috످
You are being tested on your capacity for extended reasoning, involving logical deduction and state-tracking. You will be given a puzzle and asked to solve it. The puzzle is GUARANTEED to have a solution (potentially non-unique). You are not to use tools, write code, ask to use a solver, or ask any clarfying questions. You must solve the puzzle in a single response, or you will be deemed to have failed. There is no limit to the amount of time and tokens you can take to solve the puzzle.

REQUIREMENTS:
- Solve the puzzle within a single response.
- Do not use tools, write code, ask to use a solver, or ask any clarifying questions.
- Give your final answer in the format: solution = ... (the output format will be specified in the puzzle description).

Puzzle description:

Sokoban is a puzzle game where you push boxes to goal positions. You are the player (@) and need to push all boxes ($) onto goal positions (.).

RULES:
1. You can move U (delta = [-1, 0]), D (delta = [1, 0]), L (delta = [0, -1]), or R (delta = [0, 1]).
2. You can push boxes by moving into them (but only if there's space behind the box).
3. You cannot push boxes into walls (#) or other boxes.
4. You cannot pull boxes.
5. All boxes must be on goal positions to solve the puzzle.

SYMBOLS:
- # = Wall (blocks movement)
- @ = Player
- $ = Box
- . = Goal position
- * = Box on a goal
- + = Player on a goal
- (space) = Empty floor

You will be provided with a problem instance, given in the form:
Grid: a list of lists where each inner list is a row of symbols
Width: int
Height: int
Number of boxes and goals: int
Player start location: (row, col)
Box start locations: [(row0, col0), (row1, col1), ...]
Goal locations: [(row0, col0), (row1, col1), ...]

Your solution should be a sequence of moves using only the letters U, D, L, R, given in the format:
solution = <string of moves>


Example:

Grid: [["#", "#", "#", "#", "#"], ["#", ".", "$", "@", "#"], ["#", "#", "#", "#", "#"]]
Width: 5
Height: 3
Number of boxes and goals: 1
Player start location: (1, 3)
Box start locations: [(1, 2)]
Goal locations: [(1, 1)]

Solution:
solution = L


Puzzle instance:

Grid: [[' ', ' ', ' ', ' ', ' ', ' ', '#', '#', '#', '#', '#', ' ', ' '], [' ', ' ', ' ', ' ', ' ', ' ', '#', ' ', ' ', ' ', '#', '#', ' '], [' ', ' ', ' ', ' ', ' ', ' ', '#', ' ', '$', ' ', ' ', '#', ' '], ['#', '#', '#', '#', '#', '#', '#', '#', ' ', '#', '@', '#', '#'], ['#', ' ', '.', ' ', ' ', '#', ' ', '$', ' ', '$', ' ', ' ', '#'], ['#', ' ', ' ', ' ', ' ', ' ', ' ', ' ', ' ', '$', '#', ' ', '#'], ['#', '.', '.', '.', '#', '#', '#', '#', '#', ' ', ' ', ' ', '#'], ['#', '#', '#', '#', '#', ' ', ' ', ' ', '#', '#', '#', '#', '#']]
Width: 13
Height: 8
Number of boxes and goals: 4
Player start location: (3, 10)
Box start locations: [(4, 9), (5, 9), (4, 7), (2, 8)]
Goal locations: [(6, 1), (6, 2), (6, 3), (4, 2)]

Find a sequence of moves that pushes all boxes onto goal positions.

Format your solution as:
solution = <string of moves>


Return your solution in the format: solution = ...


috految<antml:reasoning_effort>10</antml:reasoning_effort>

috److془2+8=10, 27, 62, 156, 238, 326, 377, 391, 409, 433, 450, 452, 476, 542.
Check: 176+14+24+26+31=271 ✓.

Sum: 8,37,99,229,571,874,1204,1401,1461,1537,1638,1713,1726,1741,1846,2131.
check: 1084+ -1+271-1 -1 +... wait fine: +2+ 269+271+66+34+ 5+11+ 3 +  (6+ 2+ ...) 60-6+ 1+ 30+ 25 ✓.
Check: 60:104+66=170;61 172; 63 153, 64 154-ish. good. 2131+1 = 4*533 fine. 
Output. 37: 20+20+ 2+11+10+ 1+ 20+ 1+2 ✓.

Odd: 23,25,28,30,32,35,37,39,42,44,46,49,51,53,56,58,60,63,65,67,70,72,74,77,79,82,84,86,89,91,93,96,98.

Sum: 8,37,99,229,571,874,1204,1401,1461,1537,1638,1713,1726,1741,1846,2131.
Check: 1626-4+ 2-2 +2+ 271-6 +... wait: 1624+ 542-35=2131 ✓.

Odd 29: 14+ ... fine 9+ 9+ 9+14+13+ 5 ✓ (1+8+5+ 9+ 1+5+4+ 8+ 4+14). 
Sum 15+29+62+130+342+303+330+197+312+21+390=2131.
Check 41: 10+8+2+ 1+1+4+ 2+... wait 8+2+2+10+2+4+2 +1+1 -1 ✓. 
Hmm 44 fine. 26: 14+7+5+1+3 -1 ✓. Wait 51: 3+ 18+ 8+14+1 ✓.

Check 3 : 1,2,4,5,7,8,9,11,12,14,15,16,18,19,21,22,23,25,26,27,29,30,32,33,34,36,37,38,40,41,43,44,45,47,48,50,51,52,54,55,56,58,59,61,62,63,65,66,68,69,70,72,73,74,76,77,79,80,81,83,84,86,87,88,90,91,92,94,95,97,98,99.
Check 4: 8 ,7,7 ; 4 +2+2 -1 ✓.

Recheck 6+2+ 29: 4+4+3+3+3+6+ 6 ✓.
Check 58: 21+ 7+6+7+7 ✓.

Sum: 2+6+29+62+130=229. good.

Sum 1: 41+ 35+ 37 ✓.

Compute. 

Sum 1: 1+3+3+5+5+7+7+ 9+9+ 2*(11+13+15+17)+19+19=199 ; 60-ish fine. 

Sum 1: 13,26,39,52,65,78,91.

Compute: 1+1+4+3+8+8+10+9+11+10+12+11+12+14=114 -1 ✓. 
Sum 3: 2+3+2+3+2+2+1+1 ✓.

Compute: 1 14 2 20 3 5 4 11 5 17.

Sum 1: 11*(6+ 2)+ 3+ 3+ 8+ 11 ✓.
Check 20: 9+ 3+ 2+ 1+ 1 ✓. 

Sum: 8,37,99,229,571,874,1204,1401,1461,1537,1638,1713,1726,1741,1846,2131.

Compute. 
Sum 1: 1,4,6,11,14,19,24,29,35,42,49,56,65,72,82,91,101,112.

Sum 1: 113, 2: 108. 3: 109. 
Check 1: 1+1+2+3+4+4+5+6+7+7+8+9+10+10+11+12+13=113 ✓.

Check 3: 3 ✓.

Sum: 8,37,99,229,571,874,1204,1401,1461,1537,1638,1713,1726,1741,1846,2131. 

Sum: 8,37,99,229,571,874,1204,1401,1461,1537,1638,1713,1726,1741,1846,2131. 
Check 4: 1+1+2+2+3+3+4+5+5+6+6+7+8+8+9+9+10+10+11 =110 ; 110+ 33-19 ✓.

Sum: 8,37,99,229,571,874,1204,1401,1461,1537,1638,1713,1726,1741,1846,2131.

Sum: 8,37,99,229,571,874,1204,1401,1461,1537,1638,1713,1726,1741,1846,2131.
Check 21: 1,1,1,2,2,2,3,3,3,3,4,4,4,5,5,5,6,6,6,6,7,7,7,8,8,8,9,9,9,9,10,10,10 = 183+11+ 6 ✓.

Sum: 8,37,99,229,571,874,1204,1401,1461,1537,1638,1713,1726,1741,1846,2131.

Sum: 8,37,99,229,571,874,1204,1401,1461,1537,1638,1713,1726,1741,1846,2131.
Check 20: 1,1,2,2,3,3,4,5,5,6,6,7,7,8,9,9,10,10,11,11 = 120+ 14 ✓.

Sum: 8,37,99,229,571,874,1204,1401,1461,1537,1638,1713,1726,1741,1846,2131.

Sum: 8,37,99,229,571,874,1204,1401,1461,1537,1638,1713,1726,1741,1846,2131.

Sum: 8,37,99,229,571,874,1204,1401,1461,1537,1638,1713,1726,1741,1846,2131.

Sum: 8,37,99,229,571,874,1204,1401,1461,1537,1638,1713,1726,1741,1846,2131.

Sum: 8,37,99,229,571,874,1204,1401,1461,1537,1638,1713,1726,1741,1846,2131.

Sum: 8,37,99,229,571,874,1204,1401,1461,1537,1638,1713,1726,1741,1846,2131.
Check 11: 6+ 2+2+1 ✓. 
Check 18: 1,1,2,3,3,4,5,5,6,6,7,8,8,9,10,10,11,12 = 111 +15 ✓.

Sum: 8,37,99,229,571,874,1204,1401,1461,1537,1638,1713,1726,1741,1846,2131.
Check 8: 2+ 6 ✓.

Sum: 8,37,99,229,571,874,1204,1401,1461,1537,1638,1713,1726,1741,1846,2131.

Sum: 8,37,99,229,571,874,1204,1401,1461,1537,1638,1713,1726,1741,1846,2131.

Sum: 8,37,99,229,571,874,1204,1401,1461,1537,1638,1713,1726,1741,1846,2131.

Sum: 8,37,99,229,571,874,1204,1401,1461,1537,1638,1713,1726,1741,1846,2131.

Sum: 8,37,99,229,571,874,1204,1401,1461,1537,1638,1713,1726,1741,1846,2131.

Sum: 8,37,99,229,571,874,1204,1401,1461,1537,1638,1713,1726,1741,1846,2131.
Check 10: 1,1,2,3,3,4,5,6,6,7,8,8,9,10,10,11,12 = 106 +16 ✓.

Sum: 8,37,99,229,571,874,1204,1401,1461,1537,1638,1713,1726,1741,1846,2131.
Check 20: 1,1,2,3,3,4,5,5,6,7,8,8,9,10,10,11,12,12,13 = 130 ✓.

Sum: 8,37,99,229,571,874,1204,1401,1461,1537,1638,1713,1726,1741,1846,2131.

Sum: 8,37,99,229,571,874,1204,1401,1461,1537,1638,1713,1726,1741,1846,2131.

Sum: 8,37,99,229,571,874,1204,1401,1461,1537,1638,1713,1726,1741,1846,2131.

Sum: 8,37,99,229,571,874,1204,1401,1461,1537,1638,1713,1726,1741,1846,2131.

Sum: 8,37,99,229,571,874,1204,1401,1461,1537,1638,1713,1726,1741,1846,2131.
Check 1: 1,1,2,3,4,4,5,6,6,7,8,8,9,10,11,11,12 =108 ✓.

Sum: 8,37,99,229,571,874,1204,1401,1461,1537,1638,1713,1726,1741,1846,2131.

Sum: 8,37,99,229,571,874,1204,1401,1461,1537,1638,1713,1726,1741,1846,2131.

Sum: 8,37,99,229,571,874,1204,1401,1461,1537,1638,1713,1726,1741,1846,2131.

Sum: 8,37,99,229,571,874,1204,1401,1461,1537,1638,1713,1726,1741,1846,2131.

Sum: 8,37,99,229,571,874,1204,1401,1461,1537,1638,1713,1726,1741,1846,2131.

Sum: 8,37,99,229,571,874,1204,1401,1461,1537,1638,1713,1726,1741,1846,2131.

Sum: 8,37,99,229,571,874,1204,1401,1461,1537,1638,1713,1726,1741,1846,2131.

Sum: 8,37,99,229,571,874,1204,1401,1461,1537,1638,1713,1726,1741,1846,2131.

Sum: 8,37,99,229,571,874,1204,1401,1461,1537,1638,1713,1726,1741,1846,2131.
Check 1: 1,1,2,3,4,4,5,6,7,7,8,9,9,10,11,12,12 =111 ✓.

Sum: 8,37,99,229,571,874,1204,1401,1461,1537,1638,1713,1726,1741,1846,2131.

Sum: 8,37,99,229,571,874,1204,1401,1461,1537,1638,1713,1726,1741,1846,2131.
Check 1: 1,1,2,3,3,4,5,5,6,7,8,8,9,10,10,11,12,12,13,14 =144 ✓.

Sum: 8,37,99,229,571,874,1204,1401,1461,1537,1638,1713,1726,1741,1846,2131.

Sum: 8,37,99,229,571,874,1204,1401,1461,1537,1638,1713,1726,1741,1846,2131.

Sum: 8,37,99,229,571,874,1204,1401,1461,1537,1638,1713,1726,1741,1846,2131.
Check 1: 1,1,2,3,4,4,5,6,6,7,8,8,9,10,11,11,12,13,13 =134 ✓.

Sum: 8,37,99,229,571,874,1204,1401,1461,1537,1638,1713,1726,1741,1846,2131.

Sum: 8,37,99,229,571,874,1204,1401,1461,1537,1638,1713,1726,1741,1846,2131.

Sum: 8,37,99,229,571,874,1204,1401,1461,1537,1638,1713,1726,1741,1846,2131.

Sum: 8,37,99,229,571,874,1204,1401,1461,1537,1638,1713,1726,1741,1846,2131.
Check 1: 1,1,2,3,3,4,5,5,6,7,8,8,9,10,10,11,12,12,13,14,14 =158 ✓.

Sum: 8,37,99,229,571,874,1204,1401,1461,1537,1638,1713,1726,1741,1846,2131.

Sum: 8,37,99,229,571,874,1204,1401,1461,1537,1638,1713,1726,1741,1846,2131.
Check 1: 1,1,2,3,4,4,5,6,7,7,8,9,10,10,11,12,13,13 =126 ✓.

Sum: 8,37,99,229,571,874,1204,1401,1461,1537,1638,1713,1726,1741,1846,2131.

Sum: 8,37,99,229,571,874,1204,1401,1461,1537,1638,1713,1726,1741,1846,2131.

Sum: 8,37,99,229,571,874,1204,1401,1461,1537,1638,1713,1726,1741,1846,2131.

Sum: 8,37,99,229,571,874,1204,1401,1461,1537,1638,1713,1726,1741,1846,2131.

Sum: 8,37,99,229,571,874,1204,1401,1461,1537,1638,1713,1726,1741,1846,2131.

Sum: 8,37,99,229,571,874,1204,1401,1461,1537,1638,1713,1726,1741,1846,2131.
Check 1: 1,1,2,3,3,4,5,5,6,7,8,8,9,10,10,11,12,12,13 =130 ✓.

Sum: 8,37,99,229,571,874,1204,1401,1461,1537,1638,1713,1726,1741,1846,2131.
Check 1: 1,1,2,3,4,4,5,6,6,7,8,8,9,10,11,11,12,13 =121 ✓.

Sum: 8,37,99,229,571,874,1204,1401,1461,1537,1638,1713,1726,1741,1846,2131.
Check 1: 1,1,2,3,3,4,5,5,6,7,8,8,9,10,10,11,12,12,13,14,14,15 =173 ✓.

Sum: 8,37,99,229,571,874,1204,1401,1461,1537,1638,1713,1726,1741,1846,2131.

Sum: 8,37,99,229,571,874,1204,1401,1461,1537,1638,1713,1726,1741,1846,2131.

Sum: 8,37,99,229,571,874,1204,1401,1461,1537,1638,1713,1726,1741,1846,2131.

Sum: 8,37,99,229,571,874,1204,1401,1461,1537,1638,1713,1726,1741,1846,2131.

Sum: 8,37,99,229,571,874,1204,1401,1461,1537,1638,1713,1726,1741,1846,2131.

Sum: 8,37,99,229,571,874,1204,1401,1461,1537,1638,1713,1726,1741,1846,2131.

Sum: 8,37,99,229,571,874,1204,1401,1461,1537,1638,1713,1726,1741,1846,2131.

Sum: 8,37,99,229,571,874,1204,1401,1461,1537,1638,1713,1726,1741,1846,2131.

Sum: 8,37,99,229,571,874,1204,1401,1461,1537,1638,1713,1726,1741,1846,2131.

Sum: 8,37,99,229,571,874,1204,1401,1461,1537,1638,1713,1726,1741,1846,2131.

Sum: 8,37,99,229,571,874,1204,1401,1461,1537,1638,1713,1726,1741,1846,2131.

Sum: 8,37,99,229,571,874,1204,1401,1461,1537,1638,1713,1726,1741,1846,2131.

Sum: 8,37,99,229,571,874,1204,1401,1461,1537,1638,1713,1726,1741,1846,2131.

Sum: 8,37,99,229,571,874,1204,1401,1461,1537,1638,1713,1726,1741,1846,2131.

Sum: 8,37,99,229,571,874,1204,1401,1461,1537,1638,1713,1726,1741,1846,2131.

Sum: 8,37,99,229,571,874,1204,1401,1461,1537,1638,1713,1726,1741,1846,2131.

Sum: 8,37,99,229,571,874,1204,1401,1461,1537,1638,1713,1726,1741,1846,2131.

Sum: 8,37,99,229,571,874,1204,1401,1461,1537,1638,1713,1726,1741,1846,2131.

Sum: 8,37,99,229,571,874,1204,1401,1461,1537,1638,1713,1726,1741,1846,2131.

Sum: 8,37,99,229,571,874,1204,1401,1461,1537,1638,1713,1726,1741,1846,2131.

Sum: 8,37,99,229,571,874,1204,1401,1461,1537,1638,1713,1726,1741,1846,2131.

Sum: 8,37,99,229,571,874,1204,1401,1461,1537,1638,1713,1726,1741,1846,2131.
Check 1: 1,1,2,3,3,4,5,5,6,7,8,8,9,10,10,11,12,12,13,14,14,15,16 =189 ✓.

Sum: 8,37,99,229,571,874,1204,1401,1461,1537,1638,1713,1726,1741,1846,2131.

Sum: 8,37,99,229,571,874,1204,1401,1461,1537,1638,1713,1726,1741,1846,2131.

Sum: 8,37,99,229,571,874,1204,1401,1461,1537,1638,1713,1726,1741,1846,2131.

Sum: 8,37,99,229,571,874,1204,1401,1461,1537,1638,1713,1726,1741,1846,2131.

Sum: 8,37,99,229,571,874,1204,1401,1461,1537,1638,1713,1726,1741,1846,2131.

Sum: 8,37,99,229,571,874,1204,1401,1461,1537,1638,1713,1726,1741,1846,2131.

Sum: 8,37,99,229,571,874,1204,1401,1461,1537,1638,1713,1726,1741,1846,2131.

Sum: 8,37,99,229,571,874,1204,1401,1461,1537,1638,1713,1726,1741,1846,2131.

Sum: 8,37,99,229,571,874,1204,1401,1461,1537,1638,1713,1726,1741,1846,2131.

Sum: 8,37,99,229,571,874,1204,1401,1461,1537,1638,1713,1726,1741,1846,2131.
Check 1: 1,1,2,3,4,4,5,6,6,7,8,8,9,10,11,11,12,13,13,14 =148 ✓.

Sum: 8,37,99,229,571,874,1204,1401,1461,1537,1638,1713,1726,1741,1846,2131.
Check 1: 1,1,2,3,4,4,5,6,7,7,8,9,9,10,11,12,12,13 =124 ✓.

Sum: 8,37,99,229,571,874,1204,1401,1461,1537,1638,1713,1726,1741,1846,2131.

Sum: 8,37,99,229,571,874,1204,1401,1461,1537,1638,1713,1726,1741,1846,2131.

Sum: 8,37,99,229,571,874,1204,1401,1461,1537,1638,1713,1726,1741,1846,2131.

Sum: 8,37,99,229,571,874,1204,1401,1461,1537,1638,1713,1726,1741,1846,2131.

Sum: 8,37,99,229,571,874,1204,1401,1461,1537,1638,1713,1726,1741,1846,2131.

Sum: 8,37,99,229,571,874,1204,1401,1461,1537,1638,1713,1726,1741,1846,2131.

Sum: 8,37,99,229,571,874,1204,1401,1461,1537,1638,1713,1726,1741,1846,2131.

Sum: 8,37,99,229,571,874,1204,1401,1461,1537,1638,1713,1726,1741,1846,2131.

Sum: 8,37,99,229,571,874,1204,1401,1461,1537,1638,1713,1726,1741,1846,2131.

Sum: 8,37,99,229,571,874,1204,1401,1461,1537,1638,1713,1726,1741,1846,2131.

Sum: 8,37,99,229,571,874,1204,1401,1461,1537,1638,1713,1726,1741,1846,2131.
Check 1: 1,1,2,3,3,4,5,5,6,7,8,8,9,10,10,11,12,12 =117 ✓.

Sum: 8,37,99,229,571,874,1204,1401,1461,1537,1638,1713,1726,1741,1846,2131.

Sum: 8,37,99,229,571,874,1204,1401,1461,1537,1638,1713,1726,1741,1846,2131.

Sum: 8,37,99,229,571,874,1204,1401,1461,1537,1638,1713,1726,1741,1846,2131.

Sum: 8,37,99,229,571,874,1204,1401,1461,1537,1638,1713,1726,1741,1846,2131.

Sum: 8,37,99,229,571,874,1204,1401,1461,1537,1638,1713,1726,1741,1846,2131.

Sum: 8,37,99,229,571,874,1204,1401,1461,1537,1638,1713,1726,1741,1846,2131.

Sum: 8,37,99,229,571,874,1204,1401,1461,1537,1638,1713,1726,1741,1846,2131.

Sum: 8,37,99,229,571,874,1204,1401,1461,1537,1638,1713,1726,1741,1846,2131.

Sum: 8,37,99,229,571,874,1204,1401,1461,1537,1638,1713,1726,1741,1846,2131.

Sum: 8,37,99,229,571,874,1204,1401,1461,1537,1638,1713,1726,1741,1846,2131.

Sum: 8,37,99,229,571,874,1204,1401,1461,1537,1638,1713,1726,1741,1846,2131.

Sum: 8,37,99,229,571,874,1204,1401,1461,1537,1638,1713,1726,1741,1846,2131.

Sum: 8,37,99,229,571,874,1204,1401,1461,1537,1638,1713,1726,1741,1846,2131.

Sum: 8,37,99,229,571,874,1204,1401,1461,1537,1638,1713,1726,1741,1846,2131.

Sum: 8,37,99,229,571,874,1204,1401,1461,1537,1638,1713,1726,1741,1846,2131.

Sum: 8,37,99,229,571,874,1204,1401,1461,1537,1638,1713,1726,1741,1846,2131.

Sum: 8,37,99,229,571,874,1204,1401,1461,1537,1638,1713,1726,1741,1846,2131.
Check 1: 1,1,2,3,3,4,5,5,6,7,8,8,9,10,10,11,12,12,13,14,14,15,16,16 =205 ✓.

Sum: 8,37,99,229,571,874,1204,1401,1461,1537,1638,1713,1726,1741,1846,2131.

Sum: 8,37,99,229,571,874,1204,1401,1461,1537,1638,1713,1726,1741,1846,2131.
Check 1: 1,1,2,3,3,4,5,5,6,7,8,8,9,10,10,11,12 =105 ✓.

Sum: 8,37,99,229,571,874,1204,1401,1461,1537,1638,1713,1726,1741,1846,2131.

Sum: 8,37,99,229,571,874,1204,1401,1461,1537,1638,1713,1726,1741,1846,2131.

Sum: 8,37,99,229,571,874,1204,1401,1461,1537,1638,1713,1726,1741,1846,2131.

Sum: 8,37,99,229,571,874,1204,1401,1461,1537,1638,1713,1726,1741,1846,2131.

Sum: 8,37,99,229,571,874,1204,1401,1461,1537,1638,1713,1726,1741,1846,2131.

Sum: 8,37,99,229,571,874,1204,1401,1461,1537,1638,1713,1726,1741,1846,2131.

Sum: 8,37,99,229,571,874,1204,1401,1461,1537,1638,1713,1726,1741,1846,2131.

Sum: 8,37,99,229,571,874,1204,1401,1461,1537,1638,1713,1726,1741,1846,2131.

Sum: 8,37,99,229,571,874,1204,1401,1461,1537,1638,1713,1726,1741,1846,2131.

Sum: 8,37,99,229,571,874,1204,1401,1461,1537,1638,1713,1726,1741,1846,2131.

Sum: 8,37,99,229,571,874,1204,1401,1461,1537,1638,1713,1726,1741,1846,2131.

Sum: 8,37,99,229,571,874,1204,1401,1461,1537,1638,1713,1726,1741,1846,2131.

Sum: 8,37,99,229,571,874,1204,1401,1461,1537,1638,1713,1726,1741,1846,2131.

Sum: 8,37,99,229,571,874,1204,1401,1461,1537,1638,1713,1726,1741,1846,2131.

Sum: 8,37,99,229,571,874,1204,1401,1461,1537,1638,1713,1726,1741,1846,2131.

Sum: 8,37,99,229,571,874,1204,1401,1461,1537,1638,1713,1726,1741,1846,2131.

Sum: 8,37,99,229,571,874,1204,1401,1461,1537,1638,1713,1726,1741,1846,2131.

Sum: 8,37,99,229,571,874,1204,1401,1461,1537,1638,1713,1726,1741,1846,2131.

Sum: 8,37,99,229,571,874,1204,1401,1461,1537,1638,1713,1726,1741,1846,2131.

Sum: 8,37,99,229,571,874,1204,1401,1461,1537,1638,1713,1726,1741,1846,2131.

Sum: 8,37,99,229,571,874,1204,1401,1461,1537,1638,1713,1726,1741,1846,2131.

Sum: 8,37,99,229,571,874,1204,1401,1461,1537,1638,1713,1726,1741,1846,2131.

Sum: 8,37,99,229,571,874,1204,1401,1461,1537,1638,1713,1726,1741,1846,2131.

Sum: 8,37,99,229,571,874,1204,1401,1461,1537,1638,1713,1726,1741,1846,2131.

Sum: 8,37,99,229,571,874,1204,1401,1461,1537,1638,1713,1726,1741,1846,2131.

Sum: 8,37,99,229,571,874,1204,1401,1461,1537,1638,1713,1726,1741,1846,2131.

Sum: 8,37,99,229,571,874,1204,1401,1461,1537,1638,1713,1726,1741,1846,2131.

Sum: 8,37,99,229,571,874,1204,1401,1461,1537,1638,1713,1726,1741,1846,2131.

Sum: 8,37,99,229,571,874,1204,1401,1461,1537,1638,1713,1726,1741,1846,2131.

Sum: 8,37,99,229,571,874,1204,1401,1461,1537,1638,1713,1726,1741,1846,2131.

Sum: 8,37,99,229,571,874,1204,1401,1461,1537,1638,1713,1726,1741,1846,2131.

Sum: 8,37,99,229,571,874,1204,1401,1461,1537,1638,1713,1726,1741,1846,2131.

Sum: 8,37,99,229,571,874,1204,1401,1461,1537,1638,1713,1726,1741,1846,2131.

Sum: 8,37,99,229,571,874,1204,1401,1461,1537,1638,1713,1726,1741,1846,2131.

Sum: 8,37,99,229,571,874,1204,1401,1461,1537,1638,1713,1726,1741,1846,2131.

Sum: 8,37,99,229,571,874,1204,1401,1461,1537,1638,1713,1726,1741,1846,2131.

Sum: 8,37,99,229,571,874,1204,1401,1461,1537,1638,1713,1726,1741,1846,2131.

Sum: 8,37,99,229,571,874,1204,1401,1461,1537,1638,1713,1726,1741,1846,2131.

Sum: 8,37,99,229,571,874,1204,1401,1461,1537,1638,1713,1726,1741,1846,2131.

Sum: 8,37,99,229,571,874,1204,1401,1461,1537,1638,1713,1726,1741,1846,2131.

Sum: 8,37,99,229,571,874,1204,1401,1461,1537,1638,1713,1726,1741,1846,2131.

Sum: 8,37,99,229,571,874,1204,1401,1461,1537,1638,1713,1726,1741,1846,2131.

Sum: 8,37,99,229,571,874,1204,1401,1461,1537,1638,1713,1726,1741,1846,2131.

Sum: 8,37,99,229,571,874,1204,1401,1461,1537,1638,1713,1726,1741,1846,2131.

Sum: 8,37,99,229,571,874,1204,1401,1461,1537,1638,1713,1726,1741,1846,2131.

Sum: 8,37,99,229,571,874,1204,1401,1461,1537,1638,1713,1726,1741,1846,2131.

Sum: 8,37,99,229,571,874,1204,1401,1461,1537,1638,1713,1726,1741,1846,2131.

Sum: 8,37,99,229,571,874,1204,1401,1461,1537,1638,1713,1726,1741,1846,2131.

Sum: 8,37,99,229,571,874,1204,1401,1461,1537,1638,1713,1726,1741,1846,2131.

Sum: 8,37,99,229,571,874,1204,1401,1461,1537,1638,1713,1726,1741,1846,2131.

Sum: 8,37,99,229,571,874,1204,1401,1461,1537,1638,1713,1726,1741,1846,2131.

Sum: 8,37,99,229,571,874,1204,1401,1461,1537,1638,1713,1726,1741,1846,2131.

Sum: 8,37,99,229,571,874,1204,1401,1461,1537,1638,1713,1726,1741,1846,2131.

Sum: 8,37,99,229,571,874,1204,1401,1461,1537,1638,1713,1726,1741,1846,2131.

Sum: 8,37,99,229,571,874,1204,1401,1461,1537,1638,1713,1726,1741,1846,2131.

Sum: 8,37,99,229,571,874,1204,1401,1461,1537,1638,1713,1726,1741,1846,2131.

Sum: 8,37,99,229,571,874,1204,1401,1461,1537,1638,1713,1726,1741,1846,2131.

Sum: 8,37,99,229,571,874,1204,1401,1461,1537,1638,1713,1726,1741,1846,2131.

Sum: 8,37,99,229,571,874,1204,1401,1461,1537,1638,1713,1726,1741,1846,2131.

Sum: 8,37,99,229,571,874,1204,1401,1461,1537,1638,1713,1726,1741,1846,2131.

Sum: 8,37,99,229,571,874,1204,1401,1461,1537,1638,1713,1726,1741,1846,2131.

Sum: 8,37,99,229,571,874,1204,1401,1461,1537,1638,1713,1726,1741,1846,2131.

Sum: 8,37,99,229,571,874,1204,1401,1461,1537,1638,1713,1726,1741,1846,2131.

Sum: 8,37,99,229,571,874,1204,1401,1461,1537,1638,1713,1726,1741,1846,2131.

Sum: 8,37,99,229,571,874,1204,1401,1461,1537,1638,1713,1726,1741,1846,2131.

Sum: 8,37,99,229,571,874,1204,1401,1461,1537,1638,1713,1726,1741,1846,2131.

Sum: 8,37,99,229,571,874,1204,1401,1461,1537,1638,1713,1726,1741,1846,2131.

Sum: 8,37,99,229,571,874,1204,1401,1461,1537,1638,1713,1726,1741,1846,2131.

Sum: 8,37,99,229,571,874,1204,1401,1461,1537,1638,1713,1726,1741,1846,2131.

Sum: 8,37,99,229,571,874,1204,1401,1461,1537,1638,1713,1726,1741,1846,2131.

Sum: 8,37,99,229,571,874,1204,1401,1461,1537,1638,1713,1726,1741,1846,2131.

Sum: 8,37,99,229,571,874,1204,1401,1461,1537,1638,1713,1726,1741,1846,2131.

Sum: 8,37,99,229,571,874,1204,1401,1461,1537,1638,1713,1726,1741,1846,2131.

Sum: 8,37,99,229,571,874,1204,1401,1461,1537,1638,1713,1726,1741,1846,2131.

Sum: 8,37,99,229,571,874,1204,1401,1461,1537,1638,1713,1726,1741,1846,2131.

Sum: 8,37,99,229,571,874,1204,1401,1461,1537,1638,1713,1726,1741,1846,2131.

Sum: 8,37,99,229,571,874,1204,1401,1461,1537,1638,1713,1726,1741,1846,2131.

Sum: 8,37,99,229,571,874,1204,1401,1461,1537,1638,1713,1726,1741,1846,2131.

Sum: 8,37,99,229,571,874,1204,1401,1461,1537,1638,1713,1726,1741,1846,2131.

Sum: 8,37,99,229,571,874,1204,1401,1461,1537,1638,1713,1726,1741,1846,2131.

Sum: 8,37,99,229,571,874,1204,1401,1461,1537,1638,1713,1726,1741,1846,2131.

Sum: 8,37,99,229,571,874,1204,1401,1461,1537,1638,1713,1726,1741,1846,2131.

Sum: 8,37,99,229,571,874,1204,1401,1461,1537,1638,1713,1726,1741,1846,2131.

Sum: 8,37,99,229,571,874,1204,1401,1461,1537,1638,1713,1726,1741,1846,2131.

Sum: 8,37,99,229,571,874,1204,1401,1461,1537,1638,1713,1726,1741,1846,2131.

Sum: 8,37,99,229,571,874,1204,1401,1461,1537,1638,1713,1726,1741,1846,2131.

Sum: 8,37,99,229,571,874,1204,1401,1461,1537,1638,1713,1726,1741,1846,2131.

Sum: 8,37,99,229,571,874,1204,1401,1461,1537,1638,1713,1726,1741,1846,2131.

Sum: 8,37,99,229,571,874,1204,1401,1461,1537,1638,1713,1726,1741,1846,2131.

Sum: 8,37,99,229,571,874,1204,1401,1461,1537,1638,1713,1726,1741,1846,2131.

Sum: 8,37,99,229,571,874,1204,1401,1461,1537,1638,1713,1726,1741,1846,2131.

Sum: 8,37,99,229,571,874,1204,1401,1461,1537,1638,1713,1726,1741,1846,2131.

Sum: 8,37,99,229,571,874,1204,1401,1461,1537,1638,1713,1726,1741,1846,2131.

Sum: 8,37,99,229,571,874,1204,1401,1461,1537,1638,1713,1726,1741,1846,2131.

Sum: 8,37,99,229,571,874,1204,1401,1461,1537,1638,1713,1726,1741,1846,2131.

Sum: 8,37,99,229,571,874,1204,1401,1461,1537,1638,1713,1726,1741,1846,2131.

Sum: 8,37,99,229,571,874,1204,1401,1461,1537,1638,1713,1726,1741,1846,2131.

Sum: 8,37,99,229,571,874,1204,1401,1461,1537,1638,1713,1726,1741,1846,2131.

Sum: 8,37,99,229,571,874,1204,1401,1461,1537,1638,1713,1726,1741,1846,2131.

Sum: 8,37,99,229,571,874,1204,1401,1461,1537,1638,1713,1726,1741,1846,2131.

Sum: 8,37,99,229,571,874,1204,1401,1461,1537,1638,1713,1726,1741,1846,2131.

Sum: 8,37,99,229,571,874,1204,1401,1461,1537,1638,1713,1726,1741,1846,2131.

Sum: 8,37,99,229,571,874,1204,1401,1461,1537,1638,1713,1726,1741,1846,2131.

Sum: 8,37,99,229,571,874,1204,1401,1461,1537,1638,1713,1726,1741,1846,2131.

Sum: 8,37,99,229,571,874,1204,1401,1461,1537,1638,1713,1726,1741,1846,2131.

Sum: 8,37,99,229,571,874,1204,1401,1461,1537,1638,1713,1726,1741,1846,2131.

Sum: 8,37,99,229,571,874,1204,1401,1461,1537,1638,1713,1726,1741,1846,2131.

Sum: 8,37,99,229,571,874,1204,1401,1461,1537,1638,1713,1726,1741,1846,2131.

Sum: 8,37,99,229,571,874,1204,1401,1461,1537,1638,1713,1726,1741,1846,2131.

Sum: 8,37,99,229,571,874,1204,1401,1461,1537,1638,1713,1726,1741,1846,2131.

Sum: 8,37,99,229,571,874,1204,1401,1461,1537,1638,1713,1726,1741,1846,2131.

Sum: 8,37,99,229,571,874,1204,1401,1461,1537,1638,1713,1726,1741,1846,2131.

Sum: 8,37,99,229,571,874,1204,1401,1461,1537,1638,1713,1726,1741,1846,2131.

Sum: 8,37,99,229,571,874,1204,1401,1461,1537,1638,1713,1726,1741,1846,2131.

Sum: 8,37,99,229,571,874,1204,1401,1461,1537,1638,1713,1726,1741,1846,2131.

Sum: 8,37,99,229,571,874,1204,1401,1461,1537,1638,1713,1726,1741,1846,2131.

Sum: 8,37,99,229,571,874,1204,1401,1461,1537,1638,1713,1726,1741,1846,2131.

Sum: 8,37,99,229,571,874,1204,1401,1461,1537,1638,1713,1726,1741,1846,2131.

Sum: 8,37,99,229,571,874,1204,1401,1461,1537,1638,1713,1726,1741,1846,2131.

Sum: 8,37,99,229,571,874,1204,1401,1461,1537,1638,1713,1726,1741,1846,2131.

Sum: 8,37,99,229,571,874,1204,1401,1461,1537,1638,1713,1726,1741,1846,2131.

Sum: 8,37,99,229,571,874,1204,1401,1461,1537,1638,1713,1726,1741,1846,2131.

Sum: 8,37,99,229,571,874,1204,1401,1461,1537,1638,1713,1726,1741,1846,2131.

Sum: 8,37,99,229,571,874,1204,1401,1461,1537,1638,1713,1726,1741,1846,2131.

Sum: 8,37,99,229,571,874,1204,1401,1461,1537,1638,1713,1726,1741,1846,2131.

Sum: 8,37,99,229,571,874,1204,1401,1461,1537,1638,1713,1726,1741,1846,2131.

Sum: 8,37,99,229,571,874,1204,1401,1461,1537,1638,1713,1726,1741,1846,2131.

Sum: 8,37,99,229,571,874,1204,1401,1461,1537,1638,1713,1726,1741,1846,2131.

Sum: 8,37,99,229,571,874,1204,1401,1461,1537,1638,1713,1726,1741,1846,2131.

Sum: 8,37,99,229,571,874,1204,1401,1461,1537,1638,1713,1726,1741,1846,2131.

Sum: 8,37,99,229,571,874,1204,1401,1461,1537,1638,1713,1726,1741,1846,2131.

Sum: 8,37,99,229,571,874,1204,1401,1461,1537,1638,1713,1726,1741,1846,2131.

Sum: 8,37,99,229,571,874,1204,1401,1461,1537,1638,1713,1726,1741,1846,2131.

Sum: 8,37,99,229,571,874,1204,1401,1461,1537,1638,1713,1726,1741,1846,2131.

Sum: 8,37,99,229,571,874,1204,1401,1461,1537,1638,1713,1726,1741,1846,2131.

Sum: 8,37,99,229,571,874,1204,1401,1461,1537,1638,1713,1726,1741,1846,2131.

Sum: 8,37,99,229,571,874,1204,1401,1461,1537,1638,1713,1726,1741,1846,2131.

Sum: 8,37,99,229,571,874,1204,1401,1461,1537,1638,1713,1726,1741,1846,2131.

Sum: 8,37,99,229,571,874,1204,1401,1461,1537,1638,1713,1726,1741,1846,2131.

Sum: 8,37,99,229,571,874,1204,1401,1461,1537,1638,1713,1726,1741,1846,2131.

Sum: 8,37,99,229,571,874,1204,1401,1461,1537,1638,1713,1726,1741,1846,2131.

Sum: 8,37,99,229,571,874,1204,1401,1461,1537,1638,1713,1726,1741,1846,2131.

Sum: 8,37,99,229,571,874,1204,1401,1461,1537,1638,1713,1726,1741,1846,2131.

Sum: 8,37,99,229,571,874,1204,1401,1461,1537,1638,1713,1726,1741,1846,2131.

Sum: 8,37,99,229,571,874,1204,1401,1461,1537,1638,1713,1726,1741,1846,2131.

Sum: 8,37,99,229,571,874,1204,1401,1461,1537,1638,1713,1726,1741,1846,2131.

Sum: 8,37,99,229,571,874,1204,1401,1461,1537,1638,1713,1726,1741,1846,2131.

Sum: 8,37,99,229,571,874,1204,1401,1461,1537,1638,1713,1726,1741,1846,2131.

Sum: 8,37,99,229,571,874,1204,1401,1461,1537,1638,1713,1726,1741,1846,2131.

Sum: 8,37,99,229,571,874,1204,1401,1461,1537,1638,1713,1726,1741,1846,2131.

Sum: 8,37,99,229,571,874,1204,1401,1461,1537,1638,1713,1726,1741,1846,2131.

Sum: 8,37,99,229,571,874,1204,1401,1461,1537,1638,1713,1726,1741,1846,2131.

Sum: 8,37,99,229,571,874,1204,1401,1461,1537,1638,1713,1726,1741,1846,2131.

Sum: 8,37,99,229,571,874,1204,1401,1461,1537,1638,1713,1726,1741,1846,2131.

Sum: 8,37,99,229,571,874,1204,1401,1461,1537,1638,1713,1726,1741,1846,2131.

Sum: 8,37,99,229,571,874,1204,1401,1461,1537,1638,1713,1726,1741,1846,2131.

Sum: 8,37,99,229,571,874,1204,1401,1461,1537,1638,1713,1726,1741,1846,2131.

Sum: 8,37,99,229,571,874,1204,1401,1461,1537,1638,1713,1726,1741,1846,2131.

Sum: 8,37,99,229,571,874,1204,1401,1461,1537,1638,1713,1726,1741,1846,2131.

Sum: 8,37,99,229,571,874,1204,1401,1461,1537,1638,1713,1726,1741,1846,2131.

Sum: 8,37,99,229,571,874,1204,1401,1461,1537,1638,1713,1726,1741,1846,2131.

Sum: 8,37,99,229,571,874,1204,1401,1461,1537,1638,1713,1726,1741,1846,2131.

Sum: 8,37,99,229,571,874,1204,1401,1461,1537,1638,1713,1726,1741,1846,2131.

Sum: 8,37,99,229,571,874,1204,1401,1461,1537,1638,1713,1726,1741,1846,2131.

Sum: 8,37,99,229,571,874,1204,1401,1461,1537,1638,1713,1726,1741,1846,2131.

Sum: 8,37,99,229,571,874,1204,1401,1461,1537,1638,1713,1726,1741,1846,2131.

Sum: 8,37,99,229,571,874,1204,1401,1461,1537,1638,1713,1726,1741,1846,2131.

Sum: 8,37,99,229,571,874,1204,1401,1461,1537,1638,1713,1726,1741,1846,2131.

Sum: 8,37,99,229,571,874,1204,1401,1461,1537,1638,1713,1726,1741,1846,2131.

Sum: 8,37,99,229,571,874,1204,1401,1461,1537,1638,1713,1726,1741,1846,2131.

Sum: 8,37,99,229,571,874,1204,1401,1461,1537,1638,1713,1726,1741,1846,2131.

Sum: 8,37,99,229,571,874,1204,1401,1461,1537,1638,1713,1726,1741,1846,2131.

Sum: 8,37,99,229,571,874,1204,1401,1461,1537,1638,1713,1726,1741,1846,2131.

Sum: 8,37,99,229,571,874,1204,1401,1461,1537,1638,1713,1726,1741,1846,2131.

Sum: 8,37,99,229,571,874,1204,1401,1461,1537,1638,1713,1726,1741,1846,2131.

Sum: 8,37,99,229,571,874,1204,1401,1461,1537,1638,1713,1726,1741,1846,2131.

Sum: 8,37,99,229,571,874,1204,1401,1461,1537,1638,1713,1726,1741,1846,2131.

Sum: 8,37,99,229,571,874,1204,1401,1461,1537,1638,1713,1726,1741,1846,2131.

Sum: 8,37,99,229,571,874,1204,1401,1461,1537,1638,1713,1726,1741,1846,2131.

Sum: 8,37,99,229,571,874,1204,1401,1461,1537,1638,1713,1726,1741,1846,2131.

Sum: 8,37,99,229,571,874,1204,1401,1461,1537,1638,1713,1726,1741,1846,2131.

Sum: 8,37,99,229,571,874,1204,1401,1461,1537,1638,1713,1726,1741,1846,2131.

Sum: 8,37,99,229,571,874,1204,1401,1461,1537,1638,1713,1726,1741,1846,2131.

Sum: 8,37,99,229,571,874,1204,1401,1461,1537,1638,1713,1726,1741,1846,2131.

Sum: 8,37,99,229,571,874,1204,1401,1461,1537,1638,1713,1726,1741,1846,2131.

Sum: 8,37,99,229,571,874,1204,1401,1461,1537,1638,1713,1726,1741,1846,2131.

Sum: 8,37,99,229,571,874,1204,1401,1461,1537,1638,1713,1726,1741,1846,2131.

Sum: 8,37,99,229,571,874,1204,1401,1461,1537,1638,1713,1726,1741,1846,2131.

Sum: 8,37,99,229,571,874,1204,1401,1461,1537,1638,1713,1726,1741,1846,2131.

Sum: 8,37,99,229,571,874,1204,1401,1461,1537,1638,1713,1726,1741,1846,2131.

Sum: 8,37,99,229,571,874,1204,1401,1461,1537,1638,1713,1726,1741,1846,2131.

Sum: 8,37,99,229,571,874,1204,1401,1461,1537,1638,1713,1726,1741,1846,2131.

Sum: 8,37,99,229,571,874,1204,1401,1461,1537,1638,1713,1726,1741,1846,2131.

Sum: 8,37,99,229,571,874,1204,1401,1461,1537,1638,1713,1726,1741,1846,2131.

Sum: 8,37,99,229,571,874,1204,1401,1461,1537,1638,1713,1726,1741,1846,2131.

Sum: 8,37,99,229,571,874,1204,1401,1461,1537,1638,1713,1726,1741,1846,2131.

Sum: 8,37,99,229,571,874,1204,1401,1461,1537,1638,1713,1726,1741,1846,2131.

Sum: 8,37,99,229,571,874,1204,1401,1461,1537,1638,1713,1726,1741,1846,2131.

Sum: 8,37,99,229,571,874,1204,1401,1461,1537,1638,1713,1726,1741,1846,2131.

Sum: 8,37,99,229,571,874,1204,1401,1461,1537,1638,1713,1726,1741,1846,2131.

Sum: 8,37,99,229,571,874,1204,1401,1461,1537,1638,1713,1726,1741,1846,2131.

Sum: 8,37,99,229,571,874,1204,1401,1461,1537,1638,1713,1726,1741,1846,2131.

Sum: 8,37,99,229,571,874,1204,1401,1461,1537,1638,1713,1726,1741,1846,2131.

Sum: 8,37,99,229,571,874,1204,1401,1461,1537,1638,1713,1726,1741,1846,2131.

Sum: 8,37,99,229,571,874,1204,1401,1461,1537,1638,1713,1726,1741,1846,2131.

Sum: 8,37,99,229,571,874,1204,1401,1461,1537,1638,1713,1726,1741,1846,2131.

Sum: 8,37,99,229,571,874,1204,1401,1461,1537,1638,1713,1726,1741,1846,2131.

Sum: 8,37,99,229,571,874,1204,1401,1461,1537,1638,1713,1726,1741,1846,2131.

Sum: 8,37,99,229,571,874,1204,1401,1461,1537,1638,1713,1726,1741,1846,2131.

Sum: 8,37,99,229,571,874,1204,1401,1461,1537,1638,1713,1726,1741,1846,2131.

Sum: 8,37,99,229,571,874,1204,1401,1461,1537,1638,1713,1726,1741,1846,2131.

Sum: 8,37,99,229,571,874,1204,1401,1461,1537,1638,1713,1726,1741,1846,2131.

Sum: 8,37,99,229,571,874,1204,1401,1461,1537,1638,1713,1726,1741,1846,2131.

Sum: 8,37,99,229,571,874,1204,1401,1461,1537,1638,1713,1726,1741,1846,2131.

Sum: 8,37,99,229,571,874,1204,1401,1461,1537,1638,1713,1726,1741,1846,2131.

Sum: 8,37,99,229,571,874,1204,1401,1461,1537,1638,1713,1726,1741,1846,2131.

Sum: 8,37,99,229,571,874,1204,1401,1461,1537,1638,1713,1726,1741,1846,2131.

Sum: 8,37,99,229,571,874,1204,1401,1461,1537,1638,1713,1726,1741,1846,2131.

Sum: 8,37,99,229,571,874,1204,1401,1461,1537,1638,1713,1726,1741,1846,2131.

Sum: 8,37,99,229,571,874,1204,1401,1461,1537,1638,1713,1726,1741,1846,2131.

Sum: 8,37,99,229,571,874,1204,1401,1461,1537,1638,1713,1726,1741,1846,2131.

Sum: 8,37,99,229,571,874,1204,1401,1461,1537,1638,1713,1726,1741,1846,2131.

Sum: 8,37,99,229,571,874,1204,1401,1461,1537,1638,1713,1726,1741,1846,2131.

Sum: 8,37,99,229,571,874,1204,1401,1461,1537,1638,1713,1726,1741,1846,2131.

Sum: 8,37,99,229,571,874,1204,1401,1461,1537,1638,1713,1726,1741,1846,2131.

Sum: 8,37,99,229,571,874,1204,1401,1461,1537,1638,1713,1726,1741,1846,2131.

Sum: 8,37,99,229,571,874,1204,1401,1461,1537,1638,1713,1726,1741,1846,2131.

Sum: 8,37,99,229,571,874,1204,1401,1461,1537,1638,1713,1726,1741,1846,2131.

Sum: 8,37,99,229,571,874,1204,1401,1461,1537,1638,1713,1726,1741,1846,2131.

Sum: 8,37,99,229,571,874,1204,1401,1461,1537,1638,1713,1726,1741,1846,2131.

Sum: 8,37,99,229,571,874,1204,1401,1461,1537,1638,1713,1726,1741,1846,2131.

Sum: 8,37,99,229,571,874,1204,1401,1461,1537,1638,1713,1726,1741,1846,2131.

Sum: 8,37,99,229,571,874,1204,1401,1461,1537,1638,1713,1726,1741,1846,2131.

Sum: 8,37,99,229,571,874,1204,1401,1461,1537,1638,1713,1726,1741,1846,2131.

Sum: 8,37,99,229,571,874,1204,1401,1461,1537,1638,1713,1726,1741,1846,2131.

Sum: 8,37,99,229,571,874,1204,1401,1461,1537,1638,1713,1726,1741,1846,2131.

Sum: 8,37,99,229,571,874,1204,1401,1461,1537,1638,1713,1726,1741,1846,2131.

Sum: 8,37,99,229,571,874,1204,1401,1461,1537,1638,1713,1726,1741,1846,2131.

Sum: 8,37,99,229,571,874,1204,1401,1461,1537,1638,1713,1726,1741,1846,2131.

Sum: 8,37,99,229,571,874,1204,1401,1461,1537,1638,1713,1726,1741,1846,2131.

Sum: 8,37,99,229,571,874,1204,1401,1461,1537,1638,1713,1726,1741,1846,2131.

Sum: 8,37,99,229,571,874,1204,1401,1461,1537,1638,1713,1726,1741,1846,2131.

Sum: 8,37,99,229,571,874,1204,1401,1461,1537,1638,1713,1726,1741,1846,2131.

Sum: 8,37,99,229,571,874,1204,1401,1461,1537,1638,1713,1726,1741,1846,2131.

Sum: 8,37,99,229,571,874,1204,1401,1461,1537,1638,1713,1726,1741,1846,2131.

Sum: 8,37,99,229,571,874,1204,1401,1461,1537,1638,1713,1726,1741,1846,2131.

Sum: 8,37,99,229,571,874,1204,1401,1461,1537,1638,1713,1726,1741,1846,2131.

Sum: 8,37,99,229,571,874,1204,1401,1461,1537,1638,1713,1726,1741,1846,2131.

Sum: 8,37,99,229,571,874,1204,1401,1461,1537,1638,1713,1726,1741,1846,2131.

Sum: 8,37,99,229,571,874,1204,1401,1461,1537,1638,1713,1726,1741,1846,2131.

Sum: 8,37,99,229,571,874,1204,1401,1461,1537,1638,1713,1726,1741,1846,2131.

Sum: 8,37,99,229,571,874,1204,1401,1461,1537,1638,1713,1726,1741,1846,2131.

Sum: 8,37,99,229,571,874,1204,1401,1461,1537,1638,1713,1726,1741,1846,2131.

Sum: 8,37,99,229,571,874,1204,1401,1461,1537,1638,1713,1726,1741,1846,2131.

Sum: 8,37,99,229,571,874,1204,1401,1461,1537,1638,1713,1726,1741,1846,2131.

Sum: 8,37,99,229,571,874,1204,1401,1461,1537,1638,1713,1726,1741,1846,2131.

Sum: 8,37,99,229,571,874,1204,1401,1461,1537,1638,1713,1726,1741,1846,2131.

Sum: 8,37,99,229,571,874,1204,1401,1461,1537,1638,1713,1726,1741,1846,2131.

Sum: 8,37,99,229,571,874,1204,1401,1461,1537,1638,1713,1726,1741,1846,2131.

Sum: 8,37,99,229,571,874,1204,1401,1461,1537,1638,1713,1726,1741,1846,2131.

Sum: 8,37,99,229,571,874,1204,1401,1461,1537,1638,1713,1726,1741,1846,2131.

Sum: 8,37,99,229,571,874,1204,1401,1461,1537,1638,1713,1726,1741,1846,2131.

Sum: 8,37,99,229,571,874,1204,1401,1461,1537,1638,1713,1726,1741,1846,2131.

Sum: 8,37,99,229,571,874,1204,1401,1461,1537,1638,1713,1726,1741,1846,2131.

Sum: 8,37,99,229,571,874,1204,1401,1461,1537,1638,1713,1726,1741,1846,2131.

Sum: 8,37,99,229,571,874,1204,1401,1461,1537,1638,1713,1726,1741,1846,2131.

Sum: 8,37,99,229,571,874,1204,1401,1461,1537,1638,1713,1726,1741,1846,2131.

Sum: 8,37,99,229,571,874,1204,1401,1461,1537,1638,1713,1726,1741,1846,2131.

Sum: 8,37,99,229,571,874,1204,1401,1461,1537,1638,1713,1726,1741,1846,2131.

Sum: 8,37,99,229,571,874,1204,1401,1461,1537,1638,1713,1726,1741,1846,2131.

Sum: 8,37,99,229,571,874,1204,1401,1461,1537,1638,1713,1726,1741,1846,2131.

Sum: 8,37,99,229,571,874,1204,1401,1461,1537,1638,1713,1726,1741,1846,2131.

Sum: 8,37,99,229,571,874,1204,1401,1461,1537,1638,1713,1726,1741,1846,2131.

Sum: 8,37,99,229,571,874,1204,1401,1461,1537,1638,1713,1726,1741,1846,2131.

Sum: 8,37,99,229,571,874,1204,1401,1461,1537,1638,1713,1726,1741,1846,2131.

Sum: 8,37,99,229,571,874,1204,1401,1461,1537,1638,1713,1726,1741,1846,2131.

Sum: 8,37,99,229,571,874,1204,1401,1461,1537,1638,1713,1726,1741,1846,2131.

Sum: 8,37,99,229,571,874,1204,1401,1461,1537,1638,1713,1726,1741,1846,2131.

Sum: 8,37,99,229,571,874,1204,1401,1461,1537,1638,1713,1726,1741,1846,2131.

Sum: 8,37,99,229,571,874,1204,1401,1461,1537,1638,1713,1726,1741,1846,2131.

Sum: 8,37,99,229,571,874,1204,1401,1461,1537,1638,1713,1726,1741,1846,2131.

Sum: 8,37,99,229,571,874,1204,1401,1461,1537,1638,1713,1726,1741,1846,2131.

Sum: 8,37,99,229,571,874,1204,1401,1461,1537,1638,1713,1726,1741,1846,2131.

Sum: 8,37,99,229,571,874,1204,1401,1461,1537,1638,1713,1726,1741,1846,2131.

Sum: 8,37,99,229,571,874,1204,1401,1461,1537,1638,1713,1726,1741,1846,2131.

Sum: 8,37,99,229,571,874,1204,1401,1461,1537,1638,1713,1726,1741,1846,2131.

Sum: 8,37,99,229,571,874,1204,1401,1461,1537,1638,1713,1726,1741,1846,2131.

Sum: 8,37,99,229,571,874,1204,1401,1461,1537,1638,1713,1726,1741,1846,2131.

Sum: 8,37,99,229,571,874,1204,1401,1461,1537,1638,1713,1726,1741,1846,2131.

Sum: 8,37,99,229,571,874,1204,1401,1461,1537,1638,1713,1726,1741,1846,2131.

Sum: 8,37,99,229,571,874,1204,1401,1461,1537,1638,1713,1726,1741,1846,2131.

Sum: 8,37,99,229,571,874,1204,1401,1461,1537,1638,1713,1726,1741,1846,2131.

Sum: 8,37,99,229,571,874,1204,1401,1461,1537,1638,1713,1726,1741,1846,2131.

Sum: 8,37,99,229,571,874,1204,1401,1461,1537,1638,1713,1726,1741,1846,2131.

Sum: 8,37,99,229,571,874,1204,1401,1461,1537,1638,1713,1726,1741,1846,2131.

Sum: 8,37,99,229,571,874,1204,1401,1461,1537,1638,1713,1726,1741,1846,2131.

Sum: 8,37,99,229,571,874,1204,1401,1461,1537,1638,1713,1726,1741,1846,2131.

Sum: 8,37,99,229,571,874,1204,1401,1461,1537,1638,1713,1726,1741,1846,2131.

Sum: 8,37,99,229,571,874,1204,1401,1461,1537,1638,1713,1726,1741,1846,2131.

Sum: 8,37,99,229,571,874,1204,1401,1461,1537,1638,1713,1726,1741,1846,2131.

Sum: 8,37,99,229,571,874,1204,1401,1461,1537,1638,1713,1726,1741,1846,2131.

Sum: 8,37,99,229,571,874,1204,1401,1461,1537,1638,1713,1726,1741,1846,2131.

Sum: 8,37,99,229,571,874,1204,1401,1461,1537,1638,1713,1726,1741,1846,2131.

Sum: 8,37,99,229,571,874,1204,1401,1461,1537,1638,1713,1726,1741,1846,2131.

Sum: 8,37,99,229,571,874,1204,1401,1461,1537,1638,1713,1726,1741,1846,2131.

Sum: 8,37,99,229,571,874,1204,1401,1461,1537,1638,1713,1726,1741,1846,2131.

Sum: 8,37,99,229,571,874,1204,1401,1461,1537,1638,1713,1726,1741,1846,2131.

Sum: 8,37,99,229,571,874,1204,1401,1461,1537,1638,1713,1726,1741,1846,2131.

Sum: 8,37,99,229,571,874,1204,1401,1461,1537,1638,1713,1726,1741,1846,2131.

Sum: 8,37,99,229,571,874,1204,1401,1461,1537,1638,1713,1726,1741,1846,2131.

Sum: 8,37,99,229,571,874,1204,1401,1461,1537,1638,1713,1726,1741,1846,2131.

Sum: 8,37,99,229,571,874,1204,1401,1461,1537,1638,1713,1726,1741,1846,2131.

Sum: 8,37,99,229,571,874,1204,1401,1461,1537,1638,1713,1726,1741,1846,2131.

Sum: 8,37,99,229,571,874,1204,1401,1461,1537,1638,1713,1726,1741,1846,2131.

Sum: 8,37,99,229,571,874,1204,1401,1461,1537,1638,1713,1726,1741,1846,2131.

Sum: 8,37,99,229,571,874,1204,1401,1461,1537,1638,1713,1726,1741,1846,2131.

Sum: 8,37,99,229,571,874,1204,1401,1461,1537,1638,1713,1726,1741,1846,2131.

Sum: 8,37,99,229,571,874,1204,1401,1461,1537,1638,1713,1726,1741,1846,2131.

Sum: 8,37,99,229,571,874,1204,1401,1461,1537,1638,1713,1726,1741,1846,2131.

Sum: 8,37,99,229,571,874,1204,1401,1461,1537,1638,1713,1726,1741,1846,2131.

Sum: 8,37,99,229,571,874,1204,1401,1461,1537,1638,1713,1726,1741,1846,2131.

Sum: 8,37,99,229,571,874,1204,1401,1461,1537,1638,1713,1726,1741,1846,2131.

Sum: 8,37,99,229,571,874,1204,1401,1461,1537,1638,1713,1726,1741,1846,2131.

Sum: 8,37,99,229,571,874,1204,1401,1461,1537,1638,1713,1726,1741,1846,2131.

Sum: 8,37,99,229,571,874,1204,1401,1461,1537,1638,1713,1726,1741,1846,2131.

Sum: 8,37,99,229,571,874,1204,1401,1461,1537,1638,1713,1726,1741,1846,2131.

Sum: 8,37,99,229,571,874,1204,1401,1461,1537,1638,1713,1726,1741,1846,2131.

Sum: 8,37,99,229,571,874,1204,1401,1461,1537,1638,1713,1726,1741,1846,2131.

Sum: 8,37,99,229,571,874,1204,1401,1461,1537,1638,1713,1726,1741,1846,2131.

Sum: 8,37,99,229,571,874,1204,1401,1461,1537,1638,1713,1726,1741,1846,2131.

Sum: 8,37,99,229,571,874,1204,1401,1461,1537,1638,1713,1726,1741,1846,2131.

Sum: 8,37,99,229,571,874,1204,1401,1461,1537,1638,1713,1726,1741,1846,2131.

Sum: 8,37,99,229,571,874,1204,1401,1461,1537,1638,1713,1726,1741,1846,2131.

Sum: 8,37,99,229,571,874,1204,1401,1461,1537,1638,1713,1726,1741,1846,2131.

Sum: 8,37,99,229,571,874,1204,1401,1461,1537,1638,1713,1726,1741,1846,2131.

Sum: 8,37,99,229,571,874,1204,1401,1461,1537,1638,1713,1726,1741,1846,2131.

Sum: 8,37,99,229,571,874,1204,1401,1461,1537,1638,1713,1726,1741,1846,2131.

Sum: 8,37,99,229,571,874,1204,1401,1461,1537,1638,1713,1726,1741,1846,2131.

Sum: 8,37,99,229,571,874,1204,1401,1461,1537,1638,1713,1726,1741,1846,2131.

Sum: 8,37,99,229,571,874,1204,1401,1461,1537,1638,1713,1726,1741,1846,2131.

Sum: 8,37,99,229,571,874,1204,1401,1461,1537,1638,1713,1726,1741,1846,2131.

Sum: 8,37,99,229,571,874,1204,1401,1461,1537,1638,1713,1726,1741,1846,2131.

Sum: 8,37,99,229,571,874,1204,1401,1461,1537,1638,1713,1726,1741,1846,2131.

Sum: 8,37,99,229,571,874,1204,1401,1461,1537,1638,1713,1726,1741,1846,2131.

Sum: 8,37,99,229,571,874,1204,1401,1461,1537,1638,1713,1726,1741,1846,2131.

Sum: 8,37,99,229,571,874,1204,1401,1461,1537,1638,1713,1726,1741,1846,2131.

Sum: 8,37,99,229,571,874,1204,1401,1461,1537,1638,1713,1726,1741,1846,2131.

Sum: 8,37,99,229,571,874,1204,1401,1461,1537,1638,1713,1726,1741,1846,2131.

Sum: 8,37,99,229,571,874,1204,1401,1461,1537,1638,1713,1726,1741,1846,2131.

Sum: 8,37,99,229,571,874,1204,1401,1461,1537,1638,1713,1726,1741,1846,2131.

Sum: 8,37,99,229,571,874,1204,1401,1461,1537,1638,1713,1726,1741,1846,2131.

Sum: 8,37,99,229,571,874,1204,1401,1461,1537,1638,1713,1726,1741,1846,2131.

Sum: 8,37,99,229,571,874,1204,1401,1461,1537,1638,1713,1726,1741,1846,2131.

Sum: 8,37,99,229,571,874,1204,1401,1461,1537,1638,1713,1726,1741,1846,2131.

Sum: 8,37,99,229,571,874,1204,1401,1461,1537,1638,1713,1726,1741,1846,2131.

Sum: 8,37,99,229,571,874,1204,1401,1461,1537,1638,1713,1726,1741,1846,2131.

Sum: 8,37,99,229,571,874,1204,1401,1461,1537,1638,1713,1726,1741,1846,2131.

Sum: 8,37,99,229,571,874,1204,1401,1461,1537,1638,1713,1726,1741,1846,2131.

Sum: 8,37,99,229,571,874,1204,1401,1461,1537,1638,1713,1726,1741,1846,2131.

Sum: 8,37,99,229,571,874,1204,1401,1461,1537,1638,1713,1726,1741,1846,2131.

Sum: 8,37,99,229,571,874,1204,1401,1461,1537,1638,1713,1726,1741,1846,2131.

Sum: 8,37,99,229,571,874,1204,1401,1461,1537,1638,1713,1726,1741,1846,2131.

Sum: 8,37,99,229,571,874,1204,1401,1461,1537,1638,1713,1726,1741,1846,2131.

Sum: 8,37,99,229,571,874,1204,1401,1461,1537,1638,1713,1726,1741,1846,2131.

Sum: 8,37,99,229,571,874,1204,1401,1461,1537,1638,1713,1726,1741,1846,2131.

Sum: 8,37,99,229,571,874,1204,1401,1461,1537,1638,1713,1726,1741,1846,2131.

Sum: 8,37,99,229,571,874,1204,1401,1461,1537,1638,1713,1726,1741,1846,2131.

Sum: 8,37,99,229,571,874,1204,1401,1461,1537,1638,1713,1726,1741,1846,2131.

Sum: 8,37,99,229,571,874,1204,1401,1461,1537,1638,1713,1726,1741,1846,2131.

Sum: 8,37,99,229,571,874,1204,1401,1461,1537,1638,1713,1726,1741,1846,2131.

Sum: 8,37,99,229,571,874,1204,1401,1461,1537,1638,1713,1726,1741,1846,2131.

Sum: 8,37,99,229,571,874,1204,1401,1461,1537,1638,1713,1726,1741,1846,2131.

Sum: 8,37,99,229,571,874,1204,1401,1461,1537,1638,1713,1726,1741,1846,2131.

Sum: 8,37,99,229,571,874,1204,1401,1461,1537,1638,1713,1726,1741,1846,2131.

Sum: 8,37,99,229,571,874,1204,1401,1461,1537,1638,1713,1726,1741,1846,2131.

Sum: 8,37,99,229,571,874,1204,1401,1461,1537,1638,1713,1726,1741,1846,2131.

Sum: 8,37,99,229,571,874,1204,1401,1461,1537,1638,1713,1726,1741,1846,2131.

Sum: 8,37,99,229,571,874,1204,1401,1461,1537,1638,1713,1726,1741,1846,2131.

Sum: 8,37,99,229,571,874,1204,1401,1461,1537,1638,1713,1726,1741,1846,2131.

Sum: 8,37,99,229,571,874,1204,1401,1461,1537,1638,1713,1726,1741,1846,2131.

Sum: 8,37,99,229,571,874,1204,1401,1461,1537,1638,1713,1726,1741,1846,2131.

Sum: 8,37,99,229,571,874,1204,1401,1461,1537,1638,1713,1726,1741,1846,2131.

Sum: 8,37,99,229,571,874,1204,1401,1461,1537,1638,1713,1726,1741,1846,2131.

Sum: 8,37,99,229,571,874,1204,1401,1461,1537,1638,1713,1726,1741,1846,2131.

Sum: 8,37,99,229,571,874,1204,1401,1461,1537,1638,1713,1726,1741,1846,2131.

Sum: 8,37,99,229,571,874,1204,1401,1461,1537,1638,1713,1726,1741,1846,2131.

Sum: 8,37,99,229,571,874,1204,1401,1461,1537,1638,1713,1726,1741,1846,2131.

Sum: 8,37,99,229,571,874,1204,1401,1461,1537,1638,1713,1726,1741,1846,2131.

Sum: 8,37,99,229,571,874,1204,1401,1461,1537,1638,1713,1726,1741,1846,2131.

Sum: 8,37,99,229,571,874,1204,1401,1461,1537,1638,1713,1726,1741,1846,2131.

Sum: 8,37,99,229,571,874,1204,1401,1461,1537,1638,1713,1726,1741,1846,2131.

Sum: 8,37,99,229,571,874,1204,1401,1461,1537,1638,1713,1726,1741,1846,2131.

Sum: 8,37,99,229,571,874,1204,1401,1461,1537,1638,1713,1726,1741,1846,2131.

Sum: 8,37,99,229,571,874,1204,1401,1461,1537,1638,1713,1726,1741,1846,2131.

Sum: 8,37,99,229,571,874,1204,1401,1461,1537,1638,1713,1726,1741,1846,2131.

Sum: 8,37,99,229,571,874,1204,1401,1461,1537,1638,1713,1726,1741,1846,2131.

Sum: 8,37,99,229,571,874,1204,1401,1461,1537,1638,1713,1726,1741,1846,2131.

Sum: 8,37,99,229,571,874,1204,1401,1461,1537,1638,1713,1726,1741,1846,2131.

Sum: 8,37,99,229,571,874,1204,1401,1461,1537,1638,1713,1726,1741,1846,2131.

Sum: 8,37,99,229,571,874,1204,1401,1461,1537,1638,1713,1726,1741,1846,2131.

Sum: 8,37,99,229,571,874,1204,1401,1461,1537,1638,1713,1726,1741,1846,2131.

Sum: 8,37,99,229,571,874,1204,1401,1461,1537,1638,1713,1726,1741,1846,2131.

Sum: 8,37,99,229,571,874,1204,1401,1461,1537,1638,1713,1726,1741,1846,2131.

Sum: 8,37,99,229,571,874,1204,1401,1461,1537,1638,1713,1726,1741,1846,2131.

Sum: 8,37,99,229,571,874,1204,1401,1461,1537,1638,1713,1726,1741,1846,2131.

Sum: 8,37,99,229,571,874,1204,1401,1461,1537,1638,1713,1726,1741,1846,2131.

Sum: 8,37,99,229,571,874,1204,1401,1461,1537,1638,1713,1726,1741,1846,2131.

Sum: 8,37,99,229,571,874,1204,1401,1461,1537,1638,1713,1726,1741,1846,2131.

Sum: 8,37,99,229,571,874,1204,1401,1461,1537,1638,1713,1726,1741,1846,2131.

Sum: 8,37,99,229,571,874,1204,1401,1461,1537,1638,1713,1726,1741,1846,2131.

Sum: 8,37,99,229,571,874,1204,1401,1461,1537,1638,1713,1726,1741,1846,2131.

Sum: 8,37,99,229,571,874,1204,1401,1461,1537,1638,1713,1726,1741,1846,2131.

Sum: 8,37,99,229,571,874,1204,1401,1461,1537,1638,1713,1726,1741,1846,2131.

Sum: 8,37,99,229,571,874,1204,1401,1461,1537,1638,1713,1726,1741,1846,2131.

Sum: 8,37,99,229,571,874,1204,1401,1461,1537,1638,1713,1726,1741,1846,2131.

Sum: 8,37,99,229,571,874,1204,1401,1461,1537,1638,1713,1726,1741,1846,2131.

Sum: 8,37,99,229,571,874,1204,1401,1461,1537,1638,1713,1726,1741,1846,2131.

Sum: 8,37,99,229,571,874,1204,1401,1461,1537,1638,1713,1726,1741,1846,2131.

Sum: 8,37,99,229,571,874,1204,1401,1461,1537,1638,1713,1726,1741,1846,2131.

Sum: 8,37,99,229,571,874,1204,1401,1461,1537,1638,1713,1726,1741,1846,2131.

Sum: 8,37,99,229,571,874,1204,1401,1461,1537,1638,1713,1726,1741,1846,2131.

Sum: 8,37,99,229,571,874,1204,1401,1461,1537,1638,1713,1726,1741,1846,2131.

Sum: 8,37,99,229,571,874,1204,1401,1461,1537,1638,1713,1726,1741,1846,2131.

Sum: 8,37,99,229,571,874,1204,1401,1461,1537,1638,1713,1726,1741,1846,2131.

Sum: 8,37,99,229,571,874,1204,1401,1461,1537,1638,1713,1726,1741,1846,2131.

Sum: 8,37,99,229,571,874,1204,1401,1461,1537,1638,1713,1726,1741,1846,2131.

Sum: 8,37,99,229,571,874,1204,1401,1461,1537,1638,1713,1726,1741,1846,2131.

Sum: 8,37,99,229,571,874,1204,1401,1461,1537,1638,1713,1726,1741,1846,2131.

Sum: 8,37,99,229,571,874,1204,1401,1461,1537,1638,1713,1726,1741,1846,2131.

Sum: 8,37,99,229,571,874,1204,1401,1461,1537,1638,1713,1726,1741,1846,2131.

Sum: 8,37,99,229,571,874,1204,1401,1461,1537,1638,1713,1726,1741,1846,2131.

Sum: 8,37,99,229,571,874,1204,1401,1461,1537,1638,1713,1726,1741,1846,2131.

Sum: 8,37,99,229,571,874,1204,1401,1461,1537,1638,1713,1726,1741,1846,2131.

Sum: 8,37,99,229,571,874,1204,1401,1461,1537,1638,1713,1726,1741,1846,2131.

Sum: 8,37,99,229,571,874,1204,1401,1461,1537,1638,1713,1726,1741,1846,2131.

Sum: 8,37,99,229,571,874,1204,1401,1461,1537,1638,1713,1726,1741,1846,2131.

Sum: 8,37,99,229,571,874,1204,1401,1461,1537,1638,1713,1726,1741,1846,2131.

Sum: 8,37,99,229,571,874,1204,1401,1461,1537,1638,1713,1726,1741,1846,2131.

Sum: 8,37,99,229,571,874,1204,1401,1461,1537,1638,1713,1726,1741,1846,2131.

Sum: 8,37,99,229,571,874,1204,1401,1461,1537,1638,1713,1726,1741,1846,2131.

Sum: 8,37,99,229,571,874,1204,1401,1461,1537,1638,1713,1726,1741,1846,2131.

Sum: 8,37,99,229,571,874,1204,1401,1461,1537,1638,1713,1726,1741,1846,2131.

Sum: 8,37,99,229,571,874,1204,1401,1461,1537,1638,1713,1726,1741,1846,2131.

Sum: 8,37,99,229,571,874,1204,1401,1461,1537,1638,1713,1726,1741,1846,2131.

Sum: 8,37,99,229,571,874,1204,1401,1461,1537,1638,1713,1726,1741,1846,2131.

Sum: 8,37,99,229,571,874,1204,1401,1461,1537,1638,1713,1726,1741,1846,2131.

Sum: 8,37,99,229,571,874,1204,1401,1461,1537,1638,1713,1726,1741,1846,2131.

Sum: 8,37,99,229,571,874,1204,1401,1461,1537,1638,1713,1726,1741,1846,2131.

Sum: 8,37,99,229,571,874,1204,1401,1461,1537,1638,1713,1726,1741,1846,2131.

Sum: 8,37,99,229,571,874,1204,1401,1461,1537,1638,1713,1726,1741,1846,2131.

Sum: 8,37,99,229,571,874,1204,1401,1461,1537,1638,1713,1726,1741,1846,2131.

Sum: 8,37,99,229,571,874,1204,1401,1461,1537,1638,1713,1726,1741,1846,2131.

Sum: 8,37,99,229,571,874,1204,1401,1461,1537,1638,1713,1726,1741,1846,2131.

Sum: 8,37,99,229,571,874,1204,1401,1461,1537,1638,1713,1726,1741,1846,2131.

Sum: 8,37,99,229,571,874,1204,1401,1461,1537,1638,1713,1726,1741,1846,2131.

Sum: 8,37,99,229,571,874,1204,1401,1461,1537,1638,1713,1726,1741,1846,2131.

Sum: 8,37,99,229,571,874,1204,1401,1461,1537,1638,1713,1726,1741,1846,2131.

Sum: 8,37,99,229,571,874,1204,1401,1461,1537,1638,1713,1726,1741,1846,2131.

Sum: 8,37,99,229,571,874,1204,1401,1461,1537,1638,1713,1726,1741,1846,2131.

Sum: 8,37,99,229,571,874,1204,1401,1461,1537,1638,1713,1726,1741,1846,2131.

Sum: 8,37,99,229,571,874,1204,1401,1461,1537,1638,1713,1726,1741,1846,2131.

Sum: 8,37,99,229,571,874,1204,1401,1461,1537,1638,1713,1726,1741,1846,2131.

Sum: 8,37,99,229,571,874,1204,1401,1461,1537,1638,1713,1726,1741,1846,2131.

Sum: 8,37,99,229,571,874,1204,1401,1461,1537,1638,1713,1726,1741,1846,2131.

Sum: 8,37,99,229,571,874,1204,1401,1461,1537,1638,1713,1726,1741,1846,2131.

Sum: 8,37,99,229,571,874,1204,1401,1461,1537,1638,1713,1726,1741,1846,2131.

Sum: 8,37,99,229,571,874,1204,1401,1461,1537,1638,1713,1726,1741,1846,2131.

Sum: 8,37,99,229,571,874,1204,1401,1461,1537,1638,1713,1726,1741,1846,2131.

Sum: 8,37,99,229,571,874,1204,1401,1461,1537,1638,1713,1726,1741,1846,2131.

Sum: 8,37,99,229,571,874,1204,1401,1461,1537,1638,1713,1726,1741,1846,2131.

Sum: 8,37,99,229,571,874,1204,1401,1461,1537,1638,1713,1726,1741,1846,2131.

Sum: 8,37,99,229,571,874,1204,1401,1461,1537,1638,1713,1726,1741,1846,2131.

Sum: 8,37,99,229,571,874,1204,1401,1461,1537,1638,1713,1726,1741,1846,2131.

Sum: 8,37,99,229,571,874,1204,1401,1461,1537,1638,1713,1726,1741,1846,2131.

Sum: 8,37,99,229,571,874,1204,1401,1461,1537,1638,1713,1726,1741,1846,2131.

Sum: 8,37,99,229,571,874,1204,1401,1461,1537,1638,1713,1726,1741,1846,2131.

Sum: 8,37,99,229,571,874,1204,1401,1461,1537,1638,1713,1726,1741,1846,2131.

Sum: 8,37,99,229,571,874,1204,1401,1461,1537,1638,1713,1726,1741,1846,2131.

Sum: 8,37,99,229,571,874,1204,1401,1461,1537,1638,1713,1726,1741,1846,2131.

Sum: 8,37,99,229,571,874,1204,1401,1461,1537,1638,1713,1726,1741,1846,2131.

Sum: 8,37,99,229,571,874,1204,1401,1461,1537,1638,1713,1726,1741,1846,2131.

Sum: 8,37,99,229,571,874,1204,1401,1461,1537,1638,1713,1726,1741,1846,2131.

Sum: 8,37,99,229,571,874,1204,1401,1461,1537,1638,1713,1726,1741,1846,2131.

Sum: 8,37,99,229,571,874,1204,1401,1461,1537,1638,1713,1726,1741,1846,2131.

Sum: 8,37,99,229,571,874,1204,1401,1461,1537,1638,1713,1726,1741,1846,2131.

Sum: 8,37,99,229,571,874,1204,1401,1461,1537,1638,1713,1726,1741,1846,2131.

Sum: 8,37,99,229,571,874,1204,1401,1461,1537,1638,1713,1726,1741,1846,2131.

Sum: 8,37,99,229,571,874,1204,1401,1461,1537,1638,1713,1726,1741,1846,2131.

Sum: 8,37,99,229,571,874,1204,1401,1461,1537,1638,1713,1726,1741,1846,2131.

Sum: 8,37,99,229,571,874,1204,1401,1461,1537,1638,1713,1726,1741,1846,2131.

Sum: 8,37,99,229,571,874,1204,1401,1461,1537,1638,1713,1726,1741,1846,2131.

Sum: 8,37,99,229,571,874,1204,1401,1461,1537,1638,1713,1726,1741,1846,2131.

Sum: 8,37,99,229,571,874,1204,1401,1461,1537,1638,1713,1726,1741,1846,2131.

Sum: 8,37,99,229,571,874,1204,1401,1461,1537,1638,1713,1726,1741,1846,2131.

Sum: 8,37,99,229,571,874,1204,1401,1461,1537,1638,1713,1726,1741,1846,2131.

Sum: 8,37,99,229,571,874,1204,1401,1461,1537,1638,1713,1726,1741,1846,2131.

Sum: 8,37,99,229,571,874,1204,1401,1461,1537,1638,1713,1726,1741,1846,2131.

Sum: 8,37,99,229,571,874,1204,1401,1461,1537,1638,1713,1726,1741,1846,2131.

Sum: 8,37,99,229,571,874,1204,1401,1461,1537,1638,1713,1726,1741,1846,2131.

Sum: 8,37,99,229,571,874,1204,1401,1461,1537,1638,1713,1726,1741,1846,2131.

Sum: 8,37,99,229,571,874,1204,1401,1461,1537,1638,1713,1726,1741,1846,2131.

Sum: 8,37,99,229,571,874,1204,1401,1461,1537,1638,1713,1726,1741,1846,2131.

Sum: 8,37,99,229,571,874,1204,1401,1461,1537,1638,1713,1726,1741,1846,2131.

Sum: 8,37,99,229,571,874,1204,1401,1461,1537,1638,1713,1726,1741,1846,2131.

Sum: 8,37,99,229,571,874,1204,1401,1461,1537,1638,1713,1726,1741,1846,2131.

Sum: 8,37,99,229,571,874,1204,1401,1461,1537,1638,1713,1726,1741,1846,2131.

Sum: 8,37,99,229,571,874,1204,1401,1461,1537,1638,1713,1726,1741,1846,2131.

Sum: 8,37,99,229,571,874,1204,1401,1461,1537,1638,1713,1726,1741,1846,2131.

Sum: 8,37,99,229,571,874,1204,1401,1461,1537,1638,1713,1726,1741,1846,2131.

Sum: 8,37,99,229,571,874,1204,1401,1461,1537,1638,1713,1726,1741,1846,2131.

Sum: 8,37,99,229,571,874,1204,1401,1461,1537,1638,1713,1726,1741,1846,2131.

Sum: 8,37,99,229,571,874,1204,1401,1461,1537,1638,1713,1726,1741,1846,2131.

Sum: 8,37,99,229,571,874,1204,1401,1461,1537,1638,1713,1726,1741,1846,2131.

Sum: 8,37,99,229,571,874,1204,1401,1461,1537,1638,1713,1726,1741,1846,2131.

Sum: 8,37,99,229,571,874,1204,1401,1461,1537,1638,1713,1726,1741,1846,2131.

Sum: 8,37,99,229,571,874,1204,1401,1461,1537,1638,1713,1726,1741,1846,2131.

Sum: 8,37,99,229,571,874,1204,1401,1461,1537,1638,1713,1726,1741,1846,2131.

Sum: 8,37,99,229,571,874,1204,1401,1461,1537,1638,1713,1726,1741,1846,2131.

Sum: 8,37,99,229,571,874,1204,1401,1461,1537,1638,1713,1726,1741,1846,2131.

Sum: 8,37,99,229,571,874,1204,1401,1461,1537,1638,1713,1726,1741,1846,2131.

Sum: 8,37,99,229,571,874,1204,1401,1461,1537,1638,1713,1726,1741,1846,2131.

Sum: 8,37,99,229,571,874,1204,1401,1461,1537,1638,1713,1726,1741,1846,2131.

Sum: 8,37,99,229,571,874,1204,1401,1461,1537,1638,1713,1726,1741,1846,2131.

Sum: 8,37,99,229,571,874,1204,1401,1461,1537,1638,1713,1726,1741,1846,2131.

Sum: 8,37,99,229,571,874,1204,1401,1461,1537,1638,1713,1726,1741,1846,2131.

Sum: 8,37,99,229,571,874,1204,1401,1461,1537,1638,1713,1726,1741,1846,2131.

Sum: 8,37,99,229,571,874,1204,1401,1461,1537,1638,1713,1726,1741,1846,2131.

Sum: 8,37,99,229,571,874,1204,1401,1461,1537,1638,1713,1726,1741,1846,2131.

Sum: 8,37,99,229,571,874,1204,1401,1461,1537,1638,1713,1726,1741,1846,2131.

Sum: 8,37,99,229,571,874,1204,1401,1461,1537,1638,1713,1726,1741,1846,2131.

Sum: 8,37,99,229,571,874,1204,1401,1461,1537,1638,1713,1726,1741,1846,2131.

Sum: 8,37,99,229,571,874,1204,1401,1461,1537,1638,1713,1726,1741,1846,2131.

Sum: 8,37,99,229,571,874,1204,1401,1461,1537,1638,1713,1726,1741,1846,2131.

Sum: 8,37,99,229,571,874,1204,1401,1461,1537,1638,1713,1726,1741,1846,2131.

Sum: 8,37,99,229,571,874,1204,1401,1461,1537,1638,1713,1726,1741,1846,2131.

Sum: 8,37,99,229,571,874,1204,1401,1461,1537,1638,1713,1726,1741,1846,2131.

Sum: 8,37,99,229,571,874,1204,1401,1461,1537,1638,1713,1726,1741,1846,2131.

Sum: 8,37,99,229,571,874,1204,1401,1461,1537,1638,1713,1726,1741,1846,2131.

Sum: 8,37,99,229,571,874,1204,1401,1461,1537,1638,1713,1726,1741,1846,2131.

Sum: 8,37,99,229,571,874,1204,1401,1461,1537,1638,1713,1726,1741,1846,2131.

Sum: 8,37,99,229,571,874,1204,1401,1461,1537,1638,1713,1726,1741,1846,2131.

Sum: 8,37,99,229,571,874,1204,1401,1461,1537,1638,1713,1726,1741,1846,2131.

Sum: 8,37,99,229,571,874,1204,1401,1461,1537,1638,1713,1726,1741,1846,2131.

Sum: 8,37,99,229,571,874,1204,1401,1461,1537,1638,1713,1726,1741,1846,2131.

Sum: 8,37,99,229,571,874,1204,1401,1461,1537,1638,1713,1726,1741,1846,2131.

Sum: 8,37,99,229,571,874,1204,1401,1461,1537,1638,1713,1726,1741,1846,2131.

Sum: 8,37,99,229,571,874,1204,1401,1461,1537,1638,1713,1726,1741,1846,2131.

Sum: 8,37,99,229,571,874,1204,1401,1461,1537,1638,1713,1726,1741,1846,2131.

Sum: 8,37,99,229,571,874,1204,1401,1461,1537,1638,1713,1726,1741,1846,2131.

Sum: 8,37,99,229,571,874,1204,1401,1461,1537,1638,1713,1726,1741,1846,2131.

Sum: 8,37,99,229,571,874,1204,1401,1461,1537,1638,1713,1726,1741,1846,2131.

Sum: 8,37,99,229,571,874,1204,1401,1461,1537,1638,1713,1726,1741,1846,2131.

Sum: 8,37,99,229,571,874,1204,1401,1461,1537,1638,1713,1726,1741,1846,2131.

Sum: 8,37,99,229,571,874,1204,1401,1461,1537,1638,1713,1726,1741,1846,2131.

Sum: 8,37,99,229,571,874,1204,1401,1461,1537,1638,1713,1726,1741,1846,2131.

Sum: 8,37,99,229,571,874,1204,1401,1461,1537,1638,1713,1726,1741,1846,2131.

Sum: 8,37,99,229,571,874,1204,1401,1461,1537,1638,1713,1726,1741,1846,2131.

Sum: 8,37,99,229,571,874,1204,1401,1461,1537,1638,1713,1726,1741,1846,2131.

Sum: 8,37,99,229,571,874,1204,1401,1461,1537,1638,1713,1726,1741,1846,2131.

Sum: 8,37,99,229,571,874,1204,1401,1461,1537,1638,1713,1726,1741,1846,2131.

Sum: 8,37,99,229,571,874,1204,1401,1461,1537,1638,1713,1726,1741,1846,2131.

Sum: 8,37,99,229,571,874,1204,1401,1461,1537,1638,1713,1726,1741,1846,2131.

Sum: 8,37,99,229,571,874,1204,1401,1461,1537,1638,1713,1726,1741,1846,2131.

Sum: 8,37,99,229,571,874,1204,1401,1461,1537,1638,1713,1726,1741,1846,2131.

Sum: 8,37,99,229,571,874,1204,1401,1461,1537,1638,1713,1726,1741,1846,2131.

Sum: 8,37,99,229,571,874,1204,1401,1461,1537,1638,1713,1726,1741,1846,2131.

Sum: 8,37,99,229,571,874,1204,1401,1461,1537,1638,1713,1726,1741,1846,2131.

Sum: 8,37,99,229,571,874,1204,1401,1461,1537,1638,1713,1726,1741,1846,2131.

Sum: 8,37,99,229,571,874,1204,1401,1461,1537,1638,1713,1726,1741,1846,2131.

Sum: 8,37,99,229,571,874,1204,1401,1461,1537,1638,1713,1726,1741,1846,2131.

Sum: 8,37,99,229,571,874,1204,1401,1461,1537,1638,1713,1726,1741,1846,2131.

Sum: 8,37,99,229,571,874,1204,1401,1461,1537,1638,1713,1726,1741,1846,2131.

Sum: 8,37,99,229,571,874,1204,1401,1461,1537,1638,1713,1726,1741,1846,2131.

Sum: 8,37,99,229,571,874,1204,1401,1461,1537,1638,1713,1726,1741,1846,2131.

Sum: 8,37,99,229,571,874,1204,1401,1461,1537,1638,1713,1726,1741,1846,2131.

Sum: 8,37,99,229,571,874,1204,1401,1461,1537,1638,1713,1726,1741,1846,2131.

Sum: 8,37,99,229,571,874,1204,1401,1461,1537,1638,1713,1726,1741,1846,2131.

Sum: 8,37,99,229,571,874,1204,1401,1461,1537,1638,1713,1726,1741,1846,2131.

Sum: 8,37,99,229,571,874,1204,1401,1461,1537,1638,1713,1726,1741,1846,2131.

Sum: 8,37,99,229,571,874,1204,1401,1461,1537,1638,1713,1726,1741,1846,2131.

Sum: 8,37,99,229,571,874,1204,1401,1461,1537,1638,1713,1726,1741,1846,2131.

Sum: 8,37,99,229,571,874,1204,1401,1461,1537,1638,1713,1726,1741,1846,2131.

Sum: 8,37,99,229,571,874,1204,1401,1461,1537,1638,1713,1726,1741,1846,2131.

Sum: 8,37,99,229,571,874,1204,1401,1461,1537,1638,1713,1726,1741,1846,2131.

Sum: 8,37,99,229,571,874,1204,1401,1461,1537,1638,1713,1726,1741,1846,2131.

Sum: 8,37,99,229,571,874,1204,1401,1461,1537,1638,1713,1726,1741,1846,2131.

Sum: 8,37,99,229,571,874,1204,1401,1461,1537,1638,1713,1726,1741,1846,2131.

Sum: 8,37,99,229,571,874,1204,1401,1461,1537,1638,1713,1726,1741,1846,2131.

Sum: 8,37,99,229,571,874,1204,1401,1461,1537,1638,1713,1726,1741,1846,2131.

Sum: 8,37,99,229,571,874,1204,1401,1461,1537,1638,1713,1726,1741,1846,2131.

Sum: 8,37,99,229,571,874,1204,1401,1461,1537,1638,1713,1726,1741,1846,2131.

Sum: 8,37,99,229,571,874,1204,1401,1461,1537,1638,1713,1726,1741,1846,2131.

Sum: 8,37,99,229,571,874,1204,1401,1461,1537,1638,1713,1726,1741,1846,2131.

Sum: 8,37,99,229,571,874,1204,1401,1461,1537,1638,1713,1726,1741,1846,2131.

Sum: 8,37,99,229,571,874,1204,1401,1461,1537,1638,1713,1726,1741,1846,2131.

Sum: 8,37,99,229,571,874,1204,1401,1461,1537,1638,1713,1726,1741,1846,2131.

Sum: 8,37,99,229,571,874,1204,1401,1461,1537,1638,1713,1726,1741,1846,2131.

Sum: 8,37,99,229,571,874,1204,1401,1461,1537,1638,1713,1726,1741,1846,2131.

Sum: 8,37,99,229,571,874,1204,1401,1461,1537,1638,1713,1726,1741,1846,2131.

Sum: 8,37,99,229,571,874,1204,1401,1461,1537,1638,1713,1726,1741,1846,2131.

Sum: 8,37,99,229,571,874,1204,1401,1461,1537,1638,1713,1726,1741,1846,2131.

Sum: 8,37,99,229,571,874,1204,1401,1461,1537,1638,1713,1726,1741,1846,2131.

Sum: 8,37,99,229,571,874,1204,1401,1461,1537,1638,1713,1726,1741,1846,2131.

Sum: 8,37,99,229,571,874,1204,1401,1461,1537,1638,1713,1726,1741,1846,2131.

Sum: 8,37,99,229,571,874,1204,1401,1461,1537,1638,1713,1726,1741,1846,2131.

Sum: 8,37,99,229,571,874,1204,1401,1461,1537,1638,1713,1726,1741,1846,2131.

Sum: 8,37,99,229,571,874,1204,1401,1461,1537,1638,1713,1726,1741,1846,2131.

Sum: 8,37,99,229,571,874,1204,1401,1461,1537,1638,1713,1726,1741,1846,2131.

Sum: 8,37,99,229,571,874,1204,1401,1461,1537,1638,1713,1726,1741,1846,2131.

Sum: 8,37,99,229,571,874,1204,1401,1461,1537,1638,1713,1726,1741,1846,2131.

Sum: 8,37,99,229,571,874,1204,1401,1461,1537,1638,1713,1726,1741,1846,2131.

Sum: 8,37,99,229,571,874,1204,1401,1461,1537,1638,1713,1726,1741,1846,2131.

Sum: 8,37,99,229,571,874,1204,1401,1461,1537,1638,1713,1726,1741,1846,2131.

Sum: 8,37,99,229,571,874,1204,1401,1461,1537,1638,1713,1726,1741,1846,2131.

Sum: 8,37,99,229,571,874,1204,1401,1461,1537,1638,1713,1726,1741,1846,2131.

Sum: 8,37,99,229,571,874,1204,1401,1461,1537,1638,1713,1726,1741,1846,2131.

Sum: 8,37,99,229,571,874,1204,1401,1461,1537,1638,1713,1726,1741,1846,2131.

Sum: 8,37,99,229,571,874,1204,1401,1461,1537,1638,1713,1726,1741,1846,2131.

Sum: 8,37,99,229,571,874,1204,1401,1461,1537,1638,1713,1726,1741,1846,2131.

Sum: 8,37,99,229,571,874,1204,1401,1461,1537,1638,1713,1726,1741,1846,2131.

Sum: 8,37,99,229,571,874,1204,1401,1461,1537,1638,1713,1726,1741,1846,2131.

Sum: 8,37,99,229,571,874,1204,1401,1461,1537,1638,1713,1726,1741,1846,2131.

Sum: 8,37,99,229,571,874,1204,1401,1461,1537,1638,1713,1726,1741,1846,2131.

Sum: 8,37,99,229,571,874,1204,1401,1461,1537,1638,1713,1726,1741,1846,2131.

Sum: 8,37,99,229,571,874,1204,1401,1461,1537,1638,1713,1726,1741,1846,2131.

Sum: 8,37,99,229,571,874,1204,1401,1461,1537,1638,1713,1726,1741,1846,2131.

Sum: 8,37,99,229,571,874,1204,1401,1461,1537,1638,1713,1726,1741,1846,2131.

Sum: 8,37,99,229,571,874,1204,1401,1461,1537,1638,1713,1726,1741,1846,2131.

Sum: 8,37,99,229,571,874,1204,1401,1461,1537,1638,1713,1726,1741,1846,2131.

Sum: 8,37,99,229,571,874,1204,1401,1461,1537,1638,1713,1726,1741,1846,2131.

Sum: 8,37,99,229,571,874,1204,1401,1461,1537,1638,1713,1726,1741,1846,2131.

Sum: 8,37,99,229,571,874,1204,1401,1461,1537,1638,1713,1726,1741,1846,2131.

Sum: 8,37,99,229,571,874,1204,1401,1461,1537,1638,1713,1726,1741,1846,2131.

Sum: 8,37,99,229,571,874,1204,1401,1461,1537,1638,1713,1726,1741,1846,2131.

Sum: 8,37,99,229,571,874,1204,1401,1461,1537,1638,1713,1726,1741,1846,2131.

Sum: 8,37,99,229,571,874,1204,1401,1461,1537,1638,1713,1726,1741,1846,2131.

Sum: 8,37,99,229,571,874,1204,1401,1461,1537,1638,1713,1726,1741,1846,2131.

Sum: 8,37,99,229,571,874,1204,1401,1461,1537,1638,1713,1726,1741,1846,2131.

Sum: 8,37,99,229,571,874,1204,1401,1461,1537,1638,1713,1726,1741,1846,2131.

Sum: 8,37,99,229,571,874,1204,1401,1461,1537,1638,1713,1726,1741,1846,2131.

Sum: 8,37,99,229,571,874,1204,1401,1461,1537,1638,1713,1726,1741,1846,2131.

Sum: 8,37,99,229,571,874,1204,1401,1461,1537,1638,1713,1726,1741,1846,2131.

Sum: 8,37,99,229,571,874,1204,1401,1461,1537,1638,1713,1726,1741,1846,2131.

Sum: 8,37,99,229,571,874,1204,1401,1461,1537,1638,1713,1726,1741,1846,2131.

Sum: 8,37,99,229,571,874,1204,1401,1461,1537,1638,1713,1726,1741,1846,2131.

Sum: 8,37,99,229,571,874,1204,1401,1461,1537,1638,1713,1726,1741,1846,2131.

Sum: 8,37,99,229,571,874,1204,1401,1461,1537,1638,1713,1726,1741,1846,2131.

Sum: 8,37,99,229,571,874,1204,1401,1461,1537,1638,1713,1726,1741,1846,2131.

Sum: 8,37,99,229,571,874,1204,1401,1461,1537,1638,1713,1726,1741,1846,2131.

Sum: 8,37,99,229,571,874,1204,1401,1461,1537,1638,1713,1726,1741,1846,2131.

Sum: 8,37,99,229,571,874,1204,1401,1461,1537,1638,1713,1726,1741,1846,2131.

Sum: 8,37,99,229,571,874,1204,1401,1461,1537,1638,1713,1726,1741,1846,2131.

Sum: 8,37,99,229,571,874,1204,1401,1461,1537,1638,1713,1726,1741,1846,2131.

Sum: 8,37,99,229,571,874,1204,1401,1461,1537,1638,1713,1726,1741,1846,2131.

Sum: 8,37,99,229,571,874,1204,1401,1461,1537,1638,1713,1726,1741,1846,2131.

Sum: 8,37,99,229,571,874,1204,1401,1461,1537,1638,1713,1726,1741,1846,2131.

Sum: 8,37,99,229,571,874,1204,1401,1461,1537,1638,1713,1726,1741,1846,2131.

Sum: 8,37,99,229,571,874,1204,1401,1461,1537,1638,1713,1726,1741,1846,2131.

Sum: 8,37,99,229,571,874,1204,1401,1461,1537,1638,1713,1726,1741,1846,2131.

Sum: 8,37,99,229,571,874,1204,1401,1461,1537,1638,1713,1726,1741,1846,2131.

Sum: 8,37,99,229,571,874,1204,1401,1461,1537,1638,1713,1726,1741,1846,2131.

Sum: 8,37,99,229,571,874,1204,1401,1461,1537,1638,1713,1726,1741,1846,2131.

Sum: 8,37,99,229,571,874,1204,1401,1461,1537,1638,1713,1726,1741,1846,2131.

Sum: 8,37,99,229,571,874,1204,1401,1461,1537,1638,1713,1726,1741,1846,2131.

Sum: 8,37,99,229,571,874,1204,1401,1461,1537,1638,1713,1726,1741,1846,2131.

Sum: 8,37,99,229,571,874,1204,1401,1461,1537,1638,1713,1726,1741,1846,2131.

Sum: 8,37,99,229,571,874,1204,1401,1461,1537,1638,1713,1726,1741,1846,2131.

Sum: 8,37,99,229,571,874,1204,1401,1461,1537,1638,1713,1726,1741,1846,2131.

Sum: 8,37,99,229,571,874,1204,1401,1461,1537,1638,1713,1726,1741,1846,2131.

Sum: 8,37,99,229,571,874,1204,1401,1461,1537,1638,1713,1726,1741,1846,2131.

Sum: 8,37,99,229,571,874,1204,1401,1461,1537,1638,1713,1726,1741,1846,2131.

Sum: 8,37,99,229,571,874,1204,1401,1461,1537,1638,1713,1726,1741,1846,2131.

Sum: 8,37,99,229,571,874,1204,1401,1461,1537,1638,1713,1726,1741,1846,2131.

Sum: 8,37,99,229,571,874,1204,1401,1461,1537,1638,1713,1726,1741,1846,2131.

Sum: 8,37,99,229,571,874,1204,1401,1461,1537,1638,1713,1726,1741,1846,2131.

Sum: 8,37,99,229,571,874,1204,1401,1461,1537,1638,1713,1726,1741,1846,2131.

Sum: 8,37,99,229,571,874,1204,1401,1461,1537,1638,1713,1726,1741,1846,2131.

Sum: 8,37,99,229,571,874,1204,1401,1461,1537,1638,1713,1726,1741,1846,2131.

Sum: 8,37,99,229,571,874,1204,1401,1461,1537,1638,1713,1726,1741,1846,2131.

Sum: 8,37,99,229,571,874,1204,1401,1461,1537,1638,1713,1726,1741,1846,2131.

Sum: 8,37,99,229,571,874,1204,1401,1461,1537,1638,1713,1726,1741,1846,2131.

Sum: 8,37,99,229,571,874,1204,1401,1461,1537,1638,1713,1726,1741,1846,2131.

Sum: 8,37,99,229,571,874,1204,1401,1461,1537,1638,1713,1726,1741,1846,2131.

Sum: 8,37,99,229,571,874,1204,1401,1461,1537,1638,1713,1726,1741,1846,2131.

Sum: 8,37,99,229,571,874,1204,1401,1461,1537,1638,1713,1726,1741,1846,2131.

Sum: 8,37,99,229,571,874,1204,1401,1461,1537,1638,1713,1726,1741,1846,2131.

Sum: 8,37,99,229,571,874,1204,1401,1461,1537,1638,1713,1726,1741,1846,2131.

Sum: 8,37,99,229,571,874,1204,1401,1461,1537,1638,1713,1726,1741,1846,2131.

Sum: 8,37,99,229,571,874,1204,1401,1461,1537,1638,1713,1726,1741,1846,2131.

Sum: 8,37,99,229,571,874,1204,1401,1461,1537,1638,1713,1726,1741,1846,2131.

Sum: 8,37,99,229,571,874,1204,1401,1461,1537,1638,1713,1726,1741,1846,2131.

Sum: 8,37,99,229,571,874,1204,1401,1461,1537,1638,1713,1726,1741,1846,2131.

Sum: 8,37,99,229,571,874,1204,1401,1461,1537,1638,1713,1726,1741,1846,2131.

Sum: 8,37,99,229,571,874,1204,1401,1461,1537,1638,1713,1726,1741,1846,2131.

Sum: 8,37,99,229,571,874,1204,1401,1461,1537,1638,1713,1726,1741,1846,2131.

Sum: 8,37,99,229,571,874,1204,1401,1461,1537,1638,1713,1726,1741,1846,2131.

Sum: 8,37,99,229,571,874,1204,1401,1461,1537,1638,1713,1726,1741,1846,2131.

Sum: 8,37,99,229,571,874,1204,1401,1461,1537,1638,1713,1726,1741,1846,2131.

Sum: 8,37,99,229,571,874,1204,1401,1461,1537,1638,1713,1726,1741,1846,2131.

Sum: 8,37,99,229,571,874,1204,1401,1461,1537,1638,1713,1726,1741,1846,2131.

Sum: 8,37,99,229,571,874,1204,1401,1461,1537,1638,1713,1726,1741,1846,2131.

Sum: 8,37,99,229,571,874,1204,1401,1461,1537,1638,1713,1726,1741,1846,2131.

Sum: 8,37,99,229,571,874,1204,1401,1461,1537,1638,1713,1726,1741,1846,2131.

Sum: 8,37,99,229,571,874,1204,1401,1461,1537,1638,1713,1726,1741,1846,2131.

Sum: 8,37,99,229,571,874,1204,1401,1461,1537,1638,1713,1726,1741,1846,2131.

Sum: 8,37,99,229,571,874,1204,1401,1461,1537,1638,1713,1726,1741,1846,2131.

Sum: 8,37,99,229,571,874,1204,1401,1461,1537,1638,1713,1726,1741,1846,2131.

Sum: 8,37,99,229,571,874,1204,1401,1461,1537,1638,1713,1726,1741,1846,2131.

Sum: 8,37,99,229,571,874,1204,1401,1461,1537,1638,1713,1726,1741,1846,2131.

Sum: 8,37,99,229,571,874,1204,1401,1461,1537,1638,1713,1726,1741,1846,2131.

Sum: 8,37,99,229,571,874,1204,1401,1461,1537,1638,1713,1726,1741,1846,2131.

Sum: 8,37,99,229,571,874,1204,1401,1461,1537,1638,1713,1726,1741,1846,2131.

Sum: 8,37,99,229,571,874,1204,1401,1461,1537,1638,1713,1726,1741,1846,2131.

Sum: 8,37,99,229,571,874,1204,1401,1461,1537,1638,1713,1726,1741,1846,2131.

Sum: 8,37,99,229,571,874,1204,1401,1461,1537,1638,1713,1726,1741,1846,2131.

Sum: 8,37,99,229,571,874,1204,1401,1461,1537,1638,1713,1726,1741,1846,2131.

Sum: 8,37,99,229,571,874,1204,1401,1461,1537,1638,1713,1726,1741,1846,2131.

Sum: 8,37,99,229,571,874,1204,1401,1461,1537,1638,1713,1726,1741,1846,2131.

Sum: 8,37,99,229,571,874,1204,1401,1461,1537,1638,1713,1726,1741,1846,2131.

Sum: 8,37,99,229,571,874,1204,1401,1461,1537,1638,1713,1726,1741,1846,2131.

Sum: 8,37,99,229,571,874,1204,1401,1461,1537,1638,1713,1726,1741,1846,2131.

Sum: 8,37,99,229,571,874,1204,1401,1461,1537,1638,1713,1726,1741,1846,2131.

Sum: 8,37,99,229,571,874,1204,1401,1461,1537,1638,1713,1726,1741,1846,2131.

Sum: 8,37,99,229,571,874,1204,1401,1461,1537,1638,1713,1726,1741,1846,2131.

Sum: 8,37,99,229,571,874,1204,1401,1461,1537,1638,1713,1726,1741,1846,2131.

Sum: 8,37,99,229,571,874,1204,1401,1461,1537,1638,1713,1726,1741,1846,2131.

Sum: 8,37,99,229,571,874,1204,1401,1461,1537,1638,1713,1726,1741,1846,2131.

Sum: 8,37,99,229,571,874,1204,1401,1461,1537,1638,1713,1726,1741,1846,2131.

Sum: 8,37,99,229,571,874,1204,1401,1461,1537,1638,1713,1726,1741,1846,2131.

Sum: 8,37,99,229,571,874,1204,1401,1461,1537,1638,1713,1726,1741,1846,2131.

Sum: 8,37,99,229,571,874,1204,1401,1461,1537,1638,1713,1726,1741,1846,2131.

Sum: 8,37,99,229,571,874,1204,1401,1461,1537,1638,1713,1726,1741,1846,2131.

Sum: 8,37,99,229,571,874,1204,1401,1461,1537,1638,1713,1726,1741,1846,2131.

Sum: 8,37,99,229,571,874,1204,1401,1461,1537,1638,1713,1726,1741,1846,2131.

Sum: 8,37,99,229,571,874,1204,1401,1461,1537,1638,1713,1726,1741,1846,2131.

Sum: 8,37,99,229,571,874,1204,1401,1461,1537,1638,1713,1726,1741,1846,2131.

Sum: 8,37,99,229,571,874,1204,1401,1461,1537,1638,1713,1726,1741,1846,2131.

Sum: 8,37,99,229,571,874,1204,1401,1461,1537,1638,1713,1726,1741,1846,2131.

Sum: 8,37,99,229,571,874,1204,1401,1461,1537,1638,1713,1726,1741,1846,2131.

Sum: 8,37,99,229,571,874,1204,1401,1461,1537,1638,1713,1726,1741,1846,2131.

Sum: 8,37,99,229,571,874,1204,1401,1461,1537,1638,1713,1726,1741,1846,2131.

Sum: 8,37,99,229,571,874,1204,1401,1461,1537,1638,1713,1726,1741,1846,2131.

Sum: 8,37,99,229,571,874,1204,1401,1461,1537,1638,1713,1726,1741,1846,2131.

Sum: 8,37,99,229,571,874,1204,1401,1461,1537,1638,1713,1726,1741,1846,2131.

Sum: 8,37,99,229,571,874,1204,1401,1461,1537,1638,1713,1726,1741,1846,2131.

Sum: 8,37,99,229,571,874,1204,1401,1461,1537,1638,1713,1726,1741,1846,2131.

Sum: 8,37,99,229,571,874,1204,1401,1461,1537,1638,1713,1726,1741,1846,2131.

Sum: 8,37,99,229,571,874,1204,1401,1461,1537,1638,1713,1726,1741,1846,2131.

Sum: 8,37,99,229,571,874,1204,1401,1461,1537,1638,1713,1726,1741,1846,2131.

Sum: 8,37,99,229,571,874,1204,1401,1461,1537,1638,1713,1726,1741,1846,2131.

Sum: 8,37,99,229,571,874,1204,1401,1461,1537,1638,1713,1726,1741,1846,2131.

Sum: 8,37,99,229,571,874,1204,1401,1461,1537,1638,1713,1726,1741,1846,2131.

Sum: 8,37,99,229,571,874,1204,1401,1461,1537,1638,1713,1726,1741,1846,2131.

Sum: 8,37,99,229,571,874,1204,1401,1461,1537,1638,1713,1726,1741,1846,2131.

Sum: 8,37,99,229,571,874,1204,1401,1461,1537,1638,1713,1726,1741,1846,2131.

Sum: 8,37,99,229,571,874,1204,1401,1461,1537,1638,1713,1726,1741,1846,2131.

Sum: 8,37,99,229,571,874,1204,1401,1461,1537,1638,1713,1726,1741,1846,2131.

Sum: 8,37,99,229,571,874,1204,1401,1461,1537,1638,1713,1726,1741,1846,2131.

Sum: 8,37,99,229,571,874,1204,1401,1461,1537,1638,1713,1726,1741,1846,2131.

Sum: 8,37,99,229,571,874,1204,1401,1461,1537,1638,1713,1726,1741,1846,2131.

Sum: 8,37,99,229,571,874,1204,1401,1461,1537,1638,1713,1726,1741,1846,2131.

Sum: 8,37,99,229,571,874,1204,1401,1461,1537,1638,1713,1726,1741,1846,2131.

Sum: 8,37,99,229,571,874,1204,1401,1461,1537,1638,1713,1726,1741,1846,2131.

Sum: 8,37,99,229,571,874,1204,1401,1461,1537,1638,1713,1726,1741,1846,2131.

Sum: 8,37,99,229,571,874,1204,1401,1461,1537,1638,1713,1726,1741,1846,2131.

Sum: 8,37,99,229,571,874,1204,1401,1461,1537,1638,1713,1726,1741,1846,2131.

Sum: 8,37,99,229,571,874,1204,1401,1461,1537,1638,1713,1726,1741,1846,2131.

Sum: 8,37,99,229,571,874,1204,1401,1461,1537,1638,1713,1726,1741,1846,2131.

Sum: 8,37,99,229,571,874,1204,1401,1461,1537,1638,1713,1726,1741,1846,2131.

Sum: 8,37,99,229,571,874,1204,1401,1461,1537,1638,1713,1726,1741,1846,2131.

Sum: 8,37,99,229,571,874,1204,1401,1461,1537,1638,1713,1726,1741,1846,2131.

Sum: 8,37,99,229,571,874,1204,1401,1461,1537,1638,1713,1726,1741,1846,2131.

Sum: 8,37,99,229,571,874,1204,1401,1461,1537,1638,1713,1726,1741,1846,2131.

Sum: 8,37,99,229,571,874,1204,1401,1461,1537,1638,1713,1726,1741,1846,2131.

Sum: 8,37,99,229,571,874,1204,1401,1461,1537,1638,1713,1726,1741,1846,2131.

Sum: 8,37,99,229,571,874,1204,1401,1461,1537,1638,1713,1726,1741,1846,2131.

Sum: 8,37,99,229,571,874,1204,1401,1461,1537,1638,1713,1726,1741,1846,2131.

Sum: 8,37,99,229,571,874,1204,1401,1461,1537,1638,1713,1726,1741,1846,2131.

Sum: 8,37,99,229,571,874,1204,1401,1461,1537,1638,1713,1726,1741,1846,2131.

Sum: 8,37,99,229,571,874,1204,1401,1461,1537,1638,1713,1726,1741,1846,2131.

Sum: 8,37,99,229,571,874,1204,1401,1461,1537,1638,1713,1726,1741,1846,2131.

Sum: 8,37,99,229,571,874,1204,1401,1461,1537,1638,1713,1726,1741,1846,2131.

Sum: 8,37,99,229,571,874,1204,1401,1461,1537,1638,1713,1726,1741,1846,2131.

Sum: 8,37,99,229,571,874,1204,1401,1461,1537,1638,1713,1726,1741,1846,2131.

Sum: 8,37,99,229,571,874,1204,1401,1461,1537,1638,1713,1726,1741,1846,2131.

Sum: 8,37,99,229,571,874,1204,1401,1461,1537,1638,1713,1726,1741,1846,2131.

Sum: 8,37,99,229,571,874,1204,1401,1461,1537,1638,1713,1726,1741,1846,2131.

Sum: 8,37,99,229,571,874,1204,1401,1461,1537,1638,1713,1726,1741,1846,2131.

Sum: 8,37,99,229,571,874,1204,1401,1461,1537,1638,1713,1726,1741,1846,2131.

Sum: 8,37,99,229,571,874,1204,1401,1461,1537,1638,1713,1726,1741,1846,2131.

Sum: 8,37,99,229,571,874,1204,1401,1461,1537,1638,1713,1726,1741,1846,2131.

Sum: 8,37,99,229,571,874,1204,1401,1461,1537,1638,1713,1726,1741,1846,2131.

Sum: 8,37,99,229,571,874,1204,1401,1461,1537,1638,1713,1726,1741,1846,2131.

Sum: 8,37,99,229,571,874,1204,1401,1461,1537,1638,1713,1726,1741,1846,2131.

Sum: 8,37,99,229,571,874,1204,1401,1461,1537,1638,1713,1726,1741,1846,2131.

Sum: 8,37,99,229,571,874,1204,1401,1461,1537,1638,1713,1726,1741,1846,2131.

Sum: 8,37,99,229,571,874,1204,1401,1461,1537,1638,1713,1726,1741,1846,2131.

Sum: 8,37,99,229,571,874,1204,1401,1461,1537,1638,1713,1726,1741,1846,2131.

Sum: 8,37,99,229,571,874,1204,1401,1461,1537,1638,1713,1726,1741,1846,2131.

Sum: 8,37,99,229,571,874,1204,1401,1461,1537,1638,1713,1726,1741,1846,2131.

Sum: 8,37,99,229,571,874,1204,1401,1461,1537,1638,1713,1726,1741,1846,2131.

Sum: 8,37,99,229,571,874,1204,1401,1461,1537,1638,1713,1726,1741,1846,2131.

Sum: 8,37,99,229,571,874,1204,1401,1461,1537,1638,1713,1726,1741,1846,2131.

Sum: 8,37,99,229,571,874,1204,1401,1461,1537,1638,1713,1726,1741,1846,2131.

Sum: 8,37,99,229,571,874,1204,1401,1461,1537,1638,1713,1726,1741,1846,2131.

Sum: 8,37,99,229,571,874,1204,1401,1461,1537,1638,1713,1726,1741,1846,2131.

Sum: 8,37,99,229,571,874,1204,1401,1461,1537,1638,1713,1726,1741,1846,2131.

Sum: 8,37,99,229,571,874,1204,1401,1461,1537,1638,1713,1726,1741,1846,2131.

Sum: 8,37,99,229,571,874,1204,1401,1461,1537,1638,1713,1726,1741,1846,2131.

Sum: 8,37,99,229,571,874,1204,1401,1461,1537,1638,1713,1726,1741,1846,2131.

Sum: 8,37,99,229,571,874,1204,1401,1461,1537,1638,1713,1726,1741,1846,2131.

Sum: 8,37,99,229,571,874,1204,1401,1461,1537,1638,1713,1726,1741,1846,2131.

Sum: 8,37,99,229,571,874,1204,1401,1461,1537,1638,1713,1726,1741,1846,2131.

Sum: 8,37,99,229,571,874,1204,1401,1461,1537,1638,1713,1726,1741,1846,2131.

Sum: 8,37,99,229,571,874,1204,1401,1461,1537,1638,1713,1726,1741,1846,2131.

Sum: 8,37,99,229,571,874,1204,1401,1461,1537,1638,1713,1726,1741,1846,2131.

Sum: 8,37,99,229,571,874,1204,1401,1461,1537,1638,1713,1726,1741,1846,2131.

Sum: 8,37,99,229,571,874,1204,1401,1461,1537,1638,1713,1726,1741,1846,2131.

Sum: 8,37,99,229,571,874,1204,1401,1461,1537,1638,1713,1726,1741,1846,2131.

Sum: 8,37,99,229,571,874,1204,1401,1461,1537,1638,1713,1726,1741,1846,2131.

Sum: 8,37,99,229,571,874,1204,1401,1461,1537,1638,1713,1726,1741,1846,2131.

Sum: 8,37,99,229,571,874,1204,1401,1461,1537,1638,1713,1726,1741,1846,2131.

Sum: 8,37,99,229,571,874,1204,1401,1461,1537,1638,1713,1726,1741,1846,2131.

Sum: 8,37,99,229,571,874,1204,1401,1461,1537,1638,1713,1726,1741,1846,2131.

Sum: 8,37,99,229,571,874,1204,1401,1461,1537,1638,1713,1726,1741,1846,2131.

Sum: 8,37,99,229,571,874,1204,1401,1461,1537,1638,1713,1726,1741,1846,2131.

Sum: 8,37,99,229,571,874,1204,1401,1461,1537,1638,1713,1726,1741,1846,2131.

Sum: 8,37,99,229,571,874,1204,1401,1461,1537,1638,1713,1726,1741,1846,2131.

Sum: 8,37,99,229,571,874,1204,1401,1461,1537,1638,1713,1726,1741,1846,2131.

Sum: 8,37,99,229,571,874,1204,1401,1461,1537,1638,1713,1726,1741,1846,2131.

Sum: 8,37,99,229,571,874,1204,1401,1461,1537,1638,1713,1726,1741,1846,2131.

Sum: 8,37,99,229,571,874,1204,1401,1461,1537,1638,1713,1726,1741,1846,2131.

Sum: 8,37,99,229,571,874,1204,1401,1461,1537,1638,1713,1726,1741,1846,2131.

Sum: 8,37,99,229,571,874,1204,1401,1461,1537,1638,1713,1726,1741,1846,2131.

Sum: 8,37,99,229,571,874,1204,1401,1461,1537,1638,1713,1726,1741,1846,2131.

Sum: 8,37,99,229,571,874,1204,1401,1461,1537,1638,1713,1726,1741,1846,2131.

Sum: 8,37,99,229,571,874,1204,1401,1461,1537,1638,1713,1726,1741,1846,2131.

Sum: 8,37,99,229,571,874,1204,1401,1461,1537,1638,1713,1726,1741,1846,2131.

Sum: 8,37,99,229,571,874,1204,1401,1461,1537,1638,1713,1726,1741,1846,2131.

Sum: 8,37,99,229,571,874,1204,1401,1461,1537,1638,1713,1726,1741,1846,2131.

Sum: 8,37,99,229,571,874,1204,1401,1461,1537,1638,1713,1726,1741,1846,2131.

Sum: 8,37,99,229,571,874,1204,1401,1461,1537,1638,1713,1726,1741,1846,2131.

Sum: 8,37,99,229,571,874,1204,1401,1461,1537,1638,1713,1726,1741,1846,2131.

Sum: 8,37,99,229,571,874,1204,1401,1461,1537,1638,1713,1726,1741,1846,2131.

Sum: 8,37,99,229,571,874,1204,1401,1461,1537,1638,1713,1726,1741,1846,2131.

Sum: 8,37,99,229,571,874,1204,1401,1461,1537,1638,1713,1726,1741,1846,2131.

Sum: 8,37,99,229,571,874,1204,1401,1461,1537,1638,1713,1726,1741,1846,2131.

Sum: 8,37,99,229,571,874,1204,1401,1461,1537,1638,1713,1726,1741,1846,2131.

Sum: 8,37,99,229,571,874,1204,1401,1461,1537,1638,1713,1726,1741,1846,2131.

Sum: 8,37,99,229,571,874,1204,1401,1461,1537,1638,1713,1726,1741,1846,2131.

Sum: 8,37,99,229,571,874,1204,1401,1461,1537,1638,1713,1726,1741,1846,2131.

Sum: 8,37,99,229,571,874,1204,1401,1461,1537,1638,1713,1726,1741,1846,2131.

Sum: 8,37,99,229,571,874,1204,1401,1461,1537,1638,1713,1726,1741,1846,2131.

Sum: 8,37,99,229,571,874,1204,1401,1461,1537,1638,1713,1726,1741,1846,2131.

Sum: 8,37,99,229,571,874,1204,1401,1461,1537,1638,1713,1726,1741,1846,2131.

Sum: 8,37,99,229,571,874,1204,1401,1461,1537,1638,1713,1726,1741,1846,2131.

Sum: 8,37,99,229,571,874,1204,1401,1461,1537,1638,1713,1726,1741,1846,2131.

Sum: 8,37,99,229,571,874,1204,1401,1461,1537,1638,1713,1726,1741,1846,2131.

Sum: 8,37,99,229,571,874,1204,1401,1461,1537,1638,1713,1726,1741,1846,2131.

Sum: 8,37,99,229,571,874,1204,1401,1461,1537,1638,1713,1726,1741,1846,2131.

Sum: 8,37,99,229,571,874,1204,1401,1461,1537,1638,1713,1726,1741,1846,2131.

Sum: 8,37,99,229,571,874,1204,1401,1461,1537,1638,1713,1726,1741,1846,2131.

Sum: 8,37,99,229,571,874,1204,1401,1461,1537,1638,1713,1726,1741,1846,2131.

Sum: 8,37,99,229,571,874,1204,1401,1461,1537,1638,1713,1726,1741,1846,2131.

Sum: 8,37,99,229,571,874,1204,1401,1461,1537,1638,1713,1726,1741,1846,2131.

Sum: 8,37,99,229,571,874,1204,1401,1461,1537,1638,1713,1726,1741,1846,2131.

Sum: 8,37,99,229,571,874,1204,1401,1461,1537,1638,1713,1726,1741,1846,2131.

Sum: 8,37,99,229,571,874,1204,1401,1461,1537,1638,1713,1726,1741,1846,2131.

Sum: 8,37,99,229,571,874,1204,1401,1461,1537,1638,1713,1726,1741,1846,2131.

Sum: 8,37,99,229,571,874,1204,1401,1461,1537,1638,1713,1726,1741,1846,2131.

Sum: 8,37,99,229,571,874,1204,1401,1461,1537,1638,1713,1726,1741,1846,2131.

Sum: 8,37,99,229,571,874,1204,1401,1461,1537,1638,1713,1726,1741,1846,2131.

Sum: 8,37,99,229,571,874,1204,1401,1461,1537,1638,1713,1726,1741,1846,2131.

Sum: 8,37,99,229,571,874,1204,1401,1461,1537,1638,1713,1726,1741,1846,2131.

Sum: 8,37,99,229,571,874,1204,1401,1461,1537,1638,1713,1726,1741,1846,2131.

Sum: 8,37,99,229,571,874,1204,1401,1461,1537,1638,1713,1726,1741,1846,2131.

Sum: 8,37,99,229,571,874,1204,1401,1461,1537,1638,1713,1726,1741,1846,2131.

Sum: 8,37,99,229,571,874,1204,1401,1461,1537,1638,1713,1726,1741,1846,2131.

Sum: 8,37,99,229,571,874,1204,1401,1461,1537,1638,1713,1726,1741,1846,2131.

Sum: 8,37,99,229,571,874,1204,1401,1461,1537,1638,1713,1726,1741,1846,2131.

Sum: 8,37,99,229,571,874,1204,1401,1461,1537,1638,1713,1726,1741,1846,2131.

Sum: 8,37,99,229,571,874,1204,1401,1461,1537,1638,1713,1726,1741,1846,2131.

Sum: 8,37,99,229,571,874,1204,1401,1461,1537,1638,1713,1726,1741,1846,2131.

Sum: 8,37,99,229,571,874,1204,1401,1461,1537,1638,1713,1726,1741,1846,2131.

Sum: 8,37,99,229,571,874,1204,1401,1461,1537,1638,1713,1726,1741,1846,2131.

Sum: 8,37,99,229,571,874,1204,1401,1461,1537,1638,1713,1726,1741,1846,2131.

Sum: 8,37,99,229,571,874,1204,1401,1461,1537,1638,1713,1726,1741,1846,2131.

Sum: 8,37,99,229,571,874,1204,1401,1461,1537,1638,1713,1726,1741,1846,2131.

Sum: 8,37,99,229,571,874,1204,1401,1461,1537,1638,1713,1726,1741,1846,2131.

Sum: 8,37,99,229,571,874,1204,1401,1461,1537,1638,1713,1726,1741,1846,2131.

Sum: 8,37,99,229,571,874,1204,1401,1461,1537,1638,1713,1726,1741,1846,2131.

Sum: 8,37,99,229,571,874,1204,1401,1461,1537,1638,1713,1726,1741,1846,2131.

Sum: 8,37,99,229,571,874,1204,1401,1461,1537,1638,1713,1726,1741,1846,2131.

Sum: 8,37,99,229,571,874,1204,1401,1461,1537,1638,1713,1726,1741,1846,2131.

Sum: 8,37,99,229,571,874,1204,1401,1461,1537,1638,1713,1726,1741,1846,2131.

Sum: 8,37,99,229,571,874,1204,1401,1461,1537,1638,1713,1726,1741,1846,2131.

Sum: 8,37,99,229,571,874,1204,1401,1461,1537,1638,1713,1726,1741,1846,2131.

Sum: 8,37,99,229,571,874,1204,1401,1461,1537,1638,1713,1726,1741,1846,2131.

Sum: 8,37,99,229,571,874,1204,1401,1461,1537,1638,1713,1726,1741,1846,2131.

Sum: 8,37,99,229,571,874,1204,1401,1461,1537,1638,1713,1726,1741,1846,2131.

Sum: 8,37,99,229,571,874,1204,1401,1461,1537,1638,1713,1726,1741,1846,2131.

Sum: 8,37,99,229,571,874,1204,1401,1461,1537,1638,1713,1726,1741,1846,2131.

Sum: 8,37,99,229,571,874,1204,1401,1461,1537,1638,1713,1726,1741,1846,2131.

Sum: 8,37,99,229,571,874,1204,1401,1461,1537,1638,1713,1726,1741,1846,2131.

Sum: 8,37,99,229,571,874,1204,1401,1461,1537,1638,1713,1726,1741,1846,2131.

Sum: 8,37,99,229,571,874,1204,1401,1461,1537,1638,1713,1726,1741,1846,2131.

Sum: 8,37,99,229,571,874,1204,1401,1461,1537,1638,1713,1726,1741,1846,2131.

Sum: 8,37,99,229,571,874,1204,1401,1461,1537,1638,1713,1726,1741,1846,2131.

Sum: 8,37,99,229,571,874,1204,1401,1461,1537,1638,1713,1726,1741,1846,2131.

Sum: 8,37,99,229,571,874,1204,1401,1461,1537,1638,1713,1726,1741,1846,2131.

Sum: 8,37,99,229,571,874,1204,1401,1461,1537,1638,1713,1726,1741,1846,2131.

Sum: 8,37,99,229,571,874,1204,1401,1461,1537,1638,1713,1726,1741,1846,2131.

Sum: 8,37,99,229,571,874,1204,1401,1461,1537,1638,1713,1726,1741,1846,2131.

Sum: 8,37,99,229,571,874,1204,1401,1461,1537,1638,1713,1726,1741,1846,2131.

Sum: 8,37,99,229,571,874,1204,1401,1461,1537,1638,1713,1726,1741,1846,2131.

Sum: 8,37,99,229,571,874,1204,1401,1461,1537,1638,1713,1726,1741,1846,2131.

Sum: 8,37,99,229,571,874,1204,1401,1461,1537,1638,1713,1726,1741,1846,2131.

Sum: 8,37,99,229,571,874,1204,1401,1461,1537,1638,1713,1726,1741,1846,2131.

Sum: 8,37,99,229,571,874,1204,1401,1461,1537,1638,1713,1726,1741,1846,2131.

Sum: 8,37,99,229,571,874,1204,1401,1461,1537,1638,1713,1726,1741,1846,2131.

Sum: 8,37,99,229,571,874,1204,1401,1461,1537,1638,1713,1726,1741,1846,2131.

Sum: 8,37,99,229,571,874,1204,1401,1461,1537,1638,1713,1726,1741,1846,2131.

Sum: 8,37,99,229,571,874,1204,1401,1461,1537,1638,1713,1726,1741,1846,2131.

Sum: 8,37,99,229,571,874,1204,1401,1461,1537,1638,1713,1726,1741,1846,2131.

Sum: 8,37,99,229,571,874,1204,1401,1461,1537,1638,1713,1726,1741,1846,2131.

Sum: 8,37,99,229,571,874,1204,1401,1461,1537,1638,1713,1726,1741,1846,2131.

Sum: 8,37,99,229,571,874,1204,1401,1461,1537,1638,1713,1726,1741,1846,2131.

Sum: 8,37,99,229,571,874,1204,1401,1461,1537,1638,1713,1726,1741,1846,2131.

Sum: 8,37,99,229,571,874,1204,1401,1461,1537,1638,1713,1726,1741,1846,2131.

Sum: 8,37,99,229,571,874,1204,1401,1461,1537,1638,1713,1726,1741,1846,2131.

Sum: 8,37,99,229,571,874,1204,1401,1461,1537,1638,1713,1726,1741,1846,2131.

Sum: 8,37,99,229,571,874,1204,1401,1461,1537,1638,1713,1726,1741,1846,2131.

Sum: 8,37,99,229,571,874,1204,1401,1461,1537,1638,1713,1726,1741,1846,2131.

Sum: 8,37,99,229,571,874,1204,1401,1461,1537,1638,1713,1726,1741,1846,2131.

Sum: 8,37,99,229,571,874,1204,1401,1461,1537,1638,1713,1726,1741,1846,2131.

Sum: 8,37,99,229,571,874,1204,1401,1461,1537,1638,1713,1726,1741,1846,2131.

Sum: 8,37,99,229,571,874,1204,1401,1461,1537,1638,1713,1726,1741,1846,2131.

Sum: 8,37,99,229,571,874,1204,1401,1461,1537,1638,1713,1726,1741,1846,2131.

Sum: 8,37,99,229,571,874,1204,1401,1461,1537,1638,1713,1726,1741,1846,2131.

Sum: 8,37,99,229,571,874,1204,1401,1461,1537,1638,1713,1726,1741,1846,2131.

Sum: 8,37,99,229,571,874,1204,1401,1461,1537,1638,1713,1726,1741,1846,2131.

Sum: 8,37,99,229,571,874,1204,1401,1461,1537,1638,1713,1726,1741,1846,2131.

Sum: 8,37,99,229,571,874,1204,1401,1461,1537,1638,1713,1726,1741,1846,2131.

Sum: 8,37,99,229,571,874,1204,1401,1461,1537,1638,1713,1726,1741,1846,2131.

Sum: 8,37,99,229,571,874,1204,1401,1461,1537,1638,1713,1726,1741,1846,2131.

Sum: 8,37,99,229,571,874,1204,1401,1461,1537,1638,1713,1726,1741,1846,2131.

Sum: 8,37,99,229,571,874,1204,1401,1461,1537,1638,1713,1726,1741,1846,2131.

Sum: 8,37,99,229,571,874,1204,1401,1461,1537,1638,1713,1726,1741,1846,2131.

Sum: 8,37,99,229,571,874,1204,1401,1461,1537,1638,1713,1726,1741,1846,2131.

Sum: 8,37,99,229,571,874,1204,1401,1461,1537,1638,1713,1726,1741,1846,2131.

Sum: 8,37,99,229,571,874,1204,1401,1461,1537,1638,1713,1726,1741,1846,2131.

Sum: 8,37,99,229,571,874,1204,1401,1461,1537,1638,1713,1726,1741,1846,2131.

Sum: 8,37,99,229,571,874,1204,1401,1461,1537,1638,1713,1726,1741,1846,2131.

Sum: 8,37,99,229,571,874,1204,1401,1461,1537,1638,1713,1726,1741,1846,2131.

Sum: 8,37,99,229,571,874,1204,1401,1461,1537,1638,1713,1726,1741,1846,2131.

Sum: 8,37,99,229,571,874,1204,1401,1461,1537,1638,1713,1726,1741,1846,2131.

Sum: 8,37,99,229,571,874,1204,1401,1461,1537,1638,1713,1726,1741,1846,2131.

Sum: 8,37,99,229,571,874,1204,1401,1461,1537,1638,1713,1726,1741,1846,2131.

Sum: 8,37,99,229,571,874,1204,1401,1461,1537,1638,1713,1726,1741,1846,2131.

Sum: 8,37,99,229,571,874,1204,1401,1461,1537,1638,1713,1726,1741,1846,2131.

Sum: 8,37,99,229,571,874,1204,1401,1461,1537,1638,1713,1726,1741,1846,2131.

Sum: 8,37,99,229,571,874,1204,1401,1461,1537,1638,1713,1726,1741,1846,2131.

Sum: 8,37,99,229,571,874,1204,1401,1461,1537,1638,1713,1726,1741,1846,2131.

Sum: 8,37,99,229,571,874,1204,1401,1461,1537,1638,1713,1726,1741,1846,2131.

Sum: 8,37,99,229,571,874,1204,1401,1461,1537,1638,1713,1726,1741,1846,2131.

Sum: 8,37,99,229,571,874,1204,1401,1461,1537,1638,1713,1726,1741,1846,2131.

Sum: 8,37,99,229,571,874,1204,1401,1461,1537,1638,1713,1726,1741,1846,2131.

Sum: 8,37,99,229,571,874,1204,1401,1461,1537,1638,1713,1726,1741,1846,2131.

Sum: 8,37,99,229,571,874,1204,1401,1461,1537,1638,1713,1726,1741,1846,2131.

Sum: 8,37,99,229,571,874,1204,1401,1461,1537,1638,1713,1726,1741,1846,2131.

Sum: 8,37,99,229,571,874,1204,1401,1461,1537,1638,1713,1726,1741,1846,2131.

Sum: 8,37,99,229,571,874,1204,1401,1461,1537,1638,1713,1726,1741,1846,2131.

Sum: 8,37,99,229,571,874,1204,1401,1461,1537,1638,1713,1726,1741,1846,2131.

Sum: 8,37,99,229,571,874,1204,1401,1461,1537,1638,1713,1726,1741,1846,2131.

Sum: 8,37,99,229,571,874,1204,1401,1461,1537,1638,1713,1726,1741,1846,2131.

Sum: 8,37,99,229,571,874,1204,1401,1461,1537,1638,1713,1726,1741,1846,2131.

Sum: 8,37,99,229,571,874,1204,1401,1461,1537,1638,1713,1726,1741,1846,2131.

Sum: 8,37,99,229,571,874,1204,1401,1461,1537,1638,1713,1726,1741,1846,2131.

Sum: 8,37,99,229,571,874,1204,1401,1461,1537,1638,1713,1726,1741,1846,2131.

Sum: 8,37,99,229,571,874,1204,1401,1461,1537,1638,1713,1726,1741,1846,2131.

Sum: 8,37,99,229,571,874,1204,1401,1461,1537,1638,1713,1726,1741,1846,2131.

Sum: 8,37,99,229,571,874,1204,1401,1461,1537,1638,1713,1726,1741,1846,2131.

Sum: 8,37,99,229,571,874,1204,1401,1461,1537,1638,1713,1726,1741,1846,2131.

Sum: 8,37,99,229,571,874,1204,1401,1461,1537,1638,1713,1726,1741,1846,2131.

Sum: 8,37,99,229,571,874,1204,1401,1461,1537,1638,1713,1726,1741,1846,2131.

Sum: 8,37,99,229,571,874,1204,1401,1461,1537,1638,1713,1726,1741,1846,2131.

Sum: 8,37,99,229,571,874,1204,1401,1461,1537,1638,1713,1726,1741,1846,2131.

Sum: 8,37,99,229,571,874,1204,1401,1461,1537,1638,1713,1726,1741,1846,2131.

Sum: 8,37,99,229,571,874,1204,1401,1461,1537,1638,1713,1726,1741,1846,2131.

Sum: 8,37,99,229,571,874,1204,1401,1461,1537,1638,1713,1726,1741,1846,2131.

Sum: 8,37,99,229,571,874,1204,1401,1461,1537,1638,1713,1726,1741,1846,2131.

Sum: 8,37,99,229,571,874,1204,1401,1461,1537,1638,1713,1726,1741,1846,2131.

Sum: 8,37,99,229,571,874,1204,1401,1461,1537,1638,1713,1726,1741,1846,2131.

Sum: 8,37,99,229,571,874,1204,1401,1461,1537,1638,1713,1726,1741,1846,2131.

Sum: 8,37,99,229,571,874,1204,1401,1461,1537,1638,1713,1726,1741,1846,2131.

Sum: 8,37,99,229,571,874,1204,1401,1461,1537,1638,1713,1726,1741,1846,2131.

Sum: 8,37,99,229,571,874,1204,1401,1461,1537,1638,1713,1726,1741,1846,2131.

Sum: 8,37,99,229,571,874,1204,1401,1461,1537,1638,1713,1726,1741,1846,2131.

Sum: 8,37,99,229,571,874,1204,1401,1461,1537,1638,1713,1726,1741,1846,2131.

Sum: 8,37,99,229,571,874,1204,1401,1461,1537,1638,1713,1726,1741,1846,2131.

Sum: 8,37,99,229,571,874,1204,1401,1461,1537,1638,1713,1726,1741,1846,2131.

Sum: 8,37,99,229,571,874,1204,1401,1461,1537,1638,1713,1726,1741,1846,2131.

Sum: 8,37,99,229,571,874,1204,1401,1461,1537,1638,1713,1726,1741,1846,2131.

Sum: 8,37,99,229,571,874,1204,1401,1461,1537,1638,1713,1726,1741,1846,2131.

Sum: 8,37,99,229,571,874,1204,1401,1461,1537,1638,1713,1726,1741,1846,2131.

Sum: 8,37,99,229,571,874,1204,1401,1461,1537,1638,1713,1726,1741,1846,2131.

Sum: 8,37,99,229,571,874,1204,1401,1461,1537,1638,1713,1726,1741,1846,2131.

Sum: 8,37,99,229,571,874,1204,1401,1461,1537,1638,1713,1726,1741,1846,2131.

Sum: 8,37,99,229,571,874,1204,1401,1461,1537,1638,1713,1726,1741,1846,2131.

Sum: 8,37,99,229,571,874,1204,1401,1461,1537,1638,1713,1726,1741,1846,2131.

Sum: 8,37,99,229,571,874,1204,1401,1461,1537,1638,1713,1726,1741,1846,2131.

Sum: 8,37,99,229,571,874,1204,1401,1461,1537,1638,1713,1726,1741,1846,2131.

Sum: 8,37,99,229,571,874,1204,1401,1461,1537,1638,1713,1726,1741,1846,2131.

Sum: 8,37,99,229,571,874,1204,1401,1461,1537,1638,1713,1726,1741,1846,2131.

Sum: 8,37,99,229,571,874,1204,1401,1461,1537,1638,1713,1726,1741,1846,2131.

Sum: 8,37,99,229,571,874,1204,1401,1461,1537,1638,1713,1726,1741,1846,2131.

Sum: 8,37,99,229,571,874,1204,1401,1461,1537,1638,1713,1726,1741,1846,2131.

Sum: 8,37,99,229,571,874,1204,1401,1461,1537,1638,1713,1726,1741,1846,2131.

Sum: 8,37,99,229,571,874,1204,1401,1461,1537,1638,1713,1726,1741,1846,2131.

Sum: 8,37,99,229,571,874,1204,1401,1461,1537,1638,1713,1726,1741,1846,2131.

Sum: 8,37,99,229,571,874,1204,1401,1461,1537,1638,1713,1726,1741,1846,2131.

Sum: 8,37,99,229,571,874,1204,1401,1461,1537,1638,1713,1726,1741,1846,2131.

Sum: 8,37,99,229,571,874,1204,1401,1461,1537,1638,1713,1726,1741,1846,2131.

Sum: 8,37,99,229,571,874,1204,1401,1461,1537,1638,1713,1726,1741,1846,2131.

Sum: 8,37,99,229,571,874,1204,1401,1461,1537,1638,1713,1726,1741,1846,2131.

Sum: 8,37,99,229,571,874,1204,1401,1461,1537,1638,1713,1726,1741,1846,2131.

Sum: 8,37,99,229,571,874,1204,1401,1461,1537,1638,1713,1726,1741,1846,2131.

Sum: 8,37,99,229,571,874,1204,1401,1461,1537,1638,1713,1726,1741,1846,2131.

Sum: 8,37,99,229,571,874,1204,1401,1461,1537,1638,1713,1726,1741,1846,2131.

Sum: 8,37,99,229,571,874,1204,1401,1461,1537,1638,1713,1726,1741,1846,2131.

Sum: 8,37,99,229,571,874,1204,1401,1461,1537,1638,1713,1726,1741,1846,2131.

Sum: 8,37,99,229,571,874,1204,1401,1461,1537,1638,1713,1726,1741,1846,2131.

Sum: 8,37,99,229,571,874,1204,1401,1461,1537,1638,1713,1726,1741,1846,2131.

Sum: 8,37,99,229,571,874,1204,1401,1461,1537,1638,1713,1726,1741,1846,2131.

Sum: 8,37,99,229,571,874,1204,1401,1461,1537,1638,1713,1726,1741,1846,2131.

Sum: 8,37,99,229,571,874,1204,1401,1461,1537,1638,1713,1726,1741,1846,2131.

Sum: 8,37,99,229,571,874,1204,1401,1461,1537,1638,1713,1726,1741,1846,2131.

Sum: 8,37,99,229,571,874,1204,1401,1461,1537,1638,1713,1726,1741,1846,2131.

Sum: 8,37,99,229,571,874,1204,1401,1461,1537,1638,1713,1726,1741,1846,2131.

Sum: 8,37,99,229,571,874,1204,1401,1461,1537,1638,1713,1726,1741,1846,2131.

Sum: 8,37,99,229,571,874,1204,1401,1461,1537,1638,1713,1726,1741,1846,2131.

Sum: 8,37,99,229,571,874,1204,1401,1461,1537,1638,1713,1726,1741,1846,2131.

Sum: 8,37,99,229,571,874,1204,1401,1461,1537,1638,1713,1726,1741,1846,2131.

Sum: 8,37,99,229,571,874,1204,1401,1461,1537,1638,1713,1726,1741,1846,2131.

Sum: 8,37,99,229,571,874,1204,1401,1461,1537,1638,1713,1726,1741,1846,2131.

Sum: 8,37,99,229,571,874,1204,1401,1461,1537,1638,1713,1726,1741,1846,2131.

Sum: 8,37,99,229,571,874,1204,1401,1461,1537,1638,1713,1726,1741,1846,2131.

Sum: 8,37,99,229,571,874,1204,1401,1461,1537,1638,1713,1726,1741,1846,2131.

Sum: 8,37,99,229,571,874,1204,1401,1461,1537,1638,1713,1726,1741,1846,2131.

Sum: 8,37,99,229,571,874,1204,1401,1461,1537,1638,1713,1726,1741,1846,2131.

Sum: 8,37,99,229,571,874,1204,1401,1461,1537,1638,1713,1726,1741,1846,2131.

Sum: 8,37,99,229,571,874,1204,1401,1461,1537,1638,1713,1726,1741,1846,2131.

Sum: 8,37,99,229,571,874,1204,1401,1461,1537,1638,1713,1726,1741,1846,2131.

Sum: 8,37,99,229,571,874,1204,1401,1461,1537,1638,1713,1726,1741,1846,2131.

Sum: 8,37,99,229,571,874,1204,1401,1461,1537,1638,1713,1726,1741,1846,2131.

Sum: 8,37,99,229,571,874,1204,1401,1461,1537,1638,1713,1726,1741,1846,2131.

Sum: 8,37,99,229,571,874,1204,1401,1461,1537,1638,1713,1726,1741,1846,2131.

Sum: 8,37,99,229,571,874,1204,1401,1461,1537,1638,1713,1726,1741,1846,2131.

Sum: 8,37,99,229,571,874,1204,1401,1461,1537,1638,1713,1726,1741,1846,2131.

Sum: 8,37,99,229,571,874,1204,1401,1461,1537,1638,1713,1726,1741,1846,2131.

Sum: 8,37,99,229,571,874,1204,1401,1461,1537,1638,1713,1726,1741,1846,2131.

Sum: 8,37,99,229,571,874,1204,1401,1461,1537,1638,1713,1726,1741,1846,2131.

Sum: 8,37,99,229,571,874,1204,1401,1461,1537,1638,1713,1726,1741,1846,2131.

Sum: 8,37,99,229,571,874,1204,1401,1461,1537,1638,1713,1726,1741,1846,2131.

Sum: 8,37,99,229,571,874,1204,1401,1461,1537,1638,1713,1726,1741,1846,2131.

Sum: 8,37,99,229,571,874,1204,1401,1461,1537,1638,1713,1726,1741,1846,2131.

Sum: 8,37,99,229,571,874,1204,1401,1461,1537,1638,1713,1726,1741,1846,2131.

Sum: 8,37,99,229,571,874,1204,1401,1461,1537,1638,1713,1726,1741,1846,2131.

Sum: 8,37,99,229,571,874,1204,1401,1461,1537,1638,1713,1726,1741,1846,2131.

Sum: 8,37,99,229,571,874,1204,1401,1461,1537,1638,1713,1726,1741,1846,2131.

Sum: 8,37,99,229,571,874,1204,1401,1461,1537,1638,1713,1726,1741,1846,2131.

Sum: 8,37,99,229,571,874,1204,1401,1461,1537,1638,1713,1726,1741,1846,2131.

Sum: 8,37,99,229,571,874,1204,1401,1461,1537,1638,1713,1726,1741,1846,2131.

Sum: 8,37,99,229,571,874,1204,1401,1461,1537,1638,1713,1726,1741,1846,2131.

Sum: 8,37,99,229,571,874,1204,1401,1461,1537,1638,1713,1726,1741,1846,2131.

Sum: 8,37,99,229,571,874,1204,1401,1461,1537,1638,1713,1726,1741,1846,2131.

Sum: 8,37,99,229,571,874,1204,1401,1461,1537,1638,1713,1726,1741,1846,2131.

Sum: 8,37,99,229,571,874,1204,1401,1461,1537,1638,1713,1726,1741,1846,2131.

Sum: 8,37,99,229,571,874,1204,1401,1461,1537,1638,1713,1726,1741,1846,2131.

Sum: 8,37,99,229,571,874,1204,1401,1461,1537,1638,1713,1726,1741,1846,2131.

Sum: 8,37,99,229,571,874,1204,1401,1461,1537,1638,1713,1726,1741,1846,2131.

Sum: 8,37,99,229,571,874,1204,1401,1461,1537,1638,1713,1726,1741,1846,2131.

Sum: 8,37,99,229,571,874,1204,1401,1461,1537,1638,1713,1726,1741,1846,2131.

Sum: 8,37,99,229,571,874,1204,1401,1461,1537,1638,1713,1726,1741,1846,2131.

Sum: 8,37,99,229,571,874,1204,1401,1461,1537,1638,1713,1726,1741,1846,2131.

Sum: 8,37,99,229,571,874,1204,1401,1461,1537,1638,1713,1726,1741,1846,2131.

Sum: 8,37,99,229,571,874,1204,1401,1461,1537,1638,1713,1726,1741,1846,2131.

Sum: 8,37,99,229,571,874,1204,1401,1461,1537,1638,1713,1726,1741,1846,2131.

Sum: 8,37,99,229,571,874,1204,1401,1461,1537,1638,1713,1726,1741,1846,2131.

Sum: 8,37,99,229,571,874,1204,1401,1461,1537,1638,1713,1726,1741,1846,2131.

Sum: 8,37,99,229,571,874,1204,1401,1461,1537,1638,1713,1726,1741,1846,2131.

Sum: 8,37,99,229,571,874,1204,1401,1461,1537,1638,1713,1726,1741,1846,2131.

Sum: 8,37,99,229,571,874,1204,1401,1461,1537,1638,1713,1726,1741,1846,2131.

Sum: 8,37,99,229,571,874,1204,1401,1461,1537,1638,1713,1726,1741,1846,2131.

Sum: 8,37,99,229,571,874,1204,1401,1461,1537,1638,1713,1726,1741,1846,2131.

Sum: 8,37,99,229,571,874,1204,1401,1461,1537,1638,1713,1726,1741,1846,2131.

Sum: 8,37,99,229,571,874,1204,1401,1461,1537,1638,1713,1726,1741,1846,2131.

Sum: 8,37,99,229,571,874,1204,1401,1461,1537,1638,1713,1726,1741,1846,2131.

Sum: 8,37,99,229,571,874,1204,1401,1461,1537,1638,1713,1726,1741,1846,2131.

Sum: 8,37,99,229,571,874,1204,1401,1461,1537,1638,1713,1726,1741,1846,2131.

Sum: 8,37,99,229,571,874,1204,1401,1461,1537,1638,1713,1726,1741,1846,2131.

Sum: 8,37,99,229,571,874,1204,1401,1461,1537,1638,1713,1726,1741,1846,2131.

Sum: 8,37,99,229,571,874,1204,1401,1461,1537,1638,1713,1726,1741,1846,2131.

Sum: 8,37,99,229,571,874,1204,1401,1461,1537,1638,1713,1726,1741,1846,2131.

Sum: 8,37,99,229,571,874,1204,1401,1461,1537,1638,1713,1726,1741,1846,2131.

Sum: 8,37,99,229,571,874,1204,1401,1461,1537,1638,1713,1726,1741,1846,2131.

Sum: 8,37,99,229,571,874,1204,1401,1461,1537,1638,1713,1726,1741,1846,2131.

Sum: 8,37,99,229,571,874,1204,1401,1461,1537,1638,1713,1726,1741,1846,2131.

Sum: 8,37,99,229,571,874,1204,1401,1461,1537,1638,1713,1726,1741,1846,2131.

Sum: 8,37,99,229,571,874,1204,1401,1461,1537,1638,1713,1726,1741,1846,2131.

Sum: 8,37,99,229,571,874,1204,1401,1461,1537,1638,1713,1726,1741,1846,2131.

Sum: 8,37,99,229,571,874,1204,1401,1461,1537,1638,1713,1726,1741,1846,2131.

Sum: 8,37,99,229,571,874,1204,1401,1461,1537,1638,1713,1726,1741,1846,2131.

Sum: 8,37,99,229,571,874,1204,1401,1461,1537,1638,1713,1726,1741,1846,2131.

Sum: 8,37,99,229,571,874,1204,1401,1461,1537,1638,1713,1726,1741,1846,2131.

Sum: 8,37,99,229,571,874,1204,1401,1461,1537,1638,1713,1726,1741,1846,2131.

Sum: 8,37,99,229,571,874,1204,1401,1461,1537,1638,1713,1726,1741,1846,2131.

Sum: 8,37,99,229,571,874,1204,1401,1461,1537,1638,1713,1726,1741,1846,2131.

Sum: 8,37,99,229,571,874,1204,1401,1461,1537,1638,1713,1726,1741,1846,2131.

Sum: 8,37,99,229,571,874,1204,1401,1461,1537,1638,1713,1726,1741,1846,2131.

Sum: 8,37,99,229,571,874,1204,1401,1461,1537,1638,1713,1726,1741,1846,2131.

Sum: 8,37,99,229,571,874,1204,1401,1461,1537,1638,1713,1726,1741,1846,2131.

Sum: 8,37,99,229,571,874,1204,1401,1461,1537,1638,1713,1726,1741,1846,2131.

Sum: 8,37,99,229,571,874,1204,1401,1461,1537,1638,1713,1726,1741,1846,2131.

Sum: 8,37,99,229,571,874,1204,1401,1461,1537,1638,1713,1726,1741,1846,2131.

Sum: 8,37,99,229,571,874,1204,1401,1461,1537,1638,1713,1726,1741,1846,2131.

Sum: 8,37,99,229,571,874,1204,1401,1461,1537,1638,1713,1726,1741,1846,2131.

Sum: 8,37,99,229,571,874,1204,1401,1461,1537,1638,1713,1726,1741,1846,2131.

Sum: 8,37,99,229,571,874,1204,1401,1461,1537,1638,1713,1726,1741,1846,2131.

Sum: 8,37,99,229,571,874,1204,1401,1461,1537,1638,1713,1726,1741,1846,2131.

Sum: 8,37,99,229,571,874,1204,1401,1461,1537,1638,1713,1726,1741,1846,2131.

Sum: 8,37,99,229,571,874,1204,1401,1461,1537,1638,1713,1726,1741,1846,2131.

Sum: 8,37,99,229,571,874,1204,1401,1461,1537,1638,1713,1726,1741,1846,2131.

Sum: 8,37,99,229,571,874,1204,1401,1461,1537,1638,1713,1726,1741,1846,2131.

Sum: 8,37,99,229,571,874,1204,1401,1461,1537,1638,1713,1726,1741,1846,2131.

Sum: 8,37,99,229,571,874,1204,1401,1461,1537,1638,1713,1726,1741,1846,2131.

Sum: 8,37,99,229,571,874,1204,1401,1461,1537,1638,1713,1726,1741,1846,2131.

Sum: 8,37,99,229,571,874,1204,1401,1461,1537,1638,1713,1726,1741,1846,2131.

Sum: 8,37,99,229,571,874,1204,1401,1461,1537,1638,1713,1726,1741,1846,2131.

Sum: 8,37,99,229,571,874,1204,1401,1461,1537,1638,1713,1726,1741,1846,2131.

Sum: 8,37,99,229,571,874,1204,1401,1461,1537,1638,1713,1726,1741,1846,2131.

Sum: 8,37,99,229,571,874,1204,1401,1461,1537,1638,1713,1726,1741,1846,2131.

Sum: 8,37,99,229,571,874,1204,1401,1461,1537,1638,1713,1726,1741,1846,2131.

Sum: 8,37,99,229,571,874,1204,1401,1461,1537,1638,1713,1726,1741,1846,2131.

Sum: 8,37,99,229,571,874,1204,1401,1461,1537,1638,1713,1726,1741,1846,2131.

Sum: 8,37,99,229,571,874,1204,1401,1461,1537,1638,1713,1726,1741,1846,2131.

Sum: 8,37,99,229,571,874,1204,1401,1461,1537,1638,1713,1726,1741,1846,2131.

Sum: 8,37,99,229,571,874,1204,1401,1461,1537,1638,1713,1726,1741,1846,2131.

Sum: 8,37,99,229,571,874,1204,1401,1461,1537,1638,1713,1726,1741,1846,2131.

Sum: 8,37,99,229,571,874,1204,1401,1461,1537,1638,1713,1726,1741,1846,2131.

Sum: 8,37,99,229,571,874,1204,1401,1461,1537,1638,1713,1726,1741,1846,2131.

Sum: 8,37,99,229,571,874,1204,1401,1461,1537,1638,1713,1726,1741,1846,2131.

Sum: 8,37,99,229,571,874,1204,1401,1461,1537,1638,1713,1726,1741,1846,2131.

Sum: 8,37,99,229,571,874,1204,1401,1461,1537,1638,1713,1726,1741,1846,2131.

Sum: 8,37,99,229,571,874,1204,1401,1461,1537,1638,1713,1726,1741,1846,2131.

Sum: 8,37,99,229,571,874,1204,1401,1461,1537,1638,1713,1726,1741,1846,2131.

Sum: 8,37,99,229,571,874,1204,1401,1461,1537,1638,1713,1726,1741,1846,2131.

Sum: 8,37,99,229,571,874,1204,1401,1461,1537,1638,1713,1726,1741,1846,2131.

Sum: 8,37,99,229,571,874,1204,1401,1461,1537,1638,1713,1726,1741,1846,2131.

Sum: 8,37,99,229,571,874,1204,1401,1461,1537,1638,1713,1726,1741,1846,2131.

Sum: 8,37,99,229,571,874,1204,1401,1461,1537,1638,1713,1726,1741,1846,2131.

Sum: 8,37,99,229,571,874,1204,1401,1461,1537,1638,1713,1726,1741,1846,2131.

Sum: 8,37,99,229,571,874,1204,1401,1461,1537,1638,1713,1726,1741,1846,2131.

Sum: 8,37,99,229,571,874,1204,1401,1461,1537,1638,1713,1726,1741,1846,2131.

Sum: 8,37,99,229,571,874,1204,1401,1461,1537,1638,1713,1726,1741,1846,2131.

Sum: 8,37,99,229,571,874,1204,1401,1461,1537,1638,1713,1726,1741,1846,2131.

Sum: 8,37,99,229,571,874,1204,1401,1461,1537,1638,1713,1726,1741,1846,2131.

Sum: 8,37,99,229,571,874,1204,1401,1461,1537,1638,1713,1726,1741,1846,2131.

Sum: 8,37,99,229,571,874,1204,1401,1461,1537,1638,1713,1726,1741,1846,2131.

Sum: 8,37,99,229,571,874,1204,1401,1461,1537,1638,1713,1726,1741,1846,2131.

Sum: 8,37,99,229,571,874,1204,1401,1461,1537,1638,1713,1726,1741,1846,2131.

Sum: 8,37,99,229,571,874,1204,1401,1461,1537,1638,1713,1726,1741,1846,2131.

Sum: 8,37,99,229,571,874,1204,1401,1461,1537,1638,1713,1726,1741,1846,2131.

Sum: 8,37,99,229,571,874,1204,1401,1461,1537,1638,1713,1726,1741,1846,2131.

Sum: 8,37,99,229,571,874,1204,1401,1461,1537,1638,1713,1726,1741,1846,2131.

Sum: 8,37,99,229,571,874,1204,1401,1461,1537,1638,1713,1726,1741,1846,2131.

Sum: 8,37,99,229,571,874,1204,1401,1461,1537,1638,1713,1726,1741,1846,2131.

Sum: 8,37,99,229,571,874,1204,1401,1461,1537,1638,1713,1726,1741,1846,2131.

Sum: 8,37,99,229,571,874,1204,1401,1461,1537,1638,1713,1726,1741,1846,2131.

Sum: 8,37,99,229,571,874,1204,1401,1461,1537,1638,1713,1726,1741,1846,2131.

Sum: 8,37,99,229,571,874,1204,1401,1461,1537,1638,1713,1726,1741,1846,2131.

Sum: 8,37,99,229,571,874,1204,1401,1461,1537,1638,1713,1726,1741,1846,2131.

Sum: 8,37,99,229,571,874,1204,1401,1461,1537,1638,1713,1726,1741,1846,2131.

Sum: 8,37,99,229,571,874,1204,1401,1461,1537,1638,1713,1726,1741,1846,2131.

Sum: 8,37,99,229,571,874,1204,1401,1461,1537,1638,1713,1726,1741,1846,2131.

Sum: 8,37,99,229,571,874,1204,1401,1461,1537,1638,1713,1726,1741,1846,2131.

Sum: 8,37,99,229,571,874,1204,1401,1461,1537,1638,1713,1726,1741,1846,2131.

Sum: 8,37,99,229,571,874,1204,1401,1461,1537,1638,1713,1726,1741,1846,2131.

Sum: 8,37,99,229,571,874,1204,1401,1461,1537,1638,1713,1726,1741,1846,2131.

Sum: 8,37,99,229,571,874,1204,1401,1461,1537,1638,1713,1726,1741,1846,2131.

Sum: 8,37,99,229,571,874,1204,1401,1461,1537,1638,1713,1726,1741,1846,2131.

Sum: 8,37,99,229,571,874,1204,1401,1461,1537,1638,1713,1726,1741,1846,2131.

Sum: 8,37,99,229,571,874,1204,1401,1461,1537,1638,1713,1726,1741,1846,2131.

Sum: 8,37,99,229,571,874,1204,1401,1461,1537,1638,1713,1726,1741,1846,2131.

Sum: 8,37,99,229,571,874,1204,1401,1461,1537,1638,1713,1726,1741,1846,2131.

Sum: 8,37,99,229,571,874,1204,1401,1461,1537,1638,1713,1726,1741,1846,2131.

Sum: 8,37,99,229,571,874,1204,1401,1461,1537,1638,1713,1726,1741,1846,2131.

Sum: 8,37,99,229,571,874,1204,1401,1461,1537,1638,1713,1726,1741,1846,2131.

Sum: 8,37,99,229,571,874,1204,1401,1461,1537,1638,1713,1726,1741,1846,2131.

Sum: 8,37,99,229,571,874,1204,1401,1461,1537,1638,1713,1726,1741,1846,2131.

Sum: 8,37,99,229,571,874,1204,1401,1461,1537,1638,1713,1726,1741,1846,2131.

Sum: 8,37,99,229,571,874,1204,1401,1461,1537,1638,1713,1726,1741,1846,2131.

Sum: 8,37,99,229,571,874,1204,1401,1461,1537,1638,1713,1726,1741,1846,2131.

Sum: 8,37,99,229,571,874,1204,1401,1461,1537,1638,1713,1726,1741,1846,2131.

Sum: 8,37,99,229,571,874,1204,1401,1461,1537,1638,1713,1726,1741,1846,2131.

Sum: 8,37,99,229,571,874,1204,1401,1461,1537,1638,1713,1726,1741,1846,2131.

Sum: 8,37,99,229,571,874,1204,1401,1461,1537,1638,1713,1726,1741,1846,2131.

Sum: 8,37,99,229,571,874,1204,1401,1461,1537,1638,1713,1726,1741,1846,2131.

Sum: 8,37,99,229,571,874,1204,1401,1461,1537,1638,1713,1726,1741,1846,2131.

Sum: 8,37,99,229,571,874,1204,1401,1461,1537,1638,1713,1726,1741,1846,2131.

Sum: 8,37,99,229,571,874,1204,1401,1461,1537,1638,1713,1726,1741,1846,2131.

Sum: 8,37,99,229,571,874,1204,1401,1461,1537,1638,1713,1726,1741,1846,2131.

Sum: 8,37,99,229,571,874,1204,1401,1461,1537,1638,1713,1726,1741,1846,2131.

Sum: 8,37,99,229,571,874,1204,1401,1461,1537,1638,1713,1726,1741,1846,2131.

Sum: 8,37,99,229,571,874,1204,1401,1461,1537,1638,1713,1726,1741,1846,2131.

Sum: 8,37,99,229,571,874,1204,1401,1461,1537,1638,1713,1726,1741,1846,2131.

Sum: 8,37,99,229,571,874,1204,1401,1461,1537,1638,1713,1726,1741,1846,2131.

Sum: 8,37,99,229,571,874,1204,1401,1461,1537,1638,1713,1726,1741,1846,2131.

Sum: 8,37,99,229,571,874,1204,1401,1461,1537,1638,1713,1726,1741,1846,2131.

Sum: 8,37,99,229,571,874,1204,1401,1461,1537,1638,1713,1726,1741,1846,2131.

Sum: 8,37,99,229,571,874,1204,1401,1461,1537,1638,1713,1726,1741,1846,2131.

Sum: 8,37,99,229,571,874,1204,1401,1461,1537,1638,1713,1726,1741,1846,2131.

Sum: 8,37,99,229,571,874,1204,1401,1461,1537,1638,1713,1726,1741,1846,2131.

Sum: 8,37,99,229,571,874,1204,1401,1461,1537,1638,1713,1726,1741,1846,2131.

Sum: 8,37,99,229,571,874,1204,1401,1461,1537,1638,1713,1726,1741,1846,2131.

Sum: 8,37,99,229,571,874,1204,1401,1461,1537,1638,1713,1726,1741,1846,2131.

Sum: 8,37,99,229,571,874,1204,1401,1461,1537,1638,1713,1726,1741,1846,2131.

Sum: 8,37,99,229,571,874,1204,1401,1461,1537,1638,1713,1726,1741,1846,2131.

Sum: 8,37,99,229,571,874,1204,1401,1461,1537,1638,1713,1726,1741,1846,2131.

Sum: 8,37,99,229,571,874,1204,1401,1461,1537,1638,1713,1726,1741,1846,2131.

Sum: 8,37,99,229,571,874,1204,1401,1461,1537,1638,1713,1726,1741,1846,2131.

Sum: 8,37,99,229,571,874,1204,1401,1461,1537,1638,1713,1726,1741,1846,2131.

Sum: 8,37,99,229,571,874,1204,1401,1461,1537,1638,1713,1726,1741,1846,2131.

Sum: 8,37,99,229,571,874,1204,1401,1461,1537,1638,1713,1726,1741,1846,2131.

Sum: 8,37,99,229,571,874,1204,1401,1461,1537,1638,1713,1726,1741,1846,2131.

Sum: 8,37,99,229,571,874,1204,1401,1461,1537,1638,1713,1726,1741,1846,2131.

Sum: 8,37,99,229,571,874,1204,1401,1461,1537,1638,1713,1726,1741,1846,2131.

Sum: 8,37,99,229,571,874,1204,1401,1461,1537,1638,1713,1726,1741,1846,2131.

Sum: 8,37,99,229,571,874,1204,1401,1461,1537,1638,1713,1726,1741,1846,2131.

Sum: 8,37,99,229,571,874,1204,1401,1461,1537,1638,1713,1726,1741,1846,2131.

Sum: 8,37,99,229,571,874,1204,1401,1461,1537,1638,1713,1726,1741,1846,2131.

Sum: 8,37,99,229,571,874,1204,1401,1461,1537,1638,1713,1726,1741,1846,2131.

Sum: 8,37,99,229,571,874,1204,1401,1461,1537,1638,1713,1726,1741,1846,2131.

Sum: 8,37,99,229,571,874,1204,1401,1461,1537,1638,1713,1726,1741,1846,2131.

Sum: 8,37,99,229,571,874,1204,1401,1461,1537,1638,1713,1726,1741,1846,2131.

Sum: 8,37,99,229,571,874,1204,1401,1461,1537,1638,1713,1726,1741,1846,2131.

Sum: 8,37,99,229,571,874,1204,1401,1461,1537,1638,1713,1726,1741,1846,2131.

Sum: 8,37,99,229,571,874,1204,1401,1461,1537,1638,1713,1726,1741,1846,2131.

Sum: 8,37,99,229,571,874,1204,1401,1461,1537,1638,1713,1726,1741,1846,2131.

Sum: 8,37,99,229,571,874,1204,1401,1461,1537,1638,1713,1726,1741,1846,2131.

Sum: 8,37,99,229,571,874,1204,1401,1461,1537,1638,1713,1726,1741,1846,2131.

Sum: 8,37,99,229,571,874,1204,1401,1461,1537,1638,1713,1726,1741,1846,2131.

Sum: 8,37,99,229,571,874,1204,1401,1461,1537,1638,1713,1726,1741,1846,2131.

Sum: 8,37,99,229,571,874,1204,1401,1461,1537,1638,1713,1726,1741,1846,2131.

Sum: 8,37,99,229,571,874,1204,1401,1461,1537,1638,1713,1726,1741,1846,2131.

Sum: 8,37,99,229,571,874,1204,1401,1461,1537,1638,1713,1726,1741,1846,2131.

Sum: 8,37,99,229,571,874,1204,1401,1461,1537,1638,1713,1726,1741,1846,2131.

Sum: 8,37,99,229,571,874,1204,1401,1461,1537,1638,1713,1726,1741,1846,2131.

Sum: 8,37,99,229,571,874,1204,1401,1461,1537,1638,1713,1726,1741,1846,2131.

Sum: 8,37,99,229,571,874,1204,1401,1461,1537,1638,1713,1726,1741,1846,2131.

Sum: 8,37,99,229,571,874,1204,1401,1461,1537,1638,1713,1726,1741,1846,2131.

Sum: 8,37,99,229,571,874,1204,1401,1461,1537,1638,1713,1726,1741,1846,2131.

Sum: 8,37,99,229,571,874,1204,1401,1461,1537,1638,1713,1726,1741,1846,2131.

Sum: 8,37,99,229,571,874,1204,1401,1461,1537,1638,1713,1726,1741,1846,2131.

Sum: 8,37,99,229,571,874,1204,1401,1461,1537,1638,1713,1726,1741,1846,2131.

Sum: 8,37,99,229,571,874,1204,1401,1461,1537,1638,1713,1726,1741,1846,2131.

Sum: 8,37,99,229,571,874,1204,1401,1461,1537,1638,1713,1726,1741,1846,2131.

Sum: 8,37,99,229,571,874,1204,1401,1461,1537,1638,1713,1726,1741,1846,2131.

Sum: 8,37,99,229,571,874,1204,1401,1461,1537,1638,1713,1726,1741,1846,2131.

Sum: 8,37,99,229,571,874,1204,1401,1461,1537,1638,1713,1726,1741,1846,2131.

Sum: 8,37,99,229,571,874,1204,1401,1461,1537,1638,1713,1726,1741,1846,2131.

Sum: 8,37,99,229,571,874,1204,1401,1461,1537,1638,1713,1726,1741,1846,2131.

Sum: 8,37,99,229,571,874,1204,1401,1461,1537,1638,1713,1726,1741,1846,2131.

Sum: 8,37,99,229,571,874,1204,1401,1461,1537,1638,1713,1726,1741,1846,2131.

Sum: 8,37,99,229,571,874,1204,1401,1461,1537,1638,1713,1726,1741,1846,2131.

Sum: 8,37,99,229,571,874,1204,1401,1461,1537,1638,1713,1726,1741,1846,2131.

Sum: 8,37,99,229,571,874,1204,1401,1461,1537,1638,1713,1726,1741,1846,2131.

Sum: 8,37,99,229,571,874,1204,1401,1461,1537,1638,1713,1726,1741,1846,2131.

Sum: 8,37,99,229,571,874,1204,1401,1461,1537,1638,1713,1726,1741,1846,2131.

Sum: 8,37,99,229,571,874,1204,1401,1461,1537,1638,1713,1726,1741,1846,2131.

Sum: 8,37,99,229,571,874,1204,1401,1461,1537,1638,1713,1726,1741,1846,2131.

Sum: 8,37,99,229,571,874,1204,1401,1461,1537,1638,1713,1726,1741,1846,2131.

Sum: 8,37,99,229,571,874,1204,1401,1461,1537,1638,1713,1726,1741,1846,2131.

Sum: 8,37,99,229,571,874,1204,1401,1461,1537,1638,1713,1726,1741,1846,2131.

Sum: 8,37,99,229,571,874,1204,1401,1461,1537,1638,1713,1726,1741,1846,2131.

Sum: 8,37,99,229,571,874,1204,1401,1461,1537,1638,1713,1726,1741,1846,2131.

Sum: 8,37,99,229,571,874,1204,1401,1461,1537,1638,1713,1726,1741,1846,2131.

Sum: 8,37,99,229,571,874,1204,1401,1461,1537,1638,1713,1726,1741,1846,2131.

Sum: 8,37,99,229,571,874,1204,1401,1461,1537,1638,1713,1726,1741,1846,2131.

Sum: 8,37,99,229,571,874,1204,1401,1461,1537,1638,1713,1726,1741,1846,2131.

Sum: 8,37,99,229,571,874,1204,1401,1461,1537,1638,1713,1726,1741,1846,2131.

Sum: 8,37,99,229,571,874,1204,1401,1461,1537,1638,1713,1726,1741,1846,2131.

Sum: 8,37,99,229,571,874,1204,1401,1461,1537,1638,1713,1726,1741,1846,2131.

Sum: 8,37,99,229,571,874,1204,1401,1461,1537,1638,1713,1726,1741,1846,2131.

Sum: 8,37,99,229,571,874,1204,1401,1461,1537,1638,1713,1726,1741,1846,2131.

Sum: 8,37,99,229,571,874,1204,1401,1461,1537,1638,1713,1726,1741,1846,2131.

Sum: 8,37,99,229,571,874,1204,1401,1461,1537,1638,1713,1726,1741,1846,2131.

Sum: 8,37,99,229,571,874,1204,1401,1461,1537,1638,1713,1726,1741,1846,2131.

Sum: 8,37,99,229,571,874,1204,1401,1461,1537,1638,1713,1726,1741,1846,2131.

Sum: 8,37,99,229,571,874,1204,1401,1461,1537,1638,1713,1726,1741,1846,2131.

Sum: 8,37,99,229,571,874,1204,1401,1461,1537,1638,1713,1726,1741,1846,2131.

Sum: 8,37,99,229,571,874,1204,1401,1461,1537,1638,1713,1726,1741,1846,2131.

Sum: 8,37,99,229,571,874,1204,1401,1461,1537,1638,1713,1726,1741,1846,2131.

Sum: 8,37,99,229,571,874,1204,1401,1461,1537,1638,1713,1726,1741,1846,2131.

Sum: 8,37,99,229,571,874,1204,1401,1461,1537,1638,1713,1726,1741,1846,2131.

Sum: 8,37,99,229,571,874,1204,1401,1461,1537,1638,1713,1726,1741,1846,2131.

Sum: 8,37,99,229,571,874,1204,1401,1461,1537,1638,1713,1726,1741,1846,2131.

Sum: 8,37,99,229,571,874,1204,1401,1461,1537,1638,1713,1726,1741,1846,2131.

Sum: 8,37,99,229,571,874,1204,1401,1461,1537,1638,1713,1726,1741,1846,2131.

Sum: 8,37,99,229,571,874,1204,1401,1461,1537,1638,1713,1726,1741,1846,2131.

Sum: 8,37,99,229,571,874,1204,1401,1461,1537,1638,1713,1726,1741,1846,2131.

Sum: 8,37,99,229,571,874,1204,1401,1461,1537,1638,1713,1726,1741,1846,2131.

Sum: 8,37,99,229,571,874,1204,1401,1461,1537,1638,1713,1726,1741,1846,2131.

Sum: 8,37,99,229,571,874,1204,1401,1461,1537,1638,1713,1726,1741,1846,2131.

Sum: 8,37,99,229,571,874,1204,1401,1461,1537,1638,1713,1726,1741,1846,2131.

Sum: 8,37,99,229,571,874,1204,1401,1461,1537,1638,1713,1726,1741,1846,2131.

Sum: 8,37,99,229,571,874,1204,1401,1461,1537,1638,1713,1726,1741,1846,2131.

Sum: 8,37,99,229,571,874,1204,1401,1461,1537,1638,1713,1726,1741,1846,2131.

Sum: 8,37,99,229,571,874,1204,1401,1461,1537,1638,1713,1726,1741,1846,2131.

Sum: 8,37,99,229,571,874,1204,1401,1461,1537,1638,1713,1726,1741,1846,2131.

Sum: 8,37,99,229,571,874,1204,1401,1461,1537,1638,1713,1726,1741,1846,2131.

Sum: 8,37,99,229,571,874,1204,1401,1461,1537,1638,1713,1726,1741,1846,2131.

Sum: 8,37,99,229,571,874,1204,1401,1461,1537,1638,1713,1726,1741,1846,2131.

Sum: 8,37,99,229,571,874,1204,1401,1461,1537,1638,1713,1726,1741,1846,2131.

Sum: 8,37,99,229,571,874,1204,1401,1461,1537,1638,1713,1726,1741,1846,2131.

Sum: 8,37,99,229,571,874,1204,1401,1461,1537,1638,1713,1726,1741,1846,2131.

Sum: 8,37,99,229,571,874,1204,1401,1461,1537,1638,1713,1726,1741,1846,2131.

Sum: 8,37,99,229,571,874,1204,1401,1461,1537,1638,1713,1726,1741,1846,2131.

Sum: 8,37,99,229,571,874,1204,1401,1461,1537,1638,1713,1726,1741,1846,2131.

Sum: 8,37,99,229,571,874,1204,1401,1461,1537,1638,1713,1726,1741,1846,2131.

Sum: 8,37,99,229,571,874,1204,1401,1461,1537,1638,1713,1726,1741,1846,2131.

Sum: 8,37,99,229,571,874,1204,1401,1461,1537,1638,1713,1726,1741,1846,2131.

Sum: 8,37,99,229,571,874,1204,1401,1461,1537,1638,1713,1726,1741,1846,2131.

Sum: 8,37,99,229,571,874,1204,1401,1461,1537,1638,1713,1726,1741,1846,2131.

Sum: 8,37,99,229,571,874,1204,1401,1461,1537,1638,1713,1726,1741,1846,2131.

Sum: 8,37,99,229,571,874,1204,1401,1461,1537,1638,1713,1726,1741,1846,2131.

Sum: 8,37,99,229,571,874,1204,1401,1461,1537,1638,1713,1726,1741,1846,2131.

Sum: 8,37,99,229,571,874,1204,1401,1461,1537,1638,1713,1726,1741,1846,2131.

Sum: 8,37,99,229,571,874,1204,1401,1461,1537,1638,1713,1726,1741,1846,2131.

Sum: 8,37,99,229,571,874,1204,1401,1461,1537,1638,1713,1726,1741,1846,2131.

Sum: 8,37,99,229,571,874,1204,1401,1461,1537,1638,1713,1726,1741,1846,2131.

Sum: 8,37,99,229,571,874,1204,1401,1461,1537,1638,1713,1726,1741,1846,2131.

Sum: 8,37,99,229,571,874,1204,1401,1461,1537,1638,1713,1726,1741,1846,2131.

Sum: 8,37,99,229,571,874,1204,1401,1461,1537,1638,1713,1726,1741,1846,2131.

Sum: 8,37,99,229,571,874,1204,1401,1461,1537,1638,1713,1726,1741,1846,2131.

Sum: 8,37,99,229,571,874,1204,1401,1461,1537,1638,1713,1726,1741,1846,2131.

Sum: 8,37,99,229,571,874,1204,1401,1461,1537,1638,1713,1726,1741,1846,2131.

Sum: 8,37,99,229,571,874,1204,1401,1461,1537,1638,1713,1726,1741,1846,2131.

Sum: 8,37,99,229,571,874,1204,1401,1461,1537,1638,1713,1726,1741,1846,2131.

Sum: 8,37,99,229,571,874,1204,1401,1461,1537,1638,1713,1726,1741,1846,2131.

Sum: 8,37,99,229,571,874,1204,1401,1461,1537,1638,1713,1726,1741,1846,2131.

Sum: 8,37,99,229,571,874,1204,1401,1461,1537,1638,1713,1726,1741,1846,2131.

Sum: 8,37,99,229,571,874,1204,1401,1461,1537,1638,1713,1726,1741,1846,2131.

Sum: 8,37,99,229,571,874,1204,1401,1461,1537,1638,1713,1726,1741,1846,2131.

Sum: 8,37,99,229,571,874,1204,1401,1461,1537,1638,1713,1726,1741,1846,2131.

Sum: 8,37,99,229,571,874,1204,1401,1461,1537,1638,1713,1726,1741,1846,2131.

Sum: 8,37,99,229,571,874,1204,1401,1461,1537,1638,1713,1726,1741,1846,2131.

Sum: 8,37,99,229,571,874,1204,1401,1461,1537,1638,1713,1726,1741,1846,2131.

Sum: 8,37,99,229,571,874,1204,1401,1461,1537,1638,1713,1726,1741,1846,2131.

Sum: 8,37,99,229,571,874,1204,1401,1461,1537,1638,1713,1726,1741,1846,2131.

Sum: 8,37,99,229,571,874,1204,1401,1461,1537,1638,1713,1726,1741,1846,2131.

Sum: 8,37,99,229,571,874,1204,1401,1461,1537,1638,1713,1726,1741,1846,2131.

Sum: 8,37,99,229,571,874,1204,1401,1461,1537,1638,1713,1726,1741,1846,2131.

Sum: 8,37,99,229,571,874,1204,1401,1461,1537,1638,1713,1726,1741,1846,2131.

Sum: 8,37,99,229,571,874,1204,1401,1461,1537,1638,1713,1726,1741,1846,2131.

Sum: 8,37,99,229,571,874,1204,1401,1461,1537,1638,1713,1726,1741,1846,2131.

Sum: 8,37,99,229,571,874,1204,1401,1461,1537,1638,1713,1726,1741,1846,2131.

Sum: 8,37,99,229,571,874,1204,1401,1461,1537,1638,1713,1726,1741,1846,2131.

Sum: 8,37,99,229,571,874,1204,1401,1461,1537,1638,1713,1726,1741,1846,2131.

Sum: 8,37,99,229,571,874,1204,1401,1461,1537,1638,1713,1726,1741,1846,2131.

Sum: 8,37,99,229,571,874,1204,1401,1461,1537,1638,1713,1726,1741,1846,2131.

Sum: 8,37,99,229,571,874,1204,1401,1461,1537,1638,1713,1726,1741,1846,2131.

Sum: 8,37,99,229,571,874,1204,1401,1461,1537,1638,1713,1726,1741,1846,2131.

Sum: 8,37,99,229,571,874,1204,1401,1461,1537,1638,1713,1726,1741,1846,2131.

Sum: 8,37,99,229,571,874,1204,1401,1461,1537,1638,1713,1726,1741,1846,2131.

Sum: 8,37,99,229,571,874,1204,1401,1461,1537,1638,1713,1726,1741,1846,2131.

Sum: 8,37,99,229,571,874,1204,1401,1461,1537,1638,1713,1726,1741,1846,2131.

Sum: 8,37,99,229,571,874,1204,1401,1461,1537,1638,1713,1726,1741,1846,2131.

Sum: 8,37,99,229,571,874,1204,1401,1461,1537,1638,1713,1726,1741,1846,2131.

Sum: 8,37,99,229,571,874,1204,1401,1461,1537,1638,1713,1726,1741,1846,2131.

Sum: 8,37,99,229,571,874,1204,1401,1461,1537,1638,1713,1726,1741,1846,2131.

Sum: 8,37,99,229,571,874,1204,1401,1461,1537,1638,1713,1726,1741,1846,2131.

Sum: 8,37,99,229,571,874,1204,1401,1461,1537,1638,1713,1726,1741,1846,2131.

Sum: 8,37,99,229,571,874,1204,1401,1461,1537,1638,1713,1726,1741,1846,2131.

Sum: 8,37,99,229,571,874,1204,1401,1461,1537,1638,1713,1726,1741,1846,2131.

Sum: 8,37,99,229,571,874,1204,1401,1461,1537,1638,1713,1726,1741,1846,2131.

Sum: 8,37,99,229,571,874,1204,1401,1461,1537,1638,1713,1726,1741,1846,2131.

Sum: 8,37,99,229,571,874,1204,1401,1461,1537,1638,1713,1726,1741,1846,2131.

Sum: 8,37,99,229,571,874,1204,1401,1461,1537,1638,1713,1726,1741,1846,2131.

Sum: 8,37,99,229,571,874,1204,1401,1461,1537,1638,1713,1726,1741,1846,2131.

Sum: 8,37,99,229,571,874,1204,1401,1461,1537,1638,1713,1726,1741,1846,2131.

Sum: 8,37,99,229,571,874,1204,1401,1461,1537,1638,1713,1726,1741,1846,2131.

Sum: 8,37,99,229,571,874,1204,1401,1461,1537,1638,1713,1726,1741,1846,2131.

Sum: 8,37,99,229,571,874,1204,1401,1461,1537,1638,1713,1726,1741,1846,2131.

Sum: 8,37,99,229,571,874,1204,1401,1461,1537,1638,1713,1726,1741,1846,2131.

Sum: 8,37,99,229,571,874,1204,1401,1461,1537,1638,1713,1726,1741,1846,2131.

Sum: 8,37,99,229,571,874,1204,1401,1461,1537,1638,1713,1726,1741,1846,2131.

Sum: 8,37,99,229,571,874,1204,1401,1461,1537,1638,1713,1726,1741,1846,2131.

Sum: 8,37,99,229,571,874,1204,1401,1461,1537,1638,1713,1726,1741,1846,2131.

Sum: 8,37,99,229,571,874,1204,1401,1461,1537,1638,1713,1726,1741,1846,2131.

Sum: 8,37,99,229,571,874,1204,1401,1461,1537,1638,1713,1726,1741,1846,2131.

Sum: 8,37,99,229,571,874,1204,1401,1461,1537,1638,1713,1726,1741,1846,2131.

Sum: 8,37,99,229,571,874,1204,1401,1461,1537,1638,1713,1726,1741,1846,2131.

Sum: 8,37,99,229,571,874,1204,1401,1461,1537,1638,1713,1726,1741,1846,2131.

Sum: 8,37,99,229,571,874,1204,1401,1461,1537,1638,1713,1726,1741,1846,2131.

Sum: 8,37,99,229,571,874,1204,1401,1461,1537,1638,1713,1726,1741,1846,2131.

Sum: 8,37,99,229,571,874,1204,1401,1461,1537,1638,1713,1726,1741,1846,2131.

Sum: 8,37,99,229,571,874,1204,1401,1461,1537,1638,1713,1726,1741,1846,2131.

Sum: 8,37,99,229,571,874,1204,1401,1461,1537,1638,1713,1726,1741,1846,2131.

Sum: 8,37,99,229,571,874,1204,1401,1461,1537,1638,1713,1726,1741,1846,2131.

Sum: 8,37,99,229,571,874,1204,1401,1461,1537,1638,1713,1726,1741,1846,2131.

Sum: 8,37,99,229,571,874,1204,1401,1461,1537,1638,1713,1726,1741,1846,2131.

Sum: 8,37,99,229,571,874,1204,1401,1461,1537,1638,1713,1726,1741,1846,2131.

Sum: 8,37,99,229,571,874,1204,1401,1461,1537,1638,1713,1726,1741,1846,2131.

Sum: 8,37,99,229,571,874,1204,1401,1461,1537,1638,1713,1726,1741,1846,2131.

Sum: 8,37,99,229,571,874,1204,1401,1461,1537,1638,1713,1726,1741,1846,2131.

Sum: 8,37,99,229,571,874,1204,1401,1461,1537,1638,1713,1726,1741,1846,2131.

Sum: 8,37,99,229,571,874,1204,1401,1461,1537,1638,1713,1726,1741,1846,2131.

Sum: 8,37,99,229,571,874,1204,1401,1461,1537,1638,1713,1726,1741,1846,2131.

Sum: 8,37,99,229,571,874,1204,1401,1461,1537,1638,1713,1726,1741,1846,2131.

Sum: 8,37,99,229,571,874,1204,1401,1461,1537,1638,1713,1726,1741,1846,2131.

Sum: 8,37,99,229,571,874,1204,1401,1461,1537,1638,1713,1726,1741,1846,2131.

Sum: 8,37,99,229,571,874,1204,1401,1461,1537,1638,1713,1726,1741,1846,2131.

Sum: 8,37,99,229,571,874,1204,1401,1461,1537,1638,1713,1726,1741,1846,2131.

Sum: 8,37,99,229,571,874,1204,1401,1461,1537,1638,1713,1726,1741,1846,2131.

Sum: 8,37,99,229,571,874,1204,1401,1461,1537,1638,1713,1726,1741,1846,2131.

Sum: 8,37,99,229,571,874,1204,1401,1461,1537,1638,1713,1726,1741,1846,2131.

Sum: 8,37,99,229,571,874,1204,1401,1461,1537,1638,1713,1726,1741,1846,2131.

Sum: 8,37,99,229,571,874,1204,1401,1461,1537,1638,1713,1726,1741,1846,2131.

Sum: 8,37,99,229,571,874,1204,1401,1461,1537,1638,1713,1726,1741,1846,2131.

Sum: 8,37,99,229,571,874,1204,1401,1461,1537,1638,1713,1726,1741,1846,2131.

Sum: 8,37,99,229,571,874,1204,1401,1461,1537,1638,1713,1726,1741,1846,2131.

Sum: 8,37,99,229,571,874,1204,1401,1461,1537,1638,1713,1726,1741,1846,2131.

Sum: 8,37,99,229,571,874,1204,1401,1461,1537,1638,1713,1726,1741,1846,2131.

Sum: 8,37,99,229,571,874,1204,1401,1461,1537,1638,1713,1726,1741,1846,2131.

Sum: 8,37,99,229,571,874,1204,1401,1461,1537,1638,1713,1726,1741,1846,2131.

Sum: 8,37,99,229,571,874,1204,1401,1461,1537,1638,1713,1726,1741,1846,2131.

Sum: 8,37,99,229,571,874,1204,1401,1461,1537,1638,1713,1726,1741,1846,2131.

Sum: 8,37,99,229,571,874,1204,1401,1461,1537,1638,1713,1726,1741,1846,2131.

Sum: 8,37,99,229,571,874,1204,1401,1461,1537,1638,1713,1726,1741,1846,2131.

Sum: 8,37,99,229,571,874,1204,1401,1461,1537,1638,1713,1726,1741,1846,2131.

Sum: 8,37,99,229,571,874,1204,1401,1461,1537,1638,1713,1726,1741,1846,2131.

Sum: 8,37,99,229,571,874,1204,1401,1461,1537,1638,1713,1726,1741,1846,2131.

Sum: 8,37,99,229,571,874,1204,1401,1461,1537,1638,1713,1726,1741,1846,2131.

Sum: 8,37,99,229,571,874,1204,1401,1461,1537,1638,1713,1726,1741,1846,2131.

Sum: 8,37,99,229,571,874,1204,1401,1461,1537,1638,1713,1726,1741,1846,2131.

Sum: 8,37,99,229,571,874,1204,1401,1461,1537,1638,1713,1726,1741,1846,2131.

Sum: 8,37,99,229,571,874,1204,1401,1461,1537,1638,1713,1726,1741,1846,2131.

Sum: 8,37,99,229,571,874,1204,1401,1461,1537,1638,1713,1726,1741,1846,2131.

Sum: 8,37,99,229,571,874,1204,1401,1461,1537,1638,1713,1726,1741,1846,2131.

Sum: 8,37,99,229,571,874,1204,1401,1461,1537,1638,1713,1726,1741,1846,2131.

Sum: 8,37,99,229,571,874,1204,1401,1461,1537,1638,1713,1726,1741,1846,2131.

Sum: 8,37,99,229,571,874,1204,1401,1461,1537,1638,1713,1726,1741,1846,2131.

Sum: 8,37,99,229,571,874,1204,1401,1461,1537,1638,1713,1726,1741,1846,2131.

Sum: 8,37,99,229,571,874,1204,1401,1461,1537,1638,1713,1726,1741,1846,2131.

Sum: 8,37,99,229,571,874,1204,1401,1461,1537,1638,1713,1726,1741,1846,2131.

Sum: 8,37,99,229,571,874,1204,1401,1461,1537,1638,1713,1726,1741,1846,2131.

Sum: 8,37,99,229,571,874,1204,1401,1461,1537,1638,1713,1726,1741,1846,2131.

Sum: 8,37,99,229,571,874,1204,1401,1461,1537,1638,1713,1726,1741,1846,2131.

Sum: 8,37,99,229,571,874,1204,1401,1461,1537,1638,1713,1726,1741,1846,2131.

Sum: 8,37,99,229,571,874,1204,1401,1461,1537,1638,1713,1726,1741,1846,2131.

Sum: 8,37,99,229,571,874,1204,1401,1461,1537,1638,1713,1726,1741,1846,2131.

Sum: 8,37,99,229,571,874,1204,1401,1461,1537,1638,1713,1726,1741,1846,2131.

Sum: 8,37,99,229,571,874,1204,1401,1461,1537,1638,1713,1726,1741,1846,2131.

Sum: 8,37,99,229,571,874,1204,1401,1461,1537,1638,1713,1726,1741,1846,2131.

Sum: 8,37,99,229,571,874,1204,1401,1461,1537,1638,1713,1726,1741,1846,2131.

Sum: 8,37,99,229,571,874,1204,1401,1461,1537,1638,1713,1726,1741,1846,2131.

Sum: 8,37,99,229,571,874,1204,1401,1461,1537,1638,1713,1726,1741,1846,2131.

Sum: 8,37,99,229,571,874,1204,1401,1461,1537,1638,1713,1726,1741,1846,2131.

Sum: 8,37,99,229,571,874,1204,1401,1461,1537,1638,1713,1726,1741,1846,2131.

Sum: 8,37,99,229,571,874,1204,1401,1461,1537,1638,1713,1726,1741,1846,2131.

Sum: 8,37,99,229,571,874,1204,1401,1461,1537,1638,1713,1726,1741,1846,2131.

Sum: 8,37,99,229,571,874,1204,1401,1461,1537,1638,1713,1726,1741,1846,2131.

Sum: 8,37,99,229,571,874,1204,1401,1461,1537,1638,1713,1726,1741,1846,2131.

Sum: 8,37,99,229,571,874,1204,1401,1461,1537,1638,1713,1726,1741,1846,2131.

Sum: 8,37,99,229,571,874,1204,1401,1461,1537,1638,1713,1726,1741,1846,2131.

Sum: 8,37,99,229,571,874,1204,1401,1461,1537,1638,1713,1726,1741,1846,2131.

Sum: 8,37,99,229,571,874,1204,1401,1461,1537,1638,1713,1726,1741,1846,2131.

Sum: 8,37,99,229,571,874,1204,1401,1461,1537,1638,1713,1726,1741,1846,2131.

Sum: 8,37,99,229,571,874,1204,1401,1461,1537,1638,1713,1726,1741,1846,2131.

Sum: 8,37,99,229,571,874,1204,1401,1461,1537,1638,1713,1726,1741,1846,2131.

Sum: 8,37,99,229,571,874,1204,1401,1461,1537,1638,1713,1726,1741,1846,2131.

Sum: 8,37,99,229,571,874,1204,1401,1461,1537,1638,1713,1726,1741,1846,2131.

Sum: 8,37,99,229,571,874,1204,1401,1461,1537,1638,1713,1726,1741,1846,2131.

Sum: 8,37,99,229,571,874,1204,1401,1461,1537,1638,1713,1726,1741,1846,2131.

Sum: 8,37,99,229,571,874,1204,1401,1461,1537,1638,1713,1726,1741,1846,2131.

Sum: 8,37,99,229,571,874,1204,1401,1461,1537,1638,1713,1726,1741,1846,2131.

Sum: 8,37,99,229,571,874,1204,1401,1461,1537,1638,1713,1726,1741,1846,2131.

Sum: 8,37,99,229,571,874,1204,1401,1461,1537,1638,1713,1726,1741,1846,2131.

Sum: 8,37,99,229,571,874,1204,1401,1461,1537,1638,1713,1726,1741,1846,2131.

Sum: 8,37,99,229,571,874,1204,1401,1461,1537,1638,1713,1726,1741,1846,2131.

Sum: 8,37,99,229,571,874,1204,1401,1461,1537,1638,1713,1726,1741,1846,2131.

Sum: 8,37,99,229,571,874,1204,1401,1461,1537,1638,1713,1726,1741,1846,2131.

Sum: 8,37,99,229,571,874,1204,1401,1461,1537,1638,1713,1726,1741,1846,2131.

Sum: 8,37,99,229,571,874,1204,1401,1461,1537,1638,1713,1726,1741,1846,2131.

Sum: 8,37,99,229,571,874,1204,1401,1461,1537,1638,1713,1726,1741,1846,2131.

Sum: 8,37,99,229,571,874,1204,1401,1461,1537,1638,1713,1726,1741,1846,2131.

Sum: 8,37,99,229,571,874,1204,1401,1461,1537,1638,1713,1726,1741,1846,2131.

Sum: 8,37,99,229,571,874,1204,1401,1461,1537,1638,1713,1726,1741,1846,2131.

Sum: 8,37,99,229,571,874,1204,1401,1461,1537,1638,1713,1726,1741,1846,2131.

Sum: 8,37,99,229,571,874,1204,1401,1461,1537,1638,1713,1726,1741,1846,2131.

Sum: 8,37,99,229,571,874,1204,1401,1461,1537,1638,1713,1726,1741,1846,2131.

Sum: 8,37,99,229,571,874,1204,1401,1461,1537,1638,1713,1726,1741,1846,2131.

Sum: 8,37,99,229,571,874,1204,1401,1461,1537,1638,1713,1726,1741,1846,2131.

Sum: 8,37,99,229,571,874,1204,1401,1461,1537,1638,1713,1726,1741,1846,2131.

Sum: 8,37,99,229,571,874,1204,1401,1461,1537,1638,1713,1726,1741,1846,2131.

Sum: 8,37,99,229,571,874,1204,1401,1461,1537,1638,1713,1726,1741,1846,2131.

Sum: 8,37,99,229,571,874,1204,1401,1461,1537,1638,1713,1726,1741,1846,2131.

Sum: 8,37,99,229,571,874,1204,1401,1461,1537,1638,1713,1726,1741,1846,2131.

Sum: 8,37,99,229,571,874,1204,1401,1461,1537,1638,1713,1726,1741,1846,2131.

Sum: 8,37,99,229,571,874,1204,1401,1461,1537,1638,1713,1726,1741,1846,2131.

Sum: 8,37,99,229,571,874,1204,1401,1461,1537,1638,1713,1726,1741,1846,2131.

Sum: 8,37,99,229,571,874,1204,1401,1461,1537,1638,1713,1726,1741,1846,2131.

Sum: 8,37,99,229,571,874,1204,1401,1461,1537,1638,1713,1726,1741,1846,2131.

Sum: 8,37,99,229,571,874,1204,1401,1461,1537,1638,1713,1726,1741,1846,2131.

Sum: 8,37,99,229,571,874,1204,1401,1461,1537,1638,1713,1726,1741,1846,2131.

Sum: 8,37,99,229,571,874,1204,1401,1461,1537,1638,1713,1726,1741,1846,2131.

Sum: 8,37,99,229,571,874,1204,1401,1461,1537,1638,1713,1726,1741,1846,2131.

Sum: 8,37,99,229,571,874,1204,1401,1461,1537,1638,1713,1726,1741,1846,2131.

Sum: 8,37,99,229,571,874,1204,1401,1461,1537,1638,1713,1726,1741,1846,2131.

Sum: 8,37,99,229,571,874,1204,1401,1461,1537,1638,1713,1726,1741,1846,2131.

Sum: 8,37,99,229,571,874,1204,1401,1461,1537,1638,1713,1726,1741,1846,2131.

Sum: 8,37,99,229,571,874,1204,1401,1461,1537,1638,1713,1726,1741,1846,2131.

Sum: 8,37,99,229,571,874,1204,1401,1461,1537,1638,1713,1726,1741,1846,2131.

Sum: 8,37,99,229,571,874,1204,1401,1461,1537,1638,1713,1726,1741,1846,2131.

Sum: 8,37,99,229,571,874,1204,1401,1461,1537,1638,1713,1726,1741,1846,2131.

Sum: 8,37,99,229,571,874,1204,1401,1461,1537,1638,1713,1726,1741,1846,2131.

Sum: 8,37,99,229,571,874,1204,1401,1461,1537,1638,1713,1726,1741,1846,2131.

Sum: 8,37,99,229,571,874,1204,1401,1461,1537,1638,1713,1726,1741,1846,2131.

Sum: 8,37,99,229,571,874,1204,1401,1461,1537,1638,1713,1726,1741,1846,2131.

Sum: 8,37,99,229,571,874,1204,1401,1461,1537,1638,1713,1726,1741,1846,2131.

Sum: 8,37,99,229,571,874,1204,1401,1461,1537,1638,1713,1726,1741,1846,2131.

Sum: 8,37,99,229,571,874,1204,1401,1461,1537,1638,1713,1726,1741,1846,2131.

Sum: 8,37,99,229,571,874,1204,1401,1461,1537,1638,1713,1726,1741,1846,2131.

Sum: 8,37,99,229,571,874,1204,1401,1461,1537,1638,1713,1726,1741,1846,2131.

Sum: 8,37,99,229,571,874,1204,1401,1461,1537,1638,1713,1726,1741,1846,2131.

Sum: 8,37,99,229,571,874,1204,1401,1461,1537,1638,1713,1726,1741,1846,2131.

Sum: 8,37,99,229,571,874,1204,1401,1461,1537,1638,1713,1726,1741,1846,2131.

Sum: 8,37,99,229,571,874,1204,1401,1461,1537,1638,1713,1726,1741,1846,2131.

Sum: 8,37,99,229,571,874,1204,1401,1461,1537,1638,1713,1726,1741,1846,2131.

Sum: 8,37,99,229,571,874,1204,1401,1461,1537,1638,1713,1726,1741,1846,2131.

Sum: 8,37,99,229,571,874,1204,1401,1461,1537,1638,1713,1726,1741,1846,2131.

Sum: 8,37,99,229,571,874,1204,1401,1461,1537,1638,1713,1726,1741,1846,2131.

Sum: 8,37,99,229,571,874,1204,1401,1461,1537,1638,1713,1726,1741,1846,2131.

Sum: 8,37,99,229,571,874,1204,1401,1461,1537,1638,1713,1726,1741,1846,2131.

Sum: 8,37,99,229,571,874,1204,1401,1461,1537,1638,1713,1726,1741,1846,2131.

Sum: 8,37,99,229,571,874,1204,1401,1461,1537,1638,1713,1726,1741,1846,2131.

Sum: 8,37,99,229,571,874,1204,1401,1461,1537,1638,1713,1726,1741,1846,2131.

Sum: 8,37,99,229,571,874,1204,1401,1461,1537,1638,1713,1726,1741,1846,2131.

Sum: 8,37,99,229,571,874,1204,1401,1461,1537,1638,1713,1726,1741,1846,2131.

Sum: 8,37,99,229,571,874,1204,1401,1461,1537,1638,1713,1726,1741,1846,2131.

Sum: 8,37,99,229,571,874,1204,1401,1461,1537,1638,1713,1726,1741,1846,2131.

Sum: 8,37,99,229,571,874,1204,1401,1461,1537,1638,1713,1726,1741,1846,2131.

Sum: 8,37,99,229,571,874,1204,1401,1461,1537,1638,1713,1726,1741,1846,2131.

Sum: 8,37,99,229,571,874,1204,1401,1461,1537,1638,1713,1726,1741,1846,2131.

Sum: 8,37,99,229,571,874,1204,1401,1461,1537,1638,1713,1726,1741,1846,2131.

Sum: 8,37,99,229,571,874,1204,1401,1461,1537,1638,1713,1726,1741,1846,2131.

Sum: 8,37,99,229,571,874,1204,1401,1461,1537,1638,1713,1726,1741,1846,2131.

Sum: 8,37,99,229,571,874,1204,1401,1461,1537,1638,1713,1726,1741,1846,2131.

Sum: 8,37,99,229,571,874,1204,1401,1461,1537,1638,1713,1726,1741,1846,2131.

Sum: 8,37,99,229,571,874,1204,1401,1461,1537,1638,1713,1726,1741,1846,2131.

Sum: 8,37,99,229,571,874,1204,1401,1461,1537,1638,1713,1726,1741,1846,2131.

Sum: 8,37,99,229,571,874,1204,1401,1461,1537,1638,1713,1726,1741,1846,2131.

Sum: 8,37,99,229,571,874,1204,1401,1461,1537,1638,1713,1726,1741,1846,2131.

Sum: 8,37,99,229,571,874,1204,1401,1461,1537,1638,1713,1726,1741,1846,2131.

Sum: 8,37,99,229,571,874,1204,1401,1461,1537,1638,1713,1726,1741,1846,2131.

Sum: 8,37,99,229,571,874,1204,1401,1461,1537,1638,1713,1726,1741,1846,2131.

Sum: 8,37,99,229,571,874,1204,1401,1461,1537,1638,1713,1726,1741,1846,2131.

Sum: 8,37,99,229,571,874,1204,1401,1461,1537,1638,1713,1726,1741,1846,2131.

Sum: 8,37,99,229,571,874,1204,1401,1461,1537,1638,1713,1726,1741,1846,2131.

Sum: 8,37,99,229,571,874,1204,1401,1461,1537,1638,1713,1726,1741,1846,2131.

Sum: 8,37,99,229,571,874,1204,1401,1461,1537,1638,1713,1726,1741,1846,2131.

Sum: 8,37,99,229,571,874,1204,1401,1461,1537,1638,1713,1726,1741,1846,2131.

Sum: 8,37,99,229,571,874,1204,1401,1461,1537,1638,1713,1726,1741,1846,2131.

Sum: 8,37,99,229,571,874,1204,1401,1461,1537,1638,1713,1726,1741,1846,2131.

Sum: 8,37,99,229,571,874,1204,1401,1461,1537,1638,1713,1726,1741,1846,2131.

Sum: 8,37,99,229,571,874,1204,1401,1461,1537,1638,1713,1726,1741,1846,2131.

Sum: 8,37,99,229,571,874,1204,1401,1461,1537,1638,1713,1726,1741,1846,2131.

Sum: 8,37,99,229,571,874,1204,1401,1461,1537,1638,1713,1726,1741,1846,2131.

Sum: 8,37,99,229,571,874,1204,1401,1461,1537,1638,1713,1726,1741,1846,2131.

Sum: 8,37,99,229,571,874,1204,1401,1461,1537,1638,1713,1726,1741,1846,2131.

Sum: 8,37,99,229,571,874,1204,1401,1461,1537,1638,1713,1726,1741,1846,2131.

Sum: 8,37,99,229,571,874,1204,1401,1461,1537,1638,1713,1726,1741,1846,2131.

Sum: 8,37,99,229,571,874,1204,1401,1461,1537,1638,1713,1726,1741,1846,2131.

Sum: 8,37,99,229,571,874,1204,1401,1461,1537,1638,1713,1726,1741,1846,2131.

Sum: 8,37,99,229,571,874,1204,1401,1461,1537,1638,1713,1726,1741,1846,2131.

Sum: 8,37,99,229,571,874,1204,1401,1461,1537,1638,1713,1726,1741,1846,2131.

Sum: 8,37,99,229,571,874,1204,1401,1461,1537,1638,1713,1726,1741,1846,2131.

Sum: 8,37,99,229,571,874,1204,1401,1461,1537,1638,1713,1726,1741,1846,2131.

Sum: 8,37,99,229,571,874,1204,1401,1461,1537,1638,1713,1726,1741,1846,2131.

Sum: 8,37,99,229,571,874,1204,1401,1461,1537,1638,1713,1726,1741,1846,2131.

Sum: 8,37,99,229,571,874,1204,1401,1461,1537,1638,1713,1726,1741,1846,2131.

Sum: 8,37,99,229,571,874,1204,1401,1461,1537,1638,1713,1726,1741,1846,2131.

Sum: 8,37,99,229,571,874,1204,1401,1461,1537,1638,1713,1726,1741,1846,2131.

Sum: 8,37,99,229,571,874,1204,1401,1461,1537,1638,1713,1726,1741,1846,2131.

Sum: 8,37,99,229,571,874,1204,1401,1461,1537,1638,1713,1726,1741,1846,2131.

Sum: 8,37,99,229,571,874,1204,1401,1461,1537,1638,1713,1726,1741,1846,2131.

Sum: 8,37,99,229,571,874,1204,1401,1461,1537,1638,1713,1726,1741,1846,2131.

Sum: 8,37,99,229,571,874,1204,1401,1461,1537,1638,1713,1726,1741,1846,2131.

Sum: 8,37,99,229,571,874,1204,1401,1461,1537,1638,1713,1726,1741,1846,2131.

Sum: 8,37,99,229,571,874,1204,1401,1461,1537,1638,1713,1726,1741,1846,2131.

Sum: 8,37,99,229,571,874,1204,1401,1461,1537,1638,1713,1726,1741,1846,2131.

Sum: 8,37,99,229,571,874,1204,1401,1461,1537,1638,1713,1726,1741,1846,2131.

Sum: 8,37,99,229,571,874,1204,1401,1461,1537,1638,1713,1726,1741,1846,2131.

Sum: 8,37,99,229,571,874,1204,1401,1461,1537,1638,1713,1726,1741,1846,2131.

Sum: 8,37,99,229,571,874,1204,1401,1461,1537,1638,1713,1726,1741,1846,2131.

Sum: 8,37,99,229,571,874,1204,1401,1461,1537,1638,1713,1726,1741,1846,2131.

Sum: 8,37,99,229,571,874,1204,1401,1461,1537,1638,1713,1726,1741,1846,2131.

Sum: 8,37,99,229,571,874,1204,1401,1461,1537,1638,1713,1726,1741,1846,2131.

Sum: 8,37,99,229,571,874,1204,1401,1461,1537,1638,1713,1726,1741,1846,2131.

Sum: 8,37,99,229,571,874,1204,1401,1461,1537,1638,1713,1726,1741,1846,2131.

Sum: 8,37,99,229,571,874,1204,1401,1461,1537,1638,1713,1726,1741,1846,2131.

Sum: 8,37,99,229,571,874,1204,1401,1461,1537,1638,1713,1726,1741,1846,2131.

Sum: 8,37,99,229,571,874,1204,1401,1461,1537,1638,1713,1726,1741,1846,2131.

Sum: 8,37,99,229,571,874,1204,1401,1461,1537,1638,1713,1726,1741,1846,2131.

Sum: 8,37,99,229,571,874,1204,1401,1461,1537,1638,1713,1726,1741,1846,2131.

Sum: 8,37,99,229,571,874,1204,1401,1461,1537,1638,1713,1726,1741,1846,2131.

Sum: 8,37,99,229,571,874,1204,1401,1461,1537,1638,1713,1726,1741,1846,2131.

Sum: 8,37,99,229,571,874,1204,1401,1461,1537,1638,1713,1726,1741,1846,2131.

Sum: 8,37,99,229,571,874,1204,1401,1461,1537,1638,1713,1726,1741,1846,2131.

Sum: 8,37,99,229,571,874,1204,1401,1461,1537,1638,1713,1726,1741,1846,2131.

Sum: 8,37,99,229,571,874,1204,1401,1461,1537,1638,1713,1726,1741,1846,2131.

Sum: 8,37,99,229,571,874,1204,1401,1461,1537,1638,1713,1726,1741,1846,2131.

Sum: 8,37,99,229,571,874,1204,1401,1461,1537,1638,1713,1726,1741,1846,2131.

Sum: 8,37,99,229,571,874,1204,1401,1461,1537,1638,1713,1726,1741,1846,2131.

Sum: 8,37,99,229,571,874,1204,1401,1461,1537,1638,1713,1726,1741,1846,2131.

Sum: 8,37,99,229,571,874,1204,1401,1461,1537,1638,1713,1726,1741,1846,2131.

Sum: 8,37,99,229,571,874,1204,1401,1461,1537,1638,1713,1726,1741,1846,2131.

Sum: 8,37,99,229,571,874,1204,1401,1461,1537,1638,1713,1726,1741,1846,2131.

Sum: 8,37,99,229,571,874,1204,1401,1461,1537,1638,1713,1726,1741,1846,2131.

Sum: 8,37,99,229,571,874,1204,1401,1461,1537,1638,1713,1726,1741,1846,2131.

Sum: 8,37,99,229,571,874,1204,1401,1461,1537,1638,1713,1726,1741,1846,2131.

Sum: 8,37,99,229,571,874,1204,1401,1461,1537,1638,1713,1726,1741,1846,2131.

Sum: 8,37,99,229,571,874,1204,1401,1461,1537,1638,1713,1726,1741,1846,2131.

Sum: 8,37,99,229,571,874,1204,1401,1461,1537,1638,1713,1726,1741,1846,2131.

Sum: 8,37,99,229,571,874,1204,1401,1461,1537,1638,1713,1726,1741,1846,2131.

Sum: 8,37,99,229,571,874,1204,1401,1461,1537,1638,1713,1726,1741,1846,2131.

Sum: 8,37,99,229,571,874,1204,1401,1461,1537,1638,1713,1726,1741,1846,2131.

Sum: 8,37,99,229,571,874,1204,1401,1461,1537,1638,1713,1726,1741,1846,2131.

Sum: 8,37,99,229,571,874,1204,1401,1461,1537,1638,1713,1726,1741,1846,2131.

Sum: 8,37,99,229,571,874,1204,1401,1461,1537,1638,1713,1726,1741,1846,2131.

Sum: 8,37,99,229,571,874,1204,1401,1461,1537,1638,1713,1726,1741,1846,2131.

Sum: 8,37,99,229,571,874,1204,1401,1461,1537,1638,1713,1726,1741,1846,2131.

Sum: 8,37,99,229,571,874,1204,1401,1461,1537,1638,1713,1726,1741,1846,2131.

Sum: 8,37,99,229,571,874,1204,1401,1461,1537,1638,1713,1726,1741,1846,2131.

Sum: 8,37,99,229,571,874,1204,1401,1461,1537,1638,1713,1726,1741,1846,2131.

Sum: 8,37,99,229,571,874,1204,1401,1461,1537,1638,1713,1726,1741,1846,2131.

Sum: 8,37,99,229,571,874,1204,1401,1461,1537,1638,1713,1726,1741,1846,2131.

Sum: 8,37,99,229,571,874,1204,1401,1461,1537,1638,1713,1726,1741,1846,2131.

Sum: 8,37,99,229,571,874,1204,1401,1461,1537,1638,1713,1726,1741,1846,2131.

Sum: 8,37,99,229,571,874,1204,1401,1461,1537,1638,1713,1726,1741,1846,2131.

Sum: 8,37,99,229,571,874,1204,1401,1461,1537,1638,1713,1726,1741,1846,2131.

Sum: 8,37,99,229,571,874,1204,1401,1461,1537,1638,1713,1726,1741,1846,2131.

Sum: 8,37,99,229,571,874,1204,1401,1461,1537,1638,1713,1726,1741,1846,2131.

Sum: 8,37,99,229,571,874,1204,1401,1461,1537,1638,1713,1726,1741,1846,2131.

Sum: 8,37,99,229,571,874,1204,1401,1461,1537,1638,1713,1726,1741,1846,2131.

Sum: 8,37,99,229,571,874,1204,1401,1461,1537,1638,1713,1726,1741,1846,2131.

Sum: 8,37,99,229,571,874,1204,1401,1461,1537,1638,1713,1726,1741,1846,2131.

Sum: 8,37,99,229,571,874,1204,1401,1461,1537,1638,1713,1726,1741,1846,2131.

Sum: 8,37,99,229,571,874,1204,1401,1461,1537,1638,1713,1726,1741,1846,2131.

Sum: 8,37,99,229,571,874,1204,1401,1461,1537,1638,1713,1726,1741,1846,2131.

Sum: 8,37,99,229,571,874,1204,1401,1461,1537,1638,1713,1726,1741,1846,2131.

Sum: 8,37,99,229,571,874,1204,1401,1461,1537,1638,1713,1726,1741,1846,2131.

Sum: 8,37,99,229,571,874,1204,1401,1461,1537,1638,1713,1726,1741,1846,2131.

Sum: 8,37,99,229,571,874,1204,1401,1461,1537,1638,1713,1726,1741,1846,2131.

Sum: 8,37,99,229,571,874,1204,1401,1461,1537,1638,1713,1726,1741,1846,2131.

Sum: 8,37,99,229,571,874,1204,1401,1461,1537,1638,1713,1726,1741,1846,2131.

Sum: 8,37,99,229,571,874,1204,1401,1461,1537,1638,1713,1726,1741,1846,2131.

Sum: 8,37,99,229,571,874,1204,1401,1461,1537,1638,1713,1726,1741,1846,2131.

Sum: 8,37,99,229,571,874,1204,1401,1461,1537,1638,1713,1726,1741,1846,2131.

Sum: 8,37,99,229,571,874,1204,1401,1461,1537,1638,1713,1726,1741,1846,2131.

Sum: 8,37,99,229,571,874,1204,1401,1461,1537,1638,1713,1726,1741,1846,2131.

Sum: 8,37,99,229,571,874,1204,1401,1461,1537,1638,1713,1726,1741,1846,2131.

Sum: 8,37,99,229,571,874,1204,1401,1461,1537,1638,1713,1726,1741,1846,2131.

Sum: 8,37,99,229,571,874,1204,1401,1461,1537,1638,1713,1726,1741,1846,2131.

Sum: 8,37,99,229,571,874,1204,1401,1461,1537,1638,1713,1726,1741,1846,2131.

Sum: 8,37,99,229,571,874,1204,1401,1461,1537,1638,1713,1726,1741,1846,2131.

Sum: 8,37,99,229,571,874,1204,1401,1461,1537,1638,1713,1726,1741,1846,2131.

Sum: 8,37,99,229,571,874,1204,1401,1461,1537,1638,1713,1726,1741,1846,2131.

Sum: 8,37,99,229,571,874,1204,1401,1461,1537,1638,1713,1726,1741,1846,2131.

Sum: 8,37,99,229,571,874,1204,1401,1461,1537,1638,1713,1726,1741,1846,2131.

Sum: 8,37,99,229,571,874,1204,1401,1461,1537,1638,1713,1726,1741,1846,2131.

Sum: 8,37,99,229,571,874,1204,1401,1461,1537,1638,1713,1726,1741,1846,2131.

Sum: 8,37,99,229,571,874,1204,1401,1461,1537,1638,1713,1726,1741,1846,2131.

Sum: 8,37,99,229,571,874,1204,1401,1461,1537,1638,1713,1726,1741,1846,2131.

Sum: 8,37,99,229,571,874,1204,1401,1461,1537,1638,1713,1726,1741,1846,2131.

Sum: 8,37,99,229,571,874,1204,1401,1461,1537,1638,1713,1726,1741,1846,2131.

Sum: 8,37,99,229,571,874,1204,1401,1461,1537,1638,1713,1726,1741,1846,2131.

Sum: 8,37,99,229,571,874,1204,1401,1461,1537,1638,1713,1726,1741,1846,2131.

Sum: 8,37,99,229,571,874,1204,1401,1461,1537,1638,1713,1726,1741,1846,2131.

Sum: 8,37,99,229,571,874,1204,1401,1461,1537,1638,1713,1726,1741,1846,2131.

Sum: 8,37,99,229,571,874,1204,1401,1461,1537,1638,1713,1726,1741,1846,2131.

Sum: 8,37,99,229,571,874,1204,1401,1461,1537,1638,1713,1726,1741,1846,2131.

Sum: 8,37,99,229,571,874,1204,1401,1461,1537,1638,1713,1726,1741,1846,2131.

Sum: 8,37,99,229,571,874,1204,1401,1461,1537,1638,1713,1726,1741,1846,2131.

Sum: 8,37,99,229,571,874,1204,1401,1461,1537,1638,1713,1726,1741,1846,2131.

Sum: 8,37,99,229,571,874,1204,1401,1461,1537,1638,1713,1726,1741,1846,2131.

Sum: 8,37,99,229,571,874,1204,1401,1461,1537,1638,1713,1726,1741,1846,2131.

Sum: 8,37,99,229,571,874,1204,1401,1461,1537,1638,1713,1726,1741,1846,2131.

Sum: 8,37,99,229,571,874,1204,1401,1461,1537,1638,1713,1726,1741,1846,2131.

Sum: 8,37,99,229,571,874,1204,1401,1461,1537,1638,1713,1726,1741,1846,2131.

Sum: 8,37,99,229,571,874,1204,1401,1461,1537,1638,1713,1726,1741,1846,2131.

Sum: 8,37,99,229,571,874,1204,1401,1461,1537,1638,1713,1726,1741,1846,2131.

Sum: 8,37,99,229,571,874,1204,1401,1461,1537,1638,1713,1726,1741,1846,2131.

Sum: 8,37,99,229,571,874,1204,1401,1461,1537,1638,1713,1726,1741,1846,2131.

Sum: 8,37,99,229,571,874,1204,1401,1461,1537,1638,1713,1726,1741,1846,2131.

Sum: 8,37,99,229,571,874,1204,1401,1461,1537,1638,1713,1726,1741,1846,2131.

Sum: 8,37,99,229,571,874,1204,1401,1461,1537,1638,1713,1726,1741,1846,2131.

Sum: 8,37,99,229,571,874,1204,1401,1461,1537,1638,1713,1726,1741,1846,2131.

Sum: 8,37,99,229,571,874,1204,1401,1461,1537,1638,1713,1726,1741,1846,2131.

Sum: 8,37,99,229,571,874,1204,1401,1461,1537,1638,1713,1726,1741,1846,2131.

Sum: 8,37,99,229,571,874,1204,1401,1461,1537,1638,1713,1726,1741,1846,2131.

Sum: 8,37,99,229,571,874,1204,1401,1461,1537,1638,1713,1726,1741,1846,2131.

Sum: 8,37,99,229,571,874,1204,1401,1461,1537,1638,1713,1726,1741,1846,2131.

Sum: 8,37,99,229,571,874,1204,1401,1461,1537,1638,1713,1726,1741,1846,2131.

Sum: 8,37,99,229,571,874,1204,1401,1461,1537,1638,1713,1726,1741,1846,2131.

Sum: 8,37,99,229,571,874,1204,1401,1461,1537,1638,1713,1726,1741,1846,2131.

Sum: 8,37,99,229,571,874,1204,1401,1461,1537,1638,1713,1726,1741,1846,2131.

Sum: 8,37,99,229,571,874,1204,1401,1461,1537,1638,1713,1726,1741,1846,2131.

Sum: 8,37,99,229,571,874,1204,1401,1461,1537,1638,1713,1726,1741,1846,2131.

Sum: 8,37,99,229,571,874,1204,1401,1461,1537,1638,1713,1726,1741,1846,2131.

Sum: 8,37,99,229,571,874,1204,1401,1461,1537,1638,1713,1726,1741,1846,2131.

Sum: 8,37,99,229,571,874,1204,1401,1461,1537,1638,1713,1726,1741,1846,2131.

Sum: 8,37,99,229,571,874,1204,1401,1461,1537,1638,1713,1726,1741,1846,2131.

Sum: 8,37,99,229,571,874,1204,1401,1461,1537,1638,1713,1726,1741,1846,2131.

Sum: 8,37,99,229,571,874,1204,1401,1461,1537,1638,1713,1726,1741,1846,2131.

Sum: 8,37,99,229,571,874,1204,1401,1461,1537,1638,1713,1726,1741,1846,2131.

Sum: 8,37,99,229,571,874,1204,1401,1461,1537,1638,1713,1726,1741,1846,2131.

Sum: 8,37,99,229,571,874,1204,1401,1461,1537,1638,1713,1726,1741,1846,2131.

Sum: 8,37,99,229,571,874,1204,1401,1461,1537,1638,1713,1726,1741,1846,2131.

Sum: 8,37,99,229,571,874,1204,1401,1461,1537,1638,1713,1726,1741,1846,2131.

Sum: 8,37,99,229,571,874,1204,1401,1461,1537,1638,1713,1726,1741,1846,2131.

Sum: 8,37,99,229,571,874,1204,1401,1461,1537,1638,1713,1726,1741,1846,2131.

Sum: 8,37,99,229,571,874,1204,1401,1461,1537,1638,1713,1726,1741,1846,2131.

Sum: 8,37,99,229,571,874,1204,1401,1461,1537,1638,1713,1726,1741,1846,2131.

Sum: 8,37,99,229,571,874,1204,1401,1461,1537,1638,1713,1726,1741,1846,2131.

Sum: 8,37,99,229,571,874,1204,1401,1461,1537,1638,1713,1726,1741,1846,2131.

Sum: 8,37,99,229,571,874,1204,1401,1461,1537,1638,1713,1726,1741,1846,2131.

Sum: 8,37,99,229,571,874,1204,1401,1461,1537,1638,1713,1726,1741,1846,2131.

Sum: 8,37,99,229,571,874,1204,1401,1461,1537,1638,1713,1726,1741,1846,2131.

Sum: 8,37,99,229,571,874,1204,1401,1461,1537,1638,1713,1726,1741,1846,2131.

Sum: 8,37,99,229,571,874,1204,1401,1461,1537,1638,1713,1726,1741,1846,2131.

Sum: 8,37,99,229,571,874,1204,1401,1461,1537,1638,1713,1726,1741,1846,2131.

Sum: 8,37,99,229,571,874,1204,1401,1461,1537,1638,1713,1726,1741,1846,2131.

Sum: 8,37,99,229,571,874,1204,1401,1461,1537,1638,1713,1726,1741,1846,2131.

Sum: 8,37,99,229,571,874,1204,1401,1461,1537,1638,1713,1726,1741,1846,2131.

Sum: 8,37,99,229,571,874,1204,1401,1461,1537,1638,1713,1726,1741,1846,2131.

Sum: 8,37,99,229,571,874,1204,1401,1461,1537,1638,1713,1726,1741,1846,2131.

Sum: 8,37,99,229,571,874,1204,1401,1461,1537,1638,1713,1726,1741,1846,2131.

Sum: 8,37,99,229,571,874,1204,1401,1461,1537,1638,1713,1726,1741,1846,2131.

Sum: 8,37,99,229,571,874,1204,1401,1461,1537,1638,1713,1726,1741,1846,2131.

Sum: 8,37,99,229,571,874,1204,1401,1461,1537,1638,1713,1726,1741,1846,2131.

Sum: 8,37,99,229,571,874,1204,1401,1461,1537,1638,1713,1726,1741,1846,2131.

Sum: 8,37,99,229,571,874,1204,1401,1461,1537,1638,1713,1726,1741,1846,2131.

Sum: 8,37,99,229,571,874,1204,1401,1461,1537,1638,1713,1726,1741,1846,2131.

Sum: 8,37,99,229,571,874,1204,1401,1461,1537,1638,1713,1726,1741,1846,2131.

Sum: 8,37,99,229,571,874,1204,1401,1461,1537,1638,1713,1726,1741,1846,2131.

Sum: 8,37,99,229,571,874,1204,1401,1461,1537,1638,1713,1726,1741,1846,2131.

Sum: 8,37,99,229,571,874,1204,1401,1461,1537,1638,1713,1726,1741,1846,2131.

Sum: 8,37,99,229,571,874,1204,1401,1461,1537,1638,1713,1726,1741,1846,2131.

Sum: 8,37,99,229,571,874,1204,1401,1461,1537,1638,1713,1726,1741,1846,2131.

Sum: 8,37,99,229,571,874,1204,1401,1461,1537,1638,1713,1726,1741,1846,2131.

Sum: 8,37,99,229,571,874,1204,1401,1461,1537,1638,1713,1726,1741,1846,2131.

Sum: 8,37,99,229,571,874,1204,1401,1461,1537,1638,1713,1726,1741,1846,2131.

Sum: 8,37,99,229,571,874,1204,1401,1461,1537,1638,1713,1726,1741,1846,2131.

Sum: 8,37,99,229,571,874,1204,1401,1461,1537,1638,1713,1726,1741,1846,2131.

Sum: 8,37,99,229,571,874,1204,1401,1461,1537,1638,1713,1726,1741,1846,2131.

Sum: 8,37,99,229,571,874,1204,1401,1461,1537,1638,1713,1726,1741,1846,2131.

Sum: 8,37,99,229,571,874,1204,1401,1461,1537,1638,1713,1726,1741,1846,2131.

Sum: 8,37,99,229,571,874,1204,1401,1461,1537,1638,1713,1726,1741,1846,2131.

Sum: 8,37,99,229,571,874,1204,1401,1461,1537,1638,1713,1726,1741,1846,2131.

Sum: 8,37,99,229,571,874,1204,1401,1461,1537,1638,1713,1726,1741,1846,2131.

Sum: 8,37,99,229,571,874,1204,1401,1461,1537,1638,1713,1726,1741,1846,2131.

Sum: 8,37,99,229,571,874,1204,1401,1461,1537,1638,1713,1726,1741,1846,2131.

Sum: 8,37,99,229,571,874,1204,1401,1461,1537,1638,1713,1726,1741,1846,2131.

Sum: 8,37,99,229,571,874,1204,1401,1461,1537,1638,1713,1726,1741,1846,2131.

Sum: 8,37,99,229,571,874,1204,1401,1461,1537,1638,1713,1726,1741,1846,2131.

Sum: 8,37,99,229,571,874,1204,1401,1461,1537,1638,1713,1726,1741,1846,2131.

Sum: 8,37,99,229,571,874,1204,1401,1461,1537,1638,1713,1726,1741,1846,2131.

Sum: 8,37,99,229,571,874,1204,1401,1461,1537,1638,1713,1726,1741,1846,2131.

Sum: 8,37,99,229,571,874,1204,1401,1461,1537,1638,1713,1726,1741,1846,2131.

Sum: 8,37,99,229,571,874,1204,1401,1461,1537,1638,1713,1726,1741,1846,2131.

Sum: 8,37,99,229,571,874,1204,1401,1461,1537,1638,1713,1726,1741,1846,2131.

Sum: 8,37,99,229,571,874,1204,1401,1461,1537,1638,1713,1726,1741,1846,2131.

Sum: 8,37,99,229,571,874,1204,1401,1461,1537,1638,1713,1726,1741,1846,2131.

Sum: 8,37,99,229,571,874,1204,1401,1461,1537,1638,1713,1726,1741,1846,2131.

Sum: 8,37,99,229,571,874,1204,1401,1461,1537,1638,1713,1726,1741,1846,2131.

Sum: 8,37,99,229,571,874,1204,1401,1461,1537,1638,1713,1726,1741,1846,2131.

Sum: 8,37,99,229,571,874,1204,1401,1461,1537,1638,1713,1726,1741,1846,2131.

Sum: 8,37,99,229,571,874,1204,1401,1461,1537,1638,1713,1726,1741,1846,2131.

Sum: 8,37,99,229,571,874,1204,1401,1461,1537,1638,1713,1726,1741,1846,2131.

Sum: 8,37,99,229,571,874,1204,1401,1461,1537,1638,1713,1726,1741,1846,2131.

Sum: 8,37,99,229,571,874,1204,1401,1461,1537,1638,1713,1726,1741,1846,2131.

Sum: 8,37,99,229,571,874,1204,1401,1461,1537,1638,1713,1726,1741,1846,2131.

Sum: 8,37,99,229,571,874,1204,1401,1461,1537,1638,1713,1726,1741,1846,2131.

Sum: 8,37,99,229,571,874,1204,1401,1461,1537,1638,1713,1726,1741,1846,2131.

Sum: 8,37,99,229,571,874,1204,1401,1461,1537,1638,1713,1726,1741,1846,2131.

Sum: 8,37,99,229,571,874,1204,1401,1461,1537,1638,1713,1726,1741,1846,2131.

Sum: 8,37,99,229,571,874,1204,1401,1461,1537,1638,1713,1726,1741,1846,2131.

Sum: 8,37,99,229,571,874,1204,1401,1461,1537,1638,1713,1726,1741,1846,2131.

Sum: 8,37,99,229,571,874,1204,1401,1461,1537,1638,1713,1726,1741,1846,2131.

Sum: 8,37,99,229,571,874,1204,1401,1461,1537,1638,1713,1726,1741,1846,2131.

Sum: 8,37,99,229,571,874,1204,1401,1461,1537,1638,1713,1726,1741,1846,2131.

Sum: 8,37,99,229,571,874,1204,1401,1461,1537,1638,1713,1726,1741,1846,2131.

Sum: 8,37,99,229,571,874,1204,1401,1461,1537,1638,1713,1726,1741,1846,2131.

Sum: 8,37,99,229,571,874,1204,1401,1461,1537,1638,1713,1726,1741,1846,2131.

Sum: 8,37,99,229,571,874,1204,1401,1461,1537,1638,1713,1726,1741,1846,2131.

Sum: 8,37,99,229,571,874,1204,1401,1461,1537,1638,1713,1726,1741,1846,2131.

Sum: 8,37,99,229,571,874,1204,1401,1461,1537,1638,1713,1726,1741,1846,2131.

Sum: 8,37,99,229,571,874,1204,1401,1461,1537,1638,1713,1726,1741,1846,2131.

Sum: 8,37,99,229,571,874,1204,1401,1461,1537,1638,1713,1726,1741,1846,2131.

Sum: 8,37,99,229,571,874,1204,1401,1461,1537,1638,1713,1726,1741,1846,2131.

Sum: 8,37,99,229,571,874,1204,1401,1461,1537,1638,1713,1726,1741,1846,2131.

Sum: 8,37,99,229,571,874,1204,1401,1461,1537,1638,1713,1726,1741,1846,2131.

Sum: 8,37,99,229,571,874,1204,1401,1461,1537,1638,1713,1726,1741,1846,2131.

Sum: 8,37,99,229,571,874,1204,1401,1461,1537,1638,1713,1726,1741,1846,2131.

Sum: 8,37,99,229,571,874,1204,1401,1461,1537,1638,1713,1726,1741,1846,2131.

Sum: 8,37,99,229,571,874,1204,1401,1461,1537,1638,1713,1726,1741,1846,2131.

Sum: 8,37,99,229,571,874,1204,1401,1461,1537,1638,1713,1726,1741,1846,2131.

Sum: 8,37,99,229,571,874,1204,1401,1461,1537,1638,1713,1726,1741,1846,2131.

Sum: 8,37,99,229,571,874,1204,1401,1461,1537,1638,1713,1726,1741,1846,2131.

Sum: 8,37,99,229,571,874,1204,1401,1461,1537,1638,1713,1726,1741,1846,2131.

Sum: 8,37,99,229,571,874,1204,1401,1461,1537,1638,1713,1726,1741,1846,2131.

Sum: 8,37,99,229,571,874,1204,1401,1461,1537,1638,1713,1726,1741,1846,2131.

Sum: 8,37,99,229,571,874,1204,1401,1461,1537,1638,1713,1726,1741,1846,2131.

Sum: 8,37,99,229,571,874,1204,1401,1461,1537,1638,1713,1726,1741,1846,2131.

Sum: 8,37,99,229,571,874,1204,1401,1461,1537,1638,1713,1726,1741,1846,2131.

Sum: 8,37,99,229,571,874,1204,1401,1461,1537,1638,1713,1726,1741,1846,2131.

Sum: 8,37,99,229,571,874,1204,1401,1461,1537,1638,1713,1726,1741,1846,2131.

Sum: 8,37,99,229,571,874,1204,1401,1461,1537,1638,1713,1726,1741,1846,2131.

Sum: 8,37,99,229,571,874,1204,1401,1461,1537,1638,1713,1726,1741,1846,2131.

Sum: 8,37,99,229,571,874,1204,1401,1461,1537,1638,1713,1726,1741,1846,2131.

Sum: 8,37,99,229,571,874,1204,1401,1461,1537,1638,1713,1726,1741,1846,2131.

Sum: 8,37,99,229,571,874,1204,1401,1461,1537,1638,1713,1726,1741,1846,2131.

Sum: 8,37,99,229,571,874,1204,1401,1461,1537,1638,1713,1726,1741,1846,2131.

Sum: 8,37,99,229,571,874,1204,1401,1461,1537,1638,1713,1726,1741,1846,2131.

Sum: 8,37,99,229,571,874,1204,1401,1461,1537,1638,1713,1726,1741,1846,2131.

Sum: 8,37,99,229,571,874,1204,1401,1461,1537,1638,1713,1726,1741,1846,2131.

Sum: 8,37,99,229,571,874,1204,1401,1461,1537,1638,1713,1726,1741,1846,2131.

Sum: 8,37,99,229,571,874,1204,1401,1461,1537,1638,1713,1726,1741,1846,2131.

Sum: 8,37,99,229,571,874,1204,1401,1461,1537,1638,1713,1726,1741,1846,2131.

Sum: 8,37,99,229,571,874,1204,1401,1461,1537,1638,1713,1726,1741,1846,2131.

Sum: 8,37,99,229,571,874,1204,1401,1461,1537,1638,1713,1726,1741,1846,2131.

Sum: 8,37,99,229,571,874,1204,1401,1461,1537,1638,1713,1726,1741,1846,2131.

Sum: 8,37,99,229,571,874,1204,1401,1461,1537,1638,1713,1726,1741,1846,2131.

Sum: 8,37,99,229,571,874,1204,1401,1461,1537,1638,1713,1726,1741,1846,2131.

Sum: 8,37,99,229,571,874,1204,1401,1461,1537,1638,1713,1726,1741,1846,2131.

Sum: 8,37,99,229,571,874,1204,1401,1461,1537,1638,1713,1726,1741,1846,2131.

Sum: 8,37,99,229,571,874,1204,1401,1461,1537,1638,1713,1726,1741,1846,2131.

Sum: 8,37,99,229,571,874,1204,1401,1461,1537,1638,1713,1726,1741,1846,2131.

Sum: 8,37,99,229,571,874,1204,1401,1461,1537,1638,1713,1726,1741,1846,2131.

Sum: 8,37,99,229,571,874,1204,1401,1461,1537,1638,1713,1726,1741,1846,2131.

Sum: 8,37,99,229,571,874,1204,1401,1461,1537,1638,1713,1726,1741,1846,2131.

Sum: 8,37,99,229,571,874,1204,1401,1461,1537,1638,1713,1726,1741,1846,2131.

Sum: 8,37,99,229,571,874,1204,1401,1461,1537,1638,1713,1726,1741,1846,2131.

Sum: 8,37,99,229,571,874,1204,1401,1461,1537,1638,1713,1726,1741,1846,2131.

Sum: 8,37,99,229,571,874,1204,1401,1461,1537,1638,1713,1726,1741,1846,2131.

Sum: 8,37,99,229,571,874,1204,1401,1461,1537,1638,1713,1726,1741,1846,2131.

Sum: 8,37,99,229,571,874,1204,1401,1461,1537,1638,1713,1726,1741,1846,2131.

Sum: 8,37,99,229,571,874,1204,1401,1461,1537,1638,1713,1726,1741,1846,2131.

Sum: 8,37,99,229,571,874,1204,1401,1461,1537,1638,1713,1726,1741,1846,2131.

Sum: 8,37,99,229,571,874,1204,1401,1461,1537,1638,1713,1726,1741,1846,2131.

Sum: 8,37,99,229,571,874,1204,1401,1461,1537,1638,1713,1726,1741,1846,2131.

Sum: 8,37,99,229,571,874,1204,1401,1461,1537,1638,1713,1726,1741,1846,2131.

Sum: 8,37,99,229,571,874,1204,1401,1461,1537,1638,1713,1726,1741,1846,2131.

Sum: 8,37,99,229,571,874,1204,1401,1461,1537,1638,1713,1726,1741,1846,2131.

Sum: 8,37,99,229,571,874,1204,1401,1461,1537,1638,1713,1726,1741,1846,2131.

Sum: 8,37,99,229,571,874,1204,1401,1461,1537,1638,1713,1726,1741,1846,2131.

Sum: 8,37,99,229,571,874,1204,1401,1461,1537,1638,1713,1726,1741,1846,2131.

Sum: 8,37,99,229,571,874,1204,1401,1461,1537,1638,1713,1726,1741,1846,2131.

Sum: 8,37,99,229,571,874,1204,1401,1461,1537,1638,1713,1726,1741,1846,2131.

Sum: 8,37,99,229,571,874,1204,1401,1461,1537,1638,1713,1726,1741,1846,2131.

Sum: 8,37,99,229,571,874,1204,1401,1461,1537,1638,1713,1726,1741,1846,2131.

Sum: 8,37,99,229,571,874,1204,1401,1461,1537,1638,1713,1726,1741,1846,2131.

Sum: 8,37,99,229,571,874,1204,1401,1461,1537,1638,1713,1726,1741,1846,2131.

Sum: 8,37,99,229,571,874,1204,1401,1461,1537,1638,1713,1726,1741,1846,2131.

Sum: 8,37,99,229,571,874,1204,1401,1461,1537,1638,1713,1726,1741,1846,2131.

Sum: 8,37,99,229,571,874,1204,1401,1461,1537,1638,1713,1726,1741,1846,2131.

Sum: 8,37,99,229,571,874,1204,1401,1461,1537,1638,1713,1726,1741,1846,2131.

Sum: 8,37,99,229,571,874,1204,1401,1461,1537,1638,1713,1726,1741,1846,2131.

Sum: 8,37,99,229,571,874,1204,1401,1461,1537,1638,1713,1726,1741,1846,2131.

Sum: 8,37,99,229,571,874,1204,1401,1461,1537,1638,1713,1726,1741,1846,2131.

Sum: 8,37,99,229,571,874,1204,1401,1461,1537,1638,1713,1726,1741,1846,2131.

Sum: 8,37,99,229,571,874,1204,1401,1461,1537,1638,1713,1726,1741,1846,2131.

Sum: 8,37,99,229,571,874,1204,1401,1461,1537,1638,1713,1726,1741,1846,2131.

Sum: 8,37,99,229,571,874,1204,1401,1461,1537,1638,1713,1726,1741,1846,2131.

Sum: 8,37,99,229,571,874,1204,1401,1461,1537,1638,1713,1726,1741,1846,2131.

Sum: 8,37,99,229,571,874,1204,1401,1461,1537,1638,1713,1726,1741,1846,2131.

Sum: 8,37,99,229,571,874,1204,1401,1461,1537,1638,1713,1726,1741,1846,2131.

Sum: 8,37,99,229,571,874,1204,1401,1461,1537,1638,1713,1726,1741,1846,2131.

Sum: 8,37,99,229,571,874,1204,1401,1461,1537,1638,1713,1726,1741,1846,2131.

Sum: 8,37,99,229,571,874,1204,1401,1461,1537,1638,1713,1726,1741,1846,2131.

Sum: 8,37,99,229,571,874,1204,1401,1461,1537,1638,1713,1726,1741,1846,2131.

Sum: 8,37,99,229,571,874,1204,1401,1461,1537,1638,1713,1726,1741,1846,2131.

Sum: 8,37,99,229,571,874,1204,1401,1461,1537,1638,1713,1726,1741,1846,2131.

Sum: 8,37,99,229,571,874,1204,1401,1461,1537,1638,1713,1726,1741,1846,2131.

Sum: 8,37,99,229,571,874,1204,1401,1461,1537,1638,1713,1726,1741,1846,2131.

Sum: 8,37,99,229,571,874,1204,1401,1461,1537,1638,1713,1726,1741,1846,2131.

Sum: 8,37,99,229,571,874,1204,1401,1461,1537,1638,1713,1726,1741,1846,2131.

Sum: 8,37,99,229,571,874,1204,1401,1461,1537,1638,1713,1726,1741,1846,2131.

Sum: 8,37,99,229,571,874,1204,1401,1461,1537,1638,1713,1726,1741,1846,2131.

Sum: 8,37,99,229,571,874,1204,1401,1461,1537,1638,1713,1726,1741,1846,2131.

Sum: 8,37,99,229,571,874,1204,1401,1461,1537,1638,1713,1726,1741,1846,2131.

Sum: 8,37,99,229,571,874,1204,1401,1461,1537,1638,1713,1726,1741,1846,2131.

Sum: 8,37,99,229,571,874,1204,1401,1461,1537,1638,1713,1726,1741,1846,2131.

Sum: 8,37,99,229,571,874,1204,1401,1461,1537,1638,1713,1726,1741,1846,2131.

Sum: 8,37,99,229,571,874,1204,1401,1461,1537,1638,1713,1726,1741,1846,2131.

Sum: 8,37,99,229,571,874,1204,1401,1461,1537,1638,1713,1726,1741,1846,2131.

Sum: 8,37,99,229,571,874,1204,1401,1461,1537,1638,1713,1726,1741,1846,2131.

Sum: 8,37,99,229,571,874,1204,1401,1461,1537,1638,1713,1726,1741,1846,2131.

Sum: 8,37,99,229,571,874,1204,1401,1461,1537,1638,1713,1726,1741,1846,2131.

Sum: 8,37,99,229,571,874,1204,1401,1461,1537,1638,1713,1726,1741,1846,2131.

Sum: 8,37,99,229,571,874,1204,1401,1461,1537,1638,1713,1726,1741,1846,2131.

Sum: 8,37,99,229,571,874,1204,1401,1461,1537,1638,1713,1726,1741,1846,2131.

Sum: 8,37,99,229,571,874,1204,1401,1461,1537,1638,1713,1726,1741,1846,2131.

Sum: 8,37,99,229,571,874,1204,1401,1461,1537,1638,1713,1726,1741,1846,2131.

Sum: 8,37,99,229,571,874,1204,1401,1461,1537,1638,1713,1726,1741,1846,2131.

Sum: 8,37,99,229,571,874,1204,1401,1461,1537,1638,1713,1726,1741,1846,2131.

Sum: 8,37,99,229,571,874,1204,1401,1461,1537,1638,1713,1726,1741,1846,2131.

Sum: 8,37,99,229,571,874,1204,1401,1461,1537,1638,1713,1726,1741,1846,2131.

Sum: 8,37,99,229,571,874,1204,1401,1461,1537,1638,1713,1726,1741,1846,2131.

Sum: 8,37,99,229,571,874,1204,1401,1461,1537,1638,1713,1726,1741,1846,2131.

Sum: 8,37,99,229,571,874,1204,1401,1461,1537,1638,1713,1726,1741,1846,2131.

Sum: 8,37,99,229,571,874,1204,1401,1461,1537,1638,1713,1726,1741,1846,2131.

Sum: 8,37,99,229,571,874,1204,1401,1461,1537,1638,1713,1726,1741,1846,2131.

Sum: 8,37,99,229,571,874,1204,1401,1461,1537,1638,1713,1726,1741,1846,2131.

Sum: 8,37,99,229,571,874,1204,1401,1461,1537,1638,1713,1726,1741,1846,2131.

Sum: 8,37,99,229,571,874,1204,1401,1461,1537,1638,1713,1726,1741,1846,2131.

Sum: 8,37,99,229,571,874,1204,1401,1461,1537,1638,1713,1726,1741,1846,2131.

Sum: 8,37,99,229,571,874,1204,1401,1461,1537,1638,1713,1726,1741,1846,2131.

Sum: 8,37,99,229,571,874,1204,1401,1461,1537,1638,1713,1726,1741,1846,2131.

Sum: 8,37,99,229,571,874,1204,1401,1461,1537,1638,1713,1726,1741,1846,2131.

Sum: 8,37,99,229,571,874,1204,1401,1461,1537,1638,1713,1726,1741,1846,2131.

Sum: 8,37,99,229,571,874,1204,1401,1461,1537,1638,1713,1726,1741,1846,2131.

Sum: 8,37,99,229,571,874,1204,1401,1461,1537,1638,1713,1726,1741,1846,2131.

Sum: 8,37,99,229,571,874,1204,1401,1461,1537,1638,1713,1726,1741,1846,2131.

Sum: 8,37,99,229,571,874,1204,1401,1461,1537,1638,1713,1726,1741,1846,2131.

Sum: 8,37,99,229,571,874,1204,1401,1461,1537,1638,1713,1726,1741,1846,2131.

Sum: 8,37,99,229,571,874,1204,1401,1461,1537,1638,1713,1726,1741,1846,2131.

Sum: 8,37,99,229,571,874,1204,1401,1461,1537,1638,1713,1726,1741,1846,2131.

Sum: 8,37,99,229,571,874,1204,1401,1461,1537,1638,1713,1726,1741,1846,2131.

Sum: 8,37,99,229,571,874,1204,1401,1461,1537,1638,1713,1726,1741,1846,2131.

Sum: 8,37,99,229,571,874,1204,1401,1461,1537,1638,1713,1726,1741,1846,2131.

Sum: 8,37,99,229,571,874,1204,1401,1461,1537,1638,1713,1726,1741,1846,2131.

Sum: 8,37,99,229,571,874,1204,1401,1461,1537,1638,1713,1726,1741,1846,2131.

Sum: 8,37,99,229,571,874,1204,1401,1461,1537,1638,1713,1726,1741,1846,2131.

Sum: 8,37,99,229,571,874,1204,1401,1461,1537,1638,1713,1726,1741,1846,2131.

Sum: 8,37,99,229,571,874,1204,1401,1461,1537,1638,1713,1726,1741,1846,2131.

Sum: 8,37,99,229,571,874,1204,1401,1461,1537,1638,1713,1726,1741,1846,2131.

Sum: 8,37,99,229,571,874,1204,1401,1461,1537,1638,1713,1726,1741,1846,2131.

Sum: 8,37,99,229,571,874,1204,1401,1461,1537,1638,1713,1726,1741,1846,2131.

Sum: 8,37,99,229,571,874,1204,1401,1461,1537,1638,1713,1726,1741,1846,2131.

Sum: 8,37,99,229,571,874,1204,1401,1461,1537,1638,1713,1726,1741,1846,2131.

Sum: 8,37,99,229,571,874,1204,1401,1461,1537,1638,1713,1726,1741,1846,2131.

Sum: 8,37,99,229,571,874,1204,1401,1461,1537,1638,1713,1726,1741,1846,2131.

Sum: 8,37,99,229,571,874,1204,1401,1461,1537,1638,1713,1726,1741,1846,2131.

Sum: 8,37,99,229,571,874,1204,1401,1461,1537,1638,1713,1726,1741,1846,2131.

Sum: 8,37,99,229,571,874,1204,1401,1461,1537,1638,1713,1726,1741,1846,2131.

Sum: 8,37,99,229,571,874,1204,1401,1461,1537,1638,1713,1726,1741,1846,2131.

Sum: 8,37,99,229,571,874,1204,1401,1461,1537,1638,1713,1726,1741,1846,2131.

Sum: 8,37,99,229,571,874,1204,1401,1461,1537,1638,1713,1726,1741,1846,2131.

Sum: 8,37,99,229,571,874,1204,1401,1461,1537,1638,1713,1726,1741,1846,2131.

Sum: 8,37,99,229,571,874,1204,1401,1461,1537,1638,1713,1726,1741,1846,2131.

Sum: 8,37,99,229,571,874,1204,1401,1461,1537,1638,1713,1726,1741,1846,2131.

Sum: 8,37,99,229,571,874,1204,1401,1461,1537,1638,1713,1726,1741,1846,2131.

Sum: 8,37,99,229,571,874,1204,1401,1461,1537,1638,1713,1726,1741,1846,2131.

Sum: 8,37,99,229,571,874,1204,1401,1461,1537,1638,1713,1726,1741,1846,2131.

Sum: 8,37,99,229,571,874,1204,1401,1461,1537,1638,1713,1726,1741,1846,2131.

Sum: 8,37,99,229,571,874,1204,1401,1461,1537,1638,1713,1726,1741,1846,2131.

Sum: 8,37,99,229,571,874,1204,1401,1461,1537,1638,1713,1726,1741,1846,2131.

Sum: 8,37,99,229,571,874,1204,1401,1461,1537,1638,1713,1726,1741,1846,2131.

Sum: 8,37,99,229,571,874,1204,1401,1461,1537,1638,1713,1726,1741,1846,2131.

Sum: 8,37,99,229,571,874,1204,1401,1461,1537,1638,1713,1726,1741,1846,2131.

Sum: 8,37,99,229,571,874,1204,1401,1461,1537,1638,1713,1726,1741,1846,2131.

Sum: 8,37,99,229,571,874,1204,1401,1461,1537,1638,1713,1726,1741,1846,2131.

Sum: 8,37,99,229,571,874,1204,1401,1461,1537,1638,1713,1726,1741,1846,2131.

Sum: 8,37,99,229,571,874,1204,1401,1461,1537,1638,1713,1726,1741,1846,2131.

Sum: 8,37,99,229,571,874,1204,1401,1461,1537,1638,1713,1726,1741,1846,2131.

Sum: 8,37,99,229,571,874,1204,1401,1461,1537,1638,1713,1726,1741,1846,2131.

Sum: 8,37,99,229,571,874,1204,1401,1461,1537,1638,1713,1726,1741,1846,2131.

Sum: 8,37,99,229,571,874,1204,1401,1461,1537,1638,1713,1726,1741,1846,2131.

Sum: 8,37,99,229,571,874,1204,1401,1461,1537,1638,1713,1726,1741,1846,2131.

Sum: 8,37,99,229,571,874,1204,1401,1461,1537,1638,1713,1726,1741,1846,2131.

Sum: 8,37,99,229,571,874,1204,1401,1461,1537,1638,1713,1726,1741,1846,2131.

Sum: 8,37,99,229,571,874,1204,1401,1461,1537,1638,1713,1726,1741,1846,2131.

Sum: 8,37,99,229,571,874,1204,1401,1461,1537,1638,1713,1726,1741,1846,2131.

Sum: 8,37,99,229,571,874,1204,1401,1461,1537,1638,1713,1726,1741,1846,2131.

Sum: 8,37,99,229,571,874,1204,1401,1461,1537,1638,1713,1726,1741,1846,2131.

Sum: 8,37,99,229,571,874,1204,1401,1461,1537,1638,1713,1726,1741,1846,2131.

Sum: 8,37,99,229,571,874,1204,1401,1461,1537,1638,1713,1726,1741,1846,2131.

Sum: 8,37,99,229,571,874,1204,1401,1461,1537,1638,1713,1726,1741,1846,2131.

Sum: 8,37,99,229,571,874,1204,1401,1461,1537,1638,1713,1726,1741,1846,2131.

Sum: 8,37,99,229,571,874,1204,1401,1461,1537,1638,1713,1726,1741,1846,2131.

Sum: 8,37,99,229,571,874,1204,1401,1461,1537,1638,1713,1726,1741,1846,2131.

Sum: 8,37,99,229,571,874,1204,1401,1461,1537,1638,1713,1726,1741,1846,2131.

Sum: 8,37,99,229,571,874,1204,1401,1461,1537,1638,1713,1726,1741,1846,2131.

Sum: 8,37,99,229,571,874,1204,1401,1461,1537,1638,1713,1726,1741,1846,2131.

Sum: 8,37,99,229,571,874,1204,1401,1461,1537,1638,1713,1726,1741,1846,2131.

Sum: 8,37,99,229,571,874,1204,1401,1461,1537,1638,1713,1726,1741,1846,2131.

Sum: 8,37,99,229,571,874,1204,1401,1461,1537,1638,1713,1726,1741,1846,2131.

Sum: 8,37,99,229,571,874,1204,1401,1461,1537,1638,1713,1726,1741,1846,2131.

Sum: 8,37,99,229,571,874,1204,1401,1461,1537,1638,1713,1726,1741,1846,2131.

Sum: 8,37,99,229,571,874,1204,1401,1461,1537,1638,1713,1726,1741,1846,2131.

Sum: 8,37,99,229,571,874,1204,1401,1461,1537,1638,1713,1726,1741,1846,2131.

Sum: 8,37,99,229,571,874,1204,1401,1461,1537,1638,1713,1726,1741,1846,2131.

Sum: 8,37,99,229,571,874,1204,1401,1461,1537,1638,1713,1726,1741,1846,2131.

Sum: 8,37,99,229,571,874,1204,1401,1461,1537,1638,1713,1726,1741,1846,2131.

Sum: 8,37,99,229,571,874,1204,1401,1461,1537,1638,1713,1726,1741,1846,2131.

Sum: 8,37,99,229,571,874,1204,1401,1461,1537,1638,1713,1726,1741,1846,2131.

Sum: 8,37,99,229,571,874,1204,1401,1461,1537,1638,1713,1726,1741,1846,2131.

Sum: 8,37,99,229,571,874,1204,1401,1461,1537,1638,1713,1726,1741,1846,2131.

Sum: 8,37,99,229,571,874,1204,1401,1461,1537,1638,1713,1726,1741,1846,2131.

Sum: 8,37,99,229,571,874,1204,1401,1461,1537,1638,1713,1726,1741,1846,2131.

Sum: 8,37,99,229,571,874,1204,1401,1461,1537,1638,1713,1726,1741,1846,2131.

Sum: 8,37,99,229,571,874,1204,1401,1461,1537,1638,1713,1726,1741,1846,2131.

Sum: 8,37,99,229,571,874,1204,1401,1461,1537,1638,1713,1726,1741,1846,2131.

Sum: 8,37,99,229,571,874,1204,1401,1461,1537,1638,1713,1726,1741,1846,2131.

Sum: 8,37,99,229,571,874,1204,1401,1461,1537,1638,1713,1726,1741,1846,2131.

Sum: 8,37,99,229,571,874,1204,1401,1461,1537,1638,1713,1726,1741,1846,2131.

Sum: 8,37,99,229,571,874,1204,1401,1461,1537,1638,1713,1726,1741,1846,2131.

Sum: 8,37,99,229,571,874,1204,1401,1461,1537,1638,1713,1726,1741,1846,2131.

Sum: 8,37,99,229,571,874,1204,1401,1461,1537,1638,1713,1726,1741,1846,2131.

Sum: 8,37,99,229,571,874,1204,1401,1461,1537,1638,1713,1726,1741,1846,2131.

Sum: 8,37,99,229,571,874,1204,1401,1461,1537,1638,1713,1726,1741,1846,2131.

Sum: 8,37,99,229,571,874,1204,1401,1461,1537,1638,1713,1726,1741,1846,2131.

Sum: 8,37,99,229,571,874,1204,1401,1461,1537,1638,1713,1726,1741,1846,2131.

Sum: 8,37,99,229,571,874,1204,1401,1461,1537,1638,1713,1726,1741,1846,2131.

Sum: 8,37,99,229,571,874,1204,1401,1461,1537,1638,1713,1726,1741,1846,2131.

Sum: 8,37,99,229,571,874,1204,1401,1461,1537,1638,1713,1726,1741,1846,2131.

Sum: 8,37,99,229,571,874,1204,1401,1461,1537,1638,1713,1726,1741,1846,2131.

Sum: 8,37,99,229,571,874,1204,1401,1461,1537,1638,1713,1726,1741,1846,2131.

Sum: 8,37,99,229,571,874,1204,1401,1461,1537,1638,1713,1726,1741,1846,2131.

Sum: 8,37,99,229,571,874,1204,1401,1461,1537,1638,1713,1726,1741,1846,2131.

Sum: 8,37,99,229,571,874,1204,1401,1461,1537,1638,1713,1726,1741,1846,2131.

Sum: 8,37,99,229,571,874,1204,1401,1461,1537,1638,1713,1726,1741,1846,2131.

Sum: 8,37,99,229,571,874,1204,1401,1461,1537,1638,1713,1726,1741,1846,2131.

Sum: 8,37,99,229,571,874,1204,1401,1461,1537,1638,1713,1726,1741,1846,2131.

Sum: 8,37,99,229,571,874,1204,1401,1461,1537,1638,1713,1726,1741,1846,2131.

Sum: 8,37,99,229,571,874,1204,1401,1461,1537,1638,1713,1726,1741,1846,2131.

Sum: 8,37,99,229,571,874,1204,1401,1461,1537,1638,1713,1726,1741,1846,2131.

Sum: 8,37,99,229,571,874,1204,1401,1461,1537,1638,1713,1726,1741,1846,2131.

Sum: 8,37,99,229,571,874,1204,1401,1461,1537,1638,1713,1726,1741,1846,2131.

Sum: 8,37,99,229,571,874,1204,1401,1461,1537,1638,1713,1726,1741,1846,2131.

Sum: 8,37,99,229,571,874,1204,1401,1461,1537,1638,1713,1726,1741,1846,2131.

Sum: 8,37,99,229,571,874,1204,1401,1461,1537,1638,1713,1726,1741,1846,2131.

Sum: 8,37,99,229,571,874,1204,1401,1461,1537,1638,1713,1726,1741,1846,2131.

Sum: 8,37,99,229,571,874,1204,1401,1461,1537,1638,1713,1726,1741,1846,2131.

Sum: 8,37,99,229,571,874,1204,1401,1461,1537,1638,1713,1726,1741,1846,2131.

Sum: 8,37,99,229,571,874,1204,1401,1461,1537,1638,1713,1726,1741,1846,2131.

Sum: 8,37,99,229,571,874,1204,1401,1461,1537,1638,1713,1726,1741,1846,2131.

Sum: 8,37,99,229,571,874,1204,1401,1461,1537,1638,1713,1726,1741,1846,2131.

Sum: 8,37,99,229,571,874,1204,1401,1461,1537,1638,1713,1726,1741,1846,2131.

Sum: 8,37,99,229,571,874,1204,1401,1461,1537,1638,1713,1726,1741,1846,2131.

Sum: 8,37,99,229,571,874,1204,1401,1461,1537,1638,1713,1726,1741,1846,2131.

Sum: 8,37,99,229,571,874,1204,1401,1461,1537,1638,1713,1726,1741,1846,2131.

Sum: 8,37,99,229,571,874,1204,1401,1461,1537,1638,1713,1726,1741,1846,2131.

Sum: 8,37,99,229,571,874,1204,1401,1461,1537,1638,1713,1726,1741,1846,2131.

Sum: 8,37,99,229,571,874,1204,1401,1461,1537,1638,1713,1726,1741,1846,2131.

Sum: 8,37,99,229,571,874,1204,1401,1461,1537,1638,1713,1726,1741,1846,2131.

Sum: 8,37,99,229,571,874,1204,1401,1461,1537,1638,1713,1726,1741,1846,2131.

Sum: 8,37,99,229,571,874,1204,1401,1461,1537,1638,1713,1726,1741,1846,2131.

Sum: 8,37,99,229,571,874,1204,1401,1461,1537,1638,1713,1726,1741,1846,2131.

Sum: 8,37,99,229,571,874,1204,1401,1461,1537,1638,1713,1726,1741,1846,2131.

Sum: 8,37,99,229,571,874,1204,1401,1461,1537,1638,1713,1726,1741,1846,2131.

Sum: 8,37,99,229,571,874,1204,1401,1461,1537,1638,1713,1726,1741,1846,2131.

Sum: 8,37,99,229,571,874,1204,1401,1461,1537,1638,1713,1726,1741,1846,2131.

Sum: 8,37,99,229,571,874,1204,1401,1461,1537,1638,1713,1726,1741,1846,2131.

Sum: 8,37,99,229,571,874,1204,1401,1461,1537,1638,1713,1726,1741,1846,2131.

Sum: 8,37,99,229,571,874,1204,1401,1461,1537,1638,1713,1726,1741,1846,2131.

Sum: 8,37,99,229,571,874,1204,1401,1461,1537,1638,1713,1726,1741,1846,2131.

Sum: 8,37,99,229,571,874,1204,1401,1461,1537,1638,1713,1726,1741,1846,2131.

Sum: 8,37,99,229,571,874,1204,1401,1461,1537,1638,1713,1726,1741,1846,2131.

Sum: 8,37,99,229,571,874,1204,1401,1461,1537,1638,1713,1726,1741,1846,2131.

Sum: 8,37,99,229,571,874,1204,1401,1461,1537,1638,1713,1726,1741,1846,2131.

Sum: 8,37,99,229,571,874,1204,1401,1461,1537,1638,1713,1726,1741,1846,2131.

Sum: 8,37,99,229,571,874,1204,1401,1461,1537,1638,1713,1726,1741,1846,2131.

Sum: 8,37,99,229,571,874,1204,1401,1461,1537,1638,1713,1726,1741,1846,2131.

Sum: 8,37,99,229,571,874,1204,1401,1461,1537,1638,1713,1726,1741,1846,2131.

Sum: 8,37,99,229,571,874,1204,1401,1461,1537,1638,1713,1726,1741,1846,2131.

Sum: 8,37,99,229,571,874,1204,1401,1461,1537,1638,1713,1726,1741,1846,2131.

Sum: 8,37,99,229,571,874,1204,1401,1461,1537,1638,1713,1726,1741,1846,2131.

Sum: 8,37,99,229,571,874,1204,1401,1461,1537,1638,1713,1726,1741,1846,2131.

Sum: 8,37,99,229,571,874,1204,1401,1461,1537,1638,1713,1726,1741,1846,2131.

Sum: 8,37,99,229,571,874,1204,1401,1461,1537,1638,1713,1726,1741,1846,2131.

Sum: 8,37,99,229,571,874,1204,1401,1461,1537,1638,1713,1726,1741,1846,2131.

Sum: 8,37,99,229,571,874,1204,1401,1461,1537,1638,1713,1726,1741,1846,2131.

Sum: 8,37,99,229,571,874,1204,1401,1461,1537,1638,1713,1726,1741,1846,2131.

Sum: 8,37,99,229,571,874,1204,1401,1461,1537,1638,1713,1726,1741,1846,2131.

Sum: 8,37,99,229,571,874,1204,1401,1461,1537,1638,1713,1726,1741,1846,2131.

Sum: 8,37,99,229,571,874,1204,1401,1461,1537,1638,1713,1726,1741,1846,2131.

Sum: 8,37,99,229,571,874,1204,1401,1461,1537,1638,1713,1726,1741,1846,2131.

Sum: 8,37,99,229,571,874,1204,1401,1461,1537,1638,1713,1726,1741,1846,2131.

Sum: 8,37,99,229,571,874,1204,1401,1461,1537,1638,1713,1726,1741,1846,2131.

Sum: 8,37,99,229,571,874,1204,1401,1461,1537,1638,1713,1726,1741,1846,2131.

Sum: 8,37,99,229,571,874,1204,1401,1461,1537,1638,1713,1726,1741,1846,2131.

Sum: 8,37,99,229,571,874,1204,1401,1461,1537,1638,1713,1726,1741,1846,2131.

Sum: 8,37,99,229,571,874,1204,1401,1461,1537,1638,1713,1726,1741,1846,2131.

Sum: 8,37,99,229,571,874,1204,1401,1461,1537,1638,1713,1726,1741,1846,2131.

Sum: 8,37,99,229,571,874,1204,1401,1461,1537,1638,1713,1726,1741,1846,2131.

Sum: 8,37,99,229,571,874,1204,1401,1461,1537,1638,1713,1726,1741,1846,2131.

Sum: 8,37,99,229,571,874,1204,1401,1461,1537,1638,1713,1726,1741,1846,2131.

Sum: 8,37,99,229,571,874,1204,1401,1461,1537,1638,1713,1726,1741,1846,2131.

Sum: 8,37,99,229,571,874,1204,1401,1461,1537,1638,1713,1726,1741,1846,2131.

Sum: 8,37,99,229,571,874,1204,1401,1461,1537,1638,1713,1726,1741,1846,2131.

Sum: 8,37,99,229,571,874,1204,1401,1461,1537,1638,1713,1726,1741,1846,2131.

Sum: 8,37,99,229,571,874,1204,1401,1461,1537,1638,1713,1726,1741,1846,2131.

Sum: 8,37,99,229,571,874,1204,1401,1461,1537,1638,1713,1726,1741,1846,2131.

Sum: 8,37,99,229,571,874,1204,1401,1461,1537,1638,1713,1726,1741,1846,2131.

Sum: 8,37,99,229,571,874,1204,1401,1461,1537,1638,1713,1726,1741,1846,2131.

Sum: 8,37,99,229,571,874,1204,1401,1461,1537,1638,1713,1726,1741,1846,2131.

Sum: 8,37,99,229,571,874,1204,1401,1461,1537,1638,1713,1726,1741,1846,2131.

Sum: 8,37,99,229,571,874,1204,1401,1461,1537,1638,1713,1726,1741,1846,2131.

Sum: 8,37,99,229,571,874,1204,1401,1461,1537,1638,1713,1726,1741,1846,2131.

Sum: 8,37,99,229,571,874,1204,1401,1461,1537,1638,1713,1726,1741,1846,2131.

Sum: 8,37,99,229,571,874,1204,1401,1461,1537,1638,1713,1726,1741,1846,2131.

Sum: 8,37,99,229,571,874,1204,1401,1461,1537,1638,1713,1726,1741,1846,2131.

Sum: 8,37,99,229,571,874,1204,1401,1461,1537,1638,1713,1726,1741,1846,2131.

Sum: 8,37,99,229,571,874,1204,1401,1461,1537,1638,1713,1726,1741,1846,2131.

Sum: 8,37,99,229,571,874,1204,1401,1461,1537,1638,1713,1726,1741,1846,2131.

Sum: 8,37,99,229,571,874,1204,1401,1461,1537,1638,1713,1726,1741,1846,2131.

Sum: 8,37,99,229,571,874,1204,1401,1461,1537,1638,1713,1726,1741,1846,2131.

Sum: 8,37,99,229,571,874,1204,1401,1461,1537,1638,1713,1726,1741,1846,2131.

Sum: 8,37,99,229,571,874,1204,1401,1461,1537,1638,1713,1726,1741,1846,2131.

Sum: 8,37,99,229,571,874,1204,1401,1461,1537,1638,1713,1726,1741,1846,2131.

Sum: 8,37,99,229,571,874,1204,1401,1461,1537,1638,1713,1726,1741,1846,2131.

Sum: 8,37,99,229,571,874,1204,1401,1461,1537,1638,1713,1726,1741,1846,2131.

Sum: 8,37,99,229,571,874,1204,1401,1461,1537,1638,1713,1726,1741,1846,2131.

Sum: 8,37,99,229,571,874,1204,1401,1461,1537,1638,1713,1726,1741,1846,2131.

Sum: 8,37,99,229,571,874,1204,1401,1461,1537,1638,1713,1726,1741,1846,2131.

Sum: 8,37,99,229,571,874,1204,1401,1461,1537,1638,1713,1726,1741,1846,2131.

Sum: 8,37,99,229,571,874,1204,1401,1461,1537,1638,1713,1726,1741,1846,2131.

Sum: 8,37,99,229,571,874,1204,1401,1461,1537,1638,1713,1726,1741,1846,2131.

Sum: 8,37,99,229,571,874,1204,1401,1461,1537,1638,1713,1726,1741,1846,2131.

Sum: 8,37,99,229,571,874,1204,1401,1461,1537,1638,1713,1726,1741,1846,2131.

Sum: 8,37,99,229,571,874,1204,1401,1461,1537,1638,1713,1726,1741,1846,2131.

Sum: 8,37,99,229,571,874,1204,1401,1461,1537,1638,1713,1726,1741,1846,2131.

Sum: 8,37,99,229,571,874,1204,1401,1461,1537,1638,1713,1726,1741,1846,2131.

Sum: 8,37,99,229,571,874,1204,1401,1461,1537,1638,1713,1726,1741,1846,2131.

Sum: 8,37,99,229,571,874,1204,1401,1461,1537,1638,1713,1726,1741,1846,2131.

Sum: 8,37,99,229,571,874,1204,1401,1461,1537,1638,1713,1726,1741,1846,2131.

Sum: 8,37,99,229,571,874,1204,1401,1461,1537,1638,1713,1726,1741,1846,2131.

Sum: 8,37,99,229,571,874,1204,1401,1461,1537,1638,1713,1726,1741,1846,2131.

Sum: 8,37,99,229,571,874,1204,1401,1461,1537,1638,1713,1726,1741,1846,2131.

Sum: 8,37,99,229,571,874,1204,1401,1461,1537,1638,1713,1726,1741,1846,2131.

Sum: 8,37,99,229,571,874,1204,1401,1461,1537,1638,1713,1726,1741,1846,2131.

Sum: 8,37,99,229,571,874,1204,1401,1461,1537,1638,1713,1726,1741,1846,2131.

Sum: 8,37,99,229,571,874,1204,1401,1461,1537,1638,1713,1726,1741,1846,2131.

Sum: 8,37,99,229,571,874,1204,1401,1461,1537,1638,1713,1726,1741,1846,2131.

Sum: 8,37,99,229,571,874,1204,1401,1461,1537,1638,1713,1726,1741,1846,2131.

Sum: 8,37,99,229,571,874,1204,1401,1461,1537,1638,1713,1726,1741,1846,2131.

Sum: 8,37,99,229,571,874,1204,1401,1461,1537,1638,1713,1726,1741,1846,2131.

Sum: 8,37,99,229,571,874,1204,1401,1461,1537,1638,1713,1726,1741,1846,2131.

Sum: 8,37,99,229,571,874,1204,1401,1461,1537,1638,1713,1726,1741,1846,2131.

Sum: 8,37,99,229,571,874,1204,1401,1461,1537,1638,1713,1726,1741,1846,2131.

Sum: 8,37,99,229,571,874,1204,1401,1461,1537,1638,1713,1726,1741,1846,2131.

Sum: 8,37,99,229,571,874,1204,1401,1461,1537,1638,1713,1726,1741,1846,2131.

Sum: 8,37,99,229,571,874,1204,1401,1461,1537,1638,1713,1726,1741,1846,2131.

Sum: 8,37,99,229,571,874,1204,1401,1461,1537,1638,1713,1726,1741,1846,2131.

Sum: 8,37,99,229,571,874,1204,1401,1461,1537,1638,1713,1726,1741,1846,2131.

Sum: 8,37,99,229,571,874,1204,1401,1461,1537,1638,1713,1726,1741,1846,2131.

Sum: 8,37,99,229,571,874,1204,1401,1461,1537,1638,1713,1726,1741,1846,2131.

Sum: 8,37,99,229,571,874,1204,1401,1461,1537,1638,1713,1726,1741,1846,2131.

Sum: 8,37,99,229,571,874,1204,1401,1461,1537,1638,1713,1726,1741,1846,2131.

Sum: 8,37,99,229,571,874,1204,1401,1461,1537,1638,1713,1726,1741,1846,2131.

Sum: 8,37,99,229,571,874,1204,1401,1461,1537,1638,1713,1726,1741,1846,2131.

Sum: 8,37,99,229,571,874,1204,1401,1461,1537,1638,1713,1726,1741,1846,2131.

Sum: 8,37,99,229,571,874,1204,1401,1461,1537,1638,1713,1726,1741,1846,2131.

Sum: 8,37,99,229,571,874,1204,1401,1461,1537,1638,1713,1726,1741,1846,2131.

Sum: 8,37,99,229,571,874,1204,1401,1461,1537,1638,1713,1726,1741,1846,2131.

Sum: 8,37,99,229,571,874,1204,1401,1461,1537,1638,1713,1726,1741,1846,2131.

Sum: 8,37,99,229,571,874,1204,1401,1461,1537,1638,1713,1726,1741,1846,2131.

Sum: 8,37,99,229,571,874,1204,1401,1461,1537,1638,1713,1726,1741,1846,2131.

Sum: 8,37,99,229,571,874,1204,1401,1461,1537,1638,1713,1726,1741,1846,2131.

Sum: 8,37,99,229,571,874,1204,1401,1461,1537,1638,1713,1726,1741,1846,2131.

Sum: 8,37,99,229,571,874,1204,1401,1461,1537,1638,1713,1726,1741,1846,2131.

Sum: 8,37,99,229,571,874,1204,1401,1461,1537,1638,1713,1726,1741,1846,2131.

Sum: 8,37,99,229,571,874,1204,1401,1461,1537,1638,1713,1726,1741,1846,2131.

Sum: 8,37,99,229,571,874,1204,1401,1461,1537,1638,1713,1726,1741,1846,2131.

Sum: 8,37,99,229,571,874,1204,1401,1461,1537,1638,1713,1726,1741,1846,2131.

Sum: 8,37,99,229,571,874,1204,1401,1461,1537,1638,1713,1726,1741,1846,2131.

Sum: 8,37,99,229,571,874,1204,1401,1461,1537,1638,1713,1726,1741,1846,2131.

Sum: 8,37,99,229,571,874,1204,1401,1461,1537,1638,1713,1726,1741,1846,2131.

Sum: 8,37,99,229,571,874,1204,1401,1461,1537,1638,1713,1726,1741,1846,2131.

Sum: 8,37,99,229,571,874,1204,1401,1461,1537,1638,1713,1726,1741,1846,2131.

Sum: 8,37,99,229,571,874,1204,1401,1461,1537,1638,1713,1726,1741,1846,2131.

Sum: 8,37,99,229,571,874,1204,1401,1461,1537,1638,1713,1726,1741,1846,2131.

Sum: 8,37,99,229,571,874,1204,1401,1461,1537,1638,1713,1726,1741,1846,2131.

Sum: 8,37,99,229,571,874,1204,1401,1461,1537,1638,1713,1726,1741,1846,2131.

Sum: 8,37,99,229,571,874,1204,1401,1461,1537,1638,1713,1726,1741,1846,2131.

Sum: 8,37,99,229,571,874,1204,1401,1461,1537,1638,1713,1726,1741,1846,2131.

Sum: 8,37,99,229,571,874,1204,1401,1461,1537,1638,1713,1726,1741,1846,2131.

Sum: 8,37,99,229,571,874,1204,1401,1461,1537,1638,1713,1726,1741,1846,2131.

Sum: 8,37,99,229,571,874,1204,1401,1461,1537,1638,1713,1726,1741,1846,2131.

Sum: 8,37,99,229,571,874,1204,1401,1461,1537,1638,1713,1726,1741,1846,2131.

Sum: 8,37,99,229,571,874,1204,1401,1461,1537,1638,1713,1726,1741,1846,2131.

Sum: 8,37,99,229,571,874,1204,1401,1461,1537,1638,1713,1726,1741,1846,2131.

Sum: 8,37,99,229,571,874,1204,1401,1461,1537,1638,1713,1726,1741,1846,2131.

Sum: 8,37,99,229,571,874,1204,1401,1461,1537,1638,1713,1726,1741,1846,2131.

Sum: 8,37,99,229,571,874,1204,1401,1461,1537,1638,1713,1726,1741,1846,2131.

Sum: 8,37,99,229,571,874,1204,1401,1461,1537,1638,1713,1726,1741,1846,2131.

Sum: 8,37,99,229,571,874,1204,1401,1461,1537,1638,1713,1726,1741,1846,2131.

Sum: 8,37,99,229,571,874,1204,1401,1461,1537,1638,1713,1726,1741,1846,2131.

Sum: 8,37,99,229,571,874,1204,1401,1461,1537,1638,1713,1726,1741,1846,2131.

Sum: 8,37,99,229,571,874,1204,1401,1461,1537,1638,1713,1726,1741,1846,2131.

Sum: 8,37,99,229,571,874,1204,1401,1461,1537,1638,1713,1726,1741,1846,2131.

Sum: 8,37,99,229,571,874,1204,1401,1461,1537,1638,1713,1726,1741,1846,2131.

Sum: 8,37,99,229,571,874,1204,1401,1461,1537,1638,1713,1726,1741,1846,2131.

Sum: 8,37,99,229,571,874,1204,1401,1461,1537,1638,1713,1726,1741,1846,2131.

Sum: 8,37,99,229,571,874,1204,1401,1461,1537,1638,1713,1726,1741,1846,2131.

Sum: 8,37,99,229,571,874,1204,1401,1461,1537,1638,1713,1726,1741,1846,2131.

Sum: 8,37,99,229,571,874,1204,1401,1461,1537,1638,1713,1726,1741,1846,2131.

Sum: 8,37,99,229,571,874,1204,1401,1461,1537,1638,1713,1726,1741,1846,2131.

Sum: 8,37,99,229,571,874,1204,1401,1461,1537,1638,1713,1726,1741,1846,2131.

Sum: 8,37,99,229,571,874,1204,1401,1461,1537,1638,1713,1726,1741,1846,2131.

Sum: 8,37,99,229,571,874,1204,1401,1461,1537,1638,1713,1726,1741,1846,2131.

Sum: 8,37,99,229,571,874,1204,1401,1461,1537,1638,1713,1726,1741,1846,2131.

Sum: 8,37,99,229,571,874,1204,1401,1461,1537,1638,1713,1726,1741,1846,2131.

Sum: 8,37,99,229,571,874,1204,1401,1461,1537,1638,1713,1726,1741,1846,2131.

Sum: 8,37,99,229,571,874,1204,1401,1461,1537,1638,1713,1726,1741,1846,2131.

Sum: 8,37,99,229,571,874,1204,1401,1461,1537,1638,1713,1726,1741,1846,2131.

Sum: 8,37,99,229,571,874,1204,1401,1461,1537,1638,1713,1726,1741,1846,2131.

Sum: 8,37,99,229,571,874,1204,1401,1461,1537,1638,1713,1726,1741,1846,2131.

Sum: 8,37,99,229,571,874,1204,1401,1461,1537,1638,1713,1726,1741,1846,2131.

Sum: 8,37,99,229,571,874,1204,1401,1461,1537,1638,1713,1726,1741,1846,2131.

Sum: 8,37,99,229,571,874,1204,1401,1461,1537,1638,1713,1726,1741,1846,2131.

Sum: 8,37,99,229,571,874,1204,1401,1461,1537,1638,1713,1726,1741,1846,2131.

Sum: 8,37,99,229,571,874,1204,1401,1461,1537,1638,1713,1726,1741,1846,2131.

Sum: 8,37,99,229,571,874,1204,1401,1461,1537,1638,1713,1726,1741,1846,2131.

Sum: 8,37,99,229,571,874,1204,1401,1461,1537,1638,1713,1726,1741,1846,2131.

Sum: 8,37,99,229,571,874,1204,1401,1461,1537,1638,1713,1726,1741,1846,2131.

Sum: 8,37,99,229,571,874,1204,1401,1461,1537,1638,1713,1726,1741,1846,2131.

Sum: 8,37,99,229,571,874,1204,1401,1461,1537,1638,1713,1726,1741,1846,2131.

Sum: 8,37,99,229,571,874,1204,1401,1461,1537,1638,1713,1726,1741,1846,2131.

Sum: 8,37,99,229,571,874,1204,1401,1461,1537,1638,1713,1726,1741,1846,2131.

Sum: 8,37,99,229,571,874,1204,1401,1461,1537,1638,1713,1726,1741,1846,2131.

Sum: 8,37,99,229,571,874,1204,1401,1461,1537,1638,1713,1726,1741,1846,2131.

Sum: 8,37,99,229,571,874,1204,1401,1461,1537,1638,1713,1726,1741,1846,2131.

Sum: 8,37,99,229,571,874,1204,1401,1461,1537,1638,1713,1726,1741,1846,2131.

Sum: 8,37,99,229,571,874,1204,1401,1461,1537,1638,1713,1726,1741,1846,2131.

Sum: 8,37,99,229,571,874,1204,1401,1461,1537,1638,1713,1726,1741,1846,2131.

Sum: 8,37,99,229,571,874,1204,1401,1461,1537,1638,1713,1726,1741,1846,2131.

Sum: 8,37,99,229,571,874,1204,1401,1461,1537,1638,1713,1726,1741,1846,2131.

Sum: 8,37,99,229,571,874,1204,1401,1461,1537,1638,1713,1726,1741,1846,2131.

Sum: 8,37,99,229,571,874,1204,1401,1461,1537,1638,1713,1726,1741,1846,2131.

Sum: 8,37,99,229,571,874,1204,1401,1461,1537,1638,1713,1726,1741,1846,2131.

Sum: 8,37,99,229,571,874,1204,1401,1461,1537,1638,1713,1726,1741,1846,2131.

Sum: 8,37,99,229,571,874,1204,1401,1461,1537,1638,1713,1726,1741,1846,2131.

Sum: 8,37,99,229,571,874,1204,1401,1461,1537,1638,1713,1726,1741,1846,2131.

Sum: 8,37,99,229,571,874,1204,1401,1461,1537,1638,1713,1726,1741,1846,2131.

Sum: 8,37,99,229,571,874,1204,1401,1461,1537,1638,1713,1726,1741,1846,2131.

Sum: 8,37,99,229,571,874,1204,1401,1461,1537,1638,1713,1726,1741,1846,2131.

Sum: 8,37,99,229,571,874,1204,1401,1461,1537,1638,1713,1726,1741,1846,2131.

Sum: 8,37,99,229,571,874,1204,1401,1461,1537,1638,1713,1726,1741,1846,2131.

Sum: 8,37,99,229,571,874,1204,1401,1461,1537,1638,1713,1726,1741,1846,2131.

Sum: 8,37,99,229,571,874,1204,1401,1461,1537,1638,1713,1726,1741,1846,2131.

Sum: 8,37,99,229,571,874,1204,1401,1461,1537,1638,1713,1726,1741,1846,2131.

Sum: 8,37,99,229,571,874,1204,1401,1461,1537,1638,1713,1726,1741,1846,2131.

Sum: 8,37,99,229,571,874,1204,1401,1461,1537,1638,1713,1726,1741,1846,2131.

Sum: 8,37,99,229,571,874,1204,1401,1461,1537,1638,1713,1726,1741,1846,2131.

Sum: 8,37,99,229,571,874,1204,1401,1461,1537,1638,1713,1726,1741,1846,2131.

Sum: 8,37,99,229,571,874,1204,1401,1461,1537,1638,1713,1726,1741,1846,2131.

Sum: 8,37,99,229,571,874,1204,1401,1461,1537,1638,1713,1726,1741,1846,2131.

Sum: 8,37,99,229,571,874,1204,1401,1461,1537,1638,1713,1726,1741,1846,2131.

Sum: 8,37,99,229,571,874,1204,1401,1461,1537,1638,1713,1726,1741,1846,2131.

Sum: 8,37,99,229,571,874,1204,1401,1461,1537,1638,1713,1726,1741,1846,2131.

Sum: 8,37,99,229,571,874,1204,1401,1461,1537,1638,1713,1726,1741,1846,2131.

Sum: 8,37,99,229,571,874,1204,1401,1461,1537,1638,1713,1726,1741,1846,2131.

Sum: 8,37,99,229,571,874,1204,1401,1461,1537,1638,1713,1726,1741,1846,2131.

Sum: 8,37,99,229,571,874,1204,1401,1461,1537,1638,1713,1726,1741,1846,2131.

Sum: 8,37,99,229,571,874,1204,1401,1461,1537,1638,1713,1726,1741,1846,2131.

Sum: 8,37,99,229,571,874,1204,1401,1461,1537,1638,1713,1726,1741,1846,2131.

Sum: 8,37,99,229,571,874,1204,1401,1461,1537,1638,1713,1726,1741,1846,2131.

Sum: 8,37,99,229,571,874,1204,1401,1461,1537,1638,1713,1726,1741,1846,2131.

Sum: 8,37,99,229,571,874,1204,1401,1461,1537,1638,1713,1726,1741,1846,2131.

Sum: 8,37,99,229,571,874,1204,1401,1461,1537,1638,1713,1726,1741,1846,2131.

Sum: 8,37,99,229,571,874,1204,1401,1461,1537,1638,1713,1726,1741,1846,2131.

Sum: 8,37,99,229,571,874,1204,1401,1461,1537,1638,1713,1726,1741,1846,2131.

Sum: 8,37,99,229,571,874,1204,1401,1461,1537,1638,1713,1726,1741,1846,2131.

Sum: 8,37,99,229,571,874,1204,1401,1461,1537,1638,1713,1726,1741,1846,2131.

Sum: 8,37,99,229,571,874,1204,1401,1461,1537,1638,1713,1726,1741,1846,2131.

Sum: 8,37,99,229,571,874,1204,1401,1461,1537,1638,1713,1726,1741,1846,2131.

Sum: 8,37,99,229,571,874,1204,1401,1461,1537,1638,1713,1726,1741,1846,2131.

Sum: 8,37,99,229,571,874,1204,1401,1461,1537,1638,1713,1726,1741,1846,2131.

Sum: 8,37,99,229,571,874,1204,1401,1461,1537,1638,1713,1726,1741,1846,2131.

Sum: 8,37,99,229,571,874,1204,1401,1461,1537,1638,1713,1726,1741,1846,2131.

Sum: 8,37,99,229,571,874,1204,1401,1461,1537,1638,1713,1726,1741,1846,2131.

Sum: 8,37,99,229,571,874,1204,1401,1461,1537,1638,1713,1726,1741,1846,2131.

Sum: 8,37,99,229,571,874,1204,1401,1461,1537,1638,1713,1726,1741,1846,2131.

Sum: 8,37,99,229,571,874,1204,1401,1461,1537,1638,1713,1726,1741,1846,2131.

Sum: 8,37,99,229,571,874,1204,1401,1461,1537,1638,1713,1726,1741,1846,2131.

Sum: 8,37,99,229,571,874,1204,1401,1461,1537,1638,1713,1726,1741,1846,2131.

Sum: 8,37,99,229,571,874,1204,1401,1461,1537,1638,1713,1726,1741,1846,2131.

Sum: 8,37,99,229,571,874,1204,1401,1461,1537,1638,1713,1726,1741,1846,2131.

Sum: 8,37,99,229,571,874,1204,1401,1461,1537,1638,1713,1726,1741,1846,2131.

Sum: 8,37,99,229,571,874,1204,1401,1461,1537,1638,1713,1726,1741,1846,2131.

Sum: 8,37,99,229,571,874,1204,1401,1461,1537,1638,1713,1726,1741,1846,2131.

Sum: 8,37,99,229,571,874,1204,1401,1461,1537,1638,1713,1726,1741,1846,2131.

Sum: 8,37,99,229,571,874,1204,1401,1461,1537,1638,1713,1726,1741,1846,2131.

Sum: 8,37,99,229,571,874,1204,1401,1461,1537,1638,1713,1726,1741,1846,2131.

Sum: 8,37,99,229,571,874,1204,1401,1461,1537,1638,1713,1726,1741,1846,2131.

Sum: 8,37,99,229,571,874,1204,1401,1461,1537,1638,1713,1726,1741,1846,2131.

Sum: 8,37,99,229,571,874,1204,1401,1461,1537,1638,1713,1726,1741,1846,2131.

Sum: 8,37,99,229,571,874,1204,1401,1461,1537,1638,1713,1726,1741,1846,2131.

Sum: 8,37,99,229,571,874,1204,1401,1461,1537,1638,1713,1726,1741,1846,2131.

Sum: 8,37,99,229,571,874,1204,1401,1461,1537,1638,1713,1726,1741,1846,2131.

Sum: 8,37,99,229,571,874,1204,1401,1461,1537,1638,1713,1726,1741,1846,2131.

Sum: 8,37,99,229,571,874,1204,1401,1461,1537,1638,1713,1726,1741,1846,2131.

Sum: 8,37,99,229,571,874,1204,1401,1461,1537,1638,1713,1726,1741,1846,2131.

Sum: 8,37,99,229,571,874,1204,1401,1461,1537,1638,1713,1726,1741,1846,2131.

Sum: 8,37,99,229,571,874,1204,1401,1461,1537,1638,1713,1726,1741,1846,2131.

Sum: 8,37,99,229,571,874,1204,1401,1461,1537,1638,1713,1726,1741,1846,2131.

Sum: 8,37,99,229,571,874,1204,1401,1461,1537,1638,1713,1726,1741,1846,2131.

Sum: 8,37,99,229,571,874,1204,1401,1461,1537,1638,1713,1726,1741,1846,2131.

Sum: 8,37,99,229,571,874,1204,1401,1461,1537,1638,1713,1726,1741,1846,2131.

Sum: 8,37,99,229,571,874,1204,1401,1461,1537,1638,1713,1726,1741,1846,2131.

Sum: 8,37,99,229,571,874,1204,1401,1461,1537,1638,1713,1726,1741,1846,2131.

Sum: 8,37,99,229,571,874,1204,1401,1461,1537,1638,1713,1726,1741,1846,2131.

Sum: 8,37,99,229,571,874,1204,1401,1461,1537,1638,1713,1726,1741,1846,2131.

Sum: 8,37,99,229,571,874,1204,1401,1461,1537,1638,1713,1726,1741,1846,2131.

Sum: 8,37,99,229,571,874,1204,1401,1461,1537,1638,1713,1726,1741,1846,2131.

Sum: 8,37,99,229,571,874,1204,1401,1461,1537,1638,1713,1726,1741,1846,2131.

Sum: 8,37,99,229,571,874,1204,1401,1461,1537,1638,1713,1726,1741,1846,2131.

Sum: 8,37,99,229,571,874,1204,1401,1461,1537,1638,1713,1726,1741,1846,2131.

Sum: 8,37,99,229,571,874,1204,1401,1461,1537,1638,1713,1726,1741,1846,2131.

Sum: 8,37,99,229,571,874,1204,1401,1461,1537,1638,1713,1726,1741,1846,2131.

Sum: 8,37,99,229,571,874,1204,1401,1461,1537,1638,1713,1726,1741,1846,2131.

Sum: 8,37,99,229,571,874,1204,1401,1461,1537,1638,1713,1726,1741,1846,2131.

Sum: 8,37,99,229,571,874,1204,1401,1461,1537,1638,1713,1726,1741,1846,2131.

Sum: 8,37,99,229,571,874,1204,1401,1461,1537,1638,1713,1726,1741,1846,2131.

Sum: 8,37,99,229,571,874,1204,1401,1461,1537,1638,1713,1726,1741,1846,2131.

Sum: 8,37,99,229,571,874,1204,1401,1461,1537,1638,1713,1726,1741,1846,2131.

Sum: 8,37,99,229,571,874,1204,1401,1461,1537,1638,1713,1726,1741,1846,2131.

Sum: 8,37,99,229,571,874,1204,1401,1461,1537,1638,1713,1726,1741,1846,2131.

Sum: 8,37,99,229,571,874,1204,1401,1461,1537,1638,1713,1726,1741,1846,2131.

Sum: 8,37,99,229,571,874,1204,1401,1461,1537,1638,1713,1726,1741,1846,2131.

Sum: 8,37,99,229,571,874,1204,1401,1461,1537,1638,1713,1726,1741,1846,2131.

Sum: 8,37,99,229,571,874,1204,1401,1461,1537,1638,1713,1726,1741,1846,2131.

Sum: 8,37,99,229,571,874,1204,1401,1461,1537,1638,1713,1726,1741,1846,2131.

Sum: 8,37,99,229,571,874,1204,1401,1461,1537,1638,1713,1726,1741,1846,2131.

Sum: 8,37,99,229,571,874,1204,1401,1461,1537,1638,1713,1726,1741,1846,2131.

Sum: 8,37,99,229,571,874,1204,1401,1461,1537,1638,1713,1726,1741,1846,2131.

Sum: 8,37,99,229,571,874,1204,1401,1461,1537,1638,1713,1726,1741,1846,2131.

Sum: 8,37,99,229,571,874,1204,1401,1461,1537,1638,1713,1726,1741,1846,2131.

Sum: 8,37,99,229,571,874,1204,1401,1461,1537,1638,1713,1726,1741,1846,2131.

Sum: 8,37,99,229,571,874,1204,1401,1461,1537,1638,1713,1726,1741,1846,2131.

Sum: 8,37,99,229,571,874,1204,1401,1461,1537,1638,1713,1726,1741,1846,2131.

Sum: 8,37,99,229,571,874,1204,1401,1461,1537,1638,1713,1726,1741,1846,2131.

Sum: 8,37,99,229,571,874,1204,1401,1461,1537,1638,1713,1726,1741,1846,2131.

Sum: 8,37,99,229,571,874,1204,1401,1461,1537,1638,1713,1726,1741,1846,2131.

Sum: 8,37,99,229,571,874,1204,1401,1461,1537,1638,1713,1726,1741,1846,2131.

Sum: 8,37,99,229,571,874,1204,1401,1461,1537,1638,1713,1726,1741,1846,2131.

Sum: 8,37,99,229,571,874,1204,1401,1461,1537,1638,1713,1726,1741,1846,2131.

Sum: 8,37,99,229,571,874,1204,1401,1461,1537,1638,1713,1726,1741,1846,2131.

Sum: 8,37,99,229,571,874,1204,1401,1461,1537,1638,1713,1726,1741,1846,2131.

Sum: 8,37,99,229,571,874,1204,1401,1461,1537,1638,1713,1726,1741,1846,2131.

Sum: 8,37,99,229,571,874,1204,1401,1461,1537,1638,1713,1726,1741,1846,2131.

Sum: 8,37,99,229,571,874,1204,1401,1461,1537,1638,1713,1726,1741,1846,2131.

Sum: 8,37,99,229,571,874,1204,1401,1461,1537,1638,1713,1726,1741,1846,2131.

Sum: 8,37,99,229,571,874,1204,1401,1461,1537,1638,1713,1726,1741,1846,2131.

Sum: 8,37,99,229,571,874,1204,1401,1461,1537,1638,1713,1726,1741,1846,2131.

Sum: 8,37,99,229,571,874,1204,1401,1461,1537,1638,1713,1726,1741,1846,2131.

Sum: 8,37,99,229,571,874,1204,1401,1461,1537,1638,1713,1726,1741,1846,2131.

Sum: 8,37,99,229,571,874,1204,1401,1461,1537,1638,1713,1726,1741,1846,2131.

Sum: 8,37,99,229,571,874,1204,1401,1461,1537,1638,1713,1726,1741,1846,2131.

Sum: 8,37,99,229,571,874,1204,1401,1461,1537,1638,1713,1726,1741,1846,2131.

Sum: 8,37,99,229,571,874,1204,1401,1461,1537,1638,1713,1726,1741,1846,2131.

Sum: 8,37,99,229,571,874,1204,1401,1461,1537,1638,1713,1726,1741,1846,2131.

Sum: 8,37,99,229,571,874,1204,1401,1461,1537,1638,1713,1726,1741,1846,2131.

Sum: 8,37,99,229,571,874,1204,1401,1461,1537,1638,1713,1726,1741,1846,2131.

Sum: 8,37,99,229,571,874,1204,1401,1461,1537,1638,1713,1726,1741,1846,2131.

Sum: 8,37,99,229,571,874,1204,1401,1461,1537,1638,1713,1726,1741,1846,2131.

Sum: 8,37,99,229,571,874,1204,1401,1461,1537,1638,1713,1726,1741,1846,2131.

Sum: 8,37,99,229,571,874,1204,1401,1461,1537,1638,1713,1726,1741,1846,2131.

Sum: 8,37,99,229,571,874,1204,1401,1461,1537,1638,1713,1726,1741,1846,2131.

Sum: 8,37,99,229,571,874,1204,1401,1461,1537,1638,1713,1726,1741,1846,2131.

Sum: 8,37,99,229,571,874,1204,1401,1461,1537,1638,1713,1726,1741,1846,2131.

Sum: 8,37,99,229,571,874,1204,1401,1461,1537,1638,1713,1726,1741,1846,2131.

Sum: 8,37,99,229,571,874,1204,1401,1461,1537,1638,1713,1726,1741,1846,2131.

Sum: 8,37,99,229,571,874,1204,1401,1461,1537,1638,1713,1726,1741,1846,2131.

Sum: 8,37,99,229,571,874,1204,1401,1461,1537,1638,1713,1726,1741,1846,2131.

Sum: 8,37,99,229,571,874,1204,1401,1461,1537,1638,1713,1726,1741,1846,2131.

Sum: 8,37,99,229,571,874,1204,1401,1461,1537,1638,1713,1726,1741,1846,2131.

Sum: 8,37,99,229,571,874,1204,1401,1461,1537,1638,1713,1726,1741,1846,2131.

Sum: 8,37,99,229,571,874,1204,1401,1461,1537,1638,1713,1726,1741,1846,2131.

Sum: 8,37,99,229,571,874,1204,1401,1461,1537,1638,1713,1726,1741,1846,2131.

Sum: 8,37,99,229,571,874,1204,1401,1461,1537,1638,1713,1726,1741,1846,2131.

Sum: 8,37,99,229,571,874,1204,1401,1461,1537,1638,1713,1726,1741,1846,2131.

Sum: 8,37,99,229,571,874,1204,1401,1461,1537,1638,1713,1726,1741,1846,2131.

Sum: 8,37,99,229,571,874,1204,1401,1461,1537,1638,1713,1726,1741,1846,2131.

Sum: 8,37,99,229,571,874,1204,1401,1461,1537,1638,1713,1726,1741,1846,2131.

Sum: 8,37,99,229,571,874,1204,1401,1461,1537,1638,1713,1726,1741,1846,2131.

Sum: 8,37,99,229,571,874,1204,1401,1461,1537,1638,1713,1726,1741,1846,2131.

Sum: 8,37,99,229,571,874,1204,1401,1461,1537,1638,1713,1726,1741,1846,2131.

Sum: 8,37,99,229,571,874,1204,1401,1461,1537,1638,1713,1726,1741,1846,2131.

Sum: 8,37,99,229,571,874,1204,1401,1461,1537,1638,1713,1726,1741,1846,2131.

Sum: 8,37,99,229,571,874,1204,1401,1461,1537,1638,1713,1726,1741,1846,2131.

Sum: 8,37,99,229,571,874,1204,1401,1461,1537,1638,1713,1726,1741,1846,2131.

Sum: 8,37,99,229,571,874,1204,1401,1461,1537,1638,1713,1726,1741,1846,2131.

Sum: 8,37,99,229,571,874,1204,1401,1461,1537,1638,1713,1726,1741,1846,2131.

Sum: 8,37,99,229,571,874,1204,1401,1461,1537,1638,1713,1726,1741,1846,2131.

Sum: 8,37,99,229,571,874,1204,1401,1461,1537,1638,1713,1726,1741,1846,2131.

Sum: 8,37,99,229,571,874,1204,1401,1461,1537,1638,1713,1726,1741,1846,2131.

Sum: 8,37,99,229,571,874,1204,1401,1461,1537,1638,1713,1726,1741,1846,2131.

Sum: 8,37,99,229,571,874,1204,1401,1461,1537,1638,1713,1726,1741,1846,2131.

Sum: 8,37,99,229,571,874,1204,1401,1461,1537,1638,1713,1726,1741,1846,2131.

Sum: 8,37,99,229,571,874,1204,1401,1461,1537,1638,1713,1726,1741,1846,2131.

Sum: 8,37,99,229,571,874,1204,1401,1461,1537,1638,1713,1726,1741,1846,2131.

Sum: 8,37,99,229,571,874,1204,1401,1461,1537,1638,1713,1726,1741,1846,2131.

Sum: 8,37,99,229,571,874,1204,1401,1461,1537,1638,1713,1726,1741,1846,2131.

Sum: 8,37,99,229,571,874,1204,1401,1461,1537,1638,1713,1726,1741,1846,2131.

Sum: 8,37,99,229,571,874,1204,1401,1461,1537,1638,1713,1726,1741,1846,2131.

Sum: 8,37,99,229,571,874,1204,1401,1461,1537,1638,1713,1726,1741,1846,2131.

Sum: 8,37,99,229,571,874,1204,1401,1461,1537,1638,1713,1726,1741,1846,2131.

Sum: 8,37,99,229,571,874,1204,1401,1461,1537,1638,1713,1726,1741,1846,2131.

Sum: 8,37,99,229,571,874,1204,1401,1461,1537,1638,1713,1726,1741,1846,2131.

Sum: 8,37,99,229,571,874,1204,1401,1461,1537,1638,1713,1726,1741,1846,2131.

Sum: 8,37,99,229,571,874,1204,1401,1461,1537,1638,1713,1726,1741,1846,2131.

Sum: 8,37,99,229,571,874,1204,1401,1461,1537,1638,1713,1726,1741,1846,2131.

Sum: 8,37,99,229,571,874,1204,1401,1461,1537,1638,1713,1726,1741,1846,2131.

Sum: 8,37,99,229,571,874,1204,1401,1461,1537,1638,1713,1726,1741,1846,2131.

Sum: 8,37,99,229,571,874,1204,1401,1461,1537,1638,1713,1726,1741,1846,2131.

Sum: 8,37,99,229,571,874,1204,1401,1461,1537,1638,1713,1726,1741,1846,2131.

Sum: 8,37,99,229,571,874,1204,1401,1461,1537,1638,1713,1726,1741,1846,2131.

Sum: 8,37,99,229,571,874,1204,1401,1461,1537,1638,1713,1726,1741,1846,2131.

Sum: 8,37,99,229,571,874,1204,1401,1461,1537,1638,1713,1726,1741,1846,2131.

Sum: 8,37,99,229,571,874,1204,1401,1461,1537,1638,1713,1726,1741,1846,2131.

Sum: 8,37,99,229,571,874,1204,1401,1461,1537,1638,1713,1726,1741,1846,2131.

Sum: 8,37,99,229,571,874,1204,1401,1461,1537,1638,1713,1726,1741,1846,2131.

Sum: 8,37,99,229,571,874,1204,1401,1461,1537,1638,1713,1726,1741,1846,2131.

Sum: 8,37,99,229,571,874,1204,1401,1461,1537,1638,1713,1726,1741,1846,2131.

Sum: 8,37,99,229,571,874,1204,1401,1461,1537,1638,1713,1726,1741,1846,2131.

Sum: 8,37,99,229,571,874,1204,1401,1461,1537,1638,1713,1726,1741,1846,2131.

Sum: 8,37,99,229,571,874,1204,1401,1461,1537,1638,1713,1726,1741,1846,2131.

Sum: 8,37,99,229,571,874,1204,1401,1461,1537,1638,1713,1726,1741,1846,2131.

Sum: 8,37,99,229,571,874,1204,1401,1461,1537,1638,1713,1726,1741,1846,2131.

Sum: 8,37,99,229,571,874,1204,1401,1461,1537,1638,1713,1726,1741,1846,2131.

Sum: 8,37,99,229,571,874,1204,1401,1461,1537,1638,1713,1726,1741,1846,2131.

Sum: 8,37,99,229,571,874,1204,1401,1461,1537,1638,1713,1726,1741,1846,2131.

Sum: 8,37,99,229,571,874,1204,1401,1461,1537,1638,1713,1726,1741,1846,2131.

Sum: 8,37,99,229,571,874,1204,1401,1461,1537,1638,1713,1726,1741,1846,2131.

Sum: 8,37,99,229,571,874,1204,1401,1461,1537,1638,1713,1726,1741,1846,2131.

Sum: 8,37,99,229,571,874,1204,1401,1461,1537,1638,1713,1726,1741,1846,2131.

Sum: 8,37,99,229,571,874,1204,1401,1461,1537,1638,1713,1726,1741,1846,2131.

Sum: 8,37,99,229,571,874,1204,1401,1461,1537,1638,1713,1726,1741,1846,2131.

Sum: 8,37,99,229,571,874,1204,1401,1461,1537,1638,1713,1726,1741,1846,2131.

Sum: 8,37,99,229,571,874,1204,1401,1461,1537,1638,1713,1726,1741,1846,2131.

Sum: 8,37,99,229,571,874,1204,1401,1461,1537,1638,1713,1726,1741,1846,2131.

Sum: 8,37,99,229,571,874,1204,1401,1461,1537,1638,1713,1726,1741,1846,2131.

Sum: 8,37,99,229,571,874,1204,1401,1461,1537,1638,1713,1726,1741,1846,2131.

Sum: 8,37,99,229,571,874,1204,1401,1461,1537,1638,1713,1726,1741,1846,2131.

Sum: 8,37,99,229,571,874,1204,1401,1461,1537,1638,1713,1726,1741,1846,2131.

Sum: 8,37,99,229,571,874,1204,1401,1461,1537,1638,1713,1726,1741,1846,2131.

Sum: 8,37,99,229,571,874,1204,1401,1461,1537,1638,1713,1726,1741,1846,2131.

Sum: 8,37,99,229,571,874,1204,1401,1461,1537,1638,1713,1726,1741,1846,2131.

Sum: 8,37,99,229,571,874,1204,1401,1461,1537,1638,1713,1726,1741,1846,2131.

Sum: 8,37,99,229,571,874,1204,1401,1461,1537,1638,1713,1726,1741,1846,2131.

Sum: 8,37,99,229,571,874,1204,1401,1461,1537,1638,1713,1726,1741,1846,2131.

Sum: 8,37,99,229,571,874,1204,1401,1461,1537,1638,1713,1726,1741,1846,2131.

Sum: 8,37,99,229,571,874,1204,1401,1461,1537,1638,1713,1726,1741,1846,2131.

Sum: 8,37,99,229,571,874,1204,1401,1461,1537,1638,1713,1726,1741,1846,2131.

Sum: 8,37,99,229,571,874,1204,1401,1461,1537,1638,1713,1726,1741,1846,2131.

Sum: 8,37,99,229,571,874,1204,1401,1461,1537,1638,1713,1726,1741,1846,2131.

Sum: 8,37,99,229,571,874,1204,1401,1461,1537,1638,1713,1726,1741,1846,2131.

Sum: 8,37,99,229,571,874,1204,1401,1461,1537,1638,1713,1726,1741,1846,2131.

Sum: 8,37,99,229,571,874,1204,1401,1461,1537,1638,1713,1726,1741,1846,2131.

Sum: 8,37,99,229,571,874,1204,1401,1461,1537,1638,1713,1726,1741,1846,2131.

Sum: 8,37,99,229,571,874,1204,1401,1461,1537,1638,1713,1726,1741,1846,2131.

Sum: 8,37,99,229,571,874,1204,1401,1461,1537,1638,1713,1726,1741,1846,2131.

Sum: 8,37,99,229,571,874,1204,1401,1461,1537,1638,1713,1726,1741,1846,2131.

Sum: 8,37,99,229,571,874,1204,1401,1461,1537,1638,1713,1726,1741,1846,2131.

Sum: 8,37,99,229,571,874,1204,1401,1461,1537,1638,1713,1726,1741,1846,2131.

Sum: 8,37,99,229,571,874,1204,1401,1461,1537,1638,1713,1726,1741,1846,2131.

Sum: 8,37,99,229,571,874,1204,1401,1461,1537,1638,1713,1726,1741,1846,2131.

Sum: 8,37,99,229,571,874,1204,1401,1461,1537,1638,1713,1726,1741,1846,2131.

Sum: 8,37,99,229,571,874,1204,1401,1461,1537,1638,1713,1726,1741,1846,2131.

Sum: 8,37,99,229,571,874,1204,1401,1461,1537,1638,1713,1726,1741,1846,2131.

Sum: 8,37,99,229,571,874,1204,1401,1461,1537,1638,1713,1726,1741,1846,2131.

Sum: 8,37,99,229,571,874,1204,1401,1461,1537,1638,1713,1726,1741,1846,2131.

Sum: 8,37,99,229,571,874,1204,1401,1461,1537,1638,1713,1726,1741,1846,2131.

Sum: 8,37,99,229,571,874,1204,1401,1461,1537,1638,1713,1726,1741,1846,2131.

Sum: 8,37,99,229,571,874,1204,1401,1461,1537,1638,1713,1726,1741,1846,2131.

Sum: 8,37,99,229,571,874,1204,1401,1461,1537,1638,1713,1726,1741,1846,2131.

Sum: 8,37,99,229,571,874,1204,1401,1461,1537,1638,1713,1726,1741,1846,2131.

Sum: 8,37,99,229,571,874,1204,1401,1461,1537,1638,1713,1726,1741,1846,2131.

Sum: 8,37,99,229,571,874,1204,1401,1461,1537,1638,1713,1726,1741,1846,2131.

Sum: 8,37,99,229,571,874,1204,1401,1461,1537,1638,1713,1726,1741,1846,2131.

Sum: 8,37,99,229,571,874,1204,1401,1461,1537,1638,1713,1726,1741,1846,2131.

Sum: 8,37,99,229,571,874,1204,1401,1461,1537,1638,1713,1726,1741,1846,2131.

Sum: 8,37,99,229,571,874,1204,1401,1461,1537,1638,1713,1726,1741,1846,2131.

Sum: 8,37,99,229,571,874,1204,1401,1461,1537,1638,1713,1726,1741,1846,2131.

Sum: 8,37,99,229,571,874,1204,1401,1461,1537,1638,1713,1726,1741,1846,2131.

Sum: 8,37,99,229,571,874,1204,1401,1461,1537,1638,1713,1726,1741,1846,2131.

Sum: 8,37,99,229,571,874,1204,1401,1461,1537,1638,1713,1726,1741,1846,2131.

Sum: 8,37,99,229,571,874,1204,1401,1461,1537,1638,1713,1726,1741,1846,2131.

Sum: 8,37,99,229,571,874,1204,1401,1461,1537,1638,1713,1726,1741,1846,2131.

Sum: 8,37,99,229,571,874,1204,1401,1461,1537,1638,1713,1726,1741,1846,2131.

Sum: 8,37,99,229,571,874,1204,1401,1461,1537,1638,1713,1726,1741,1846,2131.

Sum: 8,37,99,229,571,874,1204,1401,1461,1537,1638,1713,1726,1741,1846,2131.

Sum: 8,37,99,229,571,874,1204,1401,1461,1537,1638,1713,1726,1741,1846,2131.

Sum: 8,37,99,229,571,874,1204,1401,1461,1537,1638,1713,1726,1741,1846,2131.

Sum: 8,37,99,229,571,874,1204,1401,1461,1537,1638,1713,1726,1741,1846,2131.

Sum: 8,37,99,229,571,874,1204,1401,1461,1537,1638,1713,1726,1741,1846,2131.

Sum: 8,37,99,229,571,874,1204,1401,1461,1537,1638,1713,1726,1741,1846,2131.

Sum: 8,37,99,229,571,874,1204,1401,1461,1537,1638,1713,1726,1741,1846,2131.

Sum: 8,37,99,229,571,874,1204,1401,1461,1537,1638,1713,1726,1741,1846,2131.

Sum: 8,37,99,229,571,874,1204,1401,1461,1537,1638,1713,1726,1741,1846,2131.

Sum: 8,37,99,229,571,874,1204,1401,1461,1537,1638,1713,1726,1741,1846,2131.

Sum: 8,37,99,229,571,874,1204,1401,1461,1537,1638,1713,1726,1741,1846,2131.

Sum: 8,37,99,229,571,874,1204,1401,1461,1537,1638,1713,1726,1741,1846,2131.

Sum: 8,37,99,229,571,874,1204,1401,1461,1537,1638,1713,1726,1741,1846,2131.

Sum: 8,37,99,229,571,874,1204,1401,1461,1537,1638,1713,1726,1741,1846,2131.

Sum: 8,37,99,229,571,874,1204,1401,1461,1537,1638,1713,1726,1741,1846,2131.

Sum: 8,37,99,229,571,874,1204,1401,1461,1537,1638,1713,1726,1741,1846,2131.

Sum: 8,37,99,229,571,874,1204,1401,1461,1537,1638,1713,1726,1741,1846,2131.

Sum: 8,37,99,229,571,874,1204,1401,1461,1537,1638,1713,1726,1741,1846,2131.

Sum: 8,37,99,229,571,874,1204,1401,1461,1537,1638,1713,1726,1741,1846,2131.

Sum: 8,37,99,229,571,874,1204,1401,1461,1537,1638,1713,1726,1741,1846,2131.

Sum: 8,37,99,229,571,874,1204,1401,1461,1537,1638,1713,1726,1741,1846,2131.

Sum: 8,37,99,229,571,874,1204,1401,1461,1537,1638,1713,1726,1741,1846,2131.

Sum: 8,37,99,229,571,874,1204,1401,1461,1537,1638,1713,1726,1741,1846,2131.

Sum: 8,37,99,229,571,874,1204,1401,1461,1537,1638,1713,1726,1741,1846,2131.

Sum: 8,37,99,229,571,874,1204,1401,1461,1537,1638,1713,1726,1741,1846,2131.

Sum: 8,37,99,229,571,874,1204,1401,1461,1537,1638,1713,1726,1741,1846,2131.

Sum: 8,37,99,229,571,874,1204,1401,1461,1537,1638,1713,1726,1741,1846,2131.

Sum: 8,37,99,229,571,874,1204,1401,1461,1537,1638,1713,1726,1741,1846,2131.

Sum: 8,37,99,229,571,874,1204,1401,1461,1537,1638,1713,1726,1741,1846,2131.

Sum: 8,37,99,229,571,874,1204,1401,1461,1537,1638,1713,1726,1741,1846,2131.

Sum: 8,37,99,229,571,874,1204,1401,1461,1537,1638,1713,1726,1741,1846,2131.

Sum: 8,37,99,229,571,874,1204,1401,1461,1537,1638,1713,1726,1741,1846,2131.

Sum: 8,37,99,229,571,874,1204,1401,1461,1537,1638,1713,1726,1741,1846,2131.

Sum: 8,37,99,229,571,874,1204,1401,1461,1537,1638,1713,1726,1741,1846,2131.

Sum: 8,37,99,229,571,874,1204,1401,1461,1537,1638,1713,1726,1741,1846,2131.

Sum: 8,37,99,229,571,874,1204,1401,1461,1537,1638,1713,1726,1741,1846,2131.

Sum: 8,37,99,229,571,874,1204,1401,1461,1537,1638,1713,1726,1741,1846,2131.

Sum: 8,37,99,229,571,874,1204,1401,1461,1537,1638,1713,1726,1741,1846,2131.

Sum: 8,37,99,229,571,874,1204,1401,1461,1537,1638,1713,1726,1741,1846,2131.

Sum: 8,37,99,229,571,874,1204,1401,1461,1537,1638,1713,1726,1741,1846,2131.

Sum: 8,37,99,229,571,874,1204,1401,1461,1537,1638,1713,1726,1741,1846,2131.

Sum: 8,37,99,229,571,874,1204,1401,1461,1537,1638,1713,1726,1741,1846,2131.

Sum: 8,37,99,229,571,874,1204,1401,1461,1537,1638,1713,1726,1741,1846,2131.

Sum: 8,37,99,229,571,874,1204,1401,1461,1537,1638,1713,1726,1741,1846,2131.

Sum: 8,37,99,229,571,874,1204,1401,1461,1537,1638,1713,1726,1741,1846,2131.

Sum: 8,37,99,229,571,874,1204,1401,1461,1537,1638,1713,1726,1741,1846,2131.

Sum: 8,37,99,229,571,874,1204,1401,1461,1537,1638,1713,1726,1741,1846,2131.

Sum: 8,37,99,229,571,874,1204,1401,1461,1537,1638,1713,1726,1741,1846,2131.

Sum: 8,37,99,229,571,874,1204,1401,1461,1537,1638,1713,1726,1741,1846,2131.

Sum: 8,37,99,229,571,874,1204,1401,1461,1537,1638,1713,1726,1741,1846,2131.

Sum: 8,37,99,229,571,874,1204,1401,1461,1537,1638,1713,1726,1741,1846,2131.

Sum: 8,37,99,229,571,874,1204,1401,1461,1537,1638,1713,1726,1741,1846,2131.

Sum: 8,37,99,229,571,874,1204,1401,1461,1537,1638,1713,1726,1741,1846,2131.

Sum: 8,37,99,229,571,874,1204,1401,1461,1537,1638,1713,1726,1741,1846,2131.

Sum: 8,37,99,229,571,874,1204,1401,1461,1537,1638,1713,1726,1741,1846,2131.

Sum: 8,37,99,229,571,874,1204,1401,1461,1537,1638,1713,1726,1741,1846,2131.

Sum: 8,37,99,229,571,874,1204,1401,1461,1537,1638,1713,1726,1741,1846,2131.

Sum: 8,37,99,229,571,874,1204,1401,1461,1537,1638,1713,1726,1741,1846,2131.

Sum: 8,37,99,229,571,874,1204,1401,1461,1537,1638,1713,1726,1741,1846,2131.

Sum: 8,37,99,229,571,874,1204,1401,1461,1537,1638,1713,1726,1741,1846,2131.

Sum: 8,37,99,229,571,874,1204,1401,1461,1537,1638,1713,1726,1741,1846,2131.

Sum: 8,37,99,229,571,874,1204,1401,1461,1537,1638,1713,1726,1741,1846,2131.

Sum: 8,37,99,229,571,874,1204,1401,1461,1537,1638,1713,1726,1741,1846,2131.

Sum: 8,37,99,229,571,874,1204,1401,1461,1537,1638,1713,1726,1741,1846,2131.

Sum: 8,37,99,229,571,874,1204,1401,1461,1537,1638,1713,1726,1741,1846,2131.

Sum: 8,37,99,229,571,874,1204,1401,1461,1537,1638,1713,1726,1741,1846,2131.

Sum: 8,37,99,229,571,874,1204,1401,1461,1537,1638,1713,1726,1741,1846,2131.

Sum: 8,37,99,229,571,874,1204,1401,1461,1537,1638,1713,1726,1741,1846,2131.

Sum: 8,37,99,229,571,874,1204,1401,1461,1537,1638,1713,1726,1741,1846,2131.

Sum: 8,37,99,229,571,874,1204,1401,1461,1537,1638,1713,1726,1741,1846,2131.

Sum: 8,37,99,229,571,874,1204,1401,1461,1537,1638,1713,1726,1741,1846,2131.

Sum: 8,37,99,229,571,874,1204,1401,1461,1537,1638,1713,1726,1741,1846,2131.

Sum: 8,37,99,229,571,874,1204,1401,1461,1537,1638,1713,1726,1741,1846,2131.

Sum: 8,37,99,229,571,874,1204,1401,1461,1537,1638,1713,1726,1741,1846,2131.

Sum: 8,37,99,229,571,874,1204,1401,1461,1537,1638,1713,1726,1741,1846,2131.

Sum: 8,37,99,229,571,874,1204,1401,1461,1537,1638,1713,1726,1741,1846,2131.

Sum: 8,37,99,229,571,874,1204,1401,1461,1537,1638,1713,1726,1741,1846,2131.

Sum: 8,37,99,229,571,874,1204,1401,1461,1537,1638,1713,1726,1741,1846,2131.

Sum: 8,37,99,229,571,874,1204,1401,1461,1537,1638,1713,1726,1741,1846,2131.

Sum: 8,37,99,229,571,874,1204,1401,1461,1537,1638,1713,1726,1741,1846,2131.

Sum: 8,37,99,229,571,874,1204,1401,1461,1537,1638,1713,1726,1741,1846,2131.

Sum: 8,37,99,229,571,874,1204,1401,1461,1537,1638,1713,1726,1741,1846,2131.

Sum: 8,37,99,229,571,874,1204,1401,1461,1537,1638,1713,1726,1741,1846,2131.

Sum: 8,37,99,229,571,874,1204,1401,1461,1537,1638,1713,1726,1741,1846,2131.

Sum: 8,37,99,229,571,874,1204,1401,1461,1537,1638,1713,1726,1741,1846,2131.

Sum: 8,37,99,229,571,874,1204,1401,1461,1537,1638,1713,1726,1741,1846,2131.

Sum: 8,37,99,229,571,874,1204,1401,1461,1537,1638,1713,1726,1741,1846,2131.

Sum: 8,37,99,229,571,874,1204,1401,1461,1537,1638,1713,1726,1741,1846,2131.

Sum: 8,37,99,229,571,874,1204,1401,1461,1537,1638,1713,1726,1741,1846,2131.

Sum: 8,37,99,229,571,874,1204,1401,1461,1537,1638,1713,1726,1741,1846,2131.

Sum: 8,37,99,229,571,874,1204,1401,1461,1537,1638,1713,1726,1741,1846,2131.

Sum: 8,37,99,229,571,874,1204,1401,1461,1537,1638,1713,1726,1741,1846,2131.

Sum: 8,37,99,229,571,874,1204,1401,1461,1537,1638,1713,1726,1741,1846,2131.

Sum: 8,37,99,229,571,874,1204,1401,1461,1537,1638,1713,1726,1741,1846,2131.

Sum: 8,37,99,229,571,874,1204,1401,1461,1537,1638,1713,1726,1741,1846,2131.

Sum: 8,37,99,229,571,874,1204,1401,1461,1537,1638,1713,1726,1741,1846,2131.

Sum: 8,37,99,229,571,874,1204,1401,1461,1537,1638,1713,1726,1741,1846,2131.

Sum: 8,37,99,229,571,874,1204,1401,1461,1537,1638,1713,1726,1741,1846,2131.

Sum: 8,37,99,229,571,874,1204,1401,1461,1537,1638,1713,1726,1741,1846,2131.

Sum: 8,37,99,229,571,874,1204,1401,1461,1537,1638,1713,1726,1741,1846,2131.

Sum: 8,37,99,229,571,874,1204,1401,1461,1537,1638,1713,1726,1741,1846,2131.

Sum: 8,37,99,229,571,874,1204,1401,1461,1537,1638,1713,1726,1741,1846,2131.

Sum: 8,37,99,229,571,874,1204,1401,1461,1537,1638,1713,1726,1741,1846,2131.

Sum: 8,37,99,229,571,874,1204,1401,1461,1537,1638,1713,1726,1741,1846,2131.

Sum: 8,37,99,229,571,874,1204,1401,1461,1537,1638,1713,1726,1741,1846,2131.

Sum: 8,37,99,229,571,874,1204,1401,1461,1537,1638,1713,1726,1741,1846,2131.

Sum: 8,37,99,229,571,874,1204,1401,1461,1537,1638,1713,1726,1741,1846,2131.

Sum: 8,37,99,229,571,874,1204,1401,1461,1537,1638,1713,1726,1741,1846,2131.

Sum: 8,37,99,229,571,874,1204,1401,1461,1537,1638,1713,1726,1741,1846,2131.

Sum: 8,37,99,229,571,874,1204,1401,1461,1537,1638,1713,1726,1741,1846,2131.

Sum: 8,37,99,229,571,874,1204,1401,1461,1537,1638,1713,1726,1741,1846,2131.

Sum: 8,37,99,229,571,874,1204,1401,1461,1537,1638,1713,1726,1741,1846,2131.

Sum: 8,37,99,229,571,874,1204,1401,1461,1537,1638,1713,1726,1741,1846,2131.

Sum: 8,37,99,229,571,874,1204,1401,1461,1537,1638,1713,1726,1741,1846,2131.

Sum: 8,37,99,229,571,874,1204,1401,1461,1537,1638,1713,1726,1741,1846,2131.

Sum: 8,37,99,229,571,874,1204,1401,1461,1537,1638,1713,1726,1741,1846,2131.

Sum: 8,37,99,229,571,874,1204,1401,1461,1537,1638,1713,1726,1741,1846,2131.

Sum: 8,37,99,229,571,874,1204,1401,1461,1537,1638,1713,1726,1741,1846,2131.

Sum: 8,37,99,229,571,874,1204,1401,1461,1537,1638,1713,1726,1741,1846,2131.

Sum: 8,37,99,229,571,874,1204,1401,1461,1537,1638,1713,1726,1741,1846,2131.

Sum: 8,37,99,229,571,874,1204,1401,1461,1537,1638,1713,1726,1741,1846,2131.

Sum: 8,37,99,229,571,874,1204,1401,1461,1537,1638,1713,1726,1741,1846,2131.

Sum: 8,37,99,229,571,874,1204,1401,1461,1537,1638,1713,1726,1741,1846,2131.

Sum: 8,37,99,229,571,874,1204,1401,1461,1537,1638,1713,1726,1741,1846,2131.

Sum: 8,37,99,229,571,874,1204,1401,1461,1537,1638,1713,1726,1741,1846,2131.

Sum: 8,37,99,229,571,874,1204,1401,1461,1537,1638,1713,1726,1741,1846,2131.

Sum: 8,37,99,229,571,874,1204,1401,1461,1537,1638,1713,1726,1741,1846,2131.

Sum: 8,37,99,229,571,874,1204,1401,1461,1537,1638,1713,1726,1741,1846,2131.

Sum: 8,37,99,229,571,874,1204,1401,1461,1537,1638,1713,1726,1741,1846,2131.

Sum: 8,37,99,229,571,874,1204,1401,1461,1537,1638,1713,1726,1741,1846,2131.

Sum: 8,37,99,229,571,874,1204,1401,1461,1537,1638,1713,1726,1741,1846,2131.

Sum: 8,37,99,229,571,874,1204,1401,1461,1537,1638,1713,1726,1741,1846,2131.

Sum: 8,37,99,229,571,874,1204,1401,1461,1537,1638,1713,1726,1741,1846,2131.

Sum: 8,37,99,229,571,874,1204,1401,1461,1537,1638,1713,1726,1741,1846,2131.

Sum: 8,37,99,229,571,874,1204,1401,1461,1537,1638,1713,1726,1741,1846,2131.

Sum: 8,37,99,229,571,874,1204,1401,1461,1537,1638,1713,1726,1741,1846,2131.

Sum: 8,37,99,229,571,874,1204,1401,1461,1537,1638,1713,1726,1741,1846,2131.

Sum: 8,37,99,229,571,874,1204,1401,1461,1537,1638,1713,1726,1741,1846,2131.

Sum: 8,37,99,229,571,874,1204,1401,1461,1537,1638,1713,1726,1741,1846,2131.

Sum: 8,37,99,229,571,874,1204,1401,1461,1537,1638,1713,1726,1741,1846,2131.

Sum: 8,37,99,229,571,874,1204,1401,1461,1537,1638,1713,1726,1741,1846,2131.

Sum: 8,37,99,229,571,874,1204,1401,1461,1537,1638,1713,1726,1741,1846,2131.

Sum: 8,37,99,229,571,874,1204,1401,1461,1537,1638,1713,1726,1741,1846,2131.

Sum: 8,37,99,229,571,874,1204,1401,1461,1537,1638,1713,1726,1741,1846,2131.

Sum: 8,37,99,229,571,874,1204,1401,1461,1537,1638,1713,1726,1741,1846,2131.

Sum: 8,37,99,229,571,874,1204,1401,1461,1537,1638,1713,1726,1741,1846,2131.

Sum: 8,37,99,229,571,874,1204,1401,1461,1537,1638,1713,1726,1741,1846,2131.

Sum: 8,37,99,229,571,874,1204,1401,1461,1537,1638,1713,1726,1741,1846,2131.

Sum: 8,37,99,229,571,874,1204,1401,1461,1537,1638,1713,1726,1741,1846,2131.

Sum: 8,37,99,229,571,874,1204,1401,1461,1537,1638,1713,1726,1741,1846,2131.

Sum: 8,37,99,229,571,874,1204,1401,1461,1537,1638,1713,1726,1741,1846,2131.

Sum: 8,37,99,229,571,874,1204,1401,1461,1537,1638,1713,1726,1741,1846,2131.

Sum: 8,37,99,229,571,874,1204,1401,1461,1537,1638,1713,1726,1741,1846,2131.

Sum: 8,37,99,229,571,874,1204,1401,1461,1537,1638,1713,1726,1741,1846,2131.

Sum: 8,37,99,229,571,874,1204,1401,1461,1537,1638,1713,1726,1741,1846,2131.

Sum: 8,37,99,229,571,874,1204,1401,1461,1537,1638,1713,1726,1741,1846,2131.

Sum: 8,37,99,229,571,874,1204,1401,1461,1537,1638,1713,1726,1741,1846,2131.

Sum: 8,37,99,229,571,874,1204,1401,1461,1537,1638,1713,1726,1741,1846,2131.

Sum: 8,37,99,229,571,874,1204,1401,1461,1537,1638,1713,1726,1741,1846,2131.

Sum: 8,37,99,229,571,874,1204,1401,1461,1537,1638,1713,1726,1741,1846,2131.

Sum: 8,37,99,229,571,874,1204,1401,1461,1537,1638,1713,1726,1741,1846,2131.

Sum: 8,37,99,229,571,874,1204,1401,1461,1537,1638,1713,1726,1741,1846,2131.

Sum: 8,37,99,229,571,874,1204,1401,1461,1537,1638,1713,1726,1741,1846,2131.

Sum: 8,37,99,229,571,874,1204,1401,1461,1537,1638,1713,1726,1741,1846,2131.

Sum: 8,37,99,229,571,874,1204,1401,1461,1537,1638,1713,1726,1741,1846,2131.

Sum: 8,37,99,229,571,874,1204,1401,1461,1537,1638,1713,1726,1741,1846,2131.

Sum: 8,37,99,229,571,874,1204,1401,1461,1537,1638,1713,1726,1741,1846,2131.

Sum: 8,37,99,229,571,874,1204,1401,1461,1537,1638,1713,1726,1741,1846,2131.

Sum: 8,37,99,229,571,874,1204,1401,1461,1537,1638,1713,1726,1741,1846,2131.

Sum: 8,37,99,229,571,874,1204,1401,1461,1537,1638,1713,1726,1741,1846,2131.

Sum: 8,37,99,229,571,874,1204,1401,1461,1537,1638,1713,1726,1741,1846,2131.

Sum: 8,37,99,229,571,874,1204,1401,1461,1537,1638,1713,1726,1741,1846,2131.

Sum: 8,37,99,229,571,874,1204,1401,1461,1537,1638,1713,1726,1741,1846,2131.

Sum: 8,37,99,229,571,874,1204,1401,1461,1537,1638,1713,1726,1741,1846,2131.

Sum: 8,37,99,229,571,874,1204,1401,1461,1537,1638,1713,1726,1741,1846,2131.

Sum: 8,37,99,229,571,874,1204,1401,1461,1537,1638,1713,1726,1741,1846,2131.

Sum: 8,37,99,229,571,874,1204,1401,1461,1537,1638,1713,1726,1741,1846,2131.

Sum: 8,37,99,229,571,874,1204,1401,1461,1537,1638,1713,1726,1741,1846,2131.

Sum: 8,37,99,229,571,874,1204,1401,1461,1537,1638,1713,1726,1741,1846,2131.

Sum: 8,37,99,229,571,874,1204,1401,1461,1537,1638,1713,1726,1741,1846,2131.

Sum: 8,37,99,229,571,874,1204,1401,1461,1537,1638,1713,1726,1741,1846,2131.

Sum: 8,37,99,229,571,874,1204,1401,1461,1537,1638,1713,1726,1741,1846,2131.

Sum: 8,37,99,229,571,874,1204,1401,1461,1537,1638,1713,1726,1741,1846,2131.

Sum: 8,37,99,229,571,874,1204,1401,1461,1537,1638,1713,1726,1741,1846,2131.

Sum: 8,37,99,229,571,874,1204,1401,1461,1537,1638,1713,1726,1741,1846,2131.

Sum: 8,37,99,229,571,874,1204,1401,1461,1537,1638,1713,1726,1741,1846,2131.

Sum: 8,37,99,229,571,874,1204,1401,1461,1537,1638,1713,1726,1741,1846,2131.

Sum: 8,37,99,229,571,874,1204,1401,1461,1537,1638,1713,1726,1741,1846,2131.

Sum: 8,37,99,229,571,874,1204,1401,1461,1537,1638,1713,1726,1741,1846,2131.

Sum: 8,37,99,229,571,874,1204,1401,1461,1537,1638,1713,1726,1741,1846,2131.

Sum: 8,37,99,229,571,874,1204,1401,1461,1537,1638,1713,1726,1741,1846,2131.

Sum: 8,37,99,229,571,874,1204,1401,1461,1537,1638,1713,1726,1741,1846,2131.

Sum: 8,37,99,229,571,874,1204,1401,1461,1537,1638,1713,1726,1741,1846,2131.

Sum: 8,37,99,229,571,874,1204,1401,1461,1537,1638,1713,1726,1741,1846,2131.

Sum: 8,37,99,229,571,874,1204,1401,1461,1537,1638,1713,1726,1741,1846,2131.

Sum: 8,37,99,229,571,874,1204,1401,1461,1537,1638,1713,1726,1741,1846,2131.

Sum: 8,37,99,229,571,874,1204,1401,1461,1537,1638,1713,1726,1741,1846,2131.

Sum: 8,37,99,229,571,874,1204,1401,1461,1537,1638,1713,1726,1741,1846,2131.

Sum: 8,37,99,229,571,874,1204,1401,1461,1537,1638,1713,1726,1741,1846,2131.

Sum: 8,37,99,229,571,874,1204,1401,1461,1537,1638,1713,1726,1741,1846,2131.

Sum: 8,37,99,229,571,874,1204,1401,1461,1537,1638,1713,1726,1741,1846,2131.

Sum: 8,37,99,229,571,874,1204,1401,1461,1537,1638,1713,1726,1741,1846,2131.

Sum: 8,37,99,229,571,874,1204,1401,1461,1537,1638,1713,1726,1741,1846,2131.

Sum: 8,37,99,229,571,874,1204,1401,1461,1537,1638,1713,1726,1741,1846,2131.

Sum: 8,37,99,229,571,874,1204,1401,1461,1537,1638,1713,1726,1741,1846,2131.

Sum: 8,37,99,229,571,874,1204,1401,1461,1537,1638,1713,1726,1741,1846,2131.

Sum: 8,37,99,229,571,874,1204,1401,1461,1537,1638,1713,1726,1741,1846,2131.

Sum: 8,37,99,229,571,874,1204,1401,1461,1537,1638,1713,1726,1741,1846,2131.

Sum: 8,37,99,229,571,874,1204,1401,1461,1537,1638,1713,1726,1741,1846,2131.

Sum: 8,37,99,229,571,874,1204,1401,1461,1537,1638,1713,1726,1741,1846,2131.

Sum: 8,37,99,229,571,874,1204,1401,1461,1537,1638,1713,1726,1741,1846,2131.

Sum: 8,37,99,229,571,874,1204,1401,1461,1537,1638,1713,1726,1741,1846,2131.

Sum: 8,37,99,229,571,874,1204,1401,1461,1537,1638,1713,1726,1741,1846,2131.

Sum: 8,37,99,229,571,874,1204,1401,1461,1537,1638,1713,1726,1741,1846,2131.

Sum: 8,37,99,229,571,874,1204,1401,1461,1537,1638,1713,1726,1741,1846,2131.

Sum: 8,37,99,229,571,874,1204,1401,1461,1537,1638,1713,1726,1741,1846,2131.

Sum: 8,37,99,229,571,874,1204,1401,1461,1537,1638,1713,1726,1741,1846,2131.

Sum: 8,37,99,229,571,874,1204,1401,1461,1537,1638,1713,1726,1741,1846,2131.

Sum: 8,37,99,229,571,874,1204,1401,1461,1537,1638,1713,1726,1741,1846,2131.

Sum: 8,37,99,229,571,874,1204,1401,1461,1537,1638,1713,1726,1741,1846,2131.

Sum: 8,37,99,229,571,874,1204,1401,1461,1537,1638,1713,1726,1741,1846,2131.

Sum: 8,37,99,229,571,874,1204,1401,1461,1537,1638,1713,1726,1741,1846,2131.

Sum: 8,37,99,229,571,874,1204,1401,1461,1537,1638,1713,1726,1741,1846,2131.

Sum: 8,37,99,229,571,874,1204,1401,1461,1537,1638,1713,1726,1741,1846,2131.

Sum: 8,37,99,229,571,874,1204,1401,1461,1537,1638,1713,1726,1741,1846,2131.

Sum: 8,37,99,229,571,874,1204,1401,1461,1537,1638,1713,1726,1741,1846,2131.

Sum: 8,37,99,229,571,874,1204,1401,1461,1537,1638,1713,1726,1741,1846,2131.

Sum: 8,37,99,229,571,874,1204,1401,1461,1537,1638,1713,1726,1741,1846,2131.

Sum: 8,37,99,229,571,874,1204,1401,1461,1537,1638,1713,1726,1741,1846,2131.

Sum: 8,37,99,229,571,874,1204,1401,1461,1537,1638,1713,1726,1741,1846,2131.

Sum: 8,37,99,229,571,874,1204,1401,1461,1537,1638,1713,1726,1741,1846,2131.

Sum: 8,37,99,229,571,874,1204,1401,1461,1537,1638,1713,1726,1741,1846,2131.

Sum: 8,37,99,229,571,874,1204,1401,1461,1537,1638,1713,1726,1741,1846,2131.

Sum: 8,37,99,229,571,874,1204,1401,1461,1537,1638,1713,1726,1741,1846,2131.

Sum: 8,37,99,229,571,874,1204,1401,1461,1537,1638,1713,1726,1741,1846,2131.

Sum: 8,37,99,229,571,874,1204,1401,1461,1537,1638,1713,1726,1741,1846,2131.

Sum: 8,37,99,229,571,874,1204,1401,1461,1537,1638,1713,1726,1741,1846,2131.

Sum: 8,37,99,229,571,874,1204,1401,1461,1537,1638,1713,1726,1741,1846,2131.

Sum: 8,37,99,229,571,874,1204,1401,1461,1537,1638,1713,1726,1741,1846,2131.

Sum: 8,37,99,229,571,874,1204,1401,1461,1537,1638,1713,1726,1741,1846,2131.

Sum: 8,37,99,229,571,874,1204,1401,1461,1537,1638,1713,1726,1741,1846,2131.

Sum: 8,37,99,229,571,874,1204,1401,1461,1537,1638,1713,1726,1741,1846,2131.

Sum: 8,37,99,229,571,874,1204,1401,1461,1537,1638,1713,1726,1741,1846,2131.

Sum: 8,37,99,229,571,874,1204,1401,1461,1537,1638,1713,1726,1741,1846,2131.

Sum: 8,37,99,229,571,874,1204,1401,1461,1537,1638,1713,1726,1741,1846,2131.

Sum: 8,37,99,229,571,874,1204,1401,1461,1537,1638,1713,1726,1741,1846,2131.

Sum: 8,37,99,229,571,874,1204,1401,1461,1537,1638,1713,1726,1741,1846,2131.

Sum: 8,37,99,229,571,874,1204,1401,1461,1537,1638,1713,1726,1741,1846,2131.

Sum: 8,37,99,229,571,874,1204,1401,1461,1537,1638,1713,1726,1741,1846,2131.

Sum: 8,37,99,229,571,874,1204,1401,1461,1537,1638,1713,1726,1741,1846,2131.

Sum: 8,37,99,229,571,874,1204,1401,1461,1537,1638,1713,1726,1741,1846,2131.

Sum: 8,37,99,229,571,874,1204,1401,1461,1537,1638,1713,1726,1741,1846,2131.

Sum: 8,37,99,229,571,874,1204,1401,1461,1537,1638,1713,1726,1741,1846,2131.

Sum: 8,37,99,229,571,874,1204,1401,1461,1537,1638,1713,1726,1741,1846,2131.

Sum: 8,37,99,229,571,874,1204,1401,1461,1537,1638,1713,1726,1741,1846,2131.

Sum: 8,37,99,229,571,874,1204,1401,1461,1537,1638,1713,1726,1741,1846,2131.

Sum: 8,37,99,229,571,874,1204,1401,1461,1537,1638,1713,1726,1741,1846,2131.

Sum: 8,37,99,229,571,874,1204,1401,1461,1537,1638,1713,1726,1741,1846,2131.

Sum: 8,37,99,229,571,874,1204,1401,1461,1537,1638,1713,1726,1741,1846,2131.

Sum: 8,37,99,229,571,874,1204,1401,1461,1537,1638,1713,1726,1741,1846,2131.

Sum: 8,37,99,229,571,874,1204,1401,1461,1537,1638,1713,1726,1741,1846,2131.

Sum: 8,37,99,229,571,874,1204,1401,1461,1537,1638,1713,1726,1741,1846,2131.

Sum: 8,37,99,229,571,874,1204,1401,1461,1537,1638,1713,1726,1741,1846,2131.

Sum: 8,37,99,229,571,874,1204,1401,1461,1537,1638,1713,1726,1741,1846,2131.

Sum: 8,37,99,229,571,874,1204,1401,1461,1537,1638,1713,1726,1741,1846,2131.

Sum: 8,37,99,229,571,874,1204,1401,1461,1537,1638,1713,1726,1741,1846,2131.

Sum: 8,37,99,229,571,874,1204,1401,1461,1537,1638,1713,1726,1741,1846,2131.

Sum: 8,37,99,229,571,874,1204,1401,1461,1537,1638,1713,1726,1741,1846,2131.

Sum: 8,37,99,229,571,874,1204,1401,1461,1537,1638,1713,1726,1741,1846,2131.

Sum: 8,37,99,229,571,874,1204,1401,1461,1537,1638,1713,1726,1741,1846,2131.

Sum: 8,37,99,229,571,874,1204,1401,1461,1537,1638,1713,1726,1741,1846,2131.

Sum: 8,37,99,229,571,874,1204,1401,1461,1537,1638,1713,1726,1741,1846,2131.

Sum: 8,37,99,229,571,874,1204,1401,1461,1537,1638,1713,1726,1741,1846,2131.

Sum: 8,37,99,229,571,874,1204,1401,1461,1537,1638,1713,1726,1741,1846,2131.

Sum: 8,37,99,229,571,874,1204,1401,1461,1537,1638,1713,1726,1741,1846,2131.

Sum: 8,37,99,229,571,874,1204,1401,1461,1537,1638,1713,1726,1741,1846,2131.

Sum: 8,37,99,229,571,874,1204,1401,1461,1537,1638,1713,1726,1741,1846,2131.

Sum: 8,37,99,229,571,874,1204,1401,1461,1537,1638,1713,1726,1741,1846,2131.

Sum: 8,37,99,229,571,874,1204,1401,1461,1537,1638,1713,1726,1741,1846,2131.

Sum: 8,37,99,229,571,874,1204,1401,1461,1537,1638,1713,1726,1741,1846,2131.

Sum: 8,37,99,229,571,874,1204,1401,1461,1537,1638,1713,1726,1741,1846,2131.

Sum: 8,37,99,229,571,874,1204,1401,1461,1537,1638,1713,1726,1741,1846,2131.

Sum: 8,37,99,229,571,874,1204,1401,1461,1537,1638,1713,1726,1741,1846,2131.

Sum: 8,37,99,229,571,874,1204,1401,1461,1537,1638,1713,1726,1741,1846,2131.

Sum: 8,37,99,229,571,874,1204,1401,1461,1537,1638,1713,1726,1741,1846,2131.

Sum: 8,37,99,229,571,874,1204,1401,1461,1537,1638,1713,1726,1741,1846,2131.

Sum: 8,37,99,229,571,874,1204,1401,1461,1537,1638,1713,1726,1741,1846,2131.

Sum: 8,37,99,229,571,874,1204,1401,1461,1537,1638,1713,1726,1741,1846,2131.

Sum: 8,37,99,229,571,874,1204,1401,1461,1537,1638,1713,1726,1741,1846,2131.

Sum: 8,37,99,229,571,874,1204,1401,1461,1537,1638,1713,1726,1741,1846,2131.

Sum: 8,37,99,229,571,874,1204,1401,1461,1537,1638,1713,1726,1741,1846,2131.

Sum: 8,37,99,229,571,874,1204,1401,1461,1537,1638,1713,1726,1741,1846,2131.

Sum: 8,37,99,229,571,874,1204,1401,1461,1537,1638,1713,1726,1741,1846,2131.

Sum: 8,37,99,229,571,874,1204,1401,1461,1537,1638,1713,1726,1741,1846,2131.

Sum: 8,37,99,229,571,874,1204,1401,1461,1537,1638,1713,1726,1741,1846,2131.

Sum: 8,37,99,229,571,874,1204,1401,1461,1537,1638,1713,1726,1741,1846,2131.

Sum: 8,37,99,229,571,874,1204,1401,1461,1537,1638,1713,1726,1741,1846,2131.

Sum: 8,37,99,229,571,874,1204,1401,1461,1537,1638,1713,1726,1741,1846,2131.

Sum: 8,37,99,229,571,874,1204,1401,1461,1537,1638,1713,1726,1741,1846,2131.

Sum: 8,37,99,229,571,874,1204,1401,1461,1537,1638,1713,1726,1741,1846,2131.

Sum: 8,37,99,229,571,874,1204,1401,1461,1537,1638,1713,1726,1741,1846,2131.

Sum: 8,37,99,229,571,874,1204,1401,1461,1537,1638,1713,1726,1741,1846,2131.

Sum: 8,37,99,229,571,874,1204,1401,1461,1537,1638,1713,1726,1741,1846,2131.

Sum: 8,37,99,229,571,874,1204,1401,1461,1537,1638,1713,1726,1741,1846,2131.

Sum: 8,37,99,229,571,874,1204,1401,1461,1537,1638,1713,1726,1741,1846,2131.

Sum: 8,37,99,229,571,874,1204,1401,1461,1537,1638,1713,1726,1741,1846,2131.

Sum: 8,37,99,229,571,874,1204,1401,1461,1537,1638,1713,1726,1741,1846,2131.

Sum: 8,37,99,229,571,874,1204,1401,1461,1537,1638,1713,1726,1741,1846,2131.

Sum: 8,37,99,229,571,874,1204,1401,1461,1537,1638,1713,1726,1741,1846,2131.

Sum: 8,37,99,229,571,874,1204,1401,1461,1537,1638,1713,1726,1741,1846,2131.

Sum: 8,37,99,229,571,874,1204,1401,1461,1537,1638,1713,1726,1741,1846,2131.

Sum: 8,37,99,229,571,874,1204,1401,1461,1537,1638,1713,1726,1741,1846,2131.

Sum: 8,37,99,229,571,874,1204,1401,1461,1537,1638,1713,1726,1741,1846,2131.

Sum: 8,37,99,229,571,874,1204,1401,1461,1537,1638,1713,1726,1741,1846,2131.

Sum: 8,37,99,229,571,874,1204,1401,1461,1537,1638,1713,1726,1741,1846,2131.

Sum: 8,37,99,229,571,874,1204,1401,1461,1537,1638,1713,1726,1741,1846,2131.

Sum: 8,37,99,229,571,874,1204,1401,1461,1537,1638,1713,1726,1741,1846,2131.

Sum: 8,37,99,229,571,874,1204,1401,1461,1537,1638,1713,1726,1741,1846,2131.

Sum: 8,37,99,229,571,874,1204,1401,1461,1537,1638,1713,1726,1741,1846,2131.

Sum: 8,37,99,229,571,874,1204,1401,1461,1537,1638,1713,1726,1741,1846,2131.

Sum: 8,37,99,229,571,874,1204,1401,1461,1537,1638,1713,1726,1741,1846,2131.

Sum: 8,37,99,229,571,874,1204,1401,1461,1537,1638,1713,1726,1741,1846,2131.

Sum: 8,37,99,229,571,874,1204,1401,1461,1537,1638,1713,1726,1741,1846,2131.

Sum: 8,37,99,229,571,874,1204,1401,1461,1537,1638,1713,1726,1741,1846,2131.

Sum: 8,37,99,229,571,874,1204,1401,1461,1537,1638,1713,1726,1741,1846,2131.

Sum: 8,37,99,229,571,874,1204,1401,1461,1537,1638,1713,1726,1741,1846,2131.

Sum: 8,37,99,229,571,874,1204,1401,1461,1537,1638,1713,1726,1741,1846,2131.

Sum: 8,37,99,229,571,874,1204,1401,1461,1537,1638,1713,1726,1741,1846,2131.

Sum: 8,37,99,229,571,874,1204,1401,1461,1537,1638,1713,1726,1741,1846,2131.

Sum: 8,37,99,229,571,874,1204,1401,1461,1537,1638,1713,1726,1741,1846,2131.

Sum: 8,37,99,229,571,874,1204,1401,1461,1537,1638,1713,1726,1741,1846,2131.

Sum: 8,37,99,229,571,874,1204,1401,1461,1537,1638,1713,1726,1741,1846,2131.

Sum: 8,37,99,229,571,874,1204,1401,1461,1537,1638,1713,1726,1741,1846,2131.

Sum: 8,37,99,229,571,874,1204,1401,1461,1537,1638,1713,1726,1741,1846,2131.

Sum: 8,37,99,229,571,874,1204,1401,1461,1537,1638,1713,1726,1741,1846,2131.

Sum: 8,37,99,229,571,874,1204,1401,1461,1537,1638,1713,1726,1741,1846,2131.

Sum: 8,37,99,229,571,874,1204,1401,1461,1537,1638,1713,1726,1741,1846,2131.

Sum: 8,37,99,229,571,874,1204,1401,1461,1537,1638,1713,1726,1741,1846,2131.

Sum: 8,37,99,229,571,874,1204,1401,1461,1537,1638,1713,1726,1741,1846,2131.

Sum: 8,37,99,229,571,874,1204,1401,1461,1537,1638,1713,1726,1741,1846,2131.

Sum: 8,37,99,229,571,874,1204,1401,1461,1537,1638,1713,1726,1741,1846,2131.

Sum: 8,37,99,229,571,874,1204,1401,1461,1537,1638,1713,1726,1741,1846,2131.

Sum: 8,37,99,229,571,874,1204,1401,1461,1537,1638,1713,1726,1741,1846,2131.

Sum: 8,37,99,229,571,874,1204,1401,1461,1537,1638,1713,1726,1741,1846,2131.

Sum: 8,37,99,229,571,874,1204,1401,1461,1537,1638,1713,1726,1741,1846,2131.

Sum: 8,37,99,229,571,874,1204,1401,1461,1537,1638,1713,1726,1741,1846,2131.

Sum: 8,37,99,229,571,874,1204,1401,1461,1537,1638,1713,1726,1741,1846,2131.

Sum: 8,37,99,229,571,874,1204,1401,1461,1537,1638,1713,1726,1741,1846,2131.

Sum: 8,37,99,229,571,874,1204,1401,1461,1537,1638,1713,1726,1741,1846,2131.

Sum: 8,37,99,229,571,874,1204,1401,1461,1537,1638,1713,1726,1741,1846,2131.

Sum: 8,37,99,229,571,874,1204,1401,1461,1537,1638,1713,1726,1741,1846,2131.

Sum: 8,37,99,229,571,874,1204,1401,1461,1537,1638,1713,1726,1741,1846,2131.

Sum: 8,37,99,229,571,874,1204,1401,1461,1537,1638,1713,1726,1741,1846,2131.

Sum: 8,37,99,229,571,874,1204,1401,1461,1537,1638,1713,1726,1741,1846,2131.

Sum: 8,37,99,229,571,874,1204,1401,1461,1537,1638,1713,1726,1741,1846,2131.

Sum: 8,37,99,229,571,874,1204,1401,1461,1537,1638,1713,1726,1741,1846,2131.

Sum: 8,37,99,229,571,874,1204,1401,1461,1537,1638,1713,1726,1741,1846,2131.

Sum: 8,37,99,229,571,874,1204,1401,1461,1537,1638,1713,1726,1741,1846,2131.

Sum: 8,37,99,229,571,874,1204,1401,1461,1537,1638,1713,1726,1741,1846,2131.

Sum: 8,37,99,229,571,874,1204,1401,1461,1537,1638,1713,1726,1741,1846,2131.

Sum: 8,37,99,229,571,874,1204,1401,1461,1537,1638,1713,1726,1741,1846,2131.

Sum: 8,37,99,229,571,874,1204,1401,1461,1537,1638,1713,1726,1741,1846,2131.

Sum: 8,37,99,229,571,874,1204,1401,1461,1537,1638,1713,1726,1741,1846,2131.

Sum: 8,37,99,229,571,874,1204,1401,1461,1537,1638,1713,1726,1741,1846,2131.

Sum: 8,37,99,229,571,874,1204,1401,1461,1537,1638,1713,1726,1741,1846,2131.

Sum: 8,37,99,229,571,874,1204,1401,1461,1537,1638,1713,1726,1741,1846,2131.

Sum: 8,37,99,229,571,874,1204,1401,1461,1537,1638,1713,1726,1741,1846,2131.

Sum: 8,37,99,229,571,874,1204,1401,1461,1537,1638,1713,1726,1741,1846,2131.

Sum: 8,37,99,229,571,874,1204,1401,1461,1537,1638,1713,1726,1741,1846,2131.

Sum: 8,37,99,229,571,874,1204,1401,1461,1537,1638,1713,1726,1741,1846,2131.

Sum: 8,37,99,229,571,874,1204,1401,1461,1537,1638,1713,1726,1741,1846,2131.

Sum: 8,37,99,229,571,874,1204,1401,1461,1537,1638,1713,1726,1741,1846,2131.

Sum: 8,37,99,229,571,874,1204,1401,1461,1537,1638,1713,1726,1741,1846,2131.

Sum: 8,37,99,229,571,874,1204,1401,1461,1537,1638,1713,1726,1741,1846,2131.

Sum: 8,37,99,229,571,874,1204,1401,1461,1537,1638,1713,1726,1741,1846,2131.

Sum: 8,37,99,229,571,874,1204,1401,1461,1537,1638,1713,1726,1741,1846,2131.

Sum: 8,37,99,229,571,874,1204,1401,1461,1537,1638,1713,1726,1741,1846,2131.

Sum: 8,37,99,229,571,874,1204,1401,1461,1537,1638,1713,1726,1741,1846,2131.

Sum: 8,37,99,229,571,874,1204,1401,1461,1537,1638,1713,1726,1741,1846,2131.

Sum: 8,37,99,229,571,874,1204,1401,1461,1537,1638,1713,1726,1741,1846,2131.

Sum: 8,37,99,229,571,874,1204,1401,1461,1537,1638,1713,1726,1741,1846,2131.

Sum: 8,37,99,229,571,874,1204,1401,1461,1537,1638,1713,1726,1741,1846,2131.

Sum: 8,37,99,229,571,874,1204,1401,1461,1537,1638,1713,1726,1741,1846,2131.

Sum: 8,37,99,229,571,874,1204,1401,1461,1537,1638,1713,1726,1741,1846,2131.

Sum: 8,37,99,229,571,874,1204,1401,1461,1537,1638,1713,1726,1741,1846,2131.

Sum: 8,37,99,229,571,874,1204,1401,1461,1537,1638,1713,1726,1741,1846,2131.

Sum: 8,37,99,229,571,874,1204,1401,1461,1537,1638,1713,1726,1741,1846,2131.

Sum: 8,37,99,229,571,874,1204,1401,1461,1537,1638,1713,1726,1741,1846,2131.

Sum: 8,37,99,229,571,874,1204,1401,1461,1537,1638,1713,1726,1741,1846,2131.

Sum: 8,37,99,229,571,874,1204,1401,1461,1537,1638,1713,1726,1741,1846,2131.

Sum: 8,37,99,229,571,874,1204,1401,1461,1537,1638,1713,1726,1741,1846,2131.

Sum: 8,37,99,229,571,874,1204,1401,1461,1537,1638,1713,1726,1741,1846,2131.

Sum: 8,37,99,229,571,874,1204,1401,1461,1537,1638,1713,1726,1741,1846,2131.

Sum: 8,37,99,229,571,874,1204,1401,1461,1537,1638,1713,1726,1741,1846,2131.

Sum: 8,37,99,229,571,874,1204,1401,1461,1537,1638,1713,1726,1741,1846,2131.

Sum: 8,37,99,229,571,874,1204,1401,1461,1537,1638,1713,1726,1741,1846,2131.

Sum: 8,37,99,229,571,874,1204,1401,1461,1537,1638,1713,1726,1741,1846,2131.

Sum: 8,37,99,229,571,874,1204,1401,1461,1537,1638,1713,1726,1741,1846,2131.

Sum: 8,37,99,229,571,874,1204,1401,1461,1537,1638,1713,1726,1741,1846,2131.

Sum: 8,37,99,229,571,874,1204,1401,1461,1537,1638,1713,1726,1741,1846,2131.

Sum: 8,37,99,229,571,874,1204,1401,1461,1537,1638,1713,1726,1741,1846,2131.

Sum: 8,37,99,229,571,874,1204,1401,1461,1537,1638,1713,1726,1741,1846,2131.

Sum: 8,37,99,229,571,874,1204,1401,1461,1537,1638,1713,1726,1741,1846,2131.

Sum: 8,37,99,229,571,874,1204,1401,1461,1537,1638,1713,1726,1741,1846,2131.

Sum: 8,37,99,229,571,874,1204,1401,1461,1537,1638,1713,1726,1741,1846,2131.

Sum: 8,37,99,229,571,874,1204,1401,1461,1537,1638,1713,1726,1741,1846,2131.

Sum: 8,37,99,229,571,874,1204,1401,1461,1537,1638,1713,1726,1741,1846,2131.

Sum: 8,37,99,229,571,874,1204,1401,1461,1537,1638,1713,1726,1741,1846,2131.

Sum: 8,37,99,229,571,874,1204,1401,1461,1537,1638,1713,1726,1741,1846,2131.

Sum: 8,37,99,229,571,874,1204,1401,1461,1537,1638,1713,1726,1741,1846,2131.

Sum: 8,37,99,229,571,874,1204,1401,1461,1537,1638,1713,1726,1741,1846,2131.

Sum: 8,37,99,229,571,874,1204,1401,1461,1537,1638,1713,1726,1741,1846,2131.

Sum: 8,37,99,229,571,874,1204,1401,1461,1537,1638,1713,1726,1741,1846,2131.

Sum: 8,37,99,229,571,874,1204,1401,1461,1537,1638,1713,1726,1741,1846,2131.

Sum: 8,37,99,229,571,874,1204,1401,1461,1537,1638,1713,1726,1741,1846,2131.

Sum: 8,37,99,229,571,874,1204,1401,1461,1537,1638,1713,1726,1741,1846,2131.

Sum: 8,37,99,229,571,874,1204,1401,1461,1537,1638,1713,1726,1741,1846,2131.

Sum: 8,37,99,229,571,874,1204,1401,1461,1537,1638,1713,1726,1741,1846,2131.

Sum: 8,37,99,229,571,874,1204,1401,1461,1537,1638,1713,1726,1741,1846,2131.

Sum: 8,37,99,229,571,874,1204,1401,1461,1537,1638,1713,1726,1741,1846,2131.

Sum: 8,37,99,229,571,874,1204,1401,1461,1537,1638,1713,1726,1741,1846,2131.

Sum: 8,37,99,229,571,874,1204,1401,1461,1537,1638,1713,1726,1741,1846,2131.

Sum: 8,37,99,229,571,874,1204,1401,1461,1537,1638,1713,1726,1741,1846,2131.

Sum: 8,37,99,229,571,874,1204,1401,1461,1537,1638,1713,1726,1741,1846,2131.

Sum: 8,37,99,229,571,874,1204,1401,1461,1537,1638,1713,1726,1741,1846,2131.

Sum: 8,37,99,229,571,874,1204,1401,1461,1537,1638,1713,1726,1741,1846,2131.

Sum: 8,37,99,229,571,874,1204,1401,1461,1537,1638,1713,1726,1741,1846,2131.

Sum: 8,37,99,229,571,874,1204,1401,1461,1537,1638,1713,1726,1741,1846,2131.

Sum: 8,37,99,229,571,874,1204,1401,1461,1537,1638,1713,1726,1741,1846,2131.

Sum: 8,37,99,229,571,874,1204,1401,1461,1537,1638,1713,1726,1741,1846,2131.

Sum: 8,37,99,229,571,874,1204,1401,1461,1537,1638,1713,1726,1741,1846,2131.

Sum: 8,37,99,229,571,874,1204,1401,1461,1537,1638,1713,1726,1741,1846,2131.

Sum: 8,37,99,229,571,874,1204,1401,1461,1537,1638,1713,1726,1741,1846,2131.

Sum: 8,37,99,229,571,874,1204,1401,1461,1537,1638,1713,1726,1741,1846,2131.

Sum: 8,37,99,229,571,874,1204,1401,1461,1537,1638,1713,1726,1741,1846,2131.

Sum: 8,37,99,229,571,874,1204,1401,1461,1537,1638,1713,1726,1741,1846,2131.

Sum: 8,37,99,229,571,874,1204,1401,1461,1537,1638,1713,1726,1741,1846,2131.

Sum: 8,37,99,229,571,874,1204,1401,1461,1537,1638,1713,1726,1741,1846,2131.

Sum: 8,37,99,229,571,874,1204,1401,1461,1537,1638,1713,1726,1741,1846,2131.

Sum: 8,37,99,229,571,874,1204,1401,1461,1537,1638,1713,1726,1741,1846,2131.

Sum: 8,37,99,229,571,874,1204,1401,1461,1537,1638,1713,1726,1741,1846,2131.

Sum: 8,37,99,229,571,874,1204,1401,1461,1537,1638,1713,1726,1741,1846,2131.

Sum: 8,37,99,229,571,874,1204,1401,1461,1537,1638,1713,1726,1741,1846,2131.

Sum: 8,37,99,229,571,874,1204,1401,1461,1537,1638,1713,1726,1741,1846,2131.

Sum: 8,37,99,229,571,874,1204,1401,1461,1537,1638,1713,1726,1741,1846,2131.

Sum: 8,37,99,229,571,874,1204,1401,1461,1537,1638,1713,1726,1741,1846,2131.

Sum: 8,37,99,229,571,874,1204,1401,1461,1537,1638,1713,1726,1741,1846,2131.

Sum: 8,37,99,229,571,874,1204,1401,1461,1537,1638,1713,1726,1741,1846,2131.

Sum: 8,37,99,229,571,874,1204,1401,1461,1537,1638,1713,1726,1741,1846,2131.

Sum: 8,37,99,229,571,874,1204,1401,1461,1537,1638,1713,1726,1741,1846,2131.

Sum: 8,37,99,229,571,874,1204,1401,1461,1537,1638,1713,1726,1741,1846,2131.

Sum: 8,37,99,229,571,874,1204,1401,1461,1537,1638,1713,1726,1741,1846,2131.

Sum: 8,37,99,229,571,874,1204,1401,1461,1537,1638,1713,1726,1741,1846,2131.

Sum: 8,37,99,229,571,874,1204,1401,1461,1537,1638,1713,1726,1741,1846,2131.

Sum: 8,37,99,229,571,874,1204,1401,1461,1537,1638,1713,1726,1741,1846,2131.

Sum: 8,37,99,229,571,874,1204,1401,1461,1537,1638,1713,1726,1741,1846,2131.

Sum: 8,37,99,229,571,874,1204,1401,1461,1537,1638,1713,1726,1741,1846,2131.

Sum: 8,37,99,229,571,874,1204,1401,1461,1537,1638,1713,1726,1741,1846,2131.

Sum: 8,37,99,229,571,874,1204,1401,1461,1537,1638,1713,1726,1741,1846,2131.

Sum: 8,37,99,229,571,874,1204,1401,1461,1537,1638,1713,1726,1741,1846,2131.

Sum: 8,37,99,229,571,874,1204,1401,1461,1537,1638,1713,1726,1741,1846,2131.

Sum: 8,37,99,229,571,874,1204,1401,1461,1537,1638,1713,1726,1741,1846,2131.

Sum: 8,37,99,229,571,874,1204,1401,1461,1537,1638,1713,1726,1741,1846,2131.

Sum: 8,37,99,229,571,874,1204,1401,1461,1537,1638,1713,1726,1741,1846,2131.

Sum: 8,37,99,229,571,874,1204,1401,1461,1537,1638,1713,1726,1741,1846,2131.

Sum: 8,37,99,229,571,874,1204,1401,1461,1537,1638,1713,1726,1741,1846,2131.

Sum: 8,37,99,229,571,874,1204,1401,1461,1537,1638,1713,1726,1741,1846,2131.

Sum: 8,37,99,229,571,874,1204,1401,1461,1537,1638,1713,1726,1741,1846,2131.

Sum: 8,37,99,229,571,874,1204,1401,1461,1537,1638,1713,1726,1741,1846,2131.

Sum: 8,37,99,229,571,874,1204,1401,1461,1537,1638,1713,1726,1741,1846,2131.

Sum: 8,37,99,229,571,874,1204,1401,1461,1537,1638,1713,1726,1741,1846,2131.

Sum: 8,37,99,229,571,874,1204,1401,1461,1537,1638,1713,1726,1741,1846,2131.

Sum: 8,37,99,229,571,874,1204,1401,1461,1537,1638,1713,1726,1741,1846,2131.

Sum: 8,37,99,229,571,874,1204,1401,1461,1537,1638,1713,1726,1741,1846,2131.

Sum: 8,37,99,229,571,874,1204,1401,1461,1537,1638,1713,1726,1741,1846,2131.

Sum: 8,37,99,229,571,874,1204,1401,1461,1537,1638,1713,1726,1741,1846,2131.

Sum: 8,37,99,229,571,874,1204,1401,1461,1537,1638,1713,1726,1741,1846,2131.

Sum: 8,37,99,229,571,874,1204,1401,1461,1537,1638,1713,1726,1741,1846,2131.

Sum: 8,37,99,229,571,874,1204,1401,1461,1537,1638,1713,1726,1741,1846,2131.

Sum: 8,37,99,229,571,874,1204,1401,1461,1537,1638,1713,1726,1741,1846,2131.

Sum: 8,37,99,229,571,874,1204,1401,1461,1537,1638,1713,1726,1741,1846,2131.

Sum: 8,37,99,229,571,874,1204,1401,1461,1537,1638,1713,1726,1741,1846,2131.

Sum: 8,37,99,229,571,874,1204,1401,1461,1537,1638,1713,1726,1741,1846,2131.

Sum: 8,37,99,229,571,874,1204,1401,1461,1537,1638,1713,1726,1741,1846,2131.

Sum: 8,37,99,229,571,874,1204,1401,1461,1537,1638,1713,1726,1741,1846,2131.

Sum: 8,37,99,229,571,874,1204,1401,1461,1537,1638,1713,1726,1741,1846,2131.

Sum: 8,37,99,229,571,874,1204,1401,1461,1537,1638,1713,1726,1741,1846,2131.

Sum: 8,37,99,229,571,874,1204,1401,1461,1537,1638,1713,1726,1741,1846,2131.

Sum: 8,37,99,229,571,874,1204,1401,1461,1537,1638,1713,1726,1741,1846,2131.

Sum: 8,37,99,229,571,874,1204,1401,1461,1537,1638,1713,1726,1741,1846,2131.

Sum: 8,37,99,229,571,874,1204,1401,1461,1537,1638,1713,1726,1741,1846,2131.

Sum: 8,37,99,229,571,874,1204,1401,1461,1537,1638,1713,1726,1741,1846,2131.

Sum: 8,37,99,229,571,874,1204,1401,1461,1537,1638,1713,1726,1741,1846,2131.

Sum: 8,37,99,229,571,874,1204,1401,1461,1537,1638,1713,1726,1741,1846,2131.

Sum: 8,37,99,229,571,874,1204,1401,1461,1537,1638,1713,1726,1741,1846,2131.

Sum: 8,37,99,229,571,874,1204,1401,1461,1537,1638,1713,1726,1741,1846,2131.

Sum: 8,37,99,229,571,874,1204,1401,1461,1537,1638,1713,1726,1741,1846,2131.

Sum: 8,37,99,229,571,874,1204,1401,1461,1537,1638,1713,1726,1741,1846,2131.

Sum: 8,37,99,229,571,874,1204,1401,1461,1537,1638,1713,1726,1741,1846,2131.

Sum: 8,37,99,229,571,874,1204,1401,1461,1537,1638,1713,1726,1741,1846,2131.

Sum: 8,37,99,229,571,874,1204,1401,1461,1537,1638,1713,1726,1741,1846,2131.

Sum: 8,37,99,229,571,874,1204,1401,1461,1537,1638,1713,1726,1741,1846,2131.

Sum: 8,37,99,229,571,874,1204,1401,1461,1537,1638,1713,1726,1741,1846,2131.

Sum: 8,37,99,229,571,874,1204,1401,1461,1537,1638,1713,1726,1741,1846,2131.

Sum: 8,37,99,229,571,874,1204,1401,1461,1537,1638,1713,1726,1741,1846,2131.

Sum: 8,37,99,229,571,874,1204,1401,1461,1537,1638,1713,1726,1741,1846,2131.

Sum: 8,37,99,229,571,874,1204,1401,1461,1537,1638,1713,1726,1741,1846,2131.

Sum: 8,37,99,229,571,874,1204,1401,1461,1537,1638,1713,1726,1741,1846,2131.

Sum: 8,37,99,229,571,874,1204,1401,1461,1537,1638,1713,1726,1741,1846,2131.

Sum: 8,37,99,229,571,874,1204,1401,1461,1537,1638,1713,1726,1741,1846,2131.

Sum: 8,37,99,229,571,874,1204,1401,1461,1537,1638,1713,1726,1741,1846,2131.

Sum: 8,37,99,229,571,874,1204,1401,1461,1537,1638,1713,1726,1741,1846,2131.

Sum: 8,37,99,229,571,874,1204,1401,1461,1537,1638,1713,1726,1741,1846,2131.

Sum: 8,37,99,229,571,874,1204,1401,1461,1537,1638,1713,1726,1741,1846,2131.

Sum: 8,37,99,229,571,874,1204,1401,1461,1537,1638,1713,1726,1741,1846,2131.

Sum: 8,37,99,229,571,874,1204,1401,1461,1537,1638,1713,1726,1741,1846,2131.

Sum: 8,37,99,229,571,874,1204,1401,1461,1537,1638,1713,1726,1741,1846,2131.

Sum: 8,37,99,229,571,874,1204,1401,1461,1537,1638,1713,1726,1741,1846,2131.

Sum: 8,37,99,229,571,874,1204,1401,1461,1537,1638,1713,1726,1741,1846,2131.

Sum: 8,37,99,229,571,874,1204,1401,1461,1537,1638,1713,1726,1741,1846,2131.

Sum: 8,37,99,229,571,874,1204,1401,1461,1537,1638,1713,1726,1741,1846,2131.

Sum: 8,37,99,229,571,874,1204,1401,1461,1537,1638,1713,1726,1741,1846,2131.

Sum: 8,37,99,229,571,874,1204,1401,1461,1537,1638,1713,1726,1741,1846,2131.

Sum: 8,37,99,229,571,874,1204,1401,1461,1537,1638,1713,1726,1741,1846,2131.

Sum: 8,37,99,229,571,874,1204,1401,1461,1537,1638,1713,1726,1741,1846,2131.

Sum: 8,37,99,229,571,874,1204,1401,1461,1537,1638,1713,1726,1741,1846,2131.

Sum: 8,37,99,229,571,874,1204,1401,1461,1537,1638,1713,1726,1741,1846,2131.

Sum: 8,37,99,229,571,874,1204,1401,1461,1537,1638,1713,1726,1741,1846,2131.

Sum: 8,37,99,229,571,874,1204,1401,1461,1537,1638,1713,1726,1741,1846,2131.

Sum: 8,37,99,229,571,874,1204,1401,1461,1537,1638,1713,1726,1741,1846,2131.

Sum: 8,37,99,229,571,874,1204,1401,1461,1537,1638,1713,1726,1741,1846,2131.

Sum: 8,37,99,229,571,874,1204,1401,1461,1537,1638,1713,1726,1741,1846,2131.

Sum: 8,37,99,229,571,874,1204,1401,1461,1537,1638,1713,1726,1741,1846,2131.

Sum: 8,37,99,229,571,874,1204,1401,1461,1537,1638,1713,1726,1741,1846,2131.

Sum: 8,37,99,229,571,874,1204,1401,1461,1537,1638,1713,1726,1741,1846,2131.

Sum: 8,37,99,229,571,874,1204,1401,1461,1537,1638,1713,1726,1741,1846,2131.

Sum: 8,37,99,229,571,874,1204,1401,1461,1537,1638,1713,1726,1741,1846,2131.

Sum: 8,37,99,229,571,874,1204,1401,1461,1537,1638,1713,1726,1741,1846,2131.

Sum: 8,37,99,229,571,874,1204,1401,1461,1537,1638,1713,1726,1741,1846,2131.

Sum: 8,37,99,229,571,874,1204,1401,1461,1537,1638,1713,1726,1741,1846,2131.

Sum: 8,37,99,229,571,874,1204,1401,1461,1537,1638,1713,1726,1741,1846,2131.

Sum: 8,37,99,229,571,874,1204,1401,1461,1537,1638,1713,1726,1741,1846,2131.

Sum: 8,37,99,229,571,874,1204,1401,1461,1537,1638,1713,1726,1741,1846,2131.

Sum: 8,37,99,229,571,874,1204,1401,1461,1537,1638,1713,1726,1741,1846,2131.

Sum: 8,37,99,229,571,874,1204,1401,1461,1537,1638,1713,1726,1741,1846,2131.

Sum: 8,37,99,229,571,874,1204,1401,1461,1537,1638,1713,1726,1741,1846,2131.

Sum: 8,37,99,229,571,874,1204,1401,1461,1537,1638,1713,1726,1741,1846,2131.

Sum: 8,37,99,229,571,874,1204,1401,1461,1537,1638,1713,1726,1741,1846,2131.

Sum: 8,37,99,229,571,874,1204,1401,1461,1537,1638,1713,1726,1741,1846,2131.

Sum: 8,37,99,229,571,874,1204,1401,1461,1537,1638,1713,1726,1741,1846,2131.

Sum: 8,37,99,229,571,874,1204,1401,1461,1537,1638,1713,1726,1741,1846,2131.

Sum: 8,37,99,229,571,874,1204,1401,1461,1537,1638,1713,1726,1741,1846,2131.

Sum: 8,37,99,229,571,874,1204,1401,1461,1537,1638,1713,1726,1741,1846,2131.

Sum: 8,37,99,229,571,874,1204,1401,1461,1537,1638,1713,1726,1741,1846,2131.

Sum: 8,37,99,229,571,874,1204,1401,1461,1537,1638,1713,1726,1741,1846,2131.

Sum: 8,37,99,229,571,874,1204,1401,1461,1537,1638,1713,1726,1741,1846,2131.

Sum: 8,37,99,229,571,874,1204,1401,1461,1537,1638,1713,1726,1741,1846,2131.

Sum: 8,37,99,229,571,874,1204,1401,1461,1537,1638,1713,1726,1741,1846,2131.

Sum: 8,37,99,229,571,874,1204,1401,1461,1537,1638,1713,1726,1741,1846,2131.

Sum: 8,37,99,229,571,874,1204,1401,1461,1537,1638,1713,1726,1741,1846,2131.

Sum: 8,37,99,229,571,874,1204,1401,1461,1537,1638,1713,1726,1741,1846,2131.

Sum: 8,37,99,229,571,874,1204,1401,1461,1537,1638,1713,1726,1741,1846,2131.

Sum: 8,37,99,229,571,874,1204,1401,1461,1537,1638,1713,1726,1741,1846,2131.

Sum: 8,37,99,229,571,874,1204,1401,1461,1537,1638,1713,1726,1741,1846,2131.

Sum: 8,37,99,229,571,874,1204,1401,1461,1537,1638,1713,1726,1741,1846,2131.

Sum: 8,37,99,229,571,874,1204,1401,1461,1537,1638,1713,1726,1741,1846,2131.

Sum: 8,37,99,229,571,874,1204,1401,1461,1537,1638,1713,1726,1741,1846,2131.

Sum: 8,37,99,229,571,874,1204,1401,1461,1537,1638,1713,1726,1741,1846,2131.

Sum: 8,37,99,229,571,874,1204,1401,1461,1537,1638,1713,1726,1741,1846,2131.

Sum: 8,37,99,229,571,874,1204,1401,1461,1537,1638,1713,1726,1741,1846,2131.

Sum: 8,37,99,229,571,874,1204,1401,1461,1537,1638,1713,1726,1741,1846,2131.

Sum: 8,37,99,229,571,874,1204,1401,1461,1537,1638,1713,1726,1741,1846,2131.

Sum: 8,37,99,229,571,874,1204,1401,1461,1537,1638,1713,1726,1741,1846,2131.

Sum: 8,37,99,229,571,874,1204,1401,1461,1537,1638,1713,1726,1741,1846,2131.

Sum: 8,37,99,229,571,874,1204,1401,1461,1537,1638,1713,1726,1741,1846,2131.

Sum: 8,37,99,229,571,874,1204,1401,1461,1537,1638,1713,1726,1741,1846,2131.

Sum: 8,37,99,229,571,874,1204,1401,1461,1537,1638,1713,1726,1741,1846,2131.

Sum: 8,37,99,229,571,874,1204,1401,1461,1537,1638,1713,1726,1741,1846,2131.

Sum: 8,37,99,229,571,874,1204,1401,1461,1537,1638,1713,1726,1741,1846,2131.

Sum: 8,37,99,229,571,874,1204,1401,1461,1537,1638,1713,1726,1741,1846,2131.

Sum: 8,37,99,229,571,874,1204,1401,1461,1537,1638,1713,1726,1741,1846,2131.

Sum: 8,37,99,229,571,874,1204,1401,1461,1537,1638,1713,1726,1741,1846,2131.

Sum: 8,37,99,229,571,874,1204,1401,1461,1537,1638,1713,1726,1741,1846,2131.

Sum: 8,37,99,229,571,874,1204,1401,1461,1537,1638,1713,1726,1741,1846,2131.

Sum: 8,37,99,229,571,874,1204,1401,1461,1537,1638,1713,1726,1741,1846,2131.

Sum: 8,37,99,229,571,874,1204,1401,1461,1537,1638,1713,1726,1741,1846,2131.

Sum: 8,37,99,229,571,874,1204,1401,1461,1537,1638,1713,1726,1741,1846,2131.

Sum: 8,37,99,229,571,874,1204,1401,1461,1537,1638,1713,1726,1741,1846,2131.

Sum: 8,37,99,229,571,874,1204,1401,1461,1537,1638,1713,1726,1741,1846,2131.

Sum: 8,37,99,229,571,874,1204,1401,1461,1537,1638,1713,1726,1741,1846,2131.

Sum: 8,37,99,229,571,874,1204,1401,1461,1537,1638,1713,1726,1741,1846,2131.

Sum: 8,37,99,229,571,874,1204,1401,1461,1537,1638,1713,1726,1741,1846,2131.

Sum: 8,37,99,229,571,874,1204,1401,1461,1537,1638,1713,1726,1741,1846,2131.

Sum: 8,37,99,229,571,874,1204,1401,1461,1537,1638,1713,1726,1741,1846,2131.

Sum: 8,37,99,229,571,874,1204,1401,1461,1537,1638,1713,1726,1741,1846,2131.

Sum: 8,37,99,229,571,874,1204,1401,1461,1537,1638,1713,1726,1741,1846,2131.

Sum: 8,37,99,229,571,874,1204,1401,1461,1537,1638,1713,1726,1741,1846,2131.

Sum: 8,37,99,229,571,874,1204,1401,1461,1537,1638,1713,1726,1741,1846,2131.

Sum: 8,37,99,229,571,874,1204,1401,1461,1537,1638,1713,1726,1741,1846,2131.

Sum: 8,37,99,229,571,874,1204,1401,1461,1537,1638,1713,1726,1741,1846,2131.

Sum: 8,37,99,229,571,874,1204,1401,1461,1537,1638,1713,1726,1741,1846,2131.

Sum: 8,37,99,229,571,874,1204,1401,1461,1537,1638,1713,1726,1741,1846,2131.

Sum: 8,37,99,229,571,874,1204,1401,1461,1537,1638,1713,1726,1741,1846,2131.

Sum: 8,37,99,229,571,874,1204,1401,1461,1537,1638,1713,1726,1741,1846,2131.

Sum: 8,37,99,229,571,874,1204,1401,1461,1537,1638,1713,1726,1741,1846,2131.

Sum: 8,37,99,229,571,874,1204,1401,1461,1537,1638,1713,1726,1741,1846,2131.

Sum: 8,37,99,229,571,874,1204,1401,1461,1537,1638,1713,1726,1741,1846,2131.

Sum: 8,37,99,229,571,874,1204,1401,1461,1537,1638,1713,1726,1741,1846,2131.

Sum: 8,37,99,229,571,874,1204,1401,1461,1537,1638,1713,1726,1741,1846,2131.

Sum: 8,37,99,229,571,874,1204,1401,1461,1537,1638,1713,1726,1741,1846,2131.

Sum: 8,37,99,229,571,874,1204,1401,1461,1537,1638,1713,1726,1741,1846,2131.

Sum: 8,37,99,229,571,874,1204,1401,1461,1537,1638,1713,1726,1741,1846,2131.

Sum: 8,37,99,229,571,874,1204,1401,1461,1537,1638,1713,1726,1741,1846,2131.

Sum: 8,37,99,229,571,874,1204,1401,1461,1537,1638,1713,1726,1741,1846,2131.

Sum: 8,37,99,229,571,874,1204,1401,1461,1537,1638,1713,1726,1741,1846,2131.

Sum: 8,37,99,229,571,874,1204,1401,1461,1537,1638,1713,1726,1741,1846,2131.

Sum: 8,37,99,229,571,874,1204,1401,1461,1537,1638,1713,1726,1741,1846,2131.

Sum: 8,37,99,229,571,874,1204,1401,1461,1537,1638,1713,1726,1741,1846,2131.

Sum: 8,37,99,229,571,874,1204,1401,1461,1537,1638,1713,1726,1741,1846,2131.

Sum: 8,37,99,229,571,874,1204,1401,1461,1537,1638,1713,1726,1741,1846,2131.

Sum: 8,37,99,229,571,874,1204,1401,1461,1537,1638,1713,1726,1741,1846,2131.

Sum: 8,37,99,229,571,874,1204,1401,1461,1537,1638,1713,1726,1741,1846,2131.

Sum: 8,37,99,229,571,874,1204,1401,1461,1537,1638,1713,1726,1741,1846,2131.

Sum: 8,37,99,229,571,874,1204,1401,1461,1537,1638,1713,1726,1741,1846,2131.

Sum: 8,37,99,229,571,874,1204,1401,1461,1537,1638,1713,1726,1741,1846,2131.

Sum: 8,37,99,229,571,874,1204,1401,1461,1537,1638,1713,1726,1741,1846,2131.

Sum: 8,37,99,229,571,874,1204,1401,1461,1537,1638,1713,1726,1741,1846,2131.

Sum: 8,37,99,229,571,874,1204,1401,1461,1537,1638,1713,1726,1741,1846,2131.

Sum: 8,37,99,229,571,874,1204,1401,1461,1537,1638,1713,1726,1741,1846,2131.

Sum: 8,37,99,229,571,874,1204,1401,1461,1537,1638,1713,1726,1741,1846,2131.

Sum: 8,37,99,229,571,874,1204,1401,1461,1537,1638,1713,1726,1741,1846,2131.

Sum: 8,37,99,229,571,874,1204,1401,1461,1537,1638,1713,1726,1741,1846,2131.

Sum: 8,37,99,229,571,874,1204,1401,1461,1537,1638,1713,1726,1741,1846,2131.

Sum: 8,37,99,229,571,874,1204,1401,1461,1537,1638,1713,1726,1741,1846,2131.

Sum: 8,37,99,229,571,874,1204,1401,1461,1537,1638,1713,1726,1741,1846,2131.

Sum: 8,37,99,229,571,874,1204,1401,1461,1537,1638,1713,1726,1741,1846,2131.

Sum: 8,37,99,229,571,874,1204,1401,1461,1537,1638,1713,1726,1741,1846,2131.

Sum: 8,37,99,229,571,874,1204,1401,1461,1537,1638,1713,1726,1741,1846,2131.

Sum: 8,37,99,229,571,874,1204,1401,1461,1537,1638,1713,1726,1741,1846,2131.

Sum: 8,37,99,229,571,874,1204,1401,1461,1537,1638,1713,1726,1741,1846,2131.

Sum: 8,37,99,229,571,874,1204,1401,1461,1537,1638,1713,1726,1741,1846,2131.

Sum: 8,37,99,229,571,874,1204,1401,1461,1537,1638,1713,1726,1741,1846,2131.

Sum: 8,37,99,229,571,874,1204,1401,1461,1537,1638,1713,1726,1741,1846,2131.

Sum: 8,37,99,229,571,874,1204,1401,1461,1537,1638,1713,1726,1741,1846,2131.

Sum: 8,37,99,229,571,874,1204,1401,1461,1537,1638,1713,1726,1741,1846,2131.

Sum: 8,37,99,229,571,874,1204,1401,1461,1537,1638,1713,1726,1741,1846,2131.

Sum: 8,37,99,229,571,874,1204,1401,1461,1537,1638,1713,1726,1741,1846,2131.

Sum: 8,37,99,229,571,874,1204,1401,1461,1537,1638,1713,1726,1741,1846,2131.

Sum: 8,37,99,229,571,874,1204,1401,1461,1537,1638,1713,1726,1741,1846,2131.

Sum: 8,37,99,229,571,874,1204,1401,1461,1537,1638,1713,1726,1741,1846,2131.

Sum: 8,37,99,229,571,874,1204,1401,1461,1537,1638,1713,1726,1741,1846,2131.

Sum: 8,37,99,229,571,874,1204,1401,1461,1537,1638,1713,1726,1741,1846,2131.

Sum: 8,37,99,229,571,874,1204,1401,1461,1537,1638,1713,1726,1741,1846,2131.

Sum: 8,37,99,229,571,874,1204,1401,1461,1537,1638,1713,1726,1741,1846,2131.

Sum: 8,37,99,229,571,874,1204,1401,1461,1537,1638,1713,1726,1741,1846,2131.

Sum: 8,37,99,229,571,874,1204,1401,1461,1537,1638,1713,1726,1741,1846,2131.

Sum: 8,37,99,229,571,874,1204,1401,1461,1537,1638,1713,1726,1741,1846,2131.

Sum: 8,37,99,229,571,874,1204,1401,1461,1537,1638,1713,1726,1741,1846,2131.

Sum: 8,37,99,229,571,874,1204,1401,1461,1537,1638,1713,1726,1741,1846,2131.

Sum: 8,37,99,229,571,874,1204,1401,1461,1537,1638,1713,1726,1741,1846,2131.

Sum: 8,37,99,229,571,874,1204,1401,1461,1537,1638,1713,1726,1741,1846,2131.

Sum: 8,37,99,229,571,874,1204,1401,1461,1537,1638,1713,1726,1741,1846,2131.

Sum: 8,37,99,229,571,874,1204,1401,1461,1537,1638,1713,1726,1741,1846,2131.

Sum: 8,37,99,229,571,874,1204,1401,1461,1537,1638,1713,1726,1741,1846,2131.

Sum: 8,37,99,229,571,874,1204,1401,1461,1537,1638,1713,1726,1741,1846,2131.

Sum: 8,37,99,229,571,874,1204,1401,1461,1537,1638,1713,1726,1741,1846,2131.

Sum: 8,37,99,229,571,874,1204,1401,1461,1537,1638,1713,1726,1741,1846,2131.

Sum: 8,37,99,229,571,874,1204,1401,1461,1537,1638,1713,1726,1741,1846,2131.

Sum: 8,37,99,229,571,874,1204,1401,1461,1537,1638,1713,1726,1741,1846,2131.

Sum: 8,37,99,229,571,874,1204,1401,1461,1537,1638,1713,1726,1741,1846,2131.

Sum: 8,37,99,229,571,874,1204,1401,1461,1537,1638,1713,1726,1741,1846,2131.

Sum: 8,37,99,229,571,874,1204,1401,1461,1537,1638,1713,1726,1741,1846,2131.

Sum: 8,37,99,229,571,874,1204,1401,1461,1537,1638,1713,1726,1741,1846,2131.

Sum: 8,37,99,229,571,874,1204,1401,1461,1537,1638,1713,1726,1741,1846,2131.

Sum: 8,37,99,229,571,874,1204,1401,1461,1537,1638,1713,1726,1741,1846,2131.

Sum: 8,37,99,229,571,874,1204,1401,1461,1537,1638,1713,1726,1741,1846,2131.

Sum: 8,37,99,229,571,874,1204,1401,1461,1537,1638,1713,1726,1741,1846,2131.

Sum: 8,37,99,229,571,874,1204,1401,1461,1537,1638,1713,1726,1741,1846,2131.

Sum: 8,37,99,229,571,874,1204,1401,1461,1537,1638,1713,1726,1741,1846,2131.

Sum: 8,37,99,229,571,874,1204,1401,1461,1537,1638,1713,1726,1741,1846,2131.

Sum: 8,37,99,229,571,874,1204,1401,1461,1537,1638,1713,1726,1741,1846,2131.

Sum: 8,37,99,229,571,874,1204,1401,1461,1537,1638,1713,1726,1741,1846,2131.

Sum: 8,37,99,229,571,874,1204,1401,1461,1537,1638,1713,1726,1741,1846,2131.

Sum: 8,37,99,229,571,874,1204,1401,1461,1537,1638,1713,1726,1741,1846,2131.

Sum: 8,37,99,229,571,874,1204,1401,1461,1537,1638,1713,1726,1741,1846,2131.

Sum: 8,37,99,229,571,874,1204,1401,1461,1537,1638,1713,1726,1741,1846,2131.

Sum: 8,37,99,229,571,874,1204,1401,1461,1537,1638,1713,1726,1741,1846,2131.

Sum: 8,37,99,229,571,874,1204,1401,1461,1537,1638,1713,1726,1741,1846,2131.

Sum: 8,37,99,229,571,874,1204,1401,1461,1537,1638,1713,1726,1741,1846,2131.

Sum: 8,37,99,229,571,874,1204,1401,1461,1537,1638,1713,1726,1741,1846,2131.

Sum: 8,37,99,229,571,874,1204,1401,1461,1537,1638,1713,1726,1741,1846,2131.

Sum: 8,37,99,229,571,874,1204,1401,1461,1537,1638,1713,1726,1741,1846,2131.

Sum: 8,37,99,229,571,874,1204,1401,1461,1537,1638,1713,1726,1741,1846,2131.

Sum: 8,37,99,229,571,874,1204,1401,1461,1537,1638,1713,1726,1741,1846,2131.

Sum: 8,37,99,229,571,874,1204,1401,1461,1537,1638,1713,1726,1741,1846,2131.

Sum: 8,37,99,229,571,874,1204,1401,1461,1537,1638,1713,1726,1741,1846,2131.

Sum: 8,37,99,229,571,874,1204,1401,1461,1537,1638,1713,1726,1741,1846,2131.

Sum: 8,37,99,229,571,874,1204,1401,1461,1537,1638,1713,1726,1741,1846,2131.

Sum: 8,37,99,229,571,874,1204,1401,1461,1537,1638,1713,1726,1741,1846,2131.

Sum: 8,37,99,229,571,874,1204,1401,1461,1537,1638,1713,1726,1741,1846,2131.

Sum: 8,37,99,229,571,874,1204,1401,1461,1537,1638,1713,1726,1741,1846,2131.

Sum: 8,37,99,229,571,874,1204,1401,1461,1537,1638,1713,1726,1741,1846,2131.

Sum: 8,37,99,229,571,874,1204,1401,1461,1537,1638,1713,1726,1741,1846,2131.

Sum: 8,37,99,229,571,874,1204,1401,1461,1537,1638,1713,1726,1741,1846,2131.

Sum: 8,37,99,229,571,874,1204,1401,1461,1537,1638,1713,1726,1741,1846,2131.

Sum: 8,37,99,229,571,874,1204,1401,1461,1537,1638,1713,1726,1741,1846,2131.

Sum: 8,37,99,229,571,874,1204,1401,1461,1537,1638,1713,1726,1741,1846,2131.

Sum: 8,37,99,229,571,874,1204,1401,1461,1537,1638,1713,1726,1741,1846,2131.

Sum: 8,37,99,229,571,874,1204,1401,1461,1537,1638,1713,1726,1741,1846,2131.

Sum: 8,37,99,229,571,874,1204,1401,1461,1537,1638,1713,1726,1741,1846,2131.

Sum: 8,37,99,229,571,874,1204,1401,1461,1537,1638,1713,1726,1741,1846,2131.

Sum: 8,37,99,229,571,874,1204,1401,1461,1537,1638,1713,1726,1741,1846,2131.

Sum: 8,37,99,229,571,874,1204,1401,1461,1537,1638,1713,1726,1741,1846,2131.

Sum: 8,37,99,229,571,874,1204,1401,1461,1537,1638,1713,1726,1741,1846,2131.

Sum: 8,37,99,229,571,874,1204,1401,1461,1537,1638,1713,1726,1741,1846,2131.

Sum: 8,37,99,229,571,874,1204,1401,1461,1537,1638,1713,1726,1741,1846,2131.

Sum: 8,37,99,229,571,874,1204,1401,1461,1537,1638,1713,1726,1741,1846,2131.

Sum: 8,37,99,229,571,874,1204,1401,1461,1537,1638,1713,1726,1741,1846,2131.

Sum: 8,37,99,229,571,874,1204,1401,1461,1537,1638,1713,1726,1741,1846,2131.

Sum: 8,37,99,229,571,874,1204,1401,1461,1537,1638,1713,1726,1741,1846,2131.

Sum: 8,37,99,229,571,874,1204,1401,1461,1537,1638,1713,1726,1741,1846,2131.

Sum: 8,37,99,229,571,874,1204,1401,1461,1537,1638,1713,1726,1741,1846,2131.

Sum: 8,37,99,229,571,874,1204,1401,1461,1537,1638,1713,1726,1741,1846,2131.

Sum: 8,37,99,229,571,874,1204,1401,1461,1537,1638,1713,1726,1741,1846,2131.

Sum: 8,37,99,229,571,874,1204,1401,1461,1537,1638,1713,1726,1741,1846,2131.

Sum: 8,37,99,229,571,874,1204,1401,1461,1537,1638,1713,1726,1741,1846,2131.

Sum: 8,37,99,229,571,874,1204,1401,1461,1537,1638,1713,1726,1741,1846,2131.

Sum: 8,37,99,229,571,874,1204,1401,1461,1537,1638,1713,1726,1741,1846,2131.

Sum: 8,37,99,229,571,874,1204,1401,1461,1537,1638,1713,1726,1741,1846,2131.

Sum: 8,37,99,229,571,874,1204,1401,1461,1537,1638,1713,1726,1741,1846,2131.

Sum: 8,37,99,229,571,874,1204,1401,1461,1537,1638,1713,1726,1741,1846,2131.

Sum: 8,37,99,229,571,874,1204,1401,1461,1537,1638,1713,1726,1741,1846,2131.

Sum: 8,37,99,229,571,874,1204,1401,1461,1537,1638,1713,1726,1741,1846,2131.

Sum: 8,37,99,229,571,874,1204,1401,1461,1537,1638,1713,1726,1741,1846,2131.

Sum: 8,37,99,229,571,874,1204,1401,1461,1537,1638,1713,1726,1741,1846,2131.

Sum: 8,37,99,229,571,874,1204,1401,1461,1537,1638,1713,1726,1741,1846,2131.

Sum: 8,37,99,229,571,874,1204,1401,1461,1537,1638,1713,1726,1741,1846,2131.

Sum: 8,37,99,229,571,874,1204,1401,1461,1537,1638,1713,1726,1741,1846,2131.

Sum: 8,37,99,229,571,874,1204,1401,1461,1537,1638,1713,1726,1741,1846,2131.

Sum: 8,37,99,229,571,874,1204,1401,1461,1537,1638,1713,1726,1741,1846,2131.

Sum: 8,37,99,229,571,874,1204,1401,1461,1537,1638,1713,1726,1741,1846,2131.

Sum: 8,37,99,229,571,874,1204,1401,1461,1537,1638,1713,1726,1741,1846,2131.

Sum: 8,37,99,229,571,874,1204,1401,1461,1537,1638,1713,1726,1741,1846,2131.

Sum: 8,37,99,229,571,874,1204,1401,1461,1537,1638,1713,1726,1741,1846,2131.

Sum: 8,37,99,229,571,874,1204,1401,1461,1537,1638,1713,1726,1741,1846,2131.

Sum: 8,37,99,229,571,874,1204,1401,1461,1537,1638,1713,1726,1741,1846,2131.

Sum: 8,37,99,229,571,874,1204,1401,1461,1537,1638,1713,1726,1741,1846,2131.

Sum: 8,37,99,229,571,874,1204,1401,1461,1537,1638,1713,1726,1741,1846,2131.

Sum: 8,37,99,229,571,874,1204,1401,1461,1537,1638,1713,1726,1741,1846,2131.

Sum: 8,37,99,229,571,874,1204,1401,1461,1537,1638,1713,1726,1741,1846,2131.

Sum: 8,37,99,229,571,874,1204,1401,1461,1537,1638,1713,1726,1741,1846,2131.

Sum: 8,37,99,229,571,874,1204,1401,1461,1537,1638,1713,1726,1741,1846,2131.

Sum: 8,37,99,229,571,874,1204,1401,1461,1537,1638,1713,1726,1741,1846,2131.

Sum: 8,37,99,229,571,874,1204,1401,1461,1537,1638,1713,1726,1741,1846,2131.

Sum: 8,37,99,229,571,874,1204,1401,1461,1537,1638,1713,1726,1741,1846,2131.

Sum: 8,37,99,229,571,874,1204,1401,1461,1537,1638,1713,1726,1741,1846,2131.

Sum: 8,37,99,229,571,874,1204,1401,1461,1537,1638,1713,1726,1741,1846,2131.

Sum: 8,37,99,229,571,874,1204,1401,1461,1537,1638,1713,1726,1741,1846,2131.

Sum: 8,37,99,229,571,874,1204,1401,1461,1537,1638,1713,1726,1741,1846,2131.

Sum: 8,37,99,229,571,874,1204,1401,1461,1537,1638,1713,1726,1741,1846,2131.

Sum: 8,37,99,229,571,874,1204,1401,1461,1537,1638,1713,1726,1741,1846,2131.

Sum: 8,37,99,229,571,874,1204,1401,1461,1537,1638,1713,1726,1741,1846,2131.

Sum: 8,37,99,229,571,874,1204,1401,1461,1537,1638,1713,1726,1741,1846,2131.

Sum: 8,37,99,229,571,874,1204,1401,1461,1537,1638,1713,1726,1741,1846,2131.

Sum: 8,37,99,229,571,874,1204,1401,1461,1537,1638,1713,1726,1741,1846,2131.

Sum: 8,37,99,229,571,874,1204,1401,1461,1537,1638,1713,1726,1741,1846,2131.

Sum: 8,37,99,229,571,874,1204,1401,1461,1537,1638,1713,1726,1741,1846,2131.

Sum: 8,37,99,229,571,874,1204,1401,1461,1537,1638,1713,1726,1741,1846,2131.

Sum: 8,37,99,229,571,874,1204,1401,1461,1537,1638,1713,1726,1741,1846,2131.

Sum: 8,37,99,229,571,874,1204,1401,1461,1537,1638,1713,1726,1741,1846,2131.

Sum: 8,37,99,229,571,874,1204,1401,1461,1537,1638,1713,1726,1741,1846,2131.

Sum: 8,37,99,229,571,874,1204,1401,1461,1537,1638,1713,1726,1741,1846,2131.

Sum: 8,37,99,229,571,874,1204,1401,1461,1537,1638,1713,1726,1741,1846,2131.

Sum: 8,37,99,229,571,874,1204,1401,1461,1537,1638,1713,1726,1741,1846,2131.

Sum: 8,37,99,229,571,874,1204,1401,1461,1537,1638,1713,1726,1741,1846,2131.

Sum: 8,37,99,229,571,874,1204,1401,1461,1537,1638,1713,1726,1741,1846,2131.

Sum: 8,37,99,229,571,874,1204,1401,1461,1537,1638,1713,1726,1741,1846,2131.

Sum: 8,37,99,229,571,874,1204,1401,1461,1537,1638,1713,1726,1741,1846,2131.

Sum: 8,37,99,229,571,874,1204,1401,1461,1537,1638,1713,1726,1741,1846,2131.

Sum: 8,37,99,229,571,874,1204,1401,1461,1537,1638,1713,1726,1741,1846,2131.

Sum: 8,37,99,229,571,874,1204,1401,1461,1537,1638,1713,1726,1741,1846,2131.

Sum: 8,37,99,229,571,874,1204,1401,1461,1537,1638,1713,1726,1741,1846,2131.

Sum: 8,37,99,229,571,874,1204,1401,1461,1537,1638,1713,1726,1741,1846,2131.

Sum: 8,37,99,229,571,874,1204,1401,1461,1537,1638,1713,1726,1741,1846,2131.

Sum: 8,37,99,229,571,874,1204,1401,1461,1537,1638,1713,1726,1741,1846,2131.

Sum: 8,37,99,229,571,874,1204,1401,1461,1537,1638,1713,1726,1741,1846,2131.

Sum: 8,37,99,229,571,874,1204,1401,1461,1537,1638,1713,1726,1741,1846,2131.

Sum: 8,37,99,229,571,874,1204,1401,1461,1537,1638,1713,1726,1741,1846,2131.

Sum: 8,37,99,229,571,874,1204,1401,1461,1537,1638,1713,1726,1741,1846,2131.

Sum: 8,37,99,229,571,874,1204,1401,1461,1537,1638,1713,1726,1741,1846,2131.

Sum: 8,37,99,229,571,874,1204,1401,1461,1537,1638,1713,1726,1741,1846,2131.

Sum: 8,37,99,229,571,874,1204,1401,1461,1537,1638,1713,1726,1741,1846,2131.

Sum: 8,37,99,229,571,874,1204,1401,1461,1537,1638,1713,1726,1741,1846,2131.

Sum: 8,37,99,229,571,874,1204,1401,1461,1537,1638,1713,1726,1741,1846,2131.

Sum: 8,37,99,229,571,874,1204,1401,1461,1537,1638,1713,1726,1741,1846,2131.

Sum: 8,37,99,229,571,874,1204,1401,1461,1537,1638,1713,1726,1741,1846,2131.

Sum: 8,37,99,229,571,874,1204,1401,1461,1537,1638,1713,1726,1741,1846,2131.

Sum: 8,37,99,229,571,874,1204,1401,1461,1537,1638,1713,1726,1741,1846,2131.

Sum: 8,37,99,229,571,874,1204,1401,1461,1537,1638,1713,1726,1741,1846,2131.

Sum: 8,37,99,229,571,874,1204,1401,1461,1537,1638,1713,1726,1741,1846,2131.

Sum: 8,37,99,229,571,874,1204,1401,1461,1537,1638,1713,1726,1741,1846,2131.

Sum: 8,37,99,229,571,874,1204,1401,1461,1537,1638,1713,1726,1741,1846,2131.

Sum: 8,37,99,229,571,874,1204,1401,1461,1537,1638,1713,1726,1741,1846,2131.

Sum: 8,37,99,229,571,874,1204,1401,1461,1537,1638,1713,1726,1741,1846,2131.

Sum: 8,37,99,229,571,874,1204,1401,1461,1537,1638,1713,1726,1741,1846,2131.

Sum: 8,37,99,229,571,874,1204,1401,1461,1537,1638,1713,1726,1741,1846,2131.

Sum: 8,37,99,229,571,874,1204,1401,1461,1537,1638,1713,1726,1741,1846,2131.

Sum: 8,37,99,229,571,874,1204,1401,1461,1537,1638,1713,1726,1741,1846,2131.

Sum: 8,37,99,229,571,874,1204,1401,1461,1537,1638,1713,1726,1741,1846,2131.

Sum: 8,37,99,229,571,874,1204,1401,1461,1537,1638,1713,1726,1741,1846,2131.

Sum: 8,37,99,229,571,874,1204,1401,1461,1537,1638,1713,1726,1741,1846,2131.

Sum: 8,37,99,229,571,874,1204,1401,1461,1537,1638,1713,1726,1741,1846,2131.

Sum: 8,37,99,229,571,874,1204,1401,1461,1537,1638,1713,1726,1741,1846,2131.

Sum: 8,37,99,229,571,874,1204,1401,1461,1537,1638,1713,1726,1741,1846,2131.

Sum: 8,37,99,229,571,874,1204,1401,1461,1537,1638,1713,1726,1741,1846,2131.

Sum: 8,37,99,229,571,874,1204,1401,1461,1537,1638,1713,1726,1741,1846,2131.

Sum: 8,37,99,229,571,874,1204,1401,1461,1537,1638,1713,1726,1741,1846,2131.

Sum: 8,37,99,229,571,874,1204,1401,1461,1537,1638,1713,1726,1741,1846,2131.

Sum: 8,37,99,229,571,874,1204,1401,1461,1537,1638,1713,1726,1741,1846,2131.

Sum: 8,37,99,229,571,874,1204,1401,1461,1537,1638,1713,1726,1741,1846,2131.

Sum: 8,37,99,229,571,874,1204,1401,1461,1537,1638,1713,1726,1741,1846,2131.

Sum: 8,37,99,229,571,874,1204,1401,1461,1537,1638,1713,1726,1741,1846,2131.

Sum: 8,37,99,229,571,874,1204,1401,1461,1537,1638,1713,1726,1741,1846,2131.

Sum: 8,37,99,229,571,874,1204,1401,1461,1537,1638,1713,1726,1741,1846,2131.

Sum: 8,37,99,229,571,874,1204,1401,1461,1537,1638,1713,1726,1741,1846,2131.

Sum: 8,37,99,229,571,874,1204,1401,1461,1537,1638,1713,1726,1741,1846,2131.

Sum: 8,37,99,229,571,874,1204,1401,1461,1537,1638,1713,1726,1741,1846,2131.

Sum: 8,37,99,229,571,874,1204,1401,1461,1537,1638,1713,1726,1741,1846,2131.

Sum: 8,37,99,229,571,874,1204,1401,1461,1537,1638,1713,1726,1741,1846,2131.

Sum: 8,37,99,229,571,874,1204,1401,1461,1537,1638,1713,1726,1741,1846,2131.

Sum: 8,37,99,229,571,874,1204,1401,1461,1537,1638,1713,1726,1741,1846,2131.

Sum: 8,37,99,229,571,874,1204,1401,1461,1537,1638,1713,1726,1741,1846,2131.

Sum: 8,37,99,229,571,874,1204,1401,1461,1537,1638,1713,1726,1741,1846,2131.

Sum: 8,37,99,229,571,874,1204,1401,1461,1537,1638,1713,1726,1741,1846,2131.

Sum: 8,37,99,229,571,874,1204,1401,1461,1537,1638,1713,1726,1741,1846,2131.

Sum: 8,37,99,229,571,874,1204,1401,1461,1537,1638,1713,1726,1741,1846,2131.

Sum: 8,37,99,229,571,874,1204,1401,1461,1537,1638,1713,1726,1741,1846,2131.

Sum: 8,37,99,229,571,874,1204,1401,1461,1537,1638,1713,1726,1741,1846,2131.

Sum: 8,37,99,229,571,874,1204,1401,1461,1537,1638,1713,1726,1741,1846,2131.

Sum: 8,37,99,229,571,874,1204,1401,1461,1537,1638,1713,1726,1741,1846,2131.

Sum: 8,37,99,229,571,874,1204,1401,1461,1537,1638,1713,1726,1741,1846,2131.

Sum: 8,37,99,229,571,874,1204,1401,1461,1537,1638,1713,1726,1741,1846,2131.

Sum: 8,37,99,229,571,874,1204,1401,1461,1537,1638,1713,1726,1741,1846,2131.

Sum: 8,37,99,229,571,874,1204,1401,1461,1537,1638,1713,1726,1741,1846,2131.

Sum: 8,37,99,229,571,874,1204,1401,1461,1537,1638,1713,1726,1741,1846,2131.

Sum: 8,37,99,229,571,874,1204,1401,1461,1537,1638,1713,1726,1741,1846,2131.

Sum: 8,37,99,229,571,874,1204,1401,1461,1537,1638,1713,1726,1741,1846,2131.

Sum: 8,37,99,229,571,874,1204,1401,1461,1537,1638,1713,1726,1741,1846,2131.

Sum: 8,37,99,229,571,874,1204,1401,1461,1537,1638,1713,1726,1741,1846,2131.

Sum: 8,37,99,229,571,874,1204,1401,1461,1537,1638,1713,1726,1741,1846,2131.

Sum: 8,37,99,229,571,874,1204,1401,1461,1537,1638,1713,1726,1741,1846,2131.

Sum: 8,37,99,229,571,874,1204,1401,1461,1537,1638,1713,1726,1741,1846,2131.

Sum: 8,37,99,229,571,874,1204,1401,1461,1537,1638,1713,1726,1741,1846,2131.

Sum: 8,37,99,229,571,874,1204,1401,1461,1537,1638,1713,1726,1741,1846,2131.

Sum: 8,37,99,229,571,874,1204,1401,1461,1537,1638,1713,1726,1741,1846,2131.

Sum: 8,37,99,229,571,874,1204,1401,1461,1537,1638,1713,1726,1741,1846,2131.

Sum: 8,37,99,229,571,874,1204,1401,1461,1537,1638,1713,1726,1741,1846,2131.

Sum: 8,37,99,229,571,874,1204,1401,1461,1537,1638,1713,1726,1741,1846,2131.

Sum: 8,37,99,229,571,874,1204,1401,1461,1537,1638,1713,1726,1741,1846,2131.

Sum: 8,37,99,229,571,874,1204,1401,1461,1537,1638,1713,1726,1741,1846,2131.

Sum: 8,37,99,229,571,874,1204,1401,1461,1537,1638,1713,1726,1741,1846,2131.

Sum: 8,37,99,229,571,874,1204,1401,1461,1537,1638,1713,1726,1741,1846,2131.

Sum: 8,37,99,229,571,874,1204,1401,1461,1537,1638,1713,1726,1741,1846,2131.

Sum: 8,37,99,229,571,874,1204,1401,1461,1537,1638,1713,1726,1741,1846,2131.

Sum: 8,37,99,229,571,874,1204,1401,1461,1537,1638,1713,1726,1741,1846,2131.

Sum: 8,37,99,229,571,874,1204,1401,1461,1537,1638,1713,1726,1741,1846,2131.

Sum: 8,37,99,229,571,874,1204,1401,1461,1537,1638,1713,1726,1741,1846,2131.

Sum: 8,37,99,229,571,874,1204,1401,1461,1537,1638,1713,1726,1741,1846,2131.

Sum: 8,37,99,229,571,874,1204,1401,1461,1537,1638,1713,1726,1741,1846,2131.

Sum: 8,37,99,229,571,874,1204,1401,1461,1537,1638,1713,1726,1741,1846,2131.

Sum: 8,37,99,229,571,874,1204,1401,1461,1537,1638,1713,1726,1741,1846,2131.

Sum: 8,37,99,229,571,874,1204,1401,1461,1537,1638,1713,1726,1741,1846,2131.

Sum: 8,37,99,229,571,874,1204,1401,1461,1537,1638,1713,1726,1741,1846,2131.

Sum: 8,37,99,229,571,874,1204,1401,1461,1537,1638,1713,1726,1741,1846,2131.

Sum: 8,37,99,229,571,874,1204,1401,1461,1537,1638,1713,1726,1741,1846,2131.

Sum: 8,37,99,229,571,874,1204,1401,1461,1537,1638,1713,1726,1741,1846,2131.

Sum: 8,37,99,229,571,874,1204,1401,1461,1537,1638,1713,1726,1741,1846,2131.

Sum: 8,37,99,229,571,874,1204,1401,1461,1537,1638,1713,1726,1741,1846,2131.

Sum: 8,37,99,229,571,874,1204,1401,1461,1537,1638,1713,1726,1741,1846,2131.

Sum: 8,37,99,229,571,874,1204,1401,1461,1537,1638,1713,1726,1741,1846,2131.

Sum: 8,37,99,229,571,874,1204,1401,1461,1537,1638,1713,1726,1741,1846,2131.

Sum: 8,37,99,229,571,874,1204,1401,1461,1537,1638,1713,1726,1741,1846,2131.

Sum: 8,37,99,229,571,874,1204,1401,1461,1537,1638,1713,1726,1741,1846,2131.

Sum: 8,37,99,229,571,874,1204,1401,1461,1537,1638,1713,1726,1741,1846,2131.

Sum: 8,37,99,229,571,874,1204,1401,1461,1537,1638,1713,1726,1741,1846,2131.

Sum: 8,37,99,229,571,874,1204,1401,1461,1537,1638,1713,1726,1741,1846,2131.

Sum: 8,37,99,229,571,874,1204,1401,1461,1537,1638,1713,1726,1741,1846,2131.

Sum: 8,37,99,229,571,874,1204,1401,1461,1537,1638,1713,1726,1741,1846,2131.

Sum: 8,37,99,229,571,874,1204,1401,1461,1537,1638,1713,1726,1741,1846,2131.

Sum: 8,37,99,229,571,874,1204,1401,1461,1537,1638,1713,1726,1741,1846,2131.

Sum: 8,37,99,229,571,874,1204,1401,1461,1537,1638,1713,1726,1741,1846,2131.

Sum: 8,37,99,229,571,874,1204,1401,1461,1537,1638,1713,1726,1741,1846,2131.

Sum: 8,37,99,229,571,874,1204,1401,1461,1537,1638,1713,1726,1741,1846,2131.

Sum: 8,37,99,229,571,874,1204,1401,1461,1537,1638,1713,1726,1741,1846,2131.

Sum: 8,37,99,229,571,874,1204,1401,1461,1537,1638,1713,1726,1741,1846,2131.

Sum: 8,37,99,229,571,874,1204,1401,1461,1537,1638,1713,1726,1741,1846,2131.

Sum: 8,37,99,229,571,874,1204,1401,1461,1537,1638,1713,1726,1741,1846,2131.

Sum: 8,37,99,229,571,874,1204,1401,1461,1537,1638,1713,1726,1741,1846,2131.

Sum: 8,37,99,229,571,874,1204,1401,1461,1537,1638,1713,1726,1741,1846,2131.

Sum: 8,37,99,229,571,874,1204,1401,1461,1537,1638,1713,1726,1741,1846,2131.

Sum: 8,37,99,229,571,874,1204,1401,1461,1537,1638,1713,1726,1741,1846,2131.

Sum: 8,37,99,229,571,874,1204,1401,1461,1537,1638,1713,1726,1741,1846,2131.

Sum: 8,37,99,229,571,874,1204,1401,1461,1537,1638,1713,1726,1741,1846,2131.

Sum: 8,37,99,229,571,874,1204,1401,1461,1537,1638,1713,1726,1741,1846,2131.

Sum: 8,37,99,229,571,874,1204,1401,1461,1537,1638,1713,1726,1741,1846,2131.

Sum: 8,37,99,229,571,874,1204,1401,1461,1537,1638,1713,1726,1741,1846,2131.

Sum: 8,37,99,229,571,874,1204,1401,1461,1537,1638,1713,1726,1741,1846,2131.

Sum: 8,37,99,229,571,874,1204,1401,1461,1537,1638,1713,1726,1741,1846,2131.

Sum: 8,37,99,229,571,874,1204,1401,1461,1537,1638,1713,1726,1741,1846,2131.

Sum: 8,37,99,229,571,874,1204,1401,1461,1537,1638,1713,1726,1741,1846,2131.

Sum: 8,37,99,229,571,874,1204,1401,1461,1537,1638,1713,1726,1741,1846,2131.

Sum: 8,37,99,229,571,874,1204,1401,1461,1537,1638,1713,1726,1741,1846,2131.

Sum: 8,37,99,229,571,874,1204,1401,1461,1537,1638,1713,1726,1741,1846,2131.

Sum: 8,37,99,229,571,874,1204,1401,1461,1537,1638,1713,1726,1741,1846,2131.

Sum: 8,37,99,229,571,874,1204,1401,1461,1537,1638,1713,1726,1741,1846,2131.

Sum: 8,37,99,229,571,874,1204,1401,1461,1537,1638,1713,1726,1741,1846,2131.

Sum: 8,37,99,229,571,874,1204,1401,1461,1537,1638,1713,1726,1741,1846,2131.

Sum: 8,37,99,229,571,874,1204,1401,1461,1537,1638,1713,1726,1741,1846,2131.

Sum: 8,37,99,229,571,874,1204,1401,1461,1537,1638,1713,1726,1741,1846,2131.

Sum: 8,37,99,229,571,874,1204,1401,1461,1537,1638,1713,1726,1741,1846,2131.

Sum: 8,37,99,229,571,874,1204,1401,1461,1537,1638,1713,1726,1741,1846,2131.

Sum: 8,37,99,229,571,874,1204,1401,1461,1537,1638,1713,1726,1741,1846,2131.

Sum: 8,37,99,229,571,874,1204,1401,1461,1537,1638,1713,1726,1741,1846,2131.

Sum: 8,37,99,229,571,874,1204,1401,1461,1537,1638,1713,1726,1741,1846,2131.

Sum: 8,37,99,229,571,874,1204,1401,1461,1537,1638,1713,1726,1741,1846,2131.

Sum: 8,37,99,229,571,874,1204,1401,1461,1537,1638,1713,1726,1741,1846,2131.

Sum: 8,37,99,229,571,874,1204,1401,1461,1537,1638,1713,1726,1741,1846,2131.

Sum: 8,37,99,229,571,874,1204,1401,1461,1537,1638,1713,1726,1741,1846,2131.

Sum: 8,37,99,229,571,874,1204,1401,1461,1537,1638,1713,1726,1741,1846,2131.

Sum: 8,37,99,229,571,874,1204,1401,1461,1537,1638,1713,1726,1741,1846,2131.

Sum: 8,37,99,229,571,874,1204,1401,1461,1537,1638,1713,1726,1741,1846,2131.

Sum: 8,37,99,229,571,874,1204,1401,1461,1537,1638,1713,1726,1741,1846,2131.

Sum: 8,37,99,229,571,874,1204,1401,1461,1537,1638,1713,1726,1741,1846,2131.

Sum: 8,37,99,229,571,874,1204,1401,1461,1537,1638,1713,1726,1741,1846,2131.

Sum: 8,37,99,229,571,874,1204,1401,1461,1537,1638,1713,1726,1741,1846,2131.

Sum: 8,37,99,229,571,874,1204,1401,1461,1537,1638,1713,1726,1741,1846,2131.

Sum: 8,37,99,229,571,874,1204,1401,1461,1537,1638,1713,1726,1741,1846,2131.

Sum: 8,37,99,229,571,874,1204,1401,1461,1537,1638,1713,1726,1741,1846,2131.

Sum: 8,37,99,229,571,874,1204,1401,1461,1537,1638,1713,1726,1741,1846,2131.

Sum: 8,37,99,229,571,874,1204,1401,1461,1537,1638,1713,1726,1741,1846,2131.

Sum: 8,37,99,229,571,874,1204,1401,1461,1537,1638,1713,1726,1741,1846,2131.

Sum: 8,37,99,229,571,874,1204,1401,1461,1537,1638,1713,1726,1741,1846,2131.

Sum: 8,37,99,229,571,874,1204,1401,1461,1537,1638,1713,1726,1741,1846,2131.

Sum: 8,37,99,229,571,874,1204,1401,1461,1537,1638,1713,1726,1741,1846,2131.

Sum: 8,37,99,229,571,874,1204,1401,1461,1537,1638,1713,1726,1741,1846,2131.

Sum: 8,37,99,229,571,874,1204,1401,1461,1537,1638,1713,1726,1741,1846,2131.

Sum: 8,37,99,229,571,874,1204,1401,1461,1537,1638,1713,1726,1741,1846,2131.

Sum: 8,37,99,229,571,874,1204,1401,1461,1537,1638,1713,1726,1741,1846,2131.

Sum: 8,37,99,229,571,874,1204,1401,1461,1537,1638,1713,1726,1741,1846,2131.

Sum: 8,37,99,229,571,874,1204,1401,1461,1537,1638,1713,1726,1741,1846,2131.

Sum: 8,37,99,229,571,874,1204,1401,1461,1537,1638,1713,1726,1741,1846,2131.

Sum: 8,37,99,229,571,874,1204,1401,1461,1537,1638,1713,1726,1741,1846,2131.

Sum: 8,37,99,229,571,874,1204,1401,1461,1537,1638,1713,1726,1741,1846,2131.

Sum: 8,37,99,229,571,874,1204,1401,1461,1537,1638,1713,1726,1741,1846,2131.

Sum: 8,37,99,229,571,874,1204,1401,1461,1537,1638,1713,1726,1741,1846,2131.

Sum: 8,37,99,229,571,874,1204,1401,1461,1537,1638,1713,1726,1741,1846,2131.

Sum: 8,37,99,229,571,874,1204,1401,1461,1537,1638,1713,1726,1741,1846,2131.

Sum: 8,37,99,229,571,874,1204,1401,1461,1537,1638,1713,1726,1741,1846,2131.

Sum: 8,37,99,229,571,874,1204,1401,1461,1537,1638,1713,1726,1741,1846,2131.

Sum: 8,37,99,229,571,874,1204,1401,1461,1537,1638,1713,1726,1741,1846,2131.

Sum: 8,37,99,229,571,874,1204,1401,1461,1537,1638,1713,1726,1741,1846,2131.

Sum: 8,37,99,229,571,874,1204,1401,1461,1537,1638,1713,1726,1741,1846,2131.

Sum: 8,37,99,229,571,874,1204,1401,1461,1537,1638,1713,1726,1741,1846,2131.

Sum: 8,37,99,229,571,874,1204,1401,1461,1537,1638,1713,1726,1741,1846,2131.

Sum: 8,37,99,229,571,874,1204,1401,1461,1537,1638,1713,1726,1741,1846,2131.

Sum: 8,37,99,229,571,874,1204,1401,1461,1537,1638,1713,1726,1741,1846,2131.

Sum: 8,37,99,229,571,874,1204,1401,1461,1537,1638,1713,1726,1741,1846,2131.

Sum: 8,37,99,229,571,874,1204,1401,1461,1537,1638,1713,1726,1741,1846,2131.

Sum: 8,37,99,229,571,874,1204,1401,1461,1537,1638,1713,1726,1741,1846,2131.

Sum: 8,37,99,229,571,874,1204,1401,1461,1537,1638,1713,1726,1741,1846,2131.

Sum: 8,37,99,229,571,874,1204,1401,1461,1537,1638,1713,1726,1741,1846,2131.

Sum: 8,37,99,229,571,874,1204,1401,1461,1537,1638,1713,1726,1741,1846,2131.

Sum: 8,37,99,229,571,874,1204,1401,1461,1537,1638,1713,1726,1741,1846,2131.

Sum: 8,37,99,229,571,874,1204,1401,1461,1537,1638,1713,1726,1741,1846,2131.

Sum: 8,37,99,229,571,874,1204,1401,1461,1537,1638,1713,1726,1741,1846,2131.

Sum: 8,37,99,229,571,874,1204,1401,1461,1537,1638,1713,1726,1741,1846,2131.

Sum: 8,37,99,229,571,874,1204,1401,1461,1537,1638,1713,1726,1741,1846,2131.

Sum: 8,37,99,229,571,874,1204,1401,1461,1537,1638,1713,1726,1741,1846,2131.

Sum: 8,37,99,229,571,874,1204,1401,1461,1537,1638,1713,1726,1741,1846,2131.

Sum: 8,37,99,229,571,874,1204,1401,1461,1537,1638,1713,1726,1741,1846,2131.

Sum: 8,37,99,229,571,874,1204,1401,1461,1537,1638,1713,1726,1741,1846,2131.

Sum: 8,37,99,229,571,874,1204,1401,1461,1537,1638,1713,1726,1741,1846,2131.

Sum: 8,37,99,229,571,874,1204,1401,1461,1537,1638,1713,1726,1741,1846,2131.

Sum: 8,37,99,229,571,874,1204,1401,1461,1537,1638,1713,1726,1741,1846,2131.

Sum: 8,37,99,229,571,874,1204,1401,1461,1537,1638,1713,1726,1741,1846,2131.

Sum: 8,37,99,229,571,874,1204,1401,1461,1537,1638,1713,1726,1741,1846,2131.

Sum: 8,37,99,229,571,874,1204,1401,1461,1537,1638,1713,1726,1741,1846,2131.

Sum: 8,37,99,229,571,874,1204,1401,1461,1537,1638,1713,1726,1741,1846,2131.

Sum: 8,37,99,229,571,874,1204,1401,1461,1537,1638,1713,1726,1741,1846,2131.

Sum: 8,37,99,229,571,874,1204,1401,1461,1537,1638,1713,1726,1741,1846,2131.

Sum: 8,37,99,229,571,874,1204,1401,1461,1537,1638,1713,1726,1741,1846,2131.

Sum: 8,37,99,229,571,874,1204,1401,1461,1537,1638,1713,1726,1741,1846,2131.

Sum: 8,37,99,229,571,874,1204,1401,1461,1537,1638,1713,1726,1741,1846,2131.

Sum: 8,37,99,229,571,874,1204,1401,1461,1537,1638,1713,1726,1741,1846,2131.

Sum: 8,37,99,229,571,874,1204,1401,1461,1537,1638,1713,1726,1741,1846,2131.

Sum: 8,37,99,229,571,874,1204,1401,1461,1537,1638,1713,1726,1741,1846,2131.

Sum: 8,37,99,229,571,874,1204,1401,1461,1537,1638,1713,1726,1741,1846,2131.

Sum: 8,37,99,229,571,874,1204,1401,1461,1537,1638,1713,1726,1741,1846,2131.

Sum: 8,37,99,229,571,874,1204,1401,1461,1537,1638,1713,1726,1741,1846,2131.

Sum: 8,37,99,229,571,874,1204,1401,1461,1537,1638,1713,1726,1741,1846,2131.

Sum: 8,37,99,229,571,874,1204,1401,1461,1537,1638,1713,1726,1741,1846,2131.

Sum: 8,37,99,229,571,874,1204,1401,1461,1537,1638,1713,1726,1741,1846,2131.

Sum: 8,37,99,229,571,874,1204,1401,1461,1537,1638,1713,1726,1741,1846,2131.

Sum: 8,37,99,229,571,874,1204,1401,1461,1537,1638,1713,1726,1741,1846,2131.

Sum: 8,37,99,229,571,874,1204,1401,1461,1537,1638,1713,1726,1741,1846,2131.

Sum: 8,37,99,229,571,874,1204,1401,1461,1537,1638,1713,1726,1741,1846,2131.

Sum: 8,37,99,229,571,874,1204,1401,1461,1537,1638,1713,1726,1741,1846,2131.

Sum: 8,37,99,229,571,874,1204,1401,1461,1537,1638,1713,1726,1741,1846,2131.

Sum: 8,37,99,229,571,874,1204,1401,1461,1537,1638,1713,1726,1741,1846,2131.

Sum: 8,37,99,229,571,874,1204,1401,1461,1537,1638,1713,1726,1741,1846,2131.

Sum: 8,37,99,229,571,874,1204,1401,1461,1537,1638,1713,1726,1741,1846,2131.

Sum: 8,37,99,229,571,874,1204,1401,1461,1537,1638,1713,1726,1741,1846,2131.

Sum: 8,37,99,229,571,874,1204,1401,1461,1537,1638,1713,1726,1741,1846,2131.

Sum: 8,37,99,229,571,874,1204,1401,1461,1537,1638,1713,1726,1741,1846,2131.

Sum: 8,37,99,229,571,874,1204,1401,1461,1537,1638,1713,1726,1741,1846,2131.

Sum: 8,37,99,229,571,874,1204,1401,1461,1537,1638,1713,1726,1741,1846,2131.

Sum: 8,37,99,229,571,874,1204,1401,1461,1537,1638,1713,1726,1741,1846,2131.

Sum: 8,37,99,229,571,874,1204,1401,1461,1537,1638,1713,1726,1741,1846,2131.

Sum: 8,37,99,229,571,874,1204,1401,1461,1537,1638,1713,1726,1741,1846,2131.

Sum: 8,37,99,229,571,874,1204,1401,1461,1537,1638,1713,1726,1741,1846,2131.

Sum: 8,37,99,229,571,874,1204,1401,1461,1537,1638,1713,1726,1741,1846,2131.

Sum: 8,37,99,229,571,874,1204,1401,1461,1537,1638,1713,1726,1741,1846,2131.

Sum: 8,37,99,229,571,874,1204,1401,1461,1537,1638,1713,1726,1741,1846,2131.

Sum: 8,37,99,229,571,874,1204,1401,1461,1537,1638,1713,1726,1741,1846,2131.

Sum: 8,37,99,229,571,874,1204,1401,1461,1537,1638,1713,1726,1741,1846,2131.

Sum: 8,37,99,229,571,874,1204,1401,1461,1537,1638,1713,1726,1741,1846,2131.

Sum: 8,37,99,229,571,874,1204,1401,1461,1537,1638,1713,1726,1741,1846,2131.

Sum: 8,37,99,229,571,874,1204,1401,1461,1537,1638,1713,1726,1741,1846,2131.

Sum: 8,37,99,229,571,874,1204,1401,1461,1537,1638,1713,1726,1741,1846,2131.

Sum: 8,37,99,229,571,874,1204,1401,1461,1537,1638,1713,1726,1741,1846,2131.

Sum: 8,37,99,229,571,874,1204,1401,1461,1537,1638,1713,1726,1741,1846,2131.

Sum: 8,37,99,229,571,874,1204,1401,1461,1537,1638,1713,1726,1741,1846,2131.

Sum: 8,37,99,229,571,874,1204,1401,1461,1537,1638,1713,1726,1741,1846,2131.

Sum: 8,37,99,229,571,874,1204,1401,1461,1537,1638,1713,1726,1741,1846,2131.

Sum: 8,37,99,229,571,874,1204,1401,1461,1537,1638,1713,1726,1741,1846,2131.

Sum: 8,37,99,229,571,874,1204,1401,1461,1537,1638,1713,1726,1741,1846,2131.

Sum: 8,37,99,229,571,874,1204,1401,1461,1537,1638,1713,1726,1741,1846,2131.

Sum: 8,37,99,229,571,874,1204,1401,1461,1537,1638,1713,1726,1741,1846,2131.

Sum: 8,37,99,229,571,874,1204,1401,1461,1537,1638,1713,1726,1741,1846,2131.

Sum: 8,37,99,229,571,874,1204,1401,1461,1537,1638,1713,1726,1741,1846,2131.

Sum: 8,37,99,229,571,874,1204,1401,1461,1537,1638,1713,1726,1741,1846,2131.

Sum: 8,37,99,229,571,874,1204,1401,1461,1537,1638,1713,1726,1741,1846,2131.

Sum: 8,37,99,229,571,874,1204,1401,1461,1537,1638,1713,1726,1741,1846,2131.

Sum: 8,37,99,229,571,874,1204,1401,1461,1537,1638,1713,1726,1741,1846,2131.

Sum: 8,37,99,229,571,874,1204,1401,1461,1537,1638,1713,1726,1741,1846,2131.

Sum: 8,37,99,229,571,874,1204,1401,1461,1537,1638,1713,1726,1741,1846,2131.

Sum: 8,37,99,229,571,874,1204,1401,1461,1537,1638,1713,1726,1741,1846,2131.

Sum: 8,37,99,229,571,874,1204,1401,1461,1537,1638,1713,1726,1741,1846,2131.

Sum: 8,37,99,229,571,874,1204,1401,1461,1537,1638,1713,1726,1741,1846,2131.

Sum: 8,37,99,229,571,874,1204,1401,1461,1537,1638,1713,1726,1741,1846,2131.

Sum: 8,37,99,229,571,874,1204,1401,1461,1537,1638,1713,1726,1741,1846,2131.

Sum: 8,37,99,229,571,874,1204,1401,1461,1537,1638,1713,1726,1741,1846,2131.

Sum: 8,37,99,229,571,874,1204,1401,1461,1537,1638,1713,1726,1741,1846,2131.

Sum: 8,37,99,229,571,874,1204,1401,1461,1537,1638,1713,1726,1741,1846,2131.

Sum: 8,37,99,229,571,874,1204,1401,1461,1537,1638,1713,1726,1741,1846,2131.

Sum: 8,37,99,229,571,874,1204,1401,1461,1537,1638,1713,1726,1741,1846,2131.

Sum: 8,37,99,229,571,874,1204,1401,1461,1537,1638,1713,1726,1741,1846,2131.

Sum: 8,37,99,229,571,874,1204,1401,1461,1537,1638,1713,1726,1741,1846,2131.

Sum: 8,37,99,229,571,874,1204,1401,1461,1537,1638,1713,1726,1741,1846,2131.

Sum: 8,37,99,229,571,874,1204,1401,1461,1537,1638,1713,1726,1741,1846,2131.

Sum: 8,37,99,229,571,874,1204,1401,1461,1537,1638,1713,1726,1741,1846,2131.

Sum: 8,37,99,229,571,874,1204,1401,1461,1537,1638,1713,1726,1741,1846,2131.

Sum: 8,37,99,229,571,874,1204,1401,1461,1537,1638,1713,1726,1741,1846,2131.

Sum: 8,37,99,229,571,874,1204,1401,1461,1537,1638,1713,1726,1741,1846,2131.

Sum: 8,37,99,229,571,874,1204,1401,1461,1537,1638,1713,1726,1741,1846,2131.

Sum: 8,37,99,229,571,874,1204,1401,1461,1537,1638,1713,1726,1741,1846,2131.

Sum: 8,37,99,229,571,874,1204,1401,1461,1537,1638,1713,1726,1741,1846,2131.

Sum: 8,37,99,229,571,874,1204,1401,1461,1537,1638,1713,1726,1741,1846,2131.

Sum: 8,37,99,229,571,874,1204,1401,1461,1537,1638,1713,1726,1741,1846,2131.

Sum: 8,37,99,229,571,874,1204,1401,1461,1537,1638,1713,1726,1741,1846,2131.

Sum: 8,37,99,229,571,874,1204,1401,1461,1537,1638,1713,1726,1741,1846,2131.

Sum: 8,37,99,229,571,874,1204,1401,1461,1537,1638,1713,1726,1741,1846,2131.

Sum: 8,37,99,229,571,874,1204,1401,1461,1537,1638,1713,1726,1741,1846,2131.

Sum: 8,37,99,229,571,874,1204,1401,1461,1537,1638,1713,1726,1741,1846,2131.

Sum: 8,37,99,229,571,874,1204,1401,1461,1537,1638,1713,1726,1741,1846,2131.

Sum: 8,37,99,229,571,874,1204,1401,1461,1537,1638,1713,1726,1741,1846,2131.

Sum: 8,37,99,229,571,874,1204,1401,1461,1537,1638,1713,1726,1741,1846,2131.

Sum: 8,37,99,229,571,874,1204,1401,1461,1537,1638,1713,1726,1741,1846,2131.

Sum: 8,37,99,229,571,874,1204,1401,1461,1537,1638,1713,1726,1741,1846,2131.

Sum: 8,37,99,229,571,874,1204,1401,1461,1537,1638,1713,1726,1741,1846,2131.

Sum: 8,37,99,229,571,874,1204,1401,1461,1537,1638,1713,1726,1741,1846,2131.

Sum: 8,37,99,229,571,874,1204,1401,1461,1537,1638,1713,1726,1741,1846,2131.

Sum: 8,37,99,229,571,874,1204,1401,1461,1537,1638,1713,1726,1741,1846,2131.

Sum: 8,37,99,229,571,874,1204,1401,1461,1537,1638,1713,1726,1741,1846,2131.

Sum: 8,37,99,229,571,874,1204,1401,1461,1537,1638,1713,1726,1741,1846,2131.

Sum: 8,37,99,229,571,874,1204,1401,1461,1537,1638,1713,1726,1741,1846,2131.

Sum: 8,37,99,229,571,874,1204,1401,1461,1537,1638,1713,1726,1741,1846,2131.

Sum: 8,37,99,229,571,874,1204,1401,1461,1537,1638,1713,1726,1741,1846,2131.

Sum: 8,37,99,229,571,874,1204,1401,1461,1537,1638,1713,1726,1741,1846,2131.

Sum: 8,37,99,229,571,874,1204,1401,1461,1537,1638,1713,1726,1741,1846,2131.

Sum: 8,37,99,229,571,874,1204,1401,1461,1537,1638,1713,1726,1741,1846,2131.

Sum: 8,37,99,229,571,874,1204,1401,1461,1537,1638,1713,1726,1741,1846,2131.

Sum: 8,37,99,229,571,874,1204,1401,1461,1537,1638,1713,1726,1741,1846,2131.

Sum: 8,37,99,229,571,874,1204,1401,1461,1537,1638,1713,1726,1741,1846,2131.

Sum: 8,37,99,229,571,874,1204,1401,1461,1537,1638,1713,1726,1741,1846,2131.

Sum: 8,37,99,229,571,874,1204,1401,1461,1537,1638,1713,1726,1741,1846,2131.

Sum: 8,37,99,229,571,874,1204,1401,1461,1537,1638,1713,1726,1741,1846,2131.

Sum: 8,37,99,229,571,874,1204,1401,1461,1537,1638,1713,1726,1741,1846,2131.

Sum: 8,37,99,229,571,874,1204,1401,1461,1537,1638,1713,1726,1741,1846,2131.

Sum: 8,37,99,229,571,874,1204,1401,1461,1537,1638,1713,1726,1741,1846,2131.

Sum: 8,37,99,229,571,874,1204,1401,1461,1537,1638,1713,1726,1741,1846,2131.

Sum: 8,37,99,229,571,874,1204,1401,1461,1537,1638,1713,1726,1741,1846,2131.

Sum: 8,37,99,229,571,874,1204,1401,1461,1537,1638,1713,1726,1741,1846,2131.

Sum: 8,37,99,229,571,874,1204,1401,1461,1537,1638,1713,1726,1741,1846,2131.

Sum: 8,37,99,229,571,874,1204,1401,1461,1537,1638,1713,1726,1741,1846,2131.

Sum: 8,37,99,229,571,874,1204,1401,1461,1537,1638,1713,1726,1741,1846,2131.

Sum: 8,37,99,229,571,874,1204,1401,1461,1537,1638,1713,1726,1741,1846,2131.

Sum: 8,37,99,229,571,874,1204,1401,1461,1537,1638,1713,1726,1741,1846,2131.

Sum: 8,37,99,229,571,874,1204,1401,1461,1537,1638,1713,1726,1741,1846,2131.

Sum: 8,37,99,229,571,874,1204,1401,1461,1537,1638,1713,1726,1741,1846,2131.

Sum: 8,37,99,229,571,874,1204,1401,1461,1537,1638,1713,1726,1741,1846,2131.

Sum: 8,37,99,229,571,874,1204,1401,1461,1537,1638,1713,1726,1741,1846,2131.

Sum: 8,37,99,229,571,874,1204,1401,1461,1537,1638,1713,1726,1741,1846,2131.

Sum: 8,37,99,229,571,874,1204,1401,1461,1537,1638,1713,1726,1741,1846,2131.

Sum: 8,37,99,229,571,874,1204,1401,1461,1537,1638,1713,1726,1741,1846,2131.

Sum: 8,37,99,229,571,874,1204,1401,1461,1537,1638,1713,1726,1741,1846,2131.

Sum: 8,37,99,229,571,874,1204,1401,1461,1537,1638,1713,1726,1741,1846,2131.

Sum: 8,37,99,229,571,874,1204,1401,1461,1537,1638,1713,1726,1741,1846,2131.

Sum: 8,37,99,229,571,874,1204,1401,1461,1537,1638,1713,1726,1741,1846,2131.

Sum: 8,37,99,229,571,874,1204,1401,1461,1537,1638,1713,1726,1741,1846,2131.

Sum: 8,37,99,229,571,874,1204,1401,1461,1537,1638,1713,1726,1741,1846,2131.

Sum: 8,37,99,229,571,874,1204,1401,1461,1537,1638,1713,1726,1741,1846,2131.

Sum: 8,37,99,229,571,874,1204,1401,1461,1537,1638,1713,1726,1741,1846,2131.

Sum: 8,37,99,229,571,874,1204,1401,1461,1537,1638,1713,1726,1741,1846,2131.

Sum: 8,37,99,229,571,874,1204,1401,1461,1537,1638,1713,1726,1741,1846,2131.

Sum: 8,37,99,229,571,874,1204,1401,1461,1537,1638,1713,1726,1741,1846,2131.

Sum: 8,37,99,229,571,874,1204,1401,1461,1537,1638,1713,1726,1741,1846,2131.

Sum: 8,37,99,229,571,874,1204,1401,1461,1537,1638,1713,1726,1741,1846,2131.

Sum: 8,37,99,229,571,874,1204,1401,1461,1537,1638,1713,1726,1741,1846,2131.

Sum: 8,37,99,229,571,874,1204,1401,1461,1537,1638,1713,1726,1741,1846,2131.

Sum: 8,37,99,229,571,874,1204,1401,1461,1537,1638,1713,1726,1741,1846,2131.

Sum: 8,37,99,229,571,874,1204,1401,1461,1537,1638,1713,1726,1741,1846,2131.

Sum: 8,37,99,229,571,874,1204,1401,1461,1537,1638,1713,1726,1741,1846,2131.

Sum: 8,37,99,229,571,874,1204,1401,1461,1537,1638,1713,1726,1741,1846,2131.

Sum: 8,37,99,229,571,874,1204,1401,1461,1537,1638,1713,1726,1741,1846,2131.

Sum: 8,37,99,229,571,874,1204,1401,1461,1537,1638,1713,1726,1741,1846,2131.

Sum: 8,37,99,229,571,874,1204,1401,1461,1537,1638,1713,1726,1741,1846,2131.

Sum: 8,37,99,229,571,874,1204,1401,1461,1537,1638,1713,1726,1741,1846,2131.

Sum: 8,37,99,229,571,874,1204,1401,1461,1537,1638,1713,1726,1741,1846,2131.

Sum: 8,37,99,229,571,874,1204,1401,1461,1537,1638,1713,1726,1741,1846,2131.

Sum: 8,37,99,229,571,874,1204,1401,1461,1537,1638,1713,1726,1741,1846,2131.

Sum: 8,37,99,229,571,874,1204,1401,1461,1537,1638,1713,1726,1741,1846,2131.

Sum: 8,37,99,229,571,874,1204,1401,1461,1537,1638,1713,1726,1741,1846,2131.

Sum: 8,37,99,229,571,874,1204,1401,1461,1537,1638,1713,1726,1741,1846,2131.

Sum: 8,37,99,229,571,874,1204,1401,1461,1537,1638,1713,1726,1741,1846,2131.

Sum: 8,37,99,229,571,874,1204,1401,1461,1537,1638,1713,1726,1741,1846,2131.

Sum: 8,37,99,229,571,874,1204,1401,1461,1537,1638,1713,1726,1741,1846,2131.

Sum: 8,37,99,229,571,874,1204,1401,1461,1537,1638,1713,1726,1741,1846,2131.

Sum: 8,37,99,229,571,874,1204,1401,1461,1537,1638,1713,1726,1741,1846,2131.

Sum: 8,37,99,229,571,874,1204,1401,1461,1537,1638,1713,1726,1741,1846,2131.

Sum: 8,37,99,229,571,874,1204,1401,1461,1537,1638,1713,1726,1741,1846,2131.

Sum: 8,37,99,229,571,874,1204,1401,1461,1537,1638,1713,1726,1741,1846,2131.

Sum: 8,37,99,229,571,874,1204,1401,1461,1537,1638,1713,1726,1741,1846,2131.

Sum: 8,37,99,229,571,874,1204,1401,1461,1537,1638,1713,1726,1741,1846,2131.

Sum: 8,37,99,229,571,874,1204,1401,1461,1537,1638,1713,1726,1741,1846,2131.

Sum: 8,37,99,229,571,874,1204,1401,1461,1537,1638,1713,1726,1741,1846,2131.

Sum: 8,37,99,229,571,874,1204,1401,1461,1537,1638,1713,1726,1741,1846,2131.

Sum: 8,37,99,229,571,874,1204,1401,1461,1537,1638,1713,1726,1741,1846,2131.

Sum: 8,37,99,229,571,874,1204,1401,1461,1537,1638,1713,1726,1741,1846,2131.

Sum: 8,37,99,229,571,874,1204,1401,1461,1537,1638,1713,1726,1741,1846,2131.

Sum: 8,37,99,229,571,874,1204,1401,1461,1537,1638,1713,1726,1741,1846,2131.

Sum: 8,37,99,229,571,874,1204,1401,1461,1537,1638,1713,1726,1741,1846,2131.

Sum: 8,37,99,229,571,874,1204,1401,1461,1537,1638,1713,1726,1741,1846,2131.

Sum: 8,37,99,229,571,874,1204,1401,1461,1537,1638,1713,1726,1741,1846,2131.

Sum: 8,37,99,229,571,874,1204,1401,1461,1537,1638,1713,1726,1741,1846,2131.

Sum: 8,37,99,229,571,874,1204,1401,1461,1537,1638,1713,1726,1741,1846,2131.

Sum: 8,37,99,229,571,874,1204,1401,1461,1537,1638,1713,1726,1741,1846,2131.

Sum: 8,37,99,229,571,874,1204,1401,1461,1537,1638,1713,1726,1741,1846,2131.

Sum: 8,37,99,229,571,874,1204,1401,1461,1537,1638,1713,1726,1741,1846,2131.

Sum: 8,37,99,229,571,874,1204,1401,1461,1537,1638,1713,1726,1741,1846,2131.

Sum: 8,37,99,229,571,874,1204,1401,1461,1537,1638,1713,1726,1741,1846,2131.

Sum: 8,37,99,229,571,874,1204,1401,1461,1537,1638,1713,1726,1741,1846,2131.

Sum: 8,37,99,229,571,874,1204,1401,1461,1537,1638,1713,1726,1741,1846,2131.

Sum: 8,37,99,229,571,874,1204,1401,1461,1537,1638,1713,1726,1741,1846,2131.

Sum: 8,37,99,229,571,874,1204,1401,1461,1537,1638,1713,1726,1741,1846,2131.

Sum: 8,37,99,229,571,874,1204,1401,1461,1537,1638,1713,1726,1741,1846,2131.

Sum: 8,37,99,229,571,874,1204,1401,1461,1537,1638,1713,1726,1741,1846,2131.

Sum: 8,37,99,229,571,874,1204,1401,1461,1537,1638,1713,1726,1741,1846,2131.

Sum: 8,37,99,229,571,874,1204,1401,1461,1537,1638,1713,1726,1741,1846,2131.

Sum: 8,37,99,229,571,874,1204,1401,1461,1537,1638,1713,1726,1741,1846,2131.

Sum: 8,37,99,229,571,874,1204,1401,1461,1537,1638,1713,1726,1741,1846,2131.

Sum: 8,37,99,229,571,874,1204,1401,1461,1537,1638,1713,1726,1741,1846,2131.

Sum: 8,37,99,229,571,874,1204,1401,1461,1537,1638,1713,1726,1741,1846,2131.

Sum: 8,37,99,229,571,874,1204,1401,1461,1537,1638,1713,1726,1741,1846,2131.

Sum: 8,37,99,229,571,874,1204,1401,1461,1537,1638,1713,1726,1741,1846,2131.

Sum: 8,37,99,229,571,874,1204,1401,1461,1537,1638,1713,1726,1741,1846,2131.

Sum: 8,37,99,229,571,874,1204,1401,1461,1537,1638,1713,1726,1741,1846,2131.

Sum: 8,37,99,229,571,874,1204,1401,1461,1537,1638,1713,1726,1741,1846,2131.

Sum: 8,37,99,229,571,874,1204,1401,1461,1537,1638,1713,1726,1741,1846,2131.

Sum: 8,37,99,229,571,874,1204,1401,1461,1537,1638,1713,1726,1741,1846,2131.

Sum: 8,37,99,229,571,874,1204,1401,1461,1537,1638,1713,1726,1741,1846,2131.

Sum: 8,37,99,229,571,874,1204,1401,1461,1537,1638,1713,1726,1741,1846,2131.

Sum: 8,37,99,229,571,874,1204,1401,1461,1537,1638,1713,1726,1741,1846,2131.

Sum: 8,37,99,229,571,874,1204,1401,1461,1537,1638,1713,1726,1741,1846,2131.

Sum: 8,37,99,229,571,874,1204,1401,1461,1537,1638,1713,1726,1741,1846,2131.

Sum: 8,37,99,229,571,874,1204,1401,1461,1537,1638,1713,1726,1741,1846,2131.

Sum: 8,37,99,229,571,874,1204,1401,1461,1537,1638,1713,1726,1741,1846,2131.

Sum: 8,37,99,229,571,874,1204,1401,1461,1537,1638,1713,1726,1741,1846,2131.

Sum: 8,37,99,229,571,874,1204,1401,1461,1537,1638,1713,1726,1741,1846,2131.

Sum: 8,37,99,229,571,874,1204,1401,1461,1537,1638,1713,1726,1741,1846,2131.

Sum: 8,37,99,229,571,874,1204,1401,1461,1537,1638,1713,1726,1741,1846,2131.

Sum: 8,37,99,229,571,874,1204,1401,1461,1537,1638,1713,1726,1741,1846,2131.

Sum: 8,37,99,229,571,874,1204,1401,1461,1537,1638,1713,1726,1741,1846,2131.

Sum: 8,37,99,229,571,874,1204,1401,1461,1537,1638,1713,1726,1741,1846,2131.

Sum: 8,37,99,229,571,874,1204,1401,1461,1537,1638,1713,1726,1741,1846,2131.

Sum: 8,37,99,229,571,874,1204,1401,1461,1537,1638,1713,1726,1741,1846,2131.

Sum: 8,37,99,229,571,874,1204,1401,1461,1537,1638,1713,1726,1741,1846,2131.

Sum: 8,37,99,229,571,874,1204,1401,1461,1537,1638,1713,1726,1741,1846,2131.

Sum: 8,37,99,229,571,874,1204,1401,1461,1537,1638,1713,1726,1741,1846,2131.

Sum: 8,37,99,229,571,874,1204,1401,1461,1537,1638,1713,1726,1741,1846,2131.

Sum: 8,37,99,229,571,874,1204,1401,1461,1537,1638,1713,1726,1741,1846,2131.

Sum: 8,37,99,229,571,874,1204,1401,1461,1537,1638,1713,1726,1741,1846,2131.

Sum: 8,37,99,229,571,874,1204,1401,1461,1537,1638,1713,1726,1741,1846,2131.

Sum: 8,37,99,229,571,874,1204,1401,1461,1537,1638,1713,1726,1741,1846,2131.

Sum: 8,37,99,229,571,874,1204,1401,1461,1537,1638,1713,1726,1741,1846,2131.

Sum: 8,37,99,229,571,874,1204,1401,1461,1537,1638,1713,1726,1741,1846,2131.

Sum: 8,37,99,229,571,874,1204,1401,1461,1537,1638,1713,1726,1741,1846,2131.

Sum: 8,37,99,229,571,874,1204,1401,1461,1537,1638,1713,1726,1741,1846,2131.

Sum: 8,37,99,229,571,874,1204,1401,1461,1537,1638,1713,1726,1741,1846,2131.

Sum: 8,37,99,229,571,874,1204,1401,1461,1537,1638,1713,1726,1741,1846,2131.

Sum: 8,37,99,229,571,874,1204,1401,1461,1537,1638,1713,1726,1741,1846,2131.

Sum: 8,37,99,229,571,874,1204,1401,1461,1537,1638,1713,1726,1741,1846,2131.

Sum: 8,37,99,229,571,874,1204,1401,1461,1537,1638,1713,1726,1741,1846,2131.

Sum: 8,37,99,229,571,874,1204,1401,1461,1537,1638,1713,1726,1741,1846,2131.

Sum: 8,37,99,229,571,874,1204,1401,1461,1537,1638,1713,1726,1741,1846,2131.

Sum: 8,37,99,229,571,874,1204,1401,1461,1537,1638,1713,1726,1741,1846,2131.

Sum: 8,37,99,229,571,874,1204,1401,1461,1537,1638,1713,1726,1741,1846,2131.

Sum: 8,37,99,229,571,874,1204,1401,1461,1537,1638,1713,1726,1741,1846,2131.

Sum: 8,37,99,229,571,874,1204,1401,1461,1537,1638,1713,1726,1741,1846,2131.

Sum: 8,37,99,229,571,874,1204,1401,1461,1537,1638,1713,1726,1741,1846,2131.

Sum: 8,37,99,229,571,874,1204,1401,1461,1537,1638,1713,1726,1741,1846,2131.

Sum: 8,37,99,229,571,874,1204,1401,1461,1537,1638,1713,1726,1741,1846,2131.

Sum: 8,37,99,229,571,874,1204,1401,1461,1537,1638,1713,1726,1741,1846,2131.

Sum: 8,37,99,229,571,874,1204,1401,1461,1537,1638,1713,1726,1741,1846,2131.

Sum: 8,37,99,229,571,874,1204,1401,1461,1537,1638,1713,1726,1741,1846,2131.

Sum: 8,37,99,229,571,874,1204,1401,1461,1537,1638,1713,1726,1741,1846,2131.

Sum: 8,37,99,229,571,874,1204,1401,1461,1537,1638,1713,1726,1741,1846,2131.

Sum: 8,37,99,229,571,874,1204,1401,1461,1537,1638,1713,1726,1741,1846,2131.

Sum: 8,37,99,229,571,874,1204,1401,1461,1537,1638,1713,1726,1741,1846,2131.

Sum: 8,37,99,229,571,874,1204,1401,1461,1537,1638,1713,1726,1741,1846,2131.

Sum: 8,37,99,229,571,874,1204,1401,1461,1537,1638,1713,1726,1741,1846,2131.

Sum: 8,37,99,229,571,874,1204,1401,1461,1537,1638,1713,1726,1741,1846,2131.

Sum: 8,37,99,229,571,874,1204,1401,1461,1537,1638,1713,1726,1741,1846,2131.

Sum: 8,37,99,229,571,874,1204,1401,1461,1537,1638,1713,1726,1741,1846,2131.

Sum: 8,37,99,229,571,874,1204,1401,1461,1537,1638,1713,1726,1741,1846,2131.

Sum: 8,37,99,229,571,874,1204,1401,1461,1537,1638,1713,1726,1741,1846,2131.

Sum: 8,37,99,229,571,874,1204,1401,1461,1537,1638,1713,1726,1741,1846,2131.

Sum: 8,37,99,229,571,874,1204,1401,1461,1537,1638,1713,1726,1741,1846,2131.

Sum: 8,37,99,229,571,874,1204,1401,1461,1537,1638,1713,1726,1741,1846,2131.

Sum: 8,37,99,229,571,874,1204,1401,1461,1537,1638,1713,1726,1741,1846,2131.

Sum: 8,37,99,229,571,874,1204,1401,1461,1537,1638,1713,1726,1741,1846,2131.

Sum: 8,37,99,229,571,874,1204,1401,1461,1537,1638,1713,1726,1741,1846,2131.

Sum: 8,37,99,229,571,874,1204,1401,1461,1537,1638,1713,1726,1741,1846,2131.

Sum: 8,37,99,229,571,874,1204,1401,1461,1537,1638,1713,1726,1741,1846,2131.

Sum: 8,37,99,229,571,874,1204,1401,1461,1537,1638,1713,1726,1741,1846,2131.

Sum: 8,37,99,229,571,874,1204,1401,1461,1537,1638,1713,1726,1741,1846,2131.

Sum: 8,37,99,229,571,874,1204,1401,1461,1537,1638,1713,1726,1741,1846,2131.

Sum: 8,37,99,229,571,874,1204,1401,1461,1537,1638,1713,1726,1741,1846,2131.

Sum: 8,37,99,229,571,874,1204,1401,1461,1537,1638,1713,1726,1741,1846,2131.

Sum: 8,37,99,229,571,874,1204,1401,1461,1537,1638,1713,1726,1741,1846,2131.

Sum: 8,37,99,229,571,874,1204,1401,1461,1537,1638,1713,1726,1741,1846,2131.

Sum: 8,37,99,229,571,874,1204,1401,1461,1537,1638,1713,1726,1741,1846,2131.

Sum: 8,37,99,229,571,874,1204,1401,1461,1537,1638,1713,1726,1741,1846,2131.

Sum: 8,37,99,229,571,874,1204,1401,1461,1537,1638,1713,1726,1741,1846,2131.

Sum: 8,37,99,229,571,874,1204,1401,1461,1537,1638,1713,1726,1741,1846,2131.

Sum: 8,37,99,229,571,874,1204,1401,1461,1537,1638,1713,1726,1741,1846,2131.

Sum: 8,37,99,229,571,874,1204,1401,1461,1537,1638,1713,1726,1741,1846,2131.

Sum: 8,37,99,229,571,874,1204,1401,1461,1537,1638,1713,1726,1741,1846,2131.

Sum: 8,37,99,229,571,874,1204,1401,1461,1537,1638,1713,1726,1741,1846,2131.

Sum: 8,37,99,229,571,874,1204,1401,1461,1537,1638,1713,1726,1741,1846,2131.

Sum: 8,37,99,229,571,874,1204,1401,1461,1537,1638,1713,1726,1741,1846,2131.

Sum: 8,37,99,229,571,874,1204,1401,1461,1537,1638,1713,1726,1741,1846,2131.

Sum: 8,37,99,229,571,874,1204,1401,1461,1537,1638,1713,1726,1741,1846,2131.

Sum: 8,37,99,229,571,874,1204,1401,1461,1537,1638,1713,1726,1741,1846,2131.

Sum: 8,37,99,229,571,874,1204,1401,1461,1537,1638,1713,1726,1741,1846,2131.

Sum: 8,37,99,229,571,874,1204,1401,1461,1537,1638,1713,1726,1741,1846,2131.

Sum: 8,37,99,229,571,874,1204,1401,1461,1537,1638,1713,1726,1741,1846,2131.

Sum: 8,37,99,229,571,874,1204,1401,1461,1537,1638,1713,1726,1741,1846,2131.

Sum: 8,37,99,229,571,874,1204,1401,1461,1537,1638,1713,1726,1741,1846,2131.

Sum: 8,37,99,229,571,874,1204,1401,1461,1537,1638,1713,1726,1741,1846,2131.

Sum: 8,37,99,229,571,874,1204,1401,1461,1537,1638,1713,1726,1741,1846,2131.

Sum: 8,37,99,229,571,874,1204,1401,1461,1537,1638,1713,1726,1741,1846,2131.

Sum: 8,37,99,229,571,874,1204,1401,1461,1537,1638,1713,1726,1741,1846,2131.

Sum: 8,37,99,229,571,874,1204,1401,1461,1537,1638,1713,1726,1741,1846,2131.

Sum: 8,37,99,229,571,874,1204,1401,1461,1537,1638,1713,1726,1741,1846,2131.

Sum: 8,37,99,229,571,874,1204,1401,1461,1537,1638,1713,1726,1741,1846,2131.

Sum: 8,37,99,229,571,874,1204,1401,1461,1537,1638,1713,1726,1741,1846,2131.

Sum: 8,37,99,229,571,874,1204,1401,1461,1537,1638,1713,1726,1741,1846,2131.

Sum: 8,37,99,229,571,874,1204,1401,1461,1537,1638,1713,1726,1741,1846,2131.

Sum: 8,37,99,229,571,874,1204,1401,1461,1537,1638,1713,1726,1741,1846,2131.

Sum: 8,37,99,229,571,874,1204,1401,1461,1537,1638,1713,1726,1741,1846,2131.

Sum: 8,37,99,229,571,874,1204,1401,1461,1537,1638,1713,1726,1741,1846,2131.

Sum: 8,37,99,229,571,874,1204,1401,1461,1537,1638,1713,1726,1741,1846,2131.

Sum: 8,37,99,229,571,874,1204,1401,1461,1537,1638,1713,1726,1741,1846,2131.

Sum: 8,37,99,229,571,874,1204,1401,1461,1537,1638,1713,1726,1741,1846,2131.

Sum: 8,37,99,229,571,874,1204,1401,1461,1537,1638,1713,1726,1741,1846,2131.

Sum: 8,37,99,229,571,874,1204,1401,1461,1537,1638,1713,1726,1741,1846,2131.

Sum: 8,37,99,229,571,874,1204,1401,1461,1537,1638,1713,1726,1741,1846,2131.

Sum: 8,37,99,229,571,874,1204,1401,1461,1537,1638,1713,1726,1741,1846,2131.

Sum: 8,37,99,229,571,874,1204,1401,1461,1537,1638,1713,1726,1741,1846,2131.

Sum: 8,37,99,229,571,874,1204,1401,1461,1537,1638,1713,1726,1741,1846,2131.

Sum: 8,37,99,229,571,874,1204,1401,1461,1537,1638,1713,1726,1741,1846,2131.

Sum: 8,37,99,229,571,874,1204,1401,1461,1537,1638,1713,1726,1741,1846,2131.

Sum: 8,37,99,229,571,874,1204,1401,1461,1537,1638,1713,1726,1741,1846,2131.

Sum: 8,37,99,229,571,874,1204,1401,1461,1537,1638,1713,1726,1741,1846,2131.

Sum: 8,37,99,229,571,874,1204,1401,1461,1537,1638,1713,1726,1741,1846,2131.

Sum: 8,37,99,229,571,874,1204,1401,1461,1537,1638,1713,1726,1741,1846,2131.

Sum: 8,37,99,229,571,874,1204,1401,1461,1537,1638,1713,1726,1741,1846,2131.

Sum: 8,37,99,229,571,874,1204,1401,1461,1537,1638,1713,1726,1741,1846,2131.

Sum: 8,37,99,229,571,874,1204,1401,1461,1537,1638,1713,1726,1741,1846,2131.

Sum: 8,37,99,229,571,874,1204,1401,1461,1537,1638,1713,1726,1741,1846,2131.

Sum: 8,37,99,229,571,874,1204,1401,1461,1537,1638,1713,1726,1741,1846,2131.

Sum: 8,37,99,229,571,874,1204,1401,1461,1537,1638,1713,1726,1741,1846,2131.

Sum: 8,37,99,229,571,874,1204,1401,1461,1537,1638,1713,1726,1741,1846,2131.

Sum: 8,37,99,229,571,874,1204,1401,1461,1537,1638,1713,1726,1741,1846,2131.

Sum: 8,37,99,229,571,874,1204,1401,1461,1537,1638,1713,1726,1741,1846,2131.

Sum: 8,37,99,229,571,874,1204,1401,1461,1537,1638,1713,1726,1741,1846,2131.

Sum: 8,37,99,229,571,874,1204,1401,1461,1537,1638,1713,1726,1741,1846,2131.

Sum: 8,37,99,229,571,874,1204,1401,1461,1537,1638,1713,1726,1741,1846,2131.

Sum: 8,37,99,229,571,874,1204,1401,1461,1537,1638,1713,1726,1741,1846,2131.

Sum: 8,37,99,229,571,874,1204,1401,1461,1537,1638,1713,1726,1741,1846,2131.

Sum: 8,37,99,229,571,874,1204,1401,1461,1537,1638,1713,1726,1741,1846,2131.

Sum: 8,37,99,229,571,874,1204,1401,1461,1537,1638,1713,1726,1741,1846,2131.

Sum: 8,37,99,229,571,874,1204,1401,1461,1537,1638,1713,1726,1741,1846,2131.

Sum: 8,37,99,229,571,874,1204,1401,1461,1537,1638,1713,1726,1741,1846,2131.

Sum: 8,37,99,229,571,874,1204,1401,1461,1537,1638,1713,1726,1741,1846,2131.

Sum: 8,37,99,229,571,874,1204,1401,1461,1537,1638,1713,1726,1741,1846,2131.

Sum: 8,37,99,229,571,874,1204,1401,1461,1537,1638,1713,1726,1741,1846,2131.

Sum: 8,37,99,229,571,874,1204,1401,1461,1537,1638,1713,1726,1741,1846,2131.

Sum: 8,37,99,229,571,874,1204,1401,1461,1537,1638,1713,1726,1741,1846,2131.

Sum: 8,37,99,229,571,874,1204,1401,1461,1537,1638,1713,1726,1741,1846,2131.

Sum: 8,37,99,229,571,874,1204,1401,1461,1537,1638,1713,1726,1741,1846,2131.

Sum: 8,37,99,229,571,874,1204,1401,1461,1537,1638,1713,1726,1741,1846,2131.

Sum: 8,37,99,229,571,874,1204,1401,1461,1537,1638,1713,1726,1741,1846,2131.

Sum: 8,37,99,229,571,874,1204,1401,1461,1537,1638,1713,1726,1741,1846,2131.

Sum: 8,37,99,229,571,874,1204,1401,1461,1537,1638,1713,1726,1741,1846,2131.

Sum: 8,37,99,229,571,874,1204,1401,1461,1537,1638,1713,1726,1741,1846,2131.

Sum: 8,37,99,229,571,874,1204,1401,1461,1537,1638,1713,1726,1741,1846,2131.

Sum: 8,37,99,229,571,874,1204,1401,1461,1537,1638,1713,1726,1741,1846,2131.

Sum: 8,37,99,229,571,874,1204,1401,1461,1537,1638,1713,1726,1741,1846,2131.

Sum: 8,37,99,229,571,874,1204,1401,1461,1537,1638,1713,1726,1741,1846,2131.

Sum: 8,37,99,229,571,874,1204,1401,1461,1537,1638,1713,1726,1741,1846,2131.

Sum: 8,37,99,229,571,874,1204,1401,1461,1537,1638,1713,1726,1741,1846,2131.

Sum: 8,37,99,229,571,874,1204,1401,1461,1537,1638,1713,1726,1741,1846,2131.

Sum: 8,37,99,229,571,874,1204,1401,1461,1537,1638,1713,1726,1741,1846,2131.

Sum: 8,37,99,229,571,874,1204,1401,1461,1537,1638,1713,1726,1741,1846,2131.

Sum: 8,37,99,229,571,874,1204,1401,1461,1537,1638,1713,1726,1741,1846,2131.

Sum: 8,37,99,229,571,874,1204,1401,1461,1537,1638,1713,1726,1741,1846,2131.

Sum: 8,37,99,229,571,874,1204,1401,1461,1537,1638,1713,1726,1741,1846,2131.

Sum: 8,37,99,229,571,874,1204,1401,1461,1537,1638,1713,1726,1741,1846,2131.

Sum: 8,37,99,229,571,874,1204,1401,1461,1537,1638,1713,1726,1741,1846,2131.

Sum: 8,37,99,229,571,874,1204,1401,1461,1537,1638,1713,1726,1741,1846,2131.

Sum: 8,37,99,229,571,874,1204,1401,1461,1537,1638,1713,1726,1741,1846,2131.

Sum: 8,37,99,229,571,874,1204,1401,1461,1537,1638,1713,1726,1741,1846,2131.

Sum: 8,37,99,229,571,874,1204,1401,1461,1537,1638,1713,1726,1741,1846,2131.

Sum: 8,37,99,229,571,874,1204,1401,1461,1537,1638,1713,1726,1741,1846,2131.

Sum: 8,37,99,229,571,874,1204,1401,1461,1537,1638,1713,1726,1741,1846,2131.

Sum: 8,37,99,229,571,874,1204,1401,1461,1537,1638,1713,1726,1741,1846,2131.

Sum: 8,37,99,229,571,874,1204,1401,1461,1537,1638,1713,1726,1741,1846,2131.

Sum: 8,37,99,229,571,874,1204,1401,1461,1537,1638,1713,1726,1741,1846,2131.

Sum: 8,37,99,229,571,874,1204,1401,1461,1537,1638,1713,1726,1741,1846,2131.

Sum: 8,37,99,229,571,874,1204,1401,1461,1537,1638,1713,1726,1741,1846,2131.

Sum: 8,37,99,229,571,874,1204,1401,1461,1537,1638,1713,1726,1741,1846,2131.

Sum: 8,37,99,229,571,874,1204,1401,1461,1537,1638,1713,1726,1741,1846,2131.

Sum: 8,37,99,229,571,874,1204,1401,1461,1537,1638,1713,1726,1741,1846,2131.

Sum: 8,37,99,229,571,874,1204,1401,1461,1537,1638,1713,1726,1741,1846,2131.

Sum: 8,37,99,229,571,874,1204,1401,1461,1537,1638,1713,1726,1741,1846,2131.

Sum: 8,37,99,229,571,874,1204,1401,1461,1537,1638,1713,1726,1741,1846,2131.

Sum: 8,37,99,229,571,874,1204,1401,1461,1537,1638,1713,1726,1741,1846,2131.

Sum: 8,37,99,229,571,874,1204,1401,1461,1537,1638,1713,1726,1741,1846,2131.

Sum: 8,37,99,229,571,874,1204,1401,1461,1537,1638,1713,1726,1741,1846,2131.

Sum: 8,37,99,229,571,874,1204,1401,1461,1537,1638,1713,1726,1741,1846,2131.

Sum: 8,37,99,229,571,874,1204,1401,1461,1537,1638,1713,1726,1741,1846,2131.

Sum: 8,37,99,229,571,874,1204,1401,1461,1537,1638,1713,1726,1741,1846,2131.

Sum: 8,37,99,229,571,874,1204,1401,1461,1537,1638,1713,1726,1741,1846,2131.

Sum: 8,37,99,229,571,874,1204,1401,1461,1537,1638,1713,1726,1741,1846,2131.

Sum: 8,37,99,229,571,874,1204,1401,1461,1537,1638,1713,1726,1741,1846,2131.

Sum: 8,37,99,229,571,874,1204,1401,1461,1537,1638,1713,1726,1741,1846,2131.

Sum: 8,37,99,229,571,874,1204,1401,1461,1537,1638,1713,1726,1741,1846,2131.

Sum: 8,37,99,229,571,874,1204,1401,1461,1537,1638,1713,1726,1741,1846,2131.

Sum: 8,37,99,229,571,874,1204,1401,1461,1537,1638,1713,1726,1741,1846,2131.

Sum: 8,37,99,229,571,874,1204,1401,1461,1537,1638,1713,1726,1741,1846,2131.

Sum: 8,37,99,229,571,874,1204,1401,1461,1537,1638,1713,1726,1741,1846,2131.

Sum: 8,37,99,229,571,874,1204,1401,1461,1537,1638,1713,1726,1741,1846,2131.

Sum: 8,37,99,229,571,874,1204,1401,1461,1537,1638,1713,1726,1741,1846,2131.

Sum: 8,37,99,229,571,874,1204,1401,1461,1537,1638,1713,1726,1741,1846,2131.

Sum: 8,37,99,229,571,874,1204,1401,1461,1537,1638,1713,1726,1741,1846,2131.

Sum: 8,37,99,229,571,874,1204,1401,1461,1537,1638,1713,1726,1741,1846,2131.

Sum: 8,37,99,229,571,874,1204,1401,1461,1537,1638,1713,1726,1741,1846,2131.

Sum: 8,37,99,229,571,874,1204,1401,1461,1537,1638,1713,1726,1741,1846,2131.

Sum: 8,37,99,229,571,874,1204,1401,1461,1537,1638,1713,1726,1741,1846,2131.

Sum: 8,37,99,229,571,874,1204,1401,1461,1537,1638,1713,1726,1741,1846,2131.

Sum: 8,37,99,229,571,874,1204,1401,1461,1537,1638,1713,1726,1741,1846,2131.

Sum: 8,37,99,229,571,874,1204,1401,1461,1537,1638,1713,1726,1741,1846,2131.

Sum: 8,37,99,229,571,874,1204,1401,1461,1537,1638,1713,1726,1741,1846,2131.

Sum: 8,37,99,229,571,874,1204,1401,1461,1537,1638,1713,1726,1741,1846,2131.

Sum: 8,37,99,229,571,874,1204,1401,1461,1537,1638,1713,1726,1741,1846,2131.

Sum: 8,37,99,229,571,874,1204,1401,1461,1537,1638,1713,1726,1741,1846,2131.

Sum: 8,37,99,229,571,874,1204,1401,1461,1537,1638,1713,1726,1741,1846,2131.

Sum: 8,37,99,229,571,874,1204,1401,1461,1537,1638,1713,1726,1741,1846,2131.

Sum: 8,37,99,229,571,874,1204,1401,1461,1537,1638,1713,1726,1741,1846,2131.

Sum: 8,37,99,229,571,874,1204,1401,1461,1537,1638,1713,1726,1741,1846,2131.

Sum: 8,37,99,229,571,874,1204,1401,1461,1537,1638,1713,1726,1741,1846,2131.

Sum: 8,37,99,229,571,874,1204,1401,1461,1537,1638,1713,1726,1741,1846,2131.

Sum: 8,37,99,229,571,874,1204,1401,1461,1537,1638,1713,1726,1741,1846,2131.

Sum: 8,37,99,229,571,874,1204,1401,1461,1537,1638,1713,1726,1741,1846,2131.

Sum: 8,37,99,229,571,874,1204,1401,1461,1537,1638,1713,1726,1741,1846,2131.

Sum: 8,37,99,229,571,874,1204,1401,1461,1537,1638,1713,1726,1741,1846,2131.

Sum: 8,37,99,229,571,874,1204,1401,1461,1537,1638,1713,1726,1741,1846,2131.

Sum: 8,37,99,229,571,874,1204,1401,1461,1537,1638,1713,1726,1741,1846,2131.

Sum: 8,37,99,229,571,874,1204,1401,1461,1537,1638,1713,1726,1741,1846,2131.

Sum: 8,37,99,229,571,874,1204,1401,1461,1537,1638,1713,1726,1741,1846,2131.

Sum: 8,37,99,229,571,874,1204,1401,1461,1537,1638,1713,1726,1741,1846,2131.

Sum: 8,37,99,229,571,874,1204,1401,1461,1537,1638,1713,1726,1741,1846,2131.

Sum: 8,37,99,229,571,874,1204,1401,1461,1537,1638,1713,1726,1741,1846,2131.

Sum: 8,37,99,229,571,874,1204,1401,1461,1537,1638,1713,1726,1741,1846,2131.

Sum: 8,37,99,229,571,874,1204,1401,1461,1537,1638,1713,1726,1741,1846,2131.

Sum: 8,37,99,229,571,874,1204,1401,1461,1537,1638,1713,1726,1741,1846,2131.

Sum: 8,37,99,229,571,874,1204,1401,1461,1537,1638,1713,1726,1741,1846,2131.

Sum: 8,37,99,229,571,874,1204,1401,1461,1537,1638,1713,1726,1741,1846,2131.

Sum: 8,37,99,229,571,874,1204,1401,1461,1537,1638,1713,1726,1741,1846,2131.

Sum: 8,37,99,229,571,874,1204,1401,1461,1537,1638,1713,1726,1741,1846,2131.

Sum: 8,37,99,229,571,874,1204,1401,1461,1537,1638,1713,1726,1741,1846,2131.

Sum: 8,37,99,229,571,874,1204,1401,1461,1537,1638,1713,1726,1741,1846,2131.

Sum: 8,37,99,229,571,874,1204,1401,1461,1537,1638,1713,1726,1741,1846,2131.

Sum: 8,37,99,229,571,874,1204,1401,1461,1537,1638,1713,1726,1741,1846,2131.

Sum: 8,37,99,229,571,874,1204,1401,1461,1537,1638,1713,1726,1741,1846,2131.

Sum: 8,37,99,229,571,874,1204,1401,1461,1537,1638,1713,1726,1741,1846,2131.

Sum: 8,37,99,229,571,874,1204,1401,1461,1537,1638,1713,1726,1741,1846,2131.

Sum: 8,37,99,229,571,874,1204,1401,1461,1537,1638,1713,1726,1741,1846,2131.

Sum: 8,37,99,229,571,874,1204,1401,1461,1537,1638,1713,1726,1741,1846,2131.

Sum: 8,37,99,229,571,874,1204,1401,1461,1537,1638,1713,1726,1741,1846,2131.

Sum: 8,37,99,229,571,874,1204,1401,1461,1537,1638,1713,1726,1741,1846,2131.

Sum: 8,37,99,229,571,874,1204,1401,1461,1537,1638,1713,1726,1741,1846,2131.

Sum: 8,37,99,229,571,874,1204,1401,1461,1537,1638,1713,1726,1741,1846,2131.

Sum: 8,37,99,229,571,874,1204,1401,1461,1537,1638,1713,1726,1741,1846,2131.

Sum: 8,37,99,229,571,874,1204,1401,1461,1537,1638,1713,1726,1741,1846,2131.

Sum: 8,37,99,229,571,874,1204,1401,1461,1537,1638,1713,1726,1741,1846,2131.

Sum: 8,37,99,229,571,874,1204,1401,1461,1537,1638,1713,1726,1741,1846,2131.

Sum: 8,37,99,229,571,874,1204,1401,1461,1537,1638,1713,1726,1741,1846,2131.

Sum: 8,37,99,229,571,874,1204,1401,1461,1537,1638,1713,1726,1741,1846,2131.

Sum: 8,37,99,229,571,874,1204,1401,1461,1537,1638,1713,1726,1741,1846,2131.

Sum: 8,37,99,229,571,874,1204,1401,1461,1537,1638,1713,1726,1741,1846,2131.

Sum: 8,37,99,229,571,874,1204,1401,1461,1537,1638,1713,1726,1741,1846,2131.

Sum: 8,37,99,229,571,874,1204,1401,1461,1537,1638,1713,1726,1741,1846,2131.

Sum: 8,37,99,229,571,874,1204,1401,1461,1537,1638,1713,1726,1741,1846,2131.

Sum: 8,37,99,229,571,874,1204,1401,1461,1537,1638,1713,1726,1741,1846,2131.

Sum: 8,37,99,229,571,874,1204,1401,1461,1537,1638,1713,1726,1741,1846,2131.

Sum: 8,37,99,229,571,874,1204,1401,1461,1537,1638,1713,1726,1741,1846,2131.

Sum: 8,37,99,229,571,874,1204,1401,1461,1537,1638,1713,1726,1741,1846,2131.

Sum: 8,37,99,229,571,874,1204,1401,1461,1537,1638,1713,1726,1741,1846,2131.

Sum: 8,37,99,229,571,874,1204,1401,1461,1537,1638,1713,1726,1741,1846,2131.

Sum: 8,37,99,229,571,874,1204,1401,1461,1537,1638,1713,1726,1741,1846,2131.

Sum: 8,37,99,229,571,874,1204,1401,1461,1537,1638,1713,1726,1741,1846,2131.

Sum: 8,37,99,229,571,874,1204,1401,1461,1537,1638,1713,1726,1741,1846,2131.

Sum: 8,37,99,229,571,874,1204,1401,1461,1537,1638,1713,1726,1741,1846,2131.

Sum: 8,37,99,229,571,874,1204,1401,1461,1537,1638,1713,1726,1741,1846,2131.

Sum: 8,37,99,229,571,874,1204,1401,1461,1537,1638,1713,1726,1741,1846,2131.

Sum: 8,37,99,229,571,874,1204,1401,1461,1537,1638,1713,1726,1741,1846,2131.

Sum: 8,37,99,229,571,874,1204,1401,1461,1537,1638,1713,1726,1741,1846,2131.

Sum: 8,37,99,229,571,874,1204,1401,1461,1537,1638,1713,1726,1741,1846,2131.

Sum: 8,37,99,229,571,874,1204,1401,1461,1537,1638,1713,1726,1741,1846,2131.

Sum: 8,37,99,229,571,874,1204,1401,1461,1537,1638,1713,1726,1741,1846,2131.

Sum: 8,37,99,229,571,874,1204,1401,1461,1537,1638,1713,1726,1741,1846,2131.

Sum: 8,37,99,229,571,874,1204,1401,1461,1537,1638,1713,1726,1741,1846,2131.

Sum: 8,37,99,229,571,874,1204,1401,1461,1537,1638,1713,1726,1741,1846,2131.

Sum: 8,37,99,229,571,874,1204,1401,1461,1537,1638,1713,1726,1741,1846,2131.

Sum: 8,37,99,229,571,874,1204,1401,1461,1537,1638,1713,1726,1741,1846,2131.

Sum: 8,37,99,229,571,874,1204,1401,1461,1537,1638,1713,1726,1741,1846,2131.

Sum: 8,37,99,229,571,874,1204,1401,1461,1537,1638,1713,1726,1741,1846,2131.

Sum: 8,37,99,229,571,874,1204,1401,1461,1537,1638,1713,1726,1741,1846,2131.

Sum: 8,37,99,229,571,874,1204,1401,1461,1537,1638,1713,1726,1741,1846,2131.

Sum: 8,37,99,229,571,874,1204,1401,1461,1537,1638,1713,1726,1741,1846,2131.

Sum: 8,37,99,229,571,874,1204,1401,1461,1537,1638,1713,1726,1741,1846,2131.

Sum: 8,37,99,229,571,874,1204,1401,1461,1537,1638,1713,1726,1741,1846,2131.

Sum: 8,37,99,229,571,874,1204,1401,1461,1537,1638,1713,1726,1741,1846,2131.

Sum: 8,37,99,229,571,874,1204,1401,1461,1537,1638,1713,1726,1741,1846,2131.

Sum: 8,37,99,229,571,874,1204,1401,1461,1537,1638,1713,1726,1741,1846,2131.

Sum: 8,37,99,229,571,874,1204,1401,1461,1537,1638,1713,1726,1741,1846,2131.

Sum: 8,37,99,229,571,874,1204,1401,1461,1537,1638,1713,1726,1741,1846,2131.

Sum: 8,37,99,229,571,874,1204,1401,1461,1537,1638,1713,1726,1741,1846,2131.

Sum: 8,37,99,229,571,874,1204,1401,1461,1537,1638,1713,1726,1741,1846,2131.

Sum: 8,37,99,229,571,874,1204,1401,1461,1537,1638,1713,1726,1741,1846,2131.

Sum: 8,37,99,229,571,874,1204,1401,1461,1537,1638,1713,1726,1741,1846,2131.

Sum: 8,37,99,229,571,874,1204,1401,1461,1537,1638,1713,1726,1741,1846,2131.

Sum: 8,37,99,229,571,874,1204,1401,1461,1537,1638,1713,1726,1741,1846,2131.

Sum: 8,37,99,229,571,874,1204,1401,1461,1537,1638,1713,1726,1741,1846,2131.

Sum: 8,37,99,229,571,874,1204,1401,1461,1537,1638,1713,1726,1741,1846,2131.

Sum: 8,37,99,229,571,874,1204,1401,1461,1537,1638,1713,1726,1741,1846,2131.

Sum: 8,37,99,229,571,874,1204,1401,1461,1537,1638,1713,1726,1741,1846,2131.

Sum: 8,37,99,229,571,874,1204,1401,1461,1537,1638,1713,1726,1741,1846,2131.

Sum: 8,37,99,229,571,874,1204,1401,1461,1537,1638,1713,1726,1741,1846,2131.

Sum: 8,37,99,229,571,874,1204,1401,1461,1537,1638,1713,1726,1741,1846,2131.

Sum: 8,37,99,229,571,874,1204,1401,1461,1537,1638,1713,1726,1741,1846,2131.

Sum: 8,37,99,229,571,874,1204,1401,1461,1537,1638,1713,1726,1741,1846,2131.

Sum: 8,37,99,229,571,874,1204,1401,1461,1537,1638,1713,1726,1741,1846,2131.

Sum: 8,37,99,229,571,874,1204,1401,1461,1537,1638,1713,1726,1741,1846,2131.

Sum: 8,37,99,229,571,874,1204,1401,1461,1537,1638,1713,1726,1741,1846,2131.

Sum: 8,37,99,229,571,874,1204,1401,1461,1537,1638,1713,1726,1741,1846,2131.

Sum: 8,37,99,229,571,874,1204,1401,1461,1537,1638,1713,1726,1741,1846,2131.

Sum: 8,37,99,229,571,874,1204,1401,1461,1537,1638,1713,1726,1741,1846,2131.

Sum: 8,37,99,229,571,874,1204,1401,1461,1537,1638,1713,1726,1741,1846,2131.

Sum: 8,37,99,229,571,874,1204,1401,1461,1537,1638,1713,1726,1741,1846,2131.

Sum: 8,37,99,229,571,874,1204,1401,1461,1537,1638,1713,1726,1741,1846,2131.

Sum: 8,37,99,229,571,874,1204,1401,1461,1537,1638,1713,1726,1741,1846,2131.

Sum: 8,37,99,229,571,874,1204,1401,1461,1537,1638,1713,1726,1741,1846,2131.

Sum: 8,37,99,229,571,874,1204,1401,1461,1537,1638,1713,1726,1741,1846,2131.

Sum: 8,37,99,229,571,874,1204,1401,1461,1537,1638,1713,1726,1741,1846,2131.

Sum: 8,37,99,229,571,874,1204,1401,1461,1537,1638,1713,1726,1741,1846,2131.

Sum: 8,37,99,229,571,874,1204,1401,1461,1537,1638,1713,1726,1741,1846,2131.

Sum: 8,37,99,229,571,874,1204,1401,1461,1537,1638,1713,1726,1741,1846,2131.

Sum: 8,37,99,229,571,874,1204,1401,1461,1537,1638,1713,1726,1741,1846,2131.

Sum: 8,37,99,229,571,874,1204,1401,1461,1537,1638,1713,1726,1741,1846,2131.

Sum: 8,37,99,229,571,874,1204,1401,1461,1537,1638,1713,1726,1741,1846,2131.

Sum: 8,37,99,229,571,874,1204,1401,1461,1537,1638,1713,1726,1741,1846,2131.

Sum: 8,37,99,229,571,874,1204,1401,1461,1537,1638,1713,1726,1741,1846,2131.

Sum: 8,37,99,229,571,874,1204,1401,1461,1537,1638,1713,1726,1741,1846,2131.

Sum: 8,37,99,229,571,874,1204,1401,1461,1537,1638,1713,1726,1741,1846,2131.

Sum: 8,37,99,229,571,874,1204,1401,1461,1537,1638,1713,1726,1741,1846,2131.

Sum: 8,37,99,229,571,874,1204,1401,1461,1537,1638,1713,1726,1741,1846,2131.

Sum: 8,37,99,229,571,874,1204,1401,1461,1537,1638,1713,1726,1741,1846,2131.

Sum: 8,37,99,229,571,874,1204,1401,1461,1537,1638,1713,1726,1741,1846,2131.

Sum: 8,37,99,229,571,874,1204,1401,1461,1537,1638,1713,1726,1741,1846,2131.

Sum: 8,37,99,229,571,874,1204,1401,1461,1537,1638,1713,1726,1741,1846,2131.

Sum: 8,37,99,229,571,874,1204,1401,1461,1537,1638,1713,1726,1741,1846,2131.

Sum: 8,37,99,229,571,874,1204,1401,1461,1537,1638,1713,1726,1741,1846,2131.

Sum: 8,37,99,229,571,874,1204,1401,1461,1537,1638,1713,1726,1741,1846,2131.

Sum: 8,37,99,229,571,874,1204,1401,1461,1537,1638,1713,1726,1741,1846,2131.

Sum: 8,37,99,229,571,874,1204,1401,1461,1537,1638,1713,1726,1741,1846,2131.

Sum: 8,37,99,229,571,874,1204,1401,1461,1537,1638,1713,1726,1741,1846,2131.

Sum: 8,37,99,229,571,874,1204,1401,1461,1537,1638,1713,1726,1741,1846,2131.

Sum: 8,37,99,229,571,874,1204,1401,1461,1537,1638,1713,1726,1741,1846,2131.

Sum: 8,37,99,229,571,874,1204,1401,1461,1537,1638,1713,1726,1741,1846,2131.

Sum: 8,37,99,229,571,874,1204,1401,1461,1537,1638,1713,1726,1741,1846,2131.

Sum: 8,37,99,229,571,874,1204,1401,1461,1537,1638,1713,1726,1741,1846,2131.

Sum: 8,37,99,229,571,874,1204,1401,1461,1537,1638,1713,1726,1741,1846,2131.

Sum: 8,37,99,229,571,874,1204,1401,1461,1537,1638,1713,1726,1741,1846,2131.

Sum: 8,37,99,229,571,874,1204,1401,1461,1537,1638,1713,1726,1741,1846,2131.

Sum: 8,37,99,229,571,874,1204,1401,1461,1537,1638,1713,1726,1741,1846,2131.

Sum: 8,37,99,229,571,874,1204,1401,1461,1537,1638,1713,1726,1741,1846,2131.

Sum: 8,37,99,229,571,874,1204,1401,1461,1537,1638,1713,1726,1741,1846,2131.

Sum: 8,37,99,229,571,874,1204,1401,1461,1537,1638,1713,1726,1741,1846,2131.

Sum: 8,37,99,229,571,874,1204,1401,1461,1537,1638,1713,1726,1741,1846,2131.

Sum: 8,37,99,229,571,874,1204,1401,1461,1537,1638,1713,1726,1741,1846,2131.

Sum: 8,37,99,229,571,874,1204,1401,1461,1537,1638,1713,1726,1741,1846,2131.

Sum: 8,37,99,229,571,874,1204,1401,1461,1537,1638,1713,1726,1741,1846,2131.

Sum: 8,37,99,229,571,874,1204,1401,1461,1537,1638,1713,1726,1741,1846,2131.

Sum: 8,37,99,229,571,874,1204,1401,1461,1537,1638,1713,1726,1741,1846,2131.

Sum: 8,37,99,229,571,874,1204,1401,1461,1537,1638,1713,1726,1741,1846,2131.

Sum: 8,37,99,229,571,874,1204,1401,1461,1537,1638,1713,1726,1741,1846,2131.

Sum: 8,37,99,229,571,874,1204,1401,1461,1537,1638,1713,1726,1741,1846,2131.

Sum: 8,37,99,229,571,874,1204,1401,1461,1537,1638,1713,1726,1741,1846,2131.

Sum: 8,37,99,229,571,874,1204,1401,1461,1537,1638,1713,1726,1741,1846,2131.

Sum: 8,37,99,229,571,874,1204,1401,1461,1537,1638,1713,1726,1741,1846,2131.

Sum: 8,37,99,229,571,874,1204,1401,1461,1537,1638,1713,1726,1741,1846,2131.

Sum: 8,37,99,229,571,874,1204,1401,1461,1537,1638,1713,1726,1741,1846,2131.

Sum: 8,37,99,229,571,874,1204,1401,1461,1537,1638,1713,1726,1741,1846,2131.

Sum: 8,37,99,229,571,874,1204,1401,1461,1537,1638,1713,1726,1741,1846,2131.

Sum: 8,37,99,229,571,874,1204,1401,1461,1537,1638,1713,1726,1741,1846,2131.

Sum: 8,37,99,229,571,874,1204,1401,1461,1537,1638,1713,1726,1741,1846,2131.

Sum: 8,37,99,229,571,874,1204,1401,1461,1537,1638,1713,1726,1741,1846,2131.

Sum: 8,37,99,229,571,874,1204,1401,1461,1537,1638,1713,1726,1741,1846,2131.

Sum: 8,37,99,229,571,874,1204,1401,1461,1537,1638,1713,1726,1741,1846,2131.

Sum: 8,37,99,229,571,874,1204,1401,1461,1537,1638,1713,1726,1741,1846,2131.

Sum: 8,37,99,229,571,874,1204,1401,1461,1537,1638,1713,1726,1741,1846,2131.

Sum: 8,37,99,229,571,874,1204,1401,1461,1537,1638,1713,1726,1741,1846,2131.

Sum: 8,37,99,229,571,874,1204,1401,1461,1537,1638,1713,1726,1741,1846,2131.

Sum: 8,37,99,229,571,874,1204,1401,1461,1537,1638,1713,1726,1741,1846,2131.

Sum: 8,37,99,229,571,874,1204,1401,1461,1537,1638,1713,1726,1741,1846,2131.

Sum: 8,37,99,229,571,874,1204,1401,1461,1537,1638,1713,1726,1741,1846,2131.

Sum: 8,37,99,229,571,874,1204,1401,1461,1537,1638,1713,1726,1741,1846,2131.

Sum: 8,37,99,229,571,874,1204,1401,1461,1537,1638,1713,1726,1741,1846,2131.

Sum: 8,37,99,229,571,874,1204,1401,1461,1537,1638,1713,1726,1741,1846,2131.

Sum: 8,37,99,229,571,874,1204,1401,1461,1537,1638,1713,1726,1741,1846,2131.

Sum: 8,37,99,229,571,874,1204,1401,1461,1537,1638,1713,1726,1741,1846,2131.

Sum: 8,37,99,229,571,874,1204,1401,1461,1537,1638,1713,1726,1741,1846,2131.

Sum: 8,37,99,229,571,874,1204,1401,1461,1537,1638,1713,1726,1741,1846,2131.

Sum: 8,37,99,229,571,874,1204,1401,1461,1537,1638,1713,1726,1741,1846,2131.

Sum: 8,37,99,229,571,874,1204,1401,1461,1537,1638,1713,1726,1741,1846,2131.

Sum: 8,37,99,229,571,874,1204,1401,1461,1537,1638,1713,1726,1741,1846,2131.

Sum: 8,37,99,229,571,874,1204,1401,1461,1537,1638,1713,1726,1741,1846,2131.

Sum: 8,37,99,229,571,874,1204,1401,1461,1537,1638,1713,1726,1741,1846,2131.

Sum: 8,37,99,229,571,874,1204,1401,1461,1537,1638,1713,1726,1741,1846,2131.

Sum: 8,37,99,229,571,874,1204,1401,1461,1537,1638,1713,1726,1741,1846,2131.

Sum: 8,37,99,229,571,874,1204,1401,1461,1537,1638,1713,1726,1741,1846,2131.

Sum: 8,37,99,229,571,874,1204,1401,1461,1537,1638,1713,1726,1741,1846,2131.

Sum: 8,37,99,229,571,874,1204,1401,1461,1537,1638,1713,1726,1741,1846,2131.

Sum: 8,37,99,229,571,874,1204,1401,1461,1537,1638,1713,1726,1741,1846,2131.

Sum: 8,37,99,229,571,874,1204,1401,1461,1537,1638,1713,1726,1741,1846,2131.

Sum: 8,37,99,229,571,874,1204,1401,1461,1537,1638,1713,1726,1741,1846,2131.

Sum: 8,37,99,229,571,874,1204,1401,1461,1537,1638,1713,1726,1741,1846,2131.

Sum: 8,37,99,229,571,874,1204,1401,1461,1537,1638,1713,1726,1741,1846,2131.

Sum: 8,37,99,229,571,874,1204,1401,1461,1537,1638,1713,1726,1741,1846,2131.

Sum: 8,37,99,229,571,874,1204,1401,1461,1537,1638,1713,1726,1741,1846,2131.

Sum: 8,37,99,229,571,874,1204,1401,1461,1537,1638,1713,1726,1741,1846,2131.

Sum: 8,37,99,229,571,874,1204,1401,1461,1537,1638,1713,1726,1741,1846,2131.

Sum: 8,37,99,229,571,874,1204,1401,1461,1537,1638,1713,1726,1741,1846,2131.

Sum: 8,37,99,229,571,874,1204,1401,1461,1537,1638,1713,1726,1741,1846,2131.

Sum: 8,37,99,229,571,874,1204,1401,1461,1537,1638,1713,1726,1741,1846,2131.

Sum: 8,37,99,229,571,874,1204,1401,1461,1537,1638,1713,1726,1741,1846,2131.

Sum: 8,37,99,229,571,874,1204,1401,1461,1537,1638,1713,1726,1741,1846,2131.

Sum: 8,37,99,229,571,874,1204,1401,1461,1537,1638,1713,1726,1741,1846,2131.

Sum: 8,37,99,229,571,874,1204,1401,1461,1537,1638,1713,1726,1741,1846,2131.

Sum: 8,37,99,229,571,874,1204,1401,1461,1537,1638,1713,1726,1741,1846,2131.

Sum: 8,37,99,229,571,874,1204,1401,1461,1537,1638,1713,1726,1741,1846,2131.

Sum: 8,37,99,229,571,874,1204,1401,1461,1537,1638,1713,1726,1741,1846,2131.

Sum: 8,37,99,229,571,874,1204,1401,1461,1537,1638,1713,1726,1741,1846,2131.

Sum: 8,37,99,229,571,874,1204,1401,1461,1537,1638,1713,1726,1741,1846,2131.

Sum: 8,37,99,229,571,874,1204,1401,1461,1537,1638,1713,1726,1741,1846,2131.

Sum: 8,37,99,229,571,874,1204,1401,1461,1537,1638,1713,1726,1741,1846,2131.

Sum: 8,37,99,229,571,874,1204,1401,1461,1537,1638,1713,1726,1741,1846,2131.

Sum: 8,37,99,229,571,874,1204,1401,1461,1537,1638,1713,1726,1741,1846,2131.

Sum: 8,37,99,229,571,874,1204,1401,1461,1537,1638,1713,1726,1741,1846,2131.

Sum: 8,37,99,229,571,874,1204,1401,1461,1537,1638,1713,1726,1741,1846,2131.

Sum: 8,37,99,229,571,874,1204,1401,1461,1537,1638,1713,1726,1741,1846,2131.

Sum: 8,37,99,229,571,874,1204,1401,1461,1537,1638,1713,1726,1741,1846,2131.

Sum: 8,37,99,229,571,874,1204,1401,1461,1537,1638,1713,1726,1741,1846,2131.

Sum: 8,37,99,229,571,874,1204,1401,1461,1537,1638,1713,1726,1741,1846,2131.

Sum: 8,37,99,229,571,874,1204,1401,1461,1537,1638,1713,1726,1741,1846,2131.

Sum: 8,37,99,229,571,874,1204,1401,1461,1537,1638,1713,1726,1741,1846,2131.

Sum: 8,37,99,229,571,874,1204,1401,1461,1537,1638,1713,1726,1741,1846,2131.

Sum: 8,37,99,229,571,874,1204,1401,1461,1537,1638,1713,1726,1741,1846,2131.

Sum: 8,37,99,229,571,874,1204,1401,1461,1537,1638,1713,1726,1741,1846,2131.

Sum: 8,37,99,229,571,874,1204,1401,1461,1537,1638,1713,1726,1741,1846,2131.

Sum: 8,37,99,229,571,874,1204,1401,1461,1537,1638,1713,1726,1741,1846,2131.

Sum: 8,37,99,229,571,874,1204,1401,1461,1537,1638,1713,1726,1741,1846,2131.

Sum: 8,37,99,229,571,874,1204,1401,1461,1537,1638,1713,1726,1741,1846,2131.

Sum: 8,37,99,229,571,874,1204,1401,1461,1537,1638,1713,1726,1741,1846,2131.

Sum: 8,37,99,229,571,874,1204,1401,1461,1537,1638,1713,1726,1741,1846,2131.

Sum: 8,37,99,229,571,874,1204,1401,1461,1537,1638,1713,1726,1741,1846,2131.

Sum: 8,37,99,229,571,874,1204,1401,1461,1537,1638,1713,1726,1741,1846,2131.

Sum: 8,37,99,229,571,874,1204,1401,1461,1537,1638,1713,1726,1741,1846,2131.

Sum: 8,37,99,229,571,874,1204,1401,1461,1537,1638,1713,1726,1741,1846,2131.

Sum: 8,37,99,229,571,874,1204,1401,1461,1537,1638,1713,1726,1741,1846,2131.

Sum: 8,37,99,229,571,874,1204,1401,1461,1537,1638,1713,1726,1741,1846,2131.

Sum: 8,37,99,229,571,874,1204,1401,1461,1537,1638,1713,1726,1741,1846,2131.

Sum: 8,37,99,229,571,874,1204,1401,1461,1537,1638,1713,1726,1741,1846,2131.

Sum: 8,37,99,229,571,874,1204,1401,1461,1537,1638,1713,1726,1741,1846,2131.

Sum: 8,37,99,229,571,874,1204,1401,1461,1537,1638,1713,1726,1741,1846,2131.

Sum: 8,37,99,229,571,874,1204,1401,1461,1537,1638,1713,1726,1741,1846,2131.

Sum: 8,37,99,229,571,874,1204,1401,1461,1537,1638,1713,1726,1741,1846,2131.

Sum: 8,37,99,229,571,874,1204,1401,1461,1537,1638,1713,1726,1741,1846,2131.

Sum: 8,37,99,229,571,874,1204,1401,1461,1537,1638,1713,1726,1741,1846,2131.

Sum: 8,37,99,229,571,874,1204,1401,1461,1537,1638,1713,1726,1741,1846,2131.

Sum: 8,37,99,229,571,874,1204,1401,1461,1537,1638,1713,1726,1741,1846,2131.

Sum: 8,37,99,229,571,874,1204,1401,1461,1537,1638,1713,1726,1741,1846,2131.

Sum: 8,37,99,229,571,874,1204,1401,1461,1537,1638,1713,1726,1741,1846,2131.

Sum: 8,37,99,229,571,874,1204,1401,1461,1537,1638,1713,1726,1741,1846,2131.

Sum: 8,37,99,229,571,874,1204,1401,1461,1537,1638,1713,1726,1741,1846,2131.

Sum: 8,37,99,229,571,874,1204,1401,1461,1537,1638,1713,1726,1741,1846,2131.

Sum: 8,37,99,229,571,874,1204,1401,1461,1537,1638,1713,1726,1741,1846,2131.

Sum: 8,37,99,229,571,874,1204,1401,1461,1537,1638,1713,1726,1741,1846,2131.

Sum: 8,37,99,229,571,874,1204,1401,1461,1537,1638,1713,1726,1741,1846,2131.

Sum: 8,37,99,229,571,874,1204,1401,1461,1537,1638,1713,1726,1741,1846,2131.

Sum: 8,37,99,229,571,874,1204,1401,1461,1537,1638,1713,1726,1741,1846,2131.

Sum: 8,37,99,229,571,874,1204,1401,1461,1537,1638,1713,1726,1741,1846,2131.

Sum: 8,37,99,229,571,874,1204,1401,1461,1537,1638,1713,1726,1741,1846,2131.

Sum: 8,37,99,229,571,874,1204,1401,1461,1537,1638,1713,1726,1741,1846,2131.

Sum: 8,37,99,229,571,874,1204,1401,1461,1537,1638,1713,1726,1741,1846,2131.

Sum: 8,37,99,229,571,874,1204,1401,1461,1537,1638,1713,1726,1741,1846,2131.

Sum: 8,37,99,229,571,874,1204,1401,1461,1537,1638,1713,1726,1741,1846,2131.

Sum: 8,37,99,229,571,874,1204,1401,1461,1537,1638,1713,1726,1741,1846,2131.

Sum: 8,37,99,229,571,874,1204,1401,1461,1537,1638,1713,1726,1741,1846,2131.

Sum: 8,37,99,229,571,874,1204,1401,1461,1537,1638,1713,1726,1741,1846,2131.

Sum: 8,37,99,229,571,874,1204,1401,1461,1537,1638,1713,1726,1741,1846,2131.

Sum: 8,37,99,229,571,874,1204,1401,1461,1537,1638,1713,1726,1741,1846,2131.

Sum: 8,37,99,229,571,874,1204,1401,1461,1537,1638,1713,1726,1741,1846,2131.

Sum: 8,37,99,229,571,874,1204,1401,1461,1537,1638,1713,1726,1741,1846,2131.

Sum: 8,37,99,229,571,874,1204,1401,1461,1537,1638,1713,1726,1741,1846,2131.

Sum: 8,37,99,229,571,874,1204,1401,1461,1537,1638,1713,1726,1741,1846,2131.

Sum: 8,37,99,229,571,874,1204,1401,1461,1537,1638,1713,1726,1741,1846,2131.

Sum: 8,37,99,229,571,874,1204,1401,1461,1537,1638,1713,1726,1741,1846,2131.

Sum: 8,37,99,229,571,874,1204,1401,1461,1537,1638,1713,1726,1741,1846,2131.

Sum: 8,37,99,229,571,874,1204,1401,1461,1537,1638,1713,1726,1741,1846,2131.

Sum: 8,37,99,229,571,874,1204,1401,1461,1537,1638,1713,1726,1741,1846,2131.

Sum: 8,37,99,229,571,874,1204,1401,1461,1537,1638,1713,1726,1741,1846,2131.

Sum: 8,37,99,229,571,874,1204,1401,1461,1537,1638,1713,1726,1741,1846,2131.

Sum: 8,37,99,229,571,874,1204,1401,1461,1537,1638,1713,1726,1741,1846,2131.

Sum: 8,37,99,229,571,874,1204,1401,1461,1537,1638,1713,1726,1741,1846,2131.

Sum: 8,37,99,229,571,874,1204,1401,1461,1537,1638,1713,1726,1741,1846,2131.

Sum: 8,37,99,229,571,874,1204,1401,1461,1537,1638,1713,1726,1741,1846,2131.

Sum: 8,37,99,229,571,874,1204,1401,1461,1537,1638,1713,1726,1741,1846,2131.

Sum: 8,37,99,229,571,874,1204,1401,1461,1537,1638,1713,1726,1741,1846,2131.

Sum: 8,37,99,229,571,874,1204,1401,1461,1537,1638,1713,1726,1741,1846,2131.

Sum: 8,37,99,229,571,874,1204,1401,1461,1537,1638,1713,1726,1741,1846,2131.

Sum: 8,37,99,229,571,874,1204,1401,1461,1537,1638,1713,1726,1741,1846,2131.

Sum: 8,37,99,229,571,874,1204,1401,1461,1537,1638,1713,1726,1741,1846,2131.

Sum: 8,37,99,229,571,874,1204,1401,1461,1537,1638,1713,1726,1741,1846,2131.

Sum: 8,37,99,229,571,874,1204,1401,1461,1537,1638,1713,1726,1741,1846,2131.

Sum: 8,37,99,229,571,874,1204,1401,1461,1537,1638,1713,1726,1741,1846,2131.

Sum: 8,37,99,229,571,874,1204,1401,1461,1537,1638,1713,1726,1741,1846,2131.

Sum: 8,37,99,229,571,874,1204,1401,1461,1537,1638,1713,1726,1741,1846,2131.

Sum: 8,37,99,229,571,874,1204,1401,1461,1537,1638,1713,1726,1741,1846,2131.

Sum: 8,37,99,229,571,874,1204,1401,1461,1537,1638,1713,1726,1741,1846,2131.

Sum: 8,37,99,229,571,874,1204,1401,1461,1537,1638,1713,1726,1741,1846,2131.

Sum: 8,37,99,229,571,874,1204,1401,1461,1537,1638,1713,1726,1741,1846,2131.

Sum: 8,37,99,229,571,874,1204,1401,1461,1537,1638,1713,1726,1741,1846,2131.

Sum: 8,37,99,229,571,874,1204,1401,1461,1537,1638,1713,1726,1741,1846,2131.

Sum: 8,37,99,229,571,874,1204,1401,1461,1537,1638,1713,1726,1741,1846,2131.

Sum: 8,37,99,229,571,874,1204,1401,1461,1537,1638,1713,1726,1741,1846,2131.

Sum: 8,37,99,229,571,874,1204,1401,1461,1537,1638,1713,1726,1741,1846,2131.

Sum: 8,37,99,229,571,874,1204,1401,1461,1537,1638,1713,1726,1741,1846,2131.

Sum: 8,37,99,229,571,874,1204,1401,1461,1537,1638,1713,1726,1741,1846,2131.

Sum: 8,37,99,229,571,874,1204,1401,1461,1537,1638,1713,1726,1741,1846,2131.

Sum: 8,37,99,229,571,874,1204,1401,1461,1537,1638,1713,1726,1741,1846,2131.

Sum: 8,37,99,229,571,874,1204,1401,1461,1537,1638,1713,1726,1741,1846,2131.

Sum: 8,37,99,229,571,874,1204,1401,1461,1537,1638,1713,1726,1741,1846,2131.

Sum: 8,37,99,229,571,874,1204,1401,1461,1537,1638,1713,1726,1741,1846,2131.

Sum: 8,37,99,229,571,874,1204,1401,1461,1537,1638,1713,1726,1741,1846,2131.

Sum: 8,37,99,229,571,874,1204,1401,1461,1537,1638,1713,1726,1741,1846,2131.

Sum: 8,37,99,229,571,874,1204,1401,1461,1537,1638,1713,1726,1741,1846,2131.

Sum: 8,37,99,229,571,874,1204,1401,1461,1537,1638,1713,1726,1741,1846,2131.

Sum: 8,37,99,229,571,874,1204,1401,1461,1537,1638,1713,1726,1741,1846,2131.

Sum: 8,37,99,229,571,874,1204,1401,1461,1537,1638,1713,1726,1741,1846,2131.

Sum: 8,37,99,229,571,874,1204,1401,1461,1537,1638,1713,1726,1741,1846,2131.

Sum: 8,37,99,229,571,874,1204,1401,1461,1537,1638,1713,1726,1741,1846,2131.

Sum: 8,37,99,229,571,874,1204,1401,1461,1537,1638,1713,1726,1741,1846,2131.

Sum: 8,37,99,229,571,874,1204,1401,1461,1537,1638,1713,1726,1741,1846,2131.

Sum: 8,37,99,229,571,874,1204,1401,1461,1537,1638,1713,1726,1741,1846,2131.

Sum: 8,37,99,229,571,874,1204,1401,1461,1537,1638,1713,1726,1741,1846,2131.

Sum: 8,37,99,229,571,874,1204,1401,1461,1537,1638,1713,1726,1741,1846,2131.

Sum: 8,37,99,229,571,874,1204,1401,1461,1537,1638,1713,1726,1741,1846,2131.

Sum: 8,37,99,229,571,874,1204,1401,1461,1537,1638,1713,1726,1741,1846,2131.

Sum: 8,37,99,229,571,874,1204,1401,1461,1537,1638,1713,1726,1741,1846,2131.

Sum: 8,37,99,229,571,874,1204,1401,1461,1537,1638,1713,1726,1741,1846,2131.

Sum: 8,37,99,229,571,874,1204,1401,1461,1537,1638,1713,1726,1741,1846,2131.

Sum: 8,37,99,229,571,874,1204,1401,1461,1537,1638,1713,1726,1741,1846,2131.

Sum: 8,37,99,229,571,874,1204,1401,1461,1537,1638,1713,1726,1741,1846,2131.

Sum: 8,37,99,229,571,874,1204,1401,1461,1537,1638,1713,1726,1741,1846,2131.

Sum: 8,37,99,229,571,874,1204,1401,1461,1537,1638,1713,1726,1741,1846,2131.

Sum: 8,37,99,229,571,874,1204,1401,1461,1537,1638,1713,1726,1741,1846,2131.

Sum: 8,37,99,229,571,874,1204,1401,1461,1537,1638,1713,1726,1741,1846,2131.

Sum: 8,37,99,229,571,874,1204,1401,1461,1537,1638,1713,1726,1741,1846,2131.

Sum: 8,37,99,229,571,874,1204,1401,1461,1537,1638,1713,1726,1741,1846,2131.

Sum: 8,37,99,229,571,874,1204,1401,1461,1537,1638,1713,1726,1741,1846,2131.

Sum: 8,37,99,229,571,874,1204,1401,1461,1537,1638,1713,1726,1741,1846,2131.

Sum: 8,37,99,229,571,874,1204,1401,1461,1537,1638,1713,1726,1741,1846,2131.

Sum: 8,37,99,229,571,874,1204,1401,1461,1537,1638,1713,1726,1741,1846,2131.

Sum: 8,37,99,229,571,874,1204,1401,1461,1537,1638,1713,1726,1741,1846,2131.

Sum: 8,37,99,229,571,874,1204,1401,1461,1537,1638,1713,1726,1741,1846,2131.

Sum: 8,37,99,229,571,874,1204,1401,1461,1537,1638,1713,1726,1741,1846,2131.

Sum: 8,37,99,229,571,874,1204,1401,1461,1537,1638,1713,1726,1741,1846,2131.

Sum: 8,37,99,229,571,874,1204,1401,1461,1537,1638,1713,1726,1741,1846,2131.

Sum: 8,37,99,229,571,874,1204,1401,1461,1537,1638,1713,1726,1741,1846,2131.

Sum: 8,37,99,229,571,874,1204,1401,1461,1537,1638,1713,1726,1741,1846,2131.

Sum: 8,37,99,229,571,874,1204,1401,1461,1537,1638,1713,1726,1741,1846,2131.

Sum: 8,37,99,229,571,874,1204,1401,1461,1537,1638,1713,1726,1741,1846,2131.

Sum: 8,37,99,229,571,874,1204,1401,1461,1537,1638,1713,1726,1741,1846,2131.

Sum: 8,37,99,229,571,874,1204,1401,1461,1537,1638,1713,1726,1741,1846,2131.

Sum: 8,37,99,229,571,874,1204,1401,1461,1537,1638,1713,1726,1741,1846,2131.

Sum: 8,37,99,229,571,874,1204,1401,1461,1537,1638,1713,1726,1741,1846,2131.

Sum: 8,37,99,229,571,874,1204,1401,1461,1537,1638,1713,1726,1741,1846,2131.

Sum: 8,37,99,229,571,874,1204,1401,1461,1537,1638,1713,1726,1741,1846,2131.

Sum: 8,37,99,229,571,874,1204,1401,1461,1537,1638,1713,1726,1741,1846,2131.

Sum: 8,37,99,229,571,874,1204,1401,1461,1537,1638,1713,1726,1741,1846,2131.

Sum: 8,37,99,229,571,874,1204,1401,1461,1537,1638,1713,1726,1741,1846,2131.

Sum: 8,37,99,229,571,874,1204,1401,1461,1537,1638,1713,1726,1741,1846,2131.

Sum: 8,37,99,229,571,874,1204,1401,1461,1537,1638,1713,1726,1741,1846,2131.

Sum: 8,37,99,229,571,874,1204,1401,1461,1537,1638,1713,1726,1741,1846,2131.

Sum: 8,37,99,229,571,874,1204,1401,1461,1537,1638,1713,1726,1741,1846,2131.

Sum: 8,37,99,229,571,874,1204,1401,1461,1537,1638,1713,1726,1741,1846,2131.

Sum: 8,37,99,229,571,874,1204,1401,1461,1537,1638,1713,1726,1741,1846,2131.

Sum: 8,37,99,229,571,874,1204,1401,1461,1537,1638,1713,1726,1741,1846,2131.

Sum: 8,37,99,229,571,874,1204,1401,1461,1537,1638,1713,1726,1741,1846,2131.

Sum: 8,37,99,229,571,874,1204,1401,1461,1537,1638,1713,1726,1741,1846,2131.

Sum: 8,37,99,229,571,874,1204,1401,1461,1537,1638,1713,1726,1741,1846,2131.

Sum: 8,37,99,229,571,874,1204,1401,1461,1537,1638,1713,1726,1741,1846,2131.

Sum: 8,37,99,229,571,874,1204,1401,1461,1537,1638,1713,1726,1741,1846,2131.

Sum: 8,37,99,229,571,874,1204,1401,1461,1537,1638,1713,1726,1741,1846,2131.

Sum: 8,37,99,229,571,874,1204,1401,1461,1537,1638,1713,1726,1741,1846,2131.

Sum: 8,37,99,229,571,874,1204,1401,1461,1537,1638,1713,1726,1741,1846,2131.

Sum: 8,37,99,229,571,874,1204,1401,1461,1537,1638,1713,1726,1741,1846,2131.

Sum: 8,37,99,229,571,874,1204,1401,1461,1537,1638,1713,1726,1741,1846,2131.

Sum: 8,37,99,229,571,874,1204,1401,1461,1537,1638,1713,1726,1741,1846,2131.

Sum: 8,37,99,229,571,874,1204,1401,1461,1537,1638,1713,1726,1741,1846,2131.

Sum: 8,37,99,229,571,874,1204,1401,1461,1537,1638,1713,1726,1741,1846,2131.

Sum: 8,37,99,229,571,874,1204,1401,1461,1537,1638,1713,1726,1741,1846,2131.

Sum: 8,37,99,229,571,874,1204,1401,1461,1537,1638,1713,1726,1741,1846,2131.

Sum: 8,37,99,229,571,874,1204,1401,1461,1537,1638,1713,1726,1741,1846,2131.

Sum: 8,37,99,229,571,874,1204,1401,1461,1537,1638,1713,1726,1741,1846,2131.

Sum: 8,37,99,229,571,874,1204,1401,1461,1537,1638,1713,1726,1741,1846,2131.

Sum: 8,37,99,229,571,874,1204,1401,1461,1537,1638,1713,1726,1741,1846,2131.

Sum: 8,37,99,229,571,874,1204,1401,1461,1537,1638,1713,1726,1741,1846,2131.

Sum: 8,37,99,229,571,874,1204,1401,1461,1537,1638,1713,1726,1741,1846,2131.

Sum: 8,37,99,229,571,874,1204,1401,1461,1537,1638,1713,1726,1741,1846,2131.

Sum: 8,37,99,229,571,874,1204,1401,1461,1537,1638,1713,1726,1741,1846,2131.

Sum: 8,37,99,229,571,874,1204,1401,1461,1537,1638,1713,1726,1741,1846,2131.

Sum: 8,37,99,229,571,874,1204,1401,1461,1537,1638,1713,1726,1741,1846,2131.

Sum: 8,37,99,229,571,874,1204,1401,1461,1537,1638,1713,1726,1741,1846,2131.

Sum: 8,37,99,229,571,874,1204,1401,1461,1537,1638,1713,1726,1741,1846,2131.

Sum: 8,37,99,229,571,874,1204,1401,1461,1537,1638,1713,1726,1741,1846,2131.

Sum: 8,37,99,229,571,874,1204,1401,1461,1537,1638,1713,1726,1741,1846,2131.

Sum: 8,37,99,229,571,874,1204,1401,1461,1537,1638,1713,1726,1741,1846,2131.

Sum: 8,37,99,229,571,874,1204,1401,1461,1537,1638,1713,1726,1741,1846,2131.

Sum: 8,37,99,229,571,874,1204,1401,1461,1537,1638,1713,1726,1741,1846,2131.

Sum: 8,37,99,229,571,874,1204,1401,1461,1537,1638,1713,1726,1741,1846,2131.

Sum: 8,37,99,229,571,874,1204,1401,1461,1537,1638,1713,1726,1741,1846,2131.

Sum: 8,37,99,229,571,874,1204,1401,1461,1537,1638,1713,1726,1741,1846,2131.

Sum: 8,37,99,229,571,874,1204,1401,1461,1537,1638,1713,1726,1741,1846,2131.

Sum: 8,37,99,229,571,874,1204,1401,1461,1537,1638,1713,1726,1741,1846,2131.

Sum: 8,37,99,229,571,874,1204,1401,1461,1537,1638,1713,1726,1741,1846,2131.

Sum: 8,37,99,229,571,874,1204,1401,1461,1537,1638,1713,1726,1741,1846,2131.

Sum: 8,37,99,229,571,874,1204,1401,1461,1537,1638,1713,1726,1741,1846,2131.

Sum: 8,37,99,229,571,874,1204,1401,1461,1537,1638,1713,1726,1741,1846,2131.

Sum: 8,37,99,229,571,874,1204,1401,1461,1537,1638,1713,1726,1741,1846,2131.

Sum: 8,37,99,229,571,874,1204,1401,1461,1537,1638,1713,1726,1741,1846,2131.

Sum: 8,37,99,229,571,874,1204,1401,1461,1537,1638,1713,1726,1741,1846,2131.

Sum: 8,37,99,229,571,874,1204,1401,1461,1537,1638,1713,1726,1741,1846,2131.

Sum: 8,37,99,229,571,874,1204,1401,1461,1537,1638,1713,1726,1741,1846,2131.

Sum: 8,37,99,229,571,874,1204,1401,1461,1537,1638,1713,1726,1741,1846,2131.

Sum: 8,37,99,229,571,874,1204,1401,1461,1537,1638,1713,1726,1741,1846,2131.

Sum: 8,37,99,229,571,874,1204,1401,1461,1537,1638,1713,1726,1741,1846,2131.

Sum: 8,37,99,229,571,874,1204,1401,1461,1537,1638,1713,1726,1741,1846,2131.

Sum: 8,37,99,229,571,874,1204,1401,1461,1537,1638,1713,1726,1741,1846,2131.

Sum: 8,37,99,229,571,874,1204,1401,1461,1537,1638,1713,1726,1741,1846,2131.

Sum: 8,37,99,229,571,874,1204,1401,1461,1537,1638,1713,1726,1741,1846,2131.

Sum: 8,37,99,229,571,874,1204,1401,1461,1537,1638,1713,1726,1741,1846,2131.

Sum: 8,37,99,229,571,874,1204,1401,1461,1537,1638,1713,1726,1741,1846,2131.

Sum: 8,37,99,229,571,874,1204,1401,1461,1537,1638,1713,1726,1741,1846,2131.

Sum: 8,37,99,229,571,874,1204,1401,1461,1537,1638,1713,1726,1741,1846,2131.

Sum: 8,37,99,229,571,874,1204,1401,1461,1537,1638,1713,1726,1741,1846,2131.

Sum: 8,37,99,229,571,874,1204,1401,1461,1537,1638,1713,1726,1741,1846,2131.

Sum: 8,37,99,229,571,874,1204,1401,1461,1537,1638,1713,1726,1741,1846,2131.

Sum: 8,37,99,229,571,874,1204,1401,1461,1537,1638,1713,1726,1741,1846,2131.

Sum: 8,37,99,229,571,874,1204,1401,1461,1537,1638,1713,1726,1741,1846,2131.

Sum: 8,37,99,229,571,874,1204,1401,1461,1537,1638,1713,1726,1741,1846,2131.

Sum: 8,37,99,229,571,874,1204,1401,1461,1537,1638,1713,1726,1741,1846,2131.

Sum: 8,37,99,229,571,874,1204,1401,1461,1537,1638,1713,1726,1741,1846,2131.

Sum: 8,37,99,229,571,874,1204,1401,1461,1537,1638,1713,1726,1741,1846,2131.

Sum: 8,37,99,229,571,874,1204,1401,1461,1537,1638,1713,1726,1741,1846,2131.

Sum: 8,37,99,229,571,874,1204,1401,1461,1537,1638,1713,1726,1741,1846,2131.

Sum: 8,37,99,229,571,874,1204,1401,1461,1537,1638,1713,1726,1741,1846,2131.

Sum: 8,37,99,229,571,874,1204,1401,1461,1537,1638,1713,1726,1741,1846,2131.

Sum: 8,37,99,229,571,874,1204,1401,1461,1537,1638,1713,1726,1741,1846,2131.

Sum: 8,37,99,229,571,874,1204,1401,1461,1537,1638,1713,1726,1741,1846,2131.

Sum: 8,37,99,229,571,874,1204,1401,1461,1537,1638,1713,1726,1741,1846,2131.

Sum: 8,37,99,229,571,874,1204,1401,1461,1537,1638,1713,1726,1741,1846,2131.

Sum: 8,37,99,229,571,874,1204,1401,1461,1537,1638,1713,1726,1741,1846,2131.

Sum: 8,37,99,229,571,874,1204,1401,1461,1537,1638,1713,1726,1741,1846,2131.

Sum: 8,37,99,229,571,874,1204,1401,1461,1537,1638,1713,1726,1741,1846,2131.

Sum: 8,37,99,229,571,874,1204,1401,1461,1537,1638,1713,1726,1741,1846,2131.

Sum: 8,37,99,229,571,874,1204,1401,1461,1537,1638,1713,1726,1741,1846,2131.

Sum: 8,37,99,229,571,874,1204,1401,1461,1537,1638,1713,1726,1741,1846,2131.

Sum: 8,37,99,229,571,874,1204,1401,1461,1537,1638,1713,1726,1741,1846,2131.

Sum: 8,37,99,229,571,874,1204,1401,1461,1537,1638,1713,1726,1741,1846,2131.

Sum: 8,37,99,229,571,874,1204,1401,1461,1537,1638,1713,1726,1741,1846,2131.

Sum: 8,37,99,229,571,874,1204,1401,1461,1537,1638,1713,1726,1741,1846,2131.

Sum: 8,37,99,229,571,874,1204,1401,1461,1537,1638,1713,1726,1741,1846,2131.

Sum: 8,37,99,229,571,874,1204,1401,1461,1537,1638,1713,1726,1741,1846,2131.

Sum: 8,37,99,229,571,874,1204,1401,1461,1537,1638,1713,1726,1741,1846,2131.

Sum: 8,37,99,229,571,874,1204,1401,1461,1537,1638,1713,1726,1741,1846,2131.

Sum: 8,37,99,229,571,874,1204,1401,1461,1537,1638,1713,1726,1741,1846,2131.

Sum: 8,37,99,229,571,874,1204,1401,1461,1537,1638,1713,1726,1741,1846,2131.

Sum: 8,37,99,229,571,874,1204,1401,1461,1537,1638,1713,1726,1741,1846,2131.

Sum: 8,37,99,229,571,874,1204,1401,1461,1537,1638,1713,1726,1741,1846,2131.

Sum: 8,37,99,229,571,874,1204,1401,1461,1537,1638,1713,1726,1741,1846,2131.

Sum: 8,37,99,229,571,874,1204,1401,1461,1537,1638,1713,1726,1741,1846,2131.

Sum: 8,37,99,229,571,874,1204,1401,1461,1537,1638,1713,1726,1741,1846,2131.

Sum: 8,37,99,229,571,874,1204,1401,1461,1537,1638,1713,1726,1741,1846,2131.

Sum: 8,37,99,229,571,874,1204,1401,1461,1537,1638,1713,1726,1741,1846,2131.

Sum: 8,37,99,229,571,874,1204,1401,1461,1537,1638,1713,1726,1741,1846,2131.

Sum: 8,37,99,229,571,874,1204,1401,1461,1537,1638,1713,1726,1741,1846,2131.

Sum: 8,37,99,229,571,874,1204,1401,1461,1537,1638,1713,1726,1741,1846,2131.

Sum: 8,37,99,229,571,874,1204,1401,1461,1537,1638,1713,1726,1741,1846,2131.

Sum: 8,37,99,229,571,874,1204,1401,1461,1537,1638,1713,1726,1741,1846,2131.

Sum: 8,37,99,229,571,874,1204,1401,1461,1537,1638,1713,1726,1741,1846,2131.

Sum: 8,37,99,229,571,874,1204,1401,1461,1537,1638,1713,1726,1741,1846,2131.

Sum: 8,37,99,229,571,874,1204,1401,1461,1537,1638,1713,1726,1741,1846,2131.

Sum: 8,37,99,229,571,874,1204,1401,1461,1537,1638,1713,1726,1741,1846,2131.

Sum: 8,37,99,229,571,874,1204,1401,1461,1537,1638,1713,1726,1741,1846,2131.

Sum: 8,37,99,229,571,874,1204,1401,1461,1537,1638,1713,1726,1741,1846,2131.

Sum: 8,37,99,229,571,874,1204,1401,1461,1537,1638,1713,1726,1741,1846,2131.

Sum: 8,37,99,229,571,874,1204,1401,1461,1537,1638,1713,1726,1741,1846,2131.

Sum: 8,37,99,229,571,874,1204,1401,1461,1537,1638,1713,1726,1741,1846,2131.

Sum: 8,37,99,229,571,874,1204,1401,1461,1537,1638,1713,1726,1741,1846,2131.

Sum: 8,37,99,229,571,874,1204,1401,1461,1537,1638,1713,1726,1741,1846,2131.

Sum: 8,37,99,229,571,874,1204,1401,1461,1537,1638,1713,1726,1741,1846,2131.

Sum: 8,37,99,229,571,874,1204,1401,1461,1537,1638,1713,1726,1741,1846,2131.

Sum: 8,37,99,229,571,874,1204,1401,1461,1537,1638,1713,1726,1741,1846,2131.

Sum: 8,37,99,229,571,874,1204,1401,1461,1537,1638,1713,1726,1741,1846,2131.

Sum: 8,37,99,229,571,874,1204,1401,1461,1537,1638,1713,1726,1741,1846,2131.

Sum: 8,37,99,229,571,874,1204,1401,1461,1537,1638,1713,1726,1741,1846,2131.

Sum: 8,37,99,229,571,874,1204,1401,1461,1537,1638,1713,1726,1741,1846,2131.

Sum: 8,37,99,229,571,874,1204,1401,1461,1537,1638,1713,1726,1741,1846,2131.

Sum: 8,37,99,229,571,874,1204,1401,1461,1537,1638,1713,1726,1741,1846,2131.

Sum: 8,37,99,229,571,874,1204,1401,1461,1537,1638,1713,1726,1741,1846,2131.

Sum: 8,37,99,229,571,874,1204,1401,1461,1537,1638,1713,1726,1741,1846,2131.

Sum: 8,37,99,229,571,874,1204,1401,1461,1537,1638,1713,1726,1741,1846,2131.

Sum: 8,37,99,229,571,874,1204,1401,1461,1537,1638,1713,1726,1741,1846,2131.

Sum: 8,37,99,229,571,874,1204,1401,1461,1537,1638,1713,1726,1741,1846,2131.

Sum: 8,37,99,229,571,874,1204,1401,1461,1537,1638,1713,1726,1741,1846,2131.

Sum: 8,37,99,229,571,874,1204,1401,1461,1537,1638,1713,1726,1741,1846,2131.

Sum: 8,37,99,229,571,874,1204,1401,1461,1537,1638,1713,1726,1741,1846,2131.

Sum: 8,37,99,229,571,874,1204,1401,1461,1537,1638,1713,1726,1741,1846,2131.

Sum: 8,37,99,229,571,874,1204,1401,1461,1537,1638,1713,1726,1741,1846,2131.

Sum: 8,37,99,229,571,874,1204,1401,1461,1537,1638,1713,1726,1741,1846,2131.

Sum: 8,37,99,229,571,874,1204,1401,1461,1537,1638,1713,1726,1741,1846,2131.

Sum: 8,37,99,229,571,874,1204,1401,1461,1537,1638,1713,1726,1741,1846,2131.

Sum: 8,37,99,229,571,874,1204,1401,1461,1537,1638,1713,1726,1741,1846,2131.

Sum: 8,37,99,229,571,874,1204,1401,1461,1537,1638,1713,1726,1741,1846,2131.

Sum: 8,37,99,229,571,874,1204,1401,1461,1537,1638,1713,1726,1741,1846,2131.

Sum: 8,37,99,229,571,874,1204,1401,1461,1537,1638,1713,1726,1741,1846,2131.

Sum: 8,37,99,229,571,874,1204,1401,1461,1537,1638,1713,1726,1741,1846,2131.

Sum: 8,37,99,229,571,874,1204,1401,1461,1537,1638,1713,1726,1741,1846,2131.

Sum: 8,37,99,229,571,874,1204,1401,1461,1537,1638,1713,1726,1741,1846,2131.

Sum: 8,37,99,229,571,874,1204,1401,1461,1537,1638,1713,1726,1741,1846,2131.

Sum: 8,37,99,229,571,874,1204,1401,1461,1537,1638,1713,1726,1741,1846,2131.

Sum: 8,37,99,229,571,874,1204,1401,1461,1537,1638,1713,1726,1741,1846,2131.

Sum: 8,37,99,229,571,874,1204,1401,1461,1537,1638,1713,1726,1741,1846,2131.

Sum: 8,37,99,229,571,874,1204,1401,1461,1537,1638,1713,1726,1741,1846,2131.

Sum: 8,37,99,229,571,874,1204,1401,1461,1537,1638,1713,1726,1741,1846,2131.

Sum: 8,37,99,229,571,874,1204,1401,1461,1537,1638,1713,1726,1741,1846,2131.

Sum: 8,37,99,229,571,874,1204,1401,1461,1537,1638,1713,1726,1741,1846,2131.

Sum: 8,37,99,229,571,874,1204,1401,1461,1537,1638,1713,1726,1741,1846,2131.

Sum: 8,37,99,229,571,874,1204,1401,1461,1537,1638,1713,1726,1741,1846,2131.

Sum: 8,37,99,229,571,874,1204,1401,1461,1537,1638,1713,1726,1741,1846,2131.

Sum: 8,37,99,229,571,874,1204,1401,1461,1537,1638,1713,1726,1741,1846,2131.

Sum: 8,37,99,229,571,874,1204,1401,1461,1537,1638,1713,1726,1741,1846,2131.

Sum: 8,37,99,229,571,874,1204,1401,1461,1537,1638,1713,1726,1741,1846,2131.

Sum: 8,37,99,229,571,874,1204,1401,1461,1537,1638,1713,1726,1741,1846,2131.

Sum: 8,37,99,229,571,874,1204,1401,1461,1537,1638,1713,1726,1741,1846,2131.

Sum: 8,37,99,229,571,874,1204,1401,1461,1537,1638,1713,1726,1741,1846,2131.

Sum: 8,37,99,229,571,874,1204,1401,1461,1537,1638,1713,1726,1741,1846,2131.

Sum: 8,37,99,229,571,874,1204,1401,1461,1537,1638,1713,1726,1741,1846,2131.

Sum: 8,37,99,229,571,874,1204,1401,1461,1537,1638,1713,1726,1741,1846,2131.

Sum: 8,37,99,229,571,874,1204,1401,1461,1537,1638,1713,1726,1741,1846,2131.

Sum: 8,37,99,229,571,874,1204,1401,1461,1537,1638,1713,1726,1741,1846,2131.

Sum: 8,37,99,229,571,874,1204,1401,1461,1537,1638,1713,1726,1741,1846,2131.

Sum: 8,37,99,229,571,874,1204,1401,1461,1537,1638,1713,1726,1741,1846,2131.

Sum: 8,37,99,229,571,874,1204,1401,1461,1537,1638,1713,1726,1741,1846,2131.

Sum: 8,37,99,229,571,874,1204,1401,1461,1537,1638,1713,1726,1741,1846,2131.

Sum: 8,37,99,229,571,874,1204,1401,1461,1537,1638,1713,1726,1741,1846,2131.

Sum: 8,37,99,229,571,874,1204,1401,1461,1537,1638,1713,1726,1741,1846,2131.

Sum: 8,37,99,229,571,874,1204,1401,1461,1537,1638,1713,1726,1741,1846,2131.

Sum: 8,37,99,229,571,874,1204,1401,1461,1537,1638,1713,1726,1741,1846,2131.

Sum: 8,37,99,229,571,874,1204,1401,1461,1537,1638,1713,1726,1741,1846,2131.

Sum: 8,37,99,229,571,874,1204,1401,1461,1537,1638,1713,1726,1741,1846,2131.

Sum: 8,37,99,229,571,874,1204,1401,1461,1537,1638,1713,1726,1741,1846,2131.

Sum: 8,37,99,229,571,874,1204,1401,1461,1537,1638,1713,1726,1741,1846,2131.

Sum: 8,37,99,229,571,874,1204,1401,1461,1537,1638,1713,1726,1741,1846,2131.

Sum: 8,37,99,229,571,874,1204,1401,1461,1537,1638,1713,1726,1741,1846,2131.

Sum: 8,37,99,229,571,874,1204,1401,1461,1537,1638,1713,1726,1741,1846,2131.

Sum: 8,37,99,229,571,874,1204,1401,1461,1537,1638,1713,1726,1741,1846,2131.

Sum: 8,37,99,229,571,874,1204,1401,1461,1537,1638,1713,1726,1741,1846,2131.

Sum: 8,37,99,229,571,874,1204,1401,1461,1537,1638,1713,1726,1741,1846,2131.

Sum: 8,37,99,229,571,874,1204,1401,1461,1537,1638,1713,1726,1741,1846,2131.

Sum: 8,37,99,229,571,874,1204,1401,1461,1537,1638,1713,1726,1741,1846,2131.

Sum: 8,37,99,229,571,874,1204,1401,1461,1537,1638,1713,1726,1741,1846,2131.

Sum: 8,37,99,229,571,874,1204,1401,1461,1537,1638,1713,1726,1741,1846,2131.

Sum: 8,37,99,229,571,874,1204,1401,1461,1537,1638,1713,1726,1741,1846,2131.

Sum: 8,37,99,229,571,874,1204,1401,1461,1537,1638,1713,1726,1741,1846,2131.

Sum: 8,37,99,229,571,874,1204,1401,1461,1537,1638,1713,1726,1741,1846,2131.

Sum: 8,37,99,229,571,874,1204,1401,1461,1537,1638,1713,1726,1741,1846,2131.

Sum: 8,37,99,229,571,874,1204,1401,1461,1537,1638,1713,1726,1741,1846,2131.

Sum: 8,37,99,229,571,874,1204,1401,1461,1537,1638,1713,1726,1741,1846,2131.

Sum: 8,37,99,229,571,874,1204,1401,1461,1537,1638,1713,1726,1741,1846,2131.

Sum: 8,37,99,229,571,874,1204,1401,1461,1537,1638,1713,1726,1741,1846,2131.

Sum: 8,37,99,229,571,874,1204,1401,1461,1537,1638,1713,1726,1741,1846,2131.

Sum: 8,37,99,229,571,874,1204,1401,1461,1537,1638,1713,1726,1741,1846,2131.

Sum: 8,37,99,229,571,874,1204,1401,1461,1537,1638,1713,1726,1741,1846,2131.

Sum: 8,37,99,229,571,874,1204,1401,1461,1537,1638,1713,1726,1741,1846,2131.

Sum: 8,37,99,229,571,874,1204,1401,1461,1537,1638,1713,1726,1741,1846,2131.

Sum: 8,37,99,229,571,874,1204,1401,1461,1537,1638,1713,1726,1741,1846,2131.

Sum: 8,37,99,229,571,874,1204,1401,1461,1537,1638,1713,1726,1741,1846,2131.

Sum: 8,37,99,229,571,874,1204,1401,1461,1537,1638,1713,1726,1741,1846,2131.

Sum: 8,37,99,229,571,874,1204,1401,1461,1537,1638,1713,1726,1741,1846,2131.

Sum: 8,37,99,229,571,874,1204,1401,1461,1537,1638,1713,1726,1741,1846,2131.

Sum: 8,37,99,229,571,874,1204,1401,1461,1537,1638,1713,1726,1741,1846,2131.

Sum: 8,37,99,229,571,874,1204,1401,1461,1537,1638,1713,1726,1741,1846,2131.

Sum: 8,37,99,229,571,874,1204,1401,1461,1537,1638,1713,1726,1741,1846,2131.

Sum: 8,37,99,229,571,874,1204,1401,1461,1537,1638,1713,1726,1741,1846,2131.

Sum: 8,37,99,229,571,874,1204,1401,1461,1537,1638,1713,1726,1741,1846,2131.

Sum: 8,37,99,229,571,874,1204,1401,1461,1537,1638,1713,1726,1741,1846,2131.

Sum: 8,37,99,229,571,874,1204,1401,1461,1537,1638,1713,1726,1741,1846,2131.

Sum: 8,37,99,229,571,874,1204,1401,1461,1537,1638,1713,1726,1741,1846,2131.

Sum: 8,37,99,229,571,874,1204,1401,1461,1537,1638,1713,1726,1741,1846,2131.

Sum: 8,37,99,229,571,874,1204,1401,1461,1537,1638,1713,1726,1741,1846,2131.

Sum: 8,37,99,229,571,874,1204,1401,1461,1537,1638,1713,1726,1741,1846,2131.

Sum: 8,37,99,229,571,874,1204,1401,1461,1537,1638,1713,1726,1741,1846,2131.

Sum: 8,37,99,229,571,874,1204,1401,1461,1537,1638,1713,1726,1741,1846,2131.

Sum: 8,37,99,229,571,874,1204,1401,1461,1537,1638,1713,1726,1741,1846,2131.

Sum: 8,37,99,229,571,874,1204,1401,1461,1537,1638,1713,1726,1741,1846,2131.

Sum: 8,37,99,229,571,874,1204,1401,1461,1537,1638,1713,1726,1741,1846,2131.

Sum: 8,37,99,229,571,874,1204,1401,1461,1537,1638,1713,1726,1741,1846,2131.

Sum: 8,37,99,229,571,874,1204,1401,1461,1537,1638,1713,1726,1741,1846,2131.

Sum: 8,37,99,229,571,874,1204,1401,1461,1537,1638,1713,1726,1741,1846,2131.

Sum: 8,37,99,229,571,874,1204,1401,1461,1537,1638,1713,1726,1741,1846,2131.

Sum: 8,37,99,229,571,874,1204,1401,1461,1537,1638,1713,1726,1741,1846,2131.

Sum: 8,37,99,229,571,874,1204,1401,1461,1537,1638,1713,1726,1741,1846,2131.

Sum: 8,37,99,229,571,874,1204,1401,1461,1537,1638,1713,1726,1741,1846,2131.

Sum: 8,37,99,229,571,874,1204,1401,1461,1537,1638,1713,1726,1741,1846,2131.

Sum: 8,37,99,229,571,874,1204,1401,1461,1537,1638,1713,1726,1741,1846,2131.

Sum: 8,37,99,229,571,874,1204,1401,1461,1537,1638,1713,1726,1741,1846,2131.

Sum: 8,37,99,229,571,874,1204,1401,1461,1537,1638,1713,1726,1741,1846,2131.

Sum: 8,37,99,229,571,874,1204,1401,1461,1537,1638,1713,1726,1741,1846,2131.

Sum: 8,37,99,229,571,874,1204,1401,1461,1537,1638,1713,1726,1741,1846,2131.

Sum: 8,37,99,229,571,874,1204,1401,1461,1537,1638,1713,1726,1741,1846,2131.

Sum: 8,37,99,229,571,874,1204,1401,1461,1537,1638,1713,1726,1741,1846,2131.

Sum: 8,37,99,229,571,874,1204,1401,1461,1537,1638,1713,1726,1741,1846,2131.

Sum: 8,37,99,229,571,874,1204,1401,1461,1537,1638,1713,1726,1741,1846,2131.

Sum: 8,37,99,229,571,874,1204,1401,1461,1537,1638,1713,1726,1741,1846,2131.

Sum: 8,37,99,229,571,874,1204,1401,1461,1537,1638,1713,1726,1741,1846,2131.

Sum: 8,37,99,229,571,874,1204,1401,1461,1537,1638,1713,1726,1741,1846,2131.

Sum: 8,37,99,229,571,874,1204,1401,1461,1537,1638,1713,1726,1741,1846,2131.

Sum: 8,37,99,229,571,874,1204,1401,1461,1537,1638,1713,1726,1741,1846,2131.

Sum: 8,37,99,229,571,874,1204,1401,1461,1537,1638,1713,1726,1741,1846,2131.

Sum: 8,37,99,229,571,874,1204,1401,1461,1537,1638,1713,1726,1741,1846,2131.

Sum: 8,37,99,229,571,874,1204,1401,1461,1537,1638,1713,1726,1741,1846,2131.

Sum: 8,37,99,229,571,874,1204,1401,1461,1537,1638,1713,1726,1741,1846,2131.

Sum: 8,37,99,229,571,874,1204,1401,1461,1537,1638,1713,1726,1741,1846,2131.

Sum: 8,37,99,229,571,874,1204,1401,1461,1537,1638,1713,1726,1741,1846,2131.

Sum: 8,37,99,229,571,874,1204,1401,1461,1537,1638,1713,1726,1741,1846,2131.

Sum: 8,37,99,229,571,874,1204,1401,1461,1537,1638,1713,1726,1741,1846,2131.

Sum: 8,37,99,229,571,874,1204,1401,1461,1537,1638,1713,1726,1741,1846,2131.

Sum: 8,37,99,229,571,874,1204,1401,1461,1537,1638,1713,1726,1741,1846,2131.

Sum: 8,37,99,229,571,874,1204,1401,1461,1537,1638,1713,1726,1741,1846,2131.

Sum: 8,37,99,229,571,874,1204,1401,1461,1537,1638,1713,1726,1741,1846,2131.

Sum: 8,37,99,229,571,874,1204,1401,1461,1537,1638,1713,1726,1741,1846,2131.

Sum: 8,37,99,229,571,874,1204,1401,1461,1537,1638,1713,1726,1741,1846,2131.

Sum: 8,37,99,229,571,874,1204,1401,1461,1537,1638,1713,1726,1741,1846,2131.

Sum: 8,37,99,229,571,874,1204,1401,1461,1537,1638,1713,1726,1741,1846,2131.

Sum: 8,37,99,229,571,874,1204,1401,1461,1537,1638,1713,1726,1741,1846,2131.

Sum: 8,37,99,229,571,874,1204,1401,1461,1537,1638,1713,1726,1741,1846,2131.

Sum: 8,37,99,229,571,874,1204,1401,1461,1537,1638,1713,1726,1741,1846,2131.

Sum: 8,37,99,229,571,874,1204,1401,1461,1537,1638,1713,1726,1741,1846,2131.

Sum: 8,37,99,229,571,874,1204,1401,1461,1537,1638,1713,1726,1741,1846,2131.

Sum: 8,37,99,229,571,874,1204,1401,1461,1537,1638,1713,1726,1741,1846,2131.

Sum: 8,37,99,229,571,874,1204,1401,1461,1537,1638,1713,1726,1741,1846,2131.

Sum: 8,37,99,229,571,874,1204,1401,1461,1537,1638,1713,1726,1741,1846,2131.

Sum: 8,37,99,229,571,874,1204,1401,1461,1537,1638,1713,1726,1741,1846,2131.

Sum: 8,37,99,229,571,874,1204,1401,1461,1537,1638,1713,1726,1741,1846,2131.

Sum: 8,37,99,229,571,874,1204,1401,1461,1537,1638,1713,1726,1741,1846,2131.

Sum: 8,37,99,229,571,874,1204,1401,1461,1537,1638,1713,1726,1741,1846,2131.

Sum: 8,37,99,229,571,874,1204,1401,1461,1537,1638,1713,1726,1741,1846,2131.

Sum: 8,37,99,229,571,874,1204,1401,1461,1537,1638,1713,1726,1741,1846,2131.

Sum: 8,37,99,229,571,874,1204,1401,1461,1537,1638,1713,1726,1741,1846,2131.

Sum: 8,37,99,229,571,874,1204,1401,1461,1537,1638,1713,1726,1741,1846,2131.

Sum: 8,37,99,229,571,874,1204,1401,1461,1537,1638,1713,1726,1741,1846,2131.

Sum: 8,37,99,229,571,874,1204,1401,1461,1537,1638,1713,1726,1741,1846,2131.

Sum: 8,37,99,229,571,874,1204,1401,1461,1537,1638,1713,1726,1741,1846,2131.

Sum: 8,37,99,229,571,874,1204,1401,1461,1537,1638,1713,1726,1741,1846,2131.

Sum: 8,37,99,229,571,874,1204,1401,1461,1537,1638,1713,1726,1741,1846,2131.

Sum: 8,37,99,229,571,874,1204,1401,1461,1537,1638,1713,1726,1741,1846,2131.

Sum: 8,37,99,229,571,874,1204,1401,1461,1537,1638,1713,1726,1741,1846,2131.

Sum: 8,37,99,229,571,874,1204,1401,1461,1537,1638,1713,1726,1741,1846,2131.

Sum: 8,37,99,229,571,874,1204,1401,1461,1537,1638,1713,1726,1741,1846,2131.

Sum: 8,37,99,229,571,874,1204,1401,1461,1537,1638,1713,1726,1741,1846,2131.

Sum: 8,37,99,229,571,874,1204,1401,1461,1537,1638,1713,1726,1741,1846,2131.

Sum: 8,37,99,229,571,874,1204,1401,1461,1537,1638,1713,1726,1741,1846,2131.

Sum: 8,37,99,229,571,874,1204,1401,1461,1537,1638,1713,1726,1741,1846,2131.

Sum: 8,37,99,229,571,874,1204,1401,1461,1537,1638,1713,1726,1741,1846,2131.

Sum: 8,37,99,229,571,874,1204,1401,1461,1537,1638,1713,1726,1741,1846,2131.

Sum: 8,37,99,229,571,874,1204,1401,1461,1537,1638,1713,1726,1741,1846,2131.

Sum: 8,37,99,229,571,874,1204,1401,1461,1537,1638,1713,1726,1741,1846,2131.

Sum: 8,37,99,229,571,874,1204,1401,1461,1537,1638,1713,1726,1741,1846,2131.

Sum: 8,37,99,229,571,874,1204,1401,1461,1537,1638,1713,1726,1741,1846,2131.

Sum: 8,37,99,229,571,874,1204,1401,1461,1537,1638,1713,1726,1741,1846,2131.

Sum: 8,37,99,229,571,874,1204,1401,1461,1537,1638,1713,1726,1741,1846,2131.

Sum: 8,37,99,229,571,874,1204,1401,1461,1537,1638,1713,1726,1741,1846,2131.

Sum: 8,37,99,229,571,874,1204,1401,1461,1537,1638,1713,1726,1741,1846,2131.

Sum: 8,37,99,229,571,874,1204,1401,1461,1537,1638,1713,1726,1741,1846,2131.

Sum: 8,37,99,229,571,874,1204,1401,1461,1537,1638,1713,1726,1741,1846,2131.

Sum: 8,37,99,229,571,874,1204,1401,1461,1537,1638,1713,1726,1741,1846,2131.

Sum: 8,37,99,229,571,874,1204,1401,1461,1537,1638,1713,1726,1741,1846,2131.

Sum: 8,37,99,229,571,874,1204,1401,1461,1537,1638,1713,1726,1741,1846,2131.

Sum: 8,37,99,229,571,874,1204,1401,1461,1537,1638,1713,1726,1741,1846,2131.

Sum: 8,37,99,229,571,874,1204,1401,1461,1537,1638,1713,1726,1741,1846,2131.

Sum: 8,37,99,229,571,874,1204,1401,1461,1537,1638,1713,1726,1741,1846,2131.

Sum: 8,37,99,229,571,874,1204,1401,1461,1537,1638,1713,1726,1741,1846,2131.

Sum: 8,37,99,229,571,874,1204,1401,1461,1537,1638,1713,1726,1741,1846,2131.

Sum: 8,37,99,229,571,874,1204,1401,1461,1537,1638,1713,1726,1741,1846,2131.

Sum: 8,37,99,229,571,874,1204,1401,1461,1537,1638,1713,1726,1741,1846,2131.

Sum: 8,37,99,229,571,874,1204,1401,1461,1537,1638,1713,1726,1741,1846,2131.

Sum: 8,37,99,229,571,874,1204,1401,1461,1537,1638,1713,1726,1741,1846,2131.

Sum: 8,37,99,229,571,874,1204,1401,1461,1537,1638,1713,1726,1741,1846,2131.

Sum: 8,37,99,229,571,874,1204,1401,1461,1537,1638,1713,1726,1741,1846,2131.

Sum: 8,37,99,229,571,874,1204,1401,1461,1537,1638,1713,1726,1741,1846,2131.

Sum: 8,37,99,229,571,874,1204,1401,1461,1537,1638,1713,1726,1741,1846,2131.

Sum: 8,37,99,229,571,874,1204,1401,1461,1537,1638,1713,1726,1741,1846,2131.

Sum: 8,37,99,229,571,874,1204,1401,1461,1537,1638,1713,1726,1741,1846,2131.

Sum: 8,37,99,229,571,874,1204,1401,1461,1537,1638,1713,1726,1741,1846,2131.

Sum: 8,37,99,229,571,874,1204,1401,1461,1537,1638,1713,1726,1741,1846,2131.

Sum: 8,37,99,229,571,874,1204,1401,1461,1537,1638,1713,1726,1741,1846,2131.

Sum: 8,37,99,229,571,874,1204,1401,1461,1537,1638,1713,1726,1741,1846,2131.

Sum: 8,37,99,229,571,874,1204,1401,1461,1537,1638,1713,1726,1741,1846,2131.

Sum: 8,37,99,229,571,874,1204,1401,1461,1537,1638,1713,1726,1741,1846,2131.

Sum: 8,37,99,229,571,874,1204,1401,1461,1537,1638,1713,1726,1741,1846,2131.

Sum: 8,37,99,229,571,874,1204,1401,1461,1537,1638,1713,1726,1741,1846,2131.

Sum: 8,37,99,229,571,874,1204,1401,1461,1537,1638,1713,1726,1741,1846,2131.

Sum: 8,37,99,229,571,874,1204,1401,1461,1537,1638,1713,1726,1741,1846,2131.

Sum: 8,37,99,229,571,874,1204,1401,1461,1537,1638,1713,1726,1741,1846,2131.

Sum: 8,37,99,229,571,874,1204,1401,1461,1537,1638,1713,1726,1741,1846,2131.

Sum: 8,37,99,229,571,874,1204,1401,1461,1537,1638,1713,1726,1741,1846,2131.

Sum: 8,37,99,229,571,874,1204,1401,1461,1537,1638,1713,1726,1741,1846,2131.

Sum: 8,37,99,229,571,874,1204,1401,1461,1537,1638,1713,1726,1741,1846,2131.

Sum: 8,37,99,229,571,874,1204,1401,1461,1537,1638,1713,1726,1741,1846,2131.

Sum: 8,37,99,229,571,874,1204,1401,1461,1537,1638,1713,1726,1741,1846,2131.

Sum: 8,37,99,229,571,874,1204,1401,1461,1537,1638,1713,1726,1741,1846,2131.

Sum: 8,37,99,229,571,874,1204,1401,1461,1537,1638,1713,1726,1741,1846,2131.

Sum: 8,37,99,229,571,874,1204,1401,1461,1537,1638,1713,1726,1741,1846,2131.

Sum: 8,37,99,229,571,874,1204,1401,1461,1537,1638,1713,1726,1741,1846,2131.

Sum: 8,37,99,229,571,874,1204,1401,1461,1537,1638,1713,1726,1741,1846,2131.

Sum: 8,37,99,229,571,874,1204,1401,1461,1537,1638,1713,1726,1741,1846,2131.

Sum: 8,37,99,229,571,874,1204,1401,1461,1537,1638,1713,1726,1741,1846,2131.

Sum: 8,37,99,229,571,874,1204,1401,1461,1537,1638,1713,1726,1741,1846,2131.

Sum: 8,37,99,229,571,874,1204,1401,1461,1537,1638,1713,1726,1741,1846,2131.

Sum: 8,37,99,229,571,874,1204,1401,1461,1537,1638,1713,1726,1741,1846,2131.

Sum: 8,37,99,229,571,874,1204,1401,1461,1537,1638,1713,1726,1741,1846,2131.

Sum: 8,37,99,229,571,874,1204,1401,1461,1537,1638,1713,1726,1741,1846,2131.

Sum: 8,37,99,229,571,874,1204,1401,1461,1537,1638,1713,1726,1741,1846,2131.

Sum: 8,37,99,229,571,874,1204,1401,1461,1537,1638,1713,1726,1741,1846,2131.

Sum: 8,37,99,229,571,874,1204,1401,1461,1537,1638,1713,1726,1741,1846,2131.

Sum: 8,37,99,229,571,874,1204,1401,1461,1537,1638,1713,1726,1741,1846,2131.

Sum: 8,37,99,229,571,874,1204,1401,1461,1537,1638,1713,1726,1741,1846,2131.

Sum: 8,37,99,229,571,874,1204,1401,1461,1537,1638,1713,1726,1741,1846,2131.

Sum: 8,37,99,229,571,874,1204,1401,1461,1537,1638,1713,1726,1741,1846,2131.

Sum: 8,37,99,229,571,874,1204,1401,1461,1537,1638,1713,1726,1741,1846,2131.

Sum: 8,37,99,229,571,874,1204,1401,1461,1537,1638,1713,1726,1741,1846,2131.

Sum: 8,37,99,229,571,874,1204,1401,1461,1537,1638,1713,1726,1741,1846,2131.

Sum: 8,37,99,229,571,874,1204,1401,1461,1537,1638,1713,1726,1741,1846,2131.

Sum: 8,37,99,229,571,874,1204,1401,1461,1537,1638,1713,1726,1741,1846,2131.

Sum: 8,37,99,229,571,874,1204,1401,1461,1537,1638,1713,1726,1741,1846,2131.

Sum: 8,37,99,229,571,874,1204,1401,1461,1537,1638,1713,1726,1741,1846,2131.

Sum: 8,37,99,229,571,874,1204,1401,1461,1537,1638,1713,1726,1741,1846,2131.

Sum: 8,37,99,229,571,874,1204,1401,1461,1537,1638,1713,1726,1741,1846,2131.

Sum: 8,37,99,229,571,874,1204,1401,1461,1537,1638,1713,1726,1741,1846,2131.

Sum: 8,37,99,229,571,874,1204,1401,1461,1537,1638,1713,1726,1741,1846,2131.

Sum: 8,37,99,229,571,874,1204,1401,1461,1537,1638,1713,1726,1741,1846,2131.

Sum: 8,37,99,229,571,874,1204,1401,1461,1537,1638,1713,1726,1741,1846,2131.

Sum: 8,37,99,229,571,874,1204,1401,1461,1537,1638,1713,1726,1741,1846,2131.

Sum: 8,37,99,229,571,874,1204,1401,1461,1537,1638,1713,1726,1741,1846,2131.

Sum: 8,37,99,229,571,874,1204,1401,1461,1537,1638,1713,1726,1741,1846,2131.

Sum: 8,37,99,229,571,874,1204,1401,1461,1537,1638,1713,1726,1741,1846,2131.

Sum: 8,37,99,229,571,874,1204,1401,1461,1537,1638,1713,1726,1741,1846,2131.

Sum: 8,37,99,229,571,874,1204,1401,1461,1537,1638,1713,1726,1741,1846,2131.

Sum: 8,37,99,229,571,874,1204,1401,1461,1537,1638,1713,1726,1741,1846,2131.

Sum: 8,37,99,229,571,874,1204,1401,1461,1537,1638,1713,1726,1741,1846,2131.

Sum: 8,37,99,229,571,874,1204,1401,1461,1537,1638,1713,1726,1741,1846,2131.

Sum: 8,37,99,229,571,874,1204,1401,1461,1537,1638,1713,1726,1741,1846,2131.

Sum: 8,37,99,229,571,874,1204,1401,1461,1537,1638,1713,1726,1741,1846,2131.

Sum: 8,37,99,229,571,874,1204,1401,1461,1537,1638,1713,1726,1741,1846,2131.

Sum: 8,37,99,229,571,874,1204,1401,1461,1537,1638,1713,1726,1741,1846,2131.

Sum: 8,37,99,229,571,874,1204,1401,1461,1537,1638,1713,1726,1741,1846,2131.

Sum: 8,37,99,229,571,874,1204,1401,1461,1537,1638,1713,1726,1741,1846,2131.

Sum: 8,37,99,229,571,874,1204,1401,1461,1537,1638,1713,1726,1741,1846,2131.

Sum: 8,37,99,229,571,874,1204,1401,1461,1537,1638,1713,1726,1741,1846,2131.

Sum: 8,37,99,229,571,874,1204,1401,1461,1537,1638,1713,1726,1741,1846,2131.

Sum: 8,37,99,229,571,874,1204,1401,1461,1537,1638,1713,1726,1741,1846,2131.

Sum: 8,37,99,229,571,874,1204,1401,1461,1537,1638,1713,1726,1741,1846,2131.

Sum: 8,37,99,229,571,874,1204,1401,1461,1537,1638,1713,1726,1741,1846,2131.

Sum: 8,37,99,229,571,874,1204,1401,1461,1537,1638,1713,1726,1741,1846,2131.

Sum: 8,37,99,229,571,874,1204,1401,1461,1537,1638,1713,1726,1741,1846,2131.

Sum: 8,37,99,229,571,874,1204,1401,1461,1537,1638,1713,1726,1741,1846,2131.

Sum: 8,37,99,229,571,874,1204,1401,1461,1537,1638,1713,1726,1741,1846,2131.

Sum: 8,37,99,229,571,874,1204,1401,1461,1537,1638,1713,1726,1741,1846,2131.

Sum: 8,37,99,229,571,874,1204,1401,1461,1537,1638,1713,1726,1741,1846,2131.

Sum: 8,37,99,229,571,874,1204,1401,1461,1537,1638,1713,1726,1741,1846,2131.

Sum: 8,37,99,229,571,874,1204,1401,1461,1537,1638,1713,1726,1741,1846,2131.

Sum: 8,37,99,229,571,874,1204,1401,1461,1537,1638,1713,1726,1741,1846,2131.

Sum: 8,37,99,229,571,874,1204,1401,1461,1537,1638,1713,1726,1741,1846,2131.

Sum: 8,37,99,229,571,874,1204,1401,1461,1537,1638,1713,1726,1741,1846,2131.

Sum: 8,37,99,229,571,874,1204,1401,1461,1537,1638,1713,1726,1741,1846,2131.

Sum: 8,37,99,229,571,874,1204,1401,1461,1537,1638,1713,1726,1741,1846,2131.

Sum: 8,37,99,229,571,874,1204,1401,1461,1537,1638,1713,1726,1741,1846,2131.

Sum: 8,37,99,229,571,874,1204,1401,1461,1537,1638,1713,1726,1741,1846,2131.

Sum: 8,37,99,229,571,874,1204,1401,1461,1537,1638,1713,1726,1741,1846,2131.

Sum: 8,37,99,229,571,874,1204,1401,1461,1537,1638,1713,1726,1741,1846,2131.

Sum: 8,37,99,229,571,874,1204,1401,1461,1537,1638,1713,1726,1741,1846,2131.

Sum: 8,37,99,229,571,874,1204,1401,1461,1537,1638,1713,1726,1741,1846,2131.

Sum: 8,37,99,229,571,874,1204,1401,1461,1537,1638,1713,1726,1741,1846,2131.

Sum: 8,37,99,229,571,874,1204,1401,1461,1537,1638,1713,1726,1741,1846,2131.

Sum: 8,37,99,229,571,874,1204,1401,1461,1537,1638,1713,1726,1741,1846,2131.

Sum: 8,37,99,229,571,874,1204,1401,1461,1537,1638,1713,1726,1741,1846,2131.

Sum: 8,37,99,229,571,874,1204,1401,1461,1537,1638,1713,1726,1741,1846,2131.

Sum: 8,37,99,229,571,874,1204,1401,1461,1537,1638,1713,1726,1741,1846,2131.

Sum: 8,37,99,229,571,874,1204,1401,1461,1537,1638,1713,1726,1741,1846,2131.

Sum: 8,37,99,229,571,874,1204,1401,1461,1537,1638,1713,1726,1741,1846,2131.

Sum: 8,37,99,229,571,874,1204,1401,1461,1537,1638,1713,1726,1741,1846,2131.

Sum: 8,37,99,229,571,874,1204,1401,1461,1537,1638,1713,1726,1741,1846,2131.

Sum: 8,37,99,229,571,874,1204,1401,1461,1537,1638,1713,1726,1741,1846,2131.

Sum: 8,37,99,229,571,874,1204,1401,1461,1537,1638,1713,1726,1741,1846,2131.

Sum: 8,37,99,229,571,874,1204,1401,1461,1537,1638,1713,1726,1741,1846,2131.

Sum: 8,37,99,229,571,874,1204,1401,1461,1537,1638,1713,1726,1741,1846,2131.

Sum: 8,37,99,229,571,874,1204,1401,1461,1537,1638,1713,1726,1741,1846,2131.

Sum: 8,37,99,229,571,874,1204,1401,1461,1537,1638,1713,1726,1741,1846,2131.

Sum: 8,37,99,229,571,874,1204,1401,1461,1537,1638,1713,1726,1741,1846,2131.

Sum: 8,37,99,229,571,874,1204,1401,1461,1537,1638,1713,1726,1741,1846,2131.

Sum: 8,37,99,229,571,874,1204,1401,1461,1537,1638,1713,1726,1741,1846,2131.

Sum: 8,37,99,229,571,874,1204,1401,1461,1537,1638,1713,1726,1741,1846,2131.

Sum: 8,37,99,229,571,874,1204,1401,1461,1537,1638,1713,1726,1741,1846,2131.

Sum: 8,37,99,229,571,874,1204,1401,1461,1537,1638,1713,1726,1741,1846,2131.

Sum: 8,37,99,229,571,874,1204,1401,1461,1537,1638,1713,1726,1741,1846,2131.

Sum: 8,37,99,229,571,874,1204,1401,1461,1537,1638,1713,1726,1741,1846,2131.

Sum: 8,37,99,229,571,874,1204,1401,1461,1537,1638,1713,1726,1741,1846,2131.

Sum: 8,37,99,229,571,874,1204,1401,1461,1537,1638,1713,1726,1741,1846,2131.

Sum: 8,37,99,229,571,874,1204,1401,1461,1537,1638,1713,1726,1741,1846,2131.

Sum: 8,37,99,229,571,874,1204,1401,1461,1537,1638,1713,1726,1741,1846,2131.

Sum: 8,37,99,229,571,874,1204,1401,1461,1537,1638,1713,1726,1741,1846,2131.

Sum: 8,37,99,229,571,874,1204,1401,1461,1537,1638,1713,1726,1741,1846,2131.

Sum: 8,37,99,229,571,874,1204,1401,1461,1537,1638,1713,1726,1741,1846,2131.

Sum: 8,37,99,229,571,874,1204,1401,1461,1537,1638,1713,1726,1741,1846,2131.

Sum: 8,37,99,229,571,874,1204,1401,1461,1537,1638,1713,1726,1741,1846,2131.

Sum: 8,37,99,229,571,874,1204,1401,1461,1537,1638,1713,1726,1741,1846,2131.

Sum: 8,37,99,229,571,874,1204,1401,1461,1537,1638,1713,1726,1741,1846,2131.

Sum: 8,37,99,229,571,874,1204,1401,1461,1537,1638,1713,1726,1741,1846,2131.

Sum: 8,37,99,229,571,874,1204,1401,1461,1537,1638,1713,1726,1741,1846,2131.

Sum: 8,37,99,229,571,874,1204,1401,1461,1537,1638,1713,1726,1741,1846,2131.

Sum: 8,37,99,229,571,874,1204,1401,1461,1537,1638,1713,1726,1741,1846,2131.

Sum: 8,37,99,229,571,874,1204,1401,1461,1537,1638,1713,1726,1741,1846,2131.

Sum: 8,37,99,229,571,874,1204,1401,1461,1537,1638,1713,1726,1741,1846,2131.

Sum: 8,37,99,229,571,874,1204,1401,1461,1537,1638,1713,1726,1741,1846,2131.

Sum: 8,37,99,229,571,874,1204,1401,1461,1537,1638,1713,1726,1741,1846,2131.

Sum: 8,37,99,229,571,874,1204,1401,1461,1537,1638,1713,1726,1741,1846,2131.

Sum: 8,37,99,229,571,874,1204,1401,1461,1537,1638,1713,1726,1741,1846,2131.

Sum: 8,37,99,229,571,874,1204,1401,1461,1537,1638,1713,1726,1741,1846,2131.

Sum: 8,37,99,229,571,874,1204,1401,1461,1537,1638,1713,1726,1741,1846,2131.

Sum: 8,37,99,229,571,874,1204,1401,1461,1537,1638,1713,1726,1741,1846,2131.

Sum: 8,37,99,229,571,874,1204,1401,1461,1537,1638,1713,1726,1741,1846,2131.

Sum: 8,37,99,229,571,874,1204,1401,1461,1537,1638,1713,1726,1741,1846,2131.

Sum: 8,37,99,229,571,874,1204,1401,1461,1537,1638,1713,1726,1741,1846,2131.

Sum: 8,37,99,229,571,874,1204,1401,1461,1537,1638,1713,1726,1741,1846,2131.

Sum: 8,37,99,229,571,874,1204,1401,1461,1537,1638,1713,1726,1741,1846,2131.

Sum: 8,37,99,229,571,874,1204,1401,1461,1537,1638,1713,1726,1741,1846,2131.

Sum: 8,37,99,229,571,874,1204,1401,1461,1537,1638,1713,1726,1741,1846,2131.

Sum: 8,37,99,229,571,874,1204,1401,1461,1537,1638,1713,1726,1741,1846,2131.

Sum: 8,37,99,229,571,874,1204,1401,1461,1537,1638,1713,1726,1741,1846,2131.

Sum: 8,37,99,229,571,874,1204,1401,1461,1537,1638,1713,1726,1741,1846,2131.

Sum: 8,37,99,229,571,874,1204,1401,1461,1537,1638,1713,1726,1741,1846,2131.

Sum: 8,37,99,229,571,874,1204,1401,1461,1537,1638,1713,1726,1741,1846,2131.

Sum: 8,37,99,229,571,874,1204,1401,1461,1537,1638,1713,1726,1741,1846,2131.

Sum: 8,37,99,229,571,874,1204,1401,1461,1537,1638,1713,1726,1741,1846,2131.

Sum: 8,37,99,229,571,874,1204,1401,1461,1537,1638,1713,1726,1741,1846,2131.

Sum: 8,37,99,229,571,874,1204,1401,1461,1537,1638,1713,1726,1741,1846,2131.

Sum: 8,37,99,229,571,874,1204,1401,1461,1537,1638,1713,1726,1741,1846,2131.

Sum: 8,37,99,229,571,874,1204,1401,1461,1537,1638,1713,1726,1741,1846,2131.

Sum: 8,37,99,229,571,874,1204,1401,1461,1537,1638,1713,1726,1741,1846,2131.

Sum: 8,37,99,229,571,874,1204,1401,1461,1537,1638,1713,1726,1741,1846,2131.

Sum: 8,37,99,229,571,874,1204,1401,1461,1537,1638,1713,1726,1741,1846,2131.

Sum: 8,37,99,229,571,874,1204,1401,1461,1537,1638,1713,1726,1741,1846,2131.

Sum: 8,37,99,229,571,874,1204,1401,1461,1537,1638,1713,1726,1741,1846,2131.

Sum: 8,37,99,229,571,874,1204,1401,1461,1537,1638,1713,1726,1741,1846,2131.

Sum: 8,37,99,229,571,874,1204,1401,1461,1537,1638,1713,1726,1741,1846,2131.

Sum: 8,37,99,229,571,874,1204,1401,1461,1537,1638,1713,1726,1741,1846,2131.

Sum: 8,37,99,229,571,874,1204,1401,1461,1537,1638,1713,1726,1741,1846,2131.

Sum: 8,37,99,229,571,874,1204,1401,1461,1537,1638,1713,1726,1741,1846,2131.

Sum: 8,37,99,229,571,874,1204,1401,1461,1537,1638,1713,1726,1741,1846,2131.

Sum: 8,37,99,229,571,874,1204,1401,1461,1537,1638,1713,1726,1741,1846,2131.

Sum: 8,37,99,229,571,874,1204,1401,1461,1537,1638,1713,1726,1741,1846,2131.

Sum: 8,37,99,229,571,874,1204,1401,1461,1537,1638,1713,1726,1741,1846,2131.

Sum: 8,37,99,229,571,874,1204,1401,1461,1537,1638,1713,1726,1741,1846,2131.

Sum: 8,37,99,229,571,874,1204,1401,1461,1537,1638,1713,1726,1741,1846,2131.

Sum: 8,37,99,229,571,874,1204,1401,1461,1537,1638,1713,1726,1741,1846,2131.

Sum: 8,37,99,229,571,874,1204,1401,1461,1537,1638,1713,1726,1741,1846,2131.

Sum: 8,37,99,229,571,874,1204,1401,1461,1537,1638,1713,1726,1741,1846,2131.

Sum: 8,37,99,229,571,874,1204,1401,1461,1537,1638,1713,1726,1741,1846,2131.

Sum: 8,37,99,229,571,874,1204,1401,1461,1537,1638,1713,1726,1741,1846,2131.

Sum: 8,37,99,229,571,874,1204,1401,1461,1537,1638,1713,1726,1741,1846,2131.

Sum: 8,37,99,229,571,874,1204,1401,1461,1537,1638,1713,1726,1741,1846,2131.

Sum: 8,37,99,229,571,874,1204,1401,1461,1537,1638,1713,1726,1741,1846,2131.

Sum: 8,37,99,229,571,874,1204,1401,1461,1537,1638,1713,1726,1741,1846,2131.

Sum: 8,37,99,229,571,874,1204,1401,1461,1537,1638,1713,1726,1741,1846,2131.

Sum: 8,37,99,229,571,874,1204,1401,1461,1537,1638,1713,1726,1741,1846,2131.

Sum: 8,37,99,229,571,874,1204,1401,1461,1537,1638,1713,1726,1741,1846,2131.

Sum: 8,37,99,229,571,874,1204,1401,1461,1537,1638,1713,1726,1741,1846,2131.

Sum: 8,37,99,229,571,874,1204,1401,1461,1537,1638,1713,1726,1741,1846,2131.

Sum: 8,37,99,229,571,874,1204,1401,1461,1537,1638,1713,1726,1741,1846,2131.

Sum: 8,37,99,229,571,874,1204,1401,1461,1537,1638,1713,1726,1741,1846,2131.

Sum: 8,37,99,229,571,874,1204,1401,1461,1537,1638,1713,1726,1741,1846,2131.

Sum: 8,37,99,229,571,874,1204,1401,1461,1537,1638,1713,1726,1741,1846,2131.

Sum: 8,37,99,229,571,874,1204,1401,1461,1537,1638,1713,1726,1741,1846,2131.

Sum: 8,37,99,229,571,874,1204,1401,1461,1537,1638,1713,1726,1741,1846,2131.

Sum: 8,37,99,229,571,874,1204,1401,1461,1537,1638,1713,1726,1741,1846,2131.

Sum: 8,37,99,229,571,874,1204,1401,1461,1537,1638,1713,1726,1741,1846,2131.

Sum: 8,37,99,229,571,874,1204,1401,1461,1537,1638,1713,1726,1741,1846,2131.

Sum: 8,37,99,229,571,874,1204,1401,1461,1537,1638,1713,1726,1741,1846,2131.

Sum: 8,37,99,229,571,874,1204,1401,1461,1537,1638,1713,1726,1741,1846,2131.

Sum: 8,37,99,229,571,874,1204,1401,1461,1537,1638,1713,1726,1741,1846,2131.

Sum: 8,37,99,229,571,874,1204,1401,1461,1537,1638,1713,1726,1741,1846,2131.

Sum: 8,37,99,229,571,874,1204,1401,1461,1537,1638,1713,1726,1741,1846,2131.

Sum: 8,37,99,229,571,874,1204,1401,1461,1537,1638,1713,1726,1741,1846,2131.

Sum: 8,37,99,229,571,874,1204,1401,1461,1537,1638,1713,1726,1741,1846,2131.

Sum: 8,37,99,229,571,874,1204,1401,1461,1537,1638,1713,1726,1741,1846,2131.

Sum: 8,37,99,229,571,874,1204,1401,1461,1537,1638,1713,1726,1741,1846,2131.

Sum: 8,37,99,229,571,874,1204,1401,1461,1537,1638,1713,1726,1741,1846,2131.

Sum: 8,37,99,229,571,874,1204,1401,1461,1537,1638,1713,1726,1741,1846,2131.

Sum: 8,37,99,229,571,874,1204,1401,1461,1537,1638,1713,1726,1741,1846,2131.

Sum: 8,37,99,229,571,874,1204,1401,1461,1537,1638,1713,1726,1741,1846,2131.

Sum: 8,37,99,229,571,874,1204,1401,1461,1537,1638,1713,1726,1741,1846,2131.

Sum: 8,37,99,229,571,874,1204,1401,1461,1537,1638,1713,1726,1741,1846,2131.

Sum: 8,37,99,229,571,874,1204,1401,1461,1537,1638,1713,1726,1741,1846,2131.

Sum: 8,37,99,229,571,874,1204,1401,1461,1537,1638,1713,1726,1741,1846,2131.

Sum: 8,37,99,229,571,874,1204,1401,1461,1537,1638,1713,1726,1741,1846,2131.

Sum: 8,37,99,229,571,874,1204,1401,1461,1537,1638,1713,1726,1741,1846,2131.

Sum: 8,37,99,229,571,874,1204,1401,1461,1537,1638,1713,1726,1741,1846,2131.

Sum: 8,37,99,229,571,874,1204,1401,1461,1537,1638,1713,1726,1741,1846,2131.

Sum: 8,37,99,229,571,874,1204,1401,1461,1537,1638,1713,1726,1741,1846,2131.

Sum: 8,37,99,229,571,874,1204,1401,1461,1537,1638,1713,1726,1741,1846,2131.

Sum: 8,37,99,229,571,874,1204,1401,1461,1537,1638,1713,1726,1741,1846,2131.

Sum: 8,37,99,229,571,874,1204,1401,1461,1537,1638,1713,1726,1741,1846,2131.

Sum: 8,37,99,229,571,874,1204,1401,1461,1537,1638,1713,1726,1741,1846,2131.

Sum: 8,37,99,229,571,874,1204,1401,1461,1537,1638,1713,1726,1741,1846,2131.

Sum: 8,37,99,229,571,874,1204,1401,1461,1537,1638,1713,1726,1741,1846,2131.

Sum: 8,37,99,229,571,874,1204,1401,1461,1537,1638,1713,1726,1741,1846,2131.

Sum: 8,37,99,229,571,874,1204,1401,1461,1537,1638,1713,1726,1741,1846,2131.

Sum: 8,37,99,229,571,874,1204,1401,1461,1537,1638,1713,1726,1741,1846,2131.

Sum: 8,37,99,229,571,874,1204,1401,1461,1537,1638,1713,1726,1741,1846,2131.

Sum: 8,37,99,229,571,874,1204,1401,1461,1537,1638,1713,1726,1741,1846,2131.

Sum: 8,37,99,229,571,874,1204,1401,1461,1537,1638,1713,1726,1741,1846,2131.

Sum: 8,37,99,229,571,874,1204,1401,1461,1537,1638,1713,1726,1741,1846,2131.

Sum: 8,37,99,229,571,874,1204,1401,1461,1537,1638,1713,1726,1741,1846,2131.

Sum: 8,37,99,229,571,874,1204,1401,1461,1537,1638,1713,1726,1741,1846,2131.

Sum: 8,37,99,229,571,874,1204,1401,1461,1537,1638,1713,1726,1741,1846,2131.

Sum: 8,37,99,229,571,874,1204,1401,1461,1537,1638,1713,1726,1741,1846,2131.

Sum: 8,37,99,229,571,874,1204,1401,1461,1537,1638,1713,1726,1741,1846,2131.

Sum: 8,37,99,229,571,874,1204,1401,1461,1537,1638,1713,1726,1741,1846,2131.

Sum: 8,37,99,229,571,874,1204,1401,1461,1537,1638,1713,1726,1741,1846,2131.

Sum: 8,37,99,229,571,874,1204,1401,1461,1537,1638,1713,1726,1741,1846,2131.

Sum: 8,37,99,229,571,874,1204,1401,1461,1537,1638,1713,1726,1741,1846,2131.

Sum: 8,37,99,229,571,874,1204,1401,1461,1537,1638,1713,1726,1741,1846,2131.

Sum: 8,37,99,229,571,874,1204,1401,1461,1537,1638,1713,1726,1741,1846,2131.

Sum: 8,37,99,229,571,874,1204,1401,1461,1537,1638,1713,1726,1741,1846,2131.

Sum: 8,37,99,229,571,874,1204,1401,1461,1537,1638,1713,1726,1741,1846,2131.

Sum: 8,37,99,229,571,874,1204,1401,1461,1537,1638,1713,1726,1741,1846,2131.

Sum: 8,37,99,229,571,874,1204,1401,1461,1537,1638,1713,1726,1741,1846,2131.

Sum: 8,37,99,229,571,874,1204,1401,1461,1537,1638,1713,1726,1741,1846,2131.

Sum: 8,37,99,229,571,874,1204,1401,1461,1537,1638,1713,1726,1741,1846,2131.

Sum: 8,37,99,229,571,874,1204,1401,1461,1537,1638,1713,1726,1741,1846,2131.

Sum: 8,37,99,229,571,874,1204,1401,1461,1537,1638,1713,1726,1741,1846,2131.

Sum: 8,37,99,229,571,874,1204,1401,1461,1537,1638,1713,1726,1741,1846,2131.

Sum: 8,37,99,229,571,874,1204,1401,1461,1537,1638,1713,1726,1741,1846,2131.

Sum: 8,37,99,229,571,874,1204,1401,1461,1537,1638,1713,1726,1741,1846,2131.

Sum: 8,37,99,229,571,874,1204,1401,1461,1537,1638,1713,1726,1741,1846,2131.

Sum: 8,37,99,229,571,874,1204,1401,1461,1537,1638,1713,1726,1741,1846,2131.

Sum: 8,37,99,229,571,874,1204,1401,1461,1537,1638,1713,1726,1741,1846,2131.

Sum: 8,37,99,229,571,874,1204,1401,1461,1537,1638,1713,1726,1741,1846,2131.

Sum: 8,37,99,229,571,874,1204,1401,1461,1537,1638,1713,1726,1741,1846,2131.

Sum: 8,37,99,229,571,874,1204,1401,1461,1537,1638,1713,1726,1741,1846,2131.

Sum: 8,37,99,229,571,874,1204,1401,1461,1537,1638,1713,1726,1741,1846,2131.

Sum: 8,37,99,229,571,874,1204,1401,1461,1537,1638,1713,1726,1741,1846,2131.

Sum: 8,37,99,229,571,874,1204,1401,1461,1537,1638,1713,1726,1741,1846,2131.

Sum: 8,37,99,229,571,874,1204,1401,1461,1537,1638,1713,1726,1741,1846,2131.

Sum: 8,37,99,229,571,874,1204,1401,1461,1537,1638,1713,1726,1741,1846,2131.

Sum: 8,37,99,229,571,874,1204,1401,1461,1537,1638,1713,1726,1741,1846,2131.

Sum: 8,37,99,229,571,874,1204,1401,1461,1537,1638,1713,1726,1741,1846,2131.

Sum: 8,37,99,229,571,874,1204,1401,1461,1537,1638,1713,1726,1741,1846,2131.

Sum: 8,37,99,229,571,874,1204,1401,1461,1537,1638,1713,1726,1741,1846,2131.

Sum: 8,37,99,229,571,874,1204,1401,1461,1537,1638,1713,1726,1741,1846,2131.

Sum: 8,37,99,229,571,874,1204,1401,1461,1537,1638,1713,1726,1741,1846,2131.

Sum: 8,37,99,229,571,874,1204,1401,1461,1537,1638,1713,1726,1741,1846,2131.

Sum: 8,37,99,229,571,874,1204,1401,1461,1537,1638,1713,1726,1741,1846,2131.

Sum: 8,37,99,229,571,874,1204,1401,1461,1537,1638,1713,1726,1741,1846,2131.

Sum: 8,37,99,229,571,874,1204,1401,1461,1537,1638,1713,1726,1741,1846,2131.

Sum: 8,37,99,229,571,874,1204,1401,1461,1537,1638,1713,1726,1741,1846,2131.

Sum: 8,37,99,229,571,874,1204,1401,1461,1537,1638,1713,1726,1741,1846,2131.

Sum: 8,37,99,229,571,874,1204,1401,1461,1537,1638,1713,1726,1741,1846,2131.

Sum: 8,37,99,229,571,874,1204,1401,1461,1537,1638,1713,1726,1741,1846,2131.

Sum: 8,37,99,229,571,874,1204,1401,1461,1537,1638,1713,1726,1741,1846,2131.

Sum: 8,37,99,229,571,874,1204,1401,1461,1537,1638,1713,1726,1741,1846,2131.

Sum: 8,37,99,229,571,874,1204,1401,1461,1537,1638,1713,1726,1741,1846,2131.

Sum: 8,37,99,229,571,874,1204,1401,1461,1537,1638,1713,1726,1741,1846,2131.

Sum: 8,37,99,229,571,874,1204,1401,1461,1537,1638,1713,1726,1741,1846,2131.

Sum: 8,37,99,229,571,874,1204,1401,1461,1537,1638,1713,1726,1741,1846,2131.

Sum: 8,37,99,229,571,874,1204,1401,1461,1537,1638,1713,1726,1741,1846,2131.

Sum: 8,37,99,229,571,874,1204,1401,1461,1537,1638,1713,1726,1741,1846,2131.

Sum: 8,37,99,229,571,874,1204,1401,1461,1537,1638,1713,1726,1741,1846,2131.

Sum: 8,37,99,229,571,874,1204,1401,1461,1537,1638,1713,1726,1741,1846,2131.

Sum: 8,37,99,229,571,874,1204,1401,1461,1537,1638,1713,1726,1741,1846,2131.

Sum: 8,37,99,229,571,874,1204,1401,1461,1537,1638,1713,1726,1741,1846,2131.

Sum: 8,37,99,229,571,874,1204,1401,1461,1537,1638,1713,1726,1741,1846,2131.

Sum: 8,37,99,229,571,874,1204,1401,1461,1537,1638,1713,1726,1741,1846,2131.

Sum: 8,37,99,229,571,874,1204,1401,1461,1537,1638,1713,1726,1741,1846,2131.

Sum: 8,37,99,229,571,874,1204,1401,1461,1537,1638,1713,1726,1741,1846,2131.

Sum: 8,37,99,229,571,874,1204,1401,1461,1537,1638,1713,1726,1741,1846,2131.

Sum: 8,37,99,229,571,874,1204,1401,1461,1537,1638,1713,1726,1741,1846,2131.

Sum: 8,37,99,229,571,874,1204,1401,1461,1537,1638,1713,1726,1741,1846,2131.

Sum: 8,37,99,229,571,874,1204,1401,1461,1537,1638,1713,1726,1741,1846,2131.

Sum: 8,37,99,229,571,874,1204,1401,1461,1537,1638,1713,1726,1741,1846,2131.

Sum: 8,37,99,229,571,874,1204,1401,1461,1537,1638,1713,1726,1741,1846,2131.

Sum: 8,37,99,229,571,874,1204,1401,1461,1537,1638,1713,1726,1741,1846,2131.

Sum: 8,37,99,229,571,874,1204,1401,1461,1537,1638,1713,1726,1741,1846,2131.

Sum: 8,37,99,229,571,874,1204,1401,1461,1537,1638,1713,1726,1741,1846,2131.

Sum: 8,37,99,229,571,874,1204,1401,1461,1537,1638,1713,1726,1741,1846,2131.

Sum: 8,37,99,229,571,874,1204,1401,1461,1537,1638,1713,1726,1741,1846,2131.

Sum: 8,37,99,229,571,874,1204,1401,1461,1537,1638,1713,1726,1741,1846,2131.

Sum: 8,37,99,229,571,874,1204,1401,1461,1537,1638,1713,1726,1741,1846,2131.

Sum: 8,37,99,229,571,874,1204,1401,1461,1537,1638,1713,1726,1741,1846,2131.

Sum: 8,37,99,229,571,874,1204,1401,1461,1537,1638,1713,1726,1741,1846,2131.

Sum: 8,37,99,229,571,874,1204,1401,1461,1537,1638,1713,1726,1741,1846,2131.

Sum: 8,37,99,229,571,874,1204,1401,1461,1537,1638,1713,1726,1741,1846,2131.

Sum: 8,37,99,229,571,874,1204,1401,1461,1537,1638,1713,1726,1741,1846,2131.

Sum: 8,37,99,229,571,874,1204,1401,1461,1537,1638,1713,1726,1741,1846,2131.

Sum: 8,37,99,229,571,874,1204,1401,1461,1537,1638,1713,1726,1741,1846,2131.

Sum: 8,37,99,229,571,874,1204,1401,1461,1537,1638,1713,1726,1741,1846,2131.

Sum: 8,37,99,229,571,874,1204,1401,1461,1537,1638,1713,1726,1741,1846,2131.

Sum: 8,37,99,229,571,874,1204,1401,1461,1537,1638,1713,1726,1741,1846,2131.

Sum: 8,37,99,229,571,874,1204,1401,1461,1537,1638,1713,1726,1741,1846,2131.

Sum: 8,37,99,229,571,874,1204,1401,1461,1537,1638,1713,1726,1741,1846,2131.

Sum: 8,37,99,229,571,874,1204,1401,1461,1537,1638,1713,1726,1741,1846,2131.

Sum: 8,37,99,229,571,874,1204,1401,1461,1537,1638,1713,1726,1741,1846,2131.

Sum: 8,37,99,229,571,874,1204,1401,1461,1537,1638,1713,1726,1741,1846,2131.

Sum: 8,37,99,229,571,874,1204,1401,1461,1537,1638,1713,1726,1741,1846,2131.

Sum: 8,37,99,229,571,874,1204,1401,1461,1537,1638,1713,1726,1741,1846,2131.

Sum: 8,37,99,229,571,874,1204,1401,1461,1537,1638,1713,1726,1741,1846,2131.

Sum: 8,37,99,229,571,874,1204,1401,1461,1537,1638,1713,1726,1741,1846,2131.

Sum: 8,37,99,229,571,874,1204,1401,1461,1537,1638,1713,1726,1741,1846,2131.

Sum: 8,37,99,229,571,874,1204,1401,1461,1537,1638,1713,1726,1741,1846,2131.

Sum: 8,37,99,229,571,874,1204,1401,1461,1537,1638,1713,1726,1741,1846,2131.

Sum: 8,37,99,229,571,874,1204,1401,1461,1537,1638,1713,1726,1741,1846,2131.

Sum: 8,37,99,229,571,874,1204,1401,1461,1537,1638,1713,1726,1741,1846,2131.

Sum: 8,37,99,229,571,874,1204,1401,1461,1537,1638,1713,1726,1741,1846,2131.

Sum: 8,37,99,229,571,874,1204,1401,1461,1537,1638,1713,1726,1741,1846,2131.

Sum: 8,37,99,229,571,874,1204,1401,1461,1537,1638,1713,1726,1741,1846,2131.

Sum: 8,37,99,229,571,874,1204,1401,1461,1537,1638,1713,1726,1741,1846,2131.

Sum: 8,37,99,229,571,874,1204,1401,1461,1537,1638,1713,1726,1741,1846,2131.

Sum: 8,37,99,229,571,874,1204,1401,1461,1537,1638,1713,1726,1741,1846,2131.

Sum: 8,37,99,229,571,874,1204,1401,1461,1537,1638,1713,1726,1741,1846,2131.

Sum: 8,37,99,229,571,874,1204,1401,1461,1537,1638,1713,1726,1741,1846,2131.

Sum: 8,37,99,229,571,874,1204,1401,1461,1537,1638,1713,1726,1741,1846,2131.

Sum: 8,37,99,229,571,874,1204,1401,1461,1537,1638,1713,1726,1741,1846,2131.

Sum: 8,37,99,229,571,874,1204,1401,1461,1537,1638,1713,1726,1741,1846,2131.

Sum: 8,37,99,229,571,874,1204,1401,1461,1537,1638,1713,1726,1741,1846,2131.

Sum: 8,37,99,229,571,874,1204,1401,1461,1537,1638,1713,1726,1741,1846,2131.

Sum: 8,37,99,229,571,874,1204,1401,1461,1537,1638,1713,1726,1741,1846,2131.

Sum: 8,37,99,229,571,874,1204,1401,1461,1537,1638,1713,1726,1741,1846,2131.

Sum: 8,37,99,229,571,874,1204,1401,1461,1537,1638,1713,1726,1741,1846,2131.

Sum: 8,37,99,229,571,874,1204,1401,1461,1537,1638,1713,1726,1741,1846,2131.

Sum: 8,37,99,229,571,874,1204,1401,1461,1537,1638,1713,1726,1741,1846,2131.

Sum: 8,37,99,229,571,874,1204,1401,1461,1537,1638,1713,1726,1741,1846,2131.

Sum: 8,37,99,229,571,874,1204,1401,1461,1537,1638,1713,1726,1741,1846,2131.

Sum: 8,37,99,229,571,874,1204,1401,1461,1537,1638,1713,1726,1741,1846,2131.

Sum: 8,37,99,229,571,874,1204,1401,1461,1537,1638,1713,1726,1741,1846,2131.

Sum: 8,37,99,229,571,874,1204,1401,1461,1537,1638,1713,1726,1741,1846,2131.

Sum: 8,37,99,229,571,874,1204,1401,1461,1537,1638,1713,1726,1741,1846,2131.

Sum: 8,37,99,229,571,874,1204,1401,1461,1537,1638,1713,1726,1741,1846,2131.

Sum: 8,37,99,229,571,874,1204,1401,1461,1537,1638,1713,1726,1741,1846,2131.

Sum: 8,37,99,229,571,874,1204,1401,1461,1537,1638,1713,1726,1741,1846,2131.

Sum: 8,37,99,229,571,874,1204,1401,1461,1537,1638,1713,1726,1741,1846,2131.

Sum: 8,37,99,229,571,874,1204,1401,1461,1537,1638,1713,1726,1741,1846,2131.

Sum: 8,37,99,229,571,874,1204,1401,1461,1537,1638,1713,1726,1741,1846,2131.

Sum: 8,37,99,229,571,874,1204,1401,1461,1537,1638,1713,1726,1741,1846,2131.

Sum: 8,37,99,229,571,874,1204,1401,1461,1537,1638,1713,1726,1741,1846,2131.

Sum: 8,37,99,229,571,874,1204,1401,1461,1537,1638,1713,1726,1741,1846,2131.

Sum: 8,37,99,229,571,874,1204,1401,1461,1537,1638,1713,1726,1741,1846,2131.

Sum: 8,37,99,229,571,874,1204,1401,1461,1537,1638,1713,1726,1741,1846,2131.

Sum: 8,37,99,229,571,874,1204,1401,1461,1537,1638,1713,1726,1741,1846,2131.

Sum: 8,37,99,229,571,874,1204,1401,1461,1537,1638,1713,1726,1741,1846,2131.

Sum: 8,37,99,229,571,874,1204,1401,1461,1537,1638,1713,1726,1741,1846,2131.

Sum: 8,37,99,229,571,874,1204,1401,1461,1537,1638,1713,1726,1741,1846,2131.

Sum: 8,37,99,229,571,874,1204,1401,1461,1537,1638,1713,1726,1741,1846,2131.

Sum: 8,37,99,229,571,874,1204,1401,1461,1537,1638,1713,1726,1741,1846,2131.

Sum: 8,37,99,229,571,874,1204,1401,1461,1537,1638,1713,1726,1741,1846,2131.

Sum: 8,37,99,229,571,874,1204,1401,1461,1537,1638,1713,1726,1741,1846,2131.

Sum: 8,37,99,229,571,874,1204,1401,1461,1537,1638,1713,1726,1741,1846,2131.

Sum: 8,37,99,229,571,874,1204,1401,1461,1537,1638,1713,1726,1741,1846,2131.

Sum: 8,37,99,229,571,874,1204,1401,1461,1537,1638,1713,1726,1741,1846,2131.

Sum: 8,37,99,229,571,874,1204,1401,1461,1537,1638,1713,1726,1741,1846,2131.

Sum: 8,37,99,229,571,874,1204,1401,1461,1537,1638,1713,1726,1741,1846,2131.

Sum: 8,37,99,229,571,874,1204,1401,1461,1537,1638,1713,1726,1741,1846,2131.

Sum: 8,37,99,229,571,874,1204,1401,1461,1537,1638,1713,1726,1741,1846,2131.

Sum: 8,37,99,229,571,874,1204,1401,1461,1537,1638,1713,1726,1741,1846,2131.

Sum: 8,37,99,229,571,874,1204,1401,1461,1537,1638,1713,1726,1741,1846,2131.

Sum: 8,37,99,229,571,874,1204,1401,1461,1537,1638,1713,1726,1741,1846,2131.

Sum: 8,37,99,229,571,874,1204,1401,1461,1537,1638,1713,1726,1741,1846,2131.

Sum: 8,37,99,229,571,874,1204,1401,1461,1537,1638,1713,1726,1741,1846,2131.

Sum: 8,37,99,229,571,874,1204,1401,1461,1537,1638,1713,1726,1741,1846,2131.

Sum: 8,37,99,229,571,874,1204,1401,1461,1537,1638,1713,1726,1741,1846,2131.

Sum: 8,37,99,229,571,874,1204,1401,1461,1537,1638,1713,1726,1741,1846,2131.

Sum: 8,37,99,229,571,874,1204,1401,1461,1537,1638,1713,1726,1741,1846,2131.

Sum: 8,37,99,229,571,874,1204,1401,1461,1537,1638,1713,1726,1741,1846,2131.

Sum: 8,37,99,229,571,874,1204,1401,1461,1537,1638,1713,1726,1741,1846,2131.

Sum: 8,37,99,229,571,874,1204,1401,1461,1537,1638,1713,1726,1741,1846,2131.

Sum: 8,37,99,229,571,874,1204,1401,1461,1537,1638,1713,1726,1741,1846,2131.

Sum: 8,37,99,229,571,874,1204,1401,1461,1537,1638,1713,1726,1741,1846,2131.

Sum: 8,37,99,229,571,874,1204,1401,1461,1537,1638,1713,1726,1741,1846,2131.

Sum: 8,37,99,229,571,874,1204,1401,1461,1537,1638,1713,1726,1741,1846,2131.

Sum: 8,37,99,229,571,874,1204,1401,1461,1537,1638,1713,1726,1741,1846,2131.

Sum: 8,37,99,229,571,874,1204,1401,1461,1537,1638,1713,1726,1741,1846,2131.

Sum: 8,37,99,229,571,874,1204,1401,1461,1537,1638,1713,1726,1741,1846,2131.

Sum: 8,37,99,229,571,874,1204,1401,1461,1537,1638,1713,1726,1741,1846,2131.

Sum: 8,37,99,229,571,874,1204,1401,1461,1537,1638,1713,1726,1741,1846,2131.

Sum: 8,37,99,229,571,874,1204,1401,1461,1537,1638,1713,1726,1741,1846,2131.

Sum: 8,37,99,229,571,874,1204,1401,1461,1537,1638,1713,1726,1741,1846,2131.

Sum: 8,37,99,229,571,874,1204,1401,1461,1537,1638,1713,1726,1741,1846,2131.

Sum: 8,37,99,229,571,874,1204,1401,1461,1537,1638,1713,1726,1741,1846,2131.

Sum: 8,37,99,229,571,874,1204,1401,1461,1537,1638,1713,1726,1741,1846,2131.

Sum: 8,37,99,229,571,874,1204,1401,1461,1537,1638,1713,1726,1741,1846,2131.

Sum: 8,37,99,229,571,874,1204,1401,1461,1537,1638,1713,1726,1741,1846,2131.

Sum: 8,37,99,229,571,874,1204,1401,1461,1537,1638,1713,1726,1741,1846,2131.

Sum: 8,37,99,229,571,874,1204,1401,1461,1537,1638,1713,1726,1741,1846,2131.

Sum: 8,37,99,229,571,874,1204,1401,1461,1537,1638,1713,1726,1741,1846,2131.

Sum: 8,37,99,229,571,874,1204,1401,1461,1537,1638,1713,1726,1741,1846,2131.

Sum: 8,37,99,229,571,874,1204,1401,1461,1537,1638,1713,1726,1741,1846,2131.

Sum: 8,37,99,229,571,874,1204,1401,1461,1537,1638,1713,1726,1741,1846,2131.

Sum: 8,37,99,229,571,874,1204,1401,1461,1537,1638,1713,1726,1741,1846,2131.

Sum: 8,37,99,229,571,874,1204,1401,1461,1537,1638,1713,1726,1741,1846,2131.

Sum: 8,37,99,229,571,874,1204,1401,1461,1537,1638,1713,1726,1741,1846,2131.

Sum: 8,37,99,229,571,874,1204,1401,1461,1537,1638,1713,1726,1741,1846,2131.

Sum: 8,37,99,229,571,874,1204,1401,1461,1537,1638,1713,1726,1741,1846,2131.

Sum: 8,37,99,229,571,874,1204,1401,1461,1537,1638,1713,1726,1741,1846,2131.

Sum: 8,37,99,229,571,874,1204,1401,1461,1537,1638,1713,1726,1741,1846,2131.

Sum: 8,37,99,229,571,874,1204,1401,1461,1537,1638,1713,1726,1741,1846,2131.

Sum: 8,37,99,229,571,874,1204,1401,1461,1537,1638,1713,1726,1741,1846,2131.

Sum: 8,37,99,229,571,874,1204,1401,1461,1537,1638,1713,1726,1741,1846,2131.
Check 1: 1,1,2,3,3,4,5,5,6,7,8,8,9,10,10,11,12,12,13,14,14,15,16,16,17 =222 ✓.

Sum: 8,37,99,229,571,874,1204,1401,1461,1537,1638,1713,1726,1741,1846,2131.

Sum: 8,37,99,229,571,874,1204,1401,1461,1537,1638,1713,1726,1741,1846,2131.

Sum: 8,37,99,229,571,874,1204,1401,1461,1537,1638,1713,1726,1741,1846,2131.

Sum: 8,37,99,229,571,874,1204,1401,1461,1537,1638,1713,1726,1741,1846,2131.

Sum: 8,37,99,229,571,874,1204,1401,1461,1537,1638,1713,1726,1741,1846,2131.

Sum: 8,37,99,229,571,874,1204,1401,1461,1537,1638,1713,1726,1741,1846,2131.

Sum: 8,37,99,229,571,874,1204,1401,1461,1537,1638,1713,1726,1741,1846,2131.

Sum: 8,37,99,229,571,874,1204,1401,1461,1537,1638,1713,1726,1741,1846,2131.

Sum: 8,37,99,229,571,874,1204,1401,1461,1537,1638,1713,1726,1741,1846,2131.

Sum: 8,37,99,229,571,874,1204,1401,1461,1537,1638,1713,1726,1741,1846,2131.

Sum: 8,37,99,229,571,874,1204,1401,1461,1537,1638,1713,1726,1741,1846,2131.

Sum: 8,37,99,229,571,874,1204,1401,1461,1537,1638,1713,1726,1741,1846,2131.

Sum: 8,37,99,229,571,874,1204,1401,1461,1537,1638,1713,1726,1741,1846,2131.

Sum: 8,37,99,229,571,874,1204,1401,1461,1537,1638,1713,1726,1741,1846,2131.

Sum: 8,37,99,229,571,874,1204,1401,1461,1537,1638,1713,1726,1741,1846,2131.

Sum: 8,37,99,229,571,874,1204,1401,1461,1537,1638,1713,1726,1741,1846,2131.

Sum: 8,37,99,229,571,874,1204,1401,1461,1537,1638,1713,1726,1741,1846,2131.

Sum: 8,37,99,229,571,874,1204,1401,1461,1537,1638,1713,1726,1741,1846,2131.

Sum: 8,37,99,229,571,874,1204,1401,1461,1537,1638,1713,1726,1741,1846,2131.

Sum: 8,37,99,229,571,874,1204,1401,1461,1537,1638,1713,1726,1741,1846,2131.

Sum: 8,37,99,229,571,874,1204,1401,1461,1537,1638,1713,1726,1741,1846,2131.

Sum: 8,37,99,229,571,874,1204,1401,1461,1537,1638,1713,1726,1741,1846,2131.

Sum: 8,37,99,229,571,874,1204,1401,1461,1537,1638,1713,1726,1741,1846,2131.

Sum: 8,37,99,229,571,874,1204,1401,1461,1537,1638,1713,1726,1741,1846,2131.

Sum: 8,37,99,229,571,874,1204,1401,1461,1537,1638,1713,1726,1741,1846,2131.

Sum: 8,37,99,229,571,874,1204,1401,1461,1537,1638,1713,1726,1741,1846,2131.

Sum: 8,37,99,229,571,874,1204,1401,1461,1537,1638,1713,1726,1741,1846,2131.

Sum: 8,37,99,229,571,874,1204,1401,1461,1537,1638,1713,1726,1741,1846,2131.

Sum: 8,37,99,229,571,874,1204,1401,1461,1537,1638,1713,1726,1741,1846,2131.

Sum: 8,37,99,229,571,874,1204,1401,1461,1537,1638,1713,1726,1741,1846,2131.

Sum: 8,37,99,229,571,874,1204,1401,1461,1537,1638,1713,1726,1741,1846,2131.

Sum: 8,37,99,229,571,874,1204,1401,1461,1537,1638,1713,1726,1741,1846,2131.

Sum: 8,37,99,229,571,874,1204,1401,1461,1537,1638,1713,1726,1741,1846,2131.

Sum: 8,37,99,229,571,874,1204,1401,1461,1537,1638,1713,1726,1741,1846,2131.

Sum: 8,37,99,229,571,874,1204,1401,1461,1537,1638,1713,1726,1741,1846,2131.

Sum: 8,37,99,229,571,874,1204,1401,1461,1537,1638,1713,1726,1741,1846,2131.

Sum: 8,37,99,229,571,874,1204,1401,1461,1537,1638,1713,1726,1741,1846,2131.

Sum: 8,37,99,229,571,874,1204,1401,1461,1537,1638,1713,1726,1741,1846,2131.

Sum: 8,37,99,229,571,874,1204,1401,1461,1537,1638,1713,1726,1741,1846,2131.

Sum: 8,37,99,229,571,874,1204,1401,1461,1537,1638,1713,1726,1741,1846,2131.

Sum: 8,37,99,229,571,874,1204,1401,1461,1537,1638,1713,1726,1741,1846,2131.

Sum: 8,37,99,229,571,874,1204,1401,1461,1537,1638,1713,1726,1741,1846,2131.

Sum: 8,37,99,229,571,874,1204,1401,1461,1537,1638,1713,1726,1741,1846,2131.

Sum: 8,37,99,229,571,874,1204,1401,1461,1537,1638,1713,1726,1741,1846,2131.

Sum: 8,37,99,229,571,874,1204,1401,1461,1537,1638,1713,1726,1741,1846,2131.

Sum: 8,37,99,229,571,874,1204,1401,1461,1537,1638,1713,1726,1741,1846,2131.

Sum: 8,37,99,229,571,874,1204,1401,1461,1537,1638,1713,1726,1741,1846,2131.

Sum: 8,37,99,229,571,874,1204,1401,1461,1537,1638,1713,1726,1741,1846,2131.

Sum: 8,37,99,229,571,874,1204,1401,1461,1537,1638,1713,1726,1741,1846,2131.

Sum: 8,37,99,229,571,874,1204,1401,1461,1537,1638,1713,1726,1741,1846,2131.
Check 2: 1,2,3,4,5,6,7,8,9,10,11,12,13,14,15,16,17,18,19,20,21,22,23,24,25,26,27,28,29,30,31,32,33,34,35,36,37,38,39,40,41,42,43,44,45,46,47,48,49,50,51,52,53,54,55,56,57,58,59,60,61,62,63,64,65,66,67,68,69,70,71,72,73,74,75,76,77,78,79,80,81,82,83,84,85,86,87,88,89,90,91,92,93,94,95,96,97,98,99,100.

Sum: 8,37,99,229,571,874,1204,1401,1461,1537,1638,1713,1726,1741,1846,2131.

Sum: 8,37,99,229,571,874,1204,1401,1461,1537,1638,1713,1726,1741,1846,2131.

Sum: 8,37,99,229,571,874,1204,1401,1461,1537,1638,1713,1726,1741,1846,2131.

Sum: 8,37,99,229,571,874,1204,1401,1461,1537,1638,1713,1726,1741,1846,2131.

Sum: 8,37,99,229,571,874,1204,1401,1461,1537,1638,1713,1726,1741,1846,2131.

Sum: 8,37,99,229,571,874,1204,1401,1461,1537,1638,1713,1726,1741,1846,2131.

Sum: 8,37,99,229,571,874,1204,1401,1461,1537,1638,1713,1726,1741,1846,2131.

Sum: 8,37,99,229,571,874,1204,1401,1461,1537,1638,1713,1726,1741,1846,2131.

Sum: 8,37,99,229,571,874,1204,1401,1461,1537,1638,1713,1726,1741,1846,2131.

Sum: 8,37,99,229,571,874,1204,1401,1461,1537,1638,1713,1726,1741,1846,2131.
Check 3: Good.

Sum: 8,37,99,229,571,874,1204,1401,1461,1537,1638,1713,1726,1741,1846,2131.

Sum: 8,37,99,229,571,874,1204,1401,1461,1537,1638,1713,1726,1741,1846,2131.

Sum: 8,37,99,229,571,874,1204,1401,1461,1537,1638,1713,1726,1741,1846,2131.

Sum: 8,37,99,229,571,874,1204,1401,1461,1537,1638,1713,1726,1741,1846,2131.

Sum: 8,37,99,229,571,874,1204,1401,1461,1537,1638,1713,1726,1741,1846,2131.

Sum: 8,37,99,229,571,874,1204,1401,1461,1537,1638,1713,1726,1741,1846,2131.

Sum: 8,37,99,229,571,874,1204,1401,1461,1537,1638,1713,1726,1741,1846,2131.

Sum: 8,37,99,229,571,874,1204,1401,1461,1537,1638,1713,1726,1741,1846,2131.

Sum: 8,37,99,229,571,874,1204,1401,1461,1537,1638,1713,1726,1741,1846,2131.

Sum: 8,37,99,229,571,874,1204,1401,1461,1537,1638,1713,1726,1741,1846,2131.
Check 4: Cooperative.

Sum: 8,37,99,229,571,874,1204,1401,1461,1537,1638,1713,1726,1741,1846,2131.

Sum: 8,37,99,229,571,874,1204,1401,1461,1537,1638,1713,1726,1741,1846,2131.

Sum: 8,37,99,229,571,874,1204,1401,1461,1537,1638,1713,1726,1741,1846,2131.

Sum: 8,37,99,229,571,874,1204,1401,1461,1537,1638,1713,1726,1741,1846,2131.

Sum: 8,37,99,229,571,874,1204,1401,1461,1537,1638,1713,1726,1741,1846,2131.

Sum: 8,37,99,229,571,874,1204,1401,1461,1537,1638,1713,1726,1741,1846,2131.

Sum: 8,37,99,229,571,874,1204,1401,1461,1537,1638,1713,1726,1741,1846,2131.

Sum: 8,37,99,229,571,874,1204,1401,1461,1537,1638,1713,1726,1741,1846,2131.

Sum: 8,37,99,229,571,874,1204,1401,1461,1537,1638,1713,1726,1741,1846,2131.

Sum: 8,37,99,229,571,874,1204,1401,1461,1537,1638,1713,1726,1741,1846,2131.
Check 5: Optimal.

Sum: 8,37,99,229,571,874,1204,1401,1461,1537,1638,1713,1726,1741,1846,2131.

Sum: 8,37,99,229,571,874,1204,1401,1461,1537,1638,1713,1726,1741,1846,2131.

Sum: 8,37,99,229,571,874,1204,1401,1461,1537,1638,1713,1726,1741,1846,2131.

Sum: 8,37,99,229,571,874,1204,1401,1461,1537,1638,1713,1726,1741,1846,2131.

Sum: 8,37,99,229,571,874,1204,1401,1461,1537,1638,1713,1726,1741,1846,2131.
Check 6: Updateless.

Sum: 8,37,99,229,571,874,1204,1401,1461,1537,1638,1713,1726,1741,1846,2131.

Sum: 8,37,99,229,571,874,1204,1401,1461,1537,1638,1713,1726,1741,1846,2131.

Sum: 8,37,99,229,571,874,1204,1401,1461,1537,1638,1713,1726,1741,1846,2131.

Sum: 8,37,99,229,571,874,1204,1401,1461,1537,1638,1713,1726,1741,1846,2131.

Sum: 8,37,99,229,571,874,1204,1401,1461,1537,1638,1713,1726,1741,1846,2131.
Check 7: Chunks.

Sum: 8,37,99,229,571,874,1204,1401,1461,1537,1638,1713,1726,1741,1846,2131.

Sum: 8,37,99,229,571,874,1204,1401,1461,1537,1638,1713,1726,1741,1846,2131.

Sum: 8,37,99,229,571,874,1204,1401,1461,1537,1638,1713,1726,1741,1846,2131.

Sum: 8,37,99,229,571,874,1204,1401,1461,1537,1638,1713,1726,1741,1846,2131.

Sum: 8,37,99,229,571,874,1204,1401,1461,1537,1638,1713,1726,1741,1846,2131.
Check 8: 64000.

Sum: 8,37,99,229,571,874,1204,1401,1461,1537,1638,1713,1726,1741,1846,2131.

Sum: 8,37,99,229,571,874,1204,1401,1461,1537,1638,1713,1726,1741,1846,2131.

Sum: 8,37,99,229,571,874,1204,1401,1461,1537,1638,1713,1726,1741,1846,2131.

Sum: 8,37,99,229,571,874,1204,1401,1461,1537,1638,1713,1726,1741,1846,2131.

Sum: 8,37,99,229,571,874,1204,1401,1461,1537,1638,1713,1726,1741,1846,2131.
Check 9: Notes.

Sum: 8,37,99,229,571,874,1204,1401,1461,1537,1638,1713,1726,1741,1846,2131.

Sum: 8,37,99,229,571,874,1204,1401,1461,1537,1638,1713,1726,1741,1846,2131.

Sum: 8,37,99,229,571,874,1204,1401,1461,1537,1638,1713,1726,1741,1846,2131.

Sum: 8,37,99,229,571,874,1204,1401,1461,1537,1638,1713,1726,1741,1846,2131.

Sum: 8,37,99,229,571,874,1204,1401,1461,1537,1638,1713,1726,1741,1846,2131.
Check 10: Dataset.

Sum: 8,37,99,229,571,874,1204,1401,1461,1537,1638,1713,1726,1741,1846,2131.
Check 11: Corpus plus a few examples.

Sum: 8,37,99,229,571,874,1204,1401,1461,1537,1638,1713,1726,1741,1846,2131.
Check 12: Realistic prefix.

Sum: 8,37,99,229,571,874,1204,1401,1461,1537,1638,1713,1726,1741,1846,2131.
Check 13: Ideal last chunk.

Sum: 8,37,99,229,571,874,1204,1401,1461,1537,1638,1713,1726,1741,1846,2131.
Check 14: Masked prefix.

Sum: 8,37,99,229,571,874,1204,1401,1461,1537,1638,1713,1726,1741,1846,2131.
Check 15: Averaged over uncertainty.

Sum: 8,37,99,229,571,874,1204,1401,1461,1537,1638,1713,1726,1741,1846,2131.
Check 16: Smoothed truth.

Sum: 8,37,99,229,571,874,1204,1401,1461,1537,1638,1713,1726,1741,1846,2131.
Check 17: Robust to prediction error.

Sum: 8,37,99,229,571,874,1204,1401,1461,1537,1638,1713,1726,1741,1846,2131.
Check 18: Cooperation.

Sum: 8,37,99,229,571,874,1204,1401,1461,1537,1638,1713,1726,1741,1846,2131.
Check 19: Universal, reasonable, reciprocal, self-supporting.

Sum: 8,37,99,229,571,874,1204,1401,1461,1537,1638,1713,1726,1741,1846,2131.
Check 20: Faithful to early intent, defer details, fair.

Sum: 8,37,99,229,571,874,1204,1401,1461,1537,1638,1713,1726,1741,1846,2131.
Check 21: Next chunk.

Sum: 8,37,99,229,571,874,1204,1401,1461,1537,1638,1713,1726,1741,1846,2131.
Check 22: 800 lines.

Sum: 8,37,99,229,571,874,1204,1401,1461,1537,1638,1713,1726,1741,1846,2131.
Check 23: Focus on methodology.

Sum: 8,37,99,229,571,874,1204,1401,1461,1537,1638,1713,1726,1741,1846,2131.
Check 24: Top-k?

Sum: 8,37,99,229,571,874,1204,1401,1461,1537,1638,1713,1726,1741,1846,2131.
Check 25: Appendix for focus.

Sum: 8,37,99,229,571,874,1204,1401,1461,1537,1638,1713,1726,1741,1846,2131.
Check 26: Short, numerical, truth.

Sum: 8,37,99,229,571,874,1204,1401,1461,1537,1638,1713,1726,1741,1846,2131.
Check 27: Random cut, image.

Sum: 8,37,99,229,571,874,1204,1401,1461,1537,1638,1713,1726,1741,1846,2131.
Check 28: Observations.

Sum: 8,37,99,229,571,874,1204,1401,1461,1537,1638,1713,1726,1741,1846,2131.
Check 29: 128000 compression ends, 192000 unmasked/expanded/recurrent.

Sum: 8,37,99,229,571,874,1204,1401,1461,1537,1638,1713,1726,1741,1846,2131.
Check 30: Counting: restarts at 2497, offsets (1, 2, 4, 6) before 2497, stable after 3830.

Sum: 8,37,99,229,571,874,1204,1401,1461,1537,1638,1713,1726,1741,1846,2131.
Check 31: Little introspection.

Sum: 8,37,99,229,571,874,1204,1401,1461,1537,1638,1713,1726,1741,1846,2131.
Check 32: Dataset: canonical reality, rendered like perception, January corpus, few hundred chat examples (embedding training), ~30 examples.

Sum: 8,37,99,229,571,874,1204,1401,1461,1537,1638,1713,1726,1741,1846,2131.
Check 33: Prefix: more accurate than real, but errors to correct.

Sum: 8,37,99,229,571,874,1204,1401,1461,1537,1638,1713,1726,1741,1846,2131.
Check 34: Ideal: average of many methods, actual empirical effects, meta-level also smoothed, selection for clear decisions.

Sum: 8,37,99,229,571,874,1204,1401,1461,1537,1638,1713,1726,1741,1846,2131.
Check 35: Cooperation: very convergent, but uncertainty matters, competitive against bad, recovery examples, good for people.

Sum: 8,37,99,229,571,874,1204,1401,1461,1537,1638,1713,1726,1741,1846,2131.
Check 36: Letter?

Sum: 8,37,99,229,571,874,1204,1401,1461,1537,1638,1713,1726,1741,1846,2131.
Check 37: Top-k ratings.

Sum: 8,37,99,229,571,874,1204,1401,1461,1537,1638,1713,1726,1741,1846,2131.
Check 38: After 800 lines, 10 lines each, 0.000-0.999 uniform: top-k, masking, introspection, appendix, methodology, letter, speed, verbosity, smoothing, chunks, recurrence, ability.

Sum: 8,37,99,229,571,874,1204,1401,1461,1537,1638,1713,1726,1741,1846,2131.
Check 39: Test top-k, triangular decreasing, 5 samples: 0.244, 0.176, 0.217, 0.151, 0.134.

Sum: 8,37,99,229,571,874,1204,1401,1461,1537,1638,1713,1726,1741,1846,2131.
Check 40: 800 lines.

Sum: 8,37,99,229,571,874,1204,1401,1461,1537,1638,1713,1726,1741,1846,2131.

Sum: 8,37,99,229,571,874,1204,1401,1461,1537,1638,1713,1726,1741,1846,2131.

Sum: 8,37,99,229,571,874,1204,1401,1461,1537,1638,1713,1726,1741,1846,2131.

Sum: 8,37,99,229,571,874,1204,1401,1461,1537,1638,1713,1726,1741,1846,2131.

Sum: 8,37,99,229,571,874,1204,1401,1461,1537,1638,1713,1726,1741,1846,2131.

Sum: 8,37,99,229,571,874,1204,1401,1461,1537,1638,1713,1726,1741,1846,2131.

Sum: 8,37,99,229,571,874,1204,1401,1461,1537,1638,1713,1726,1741,1846,2131.

Sum: 8,37,99,229,571,874,1204,1401,1461,1537,1638,1713,1726,1741,1846,2131.

Sum: 8,37,99,229,571,874,1204,1401,1461,1537,1638,1713,1726,1741,1846,2131.

Sum: 8,37,99,229,571,874,1204,1401,1461,1537,1638,1713,1726,1741,1846,2131.

Sum: 8,37,99,229,571,874,1204,1401,1461,1537,1638,1713,1726,1741,1846,2131.

Sum: 8,37,99,229,571,874,1204,1401,1461,1537,1638,1713,1726,1741,1846,2131.

Sum: 8,37,99,229,571,874,1204,1401,1461,1537,1638,1713,1726,1741,1846,2131.

Sum: 8,37,99,229,571,874,1204,1401,1461,1537,1638,1713,1726,1741,1846,2131.

Sum: 8,37,99,229,571,874,1204,1401,1461,1537,1638,1713,1726,1741,1846,2131.

Sum: 8,37,99,229,571,874,1204,1401,1461,1537,1638,1713,1726,1741,1846,2131.

Sum: 8,37,99,229,571,874,1204,1401,1461,1537,1638,1713,1726,1741,1846,2131.

Sum: 8,37,99,229,571,874,1204,1401,1461,1537,1638,1713,1726,1741,1846,2131.

Sum: 8,37,99,229,571,874,1204,1401,1461,1537,1638,1713,1726,1741,1846,2131.

Sum: 8,37,99,229,571,874,1204,1401,1461,1537,1638,1713,1726,1741,1846,2131.

Sum: 8,37,99,229,571,874,1204,1401,1461,1537,1638,1713,1726,1741,1846,2131.

Sum: 8,37,99,229,571,874,1204,1401,1461,1537,1638,1713,1726,1741,1846,2131.

Sum: 8,37,99,229,571,874,1204,1401,1461,1537,1638,1713,1726,1741,1846,2131.

Sum: 8,37,99,229,571,874,1204,1401,1461,1537,1638,1713,1726,1741,1846,2131.

Sum: 8,37,99,229,571,874,1204,1401,1461,1537,1638,1713,1726,1741,1846,2131.

Sum: 8,37,99,229,571,874,1204,1401,1461,1537,1638,1713,1726,1741,1846,2131.

Sum: 8,37,99,229,571,874,1204,1401,1461,1537,1638,1713,1726,1741,1846,2131.

Sum: 8,37,99,229,571,874,1204,1401,1461,1537,1638,1713,1726,1741,1846,2131.

Sum: 8,37,99,229,571,874,1204,1401,1461,1537,1638,1713,1726,1741,1846,2131.

Sum: 8,37,99,229,571,874,1204,1401,1461,1537,1638,1713,1726,1741,1846,2131.

Sum: 8,37,99,229,571,874,1204,1401,1461,1537,1638,1713,1726,1741,1846,2131.

Sum: 8,37,99,229,571,874,1204,1401,1461,1537,1638,1713,1726,1741,1846,2131.

Sum: 8,37,99,229,571,874,1204,1401,1461,1537,1638,1713,1726,1741,1846,2131.

Sum: 8,37,99,229,571,874,1204,1401,1461,1537,1638,1713,1726,1741,1846,2131.

Sum: 8,37,99,229,571,874,1204,1401,1461,1537,1638,1713,1726,1741,1846,2131.

Sum: 8,37,99,229,571,874,1204,1401,1461,1537,1638,1713,1726,1741,1846,2131.

Sum: 8,37,99,229,571,874,1204,1401,1461,1537,1638,1713,1726,1741,1846,2131.

Sum: 8,37,99,229,571,874,1204,1401,1461,1537,1638,1713,1726,1741,1846,2131.

Sum: 8,37,99,229,571,874,1204,1401,1461,1537,1638,1713,1726,1741,1846,2131.

Sum: 8,37,99,229,571,874,1204,1401,1461,1537,1638,1713,1726,1741,1846,2131.

Sum: 8,37,99,229,571,874,1204,1401,1461,1537,1638,1713,1726,1741,1846,2131.

Sum: 8,37,99,229,571,874,1204,1401,1461,1537,1638,1713,1726,1741,1846,2131.

Sum: 8,37,99,229,571,874,1204,1401,1461,1537,1638,1713,1726,1741,1846,2131.

Sum: 8,37,99,229,571,874,1204,1401,1461,1537,1638,1713,1726,1741,1846,2131.

Sum: 8,37,99,229,571,874,1204,1401,1461,1537,1638,1713,1726,1741,1846,2131.

Sum: 8,37,99,229,571,874,1204,1401,1461,1537,1638,1713,1726,1741,1846,2131.

Sum: 8,37,99,229,571,874,1204,1401,1461,1537,1638,1713,1726,1741,1846,2131.

Sum: 8,37,99,229,571,874,1204,1401,1461,1537,1638,1713,1726,1741,1846,2131.

Sum: 8,37,99,229,571,874,1204,1401,1461,1537,1638,1713,1726,1741,1846,2131.

Sum: 8,37,99,229,571,874,1204,1401,1461,1537,1638,1713,1726,1741,1846,2131.

Sum: 8,37,99,229,571,874,1204,1401,1461,1537,1638,1713,1726,1741,1846,2131.

Sum: 8,37,99,229,571,874,1204,1401,1461,1537,1638,1713,1726,1741,1846,2131.

Sum: 8,37,99,229,571,874,1204,1401,1461,1537,1638,1713,1726,1741,1846,2131.

Sum: 8,37,99,229,571,874,1204,1401,1461,1537,1638,1713,1726,1741,1846,2131.

Sum: 8,37,99,229,571,874,1204,1401,1461,1537,1638,1713,1726,1741,1846,2131.

Sum: 8,37,99,229,571,874,1204,1401,1461,1537,1638,1713,1726,1741,1846,2131.

Sum: 8,37,99,229,571,874,1204,1401,1461,1537,1638,1713,1726,1741,1846,2131.

Sum: 8,37,99,229,571,874,1204,1401,1461,1537,1638,1713,1726,1741,1846,2131.

Sum: 8,37,99,229,571,874,1204,1401,1461,1537,1638,1713,1726,1741,1846,2131.

Sum: 8,37,99,229,571,874,1204,1401,1461,1537,1638,1713,1726,1741,1846,2131.

Sum: 8,37,99,229,571,874,1204,1401,1461,1537,1638,1713,1726,1741,1846,2131.

Sum: 8,37,99,229,571,874,1204,1401,1461,1537,1638,1713,1726,1741,1846,2131.

Sum: 8,37,99,229,571,874,1204,1401,1461,1537,1638,1713,1726,1741,1846,2131.

Sum: 8,37,99,229,571,874,1204,1401,1461,1537,1638,1713,1726,1741,1846,2131.

Sum: 8,37,99,229,571,874,1204,1401,1461,1537,1638,1713,1726,1741,1846,2131.

Sum: 8,37,99,229,571,874,1204,1401,1461,1537,1638,1713,1726,1741,1846,2131.

Sum: 8,37,99,229,571,874,1204,1401,1461,1537,1638,1713,1726,1741,1846,2131.

Sum: 8,37,99,229,571,874,1204,1401,1461,1537,1638,1713,1726,1741,1846,2131.

Sum: 8,37,99,229,571,874,1204,1401,1461,1537,1638,1713,1726,1741,1846,2131.

Sum: 8,37,99,229,571,874,1204,1401,1461,1537,1638,1713,1726,1741,1846,2131.

Sum: 8,37,99,229,571,874,1204,1401,1461,1537,1638,1713,1726,1741,1846,2131.

Sum: 8,37,99,229,571,874,1204,1401,1461,1537,1638,1713,1726,1741,1846,2131.

Sum: 8,37,99,229,571,874,1204,1401,1461,1537,1638,1713,1726,1741,1846,2131.

Sum: 8,37,99,229,571,874,1204,1401,1461,1537,1638,1713,1726,1741,1846,2131.

Sum: 8,37,99,229,571,874,1204,1401,1461,1537,1638,1713,1726,1741,1846,2131.

Sum: 8,37,99,229,571,874,1204,1401,1461,1537,1638,1713,1726,1741,1846,2131.

Sum: 8,37,99,229,571,874,1204,1401,1461,1537,1638,1713,1726,1741,1846,2131.

Sum: 8,37,99,229,571,874,1204,1401,1461,1537,1638,1713,1726,1741,1846,2131.

Sum: 8,37,99,229,571,874,1204,1401,1461,1537,1638,1713,1726,1741,1846,2131.

Sum: 8,37,99,229,571,874,1204,1401,1461,1537,1638,1713,1726,1741,1846,2131.

Sum: 8,37,99,229,571,874,1204,1401,1461,1537,1638,1713,1726,1741,1846,2131.

Sum: 8,37,99,229,571,874,1204,1401,1461,1537,1638,1713,1726,1741,1846,2131.

Sum: 8,37,99,229,571,874,1204,1401,1461,1537,1638,1713,1726,1741,1846,2131.

Sum: 8,37,99,229,571,874,1204,1401,1461,1537,1638,1713,1726,1741,1846,2131.

Sum: 8,37,99,229,571,874,1204,1401,1461,1537,1638,1713,1726,1741,1846,2131.

Sum: 8,37,99,229,571,874,1204,1401,1461,1537,1638,1713,1726,1741,1846,2131.

Sum: 8,37,99,229,571,874,1204,1401,1461,1537,1638,1713,1726,1741,1846,2131.

Sum: 8,37,99,229,571,874,1204,1401,1461,1537,1638,1713,1726,1741,1846,2131.

Sum: 8,37,99,229,571,874,1204,1401,1461,1537,1638,1713,1726,1741,1846,2131.

Sum: 8,37,99,229,571,874,1204,1401,1461,1537,1638,1713,1726,1741,1846,2131.

Sum: 8,37,99,229,571,874,1204,1401,1461,1537,1638,1713,1726,1741,1846,2131.

Sum: 8,37,99,229,571,874,1204,1401,1461,1537,1638,1713,1726,1741,1846,2131.

Sum: 8,37,99,229,571,874,1204,1401,1461,1537,1638,1713,1726,1741,1846,2131.

Sum: 8,37,99,229,571,874,1204,1401,1461,1537,1638,1713,1726,1741,1846,2131.

Sum: 8,37,99,229,571,874,1204,1401,1461,1537,1638,1713,1726,1741,1846,2131.

Sum: 8,37,99,229,571,874,1204,1401,1461,1537,1638,1713,1726,1741,1846,2131.

Sum: 8,37,99,229,571,874,1204,1401,1461,1537,1638,1713,1726,1741,1846,2131.

Sum: 8,37,99,229,571,874,1204,1401,1461,1537,1638,1713,1726,1741,1846,2131.

Sum: 8,37,99,229,571,874,1204,1401,1461,1537,1638,1713,1726,1741,1846,2131.

Sum: 8,37,99,229,571,874,1204,1401,1461,1537,1638,1713,1726,1741,1846,2131.

Sum: 8,37,99,229,571,874,1204,1401,1461,1537,1638,1713,1726,1741,1846,2131.

Sum: 8,37,99,229,571,874,1204,1401,1461,1537,1638,1713,1726,1741,1846,2131.

Sum: 8,37,99,229,571,874,1204,1401,1461,1537,1638,1713,1726,1741,1846,2131.

Sum: 8,37,99,229,571,874,1204,1401,1461,1537,1638,1713,1726,1741,1846,2131.

Sum: 8,37,99,229,571,874,1204,1401,1461,1537,1638,1713,1726,1741,1846,2131.

Sum: 8,37,99,229,571,874,1204,1401,1461,1537,1638,1713,1726,1741,1846,2131.

Sum: 8,37,99,229,571,874,1204,1401,1461,1537,1638,1713,1726,1741,1846,2131.

Sum: 8,37,99,229,571,874,1204,1401,1461,1537,1638,1713,1726,1741,1846,2131.

Sum: 8,37,99,229,571,874,1204,1401,1461,1537,1638,1713,1726,1741,1846,2131.

Sum: 8,37,99,229,571,874,1204,1401,1461,1537,1638,1713,1726,1741,1846,2131.

Sum: 8,37,99,229,571,874,1204,1401,1461,1537,1638,1713,1726,1741,1846,2131.

Sum: 8,37,99,229,571,874,1204,1401,1461,1537,1638,1713,1726,1741,1846,2131.

Sum: 8,37,99,229,571,874,1204,1401,1461,1537,1638,1713,1726,1741,1846,2131.

Sum: 8,37,99,229,571,874,1204,1401,1461,1537,1638,1713,1726,1741,1846,2131.

Sum: 8,37,99,229,571,874,1204,1401,1461,1537,1638,1713,1726,1741,1846,2131.

Sum: 8,37,99,229,571,874,1204,1401,1461,1537,1638,1713,1726,1741,1846,2131.

Sum: 8,37,99,229,571,874,1204,1401,1461,1537,1638,1713,1726,1741,1846,2131.

Sum: 8,37,99,229,571,874,1204,1401,1461,1537,1638,1713,1726,1741,1846,2131.

Sum: 8,37,99,229,571,874,1204,1401,1461,1537,1638,1713,1726,1741,1846,2131.

Sum: 8,37,99,229,571,874,1204,1401,1461,1537,1638,1713,1726,1741,1846,2131.

Sum: 8,37,99,229,571,874,1204,1401,1461,1537,1638,1713,1726,1741,1846,2131.

Sum: 8,37,99,229,571,874,1204,1401,1461,1537,1638,1713,1726,1741,1846,2131.

Sum: 8,37,99,229,571,874,1204,1401,1461,1537,1638,1713,1726,1741,1846,2131.

Sum: 8,37,99,229,571,874,1204,1401,1461,1537,1638,1713,1726,1741,1846,2131.

Sum: 8,37,99,229,571,874,1204,1401,1461,1537,1638,1713,1726,1741,1846,2131.

Sum: 8,37,99,229,571,874,1204,1401,1461,1537,1638,1713,1726,1741,1846,2131.

Sum: 8,37,99,229,571,874,1204,1401,1461,1537,1638,1713,1726,1741,1846,2131.

Sum: 8,37,99,229,571,874,1204,1401,1461,1537,1638,1713,1726,1741,1846,2131.

Sum: 8,37,99,229,571,874,1204,1401,1461,1537,1638,1713,1726,1741,1846,2131.

Sum: 8,37,99,229,571,874,1204,1401,1461,1537,1638,1713,1726,1741,1846,2131.

Sum: 8,37,99,229,571,874,1204,1401,1461,1537,1638,1713,1726,1741,1846,2131.

Sum: 8,37,99,229,571,874,1204,1401,1461,1537,1638,1713,1726,1741,1846,2131.

Sum: 8,37,99,229,571,874,1204,1401,1461,1537,1638,1713,1726,1741,1846,2131.

Sum: 8,37,99,229,571,874,1204,1401,1461,1537,1638,1713,1726,1741,1846,2131.

Sum: 8,37,99,229,571,874,1204,1401,1461,1537,1638,1713,1726,1741,1846,2131.

Sum: 8,37,99,229,571,874,1204,1401,1461,1537,1638,1713,1726,1741,1846,2131.

Sum: 8,37,99,229,571,874,1204,1401,1461,1537,1638,1713,1726,1741,1846,2131.

Sum: 8,37,99,229,571,874,1204,1401,1461,1537,1638,1713,1726,1741,1846,2131.

Sum: 8,37,99,229,571,874,1204,1401,1461,1537,1638,1713,1726,1741,1846,2131.

Sum: 8,37,99,229,571,874,1204,1401,1461,1537,1638,1713,1726,1741,1846,2131.

Sum: 8,37,99,229,571,874,1204,1401,1461,1537,1638,1713,1726,1741,1846,2131.

Sum: 8,37,99,229,571,874,1204,1401,1461,1537,1638,1713,1726,1741,1846,2131.

Sum: 8,37,99,229,571,874,1204,1401,1461,1537,1638,1713,1726,1741,1846,2131.

Sum: 8,37,99,229,571,874,1204,1401,1461,1537,1638,1713,1726,1741,1846,2131.

Sum: 8,37,99,229,571,874,1204,1401,1461,1537,1638,1713,1726,1741,1846,2131.

Sum: 8,37,99,229,571,874,1204,1401,1461,1537,1638,1713,1726,1741,1846,2131.

Sum: 8,37,99,229,571,874,1204,1401,1461,1537,1638,1713,1726,1741,1846,2131.

Sum: 8,37,99,229,571,874,1204,1401,1461,1537,1638,1713,1726,1741,1846,2131.

Sum: 8,37,99,229,571,874,1204,1401,1461,1537,1638,1713,1726,1741,1846,2131.

Sum: 8,37,99,229,571,874,1204,1401,1461,1537,1638,1713,1726,1741,1846,2131.

Sum: 8,37,99,229,571,874,1204,1401,1461,1537,1638,1713,1726,1741,1846,2131.

Sum: 8,37,99,229,571,874,1204,1401,1461,1537,1638,1713,1726,1741,1846,2131.

Sum: 8,37,99,229,571,874,1204,1401,1461,1537,1638,1713,1726,1741,1846,2131.

Sum: 8,37,99,229,571,874,1204,1401,1461,1537,1638,1713,1726,1741,1846,2131.

Sum: 8,37,99,229,571,874,1204,1401,1461,1537,1638,1713,1726,1741,1846,2131.

Sum: 8,37,99,229,571,874,1204,1401,1461,1537,1638,1713,1726,1741,1846,2131.

Sum: 8,37,99,229,571,874,1204,1401,1461,1537,1638,1713,1726,1741,1846,2131.

Sum: 8,37,99,229,571,874,1204,1401,1461,1537,1638,1713,1726,1741,1846,2131.

Sum: 8,37,99,229,571,874,1204,1401,1461,1537,1638,1713,1726,1741,1846,2131.

Sum: 8,37,99,229,571,874,1204,1401,1461,1537,1638,1713,1726,1741,1846,2131.

Sum: 8,37,99,229,571,874,1204,1401,1461,1537,1638,1713,1726,1741,1846,2131.

Sum: 8,37,99,229,571,874,1204,1401,1461,1537,1638,1713,1726,1741,1846,2131.

Sum: 8,37,99,229,571,874,1204,1401,1461,1537,1638,1713,1726,1741,1846,2131.

Sum: 8,37,99,229,571,874,1204,1401,1461,1537,1638,1713,1726,1741,1846,2131.

Sum: 8,37,99,229,571,874,1204,1401,1461,1537,1638,1713,1726,1741,1846,2131.

Sum: 8,37,99,229,571,874,1204,1401,1461,1537,1638,1713,1726,1741,1846,2131.

Sum: 8,37,99,229,571,874,1204,1401,1461,1537,1638,1713,1726,1741,1846,2131.

Sum: 8,37,99,229,571,874,1204,1401,1461,1537,1638,1713,1726,1741,1846,2131.

Sum: 8,37,99,229,571,874,1204,1401,1461,1537,1638,1713,1726,1741,1846,2131.

Sum: 8,37,99,229,571,874,1204,1401,1461,1537,1638,1713,1726,1741,1846,2131.

Sum: 8,37,99,229,571,874,1204,1401,1461,1537,1638,1713,1726,1741,1846,2131.

Sum: 8,37,99,229,571,874,1204,1401,1461,1537,1638,1713,1726,1741,1846,2131.

Sum: 8,37,99,229,571,874,1204,1401,1461,1537,1638,1713,1726,1741,1846,2131.

Sum: 8,37,99,229,571,874,1204,1401,1461,1537,1638,1713,1726,1741,1846,2131.

Sum: 8,37,99,229,571,874,1204,1401,1461,1537,1638,1713,1726,1741,1846,2131.

Sum: 8,37,99,229,571,874,1204,1401,1461,1537,1638,1713,1726,1741,1846,2131.

Sum: 8,37,99,229,571,874,1204,1401,1461,1537,1638,1713,1726,1741,1846,2131.

Sum: 8,37,99,229,571,874,1204,1401,1461,1537,1638,1713,1726,1741,1846,2131.

Sum: 8,37,99,229,571,874,1204,1401,1461,1537,1638,1713,1726,1741,1846,2131.

Sum: 8,37,99,229,571,874,1204,1401,1461,1537,1638,1713,1726,1741,1846,2131.

Sum: 8,37,99,229,571,874,1204,1401,1461,1537,1638,1713,1726,1741,1846,2131.

Sum: 8,37,99,229,571,874,1204,1401,1461,1537,1638,1713,1726,1741,1846,2131.

Sum: 8,37,99,229,571,874,1204,1401,1461,1537,1638,1713,1726,1741,1846,2131.

Sum: 8,37,99,229,571,874,1204,1401,1461,1537,1638,1713,1726,1741,1846,2131.

Sum: 8,37,99,229,571,874,1204,1401,1461,1537,1638,1713,1726,1741,1846,2131.

Sum: 8,37,99,229,571,874,1204,1401,1461,1537,1638,1713,1726,1741,1846,2131.

Sum: 8,37,99,229,571,874,1204,1401,1461,1537,1638,1713,1726,1741,1846,2131.

Sum: 8,37,99,229,571,874,1204,1401,1461,1537,1638,1713,1726,1741,1846,2131.

Sum: 8,37,99,229,571,874,1204,1401,1461,1537,1638,1713,1726,1741,1846,2131.

Sum: 8,37,99,229,571,874,1204,1401,1461,1537,1638,1713,1726,1741,1846,2131.

Sum: 8,37,99,229,571,874,1204,1401,1461,1537,1638,1713,1726,1741,1846,2131.

Sum: 8,37,99,229,571,874,1204,1401,1461,1537,1638,1713,1726,1741,1846,2131.

Sum: 8,37,99,229,571,874,1204,1401,1461,1537,1638,1713,1726,1741,1846,2131.

Sum: 8,37,99,229,571,874,1204,1401,1461,1537,1638,1713,1726,1741,1846,2131.

Sum: 8,37,99,229,571,874,1204,1401,1461,1537,1638,1713,1726,1741,1846,2131.

Sum: 8,37,99,229,571,874,1204,1401,1461,1537,1638,1713,1726,1741,1846,2131.

Sum: 8,37,99,229,571,874,1204,1401,1461,1537,1638,1713,1726,1741,1846,2131.

Sum: 8,37,99,229,571,874,1204,1401,1461,1537,1638,1713,1726,1741,1846,2131.

Sum: 8,37,99,229,571,874,1204,1401,1461,1537,1638,1713,1726,1741,1846,2131.

Sum: 8,37,99,229,571,874,1204,1401,1461,1537,1638,1713,1726,1741,1846,2131.

Sum: 8,37,99,229,571,874,1204,1401,1461,1537,1638,1713,1726,1741,1846,2131.

Sum: 8,37,99,229,571,874,1204,1401,1461,1537,1638,1713,1726,1741,1846,2131.

Sum: 8,37,99,229,571,874,1204,1401,1461,1537,1638,1713,1726,1741,1846,2131.

Sum: 8,37,99,229,571,874,1204,1401,1461,1537,1638,1713,1726,1741,1846,2131.

Sum: 8,37,99,229,571,874,1204,1401,1461,1537,1638,1713,1726,1741,1846,2131.

Sum: 8,37,99,229,571,874,1204,1401,1461,1537,1638,1713,1726,1741,1846,2131.

Sum: 8,37,99,229,571,874,1204,1401,1461,1537,1638,1713,1726,1741,1846,2131.

Sum: 8,37,99,229,571,874,1204,1401,1461,1537,1638,1713,1726,1741,1846,2131.

Sum: 8,37,99,229,571,874,1204,1401,1461,1537,1638,1713,1726,1741,1846,2131.

Sum: 8,37,99,229,571,874,1204,1401,1461,1537,1638,1713,1726,1741,1846,2131.

Sum: 8,37,99,229,571,874,1204,1401,1461,1537,1638,1713,1726,1741,1846,2131.

Sum: 8,37,99,229,571,874,1204,1401,1461,1537,1638,1713,1726,1741,1846,2131.

Sum: 8,37,99,229,571,874,1204,1401,1461,1537,1638,1713,1726,1741,1846,2131.

Sum: 8,37,99,229,571,874,1204,1401,1461,1537,1638,1713,1726,1741,1846,2131.

Sum: 8,37,99,229,571,874,1204,1401,1461,1537,1638,1713,1726,1741,1846,2131.

Sum: 8,37,99,229,571,874,1204,1401,1461,1537,1638,1713,1726,1741,1846,2131.

Sum: 8,37,99,229,571,874,1204,1401,1461,1537,1638,1713,1726,1741,1846,2131.

Sum: 8,37,99,229,571,874,1204,1401,1461,1537,1638,1713,1726,1741,1846,2131.

Sum: 8,37,99,229,571,874,1204,1401,1461,1537,1638,1713,1726,1741,1846,2131.

Sum: 8,37,99,229,571,874,1204,1401,1461,1537,1638,1713,1726,1741,1846,2131.

Sum: 8,37,99,229,571,874,1204,1401,1461,1537,1638,1713,1726,1741,1846,2131.

Sum: 8,37,99,229,571,874,1204,1401,1461,1537,1638,1713,1726,1741,1846,2131.

Sum: 8,37,99,229,571,874,1204,1401,1461,1537,1638,1713,1726,1741,1846,2131.

Sum: 8,37,99,229,571,874,1204,1401,1461,1537,1638,1713,1726,1741,1846,2131.

Sum: 8,37,99,229,571,874,1204,1401,1461,1537,1638,1713,1726,1741,1846,2131.

Sum: 8,37,99,229,571,874,1204,1401,1461,1537,1638,1713,1726,1741,1846,2131.

Sum: 8,37,99,229,571,874,1204,1401,1461,1537,1638,1713,1726,1741,1846,2131.

Sum: 8,37,99,229,571,874,1204,1401,1461,1537,1638,1713,1726,1741,1846,2131.

Sum: 8,37,99,229,571,874,1204,1401,1461,1537,1638,1713,1726,1741,1846,2131.

Sum: 8,37,99,229,571,874,1204,1401,1461,1537,1638,1713,1726,1741,1846,2131.

Sum: 8,37,99,229,571,874,1204,1401,1461,1537,1638,1713,1726,1741,1846,2131.

Sum: 8,37,99,229,571,874,1204,1401,1461,1537,1638,1713,1726,1741,1846,2131.

Sum: 8,37,99,229,571,874,1204,1401,1461,1537,1638,1713,1726,1741,1846,2131.

Sum: 8,37,99,229,571,874,1204,1401,1461,1537,1638,1713,1726,1741,1846,2131.

Sum: 8,37,99,229,571,874,1204,1401,1461,1537,1638,1713,1726,1741,1846,2131.

Sum: 8,37,99,229,571,874,1204,1401,1461,1537,1638,1713,1726,1741,1846,2131.

Sum: 8,37,99,229,571,874,1204,1401,1461,1537,1638,1713,1726,1741,1846,2131.

Sum: 8,37,99,229,571,874,1204,1401,1461,1537,1638,1713,1726,1741,1846,2131.

Sum: 8,37,99,229,571,874,1204,1401,1461,1537,1638,1713,1726,1741,1846,2131.

Sum: 8,37,99,229,571,874,1204,1401,1461,1537,1638,1713,1726,1741,1846,2131.

Sum: 8,37,99,229,571,874,1204,1401,1461,1537,1638,1713,1726,1741,1846,2131.

Sum: 8,37,99,229,571,874,1204,1401,1461,1537,1638,1713,1726,1741,1846,2131.

Sum: 8,37,99,229,571,874,1204,1401,1461,1537,1638,1713,1726,1741,1846,2131.

Sum: 8,37,99,229,571,874,1204,1401,1461,1537,1638,1713,1726,1741,1846,2131.

Sum: 8,37,99,229,571,874,1204,1401,1461,1537,1638,1713,1726,1741,1846,2131.

Sum: 8,37,99,229,571,874,1204,1401,1461,1537,1638,1713,1726,1741,1846,2131.

Sum: 8,37,99,229,571,874,1204,1401,1461,1537,1638,1713,1726,1741,1846,2131.

Sum: 8,37,99,229,571,874,1204,1401,1461,1537,1638,1713,1726,1741,1846,2131.

Sum: 8,37,99,229,571,874,1204,1401,1461,1537,1638,1713,1726,1741,1846,2131.

Sum: 8,37,99,229,571,874,1204,1401,1461,1537,1638,1713,1726,1741,1846,2131.

Sum: 8,37,99,229,571,874,1204,1401,1461,1537,1638,1713,1726,1741,1846,2131.

Sum: 8,37,99,229,571,874,1204,1401,1461,1537,1638,1713,1726,1741,1846,2131.

Sum: 8,37,99,229,571,874,1204,1401,1461,1537,1638,1713,1726,1741,1846,2131.

Sum: 8,37,99,229,571,874,1204,1401,1461,1537,1638,1713,1726,1741,1846,2131.

Sum: 8,37,99,229,571,874,1204,1401,1461,1537,1638,1713,1726,1741,1846,2131.

Sum: 8,37,99,229,571,874,1204,1401,1461,1537,1638,1713,1726,1741,1846,2131.

Sum: 8,37,99,229,571,874,1204,1401,1461,1537,1638,1713,1726,1741,1846,2131.

Sum: 8,37,99,229,571,874,1204,1401,1461,1537,1638,1713,1726,1741,1846,2131.

Sum: 8,37,99,229,571,874,1204,1401,1461,1537,1638,1713,1726,1741,1846,2131.

Sum: 8,37,99,229,571,874,1204,1401,1461,1537,1638,1713,1726,1741,1846,2131.

Sum: 8,37,99,229,571,874,1204,1401,1461,1537,1638,1713,1726,1741,1846,2131.

Sum: 8,37,99,229,571,874,1204,1401,1461,1537,1638,1713,1726,1741,1846,2131.

Sum: 8,37,99,229,571,874,1204,1401,1461,1537,1638,1713,1726,1741,1846,2131.

Sum: 8,37,99,229,571,874,1204,1401,1461,1537,1638,1713,1726,1741,1846,2131.

Sum: 8,37,99,229,571,874,1204,1401,1461,1537,1638,1713,1726,1741,1846,2131.

Sum: 8,37,99,229,571,874,1204,1401,1461,1537,1638,1713,1726,1741,1846,2131.

Sum: 8,37,99,229,571,874,1204,1401,1461,1537,1638,1713,1726,1741,1846,2131.

Sum: 8,37,99,229,571,874,1204,1401,1461,1537,1638,1713,1726,1741,1846,2131.

Sum: 8,37,99,229,571,874,1204,1401,1461,1537,1638,1713,1726,1741,1846,2131.

Sum: 8,37,99,229,571,874,1204,1401,1461,1537,1638,1713,1726,1741,1846,2131.

Sum: 8,37,99,229,571,874,1204,1401,1461,1537,1638,1713,1726,1741,1846,2131.

Sum: 8,37,99,229,571,874,1204,1401,1461,1537,1638,1713,1726,1741,1846,2131.

Sum: 8,37,99,229,571,874,1204,1401,1461,1537,1638,1713,1726,1741,1846,2131.

Sum: 8,37,99,229,571,874,1204,1401,1461,1537,1638,1713,1726,1741,1846,2131.

Sum: 8,37,99,229,571,874,1204,1401,1461,1537,1638,1713,1726,1741,1846,2131.

Sum: 8,37,99,229,571,874,1204,1401,1461,1537,1638,1713,1726,1741,1846,2131.

Sum: 8,37,99,229,571,874,1204,1401,1461,1537,1638,1713,1726,1741,1846,2131.

Sum: 8,37,99,229,571,874,1204,1401,1461,1537,1638,1713,1726,1741,1846,2131.

Sum: 8,37,99,229,571,874,1204,1401,1461,1537,1638,1713,1726,1741,1846,2131.

Sum: 8,37,99,229,571,874,1204,1401,1461,1537,1638,1713,1726,1741,1846,2131.

Sum: 8,37,99,229,571,874,1204,1401,1461,1537,1638,1713,1726,1741,1846,2131.

Sum: 8,37,99,229,571,874,1204,1401,1461,1537,1638,1713,1726,1741,1846,2131.

Sum: 8,37,99,229,571,874,1204,1401,1461,1537,1638,1713,1726,1741,1846,2131.

Sum: 8,37,99,229,571,874,1204,1401,1461,1537,1638,1713,1726,1741,1846,2131.

Sum: 8,37,99,229,571,874,1204,1401,1461,1537,1638,1713,1726,1741,1846,2131.

Sum: 8,37,99,229,571,874,1204,1401,1461,1537,1638,1713,1726,1741,1846,2131.

Sum: 8,37,99,229,571,874,1204,1401,1461,1537,1638,1713,1726,1741,1846,2131.

Sum: 8,37,99,229,571,874,1204,1401,1461,1537,1638,1713,1726,1741,1846,2131.

Sum: 8,37,99,229,571,874,1204,1401,1461,1537,1638,1713,1726,1741,1846,2131.

Sum: 8,37,99,229,571,874,1204,1401,1461,1537,1638,1713,1726,1741,1846,2131.

Sum: 8,37,99,229,571,874,1204,1401,1461,1537,1638,1713,1726,1741,1846,2131.

Sum: 8,37,99,229,571,874,1204,1401,1461,1537,1638,1713,1726,1741,1846,2131.

Sum: 8,37,99,229,571,874,1204,1401,1461,1537,1638,1713,1726,1741,1846,2131.

Sum: 8,37,99,229,571,874,1204,1401,1461,1537,1638,1713,1726,1741,1846,2131.

Sum: 8,37,99,229,571,874,1204,1401,1461,1537,1638,1713,1726,1741,1846,2131.

Sum: 8,37,99,229,571,874,1204,1401,1461,1537,1638,1713,1726,1741,1846,2131.

Sum: 8,37,99,229,571,874,1204,1401,1461,1537,1638,1713,1726,1741,1846,2131.

Sum: 8,37,99,229,571,874,1204,1401,1461,1537,1638,1713,1726,1741,1846,2131.

Sum: 8,37,99,229,571,874,1204,1401,1461,1537,1638,1713,1726,1741,1846,2131.

Sum: 8,37,99,229,571,874,1204,1401,1461,1537,1638,1713,1726,1741,1846,2131.

Sum: 8,37,99,229,571,874,1204,1401,1461,1537,1638,1713,1726,1741,1846,2131.

Sum: 8,37,99,229,571,874,1204,1401,1461,1537,1638,1713,1726,1741,1846,2131.

Sum: 8,37,99,229,571,874,1204,1401,1461,1537,1638,1713,1726,1741,1846,2131.

Sum: 8,37,99,229,571,874,1204,1401,1461,1537,1638,1713,1726,1741,1846,2131.

Sum: 8,37,99,229,571,874,1204,1401,1461,1537,1638,1713,1726,1741,1846,2131.

Sum: 8,37,99,229,571,874,1204,1401,1461,1537,1638,1713,1726,1741,1846,2131.

Sum: 8,37,99,229,571,874,1204,1401,1461,1537,1638,1713,1726,1741,1846,2131.

Sum: 8,37,99,229,571,874,1204,1401,1461,1537,1638,1713,1726,1741,1846,2131.

Sum: 8,37,99,229,571,874,1204,1401,1461,1537,1638,1713,1726,1741,1846,2131.

Sum: 8,37,99,229,571,874,1204,1401,1461,1537,1638,1713,1726,1741,1846,2131.

Sum: 8,37,99,229,571,874,1204,1401,1461,1537,1638,1713,1726,1741,1846,2131.

Sum: 8,37,99,229,571,874,1204,1401,1461,1537,1638,1713,1726,1741,1846,2131.

Sum: 8,37,99,229,571,874,1204,1401,1461,1537,1638,1713,1726,1741,1846,2131.

Sum: 8,37,99,229,571,874,1204,1401,1461,1537,1638,1713,1726,1741,1846,2131.

Sum: 8,37,99,229,571,874,1204,1401,1461,1537,1638,1713,1726,1741,1846,2131.

Sum: 8,37,99,229,571,874,1204,1401,1461,1537,1638,1713,1726,1741,1846,2131.

Sum: 8,37,99,229,571,874,1204,1401,1461,1537,1638,1713,1726,1741,1846,2131.

Sum: 8,37,99,229,571,874,1204,1401,1461,1537,1638,1713,1726,1741,1846,2131.

Sum: 8,37,99,229,571,874,1204,1401,1461,1537,1638,1713,1726,1741,1846,2131.

Sum: 8,37,99,229,571,874,1204,1401,1461,1537,1638,1713,1726,1741,1846,2131.

Sum: 8,37,99,229,571,874,1204,1401,1461,1537,1638,1713,1726,1741,1846,2131.

Sum: 8,37,99,229,571,874,1204,1401,1461,1537,1638,1713,1726,1741,1846,2131.

Sum: 8,37,99,229,571,874,1204,1401,1461,1537,1638,1713,1726,1741,1846,2131.

Sum: 8,37,99,229,571,874,1204,1401,1461,1537,1638,1713,1726,1741,1846,2131.

Sum: 8,37,99,229,571,874,1204,1401,1461,1537,1638,1713,1726,1741,1846,2131.

Sum: 8,37,99,229,571,874,1204,1401,1461,1537,1638,1713,1726,1741,1846,2131.

Sum: 8,37,99,229,571,874,1204,1401,1461,1537,1638,1713,1726,1741,1846,2131.

Sum: 8,37,99,229,571,874,1204,1401,1461,1537,1638,1713,1726,1741,1846,2131.

Sum: 8,37,99,229,571,874,1204,1401,1461,1537,1638,1713,1726,1741,1846,2131.

Sum: 8,37,99,229,571,874,1204,1401,1461,1537,1638,1713,1726,1741,1846,2131.

Sum: 8,37,99,229,571,874,1204,1401,1461,1537,1638,1713,1726,1741,1846,2131.

Sum: 8,37,99,229,571,874,1204,1401,1461,1537,1638,1713,1726,1741,1846,2131.

Sum: 8,37,99,229,571,874,1204,1401,1461,1537,1638,1713,1726,1741,1846,2131.

Sum: 8,37,99,229,571,874,1204,1401,1461,1537,1638,1713,1726,1741,1846,2131.

Sum: 8,37,99,229,571,874,1204,1401,1461,1537,1638,1713,1726,1741,1846,2131.

Sum: 8,37,99,229,571,874,1204,1401,1461,1537,1638,1713,1726,1741,1846,2131.

Sum: 8,37,99,229,571,874,1204,1401,1461,1537,1638,1713,1726,1741,1846,2131.

Sum: 8,37,99,229,571,874,1204,1401,1461,1537,1638,1713,1726,1741,1846,2131.

Sum: 8,37,99,229,571,874,1204,1401,1461,1537,1638,1713,1726,1741,1846,2131.

Sum: 8,37,99,229,571,874,1204,1401,1461,1537,1638,1713,1726,1741,1846,2131.

Sum: 8,37,99,229,571,874,1204,1401,1461,1537,1638,1713,1726,1741,1846,2131.

Sum: 8,37,99,229,571,874,1204,1401,1461,1537,1638,1713,1726,1741,1846,2131.

Sum: 8,37,99,229,571,874,1204,1401,1461,1537,1638,1713,1726,1741,1846,2131.

Sum: 8,37,99,229,571,874,1204,1401,1461,1537,1638,1713,1726,1741,1846,2131.

Sum: 8,37,99,229,571,874,1204,1401,1461,1537,1638,1713,1726,1741,1846,2131.

Sum: 8,37,99,229,571,874,1204,1401,1461,1537,1638,1713,1726,1741,1846,2131.

Sum: 8,37,99,229,571,874,1204,1401,1461,1537,1638,1713,1726,1741,1846,2131.

Sum: 8,37,99,229,571,874,1204,1401,1461,1537,1638,1713,1726,1741,1846,2131.

Sum: 8,37,99,229,571,874,1204,1401,1461,1537,1638,1713,1726,1741,1846,2131.

Sum: 8,37,99,229,571,874,1204,1401,1461,1537,1638,1713,1726,1741,1846,2131.

Sum: 8,37,99,229,571,874,1204,1401,1461,1537,1638,1713,1726,1741,1846,2131.

Sum: 8,37,99,229,571,874,1204,1401,1461,1537,1638,1713,1726,1741,1846,2131.

Sum: 8,37,99,229,571,874,1204,1401,1461,1537,1638,1713,1726,1741,1846,2131.

Sum: 8,37,99,229,571,874,1204,1401,1461,1537,1638,1713,1726,1741,1846,2131.

Sum: 8,37,99,229,571,874,1204,1401,1461,1537,1638,1713,1726,1741,1846,2131.

Sum: 8,37,99,229,571,874,1204,1401,1461,1537,1638,1713,1726,1741,1846,2131.

Sum: 8,37,99,229,571,874,1204,1401,1461,1537,1638,1713,1726,1741,1846,2131.

Sum: 8,37,99,229,571,874,1204,1401,1461,1537,1638,1713,1726,1741,1846,2131.

Sum: 8,37,99,229,571,874,1204,1401,1461,1537,1638,1713,1726,1741,1846,2131.

Sum: 8,37,99,229,571,874,1204,1401,1461,1537,1638,1713,1726,1741,1846,2131.

Sum: 8,37,99,229,571,874,1204,1401,1461,1537,1638,1713,1726,1741,1846,2131.

Sum: 8,37,99,229,571,874,1204,1401,1461,1537,1638,1713,1726,1741,1846,2131.

Sum: 8,37,99,229,571,874,1204,1401,1461,1537,1638,1713,1726,1741,1846,2131.

Sum: 8,37,99,229,571,874,1204,1401,1461,1537,1638,1713,1726,1741,1846,2131.

Sum: 8,37,99,229,571,874,1204,1401,1461,1537,1638,1713,1726,1741,1846,2131.

Sum: 8,37,99,229,571,874,1204,1401,1461,1537,1638,1713,1726,1741,1846,2131.

Sum: 8,37,99,229,571,874,1204,1401,1461,1537,1638,1713,1726,1741,1846,2131.

Sum: 8,37,99,229,571,874,1204,1401,1461,1537,1638,1713,1726,1741,1846,2131.

Sum: 8,37,99,229,571,874,1204,1401,1461,1537,1638,1713,1726,1741,1846,2131.

Sum: 8,37,99,229,571,874,1204,1401,1461,1537,1638,1713,1726,1741,1846,2131.

Sum: 8,37,99,229,571,874,1204,1401,1461,1537,1638,1713,1726,1741,1846,2131.

Sum: 8,37,99,229,571,874,1204,1401,1461,1537,1638,1713,1726,1741,1846,2131.

Sum: 8,37,99,229,571,874,1204,1401,1461,1537,1638,1713,1726,1741,1846,2131.

Sum: 8,37,99,229,571,874,1204,1401,1461,1537,1638,1713,1726,1741,1846,2131.

Sum: 8,37,99,229,571,874,1204,1401,1461,1537,1638,1713,1726,1741,1846,2131.

Sum: 8,37,99,229,571,874,1204,1401,1461,1537,1638,1713,1726,1741,1846,2131.

Sum: 8,37,99,229,571,874,1204,1401,1461,1537,1638,1713,1726,1741,1846,2131.

Sum: 8,37,99,229,571,874,1204,1401,1461,1537,1638,1713,1726,1741,1846,2131.

Sum: 8,37,99,229,571,874,1204,1401,1461,1537,1638,1713,1726,1741,1846,2131.

Sum: 8,37,99,229,571,874,1204,1401,1461,1537,1638,1713,1726,1741,1846,2131.

Sum: 8,37,99,229,571,874,1204,1401,1461,1537,1638,1713,1726,1741,1846,2131.

Sum: 8,37,99,229,571,874,1204,1401,1461,1537,1638,1713,1726,1741,1846,2131.

Sum: 8,37,99,229,571,874,1204,1401,1461,1537,1638,1713,1726,1741,1846,2131.

Sum: 8,37,99,229,571,874,1204,1401,1461,1537,1638,1713,1726,1741,1846,2131.

Sum: 8,37,99,229,571,874,1204,1401,1461,1537,1638,1713,1726,1741,1846,2131.

Sum: 8,37,99,229,571,874,1204,1401,1461,1537,1638,1713,1726,1741,1846,2131.

Sum: 8,37,99,229,571,874,1204,1401,1461,1537,1638,1713,1726,1741,1846,2131.

Sum: 8,37,99,229,571,874,1204,1401,1461,1537,1638,1713,1726,1741,1846,2131.

Sum: 8,37,99,229,571,874,1204,1401,1461,1537,1638,1713,1726,1741,1846,2131.

Sum: 8,37,99,229,571,874,1204,1401,1461,1537,1638,1713,1726,1741,1846,2131.

Sum: 8,37,99,229,571,874,1204,1401,1461,1537,1638,1713,1726,1741,1846,2131.

Sum: 8,37,99,229,571,874,1204,1401,1461,1537,1638,1713,1726,1741,1846,2131.

Sum: 8,37,99,229,571,874,1204,1401,1461,1537,1638,1713,1726,1741,1846,2131.

Sum: 8,37,99,229,571,874,1204,1401,1461,1537,1638,1713,1726,1741,1846,2131.

Sum: 8,37,99,229,571,874,1204,1401,1461,1537,1638,1713,1726,1741,1846,2131.

Sum: 8,37,99,229,571,874,1204,1401,1461,1537,1638,1713,1726,1741,1846,2131.

Sum: 8,37,99,229,571,874,1204,1401,1461,1537,1638,1713,1726,1741,1846,2131.

Sum: 8,37,99,229,571,874,1204,1401,1461,1537,1638,1713,1726,1741,1846,2131.

Sum: 8,37,99,229,571,874,1204,1401,1461,1537,1638,1713,1726,1741,1846,2131.

Sum: 8,37,99,229,571,874,1204,1401,1461,1537,1638,1713,1726,1741,1846,2131.

Sum: 8,37,99,229,571,874,1204,1401,1461,1537,1638,1713,1726,1741,1846,2131.

Sum: 8,37,99,229,571,874,1204,1401,1461,1537,1638,1713,1726,1741,1846,2131.

Sum: 8,37,99,229,571,874,1204,1401,1461,1537,1638,1713,1726,1741,1846,2131.

Sum: 8,37,99,229,571,874,1204,1401,1461,1537,1638,1713,1726,1741,1846,2131.

Sum: 8,37,99,229,571,874,1204,1401,1461,1537,1638,1713,1726,1741,1846,2131.

Sum: 8,37,99,229,571,874,1204,1401,1461,1537,1638,1713,1726,1741,1846,2131.

Sum: 8,37,99,229,571,874,1204,1401,1461,1537,1638,1713,1726,1741,1846,2131.

Sum: 8,37,99,229,571,874,1204,1401,1461,1537,1638,1713,1726,1741,1846,2131.

Sum: 8,37,99,229,571,874,1204,1401,1461,1537,1638,1713,1726,1741,1846,2131.

Sum: 8,37,99,229,571,874,1204,1401,1461,1537,1638,1713,1726,1741,1846,2131.

Sum: 8,37,99,229,571,874,1204,1401,1461,1537,1638,1713,1726,1741,1846,2131.

Sum: 8,37,99,229,571,874,1204,1401,1461,1537,1638,1713,1726,1741,1846,2131.

Sum: 8,37,99,229,571,874,1204,1401,1461,1537,1638,1713,1726,1741,1846,2131.

Sum: 8,37,99,229,571,874,1204,1401,1461,1537,1638,1713,1726,1741,1846,2131.

Sum: 8,37,99,229,571,874,1204,1401,1461,1537,1638,1713,1726,1741,1846,2131.

Sum: 8,37,99,229,571,874,1204,1401,1461,1537,1638,1713,1726,1741,1846,2131.

Sum: 8,37,99,229,571,874,1204,1401,1461,1537,1638,1713,1726,1741,1846,2131.

Sum: 8,37,99,229,571,874,1204,1401,1461,1537,1638,1713,1726,1741,1846,2131.

Sum: 8,37,99,229,571,874,1204,1401,1461,1537,1638,1713,1726,1741,1846,2131.

Sum: 8,37,99,229,571,874,1204,1401,1461,1537,1638,1713,1726,1741,1846,2131.

Sum: 8,37,99,229,571,874,1204,1401,1461,1537,1638,1713,1726,1741,1846,2131.

Sum: 8,37,99,229,571,874,1204,1401,1461,1537,1638,1713,1726,1741,1846,2131.

Sum: 8,37,99,229,571,874,1204,1401,1461,1537,1638,1713,1726,1741,1846,2131.

Sum: 8,37,99,229,571,874,1204,1401,1461,1537,1638,1713,1726,1741,1846,2131.

Sum: 8,37,99,229,571,874,1204,1401,1461,1537,1638,1713,1726,1741,1846,2131.

Sum: 8,37,99,229,571,874,1204,1401,1461,1537,1638,1713,1726,1741,1846,2131.

Sum: 8,37,99,229,571,874,1204,1401,1461,1537,1638,1713,1726,1741,1846,2131.

Sum: 8,37,99,229,571,874,1204,1401,1461,1537,1638,1713,1726,1741,1846,2131.

Sum: 8,37,99,229,571,874,1204,1401,1461,1537,1638,1713,1726,1741,1846,2131.

Sum: 8,37,99,229,571,874,1204,1401,1461,1537,1638,1713,1726,1741,1846,2131.

Sum: 8,37,99,229,571,874,1204,1401,1461,1537,1638,1713,1726,1741,1846,2131.

Sum: 8,37,99,229,571,874,1204,1401,1461,1537,1638,1713,1726,1741,1846,2131.

Sum: 8,37,99,229,571,874,1204,1401,1461,1537,1638,1713,1726,1741,1846,2131.

Sum: 8,37,99,229,571,874,1204,1401,1461,1537,1638,1713,1726,1741,1846,2131.

Sum: 8,37,99,229,571,874,1204,1401,1461,1537,1638,1713,1726,1741,1846,2131.

Sum: 8,37,99,229,571,874,1204,1401,1461,1537,1638,1713,1726,1741,1846,2131.

Sum: 8,37,99,229,571,874,1204,1401,1461,1537,1638,1713,1726,1741,1846,2131.

Sum: 8,37,99,229,571,874,1204,1401,1461,1537,1638,1713,1726,1741,1846,2131.

Sum: 8,37,99,229,571,874,1204,1401,1461,1537,1638,1713,1726,1741,1846,2131.

Sum: 8,37,99,229,571,874,1204,1401,1461,1537,1638,1713,1726,1741,1846,2131.

Sum: 8,37,99,229,571,874,1204,1401,1461,1537,1638,1713,1726,1741,1846,2131.

Sum: 8,37,99,229,571,874,1204,1401,1461,1537,1638,1713,1726,1741,1846,2131.

Sum: 8,37,99,229,571,874,1204,1401,1461,1537,1638,1713,1726,1741,1846,2131.

Sum: 8,37,99,229,571,874,1204,1401,1461,1537,1638,1713,1726,1741,1846,2131.

Sum: 8,37,99,229,571,874,1204,1401,1461,1537,1638,1713,1726,1741,1846,2131.

Sum: 8,37,99,229,571,874,1204,1401,1461,1537,1638,1713,1726,1741,1846,2131.

Sum: 8,37,99,229,571,874,1204,1401,1461,1537,1638,1713,1726,1741,1846,2131.

Sum: 8,37,99,229,571,874,1204,1401,1461,1537,1638,1713,1726,1741,1846,2131.

Sum: 8,37,99,229,571,874,1204,1401,1461,1537,1638,1713,1726,1741,1846,2131.

Sum: 8,37,99,229,571,874,1204,1401,1461,1537,1638,1713,1726,1741,1846,2131.

Sum: 8,37,99,229,571,874,1204,1401,1461,1537,1638,1713,1726,1741,1846,2131.

Sum: 8,37,99,229,571,874,1204,1401,1461,1537,1638,1713,1726,1741,1846,2131.

Sum: 8,37,99,229,571,874,1204,1401,1461,1537,1638,1713,1726,1741,1846,2131.

Sum: 8,37,99,229,571,874,1204,1401,1461,1537,1638,1713,1726,1741,1846,2131.

Sum: 8,37,99,229,571,874,1204,1401,1461,1537,1638,1713,1726,1741,1846,2131.

Sum: 8,37,99,229,571,874,1204,1401,1461,1537,1638,1713,1726,1741,1846,2131.

Sum: 8,37,99,229,571,874,1204,1401,1461,1537,1638,1713,1726,1741,1846,2131.

Sum: 8,37,99,229,571,874,1204,1401,1461,1537,1638,1713,1726,1741,1846,2131.

Sum: 8,37,99,229,571,874,1204,1401,1461,1537,1638,1713,1726,1741,1846,2131.

Sum: 8,37,99,229,571,874,1204,1401,1461,1537,1638,1713,1726,1741,1846,2131.

Sum: 8,37,99,229,571,874,1204,1401,1461,1537,1638,1713,1726,1741,1846,2131.

Sum: 8,37,99,229,571,874,1204,1401,1461,1537,1638,1713,1726,1741,1846,2131.

Sum: 8,37,99,229,571,874,1204,1401,1461,1537,1638,1713,1726,1741,1846,2131.

Sum: 8,37,99,229,571,874,1204,1401,1461,1537,1638,1713,1726,1741,1846,2131.

Sum: 8,37,99,229,571,874,1204,1401,1461,1537,1638,1713,1726,1741,1846,2131.

Sum: 8,37,99,229,571,874,1204,1401,1461,1537,1638,1713,1726,1741,1846,2131.

Sum: 8,37,99,229,571,874,1204,1401,1461,1537,1638,1713,1726,1741,1846,2131.

Sum: 8,37,99,229,571,874,1204,1401,1461,1537,1638,1713,1726,1741,1846,2131.

Sum: 8,37,99,229,571,874,1204,1401,1461,1537,1638,1713,1726,1741,1846,2131.

Sum: 8,37,99,229,571,874,1204,1401,1461,1537,1638,1713,1726,1741,1846,2131.

Sum: 8,37,99,229,571,874,1204,1401,1461,1537,1638,1713,1726,1741,1846,2131.

Sum: 8,37,99,229,571,874,1204,1401,1461,1537,1638,1713,1726,1741,1846,2131.

Sum: 8,37,99,229,571,874,1204,1401,1461,1537,1638,1713,1726,1741,1846,2131.

Sum: 8,37,99,229,571,874,1204,1401,1461,1537,1638,1713,1726,1741,1846,2131.

Sum: 8,37,99,229,571,874,1204,1401,1461,1537,1638,1713,1726,1741,1846,2131.

Sum: 8,37,99,229,571,874,1204,1401,1461,1537,1638,1713,1726,1741,1846,2131.

Sum: 8,37,99,229,571,874,1204,1401,1461,1537,1638,1713,1726,1741,1846,2131.

Sum: 8,37,99,229,571,874,1204,1401,1461,1537,1638,1713,1726,1741,1846,2131.

Sum: 8,37,99,229,571,874,1204,1401,1461,1537,1638,1713,1726,1741,1846,2131.

Sum: 8,37,99,229,571,874,1204,1401,1461,1537,1638,1713,1726,1741,1846,2131.

Sum: 8,37,99,229,571,874,1204,1401,1461,1537,1638,1713,1726,1741,1846,2131.

Sum: 8,37,99,229,571,874,1204,1401,1461,1537,1638,1713,1726,1741,1846,2131.

Sum: 8,37,99,229,571,874,1204,1401,1461,1537,1638,1713,1726,1741,1846,2131.

Sum: 8,37,99,229,571,874,1204,1401,1461,1537,1638,1713,1726,1741,1846,2131.

Sum: 8,37,99,229,571,874,1204,1401,1461,1537,1638,1713,1726,1741,1846,2131.

Sum: 8,37,99,229,571,874,1204,1401,1461,1537,1638,1713,1726,1741,1846,2131.

Sum: 8,37,99,229,571,874,1204,1401,1461,1537,1638,1713,1726,1741,1846,2131.

Sum: 8,37,99,229,571,874,1204,1401,1461,1537,1638,1713,1726,1741,1846,2131.

Sum: 8,37,99,229,571,874,1204,1401,1461,1537,1638,1713,1726,1741,1846,2131.

Sum: 8,37,99,229,571,874,1204,1401,1461,1537,1638,1713,1726,1741,1846,2131.

Sum: 8,37,99,229,571,874,1204,1401,1461,1537,1638,1713,1726,1741,1846,2131.

Sum: 8,37,99,229,571,874,1204,1401,1461,1537,1638,1713,1726,1741,1846,2131.

Sum: 8,37,99,229,571,874,1204,1401,1461,1537,1638,1713,1726,1741,1846,2131.

Sum: 8,37,99,229,571,874,1204,1401,1461,1537,1638,1713,1726,1741,1846,2131.

Sum: 8,37,99,229,571,874,1204,1401,1461,1537,1638,1713,1726,1741,1846,2131.

Sum: 8,37,99,229,571,874,1204,1401,1461,1537,1638,1713,1726,1741,1846,2131.

Sum: 8,37,99,229,571,874,1204,1401,1461,1537,1638,1713,1726,1741,1846,2131.

Sum: 8,37,99,229,571,874,1204,1401,1461,1537,1638,1713,1726,1741,1846,2131.

Sum: 8,37,99,229,571,874,1204,1401,1461,1537,1638,1713,1726,1741,1846,2131.

Sum: 8,37,99,229,571,874,1204,1401,1461,1537,1638,1713,1726,1741,1846,2131.

Sum: 8,37,99,229,571,874,1204,1401,1461,1537,1638,1713,1726,1741,1846,2131.

Sum: 8,37,99,229,571,874,1204,1401,1461,1537,1638,1713,1726,1741,1846,2131.

Sum: 8,37,99,229,571,874,1204,1401,1461,1537,1638,1713,1726,1741,1846,2131.

Sum: 8,37,99,229,571,874,1204,1401,1461,1537,1638,1713,1726,1741,1846,2131.

Sum: 8,37,99,229,571,874,1204,1401,1461,1537,1638,1713,1726,1741,1846,2131.

Sum: 8,37,99,229,571,874,1204,1401,1461,1537,1638,1713,1726,1741,1846,2131.

Sum: 8,37,99,229,571,874,1204,1401,1461,1537,1638,1713,1726,1741,1846,2131.

Sum: 8,37,99,229,571,874,1204,1401,1461,1537,1638,1713,1726,1741,1846,2131.

Sum: 8,37,99,229,571,874,1204,1401,1461,1537,1638,1713,1726,1741,1846,2131.

Sum: 8,37,99,229,571,874,1204,1401,1461,1537,1638,1713,1726,1741,1846,2131.

Sum: 8,37,99,229,571,874,1204,1401,1461,1537,1638,1713,1726,1741,1846,2131.

Sum: 8,37,99,229,571,874,1204,1401,1461,1537,1638,1713,1726,1741,1846,2131.

Sum: 8,37,99,229,571,874,1204,1401,1461,1537,1638,1713,1726,1741,1846,2131.

Sum: 8,37,99,229,571,874,1204,1401,1461,1537,1638,1713,1726,1741,1846,2131.

Sum: 8,37,99,229,571,874,1204,1401,1461,1537,1638,1713,1726,1741,1846,2131.

Sum: 8,37,99,229,571,874,1204,1401,1461,1537,1638,1713,1726,1741,1846,2131.

Sum: 8,37,99,229,571,874,1204,1401,1461,1537,1638,1713,1726,1741,1846,2131.

Sum: 8,37,99,229,571,874,1204,1401,1461,1537,1638,1713,1726,1741,1846,2131.

Sum: 8,37,99,229,571,874,1204,1401,1461,1537,1638,1713,1726,1741,1846,2131.

Sum: 8,37,99,229,571,874,1204,1401,1461,1537,1638,1713,1726,1741,1846,2131.

Sum: 8,37,99,229,571,874,1204,1401,1461,1537,1638,1713,1726,1741,1846,2131.

Sum: 8,37,99,229,571,874,1204,1401,1461,1537,1638,1713,1726,1741,1846,2131.

Sum: 8,37,99,229,571,874,1204,1401,1461,1537,1638,1713,1726,1741,1846,2131.

Sum: 8,37,99,229,571,874,1204,1401,1461,1537,1638,1713,1726,1741,1846,2131.

Sum: 8,37,99,229,571,874,1204,1401,1461,1537,1638,1713,1726,1741,1846,2131.

Sum: 8,37,99,229,571,874,1204,1401,1461,1537,1638,1713,1726,1741,1846,2131.

Sum: 8,37,99,229,571,874,1204,1401,1461,1537,1638,1713,1726,1741,1846,2131.

Sum: 8,37,99,229,571,874,1204,1401,1461,1537,1638,1713,1726,1741,1846,2131.

Sum: 8,37,99,229,571,874,1204,1401,1461,1537,1638,1713,1726,1741,1846,2131.

Sum: 8,37,99,229,571,874,1204,1401,1461,1537,1638,1713,1726,1741,1846,2131.

Sum: 8,37,99,229,571,874,1204,1401,1461,1537,1638,1713,1726,1741,1846,2131.

Sum: 8,37,99,229,571,874,1204,1401,1461,1537,1638,1713,1726,1741,1846,2131.

Sum: 8,37,99,229,571,874,1204,1401,1461,1537,1638,1713,1726,1741,1846,2131.

Sum: 8,37,99,229,571,874,1204,1401,1461,1537,1638,1713,1726,1741,1846,2131.

Sum: 8,37,99,229,571,874,1204,1401,1461,1537,1638,1713,1726,1741,1846,2131.

Sum: 8,37,99,229,571,874,1204,1401,1461,1537,1638,1713,1726,1741,1846,2131.

Sum: 8,37,99,229,571,874,1204,1401,1461,1537,1638,1713,1726,1741,1846,2131.

Sum: 8,37,99,229,571,874,1204,1401,1461,1537,1638,1713,1726,1741,1846,2131.

Sum: 8,37,99,229,571,874,1204,1401,1461,1537,1638,1713,1726,1741,1846,2131.

Sum: 8,37,99,229,571,874,1204,1401,1461,1537,1638,1713,1726,1741,1846,2131.

Sum: 8,37,99,229,571,874,1204,1401,1461,1537,1638,1713,1726,1741,1846,2131.

Sum: 8,37,99,229,571,874,1204,1401,1461,1537,1638,1713,1726,1741,1846,2131.

Sum: 8,37,99,229,571,874,1204,1401,1461,1537,1638,1713,1726,1741,1846,2131.

Sum: 8,37,99,229,571,874,1204,1401,1461,1537,1638,1713,1726,1741,1846,2131.

Sum: 8,37,99,229,571,874,1204,1401,1461,1537,1638,1713,1726,1741,1846,2131.

Sum: 8,37,99,229,571,874,1204,1401,1461,1537,1638,1713,1726,1741,1846,2131.

Sum: 8,37,99,229,571,874,1204,1401,1461,1537,1638,1713,1726,1741,1846,2131.

Sum: 8,37,99,229,571,874,1204,1401,1461,1537,1638,1713,1726,1741,1846,2131.

Sum: 8,37,99,229,571,874,1204,1401,1461,1537,1638,1713,1726,1741,1846,2131.

Sum: 8,37,99,229,571,874,1204,1401,1461,1537,1638,1713,1726,1741,1846,2131.

Sum: 8,37,99,229,571,874,1204,1401,1461,1537,1638,1713,1726,1741,1846,2131.

Sum: 8,37,99,229,571,874,1204,1401,1461,1537,1638,1713,1726,1741,1846,2131.

Sum: 8,37,99,229,571,874,1204,1401,1461,1537,1638,1713,1726,1741,1846,2131.

Sum: 8,37,99,229,571,874,1204,1401,1461,1537,1638,1713,1726,1741,1846,2131.

Sum: 8,37,99,229,571,874,1204,1401,1461,1537,1638,1713,1726,1741,1846,2131.

Sum: 8,37,99,229,571,874,1204,1401,1461,1537,1638,1713,1726,1741,1846,2131.

Sum: 8,37,99,229,571,874,1204,1401,1461,1537,1638,1713,1726,1741,1846,2131.

Sum: 8,37,99,229,571,874,1204,1401,1461,1537,1638,1713,1726,1741,1846,2131.

Sum: 8,37,99,229,571,874,1204,1401,1461,1537,1638,1713,1726,1741,1846,2131.

Sum: 8,37,99,229,571,874,1204,1401,1461,1537,1638,1713,1726,1741,1846,2131.

Sum: 8,37,99,229,571,874,1204,1401,1461,1537,1638,1713,1726,1741,1846,2131.

Sum: 8,37,99,229,571,874,1204,1401,1461,1537,1638,1713,1726,1741,1846,2131.

Sum: 8,37,99,229,571,874,1204,1401,1461,1537,1638,1713,1726,1741,1846,2131.

Sum: 8,37,99,229,571,874,1204,1401,1461,1537,1638,1713,1726,1741,1846,2131.

Sum: 8,37,99,229,571,874,1204,1401,1461,1537,1638,1713,1726,1741,1846,2131.

Sum: 8,37,99,229,571,874,1204,1401,1461,1537,1638,1713,1726,1741,1846,2131.

Sum: 8,37,99,229,571,874,1204,1401,1461,1537,1638,1713,1726,1741,1846,2131.

Sum: 8,37,99,229,571,874,1204,1401,1461,1537,1638,1713,1726,1741,1846,2131.

Sum: 8,37,99,229,571,874,1204,1401,1461,1537,1638,1713,1726,1741,1846,2131.

Sum: 8,37,99,229,571,874,1204,1401,1461,1537,1638,1713,1726,1741,1846,2131.

Sum: 8,37,99,229,571,874,1204,1401,1461,1537,1638,1713,1726,1741,1846,2131.

Sum: 8,37,99,229,571,874,1204,1401,1461,1537,1638,1713,1726,1741,1846,2131.

Sum: 8,37,99,229,571,874,1204,1401,1461,1537,1638,1713,1726,1741,1846,2131.

Sum: 8,37,99,229,571,874,1204,1401,1461,1537,1638,1713,1726,1741,1846,2131.

Sum: 8,37,99,229,571,874,1204,1401,1461,1537,1638,1713,1726,1741,1846,2131.

Sum: 8,37,99,229,571,874,1204,1401,1461,1537,1638,1713,1726,1741,1846,2131.

Sum: 8,37,99,229,571,874,1204,1401,1461,1537,1638,1713,1726,1741,1846,2131.

Sum: 8,37,99,229,571,874,1204,1401,1461,1537,1638,1713,1726,1741,1846,2131.

Sum: 8,37,99,229,571,874,1204,1401,1461,1537,1638,1713,1726,1741,1846,2131.

Sum: 8,37,99,229,571,874,1204,1401,1461,1537,1638,1713,1726,1741,1846,2131.

Sum: 8,37,99,229,571,874,1204,1401,1461,1537,1638,1713,1726,1741,1846,2131.

Sum: 8,37,99,229,571,874,1204,1401,1461,1537,1638,1713,1726,1741,1846,2131.

Sum: 8,37,99,229,571,874,1204,1401,1461,1537,1638,1713,1726,1741,1846,2131.

Sum: 8,37,99,229,571,874,1204,1401,1461,1537,1638,1713,1726,1741,1846,2131.

Sum: 8,37,99,229,571,874,1204,1401,1461,1537,1638,1713,1726,1741,1846,2131.

Sum: 8,37,99,229,571,874,1204,1401,1461,1537,1638,1713,1726,1741,1846,2131.

Sum: 8,37,99,229,571,874,1204,1401,1461,1537,1638,1713,1726,1741,1846,2131.

Sum: 8,37,99,229,571,874,1204,1401,1461,1537,1638,1713,1726,1741,1846,2131.

Sum: 8,37,99,229,571,874,1204,1401,1461,1537,1638,1713,1726,1741,1846,2131.

Sum: 8,37,99,229,571,874,1204,1401,1461,1537,1638,1713,1726,1741,1846,2131.

Sum: 8,37,99,229,571,874,1204,1401,1461,1537,1638,1713,1726,1741,1846,2131.

Sum: 8,37,99,229,571,874,1204,1401,1461,1537,1638,1713,1726,1741,1846,2131.

Sum: 8,37,99,229,571,874,1204,1401,1461,1537,1638,1713,1726,1741,1846,2131.

Sum: 8,37,99,229,571,874,1204,1401,1461,1537,1638,1713,1726,1741,1846,2131.

Sum: 8,37,99,229,571,874,1204,1401,1461,1537,1638,1713,1726,1741,1846,2131.

Sum: 8,37,99,229,571,874,1204,1401,1461,1537,1638,1713,1726,1741,1846,2131.

Sum: 8,37,99,229,571,874,1204,1401,1461,1537,1638,1713,1726,1741,1846,2131.

Sum: 8,37,99,229,571,874,1204,1401,1461,1537,1638,1713,1726,1741,1846,2131.

Sum: 8,37,99,229,571,874,1204,1401,1461,1537,1638,1713,1726,1741,1846,2131.

Sum: 8,37,99,229,571,874,1204,1401,1461,1537,1638,1713,1726,1741,1846,2131.

Sum: 8,37,99,229,571,874,1204,1401,1461,1537,1638,1713,1726,1741,1846,2131.

Sum: 8,37,99,229,571,874,1204,1401,1461,1537,1638,1713,1726,1741,1846,2131.

Sum: 8,37,99,229,571,874,1204,1401,1461,1537,1638,1713,1726,1741,1846,2131.

Sum: 8,37,99,229,571,874,1204,1401,1461,1537,1638,1713,1726,1741,1846,2131.

Sum: 8,37,99,229,571,874,1204,1401,1461,1537,1638,1713,1726,1741,1846,2131.

Sum: 8,37,99,229,571,874,1204,1401,1461,1537,1638,1713,1726,1741,1846,2131.

Sum: 8,37,99,229,571,874,1204,1401,1461,1537,1638,1713,1726,1741,1846,2131.

Sum: 8,37,99,229,571,874,1204,1401,1461,1537,1638,1713,1726,1741,1846,2131.

Sum: 8,37,99,229,571,874,1204,1401,1461,1537,1638,1713,1726,1741,1846,2131.

Sum: 8,37,99,229,571,874,1204,1401,1461,1537,1638,1713,1726,1741,1846,2131.

Sum: 8,37,99,229,571,874,1204,1401,1461,1537,1638,1713,1726,1741,1846,2131.

Sum: 8,37,99,229,571,874,1204,1401,1461,1537,1638,1713,1726,1741,1846,2131.

Sum: 8,37,99,229,571,874,1204,1401,1461,1537,1638,1713,1726,1741,1846,2131.

Sum: 8,37,99,229,571,874,1204,1401,1461,1537,1638,1713,1726,1741,1846,2131.

Sum: 8,37,99,229,571,874,1204,1401,1461,1537,1638,1713,1726,1741,1846,2131.

Sum: 8,37,99,229,571,874,1204,1401,1461,1537,1638,1713,1726,1741,1846,2131.

Sum: 8,37,99,229,571,874,1204,1401,1461,1537,1638,1713,1726,1741,1846,2131.

Sum: 8,37,99,229,571,874,1204,1401,1461,1537,1638,1713,1726,1741,1846,2131.

Sum: 8,37,99,229,571,874,1204,1401,1461,1537,1638,1713,1726,1741,1846,2131.

Sum: 8,37,99,229,571,874,1204,1401,1461,1537,1638,1713,1726,1741,1846,2131.

Sum: 8,37,99,229,571,874,1204,1401,1461,1537,1638,1713,1726,1741,1846,2131.

Sum: 8,37,99,229,571,874,1204,1401,1461,1537,1638,1713,1726,1741,1846,2131.

Sum: 8,37,99,229,571,874,1204,1401,1461,1537,1638,1713,1726,1741,1846,2131.

Sum: 8,37,99,229,571,874,1204,1401,1461,1537,1638,1713,1726,1741,1846,2131.

Sum: 8,37,99,229,571,874,1204,1401,1461,1537,1638,1713,1726,1741,1846,2131.

Sum: 8,37,99,229,571,874,1204,1401,1461,1537,1638,1713,1726,1741,1846,2131.

Sum: 8,37,99,229,571,874,1204,1401,1461,1537,1638,1713,1726,1741,1846,2131.

Sum: 8,37,99,229,571,874,1204,1401,1461,1537,1638,1713,1726,1741,1846,2131.

Sum: 8,37,99,229,571,874,1204,1401,1461,1537,1638,1713,1726,1741,1846,2131.

Sum: 8,37,99,229,571,874,1204,1401,1461,1537,1638,1713,1726,1741,1846,2131.

Sum: 8,37,99,229,571,874,1204,1401,1461,1537,1638,1713,1726,1741,1846,2131.

Sum: 8,37,99,229,571,874,1204,1401,1461,1537,1638,1713,1726,1741,1846,2131.

Sum: 8,37,99,229,571,874,1204,1401,1461,1537,1638,1713,1726,1741,1846,2131.

Sum: 8,37,99,229,571,874,1204,1401,1461,1537,1638,1713,1726,1741,1846,2131.

Sum: 8,37,99,229,571,874,1204,1401,1461,1537,1638,1713,1726,1741,1846,2131.

Sum: 8,37,99,229,571,874,1204,1401,1461,1537,1638,1713,1726,1741,1846,2131.

Sum: 8,37,99,229,571,874,1204,1401,1461,1537,1638,1713,1726,1741,1846,2131.

Sum: 8,37,99,229,571,874,1204,1401,1461,1537,1638,1713,1726,1741,1846,2131.

Sum: 8,37,99,229,571,874,1204,1401,1461,1537,1638,1713,1726,1741,1846,2131.

Sum: 8,37,99,229,571,874,1204,1401,1461,1537,1638,1713,1726,1741,1846,2131.

Sum: 8,37,99,229,571,874,1204,1401,1461,1537,1638,1713,1726,1741,1846,2131.

Sum: 8,37,99,229,571,874,1204,1401,1461,1537,1638,1713,1726,1741,1846,2131.

Sum: 8,37,99,229,571,874,1204,1401,1461,1537,1638,1713,1726,1741,1846,2131.

Sum: 8,37,99,229,571,874,1204,1401,1461,1537,1638,1713,1726,1741,1846,2131.

Sum: 8,37,99,229,571,874,1204,1401,1461,1537,1638,1713,1726,1741,1846,2131.

Sum: 8,37,99,229,571,874,1204,1401,1461,1537,1638,1713,1726,1741,1846,2131.

Sum: 8,37,99,229,571,874,1204,1401,1461,1537,1638,1713,1726,1741,1846,2131.

Sum: 8,37,99,229,571,874,1204,1401,1461,1537,1638,1713,1726,1741,1846,2131.

Sum: 8,37,99,229,571,874,1204,1401,1461,1537,1638,1713,1726,1741,1846,2131.

Sum: 8,37,99,229,571,874,1204,1401,1461,1537,1638,1713,1726,1741,1846,2131.

Sum: 8,37,99,229,571,874,1204,1401,1461,1537,1638,1713,1726,1741,1846,2131.

Sum: 8,37,99,229,571,874,1204,1401,1461,1537,1638,1713,1726,1741,1846,2131.

Sum: 8,37,99,229,571,874,1204,1401,1461,1537,1638,1713,1726,1741,1846,2131.

Sum: 8,37,99,229,571,874,1204,1401,1461,1537,1638,1713,1726,1741,1846,2131.

Sum: 8,37,99,229,571,874,1204,1401,1461,1537,1638,1713,1726,1741,1846,2131.

Sum: 8,37,99,229,571,874,1204,1401,1461,1537,1638,1713,1726,1741,1846,2131.

Sum: 8,37,99,229,571,874,1204,1401,1461,1537,1638,1713,1726,1741,1846,2131.

Sum: 8,37,99,229,571,874,1204,1401,1461,1537,1638,1713,1726,1741,1846,2131.

Sum: 8,37,99,229,571,874,1204,1401,1461,1537,1638,1713,1726,1741,1846,2131.

Sum: 8,37,99,229,571,874,1204,1401,1461,1537,1638,1713,1726,1741,1846,2131.

Sum: 8,37,99,229,571,874,1204,1401,1461,1537,1638,1713,1726,1741,1846,2131.

Sum: 8,37,99,229,571,874,1204,1401,1461,1537,1638,1713,1726,1741,1846,2131.

Sum: 8,37,99,229,571,874,1204,1401,1461,1537,1638,1713,1726,1741,1846,2131.

Sum: 8,37,99,229,571,874,1204,1401,1461,1537,1638,1713,1726,1741,1846,2131.

Sum: 8,37,99,229,571,874,1204,1401,1461,1537,1638,1713,1726,1741,1846,2131.

Sum: 8,37,99,229,571,874,1204,1401,1461,1537,1638,1713,1726,1741,1846,2131.

Sum: 8,37,99,229,571,874,1204,1401,1461,1537,1638,1713,1726,1741,1846,2131.

Sum: 8,37,99,229,571,874,1204,1401,1461,1537,1638,1713,1726,1741,1846,2131.

Sum: 8,37,99,229,571,874,1204,1401,1461,1537,1638,1713,1726,1741,1846,2131.

Sum: 8,37,99,229,571,874,1204,1401,1461,1537,1638,1713,1726,1741,1846,2131.

Sum: 8,37,99,229,571,874,1204,1401,1461,1537,1638,1713,1726,1741,1846,2131.

Sum: 8,37,99,229,571,874,1204,1401,1461,1537,1638,1713,1726,1741,1846,2131.

Sum: 8,37,99,229,571,874,1204,1401,1461,1537,1638,1713,1726,1741,1846,2131.

Sum: 8,37,99,229,571,874,1204,1401,1461,1537,1638,1713,1726,1741,1846,2131.

Sum: 8,37,99,229,571,874,1204,1401,1461,1537,1638,1713,1726,1741,1846,2131.

Sum: 8,37,99,229,571,874,1204,1401,1461,1537,1638,1713,1726,1741,1846,2131.

Sum: 8,37,99,229,571,874,1204,1401,1461,1537,1638,1713,1726,1741,1846,2131.

Sum: 8,37,99,229,571,874,1204,1401,1461,1537,1638,1713,1726,1741,1846,2131.

Sum: 8,37,99,229,571,874,1204,1401,1461,1537,1638,1713,1726,1741,1846,2131.

Sum: 8,37,99,229,571,874,1204,1401,1461,1537,1638,1713,1726,1741,1846,2131.

Sum: 8,37,99,229,571,874,1204,1401,1461,1537,1638,1713,1726,1741,1846,2131.

Sum: 8,37,99,229,571,874,1204,1401,1461,1537,1638,1713,1726,1741,1846,2131.

Sum: 8,37,99,229,571,874,1204,1401,1461,1537,1638,1713,1726,1741,1846,2131.

Sum: 8,37,99,229,571,874,1204,1401,1461,1537,1638,1713,1726,1741,1846,2131.

Sum: 8,37,99,229,571,874,1204,1401,1461,1537,1638,1713,1726,1741,1846,2131.

Sum: 8,37,99,229,571,874,1204,1401,1461,1537,1638,1713,1726,1741,1846,2131.

Sum: 8,37,99,229,571,874,1204,1401,1461,1537,1638,1713,1726,1741,1846,2131.

Sum: 8,37,99,229,571,874,1204,1401,1461,1537,1638,1713,1726,1741,1846,2131.

Sum: 8,37,99,229,571,874,1204,1401,1461,1537,1638,1713,1726,1741,1846,2131.

Sum: 8,37,99,229,571,874,1204,1401,1461,1537,1638,1713,1726,1741,1846,2131.

Sum: 8,37,99,229,571,874,1204,1401,1461,1537,1638,1713,1726,1741,1846,2131.

Sum: 8,37,99,229,571,874,1204,1401,1461,1537,1638,1713,1726,1741,1846,2131.

Sum: 8,37,99,229,571,874,1204,1401,1461,1537,1638,1713,1726,1741,1846,2131.

Sum: 8,37,99,229,571,874,1204,1401,1461,1537,1638,1713,1726,1741,1846,2131.

Sum: 8,37,99,229,571,874,1204,1401,1461,1537,1638,1713,1726,1741,1846,2131.

Sum: 8,37,99,229,571,874,1204,1401,1461,1537,1638,1713,1726,1741,1846,2131.

Sum: 8,37,99,229,571,874,1204,1401,1461,1537,1638,1713,1726,1741,1846,2131.

Sum: 8,37,99,229,571,874,1204,1401,1461,1537,1638,1713,1726,1741,1846,2131.

Sum: 8,37,99,229,571,874,1204,1401,1461,1537,1638,1713,1726,1741,1846,2131.

Sum: 8,37,99,229,571,874,1204,1401,1461,1537,1638,1713,1726,1741,1846,2131.

Sum: 8,37,99,229,571,874,1204,1401,1461,1537,1638,1713,1726,1741,1846,2131.

Sum: 8,37,99,229,571,874,1204,1401,1461,1537,1638,1713,1726,1741,1846,2131.

Sum: 8,37,99,229,571,874,1204,1401,1461,1537,1638,1713,1726,1741,1846,2131.

Sum: 8,37,99,229,571,874,1204,1401,1461,1537,1638,1713,1726,1741,1846,2131.

Sum: 8,37,99,229,571,874,1204,1401,1461,1537,1638,1713,1726,1741,1846,2131.

Sum: 8,37,99,229,571,874,1204,1401,1461,1537,1638,1713,1726,1741,1846,2131.

Sum: 8,37,99,229,571,874,1204,1401,1461,1537,1638,1713,1726,1741,1846,2131.

Sum: 8,37,99,229,571,874,1204,1401,1461,1537,1638,1713,1726,1741,1846,2131.

Sum: 8,37,99,229,571,874,1204,1401,1461,1537,1638,1713,1726,1741,1846,2131.

Sum: 8,37,99,229,571,874,1204,1401,1461,1537,1638,1713,1726,1741,1846,2131.

Sum: 8,37,99,229,571,874,1204,1401,1461,1537,1638,1713,1726,1741,1846,2131.

Sum: 8,37,99,229,571,874,1204,1401,1461,1537,1638,1713,1726,1741,1846,2131.

Sum: 8,37,99,229,571,874,1204,1401,1461,1537,1638,1713,1726,1741,1846,2131.

Sum: 8,37,99,229,571,874,1204,1401,1461,1537,1638,1713,1726,1741,1846,2131.

Sum: 8,37,99,229,571,874,1204,1401,1461,1537,1638,1713,1726,1741,1846,2131.

Sum: 8,37,99,229,571,874,1204,1401,1461,1537,1638,1713,1726,1741,1846,2131.

Sum: 8,37,99,229,571,874,1204,1401,1461,1537,1638,1713,1726,1741,1846,2131.

Sum: 8,37,99,229,571,874,1204,1401,1461,1537,1638,1713,1726,1741,1846,2131.

Sum: 8,37,99,229,571,874,1204,1401,1461,1537,1638,1713,1726,1741,1846,2131.

Sum: 8,37,99,229,571,874,1204,1401,1461,1537,1638,1713,1726,1741,1846,2131.

Sum: 8,37,99,229,571,874,1204,1401,1461,1537,1638,1713,1726,1741,1846,2131.

Sum: 8,37,99,229,571,874,1204,1401,1461,1537,1638,1713,1726,1741,1846,2131.

Sum: 8,37,99,229,571,874,1204,1401,1461,1537,1638,1713,1726,1741,1846,2131.

Sum: 8,37,99,229,571,874,1204,1401,1461,1537,1638,1713,1726,1741,1846,2131.

Sum: 8,37,99,229,571,874,1204,1401,1461,1537,1638,1713,1726,1741,1846,2131.

Sum: 8,37,99,229,571,874,1204,1401,1461,1537,1638,1713,1726,1741,1846,2131.

Sum: 8,37,99,229,571,874,1204,1401,1461,1537,1638,1713,1726,1741,1846,2131.

Sum: 8,37,99,229,571,874,1204,1401,1461,1537,1638,1713,1726,1741,1846,2131.

Sum: 8,37,99,229,571,874,1204,1401,1461,1537,1638,1713,1726,1741,1846,2131.

Sum: 8,37,99,229,571,874,1204,1401,1461,1537,1638,1713,1726,1741,1846,2131.

Sum: 8,37,99,229,571,874,1204,1401,1461,1537,1638,1713,1726,1741,1846,2131.

Sum: 8,37,99,229,571,874,1204,1401,1461,1537,1638,1713,1726,1741,1846,2131.

Sum: 8,37,99,229,571,874,1204,1401,1461,1537,1638,1713,1726,1741,1846,2131.

Sum: 8,37,99,229,571,874,1204,1401,1461,1537,1638,1713,1726,1741,1846,2131.

Sum: 8,37,99,229,571,874,1204,1401,1461,1537,1638,1713,1726,1741,1846,2131.

Sum: 8,37,99,229,571,874,1204,1401,1461,1537,1638,1713,1726,1741,1846,2131.

Sum: 8,37,99,229,571,874,1204,1401,1461,1537,1638,1713,1726,1741,1846,2131.

Sum: 8,37,99,229,571,874,1204,1401,1461,1537,1638,1713,1726,1741,1846,2131.

Sum: 8,37,99,229,571,874,1204,1401,1461,1537,1638,1713,1726,1741,1846,2131.

Sum: 8,37,99,229,571,874,1204,1401,1461,1537,1638,1713,1726,1741,1846,2131.

Sum: 8,37,99,229,571,874,1204,1401,1461,1537,1638,1713,1726,1741,1846,2131.

Sum: 8,37,99,229,571,874,1204,1401,1461,1537,1638,1713,1726,1741,1846,2131.

Sum: 8,37,99,229,571,874,1204,1401,1461,1537,1638,1713,1726,1741,1846,2131.

Sum: 8,37,99,229,571,874,1204,1401,1461,1537,1638,1713,1726,1741,1846,2131.

Sum: 8,37,99,229,571,874,1204,1401,1461,1537,1638,1713,1726,1741,1846,2131.

Sum: 8,37,99,229,571,874,1204,1401,1461,1537,1638,1713,1726,1741,1846,2131.

Sum: 8,37,99,229,571,874,1204,1401,1461,1537,1638,1713,1726,1741,1846,2131.

Sum: 8,37,99,229,571,874,1204,1401,1461,1537,1638,1713,1726,1741,1846,2131.

Sum: 8,37,99,229,571,874,1204,1401,1461,1537,1638,1713,1726,1741,1846,2131.

Sum: 8,37,99,229,571,874,1204,1401,1461,1537,1638,1713,1726,1741,1846,2131.

Sum: 8,37,99,229,571,874,1204,1401,1461,1537,1638,1713,1726,1741,1846,2131.

Sum: 8,37,99,229,571,874,1204,1401,1461,1537,1638,1713,1726,1741,1846,2131.

Sum: 8,37,99,229,571,874,1204,1401,1461,1537,1638,1713,1726,1741,1846,2131.

Sum: 8,37,99,229,571,874,1204,1401,1461,1537,1638,1713,1726,1741,1846,2131.

Sum: 8,37,99,229,571,874,1204,1401,1461,1537,1638,1713,1726,1741,1846,2131.

Sum: 8,37,99,229,571,874,1204,1401,1461,1537,1638,1713,1726,1741,1846,2131.

Sum: 8,37,99,229,571,874,1204,1401,1461,1537,1638,1713,1726,1741,1846,2131.

Sum: 8,37,99,229,571,874,1204,1401,1461,1537,1638,1713,1726,1741,1846,2131.

Sum: 8,37,99,229,571,874,1204,1401,1461,1537,1638,1713,1726,1741,1846,2131.

Sum: 8,37,99,229,571,874,1204,1401,1461,1537,1638,1713,1726,1741,1846,2131.

Sum: 8,37,99,229,571,874,1204,1401,1461,1537,1638,1713,1726,1741,1846,2131.

Sum: 8,37,99,229,571,874,1204,1401,1461,1537,1638,1713,1726,1741,1846,2131.

Sum: 8,37,99,229,571,874,1204,1401,1461,1537,1638,1713,1726,1741,1846,2131.

Sum: 8,37,99,229,571,874,1204,1401,1461,1537,1638,1713,1726,1741,1846,2131.

Sum: 8,37,99,229,571,874,1204,1401,1461,1537,1638,1713,1726,1741,1846,2131.

Sum: 8,37,99,229,571,874,1204,1401,1461,1537,1638,1713,1726,1741,1846,2131.

Sum: 8,37,99,229,571,874,1204,1401,1461,1537,1638,1713,1726,1741,1846,2131.

Sum: 8,37,99,229,571,874,1204,1401,1461,1537,1638,1713,1726,1741,1846,2131.

Sum: 8,37,99,229,571,874,1204,1401,1461,1537,1638,1713,1726,1741,1846,2131.

Sum: 8,37,99,229,571,874,1204,1401,1461,1537,1638,1713,1726,1741,1846,2131.

Sum: 8,37,99,229,571,874,1204,1401,1461,1537,1638,1713,1726,1741,1846,2131.

Sum: 8,37,99,229,571,874,1204,1401,1461,1537,1638,1713,1726,1741,1846,2131.

Sum: 8,37,99,229,571,874,1204,1401,1461,1537,1638,1713,1726,1741,1846,2131.

Sum: 8,37,99,229,571,874,1204,1401,1461,1537,1638,1713,1726,1741,1846,2131.

Sum: 8,37,99,229,571,874,1204,1401,1461,1537,1638,1713,1726,1741,1846,2131.

Sum: 8,37,99,229,571,874,1204,1401,1461,1537,1638,1713,1726,1741,1846,2131.

Sum: 8,37,99,229,571,874,1204,1401,1461,1537,1638,1713,1726,1741,1846,2131.

Sum: 8,37,99,229,571,874,1204,1401,1461,1537,1638,1713,1726,1741,1846,2131.

Sum: 8,37,99,229,571,874,1204,1401,1461,1537,1638,1713,1726,1741,1846,2131.

Sum: 8,37,99,229,571,874,1204,1401,1461,1537,1638,1713,1726,1741,1846,2131.

Sum: 8,37,99,229,571,874,1204,1401,1461,1537,1638,1713,1726,1741,1846,2131.

Sum: 8,37,99,229,571,874,1204,1401,1461,1537,1638,1713,1726,1741,1846,2131.

Sum: 8,37,99,229,571,874,1204,1401,1461,1537,1638,1713,1726,1741,1846,2131.

Sum: 8,37,99,229,571,874,1204,1401,1461,1537,1638,1713,1726,1741,1846,2131.

Sum: 8,37,99,229,571,874,1204,1401,1461,1537,1638,1713,1726,1741,1846,2131.

Sum: 8,37,99,229,571,874,1204,1401,1461,1537,1638,1713,1726,1741,1846,2131.

Sum: 8,37,99,229,571,874,1204,1401,1461,1537,1638,1713,1726,1741,1846,2131.

Sum: 8,37,99,229,571,874,1204,1401,1461,1537,1638,1713,1726,1741,1846,2131.

Sum: 8,37,99,229,571,874,1204,1401,1461,1537,1638,1713,1726,1741,1846,2131.

Sum: 8,37,99,229,571,874,1204,1401,1461,1537,1638,1713,1726,1741,1846,2131.

Sum: 8,37,99,229,571,874,1204,1401,1461,1537,1638,1713,1726,1741,1846,2131.

Sum: 8,37,99,229,571,874,1204,1401,1461,1537,1638,1713,1726,1741,1846,2131.

Sum: 8,37,99,229,571,874,1204,1401,1461,1537,1638,1713,1726,1741,1846,2131.

Sum: 8,37,99,229,571,874,1204,1401,1461,1537,1638,1713,1726,1741,1846,2131.

Sum: 8,37,99,229,571,874,1204,1401,1461,1537,1638,1713,1726,1741,1846,2131.

Sum: 8,37,99,229,571,874,1204,1401,1461,1537,1638,1713,1726,1741,1846,2131.

Sum: 8,37,99,229,571,874,1204,1401,1461,1537,1638,1713,1726,1741,1846,2131.

Sum: 8,37,99,229,571,874,1204,1401,1461,1537,1638,1713,1726,1741,1846,2131.

Sum: 8,37,99,229,571,874,1204,1401,1461,1537,1638,1713,1726,1741,1846,2131.

Sum: 8,37,99,229,571,874,1204,1401,1461,1537,1638,1713,1726,1741,1846,2131.
Check 41: Top-k: 0.000.

Sum: 8,37,99,229,571,874,1204,1401,1461,1537,1638,1713,1726,1741,1846,2131.

Sum: 8,37,99,229,571,874,1204,1401,1461,1537,1638,1713,1726,1741,1846,2131.

Sum: 8,37,99,229,571,874,1204,1401,1461,1537,1638,1713,1726,1741,1846,2131.

Sum: 8,37,99,229,571,874,1204,1401,1461,1537,1638,1713,1726,1741,1846,2131.

Sum: 8,37,99,229,571,874,1204,1401,1461,1537,1638,1713,1726,1741,1846,2131.

Sum: 8,37,99,229,571,874,1204,1401,1461,1537,1638,1713,1726,1741,1846,2131.

Sum: 8,37,99,229,571,874,1204,1401,1461,1537,1638,1713,1726,1741,1846,2131.

Sum: 8,37,99,229,571,874,1204,1401,1461,1537,1638,1713,1726,1741,1846,2131.

Sum: 8,37,99,229,571,874,1204,1401,1461,1537,1638,1713,1726,1741,1846,2131.

Sum: 8,37,99,229,571,874,1204,1401,1461,1537,1638,1713,1726,1741,1846,2131.
Check 42: Masking: 0.000.

Sum: 8,37,99,229,571,874,1204,1401,1461,1537,1638,1713,1726,1741,1846,2131.

Sum: 8,37,99,229,571,874,1204,1401,1461,1537,1638,1713,1726,1741,1846,2131.

Sum: 8,37,99,229,571,874,1204,1401,1461,1537,1638,1713,1726,1741,1846,2131.

Sum: 8,37,99,229,571,874,1204,1401,1461,1537,1638,1713,1726,1741,1846,2131.

Sum: 8,37,99,229,571,874,1204,1401,1461,1537,1638,1713,1726,1741,1846,2131.

Sum: 8,37,99,229,571,874,1204,1401,1461,1537,1638,1713,1726,1741,1846,2131.

Sum: 8,37,99,229,571,874,1204,1401,1461,1537,1638,1713,1726,1741,1846,2131.

Sum: 8,37,99,229,571,874,1204,1401,1461,1537,1638,1713,1726,1741,1846,2131.

Sum: 8,37,99,229,571,874,1204,1401,1461,1537,1638,1713,1726,1741,1846,2131.

Sum: 8,37,99,229,571,874,1204,1401,1461,1537,1638,1713,1726,1741,1846,2131.
Check 43: Introspection: 0.000.

Sum: 8,37,99,229,571,874,1204,1401,1461,1537,1638,1713,1726,1741,1846,2131.

Sum: 8,37,99,229,571,874,1204,1401,1461,1537,1638,1713,1726,1741,1846,2131.

Sum: 8,37,99,229,571,874,1204,1401,1461,1537,1638,1713,1726,1741,1846,2131.

Sum: 8,37,99,229,571,874,1204,1401,1461,1537,1638,1713,1726,1741,1846,2131.

Sum: 8,37,99,229,571,874,1204,1401,1461,1537,1638,1713,1726,1741,1846,2131.

Sum: 8,37,99,229,571,874,1204,1401,1461,1537,1638,1713,1726,1741,1846,2131.

Sum: 8,37,99,229,571,874,1204,1401,1461,1537,1638,1713,1726,1741,1846,2131.

Sum: 8,37,99,229,571,874,1204,1401,1461,1537,1638,1713,1726,1741,1846,2131.

Sum: 8,37,99,229,571,874,1204,1401,1461,1537,1638,1713,1726,1741,1846,2131.

Sum: 8,37,99,229,571,874,1204,1401,1461,1537,1638,1713,1726,1741,1846,2131.
Check 44: Appendix: 0.000.

Sum: 8,37,99,229,571,874,1204,1401,1461,1537,1638,1713,1726,1741,1846,2131.

Sum: 8,37,99,229,571,874,1204,1401,1461,1537,1638,1713,1726,1741,1846,2131.

Sum: 8,37,99,229,571,874,1204,1401,1461,1537,1638,1713,1726,1741,1846,2131.

Sum: 8,37,99,229,571,874,1204,1401,1461,1537,1638,1713,1726,1741,1846,2131.

Sum: 8,37,99,229,571,874,1204,1401,1461,1537,1638,1713,1726,1741,1846,2131.

Sum: 8,37,99,229,571,874,1204,1401,1461,1537,1638,1713,1726,1741,1846,2131.

Sum: 8,37,99,229,571,874,1204,1401,1461,1537,1638,1713,1726,1741,1846,2131.

Sum: 8,37,99,229,571,874,1204,1401,1461,1537,1638,1713,1726,1741,1846,2131.

Sum: 8,37,99,229,571,874,1204,1401,1461,1537,1638,1713,1726,1741,1846,2131.

Sum: 8,37,99,229,571,874,1204,1401,1461,1537,1638,1713,1726,1741,1846,2131.
Check 45: Methodology: 0.000.

Sum: 8,37,99,229,571,874,1204,1401,1461,1537,1638,1713,1726,1741,1846,2131.

Sum: 8,37,99,229,571,874,1204,1401,1461,1537,1638,1713,1726,1741,1846,2131.

Sum: 8,37,99,229,571,874,1204,1401,1461,1537,1638,1713,1726,1741,1846,2131.

Sum: 8,37,99,229,571,874,1204,1401,1461,1537,1638,1713,1726,1741,1846,2131.

Sum: 8,37,99,229,571,874,1204,1401,1461,1537,1638,1713,1726,1741,1846,2131.

Sum: 8,37,99,229,571,874,1204,1401,1461,1537,1638,1713,1726,1741,1846,2131.

Sum: 8,37,99,229,571,874,1204,1401,1461,1537,1638,1713,1726,1741,1846,2131.

Sum: 8,37,99,229,571,874,1204,1401,1461,1537,1638,1713,1726,1741,1846,2131.

Sum: 8,37,99,229,571,874,1204,1401,1461,1537,1638,1713,1726,1741,1846,2131.

Sum: 8,37,99,229,571,874,1204,1401,1461,1537,1638,1713,1726,1741,1846,2131.
Check 46: Letter: 0.000.

Sum: 8,37,99,229,571,874,1204,1401,1461,1537,1638,1713,1726,1741,1846,2131.

Sum: 8,37,99,229,571,874,1204,1401,1461,1537,1638,1713,1726,1741,1846,2131.

Sum: 8,37,99,229,571,874,1204,1401,1461,1537,1638,1713,1726,1741,1846,2131.

Sum: 8,37,99,229,571,874,1204,1401,1461,1537,1638,1713,1726,1741,1846,2131.

Sum: 8,37,99,229,571,874,1204,1401,1461,1537,1638,1713,1726,1741,1846,2131.

Sum: 8,37,99,229,571,874,1204,1401,1461,1537,1638,1713,1726,1741,1846,2131.

Sum: 8,37,99,229,571,874,1204,1401,1461,1537,1638,1713,1726,1741,1846,2131.

Sum: 8,37,99,229,571,874,1204,1401,1461,1537,1638,1713,1726,1741,1846,2131.

Sum: 8,37,99,229,571,874,1204,1401,1461,1537,1638,1713,1726,1741,1846,2131.

Sum: 8,37,99,229,571,874,1204,1401,1461,1537,1638,1713,1726,1741,1846,2131.
Check 47: Speed: 0.000.

Sum: 8,37,99,229,571,874,1204,1401,1461,1537,1638,1713,1726,1741,1846,2131.

Sum: 8,37,99,229,571,874,1204,1401,1461,1537,1638,1713,1726,1741,1846,2131.

Sum: 8,37,99,229,571,874,1204,1401,1461,1537,1638,1713,1726,1741,1846,2131.

Sum: 8,37,99,229,571,874,1204,1401,1461,1537,1638,1713,1726,1741,1846,2131.

Sum: 8,37,99,229,571,874,1204,1401,1461,1537,1638,1713,1726,1741,1846,2131.

Sum: 8,37,99,229,571,874,1204,1401,1461,1537,1638,1713,1726,1741,1846,2131.

Sum: 8,37,99,229,571,874,1204,1401,1461,1537,1638,1713,1726,1741,1846,2131.

Sum: 8,37,99,229,571,874,1204,1401,1461,1537,1638,1713,1726,1741,1846,2131.

Sum: 8,37,99,229,571,874,1204,1401,1461,1537,1638,1713,1726,1741,1846,2131.

Sum: 8,37,99,229,571,874,1204,1401,1461,1537,1638,1713,1726,1741,1846,2131.
Check 48: Verbosity: 0.000.

Sum: 8,37,99,229,571,874,1204,1401,1461,1537,1638,1713,1726,1741,1846,2131.

Sum: 8,37,99,229,571,874,1204,1401,1461,1537,1638,1713,1726,1741,1846,2131.

Sum: 8,37,99,229,571,874,1204,1401,1461,1537,1638,1713,1726,1741,1846,2131.

Sum: 8,37,99,229,571,874,1204,1401,1461,1537,1638,1713,1726,1741,1846,2131.

Sum: 8,37,99,229,571,874,1204,1401,1461,1537,1638,1713,1726,1741,1846,2131.

Sum: 8,37,99,229,571,874,1204,1401,1461,1537,1638,1713,1726,1741,1846,2131.

Sum: 8,37,99,229,571,874,1204,1401,1461,1537,1638,1713,1726,1741,1846,2131.

Sum: 8,37,99,229,571,874,1204,1401,1461,1537,1638,1713,1726,1741,1846,2131.

Sum: 8,37,99,229,571,874,1204,1401,1461,1537,1638,1713,1726,1741,1846,2131.

Sum: 8,37,99,229,571,874,1204,1401,1461,1537,1638,1713,1726,1741,1846,2131.
Check 49: Smoothing: 0.000.

Sum: 8,37,99,229,571,874,1204,1401,1461,1537,1638,1713,1726,1741,1846,2131.

Sum: 8,37,99,229,571,874,1204,1401,1461,1537,1638,1713,1726,1741,1846,2131.

Sum: 8,37,99,229,571,874,1204,1401,1461,1537,1638,1713,1726,1741,1846,2131.

Sum: 8,37,99,229,571,874,1204,1401,1461,1537,1638,1713,1726,1741,1846,2131.

Sum: 8,37,99,229,571,874,1204,1401,1461,1537,1638,1713,1726,1741,1846,2131.

Sum: 8,37,99,229,571,874,1204,1401,1461,1537,1638,1713,1726,1741,1846,2131.

Sum: 8,37,99,229,571,874,1204,1401,1461,1537,1638,1713,1726,1741,1846,2131.

Sum: 8,37,99,229,571,874,1204,1401,1461,1537,1638,1713,1726,1741,1846,2131.

Sum: 8,37,99,229,571,874,1204,1401,1461,1537,1638,1713,1726,1741,1846,2131.

Sum: 8,37,99,229,571,874,1204,1401,1461,1537,1638,1713,1726,1741,1846,2131.
Check 50: Chunks: 0.000.

Sum: 8,37,99,229,571,874,1204,1401,1461,1537,1638,1713,1726,1741,1846,2131.

Sum: 8,37,99,229,571,874,1204,1401,1461,1537,1638,1713,1726,1741,1846,2131.

Sum: 8,37,99,229,571,874,1204,1401,1461,1537,1638,1713,1726,1741,1846,2131.

Sum: 8,37,99,229,571,874,1204,1401,1461,1537,1638,1713,1726,1741,1846,2131.

Sum: 8,37,99,229,571,874,1204,1401,1461,1537,1638,1713,1726,1741,1846,2131.

Sum: 8,37,99,229,571,874,1204,1401,1461,1537,1638,1713,1726,1741,1846,2131.

Sum: 8,37,99,229,571,874,1204,1401,1461,1537,1638,1713,1726,1741,1846,2131.

Sum: 8,37,99,229,571,874,1204,1401,1461,1537,1638,1713,1726,1741,1846,2131.

Sum: 8,37,99,229,571,874,1204,1401,1461,1537,1638,1713,1726,1741,1846,2131.

Sum: 8,37,99,229,571,874,1204,1401,1461,1537,1638,1713,1726,1741,1846,2131.
Check 51: Recurrence: 0.000.

Sum: 8,37,99,229,571,874,1204,1401,1461,1537,1638,1713,1726,1741,1846,2131.

Sum: 8,37,99,229,571,874,1204,1401,1461,1537,1638,1713,1726,1741,1846,2131.

Sum: 8,37,99,229,571,874,1204,1401,1461,1537,1638,1713,1726,1741,1846,2131.

Sum: 8,37,99,229,571,874,1204,1401,1461,1537,1638,1713,1726,1741,1846,2131.

Sum: 8,37,99,229,571,874,1204,1401,1461,1537,1638,1713,1726,1741,1846,2131.

Sum: 8,37,99,229,571,874,1204,1401,1461,1537,1638,1713,1726,1741,1846,2131.

Sum: 8,37,99,229,571,874,1204,1401,1461,1537,1638,1713,1726,1741,1846,2131.

Sum: 8,37,99,229,571,874,1204,1401,1461,1537,1638,1713,1726,1741,1846,2131.

Sum: 8,37,99,229,571,874,1204,1401,1461,1537,1638,1713,1726,1741,1846,2131.

Sum: 8,37,99,229,571,874,1204,1401,1461,1537,1638,1713,1726,1741,1846,2131.
Check 52: Ability: 0.000.

Sum: 8,37,99,229,571,874,1204,1401,1461,1537,1638,1713,1726,1741,1846,2131.

Sum: 8,37,99,229,571,874,1204,1401,1461,1537,1638,1713,1726,1741,1846,2131.

Sum: 8,37,99,229,571,874,1204,1401,1461,1537,1638,1713,1726,1741,1846,2131.

Sum: 8,37,99,229,571,874,1204,1401,1461,1537,1638,1713,1726,1741,1846,2131.

Sum: 8,37,99,229,571,874,1204,1401,1461,1537,1638,1713,1726,1741,1846,2131.

Sum: 8,37,99,229,571,874,1204,1401,1461,1537,1638,1713,1726,1741,1846,2131.

Sum: 8,37,99,229,571,874,1204,1401,1461,1537,1638,1713,1726,1741,1846,2131.

Sum: 8,37,99,229,571,874,1204,1401,1461,1537,1638,1713,1726,1741,1846,2131.

Sum: 8,37,99,229,571,874,1204,1401,1461,1537,1638,1713,1726,1741,1846,2131.

Sum: 8,37,99,229,571,874,1204,1401,1461,1537,1638,1713,1726,1741,1846,2131.
Check 53: Good.

Sum: 8,37,99,229,571,874,1204,1401,1461,1537,1638,1713,1726,1741,1846,2131.

Sum: 8,37,99,229,571,874,1204,1401,1461,1537,1638,1713,1726,1741,1846,2131.

Sum: 8,37,99,229,571,874,1204,1401,1461,1537,1638,1713,1726,1741,1846,2131.

Sum: 8,37,99,229,571,874,1204,1401,1461,1537,1638,1713,1726,1741,1846,2131.

Sum: 8,37,99,229,571,874,1204,1401,1461,1537,1638,1713,1726,1741,1846,2131.

Sum: 8,37,99,229,571,874,1204,1401,1461,1537,1638,1713,1726,1741,1846,2131.

Sum: 8,37,99,229,571,874,1204,1401,1461,1537,1638,1713,1726,1741,1846,2131.

Sum: 8,37,99,229,571,874,1204,1401,1461,1537,1638,1713,1726,1741,1846,2131.

Sum: 8,37,99,229,571,874,1204,1401,1461,1537,1638,1713,1726,1741,1846,2131.

Sum: 8,37,99,229,571,874,1204,1401,1461,1537,1638,1713,1726,1741,1846,2131.
Check 54: Cooperative.

Sum: 8,37,99,229,571,874,1204,1401,1461,1537,1638,1713,1726,1741,1846,2131.

Sum: 8,37,99,229,571,874,1204,1401,1461,1537,1638,1713,1726,1741,1846,2131.

Sum: 8,37,99,229,571,874,1204,1401,1461,1537,1638,1713,1726,1741,1846,2131.

Sum: 8,37,99,229,571,874,1204,1401,1461,1537,1638,1713,1726,1741,1846,2131.

Sum: 8,37,99,229,571,874,1204,1401,1461,1537,1638,1713,1726,1741,1846,2131.

Sum: 8,37,99,229,571,874,1204,1401,1461,1537,1638,1713,1726,1741,1846,2131.

Sum: 8,37,99,229,571,874,1204,1401,1461,1537,1638,1713,1726,1741,1846,2131.

Sum: 8,37,99,229,571,874,1204,1401,1461,1537,1638,1713,1726,1741,1846,2131.

Sum: 8,37,99,229,571,874,1204,1401,1461,1537,1638,1713,1726,1741,1846,2131.

Sum: 8,37,99,229,571,874,1204,1401,1461,1537,1638,1713,1726,1741,1846,2131.
Check 55: Recovery.

Sum: 8,37,99,229,571,874,1204,1401,1461,1537,1638,1713,1726,1741,1846,2131.

Sum: 8,37,99,229,571,874,1204,1401,1461,1537,1638,1713,1726,1741,1846,2131.

Sum: 8,37,99,229,571,874,1204,1401,1461,1537,1638,1713,1726,1741,1846,2131.

Sum: 8,37,99,229,571,874,1204,1401,1461,1537,1638,1713,1726,1741,1846,2131.

Sum: 8,37,99,229,571,874,1204,1401,1461,1537,1638,1713,1726,1741,1846,2131.

Sum: 8,37,99,229,571,874,1204,1401,1461,1537,1638,1713,1726,1741,1846,2131.

Sum: 8,37,99,229,571,874,1204,1401,1461,1537,1638,1713,1726,1741,1846,2131.

Sum: 8,37,99,229,571,874,1204,1401,1461,1537,1638,1713,1726,1741,1846,2131.

Sum: 8,37,99,229,571,874,1204,1401,1461,1537,1638,1713,1726,1741,1846,2131.

Sum: 8,37,99,229,571,874,1204,1401,1461,1537,1638,1713,1726,1741,1846,2131.
Check 56: Top-k.

Sum: 8,37,99,229,571,874,1204,1401,1461,1537,1638,1713,1726,1741,1846,2131.

Sum: 8,37,99,229,571,874,1204,1401,1461,1537,1638,1713,1726,1741,1846,2131.

Sum: 8,37,99,229,571,874,1204,1401,1461,1537,1638,1713,1726,1741,1846,2131.

Sum: 8,37,99,229,571,874,1204,1401,1461,1537,1638,1713,1726,1741,1846,2131.

Sum: 8,37,99,229,571,874,1204,1401,1461,1537,1638,1713,1726,1741,1846,2131.

Sum: 8,37,99,229,571,874,1204,1401,1461,1537,1638,1713,1726,1741,1846,2131.

Sum: 8,37,99,229,571,874,1204,1401,1461,1537,1638,1713,1726,1741,1846,2131.

Sum: 8,37,99,229,571,874,1204,1401,1461,1537,1638,1713,1726,1741,1846,2131.

Sum: 8,37,99,229,571,874,1204,1401,1461,1537,1638,1713,1726,1741,1846,2131.

Sum: 8,37,99,229,571,874,1204,1401,1461,1537,1638,1713,1726,1741,1846,2131.
Check 57: Binary.

Sum: 8,37,99,229,571,874,1204,1401,1461,1537,1638,1713,1726,1741,1846,2131.

Sum: 8,37,99,229,571,874,1204,1401,1461,1537,1638,1713,1726,1741,1846,2131.

Sum: 8,37,99,229,571,874,1204,1401,1461,1537,1638,1713,1726,1741,1846,2131.

Sum: 8,37,99,229,571,874,1204,1401,1461,1537,1638,1713,1726,1741,1846,2131.

Sum: 8,37,99,229,571,874,1204,1401,1461,1537,1638,1713,1726,1741,1846,2131.

Sum: 8,37,99,229,571,874,1204,1401,1461,1537,1638,1713,1726,1741,1846,2131.

Sum: 8,37,99,229,571,874,1204,1401,1461,1537,1638,1713,1726,1741,1846,2131.

Sum: 8,37,99,229,571,874,1204,1401,1461,1537,1638,1713,1726,1741,1846,2131.

Sum: 8,37,99,229,571,874,1204,1401,1461,1537,1638,1713,1726,1741,1846,2131.

Sum: 8,37,99,229,571,874,1204,1401,1461,1537,1638,1713,1726,1741,1846,2131.
Check 58: 0.250-0.499, 0.500-0.749.

Sum: 8,37,99,229,571,874,1204,1401,1461,1537,1638,1713,1726,1741,1846,2131.

Sum: 8,37,99,229,571,874,1204,1401,1461,1537,1638,1713,1726,1741,1846,2131.

Sum: 8,37,99,229,571,874,1204,1401,1461,1537,1638,1713,1726,1741,1846,2131.

Sum: 8,37,99,229,571,874,1204,1401,1461,1537,1638,1713,1726,1741,1846,2131.

Sum: 8,37,99,229,571,874,1204,1401,1461,1537,1638,1713,1726,1741,1846,2131.

Sum: 8,37,99,229,571,874,1204,1401,1461,1537,1638,1713,1726,1741,1846,2131.

Sum: 8,37,99,229,571,874,1204,1401,1461,1537,1638,1713,1726,1741,1846,2131.

Sum: 8,37,99,229,571,874,1204,1401,1461,1537,1638,1713,1726,1741,1846,2131.

Sum: 8,37,99,229,571,874,1204,1401,1461,1537,1638,1713,1726,1741,1846,2131.

Sum: 8,37,99,229,571,874,1204,1401,1461,1537,1638,1713,1726,1741,1846,2131.
Check 59: Balanced.

Sum: 8,37,99,229,571,874,1204,1401,1461,1537,1638,1713,1726,1741,1846,2131.

Sum: 8,37,99,229,571,874,1204,1401,1461,1537,1638,1713,1726,1741,1846,2131.

Sum: 8,37,99,229,571,874,1204,1401,1461,1537,1638,1713,1726,1741,1846,2131.

Sum: 8,37,99,229,571,874,1204,1401,1461,1537,1638,1713,1726,1741,1846,2131.

Sum: 8,37,99,229,571,874,1204,1401,1461,1537,1638,1713,1726,1741,1846,2131.

Sum: 8,37,99,229,571,874,1204,1401,1461,1537,1638,1713,1726,1741,1846,2131.

Sum: 8,37,99,229,571,874,1204,1401,1461,1537,1638,1713,1726,1741,1846,2131.

Sum: 8,37,99,229,571,874,1204,1401,1461,1537,1638,1713,1726,1741,1846,2131.

Sum: 8,37,99,229,571,874,1204,1401,1461,1537,1638,1713,1726,1741,1846,2131.

Sum: 8,37,99,229,571,874,1204,1401,1461,1537,1638,1713,1726,1741,1846,2131.
Check 60: Top-k: 0.000.

Sum: 8,37,99,229,571,874,1204,1401,1461,1537,1638,1713,1726,1741,1846,2131.

Sum: 8,37,99,229,571,874,1204,1401,1461,1537,1638,1713,1726,1741,1846,2131.

Sum: 8,37,99,229,571,874,1204,1401,1461,1537,1638,1713,1726,1741,1846,2131.

Sum: 8,37,99,229,571,874,1204,1401,1461,1537,1638,1713,1726,1741,1846,2131.

Sum: 8,37,99,229,571,874,1204,1401,1461,1537,1638,1713,1726,1741,1846,2131.

Sum: 8,37,99,229,571,874,1204,1401,1461,1537,1638,1713,1726,1741,1846,2131.

Sum: 8,37,99,229,571,874,1204,1401,1461,1537,1638,1713,1726,1741,1846,2131.

Sum: 8,37,99,229,571,874,1204,1401,1461,1537,1638,1713,1726,1741,1846,2131.

Sum: 8,37,99,229,571,874,1204,1401,1461,1537,1638,1713,1726,1741,1846,2131.

Sum: 8,37,99,229,571,874,1204,1401,1461,1537,1638,1713,1726,1741,1846,2131.
Check 61: Good.

Sum: 8,37,99,229,571,874,1204,1401,1461,1537,1638,1713,1726,1741,1846,2131.

Sum: 8,37,99,229,571,874,1204,1401,1461,1537,1638,1713,1726,1741,1846,2131.

Sum: 8,37,99,229,571,874,1204,1401,1461,1537,1638,1713,1726,1741,1846,2131.

Sum: 8,37,99,229,571,874,1204,1401,1461,1537,1638,1713,1726,1741,1846,2131.

Sum: 8,37,99,229,571,874,1204,1401,1461,1537,1638,1713,1726,1741,1846,2131.

Sum: 8,37,99,229,571,874,1204,1401,1461,1537,1638,1713,1726,1741,1846,2131.

Sum: 8,37,99,229,571,874,1204,1401,1461,1537,1638,1713,1726,1741,1846,2131.

Sum: 8,37,99,229,571,874,1204,1401,1461,1537,1638,1713,1726,1741,1846,2131.

Sum: 8,37,99,229,571,874,1204,1401,1461,1537,1638,1713,1726,1741,1846,2131.

Sum: 8,37,99,229,571,874,1204,1401,1461,1537,1638,1713,1726,1741,1846,2131.
Check 62: Cooperative.

Sum: 8,37,99,229,571,874,1204,1401,1461,1537,1638,1713,1726,1741,1846,2131.

Sum: 8,37,99,229,571,874,1204,1401,1461,1537,1638,1713,1726,1741,1846,2131.

Sum: 8,37,99,229,571,874,1204,1401,1461,1537,1638,1713,1726,1741,1846,2131.

Sum: 8,37,99,229,571,874,1204,1401,1461,1537,1638,1713,1726,1741,1846,2131.

Sum: 8,37,99,229,571,874,1204,1401,1461,1537,1638,1713,1726,1741,1846,2131.

Sum: 8,37,99,229,571,874,1204,1401,1461,1537,1638,1713,1726,1741,1846,2131.

Sum: 8,37,99,229,571,874,1204,1401,1461,1537,1638,1713,1726,1741,1846,2131.

Sum: 8,37,99,229,571,874,1204,1401,1461,1537,1638,1713,1726,1741,1846,2131.

Sum: 8,37,99,229,571,874,1204,1401,1461,1537,1638,1713,1726,1741,1846,2131.

Sum: 8,37,99,229,571,874,1204,1401,1461,1537,1638,1713,1726,1741,1846,2131.
Check 63: Recovery.

Sum: 8,37,99,229,571,874,1204,1401,1461,1537,1638,1713,1726,1741,1846,2131.

Sum: 8,37,99,229,571,874,1204,1401,1461,1537,1638,1713,1726,1741,1846,2131.

Sum: 8,37,99,229,571,874,1204,1401,1461,1537,1638,1713,1726,1741,1846,2131.

Sum: 8,37,99,229,571,874,1204,1401,1461,1537,1638,1713,1726,1741,1846,2131.

Sum: 8,37,99,229,571,874,1204,1401,1461,1537,1638,1713,1726,1741,1846,2131.

Sum: 8,37,99,229,571,874,1204,1401,1461,1537,1638,1713,1726,1741,1846,2131.

Sum: 8,37,99,229,571,874,1204,1401,1461,1537,1638,1713,1726,1741,1846,2131.

Sum: 8,37,99,229,571,874,1204,1401,1461,1537,1638,1713,1726,1741,1846,2131.

Sum: 8,37,99,229,571,874,1204,1401,1461,1537,1638,1713,1726,1741,1846,2131.

Sum: 8,37,99,229,571,874,1204,1401,1461,1537,1638,1713,1726,1741,1846,2131.
Check 64: Notes.

Sum: 8,37,99,229,571,874,1204,1401,1461,1537,1638,1713,1726,1741,1846,2131.

Sum: 8,37,99,229,571,874,1204,1401,1461,1537,1638,1713,1726,1741,1846,2131.

Sum: 8,37,99,229,571,874,1204,1401,1461,1537,1638,1713,1726,1741,1846,2131.

Sum: 8,37,99,229,571,874,1204,1401,1461,1537,1638,1713,1726,1741,1846,2131.

Sum: 8,37,99,229,571,874,1204,1401,1461,1537,1638,1713,1726,1741,1846,2131.

Sum: 8,37,99,229,571,874,1204,1401,1461,1537,1638,1713,1726,1741,1846,2131.

Sum: 8,37,99,229,571,874,1204,1401,1461,1537,1638,1713,1726,1741,1846,2131.

Sum: 8,37,99,229,571,874,1204,1401,1461,1537,1638,1713,1726,1741,1846,2131.

Sum: 8,37,99,229,571,874,1204,1401,1461,1537,1638,1713,1726,1741,1846,2131.

Sum: 8,37,99,229,571,874,1204,1401,1461,1537,1638,1713,1726,1741,1846,2131.
Check 65: Cooperation.

Sum: 8,37,99,229,571,874,1204,1401,1461,1537,1638,1713,1726,1741,1846,2131.

Sum: 8,37,99,229,571,874,1204,1401,1461,1537,1638,1713,1726,1741,1846,2131.

Sum: 8,37,99,229,571,874,1204,1401,1461,1537,1638,1713,1726,1741,1846,2131.

Sum: 8,37,99,229,571,874,1204,1401,1461,1537,1638,1713,1726,1741,1846,2131.

Sum: 8,37,99,229,571,874,1204,1401,1461,1537,1638,1713,1726,1741,1846,2131.

Sum: 8,37,99,229,571,874,1204,1401,1461,1537,1638,1713,1726,1741,1846,2131.

Sum: 8,37,99,229,571,874,1204,1401,1461,1537,1638,1713,1726,1741,1846,2131.

Sum: 8,37,99,229,571,874,1204,1401,1461,1537,1638,1713,1726,1741,1846,2131.

Sum: 8,37,99,229,571,874,1204,1401,1461,1537,1638,1713,1726,1741,1846,2131.

Sum: 8,37,99,229,571,874,1204,1401,1461,1537,1638,1713,1726,1741,1846,2131.
Check 66: Faithful.

Sum: 8,37,99,229,571,874,1204,1401,1461,1537,1638,1713,1726,1741,1846,2131.

Sum: 8,37,99,229,571,874,1204,1401,1461,1537,1638,1713,1726,1741,1846,2131.

Sum: 8,37,99,229,571,874,1204,1401,1461,1537,1638,1713,1726,1741,1846,2131.

Sum: 8,37,99,229,571,874,1204,1401,1461,1537,1638,1713,1726,1741,1846,2131.

Sum: 8,37,99,229,571,874,1204,1401,1461,1537,1638,1713,1726,1741,1846,2131.

Sum: 8,37,99,229,571,874,1204,1401,1461,1537,1638,1713,1726,1741,1846,2131.

Sum: 8,37,99,229,571,874,1204,1401,1461,1537,1638,1713,1726,1741,1846,2131.

Sum: 8,37,99,229,571,874,1204,1401,1461,1537,1638,1713,1726,1741,1846,2131.

Sum: 8,37,99,229,571,874,1204,1401,1461,1537,1638,1713,1726,1741,1846,2131.

Sum: 8,37,99,229,571,874,1204,1401,1461,1537,1638,1713,1726,1741,1846,2131.
Check 67: Recovery.

Sum: 8,37,99,229,571,874,1204,1401,1461,1537,1638,1713,1726,1741,1846,2131.

Sum: 8,37,99,229,571,874,1204,1401,1461,1537,1638,1713,1726,1741,1846,2131.

Sum: 8,37,99,229,571,874,1204,1401,1461,1537,1638,1713,1726,1741,1846,2131.

Sum: 8,37,99,229,571,874,1204,1401,1461,1537,1638,1713,1726,1741,1846,2131.

Sum: 8,37,99,229,571,874,1204,1401,1461,1537,1638,1713,1726,1741,1846,2131.

Sum: 8,37,99,229,571,874,1204,1401,1461,1537,1638,1713,1726,1741,1846,2131.

Sum: 8,37,99,229,571,874,1204,1401,1461,1537,1638,1713,1726,1741,1846,2131.

Sum: 8,37,99,229,571,874,1204,1401,1461,1537,1638,1713,1726,1741,1846,2131.

Sum: 8,37,99,229,571,874,1204,1401,1461,1537,1638,1713,1726,1741,1846,2131.

Sum: 8,37,99,229,571,874,1204,1401,1461,1537,1638,1713,1726,1741,1846,2131.
Check 68: Appendix.

Sum: 8,37,99,229,571,874,1204,1401,1461,1537,1638,1713,1726,1741,1846,2131.

Sum: 8,37,99,229,571,874,1204,1401,1461,1537,1638,1713,1726,1741,1846,2131.

Sum: 8,37,99,229,571,874,1204,1401,1461,1537,1638,1713,1726,1741,1846,2131.

Sum: 8,37,99,229,571,874,1204,1401,1461,1537,1638,1713,1726,1741,1846,2131.

Sum: 8,37,99,229,571,874,1204,1401,1461,1537,1638,1713,1726,1741,1846,2131.

Sum: 8,37,99,229,571,874,1204,1401,1461,1537,1638,1713,1726,1741,1846,2131.

Sum: 8,37,99,229,571,874,1204,1401,1461,1537,1638,1713,1726,1741,1846,2131.

Sum: 8,37,99,229,571,874,1204,1401,1461,1537,1638,1713,1726,1741,1846,2131.

Sum: 8,37,99,229,571,874,1204,1401,1461,1537,1638,1713,1726,1741,1846,2131.

Sum: 8,37,99,229,571,874,1204,1401,1461,1537,1638,1713,1726,1741,1846,2131.
Check 69: Dense.

Sum: 8,37,99,229,571,874,1204,1401,1461,1537,1638,1713,1726,1741,1846,2131.

Sum: 8,37,99,229,571,874,1204,1401,1461,1537,1638,1713,1726,1741,1846,2131.

Sum: 8,37,99,229,571,874,1204,1401,1461,1537,1638,1713,1726,1741,1846,2131.

Sum: 8,37,99,229,571,874,1204,1401,1461,1537,1638,1713,1726,1741,1846,2131.

Sum: 8,37,99,229,571,874,1204,1401,1461,1537,1638,1713,1726,1741,1846,2131.

Sum: 8,37,99,229,571,874,1204,1401,1461,1537,1638,1713,1726,1741,1846,2131.

Sum: 8,37,99,229,571,874,1204,1401,1461,1537,1638,1713,1726,1741,1846,2131.

Sum: 8,37,99,229,571,874,1204,1401,1461,1537,1638,1713,1726,1741,1846,2131.

Sum: 8,37,99,229,571,874,1204,1401,1461,1537,1638,1713,1726,1741,1846,2131.

Sum: 8,37,99,229,571,874,1204,1401,1461,1537,1638,1713,1726,1741,1846,2131.
Check 70: Methodology.

Sum: 8,37,99,229,571,874,1204,1401,1461,1537,1638,1713,1726,1741,1846,2131.

Sum: 8,37,99,229,571,874,1204,1401,1461,1537,1638,1713,1726,1741,1846,2131.

Sum: 8,37,99,229,571,874,1204,1401,1461,1537,1638,1713,1726,1741,1846,2131.

Sum: 8,37,99,229,571,874,1204,1401,1461,1537,1638,1713,1726,1741,1846,2131.

Sum: 8,37,99,229,571,874,1204,1401,1461,1537,1638,1713,1726,1741,1846,2131.

Sum: 8,37,99,229,571,874,1204,1401,1461,1537,1638,1713,1726,1741,1846,2131.

Sum: 8,37,99,229,571,874,1204,1401,1461,1537,1638,1713,1726,1741,1846,2131.

Sum: 8,37,99,229,571,874,1204,1401,1461,1537,1638,1713,1726,1741,1846,2131.

Sum: 8,37,99,229,571,874,1204,1401,1461,1537,1638,1713,1726,1741,1846,2131.

Sum: 8,37,99,229,571,874,1204,1401,1461,1537,1638,1713,1726,1741,1846,2131.
Check 71: Masking.

Sum: 8,37,99,229,571,874,1204,1401,1461,1537,1638,1713,1726,1741,1846,2131.

Sum: 8,37,99,229,571,874,1204,1401,1461,1537,1638,1713,1726,1741,1846,2131.

Sum: 8,37,99,229,571,874,1204,1401,1461,1537,1638,1713,1726,1741,1846,2131.

Sum: 8,37,99,229,571,874,1204,1401,1461,1537,1638,1713,1726,1741,1846,2131.

Sum: 8,37,99,229,571,874,1204,1401,1461,1537,1638,1713,1726,1741,1846,2131.

Sum: 8,37,99,229,571,874,1204,1401,1461,1537,1638,1713,1726,1741,1846,2131.

Sum: 8,37,99,229,571,874,1204,1401,1461,1537,1638,1713,1726,1741,1846,2131.

Sum: 8,37,99,229,571,874,1204,1401,1461,1537,1638,1713,1726,1741,1846,2131.

Sum: 8,37,99,229,571,874,1204,1401,1461,1537,1638,1713,1726,1741,1846,2131.

Sum: 8,37,99,229,571,874,1204,1401,1461,1537,1638,1713,1726,1741,1846,2131.
Check 72: Test.

Sum: 8,37,99,229,571,874,1204,1401,1461,1537,1638,1713,1726,1741,1846,2131.

Sum: 8,37,99,229,571,874,1204,1401,1461,1537,1638,1713,1726,1741,1846,2131.

Sum: 8,37,99,229,571,874,1204,1401,1461,1537,1638,1713,1726,1741,1846,2131.

Sum: 8,37,99,229,571,874,1204,1401,1461,1537,1638,1713,1726,1741,1846,2131.

Sum: 8,37,99,229,571,874,1204,1401,1461,1537,1638,1713,1726,1741,1846,2131.

Sum: 8,37,99,229,571,874,1204,1401,1461,1537,1638,1713,1726,1741,1846,2131.

Sum: 8,37,99,229,571,874,1204,1401,1461,1537,1638,1713,1726,1741,1846,2131.

Sum: 8,37,99,229,571,874,1204,1401,1461,1537,1638,1713,1726,1741,1846,2131.

Sum: 8,37,99,229,571,874,1204,1401,1461,1537,1638,1713,1726,1741,1846,2131.

Sum: 8,37,99,229,571,874,1204,1401,1461,1537,1638,1713,1726,1741,1846,2131.
Check 73: Random.

Sum: 8,37,99,229,571,874,1204,1401,1461,1537,1638,1713,1726,1741,1846,2131.

Sum: 8,37,99,229,571,874,1204,1401,1461,1537,1638,1713,1726,1741,1846,2131.

Sum: 8,37,99,229,571,874,1204,1401,1461,1537,1638,1713,1726,1741,1846,2131.

Sum: 8,37,99,229,571,874,1204,1401,1461,1537,1638,1713,1726,1741,1846,2131.

Sum: 8,37,99,229,571,874,1204,1401,1461,1537,1638,1713,1726,1741,1846,2131.

Sum: 8,37,99,229,571,874,1204,1401,1461,1537,1638,1713,1726,1741,1846,2131.

Sum: 8,37,99,229,571,874,1204,1401,1461,1537,1638,1713,1726,1741,1846,2131.

Sum: 8,37,99,229,571,874,1204,1401,1461,1537,1638,1713,1726,1741,1846,2131.

Sum: 8,37,99,229,571,874,1204,1401,1461,1537,1638,1713,1726,1741,1846,2131.

Sum: 8,37,99,229,571,874,1204,1401,1461,1537,1638,1713,1726,1741,1846,2131.
Check 74: 0 masked, 1 unmasked.

Sum: 8,37,99,229,571,874,1204,1401,1461,1537,1638,1713,1726,1741,1846,2131.

Sum: 8,37,99,229,571,874,1204,1401,1461,1537,1638,1713,1726,1741,1846,2131.

Sum: 8,37,99,229,571,874,1204,1401,1461,1537,1638,1713,1726,1741,1846,2131.

Sum: 8,37,99,229,571,874,1204,1401,1461,1537,1638,1713,1726,1741,1846,2131.

Sum: 8,37,99,229,571,874,1204,1401,1461,1537,1638,1713,1726,1741,1846,2131.

Sum: 8,37,99,229,571,874,1204,1401,1461,1537,1638,1713,1726,1741,1846,2131.

Sum: 8,37,99,229,571,874,1204,1401,1461,1537,1638,1713,1726,1741,1846,2131.

Sum: 8,37,99,229,571,874,1204,1401,1461,1537,1638,1713,1726,1741,1846,2131.

Sum: 8,37,99,229,571,874,1204,1401,1461,1537,1638,1713,1726,1741,1846,2131.

Sum: 8,37,99,229,571,874,1204,1401,1461,1537,1638,1713,1726,1741,1846,2131.
Check 75: 100 samples: 0, 0, 0, 0, 1, 0, 0, 1, 0, 1, 1, 1, 1, 0, 1, 1, 1, 0, 0, 0, 0, 1, 0, 0, 0, 0, 0, 1, 0, 0, 1, 1, 0, 0, 1, 1, 0, 1, 1, 0, 1, 1, 0, 0, 1, 1, 1, 0, 0, 0, 1, 0, 1, 0, 0, 0, 1, 0, 1, 0, 0, 1, 1, 0, 1, 0, 1, 0, 1, 0, 1, 1, 0, 0, 1, 1, 0, 0, 1, 1, 1, 1, 1, 1, 1, 1, 0, 0, 1, 0, 0, 1, 1, 1, 1, 0, 1, 1, 1, 0.

Sum: 8,37,99,229,571,874,1204,1401,1461,1537,1638,1713,1726,1741,1846,2131.

Sum: 8,37,99,229,571,874,1204,1401,1461,1537,1638,1713,1726,1741,1846,2131.

Sum: 8,37,99,229,571,874,1204,1401,1461,1537,1638,1713,1726,1741,1846,2131.

Sum: 8,37,99,229,571,874,1204,1401,1461,1537,1638,1713,1726,1741,1846,2131.

Sum: 8,37,99,229,571,874,1204,1401,1461,1537,1638,1713,1726,1741,1846,2131.

Sum: 8,37,99,229,571,874,1204,1401,1461,1537,1638,1713,1726,1741,1846,2131.

Sum: 8,37,99,229,571,874,1204,1401,1461,1537,1638,1713,1726,1741,1846,2131.

Sum: 8,37,99,229,571,874,1204,1401,1461,1537,1638,1713,1726,1741,1846,2131.

Sum: 8,37,99,229,571,874,1204,1401,1461,1537,1638,1713,1726,1741,1846,2131.

Sum: 8,37,99,229,571,874,1204,1401,1461,1537,1638,1713,1726,1741,1846,2131.
Check 76: 100 samples: 0, 1, 1, 1, 1, 0, 1, 1, 1, 1, 1, 1, 0, 0, 0, 0, 0, 1, 1, 1, 1, 1, 1, 1, 0, 1, 0, 1, 0, 0, 1, 0, 1, 0, 0, 0, 1, 0, 1, 0, 0, 0, 1, 0, 1, 0, 1, 1, 1, 1, 1, 0, 1, 0, 1, 1, 1, 1, 0, 1, 1, 1, 1, 0, 1, 1, 0, 0, 1, 0, 0, 1, 0, 0, 1, 1, 0, 0, 1, 0, 1, 1, 1, 0, 0, 1, 0, 1, 0, 1, 1, 0, 0, 1, 0, 1, 1, 1, 1, 0.

Sum: 8,37,99,229,571,874,1204,1401,1461,1537,1638,1713,1726,1741,1846,2131.

Sum: 8,37,99,229,571,874,1204,1401,1461,1537,1638,1713,1726,1741,1846,2131.

Sum: 8,37,99,229,571,874,1204,1401,1461,1537,1638,1713,1726,1741,1846,2131.

Sum: 8,37,99,229,571,874,1204,1401,1461,1537,1638,1713,1726,1741,1846,2131.

Sum: 8,37,99,229,571,874,1204,1401,1461,1537,1638,1713,1726,1741,1846,2131.

Sum: 8,37,99,229,571,874,1204,1401,1461,1537,1638,1713,1726,1741,1846,2131.

Sum: 8,37,99,229,571,874,1204,1401,1461,1537,1638,1713,1726,1741,1846,2131.

Sum: 8,37,99,229,571,874,1204,1401,1461,1537,1638,1713,1726,1741,1846,2131.

Sum: 8,37,99,229,571,874,1204,1401,1461,1537,1638,1713,1726,1741,1846,2131.

Sum: 8,37,99,229,571,874,1204,1401,1461,1537,1638,1713,1726,1741,1846,2131.
Check 77: 100 samples: 1, 1, 1, 1, 1, 1, 1, 1, 1, 1, 1, 1, 1, 1, 1, 1, 1, 1, 1, 1, 1, 1, 1, 1, 1, 1, 1, 1, 1, 1, 1, 1, 1, 1, 1, 1, 1, 1, 1, 1, 1, 1, 1, 1, 1, 1, 1, 1, 1, 1, 1, 1, 1, 1, 1, 1, 1, 1, 1, 1, 1, 1, 1, 1, 1, 1, 1, 1, 1, 1, 1, 1, 1, 1, 1, 1, 1, 1, 1, 1, 1, 1, 1, 1, 1, 1, 1, 1, 1, 1, 1, 1, 1, 1, 1, 1, 1, 1, 1, 1.

Sum: 8,37,99,229,571,874,1204,1401,1461,1537,1638,1713,1726,1741,1846,2131.

Sum: 8,37,99,229,571,874,1204,1401,1461,1537,1638,1713,1726,1741,1846,2131.

Sum: 8,37,99,229,571,874,1204,1401,1461,1537,1638,1713,1726,1741,1846,2131.

Sum: 8,37,99,229,571,874,1204,1401,1461,1537,1638,1713,1726,1741,1846,2131.

Sum: 8,37,99,229,571,874,1204,1401,1461,1537,1638,1713,1726,1741,1846,2131.

Sum: 8,37,99,229,571,874,1204,1401,1461,1537,1638,1713,1726,1741,1846,2131.

Sum: 8,37,99,229,571,874,1204,1401,1461,1537,1638,1713,1726,1741,1846,2131.

Sum: 8,37,99,229,571,874,1204,1401,1461,1537,1638,1713,1726,1741,1846,2131.

Sum: 8,37,99,229,571,874,1204,1401,1461,1537,1638,1713,1726,1741,1846,2131.

Sum: 8,37,99,229,571,874,1204,1401,1461,1537,1638,1713,1726,1741,1846,2131.
Check 78: Masking.

Sum: 8,37,99,229,571,874,1204,1401,1461,1537,1638,1713,1726,1741,1846,2131.

Sum: 8,37,99,229,571,874,1204,1401,1461,1537,1638,1713,1726,1741,1846,2131.

Sum: 8,37,99,229,571,874,1204,1401,1461,1537,1638,1713,1726,1741,1846,2131.

Sum: 8,37,99,229,571,874,1204,1401,1461,1537,1638,1713,1726,1741,1846,2131.

Sum: 8,37,99,229,571,874,1204,1401,1461,1537,1638,1713,1726,1741,1846,2131.
Check 79: Invisible.

Sum: 8,37,99,229,571,874,1204,1401,1461,1537,1638,1713,1726,1741,1846,2131.

Sum: 8,37,99,229,571,874,1204,1401,1461,1537,1638,1713,1726,1741,1846,2131.

Sum: 8,37,99,229,571,874,1204,1401,1461,1537,1638,1713,1726,1741,1846,2131.

Sum: 8,37,99,229,571,874,1204,1401,1461,1537,1638,1713,1726,1741,1846,2131.

Sum: 8,37,99,229,571,874,1204,1401,1461,1537,1638,1713,1726,1741,1846,2131.
Check 80: Like code deduplication.

Sum: 8,37,99,229,571,874,1204,1401,1461,1537,1638,1713,1726,1741,1846,2131.

Sum: 8,37,99,229,571,874,1204,1401,1461,1537,1638,1713,1726,1741,1846,2131.

Sum: 8,37,99,229,571,874,1204,1401,1461,1537,1638,1713,1726,1741,1846,2131.

Sum: 8,37,99,229,571,874,1204,1401,1461,1537,1638,1713,1726,1741,1846,2131.

Sum: 8,37,99,229,571,874,1204,1401,1461,1537,1638,1713,1726,1741,1846,2131.
Check 81: Wrong.

Sum: 8,37,99,229,571,874,1204,1401,1461,1537,1638,1713,1726,1741,1846,2131.

Sum: 8,37,99,229,571,874,1204,1401,1461,1537,1638,1713,1726,1741,1846,2131.

Sum: 8,37,99,229,571,874,1204,1401,1461,1537,1638,1713,1726,1741,1846,2131.

Sum: 8,37,99,229,571,874,1204,1401,1461,1537,1638,1713,1726,1741,1846,2131.

Sum: 8,37,99,229,571,874,1204,1401,1461,1537,1638,1713,1726,1741,1846,2131.
Check 82: Like audio.

Sum: 8,37,99,229,571,874,1204,1401,1461,1537,1638,1713,1726,1741,1846,2131.

Sum: 8,37,99,229,571,874,1204,1401,1461,1537,1638,1713,1726,1741,1846,2131.

Sum: 8,37,99,229,571,874,1204,1401,1461,1537,1638,1713,1726,1741,1846,2131.

Sum: 8,37,99,229,571,874,1204,1401,1461,1537,1638,1713,1726,1741,1846,2131.

Sum: 8,37,99,229,571,874,1204,1401,1461,1537,1638,1713,1726,1741,1846,2131.
Check 83: Wrong.

Sum: 8,37,99,229,571,874,1204,1401,1461,1537,1638,1713,1726,1741,1846,2131.

Sum: 8,37,99,229,571,874,1204,1401,1461,1537,1638,1713,1726,1741,1846,2131.

Sum: 8,37,99,229,571,874,1204,1401,1461,1537,1638,1713,1726,1741,1846,2131.

Sum: 8,37,99,229,571,874,1204,1401,1461,1537,1638,1713,1726,1741,1846,2131.

Sum: 8,37,99,229,571,874,1204,1401,1461,1537,1638,1713,1726,1741,1846,2131.
Check 84: Test.

Sum: 8,37,99,229,571,874,1204,1401,1461,1537,1638,1713,1726,1741,1846,2131.
Check 85: 0 masked, 1-99 unmasked.

Sum: 8,37,99,229,571,874,1204,1401,1461,1537,1638,1713,1726,1741,1846,2131.
Check 86: 10 samples: 7, 94, 44, 0, 6, 1, 8, 42, 95, 53.

Sum: 8,37,99,229,571,874,1204,1401,1461,1537,1638,1713,1726,1741,1846,2131.
Check 87: Top-k.

Sum: 8,37,99,229,571,874,1204,1401,1461,1537,1638,1713,1726,1741,1846,2131.
Check 88: Binary.

Sum: 8,37,99,229,571,874,1204,1401,1461,1537,1638,1713,1726,1741,1846,2131.
Check 89: Questions.

Sum: 8,37,99,229,571,874,1204,1401,1461,1537,1638,1713,1726,1741,1846,2131.
Check 90: Normal masking?

Sum: 8,37,99,229,571,874,1204,1401,1461,1537,1638,1713,1726,1741,1846,2131.
Check 91: 0.457.

Sum: 8,37,99,229,571,874,1204,1401,1461,1537,1638,1713,1726,1741,1846,2131.
Check 92: Like filtering?

Sum: 8,37,99,229,571,874,1204,1401,1461,1537,1638,1713,1726,1741,1846,2131.
Check 93: 0.705.

Sum: 8,37,99,229,571,874,1204,1401,1461,1537,1638,1713,1726,1741,1846,2131.
Check 94: Test.

Sum: 8,37,99,229,571,874,1204,1401,1461,1537,1638,1713,1726,1741,1846,2131.
Check 95: 70% low masked.

Sum: 8,37,99,229,571,874,1204,1401,1461,1537,1638,1713,1726,1741,1846,2131.
Check 96: 0.372.

Sum: 8,37,99,229,571,874,1204,1401,1461,1537,1638,1713,1726,1741,1846,2131.
Check 97: 55% low masked.

Sum: 8,37,99,229,571,874,1204,1401,1461,1537,1638,1713,1726,1741,1846,2131.
Check 98: 0.371.

Sum: 8,37,99,229,571,874,1204,1401,1461,1537,1638,1713,1726,1741,1846,2131.
Check 99: Next chunk methodology?

Sum: 8,37,99,229,571,874,1204,1401,1461,1537,1638,1713,1726,1741,1846,2131.
Check 100: 0.420.

Sum: 8,37,99,229,571,874,1204,1401,1461,1537,1638,1713,1726,1741,1846,2131.
Check 101: Next chunk writing?

Sum: 8,37,99,229,571,874,1204,1401,1461,1537,1638,1713,1726,1741,1846,2131.
Check 102: 0.638.

Sum: 8,37,99,229,571,874,1204,1401,1461,1537,1638,1713,1726,1741,1846,2131.
Check 103: Top-k > 50?

Sum: 8,37,99,229,571,874,1204,1401,1461,1537,1638,1713,1726,1741,1846,2131.
Check 104: 0.451.

Sum: 8,37,99,229,571,874,1204,1401,1461,1537,1638,1713,1726,1741,1846,2131.
Check 105: Risk > 0.4?

Sum: 8,37,99,229,571,874,1204,1401,1461,1537,1638,1713,1726,1741,1846,2131.
Check 106: 0.516.

Sum: 8,37,99,229,571,874,1204,1401,1461,1537,1638,1713,1726,1741,1846,2131.
Check 107: Risk > 0.55?

Sum: 8,37,99,229,571,874,1204,1401,1461,1537,1638,1713,1726,1741,1846,2131.
Check 108: 0.362.

Sum: 8,37,99,229,571,874,1204,1401,1461,1537,1638,1713,1726,1741,1846,2131.
Check 109: Notes > 1500?

Sum: 8,37,99,229,571,874,1204,1401,1461,1537,1638,1713,1726,1741,1846,2131.
Check 110: 0.348.

Sum: 8,37,99,229,571,874,1204,1401,1461,1537,1638,1713,1726,1741,1846,2131.
Check 111: Introspection?

Sum: 8,37,99,229,571,874,1204,1401,1461,1537,1638,1713,1726,1741,1846,2131.
Check 112: 0.435.

Sum: 8,37,99,229,571,874,1204,1401,1461,1537,1638,1713,1726,1741,1846,2131.
Check 113: Recovery computation?

Sum: 8,37,99,229,571,874,1204,1401,1461,1537,1638,1713,1726,1741,1846,2131.
Check 114: 0.275.

Sum: 8,37,99,229,571,874,1204,1401,1461,1537,1638,1713,1726,1741,1846,2131.
Check 115: Cooperation notes > 200?

Sum: 8,37,99,229,571,874,1204,1401,1461,1537,1638,1713,1726,1741,1846,2131.
Check 116: 0.579.

Sum: 8,37,99,229,571,874,1204,1401,1461,1537,1638,1713,1726,1741,1846,2131.
Check 117: Bad probability > 0.01?

Sum: 8,37,99,229,571,874,1204,1401,1461,1537,1638,1713,1726,1741,1846,2131.
Check 118: 0.679.

Sum: 8,37,99,229,571,874,1204,1401,1461,1537,1638,1713,1726,1741,1846,2131.
Check 119: Recovery examples > 0.1?

Sum: 8,37,99,229,571,874,1204,1401,1461,1537,1638,1713,1726,1741,1846,2131.
Check 120: 0.354.

Sum: 8,37,99,229,571,874,1204,1401,1461,1537,1638,1713,1726,1741,1846,2131.
Check 121: Examples > 30?

Sum: 8,37,99,229,571,874,1204,1401,1461,1537,1638,1713,1726,1741,1846,2131.
Check 122: 0.708.

Sum: 8,37,99,229,571,874,1204,1401,1461,1537,1638,1713,1726,1741,1846,2131.
Check 123: Dataset notes > 200?

Sum: 8,37,99,229,571,874,1204,1401,1461,1537,1638,1713,1726,1741,1846,2131.
Check 124: 0.704.

Sum: 8,37,99,229,571,874,1204,1401,1461,1537,1638,1713,1726,1741,1846,2131.
Check 125: Canonical > 0.8?

Sum: 8,37,99,229,571,874,1204,1401,1461,1537,1638,1713,1726,1741,1846,2131.
Check 126: 0.299.

Sum: 8,37,99,229,571,874,1204,1401,1461,1537,1638,1713,1726,1741,1846,2131.
Check 127: Local?

Sum: 8,37,99,229,571,874,1204,1401,1461,1537,1638,1713,1726,1741,1846,2131.
Check 128: 0.520.

Sum: 8,37,99,229,571,874,1204,1401,1461,1537,1638,1713,1726,1741,1846,2131.
Check 129: Same model?

Sum: 8,37,99,229,571,874,1204,1401,1461,1537,1638,1713,1726,1741,1846,2131.
Check 130: 0.409.

Sum: 8,37,99,229,571,874,1204,1401,1461,1537,1638,1713,1726,1741,1846,2131.
Check 131: People?

Sum: 8,37,99,229,571,874,1204,1401,1461,1537,1638,1713,1726,1741,1846,2131.
Check 132: 0.490.

Sum: 8,37,99,229,571,874,1204,1401,1461,1537,1638,1713,1726,1741,1846,2131.
Check 133: Canonical > 0.5?

Sum: 8,37,99,229,571,874,1204,1401,1461,1537,1638,1713,1726,1741,1846,2131.
Check 134: 0.727.

Sum: 8,37,99,229,571,874,1204,1401,1461,1537,1638,1713,1726,1741,1846,2131.
Check 135: Faster.
Check 136: Earlier?
Check 137: 0.281.
Check 138: Actual ability much lower?
Check 139: 0.411.
Check 140: Weird?
Check 141: 0.337.
Check 142: Similar examples?
Check 143: 0.514.
Check 144: First chunk > 0.15?
Check 145: 0.640.
Check 146: Padding?
Check 147: 0.641.
Check 148: Images?
Check 149: 0.383.
Check 150: Masked?
Check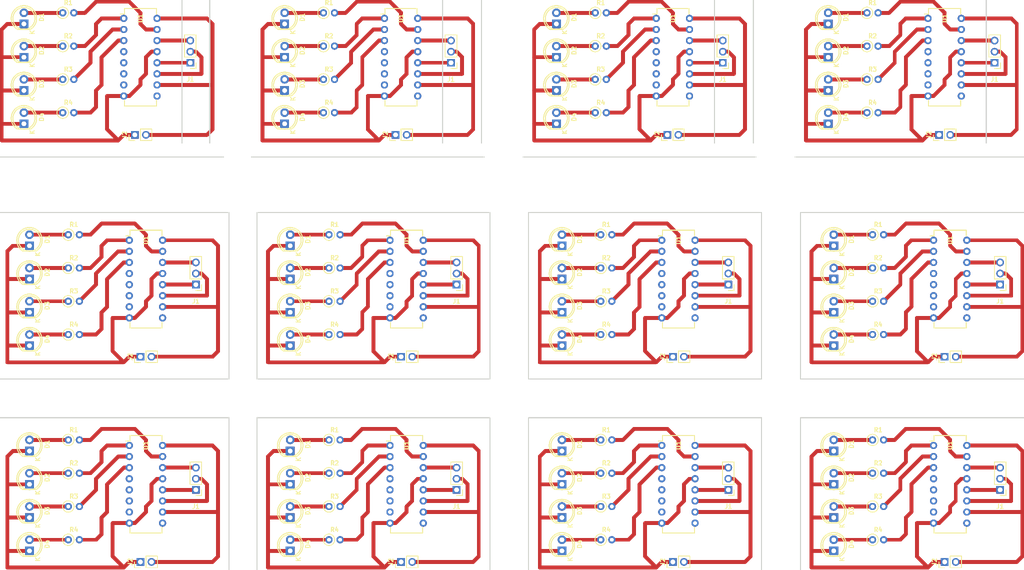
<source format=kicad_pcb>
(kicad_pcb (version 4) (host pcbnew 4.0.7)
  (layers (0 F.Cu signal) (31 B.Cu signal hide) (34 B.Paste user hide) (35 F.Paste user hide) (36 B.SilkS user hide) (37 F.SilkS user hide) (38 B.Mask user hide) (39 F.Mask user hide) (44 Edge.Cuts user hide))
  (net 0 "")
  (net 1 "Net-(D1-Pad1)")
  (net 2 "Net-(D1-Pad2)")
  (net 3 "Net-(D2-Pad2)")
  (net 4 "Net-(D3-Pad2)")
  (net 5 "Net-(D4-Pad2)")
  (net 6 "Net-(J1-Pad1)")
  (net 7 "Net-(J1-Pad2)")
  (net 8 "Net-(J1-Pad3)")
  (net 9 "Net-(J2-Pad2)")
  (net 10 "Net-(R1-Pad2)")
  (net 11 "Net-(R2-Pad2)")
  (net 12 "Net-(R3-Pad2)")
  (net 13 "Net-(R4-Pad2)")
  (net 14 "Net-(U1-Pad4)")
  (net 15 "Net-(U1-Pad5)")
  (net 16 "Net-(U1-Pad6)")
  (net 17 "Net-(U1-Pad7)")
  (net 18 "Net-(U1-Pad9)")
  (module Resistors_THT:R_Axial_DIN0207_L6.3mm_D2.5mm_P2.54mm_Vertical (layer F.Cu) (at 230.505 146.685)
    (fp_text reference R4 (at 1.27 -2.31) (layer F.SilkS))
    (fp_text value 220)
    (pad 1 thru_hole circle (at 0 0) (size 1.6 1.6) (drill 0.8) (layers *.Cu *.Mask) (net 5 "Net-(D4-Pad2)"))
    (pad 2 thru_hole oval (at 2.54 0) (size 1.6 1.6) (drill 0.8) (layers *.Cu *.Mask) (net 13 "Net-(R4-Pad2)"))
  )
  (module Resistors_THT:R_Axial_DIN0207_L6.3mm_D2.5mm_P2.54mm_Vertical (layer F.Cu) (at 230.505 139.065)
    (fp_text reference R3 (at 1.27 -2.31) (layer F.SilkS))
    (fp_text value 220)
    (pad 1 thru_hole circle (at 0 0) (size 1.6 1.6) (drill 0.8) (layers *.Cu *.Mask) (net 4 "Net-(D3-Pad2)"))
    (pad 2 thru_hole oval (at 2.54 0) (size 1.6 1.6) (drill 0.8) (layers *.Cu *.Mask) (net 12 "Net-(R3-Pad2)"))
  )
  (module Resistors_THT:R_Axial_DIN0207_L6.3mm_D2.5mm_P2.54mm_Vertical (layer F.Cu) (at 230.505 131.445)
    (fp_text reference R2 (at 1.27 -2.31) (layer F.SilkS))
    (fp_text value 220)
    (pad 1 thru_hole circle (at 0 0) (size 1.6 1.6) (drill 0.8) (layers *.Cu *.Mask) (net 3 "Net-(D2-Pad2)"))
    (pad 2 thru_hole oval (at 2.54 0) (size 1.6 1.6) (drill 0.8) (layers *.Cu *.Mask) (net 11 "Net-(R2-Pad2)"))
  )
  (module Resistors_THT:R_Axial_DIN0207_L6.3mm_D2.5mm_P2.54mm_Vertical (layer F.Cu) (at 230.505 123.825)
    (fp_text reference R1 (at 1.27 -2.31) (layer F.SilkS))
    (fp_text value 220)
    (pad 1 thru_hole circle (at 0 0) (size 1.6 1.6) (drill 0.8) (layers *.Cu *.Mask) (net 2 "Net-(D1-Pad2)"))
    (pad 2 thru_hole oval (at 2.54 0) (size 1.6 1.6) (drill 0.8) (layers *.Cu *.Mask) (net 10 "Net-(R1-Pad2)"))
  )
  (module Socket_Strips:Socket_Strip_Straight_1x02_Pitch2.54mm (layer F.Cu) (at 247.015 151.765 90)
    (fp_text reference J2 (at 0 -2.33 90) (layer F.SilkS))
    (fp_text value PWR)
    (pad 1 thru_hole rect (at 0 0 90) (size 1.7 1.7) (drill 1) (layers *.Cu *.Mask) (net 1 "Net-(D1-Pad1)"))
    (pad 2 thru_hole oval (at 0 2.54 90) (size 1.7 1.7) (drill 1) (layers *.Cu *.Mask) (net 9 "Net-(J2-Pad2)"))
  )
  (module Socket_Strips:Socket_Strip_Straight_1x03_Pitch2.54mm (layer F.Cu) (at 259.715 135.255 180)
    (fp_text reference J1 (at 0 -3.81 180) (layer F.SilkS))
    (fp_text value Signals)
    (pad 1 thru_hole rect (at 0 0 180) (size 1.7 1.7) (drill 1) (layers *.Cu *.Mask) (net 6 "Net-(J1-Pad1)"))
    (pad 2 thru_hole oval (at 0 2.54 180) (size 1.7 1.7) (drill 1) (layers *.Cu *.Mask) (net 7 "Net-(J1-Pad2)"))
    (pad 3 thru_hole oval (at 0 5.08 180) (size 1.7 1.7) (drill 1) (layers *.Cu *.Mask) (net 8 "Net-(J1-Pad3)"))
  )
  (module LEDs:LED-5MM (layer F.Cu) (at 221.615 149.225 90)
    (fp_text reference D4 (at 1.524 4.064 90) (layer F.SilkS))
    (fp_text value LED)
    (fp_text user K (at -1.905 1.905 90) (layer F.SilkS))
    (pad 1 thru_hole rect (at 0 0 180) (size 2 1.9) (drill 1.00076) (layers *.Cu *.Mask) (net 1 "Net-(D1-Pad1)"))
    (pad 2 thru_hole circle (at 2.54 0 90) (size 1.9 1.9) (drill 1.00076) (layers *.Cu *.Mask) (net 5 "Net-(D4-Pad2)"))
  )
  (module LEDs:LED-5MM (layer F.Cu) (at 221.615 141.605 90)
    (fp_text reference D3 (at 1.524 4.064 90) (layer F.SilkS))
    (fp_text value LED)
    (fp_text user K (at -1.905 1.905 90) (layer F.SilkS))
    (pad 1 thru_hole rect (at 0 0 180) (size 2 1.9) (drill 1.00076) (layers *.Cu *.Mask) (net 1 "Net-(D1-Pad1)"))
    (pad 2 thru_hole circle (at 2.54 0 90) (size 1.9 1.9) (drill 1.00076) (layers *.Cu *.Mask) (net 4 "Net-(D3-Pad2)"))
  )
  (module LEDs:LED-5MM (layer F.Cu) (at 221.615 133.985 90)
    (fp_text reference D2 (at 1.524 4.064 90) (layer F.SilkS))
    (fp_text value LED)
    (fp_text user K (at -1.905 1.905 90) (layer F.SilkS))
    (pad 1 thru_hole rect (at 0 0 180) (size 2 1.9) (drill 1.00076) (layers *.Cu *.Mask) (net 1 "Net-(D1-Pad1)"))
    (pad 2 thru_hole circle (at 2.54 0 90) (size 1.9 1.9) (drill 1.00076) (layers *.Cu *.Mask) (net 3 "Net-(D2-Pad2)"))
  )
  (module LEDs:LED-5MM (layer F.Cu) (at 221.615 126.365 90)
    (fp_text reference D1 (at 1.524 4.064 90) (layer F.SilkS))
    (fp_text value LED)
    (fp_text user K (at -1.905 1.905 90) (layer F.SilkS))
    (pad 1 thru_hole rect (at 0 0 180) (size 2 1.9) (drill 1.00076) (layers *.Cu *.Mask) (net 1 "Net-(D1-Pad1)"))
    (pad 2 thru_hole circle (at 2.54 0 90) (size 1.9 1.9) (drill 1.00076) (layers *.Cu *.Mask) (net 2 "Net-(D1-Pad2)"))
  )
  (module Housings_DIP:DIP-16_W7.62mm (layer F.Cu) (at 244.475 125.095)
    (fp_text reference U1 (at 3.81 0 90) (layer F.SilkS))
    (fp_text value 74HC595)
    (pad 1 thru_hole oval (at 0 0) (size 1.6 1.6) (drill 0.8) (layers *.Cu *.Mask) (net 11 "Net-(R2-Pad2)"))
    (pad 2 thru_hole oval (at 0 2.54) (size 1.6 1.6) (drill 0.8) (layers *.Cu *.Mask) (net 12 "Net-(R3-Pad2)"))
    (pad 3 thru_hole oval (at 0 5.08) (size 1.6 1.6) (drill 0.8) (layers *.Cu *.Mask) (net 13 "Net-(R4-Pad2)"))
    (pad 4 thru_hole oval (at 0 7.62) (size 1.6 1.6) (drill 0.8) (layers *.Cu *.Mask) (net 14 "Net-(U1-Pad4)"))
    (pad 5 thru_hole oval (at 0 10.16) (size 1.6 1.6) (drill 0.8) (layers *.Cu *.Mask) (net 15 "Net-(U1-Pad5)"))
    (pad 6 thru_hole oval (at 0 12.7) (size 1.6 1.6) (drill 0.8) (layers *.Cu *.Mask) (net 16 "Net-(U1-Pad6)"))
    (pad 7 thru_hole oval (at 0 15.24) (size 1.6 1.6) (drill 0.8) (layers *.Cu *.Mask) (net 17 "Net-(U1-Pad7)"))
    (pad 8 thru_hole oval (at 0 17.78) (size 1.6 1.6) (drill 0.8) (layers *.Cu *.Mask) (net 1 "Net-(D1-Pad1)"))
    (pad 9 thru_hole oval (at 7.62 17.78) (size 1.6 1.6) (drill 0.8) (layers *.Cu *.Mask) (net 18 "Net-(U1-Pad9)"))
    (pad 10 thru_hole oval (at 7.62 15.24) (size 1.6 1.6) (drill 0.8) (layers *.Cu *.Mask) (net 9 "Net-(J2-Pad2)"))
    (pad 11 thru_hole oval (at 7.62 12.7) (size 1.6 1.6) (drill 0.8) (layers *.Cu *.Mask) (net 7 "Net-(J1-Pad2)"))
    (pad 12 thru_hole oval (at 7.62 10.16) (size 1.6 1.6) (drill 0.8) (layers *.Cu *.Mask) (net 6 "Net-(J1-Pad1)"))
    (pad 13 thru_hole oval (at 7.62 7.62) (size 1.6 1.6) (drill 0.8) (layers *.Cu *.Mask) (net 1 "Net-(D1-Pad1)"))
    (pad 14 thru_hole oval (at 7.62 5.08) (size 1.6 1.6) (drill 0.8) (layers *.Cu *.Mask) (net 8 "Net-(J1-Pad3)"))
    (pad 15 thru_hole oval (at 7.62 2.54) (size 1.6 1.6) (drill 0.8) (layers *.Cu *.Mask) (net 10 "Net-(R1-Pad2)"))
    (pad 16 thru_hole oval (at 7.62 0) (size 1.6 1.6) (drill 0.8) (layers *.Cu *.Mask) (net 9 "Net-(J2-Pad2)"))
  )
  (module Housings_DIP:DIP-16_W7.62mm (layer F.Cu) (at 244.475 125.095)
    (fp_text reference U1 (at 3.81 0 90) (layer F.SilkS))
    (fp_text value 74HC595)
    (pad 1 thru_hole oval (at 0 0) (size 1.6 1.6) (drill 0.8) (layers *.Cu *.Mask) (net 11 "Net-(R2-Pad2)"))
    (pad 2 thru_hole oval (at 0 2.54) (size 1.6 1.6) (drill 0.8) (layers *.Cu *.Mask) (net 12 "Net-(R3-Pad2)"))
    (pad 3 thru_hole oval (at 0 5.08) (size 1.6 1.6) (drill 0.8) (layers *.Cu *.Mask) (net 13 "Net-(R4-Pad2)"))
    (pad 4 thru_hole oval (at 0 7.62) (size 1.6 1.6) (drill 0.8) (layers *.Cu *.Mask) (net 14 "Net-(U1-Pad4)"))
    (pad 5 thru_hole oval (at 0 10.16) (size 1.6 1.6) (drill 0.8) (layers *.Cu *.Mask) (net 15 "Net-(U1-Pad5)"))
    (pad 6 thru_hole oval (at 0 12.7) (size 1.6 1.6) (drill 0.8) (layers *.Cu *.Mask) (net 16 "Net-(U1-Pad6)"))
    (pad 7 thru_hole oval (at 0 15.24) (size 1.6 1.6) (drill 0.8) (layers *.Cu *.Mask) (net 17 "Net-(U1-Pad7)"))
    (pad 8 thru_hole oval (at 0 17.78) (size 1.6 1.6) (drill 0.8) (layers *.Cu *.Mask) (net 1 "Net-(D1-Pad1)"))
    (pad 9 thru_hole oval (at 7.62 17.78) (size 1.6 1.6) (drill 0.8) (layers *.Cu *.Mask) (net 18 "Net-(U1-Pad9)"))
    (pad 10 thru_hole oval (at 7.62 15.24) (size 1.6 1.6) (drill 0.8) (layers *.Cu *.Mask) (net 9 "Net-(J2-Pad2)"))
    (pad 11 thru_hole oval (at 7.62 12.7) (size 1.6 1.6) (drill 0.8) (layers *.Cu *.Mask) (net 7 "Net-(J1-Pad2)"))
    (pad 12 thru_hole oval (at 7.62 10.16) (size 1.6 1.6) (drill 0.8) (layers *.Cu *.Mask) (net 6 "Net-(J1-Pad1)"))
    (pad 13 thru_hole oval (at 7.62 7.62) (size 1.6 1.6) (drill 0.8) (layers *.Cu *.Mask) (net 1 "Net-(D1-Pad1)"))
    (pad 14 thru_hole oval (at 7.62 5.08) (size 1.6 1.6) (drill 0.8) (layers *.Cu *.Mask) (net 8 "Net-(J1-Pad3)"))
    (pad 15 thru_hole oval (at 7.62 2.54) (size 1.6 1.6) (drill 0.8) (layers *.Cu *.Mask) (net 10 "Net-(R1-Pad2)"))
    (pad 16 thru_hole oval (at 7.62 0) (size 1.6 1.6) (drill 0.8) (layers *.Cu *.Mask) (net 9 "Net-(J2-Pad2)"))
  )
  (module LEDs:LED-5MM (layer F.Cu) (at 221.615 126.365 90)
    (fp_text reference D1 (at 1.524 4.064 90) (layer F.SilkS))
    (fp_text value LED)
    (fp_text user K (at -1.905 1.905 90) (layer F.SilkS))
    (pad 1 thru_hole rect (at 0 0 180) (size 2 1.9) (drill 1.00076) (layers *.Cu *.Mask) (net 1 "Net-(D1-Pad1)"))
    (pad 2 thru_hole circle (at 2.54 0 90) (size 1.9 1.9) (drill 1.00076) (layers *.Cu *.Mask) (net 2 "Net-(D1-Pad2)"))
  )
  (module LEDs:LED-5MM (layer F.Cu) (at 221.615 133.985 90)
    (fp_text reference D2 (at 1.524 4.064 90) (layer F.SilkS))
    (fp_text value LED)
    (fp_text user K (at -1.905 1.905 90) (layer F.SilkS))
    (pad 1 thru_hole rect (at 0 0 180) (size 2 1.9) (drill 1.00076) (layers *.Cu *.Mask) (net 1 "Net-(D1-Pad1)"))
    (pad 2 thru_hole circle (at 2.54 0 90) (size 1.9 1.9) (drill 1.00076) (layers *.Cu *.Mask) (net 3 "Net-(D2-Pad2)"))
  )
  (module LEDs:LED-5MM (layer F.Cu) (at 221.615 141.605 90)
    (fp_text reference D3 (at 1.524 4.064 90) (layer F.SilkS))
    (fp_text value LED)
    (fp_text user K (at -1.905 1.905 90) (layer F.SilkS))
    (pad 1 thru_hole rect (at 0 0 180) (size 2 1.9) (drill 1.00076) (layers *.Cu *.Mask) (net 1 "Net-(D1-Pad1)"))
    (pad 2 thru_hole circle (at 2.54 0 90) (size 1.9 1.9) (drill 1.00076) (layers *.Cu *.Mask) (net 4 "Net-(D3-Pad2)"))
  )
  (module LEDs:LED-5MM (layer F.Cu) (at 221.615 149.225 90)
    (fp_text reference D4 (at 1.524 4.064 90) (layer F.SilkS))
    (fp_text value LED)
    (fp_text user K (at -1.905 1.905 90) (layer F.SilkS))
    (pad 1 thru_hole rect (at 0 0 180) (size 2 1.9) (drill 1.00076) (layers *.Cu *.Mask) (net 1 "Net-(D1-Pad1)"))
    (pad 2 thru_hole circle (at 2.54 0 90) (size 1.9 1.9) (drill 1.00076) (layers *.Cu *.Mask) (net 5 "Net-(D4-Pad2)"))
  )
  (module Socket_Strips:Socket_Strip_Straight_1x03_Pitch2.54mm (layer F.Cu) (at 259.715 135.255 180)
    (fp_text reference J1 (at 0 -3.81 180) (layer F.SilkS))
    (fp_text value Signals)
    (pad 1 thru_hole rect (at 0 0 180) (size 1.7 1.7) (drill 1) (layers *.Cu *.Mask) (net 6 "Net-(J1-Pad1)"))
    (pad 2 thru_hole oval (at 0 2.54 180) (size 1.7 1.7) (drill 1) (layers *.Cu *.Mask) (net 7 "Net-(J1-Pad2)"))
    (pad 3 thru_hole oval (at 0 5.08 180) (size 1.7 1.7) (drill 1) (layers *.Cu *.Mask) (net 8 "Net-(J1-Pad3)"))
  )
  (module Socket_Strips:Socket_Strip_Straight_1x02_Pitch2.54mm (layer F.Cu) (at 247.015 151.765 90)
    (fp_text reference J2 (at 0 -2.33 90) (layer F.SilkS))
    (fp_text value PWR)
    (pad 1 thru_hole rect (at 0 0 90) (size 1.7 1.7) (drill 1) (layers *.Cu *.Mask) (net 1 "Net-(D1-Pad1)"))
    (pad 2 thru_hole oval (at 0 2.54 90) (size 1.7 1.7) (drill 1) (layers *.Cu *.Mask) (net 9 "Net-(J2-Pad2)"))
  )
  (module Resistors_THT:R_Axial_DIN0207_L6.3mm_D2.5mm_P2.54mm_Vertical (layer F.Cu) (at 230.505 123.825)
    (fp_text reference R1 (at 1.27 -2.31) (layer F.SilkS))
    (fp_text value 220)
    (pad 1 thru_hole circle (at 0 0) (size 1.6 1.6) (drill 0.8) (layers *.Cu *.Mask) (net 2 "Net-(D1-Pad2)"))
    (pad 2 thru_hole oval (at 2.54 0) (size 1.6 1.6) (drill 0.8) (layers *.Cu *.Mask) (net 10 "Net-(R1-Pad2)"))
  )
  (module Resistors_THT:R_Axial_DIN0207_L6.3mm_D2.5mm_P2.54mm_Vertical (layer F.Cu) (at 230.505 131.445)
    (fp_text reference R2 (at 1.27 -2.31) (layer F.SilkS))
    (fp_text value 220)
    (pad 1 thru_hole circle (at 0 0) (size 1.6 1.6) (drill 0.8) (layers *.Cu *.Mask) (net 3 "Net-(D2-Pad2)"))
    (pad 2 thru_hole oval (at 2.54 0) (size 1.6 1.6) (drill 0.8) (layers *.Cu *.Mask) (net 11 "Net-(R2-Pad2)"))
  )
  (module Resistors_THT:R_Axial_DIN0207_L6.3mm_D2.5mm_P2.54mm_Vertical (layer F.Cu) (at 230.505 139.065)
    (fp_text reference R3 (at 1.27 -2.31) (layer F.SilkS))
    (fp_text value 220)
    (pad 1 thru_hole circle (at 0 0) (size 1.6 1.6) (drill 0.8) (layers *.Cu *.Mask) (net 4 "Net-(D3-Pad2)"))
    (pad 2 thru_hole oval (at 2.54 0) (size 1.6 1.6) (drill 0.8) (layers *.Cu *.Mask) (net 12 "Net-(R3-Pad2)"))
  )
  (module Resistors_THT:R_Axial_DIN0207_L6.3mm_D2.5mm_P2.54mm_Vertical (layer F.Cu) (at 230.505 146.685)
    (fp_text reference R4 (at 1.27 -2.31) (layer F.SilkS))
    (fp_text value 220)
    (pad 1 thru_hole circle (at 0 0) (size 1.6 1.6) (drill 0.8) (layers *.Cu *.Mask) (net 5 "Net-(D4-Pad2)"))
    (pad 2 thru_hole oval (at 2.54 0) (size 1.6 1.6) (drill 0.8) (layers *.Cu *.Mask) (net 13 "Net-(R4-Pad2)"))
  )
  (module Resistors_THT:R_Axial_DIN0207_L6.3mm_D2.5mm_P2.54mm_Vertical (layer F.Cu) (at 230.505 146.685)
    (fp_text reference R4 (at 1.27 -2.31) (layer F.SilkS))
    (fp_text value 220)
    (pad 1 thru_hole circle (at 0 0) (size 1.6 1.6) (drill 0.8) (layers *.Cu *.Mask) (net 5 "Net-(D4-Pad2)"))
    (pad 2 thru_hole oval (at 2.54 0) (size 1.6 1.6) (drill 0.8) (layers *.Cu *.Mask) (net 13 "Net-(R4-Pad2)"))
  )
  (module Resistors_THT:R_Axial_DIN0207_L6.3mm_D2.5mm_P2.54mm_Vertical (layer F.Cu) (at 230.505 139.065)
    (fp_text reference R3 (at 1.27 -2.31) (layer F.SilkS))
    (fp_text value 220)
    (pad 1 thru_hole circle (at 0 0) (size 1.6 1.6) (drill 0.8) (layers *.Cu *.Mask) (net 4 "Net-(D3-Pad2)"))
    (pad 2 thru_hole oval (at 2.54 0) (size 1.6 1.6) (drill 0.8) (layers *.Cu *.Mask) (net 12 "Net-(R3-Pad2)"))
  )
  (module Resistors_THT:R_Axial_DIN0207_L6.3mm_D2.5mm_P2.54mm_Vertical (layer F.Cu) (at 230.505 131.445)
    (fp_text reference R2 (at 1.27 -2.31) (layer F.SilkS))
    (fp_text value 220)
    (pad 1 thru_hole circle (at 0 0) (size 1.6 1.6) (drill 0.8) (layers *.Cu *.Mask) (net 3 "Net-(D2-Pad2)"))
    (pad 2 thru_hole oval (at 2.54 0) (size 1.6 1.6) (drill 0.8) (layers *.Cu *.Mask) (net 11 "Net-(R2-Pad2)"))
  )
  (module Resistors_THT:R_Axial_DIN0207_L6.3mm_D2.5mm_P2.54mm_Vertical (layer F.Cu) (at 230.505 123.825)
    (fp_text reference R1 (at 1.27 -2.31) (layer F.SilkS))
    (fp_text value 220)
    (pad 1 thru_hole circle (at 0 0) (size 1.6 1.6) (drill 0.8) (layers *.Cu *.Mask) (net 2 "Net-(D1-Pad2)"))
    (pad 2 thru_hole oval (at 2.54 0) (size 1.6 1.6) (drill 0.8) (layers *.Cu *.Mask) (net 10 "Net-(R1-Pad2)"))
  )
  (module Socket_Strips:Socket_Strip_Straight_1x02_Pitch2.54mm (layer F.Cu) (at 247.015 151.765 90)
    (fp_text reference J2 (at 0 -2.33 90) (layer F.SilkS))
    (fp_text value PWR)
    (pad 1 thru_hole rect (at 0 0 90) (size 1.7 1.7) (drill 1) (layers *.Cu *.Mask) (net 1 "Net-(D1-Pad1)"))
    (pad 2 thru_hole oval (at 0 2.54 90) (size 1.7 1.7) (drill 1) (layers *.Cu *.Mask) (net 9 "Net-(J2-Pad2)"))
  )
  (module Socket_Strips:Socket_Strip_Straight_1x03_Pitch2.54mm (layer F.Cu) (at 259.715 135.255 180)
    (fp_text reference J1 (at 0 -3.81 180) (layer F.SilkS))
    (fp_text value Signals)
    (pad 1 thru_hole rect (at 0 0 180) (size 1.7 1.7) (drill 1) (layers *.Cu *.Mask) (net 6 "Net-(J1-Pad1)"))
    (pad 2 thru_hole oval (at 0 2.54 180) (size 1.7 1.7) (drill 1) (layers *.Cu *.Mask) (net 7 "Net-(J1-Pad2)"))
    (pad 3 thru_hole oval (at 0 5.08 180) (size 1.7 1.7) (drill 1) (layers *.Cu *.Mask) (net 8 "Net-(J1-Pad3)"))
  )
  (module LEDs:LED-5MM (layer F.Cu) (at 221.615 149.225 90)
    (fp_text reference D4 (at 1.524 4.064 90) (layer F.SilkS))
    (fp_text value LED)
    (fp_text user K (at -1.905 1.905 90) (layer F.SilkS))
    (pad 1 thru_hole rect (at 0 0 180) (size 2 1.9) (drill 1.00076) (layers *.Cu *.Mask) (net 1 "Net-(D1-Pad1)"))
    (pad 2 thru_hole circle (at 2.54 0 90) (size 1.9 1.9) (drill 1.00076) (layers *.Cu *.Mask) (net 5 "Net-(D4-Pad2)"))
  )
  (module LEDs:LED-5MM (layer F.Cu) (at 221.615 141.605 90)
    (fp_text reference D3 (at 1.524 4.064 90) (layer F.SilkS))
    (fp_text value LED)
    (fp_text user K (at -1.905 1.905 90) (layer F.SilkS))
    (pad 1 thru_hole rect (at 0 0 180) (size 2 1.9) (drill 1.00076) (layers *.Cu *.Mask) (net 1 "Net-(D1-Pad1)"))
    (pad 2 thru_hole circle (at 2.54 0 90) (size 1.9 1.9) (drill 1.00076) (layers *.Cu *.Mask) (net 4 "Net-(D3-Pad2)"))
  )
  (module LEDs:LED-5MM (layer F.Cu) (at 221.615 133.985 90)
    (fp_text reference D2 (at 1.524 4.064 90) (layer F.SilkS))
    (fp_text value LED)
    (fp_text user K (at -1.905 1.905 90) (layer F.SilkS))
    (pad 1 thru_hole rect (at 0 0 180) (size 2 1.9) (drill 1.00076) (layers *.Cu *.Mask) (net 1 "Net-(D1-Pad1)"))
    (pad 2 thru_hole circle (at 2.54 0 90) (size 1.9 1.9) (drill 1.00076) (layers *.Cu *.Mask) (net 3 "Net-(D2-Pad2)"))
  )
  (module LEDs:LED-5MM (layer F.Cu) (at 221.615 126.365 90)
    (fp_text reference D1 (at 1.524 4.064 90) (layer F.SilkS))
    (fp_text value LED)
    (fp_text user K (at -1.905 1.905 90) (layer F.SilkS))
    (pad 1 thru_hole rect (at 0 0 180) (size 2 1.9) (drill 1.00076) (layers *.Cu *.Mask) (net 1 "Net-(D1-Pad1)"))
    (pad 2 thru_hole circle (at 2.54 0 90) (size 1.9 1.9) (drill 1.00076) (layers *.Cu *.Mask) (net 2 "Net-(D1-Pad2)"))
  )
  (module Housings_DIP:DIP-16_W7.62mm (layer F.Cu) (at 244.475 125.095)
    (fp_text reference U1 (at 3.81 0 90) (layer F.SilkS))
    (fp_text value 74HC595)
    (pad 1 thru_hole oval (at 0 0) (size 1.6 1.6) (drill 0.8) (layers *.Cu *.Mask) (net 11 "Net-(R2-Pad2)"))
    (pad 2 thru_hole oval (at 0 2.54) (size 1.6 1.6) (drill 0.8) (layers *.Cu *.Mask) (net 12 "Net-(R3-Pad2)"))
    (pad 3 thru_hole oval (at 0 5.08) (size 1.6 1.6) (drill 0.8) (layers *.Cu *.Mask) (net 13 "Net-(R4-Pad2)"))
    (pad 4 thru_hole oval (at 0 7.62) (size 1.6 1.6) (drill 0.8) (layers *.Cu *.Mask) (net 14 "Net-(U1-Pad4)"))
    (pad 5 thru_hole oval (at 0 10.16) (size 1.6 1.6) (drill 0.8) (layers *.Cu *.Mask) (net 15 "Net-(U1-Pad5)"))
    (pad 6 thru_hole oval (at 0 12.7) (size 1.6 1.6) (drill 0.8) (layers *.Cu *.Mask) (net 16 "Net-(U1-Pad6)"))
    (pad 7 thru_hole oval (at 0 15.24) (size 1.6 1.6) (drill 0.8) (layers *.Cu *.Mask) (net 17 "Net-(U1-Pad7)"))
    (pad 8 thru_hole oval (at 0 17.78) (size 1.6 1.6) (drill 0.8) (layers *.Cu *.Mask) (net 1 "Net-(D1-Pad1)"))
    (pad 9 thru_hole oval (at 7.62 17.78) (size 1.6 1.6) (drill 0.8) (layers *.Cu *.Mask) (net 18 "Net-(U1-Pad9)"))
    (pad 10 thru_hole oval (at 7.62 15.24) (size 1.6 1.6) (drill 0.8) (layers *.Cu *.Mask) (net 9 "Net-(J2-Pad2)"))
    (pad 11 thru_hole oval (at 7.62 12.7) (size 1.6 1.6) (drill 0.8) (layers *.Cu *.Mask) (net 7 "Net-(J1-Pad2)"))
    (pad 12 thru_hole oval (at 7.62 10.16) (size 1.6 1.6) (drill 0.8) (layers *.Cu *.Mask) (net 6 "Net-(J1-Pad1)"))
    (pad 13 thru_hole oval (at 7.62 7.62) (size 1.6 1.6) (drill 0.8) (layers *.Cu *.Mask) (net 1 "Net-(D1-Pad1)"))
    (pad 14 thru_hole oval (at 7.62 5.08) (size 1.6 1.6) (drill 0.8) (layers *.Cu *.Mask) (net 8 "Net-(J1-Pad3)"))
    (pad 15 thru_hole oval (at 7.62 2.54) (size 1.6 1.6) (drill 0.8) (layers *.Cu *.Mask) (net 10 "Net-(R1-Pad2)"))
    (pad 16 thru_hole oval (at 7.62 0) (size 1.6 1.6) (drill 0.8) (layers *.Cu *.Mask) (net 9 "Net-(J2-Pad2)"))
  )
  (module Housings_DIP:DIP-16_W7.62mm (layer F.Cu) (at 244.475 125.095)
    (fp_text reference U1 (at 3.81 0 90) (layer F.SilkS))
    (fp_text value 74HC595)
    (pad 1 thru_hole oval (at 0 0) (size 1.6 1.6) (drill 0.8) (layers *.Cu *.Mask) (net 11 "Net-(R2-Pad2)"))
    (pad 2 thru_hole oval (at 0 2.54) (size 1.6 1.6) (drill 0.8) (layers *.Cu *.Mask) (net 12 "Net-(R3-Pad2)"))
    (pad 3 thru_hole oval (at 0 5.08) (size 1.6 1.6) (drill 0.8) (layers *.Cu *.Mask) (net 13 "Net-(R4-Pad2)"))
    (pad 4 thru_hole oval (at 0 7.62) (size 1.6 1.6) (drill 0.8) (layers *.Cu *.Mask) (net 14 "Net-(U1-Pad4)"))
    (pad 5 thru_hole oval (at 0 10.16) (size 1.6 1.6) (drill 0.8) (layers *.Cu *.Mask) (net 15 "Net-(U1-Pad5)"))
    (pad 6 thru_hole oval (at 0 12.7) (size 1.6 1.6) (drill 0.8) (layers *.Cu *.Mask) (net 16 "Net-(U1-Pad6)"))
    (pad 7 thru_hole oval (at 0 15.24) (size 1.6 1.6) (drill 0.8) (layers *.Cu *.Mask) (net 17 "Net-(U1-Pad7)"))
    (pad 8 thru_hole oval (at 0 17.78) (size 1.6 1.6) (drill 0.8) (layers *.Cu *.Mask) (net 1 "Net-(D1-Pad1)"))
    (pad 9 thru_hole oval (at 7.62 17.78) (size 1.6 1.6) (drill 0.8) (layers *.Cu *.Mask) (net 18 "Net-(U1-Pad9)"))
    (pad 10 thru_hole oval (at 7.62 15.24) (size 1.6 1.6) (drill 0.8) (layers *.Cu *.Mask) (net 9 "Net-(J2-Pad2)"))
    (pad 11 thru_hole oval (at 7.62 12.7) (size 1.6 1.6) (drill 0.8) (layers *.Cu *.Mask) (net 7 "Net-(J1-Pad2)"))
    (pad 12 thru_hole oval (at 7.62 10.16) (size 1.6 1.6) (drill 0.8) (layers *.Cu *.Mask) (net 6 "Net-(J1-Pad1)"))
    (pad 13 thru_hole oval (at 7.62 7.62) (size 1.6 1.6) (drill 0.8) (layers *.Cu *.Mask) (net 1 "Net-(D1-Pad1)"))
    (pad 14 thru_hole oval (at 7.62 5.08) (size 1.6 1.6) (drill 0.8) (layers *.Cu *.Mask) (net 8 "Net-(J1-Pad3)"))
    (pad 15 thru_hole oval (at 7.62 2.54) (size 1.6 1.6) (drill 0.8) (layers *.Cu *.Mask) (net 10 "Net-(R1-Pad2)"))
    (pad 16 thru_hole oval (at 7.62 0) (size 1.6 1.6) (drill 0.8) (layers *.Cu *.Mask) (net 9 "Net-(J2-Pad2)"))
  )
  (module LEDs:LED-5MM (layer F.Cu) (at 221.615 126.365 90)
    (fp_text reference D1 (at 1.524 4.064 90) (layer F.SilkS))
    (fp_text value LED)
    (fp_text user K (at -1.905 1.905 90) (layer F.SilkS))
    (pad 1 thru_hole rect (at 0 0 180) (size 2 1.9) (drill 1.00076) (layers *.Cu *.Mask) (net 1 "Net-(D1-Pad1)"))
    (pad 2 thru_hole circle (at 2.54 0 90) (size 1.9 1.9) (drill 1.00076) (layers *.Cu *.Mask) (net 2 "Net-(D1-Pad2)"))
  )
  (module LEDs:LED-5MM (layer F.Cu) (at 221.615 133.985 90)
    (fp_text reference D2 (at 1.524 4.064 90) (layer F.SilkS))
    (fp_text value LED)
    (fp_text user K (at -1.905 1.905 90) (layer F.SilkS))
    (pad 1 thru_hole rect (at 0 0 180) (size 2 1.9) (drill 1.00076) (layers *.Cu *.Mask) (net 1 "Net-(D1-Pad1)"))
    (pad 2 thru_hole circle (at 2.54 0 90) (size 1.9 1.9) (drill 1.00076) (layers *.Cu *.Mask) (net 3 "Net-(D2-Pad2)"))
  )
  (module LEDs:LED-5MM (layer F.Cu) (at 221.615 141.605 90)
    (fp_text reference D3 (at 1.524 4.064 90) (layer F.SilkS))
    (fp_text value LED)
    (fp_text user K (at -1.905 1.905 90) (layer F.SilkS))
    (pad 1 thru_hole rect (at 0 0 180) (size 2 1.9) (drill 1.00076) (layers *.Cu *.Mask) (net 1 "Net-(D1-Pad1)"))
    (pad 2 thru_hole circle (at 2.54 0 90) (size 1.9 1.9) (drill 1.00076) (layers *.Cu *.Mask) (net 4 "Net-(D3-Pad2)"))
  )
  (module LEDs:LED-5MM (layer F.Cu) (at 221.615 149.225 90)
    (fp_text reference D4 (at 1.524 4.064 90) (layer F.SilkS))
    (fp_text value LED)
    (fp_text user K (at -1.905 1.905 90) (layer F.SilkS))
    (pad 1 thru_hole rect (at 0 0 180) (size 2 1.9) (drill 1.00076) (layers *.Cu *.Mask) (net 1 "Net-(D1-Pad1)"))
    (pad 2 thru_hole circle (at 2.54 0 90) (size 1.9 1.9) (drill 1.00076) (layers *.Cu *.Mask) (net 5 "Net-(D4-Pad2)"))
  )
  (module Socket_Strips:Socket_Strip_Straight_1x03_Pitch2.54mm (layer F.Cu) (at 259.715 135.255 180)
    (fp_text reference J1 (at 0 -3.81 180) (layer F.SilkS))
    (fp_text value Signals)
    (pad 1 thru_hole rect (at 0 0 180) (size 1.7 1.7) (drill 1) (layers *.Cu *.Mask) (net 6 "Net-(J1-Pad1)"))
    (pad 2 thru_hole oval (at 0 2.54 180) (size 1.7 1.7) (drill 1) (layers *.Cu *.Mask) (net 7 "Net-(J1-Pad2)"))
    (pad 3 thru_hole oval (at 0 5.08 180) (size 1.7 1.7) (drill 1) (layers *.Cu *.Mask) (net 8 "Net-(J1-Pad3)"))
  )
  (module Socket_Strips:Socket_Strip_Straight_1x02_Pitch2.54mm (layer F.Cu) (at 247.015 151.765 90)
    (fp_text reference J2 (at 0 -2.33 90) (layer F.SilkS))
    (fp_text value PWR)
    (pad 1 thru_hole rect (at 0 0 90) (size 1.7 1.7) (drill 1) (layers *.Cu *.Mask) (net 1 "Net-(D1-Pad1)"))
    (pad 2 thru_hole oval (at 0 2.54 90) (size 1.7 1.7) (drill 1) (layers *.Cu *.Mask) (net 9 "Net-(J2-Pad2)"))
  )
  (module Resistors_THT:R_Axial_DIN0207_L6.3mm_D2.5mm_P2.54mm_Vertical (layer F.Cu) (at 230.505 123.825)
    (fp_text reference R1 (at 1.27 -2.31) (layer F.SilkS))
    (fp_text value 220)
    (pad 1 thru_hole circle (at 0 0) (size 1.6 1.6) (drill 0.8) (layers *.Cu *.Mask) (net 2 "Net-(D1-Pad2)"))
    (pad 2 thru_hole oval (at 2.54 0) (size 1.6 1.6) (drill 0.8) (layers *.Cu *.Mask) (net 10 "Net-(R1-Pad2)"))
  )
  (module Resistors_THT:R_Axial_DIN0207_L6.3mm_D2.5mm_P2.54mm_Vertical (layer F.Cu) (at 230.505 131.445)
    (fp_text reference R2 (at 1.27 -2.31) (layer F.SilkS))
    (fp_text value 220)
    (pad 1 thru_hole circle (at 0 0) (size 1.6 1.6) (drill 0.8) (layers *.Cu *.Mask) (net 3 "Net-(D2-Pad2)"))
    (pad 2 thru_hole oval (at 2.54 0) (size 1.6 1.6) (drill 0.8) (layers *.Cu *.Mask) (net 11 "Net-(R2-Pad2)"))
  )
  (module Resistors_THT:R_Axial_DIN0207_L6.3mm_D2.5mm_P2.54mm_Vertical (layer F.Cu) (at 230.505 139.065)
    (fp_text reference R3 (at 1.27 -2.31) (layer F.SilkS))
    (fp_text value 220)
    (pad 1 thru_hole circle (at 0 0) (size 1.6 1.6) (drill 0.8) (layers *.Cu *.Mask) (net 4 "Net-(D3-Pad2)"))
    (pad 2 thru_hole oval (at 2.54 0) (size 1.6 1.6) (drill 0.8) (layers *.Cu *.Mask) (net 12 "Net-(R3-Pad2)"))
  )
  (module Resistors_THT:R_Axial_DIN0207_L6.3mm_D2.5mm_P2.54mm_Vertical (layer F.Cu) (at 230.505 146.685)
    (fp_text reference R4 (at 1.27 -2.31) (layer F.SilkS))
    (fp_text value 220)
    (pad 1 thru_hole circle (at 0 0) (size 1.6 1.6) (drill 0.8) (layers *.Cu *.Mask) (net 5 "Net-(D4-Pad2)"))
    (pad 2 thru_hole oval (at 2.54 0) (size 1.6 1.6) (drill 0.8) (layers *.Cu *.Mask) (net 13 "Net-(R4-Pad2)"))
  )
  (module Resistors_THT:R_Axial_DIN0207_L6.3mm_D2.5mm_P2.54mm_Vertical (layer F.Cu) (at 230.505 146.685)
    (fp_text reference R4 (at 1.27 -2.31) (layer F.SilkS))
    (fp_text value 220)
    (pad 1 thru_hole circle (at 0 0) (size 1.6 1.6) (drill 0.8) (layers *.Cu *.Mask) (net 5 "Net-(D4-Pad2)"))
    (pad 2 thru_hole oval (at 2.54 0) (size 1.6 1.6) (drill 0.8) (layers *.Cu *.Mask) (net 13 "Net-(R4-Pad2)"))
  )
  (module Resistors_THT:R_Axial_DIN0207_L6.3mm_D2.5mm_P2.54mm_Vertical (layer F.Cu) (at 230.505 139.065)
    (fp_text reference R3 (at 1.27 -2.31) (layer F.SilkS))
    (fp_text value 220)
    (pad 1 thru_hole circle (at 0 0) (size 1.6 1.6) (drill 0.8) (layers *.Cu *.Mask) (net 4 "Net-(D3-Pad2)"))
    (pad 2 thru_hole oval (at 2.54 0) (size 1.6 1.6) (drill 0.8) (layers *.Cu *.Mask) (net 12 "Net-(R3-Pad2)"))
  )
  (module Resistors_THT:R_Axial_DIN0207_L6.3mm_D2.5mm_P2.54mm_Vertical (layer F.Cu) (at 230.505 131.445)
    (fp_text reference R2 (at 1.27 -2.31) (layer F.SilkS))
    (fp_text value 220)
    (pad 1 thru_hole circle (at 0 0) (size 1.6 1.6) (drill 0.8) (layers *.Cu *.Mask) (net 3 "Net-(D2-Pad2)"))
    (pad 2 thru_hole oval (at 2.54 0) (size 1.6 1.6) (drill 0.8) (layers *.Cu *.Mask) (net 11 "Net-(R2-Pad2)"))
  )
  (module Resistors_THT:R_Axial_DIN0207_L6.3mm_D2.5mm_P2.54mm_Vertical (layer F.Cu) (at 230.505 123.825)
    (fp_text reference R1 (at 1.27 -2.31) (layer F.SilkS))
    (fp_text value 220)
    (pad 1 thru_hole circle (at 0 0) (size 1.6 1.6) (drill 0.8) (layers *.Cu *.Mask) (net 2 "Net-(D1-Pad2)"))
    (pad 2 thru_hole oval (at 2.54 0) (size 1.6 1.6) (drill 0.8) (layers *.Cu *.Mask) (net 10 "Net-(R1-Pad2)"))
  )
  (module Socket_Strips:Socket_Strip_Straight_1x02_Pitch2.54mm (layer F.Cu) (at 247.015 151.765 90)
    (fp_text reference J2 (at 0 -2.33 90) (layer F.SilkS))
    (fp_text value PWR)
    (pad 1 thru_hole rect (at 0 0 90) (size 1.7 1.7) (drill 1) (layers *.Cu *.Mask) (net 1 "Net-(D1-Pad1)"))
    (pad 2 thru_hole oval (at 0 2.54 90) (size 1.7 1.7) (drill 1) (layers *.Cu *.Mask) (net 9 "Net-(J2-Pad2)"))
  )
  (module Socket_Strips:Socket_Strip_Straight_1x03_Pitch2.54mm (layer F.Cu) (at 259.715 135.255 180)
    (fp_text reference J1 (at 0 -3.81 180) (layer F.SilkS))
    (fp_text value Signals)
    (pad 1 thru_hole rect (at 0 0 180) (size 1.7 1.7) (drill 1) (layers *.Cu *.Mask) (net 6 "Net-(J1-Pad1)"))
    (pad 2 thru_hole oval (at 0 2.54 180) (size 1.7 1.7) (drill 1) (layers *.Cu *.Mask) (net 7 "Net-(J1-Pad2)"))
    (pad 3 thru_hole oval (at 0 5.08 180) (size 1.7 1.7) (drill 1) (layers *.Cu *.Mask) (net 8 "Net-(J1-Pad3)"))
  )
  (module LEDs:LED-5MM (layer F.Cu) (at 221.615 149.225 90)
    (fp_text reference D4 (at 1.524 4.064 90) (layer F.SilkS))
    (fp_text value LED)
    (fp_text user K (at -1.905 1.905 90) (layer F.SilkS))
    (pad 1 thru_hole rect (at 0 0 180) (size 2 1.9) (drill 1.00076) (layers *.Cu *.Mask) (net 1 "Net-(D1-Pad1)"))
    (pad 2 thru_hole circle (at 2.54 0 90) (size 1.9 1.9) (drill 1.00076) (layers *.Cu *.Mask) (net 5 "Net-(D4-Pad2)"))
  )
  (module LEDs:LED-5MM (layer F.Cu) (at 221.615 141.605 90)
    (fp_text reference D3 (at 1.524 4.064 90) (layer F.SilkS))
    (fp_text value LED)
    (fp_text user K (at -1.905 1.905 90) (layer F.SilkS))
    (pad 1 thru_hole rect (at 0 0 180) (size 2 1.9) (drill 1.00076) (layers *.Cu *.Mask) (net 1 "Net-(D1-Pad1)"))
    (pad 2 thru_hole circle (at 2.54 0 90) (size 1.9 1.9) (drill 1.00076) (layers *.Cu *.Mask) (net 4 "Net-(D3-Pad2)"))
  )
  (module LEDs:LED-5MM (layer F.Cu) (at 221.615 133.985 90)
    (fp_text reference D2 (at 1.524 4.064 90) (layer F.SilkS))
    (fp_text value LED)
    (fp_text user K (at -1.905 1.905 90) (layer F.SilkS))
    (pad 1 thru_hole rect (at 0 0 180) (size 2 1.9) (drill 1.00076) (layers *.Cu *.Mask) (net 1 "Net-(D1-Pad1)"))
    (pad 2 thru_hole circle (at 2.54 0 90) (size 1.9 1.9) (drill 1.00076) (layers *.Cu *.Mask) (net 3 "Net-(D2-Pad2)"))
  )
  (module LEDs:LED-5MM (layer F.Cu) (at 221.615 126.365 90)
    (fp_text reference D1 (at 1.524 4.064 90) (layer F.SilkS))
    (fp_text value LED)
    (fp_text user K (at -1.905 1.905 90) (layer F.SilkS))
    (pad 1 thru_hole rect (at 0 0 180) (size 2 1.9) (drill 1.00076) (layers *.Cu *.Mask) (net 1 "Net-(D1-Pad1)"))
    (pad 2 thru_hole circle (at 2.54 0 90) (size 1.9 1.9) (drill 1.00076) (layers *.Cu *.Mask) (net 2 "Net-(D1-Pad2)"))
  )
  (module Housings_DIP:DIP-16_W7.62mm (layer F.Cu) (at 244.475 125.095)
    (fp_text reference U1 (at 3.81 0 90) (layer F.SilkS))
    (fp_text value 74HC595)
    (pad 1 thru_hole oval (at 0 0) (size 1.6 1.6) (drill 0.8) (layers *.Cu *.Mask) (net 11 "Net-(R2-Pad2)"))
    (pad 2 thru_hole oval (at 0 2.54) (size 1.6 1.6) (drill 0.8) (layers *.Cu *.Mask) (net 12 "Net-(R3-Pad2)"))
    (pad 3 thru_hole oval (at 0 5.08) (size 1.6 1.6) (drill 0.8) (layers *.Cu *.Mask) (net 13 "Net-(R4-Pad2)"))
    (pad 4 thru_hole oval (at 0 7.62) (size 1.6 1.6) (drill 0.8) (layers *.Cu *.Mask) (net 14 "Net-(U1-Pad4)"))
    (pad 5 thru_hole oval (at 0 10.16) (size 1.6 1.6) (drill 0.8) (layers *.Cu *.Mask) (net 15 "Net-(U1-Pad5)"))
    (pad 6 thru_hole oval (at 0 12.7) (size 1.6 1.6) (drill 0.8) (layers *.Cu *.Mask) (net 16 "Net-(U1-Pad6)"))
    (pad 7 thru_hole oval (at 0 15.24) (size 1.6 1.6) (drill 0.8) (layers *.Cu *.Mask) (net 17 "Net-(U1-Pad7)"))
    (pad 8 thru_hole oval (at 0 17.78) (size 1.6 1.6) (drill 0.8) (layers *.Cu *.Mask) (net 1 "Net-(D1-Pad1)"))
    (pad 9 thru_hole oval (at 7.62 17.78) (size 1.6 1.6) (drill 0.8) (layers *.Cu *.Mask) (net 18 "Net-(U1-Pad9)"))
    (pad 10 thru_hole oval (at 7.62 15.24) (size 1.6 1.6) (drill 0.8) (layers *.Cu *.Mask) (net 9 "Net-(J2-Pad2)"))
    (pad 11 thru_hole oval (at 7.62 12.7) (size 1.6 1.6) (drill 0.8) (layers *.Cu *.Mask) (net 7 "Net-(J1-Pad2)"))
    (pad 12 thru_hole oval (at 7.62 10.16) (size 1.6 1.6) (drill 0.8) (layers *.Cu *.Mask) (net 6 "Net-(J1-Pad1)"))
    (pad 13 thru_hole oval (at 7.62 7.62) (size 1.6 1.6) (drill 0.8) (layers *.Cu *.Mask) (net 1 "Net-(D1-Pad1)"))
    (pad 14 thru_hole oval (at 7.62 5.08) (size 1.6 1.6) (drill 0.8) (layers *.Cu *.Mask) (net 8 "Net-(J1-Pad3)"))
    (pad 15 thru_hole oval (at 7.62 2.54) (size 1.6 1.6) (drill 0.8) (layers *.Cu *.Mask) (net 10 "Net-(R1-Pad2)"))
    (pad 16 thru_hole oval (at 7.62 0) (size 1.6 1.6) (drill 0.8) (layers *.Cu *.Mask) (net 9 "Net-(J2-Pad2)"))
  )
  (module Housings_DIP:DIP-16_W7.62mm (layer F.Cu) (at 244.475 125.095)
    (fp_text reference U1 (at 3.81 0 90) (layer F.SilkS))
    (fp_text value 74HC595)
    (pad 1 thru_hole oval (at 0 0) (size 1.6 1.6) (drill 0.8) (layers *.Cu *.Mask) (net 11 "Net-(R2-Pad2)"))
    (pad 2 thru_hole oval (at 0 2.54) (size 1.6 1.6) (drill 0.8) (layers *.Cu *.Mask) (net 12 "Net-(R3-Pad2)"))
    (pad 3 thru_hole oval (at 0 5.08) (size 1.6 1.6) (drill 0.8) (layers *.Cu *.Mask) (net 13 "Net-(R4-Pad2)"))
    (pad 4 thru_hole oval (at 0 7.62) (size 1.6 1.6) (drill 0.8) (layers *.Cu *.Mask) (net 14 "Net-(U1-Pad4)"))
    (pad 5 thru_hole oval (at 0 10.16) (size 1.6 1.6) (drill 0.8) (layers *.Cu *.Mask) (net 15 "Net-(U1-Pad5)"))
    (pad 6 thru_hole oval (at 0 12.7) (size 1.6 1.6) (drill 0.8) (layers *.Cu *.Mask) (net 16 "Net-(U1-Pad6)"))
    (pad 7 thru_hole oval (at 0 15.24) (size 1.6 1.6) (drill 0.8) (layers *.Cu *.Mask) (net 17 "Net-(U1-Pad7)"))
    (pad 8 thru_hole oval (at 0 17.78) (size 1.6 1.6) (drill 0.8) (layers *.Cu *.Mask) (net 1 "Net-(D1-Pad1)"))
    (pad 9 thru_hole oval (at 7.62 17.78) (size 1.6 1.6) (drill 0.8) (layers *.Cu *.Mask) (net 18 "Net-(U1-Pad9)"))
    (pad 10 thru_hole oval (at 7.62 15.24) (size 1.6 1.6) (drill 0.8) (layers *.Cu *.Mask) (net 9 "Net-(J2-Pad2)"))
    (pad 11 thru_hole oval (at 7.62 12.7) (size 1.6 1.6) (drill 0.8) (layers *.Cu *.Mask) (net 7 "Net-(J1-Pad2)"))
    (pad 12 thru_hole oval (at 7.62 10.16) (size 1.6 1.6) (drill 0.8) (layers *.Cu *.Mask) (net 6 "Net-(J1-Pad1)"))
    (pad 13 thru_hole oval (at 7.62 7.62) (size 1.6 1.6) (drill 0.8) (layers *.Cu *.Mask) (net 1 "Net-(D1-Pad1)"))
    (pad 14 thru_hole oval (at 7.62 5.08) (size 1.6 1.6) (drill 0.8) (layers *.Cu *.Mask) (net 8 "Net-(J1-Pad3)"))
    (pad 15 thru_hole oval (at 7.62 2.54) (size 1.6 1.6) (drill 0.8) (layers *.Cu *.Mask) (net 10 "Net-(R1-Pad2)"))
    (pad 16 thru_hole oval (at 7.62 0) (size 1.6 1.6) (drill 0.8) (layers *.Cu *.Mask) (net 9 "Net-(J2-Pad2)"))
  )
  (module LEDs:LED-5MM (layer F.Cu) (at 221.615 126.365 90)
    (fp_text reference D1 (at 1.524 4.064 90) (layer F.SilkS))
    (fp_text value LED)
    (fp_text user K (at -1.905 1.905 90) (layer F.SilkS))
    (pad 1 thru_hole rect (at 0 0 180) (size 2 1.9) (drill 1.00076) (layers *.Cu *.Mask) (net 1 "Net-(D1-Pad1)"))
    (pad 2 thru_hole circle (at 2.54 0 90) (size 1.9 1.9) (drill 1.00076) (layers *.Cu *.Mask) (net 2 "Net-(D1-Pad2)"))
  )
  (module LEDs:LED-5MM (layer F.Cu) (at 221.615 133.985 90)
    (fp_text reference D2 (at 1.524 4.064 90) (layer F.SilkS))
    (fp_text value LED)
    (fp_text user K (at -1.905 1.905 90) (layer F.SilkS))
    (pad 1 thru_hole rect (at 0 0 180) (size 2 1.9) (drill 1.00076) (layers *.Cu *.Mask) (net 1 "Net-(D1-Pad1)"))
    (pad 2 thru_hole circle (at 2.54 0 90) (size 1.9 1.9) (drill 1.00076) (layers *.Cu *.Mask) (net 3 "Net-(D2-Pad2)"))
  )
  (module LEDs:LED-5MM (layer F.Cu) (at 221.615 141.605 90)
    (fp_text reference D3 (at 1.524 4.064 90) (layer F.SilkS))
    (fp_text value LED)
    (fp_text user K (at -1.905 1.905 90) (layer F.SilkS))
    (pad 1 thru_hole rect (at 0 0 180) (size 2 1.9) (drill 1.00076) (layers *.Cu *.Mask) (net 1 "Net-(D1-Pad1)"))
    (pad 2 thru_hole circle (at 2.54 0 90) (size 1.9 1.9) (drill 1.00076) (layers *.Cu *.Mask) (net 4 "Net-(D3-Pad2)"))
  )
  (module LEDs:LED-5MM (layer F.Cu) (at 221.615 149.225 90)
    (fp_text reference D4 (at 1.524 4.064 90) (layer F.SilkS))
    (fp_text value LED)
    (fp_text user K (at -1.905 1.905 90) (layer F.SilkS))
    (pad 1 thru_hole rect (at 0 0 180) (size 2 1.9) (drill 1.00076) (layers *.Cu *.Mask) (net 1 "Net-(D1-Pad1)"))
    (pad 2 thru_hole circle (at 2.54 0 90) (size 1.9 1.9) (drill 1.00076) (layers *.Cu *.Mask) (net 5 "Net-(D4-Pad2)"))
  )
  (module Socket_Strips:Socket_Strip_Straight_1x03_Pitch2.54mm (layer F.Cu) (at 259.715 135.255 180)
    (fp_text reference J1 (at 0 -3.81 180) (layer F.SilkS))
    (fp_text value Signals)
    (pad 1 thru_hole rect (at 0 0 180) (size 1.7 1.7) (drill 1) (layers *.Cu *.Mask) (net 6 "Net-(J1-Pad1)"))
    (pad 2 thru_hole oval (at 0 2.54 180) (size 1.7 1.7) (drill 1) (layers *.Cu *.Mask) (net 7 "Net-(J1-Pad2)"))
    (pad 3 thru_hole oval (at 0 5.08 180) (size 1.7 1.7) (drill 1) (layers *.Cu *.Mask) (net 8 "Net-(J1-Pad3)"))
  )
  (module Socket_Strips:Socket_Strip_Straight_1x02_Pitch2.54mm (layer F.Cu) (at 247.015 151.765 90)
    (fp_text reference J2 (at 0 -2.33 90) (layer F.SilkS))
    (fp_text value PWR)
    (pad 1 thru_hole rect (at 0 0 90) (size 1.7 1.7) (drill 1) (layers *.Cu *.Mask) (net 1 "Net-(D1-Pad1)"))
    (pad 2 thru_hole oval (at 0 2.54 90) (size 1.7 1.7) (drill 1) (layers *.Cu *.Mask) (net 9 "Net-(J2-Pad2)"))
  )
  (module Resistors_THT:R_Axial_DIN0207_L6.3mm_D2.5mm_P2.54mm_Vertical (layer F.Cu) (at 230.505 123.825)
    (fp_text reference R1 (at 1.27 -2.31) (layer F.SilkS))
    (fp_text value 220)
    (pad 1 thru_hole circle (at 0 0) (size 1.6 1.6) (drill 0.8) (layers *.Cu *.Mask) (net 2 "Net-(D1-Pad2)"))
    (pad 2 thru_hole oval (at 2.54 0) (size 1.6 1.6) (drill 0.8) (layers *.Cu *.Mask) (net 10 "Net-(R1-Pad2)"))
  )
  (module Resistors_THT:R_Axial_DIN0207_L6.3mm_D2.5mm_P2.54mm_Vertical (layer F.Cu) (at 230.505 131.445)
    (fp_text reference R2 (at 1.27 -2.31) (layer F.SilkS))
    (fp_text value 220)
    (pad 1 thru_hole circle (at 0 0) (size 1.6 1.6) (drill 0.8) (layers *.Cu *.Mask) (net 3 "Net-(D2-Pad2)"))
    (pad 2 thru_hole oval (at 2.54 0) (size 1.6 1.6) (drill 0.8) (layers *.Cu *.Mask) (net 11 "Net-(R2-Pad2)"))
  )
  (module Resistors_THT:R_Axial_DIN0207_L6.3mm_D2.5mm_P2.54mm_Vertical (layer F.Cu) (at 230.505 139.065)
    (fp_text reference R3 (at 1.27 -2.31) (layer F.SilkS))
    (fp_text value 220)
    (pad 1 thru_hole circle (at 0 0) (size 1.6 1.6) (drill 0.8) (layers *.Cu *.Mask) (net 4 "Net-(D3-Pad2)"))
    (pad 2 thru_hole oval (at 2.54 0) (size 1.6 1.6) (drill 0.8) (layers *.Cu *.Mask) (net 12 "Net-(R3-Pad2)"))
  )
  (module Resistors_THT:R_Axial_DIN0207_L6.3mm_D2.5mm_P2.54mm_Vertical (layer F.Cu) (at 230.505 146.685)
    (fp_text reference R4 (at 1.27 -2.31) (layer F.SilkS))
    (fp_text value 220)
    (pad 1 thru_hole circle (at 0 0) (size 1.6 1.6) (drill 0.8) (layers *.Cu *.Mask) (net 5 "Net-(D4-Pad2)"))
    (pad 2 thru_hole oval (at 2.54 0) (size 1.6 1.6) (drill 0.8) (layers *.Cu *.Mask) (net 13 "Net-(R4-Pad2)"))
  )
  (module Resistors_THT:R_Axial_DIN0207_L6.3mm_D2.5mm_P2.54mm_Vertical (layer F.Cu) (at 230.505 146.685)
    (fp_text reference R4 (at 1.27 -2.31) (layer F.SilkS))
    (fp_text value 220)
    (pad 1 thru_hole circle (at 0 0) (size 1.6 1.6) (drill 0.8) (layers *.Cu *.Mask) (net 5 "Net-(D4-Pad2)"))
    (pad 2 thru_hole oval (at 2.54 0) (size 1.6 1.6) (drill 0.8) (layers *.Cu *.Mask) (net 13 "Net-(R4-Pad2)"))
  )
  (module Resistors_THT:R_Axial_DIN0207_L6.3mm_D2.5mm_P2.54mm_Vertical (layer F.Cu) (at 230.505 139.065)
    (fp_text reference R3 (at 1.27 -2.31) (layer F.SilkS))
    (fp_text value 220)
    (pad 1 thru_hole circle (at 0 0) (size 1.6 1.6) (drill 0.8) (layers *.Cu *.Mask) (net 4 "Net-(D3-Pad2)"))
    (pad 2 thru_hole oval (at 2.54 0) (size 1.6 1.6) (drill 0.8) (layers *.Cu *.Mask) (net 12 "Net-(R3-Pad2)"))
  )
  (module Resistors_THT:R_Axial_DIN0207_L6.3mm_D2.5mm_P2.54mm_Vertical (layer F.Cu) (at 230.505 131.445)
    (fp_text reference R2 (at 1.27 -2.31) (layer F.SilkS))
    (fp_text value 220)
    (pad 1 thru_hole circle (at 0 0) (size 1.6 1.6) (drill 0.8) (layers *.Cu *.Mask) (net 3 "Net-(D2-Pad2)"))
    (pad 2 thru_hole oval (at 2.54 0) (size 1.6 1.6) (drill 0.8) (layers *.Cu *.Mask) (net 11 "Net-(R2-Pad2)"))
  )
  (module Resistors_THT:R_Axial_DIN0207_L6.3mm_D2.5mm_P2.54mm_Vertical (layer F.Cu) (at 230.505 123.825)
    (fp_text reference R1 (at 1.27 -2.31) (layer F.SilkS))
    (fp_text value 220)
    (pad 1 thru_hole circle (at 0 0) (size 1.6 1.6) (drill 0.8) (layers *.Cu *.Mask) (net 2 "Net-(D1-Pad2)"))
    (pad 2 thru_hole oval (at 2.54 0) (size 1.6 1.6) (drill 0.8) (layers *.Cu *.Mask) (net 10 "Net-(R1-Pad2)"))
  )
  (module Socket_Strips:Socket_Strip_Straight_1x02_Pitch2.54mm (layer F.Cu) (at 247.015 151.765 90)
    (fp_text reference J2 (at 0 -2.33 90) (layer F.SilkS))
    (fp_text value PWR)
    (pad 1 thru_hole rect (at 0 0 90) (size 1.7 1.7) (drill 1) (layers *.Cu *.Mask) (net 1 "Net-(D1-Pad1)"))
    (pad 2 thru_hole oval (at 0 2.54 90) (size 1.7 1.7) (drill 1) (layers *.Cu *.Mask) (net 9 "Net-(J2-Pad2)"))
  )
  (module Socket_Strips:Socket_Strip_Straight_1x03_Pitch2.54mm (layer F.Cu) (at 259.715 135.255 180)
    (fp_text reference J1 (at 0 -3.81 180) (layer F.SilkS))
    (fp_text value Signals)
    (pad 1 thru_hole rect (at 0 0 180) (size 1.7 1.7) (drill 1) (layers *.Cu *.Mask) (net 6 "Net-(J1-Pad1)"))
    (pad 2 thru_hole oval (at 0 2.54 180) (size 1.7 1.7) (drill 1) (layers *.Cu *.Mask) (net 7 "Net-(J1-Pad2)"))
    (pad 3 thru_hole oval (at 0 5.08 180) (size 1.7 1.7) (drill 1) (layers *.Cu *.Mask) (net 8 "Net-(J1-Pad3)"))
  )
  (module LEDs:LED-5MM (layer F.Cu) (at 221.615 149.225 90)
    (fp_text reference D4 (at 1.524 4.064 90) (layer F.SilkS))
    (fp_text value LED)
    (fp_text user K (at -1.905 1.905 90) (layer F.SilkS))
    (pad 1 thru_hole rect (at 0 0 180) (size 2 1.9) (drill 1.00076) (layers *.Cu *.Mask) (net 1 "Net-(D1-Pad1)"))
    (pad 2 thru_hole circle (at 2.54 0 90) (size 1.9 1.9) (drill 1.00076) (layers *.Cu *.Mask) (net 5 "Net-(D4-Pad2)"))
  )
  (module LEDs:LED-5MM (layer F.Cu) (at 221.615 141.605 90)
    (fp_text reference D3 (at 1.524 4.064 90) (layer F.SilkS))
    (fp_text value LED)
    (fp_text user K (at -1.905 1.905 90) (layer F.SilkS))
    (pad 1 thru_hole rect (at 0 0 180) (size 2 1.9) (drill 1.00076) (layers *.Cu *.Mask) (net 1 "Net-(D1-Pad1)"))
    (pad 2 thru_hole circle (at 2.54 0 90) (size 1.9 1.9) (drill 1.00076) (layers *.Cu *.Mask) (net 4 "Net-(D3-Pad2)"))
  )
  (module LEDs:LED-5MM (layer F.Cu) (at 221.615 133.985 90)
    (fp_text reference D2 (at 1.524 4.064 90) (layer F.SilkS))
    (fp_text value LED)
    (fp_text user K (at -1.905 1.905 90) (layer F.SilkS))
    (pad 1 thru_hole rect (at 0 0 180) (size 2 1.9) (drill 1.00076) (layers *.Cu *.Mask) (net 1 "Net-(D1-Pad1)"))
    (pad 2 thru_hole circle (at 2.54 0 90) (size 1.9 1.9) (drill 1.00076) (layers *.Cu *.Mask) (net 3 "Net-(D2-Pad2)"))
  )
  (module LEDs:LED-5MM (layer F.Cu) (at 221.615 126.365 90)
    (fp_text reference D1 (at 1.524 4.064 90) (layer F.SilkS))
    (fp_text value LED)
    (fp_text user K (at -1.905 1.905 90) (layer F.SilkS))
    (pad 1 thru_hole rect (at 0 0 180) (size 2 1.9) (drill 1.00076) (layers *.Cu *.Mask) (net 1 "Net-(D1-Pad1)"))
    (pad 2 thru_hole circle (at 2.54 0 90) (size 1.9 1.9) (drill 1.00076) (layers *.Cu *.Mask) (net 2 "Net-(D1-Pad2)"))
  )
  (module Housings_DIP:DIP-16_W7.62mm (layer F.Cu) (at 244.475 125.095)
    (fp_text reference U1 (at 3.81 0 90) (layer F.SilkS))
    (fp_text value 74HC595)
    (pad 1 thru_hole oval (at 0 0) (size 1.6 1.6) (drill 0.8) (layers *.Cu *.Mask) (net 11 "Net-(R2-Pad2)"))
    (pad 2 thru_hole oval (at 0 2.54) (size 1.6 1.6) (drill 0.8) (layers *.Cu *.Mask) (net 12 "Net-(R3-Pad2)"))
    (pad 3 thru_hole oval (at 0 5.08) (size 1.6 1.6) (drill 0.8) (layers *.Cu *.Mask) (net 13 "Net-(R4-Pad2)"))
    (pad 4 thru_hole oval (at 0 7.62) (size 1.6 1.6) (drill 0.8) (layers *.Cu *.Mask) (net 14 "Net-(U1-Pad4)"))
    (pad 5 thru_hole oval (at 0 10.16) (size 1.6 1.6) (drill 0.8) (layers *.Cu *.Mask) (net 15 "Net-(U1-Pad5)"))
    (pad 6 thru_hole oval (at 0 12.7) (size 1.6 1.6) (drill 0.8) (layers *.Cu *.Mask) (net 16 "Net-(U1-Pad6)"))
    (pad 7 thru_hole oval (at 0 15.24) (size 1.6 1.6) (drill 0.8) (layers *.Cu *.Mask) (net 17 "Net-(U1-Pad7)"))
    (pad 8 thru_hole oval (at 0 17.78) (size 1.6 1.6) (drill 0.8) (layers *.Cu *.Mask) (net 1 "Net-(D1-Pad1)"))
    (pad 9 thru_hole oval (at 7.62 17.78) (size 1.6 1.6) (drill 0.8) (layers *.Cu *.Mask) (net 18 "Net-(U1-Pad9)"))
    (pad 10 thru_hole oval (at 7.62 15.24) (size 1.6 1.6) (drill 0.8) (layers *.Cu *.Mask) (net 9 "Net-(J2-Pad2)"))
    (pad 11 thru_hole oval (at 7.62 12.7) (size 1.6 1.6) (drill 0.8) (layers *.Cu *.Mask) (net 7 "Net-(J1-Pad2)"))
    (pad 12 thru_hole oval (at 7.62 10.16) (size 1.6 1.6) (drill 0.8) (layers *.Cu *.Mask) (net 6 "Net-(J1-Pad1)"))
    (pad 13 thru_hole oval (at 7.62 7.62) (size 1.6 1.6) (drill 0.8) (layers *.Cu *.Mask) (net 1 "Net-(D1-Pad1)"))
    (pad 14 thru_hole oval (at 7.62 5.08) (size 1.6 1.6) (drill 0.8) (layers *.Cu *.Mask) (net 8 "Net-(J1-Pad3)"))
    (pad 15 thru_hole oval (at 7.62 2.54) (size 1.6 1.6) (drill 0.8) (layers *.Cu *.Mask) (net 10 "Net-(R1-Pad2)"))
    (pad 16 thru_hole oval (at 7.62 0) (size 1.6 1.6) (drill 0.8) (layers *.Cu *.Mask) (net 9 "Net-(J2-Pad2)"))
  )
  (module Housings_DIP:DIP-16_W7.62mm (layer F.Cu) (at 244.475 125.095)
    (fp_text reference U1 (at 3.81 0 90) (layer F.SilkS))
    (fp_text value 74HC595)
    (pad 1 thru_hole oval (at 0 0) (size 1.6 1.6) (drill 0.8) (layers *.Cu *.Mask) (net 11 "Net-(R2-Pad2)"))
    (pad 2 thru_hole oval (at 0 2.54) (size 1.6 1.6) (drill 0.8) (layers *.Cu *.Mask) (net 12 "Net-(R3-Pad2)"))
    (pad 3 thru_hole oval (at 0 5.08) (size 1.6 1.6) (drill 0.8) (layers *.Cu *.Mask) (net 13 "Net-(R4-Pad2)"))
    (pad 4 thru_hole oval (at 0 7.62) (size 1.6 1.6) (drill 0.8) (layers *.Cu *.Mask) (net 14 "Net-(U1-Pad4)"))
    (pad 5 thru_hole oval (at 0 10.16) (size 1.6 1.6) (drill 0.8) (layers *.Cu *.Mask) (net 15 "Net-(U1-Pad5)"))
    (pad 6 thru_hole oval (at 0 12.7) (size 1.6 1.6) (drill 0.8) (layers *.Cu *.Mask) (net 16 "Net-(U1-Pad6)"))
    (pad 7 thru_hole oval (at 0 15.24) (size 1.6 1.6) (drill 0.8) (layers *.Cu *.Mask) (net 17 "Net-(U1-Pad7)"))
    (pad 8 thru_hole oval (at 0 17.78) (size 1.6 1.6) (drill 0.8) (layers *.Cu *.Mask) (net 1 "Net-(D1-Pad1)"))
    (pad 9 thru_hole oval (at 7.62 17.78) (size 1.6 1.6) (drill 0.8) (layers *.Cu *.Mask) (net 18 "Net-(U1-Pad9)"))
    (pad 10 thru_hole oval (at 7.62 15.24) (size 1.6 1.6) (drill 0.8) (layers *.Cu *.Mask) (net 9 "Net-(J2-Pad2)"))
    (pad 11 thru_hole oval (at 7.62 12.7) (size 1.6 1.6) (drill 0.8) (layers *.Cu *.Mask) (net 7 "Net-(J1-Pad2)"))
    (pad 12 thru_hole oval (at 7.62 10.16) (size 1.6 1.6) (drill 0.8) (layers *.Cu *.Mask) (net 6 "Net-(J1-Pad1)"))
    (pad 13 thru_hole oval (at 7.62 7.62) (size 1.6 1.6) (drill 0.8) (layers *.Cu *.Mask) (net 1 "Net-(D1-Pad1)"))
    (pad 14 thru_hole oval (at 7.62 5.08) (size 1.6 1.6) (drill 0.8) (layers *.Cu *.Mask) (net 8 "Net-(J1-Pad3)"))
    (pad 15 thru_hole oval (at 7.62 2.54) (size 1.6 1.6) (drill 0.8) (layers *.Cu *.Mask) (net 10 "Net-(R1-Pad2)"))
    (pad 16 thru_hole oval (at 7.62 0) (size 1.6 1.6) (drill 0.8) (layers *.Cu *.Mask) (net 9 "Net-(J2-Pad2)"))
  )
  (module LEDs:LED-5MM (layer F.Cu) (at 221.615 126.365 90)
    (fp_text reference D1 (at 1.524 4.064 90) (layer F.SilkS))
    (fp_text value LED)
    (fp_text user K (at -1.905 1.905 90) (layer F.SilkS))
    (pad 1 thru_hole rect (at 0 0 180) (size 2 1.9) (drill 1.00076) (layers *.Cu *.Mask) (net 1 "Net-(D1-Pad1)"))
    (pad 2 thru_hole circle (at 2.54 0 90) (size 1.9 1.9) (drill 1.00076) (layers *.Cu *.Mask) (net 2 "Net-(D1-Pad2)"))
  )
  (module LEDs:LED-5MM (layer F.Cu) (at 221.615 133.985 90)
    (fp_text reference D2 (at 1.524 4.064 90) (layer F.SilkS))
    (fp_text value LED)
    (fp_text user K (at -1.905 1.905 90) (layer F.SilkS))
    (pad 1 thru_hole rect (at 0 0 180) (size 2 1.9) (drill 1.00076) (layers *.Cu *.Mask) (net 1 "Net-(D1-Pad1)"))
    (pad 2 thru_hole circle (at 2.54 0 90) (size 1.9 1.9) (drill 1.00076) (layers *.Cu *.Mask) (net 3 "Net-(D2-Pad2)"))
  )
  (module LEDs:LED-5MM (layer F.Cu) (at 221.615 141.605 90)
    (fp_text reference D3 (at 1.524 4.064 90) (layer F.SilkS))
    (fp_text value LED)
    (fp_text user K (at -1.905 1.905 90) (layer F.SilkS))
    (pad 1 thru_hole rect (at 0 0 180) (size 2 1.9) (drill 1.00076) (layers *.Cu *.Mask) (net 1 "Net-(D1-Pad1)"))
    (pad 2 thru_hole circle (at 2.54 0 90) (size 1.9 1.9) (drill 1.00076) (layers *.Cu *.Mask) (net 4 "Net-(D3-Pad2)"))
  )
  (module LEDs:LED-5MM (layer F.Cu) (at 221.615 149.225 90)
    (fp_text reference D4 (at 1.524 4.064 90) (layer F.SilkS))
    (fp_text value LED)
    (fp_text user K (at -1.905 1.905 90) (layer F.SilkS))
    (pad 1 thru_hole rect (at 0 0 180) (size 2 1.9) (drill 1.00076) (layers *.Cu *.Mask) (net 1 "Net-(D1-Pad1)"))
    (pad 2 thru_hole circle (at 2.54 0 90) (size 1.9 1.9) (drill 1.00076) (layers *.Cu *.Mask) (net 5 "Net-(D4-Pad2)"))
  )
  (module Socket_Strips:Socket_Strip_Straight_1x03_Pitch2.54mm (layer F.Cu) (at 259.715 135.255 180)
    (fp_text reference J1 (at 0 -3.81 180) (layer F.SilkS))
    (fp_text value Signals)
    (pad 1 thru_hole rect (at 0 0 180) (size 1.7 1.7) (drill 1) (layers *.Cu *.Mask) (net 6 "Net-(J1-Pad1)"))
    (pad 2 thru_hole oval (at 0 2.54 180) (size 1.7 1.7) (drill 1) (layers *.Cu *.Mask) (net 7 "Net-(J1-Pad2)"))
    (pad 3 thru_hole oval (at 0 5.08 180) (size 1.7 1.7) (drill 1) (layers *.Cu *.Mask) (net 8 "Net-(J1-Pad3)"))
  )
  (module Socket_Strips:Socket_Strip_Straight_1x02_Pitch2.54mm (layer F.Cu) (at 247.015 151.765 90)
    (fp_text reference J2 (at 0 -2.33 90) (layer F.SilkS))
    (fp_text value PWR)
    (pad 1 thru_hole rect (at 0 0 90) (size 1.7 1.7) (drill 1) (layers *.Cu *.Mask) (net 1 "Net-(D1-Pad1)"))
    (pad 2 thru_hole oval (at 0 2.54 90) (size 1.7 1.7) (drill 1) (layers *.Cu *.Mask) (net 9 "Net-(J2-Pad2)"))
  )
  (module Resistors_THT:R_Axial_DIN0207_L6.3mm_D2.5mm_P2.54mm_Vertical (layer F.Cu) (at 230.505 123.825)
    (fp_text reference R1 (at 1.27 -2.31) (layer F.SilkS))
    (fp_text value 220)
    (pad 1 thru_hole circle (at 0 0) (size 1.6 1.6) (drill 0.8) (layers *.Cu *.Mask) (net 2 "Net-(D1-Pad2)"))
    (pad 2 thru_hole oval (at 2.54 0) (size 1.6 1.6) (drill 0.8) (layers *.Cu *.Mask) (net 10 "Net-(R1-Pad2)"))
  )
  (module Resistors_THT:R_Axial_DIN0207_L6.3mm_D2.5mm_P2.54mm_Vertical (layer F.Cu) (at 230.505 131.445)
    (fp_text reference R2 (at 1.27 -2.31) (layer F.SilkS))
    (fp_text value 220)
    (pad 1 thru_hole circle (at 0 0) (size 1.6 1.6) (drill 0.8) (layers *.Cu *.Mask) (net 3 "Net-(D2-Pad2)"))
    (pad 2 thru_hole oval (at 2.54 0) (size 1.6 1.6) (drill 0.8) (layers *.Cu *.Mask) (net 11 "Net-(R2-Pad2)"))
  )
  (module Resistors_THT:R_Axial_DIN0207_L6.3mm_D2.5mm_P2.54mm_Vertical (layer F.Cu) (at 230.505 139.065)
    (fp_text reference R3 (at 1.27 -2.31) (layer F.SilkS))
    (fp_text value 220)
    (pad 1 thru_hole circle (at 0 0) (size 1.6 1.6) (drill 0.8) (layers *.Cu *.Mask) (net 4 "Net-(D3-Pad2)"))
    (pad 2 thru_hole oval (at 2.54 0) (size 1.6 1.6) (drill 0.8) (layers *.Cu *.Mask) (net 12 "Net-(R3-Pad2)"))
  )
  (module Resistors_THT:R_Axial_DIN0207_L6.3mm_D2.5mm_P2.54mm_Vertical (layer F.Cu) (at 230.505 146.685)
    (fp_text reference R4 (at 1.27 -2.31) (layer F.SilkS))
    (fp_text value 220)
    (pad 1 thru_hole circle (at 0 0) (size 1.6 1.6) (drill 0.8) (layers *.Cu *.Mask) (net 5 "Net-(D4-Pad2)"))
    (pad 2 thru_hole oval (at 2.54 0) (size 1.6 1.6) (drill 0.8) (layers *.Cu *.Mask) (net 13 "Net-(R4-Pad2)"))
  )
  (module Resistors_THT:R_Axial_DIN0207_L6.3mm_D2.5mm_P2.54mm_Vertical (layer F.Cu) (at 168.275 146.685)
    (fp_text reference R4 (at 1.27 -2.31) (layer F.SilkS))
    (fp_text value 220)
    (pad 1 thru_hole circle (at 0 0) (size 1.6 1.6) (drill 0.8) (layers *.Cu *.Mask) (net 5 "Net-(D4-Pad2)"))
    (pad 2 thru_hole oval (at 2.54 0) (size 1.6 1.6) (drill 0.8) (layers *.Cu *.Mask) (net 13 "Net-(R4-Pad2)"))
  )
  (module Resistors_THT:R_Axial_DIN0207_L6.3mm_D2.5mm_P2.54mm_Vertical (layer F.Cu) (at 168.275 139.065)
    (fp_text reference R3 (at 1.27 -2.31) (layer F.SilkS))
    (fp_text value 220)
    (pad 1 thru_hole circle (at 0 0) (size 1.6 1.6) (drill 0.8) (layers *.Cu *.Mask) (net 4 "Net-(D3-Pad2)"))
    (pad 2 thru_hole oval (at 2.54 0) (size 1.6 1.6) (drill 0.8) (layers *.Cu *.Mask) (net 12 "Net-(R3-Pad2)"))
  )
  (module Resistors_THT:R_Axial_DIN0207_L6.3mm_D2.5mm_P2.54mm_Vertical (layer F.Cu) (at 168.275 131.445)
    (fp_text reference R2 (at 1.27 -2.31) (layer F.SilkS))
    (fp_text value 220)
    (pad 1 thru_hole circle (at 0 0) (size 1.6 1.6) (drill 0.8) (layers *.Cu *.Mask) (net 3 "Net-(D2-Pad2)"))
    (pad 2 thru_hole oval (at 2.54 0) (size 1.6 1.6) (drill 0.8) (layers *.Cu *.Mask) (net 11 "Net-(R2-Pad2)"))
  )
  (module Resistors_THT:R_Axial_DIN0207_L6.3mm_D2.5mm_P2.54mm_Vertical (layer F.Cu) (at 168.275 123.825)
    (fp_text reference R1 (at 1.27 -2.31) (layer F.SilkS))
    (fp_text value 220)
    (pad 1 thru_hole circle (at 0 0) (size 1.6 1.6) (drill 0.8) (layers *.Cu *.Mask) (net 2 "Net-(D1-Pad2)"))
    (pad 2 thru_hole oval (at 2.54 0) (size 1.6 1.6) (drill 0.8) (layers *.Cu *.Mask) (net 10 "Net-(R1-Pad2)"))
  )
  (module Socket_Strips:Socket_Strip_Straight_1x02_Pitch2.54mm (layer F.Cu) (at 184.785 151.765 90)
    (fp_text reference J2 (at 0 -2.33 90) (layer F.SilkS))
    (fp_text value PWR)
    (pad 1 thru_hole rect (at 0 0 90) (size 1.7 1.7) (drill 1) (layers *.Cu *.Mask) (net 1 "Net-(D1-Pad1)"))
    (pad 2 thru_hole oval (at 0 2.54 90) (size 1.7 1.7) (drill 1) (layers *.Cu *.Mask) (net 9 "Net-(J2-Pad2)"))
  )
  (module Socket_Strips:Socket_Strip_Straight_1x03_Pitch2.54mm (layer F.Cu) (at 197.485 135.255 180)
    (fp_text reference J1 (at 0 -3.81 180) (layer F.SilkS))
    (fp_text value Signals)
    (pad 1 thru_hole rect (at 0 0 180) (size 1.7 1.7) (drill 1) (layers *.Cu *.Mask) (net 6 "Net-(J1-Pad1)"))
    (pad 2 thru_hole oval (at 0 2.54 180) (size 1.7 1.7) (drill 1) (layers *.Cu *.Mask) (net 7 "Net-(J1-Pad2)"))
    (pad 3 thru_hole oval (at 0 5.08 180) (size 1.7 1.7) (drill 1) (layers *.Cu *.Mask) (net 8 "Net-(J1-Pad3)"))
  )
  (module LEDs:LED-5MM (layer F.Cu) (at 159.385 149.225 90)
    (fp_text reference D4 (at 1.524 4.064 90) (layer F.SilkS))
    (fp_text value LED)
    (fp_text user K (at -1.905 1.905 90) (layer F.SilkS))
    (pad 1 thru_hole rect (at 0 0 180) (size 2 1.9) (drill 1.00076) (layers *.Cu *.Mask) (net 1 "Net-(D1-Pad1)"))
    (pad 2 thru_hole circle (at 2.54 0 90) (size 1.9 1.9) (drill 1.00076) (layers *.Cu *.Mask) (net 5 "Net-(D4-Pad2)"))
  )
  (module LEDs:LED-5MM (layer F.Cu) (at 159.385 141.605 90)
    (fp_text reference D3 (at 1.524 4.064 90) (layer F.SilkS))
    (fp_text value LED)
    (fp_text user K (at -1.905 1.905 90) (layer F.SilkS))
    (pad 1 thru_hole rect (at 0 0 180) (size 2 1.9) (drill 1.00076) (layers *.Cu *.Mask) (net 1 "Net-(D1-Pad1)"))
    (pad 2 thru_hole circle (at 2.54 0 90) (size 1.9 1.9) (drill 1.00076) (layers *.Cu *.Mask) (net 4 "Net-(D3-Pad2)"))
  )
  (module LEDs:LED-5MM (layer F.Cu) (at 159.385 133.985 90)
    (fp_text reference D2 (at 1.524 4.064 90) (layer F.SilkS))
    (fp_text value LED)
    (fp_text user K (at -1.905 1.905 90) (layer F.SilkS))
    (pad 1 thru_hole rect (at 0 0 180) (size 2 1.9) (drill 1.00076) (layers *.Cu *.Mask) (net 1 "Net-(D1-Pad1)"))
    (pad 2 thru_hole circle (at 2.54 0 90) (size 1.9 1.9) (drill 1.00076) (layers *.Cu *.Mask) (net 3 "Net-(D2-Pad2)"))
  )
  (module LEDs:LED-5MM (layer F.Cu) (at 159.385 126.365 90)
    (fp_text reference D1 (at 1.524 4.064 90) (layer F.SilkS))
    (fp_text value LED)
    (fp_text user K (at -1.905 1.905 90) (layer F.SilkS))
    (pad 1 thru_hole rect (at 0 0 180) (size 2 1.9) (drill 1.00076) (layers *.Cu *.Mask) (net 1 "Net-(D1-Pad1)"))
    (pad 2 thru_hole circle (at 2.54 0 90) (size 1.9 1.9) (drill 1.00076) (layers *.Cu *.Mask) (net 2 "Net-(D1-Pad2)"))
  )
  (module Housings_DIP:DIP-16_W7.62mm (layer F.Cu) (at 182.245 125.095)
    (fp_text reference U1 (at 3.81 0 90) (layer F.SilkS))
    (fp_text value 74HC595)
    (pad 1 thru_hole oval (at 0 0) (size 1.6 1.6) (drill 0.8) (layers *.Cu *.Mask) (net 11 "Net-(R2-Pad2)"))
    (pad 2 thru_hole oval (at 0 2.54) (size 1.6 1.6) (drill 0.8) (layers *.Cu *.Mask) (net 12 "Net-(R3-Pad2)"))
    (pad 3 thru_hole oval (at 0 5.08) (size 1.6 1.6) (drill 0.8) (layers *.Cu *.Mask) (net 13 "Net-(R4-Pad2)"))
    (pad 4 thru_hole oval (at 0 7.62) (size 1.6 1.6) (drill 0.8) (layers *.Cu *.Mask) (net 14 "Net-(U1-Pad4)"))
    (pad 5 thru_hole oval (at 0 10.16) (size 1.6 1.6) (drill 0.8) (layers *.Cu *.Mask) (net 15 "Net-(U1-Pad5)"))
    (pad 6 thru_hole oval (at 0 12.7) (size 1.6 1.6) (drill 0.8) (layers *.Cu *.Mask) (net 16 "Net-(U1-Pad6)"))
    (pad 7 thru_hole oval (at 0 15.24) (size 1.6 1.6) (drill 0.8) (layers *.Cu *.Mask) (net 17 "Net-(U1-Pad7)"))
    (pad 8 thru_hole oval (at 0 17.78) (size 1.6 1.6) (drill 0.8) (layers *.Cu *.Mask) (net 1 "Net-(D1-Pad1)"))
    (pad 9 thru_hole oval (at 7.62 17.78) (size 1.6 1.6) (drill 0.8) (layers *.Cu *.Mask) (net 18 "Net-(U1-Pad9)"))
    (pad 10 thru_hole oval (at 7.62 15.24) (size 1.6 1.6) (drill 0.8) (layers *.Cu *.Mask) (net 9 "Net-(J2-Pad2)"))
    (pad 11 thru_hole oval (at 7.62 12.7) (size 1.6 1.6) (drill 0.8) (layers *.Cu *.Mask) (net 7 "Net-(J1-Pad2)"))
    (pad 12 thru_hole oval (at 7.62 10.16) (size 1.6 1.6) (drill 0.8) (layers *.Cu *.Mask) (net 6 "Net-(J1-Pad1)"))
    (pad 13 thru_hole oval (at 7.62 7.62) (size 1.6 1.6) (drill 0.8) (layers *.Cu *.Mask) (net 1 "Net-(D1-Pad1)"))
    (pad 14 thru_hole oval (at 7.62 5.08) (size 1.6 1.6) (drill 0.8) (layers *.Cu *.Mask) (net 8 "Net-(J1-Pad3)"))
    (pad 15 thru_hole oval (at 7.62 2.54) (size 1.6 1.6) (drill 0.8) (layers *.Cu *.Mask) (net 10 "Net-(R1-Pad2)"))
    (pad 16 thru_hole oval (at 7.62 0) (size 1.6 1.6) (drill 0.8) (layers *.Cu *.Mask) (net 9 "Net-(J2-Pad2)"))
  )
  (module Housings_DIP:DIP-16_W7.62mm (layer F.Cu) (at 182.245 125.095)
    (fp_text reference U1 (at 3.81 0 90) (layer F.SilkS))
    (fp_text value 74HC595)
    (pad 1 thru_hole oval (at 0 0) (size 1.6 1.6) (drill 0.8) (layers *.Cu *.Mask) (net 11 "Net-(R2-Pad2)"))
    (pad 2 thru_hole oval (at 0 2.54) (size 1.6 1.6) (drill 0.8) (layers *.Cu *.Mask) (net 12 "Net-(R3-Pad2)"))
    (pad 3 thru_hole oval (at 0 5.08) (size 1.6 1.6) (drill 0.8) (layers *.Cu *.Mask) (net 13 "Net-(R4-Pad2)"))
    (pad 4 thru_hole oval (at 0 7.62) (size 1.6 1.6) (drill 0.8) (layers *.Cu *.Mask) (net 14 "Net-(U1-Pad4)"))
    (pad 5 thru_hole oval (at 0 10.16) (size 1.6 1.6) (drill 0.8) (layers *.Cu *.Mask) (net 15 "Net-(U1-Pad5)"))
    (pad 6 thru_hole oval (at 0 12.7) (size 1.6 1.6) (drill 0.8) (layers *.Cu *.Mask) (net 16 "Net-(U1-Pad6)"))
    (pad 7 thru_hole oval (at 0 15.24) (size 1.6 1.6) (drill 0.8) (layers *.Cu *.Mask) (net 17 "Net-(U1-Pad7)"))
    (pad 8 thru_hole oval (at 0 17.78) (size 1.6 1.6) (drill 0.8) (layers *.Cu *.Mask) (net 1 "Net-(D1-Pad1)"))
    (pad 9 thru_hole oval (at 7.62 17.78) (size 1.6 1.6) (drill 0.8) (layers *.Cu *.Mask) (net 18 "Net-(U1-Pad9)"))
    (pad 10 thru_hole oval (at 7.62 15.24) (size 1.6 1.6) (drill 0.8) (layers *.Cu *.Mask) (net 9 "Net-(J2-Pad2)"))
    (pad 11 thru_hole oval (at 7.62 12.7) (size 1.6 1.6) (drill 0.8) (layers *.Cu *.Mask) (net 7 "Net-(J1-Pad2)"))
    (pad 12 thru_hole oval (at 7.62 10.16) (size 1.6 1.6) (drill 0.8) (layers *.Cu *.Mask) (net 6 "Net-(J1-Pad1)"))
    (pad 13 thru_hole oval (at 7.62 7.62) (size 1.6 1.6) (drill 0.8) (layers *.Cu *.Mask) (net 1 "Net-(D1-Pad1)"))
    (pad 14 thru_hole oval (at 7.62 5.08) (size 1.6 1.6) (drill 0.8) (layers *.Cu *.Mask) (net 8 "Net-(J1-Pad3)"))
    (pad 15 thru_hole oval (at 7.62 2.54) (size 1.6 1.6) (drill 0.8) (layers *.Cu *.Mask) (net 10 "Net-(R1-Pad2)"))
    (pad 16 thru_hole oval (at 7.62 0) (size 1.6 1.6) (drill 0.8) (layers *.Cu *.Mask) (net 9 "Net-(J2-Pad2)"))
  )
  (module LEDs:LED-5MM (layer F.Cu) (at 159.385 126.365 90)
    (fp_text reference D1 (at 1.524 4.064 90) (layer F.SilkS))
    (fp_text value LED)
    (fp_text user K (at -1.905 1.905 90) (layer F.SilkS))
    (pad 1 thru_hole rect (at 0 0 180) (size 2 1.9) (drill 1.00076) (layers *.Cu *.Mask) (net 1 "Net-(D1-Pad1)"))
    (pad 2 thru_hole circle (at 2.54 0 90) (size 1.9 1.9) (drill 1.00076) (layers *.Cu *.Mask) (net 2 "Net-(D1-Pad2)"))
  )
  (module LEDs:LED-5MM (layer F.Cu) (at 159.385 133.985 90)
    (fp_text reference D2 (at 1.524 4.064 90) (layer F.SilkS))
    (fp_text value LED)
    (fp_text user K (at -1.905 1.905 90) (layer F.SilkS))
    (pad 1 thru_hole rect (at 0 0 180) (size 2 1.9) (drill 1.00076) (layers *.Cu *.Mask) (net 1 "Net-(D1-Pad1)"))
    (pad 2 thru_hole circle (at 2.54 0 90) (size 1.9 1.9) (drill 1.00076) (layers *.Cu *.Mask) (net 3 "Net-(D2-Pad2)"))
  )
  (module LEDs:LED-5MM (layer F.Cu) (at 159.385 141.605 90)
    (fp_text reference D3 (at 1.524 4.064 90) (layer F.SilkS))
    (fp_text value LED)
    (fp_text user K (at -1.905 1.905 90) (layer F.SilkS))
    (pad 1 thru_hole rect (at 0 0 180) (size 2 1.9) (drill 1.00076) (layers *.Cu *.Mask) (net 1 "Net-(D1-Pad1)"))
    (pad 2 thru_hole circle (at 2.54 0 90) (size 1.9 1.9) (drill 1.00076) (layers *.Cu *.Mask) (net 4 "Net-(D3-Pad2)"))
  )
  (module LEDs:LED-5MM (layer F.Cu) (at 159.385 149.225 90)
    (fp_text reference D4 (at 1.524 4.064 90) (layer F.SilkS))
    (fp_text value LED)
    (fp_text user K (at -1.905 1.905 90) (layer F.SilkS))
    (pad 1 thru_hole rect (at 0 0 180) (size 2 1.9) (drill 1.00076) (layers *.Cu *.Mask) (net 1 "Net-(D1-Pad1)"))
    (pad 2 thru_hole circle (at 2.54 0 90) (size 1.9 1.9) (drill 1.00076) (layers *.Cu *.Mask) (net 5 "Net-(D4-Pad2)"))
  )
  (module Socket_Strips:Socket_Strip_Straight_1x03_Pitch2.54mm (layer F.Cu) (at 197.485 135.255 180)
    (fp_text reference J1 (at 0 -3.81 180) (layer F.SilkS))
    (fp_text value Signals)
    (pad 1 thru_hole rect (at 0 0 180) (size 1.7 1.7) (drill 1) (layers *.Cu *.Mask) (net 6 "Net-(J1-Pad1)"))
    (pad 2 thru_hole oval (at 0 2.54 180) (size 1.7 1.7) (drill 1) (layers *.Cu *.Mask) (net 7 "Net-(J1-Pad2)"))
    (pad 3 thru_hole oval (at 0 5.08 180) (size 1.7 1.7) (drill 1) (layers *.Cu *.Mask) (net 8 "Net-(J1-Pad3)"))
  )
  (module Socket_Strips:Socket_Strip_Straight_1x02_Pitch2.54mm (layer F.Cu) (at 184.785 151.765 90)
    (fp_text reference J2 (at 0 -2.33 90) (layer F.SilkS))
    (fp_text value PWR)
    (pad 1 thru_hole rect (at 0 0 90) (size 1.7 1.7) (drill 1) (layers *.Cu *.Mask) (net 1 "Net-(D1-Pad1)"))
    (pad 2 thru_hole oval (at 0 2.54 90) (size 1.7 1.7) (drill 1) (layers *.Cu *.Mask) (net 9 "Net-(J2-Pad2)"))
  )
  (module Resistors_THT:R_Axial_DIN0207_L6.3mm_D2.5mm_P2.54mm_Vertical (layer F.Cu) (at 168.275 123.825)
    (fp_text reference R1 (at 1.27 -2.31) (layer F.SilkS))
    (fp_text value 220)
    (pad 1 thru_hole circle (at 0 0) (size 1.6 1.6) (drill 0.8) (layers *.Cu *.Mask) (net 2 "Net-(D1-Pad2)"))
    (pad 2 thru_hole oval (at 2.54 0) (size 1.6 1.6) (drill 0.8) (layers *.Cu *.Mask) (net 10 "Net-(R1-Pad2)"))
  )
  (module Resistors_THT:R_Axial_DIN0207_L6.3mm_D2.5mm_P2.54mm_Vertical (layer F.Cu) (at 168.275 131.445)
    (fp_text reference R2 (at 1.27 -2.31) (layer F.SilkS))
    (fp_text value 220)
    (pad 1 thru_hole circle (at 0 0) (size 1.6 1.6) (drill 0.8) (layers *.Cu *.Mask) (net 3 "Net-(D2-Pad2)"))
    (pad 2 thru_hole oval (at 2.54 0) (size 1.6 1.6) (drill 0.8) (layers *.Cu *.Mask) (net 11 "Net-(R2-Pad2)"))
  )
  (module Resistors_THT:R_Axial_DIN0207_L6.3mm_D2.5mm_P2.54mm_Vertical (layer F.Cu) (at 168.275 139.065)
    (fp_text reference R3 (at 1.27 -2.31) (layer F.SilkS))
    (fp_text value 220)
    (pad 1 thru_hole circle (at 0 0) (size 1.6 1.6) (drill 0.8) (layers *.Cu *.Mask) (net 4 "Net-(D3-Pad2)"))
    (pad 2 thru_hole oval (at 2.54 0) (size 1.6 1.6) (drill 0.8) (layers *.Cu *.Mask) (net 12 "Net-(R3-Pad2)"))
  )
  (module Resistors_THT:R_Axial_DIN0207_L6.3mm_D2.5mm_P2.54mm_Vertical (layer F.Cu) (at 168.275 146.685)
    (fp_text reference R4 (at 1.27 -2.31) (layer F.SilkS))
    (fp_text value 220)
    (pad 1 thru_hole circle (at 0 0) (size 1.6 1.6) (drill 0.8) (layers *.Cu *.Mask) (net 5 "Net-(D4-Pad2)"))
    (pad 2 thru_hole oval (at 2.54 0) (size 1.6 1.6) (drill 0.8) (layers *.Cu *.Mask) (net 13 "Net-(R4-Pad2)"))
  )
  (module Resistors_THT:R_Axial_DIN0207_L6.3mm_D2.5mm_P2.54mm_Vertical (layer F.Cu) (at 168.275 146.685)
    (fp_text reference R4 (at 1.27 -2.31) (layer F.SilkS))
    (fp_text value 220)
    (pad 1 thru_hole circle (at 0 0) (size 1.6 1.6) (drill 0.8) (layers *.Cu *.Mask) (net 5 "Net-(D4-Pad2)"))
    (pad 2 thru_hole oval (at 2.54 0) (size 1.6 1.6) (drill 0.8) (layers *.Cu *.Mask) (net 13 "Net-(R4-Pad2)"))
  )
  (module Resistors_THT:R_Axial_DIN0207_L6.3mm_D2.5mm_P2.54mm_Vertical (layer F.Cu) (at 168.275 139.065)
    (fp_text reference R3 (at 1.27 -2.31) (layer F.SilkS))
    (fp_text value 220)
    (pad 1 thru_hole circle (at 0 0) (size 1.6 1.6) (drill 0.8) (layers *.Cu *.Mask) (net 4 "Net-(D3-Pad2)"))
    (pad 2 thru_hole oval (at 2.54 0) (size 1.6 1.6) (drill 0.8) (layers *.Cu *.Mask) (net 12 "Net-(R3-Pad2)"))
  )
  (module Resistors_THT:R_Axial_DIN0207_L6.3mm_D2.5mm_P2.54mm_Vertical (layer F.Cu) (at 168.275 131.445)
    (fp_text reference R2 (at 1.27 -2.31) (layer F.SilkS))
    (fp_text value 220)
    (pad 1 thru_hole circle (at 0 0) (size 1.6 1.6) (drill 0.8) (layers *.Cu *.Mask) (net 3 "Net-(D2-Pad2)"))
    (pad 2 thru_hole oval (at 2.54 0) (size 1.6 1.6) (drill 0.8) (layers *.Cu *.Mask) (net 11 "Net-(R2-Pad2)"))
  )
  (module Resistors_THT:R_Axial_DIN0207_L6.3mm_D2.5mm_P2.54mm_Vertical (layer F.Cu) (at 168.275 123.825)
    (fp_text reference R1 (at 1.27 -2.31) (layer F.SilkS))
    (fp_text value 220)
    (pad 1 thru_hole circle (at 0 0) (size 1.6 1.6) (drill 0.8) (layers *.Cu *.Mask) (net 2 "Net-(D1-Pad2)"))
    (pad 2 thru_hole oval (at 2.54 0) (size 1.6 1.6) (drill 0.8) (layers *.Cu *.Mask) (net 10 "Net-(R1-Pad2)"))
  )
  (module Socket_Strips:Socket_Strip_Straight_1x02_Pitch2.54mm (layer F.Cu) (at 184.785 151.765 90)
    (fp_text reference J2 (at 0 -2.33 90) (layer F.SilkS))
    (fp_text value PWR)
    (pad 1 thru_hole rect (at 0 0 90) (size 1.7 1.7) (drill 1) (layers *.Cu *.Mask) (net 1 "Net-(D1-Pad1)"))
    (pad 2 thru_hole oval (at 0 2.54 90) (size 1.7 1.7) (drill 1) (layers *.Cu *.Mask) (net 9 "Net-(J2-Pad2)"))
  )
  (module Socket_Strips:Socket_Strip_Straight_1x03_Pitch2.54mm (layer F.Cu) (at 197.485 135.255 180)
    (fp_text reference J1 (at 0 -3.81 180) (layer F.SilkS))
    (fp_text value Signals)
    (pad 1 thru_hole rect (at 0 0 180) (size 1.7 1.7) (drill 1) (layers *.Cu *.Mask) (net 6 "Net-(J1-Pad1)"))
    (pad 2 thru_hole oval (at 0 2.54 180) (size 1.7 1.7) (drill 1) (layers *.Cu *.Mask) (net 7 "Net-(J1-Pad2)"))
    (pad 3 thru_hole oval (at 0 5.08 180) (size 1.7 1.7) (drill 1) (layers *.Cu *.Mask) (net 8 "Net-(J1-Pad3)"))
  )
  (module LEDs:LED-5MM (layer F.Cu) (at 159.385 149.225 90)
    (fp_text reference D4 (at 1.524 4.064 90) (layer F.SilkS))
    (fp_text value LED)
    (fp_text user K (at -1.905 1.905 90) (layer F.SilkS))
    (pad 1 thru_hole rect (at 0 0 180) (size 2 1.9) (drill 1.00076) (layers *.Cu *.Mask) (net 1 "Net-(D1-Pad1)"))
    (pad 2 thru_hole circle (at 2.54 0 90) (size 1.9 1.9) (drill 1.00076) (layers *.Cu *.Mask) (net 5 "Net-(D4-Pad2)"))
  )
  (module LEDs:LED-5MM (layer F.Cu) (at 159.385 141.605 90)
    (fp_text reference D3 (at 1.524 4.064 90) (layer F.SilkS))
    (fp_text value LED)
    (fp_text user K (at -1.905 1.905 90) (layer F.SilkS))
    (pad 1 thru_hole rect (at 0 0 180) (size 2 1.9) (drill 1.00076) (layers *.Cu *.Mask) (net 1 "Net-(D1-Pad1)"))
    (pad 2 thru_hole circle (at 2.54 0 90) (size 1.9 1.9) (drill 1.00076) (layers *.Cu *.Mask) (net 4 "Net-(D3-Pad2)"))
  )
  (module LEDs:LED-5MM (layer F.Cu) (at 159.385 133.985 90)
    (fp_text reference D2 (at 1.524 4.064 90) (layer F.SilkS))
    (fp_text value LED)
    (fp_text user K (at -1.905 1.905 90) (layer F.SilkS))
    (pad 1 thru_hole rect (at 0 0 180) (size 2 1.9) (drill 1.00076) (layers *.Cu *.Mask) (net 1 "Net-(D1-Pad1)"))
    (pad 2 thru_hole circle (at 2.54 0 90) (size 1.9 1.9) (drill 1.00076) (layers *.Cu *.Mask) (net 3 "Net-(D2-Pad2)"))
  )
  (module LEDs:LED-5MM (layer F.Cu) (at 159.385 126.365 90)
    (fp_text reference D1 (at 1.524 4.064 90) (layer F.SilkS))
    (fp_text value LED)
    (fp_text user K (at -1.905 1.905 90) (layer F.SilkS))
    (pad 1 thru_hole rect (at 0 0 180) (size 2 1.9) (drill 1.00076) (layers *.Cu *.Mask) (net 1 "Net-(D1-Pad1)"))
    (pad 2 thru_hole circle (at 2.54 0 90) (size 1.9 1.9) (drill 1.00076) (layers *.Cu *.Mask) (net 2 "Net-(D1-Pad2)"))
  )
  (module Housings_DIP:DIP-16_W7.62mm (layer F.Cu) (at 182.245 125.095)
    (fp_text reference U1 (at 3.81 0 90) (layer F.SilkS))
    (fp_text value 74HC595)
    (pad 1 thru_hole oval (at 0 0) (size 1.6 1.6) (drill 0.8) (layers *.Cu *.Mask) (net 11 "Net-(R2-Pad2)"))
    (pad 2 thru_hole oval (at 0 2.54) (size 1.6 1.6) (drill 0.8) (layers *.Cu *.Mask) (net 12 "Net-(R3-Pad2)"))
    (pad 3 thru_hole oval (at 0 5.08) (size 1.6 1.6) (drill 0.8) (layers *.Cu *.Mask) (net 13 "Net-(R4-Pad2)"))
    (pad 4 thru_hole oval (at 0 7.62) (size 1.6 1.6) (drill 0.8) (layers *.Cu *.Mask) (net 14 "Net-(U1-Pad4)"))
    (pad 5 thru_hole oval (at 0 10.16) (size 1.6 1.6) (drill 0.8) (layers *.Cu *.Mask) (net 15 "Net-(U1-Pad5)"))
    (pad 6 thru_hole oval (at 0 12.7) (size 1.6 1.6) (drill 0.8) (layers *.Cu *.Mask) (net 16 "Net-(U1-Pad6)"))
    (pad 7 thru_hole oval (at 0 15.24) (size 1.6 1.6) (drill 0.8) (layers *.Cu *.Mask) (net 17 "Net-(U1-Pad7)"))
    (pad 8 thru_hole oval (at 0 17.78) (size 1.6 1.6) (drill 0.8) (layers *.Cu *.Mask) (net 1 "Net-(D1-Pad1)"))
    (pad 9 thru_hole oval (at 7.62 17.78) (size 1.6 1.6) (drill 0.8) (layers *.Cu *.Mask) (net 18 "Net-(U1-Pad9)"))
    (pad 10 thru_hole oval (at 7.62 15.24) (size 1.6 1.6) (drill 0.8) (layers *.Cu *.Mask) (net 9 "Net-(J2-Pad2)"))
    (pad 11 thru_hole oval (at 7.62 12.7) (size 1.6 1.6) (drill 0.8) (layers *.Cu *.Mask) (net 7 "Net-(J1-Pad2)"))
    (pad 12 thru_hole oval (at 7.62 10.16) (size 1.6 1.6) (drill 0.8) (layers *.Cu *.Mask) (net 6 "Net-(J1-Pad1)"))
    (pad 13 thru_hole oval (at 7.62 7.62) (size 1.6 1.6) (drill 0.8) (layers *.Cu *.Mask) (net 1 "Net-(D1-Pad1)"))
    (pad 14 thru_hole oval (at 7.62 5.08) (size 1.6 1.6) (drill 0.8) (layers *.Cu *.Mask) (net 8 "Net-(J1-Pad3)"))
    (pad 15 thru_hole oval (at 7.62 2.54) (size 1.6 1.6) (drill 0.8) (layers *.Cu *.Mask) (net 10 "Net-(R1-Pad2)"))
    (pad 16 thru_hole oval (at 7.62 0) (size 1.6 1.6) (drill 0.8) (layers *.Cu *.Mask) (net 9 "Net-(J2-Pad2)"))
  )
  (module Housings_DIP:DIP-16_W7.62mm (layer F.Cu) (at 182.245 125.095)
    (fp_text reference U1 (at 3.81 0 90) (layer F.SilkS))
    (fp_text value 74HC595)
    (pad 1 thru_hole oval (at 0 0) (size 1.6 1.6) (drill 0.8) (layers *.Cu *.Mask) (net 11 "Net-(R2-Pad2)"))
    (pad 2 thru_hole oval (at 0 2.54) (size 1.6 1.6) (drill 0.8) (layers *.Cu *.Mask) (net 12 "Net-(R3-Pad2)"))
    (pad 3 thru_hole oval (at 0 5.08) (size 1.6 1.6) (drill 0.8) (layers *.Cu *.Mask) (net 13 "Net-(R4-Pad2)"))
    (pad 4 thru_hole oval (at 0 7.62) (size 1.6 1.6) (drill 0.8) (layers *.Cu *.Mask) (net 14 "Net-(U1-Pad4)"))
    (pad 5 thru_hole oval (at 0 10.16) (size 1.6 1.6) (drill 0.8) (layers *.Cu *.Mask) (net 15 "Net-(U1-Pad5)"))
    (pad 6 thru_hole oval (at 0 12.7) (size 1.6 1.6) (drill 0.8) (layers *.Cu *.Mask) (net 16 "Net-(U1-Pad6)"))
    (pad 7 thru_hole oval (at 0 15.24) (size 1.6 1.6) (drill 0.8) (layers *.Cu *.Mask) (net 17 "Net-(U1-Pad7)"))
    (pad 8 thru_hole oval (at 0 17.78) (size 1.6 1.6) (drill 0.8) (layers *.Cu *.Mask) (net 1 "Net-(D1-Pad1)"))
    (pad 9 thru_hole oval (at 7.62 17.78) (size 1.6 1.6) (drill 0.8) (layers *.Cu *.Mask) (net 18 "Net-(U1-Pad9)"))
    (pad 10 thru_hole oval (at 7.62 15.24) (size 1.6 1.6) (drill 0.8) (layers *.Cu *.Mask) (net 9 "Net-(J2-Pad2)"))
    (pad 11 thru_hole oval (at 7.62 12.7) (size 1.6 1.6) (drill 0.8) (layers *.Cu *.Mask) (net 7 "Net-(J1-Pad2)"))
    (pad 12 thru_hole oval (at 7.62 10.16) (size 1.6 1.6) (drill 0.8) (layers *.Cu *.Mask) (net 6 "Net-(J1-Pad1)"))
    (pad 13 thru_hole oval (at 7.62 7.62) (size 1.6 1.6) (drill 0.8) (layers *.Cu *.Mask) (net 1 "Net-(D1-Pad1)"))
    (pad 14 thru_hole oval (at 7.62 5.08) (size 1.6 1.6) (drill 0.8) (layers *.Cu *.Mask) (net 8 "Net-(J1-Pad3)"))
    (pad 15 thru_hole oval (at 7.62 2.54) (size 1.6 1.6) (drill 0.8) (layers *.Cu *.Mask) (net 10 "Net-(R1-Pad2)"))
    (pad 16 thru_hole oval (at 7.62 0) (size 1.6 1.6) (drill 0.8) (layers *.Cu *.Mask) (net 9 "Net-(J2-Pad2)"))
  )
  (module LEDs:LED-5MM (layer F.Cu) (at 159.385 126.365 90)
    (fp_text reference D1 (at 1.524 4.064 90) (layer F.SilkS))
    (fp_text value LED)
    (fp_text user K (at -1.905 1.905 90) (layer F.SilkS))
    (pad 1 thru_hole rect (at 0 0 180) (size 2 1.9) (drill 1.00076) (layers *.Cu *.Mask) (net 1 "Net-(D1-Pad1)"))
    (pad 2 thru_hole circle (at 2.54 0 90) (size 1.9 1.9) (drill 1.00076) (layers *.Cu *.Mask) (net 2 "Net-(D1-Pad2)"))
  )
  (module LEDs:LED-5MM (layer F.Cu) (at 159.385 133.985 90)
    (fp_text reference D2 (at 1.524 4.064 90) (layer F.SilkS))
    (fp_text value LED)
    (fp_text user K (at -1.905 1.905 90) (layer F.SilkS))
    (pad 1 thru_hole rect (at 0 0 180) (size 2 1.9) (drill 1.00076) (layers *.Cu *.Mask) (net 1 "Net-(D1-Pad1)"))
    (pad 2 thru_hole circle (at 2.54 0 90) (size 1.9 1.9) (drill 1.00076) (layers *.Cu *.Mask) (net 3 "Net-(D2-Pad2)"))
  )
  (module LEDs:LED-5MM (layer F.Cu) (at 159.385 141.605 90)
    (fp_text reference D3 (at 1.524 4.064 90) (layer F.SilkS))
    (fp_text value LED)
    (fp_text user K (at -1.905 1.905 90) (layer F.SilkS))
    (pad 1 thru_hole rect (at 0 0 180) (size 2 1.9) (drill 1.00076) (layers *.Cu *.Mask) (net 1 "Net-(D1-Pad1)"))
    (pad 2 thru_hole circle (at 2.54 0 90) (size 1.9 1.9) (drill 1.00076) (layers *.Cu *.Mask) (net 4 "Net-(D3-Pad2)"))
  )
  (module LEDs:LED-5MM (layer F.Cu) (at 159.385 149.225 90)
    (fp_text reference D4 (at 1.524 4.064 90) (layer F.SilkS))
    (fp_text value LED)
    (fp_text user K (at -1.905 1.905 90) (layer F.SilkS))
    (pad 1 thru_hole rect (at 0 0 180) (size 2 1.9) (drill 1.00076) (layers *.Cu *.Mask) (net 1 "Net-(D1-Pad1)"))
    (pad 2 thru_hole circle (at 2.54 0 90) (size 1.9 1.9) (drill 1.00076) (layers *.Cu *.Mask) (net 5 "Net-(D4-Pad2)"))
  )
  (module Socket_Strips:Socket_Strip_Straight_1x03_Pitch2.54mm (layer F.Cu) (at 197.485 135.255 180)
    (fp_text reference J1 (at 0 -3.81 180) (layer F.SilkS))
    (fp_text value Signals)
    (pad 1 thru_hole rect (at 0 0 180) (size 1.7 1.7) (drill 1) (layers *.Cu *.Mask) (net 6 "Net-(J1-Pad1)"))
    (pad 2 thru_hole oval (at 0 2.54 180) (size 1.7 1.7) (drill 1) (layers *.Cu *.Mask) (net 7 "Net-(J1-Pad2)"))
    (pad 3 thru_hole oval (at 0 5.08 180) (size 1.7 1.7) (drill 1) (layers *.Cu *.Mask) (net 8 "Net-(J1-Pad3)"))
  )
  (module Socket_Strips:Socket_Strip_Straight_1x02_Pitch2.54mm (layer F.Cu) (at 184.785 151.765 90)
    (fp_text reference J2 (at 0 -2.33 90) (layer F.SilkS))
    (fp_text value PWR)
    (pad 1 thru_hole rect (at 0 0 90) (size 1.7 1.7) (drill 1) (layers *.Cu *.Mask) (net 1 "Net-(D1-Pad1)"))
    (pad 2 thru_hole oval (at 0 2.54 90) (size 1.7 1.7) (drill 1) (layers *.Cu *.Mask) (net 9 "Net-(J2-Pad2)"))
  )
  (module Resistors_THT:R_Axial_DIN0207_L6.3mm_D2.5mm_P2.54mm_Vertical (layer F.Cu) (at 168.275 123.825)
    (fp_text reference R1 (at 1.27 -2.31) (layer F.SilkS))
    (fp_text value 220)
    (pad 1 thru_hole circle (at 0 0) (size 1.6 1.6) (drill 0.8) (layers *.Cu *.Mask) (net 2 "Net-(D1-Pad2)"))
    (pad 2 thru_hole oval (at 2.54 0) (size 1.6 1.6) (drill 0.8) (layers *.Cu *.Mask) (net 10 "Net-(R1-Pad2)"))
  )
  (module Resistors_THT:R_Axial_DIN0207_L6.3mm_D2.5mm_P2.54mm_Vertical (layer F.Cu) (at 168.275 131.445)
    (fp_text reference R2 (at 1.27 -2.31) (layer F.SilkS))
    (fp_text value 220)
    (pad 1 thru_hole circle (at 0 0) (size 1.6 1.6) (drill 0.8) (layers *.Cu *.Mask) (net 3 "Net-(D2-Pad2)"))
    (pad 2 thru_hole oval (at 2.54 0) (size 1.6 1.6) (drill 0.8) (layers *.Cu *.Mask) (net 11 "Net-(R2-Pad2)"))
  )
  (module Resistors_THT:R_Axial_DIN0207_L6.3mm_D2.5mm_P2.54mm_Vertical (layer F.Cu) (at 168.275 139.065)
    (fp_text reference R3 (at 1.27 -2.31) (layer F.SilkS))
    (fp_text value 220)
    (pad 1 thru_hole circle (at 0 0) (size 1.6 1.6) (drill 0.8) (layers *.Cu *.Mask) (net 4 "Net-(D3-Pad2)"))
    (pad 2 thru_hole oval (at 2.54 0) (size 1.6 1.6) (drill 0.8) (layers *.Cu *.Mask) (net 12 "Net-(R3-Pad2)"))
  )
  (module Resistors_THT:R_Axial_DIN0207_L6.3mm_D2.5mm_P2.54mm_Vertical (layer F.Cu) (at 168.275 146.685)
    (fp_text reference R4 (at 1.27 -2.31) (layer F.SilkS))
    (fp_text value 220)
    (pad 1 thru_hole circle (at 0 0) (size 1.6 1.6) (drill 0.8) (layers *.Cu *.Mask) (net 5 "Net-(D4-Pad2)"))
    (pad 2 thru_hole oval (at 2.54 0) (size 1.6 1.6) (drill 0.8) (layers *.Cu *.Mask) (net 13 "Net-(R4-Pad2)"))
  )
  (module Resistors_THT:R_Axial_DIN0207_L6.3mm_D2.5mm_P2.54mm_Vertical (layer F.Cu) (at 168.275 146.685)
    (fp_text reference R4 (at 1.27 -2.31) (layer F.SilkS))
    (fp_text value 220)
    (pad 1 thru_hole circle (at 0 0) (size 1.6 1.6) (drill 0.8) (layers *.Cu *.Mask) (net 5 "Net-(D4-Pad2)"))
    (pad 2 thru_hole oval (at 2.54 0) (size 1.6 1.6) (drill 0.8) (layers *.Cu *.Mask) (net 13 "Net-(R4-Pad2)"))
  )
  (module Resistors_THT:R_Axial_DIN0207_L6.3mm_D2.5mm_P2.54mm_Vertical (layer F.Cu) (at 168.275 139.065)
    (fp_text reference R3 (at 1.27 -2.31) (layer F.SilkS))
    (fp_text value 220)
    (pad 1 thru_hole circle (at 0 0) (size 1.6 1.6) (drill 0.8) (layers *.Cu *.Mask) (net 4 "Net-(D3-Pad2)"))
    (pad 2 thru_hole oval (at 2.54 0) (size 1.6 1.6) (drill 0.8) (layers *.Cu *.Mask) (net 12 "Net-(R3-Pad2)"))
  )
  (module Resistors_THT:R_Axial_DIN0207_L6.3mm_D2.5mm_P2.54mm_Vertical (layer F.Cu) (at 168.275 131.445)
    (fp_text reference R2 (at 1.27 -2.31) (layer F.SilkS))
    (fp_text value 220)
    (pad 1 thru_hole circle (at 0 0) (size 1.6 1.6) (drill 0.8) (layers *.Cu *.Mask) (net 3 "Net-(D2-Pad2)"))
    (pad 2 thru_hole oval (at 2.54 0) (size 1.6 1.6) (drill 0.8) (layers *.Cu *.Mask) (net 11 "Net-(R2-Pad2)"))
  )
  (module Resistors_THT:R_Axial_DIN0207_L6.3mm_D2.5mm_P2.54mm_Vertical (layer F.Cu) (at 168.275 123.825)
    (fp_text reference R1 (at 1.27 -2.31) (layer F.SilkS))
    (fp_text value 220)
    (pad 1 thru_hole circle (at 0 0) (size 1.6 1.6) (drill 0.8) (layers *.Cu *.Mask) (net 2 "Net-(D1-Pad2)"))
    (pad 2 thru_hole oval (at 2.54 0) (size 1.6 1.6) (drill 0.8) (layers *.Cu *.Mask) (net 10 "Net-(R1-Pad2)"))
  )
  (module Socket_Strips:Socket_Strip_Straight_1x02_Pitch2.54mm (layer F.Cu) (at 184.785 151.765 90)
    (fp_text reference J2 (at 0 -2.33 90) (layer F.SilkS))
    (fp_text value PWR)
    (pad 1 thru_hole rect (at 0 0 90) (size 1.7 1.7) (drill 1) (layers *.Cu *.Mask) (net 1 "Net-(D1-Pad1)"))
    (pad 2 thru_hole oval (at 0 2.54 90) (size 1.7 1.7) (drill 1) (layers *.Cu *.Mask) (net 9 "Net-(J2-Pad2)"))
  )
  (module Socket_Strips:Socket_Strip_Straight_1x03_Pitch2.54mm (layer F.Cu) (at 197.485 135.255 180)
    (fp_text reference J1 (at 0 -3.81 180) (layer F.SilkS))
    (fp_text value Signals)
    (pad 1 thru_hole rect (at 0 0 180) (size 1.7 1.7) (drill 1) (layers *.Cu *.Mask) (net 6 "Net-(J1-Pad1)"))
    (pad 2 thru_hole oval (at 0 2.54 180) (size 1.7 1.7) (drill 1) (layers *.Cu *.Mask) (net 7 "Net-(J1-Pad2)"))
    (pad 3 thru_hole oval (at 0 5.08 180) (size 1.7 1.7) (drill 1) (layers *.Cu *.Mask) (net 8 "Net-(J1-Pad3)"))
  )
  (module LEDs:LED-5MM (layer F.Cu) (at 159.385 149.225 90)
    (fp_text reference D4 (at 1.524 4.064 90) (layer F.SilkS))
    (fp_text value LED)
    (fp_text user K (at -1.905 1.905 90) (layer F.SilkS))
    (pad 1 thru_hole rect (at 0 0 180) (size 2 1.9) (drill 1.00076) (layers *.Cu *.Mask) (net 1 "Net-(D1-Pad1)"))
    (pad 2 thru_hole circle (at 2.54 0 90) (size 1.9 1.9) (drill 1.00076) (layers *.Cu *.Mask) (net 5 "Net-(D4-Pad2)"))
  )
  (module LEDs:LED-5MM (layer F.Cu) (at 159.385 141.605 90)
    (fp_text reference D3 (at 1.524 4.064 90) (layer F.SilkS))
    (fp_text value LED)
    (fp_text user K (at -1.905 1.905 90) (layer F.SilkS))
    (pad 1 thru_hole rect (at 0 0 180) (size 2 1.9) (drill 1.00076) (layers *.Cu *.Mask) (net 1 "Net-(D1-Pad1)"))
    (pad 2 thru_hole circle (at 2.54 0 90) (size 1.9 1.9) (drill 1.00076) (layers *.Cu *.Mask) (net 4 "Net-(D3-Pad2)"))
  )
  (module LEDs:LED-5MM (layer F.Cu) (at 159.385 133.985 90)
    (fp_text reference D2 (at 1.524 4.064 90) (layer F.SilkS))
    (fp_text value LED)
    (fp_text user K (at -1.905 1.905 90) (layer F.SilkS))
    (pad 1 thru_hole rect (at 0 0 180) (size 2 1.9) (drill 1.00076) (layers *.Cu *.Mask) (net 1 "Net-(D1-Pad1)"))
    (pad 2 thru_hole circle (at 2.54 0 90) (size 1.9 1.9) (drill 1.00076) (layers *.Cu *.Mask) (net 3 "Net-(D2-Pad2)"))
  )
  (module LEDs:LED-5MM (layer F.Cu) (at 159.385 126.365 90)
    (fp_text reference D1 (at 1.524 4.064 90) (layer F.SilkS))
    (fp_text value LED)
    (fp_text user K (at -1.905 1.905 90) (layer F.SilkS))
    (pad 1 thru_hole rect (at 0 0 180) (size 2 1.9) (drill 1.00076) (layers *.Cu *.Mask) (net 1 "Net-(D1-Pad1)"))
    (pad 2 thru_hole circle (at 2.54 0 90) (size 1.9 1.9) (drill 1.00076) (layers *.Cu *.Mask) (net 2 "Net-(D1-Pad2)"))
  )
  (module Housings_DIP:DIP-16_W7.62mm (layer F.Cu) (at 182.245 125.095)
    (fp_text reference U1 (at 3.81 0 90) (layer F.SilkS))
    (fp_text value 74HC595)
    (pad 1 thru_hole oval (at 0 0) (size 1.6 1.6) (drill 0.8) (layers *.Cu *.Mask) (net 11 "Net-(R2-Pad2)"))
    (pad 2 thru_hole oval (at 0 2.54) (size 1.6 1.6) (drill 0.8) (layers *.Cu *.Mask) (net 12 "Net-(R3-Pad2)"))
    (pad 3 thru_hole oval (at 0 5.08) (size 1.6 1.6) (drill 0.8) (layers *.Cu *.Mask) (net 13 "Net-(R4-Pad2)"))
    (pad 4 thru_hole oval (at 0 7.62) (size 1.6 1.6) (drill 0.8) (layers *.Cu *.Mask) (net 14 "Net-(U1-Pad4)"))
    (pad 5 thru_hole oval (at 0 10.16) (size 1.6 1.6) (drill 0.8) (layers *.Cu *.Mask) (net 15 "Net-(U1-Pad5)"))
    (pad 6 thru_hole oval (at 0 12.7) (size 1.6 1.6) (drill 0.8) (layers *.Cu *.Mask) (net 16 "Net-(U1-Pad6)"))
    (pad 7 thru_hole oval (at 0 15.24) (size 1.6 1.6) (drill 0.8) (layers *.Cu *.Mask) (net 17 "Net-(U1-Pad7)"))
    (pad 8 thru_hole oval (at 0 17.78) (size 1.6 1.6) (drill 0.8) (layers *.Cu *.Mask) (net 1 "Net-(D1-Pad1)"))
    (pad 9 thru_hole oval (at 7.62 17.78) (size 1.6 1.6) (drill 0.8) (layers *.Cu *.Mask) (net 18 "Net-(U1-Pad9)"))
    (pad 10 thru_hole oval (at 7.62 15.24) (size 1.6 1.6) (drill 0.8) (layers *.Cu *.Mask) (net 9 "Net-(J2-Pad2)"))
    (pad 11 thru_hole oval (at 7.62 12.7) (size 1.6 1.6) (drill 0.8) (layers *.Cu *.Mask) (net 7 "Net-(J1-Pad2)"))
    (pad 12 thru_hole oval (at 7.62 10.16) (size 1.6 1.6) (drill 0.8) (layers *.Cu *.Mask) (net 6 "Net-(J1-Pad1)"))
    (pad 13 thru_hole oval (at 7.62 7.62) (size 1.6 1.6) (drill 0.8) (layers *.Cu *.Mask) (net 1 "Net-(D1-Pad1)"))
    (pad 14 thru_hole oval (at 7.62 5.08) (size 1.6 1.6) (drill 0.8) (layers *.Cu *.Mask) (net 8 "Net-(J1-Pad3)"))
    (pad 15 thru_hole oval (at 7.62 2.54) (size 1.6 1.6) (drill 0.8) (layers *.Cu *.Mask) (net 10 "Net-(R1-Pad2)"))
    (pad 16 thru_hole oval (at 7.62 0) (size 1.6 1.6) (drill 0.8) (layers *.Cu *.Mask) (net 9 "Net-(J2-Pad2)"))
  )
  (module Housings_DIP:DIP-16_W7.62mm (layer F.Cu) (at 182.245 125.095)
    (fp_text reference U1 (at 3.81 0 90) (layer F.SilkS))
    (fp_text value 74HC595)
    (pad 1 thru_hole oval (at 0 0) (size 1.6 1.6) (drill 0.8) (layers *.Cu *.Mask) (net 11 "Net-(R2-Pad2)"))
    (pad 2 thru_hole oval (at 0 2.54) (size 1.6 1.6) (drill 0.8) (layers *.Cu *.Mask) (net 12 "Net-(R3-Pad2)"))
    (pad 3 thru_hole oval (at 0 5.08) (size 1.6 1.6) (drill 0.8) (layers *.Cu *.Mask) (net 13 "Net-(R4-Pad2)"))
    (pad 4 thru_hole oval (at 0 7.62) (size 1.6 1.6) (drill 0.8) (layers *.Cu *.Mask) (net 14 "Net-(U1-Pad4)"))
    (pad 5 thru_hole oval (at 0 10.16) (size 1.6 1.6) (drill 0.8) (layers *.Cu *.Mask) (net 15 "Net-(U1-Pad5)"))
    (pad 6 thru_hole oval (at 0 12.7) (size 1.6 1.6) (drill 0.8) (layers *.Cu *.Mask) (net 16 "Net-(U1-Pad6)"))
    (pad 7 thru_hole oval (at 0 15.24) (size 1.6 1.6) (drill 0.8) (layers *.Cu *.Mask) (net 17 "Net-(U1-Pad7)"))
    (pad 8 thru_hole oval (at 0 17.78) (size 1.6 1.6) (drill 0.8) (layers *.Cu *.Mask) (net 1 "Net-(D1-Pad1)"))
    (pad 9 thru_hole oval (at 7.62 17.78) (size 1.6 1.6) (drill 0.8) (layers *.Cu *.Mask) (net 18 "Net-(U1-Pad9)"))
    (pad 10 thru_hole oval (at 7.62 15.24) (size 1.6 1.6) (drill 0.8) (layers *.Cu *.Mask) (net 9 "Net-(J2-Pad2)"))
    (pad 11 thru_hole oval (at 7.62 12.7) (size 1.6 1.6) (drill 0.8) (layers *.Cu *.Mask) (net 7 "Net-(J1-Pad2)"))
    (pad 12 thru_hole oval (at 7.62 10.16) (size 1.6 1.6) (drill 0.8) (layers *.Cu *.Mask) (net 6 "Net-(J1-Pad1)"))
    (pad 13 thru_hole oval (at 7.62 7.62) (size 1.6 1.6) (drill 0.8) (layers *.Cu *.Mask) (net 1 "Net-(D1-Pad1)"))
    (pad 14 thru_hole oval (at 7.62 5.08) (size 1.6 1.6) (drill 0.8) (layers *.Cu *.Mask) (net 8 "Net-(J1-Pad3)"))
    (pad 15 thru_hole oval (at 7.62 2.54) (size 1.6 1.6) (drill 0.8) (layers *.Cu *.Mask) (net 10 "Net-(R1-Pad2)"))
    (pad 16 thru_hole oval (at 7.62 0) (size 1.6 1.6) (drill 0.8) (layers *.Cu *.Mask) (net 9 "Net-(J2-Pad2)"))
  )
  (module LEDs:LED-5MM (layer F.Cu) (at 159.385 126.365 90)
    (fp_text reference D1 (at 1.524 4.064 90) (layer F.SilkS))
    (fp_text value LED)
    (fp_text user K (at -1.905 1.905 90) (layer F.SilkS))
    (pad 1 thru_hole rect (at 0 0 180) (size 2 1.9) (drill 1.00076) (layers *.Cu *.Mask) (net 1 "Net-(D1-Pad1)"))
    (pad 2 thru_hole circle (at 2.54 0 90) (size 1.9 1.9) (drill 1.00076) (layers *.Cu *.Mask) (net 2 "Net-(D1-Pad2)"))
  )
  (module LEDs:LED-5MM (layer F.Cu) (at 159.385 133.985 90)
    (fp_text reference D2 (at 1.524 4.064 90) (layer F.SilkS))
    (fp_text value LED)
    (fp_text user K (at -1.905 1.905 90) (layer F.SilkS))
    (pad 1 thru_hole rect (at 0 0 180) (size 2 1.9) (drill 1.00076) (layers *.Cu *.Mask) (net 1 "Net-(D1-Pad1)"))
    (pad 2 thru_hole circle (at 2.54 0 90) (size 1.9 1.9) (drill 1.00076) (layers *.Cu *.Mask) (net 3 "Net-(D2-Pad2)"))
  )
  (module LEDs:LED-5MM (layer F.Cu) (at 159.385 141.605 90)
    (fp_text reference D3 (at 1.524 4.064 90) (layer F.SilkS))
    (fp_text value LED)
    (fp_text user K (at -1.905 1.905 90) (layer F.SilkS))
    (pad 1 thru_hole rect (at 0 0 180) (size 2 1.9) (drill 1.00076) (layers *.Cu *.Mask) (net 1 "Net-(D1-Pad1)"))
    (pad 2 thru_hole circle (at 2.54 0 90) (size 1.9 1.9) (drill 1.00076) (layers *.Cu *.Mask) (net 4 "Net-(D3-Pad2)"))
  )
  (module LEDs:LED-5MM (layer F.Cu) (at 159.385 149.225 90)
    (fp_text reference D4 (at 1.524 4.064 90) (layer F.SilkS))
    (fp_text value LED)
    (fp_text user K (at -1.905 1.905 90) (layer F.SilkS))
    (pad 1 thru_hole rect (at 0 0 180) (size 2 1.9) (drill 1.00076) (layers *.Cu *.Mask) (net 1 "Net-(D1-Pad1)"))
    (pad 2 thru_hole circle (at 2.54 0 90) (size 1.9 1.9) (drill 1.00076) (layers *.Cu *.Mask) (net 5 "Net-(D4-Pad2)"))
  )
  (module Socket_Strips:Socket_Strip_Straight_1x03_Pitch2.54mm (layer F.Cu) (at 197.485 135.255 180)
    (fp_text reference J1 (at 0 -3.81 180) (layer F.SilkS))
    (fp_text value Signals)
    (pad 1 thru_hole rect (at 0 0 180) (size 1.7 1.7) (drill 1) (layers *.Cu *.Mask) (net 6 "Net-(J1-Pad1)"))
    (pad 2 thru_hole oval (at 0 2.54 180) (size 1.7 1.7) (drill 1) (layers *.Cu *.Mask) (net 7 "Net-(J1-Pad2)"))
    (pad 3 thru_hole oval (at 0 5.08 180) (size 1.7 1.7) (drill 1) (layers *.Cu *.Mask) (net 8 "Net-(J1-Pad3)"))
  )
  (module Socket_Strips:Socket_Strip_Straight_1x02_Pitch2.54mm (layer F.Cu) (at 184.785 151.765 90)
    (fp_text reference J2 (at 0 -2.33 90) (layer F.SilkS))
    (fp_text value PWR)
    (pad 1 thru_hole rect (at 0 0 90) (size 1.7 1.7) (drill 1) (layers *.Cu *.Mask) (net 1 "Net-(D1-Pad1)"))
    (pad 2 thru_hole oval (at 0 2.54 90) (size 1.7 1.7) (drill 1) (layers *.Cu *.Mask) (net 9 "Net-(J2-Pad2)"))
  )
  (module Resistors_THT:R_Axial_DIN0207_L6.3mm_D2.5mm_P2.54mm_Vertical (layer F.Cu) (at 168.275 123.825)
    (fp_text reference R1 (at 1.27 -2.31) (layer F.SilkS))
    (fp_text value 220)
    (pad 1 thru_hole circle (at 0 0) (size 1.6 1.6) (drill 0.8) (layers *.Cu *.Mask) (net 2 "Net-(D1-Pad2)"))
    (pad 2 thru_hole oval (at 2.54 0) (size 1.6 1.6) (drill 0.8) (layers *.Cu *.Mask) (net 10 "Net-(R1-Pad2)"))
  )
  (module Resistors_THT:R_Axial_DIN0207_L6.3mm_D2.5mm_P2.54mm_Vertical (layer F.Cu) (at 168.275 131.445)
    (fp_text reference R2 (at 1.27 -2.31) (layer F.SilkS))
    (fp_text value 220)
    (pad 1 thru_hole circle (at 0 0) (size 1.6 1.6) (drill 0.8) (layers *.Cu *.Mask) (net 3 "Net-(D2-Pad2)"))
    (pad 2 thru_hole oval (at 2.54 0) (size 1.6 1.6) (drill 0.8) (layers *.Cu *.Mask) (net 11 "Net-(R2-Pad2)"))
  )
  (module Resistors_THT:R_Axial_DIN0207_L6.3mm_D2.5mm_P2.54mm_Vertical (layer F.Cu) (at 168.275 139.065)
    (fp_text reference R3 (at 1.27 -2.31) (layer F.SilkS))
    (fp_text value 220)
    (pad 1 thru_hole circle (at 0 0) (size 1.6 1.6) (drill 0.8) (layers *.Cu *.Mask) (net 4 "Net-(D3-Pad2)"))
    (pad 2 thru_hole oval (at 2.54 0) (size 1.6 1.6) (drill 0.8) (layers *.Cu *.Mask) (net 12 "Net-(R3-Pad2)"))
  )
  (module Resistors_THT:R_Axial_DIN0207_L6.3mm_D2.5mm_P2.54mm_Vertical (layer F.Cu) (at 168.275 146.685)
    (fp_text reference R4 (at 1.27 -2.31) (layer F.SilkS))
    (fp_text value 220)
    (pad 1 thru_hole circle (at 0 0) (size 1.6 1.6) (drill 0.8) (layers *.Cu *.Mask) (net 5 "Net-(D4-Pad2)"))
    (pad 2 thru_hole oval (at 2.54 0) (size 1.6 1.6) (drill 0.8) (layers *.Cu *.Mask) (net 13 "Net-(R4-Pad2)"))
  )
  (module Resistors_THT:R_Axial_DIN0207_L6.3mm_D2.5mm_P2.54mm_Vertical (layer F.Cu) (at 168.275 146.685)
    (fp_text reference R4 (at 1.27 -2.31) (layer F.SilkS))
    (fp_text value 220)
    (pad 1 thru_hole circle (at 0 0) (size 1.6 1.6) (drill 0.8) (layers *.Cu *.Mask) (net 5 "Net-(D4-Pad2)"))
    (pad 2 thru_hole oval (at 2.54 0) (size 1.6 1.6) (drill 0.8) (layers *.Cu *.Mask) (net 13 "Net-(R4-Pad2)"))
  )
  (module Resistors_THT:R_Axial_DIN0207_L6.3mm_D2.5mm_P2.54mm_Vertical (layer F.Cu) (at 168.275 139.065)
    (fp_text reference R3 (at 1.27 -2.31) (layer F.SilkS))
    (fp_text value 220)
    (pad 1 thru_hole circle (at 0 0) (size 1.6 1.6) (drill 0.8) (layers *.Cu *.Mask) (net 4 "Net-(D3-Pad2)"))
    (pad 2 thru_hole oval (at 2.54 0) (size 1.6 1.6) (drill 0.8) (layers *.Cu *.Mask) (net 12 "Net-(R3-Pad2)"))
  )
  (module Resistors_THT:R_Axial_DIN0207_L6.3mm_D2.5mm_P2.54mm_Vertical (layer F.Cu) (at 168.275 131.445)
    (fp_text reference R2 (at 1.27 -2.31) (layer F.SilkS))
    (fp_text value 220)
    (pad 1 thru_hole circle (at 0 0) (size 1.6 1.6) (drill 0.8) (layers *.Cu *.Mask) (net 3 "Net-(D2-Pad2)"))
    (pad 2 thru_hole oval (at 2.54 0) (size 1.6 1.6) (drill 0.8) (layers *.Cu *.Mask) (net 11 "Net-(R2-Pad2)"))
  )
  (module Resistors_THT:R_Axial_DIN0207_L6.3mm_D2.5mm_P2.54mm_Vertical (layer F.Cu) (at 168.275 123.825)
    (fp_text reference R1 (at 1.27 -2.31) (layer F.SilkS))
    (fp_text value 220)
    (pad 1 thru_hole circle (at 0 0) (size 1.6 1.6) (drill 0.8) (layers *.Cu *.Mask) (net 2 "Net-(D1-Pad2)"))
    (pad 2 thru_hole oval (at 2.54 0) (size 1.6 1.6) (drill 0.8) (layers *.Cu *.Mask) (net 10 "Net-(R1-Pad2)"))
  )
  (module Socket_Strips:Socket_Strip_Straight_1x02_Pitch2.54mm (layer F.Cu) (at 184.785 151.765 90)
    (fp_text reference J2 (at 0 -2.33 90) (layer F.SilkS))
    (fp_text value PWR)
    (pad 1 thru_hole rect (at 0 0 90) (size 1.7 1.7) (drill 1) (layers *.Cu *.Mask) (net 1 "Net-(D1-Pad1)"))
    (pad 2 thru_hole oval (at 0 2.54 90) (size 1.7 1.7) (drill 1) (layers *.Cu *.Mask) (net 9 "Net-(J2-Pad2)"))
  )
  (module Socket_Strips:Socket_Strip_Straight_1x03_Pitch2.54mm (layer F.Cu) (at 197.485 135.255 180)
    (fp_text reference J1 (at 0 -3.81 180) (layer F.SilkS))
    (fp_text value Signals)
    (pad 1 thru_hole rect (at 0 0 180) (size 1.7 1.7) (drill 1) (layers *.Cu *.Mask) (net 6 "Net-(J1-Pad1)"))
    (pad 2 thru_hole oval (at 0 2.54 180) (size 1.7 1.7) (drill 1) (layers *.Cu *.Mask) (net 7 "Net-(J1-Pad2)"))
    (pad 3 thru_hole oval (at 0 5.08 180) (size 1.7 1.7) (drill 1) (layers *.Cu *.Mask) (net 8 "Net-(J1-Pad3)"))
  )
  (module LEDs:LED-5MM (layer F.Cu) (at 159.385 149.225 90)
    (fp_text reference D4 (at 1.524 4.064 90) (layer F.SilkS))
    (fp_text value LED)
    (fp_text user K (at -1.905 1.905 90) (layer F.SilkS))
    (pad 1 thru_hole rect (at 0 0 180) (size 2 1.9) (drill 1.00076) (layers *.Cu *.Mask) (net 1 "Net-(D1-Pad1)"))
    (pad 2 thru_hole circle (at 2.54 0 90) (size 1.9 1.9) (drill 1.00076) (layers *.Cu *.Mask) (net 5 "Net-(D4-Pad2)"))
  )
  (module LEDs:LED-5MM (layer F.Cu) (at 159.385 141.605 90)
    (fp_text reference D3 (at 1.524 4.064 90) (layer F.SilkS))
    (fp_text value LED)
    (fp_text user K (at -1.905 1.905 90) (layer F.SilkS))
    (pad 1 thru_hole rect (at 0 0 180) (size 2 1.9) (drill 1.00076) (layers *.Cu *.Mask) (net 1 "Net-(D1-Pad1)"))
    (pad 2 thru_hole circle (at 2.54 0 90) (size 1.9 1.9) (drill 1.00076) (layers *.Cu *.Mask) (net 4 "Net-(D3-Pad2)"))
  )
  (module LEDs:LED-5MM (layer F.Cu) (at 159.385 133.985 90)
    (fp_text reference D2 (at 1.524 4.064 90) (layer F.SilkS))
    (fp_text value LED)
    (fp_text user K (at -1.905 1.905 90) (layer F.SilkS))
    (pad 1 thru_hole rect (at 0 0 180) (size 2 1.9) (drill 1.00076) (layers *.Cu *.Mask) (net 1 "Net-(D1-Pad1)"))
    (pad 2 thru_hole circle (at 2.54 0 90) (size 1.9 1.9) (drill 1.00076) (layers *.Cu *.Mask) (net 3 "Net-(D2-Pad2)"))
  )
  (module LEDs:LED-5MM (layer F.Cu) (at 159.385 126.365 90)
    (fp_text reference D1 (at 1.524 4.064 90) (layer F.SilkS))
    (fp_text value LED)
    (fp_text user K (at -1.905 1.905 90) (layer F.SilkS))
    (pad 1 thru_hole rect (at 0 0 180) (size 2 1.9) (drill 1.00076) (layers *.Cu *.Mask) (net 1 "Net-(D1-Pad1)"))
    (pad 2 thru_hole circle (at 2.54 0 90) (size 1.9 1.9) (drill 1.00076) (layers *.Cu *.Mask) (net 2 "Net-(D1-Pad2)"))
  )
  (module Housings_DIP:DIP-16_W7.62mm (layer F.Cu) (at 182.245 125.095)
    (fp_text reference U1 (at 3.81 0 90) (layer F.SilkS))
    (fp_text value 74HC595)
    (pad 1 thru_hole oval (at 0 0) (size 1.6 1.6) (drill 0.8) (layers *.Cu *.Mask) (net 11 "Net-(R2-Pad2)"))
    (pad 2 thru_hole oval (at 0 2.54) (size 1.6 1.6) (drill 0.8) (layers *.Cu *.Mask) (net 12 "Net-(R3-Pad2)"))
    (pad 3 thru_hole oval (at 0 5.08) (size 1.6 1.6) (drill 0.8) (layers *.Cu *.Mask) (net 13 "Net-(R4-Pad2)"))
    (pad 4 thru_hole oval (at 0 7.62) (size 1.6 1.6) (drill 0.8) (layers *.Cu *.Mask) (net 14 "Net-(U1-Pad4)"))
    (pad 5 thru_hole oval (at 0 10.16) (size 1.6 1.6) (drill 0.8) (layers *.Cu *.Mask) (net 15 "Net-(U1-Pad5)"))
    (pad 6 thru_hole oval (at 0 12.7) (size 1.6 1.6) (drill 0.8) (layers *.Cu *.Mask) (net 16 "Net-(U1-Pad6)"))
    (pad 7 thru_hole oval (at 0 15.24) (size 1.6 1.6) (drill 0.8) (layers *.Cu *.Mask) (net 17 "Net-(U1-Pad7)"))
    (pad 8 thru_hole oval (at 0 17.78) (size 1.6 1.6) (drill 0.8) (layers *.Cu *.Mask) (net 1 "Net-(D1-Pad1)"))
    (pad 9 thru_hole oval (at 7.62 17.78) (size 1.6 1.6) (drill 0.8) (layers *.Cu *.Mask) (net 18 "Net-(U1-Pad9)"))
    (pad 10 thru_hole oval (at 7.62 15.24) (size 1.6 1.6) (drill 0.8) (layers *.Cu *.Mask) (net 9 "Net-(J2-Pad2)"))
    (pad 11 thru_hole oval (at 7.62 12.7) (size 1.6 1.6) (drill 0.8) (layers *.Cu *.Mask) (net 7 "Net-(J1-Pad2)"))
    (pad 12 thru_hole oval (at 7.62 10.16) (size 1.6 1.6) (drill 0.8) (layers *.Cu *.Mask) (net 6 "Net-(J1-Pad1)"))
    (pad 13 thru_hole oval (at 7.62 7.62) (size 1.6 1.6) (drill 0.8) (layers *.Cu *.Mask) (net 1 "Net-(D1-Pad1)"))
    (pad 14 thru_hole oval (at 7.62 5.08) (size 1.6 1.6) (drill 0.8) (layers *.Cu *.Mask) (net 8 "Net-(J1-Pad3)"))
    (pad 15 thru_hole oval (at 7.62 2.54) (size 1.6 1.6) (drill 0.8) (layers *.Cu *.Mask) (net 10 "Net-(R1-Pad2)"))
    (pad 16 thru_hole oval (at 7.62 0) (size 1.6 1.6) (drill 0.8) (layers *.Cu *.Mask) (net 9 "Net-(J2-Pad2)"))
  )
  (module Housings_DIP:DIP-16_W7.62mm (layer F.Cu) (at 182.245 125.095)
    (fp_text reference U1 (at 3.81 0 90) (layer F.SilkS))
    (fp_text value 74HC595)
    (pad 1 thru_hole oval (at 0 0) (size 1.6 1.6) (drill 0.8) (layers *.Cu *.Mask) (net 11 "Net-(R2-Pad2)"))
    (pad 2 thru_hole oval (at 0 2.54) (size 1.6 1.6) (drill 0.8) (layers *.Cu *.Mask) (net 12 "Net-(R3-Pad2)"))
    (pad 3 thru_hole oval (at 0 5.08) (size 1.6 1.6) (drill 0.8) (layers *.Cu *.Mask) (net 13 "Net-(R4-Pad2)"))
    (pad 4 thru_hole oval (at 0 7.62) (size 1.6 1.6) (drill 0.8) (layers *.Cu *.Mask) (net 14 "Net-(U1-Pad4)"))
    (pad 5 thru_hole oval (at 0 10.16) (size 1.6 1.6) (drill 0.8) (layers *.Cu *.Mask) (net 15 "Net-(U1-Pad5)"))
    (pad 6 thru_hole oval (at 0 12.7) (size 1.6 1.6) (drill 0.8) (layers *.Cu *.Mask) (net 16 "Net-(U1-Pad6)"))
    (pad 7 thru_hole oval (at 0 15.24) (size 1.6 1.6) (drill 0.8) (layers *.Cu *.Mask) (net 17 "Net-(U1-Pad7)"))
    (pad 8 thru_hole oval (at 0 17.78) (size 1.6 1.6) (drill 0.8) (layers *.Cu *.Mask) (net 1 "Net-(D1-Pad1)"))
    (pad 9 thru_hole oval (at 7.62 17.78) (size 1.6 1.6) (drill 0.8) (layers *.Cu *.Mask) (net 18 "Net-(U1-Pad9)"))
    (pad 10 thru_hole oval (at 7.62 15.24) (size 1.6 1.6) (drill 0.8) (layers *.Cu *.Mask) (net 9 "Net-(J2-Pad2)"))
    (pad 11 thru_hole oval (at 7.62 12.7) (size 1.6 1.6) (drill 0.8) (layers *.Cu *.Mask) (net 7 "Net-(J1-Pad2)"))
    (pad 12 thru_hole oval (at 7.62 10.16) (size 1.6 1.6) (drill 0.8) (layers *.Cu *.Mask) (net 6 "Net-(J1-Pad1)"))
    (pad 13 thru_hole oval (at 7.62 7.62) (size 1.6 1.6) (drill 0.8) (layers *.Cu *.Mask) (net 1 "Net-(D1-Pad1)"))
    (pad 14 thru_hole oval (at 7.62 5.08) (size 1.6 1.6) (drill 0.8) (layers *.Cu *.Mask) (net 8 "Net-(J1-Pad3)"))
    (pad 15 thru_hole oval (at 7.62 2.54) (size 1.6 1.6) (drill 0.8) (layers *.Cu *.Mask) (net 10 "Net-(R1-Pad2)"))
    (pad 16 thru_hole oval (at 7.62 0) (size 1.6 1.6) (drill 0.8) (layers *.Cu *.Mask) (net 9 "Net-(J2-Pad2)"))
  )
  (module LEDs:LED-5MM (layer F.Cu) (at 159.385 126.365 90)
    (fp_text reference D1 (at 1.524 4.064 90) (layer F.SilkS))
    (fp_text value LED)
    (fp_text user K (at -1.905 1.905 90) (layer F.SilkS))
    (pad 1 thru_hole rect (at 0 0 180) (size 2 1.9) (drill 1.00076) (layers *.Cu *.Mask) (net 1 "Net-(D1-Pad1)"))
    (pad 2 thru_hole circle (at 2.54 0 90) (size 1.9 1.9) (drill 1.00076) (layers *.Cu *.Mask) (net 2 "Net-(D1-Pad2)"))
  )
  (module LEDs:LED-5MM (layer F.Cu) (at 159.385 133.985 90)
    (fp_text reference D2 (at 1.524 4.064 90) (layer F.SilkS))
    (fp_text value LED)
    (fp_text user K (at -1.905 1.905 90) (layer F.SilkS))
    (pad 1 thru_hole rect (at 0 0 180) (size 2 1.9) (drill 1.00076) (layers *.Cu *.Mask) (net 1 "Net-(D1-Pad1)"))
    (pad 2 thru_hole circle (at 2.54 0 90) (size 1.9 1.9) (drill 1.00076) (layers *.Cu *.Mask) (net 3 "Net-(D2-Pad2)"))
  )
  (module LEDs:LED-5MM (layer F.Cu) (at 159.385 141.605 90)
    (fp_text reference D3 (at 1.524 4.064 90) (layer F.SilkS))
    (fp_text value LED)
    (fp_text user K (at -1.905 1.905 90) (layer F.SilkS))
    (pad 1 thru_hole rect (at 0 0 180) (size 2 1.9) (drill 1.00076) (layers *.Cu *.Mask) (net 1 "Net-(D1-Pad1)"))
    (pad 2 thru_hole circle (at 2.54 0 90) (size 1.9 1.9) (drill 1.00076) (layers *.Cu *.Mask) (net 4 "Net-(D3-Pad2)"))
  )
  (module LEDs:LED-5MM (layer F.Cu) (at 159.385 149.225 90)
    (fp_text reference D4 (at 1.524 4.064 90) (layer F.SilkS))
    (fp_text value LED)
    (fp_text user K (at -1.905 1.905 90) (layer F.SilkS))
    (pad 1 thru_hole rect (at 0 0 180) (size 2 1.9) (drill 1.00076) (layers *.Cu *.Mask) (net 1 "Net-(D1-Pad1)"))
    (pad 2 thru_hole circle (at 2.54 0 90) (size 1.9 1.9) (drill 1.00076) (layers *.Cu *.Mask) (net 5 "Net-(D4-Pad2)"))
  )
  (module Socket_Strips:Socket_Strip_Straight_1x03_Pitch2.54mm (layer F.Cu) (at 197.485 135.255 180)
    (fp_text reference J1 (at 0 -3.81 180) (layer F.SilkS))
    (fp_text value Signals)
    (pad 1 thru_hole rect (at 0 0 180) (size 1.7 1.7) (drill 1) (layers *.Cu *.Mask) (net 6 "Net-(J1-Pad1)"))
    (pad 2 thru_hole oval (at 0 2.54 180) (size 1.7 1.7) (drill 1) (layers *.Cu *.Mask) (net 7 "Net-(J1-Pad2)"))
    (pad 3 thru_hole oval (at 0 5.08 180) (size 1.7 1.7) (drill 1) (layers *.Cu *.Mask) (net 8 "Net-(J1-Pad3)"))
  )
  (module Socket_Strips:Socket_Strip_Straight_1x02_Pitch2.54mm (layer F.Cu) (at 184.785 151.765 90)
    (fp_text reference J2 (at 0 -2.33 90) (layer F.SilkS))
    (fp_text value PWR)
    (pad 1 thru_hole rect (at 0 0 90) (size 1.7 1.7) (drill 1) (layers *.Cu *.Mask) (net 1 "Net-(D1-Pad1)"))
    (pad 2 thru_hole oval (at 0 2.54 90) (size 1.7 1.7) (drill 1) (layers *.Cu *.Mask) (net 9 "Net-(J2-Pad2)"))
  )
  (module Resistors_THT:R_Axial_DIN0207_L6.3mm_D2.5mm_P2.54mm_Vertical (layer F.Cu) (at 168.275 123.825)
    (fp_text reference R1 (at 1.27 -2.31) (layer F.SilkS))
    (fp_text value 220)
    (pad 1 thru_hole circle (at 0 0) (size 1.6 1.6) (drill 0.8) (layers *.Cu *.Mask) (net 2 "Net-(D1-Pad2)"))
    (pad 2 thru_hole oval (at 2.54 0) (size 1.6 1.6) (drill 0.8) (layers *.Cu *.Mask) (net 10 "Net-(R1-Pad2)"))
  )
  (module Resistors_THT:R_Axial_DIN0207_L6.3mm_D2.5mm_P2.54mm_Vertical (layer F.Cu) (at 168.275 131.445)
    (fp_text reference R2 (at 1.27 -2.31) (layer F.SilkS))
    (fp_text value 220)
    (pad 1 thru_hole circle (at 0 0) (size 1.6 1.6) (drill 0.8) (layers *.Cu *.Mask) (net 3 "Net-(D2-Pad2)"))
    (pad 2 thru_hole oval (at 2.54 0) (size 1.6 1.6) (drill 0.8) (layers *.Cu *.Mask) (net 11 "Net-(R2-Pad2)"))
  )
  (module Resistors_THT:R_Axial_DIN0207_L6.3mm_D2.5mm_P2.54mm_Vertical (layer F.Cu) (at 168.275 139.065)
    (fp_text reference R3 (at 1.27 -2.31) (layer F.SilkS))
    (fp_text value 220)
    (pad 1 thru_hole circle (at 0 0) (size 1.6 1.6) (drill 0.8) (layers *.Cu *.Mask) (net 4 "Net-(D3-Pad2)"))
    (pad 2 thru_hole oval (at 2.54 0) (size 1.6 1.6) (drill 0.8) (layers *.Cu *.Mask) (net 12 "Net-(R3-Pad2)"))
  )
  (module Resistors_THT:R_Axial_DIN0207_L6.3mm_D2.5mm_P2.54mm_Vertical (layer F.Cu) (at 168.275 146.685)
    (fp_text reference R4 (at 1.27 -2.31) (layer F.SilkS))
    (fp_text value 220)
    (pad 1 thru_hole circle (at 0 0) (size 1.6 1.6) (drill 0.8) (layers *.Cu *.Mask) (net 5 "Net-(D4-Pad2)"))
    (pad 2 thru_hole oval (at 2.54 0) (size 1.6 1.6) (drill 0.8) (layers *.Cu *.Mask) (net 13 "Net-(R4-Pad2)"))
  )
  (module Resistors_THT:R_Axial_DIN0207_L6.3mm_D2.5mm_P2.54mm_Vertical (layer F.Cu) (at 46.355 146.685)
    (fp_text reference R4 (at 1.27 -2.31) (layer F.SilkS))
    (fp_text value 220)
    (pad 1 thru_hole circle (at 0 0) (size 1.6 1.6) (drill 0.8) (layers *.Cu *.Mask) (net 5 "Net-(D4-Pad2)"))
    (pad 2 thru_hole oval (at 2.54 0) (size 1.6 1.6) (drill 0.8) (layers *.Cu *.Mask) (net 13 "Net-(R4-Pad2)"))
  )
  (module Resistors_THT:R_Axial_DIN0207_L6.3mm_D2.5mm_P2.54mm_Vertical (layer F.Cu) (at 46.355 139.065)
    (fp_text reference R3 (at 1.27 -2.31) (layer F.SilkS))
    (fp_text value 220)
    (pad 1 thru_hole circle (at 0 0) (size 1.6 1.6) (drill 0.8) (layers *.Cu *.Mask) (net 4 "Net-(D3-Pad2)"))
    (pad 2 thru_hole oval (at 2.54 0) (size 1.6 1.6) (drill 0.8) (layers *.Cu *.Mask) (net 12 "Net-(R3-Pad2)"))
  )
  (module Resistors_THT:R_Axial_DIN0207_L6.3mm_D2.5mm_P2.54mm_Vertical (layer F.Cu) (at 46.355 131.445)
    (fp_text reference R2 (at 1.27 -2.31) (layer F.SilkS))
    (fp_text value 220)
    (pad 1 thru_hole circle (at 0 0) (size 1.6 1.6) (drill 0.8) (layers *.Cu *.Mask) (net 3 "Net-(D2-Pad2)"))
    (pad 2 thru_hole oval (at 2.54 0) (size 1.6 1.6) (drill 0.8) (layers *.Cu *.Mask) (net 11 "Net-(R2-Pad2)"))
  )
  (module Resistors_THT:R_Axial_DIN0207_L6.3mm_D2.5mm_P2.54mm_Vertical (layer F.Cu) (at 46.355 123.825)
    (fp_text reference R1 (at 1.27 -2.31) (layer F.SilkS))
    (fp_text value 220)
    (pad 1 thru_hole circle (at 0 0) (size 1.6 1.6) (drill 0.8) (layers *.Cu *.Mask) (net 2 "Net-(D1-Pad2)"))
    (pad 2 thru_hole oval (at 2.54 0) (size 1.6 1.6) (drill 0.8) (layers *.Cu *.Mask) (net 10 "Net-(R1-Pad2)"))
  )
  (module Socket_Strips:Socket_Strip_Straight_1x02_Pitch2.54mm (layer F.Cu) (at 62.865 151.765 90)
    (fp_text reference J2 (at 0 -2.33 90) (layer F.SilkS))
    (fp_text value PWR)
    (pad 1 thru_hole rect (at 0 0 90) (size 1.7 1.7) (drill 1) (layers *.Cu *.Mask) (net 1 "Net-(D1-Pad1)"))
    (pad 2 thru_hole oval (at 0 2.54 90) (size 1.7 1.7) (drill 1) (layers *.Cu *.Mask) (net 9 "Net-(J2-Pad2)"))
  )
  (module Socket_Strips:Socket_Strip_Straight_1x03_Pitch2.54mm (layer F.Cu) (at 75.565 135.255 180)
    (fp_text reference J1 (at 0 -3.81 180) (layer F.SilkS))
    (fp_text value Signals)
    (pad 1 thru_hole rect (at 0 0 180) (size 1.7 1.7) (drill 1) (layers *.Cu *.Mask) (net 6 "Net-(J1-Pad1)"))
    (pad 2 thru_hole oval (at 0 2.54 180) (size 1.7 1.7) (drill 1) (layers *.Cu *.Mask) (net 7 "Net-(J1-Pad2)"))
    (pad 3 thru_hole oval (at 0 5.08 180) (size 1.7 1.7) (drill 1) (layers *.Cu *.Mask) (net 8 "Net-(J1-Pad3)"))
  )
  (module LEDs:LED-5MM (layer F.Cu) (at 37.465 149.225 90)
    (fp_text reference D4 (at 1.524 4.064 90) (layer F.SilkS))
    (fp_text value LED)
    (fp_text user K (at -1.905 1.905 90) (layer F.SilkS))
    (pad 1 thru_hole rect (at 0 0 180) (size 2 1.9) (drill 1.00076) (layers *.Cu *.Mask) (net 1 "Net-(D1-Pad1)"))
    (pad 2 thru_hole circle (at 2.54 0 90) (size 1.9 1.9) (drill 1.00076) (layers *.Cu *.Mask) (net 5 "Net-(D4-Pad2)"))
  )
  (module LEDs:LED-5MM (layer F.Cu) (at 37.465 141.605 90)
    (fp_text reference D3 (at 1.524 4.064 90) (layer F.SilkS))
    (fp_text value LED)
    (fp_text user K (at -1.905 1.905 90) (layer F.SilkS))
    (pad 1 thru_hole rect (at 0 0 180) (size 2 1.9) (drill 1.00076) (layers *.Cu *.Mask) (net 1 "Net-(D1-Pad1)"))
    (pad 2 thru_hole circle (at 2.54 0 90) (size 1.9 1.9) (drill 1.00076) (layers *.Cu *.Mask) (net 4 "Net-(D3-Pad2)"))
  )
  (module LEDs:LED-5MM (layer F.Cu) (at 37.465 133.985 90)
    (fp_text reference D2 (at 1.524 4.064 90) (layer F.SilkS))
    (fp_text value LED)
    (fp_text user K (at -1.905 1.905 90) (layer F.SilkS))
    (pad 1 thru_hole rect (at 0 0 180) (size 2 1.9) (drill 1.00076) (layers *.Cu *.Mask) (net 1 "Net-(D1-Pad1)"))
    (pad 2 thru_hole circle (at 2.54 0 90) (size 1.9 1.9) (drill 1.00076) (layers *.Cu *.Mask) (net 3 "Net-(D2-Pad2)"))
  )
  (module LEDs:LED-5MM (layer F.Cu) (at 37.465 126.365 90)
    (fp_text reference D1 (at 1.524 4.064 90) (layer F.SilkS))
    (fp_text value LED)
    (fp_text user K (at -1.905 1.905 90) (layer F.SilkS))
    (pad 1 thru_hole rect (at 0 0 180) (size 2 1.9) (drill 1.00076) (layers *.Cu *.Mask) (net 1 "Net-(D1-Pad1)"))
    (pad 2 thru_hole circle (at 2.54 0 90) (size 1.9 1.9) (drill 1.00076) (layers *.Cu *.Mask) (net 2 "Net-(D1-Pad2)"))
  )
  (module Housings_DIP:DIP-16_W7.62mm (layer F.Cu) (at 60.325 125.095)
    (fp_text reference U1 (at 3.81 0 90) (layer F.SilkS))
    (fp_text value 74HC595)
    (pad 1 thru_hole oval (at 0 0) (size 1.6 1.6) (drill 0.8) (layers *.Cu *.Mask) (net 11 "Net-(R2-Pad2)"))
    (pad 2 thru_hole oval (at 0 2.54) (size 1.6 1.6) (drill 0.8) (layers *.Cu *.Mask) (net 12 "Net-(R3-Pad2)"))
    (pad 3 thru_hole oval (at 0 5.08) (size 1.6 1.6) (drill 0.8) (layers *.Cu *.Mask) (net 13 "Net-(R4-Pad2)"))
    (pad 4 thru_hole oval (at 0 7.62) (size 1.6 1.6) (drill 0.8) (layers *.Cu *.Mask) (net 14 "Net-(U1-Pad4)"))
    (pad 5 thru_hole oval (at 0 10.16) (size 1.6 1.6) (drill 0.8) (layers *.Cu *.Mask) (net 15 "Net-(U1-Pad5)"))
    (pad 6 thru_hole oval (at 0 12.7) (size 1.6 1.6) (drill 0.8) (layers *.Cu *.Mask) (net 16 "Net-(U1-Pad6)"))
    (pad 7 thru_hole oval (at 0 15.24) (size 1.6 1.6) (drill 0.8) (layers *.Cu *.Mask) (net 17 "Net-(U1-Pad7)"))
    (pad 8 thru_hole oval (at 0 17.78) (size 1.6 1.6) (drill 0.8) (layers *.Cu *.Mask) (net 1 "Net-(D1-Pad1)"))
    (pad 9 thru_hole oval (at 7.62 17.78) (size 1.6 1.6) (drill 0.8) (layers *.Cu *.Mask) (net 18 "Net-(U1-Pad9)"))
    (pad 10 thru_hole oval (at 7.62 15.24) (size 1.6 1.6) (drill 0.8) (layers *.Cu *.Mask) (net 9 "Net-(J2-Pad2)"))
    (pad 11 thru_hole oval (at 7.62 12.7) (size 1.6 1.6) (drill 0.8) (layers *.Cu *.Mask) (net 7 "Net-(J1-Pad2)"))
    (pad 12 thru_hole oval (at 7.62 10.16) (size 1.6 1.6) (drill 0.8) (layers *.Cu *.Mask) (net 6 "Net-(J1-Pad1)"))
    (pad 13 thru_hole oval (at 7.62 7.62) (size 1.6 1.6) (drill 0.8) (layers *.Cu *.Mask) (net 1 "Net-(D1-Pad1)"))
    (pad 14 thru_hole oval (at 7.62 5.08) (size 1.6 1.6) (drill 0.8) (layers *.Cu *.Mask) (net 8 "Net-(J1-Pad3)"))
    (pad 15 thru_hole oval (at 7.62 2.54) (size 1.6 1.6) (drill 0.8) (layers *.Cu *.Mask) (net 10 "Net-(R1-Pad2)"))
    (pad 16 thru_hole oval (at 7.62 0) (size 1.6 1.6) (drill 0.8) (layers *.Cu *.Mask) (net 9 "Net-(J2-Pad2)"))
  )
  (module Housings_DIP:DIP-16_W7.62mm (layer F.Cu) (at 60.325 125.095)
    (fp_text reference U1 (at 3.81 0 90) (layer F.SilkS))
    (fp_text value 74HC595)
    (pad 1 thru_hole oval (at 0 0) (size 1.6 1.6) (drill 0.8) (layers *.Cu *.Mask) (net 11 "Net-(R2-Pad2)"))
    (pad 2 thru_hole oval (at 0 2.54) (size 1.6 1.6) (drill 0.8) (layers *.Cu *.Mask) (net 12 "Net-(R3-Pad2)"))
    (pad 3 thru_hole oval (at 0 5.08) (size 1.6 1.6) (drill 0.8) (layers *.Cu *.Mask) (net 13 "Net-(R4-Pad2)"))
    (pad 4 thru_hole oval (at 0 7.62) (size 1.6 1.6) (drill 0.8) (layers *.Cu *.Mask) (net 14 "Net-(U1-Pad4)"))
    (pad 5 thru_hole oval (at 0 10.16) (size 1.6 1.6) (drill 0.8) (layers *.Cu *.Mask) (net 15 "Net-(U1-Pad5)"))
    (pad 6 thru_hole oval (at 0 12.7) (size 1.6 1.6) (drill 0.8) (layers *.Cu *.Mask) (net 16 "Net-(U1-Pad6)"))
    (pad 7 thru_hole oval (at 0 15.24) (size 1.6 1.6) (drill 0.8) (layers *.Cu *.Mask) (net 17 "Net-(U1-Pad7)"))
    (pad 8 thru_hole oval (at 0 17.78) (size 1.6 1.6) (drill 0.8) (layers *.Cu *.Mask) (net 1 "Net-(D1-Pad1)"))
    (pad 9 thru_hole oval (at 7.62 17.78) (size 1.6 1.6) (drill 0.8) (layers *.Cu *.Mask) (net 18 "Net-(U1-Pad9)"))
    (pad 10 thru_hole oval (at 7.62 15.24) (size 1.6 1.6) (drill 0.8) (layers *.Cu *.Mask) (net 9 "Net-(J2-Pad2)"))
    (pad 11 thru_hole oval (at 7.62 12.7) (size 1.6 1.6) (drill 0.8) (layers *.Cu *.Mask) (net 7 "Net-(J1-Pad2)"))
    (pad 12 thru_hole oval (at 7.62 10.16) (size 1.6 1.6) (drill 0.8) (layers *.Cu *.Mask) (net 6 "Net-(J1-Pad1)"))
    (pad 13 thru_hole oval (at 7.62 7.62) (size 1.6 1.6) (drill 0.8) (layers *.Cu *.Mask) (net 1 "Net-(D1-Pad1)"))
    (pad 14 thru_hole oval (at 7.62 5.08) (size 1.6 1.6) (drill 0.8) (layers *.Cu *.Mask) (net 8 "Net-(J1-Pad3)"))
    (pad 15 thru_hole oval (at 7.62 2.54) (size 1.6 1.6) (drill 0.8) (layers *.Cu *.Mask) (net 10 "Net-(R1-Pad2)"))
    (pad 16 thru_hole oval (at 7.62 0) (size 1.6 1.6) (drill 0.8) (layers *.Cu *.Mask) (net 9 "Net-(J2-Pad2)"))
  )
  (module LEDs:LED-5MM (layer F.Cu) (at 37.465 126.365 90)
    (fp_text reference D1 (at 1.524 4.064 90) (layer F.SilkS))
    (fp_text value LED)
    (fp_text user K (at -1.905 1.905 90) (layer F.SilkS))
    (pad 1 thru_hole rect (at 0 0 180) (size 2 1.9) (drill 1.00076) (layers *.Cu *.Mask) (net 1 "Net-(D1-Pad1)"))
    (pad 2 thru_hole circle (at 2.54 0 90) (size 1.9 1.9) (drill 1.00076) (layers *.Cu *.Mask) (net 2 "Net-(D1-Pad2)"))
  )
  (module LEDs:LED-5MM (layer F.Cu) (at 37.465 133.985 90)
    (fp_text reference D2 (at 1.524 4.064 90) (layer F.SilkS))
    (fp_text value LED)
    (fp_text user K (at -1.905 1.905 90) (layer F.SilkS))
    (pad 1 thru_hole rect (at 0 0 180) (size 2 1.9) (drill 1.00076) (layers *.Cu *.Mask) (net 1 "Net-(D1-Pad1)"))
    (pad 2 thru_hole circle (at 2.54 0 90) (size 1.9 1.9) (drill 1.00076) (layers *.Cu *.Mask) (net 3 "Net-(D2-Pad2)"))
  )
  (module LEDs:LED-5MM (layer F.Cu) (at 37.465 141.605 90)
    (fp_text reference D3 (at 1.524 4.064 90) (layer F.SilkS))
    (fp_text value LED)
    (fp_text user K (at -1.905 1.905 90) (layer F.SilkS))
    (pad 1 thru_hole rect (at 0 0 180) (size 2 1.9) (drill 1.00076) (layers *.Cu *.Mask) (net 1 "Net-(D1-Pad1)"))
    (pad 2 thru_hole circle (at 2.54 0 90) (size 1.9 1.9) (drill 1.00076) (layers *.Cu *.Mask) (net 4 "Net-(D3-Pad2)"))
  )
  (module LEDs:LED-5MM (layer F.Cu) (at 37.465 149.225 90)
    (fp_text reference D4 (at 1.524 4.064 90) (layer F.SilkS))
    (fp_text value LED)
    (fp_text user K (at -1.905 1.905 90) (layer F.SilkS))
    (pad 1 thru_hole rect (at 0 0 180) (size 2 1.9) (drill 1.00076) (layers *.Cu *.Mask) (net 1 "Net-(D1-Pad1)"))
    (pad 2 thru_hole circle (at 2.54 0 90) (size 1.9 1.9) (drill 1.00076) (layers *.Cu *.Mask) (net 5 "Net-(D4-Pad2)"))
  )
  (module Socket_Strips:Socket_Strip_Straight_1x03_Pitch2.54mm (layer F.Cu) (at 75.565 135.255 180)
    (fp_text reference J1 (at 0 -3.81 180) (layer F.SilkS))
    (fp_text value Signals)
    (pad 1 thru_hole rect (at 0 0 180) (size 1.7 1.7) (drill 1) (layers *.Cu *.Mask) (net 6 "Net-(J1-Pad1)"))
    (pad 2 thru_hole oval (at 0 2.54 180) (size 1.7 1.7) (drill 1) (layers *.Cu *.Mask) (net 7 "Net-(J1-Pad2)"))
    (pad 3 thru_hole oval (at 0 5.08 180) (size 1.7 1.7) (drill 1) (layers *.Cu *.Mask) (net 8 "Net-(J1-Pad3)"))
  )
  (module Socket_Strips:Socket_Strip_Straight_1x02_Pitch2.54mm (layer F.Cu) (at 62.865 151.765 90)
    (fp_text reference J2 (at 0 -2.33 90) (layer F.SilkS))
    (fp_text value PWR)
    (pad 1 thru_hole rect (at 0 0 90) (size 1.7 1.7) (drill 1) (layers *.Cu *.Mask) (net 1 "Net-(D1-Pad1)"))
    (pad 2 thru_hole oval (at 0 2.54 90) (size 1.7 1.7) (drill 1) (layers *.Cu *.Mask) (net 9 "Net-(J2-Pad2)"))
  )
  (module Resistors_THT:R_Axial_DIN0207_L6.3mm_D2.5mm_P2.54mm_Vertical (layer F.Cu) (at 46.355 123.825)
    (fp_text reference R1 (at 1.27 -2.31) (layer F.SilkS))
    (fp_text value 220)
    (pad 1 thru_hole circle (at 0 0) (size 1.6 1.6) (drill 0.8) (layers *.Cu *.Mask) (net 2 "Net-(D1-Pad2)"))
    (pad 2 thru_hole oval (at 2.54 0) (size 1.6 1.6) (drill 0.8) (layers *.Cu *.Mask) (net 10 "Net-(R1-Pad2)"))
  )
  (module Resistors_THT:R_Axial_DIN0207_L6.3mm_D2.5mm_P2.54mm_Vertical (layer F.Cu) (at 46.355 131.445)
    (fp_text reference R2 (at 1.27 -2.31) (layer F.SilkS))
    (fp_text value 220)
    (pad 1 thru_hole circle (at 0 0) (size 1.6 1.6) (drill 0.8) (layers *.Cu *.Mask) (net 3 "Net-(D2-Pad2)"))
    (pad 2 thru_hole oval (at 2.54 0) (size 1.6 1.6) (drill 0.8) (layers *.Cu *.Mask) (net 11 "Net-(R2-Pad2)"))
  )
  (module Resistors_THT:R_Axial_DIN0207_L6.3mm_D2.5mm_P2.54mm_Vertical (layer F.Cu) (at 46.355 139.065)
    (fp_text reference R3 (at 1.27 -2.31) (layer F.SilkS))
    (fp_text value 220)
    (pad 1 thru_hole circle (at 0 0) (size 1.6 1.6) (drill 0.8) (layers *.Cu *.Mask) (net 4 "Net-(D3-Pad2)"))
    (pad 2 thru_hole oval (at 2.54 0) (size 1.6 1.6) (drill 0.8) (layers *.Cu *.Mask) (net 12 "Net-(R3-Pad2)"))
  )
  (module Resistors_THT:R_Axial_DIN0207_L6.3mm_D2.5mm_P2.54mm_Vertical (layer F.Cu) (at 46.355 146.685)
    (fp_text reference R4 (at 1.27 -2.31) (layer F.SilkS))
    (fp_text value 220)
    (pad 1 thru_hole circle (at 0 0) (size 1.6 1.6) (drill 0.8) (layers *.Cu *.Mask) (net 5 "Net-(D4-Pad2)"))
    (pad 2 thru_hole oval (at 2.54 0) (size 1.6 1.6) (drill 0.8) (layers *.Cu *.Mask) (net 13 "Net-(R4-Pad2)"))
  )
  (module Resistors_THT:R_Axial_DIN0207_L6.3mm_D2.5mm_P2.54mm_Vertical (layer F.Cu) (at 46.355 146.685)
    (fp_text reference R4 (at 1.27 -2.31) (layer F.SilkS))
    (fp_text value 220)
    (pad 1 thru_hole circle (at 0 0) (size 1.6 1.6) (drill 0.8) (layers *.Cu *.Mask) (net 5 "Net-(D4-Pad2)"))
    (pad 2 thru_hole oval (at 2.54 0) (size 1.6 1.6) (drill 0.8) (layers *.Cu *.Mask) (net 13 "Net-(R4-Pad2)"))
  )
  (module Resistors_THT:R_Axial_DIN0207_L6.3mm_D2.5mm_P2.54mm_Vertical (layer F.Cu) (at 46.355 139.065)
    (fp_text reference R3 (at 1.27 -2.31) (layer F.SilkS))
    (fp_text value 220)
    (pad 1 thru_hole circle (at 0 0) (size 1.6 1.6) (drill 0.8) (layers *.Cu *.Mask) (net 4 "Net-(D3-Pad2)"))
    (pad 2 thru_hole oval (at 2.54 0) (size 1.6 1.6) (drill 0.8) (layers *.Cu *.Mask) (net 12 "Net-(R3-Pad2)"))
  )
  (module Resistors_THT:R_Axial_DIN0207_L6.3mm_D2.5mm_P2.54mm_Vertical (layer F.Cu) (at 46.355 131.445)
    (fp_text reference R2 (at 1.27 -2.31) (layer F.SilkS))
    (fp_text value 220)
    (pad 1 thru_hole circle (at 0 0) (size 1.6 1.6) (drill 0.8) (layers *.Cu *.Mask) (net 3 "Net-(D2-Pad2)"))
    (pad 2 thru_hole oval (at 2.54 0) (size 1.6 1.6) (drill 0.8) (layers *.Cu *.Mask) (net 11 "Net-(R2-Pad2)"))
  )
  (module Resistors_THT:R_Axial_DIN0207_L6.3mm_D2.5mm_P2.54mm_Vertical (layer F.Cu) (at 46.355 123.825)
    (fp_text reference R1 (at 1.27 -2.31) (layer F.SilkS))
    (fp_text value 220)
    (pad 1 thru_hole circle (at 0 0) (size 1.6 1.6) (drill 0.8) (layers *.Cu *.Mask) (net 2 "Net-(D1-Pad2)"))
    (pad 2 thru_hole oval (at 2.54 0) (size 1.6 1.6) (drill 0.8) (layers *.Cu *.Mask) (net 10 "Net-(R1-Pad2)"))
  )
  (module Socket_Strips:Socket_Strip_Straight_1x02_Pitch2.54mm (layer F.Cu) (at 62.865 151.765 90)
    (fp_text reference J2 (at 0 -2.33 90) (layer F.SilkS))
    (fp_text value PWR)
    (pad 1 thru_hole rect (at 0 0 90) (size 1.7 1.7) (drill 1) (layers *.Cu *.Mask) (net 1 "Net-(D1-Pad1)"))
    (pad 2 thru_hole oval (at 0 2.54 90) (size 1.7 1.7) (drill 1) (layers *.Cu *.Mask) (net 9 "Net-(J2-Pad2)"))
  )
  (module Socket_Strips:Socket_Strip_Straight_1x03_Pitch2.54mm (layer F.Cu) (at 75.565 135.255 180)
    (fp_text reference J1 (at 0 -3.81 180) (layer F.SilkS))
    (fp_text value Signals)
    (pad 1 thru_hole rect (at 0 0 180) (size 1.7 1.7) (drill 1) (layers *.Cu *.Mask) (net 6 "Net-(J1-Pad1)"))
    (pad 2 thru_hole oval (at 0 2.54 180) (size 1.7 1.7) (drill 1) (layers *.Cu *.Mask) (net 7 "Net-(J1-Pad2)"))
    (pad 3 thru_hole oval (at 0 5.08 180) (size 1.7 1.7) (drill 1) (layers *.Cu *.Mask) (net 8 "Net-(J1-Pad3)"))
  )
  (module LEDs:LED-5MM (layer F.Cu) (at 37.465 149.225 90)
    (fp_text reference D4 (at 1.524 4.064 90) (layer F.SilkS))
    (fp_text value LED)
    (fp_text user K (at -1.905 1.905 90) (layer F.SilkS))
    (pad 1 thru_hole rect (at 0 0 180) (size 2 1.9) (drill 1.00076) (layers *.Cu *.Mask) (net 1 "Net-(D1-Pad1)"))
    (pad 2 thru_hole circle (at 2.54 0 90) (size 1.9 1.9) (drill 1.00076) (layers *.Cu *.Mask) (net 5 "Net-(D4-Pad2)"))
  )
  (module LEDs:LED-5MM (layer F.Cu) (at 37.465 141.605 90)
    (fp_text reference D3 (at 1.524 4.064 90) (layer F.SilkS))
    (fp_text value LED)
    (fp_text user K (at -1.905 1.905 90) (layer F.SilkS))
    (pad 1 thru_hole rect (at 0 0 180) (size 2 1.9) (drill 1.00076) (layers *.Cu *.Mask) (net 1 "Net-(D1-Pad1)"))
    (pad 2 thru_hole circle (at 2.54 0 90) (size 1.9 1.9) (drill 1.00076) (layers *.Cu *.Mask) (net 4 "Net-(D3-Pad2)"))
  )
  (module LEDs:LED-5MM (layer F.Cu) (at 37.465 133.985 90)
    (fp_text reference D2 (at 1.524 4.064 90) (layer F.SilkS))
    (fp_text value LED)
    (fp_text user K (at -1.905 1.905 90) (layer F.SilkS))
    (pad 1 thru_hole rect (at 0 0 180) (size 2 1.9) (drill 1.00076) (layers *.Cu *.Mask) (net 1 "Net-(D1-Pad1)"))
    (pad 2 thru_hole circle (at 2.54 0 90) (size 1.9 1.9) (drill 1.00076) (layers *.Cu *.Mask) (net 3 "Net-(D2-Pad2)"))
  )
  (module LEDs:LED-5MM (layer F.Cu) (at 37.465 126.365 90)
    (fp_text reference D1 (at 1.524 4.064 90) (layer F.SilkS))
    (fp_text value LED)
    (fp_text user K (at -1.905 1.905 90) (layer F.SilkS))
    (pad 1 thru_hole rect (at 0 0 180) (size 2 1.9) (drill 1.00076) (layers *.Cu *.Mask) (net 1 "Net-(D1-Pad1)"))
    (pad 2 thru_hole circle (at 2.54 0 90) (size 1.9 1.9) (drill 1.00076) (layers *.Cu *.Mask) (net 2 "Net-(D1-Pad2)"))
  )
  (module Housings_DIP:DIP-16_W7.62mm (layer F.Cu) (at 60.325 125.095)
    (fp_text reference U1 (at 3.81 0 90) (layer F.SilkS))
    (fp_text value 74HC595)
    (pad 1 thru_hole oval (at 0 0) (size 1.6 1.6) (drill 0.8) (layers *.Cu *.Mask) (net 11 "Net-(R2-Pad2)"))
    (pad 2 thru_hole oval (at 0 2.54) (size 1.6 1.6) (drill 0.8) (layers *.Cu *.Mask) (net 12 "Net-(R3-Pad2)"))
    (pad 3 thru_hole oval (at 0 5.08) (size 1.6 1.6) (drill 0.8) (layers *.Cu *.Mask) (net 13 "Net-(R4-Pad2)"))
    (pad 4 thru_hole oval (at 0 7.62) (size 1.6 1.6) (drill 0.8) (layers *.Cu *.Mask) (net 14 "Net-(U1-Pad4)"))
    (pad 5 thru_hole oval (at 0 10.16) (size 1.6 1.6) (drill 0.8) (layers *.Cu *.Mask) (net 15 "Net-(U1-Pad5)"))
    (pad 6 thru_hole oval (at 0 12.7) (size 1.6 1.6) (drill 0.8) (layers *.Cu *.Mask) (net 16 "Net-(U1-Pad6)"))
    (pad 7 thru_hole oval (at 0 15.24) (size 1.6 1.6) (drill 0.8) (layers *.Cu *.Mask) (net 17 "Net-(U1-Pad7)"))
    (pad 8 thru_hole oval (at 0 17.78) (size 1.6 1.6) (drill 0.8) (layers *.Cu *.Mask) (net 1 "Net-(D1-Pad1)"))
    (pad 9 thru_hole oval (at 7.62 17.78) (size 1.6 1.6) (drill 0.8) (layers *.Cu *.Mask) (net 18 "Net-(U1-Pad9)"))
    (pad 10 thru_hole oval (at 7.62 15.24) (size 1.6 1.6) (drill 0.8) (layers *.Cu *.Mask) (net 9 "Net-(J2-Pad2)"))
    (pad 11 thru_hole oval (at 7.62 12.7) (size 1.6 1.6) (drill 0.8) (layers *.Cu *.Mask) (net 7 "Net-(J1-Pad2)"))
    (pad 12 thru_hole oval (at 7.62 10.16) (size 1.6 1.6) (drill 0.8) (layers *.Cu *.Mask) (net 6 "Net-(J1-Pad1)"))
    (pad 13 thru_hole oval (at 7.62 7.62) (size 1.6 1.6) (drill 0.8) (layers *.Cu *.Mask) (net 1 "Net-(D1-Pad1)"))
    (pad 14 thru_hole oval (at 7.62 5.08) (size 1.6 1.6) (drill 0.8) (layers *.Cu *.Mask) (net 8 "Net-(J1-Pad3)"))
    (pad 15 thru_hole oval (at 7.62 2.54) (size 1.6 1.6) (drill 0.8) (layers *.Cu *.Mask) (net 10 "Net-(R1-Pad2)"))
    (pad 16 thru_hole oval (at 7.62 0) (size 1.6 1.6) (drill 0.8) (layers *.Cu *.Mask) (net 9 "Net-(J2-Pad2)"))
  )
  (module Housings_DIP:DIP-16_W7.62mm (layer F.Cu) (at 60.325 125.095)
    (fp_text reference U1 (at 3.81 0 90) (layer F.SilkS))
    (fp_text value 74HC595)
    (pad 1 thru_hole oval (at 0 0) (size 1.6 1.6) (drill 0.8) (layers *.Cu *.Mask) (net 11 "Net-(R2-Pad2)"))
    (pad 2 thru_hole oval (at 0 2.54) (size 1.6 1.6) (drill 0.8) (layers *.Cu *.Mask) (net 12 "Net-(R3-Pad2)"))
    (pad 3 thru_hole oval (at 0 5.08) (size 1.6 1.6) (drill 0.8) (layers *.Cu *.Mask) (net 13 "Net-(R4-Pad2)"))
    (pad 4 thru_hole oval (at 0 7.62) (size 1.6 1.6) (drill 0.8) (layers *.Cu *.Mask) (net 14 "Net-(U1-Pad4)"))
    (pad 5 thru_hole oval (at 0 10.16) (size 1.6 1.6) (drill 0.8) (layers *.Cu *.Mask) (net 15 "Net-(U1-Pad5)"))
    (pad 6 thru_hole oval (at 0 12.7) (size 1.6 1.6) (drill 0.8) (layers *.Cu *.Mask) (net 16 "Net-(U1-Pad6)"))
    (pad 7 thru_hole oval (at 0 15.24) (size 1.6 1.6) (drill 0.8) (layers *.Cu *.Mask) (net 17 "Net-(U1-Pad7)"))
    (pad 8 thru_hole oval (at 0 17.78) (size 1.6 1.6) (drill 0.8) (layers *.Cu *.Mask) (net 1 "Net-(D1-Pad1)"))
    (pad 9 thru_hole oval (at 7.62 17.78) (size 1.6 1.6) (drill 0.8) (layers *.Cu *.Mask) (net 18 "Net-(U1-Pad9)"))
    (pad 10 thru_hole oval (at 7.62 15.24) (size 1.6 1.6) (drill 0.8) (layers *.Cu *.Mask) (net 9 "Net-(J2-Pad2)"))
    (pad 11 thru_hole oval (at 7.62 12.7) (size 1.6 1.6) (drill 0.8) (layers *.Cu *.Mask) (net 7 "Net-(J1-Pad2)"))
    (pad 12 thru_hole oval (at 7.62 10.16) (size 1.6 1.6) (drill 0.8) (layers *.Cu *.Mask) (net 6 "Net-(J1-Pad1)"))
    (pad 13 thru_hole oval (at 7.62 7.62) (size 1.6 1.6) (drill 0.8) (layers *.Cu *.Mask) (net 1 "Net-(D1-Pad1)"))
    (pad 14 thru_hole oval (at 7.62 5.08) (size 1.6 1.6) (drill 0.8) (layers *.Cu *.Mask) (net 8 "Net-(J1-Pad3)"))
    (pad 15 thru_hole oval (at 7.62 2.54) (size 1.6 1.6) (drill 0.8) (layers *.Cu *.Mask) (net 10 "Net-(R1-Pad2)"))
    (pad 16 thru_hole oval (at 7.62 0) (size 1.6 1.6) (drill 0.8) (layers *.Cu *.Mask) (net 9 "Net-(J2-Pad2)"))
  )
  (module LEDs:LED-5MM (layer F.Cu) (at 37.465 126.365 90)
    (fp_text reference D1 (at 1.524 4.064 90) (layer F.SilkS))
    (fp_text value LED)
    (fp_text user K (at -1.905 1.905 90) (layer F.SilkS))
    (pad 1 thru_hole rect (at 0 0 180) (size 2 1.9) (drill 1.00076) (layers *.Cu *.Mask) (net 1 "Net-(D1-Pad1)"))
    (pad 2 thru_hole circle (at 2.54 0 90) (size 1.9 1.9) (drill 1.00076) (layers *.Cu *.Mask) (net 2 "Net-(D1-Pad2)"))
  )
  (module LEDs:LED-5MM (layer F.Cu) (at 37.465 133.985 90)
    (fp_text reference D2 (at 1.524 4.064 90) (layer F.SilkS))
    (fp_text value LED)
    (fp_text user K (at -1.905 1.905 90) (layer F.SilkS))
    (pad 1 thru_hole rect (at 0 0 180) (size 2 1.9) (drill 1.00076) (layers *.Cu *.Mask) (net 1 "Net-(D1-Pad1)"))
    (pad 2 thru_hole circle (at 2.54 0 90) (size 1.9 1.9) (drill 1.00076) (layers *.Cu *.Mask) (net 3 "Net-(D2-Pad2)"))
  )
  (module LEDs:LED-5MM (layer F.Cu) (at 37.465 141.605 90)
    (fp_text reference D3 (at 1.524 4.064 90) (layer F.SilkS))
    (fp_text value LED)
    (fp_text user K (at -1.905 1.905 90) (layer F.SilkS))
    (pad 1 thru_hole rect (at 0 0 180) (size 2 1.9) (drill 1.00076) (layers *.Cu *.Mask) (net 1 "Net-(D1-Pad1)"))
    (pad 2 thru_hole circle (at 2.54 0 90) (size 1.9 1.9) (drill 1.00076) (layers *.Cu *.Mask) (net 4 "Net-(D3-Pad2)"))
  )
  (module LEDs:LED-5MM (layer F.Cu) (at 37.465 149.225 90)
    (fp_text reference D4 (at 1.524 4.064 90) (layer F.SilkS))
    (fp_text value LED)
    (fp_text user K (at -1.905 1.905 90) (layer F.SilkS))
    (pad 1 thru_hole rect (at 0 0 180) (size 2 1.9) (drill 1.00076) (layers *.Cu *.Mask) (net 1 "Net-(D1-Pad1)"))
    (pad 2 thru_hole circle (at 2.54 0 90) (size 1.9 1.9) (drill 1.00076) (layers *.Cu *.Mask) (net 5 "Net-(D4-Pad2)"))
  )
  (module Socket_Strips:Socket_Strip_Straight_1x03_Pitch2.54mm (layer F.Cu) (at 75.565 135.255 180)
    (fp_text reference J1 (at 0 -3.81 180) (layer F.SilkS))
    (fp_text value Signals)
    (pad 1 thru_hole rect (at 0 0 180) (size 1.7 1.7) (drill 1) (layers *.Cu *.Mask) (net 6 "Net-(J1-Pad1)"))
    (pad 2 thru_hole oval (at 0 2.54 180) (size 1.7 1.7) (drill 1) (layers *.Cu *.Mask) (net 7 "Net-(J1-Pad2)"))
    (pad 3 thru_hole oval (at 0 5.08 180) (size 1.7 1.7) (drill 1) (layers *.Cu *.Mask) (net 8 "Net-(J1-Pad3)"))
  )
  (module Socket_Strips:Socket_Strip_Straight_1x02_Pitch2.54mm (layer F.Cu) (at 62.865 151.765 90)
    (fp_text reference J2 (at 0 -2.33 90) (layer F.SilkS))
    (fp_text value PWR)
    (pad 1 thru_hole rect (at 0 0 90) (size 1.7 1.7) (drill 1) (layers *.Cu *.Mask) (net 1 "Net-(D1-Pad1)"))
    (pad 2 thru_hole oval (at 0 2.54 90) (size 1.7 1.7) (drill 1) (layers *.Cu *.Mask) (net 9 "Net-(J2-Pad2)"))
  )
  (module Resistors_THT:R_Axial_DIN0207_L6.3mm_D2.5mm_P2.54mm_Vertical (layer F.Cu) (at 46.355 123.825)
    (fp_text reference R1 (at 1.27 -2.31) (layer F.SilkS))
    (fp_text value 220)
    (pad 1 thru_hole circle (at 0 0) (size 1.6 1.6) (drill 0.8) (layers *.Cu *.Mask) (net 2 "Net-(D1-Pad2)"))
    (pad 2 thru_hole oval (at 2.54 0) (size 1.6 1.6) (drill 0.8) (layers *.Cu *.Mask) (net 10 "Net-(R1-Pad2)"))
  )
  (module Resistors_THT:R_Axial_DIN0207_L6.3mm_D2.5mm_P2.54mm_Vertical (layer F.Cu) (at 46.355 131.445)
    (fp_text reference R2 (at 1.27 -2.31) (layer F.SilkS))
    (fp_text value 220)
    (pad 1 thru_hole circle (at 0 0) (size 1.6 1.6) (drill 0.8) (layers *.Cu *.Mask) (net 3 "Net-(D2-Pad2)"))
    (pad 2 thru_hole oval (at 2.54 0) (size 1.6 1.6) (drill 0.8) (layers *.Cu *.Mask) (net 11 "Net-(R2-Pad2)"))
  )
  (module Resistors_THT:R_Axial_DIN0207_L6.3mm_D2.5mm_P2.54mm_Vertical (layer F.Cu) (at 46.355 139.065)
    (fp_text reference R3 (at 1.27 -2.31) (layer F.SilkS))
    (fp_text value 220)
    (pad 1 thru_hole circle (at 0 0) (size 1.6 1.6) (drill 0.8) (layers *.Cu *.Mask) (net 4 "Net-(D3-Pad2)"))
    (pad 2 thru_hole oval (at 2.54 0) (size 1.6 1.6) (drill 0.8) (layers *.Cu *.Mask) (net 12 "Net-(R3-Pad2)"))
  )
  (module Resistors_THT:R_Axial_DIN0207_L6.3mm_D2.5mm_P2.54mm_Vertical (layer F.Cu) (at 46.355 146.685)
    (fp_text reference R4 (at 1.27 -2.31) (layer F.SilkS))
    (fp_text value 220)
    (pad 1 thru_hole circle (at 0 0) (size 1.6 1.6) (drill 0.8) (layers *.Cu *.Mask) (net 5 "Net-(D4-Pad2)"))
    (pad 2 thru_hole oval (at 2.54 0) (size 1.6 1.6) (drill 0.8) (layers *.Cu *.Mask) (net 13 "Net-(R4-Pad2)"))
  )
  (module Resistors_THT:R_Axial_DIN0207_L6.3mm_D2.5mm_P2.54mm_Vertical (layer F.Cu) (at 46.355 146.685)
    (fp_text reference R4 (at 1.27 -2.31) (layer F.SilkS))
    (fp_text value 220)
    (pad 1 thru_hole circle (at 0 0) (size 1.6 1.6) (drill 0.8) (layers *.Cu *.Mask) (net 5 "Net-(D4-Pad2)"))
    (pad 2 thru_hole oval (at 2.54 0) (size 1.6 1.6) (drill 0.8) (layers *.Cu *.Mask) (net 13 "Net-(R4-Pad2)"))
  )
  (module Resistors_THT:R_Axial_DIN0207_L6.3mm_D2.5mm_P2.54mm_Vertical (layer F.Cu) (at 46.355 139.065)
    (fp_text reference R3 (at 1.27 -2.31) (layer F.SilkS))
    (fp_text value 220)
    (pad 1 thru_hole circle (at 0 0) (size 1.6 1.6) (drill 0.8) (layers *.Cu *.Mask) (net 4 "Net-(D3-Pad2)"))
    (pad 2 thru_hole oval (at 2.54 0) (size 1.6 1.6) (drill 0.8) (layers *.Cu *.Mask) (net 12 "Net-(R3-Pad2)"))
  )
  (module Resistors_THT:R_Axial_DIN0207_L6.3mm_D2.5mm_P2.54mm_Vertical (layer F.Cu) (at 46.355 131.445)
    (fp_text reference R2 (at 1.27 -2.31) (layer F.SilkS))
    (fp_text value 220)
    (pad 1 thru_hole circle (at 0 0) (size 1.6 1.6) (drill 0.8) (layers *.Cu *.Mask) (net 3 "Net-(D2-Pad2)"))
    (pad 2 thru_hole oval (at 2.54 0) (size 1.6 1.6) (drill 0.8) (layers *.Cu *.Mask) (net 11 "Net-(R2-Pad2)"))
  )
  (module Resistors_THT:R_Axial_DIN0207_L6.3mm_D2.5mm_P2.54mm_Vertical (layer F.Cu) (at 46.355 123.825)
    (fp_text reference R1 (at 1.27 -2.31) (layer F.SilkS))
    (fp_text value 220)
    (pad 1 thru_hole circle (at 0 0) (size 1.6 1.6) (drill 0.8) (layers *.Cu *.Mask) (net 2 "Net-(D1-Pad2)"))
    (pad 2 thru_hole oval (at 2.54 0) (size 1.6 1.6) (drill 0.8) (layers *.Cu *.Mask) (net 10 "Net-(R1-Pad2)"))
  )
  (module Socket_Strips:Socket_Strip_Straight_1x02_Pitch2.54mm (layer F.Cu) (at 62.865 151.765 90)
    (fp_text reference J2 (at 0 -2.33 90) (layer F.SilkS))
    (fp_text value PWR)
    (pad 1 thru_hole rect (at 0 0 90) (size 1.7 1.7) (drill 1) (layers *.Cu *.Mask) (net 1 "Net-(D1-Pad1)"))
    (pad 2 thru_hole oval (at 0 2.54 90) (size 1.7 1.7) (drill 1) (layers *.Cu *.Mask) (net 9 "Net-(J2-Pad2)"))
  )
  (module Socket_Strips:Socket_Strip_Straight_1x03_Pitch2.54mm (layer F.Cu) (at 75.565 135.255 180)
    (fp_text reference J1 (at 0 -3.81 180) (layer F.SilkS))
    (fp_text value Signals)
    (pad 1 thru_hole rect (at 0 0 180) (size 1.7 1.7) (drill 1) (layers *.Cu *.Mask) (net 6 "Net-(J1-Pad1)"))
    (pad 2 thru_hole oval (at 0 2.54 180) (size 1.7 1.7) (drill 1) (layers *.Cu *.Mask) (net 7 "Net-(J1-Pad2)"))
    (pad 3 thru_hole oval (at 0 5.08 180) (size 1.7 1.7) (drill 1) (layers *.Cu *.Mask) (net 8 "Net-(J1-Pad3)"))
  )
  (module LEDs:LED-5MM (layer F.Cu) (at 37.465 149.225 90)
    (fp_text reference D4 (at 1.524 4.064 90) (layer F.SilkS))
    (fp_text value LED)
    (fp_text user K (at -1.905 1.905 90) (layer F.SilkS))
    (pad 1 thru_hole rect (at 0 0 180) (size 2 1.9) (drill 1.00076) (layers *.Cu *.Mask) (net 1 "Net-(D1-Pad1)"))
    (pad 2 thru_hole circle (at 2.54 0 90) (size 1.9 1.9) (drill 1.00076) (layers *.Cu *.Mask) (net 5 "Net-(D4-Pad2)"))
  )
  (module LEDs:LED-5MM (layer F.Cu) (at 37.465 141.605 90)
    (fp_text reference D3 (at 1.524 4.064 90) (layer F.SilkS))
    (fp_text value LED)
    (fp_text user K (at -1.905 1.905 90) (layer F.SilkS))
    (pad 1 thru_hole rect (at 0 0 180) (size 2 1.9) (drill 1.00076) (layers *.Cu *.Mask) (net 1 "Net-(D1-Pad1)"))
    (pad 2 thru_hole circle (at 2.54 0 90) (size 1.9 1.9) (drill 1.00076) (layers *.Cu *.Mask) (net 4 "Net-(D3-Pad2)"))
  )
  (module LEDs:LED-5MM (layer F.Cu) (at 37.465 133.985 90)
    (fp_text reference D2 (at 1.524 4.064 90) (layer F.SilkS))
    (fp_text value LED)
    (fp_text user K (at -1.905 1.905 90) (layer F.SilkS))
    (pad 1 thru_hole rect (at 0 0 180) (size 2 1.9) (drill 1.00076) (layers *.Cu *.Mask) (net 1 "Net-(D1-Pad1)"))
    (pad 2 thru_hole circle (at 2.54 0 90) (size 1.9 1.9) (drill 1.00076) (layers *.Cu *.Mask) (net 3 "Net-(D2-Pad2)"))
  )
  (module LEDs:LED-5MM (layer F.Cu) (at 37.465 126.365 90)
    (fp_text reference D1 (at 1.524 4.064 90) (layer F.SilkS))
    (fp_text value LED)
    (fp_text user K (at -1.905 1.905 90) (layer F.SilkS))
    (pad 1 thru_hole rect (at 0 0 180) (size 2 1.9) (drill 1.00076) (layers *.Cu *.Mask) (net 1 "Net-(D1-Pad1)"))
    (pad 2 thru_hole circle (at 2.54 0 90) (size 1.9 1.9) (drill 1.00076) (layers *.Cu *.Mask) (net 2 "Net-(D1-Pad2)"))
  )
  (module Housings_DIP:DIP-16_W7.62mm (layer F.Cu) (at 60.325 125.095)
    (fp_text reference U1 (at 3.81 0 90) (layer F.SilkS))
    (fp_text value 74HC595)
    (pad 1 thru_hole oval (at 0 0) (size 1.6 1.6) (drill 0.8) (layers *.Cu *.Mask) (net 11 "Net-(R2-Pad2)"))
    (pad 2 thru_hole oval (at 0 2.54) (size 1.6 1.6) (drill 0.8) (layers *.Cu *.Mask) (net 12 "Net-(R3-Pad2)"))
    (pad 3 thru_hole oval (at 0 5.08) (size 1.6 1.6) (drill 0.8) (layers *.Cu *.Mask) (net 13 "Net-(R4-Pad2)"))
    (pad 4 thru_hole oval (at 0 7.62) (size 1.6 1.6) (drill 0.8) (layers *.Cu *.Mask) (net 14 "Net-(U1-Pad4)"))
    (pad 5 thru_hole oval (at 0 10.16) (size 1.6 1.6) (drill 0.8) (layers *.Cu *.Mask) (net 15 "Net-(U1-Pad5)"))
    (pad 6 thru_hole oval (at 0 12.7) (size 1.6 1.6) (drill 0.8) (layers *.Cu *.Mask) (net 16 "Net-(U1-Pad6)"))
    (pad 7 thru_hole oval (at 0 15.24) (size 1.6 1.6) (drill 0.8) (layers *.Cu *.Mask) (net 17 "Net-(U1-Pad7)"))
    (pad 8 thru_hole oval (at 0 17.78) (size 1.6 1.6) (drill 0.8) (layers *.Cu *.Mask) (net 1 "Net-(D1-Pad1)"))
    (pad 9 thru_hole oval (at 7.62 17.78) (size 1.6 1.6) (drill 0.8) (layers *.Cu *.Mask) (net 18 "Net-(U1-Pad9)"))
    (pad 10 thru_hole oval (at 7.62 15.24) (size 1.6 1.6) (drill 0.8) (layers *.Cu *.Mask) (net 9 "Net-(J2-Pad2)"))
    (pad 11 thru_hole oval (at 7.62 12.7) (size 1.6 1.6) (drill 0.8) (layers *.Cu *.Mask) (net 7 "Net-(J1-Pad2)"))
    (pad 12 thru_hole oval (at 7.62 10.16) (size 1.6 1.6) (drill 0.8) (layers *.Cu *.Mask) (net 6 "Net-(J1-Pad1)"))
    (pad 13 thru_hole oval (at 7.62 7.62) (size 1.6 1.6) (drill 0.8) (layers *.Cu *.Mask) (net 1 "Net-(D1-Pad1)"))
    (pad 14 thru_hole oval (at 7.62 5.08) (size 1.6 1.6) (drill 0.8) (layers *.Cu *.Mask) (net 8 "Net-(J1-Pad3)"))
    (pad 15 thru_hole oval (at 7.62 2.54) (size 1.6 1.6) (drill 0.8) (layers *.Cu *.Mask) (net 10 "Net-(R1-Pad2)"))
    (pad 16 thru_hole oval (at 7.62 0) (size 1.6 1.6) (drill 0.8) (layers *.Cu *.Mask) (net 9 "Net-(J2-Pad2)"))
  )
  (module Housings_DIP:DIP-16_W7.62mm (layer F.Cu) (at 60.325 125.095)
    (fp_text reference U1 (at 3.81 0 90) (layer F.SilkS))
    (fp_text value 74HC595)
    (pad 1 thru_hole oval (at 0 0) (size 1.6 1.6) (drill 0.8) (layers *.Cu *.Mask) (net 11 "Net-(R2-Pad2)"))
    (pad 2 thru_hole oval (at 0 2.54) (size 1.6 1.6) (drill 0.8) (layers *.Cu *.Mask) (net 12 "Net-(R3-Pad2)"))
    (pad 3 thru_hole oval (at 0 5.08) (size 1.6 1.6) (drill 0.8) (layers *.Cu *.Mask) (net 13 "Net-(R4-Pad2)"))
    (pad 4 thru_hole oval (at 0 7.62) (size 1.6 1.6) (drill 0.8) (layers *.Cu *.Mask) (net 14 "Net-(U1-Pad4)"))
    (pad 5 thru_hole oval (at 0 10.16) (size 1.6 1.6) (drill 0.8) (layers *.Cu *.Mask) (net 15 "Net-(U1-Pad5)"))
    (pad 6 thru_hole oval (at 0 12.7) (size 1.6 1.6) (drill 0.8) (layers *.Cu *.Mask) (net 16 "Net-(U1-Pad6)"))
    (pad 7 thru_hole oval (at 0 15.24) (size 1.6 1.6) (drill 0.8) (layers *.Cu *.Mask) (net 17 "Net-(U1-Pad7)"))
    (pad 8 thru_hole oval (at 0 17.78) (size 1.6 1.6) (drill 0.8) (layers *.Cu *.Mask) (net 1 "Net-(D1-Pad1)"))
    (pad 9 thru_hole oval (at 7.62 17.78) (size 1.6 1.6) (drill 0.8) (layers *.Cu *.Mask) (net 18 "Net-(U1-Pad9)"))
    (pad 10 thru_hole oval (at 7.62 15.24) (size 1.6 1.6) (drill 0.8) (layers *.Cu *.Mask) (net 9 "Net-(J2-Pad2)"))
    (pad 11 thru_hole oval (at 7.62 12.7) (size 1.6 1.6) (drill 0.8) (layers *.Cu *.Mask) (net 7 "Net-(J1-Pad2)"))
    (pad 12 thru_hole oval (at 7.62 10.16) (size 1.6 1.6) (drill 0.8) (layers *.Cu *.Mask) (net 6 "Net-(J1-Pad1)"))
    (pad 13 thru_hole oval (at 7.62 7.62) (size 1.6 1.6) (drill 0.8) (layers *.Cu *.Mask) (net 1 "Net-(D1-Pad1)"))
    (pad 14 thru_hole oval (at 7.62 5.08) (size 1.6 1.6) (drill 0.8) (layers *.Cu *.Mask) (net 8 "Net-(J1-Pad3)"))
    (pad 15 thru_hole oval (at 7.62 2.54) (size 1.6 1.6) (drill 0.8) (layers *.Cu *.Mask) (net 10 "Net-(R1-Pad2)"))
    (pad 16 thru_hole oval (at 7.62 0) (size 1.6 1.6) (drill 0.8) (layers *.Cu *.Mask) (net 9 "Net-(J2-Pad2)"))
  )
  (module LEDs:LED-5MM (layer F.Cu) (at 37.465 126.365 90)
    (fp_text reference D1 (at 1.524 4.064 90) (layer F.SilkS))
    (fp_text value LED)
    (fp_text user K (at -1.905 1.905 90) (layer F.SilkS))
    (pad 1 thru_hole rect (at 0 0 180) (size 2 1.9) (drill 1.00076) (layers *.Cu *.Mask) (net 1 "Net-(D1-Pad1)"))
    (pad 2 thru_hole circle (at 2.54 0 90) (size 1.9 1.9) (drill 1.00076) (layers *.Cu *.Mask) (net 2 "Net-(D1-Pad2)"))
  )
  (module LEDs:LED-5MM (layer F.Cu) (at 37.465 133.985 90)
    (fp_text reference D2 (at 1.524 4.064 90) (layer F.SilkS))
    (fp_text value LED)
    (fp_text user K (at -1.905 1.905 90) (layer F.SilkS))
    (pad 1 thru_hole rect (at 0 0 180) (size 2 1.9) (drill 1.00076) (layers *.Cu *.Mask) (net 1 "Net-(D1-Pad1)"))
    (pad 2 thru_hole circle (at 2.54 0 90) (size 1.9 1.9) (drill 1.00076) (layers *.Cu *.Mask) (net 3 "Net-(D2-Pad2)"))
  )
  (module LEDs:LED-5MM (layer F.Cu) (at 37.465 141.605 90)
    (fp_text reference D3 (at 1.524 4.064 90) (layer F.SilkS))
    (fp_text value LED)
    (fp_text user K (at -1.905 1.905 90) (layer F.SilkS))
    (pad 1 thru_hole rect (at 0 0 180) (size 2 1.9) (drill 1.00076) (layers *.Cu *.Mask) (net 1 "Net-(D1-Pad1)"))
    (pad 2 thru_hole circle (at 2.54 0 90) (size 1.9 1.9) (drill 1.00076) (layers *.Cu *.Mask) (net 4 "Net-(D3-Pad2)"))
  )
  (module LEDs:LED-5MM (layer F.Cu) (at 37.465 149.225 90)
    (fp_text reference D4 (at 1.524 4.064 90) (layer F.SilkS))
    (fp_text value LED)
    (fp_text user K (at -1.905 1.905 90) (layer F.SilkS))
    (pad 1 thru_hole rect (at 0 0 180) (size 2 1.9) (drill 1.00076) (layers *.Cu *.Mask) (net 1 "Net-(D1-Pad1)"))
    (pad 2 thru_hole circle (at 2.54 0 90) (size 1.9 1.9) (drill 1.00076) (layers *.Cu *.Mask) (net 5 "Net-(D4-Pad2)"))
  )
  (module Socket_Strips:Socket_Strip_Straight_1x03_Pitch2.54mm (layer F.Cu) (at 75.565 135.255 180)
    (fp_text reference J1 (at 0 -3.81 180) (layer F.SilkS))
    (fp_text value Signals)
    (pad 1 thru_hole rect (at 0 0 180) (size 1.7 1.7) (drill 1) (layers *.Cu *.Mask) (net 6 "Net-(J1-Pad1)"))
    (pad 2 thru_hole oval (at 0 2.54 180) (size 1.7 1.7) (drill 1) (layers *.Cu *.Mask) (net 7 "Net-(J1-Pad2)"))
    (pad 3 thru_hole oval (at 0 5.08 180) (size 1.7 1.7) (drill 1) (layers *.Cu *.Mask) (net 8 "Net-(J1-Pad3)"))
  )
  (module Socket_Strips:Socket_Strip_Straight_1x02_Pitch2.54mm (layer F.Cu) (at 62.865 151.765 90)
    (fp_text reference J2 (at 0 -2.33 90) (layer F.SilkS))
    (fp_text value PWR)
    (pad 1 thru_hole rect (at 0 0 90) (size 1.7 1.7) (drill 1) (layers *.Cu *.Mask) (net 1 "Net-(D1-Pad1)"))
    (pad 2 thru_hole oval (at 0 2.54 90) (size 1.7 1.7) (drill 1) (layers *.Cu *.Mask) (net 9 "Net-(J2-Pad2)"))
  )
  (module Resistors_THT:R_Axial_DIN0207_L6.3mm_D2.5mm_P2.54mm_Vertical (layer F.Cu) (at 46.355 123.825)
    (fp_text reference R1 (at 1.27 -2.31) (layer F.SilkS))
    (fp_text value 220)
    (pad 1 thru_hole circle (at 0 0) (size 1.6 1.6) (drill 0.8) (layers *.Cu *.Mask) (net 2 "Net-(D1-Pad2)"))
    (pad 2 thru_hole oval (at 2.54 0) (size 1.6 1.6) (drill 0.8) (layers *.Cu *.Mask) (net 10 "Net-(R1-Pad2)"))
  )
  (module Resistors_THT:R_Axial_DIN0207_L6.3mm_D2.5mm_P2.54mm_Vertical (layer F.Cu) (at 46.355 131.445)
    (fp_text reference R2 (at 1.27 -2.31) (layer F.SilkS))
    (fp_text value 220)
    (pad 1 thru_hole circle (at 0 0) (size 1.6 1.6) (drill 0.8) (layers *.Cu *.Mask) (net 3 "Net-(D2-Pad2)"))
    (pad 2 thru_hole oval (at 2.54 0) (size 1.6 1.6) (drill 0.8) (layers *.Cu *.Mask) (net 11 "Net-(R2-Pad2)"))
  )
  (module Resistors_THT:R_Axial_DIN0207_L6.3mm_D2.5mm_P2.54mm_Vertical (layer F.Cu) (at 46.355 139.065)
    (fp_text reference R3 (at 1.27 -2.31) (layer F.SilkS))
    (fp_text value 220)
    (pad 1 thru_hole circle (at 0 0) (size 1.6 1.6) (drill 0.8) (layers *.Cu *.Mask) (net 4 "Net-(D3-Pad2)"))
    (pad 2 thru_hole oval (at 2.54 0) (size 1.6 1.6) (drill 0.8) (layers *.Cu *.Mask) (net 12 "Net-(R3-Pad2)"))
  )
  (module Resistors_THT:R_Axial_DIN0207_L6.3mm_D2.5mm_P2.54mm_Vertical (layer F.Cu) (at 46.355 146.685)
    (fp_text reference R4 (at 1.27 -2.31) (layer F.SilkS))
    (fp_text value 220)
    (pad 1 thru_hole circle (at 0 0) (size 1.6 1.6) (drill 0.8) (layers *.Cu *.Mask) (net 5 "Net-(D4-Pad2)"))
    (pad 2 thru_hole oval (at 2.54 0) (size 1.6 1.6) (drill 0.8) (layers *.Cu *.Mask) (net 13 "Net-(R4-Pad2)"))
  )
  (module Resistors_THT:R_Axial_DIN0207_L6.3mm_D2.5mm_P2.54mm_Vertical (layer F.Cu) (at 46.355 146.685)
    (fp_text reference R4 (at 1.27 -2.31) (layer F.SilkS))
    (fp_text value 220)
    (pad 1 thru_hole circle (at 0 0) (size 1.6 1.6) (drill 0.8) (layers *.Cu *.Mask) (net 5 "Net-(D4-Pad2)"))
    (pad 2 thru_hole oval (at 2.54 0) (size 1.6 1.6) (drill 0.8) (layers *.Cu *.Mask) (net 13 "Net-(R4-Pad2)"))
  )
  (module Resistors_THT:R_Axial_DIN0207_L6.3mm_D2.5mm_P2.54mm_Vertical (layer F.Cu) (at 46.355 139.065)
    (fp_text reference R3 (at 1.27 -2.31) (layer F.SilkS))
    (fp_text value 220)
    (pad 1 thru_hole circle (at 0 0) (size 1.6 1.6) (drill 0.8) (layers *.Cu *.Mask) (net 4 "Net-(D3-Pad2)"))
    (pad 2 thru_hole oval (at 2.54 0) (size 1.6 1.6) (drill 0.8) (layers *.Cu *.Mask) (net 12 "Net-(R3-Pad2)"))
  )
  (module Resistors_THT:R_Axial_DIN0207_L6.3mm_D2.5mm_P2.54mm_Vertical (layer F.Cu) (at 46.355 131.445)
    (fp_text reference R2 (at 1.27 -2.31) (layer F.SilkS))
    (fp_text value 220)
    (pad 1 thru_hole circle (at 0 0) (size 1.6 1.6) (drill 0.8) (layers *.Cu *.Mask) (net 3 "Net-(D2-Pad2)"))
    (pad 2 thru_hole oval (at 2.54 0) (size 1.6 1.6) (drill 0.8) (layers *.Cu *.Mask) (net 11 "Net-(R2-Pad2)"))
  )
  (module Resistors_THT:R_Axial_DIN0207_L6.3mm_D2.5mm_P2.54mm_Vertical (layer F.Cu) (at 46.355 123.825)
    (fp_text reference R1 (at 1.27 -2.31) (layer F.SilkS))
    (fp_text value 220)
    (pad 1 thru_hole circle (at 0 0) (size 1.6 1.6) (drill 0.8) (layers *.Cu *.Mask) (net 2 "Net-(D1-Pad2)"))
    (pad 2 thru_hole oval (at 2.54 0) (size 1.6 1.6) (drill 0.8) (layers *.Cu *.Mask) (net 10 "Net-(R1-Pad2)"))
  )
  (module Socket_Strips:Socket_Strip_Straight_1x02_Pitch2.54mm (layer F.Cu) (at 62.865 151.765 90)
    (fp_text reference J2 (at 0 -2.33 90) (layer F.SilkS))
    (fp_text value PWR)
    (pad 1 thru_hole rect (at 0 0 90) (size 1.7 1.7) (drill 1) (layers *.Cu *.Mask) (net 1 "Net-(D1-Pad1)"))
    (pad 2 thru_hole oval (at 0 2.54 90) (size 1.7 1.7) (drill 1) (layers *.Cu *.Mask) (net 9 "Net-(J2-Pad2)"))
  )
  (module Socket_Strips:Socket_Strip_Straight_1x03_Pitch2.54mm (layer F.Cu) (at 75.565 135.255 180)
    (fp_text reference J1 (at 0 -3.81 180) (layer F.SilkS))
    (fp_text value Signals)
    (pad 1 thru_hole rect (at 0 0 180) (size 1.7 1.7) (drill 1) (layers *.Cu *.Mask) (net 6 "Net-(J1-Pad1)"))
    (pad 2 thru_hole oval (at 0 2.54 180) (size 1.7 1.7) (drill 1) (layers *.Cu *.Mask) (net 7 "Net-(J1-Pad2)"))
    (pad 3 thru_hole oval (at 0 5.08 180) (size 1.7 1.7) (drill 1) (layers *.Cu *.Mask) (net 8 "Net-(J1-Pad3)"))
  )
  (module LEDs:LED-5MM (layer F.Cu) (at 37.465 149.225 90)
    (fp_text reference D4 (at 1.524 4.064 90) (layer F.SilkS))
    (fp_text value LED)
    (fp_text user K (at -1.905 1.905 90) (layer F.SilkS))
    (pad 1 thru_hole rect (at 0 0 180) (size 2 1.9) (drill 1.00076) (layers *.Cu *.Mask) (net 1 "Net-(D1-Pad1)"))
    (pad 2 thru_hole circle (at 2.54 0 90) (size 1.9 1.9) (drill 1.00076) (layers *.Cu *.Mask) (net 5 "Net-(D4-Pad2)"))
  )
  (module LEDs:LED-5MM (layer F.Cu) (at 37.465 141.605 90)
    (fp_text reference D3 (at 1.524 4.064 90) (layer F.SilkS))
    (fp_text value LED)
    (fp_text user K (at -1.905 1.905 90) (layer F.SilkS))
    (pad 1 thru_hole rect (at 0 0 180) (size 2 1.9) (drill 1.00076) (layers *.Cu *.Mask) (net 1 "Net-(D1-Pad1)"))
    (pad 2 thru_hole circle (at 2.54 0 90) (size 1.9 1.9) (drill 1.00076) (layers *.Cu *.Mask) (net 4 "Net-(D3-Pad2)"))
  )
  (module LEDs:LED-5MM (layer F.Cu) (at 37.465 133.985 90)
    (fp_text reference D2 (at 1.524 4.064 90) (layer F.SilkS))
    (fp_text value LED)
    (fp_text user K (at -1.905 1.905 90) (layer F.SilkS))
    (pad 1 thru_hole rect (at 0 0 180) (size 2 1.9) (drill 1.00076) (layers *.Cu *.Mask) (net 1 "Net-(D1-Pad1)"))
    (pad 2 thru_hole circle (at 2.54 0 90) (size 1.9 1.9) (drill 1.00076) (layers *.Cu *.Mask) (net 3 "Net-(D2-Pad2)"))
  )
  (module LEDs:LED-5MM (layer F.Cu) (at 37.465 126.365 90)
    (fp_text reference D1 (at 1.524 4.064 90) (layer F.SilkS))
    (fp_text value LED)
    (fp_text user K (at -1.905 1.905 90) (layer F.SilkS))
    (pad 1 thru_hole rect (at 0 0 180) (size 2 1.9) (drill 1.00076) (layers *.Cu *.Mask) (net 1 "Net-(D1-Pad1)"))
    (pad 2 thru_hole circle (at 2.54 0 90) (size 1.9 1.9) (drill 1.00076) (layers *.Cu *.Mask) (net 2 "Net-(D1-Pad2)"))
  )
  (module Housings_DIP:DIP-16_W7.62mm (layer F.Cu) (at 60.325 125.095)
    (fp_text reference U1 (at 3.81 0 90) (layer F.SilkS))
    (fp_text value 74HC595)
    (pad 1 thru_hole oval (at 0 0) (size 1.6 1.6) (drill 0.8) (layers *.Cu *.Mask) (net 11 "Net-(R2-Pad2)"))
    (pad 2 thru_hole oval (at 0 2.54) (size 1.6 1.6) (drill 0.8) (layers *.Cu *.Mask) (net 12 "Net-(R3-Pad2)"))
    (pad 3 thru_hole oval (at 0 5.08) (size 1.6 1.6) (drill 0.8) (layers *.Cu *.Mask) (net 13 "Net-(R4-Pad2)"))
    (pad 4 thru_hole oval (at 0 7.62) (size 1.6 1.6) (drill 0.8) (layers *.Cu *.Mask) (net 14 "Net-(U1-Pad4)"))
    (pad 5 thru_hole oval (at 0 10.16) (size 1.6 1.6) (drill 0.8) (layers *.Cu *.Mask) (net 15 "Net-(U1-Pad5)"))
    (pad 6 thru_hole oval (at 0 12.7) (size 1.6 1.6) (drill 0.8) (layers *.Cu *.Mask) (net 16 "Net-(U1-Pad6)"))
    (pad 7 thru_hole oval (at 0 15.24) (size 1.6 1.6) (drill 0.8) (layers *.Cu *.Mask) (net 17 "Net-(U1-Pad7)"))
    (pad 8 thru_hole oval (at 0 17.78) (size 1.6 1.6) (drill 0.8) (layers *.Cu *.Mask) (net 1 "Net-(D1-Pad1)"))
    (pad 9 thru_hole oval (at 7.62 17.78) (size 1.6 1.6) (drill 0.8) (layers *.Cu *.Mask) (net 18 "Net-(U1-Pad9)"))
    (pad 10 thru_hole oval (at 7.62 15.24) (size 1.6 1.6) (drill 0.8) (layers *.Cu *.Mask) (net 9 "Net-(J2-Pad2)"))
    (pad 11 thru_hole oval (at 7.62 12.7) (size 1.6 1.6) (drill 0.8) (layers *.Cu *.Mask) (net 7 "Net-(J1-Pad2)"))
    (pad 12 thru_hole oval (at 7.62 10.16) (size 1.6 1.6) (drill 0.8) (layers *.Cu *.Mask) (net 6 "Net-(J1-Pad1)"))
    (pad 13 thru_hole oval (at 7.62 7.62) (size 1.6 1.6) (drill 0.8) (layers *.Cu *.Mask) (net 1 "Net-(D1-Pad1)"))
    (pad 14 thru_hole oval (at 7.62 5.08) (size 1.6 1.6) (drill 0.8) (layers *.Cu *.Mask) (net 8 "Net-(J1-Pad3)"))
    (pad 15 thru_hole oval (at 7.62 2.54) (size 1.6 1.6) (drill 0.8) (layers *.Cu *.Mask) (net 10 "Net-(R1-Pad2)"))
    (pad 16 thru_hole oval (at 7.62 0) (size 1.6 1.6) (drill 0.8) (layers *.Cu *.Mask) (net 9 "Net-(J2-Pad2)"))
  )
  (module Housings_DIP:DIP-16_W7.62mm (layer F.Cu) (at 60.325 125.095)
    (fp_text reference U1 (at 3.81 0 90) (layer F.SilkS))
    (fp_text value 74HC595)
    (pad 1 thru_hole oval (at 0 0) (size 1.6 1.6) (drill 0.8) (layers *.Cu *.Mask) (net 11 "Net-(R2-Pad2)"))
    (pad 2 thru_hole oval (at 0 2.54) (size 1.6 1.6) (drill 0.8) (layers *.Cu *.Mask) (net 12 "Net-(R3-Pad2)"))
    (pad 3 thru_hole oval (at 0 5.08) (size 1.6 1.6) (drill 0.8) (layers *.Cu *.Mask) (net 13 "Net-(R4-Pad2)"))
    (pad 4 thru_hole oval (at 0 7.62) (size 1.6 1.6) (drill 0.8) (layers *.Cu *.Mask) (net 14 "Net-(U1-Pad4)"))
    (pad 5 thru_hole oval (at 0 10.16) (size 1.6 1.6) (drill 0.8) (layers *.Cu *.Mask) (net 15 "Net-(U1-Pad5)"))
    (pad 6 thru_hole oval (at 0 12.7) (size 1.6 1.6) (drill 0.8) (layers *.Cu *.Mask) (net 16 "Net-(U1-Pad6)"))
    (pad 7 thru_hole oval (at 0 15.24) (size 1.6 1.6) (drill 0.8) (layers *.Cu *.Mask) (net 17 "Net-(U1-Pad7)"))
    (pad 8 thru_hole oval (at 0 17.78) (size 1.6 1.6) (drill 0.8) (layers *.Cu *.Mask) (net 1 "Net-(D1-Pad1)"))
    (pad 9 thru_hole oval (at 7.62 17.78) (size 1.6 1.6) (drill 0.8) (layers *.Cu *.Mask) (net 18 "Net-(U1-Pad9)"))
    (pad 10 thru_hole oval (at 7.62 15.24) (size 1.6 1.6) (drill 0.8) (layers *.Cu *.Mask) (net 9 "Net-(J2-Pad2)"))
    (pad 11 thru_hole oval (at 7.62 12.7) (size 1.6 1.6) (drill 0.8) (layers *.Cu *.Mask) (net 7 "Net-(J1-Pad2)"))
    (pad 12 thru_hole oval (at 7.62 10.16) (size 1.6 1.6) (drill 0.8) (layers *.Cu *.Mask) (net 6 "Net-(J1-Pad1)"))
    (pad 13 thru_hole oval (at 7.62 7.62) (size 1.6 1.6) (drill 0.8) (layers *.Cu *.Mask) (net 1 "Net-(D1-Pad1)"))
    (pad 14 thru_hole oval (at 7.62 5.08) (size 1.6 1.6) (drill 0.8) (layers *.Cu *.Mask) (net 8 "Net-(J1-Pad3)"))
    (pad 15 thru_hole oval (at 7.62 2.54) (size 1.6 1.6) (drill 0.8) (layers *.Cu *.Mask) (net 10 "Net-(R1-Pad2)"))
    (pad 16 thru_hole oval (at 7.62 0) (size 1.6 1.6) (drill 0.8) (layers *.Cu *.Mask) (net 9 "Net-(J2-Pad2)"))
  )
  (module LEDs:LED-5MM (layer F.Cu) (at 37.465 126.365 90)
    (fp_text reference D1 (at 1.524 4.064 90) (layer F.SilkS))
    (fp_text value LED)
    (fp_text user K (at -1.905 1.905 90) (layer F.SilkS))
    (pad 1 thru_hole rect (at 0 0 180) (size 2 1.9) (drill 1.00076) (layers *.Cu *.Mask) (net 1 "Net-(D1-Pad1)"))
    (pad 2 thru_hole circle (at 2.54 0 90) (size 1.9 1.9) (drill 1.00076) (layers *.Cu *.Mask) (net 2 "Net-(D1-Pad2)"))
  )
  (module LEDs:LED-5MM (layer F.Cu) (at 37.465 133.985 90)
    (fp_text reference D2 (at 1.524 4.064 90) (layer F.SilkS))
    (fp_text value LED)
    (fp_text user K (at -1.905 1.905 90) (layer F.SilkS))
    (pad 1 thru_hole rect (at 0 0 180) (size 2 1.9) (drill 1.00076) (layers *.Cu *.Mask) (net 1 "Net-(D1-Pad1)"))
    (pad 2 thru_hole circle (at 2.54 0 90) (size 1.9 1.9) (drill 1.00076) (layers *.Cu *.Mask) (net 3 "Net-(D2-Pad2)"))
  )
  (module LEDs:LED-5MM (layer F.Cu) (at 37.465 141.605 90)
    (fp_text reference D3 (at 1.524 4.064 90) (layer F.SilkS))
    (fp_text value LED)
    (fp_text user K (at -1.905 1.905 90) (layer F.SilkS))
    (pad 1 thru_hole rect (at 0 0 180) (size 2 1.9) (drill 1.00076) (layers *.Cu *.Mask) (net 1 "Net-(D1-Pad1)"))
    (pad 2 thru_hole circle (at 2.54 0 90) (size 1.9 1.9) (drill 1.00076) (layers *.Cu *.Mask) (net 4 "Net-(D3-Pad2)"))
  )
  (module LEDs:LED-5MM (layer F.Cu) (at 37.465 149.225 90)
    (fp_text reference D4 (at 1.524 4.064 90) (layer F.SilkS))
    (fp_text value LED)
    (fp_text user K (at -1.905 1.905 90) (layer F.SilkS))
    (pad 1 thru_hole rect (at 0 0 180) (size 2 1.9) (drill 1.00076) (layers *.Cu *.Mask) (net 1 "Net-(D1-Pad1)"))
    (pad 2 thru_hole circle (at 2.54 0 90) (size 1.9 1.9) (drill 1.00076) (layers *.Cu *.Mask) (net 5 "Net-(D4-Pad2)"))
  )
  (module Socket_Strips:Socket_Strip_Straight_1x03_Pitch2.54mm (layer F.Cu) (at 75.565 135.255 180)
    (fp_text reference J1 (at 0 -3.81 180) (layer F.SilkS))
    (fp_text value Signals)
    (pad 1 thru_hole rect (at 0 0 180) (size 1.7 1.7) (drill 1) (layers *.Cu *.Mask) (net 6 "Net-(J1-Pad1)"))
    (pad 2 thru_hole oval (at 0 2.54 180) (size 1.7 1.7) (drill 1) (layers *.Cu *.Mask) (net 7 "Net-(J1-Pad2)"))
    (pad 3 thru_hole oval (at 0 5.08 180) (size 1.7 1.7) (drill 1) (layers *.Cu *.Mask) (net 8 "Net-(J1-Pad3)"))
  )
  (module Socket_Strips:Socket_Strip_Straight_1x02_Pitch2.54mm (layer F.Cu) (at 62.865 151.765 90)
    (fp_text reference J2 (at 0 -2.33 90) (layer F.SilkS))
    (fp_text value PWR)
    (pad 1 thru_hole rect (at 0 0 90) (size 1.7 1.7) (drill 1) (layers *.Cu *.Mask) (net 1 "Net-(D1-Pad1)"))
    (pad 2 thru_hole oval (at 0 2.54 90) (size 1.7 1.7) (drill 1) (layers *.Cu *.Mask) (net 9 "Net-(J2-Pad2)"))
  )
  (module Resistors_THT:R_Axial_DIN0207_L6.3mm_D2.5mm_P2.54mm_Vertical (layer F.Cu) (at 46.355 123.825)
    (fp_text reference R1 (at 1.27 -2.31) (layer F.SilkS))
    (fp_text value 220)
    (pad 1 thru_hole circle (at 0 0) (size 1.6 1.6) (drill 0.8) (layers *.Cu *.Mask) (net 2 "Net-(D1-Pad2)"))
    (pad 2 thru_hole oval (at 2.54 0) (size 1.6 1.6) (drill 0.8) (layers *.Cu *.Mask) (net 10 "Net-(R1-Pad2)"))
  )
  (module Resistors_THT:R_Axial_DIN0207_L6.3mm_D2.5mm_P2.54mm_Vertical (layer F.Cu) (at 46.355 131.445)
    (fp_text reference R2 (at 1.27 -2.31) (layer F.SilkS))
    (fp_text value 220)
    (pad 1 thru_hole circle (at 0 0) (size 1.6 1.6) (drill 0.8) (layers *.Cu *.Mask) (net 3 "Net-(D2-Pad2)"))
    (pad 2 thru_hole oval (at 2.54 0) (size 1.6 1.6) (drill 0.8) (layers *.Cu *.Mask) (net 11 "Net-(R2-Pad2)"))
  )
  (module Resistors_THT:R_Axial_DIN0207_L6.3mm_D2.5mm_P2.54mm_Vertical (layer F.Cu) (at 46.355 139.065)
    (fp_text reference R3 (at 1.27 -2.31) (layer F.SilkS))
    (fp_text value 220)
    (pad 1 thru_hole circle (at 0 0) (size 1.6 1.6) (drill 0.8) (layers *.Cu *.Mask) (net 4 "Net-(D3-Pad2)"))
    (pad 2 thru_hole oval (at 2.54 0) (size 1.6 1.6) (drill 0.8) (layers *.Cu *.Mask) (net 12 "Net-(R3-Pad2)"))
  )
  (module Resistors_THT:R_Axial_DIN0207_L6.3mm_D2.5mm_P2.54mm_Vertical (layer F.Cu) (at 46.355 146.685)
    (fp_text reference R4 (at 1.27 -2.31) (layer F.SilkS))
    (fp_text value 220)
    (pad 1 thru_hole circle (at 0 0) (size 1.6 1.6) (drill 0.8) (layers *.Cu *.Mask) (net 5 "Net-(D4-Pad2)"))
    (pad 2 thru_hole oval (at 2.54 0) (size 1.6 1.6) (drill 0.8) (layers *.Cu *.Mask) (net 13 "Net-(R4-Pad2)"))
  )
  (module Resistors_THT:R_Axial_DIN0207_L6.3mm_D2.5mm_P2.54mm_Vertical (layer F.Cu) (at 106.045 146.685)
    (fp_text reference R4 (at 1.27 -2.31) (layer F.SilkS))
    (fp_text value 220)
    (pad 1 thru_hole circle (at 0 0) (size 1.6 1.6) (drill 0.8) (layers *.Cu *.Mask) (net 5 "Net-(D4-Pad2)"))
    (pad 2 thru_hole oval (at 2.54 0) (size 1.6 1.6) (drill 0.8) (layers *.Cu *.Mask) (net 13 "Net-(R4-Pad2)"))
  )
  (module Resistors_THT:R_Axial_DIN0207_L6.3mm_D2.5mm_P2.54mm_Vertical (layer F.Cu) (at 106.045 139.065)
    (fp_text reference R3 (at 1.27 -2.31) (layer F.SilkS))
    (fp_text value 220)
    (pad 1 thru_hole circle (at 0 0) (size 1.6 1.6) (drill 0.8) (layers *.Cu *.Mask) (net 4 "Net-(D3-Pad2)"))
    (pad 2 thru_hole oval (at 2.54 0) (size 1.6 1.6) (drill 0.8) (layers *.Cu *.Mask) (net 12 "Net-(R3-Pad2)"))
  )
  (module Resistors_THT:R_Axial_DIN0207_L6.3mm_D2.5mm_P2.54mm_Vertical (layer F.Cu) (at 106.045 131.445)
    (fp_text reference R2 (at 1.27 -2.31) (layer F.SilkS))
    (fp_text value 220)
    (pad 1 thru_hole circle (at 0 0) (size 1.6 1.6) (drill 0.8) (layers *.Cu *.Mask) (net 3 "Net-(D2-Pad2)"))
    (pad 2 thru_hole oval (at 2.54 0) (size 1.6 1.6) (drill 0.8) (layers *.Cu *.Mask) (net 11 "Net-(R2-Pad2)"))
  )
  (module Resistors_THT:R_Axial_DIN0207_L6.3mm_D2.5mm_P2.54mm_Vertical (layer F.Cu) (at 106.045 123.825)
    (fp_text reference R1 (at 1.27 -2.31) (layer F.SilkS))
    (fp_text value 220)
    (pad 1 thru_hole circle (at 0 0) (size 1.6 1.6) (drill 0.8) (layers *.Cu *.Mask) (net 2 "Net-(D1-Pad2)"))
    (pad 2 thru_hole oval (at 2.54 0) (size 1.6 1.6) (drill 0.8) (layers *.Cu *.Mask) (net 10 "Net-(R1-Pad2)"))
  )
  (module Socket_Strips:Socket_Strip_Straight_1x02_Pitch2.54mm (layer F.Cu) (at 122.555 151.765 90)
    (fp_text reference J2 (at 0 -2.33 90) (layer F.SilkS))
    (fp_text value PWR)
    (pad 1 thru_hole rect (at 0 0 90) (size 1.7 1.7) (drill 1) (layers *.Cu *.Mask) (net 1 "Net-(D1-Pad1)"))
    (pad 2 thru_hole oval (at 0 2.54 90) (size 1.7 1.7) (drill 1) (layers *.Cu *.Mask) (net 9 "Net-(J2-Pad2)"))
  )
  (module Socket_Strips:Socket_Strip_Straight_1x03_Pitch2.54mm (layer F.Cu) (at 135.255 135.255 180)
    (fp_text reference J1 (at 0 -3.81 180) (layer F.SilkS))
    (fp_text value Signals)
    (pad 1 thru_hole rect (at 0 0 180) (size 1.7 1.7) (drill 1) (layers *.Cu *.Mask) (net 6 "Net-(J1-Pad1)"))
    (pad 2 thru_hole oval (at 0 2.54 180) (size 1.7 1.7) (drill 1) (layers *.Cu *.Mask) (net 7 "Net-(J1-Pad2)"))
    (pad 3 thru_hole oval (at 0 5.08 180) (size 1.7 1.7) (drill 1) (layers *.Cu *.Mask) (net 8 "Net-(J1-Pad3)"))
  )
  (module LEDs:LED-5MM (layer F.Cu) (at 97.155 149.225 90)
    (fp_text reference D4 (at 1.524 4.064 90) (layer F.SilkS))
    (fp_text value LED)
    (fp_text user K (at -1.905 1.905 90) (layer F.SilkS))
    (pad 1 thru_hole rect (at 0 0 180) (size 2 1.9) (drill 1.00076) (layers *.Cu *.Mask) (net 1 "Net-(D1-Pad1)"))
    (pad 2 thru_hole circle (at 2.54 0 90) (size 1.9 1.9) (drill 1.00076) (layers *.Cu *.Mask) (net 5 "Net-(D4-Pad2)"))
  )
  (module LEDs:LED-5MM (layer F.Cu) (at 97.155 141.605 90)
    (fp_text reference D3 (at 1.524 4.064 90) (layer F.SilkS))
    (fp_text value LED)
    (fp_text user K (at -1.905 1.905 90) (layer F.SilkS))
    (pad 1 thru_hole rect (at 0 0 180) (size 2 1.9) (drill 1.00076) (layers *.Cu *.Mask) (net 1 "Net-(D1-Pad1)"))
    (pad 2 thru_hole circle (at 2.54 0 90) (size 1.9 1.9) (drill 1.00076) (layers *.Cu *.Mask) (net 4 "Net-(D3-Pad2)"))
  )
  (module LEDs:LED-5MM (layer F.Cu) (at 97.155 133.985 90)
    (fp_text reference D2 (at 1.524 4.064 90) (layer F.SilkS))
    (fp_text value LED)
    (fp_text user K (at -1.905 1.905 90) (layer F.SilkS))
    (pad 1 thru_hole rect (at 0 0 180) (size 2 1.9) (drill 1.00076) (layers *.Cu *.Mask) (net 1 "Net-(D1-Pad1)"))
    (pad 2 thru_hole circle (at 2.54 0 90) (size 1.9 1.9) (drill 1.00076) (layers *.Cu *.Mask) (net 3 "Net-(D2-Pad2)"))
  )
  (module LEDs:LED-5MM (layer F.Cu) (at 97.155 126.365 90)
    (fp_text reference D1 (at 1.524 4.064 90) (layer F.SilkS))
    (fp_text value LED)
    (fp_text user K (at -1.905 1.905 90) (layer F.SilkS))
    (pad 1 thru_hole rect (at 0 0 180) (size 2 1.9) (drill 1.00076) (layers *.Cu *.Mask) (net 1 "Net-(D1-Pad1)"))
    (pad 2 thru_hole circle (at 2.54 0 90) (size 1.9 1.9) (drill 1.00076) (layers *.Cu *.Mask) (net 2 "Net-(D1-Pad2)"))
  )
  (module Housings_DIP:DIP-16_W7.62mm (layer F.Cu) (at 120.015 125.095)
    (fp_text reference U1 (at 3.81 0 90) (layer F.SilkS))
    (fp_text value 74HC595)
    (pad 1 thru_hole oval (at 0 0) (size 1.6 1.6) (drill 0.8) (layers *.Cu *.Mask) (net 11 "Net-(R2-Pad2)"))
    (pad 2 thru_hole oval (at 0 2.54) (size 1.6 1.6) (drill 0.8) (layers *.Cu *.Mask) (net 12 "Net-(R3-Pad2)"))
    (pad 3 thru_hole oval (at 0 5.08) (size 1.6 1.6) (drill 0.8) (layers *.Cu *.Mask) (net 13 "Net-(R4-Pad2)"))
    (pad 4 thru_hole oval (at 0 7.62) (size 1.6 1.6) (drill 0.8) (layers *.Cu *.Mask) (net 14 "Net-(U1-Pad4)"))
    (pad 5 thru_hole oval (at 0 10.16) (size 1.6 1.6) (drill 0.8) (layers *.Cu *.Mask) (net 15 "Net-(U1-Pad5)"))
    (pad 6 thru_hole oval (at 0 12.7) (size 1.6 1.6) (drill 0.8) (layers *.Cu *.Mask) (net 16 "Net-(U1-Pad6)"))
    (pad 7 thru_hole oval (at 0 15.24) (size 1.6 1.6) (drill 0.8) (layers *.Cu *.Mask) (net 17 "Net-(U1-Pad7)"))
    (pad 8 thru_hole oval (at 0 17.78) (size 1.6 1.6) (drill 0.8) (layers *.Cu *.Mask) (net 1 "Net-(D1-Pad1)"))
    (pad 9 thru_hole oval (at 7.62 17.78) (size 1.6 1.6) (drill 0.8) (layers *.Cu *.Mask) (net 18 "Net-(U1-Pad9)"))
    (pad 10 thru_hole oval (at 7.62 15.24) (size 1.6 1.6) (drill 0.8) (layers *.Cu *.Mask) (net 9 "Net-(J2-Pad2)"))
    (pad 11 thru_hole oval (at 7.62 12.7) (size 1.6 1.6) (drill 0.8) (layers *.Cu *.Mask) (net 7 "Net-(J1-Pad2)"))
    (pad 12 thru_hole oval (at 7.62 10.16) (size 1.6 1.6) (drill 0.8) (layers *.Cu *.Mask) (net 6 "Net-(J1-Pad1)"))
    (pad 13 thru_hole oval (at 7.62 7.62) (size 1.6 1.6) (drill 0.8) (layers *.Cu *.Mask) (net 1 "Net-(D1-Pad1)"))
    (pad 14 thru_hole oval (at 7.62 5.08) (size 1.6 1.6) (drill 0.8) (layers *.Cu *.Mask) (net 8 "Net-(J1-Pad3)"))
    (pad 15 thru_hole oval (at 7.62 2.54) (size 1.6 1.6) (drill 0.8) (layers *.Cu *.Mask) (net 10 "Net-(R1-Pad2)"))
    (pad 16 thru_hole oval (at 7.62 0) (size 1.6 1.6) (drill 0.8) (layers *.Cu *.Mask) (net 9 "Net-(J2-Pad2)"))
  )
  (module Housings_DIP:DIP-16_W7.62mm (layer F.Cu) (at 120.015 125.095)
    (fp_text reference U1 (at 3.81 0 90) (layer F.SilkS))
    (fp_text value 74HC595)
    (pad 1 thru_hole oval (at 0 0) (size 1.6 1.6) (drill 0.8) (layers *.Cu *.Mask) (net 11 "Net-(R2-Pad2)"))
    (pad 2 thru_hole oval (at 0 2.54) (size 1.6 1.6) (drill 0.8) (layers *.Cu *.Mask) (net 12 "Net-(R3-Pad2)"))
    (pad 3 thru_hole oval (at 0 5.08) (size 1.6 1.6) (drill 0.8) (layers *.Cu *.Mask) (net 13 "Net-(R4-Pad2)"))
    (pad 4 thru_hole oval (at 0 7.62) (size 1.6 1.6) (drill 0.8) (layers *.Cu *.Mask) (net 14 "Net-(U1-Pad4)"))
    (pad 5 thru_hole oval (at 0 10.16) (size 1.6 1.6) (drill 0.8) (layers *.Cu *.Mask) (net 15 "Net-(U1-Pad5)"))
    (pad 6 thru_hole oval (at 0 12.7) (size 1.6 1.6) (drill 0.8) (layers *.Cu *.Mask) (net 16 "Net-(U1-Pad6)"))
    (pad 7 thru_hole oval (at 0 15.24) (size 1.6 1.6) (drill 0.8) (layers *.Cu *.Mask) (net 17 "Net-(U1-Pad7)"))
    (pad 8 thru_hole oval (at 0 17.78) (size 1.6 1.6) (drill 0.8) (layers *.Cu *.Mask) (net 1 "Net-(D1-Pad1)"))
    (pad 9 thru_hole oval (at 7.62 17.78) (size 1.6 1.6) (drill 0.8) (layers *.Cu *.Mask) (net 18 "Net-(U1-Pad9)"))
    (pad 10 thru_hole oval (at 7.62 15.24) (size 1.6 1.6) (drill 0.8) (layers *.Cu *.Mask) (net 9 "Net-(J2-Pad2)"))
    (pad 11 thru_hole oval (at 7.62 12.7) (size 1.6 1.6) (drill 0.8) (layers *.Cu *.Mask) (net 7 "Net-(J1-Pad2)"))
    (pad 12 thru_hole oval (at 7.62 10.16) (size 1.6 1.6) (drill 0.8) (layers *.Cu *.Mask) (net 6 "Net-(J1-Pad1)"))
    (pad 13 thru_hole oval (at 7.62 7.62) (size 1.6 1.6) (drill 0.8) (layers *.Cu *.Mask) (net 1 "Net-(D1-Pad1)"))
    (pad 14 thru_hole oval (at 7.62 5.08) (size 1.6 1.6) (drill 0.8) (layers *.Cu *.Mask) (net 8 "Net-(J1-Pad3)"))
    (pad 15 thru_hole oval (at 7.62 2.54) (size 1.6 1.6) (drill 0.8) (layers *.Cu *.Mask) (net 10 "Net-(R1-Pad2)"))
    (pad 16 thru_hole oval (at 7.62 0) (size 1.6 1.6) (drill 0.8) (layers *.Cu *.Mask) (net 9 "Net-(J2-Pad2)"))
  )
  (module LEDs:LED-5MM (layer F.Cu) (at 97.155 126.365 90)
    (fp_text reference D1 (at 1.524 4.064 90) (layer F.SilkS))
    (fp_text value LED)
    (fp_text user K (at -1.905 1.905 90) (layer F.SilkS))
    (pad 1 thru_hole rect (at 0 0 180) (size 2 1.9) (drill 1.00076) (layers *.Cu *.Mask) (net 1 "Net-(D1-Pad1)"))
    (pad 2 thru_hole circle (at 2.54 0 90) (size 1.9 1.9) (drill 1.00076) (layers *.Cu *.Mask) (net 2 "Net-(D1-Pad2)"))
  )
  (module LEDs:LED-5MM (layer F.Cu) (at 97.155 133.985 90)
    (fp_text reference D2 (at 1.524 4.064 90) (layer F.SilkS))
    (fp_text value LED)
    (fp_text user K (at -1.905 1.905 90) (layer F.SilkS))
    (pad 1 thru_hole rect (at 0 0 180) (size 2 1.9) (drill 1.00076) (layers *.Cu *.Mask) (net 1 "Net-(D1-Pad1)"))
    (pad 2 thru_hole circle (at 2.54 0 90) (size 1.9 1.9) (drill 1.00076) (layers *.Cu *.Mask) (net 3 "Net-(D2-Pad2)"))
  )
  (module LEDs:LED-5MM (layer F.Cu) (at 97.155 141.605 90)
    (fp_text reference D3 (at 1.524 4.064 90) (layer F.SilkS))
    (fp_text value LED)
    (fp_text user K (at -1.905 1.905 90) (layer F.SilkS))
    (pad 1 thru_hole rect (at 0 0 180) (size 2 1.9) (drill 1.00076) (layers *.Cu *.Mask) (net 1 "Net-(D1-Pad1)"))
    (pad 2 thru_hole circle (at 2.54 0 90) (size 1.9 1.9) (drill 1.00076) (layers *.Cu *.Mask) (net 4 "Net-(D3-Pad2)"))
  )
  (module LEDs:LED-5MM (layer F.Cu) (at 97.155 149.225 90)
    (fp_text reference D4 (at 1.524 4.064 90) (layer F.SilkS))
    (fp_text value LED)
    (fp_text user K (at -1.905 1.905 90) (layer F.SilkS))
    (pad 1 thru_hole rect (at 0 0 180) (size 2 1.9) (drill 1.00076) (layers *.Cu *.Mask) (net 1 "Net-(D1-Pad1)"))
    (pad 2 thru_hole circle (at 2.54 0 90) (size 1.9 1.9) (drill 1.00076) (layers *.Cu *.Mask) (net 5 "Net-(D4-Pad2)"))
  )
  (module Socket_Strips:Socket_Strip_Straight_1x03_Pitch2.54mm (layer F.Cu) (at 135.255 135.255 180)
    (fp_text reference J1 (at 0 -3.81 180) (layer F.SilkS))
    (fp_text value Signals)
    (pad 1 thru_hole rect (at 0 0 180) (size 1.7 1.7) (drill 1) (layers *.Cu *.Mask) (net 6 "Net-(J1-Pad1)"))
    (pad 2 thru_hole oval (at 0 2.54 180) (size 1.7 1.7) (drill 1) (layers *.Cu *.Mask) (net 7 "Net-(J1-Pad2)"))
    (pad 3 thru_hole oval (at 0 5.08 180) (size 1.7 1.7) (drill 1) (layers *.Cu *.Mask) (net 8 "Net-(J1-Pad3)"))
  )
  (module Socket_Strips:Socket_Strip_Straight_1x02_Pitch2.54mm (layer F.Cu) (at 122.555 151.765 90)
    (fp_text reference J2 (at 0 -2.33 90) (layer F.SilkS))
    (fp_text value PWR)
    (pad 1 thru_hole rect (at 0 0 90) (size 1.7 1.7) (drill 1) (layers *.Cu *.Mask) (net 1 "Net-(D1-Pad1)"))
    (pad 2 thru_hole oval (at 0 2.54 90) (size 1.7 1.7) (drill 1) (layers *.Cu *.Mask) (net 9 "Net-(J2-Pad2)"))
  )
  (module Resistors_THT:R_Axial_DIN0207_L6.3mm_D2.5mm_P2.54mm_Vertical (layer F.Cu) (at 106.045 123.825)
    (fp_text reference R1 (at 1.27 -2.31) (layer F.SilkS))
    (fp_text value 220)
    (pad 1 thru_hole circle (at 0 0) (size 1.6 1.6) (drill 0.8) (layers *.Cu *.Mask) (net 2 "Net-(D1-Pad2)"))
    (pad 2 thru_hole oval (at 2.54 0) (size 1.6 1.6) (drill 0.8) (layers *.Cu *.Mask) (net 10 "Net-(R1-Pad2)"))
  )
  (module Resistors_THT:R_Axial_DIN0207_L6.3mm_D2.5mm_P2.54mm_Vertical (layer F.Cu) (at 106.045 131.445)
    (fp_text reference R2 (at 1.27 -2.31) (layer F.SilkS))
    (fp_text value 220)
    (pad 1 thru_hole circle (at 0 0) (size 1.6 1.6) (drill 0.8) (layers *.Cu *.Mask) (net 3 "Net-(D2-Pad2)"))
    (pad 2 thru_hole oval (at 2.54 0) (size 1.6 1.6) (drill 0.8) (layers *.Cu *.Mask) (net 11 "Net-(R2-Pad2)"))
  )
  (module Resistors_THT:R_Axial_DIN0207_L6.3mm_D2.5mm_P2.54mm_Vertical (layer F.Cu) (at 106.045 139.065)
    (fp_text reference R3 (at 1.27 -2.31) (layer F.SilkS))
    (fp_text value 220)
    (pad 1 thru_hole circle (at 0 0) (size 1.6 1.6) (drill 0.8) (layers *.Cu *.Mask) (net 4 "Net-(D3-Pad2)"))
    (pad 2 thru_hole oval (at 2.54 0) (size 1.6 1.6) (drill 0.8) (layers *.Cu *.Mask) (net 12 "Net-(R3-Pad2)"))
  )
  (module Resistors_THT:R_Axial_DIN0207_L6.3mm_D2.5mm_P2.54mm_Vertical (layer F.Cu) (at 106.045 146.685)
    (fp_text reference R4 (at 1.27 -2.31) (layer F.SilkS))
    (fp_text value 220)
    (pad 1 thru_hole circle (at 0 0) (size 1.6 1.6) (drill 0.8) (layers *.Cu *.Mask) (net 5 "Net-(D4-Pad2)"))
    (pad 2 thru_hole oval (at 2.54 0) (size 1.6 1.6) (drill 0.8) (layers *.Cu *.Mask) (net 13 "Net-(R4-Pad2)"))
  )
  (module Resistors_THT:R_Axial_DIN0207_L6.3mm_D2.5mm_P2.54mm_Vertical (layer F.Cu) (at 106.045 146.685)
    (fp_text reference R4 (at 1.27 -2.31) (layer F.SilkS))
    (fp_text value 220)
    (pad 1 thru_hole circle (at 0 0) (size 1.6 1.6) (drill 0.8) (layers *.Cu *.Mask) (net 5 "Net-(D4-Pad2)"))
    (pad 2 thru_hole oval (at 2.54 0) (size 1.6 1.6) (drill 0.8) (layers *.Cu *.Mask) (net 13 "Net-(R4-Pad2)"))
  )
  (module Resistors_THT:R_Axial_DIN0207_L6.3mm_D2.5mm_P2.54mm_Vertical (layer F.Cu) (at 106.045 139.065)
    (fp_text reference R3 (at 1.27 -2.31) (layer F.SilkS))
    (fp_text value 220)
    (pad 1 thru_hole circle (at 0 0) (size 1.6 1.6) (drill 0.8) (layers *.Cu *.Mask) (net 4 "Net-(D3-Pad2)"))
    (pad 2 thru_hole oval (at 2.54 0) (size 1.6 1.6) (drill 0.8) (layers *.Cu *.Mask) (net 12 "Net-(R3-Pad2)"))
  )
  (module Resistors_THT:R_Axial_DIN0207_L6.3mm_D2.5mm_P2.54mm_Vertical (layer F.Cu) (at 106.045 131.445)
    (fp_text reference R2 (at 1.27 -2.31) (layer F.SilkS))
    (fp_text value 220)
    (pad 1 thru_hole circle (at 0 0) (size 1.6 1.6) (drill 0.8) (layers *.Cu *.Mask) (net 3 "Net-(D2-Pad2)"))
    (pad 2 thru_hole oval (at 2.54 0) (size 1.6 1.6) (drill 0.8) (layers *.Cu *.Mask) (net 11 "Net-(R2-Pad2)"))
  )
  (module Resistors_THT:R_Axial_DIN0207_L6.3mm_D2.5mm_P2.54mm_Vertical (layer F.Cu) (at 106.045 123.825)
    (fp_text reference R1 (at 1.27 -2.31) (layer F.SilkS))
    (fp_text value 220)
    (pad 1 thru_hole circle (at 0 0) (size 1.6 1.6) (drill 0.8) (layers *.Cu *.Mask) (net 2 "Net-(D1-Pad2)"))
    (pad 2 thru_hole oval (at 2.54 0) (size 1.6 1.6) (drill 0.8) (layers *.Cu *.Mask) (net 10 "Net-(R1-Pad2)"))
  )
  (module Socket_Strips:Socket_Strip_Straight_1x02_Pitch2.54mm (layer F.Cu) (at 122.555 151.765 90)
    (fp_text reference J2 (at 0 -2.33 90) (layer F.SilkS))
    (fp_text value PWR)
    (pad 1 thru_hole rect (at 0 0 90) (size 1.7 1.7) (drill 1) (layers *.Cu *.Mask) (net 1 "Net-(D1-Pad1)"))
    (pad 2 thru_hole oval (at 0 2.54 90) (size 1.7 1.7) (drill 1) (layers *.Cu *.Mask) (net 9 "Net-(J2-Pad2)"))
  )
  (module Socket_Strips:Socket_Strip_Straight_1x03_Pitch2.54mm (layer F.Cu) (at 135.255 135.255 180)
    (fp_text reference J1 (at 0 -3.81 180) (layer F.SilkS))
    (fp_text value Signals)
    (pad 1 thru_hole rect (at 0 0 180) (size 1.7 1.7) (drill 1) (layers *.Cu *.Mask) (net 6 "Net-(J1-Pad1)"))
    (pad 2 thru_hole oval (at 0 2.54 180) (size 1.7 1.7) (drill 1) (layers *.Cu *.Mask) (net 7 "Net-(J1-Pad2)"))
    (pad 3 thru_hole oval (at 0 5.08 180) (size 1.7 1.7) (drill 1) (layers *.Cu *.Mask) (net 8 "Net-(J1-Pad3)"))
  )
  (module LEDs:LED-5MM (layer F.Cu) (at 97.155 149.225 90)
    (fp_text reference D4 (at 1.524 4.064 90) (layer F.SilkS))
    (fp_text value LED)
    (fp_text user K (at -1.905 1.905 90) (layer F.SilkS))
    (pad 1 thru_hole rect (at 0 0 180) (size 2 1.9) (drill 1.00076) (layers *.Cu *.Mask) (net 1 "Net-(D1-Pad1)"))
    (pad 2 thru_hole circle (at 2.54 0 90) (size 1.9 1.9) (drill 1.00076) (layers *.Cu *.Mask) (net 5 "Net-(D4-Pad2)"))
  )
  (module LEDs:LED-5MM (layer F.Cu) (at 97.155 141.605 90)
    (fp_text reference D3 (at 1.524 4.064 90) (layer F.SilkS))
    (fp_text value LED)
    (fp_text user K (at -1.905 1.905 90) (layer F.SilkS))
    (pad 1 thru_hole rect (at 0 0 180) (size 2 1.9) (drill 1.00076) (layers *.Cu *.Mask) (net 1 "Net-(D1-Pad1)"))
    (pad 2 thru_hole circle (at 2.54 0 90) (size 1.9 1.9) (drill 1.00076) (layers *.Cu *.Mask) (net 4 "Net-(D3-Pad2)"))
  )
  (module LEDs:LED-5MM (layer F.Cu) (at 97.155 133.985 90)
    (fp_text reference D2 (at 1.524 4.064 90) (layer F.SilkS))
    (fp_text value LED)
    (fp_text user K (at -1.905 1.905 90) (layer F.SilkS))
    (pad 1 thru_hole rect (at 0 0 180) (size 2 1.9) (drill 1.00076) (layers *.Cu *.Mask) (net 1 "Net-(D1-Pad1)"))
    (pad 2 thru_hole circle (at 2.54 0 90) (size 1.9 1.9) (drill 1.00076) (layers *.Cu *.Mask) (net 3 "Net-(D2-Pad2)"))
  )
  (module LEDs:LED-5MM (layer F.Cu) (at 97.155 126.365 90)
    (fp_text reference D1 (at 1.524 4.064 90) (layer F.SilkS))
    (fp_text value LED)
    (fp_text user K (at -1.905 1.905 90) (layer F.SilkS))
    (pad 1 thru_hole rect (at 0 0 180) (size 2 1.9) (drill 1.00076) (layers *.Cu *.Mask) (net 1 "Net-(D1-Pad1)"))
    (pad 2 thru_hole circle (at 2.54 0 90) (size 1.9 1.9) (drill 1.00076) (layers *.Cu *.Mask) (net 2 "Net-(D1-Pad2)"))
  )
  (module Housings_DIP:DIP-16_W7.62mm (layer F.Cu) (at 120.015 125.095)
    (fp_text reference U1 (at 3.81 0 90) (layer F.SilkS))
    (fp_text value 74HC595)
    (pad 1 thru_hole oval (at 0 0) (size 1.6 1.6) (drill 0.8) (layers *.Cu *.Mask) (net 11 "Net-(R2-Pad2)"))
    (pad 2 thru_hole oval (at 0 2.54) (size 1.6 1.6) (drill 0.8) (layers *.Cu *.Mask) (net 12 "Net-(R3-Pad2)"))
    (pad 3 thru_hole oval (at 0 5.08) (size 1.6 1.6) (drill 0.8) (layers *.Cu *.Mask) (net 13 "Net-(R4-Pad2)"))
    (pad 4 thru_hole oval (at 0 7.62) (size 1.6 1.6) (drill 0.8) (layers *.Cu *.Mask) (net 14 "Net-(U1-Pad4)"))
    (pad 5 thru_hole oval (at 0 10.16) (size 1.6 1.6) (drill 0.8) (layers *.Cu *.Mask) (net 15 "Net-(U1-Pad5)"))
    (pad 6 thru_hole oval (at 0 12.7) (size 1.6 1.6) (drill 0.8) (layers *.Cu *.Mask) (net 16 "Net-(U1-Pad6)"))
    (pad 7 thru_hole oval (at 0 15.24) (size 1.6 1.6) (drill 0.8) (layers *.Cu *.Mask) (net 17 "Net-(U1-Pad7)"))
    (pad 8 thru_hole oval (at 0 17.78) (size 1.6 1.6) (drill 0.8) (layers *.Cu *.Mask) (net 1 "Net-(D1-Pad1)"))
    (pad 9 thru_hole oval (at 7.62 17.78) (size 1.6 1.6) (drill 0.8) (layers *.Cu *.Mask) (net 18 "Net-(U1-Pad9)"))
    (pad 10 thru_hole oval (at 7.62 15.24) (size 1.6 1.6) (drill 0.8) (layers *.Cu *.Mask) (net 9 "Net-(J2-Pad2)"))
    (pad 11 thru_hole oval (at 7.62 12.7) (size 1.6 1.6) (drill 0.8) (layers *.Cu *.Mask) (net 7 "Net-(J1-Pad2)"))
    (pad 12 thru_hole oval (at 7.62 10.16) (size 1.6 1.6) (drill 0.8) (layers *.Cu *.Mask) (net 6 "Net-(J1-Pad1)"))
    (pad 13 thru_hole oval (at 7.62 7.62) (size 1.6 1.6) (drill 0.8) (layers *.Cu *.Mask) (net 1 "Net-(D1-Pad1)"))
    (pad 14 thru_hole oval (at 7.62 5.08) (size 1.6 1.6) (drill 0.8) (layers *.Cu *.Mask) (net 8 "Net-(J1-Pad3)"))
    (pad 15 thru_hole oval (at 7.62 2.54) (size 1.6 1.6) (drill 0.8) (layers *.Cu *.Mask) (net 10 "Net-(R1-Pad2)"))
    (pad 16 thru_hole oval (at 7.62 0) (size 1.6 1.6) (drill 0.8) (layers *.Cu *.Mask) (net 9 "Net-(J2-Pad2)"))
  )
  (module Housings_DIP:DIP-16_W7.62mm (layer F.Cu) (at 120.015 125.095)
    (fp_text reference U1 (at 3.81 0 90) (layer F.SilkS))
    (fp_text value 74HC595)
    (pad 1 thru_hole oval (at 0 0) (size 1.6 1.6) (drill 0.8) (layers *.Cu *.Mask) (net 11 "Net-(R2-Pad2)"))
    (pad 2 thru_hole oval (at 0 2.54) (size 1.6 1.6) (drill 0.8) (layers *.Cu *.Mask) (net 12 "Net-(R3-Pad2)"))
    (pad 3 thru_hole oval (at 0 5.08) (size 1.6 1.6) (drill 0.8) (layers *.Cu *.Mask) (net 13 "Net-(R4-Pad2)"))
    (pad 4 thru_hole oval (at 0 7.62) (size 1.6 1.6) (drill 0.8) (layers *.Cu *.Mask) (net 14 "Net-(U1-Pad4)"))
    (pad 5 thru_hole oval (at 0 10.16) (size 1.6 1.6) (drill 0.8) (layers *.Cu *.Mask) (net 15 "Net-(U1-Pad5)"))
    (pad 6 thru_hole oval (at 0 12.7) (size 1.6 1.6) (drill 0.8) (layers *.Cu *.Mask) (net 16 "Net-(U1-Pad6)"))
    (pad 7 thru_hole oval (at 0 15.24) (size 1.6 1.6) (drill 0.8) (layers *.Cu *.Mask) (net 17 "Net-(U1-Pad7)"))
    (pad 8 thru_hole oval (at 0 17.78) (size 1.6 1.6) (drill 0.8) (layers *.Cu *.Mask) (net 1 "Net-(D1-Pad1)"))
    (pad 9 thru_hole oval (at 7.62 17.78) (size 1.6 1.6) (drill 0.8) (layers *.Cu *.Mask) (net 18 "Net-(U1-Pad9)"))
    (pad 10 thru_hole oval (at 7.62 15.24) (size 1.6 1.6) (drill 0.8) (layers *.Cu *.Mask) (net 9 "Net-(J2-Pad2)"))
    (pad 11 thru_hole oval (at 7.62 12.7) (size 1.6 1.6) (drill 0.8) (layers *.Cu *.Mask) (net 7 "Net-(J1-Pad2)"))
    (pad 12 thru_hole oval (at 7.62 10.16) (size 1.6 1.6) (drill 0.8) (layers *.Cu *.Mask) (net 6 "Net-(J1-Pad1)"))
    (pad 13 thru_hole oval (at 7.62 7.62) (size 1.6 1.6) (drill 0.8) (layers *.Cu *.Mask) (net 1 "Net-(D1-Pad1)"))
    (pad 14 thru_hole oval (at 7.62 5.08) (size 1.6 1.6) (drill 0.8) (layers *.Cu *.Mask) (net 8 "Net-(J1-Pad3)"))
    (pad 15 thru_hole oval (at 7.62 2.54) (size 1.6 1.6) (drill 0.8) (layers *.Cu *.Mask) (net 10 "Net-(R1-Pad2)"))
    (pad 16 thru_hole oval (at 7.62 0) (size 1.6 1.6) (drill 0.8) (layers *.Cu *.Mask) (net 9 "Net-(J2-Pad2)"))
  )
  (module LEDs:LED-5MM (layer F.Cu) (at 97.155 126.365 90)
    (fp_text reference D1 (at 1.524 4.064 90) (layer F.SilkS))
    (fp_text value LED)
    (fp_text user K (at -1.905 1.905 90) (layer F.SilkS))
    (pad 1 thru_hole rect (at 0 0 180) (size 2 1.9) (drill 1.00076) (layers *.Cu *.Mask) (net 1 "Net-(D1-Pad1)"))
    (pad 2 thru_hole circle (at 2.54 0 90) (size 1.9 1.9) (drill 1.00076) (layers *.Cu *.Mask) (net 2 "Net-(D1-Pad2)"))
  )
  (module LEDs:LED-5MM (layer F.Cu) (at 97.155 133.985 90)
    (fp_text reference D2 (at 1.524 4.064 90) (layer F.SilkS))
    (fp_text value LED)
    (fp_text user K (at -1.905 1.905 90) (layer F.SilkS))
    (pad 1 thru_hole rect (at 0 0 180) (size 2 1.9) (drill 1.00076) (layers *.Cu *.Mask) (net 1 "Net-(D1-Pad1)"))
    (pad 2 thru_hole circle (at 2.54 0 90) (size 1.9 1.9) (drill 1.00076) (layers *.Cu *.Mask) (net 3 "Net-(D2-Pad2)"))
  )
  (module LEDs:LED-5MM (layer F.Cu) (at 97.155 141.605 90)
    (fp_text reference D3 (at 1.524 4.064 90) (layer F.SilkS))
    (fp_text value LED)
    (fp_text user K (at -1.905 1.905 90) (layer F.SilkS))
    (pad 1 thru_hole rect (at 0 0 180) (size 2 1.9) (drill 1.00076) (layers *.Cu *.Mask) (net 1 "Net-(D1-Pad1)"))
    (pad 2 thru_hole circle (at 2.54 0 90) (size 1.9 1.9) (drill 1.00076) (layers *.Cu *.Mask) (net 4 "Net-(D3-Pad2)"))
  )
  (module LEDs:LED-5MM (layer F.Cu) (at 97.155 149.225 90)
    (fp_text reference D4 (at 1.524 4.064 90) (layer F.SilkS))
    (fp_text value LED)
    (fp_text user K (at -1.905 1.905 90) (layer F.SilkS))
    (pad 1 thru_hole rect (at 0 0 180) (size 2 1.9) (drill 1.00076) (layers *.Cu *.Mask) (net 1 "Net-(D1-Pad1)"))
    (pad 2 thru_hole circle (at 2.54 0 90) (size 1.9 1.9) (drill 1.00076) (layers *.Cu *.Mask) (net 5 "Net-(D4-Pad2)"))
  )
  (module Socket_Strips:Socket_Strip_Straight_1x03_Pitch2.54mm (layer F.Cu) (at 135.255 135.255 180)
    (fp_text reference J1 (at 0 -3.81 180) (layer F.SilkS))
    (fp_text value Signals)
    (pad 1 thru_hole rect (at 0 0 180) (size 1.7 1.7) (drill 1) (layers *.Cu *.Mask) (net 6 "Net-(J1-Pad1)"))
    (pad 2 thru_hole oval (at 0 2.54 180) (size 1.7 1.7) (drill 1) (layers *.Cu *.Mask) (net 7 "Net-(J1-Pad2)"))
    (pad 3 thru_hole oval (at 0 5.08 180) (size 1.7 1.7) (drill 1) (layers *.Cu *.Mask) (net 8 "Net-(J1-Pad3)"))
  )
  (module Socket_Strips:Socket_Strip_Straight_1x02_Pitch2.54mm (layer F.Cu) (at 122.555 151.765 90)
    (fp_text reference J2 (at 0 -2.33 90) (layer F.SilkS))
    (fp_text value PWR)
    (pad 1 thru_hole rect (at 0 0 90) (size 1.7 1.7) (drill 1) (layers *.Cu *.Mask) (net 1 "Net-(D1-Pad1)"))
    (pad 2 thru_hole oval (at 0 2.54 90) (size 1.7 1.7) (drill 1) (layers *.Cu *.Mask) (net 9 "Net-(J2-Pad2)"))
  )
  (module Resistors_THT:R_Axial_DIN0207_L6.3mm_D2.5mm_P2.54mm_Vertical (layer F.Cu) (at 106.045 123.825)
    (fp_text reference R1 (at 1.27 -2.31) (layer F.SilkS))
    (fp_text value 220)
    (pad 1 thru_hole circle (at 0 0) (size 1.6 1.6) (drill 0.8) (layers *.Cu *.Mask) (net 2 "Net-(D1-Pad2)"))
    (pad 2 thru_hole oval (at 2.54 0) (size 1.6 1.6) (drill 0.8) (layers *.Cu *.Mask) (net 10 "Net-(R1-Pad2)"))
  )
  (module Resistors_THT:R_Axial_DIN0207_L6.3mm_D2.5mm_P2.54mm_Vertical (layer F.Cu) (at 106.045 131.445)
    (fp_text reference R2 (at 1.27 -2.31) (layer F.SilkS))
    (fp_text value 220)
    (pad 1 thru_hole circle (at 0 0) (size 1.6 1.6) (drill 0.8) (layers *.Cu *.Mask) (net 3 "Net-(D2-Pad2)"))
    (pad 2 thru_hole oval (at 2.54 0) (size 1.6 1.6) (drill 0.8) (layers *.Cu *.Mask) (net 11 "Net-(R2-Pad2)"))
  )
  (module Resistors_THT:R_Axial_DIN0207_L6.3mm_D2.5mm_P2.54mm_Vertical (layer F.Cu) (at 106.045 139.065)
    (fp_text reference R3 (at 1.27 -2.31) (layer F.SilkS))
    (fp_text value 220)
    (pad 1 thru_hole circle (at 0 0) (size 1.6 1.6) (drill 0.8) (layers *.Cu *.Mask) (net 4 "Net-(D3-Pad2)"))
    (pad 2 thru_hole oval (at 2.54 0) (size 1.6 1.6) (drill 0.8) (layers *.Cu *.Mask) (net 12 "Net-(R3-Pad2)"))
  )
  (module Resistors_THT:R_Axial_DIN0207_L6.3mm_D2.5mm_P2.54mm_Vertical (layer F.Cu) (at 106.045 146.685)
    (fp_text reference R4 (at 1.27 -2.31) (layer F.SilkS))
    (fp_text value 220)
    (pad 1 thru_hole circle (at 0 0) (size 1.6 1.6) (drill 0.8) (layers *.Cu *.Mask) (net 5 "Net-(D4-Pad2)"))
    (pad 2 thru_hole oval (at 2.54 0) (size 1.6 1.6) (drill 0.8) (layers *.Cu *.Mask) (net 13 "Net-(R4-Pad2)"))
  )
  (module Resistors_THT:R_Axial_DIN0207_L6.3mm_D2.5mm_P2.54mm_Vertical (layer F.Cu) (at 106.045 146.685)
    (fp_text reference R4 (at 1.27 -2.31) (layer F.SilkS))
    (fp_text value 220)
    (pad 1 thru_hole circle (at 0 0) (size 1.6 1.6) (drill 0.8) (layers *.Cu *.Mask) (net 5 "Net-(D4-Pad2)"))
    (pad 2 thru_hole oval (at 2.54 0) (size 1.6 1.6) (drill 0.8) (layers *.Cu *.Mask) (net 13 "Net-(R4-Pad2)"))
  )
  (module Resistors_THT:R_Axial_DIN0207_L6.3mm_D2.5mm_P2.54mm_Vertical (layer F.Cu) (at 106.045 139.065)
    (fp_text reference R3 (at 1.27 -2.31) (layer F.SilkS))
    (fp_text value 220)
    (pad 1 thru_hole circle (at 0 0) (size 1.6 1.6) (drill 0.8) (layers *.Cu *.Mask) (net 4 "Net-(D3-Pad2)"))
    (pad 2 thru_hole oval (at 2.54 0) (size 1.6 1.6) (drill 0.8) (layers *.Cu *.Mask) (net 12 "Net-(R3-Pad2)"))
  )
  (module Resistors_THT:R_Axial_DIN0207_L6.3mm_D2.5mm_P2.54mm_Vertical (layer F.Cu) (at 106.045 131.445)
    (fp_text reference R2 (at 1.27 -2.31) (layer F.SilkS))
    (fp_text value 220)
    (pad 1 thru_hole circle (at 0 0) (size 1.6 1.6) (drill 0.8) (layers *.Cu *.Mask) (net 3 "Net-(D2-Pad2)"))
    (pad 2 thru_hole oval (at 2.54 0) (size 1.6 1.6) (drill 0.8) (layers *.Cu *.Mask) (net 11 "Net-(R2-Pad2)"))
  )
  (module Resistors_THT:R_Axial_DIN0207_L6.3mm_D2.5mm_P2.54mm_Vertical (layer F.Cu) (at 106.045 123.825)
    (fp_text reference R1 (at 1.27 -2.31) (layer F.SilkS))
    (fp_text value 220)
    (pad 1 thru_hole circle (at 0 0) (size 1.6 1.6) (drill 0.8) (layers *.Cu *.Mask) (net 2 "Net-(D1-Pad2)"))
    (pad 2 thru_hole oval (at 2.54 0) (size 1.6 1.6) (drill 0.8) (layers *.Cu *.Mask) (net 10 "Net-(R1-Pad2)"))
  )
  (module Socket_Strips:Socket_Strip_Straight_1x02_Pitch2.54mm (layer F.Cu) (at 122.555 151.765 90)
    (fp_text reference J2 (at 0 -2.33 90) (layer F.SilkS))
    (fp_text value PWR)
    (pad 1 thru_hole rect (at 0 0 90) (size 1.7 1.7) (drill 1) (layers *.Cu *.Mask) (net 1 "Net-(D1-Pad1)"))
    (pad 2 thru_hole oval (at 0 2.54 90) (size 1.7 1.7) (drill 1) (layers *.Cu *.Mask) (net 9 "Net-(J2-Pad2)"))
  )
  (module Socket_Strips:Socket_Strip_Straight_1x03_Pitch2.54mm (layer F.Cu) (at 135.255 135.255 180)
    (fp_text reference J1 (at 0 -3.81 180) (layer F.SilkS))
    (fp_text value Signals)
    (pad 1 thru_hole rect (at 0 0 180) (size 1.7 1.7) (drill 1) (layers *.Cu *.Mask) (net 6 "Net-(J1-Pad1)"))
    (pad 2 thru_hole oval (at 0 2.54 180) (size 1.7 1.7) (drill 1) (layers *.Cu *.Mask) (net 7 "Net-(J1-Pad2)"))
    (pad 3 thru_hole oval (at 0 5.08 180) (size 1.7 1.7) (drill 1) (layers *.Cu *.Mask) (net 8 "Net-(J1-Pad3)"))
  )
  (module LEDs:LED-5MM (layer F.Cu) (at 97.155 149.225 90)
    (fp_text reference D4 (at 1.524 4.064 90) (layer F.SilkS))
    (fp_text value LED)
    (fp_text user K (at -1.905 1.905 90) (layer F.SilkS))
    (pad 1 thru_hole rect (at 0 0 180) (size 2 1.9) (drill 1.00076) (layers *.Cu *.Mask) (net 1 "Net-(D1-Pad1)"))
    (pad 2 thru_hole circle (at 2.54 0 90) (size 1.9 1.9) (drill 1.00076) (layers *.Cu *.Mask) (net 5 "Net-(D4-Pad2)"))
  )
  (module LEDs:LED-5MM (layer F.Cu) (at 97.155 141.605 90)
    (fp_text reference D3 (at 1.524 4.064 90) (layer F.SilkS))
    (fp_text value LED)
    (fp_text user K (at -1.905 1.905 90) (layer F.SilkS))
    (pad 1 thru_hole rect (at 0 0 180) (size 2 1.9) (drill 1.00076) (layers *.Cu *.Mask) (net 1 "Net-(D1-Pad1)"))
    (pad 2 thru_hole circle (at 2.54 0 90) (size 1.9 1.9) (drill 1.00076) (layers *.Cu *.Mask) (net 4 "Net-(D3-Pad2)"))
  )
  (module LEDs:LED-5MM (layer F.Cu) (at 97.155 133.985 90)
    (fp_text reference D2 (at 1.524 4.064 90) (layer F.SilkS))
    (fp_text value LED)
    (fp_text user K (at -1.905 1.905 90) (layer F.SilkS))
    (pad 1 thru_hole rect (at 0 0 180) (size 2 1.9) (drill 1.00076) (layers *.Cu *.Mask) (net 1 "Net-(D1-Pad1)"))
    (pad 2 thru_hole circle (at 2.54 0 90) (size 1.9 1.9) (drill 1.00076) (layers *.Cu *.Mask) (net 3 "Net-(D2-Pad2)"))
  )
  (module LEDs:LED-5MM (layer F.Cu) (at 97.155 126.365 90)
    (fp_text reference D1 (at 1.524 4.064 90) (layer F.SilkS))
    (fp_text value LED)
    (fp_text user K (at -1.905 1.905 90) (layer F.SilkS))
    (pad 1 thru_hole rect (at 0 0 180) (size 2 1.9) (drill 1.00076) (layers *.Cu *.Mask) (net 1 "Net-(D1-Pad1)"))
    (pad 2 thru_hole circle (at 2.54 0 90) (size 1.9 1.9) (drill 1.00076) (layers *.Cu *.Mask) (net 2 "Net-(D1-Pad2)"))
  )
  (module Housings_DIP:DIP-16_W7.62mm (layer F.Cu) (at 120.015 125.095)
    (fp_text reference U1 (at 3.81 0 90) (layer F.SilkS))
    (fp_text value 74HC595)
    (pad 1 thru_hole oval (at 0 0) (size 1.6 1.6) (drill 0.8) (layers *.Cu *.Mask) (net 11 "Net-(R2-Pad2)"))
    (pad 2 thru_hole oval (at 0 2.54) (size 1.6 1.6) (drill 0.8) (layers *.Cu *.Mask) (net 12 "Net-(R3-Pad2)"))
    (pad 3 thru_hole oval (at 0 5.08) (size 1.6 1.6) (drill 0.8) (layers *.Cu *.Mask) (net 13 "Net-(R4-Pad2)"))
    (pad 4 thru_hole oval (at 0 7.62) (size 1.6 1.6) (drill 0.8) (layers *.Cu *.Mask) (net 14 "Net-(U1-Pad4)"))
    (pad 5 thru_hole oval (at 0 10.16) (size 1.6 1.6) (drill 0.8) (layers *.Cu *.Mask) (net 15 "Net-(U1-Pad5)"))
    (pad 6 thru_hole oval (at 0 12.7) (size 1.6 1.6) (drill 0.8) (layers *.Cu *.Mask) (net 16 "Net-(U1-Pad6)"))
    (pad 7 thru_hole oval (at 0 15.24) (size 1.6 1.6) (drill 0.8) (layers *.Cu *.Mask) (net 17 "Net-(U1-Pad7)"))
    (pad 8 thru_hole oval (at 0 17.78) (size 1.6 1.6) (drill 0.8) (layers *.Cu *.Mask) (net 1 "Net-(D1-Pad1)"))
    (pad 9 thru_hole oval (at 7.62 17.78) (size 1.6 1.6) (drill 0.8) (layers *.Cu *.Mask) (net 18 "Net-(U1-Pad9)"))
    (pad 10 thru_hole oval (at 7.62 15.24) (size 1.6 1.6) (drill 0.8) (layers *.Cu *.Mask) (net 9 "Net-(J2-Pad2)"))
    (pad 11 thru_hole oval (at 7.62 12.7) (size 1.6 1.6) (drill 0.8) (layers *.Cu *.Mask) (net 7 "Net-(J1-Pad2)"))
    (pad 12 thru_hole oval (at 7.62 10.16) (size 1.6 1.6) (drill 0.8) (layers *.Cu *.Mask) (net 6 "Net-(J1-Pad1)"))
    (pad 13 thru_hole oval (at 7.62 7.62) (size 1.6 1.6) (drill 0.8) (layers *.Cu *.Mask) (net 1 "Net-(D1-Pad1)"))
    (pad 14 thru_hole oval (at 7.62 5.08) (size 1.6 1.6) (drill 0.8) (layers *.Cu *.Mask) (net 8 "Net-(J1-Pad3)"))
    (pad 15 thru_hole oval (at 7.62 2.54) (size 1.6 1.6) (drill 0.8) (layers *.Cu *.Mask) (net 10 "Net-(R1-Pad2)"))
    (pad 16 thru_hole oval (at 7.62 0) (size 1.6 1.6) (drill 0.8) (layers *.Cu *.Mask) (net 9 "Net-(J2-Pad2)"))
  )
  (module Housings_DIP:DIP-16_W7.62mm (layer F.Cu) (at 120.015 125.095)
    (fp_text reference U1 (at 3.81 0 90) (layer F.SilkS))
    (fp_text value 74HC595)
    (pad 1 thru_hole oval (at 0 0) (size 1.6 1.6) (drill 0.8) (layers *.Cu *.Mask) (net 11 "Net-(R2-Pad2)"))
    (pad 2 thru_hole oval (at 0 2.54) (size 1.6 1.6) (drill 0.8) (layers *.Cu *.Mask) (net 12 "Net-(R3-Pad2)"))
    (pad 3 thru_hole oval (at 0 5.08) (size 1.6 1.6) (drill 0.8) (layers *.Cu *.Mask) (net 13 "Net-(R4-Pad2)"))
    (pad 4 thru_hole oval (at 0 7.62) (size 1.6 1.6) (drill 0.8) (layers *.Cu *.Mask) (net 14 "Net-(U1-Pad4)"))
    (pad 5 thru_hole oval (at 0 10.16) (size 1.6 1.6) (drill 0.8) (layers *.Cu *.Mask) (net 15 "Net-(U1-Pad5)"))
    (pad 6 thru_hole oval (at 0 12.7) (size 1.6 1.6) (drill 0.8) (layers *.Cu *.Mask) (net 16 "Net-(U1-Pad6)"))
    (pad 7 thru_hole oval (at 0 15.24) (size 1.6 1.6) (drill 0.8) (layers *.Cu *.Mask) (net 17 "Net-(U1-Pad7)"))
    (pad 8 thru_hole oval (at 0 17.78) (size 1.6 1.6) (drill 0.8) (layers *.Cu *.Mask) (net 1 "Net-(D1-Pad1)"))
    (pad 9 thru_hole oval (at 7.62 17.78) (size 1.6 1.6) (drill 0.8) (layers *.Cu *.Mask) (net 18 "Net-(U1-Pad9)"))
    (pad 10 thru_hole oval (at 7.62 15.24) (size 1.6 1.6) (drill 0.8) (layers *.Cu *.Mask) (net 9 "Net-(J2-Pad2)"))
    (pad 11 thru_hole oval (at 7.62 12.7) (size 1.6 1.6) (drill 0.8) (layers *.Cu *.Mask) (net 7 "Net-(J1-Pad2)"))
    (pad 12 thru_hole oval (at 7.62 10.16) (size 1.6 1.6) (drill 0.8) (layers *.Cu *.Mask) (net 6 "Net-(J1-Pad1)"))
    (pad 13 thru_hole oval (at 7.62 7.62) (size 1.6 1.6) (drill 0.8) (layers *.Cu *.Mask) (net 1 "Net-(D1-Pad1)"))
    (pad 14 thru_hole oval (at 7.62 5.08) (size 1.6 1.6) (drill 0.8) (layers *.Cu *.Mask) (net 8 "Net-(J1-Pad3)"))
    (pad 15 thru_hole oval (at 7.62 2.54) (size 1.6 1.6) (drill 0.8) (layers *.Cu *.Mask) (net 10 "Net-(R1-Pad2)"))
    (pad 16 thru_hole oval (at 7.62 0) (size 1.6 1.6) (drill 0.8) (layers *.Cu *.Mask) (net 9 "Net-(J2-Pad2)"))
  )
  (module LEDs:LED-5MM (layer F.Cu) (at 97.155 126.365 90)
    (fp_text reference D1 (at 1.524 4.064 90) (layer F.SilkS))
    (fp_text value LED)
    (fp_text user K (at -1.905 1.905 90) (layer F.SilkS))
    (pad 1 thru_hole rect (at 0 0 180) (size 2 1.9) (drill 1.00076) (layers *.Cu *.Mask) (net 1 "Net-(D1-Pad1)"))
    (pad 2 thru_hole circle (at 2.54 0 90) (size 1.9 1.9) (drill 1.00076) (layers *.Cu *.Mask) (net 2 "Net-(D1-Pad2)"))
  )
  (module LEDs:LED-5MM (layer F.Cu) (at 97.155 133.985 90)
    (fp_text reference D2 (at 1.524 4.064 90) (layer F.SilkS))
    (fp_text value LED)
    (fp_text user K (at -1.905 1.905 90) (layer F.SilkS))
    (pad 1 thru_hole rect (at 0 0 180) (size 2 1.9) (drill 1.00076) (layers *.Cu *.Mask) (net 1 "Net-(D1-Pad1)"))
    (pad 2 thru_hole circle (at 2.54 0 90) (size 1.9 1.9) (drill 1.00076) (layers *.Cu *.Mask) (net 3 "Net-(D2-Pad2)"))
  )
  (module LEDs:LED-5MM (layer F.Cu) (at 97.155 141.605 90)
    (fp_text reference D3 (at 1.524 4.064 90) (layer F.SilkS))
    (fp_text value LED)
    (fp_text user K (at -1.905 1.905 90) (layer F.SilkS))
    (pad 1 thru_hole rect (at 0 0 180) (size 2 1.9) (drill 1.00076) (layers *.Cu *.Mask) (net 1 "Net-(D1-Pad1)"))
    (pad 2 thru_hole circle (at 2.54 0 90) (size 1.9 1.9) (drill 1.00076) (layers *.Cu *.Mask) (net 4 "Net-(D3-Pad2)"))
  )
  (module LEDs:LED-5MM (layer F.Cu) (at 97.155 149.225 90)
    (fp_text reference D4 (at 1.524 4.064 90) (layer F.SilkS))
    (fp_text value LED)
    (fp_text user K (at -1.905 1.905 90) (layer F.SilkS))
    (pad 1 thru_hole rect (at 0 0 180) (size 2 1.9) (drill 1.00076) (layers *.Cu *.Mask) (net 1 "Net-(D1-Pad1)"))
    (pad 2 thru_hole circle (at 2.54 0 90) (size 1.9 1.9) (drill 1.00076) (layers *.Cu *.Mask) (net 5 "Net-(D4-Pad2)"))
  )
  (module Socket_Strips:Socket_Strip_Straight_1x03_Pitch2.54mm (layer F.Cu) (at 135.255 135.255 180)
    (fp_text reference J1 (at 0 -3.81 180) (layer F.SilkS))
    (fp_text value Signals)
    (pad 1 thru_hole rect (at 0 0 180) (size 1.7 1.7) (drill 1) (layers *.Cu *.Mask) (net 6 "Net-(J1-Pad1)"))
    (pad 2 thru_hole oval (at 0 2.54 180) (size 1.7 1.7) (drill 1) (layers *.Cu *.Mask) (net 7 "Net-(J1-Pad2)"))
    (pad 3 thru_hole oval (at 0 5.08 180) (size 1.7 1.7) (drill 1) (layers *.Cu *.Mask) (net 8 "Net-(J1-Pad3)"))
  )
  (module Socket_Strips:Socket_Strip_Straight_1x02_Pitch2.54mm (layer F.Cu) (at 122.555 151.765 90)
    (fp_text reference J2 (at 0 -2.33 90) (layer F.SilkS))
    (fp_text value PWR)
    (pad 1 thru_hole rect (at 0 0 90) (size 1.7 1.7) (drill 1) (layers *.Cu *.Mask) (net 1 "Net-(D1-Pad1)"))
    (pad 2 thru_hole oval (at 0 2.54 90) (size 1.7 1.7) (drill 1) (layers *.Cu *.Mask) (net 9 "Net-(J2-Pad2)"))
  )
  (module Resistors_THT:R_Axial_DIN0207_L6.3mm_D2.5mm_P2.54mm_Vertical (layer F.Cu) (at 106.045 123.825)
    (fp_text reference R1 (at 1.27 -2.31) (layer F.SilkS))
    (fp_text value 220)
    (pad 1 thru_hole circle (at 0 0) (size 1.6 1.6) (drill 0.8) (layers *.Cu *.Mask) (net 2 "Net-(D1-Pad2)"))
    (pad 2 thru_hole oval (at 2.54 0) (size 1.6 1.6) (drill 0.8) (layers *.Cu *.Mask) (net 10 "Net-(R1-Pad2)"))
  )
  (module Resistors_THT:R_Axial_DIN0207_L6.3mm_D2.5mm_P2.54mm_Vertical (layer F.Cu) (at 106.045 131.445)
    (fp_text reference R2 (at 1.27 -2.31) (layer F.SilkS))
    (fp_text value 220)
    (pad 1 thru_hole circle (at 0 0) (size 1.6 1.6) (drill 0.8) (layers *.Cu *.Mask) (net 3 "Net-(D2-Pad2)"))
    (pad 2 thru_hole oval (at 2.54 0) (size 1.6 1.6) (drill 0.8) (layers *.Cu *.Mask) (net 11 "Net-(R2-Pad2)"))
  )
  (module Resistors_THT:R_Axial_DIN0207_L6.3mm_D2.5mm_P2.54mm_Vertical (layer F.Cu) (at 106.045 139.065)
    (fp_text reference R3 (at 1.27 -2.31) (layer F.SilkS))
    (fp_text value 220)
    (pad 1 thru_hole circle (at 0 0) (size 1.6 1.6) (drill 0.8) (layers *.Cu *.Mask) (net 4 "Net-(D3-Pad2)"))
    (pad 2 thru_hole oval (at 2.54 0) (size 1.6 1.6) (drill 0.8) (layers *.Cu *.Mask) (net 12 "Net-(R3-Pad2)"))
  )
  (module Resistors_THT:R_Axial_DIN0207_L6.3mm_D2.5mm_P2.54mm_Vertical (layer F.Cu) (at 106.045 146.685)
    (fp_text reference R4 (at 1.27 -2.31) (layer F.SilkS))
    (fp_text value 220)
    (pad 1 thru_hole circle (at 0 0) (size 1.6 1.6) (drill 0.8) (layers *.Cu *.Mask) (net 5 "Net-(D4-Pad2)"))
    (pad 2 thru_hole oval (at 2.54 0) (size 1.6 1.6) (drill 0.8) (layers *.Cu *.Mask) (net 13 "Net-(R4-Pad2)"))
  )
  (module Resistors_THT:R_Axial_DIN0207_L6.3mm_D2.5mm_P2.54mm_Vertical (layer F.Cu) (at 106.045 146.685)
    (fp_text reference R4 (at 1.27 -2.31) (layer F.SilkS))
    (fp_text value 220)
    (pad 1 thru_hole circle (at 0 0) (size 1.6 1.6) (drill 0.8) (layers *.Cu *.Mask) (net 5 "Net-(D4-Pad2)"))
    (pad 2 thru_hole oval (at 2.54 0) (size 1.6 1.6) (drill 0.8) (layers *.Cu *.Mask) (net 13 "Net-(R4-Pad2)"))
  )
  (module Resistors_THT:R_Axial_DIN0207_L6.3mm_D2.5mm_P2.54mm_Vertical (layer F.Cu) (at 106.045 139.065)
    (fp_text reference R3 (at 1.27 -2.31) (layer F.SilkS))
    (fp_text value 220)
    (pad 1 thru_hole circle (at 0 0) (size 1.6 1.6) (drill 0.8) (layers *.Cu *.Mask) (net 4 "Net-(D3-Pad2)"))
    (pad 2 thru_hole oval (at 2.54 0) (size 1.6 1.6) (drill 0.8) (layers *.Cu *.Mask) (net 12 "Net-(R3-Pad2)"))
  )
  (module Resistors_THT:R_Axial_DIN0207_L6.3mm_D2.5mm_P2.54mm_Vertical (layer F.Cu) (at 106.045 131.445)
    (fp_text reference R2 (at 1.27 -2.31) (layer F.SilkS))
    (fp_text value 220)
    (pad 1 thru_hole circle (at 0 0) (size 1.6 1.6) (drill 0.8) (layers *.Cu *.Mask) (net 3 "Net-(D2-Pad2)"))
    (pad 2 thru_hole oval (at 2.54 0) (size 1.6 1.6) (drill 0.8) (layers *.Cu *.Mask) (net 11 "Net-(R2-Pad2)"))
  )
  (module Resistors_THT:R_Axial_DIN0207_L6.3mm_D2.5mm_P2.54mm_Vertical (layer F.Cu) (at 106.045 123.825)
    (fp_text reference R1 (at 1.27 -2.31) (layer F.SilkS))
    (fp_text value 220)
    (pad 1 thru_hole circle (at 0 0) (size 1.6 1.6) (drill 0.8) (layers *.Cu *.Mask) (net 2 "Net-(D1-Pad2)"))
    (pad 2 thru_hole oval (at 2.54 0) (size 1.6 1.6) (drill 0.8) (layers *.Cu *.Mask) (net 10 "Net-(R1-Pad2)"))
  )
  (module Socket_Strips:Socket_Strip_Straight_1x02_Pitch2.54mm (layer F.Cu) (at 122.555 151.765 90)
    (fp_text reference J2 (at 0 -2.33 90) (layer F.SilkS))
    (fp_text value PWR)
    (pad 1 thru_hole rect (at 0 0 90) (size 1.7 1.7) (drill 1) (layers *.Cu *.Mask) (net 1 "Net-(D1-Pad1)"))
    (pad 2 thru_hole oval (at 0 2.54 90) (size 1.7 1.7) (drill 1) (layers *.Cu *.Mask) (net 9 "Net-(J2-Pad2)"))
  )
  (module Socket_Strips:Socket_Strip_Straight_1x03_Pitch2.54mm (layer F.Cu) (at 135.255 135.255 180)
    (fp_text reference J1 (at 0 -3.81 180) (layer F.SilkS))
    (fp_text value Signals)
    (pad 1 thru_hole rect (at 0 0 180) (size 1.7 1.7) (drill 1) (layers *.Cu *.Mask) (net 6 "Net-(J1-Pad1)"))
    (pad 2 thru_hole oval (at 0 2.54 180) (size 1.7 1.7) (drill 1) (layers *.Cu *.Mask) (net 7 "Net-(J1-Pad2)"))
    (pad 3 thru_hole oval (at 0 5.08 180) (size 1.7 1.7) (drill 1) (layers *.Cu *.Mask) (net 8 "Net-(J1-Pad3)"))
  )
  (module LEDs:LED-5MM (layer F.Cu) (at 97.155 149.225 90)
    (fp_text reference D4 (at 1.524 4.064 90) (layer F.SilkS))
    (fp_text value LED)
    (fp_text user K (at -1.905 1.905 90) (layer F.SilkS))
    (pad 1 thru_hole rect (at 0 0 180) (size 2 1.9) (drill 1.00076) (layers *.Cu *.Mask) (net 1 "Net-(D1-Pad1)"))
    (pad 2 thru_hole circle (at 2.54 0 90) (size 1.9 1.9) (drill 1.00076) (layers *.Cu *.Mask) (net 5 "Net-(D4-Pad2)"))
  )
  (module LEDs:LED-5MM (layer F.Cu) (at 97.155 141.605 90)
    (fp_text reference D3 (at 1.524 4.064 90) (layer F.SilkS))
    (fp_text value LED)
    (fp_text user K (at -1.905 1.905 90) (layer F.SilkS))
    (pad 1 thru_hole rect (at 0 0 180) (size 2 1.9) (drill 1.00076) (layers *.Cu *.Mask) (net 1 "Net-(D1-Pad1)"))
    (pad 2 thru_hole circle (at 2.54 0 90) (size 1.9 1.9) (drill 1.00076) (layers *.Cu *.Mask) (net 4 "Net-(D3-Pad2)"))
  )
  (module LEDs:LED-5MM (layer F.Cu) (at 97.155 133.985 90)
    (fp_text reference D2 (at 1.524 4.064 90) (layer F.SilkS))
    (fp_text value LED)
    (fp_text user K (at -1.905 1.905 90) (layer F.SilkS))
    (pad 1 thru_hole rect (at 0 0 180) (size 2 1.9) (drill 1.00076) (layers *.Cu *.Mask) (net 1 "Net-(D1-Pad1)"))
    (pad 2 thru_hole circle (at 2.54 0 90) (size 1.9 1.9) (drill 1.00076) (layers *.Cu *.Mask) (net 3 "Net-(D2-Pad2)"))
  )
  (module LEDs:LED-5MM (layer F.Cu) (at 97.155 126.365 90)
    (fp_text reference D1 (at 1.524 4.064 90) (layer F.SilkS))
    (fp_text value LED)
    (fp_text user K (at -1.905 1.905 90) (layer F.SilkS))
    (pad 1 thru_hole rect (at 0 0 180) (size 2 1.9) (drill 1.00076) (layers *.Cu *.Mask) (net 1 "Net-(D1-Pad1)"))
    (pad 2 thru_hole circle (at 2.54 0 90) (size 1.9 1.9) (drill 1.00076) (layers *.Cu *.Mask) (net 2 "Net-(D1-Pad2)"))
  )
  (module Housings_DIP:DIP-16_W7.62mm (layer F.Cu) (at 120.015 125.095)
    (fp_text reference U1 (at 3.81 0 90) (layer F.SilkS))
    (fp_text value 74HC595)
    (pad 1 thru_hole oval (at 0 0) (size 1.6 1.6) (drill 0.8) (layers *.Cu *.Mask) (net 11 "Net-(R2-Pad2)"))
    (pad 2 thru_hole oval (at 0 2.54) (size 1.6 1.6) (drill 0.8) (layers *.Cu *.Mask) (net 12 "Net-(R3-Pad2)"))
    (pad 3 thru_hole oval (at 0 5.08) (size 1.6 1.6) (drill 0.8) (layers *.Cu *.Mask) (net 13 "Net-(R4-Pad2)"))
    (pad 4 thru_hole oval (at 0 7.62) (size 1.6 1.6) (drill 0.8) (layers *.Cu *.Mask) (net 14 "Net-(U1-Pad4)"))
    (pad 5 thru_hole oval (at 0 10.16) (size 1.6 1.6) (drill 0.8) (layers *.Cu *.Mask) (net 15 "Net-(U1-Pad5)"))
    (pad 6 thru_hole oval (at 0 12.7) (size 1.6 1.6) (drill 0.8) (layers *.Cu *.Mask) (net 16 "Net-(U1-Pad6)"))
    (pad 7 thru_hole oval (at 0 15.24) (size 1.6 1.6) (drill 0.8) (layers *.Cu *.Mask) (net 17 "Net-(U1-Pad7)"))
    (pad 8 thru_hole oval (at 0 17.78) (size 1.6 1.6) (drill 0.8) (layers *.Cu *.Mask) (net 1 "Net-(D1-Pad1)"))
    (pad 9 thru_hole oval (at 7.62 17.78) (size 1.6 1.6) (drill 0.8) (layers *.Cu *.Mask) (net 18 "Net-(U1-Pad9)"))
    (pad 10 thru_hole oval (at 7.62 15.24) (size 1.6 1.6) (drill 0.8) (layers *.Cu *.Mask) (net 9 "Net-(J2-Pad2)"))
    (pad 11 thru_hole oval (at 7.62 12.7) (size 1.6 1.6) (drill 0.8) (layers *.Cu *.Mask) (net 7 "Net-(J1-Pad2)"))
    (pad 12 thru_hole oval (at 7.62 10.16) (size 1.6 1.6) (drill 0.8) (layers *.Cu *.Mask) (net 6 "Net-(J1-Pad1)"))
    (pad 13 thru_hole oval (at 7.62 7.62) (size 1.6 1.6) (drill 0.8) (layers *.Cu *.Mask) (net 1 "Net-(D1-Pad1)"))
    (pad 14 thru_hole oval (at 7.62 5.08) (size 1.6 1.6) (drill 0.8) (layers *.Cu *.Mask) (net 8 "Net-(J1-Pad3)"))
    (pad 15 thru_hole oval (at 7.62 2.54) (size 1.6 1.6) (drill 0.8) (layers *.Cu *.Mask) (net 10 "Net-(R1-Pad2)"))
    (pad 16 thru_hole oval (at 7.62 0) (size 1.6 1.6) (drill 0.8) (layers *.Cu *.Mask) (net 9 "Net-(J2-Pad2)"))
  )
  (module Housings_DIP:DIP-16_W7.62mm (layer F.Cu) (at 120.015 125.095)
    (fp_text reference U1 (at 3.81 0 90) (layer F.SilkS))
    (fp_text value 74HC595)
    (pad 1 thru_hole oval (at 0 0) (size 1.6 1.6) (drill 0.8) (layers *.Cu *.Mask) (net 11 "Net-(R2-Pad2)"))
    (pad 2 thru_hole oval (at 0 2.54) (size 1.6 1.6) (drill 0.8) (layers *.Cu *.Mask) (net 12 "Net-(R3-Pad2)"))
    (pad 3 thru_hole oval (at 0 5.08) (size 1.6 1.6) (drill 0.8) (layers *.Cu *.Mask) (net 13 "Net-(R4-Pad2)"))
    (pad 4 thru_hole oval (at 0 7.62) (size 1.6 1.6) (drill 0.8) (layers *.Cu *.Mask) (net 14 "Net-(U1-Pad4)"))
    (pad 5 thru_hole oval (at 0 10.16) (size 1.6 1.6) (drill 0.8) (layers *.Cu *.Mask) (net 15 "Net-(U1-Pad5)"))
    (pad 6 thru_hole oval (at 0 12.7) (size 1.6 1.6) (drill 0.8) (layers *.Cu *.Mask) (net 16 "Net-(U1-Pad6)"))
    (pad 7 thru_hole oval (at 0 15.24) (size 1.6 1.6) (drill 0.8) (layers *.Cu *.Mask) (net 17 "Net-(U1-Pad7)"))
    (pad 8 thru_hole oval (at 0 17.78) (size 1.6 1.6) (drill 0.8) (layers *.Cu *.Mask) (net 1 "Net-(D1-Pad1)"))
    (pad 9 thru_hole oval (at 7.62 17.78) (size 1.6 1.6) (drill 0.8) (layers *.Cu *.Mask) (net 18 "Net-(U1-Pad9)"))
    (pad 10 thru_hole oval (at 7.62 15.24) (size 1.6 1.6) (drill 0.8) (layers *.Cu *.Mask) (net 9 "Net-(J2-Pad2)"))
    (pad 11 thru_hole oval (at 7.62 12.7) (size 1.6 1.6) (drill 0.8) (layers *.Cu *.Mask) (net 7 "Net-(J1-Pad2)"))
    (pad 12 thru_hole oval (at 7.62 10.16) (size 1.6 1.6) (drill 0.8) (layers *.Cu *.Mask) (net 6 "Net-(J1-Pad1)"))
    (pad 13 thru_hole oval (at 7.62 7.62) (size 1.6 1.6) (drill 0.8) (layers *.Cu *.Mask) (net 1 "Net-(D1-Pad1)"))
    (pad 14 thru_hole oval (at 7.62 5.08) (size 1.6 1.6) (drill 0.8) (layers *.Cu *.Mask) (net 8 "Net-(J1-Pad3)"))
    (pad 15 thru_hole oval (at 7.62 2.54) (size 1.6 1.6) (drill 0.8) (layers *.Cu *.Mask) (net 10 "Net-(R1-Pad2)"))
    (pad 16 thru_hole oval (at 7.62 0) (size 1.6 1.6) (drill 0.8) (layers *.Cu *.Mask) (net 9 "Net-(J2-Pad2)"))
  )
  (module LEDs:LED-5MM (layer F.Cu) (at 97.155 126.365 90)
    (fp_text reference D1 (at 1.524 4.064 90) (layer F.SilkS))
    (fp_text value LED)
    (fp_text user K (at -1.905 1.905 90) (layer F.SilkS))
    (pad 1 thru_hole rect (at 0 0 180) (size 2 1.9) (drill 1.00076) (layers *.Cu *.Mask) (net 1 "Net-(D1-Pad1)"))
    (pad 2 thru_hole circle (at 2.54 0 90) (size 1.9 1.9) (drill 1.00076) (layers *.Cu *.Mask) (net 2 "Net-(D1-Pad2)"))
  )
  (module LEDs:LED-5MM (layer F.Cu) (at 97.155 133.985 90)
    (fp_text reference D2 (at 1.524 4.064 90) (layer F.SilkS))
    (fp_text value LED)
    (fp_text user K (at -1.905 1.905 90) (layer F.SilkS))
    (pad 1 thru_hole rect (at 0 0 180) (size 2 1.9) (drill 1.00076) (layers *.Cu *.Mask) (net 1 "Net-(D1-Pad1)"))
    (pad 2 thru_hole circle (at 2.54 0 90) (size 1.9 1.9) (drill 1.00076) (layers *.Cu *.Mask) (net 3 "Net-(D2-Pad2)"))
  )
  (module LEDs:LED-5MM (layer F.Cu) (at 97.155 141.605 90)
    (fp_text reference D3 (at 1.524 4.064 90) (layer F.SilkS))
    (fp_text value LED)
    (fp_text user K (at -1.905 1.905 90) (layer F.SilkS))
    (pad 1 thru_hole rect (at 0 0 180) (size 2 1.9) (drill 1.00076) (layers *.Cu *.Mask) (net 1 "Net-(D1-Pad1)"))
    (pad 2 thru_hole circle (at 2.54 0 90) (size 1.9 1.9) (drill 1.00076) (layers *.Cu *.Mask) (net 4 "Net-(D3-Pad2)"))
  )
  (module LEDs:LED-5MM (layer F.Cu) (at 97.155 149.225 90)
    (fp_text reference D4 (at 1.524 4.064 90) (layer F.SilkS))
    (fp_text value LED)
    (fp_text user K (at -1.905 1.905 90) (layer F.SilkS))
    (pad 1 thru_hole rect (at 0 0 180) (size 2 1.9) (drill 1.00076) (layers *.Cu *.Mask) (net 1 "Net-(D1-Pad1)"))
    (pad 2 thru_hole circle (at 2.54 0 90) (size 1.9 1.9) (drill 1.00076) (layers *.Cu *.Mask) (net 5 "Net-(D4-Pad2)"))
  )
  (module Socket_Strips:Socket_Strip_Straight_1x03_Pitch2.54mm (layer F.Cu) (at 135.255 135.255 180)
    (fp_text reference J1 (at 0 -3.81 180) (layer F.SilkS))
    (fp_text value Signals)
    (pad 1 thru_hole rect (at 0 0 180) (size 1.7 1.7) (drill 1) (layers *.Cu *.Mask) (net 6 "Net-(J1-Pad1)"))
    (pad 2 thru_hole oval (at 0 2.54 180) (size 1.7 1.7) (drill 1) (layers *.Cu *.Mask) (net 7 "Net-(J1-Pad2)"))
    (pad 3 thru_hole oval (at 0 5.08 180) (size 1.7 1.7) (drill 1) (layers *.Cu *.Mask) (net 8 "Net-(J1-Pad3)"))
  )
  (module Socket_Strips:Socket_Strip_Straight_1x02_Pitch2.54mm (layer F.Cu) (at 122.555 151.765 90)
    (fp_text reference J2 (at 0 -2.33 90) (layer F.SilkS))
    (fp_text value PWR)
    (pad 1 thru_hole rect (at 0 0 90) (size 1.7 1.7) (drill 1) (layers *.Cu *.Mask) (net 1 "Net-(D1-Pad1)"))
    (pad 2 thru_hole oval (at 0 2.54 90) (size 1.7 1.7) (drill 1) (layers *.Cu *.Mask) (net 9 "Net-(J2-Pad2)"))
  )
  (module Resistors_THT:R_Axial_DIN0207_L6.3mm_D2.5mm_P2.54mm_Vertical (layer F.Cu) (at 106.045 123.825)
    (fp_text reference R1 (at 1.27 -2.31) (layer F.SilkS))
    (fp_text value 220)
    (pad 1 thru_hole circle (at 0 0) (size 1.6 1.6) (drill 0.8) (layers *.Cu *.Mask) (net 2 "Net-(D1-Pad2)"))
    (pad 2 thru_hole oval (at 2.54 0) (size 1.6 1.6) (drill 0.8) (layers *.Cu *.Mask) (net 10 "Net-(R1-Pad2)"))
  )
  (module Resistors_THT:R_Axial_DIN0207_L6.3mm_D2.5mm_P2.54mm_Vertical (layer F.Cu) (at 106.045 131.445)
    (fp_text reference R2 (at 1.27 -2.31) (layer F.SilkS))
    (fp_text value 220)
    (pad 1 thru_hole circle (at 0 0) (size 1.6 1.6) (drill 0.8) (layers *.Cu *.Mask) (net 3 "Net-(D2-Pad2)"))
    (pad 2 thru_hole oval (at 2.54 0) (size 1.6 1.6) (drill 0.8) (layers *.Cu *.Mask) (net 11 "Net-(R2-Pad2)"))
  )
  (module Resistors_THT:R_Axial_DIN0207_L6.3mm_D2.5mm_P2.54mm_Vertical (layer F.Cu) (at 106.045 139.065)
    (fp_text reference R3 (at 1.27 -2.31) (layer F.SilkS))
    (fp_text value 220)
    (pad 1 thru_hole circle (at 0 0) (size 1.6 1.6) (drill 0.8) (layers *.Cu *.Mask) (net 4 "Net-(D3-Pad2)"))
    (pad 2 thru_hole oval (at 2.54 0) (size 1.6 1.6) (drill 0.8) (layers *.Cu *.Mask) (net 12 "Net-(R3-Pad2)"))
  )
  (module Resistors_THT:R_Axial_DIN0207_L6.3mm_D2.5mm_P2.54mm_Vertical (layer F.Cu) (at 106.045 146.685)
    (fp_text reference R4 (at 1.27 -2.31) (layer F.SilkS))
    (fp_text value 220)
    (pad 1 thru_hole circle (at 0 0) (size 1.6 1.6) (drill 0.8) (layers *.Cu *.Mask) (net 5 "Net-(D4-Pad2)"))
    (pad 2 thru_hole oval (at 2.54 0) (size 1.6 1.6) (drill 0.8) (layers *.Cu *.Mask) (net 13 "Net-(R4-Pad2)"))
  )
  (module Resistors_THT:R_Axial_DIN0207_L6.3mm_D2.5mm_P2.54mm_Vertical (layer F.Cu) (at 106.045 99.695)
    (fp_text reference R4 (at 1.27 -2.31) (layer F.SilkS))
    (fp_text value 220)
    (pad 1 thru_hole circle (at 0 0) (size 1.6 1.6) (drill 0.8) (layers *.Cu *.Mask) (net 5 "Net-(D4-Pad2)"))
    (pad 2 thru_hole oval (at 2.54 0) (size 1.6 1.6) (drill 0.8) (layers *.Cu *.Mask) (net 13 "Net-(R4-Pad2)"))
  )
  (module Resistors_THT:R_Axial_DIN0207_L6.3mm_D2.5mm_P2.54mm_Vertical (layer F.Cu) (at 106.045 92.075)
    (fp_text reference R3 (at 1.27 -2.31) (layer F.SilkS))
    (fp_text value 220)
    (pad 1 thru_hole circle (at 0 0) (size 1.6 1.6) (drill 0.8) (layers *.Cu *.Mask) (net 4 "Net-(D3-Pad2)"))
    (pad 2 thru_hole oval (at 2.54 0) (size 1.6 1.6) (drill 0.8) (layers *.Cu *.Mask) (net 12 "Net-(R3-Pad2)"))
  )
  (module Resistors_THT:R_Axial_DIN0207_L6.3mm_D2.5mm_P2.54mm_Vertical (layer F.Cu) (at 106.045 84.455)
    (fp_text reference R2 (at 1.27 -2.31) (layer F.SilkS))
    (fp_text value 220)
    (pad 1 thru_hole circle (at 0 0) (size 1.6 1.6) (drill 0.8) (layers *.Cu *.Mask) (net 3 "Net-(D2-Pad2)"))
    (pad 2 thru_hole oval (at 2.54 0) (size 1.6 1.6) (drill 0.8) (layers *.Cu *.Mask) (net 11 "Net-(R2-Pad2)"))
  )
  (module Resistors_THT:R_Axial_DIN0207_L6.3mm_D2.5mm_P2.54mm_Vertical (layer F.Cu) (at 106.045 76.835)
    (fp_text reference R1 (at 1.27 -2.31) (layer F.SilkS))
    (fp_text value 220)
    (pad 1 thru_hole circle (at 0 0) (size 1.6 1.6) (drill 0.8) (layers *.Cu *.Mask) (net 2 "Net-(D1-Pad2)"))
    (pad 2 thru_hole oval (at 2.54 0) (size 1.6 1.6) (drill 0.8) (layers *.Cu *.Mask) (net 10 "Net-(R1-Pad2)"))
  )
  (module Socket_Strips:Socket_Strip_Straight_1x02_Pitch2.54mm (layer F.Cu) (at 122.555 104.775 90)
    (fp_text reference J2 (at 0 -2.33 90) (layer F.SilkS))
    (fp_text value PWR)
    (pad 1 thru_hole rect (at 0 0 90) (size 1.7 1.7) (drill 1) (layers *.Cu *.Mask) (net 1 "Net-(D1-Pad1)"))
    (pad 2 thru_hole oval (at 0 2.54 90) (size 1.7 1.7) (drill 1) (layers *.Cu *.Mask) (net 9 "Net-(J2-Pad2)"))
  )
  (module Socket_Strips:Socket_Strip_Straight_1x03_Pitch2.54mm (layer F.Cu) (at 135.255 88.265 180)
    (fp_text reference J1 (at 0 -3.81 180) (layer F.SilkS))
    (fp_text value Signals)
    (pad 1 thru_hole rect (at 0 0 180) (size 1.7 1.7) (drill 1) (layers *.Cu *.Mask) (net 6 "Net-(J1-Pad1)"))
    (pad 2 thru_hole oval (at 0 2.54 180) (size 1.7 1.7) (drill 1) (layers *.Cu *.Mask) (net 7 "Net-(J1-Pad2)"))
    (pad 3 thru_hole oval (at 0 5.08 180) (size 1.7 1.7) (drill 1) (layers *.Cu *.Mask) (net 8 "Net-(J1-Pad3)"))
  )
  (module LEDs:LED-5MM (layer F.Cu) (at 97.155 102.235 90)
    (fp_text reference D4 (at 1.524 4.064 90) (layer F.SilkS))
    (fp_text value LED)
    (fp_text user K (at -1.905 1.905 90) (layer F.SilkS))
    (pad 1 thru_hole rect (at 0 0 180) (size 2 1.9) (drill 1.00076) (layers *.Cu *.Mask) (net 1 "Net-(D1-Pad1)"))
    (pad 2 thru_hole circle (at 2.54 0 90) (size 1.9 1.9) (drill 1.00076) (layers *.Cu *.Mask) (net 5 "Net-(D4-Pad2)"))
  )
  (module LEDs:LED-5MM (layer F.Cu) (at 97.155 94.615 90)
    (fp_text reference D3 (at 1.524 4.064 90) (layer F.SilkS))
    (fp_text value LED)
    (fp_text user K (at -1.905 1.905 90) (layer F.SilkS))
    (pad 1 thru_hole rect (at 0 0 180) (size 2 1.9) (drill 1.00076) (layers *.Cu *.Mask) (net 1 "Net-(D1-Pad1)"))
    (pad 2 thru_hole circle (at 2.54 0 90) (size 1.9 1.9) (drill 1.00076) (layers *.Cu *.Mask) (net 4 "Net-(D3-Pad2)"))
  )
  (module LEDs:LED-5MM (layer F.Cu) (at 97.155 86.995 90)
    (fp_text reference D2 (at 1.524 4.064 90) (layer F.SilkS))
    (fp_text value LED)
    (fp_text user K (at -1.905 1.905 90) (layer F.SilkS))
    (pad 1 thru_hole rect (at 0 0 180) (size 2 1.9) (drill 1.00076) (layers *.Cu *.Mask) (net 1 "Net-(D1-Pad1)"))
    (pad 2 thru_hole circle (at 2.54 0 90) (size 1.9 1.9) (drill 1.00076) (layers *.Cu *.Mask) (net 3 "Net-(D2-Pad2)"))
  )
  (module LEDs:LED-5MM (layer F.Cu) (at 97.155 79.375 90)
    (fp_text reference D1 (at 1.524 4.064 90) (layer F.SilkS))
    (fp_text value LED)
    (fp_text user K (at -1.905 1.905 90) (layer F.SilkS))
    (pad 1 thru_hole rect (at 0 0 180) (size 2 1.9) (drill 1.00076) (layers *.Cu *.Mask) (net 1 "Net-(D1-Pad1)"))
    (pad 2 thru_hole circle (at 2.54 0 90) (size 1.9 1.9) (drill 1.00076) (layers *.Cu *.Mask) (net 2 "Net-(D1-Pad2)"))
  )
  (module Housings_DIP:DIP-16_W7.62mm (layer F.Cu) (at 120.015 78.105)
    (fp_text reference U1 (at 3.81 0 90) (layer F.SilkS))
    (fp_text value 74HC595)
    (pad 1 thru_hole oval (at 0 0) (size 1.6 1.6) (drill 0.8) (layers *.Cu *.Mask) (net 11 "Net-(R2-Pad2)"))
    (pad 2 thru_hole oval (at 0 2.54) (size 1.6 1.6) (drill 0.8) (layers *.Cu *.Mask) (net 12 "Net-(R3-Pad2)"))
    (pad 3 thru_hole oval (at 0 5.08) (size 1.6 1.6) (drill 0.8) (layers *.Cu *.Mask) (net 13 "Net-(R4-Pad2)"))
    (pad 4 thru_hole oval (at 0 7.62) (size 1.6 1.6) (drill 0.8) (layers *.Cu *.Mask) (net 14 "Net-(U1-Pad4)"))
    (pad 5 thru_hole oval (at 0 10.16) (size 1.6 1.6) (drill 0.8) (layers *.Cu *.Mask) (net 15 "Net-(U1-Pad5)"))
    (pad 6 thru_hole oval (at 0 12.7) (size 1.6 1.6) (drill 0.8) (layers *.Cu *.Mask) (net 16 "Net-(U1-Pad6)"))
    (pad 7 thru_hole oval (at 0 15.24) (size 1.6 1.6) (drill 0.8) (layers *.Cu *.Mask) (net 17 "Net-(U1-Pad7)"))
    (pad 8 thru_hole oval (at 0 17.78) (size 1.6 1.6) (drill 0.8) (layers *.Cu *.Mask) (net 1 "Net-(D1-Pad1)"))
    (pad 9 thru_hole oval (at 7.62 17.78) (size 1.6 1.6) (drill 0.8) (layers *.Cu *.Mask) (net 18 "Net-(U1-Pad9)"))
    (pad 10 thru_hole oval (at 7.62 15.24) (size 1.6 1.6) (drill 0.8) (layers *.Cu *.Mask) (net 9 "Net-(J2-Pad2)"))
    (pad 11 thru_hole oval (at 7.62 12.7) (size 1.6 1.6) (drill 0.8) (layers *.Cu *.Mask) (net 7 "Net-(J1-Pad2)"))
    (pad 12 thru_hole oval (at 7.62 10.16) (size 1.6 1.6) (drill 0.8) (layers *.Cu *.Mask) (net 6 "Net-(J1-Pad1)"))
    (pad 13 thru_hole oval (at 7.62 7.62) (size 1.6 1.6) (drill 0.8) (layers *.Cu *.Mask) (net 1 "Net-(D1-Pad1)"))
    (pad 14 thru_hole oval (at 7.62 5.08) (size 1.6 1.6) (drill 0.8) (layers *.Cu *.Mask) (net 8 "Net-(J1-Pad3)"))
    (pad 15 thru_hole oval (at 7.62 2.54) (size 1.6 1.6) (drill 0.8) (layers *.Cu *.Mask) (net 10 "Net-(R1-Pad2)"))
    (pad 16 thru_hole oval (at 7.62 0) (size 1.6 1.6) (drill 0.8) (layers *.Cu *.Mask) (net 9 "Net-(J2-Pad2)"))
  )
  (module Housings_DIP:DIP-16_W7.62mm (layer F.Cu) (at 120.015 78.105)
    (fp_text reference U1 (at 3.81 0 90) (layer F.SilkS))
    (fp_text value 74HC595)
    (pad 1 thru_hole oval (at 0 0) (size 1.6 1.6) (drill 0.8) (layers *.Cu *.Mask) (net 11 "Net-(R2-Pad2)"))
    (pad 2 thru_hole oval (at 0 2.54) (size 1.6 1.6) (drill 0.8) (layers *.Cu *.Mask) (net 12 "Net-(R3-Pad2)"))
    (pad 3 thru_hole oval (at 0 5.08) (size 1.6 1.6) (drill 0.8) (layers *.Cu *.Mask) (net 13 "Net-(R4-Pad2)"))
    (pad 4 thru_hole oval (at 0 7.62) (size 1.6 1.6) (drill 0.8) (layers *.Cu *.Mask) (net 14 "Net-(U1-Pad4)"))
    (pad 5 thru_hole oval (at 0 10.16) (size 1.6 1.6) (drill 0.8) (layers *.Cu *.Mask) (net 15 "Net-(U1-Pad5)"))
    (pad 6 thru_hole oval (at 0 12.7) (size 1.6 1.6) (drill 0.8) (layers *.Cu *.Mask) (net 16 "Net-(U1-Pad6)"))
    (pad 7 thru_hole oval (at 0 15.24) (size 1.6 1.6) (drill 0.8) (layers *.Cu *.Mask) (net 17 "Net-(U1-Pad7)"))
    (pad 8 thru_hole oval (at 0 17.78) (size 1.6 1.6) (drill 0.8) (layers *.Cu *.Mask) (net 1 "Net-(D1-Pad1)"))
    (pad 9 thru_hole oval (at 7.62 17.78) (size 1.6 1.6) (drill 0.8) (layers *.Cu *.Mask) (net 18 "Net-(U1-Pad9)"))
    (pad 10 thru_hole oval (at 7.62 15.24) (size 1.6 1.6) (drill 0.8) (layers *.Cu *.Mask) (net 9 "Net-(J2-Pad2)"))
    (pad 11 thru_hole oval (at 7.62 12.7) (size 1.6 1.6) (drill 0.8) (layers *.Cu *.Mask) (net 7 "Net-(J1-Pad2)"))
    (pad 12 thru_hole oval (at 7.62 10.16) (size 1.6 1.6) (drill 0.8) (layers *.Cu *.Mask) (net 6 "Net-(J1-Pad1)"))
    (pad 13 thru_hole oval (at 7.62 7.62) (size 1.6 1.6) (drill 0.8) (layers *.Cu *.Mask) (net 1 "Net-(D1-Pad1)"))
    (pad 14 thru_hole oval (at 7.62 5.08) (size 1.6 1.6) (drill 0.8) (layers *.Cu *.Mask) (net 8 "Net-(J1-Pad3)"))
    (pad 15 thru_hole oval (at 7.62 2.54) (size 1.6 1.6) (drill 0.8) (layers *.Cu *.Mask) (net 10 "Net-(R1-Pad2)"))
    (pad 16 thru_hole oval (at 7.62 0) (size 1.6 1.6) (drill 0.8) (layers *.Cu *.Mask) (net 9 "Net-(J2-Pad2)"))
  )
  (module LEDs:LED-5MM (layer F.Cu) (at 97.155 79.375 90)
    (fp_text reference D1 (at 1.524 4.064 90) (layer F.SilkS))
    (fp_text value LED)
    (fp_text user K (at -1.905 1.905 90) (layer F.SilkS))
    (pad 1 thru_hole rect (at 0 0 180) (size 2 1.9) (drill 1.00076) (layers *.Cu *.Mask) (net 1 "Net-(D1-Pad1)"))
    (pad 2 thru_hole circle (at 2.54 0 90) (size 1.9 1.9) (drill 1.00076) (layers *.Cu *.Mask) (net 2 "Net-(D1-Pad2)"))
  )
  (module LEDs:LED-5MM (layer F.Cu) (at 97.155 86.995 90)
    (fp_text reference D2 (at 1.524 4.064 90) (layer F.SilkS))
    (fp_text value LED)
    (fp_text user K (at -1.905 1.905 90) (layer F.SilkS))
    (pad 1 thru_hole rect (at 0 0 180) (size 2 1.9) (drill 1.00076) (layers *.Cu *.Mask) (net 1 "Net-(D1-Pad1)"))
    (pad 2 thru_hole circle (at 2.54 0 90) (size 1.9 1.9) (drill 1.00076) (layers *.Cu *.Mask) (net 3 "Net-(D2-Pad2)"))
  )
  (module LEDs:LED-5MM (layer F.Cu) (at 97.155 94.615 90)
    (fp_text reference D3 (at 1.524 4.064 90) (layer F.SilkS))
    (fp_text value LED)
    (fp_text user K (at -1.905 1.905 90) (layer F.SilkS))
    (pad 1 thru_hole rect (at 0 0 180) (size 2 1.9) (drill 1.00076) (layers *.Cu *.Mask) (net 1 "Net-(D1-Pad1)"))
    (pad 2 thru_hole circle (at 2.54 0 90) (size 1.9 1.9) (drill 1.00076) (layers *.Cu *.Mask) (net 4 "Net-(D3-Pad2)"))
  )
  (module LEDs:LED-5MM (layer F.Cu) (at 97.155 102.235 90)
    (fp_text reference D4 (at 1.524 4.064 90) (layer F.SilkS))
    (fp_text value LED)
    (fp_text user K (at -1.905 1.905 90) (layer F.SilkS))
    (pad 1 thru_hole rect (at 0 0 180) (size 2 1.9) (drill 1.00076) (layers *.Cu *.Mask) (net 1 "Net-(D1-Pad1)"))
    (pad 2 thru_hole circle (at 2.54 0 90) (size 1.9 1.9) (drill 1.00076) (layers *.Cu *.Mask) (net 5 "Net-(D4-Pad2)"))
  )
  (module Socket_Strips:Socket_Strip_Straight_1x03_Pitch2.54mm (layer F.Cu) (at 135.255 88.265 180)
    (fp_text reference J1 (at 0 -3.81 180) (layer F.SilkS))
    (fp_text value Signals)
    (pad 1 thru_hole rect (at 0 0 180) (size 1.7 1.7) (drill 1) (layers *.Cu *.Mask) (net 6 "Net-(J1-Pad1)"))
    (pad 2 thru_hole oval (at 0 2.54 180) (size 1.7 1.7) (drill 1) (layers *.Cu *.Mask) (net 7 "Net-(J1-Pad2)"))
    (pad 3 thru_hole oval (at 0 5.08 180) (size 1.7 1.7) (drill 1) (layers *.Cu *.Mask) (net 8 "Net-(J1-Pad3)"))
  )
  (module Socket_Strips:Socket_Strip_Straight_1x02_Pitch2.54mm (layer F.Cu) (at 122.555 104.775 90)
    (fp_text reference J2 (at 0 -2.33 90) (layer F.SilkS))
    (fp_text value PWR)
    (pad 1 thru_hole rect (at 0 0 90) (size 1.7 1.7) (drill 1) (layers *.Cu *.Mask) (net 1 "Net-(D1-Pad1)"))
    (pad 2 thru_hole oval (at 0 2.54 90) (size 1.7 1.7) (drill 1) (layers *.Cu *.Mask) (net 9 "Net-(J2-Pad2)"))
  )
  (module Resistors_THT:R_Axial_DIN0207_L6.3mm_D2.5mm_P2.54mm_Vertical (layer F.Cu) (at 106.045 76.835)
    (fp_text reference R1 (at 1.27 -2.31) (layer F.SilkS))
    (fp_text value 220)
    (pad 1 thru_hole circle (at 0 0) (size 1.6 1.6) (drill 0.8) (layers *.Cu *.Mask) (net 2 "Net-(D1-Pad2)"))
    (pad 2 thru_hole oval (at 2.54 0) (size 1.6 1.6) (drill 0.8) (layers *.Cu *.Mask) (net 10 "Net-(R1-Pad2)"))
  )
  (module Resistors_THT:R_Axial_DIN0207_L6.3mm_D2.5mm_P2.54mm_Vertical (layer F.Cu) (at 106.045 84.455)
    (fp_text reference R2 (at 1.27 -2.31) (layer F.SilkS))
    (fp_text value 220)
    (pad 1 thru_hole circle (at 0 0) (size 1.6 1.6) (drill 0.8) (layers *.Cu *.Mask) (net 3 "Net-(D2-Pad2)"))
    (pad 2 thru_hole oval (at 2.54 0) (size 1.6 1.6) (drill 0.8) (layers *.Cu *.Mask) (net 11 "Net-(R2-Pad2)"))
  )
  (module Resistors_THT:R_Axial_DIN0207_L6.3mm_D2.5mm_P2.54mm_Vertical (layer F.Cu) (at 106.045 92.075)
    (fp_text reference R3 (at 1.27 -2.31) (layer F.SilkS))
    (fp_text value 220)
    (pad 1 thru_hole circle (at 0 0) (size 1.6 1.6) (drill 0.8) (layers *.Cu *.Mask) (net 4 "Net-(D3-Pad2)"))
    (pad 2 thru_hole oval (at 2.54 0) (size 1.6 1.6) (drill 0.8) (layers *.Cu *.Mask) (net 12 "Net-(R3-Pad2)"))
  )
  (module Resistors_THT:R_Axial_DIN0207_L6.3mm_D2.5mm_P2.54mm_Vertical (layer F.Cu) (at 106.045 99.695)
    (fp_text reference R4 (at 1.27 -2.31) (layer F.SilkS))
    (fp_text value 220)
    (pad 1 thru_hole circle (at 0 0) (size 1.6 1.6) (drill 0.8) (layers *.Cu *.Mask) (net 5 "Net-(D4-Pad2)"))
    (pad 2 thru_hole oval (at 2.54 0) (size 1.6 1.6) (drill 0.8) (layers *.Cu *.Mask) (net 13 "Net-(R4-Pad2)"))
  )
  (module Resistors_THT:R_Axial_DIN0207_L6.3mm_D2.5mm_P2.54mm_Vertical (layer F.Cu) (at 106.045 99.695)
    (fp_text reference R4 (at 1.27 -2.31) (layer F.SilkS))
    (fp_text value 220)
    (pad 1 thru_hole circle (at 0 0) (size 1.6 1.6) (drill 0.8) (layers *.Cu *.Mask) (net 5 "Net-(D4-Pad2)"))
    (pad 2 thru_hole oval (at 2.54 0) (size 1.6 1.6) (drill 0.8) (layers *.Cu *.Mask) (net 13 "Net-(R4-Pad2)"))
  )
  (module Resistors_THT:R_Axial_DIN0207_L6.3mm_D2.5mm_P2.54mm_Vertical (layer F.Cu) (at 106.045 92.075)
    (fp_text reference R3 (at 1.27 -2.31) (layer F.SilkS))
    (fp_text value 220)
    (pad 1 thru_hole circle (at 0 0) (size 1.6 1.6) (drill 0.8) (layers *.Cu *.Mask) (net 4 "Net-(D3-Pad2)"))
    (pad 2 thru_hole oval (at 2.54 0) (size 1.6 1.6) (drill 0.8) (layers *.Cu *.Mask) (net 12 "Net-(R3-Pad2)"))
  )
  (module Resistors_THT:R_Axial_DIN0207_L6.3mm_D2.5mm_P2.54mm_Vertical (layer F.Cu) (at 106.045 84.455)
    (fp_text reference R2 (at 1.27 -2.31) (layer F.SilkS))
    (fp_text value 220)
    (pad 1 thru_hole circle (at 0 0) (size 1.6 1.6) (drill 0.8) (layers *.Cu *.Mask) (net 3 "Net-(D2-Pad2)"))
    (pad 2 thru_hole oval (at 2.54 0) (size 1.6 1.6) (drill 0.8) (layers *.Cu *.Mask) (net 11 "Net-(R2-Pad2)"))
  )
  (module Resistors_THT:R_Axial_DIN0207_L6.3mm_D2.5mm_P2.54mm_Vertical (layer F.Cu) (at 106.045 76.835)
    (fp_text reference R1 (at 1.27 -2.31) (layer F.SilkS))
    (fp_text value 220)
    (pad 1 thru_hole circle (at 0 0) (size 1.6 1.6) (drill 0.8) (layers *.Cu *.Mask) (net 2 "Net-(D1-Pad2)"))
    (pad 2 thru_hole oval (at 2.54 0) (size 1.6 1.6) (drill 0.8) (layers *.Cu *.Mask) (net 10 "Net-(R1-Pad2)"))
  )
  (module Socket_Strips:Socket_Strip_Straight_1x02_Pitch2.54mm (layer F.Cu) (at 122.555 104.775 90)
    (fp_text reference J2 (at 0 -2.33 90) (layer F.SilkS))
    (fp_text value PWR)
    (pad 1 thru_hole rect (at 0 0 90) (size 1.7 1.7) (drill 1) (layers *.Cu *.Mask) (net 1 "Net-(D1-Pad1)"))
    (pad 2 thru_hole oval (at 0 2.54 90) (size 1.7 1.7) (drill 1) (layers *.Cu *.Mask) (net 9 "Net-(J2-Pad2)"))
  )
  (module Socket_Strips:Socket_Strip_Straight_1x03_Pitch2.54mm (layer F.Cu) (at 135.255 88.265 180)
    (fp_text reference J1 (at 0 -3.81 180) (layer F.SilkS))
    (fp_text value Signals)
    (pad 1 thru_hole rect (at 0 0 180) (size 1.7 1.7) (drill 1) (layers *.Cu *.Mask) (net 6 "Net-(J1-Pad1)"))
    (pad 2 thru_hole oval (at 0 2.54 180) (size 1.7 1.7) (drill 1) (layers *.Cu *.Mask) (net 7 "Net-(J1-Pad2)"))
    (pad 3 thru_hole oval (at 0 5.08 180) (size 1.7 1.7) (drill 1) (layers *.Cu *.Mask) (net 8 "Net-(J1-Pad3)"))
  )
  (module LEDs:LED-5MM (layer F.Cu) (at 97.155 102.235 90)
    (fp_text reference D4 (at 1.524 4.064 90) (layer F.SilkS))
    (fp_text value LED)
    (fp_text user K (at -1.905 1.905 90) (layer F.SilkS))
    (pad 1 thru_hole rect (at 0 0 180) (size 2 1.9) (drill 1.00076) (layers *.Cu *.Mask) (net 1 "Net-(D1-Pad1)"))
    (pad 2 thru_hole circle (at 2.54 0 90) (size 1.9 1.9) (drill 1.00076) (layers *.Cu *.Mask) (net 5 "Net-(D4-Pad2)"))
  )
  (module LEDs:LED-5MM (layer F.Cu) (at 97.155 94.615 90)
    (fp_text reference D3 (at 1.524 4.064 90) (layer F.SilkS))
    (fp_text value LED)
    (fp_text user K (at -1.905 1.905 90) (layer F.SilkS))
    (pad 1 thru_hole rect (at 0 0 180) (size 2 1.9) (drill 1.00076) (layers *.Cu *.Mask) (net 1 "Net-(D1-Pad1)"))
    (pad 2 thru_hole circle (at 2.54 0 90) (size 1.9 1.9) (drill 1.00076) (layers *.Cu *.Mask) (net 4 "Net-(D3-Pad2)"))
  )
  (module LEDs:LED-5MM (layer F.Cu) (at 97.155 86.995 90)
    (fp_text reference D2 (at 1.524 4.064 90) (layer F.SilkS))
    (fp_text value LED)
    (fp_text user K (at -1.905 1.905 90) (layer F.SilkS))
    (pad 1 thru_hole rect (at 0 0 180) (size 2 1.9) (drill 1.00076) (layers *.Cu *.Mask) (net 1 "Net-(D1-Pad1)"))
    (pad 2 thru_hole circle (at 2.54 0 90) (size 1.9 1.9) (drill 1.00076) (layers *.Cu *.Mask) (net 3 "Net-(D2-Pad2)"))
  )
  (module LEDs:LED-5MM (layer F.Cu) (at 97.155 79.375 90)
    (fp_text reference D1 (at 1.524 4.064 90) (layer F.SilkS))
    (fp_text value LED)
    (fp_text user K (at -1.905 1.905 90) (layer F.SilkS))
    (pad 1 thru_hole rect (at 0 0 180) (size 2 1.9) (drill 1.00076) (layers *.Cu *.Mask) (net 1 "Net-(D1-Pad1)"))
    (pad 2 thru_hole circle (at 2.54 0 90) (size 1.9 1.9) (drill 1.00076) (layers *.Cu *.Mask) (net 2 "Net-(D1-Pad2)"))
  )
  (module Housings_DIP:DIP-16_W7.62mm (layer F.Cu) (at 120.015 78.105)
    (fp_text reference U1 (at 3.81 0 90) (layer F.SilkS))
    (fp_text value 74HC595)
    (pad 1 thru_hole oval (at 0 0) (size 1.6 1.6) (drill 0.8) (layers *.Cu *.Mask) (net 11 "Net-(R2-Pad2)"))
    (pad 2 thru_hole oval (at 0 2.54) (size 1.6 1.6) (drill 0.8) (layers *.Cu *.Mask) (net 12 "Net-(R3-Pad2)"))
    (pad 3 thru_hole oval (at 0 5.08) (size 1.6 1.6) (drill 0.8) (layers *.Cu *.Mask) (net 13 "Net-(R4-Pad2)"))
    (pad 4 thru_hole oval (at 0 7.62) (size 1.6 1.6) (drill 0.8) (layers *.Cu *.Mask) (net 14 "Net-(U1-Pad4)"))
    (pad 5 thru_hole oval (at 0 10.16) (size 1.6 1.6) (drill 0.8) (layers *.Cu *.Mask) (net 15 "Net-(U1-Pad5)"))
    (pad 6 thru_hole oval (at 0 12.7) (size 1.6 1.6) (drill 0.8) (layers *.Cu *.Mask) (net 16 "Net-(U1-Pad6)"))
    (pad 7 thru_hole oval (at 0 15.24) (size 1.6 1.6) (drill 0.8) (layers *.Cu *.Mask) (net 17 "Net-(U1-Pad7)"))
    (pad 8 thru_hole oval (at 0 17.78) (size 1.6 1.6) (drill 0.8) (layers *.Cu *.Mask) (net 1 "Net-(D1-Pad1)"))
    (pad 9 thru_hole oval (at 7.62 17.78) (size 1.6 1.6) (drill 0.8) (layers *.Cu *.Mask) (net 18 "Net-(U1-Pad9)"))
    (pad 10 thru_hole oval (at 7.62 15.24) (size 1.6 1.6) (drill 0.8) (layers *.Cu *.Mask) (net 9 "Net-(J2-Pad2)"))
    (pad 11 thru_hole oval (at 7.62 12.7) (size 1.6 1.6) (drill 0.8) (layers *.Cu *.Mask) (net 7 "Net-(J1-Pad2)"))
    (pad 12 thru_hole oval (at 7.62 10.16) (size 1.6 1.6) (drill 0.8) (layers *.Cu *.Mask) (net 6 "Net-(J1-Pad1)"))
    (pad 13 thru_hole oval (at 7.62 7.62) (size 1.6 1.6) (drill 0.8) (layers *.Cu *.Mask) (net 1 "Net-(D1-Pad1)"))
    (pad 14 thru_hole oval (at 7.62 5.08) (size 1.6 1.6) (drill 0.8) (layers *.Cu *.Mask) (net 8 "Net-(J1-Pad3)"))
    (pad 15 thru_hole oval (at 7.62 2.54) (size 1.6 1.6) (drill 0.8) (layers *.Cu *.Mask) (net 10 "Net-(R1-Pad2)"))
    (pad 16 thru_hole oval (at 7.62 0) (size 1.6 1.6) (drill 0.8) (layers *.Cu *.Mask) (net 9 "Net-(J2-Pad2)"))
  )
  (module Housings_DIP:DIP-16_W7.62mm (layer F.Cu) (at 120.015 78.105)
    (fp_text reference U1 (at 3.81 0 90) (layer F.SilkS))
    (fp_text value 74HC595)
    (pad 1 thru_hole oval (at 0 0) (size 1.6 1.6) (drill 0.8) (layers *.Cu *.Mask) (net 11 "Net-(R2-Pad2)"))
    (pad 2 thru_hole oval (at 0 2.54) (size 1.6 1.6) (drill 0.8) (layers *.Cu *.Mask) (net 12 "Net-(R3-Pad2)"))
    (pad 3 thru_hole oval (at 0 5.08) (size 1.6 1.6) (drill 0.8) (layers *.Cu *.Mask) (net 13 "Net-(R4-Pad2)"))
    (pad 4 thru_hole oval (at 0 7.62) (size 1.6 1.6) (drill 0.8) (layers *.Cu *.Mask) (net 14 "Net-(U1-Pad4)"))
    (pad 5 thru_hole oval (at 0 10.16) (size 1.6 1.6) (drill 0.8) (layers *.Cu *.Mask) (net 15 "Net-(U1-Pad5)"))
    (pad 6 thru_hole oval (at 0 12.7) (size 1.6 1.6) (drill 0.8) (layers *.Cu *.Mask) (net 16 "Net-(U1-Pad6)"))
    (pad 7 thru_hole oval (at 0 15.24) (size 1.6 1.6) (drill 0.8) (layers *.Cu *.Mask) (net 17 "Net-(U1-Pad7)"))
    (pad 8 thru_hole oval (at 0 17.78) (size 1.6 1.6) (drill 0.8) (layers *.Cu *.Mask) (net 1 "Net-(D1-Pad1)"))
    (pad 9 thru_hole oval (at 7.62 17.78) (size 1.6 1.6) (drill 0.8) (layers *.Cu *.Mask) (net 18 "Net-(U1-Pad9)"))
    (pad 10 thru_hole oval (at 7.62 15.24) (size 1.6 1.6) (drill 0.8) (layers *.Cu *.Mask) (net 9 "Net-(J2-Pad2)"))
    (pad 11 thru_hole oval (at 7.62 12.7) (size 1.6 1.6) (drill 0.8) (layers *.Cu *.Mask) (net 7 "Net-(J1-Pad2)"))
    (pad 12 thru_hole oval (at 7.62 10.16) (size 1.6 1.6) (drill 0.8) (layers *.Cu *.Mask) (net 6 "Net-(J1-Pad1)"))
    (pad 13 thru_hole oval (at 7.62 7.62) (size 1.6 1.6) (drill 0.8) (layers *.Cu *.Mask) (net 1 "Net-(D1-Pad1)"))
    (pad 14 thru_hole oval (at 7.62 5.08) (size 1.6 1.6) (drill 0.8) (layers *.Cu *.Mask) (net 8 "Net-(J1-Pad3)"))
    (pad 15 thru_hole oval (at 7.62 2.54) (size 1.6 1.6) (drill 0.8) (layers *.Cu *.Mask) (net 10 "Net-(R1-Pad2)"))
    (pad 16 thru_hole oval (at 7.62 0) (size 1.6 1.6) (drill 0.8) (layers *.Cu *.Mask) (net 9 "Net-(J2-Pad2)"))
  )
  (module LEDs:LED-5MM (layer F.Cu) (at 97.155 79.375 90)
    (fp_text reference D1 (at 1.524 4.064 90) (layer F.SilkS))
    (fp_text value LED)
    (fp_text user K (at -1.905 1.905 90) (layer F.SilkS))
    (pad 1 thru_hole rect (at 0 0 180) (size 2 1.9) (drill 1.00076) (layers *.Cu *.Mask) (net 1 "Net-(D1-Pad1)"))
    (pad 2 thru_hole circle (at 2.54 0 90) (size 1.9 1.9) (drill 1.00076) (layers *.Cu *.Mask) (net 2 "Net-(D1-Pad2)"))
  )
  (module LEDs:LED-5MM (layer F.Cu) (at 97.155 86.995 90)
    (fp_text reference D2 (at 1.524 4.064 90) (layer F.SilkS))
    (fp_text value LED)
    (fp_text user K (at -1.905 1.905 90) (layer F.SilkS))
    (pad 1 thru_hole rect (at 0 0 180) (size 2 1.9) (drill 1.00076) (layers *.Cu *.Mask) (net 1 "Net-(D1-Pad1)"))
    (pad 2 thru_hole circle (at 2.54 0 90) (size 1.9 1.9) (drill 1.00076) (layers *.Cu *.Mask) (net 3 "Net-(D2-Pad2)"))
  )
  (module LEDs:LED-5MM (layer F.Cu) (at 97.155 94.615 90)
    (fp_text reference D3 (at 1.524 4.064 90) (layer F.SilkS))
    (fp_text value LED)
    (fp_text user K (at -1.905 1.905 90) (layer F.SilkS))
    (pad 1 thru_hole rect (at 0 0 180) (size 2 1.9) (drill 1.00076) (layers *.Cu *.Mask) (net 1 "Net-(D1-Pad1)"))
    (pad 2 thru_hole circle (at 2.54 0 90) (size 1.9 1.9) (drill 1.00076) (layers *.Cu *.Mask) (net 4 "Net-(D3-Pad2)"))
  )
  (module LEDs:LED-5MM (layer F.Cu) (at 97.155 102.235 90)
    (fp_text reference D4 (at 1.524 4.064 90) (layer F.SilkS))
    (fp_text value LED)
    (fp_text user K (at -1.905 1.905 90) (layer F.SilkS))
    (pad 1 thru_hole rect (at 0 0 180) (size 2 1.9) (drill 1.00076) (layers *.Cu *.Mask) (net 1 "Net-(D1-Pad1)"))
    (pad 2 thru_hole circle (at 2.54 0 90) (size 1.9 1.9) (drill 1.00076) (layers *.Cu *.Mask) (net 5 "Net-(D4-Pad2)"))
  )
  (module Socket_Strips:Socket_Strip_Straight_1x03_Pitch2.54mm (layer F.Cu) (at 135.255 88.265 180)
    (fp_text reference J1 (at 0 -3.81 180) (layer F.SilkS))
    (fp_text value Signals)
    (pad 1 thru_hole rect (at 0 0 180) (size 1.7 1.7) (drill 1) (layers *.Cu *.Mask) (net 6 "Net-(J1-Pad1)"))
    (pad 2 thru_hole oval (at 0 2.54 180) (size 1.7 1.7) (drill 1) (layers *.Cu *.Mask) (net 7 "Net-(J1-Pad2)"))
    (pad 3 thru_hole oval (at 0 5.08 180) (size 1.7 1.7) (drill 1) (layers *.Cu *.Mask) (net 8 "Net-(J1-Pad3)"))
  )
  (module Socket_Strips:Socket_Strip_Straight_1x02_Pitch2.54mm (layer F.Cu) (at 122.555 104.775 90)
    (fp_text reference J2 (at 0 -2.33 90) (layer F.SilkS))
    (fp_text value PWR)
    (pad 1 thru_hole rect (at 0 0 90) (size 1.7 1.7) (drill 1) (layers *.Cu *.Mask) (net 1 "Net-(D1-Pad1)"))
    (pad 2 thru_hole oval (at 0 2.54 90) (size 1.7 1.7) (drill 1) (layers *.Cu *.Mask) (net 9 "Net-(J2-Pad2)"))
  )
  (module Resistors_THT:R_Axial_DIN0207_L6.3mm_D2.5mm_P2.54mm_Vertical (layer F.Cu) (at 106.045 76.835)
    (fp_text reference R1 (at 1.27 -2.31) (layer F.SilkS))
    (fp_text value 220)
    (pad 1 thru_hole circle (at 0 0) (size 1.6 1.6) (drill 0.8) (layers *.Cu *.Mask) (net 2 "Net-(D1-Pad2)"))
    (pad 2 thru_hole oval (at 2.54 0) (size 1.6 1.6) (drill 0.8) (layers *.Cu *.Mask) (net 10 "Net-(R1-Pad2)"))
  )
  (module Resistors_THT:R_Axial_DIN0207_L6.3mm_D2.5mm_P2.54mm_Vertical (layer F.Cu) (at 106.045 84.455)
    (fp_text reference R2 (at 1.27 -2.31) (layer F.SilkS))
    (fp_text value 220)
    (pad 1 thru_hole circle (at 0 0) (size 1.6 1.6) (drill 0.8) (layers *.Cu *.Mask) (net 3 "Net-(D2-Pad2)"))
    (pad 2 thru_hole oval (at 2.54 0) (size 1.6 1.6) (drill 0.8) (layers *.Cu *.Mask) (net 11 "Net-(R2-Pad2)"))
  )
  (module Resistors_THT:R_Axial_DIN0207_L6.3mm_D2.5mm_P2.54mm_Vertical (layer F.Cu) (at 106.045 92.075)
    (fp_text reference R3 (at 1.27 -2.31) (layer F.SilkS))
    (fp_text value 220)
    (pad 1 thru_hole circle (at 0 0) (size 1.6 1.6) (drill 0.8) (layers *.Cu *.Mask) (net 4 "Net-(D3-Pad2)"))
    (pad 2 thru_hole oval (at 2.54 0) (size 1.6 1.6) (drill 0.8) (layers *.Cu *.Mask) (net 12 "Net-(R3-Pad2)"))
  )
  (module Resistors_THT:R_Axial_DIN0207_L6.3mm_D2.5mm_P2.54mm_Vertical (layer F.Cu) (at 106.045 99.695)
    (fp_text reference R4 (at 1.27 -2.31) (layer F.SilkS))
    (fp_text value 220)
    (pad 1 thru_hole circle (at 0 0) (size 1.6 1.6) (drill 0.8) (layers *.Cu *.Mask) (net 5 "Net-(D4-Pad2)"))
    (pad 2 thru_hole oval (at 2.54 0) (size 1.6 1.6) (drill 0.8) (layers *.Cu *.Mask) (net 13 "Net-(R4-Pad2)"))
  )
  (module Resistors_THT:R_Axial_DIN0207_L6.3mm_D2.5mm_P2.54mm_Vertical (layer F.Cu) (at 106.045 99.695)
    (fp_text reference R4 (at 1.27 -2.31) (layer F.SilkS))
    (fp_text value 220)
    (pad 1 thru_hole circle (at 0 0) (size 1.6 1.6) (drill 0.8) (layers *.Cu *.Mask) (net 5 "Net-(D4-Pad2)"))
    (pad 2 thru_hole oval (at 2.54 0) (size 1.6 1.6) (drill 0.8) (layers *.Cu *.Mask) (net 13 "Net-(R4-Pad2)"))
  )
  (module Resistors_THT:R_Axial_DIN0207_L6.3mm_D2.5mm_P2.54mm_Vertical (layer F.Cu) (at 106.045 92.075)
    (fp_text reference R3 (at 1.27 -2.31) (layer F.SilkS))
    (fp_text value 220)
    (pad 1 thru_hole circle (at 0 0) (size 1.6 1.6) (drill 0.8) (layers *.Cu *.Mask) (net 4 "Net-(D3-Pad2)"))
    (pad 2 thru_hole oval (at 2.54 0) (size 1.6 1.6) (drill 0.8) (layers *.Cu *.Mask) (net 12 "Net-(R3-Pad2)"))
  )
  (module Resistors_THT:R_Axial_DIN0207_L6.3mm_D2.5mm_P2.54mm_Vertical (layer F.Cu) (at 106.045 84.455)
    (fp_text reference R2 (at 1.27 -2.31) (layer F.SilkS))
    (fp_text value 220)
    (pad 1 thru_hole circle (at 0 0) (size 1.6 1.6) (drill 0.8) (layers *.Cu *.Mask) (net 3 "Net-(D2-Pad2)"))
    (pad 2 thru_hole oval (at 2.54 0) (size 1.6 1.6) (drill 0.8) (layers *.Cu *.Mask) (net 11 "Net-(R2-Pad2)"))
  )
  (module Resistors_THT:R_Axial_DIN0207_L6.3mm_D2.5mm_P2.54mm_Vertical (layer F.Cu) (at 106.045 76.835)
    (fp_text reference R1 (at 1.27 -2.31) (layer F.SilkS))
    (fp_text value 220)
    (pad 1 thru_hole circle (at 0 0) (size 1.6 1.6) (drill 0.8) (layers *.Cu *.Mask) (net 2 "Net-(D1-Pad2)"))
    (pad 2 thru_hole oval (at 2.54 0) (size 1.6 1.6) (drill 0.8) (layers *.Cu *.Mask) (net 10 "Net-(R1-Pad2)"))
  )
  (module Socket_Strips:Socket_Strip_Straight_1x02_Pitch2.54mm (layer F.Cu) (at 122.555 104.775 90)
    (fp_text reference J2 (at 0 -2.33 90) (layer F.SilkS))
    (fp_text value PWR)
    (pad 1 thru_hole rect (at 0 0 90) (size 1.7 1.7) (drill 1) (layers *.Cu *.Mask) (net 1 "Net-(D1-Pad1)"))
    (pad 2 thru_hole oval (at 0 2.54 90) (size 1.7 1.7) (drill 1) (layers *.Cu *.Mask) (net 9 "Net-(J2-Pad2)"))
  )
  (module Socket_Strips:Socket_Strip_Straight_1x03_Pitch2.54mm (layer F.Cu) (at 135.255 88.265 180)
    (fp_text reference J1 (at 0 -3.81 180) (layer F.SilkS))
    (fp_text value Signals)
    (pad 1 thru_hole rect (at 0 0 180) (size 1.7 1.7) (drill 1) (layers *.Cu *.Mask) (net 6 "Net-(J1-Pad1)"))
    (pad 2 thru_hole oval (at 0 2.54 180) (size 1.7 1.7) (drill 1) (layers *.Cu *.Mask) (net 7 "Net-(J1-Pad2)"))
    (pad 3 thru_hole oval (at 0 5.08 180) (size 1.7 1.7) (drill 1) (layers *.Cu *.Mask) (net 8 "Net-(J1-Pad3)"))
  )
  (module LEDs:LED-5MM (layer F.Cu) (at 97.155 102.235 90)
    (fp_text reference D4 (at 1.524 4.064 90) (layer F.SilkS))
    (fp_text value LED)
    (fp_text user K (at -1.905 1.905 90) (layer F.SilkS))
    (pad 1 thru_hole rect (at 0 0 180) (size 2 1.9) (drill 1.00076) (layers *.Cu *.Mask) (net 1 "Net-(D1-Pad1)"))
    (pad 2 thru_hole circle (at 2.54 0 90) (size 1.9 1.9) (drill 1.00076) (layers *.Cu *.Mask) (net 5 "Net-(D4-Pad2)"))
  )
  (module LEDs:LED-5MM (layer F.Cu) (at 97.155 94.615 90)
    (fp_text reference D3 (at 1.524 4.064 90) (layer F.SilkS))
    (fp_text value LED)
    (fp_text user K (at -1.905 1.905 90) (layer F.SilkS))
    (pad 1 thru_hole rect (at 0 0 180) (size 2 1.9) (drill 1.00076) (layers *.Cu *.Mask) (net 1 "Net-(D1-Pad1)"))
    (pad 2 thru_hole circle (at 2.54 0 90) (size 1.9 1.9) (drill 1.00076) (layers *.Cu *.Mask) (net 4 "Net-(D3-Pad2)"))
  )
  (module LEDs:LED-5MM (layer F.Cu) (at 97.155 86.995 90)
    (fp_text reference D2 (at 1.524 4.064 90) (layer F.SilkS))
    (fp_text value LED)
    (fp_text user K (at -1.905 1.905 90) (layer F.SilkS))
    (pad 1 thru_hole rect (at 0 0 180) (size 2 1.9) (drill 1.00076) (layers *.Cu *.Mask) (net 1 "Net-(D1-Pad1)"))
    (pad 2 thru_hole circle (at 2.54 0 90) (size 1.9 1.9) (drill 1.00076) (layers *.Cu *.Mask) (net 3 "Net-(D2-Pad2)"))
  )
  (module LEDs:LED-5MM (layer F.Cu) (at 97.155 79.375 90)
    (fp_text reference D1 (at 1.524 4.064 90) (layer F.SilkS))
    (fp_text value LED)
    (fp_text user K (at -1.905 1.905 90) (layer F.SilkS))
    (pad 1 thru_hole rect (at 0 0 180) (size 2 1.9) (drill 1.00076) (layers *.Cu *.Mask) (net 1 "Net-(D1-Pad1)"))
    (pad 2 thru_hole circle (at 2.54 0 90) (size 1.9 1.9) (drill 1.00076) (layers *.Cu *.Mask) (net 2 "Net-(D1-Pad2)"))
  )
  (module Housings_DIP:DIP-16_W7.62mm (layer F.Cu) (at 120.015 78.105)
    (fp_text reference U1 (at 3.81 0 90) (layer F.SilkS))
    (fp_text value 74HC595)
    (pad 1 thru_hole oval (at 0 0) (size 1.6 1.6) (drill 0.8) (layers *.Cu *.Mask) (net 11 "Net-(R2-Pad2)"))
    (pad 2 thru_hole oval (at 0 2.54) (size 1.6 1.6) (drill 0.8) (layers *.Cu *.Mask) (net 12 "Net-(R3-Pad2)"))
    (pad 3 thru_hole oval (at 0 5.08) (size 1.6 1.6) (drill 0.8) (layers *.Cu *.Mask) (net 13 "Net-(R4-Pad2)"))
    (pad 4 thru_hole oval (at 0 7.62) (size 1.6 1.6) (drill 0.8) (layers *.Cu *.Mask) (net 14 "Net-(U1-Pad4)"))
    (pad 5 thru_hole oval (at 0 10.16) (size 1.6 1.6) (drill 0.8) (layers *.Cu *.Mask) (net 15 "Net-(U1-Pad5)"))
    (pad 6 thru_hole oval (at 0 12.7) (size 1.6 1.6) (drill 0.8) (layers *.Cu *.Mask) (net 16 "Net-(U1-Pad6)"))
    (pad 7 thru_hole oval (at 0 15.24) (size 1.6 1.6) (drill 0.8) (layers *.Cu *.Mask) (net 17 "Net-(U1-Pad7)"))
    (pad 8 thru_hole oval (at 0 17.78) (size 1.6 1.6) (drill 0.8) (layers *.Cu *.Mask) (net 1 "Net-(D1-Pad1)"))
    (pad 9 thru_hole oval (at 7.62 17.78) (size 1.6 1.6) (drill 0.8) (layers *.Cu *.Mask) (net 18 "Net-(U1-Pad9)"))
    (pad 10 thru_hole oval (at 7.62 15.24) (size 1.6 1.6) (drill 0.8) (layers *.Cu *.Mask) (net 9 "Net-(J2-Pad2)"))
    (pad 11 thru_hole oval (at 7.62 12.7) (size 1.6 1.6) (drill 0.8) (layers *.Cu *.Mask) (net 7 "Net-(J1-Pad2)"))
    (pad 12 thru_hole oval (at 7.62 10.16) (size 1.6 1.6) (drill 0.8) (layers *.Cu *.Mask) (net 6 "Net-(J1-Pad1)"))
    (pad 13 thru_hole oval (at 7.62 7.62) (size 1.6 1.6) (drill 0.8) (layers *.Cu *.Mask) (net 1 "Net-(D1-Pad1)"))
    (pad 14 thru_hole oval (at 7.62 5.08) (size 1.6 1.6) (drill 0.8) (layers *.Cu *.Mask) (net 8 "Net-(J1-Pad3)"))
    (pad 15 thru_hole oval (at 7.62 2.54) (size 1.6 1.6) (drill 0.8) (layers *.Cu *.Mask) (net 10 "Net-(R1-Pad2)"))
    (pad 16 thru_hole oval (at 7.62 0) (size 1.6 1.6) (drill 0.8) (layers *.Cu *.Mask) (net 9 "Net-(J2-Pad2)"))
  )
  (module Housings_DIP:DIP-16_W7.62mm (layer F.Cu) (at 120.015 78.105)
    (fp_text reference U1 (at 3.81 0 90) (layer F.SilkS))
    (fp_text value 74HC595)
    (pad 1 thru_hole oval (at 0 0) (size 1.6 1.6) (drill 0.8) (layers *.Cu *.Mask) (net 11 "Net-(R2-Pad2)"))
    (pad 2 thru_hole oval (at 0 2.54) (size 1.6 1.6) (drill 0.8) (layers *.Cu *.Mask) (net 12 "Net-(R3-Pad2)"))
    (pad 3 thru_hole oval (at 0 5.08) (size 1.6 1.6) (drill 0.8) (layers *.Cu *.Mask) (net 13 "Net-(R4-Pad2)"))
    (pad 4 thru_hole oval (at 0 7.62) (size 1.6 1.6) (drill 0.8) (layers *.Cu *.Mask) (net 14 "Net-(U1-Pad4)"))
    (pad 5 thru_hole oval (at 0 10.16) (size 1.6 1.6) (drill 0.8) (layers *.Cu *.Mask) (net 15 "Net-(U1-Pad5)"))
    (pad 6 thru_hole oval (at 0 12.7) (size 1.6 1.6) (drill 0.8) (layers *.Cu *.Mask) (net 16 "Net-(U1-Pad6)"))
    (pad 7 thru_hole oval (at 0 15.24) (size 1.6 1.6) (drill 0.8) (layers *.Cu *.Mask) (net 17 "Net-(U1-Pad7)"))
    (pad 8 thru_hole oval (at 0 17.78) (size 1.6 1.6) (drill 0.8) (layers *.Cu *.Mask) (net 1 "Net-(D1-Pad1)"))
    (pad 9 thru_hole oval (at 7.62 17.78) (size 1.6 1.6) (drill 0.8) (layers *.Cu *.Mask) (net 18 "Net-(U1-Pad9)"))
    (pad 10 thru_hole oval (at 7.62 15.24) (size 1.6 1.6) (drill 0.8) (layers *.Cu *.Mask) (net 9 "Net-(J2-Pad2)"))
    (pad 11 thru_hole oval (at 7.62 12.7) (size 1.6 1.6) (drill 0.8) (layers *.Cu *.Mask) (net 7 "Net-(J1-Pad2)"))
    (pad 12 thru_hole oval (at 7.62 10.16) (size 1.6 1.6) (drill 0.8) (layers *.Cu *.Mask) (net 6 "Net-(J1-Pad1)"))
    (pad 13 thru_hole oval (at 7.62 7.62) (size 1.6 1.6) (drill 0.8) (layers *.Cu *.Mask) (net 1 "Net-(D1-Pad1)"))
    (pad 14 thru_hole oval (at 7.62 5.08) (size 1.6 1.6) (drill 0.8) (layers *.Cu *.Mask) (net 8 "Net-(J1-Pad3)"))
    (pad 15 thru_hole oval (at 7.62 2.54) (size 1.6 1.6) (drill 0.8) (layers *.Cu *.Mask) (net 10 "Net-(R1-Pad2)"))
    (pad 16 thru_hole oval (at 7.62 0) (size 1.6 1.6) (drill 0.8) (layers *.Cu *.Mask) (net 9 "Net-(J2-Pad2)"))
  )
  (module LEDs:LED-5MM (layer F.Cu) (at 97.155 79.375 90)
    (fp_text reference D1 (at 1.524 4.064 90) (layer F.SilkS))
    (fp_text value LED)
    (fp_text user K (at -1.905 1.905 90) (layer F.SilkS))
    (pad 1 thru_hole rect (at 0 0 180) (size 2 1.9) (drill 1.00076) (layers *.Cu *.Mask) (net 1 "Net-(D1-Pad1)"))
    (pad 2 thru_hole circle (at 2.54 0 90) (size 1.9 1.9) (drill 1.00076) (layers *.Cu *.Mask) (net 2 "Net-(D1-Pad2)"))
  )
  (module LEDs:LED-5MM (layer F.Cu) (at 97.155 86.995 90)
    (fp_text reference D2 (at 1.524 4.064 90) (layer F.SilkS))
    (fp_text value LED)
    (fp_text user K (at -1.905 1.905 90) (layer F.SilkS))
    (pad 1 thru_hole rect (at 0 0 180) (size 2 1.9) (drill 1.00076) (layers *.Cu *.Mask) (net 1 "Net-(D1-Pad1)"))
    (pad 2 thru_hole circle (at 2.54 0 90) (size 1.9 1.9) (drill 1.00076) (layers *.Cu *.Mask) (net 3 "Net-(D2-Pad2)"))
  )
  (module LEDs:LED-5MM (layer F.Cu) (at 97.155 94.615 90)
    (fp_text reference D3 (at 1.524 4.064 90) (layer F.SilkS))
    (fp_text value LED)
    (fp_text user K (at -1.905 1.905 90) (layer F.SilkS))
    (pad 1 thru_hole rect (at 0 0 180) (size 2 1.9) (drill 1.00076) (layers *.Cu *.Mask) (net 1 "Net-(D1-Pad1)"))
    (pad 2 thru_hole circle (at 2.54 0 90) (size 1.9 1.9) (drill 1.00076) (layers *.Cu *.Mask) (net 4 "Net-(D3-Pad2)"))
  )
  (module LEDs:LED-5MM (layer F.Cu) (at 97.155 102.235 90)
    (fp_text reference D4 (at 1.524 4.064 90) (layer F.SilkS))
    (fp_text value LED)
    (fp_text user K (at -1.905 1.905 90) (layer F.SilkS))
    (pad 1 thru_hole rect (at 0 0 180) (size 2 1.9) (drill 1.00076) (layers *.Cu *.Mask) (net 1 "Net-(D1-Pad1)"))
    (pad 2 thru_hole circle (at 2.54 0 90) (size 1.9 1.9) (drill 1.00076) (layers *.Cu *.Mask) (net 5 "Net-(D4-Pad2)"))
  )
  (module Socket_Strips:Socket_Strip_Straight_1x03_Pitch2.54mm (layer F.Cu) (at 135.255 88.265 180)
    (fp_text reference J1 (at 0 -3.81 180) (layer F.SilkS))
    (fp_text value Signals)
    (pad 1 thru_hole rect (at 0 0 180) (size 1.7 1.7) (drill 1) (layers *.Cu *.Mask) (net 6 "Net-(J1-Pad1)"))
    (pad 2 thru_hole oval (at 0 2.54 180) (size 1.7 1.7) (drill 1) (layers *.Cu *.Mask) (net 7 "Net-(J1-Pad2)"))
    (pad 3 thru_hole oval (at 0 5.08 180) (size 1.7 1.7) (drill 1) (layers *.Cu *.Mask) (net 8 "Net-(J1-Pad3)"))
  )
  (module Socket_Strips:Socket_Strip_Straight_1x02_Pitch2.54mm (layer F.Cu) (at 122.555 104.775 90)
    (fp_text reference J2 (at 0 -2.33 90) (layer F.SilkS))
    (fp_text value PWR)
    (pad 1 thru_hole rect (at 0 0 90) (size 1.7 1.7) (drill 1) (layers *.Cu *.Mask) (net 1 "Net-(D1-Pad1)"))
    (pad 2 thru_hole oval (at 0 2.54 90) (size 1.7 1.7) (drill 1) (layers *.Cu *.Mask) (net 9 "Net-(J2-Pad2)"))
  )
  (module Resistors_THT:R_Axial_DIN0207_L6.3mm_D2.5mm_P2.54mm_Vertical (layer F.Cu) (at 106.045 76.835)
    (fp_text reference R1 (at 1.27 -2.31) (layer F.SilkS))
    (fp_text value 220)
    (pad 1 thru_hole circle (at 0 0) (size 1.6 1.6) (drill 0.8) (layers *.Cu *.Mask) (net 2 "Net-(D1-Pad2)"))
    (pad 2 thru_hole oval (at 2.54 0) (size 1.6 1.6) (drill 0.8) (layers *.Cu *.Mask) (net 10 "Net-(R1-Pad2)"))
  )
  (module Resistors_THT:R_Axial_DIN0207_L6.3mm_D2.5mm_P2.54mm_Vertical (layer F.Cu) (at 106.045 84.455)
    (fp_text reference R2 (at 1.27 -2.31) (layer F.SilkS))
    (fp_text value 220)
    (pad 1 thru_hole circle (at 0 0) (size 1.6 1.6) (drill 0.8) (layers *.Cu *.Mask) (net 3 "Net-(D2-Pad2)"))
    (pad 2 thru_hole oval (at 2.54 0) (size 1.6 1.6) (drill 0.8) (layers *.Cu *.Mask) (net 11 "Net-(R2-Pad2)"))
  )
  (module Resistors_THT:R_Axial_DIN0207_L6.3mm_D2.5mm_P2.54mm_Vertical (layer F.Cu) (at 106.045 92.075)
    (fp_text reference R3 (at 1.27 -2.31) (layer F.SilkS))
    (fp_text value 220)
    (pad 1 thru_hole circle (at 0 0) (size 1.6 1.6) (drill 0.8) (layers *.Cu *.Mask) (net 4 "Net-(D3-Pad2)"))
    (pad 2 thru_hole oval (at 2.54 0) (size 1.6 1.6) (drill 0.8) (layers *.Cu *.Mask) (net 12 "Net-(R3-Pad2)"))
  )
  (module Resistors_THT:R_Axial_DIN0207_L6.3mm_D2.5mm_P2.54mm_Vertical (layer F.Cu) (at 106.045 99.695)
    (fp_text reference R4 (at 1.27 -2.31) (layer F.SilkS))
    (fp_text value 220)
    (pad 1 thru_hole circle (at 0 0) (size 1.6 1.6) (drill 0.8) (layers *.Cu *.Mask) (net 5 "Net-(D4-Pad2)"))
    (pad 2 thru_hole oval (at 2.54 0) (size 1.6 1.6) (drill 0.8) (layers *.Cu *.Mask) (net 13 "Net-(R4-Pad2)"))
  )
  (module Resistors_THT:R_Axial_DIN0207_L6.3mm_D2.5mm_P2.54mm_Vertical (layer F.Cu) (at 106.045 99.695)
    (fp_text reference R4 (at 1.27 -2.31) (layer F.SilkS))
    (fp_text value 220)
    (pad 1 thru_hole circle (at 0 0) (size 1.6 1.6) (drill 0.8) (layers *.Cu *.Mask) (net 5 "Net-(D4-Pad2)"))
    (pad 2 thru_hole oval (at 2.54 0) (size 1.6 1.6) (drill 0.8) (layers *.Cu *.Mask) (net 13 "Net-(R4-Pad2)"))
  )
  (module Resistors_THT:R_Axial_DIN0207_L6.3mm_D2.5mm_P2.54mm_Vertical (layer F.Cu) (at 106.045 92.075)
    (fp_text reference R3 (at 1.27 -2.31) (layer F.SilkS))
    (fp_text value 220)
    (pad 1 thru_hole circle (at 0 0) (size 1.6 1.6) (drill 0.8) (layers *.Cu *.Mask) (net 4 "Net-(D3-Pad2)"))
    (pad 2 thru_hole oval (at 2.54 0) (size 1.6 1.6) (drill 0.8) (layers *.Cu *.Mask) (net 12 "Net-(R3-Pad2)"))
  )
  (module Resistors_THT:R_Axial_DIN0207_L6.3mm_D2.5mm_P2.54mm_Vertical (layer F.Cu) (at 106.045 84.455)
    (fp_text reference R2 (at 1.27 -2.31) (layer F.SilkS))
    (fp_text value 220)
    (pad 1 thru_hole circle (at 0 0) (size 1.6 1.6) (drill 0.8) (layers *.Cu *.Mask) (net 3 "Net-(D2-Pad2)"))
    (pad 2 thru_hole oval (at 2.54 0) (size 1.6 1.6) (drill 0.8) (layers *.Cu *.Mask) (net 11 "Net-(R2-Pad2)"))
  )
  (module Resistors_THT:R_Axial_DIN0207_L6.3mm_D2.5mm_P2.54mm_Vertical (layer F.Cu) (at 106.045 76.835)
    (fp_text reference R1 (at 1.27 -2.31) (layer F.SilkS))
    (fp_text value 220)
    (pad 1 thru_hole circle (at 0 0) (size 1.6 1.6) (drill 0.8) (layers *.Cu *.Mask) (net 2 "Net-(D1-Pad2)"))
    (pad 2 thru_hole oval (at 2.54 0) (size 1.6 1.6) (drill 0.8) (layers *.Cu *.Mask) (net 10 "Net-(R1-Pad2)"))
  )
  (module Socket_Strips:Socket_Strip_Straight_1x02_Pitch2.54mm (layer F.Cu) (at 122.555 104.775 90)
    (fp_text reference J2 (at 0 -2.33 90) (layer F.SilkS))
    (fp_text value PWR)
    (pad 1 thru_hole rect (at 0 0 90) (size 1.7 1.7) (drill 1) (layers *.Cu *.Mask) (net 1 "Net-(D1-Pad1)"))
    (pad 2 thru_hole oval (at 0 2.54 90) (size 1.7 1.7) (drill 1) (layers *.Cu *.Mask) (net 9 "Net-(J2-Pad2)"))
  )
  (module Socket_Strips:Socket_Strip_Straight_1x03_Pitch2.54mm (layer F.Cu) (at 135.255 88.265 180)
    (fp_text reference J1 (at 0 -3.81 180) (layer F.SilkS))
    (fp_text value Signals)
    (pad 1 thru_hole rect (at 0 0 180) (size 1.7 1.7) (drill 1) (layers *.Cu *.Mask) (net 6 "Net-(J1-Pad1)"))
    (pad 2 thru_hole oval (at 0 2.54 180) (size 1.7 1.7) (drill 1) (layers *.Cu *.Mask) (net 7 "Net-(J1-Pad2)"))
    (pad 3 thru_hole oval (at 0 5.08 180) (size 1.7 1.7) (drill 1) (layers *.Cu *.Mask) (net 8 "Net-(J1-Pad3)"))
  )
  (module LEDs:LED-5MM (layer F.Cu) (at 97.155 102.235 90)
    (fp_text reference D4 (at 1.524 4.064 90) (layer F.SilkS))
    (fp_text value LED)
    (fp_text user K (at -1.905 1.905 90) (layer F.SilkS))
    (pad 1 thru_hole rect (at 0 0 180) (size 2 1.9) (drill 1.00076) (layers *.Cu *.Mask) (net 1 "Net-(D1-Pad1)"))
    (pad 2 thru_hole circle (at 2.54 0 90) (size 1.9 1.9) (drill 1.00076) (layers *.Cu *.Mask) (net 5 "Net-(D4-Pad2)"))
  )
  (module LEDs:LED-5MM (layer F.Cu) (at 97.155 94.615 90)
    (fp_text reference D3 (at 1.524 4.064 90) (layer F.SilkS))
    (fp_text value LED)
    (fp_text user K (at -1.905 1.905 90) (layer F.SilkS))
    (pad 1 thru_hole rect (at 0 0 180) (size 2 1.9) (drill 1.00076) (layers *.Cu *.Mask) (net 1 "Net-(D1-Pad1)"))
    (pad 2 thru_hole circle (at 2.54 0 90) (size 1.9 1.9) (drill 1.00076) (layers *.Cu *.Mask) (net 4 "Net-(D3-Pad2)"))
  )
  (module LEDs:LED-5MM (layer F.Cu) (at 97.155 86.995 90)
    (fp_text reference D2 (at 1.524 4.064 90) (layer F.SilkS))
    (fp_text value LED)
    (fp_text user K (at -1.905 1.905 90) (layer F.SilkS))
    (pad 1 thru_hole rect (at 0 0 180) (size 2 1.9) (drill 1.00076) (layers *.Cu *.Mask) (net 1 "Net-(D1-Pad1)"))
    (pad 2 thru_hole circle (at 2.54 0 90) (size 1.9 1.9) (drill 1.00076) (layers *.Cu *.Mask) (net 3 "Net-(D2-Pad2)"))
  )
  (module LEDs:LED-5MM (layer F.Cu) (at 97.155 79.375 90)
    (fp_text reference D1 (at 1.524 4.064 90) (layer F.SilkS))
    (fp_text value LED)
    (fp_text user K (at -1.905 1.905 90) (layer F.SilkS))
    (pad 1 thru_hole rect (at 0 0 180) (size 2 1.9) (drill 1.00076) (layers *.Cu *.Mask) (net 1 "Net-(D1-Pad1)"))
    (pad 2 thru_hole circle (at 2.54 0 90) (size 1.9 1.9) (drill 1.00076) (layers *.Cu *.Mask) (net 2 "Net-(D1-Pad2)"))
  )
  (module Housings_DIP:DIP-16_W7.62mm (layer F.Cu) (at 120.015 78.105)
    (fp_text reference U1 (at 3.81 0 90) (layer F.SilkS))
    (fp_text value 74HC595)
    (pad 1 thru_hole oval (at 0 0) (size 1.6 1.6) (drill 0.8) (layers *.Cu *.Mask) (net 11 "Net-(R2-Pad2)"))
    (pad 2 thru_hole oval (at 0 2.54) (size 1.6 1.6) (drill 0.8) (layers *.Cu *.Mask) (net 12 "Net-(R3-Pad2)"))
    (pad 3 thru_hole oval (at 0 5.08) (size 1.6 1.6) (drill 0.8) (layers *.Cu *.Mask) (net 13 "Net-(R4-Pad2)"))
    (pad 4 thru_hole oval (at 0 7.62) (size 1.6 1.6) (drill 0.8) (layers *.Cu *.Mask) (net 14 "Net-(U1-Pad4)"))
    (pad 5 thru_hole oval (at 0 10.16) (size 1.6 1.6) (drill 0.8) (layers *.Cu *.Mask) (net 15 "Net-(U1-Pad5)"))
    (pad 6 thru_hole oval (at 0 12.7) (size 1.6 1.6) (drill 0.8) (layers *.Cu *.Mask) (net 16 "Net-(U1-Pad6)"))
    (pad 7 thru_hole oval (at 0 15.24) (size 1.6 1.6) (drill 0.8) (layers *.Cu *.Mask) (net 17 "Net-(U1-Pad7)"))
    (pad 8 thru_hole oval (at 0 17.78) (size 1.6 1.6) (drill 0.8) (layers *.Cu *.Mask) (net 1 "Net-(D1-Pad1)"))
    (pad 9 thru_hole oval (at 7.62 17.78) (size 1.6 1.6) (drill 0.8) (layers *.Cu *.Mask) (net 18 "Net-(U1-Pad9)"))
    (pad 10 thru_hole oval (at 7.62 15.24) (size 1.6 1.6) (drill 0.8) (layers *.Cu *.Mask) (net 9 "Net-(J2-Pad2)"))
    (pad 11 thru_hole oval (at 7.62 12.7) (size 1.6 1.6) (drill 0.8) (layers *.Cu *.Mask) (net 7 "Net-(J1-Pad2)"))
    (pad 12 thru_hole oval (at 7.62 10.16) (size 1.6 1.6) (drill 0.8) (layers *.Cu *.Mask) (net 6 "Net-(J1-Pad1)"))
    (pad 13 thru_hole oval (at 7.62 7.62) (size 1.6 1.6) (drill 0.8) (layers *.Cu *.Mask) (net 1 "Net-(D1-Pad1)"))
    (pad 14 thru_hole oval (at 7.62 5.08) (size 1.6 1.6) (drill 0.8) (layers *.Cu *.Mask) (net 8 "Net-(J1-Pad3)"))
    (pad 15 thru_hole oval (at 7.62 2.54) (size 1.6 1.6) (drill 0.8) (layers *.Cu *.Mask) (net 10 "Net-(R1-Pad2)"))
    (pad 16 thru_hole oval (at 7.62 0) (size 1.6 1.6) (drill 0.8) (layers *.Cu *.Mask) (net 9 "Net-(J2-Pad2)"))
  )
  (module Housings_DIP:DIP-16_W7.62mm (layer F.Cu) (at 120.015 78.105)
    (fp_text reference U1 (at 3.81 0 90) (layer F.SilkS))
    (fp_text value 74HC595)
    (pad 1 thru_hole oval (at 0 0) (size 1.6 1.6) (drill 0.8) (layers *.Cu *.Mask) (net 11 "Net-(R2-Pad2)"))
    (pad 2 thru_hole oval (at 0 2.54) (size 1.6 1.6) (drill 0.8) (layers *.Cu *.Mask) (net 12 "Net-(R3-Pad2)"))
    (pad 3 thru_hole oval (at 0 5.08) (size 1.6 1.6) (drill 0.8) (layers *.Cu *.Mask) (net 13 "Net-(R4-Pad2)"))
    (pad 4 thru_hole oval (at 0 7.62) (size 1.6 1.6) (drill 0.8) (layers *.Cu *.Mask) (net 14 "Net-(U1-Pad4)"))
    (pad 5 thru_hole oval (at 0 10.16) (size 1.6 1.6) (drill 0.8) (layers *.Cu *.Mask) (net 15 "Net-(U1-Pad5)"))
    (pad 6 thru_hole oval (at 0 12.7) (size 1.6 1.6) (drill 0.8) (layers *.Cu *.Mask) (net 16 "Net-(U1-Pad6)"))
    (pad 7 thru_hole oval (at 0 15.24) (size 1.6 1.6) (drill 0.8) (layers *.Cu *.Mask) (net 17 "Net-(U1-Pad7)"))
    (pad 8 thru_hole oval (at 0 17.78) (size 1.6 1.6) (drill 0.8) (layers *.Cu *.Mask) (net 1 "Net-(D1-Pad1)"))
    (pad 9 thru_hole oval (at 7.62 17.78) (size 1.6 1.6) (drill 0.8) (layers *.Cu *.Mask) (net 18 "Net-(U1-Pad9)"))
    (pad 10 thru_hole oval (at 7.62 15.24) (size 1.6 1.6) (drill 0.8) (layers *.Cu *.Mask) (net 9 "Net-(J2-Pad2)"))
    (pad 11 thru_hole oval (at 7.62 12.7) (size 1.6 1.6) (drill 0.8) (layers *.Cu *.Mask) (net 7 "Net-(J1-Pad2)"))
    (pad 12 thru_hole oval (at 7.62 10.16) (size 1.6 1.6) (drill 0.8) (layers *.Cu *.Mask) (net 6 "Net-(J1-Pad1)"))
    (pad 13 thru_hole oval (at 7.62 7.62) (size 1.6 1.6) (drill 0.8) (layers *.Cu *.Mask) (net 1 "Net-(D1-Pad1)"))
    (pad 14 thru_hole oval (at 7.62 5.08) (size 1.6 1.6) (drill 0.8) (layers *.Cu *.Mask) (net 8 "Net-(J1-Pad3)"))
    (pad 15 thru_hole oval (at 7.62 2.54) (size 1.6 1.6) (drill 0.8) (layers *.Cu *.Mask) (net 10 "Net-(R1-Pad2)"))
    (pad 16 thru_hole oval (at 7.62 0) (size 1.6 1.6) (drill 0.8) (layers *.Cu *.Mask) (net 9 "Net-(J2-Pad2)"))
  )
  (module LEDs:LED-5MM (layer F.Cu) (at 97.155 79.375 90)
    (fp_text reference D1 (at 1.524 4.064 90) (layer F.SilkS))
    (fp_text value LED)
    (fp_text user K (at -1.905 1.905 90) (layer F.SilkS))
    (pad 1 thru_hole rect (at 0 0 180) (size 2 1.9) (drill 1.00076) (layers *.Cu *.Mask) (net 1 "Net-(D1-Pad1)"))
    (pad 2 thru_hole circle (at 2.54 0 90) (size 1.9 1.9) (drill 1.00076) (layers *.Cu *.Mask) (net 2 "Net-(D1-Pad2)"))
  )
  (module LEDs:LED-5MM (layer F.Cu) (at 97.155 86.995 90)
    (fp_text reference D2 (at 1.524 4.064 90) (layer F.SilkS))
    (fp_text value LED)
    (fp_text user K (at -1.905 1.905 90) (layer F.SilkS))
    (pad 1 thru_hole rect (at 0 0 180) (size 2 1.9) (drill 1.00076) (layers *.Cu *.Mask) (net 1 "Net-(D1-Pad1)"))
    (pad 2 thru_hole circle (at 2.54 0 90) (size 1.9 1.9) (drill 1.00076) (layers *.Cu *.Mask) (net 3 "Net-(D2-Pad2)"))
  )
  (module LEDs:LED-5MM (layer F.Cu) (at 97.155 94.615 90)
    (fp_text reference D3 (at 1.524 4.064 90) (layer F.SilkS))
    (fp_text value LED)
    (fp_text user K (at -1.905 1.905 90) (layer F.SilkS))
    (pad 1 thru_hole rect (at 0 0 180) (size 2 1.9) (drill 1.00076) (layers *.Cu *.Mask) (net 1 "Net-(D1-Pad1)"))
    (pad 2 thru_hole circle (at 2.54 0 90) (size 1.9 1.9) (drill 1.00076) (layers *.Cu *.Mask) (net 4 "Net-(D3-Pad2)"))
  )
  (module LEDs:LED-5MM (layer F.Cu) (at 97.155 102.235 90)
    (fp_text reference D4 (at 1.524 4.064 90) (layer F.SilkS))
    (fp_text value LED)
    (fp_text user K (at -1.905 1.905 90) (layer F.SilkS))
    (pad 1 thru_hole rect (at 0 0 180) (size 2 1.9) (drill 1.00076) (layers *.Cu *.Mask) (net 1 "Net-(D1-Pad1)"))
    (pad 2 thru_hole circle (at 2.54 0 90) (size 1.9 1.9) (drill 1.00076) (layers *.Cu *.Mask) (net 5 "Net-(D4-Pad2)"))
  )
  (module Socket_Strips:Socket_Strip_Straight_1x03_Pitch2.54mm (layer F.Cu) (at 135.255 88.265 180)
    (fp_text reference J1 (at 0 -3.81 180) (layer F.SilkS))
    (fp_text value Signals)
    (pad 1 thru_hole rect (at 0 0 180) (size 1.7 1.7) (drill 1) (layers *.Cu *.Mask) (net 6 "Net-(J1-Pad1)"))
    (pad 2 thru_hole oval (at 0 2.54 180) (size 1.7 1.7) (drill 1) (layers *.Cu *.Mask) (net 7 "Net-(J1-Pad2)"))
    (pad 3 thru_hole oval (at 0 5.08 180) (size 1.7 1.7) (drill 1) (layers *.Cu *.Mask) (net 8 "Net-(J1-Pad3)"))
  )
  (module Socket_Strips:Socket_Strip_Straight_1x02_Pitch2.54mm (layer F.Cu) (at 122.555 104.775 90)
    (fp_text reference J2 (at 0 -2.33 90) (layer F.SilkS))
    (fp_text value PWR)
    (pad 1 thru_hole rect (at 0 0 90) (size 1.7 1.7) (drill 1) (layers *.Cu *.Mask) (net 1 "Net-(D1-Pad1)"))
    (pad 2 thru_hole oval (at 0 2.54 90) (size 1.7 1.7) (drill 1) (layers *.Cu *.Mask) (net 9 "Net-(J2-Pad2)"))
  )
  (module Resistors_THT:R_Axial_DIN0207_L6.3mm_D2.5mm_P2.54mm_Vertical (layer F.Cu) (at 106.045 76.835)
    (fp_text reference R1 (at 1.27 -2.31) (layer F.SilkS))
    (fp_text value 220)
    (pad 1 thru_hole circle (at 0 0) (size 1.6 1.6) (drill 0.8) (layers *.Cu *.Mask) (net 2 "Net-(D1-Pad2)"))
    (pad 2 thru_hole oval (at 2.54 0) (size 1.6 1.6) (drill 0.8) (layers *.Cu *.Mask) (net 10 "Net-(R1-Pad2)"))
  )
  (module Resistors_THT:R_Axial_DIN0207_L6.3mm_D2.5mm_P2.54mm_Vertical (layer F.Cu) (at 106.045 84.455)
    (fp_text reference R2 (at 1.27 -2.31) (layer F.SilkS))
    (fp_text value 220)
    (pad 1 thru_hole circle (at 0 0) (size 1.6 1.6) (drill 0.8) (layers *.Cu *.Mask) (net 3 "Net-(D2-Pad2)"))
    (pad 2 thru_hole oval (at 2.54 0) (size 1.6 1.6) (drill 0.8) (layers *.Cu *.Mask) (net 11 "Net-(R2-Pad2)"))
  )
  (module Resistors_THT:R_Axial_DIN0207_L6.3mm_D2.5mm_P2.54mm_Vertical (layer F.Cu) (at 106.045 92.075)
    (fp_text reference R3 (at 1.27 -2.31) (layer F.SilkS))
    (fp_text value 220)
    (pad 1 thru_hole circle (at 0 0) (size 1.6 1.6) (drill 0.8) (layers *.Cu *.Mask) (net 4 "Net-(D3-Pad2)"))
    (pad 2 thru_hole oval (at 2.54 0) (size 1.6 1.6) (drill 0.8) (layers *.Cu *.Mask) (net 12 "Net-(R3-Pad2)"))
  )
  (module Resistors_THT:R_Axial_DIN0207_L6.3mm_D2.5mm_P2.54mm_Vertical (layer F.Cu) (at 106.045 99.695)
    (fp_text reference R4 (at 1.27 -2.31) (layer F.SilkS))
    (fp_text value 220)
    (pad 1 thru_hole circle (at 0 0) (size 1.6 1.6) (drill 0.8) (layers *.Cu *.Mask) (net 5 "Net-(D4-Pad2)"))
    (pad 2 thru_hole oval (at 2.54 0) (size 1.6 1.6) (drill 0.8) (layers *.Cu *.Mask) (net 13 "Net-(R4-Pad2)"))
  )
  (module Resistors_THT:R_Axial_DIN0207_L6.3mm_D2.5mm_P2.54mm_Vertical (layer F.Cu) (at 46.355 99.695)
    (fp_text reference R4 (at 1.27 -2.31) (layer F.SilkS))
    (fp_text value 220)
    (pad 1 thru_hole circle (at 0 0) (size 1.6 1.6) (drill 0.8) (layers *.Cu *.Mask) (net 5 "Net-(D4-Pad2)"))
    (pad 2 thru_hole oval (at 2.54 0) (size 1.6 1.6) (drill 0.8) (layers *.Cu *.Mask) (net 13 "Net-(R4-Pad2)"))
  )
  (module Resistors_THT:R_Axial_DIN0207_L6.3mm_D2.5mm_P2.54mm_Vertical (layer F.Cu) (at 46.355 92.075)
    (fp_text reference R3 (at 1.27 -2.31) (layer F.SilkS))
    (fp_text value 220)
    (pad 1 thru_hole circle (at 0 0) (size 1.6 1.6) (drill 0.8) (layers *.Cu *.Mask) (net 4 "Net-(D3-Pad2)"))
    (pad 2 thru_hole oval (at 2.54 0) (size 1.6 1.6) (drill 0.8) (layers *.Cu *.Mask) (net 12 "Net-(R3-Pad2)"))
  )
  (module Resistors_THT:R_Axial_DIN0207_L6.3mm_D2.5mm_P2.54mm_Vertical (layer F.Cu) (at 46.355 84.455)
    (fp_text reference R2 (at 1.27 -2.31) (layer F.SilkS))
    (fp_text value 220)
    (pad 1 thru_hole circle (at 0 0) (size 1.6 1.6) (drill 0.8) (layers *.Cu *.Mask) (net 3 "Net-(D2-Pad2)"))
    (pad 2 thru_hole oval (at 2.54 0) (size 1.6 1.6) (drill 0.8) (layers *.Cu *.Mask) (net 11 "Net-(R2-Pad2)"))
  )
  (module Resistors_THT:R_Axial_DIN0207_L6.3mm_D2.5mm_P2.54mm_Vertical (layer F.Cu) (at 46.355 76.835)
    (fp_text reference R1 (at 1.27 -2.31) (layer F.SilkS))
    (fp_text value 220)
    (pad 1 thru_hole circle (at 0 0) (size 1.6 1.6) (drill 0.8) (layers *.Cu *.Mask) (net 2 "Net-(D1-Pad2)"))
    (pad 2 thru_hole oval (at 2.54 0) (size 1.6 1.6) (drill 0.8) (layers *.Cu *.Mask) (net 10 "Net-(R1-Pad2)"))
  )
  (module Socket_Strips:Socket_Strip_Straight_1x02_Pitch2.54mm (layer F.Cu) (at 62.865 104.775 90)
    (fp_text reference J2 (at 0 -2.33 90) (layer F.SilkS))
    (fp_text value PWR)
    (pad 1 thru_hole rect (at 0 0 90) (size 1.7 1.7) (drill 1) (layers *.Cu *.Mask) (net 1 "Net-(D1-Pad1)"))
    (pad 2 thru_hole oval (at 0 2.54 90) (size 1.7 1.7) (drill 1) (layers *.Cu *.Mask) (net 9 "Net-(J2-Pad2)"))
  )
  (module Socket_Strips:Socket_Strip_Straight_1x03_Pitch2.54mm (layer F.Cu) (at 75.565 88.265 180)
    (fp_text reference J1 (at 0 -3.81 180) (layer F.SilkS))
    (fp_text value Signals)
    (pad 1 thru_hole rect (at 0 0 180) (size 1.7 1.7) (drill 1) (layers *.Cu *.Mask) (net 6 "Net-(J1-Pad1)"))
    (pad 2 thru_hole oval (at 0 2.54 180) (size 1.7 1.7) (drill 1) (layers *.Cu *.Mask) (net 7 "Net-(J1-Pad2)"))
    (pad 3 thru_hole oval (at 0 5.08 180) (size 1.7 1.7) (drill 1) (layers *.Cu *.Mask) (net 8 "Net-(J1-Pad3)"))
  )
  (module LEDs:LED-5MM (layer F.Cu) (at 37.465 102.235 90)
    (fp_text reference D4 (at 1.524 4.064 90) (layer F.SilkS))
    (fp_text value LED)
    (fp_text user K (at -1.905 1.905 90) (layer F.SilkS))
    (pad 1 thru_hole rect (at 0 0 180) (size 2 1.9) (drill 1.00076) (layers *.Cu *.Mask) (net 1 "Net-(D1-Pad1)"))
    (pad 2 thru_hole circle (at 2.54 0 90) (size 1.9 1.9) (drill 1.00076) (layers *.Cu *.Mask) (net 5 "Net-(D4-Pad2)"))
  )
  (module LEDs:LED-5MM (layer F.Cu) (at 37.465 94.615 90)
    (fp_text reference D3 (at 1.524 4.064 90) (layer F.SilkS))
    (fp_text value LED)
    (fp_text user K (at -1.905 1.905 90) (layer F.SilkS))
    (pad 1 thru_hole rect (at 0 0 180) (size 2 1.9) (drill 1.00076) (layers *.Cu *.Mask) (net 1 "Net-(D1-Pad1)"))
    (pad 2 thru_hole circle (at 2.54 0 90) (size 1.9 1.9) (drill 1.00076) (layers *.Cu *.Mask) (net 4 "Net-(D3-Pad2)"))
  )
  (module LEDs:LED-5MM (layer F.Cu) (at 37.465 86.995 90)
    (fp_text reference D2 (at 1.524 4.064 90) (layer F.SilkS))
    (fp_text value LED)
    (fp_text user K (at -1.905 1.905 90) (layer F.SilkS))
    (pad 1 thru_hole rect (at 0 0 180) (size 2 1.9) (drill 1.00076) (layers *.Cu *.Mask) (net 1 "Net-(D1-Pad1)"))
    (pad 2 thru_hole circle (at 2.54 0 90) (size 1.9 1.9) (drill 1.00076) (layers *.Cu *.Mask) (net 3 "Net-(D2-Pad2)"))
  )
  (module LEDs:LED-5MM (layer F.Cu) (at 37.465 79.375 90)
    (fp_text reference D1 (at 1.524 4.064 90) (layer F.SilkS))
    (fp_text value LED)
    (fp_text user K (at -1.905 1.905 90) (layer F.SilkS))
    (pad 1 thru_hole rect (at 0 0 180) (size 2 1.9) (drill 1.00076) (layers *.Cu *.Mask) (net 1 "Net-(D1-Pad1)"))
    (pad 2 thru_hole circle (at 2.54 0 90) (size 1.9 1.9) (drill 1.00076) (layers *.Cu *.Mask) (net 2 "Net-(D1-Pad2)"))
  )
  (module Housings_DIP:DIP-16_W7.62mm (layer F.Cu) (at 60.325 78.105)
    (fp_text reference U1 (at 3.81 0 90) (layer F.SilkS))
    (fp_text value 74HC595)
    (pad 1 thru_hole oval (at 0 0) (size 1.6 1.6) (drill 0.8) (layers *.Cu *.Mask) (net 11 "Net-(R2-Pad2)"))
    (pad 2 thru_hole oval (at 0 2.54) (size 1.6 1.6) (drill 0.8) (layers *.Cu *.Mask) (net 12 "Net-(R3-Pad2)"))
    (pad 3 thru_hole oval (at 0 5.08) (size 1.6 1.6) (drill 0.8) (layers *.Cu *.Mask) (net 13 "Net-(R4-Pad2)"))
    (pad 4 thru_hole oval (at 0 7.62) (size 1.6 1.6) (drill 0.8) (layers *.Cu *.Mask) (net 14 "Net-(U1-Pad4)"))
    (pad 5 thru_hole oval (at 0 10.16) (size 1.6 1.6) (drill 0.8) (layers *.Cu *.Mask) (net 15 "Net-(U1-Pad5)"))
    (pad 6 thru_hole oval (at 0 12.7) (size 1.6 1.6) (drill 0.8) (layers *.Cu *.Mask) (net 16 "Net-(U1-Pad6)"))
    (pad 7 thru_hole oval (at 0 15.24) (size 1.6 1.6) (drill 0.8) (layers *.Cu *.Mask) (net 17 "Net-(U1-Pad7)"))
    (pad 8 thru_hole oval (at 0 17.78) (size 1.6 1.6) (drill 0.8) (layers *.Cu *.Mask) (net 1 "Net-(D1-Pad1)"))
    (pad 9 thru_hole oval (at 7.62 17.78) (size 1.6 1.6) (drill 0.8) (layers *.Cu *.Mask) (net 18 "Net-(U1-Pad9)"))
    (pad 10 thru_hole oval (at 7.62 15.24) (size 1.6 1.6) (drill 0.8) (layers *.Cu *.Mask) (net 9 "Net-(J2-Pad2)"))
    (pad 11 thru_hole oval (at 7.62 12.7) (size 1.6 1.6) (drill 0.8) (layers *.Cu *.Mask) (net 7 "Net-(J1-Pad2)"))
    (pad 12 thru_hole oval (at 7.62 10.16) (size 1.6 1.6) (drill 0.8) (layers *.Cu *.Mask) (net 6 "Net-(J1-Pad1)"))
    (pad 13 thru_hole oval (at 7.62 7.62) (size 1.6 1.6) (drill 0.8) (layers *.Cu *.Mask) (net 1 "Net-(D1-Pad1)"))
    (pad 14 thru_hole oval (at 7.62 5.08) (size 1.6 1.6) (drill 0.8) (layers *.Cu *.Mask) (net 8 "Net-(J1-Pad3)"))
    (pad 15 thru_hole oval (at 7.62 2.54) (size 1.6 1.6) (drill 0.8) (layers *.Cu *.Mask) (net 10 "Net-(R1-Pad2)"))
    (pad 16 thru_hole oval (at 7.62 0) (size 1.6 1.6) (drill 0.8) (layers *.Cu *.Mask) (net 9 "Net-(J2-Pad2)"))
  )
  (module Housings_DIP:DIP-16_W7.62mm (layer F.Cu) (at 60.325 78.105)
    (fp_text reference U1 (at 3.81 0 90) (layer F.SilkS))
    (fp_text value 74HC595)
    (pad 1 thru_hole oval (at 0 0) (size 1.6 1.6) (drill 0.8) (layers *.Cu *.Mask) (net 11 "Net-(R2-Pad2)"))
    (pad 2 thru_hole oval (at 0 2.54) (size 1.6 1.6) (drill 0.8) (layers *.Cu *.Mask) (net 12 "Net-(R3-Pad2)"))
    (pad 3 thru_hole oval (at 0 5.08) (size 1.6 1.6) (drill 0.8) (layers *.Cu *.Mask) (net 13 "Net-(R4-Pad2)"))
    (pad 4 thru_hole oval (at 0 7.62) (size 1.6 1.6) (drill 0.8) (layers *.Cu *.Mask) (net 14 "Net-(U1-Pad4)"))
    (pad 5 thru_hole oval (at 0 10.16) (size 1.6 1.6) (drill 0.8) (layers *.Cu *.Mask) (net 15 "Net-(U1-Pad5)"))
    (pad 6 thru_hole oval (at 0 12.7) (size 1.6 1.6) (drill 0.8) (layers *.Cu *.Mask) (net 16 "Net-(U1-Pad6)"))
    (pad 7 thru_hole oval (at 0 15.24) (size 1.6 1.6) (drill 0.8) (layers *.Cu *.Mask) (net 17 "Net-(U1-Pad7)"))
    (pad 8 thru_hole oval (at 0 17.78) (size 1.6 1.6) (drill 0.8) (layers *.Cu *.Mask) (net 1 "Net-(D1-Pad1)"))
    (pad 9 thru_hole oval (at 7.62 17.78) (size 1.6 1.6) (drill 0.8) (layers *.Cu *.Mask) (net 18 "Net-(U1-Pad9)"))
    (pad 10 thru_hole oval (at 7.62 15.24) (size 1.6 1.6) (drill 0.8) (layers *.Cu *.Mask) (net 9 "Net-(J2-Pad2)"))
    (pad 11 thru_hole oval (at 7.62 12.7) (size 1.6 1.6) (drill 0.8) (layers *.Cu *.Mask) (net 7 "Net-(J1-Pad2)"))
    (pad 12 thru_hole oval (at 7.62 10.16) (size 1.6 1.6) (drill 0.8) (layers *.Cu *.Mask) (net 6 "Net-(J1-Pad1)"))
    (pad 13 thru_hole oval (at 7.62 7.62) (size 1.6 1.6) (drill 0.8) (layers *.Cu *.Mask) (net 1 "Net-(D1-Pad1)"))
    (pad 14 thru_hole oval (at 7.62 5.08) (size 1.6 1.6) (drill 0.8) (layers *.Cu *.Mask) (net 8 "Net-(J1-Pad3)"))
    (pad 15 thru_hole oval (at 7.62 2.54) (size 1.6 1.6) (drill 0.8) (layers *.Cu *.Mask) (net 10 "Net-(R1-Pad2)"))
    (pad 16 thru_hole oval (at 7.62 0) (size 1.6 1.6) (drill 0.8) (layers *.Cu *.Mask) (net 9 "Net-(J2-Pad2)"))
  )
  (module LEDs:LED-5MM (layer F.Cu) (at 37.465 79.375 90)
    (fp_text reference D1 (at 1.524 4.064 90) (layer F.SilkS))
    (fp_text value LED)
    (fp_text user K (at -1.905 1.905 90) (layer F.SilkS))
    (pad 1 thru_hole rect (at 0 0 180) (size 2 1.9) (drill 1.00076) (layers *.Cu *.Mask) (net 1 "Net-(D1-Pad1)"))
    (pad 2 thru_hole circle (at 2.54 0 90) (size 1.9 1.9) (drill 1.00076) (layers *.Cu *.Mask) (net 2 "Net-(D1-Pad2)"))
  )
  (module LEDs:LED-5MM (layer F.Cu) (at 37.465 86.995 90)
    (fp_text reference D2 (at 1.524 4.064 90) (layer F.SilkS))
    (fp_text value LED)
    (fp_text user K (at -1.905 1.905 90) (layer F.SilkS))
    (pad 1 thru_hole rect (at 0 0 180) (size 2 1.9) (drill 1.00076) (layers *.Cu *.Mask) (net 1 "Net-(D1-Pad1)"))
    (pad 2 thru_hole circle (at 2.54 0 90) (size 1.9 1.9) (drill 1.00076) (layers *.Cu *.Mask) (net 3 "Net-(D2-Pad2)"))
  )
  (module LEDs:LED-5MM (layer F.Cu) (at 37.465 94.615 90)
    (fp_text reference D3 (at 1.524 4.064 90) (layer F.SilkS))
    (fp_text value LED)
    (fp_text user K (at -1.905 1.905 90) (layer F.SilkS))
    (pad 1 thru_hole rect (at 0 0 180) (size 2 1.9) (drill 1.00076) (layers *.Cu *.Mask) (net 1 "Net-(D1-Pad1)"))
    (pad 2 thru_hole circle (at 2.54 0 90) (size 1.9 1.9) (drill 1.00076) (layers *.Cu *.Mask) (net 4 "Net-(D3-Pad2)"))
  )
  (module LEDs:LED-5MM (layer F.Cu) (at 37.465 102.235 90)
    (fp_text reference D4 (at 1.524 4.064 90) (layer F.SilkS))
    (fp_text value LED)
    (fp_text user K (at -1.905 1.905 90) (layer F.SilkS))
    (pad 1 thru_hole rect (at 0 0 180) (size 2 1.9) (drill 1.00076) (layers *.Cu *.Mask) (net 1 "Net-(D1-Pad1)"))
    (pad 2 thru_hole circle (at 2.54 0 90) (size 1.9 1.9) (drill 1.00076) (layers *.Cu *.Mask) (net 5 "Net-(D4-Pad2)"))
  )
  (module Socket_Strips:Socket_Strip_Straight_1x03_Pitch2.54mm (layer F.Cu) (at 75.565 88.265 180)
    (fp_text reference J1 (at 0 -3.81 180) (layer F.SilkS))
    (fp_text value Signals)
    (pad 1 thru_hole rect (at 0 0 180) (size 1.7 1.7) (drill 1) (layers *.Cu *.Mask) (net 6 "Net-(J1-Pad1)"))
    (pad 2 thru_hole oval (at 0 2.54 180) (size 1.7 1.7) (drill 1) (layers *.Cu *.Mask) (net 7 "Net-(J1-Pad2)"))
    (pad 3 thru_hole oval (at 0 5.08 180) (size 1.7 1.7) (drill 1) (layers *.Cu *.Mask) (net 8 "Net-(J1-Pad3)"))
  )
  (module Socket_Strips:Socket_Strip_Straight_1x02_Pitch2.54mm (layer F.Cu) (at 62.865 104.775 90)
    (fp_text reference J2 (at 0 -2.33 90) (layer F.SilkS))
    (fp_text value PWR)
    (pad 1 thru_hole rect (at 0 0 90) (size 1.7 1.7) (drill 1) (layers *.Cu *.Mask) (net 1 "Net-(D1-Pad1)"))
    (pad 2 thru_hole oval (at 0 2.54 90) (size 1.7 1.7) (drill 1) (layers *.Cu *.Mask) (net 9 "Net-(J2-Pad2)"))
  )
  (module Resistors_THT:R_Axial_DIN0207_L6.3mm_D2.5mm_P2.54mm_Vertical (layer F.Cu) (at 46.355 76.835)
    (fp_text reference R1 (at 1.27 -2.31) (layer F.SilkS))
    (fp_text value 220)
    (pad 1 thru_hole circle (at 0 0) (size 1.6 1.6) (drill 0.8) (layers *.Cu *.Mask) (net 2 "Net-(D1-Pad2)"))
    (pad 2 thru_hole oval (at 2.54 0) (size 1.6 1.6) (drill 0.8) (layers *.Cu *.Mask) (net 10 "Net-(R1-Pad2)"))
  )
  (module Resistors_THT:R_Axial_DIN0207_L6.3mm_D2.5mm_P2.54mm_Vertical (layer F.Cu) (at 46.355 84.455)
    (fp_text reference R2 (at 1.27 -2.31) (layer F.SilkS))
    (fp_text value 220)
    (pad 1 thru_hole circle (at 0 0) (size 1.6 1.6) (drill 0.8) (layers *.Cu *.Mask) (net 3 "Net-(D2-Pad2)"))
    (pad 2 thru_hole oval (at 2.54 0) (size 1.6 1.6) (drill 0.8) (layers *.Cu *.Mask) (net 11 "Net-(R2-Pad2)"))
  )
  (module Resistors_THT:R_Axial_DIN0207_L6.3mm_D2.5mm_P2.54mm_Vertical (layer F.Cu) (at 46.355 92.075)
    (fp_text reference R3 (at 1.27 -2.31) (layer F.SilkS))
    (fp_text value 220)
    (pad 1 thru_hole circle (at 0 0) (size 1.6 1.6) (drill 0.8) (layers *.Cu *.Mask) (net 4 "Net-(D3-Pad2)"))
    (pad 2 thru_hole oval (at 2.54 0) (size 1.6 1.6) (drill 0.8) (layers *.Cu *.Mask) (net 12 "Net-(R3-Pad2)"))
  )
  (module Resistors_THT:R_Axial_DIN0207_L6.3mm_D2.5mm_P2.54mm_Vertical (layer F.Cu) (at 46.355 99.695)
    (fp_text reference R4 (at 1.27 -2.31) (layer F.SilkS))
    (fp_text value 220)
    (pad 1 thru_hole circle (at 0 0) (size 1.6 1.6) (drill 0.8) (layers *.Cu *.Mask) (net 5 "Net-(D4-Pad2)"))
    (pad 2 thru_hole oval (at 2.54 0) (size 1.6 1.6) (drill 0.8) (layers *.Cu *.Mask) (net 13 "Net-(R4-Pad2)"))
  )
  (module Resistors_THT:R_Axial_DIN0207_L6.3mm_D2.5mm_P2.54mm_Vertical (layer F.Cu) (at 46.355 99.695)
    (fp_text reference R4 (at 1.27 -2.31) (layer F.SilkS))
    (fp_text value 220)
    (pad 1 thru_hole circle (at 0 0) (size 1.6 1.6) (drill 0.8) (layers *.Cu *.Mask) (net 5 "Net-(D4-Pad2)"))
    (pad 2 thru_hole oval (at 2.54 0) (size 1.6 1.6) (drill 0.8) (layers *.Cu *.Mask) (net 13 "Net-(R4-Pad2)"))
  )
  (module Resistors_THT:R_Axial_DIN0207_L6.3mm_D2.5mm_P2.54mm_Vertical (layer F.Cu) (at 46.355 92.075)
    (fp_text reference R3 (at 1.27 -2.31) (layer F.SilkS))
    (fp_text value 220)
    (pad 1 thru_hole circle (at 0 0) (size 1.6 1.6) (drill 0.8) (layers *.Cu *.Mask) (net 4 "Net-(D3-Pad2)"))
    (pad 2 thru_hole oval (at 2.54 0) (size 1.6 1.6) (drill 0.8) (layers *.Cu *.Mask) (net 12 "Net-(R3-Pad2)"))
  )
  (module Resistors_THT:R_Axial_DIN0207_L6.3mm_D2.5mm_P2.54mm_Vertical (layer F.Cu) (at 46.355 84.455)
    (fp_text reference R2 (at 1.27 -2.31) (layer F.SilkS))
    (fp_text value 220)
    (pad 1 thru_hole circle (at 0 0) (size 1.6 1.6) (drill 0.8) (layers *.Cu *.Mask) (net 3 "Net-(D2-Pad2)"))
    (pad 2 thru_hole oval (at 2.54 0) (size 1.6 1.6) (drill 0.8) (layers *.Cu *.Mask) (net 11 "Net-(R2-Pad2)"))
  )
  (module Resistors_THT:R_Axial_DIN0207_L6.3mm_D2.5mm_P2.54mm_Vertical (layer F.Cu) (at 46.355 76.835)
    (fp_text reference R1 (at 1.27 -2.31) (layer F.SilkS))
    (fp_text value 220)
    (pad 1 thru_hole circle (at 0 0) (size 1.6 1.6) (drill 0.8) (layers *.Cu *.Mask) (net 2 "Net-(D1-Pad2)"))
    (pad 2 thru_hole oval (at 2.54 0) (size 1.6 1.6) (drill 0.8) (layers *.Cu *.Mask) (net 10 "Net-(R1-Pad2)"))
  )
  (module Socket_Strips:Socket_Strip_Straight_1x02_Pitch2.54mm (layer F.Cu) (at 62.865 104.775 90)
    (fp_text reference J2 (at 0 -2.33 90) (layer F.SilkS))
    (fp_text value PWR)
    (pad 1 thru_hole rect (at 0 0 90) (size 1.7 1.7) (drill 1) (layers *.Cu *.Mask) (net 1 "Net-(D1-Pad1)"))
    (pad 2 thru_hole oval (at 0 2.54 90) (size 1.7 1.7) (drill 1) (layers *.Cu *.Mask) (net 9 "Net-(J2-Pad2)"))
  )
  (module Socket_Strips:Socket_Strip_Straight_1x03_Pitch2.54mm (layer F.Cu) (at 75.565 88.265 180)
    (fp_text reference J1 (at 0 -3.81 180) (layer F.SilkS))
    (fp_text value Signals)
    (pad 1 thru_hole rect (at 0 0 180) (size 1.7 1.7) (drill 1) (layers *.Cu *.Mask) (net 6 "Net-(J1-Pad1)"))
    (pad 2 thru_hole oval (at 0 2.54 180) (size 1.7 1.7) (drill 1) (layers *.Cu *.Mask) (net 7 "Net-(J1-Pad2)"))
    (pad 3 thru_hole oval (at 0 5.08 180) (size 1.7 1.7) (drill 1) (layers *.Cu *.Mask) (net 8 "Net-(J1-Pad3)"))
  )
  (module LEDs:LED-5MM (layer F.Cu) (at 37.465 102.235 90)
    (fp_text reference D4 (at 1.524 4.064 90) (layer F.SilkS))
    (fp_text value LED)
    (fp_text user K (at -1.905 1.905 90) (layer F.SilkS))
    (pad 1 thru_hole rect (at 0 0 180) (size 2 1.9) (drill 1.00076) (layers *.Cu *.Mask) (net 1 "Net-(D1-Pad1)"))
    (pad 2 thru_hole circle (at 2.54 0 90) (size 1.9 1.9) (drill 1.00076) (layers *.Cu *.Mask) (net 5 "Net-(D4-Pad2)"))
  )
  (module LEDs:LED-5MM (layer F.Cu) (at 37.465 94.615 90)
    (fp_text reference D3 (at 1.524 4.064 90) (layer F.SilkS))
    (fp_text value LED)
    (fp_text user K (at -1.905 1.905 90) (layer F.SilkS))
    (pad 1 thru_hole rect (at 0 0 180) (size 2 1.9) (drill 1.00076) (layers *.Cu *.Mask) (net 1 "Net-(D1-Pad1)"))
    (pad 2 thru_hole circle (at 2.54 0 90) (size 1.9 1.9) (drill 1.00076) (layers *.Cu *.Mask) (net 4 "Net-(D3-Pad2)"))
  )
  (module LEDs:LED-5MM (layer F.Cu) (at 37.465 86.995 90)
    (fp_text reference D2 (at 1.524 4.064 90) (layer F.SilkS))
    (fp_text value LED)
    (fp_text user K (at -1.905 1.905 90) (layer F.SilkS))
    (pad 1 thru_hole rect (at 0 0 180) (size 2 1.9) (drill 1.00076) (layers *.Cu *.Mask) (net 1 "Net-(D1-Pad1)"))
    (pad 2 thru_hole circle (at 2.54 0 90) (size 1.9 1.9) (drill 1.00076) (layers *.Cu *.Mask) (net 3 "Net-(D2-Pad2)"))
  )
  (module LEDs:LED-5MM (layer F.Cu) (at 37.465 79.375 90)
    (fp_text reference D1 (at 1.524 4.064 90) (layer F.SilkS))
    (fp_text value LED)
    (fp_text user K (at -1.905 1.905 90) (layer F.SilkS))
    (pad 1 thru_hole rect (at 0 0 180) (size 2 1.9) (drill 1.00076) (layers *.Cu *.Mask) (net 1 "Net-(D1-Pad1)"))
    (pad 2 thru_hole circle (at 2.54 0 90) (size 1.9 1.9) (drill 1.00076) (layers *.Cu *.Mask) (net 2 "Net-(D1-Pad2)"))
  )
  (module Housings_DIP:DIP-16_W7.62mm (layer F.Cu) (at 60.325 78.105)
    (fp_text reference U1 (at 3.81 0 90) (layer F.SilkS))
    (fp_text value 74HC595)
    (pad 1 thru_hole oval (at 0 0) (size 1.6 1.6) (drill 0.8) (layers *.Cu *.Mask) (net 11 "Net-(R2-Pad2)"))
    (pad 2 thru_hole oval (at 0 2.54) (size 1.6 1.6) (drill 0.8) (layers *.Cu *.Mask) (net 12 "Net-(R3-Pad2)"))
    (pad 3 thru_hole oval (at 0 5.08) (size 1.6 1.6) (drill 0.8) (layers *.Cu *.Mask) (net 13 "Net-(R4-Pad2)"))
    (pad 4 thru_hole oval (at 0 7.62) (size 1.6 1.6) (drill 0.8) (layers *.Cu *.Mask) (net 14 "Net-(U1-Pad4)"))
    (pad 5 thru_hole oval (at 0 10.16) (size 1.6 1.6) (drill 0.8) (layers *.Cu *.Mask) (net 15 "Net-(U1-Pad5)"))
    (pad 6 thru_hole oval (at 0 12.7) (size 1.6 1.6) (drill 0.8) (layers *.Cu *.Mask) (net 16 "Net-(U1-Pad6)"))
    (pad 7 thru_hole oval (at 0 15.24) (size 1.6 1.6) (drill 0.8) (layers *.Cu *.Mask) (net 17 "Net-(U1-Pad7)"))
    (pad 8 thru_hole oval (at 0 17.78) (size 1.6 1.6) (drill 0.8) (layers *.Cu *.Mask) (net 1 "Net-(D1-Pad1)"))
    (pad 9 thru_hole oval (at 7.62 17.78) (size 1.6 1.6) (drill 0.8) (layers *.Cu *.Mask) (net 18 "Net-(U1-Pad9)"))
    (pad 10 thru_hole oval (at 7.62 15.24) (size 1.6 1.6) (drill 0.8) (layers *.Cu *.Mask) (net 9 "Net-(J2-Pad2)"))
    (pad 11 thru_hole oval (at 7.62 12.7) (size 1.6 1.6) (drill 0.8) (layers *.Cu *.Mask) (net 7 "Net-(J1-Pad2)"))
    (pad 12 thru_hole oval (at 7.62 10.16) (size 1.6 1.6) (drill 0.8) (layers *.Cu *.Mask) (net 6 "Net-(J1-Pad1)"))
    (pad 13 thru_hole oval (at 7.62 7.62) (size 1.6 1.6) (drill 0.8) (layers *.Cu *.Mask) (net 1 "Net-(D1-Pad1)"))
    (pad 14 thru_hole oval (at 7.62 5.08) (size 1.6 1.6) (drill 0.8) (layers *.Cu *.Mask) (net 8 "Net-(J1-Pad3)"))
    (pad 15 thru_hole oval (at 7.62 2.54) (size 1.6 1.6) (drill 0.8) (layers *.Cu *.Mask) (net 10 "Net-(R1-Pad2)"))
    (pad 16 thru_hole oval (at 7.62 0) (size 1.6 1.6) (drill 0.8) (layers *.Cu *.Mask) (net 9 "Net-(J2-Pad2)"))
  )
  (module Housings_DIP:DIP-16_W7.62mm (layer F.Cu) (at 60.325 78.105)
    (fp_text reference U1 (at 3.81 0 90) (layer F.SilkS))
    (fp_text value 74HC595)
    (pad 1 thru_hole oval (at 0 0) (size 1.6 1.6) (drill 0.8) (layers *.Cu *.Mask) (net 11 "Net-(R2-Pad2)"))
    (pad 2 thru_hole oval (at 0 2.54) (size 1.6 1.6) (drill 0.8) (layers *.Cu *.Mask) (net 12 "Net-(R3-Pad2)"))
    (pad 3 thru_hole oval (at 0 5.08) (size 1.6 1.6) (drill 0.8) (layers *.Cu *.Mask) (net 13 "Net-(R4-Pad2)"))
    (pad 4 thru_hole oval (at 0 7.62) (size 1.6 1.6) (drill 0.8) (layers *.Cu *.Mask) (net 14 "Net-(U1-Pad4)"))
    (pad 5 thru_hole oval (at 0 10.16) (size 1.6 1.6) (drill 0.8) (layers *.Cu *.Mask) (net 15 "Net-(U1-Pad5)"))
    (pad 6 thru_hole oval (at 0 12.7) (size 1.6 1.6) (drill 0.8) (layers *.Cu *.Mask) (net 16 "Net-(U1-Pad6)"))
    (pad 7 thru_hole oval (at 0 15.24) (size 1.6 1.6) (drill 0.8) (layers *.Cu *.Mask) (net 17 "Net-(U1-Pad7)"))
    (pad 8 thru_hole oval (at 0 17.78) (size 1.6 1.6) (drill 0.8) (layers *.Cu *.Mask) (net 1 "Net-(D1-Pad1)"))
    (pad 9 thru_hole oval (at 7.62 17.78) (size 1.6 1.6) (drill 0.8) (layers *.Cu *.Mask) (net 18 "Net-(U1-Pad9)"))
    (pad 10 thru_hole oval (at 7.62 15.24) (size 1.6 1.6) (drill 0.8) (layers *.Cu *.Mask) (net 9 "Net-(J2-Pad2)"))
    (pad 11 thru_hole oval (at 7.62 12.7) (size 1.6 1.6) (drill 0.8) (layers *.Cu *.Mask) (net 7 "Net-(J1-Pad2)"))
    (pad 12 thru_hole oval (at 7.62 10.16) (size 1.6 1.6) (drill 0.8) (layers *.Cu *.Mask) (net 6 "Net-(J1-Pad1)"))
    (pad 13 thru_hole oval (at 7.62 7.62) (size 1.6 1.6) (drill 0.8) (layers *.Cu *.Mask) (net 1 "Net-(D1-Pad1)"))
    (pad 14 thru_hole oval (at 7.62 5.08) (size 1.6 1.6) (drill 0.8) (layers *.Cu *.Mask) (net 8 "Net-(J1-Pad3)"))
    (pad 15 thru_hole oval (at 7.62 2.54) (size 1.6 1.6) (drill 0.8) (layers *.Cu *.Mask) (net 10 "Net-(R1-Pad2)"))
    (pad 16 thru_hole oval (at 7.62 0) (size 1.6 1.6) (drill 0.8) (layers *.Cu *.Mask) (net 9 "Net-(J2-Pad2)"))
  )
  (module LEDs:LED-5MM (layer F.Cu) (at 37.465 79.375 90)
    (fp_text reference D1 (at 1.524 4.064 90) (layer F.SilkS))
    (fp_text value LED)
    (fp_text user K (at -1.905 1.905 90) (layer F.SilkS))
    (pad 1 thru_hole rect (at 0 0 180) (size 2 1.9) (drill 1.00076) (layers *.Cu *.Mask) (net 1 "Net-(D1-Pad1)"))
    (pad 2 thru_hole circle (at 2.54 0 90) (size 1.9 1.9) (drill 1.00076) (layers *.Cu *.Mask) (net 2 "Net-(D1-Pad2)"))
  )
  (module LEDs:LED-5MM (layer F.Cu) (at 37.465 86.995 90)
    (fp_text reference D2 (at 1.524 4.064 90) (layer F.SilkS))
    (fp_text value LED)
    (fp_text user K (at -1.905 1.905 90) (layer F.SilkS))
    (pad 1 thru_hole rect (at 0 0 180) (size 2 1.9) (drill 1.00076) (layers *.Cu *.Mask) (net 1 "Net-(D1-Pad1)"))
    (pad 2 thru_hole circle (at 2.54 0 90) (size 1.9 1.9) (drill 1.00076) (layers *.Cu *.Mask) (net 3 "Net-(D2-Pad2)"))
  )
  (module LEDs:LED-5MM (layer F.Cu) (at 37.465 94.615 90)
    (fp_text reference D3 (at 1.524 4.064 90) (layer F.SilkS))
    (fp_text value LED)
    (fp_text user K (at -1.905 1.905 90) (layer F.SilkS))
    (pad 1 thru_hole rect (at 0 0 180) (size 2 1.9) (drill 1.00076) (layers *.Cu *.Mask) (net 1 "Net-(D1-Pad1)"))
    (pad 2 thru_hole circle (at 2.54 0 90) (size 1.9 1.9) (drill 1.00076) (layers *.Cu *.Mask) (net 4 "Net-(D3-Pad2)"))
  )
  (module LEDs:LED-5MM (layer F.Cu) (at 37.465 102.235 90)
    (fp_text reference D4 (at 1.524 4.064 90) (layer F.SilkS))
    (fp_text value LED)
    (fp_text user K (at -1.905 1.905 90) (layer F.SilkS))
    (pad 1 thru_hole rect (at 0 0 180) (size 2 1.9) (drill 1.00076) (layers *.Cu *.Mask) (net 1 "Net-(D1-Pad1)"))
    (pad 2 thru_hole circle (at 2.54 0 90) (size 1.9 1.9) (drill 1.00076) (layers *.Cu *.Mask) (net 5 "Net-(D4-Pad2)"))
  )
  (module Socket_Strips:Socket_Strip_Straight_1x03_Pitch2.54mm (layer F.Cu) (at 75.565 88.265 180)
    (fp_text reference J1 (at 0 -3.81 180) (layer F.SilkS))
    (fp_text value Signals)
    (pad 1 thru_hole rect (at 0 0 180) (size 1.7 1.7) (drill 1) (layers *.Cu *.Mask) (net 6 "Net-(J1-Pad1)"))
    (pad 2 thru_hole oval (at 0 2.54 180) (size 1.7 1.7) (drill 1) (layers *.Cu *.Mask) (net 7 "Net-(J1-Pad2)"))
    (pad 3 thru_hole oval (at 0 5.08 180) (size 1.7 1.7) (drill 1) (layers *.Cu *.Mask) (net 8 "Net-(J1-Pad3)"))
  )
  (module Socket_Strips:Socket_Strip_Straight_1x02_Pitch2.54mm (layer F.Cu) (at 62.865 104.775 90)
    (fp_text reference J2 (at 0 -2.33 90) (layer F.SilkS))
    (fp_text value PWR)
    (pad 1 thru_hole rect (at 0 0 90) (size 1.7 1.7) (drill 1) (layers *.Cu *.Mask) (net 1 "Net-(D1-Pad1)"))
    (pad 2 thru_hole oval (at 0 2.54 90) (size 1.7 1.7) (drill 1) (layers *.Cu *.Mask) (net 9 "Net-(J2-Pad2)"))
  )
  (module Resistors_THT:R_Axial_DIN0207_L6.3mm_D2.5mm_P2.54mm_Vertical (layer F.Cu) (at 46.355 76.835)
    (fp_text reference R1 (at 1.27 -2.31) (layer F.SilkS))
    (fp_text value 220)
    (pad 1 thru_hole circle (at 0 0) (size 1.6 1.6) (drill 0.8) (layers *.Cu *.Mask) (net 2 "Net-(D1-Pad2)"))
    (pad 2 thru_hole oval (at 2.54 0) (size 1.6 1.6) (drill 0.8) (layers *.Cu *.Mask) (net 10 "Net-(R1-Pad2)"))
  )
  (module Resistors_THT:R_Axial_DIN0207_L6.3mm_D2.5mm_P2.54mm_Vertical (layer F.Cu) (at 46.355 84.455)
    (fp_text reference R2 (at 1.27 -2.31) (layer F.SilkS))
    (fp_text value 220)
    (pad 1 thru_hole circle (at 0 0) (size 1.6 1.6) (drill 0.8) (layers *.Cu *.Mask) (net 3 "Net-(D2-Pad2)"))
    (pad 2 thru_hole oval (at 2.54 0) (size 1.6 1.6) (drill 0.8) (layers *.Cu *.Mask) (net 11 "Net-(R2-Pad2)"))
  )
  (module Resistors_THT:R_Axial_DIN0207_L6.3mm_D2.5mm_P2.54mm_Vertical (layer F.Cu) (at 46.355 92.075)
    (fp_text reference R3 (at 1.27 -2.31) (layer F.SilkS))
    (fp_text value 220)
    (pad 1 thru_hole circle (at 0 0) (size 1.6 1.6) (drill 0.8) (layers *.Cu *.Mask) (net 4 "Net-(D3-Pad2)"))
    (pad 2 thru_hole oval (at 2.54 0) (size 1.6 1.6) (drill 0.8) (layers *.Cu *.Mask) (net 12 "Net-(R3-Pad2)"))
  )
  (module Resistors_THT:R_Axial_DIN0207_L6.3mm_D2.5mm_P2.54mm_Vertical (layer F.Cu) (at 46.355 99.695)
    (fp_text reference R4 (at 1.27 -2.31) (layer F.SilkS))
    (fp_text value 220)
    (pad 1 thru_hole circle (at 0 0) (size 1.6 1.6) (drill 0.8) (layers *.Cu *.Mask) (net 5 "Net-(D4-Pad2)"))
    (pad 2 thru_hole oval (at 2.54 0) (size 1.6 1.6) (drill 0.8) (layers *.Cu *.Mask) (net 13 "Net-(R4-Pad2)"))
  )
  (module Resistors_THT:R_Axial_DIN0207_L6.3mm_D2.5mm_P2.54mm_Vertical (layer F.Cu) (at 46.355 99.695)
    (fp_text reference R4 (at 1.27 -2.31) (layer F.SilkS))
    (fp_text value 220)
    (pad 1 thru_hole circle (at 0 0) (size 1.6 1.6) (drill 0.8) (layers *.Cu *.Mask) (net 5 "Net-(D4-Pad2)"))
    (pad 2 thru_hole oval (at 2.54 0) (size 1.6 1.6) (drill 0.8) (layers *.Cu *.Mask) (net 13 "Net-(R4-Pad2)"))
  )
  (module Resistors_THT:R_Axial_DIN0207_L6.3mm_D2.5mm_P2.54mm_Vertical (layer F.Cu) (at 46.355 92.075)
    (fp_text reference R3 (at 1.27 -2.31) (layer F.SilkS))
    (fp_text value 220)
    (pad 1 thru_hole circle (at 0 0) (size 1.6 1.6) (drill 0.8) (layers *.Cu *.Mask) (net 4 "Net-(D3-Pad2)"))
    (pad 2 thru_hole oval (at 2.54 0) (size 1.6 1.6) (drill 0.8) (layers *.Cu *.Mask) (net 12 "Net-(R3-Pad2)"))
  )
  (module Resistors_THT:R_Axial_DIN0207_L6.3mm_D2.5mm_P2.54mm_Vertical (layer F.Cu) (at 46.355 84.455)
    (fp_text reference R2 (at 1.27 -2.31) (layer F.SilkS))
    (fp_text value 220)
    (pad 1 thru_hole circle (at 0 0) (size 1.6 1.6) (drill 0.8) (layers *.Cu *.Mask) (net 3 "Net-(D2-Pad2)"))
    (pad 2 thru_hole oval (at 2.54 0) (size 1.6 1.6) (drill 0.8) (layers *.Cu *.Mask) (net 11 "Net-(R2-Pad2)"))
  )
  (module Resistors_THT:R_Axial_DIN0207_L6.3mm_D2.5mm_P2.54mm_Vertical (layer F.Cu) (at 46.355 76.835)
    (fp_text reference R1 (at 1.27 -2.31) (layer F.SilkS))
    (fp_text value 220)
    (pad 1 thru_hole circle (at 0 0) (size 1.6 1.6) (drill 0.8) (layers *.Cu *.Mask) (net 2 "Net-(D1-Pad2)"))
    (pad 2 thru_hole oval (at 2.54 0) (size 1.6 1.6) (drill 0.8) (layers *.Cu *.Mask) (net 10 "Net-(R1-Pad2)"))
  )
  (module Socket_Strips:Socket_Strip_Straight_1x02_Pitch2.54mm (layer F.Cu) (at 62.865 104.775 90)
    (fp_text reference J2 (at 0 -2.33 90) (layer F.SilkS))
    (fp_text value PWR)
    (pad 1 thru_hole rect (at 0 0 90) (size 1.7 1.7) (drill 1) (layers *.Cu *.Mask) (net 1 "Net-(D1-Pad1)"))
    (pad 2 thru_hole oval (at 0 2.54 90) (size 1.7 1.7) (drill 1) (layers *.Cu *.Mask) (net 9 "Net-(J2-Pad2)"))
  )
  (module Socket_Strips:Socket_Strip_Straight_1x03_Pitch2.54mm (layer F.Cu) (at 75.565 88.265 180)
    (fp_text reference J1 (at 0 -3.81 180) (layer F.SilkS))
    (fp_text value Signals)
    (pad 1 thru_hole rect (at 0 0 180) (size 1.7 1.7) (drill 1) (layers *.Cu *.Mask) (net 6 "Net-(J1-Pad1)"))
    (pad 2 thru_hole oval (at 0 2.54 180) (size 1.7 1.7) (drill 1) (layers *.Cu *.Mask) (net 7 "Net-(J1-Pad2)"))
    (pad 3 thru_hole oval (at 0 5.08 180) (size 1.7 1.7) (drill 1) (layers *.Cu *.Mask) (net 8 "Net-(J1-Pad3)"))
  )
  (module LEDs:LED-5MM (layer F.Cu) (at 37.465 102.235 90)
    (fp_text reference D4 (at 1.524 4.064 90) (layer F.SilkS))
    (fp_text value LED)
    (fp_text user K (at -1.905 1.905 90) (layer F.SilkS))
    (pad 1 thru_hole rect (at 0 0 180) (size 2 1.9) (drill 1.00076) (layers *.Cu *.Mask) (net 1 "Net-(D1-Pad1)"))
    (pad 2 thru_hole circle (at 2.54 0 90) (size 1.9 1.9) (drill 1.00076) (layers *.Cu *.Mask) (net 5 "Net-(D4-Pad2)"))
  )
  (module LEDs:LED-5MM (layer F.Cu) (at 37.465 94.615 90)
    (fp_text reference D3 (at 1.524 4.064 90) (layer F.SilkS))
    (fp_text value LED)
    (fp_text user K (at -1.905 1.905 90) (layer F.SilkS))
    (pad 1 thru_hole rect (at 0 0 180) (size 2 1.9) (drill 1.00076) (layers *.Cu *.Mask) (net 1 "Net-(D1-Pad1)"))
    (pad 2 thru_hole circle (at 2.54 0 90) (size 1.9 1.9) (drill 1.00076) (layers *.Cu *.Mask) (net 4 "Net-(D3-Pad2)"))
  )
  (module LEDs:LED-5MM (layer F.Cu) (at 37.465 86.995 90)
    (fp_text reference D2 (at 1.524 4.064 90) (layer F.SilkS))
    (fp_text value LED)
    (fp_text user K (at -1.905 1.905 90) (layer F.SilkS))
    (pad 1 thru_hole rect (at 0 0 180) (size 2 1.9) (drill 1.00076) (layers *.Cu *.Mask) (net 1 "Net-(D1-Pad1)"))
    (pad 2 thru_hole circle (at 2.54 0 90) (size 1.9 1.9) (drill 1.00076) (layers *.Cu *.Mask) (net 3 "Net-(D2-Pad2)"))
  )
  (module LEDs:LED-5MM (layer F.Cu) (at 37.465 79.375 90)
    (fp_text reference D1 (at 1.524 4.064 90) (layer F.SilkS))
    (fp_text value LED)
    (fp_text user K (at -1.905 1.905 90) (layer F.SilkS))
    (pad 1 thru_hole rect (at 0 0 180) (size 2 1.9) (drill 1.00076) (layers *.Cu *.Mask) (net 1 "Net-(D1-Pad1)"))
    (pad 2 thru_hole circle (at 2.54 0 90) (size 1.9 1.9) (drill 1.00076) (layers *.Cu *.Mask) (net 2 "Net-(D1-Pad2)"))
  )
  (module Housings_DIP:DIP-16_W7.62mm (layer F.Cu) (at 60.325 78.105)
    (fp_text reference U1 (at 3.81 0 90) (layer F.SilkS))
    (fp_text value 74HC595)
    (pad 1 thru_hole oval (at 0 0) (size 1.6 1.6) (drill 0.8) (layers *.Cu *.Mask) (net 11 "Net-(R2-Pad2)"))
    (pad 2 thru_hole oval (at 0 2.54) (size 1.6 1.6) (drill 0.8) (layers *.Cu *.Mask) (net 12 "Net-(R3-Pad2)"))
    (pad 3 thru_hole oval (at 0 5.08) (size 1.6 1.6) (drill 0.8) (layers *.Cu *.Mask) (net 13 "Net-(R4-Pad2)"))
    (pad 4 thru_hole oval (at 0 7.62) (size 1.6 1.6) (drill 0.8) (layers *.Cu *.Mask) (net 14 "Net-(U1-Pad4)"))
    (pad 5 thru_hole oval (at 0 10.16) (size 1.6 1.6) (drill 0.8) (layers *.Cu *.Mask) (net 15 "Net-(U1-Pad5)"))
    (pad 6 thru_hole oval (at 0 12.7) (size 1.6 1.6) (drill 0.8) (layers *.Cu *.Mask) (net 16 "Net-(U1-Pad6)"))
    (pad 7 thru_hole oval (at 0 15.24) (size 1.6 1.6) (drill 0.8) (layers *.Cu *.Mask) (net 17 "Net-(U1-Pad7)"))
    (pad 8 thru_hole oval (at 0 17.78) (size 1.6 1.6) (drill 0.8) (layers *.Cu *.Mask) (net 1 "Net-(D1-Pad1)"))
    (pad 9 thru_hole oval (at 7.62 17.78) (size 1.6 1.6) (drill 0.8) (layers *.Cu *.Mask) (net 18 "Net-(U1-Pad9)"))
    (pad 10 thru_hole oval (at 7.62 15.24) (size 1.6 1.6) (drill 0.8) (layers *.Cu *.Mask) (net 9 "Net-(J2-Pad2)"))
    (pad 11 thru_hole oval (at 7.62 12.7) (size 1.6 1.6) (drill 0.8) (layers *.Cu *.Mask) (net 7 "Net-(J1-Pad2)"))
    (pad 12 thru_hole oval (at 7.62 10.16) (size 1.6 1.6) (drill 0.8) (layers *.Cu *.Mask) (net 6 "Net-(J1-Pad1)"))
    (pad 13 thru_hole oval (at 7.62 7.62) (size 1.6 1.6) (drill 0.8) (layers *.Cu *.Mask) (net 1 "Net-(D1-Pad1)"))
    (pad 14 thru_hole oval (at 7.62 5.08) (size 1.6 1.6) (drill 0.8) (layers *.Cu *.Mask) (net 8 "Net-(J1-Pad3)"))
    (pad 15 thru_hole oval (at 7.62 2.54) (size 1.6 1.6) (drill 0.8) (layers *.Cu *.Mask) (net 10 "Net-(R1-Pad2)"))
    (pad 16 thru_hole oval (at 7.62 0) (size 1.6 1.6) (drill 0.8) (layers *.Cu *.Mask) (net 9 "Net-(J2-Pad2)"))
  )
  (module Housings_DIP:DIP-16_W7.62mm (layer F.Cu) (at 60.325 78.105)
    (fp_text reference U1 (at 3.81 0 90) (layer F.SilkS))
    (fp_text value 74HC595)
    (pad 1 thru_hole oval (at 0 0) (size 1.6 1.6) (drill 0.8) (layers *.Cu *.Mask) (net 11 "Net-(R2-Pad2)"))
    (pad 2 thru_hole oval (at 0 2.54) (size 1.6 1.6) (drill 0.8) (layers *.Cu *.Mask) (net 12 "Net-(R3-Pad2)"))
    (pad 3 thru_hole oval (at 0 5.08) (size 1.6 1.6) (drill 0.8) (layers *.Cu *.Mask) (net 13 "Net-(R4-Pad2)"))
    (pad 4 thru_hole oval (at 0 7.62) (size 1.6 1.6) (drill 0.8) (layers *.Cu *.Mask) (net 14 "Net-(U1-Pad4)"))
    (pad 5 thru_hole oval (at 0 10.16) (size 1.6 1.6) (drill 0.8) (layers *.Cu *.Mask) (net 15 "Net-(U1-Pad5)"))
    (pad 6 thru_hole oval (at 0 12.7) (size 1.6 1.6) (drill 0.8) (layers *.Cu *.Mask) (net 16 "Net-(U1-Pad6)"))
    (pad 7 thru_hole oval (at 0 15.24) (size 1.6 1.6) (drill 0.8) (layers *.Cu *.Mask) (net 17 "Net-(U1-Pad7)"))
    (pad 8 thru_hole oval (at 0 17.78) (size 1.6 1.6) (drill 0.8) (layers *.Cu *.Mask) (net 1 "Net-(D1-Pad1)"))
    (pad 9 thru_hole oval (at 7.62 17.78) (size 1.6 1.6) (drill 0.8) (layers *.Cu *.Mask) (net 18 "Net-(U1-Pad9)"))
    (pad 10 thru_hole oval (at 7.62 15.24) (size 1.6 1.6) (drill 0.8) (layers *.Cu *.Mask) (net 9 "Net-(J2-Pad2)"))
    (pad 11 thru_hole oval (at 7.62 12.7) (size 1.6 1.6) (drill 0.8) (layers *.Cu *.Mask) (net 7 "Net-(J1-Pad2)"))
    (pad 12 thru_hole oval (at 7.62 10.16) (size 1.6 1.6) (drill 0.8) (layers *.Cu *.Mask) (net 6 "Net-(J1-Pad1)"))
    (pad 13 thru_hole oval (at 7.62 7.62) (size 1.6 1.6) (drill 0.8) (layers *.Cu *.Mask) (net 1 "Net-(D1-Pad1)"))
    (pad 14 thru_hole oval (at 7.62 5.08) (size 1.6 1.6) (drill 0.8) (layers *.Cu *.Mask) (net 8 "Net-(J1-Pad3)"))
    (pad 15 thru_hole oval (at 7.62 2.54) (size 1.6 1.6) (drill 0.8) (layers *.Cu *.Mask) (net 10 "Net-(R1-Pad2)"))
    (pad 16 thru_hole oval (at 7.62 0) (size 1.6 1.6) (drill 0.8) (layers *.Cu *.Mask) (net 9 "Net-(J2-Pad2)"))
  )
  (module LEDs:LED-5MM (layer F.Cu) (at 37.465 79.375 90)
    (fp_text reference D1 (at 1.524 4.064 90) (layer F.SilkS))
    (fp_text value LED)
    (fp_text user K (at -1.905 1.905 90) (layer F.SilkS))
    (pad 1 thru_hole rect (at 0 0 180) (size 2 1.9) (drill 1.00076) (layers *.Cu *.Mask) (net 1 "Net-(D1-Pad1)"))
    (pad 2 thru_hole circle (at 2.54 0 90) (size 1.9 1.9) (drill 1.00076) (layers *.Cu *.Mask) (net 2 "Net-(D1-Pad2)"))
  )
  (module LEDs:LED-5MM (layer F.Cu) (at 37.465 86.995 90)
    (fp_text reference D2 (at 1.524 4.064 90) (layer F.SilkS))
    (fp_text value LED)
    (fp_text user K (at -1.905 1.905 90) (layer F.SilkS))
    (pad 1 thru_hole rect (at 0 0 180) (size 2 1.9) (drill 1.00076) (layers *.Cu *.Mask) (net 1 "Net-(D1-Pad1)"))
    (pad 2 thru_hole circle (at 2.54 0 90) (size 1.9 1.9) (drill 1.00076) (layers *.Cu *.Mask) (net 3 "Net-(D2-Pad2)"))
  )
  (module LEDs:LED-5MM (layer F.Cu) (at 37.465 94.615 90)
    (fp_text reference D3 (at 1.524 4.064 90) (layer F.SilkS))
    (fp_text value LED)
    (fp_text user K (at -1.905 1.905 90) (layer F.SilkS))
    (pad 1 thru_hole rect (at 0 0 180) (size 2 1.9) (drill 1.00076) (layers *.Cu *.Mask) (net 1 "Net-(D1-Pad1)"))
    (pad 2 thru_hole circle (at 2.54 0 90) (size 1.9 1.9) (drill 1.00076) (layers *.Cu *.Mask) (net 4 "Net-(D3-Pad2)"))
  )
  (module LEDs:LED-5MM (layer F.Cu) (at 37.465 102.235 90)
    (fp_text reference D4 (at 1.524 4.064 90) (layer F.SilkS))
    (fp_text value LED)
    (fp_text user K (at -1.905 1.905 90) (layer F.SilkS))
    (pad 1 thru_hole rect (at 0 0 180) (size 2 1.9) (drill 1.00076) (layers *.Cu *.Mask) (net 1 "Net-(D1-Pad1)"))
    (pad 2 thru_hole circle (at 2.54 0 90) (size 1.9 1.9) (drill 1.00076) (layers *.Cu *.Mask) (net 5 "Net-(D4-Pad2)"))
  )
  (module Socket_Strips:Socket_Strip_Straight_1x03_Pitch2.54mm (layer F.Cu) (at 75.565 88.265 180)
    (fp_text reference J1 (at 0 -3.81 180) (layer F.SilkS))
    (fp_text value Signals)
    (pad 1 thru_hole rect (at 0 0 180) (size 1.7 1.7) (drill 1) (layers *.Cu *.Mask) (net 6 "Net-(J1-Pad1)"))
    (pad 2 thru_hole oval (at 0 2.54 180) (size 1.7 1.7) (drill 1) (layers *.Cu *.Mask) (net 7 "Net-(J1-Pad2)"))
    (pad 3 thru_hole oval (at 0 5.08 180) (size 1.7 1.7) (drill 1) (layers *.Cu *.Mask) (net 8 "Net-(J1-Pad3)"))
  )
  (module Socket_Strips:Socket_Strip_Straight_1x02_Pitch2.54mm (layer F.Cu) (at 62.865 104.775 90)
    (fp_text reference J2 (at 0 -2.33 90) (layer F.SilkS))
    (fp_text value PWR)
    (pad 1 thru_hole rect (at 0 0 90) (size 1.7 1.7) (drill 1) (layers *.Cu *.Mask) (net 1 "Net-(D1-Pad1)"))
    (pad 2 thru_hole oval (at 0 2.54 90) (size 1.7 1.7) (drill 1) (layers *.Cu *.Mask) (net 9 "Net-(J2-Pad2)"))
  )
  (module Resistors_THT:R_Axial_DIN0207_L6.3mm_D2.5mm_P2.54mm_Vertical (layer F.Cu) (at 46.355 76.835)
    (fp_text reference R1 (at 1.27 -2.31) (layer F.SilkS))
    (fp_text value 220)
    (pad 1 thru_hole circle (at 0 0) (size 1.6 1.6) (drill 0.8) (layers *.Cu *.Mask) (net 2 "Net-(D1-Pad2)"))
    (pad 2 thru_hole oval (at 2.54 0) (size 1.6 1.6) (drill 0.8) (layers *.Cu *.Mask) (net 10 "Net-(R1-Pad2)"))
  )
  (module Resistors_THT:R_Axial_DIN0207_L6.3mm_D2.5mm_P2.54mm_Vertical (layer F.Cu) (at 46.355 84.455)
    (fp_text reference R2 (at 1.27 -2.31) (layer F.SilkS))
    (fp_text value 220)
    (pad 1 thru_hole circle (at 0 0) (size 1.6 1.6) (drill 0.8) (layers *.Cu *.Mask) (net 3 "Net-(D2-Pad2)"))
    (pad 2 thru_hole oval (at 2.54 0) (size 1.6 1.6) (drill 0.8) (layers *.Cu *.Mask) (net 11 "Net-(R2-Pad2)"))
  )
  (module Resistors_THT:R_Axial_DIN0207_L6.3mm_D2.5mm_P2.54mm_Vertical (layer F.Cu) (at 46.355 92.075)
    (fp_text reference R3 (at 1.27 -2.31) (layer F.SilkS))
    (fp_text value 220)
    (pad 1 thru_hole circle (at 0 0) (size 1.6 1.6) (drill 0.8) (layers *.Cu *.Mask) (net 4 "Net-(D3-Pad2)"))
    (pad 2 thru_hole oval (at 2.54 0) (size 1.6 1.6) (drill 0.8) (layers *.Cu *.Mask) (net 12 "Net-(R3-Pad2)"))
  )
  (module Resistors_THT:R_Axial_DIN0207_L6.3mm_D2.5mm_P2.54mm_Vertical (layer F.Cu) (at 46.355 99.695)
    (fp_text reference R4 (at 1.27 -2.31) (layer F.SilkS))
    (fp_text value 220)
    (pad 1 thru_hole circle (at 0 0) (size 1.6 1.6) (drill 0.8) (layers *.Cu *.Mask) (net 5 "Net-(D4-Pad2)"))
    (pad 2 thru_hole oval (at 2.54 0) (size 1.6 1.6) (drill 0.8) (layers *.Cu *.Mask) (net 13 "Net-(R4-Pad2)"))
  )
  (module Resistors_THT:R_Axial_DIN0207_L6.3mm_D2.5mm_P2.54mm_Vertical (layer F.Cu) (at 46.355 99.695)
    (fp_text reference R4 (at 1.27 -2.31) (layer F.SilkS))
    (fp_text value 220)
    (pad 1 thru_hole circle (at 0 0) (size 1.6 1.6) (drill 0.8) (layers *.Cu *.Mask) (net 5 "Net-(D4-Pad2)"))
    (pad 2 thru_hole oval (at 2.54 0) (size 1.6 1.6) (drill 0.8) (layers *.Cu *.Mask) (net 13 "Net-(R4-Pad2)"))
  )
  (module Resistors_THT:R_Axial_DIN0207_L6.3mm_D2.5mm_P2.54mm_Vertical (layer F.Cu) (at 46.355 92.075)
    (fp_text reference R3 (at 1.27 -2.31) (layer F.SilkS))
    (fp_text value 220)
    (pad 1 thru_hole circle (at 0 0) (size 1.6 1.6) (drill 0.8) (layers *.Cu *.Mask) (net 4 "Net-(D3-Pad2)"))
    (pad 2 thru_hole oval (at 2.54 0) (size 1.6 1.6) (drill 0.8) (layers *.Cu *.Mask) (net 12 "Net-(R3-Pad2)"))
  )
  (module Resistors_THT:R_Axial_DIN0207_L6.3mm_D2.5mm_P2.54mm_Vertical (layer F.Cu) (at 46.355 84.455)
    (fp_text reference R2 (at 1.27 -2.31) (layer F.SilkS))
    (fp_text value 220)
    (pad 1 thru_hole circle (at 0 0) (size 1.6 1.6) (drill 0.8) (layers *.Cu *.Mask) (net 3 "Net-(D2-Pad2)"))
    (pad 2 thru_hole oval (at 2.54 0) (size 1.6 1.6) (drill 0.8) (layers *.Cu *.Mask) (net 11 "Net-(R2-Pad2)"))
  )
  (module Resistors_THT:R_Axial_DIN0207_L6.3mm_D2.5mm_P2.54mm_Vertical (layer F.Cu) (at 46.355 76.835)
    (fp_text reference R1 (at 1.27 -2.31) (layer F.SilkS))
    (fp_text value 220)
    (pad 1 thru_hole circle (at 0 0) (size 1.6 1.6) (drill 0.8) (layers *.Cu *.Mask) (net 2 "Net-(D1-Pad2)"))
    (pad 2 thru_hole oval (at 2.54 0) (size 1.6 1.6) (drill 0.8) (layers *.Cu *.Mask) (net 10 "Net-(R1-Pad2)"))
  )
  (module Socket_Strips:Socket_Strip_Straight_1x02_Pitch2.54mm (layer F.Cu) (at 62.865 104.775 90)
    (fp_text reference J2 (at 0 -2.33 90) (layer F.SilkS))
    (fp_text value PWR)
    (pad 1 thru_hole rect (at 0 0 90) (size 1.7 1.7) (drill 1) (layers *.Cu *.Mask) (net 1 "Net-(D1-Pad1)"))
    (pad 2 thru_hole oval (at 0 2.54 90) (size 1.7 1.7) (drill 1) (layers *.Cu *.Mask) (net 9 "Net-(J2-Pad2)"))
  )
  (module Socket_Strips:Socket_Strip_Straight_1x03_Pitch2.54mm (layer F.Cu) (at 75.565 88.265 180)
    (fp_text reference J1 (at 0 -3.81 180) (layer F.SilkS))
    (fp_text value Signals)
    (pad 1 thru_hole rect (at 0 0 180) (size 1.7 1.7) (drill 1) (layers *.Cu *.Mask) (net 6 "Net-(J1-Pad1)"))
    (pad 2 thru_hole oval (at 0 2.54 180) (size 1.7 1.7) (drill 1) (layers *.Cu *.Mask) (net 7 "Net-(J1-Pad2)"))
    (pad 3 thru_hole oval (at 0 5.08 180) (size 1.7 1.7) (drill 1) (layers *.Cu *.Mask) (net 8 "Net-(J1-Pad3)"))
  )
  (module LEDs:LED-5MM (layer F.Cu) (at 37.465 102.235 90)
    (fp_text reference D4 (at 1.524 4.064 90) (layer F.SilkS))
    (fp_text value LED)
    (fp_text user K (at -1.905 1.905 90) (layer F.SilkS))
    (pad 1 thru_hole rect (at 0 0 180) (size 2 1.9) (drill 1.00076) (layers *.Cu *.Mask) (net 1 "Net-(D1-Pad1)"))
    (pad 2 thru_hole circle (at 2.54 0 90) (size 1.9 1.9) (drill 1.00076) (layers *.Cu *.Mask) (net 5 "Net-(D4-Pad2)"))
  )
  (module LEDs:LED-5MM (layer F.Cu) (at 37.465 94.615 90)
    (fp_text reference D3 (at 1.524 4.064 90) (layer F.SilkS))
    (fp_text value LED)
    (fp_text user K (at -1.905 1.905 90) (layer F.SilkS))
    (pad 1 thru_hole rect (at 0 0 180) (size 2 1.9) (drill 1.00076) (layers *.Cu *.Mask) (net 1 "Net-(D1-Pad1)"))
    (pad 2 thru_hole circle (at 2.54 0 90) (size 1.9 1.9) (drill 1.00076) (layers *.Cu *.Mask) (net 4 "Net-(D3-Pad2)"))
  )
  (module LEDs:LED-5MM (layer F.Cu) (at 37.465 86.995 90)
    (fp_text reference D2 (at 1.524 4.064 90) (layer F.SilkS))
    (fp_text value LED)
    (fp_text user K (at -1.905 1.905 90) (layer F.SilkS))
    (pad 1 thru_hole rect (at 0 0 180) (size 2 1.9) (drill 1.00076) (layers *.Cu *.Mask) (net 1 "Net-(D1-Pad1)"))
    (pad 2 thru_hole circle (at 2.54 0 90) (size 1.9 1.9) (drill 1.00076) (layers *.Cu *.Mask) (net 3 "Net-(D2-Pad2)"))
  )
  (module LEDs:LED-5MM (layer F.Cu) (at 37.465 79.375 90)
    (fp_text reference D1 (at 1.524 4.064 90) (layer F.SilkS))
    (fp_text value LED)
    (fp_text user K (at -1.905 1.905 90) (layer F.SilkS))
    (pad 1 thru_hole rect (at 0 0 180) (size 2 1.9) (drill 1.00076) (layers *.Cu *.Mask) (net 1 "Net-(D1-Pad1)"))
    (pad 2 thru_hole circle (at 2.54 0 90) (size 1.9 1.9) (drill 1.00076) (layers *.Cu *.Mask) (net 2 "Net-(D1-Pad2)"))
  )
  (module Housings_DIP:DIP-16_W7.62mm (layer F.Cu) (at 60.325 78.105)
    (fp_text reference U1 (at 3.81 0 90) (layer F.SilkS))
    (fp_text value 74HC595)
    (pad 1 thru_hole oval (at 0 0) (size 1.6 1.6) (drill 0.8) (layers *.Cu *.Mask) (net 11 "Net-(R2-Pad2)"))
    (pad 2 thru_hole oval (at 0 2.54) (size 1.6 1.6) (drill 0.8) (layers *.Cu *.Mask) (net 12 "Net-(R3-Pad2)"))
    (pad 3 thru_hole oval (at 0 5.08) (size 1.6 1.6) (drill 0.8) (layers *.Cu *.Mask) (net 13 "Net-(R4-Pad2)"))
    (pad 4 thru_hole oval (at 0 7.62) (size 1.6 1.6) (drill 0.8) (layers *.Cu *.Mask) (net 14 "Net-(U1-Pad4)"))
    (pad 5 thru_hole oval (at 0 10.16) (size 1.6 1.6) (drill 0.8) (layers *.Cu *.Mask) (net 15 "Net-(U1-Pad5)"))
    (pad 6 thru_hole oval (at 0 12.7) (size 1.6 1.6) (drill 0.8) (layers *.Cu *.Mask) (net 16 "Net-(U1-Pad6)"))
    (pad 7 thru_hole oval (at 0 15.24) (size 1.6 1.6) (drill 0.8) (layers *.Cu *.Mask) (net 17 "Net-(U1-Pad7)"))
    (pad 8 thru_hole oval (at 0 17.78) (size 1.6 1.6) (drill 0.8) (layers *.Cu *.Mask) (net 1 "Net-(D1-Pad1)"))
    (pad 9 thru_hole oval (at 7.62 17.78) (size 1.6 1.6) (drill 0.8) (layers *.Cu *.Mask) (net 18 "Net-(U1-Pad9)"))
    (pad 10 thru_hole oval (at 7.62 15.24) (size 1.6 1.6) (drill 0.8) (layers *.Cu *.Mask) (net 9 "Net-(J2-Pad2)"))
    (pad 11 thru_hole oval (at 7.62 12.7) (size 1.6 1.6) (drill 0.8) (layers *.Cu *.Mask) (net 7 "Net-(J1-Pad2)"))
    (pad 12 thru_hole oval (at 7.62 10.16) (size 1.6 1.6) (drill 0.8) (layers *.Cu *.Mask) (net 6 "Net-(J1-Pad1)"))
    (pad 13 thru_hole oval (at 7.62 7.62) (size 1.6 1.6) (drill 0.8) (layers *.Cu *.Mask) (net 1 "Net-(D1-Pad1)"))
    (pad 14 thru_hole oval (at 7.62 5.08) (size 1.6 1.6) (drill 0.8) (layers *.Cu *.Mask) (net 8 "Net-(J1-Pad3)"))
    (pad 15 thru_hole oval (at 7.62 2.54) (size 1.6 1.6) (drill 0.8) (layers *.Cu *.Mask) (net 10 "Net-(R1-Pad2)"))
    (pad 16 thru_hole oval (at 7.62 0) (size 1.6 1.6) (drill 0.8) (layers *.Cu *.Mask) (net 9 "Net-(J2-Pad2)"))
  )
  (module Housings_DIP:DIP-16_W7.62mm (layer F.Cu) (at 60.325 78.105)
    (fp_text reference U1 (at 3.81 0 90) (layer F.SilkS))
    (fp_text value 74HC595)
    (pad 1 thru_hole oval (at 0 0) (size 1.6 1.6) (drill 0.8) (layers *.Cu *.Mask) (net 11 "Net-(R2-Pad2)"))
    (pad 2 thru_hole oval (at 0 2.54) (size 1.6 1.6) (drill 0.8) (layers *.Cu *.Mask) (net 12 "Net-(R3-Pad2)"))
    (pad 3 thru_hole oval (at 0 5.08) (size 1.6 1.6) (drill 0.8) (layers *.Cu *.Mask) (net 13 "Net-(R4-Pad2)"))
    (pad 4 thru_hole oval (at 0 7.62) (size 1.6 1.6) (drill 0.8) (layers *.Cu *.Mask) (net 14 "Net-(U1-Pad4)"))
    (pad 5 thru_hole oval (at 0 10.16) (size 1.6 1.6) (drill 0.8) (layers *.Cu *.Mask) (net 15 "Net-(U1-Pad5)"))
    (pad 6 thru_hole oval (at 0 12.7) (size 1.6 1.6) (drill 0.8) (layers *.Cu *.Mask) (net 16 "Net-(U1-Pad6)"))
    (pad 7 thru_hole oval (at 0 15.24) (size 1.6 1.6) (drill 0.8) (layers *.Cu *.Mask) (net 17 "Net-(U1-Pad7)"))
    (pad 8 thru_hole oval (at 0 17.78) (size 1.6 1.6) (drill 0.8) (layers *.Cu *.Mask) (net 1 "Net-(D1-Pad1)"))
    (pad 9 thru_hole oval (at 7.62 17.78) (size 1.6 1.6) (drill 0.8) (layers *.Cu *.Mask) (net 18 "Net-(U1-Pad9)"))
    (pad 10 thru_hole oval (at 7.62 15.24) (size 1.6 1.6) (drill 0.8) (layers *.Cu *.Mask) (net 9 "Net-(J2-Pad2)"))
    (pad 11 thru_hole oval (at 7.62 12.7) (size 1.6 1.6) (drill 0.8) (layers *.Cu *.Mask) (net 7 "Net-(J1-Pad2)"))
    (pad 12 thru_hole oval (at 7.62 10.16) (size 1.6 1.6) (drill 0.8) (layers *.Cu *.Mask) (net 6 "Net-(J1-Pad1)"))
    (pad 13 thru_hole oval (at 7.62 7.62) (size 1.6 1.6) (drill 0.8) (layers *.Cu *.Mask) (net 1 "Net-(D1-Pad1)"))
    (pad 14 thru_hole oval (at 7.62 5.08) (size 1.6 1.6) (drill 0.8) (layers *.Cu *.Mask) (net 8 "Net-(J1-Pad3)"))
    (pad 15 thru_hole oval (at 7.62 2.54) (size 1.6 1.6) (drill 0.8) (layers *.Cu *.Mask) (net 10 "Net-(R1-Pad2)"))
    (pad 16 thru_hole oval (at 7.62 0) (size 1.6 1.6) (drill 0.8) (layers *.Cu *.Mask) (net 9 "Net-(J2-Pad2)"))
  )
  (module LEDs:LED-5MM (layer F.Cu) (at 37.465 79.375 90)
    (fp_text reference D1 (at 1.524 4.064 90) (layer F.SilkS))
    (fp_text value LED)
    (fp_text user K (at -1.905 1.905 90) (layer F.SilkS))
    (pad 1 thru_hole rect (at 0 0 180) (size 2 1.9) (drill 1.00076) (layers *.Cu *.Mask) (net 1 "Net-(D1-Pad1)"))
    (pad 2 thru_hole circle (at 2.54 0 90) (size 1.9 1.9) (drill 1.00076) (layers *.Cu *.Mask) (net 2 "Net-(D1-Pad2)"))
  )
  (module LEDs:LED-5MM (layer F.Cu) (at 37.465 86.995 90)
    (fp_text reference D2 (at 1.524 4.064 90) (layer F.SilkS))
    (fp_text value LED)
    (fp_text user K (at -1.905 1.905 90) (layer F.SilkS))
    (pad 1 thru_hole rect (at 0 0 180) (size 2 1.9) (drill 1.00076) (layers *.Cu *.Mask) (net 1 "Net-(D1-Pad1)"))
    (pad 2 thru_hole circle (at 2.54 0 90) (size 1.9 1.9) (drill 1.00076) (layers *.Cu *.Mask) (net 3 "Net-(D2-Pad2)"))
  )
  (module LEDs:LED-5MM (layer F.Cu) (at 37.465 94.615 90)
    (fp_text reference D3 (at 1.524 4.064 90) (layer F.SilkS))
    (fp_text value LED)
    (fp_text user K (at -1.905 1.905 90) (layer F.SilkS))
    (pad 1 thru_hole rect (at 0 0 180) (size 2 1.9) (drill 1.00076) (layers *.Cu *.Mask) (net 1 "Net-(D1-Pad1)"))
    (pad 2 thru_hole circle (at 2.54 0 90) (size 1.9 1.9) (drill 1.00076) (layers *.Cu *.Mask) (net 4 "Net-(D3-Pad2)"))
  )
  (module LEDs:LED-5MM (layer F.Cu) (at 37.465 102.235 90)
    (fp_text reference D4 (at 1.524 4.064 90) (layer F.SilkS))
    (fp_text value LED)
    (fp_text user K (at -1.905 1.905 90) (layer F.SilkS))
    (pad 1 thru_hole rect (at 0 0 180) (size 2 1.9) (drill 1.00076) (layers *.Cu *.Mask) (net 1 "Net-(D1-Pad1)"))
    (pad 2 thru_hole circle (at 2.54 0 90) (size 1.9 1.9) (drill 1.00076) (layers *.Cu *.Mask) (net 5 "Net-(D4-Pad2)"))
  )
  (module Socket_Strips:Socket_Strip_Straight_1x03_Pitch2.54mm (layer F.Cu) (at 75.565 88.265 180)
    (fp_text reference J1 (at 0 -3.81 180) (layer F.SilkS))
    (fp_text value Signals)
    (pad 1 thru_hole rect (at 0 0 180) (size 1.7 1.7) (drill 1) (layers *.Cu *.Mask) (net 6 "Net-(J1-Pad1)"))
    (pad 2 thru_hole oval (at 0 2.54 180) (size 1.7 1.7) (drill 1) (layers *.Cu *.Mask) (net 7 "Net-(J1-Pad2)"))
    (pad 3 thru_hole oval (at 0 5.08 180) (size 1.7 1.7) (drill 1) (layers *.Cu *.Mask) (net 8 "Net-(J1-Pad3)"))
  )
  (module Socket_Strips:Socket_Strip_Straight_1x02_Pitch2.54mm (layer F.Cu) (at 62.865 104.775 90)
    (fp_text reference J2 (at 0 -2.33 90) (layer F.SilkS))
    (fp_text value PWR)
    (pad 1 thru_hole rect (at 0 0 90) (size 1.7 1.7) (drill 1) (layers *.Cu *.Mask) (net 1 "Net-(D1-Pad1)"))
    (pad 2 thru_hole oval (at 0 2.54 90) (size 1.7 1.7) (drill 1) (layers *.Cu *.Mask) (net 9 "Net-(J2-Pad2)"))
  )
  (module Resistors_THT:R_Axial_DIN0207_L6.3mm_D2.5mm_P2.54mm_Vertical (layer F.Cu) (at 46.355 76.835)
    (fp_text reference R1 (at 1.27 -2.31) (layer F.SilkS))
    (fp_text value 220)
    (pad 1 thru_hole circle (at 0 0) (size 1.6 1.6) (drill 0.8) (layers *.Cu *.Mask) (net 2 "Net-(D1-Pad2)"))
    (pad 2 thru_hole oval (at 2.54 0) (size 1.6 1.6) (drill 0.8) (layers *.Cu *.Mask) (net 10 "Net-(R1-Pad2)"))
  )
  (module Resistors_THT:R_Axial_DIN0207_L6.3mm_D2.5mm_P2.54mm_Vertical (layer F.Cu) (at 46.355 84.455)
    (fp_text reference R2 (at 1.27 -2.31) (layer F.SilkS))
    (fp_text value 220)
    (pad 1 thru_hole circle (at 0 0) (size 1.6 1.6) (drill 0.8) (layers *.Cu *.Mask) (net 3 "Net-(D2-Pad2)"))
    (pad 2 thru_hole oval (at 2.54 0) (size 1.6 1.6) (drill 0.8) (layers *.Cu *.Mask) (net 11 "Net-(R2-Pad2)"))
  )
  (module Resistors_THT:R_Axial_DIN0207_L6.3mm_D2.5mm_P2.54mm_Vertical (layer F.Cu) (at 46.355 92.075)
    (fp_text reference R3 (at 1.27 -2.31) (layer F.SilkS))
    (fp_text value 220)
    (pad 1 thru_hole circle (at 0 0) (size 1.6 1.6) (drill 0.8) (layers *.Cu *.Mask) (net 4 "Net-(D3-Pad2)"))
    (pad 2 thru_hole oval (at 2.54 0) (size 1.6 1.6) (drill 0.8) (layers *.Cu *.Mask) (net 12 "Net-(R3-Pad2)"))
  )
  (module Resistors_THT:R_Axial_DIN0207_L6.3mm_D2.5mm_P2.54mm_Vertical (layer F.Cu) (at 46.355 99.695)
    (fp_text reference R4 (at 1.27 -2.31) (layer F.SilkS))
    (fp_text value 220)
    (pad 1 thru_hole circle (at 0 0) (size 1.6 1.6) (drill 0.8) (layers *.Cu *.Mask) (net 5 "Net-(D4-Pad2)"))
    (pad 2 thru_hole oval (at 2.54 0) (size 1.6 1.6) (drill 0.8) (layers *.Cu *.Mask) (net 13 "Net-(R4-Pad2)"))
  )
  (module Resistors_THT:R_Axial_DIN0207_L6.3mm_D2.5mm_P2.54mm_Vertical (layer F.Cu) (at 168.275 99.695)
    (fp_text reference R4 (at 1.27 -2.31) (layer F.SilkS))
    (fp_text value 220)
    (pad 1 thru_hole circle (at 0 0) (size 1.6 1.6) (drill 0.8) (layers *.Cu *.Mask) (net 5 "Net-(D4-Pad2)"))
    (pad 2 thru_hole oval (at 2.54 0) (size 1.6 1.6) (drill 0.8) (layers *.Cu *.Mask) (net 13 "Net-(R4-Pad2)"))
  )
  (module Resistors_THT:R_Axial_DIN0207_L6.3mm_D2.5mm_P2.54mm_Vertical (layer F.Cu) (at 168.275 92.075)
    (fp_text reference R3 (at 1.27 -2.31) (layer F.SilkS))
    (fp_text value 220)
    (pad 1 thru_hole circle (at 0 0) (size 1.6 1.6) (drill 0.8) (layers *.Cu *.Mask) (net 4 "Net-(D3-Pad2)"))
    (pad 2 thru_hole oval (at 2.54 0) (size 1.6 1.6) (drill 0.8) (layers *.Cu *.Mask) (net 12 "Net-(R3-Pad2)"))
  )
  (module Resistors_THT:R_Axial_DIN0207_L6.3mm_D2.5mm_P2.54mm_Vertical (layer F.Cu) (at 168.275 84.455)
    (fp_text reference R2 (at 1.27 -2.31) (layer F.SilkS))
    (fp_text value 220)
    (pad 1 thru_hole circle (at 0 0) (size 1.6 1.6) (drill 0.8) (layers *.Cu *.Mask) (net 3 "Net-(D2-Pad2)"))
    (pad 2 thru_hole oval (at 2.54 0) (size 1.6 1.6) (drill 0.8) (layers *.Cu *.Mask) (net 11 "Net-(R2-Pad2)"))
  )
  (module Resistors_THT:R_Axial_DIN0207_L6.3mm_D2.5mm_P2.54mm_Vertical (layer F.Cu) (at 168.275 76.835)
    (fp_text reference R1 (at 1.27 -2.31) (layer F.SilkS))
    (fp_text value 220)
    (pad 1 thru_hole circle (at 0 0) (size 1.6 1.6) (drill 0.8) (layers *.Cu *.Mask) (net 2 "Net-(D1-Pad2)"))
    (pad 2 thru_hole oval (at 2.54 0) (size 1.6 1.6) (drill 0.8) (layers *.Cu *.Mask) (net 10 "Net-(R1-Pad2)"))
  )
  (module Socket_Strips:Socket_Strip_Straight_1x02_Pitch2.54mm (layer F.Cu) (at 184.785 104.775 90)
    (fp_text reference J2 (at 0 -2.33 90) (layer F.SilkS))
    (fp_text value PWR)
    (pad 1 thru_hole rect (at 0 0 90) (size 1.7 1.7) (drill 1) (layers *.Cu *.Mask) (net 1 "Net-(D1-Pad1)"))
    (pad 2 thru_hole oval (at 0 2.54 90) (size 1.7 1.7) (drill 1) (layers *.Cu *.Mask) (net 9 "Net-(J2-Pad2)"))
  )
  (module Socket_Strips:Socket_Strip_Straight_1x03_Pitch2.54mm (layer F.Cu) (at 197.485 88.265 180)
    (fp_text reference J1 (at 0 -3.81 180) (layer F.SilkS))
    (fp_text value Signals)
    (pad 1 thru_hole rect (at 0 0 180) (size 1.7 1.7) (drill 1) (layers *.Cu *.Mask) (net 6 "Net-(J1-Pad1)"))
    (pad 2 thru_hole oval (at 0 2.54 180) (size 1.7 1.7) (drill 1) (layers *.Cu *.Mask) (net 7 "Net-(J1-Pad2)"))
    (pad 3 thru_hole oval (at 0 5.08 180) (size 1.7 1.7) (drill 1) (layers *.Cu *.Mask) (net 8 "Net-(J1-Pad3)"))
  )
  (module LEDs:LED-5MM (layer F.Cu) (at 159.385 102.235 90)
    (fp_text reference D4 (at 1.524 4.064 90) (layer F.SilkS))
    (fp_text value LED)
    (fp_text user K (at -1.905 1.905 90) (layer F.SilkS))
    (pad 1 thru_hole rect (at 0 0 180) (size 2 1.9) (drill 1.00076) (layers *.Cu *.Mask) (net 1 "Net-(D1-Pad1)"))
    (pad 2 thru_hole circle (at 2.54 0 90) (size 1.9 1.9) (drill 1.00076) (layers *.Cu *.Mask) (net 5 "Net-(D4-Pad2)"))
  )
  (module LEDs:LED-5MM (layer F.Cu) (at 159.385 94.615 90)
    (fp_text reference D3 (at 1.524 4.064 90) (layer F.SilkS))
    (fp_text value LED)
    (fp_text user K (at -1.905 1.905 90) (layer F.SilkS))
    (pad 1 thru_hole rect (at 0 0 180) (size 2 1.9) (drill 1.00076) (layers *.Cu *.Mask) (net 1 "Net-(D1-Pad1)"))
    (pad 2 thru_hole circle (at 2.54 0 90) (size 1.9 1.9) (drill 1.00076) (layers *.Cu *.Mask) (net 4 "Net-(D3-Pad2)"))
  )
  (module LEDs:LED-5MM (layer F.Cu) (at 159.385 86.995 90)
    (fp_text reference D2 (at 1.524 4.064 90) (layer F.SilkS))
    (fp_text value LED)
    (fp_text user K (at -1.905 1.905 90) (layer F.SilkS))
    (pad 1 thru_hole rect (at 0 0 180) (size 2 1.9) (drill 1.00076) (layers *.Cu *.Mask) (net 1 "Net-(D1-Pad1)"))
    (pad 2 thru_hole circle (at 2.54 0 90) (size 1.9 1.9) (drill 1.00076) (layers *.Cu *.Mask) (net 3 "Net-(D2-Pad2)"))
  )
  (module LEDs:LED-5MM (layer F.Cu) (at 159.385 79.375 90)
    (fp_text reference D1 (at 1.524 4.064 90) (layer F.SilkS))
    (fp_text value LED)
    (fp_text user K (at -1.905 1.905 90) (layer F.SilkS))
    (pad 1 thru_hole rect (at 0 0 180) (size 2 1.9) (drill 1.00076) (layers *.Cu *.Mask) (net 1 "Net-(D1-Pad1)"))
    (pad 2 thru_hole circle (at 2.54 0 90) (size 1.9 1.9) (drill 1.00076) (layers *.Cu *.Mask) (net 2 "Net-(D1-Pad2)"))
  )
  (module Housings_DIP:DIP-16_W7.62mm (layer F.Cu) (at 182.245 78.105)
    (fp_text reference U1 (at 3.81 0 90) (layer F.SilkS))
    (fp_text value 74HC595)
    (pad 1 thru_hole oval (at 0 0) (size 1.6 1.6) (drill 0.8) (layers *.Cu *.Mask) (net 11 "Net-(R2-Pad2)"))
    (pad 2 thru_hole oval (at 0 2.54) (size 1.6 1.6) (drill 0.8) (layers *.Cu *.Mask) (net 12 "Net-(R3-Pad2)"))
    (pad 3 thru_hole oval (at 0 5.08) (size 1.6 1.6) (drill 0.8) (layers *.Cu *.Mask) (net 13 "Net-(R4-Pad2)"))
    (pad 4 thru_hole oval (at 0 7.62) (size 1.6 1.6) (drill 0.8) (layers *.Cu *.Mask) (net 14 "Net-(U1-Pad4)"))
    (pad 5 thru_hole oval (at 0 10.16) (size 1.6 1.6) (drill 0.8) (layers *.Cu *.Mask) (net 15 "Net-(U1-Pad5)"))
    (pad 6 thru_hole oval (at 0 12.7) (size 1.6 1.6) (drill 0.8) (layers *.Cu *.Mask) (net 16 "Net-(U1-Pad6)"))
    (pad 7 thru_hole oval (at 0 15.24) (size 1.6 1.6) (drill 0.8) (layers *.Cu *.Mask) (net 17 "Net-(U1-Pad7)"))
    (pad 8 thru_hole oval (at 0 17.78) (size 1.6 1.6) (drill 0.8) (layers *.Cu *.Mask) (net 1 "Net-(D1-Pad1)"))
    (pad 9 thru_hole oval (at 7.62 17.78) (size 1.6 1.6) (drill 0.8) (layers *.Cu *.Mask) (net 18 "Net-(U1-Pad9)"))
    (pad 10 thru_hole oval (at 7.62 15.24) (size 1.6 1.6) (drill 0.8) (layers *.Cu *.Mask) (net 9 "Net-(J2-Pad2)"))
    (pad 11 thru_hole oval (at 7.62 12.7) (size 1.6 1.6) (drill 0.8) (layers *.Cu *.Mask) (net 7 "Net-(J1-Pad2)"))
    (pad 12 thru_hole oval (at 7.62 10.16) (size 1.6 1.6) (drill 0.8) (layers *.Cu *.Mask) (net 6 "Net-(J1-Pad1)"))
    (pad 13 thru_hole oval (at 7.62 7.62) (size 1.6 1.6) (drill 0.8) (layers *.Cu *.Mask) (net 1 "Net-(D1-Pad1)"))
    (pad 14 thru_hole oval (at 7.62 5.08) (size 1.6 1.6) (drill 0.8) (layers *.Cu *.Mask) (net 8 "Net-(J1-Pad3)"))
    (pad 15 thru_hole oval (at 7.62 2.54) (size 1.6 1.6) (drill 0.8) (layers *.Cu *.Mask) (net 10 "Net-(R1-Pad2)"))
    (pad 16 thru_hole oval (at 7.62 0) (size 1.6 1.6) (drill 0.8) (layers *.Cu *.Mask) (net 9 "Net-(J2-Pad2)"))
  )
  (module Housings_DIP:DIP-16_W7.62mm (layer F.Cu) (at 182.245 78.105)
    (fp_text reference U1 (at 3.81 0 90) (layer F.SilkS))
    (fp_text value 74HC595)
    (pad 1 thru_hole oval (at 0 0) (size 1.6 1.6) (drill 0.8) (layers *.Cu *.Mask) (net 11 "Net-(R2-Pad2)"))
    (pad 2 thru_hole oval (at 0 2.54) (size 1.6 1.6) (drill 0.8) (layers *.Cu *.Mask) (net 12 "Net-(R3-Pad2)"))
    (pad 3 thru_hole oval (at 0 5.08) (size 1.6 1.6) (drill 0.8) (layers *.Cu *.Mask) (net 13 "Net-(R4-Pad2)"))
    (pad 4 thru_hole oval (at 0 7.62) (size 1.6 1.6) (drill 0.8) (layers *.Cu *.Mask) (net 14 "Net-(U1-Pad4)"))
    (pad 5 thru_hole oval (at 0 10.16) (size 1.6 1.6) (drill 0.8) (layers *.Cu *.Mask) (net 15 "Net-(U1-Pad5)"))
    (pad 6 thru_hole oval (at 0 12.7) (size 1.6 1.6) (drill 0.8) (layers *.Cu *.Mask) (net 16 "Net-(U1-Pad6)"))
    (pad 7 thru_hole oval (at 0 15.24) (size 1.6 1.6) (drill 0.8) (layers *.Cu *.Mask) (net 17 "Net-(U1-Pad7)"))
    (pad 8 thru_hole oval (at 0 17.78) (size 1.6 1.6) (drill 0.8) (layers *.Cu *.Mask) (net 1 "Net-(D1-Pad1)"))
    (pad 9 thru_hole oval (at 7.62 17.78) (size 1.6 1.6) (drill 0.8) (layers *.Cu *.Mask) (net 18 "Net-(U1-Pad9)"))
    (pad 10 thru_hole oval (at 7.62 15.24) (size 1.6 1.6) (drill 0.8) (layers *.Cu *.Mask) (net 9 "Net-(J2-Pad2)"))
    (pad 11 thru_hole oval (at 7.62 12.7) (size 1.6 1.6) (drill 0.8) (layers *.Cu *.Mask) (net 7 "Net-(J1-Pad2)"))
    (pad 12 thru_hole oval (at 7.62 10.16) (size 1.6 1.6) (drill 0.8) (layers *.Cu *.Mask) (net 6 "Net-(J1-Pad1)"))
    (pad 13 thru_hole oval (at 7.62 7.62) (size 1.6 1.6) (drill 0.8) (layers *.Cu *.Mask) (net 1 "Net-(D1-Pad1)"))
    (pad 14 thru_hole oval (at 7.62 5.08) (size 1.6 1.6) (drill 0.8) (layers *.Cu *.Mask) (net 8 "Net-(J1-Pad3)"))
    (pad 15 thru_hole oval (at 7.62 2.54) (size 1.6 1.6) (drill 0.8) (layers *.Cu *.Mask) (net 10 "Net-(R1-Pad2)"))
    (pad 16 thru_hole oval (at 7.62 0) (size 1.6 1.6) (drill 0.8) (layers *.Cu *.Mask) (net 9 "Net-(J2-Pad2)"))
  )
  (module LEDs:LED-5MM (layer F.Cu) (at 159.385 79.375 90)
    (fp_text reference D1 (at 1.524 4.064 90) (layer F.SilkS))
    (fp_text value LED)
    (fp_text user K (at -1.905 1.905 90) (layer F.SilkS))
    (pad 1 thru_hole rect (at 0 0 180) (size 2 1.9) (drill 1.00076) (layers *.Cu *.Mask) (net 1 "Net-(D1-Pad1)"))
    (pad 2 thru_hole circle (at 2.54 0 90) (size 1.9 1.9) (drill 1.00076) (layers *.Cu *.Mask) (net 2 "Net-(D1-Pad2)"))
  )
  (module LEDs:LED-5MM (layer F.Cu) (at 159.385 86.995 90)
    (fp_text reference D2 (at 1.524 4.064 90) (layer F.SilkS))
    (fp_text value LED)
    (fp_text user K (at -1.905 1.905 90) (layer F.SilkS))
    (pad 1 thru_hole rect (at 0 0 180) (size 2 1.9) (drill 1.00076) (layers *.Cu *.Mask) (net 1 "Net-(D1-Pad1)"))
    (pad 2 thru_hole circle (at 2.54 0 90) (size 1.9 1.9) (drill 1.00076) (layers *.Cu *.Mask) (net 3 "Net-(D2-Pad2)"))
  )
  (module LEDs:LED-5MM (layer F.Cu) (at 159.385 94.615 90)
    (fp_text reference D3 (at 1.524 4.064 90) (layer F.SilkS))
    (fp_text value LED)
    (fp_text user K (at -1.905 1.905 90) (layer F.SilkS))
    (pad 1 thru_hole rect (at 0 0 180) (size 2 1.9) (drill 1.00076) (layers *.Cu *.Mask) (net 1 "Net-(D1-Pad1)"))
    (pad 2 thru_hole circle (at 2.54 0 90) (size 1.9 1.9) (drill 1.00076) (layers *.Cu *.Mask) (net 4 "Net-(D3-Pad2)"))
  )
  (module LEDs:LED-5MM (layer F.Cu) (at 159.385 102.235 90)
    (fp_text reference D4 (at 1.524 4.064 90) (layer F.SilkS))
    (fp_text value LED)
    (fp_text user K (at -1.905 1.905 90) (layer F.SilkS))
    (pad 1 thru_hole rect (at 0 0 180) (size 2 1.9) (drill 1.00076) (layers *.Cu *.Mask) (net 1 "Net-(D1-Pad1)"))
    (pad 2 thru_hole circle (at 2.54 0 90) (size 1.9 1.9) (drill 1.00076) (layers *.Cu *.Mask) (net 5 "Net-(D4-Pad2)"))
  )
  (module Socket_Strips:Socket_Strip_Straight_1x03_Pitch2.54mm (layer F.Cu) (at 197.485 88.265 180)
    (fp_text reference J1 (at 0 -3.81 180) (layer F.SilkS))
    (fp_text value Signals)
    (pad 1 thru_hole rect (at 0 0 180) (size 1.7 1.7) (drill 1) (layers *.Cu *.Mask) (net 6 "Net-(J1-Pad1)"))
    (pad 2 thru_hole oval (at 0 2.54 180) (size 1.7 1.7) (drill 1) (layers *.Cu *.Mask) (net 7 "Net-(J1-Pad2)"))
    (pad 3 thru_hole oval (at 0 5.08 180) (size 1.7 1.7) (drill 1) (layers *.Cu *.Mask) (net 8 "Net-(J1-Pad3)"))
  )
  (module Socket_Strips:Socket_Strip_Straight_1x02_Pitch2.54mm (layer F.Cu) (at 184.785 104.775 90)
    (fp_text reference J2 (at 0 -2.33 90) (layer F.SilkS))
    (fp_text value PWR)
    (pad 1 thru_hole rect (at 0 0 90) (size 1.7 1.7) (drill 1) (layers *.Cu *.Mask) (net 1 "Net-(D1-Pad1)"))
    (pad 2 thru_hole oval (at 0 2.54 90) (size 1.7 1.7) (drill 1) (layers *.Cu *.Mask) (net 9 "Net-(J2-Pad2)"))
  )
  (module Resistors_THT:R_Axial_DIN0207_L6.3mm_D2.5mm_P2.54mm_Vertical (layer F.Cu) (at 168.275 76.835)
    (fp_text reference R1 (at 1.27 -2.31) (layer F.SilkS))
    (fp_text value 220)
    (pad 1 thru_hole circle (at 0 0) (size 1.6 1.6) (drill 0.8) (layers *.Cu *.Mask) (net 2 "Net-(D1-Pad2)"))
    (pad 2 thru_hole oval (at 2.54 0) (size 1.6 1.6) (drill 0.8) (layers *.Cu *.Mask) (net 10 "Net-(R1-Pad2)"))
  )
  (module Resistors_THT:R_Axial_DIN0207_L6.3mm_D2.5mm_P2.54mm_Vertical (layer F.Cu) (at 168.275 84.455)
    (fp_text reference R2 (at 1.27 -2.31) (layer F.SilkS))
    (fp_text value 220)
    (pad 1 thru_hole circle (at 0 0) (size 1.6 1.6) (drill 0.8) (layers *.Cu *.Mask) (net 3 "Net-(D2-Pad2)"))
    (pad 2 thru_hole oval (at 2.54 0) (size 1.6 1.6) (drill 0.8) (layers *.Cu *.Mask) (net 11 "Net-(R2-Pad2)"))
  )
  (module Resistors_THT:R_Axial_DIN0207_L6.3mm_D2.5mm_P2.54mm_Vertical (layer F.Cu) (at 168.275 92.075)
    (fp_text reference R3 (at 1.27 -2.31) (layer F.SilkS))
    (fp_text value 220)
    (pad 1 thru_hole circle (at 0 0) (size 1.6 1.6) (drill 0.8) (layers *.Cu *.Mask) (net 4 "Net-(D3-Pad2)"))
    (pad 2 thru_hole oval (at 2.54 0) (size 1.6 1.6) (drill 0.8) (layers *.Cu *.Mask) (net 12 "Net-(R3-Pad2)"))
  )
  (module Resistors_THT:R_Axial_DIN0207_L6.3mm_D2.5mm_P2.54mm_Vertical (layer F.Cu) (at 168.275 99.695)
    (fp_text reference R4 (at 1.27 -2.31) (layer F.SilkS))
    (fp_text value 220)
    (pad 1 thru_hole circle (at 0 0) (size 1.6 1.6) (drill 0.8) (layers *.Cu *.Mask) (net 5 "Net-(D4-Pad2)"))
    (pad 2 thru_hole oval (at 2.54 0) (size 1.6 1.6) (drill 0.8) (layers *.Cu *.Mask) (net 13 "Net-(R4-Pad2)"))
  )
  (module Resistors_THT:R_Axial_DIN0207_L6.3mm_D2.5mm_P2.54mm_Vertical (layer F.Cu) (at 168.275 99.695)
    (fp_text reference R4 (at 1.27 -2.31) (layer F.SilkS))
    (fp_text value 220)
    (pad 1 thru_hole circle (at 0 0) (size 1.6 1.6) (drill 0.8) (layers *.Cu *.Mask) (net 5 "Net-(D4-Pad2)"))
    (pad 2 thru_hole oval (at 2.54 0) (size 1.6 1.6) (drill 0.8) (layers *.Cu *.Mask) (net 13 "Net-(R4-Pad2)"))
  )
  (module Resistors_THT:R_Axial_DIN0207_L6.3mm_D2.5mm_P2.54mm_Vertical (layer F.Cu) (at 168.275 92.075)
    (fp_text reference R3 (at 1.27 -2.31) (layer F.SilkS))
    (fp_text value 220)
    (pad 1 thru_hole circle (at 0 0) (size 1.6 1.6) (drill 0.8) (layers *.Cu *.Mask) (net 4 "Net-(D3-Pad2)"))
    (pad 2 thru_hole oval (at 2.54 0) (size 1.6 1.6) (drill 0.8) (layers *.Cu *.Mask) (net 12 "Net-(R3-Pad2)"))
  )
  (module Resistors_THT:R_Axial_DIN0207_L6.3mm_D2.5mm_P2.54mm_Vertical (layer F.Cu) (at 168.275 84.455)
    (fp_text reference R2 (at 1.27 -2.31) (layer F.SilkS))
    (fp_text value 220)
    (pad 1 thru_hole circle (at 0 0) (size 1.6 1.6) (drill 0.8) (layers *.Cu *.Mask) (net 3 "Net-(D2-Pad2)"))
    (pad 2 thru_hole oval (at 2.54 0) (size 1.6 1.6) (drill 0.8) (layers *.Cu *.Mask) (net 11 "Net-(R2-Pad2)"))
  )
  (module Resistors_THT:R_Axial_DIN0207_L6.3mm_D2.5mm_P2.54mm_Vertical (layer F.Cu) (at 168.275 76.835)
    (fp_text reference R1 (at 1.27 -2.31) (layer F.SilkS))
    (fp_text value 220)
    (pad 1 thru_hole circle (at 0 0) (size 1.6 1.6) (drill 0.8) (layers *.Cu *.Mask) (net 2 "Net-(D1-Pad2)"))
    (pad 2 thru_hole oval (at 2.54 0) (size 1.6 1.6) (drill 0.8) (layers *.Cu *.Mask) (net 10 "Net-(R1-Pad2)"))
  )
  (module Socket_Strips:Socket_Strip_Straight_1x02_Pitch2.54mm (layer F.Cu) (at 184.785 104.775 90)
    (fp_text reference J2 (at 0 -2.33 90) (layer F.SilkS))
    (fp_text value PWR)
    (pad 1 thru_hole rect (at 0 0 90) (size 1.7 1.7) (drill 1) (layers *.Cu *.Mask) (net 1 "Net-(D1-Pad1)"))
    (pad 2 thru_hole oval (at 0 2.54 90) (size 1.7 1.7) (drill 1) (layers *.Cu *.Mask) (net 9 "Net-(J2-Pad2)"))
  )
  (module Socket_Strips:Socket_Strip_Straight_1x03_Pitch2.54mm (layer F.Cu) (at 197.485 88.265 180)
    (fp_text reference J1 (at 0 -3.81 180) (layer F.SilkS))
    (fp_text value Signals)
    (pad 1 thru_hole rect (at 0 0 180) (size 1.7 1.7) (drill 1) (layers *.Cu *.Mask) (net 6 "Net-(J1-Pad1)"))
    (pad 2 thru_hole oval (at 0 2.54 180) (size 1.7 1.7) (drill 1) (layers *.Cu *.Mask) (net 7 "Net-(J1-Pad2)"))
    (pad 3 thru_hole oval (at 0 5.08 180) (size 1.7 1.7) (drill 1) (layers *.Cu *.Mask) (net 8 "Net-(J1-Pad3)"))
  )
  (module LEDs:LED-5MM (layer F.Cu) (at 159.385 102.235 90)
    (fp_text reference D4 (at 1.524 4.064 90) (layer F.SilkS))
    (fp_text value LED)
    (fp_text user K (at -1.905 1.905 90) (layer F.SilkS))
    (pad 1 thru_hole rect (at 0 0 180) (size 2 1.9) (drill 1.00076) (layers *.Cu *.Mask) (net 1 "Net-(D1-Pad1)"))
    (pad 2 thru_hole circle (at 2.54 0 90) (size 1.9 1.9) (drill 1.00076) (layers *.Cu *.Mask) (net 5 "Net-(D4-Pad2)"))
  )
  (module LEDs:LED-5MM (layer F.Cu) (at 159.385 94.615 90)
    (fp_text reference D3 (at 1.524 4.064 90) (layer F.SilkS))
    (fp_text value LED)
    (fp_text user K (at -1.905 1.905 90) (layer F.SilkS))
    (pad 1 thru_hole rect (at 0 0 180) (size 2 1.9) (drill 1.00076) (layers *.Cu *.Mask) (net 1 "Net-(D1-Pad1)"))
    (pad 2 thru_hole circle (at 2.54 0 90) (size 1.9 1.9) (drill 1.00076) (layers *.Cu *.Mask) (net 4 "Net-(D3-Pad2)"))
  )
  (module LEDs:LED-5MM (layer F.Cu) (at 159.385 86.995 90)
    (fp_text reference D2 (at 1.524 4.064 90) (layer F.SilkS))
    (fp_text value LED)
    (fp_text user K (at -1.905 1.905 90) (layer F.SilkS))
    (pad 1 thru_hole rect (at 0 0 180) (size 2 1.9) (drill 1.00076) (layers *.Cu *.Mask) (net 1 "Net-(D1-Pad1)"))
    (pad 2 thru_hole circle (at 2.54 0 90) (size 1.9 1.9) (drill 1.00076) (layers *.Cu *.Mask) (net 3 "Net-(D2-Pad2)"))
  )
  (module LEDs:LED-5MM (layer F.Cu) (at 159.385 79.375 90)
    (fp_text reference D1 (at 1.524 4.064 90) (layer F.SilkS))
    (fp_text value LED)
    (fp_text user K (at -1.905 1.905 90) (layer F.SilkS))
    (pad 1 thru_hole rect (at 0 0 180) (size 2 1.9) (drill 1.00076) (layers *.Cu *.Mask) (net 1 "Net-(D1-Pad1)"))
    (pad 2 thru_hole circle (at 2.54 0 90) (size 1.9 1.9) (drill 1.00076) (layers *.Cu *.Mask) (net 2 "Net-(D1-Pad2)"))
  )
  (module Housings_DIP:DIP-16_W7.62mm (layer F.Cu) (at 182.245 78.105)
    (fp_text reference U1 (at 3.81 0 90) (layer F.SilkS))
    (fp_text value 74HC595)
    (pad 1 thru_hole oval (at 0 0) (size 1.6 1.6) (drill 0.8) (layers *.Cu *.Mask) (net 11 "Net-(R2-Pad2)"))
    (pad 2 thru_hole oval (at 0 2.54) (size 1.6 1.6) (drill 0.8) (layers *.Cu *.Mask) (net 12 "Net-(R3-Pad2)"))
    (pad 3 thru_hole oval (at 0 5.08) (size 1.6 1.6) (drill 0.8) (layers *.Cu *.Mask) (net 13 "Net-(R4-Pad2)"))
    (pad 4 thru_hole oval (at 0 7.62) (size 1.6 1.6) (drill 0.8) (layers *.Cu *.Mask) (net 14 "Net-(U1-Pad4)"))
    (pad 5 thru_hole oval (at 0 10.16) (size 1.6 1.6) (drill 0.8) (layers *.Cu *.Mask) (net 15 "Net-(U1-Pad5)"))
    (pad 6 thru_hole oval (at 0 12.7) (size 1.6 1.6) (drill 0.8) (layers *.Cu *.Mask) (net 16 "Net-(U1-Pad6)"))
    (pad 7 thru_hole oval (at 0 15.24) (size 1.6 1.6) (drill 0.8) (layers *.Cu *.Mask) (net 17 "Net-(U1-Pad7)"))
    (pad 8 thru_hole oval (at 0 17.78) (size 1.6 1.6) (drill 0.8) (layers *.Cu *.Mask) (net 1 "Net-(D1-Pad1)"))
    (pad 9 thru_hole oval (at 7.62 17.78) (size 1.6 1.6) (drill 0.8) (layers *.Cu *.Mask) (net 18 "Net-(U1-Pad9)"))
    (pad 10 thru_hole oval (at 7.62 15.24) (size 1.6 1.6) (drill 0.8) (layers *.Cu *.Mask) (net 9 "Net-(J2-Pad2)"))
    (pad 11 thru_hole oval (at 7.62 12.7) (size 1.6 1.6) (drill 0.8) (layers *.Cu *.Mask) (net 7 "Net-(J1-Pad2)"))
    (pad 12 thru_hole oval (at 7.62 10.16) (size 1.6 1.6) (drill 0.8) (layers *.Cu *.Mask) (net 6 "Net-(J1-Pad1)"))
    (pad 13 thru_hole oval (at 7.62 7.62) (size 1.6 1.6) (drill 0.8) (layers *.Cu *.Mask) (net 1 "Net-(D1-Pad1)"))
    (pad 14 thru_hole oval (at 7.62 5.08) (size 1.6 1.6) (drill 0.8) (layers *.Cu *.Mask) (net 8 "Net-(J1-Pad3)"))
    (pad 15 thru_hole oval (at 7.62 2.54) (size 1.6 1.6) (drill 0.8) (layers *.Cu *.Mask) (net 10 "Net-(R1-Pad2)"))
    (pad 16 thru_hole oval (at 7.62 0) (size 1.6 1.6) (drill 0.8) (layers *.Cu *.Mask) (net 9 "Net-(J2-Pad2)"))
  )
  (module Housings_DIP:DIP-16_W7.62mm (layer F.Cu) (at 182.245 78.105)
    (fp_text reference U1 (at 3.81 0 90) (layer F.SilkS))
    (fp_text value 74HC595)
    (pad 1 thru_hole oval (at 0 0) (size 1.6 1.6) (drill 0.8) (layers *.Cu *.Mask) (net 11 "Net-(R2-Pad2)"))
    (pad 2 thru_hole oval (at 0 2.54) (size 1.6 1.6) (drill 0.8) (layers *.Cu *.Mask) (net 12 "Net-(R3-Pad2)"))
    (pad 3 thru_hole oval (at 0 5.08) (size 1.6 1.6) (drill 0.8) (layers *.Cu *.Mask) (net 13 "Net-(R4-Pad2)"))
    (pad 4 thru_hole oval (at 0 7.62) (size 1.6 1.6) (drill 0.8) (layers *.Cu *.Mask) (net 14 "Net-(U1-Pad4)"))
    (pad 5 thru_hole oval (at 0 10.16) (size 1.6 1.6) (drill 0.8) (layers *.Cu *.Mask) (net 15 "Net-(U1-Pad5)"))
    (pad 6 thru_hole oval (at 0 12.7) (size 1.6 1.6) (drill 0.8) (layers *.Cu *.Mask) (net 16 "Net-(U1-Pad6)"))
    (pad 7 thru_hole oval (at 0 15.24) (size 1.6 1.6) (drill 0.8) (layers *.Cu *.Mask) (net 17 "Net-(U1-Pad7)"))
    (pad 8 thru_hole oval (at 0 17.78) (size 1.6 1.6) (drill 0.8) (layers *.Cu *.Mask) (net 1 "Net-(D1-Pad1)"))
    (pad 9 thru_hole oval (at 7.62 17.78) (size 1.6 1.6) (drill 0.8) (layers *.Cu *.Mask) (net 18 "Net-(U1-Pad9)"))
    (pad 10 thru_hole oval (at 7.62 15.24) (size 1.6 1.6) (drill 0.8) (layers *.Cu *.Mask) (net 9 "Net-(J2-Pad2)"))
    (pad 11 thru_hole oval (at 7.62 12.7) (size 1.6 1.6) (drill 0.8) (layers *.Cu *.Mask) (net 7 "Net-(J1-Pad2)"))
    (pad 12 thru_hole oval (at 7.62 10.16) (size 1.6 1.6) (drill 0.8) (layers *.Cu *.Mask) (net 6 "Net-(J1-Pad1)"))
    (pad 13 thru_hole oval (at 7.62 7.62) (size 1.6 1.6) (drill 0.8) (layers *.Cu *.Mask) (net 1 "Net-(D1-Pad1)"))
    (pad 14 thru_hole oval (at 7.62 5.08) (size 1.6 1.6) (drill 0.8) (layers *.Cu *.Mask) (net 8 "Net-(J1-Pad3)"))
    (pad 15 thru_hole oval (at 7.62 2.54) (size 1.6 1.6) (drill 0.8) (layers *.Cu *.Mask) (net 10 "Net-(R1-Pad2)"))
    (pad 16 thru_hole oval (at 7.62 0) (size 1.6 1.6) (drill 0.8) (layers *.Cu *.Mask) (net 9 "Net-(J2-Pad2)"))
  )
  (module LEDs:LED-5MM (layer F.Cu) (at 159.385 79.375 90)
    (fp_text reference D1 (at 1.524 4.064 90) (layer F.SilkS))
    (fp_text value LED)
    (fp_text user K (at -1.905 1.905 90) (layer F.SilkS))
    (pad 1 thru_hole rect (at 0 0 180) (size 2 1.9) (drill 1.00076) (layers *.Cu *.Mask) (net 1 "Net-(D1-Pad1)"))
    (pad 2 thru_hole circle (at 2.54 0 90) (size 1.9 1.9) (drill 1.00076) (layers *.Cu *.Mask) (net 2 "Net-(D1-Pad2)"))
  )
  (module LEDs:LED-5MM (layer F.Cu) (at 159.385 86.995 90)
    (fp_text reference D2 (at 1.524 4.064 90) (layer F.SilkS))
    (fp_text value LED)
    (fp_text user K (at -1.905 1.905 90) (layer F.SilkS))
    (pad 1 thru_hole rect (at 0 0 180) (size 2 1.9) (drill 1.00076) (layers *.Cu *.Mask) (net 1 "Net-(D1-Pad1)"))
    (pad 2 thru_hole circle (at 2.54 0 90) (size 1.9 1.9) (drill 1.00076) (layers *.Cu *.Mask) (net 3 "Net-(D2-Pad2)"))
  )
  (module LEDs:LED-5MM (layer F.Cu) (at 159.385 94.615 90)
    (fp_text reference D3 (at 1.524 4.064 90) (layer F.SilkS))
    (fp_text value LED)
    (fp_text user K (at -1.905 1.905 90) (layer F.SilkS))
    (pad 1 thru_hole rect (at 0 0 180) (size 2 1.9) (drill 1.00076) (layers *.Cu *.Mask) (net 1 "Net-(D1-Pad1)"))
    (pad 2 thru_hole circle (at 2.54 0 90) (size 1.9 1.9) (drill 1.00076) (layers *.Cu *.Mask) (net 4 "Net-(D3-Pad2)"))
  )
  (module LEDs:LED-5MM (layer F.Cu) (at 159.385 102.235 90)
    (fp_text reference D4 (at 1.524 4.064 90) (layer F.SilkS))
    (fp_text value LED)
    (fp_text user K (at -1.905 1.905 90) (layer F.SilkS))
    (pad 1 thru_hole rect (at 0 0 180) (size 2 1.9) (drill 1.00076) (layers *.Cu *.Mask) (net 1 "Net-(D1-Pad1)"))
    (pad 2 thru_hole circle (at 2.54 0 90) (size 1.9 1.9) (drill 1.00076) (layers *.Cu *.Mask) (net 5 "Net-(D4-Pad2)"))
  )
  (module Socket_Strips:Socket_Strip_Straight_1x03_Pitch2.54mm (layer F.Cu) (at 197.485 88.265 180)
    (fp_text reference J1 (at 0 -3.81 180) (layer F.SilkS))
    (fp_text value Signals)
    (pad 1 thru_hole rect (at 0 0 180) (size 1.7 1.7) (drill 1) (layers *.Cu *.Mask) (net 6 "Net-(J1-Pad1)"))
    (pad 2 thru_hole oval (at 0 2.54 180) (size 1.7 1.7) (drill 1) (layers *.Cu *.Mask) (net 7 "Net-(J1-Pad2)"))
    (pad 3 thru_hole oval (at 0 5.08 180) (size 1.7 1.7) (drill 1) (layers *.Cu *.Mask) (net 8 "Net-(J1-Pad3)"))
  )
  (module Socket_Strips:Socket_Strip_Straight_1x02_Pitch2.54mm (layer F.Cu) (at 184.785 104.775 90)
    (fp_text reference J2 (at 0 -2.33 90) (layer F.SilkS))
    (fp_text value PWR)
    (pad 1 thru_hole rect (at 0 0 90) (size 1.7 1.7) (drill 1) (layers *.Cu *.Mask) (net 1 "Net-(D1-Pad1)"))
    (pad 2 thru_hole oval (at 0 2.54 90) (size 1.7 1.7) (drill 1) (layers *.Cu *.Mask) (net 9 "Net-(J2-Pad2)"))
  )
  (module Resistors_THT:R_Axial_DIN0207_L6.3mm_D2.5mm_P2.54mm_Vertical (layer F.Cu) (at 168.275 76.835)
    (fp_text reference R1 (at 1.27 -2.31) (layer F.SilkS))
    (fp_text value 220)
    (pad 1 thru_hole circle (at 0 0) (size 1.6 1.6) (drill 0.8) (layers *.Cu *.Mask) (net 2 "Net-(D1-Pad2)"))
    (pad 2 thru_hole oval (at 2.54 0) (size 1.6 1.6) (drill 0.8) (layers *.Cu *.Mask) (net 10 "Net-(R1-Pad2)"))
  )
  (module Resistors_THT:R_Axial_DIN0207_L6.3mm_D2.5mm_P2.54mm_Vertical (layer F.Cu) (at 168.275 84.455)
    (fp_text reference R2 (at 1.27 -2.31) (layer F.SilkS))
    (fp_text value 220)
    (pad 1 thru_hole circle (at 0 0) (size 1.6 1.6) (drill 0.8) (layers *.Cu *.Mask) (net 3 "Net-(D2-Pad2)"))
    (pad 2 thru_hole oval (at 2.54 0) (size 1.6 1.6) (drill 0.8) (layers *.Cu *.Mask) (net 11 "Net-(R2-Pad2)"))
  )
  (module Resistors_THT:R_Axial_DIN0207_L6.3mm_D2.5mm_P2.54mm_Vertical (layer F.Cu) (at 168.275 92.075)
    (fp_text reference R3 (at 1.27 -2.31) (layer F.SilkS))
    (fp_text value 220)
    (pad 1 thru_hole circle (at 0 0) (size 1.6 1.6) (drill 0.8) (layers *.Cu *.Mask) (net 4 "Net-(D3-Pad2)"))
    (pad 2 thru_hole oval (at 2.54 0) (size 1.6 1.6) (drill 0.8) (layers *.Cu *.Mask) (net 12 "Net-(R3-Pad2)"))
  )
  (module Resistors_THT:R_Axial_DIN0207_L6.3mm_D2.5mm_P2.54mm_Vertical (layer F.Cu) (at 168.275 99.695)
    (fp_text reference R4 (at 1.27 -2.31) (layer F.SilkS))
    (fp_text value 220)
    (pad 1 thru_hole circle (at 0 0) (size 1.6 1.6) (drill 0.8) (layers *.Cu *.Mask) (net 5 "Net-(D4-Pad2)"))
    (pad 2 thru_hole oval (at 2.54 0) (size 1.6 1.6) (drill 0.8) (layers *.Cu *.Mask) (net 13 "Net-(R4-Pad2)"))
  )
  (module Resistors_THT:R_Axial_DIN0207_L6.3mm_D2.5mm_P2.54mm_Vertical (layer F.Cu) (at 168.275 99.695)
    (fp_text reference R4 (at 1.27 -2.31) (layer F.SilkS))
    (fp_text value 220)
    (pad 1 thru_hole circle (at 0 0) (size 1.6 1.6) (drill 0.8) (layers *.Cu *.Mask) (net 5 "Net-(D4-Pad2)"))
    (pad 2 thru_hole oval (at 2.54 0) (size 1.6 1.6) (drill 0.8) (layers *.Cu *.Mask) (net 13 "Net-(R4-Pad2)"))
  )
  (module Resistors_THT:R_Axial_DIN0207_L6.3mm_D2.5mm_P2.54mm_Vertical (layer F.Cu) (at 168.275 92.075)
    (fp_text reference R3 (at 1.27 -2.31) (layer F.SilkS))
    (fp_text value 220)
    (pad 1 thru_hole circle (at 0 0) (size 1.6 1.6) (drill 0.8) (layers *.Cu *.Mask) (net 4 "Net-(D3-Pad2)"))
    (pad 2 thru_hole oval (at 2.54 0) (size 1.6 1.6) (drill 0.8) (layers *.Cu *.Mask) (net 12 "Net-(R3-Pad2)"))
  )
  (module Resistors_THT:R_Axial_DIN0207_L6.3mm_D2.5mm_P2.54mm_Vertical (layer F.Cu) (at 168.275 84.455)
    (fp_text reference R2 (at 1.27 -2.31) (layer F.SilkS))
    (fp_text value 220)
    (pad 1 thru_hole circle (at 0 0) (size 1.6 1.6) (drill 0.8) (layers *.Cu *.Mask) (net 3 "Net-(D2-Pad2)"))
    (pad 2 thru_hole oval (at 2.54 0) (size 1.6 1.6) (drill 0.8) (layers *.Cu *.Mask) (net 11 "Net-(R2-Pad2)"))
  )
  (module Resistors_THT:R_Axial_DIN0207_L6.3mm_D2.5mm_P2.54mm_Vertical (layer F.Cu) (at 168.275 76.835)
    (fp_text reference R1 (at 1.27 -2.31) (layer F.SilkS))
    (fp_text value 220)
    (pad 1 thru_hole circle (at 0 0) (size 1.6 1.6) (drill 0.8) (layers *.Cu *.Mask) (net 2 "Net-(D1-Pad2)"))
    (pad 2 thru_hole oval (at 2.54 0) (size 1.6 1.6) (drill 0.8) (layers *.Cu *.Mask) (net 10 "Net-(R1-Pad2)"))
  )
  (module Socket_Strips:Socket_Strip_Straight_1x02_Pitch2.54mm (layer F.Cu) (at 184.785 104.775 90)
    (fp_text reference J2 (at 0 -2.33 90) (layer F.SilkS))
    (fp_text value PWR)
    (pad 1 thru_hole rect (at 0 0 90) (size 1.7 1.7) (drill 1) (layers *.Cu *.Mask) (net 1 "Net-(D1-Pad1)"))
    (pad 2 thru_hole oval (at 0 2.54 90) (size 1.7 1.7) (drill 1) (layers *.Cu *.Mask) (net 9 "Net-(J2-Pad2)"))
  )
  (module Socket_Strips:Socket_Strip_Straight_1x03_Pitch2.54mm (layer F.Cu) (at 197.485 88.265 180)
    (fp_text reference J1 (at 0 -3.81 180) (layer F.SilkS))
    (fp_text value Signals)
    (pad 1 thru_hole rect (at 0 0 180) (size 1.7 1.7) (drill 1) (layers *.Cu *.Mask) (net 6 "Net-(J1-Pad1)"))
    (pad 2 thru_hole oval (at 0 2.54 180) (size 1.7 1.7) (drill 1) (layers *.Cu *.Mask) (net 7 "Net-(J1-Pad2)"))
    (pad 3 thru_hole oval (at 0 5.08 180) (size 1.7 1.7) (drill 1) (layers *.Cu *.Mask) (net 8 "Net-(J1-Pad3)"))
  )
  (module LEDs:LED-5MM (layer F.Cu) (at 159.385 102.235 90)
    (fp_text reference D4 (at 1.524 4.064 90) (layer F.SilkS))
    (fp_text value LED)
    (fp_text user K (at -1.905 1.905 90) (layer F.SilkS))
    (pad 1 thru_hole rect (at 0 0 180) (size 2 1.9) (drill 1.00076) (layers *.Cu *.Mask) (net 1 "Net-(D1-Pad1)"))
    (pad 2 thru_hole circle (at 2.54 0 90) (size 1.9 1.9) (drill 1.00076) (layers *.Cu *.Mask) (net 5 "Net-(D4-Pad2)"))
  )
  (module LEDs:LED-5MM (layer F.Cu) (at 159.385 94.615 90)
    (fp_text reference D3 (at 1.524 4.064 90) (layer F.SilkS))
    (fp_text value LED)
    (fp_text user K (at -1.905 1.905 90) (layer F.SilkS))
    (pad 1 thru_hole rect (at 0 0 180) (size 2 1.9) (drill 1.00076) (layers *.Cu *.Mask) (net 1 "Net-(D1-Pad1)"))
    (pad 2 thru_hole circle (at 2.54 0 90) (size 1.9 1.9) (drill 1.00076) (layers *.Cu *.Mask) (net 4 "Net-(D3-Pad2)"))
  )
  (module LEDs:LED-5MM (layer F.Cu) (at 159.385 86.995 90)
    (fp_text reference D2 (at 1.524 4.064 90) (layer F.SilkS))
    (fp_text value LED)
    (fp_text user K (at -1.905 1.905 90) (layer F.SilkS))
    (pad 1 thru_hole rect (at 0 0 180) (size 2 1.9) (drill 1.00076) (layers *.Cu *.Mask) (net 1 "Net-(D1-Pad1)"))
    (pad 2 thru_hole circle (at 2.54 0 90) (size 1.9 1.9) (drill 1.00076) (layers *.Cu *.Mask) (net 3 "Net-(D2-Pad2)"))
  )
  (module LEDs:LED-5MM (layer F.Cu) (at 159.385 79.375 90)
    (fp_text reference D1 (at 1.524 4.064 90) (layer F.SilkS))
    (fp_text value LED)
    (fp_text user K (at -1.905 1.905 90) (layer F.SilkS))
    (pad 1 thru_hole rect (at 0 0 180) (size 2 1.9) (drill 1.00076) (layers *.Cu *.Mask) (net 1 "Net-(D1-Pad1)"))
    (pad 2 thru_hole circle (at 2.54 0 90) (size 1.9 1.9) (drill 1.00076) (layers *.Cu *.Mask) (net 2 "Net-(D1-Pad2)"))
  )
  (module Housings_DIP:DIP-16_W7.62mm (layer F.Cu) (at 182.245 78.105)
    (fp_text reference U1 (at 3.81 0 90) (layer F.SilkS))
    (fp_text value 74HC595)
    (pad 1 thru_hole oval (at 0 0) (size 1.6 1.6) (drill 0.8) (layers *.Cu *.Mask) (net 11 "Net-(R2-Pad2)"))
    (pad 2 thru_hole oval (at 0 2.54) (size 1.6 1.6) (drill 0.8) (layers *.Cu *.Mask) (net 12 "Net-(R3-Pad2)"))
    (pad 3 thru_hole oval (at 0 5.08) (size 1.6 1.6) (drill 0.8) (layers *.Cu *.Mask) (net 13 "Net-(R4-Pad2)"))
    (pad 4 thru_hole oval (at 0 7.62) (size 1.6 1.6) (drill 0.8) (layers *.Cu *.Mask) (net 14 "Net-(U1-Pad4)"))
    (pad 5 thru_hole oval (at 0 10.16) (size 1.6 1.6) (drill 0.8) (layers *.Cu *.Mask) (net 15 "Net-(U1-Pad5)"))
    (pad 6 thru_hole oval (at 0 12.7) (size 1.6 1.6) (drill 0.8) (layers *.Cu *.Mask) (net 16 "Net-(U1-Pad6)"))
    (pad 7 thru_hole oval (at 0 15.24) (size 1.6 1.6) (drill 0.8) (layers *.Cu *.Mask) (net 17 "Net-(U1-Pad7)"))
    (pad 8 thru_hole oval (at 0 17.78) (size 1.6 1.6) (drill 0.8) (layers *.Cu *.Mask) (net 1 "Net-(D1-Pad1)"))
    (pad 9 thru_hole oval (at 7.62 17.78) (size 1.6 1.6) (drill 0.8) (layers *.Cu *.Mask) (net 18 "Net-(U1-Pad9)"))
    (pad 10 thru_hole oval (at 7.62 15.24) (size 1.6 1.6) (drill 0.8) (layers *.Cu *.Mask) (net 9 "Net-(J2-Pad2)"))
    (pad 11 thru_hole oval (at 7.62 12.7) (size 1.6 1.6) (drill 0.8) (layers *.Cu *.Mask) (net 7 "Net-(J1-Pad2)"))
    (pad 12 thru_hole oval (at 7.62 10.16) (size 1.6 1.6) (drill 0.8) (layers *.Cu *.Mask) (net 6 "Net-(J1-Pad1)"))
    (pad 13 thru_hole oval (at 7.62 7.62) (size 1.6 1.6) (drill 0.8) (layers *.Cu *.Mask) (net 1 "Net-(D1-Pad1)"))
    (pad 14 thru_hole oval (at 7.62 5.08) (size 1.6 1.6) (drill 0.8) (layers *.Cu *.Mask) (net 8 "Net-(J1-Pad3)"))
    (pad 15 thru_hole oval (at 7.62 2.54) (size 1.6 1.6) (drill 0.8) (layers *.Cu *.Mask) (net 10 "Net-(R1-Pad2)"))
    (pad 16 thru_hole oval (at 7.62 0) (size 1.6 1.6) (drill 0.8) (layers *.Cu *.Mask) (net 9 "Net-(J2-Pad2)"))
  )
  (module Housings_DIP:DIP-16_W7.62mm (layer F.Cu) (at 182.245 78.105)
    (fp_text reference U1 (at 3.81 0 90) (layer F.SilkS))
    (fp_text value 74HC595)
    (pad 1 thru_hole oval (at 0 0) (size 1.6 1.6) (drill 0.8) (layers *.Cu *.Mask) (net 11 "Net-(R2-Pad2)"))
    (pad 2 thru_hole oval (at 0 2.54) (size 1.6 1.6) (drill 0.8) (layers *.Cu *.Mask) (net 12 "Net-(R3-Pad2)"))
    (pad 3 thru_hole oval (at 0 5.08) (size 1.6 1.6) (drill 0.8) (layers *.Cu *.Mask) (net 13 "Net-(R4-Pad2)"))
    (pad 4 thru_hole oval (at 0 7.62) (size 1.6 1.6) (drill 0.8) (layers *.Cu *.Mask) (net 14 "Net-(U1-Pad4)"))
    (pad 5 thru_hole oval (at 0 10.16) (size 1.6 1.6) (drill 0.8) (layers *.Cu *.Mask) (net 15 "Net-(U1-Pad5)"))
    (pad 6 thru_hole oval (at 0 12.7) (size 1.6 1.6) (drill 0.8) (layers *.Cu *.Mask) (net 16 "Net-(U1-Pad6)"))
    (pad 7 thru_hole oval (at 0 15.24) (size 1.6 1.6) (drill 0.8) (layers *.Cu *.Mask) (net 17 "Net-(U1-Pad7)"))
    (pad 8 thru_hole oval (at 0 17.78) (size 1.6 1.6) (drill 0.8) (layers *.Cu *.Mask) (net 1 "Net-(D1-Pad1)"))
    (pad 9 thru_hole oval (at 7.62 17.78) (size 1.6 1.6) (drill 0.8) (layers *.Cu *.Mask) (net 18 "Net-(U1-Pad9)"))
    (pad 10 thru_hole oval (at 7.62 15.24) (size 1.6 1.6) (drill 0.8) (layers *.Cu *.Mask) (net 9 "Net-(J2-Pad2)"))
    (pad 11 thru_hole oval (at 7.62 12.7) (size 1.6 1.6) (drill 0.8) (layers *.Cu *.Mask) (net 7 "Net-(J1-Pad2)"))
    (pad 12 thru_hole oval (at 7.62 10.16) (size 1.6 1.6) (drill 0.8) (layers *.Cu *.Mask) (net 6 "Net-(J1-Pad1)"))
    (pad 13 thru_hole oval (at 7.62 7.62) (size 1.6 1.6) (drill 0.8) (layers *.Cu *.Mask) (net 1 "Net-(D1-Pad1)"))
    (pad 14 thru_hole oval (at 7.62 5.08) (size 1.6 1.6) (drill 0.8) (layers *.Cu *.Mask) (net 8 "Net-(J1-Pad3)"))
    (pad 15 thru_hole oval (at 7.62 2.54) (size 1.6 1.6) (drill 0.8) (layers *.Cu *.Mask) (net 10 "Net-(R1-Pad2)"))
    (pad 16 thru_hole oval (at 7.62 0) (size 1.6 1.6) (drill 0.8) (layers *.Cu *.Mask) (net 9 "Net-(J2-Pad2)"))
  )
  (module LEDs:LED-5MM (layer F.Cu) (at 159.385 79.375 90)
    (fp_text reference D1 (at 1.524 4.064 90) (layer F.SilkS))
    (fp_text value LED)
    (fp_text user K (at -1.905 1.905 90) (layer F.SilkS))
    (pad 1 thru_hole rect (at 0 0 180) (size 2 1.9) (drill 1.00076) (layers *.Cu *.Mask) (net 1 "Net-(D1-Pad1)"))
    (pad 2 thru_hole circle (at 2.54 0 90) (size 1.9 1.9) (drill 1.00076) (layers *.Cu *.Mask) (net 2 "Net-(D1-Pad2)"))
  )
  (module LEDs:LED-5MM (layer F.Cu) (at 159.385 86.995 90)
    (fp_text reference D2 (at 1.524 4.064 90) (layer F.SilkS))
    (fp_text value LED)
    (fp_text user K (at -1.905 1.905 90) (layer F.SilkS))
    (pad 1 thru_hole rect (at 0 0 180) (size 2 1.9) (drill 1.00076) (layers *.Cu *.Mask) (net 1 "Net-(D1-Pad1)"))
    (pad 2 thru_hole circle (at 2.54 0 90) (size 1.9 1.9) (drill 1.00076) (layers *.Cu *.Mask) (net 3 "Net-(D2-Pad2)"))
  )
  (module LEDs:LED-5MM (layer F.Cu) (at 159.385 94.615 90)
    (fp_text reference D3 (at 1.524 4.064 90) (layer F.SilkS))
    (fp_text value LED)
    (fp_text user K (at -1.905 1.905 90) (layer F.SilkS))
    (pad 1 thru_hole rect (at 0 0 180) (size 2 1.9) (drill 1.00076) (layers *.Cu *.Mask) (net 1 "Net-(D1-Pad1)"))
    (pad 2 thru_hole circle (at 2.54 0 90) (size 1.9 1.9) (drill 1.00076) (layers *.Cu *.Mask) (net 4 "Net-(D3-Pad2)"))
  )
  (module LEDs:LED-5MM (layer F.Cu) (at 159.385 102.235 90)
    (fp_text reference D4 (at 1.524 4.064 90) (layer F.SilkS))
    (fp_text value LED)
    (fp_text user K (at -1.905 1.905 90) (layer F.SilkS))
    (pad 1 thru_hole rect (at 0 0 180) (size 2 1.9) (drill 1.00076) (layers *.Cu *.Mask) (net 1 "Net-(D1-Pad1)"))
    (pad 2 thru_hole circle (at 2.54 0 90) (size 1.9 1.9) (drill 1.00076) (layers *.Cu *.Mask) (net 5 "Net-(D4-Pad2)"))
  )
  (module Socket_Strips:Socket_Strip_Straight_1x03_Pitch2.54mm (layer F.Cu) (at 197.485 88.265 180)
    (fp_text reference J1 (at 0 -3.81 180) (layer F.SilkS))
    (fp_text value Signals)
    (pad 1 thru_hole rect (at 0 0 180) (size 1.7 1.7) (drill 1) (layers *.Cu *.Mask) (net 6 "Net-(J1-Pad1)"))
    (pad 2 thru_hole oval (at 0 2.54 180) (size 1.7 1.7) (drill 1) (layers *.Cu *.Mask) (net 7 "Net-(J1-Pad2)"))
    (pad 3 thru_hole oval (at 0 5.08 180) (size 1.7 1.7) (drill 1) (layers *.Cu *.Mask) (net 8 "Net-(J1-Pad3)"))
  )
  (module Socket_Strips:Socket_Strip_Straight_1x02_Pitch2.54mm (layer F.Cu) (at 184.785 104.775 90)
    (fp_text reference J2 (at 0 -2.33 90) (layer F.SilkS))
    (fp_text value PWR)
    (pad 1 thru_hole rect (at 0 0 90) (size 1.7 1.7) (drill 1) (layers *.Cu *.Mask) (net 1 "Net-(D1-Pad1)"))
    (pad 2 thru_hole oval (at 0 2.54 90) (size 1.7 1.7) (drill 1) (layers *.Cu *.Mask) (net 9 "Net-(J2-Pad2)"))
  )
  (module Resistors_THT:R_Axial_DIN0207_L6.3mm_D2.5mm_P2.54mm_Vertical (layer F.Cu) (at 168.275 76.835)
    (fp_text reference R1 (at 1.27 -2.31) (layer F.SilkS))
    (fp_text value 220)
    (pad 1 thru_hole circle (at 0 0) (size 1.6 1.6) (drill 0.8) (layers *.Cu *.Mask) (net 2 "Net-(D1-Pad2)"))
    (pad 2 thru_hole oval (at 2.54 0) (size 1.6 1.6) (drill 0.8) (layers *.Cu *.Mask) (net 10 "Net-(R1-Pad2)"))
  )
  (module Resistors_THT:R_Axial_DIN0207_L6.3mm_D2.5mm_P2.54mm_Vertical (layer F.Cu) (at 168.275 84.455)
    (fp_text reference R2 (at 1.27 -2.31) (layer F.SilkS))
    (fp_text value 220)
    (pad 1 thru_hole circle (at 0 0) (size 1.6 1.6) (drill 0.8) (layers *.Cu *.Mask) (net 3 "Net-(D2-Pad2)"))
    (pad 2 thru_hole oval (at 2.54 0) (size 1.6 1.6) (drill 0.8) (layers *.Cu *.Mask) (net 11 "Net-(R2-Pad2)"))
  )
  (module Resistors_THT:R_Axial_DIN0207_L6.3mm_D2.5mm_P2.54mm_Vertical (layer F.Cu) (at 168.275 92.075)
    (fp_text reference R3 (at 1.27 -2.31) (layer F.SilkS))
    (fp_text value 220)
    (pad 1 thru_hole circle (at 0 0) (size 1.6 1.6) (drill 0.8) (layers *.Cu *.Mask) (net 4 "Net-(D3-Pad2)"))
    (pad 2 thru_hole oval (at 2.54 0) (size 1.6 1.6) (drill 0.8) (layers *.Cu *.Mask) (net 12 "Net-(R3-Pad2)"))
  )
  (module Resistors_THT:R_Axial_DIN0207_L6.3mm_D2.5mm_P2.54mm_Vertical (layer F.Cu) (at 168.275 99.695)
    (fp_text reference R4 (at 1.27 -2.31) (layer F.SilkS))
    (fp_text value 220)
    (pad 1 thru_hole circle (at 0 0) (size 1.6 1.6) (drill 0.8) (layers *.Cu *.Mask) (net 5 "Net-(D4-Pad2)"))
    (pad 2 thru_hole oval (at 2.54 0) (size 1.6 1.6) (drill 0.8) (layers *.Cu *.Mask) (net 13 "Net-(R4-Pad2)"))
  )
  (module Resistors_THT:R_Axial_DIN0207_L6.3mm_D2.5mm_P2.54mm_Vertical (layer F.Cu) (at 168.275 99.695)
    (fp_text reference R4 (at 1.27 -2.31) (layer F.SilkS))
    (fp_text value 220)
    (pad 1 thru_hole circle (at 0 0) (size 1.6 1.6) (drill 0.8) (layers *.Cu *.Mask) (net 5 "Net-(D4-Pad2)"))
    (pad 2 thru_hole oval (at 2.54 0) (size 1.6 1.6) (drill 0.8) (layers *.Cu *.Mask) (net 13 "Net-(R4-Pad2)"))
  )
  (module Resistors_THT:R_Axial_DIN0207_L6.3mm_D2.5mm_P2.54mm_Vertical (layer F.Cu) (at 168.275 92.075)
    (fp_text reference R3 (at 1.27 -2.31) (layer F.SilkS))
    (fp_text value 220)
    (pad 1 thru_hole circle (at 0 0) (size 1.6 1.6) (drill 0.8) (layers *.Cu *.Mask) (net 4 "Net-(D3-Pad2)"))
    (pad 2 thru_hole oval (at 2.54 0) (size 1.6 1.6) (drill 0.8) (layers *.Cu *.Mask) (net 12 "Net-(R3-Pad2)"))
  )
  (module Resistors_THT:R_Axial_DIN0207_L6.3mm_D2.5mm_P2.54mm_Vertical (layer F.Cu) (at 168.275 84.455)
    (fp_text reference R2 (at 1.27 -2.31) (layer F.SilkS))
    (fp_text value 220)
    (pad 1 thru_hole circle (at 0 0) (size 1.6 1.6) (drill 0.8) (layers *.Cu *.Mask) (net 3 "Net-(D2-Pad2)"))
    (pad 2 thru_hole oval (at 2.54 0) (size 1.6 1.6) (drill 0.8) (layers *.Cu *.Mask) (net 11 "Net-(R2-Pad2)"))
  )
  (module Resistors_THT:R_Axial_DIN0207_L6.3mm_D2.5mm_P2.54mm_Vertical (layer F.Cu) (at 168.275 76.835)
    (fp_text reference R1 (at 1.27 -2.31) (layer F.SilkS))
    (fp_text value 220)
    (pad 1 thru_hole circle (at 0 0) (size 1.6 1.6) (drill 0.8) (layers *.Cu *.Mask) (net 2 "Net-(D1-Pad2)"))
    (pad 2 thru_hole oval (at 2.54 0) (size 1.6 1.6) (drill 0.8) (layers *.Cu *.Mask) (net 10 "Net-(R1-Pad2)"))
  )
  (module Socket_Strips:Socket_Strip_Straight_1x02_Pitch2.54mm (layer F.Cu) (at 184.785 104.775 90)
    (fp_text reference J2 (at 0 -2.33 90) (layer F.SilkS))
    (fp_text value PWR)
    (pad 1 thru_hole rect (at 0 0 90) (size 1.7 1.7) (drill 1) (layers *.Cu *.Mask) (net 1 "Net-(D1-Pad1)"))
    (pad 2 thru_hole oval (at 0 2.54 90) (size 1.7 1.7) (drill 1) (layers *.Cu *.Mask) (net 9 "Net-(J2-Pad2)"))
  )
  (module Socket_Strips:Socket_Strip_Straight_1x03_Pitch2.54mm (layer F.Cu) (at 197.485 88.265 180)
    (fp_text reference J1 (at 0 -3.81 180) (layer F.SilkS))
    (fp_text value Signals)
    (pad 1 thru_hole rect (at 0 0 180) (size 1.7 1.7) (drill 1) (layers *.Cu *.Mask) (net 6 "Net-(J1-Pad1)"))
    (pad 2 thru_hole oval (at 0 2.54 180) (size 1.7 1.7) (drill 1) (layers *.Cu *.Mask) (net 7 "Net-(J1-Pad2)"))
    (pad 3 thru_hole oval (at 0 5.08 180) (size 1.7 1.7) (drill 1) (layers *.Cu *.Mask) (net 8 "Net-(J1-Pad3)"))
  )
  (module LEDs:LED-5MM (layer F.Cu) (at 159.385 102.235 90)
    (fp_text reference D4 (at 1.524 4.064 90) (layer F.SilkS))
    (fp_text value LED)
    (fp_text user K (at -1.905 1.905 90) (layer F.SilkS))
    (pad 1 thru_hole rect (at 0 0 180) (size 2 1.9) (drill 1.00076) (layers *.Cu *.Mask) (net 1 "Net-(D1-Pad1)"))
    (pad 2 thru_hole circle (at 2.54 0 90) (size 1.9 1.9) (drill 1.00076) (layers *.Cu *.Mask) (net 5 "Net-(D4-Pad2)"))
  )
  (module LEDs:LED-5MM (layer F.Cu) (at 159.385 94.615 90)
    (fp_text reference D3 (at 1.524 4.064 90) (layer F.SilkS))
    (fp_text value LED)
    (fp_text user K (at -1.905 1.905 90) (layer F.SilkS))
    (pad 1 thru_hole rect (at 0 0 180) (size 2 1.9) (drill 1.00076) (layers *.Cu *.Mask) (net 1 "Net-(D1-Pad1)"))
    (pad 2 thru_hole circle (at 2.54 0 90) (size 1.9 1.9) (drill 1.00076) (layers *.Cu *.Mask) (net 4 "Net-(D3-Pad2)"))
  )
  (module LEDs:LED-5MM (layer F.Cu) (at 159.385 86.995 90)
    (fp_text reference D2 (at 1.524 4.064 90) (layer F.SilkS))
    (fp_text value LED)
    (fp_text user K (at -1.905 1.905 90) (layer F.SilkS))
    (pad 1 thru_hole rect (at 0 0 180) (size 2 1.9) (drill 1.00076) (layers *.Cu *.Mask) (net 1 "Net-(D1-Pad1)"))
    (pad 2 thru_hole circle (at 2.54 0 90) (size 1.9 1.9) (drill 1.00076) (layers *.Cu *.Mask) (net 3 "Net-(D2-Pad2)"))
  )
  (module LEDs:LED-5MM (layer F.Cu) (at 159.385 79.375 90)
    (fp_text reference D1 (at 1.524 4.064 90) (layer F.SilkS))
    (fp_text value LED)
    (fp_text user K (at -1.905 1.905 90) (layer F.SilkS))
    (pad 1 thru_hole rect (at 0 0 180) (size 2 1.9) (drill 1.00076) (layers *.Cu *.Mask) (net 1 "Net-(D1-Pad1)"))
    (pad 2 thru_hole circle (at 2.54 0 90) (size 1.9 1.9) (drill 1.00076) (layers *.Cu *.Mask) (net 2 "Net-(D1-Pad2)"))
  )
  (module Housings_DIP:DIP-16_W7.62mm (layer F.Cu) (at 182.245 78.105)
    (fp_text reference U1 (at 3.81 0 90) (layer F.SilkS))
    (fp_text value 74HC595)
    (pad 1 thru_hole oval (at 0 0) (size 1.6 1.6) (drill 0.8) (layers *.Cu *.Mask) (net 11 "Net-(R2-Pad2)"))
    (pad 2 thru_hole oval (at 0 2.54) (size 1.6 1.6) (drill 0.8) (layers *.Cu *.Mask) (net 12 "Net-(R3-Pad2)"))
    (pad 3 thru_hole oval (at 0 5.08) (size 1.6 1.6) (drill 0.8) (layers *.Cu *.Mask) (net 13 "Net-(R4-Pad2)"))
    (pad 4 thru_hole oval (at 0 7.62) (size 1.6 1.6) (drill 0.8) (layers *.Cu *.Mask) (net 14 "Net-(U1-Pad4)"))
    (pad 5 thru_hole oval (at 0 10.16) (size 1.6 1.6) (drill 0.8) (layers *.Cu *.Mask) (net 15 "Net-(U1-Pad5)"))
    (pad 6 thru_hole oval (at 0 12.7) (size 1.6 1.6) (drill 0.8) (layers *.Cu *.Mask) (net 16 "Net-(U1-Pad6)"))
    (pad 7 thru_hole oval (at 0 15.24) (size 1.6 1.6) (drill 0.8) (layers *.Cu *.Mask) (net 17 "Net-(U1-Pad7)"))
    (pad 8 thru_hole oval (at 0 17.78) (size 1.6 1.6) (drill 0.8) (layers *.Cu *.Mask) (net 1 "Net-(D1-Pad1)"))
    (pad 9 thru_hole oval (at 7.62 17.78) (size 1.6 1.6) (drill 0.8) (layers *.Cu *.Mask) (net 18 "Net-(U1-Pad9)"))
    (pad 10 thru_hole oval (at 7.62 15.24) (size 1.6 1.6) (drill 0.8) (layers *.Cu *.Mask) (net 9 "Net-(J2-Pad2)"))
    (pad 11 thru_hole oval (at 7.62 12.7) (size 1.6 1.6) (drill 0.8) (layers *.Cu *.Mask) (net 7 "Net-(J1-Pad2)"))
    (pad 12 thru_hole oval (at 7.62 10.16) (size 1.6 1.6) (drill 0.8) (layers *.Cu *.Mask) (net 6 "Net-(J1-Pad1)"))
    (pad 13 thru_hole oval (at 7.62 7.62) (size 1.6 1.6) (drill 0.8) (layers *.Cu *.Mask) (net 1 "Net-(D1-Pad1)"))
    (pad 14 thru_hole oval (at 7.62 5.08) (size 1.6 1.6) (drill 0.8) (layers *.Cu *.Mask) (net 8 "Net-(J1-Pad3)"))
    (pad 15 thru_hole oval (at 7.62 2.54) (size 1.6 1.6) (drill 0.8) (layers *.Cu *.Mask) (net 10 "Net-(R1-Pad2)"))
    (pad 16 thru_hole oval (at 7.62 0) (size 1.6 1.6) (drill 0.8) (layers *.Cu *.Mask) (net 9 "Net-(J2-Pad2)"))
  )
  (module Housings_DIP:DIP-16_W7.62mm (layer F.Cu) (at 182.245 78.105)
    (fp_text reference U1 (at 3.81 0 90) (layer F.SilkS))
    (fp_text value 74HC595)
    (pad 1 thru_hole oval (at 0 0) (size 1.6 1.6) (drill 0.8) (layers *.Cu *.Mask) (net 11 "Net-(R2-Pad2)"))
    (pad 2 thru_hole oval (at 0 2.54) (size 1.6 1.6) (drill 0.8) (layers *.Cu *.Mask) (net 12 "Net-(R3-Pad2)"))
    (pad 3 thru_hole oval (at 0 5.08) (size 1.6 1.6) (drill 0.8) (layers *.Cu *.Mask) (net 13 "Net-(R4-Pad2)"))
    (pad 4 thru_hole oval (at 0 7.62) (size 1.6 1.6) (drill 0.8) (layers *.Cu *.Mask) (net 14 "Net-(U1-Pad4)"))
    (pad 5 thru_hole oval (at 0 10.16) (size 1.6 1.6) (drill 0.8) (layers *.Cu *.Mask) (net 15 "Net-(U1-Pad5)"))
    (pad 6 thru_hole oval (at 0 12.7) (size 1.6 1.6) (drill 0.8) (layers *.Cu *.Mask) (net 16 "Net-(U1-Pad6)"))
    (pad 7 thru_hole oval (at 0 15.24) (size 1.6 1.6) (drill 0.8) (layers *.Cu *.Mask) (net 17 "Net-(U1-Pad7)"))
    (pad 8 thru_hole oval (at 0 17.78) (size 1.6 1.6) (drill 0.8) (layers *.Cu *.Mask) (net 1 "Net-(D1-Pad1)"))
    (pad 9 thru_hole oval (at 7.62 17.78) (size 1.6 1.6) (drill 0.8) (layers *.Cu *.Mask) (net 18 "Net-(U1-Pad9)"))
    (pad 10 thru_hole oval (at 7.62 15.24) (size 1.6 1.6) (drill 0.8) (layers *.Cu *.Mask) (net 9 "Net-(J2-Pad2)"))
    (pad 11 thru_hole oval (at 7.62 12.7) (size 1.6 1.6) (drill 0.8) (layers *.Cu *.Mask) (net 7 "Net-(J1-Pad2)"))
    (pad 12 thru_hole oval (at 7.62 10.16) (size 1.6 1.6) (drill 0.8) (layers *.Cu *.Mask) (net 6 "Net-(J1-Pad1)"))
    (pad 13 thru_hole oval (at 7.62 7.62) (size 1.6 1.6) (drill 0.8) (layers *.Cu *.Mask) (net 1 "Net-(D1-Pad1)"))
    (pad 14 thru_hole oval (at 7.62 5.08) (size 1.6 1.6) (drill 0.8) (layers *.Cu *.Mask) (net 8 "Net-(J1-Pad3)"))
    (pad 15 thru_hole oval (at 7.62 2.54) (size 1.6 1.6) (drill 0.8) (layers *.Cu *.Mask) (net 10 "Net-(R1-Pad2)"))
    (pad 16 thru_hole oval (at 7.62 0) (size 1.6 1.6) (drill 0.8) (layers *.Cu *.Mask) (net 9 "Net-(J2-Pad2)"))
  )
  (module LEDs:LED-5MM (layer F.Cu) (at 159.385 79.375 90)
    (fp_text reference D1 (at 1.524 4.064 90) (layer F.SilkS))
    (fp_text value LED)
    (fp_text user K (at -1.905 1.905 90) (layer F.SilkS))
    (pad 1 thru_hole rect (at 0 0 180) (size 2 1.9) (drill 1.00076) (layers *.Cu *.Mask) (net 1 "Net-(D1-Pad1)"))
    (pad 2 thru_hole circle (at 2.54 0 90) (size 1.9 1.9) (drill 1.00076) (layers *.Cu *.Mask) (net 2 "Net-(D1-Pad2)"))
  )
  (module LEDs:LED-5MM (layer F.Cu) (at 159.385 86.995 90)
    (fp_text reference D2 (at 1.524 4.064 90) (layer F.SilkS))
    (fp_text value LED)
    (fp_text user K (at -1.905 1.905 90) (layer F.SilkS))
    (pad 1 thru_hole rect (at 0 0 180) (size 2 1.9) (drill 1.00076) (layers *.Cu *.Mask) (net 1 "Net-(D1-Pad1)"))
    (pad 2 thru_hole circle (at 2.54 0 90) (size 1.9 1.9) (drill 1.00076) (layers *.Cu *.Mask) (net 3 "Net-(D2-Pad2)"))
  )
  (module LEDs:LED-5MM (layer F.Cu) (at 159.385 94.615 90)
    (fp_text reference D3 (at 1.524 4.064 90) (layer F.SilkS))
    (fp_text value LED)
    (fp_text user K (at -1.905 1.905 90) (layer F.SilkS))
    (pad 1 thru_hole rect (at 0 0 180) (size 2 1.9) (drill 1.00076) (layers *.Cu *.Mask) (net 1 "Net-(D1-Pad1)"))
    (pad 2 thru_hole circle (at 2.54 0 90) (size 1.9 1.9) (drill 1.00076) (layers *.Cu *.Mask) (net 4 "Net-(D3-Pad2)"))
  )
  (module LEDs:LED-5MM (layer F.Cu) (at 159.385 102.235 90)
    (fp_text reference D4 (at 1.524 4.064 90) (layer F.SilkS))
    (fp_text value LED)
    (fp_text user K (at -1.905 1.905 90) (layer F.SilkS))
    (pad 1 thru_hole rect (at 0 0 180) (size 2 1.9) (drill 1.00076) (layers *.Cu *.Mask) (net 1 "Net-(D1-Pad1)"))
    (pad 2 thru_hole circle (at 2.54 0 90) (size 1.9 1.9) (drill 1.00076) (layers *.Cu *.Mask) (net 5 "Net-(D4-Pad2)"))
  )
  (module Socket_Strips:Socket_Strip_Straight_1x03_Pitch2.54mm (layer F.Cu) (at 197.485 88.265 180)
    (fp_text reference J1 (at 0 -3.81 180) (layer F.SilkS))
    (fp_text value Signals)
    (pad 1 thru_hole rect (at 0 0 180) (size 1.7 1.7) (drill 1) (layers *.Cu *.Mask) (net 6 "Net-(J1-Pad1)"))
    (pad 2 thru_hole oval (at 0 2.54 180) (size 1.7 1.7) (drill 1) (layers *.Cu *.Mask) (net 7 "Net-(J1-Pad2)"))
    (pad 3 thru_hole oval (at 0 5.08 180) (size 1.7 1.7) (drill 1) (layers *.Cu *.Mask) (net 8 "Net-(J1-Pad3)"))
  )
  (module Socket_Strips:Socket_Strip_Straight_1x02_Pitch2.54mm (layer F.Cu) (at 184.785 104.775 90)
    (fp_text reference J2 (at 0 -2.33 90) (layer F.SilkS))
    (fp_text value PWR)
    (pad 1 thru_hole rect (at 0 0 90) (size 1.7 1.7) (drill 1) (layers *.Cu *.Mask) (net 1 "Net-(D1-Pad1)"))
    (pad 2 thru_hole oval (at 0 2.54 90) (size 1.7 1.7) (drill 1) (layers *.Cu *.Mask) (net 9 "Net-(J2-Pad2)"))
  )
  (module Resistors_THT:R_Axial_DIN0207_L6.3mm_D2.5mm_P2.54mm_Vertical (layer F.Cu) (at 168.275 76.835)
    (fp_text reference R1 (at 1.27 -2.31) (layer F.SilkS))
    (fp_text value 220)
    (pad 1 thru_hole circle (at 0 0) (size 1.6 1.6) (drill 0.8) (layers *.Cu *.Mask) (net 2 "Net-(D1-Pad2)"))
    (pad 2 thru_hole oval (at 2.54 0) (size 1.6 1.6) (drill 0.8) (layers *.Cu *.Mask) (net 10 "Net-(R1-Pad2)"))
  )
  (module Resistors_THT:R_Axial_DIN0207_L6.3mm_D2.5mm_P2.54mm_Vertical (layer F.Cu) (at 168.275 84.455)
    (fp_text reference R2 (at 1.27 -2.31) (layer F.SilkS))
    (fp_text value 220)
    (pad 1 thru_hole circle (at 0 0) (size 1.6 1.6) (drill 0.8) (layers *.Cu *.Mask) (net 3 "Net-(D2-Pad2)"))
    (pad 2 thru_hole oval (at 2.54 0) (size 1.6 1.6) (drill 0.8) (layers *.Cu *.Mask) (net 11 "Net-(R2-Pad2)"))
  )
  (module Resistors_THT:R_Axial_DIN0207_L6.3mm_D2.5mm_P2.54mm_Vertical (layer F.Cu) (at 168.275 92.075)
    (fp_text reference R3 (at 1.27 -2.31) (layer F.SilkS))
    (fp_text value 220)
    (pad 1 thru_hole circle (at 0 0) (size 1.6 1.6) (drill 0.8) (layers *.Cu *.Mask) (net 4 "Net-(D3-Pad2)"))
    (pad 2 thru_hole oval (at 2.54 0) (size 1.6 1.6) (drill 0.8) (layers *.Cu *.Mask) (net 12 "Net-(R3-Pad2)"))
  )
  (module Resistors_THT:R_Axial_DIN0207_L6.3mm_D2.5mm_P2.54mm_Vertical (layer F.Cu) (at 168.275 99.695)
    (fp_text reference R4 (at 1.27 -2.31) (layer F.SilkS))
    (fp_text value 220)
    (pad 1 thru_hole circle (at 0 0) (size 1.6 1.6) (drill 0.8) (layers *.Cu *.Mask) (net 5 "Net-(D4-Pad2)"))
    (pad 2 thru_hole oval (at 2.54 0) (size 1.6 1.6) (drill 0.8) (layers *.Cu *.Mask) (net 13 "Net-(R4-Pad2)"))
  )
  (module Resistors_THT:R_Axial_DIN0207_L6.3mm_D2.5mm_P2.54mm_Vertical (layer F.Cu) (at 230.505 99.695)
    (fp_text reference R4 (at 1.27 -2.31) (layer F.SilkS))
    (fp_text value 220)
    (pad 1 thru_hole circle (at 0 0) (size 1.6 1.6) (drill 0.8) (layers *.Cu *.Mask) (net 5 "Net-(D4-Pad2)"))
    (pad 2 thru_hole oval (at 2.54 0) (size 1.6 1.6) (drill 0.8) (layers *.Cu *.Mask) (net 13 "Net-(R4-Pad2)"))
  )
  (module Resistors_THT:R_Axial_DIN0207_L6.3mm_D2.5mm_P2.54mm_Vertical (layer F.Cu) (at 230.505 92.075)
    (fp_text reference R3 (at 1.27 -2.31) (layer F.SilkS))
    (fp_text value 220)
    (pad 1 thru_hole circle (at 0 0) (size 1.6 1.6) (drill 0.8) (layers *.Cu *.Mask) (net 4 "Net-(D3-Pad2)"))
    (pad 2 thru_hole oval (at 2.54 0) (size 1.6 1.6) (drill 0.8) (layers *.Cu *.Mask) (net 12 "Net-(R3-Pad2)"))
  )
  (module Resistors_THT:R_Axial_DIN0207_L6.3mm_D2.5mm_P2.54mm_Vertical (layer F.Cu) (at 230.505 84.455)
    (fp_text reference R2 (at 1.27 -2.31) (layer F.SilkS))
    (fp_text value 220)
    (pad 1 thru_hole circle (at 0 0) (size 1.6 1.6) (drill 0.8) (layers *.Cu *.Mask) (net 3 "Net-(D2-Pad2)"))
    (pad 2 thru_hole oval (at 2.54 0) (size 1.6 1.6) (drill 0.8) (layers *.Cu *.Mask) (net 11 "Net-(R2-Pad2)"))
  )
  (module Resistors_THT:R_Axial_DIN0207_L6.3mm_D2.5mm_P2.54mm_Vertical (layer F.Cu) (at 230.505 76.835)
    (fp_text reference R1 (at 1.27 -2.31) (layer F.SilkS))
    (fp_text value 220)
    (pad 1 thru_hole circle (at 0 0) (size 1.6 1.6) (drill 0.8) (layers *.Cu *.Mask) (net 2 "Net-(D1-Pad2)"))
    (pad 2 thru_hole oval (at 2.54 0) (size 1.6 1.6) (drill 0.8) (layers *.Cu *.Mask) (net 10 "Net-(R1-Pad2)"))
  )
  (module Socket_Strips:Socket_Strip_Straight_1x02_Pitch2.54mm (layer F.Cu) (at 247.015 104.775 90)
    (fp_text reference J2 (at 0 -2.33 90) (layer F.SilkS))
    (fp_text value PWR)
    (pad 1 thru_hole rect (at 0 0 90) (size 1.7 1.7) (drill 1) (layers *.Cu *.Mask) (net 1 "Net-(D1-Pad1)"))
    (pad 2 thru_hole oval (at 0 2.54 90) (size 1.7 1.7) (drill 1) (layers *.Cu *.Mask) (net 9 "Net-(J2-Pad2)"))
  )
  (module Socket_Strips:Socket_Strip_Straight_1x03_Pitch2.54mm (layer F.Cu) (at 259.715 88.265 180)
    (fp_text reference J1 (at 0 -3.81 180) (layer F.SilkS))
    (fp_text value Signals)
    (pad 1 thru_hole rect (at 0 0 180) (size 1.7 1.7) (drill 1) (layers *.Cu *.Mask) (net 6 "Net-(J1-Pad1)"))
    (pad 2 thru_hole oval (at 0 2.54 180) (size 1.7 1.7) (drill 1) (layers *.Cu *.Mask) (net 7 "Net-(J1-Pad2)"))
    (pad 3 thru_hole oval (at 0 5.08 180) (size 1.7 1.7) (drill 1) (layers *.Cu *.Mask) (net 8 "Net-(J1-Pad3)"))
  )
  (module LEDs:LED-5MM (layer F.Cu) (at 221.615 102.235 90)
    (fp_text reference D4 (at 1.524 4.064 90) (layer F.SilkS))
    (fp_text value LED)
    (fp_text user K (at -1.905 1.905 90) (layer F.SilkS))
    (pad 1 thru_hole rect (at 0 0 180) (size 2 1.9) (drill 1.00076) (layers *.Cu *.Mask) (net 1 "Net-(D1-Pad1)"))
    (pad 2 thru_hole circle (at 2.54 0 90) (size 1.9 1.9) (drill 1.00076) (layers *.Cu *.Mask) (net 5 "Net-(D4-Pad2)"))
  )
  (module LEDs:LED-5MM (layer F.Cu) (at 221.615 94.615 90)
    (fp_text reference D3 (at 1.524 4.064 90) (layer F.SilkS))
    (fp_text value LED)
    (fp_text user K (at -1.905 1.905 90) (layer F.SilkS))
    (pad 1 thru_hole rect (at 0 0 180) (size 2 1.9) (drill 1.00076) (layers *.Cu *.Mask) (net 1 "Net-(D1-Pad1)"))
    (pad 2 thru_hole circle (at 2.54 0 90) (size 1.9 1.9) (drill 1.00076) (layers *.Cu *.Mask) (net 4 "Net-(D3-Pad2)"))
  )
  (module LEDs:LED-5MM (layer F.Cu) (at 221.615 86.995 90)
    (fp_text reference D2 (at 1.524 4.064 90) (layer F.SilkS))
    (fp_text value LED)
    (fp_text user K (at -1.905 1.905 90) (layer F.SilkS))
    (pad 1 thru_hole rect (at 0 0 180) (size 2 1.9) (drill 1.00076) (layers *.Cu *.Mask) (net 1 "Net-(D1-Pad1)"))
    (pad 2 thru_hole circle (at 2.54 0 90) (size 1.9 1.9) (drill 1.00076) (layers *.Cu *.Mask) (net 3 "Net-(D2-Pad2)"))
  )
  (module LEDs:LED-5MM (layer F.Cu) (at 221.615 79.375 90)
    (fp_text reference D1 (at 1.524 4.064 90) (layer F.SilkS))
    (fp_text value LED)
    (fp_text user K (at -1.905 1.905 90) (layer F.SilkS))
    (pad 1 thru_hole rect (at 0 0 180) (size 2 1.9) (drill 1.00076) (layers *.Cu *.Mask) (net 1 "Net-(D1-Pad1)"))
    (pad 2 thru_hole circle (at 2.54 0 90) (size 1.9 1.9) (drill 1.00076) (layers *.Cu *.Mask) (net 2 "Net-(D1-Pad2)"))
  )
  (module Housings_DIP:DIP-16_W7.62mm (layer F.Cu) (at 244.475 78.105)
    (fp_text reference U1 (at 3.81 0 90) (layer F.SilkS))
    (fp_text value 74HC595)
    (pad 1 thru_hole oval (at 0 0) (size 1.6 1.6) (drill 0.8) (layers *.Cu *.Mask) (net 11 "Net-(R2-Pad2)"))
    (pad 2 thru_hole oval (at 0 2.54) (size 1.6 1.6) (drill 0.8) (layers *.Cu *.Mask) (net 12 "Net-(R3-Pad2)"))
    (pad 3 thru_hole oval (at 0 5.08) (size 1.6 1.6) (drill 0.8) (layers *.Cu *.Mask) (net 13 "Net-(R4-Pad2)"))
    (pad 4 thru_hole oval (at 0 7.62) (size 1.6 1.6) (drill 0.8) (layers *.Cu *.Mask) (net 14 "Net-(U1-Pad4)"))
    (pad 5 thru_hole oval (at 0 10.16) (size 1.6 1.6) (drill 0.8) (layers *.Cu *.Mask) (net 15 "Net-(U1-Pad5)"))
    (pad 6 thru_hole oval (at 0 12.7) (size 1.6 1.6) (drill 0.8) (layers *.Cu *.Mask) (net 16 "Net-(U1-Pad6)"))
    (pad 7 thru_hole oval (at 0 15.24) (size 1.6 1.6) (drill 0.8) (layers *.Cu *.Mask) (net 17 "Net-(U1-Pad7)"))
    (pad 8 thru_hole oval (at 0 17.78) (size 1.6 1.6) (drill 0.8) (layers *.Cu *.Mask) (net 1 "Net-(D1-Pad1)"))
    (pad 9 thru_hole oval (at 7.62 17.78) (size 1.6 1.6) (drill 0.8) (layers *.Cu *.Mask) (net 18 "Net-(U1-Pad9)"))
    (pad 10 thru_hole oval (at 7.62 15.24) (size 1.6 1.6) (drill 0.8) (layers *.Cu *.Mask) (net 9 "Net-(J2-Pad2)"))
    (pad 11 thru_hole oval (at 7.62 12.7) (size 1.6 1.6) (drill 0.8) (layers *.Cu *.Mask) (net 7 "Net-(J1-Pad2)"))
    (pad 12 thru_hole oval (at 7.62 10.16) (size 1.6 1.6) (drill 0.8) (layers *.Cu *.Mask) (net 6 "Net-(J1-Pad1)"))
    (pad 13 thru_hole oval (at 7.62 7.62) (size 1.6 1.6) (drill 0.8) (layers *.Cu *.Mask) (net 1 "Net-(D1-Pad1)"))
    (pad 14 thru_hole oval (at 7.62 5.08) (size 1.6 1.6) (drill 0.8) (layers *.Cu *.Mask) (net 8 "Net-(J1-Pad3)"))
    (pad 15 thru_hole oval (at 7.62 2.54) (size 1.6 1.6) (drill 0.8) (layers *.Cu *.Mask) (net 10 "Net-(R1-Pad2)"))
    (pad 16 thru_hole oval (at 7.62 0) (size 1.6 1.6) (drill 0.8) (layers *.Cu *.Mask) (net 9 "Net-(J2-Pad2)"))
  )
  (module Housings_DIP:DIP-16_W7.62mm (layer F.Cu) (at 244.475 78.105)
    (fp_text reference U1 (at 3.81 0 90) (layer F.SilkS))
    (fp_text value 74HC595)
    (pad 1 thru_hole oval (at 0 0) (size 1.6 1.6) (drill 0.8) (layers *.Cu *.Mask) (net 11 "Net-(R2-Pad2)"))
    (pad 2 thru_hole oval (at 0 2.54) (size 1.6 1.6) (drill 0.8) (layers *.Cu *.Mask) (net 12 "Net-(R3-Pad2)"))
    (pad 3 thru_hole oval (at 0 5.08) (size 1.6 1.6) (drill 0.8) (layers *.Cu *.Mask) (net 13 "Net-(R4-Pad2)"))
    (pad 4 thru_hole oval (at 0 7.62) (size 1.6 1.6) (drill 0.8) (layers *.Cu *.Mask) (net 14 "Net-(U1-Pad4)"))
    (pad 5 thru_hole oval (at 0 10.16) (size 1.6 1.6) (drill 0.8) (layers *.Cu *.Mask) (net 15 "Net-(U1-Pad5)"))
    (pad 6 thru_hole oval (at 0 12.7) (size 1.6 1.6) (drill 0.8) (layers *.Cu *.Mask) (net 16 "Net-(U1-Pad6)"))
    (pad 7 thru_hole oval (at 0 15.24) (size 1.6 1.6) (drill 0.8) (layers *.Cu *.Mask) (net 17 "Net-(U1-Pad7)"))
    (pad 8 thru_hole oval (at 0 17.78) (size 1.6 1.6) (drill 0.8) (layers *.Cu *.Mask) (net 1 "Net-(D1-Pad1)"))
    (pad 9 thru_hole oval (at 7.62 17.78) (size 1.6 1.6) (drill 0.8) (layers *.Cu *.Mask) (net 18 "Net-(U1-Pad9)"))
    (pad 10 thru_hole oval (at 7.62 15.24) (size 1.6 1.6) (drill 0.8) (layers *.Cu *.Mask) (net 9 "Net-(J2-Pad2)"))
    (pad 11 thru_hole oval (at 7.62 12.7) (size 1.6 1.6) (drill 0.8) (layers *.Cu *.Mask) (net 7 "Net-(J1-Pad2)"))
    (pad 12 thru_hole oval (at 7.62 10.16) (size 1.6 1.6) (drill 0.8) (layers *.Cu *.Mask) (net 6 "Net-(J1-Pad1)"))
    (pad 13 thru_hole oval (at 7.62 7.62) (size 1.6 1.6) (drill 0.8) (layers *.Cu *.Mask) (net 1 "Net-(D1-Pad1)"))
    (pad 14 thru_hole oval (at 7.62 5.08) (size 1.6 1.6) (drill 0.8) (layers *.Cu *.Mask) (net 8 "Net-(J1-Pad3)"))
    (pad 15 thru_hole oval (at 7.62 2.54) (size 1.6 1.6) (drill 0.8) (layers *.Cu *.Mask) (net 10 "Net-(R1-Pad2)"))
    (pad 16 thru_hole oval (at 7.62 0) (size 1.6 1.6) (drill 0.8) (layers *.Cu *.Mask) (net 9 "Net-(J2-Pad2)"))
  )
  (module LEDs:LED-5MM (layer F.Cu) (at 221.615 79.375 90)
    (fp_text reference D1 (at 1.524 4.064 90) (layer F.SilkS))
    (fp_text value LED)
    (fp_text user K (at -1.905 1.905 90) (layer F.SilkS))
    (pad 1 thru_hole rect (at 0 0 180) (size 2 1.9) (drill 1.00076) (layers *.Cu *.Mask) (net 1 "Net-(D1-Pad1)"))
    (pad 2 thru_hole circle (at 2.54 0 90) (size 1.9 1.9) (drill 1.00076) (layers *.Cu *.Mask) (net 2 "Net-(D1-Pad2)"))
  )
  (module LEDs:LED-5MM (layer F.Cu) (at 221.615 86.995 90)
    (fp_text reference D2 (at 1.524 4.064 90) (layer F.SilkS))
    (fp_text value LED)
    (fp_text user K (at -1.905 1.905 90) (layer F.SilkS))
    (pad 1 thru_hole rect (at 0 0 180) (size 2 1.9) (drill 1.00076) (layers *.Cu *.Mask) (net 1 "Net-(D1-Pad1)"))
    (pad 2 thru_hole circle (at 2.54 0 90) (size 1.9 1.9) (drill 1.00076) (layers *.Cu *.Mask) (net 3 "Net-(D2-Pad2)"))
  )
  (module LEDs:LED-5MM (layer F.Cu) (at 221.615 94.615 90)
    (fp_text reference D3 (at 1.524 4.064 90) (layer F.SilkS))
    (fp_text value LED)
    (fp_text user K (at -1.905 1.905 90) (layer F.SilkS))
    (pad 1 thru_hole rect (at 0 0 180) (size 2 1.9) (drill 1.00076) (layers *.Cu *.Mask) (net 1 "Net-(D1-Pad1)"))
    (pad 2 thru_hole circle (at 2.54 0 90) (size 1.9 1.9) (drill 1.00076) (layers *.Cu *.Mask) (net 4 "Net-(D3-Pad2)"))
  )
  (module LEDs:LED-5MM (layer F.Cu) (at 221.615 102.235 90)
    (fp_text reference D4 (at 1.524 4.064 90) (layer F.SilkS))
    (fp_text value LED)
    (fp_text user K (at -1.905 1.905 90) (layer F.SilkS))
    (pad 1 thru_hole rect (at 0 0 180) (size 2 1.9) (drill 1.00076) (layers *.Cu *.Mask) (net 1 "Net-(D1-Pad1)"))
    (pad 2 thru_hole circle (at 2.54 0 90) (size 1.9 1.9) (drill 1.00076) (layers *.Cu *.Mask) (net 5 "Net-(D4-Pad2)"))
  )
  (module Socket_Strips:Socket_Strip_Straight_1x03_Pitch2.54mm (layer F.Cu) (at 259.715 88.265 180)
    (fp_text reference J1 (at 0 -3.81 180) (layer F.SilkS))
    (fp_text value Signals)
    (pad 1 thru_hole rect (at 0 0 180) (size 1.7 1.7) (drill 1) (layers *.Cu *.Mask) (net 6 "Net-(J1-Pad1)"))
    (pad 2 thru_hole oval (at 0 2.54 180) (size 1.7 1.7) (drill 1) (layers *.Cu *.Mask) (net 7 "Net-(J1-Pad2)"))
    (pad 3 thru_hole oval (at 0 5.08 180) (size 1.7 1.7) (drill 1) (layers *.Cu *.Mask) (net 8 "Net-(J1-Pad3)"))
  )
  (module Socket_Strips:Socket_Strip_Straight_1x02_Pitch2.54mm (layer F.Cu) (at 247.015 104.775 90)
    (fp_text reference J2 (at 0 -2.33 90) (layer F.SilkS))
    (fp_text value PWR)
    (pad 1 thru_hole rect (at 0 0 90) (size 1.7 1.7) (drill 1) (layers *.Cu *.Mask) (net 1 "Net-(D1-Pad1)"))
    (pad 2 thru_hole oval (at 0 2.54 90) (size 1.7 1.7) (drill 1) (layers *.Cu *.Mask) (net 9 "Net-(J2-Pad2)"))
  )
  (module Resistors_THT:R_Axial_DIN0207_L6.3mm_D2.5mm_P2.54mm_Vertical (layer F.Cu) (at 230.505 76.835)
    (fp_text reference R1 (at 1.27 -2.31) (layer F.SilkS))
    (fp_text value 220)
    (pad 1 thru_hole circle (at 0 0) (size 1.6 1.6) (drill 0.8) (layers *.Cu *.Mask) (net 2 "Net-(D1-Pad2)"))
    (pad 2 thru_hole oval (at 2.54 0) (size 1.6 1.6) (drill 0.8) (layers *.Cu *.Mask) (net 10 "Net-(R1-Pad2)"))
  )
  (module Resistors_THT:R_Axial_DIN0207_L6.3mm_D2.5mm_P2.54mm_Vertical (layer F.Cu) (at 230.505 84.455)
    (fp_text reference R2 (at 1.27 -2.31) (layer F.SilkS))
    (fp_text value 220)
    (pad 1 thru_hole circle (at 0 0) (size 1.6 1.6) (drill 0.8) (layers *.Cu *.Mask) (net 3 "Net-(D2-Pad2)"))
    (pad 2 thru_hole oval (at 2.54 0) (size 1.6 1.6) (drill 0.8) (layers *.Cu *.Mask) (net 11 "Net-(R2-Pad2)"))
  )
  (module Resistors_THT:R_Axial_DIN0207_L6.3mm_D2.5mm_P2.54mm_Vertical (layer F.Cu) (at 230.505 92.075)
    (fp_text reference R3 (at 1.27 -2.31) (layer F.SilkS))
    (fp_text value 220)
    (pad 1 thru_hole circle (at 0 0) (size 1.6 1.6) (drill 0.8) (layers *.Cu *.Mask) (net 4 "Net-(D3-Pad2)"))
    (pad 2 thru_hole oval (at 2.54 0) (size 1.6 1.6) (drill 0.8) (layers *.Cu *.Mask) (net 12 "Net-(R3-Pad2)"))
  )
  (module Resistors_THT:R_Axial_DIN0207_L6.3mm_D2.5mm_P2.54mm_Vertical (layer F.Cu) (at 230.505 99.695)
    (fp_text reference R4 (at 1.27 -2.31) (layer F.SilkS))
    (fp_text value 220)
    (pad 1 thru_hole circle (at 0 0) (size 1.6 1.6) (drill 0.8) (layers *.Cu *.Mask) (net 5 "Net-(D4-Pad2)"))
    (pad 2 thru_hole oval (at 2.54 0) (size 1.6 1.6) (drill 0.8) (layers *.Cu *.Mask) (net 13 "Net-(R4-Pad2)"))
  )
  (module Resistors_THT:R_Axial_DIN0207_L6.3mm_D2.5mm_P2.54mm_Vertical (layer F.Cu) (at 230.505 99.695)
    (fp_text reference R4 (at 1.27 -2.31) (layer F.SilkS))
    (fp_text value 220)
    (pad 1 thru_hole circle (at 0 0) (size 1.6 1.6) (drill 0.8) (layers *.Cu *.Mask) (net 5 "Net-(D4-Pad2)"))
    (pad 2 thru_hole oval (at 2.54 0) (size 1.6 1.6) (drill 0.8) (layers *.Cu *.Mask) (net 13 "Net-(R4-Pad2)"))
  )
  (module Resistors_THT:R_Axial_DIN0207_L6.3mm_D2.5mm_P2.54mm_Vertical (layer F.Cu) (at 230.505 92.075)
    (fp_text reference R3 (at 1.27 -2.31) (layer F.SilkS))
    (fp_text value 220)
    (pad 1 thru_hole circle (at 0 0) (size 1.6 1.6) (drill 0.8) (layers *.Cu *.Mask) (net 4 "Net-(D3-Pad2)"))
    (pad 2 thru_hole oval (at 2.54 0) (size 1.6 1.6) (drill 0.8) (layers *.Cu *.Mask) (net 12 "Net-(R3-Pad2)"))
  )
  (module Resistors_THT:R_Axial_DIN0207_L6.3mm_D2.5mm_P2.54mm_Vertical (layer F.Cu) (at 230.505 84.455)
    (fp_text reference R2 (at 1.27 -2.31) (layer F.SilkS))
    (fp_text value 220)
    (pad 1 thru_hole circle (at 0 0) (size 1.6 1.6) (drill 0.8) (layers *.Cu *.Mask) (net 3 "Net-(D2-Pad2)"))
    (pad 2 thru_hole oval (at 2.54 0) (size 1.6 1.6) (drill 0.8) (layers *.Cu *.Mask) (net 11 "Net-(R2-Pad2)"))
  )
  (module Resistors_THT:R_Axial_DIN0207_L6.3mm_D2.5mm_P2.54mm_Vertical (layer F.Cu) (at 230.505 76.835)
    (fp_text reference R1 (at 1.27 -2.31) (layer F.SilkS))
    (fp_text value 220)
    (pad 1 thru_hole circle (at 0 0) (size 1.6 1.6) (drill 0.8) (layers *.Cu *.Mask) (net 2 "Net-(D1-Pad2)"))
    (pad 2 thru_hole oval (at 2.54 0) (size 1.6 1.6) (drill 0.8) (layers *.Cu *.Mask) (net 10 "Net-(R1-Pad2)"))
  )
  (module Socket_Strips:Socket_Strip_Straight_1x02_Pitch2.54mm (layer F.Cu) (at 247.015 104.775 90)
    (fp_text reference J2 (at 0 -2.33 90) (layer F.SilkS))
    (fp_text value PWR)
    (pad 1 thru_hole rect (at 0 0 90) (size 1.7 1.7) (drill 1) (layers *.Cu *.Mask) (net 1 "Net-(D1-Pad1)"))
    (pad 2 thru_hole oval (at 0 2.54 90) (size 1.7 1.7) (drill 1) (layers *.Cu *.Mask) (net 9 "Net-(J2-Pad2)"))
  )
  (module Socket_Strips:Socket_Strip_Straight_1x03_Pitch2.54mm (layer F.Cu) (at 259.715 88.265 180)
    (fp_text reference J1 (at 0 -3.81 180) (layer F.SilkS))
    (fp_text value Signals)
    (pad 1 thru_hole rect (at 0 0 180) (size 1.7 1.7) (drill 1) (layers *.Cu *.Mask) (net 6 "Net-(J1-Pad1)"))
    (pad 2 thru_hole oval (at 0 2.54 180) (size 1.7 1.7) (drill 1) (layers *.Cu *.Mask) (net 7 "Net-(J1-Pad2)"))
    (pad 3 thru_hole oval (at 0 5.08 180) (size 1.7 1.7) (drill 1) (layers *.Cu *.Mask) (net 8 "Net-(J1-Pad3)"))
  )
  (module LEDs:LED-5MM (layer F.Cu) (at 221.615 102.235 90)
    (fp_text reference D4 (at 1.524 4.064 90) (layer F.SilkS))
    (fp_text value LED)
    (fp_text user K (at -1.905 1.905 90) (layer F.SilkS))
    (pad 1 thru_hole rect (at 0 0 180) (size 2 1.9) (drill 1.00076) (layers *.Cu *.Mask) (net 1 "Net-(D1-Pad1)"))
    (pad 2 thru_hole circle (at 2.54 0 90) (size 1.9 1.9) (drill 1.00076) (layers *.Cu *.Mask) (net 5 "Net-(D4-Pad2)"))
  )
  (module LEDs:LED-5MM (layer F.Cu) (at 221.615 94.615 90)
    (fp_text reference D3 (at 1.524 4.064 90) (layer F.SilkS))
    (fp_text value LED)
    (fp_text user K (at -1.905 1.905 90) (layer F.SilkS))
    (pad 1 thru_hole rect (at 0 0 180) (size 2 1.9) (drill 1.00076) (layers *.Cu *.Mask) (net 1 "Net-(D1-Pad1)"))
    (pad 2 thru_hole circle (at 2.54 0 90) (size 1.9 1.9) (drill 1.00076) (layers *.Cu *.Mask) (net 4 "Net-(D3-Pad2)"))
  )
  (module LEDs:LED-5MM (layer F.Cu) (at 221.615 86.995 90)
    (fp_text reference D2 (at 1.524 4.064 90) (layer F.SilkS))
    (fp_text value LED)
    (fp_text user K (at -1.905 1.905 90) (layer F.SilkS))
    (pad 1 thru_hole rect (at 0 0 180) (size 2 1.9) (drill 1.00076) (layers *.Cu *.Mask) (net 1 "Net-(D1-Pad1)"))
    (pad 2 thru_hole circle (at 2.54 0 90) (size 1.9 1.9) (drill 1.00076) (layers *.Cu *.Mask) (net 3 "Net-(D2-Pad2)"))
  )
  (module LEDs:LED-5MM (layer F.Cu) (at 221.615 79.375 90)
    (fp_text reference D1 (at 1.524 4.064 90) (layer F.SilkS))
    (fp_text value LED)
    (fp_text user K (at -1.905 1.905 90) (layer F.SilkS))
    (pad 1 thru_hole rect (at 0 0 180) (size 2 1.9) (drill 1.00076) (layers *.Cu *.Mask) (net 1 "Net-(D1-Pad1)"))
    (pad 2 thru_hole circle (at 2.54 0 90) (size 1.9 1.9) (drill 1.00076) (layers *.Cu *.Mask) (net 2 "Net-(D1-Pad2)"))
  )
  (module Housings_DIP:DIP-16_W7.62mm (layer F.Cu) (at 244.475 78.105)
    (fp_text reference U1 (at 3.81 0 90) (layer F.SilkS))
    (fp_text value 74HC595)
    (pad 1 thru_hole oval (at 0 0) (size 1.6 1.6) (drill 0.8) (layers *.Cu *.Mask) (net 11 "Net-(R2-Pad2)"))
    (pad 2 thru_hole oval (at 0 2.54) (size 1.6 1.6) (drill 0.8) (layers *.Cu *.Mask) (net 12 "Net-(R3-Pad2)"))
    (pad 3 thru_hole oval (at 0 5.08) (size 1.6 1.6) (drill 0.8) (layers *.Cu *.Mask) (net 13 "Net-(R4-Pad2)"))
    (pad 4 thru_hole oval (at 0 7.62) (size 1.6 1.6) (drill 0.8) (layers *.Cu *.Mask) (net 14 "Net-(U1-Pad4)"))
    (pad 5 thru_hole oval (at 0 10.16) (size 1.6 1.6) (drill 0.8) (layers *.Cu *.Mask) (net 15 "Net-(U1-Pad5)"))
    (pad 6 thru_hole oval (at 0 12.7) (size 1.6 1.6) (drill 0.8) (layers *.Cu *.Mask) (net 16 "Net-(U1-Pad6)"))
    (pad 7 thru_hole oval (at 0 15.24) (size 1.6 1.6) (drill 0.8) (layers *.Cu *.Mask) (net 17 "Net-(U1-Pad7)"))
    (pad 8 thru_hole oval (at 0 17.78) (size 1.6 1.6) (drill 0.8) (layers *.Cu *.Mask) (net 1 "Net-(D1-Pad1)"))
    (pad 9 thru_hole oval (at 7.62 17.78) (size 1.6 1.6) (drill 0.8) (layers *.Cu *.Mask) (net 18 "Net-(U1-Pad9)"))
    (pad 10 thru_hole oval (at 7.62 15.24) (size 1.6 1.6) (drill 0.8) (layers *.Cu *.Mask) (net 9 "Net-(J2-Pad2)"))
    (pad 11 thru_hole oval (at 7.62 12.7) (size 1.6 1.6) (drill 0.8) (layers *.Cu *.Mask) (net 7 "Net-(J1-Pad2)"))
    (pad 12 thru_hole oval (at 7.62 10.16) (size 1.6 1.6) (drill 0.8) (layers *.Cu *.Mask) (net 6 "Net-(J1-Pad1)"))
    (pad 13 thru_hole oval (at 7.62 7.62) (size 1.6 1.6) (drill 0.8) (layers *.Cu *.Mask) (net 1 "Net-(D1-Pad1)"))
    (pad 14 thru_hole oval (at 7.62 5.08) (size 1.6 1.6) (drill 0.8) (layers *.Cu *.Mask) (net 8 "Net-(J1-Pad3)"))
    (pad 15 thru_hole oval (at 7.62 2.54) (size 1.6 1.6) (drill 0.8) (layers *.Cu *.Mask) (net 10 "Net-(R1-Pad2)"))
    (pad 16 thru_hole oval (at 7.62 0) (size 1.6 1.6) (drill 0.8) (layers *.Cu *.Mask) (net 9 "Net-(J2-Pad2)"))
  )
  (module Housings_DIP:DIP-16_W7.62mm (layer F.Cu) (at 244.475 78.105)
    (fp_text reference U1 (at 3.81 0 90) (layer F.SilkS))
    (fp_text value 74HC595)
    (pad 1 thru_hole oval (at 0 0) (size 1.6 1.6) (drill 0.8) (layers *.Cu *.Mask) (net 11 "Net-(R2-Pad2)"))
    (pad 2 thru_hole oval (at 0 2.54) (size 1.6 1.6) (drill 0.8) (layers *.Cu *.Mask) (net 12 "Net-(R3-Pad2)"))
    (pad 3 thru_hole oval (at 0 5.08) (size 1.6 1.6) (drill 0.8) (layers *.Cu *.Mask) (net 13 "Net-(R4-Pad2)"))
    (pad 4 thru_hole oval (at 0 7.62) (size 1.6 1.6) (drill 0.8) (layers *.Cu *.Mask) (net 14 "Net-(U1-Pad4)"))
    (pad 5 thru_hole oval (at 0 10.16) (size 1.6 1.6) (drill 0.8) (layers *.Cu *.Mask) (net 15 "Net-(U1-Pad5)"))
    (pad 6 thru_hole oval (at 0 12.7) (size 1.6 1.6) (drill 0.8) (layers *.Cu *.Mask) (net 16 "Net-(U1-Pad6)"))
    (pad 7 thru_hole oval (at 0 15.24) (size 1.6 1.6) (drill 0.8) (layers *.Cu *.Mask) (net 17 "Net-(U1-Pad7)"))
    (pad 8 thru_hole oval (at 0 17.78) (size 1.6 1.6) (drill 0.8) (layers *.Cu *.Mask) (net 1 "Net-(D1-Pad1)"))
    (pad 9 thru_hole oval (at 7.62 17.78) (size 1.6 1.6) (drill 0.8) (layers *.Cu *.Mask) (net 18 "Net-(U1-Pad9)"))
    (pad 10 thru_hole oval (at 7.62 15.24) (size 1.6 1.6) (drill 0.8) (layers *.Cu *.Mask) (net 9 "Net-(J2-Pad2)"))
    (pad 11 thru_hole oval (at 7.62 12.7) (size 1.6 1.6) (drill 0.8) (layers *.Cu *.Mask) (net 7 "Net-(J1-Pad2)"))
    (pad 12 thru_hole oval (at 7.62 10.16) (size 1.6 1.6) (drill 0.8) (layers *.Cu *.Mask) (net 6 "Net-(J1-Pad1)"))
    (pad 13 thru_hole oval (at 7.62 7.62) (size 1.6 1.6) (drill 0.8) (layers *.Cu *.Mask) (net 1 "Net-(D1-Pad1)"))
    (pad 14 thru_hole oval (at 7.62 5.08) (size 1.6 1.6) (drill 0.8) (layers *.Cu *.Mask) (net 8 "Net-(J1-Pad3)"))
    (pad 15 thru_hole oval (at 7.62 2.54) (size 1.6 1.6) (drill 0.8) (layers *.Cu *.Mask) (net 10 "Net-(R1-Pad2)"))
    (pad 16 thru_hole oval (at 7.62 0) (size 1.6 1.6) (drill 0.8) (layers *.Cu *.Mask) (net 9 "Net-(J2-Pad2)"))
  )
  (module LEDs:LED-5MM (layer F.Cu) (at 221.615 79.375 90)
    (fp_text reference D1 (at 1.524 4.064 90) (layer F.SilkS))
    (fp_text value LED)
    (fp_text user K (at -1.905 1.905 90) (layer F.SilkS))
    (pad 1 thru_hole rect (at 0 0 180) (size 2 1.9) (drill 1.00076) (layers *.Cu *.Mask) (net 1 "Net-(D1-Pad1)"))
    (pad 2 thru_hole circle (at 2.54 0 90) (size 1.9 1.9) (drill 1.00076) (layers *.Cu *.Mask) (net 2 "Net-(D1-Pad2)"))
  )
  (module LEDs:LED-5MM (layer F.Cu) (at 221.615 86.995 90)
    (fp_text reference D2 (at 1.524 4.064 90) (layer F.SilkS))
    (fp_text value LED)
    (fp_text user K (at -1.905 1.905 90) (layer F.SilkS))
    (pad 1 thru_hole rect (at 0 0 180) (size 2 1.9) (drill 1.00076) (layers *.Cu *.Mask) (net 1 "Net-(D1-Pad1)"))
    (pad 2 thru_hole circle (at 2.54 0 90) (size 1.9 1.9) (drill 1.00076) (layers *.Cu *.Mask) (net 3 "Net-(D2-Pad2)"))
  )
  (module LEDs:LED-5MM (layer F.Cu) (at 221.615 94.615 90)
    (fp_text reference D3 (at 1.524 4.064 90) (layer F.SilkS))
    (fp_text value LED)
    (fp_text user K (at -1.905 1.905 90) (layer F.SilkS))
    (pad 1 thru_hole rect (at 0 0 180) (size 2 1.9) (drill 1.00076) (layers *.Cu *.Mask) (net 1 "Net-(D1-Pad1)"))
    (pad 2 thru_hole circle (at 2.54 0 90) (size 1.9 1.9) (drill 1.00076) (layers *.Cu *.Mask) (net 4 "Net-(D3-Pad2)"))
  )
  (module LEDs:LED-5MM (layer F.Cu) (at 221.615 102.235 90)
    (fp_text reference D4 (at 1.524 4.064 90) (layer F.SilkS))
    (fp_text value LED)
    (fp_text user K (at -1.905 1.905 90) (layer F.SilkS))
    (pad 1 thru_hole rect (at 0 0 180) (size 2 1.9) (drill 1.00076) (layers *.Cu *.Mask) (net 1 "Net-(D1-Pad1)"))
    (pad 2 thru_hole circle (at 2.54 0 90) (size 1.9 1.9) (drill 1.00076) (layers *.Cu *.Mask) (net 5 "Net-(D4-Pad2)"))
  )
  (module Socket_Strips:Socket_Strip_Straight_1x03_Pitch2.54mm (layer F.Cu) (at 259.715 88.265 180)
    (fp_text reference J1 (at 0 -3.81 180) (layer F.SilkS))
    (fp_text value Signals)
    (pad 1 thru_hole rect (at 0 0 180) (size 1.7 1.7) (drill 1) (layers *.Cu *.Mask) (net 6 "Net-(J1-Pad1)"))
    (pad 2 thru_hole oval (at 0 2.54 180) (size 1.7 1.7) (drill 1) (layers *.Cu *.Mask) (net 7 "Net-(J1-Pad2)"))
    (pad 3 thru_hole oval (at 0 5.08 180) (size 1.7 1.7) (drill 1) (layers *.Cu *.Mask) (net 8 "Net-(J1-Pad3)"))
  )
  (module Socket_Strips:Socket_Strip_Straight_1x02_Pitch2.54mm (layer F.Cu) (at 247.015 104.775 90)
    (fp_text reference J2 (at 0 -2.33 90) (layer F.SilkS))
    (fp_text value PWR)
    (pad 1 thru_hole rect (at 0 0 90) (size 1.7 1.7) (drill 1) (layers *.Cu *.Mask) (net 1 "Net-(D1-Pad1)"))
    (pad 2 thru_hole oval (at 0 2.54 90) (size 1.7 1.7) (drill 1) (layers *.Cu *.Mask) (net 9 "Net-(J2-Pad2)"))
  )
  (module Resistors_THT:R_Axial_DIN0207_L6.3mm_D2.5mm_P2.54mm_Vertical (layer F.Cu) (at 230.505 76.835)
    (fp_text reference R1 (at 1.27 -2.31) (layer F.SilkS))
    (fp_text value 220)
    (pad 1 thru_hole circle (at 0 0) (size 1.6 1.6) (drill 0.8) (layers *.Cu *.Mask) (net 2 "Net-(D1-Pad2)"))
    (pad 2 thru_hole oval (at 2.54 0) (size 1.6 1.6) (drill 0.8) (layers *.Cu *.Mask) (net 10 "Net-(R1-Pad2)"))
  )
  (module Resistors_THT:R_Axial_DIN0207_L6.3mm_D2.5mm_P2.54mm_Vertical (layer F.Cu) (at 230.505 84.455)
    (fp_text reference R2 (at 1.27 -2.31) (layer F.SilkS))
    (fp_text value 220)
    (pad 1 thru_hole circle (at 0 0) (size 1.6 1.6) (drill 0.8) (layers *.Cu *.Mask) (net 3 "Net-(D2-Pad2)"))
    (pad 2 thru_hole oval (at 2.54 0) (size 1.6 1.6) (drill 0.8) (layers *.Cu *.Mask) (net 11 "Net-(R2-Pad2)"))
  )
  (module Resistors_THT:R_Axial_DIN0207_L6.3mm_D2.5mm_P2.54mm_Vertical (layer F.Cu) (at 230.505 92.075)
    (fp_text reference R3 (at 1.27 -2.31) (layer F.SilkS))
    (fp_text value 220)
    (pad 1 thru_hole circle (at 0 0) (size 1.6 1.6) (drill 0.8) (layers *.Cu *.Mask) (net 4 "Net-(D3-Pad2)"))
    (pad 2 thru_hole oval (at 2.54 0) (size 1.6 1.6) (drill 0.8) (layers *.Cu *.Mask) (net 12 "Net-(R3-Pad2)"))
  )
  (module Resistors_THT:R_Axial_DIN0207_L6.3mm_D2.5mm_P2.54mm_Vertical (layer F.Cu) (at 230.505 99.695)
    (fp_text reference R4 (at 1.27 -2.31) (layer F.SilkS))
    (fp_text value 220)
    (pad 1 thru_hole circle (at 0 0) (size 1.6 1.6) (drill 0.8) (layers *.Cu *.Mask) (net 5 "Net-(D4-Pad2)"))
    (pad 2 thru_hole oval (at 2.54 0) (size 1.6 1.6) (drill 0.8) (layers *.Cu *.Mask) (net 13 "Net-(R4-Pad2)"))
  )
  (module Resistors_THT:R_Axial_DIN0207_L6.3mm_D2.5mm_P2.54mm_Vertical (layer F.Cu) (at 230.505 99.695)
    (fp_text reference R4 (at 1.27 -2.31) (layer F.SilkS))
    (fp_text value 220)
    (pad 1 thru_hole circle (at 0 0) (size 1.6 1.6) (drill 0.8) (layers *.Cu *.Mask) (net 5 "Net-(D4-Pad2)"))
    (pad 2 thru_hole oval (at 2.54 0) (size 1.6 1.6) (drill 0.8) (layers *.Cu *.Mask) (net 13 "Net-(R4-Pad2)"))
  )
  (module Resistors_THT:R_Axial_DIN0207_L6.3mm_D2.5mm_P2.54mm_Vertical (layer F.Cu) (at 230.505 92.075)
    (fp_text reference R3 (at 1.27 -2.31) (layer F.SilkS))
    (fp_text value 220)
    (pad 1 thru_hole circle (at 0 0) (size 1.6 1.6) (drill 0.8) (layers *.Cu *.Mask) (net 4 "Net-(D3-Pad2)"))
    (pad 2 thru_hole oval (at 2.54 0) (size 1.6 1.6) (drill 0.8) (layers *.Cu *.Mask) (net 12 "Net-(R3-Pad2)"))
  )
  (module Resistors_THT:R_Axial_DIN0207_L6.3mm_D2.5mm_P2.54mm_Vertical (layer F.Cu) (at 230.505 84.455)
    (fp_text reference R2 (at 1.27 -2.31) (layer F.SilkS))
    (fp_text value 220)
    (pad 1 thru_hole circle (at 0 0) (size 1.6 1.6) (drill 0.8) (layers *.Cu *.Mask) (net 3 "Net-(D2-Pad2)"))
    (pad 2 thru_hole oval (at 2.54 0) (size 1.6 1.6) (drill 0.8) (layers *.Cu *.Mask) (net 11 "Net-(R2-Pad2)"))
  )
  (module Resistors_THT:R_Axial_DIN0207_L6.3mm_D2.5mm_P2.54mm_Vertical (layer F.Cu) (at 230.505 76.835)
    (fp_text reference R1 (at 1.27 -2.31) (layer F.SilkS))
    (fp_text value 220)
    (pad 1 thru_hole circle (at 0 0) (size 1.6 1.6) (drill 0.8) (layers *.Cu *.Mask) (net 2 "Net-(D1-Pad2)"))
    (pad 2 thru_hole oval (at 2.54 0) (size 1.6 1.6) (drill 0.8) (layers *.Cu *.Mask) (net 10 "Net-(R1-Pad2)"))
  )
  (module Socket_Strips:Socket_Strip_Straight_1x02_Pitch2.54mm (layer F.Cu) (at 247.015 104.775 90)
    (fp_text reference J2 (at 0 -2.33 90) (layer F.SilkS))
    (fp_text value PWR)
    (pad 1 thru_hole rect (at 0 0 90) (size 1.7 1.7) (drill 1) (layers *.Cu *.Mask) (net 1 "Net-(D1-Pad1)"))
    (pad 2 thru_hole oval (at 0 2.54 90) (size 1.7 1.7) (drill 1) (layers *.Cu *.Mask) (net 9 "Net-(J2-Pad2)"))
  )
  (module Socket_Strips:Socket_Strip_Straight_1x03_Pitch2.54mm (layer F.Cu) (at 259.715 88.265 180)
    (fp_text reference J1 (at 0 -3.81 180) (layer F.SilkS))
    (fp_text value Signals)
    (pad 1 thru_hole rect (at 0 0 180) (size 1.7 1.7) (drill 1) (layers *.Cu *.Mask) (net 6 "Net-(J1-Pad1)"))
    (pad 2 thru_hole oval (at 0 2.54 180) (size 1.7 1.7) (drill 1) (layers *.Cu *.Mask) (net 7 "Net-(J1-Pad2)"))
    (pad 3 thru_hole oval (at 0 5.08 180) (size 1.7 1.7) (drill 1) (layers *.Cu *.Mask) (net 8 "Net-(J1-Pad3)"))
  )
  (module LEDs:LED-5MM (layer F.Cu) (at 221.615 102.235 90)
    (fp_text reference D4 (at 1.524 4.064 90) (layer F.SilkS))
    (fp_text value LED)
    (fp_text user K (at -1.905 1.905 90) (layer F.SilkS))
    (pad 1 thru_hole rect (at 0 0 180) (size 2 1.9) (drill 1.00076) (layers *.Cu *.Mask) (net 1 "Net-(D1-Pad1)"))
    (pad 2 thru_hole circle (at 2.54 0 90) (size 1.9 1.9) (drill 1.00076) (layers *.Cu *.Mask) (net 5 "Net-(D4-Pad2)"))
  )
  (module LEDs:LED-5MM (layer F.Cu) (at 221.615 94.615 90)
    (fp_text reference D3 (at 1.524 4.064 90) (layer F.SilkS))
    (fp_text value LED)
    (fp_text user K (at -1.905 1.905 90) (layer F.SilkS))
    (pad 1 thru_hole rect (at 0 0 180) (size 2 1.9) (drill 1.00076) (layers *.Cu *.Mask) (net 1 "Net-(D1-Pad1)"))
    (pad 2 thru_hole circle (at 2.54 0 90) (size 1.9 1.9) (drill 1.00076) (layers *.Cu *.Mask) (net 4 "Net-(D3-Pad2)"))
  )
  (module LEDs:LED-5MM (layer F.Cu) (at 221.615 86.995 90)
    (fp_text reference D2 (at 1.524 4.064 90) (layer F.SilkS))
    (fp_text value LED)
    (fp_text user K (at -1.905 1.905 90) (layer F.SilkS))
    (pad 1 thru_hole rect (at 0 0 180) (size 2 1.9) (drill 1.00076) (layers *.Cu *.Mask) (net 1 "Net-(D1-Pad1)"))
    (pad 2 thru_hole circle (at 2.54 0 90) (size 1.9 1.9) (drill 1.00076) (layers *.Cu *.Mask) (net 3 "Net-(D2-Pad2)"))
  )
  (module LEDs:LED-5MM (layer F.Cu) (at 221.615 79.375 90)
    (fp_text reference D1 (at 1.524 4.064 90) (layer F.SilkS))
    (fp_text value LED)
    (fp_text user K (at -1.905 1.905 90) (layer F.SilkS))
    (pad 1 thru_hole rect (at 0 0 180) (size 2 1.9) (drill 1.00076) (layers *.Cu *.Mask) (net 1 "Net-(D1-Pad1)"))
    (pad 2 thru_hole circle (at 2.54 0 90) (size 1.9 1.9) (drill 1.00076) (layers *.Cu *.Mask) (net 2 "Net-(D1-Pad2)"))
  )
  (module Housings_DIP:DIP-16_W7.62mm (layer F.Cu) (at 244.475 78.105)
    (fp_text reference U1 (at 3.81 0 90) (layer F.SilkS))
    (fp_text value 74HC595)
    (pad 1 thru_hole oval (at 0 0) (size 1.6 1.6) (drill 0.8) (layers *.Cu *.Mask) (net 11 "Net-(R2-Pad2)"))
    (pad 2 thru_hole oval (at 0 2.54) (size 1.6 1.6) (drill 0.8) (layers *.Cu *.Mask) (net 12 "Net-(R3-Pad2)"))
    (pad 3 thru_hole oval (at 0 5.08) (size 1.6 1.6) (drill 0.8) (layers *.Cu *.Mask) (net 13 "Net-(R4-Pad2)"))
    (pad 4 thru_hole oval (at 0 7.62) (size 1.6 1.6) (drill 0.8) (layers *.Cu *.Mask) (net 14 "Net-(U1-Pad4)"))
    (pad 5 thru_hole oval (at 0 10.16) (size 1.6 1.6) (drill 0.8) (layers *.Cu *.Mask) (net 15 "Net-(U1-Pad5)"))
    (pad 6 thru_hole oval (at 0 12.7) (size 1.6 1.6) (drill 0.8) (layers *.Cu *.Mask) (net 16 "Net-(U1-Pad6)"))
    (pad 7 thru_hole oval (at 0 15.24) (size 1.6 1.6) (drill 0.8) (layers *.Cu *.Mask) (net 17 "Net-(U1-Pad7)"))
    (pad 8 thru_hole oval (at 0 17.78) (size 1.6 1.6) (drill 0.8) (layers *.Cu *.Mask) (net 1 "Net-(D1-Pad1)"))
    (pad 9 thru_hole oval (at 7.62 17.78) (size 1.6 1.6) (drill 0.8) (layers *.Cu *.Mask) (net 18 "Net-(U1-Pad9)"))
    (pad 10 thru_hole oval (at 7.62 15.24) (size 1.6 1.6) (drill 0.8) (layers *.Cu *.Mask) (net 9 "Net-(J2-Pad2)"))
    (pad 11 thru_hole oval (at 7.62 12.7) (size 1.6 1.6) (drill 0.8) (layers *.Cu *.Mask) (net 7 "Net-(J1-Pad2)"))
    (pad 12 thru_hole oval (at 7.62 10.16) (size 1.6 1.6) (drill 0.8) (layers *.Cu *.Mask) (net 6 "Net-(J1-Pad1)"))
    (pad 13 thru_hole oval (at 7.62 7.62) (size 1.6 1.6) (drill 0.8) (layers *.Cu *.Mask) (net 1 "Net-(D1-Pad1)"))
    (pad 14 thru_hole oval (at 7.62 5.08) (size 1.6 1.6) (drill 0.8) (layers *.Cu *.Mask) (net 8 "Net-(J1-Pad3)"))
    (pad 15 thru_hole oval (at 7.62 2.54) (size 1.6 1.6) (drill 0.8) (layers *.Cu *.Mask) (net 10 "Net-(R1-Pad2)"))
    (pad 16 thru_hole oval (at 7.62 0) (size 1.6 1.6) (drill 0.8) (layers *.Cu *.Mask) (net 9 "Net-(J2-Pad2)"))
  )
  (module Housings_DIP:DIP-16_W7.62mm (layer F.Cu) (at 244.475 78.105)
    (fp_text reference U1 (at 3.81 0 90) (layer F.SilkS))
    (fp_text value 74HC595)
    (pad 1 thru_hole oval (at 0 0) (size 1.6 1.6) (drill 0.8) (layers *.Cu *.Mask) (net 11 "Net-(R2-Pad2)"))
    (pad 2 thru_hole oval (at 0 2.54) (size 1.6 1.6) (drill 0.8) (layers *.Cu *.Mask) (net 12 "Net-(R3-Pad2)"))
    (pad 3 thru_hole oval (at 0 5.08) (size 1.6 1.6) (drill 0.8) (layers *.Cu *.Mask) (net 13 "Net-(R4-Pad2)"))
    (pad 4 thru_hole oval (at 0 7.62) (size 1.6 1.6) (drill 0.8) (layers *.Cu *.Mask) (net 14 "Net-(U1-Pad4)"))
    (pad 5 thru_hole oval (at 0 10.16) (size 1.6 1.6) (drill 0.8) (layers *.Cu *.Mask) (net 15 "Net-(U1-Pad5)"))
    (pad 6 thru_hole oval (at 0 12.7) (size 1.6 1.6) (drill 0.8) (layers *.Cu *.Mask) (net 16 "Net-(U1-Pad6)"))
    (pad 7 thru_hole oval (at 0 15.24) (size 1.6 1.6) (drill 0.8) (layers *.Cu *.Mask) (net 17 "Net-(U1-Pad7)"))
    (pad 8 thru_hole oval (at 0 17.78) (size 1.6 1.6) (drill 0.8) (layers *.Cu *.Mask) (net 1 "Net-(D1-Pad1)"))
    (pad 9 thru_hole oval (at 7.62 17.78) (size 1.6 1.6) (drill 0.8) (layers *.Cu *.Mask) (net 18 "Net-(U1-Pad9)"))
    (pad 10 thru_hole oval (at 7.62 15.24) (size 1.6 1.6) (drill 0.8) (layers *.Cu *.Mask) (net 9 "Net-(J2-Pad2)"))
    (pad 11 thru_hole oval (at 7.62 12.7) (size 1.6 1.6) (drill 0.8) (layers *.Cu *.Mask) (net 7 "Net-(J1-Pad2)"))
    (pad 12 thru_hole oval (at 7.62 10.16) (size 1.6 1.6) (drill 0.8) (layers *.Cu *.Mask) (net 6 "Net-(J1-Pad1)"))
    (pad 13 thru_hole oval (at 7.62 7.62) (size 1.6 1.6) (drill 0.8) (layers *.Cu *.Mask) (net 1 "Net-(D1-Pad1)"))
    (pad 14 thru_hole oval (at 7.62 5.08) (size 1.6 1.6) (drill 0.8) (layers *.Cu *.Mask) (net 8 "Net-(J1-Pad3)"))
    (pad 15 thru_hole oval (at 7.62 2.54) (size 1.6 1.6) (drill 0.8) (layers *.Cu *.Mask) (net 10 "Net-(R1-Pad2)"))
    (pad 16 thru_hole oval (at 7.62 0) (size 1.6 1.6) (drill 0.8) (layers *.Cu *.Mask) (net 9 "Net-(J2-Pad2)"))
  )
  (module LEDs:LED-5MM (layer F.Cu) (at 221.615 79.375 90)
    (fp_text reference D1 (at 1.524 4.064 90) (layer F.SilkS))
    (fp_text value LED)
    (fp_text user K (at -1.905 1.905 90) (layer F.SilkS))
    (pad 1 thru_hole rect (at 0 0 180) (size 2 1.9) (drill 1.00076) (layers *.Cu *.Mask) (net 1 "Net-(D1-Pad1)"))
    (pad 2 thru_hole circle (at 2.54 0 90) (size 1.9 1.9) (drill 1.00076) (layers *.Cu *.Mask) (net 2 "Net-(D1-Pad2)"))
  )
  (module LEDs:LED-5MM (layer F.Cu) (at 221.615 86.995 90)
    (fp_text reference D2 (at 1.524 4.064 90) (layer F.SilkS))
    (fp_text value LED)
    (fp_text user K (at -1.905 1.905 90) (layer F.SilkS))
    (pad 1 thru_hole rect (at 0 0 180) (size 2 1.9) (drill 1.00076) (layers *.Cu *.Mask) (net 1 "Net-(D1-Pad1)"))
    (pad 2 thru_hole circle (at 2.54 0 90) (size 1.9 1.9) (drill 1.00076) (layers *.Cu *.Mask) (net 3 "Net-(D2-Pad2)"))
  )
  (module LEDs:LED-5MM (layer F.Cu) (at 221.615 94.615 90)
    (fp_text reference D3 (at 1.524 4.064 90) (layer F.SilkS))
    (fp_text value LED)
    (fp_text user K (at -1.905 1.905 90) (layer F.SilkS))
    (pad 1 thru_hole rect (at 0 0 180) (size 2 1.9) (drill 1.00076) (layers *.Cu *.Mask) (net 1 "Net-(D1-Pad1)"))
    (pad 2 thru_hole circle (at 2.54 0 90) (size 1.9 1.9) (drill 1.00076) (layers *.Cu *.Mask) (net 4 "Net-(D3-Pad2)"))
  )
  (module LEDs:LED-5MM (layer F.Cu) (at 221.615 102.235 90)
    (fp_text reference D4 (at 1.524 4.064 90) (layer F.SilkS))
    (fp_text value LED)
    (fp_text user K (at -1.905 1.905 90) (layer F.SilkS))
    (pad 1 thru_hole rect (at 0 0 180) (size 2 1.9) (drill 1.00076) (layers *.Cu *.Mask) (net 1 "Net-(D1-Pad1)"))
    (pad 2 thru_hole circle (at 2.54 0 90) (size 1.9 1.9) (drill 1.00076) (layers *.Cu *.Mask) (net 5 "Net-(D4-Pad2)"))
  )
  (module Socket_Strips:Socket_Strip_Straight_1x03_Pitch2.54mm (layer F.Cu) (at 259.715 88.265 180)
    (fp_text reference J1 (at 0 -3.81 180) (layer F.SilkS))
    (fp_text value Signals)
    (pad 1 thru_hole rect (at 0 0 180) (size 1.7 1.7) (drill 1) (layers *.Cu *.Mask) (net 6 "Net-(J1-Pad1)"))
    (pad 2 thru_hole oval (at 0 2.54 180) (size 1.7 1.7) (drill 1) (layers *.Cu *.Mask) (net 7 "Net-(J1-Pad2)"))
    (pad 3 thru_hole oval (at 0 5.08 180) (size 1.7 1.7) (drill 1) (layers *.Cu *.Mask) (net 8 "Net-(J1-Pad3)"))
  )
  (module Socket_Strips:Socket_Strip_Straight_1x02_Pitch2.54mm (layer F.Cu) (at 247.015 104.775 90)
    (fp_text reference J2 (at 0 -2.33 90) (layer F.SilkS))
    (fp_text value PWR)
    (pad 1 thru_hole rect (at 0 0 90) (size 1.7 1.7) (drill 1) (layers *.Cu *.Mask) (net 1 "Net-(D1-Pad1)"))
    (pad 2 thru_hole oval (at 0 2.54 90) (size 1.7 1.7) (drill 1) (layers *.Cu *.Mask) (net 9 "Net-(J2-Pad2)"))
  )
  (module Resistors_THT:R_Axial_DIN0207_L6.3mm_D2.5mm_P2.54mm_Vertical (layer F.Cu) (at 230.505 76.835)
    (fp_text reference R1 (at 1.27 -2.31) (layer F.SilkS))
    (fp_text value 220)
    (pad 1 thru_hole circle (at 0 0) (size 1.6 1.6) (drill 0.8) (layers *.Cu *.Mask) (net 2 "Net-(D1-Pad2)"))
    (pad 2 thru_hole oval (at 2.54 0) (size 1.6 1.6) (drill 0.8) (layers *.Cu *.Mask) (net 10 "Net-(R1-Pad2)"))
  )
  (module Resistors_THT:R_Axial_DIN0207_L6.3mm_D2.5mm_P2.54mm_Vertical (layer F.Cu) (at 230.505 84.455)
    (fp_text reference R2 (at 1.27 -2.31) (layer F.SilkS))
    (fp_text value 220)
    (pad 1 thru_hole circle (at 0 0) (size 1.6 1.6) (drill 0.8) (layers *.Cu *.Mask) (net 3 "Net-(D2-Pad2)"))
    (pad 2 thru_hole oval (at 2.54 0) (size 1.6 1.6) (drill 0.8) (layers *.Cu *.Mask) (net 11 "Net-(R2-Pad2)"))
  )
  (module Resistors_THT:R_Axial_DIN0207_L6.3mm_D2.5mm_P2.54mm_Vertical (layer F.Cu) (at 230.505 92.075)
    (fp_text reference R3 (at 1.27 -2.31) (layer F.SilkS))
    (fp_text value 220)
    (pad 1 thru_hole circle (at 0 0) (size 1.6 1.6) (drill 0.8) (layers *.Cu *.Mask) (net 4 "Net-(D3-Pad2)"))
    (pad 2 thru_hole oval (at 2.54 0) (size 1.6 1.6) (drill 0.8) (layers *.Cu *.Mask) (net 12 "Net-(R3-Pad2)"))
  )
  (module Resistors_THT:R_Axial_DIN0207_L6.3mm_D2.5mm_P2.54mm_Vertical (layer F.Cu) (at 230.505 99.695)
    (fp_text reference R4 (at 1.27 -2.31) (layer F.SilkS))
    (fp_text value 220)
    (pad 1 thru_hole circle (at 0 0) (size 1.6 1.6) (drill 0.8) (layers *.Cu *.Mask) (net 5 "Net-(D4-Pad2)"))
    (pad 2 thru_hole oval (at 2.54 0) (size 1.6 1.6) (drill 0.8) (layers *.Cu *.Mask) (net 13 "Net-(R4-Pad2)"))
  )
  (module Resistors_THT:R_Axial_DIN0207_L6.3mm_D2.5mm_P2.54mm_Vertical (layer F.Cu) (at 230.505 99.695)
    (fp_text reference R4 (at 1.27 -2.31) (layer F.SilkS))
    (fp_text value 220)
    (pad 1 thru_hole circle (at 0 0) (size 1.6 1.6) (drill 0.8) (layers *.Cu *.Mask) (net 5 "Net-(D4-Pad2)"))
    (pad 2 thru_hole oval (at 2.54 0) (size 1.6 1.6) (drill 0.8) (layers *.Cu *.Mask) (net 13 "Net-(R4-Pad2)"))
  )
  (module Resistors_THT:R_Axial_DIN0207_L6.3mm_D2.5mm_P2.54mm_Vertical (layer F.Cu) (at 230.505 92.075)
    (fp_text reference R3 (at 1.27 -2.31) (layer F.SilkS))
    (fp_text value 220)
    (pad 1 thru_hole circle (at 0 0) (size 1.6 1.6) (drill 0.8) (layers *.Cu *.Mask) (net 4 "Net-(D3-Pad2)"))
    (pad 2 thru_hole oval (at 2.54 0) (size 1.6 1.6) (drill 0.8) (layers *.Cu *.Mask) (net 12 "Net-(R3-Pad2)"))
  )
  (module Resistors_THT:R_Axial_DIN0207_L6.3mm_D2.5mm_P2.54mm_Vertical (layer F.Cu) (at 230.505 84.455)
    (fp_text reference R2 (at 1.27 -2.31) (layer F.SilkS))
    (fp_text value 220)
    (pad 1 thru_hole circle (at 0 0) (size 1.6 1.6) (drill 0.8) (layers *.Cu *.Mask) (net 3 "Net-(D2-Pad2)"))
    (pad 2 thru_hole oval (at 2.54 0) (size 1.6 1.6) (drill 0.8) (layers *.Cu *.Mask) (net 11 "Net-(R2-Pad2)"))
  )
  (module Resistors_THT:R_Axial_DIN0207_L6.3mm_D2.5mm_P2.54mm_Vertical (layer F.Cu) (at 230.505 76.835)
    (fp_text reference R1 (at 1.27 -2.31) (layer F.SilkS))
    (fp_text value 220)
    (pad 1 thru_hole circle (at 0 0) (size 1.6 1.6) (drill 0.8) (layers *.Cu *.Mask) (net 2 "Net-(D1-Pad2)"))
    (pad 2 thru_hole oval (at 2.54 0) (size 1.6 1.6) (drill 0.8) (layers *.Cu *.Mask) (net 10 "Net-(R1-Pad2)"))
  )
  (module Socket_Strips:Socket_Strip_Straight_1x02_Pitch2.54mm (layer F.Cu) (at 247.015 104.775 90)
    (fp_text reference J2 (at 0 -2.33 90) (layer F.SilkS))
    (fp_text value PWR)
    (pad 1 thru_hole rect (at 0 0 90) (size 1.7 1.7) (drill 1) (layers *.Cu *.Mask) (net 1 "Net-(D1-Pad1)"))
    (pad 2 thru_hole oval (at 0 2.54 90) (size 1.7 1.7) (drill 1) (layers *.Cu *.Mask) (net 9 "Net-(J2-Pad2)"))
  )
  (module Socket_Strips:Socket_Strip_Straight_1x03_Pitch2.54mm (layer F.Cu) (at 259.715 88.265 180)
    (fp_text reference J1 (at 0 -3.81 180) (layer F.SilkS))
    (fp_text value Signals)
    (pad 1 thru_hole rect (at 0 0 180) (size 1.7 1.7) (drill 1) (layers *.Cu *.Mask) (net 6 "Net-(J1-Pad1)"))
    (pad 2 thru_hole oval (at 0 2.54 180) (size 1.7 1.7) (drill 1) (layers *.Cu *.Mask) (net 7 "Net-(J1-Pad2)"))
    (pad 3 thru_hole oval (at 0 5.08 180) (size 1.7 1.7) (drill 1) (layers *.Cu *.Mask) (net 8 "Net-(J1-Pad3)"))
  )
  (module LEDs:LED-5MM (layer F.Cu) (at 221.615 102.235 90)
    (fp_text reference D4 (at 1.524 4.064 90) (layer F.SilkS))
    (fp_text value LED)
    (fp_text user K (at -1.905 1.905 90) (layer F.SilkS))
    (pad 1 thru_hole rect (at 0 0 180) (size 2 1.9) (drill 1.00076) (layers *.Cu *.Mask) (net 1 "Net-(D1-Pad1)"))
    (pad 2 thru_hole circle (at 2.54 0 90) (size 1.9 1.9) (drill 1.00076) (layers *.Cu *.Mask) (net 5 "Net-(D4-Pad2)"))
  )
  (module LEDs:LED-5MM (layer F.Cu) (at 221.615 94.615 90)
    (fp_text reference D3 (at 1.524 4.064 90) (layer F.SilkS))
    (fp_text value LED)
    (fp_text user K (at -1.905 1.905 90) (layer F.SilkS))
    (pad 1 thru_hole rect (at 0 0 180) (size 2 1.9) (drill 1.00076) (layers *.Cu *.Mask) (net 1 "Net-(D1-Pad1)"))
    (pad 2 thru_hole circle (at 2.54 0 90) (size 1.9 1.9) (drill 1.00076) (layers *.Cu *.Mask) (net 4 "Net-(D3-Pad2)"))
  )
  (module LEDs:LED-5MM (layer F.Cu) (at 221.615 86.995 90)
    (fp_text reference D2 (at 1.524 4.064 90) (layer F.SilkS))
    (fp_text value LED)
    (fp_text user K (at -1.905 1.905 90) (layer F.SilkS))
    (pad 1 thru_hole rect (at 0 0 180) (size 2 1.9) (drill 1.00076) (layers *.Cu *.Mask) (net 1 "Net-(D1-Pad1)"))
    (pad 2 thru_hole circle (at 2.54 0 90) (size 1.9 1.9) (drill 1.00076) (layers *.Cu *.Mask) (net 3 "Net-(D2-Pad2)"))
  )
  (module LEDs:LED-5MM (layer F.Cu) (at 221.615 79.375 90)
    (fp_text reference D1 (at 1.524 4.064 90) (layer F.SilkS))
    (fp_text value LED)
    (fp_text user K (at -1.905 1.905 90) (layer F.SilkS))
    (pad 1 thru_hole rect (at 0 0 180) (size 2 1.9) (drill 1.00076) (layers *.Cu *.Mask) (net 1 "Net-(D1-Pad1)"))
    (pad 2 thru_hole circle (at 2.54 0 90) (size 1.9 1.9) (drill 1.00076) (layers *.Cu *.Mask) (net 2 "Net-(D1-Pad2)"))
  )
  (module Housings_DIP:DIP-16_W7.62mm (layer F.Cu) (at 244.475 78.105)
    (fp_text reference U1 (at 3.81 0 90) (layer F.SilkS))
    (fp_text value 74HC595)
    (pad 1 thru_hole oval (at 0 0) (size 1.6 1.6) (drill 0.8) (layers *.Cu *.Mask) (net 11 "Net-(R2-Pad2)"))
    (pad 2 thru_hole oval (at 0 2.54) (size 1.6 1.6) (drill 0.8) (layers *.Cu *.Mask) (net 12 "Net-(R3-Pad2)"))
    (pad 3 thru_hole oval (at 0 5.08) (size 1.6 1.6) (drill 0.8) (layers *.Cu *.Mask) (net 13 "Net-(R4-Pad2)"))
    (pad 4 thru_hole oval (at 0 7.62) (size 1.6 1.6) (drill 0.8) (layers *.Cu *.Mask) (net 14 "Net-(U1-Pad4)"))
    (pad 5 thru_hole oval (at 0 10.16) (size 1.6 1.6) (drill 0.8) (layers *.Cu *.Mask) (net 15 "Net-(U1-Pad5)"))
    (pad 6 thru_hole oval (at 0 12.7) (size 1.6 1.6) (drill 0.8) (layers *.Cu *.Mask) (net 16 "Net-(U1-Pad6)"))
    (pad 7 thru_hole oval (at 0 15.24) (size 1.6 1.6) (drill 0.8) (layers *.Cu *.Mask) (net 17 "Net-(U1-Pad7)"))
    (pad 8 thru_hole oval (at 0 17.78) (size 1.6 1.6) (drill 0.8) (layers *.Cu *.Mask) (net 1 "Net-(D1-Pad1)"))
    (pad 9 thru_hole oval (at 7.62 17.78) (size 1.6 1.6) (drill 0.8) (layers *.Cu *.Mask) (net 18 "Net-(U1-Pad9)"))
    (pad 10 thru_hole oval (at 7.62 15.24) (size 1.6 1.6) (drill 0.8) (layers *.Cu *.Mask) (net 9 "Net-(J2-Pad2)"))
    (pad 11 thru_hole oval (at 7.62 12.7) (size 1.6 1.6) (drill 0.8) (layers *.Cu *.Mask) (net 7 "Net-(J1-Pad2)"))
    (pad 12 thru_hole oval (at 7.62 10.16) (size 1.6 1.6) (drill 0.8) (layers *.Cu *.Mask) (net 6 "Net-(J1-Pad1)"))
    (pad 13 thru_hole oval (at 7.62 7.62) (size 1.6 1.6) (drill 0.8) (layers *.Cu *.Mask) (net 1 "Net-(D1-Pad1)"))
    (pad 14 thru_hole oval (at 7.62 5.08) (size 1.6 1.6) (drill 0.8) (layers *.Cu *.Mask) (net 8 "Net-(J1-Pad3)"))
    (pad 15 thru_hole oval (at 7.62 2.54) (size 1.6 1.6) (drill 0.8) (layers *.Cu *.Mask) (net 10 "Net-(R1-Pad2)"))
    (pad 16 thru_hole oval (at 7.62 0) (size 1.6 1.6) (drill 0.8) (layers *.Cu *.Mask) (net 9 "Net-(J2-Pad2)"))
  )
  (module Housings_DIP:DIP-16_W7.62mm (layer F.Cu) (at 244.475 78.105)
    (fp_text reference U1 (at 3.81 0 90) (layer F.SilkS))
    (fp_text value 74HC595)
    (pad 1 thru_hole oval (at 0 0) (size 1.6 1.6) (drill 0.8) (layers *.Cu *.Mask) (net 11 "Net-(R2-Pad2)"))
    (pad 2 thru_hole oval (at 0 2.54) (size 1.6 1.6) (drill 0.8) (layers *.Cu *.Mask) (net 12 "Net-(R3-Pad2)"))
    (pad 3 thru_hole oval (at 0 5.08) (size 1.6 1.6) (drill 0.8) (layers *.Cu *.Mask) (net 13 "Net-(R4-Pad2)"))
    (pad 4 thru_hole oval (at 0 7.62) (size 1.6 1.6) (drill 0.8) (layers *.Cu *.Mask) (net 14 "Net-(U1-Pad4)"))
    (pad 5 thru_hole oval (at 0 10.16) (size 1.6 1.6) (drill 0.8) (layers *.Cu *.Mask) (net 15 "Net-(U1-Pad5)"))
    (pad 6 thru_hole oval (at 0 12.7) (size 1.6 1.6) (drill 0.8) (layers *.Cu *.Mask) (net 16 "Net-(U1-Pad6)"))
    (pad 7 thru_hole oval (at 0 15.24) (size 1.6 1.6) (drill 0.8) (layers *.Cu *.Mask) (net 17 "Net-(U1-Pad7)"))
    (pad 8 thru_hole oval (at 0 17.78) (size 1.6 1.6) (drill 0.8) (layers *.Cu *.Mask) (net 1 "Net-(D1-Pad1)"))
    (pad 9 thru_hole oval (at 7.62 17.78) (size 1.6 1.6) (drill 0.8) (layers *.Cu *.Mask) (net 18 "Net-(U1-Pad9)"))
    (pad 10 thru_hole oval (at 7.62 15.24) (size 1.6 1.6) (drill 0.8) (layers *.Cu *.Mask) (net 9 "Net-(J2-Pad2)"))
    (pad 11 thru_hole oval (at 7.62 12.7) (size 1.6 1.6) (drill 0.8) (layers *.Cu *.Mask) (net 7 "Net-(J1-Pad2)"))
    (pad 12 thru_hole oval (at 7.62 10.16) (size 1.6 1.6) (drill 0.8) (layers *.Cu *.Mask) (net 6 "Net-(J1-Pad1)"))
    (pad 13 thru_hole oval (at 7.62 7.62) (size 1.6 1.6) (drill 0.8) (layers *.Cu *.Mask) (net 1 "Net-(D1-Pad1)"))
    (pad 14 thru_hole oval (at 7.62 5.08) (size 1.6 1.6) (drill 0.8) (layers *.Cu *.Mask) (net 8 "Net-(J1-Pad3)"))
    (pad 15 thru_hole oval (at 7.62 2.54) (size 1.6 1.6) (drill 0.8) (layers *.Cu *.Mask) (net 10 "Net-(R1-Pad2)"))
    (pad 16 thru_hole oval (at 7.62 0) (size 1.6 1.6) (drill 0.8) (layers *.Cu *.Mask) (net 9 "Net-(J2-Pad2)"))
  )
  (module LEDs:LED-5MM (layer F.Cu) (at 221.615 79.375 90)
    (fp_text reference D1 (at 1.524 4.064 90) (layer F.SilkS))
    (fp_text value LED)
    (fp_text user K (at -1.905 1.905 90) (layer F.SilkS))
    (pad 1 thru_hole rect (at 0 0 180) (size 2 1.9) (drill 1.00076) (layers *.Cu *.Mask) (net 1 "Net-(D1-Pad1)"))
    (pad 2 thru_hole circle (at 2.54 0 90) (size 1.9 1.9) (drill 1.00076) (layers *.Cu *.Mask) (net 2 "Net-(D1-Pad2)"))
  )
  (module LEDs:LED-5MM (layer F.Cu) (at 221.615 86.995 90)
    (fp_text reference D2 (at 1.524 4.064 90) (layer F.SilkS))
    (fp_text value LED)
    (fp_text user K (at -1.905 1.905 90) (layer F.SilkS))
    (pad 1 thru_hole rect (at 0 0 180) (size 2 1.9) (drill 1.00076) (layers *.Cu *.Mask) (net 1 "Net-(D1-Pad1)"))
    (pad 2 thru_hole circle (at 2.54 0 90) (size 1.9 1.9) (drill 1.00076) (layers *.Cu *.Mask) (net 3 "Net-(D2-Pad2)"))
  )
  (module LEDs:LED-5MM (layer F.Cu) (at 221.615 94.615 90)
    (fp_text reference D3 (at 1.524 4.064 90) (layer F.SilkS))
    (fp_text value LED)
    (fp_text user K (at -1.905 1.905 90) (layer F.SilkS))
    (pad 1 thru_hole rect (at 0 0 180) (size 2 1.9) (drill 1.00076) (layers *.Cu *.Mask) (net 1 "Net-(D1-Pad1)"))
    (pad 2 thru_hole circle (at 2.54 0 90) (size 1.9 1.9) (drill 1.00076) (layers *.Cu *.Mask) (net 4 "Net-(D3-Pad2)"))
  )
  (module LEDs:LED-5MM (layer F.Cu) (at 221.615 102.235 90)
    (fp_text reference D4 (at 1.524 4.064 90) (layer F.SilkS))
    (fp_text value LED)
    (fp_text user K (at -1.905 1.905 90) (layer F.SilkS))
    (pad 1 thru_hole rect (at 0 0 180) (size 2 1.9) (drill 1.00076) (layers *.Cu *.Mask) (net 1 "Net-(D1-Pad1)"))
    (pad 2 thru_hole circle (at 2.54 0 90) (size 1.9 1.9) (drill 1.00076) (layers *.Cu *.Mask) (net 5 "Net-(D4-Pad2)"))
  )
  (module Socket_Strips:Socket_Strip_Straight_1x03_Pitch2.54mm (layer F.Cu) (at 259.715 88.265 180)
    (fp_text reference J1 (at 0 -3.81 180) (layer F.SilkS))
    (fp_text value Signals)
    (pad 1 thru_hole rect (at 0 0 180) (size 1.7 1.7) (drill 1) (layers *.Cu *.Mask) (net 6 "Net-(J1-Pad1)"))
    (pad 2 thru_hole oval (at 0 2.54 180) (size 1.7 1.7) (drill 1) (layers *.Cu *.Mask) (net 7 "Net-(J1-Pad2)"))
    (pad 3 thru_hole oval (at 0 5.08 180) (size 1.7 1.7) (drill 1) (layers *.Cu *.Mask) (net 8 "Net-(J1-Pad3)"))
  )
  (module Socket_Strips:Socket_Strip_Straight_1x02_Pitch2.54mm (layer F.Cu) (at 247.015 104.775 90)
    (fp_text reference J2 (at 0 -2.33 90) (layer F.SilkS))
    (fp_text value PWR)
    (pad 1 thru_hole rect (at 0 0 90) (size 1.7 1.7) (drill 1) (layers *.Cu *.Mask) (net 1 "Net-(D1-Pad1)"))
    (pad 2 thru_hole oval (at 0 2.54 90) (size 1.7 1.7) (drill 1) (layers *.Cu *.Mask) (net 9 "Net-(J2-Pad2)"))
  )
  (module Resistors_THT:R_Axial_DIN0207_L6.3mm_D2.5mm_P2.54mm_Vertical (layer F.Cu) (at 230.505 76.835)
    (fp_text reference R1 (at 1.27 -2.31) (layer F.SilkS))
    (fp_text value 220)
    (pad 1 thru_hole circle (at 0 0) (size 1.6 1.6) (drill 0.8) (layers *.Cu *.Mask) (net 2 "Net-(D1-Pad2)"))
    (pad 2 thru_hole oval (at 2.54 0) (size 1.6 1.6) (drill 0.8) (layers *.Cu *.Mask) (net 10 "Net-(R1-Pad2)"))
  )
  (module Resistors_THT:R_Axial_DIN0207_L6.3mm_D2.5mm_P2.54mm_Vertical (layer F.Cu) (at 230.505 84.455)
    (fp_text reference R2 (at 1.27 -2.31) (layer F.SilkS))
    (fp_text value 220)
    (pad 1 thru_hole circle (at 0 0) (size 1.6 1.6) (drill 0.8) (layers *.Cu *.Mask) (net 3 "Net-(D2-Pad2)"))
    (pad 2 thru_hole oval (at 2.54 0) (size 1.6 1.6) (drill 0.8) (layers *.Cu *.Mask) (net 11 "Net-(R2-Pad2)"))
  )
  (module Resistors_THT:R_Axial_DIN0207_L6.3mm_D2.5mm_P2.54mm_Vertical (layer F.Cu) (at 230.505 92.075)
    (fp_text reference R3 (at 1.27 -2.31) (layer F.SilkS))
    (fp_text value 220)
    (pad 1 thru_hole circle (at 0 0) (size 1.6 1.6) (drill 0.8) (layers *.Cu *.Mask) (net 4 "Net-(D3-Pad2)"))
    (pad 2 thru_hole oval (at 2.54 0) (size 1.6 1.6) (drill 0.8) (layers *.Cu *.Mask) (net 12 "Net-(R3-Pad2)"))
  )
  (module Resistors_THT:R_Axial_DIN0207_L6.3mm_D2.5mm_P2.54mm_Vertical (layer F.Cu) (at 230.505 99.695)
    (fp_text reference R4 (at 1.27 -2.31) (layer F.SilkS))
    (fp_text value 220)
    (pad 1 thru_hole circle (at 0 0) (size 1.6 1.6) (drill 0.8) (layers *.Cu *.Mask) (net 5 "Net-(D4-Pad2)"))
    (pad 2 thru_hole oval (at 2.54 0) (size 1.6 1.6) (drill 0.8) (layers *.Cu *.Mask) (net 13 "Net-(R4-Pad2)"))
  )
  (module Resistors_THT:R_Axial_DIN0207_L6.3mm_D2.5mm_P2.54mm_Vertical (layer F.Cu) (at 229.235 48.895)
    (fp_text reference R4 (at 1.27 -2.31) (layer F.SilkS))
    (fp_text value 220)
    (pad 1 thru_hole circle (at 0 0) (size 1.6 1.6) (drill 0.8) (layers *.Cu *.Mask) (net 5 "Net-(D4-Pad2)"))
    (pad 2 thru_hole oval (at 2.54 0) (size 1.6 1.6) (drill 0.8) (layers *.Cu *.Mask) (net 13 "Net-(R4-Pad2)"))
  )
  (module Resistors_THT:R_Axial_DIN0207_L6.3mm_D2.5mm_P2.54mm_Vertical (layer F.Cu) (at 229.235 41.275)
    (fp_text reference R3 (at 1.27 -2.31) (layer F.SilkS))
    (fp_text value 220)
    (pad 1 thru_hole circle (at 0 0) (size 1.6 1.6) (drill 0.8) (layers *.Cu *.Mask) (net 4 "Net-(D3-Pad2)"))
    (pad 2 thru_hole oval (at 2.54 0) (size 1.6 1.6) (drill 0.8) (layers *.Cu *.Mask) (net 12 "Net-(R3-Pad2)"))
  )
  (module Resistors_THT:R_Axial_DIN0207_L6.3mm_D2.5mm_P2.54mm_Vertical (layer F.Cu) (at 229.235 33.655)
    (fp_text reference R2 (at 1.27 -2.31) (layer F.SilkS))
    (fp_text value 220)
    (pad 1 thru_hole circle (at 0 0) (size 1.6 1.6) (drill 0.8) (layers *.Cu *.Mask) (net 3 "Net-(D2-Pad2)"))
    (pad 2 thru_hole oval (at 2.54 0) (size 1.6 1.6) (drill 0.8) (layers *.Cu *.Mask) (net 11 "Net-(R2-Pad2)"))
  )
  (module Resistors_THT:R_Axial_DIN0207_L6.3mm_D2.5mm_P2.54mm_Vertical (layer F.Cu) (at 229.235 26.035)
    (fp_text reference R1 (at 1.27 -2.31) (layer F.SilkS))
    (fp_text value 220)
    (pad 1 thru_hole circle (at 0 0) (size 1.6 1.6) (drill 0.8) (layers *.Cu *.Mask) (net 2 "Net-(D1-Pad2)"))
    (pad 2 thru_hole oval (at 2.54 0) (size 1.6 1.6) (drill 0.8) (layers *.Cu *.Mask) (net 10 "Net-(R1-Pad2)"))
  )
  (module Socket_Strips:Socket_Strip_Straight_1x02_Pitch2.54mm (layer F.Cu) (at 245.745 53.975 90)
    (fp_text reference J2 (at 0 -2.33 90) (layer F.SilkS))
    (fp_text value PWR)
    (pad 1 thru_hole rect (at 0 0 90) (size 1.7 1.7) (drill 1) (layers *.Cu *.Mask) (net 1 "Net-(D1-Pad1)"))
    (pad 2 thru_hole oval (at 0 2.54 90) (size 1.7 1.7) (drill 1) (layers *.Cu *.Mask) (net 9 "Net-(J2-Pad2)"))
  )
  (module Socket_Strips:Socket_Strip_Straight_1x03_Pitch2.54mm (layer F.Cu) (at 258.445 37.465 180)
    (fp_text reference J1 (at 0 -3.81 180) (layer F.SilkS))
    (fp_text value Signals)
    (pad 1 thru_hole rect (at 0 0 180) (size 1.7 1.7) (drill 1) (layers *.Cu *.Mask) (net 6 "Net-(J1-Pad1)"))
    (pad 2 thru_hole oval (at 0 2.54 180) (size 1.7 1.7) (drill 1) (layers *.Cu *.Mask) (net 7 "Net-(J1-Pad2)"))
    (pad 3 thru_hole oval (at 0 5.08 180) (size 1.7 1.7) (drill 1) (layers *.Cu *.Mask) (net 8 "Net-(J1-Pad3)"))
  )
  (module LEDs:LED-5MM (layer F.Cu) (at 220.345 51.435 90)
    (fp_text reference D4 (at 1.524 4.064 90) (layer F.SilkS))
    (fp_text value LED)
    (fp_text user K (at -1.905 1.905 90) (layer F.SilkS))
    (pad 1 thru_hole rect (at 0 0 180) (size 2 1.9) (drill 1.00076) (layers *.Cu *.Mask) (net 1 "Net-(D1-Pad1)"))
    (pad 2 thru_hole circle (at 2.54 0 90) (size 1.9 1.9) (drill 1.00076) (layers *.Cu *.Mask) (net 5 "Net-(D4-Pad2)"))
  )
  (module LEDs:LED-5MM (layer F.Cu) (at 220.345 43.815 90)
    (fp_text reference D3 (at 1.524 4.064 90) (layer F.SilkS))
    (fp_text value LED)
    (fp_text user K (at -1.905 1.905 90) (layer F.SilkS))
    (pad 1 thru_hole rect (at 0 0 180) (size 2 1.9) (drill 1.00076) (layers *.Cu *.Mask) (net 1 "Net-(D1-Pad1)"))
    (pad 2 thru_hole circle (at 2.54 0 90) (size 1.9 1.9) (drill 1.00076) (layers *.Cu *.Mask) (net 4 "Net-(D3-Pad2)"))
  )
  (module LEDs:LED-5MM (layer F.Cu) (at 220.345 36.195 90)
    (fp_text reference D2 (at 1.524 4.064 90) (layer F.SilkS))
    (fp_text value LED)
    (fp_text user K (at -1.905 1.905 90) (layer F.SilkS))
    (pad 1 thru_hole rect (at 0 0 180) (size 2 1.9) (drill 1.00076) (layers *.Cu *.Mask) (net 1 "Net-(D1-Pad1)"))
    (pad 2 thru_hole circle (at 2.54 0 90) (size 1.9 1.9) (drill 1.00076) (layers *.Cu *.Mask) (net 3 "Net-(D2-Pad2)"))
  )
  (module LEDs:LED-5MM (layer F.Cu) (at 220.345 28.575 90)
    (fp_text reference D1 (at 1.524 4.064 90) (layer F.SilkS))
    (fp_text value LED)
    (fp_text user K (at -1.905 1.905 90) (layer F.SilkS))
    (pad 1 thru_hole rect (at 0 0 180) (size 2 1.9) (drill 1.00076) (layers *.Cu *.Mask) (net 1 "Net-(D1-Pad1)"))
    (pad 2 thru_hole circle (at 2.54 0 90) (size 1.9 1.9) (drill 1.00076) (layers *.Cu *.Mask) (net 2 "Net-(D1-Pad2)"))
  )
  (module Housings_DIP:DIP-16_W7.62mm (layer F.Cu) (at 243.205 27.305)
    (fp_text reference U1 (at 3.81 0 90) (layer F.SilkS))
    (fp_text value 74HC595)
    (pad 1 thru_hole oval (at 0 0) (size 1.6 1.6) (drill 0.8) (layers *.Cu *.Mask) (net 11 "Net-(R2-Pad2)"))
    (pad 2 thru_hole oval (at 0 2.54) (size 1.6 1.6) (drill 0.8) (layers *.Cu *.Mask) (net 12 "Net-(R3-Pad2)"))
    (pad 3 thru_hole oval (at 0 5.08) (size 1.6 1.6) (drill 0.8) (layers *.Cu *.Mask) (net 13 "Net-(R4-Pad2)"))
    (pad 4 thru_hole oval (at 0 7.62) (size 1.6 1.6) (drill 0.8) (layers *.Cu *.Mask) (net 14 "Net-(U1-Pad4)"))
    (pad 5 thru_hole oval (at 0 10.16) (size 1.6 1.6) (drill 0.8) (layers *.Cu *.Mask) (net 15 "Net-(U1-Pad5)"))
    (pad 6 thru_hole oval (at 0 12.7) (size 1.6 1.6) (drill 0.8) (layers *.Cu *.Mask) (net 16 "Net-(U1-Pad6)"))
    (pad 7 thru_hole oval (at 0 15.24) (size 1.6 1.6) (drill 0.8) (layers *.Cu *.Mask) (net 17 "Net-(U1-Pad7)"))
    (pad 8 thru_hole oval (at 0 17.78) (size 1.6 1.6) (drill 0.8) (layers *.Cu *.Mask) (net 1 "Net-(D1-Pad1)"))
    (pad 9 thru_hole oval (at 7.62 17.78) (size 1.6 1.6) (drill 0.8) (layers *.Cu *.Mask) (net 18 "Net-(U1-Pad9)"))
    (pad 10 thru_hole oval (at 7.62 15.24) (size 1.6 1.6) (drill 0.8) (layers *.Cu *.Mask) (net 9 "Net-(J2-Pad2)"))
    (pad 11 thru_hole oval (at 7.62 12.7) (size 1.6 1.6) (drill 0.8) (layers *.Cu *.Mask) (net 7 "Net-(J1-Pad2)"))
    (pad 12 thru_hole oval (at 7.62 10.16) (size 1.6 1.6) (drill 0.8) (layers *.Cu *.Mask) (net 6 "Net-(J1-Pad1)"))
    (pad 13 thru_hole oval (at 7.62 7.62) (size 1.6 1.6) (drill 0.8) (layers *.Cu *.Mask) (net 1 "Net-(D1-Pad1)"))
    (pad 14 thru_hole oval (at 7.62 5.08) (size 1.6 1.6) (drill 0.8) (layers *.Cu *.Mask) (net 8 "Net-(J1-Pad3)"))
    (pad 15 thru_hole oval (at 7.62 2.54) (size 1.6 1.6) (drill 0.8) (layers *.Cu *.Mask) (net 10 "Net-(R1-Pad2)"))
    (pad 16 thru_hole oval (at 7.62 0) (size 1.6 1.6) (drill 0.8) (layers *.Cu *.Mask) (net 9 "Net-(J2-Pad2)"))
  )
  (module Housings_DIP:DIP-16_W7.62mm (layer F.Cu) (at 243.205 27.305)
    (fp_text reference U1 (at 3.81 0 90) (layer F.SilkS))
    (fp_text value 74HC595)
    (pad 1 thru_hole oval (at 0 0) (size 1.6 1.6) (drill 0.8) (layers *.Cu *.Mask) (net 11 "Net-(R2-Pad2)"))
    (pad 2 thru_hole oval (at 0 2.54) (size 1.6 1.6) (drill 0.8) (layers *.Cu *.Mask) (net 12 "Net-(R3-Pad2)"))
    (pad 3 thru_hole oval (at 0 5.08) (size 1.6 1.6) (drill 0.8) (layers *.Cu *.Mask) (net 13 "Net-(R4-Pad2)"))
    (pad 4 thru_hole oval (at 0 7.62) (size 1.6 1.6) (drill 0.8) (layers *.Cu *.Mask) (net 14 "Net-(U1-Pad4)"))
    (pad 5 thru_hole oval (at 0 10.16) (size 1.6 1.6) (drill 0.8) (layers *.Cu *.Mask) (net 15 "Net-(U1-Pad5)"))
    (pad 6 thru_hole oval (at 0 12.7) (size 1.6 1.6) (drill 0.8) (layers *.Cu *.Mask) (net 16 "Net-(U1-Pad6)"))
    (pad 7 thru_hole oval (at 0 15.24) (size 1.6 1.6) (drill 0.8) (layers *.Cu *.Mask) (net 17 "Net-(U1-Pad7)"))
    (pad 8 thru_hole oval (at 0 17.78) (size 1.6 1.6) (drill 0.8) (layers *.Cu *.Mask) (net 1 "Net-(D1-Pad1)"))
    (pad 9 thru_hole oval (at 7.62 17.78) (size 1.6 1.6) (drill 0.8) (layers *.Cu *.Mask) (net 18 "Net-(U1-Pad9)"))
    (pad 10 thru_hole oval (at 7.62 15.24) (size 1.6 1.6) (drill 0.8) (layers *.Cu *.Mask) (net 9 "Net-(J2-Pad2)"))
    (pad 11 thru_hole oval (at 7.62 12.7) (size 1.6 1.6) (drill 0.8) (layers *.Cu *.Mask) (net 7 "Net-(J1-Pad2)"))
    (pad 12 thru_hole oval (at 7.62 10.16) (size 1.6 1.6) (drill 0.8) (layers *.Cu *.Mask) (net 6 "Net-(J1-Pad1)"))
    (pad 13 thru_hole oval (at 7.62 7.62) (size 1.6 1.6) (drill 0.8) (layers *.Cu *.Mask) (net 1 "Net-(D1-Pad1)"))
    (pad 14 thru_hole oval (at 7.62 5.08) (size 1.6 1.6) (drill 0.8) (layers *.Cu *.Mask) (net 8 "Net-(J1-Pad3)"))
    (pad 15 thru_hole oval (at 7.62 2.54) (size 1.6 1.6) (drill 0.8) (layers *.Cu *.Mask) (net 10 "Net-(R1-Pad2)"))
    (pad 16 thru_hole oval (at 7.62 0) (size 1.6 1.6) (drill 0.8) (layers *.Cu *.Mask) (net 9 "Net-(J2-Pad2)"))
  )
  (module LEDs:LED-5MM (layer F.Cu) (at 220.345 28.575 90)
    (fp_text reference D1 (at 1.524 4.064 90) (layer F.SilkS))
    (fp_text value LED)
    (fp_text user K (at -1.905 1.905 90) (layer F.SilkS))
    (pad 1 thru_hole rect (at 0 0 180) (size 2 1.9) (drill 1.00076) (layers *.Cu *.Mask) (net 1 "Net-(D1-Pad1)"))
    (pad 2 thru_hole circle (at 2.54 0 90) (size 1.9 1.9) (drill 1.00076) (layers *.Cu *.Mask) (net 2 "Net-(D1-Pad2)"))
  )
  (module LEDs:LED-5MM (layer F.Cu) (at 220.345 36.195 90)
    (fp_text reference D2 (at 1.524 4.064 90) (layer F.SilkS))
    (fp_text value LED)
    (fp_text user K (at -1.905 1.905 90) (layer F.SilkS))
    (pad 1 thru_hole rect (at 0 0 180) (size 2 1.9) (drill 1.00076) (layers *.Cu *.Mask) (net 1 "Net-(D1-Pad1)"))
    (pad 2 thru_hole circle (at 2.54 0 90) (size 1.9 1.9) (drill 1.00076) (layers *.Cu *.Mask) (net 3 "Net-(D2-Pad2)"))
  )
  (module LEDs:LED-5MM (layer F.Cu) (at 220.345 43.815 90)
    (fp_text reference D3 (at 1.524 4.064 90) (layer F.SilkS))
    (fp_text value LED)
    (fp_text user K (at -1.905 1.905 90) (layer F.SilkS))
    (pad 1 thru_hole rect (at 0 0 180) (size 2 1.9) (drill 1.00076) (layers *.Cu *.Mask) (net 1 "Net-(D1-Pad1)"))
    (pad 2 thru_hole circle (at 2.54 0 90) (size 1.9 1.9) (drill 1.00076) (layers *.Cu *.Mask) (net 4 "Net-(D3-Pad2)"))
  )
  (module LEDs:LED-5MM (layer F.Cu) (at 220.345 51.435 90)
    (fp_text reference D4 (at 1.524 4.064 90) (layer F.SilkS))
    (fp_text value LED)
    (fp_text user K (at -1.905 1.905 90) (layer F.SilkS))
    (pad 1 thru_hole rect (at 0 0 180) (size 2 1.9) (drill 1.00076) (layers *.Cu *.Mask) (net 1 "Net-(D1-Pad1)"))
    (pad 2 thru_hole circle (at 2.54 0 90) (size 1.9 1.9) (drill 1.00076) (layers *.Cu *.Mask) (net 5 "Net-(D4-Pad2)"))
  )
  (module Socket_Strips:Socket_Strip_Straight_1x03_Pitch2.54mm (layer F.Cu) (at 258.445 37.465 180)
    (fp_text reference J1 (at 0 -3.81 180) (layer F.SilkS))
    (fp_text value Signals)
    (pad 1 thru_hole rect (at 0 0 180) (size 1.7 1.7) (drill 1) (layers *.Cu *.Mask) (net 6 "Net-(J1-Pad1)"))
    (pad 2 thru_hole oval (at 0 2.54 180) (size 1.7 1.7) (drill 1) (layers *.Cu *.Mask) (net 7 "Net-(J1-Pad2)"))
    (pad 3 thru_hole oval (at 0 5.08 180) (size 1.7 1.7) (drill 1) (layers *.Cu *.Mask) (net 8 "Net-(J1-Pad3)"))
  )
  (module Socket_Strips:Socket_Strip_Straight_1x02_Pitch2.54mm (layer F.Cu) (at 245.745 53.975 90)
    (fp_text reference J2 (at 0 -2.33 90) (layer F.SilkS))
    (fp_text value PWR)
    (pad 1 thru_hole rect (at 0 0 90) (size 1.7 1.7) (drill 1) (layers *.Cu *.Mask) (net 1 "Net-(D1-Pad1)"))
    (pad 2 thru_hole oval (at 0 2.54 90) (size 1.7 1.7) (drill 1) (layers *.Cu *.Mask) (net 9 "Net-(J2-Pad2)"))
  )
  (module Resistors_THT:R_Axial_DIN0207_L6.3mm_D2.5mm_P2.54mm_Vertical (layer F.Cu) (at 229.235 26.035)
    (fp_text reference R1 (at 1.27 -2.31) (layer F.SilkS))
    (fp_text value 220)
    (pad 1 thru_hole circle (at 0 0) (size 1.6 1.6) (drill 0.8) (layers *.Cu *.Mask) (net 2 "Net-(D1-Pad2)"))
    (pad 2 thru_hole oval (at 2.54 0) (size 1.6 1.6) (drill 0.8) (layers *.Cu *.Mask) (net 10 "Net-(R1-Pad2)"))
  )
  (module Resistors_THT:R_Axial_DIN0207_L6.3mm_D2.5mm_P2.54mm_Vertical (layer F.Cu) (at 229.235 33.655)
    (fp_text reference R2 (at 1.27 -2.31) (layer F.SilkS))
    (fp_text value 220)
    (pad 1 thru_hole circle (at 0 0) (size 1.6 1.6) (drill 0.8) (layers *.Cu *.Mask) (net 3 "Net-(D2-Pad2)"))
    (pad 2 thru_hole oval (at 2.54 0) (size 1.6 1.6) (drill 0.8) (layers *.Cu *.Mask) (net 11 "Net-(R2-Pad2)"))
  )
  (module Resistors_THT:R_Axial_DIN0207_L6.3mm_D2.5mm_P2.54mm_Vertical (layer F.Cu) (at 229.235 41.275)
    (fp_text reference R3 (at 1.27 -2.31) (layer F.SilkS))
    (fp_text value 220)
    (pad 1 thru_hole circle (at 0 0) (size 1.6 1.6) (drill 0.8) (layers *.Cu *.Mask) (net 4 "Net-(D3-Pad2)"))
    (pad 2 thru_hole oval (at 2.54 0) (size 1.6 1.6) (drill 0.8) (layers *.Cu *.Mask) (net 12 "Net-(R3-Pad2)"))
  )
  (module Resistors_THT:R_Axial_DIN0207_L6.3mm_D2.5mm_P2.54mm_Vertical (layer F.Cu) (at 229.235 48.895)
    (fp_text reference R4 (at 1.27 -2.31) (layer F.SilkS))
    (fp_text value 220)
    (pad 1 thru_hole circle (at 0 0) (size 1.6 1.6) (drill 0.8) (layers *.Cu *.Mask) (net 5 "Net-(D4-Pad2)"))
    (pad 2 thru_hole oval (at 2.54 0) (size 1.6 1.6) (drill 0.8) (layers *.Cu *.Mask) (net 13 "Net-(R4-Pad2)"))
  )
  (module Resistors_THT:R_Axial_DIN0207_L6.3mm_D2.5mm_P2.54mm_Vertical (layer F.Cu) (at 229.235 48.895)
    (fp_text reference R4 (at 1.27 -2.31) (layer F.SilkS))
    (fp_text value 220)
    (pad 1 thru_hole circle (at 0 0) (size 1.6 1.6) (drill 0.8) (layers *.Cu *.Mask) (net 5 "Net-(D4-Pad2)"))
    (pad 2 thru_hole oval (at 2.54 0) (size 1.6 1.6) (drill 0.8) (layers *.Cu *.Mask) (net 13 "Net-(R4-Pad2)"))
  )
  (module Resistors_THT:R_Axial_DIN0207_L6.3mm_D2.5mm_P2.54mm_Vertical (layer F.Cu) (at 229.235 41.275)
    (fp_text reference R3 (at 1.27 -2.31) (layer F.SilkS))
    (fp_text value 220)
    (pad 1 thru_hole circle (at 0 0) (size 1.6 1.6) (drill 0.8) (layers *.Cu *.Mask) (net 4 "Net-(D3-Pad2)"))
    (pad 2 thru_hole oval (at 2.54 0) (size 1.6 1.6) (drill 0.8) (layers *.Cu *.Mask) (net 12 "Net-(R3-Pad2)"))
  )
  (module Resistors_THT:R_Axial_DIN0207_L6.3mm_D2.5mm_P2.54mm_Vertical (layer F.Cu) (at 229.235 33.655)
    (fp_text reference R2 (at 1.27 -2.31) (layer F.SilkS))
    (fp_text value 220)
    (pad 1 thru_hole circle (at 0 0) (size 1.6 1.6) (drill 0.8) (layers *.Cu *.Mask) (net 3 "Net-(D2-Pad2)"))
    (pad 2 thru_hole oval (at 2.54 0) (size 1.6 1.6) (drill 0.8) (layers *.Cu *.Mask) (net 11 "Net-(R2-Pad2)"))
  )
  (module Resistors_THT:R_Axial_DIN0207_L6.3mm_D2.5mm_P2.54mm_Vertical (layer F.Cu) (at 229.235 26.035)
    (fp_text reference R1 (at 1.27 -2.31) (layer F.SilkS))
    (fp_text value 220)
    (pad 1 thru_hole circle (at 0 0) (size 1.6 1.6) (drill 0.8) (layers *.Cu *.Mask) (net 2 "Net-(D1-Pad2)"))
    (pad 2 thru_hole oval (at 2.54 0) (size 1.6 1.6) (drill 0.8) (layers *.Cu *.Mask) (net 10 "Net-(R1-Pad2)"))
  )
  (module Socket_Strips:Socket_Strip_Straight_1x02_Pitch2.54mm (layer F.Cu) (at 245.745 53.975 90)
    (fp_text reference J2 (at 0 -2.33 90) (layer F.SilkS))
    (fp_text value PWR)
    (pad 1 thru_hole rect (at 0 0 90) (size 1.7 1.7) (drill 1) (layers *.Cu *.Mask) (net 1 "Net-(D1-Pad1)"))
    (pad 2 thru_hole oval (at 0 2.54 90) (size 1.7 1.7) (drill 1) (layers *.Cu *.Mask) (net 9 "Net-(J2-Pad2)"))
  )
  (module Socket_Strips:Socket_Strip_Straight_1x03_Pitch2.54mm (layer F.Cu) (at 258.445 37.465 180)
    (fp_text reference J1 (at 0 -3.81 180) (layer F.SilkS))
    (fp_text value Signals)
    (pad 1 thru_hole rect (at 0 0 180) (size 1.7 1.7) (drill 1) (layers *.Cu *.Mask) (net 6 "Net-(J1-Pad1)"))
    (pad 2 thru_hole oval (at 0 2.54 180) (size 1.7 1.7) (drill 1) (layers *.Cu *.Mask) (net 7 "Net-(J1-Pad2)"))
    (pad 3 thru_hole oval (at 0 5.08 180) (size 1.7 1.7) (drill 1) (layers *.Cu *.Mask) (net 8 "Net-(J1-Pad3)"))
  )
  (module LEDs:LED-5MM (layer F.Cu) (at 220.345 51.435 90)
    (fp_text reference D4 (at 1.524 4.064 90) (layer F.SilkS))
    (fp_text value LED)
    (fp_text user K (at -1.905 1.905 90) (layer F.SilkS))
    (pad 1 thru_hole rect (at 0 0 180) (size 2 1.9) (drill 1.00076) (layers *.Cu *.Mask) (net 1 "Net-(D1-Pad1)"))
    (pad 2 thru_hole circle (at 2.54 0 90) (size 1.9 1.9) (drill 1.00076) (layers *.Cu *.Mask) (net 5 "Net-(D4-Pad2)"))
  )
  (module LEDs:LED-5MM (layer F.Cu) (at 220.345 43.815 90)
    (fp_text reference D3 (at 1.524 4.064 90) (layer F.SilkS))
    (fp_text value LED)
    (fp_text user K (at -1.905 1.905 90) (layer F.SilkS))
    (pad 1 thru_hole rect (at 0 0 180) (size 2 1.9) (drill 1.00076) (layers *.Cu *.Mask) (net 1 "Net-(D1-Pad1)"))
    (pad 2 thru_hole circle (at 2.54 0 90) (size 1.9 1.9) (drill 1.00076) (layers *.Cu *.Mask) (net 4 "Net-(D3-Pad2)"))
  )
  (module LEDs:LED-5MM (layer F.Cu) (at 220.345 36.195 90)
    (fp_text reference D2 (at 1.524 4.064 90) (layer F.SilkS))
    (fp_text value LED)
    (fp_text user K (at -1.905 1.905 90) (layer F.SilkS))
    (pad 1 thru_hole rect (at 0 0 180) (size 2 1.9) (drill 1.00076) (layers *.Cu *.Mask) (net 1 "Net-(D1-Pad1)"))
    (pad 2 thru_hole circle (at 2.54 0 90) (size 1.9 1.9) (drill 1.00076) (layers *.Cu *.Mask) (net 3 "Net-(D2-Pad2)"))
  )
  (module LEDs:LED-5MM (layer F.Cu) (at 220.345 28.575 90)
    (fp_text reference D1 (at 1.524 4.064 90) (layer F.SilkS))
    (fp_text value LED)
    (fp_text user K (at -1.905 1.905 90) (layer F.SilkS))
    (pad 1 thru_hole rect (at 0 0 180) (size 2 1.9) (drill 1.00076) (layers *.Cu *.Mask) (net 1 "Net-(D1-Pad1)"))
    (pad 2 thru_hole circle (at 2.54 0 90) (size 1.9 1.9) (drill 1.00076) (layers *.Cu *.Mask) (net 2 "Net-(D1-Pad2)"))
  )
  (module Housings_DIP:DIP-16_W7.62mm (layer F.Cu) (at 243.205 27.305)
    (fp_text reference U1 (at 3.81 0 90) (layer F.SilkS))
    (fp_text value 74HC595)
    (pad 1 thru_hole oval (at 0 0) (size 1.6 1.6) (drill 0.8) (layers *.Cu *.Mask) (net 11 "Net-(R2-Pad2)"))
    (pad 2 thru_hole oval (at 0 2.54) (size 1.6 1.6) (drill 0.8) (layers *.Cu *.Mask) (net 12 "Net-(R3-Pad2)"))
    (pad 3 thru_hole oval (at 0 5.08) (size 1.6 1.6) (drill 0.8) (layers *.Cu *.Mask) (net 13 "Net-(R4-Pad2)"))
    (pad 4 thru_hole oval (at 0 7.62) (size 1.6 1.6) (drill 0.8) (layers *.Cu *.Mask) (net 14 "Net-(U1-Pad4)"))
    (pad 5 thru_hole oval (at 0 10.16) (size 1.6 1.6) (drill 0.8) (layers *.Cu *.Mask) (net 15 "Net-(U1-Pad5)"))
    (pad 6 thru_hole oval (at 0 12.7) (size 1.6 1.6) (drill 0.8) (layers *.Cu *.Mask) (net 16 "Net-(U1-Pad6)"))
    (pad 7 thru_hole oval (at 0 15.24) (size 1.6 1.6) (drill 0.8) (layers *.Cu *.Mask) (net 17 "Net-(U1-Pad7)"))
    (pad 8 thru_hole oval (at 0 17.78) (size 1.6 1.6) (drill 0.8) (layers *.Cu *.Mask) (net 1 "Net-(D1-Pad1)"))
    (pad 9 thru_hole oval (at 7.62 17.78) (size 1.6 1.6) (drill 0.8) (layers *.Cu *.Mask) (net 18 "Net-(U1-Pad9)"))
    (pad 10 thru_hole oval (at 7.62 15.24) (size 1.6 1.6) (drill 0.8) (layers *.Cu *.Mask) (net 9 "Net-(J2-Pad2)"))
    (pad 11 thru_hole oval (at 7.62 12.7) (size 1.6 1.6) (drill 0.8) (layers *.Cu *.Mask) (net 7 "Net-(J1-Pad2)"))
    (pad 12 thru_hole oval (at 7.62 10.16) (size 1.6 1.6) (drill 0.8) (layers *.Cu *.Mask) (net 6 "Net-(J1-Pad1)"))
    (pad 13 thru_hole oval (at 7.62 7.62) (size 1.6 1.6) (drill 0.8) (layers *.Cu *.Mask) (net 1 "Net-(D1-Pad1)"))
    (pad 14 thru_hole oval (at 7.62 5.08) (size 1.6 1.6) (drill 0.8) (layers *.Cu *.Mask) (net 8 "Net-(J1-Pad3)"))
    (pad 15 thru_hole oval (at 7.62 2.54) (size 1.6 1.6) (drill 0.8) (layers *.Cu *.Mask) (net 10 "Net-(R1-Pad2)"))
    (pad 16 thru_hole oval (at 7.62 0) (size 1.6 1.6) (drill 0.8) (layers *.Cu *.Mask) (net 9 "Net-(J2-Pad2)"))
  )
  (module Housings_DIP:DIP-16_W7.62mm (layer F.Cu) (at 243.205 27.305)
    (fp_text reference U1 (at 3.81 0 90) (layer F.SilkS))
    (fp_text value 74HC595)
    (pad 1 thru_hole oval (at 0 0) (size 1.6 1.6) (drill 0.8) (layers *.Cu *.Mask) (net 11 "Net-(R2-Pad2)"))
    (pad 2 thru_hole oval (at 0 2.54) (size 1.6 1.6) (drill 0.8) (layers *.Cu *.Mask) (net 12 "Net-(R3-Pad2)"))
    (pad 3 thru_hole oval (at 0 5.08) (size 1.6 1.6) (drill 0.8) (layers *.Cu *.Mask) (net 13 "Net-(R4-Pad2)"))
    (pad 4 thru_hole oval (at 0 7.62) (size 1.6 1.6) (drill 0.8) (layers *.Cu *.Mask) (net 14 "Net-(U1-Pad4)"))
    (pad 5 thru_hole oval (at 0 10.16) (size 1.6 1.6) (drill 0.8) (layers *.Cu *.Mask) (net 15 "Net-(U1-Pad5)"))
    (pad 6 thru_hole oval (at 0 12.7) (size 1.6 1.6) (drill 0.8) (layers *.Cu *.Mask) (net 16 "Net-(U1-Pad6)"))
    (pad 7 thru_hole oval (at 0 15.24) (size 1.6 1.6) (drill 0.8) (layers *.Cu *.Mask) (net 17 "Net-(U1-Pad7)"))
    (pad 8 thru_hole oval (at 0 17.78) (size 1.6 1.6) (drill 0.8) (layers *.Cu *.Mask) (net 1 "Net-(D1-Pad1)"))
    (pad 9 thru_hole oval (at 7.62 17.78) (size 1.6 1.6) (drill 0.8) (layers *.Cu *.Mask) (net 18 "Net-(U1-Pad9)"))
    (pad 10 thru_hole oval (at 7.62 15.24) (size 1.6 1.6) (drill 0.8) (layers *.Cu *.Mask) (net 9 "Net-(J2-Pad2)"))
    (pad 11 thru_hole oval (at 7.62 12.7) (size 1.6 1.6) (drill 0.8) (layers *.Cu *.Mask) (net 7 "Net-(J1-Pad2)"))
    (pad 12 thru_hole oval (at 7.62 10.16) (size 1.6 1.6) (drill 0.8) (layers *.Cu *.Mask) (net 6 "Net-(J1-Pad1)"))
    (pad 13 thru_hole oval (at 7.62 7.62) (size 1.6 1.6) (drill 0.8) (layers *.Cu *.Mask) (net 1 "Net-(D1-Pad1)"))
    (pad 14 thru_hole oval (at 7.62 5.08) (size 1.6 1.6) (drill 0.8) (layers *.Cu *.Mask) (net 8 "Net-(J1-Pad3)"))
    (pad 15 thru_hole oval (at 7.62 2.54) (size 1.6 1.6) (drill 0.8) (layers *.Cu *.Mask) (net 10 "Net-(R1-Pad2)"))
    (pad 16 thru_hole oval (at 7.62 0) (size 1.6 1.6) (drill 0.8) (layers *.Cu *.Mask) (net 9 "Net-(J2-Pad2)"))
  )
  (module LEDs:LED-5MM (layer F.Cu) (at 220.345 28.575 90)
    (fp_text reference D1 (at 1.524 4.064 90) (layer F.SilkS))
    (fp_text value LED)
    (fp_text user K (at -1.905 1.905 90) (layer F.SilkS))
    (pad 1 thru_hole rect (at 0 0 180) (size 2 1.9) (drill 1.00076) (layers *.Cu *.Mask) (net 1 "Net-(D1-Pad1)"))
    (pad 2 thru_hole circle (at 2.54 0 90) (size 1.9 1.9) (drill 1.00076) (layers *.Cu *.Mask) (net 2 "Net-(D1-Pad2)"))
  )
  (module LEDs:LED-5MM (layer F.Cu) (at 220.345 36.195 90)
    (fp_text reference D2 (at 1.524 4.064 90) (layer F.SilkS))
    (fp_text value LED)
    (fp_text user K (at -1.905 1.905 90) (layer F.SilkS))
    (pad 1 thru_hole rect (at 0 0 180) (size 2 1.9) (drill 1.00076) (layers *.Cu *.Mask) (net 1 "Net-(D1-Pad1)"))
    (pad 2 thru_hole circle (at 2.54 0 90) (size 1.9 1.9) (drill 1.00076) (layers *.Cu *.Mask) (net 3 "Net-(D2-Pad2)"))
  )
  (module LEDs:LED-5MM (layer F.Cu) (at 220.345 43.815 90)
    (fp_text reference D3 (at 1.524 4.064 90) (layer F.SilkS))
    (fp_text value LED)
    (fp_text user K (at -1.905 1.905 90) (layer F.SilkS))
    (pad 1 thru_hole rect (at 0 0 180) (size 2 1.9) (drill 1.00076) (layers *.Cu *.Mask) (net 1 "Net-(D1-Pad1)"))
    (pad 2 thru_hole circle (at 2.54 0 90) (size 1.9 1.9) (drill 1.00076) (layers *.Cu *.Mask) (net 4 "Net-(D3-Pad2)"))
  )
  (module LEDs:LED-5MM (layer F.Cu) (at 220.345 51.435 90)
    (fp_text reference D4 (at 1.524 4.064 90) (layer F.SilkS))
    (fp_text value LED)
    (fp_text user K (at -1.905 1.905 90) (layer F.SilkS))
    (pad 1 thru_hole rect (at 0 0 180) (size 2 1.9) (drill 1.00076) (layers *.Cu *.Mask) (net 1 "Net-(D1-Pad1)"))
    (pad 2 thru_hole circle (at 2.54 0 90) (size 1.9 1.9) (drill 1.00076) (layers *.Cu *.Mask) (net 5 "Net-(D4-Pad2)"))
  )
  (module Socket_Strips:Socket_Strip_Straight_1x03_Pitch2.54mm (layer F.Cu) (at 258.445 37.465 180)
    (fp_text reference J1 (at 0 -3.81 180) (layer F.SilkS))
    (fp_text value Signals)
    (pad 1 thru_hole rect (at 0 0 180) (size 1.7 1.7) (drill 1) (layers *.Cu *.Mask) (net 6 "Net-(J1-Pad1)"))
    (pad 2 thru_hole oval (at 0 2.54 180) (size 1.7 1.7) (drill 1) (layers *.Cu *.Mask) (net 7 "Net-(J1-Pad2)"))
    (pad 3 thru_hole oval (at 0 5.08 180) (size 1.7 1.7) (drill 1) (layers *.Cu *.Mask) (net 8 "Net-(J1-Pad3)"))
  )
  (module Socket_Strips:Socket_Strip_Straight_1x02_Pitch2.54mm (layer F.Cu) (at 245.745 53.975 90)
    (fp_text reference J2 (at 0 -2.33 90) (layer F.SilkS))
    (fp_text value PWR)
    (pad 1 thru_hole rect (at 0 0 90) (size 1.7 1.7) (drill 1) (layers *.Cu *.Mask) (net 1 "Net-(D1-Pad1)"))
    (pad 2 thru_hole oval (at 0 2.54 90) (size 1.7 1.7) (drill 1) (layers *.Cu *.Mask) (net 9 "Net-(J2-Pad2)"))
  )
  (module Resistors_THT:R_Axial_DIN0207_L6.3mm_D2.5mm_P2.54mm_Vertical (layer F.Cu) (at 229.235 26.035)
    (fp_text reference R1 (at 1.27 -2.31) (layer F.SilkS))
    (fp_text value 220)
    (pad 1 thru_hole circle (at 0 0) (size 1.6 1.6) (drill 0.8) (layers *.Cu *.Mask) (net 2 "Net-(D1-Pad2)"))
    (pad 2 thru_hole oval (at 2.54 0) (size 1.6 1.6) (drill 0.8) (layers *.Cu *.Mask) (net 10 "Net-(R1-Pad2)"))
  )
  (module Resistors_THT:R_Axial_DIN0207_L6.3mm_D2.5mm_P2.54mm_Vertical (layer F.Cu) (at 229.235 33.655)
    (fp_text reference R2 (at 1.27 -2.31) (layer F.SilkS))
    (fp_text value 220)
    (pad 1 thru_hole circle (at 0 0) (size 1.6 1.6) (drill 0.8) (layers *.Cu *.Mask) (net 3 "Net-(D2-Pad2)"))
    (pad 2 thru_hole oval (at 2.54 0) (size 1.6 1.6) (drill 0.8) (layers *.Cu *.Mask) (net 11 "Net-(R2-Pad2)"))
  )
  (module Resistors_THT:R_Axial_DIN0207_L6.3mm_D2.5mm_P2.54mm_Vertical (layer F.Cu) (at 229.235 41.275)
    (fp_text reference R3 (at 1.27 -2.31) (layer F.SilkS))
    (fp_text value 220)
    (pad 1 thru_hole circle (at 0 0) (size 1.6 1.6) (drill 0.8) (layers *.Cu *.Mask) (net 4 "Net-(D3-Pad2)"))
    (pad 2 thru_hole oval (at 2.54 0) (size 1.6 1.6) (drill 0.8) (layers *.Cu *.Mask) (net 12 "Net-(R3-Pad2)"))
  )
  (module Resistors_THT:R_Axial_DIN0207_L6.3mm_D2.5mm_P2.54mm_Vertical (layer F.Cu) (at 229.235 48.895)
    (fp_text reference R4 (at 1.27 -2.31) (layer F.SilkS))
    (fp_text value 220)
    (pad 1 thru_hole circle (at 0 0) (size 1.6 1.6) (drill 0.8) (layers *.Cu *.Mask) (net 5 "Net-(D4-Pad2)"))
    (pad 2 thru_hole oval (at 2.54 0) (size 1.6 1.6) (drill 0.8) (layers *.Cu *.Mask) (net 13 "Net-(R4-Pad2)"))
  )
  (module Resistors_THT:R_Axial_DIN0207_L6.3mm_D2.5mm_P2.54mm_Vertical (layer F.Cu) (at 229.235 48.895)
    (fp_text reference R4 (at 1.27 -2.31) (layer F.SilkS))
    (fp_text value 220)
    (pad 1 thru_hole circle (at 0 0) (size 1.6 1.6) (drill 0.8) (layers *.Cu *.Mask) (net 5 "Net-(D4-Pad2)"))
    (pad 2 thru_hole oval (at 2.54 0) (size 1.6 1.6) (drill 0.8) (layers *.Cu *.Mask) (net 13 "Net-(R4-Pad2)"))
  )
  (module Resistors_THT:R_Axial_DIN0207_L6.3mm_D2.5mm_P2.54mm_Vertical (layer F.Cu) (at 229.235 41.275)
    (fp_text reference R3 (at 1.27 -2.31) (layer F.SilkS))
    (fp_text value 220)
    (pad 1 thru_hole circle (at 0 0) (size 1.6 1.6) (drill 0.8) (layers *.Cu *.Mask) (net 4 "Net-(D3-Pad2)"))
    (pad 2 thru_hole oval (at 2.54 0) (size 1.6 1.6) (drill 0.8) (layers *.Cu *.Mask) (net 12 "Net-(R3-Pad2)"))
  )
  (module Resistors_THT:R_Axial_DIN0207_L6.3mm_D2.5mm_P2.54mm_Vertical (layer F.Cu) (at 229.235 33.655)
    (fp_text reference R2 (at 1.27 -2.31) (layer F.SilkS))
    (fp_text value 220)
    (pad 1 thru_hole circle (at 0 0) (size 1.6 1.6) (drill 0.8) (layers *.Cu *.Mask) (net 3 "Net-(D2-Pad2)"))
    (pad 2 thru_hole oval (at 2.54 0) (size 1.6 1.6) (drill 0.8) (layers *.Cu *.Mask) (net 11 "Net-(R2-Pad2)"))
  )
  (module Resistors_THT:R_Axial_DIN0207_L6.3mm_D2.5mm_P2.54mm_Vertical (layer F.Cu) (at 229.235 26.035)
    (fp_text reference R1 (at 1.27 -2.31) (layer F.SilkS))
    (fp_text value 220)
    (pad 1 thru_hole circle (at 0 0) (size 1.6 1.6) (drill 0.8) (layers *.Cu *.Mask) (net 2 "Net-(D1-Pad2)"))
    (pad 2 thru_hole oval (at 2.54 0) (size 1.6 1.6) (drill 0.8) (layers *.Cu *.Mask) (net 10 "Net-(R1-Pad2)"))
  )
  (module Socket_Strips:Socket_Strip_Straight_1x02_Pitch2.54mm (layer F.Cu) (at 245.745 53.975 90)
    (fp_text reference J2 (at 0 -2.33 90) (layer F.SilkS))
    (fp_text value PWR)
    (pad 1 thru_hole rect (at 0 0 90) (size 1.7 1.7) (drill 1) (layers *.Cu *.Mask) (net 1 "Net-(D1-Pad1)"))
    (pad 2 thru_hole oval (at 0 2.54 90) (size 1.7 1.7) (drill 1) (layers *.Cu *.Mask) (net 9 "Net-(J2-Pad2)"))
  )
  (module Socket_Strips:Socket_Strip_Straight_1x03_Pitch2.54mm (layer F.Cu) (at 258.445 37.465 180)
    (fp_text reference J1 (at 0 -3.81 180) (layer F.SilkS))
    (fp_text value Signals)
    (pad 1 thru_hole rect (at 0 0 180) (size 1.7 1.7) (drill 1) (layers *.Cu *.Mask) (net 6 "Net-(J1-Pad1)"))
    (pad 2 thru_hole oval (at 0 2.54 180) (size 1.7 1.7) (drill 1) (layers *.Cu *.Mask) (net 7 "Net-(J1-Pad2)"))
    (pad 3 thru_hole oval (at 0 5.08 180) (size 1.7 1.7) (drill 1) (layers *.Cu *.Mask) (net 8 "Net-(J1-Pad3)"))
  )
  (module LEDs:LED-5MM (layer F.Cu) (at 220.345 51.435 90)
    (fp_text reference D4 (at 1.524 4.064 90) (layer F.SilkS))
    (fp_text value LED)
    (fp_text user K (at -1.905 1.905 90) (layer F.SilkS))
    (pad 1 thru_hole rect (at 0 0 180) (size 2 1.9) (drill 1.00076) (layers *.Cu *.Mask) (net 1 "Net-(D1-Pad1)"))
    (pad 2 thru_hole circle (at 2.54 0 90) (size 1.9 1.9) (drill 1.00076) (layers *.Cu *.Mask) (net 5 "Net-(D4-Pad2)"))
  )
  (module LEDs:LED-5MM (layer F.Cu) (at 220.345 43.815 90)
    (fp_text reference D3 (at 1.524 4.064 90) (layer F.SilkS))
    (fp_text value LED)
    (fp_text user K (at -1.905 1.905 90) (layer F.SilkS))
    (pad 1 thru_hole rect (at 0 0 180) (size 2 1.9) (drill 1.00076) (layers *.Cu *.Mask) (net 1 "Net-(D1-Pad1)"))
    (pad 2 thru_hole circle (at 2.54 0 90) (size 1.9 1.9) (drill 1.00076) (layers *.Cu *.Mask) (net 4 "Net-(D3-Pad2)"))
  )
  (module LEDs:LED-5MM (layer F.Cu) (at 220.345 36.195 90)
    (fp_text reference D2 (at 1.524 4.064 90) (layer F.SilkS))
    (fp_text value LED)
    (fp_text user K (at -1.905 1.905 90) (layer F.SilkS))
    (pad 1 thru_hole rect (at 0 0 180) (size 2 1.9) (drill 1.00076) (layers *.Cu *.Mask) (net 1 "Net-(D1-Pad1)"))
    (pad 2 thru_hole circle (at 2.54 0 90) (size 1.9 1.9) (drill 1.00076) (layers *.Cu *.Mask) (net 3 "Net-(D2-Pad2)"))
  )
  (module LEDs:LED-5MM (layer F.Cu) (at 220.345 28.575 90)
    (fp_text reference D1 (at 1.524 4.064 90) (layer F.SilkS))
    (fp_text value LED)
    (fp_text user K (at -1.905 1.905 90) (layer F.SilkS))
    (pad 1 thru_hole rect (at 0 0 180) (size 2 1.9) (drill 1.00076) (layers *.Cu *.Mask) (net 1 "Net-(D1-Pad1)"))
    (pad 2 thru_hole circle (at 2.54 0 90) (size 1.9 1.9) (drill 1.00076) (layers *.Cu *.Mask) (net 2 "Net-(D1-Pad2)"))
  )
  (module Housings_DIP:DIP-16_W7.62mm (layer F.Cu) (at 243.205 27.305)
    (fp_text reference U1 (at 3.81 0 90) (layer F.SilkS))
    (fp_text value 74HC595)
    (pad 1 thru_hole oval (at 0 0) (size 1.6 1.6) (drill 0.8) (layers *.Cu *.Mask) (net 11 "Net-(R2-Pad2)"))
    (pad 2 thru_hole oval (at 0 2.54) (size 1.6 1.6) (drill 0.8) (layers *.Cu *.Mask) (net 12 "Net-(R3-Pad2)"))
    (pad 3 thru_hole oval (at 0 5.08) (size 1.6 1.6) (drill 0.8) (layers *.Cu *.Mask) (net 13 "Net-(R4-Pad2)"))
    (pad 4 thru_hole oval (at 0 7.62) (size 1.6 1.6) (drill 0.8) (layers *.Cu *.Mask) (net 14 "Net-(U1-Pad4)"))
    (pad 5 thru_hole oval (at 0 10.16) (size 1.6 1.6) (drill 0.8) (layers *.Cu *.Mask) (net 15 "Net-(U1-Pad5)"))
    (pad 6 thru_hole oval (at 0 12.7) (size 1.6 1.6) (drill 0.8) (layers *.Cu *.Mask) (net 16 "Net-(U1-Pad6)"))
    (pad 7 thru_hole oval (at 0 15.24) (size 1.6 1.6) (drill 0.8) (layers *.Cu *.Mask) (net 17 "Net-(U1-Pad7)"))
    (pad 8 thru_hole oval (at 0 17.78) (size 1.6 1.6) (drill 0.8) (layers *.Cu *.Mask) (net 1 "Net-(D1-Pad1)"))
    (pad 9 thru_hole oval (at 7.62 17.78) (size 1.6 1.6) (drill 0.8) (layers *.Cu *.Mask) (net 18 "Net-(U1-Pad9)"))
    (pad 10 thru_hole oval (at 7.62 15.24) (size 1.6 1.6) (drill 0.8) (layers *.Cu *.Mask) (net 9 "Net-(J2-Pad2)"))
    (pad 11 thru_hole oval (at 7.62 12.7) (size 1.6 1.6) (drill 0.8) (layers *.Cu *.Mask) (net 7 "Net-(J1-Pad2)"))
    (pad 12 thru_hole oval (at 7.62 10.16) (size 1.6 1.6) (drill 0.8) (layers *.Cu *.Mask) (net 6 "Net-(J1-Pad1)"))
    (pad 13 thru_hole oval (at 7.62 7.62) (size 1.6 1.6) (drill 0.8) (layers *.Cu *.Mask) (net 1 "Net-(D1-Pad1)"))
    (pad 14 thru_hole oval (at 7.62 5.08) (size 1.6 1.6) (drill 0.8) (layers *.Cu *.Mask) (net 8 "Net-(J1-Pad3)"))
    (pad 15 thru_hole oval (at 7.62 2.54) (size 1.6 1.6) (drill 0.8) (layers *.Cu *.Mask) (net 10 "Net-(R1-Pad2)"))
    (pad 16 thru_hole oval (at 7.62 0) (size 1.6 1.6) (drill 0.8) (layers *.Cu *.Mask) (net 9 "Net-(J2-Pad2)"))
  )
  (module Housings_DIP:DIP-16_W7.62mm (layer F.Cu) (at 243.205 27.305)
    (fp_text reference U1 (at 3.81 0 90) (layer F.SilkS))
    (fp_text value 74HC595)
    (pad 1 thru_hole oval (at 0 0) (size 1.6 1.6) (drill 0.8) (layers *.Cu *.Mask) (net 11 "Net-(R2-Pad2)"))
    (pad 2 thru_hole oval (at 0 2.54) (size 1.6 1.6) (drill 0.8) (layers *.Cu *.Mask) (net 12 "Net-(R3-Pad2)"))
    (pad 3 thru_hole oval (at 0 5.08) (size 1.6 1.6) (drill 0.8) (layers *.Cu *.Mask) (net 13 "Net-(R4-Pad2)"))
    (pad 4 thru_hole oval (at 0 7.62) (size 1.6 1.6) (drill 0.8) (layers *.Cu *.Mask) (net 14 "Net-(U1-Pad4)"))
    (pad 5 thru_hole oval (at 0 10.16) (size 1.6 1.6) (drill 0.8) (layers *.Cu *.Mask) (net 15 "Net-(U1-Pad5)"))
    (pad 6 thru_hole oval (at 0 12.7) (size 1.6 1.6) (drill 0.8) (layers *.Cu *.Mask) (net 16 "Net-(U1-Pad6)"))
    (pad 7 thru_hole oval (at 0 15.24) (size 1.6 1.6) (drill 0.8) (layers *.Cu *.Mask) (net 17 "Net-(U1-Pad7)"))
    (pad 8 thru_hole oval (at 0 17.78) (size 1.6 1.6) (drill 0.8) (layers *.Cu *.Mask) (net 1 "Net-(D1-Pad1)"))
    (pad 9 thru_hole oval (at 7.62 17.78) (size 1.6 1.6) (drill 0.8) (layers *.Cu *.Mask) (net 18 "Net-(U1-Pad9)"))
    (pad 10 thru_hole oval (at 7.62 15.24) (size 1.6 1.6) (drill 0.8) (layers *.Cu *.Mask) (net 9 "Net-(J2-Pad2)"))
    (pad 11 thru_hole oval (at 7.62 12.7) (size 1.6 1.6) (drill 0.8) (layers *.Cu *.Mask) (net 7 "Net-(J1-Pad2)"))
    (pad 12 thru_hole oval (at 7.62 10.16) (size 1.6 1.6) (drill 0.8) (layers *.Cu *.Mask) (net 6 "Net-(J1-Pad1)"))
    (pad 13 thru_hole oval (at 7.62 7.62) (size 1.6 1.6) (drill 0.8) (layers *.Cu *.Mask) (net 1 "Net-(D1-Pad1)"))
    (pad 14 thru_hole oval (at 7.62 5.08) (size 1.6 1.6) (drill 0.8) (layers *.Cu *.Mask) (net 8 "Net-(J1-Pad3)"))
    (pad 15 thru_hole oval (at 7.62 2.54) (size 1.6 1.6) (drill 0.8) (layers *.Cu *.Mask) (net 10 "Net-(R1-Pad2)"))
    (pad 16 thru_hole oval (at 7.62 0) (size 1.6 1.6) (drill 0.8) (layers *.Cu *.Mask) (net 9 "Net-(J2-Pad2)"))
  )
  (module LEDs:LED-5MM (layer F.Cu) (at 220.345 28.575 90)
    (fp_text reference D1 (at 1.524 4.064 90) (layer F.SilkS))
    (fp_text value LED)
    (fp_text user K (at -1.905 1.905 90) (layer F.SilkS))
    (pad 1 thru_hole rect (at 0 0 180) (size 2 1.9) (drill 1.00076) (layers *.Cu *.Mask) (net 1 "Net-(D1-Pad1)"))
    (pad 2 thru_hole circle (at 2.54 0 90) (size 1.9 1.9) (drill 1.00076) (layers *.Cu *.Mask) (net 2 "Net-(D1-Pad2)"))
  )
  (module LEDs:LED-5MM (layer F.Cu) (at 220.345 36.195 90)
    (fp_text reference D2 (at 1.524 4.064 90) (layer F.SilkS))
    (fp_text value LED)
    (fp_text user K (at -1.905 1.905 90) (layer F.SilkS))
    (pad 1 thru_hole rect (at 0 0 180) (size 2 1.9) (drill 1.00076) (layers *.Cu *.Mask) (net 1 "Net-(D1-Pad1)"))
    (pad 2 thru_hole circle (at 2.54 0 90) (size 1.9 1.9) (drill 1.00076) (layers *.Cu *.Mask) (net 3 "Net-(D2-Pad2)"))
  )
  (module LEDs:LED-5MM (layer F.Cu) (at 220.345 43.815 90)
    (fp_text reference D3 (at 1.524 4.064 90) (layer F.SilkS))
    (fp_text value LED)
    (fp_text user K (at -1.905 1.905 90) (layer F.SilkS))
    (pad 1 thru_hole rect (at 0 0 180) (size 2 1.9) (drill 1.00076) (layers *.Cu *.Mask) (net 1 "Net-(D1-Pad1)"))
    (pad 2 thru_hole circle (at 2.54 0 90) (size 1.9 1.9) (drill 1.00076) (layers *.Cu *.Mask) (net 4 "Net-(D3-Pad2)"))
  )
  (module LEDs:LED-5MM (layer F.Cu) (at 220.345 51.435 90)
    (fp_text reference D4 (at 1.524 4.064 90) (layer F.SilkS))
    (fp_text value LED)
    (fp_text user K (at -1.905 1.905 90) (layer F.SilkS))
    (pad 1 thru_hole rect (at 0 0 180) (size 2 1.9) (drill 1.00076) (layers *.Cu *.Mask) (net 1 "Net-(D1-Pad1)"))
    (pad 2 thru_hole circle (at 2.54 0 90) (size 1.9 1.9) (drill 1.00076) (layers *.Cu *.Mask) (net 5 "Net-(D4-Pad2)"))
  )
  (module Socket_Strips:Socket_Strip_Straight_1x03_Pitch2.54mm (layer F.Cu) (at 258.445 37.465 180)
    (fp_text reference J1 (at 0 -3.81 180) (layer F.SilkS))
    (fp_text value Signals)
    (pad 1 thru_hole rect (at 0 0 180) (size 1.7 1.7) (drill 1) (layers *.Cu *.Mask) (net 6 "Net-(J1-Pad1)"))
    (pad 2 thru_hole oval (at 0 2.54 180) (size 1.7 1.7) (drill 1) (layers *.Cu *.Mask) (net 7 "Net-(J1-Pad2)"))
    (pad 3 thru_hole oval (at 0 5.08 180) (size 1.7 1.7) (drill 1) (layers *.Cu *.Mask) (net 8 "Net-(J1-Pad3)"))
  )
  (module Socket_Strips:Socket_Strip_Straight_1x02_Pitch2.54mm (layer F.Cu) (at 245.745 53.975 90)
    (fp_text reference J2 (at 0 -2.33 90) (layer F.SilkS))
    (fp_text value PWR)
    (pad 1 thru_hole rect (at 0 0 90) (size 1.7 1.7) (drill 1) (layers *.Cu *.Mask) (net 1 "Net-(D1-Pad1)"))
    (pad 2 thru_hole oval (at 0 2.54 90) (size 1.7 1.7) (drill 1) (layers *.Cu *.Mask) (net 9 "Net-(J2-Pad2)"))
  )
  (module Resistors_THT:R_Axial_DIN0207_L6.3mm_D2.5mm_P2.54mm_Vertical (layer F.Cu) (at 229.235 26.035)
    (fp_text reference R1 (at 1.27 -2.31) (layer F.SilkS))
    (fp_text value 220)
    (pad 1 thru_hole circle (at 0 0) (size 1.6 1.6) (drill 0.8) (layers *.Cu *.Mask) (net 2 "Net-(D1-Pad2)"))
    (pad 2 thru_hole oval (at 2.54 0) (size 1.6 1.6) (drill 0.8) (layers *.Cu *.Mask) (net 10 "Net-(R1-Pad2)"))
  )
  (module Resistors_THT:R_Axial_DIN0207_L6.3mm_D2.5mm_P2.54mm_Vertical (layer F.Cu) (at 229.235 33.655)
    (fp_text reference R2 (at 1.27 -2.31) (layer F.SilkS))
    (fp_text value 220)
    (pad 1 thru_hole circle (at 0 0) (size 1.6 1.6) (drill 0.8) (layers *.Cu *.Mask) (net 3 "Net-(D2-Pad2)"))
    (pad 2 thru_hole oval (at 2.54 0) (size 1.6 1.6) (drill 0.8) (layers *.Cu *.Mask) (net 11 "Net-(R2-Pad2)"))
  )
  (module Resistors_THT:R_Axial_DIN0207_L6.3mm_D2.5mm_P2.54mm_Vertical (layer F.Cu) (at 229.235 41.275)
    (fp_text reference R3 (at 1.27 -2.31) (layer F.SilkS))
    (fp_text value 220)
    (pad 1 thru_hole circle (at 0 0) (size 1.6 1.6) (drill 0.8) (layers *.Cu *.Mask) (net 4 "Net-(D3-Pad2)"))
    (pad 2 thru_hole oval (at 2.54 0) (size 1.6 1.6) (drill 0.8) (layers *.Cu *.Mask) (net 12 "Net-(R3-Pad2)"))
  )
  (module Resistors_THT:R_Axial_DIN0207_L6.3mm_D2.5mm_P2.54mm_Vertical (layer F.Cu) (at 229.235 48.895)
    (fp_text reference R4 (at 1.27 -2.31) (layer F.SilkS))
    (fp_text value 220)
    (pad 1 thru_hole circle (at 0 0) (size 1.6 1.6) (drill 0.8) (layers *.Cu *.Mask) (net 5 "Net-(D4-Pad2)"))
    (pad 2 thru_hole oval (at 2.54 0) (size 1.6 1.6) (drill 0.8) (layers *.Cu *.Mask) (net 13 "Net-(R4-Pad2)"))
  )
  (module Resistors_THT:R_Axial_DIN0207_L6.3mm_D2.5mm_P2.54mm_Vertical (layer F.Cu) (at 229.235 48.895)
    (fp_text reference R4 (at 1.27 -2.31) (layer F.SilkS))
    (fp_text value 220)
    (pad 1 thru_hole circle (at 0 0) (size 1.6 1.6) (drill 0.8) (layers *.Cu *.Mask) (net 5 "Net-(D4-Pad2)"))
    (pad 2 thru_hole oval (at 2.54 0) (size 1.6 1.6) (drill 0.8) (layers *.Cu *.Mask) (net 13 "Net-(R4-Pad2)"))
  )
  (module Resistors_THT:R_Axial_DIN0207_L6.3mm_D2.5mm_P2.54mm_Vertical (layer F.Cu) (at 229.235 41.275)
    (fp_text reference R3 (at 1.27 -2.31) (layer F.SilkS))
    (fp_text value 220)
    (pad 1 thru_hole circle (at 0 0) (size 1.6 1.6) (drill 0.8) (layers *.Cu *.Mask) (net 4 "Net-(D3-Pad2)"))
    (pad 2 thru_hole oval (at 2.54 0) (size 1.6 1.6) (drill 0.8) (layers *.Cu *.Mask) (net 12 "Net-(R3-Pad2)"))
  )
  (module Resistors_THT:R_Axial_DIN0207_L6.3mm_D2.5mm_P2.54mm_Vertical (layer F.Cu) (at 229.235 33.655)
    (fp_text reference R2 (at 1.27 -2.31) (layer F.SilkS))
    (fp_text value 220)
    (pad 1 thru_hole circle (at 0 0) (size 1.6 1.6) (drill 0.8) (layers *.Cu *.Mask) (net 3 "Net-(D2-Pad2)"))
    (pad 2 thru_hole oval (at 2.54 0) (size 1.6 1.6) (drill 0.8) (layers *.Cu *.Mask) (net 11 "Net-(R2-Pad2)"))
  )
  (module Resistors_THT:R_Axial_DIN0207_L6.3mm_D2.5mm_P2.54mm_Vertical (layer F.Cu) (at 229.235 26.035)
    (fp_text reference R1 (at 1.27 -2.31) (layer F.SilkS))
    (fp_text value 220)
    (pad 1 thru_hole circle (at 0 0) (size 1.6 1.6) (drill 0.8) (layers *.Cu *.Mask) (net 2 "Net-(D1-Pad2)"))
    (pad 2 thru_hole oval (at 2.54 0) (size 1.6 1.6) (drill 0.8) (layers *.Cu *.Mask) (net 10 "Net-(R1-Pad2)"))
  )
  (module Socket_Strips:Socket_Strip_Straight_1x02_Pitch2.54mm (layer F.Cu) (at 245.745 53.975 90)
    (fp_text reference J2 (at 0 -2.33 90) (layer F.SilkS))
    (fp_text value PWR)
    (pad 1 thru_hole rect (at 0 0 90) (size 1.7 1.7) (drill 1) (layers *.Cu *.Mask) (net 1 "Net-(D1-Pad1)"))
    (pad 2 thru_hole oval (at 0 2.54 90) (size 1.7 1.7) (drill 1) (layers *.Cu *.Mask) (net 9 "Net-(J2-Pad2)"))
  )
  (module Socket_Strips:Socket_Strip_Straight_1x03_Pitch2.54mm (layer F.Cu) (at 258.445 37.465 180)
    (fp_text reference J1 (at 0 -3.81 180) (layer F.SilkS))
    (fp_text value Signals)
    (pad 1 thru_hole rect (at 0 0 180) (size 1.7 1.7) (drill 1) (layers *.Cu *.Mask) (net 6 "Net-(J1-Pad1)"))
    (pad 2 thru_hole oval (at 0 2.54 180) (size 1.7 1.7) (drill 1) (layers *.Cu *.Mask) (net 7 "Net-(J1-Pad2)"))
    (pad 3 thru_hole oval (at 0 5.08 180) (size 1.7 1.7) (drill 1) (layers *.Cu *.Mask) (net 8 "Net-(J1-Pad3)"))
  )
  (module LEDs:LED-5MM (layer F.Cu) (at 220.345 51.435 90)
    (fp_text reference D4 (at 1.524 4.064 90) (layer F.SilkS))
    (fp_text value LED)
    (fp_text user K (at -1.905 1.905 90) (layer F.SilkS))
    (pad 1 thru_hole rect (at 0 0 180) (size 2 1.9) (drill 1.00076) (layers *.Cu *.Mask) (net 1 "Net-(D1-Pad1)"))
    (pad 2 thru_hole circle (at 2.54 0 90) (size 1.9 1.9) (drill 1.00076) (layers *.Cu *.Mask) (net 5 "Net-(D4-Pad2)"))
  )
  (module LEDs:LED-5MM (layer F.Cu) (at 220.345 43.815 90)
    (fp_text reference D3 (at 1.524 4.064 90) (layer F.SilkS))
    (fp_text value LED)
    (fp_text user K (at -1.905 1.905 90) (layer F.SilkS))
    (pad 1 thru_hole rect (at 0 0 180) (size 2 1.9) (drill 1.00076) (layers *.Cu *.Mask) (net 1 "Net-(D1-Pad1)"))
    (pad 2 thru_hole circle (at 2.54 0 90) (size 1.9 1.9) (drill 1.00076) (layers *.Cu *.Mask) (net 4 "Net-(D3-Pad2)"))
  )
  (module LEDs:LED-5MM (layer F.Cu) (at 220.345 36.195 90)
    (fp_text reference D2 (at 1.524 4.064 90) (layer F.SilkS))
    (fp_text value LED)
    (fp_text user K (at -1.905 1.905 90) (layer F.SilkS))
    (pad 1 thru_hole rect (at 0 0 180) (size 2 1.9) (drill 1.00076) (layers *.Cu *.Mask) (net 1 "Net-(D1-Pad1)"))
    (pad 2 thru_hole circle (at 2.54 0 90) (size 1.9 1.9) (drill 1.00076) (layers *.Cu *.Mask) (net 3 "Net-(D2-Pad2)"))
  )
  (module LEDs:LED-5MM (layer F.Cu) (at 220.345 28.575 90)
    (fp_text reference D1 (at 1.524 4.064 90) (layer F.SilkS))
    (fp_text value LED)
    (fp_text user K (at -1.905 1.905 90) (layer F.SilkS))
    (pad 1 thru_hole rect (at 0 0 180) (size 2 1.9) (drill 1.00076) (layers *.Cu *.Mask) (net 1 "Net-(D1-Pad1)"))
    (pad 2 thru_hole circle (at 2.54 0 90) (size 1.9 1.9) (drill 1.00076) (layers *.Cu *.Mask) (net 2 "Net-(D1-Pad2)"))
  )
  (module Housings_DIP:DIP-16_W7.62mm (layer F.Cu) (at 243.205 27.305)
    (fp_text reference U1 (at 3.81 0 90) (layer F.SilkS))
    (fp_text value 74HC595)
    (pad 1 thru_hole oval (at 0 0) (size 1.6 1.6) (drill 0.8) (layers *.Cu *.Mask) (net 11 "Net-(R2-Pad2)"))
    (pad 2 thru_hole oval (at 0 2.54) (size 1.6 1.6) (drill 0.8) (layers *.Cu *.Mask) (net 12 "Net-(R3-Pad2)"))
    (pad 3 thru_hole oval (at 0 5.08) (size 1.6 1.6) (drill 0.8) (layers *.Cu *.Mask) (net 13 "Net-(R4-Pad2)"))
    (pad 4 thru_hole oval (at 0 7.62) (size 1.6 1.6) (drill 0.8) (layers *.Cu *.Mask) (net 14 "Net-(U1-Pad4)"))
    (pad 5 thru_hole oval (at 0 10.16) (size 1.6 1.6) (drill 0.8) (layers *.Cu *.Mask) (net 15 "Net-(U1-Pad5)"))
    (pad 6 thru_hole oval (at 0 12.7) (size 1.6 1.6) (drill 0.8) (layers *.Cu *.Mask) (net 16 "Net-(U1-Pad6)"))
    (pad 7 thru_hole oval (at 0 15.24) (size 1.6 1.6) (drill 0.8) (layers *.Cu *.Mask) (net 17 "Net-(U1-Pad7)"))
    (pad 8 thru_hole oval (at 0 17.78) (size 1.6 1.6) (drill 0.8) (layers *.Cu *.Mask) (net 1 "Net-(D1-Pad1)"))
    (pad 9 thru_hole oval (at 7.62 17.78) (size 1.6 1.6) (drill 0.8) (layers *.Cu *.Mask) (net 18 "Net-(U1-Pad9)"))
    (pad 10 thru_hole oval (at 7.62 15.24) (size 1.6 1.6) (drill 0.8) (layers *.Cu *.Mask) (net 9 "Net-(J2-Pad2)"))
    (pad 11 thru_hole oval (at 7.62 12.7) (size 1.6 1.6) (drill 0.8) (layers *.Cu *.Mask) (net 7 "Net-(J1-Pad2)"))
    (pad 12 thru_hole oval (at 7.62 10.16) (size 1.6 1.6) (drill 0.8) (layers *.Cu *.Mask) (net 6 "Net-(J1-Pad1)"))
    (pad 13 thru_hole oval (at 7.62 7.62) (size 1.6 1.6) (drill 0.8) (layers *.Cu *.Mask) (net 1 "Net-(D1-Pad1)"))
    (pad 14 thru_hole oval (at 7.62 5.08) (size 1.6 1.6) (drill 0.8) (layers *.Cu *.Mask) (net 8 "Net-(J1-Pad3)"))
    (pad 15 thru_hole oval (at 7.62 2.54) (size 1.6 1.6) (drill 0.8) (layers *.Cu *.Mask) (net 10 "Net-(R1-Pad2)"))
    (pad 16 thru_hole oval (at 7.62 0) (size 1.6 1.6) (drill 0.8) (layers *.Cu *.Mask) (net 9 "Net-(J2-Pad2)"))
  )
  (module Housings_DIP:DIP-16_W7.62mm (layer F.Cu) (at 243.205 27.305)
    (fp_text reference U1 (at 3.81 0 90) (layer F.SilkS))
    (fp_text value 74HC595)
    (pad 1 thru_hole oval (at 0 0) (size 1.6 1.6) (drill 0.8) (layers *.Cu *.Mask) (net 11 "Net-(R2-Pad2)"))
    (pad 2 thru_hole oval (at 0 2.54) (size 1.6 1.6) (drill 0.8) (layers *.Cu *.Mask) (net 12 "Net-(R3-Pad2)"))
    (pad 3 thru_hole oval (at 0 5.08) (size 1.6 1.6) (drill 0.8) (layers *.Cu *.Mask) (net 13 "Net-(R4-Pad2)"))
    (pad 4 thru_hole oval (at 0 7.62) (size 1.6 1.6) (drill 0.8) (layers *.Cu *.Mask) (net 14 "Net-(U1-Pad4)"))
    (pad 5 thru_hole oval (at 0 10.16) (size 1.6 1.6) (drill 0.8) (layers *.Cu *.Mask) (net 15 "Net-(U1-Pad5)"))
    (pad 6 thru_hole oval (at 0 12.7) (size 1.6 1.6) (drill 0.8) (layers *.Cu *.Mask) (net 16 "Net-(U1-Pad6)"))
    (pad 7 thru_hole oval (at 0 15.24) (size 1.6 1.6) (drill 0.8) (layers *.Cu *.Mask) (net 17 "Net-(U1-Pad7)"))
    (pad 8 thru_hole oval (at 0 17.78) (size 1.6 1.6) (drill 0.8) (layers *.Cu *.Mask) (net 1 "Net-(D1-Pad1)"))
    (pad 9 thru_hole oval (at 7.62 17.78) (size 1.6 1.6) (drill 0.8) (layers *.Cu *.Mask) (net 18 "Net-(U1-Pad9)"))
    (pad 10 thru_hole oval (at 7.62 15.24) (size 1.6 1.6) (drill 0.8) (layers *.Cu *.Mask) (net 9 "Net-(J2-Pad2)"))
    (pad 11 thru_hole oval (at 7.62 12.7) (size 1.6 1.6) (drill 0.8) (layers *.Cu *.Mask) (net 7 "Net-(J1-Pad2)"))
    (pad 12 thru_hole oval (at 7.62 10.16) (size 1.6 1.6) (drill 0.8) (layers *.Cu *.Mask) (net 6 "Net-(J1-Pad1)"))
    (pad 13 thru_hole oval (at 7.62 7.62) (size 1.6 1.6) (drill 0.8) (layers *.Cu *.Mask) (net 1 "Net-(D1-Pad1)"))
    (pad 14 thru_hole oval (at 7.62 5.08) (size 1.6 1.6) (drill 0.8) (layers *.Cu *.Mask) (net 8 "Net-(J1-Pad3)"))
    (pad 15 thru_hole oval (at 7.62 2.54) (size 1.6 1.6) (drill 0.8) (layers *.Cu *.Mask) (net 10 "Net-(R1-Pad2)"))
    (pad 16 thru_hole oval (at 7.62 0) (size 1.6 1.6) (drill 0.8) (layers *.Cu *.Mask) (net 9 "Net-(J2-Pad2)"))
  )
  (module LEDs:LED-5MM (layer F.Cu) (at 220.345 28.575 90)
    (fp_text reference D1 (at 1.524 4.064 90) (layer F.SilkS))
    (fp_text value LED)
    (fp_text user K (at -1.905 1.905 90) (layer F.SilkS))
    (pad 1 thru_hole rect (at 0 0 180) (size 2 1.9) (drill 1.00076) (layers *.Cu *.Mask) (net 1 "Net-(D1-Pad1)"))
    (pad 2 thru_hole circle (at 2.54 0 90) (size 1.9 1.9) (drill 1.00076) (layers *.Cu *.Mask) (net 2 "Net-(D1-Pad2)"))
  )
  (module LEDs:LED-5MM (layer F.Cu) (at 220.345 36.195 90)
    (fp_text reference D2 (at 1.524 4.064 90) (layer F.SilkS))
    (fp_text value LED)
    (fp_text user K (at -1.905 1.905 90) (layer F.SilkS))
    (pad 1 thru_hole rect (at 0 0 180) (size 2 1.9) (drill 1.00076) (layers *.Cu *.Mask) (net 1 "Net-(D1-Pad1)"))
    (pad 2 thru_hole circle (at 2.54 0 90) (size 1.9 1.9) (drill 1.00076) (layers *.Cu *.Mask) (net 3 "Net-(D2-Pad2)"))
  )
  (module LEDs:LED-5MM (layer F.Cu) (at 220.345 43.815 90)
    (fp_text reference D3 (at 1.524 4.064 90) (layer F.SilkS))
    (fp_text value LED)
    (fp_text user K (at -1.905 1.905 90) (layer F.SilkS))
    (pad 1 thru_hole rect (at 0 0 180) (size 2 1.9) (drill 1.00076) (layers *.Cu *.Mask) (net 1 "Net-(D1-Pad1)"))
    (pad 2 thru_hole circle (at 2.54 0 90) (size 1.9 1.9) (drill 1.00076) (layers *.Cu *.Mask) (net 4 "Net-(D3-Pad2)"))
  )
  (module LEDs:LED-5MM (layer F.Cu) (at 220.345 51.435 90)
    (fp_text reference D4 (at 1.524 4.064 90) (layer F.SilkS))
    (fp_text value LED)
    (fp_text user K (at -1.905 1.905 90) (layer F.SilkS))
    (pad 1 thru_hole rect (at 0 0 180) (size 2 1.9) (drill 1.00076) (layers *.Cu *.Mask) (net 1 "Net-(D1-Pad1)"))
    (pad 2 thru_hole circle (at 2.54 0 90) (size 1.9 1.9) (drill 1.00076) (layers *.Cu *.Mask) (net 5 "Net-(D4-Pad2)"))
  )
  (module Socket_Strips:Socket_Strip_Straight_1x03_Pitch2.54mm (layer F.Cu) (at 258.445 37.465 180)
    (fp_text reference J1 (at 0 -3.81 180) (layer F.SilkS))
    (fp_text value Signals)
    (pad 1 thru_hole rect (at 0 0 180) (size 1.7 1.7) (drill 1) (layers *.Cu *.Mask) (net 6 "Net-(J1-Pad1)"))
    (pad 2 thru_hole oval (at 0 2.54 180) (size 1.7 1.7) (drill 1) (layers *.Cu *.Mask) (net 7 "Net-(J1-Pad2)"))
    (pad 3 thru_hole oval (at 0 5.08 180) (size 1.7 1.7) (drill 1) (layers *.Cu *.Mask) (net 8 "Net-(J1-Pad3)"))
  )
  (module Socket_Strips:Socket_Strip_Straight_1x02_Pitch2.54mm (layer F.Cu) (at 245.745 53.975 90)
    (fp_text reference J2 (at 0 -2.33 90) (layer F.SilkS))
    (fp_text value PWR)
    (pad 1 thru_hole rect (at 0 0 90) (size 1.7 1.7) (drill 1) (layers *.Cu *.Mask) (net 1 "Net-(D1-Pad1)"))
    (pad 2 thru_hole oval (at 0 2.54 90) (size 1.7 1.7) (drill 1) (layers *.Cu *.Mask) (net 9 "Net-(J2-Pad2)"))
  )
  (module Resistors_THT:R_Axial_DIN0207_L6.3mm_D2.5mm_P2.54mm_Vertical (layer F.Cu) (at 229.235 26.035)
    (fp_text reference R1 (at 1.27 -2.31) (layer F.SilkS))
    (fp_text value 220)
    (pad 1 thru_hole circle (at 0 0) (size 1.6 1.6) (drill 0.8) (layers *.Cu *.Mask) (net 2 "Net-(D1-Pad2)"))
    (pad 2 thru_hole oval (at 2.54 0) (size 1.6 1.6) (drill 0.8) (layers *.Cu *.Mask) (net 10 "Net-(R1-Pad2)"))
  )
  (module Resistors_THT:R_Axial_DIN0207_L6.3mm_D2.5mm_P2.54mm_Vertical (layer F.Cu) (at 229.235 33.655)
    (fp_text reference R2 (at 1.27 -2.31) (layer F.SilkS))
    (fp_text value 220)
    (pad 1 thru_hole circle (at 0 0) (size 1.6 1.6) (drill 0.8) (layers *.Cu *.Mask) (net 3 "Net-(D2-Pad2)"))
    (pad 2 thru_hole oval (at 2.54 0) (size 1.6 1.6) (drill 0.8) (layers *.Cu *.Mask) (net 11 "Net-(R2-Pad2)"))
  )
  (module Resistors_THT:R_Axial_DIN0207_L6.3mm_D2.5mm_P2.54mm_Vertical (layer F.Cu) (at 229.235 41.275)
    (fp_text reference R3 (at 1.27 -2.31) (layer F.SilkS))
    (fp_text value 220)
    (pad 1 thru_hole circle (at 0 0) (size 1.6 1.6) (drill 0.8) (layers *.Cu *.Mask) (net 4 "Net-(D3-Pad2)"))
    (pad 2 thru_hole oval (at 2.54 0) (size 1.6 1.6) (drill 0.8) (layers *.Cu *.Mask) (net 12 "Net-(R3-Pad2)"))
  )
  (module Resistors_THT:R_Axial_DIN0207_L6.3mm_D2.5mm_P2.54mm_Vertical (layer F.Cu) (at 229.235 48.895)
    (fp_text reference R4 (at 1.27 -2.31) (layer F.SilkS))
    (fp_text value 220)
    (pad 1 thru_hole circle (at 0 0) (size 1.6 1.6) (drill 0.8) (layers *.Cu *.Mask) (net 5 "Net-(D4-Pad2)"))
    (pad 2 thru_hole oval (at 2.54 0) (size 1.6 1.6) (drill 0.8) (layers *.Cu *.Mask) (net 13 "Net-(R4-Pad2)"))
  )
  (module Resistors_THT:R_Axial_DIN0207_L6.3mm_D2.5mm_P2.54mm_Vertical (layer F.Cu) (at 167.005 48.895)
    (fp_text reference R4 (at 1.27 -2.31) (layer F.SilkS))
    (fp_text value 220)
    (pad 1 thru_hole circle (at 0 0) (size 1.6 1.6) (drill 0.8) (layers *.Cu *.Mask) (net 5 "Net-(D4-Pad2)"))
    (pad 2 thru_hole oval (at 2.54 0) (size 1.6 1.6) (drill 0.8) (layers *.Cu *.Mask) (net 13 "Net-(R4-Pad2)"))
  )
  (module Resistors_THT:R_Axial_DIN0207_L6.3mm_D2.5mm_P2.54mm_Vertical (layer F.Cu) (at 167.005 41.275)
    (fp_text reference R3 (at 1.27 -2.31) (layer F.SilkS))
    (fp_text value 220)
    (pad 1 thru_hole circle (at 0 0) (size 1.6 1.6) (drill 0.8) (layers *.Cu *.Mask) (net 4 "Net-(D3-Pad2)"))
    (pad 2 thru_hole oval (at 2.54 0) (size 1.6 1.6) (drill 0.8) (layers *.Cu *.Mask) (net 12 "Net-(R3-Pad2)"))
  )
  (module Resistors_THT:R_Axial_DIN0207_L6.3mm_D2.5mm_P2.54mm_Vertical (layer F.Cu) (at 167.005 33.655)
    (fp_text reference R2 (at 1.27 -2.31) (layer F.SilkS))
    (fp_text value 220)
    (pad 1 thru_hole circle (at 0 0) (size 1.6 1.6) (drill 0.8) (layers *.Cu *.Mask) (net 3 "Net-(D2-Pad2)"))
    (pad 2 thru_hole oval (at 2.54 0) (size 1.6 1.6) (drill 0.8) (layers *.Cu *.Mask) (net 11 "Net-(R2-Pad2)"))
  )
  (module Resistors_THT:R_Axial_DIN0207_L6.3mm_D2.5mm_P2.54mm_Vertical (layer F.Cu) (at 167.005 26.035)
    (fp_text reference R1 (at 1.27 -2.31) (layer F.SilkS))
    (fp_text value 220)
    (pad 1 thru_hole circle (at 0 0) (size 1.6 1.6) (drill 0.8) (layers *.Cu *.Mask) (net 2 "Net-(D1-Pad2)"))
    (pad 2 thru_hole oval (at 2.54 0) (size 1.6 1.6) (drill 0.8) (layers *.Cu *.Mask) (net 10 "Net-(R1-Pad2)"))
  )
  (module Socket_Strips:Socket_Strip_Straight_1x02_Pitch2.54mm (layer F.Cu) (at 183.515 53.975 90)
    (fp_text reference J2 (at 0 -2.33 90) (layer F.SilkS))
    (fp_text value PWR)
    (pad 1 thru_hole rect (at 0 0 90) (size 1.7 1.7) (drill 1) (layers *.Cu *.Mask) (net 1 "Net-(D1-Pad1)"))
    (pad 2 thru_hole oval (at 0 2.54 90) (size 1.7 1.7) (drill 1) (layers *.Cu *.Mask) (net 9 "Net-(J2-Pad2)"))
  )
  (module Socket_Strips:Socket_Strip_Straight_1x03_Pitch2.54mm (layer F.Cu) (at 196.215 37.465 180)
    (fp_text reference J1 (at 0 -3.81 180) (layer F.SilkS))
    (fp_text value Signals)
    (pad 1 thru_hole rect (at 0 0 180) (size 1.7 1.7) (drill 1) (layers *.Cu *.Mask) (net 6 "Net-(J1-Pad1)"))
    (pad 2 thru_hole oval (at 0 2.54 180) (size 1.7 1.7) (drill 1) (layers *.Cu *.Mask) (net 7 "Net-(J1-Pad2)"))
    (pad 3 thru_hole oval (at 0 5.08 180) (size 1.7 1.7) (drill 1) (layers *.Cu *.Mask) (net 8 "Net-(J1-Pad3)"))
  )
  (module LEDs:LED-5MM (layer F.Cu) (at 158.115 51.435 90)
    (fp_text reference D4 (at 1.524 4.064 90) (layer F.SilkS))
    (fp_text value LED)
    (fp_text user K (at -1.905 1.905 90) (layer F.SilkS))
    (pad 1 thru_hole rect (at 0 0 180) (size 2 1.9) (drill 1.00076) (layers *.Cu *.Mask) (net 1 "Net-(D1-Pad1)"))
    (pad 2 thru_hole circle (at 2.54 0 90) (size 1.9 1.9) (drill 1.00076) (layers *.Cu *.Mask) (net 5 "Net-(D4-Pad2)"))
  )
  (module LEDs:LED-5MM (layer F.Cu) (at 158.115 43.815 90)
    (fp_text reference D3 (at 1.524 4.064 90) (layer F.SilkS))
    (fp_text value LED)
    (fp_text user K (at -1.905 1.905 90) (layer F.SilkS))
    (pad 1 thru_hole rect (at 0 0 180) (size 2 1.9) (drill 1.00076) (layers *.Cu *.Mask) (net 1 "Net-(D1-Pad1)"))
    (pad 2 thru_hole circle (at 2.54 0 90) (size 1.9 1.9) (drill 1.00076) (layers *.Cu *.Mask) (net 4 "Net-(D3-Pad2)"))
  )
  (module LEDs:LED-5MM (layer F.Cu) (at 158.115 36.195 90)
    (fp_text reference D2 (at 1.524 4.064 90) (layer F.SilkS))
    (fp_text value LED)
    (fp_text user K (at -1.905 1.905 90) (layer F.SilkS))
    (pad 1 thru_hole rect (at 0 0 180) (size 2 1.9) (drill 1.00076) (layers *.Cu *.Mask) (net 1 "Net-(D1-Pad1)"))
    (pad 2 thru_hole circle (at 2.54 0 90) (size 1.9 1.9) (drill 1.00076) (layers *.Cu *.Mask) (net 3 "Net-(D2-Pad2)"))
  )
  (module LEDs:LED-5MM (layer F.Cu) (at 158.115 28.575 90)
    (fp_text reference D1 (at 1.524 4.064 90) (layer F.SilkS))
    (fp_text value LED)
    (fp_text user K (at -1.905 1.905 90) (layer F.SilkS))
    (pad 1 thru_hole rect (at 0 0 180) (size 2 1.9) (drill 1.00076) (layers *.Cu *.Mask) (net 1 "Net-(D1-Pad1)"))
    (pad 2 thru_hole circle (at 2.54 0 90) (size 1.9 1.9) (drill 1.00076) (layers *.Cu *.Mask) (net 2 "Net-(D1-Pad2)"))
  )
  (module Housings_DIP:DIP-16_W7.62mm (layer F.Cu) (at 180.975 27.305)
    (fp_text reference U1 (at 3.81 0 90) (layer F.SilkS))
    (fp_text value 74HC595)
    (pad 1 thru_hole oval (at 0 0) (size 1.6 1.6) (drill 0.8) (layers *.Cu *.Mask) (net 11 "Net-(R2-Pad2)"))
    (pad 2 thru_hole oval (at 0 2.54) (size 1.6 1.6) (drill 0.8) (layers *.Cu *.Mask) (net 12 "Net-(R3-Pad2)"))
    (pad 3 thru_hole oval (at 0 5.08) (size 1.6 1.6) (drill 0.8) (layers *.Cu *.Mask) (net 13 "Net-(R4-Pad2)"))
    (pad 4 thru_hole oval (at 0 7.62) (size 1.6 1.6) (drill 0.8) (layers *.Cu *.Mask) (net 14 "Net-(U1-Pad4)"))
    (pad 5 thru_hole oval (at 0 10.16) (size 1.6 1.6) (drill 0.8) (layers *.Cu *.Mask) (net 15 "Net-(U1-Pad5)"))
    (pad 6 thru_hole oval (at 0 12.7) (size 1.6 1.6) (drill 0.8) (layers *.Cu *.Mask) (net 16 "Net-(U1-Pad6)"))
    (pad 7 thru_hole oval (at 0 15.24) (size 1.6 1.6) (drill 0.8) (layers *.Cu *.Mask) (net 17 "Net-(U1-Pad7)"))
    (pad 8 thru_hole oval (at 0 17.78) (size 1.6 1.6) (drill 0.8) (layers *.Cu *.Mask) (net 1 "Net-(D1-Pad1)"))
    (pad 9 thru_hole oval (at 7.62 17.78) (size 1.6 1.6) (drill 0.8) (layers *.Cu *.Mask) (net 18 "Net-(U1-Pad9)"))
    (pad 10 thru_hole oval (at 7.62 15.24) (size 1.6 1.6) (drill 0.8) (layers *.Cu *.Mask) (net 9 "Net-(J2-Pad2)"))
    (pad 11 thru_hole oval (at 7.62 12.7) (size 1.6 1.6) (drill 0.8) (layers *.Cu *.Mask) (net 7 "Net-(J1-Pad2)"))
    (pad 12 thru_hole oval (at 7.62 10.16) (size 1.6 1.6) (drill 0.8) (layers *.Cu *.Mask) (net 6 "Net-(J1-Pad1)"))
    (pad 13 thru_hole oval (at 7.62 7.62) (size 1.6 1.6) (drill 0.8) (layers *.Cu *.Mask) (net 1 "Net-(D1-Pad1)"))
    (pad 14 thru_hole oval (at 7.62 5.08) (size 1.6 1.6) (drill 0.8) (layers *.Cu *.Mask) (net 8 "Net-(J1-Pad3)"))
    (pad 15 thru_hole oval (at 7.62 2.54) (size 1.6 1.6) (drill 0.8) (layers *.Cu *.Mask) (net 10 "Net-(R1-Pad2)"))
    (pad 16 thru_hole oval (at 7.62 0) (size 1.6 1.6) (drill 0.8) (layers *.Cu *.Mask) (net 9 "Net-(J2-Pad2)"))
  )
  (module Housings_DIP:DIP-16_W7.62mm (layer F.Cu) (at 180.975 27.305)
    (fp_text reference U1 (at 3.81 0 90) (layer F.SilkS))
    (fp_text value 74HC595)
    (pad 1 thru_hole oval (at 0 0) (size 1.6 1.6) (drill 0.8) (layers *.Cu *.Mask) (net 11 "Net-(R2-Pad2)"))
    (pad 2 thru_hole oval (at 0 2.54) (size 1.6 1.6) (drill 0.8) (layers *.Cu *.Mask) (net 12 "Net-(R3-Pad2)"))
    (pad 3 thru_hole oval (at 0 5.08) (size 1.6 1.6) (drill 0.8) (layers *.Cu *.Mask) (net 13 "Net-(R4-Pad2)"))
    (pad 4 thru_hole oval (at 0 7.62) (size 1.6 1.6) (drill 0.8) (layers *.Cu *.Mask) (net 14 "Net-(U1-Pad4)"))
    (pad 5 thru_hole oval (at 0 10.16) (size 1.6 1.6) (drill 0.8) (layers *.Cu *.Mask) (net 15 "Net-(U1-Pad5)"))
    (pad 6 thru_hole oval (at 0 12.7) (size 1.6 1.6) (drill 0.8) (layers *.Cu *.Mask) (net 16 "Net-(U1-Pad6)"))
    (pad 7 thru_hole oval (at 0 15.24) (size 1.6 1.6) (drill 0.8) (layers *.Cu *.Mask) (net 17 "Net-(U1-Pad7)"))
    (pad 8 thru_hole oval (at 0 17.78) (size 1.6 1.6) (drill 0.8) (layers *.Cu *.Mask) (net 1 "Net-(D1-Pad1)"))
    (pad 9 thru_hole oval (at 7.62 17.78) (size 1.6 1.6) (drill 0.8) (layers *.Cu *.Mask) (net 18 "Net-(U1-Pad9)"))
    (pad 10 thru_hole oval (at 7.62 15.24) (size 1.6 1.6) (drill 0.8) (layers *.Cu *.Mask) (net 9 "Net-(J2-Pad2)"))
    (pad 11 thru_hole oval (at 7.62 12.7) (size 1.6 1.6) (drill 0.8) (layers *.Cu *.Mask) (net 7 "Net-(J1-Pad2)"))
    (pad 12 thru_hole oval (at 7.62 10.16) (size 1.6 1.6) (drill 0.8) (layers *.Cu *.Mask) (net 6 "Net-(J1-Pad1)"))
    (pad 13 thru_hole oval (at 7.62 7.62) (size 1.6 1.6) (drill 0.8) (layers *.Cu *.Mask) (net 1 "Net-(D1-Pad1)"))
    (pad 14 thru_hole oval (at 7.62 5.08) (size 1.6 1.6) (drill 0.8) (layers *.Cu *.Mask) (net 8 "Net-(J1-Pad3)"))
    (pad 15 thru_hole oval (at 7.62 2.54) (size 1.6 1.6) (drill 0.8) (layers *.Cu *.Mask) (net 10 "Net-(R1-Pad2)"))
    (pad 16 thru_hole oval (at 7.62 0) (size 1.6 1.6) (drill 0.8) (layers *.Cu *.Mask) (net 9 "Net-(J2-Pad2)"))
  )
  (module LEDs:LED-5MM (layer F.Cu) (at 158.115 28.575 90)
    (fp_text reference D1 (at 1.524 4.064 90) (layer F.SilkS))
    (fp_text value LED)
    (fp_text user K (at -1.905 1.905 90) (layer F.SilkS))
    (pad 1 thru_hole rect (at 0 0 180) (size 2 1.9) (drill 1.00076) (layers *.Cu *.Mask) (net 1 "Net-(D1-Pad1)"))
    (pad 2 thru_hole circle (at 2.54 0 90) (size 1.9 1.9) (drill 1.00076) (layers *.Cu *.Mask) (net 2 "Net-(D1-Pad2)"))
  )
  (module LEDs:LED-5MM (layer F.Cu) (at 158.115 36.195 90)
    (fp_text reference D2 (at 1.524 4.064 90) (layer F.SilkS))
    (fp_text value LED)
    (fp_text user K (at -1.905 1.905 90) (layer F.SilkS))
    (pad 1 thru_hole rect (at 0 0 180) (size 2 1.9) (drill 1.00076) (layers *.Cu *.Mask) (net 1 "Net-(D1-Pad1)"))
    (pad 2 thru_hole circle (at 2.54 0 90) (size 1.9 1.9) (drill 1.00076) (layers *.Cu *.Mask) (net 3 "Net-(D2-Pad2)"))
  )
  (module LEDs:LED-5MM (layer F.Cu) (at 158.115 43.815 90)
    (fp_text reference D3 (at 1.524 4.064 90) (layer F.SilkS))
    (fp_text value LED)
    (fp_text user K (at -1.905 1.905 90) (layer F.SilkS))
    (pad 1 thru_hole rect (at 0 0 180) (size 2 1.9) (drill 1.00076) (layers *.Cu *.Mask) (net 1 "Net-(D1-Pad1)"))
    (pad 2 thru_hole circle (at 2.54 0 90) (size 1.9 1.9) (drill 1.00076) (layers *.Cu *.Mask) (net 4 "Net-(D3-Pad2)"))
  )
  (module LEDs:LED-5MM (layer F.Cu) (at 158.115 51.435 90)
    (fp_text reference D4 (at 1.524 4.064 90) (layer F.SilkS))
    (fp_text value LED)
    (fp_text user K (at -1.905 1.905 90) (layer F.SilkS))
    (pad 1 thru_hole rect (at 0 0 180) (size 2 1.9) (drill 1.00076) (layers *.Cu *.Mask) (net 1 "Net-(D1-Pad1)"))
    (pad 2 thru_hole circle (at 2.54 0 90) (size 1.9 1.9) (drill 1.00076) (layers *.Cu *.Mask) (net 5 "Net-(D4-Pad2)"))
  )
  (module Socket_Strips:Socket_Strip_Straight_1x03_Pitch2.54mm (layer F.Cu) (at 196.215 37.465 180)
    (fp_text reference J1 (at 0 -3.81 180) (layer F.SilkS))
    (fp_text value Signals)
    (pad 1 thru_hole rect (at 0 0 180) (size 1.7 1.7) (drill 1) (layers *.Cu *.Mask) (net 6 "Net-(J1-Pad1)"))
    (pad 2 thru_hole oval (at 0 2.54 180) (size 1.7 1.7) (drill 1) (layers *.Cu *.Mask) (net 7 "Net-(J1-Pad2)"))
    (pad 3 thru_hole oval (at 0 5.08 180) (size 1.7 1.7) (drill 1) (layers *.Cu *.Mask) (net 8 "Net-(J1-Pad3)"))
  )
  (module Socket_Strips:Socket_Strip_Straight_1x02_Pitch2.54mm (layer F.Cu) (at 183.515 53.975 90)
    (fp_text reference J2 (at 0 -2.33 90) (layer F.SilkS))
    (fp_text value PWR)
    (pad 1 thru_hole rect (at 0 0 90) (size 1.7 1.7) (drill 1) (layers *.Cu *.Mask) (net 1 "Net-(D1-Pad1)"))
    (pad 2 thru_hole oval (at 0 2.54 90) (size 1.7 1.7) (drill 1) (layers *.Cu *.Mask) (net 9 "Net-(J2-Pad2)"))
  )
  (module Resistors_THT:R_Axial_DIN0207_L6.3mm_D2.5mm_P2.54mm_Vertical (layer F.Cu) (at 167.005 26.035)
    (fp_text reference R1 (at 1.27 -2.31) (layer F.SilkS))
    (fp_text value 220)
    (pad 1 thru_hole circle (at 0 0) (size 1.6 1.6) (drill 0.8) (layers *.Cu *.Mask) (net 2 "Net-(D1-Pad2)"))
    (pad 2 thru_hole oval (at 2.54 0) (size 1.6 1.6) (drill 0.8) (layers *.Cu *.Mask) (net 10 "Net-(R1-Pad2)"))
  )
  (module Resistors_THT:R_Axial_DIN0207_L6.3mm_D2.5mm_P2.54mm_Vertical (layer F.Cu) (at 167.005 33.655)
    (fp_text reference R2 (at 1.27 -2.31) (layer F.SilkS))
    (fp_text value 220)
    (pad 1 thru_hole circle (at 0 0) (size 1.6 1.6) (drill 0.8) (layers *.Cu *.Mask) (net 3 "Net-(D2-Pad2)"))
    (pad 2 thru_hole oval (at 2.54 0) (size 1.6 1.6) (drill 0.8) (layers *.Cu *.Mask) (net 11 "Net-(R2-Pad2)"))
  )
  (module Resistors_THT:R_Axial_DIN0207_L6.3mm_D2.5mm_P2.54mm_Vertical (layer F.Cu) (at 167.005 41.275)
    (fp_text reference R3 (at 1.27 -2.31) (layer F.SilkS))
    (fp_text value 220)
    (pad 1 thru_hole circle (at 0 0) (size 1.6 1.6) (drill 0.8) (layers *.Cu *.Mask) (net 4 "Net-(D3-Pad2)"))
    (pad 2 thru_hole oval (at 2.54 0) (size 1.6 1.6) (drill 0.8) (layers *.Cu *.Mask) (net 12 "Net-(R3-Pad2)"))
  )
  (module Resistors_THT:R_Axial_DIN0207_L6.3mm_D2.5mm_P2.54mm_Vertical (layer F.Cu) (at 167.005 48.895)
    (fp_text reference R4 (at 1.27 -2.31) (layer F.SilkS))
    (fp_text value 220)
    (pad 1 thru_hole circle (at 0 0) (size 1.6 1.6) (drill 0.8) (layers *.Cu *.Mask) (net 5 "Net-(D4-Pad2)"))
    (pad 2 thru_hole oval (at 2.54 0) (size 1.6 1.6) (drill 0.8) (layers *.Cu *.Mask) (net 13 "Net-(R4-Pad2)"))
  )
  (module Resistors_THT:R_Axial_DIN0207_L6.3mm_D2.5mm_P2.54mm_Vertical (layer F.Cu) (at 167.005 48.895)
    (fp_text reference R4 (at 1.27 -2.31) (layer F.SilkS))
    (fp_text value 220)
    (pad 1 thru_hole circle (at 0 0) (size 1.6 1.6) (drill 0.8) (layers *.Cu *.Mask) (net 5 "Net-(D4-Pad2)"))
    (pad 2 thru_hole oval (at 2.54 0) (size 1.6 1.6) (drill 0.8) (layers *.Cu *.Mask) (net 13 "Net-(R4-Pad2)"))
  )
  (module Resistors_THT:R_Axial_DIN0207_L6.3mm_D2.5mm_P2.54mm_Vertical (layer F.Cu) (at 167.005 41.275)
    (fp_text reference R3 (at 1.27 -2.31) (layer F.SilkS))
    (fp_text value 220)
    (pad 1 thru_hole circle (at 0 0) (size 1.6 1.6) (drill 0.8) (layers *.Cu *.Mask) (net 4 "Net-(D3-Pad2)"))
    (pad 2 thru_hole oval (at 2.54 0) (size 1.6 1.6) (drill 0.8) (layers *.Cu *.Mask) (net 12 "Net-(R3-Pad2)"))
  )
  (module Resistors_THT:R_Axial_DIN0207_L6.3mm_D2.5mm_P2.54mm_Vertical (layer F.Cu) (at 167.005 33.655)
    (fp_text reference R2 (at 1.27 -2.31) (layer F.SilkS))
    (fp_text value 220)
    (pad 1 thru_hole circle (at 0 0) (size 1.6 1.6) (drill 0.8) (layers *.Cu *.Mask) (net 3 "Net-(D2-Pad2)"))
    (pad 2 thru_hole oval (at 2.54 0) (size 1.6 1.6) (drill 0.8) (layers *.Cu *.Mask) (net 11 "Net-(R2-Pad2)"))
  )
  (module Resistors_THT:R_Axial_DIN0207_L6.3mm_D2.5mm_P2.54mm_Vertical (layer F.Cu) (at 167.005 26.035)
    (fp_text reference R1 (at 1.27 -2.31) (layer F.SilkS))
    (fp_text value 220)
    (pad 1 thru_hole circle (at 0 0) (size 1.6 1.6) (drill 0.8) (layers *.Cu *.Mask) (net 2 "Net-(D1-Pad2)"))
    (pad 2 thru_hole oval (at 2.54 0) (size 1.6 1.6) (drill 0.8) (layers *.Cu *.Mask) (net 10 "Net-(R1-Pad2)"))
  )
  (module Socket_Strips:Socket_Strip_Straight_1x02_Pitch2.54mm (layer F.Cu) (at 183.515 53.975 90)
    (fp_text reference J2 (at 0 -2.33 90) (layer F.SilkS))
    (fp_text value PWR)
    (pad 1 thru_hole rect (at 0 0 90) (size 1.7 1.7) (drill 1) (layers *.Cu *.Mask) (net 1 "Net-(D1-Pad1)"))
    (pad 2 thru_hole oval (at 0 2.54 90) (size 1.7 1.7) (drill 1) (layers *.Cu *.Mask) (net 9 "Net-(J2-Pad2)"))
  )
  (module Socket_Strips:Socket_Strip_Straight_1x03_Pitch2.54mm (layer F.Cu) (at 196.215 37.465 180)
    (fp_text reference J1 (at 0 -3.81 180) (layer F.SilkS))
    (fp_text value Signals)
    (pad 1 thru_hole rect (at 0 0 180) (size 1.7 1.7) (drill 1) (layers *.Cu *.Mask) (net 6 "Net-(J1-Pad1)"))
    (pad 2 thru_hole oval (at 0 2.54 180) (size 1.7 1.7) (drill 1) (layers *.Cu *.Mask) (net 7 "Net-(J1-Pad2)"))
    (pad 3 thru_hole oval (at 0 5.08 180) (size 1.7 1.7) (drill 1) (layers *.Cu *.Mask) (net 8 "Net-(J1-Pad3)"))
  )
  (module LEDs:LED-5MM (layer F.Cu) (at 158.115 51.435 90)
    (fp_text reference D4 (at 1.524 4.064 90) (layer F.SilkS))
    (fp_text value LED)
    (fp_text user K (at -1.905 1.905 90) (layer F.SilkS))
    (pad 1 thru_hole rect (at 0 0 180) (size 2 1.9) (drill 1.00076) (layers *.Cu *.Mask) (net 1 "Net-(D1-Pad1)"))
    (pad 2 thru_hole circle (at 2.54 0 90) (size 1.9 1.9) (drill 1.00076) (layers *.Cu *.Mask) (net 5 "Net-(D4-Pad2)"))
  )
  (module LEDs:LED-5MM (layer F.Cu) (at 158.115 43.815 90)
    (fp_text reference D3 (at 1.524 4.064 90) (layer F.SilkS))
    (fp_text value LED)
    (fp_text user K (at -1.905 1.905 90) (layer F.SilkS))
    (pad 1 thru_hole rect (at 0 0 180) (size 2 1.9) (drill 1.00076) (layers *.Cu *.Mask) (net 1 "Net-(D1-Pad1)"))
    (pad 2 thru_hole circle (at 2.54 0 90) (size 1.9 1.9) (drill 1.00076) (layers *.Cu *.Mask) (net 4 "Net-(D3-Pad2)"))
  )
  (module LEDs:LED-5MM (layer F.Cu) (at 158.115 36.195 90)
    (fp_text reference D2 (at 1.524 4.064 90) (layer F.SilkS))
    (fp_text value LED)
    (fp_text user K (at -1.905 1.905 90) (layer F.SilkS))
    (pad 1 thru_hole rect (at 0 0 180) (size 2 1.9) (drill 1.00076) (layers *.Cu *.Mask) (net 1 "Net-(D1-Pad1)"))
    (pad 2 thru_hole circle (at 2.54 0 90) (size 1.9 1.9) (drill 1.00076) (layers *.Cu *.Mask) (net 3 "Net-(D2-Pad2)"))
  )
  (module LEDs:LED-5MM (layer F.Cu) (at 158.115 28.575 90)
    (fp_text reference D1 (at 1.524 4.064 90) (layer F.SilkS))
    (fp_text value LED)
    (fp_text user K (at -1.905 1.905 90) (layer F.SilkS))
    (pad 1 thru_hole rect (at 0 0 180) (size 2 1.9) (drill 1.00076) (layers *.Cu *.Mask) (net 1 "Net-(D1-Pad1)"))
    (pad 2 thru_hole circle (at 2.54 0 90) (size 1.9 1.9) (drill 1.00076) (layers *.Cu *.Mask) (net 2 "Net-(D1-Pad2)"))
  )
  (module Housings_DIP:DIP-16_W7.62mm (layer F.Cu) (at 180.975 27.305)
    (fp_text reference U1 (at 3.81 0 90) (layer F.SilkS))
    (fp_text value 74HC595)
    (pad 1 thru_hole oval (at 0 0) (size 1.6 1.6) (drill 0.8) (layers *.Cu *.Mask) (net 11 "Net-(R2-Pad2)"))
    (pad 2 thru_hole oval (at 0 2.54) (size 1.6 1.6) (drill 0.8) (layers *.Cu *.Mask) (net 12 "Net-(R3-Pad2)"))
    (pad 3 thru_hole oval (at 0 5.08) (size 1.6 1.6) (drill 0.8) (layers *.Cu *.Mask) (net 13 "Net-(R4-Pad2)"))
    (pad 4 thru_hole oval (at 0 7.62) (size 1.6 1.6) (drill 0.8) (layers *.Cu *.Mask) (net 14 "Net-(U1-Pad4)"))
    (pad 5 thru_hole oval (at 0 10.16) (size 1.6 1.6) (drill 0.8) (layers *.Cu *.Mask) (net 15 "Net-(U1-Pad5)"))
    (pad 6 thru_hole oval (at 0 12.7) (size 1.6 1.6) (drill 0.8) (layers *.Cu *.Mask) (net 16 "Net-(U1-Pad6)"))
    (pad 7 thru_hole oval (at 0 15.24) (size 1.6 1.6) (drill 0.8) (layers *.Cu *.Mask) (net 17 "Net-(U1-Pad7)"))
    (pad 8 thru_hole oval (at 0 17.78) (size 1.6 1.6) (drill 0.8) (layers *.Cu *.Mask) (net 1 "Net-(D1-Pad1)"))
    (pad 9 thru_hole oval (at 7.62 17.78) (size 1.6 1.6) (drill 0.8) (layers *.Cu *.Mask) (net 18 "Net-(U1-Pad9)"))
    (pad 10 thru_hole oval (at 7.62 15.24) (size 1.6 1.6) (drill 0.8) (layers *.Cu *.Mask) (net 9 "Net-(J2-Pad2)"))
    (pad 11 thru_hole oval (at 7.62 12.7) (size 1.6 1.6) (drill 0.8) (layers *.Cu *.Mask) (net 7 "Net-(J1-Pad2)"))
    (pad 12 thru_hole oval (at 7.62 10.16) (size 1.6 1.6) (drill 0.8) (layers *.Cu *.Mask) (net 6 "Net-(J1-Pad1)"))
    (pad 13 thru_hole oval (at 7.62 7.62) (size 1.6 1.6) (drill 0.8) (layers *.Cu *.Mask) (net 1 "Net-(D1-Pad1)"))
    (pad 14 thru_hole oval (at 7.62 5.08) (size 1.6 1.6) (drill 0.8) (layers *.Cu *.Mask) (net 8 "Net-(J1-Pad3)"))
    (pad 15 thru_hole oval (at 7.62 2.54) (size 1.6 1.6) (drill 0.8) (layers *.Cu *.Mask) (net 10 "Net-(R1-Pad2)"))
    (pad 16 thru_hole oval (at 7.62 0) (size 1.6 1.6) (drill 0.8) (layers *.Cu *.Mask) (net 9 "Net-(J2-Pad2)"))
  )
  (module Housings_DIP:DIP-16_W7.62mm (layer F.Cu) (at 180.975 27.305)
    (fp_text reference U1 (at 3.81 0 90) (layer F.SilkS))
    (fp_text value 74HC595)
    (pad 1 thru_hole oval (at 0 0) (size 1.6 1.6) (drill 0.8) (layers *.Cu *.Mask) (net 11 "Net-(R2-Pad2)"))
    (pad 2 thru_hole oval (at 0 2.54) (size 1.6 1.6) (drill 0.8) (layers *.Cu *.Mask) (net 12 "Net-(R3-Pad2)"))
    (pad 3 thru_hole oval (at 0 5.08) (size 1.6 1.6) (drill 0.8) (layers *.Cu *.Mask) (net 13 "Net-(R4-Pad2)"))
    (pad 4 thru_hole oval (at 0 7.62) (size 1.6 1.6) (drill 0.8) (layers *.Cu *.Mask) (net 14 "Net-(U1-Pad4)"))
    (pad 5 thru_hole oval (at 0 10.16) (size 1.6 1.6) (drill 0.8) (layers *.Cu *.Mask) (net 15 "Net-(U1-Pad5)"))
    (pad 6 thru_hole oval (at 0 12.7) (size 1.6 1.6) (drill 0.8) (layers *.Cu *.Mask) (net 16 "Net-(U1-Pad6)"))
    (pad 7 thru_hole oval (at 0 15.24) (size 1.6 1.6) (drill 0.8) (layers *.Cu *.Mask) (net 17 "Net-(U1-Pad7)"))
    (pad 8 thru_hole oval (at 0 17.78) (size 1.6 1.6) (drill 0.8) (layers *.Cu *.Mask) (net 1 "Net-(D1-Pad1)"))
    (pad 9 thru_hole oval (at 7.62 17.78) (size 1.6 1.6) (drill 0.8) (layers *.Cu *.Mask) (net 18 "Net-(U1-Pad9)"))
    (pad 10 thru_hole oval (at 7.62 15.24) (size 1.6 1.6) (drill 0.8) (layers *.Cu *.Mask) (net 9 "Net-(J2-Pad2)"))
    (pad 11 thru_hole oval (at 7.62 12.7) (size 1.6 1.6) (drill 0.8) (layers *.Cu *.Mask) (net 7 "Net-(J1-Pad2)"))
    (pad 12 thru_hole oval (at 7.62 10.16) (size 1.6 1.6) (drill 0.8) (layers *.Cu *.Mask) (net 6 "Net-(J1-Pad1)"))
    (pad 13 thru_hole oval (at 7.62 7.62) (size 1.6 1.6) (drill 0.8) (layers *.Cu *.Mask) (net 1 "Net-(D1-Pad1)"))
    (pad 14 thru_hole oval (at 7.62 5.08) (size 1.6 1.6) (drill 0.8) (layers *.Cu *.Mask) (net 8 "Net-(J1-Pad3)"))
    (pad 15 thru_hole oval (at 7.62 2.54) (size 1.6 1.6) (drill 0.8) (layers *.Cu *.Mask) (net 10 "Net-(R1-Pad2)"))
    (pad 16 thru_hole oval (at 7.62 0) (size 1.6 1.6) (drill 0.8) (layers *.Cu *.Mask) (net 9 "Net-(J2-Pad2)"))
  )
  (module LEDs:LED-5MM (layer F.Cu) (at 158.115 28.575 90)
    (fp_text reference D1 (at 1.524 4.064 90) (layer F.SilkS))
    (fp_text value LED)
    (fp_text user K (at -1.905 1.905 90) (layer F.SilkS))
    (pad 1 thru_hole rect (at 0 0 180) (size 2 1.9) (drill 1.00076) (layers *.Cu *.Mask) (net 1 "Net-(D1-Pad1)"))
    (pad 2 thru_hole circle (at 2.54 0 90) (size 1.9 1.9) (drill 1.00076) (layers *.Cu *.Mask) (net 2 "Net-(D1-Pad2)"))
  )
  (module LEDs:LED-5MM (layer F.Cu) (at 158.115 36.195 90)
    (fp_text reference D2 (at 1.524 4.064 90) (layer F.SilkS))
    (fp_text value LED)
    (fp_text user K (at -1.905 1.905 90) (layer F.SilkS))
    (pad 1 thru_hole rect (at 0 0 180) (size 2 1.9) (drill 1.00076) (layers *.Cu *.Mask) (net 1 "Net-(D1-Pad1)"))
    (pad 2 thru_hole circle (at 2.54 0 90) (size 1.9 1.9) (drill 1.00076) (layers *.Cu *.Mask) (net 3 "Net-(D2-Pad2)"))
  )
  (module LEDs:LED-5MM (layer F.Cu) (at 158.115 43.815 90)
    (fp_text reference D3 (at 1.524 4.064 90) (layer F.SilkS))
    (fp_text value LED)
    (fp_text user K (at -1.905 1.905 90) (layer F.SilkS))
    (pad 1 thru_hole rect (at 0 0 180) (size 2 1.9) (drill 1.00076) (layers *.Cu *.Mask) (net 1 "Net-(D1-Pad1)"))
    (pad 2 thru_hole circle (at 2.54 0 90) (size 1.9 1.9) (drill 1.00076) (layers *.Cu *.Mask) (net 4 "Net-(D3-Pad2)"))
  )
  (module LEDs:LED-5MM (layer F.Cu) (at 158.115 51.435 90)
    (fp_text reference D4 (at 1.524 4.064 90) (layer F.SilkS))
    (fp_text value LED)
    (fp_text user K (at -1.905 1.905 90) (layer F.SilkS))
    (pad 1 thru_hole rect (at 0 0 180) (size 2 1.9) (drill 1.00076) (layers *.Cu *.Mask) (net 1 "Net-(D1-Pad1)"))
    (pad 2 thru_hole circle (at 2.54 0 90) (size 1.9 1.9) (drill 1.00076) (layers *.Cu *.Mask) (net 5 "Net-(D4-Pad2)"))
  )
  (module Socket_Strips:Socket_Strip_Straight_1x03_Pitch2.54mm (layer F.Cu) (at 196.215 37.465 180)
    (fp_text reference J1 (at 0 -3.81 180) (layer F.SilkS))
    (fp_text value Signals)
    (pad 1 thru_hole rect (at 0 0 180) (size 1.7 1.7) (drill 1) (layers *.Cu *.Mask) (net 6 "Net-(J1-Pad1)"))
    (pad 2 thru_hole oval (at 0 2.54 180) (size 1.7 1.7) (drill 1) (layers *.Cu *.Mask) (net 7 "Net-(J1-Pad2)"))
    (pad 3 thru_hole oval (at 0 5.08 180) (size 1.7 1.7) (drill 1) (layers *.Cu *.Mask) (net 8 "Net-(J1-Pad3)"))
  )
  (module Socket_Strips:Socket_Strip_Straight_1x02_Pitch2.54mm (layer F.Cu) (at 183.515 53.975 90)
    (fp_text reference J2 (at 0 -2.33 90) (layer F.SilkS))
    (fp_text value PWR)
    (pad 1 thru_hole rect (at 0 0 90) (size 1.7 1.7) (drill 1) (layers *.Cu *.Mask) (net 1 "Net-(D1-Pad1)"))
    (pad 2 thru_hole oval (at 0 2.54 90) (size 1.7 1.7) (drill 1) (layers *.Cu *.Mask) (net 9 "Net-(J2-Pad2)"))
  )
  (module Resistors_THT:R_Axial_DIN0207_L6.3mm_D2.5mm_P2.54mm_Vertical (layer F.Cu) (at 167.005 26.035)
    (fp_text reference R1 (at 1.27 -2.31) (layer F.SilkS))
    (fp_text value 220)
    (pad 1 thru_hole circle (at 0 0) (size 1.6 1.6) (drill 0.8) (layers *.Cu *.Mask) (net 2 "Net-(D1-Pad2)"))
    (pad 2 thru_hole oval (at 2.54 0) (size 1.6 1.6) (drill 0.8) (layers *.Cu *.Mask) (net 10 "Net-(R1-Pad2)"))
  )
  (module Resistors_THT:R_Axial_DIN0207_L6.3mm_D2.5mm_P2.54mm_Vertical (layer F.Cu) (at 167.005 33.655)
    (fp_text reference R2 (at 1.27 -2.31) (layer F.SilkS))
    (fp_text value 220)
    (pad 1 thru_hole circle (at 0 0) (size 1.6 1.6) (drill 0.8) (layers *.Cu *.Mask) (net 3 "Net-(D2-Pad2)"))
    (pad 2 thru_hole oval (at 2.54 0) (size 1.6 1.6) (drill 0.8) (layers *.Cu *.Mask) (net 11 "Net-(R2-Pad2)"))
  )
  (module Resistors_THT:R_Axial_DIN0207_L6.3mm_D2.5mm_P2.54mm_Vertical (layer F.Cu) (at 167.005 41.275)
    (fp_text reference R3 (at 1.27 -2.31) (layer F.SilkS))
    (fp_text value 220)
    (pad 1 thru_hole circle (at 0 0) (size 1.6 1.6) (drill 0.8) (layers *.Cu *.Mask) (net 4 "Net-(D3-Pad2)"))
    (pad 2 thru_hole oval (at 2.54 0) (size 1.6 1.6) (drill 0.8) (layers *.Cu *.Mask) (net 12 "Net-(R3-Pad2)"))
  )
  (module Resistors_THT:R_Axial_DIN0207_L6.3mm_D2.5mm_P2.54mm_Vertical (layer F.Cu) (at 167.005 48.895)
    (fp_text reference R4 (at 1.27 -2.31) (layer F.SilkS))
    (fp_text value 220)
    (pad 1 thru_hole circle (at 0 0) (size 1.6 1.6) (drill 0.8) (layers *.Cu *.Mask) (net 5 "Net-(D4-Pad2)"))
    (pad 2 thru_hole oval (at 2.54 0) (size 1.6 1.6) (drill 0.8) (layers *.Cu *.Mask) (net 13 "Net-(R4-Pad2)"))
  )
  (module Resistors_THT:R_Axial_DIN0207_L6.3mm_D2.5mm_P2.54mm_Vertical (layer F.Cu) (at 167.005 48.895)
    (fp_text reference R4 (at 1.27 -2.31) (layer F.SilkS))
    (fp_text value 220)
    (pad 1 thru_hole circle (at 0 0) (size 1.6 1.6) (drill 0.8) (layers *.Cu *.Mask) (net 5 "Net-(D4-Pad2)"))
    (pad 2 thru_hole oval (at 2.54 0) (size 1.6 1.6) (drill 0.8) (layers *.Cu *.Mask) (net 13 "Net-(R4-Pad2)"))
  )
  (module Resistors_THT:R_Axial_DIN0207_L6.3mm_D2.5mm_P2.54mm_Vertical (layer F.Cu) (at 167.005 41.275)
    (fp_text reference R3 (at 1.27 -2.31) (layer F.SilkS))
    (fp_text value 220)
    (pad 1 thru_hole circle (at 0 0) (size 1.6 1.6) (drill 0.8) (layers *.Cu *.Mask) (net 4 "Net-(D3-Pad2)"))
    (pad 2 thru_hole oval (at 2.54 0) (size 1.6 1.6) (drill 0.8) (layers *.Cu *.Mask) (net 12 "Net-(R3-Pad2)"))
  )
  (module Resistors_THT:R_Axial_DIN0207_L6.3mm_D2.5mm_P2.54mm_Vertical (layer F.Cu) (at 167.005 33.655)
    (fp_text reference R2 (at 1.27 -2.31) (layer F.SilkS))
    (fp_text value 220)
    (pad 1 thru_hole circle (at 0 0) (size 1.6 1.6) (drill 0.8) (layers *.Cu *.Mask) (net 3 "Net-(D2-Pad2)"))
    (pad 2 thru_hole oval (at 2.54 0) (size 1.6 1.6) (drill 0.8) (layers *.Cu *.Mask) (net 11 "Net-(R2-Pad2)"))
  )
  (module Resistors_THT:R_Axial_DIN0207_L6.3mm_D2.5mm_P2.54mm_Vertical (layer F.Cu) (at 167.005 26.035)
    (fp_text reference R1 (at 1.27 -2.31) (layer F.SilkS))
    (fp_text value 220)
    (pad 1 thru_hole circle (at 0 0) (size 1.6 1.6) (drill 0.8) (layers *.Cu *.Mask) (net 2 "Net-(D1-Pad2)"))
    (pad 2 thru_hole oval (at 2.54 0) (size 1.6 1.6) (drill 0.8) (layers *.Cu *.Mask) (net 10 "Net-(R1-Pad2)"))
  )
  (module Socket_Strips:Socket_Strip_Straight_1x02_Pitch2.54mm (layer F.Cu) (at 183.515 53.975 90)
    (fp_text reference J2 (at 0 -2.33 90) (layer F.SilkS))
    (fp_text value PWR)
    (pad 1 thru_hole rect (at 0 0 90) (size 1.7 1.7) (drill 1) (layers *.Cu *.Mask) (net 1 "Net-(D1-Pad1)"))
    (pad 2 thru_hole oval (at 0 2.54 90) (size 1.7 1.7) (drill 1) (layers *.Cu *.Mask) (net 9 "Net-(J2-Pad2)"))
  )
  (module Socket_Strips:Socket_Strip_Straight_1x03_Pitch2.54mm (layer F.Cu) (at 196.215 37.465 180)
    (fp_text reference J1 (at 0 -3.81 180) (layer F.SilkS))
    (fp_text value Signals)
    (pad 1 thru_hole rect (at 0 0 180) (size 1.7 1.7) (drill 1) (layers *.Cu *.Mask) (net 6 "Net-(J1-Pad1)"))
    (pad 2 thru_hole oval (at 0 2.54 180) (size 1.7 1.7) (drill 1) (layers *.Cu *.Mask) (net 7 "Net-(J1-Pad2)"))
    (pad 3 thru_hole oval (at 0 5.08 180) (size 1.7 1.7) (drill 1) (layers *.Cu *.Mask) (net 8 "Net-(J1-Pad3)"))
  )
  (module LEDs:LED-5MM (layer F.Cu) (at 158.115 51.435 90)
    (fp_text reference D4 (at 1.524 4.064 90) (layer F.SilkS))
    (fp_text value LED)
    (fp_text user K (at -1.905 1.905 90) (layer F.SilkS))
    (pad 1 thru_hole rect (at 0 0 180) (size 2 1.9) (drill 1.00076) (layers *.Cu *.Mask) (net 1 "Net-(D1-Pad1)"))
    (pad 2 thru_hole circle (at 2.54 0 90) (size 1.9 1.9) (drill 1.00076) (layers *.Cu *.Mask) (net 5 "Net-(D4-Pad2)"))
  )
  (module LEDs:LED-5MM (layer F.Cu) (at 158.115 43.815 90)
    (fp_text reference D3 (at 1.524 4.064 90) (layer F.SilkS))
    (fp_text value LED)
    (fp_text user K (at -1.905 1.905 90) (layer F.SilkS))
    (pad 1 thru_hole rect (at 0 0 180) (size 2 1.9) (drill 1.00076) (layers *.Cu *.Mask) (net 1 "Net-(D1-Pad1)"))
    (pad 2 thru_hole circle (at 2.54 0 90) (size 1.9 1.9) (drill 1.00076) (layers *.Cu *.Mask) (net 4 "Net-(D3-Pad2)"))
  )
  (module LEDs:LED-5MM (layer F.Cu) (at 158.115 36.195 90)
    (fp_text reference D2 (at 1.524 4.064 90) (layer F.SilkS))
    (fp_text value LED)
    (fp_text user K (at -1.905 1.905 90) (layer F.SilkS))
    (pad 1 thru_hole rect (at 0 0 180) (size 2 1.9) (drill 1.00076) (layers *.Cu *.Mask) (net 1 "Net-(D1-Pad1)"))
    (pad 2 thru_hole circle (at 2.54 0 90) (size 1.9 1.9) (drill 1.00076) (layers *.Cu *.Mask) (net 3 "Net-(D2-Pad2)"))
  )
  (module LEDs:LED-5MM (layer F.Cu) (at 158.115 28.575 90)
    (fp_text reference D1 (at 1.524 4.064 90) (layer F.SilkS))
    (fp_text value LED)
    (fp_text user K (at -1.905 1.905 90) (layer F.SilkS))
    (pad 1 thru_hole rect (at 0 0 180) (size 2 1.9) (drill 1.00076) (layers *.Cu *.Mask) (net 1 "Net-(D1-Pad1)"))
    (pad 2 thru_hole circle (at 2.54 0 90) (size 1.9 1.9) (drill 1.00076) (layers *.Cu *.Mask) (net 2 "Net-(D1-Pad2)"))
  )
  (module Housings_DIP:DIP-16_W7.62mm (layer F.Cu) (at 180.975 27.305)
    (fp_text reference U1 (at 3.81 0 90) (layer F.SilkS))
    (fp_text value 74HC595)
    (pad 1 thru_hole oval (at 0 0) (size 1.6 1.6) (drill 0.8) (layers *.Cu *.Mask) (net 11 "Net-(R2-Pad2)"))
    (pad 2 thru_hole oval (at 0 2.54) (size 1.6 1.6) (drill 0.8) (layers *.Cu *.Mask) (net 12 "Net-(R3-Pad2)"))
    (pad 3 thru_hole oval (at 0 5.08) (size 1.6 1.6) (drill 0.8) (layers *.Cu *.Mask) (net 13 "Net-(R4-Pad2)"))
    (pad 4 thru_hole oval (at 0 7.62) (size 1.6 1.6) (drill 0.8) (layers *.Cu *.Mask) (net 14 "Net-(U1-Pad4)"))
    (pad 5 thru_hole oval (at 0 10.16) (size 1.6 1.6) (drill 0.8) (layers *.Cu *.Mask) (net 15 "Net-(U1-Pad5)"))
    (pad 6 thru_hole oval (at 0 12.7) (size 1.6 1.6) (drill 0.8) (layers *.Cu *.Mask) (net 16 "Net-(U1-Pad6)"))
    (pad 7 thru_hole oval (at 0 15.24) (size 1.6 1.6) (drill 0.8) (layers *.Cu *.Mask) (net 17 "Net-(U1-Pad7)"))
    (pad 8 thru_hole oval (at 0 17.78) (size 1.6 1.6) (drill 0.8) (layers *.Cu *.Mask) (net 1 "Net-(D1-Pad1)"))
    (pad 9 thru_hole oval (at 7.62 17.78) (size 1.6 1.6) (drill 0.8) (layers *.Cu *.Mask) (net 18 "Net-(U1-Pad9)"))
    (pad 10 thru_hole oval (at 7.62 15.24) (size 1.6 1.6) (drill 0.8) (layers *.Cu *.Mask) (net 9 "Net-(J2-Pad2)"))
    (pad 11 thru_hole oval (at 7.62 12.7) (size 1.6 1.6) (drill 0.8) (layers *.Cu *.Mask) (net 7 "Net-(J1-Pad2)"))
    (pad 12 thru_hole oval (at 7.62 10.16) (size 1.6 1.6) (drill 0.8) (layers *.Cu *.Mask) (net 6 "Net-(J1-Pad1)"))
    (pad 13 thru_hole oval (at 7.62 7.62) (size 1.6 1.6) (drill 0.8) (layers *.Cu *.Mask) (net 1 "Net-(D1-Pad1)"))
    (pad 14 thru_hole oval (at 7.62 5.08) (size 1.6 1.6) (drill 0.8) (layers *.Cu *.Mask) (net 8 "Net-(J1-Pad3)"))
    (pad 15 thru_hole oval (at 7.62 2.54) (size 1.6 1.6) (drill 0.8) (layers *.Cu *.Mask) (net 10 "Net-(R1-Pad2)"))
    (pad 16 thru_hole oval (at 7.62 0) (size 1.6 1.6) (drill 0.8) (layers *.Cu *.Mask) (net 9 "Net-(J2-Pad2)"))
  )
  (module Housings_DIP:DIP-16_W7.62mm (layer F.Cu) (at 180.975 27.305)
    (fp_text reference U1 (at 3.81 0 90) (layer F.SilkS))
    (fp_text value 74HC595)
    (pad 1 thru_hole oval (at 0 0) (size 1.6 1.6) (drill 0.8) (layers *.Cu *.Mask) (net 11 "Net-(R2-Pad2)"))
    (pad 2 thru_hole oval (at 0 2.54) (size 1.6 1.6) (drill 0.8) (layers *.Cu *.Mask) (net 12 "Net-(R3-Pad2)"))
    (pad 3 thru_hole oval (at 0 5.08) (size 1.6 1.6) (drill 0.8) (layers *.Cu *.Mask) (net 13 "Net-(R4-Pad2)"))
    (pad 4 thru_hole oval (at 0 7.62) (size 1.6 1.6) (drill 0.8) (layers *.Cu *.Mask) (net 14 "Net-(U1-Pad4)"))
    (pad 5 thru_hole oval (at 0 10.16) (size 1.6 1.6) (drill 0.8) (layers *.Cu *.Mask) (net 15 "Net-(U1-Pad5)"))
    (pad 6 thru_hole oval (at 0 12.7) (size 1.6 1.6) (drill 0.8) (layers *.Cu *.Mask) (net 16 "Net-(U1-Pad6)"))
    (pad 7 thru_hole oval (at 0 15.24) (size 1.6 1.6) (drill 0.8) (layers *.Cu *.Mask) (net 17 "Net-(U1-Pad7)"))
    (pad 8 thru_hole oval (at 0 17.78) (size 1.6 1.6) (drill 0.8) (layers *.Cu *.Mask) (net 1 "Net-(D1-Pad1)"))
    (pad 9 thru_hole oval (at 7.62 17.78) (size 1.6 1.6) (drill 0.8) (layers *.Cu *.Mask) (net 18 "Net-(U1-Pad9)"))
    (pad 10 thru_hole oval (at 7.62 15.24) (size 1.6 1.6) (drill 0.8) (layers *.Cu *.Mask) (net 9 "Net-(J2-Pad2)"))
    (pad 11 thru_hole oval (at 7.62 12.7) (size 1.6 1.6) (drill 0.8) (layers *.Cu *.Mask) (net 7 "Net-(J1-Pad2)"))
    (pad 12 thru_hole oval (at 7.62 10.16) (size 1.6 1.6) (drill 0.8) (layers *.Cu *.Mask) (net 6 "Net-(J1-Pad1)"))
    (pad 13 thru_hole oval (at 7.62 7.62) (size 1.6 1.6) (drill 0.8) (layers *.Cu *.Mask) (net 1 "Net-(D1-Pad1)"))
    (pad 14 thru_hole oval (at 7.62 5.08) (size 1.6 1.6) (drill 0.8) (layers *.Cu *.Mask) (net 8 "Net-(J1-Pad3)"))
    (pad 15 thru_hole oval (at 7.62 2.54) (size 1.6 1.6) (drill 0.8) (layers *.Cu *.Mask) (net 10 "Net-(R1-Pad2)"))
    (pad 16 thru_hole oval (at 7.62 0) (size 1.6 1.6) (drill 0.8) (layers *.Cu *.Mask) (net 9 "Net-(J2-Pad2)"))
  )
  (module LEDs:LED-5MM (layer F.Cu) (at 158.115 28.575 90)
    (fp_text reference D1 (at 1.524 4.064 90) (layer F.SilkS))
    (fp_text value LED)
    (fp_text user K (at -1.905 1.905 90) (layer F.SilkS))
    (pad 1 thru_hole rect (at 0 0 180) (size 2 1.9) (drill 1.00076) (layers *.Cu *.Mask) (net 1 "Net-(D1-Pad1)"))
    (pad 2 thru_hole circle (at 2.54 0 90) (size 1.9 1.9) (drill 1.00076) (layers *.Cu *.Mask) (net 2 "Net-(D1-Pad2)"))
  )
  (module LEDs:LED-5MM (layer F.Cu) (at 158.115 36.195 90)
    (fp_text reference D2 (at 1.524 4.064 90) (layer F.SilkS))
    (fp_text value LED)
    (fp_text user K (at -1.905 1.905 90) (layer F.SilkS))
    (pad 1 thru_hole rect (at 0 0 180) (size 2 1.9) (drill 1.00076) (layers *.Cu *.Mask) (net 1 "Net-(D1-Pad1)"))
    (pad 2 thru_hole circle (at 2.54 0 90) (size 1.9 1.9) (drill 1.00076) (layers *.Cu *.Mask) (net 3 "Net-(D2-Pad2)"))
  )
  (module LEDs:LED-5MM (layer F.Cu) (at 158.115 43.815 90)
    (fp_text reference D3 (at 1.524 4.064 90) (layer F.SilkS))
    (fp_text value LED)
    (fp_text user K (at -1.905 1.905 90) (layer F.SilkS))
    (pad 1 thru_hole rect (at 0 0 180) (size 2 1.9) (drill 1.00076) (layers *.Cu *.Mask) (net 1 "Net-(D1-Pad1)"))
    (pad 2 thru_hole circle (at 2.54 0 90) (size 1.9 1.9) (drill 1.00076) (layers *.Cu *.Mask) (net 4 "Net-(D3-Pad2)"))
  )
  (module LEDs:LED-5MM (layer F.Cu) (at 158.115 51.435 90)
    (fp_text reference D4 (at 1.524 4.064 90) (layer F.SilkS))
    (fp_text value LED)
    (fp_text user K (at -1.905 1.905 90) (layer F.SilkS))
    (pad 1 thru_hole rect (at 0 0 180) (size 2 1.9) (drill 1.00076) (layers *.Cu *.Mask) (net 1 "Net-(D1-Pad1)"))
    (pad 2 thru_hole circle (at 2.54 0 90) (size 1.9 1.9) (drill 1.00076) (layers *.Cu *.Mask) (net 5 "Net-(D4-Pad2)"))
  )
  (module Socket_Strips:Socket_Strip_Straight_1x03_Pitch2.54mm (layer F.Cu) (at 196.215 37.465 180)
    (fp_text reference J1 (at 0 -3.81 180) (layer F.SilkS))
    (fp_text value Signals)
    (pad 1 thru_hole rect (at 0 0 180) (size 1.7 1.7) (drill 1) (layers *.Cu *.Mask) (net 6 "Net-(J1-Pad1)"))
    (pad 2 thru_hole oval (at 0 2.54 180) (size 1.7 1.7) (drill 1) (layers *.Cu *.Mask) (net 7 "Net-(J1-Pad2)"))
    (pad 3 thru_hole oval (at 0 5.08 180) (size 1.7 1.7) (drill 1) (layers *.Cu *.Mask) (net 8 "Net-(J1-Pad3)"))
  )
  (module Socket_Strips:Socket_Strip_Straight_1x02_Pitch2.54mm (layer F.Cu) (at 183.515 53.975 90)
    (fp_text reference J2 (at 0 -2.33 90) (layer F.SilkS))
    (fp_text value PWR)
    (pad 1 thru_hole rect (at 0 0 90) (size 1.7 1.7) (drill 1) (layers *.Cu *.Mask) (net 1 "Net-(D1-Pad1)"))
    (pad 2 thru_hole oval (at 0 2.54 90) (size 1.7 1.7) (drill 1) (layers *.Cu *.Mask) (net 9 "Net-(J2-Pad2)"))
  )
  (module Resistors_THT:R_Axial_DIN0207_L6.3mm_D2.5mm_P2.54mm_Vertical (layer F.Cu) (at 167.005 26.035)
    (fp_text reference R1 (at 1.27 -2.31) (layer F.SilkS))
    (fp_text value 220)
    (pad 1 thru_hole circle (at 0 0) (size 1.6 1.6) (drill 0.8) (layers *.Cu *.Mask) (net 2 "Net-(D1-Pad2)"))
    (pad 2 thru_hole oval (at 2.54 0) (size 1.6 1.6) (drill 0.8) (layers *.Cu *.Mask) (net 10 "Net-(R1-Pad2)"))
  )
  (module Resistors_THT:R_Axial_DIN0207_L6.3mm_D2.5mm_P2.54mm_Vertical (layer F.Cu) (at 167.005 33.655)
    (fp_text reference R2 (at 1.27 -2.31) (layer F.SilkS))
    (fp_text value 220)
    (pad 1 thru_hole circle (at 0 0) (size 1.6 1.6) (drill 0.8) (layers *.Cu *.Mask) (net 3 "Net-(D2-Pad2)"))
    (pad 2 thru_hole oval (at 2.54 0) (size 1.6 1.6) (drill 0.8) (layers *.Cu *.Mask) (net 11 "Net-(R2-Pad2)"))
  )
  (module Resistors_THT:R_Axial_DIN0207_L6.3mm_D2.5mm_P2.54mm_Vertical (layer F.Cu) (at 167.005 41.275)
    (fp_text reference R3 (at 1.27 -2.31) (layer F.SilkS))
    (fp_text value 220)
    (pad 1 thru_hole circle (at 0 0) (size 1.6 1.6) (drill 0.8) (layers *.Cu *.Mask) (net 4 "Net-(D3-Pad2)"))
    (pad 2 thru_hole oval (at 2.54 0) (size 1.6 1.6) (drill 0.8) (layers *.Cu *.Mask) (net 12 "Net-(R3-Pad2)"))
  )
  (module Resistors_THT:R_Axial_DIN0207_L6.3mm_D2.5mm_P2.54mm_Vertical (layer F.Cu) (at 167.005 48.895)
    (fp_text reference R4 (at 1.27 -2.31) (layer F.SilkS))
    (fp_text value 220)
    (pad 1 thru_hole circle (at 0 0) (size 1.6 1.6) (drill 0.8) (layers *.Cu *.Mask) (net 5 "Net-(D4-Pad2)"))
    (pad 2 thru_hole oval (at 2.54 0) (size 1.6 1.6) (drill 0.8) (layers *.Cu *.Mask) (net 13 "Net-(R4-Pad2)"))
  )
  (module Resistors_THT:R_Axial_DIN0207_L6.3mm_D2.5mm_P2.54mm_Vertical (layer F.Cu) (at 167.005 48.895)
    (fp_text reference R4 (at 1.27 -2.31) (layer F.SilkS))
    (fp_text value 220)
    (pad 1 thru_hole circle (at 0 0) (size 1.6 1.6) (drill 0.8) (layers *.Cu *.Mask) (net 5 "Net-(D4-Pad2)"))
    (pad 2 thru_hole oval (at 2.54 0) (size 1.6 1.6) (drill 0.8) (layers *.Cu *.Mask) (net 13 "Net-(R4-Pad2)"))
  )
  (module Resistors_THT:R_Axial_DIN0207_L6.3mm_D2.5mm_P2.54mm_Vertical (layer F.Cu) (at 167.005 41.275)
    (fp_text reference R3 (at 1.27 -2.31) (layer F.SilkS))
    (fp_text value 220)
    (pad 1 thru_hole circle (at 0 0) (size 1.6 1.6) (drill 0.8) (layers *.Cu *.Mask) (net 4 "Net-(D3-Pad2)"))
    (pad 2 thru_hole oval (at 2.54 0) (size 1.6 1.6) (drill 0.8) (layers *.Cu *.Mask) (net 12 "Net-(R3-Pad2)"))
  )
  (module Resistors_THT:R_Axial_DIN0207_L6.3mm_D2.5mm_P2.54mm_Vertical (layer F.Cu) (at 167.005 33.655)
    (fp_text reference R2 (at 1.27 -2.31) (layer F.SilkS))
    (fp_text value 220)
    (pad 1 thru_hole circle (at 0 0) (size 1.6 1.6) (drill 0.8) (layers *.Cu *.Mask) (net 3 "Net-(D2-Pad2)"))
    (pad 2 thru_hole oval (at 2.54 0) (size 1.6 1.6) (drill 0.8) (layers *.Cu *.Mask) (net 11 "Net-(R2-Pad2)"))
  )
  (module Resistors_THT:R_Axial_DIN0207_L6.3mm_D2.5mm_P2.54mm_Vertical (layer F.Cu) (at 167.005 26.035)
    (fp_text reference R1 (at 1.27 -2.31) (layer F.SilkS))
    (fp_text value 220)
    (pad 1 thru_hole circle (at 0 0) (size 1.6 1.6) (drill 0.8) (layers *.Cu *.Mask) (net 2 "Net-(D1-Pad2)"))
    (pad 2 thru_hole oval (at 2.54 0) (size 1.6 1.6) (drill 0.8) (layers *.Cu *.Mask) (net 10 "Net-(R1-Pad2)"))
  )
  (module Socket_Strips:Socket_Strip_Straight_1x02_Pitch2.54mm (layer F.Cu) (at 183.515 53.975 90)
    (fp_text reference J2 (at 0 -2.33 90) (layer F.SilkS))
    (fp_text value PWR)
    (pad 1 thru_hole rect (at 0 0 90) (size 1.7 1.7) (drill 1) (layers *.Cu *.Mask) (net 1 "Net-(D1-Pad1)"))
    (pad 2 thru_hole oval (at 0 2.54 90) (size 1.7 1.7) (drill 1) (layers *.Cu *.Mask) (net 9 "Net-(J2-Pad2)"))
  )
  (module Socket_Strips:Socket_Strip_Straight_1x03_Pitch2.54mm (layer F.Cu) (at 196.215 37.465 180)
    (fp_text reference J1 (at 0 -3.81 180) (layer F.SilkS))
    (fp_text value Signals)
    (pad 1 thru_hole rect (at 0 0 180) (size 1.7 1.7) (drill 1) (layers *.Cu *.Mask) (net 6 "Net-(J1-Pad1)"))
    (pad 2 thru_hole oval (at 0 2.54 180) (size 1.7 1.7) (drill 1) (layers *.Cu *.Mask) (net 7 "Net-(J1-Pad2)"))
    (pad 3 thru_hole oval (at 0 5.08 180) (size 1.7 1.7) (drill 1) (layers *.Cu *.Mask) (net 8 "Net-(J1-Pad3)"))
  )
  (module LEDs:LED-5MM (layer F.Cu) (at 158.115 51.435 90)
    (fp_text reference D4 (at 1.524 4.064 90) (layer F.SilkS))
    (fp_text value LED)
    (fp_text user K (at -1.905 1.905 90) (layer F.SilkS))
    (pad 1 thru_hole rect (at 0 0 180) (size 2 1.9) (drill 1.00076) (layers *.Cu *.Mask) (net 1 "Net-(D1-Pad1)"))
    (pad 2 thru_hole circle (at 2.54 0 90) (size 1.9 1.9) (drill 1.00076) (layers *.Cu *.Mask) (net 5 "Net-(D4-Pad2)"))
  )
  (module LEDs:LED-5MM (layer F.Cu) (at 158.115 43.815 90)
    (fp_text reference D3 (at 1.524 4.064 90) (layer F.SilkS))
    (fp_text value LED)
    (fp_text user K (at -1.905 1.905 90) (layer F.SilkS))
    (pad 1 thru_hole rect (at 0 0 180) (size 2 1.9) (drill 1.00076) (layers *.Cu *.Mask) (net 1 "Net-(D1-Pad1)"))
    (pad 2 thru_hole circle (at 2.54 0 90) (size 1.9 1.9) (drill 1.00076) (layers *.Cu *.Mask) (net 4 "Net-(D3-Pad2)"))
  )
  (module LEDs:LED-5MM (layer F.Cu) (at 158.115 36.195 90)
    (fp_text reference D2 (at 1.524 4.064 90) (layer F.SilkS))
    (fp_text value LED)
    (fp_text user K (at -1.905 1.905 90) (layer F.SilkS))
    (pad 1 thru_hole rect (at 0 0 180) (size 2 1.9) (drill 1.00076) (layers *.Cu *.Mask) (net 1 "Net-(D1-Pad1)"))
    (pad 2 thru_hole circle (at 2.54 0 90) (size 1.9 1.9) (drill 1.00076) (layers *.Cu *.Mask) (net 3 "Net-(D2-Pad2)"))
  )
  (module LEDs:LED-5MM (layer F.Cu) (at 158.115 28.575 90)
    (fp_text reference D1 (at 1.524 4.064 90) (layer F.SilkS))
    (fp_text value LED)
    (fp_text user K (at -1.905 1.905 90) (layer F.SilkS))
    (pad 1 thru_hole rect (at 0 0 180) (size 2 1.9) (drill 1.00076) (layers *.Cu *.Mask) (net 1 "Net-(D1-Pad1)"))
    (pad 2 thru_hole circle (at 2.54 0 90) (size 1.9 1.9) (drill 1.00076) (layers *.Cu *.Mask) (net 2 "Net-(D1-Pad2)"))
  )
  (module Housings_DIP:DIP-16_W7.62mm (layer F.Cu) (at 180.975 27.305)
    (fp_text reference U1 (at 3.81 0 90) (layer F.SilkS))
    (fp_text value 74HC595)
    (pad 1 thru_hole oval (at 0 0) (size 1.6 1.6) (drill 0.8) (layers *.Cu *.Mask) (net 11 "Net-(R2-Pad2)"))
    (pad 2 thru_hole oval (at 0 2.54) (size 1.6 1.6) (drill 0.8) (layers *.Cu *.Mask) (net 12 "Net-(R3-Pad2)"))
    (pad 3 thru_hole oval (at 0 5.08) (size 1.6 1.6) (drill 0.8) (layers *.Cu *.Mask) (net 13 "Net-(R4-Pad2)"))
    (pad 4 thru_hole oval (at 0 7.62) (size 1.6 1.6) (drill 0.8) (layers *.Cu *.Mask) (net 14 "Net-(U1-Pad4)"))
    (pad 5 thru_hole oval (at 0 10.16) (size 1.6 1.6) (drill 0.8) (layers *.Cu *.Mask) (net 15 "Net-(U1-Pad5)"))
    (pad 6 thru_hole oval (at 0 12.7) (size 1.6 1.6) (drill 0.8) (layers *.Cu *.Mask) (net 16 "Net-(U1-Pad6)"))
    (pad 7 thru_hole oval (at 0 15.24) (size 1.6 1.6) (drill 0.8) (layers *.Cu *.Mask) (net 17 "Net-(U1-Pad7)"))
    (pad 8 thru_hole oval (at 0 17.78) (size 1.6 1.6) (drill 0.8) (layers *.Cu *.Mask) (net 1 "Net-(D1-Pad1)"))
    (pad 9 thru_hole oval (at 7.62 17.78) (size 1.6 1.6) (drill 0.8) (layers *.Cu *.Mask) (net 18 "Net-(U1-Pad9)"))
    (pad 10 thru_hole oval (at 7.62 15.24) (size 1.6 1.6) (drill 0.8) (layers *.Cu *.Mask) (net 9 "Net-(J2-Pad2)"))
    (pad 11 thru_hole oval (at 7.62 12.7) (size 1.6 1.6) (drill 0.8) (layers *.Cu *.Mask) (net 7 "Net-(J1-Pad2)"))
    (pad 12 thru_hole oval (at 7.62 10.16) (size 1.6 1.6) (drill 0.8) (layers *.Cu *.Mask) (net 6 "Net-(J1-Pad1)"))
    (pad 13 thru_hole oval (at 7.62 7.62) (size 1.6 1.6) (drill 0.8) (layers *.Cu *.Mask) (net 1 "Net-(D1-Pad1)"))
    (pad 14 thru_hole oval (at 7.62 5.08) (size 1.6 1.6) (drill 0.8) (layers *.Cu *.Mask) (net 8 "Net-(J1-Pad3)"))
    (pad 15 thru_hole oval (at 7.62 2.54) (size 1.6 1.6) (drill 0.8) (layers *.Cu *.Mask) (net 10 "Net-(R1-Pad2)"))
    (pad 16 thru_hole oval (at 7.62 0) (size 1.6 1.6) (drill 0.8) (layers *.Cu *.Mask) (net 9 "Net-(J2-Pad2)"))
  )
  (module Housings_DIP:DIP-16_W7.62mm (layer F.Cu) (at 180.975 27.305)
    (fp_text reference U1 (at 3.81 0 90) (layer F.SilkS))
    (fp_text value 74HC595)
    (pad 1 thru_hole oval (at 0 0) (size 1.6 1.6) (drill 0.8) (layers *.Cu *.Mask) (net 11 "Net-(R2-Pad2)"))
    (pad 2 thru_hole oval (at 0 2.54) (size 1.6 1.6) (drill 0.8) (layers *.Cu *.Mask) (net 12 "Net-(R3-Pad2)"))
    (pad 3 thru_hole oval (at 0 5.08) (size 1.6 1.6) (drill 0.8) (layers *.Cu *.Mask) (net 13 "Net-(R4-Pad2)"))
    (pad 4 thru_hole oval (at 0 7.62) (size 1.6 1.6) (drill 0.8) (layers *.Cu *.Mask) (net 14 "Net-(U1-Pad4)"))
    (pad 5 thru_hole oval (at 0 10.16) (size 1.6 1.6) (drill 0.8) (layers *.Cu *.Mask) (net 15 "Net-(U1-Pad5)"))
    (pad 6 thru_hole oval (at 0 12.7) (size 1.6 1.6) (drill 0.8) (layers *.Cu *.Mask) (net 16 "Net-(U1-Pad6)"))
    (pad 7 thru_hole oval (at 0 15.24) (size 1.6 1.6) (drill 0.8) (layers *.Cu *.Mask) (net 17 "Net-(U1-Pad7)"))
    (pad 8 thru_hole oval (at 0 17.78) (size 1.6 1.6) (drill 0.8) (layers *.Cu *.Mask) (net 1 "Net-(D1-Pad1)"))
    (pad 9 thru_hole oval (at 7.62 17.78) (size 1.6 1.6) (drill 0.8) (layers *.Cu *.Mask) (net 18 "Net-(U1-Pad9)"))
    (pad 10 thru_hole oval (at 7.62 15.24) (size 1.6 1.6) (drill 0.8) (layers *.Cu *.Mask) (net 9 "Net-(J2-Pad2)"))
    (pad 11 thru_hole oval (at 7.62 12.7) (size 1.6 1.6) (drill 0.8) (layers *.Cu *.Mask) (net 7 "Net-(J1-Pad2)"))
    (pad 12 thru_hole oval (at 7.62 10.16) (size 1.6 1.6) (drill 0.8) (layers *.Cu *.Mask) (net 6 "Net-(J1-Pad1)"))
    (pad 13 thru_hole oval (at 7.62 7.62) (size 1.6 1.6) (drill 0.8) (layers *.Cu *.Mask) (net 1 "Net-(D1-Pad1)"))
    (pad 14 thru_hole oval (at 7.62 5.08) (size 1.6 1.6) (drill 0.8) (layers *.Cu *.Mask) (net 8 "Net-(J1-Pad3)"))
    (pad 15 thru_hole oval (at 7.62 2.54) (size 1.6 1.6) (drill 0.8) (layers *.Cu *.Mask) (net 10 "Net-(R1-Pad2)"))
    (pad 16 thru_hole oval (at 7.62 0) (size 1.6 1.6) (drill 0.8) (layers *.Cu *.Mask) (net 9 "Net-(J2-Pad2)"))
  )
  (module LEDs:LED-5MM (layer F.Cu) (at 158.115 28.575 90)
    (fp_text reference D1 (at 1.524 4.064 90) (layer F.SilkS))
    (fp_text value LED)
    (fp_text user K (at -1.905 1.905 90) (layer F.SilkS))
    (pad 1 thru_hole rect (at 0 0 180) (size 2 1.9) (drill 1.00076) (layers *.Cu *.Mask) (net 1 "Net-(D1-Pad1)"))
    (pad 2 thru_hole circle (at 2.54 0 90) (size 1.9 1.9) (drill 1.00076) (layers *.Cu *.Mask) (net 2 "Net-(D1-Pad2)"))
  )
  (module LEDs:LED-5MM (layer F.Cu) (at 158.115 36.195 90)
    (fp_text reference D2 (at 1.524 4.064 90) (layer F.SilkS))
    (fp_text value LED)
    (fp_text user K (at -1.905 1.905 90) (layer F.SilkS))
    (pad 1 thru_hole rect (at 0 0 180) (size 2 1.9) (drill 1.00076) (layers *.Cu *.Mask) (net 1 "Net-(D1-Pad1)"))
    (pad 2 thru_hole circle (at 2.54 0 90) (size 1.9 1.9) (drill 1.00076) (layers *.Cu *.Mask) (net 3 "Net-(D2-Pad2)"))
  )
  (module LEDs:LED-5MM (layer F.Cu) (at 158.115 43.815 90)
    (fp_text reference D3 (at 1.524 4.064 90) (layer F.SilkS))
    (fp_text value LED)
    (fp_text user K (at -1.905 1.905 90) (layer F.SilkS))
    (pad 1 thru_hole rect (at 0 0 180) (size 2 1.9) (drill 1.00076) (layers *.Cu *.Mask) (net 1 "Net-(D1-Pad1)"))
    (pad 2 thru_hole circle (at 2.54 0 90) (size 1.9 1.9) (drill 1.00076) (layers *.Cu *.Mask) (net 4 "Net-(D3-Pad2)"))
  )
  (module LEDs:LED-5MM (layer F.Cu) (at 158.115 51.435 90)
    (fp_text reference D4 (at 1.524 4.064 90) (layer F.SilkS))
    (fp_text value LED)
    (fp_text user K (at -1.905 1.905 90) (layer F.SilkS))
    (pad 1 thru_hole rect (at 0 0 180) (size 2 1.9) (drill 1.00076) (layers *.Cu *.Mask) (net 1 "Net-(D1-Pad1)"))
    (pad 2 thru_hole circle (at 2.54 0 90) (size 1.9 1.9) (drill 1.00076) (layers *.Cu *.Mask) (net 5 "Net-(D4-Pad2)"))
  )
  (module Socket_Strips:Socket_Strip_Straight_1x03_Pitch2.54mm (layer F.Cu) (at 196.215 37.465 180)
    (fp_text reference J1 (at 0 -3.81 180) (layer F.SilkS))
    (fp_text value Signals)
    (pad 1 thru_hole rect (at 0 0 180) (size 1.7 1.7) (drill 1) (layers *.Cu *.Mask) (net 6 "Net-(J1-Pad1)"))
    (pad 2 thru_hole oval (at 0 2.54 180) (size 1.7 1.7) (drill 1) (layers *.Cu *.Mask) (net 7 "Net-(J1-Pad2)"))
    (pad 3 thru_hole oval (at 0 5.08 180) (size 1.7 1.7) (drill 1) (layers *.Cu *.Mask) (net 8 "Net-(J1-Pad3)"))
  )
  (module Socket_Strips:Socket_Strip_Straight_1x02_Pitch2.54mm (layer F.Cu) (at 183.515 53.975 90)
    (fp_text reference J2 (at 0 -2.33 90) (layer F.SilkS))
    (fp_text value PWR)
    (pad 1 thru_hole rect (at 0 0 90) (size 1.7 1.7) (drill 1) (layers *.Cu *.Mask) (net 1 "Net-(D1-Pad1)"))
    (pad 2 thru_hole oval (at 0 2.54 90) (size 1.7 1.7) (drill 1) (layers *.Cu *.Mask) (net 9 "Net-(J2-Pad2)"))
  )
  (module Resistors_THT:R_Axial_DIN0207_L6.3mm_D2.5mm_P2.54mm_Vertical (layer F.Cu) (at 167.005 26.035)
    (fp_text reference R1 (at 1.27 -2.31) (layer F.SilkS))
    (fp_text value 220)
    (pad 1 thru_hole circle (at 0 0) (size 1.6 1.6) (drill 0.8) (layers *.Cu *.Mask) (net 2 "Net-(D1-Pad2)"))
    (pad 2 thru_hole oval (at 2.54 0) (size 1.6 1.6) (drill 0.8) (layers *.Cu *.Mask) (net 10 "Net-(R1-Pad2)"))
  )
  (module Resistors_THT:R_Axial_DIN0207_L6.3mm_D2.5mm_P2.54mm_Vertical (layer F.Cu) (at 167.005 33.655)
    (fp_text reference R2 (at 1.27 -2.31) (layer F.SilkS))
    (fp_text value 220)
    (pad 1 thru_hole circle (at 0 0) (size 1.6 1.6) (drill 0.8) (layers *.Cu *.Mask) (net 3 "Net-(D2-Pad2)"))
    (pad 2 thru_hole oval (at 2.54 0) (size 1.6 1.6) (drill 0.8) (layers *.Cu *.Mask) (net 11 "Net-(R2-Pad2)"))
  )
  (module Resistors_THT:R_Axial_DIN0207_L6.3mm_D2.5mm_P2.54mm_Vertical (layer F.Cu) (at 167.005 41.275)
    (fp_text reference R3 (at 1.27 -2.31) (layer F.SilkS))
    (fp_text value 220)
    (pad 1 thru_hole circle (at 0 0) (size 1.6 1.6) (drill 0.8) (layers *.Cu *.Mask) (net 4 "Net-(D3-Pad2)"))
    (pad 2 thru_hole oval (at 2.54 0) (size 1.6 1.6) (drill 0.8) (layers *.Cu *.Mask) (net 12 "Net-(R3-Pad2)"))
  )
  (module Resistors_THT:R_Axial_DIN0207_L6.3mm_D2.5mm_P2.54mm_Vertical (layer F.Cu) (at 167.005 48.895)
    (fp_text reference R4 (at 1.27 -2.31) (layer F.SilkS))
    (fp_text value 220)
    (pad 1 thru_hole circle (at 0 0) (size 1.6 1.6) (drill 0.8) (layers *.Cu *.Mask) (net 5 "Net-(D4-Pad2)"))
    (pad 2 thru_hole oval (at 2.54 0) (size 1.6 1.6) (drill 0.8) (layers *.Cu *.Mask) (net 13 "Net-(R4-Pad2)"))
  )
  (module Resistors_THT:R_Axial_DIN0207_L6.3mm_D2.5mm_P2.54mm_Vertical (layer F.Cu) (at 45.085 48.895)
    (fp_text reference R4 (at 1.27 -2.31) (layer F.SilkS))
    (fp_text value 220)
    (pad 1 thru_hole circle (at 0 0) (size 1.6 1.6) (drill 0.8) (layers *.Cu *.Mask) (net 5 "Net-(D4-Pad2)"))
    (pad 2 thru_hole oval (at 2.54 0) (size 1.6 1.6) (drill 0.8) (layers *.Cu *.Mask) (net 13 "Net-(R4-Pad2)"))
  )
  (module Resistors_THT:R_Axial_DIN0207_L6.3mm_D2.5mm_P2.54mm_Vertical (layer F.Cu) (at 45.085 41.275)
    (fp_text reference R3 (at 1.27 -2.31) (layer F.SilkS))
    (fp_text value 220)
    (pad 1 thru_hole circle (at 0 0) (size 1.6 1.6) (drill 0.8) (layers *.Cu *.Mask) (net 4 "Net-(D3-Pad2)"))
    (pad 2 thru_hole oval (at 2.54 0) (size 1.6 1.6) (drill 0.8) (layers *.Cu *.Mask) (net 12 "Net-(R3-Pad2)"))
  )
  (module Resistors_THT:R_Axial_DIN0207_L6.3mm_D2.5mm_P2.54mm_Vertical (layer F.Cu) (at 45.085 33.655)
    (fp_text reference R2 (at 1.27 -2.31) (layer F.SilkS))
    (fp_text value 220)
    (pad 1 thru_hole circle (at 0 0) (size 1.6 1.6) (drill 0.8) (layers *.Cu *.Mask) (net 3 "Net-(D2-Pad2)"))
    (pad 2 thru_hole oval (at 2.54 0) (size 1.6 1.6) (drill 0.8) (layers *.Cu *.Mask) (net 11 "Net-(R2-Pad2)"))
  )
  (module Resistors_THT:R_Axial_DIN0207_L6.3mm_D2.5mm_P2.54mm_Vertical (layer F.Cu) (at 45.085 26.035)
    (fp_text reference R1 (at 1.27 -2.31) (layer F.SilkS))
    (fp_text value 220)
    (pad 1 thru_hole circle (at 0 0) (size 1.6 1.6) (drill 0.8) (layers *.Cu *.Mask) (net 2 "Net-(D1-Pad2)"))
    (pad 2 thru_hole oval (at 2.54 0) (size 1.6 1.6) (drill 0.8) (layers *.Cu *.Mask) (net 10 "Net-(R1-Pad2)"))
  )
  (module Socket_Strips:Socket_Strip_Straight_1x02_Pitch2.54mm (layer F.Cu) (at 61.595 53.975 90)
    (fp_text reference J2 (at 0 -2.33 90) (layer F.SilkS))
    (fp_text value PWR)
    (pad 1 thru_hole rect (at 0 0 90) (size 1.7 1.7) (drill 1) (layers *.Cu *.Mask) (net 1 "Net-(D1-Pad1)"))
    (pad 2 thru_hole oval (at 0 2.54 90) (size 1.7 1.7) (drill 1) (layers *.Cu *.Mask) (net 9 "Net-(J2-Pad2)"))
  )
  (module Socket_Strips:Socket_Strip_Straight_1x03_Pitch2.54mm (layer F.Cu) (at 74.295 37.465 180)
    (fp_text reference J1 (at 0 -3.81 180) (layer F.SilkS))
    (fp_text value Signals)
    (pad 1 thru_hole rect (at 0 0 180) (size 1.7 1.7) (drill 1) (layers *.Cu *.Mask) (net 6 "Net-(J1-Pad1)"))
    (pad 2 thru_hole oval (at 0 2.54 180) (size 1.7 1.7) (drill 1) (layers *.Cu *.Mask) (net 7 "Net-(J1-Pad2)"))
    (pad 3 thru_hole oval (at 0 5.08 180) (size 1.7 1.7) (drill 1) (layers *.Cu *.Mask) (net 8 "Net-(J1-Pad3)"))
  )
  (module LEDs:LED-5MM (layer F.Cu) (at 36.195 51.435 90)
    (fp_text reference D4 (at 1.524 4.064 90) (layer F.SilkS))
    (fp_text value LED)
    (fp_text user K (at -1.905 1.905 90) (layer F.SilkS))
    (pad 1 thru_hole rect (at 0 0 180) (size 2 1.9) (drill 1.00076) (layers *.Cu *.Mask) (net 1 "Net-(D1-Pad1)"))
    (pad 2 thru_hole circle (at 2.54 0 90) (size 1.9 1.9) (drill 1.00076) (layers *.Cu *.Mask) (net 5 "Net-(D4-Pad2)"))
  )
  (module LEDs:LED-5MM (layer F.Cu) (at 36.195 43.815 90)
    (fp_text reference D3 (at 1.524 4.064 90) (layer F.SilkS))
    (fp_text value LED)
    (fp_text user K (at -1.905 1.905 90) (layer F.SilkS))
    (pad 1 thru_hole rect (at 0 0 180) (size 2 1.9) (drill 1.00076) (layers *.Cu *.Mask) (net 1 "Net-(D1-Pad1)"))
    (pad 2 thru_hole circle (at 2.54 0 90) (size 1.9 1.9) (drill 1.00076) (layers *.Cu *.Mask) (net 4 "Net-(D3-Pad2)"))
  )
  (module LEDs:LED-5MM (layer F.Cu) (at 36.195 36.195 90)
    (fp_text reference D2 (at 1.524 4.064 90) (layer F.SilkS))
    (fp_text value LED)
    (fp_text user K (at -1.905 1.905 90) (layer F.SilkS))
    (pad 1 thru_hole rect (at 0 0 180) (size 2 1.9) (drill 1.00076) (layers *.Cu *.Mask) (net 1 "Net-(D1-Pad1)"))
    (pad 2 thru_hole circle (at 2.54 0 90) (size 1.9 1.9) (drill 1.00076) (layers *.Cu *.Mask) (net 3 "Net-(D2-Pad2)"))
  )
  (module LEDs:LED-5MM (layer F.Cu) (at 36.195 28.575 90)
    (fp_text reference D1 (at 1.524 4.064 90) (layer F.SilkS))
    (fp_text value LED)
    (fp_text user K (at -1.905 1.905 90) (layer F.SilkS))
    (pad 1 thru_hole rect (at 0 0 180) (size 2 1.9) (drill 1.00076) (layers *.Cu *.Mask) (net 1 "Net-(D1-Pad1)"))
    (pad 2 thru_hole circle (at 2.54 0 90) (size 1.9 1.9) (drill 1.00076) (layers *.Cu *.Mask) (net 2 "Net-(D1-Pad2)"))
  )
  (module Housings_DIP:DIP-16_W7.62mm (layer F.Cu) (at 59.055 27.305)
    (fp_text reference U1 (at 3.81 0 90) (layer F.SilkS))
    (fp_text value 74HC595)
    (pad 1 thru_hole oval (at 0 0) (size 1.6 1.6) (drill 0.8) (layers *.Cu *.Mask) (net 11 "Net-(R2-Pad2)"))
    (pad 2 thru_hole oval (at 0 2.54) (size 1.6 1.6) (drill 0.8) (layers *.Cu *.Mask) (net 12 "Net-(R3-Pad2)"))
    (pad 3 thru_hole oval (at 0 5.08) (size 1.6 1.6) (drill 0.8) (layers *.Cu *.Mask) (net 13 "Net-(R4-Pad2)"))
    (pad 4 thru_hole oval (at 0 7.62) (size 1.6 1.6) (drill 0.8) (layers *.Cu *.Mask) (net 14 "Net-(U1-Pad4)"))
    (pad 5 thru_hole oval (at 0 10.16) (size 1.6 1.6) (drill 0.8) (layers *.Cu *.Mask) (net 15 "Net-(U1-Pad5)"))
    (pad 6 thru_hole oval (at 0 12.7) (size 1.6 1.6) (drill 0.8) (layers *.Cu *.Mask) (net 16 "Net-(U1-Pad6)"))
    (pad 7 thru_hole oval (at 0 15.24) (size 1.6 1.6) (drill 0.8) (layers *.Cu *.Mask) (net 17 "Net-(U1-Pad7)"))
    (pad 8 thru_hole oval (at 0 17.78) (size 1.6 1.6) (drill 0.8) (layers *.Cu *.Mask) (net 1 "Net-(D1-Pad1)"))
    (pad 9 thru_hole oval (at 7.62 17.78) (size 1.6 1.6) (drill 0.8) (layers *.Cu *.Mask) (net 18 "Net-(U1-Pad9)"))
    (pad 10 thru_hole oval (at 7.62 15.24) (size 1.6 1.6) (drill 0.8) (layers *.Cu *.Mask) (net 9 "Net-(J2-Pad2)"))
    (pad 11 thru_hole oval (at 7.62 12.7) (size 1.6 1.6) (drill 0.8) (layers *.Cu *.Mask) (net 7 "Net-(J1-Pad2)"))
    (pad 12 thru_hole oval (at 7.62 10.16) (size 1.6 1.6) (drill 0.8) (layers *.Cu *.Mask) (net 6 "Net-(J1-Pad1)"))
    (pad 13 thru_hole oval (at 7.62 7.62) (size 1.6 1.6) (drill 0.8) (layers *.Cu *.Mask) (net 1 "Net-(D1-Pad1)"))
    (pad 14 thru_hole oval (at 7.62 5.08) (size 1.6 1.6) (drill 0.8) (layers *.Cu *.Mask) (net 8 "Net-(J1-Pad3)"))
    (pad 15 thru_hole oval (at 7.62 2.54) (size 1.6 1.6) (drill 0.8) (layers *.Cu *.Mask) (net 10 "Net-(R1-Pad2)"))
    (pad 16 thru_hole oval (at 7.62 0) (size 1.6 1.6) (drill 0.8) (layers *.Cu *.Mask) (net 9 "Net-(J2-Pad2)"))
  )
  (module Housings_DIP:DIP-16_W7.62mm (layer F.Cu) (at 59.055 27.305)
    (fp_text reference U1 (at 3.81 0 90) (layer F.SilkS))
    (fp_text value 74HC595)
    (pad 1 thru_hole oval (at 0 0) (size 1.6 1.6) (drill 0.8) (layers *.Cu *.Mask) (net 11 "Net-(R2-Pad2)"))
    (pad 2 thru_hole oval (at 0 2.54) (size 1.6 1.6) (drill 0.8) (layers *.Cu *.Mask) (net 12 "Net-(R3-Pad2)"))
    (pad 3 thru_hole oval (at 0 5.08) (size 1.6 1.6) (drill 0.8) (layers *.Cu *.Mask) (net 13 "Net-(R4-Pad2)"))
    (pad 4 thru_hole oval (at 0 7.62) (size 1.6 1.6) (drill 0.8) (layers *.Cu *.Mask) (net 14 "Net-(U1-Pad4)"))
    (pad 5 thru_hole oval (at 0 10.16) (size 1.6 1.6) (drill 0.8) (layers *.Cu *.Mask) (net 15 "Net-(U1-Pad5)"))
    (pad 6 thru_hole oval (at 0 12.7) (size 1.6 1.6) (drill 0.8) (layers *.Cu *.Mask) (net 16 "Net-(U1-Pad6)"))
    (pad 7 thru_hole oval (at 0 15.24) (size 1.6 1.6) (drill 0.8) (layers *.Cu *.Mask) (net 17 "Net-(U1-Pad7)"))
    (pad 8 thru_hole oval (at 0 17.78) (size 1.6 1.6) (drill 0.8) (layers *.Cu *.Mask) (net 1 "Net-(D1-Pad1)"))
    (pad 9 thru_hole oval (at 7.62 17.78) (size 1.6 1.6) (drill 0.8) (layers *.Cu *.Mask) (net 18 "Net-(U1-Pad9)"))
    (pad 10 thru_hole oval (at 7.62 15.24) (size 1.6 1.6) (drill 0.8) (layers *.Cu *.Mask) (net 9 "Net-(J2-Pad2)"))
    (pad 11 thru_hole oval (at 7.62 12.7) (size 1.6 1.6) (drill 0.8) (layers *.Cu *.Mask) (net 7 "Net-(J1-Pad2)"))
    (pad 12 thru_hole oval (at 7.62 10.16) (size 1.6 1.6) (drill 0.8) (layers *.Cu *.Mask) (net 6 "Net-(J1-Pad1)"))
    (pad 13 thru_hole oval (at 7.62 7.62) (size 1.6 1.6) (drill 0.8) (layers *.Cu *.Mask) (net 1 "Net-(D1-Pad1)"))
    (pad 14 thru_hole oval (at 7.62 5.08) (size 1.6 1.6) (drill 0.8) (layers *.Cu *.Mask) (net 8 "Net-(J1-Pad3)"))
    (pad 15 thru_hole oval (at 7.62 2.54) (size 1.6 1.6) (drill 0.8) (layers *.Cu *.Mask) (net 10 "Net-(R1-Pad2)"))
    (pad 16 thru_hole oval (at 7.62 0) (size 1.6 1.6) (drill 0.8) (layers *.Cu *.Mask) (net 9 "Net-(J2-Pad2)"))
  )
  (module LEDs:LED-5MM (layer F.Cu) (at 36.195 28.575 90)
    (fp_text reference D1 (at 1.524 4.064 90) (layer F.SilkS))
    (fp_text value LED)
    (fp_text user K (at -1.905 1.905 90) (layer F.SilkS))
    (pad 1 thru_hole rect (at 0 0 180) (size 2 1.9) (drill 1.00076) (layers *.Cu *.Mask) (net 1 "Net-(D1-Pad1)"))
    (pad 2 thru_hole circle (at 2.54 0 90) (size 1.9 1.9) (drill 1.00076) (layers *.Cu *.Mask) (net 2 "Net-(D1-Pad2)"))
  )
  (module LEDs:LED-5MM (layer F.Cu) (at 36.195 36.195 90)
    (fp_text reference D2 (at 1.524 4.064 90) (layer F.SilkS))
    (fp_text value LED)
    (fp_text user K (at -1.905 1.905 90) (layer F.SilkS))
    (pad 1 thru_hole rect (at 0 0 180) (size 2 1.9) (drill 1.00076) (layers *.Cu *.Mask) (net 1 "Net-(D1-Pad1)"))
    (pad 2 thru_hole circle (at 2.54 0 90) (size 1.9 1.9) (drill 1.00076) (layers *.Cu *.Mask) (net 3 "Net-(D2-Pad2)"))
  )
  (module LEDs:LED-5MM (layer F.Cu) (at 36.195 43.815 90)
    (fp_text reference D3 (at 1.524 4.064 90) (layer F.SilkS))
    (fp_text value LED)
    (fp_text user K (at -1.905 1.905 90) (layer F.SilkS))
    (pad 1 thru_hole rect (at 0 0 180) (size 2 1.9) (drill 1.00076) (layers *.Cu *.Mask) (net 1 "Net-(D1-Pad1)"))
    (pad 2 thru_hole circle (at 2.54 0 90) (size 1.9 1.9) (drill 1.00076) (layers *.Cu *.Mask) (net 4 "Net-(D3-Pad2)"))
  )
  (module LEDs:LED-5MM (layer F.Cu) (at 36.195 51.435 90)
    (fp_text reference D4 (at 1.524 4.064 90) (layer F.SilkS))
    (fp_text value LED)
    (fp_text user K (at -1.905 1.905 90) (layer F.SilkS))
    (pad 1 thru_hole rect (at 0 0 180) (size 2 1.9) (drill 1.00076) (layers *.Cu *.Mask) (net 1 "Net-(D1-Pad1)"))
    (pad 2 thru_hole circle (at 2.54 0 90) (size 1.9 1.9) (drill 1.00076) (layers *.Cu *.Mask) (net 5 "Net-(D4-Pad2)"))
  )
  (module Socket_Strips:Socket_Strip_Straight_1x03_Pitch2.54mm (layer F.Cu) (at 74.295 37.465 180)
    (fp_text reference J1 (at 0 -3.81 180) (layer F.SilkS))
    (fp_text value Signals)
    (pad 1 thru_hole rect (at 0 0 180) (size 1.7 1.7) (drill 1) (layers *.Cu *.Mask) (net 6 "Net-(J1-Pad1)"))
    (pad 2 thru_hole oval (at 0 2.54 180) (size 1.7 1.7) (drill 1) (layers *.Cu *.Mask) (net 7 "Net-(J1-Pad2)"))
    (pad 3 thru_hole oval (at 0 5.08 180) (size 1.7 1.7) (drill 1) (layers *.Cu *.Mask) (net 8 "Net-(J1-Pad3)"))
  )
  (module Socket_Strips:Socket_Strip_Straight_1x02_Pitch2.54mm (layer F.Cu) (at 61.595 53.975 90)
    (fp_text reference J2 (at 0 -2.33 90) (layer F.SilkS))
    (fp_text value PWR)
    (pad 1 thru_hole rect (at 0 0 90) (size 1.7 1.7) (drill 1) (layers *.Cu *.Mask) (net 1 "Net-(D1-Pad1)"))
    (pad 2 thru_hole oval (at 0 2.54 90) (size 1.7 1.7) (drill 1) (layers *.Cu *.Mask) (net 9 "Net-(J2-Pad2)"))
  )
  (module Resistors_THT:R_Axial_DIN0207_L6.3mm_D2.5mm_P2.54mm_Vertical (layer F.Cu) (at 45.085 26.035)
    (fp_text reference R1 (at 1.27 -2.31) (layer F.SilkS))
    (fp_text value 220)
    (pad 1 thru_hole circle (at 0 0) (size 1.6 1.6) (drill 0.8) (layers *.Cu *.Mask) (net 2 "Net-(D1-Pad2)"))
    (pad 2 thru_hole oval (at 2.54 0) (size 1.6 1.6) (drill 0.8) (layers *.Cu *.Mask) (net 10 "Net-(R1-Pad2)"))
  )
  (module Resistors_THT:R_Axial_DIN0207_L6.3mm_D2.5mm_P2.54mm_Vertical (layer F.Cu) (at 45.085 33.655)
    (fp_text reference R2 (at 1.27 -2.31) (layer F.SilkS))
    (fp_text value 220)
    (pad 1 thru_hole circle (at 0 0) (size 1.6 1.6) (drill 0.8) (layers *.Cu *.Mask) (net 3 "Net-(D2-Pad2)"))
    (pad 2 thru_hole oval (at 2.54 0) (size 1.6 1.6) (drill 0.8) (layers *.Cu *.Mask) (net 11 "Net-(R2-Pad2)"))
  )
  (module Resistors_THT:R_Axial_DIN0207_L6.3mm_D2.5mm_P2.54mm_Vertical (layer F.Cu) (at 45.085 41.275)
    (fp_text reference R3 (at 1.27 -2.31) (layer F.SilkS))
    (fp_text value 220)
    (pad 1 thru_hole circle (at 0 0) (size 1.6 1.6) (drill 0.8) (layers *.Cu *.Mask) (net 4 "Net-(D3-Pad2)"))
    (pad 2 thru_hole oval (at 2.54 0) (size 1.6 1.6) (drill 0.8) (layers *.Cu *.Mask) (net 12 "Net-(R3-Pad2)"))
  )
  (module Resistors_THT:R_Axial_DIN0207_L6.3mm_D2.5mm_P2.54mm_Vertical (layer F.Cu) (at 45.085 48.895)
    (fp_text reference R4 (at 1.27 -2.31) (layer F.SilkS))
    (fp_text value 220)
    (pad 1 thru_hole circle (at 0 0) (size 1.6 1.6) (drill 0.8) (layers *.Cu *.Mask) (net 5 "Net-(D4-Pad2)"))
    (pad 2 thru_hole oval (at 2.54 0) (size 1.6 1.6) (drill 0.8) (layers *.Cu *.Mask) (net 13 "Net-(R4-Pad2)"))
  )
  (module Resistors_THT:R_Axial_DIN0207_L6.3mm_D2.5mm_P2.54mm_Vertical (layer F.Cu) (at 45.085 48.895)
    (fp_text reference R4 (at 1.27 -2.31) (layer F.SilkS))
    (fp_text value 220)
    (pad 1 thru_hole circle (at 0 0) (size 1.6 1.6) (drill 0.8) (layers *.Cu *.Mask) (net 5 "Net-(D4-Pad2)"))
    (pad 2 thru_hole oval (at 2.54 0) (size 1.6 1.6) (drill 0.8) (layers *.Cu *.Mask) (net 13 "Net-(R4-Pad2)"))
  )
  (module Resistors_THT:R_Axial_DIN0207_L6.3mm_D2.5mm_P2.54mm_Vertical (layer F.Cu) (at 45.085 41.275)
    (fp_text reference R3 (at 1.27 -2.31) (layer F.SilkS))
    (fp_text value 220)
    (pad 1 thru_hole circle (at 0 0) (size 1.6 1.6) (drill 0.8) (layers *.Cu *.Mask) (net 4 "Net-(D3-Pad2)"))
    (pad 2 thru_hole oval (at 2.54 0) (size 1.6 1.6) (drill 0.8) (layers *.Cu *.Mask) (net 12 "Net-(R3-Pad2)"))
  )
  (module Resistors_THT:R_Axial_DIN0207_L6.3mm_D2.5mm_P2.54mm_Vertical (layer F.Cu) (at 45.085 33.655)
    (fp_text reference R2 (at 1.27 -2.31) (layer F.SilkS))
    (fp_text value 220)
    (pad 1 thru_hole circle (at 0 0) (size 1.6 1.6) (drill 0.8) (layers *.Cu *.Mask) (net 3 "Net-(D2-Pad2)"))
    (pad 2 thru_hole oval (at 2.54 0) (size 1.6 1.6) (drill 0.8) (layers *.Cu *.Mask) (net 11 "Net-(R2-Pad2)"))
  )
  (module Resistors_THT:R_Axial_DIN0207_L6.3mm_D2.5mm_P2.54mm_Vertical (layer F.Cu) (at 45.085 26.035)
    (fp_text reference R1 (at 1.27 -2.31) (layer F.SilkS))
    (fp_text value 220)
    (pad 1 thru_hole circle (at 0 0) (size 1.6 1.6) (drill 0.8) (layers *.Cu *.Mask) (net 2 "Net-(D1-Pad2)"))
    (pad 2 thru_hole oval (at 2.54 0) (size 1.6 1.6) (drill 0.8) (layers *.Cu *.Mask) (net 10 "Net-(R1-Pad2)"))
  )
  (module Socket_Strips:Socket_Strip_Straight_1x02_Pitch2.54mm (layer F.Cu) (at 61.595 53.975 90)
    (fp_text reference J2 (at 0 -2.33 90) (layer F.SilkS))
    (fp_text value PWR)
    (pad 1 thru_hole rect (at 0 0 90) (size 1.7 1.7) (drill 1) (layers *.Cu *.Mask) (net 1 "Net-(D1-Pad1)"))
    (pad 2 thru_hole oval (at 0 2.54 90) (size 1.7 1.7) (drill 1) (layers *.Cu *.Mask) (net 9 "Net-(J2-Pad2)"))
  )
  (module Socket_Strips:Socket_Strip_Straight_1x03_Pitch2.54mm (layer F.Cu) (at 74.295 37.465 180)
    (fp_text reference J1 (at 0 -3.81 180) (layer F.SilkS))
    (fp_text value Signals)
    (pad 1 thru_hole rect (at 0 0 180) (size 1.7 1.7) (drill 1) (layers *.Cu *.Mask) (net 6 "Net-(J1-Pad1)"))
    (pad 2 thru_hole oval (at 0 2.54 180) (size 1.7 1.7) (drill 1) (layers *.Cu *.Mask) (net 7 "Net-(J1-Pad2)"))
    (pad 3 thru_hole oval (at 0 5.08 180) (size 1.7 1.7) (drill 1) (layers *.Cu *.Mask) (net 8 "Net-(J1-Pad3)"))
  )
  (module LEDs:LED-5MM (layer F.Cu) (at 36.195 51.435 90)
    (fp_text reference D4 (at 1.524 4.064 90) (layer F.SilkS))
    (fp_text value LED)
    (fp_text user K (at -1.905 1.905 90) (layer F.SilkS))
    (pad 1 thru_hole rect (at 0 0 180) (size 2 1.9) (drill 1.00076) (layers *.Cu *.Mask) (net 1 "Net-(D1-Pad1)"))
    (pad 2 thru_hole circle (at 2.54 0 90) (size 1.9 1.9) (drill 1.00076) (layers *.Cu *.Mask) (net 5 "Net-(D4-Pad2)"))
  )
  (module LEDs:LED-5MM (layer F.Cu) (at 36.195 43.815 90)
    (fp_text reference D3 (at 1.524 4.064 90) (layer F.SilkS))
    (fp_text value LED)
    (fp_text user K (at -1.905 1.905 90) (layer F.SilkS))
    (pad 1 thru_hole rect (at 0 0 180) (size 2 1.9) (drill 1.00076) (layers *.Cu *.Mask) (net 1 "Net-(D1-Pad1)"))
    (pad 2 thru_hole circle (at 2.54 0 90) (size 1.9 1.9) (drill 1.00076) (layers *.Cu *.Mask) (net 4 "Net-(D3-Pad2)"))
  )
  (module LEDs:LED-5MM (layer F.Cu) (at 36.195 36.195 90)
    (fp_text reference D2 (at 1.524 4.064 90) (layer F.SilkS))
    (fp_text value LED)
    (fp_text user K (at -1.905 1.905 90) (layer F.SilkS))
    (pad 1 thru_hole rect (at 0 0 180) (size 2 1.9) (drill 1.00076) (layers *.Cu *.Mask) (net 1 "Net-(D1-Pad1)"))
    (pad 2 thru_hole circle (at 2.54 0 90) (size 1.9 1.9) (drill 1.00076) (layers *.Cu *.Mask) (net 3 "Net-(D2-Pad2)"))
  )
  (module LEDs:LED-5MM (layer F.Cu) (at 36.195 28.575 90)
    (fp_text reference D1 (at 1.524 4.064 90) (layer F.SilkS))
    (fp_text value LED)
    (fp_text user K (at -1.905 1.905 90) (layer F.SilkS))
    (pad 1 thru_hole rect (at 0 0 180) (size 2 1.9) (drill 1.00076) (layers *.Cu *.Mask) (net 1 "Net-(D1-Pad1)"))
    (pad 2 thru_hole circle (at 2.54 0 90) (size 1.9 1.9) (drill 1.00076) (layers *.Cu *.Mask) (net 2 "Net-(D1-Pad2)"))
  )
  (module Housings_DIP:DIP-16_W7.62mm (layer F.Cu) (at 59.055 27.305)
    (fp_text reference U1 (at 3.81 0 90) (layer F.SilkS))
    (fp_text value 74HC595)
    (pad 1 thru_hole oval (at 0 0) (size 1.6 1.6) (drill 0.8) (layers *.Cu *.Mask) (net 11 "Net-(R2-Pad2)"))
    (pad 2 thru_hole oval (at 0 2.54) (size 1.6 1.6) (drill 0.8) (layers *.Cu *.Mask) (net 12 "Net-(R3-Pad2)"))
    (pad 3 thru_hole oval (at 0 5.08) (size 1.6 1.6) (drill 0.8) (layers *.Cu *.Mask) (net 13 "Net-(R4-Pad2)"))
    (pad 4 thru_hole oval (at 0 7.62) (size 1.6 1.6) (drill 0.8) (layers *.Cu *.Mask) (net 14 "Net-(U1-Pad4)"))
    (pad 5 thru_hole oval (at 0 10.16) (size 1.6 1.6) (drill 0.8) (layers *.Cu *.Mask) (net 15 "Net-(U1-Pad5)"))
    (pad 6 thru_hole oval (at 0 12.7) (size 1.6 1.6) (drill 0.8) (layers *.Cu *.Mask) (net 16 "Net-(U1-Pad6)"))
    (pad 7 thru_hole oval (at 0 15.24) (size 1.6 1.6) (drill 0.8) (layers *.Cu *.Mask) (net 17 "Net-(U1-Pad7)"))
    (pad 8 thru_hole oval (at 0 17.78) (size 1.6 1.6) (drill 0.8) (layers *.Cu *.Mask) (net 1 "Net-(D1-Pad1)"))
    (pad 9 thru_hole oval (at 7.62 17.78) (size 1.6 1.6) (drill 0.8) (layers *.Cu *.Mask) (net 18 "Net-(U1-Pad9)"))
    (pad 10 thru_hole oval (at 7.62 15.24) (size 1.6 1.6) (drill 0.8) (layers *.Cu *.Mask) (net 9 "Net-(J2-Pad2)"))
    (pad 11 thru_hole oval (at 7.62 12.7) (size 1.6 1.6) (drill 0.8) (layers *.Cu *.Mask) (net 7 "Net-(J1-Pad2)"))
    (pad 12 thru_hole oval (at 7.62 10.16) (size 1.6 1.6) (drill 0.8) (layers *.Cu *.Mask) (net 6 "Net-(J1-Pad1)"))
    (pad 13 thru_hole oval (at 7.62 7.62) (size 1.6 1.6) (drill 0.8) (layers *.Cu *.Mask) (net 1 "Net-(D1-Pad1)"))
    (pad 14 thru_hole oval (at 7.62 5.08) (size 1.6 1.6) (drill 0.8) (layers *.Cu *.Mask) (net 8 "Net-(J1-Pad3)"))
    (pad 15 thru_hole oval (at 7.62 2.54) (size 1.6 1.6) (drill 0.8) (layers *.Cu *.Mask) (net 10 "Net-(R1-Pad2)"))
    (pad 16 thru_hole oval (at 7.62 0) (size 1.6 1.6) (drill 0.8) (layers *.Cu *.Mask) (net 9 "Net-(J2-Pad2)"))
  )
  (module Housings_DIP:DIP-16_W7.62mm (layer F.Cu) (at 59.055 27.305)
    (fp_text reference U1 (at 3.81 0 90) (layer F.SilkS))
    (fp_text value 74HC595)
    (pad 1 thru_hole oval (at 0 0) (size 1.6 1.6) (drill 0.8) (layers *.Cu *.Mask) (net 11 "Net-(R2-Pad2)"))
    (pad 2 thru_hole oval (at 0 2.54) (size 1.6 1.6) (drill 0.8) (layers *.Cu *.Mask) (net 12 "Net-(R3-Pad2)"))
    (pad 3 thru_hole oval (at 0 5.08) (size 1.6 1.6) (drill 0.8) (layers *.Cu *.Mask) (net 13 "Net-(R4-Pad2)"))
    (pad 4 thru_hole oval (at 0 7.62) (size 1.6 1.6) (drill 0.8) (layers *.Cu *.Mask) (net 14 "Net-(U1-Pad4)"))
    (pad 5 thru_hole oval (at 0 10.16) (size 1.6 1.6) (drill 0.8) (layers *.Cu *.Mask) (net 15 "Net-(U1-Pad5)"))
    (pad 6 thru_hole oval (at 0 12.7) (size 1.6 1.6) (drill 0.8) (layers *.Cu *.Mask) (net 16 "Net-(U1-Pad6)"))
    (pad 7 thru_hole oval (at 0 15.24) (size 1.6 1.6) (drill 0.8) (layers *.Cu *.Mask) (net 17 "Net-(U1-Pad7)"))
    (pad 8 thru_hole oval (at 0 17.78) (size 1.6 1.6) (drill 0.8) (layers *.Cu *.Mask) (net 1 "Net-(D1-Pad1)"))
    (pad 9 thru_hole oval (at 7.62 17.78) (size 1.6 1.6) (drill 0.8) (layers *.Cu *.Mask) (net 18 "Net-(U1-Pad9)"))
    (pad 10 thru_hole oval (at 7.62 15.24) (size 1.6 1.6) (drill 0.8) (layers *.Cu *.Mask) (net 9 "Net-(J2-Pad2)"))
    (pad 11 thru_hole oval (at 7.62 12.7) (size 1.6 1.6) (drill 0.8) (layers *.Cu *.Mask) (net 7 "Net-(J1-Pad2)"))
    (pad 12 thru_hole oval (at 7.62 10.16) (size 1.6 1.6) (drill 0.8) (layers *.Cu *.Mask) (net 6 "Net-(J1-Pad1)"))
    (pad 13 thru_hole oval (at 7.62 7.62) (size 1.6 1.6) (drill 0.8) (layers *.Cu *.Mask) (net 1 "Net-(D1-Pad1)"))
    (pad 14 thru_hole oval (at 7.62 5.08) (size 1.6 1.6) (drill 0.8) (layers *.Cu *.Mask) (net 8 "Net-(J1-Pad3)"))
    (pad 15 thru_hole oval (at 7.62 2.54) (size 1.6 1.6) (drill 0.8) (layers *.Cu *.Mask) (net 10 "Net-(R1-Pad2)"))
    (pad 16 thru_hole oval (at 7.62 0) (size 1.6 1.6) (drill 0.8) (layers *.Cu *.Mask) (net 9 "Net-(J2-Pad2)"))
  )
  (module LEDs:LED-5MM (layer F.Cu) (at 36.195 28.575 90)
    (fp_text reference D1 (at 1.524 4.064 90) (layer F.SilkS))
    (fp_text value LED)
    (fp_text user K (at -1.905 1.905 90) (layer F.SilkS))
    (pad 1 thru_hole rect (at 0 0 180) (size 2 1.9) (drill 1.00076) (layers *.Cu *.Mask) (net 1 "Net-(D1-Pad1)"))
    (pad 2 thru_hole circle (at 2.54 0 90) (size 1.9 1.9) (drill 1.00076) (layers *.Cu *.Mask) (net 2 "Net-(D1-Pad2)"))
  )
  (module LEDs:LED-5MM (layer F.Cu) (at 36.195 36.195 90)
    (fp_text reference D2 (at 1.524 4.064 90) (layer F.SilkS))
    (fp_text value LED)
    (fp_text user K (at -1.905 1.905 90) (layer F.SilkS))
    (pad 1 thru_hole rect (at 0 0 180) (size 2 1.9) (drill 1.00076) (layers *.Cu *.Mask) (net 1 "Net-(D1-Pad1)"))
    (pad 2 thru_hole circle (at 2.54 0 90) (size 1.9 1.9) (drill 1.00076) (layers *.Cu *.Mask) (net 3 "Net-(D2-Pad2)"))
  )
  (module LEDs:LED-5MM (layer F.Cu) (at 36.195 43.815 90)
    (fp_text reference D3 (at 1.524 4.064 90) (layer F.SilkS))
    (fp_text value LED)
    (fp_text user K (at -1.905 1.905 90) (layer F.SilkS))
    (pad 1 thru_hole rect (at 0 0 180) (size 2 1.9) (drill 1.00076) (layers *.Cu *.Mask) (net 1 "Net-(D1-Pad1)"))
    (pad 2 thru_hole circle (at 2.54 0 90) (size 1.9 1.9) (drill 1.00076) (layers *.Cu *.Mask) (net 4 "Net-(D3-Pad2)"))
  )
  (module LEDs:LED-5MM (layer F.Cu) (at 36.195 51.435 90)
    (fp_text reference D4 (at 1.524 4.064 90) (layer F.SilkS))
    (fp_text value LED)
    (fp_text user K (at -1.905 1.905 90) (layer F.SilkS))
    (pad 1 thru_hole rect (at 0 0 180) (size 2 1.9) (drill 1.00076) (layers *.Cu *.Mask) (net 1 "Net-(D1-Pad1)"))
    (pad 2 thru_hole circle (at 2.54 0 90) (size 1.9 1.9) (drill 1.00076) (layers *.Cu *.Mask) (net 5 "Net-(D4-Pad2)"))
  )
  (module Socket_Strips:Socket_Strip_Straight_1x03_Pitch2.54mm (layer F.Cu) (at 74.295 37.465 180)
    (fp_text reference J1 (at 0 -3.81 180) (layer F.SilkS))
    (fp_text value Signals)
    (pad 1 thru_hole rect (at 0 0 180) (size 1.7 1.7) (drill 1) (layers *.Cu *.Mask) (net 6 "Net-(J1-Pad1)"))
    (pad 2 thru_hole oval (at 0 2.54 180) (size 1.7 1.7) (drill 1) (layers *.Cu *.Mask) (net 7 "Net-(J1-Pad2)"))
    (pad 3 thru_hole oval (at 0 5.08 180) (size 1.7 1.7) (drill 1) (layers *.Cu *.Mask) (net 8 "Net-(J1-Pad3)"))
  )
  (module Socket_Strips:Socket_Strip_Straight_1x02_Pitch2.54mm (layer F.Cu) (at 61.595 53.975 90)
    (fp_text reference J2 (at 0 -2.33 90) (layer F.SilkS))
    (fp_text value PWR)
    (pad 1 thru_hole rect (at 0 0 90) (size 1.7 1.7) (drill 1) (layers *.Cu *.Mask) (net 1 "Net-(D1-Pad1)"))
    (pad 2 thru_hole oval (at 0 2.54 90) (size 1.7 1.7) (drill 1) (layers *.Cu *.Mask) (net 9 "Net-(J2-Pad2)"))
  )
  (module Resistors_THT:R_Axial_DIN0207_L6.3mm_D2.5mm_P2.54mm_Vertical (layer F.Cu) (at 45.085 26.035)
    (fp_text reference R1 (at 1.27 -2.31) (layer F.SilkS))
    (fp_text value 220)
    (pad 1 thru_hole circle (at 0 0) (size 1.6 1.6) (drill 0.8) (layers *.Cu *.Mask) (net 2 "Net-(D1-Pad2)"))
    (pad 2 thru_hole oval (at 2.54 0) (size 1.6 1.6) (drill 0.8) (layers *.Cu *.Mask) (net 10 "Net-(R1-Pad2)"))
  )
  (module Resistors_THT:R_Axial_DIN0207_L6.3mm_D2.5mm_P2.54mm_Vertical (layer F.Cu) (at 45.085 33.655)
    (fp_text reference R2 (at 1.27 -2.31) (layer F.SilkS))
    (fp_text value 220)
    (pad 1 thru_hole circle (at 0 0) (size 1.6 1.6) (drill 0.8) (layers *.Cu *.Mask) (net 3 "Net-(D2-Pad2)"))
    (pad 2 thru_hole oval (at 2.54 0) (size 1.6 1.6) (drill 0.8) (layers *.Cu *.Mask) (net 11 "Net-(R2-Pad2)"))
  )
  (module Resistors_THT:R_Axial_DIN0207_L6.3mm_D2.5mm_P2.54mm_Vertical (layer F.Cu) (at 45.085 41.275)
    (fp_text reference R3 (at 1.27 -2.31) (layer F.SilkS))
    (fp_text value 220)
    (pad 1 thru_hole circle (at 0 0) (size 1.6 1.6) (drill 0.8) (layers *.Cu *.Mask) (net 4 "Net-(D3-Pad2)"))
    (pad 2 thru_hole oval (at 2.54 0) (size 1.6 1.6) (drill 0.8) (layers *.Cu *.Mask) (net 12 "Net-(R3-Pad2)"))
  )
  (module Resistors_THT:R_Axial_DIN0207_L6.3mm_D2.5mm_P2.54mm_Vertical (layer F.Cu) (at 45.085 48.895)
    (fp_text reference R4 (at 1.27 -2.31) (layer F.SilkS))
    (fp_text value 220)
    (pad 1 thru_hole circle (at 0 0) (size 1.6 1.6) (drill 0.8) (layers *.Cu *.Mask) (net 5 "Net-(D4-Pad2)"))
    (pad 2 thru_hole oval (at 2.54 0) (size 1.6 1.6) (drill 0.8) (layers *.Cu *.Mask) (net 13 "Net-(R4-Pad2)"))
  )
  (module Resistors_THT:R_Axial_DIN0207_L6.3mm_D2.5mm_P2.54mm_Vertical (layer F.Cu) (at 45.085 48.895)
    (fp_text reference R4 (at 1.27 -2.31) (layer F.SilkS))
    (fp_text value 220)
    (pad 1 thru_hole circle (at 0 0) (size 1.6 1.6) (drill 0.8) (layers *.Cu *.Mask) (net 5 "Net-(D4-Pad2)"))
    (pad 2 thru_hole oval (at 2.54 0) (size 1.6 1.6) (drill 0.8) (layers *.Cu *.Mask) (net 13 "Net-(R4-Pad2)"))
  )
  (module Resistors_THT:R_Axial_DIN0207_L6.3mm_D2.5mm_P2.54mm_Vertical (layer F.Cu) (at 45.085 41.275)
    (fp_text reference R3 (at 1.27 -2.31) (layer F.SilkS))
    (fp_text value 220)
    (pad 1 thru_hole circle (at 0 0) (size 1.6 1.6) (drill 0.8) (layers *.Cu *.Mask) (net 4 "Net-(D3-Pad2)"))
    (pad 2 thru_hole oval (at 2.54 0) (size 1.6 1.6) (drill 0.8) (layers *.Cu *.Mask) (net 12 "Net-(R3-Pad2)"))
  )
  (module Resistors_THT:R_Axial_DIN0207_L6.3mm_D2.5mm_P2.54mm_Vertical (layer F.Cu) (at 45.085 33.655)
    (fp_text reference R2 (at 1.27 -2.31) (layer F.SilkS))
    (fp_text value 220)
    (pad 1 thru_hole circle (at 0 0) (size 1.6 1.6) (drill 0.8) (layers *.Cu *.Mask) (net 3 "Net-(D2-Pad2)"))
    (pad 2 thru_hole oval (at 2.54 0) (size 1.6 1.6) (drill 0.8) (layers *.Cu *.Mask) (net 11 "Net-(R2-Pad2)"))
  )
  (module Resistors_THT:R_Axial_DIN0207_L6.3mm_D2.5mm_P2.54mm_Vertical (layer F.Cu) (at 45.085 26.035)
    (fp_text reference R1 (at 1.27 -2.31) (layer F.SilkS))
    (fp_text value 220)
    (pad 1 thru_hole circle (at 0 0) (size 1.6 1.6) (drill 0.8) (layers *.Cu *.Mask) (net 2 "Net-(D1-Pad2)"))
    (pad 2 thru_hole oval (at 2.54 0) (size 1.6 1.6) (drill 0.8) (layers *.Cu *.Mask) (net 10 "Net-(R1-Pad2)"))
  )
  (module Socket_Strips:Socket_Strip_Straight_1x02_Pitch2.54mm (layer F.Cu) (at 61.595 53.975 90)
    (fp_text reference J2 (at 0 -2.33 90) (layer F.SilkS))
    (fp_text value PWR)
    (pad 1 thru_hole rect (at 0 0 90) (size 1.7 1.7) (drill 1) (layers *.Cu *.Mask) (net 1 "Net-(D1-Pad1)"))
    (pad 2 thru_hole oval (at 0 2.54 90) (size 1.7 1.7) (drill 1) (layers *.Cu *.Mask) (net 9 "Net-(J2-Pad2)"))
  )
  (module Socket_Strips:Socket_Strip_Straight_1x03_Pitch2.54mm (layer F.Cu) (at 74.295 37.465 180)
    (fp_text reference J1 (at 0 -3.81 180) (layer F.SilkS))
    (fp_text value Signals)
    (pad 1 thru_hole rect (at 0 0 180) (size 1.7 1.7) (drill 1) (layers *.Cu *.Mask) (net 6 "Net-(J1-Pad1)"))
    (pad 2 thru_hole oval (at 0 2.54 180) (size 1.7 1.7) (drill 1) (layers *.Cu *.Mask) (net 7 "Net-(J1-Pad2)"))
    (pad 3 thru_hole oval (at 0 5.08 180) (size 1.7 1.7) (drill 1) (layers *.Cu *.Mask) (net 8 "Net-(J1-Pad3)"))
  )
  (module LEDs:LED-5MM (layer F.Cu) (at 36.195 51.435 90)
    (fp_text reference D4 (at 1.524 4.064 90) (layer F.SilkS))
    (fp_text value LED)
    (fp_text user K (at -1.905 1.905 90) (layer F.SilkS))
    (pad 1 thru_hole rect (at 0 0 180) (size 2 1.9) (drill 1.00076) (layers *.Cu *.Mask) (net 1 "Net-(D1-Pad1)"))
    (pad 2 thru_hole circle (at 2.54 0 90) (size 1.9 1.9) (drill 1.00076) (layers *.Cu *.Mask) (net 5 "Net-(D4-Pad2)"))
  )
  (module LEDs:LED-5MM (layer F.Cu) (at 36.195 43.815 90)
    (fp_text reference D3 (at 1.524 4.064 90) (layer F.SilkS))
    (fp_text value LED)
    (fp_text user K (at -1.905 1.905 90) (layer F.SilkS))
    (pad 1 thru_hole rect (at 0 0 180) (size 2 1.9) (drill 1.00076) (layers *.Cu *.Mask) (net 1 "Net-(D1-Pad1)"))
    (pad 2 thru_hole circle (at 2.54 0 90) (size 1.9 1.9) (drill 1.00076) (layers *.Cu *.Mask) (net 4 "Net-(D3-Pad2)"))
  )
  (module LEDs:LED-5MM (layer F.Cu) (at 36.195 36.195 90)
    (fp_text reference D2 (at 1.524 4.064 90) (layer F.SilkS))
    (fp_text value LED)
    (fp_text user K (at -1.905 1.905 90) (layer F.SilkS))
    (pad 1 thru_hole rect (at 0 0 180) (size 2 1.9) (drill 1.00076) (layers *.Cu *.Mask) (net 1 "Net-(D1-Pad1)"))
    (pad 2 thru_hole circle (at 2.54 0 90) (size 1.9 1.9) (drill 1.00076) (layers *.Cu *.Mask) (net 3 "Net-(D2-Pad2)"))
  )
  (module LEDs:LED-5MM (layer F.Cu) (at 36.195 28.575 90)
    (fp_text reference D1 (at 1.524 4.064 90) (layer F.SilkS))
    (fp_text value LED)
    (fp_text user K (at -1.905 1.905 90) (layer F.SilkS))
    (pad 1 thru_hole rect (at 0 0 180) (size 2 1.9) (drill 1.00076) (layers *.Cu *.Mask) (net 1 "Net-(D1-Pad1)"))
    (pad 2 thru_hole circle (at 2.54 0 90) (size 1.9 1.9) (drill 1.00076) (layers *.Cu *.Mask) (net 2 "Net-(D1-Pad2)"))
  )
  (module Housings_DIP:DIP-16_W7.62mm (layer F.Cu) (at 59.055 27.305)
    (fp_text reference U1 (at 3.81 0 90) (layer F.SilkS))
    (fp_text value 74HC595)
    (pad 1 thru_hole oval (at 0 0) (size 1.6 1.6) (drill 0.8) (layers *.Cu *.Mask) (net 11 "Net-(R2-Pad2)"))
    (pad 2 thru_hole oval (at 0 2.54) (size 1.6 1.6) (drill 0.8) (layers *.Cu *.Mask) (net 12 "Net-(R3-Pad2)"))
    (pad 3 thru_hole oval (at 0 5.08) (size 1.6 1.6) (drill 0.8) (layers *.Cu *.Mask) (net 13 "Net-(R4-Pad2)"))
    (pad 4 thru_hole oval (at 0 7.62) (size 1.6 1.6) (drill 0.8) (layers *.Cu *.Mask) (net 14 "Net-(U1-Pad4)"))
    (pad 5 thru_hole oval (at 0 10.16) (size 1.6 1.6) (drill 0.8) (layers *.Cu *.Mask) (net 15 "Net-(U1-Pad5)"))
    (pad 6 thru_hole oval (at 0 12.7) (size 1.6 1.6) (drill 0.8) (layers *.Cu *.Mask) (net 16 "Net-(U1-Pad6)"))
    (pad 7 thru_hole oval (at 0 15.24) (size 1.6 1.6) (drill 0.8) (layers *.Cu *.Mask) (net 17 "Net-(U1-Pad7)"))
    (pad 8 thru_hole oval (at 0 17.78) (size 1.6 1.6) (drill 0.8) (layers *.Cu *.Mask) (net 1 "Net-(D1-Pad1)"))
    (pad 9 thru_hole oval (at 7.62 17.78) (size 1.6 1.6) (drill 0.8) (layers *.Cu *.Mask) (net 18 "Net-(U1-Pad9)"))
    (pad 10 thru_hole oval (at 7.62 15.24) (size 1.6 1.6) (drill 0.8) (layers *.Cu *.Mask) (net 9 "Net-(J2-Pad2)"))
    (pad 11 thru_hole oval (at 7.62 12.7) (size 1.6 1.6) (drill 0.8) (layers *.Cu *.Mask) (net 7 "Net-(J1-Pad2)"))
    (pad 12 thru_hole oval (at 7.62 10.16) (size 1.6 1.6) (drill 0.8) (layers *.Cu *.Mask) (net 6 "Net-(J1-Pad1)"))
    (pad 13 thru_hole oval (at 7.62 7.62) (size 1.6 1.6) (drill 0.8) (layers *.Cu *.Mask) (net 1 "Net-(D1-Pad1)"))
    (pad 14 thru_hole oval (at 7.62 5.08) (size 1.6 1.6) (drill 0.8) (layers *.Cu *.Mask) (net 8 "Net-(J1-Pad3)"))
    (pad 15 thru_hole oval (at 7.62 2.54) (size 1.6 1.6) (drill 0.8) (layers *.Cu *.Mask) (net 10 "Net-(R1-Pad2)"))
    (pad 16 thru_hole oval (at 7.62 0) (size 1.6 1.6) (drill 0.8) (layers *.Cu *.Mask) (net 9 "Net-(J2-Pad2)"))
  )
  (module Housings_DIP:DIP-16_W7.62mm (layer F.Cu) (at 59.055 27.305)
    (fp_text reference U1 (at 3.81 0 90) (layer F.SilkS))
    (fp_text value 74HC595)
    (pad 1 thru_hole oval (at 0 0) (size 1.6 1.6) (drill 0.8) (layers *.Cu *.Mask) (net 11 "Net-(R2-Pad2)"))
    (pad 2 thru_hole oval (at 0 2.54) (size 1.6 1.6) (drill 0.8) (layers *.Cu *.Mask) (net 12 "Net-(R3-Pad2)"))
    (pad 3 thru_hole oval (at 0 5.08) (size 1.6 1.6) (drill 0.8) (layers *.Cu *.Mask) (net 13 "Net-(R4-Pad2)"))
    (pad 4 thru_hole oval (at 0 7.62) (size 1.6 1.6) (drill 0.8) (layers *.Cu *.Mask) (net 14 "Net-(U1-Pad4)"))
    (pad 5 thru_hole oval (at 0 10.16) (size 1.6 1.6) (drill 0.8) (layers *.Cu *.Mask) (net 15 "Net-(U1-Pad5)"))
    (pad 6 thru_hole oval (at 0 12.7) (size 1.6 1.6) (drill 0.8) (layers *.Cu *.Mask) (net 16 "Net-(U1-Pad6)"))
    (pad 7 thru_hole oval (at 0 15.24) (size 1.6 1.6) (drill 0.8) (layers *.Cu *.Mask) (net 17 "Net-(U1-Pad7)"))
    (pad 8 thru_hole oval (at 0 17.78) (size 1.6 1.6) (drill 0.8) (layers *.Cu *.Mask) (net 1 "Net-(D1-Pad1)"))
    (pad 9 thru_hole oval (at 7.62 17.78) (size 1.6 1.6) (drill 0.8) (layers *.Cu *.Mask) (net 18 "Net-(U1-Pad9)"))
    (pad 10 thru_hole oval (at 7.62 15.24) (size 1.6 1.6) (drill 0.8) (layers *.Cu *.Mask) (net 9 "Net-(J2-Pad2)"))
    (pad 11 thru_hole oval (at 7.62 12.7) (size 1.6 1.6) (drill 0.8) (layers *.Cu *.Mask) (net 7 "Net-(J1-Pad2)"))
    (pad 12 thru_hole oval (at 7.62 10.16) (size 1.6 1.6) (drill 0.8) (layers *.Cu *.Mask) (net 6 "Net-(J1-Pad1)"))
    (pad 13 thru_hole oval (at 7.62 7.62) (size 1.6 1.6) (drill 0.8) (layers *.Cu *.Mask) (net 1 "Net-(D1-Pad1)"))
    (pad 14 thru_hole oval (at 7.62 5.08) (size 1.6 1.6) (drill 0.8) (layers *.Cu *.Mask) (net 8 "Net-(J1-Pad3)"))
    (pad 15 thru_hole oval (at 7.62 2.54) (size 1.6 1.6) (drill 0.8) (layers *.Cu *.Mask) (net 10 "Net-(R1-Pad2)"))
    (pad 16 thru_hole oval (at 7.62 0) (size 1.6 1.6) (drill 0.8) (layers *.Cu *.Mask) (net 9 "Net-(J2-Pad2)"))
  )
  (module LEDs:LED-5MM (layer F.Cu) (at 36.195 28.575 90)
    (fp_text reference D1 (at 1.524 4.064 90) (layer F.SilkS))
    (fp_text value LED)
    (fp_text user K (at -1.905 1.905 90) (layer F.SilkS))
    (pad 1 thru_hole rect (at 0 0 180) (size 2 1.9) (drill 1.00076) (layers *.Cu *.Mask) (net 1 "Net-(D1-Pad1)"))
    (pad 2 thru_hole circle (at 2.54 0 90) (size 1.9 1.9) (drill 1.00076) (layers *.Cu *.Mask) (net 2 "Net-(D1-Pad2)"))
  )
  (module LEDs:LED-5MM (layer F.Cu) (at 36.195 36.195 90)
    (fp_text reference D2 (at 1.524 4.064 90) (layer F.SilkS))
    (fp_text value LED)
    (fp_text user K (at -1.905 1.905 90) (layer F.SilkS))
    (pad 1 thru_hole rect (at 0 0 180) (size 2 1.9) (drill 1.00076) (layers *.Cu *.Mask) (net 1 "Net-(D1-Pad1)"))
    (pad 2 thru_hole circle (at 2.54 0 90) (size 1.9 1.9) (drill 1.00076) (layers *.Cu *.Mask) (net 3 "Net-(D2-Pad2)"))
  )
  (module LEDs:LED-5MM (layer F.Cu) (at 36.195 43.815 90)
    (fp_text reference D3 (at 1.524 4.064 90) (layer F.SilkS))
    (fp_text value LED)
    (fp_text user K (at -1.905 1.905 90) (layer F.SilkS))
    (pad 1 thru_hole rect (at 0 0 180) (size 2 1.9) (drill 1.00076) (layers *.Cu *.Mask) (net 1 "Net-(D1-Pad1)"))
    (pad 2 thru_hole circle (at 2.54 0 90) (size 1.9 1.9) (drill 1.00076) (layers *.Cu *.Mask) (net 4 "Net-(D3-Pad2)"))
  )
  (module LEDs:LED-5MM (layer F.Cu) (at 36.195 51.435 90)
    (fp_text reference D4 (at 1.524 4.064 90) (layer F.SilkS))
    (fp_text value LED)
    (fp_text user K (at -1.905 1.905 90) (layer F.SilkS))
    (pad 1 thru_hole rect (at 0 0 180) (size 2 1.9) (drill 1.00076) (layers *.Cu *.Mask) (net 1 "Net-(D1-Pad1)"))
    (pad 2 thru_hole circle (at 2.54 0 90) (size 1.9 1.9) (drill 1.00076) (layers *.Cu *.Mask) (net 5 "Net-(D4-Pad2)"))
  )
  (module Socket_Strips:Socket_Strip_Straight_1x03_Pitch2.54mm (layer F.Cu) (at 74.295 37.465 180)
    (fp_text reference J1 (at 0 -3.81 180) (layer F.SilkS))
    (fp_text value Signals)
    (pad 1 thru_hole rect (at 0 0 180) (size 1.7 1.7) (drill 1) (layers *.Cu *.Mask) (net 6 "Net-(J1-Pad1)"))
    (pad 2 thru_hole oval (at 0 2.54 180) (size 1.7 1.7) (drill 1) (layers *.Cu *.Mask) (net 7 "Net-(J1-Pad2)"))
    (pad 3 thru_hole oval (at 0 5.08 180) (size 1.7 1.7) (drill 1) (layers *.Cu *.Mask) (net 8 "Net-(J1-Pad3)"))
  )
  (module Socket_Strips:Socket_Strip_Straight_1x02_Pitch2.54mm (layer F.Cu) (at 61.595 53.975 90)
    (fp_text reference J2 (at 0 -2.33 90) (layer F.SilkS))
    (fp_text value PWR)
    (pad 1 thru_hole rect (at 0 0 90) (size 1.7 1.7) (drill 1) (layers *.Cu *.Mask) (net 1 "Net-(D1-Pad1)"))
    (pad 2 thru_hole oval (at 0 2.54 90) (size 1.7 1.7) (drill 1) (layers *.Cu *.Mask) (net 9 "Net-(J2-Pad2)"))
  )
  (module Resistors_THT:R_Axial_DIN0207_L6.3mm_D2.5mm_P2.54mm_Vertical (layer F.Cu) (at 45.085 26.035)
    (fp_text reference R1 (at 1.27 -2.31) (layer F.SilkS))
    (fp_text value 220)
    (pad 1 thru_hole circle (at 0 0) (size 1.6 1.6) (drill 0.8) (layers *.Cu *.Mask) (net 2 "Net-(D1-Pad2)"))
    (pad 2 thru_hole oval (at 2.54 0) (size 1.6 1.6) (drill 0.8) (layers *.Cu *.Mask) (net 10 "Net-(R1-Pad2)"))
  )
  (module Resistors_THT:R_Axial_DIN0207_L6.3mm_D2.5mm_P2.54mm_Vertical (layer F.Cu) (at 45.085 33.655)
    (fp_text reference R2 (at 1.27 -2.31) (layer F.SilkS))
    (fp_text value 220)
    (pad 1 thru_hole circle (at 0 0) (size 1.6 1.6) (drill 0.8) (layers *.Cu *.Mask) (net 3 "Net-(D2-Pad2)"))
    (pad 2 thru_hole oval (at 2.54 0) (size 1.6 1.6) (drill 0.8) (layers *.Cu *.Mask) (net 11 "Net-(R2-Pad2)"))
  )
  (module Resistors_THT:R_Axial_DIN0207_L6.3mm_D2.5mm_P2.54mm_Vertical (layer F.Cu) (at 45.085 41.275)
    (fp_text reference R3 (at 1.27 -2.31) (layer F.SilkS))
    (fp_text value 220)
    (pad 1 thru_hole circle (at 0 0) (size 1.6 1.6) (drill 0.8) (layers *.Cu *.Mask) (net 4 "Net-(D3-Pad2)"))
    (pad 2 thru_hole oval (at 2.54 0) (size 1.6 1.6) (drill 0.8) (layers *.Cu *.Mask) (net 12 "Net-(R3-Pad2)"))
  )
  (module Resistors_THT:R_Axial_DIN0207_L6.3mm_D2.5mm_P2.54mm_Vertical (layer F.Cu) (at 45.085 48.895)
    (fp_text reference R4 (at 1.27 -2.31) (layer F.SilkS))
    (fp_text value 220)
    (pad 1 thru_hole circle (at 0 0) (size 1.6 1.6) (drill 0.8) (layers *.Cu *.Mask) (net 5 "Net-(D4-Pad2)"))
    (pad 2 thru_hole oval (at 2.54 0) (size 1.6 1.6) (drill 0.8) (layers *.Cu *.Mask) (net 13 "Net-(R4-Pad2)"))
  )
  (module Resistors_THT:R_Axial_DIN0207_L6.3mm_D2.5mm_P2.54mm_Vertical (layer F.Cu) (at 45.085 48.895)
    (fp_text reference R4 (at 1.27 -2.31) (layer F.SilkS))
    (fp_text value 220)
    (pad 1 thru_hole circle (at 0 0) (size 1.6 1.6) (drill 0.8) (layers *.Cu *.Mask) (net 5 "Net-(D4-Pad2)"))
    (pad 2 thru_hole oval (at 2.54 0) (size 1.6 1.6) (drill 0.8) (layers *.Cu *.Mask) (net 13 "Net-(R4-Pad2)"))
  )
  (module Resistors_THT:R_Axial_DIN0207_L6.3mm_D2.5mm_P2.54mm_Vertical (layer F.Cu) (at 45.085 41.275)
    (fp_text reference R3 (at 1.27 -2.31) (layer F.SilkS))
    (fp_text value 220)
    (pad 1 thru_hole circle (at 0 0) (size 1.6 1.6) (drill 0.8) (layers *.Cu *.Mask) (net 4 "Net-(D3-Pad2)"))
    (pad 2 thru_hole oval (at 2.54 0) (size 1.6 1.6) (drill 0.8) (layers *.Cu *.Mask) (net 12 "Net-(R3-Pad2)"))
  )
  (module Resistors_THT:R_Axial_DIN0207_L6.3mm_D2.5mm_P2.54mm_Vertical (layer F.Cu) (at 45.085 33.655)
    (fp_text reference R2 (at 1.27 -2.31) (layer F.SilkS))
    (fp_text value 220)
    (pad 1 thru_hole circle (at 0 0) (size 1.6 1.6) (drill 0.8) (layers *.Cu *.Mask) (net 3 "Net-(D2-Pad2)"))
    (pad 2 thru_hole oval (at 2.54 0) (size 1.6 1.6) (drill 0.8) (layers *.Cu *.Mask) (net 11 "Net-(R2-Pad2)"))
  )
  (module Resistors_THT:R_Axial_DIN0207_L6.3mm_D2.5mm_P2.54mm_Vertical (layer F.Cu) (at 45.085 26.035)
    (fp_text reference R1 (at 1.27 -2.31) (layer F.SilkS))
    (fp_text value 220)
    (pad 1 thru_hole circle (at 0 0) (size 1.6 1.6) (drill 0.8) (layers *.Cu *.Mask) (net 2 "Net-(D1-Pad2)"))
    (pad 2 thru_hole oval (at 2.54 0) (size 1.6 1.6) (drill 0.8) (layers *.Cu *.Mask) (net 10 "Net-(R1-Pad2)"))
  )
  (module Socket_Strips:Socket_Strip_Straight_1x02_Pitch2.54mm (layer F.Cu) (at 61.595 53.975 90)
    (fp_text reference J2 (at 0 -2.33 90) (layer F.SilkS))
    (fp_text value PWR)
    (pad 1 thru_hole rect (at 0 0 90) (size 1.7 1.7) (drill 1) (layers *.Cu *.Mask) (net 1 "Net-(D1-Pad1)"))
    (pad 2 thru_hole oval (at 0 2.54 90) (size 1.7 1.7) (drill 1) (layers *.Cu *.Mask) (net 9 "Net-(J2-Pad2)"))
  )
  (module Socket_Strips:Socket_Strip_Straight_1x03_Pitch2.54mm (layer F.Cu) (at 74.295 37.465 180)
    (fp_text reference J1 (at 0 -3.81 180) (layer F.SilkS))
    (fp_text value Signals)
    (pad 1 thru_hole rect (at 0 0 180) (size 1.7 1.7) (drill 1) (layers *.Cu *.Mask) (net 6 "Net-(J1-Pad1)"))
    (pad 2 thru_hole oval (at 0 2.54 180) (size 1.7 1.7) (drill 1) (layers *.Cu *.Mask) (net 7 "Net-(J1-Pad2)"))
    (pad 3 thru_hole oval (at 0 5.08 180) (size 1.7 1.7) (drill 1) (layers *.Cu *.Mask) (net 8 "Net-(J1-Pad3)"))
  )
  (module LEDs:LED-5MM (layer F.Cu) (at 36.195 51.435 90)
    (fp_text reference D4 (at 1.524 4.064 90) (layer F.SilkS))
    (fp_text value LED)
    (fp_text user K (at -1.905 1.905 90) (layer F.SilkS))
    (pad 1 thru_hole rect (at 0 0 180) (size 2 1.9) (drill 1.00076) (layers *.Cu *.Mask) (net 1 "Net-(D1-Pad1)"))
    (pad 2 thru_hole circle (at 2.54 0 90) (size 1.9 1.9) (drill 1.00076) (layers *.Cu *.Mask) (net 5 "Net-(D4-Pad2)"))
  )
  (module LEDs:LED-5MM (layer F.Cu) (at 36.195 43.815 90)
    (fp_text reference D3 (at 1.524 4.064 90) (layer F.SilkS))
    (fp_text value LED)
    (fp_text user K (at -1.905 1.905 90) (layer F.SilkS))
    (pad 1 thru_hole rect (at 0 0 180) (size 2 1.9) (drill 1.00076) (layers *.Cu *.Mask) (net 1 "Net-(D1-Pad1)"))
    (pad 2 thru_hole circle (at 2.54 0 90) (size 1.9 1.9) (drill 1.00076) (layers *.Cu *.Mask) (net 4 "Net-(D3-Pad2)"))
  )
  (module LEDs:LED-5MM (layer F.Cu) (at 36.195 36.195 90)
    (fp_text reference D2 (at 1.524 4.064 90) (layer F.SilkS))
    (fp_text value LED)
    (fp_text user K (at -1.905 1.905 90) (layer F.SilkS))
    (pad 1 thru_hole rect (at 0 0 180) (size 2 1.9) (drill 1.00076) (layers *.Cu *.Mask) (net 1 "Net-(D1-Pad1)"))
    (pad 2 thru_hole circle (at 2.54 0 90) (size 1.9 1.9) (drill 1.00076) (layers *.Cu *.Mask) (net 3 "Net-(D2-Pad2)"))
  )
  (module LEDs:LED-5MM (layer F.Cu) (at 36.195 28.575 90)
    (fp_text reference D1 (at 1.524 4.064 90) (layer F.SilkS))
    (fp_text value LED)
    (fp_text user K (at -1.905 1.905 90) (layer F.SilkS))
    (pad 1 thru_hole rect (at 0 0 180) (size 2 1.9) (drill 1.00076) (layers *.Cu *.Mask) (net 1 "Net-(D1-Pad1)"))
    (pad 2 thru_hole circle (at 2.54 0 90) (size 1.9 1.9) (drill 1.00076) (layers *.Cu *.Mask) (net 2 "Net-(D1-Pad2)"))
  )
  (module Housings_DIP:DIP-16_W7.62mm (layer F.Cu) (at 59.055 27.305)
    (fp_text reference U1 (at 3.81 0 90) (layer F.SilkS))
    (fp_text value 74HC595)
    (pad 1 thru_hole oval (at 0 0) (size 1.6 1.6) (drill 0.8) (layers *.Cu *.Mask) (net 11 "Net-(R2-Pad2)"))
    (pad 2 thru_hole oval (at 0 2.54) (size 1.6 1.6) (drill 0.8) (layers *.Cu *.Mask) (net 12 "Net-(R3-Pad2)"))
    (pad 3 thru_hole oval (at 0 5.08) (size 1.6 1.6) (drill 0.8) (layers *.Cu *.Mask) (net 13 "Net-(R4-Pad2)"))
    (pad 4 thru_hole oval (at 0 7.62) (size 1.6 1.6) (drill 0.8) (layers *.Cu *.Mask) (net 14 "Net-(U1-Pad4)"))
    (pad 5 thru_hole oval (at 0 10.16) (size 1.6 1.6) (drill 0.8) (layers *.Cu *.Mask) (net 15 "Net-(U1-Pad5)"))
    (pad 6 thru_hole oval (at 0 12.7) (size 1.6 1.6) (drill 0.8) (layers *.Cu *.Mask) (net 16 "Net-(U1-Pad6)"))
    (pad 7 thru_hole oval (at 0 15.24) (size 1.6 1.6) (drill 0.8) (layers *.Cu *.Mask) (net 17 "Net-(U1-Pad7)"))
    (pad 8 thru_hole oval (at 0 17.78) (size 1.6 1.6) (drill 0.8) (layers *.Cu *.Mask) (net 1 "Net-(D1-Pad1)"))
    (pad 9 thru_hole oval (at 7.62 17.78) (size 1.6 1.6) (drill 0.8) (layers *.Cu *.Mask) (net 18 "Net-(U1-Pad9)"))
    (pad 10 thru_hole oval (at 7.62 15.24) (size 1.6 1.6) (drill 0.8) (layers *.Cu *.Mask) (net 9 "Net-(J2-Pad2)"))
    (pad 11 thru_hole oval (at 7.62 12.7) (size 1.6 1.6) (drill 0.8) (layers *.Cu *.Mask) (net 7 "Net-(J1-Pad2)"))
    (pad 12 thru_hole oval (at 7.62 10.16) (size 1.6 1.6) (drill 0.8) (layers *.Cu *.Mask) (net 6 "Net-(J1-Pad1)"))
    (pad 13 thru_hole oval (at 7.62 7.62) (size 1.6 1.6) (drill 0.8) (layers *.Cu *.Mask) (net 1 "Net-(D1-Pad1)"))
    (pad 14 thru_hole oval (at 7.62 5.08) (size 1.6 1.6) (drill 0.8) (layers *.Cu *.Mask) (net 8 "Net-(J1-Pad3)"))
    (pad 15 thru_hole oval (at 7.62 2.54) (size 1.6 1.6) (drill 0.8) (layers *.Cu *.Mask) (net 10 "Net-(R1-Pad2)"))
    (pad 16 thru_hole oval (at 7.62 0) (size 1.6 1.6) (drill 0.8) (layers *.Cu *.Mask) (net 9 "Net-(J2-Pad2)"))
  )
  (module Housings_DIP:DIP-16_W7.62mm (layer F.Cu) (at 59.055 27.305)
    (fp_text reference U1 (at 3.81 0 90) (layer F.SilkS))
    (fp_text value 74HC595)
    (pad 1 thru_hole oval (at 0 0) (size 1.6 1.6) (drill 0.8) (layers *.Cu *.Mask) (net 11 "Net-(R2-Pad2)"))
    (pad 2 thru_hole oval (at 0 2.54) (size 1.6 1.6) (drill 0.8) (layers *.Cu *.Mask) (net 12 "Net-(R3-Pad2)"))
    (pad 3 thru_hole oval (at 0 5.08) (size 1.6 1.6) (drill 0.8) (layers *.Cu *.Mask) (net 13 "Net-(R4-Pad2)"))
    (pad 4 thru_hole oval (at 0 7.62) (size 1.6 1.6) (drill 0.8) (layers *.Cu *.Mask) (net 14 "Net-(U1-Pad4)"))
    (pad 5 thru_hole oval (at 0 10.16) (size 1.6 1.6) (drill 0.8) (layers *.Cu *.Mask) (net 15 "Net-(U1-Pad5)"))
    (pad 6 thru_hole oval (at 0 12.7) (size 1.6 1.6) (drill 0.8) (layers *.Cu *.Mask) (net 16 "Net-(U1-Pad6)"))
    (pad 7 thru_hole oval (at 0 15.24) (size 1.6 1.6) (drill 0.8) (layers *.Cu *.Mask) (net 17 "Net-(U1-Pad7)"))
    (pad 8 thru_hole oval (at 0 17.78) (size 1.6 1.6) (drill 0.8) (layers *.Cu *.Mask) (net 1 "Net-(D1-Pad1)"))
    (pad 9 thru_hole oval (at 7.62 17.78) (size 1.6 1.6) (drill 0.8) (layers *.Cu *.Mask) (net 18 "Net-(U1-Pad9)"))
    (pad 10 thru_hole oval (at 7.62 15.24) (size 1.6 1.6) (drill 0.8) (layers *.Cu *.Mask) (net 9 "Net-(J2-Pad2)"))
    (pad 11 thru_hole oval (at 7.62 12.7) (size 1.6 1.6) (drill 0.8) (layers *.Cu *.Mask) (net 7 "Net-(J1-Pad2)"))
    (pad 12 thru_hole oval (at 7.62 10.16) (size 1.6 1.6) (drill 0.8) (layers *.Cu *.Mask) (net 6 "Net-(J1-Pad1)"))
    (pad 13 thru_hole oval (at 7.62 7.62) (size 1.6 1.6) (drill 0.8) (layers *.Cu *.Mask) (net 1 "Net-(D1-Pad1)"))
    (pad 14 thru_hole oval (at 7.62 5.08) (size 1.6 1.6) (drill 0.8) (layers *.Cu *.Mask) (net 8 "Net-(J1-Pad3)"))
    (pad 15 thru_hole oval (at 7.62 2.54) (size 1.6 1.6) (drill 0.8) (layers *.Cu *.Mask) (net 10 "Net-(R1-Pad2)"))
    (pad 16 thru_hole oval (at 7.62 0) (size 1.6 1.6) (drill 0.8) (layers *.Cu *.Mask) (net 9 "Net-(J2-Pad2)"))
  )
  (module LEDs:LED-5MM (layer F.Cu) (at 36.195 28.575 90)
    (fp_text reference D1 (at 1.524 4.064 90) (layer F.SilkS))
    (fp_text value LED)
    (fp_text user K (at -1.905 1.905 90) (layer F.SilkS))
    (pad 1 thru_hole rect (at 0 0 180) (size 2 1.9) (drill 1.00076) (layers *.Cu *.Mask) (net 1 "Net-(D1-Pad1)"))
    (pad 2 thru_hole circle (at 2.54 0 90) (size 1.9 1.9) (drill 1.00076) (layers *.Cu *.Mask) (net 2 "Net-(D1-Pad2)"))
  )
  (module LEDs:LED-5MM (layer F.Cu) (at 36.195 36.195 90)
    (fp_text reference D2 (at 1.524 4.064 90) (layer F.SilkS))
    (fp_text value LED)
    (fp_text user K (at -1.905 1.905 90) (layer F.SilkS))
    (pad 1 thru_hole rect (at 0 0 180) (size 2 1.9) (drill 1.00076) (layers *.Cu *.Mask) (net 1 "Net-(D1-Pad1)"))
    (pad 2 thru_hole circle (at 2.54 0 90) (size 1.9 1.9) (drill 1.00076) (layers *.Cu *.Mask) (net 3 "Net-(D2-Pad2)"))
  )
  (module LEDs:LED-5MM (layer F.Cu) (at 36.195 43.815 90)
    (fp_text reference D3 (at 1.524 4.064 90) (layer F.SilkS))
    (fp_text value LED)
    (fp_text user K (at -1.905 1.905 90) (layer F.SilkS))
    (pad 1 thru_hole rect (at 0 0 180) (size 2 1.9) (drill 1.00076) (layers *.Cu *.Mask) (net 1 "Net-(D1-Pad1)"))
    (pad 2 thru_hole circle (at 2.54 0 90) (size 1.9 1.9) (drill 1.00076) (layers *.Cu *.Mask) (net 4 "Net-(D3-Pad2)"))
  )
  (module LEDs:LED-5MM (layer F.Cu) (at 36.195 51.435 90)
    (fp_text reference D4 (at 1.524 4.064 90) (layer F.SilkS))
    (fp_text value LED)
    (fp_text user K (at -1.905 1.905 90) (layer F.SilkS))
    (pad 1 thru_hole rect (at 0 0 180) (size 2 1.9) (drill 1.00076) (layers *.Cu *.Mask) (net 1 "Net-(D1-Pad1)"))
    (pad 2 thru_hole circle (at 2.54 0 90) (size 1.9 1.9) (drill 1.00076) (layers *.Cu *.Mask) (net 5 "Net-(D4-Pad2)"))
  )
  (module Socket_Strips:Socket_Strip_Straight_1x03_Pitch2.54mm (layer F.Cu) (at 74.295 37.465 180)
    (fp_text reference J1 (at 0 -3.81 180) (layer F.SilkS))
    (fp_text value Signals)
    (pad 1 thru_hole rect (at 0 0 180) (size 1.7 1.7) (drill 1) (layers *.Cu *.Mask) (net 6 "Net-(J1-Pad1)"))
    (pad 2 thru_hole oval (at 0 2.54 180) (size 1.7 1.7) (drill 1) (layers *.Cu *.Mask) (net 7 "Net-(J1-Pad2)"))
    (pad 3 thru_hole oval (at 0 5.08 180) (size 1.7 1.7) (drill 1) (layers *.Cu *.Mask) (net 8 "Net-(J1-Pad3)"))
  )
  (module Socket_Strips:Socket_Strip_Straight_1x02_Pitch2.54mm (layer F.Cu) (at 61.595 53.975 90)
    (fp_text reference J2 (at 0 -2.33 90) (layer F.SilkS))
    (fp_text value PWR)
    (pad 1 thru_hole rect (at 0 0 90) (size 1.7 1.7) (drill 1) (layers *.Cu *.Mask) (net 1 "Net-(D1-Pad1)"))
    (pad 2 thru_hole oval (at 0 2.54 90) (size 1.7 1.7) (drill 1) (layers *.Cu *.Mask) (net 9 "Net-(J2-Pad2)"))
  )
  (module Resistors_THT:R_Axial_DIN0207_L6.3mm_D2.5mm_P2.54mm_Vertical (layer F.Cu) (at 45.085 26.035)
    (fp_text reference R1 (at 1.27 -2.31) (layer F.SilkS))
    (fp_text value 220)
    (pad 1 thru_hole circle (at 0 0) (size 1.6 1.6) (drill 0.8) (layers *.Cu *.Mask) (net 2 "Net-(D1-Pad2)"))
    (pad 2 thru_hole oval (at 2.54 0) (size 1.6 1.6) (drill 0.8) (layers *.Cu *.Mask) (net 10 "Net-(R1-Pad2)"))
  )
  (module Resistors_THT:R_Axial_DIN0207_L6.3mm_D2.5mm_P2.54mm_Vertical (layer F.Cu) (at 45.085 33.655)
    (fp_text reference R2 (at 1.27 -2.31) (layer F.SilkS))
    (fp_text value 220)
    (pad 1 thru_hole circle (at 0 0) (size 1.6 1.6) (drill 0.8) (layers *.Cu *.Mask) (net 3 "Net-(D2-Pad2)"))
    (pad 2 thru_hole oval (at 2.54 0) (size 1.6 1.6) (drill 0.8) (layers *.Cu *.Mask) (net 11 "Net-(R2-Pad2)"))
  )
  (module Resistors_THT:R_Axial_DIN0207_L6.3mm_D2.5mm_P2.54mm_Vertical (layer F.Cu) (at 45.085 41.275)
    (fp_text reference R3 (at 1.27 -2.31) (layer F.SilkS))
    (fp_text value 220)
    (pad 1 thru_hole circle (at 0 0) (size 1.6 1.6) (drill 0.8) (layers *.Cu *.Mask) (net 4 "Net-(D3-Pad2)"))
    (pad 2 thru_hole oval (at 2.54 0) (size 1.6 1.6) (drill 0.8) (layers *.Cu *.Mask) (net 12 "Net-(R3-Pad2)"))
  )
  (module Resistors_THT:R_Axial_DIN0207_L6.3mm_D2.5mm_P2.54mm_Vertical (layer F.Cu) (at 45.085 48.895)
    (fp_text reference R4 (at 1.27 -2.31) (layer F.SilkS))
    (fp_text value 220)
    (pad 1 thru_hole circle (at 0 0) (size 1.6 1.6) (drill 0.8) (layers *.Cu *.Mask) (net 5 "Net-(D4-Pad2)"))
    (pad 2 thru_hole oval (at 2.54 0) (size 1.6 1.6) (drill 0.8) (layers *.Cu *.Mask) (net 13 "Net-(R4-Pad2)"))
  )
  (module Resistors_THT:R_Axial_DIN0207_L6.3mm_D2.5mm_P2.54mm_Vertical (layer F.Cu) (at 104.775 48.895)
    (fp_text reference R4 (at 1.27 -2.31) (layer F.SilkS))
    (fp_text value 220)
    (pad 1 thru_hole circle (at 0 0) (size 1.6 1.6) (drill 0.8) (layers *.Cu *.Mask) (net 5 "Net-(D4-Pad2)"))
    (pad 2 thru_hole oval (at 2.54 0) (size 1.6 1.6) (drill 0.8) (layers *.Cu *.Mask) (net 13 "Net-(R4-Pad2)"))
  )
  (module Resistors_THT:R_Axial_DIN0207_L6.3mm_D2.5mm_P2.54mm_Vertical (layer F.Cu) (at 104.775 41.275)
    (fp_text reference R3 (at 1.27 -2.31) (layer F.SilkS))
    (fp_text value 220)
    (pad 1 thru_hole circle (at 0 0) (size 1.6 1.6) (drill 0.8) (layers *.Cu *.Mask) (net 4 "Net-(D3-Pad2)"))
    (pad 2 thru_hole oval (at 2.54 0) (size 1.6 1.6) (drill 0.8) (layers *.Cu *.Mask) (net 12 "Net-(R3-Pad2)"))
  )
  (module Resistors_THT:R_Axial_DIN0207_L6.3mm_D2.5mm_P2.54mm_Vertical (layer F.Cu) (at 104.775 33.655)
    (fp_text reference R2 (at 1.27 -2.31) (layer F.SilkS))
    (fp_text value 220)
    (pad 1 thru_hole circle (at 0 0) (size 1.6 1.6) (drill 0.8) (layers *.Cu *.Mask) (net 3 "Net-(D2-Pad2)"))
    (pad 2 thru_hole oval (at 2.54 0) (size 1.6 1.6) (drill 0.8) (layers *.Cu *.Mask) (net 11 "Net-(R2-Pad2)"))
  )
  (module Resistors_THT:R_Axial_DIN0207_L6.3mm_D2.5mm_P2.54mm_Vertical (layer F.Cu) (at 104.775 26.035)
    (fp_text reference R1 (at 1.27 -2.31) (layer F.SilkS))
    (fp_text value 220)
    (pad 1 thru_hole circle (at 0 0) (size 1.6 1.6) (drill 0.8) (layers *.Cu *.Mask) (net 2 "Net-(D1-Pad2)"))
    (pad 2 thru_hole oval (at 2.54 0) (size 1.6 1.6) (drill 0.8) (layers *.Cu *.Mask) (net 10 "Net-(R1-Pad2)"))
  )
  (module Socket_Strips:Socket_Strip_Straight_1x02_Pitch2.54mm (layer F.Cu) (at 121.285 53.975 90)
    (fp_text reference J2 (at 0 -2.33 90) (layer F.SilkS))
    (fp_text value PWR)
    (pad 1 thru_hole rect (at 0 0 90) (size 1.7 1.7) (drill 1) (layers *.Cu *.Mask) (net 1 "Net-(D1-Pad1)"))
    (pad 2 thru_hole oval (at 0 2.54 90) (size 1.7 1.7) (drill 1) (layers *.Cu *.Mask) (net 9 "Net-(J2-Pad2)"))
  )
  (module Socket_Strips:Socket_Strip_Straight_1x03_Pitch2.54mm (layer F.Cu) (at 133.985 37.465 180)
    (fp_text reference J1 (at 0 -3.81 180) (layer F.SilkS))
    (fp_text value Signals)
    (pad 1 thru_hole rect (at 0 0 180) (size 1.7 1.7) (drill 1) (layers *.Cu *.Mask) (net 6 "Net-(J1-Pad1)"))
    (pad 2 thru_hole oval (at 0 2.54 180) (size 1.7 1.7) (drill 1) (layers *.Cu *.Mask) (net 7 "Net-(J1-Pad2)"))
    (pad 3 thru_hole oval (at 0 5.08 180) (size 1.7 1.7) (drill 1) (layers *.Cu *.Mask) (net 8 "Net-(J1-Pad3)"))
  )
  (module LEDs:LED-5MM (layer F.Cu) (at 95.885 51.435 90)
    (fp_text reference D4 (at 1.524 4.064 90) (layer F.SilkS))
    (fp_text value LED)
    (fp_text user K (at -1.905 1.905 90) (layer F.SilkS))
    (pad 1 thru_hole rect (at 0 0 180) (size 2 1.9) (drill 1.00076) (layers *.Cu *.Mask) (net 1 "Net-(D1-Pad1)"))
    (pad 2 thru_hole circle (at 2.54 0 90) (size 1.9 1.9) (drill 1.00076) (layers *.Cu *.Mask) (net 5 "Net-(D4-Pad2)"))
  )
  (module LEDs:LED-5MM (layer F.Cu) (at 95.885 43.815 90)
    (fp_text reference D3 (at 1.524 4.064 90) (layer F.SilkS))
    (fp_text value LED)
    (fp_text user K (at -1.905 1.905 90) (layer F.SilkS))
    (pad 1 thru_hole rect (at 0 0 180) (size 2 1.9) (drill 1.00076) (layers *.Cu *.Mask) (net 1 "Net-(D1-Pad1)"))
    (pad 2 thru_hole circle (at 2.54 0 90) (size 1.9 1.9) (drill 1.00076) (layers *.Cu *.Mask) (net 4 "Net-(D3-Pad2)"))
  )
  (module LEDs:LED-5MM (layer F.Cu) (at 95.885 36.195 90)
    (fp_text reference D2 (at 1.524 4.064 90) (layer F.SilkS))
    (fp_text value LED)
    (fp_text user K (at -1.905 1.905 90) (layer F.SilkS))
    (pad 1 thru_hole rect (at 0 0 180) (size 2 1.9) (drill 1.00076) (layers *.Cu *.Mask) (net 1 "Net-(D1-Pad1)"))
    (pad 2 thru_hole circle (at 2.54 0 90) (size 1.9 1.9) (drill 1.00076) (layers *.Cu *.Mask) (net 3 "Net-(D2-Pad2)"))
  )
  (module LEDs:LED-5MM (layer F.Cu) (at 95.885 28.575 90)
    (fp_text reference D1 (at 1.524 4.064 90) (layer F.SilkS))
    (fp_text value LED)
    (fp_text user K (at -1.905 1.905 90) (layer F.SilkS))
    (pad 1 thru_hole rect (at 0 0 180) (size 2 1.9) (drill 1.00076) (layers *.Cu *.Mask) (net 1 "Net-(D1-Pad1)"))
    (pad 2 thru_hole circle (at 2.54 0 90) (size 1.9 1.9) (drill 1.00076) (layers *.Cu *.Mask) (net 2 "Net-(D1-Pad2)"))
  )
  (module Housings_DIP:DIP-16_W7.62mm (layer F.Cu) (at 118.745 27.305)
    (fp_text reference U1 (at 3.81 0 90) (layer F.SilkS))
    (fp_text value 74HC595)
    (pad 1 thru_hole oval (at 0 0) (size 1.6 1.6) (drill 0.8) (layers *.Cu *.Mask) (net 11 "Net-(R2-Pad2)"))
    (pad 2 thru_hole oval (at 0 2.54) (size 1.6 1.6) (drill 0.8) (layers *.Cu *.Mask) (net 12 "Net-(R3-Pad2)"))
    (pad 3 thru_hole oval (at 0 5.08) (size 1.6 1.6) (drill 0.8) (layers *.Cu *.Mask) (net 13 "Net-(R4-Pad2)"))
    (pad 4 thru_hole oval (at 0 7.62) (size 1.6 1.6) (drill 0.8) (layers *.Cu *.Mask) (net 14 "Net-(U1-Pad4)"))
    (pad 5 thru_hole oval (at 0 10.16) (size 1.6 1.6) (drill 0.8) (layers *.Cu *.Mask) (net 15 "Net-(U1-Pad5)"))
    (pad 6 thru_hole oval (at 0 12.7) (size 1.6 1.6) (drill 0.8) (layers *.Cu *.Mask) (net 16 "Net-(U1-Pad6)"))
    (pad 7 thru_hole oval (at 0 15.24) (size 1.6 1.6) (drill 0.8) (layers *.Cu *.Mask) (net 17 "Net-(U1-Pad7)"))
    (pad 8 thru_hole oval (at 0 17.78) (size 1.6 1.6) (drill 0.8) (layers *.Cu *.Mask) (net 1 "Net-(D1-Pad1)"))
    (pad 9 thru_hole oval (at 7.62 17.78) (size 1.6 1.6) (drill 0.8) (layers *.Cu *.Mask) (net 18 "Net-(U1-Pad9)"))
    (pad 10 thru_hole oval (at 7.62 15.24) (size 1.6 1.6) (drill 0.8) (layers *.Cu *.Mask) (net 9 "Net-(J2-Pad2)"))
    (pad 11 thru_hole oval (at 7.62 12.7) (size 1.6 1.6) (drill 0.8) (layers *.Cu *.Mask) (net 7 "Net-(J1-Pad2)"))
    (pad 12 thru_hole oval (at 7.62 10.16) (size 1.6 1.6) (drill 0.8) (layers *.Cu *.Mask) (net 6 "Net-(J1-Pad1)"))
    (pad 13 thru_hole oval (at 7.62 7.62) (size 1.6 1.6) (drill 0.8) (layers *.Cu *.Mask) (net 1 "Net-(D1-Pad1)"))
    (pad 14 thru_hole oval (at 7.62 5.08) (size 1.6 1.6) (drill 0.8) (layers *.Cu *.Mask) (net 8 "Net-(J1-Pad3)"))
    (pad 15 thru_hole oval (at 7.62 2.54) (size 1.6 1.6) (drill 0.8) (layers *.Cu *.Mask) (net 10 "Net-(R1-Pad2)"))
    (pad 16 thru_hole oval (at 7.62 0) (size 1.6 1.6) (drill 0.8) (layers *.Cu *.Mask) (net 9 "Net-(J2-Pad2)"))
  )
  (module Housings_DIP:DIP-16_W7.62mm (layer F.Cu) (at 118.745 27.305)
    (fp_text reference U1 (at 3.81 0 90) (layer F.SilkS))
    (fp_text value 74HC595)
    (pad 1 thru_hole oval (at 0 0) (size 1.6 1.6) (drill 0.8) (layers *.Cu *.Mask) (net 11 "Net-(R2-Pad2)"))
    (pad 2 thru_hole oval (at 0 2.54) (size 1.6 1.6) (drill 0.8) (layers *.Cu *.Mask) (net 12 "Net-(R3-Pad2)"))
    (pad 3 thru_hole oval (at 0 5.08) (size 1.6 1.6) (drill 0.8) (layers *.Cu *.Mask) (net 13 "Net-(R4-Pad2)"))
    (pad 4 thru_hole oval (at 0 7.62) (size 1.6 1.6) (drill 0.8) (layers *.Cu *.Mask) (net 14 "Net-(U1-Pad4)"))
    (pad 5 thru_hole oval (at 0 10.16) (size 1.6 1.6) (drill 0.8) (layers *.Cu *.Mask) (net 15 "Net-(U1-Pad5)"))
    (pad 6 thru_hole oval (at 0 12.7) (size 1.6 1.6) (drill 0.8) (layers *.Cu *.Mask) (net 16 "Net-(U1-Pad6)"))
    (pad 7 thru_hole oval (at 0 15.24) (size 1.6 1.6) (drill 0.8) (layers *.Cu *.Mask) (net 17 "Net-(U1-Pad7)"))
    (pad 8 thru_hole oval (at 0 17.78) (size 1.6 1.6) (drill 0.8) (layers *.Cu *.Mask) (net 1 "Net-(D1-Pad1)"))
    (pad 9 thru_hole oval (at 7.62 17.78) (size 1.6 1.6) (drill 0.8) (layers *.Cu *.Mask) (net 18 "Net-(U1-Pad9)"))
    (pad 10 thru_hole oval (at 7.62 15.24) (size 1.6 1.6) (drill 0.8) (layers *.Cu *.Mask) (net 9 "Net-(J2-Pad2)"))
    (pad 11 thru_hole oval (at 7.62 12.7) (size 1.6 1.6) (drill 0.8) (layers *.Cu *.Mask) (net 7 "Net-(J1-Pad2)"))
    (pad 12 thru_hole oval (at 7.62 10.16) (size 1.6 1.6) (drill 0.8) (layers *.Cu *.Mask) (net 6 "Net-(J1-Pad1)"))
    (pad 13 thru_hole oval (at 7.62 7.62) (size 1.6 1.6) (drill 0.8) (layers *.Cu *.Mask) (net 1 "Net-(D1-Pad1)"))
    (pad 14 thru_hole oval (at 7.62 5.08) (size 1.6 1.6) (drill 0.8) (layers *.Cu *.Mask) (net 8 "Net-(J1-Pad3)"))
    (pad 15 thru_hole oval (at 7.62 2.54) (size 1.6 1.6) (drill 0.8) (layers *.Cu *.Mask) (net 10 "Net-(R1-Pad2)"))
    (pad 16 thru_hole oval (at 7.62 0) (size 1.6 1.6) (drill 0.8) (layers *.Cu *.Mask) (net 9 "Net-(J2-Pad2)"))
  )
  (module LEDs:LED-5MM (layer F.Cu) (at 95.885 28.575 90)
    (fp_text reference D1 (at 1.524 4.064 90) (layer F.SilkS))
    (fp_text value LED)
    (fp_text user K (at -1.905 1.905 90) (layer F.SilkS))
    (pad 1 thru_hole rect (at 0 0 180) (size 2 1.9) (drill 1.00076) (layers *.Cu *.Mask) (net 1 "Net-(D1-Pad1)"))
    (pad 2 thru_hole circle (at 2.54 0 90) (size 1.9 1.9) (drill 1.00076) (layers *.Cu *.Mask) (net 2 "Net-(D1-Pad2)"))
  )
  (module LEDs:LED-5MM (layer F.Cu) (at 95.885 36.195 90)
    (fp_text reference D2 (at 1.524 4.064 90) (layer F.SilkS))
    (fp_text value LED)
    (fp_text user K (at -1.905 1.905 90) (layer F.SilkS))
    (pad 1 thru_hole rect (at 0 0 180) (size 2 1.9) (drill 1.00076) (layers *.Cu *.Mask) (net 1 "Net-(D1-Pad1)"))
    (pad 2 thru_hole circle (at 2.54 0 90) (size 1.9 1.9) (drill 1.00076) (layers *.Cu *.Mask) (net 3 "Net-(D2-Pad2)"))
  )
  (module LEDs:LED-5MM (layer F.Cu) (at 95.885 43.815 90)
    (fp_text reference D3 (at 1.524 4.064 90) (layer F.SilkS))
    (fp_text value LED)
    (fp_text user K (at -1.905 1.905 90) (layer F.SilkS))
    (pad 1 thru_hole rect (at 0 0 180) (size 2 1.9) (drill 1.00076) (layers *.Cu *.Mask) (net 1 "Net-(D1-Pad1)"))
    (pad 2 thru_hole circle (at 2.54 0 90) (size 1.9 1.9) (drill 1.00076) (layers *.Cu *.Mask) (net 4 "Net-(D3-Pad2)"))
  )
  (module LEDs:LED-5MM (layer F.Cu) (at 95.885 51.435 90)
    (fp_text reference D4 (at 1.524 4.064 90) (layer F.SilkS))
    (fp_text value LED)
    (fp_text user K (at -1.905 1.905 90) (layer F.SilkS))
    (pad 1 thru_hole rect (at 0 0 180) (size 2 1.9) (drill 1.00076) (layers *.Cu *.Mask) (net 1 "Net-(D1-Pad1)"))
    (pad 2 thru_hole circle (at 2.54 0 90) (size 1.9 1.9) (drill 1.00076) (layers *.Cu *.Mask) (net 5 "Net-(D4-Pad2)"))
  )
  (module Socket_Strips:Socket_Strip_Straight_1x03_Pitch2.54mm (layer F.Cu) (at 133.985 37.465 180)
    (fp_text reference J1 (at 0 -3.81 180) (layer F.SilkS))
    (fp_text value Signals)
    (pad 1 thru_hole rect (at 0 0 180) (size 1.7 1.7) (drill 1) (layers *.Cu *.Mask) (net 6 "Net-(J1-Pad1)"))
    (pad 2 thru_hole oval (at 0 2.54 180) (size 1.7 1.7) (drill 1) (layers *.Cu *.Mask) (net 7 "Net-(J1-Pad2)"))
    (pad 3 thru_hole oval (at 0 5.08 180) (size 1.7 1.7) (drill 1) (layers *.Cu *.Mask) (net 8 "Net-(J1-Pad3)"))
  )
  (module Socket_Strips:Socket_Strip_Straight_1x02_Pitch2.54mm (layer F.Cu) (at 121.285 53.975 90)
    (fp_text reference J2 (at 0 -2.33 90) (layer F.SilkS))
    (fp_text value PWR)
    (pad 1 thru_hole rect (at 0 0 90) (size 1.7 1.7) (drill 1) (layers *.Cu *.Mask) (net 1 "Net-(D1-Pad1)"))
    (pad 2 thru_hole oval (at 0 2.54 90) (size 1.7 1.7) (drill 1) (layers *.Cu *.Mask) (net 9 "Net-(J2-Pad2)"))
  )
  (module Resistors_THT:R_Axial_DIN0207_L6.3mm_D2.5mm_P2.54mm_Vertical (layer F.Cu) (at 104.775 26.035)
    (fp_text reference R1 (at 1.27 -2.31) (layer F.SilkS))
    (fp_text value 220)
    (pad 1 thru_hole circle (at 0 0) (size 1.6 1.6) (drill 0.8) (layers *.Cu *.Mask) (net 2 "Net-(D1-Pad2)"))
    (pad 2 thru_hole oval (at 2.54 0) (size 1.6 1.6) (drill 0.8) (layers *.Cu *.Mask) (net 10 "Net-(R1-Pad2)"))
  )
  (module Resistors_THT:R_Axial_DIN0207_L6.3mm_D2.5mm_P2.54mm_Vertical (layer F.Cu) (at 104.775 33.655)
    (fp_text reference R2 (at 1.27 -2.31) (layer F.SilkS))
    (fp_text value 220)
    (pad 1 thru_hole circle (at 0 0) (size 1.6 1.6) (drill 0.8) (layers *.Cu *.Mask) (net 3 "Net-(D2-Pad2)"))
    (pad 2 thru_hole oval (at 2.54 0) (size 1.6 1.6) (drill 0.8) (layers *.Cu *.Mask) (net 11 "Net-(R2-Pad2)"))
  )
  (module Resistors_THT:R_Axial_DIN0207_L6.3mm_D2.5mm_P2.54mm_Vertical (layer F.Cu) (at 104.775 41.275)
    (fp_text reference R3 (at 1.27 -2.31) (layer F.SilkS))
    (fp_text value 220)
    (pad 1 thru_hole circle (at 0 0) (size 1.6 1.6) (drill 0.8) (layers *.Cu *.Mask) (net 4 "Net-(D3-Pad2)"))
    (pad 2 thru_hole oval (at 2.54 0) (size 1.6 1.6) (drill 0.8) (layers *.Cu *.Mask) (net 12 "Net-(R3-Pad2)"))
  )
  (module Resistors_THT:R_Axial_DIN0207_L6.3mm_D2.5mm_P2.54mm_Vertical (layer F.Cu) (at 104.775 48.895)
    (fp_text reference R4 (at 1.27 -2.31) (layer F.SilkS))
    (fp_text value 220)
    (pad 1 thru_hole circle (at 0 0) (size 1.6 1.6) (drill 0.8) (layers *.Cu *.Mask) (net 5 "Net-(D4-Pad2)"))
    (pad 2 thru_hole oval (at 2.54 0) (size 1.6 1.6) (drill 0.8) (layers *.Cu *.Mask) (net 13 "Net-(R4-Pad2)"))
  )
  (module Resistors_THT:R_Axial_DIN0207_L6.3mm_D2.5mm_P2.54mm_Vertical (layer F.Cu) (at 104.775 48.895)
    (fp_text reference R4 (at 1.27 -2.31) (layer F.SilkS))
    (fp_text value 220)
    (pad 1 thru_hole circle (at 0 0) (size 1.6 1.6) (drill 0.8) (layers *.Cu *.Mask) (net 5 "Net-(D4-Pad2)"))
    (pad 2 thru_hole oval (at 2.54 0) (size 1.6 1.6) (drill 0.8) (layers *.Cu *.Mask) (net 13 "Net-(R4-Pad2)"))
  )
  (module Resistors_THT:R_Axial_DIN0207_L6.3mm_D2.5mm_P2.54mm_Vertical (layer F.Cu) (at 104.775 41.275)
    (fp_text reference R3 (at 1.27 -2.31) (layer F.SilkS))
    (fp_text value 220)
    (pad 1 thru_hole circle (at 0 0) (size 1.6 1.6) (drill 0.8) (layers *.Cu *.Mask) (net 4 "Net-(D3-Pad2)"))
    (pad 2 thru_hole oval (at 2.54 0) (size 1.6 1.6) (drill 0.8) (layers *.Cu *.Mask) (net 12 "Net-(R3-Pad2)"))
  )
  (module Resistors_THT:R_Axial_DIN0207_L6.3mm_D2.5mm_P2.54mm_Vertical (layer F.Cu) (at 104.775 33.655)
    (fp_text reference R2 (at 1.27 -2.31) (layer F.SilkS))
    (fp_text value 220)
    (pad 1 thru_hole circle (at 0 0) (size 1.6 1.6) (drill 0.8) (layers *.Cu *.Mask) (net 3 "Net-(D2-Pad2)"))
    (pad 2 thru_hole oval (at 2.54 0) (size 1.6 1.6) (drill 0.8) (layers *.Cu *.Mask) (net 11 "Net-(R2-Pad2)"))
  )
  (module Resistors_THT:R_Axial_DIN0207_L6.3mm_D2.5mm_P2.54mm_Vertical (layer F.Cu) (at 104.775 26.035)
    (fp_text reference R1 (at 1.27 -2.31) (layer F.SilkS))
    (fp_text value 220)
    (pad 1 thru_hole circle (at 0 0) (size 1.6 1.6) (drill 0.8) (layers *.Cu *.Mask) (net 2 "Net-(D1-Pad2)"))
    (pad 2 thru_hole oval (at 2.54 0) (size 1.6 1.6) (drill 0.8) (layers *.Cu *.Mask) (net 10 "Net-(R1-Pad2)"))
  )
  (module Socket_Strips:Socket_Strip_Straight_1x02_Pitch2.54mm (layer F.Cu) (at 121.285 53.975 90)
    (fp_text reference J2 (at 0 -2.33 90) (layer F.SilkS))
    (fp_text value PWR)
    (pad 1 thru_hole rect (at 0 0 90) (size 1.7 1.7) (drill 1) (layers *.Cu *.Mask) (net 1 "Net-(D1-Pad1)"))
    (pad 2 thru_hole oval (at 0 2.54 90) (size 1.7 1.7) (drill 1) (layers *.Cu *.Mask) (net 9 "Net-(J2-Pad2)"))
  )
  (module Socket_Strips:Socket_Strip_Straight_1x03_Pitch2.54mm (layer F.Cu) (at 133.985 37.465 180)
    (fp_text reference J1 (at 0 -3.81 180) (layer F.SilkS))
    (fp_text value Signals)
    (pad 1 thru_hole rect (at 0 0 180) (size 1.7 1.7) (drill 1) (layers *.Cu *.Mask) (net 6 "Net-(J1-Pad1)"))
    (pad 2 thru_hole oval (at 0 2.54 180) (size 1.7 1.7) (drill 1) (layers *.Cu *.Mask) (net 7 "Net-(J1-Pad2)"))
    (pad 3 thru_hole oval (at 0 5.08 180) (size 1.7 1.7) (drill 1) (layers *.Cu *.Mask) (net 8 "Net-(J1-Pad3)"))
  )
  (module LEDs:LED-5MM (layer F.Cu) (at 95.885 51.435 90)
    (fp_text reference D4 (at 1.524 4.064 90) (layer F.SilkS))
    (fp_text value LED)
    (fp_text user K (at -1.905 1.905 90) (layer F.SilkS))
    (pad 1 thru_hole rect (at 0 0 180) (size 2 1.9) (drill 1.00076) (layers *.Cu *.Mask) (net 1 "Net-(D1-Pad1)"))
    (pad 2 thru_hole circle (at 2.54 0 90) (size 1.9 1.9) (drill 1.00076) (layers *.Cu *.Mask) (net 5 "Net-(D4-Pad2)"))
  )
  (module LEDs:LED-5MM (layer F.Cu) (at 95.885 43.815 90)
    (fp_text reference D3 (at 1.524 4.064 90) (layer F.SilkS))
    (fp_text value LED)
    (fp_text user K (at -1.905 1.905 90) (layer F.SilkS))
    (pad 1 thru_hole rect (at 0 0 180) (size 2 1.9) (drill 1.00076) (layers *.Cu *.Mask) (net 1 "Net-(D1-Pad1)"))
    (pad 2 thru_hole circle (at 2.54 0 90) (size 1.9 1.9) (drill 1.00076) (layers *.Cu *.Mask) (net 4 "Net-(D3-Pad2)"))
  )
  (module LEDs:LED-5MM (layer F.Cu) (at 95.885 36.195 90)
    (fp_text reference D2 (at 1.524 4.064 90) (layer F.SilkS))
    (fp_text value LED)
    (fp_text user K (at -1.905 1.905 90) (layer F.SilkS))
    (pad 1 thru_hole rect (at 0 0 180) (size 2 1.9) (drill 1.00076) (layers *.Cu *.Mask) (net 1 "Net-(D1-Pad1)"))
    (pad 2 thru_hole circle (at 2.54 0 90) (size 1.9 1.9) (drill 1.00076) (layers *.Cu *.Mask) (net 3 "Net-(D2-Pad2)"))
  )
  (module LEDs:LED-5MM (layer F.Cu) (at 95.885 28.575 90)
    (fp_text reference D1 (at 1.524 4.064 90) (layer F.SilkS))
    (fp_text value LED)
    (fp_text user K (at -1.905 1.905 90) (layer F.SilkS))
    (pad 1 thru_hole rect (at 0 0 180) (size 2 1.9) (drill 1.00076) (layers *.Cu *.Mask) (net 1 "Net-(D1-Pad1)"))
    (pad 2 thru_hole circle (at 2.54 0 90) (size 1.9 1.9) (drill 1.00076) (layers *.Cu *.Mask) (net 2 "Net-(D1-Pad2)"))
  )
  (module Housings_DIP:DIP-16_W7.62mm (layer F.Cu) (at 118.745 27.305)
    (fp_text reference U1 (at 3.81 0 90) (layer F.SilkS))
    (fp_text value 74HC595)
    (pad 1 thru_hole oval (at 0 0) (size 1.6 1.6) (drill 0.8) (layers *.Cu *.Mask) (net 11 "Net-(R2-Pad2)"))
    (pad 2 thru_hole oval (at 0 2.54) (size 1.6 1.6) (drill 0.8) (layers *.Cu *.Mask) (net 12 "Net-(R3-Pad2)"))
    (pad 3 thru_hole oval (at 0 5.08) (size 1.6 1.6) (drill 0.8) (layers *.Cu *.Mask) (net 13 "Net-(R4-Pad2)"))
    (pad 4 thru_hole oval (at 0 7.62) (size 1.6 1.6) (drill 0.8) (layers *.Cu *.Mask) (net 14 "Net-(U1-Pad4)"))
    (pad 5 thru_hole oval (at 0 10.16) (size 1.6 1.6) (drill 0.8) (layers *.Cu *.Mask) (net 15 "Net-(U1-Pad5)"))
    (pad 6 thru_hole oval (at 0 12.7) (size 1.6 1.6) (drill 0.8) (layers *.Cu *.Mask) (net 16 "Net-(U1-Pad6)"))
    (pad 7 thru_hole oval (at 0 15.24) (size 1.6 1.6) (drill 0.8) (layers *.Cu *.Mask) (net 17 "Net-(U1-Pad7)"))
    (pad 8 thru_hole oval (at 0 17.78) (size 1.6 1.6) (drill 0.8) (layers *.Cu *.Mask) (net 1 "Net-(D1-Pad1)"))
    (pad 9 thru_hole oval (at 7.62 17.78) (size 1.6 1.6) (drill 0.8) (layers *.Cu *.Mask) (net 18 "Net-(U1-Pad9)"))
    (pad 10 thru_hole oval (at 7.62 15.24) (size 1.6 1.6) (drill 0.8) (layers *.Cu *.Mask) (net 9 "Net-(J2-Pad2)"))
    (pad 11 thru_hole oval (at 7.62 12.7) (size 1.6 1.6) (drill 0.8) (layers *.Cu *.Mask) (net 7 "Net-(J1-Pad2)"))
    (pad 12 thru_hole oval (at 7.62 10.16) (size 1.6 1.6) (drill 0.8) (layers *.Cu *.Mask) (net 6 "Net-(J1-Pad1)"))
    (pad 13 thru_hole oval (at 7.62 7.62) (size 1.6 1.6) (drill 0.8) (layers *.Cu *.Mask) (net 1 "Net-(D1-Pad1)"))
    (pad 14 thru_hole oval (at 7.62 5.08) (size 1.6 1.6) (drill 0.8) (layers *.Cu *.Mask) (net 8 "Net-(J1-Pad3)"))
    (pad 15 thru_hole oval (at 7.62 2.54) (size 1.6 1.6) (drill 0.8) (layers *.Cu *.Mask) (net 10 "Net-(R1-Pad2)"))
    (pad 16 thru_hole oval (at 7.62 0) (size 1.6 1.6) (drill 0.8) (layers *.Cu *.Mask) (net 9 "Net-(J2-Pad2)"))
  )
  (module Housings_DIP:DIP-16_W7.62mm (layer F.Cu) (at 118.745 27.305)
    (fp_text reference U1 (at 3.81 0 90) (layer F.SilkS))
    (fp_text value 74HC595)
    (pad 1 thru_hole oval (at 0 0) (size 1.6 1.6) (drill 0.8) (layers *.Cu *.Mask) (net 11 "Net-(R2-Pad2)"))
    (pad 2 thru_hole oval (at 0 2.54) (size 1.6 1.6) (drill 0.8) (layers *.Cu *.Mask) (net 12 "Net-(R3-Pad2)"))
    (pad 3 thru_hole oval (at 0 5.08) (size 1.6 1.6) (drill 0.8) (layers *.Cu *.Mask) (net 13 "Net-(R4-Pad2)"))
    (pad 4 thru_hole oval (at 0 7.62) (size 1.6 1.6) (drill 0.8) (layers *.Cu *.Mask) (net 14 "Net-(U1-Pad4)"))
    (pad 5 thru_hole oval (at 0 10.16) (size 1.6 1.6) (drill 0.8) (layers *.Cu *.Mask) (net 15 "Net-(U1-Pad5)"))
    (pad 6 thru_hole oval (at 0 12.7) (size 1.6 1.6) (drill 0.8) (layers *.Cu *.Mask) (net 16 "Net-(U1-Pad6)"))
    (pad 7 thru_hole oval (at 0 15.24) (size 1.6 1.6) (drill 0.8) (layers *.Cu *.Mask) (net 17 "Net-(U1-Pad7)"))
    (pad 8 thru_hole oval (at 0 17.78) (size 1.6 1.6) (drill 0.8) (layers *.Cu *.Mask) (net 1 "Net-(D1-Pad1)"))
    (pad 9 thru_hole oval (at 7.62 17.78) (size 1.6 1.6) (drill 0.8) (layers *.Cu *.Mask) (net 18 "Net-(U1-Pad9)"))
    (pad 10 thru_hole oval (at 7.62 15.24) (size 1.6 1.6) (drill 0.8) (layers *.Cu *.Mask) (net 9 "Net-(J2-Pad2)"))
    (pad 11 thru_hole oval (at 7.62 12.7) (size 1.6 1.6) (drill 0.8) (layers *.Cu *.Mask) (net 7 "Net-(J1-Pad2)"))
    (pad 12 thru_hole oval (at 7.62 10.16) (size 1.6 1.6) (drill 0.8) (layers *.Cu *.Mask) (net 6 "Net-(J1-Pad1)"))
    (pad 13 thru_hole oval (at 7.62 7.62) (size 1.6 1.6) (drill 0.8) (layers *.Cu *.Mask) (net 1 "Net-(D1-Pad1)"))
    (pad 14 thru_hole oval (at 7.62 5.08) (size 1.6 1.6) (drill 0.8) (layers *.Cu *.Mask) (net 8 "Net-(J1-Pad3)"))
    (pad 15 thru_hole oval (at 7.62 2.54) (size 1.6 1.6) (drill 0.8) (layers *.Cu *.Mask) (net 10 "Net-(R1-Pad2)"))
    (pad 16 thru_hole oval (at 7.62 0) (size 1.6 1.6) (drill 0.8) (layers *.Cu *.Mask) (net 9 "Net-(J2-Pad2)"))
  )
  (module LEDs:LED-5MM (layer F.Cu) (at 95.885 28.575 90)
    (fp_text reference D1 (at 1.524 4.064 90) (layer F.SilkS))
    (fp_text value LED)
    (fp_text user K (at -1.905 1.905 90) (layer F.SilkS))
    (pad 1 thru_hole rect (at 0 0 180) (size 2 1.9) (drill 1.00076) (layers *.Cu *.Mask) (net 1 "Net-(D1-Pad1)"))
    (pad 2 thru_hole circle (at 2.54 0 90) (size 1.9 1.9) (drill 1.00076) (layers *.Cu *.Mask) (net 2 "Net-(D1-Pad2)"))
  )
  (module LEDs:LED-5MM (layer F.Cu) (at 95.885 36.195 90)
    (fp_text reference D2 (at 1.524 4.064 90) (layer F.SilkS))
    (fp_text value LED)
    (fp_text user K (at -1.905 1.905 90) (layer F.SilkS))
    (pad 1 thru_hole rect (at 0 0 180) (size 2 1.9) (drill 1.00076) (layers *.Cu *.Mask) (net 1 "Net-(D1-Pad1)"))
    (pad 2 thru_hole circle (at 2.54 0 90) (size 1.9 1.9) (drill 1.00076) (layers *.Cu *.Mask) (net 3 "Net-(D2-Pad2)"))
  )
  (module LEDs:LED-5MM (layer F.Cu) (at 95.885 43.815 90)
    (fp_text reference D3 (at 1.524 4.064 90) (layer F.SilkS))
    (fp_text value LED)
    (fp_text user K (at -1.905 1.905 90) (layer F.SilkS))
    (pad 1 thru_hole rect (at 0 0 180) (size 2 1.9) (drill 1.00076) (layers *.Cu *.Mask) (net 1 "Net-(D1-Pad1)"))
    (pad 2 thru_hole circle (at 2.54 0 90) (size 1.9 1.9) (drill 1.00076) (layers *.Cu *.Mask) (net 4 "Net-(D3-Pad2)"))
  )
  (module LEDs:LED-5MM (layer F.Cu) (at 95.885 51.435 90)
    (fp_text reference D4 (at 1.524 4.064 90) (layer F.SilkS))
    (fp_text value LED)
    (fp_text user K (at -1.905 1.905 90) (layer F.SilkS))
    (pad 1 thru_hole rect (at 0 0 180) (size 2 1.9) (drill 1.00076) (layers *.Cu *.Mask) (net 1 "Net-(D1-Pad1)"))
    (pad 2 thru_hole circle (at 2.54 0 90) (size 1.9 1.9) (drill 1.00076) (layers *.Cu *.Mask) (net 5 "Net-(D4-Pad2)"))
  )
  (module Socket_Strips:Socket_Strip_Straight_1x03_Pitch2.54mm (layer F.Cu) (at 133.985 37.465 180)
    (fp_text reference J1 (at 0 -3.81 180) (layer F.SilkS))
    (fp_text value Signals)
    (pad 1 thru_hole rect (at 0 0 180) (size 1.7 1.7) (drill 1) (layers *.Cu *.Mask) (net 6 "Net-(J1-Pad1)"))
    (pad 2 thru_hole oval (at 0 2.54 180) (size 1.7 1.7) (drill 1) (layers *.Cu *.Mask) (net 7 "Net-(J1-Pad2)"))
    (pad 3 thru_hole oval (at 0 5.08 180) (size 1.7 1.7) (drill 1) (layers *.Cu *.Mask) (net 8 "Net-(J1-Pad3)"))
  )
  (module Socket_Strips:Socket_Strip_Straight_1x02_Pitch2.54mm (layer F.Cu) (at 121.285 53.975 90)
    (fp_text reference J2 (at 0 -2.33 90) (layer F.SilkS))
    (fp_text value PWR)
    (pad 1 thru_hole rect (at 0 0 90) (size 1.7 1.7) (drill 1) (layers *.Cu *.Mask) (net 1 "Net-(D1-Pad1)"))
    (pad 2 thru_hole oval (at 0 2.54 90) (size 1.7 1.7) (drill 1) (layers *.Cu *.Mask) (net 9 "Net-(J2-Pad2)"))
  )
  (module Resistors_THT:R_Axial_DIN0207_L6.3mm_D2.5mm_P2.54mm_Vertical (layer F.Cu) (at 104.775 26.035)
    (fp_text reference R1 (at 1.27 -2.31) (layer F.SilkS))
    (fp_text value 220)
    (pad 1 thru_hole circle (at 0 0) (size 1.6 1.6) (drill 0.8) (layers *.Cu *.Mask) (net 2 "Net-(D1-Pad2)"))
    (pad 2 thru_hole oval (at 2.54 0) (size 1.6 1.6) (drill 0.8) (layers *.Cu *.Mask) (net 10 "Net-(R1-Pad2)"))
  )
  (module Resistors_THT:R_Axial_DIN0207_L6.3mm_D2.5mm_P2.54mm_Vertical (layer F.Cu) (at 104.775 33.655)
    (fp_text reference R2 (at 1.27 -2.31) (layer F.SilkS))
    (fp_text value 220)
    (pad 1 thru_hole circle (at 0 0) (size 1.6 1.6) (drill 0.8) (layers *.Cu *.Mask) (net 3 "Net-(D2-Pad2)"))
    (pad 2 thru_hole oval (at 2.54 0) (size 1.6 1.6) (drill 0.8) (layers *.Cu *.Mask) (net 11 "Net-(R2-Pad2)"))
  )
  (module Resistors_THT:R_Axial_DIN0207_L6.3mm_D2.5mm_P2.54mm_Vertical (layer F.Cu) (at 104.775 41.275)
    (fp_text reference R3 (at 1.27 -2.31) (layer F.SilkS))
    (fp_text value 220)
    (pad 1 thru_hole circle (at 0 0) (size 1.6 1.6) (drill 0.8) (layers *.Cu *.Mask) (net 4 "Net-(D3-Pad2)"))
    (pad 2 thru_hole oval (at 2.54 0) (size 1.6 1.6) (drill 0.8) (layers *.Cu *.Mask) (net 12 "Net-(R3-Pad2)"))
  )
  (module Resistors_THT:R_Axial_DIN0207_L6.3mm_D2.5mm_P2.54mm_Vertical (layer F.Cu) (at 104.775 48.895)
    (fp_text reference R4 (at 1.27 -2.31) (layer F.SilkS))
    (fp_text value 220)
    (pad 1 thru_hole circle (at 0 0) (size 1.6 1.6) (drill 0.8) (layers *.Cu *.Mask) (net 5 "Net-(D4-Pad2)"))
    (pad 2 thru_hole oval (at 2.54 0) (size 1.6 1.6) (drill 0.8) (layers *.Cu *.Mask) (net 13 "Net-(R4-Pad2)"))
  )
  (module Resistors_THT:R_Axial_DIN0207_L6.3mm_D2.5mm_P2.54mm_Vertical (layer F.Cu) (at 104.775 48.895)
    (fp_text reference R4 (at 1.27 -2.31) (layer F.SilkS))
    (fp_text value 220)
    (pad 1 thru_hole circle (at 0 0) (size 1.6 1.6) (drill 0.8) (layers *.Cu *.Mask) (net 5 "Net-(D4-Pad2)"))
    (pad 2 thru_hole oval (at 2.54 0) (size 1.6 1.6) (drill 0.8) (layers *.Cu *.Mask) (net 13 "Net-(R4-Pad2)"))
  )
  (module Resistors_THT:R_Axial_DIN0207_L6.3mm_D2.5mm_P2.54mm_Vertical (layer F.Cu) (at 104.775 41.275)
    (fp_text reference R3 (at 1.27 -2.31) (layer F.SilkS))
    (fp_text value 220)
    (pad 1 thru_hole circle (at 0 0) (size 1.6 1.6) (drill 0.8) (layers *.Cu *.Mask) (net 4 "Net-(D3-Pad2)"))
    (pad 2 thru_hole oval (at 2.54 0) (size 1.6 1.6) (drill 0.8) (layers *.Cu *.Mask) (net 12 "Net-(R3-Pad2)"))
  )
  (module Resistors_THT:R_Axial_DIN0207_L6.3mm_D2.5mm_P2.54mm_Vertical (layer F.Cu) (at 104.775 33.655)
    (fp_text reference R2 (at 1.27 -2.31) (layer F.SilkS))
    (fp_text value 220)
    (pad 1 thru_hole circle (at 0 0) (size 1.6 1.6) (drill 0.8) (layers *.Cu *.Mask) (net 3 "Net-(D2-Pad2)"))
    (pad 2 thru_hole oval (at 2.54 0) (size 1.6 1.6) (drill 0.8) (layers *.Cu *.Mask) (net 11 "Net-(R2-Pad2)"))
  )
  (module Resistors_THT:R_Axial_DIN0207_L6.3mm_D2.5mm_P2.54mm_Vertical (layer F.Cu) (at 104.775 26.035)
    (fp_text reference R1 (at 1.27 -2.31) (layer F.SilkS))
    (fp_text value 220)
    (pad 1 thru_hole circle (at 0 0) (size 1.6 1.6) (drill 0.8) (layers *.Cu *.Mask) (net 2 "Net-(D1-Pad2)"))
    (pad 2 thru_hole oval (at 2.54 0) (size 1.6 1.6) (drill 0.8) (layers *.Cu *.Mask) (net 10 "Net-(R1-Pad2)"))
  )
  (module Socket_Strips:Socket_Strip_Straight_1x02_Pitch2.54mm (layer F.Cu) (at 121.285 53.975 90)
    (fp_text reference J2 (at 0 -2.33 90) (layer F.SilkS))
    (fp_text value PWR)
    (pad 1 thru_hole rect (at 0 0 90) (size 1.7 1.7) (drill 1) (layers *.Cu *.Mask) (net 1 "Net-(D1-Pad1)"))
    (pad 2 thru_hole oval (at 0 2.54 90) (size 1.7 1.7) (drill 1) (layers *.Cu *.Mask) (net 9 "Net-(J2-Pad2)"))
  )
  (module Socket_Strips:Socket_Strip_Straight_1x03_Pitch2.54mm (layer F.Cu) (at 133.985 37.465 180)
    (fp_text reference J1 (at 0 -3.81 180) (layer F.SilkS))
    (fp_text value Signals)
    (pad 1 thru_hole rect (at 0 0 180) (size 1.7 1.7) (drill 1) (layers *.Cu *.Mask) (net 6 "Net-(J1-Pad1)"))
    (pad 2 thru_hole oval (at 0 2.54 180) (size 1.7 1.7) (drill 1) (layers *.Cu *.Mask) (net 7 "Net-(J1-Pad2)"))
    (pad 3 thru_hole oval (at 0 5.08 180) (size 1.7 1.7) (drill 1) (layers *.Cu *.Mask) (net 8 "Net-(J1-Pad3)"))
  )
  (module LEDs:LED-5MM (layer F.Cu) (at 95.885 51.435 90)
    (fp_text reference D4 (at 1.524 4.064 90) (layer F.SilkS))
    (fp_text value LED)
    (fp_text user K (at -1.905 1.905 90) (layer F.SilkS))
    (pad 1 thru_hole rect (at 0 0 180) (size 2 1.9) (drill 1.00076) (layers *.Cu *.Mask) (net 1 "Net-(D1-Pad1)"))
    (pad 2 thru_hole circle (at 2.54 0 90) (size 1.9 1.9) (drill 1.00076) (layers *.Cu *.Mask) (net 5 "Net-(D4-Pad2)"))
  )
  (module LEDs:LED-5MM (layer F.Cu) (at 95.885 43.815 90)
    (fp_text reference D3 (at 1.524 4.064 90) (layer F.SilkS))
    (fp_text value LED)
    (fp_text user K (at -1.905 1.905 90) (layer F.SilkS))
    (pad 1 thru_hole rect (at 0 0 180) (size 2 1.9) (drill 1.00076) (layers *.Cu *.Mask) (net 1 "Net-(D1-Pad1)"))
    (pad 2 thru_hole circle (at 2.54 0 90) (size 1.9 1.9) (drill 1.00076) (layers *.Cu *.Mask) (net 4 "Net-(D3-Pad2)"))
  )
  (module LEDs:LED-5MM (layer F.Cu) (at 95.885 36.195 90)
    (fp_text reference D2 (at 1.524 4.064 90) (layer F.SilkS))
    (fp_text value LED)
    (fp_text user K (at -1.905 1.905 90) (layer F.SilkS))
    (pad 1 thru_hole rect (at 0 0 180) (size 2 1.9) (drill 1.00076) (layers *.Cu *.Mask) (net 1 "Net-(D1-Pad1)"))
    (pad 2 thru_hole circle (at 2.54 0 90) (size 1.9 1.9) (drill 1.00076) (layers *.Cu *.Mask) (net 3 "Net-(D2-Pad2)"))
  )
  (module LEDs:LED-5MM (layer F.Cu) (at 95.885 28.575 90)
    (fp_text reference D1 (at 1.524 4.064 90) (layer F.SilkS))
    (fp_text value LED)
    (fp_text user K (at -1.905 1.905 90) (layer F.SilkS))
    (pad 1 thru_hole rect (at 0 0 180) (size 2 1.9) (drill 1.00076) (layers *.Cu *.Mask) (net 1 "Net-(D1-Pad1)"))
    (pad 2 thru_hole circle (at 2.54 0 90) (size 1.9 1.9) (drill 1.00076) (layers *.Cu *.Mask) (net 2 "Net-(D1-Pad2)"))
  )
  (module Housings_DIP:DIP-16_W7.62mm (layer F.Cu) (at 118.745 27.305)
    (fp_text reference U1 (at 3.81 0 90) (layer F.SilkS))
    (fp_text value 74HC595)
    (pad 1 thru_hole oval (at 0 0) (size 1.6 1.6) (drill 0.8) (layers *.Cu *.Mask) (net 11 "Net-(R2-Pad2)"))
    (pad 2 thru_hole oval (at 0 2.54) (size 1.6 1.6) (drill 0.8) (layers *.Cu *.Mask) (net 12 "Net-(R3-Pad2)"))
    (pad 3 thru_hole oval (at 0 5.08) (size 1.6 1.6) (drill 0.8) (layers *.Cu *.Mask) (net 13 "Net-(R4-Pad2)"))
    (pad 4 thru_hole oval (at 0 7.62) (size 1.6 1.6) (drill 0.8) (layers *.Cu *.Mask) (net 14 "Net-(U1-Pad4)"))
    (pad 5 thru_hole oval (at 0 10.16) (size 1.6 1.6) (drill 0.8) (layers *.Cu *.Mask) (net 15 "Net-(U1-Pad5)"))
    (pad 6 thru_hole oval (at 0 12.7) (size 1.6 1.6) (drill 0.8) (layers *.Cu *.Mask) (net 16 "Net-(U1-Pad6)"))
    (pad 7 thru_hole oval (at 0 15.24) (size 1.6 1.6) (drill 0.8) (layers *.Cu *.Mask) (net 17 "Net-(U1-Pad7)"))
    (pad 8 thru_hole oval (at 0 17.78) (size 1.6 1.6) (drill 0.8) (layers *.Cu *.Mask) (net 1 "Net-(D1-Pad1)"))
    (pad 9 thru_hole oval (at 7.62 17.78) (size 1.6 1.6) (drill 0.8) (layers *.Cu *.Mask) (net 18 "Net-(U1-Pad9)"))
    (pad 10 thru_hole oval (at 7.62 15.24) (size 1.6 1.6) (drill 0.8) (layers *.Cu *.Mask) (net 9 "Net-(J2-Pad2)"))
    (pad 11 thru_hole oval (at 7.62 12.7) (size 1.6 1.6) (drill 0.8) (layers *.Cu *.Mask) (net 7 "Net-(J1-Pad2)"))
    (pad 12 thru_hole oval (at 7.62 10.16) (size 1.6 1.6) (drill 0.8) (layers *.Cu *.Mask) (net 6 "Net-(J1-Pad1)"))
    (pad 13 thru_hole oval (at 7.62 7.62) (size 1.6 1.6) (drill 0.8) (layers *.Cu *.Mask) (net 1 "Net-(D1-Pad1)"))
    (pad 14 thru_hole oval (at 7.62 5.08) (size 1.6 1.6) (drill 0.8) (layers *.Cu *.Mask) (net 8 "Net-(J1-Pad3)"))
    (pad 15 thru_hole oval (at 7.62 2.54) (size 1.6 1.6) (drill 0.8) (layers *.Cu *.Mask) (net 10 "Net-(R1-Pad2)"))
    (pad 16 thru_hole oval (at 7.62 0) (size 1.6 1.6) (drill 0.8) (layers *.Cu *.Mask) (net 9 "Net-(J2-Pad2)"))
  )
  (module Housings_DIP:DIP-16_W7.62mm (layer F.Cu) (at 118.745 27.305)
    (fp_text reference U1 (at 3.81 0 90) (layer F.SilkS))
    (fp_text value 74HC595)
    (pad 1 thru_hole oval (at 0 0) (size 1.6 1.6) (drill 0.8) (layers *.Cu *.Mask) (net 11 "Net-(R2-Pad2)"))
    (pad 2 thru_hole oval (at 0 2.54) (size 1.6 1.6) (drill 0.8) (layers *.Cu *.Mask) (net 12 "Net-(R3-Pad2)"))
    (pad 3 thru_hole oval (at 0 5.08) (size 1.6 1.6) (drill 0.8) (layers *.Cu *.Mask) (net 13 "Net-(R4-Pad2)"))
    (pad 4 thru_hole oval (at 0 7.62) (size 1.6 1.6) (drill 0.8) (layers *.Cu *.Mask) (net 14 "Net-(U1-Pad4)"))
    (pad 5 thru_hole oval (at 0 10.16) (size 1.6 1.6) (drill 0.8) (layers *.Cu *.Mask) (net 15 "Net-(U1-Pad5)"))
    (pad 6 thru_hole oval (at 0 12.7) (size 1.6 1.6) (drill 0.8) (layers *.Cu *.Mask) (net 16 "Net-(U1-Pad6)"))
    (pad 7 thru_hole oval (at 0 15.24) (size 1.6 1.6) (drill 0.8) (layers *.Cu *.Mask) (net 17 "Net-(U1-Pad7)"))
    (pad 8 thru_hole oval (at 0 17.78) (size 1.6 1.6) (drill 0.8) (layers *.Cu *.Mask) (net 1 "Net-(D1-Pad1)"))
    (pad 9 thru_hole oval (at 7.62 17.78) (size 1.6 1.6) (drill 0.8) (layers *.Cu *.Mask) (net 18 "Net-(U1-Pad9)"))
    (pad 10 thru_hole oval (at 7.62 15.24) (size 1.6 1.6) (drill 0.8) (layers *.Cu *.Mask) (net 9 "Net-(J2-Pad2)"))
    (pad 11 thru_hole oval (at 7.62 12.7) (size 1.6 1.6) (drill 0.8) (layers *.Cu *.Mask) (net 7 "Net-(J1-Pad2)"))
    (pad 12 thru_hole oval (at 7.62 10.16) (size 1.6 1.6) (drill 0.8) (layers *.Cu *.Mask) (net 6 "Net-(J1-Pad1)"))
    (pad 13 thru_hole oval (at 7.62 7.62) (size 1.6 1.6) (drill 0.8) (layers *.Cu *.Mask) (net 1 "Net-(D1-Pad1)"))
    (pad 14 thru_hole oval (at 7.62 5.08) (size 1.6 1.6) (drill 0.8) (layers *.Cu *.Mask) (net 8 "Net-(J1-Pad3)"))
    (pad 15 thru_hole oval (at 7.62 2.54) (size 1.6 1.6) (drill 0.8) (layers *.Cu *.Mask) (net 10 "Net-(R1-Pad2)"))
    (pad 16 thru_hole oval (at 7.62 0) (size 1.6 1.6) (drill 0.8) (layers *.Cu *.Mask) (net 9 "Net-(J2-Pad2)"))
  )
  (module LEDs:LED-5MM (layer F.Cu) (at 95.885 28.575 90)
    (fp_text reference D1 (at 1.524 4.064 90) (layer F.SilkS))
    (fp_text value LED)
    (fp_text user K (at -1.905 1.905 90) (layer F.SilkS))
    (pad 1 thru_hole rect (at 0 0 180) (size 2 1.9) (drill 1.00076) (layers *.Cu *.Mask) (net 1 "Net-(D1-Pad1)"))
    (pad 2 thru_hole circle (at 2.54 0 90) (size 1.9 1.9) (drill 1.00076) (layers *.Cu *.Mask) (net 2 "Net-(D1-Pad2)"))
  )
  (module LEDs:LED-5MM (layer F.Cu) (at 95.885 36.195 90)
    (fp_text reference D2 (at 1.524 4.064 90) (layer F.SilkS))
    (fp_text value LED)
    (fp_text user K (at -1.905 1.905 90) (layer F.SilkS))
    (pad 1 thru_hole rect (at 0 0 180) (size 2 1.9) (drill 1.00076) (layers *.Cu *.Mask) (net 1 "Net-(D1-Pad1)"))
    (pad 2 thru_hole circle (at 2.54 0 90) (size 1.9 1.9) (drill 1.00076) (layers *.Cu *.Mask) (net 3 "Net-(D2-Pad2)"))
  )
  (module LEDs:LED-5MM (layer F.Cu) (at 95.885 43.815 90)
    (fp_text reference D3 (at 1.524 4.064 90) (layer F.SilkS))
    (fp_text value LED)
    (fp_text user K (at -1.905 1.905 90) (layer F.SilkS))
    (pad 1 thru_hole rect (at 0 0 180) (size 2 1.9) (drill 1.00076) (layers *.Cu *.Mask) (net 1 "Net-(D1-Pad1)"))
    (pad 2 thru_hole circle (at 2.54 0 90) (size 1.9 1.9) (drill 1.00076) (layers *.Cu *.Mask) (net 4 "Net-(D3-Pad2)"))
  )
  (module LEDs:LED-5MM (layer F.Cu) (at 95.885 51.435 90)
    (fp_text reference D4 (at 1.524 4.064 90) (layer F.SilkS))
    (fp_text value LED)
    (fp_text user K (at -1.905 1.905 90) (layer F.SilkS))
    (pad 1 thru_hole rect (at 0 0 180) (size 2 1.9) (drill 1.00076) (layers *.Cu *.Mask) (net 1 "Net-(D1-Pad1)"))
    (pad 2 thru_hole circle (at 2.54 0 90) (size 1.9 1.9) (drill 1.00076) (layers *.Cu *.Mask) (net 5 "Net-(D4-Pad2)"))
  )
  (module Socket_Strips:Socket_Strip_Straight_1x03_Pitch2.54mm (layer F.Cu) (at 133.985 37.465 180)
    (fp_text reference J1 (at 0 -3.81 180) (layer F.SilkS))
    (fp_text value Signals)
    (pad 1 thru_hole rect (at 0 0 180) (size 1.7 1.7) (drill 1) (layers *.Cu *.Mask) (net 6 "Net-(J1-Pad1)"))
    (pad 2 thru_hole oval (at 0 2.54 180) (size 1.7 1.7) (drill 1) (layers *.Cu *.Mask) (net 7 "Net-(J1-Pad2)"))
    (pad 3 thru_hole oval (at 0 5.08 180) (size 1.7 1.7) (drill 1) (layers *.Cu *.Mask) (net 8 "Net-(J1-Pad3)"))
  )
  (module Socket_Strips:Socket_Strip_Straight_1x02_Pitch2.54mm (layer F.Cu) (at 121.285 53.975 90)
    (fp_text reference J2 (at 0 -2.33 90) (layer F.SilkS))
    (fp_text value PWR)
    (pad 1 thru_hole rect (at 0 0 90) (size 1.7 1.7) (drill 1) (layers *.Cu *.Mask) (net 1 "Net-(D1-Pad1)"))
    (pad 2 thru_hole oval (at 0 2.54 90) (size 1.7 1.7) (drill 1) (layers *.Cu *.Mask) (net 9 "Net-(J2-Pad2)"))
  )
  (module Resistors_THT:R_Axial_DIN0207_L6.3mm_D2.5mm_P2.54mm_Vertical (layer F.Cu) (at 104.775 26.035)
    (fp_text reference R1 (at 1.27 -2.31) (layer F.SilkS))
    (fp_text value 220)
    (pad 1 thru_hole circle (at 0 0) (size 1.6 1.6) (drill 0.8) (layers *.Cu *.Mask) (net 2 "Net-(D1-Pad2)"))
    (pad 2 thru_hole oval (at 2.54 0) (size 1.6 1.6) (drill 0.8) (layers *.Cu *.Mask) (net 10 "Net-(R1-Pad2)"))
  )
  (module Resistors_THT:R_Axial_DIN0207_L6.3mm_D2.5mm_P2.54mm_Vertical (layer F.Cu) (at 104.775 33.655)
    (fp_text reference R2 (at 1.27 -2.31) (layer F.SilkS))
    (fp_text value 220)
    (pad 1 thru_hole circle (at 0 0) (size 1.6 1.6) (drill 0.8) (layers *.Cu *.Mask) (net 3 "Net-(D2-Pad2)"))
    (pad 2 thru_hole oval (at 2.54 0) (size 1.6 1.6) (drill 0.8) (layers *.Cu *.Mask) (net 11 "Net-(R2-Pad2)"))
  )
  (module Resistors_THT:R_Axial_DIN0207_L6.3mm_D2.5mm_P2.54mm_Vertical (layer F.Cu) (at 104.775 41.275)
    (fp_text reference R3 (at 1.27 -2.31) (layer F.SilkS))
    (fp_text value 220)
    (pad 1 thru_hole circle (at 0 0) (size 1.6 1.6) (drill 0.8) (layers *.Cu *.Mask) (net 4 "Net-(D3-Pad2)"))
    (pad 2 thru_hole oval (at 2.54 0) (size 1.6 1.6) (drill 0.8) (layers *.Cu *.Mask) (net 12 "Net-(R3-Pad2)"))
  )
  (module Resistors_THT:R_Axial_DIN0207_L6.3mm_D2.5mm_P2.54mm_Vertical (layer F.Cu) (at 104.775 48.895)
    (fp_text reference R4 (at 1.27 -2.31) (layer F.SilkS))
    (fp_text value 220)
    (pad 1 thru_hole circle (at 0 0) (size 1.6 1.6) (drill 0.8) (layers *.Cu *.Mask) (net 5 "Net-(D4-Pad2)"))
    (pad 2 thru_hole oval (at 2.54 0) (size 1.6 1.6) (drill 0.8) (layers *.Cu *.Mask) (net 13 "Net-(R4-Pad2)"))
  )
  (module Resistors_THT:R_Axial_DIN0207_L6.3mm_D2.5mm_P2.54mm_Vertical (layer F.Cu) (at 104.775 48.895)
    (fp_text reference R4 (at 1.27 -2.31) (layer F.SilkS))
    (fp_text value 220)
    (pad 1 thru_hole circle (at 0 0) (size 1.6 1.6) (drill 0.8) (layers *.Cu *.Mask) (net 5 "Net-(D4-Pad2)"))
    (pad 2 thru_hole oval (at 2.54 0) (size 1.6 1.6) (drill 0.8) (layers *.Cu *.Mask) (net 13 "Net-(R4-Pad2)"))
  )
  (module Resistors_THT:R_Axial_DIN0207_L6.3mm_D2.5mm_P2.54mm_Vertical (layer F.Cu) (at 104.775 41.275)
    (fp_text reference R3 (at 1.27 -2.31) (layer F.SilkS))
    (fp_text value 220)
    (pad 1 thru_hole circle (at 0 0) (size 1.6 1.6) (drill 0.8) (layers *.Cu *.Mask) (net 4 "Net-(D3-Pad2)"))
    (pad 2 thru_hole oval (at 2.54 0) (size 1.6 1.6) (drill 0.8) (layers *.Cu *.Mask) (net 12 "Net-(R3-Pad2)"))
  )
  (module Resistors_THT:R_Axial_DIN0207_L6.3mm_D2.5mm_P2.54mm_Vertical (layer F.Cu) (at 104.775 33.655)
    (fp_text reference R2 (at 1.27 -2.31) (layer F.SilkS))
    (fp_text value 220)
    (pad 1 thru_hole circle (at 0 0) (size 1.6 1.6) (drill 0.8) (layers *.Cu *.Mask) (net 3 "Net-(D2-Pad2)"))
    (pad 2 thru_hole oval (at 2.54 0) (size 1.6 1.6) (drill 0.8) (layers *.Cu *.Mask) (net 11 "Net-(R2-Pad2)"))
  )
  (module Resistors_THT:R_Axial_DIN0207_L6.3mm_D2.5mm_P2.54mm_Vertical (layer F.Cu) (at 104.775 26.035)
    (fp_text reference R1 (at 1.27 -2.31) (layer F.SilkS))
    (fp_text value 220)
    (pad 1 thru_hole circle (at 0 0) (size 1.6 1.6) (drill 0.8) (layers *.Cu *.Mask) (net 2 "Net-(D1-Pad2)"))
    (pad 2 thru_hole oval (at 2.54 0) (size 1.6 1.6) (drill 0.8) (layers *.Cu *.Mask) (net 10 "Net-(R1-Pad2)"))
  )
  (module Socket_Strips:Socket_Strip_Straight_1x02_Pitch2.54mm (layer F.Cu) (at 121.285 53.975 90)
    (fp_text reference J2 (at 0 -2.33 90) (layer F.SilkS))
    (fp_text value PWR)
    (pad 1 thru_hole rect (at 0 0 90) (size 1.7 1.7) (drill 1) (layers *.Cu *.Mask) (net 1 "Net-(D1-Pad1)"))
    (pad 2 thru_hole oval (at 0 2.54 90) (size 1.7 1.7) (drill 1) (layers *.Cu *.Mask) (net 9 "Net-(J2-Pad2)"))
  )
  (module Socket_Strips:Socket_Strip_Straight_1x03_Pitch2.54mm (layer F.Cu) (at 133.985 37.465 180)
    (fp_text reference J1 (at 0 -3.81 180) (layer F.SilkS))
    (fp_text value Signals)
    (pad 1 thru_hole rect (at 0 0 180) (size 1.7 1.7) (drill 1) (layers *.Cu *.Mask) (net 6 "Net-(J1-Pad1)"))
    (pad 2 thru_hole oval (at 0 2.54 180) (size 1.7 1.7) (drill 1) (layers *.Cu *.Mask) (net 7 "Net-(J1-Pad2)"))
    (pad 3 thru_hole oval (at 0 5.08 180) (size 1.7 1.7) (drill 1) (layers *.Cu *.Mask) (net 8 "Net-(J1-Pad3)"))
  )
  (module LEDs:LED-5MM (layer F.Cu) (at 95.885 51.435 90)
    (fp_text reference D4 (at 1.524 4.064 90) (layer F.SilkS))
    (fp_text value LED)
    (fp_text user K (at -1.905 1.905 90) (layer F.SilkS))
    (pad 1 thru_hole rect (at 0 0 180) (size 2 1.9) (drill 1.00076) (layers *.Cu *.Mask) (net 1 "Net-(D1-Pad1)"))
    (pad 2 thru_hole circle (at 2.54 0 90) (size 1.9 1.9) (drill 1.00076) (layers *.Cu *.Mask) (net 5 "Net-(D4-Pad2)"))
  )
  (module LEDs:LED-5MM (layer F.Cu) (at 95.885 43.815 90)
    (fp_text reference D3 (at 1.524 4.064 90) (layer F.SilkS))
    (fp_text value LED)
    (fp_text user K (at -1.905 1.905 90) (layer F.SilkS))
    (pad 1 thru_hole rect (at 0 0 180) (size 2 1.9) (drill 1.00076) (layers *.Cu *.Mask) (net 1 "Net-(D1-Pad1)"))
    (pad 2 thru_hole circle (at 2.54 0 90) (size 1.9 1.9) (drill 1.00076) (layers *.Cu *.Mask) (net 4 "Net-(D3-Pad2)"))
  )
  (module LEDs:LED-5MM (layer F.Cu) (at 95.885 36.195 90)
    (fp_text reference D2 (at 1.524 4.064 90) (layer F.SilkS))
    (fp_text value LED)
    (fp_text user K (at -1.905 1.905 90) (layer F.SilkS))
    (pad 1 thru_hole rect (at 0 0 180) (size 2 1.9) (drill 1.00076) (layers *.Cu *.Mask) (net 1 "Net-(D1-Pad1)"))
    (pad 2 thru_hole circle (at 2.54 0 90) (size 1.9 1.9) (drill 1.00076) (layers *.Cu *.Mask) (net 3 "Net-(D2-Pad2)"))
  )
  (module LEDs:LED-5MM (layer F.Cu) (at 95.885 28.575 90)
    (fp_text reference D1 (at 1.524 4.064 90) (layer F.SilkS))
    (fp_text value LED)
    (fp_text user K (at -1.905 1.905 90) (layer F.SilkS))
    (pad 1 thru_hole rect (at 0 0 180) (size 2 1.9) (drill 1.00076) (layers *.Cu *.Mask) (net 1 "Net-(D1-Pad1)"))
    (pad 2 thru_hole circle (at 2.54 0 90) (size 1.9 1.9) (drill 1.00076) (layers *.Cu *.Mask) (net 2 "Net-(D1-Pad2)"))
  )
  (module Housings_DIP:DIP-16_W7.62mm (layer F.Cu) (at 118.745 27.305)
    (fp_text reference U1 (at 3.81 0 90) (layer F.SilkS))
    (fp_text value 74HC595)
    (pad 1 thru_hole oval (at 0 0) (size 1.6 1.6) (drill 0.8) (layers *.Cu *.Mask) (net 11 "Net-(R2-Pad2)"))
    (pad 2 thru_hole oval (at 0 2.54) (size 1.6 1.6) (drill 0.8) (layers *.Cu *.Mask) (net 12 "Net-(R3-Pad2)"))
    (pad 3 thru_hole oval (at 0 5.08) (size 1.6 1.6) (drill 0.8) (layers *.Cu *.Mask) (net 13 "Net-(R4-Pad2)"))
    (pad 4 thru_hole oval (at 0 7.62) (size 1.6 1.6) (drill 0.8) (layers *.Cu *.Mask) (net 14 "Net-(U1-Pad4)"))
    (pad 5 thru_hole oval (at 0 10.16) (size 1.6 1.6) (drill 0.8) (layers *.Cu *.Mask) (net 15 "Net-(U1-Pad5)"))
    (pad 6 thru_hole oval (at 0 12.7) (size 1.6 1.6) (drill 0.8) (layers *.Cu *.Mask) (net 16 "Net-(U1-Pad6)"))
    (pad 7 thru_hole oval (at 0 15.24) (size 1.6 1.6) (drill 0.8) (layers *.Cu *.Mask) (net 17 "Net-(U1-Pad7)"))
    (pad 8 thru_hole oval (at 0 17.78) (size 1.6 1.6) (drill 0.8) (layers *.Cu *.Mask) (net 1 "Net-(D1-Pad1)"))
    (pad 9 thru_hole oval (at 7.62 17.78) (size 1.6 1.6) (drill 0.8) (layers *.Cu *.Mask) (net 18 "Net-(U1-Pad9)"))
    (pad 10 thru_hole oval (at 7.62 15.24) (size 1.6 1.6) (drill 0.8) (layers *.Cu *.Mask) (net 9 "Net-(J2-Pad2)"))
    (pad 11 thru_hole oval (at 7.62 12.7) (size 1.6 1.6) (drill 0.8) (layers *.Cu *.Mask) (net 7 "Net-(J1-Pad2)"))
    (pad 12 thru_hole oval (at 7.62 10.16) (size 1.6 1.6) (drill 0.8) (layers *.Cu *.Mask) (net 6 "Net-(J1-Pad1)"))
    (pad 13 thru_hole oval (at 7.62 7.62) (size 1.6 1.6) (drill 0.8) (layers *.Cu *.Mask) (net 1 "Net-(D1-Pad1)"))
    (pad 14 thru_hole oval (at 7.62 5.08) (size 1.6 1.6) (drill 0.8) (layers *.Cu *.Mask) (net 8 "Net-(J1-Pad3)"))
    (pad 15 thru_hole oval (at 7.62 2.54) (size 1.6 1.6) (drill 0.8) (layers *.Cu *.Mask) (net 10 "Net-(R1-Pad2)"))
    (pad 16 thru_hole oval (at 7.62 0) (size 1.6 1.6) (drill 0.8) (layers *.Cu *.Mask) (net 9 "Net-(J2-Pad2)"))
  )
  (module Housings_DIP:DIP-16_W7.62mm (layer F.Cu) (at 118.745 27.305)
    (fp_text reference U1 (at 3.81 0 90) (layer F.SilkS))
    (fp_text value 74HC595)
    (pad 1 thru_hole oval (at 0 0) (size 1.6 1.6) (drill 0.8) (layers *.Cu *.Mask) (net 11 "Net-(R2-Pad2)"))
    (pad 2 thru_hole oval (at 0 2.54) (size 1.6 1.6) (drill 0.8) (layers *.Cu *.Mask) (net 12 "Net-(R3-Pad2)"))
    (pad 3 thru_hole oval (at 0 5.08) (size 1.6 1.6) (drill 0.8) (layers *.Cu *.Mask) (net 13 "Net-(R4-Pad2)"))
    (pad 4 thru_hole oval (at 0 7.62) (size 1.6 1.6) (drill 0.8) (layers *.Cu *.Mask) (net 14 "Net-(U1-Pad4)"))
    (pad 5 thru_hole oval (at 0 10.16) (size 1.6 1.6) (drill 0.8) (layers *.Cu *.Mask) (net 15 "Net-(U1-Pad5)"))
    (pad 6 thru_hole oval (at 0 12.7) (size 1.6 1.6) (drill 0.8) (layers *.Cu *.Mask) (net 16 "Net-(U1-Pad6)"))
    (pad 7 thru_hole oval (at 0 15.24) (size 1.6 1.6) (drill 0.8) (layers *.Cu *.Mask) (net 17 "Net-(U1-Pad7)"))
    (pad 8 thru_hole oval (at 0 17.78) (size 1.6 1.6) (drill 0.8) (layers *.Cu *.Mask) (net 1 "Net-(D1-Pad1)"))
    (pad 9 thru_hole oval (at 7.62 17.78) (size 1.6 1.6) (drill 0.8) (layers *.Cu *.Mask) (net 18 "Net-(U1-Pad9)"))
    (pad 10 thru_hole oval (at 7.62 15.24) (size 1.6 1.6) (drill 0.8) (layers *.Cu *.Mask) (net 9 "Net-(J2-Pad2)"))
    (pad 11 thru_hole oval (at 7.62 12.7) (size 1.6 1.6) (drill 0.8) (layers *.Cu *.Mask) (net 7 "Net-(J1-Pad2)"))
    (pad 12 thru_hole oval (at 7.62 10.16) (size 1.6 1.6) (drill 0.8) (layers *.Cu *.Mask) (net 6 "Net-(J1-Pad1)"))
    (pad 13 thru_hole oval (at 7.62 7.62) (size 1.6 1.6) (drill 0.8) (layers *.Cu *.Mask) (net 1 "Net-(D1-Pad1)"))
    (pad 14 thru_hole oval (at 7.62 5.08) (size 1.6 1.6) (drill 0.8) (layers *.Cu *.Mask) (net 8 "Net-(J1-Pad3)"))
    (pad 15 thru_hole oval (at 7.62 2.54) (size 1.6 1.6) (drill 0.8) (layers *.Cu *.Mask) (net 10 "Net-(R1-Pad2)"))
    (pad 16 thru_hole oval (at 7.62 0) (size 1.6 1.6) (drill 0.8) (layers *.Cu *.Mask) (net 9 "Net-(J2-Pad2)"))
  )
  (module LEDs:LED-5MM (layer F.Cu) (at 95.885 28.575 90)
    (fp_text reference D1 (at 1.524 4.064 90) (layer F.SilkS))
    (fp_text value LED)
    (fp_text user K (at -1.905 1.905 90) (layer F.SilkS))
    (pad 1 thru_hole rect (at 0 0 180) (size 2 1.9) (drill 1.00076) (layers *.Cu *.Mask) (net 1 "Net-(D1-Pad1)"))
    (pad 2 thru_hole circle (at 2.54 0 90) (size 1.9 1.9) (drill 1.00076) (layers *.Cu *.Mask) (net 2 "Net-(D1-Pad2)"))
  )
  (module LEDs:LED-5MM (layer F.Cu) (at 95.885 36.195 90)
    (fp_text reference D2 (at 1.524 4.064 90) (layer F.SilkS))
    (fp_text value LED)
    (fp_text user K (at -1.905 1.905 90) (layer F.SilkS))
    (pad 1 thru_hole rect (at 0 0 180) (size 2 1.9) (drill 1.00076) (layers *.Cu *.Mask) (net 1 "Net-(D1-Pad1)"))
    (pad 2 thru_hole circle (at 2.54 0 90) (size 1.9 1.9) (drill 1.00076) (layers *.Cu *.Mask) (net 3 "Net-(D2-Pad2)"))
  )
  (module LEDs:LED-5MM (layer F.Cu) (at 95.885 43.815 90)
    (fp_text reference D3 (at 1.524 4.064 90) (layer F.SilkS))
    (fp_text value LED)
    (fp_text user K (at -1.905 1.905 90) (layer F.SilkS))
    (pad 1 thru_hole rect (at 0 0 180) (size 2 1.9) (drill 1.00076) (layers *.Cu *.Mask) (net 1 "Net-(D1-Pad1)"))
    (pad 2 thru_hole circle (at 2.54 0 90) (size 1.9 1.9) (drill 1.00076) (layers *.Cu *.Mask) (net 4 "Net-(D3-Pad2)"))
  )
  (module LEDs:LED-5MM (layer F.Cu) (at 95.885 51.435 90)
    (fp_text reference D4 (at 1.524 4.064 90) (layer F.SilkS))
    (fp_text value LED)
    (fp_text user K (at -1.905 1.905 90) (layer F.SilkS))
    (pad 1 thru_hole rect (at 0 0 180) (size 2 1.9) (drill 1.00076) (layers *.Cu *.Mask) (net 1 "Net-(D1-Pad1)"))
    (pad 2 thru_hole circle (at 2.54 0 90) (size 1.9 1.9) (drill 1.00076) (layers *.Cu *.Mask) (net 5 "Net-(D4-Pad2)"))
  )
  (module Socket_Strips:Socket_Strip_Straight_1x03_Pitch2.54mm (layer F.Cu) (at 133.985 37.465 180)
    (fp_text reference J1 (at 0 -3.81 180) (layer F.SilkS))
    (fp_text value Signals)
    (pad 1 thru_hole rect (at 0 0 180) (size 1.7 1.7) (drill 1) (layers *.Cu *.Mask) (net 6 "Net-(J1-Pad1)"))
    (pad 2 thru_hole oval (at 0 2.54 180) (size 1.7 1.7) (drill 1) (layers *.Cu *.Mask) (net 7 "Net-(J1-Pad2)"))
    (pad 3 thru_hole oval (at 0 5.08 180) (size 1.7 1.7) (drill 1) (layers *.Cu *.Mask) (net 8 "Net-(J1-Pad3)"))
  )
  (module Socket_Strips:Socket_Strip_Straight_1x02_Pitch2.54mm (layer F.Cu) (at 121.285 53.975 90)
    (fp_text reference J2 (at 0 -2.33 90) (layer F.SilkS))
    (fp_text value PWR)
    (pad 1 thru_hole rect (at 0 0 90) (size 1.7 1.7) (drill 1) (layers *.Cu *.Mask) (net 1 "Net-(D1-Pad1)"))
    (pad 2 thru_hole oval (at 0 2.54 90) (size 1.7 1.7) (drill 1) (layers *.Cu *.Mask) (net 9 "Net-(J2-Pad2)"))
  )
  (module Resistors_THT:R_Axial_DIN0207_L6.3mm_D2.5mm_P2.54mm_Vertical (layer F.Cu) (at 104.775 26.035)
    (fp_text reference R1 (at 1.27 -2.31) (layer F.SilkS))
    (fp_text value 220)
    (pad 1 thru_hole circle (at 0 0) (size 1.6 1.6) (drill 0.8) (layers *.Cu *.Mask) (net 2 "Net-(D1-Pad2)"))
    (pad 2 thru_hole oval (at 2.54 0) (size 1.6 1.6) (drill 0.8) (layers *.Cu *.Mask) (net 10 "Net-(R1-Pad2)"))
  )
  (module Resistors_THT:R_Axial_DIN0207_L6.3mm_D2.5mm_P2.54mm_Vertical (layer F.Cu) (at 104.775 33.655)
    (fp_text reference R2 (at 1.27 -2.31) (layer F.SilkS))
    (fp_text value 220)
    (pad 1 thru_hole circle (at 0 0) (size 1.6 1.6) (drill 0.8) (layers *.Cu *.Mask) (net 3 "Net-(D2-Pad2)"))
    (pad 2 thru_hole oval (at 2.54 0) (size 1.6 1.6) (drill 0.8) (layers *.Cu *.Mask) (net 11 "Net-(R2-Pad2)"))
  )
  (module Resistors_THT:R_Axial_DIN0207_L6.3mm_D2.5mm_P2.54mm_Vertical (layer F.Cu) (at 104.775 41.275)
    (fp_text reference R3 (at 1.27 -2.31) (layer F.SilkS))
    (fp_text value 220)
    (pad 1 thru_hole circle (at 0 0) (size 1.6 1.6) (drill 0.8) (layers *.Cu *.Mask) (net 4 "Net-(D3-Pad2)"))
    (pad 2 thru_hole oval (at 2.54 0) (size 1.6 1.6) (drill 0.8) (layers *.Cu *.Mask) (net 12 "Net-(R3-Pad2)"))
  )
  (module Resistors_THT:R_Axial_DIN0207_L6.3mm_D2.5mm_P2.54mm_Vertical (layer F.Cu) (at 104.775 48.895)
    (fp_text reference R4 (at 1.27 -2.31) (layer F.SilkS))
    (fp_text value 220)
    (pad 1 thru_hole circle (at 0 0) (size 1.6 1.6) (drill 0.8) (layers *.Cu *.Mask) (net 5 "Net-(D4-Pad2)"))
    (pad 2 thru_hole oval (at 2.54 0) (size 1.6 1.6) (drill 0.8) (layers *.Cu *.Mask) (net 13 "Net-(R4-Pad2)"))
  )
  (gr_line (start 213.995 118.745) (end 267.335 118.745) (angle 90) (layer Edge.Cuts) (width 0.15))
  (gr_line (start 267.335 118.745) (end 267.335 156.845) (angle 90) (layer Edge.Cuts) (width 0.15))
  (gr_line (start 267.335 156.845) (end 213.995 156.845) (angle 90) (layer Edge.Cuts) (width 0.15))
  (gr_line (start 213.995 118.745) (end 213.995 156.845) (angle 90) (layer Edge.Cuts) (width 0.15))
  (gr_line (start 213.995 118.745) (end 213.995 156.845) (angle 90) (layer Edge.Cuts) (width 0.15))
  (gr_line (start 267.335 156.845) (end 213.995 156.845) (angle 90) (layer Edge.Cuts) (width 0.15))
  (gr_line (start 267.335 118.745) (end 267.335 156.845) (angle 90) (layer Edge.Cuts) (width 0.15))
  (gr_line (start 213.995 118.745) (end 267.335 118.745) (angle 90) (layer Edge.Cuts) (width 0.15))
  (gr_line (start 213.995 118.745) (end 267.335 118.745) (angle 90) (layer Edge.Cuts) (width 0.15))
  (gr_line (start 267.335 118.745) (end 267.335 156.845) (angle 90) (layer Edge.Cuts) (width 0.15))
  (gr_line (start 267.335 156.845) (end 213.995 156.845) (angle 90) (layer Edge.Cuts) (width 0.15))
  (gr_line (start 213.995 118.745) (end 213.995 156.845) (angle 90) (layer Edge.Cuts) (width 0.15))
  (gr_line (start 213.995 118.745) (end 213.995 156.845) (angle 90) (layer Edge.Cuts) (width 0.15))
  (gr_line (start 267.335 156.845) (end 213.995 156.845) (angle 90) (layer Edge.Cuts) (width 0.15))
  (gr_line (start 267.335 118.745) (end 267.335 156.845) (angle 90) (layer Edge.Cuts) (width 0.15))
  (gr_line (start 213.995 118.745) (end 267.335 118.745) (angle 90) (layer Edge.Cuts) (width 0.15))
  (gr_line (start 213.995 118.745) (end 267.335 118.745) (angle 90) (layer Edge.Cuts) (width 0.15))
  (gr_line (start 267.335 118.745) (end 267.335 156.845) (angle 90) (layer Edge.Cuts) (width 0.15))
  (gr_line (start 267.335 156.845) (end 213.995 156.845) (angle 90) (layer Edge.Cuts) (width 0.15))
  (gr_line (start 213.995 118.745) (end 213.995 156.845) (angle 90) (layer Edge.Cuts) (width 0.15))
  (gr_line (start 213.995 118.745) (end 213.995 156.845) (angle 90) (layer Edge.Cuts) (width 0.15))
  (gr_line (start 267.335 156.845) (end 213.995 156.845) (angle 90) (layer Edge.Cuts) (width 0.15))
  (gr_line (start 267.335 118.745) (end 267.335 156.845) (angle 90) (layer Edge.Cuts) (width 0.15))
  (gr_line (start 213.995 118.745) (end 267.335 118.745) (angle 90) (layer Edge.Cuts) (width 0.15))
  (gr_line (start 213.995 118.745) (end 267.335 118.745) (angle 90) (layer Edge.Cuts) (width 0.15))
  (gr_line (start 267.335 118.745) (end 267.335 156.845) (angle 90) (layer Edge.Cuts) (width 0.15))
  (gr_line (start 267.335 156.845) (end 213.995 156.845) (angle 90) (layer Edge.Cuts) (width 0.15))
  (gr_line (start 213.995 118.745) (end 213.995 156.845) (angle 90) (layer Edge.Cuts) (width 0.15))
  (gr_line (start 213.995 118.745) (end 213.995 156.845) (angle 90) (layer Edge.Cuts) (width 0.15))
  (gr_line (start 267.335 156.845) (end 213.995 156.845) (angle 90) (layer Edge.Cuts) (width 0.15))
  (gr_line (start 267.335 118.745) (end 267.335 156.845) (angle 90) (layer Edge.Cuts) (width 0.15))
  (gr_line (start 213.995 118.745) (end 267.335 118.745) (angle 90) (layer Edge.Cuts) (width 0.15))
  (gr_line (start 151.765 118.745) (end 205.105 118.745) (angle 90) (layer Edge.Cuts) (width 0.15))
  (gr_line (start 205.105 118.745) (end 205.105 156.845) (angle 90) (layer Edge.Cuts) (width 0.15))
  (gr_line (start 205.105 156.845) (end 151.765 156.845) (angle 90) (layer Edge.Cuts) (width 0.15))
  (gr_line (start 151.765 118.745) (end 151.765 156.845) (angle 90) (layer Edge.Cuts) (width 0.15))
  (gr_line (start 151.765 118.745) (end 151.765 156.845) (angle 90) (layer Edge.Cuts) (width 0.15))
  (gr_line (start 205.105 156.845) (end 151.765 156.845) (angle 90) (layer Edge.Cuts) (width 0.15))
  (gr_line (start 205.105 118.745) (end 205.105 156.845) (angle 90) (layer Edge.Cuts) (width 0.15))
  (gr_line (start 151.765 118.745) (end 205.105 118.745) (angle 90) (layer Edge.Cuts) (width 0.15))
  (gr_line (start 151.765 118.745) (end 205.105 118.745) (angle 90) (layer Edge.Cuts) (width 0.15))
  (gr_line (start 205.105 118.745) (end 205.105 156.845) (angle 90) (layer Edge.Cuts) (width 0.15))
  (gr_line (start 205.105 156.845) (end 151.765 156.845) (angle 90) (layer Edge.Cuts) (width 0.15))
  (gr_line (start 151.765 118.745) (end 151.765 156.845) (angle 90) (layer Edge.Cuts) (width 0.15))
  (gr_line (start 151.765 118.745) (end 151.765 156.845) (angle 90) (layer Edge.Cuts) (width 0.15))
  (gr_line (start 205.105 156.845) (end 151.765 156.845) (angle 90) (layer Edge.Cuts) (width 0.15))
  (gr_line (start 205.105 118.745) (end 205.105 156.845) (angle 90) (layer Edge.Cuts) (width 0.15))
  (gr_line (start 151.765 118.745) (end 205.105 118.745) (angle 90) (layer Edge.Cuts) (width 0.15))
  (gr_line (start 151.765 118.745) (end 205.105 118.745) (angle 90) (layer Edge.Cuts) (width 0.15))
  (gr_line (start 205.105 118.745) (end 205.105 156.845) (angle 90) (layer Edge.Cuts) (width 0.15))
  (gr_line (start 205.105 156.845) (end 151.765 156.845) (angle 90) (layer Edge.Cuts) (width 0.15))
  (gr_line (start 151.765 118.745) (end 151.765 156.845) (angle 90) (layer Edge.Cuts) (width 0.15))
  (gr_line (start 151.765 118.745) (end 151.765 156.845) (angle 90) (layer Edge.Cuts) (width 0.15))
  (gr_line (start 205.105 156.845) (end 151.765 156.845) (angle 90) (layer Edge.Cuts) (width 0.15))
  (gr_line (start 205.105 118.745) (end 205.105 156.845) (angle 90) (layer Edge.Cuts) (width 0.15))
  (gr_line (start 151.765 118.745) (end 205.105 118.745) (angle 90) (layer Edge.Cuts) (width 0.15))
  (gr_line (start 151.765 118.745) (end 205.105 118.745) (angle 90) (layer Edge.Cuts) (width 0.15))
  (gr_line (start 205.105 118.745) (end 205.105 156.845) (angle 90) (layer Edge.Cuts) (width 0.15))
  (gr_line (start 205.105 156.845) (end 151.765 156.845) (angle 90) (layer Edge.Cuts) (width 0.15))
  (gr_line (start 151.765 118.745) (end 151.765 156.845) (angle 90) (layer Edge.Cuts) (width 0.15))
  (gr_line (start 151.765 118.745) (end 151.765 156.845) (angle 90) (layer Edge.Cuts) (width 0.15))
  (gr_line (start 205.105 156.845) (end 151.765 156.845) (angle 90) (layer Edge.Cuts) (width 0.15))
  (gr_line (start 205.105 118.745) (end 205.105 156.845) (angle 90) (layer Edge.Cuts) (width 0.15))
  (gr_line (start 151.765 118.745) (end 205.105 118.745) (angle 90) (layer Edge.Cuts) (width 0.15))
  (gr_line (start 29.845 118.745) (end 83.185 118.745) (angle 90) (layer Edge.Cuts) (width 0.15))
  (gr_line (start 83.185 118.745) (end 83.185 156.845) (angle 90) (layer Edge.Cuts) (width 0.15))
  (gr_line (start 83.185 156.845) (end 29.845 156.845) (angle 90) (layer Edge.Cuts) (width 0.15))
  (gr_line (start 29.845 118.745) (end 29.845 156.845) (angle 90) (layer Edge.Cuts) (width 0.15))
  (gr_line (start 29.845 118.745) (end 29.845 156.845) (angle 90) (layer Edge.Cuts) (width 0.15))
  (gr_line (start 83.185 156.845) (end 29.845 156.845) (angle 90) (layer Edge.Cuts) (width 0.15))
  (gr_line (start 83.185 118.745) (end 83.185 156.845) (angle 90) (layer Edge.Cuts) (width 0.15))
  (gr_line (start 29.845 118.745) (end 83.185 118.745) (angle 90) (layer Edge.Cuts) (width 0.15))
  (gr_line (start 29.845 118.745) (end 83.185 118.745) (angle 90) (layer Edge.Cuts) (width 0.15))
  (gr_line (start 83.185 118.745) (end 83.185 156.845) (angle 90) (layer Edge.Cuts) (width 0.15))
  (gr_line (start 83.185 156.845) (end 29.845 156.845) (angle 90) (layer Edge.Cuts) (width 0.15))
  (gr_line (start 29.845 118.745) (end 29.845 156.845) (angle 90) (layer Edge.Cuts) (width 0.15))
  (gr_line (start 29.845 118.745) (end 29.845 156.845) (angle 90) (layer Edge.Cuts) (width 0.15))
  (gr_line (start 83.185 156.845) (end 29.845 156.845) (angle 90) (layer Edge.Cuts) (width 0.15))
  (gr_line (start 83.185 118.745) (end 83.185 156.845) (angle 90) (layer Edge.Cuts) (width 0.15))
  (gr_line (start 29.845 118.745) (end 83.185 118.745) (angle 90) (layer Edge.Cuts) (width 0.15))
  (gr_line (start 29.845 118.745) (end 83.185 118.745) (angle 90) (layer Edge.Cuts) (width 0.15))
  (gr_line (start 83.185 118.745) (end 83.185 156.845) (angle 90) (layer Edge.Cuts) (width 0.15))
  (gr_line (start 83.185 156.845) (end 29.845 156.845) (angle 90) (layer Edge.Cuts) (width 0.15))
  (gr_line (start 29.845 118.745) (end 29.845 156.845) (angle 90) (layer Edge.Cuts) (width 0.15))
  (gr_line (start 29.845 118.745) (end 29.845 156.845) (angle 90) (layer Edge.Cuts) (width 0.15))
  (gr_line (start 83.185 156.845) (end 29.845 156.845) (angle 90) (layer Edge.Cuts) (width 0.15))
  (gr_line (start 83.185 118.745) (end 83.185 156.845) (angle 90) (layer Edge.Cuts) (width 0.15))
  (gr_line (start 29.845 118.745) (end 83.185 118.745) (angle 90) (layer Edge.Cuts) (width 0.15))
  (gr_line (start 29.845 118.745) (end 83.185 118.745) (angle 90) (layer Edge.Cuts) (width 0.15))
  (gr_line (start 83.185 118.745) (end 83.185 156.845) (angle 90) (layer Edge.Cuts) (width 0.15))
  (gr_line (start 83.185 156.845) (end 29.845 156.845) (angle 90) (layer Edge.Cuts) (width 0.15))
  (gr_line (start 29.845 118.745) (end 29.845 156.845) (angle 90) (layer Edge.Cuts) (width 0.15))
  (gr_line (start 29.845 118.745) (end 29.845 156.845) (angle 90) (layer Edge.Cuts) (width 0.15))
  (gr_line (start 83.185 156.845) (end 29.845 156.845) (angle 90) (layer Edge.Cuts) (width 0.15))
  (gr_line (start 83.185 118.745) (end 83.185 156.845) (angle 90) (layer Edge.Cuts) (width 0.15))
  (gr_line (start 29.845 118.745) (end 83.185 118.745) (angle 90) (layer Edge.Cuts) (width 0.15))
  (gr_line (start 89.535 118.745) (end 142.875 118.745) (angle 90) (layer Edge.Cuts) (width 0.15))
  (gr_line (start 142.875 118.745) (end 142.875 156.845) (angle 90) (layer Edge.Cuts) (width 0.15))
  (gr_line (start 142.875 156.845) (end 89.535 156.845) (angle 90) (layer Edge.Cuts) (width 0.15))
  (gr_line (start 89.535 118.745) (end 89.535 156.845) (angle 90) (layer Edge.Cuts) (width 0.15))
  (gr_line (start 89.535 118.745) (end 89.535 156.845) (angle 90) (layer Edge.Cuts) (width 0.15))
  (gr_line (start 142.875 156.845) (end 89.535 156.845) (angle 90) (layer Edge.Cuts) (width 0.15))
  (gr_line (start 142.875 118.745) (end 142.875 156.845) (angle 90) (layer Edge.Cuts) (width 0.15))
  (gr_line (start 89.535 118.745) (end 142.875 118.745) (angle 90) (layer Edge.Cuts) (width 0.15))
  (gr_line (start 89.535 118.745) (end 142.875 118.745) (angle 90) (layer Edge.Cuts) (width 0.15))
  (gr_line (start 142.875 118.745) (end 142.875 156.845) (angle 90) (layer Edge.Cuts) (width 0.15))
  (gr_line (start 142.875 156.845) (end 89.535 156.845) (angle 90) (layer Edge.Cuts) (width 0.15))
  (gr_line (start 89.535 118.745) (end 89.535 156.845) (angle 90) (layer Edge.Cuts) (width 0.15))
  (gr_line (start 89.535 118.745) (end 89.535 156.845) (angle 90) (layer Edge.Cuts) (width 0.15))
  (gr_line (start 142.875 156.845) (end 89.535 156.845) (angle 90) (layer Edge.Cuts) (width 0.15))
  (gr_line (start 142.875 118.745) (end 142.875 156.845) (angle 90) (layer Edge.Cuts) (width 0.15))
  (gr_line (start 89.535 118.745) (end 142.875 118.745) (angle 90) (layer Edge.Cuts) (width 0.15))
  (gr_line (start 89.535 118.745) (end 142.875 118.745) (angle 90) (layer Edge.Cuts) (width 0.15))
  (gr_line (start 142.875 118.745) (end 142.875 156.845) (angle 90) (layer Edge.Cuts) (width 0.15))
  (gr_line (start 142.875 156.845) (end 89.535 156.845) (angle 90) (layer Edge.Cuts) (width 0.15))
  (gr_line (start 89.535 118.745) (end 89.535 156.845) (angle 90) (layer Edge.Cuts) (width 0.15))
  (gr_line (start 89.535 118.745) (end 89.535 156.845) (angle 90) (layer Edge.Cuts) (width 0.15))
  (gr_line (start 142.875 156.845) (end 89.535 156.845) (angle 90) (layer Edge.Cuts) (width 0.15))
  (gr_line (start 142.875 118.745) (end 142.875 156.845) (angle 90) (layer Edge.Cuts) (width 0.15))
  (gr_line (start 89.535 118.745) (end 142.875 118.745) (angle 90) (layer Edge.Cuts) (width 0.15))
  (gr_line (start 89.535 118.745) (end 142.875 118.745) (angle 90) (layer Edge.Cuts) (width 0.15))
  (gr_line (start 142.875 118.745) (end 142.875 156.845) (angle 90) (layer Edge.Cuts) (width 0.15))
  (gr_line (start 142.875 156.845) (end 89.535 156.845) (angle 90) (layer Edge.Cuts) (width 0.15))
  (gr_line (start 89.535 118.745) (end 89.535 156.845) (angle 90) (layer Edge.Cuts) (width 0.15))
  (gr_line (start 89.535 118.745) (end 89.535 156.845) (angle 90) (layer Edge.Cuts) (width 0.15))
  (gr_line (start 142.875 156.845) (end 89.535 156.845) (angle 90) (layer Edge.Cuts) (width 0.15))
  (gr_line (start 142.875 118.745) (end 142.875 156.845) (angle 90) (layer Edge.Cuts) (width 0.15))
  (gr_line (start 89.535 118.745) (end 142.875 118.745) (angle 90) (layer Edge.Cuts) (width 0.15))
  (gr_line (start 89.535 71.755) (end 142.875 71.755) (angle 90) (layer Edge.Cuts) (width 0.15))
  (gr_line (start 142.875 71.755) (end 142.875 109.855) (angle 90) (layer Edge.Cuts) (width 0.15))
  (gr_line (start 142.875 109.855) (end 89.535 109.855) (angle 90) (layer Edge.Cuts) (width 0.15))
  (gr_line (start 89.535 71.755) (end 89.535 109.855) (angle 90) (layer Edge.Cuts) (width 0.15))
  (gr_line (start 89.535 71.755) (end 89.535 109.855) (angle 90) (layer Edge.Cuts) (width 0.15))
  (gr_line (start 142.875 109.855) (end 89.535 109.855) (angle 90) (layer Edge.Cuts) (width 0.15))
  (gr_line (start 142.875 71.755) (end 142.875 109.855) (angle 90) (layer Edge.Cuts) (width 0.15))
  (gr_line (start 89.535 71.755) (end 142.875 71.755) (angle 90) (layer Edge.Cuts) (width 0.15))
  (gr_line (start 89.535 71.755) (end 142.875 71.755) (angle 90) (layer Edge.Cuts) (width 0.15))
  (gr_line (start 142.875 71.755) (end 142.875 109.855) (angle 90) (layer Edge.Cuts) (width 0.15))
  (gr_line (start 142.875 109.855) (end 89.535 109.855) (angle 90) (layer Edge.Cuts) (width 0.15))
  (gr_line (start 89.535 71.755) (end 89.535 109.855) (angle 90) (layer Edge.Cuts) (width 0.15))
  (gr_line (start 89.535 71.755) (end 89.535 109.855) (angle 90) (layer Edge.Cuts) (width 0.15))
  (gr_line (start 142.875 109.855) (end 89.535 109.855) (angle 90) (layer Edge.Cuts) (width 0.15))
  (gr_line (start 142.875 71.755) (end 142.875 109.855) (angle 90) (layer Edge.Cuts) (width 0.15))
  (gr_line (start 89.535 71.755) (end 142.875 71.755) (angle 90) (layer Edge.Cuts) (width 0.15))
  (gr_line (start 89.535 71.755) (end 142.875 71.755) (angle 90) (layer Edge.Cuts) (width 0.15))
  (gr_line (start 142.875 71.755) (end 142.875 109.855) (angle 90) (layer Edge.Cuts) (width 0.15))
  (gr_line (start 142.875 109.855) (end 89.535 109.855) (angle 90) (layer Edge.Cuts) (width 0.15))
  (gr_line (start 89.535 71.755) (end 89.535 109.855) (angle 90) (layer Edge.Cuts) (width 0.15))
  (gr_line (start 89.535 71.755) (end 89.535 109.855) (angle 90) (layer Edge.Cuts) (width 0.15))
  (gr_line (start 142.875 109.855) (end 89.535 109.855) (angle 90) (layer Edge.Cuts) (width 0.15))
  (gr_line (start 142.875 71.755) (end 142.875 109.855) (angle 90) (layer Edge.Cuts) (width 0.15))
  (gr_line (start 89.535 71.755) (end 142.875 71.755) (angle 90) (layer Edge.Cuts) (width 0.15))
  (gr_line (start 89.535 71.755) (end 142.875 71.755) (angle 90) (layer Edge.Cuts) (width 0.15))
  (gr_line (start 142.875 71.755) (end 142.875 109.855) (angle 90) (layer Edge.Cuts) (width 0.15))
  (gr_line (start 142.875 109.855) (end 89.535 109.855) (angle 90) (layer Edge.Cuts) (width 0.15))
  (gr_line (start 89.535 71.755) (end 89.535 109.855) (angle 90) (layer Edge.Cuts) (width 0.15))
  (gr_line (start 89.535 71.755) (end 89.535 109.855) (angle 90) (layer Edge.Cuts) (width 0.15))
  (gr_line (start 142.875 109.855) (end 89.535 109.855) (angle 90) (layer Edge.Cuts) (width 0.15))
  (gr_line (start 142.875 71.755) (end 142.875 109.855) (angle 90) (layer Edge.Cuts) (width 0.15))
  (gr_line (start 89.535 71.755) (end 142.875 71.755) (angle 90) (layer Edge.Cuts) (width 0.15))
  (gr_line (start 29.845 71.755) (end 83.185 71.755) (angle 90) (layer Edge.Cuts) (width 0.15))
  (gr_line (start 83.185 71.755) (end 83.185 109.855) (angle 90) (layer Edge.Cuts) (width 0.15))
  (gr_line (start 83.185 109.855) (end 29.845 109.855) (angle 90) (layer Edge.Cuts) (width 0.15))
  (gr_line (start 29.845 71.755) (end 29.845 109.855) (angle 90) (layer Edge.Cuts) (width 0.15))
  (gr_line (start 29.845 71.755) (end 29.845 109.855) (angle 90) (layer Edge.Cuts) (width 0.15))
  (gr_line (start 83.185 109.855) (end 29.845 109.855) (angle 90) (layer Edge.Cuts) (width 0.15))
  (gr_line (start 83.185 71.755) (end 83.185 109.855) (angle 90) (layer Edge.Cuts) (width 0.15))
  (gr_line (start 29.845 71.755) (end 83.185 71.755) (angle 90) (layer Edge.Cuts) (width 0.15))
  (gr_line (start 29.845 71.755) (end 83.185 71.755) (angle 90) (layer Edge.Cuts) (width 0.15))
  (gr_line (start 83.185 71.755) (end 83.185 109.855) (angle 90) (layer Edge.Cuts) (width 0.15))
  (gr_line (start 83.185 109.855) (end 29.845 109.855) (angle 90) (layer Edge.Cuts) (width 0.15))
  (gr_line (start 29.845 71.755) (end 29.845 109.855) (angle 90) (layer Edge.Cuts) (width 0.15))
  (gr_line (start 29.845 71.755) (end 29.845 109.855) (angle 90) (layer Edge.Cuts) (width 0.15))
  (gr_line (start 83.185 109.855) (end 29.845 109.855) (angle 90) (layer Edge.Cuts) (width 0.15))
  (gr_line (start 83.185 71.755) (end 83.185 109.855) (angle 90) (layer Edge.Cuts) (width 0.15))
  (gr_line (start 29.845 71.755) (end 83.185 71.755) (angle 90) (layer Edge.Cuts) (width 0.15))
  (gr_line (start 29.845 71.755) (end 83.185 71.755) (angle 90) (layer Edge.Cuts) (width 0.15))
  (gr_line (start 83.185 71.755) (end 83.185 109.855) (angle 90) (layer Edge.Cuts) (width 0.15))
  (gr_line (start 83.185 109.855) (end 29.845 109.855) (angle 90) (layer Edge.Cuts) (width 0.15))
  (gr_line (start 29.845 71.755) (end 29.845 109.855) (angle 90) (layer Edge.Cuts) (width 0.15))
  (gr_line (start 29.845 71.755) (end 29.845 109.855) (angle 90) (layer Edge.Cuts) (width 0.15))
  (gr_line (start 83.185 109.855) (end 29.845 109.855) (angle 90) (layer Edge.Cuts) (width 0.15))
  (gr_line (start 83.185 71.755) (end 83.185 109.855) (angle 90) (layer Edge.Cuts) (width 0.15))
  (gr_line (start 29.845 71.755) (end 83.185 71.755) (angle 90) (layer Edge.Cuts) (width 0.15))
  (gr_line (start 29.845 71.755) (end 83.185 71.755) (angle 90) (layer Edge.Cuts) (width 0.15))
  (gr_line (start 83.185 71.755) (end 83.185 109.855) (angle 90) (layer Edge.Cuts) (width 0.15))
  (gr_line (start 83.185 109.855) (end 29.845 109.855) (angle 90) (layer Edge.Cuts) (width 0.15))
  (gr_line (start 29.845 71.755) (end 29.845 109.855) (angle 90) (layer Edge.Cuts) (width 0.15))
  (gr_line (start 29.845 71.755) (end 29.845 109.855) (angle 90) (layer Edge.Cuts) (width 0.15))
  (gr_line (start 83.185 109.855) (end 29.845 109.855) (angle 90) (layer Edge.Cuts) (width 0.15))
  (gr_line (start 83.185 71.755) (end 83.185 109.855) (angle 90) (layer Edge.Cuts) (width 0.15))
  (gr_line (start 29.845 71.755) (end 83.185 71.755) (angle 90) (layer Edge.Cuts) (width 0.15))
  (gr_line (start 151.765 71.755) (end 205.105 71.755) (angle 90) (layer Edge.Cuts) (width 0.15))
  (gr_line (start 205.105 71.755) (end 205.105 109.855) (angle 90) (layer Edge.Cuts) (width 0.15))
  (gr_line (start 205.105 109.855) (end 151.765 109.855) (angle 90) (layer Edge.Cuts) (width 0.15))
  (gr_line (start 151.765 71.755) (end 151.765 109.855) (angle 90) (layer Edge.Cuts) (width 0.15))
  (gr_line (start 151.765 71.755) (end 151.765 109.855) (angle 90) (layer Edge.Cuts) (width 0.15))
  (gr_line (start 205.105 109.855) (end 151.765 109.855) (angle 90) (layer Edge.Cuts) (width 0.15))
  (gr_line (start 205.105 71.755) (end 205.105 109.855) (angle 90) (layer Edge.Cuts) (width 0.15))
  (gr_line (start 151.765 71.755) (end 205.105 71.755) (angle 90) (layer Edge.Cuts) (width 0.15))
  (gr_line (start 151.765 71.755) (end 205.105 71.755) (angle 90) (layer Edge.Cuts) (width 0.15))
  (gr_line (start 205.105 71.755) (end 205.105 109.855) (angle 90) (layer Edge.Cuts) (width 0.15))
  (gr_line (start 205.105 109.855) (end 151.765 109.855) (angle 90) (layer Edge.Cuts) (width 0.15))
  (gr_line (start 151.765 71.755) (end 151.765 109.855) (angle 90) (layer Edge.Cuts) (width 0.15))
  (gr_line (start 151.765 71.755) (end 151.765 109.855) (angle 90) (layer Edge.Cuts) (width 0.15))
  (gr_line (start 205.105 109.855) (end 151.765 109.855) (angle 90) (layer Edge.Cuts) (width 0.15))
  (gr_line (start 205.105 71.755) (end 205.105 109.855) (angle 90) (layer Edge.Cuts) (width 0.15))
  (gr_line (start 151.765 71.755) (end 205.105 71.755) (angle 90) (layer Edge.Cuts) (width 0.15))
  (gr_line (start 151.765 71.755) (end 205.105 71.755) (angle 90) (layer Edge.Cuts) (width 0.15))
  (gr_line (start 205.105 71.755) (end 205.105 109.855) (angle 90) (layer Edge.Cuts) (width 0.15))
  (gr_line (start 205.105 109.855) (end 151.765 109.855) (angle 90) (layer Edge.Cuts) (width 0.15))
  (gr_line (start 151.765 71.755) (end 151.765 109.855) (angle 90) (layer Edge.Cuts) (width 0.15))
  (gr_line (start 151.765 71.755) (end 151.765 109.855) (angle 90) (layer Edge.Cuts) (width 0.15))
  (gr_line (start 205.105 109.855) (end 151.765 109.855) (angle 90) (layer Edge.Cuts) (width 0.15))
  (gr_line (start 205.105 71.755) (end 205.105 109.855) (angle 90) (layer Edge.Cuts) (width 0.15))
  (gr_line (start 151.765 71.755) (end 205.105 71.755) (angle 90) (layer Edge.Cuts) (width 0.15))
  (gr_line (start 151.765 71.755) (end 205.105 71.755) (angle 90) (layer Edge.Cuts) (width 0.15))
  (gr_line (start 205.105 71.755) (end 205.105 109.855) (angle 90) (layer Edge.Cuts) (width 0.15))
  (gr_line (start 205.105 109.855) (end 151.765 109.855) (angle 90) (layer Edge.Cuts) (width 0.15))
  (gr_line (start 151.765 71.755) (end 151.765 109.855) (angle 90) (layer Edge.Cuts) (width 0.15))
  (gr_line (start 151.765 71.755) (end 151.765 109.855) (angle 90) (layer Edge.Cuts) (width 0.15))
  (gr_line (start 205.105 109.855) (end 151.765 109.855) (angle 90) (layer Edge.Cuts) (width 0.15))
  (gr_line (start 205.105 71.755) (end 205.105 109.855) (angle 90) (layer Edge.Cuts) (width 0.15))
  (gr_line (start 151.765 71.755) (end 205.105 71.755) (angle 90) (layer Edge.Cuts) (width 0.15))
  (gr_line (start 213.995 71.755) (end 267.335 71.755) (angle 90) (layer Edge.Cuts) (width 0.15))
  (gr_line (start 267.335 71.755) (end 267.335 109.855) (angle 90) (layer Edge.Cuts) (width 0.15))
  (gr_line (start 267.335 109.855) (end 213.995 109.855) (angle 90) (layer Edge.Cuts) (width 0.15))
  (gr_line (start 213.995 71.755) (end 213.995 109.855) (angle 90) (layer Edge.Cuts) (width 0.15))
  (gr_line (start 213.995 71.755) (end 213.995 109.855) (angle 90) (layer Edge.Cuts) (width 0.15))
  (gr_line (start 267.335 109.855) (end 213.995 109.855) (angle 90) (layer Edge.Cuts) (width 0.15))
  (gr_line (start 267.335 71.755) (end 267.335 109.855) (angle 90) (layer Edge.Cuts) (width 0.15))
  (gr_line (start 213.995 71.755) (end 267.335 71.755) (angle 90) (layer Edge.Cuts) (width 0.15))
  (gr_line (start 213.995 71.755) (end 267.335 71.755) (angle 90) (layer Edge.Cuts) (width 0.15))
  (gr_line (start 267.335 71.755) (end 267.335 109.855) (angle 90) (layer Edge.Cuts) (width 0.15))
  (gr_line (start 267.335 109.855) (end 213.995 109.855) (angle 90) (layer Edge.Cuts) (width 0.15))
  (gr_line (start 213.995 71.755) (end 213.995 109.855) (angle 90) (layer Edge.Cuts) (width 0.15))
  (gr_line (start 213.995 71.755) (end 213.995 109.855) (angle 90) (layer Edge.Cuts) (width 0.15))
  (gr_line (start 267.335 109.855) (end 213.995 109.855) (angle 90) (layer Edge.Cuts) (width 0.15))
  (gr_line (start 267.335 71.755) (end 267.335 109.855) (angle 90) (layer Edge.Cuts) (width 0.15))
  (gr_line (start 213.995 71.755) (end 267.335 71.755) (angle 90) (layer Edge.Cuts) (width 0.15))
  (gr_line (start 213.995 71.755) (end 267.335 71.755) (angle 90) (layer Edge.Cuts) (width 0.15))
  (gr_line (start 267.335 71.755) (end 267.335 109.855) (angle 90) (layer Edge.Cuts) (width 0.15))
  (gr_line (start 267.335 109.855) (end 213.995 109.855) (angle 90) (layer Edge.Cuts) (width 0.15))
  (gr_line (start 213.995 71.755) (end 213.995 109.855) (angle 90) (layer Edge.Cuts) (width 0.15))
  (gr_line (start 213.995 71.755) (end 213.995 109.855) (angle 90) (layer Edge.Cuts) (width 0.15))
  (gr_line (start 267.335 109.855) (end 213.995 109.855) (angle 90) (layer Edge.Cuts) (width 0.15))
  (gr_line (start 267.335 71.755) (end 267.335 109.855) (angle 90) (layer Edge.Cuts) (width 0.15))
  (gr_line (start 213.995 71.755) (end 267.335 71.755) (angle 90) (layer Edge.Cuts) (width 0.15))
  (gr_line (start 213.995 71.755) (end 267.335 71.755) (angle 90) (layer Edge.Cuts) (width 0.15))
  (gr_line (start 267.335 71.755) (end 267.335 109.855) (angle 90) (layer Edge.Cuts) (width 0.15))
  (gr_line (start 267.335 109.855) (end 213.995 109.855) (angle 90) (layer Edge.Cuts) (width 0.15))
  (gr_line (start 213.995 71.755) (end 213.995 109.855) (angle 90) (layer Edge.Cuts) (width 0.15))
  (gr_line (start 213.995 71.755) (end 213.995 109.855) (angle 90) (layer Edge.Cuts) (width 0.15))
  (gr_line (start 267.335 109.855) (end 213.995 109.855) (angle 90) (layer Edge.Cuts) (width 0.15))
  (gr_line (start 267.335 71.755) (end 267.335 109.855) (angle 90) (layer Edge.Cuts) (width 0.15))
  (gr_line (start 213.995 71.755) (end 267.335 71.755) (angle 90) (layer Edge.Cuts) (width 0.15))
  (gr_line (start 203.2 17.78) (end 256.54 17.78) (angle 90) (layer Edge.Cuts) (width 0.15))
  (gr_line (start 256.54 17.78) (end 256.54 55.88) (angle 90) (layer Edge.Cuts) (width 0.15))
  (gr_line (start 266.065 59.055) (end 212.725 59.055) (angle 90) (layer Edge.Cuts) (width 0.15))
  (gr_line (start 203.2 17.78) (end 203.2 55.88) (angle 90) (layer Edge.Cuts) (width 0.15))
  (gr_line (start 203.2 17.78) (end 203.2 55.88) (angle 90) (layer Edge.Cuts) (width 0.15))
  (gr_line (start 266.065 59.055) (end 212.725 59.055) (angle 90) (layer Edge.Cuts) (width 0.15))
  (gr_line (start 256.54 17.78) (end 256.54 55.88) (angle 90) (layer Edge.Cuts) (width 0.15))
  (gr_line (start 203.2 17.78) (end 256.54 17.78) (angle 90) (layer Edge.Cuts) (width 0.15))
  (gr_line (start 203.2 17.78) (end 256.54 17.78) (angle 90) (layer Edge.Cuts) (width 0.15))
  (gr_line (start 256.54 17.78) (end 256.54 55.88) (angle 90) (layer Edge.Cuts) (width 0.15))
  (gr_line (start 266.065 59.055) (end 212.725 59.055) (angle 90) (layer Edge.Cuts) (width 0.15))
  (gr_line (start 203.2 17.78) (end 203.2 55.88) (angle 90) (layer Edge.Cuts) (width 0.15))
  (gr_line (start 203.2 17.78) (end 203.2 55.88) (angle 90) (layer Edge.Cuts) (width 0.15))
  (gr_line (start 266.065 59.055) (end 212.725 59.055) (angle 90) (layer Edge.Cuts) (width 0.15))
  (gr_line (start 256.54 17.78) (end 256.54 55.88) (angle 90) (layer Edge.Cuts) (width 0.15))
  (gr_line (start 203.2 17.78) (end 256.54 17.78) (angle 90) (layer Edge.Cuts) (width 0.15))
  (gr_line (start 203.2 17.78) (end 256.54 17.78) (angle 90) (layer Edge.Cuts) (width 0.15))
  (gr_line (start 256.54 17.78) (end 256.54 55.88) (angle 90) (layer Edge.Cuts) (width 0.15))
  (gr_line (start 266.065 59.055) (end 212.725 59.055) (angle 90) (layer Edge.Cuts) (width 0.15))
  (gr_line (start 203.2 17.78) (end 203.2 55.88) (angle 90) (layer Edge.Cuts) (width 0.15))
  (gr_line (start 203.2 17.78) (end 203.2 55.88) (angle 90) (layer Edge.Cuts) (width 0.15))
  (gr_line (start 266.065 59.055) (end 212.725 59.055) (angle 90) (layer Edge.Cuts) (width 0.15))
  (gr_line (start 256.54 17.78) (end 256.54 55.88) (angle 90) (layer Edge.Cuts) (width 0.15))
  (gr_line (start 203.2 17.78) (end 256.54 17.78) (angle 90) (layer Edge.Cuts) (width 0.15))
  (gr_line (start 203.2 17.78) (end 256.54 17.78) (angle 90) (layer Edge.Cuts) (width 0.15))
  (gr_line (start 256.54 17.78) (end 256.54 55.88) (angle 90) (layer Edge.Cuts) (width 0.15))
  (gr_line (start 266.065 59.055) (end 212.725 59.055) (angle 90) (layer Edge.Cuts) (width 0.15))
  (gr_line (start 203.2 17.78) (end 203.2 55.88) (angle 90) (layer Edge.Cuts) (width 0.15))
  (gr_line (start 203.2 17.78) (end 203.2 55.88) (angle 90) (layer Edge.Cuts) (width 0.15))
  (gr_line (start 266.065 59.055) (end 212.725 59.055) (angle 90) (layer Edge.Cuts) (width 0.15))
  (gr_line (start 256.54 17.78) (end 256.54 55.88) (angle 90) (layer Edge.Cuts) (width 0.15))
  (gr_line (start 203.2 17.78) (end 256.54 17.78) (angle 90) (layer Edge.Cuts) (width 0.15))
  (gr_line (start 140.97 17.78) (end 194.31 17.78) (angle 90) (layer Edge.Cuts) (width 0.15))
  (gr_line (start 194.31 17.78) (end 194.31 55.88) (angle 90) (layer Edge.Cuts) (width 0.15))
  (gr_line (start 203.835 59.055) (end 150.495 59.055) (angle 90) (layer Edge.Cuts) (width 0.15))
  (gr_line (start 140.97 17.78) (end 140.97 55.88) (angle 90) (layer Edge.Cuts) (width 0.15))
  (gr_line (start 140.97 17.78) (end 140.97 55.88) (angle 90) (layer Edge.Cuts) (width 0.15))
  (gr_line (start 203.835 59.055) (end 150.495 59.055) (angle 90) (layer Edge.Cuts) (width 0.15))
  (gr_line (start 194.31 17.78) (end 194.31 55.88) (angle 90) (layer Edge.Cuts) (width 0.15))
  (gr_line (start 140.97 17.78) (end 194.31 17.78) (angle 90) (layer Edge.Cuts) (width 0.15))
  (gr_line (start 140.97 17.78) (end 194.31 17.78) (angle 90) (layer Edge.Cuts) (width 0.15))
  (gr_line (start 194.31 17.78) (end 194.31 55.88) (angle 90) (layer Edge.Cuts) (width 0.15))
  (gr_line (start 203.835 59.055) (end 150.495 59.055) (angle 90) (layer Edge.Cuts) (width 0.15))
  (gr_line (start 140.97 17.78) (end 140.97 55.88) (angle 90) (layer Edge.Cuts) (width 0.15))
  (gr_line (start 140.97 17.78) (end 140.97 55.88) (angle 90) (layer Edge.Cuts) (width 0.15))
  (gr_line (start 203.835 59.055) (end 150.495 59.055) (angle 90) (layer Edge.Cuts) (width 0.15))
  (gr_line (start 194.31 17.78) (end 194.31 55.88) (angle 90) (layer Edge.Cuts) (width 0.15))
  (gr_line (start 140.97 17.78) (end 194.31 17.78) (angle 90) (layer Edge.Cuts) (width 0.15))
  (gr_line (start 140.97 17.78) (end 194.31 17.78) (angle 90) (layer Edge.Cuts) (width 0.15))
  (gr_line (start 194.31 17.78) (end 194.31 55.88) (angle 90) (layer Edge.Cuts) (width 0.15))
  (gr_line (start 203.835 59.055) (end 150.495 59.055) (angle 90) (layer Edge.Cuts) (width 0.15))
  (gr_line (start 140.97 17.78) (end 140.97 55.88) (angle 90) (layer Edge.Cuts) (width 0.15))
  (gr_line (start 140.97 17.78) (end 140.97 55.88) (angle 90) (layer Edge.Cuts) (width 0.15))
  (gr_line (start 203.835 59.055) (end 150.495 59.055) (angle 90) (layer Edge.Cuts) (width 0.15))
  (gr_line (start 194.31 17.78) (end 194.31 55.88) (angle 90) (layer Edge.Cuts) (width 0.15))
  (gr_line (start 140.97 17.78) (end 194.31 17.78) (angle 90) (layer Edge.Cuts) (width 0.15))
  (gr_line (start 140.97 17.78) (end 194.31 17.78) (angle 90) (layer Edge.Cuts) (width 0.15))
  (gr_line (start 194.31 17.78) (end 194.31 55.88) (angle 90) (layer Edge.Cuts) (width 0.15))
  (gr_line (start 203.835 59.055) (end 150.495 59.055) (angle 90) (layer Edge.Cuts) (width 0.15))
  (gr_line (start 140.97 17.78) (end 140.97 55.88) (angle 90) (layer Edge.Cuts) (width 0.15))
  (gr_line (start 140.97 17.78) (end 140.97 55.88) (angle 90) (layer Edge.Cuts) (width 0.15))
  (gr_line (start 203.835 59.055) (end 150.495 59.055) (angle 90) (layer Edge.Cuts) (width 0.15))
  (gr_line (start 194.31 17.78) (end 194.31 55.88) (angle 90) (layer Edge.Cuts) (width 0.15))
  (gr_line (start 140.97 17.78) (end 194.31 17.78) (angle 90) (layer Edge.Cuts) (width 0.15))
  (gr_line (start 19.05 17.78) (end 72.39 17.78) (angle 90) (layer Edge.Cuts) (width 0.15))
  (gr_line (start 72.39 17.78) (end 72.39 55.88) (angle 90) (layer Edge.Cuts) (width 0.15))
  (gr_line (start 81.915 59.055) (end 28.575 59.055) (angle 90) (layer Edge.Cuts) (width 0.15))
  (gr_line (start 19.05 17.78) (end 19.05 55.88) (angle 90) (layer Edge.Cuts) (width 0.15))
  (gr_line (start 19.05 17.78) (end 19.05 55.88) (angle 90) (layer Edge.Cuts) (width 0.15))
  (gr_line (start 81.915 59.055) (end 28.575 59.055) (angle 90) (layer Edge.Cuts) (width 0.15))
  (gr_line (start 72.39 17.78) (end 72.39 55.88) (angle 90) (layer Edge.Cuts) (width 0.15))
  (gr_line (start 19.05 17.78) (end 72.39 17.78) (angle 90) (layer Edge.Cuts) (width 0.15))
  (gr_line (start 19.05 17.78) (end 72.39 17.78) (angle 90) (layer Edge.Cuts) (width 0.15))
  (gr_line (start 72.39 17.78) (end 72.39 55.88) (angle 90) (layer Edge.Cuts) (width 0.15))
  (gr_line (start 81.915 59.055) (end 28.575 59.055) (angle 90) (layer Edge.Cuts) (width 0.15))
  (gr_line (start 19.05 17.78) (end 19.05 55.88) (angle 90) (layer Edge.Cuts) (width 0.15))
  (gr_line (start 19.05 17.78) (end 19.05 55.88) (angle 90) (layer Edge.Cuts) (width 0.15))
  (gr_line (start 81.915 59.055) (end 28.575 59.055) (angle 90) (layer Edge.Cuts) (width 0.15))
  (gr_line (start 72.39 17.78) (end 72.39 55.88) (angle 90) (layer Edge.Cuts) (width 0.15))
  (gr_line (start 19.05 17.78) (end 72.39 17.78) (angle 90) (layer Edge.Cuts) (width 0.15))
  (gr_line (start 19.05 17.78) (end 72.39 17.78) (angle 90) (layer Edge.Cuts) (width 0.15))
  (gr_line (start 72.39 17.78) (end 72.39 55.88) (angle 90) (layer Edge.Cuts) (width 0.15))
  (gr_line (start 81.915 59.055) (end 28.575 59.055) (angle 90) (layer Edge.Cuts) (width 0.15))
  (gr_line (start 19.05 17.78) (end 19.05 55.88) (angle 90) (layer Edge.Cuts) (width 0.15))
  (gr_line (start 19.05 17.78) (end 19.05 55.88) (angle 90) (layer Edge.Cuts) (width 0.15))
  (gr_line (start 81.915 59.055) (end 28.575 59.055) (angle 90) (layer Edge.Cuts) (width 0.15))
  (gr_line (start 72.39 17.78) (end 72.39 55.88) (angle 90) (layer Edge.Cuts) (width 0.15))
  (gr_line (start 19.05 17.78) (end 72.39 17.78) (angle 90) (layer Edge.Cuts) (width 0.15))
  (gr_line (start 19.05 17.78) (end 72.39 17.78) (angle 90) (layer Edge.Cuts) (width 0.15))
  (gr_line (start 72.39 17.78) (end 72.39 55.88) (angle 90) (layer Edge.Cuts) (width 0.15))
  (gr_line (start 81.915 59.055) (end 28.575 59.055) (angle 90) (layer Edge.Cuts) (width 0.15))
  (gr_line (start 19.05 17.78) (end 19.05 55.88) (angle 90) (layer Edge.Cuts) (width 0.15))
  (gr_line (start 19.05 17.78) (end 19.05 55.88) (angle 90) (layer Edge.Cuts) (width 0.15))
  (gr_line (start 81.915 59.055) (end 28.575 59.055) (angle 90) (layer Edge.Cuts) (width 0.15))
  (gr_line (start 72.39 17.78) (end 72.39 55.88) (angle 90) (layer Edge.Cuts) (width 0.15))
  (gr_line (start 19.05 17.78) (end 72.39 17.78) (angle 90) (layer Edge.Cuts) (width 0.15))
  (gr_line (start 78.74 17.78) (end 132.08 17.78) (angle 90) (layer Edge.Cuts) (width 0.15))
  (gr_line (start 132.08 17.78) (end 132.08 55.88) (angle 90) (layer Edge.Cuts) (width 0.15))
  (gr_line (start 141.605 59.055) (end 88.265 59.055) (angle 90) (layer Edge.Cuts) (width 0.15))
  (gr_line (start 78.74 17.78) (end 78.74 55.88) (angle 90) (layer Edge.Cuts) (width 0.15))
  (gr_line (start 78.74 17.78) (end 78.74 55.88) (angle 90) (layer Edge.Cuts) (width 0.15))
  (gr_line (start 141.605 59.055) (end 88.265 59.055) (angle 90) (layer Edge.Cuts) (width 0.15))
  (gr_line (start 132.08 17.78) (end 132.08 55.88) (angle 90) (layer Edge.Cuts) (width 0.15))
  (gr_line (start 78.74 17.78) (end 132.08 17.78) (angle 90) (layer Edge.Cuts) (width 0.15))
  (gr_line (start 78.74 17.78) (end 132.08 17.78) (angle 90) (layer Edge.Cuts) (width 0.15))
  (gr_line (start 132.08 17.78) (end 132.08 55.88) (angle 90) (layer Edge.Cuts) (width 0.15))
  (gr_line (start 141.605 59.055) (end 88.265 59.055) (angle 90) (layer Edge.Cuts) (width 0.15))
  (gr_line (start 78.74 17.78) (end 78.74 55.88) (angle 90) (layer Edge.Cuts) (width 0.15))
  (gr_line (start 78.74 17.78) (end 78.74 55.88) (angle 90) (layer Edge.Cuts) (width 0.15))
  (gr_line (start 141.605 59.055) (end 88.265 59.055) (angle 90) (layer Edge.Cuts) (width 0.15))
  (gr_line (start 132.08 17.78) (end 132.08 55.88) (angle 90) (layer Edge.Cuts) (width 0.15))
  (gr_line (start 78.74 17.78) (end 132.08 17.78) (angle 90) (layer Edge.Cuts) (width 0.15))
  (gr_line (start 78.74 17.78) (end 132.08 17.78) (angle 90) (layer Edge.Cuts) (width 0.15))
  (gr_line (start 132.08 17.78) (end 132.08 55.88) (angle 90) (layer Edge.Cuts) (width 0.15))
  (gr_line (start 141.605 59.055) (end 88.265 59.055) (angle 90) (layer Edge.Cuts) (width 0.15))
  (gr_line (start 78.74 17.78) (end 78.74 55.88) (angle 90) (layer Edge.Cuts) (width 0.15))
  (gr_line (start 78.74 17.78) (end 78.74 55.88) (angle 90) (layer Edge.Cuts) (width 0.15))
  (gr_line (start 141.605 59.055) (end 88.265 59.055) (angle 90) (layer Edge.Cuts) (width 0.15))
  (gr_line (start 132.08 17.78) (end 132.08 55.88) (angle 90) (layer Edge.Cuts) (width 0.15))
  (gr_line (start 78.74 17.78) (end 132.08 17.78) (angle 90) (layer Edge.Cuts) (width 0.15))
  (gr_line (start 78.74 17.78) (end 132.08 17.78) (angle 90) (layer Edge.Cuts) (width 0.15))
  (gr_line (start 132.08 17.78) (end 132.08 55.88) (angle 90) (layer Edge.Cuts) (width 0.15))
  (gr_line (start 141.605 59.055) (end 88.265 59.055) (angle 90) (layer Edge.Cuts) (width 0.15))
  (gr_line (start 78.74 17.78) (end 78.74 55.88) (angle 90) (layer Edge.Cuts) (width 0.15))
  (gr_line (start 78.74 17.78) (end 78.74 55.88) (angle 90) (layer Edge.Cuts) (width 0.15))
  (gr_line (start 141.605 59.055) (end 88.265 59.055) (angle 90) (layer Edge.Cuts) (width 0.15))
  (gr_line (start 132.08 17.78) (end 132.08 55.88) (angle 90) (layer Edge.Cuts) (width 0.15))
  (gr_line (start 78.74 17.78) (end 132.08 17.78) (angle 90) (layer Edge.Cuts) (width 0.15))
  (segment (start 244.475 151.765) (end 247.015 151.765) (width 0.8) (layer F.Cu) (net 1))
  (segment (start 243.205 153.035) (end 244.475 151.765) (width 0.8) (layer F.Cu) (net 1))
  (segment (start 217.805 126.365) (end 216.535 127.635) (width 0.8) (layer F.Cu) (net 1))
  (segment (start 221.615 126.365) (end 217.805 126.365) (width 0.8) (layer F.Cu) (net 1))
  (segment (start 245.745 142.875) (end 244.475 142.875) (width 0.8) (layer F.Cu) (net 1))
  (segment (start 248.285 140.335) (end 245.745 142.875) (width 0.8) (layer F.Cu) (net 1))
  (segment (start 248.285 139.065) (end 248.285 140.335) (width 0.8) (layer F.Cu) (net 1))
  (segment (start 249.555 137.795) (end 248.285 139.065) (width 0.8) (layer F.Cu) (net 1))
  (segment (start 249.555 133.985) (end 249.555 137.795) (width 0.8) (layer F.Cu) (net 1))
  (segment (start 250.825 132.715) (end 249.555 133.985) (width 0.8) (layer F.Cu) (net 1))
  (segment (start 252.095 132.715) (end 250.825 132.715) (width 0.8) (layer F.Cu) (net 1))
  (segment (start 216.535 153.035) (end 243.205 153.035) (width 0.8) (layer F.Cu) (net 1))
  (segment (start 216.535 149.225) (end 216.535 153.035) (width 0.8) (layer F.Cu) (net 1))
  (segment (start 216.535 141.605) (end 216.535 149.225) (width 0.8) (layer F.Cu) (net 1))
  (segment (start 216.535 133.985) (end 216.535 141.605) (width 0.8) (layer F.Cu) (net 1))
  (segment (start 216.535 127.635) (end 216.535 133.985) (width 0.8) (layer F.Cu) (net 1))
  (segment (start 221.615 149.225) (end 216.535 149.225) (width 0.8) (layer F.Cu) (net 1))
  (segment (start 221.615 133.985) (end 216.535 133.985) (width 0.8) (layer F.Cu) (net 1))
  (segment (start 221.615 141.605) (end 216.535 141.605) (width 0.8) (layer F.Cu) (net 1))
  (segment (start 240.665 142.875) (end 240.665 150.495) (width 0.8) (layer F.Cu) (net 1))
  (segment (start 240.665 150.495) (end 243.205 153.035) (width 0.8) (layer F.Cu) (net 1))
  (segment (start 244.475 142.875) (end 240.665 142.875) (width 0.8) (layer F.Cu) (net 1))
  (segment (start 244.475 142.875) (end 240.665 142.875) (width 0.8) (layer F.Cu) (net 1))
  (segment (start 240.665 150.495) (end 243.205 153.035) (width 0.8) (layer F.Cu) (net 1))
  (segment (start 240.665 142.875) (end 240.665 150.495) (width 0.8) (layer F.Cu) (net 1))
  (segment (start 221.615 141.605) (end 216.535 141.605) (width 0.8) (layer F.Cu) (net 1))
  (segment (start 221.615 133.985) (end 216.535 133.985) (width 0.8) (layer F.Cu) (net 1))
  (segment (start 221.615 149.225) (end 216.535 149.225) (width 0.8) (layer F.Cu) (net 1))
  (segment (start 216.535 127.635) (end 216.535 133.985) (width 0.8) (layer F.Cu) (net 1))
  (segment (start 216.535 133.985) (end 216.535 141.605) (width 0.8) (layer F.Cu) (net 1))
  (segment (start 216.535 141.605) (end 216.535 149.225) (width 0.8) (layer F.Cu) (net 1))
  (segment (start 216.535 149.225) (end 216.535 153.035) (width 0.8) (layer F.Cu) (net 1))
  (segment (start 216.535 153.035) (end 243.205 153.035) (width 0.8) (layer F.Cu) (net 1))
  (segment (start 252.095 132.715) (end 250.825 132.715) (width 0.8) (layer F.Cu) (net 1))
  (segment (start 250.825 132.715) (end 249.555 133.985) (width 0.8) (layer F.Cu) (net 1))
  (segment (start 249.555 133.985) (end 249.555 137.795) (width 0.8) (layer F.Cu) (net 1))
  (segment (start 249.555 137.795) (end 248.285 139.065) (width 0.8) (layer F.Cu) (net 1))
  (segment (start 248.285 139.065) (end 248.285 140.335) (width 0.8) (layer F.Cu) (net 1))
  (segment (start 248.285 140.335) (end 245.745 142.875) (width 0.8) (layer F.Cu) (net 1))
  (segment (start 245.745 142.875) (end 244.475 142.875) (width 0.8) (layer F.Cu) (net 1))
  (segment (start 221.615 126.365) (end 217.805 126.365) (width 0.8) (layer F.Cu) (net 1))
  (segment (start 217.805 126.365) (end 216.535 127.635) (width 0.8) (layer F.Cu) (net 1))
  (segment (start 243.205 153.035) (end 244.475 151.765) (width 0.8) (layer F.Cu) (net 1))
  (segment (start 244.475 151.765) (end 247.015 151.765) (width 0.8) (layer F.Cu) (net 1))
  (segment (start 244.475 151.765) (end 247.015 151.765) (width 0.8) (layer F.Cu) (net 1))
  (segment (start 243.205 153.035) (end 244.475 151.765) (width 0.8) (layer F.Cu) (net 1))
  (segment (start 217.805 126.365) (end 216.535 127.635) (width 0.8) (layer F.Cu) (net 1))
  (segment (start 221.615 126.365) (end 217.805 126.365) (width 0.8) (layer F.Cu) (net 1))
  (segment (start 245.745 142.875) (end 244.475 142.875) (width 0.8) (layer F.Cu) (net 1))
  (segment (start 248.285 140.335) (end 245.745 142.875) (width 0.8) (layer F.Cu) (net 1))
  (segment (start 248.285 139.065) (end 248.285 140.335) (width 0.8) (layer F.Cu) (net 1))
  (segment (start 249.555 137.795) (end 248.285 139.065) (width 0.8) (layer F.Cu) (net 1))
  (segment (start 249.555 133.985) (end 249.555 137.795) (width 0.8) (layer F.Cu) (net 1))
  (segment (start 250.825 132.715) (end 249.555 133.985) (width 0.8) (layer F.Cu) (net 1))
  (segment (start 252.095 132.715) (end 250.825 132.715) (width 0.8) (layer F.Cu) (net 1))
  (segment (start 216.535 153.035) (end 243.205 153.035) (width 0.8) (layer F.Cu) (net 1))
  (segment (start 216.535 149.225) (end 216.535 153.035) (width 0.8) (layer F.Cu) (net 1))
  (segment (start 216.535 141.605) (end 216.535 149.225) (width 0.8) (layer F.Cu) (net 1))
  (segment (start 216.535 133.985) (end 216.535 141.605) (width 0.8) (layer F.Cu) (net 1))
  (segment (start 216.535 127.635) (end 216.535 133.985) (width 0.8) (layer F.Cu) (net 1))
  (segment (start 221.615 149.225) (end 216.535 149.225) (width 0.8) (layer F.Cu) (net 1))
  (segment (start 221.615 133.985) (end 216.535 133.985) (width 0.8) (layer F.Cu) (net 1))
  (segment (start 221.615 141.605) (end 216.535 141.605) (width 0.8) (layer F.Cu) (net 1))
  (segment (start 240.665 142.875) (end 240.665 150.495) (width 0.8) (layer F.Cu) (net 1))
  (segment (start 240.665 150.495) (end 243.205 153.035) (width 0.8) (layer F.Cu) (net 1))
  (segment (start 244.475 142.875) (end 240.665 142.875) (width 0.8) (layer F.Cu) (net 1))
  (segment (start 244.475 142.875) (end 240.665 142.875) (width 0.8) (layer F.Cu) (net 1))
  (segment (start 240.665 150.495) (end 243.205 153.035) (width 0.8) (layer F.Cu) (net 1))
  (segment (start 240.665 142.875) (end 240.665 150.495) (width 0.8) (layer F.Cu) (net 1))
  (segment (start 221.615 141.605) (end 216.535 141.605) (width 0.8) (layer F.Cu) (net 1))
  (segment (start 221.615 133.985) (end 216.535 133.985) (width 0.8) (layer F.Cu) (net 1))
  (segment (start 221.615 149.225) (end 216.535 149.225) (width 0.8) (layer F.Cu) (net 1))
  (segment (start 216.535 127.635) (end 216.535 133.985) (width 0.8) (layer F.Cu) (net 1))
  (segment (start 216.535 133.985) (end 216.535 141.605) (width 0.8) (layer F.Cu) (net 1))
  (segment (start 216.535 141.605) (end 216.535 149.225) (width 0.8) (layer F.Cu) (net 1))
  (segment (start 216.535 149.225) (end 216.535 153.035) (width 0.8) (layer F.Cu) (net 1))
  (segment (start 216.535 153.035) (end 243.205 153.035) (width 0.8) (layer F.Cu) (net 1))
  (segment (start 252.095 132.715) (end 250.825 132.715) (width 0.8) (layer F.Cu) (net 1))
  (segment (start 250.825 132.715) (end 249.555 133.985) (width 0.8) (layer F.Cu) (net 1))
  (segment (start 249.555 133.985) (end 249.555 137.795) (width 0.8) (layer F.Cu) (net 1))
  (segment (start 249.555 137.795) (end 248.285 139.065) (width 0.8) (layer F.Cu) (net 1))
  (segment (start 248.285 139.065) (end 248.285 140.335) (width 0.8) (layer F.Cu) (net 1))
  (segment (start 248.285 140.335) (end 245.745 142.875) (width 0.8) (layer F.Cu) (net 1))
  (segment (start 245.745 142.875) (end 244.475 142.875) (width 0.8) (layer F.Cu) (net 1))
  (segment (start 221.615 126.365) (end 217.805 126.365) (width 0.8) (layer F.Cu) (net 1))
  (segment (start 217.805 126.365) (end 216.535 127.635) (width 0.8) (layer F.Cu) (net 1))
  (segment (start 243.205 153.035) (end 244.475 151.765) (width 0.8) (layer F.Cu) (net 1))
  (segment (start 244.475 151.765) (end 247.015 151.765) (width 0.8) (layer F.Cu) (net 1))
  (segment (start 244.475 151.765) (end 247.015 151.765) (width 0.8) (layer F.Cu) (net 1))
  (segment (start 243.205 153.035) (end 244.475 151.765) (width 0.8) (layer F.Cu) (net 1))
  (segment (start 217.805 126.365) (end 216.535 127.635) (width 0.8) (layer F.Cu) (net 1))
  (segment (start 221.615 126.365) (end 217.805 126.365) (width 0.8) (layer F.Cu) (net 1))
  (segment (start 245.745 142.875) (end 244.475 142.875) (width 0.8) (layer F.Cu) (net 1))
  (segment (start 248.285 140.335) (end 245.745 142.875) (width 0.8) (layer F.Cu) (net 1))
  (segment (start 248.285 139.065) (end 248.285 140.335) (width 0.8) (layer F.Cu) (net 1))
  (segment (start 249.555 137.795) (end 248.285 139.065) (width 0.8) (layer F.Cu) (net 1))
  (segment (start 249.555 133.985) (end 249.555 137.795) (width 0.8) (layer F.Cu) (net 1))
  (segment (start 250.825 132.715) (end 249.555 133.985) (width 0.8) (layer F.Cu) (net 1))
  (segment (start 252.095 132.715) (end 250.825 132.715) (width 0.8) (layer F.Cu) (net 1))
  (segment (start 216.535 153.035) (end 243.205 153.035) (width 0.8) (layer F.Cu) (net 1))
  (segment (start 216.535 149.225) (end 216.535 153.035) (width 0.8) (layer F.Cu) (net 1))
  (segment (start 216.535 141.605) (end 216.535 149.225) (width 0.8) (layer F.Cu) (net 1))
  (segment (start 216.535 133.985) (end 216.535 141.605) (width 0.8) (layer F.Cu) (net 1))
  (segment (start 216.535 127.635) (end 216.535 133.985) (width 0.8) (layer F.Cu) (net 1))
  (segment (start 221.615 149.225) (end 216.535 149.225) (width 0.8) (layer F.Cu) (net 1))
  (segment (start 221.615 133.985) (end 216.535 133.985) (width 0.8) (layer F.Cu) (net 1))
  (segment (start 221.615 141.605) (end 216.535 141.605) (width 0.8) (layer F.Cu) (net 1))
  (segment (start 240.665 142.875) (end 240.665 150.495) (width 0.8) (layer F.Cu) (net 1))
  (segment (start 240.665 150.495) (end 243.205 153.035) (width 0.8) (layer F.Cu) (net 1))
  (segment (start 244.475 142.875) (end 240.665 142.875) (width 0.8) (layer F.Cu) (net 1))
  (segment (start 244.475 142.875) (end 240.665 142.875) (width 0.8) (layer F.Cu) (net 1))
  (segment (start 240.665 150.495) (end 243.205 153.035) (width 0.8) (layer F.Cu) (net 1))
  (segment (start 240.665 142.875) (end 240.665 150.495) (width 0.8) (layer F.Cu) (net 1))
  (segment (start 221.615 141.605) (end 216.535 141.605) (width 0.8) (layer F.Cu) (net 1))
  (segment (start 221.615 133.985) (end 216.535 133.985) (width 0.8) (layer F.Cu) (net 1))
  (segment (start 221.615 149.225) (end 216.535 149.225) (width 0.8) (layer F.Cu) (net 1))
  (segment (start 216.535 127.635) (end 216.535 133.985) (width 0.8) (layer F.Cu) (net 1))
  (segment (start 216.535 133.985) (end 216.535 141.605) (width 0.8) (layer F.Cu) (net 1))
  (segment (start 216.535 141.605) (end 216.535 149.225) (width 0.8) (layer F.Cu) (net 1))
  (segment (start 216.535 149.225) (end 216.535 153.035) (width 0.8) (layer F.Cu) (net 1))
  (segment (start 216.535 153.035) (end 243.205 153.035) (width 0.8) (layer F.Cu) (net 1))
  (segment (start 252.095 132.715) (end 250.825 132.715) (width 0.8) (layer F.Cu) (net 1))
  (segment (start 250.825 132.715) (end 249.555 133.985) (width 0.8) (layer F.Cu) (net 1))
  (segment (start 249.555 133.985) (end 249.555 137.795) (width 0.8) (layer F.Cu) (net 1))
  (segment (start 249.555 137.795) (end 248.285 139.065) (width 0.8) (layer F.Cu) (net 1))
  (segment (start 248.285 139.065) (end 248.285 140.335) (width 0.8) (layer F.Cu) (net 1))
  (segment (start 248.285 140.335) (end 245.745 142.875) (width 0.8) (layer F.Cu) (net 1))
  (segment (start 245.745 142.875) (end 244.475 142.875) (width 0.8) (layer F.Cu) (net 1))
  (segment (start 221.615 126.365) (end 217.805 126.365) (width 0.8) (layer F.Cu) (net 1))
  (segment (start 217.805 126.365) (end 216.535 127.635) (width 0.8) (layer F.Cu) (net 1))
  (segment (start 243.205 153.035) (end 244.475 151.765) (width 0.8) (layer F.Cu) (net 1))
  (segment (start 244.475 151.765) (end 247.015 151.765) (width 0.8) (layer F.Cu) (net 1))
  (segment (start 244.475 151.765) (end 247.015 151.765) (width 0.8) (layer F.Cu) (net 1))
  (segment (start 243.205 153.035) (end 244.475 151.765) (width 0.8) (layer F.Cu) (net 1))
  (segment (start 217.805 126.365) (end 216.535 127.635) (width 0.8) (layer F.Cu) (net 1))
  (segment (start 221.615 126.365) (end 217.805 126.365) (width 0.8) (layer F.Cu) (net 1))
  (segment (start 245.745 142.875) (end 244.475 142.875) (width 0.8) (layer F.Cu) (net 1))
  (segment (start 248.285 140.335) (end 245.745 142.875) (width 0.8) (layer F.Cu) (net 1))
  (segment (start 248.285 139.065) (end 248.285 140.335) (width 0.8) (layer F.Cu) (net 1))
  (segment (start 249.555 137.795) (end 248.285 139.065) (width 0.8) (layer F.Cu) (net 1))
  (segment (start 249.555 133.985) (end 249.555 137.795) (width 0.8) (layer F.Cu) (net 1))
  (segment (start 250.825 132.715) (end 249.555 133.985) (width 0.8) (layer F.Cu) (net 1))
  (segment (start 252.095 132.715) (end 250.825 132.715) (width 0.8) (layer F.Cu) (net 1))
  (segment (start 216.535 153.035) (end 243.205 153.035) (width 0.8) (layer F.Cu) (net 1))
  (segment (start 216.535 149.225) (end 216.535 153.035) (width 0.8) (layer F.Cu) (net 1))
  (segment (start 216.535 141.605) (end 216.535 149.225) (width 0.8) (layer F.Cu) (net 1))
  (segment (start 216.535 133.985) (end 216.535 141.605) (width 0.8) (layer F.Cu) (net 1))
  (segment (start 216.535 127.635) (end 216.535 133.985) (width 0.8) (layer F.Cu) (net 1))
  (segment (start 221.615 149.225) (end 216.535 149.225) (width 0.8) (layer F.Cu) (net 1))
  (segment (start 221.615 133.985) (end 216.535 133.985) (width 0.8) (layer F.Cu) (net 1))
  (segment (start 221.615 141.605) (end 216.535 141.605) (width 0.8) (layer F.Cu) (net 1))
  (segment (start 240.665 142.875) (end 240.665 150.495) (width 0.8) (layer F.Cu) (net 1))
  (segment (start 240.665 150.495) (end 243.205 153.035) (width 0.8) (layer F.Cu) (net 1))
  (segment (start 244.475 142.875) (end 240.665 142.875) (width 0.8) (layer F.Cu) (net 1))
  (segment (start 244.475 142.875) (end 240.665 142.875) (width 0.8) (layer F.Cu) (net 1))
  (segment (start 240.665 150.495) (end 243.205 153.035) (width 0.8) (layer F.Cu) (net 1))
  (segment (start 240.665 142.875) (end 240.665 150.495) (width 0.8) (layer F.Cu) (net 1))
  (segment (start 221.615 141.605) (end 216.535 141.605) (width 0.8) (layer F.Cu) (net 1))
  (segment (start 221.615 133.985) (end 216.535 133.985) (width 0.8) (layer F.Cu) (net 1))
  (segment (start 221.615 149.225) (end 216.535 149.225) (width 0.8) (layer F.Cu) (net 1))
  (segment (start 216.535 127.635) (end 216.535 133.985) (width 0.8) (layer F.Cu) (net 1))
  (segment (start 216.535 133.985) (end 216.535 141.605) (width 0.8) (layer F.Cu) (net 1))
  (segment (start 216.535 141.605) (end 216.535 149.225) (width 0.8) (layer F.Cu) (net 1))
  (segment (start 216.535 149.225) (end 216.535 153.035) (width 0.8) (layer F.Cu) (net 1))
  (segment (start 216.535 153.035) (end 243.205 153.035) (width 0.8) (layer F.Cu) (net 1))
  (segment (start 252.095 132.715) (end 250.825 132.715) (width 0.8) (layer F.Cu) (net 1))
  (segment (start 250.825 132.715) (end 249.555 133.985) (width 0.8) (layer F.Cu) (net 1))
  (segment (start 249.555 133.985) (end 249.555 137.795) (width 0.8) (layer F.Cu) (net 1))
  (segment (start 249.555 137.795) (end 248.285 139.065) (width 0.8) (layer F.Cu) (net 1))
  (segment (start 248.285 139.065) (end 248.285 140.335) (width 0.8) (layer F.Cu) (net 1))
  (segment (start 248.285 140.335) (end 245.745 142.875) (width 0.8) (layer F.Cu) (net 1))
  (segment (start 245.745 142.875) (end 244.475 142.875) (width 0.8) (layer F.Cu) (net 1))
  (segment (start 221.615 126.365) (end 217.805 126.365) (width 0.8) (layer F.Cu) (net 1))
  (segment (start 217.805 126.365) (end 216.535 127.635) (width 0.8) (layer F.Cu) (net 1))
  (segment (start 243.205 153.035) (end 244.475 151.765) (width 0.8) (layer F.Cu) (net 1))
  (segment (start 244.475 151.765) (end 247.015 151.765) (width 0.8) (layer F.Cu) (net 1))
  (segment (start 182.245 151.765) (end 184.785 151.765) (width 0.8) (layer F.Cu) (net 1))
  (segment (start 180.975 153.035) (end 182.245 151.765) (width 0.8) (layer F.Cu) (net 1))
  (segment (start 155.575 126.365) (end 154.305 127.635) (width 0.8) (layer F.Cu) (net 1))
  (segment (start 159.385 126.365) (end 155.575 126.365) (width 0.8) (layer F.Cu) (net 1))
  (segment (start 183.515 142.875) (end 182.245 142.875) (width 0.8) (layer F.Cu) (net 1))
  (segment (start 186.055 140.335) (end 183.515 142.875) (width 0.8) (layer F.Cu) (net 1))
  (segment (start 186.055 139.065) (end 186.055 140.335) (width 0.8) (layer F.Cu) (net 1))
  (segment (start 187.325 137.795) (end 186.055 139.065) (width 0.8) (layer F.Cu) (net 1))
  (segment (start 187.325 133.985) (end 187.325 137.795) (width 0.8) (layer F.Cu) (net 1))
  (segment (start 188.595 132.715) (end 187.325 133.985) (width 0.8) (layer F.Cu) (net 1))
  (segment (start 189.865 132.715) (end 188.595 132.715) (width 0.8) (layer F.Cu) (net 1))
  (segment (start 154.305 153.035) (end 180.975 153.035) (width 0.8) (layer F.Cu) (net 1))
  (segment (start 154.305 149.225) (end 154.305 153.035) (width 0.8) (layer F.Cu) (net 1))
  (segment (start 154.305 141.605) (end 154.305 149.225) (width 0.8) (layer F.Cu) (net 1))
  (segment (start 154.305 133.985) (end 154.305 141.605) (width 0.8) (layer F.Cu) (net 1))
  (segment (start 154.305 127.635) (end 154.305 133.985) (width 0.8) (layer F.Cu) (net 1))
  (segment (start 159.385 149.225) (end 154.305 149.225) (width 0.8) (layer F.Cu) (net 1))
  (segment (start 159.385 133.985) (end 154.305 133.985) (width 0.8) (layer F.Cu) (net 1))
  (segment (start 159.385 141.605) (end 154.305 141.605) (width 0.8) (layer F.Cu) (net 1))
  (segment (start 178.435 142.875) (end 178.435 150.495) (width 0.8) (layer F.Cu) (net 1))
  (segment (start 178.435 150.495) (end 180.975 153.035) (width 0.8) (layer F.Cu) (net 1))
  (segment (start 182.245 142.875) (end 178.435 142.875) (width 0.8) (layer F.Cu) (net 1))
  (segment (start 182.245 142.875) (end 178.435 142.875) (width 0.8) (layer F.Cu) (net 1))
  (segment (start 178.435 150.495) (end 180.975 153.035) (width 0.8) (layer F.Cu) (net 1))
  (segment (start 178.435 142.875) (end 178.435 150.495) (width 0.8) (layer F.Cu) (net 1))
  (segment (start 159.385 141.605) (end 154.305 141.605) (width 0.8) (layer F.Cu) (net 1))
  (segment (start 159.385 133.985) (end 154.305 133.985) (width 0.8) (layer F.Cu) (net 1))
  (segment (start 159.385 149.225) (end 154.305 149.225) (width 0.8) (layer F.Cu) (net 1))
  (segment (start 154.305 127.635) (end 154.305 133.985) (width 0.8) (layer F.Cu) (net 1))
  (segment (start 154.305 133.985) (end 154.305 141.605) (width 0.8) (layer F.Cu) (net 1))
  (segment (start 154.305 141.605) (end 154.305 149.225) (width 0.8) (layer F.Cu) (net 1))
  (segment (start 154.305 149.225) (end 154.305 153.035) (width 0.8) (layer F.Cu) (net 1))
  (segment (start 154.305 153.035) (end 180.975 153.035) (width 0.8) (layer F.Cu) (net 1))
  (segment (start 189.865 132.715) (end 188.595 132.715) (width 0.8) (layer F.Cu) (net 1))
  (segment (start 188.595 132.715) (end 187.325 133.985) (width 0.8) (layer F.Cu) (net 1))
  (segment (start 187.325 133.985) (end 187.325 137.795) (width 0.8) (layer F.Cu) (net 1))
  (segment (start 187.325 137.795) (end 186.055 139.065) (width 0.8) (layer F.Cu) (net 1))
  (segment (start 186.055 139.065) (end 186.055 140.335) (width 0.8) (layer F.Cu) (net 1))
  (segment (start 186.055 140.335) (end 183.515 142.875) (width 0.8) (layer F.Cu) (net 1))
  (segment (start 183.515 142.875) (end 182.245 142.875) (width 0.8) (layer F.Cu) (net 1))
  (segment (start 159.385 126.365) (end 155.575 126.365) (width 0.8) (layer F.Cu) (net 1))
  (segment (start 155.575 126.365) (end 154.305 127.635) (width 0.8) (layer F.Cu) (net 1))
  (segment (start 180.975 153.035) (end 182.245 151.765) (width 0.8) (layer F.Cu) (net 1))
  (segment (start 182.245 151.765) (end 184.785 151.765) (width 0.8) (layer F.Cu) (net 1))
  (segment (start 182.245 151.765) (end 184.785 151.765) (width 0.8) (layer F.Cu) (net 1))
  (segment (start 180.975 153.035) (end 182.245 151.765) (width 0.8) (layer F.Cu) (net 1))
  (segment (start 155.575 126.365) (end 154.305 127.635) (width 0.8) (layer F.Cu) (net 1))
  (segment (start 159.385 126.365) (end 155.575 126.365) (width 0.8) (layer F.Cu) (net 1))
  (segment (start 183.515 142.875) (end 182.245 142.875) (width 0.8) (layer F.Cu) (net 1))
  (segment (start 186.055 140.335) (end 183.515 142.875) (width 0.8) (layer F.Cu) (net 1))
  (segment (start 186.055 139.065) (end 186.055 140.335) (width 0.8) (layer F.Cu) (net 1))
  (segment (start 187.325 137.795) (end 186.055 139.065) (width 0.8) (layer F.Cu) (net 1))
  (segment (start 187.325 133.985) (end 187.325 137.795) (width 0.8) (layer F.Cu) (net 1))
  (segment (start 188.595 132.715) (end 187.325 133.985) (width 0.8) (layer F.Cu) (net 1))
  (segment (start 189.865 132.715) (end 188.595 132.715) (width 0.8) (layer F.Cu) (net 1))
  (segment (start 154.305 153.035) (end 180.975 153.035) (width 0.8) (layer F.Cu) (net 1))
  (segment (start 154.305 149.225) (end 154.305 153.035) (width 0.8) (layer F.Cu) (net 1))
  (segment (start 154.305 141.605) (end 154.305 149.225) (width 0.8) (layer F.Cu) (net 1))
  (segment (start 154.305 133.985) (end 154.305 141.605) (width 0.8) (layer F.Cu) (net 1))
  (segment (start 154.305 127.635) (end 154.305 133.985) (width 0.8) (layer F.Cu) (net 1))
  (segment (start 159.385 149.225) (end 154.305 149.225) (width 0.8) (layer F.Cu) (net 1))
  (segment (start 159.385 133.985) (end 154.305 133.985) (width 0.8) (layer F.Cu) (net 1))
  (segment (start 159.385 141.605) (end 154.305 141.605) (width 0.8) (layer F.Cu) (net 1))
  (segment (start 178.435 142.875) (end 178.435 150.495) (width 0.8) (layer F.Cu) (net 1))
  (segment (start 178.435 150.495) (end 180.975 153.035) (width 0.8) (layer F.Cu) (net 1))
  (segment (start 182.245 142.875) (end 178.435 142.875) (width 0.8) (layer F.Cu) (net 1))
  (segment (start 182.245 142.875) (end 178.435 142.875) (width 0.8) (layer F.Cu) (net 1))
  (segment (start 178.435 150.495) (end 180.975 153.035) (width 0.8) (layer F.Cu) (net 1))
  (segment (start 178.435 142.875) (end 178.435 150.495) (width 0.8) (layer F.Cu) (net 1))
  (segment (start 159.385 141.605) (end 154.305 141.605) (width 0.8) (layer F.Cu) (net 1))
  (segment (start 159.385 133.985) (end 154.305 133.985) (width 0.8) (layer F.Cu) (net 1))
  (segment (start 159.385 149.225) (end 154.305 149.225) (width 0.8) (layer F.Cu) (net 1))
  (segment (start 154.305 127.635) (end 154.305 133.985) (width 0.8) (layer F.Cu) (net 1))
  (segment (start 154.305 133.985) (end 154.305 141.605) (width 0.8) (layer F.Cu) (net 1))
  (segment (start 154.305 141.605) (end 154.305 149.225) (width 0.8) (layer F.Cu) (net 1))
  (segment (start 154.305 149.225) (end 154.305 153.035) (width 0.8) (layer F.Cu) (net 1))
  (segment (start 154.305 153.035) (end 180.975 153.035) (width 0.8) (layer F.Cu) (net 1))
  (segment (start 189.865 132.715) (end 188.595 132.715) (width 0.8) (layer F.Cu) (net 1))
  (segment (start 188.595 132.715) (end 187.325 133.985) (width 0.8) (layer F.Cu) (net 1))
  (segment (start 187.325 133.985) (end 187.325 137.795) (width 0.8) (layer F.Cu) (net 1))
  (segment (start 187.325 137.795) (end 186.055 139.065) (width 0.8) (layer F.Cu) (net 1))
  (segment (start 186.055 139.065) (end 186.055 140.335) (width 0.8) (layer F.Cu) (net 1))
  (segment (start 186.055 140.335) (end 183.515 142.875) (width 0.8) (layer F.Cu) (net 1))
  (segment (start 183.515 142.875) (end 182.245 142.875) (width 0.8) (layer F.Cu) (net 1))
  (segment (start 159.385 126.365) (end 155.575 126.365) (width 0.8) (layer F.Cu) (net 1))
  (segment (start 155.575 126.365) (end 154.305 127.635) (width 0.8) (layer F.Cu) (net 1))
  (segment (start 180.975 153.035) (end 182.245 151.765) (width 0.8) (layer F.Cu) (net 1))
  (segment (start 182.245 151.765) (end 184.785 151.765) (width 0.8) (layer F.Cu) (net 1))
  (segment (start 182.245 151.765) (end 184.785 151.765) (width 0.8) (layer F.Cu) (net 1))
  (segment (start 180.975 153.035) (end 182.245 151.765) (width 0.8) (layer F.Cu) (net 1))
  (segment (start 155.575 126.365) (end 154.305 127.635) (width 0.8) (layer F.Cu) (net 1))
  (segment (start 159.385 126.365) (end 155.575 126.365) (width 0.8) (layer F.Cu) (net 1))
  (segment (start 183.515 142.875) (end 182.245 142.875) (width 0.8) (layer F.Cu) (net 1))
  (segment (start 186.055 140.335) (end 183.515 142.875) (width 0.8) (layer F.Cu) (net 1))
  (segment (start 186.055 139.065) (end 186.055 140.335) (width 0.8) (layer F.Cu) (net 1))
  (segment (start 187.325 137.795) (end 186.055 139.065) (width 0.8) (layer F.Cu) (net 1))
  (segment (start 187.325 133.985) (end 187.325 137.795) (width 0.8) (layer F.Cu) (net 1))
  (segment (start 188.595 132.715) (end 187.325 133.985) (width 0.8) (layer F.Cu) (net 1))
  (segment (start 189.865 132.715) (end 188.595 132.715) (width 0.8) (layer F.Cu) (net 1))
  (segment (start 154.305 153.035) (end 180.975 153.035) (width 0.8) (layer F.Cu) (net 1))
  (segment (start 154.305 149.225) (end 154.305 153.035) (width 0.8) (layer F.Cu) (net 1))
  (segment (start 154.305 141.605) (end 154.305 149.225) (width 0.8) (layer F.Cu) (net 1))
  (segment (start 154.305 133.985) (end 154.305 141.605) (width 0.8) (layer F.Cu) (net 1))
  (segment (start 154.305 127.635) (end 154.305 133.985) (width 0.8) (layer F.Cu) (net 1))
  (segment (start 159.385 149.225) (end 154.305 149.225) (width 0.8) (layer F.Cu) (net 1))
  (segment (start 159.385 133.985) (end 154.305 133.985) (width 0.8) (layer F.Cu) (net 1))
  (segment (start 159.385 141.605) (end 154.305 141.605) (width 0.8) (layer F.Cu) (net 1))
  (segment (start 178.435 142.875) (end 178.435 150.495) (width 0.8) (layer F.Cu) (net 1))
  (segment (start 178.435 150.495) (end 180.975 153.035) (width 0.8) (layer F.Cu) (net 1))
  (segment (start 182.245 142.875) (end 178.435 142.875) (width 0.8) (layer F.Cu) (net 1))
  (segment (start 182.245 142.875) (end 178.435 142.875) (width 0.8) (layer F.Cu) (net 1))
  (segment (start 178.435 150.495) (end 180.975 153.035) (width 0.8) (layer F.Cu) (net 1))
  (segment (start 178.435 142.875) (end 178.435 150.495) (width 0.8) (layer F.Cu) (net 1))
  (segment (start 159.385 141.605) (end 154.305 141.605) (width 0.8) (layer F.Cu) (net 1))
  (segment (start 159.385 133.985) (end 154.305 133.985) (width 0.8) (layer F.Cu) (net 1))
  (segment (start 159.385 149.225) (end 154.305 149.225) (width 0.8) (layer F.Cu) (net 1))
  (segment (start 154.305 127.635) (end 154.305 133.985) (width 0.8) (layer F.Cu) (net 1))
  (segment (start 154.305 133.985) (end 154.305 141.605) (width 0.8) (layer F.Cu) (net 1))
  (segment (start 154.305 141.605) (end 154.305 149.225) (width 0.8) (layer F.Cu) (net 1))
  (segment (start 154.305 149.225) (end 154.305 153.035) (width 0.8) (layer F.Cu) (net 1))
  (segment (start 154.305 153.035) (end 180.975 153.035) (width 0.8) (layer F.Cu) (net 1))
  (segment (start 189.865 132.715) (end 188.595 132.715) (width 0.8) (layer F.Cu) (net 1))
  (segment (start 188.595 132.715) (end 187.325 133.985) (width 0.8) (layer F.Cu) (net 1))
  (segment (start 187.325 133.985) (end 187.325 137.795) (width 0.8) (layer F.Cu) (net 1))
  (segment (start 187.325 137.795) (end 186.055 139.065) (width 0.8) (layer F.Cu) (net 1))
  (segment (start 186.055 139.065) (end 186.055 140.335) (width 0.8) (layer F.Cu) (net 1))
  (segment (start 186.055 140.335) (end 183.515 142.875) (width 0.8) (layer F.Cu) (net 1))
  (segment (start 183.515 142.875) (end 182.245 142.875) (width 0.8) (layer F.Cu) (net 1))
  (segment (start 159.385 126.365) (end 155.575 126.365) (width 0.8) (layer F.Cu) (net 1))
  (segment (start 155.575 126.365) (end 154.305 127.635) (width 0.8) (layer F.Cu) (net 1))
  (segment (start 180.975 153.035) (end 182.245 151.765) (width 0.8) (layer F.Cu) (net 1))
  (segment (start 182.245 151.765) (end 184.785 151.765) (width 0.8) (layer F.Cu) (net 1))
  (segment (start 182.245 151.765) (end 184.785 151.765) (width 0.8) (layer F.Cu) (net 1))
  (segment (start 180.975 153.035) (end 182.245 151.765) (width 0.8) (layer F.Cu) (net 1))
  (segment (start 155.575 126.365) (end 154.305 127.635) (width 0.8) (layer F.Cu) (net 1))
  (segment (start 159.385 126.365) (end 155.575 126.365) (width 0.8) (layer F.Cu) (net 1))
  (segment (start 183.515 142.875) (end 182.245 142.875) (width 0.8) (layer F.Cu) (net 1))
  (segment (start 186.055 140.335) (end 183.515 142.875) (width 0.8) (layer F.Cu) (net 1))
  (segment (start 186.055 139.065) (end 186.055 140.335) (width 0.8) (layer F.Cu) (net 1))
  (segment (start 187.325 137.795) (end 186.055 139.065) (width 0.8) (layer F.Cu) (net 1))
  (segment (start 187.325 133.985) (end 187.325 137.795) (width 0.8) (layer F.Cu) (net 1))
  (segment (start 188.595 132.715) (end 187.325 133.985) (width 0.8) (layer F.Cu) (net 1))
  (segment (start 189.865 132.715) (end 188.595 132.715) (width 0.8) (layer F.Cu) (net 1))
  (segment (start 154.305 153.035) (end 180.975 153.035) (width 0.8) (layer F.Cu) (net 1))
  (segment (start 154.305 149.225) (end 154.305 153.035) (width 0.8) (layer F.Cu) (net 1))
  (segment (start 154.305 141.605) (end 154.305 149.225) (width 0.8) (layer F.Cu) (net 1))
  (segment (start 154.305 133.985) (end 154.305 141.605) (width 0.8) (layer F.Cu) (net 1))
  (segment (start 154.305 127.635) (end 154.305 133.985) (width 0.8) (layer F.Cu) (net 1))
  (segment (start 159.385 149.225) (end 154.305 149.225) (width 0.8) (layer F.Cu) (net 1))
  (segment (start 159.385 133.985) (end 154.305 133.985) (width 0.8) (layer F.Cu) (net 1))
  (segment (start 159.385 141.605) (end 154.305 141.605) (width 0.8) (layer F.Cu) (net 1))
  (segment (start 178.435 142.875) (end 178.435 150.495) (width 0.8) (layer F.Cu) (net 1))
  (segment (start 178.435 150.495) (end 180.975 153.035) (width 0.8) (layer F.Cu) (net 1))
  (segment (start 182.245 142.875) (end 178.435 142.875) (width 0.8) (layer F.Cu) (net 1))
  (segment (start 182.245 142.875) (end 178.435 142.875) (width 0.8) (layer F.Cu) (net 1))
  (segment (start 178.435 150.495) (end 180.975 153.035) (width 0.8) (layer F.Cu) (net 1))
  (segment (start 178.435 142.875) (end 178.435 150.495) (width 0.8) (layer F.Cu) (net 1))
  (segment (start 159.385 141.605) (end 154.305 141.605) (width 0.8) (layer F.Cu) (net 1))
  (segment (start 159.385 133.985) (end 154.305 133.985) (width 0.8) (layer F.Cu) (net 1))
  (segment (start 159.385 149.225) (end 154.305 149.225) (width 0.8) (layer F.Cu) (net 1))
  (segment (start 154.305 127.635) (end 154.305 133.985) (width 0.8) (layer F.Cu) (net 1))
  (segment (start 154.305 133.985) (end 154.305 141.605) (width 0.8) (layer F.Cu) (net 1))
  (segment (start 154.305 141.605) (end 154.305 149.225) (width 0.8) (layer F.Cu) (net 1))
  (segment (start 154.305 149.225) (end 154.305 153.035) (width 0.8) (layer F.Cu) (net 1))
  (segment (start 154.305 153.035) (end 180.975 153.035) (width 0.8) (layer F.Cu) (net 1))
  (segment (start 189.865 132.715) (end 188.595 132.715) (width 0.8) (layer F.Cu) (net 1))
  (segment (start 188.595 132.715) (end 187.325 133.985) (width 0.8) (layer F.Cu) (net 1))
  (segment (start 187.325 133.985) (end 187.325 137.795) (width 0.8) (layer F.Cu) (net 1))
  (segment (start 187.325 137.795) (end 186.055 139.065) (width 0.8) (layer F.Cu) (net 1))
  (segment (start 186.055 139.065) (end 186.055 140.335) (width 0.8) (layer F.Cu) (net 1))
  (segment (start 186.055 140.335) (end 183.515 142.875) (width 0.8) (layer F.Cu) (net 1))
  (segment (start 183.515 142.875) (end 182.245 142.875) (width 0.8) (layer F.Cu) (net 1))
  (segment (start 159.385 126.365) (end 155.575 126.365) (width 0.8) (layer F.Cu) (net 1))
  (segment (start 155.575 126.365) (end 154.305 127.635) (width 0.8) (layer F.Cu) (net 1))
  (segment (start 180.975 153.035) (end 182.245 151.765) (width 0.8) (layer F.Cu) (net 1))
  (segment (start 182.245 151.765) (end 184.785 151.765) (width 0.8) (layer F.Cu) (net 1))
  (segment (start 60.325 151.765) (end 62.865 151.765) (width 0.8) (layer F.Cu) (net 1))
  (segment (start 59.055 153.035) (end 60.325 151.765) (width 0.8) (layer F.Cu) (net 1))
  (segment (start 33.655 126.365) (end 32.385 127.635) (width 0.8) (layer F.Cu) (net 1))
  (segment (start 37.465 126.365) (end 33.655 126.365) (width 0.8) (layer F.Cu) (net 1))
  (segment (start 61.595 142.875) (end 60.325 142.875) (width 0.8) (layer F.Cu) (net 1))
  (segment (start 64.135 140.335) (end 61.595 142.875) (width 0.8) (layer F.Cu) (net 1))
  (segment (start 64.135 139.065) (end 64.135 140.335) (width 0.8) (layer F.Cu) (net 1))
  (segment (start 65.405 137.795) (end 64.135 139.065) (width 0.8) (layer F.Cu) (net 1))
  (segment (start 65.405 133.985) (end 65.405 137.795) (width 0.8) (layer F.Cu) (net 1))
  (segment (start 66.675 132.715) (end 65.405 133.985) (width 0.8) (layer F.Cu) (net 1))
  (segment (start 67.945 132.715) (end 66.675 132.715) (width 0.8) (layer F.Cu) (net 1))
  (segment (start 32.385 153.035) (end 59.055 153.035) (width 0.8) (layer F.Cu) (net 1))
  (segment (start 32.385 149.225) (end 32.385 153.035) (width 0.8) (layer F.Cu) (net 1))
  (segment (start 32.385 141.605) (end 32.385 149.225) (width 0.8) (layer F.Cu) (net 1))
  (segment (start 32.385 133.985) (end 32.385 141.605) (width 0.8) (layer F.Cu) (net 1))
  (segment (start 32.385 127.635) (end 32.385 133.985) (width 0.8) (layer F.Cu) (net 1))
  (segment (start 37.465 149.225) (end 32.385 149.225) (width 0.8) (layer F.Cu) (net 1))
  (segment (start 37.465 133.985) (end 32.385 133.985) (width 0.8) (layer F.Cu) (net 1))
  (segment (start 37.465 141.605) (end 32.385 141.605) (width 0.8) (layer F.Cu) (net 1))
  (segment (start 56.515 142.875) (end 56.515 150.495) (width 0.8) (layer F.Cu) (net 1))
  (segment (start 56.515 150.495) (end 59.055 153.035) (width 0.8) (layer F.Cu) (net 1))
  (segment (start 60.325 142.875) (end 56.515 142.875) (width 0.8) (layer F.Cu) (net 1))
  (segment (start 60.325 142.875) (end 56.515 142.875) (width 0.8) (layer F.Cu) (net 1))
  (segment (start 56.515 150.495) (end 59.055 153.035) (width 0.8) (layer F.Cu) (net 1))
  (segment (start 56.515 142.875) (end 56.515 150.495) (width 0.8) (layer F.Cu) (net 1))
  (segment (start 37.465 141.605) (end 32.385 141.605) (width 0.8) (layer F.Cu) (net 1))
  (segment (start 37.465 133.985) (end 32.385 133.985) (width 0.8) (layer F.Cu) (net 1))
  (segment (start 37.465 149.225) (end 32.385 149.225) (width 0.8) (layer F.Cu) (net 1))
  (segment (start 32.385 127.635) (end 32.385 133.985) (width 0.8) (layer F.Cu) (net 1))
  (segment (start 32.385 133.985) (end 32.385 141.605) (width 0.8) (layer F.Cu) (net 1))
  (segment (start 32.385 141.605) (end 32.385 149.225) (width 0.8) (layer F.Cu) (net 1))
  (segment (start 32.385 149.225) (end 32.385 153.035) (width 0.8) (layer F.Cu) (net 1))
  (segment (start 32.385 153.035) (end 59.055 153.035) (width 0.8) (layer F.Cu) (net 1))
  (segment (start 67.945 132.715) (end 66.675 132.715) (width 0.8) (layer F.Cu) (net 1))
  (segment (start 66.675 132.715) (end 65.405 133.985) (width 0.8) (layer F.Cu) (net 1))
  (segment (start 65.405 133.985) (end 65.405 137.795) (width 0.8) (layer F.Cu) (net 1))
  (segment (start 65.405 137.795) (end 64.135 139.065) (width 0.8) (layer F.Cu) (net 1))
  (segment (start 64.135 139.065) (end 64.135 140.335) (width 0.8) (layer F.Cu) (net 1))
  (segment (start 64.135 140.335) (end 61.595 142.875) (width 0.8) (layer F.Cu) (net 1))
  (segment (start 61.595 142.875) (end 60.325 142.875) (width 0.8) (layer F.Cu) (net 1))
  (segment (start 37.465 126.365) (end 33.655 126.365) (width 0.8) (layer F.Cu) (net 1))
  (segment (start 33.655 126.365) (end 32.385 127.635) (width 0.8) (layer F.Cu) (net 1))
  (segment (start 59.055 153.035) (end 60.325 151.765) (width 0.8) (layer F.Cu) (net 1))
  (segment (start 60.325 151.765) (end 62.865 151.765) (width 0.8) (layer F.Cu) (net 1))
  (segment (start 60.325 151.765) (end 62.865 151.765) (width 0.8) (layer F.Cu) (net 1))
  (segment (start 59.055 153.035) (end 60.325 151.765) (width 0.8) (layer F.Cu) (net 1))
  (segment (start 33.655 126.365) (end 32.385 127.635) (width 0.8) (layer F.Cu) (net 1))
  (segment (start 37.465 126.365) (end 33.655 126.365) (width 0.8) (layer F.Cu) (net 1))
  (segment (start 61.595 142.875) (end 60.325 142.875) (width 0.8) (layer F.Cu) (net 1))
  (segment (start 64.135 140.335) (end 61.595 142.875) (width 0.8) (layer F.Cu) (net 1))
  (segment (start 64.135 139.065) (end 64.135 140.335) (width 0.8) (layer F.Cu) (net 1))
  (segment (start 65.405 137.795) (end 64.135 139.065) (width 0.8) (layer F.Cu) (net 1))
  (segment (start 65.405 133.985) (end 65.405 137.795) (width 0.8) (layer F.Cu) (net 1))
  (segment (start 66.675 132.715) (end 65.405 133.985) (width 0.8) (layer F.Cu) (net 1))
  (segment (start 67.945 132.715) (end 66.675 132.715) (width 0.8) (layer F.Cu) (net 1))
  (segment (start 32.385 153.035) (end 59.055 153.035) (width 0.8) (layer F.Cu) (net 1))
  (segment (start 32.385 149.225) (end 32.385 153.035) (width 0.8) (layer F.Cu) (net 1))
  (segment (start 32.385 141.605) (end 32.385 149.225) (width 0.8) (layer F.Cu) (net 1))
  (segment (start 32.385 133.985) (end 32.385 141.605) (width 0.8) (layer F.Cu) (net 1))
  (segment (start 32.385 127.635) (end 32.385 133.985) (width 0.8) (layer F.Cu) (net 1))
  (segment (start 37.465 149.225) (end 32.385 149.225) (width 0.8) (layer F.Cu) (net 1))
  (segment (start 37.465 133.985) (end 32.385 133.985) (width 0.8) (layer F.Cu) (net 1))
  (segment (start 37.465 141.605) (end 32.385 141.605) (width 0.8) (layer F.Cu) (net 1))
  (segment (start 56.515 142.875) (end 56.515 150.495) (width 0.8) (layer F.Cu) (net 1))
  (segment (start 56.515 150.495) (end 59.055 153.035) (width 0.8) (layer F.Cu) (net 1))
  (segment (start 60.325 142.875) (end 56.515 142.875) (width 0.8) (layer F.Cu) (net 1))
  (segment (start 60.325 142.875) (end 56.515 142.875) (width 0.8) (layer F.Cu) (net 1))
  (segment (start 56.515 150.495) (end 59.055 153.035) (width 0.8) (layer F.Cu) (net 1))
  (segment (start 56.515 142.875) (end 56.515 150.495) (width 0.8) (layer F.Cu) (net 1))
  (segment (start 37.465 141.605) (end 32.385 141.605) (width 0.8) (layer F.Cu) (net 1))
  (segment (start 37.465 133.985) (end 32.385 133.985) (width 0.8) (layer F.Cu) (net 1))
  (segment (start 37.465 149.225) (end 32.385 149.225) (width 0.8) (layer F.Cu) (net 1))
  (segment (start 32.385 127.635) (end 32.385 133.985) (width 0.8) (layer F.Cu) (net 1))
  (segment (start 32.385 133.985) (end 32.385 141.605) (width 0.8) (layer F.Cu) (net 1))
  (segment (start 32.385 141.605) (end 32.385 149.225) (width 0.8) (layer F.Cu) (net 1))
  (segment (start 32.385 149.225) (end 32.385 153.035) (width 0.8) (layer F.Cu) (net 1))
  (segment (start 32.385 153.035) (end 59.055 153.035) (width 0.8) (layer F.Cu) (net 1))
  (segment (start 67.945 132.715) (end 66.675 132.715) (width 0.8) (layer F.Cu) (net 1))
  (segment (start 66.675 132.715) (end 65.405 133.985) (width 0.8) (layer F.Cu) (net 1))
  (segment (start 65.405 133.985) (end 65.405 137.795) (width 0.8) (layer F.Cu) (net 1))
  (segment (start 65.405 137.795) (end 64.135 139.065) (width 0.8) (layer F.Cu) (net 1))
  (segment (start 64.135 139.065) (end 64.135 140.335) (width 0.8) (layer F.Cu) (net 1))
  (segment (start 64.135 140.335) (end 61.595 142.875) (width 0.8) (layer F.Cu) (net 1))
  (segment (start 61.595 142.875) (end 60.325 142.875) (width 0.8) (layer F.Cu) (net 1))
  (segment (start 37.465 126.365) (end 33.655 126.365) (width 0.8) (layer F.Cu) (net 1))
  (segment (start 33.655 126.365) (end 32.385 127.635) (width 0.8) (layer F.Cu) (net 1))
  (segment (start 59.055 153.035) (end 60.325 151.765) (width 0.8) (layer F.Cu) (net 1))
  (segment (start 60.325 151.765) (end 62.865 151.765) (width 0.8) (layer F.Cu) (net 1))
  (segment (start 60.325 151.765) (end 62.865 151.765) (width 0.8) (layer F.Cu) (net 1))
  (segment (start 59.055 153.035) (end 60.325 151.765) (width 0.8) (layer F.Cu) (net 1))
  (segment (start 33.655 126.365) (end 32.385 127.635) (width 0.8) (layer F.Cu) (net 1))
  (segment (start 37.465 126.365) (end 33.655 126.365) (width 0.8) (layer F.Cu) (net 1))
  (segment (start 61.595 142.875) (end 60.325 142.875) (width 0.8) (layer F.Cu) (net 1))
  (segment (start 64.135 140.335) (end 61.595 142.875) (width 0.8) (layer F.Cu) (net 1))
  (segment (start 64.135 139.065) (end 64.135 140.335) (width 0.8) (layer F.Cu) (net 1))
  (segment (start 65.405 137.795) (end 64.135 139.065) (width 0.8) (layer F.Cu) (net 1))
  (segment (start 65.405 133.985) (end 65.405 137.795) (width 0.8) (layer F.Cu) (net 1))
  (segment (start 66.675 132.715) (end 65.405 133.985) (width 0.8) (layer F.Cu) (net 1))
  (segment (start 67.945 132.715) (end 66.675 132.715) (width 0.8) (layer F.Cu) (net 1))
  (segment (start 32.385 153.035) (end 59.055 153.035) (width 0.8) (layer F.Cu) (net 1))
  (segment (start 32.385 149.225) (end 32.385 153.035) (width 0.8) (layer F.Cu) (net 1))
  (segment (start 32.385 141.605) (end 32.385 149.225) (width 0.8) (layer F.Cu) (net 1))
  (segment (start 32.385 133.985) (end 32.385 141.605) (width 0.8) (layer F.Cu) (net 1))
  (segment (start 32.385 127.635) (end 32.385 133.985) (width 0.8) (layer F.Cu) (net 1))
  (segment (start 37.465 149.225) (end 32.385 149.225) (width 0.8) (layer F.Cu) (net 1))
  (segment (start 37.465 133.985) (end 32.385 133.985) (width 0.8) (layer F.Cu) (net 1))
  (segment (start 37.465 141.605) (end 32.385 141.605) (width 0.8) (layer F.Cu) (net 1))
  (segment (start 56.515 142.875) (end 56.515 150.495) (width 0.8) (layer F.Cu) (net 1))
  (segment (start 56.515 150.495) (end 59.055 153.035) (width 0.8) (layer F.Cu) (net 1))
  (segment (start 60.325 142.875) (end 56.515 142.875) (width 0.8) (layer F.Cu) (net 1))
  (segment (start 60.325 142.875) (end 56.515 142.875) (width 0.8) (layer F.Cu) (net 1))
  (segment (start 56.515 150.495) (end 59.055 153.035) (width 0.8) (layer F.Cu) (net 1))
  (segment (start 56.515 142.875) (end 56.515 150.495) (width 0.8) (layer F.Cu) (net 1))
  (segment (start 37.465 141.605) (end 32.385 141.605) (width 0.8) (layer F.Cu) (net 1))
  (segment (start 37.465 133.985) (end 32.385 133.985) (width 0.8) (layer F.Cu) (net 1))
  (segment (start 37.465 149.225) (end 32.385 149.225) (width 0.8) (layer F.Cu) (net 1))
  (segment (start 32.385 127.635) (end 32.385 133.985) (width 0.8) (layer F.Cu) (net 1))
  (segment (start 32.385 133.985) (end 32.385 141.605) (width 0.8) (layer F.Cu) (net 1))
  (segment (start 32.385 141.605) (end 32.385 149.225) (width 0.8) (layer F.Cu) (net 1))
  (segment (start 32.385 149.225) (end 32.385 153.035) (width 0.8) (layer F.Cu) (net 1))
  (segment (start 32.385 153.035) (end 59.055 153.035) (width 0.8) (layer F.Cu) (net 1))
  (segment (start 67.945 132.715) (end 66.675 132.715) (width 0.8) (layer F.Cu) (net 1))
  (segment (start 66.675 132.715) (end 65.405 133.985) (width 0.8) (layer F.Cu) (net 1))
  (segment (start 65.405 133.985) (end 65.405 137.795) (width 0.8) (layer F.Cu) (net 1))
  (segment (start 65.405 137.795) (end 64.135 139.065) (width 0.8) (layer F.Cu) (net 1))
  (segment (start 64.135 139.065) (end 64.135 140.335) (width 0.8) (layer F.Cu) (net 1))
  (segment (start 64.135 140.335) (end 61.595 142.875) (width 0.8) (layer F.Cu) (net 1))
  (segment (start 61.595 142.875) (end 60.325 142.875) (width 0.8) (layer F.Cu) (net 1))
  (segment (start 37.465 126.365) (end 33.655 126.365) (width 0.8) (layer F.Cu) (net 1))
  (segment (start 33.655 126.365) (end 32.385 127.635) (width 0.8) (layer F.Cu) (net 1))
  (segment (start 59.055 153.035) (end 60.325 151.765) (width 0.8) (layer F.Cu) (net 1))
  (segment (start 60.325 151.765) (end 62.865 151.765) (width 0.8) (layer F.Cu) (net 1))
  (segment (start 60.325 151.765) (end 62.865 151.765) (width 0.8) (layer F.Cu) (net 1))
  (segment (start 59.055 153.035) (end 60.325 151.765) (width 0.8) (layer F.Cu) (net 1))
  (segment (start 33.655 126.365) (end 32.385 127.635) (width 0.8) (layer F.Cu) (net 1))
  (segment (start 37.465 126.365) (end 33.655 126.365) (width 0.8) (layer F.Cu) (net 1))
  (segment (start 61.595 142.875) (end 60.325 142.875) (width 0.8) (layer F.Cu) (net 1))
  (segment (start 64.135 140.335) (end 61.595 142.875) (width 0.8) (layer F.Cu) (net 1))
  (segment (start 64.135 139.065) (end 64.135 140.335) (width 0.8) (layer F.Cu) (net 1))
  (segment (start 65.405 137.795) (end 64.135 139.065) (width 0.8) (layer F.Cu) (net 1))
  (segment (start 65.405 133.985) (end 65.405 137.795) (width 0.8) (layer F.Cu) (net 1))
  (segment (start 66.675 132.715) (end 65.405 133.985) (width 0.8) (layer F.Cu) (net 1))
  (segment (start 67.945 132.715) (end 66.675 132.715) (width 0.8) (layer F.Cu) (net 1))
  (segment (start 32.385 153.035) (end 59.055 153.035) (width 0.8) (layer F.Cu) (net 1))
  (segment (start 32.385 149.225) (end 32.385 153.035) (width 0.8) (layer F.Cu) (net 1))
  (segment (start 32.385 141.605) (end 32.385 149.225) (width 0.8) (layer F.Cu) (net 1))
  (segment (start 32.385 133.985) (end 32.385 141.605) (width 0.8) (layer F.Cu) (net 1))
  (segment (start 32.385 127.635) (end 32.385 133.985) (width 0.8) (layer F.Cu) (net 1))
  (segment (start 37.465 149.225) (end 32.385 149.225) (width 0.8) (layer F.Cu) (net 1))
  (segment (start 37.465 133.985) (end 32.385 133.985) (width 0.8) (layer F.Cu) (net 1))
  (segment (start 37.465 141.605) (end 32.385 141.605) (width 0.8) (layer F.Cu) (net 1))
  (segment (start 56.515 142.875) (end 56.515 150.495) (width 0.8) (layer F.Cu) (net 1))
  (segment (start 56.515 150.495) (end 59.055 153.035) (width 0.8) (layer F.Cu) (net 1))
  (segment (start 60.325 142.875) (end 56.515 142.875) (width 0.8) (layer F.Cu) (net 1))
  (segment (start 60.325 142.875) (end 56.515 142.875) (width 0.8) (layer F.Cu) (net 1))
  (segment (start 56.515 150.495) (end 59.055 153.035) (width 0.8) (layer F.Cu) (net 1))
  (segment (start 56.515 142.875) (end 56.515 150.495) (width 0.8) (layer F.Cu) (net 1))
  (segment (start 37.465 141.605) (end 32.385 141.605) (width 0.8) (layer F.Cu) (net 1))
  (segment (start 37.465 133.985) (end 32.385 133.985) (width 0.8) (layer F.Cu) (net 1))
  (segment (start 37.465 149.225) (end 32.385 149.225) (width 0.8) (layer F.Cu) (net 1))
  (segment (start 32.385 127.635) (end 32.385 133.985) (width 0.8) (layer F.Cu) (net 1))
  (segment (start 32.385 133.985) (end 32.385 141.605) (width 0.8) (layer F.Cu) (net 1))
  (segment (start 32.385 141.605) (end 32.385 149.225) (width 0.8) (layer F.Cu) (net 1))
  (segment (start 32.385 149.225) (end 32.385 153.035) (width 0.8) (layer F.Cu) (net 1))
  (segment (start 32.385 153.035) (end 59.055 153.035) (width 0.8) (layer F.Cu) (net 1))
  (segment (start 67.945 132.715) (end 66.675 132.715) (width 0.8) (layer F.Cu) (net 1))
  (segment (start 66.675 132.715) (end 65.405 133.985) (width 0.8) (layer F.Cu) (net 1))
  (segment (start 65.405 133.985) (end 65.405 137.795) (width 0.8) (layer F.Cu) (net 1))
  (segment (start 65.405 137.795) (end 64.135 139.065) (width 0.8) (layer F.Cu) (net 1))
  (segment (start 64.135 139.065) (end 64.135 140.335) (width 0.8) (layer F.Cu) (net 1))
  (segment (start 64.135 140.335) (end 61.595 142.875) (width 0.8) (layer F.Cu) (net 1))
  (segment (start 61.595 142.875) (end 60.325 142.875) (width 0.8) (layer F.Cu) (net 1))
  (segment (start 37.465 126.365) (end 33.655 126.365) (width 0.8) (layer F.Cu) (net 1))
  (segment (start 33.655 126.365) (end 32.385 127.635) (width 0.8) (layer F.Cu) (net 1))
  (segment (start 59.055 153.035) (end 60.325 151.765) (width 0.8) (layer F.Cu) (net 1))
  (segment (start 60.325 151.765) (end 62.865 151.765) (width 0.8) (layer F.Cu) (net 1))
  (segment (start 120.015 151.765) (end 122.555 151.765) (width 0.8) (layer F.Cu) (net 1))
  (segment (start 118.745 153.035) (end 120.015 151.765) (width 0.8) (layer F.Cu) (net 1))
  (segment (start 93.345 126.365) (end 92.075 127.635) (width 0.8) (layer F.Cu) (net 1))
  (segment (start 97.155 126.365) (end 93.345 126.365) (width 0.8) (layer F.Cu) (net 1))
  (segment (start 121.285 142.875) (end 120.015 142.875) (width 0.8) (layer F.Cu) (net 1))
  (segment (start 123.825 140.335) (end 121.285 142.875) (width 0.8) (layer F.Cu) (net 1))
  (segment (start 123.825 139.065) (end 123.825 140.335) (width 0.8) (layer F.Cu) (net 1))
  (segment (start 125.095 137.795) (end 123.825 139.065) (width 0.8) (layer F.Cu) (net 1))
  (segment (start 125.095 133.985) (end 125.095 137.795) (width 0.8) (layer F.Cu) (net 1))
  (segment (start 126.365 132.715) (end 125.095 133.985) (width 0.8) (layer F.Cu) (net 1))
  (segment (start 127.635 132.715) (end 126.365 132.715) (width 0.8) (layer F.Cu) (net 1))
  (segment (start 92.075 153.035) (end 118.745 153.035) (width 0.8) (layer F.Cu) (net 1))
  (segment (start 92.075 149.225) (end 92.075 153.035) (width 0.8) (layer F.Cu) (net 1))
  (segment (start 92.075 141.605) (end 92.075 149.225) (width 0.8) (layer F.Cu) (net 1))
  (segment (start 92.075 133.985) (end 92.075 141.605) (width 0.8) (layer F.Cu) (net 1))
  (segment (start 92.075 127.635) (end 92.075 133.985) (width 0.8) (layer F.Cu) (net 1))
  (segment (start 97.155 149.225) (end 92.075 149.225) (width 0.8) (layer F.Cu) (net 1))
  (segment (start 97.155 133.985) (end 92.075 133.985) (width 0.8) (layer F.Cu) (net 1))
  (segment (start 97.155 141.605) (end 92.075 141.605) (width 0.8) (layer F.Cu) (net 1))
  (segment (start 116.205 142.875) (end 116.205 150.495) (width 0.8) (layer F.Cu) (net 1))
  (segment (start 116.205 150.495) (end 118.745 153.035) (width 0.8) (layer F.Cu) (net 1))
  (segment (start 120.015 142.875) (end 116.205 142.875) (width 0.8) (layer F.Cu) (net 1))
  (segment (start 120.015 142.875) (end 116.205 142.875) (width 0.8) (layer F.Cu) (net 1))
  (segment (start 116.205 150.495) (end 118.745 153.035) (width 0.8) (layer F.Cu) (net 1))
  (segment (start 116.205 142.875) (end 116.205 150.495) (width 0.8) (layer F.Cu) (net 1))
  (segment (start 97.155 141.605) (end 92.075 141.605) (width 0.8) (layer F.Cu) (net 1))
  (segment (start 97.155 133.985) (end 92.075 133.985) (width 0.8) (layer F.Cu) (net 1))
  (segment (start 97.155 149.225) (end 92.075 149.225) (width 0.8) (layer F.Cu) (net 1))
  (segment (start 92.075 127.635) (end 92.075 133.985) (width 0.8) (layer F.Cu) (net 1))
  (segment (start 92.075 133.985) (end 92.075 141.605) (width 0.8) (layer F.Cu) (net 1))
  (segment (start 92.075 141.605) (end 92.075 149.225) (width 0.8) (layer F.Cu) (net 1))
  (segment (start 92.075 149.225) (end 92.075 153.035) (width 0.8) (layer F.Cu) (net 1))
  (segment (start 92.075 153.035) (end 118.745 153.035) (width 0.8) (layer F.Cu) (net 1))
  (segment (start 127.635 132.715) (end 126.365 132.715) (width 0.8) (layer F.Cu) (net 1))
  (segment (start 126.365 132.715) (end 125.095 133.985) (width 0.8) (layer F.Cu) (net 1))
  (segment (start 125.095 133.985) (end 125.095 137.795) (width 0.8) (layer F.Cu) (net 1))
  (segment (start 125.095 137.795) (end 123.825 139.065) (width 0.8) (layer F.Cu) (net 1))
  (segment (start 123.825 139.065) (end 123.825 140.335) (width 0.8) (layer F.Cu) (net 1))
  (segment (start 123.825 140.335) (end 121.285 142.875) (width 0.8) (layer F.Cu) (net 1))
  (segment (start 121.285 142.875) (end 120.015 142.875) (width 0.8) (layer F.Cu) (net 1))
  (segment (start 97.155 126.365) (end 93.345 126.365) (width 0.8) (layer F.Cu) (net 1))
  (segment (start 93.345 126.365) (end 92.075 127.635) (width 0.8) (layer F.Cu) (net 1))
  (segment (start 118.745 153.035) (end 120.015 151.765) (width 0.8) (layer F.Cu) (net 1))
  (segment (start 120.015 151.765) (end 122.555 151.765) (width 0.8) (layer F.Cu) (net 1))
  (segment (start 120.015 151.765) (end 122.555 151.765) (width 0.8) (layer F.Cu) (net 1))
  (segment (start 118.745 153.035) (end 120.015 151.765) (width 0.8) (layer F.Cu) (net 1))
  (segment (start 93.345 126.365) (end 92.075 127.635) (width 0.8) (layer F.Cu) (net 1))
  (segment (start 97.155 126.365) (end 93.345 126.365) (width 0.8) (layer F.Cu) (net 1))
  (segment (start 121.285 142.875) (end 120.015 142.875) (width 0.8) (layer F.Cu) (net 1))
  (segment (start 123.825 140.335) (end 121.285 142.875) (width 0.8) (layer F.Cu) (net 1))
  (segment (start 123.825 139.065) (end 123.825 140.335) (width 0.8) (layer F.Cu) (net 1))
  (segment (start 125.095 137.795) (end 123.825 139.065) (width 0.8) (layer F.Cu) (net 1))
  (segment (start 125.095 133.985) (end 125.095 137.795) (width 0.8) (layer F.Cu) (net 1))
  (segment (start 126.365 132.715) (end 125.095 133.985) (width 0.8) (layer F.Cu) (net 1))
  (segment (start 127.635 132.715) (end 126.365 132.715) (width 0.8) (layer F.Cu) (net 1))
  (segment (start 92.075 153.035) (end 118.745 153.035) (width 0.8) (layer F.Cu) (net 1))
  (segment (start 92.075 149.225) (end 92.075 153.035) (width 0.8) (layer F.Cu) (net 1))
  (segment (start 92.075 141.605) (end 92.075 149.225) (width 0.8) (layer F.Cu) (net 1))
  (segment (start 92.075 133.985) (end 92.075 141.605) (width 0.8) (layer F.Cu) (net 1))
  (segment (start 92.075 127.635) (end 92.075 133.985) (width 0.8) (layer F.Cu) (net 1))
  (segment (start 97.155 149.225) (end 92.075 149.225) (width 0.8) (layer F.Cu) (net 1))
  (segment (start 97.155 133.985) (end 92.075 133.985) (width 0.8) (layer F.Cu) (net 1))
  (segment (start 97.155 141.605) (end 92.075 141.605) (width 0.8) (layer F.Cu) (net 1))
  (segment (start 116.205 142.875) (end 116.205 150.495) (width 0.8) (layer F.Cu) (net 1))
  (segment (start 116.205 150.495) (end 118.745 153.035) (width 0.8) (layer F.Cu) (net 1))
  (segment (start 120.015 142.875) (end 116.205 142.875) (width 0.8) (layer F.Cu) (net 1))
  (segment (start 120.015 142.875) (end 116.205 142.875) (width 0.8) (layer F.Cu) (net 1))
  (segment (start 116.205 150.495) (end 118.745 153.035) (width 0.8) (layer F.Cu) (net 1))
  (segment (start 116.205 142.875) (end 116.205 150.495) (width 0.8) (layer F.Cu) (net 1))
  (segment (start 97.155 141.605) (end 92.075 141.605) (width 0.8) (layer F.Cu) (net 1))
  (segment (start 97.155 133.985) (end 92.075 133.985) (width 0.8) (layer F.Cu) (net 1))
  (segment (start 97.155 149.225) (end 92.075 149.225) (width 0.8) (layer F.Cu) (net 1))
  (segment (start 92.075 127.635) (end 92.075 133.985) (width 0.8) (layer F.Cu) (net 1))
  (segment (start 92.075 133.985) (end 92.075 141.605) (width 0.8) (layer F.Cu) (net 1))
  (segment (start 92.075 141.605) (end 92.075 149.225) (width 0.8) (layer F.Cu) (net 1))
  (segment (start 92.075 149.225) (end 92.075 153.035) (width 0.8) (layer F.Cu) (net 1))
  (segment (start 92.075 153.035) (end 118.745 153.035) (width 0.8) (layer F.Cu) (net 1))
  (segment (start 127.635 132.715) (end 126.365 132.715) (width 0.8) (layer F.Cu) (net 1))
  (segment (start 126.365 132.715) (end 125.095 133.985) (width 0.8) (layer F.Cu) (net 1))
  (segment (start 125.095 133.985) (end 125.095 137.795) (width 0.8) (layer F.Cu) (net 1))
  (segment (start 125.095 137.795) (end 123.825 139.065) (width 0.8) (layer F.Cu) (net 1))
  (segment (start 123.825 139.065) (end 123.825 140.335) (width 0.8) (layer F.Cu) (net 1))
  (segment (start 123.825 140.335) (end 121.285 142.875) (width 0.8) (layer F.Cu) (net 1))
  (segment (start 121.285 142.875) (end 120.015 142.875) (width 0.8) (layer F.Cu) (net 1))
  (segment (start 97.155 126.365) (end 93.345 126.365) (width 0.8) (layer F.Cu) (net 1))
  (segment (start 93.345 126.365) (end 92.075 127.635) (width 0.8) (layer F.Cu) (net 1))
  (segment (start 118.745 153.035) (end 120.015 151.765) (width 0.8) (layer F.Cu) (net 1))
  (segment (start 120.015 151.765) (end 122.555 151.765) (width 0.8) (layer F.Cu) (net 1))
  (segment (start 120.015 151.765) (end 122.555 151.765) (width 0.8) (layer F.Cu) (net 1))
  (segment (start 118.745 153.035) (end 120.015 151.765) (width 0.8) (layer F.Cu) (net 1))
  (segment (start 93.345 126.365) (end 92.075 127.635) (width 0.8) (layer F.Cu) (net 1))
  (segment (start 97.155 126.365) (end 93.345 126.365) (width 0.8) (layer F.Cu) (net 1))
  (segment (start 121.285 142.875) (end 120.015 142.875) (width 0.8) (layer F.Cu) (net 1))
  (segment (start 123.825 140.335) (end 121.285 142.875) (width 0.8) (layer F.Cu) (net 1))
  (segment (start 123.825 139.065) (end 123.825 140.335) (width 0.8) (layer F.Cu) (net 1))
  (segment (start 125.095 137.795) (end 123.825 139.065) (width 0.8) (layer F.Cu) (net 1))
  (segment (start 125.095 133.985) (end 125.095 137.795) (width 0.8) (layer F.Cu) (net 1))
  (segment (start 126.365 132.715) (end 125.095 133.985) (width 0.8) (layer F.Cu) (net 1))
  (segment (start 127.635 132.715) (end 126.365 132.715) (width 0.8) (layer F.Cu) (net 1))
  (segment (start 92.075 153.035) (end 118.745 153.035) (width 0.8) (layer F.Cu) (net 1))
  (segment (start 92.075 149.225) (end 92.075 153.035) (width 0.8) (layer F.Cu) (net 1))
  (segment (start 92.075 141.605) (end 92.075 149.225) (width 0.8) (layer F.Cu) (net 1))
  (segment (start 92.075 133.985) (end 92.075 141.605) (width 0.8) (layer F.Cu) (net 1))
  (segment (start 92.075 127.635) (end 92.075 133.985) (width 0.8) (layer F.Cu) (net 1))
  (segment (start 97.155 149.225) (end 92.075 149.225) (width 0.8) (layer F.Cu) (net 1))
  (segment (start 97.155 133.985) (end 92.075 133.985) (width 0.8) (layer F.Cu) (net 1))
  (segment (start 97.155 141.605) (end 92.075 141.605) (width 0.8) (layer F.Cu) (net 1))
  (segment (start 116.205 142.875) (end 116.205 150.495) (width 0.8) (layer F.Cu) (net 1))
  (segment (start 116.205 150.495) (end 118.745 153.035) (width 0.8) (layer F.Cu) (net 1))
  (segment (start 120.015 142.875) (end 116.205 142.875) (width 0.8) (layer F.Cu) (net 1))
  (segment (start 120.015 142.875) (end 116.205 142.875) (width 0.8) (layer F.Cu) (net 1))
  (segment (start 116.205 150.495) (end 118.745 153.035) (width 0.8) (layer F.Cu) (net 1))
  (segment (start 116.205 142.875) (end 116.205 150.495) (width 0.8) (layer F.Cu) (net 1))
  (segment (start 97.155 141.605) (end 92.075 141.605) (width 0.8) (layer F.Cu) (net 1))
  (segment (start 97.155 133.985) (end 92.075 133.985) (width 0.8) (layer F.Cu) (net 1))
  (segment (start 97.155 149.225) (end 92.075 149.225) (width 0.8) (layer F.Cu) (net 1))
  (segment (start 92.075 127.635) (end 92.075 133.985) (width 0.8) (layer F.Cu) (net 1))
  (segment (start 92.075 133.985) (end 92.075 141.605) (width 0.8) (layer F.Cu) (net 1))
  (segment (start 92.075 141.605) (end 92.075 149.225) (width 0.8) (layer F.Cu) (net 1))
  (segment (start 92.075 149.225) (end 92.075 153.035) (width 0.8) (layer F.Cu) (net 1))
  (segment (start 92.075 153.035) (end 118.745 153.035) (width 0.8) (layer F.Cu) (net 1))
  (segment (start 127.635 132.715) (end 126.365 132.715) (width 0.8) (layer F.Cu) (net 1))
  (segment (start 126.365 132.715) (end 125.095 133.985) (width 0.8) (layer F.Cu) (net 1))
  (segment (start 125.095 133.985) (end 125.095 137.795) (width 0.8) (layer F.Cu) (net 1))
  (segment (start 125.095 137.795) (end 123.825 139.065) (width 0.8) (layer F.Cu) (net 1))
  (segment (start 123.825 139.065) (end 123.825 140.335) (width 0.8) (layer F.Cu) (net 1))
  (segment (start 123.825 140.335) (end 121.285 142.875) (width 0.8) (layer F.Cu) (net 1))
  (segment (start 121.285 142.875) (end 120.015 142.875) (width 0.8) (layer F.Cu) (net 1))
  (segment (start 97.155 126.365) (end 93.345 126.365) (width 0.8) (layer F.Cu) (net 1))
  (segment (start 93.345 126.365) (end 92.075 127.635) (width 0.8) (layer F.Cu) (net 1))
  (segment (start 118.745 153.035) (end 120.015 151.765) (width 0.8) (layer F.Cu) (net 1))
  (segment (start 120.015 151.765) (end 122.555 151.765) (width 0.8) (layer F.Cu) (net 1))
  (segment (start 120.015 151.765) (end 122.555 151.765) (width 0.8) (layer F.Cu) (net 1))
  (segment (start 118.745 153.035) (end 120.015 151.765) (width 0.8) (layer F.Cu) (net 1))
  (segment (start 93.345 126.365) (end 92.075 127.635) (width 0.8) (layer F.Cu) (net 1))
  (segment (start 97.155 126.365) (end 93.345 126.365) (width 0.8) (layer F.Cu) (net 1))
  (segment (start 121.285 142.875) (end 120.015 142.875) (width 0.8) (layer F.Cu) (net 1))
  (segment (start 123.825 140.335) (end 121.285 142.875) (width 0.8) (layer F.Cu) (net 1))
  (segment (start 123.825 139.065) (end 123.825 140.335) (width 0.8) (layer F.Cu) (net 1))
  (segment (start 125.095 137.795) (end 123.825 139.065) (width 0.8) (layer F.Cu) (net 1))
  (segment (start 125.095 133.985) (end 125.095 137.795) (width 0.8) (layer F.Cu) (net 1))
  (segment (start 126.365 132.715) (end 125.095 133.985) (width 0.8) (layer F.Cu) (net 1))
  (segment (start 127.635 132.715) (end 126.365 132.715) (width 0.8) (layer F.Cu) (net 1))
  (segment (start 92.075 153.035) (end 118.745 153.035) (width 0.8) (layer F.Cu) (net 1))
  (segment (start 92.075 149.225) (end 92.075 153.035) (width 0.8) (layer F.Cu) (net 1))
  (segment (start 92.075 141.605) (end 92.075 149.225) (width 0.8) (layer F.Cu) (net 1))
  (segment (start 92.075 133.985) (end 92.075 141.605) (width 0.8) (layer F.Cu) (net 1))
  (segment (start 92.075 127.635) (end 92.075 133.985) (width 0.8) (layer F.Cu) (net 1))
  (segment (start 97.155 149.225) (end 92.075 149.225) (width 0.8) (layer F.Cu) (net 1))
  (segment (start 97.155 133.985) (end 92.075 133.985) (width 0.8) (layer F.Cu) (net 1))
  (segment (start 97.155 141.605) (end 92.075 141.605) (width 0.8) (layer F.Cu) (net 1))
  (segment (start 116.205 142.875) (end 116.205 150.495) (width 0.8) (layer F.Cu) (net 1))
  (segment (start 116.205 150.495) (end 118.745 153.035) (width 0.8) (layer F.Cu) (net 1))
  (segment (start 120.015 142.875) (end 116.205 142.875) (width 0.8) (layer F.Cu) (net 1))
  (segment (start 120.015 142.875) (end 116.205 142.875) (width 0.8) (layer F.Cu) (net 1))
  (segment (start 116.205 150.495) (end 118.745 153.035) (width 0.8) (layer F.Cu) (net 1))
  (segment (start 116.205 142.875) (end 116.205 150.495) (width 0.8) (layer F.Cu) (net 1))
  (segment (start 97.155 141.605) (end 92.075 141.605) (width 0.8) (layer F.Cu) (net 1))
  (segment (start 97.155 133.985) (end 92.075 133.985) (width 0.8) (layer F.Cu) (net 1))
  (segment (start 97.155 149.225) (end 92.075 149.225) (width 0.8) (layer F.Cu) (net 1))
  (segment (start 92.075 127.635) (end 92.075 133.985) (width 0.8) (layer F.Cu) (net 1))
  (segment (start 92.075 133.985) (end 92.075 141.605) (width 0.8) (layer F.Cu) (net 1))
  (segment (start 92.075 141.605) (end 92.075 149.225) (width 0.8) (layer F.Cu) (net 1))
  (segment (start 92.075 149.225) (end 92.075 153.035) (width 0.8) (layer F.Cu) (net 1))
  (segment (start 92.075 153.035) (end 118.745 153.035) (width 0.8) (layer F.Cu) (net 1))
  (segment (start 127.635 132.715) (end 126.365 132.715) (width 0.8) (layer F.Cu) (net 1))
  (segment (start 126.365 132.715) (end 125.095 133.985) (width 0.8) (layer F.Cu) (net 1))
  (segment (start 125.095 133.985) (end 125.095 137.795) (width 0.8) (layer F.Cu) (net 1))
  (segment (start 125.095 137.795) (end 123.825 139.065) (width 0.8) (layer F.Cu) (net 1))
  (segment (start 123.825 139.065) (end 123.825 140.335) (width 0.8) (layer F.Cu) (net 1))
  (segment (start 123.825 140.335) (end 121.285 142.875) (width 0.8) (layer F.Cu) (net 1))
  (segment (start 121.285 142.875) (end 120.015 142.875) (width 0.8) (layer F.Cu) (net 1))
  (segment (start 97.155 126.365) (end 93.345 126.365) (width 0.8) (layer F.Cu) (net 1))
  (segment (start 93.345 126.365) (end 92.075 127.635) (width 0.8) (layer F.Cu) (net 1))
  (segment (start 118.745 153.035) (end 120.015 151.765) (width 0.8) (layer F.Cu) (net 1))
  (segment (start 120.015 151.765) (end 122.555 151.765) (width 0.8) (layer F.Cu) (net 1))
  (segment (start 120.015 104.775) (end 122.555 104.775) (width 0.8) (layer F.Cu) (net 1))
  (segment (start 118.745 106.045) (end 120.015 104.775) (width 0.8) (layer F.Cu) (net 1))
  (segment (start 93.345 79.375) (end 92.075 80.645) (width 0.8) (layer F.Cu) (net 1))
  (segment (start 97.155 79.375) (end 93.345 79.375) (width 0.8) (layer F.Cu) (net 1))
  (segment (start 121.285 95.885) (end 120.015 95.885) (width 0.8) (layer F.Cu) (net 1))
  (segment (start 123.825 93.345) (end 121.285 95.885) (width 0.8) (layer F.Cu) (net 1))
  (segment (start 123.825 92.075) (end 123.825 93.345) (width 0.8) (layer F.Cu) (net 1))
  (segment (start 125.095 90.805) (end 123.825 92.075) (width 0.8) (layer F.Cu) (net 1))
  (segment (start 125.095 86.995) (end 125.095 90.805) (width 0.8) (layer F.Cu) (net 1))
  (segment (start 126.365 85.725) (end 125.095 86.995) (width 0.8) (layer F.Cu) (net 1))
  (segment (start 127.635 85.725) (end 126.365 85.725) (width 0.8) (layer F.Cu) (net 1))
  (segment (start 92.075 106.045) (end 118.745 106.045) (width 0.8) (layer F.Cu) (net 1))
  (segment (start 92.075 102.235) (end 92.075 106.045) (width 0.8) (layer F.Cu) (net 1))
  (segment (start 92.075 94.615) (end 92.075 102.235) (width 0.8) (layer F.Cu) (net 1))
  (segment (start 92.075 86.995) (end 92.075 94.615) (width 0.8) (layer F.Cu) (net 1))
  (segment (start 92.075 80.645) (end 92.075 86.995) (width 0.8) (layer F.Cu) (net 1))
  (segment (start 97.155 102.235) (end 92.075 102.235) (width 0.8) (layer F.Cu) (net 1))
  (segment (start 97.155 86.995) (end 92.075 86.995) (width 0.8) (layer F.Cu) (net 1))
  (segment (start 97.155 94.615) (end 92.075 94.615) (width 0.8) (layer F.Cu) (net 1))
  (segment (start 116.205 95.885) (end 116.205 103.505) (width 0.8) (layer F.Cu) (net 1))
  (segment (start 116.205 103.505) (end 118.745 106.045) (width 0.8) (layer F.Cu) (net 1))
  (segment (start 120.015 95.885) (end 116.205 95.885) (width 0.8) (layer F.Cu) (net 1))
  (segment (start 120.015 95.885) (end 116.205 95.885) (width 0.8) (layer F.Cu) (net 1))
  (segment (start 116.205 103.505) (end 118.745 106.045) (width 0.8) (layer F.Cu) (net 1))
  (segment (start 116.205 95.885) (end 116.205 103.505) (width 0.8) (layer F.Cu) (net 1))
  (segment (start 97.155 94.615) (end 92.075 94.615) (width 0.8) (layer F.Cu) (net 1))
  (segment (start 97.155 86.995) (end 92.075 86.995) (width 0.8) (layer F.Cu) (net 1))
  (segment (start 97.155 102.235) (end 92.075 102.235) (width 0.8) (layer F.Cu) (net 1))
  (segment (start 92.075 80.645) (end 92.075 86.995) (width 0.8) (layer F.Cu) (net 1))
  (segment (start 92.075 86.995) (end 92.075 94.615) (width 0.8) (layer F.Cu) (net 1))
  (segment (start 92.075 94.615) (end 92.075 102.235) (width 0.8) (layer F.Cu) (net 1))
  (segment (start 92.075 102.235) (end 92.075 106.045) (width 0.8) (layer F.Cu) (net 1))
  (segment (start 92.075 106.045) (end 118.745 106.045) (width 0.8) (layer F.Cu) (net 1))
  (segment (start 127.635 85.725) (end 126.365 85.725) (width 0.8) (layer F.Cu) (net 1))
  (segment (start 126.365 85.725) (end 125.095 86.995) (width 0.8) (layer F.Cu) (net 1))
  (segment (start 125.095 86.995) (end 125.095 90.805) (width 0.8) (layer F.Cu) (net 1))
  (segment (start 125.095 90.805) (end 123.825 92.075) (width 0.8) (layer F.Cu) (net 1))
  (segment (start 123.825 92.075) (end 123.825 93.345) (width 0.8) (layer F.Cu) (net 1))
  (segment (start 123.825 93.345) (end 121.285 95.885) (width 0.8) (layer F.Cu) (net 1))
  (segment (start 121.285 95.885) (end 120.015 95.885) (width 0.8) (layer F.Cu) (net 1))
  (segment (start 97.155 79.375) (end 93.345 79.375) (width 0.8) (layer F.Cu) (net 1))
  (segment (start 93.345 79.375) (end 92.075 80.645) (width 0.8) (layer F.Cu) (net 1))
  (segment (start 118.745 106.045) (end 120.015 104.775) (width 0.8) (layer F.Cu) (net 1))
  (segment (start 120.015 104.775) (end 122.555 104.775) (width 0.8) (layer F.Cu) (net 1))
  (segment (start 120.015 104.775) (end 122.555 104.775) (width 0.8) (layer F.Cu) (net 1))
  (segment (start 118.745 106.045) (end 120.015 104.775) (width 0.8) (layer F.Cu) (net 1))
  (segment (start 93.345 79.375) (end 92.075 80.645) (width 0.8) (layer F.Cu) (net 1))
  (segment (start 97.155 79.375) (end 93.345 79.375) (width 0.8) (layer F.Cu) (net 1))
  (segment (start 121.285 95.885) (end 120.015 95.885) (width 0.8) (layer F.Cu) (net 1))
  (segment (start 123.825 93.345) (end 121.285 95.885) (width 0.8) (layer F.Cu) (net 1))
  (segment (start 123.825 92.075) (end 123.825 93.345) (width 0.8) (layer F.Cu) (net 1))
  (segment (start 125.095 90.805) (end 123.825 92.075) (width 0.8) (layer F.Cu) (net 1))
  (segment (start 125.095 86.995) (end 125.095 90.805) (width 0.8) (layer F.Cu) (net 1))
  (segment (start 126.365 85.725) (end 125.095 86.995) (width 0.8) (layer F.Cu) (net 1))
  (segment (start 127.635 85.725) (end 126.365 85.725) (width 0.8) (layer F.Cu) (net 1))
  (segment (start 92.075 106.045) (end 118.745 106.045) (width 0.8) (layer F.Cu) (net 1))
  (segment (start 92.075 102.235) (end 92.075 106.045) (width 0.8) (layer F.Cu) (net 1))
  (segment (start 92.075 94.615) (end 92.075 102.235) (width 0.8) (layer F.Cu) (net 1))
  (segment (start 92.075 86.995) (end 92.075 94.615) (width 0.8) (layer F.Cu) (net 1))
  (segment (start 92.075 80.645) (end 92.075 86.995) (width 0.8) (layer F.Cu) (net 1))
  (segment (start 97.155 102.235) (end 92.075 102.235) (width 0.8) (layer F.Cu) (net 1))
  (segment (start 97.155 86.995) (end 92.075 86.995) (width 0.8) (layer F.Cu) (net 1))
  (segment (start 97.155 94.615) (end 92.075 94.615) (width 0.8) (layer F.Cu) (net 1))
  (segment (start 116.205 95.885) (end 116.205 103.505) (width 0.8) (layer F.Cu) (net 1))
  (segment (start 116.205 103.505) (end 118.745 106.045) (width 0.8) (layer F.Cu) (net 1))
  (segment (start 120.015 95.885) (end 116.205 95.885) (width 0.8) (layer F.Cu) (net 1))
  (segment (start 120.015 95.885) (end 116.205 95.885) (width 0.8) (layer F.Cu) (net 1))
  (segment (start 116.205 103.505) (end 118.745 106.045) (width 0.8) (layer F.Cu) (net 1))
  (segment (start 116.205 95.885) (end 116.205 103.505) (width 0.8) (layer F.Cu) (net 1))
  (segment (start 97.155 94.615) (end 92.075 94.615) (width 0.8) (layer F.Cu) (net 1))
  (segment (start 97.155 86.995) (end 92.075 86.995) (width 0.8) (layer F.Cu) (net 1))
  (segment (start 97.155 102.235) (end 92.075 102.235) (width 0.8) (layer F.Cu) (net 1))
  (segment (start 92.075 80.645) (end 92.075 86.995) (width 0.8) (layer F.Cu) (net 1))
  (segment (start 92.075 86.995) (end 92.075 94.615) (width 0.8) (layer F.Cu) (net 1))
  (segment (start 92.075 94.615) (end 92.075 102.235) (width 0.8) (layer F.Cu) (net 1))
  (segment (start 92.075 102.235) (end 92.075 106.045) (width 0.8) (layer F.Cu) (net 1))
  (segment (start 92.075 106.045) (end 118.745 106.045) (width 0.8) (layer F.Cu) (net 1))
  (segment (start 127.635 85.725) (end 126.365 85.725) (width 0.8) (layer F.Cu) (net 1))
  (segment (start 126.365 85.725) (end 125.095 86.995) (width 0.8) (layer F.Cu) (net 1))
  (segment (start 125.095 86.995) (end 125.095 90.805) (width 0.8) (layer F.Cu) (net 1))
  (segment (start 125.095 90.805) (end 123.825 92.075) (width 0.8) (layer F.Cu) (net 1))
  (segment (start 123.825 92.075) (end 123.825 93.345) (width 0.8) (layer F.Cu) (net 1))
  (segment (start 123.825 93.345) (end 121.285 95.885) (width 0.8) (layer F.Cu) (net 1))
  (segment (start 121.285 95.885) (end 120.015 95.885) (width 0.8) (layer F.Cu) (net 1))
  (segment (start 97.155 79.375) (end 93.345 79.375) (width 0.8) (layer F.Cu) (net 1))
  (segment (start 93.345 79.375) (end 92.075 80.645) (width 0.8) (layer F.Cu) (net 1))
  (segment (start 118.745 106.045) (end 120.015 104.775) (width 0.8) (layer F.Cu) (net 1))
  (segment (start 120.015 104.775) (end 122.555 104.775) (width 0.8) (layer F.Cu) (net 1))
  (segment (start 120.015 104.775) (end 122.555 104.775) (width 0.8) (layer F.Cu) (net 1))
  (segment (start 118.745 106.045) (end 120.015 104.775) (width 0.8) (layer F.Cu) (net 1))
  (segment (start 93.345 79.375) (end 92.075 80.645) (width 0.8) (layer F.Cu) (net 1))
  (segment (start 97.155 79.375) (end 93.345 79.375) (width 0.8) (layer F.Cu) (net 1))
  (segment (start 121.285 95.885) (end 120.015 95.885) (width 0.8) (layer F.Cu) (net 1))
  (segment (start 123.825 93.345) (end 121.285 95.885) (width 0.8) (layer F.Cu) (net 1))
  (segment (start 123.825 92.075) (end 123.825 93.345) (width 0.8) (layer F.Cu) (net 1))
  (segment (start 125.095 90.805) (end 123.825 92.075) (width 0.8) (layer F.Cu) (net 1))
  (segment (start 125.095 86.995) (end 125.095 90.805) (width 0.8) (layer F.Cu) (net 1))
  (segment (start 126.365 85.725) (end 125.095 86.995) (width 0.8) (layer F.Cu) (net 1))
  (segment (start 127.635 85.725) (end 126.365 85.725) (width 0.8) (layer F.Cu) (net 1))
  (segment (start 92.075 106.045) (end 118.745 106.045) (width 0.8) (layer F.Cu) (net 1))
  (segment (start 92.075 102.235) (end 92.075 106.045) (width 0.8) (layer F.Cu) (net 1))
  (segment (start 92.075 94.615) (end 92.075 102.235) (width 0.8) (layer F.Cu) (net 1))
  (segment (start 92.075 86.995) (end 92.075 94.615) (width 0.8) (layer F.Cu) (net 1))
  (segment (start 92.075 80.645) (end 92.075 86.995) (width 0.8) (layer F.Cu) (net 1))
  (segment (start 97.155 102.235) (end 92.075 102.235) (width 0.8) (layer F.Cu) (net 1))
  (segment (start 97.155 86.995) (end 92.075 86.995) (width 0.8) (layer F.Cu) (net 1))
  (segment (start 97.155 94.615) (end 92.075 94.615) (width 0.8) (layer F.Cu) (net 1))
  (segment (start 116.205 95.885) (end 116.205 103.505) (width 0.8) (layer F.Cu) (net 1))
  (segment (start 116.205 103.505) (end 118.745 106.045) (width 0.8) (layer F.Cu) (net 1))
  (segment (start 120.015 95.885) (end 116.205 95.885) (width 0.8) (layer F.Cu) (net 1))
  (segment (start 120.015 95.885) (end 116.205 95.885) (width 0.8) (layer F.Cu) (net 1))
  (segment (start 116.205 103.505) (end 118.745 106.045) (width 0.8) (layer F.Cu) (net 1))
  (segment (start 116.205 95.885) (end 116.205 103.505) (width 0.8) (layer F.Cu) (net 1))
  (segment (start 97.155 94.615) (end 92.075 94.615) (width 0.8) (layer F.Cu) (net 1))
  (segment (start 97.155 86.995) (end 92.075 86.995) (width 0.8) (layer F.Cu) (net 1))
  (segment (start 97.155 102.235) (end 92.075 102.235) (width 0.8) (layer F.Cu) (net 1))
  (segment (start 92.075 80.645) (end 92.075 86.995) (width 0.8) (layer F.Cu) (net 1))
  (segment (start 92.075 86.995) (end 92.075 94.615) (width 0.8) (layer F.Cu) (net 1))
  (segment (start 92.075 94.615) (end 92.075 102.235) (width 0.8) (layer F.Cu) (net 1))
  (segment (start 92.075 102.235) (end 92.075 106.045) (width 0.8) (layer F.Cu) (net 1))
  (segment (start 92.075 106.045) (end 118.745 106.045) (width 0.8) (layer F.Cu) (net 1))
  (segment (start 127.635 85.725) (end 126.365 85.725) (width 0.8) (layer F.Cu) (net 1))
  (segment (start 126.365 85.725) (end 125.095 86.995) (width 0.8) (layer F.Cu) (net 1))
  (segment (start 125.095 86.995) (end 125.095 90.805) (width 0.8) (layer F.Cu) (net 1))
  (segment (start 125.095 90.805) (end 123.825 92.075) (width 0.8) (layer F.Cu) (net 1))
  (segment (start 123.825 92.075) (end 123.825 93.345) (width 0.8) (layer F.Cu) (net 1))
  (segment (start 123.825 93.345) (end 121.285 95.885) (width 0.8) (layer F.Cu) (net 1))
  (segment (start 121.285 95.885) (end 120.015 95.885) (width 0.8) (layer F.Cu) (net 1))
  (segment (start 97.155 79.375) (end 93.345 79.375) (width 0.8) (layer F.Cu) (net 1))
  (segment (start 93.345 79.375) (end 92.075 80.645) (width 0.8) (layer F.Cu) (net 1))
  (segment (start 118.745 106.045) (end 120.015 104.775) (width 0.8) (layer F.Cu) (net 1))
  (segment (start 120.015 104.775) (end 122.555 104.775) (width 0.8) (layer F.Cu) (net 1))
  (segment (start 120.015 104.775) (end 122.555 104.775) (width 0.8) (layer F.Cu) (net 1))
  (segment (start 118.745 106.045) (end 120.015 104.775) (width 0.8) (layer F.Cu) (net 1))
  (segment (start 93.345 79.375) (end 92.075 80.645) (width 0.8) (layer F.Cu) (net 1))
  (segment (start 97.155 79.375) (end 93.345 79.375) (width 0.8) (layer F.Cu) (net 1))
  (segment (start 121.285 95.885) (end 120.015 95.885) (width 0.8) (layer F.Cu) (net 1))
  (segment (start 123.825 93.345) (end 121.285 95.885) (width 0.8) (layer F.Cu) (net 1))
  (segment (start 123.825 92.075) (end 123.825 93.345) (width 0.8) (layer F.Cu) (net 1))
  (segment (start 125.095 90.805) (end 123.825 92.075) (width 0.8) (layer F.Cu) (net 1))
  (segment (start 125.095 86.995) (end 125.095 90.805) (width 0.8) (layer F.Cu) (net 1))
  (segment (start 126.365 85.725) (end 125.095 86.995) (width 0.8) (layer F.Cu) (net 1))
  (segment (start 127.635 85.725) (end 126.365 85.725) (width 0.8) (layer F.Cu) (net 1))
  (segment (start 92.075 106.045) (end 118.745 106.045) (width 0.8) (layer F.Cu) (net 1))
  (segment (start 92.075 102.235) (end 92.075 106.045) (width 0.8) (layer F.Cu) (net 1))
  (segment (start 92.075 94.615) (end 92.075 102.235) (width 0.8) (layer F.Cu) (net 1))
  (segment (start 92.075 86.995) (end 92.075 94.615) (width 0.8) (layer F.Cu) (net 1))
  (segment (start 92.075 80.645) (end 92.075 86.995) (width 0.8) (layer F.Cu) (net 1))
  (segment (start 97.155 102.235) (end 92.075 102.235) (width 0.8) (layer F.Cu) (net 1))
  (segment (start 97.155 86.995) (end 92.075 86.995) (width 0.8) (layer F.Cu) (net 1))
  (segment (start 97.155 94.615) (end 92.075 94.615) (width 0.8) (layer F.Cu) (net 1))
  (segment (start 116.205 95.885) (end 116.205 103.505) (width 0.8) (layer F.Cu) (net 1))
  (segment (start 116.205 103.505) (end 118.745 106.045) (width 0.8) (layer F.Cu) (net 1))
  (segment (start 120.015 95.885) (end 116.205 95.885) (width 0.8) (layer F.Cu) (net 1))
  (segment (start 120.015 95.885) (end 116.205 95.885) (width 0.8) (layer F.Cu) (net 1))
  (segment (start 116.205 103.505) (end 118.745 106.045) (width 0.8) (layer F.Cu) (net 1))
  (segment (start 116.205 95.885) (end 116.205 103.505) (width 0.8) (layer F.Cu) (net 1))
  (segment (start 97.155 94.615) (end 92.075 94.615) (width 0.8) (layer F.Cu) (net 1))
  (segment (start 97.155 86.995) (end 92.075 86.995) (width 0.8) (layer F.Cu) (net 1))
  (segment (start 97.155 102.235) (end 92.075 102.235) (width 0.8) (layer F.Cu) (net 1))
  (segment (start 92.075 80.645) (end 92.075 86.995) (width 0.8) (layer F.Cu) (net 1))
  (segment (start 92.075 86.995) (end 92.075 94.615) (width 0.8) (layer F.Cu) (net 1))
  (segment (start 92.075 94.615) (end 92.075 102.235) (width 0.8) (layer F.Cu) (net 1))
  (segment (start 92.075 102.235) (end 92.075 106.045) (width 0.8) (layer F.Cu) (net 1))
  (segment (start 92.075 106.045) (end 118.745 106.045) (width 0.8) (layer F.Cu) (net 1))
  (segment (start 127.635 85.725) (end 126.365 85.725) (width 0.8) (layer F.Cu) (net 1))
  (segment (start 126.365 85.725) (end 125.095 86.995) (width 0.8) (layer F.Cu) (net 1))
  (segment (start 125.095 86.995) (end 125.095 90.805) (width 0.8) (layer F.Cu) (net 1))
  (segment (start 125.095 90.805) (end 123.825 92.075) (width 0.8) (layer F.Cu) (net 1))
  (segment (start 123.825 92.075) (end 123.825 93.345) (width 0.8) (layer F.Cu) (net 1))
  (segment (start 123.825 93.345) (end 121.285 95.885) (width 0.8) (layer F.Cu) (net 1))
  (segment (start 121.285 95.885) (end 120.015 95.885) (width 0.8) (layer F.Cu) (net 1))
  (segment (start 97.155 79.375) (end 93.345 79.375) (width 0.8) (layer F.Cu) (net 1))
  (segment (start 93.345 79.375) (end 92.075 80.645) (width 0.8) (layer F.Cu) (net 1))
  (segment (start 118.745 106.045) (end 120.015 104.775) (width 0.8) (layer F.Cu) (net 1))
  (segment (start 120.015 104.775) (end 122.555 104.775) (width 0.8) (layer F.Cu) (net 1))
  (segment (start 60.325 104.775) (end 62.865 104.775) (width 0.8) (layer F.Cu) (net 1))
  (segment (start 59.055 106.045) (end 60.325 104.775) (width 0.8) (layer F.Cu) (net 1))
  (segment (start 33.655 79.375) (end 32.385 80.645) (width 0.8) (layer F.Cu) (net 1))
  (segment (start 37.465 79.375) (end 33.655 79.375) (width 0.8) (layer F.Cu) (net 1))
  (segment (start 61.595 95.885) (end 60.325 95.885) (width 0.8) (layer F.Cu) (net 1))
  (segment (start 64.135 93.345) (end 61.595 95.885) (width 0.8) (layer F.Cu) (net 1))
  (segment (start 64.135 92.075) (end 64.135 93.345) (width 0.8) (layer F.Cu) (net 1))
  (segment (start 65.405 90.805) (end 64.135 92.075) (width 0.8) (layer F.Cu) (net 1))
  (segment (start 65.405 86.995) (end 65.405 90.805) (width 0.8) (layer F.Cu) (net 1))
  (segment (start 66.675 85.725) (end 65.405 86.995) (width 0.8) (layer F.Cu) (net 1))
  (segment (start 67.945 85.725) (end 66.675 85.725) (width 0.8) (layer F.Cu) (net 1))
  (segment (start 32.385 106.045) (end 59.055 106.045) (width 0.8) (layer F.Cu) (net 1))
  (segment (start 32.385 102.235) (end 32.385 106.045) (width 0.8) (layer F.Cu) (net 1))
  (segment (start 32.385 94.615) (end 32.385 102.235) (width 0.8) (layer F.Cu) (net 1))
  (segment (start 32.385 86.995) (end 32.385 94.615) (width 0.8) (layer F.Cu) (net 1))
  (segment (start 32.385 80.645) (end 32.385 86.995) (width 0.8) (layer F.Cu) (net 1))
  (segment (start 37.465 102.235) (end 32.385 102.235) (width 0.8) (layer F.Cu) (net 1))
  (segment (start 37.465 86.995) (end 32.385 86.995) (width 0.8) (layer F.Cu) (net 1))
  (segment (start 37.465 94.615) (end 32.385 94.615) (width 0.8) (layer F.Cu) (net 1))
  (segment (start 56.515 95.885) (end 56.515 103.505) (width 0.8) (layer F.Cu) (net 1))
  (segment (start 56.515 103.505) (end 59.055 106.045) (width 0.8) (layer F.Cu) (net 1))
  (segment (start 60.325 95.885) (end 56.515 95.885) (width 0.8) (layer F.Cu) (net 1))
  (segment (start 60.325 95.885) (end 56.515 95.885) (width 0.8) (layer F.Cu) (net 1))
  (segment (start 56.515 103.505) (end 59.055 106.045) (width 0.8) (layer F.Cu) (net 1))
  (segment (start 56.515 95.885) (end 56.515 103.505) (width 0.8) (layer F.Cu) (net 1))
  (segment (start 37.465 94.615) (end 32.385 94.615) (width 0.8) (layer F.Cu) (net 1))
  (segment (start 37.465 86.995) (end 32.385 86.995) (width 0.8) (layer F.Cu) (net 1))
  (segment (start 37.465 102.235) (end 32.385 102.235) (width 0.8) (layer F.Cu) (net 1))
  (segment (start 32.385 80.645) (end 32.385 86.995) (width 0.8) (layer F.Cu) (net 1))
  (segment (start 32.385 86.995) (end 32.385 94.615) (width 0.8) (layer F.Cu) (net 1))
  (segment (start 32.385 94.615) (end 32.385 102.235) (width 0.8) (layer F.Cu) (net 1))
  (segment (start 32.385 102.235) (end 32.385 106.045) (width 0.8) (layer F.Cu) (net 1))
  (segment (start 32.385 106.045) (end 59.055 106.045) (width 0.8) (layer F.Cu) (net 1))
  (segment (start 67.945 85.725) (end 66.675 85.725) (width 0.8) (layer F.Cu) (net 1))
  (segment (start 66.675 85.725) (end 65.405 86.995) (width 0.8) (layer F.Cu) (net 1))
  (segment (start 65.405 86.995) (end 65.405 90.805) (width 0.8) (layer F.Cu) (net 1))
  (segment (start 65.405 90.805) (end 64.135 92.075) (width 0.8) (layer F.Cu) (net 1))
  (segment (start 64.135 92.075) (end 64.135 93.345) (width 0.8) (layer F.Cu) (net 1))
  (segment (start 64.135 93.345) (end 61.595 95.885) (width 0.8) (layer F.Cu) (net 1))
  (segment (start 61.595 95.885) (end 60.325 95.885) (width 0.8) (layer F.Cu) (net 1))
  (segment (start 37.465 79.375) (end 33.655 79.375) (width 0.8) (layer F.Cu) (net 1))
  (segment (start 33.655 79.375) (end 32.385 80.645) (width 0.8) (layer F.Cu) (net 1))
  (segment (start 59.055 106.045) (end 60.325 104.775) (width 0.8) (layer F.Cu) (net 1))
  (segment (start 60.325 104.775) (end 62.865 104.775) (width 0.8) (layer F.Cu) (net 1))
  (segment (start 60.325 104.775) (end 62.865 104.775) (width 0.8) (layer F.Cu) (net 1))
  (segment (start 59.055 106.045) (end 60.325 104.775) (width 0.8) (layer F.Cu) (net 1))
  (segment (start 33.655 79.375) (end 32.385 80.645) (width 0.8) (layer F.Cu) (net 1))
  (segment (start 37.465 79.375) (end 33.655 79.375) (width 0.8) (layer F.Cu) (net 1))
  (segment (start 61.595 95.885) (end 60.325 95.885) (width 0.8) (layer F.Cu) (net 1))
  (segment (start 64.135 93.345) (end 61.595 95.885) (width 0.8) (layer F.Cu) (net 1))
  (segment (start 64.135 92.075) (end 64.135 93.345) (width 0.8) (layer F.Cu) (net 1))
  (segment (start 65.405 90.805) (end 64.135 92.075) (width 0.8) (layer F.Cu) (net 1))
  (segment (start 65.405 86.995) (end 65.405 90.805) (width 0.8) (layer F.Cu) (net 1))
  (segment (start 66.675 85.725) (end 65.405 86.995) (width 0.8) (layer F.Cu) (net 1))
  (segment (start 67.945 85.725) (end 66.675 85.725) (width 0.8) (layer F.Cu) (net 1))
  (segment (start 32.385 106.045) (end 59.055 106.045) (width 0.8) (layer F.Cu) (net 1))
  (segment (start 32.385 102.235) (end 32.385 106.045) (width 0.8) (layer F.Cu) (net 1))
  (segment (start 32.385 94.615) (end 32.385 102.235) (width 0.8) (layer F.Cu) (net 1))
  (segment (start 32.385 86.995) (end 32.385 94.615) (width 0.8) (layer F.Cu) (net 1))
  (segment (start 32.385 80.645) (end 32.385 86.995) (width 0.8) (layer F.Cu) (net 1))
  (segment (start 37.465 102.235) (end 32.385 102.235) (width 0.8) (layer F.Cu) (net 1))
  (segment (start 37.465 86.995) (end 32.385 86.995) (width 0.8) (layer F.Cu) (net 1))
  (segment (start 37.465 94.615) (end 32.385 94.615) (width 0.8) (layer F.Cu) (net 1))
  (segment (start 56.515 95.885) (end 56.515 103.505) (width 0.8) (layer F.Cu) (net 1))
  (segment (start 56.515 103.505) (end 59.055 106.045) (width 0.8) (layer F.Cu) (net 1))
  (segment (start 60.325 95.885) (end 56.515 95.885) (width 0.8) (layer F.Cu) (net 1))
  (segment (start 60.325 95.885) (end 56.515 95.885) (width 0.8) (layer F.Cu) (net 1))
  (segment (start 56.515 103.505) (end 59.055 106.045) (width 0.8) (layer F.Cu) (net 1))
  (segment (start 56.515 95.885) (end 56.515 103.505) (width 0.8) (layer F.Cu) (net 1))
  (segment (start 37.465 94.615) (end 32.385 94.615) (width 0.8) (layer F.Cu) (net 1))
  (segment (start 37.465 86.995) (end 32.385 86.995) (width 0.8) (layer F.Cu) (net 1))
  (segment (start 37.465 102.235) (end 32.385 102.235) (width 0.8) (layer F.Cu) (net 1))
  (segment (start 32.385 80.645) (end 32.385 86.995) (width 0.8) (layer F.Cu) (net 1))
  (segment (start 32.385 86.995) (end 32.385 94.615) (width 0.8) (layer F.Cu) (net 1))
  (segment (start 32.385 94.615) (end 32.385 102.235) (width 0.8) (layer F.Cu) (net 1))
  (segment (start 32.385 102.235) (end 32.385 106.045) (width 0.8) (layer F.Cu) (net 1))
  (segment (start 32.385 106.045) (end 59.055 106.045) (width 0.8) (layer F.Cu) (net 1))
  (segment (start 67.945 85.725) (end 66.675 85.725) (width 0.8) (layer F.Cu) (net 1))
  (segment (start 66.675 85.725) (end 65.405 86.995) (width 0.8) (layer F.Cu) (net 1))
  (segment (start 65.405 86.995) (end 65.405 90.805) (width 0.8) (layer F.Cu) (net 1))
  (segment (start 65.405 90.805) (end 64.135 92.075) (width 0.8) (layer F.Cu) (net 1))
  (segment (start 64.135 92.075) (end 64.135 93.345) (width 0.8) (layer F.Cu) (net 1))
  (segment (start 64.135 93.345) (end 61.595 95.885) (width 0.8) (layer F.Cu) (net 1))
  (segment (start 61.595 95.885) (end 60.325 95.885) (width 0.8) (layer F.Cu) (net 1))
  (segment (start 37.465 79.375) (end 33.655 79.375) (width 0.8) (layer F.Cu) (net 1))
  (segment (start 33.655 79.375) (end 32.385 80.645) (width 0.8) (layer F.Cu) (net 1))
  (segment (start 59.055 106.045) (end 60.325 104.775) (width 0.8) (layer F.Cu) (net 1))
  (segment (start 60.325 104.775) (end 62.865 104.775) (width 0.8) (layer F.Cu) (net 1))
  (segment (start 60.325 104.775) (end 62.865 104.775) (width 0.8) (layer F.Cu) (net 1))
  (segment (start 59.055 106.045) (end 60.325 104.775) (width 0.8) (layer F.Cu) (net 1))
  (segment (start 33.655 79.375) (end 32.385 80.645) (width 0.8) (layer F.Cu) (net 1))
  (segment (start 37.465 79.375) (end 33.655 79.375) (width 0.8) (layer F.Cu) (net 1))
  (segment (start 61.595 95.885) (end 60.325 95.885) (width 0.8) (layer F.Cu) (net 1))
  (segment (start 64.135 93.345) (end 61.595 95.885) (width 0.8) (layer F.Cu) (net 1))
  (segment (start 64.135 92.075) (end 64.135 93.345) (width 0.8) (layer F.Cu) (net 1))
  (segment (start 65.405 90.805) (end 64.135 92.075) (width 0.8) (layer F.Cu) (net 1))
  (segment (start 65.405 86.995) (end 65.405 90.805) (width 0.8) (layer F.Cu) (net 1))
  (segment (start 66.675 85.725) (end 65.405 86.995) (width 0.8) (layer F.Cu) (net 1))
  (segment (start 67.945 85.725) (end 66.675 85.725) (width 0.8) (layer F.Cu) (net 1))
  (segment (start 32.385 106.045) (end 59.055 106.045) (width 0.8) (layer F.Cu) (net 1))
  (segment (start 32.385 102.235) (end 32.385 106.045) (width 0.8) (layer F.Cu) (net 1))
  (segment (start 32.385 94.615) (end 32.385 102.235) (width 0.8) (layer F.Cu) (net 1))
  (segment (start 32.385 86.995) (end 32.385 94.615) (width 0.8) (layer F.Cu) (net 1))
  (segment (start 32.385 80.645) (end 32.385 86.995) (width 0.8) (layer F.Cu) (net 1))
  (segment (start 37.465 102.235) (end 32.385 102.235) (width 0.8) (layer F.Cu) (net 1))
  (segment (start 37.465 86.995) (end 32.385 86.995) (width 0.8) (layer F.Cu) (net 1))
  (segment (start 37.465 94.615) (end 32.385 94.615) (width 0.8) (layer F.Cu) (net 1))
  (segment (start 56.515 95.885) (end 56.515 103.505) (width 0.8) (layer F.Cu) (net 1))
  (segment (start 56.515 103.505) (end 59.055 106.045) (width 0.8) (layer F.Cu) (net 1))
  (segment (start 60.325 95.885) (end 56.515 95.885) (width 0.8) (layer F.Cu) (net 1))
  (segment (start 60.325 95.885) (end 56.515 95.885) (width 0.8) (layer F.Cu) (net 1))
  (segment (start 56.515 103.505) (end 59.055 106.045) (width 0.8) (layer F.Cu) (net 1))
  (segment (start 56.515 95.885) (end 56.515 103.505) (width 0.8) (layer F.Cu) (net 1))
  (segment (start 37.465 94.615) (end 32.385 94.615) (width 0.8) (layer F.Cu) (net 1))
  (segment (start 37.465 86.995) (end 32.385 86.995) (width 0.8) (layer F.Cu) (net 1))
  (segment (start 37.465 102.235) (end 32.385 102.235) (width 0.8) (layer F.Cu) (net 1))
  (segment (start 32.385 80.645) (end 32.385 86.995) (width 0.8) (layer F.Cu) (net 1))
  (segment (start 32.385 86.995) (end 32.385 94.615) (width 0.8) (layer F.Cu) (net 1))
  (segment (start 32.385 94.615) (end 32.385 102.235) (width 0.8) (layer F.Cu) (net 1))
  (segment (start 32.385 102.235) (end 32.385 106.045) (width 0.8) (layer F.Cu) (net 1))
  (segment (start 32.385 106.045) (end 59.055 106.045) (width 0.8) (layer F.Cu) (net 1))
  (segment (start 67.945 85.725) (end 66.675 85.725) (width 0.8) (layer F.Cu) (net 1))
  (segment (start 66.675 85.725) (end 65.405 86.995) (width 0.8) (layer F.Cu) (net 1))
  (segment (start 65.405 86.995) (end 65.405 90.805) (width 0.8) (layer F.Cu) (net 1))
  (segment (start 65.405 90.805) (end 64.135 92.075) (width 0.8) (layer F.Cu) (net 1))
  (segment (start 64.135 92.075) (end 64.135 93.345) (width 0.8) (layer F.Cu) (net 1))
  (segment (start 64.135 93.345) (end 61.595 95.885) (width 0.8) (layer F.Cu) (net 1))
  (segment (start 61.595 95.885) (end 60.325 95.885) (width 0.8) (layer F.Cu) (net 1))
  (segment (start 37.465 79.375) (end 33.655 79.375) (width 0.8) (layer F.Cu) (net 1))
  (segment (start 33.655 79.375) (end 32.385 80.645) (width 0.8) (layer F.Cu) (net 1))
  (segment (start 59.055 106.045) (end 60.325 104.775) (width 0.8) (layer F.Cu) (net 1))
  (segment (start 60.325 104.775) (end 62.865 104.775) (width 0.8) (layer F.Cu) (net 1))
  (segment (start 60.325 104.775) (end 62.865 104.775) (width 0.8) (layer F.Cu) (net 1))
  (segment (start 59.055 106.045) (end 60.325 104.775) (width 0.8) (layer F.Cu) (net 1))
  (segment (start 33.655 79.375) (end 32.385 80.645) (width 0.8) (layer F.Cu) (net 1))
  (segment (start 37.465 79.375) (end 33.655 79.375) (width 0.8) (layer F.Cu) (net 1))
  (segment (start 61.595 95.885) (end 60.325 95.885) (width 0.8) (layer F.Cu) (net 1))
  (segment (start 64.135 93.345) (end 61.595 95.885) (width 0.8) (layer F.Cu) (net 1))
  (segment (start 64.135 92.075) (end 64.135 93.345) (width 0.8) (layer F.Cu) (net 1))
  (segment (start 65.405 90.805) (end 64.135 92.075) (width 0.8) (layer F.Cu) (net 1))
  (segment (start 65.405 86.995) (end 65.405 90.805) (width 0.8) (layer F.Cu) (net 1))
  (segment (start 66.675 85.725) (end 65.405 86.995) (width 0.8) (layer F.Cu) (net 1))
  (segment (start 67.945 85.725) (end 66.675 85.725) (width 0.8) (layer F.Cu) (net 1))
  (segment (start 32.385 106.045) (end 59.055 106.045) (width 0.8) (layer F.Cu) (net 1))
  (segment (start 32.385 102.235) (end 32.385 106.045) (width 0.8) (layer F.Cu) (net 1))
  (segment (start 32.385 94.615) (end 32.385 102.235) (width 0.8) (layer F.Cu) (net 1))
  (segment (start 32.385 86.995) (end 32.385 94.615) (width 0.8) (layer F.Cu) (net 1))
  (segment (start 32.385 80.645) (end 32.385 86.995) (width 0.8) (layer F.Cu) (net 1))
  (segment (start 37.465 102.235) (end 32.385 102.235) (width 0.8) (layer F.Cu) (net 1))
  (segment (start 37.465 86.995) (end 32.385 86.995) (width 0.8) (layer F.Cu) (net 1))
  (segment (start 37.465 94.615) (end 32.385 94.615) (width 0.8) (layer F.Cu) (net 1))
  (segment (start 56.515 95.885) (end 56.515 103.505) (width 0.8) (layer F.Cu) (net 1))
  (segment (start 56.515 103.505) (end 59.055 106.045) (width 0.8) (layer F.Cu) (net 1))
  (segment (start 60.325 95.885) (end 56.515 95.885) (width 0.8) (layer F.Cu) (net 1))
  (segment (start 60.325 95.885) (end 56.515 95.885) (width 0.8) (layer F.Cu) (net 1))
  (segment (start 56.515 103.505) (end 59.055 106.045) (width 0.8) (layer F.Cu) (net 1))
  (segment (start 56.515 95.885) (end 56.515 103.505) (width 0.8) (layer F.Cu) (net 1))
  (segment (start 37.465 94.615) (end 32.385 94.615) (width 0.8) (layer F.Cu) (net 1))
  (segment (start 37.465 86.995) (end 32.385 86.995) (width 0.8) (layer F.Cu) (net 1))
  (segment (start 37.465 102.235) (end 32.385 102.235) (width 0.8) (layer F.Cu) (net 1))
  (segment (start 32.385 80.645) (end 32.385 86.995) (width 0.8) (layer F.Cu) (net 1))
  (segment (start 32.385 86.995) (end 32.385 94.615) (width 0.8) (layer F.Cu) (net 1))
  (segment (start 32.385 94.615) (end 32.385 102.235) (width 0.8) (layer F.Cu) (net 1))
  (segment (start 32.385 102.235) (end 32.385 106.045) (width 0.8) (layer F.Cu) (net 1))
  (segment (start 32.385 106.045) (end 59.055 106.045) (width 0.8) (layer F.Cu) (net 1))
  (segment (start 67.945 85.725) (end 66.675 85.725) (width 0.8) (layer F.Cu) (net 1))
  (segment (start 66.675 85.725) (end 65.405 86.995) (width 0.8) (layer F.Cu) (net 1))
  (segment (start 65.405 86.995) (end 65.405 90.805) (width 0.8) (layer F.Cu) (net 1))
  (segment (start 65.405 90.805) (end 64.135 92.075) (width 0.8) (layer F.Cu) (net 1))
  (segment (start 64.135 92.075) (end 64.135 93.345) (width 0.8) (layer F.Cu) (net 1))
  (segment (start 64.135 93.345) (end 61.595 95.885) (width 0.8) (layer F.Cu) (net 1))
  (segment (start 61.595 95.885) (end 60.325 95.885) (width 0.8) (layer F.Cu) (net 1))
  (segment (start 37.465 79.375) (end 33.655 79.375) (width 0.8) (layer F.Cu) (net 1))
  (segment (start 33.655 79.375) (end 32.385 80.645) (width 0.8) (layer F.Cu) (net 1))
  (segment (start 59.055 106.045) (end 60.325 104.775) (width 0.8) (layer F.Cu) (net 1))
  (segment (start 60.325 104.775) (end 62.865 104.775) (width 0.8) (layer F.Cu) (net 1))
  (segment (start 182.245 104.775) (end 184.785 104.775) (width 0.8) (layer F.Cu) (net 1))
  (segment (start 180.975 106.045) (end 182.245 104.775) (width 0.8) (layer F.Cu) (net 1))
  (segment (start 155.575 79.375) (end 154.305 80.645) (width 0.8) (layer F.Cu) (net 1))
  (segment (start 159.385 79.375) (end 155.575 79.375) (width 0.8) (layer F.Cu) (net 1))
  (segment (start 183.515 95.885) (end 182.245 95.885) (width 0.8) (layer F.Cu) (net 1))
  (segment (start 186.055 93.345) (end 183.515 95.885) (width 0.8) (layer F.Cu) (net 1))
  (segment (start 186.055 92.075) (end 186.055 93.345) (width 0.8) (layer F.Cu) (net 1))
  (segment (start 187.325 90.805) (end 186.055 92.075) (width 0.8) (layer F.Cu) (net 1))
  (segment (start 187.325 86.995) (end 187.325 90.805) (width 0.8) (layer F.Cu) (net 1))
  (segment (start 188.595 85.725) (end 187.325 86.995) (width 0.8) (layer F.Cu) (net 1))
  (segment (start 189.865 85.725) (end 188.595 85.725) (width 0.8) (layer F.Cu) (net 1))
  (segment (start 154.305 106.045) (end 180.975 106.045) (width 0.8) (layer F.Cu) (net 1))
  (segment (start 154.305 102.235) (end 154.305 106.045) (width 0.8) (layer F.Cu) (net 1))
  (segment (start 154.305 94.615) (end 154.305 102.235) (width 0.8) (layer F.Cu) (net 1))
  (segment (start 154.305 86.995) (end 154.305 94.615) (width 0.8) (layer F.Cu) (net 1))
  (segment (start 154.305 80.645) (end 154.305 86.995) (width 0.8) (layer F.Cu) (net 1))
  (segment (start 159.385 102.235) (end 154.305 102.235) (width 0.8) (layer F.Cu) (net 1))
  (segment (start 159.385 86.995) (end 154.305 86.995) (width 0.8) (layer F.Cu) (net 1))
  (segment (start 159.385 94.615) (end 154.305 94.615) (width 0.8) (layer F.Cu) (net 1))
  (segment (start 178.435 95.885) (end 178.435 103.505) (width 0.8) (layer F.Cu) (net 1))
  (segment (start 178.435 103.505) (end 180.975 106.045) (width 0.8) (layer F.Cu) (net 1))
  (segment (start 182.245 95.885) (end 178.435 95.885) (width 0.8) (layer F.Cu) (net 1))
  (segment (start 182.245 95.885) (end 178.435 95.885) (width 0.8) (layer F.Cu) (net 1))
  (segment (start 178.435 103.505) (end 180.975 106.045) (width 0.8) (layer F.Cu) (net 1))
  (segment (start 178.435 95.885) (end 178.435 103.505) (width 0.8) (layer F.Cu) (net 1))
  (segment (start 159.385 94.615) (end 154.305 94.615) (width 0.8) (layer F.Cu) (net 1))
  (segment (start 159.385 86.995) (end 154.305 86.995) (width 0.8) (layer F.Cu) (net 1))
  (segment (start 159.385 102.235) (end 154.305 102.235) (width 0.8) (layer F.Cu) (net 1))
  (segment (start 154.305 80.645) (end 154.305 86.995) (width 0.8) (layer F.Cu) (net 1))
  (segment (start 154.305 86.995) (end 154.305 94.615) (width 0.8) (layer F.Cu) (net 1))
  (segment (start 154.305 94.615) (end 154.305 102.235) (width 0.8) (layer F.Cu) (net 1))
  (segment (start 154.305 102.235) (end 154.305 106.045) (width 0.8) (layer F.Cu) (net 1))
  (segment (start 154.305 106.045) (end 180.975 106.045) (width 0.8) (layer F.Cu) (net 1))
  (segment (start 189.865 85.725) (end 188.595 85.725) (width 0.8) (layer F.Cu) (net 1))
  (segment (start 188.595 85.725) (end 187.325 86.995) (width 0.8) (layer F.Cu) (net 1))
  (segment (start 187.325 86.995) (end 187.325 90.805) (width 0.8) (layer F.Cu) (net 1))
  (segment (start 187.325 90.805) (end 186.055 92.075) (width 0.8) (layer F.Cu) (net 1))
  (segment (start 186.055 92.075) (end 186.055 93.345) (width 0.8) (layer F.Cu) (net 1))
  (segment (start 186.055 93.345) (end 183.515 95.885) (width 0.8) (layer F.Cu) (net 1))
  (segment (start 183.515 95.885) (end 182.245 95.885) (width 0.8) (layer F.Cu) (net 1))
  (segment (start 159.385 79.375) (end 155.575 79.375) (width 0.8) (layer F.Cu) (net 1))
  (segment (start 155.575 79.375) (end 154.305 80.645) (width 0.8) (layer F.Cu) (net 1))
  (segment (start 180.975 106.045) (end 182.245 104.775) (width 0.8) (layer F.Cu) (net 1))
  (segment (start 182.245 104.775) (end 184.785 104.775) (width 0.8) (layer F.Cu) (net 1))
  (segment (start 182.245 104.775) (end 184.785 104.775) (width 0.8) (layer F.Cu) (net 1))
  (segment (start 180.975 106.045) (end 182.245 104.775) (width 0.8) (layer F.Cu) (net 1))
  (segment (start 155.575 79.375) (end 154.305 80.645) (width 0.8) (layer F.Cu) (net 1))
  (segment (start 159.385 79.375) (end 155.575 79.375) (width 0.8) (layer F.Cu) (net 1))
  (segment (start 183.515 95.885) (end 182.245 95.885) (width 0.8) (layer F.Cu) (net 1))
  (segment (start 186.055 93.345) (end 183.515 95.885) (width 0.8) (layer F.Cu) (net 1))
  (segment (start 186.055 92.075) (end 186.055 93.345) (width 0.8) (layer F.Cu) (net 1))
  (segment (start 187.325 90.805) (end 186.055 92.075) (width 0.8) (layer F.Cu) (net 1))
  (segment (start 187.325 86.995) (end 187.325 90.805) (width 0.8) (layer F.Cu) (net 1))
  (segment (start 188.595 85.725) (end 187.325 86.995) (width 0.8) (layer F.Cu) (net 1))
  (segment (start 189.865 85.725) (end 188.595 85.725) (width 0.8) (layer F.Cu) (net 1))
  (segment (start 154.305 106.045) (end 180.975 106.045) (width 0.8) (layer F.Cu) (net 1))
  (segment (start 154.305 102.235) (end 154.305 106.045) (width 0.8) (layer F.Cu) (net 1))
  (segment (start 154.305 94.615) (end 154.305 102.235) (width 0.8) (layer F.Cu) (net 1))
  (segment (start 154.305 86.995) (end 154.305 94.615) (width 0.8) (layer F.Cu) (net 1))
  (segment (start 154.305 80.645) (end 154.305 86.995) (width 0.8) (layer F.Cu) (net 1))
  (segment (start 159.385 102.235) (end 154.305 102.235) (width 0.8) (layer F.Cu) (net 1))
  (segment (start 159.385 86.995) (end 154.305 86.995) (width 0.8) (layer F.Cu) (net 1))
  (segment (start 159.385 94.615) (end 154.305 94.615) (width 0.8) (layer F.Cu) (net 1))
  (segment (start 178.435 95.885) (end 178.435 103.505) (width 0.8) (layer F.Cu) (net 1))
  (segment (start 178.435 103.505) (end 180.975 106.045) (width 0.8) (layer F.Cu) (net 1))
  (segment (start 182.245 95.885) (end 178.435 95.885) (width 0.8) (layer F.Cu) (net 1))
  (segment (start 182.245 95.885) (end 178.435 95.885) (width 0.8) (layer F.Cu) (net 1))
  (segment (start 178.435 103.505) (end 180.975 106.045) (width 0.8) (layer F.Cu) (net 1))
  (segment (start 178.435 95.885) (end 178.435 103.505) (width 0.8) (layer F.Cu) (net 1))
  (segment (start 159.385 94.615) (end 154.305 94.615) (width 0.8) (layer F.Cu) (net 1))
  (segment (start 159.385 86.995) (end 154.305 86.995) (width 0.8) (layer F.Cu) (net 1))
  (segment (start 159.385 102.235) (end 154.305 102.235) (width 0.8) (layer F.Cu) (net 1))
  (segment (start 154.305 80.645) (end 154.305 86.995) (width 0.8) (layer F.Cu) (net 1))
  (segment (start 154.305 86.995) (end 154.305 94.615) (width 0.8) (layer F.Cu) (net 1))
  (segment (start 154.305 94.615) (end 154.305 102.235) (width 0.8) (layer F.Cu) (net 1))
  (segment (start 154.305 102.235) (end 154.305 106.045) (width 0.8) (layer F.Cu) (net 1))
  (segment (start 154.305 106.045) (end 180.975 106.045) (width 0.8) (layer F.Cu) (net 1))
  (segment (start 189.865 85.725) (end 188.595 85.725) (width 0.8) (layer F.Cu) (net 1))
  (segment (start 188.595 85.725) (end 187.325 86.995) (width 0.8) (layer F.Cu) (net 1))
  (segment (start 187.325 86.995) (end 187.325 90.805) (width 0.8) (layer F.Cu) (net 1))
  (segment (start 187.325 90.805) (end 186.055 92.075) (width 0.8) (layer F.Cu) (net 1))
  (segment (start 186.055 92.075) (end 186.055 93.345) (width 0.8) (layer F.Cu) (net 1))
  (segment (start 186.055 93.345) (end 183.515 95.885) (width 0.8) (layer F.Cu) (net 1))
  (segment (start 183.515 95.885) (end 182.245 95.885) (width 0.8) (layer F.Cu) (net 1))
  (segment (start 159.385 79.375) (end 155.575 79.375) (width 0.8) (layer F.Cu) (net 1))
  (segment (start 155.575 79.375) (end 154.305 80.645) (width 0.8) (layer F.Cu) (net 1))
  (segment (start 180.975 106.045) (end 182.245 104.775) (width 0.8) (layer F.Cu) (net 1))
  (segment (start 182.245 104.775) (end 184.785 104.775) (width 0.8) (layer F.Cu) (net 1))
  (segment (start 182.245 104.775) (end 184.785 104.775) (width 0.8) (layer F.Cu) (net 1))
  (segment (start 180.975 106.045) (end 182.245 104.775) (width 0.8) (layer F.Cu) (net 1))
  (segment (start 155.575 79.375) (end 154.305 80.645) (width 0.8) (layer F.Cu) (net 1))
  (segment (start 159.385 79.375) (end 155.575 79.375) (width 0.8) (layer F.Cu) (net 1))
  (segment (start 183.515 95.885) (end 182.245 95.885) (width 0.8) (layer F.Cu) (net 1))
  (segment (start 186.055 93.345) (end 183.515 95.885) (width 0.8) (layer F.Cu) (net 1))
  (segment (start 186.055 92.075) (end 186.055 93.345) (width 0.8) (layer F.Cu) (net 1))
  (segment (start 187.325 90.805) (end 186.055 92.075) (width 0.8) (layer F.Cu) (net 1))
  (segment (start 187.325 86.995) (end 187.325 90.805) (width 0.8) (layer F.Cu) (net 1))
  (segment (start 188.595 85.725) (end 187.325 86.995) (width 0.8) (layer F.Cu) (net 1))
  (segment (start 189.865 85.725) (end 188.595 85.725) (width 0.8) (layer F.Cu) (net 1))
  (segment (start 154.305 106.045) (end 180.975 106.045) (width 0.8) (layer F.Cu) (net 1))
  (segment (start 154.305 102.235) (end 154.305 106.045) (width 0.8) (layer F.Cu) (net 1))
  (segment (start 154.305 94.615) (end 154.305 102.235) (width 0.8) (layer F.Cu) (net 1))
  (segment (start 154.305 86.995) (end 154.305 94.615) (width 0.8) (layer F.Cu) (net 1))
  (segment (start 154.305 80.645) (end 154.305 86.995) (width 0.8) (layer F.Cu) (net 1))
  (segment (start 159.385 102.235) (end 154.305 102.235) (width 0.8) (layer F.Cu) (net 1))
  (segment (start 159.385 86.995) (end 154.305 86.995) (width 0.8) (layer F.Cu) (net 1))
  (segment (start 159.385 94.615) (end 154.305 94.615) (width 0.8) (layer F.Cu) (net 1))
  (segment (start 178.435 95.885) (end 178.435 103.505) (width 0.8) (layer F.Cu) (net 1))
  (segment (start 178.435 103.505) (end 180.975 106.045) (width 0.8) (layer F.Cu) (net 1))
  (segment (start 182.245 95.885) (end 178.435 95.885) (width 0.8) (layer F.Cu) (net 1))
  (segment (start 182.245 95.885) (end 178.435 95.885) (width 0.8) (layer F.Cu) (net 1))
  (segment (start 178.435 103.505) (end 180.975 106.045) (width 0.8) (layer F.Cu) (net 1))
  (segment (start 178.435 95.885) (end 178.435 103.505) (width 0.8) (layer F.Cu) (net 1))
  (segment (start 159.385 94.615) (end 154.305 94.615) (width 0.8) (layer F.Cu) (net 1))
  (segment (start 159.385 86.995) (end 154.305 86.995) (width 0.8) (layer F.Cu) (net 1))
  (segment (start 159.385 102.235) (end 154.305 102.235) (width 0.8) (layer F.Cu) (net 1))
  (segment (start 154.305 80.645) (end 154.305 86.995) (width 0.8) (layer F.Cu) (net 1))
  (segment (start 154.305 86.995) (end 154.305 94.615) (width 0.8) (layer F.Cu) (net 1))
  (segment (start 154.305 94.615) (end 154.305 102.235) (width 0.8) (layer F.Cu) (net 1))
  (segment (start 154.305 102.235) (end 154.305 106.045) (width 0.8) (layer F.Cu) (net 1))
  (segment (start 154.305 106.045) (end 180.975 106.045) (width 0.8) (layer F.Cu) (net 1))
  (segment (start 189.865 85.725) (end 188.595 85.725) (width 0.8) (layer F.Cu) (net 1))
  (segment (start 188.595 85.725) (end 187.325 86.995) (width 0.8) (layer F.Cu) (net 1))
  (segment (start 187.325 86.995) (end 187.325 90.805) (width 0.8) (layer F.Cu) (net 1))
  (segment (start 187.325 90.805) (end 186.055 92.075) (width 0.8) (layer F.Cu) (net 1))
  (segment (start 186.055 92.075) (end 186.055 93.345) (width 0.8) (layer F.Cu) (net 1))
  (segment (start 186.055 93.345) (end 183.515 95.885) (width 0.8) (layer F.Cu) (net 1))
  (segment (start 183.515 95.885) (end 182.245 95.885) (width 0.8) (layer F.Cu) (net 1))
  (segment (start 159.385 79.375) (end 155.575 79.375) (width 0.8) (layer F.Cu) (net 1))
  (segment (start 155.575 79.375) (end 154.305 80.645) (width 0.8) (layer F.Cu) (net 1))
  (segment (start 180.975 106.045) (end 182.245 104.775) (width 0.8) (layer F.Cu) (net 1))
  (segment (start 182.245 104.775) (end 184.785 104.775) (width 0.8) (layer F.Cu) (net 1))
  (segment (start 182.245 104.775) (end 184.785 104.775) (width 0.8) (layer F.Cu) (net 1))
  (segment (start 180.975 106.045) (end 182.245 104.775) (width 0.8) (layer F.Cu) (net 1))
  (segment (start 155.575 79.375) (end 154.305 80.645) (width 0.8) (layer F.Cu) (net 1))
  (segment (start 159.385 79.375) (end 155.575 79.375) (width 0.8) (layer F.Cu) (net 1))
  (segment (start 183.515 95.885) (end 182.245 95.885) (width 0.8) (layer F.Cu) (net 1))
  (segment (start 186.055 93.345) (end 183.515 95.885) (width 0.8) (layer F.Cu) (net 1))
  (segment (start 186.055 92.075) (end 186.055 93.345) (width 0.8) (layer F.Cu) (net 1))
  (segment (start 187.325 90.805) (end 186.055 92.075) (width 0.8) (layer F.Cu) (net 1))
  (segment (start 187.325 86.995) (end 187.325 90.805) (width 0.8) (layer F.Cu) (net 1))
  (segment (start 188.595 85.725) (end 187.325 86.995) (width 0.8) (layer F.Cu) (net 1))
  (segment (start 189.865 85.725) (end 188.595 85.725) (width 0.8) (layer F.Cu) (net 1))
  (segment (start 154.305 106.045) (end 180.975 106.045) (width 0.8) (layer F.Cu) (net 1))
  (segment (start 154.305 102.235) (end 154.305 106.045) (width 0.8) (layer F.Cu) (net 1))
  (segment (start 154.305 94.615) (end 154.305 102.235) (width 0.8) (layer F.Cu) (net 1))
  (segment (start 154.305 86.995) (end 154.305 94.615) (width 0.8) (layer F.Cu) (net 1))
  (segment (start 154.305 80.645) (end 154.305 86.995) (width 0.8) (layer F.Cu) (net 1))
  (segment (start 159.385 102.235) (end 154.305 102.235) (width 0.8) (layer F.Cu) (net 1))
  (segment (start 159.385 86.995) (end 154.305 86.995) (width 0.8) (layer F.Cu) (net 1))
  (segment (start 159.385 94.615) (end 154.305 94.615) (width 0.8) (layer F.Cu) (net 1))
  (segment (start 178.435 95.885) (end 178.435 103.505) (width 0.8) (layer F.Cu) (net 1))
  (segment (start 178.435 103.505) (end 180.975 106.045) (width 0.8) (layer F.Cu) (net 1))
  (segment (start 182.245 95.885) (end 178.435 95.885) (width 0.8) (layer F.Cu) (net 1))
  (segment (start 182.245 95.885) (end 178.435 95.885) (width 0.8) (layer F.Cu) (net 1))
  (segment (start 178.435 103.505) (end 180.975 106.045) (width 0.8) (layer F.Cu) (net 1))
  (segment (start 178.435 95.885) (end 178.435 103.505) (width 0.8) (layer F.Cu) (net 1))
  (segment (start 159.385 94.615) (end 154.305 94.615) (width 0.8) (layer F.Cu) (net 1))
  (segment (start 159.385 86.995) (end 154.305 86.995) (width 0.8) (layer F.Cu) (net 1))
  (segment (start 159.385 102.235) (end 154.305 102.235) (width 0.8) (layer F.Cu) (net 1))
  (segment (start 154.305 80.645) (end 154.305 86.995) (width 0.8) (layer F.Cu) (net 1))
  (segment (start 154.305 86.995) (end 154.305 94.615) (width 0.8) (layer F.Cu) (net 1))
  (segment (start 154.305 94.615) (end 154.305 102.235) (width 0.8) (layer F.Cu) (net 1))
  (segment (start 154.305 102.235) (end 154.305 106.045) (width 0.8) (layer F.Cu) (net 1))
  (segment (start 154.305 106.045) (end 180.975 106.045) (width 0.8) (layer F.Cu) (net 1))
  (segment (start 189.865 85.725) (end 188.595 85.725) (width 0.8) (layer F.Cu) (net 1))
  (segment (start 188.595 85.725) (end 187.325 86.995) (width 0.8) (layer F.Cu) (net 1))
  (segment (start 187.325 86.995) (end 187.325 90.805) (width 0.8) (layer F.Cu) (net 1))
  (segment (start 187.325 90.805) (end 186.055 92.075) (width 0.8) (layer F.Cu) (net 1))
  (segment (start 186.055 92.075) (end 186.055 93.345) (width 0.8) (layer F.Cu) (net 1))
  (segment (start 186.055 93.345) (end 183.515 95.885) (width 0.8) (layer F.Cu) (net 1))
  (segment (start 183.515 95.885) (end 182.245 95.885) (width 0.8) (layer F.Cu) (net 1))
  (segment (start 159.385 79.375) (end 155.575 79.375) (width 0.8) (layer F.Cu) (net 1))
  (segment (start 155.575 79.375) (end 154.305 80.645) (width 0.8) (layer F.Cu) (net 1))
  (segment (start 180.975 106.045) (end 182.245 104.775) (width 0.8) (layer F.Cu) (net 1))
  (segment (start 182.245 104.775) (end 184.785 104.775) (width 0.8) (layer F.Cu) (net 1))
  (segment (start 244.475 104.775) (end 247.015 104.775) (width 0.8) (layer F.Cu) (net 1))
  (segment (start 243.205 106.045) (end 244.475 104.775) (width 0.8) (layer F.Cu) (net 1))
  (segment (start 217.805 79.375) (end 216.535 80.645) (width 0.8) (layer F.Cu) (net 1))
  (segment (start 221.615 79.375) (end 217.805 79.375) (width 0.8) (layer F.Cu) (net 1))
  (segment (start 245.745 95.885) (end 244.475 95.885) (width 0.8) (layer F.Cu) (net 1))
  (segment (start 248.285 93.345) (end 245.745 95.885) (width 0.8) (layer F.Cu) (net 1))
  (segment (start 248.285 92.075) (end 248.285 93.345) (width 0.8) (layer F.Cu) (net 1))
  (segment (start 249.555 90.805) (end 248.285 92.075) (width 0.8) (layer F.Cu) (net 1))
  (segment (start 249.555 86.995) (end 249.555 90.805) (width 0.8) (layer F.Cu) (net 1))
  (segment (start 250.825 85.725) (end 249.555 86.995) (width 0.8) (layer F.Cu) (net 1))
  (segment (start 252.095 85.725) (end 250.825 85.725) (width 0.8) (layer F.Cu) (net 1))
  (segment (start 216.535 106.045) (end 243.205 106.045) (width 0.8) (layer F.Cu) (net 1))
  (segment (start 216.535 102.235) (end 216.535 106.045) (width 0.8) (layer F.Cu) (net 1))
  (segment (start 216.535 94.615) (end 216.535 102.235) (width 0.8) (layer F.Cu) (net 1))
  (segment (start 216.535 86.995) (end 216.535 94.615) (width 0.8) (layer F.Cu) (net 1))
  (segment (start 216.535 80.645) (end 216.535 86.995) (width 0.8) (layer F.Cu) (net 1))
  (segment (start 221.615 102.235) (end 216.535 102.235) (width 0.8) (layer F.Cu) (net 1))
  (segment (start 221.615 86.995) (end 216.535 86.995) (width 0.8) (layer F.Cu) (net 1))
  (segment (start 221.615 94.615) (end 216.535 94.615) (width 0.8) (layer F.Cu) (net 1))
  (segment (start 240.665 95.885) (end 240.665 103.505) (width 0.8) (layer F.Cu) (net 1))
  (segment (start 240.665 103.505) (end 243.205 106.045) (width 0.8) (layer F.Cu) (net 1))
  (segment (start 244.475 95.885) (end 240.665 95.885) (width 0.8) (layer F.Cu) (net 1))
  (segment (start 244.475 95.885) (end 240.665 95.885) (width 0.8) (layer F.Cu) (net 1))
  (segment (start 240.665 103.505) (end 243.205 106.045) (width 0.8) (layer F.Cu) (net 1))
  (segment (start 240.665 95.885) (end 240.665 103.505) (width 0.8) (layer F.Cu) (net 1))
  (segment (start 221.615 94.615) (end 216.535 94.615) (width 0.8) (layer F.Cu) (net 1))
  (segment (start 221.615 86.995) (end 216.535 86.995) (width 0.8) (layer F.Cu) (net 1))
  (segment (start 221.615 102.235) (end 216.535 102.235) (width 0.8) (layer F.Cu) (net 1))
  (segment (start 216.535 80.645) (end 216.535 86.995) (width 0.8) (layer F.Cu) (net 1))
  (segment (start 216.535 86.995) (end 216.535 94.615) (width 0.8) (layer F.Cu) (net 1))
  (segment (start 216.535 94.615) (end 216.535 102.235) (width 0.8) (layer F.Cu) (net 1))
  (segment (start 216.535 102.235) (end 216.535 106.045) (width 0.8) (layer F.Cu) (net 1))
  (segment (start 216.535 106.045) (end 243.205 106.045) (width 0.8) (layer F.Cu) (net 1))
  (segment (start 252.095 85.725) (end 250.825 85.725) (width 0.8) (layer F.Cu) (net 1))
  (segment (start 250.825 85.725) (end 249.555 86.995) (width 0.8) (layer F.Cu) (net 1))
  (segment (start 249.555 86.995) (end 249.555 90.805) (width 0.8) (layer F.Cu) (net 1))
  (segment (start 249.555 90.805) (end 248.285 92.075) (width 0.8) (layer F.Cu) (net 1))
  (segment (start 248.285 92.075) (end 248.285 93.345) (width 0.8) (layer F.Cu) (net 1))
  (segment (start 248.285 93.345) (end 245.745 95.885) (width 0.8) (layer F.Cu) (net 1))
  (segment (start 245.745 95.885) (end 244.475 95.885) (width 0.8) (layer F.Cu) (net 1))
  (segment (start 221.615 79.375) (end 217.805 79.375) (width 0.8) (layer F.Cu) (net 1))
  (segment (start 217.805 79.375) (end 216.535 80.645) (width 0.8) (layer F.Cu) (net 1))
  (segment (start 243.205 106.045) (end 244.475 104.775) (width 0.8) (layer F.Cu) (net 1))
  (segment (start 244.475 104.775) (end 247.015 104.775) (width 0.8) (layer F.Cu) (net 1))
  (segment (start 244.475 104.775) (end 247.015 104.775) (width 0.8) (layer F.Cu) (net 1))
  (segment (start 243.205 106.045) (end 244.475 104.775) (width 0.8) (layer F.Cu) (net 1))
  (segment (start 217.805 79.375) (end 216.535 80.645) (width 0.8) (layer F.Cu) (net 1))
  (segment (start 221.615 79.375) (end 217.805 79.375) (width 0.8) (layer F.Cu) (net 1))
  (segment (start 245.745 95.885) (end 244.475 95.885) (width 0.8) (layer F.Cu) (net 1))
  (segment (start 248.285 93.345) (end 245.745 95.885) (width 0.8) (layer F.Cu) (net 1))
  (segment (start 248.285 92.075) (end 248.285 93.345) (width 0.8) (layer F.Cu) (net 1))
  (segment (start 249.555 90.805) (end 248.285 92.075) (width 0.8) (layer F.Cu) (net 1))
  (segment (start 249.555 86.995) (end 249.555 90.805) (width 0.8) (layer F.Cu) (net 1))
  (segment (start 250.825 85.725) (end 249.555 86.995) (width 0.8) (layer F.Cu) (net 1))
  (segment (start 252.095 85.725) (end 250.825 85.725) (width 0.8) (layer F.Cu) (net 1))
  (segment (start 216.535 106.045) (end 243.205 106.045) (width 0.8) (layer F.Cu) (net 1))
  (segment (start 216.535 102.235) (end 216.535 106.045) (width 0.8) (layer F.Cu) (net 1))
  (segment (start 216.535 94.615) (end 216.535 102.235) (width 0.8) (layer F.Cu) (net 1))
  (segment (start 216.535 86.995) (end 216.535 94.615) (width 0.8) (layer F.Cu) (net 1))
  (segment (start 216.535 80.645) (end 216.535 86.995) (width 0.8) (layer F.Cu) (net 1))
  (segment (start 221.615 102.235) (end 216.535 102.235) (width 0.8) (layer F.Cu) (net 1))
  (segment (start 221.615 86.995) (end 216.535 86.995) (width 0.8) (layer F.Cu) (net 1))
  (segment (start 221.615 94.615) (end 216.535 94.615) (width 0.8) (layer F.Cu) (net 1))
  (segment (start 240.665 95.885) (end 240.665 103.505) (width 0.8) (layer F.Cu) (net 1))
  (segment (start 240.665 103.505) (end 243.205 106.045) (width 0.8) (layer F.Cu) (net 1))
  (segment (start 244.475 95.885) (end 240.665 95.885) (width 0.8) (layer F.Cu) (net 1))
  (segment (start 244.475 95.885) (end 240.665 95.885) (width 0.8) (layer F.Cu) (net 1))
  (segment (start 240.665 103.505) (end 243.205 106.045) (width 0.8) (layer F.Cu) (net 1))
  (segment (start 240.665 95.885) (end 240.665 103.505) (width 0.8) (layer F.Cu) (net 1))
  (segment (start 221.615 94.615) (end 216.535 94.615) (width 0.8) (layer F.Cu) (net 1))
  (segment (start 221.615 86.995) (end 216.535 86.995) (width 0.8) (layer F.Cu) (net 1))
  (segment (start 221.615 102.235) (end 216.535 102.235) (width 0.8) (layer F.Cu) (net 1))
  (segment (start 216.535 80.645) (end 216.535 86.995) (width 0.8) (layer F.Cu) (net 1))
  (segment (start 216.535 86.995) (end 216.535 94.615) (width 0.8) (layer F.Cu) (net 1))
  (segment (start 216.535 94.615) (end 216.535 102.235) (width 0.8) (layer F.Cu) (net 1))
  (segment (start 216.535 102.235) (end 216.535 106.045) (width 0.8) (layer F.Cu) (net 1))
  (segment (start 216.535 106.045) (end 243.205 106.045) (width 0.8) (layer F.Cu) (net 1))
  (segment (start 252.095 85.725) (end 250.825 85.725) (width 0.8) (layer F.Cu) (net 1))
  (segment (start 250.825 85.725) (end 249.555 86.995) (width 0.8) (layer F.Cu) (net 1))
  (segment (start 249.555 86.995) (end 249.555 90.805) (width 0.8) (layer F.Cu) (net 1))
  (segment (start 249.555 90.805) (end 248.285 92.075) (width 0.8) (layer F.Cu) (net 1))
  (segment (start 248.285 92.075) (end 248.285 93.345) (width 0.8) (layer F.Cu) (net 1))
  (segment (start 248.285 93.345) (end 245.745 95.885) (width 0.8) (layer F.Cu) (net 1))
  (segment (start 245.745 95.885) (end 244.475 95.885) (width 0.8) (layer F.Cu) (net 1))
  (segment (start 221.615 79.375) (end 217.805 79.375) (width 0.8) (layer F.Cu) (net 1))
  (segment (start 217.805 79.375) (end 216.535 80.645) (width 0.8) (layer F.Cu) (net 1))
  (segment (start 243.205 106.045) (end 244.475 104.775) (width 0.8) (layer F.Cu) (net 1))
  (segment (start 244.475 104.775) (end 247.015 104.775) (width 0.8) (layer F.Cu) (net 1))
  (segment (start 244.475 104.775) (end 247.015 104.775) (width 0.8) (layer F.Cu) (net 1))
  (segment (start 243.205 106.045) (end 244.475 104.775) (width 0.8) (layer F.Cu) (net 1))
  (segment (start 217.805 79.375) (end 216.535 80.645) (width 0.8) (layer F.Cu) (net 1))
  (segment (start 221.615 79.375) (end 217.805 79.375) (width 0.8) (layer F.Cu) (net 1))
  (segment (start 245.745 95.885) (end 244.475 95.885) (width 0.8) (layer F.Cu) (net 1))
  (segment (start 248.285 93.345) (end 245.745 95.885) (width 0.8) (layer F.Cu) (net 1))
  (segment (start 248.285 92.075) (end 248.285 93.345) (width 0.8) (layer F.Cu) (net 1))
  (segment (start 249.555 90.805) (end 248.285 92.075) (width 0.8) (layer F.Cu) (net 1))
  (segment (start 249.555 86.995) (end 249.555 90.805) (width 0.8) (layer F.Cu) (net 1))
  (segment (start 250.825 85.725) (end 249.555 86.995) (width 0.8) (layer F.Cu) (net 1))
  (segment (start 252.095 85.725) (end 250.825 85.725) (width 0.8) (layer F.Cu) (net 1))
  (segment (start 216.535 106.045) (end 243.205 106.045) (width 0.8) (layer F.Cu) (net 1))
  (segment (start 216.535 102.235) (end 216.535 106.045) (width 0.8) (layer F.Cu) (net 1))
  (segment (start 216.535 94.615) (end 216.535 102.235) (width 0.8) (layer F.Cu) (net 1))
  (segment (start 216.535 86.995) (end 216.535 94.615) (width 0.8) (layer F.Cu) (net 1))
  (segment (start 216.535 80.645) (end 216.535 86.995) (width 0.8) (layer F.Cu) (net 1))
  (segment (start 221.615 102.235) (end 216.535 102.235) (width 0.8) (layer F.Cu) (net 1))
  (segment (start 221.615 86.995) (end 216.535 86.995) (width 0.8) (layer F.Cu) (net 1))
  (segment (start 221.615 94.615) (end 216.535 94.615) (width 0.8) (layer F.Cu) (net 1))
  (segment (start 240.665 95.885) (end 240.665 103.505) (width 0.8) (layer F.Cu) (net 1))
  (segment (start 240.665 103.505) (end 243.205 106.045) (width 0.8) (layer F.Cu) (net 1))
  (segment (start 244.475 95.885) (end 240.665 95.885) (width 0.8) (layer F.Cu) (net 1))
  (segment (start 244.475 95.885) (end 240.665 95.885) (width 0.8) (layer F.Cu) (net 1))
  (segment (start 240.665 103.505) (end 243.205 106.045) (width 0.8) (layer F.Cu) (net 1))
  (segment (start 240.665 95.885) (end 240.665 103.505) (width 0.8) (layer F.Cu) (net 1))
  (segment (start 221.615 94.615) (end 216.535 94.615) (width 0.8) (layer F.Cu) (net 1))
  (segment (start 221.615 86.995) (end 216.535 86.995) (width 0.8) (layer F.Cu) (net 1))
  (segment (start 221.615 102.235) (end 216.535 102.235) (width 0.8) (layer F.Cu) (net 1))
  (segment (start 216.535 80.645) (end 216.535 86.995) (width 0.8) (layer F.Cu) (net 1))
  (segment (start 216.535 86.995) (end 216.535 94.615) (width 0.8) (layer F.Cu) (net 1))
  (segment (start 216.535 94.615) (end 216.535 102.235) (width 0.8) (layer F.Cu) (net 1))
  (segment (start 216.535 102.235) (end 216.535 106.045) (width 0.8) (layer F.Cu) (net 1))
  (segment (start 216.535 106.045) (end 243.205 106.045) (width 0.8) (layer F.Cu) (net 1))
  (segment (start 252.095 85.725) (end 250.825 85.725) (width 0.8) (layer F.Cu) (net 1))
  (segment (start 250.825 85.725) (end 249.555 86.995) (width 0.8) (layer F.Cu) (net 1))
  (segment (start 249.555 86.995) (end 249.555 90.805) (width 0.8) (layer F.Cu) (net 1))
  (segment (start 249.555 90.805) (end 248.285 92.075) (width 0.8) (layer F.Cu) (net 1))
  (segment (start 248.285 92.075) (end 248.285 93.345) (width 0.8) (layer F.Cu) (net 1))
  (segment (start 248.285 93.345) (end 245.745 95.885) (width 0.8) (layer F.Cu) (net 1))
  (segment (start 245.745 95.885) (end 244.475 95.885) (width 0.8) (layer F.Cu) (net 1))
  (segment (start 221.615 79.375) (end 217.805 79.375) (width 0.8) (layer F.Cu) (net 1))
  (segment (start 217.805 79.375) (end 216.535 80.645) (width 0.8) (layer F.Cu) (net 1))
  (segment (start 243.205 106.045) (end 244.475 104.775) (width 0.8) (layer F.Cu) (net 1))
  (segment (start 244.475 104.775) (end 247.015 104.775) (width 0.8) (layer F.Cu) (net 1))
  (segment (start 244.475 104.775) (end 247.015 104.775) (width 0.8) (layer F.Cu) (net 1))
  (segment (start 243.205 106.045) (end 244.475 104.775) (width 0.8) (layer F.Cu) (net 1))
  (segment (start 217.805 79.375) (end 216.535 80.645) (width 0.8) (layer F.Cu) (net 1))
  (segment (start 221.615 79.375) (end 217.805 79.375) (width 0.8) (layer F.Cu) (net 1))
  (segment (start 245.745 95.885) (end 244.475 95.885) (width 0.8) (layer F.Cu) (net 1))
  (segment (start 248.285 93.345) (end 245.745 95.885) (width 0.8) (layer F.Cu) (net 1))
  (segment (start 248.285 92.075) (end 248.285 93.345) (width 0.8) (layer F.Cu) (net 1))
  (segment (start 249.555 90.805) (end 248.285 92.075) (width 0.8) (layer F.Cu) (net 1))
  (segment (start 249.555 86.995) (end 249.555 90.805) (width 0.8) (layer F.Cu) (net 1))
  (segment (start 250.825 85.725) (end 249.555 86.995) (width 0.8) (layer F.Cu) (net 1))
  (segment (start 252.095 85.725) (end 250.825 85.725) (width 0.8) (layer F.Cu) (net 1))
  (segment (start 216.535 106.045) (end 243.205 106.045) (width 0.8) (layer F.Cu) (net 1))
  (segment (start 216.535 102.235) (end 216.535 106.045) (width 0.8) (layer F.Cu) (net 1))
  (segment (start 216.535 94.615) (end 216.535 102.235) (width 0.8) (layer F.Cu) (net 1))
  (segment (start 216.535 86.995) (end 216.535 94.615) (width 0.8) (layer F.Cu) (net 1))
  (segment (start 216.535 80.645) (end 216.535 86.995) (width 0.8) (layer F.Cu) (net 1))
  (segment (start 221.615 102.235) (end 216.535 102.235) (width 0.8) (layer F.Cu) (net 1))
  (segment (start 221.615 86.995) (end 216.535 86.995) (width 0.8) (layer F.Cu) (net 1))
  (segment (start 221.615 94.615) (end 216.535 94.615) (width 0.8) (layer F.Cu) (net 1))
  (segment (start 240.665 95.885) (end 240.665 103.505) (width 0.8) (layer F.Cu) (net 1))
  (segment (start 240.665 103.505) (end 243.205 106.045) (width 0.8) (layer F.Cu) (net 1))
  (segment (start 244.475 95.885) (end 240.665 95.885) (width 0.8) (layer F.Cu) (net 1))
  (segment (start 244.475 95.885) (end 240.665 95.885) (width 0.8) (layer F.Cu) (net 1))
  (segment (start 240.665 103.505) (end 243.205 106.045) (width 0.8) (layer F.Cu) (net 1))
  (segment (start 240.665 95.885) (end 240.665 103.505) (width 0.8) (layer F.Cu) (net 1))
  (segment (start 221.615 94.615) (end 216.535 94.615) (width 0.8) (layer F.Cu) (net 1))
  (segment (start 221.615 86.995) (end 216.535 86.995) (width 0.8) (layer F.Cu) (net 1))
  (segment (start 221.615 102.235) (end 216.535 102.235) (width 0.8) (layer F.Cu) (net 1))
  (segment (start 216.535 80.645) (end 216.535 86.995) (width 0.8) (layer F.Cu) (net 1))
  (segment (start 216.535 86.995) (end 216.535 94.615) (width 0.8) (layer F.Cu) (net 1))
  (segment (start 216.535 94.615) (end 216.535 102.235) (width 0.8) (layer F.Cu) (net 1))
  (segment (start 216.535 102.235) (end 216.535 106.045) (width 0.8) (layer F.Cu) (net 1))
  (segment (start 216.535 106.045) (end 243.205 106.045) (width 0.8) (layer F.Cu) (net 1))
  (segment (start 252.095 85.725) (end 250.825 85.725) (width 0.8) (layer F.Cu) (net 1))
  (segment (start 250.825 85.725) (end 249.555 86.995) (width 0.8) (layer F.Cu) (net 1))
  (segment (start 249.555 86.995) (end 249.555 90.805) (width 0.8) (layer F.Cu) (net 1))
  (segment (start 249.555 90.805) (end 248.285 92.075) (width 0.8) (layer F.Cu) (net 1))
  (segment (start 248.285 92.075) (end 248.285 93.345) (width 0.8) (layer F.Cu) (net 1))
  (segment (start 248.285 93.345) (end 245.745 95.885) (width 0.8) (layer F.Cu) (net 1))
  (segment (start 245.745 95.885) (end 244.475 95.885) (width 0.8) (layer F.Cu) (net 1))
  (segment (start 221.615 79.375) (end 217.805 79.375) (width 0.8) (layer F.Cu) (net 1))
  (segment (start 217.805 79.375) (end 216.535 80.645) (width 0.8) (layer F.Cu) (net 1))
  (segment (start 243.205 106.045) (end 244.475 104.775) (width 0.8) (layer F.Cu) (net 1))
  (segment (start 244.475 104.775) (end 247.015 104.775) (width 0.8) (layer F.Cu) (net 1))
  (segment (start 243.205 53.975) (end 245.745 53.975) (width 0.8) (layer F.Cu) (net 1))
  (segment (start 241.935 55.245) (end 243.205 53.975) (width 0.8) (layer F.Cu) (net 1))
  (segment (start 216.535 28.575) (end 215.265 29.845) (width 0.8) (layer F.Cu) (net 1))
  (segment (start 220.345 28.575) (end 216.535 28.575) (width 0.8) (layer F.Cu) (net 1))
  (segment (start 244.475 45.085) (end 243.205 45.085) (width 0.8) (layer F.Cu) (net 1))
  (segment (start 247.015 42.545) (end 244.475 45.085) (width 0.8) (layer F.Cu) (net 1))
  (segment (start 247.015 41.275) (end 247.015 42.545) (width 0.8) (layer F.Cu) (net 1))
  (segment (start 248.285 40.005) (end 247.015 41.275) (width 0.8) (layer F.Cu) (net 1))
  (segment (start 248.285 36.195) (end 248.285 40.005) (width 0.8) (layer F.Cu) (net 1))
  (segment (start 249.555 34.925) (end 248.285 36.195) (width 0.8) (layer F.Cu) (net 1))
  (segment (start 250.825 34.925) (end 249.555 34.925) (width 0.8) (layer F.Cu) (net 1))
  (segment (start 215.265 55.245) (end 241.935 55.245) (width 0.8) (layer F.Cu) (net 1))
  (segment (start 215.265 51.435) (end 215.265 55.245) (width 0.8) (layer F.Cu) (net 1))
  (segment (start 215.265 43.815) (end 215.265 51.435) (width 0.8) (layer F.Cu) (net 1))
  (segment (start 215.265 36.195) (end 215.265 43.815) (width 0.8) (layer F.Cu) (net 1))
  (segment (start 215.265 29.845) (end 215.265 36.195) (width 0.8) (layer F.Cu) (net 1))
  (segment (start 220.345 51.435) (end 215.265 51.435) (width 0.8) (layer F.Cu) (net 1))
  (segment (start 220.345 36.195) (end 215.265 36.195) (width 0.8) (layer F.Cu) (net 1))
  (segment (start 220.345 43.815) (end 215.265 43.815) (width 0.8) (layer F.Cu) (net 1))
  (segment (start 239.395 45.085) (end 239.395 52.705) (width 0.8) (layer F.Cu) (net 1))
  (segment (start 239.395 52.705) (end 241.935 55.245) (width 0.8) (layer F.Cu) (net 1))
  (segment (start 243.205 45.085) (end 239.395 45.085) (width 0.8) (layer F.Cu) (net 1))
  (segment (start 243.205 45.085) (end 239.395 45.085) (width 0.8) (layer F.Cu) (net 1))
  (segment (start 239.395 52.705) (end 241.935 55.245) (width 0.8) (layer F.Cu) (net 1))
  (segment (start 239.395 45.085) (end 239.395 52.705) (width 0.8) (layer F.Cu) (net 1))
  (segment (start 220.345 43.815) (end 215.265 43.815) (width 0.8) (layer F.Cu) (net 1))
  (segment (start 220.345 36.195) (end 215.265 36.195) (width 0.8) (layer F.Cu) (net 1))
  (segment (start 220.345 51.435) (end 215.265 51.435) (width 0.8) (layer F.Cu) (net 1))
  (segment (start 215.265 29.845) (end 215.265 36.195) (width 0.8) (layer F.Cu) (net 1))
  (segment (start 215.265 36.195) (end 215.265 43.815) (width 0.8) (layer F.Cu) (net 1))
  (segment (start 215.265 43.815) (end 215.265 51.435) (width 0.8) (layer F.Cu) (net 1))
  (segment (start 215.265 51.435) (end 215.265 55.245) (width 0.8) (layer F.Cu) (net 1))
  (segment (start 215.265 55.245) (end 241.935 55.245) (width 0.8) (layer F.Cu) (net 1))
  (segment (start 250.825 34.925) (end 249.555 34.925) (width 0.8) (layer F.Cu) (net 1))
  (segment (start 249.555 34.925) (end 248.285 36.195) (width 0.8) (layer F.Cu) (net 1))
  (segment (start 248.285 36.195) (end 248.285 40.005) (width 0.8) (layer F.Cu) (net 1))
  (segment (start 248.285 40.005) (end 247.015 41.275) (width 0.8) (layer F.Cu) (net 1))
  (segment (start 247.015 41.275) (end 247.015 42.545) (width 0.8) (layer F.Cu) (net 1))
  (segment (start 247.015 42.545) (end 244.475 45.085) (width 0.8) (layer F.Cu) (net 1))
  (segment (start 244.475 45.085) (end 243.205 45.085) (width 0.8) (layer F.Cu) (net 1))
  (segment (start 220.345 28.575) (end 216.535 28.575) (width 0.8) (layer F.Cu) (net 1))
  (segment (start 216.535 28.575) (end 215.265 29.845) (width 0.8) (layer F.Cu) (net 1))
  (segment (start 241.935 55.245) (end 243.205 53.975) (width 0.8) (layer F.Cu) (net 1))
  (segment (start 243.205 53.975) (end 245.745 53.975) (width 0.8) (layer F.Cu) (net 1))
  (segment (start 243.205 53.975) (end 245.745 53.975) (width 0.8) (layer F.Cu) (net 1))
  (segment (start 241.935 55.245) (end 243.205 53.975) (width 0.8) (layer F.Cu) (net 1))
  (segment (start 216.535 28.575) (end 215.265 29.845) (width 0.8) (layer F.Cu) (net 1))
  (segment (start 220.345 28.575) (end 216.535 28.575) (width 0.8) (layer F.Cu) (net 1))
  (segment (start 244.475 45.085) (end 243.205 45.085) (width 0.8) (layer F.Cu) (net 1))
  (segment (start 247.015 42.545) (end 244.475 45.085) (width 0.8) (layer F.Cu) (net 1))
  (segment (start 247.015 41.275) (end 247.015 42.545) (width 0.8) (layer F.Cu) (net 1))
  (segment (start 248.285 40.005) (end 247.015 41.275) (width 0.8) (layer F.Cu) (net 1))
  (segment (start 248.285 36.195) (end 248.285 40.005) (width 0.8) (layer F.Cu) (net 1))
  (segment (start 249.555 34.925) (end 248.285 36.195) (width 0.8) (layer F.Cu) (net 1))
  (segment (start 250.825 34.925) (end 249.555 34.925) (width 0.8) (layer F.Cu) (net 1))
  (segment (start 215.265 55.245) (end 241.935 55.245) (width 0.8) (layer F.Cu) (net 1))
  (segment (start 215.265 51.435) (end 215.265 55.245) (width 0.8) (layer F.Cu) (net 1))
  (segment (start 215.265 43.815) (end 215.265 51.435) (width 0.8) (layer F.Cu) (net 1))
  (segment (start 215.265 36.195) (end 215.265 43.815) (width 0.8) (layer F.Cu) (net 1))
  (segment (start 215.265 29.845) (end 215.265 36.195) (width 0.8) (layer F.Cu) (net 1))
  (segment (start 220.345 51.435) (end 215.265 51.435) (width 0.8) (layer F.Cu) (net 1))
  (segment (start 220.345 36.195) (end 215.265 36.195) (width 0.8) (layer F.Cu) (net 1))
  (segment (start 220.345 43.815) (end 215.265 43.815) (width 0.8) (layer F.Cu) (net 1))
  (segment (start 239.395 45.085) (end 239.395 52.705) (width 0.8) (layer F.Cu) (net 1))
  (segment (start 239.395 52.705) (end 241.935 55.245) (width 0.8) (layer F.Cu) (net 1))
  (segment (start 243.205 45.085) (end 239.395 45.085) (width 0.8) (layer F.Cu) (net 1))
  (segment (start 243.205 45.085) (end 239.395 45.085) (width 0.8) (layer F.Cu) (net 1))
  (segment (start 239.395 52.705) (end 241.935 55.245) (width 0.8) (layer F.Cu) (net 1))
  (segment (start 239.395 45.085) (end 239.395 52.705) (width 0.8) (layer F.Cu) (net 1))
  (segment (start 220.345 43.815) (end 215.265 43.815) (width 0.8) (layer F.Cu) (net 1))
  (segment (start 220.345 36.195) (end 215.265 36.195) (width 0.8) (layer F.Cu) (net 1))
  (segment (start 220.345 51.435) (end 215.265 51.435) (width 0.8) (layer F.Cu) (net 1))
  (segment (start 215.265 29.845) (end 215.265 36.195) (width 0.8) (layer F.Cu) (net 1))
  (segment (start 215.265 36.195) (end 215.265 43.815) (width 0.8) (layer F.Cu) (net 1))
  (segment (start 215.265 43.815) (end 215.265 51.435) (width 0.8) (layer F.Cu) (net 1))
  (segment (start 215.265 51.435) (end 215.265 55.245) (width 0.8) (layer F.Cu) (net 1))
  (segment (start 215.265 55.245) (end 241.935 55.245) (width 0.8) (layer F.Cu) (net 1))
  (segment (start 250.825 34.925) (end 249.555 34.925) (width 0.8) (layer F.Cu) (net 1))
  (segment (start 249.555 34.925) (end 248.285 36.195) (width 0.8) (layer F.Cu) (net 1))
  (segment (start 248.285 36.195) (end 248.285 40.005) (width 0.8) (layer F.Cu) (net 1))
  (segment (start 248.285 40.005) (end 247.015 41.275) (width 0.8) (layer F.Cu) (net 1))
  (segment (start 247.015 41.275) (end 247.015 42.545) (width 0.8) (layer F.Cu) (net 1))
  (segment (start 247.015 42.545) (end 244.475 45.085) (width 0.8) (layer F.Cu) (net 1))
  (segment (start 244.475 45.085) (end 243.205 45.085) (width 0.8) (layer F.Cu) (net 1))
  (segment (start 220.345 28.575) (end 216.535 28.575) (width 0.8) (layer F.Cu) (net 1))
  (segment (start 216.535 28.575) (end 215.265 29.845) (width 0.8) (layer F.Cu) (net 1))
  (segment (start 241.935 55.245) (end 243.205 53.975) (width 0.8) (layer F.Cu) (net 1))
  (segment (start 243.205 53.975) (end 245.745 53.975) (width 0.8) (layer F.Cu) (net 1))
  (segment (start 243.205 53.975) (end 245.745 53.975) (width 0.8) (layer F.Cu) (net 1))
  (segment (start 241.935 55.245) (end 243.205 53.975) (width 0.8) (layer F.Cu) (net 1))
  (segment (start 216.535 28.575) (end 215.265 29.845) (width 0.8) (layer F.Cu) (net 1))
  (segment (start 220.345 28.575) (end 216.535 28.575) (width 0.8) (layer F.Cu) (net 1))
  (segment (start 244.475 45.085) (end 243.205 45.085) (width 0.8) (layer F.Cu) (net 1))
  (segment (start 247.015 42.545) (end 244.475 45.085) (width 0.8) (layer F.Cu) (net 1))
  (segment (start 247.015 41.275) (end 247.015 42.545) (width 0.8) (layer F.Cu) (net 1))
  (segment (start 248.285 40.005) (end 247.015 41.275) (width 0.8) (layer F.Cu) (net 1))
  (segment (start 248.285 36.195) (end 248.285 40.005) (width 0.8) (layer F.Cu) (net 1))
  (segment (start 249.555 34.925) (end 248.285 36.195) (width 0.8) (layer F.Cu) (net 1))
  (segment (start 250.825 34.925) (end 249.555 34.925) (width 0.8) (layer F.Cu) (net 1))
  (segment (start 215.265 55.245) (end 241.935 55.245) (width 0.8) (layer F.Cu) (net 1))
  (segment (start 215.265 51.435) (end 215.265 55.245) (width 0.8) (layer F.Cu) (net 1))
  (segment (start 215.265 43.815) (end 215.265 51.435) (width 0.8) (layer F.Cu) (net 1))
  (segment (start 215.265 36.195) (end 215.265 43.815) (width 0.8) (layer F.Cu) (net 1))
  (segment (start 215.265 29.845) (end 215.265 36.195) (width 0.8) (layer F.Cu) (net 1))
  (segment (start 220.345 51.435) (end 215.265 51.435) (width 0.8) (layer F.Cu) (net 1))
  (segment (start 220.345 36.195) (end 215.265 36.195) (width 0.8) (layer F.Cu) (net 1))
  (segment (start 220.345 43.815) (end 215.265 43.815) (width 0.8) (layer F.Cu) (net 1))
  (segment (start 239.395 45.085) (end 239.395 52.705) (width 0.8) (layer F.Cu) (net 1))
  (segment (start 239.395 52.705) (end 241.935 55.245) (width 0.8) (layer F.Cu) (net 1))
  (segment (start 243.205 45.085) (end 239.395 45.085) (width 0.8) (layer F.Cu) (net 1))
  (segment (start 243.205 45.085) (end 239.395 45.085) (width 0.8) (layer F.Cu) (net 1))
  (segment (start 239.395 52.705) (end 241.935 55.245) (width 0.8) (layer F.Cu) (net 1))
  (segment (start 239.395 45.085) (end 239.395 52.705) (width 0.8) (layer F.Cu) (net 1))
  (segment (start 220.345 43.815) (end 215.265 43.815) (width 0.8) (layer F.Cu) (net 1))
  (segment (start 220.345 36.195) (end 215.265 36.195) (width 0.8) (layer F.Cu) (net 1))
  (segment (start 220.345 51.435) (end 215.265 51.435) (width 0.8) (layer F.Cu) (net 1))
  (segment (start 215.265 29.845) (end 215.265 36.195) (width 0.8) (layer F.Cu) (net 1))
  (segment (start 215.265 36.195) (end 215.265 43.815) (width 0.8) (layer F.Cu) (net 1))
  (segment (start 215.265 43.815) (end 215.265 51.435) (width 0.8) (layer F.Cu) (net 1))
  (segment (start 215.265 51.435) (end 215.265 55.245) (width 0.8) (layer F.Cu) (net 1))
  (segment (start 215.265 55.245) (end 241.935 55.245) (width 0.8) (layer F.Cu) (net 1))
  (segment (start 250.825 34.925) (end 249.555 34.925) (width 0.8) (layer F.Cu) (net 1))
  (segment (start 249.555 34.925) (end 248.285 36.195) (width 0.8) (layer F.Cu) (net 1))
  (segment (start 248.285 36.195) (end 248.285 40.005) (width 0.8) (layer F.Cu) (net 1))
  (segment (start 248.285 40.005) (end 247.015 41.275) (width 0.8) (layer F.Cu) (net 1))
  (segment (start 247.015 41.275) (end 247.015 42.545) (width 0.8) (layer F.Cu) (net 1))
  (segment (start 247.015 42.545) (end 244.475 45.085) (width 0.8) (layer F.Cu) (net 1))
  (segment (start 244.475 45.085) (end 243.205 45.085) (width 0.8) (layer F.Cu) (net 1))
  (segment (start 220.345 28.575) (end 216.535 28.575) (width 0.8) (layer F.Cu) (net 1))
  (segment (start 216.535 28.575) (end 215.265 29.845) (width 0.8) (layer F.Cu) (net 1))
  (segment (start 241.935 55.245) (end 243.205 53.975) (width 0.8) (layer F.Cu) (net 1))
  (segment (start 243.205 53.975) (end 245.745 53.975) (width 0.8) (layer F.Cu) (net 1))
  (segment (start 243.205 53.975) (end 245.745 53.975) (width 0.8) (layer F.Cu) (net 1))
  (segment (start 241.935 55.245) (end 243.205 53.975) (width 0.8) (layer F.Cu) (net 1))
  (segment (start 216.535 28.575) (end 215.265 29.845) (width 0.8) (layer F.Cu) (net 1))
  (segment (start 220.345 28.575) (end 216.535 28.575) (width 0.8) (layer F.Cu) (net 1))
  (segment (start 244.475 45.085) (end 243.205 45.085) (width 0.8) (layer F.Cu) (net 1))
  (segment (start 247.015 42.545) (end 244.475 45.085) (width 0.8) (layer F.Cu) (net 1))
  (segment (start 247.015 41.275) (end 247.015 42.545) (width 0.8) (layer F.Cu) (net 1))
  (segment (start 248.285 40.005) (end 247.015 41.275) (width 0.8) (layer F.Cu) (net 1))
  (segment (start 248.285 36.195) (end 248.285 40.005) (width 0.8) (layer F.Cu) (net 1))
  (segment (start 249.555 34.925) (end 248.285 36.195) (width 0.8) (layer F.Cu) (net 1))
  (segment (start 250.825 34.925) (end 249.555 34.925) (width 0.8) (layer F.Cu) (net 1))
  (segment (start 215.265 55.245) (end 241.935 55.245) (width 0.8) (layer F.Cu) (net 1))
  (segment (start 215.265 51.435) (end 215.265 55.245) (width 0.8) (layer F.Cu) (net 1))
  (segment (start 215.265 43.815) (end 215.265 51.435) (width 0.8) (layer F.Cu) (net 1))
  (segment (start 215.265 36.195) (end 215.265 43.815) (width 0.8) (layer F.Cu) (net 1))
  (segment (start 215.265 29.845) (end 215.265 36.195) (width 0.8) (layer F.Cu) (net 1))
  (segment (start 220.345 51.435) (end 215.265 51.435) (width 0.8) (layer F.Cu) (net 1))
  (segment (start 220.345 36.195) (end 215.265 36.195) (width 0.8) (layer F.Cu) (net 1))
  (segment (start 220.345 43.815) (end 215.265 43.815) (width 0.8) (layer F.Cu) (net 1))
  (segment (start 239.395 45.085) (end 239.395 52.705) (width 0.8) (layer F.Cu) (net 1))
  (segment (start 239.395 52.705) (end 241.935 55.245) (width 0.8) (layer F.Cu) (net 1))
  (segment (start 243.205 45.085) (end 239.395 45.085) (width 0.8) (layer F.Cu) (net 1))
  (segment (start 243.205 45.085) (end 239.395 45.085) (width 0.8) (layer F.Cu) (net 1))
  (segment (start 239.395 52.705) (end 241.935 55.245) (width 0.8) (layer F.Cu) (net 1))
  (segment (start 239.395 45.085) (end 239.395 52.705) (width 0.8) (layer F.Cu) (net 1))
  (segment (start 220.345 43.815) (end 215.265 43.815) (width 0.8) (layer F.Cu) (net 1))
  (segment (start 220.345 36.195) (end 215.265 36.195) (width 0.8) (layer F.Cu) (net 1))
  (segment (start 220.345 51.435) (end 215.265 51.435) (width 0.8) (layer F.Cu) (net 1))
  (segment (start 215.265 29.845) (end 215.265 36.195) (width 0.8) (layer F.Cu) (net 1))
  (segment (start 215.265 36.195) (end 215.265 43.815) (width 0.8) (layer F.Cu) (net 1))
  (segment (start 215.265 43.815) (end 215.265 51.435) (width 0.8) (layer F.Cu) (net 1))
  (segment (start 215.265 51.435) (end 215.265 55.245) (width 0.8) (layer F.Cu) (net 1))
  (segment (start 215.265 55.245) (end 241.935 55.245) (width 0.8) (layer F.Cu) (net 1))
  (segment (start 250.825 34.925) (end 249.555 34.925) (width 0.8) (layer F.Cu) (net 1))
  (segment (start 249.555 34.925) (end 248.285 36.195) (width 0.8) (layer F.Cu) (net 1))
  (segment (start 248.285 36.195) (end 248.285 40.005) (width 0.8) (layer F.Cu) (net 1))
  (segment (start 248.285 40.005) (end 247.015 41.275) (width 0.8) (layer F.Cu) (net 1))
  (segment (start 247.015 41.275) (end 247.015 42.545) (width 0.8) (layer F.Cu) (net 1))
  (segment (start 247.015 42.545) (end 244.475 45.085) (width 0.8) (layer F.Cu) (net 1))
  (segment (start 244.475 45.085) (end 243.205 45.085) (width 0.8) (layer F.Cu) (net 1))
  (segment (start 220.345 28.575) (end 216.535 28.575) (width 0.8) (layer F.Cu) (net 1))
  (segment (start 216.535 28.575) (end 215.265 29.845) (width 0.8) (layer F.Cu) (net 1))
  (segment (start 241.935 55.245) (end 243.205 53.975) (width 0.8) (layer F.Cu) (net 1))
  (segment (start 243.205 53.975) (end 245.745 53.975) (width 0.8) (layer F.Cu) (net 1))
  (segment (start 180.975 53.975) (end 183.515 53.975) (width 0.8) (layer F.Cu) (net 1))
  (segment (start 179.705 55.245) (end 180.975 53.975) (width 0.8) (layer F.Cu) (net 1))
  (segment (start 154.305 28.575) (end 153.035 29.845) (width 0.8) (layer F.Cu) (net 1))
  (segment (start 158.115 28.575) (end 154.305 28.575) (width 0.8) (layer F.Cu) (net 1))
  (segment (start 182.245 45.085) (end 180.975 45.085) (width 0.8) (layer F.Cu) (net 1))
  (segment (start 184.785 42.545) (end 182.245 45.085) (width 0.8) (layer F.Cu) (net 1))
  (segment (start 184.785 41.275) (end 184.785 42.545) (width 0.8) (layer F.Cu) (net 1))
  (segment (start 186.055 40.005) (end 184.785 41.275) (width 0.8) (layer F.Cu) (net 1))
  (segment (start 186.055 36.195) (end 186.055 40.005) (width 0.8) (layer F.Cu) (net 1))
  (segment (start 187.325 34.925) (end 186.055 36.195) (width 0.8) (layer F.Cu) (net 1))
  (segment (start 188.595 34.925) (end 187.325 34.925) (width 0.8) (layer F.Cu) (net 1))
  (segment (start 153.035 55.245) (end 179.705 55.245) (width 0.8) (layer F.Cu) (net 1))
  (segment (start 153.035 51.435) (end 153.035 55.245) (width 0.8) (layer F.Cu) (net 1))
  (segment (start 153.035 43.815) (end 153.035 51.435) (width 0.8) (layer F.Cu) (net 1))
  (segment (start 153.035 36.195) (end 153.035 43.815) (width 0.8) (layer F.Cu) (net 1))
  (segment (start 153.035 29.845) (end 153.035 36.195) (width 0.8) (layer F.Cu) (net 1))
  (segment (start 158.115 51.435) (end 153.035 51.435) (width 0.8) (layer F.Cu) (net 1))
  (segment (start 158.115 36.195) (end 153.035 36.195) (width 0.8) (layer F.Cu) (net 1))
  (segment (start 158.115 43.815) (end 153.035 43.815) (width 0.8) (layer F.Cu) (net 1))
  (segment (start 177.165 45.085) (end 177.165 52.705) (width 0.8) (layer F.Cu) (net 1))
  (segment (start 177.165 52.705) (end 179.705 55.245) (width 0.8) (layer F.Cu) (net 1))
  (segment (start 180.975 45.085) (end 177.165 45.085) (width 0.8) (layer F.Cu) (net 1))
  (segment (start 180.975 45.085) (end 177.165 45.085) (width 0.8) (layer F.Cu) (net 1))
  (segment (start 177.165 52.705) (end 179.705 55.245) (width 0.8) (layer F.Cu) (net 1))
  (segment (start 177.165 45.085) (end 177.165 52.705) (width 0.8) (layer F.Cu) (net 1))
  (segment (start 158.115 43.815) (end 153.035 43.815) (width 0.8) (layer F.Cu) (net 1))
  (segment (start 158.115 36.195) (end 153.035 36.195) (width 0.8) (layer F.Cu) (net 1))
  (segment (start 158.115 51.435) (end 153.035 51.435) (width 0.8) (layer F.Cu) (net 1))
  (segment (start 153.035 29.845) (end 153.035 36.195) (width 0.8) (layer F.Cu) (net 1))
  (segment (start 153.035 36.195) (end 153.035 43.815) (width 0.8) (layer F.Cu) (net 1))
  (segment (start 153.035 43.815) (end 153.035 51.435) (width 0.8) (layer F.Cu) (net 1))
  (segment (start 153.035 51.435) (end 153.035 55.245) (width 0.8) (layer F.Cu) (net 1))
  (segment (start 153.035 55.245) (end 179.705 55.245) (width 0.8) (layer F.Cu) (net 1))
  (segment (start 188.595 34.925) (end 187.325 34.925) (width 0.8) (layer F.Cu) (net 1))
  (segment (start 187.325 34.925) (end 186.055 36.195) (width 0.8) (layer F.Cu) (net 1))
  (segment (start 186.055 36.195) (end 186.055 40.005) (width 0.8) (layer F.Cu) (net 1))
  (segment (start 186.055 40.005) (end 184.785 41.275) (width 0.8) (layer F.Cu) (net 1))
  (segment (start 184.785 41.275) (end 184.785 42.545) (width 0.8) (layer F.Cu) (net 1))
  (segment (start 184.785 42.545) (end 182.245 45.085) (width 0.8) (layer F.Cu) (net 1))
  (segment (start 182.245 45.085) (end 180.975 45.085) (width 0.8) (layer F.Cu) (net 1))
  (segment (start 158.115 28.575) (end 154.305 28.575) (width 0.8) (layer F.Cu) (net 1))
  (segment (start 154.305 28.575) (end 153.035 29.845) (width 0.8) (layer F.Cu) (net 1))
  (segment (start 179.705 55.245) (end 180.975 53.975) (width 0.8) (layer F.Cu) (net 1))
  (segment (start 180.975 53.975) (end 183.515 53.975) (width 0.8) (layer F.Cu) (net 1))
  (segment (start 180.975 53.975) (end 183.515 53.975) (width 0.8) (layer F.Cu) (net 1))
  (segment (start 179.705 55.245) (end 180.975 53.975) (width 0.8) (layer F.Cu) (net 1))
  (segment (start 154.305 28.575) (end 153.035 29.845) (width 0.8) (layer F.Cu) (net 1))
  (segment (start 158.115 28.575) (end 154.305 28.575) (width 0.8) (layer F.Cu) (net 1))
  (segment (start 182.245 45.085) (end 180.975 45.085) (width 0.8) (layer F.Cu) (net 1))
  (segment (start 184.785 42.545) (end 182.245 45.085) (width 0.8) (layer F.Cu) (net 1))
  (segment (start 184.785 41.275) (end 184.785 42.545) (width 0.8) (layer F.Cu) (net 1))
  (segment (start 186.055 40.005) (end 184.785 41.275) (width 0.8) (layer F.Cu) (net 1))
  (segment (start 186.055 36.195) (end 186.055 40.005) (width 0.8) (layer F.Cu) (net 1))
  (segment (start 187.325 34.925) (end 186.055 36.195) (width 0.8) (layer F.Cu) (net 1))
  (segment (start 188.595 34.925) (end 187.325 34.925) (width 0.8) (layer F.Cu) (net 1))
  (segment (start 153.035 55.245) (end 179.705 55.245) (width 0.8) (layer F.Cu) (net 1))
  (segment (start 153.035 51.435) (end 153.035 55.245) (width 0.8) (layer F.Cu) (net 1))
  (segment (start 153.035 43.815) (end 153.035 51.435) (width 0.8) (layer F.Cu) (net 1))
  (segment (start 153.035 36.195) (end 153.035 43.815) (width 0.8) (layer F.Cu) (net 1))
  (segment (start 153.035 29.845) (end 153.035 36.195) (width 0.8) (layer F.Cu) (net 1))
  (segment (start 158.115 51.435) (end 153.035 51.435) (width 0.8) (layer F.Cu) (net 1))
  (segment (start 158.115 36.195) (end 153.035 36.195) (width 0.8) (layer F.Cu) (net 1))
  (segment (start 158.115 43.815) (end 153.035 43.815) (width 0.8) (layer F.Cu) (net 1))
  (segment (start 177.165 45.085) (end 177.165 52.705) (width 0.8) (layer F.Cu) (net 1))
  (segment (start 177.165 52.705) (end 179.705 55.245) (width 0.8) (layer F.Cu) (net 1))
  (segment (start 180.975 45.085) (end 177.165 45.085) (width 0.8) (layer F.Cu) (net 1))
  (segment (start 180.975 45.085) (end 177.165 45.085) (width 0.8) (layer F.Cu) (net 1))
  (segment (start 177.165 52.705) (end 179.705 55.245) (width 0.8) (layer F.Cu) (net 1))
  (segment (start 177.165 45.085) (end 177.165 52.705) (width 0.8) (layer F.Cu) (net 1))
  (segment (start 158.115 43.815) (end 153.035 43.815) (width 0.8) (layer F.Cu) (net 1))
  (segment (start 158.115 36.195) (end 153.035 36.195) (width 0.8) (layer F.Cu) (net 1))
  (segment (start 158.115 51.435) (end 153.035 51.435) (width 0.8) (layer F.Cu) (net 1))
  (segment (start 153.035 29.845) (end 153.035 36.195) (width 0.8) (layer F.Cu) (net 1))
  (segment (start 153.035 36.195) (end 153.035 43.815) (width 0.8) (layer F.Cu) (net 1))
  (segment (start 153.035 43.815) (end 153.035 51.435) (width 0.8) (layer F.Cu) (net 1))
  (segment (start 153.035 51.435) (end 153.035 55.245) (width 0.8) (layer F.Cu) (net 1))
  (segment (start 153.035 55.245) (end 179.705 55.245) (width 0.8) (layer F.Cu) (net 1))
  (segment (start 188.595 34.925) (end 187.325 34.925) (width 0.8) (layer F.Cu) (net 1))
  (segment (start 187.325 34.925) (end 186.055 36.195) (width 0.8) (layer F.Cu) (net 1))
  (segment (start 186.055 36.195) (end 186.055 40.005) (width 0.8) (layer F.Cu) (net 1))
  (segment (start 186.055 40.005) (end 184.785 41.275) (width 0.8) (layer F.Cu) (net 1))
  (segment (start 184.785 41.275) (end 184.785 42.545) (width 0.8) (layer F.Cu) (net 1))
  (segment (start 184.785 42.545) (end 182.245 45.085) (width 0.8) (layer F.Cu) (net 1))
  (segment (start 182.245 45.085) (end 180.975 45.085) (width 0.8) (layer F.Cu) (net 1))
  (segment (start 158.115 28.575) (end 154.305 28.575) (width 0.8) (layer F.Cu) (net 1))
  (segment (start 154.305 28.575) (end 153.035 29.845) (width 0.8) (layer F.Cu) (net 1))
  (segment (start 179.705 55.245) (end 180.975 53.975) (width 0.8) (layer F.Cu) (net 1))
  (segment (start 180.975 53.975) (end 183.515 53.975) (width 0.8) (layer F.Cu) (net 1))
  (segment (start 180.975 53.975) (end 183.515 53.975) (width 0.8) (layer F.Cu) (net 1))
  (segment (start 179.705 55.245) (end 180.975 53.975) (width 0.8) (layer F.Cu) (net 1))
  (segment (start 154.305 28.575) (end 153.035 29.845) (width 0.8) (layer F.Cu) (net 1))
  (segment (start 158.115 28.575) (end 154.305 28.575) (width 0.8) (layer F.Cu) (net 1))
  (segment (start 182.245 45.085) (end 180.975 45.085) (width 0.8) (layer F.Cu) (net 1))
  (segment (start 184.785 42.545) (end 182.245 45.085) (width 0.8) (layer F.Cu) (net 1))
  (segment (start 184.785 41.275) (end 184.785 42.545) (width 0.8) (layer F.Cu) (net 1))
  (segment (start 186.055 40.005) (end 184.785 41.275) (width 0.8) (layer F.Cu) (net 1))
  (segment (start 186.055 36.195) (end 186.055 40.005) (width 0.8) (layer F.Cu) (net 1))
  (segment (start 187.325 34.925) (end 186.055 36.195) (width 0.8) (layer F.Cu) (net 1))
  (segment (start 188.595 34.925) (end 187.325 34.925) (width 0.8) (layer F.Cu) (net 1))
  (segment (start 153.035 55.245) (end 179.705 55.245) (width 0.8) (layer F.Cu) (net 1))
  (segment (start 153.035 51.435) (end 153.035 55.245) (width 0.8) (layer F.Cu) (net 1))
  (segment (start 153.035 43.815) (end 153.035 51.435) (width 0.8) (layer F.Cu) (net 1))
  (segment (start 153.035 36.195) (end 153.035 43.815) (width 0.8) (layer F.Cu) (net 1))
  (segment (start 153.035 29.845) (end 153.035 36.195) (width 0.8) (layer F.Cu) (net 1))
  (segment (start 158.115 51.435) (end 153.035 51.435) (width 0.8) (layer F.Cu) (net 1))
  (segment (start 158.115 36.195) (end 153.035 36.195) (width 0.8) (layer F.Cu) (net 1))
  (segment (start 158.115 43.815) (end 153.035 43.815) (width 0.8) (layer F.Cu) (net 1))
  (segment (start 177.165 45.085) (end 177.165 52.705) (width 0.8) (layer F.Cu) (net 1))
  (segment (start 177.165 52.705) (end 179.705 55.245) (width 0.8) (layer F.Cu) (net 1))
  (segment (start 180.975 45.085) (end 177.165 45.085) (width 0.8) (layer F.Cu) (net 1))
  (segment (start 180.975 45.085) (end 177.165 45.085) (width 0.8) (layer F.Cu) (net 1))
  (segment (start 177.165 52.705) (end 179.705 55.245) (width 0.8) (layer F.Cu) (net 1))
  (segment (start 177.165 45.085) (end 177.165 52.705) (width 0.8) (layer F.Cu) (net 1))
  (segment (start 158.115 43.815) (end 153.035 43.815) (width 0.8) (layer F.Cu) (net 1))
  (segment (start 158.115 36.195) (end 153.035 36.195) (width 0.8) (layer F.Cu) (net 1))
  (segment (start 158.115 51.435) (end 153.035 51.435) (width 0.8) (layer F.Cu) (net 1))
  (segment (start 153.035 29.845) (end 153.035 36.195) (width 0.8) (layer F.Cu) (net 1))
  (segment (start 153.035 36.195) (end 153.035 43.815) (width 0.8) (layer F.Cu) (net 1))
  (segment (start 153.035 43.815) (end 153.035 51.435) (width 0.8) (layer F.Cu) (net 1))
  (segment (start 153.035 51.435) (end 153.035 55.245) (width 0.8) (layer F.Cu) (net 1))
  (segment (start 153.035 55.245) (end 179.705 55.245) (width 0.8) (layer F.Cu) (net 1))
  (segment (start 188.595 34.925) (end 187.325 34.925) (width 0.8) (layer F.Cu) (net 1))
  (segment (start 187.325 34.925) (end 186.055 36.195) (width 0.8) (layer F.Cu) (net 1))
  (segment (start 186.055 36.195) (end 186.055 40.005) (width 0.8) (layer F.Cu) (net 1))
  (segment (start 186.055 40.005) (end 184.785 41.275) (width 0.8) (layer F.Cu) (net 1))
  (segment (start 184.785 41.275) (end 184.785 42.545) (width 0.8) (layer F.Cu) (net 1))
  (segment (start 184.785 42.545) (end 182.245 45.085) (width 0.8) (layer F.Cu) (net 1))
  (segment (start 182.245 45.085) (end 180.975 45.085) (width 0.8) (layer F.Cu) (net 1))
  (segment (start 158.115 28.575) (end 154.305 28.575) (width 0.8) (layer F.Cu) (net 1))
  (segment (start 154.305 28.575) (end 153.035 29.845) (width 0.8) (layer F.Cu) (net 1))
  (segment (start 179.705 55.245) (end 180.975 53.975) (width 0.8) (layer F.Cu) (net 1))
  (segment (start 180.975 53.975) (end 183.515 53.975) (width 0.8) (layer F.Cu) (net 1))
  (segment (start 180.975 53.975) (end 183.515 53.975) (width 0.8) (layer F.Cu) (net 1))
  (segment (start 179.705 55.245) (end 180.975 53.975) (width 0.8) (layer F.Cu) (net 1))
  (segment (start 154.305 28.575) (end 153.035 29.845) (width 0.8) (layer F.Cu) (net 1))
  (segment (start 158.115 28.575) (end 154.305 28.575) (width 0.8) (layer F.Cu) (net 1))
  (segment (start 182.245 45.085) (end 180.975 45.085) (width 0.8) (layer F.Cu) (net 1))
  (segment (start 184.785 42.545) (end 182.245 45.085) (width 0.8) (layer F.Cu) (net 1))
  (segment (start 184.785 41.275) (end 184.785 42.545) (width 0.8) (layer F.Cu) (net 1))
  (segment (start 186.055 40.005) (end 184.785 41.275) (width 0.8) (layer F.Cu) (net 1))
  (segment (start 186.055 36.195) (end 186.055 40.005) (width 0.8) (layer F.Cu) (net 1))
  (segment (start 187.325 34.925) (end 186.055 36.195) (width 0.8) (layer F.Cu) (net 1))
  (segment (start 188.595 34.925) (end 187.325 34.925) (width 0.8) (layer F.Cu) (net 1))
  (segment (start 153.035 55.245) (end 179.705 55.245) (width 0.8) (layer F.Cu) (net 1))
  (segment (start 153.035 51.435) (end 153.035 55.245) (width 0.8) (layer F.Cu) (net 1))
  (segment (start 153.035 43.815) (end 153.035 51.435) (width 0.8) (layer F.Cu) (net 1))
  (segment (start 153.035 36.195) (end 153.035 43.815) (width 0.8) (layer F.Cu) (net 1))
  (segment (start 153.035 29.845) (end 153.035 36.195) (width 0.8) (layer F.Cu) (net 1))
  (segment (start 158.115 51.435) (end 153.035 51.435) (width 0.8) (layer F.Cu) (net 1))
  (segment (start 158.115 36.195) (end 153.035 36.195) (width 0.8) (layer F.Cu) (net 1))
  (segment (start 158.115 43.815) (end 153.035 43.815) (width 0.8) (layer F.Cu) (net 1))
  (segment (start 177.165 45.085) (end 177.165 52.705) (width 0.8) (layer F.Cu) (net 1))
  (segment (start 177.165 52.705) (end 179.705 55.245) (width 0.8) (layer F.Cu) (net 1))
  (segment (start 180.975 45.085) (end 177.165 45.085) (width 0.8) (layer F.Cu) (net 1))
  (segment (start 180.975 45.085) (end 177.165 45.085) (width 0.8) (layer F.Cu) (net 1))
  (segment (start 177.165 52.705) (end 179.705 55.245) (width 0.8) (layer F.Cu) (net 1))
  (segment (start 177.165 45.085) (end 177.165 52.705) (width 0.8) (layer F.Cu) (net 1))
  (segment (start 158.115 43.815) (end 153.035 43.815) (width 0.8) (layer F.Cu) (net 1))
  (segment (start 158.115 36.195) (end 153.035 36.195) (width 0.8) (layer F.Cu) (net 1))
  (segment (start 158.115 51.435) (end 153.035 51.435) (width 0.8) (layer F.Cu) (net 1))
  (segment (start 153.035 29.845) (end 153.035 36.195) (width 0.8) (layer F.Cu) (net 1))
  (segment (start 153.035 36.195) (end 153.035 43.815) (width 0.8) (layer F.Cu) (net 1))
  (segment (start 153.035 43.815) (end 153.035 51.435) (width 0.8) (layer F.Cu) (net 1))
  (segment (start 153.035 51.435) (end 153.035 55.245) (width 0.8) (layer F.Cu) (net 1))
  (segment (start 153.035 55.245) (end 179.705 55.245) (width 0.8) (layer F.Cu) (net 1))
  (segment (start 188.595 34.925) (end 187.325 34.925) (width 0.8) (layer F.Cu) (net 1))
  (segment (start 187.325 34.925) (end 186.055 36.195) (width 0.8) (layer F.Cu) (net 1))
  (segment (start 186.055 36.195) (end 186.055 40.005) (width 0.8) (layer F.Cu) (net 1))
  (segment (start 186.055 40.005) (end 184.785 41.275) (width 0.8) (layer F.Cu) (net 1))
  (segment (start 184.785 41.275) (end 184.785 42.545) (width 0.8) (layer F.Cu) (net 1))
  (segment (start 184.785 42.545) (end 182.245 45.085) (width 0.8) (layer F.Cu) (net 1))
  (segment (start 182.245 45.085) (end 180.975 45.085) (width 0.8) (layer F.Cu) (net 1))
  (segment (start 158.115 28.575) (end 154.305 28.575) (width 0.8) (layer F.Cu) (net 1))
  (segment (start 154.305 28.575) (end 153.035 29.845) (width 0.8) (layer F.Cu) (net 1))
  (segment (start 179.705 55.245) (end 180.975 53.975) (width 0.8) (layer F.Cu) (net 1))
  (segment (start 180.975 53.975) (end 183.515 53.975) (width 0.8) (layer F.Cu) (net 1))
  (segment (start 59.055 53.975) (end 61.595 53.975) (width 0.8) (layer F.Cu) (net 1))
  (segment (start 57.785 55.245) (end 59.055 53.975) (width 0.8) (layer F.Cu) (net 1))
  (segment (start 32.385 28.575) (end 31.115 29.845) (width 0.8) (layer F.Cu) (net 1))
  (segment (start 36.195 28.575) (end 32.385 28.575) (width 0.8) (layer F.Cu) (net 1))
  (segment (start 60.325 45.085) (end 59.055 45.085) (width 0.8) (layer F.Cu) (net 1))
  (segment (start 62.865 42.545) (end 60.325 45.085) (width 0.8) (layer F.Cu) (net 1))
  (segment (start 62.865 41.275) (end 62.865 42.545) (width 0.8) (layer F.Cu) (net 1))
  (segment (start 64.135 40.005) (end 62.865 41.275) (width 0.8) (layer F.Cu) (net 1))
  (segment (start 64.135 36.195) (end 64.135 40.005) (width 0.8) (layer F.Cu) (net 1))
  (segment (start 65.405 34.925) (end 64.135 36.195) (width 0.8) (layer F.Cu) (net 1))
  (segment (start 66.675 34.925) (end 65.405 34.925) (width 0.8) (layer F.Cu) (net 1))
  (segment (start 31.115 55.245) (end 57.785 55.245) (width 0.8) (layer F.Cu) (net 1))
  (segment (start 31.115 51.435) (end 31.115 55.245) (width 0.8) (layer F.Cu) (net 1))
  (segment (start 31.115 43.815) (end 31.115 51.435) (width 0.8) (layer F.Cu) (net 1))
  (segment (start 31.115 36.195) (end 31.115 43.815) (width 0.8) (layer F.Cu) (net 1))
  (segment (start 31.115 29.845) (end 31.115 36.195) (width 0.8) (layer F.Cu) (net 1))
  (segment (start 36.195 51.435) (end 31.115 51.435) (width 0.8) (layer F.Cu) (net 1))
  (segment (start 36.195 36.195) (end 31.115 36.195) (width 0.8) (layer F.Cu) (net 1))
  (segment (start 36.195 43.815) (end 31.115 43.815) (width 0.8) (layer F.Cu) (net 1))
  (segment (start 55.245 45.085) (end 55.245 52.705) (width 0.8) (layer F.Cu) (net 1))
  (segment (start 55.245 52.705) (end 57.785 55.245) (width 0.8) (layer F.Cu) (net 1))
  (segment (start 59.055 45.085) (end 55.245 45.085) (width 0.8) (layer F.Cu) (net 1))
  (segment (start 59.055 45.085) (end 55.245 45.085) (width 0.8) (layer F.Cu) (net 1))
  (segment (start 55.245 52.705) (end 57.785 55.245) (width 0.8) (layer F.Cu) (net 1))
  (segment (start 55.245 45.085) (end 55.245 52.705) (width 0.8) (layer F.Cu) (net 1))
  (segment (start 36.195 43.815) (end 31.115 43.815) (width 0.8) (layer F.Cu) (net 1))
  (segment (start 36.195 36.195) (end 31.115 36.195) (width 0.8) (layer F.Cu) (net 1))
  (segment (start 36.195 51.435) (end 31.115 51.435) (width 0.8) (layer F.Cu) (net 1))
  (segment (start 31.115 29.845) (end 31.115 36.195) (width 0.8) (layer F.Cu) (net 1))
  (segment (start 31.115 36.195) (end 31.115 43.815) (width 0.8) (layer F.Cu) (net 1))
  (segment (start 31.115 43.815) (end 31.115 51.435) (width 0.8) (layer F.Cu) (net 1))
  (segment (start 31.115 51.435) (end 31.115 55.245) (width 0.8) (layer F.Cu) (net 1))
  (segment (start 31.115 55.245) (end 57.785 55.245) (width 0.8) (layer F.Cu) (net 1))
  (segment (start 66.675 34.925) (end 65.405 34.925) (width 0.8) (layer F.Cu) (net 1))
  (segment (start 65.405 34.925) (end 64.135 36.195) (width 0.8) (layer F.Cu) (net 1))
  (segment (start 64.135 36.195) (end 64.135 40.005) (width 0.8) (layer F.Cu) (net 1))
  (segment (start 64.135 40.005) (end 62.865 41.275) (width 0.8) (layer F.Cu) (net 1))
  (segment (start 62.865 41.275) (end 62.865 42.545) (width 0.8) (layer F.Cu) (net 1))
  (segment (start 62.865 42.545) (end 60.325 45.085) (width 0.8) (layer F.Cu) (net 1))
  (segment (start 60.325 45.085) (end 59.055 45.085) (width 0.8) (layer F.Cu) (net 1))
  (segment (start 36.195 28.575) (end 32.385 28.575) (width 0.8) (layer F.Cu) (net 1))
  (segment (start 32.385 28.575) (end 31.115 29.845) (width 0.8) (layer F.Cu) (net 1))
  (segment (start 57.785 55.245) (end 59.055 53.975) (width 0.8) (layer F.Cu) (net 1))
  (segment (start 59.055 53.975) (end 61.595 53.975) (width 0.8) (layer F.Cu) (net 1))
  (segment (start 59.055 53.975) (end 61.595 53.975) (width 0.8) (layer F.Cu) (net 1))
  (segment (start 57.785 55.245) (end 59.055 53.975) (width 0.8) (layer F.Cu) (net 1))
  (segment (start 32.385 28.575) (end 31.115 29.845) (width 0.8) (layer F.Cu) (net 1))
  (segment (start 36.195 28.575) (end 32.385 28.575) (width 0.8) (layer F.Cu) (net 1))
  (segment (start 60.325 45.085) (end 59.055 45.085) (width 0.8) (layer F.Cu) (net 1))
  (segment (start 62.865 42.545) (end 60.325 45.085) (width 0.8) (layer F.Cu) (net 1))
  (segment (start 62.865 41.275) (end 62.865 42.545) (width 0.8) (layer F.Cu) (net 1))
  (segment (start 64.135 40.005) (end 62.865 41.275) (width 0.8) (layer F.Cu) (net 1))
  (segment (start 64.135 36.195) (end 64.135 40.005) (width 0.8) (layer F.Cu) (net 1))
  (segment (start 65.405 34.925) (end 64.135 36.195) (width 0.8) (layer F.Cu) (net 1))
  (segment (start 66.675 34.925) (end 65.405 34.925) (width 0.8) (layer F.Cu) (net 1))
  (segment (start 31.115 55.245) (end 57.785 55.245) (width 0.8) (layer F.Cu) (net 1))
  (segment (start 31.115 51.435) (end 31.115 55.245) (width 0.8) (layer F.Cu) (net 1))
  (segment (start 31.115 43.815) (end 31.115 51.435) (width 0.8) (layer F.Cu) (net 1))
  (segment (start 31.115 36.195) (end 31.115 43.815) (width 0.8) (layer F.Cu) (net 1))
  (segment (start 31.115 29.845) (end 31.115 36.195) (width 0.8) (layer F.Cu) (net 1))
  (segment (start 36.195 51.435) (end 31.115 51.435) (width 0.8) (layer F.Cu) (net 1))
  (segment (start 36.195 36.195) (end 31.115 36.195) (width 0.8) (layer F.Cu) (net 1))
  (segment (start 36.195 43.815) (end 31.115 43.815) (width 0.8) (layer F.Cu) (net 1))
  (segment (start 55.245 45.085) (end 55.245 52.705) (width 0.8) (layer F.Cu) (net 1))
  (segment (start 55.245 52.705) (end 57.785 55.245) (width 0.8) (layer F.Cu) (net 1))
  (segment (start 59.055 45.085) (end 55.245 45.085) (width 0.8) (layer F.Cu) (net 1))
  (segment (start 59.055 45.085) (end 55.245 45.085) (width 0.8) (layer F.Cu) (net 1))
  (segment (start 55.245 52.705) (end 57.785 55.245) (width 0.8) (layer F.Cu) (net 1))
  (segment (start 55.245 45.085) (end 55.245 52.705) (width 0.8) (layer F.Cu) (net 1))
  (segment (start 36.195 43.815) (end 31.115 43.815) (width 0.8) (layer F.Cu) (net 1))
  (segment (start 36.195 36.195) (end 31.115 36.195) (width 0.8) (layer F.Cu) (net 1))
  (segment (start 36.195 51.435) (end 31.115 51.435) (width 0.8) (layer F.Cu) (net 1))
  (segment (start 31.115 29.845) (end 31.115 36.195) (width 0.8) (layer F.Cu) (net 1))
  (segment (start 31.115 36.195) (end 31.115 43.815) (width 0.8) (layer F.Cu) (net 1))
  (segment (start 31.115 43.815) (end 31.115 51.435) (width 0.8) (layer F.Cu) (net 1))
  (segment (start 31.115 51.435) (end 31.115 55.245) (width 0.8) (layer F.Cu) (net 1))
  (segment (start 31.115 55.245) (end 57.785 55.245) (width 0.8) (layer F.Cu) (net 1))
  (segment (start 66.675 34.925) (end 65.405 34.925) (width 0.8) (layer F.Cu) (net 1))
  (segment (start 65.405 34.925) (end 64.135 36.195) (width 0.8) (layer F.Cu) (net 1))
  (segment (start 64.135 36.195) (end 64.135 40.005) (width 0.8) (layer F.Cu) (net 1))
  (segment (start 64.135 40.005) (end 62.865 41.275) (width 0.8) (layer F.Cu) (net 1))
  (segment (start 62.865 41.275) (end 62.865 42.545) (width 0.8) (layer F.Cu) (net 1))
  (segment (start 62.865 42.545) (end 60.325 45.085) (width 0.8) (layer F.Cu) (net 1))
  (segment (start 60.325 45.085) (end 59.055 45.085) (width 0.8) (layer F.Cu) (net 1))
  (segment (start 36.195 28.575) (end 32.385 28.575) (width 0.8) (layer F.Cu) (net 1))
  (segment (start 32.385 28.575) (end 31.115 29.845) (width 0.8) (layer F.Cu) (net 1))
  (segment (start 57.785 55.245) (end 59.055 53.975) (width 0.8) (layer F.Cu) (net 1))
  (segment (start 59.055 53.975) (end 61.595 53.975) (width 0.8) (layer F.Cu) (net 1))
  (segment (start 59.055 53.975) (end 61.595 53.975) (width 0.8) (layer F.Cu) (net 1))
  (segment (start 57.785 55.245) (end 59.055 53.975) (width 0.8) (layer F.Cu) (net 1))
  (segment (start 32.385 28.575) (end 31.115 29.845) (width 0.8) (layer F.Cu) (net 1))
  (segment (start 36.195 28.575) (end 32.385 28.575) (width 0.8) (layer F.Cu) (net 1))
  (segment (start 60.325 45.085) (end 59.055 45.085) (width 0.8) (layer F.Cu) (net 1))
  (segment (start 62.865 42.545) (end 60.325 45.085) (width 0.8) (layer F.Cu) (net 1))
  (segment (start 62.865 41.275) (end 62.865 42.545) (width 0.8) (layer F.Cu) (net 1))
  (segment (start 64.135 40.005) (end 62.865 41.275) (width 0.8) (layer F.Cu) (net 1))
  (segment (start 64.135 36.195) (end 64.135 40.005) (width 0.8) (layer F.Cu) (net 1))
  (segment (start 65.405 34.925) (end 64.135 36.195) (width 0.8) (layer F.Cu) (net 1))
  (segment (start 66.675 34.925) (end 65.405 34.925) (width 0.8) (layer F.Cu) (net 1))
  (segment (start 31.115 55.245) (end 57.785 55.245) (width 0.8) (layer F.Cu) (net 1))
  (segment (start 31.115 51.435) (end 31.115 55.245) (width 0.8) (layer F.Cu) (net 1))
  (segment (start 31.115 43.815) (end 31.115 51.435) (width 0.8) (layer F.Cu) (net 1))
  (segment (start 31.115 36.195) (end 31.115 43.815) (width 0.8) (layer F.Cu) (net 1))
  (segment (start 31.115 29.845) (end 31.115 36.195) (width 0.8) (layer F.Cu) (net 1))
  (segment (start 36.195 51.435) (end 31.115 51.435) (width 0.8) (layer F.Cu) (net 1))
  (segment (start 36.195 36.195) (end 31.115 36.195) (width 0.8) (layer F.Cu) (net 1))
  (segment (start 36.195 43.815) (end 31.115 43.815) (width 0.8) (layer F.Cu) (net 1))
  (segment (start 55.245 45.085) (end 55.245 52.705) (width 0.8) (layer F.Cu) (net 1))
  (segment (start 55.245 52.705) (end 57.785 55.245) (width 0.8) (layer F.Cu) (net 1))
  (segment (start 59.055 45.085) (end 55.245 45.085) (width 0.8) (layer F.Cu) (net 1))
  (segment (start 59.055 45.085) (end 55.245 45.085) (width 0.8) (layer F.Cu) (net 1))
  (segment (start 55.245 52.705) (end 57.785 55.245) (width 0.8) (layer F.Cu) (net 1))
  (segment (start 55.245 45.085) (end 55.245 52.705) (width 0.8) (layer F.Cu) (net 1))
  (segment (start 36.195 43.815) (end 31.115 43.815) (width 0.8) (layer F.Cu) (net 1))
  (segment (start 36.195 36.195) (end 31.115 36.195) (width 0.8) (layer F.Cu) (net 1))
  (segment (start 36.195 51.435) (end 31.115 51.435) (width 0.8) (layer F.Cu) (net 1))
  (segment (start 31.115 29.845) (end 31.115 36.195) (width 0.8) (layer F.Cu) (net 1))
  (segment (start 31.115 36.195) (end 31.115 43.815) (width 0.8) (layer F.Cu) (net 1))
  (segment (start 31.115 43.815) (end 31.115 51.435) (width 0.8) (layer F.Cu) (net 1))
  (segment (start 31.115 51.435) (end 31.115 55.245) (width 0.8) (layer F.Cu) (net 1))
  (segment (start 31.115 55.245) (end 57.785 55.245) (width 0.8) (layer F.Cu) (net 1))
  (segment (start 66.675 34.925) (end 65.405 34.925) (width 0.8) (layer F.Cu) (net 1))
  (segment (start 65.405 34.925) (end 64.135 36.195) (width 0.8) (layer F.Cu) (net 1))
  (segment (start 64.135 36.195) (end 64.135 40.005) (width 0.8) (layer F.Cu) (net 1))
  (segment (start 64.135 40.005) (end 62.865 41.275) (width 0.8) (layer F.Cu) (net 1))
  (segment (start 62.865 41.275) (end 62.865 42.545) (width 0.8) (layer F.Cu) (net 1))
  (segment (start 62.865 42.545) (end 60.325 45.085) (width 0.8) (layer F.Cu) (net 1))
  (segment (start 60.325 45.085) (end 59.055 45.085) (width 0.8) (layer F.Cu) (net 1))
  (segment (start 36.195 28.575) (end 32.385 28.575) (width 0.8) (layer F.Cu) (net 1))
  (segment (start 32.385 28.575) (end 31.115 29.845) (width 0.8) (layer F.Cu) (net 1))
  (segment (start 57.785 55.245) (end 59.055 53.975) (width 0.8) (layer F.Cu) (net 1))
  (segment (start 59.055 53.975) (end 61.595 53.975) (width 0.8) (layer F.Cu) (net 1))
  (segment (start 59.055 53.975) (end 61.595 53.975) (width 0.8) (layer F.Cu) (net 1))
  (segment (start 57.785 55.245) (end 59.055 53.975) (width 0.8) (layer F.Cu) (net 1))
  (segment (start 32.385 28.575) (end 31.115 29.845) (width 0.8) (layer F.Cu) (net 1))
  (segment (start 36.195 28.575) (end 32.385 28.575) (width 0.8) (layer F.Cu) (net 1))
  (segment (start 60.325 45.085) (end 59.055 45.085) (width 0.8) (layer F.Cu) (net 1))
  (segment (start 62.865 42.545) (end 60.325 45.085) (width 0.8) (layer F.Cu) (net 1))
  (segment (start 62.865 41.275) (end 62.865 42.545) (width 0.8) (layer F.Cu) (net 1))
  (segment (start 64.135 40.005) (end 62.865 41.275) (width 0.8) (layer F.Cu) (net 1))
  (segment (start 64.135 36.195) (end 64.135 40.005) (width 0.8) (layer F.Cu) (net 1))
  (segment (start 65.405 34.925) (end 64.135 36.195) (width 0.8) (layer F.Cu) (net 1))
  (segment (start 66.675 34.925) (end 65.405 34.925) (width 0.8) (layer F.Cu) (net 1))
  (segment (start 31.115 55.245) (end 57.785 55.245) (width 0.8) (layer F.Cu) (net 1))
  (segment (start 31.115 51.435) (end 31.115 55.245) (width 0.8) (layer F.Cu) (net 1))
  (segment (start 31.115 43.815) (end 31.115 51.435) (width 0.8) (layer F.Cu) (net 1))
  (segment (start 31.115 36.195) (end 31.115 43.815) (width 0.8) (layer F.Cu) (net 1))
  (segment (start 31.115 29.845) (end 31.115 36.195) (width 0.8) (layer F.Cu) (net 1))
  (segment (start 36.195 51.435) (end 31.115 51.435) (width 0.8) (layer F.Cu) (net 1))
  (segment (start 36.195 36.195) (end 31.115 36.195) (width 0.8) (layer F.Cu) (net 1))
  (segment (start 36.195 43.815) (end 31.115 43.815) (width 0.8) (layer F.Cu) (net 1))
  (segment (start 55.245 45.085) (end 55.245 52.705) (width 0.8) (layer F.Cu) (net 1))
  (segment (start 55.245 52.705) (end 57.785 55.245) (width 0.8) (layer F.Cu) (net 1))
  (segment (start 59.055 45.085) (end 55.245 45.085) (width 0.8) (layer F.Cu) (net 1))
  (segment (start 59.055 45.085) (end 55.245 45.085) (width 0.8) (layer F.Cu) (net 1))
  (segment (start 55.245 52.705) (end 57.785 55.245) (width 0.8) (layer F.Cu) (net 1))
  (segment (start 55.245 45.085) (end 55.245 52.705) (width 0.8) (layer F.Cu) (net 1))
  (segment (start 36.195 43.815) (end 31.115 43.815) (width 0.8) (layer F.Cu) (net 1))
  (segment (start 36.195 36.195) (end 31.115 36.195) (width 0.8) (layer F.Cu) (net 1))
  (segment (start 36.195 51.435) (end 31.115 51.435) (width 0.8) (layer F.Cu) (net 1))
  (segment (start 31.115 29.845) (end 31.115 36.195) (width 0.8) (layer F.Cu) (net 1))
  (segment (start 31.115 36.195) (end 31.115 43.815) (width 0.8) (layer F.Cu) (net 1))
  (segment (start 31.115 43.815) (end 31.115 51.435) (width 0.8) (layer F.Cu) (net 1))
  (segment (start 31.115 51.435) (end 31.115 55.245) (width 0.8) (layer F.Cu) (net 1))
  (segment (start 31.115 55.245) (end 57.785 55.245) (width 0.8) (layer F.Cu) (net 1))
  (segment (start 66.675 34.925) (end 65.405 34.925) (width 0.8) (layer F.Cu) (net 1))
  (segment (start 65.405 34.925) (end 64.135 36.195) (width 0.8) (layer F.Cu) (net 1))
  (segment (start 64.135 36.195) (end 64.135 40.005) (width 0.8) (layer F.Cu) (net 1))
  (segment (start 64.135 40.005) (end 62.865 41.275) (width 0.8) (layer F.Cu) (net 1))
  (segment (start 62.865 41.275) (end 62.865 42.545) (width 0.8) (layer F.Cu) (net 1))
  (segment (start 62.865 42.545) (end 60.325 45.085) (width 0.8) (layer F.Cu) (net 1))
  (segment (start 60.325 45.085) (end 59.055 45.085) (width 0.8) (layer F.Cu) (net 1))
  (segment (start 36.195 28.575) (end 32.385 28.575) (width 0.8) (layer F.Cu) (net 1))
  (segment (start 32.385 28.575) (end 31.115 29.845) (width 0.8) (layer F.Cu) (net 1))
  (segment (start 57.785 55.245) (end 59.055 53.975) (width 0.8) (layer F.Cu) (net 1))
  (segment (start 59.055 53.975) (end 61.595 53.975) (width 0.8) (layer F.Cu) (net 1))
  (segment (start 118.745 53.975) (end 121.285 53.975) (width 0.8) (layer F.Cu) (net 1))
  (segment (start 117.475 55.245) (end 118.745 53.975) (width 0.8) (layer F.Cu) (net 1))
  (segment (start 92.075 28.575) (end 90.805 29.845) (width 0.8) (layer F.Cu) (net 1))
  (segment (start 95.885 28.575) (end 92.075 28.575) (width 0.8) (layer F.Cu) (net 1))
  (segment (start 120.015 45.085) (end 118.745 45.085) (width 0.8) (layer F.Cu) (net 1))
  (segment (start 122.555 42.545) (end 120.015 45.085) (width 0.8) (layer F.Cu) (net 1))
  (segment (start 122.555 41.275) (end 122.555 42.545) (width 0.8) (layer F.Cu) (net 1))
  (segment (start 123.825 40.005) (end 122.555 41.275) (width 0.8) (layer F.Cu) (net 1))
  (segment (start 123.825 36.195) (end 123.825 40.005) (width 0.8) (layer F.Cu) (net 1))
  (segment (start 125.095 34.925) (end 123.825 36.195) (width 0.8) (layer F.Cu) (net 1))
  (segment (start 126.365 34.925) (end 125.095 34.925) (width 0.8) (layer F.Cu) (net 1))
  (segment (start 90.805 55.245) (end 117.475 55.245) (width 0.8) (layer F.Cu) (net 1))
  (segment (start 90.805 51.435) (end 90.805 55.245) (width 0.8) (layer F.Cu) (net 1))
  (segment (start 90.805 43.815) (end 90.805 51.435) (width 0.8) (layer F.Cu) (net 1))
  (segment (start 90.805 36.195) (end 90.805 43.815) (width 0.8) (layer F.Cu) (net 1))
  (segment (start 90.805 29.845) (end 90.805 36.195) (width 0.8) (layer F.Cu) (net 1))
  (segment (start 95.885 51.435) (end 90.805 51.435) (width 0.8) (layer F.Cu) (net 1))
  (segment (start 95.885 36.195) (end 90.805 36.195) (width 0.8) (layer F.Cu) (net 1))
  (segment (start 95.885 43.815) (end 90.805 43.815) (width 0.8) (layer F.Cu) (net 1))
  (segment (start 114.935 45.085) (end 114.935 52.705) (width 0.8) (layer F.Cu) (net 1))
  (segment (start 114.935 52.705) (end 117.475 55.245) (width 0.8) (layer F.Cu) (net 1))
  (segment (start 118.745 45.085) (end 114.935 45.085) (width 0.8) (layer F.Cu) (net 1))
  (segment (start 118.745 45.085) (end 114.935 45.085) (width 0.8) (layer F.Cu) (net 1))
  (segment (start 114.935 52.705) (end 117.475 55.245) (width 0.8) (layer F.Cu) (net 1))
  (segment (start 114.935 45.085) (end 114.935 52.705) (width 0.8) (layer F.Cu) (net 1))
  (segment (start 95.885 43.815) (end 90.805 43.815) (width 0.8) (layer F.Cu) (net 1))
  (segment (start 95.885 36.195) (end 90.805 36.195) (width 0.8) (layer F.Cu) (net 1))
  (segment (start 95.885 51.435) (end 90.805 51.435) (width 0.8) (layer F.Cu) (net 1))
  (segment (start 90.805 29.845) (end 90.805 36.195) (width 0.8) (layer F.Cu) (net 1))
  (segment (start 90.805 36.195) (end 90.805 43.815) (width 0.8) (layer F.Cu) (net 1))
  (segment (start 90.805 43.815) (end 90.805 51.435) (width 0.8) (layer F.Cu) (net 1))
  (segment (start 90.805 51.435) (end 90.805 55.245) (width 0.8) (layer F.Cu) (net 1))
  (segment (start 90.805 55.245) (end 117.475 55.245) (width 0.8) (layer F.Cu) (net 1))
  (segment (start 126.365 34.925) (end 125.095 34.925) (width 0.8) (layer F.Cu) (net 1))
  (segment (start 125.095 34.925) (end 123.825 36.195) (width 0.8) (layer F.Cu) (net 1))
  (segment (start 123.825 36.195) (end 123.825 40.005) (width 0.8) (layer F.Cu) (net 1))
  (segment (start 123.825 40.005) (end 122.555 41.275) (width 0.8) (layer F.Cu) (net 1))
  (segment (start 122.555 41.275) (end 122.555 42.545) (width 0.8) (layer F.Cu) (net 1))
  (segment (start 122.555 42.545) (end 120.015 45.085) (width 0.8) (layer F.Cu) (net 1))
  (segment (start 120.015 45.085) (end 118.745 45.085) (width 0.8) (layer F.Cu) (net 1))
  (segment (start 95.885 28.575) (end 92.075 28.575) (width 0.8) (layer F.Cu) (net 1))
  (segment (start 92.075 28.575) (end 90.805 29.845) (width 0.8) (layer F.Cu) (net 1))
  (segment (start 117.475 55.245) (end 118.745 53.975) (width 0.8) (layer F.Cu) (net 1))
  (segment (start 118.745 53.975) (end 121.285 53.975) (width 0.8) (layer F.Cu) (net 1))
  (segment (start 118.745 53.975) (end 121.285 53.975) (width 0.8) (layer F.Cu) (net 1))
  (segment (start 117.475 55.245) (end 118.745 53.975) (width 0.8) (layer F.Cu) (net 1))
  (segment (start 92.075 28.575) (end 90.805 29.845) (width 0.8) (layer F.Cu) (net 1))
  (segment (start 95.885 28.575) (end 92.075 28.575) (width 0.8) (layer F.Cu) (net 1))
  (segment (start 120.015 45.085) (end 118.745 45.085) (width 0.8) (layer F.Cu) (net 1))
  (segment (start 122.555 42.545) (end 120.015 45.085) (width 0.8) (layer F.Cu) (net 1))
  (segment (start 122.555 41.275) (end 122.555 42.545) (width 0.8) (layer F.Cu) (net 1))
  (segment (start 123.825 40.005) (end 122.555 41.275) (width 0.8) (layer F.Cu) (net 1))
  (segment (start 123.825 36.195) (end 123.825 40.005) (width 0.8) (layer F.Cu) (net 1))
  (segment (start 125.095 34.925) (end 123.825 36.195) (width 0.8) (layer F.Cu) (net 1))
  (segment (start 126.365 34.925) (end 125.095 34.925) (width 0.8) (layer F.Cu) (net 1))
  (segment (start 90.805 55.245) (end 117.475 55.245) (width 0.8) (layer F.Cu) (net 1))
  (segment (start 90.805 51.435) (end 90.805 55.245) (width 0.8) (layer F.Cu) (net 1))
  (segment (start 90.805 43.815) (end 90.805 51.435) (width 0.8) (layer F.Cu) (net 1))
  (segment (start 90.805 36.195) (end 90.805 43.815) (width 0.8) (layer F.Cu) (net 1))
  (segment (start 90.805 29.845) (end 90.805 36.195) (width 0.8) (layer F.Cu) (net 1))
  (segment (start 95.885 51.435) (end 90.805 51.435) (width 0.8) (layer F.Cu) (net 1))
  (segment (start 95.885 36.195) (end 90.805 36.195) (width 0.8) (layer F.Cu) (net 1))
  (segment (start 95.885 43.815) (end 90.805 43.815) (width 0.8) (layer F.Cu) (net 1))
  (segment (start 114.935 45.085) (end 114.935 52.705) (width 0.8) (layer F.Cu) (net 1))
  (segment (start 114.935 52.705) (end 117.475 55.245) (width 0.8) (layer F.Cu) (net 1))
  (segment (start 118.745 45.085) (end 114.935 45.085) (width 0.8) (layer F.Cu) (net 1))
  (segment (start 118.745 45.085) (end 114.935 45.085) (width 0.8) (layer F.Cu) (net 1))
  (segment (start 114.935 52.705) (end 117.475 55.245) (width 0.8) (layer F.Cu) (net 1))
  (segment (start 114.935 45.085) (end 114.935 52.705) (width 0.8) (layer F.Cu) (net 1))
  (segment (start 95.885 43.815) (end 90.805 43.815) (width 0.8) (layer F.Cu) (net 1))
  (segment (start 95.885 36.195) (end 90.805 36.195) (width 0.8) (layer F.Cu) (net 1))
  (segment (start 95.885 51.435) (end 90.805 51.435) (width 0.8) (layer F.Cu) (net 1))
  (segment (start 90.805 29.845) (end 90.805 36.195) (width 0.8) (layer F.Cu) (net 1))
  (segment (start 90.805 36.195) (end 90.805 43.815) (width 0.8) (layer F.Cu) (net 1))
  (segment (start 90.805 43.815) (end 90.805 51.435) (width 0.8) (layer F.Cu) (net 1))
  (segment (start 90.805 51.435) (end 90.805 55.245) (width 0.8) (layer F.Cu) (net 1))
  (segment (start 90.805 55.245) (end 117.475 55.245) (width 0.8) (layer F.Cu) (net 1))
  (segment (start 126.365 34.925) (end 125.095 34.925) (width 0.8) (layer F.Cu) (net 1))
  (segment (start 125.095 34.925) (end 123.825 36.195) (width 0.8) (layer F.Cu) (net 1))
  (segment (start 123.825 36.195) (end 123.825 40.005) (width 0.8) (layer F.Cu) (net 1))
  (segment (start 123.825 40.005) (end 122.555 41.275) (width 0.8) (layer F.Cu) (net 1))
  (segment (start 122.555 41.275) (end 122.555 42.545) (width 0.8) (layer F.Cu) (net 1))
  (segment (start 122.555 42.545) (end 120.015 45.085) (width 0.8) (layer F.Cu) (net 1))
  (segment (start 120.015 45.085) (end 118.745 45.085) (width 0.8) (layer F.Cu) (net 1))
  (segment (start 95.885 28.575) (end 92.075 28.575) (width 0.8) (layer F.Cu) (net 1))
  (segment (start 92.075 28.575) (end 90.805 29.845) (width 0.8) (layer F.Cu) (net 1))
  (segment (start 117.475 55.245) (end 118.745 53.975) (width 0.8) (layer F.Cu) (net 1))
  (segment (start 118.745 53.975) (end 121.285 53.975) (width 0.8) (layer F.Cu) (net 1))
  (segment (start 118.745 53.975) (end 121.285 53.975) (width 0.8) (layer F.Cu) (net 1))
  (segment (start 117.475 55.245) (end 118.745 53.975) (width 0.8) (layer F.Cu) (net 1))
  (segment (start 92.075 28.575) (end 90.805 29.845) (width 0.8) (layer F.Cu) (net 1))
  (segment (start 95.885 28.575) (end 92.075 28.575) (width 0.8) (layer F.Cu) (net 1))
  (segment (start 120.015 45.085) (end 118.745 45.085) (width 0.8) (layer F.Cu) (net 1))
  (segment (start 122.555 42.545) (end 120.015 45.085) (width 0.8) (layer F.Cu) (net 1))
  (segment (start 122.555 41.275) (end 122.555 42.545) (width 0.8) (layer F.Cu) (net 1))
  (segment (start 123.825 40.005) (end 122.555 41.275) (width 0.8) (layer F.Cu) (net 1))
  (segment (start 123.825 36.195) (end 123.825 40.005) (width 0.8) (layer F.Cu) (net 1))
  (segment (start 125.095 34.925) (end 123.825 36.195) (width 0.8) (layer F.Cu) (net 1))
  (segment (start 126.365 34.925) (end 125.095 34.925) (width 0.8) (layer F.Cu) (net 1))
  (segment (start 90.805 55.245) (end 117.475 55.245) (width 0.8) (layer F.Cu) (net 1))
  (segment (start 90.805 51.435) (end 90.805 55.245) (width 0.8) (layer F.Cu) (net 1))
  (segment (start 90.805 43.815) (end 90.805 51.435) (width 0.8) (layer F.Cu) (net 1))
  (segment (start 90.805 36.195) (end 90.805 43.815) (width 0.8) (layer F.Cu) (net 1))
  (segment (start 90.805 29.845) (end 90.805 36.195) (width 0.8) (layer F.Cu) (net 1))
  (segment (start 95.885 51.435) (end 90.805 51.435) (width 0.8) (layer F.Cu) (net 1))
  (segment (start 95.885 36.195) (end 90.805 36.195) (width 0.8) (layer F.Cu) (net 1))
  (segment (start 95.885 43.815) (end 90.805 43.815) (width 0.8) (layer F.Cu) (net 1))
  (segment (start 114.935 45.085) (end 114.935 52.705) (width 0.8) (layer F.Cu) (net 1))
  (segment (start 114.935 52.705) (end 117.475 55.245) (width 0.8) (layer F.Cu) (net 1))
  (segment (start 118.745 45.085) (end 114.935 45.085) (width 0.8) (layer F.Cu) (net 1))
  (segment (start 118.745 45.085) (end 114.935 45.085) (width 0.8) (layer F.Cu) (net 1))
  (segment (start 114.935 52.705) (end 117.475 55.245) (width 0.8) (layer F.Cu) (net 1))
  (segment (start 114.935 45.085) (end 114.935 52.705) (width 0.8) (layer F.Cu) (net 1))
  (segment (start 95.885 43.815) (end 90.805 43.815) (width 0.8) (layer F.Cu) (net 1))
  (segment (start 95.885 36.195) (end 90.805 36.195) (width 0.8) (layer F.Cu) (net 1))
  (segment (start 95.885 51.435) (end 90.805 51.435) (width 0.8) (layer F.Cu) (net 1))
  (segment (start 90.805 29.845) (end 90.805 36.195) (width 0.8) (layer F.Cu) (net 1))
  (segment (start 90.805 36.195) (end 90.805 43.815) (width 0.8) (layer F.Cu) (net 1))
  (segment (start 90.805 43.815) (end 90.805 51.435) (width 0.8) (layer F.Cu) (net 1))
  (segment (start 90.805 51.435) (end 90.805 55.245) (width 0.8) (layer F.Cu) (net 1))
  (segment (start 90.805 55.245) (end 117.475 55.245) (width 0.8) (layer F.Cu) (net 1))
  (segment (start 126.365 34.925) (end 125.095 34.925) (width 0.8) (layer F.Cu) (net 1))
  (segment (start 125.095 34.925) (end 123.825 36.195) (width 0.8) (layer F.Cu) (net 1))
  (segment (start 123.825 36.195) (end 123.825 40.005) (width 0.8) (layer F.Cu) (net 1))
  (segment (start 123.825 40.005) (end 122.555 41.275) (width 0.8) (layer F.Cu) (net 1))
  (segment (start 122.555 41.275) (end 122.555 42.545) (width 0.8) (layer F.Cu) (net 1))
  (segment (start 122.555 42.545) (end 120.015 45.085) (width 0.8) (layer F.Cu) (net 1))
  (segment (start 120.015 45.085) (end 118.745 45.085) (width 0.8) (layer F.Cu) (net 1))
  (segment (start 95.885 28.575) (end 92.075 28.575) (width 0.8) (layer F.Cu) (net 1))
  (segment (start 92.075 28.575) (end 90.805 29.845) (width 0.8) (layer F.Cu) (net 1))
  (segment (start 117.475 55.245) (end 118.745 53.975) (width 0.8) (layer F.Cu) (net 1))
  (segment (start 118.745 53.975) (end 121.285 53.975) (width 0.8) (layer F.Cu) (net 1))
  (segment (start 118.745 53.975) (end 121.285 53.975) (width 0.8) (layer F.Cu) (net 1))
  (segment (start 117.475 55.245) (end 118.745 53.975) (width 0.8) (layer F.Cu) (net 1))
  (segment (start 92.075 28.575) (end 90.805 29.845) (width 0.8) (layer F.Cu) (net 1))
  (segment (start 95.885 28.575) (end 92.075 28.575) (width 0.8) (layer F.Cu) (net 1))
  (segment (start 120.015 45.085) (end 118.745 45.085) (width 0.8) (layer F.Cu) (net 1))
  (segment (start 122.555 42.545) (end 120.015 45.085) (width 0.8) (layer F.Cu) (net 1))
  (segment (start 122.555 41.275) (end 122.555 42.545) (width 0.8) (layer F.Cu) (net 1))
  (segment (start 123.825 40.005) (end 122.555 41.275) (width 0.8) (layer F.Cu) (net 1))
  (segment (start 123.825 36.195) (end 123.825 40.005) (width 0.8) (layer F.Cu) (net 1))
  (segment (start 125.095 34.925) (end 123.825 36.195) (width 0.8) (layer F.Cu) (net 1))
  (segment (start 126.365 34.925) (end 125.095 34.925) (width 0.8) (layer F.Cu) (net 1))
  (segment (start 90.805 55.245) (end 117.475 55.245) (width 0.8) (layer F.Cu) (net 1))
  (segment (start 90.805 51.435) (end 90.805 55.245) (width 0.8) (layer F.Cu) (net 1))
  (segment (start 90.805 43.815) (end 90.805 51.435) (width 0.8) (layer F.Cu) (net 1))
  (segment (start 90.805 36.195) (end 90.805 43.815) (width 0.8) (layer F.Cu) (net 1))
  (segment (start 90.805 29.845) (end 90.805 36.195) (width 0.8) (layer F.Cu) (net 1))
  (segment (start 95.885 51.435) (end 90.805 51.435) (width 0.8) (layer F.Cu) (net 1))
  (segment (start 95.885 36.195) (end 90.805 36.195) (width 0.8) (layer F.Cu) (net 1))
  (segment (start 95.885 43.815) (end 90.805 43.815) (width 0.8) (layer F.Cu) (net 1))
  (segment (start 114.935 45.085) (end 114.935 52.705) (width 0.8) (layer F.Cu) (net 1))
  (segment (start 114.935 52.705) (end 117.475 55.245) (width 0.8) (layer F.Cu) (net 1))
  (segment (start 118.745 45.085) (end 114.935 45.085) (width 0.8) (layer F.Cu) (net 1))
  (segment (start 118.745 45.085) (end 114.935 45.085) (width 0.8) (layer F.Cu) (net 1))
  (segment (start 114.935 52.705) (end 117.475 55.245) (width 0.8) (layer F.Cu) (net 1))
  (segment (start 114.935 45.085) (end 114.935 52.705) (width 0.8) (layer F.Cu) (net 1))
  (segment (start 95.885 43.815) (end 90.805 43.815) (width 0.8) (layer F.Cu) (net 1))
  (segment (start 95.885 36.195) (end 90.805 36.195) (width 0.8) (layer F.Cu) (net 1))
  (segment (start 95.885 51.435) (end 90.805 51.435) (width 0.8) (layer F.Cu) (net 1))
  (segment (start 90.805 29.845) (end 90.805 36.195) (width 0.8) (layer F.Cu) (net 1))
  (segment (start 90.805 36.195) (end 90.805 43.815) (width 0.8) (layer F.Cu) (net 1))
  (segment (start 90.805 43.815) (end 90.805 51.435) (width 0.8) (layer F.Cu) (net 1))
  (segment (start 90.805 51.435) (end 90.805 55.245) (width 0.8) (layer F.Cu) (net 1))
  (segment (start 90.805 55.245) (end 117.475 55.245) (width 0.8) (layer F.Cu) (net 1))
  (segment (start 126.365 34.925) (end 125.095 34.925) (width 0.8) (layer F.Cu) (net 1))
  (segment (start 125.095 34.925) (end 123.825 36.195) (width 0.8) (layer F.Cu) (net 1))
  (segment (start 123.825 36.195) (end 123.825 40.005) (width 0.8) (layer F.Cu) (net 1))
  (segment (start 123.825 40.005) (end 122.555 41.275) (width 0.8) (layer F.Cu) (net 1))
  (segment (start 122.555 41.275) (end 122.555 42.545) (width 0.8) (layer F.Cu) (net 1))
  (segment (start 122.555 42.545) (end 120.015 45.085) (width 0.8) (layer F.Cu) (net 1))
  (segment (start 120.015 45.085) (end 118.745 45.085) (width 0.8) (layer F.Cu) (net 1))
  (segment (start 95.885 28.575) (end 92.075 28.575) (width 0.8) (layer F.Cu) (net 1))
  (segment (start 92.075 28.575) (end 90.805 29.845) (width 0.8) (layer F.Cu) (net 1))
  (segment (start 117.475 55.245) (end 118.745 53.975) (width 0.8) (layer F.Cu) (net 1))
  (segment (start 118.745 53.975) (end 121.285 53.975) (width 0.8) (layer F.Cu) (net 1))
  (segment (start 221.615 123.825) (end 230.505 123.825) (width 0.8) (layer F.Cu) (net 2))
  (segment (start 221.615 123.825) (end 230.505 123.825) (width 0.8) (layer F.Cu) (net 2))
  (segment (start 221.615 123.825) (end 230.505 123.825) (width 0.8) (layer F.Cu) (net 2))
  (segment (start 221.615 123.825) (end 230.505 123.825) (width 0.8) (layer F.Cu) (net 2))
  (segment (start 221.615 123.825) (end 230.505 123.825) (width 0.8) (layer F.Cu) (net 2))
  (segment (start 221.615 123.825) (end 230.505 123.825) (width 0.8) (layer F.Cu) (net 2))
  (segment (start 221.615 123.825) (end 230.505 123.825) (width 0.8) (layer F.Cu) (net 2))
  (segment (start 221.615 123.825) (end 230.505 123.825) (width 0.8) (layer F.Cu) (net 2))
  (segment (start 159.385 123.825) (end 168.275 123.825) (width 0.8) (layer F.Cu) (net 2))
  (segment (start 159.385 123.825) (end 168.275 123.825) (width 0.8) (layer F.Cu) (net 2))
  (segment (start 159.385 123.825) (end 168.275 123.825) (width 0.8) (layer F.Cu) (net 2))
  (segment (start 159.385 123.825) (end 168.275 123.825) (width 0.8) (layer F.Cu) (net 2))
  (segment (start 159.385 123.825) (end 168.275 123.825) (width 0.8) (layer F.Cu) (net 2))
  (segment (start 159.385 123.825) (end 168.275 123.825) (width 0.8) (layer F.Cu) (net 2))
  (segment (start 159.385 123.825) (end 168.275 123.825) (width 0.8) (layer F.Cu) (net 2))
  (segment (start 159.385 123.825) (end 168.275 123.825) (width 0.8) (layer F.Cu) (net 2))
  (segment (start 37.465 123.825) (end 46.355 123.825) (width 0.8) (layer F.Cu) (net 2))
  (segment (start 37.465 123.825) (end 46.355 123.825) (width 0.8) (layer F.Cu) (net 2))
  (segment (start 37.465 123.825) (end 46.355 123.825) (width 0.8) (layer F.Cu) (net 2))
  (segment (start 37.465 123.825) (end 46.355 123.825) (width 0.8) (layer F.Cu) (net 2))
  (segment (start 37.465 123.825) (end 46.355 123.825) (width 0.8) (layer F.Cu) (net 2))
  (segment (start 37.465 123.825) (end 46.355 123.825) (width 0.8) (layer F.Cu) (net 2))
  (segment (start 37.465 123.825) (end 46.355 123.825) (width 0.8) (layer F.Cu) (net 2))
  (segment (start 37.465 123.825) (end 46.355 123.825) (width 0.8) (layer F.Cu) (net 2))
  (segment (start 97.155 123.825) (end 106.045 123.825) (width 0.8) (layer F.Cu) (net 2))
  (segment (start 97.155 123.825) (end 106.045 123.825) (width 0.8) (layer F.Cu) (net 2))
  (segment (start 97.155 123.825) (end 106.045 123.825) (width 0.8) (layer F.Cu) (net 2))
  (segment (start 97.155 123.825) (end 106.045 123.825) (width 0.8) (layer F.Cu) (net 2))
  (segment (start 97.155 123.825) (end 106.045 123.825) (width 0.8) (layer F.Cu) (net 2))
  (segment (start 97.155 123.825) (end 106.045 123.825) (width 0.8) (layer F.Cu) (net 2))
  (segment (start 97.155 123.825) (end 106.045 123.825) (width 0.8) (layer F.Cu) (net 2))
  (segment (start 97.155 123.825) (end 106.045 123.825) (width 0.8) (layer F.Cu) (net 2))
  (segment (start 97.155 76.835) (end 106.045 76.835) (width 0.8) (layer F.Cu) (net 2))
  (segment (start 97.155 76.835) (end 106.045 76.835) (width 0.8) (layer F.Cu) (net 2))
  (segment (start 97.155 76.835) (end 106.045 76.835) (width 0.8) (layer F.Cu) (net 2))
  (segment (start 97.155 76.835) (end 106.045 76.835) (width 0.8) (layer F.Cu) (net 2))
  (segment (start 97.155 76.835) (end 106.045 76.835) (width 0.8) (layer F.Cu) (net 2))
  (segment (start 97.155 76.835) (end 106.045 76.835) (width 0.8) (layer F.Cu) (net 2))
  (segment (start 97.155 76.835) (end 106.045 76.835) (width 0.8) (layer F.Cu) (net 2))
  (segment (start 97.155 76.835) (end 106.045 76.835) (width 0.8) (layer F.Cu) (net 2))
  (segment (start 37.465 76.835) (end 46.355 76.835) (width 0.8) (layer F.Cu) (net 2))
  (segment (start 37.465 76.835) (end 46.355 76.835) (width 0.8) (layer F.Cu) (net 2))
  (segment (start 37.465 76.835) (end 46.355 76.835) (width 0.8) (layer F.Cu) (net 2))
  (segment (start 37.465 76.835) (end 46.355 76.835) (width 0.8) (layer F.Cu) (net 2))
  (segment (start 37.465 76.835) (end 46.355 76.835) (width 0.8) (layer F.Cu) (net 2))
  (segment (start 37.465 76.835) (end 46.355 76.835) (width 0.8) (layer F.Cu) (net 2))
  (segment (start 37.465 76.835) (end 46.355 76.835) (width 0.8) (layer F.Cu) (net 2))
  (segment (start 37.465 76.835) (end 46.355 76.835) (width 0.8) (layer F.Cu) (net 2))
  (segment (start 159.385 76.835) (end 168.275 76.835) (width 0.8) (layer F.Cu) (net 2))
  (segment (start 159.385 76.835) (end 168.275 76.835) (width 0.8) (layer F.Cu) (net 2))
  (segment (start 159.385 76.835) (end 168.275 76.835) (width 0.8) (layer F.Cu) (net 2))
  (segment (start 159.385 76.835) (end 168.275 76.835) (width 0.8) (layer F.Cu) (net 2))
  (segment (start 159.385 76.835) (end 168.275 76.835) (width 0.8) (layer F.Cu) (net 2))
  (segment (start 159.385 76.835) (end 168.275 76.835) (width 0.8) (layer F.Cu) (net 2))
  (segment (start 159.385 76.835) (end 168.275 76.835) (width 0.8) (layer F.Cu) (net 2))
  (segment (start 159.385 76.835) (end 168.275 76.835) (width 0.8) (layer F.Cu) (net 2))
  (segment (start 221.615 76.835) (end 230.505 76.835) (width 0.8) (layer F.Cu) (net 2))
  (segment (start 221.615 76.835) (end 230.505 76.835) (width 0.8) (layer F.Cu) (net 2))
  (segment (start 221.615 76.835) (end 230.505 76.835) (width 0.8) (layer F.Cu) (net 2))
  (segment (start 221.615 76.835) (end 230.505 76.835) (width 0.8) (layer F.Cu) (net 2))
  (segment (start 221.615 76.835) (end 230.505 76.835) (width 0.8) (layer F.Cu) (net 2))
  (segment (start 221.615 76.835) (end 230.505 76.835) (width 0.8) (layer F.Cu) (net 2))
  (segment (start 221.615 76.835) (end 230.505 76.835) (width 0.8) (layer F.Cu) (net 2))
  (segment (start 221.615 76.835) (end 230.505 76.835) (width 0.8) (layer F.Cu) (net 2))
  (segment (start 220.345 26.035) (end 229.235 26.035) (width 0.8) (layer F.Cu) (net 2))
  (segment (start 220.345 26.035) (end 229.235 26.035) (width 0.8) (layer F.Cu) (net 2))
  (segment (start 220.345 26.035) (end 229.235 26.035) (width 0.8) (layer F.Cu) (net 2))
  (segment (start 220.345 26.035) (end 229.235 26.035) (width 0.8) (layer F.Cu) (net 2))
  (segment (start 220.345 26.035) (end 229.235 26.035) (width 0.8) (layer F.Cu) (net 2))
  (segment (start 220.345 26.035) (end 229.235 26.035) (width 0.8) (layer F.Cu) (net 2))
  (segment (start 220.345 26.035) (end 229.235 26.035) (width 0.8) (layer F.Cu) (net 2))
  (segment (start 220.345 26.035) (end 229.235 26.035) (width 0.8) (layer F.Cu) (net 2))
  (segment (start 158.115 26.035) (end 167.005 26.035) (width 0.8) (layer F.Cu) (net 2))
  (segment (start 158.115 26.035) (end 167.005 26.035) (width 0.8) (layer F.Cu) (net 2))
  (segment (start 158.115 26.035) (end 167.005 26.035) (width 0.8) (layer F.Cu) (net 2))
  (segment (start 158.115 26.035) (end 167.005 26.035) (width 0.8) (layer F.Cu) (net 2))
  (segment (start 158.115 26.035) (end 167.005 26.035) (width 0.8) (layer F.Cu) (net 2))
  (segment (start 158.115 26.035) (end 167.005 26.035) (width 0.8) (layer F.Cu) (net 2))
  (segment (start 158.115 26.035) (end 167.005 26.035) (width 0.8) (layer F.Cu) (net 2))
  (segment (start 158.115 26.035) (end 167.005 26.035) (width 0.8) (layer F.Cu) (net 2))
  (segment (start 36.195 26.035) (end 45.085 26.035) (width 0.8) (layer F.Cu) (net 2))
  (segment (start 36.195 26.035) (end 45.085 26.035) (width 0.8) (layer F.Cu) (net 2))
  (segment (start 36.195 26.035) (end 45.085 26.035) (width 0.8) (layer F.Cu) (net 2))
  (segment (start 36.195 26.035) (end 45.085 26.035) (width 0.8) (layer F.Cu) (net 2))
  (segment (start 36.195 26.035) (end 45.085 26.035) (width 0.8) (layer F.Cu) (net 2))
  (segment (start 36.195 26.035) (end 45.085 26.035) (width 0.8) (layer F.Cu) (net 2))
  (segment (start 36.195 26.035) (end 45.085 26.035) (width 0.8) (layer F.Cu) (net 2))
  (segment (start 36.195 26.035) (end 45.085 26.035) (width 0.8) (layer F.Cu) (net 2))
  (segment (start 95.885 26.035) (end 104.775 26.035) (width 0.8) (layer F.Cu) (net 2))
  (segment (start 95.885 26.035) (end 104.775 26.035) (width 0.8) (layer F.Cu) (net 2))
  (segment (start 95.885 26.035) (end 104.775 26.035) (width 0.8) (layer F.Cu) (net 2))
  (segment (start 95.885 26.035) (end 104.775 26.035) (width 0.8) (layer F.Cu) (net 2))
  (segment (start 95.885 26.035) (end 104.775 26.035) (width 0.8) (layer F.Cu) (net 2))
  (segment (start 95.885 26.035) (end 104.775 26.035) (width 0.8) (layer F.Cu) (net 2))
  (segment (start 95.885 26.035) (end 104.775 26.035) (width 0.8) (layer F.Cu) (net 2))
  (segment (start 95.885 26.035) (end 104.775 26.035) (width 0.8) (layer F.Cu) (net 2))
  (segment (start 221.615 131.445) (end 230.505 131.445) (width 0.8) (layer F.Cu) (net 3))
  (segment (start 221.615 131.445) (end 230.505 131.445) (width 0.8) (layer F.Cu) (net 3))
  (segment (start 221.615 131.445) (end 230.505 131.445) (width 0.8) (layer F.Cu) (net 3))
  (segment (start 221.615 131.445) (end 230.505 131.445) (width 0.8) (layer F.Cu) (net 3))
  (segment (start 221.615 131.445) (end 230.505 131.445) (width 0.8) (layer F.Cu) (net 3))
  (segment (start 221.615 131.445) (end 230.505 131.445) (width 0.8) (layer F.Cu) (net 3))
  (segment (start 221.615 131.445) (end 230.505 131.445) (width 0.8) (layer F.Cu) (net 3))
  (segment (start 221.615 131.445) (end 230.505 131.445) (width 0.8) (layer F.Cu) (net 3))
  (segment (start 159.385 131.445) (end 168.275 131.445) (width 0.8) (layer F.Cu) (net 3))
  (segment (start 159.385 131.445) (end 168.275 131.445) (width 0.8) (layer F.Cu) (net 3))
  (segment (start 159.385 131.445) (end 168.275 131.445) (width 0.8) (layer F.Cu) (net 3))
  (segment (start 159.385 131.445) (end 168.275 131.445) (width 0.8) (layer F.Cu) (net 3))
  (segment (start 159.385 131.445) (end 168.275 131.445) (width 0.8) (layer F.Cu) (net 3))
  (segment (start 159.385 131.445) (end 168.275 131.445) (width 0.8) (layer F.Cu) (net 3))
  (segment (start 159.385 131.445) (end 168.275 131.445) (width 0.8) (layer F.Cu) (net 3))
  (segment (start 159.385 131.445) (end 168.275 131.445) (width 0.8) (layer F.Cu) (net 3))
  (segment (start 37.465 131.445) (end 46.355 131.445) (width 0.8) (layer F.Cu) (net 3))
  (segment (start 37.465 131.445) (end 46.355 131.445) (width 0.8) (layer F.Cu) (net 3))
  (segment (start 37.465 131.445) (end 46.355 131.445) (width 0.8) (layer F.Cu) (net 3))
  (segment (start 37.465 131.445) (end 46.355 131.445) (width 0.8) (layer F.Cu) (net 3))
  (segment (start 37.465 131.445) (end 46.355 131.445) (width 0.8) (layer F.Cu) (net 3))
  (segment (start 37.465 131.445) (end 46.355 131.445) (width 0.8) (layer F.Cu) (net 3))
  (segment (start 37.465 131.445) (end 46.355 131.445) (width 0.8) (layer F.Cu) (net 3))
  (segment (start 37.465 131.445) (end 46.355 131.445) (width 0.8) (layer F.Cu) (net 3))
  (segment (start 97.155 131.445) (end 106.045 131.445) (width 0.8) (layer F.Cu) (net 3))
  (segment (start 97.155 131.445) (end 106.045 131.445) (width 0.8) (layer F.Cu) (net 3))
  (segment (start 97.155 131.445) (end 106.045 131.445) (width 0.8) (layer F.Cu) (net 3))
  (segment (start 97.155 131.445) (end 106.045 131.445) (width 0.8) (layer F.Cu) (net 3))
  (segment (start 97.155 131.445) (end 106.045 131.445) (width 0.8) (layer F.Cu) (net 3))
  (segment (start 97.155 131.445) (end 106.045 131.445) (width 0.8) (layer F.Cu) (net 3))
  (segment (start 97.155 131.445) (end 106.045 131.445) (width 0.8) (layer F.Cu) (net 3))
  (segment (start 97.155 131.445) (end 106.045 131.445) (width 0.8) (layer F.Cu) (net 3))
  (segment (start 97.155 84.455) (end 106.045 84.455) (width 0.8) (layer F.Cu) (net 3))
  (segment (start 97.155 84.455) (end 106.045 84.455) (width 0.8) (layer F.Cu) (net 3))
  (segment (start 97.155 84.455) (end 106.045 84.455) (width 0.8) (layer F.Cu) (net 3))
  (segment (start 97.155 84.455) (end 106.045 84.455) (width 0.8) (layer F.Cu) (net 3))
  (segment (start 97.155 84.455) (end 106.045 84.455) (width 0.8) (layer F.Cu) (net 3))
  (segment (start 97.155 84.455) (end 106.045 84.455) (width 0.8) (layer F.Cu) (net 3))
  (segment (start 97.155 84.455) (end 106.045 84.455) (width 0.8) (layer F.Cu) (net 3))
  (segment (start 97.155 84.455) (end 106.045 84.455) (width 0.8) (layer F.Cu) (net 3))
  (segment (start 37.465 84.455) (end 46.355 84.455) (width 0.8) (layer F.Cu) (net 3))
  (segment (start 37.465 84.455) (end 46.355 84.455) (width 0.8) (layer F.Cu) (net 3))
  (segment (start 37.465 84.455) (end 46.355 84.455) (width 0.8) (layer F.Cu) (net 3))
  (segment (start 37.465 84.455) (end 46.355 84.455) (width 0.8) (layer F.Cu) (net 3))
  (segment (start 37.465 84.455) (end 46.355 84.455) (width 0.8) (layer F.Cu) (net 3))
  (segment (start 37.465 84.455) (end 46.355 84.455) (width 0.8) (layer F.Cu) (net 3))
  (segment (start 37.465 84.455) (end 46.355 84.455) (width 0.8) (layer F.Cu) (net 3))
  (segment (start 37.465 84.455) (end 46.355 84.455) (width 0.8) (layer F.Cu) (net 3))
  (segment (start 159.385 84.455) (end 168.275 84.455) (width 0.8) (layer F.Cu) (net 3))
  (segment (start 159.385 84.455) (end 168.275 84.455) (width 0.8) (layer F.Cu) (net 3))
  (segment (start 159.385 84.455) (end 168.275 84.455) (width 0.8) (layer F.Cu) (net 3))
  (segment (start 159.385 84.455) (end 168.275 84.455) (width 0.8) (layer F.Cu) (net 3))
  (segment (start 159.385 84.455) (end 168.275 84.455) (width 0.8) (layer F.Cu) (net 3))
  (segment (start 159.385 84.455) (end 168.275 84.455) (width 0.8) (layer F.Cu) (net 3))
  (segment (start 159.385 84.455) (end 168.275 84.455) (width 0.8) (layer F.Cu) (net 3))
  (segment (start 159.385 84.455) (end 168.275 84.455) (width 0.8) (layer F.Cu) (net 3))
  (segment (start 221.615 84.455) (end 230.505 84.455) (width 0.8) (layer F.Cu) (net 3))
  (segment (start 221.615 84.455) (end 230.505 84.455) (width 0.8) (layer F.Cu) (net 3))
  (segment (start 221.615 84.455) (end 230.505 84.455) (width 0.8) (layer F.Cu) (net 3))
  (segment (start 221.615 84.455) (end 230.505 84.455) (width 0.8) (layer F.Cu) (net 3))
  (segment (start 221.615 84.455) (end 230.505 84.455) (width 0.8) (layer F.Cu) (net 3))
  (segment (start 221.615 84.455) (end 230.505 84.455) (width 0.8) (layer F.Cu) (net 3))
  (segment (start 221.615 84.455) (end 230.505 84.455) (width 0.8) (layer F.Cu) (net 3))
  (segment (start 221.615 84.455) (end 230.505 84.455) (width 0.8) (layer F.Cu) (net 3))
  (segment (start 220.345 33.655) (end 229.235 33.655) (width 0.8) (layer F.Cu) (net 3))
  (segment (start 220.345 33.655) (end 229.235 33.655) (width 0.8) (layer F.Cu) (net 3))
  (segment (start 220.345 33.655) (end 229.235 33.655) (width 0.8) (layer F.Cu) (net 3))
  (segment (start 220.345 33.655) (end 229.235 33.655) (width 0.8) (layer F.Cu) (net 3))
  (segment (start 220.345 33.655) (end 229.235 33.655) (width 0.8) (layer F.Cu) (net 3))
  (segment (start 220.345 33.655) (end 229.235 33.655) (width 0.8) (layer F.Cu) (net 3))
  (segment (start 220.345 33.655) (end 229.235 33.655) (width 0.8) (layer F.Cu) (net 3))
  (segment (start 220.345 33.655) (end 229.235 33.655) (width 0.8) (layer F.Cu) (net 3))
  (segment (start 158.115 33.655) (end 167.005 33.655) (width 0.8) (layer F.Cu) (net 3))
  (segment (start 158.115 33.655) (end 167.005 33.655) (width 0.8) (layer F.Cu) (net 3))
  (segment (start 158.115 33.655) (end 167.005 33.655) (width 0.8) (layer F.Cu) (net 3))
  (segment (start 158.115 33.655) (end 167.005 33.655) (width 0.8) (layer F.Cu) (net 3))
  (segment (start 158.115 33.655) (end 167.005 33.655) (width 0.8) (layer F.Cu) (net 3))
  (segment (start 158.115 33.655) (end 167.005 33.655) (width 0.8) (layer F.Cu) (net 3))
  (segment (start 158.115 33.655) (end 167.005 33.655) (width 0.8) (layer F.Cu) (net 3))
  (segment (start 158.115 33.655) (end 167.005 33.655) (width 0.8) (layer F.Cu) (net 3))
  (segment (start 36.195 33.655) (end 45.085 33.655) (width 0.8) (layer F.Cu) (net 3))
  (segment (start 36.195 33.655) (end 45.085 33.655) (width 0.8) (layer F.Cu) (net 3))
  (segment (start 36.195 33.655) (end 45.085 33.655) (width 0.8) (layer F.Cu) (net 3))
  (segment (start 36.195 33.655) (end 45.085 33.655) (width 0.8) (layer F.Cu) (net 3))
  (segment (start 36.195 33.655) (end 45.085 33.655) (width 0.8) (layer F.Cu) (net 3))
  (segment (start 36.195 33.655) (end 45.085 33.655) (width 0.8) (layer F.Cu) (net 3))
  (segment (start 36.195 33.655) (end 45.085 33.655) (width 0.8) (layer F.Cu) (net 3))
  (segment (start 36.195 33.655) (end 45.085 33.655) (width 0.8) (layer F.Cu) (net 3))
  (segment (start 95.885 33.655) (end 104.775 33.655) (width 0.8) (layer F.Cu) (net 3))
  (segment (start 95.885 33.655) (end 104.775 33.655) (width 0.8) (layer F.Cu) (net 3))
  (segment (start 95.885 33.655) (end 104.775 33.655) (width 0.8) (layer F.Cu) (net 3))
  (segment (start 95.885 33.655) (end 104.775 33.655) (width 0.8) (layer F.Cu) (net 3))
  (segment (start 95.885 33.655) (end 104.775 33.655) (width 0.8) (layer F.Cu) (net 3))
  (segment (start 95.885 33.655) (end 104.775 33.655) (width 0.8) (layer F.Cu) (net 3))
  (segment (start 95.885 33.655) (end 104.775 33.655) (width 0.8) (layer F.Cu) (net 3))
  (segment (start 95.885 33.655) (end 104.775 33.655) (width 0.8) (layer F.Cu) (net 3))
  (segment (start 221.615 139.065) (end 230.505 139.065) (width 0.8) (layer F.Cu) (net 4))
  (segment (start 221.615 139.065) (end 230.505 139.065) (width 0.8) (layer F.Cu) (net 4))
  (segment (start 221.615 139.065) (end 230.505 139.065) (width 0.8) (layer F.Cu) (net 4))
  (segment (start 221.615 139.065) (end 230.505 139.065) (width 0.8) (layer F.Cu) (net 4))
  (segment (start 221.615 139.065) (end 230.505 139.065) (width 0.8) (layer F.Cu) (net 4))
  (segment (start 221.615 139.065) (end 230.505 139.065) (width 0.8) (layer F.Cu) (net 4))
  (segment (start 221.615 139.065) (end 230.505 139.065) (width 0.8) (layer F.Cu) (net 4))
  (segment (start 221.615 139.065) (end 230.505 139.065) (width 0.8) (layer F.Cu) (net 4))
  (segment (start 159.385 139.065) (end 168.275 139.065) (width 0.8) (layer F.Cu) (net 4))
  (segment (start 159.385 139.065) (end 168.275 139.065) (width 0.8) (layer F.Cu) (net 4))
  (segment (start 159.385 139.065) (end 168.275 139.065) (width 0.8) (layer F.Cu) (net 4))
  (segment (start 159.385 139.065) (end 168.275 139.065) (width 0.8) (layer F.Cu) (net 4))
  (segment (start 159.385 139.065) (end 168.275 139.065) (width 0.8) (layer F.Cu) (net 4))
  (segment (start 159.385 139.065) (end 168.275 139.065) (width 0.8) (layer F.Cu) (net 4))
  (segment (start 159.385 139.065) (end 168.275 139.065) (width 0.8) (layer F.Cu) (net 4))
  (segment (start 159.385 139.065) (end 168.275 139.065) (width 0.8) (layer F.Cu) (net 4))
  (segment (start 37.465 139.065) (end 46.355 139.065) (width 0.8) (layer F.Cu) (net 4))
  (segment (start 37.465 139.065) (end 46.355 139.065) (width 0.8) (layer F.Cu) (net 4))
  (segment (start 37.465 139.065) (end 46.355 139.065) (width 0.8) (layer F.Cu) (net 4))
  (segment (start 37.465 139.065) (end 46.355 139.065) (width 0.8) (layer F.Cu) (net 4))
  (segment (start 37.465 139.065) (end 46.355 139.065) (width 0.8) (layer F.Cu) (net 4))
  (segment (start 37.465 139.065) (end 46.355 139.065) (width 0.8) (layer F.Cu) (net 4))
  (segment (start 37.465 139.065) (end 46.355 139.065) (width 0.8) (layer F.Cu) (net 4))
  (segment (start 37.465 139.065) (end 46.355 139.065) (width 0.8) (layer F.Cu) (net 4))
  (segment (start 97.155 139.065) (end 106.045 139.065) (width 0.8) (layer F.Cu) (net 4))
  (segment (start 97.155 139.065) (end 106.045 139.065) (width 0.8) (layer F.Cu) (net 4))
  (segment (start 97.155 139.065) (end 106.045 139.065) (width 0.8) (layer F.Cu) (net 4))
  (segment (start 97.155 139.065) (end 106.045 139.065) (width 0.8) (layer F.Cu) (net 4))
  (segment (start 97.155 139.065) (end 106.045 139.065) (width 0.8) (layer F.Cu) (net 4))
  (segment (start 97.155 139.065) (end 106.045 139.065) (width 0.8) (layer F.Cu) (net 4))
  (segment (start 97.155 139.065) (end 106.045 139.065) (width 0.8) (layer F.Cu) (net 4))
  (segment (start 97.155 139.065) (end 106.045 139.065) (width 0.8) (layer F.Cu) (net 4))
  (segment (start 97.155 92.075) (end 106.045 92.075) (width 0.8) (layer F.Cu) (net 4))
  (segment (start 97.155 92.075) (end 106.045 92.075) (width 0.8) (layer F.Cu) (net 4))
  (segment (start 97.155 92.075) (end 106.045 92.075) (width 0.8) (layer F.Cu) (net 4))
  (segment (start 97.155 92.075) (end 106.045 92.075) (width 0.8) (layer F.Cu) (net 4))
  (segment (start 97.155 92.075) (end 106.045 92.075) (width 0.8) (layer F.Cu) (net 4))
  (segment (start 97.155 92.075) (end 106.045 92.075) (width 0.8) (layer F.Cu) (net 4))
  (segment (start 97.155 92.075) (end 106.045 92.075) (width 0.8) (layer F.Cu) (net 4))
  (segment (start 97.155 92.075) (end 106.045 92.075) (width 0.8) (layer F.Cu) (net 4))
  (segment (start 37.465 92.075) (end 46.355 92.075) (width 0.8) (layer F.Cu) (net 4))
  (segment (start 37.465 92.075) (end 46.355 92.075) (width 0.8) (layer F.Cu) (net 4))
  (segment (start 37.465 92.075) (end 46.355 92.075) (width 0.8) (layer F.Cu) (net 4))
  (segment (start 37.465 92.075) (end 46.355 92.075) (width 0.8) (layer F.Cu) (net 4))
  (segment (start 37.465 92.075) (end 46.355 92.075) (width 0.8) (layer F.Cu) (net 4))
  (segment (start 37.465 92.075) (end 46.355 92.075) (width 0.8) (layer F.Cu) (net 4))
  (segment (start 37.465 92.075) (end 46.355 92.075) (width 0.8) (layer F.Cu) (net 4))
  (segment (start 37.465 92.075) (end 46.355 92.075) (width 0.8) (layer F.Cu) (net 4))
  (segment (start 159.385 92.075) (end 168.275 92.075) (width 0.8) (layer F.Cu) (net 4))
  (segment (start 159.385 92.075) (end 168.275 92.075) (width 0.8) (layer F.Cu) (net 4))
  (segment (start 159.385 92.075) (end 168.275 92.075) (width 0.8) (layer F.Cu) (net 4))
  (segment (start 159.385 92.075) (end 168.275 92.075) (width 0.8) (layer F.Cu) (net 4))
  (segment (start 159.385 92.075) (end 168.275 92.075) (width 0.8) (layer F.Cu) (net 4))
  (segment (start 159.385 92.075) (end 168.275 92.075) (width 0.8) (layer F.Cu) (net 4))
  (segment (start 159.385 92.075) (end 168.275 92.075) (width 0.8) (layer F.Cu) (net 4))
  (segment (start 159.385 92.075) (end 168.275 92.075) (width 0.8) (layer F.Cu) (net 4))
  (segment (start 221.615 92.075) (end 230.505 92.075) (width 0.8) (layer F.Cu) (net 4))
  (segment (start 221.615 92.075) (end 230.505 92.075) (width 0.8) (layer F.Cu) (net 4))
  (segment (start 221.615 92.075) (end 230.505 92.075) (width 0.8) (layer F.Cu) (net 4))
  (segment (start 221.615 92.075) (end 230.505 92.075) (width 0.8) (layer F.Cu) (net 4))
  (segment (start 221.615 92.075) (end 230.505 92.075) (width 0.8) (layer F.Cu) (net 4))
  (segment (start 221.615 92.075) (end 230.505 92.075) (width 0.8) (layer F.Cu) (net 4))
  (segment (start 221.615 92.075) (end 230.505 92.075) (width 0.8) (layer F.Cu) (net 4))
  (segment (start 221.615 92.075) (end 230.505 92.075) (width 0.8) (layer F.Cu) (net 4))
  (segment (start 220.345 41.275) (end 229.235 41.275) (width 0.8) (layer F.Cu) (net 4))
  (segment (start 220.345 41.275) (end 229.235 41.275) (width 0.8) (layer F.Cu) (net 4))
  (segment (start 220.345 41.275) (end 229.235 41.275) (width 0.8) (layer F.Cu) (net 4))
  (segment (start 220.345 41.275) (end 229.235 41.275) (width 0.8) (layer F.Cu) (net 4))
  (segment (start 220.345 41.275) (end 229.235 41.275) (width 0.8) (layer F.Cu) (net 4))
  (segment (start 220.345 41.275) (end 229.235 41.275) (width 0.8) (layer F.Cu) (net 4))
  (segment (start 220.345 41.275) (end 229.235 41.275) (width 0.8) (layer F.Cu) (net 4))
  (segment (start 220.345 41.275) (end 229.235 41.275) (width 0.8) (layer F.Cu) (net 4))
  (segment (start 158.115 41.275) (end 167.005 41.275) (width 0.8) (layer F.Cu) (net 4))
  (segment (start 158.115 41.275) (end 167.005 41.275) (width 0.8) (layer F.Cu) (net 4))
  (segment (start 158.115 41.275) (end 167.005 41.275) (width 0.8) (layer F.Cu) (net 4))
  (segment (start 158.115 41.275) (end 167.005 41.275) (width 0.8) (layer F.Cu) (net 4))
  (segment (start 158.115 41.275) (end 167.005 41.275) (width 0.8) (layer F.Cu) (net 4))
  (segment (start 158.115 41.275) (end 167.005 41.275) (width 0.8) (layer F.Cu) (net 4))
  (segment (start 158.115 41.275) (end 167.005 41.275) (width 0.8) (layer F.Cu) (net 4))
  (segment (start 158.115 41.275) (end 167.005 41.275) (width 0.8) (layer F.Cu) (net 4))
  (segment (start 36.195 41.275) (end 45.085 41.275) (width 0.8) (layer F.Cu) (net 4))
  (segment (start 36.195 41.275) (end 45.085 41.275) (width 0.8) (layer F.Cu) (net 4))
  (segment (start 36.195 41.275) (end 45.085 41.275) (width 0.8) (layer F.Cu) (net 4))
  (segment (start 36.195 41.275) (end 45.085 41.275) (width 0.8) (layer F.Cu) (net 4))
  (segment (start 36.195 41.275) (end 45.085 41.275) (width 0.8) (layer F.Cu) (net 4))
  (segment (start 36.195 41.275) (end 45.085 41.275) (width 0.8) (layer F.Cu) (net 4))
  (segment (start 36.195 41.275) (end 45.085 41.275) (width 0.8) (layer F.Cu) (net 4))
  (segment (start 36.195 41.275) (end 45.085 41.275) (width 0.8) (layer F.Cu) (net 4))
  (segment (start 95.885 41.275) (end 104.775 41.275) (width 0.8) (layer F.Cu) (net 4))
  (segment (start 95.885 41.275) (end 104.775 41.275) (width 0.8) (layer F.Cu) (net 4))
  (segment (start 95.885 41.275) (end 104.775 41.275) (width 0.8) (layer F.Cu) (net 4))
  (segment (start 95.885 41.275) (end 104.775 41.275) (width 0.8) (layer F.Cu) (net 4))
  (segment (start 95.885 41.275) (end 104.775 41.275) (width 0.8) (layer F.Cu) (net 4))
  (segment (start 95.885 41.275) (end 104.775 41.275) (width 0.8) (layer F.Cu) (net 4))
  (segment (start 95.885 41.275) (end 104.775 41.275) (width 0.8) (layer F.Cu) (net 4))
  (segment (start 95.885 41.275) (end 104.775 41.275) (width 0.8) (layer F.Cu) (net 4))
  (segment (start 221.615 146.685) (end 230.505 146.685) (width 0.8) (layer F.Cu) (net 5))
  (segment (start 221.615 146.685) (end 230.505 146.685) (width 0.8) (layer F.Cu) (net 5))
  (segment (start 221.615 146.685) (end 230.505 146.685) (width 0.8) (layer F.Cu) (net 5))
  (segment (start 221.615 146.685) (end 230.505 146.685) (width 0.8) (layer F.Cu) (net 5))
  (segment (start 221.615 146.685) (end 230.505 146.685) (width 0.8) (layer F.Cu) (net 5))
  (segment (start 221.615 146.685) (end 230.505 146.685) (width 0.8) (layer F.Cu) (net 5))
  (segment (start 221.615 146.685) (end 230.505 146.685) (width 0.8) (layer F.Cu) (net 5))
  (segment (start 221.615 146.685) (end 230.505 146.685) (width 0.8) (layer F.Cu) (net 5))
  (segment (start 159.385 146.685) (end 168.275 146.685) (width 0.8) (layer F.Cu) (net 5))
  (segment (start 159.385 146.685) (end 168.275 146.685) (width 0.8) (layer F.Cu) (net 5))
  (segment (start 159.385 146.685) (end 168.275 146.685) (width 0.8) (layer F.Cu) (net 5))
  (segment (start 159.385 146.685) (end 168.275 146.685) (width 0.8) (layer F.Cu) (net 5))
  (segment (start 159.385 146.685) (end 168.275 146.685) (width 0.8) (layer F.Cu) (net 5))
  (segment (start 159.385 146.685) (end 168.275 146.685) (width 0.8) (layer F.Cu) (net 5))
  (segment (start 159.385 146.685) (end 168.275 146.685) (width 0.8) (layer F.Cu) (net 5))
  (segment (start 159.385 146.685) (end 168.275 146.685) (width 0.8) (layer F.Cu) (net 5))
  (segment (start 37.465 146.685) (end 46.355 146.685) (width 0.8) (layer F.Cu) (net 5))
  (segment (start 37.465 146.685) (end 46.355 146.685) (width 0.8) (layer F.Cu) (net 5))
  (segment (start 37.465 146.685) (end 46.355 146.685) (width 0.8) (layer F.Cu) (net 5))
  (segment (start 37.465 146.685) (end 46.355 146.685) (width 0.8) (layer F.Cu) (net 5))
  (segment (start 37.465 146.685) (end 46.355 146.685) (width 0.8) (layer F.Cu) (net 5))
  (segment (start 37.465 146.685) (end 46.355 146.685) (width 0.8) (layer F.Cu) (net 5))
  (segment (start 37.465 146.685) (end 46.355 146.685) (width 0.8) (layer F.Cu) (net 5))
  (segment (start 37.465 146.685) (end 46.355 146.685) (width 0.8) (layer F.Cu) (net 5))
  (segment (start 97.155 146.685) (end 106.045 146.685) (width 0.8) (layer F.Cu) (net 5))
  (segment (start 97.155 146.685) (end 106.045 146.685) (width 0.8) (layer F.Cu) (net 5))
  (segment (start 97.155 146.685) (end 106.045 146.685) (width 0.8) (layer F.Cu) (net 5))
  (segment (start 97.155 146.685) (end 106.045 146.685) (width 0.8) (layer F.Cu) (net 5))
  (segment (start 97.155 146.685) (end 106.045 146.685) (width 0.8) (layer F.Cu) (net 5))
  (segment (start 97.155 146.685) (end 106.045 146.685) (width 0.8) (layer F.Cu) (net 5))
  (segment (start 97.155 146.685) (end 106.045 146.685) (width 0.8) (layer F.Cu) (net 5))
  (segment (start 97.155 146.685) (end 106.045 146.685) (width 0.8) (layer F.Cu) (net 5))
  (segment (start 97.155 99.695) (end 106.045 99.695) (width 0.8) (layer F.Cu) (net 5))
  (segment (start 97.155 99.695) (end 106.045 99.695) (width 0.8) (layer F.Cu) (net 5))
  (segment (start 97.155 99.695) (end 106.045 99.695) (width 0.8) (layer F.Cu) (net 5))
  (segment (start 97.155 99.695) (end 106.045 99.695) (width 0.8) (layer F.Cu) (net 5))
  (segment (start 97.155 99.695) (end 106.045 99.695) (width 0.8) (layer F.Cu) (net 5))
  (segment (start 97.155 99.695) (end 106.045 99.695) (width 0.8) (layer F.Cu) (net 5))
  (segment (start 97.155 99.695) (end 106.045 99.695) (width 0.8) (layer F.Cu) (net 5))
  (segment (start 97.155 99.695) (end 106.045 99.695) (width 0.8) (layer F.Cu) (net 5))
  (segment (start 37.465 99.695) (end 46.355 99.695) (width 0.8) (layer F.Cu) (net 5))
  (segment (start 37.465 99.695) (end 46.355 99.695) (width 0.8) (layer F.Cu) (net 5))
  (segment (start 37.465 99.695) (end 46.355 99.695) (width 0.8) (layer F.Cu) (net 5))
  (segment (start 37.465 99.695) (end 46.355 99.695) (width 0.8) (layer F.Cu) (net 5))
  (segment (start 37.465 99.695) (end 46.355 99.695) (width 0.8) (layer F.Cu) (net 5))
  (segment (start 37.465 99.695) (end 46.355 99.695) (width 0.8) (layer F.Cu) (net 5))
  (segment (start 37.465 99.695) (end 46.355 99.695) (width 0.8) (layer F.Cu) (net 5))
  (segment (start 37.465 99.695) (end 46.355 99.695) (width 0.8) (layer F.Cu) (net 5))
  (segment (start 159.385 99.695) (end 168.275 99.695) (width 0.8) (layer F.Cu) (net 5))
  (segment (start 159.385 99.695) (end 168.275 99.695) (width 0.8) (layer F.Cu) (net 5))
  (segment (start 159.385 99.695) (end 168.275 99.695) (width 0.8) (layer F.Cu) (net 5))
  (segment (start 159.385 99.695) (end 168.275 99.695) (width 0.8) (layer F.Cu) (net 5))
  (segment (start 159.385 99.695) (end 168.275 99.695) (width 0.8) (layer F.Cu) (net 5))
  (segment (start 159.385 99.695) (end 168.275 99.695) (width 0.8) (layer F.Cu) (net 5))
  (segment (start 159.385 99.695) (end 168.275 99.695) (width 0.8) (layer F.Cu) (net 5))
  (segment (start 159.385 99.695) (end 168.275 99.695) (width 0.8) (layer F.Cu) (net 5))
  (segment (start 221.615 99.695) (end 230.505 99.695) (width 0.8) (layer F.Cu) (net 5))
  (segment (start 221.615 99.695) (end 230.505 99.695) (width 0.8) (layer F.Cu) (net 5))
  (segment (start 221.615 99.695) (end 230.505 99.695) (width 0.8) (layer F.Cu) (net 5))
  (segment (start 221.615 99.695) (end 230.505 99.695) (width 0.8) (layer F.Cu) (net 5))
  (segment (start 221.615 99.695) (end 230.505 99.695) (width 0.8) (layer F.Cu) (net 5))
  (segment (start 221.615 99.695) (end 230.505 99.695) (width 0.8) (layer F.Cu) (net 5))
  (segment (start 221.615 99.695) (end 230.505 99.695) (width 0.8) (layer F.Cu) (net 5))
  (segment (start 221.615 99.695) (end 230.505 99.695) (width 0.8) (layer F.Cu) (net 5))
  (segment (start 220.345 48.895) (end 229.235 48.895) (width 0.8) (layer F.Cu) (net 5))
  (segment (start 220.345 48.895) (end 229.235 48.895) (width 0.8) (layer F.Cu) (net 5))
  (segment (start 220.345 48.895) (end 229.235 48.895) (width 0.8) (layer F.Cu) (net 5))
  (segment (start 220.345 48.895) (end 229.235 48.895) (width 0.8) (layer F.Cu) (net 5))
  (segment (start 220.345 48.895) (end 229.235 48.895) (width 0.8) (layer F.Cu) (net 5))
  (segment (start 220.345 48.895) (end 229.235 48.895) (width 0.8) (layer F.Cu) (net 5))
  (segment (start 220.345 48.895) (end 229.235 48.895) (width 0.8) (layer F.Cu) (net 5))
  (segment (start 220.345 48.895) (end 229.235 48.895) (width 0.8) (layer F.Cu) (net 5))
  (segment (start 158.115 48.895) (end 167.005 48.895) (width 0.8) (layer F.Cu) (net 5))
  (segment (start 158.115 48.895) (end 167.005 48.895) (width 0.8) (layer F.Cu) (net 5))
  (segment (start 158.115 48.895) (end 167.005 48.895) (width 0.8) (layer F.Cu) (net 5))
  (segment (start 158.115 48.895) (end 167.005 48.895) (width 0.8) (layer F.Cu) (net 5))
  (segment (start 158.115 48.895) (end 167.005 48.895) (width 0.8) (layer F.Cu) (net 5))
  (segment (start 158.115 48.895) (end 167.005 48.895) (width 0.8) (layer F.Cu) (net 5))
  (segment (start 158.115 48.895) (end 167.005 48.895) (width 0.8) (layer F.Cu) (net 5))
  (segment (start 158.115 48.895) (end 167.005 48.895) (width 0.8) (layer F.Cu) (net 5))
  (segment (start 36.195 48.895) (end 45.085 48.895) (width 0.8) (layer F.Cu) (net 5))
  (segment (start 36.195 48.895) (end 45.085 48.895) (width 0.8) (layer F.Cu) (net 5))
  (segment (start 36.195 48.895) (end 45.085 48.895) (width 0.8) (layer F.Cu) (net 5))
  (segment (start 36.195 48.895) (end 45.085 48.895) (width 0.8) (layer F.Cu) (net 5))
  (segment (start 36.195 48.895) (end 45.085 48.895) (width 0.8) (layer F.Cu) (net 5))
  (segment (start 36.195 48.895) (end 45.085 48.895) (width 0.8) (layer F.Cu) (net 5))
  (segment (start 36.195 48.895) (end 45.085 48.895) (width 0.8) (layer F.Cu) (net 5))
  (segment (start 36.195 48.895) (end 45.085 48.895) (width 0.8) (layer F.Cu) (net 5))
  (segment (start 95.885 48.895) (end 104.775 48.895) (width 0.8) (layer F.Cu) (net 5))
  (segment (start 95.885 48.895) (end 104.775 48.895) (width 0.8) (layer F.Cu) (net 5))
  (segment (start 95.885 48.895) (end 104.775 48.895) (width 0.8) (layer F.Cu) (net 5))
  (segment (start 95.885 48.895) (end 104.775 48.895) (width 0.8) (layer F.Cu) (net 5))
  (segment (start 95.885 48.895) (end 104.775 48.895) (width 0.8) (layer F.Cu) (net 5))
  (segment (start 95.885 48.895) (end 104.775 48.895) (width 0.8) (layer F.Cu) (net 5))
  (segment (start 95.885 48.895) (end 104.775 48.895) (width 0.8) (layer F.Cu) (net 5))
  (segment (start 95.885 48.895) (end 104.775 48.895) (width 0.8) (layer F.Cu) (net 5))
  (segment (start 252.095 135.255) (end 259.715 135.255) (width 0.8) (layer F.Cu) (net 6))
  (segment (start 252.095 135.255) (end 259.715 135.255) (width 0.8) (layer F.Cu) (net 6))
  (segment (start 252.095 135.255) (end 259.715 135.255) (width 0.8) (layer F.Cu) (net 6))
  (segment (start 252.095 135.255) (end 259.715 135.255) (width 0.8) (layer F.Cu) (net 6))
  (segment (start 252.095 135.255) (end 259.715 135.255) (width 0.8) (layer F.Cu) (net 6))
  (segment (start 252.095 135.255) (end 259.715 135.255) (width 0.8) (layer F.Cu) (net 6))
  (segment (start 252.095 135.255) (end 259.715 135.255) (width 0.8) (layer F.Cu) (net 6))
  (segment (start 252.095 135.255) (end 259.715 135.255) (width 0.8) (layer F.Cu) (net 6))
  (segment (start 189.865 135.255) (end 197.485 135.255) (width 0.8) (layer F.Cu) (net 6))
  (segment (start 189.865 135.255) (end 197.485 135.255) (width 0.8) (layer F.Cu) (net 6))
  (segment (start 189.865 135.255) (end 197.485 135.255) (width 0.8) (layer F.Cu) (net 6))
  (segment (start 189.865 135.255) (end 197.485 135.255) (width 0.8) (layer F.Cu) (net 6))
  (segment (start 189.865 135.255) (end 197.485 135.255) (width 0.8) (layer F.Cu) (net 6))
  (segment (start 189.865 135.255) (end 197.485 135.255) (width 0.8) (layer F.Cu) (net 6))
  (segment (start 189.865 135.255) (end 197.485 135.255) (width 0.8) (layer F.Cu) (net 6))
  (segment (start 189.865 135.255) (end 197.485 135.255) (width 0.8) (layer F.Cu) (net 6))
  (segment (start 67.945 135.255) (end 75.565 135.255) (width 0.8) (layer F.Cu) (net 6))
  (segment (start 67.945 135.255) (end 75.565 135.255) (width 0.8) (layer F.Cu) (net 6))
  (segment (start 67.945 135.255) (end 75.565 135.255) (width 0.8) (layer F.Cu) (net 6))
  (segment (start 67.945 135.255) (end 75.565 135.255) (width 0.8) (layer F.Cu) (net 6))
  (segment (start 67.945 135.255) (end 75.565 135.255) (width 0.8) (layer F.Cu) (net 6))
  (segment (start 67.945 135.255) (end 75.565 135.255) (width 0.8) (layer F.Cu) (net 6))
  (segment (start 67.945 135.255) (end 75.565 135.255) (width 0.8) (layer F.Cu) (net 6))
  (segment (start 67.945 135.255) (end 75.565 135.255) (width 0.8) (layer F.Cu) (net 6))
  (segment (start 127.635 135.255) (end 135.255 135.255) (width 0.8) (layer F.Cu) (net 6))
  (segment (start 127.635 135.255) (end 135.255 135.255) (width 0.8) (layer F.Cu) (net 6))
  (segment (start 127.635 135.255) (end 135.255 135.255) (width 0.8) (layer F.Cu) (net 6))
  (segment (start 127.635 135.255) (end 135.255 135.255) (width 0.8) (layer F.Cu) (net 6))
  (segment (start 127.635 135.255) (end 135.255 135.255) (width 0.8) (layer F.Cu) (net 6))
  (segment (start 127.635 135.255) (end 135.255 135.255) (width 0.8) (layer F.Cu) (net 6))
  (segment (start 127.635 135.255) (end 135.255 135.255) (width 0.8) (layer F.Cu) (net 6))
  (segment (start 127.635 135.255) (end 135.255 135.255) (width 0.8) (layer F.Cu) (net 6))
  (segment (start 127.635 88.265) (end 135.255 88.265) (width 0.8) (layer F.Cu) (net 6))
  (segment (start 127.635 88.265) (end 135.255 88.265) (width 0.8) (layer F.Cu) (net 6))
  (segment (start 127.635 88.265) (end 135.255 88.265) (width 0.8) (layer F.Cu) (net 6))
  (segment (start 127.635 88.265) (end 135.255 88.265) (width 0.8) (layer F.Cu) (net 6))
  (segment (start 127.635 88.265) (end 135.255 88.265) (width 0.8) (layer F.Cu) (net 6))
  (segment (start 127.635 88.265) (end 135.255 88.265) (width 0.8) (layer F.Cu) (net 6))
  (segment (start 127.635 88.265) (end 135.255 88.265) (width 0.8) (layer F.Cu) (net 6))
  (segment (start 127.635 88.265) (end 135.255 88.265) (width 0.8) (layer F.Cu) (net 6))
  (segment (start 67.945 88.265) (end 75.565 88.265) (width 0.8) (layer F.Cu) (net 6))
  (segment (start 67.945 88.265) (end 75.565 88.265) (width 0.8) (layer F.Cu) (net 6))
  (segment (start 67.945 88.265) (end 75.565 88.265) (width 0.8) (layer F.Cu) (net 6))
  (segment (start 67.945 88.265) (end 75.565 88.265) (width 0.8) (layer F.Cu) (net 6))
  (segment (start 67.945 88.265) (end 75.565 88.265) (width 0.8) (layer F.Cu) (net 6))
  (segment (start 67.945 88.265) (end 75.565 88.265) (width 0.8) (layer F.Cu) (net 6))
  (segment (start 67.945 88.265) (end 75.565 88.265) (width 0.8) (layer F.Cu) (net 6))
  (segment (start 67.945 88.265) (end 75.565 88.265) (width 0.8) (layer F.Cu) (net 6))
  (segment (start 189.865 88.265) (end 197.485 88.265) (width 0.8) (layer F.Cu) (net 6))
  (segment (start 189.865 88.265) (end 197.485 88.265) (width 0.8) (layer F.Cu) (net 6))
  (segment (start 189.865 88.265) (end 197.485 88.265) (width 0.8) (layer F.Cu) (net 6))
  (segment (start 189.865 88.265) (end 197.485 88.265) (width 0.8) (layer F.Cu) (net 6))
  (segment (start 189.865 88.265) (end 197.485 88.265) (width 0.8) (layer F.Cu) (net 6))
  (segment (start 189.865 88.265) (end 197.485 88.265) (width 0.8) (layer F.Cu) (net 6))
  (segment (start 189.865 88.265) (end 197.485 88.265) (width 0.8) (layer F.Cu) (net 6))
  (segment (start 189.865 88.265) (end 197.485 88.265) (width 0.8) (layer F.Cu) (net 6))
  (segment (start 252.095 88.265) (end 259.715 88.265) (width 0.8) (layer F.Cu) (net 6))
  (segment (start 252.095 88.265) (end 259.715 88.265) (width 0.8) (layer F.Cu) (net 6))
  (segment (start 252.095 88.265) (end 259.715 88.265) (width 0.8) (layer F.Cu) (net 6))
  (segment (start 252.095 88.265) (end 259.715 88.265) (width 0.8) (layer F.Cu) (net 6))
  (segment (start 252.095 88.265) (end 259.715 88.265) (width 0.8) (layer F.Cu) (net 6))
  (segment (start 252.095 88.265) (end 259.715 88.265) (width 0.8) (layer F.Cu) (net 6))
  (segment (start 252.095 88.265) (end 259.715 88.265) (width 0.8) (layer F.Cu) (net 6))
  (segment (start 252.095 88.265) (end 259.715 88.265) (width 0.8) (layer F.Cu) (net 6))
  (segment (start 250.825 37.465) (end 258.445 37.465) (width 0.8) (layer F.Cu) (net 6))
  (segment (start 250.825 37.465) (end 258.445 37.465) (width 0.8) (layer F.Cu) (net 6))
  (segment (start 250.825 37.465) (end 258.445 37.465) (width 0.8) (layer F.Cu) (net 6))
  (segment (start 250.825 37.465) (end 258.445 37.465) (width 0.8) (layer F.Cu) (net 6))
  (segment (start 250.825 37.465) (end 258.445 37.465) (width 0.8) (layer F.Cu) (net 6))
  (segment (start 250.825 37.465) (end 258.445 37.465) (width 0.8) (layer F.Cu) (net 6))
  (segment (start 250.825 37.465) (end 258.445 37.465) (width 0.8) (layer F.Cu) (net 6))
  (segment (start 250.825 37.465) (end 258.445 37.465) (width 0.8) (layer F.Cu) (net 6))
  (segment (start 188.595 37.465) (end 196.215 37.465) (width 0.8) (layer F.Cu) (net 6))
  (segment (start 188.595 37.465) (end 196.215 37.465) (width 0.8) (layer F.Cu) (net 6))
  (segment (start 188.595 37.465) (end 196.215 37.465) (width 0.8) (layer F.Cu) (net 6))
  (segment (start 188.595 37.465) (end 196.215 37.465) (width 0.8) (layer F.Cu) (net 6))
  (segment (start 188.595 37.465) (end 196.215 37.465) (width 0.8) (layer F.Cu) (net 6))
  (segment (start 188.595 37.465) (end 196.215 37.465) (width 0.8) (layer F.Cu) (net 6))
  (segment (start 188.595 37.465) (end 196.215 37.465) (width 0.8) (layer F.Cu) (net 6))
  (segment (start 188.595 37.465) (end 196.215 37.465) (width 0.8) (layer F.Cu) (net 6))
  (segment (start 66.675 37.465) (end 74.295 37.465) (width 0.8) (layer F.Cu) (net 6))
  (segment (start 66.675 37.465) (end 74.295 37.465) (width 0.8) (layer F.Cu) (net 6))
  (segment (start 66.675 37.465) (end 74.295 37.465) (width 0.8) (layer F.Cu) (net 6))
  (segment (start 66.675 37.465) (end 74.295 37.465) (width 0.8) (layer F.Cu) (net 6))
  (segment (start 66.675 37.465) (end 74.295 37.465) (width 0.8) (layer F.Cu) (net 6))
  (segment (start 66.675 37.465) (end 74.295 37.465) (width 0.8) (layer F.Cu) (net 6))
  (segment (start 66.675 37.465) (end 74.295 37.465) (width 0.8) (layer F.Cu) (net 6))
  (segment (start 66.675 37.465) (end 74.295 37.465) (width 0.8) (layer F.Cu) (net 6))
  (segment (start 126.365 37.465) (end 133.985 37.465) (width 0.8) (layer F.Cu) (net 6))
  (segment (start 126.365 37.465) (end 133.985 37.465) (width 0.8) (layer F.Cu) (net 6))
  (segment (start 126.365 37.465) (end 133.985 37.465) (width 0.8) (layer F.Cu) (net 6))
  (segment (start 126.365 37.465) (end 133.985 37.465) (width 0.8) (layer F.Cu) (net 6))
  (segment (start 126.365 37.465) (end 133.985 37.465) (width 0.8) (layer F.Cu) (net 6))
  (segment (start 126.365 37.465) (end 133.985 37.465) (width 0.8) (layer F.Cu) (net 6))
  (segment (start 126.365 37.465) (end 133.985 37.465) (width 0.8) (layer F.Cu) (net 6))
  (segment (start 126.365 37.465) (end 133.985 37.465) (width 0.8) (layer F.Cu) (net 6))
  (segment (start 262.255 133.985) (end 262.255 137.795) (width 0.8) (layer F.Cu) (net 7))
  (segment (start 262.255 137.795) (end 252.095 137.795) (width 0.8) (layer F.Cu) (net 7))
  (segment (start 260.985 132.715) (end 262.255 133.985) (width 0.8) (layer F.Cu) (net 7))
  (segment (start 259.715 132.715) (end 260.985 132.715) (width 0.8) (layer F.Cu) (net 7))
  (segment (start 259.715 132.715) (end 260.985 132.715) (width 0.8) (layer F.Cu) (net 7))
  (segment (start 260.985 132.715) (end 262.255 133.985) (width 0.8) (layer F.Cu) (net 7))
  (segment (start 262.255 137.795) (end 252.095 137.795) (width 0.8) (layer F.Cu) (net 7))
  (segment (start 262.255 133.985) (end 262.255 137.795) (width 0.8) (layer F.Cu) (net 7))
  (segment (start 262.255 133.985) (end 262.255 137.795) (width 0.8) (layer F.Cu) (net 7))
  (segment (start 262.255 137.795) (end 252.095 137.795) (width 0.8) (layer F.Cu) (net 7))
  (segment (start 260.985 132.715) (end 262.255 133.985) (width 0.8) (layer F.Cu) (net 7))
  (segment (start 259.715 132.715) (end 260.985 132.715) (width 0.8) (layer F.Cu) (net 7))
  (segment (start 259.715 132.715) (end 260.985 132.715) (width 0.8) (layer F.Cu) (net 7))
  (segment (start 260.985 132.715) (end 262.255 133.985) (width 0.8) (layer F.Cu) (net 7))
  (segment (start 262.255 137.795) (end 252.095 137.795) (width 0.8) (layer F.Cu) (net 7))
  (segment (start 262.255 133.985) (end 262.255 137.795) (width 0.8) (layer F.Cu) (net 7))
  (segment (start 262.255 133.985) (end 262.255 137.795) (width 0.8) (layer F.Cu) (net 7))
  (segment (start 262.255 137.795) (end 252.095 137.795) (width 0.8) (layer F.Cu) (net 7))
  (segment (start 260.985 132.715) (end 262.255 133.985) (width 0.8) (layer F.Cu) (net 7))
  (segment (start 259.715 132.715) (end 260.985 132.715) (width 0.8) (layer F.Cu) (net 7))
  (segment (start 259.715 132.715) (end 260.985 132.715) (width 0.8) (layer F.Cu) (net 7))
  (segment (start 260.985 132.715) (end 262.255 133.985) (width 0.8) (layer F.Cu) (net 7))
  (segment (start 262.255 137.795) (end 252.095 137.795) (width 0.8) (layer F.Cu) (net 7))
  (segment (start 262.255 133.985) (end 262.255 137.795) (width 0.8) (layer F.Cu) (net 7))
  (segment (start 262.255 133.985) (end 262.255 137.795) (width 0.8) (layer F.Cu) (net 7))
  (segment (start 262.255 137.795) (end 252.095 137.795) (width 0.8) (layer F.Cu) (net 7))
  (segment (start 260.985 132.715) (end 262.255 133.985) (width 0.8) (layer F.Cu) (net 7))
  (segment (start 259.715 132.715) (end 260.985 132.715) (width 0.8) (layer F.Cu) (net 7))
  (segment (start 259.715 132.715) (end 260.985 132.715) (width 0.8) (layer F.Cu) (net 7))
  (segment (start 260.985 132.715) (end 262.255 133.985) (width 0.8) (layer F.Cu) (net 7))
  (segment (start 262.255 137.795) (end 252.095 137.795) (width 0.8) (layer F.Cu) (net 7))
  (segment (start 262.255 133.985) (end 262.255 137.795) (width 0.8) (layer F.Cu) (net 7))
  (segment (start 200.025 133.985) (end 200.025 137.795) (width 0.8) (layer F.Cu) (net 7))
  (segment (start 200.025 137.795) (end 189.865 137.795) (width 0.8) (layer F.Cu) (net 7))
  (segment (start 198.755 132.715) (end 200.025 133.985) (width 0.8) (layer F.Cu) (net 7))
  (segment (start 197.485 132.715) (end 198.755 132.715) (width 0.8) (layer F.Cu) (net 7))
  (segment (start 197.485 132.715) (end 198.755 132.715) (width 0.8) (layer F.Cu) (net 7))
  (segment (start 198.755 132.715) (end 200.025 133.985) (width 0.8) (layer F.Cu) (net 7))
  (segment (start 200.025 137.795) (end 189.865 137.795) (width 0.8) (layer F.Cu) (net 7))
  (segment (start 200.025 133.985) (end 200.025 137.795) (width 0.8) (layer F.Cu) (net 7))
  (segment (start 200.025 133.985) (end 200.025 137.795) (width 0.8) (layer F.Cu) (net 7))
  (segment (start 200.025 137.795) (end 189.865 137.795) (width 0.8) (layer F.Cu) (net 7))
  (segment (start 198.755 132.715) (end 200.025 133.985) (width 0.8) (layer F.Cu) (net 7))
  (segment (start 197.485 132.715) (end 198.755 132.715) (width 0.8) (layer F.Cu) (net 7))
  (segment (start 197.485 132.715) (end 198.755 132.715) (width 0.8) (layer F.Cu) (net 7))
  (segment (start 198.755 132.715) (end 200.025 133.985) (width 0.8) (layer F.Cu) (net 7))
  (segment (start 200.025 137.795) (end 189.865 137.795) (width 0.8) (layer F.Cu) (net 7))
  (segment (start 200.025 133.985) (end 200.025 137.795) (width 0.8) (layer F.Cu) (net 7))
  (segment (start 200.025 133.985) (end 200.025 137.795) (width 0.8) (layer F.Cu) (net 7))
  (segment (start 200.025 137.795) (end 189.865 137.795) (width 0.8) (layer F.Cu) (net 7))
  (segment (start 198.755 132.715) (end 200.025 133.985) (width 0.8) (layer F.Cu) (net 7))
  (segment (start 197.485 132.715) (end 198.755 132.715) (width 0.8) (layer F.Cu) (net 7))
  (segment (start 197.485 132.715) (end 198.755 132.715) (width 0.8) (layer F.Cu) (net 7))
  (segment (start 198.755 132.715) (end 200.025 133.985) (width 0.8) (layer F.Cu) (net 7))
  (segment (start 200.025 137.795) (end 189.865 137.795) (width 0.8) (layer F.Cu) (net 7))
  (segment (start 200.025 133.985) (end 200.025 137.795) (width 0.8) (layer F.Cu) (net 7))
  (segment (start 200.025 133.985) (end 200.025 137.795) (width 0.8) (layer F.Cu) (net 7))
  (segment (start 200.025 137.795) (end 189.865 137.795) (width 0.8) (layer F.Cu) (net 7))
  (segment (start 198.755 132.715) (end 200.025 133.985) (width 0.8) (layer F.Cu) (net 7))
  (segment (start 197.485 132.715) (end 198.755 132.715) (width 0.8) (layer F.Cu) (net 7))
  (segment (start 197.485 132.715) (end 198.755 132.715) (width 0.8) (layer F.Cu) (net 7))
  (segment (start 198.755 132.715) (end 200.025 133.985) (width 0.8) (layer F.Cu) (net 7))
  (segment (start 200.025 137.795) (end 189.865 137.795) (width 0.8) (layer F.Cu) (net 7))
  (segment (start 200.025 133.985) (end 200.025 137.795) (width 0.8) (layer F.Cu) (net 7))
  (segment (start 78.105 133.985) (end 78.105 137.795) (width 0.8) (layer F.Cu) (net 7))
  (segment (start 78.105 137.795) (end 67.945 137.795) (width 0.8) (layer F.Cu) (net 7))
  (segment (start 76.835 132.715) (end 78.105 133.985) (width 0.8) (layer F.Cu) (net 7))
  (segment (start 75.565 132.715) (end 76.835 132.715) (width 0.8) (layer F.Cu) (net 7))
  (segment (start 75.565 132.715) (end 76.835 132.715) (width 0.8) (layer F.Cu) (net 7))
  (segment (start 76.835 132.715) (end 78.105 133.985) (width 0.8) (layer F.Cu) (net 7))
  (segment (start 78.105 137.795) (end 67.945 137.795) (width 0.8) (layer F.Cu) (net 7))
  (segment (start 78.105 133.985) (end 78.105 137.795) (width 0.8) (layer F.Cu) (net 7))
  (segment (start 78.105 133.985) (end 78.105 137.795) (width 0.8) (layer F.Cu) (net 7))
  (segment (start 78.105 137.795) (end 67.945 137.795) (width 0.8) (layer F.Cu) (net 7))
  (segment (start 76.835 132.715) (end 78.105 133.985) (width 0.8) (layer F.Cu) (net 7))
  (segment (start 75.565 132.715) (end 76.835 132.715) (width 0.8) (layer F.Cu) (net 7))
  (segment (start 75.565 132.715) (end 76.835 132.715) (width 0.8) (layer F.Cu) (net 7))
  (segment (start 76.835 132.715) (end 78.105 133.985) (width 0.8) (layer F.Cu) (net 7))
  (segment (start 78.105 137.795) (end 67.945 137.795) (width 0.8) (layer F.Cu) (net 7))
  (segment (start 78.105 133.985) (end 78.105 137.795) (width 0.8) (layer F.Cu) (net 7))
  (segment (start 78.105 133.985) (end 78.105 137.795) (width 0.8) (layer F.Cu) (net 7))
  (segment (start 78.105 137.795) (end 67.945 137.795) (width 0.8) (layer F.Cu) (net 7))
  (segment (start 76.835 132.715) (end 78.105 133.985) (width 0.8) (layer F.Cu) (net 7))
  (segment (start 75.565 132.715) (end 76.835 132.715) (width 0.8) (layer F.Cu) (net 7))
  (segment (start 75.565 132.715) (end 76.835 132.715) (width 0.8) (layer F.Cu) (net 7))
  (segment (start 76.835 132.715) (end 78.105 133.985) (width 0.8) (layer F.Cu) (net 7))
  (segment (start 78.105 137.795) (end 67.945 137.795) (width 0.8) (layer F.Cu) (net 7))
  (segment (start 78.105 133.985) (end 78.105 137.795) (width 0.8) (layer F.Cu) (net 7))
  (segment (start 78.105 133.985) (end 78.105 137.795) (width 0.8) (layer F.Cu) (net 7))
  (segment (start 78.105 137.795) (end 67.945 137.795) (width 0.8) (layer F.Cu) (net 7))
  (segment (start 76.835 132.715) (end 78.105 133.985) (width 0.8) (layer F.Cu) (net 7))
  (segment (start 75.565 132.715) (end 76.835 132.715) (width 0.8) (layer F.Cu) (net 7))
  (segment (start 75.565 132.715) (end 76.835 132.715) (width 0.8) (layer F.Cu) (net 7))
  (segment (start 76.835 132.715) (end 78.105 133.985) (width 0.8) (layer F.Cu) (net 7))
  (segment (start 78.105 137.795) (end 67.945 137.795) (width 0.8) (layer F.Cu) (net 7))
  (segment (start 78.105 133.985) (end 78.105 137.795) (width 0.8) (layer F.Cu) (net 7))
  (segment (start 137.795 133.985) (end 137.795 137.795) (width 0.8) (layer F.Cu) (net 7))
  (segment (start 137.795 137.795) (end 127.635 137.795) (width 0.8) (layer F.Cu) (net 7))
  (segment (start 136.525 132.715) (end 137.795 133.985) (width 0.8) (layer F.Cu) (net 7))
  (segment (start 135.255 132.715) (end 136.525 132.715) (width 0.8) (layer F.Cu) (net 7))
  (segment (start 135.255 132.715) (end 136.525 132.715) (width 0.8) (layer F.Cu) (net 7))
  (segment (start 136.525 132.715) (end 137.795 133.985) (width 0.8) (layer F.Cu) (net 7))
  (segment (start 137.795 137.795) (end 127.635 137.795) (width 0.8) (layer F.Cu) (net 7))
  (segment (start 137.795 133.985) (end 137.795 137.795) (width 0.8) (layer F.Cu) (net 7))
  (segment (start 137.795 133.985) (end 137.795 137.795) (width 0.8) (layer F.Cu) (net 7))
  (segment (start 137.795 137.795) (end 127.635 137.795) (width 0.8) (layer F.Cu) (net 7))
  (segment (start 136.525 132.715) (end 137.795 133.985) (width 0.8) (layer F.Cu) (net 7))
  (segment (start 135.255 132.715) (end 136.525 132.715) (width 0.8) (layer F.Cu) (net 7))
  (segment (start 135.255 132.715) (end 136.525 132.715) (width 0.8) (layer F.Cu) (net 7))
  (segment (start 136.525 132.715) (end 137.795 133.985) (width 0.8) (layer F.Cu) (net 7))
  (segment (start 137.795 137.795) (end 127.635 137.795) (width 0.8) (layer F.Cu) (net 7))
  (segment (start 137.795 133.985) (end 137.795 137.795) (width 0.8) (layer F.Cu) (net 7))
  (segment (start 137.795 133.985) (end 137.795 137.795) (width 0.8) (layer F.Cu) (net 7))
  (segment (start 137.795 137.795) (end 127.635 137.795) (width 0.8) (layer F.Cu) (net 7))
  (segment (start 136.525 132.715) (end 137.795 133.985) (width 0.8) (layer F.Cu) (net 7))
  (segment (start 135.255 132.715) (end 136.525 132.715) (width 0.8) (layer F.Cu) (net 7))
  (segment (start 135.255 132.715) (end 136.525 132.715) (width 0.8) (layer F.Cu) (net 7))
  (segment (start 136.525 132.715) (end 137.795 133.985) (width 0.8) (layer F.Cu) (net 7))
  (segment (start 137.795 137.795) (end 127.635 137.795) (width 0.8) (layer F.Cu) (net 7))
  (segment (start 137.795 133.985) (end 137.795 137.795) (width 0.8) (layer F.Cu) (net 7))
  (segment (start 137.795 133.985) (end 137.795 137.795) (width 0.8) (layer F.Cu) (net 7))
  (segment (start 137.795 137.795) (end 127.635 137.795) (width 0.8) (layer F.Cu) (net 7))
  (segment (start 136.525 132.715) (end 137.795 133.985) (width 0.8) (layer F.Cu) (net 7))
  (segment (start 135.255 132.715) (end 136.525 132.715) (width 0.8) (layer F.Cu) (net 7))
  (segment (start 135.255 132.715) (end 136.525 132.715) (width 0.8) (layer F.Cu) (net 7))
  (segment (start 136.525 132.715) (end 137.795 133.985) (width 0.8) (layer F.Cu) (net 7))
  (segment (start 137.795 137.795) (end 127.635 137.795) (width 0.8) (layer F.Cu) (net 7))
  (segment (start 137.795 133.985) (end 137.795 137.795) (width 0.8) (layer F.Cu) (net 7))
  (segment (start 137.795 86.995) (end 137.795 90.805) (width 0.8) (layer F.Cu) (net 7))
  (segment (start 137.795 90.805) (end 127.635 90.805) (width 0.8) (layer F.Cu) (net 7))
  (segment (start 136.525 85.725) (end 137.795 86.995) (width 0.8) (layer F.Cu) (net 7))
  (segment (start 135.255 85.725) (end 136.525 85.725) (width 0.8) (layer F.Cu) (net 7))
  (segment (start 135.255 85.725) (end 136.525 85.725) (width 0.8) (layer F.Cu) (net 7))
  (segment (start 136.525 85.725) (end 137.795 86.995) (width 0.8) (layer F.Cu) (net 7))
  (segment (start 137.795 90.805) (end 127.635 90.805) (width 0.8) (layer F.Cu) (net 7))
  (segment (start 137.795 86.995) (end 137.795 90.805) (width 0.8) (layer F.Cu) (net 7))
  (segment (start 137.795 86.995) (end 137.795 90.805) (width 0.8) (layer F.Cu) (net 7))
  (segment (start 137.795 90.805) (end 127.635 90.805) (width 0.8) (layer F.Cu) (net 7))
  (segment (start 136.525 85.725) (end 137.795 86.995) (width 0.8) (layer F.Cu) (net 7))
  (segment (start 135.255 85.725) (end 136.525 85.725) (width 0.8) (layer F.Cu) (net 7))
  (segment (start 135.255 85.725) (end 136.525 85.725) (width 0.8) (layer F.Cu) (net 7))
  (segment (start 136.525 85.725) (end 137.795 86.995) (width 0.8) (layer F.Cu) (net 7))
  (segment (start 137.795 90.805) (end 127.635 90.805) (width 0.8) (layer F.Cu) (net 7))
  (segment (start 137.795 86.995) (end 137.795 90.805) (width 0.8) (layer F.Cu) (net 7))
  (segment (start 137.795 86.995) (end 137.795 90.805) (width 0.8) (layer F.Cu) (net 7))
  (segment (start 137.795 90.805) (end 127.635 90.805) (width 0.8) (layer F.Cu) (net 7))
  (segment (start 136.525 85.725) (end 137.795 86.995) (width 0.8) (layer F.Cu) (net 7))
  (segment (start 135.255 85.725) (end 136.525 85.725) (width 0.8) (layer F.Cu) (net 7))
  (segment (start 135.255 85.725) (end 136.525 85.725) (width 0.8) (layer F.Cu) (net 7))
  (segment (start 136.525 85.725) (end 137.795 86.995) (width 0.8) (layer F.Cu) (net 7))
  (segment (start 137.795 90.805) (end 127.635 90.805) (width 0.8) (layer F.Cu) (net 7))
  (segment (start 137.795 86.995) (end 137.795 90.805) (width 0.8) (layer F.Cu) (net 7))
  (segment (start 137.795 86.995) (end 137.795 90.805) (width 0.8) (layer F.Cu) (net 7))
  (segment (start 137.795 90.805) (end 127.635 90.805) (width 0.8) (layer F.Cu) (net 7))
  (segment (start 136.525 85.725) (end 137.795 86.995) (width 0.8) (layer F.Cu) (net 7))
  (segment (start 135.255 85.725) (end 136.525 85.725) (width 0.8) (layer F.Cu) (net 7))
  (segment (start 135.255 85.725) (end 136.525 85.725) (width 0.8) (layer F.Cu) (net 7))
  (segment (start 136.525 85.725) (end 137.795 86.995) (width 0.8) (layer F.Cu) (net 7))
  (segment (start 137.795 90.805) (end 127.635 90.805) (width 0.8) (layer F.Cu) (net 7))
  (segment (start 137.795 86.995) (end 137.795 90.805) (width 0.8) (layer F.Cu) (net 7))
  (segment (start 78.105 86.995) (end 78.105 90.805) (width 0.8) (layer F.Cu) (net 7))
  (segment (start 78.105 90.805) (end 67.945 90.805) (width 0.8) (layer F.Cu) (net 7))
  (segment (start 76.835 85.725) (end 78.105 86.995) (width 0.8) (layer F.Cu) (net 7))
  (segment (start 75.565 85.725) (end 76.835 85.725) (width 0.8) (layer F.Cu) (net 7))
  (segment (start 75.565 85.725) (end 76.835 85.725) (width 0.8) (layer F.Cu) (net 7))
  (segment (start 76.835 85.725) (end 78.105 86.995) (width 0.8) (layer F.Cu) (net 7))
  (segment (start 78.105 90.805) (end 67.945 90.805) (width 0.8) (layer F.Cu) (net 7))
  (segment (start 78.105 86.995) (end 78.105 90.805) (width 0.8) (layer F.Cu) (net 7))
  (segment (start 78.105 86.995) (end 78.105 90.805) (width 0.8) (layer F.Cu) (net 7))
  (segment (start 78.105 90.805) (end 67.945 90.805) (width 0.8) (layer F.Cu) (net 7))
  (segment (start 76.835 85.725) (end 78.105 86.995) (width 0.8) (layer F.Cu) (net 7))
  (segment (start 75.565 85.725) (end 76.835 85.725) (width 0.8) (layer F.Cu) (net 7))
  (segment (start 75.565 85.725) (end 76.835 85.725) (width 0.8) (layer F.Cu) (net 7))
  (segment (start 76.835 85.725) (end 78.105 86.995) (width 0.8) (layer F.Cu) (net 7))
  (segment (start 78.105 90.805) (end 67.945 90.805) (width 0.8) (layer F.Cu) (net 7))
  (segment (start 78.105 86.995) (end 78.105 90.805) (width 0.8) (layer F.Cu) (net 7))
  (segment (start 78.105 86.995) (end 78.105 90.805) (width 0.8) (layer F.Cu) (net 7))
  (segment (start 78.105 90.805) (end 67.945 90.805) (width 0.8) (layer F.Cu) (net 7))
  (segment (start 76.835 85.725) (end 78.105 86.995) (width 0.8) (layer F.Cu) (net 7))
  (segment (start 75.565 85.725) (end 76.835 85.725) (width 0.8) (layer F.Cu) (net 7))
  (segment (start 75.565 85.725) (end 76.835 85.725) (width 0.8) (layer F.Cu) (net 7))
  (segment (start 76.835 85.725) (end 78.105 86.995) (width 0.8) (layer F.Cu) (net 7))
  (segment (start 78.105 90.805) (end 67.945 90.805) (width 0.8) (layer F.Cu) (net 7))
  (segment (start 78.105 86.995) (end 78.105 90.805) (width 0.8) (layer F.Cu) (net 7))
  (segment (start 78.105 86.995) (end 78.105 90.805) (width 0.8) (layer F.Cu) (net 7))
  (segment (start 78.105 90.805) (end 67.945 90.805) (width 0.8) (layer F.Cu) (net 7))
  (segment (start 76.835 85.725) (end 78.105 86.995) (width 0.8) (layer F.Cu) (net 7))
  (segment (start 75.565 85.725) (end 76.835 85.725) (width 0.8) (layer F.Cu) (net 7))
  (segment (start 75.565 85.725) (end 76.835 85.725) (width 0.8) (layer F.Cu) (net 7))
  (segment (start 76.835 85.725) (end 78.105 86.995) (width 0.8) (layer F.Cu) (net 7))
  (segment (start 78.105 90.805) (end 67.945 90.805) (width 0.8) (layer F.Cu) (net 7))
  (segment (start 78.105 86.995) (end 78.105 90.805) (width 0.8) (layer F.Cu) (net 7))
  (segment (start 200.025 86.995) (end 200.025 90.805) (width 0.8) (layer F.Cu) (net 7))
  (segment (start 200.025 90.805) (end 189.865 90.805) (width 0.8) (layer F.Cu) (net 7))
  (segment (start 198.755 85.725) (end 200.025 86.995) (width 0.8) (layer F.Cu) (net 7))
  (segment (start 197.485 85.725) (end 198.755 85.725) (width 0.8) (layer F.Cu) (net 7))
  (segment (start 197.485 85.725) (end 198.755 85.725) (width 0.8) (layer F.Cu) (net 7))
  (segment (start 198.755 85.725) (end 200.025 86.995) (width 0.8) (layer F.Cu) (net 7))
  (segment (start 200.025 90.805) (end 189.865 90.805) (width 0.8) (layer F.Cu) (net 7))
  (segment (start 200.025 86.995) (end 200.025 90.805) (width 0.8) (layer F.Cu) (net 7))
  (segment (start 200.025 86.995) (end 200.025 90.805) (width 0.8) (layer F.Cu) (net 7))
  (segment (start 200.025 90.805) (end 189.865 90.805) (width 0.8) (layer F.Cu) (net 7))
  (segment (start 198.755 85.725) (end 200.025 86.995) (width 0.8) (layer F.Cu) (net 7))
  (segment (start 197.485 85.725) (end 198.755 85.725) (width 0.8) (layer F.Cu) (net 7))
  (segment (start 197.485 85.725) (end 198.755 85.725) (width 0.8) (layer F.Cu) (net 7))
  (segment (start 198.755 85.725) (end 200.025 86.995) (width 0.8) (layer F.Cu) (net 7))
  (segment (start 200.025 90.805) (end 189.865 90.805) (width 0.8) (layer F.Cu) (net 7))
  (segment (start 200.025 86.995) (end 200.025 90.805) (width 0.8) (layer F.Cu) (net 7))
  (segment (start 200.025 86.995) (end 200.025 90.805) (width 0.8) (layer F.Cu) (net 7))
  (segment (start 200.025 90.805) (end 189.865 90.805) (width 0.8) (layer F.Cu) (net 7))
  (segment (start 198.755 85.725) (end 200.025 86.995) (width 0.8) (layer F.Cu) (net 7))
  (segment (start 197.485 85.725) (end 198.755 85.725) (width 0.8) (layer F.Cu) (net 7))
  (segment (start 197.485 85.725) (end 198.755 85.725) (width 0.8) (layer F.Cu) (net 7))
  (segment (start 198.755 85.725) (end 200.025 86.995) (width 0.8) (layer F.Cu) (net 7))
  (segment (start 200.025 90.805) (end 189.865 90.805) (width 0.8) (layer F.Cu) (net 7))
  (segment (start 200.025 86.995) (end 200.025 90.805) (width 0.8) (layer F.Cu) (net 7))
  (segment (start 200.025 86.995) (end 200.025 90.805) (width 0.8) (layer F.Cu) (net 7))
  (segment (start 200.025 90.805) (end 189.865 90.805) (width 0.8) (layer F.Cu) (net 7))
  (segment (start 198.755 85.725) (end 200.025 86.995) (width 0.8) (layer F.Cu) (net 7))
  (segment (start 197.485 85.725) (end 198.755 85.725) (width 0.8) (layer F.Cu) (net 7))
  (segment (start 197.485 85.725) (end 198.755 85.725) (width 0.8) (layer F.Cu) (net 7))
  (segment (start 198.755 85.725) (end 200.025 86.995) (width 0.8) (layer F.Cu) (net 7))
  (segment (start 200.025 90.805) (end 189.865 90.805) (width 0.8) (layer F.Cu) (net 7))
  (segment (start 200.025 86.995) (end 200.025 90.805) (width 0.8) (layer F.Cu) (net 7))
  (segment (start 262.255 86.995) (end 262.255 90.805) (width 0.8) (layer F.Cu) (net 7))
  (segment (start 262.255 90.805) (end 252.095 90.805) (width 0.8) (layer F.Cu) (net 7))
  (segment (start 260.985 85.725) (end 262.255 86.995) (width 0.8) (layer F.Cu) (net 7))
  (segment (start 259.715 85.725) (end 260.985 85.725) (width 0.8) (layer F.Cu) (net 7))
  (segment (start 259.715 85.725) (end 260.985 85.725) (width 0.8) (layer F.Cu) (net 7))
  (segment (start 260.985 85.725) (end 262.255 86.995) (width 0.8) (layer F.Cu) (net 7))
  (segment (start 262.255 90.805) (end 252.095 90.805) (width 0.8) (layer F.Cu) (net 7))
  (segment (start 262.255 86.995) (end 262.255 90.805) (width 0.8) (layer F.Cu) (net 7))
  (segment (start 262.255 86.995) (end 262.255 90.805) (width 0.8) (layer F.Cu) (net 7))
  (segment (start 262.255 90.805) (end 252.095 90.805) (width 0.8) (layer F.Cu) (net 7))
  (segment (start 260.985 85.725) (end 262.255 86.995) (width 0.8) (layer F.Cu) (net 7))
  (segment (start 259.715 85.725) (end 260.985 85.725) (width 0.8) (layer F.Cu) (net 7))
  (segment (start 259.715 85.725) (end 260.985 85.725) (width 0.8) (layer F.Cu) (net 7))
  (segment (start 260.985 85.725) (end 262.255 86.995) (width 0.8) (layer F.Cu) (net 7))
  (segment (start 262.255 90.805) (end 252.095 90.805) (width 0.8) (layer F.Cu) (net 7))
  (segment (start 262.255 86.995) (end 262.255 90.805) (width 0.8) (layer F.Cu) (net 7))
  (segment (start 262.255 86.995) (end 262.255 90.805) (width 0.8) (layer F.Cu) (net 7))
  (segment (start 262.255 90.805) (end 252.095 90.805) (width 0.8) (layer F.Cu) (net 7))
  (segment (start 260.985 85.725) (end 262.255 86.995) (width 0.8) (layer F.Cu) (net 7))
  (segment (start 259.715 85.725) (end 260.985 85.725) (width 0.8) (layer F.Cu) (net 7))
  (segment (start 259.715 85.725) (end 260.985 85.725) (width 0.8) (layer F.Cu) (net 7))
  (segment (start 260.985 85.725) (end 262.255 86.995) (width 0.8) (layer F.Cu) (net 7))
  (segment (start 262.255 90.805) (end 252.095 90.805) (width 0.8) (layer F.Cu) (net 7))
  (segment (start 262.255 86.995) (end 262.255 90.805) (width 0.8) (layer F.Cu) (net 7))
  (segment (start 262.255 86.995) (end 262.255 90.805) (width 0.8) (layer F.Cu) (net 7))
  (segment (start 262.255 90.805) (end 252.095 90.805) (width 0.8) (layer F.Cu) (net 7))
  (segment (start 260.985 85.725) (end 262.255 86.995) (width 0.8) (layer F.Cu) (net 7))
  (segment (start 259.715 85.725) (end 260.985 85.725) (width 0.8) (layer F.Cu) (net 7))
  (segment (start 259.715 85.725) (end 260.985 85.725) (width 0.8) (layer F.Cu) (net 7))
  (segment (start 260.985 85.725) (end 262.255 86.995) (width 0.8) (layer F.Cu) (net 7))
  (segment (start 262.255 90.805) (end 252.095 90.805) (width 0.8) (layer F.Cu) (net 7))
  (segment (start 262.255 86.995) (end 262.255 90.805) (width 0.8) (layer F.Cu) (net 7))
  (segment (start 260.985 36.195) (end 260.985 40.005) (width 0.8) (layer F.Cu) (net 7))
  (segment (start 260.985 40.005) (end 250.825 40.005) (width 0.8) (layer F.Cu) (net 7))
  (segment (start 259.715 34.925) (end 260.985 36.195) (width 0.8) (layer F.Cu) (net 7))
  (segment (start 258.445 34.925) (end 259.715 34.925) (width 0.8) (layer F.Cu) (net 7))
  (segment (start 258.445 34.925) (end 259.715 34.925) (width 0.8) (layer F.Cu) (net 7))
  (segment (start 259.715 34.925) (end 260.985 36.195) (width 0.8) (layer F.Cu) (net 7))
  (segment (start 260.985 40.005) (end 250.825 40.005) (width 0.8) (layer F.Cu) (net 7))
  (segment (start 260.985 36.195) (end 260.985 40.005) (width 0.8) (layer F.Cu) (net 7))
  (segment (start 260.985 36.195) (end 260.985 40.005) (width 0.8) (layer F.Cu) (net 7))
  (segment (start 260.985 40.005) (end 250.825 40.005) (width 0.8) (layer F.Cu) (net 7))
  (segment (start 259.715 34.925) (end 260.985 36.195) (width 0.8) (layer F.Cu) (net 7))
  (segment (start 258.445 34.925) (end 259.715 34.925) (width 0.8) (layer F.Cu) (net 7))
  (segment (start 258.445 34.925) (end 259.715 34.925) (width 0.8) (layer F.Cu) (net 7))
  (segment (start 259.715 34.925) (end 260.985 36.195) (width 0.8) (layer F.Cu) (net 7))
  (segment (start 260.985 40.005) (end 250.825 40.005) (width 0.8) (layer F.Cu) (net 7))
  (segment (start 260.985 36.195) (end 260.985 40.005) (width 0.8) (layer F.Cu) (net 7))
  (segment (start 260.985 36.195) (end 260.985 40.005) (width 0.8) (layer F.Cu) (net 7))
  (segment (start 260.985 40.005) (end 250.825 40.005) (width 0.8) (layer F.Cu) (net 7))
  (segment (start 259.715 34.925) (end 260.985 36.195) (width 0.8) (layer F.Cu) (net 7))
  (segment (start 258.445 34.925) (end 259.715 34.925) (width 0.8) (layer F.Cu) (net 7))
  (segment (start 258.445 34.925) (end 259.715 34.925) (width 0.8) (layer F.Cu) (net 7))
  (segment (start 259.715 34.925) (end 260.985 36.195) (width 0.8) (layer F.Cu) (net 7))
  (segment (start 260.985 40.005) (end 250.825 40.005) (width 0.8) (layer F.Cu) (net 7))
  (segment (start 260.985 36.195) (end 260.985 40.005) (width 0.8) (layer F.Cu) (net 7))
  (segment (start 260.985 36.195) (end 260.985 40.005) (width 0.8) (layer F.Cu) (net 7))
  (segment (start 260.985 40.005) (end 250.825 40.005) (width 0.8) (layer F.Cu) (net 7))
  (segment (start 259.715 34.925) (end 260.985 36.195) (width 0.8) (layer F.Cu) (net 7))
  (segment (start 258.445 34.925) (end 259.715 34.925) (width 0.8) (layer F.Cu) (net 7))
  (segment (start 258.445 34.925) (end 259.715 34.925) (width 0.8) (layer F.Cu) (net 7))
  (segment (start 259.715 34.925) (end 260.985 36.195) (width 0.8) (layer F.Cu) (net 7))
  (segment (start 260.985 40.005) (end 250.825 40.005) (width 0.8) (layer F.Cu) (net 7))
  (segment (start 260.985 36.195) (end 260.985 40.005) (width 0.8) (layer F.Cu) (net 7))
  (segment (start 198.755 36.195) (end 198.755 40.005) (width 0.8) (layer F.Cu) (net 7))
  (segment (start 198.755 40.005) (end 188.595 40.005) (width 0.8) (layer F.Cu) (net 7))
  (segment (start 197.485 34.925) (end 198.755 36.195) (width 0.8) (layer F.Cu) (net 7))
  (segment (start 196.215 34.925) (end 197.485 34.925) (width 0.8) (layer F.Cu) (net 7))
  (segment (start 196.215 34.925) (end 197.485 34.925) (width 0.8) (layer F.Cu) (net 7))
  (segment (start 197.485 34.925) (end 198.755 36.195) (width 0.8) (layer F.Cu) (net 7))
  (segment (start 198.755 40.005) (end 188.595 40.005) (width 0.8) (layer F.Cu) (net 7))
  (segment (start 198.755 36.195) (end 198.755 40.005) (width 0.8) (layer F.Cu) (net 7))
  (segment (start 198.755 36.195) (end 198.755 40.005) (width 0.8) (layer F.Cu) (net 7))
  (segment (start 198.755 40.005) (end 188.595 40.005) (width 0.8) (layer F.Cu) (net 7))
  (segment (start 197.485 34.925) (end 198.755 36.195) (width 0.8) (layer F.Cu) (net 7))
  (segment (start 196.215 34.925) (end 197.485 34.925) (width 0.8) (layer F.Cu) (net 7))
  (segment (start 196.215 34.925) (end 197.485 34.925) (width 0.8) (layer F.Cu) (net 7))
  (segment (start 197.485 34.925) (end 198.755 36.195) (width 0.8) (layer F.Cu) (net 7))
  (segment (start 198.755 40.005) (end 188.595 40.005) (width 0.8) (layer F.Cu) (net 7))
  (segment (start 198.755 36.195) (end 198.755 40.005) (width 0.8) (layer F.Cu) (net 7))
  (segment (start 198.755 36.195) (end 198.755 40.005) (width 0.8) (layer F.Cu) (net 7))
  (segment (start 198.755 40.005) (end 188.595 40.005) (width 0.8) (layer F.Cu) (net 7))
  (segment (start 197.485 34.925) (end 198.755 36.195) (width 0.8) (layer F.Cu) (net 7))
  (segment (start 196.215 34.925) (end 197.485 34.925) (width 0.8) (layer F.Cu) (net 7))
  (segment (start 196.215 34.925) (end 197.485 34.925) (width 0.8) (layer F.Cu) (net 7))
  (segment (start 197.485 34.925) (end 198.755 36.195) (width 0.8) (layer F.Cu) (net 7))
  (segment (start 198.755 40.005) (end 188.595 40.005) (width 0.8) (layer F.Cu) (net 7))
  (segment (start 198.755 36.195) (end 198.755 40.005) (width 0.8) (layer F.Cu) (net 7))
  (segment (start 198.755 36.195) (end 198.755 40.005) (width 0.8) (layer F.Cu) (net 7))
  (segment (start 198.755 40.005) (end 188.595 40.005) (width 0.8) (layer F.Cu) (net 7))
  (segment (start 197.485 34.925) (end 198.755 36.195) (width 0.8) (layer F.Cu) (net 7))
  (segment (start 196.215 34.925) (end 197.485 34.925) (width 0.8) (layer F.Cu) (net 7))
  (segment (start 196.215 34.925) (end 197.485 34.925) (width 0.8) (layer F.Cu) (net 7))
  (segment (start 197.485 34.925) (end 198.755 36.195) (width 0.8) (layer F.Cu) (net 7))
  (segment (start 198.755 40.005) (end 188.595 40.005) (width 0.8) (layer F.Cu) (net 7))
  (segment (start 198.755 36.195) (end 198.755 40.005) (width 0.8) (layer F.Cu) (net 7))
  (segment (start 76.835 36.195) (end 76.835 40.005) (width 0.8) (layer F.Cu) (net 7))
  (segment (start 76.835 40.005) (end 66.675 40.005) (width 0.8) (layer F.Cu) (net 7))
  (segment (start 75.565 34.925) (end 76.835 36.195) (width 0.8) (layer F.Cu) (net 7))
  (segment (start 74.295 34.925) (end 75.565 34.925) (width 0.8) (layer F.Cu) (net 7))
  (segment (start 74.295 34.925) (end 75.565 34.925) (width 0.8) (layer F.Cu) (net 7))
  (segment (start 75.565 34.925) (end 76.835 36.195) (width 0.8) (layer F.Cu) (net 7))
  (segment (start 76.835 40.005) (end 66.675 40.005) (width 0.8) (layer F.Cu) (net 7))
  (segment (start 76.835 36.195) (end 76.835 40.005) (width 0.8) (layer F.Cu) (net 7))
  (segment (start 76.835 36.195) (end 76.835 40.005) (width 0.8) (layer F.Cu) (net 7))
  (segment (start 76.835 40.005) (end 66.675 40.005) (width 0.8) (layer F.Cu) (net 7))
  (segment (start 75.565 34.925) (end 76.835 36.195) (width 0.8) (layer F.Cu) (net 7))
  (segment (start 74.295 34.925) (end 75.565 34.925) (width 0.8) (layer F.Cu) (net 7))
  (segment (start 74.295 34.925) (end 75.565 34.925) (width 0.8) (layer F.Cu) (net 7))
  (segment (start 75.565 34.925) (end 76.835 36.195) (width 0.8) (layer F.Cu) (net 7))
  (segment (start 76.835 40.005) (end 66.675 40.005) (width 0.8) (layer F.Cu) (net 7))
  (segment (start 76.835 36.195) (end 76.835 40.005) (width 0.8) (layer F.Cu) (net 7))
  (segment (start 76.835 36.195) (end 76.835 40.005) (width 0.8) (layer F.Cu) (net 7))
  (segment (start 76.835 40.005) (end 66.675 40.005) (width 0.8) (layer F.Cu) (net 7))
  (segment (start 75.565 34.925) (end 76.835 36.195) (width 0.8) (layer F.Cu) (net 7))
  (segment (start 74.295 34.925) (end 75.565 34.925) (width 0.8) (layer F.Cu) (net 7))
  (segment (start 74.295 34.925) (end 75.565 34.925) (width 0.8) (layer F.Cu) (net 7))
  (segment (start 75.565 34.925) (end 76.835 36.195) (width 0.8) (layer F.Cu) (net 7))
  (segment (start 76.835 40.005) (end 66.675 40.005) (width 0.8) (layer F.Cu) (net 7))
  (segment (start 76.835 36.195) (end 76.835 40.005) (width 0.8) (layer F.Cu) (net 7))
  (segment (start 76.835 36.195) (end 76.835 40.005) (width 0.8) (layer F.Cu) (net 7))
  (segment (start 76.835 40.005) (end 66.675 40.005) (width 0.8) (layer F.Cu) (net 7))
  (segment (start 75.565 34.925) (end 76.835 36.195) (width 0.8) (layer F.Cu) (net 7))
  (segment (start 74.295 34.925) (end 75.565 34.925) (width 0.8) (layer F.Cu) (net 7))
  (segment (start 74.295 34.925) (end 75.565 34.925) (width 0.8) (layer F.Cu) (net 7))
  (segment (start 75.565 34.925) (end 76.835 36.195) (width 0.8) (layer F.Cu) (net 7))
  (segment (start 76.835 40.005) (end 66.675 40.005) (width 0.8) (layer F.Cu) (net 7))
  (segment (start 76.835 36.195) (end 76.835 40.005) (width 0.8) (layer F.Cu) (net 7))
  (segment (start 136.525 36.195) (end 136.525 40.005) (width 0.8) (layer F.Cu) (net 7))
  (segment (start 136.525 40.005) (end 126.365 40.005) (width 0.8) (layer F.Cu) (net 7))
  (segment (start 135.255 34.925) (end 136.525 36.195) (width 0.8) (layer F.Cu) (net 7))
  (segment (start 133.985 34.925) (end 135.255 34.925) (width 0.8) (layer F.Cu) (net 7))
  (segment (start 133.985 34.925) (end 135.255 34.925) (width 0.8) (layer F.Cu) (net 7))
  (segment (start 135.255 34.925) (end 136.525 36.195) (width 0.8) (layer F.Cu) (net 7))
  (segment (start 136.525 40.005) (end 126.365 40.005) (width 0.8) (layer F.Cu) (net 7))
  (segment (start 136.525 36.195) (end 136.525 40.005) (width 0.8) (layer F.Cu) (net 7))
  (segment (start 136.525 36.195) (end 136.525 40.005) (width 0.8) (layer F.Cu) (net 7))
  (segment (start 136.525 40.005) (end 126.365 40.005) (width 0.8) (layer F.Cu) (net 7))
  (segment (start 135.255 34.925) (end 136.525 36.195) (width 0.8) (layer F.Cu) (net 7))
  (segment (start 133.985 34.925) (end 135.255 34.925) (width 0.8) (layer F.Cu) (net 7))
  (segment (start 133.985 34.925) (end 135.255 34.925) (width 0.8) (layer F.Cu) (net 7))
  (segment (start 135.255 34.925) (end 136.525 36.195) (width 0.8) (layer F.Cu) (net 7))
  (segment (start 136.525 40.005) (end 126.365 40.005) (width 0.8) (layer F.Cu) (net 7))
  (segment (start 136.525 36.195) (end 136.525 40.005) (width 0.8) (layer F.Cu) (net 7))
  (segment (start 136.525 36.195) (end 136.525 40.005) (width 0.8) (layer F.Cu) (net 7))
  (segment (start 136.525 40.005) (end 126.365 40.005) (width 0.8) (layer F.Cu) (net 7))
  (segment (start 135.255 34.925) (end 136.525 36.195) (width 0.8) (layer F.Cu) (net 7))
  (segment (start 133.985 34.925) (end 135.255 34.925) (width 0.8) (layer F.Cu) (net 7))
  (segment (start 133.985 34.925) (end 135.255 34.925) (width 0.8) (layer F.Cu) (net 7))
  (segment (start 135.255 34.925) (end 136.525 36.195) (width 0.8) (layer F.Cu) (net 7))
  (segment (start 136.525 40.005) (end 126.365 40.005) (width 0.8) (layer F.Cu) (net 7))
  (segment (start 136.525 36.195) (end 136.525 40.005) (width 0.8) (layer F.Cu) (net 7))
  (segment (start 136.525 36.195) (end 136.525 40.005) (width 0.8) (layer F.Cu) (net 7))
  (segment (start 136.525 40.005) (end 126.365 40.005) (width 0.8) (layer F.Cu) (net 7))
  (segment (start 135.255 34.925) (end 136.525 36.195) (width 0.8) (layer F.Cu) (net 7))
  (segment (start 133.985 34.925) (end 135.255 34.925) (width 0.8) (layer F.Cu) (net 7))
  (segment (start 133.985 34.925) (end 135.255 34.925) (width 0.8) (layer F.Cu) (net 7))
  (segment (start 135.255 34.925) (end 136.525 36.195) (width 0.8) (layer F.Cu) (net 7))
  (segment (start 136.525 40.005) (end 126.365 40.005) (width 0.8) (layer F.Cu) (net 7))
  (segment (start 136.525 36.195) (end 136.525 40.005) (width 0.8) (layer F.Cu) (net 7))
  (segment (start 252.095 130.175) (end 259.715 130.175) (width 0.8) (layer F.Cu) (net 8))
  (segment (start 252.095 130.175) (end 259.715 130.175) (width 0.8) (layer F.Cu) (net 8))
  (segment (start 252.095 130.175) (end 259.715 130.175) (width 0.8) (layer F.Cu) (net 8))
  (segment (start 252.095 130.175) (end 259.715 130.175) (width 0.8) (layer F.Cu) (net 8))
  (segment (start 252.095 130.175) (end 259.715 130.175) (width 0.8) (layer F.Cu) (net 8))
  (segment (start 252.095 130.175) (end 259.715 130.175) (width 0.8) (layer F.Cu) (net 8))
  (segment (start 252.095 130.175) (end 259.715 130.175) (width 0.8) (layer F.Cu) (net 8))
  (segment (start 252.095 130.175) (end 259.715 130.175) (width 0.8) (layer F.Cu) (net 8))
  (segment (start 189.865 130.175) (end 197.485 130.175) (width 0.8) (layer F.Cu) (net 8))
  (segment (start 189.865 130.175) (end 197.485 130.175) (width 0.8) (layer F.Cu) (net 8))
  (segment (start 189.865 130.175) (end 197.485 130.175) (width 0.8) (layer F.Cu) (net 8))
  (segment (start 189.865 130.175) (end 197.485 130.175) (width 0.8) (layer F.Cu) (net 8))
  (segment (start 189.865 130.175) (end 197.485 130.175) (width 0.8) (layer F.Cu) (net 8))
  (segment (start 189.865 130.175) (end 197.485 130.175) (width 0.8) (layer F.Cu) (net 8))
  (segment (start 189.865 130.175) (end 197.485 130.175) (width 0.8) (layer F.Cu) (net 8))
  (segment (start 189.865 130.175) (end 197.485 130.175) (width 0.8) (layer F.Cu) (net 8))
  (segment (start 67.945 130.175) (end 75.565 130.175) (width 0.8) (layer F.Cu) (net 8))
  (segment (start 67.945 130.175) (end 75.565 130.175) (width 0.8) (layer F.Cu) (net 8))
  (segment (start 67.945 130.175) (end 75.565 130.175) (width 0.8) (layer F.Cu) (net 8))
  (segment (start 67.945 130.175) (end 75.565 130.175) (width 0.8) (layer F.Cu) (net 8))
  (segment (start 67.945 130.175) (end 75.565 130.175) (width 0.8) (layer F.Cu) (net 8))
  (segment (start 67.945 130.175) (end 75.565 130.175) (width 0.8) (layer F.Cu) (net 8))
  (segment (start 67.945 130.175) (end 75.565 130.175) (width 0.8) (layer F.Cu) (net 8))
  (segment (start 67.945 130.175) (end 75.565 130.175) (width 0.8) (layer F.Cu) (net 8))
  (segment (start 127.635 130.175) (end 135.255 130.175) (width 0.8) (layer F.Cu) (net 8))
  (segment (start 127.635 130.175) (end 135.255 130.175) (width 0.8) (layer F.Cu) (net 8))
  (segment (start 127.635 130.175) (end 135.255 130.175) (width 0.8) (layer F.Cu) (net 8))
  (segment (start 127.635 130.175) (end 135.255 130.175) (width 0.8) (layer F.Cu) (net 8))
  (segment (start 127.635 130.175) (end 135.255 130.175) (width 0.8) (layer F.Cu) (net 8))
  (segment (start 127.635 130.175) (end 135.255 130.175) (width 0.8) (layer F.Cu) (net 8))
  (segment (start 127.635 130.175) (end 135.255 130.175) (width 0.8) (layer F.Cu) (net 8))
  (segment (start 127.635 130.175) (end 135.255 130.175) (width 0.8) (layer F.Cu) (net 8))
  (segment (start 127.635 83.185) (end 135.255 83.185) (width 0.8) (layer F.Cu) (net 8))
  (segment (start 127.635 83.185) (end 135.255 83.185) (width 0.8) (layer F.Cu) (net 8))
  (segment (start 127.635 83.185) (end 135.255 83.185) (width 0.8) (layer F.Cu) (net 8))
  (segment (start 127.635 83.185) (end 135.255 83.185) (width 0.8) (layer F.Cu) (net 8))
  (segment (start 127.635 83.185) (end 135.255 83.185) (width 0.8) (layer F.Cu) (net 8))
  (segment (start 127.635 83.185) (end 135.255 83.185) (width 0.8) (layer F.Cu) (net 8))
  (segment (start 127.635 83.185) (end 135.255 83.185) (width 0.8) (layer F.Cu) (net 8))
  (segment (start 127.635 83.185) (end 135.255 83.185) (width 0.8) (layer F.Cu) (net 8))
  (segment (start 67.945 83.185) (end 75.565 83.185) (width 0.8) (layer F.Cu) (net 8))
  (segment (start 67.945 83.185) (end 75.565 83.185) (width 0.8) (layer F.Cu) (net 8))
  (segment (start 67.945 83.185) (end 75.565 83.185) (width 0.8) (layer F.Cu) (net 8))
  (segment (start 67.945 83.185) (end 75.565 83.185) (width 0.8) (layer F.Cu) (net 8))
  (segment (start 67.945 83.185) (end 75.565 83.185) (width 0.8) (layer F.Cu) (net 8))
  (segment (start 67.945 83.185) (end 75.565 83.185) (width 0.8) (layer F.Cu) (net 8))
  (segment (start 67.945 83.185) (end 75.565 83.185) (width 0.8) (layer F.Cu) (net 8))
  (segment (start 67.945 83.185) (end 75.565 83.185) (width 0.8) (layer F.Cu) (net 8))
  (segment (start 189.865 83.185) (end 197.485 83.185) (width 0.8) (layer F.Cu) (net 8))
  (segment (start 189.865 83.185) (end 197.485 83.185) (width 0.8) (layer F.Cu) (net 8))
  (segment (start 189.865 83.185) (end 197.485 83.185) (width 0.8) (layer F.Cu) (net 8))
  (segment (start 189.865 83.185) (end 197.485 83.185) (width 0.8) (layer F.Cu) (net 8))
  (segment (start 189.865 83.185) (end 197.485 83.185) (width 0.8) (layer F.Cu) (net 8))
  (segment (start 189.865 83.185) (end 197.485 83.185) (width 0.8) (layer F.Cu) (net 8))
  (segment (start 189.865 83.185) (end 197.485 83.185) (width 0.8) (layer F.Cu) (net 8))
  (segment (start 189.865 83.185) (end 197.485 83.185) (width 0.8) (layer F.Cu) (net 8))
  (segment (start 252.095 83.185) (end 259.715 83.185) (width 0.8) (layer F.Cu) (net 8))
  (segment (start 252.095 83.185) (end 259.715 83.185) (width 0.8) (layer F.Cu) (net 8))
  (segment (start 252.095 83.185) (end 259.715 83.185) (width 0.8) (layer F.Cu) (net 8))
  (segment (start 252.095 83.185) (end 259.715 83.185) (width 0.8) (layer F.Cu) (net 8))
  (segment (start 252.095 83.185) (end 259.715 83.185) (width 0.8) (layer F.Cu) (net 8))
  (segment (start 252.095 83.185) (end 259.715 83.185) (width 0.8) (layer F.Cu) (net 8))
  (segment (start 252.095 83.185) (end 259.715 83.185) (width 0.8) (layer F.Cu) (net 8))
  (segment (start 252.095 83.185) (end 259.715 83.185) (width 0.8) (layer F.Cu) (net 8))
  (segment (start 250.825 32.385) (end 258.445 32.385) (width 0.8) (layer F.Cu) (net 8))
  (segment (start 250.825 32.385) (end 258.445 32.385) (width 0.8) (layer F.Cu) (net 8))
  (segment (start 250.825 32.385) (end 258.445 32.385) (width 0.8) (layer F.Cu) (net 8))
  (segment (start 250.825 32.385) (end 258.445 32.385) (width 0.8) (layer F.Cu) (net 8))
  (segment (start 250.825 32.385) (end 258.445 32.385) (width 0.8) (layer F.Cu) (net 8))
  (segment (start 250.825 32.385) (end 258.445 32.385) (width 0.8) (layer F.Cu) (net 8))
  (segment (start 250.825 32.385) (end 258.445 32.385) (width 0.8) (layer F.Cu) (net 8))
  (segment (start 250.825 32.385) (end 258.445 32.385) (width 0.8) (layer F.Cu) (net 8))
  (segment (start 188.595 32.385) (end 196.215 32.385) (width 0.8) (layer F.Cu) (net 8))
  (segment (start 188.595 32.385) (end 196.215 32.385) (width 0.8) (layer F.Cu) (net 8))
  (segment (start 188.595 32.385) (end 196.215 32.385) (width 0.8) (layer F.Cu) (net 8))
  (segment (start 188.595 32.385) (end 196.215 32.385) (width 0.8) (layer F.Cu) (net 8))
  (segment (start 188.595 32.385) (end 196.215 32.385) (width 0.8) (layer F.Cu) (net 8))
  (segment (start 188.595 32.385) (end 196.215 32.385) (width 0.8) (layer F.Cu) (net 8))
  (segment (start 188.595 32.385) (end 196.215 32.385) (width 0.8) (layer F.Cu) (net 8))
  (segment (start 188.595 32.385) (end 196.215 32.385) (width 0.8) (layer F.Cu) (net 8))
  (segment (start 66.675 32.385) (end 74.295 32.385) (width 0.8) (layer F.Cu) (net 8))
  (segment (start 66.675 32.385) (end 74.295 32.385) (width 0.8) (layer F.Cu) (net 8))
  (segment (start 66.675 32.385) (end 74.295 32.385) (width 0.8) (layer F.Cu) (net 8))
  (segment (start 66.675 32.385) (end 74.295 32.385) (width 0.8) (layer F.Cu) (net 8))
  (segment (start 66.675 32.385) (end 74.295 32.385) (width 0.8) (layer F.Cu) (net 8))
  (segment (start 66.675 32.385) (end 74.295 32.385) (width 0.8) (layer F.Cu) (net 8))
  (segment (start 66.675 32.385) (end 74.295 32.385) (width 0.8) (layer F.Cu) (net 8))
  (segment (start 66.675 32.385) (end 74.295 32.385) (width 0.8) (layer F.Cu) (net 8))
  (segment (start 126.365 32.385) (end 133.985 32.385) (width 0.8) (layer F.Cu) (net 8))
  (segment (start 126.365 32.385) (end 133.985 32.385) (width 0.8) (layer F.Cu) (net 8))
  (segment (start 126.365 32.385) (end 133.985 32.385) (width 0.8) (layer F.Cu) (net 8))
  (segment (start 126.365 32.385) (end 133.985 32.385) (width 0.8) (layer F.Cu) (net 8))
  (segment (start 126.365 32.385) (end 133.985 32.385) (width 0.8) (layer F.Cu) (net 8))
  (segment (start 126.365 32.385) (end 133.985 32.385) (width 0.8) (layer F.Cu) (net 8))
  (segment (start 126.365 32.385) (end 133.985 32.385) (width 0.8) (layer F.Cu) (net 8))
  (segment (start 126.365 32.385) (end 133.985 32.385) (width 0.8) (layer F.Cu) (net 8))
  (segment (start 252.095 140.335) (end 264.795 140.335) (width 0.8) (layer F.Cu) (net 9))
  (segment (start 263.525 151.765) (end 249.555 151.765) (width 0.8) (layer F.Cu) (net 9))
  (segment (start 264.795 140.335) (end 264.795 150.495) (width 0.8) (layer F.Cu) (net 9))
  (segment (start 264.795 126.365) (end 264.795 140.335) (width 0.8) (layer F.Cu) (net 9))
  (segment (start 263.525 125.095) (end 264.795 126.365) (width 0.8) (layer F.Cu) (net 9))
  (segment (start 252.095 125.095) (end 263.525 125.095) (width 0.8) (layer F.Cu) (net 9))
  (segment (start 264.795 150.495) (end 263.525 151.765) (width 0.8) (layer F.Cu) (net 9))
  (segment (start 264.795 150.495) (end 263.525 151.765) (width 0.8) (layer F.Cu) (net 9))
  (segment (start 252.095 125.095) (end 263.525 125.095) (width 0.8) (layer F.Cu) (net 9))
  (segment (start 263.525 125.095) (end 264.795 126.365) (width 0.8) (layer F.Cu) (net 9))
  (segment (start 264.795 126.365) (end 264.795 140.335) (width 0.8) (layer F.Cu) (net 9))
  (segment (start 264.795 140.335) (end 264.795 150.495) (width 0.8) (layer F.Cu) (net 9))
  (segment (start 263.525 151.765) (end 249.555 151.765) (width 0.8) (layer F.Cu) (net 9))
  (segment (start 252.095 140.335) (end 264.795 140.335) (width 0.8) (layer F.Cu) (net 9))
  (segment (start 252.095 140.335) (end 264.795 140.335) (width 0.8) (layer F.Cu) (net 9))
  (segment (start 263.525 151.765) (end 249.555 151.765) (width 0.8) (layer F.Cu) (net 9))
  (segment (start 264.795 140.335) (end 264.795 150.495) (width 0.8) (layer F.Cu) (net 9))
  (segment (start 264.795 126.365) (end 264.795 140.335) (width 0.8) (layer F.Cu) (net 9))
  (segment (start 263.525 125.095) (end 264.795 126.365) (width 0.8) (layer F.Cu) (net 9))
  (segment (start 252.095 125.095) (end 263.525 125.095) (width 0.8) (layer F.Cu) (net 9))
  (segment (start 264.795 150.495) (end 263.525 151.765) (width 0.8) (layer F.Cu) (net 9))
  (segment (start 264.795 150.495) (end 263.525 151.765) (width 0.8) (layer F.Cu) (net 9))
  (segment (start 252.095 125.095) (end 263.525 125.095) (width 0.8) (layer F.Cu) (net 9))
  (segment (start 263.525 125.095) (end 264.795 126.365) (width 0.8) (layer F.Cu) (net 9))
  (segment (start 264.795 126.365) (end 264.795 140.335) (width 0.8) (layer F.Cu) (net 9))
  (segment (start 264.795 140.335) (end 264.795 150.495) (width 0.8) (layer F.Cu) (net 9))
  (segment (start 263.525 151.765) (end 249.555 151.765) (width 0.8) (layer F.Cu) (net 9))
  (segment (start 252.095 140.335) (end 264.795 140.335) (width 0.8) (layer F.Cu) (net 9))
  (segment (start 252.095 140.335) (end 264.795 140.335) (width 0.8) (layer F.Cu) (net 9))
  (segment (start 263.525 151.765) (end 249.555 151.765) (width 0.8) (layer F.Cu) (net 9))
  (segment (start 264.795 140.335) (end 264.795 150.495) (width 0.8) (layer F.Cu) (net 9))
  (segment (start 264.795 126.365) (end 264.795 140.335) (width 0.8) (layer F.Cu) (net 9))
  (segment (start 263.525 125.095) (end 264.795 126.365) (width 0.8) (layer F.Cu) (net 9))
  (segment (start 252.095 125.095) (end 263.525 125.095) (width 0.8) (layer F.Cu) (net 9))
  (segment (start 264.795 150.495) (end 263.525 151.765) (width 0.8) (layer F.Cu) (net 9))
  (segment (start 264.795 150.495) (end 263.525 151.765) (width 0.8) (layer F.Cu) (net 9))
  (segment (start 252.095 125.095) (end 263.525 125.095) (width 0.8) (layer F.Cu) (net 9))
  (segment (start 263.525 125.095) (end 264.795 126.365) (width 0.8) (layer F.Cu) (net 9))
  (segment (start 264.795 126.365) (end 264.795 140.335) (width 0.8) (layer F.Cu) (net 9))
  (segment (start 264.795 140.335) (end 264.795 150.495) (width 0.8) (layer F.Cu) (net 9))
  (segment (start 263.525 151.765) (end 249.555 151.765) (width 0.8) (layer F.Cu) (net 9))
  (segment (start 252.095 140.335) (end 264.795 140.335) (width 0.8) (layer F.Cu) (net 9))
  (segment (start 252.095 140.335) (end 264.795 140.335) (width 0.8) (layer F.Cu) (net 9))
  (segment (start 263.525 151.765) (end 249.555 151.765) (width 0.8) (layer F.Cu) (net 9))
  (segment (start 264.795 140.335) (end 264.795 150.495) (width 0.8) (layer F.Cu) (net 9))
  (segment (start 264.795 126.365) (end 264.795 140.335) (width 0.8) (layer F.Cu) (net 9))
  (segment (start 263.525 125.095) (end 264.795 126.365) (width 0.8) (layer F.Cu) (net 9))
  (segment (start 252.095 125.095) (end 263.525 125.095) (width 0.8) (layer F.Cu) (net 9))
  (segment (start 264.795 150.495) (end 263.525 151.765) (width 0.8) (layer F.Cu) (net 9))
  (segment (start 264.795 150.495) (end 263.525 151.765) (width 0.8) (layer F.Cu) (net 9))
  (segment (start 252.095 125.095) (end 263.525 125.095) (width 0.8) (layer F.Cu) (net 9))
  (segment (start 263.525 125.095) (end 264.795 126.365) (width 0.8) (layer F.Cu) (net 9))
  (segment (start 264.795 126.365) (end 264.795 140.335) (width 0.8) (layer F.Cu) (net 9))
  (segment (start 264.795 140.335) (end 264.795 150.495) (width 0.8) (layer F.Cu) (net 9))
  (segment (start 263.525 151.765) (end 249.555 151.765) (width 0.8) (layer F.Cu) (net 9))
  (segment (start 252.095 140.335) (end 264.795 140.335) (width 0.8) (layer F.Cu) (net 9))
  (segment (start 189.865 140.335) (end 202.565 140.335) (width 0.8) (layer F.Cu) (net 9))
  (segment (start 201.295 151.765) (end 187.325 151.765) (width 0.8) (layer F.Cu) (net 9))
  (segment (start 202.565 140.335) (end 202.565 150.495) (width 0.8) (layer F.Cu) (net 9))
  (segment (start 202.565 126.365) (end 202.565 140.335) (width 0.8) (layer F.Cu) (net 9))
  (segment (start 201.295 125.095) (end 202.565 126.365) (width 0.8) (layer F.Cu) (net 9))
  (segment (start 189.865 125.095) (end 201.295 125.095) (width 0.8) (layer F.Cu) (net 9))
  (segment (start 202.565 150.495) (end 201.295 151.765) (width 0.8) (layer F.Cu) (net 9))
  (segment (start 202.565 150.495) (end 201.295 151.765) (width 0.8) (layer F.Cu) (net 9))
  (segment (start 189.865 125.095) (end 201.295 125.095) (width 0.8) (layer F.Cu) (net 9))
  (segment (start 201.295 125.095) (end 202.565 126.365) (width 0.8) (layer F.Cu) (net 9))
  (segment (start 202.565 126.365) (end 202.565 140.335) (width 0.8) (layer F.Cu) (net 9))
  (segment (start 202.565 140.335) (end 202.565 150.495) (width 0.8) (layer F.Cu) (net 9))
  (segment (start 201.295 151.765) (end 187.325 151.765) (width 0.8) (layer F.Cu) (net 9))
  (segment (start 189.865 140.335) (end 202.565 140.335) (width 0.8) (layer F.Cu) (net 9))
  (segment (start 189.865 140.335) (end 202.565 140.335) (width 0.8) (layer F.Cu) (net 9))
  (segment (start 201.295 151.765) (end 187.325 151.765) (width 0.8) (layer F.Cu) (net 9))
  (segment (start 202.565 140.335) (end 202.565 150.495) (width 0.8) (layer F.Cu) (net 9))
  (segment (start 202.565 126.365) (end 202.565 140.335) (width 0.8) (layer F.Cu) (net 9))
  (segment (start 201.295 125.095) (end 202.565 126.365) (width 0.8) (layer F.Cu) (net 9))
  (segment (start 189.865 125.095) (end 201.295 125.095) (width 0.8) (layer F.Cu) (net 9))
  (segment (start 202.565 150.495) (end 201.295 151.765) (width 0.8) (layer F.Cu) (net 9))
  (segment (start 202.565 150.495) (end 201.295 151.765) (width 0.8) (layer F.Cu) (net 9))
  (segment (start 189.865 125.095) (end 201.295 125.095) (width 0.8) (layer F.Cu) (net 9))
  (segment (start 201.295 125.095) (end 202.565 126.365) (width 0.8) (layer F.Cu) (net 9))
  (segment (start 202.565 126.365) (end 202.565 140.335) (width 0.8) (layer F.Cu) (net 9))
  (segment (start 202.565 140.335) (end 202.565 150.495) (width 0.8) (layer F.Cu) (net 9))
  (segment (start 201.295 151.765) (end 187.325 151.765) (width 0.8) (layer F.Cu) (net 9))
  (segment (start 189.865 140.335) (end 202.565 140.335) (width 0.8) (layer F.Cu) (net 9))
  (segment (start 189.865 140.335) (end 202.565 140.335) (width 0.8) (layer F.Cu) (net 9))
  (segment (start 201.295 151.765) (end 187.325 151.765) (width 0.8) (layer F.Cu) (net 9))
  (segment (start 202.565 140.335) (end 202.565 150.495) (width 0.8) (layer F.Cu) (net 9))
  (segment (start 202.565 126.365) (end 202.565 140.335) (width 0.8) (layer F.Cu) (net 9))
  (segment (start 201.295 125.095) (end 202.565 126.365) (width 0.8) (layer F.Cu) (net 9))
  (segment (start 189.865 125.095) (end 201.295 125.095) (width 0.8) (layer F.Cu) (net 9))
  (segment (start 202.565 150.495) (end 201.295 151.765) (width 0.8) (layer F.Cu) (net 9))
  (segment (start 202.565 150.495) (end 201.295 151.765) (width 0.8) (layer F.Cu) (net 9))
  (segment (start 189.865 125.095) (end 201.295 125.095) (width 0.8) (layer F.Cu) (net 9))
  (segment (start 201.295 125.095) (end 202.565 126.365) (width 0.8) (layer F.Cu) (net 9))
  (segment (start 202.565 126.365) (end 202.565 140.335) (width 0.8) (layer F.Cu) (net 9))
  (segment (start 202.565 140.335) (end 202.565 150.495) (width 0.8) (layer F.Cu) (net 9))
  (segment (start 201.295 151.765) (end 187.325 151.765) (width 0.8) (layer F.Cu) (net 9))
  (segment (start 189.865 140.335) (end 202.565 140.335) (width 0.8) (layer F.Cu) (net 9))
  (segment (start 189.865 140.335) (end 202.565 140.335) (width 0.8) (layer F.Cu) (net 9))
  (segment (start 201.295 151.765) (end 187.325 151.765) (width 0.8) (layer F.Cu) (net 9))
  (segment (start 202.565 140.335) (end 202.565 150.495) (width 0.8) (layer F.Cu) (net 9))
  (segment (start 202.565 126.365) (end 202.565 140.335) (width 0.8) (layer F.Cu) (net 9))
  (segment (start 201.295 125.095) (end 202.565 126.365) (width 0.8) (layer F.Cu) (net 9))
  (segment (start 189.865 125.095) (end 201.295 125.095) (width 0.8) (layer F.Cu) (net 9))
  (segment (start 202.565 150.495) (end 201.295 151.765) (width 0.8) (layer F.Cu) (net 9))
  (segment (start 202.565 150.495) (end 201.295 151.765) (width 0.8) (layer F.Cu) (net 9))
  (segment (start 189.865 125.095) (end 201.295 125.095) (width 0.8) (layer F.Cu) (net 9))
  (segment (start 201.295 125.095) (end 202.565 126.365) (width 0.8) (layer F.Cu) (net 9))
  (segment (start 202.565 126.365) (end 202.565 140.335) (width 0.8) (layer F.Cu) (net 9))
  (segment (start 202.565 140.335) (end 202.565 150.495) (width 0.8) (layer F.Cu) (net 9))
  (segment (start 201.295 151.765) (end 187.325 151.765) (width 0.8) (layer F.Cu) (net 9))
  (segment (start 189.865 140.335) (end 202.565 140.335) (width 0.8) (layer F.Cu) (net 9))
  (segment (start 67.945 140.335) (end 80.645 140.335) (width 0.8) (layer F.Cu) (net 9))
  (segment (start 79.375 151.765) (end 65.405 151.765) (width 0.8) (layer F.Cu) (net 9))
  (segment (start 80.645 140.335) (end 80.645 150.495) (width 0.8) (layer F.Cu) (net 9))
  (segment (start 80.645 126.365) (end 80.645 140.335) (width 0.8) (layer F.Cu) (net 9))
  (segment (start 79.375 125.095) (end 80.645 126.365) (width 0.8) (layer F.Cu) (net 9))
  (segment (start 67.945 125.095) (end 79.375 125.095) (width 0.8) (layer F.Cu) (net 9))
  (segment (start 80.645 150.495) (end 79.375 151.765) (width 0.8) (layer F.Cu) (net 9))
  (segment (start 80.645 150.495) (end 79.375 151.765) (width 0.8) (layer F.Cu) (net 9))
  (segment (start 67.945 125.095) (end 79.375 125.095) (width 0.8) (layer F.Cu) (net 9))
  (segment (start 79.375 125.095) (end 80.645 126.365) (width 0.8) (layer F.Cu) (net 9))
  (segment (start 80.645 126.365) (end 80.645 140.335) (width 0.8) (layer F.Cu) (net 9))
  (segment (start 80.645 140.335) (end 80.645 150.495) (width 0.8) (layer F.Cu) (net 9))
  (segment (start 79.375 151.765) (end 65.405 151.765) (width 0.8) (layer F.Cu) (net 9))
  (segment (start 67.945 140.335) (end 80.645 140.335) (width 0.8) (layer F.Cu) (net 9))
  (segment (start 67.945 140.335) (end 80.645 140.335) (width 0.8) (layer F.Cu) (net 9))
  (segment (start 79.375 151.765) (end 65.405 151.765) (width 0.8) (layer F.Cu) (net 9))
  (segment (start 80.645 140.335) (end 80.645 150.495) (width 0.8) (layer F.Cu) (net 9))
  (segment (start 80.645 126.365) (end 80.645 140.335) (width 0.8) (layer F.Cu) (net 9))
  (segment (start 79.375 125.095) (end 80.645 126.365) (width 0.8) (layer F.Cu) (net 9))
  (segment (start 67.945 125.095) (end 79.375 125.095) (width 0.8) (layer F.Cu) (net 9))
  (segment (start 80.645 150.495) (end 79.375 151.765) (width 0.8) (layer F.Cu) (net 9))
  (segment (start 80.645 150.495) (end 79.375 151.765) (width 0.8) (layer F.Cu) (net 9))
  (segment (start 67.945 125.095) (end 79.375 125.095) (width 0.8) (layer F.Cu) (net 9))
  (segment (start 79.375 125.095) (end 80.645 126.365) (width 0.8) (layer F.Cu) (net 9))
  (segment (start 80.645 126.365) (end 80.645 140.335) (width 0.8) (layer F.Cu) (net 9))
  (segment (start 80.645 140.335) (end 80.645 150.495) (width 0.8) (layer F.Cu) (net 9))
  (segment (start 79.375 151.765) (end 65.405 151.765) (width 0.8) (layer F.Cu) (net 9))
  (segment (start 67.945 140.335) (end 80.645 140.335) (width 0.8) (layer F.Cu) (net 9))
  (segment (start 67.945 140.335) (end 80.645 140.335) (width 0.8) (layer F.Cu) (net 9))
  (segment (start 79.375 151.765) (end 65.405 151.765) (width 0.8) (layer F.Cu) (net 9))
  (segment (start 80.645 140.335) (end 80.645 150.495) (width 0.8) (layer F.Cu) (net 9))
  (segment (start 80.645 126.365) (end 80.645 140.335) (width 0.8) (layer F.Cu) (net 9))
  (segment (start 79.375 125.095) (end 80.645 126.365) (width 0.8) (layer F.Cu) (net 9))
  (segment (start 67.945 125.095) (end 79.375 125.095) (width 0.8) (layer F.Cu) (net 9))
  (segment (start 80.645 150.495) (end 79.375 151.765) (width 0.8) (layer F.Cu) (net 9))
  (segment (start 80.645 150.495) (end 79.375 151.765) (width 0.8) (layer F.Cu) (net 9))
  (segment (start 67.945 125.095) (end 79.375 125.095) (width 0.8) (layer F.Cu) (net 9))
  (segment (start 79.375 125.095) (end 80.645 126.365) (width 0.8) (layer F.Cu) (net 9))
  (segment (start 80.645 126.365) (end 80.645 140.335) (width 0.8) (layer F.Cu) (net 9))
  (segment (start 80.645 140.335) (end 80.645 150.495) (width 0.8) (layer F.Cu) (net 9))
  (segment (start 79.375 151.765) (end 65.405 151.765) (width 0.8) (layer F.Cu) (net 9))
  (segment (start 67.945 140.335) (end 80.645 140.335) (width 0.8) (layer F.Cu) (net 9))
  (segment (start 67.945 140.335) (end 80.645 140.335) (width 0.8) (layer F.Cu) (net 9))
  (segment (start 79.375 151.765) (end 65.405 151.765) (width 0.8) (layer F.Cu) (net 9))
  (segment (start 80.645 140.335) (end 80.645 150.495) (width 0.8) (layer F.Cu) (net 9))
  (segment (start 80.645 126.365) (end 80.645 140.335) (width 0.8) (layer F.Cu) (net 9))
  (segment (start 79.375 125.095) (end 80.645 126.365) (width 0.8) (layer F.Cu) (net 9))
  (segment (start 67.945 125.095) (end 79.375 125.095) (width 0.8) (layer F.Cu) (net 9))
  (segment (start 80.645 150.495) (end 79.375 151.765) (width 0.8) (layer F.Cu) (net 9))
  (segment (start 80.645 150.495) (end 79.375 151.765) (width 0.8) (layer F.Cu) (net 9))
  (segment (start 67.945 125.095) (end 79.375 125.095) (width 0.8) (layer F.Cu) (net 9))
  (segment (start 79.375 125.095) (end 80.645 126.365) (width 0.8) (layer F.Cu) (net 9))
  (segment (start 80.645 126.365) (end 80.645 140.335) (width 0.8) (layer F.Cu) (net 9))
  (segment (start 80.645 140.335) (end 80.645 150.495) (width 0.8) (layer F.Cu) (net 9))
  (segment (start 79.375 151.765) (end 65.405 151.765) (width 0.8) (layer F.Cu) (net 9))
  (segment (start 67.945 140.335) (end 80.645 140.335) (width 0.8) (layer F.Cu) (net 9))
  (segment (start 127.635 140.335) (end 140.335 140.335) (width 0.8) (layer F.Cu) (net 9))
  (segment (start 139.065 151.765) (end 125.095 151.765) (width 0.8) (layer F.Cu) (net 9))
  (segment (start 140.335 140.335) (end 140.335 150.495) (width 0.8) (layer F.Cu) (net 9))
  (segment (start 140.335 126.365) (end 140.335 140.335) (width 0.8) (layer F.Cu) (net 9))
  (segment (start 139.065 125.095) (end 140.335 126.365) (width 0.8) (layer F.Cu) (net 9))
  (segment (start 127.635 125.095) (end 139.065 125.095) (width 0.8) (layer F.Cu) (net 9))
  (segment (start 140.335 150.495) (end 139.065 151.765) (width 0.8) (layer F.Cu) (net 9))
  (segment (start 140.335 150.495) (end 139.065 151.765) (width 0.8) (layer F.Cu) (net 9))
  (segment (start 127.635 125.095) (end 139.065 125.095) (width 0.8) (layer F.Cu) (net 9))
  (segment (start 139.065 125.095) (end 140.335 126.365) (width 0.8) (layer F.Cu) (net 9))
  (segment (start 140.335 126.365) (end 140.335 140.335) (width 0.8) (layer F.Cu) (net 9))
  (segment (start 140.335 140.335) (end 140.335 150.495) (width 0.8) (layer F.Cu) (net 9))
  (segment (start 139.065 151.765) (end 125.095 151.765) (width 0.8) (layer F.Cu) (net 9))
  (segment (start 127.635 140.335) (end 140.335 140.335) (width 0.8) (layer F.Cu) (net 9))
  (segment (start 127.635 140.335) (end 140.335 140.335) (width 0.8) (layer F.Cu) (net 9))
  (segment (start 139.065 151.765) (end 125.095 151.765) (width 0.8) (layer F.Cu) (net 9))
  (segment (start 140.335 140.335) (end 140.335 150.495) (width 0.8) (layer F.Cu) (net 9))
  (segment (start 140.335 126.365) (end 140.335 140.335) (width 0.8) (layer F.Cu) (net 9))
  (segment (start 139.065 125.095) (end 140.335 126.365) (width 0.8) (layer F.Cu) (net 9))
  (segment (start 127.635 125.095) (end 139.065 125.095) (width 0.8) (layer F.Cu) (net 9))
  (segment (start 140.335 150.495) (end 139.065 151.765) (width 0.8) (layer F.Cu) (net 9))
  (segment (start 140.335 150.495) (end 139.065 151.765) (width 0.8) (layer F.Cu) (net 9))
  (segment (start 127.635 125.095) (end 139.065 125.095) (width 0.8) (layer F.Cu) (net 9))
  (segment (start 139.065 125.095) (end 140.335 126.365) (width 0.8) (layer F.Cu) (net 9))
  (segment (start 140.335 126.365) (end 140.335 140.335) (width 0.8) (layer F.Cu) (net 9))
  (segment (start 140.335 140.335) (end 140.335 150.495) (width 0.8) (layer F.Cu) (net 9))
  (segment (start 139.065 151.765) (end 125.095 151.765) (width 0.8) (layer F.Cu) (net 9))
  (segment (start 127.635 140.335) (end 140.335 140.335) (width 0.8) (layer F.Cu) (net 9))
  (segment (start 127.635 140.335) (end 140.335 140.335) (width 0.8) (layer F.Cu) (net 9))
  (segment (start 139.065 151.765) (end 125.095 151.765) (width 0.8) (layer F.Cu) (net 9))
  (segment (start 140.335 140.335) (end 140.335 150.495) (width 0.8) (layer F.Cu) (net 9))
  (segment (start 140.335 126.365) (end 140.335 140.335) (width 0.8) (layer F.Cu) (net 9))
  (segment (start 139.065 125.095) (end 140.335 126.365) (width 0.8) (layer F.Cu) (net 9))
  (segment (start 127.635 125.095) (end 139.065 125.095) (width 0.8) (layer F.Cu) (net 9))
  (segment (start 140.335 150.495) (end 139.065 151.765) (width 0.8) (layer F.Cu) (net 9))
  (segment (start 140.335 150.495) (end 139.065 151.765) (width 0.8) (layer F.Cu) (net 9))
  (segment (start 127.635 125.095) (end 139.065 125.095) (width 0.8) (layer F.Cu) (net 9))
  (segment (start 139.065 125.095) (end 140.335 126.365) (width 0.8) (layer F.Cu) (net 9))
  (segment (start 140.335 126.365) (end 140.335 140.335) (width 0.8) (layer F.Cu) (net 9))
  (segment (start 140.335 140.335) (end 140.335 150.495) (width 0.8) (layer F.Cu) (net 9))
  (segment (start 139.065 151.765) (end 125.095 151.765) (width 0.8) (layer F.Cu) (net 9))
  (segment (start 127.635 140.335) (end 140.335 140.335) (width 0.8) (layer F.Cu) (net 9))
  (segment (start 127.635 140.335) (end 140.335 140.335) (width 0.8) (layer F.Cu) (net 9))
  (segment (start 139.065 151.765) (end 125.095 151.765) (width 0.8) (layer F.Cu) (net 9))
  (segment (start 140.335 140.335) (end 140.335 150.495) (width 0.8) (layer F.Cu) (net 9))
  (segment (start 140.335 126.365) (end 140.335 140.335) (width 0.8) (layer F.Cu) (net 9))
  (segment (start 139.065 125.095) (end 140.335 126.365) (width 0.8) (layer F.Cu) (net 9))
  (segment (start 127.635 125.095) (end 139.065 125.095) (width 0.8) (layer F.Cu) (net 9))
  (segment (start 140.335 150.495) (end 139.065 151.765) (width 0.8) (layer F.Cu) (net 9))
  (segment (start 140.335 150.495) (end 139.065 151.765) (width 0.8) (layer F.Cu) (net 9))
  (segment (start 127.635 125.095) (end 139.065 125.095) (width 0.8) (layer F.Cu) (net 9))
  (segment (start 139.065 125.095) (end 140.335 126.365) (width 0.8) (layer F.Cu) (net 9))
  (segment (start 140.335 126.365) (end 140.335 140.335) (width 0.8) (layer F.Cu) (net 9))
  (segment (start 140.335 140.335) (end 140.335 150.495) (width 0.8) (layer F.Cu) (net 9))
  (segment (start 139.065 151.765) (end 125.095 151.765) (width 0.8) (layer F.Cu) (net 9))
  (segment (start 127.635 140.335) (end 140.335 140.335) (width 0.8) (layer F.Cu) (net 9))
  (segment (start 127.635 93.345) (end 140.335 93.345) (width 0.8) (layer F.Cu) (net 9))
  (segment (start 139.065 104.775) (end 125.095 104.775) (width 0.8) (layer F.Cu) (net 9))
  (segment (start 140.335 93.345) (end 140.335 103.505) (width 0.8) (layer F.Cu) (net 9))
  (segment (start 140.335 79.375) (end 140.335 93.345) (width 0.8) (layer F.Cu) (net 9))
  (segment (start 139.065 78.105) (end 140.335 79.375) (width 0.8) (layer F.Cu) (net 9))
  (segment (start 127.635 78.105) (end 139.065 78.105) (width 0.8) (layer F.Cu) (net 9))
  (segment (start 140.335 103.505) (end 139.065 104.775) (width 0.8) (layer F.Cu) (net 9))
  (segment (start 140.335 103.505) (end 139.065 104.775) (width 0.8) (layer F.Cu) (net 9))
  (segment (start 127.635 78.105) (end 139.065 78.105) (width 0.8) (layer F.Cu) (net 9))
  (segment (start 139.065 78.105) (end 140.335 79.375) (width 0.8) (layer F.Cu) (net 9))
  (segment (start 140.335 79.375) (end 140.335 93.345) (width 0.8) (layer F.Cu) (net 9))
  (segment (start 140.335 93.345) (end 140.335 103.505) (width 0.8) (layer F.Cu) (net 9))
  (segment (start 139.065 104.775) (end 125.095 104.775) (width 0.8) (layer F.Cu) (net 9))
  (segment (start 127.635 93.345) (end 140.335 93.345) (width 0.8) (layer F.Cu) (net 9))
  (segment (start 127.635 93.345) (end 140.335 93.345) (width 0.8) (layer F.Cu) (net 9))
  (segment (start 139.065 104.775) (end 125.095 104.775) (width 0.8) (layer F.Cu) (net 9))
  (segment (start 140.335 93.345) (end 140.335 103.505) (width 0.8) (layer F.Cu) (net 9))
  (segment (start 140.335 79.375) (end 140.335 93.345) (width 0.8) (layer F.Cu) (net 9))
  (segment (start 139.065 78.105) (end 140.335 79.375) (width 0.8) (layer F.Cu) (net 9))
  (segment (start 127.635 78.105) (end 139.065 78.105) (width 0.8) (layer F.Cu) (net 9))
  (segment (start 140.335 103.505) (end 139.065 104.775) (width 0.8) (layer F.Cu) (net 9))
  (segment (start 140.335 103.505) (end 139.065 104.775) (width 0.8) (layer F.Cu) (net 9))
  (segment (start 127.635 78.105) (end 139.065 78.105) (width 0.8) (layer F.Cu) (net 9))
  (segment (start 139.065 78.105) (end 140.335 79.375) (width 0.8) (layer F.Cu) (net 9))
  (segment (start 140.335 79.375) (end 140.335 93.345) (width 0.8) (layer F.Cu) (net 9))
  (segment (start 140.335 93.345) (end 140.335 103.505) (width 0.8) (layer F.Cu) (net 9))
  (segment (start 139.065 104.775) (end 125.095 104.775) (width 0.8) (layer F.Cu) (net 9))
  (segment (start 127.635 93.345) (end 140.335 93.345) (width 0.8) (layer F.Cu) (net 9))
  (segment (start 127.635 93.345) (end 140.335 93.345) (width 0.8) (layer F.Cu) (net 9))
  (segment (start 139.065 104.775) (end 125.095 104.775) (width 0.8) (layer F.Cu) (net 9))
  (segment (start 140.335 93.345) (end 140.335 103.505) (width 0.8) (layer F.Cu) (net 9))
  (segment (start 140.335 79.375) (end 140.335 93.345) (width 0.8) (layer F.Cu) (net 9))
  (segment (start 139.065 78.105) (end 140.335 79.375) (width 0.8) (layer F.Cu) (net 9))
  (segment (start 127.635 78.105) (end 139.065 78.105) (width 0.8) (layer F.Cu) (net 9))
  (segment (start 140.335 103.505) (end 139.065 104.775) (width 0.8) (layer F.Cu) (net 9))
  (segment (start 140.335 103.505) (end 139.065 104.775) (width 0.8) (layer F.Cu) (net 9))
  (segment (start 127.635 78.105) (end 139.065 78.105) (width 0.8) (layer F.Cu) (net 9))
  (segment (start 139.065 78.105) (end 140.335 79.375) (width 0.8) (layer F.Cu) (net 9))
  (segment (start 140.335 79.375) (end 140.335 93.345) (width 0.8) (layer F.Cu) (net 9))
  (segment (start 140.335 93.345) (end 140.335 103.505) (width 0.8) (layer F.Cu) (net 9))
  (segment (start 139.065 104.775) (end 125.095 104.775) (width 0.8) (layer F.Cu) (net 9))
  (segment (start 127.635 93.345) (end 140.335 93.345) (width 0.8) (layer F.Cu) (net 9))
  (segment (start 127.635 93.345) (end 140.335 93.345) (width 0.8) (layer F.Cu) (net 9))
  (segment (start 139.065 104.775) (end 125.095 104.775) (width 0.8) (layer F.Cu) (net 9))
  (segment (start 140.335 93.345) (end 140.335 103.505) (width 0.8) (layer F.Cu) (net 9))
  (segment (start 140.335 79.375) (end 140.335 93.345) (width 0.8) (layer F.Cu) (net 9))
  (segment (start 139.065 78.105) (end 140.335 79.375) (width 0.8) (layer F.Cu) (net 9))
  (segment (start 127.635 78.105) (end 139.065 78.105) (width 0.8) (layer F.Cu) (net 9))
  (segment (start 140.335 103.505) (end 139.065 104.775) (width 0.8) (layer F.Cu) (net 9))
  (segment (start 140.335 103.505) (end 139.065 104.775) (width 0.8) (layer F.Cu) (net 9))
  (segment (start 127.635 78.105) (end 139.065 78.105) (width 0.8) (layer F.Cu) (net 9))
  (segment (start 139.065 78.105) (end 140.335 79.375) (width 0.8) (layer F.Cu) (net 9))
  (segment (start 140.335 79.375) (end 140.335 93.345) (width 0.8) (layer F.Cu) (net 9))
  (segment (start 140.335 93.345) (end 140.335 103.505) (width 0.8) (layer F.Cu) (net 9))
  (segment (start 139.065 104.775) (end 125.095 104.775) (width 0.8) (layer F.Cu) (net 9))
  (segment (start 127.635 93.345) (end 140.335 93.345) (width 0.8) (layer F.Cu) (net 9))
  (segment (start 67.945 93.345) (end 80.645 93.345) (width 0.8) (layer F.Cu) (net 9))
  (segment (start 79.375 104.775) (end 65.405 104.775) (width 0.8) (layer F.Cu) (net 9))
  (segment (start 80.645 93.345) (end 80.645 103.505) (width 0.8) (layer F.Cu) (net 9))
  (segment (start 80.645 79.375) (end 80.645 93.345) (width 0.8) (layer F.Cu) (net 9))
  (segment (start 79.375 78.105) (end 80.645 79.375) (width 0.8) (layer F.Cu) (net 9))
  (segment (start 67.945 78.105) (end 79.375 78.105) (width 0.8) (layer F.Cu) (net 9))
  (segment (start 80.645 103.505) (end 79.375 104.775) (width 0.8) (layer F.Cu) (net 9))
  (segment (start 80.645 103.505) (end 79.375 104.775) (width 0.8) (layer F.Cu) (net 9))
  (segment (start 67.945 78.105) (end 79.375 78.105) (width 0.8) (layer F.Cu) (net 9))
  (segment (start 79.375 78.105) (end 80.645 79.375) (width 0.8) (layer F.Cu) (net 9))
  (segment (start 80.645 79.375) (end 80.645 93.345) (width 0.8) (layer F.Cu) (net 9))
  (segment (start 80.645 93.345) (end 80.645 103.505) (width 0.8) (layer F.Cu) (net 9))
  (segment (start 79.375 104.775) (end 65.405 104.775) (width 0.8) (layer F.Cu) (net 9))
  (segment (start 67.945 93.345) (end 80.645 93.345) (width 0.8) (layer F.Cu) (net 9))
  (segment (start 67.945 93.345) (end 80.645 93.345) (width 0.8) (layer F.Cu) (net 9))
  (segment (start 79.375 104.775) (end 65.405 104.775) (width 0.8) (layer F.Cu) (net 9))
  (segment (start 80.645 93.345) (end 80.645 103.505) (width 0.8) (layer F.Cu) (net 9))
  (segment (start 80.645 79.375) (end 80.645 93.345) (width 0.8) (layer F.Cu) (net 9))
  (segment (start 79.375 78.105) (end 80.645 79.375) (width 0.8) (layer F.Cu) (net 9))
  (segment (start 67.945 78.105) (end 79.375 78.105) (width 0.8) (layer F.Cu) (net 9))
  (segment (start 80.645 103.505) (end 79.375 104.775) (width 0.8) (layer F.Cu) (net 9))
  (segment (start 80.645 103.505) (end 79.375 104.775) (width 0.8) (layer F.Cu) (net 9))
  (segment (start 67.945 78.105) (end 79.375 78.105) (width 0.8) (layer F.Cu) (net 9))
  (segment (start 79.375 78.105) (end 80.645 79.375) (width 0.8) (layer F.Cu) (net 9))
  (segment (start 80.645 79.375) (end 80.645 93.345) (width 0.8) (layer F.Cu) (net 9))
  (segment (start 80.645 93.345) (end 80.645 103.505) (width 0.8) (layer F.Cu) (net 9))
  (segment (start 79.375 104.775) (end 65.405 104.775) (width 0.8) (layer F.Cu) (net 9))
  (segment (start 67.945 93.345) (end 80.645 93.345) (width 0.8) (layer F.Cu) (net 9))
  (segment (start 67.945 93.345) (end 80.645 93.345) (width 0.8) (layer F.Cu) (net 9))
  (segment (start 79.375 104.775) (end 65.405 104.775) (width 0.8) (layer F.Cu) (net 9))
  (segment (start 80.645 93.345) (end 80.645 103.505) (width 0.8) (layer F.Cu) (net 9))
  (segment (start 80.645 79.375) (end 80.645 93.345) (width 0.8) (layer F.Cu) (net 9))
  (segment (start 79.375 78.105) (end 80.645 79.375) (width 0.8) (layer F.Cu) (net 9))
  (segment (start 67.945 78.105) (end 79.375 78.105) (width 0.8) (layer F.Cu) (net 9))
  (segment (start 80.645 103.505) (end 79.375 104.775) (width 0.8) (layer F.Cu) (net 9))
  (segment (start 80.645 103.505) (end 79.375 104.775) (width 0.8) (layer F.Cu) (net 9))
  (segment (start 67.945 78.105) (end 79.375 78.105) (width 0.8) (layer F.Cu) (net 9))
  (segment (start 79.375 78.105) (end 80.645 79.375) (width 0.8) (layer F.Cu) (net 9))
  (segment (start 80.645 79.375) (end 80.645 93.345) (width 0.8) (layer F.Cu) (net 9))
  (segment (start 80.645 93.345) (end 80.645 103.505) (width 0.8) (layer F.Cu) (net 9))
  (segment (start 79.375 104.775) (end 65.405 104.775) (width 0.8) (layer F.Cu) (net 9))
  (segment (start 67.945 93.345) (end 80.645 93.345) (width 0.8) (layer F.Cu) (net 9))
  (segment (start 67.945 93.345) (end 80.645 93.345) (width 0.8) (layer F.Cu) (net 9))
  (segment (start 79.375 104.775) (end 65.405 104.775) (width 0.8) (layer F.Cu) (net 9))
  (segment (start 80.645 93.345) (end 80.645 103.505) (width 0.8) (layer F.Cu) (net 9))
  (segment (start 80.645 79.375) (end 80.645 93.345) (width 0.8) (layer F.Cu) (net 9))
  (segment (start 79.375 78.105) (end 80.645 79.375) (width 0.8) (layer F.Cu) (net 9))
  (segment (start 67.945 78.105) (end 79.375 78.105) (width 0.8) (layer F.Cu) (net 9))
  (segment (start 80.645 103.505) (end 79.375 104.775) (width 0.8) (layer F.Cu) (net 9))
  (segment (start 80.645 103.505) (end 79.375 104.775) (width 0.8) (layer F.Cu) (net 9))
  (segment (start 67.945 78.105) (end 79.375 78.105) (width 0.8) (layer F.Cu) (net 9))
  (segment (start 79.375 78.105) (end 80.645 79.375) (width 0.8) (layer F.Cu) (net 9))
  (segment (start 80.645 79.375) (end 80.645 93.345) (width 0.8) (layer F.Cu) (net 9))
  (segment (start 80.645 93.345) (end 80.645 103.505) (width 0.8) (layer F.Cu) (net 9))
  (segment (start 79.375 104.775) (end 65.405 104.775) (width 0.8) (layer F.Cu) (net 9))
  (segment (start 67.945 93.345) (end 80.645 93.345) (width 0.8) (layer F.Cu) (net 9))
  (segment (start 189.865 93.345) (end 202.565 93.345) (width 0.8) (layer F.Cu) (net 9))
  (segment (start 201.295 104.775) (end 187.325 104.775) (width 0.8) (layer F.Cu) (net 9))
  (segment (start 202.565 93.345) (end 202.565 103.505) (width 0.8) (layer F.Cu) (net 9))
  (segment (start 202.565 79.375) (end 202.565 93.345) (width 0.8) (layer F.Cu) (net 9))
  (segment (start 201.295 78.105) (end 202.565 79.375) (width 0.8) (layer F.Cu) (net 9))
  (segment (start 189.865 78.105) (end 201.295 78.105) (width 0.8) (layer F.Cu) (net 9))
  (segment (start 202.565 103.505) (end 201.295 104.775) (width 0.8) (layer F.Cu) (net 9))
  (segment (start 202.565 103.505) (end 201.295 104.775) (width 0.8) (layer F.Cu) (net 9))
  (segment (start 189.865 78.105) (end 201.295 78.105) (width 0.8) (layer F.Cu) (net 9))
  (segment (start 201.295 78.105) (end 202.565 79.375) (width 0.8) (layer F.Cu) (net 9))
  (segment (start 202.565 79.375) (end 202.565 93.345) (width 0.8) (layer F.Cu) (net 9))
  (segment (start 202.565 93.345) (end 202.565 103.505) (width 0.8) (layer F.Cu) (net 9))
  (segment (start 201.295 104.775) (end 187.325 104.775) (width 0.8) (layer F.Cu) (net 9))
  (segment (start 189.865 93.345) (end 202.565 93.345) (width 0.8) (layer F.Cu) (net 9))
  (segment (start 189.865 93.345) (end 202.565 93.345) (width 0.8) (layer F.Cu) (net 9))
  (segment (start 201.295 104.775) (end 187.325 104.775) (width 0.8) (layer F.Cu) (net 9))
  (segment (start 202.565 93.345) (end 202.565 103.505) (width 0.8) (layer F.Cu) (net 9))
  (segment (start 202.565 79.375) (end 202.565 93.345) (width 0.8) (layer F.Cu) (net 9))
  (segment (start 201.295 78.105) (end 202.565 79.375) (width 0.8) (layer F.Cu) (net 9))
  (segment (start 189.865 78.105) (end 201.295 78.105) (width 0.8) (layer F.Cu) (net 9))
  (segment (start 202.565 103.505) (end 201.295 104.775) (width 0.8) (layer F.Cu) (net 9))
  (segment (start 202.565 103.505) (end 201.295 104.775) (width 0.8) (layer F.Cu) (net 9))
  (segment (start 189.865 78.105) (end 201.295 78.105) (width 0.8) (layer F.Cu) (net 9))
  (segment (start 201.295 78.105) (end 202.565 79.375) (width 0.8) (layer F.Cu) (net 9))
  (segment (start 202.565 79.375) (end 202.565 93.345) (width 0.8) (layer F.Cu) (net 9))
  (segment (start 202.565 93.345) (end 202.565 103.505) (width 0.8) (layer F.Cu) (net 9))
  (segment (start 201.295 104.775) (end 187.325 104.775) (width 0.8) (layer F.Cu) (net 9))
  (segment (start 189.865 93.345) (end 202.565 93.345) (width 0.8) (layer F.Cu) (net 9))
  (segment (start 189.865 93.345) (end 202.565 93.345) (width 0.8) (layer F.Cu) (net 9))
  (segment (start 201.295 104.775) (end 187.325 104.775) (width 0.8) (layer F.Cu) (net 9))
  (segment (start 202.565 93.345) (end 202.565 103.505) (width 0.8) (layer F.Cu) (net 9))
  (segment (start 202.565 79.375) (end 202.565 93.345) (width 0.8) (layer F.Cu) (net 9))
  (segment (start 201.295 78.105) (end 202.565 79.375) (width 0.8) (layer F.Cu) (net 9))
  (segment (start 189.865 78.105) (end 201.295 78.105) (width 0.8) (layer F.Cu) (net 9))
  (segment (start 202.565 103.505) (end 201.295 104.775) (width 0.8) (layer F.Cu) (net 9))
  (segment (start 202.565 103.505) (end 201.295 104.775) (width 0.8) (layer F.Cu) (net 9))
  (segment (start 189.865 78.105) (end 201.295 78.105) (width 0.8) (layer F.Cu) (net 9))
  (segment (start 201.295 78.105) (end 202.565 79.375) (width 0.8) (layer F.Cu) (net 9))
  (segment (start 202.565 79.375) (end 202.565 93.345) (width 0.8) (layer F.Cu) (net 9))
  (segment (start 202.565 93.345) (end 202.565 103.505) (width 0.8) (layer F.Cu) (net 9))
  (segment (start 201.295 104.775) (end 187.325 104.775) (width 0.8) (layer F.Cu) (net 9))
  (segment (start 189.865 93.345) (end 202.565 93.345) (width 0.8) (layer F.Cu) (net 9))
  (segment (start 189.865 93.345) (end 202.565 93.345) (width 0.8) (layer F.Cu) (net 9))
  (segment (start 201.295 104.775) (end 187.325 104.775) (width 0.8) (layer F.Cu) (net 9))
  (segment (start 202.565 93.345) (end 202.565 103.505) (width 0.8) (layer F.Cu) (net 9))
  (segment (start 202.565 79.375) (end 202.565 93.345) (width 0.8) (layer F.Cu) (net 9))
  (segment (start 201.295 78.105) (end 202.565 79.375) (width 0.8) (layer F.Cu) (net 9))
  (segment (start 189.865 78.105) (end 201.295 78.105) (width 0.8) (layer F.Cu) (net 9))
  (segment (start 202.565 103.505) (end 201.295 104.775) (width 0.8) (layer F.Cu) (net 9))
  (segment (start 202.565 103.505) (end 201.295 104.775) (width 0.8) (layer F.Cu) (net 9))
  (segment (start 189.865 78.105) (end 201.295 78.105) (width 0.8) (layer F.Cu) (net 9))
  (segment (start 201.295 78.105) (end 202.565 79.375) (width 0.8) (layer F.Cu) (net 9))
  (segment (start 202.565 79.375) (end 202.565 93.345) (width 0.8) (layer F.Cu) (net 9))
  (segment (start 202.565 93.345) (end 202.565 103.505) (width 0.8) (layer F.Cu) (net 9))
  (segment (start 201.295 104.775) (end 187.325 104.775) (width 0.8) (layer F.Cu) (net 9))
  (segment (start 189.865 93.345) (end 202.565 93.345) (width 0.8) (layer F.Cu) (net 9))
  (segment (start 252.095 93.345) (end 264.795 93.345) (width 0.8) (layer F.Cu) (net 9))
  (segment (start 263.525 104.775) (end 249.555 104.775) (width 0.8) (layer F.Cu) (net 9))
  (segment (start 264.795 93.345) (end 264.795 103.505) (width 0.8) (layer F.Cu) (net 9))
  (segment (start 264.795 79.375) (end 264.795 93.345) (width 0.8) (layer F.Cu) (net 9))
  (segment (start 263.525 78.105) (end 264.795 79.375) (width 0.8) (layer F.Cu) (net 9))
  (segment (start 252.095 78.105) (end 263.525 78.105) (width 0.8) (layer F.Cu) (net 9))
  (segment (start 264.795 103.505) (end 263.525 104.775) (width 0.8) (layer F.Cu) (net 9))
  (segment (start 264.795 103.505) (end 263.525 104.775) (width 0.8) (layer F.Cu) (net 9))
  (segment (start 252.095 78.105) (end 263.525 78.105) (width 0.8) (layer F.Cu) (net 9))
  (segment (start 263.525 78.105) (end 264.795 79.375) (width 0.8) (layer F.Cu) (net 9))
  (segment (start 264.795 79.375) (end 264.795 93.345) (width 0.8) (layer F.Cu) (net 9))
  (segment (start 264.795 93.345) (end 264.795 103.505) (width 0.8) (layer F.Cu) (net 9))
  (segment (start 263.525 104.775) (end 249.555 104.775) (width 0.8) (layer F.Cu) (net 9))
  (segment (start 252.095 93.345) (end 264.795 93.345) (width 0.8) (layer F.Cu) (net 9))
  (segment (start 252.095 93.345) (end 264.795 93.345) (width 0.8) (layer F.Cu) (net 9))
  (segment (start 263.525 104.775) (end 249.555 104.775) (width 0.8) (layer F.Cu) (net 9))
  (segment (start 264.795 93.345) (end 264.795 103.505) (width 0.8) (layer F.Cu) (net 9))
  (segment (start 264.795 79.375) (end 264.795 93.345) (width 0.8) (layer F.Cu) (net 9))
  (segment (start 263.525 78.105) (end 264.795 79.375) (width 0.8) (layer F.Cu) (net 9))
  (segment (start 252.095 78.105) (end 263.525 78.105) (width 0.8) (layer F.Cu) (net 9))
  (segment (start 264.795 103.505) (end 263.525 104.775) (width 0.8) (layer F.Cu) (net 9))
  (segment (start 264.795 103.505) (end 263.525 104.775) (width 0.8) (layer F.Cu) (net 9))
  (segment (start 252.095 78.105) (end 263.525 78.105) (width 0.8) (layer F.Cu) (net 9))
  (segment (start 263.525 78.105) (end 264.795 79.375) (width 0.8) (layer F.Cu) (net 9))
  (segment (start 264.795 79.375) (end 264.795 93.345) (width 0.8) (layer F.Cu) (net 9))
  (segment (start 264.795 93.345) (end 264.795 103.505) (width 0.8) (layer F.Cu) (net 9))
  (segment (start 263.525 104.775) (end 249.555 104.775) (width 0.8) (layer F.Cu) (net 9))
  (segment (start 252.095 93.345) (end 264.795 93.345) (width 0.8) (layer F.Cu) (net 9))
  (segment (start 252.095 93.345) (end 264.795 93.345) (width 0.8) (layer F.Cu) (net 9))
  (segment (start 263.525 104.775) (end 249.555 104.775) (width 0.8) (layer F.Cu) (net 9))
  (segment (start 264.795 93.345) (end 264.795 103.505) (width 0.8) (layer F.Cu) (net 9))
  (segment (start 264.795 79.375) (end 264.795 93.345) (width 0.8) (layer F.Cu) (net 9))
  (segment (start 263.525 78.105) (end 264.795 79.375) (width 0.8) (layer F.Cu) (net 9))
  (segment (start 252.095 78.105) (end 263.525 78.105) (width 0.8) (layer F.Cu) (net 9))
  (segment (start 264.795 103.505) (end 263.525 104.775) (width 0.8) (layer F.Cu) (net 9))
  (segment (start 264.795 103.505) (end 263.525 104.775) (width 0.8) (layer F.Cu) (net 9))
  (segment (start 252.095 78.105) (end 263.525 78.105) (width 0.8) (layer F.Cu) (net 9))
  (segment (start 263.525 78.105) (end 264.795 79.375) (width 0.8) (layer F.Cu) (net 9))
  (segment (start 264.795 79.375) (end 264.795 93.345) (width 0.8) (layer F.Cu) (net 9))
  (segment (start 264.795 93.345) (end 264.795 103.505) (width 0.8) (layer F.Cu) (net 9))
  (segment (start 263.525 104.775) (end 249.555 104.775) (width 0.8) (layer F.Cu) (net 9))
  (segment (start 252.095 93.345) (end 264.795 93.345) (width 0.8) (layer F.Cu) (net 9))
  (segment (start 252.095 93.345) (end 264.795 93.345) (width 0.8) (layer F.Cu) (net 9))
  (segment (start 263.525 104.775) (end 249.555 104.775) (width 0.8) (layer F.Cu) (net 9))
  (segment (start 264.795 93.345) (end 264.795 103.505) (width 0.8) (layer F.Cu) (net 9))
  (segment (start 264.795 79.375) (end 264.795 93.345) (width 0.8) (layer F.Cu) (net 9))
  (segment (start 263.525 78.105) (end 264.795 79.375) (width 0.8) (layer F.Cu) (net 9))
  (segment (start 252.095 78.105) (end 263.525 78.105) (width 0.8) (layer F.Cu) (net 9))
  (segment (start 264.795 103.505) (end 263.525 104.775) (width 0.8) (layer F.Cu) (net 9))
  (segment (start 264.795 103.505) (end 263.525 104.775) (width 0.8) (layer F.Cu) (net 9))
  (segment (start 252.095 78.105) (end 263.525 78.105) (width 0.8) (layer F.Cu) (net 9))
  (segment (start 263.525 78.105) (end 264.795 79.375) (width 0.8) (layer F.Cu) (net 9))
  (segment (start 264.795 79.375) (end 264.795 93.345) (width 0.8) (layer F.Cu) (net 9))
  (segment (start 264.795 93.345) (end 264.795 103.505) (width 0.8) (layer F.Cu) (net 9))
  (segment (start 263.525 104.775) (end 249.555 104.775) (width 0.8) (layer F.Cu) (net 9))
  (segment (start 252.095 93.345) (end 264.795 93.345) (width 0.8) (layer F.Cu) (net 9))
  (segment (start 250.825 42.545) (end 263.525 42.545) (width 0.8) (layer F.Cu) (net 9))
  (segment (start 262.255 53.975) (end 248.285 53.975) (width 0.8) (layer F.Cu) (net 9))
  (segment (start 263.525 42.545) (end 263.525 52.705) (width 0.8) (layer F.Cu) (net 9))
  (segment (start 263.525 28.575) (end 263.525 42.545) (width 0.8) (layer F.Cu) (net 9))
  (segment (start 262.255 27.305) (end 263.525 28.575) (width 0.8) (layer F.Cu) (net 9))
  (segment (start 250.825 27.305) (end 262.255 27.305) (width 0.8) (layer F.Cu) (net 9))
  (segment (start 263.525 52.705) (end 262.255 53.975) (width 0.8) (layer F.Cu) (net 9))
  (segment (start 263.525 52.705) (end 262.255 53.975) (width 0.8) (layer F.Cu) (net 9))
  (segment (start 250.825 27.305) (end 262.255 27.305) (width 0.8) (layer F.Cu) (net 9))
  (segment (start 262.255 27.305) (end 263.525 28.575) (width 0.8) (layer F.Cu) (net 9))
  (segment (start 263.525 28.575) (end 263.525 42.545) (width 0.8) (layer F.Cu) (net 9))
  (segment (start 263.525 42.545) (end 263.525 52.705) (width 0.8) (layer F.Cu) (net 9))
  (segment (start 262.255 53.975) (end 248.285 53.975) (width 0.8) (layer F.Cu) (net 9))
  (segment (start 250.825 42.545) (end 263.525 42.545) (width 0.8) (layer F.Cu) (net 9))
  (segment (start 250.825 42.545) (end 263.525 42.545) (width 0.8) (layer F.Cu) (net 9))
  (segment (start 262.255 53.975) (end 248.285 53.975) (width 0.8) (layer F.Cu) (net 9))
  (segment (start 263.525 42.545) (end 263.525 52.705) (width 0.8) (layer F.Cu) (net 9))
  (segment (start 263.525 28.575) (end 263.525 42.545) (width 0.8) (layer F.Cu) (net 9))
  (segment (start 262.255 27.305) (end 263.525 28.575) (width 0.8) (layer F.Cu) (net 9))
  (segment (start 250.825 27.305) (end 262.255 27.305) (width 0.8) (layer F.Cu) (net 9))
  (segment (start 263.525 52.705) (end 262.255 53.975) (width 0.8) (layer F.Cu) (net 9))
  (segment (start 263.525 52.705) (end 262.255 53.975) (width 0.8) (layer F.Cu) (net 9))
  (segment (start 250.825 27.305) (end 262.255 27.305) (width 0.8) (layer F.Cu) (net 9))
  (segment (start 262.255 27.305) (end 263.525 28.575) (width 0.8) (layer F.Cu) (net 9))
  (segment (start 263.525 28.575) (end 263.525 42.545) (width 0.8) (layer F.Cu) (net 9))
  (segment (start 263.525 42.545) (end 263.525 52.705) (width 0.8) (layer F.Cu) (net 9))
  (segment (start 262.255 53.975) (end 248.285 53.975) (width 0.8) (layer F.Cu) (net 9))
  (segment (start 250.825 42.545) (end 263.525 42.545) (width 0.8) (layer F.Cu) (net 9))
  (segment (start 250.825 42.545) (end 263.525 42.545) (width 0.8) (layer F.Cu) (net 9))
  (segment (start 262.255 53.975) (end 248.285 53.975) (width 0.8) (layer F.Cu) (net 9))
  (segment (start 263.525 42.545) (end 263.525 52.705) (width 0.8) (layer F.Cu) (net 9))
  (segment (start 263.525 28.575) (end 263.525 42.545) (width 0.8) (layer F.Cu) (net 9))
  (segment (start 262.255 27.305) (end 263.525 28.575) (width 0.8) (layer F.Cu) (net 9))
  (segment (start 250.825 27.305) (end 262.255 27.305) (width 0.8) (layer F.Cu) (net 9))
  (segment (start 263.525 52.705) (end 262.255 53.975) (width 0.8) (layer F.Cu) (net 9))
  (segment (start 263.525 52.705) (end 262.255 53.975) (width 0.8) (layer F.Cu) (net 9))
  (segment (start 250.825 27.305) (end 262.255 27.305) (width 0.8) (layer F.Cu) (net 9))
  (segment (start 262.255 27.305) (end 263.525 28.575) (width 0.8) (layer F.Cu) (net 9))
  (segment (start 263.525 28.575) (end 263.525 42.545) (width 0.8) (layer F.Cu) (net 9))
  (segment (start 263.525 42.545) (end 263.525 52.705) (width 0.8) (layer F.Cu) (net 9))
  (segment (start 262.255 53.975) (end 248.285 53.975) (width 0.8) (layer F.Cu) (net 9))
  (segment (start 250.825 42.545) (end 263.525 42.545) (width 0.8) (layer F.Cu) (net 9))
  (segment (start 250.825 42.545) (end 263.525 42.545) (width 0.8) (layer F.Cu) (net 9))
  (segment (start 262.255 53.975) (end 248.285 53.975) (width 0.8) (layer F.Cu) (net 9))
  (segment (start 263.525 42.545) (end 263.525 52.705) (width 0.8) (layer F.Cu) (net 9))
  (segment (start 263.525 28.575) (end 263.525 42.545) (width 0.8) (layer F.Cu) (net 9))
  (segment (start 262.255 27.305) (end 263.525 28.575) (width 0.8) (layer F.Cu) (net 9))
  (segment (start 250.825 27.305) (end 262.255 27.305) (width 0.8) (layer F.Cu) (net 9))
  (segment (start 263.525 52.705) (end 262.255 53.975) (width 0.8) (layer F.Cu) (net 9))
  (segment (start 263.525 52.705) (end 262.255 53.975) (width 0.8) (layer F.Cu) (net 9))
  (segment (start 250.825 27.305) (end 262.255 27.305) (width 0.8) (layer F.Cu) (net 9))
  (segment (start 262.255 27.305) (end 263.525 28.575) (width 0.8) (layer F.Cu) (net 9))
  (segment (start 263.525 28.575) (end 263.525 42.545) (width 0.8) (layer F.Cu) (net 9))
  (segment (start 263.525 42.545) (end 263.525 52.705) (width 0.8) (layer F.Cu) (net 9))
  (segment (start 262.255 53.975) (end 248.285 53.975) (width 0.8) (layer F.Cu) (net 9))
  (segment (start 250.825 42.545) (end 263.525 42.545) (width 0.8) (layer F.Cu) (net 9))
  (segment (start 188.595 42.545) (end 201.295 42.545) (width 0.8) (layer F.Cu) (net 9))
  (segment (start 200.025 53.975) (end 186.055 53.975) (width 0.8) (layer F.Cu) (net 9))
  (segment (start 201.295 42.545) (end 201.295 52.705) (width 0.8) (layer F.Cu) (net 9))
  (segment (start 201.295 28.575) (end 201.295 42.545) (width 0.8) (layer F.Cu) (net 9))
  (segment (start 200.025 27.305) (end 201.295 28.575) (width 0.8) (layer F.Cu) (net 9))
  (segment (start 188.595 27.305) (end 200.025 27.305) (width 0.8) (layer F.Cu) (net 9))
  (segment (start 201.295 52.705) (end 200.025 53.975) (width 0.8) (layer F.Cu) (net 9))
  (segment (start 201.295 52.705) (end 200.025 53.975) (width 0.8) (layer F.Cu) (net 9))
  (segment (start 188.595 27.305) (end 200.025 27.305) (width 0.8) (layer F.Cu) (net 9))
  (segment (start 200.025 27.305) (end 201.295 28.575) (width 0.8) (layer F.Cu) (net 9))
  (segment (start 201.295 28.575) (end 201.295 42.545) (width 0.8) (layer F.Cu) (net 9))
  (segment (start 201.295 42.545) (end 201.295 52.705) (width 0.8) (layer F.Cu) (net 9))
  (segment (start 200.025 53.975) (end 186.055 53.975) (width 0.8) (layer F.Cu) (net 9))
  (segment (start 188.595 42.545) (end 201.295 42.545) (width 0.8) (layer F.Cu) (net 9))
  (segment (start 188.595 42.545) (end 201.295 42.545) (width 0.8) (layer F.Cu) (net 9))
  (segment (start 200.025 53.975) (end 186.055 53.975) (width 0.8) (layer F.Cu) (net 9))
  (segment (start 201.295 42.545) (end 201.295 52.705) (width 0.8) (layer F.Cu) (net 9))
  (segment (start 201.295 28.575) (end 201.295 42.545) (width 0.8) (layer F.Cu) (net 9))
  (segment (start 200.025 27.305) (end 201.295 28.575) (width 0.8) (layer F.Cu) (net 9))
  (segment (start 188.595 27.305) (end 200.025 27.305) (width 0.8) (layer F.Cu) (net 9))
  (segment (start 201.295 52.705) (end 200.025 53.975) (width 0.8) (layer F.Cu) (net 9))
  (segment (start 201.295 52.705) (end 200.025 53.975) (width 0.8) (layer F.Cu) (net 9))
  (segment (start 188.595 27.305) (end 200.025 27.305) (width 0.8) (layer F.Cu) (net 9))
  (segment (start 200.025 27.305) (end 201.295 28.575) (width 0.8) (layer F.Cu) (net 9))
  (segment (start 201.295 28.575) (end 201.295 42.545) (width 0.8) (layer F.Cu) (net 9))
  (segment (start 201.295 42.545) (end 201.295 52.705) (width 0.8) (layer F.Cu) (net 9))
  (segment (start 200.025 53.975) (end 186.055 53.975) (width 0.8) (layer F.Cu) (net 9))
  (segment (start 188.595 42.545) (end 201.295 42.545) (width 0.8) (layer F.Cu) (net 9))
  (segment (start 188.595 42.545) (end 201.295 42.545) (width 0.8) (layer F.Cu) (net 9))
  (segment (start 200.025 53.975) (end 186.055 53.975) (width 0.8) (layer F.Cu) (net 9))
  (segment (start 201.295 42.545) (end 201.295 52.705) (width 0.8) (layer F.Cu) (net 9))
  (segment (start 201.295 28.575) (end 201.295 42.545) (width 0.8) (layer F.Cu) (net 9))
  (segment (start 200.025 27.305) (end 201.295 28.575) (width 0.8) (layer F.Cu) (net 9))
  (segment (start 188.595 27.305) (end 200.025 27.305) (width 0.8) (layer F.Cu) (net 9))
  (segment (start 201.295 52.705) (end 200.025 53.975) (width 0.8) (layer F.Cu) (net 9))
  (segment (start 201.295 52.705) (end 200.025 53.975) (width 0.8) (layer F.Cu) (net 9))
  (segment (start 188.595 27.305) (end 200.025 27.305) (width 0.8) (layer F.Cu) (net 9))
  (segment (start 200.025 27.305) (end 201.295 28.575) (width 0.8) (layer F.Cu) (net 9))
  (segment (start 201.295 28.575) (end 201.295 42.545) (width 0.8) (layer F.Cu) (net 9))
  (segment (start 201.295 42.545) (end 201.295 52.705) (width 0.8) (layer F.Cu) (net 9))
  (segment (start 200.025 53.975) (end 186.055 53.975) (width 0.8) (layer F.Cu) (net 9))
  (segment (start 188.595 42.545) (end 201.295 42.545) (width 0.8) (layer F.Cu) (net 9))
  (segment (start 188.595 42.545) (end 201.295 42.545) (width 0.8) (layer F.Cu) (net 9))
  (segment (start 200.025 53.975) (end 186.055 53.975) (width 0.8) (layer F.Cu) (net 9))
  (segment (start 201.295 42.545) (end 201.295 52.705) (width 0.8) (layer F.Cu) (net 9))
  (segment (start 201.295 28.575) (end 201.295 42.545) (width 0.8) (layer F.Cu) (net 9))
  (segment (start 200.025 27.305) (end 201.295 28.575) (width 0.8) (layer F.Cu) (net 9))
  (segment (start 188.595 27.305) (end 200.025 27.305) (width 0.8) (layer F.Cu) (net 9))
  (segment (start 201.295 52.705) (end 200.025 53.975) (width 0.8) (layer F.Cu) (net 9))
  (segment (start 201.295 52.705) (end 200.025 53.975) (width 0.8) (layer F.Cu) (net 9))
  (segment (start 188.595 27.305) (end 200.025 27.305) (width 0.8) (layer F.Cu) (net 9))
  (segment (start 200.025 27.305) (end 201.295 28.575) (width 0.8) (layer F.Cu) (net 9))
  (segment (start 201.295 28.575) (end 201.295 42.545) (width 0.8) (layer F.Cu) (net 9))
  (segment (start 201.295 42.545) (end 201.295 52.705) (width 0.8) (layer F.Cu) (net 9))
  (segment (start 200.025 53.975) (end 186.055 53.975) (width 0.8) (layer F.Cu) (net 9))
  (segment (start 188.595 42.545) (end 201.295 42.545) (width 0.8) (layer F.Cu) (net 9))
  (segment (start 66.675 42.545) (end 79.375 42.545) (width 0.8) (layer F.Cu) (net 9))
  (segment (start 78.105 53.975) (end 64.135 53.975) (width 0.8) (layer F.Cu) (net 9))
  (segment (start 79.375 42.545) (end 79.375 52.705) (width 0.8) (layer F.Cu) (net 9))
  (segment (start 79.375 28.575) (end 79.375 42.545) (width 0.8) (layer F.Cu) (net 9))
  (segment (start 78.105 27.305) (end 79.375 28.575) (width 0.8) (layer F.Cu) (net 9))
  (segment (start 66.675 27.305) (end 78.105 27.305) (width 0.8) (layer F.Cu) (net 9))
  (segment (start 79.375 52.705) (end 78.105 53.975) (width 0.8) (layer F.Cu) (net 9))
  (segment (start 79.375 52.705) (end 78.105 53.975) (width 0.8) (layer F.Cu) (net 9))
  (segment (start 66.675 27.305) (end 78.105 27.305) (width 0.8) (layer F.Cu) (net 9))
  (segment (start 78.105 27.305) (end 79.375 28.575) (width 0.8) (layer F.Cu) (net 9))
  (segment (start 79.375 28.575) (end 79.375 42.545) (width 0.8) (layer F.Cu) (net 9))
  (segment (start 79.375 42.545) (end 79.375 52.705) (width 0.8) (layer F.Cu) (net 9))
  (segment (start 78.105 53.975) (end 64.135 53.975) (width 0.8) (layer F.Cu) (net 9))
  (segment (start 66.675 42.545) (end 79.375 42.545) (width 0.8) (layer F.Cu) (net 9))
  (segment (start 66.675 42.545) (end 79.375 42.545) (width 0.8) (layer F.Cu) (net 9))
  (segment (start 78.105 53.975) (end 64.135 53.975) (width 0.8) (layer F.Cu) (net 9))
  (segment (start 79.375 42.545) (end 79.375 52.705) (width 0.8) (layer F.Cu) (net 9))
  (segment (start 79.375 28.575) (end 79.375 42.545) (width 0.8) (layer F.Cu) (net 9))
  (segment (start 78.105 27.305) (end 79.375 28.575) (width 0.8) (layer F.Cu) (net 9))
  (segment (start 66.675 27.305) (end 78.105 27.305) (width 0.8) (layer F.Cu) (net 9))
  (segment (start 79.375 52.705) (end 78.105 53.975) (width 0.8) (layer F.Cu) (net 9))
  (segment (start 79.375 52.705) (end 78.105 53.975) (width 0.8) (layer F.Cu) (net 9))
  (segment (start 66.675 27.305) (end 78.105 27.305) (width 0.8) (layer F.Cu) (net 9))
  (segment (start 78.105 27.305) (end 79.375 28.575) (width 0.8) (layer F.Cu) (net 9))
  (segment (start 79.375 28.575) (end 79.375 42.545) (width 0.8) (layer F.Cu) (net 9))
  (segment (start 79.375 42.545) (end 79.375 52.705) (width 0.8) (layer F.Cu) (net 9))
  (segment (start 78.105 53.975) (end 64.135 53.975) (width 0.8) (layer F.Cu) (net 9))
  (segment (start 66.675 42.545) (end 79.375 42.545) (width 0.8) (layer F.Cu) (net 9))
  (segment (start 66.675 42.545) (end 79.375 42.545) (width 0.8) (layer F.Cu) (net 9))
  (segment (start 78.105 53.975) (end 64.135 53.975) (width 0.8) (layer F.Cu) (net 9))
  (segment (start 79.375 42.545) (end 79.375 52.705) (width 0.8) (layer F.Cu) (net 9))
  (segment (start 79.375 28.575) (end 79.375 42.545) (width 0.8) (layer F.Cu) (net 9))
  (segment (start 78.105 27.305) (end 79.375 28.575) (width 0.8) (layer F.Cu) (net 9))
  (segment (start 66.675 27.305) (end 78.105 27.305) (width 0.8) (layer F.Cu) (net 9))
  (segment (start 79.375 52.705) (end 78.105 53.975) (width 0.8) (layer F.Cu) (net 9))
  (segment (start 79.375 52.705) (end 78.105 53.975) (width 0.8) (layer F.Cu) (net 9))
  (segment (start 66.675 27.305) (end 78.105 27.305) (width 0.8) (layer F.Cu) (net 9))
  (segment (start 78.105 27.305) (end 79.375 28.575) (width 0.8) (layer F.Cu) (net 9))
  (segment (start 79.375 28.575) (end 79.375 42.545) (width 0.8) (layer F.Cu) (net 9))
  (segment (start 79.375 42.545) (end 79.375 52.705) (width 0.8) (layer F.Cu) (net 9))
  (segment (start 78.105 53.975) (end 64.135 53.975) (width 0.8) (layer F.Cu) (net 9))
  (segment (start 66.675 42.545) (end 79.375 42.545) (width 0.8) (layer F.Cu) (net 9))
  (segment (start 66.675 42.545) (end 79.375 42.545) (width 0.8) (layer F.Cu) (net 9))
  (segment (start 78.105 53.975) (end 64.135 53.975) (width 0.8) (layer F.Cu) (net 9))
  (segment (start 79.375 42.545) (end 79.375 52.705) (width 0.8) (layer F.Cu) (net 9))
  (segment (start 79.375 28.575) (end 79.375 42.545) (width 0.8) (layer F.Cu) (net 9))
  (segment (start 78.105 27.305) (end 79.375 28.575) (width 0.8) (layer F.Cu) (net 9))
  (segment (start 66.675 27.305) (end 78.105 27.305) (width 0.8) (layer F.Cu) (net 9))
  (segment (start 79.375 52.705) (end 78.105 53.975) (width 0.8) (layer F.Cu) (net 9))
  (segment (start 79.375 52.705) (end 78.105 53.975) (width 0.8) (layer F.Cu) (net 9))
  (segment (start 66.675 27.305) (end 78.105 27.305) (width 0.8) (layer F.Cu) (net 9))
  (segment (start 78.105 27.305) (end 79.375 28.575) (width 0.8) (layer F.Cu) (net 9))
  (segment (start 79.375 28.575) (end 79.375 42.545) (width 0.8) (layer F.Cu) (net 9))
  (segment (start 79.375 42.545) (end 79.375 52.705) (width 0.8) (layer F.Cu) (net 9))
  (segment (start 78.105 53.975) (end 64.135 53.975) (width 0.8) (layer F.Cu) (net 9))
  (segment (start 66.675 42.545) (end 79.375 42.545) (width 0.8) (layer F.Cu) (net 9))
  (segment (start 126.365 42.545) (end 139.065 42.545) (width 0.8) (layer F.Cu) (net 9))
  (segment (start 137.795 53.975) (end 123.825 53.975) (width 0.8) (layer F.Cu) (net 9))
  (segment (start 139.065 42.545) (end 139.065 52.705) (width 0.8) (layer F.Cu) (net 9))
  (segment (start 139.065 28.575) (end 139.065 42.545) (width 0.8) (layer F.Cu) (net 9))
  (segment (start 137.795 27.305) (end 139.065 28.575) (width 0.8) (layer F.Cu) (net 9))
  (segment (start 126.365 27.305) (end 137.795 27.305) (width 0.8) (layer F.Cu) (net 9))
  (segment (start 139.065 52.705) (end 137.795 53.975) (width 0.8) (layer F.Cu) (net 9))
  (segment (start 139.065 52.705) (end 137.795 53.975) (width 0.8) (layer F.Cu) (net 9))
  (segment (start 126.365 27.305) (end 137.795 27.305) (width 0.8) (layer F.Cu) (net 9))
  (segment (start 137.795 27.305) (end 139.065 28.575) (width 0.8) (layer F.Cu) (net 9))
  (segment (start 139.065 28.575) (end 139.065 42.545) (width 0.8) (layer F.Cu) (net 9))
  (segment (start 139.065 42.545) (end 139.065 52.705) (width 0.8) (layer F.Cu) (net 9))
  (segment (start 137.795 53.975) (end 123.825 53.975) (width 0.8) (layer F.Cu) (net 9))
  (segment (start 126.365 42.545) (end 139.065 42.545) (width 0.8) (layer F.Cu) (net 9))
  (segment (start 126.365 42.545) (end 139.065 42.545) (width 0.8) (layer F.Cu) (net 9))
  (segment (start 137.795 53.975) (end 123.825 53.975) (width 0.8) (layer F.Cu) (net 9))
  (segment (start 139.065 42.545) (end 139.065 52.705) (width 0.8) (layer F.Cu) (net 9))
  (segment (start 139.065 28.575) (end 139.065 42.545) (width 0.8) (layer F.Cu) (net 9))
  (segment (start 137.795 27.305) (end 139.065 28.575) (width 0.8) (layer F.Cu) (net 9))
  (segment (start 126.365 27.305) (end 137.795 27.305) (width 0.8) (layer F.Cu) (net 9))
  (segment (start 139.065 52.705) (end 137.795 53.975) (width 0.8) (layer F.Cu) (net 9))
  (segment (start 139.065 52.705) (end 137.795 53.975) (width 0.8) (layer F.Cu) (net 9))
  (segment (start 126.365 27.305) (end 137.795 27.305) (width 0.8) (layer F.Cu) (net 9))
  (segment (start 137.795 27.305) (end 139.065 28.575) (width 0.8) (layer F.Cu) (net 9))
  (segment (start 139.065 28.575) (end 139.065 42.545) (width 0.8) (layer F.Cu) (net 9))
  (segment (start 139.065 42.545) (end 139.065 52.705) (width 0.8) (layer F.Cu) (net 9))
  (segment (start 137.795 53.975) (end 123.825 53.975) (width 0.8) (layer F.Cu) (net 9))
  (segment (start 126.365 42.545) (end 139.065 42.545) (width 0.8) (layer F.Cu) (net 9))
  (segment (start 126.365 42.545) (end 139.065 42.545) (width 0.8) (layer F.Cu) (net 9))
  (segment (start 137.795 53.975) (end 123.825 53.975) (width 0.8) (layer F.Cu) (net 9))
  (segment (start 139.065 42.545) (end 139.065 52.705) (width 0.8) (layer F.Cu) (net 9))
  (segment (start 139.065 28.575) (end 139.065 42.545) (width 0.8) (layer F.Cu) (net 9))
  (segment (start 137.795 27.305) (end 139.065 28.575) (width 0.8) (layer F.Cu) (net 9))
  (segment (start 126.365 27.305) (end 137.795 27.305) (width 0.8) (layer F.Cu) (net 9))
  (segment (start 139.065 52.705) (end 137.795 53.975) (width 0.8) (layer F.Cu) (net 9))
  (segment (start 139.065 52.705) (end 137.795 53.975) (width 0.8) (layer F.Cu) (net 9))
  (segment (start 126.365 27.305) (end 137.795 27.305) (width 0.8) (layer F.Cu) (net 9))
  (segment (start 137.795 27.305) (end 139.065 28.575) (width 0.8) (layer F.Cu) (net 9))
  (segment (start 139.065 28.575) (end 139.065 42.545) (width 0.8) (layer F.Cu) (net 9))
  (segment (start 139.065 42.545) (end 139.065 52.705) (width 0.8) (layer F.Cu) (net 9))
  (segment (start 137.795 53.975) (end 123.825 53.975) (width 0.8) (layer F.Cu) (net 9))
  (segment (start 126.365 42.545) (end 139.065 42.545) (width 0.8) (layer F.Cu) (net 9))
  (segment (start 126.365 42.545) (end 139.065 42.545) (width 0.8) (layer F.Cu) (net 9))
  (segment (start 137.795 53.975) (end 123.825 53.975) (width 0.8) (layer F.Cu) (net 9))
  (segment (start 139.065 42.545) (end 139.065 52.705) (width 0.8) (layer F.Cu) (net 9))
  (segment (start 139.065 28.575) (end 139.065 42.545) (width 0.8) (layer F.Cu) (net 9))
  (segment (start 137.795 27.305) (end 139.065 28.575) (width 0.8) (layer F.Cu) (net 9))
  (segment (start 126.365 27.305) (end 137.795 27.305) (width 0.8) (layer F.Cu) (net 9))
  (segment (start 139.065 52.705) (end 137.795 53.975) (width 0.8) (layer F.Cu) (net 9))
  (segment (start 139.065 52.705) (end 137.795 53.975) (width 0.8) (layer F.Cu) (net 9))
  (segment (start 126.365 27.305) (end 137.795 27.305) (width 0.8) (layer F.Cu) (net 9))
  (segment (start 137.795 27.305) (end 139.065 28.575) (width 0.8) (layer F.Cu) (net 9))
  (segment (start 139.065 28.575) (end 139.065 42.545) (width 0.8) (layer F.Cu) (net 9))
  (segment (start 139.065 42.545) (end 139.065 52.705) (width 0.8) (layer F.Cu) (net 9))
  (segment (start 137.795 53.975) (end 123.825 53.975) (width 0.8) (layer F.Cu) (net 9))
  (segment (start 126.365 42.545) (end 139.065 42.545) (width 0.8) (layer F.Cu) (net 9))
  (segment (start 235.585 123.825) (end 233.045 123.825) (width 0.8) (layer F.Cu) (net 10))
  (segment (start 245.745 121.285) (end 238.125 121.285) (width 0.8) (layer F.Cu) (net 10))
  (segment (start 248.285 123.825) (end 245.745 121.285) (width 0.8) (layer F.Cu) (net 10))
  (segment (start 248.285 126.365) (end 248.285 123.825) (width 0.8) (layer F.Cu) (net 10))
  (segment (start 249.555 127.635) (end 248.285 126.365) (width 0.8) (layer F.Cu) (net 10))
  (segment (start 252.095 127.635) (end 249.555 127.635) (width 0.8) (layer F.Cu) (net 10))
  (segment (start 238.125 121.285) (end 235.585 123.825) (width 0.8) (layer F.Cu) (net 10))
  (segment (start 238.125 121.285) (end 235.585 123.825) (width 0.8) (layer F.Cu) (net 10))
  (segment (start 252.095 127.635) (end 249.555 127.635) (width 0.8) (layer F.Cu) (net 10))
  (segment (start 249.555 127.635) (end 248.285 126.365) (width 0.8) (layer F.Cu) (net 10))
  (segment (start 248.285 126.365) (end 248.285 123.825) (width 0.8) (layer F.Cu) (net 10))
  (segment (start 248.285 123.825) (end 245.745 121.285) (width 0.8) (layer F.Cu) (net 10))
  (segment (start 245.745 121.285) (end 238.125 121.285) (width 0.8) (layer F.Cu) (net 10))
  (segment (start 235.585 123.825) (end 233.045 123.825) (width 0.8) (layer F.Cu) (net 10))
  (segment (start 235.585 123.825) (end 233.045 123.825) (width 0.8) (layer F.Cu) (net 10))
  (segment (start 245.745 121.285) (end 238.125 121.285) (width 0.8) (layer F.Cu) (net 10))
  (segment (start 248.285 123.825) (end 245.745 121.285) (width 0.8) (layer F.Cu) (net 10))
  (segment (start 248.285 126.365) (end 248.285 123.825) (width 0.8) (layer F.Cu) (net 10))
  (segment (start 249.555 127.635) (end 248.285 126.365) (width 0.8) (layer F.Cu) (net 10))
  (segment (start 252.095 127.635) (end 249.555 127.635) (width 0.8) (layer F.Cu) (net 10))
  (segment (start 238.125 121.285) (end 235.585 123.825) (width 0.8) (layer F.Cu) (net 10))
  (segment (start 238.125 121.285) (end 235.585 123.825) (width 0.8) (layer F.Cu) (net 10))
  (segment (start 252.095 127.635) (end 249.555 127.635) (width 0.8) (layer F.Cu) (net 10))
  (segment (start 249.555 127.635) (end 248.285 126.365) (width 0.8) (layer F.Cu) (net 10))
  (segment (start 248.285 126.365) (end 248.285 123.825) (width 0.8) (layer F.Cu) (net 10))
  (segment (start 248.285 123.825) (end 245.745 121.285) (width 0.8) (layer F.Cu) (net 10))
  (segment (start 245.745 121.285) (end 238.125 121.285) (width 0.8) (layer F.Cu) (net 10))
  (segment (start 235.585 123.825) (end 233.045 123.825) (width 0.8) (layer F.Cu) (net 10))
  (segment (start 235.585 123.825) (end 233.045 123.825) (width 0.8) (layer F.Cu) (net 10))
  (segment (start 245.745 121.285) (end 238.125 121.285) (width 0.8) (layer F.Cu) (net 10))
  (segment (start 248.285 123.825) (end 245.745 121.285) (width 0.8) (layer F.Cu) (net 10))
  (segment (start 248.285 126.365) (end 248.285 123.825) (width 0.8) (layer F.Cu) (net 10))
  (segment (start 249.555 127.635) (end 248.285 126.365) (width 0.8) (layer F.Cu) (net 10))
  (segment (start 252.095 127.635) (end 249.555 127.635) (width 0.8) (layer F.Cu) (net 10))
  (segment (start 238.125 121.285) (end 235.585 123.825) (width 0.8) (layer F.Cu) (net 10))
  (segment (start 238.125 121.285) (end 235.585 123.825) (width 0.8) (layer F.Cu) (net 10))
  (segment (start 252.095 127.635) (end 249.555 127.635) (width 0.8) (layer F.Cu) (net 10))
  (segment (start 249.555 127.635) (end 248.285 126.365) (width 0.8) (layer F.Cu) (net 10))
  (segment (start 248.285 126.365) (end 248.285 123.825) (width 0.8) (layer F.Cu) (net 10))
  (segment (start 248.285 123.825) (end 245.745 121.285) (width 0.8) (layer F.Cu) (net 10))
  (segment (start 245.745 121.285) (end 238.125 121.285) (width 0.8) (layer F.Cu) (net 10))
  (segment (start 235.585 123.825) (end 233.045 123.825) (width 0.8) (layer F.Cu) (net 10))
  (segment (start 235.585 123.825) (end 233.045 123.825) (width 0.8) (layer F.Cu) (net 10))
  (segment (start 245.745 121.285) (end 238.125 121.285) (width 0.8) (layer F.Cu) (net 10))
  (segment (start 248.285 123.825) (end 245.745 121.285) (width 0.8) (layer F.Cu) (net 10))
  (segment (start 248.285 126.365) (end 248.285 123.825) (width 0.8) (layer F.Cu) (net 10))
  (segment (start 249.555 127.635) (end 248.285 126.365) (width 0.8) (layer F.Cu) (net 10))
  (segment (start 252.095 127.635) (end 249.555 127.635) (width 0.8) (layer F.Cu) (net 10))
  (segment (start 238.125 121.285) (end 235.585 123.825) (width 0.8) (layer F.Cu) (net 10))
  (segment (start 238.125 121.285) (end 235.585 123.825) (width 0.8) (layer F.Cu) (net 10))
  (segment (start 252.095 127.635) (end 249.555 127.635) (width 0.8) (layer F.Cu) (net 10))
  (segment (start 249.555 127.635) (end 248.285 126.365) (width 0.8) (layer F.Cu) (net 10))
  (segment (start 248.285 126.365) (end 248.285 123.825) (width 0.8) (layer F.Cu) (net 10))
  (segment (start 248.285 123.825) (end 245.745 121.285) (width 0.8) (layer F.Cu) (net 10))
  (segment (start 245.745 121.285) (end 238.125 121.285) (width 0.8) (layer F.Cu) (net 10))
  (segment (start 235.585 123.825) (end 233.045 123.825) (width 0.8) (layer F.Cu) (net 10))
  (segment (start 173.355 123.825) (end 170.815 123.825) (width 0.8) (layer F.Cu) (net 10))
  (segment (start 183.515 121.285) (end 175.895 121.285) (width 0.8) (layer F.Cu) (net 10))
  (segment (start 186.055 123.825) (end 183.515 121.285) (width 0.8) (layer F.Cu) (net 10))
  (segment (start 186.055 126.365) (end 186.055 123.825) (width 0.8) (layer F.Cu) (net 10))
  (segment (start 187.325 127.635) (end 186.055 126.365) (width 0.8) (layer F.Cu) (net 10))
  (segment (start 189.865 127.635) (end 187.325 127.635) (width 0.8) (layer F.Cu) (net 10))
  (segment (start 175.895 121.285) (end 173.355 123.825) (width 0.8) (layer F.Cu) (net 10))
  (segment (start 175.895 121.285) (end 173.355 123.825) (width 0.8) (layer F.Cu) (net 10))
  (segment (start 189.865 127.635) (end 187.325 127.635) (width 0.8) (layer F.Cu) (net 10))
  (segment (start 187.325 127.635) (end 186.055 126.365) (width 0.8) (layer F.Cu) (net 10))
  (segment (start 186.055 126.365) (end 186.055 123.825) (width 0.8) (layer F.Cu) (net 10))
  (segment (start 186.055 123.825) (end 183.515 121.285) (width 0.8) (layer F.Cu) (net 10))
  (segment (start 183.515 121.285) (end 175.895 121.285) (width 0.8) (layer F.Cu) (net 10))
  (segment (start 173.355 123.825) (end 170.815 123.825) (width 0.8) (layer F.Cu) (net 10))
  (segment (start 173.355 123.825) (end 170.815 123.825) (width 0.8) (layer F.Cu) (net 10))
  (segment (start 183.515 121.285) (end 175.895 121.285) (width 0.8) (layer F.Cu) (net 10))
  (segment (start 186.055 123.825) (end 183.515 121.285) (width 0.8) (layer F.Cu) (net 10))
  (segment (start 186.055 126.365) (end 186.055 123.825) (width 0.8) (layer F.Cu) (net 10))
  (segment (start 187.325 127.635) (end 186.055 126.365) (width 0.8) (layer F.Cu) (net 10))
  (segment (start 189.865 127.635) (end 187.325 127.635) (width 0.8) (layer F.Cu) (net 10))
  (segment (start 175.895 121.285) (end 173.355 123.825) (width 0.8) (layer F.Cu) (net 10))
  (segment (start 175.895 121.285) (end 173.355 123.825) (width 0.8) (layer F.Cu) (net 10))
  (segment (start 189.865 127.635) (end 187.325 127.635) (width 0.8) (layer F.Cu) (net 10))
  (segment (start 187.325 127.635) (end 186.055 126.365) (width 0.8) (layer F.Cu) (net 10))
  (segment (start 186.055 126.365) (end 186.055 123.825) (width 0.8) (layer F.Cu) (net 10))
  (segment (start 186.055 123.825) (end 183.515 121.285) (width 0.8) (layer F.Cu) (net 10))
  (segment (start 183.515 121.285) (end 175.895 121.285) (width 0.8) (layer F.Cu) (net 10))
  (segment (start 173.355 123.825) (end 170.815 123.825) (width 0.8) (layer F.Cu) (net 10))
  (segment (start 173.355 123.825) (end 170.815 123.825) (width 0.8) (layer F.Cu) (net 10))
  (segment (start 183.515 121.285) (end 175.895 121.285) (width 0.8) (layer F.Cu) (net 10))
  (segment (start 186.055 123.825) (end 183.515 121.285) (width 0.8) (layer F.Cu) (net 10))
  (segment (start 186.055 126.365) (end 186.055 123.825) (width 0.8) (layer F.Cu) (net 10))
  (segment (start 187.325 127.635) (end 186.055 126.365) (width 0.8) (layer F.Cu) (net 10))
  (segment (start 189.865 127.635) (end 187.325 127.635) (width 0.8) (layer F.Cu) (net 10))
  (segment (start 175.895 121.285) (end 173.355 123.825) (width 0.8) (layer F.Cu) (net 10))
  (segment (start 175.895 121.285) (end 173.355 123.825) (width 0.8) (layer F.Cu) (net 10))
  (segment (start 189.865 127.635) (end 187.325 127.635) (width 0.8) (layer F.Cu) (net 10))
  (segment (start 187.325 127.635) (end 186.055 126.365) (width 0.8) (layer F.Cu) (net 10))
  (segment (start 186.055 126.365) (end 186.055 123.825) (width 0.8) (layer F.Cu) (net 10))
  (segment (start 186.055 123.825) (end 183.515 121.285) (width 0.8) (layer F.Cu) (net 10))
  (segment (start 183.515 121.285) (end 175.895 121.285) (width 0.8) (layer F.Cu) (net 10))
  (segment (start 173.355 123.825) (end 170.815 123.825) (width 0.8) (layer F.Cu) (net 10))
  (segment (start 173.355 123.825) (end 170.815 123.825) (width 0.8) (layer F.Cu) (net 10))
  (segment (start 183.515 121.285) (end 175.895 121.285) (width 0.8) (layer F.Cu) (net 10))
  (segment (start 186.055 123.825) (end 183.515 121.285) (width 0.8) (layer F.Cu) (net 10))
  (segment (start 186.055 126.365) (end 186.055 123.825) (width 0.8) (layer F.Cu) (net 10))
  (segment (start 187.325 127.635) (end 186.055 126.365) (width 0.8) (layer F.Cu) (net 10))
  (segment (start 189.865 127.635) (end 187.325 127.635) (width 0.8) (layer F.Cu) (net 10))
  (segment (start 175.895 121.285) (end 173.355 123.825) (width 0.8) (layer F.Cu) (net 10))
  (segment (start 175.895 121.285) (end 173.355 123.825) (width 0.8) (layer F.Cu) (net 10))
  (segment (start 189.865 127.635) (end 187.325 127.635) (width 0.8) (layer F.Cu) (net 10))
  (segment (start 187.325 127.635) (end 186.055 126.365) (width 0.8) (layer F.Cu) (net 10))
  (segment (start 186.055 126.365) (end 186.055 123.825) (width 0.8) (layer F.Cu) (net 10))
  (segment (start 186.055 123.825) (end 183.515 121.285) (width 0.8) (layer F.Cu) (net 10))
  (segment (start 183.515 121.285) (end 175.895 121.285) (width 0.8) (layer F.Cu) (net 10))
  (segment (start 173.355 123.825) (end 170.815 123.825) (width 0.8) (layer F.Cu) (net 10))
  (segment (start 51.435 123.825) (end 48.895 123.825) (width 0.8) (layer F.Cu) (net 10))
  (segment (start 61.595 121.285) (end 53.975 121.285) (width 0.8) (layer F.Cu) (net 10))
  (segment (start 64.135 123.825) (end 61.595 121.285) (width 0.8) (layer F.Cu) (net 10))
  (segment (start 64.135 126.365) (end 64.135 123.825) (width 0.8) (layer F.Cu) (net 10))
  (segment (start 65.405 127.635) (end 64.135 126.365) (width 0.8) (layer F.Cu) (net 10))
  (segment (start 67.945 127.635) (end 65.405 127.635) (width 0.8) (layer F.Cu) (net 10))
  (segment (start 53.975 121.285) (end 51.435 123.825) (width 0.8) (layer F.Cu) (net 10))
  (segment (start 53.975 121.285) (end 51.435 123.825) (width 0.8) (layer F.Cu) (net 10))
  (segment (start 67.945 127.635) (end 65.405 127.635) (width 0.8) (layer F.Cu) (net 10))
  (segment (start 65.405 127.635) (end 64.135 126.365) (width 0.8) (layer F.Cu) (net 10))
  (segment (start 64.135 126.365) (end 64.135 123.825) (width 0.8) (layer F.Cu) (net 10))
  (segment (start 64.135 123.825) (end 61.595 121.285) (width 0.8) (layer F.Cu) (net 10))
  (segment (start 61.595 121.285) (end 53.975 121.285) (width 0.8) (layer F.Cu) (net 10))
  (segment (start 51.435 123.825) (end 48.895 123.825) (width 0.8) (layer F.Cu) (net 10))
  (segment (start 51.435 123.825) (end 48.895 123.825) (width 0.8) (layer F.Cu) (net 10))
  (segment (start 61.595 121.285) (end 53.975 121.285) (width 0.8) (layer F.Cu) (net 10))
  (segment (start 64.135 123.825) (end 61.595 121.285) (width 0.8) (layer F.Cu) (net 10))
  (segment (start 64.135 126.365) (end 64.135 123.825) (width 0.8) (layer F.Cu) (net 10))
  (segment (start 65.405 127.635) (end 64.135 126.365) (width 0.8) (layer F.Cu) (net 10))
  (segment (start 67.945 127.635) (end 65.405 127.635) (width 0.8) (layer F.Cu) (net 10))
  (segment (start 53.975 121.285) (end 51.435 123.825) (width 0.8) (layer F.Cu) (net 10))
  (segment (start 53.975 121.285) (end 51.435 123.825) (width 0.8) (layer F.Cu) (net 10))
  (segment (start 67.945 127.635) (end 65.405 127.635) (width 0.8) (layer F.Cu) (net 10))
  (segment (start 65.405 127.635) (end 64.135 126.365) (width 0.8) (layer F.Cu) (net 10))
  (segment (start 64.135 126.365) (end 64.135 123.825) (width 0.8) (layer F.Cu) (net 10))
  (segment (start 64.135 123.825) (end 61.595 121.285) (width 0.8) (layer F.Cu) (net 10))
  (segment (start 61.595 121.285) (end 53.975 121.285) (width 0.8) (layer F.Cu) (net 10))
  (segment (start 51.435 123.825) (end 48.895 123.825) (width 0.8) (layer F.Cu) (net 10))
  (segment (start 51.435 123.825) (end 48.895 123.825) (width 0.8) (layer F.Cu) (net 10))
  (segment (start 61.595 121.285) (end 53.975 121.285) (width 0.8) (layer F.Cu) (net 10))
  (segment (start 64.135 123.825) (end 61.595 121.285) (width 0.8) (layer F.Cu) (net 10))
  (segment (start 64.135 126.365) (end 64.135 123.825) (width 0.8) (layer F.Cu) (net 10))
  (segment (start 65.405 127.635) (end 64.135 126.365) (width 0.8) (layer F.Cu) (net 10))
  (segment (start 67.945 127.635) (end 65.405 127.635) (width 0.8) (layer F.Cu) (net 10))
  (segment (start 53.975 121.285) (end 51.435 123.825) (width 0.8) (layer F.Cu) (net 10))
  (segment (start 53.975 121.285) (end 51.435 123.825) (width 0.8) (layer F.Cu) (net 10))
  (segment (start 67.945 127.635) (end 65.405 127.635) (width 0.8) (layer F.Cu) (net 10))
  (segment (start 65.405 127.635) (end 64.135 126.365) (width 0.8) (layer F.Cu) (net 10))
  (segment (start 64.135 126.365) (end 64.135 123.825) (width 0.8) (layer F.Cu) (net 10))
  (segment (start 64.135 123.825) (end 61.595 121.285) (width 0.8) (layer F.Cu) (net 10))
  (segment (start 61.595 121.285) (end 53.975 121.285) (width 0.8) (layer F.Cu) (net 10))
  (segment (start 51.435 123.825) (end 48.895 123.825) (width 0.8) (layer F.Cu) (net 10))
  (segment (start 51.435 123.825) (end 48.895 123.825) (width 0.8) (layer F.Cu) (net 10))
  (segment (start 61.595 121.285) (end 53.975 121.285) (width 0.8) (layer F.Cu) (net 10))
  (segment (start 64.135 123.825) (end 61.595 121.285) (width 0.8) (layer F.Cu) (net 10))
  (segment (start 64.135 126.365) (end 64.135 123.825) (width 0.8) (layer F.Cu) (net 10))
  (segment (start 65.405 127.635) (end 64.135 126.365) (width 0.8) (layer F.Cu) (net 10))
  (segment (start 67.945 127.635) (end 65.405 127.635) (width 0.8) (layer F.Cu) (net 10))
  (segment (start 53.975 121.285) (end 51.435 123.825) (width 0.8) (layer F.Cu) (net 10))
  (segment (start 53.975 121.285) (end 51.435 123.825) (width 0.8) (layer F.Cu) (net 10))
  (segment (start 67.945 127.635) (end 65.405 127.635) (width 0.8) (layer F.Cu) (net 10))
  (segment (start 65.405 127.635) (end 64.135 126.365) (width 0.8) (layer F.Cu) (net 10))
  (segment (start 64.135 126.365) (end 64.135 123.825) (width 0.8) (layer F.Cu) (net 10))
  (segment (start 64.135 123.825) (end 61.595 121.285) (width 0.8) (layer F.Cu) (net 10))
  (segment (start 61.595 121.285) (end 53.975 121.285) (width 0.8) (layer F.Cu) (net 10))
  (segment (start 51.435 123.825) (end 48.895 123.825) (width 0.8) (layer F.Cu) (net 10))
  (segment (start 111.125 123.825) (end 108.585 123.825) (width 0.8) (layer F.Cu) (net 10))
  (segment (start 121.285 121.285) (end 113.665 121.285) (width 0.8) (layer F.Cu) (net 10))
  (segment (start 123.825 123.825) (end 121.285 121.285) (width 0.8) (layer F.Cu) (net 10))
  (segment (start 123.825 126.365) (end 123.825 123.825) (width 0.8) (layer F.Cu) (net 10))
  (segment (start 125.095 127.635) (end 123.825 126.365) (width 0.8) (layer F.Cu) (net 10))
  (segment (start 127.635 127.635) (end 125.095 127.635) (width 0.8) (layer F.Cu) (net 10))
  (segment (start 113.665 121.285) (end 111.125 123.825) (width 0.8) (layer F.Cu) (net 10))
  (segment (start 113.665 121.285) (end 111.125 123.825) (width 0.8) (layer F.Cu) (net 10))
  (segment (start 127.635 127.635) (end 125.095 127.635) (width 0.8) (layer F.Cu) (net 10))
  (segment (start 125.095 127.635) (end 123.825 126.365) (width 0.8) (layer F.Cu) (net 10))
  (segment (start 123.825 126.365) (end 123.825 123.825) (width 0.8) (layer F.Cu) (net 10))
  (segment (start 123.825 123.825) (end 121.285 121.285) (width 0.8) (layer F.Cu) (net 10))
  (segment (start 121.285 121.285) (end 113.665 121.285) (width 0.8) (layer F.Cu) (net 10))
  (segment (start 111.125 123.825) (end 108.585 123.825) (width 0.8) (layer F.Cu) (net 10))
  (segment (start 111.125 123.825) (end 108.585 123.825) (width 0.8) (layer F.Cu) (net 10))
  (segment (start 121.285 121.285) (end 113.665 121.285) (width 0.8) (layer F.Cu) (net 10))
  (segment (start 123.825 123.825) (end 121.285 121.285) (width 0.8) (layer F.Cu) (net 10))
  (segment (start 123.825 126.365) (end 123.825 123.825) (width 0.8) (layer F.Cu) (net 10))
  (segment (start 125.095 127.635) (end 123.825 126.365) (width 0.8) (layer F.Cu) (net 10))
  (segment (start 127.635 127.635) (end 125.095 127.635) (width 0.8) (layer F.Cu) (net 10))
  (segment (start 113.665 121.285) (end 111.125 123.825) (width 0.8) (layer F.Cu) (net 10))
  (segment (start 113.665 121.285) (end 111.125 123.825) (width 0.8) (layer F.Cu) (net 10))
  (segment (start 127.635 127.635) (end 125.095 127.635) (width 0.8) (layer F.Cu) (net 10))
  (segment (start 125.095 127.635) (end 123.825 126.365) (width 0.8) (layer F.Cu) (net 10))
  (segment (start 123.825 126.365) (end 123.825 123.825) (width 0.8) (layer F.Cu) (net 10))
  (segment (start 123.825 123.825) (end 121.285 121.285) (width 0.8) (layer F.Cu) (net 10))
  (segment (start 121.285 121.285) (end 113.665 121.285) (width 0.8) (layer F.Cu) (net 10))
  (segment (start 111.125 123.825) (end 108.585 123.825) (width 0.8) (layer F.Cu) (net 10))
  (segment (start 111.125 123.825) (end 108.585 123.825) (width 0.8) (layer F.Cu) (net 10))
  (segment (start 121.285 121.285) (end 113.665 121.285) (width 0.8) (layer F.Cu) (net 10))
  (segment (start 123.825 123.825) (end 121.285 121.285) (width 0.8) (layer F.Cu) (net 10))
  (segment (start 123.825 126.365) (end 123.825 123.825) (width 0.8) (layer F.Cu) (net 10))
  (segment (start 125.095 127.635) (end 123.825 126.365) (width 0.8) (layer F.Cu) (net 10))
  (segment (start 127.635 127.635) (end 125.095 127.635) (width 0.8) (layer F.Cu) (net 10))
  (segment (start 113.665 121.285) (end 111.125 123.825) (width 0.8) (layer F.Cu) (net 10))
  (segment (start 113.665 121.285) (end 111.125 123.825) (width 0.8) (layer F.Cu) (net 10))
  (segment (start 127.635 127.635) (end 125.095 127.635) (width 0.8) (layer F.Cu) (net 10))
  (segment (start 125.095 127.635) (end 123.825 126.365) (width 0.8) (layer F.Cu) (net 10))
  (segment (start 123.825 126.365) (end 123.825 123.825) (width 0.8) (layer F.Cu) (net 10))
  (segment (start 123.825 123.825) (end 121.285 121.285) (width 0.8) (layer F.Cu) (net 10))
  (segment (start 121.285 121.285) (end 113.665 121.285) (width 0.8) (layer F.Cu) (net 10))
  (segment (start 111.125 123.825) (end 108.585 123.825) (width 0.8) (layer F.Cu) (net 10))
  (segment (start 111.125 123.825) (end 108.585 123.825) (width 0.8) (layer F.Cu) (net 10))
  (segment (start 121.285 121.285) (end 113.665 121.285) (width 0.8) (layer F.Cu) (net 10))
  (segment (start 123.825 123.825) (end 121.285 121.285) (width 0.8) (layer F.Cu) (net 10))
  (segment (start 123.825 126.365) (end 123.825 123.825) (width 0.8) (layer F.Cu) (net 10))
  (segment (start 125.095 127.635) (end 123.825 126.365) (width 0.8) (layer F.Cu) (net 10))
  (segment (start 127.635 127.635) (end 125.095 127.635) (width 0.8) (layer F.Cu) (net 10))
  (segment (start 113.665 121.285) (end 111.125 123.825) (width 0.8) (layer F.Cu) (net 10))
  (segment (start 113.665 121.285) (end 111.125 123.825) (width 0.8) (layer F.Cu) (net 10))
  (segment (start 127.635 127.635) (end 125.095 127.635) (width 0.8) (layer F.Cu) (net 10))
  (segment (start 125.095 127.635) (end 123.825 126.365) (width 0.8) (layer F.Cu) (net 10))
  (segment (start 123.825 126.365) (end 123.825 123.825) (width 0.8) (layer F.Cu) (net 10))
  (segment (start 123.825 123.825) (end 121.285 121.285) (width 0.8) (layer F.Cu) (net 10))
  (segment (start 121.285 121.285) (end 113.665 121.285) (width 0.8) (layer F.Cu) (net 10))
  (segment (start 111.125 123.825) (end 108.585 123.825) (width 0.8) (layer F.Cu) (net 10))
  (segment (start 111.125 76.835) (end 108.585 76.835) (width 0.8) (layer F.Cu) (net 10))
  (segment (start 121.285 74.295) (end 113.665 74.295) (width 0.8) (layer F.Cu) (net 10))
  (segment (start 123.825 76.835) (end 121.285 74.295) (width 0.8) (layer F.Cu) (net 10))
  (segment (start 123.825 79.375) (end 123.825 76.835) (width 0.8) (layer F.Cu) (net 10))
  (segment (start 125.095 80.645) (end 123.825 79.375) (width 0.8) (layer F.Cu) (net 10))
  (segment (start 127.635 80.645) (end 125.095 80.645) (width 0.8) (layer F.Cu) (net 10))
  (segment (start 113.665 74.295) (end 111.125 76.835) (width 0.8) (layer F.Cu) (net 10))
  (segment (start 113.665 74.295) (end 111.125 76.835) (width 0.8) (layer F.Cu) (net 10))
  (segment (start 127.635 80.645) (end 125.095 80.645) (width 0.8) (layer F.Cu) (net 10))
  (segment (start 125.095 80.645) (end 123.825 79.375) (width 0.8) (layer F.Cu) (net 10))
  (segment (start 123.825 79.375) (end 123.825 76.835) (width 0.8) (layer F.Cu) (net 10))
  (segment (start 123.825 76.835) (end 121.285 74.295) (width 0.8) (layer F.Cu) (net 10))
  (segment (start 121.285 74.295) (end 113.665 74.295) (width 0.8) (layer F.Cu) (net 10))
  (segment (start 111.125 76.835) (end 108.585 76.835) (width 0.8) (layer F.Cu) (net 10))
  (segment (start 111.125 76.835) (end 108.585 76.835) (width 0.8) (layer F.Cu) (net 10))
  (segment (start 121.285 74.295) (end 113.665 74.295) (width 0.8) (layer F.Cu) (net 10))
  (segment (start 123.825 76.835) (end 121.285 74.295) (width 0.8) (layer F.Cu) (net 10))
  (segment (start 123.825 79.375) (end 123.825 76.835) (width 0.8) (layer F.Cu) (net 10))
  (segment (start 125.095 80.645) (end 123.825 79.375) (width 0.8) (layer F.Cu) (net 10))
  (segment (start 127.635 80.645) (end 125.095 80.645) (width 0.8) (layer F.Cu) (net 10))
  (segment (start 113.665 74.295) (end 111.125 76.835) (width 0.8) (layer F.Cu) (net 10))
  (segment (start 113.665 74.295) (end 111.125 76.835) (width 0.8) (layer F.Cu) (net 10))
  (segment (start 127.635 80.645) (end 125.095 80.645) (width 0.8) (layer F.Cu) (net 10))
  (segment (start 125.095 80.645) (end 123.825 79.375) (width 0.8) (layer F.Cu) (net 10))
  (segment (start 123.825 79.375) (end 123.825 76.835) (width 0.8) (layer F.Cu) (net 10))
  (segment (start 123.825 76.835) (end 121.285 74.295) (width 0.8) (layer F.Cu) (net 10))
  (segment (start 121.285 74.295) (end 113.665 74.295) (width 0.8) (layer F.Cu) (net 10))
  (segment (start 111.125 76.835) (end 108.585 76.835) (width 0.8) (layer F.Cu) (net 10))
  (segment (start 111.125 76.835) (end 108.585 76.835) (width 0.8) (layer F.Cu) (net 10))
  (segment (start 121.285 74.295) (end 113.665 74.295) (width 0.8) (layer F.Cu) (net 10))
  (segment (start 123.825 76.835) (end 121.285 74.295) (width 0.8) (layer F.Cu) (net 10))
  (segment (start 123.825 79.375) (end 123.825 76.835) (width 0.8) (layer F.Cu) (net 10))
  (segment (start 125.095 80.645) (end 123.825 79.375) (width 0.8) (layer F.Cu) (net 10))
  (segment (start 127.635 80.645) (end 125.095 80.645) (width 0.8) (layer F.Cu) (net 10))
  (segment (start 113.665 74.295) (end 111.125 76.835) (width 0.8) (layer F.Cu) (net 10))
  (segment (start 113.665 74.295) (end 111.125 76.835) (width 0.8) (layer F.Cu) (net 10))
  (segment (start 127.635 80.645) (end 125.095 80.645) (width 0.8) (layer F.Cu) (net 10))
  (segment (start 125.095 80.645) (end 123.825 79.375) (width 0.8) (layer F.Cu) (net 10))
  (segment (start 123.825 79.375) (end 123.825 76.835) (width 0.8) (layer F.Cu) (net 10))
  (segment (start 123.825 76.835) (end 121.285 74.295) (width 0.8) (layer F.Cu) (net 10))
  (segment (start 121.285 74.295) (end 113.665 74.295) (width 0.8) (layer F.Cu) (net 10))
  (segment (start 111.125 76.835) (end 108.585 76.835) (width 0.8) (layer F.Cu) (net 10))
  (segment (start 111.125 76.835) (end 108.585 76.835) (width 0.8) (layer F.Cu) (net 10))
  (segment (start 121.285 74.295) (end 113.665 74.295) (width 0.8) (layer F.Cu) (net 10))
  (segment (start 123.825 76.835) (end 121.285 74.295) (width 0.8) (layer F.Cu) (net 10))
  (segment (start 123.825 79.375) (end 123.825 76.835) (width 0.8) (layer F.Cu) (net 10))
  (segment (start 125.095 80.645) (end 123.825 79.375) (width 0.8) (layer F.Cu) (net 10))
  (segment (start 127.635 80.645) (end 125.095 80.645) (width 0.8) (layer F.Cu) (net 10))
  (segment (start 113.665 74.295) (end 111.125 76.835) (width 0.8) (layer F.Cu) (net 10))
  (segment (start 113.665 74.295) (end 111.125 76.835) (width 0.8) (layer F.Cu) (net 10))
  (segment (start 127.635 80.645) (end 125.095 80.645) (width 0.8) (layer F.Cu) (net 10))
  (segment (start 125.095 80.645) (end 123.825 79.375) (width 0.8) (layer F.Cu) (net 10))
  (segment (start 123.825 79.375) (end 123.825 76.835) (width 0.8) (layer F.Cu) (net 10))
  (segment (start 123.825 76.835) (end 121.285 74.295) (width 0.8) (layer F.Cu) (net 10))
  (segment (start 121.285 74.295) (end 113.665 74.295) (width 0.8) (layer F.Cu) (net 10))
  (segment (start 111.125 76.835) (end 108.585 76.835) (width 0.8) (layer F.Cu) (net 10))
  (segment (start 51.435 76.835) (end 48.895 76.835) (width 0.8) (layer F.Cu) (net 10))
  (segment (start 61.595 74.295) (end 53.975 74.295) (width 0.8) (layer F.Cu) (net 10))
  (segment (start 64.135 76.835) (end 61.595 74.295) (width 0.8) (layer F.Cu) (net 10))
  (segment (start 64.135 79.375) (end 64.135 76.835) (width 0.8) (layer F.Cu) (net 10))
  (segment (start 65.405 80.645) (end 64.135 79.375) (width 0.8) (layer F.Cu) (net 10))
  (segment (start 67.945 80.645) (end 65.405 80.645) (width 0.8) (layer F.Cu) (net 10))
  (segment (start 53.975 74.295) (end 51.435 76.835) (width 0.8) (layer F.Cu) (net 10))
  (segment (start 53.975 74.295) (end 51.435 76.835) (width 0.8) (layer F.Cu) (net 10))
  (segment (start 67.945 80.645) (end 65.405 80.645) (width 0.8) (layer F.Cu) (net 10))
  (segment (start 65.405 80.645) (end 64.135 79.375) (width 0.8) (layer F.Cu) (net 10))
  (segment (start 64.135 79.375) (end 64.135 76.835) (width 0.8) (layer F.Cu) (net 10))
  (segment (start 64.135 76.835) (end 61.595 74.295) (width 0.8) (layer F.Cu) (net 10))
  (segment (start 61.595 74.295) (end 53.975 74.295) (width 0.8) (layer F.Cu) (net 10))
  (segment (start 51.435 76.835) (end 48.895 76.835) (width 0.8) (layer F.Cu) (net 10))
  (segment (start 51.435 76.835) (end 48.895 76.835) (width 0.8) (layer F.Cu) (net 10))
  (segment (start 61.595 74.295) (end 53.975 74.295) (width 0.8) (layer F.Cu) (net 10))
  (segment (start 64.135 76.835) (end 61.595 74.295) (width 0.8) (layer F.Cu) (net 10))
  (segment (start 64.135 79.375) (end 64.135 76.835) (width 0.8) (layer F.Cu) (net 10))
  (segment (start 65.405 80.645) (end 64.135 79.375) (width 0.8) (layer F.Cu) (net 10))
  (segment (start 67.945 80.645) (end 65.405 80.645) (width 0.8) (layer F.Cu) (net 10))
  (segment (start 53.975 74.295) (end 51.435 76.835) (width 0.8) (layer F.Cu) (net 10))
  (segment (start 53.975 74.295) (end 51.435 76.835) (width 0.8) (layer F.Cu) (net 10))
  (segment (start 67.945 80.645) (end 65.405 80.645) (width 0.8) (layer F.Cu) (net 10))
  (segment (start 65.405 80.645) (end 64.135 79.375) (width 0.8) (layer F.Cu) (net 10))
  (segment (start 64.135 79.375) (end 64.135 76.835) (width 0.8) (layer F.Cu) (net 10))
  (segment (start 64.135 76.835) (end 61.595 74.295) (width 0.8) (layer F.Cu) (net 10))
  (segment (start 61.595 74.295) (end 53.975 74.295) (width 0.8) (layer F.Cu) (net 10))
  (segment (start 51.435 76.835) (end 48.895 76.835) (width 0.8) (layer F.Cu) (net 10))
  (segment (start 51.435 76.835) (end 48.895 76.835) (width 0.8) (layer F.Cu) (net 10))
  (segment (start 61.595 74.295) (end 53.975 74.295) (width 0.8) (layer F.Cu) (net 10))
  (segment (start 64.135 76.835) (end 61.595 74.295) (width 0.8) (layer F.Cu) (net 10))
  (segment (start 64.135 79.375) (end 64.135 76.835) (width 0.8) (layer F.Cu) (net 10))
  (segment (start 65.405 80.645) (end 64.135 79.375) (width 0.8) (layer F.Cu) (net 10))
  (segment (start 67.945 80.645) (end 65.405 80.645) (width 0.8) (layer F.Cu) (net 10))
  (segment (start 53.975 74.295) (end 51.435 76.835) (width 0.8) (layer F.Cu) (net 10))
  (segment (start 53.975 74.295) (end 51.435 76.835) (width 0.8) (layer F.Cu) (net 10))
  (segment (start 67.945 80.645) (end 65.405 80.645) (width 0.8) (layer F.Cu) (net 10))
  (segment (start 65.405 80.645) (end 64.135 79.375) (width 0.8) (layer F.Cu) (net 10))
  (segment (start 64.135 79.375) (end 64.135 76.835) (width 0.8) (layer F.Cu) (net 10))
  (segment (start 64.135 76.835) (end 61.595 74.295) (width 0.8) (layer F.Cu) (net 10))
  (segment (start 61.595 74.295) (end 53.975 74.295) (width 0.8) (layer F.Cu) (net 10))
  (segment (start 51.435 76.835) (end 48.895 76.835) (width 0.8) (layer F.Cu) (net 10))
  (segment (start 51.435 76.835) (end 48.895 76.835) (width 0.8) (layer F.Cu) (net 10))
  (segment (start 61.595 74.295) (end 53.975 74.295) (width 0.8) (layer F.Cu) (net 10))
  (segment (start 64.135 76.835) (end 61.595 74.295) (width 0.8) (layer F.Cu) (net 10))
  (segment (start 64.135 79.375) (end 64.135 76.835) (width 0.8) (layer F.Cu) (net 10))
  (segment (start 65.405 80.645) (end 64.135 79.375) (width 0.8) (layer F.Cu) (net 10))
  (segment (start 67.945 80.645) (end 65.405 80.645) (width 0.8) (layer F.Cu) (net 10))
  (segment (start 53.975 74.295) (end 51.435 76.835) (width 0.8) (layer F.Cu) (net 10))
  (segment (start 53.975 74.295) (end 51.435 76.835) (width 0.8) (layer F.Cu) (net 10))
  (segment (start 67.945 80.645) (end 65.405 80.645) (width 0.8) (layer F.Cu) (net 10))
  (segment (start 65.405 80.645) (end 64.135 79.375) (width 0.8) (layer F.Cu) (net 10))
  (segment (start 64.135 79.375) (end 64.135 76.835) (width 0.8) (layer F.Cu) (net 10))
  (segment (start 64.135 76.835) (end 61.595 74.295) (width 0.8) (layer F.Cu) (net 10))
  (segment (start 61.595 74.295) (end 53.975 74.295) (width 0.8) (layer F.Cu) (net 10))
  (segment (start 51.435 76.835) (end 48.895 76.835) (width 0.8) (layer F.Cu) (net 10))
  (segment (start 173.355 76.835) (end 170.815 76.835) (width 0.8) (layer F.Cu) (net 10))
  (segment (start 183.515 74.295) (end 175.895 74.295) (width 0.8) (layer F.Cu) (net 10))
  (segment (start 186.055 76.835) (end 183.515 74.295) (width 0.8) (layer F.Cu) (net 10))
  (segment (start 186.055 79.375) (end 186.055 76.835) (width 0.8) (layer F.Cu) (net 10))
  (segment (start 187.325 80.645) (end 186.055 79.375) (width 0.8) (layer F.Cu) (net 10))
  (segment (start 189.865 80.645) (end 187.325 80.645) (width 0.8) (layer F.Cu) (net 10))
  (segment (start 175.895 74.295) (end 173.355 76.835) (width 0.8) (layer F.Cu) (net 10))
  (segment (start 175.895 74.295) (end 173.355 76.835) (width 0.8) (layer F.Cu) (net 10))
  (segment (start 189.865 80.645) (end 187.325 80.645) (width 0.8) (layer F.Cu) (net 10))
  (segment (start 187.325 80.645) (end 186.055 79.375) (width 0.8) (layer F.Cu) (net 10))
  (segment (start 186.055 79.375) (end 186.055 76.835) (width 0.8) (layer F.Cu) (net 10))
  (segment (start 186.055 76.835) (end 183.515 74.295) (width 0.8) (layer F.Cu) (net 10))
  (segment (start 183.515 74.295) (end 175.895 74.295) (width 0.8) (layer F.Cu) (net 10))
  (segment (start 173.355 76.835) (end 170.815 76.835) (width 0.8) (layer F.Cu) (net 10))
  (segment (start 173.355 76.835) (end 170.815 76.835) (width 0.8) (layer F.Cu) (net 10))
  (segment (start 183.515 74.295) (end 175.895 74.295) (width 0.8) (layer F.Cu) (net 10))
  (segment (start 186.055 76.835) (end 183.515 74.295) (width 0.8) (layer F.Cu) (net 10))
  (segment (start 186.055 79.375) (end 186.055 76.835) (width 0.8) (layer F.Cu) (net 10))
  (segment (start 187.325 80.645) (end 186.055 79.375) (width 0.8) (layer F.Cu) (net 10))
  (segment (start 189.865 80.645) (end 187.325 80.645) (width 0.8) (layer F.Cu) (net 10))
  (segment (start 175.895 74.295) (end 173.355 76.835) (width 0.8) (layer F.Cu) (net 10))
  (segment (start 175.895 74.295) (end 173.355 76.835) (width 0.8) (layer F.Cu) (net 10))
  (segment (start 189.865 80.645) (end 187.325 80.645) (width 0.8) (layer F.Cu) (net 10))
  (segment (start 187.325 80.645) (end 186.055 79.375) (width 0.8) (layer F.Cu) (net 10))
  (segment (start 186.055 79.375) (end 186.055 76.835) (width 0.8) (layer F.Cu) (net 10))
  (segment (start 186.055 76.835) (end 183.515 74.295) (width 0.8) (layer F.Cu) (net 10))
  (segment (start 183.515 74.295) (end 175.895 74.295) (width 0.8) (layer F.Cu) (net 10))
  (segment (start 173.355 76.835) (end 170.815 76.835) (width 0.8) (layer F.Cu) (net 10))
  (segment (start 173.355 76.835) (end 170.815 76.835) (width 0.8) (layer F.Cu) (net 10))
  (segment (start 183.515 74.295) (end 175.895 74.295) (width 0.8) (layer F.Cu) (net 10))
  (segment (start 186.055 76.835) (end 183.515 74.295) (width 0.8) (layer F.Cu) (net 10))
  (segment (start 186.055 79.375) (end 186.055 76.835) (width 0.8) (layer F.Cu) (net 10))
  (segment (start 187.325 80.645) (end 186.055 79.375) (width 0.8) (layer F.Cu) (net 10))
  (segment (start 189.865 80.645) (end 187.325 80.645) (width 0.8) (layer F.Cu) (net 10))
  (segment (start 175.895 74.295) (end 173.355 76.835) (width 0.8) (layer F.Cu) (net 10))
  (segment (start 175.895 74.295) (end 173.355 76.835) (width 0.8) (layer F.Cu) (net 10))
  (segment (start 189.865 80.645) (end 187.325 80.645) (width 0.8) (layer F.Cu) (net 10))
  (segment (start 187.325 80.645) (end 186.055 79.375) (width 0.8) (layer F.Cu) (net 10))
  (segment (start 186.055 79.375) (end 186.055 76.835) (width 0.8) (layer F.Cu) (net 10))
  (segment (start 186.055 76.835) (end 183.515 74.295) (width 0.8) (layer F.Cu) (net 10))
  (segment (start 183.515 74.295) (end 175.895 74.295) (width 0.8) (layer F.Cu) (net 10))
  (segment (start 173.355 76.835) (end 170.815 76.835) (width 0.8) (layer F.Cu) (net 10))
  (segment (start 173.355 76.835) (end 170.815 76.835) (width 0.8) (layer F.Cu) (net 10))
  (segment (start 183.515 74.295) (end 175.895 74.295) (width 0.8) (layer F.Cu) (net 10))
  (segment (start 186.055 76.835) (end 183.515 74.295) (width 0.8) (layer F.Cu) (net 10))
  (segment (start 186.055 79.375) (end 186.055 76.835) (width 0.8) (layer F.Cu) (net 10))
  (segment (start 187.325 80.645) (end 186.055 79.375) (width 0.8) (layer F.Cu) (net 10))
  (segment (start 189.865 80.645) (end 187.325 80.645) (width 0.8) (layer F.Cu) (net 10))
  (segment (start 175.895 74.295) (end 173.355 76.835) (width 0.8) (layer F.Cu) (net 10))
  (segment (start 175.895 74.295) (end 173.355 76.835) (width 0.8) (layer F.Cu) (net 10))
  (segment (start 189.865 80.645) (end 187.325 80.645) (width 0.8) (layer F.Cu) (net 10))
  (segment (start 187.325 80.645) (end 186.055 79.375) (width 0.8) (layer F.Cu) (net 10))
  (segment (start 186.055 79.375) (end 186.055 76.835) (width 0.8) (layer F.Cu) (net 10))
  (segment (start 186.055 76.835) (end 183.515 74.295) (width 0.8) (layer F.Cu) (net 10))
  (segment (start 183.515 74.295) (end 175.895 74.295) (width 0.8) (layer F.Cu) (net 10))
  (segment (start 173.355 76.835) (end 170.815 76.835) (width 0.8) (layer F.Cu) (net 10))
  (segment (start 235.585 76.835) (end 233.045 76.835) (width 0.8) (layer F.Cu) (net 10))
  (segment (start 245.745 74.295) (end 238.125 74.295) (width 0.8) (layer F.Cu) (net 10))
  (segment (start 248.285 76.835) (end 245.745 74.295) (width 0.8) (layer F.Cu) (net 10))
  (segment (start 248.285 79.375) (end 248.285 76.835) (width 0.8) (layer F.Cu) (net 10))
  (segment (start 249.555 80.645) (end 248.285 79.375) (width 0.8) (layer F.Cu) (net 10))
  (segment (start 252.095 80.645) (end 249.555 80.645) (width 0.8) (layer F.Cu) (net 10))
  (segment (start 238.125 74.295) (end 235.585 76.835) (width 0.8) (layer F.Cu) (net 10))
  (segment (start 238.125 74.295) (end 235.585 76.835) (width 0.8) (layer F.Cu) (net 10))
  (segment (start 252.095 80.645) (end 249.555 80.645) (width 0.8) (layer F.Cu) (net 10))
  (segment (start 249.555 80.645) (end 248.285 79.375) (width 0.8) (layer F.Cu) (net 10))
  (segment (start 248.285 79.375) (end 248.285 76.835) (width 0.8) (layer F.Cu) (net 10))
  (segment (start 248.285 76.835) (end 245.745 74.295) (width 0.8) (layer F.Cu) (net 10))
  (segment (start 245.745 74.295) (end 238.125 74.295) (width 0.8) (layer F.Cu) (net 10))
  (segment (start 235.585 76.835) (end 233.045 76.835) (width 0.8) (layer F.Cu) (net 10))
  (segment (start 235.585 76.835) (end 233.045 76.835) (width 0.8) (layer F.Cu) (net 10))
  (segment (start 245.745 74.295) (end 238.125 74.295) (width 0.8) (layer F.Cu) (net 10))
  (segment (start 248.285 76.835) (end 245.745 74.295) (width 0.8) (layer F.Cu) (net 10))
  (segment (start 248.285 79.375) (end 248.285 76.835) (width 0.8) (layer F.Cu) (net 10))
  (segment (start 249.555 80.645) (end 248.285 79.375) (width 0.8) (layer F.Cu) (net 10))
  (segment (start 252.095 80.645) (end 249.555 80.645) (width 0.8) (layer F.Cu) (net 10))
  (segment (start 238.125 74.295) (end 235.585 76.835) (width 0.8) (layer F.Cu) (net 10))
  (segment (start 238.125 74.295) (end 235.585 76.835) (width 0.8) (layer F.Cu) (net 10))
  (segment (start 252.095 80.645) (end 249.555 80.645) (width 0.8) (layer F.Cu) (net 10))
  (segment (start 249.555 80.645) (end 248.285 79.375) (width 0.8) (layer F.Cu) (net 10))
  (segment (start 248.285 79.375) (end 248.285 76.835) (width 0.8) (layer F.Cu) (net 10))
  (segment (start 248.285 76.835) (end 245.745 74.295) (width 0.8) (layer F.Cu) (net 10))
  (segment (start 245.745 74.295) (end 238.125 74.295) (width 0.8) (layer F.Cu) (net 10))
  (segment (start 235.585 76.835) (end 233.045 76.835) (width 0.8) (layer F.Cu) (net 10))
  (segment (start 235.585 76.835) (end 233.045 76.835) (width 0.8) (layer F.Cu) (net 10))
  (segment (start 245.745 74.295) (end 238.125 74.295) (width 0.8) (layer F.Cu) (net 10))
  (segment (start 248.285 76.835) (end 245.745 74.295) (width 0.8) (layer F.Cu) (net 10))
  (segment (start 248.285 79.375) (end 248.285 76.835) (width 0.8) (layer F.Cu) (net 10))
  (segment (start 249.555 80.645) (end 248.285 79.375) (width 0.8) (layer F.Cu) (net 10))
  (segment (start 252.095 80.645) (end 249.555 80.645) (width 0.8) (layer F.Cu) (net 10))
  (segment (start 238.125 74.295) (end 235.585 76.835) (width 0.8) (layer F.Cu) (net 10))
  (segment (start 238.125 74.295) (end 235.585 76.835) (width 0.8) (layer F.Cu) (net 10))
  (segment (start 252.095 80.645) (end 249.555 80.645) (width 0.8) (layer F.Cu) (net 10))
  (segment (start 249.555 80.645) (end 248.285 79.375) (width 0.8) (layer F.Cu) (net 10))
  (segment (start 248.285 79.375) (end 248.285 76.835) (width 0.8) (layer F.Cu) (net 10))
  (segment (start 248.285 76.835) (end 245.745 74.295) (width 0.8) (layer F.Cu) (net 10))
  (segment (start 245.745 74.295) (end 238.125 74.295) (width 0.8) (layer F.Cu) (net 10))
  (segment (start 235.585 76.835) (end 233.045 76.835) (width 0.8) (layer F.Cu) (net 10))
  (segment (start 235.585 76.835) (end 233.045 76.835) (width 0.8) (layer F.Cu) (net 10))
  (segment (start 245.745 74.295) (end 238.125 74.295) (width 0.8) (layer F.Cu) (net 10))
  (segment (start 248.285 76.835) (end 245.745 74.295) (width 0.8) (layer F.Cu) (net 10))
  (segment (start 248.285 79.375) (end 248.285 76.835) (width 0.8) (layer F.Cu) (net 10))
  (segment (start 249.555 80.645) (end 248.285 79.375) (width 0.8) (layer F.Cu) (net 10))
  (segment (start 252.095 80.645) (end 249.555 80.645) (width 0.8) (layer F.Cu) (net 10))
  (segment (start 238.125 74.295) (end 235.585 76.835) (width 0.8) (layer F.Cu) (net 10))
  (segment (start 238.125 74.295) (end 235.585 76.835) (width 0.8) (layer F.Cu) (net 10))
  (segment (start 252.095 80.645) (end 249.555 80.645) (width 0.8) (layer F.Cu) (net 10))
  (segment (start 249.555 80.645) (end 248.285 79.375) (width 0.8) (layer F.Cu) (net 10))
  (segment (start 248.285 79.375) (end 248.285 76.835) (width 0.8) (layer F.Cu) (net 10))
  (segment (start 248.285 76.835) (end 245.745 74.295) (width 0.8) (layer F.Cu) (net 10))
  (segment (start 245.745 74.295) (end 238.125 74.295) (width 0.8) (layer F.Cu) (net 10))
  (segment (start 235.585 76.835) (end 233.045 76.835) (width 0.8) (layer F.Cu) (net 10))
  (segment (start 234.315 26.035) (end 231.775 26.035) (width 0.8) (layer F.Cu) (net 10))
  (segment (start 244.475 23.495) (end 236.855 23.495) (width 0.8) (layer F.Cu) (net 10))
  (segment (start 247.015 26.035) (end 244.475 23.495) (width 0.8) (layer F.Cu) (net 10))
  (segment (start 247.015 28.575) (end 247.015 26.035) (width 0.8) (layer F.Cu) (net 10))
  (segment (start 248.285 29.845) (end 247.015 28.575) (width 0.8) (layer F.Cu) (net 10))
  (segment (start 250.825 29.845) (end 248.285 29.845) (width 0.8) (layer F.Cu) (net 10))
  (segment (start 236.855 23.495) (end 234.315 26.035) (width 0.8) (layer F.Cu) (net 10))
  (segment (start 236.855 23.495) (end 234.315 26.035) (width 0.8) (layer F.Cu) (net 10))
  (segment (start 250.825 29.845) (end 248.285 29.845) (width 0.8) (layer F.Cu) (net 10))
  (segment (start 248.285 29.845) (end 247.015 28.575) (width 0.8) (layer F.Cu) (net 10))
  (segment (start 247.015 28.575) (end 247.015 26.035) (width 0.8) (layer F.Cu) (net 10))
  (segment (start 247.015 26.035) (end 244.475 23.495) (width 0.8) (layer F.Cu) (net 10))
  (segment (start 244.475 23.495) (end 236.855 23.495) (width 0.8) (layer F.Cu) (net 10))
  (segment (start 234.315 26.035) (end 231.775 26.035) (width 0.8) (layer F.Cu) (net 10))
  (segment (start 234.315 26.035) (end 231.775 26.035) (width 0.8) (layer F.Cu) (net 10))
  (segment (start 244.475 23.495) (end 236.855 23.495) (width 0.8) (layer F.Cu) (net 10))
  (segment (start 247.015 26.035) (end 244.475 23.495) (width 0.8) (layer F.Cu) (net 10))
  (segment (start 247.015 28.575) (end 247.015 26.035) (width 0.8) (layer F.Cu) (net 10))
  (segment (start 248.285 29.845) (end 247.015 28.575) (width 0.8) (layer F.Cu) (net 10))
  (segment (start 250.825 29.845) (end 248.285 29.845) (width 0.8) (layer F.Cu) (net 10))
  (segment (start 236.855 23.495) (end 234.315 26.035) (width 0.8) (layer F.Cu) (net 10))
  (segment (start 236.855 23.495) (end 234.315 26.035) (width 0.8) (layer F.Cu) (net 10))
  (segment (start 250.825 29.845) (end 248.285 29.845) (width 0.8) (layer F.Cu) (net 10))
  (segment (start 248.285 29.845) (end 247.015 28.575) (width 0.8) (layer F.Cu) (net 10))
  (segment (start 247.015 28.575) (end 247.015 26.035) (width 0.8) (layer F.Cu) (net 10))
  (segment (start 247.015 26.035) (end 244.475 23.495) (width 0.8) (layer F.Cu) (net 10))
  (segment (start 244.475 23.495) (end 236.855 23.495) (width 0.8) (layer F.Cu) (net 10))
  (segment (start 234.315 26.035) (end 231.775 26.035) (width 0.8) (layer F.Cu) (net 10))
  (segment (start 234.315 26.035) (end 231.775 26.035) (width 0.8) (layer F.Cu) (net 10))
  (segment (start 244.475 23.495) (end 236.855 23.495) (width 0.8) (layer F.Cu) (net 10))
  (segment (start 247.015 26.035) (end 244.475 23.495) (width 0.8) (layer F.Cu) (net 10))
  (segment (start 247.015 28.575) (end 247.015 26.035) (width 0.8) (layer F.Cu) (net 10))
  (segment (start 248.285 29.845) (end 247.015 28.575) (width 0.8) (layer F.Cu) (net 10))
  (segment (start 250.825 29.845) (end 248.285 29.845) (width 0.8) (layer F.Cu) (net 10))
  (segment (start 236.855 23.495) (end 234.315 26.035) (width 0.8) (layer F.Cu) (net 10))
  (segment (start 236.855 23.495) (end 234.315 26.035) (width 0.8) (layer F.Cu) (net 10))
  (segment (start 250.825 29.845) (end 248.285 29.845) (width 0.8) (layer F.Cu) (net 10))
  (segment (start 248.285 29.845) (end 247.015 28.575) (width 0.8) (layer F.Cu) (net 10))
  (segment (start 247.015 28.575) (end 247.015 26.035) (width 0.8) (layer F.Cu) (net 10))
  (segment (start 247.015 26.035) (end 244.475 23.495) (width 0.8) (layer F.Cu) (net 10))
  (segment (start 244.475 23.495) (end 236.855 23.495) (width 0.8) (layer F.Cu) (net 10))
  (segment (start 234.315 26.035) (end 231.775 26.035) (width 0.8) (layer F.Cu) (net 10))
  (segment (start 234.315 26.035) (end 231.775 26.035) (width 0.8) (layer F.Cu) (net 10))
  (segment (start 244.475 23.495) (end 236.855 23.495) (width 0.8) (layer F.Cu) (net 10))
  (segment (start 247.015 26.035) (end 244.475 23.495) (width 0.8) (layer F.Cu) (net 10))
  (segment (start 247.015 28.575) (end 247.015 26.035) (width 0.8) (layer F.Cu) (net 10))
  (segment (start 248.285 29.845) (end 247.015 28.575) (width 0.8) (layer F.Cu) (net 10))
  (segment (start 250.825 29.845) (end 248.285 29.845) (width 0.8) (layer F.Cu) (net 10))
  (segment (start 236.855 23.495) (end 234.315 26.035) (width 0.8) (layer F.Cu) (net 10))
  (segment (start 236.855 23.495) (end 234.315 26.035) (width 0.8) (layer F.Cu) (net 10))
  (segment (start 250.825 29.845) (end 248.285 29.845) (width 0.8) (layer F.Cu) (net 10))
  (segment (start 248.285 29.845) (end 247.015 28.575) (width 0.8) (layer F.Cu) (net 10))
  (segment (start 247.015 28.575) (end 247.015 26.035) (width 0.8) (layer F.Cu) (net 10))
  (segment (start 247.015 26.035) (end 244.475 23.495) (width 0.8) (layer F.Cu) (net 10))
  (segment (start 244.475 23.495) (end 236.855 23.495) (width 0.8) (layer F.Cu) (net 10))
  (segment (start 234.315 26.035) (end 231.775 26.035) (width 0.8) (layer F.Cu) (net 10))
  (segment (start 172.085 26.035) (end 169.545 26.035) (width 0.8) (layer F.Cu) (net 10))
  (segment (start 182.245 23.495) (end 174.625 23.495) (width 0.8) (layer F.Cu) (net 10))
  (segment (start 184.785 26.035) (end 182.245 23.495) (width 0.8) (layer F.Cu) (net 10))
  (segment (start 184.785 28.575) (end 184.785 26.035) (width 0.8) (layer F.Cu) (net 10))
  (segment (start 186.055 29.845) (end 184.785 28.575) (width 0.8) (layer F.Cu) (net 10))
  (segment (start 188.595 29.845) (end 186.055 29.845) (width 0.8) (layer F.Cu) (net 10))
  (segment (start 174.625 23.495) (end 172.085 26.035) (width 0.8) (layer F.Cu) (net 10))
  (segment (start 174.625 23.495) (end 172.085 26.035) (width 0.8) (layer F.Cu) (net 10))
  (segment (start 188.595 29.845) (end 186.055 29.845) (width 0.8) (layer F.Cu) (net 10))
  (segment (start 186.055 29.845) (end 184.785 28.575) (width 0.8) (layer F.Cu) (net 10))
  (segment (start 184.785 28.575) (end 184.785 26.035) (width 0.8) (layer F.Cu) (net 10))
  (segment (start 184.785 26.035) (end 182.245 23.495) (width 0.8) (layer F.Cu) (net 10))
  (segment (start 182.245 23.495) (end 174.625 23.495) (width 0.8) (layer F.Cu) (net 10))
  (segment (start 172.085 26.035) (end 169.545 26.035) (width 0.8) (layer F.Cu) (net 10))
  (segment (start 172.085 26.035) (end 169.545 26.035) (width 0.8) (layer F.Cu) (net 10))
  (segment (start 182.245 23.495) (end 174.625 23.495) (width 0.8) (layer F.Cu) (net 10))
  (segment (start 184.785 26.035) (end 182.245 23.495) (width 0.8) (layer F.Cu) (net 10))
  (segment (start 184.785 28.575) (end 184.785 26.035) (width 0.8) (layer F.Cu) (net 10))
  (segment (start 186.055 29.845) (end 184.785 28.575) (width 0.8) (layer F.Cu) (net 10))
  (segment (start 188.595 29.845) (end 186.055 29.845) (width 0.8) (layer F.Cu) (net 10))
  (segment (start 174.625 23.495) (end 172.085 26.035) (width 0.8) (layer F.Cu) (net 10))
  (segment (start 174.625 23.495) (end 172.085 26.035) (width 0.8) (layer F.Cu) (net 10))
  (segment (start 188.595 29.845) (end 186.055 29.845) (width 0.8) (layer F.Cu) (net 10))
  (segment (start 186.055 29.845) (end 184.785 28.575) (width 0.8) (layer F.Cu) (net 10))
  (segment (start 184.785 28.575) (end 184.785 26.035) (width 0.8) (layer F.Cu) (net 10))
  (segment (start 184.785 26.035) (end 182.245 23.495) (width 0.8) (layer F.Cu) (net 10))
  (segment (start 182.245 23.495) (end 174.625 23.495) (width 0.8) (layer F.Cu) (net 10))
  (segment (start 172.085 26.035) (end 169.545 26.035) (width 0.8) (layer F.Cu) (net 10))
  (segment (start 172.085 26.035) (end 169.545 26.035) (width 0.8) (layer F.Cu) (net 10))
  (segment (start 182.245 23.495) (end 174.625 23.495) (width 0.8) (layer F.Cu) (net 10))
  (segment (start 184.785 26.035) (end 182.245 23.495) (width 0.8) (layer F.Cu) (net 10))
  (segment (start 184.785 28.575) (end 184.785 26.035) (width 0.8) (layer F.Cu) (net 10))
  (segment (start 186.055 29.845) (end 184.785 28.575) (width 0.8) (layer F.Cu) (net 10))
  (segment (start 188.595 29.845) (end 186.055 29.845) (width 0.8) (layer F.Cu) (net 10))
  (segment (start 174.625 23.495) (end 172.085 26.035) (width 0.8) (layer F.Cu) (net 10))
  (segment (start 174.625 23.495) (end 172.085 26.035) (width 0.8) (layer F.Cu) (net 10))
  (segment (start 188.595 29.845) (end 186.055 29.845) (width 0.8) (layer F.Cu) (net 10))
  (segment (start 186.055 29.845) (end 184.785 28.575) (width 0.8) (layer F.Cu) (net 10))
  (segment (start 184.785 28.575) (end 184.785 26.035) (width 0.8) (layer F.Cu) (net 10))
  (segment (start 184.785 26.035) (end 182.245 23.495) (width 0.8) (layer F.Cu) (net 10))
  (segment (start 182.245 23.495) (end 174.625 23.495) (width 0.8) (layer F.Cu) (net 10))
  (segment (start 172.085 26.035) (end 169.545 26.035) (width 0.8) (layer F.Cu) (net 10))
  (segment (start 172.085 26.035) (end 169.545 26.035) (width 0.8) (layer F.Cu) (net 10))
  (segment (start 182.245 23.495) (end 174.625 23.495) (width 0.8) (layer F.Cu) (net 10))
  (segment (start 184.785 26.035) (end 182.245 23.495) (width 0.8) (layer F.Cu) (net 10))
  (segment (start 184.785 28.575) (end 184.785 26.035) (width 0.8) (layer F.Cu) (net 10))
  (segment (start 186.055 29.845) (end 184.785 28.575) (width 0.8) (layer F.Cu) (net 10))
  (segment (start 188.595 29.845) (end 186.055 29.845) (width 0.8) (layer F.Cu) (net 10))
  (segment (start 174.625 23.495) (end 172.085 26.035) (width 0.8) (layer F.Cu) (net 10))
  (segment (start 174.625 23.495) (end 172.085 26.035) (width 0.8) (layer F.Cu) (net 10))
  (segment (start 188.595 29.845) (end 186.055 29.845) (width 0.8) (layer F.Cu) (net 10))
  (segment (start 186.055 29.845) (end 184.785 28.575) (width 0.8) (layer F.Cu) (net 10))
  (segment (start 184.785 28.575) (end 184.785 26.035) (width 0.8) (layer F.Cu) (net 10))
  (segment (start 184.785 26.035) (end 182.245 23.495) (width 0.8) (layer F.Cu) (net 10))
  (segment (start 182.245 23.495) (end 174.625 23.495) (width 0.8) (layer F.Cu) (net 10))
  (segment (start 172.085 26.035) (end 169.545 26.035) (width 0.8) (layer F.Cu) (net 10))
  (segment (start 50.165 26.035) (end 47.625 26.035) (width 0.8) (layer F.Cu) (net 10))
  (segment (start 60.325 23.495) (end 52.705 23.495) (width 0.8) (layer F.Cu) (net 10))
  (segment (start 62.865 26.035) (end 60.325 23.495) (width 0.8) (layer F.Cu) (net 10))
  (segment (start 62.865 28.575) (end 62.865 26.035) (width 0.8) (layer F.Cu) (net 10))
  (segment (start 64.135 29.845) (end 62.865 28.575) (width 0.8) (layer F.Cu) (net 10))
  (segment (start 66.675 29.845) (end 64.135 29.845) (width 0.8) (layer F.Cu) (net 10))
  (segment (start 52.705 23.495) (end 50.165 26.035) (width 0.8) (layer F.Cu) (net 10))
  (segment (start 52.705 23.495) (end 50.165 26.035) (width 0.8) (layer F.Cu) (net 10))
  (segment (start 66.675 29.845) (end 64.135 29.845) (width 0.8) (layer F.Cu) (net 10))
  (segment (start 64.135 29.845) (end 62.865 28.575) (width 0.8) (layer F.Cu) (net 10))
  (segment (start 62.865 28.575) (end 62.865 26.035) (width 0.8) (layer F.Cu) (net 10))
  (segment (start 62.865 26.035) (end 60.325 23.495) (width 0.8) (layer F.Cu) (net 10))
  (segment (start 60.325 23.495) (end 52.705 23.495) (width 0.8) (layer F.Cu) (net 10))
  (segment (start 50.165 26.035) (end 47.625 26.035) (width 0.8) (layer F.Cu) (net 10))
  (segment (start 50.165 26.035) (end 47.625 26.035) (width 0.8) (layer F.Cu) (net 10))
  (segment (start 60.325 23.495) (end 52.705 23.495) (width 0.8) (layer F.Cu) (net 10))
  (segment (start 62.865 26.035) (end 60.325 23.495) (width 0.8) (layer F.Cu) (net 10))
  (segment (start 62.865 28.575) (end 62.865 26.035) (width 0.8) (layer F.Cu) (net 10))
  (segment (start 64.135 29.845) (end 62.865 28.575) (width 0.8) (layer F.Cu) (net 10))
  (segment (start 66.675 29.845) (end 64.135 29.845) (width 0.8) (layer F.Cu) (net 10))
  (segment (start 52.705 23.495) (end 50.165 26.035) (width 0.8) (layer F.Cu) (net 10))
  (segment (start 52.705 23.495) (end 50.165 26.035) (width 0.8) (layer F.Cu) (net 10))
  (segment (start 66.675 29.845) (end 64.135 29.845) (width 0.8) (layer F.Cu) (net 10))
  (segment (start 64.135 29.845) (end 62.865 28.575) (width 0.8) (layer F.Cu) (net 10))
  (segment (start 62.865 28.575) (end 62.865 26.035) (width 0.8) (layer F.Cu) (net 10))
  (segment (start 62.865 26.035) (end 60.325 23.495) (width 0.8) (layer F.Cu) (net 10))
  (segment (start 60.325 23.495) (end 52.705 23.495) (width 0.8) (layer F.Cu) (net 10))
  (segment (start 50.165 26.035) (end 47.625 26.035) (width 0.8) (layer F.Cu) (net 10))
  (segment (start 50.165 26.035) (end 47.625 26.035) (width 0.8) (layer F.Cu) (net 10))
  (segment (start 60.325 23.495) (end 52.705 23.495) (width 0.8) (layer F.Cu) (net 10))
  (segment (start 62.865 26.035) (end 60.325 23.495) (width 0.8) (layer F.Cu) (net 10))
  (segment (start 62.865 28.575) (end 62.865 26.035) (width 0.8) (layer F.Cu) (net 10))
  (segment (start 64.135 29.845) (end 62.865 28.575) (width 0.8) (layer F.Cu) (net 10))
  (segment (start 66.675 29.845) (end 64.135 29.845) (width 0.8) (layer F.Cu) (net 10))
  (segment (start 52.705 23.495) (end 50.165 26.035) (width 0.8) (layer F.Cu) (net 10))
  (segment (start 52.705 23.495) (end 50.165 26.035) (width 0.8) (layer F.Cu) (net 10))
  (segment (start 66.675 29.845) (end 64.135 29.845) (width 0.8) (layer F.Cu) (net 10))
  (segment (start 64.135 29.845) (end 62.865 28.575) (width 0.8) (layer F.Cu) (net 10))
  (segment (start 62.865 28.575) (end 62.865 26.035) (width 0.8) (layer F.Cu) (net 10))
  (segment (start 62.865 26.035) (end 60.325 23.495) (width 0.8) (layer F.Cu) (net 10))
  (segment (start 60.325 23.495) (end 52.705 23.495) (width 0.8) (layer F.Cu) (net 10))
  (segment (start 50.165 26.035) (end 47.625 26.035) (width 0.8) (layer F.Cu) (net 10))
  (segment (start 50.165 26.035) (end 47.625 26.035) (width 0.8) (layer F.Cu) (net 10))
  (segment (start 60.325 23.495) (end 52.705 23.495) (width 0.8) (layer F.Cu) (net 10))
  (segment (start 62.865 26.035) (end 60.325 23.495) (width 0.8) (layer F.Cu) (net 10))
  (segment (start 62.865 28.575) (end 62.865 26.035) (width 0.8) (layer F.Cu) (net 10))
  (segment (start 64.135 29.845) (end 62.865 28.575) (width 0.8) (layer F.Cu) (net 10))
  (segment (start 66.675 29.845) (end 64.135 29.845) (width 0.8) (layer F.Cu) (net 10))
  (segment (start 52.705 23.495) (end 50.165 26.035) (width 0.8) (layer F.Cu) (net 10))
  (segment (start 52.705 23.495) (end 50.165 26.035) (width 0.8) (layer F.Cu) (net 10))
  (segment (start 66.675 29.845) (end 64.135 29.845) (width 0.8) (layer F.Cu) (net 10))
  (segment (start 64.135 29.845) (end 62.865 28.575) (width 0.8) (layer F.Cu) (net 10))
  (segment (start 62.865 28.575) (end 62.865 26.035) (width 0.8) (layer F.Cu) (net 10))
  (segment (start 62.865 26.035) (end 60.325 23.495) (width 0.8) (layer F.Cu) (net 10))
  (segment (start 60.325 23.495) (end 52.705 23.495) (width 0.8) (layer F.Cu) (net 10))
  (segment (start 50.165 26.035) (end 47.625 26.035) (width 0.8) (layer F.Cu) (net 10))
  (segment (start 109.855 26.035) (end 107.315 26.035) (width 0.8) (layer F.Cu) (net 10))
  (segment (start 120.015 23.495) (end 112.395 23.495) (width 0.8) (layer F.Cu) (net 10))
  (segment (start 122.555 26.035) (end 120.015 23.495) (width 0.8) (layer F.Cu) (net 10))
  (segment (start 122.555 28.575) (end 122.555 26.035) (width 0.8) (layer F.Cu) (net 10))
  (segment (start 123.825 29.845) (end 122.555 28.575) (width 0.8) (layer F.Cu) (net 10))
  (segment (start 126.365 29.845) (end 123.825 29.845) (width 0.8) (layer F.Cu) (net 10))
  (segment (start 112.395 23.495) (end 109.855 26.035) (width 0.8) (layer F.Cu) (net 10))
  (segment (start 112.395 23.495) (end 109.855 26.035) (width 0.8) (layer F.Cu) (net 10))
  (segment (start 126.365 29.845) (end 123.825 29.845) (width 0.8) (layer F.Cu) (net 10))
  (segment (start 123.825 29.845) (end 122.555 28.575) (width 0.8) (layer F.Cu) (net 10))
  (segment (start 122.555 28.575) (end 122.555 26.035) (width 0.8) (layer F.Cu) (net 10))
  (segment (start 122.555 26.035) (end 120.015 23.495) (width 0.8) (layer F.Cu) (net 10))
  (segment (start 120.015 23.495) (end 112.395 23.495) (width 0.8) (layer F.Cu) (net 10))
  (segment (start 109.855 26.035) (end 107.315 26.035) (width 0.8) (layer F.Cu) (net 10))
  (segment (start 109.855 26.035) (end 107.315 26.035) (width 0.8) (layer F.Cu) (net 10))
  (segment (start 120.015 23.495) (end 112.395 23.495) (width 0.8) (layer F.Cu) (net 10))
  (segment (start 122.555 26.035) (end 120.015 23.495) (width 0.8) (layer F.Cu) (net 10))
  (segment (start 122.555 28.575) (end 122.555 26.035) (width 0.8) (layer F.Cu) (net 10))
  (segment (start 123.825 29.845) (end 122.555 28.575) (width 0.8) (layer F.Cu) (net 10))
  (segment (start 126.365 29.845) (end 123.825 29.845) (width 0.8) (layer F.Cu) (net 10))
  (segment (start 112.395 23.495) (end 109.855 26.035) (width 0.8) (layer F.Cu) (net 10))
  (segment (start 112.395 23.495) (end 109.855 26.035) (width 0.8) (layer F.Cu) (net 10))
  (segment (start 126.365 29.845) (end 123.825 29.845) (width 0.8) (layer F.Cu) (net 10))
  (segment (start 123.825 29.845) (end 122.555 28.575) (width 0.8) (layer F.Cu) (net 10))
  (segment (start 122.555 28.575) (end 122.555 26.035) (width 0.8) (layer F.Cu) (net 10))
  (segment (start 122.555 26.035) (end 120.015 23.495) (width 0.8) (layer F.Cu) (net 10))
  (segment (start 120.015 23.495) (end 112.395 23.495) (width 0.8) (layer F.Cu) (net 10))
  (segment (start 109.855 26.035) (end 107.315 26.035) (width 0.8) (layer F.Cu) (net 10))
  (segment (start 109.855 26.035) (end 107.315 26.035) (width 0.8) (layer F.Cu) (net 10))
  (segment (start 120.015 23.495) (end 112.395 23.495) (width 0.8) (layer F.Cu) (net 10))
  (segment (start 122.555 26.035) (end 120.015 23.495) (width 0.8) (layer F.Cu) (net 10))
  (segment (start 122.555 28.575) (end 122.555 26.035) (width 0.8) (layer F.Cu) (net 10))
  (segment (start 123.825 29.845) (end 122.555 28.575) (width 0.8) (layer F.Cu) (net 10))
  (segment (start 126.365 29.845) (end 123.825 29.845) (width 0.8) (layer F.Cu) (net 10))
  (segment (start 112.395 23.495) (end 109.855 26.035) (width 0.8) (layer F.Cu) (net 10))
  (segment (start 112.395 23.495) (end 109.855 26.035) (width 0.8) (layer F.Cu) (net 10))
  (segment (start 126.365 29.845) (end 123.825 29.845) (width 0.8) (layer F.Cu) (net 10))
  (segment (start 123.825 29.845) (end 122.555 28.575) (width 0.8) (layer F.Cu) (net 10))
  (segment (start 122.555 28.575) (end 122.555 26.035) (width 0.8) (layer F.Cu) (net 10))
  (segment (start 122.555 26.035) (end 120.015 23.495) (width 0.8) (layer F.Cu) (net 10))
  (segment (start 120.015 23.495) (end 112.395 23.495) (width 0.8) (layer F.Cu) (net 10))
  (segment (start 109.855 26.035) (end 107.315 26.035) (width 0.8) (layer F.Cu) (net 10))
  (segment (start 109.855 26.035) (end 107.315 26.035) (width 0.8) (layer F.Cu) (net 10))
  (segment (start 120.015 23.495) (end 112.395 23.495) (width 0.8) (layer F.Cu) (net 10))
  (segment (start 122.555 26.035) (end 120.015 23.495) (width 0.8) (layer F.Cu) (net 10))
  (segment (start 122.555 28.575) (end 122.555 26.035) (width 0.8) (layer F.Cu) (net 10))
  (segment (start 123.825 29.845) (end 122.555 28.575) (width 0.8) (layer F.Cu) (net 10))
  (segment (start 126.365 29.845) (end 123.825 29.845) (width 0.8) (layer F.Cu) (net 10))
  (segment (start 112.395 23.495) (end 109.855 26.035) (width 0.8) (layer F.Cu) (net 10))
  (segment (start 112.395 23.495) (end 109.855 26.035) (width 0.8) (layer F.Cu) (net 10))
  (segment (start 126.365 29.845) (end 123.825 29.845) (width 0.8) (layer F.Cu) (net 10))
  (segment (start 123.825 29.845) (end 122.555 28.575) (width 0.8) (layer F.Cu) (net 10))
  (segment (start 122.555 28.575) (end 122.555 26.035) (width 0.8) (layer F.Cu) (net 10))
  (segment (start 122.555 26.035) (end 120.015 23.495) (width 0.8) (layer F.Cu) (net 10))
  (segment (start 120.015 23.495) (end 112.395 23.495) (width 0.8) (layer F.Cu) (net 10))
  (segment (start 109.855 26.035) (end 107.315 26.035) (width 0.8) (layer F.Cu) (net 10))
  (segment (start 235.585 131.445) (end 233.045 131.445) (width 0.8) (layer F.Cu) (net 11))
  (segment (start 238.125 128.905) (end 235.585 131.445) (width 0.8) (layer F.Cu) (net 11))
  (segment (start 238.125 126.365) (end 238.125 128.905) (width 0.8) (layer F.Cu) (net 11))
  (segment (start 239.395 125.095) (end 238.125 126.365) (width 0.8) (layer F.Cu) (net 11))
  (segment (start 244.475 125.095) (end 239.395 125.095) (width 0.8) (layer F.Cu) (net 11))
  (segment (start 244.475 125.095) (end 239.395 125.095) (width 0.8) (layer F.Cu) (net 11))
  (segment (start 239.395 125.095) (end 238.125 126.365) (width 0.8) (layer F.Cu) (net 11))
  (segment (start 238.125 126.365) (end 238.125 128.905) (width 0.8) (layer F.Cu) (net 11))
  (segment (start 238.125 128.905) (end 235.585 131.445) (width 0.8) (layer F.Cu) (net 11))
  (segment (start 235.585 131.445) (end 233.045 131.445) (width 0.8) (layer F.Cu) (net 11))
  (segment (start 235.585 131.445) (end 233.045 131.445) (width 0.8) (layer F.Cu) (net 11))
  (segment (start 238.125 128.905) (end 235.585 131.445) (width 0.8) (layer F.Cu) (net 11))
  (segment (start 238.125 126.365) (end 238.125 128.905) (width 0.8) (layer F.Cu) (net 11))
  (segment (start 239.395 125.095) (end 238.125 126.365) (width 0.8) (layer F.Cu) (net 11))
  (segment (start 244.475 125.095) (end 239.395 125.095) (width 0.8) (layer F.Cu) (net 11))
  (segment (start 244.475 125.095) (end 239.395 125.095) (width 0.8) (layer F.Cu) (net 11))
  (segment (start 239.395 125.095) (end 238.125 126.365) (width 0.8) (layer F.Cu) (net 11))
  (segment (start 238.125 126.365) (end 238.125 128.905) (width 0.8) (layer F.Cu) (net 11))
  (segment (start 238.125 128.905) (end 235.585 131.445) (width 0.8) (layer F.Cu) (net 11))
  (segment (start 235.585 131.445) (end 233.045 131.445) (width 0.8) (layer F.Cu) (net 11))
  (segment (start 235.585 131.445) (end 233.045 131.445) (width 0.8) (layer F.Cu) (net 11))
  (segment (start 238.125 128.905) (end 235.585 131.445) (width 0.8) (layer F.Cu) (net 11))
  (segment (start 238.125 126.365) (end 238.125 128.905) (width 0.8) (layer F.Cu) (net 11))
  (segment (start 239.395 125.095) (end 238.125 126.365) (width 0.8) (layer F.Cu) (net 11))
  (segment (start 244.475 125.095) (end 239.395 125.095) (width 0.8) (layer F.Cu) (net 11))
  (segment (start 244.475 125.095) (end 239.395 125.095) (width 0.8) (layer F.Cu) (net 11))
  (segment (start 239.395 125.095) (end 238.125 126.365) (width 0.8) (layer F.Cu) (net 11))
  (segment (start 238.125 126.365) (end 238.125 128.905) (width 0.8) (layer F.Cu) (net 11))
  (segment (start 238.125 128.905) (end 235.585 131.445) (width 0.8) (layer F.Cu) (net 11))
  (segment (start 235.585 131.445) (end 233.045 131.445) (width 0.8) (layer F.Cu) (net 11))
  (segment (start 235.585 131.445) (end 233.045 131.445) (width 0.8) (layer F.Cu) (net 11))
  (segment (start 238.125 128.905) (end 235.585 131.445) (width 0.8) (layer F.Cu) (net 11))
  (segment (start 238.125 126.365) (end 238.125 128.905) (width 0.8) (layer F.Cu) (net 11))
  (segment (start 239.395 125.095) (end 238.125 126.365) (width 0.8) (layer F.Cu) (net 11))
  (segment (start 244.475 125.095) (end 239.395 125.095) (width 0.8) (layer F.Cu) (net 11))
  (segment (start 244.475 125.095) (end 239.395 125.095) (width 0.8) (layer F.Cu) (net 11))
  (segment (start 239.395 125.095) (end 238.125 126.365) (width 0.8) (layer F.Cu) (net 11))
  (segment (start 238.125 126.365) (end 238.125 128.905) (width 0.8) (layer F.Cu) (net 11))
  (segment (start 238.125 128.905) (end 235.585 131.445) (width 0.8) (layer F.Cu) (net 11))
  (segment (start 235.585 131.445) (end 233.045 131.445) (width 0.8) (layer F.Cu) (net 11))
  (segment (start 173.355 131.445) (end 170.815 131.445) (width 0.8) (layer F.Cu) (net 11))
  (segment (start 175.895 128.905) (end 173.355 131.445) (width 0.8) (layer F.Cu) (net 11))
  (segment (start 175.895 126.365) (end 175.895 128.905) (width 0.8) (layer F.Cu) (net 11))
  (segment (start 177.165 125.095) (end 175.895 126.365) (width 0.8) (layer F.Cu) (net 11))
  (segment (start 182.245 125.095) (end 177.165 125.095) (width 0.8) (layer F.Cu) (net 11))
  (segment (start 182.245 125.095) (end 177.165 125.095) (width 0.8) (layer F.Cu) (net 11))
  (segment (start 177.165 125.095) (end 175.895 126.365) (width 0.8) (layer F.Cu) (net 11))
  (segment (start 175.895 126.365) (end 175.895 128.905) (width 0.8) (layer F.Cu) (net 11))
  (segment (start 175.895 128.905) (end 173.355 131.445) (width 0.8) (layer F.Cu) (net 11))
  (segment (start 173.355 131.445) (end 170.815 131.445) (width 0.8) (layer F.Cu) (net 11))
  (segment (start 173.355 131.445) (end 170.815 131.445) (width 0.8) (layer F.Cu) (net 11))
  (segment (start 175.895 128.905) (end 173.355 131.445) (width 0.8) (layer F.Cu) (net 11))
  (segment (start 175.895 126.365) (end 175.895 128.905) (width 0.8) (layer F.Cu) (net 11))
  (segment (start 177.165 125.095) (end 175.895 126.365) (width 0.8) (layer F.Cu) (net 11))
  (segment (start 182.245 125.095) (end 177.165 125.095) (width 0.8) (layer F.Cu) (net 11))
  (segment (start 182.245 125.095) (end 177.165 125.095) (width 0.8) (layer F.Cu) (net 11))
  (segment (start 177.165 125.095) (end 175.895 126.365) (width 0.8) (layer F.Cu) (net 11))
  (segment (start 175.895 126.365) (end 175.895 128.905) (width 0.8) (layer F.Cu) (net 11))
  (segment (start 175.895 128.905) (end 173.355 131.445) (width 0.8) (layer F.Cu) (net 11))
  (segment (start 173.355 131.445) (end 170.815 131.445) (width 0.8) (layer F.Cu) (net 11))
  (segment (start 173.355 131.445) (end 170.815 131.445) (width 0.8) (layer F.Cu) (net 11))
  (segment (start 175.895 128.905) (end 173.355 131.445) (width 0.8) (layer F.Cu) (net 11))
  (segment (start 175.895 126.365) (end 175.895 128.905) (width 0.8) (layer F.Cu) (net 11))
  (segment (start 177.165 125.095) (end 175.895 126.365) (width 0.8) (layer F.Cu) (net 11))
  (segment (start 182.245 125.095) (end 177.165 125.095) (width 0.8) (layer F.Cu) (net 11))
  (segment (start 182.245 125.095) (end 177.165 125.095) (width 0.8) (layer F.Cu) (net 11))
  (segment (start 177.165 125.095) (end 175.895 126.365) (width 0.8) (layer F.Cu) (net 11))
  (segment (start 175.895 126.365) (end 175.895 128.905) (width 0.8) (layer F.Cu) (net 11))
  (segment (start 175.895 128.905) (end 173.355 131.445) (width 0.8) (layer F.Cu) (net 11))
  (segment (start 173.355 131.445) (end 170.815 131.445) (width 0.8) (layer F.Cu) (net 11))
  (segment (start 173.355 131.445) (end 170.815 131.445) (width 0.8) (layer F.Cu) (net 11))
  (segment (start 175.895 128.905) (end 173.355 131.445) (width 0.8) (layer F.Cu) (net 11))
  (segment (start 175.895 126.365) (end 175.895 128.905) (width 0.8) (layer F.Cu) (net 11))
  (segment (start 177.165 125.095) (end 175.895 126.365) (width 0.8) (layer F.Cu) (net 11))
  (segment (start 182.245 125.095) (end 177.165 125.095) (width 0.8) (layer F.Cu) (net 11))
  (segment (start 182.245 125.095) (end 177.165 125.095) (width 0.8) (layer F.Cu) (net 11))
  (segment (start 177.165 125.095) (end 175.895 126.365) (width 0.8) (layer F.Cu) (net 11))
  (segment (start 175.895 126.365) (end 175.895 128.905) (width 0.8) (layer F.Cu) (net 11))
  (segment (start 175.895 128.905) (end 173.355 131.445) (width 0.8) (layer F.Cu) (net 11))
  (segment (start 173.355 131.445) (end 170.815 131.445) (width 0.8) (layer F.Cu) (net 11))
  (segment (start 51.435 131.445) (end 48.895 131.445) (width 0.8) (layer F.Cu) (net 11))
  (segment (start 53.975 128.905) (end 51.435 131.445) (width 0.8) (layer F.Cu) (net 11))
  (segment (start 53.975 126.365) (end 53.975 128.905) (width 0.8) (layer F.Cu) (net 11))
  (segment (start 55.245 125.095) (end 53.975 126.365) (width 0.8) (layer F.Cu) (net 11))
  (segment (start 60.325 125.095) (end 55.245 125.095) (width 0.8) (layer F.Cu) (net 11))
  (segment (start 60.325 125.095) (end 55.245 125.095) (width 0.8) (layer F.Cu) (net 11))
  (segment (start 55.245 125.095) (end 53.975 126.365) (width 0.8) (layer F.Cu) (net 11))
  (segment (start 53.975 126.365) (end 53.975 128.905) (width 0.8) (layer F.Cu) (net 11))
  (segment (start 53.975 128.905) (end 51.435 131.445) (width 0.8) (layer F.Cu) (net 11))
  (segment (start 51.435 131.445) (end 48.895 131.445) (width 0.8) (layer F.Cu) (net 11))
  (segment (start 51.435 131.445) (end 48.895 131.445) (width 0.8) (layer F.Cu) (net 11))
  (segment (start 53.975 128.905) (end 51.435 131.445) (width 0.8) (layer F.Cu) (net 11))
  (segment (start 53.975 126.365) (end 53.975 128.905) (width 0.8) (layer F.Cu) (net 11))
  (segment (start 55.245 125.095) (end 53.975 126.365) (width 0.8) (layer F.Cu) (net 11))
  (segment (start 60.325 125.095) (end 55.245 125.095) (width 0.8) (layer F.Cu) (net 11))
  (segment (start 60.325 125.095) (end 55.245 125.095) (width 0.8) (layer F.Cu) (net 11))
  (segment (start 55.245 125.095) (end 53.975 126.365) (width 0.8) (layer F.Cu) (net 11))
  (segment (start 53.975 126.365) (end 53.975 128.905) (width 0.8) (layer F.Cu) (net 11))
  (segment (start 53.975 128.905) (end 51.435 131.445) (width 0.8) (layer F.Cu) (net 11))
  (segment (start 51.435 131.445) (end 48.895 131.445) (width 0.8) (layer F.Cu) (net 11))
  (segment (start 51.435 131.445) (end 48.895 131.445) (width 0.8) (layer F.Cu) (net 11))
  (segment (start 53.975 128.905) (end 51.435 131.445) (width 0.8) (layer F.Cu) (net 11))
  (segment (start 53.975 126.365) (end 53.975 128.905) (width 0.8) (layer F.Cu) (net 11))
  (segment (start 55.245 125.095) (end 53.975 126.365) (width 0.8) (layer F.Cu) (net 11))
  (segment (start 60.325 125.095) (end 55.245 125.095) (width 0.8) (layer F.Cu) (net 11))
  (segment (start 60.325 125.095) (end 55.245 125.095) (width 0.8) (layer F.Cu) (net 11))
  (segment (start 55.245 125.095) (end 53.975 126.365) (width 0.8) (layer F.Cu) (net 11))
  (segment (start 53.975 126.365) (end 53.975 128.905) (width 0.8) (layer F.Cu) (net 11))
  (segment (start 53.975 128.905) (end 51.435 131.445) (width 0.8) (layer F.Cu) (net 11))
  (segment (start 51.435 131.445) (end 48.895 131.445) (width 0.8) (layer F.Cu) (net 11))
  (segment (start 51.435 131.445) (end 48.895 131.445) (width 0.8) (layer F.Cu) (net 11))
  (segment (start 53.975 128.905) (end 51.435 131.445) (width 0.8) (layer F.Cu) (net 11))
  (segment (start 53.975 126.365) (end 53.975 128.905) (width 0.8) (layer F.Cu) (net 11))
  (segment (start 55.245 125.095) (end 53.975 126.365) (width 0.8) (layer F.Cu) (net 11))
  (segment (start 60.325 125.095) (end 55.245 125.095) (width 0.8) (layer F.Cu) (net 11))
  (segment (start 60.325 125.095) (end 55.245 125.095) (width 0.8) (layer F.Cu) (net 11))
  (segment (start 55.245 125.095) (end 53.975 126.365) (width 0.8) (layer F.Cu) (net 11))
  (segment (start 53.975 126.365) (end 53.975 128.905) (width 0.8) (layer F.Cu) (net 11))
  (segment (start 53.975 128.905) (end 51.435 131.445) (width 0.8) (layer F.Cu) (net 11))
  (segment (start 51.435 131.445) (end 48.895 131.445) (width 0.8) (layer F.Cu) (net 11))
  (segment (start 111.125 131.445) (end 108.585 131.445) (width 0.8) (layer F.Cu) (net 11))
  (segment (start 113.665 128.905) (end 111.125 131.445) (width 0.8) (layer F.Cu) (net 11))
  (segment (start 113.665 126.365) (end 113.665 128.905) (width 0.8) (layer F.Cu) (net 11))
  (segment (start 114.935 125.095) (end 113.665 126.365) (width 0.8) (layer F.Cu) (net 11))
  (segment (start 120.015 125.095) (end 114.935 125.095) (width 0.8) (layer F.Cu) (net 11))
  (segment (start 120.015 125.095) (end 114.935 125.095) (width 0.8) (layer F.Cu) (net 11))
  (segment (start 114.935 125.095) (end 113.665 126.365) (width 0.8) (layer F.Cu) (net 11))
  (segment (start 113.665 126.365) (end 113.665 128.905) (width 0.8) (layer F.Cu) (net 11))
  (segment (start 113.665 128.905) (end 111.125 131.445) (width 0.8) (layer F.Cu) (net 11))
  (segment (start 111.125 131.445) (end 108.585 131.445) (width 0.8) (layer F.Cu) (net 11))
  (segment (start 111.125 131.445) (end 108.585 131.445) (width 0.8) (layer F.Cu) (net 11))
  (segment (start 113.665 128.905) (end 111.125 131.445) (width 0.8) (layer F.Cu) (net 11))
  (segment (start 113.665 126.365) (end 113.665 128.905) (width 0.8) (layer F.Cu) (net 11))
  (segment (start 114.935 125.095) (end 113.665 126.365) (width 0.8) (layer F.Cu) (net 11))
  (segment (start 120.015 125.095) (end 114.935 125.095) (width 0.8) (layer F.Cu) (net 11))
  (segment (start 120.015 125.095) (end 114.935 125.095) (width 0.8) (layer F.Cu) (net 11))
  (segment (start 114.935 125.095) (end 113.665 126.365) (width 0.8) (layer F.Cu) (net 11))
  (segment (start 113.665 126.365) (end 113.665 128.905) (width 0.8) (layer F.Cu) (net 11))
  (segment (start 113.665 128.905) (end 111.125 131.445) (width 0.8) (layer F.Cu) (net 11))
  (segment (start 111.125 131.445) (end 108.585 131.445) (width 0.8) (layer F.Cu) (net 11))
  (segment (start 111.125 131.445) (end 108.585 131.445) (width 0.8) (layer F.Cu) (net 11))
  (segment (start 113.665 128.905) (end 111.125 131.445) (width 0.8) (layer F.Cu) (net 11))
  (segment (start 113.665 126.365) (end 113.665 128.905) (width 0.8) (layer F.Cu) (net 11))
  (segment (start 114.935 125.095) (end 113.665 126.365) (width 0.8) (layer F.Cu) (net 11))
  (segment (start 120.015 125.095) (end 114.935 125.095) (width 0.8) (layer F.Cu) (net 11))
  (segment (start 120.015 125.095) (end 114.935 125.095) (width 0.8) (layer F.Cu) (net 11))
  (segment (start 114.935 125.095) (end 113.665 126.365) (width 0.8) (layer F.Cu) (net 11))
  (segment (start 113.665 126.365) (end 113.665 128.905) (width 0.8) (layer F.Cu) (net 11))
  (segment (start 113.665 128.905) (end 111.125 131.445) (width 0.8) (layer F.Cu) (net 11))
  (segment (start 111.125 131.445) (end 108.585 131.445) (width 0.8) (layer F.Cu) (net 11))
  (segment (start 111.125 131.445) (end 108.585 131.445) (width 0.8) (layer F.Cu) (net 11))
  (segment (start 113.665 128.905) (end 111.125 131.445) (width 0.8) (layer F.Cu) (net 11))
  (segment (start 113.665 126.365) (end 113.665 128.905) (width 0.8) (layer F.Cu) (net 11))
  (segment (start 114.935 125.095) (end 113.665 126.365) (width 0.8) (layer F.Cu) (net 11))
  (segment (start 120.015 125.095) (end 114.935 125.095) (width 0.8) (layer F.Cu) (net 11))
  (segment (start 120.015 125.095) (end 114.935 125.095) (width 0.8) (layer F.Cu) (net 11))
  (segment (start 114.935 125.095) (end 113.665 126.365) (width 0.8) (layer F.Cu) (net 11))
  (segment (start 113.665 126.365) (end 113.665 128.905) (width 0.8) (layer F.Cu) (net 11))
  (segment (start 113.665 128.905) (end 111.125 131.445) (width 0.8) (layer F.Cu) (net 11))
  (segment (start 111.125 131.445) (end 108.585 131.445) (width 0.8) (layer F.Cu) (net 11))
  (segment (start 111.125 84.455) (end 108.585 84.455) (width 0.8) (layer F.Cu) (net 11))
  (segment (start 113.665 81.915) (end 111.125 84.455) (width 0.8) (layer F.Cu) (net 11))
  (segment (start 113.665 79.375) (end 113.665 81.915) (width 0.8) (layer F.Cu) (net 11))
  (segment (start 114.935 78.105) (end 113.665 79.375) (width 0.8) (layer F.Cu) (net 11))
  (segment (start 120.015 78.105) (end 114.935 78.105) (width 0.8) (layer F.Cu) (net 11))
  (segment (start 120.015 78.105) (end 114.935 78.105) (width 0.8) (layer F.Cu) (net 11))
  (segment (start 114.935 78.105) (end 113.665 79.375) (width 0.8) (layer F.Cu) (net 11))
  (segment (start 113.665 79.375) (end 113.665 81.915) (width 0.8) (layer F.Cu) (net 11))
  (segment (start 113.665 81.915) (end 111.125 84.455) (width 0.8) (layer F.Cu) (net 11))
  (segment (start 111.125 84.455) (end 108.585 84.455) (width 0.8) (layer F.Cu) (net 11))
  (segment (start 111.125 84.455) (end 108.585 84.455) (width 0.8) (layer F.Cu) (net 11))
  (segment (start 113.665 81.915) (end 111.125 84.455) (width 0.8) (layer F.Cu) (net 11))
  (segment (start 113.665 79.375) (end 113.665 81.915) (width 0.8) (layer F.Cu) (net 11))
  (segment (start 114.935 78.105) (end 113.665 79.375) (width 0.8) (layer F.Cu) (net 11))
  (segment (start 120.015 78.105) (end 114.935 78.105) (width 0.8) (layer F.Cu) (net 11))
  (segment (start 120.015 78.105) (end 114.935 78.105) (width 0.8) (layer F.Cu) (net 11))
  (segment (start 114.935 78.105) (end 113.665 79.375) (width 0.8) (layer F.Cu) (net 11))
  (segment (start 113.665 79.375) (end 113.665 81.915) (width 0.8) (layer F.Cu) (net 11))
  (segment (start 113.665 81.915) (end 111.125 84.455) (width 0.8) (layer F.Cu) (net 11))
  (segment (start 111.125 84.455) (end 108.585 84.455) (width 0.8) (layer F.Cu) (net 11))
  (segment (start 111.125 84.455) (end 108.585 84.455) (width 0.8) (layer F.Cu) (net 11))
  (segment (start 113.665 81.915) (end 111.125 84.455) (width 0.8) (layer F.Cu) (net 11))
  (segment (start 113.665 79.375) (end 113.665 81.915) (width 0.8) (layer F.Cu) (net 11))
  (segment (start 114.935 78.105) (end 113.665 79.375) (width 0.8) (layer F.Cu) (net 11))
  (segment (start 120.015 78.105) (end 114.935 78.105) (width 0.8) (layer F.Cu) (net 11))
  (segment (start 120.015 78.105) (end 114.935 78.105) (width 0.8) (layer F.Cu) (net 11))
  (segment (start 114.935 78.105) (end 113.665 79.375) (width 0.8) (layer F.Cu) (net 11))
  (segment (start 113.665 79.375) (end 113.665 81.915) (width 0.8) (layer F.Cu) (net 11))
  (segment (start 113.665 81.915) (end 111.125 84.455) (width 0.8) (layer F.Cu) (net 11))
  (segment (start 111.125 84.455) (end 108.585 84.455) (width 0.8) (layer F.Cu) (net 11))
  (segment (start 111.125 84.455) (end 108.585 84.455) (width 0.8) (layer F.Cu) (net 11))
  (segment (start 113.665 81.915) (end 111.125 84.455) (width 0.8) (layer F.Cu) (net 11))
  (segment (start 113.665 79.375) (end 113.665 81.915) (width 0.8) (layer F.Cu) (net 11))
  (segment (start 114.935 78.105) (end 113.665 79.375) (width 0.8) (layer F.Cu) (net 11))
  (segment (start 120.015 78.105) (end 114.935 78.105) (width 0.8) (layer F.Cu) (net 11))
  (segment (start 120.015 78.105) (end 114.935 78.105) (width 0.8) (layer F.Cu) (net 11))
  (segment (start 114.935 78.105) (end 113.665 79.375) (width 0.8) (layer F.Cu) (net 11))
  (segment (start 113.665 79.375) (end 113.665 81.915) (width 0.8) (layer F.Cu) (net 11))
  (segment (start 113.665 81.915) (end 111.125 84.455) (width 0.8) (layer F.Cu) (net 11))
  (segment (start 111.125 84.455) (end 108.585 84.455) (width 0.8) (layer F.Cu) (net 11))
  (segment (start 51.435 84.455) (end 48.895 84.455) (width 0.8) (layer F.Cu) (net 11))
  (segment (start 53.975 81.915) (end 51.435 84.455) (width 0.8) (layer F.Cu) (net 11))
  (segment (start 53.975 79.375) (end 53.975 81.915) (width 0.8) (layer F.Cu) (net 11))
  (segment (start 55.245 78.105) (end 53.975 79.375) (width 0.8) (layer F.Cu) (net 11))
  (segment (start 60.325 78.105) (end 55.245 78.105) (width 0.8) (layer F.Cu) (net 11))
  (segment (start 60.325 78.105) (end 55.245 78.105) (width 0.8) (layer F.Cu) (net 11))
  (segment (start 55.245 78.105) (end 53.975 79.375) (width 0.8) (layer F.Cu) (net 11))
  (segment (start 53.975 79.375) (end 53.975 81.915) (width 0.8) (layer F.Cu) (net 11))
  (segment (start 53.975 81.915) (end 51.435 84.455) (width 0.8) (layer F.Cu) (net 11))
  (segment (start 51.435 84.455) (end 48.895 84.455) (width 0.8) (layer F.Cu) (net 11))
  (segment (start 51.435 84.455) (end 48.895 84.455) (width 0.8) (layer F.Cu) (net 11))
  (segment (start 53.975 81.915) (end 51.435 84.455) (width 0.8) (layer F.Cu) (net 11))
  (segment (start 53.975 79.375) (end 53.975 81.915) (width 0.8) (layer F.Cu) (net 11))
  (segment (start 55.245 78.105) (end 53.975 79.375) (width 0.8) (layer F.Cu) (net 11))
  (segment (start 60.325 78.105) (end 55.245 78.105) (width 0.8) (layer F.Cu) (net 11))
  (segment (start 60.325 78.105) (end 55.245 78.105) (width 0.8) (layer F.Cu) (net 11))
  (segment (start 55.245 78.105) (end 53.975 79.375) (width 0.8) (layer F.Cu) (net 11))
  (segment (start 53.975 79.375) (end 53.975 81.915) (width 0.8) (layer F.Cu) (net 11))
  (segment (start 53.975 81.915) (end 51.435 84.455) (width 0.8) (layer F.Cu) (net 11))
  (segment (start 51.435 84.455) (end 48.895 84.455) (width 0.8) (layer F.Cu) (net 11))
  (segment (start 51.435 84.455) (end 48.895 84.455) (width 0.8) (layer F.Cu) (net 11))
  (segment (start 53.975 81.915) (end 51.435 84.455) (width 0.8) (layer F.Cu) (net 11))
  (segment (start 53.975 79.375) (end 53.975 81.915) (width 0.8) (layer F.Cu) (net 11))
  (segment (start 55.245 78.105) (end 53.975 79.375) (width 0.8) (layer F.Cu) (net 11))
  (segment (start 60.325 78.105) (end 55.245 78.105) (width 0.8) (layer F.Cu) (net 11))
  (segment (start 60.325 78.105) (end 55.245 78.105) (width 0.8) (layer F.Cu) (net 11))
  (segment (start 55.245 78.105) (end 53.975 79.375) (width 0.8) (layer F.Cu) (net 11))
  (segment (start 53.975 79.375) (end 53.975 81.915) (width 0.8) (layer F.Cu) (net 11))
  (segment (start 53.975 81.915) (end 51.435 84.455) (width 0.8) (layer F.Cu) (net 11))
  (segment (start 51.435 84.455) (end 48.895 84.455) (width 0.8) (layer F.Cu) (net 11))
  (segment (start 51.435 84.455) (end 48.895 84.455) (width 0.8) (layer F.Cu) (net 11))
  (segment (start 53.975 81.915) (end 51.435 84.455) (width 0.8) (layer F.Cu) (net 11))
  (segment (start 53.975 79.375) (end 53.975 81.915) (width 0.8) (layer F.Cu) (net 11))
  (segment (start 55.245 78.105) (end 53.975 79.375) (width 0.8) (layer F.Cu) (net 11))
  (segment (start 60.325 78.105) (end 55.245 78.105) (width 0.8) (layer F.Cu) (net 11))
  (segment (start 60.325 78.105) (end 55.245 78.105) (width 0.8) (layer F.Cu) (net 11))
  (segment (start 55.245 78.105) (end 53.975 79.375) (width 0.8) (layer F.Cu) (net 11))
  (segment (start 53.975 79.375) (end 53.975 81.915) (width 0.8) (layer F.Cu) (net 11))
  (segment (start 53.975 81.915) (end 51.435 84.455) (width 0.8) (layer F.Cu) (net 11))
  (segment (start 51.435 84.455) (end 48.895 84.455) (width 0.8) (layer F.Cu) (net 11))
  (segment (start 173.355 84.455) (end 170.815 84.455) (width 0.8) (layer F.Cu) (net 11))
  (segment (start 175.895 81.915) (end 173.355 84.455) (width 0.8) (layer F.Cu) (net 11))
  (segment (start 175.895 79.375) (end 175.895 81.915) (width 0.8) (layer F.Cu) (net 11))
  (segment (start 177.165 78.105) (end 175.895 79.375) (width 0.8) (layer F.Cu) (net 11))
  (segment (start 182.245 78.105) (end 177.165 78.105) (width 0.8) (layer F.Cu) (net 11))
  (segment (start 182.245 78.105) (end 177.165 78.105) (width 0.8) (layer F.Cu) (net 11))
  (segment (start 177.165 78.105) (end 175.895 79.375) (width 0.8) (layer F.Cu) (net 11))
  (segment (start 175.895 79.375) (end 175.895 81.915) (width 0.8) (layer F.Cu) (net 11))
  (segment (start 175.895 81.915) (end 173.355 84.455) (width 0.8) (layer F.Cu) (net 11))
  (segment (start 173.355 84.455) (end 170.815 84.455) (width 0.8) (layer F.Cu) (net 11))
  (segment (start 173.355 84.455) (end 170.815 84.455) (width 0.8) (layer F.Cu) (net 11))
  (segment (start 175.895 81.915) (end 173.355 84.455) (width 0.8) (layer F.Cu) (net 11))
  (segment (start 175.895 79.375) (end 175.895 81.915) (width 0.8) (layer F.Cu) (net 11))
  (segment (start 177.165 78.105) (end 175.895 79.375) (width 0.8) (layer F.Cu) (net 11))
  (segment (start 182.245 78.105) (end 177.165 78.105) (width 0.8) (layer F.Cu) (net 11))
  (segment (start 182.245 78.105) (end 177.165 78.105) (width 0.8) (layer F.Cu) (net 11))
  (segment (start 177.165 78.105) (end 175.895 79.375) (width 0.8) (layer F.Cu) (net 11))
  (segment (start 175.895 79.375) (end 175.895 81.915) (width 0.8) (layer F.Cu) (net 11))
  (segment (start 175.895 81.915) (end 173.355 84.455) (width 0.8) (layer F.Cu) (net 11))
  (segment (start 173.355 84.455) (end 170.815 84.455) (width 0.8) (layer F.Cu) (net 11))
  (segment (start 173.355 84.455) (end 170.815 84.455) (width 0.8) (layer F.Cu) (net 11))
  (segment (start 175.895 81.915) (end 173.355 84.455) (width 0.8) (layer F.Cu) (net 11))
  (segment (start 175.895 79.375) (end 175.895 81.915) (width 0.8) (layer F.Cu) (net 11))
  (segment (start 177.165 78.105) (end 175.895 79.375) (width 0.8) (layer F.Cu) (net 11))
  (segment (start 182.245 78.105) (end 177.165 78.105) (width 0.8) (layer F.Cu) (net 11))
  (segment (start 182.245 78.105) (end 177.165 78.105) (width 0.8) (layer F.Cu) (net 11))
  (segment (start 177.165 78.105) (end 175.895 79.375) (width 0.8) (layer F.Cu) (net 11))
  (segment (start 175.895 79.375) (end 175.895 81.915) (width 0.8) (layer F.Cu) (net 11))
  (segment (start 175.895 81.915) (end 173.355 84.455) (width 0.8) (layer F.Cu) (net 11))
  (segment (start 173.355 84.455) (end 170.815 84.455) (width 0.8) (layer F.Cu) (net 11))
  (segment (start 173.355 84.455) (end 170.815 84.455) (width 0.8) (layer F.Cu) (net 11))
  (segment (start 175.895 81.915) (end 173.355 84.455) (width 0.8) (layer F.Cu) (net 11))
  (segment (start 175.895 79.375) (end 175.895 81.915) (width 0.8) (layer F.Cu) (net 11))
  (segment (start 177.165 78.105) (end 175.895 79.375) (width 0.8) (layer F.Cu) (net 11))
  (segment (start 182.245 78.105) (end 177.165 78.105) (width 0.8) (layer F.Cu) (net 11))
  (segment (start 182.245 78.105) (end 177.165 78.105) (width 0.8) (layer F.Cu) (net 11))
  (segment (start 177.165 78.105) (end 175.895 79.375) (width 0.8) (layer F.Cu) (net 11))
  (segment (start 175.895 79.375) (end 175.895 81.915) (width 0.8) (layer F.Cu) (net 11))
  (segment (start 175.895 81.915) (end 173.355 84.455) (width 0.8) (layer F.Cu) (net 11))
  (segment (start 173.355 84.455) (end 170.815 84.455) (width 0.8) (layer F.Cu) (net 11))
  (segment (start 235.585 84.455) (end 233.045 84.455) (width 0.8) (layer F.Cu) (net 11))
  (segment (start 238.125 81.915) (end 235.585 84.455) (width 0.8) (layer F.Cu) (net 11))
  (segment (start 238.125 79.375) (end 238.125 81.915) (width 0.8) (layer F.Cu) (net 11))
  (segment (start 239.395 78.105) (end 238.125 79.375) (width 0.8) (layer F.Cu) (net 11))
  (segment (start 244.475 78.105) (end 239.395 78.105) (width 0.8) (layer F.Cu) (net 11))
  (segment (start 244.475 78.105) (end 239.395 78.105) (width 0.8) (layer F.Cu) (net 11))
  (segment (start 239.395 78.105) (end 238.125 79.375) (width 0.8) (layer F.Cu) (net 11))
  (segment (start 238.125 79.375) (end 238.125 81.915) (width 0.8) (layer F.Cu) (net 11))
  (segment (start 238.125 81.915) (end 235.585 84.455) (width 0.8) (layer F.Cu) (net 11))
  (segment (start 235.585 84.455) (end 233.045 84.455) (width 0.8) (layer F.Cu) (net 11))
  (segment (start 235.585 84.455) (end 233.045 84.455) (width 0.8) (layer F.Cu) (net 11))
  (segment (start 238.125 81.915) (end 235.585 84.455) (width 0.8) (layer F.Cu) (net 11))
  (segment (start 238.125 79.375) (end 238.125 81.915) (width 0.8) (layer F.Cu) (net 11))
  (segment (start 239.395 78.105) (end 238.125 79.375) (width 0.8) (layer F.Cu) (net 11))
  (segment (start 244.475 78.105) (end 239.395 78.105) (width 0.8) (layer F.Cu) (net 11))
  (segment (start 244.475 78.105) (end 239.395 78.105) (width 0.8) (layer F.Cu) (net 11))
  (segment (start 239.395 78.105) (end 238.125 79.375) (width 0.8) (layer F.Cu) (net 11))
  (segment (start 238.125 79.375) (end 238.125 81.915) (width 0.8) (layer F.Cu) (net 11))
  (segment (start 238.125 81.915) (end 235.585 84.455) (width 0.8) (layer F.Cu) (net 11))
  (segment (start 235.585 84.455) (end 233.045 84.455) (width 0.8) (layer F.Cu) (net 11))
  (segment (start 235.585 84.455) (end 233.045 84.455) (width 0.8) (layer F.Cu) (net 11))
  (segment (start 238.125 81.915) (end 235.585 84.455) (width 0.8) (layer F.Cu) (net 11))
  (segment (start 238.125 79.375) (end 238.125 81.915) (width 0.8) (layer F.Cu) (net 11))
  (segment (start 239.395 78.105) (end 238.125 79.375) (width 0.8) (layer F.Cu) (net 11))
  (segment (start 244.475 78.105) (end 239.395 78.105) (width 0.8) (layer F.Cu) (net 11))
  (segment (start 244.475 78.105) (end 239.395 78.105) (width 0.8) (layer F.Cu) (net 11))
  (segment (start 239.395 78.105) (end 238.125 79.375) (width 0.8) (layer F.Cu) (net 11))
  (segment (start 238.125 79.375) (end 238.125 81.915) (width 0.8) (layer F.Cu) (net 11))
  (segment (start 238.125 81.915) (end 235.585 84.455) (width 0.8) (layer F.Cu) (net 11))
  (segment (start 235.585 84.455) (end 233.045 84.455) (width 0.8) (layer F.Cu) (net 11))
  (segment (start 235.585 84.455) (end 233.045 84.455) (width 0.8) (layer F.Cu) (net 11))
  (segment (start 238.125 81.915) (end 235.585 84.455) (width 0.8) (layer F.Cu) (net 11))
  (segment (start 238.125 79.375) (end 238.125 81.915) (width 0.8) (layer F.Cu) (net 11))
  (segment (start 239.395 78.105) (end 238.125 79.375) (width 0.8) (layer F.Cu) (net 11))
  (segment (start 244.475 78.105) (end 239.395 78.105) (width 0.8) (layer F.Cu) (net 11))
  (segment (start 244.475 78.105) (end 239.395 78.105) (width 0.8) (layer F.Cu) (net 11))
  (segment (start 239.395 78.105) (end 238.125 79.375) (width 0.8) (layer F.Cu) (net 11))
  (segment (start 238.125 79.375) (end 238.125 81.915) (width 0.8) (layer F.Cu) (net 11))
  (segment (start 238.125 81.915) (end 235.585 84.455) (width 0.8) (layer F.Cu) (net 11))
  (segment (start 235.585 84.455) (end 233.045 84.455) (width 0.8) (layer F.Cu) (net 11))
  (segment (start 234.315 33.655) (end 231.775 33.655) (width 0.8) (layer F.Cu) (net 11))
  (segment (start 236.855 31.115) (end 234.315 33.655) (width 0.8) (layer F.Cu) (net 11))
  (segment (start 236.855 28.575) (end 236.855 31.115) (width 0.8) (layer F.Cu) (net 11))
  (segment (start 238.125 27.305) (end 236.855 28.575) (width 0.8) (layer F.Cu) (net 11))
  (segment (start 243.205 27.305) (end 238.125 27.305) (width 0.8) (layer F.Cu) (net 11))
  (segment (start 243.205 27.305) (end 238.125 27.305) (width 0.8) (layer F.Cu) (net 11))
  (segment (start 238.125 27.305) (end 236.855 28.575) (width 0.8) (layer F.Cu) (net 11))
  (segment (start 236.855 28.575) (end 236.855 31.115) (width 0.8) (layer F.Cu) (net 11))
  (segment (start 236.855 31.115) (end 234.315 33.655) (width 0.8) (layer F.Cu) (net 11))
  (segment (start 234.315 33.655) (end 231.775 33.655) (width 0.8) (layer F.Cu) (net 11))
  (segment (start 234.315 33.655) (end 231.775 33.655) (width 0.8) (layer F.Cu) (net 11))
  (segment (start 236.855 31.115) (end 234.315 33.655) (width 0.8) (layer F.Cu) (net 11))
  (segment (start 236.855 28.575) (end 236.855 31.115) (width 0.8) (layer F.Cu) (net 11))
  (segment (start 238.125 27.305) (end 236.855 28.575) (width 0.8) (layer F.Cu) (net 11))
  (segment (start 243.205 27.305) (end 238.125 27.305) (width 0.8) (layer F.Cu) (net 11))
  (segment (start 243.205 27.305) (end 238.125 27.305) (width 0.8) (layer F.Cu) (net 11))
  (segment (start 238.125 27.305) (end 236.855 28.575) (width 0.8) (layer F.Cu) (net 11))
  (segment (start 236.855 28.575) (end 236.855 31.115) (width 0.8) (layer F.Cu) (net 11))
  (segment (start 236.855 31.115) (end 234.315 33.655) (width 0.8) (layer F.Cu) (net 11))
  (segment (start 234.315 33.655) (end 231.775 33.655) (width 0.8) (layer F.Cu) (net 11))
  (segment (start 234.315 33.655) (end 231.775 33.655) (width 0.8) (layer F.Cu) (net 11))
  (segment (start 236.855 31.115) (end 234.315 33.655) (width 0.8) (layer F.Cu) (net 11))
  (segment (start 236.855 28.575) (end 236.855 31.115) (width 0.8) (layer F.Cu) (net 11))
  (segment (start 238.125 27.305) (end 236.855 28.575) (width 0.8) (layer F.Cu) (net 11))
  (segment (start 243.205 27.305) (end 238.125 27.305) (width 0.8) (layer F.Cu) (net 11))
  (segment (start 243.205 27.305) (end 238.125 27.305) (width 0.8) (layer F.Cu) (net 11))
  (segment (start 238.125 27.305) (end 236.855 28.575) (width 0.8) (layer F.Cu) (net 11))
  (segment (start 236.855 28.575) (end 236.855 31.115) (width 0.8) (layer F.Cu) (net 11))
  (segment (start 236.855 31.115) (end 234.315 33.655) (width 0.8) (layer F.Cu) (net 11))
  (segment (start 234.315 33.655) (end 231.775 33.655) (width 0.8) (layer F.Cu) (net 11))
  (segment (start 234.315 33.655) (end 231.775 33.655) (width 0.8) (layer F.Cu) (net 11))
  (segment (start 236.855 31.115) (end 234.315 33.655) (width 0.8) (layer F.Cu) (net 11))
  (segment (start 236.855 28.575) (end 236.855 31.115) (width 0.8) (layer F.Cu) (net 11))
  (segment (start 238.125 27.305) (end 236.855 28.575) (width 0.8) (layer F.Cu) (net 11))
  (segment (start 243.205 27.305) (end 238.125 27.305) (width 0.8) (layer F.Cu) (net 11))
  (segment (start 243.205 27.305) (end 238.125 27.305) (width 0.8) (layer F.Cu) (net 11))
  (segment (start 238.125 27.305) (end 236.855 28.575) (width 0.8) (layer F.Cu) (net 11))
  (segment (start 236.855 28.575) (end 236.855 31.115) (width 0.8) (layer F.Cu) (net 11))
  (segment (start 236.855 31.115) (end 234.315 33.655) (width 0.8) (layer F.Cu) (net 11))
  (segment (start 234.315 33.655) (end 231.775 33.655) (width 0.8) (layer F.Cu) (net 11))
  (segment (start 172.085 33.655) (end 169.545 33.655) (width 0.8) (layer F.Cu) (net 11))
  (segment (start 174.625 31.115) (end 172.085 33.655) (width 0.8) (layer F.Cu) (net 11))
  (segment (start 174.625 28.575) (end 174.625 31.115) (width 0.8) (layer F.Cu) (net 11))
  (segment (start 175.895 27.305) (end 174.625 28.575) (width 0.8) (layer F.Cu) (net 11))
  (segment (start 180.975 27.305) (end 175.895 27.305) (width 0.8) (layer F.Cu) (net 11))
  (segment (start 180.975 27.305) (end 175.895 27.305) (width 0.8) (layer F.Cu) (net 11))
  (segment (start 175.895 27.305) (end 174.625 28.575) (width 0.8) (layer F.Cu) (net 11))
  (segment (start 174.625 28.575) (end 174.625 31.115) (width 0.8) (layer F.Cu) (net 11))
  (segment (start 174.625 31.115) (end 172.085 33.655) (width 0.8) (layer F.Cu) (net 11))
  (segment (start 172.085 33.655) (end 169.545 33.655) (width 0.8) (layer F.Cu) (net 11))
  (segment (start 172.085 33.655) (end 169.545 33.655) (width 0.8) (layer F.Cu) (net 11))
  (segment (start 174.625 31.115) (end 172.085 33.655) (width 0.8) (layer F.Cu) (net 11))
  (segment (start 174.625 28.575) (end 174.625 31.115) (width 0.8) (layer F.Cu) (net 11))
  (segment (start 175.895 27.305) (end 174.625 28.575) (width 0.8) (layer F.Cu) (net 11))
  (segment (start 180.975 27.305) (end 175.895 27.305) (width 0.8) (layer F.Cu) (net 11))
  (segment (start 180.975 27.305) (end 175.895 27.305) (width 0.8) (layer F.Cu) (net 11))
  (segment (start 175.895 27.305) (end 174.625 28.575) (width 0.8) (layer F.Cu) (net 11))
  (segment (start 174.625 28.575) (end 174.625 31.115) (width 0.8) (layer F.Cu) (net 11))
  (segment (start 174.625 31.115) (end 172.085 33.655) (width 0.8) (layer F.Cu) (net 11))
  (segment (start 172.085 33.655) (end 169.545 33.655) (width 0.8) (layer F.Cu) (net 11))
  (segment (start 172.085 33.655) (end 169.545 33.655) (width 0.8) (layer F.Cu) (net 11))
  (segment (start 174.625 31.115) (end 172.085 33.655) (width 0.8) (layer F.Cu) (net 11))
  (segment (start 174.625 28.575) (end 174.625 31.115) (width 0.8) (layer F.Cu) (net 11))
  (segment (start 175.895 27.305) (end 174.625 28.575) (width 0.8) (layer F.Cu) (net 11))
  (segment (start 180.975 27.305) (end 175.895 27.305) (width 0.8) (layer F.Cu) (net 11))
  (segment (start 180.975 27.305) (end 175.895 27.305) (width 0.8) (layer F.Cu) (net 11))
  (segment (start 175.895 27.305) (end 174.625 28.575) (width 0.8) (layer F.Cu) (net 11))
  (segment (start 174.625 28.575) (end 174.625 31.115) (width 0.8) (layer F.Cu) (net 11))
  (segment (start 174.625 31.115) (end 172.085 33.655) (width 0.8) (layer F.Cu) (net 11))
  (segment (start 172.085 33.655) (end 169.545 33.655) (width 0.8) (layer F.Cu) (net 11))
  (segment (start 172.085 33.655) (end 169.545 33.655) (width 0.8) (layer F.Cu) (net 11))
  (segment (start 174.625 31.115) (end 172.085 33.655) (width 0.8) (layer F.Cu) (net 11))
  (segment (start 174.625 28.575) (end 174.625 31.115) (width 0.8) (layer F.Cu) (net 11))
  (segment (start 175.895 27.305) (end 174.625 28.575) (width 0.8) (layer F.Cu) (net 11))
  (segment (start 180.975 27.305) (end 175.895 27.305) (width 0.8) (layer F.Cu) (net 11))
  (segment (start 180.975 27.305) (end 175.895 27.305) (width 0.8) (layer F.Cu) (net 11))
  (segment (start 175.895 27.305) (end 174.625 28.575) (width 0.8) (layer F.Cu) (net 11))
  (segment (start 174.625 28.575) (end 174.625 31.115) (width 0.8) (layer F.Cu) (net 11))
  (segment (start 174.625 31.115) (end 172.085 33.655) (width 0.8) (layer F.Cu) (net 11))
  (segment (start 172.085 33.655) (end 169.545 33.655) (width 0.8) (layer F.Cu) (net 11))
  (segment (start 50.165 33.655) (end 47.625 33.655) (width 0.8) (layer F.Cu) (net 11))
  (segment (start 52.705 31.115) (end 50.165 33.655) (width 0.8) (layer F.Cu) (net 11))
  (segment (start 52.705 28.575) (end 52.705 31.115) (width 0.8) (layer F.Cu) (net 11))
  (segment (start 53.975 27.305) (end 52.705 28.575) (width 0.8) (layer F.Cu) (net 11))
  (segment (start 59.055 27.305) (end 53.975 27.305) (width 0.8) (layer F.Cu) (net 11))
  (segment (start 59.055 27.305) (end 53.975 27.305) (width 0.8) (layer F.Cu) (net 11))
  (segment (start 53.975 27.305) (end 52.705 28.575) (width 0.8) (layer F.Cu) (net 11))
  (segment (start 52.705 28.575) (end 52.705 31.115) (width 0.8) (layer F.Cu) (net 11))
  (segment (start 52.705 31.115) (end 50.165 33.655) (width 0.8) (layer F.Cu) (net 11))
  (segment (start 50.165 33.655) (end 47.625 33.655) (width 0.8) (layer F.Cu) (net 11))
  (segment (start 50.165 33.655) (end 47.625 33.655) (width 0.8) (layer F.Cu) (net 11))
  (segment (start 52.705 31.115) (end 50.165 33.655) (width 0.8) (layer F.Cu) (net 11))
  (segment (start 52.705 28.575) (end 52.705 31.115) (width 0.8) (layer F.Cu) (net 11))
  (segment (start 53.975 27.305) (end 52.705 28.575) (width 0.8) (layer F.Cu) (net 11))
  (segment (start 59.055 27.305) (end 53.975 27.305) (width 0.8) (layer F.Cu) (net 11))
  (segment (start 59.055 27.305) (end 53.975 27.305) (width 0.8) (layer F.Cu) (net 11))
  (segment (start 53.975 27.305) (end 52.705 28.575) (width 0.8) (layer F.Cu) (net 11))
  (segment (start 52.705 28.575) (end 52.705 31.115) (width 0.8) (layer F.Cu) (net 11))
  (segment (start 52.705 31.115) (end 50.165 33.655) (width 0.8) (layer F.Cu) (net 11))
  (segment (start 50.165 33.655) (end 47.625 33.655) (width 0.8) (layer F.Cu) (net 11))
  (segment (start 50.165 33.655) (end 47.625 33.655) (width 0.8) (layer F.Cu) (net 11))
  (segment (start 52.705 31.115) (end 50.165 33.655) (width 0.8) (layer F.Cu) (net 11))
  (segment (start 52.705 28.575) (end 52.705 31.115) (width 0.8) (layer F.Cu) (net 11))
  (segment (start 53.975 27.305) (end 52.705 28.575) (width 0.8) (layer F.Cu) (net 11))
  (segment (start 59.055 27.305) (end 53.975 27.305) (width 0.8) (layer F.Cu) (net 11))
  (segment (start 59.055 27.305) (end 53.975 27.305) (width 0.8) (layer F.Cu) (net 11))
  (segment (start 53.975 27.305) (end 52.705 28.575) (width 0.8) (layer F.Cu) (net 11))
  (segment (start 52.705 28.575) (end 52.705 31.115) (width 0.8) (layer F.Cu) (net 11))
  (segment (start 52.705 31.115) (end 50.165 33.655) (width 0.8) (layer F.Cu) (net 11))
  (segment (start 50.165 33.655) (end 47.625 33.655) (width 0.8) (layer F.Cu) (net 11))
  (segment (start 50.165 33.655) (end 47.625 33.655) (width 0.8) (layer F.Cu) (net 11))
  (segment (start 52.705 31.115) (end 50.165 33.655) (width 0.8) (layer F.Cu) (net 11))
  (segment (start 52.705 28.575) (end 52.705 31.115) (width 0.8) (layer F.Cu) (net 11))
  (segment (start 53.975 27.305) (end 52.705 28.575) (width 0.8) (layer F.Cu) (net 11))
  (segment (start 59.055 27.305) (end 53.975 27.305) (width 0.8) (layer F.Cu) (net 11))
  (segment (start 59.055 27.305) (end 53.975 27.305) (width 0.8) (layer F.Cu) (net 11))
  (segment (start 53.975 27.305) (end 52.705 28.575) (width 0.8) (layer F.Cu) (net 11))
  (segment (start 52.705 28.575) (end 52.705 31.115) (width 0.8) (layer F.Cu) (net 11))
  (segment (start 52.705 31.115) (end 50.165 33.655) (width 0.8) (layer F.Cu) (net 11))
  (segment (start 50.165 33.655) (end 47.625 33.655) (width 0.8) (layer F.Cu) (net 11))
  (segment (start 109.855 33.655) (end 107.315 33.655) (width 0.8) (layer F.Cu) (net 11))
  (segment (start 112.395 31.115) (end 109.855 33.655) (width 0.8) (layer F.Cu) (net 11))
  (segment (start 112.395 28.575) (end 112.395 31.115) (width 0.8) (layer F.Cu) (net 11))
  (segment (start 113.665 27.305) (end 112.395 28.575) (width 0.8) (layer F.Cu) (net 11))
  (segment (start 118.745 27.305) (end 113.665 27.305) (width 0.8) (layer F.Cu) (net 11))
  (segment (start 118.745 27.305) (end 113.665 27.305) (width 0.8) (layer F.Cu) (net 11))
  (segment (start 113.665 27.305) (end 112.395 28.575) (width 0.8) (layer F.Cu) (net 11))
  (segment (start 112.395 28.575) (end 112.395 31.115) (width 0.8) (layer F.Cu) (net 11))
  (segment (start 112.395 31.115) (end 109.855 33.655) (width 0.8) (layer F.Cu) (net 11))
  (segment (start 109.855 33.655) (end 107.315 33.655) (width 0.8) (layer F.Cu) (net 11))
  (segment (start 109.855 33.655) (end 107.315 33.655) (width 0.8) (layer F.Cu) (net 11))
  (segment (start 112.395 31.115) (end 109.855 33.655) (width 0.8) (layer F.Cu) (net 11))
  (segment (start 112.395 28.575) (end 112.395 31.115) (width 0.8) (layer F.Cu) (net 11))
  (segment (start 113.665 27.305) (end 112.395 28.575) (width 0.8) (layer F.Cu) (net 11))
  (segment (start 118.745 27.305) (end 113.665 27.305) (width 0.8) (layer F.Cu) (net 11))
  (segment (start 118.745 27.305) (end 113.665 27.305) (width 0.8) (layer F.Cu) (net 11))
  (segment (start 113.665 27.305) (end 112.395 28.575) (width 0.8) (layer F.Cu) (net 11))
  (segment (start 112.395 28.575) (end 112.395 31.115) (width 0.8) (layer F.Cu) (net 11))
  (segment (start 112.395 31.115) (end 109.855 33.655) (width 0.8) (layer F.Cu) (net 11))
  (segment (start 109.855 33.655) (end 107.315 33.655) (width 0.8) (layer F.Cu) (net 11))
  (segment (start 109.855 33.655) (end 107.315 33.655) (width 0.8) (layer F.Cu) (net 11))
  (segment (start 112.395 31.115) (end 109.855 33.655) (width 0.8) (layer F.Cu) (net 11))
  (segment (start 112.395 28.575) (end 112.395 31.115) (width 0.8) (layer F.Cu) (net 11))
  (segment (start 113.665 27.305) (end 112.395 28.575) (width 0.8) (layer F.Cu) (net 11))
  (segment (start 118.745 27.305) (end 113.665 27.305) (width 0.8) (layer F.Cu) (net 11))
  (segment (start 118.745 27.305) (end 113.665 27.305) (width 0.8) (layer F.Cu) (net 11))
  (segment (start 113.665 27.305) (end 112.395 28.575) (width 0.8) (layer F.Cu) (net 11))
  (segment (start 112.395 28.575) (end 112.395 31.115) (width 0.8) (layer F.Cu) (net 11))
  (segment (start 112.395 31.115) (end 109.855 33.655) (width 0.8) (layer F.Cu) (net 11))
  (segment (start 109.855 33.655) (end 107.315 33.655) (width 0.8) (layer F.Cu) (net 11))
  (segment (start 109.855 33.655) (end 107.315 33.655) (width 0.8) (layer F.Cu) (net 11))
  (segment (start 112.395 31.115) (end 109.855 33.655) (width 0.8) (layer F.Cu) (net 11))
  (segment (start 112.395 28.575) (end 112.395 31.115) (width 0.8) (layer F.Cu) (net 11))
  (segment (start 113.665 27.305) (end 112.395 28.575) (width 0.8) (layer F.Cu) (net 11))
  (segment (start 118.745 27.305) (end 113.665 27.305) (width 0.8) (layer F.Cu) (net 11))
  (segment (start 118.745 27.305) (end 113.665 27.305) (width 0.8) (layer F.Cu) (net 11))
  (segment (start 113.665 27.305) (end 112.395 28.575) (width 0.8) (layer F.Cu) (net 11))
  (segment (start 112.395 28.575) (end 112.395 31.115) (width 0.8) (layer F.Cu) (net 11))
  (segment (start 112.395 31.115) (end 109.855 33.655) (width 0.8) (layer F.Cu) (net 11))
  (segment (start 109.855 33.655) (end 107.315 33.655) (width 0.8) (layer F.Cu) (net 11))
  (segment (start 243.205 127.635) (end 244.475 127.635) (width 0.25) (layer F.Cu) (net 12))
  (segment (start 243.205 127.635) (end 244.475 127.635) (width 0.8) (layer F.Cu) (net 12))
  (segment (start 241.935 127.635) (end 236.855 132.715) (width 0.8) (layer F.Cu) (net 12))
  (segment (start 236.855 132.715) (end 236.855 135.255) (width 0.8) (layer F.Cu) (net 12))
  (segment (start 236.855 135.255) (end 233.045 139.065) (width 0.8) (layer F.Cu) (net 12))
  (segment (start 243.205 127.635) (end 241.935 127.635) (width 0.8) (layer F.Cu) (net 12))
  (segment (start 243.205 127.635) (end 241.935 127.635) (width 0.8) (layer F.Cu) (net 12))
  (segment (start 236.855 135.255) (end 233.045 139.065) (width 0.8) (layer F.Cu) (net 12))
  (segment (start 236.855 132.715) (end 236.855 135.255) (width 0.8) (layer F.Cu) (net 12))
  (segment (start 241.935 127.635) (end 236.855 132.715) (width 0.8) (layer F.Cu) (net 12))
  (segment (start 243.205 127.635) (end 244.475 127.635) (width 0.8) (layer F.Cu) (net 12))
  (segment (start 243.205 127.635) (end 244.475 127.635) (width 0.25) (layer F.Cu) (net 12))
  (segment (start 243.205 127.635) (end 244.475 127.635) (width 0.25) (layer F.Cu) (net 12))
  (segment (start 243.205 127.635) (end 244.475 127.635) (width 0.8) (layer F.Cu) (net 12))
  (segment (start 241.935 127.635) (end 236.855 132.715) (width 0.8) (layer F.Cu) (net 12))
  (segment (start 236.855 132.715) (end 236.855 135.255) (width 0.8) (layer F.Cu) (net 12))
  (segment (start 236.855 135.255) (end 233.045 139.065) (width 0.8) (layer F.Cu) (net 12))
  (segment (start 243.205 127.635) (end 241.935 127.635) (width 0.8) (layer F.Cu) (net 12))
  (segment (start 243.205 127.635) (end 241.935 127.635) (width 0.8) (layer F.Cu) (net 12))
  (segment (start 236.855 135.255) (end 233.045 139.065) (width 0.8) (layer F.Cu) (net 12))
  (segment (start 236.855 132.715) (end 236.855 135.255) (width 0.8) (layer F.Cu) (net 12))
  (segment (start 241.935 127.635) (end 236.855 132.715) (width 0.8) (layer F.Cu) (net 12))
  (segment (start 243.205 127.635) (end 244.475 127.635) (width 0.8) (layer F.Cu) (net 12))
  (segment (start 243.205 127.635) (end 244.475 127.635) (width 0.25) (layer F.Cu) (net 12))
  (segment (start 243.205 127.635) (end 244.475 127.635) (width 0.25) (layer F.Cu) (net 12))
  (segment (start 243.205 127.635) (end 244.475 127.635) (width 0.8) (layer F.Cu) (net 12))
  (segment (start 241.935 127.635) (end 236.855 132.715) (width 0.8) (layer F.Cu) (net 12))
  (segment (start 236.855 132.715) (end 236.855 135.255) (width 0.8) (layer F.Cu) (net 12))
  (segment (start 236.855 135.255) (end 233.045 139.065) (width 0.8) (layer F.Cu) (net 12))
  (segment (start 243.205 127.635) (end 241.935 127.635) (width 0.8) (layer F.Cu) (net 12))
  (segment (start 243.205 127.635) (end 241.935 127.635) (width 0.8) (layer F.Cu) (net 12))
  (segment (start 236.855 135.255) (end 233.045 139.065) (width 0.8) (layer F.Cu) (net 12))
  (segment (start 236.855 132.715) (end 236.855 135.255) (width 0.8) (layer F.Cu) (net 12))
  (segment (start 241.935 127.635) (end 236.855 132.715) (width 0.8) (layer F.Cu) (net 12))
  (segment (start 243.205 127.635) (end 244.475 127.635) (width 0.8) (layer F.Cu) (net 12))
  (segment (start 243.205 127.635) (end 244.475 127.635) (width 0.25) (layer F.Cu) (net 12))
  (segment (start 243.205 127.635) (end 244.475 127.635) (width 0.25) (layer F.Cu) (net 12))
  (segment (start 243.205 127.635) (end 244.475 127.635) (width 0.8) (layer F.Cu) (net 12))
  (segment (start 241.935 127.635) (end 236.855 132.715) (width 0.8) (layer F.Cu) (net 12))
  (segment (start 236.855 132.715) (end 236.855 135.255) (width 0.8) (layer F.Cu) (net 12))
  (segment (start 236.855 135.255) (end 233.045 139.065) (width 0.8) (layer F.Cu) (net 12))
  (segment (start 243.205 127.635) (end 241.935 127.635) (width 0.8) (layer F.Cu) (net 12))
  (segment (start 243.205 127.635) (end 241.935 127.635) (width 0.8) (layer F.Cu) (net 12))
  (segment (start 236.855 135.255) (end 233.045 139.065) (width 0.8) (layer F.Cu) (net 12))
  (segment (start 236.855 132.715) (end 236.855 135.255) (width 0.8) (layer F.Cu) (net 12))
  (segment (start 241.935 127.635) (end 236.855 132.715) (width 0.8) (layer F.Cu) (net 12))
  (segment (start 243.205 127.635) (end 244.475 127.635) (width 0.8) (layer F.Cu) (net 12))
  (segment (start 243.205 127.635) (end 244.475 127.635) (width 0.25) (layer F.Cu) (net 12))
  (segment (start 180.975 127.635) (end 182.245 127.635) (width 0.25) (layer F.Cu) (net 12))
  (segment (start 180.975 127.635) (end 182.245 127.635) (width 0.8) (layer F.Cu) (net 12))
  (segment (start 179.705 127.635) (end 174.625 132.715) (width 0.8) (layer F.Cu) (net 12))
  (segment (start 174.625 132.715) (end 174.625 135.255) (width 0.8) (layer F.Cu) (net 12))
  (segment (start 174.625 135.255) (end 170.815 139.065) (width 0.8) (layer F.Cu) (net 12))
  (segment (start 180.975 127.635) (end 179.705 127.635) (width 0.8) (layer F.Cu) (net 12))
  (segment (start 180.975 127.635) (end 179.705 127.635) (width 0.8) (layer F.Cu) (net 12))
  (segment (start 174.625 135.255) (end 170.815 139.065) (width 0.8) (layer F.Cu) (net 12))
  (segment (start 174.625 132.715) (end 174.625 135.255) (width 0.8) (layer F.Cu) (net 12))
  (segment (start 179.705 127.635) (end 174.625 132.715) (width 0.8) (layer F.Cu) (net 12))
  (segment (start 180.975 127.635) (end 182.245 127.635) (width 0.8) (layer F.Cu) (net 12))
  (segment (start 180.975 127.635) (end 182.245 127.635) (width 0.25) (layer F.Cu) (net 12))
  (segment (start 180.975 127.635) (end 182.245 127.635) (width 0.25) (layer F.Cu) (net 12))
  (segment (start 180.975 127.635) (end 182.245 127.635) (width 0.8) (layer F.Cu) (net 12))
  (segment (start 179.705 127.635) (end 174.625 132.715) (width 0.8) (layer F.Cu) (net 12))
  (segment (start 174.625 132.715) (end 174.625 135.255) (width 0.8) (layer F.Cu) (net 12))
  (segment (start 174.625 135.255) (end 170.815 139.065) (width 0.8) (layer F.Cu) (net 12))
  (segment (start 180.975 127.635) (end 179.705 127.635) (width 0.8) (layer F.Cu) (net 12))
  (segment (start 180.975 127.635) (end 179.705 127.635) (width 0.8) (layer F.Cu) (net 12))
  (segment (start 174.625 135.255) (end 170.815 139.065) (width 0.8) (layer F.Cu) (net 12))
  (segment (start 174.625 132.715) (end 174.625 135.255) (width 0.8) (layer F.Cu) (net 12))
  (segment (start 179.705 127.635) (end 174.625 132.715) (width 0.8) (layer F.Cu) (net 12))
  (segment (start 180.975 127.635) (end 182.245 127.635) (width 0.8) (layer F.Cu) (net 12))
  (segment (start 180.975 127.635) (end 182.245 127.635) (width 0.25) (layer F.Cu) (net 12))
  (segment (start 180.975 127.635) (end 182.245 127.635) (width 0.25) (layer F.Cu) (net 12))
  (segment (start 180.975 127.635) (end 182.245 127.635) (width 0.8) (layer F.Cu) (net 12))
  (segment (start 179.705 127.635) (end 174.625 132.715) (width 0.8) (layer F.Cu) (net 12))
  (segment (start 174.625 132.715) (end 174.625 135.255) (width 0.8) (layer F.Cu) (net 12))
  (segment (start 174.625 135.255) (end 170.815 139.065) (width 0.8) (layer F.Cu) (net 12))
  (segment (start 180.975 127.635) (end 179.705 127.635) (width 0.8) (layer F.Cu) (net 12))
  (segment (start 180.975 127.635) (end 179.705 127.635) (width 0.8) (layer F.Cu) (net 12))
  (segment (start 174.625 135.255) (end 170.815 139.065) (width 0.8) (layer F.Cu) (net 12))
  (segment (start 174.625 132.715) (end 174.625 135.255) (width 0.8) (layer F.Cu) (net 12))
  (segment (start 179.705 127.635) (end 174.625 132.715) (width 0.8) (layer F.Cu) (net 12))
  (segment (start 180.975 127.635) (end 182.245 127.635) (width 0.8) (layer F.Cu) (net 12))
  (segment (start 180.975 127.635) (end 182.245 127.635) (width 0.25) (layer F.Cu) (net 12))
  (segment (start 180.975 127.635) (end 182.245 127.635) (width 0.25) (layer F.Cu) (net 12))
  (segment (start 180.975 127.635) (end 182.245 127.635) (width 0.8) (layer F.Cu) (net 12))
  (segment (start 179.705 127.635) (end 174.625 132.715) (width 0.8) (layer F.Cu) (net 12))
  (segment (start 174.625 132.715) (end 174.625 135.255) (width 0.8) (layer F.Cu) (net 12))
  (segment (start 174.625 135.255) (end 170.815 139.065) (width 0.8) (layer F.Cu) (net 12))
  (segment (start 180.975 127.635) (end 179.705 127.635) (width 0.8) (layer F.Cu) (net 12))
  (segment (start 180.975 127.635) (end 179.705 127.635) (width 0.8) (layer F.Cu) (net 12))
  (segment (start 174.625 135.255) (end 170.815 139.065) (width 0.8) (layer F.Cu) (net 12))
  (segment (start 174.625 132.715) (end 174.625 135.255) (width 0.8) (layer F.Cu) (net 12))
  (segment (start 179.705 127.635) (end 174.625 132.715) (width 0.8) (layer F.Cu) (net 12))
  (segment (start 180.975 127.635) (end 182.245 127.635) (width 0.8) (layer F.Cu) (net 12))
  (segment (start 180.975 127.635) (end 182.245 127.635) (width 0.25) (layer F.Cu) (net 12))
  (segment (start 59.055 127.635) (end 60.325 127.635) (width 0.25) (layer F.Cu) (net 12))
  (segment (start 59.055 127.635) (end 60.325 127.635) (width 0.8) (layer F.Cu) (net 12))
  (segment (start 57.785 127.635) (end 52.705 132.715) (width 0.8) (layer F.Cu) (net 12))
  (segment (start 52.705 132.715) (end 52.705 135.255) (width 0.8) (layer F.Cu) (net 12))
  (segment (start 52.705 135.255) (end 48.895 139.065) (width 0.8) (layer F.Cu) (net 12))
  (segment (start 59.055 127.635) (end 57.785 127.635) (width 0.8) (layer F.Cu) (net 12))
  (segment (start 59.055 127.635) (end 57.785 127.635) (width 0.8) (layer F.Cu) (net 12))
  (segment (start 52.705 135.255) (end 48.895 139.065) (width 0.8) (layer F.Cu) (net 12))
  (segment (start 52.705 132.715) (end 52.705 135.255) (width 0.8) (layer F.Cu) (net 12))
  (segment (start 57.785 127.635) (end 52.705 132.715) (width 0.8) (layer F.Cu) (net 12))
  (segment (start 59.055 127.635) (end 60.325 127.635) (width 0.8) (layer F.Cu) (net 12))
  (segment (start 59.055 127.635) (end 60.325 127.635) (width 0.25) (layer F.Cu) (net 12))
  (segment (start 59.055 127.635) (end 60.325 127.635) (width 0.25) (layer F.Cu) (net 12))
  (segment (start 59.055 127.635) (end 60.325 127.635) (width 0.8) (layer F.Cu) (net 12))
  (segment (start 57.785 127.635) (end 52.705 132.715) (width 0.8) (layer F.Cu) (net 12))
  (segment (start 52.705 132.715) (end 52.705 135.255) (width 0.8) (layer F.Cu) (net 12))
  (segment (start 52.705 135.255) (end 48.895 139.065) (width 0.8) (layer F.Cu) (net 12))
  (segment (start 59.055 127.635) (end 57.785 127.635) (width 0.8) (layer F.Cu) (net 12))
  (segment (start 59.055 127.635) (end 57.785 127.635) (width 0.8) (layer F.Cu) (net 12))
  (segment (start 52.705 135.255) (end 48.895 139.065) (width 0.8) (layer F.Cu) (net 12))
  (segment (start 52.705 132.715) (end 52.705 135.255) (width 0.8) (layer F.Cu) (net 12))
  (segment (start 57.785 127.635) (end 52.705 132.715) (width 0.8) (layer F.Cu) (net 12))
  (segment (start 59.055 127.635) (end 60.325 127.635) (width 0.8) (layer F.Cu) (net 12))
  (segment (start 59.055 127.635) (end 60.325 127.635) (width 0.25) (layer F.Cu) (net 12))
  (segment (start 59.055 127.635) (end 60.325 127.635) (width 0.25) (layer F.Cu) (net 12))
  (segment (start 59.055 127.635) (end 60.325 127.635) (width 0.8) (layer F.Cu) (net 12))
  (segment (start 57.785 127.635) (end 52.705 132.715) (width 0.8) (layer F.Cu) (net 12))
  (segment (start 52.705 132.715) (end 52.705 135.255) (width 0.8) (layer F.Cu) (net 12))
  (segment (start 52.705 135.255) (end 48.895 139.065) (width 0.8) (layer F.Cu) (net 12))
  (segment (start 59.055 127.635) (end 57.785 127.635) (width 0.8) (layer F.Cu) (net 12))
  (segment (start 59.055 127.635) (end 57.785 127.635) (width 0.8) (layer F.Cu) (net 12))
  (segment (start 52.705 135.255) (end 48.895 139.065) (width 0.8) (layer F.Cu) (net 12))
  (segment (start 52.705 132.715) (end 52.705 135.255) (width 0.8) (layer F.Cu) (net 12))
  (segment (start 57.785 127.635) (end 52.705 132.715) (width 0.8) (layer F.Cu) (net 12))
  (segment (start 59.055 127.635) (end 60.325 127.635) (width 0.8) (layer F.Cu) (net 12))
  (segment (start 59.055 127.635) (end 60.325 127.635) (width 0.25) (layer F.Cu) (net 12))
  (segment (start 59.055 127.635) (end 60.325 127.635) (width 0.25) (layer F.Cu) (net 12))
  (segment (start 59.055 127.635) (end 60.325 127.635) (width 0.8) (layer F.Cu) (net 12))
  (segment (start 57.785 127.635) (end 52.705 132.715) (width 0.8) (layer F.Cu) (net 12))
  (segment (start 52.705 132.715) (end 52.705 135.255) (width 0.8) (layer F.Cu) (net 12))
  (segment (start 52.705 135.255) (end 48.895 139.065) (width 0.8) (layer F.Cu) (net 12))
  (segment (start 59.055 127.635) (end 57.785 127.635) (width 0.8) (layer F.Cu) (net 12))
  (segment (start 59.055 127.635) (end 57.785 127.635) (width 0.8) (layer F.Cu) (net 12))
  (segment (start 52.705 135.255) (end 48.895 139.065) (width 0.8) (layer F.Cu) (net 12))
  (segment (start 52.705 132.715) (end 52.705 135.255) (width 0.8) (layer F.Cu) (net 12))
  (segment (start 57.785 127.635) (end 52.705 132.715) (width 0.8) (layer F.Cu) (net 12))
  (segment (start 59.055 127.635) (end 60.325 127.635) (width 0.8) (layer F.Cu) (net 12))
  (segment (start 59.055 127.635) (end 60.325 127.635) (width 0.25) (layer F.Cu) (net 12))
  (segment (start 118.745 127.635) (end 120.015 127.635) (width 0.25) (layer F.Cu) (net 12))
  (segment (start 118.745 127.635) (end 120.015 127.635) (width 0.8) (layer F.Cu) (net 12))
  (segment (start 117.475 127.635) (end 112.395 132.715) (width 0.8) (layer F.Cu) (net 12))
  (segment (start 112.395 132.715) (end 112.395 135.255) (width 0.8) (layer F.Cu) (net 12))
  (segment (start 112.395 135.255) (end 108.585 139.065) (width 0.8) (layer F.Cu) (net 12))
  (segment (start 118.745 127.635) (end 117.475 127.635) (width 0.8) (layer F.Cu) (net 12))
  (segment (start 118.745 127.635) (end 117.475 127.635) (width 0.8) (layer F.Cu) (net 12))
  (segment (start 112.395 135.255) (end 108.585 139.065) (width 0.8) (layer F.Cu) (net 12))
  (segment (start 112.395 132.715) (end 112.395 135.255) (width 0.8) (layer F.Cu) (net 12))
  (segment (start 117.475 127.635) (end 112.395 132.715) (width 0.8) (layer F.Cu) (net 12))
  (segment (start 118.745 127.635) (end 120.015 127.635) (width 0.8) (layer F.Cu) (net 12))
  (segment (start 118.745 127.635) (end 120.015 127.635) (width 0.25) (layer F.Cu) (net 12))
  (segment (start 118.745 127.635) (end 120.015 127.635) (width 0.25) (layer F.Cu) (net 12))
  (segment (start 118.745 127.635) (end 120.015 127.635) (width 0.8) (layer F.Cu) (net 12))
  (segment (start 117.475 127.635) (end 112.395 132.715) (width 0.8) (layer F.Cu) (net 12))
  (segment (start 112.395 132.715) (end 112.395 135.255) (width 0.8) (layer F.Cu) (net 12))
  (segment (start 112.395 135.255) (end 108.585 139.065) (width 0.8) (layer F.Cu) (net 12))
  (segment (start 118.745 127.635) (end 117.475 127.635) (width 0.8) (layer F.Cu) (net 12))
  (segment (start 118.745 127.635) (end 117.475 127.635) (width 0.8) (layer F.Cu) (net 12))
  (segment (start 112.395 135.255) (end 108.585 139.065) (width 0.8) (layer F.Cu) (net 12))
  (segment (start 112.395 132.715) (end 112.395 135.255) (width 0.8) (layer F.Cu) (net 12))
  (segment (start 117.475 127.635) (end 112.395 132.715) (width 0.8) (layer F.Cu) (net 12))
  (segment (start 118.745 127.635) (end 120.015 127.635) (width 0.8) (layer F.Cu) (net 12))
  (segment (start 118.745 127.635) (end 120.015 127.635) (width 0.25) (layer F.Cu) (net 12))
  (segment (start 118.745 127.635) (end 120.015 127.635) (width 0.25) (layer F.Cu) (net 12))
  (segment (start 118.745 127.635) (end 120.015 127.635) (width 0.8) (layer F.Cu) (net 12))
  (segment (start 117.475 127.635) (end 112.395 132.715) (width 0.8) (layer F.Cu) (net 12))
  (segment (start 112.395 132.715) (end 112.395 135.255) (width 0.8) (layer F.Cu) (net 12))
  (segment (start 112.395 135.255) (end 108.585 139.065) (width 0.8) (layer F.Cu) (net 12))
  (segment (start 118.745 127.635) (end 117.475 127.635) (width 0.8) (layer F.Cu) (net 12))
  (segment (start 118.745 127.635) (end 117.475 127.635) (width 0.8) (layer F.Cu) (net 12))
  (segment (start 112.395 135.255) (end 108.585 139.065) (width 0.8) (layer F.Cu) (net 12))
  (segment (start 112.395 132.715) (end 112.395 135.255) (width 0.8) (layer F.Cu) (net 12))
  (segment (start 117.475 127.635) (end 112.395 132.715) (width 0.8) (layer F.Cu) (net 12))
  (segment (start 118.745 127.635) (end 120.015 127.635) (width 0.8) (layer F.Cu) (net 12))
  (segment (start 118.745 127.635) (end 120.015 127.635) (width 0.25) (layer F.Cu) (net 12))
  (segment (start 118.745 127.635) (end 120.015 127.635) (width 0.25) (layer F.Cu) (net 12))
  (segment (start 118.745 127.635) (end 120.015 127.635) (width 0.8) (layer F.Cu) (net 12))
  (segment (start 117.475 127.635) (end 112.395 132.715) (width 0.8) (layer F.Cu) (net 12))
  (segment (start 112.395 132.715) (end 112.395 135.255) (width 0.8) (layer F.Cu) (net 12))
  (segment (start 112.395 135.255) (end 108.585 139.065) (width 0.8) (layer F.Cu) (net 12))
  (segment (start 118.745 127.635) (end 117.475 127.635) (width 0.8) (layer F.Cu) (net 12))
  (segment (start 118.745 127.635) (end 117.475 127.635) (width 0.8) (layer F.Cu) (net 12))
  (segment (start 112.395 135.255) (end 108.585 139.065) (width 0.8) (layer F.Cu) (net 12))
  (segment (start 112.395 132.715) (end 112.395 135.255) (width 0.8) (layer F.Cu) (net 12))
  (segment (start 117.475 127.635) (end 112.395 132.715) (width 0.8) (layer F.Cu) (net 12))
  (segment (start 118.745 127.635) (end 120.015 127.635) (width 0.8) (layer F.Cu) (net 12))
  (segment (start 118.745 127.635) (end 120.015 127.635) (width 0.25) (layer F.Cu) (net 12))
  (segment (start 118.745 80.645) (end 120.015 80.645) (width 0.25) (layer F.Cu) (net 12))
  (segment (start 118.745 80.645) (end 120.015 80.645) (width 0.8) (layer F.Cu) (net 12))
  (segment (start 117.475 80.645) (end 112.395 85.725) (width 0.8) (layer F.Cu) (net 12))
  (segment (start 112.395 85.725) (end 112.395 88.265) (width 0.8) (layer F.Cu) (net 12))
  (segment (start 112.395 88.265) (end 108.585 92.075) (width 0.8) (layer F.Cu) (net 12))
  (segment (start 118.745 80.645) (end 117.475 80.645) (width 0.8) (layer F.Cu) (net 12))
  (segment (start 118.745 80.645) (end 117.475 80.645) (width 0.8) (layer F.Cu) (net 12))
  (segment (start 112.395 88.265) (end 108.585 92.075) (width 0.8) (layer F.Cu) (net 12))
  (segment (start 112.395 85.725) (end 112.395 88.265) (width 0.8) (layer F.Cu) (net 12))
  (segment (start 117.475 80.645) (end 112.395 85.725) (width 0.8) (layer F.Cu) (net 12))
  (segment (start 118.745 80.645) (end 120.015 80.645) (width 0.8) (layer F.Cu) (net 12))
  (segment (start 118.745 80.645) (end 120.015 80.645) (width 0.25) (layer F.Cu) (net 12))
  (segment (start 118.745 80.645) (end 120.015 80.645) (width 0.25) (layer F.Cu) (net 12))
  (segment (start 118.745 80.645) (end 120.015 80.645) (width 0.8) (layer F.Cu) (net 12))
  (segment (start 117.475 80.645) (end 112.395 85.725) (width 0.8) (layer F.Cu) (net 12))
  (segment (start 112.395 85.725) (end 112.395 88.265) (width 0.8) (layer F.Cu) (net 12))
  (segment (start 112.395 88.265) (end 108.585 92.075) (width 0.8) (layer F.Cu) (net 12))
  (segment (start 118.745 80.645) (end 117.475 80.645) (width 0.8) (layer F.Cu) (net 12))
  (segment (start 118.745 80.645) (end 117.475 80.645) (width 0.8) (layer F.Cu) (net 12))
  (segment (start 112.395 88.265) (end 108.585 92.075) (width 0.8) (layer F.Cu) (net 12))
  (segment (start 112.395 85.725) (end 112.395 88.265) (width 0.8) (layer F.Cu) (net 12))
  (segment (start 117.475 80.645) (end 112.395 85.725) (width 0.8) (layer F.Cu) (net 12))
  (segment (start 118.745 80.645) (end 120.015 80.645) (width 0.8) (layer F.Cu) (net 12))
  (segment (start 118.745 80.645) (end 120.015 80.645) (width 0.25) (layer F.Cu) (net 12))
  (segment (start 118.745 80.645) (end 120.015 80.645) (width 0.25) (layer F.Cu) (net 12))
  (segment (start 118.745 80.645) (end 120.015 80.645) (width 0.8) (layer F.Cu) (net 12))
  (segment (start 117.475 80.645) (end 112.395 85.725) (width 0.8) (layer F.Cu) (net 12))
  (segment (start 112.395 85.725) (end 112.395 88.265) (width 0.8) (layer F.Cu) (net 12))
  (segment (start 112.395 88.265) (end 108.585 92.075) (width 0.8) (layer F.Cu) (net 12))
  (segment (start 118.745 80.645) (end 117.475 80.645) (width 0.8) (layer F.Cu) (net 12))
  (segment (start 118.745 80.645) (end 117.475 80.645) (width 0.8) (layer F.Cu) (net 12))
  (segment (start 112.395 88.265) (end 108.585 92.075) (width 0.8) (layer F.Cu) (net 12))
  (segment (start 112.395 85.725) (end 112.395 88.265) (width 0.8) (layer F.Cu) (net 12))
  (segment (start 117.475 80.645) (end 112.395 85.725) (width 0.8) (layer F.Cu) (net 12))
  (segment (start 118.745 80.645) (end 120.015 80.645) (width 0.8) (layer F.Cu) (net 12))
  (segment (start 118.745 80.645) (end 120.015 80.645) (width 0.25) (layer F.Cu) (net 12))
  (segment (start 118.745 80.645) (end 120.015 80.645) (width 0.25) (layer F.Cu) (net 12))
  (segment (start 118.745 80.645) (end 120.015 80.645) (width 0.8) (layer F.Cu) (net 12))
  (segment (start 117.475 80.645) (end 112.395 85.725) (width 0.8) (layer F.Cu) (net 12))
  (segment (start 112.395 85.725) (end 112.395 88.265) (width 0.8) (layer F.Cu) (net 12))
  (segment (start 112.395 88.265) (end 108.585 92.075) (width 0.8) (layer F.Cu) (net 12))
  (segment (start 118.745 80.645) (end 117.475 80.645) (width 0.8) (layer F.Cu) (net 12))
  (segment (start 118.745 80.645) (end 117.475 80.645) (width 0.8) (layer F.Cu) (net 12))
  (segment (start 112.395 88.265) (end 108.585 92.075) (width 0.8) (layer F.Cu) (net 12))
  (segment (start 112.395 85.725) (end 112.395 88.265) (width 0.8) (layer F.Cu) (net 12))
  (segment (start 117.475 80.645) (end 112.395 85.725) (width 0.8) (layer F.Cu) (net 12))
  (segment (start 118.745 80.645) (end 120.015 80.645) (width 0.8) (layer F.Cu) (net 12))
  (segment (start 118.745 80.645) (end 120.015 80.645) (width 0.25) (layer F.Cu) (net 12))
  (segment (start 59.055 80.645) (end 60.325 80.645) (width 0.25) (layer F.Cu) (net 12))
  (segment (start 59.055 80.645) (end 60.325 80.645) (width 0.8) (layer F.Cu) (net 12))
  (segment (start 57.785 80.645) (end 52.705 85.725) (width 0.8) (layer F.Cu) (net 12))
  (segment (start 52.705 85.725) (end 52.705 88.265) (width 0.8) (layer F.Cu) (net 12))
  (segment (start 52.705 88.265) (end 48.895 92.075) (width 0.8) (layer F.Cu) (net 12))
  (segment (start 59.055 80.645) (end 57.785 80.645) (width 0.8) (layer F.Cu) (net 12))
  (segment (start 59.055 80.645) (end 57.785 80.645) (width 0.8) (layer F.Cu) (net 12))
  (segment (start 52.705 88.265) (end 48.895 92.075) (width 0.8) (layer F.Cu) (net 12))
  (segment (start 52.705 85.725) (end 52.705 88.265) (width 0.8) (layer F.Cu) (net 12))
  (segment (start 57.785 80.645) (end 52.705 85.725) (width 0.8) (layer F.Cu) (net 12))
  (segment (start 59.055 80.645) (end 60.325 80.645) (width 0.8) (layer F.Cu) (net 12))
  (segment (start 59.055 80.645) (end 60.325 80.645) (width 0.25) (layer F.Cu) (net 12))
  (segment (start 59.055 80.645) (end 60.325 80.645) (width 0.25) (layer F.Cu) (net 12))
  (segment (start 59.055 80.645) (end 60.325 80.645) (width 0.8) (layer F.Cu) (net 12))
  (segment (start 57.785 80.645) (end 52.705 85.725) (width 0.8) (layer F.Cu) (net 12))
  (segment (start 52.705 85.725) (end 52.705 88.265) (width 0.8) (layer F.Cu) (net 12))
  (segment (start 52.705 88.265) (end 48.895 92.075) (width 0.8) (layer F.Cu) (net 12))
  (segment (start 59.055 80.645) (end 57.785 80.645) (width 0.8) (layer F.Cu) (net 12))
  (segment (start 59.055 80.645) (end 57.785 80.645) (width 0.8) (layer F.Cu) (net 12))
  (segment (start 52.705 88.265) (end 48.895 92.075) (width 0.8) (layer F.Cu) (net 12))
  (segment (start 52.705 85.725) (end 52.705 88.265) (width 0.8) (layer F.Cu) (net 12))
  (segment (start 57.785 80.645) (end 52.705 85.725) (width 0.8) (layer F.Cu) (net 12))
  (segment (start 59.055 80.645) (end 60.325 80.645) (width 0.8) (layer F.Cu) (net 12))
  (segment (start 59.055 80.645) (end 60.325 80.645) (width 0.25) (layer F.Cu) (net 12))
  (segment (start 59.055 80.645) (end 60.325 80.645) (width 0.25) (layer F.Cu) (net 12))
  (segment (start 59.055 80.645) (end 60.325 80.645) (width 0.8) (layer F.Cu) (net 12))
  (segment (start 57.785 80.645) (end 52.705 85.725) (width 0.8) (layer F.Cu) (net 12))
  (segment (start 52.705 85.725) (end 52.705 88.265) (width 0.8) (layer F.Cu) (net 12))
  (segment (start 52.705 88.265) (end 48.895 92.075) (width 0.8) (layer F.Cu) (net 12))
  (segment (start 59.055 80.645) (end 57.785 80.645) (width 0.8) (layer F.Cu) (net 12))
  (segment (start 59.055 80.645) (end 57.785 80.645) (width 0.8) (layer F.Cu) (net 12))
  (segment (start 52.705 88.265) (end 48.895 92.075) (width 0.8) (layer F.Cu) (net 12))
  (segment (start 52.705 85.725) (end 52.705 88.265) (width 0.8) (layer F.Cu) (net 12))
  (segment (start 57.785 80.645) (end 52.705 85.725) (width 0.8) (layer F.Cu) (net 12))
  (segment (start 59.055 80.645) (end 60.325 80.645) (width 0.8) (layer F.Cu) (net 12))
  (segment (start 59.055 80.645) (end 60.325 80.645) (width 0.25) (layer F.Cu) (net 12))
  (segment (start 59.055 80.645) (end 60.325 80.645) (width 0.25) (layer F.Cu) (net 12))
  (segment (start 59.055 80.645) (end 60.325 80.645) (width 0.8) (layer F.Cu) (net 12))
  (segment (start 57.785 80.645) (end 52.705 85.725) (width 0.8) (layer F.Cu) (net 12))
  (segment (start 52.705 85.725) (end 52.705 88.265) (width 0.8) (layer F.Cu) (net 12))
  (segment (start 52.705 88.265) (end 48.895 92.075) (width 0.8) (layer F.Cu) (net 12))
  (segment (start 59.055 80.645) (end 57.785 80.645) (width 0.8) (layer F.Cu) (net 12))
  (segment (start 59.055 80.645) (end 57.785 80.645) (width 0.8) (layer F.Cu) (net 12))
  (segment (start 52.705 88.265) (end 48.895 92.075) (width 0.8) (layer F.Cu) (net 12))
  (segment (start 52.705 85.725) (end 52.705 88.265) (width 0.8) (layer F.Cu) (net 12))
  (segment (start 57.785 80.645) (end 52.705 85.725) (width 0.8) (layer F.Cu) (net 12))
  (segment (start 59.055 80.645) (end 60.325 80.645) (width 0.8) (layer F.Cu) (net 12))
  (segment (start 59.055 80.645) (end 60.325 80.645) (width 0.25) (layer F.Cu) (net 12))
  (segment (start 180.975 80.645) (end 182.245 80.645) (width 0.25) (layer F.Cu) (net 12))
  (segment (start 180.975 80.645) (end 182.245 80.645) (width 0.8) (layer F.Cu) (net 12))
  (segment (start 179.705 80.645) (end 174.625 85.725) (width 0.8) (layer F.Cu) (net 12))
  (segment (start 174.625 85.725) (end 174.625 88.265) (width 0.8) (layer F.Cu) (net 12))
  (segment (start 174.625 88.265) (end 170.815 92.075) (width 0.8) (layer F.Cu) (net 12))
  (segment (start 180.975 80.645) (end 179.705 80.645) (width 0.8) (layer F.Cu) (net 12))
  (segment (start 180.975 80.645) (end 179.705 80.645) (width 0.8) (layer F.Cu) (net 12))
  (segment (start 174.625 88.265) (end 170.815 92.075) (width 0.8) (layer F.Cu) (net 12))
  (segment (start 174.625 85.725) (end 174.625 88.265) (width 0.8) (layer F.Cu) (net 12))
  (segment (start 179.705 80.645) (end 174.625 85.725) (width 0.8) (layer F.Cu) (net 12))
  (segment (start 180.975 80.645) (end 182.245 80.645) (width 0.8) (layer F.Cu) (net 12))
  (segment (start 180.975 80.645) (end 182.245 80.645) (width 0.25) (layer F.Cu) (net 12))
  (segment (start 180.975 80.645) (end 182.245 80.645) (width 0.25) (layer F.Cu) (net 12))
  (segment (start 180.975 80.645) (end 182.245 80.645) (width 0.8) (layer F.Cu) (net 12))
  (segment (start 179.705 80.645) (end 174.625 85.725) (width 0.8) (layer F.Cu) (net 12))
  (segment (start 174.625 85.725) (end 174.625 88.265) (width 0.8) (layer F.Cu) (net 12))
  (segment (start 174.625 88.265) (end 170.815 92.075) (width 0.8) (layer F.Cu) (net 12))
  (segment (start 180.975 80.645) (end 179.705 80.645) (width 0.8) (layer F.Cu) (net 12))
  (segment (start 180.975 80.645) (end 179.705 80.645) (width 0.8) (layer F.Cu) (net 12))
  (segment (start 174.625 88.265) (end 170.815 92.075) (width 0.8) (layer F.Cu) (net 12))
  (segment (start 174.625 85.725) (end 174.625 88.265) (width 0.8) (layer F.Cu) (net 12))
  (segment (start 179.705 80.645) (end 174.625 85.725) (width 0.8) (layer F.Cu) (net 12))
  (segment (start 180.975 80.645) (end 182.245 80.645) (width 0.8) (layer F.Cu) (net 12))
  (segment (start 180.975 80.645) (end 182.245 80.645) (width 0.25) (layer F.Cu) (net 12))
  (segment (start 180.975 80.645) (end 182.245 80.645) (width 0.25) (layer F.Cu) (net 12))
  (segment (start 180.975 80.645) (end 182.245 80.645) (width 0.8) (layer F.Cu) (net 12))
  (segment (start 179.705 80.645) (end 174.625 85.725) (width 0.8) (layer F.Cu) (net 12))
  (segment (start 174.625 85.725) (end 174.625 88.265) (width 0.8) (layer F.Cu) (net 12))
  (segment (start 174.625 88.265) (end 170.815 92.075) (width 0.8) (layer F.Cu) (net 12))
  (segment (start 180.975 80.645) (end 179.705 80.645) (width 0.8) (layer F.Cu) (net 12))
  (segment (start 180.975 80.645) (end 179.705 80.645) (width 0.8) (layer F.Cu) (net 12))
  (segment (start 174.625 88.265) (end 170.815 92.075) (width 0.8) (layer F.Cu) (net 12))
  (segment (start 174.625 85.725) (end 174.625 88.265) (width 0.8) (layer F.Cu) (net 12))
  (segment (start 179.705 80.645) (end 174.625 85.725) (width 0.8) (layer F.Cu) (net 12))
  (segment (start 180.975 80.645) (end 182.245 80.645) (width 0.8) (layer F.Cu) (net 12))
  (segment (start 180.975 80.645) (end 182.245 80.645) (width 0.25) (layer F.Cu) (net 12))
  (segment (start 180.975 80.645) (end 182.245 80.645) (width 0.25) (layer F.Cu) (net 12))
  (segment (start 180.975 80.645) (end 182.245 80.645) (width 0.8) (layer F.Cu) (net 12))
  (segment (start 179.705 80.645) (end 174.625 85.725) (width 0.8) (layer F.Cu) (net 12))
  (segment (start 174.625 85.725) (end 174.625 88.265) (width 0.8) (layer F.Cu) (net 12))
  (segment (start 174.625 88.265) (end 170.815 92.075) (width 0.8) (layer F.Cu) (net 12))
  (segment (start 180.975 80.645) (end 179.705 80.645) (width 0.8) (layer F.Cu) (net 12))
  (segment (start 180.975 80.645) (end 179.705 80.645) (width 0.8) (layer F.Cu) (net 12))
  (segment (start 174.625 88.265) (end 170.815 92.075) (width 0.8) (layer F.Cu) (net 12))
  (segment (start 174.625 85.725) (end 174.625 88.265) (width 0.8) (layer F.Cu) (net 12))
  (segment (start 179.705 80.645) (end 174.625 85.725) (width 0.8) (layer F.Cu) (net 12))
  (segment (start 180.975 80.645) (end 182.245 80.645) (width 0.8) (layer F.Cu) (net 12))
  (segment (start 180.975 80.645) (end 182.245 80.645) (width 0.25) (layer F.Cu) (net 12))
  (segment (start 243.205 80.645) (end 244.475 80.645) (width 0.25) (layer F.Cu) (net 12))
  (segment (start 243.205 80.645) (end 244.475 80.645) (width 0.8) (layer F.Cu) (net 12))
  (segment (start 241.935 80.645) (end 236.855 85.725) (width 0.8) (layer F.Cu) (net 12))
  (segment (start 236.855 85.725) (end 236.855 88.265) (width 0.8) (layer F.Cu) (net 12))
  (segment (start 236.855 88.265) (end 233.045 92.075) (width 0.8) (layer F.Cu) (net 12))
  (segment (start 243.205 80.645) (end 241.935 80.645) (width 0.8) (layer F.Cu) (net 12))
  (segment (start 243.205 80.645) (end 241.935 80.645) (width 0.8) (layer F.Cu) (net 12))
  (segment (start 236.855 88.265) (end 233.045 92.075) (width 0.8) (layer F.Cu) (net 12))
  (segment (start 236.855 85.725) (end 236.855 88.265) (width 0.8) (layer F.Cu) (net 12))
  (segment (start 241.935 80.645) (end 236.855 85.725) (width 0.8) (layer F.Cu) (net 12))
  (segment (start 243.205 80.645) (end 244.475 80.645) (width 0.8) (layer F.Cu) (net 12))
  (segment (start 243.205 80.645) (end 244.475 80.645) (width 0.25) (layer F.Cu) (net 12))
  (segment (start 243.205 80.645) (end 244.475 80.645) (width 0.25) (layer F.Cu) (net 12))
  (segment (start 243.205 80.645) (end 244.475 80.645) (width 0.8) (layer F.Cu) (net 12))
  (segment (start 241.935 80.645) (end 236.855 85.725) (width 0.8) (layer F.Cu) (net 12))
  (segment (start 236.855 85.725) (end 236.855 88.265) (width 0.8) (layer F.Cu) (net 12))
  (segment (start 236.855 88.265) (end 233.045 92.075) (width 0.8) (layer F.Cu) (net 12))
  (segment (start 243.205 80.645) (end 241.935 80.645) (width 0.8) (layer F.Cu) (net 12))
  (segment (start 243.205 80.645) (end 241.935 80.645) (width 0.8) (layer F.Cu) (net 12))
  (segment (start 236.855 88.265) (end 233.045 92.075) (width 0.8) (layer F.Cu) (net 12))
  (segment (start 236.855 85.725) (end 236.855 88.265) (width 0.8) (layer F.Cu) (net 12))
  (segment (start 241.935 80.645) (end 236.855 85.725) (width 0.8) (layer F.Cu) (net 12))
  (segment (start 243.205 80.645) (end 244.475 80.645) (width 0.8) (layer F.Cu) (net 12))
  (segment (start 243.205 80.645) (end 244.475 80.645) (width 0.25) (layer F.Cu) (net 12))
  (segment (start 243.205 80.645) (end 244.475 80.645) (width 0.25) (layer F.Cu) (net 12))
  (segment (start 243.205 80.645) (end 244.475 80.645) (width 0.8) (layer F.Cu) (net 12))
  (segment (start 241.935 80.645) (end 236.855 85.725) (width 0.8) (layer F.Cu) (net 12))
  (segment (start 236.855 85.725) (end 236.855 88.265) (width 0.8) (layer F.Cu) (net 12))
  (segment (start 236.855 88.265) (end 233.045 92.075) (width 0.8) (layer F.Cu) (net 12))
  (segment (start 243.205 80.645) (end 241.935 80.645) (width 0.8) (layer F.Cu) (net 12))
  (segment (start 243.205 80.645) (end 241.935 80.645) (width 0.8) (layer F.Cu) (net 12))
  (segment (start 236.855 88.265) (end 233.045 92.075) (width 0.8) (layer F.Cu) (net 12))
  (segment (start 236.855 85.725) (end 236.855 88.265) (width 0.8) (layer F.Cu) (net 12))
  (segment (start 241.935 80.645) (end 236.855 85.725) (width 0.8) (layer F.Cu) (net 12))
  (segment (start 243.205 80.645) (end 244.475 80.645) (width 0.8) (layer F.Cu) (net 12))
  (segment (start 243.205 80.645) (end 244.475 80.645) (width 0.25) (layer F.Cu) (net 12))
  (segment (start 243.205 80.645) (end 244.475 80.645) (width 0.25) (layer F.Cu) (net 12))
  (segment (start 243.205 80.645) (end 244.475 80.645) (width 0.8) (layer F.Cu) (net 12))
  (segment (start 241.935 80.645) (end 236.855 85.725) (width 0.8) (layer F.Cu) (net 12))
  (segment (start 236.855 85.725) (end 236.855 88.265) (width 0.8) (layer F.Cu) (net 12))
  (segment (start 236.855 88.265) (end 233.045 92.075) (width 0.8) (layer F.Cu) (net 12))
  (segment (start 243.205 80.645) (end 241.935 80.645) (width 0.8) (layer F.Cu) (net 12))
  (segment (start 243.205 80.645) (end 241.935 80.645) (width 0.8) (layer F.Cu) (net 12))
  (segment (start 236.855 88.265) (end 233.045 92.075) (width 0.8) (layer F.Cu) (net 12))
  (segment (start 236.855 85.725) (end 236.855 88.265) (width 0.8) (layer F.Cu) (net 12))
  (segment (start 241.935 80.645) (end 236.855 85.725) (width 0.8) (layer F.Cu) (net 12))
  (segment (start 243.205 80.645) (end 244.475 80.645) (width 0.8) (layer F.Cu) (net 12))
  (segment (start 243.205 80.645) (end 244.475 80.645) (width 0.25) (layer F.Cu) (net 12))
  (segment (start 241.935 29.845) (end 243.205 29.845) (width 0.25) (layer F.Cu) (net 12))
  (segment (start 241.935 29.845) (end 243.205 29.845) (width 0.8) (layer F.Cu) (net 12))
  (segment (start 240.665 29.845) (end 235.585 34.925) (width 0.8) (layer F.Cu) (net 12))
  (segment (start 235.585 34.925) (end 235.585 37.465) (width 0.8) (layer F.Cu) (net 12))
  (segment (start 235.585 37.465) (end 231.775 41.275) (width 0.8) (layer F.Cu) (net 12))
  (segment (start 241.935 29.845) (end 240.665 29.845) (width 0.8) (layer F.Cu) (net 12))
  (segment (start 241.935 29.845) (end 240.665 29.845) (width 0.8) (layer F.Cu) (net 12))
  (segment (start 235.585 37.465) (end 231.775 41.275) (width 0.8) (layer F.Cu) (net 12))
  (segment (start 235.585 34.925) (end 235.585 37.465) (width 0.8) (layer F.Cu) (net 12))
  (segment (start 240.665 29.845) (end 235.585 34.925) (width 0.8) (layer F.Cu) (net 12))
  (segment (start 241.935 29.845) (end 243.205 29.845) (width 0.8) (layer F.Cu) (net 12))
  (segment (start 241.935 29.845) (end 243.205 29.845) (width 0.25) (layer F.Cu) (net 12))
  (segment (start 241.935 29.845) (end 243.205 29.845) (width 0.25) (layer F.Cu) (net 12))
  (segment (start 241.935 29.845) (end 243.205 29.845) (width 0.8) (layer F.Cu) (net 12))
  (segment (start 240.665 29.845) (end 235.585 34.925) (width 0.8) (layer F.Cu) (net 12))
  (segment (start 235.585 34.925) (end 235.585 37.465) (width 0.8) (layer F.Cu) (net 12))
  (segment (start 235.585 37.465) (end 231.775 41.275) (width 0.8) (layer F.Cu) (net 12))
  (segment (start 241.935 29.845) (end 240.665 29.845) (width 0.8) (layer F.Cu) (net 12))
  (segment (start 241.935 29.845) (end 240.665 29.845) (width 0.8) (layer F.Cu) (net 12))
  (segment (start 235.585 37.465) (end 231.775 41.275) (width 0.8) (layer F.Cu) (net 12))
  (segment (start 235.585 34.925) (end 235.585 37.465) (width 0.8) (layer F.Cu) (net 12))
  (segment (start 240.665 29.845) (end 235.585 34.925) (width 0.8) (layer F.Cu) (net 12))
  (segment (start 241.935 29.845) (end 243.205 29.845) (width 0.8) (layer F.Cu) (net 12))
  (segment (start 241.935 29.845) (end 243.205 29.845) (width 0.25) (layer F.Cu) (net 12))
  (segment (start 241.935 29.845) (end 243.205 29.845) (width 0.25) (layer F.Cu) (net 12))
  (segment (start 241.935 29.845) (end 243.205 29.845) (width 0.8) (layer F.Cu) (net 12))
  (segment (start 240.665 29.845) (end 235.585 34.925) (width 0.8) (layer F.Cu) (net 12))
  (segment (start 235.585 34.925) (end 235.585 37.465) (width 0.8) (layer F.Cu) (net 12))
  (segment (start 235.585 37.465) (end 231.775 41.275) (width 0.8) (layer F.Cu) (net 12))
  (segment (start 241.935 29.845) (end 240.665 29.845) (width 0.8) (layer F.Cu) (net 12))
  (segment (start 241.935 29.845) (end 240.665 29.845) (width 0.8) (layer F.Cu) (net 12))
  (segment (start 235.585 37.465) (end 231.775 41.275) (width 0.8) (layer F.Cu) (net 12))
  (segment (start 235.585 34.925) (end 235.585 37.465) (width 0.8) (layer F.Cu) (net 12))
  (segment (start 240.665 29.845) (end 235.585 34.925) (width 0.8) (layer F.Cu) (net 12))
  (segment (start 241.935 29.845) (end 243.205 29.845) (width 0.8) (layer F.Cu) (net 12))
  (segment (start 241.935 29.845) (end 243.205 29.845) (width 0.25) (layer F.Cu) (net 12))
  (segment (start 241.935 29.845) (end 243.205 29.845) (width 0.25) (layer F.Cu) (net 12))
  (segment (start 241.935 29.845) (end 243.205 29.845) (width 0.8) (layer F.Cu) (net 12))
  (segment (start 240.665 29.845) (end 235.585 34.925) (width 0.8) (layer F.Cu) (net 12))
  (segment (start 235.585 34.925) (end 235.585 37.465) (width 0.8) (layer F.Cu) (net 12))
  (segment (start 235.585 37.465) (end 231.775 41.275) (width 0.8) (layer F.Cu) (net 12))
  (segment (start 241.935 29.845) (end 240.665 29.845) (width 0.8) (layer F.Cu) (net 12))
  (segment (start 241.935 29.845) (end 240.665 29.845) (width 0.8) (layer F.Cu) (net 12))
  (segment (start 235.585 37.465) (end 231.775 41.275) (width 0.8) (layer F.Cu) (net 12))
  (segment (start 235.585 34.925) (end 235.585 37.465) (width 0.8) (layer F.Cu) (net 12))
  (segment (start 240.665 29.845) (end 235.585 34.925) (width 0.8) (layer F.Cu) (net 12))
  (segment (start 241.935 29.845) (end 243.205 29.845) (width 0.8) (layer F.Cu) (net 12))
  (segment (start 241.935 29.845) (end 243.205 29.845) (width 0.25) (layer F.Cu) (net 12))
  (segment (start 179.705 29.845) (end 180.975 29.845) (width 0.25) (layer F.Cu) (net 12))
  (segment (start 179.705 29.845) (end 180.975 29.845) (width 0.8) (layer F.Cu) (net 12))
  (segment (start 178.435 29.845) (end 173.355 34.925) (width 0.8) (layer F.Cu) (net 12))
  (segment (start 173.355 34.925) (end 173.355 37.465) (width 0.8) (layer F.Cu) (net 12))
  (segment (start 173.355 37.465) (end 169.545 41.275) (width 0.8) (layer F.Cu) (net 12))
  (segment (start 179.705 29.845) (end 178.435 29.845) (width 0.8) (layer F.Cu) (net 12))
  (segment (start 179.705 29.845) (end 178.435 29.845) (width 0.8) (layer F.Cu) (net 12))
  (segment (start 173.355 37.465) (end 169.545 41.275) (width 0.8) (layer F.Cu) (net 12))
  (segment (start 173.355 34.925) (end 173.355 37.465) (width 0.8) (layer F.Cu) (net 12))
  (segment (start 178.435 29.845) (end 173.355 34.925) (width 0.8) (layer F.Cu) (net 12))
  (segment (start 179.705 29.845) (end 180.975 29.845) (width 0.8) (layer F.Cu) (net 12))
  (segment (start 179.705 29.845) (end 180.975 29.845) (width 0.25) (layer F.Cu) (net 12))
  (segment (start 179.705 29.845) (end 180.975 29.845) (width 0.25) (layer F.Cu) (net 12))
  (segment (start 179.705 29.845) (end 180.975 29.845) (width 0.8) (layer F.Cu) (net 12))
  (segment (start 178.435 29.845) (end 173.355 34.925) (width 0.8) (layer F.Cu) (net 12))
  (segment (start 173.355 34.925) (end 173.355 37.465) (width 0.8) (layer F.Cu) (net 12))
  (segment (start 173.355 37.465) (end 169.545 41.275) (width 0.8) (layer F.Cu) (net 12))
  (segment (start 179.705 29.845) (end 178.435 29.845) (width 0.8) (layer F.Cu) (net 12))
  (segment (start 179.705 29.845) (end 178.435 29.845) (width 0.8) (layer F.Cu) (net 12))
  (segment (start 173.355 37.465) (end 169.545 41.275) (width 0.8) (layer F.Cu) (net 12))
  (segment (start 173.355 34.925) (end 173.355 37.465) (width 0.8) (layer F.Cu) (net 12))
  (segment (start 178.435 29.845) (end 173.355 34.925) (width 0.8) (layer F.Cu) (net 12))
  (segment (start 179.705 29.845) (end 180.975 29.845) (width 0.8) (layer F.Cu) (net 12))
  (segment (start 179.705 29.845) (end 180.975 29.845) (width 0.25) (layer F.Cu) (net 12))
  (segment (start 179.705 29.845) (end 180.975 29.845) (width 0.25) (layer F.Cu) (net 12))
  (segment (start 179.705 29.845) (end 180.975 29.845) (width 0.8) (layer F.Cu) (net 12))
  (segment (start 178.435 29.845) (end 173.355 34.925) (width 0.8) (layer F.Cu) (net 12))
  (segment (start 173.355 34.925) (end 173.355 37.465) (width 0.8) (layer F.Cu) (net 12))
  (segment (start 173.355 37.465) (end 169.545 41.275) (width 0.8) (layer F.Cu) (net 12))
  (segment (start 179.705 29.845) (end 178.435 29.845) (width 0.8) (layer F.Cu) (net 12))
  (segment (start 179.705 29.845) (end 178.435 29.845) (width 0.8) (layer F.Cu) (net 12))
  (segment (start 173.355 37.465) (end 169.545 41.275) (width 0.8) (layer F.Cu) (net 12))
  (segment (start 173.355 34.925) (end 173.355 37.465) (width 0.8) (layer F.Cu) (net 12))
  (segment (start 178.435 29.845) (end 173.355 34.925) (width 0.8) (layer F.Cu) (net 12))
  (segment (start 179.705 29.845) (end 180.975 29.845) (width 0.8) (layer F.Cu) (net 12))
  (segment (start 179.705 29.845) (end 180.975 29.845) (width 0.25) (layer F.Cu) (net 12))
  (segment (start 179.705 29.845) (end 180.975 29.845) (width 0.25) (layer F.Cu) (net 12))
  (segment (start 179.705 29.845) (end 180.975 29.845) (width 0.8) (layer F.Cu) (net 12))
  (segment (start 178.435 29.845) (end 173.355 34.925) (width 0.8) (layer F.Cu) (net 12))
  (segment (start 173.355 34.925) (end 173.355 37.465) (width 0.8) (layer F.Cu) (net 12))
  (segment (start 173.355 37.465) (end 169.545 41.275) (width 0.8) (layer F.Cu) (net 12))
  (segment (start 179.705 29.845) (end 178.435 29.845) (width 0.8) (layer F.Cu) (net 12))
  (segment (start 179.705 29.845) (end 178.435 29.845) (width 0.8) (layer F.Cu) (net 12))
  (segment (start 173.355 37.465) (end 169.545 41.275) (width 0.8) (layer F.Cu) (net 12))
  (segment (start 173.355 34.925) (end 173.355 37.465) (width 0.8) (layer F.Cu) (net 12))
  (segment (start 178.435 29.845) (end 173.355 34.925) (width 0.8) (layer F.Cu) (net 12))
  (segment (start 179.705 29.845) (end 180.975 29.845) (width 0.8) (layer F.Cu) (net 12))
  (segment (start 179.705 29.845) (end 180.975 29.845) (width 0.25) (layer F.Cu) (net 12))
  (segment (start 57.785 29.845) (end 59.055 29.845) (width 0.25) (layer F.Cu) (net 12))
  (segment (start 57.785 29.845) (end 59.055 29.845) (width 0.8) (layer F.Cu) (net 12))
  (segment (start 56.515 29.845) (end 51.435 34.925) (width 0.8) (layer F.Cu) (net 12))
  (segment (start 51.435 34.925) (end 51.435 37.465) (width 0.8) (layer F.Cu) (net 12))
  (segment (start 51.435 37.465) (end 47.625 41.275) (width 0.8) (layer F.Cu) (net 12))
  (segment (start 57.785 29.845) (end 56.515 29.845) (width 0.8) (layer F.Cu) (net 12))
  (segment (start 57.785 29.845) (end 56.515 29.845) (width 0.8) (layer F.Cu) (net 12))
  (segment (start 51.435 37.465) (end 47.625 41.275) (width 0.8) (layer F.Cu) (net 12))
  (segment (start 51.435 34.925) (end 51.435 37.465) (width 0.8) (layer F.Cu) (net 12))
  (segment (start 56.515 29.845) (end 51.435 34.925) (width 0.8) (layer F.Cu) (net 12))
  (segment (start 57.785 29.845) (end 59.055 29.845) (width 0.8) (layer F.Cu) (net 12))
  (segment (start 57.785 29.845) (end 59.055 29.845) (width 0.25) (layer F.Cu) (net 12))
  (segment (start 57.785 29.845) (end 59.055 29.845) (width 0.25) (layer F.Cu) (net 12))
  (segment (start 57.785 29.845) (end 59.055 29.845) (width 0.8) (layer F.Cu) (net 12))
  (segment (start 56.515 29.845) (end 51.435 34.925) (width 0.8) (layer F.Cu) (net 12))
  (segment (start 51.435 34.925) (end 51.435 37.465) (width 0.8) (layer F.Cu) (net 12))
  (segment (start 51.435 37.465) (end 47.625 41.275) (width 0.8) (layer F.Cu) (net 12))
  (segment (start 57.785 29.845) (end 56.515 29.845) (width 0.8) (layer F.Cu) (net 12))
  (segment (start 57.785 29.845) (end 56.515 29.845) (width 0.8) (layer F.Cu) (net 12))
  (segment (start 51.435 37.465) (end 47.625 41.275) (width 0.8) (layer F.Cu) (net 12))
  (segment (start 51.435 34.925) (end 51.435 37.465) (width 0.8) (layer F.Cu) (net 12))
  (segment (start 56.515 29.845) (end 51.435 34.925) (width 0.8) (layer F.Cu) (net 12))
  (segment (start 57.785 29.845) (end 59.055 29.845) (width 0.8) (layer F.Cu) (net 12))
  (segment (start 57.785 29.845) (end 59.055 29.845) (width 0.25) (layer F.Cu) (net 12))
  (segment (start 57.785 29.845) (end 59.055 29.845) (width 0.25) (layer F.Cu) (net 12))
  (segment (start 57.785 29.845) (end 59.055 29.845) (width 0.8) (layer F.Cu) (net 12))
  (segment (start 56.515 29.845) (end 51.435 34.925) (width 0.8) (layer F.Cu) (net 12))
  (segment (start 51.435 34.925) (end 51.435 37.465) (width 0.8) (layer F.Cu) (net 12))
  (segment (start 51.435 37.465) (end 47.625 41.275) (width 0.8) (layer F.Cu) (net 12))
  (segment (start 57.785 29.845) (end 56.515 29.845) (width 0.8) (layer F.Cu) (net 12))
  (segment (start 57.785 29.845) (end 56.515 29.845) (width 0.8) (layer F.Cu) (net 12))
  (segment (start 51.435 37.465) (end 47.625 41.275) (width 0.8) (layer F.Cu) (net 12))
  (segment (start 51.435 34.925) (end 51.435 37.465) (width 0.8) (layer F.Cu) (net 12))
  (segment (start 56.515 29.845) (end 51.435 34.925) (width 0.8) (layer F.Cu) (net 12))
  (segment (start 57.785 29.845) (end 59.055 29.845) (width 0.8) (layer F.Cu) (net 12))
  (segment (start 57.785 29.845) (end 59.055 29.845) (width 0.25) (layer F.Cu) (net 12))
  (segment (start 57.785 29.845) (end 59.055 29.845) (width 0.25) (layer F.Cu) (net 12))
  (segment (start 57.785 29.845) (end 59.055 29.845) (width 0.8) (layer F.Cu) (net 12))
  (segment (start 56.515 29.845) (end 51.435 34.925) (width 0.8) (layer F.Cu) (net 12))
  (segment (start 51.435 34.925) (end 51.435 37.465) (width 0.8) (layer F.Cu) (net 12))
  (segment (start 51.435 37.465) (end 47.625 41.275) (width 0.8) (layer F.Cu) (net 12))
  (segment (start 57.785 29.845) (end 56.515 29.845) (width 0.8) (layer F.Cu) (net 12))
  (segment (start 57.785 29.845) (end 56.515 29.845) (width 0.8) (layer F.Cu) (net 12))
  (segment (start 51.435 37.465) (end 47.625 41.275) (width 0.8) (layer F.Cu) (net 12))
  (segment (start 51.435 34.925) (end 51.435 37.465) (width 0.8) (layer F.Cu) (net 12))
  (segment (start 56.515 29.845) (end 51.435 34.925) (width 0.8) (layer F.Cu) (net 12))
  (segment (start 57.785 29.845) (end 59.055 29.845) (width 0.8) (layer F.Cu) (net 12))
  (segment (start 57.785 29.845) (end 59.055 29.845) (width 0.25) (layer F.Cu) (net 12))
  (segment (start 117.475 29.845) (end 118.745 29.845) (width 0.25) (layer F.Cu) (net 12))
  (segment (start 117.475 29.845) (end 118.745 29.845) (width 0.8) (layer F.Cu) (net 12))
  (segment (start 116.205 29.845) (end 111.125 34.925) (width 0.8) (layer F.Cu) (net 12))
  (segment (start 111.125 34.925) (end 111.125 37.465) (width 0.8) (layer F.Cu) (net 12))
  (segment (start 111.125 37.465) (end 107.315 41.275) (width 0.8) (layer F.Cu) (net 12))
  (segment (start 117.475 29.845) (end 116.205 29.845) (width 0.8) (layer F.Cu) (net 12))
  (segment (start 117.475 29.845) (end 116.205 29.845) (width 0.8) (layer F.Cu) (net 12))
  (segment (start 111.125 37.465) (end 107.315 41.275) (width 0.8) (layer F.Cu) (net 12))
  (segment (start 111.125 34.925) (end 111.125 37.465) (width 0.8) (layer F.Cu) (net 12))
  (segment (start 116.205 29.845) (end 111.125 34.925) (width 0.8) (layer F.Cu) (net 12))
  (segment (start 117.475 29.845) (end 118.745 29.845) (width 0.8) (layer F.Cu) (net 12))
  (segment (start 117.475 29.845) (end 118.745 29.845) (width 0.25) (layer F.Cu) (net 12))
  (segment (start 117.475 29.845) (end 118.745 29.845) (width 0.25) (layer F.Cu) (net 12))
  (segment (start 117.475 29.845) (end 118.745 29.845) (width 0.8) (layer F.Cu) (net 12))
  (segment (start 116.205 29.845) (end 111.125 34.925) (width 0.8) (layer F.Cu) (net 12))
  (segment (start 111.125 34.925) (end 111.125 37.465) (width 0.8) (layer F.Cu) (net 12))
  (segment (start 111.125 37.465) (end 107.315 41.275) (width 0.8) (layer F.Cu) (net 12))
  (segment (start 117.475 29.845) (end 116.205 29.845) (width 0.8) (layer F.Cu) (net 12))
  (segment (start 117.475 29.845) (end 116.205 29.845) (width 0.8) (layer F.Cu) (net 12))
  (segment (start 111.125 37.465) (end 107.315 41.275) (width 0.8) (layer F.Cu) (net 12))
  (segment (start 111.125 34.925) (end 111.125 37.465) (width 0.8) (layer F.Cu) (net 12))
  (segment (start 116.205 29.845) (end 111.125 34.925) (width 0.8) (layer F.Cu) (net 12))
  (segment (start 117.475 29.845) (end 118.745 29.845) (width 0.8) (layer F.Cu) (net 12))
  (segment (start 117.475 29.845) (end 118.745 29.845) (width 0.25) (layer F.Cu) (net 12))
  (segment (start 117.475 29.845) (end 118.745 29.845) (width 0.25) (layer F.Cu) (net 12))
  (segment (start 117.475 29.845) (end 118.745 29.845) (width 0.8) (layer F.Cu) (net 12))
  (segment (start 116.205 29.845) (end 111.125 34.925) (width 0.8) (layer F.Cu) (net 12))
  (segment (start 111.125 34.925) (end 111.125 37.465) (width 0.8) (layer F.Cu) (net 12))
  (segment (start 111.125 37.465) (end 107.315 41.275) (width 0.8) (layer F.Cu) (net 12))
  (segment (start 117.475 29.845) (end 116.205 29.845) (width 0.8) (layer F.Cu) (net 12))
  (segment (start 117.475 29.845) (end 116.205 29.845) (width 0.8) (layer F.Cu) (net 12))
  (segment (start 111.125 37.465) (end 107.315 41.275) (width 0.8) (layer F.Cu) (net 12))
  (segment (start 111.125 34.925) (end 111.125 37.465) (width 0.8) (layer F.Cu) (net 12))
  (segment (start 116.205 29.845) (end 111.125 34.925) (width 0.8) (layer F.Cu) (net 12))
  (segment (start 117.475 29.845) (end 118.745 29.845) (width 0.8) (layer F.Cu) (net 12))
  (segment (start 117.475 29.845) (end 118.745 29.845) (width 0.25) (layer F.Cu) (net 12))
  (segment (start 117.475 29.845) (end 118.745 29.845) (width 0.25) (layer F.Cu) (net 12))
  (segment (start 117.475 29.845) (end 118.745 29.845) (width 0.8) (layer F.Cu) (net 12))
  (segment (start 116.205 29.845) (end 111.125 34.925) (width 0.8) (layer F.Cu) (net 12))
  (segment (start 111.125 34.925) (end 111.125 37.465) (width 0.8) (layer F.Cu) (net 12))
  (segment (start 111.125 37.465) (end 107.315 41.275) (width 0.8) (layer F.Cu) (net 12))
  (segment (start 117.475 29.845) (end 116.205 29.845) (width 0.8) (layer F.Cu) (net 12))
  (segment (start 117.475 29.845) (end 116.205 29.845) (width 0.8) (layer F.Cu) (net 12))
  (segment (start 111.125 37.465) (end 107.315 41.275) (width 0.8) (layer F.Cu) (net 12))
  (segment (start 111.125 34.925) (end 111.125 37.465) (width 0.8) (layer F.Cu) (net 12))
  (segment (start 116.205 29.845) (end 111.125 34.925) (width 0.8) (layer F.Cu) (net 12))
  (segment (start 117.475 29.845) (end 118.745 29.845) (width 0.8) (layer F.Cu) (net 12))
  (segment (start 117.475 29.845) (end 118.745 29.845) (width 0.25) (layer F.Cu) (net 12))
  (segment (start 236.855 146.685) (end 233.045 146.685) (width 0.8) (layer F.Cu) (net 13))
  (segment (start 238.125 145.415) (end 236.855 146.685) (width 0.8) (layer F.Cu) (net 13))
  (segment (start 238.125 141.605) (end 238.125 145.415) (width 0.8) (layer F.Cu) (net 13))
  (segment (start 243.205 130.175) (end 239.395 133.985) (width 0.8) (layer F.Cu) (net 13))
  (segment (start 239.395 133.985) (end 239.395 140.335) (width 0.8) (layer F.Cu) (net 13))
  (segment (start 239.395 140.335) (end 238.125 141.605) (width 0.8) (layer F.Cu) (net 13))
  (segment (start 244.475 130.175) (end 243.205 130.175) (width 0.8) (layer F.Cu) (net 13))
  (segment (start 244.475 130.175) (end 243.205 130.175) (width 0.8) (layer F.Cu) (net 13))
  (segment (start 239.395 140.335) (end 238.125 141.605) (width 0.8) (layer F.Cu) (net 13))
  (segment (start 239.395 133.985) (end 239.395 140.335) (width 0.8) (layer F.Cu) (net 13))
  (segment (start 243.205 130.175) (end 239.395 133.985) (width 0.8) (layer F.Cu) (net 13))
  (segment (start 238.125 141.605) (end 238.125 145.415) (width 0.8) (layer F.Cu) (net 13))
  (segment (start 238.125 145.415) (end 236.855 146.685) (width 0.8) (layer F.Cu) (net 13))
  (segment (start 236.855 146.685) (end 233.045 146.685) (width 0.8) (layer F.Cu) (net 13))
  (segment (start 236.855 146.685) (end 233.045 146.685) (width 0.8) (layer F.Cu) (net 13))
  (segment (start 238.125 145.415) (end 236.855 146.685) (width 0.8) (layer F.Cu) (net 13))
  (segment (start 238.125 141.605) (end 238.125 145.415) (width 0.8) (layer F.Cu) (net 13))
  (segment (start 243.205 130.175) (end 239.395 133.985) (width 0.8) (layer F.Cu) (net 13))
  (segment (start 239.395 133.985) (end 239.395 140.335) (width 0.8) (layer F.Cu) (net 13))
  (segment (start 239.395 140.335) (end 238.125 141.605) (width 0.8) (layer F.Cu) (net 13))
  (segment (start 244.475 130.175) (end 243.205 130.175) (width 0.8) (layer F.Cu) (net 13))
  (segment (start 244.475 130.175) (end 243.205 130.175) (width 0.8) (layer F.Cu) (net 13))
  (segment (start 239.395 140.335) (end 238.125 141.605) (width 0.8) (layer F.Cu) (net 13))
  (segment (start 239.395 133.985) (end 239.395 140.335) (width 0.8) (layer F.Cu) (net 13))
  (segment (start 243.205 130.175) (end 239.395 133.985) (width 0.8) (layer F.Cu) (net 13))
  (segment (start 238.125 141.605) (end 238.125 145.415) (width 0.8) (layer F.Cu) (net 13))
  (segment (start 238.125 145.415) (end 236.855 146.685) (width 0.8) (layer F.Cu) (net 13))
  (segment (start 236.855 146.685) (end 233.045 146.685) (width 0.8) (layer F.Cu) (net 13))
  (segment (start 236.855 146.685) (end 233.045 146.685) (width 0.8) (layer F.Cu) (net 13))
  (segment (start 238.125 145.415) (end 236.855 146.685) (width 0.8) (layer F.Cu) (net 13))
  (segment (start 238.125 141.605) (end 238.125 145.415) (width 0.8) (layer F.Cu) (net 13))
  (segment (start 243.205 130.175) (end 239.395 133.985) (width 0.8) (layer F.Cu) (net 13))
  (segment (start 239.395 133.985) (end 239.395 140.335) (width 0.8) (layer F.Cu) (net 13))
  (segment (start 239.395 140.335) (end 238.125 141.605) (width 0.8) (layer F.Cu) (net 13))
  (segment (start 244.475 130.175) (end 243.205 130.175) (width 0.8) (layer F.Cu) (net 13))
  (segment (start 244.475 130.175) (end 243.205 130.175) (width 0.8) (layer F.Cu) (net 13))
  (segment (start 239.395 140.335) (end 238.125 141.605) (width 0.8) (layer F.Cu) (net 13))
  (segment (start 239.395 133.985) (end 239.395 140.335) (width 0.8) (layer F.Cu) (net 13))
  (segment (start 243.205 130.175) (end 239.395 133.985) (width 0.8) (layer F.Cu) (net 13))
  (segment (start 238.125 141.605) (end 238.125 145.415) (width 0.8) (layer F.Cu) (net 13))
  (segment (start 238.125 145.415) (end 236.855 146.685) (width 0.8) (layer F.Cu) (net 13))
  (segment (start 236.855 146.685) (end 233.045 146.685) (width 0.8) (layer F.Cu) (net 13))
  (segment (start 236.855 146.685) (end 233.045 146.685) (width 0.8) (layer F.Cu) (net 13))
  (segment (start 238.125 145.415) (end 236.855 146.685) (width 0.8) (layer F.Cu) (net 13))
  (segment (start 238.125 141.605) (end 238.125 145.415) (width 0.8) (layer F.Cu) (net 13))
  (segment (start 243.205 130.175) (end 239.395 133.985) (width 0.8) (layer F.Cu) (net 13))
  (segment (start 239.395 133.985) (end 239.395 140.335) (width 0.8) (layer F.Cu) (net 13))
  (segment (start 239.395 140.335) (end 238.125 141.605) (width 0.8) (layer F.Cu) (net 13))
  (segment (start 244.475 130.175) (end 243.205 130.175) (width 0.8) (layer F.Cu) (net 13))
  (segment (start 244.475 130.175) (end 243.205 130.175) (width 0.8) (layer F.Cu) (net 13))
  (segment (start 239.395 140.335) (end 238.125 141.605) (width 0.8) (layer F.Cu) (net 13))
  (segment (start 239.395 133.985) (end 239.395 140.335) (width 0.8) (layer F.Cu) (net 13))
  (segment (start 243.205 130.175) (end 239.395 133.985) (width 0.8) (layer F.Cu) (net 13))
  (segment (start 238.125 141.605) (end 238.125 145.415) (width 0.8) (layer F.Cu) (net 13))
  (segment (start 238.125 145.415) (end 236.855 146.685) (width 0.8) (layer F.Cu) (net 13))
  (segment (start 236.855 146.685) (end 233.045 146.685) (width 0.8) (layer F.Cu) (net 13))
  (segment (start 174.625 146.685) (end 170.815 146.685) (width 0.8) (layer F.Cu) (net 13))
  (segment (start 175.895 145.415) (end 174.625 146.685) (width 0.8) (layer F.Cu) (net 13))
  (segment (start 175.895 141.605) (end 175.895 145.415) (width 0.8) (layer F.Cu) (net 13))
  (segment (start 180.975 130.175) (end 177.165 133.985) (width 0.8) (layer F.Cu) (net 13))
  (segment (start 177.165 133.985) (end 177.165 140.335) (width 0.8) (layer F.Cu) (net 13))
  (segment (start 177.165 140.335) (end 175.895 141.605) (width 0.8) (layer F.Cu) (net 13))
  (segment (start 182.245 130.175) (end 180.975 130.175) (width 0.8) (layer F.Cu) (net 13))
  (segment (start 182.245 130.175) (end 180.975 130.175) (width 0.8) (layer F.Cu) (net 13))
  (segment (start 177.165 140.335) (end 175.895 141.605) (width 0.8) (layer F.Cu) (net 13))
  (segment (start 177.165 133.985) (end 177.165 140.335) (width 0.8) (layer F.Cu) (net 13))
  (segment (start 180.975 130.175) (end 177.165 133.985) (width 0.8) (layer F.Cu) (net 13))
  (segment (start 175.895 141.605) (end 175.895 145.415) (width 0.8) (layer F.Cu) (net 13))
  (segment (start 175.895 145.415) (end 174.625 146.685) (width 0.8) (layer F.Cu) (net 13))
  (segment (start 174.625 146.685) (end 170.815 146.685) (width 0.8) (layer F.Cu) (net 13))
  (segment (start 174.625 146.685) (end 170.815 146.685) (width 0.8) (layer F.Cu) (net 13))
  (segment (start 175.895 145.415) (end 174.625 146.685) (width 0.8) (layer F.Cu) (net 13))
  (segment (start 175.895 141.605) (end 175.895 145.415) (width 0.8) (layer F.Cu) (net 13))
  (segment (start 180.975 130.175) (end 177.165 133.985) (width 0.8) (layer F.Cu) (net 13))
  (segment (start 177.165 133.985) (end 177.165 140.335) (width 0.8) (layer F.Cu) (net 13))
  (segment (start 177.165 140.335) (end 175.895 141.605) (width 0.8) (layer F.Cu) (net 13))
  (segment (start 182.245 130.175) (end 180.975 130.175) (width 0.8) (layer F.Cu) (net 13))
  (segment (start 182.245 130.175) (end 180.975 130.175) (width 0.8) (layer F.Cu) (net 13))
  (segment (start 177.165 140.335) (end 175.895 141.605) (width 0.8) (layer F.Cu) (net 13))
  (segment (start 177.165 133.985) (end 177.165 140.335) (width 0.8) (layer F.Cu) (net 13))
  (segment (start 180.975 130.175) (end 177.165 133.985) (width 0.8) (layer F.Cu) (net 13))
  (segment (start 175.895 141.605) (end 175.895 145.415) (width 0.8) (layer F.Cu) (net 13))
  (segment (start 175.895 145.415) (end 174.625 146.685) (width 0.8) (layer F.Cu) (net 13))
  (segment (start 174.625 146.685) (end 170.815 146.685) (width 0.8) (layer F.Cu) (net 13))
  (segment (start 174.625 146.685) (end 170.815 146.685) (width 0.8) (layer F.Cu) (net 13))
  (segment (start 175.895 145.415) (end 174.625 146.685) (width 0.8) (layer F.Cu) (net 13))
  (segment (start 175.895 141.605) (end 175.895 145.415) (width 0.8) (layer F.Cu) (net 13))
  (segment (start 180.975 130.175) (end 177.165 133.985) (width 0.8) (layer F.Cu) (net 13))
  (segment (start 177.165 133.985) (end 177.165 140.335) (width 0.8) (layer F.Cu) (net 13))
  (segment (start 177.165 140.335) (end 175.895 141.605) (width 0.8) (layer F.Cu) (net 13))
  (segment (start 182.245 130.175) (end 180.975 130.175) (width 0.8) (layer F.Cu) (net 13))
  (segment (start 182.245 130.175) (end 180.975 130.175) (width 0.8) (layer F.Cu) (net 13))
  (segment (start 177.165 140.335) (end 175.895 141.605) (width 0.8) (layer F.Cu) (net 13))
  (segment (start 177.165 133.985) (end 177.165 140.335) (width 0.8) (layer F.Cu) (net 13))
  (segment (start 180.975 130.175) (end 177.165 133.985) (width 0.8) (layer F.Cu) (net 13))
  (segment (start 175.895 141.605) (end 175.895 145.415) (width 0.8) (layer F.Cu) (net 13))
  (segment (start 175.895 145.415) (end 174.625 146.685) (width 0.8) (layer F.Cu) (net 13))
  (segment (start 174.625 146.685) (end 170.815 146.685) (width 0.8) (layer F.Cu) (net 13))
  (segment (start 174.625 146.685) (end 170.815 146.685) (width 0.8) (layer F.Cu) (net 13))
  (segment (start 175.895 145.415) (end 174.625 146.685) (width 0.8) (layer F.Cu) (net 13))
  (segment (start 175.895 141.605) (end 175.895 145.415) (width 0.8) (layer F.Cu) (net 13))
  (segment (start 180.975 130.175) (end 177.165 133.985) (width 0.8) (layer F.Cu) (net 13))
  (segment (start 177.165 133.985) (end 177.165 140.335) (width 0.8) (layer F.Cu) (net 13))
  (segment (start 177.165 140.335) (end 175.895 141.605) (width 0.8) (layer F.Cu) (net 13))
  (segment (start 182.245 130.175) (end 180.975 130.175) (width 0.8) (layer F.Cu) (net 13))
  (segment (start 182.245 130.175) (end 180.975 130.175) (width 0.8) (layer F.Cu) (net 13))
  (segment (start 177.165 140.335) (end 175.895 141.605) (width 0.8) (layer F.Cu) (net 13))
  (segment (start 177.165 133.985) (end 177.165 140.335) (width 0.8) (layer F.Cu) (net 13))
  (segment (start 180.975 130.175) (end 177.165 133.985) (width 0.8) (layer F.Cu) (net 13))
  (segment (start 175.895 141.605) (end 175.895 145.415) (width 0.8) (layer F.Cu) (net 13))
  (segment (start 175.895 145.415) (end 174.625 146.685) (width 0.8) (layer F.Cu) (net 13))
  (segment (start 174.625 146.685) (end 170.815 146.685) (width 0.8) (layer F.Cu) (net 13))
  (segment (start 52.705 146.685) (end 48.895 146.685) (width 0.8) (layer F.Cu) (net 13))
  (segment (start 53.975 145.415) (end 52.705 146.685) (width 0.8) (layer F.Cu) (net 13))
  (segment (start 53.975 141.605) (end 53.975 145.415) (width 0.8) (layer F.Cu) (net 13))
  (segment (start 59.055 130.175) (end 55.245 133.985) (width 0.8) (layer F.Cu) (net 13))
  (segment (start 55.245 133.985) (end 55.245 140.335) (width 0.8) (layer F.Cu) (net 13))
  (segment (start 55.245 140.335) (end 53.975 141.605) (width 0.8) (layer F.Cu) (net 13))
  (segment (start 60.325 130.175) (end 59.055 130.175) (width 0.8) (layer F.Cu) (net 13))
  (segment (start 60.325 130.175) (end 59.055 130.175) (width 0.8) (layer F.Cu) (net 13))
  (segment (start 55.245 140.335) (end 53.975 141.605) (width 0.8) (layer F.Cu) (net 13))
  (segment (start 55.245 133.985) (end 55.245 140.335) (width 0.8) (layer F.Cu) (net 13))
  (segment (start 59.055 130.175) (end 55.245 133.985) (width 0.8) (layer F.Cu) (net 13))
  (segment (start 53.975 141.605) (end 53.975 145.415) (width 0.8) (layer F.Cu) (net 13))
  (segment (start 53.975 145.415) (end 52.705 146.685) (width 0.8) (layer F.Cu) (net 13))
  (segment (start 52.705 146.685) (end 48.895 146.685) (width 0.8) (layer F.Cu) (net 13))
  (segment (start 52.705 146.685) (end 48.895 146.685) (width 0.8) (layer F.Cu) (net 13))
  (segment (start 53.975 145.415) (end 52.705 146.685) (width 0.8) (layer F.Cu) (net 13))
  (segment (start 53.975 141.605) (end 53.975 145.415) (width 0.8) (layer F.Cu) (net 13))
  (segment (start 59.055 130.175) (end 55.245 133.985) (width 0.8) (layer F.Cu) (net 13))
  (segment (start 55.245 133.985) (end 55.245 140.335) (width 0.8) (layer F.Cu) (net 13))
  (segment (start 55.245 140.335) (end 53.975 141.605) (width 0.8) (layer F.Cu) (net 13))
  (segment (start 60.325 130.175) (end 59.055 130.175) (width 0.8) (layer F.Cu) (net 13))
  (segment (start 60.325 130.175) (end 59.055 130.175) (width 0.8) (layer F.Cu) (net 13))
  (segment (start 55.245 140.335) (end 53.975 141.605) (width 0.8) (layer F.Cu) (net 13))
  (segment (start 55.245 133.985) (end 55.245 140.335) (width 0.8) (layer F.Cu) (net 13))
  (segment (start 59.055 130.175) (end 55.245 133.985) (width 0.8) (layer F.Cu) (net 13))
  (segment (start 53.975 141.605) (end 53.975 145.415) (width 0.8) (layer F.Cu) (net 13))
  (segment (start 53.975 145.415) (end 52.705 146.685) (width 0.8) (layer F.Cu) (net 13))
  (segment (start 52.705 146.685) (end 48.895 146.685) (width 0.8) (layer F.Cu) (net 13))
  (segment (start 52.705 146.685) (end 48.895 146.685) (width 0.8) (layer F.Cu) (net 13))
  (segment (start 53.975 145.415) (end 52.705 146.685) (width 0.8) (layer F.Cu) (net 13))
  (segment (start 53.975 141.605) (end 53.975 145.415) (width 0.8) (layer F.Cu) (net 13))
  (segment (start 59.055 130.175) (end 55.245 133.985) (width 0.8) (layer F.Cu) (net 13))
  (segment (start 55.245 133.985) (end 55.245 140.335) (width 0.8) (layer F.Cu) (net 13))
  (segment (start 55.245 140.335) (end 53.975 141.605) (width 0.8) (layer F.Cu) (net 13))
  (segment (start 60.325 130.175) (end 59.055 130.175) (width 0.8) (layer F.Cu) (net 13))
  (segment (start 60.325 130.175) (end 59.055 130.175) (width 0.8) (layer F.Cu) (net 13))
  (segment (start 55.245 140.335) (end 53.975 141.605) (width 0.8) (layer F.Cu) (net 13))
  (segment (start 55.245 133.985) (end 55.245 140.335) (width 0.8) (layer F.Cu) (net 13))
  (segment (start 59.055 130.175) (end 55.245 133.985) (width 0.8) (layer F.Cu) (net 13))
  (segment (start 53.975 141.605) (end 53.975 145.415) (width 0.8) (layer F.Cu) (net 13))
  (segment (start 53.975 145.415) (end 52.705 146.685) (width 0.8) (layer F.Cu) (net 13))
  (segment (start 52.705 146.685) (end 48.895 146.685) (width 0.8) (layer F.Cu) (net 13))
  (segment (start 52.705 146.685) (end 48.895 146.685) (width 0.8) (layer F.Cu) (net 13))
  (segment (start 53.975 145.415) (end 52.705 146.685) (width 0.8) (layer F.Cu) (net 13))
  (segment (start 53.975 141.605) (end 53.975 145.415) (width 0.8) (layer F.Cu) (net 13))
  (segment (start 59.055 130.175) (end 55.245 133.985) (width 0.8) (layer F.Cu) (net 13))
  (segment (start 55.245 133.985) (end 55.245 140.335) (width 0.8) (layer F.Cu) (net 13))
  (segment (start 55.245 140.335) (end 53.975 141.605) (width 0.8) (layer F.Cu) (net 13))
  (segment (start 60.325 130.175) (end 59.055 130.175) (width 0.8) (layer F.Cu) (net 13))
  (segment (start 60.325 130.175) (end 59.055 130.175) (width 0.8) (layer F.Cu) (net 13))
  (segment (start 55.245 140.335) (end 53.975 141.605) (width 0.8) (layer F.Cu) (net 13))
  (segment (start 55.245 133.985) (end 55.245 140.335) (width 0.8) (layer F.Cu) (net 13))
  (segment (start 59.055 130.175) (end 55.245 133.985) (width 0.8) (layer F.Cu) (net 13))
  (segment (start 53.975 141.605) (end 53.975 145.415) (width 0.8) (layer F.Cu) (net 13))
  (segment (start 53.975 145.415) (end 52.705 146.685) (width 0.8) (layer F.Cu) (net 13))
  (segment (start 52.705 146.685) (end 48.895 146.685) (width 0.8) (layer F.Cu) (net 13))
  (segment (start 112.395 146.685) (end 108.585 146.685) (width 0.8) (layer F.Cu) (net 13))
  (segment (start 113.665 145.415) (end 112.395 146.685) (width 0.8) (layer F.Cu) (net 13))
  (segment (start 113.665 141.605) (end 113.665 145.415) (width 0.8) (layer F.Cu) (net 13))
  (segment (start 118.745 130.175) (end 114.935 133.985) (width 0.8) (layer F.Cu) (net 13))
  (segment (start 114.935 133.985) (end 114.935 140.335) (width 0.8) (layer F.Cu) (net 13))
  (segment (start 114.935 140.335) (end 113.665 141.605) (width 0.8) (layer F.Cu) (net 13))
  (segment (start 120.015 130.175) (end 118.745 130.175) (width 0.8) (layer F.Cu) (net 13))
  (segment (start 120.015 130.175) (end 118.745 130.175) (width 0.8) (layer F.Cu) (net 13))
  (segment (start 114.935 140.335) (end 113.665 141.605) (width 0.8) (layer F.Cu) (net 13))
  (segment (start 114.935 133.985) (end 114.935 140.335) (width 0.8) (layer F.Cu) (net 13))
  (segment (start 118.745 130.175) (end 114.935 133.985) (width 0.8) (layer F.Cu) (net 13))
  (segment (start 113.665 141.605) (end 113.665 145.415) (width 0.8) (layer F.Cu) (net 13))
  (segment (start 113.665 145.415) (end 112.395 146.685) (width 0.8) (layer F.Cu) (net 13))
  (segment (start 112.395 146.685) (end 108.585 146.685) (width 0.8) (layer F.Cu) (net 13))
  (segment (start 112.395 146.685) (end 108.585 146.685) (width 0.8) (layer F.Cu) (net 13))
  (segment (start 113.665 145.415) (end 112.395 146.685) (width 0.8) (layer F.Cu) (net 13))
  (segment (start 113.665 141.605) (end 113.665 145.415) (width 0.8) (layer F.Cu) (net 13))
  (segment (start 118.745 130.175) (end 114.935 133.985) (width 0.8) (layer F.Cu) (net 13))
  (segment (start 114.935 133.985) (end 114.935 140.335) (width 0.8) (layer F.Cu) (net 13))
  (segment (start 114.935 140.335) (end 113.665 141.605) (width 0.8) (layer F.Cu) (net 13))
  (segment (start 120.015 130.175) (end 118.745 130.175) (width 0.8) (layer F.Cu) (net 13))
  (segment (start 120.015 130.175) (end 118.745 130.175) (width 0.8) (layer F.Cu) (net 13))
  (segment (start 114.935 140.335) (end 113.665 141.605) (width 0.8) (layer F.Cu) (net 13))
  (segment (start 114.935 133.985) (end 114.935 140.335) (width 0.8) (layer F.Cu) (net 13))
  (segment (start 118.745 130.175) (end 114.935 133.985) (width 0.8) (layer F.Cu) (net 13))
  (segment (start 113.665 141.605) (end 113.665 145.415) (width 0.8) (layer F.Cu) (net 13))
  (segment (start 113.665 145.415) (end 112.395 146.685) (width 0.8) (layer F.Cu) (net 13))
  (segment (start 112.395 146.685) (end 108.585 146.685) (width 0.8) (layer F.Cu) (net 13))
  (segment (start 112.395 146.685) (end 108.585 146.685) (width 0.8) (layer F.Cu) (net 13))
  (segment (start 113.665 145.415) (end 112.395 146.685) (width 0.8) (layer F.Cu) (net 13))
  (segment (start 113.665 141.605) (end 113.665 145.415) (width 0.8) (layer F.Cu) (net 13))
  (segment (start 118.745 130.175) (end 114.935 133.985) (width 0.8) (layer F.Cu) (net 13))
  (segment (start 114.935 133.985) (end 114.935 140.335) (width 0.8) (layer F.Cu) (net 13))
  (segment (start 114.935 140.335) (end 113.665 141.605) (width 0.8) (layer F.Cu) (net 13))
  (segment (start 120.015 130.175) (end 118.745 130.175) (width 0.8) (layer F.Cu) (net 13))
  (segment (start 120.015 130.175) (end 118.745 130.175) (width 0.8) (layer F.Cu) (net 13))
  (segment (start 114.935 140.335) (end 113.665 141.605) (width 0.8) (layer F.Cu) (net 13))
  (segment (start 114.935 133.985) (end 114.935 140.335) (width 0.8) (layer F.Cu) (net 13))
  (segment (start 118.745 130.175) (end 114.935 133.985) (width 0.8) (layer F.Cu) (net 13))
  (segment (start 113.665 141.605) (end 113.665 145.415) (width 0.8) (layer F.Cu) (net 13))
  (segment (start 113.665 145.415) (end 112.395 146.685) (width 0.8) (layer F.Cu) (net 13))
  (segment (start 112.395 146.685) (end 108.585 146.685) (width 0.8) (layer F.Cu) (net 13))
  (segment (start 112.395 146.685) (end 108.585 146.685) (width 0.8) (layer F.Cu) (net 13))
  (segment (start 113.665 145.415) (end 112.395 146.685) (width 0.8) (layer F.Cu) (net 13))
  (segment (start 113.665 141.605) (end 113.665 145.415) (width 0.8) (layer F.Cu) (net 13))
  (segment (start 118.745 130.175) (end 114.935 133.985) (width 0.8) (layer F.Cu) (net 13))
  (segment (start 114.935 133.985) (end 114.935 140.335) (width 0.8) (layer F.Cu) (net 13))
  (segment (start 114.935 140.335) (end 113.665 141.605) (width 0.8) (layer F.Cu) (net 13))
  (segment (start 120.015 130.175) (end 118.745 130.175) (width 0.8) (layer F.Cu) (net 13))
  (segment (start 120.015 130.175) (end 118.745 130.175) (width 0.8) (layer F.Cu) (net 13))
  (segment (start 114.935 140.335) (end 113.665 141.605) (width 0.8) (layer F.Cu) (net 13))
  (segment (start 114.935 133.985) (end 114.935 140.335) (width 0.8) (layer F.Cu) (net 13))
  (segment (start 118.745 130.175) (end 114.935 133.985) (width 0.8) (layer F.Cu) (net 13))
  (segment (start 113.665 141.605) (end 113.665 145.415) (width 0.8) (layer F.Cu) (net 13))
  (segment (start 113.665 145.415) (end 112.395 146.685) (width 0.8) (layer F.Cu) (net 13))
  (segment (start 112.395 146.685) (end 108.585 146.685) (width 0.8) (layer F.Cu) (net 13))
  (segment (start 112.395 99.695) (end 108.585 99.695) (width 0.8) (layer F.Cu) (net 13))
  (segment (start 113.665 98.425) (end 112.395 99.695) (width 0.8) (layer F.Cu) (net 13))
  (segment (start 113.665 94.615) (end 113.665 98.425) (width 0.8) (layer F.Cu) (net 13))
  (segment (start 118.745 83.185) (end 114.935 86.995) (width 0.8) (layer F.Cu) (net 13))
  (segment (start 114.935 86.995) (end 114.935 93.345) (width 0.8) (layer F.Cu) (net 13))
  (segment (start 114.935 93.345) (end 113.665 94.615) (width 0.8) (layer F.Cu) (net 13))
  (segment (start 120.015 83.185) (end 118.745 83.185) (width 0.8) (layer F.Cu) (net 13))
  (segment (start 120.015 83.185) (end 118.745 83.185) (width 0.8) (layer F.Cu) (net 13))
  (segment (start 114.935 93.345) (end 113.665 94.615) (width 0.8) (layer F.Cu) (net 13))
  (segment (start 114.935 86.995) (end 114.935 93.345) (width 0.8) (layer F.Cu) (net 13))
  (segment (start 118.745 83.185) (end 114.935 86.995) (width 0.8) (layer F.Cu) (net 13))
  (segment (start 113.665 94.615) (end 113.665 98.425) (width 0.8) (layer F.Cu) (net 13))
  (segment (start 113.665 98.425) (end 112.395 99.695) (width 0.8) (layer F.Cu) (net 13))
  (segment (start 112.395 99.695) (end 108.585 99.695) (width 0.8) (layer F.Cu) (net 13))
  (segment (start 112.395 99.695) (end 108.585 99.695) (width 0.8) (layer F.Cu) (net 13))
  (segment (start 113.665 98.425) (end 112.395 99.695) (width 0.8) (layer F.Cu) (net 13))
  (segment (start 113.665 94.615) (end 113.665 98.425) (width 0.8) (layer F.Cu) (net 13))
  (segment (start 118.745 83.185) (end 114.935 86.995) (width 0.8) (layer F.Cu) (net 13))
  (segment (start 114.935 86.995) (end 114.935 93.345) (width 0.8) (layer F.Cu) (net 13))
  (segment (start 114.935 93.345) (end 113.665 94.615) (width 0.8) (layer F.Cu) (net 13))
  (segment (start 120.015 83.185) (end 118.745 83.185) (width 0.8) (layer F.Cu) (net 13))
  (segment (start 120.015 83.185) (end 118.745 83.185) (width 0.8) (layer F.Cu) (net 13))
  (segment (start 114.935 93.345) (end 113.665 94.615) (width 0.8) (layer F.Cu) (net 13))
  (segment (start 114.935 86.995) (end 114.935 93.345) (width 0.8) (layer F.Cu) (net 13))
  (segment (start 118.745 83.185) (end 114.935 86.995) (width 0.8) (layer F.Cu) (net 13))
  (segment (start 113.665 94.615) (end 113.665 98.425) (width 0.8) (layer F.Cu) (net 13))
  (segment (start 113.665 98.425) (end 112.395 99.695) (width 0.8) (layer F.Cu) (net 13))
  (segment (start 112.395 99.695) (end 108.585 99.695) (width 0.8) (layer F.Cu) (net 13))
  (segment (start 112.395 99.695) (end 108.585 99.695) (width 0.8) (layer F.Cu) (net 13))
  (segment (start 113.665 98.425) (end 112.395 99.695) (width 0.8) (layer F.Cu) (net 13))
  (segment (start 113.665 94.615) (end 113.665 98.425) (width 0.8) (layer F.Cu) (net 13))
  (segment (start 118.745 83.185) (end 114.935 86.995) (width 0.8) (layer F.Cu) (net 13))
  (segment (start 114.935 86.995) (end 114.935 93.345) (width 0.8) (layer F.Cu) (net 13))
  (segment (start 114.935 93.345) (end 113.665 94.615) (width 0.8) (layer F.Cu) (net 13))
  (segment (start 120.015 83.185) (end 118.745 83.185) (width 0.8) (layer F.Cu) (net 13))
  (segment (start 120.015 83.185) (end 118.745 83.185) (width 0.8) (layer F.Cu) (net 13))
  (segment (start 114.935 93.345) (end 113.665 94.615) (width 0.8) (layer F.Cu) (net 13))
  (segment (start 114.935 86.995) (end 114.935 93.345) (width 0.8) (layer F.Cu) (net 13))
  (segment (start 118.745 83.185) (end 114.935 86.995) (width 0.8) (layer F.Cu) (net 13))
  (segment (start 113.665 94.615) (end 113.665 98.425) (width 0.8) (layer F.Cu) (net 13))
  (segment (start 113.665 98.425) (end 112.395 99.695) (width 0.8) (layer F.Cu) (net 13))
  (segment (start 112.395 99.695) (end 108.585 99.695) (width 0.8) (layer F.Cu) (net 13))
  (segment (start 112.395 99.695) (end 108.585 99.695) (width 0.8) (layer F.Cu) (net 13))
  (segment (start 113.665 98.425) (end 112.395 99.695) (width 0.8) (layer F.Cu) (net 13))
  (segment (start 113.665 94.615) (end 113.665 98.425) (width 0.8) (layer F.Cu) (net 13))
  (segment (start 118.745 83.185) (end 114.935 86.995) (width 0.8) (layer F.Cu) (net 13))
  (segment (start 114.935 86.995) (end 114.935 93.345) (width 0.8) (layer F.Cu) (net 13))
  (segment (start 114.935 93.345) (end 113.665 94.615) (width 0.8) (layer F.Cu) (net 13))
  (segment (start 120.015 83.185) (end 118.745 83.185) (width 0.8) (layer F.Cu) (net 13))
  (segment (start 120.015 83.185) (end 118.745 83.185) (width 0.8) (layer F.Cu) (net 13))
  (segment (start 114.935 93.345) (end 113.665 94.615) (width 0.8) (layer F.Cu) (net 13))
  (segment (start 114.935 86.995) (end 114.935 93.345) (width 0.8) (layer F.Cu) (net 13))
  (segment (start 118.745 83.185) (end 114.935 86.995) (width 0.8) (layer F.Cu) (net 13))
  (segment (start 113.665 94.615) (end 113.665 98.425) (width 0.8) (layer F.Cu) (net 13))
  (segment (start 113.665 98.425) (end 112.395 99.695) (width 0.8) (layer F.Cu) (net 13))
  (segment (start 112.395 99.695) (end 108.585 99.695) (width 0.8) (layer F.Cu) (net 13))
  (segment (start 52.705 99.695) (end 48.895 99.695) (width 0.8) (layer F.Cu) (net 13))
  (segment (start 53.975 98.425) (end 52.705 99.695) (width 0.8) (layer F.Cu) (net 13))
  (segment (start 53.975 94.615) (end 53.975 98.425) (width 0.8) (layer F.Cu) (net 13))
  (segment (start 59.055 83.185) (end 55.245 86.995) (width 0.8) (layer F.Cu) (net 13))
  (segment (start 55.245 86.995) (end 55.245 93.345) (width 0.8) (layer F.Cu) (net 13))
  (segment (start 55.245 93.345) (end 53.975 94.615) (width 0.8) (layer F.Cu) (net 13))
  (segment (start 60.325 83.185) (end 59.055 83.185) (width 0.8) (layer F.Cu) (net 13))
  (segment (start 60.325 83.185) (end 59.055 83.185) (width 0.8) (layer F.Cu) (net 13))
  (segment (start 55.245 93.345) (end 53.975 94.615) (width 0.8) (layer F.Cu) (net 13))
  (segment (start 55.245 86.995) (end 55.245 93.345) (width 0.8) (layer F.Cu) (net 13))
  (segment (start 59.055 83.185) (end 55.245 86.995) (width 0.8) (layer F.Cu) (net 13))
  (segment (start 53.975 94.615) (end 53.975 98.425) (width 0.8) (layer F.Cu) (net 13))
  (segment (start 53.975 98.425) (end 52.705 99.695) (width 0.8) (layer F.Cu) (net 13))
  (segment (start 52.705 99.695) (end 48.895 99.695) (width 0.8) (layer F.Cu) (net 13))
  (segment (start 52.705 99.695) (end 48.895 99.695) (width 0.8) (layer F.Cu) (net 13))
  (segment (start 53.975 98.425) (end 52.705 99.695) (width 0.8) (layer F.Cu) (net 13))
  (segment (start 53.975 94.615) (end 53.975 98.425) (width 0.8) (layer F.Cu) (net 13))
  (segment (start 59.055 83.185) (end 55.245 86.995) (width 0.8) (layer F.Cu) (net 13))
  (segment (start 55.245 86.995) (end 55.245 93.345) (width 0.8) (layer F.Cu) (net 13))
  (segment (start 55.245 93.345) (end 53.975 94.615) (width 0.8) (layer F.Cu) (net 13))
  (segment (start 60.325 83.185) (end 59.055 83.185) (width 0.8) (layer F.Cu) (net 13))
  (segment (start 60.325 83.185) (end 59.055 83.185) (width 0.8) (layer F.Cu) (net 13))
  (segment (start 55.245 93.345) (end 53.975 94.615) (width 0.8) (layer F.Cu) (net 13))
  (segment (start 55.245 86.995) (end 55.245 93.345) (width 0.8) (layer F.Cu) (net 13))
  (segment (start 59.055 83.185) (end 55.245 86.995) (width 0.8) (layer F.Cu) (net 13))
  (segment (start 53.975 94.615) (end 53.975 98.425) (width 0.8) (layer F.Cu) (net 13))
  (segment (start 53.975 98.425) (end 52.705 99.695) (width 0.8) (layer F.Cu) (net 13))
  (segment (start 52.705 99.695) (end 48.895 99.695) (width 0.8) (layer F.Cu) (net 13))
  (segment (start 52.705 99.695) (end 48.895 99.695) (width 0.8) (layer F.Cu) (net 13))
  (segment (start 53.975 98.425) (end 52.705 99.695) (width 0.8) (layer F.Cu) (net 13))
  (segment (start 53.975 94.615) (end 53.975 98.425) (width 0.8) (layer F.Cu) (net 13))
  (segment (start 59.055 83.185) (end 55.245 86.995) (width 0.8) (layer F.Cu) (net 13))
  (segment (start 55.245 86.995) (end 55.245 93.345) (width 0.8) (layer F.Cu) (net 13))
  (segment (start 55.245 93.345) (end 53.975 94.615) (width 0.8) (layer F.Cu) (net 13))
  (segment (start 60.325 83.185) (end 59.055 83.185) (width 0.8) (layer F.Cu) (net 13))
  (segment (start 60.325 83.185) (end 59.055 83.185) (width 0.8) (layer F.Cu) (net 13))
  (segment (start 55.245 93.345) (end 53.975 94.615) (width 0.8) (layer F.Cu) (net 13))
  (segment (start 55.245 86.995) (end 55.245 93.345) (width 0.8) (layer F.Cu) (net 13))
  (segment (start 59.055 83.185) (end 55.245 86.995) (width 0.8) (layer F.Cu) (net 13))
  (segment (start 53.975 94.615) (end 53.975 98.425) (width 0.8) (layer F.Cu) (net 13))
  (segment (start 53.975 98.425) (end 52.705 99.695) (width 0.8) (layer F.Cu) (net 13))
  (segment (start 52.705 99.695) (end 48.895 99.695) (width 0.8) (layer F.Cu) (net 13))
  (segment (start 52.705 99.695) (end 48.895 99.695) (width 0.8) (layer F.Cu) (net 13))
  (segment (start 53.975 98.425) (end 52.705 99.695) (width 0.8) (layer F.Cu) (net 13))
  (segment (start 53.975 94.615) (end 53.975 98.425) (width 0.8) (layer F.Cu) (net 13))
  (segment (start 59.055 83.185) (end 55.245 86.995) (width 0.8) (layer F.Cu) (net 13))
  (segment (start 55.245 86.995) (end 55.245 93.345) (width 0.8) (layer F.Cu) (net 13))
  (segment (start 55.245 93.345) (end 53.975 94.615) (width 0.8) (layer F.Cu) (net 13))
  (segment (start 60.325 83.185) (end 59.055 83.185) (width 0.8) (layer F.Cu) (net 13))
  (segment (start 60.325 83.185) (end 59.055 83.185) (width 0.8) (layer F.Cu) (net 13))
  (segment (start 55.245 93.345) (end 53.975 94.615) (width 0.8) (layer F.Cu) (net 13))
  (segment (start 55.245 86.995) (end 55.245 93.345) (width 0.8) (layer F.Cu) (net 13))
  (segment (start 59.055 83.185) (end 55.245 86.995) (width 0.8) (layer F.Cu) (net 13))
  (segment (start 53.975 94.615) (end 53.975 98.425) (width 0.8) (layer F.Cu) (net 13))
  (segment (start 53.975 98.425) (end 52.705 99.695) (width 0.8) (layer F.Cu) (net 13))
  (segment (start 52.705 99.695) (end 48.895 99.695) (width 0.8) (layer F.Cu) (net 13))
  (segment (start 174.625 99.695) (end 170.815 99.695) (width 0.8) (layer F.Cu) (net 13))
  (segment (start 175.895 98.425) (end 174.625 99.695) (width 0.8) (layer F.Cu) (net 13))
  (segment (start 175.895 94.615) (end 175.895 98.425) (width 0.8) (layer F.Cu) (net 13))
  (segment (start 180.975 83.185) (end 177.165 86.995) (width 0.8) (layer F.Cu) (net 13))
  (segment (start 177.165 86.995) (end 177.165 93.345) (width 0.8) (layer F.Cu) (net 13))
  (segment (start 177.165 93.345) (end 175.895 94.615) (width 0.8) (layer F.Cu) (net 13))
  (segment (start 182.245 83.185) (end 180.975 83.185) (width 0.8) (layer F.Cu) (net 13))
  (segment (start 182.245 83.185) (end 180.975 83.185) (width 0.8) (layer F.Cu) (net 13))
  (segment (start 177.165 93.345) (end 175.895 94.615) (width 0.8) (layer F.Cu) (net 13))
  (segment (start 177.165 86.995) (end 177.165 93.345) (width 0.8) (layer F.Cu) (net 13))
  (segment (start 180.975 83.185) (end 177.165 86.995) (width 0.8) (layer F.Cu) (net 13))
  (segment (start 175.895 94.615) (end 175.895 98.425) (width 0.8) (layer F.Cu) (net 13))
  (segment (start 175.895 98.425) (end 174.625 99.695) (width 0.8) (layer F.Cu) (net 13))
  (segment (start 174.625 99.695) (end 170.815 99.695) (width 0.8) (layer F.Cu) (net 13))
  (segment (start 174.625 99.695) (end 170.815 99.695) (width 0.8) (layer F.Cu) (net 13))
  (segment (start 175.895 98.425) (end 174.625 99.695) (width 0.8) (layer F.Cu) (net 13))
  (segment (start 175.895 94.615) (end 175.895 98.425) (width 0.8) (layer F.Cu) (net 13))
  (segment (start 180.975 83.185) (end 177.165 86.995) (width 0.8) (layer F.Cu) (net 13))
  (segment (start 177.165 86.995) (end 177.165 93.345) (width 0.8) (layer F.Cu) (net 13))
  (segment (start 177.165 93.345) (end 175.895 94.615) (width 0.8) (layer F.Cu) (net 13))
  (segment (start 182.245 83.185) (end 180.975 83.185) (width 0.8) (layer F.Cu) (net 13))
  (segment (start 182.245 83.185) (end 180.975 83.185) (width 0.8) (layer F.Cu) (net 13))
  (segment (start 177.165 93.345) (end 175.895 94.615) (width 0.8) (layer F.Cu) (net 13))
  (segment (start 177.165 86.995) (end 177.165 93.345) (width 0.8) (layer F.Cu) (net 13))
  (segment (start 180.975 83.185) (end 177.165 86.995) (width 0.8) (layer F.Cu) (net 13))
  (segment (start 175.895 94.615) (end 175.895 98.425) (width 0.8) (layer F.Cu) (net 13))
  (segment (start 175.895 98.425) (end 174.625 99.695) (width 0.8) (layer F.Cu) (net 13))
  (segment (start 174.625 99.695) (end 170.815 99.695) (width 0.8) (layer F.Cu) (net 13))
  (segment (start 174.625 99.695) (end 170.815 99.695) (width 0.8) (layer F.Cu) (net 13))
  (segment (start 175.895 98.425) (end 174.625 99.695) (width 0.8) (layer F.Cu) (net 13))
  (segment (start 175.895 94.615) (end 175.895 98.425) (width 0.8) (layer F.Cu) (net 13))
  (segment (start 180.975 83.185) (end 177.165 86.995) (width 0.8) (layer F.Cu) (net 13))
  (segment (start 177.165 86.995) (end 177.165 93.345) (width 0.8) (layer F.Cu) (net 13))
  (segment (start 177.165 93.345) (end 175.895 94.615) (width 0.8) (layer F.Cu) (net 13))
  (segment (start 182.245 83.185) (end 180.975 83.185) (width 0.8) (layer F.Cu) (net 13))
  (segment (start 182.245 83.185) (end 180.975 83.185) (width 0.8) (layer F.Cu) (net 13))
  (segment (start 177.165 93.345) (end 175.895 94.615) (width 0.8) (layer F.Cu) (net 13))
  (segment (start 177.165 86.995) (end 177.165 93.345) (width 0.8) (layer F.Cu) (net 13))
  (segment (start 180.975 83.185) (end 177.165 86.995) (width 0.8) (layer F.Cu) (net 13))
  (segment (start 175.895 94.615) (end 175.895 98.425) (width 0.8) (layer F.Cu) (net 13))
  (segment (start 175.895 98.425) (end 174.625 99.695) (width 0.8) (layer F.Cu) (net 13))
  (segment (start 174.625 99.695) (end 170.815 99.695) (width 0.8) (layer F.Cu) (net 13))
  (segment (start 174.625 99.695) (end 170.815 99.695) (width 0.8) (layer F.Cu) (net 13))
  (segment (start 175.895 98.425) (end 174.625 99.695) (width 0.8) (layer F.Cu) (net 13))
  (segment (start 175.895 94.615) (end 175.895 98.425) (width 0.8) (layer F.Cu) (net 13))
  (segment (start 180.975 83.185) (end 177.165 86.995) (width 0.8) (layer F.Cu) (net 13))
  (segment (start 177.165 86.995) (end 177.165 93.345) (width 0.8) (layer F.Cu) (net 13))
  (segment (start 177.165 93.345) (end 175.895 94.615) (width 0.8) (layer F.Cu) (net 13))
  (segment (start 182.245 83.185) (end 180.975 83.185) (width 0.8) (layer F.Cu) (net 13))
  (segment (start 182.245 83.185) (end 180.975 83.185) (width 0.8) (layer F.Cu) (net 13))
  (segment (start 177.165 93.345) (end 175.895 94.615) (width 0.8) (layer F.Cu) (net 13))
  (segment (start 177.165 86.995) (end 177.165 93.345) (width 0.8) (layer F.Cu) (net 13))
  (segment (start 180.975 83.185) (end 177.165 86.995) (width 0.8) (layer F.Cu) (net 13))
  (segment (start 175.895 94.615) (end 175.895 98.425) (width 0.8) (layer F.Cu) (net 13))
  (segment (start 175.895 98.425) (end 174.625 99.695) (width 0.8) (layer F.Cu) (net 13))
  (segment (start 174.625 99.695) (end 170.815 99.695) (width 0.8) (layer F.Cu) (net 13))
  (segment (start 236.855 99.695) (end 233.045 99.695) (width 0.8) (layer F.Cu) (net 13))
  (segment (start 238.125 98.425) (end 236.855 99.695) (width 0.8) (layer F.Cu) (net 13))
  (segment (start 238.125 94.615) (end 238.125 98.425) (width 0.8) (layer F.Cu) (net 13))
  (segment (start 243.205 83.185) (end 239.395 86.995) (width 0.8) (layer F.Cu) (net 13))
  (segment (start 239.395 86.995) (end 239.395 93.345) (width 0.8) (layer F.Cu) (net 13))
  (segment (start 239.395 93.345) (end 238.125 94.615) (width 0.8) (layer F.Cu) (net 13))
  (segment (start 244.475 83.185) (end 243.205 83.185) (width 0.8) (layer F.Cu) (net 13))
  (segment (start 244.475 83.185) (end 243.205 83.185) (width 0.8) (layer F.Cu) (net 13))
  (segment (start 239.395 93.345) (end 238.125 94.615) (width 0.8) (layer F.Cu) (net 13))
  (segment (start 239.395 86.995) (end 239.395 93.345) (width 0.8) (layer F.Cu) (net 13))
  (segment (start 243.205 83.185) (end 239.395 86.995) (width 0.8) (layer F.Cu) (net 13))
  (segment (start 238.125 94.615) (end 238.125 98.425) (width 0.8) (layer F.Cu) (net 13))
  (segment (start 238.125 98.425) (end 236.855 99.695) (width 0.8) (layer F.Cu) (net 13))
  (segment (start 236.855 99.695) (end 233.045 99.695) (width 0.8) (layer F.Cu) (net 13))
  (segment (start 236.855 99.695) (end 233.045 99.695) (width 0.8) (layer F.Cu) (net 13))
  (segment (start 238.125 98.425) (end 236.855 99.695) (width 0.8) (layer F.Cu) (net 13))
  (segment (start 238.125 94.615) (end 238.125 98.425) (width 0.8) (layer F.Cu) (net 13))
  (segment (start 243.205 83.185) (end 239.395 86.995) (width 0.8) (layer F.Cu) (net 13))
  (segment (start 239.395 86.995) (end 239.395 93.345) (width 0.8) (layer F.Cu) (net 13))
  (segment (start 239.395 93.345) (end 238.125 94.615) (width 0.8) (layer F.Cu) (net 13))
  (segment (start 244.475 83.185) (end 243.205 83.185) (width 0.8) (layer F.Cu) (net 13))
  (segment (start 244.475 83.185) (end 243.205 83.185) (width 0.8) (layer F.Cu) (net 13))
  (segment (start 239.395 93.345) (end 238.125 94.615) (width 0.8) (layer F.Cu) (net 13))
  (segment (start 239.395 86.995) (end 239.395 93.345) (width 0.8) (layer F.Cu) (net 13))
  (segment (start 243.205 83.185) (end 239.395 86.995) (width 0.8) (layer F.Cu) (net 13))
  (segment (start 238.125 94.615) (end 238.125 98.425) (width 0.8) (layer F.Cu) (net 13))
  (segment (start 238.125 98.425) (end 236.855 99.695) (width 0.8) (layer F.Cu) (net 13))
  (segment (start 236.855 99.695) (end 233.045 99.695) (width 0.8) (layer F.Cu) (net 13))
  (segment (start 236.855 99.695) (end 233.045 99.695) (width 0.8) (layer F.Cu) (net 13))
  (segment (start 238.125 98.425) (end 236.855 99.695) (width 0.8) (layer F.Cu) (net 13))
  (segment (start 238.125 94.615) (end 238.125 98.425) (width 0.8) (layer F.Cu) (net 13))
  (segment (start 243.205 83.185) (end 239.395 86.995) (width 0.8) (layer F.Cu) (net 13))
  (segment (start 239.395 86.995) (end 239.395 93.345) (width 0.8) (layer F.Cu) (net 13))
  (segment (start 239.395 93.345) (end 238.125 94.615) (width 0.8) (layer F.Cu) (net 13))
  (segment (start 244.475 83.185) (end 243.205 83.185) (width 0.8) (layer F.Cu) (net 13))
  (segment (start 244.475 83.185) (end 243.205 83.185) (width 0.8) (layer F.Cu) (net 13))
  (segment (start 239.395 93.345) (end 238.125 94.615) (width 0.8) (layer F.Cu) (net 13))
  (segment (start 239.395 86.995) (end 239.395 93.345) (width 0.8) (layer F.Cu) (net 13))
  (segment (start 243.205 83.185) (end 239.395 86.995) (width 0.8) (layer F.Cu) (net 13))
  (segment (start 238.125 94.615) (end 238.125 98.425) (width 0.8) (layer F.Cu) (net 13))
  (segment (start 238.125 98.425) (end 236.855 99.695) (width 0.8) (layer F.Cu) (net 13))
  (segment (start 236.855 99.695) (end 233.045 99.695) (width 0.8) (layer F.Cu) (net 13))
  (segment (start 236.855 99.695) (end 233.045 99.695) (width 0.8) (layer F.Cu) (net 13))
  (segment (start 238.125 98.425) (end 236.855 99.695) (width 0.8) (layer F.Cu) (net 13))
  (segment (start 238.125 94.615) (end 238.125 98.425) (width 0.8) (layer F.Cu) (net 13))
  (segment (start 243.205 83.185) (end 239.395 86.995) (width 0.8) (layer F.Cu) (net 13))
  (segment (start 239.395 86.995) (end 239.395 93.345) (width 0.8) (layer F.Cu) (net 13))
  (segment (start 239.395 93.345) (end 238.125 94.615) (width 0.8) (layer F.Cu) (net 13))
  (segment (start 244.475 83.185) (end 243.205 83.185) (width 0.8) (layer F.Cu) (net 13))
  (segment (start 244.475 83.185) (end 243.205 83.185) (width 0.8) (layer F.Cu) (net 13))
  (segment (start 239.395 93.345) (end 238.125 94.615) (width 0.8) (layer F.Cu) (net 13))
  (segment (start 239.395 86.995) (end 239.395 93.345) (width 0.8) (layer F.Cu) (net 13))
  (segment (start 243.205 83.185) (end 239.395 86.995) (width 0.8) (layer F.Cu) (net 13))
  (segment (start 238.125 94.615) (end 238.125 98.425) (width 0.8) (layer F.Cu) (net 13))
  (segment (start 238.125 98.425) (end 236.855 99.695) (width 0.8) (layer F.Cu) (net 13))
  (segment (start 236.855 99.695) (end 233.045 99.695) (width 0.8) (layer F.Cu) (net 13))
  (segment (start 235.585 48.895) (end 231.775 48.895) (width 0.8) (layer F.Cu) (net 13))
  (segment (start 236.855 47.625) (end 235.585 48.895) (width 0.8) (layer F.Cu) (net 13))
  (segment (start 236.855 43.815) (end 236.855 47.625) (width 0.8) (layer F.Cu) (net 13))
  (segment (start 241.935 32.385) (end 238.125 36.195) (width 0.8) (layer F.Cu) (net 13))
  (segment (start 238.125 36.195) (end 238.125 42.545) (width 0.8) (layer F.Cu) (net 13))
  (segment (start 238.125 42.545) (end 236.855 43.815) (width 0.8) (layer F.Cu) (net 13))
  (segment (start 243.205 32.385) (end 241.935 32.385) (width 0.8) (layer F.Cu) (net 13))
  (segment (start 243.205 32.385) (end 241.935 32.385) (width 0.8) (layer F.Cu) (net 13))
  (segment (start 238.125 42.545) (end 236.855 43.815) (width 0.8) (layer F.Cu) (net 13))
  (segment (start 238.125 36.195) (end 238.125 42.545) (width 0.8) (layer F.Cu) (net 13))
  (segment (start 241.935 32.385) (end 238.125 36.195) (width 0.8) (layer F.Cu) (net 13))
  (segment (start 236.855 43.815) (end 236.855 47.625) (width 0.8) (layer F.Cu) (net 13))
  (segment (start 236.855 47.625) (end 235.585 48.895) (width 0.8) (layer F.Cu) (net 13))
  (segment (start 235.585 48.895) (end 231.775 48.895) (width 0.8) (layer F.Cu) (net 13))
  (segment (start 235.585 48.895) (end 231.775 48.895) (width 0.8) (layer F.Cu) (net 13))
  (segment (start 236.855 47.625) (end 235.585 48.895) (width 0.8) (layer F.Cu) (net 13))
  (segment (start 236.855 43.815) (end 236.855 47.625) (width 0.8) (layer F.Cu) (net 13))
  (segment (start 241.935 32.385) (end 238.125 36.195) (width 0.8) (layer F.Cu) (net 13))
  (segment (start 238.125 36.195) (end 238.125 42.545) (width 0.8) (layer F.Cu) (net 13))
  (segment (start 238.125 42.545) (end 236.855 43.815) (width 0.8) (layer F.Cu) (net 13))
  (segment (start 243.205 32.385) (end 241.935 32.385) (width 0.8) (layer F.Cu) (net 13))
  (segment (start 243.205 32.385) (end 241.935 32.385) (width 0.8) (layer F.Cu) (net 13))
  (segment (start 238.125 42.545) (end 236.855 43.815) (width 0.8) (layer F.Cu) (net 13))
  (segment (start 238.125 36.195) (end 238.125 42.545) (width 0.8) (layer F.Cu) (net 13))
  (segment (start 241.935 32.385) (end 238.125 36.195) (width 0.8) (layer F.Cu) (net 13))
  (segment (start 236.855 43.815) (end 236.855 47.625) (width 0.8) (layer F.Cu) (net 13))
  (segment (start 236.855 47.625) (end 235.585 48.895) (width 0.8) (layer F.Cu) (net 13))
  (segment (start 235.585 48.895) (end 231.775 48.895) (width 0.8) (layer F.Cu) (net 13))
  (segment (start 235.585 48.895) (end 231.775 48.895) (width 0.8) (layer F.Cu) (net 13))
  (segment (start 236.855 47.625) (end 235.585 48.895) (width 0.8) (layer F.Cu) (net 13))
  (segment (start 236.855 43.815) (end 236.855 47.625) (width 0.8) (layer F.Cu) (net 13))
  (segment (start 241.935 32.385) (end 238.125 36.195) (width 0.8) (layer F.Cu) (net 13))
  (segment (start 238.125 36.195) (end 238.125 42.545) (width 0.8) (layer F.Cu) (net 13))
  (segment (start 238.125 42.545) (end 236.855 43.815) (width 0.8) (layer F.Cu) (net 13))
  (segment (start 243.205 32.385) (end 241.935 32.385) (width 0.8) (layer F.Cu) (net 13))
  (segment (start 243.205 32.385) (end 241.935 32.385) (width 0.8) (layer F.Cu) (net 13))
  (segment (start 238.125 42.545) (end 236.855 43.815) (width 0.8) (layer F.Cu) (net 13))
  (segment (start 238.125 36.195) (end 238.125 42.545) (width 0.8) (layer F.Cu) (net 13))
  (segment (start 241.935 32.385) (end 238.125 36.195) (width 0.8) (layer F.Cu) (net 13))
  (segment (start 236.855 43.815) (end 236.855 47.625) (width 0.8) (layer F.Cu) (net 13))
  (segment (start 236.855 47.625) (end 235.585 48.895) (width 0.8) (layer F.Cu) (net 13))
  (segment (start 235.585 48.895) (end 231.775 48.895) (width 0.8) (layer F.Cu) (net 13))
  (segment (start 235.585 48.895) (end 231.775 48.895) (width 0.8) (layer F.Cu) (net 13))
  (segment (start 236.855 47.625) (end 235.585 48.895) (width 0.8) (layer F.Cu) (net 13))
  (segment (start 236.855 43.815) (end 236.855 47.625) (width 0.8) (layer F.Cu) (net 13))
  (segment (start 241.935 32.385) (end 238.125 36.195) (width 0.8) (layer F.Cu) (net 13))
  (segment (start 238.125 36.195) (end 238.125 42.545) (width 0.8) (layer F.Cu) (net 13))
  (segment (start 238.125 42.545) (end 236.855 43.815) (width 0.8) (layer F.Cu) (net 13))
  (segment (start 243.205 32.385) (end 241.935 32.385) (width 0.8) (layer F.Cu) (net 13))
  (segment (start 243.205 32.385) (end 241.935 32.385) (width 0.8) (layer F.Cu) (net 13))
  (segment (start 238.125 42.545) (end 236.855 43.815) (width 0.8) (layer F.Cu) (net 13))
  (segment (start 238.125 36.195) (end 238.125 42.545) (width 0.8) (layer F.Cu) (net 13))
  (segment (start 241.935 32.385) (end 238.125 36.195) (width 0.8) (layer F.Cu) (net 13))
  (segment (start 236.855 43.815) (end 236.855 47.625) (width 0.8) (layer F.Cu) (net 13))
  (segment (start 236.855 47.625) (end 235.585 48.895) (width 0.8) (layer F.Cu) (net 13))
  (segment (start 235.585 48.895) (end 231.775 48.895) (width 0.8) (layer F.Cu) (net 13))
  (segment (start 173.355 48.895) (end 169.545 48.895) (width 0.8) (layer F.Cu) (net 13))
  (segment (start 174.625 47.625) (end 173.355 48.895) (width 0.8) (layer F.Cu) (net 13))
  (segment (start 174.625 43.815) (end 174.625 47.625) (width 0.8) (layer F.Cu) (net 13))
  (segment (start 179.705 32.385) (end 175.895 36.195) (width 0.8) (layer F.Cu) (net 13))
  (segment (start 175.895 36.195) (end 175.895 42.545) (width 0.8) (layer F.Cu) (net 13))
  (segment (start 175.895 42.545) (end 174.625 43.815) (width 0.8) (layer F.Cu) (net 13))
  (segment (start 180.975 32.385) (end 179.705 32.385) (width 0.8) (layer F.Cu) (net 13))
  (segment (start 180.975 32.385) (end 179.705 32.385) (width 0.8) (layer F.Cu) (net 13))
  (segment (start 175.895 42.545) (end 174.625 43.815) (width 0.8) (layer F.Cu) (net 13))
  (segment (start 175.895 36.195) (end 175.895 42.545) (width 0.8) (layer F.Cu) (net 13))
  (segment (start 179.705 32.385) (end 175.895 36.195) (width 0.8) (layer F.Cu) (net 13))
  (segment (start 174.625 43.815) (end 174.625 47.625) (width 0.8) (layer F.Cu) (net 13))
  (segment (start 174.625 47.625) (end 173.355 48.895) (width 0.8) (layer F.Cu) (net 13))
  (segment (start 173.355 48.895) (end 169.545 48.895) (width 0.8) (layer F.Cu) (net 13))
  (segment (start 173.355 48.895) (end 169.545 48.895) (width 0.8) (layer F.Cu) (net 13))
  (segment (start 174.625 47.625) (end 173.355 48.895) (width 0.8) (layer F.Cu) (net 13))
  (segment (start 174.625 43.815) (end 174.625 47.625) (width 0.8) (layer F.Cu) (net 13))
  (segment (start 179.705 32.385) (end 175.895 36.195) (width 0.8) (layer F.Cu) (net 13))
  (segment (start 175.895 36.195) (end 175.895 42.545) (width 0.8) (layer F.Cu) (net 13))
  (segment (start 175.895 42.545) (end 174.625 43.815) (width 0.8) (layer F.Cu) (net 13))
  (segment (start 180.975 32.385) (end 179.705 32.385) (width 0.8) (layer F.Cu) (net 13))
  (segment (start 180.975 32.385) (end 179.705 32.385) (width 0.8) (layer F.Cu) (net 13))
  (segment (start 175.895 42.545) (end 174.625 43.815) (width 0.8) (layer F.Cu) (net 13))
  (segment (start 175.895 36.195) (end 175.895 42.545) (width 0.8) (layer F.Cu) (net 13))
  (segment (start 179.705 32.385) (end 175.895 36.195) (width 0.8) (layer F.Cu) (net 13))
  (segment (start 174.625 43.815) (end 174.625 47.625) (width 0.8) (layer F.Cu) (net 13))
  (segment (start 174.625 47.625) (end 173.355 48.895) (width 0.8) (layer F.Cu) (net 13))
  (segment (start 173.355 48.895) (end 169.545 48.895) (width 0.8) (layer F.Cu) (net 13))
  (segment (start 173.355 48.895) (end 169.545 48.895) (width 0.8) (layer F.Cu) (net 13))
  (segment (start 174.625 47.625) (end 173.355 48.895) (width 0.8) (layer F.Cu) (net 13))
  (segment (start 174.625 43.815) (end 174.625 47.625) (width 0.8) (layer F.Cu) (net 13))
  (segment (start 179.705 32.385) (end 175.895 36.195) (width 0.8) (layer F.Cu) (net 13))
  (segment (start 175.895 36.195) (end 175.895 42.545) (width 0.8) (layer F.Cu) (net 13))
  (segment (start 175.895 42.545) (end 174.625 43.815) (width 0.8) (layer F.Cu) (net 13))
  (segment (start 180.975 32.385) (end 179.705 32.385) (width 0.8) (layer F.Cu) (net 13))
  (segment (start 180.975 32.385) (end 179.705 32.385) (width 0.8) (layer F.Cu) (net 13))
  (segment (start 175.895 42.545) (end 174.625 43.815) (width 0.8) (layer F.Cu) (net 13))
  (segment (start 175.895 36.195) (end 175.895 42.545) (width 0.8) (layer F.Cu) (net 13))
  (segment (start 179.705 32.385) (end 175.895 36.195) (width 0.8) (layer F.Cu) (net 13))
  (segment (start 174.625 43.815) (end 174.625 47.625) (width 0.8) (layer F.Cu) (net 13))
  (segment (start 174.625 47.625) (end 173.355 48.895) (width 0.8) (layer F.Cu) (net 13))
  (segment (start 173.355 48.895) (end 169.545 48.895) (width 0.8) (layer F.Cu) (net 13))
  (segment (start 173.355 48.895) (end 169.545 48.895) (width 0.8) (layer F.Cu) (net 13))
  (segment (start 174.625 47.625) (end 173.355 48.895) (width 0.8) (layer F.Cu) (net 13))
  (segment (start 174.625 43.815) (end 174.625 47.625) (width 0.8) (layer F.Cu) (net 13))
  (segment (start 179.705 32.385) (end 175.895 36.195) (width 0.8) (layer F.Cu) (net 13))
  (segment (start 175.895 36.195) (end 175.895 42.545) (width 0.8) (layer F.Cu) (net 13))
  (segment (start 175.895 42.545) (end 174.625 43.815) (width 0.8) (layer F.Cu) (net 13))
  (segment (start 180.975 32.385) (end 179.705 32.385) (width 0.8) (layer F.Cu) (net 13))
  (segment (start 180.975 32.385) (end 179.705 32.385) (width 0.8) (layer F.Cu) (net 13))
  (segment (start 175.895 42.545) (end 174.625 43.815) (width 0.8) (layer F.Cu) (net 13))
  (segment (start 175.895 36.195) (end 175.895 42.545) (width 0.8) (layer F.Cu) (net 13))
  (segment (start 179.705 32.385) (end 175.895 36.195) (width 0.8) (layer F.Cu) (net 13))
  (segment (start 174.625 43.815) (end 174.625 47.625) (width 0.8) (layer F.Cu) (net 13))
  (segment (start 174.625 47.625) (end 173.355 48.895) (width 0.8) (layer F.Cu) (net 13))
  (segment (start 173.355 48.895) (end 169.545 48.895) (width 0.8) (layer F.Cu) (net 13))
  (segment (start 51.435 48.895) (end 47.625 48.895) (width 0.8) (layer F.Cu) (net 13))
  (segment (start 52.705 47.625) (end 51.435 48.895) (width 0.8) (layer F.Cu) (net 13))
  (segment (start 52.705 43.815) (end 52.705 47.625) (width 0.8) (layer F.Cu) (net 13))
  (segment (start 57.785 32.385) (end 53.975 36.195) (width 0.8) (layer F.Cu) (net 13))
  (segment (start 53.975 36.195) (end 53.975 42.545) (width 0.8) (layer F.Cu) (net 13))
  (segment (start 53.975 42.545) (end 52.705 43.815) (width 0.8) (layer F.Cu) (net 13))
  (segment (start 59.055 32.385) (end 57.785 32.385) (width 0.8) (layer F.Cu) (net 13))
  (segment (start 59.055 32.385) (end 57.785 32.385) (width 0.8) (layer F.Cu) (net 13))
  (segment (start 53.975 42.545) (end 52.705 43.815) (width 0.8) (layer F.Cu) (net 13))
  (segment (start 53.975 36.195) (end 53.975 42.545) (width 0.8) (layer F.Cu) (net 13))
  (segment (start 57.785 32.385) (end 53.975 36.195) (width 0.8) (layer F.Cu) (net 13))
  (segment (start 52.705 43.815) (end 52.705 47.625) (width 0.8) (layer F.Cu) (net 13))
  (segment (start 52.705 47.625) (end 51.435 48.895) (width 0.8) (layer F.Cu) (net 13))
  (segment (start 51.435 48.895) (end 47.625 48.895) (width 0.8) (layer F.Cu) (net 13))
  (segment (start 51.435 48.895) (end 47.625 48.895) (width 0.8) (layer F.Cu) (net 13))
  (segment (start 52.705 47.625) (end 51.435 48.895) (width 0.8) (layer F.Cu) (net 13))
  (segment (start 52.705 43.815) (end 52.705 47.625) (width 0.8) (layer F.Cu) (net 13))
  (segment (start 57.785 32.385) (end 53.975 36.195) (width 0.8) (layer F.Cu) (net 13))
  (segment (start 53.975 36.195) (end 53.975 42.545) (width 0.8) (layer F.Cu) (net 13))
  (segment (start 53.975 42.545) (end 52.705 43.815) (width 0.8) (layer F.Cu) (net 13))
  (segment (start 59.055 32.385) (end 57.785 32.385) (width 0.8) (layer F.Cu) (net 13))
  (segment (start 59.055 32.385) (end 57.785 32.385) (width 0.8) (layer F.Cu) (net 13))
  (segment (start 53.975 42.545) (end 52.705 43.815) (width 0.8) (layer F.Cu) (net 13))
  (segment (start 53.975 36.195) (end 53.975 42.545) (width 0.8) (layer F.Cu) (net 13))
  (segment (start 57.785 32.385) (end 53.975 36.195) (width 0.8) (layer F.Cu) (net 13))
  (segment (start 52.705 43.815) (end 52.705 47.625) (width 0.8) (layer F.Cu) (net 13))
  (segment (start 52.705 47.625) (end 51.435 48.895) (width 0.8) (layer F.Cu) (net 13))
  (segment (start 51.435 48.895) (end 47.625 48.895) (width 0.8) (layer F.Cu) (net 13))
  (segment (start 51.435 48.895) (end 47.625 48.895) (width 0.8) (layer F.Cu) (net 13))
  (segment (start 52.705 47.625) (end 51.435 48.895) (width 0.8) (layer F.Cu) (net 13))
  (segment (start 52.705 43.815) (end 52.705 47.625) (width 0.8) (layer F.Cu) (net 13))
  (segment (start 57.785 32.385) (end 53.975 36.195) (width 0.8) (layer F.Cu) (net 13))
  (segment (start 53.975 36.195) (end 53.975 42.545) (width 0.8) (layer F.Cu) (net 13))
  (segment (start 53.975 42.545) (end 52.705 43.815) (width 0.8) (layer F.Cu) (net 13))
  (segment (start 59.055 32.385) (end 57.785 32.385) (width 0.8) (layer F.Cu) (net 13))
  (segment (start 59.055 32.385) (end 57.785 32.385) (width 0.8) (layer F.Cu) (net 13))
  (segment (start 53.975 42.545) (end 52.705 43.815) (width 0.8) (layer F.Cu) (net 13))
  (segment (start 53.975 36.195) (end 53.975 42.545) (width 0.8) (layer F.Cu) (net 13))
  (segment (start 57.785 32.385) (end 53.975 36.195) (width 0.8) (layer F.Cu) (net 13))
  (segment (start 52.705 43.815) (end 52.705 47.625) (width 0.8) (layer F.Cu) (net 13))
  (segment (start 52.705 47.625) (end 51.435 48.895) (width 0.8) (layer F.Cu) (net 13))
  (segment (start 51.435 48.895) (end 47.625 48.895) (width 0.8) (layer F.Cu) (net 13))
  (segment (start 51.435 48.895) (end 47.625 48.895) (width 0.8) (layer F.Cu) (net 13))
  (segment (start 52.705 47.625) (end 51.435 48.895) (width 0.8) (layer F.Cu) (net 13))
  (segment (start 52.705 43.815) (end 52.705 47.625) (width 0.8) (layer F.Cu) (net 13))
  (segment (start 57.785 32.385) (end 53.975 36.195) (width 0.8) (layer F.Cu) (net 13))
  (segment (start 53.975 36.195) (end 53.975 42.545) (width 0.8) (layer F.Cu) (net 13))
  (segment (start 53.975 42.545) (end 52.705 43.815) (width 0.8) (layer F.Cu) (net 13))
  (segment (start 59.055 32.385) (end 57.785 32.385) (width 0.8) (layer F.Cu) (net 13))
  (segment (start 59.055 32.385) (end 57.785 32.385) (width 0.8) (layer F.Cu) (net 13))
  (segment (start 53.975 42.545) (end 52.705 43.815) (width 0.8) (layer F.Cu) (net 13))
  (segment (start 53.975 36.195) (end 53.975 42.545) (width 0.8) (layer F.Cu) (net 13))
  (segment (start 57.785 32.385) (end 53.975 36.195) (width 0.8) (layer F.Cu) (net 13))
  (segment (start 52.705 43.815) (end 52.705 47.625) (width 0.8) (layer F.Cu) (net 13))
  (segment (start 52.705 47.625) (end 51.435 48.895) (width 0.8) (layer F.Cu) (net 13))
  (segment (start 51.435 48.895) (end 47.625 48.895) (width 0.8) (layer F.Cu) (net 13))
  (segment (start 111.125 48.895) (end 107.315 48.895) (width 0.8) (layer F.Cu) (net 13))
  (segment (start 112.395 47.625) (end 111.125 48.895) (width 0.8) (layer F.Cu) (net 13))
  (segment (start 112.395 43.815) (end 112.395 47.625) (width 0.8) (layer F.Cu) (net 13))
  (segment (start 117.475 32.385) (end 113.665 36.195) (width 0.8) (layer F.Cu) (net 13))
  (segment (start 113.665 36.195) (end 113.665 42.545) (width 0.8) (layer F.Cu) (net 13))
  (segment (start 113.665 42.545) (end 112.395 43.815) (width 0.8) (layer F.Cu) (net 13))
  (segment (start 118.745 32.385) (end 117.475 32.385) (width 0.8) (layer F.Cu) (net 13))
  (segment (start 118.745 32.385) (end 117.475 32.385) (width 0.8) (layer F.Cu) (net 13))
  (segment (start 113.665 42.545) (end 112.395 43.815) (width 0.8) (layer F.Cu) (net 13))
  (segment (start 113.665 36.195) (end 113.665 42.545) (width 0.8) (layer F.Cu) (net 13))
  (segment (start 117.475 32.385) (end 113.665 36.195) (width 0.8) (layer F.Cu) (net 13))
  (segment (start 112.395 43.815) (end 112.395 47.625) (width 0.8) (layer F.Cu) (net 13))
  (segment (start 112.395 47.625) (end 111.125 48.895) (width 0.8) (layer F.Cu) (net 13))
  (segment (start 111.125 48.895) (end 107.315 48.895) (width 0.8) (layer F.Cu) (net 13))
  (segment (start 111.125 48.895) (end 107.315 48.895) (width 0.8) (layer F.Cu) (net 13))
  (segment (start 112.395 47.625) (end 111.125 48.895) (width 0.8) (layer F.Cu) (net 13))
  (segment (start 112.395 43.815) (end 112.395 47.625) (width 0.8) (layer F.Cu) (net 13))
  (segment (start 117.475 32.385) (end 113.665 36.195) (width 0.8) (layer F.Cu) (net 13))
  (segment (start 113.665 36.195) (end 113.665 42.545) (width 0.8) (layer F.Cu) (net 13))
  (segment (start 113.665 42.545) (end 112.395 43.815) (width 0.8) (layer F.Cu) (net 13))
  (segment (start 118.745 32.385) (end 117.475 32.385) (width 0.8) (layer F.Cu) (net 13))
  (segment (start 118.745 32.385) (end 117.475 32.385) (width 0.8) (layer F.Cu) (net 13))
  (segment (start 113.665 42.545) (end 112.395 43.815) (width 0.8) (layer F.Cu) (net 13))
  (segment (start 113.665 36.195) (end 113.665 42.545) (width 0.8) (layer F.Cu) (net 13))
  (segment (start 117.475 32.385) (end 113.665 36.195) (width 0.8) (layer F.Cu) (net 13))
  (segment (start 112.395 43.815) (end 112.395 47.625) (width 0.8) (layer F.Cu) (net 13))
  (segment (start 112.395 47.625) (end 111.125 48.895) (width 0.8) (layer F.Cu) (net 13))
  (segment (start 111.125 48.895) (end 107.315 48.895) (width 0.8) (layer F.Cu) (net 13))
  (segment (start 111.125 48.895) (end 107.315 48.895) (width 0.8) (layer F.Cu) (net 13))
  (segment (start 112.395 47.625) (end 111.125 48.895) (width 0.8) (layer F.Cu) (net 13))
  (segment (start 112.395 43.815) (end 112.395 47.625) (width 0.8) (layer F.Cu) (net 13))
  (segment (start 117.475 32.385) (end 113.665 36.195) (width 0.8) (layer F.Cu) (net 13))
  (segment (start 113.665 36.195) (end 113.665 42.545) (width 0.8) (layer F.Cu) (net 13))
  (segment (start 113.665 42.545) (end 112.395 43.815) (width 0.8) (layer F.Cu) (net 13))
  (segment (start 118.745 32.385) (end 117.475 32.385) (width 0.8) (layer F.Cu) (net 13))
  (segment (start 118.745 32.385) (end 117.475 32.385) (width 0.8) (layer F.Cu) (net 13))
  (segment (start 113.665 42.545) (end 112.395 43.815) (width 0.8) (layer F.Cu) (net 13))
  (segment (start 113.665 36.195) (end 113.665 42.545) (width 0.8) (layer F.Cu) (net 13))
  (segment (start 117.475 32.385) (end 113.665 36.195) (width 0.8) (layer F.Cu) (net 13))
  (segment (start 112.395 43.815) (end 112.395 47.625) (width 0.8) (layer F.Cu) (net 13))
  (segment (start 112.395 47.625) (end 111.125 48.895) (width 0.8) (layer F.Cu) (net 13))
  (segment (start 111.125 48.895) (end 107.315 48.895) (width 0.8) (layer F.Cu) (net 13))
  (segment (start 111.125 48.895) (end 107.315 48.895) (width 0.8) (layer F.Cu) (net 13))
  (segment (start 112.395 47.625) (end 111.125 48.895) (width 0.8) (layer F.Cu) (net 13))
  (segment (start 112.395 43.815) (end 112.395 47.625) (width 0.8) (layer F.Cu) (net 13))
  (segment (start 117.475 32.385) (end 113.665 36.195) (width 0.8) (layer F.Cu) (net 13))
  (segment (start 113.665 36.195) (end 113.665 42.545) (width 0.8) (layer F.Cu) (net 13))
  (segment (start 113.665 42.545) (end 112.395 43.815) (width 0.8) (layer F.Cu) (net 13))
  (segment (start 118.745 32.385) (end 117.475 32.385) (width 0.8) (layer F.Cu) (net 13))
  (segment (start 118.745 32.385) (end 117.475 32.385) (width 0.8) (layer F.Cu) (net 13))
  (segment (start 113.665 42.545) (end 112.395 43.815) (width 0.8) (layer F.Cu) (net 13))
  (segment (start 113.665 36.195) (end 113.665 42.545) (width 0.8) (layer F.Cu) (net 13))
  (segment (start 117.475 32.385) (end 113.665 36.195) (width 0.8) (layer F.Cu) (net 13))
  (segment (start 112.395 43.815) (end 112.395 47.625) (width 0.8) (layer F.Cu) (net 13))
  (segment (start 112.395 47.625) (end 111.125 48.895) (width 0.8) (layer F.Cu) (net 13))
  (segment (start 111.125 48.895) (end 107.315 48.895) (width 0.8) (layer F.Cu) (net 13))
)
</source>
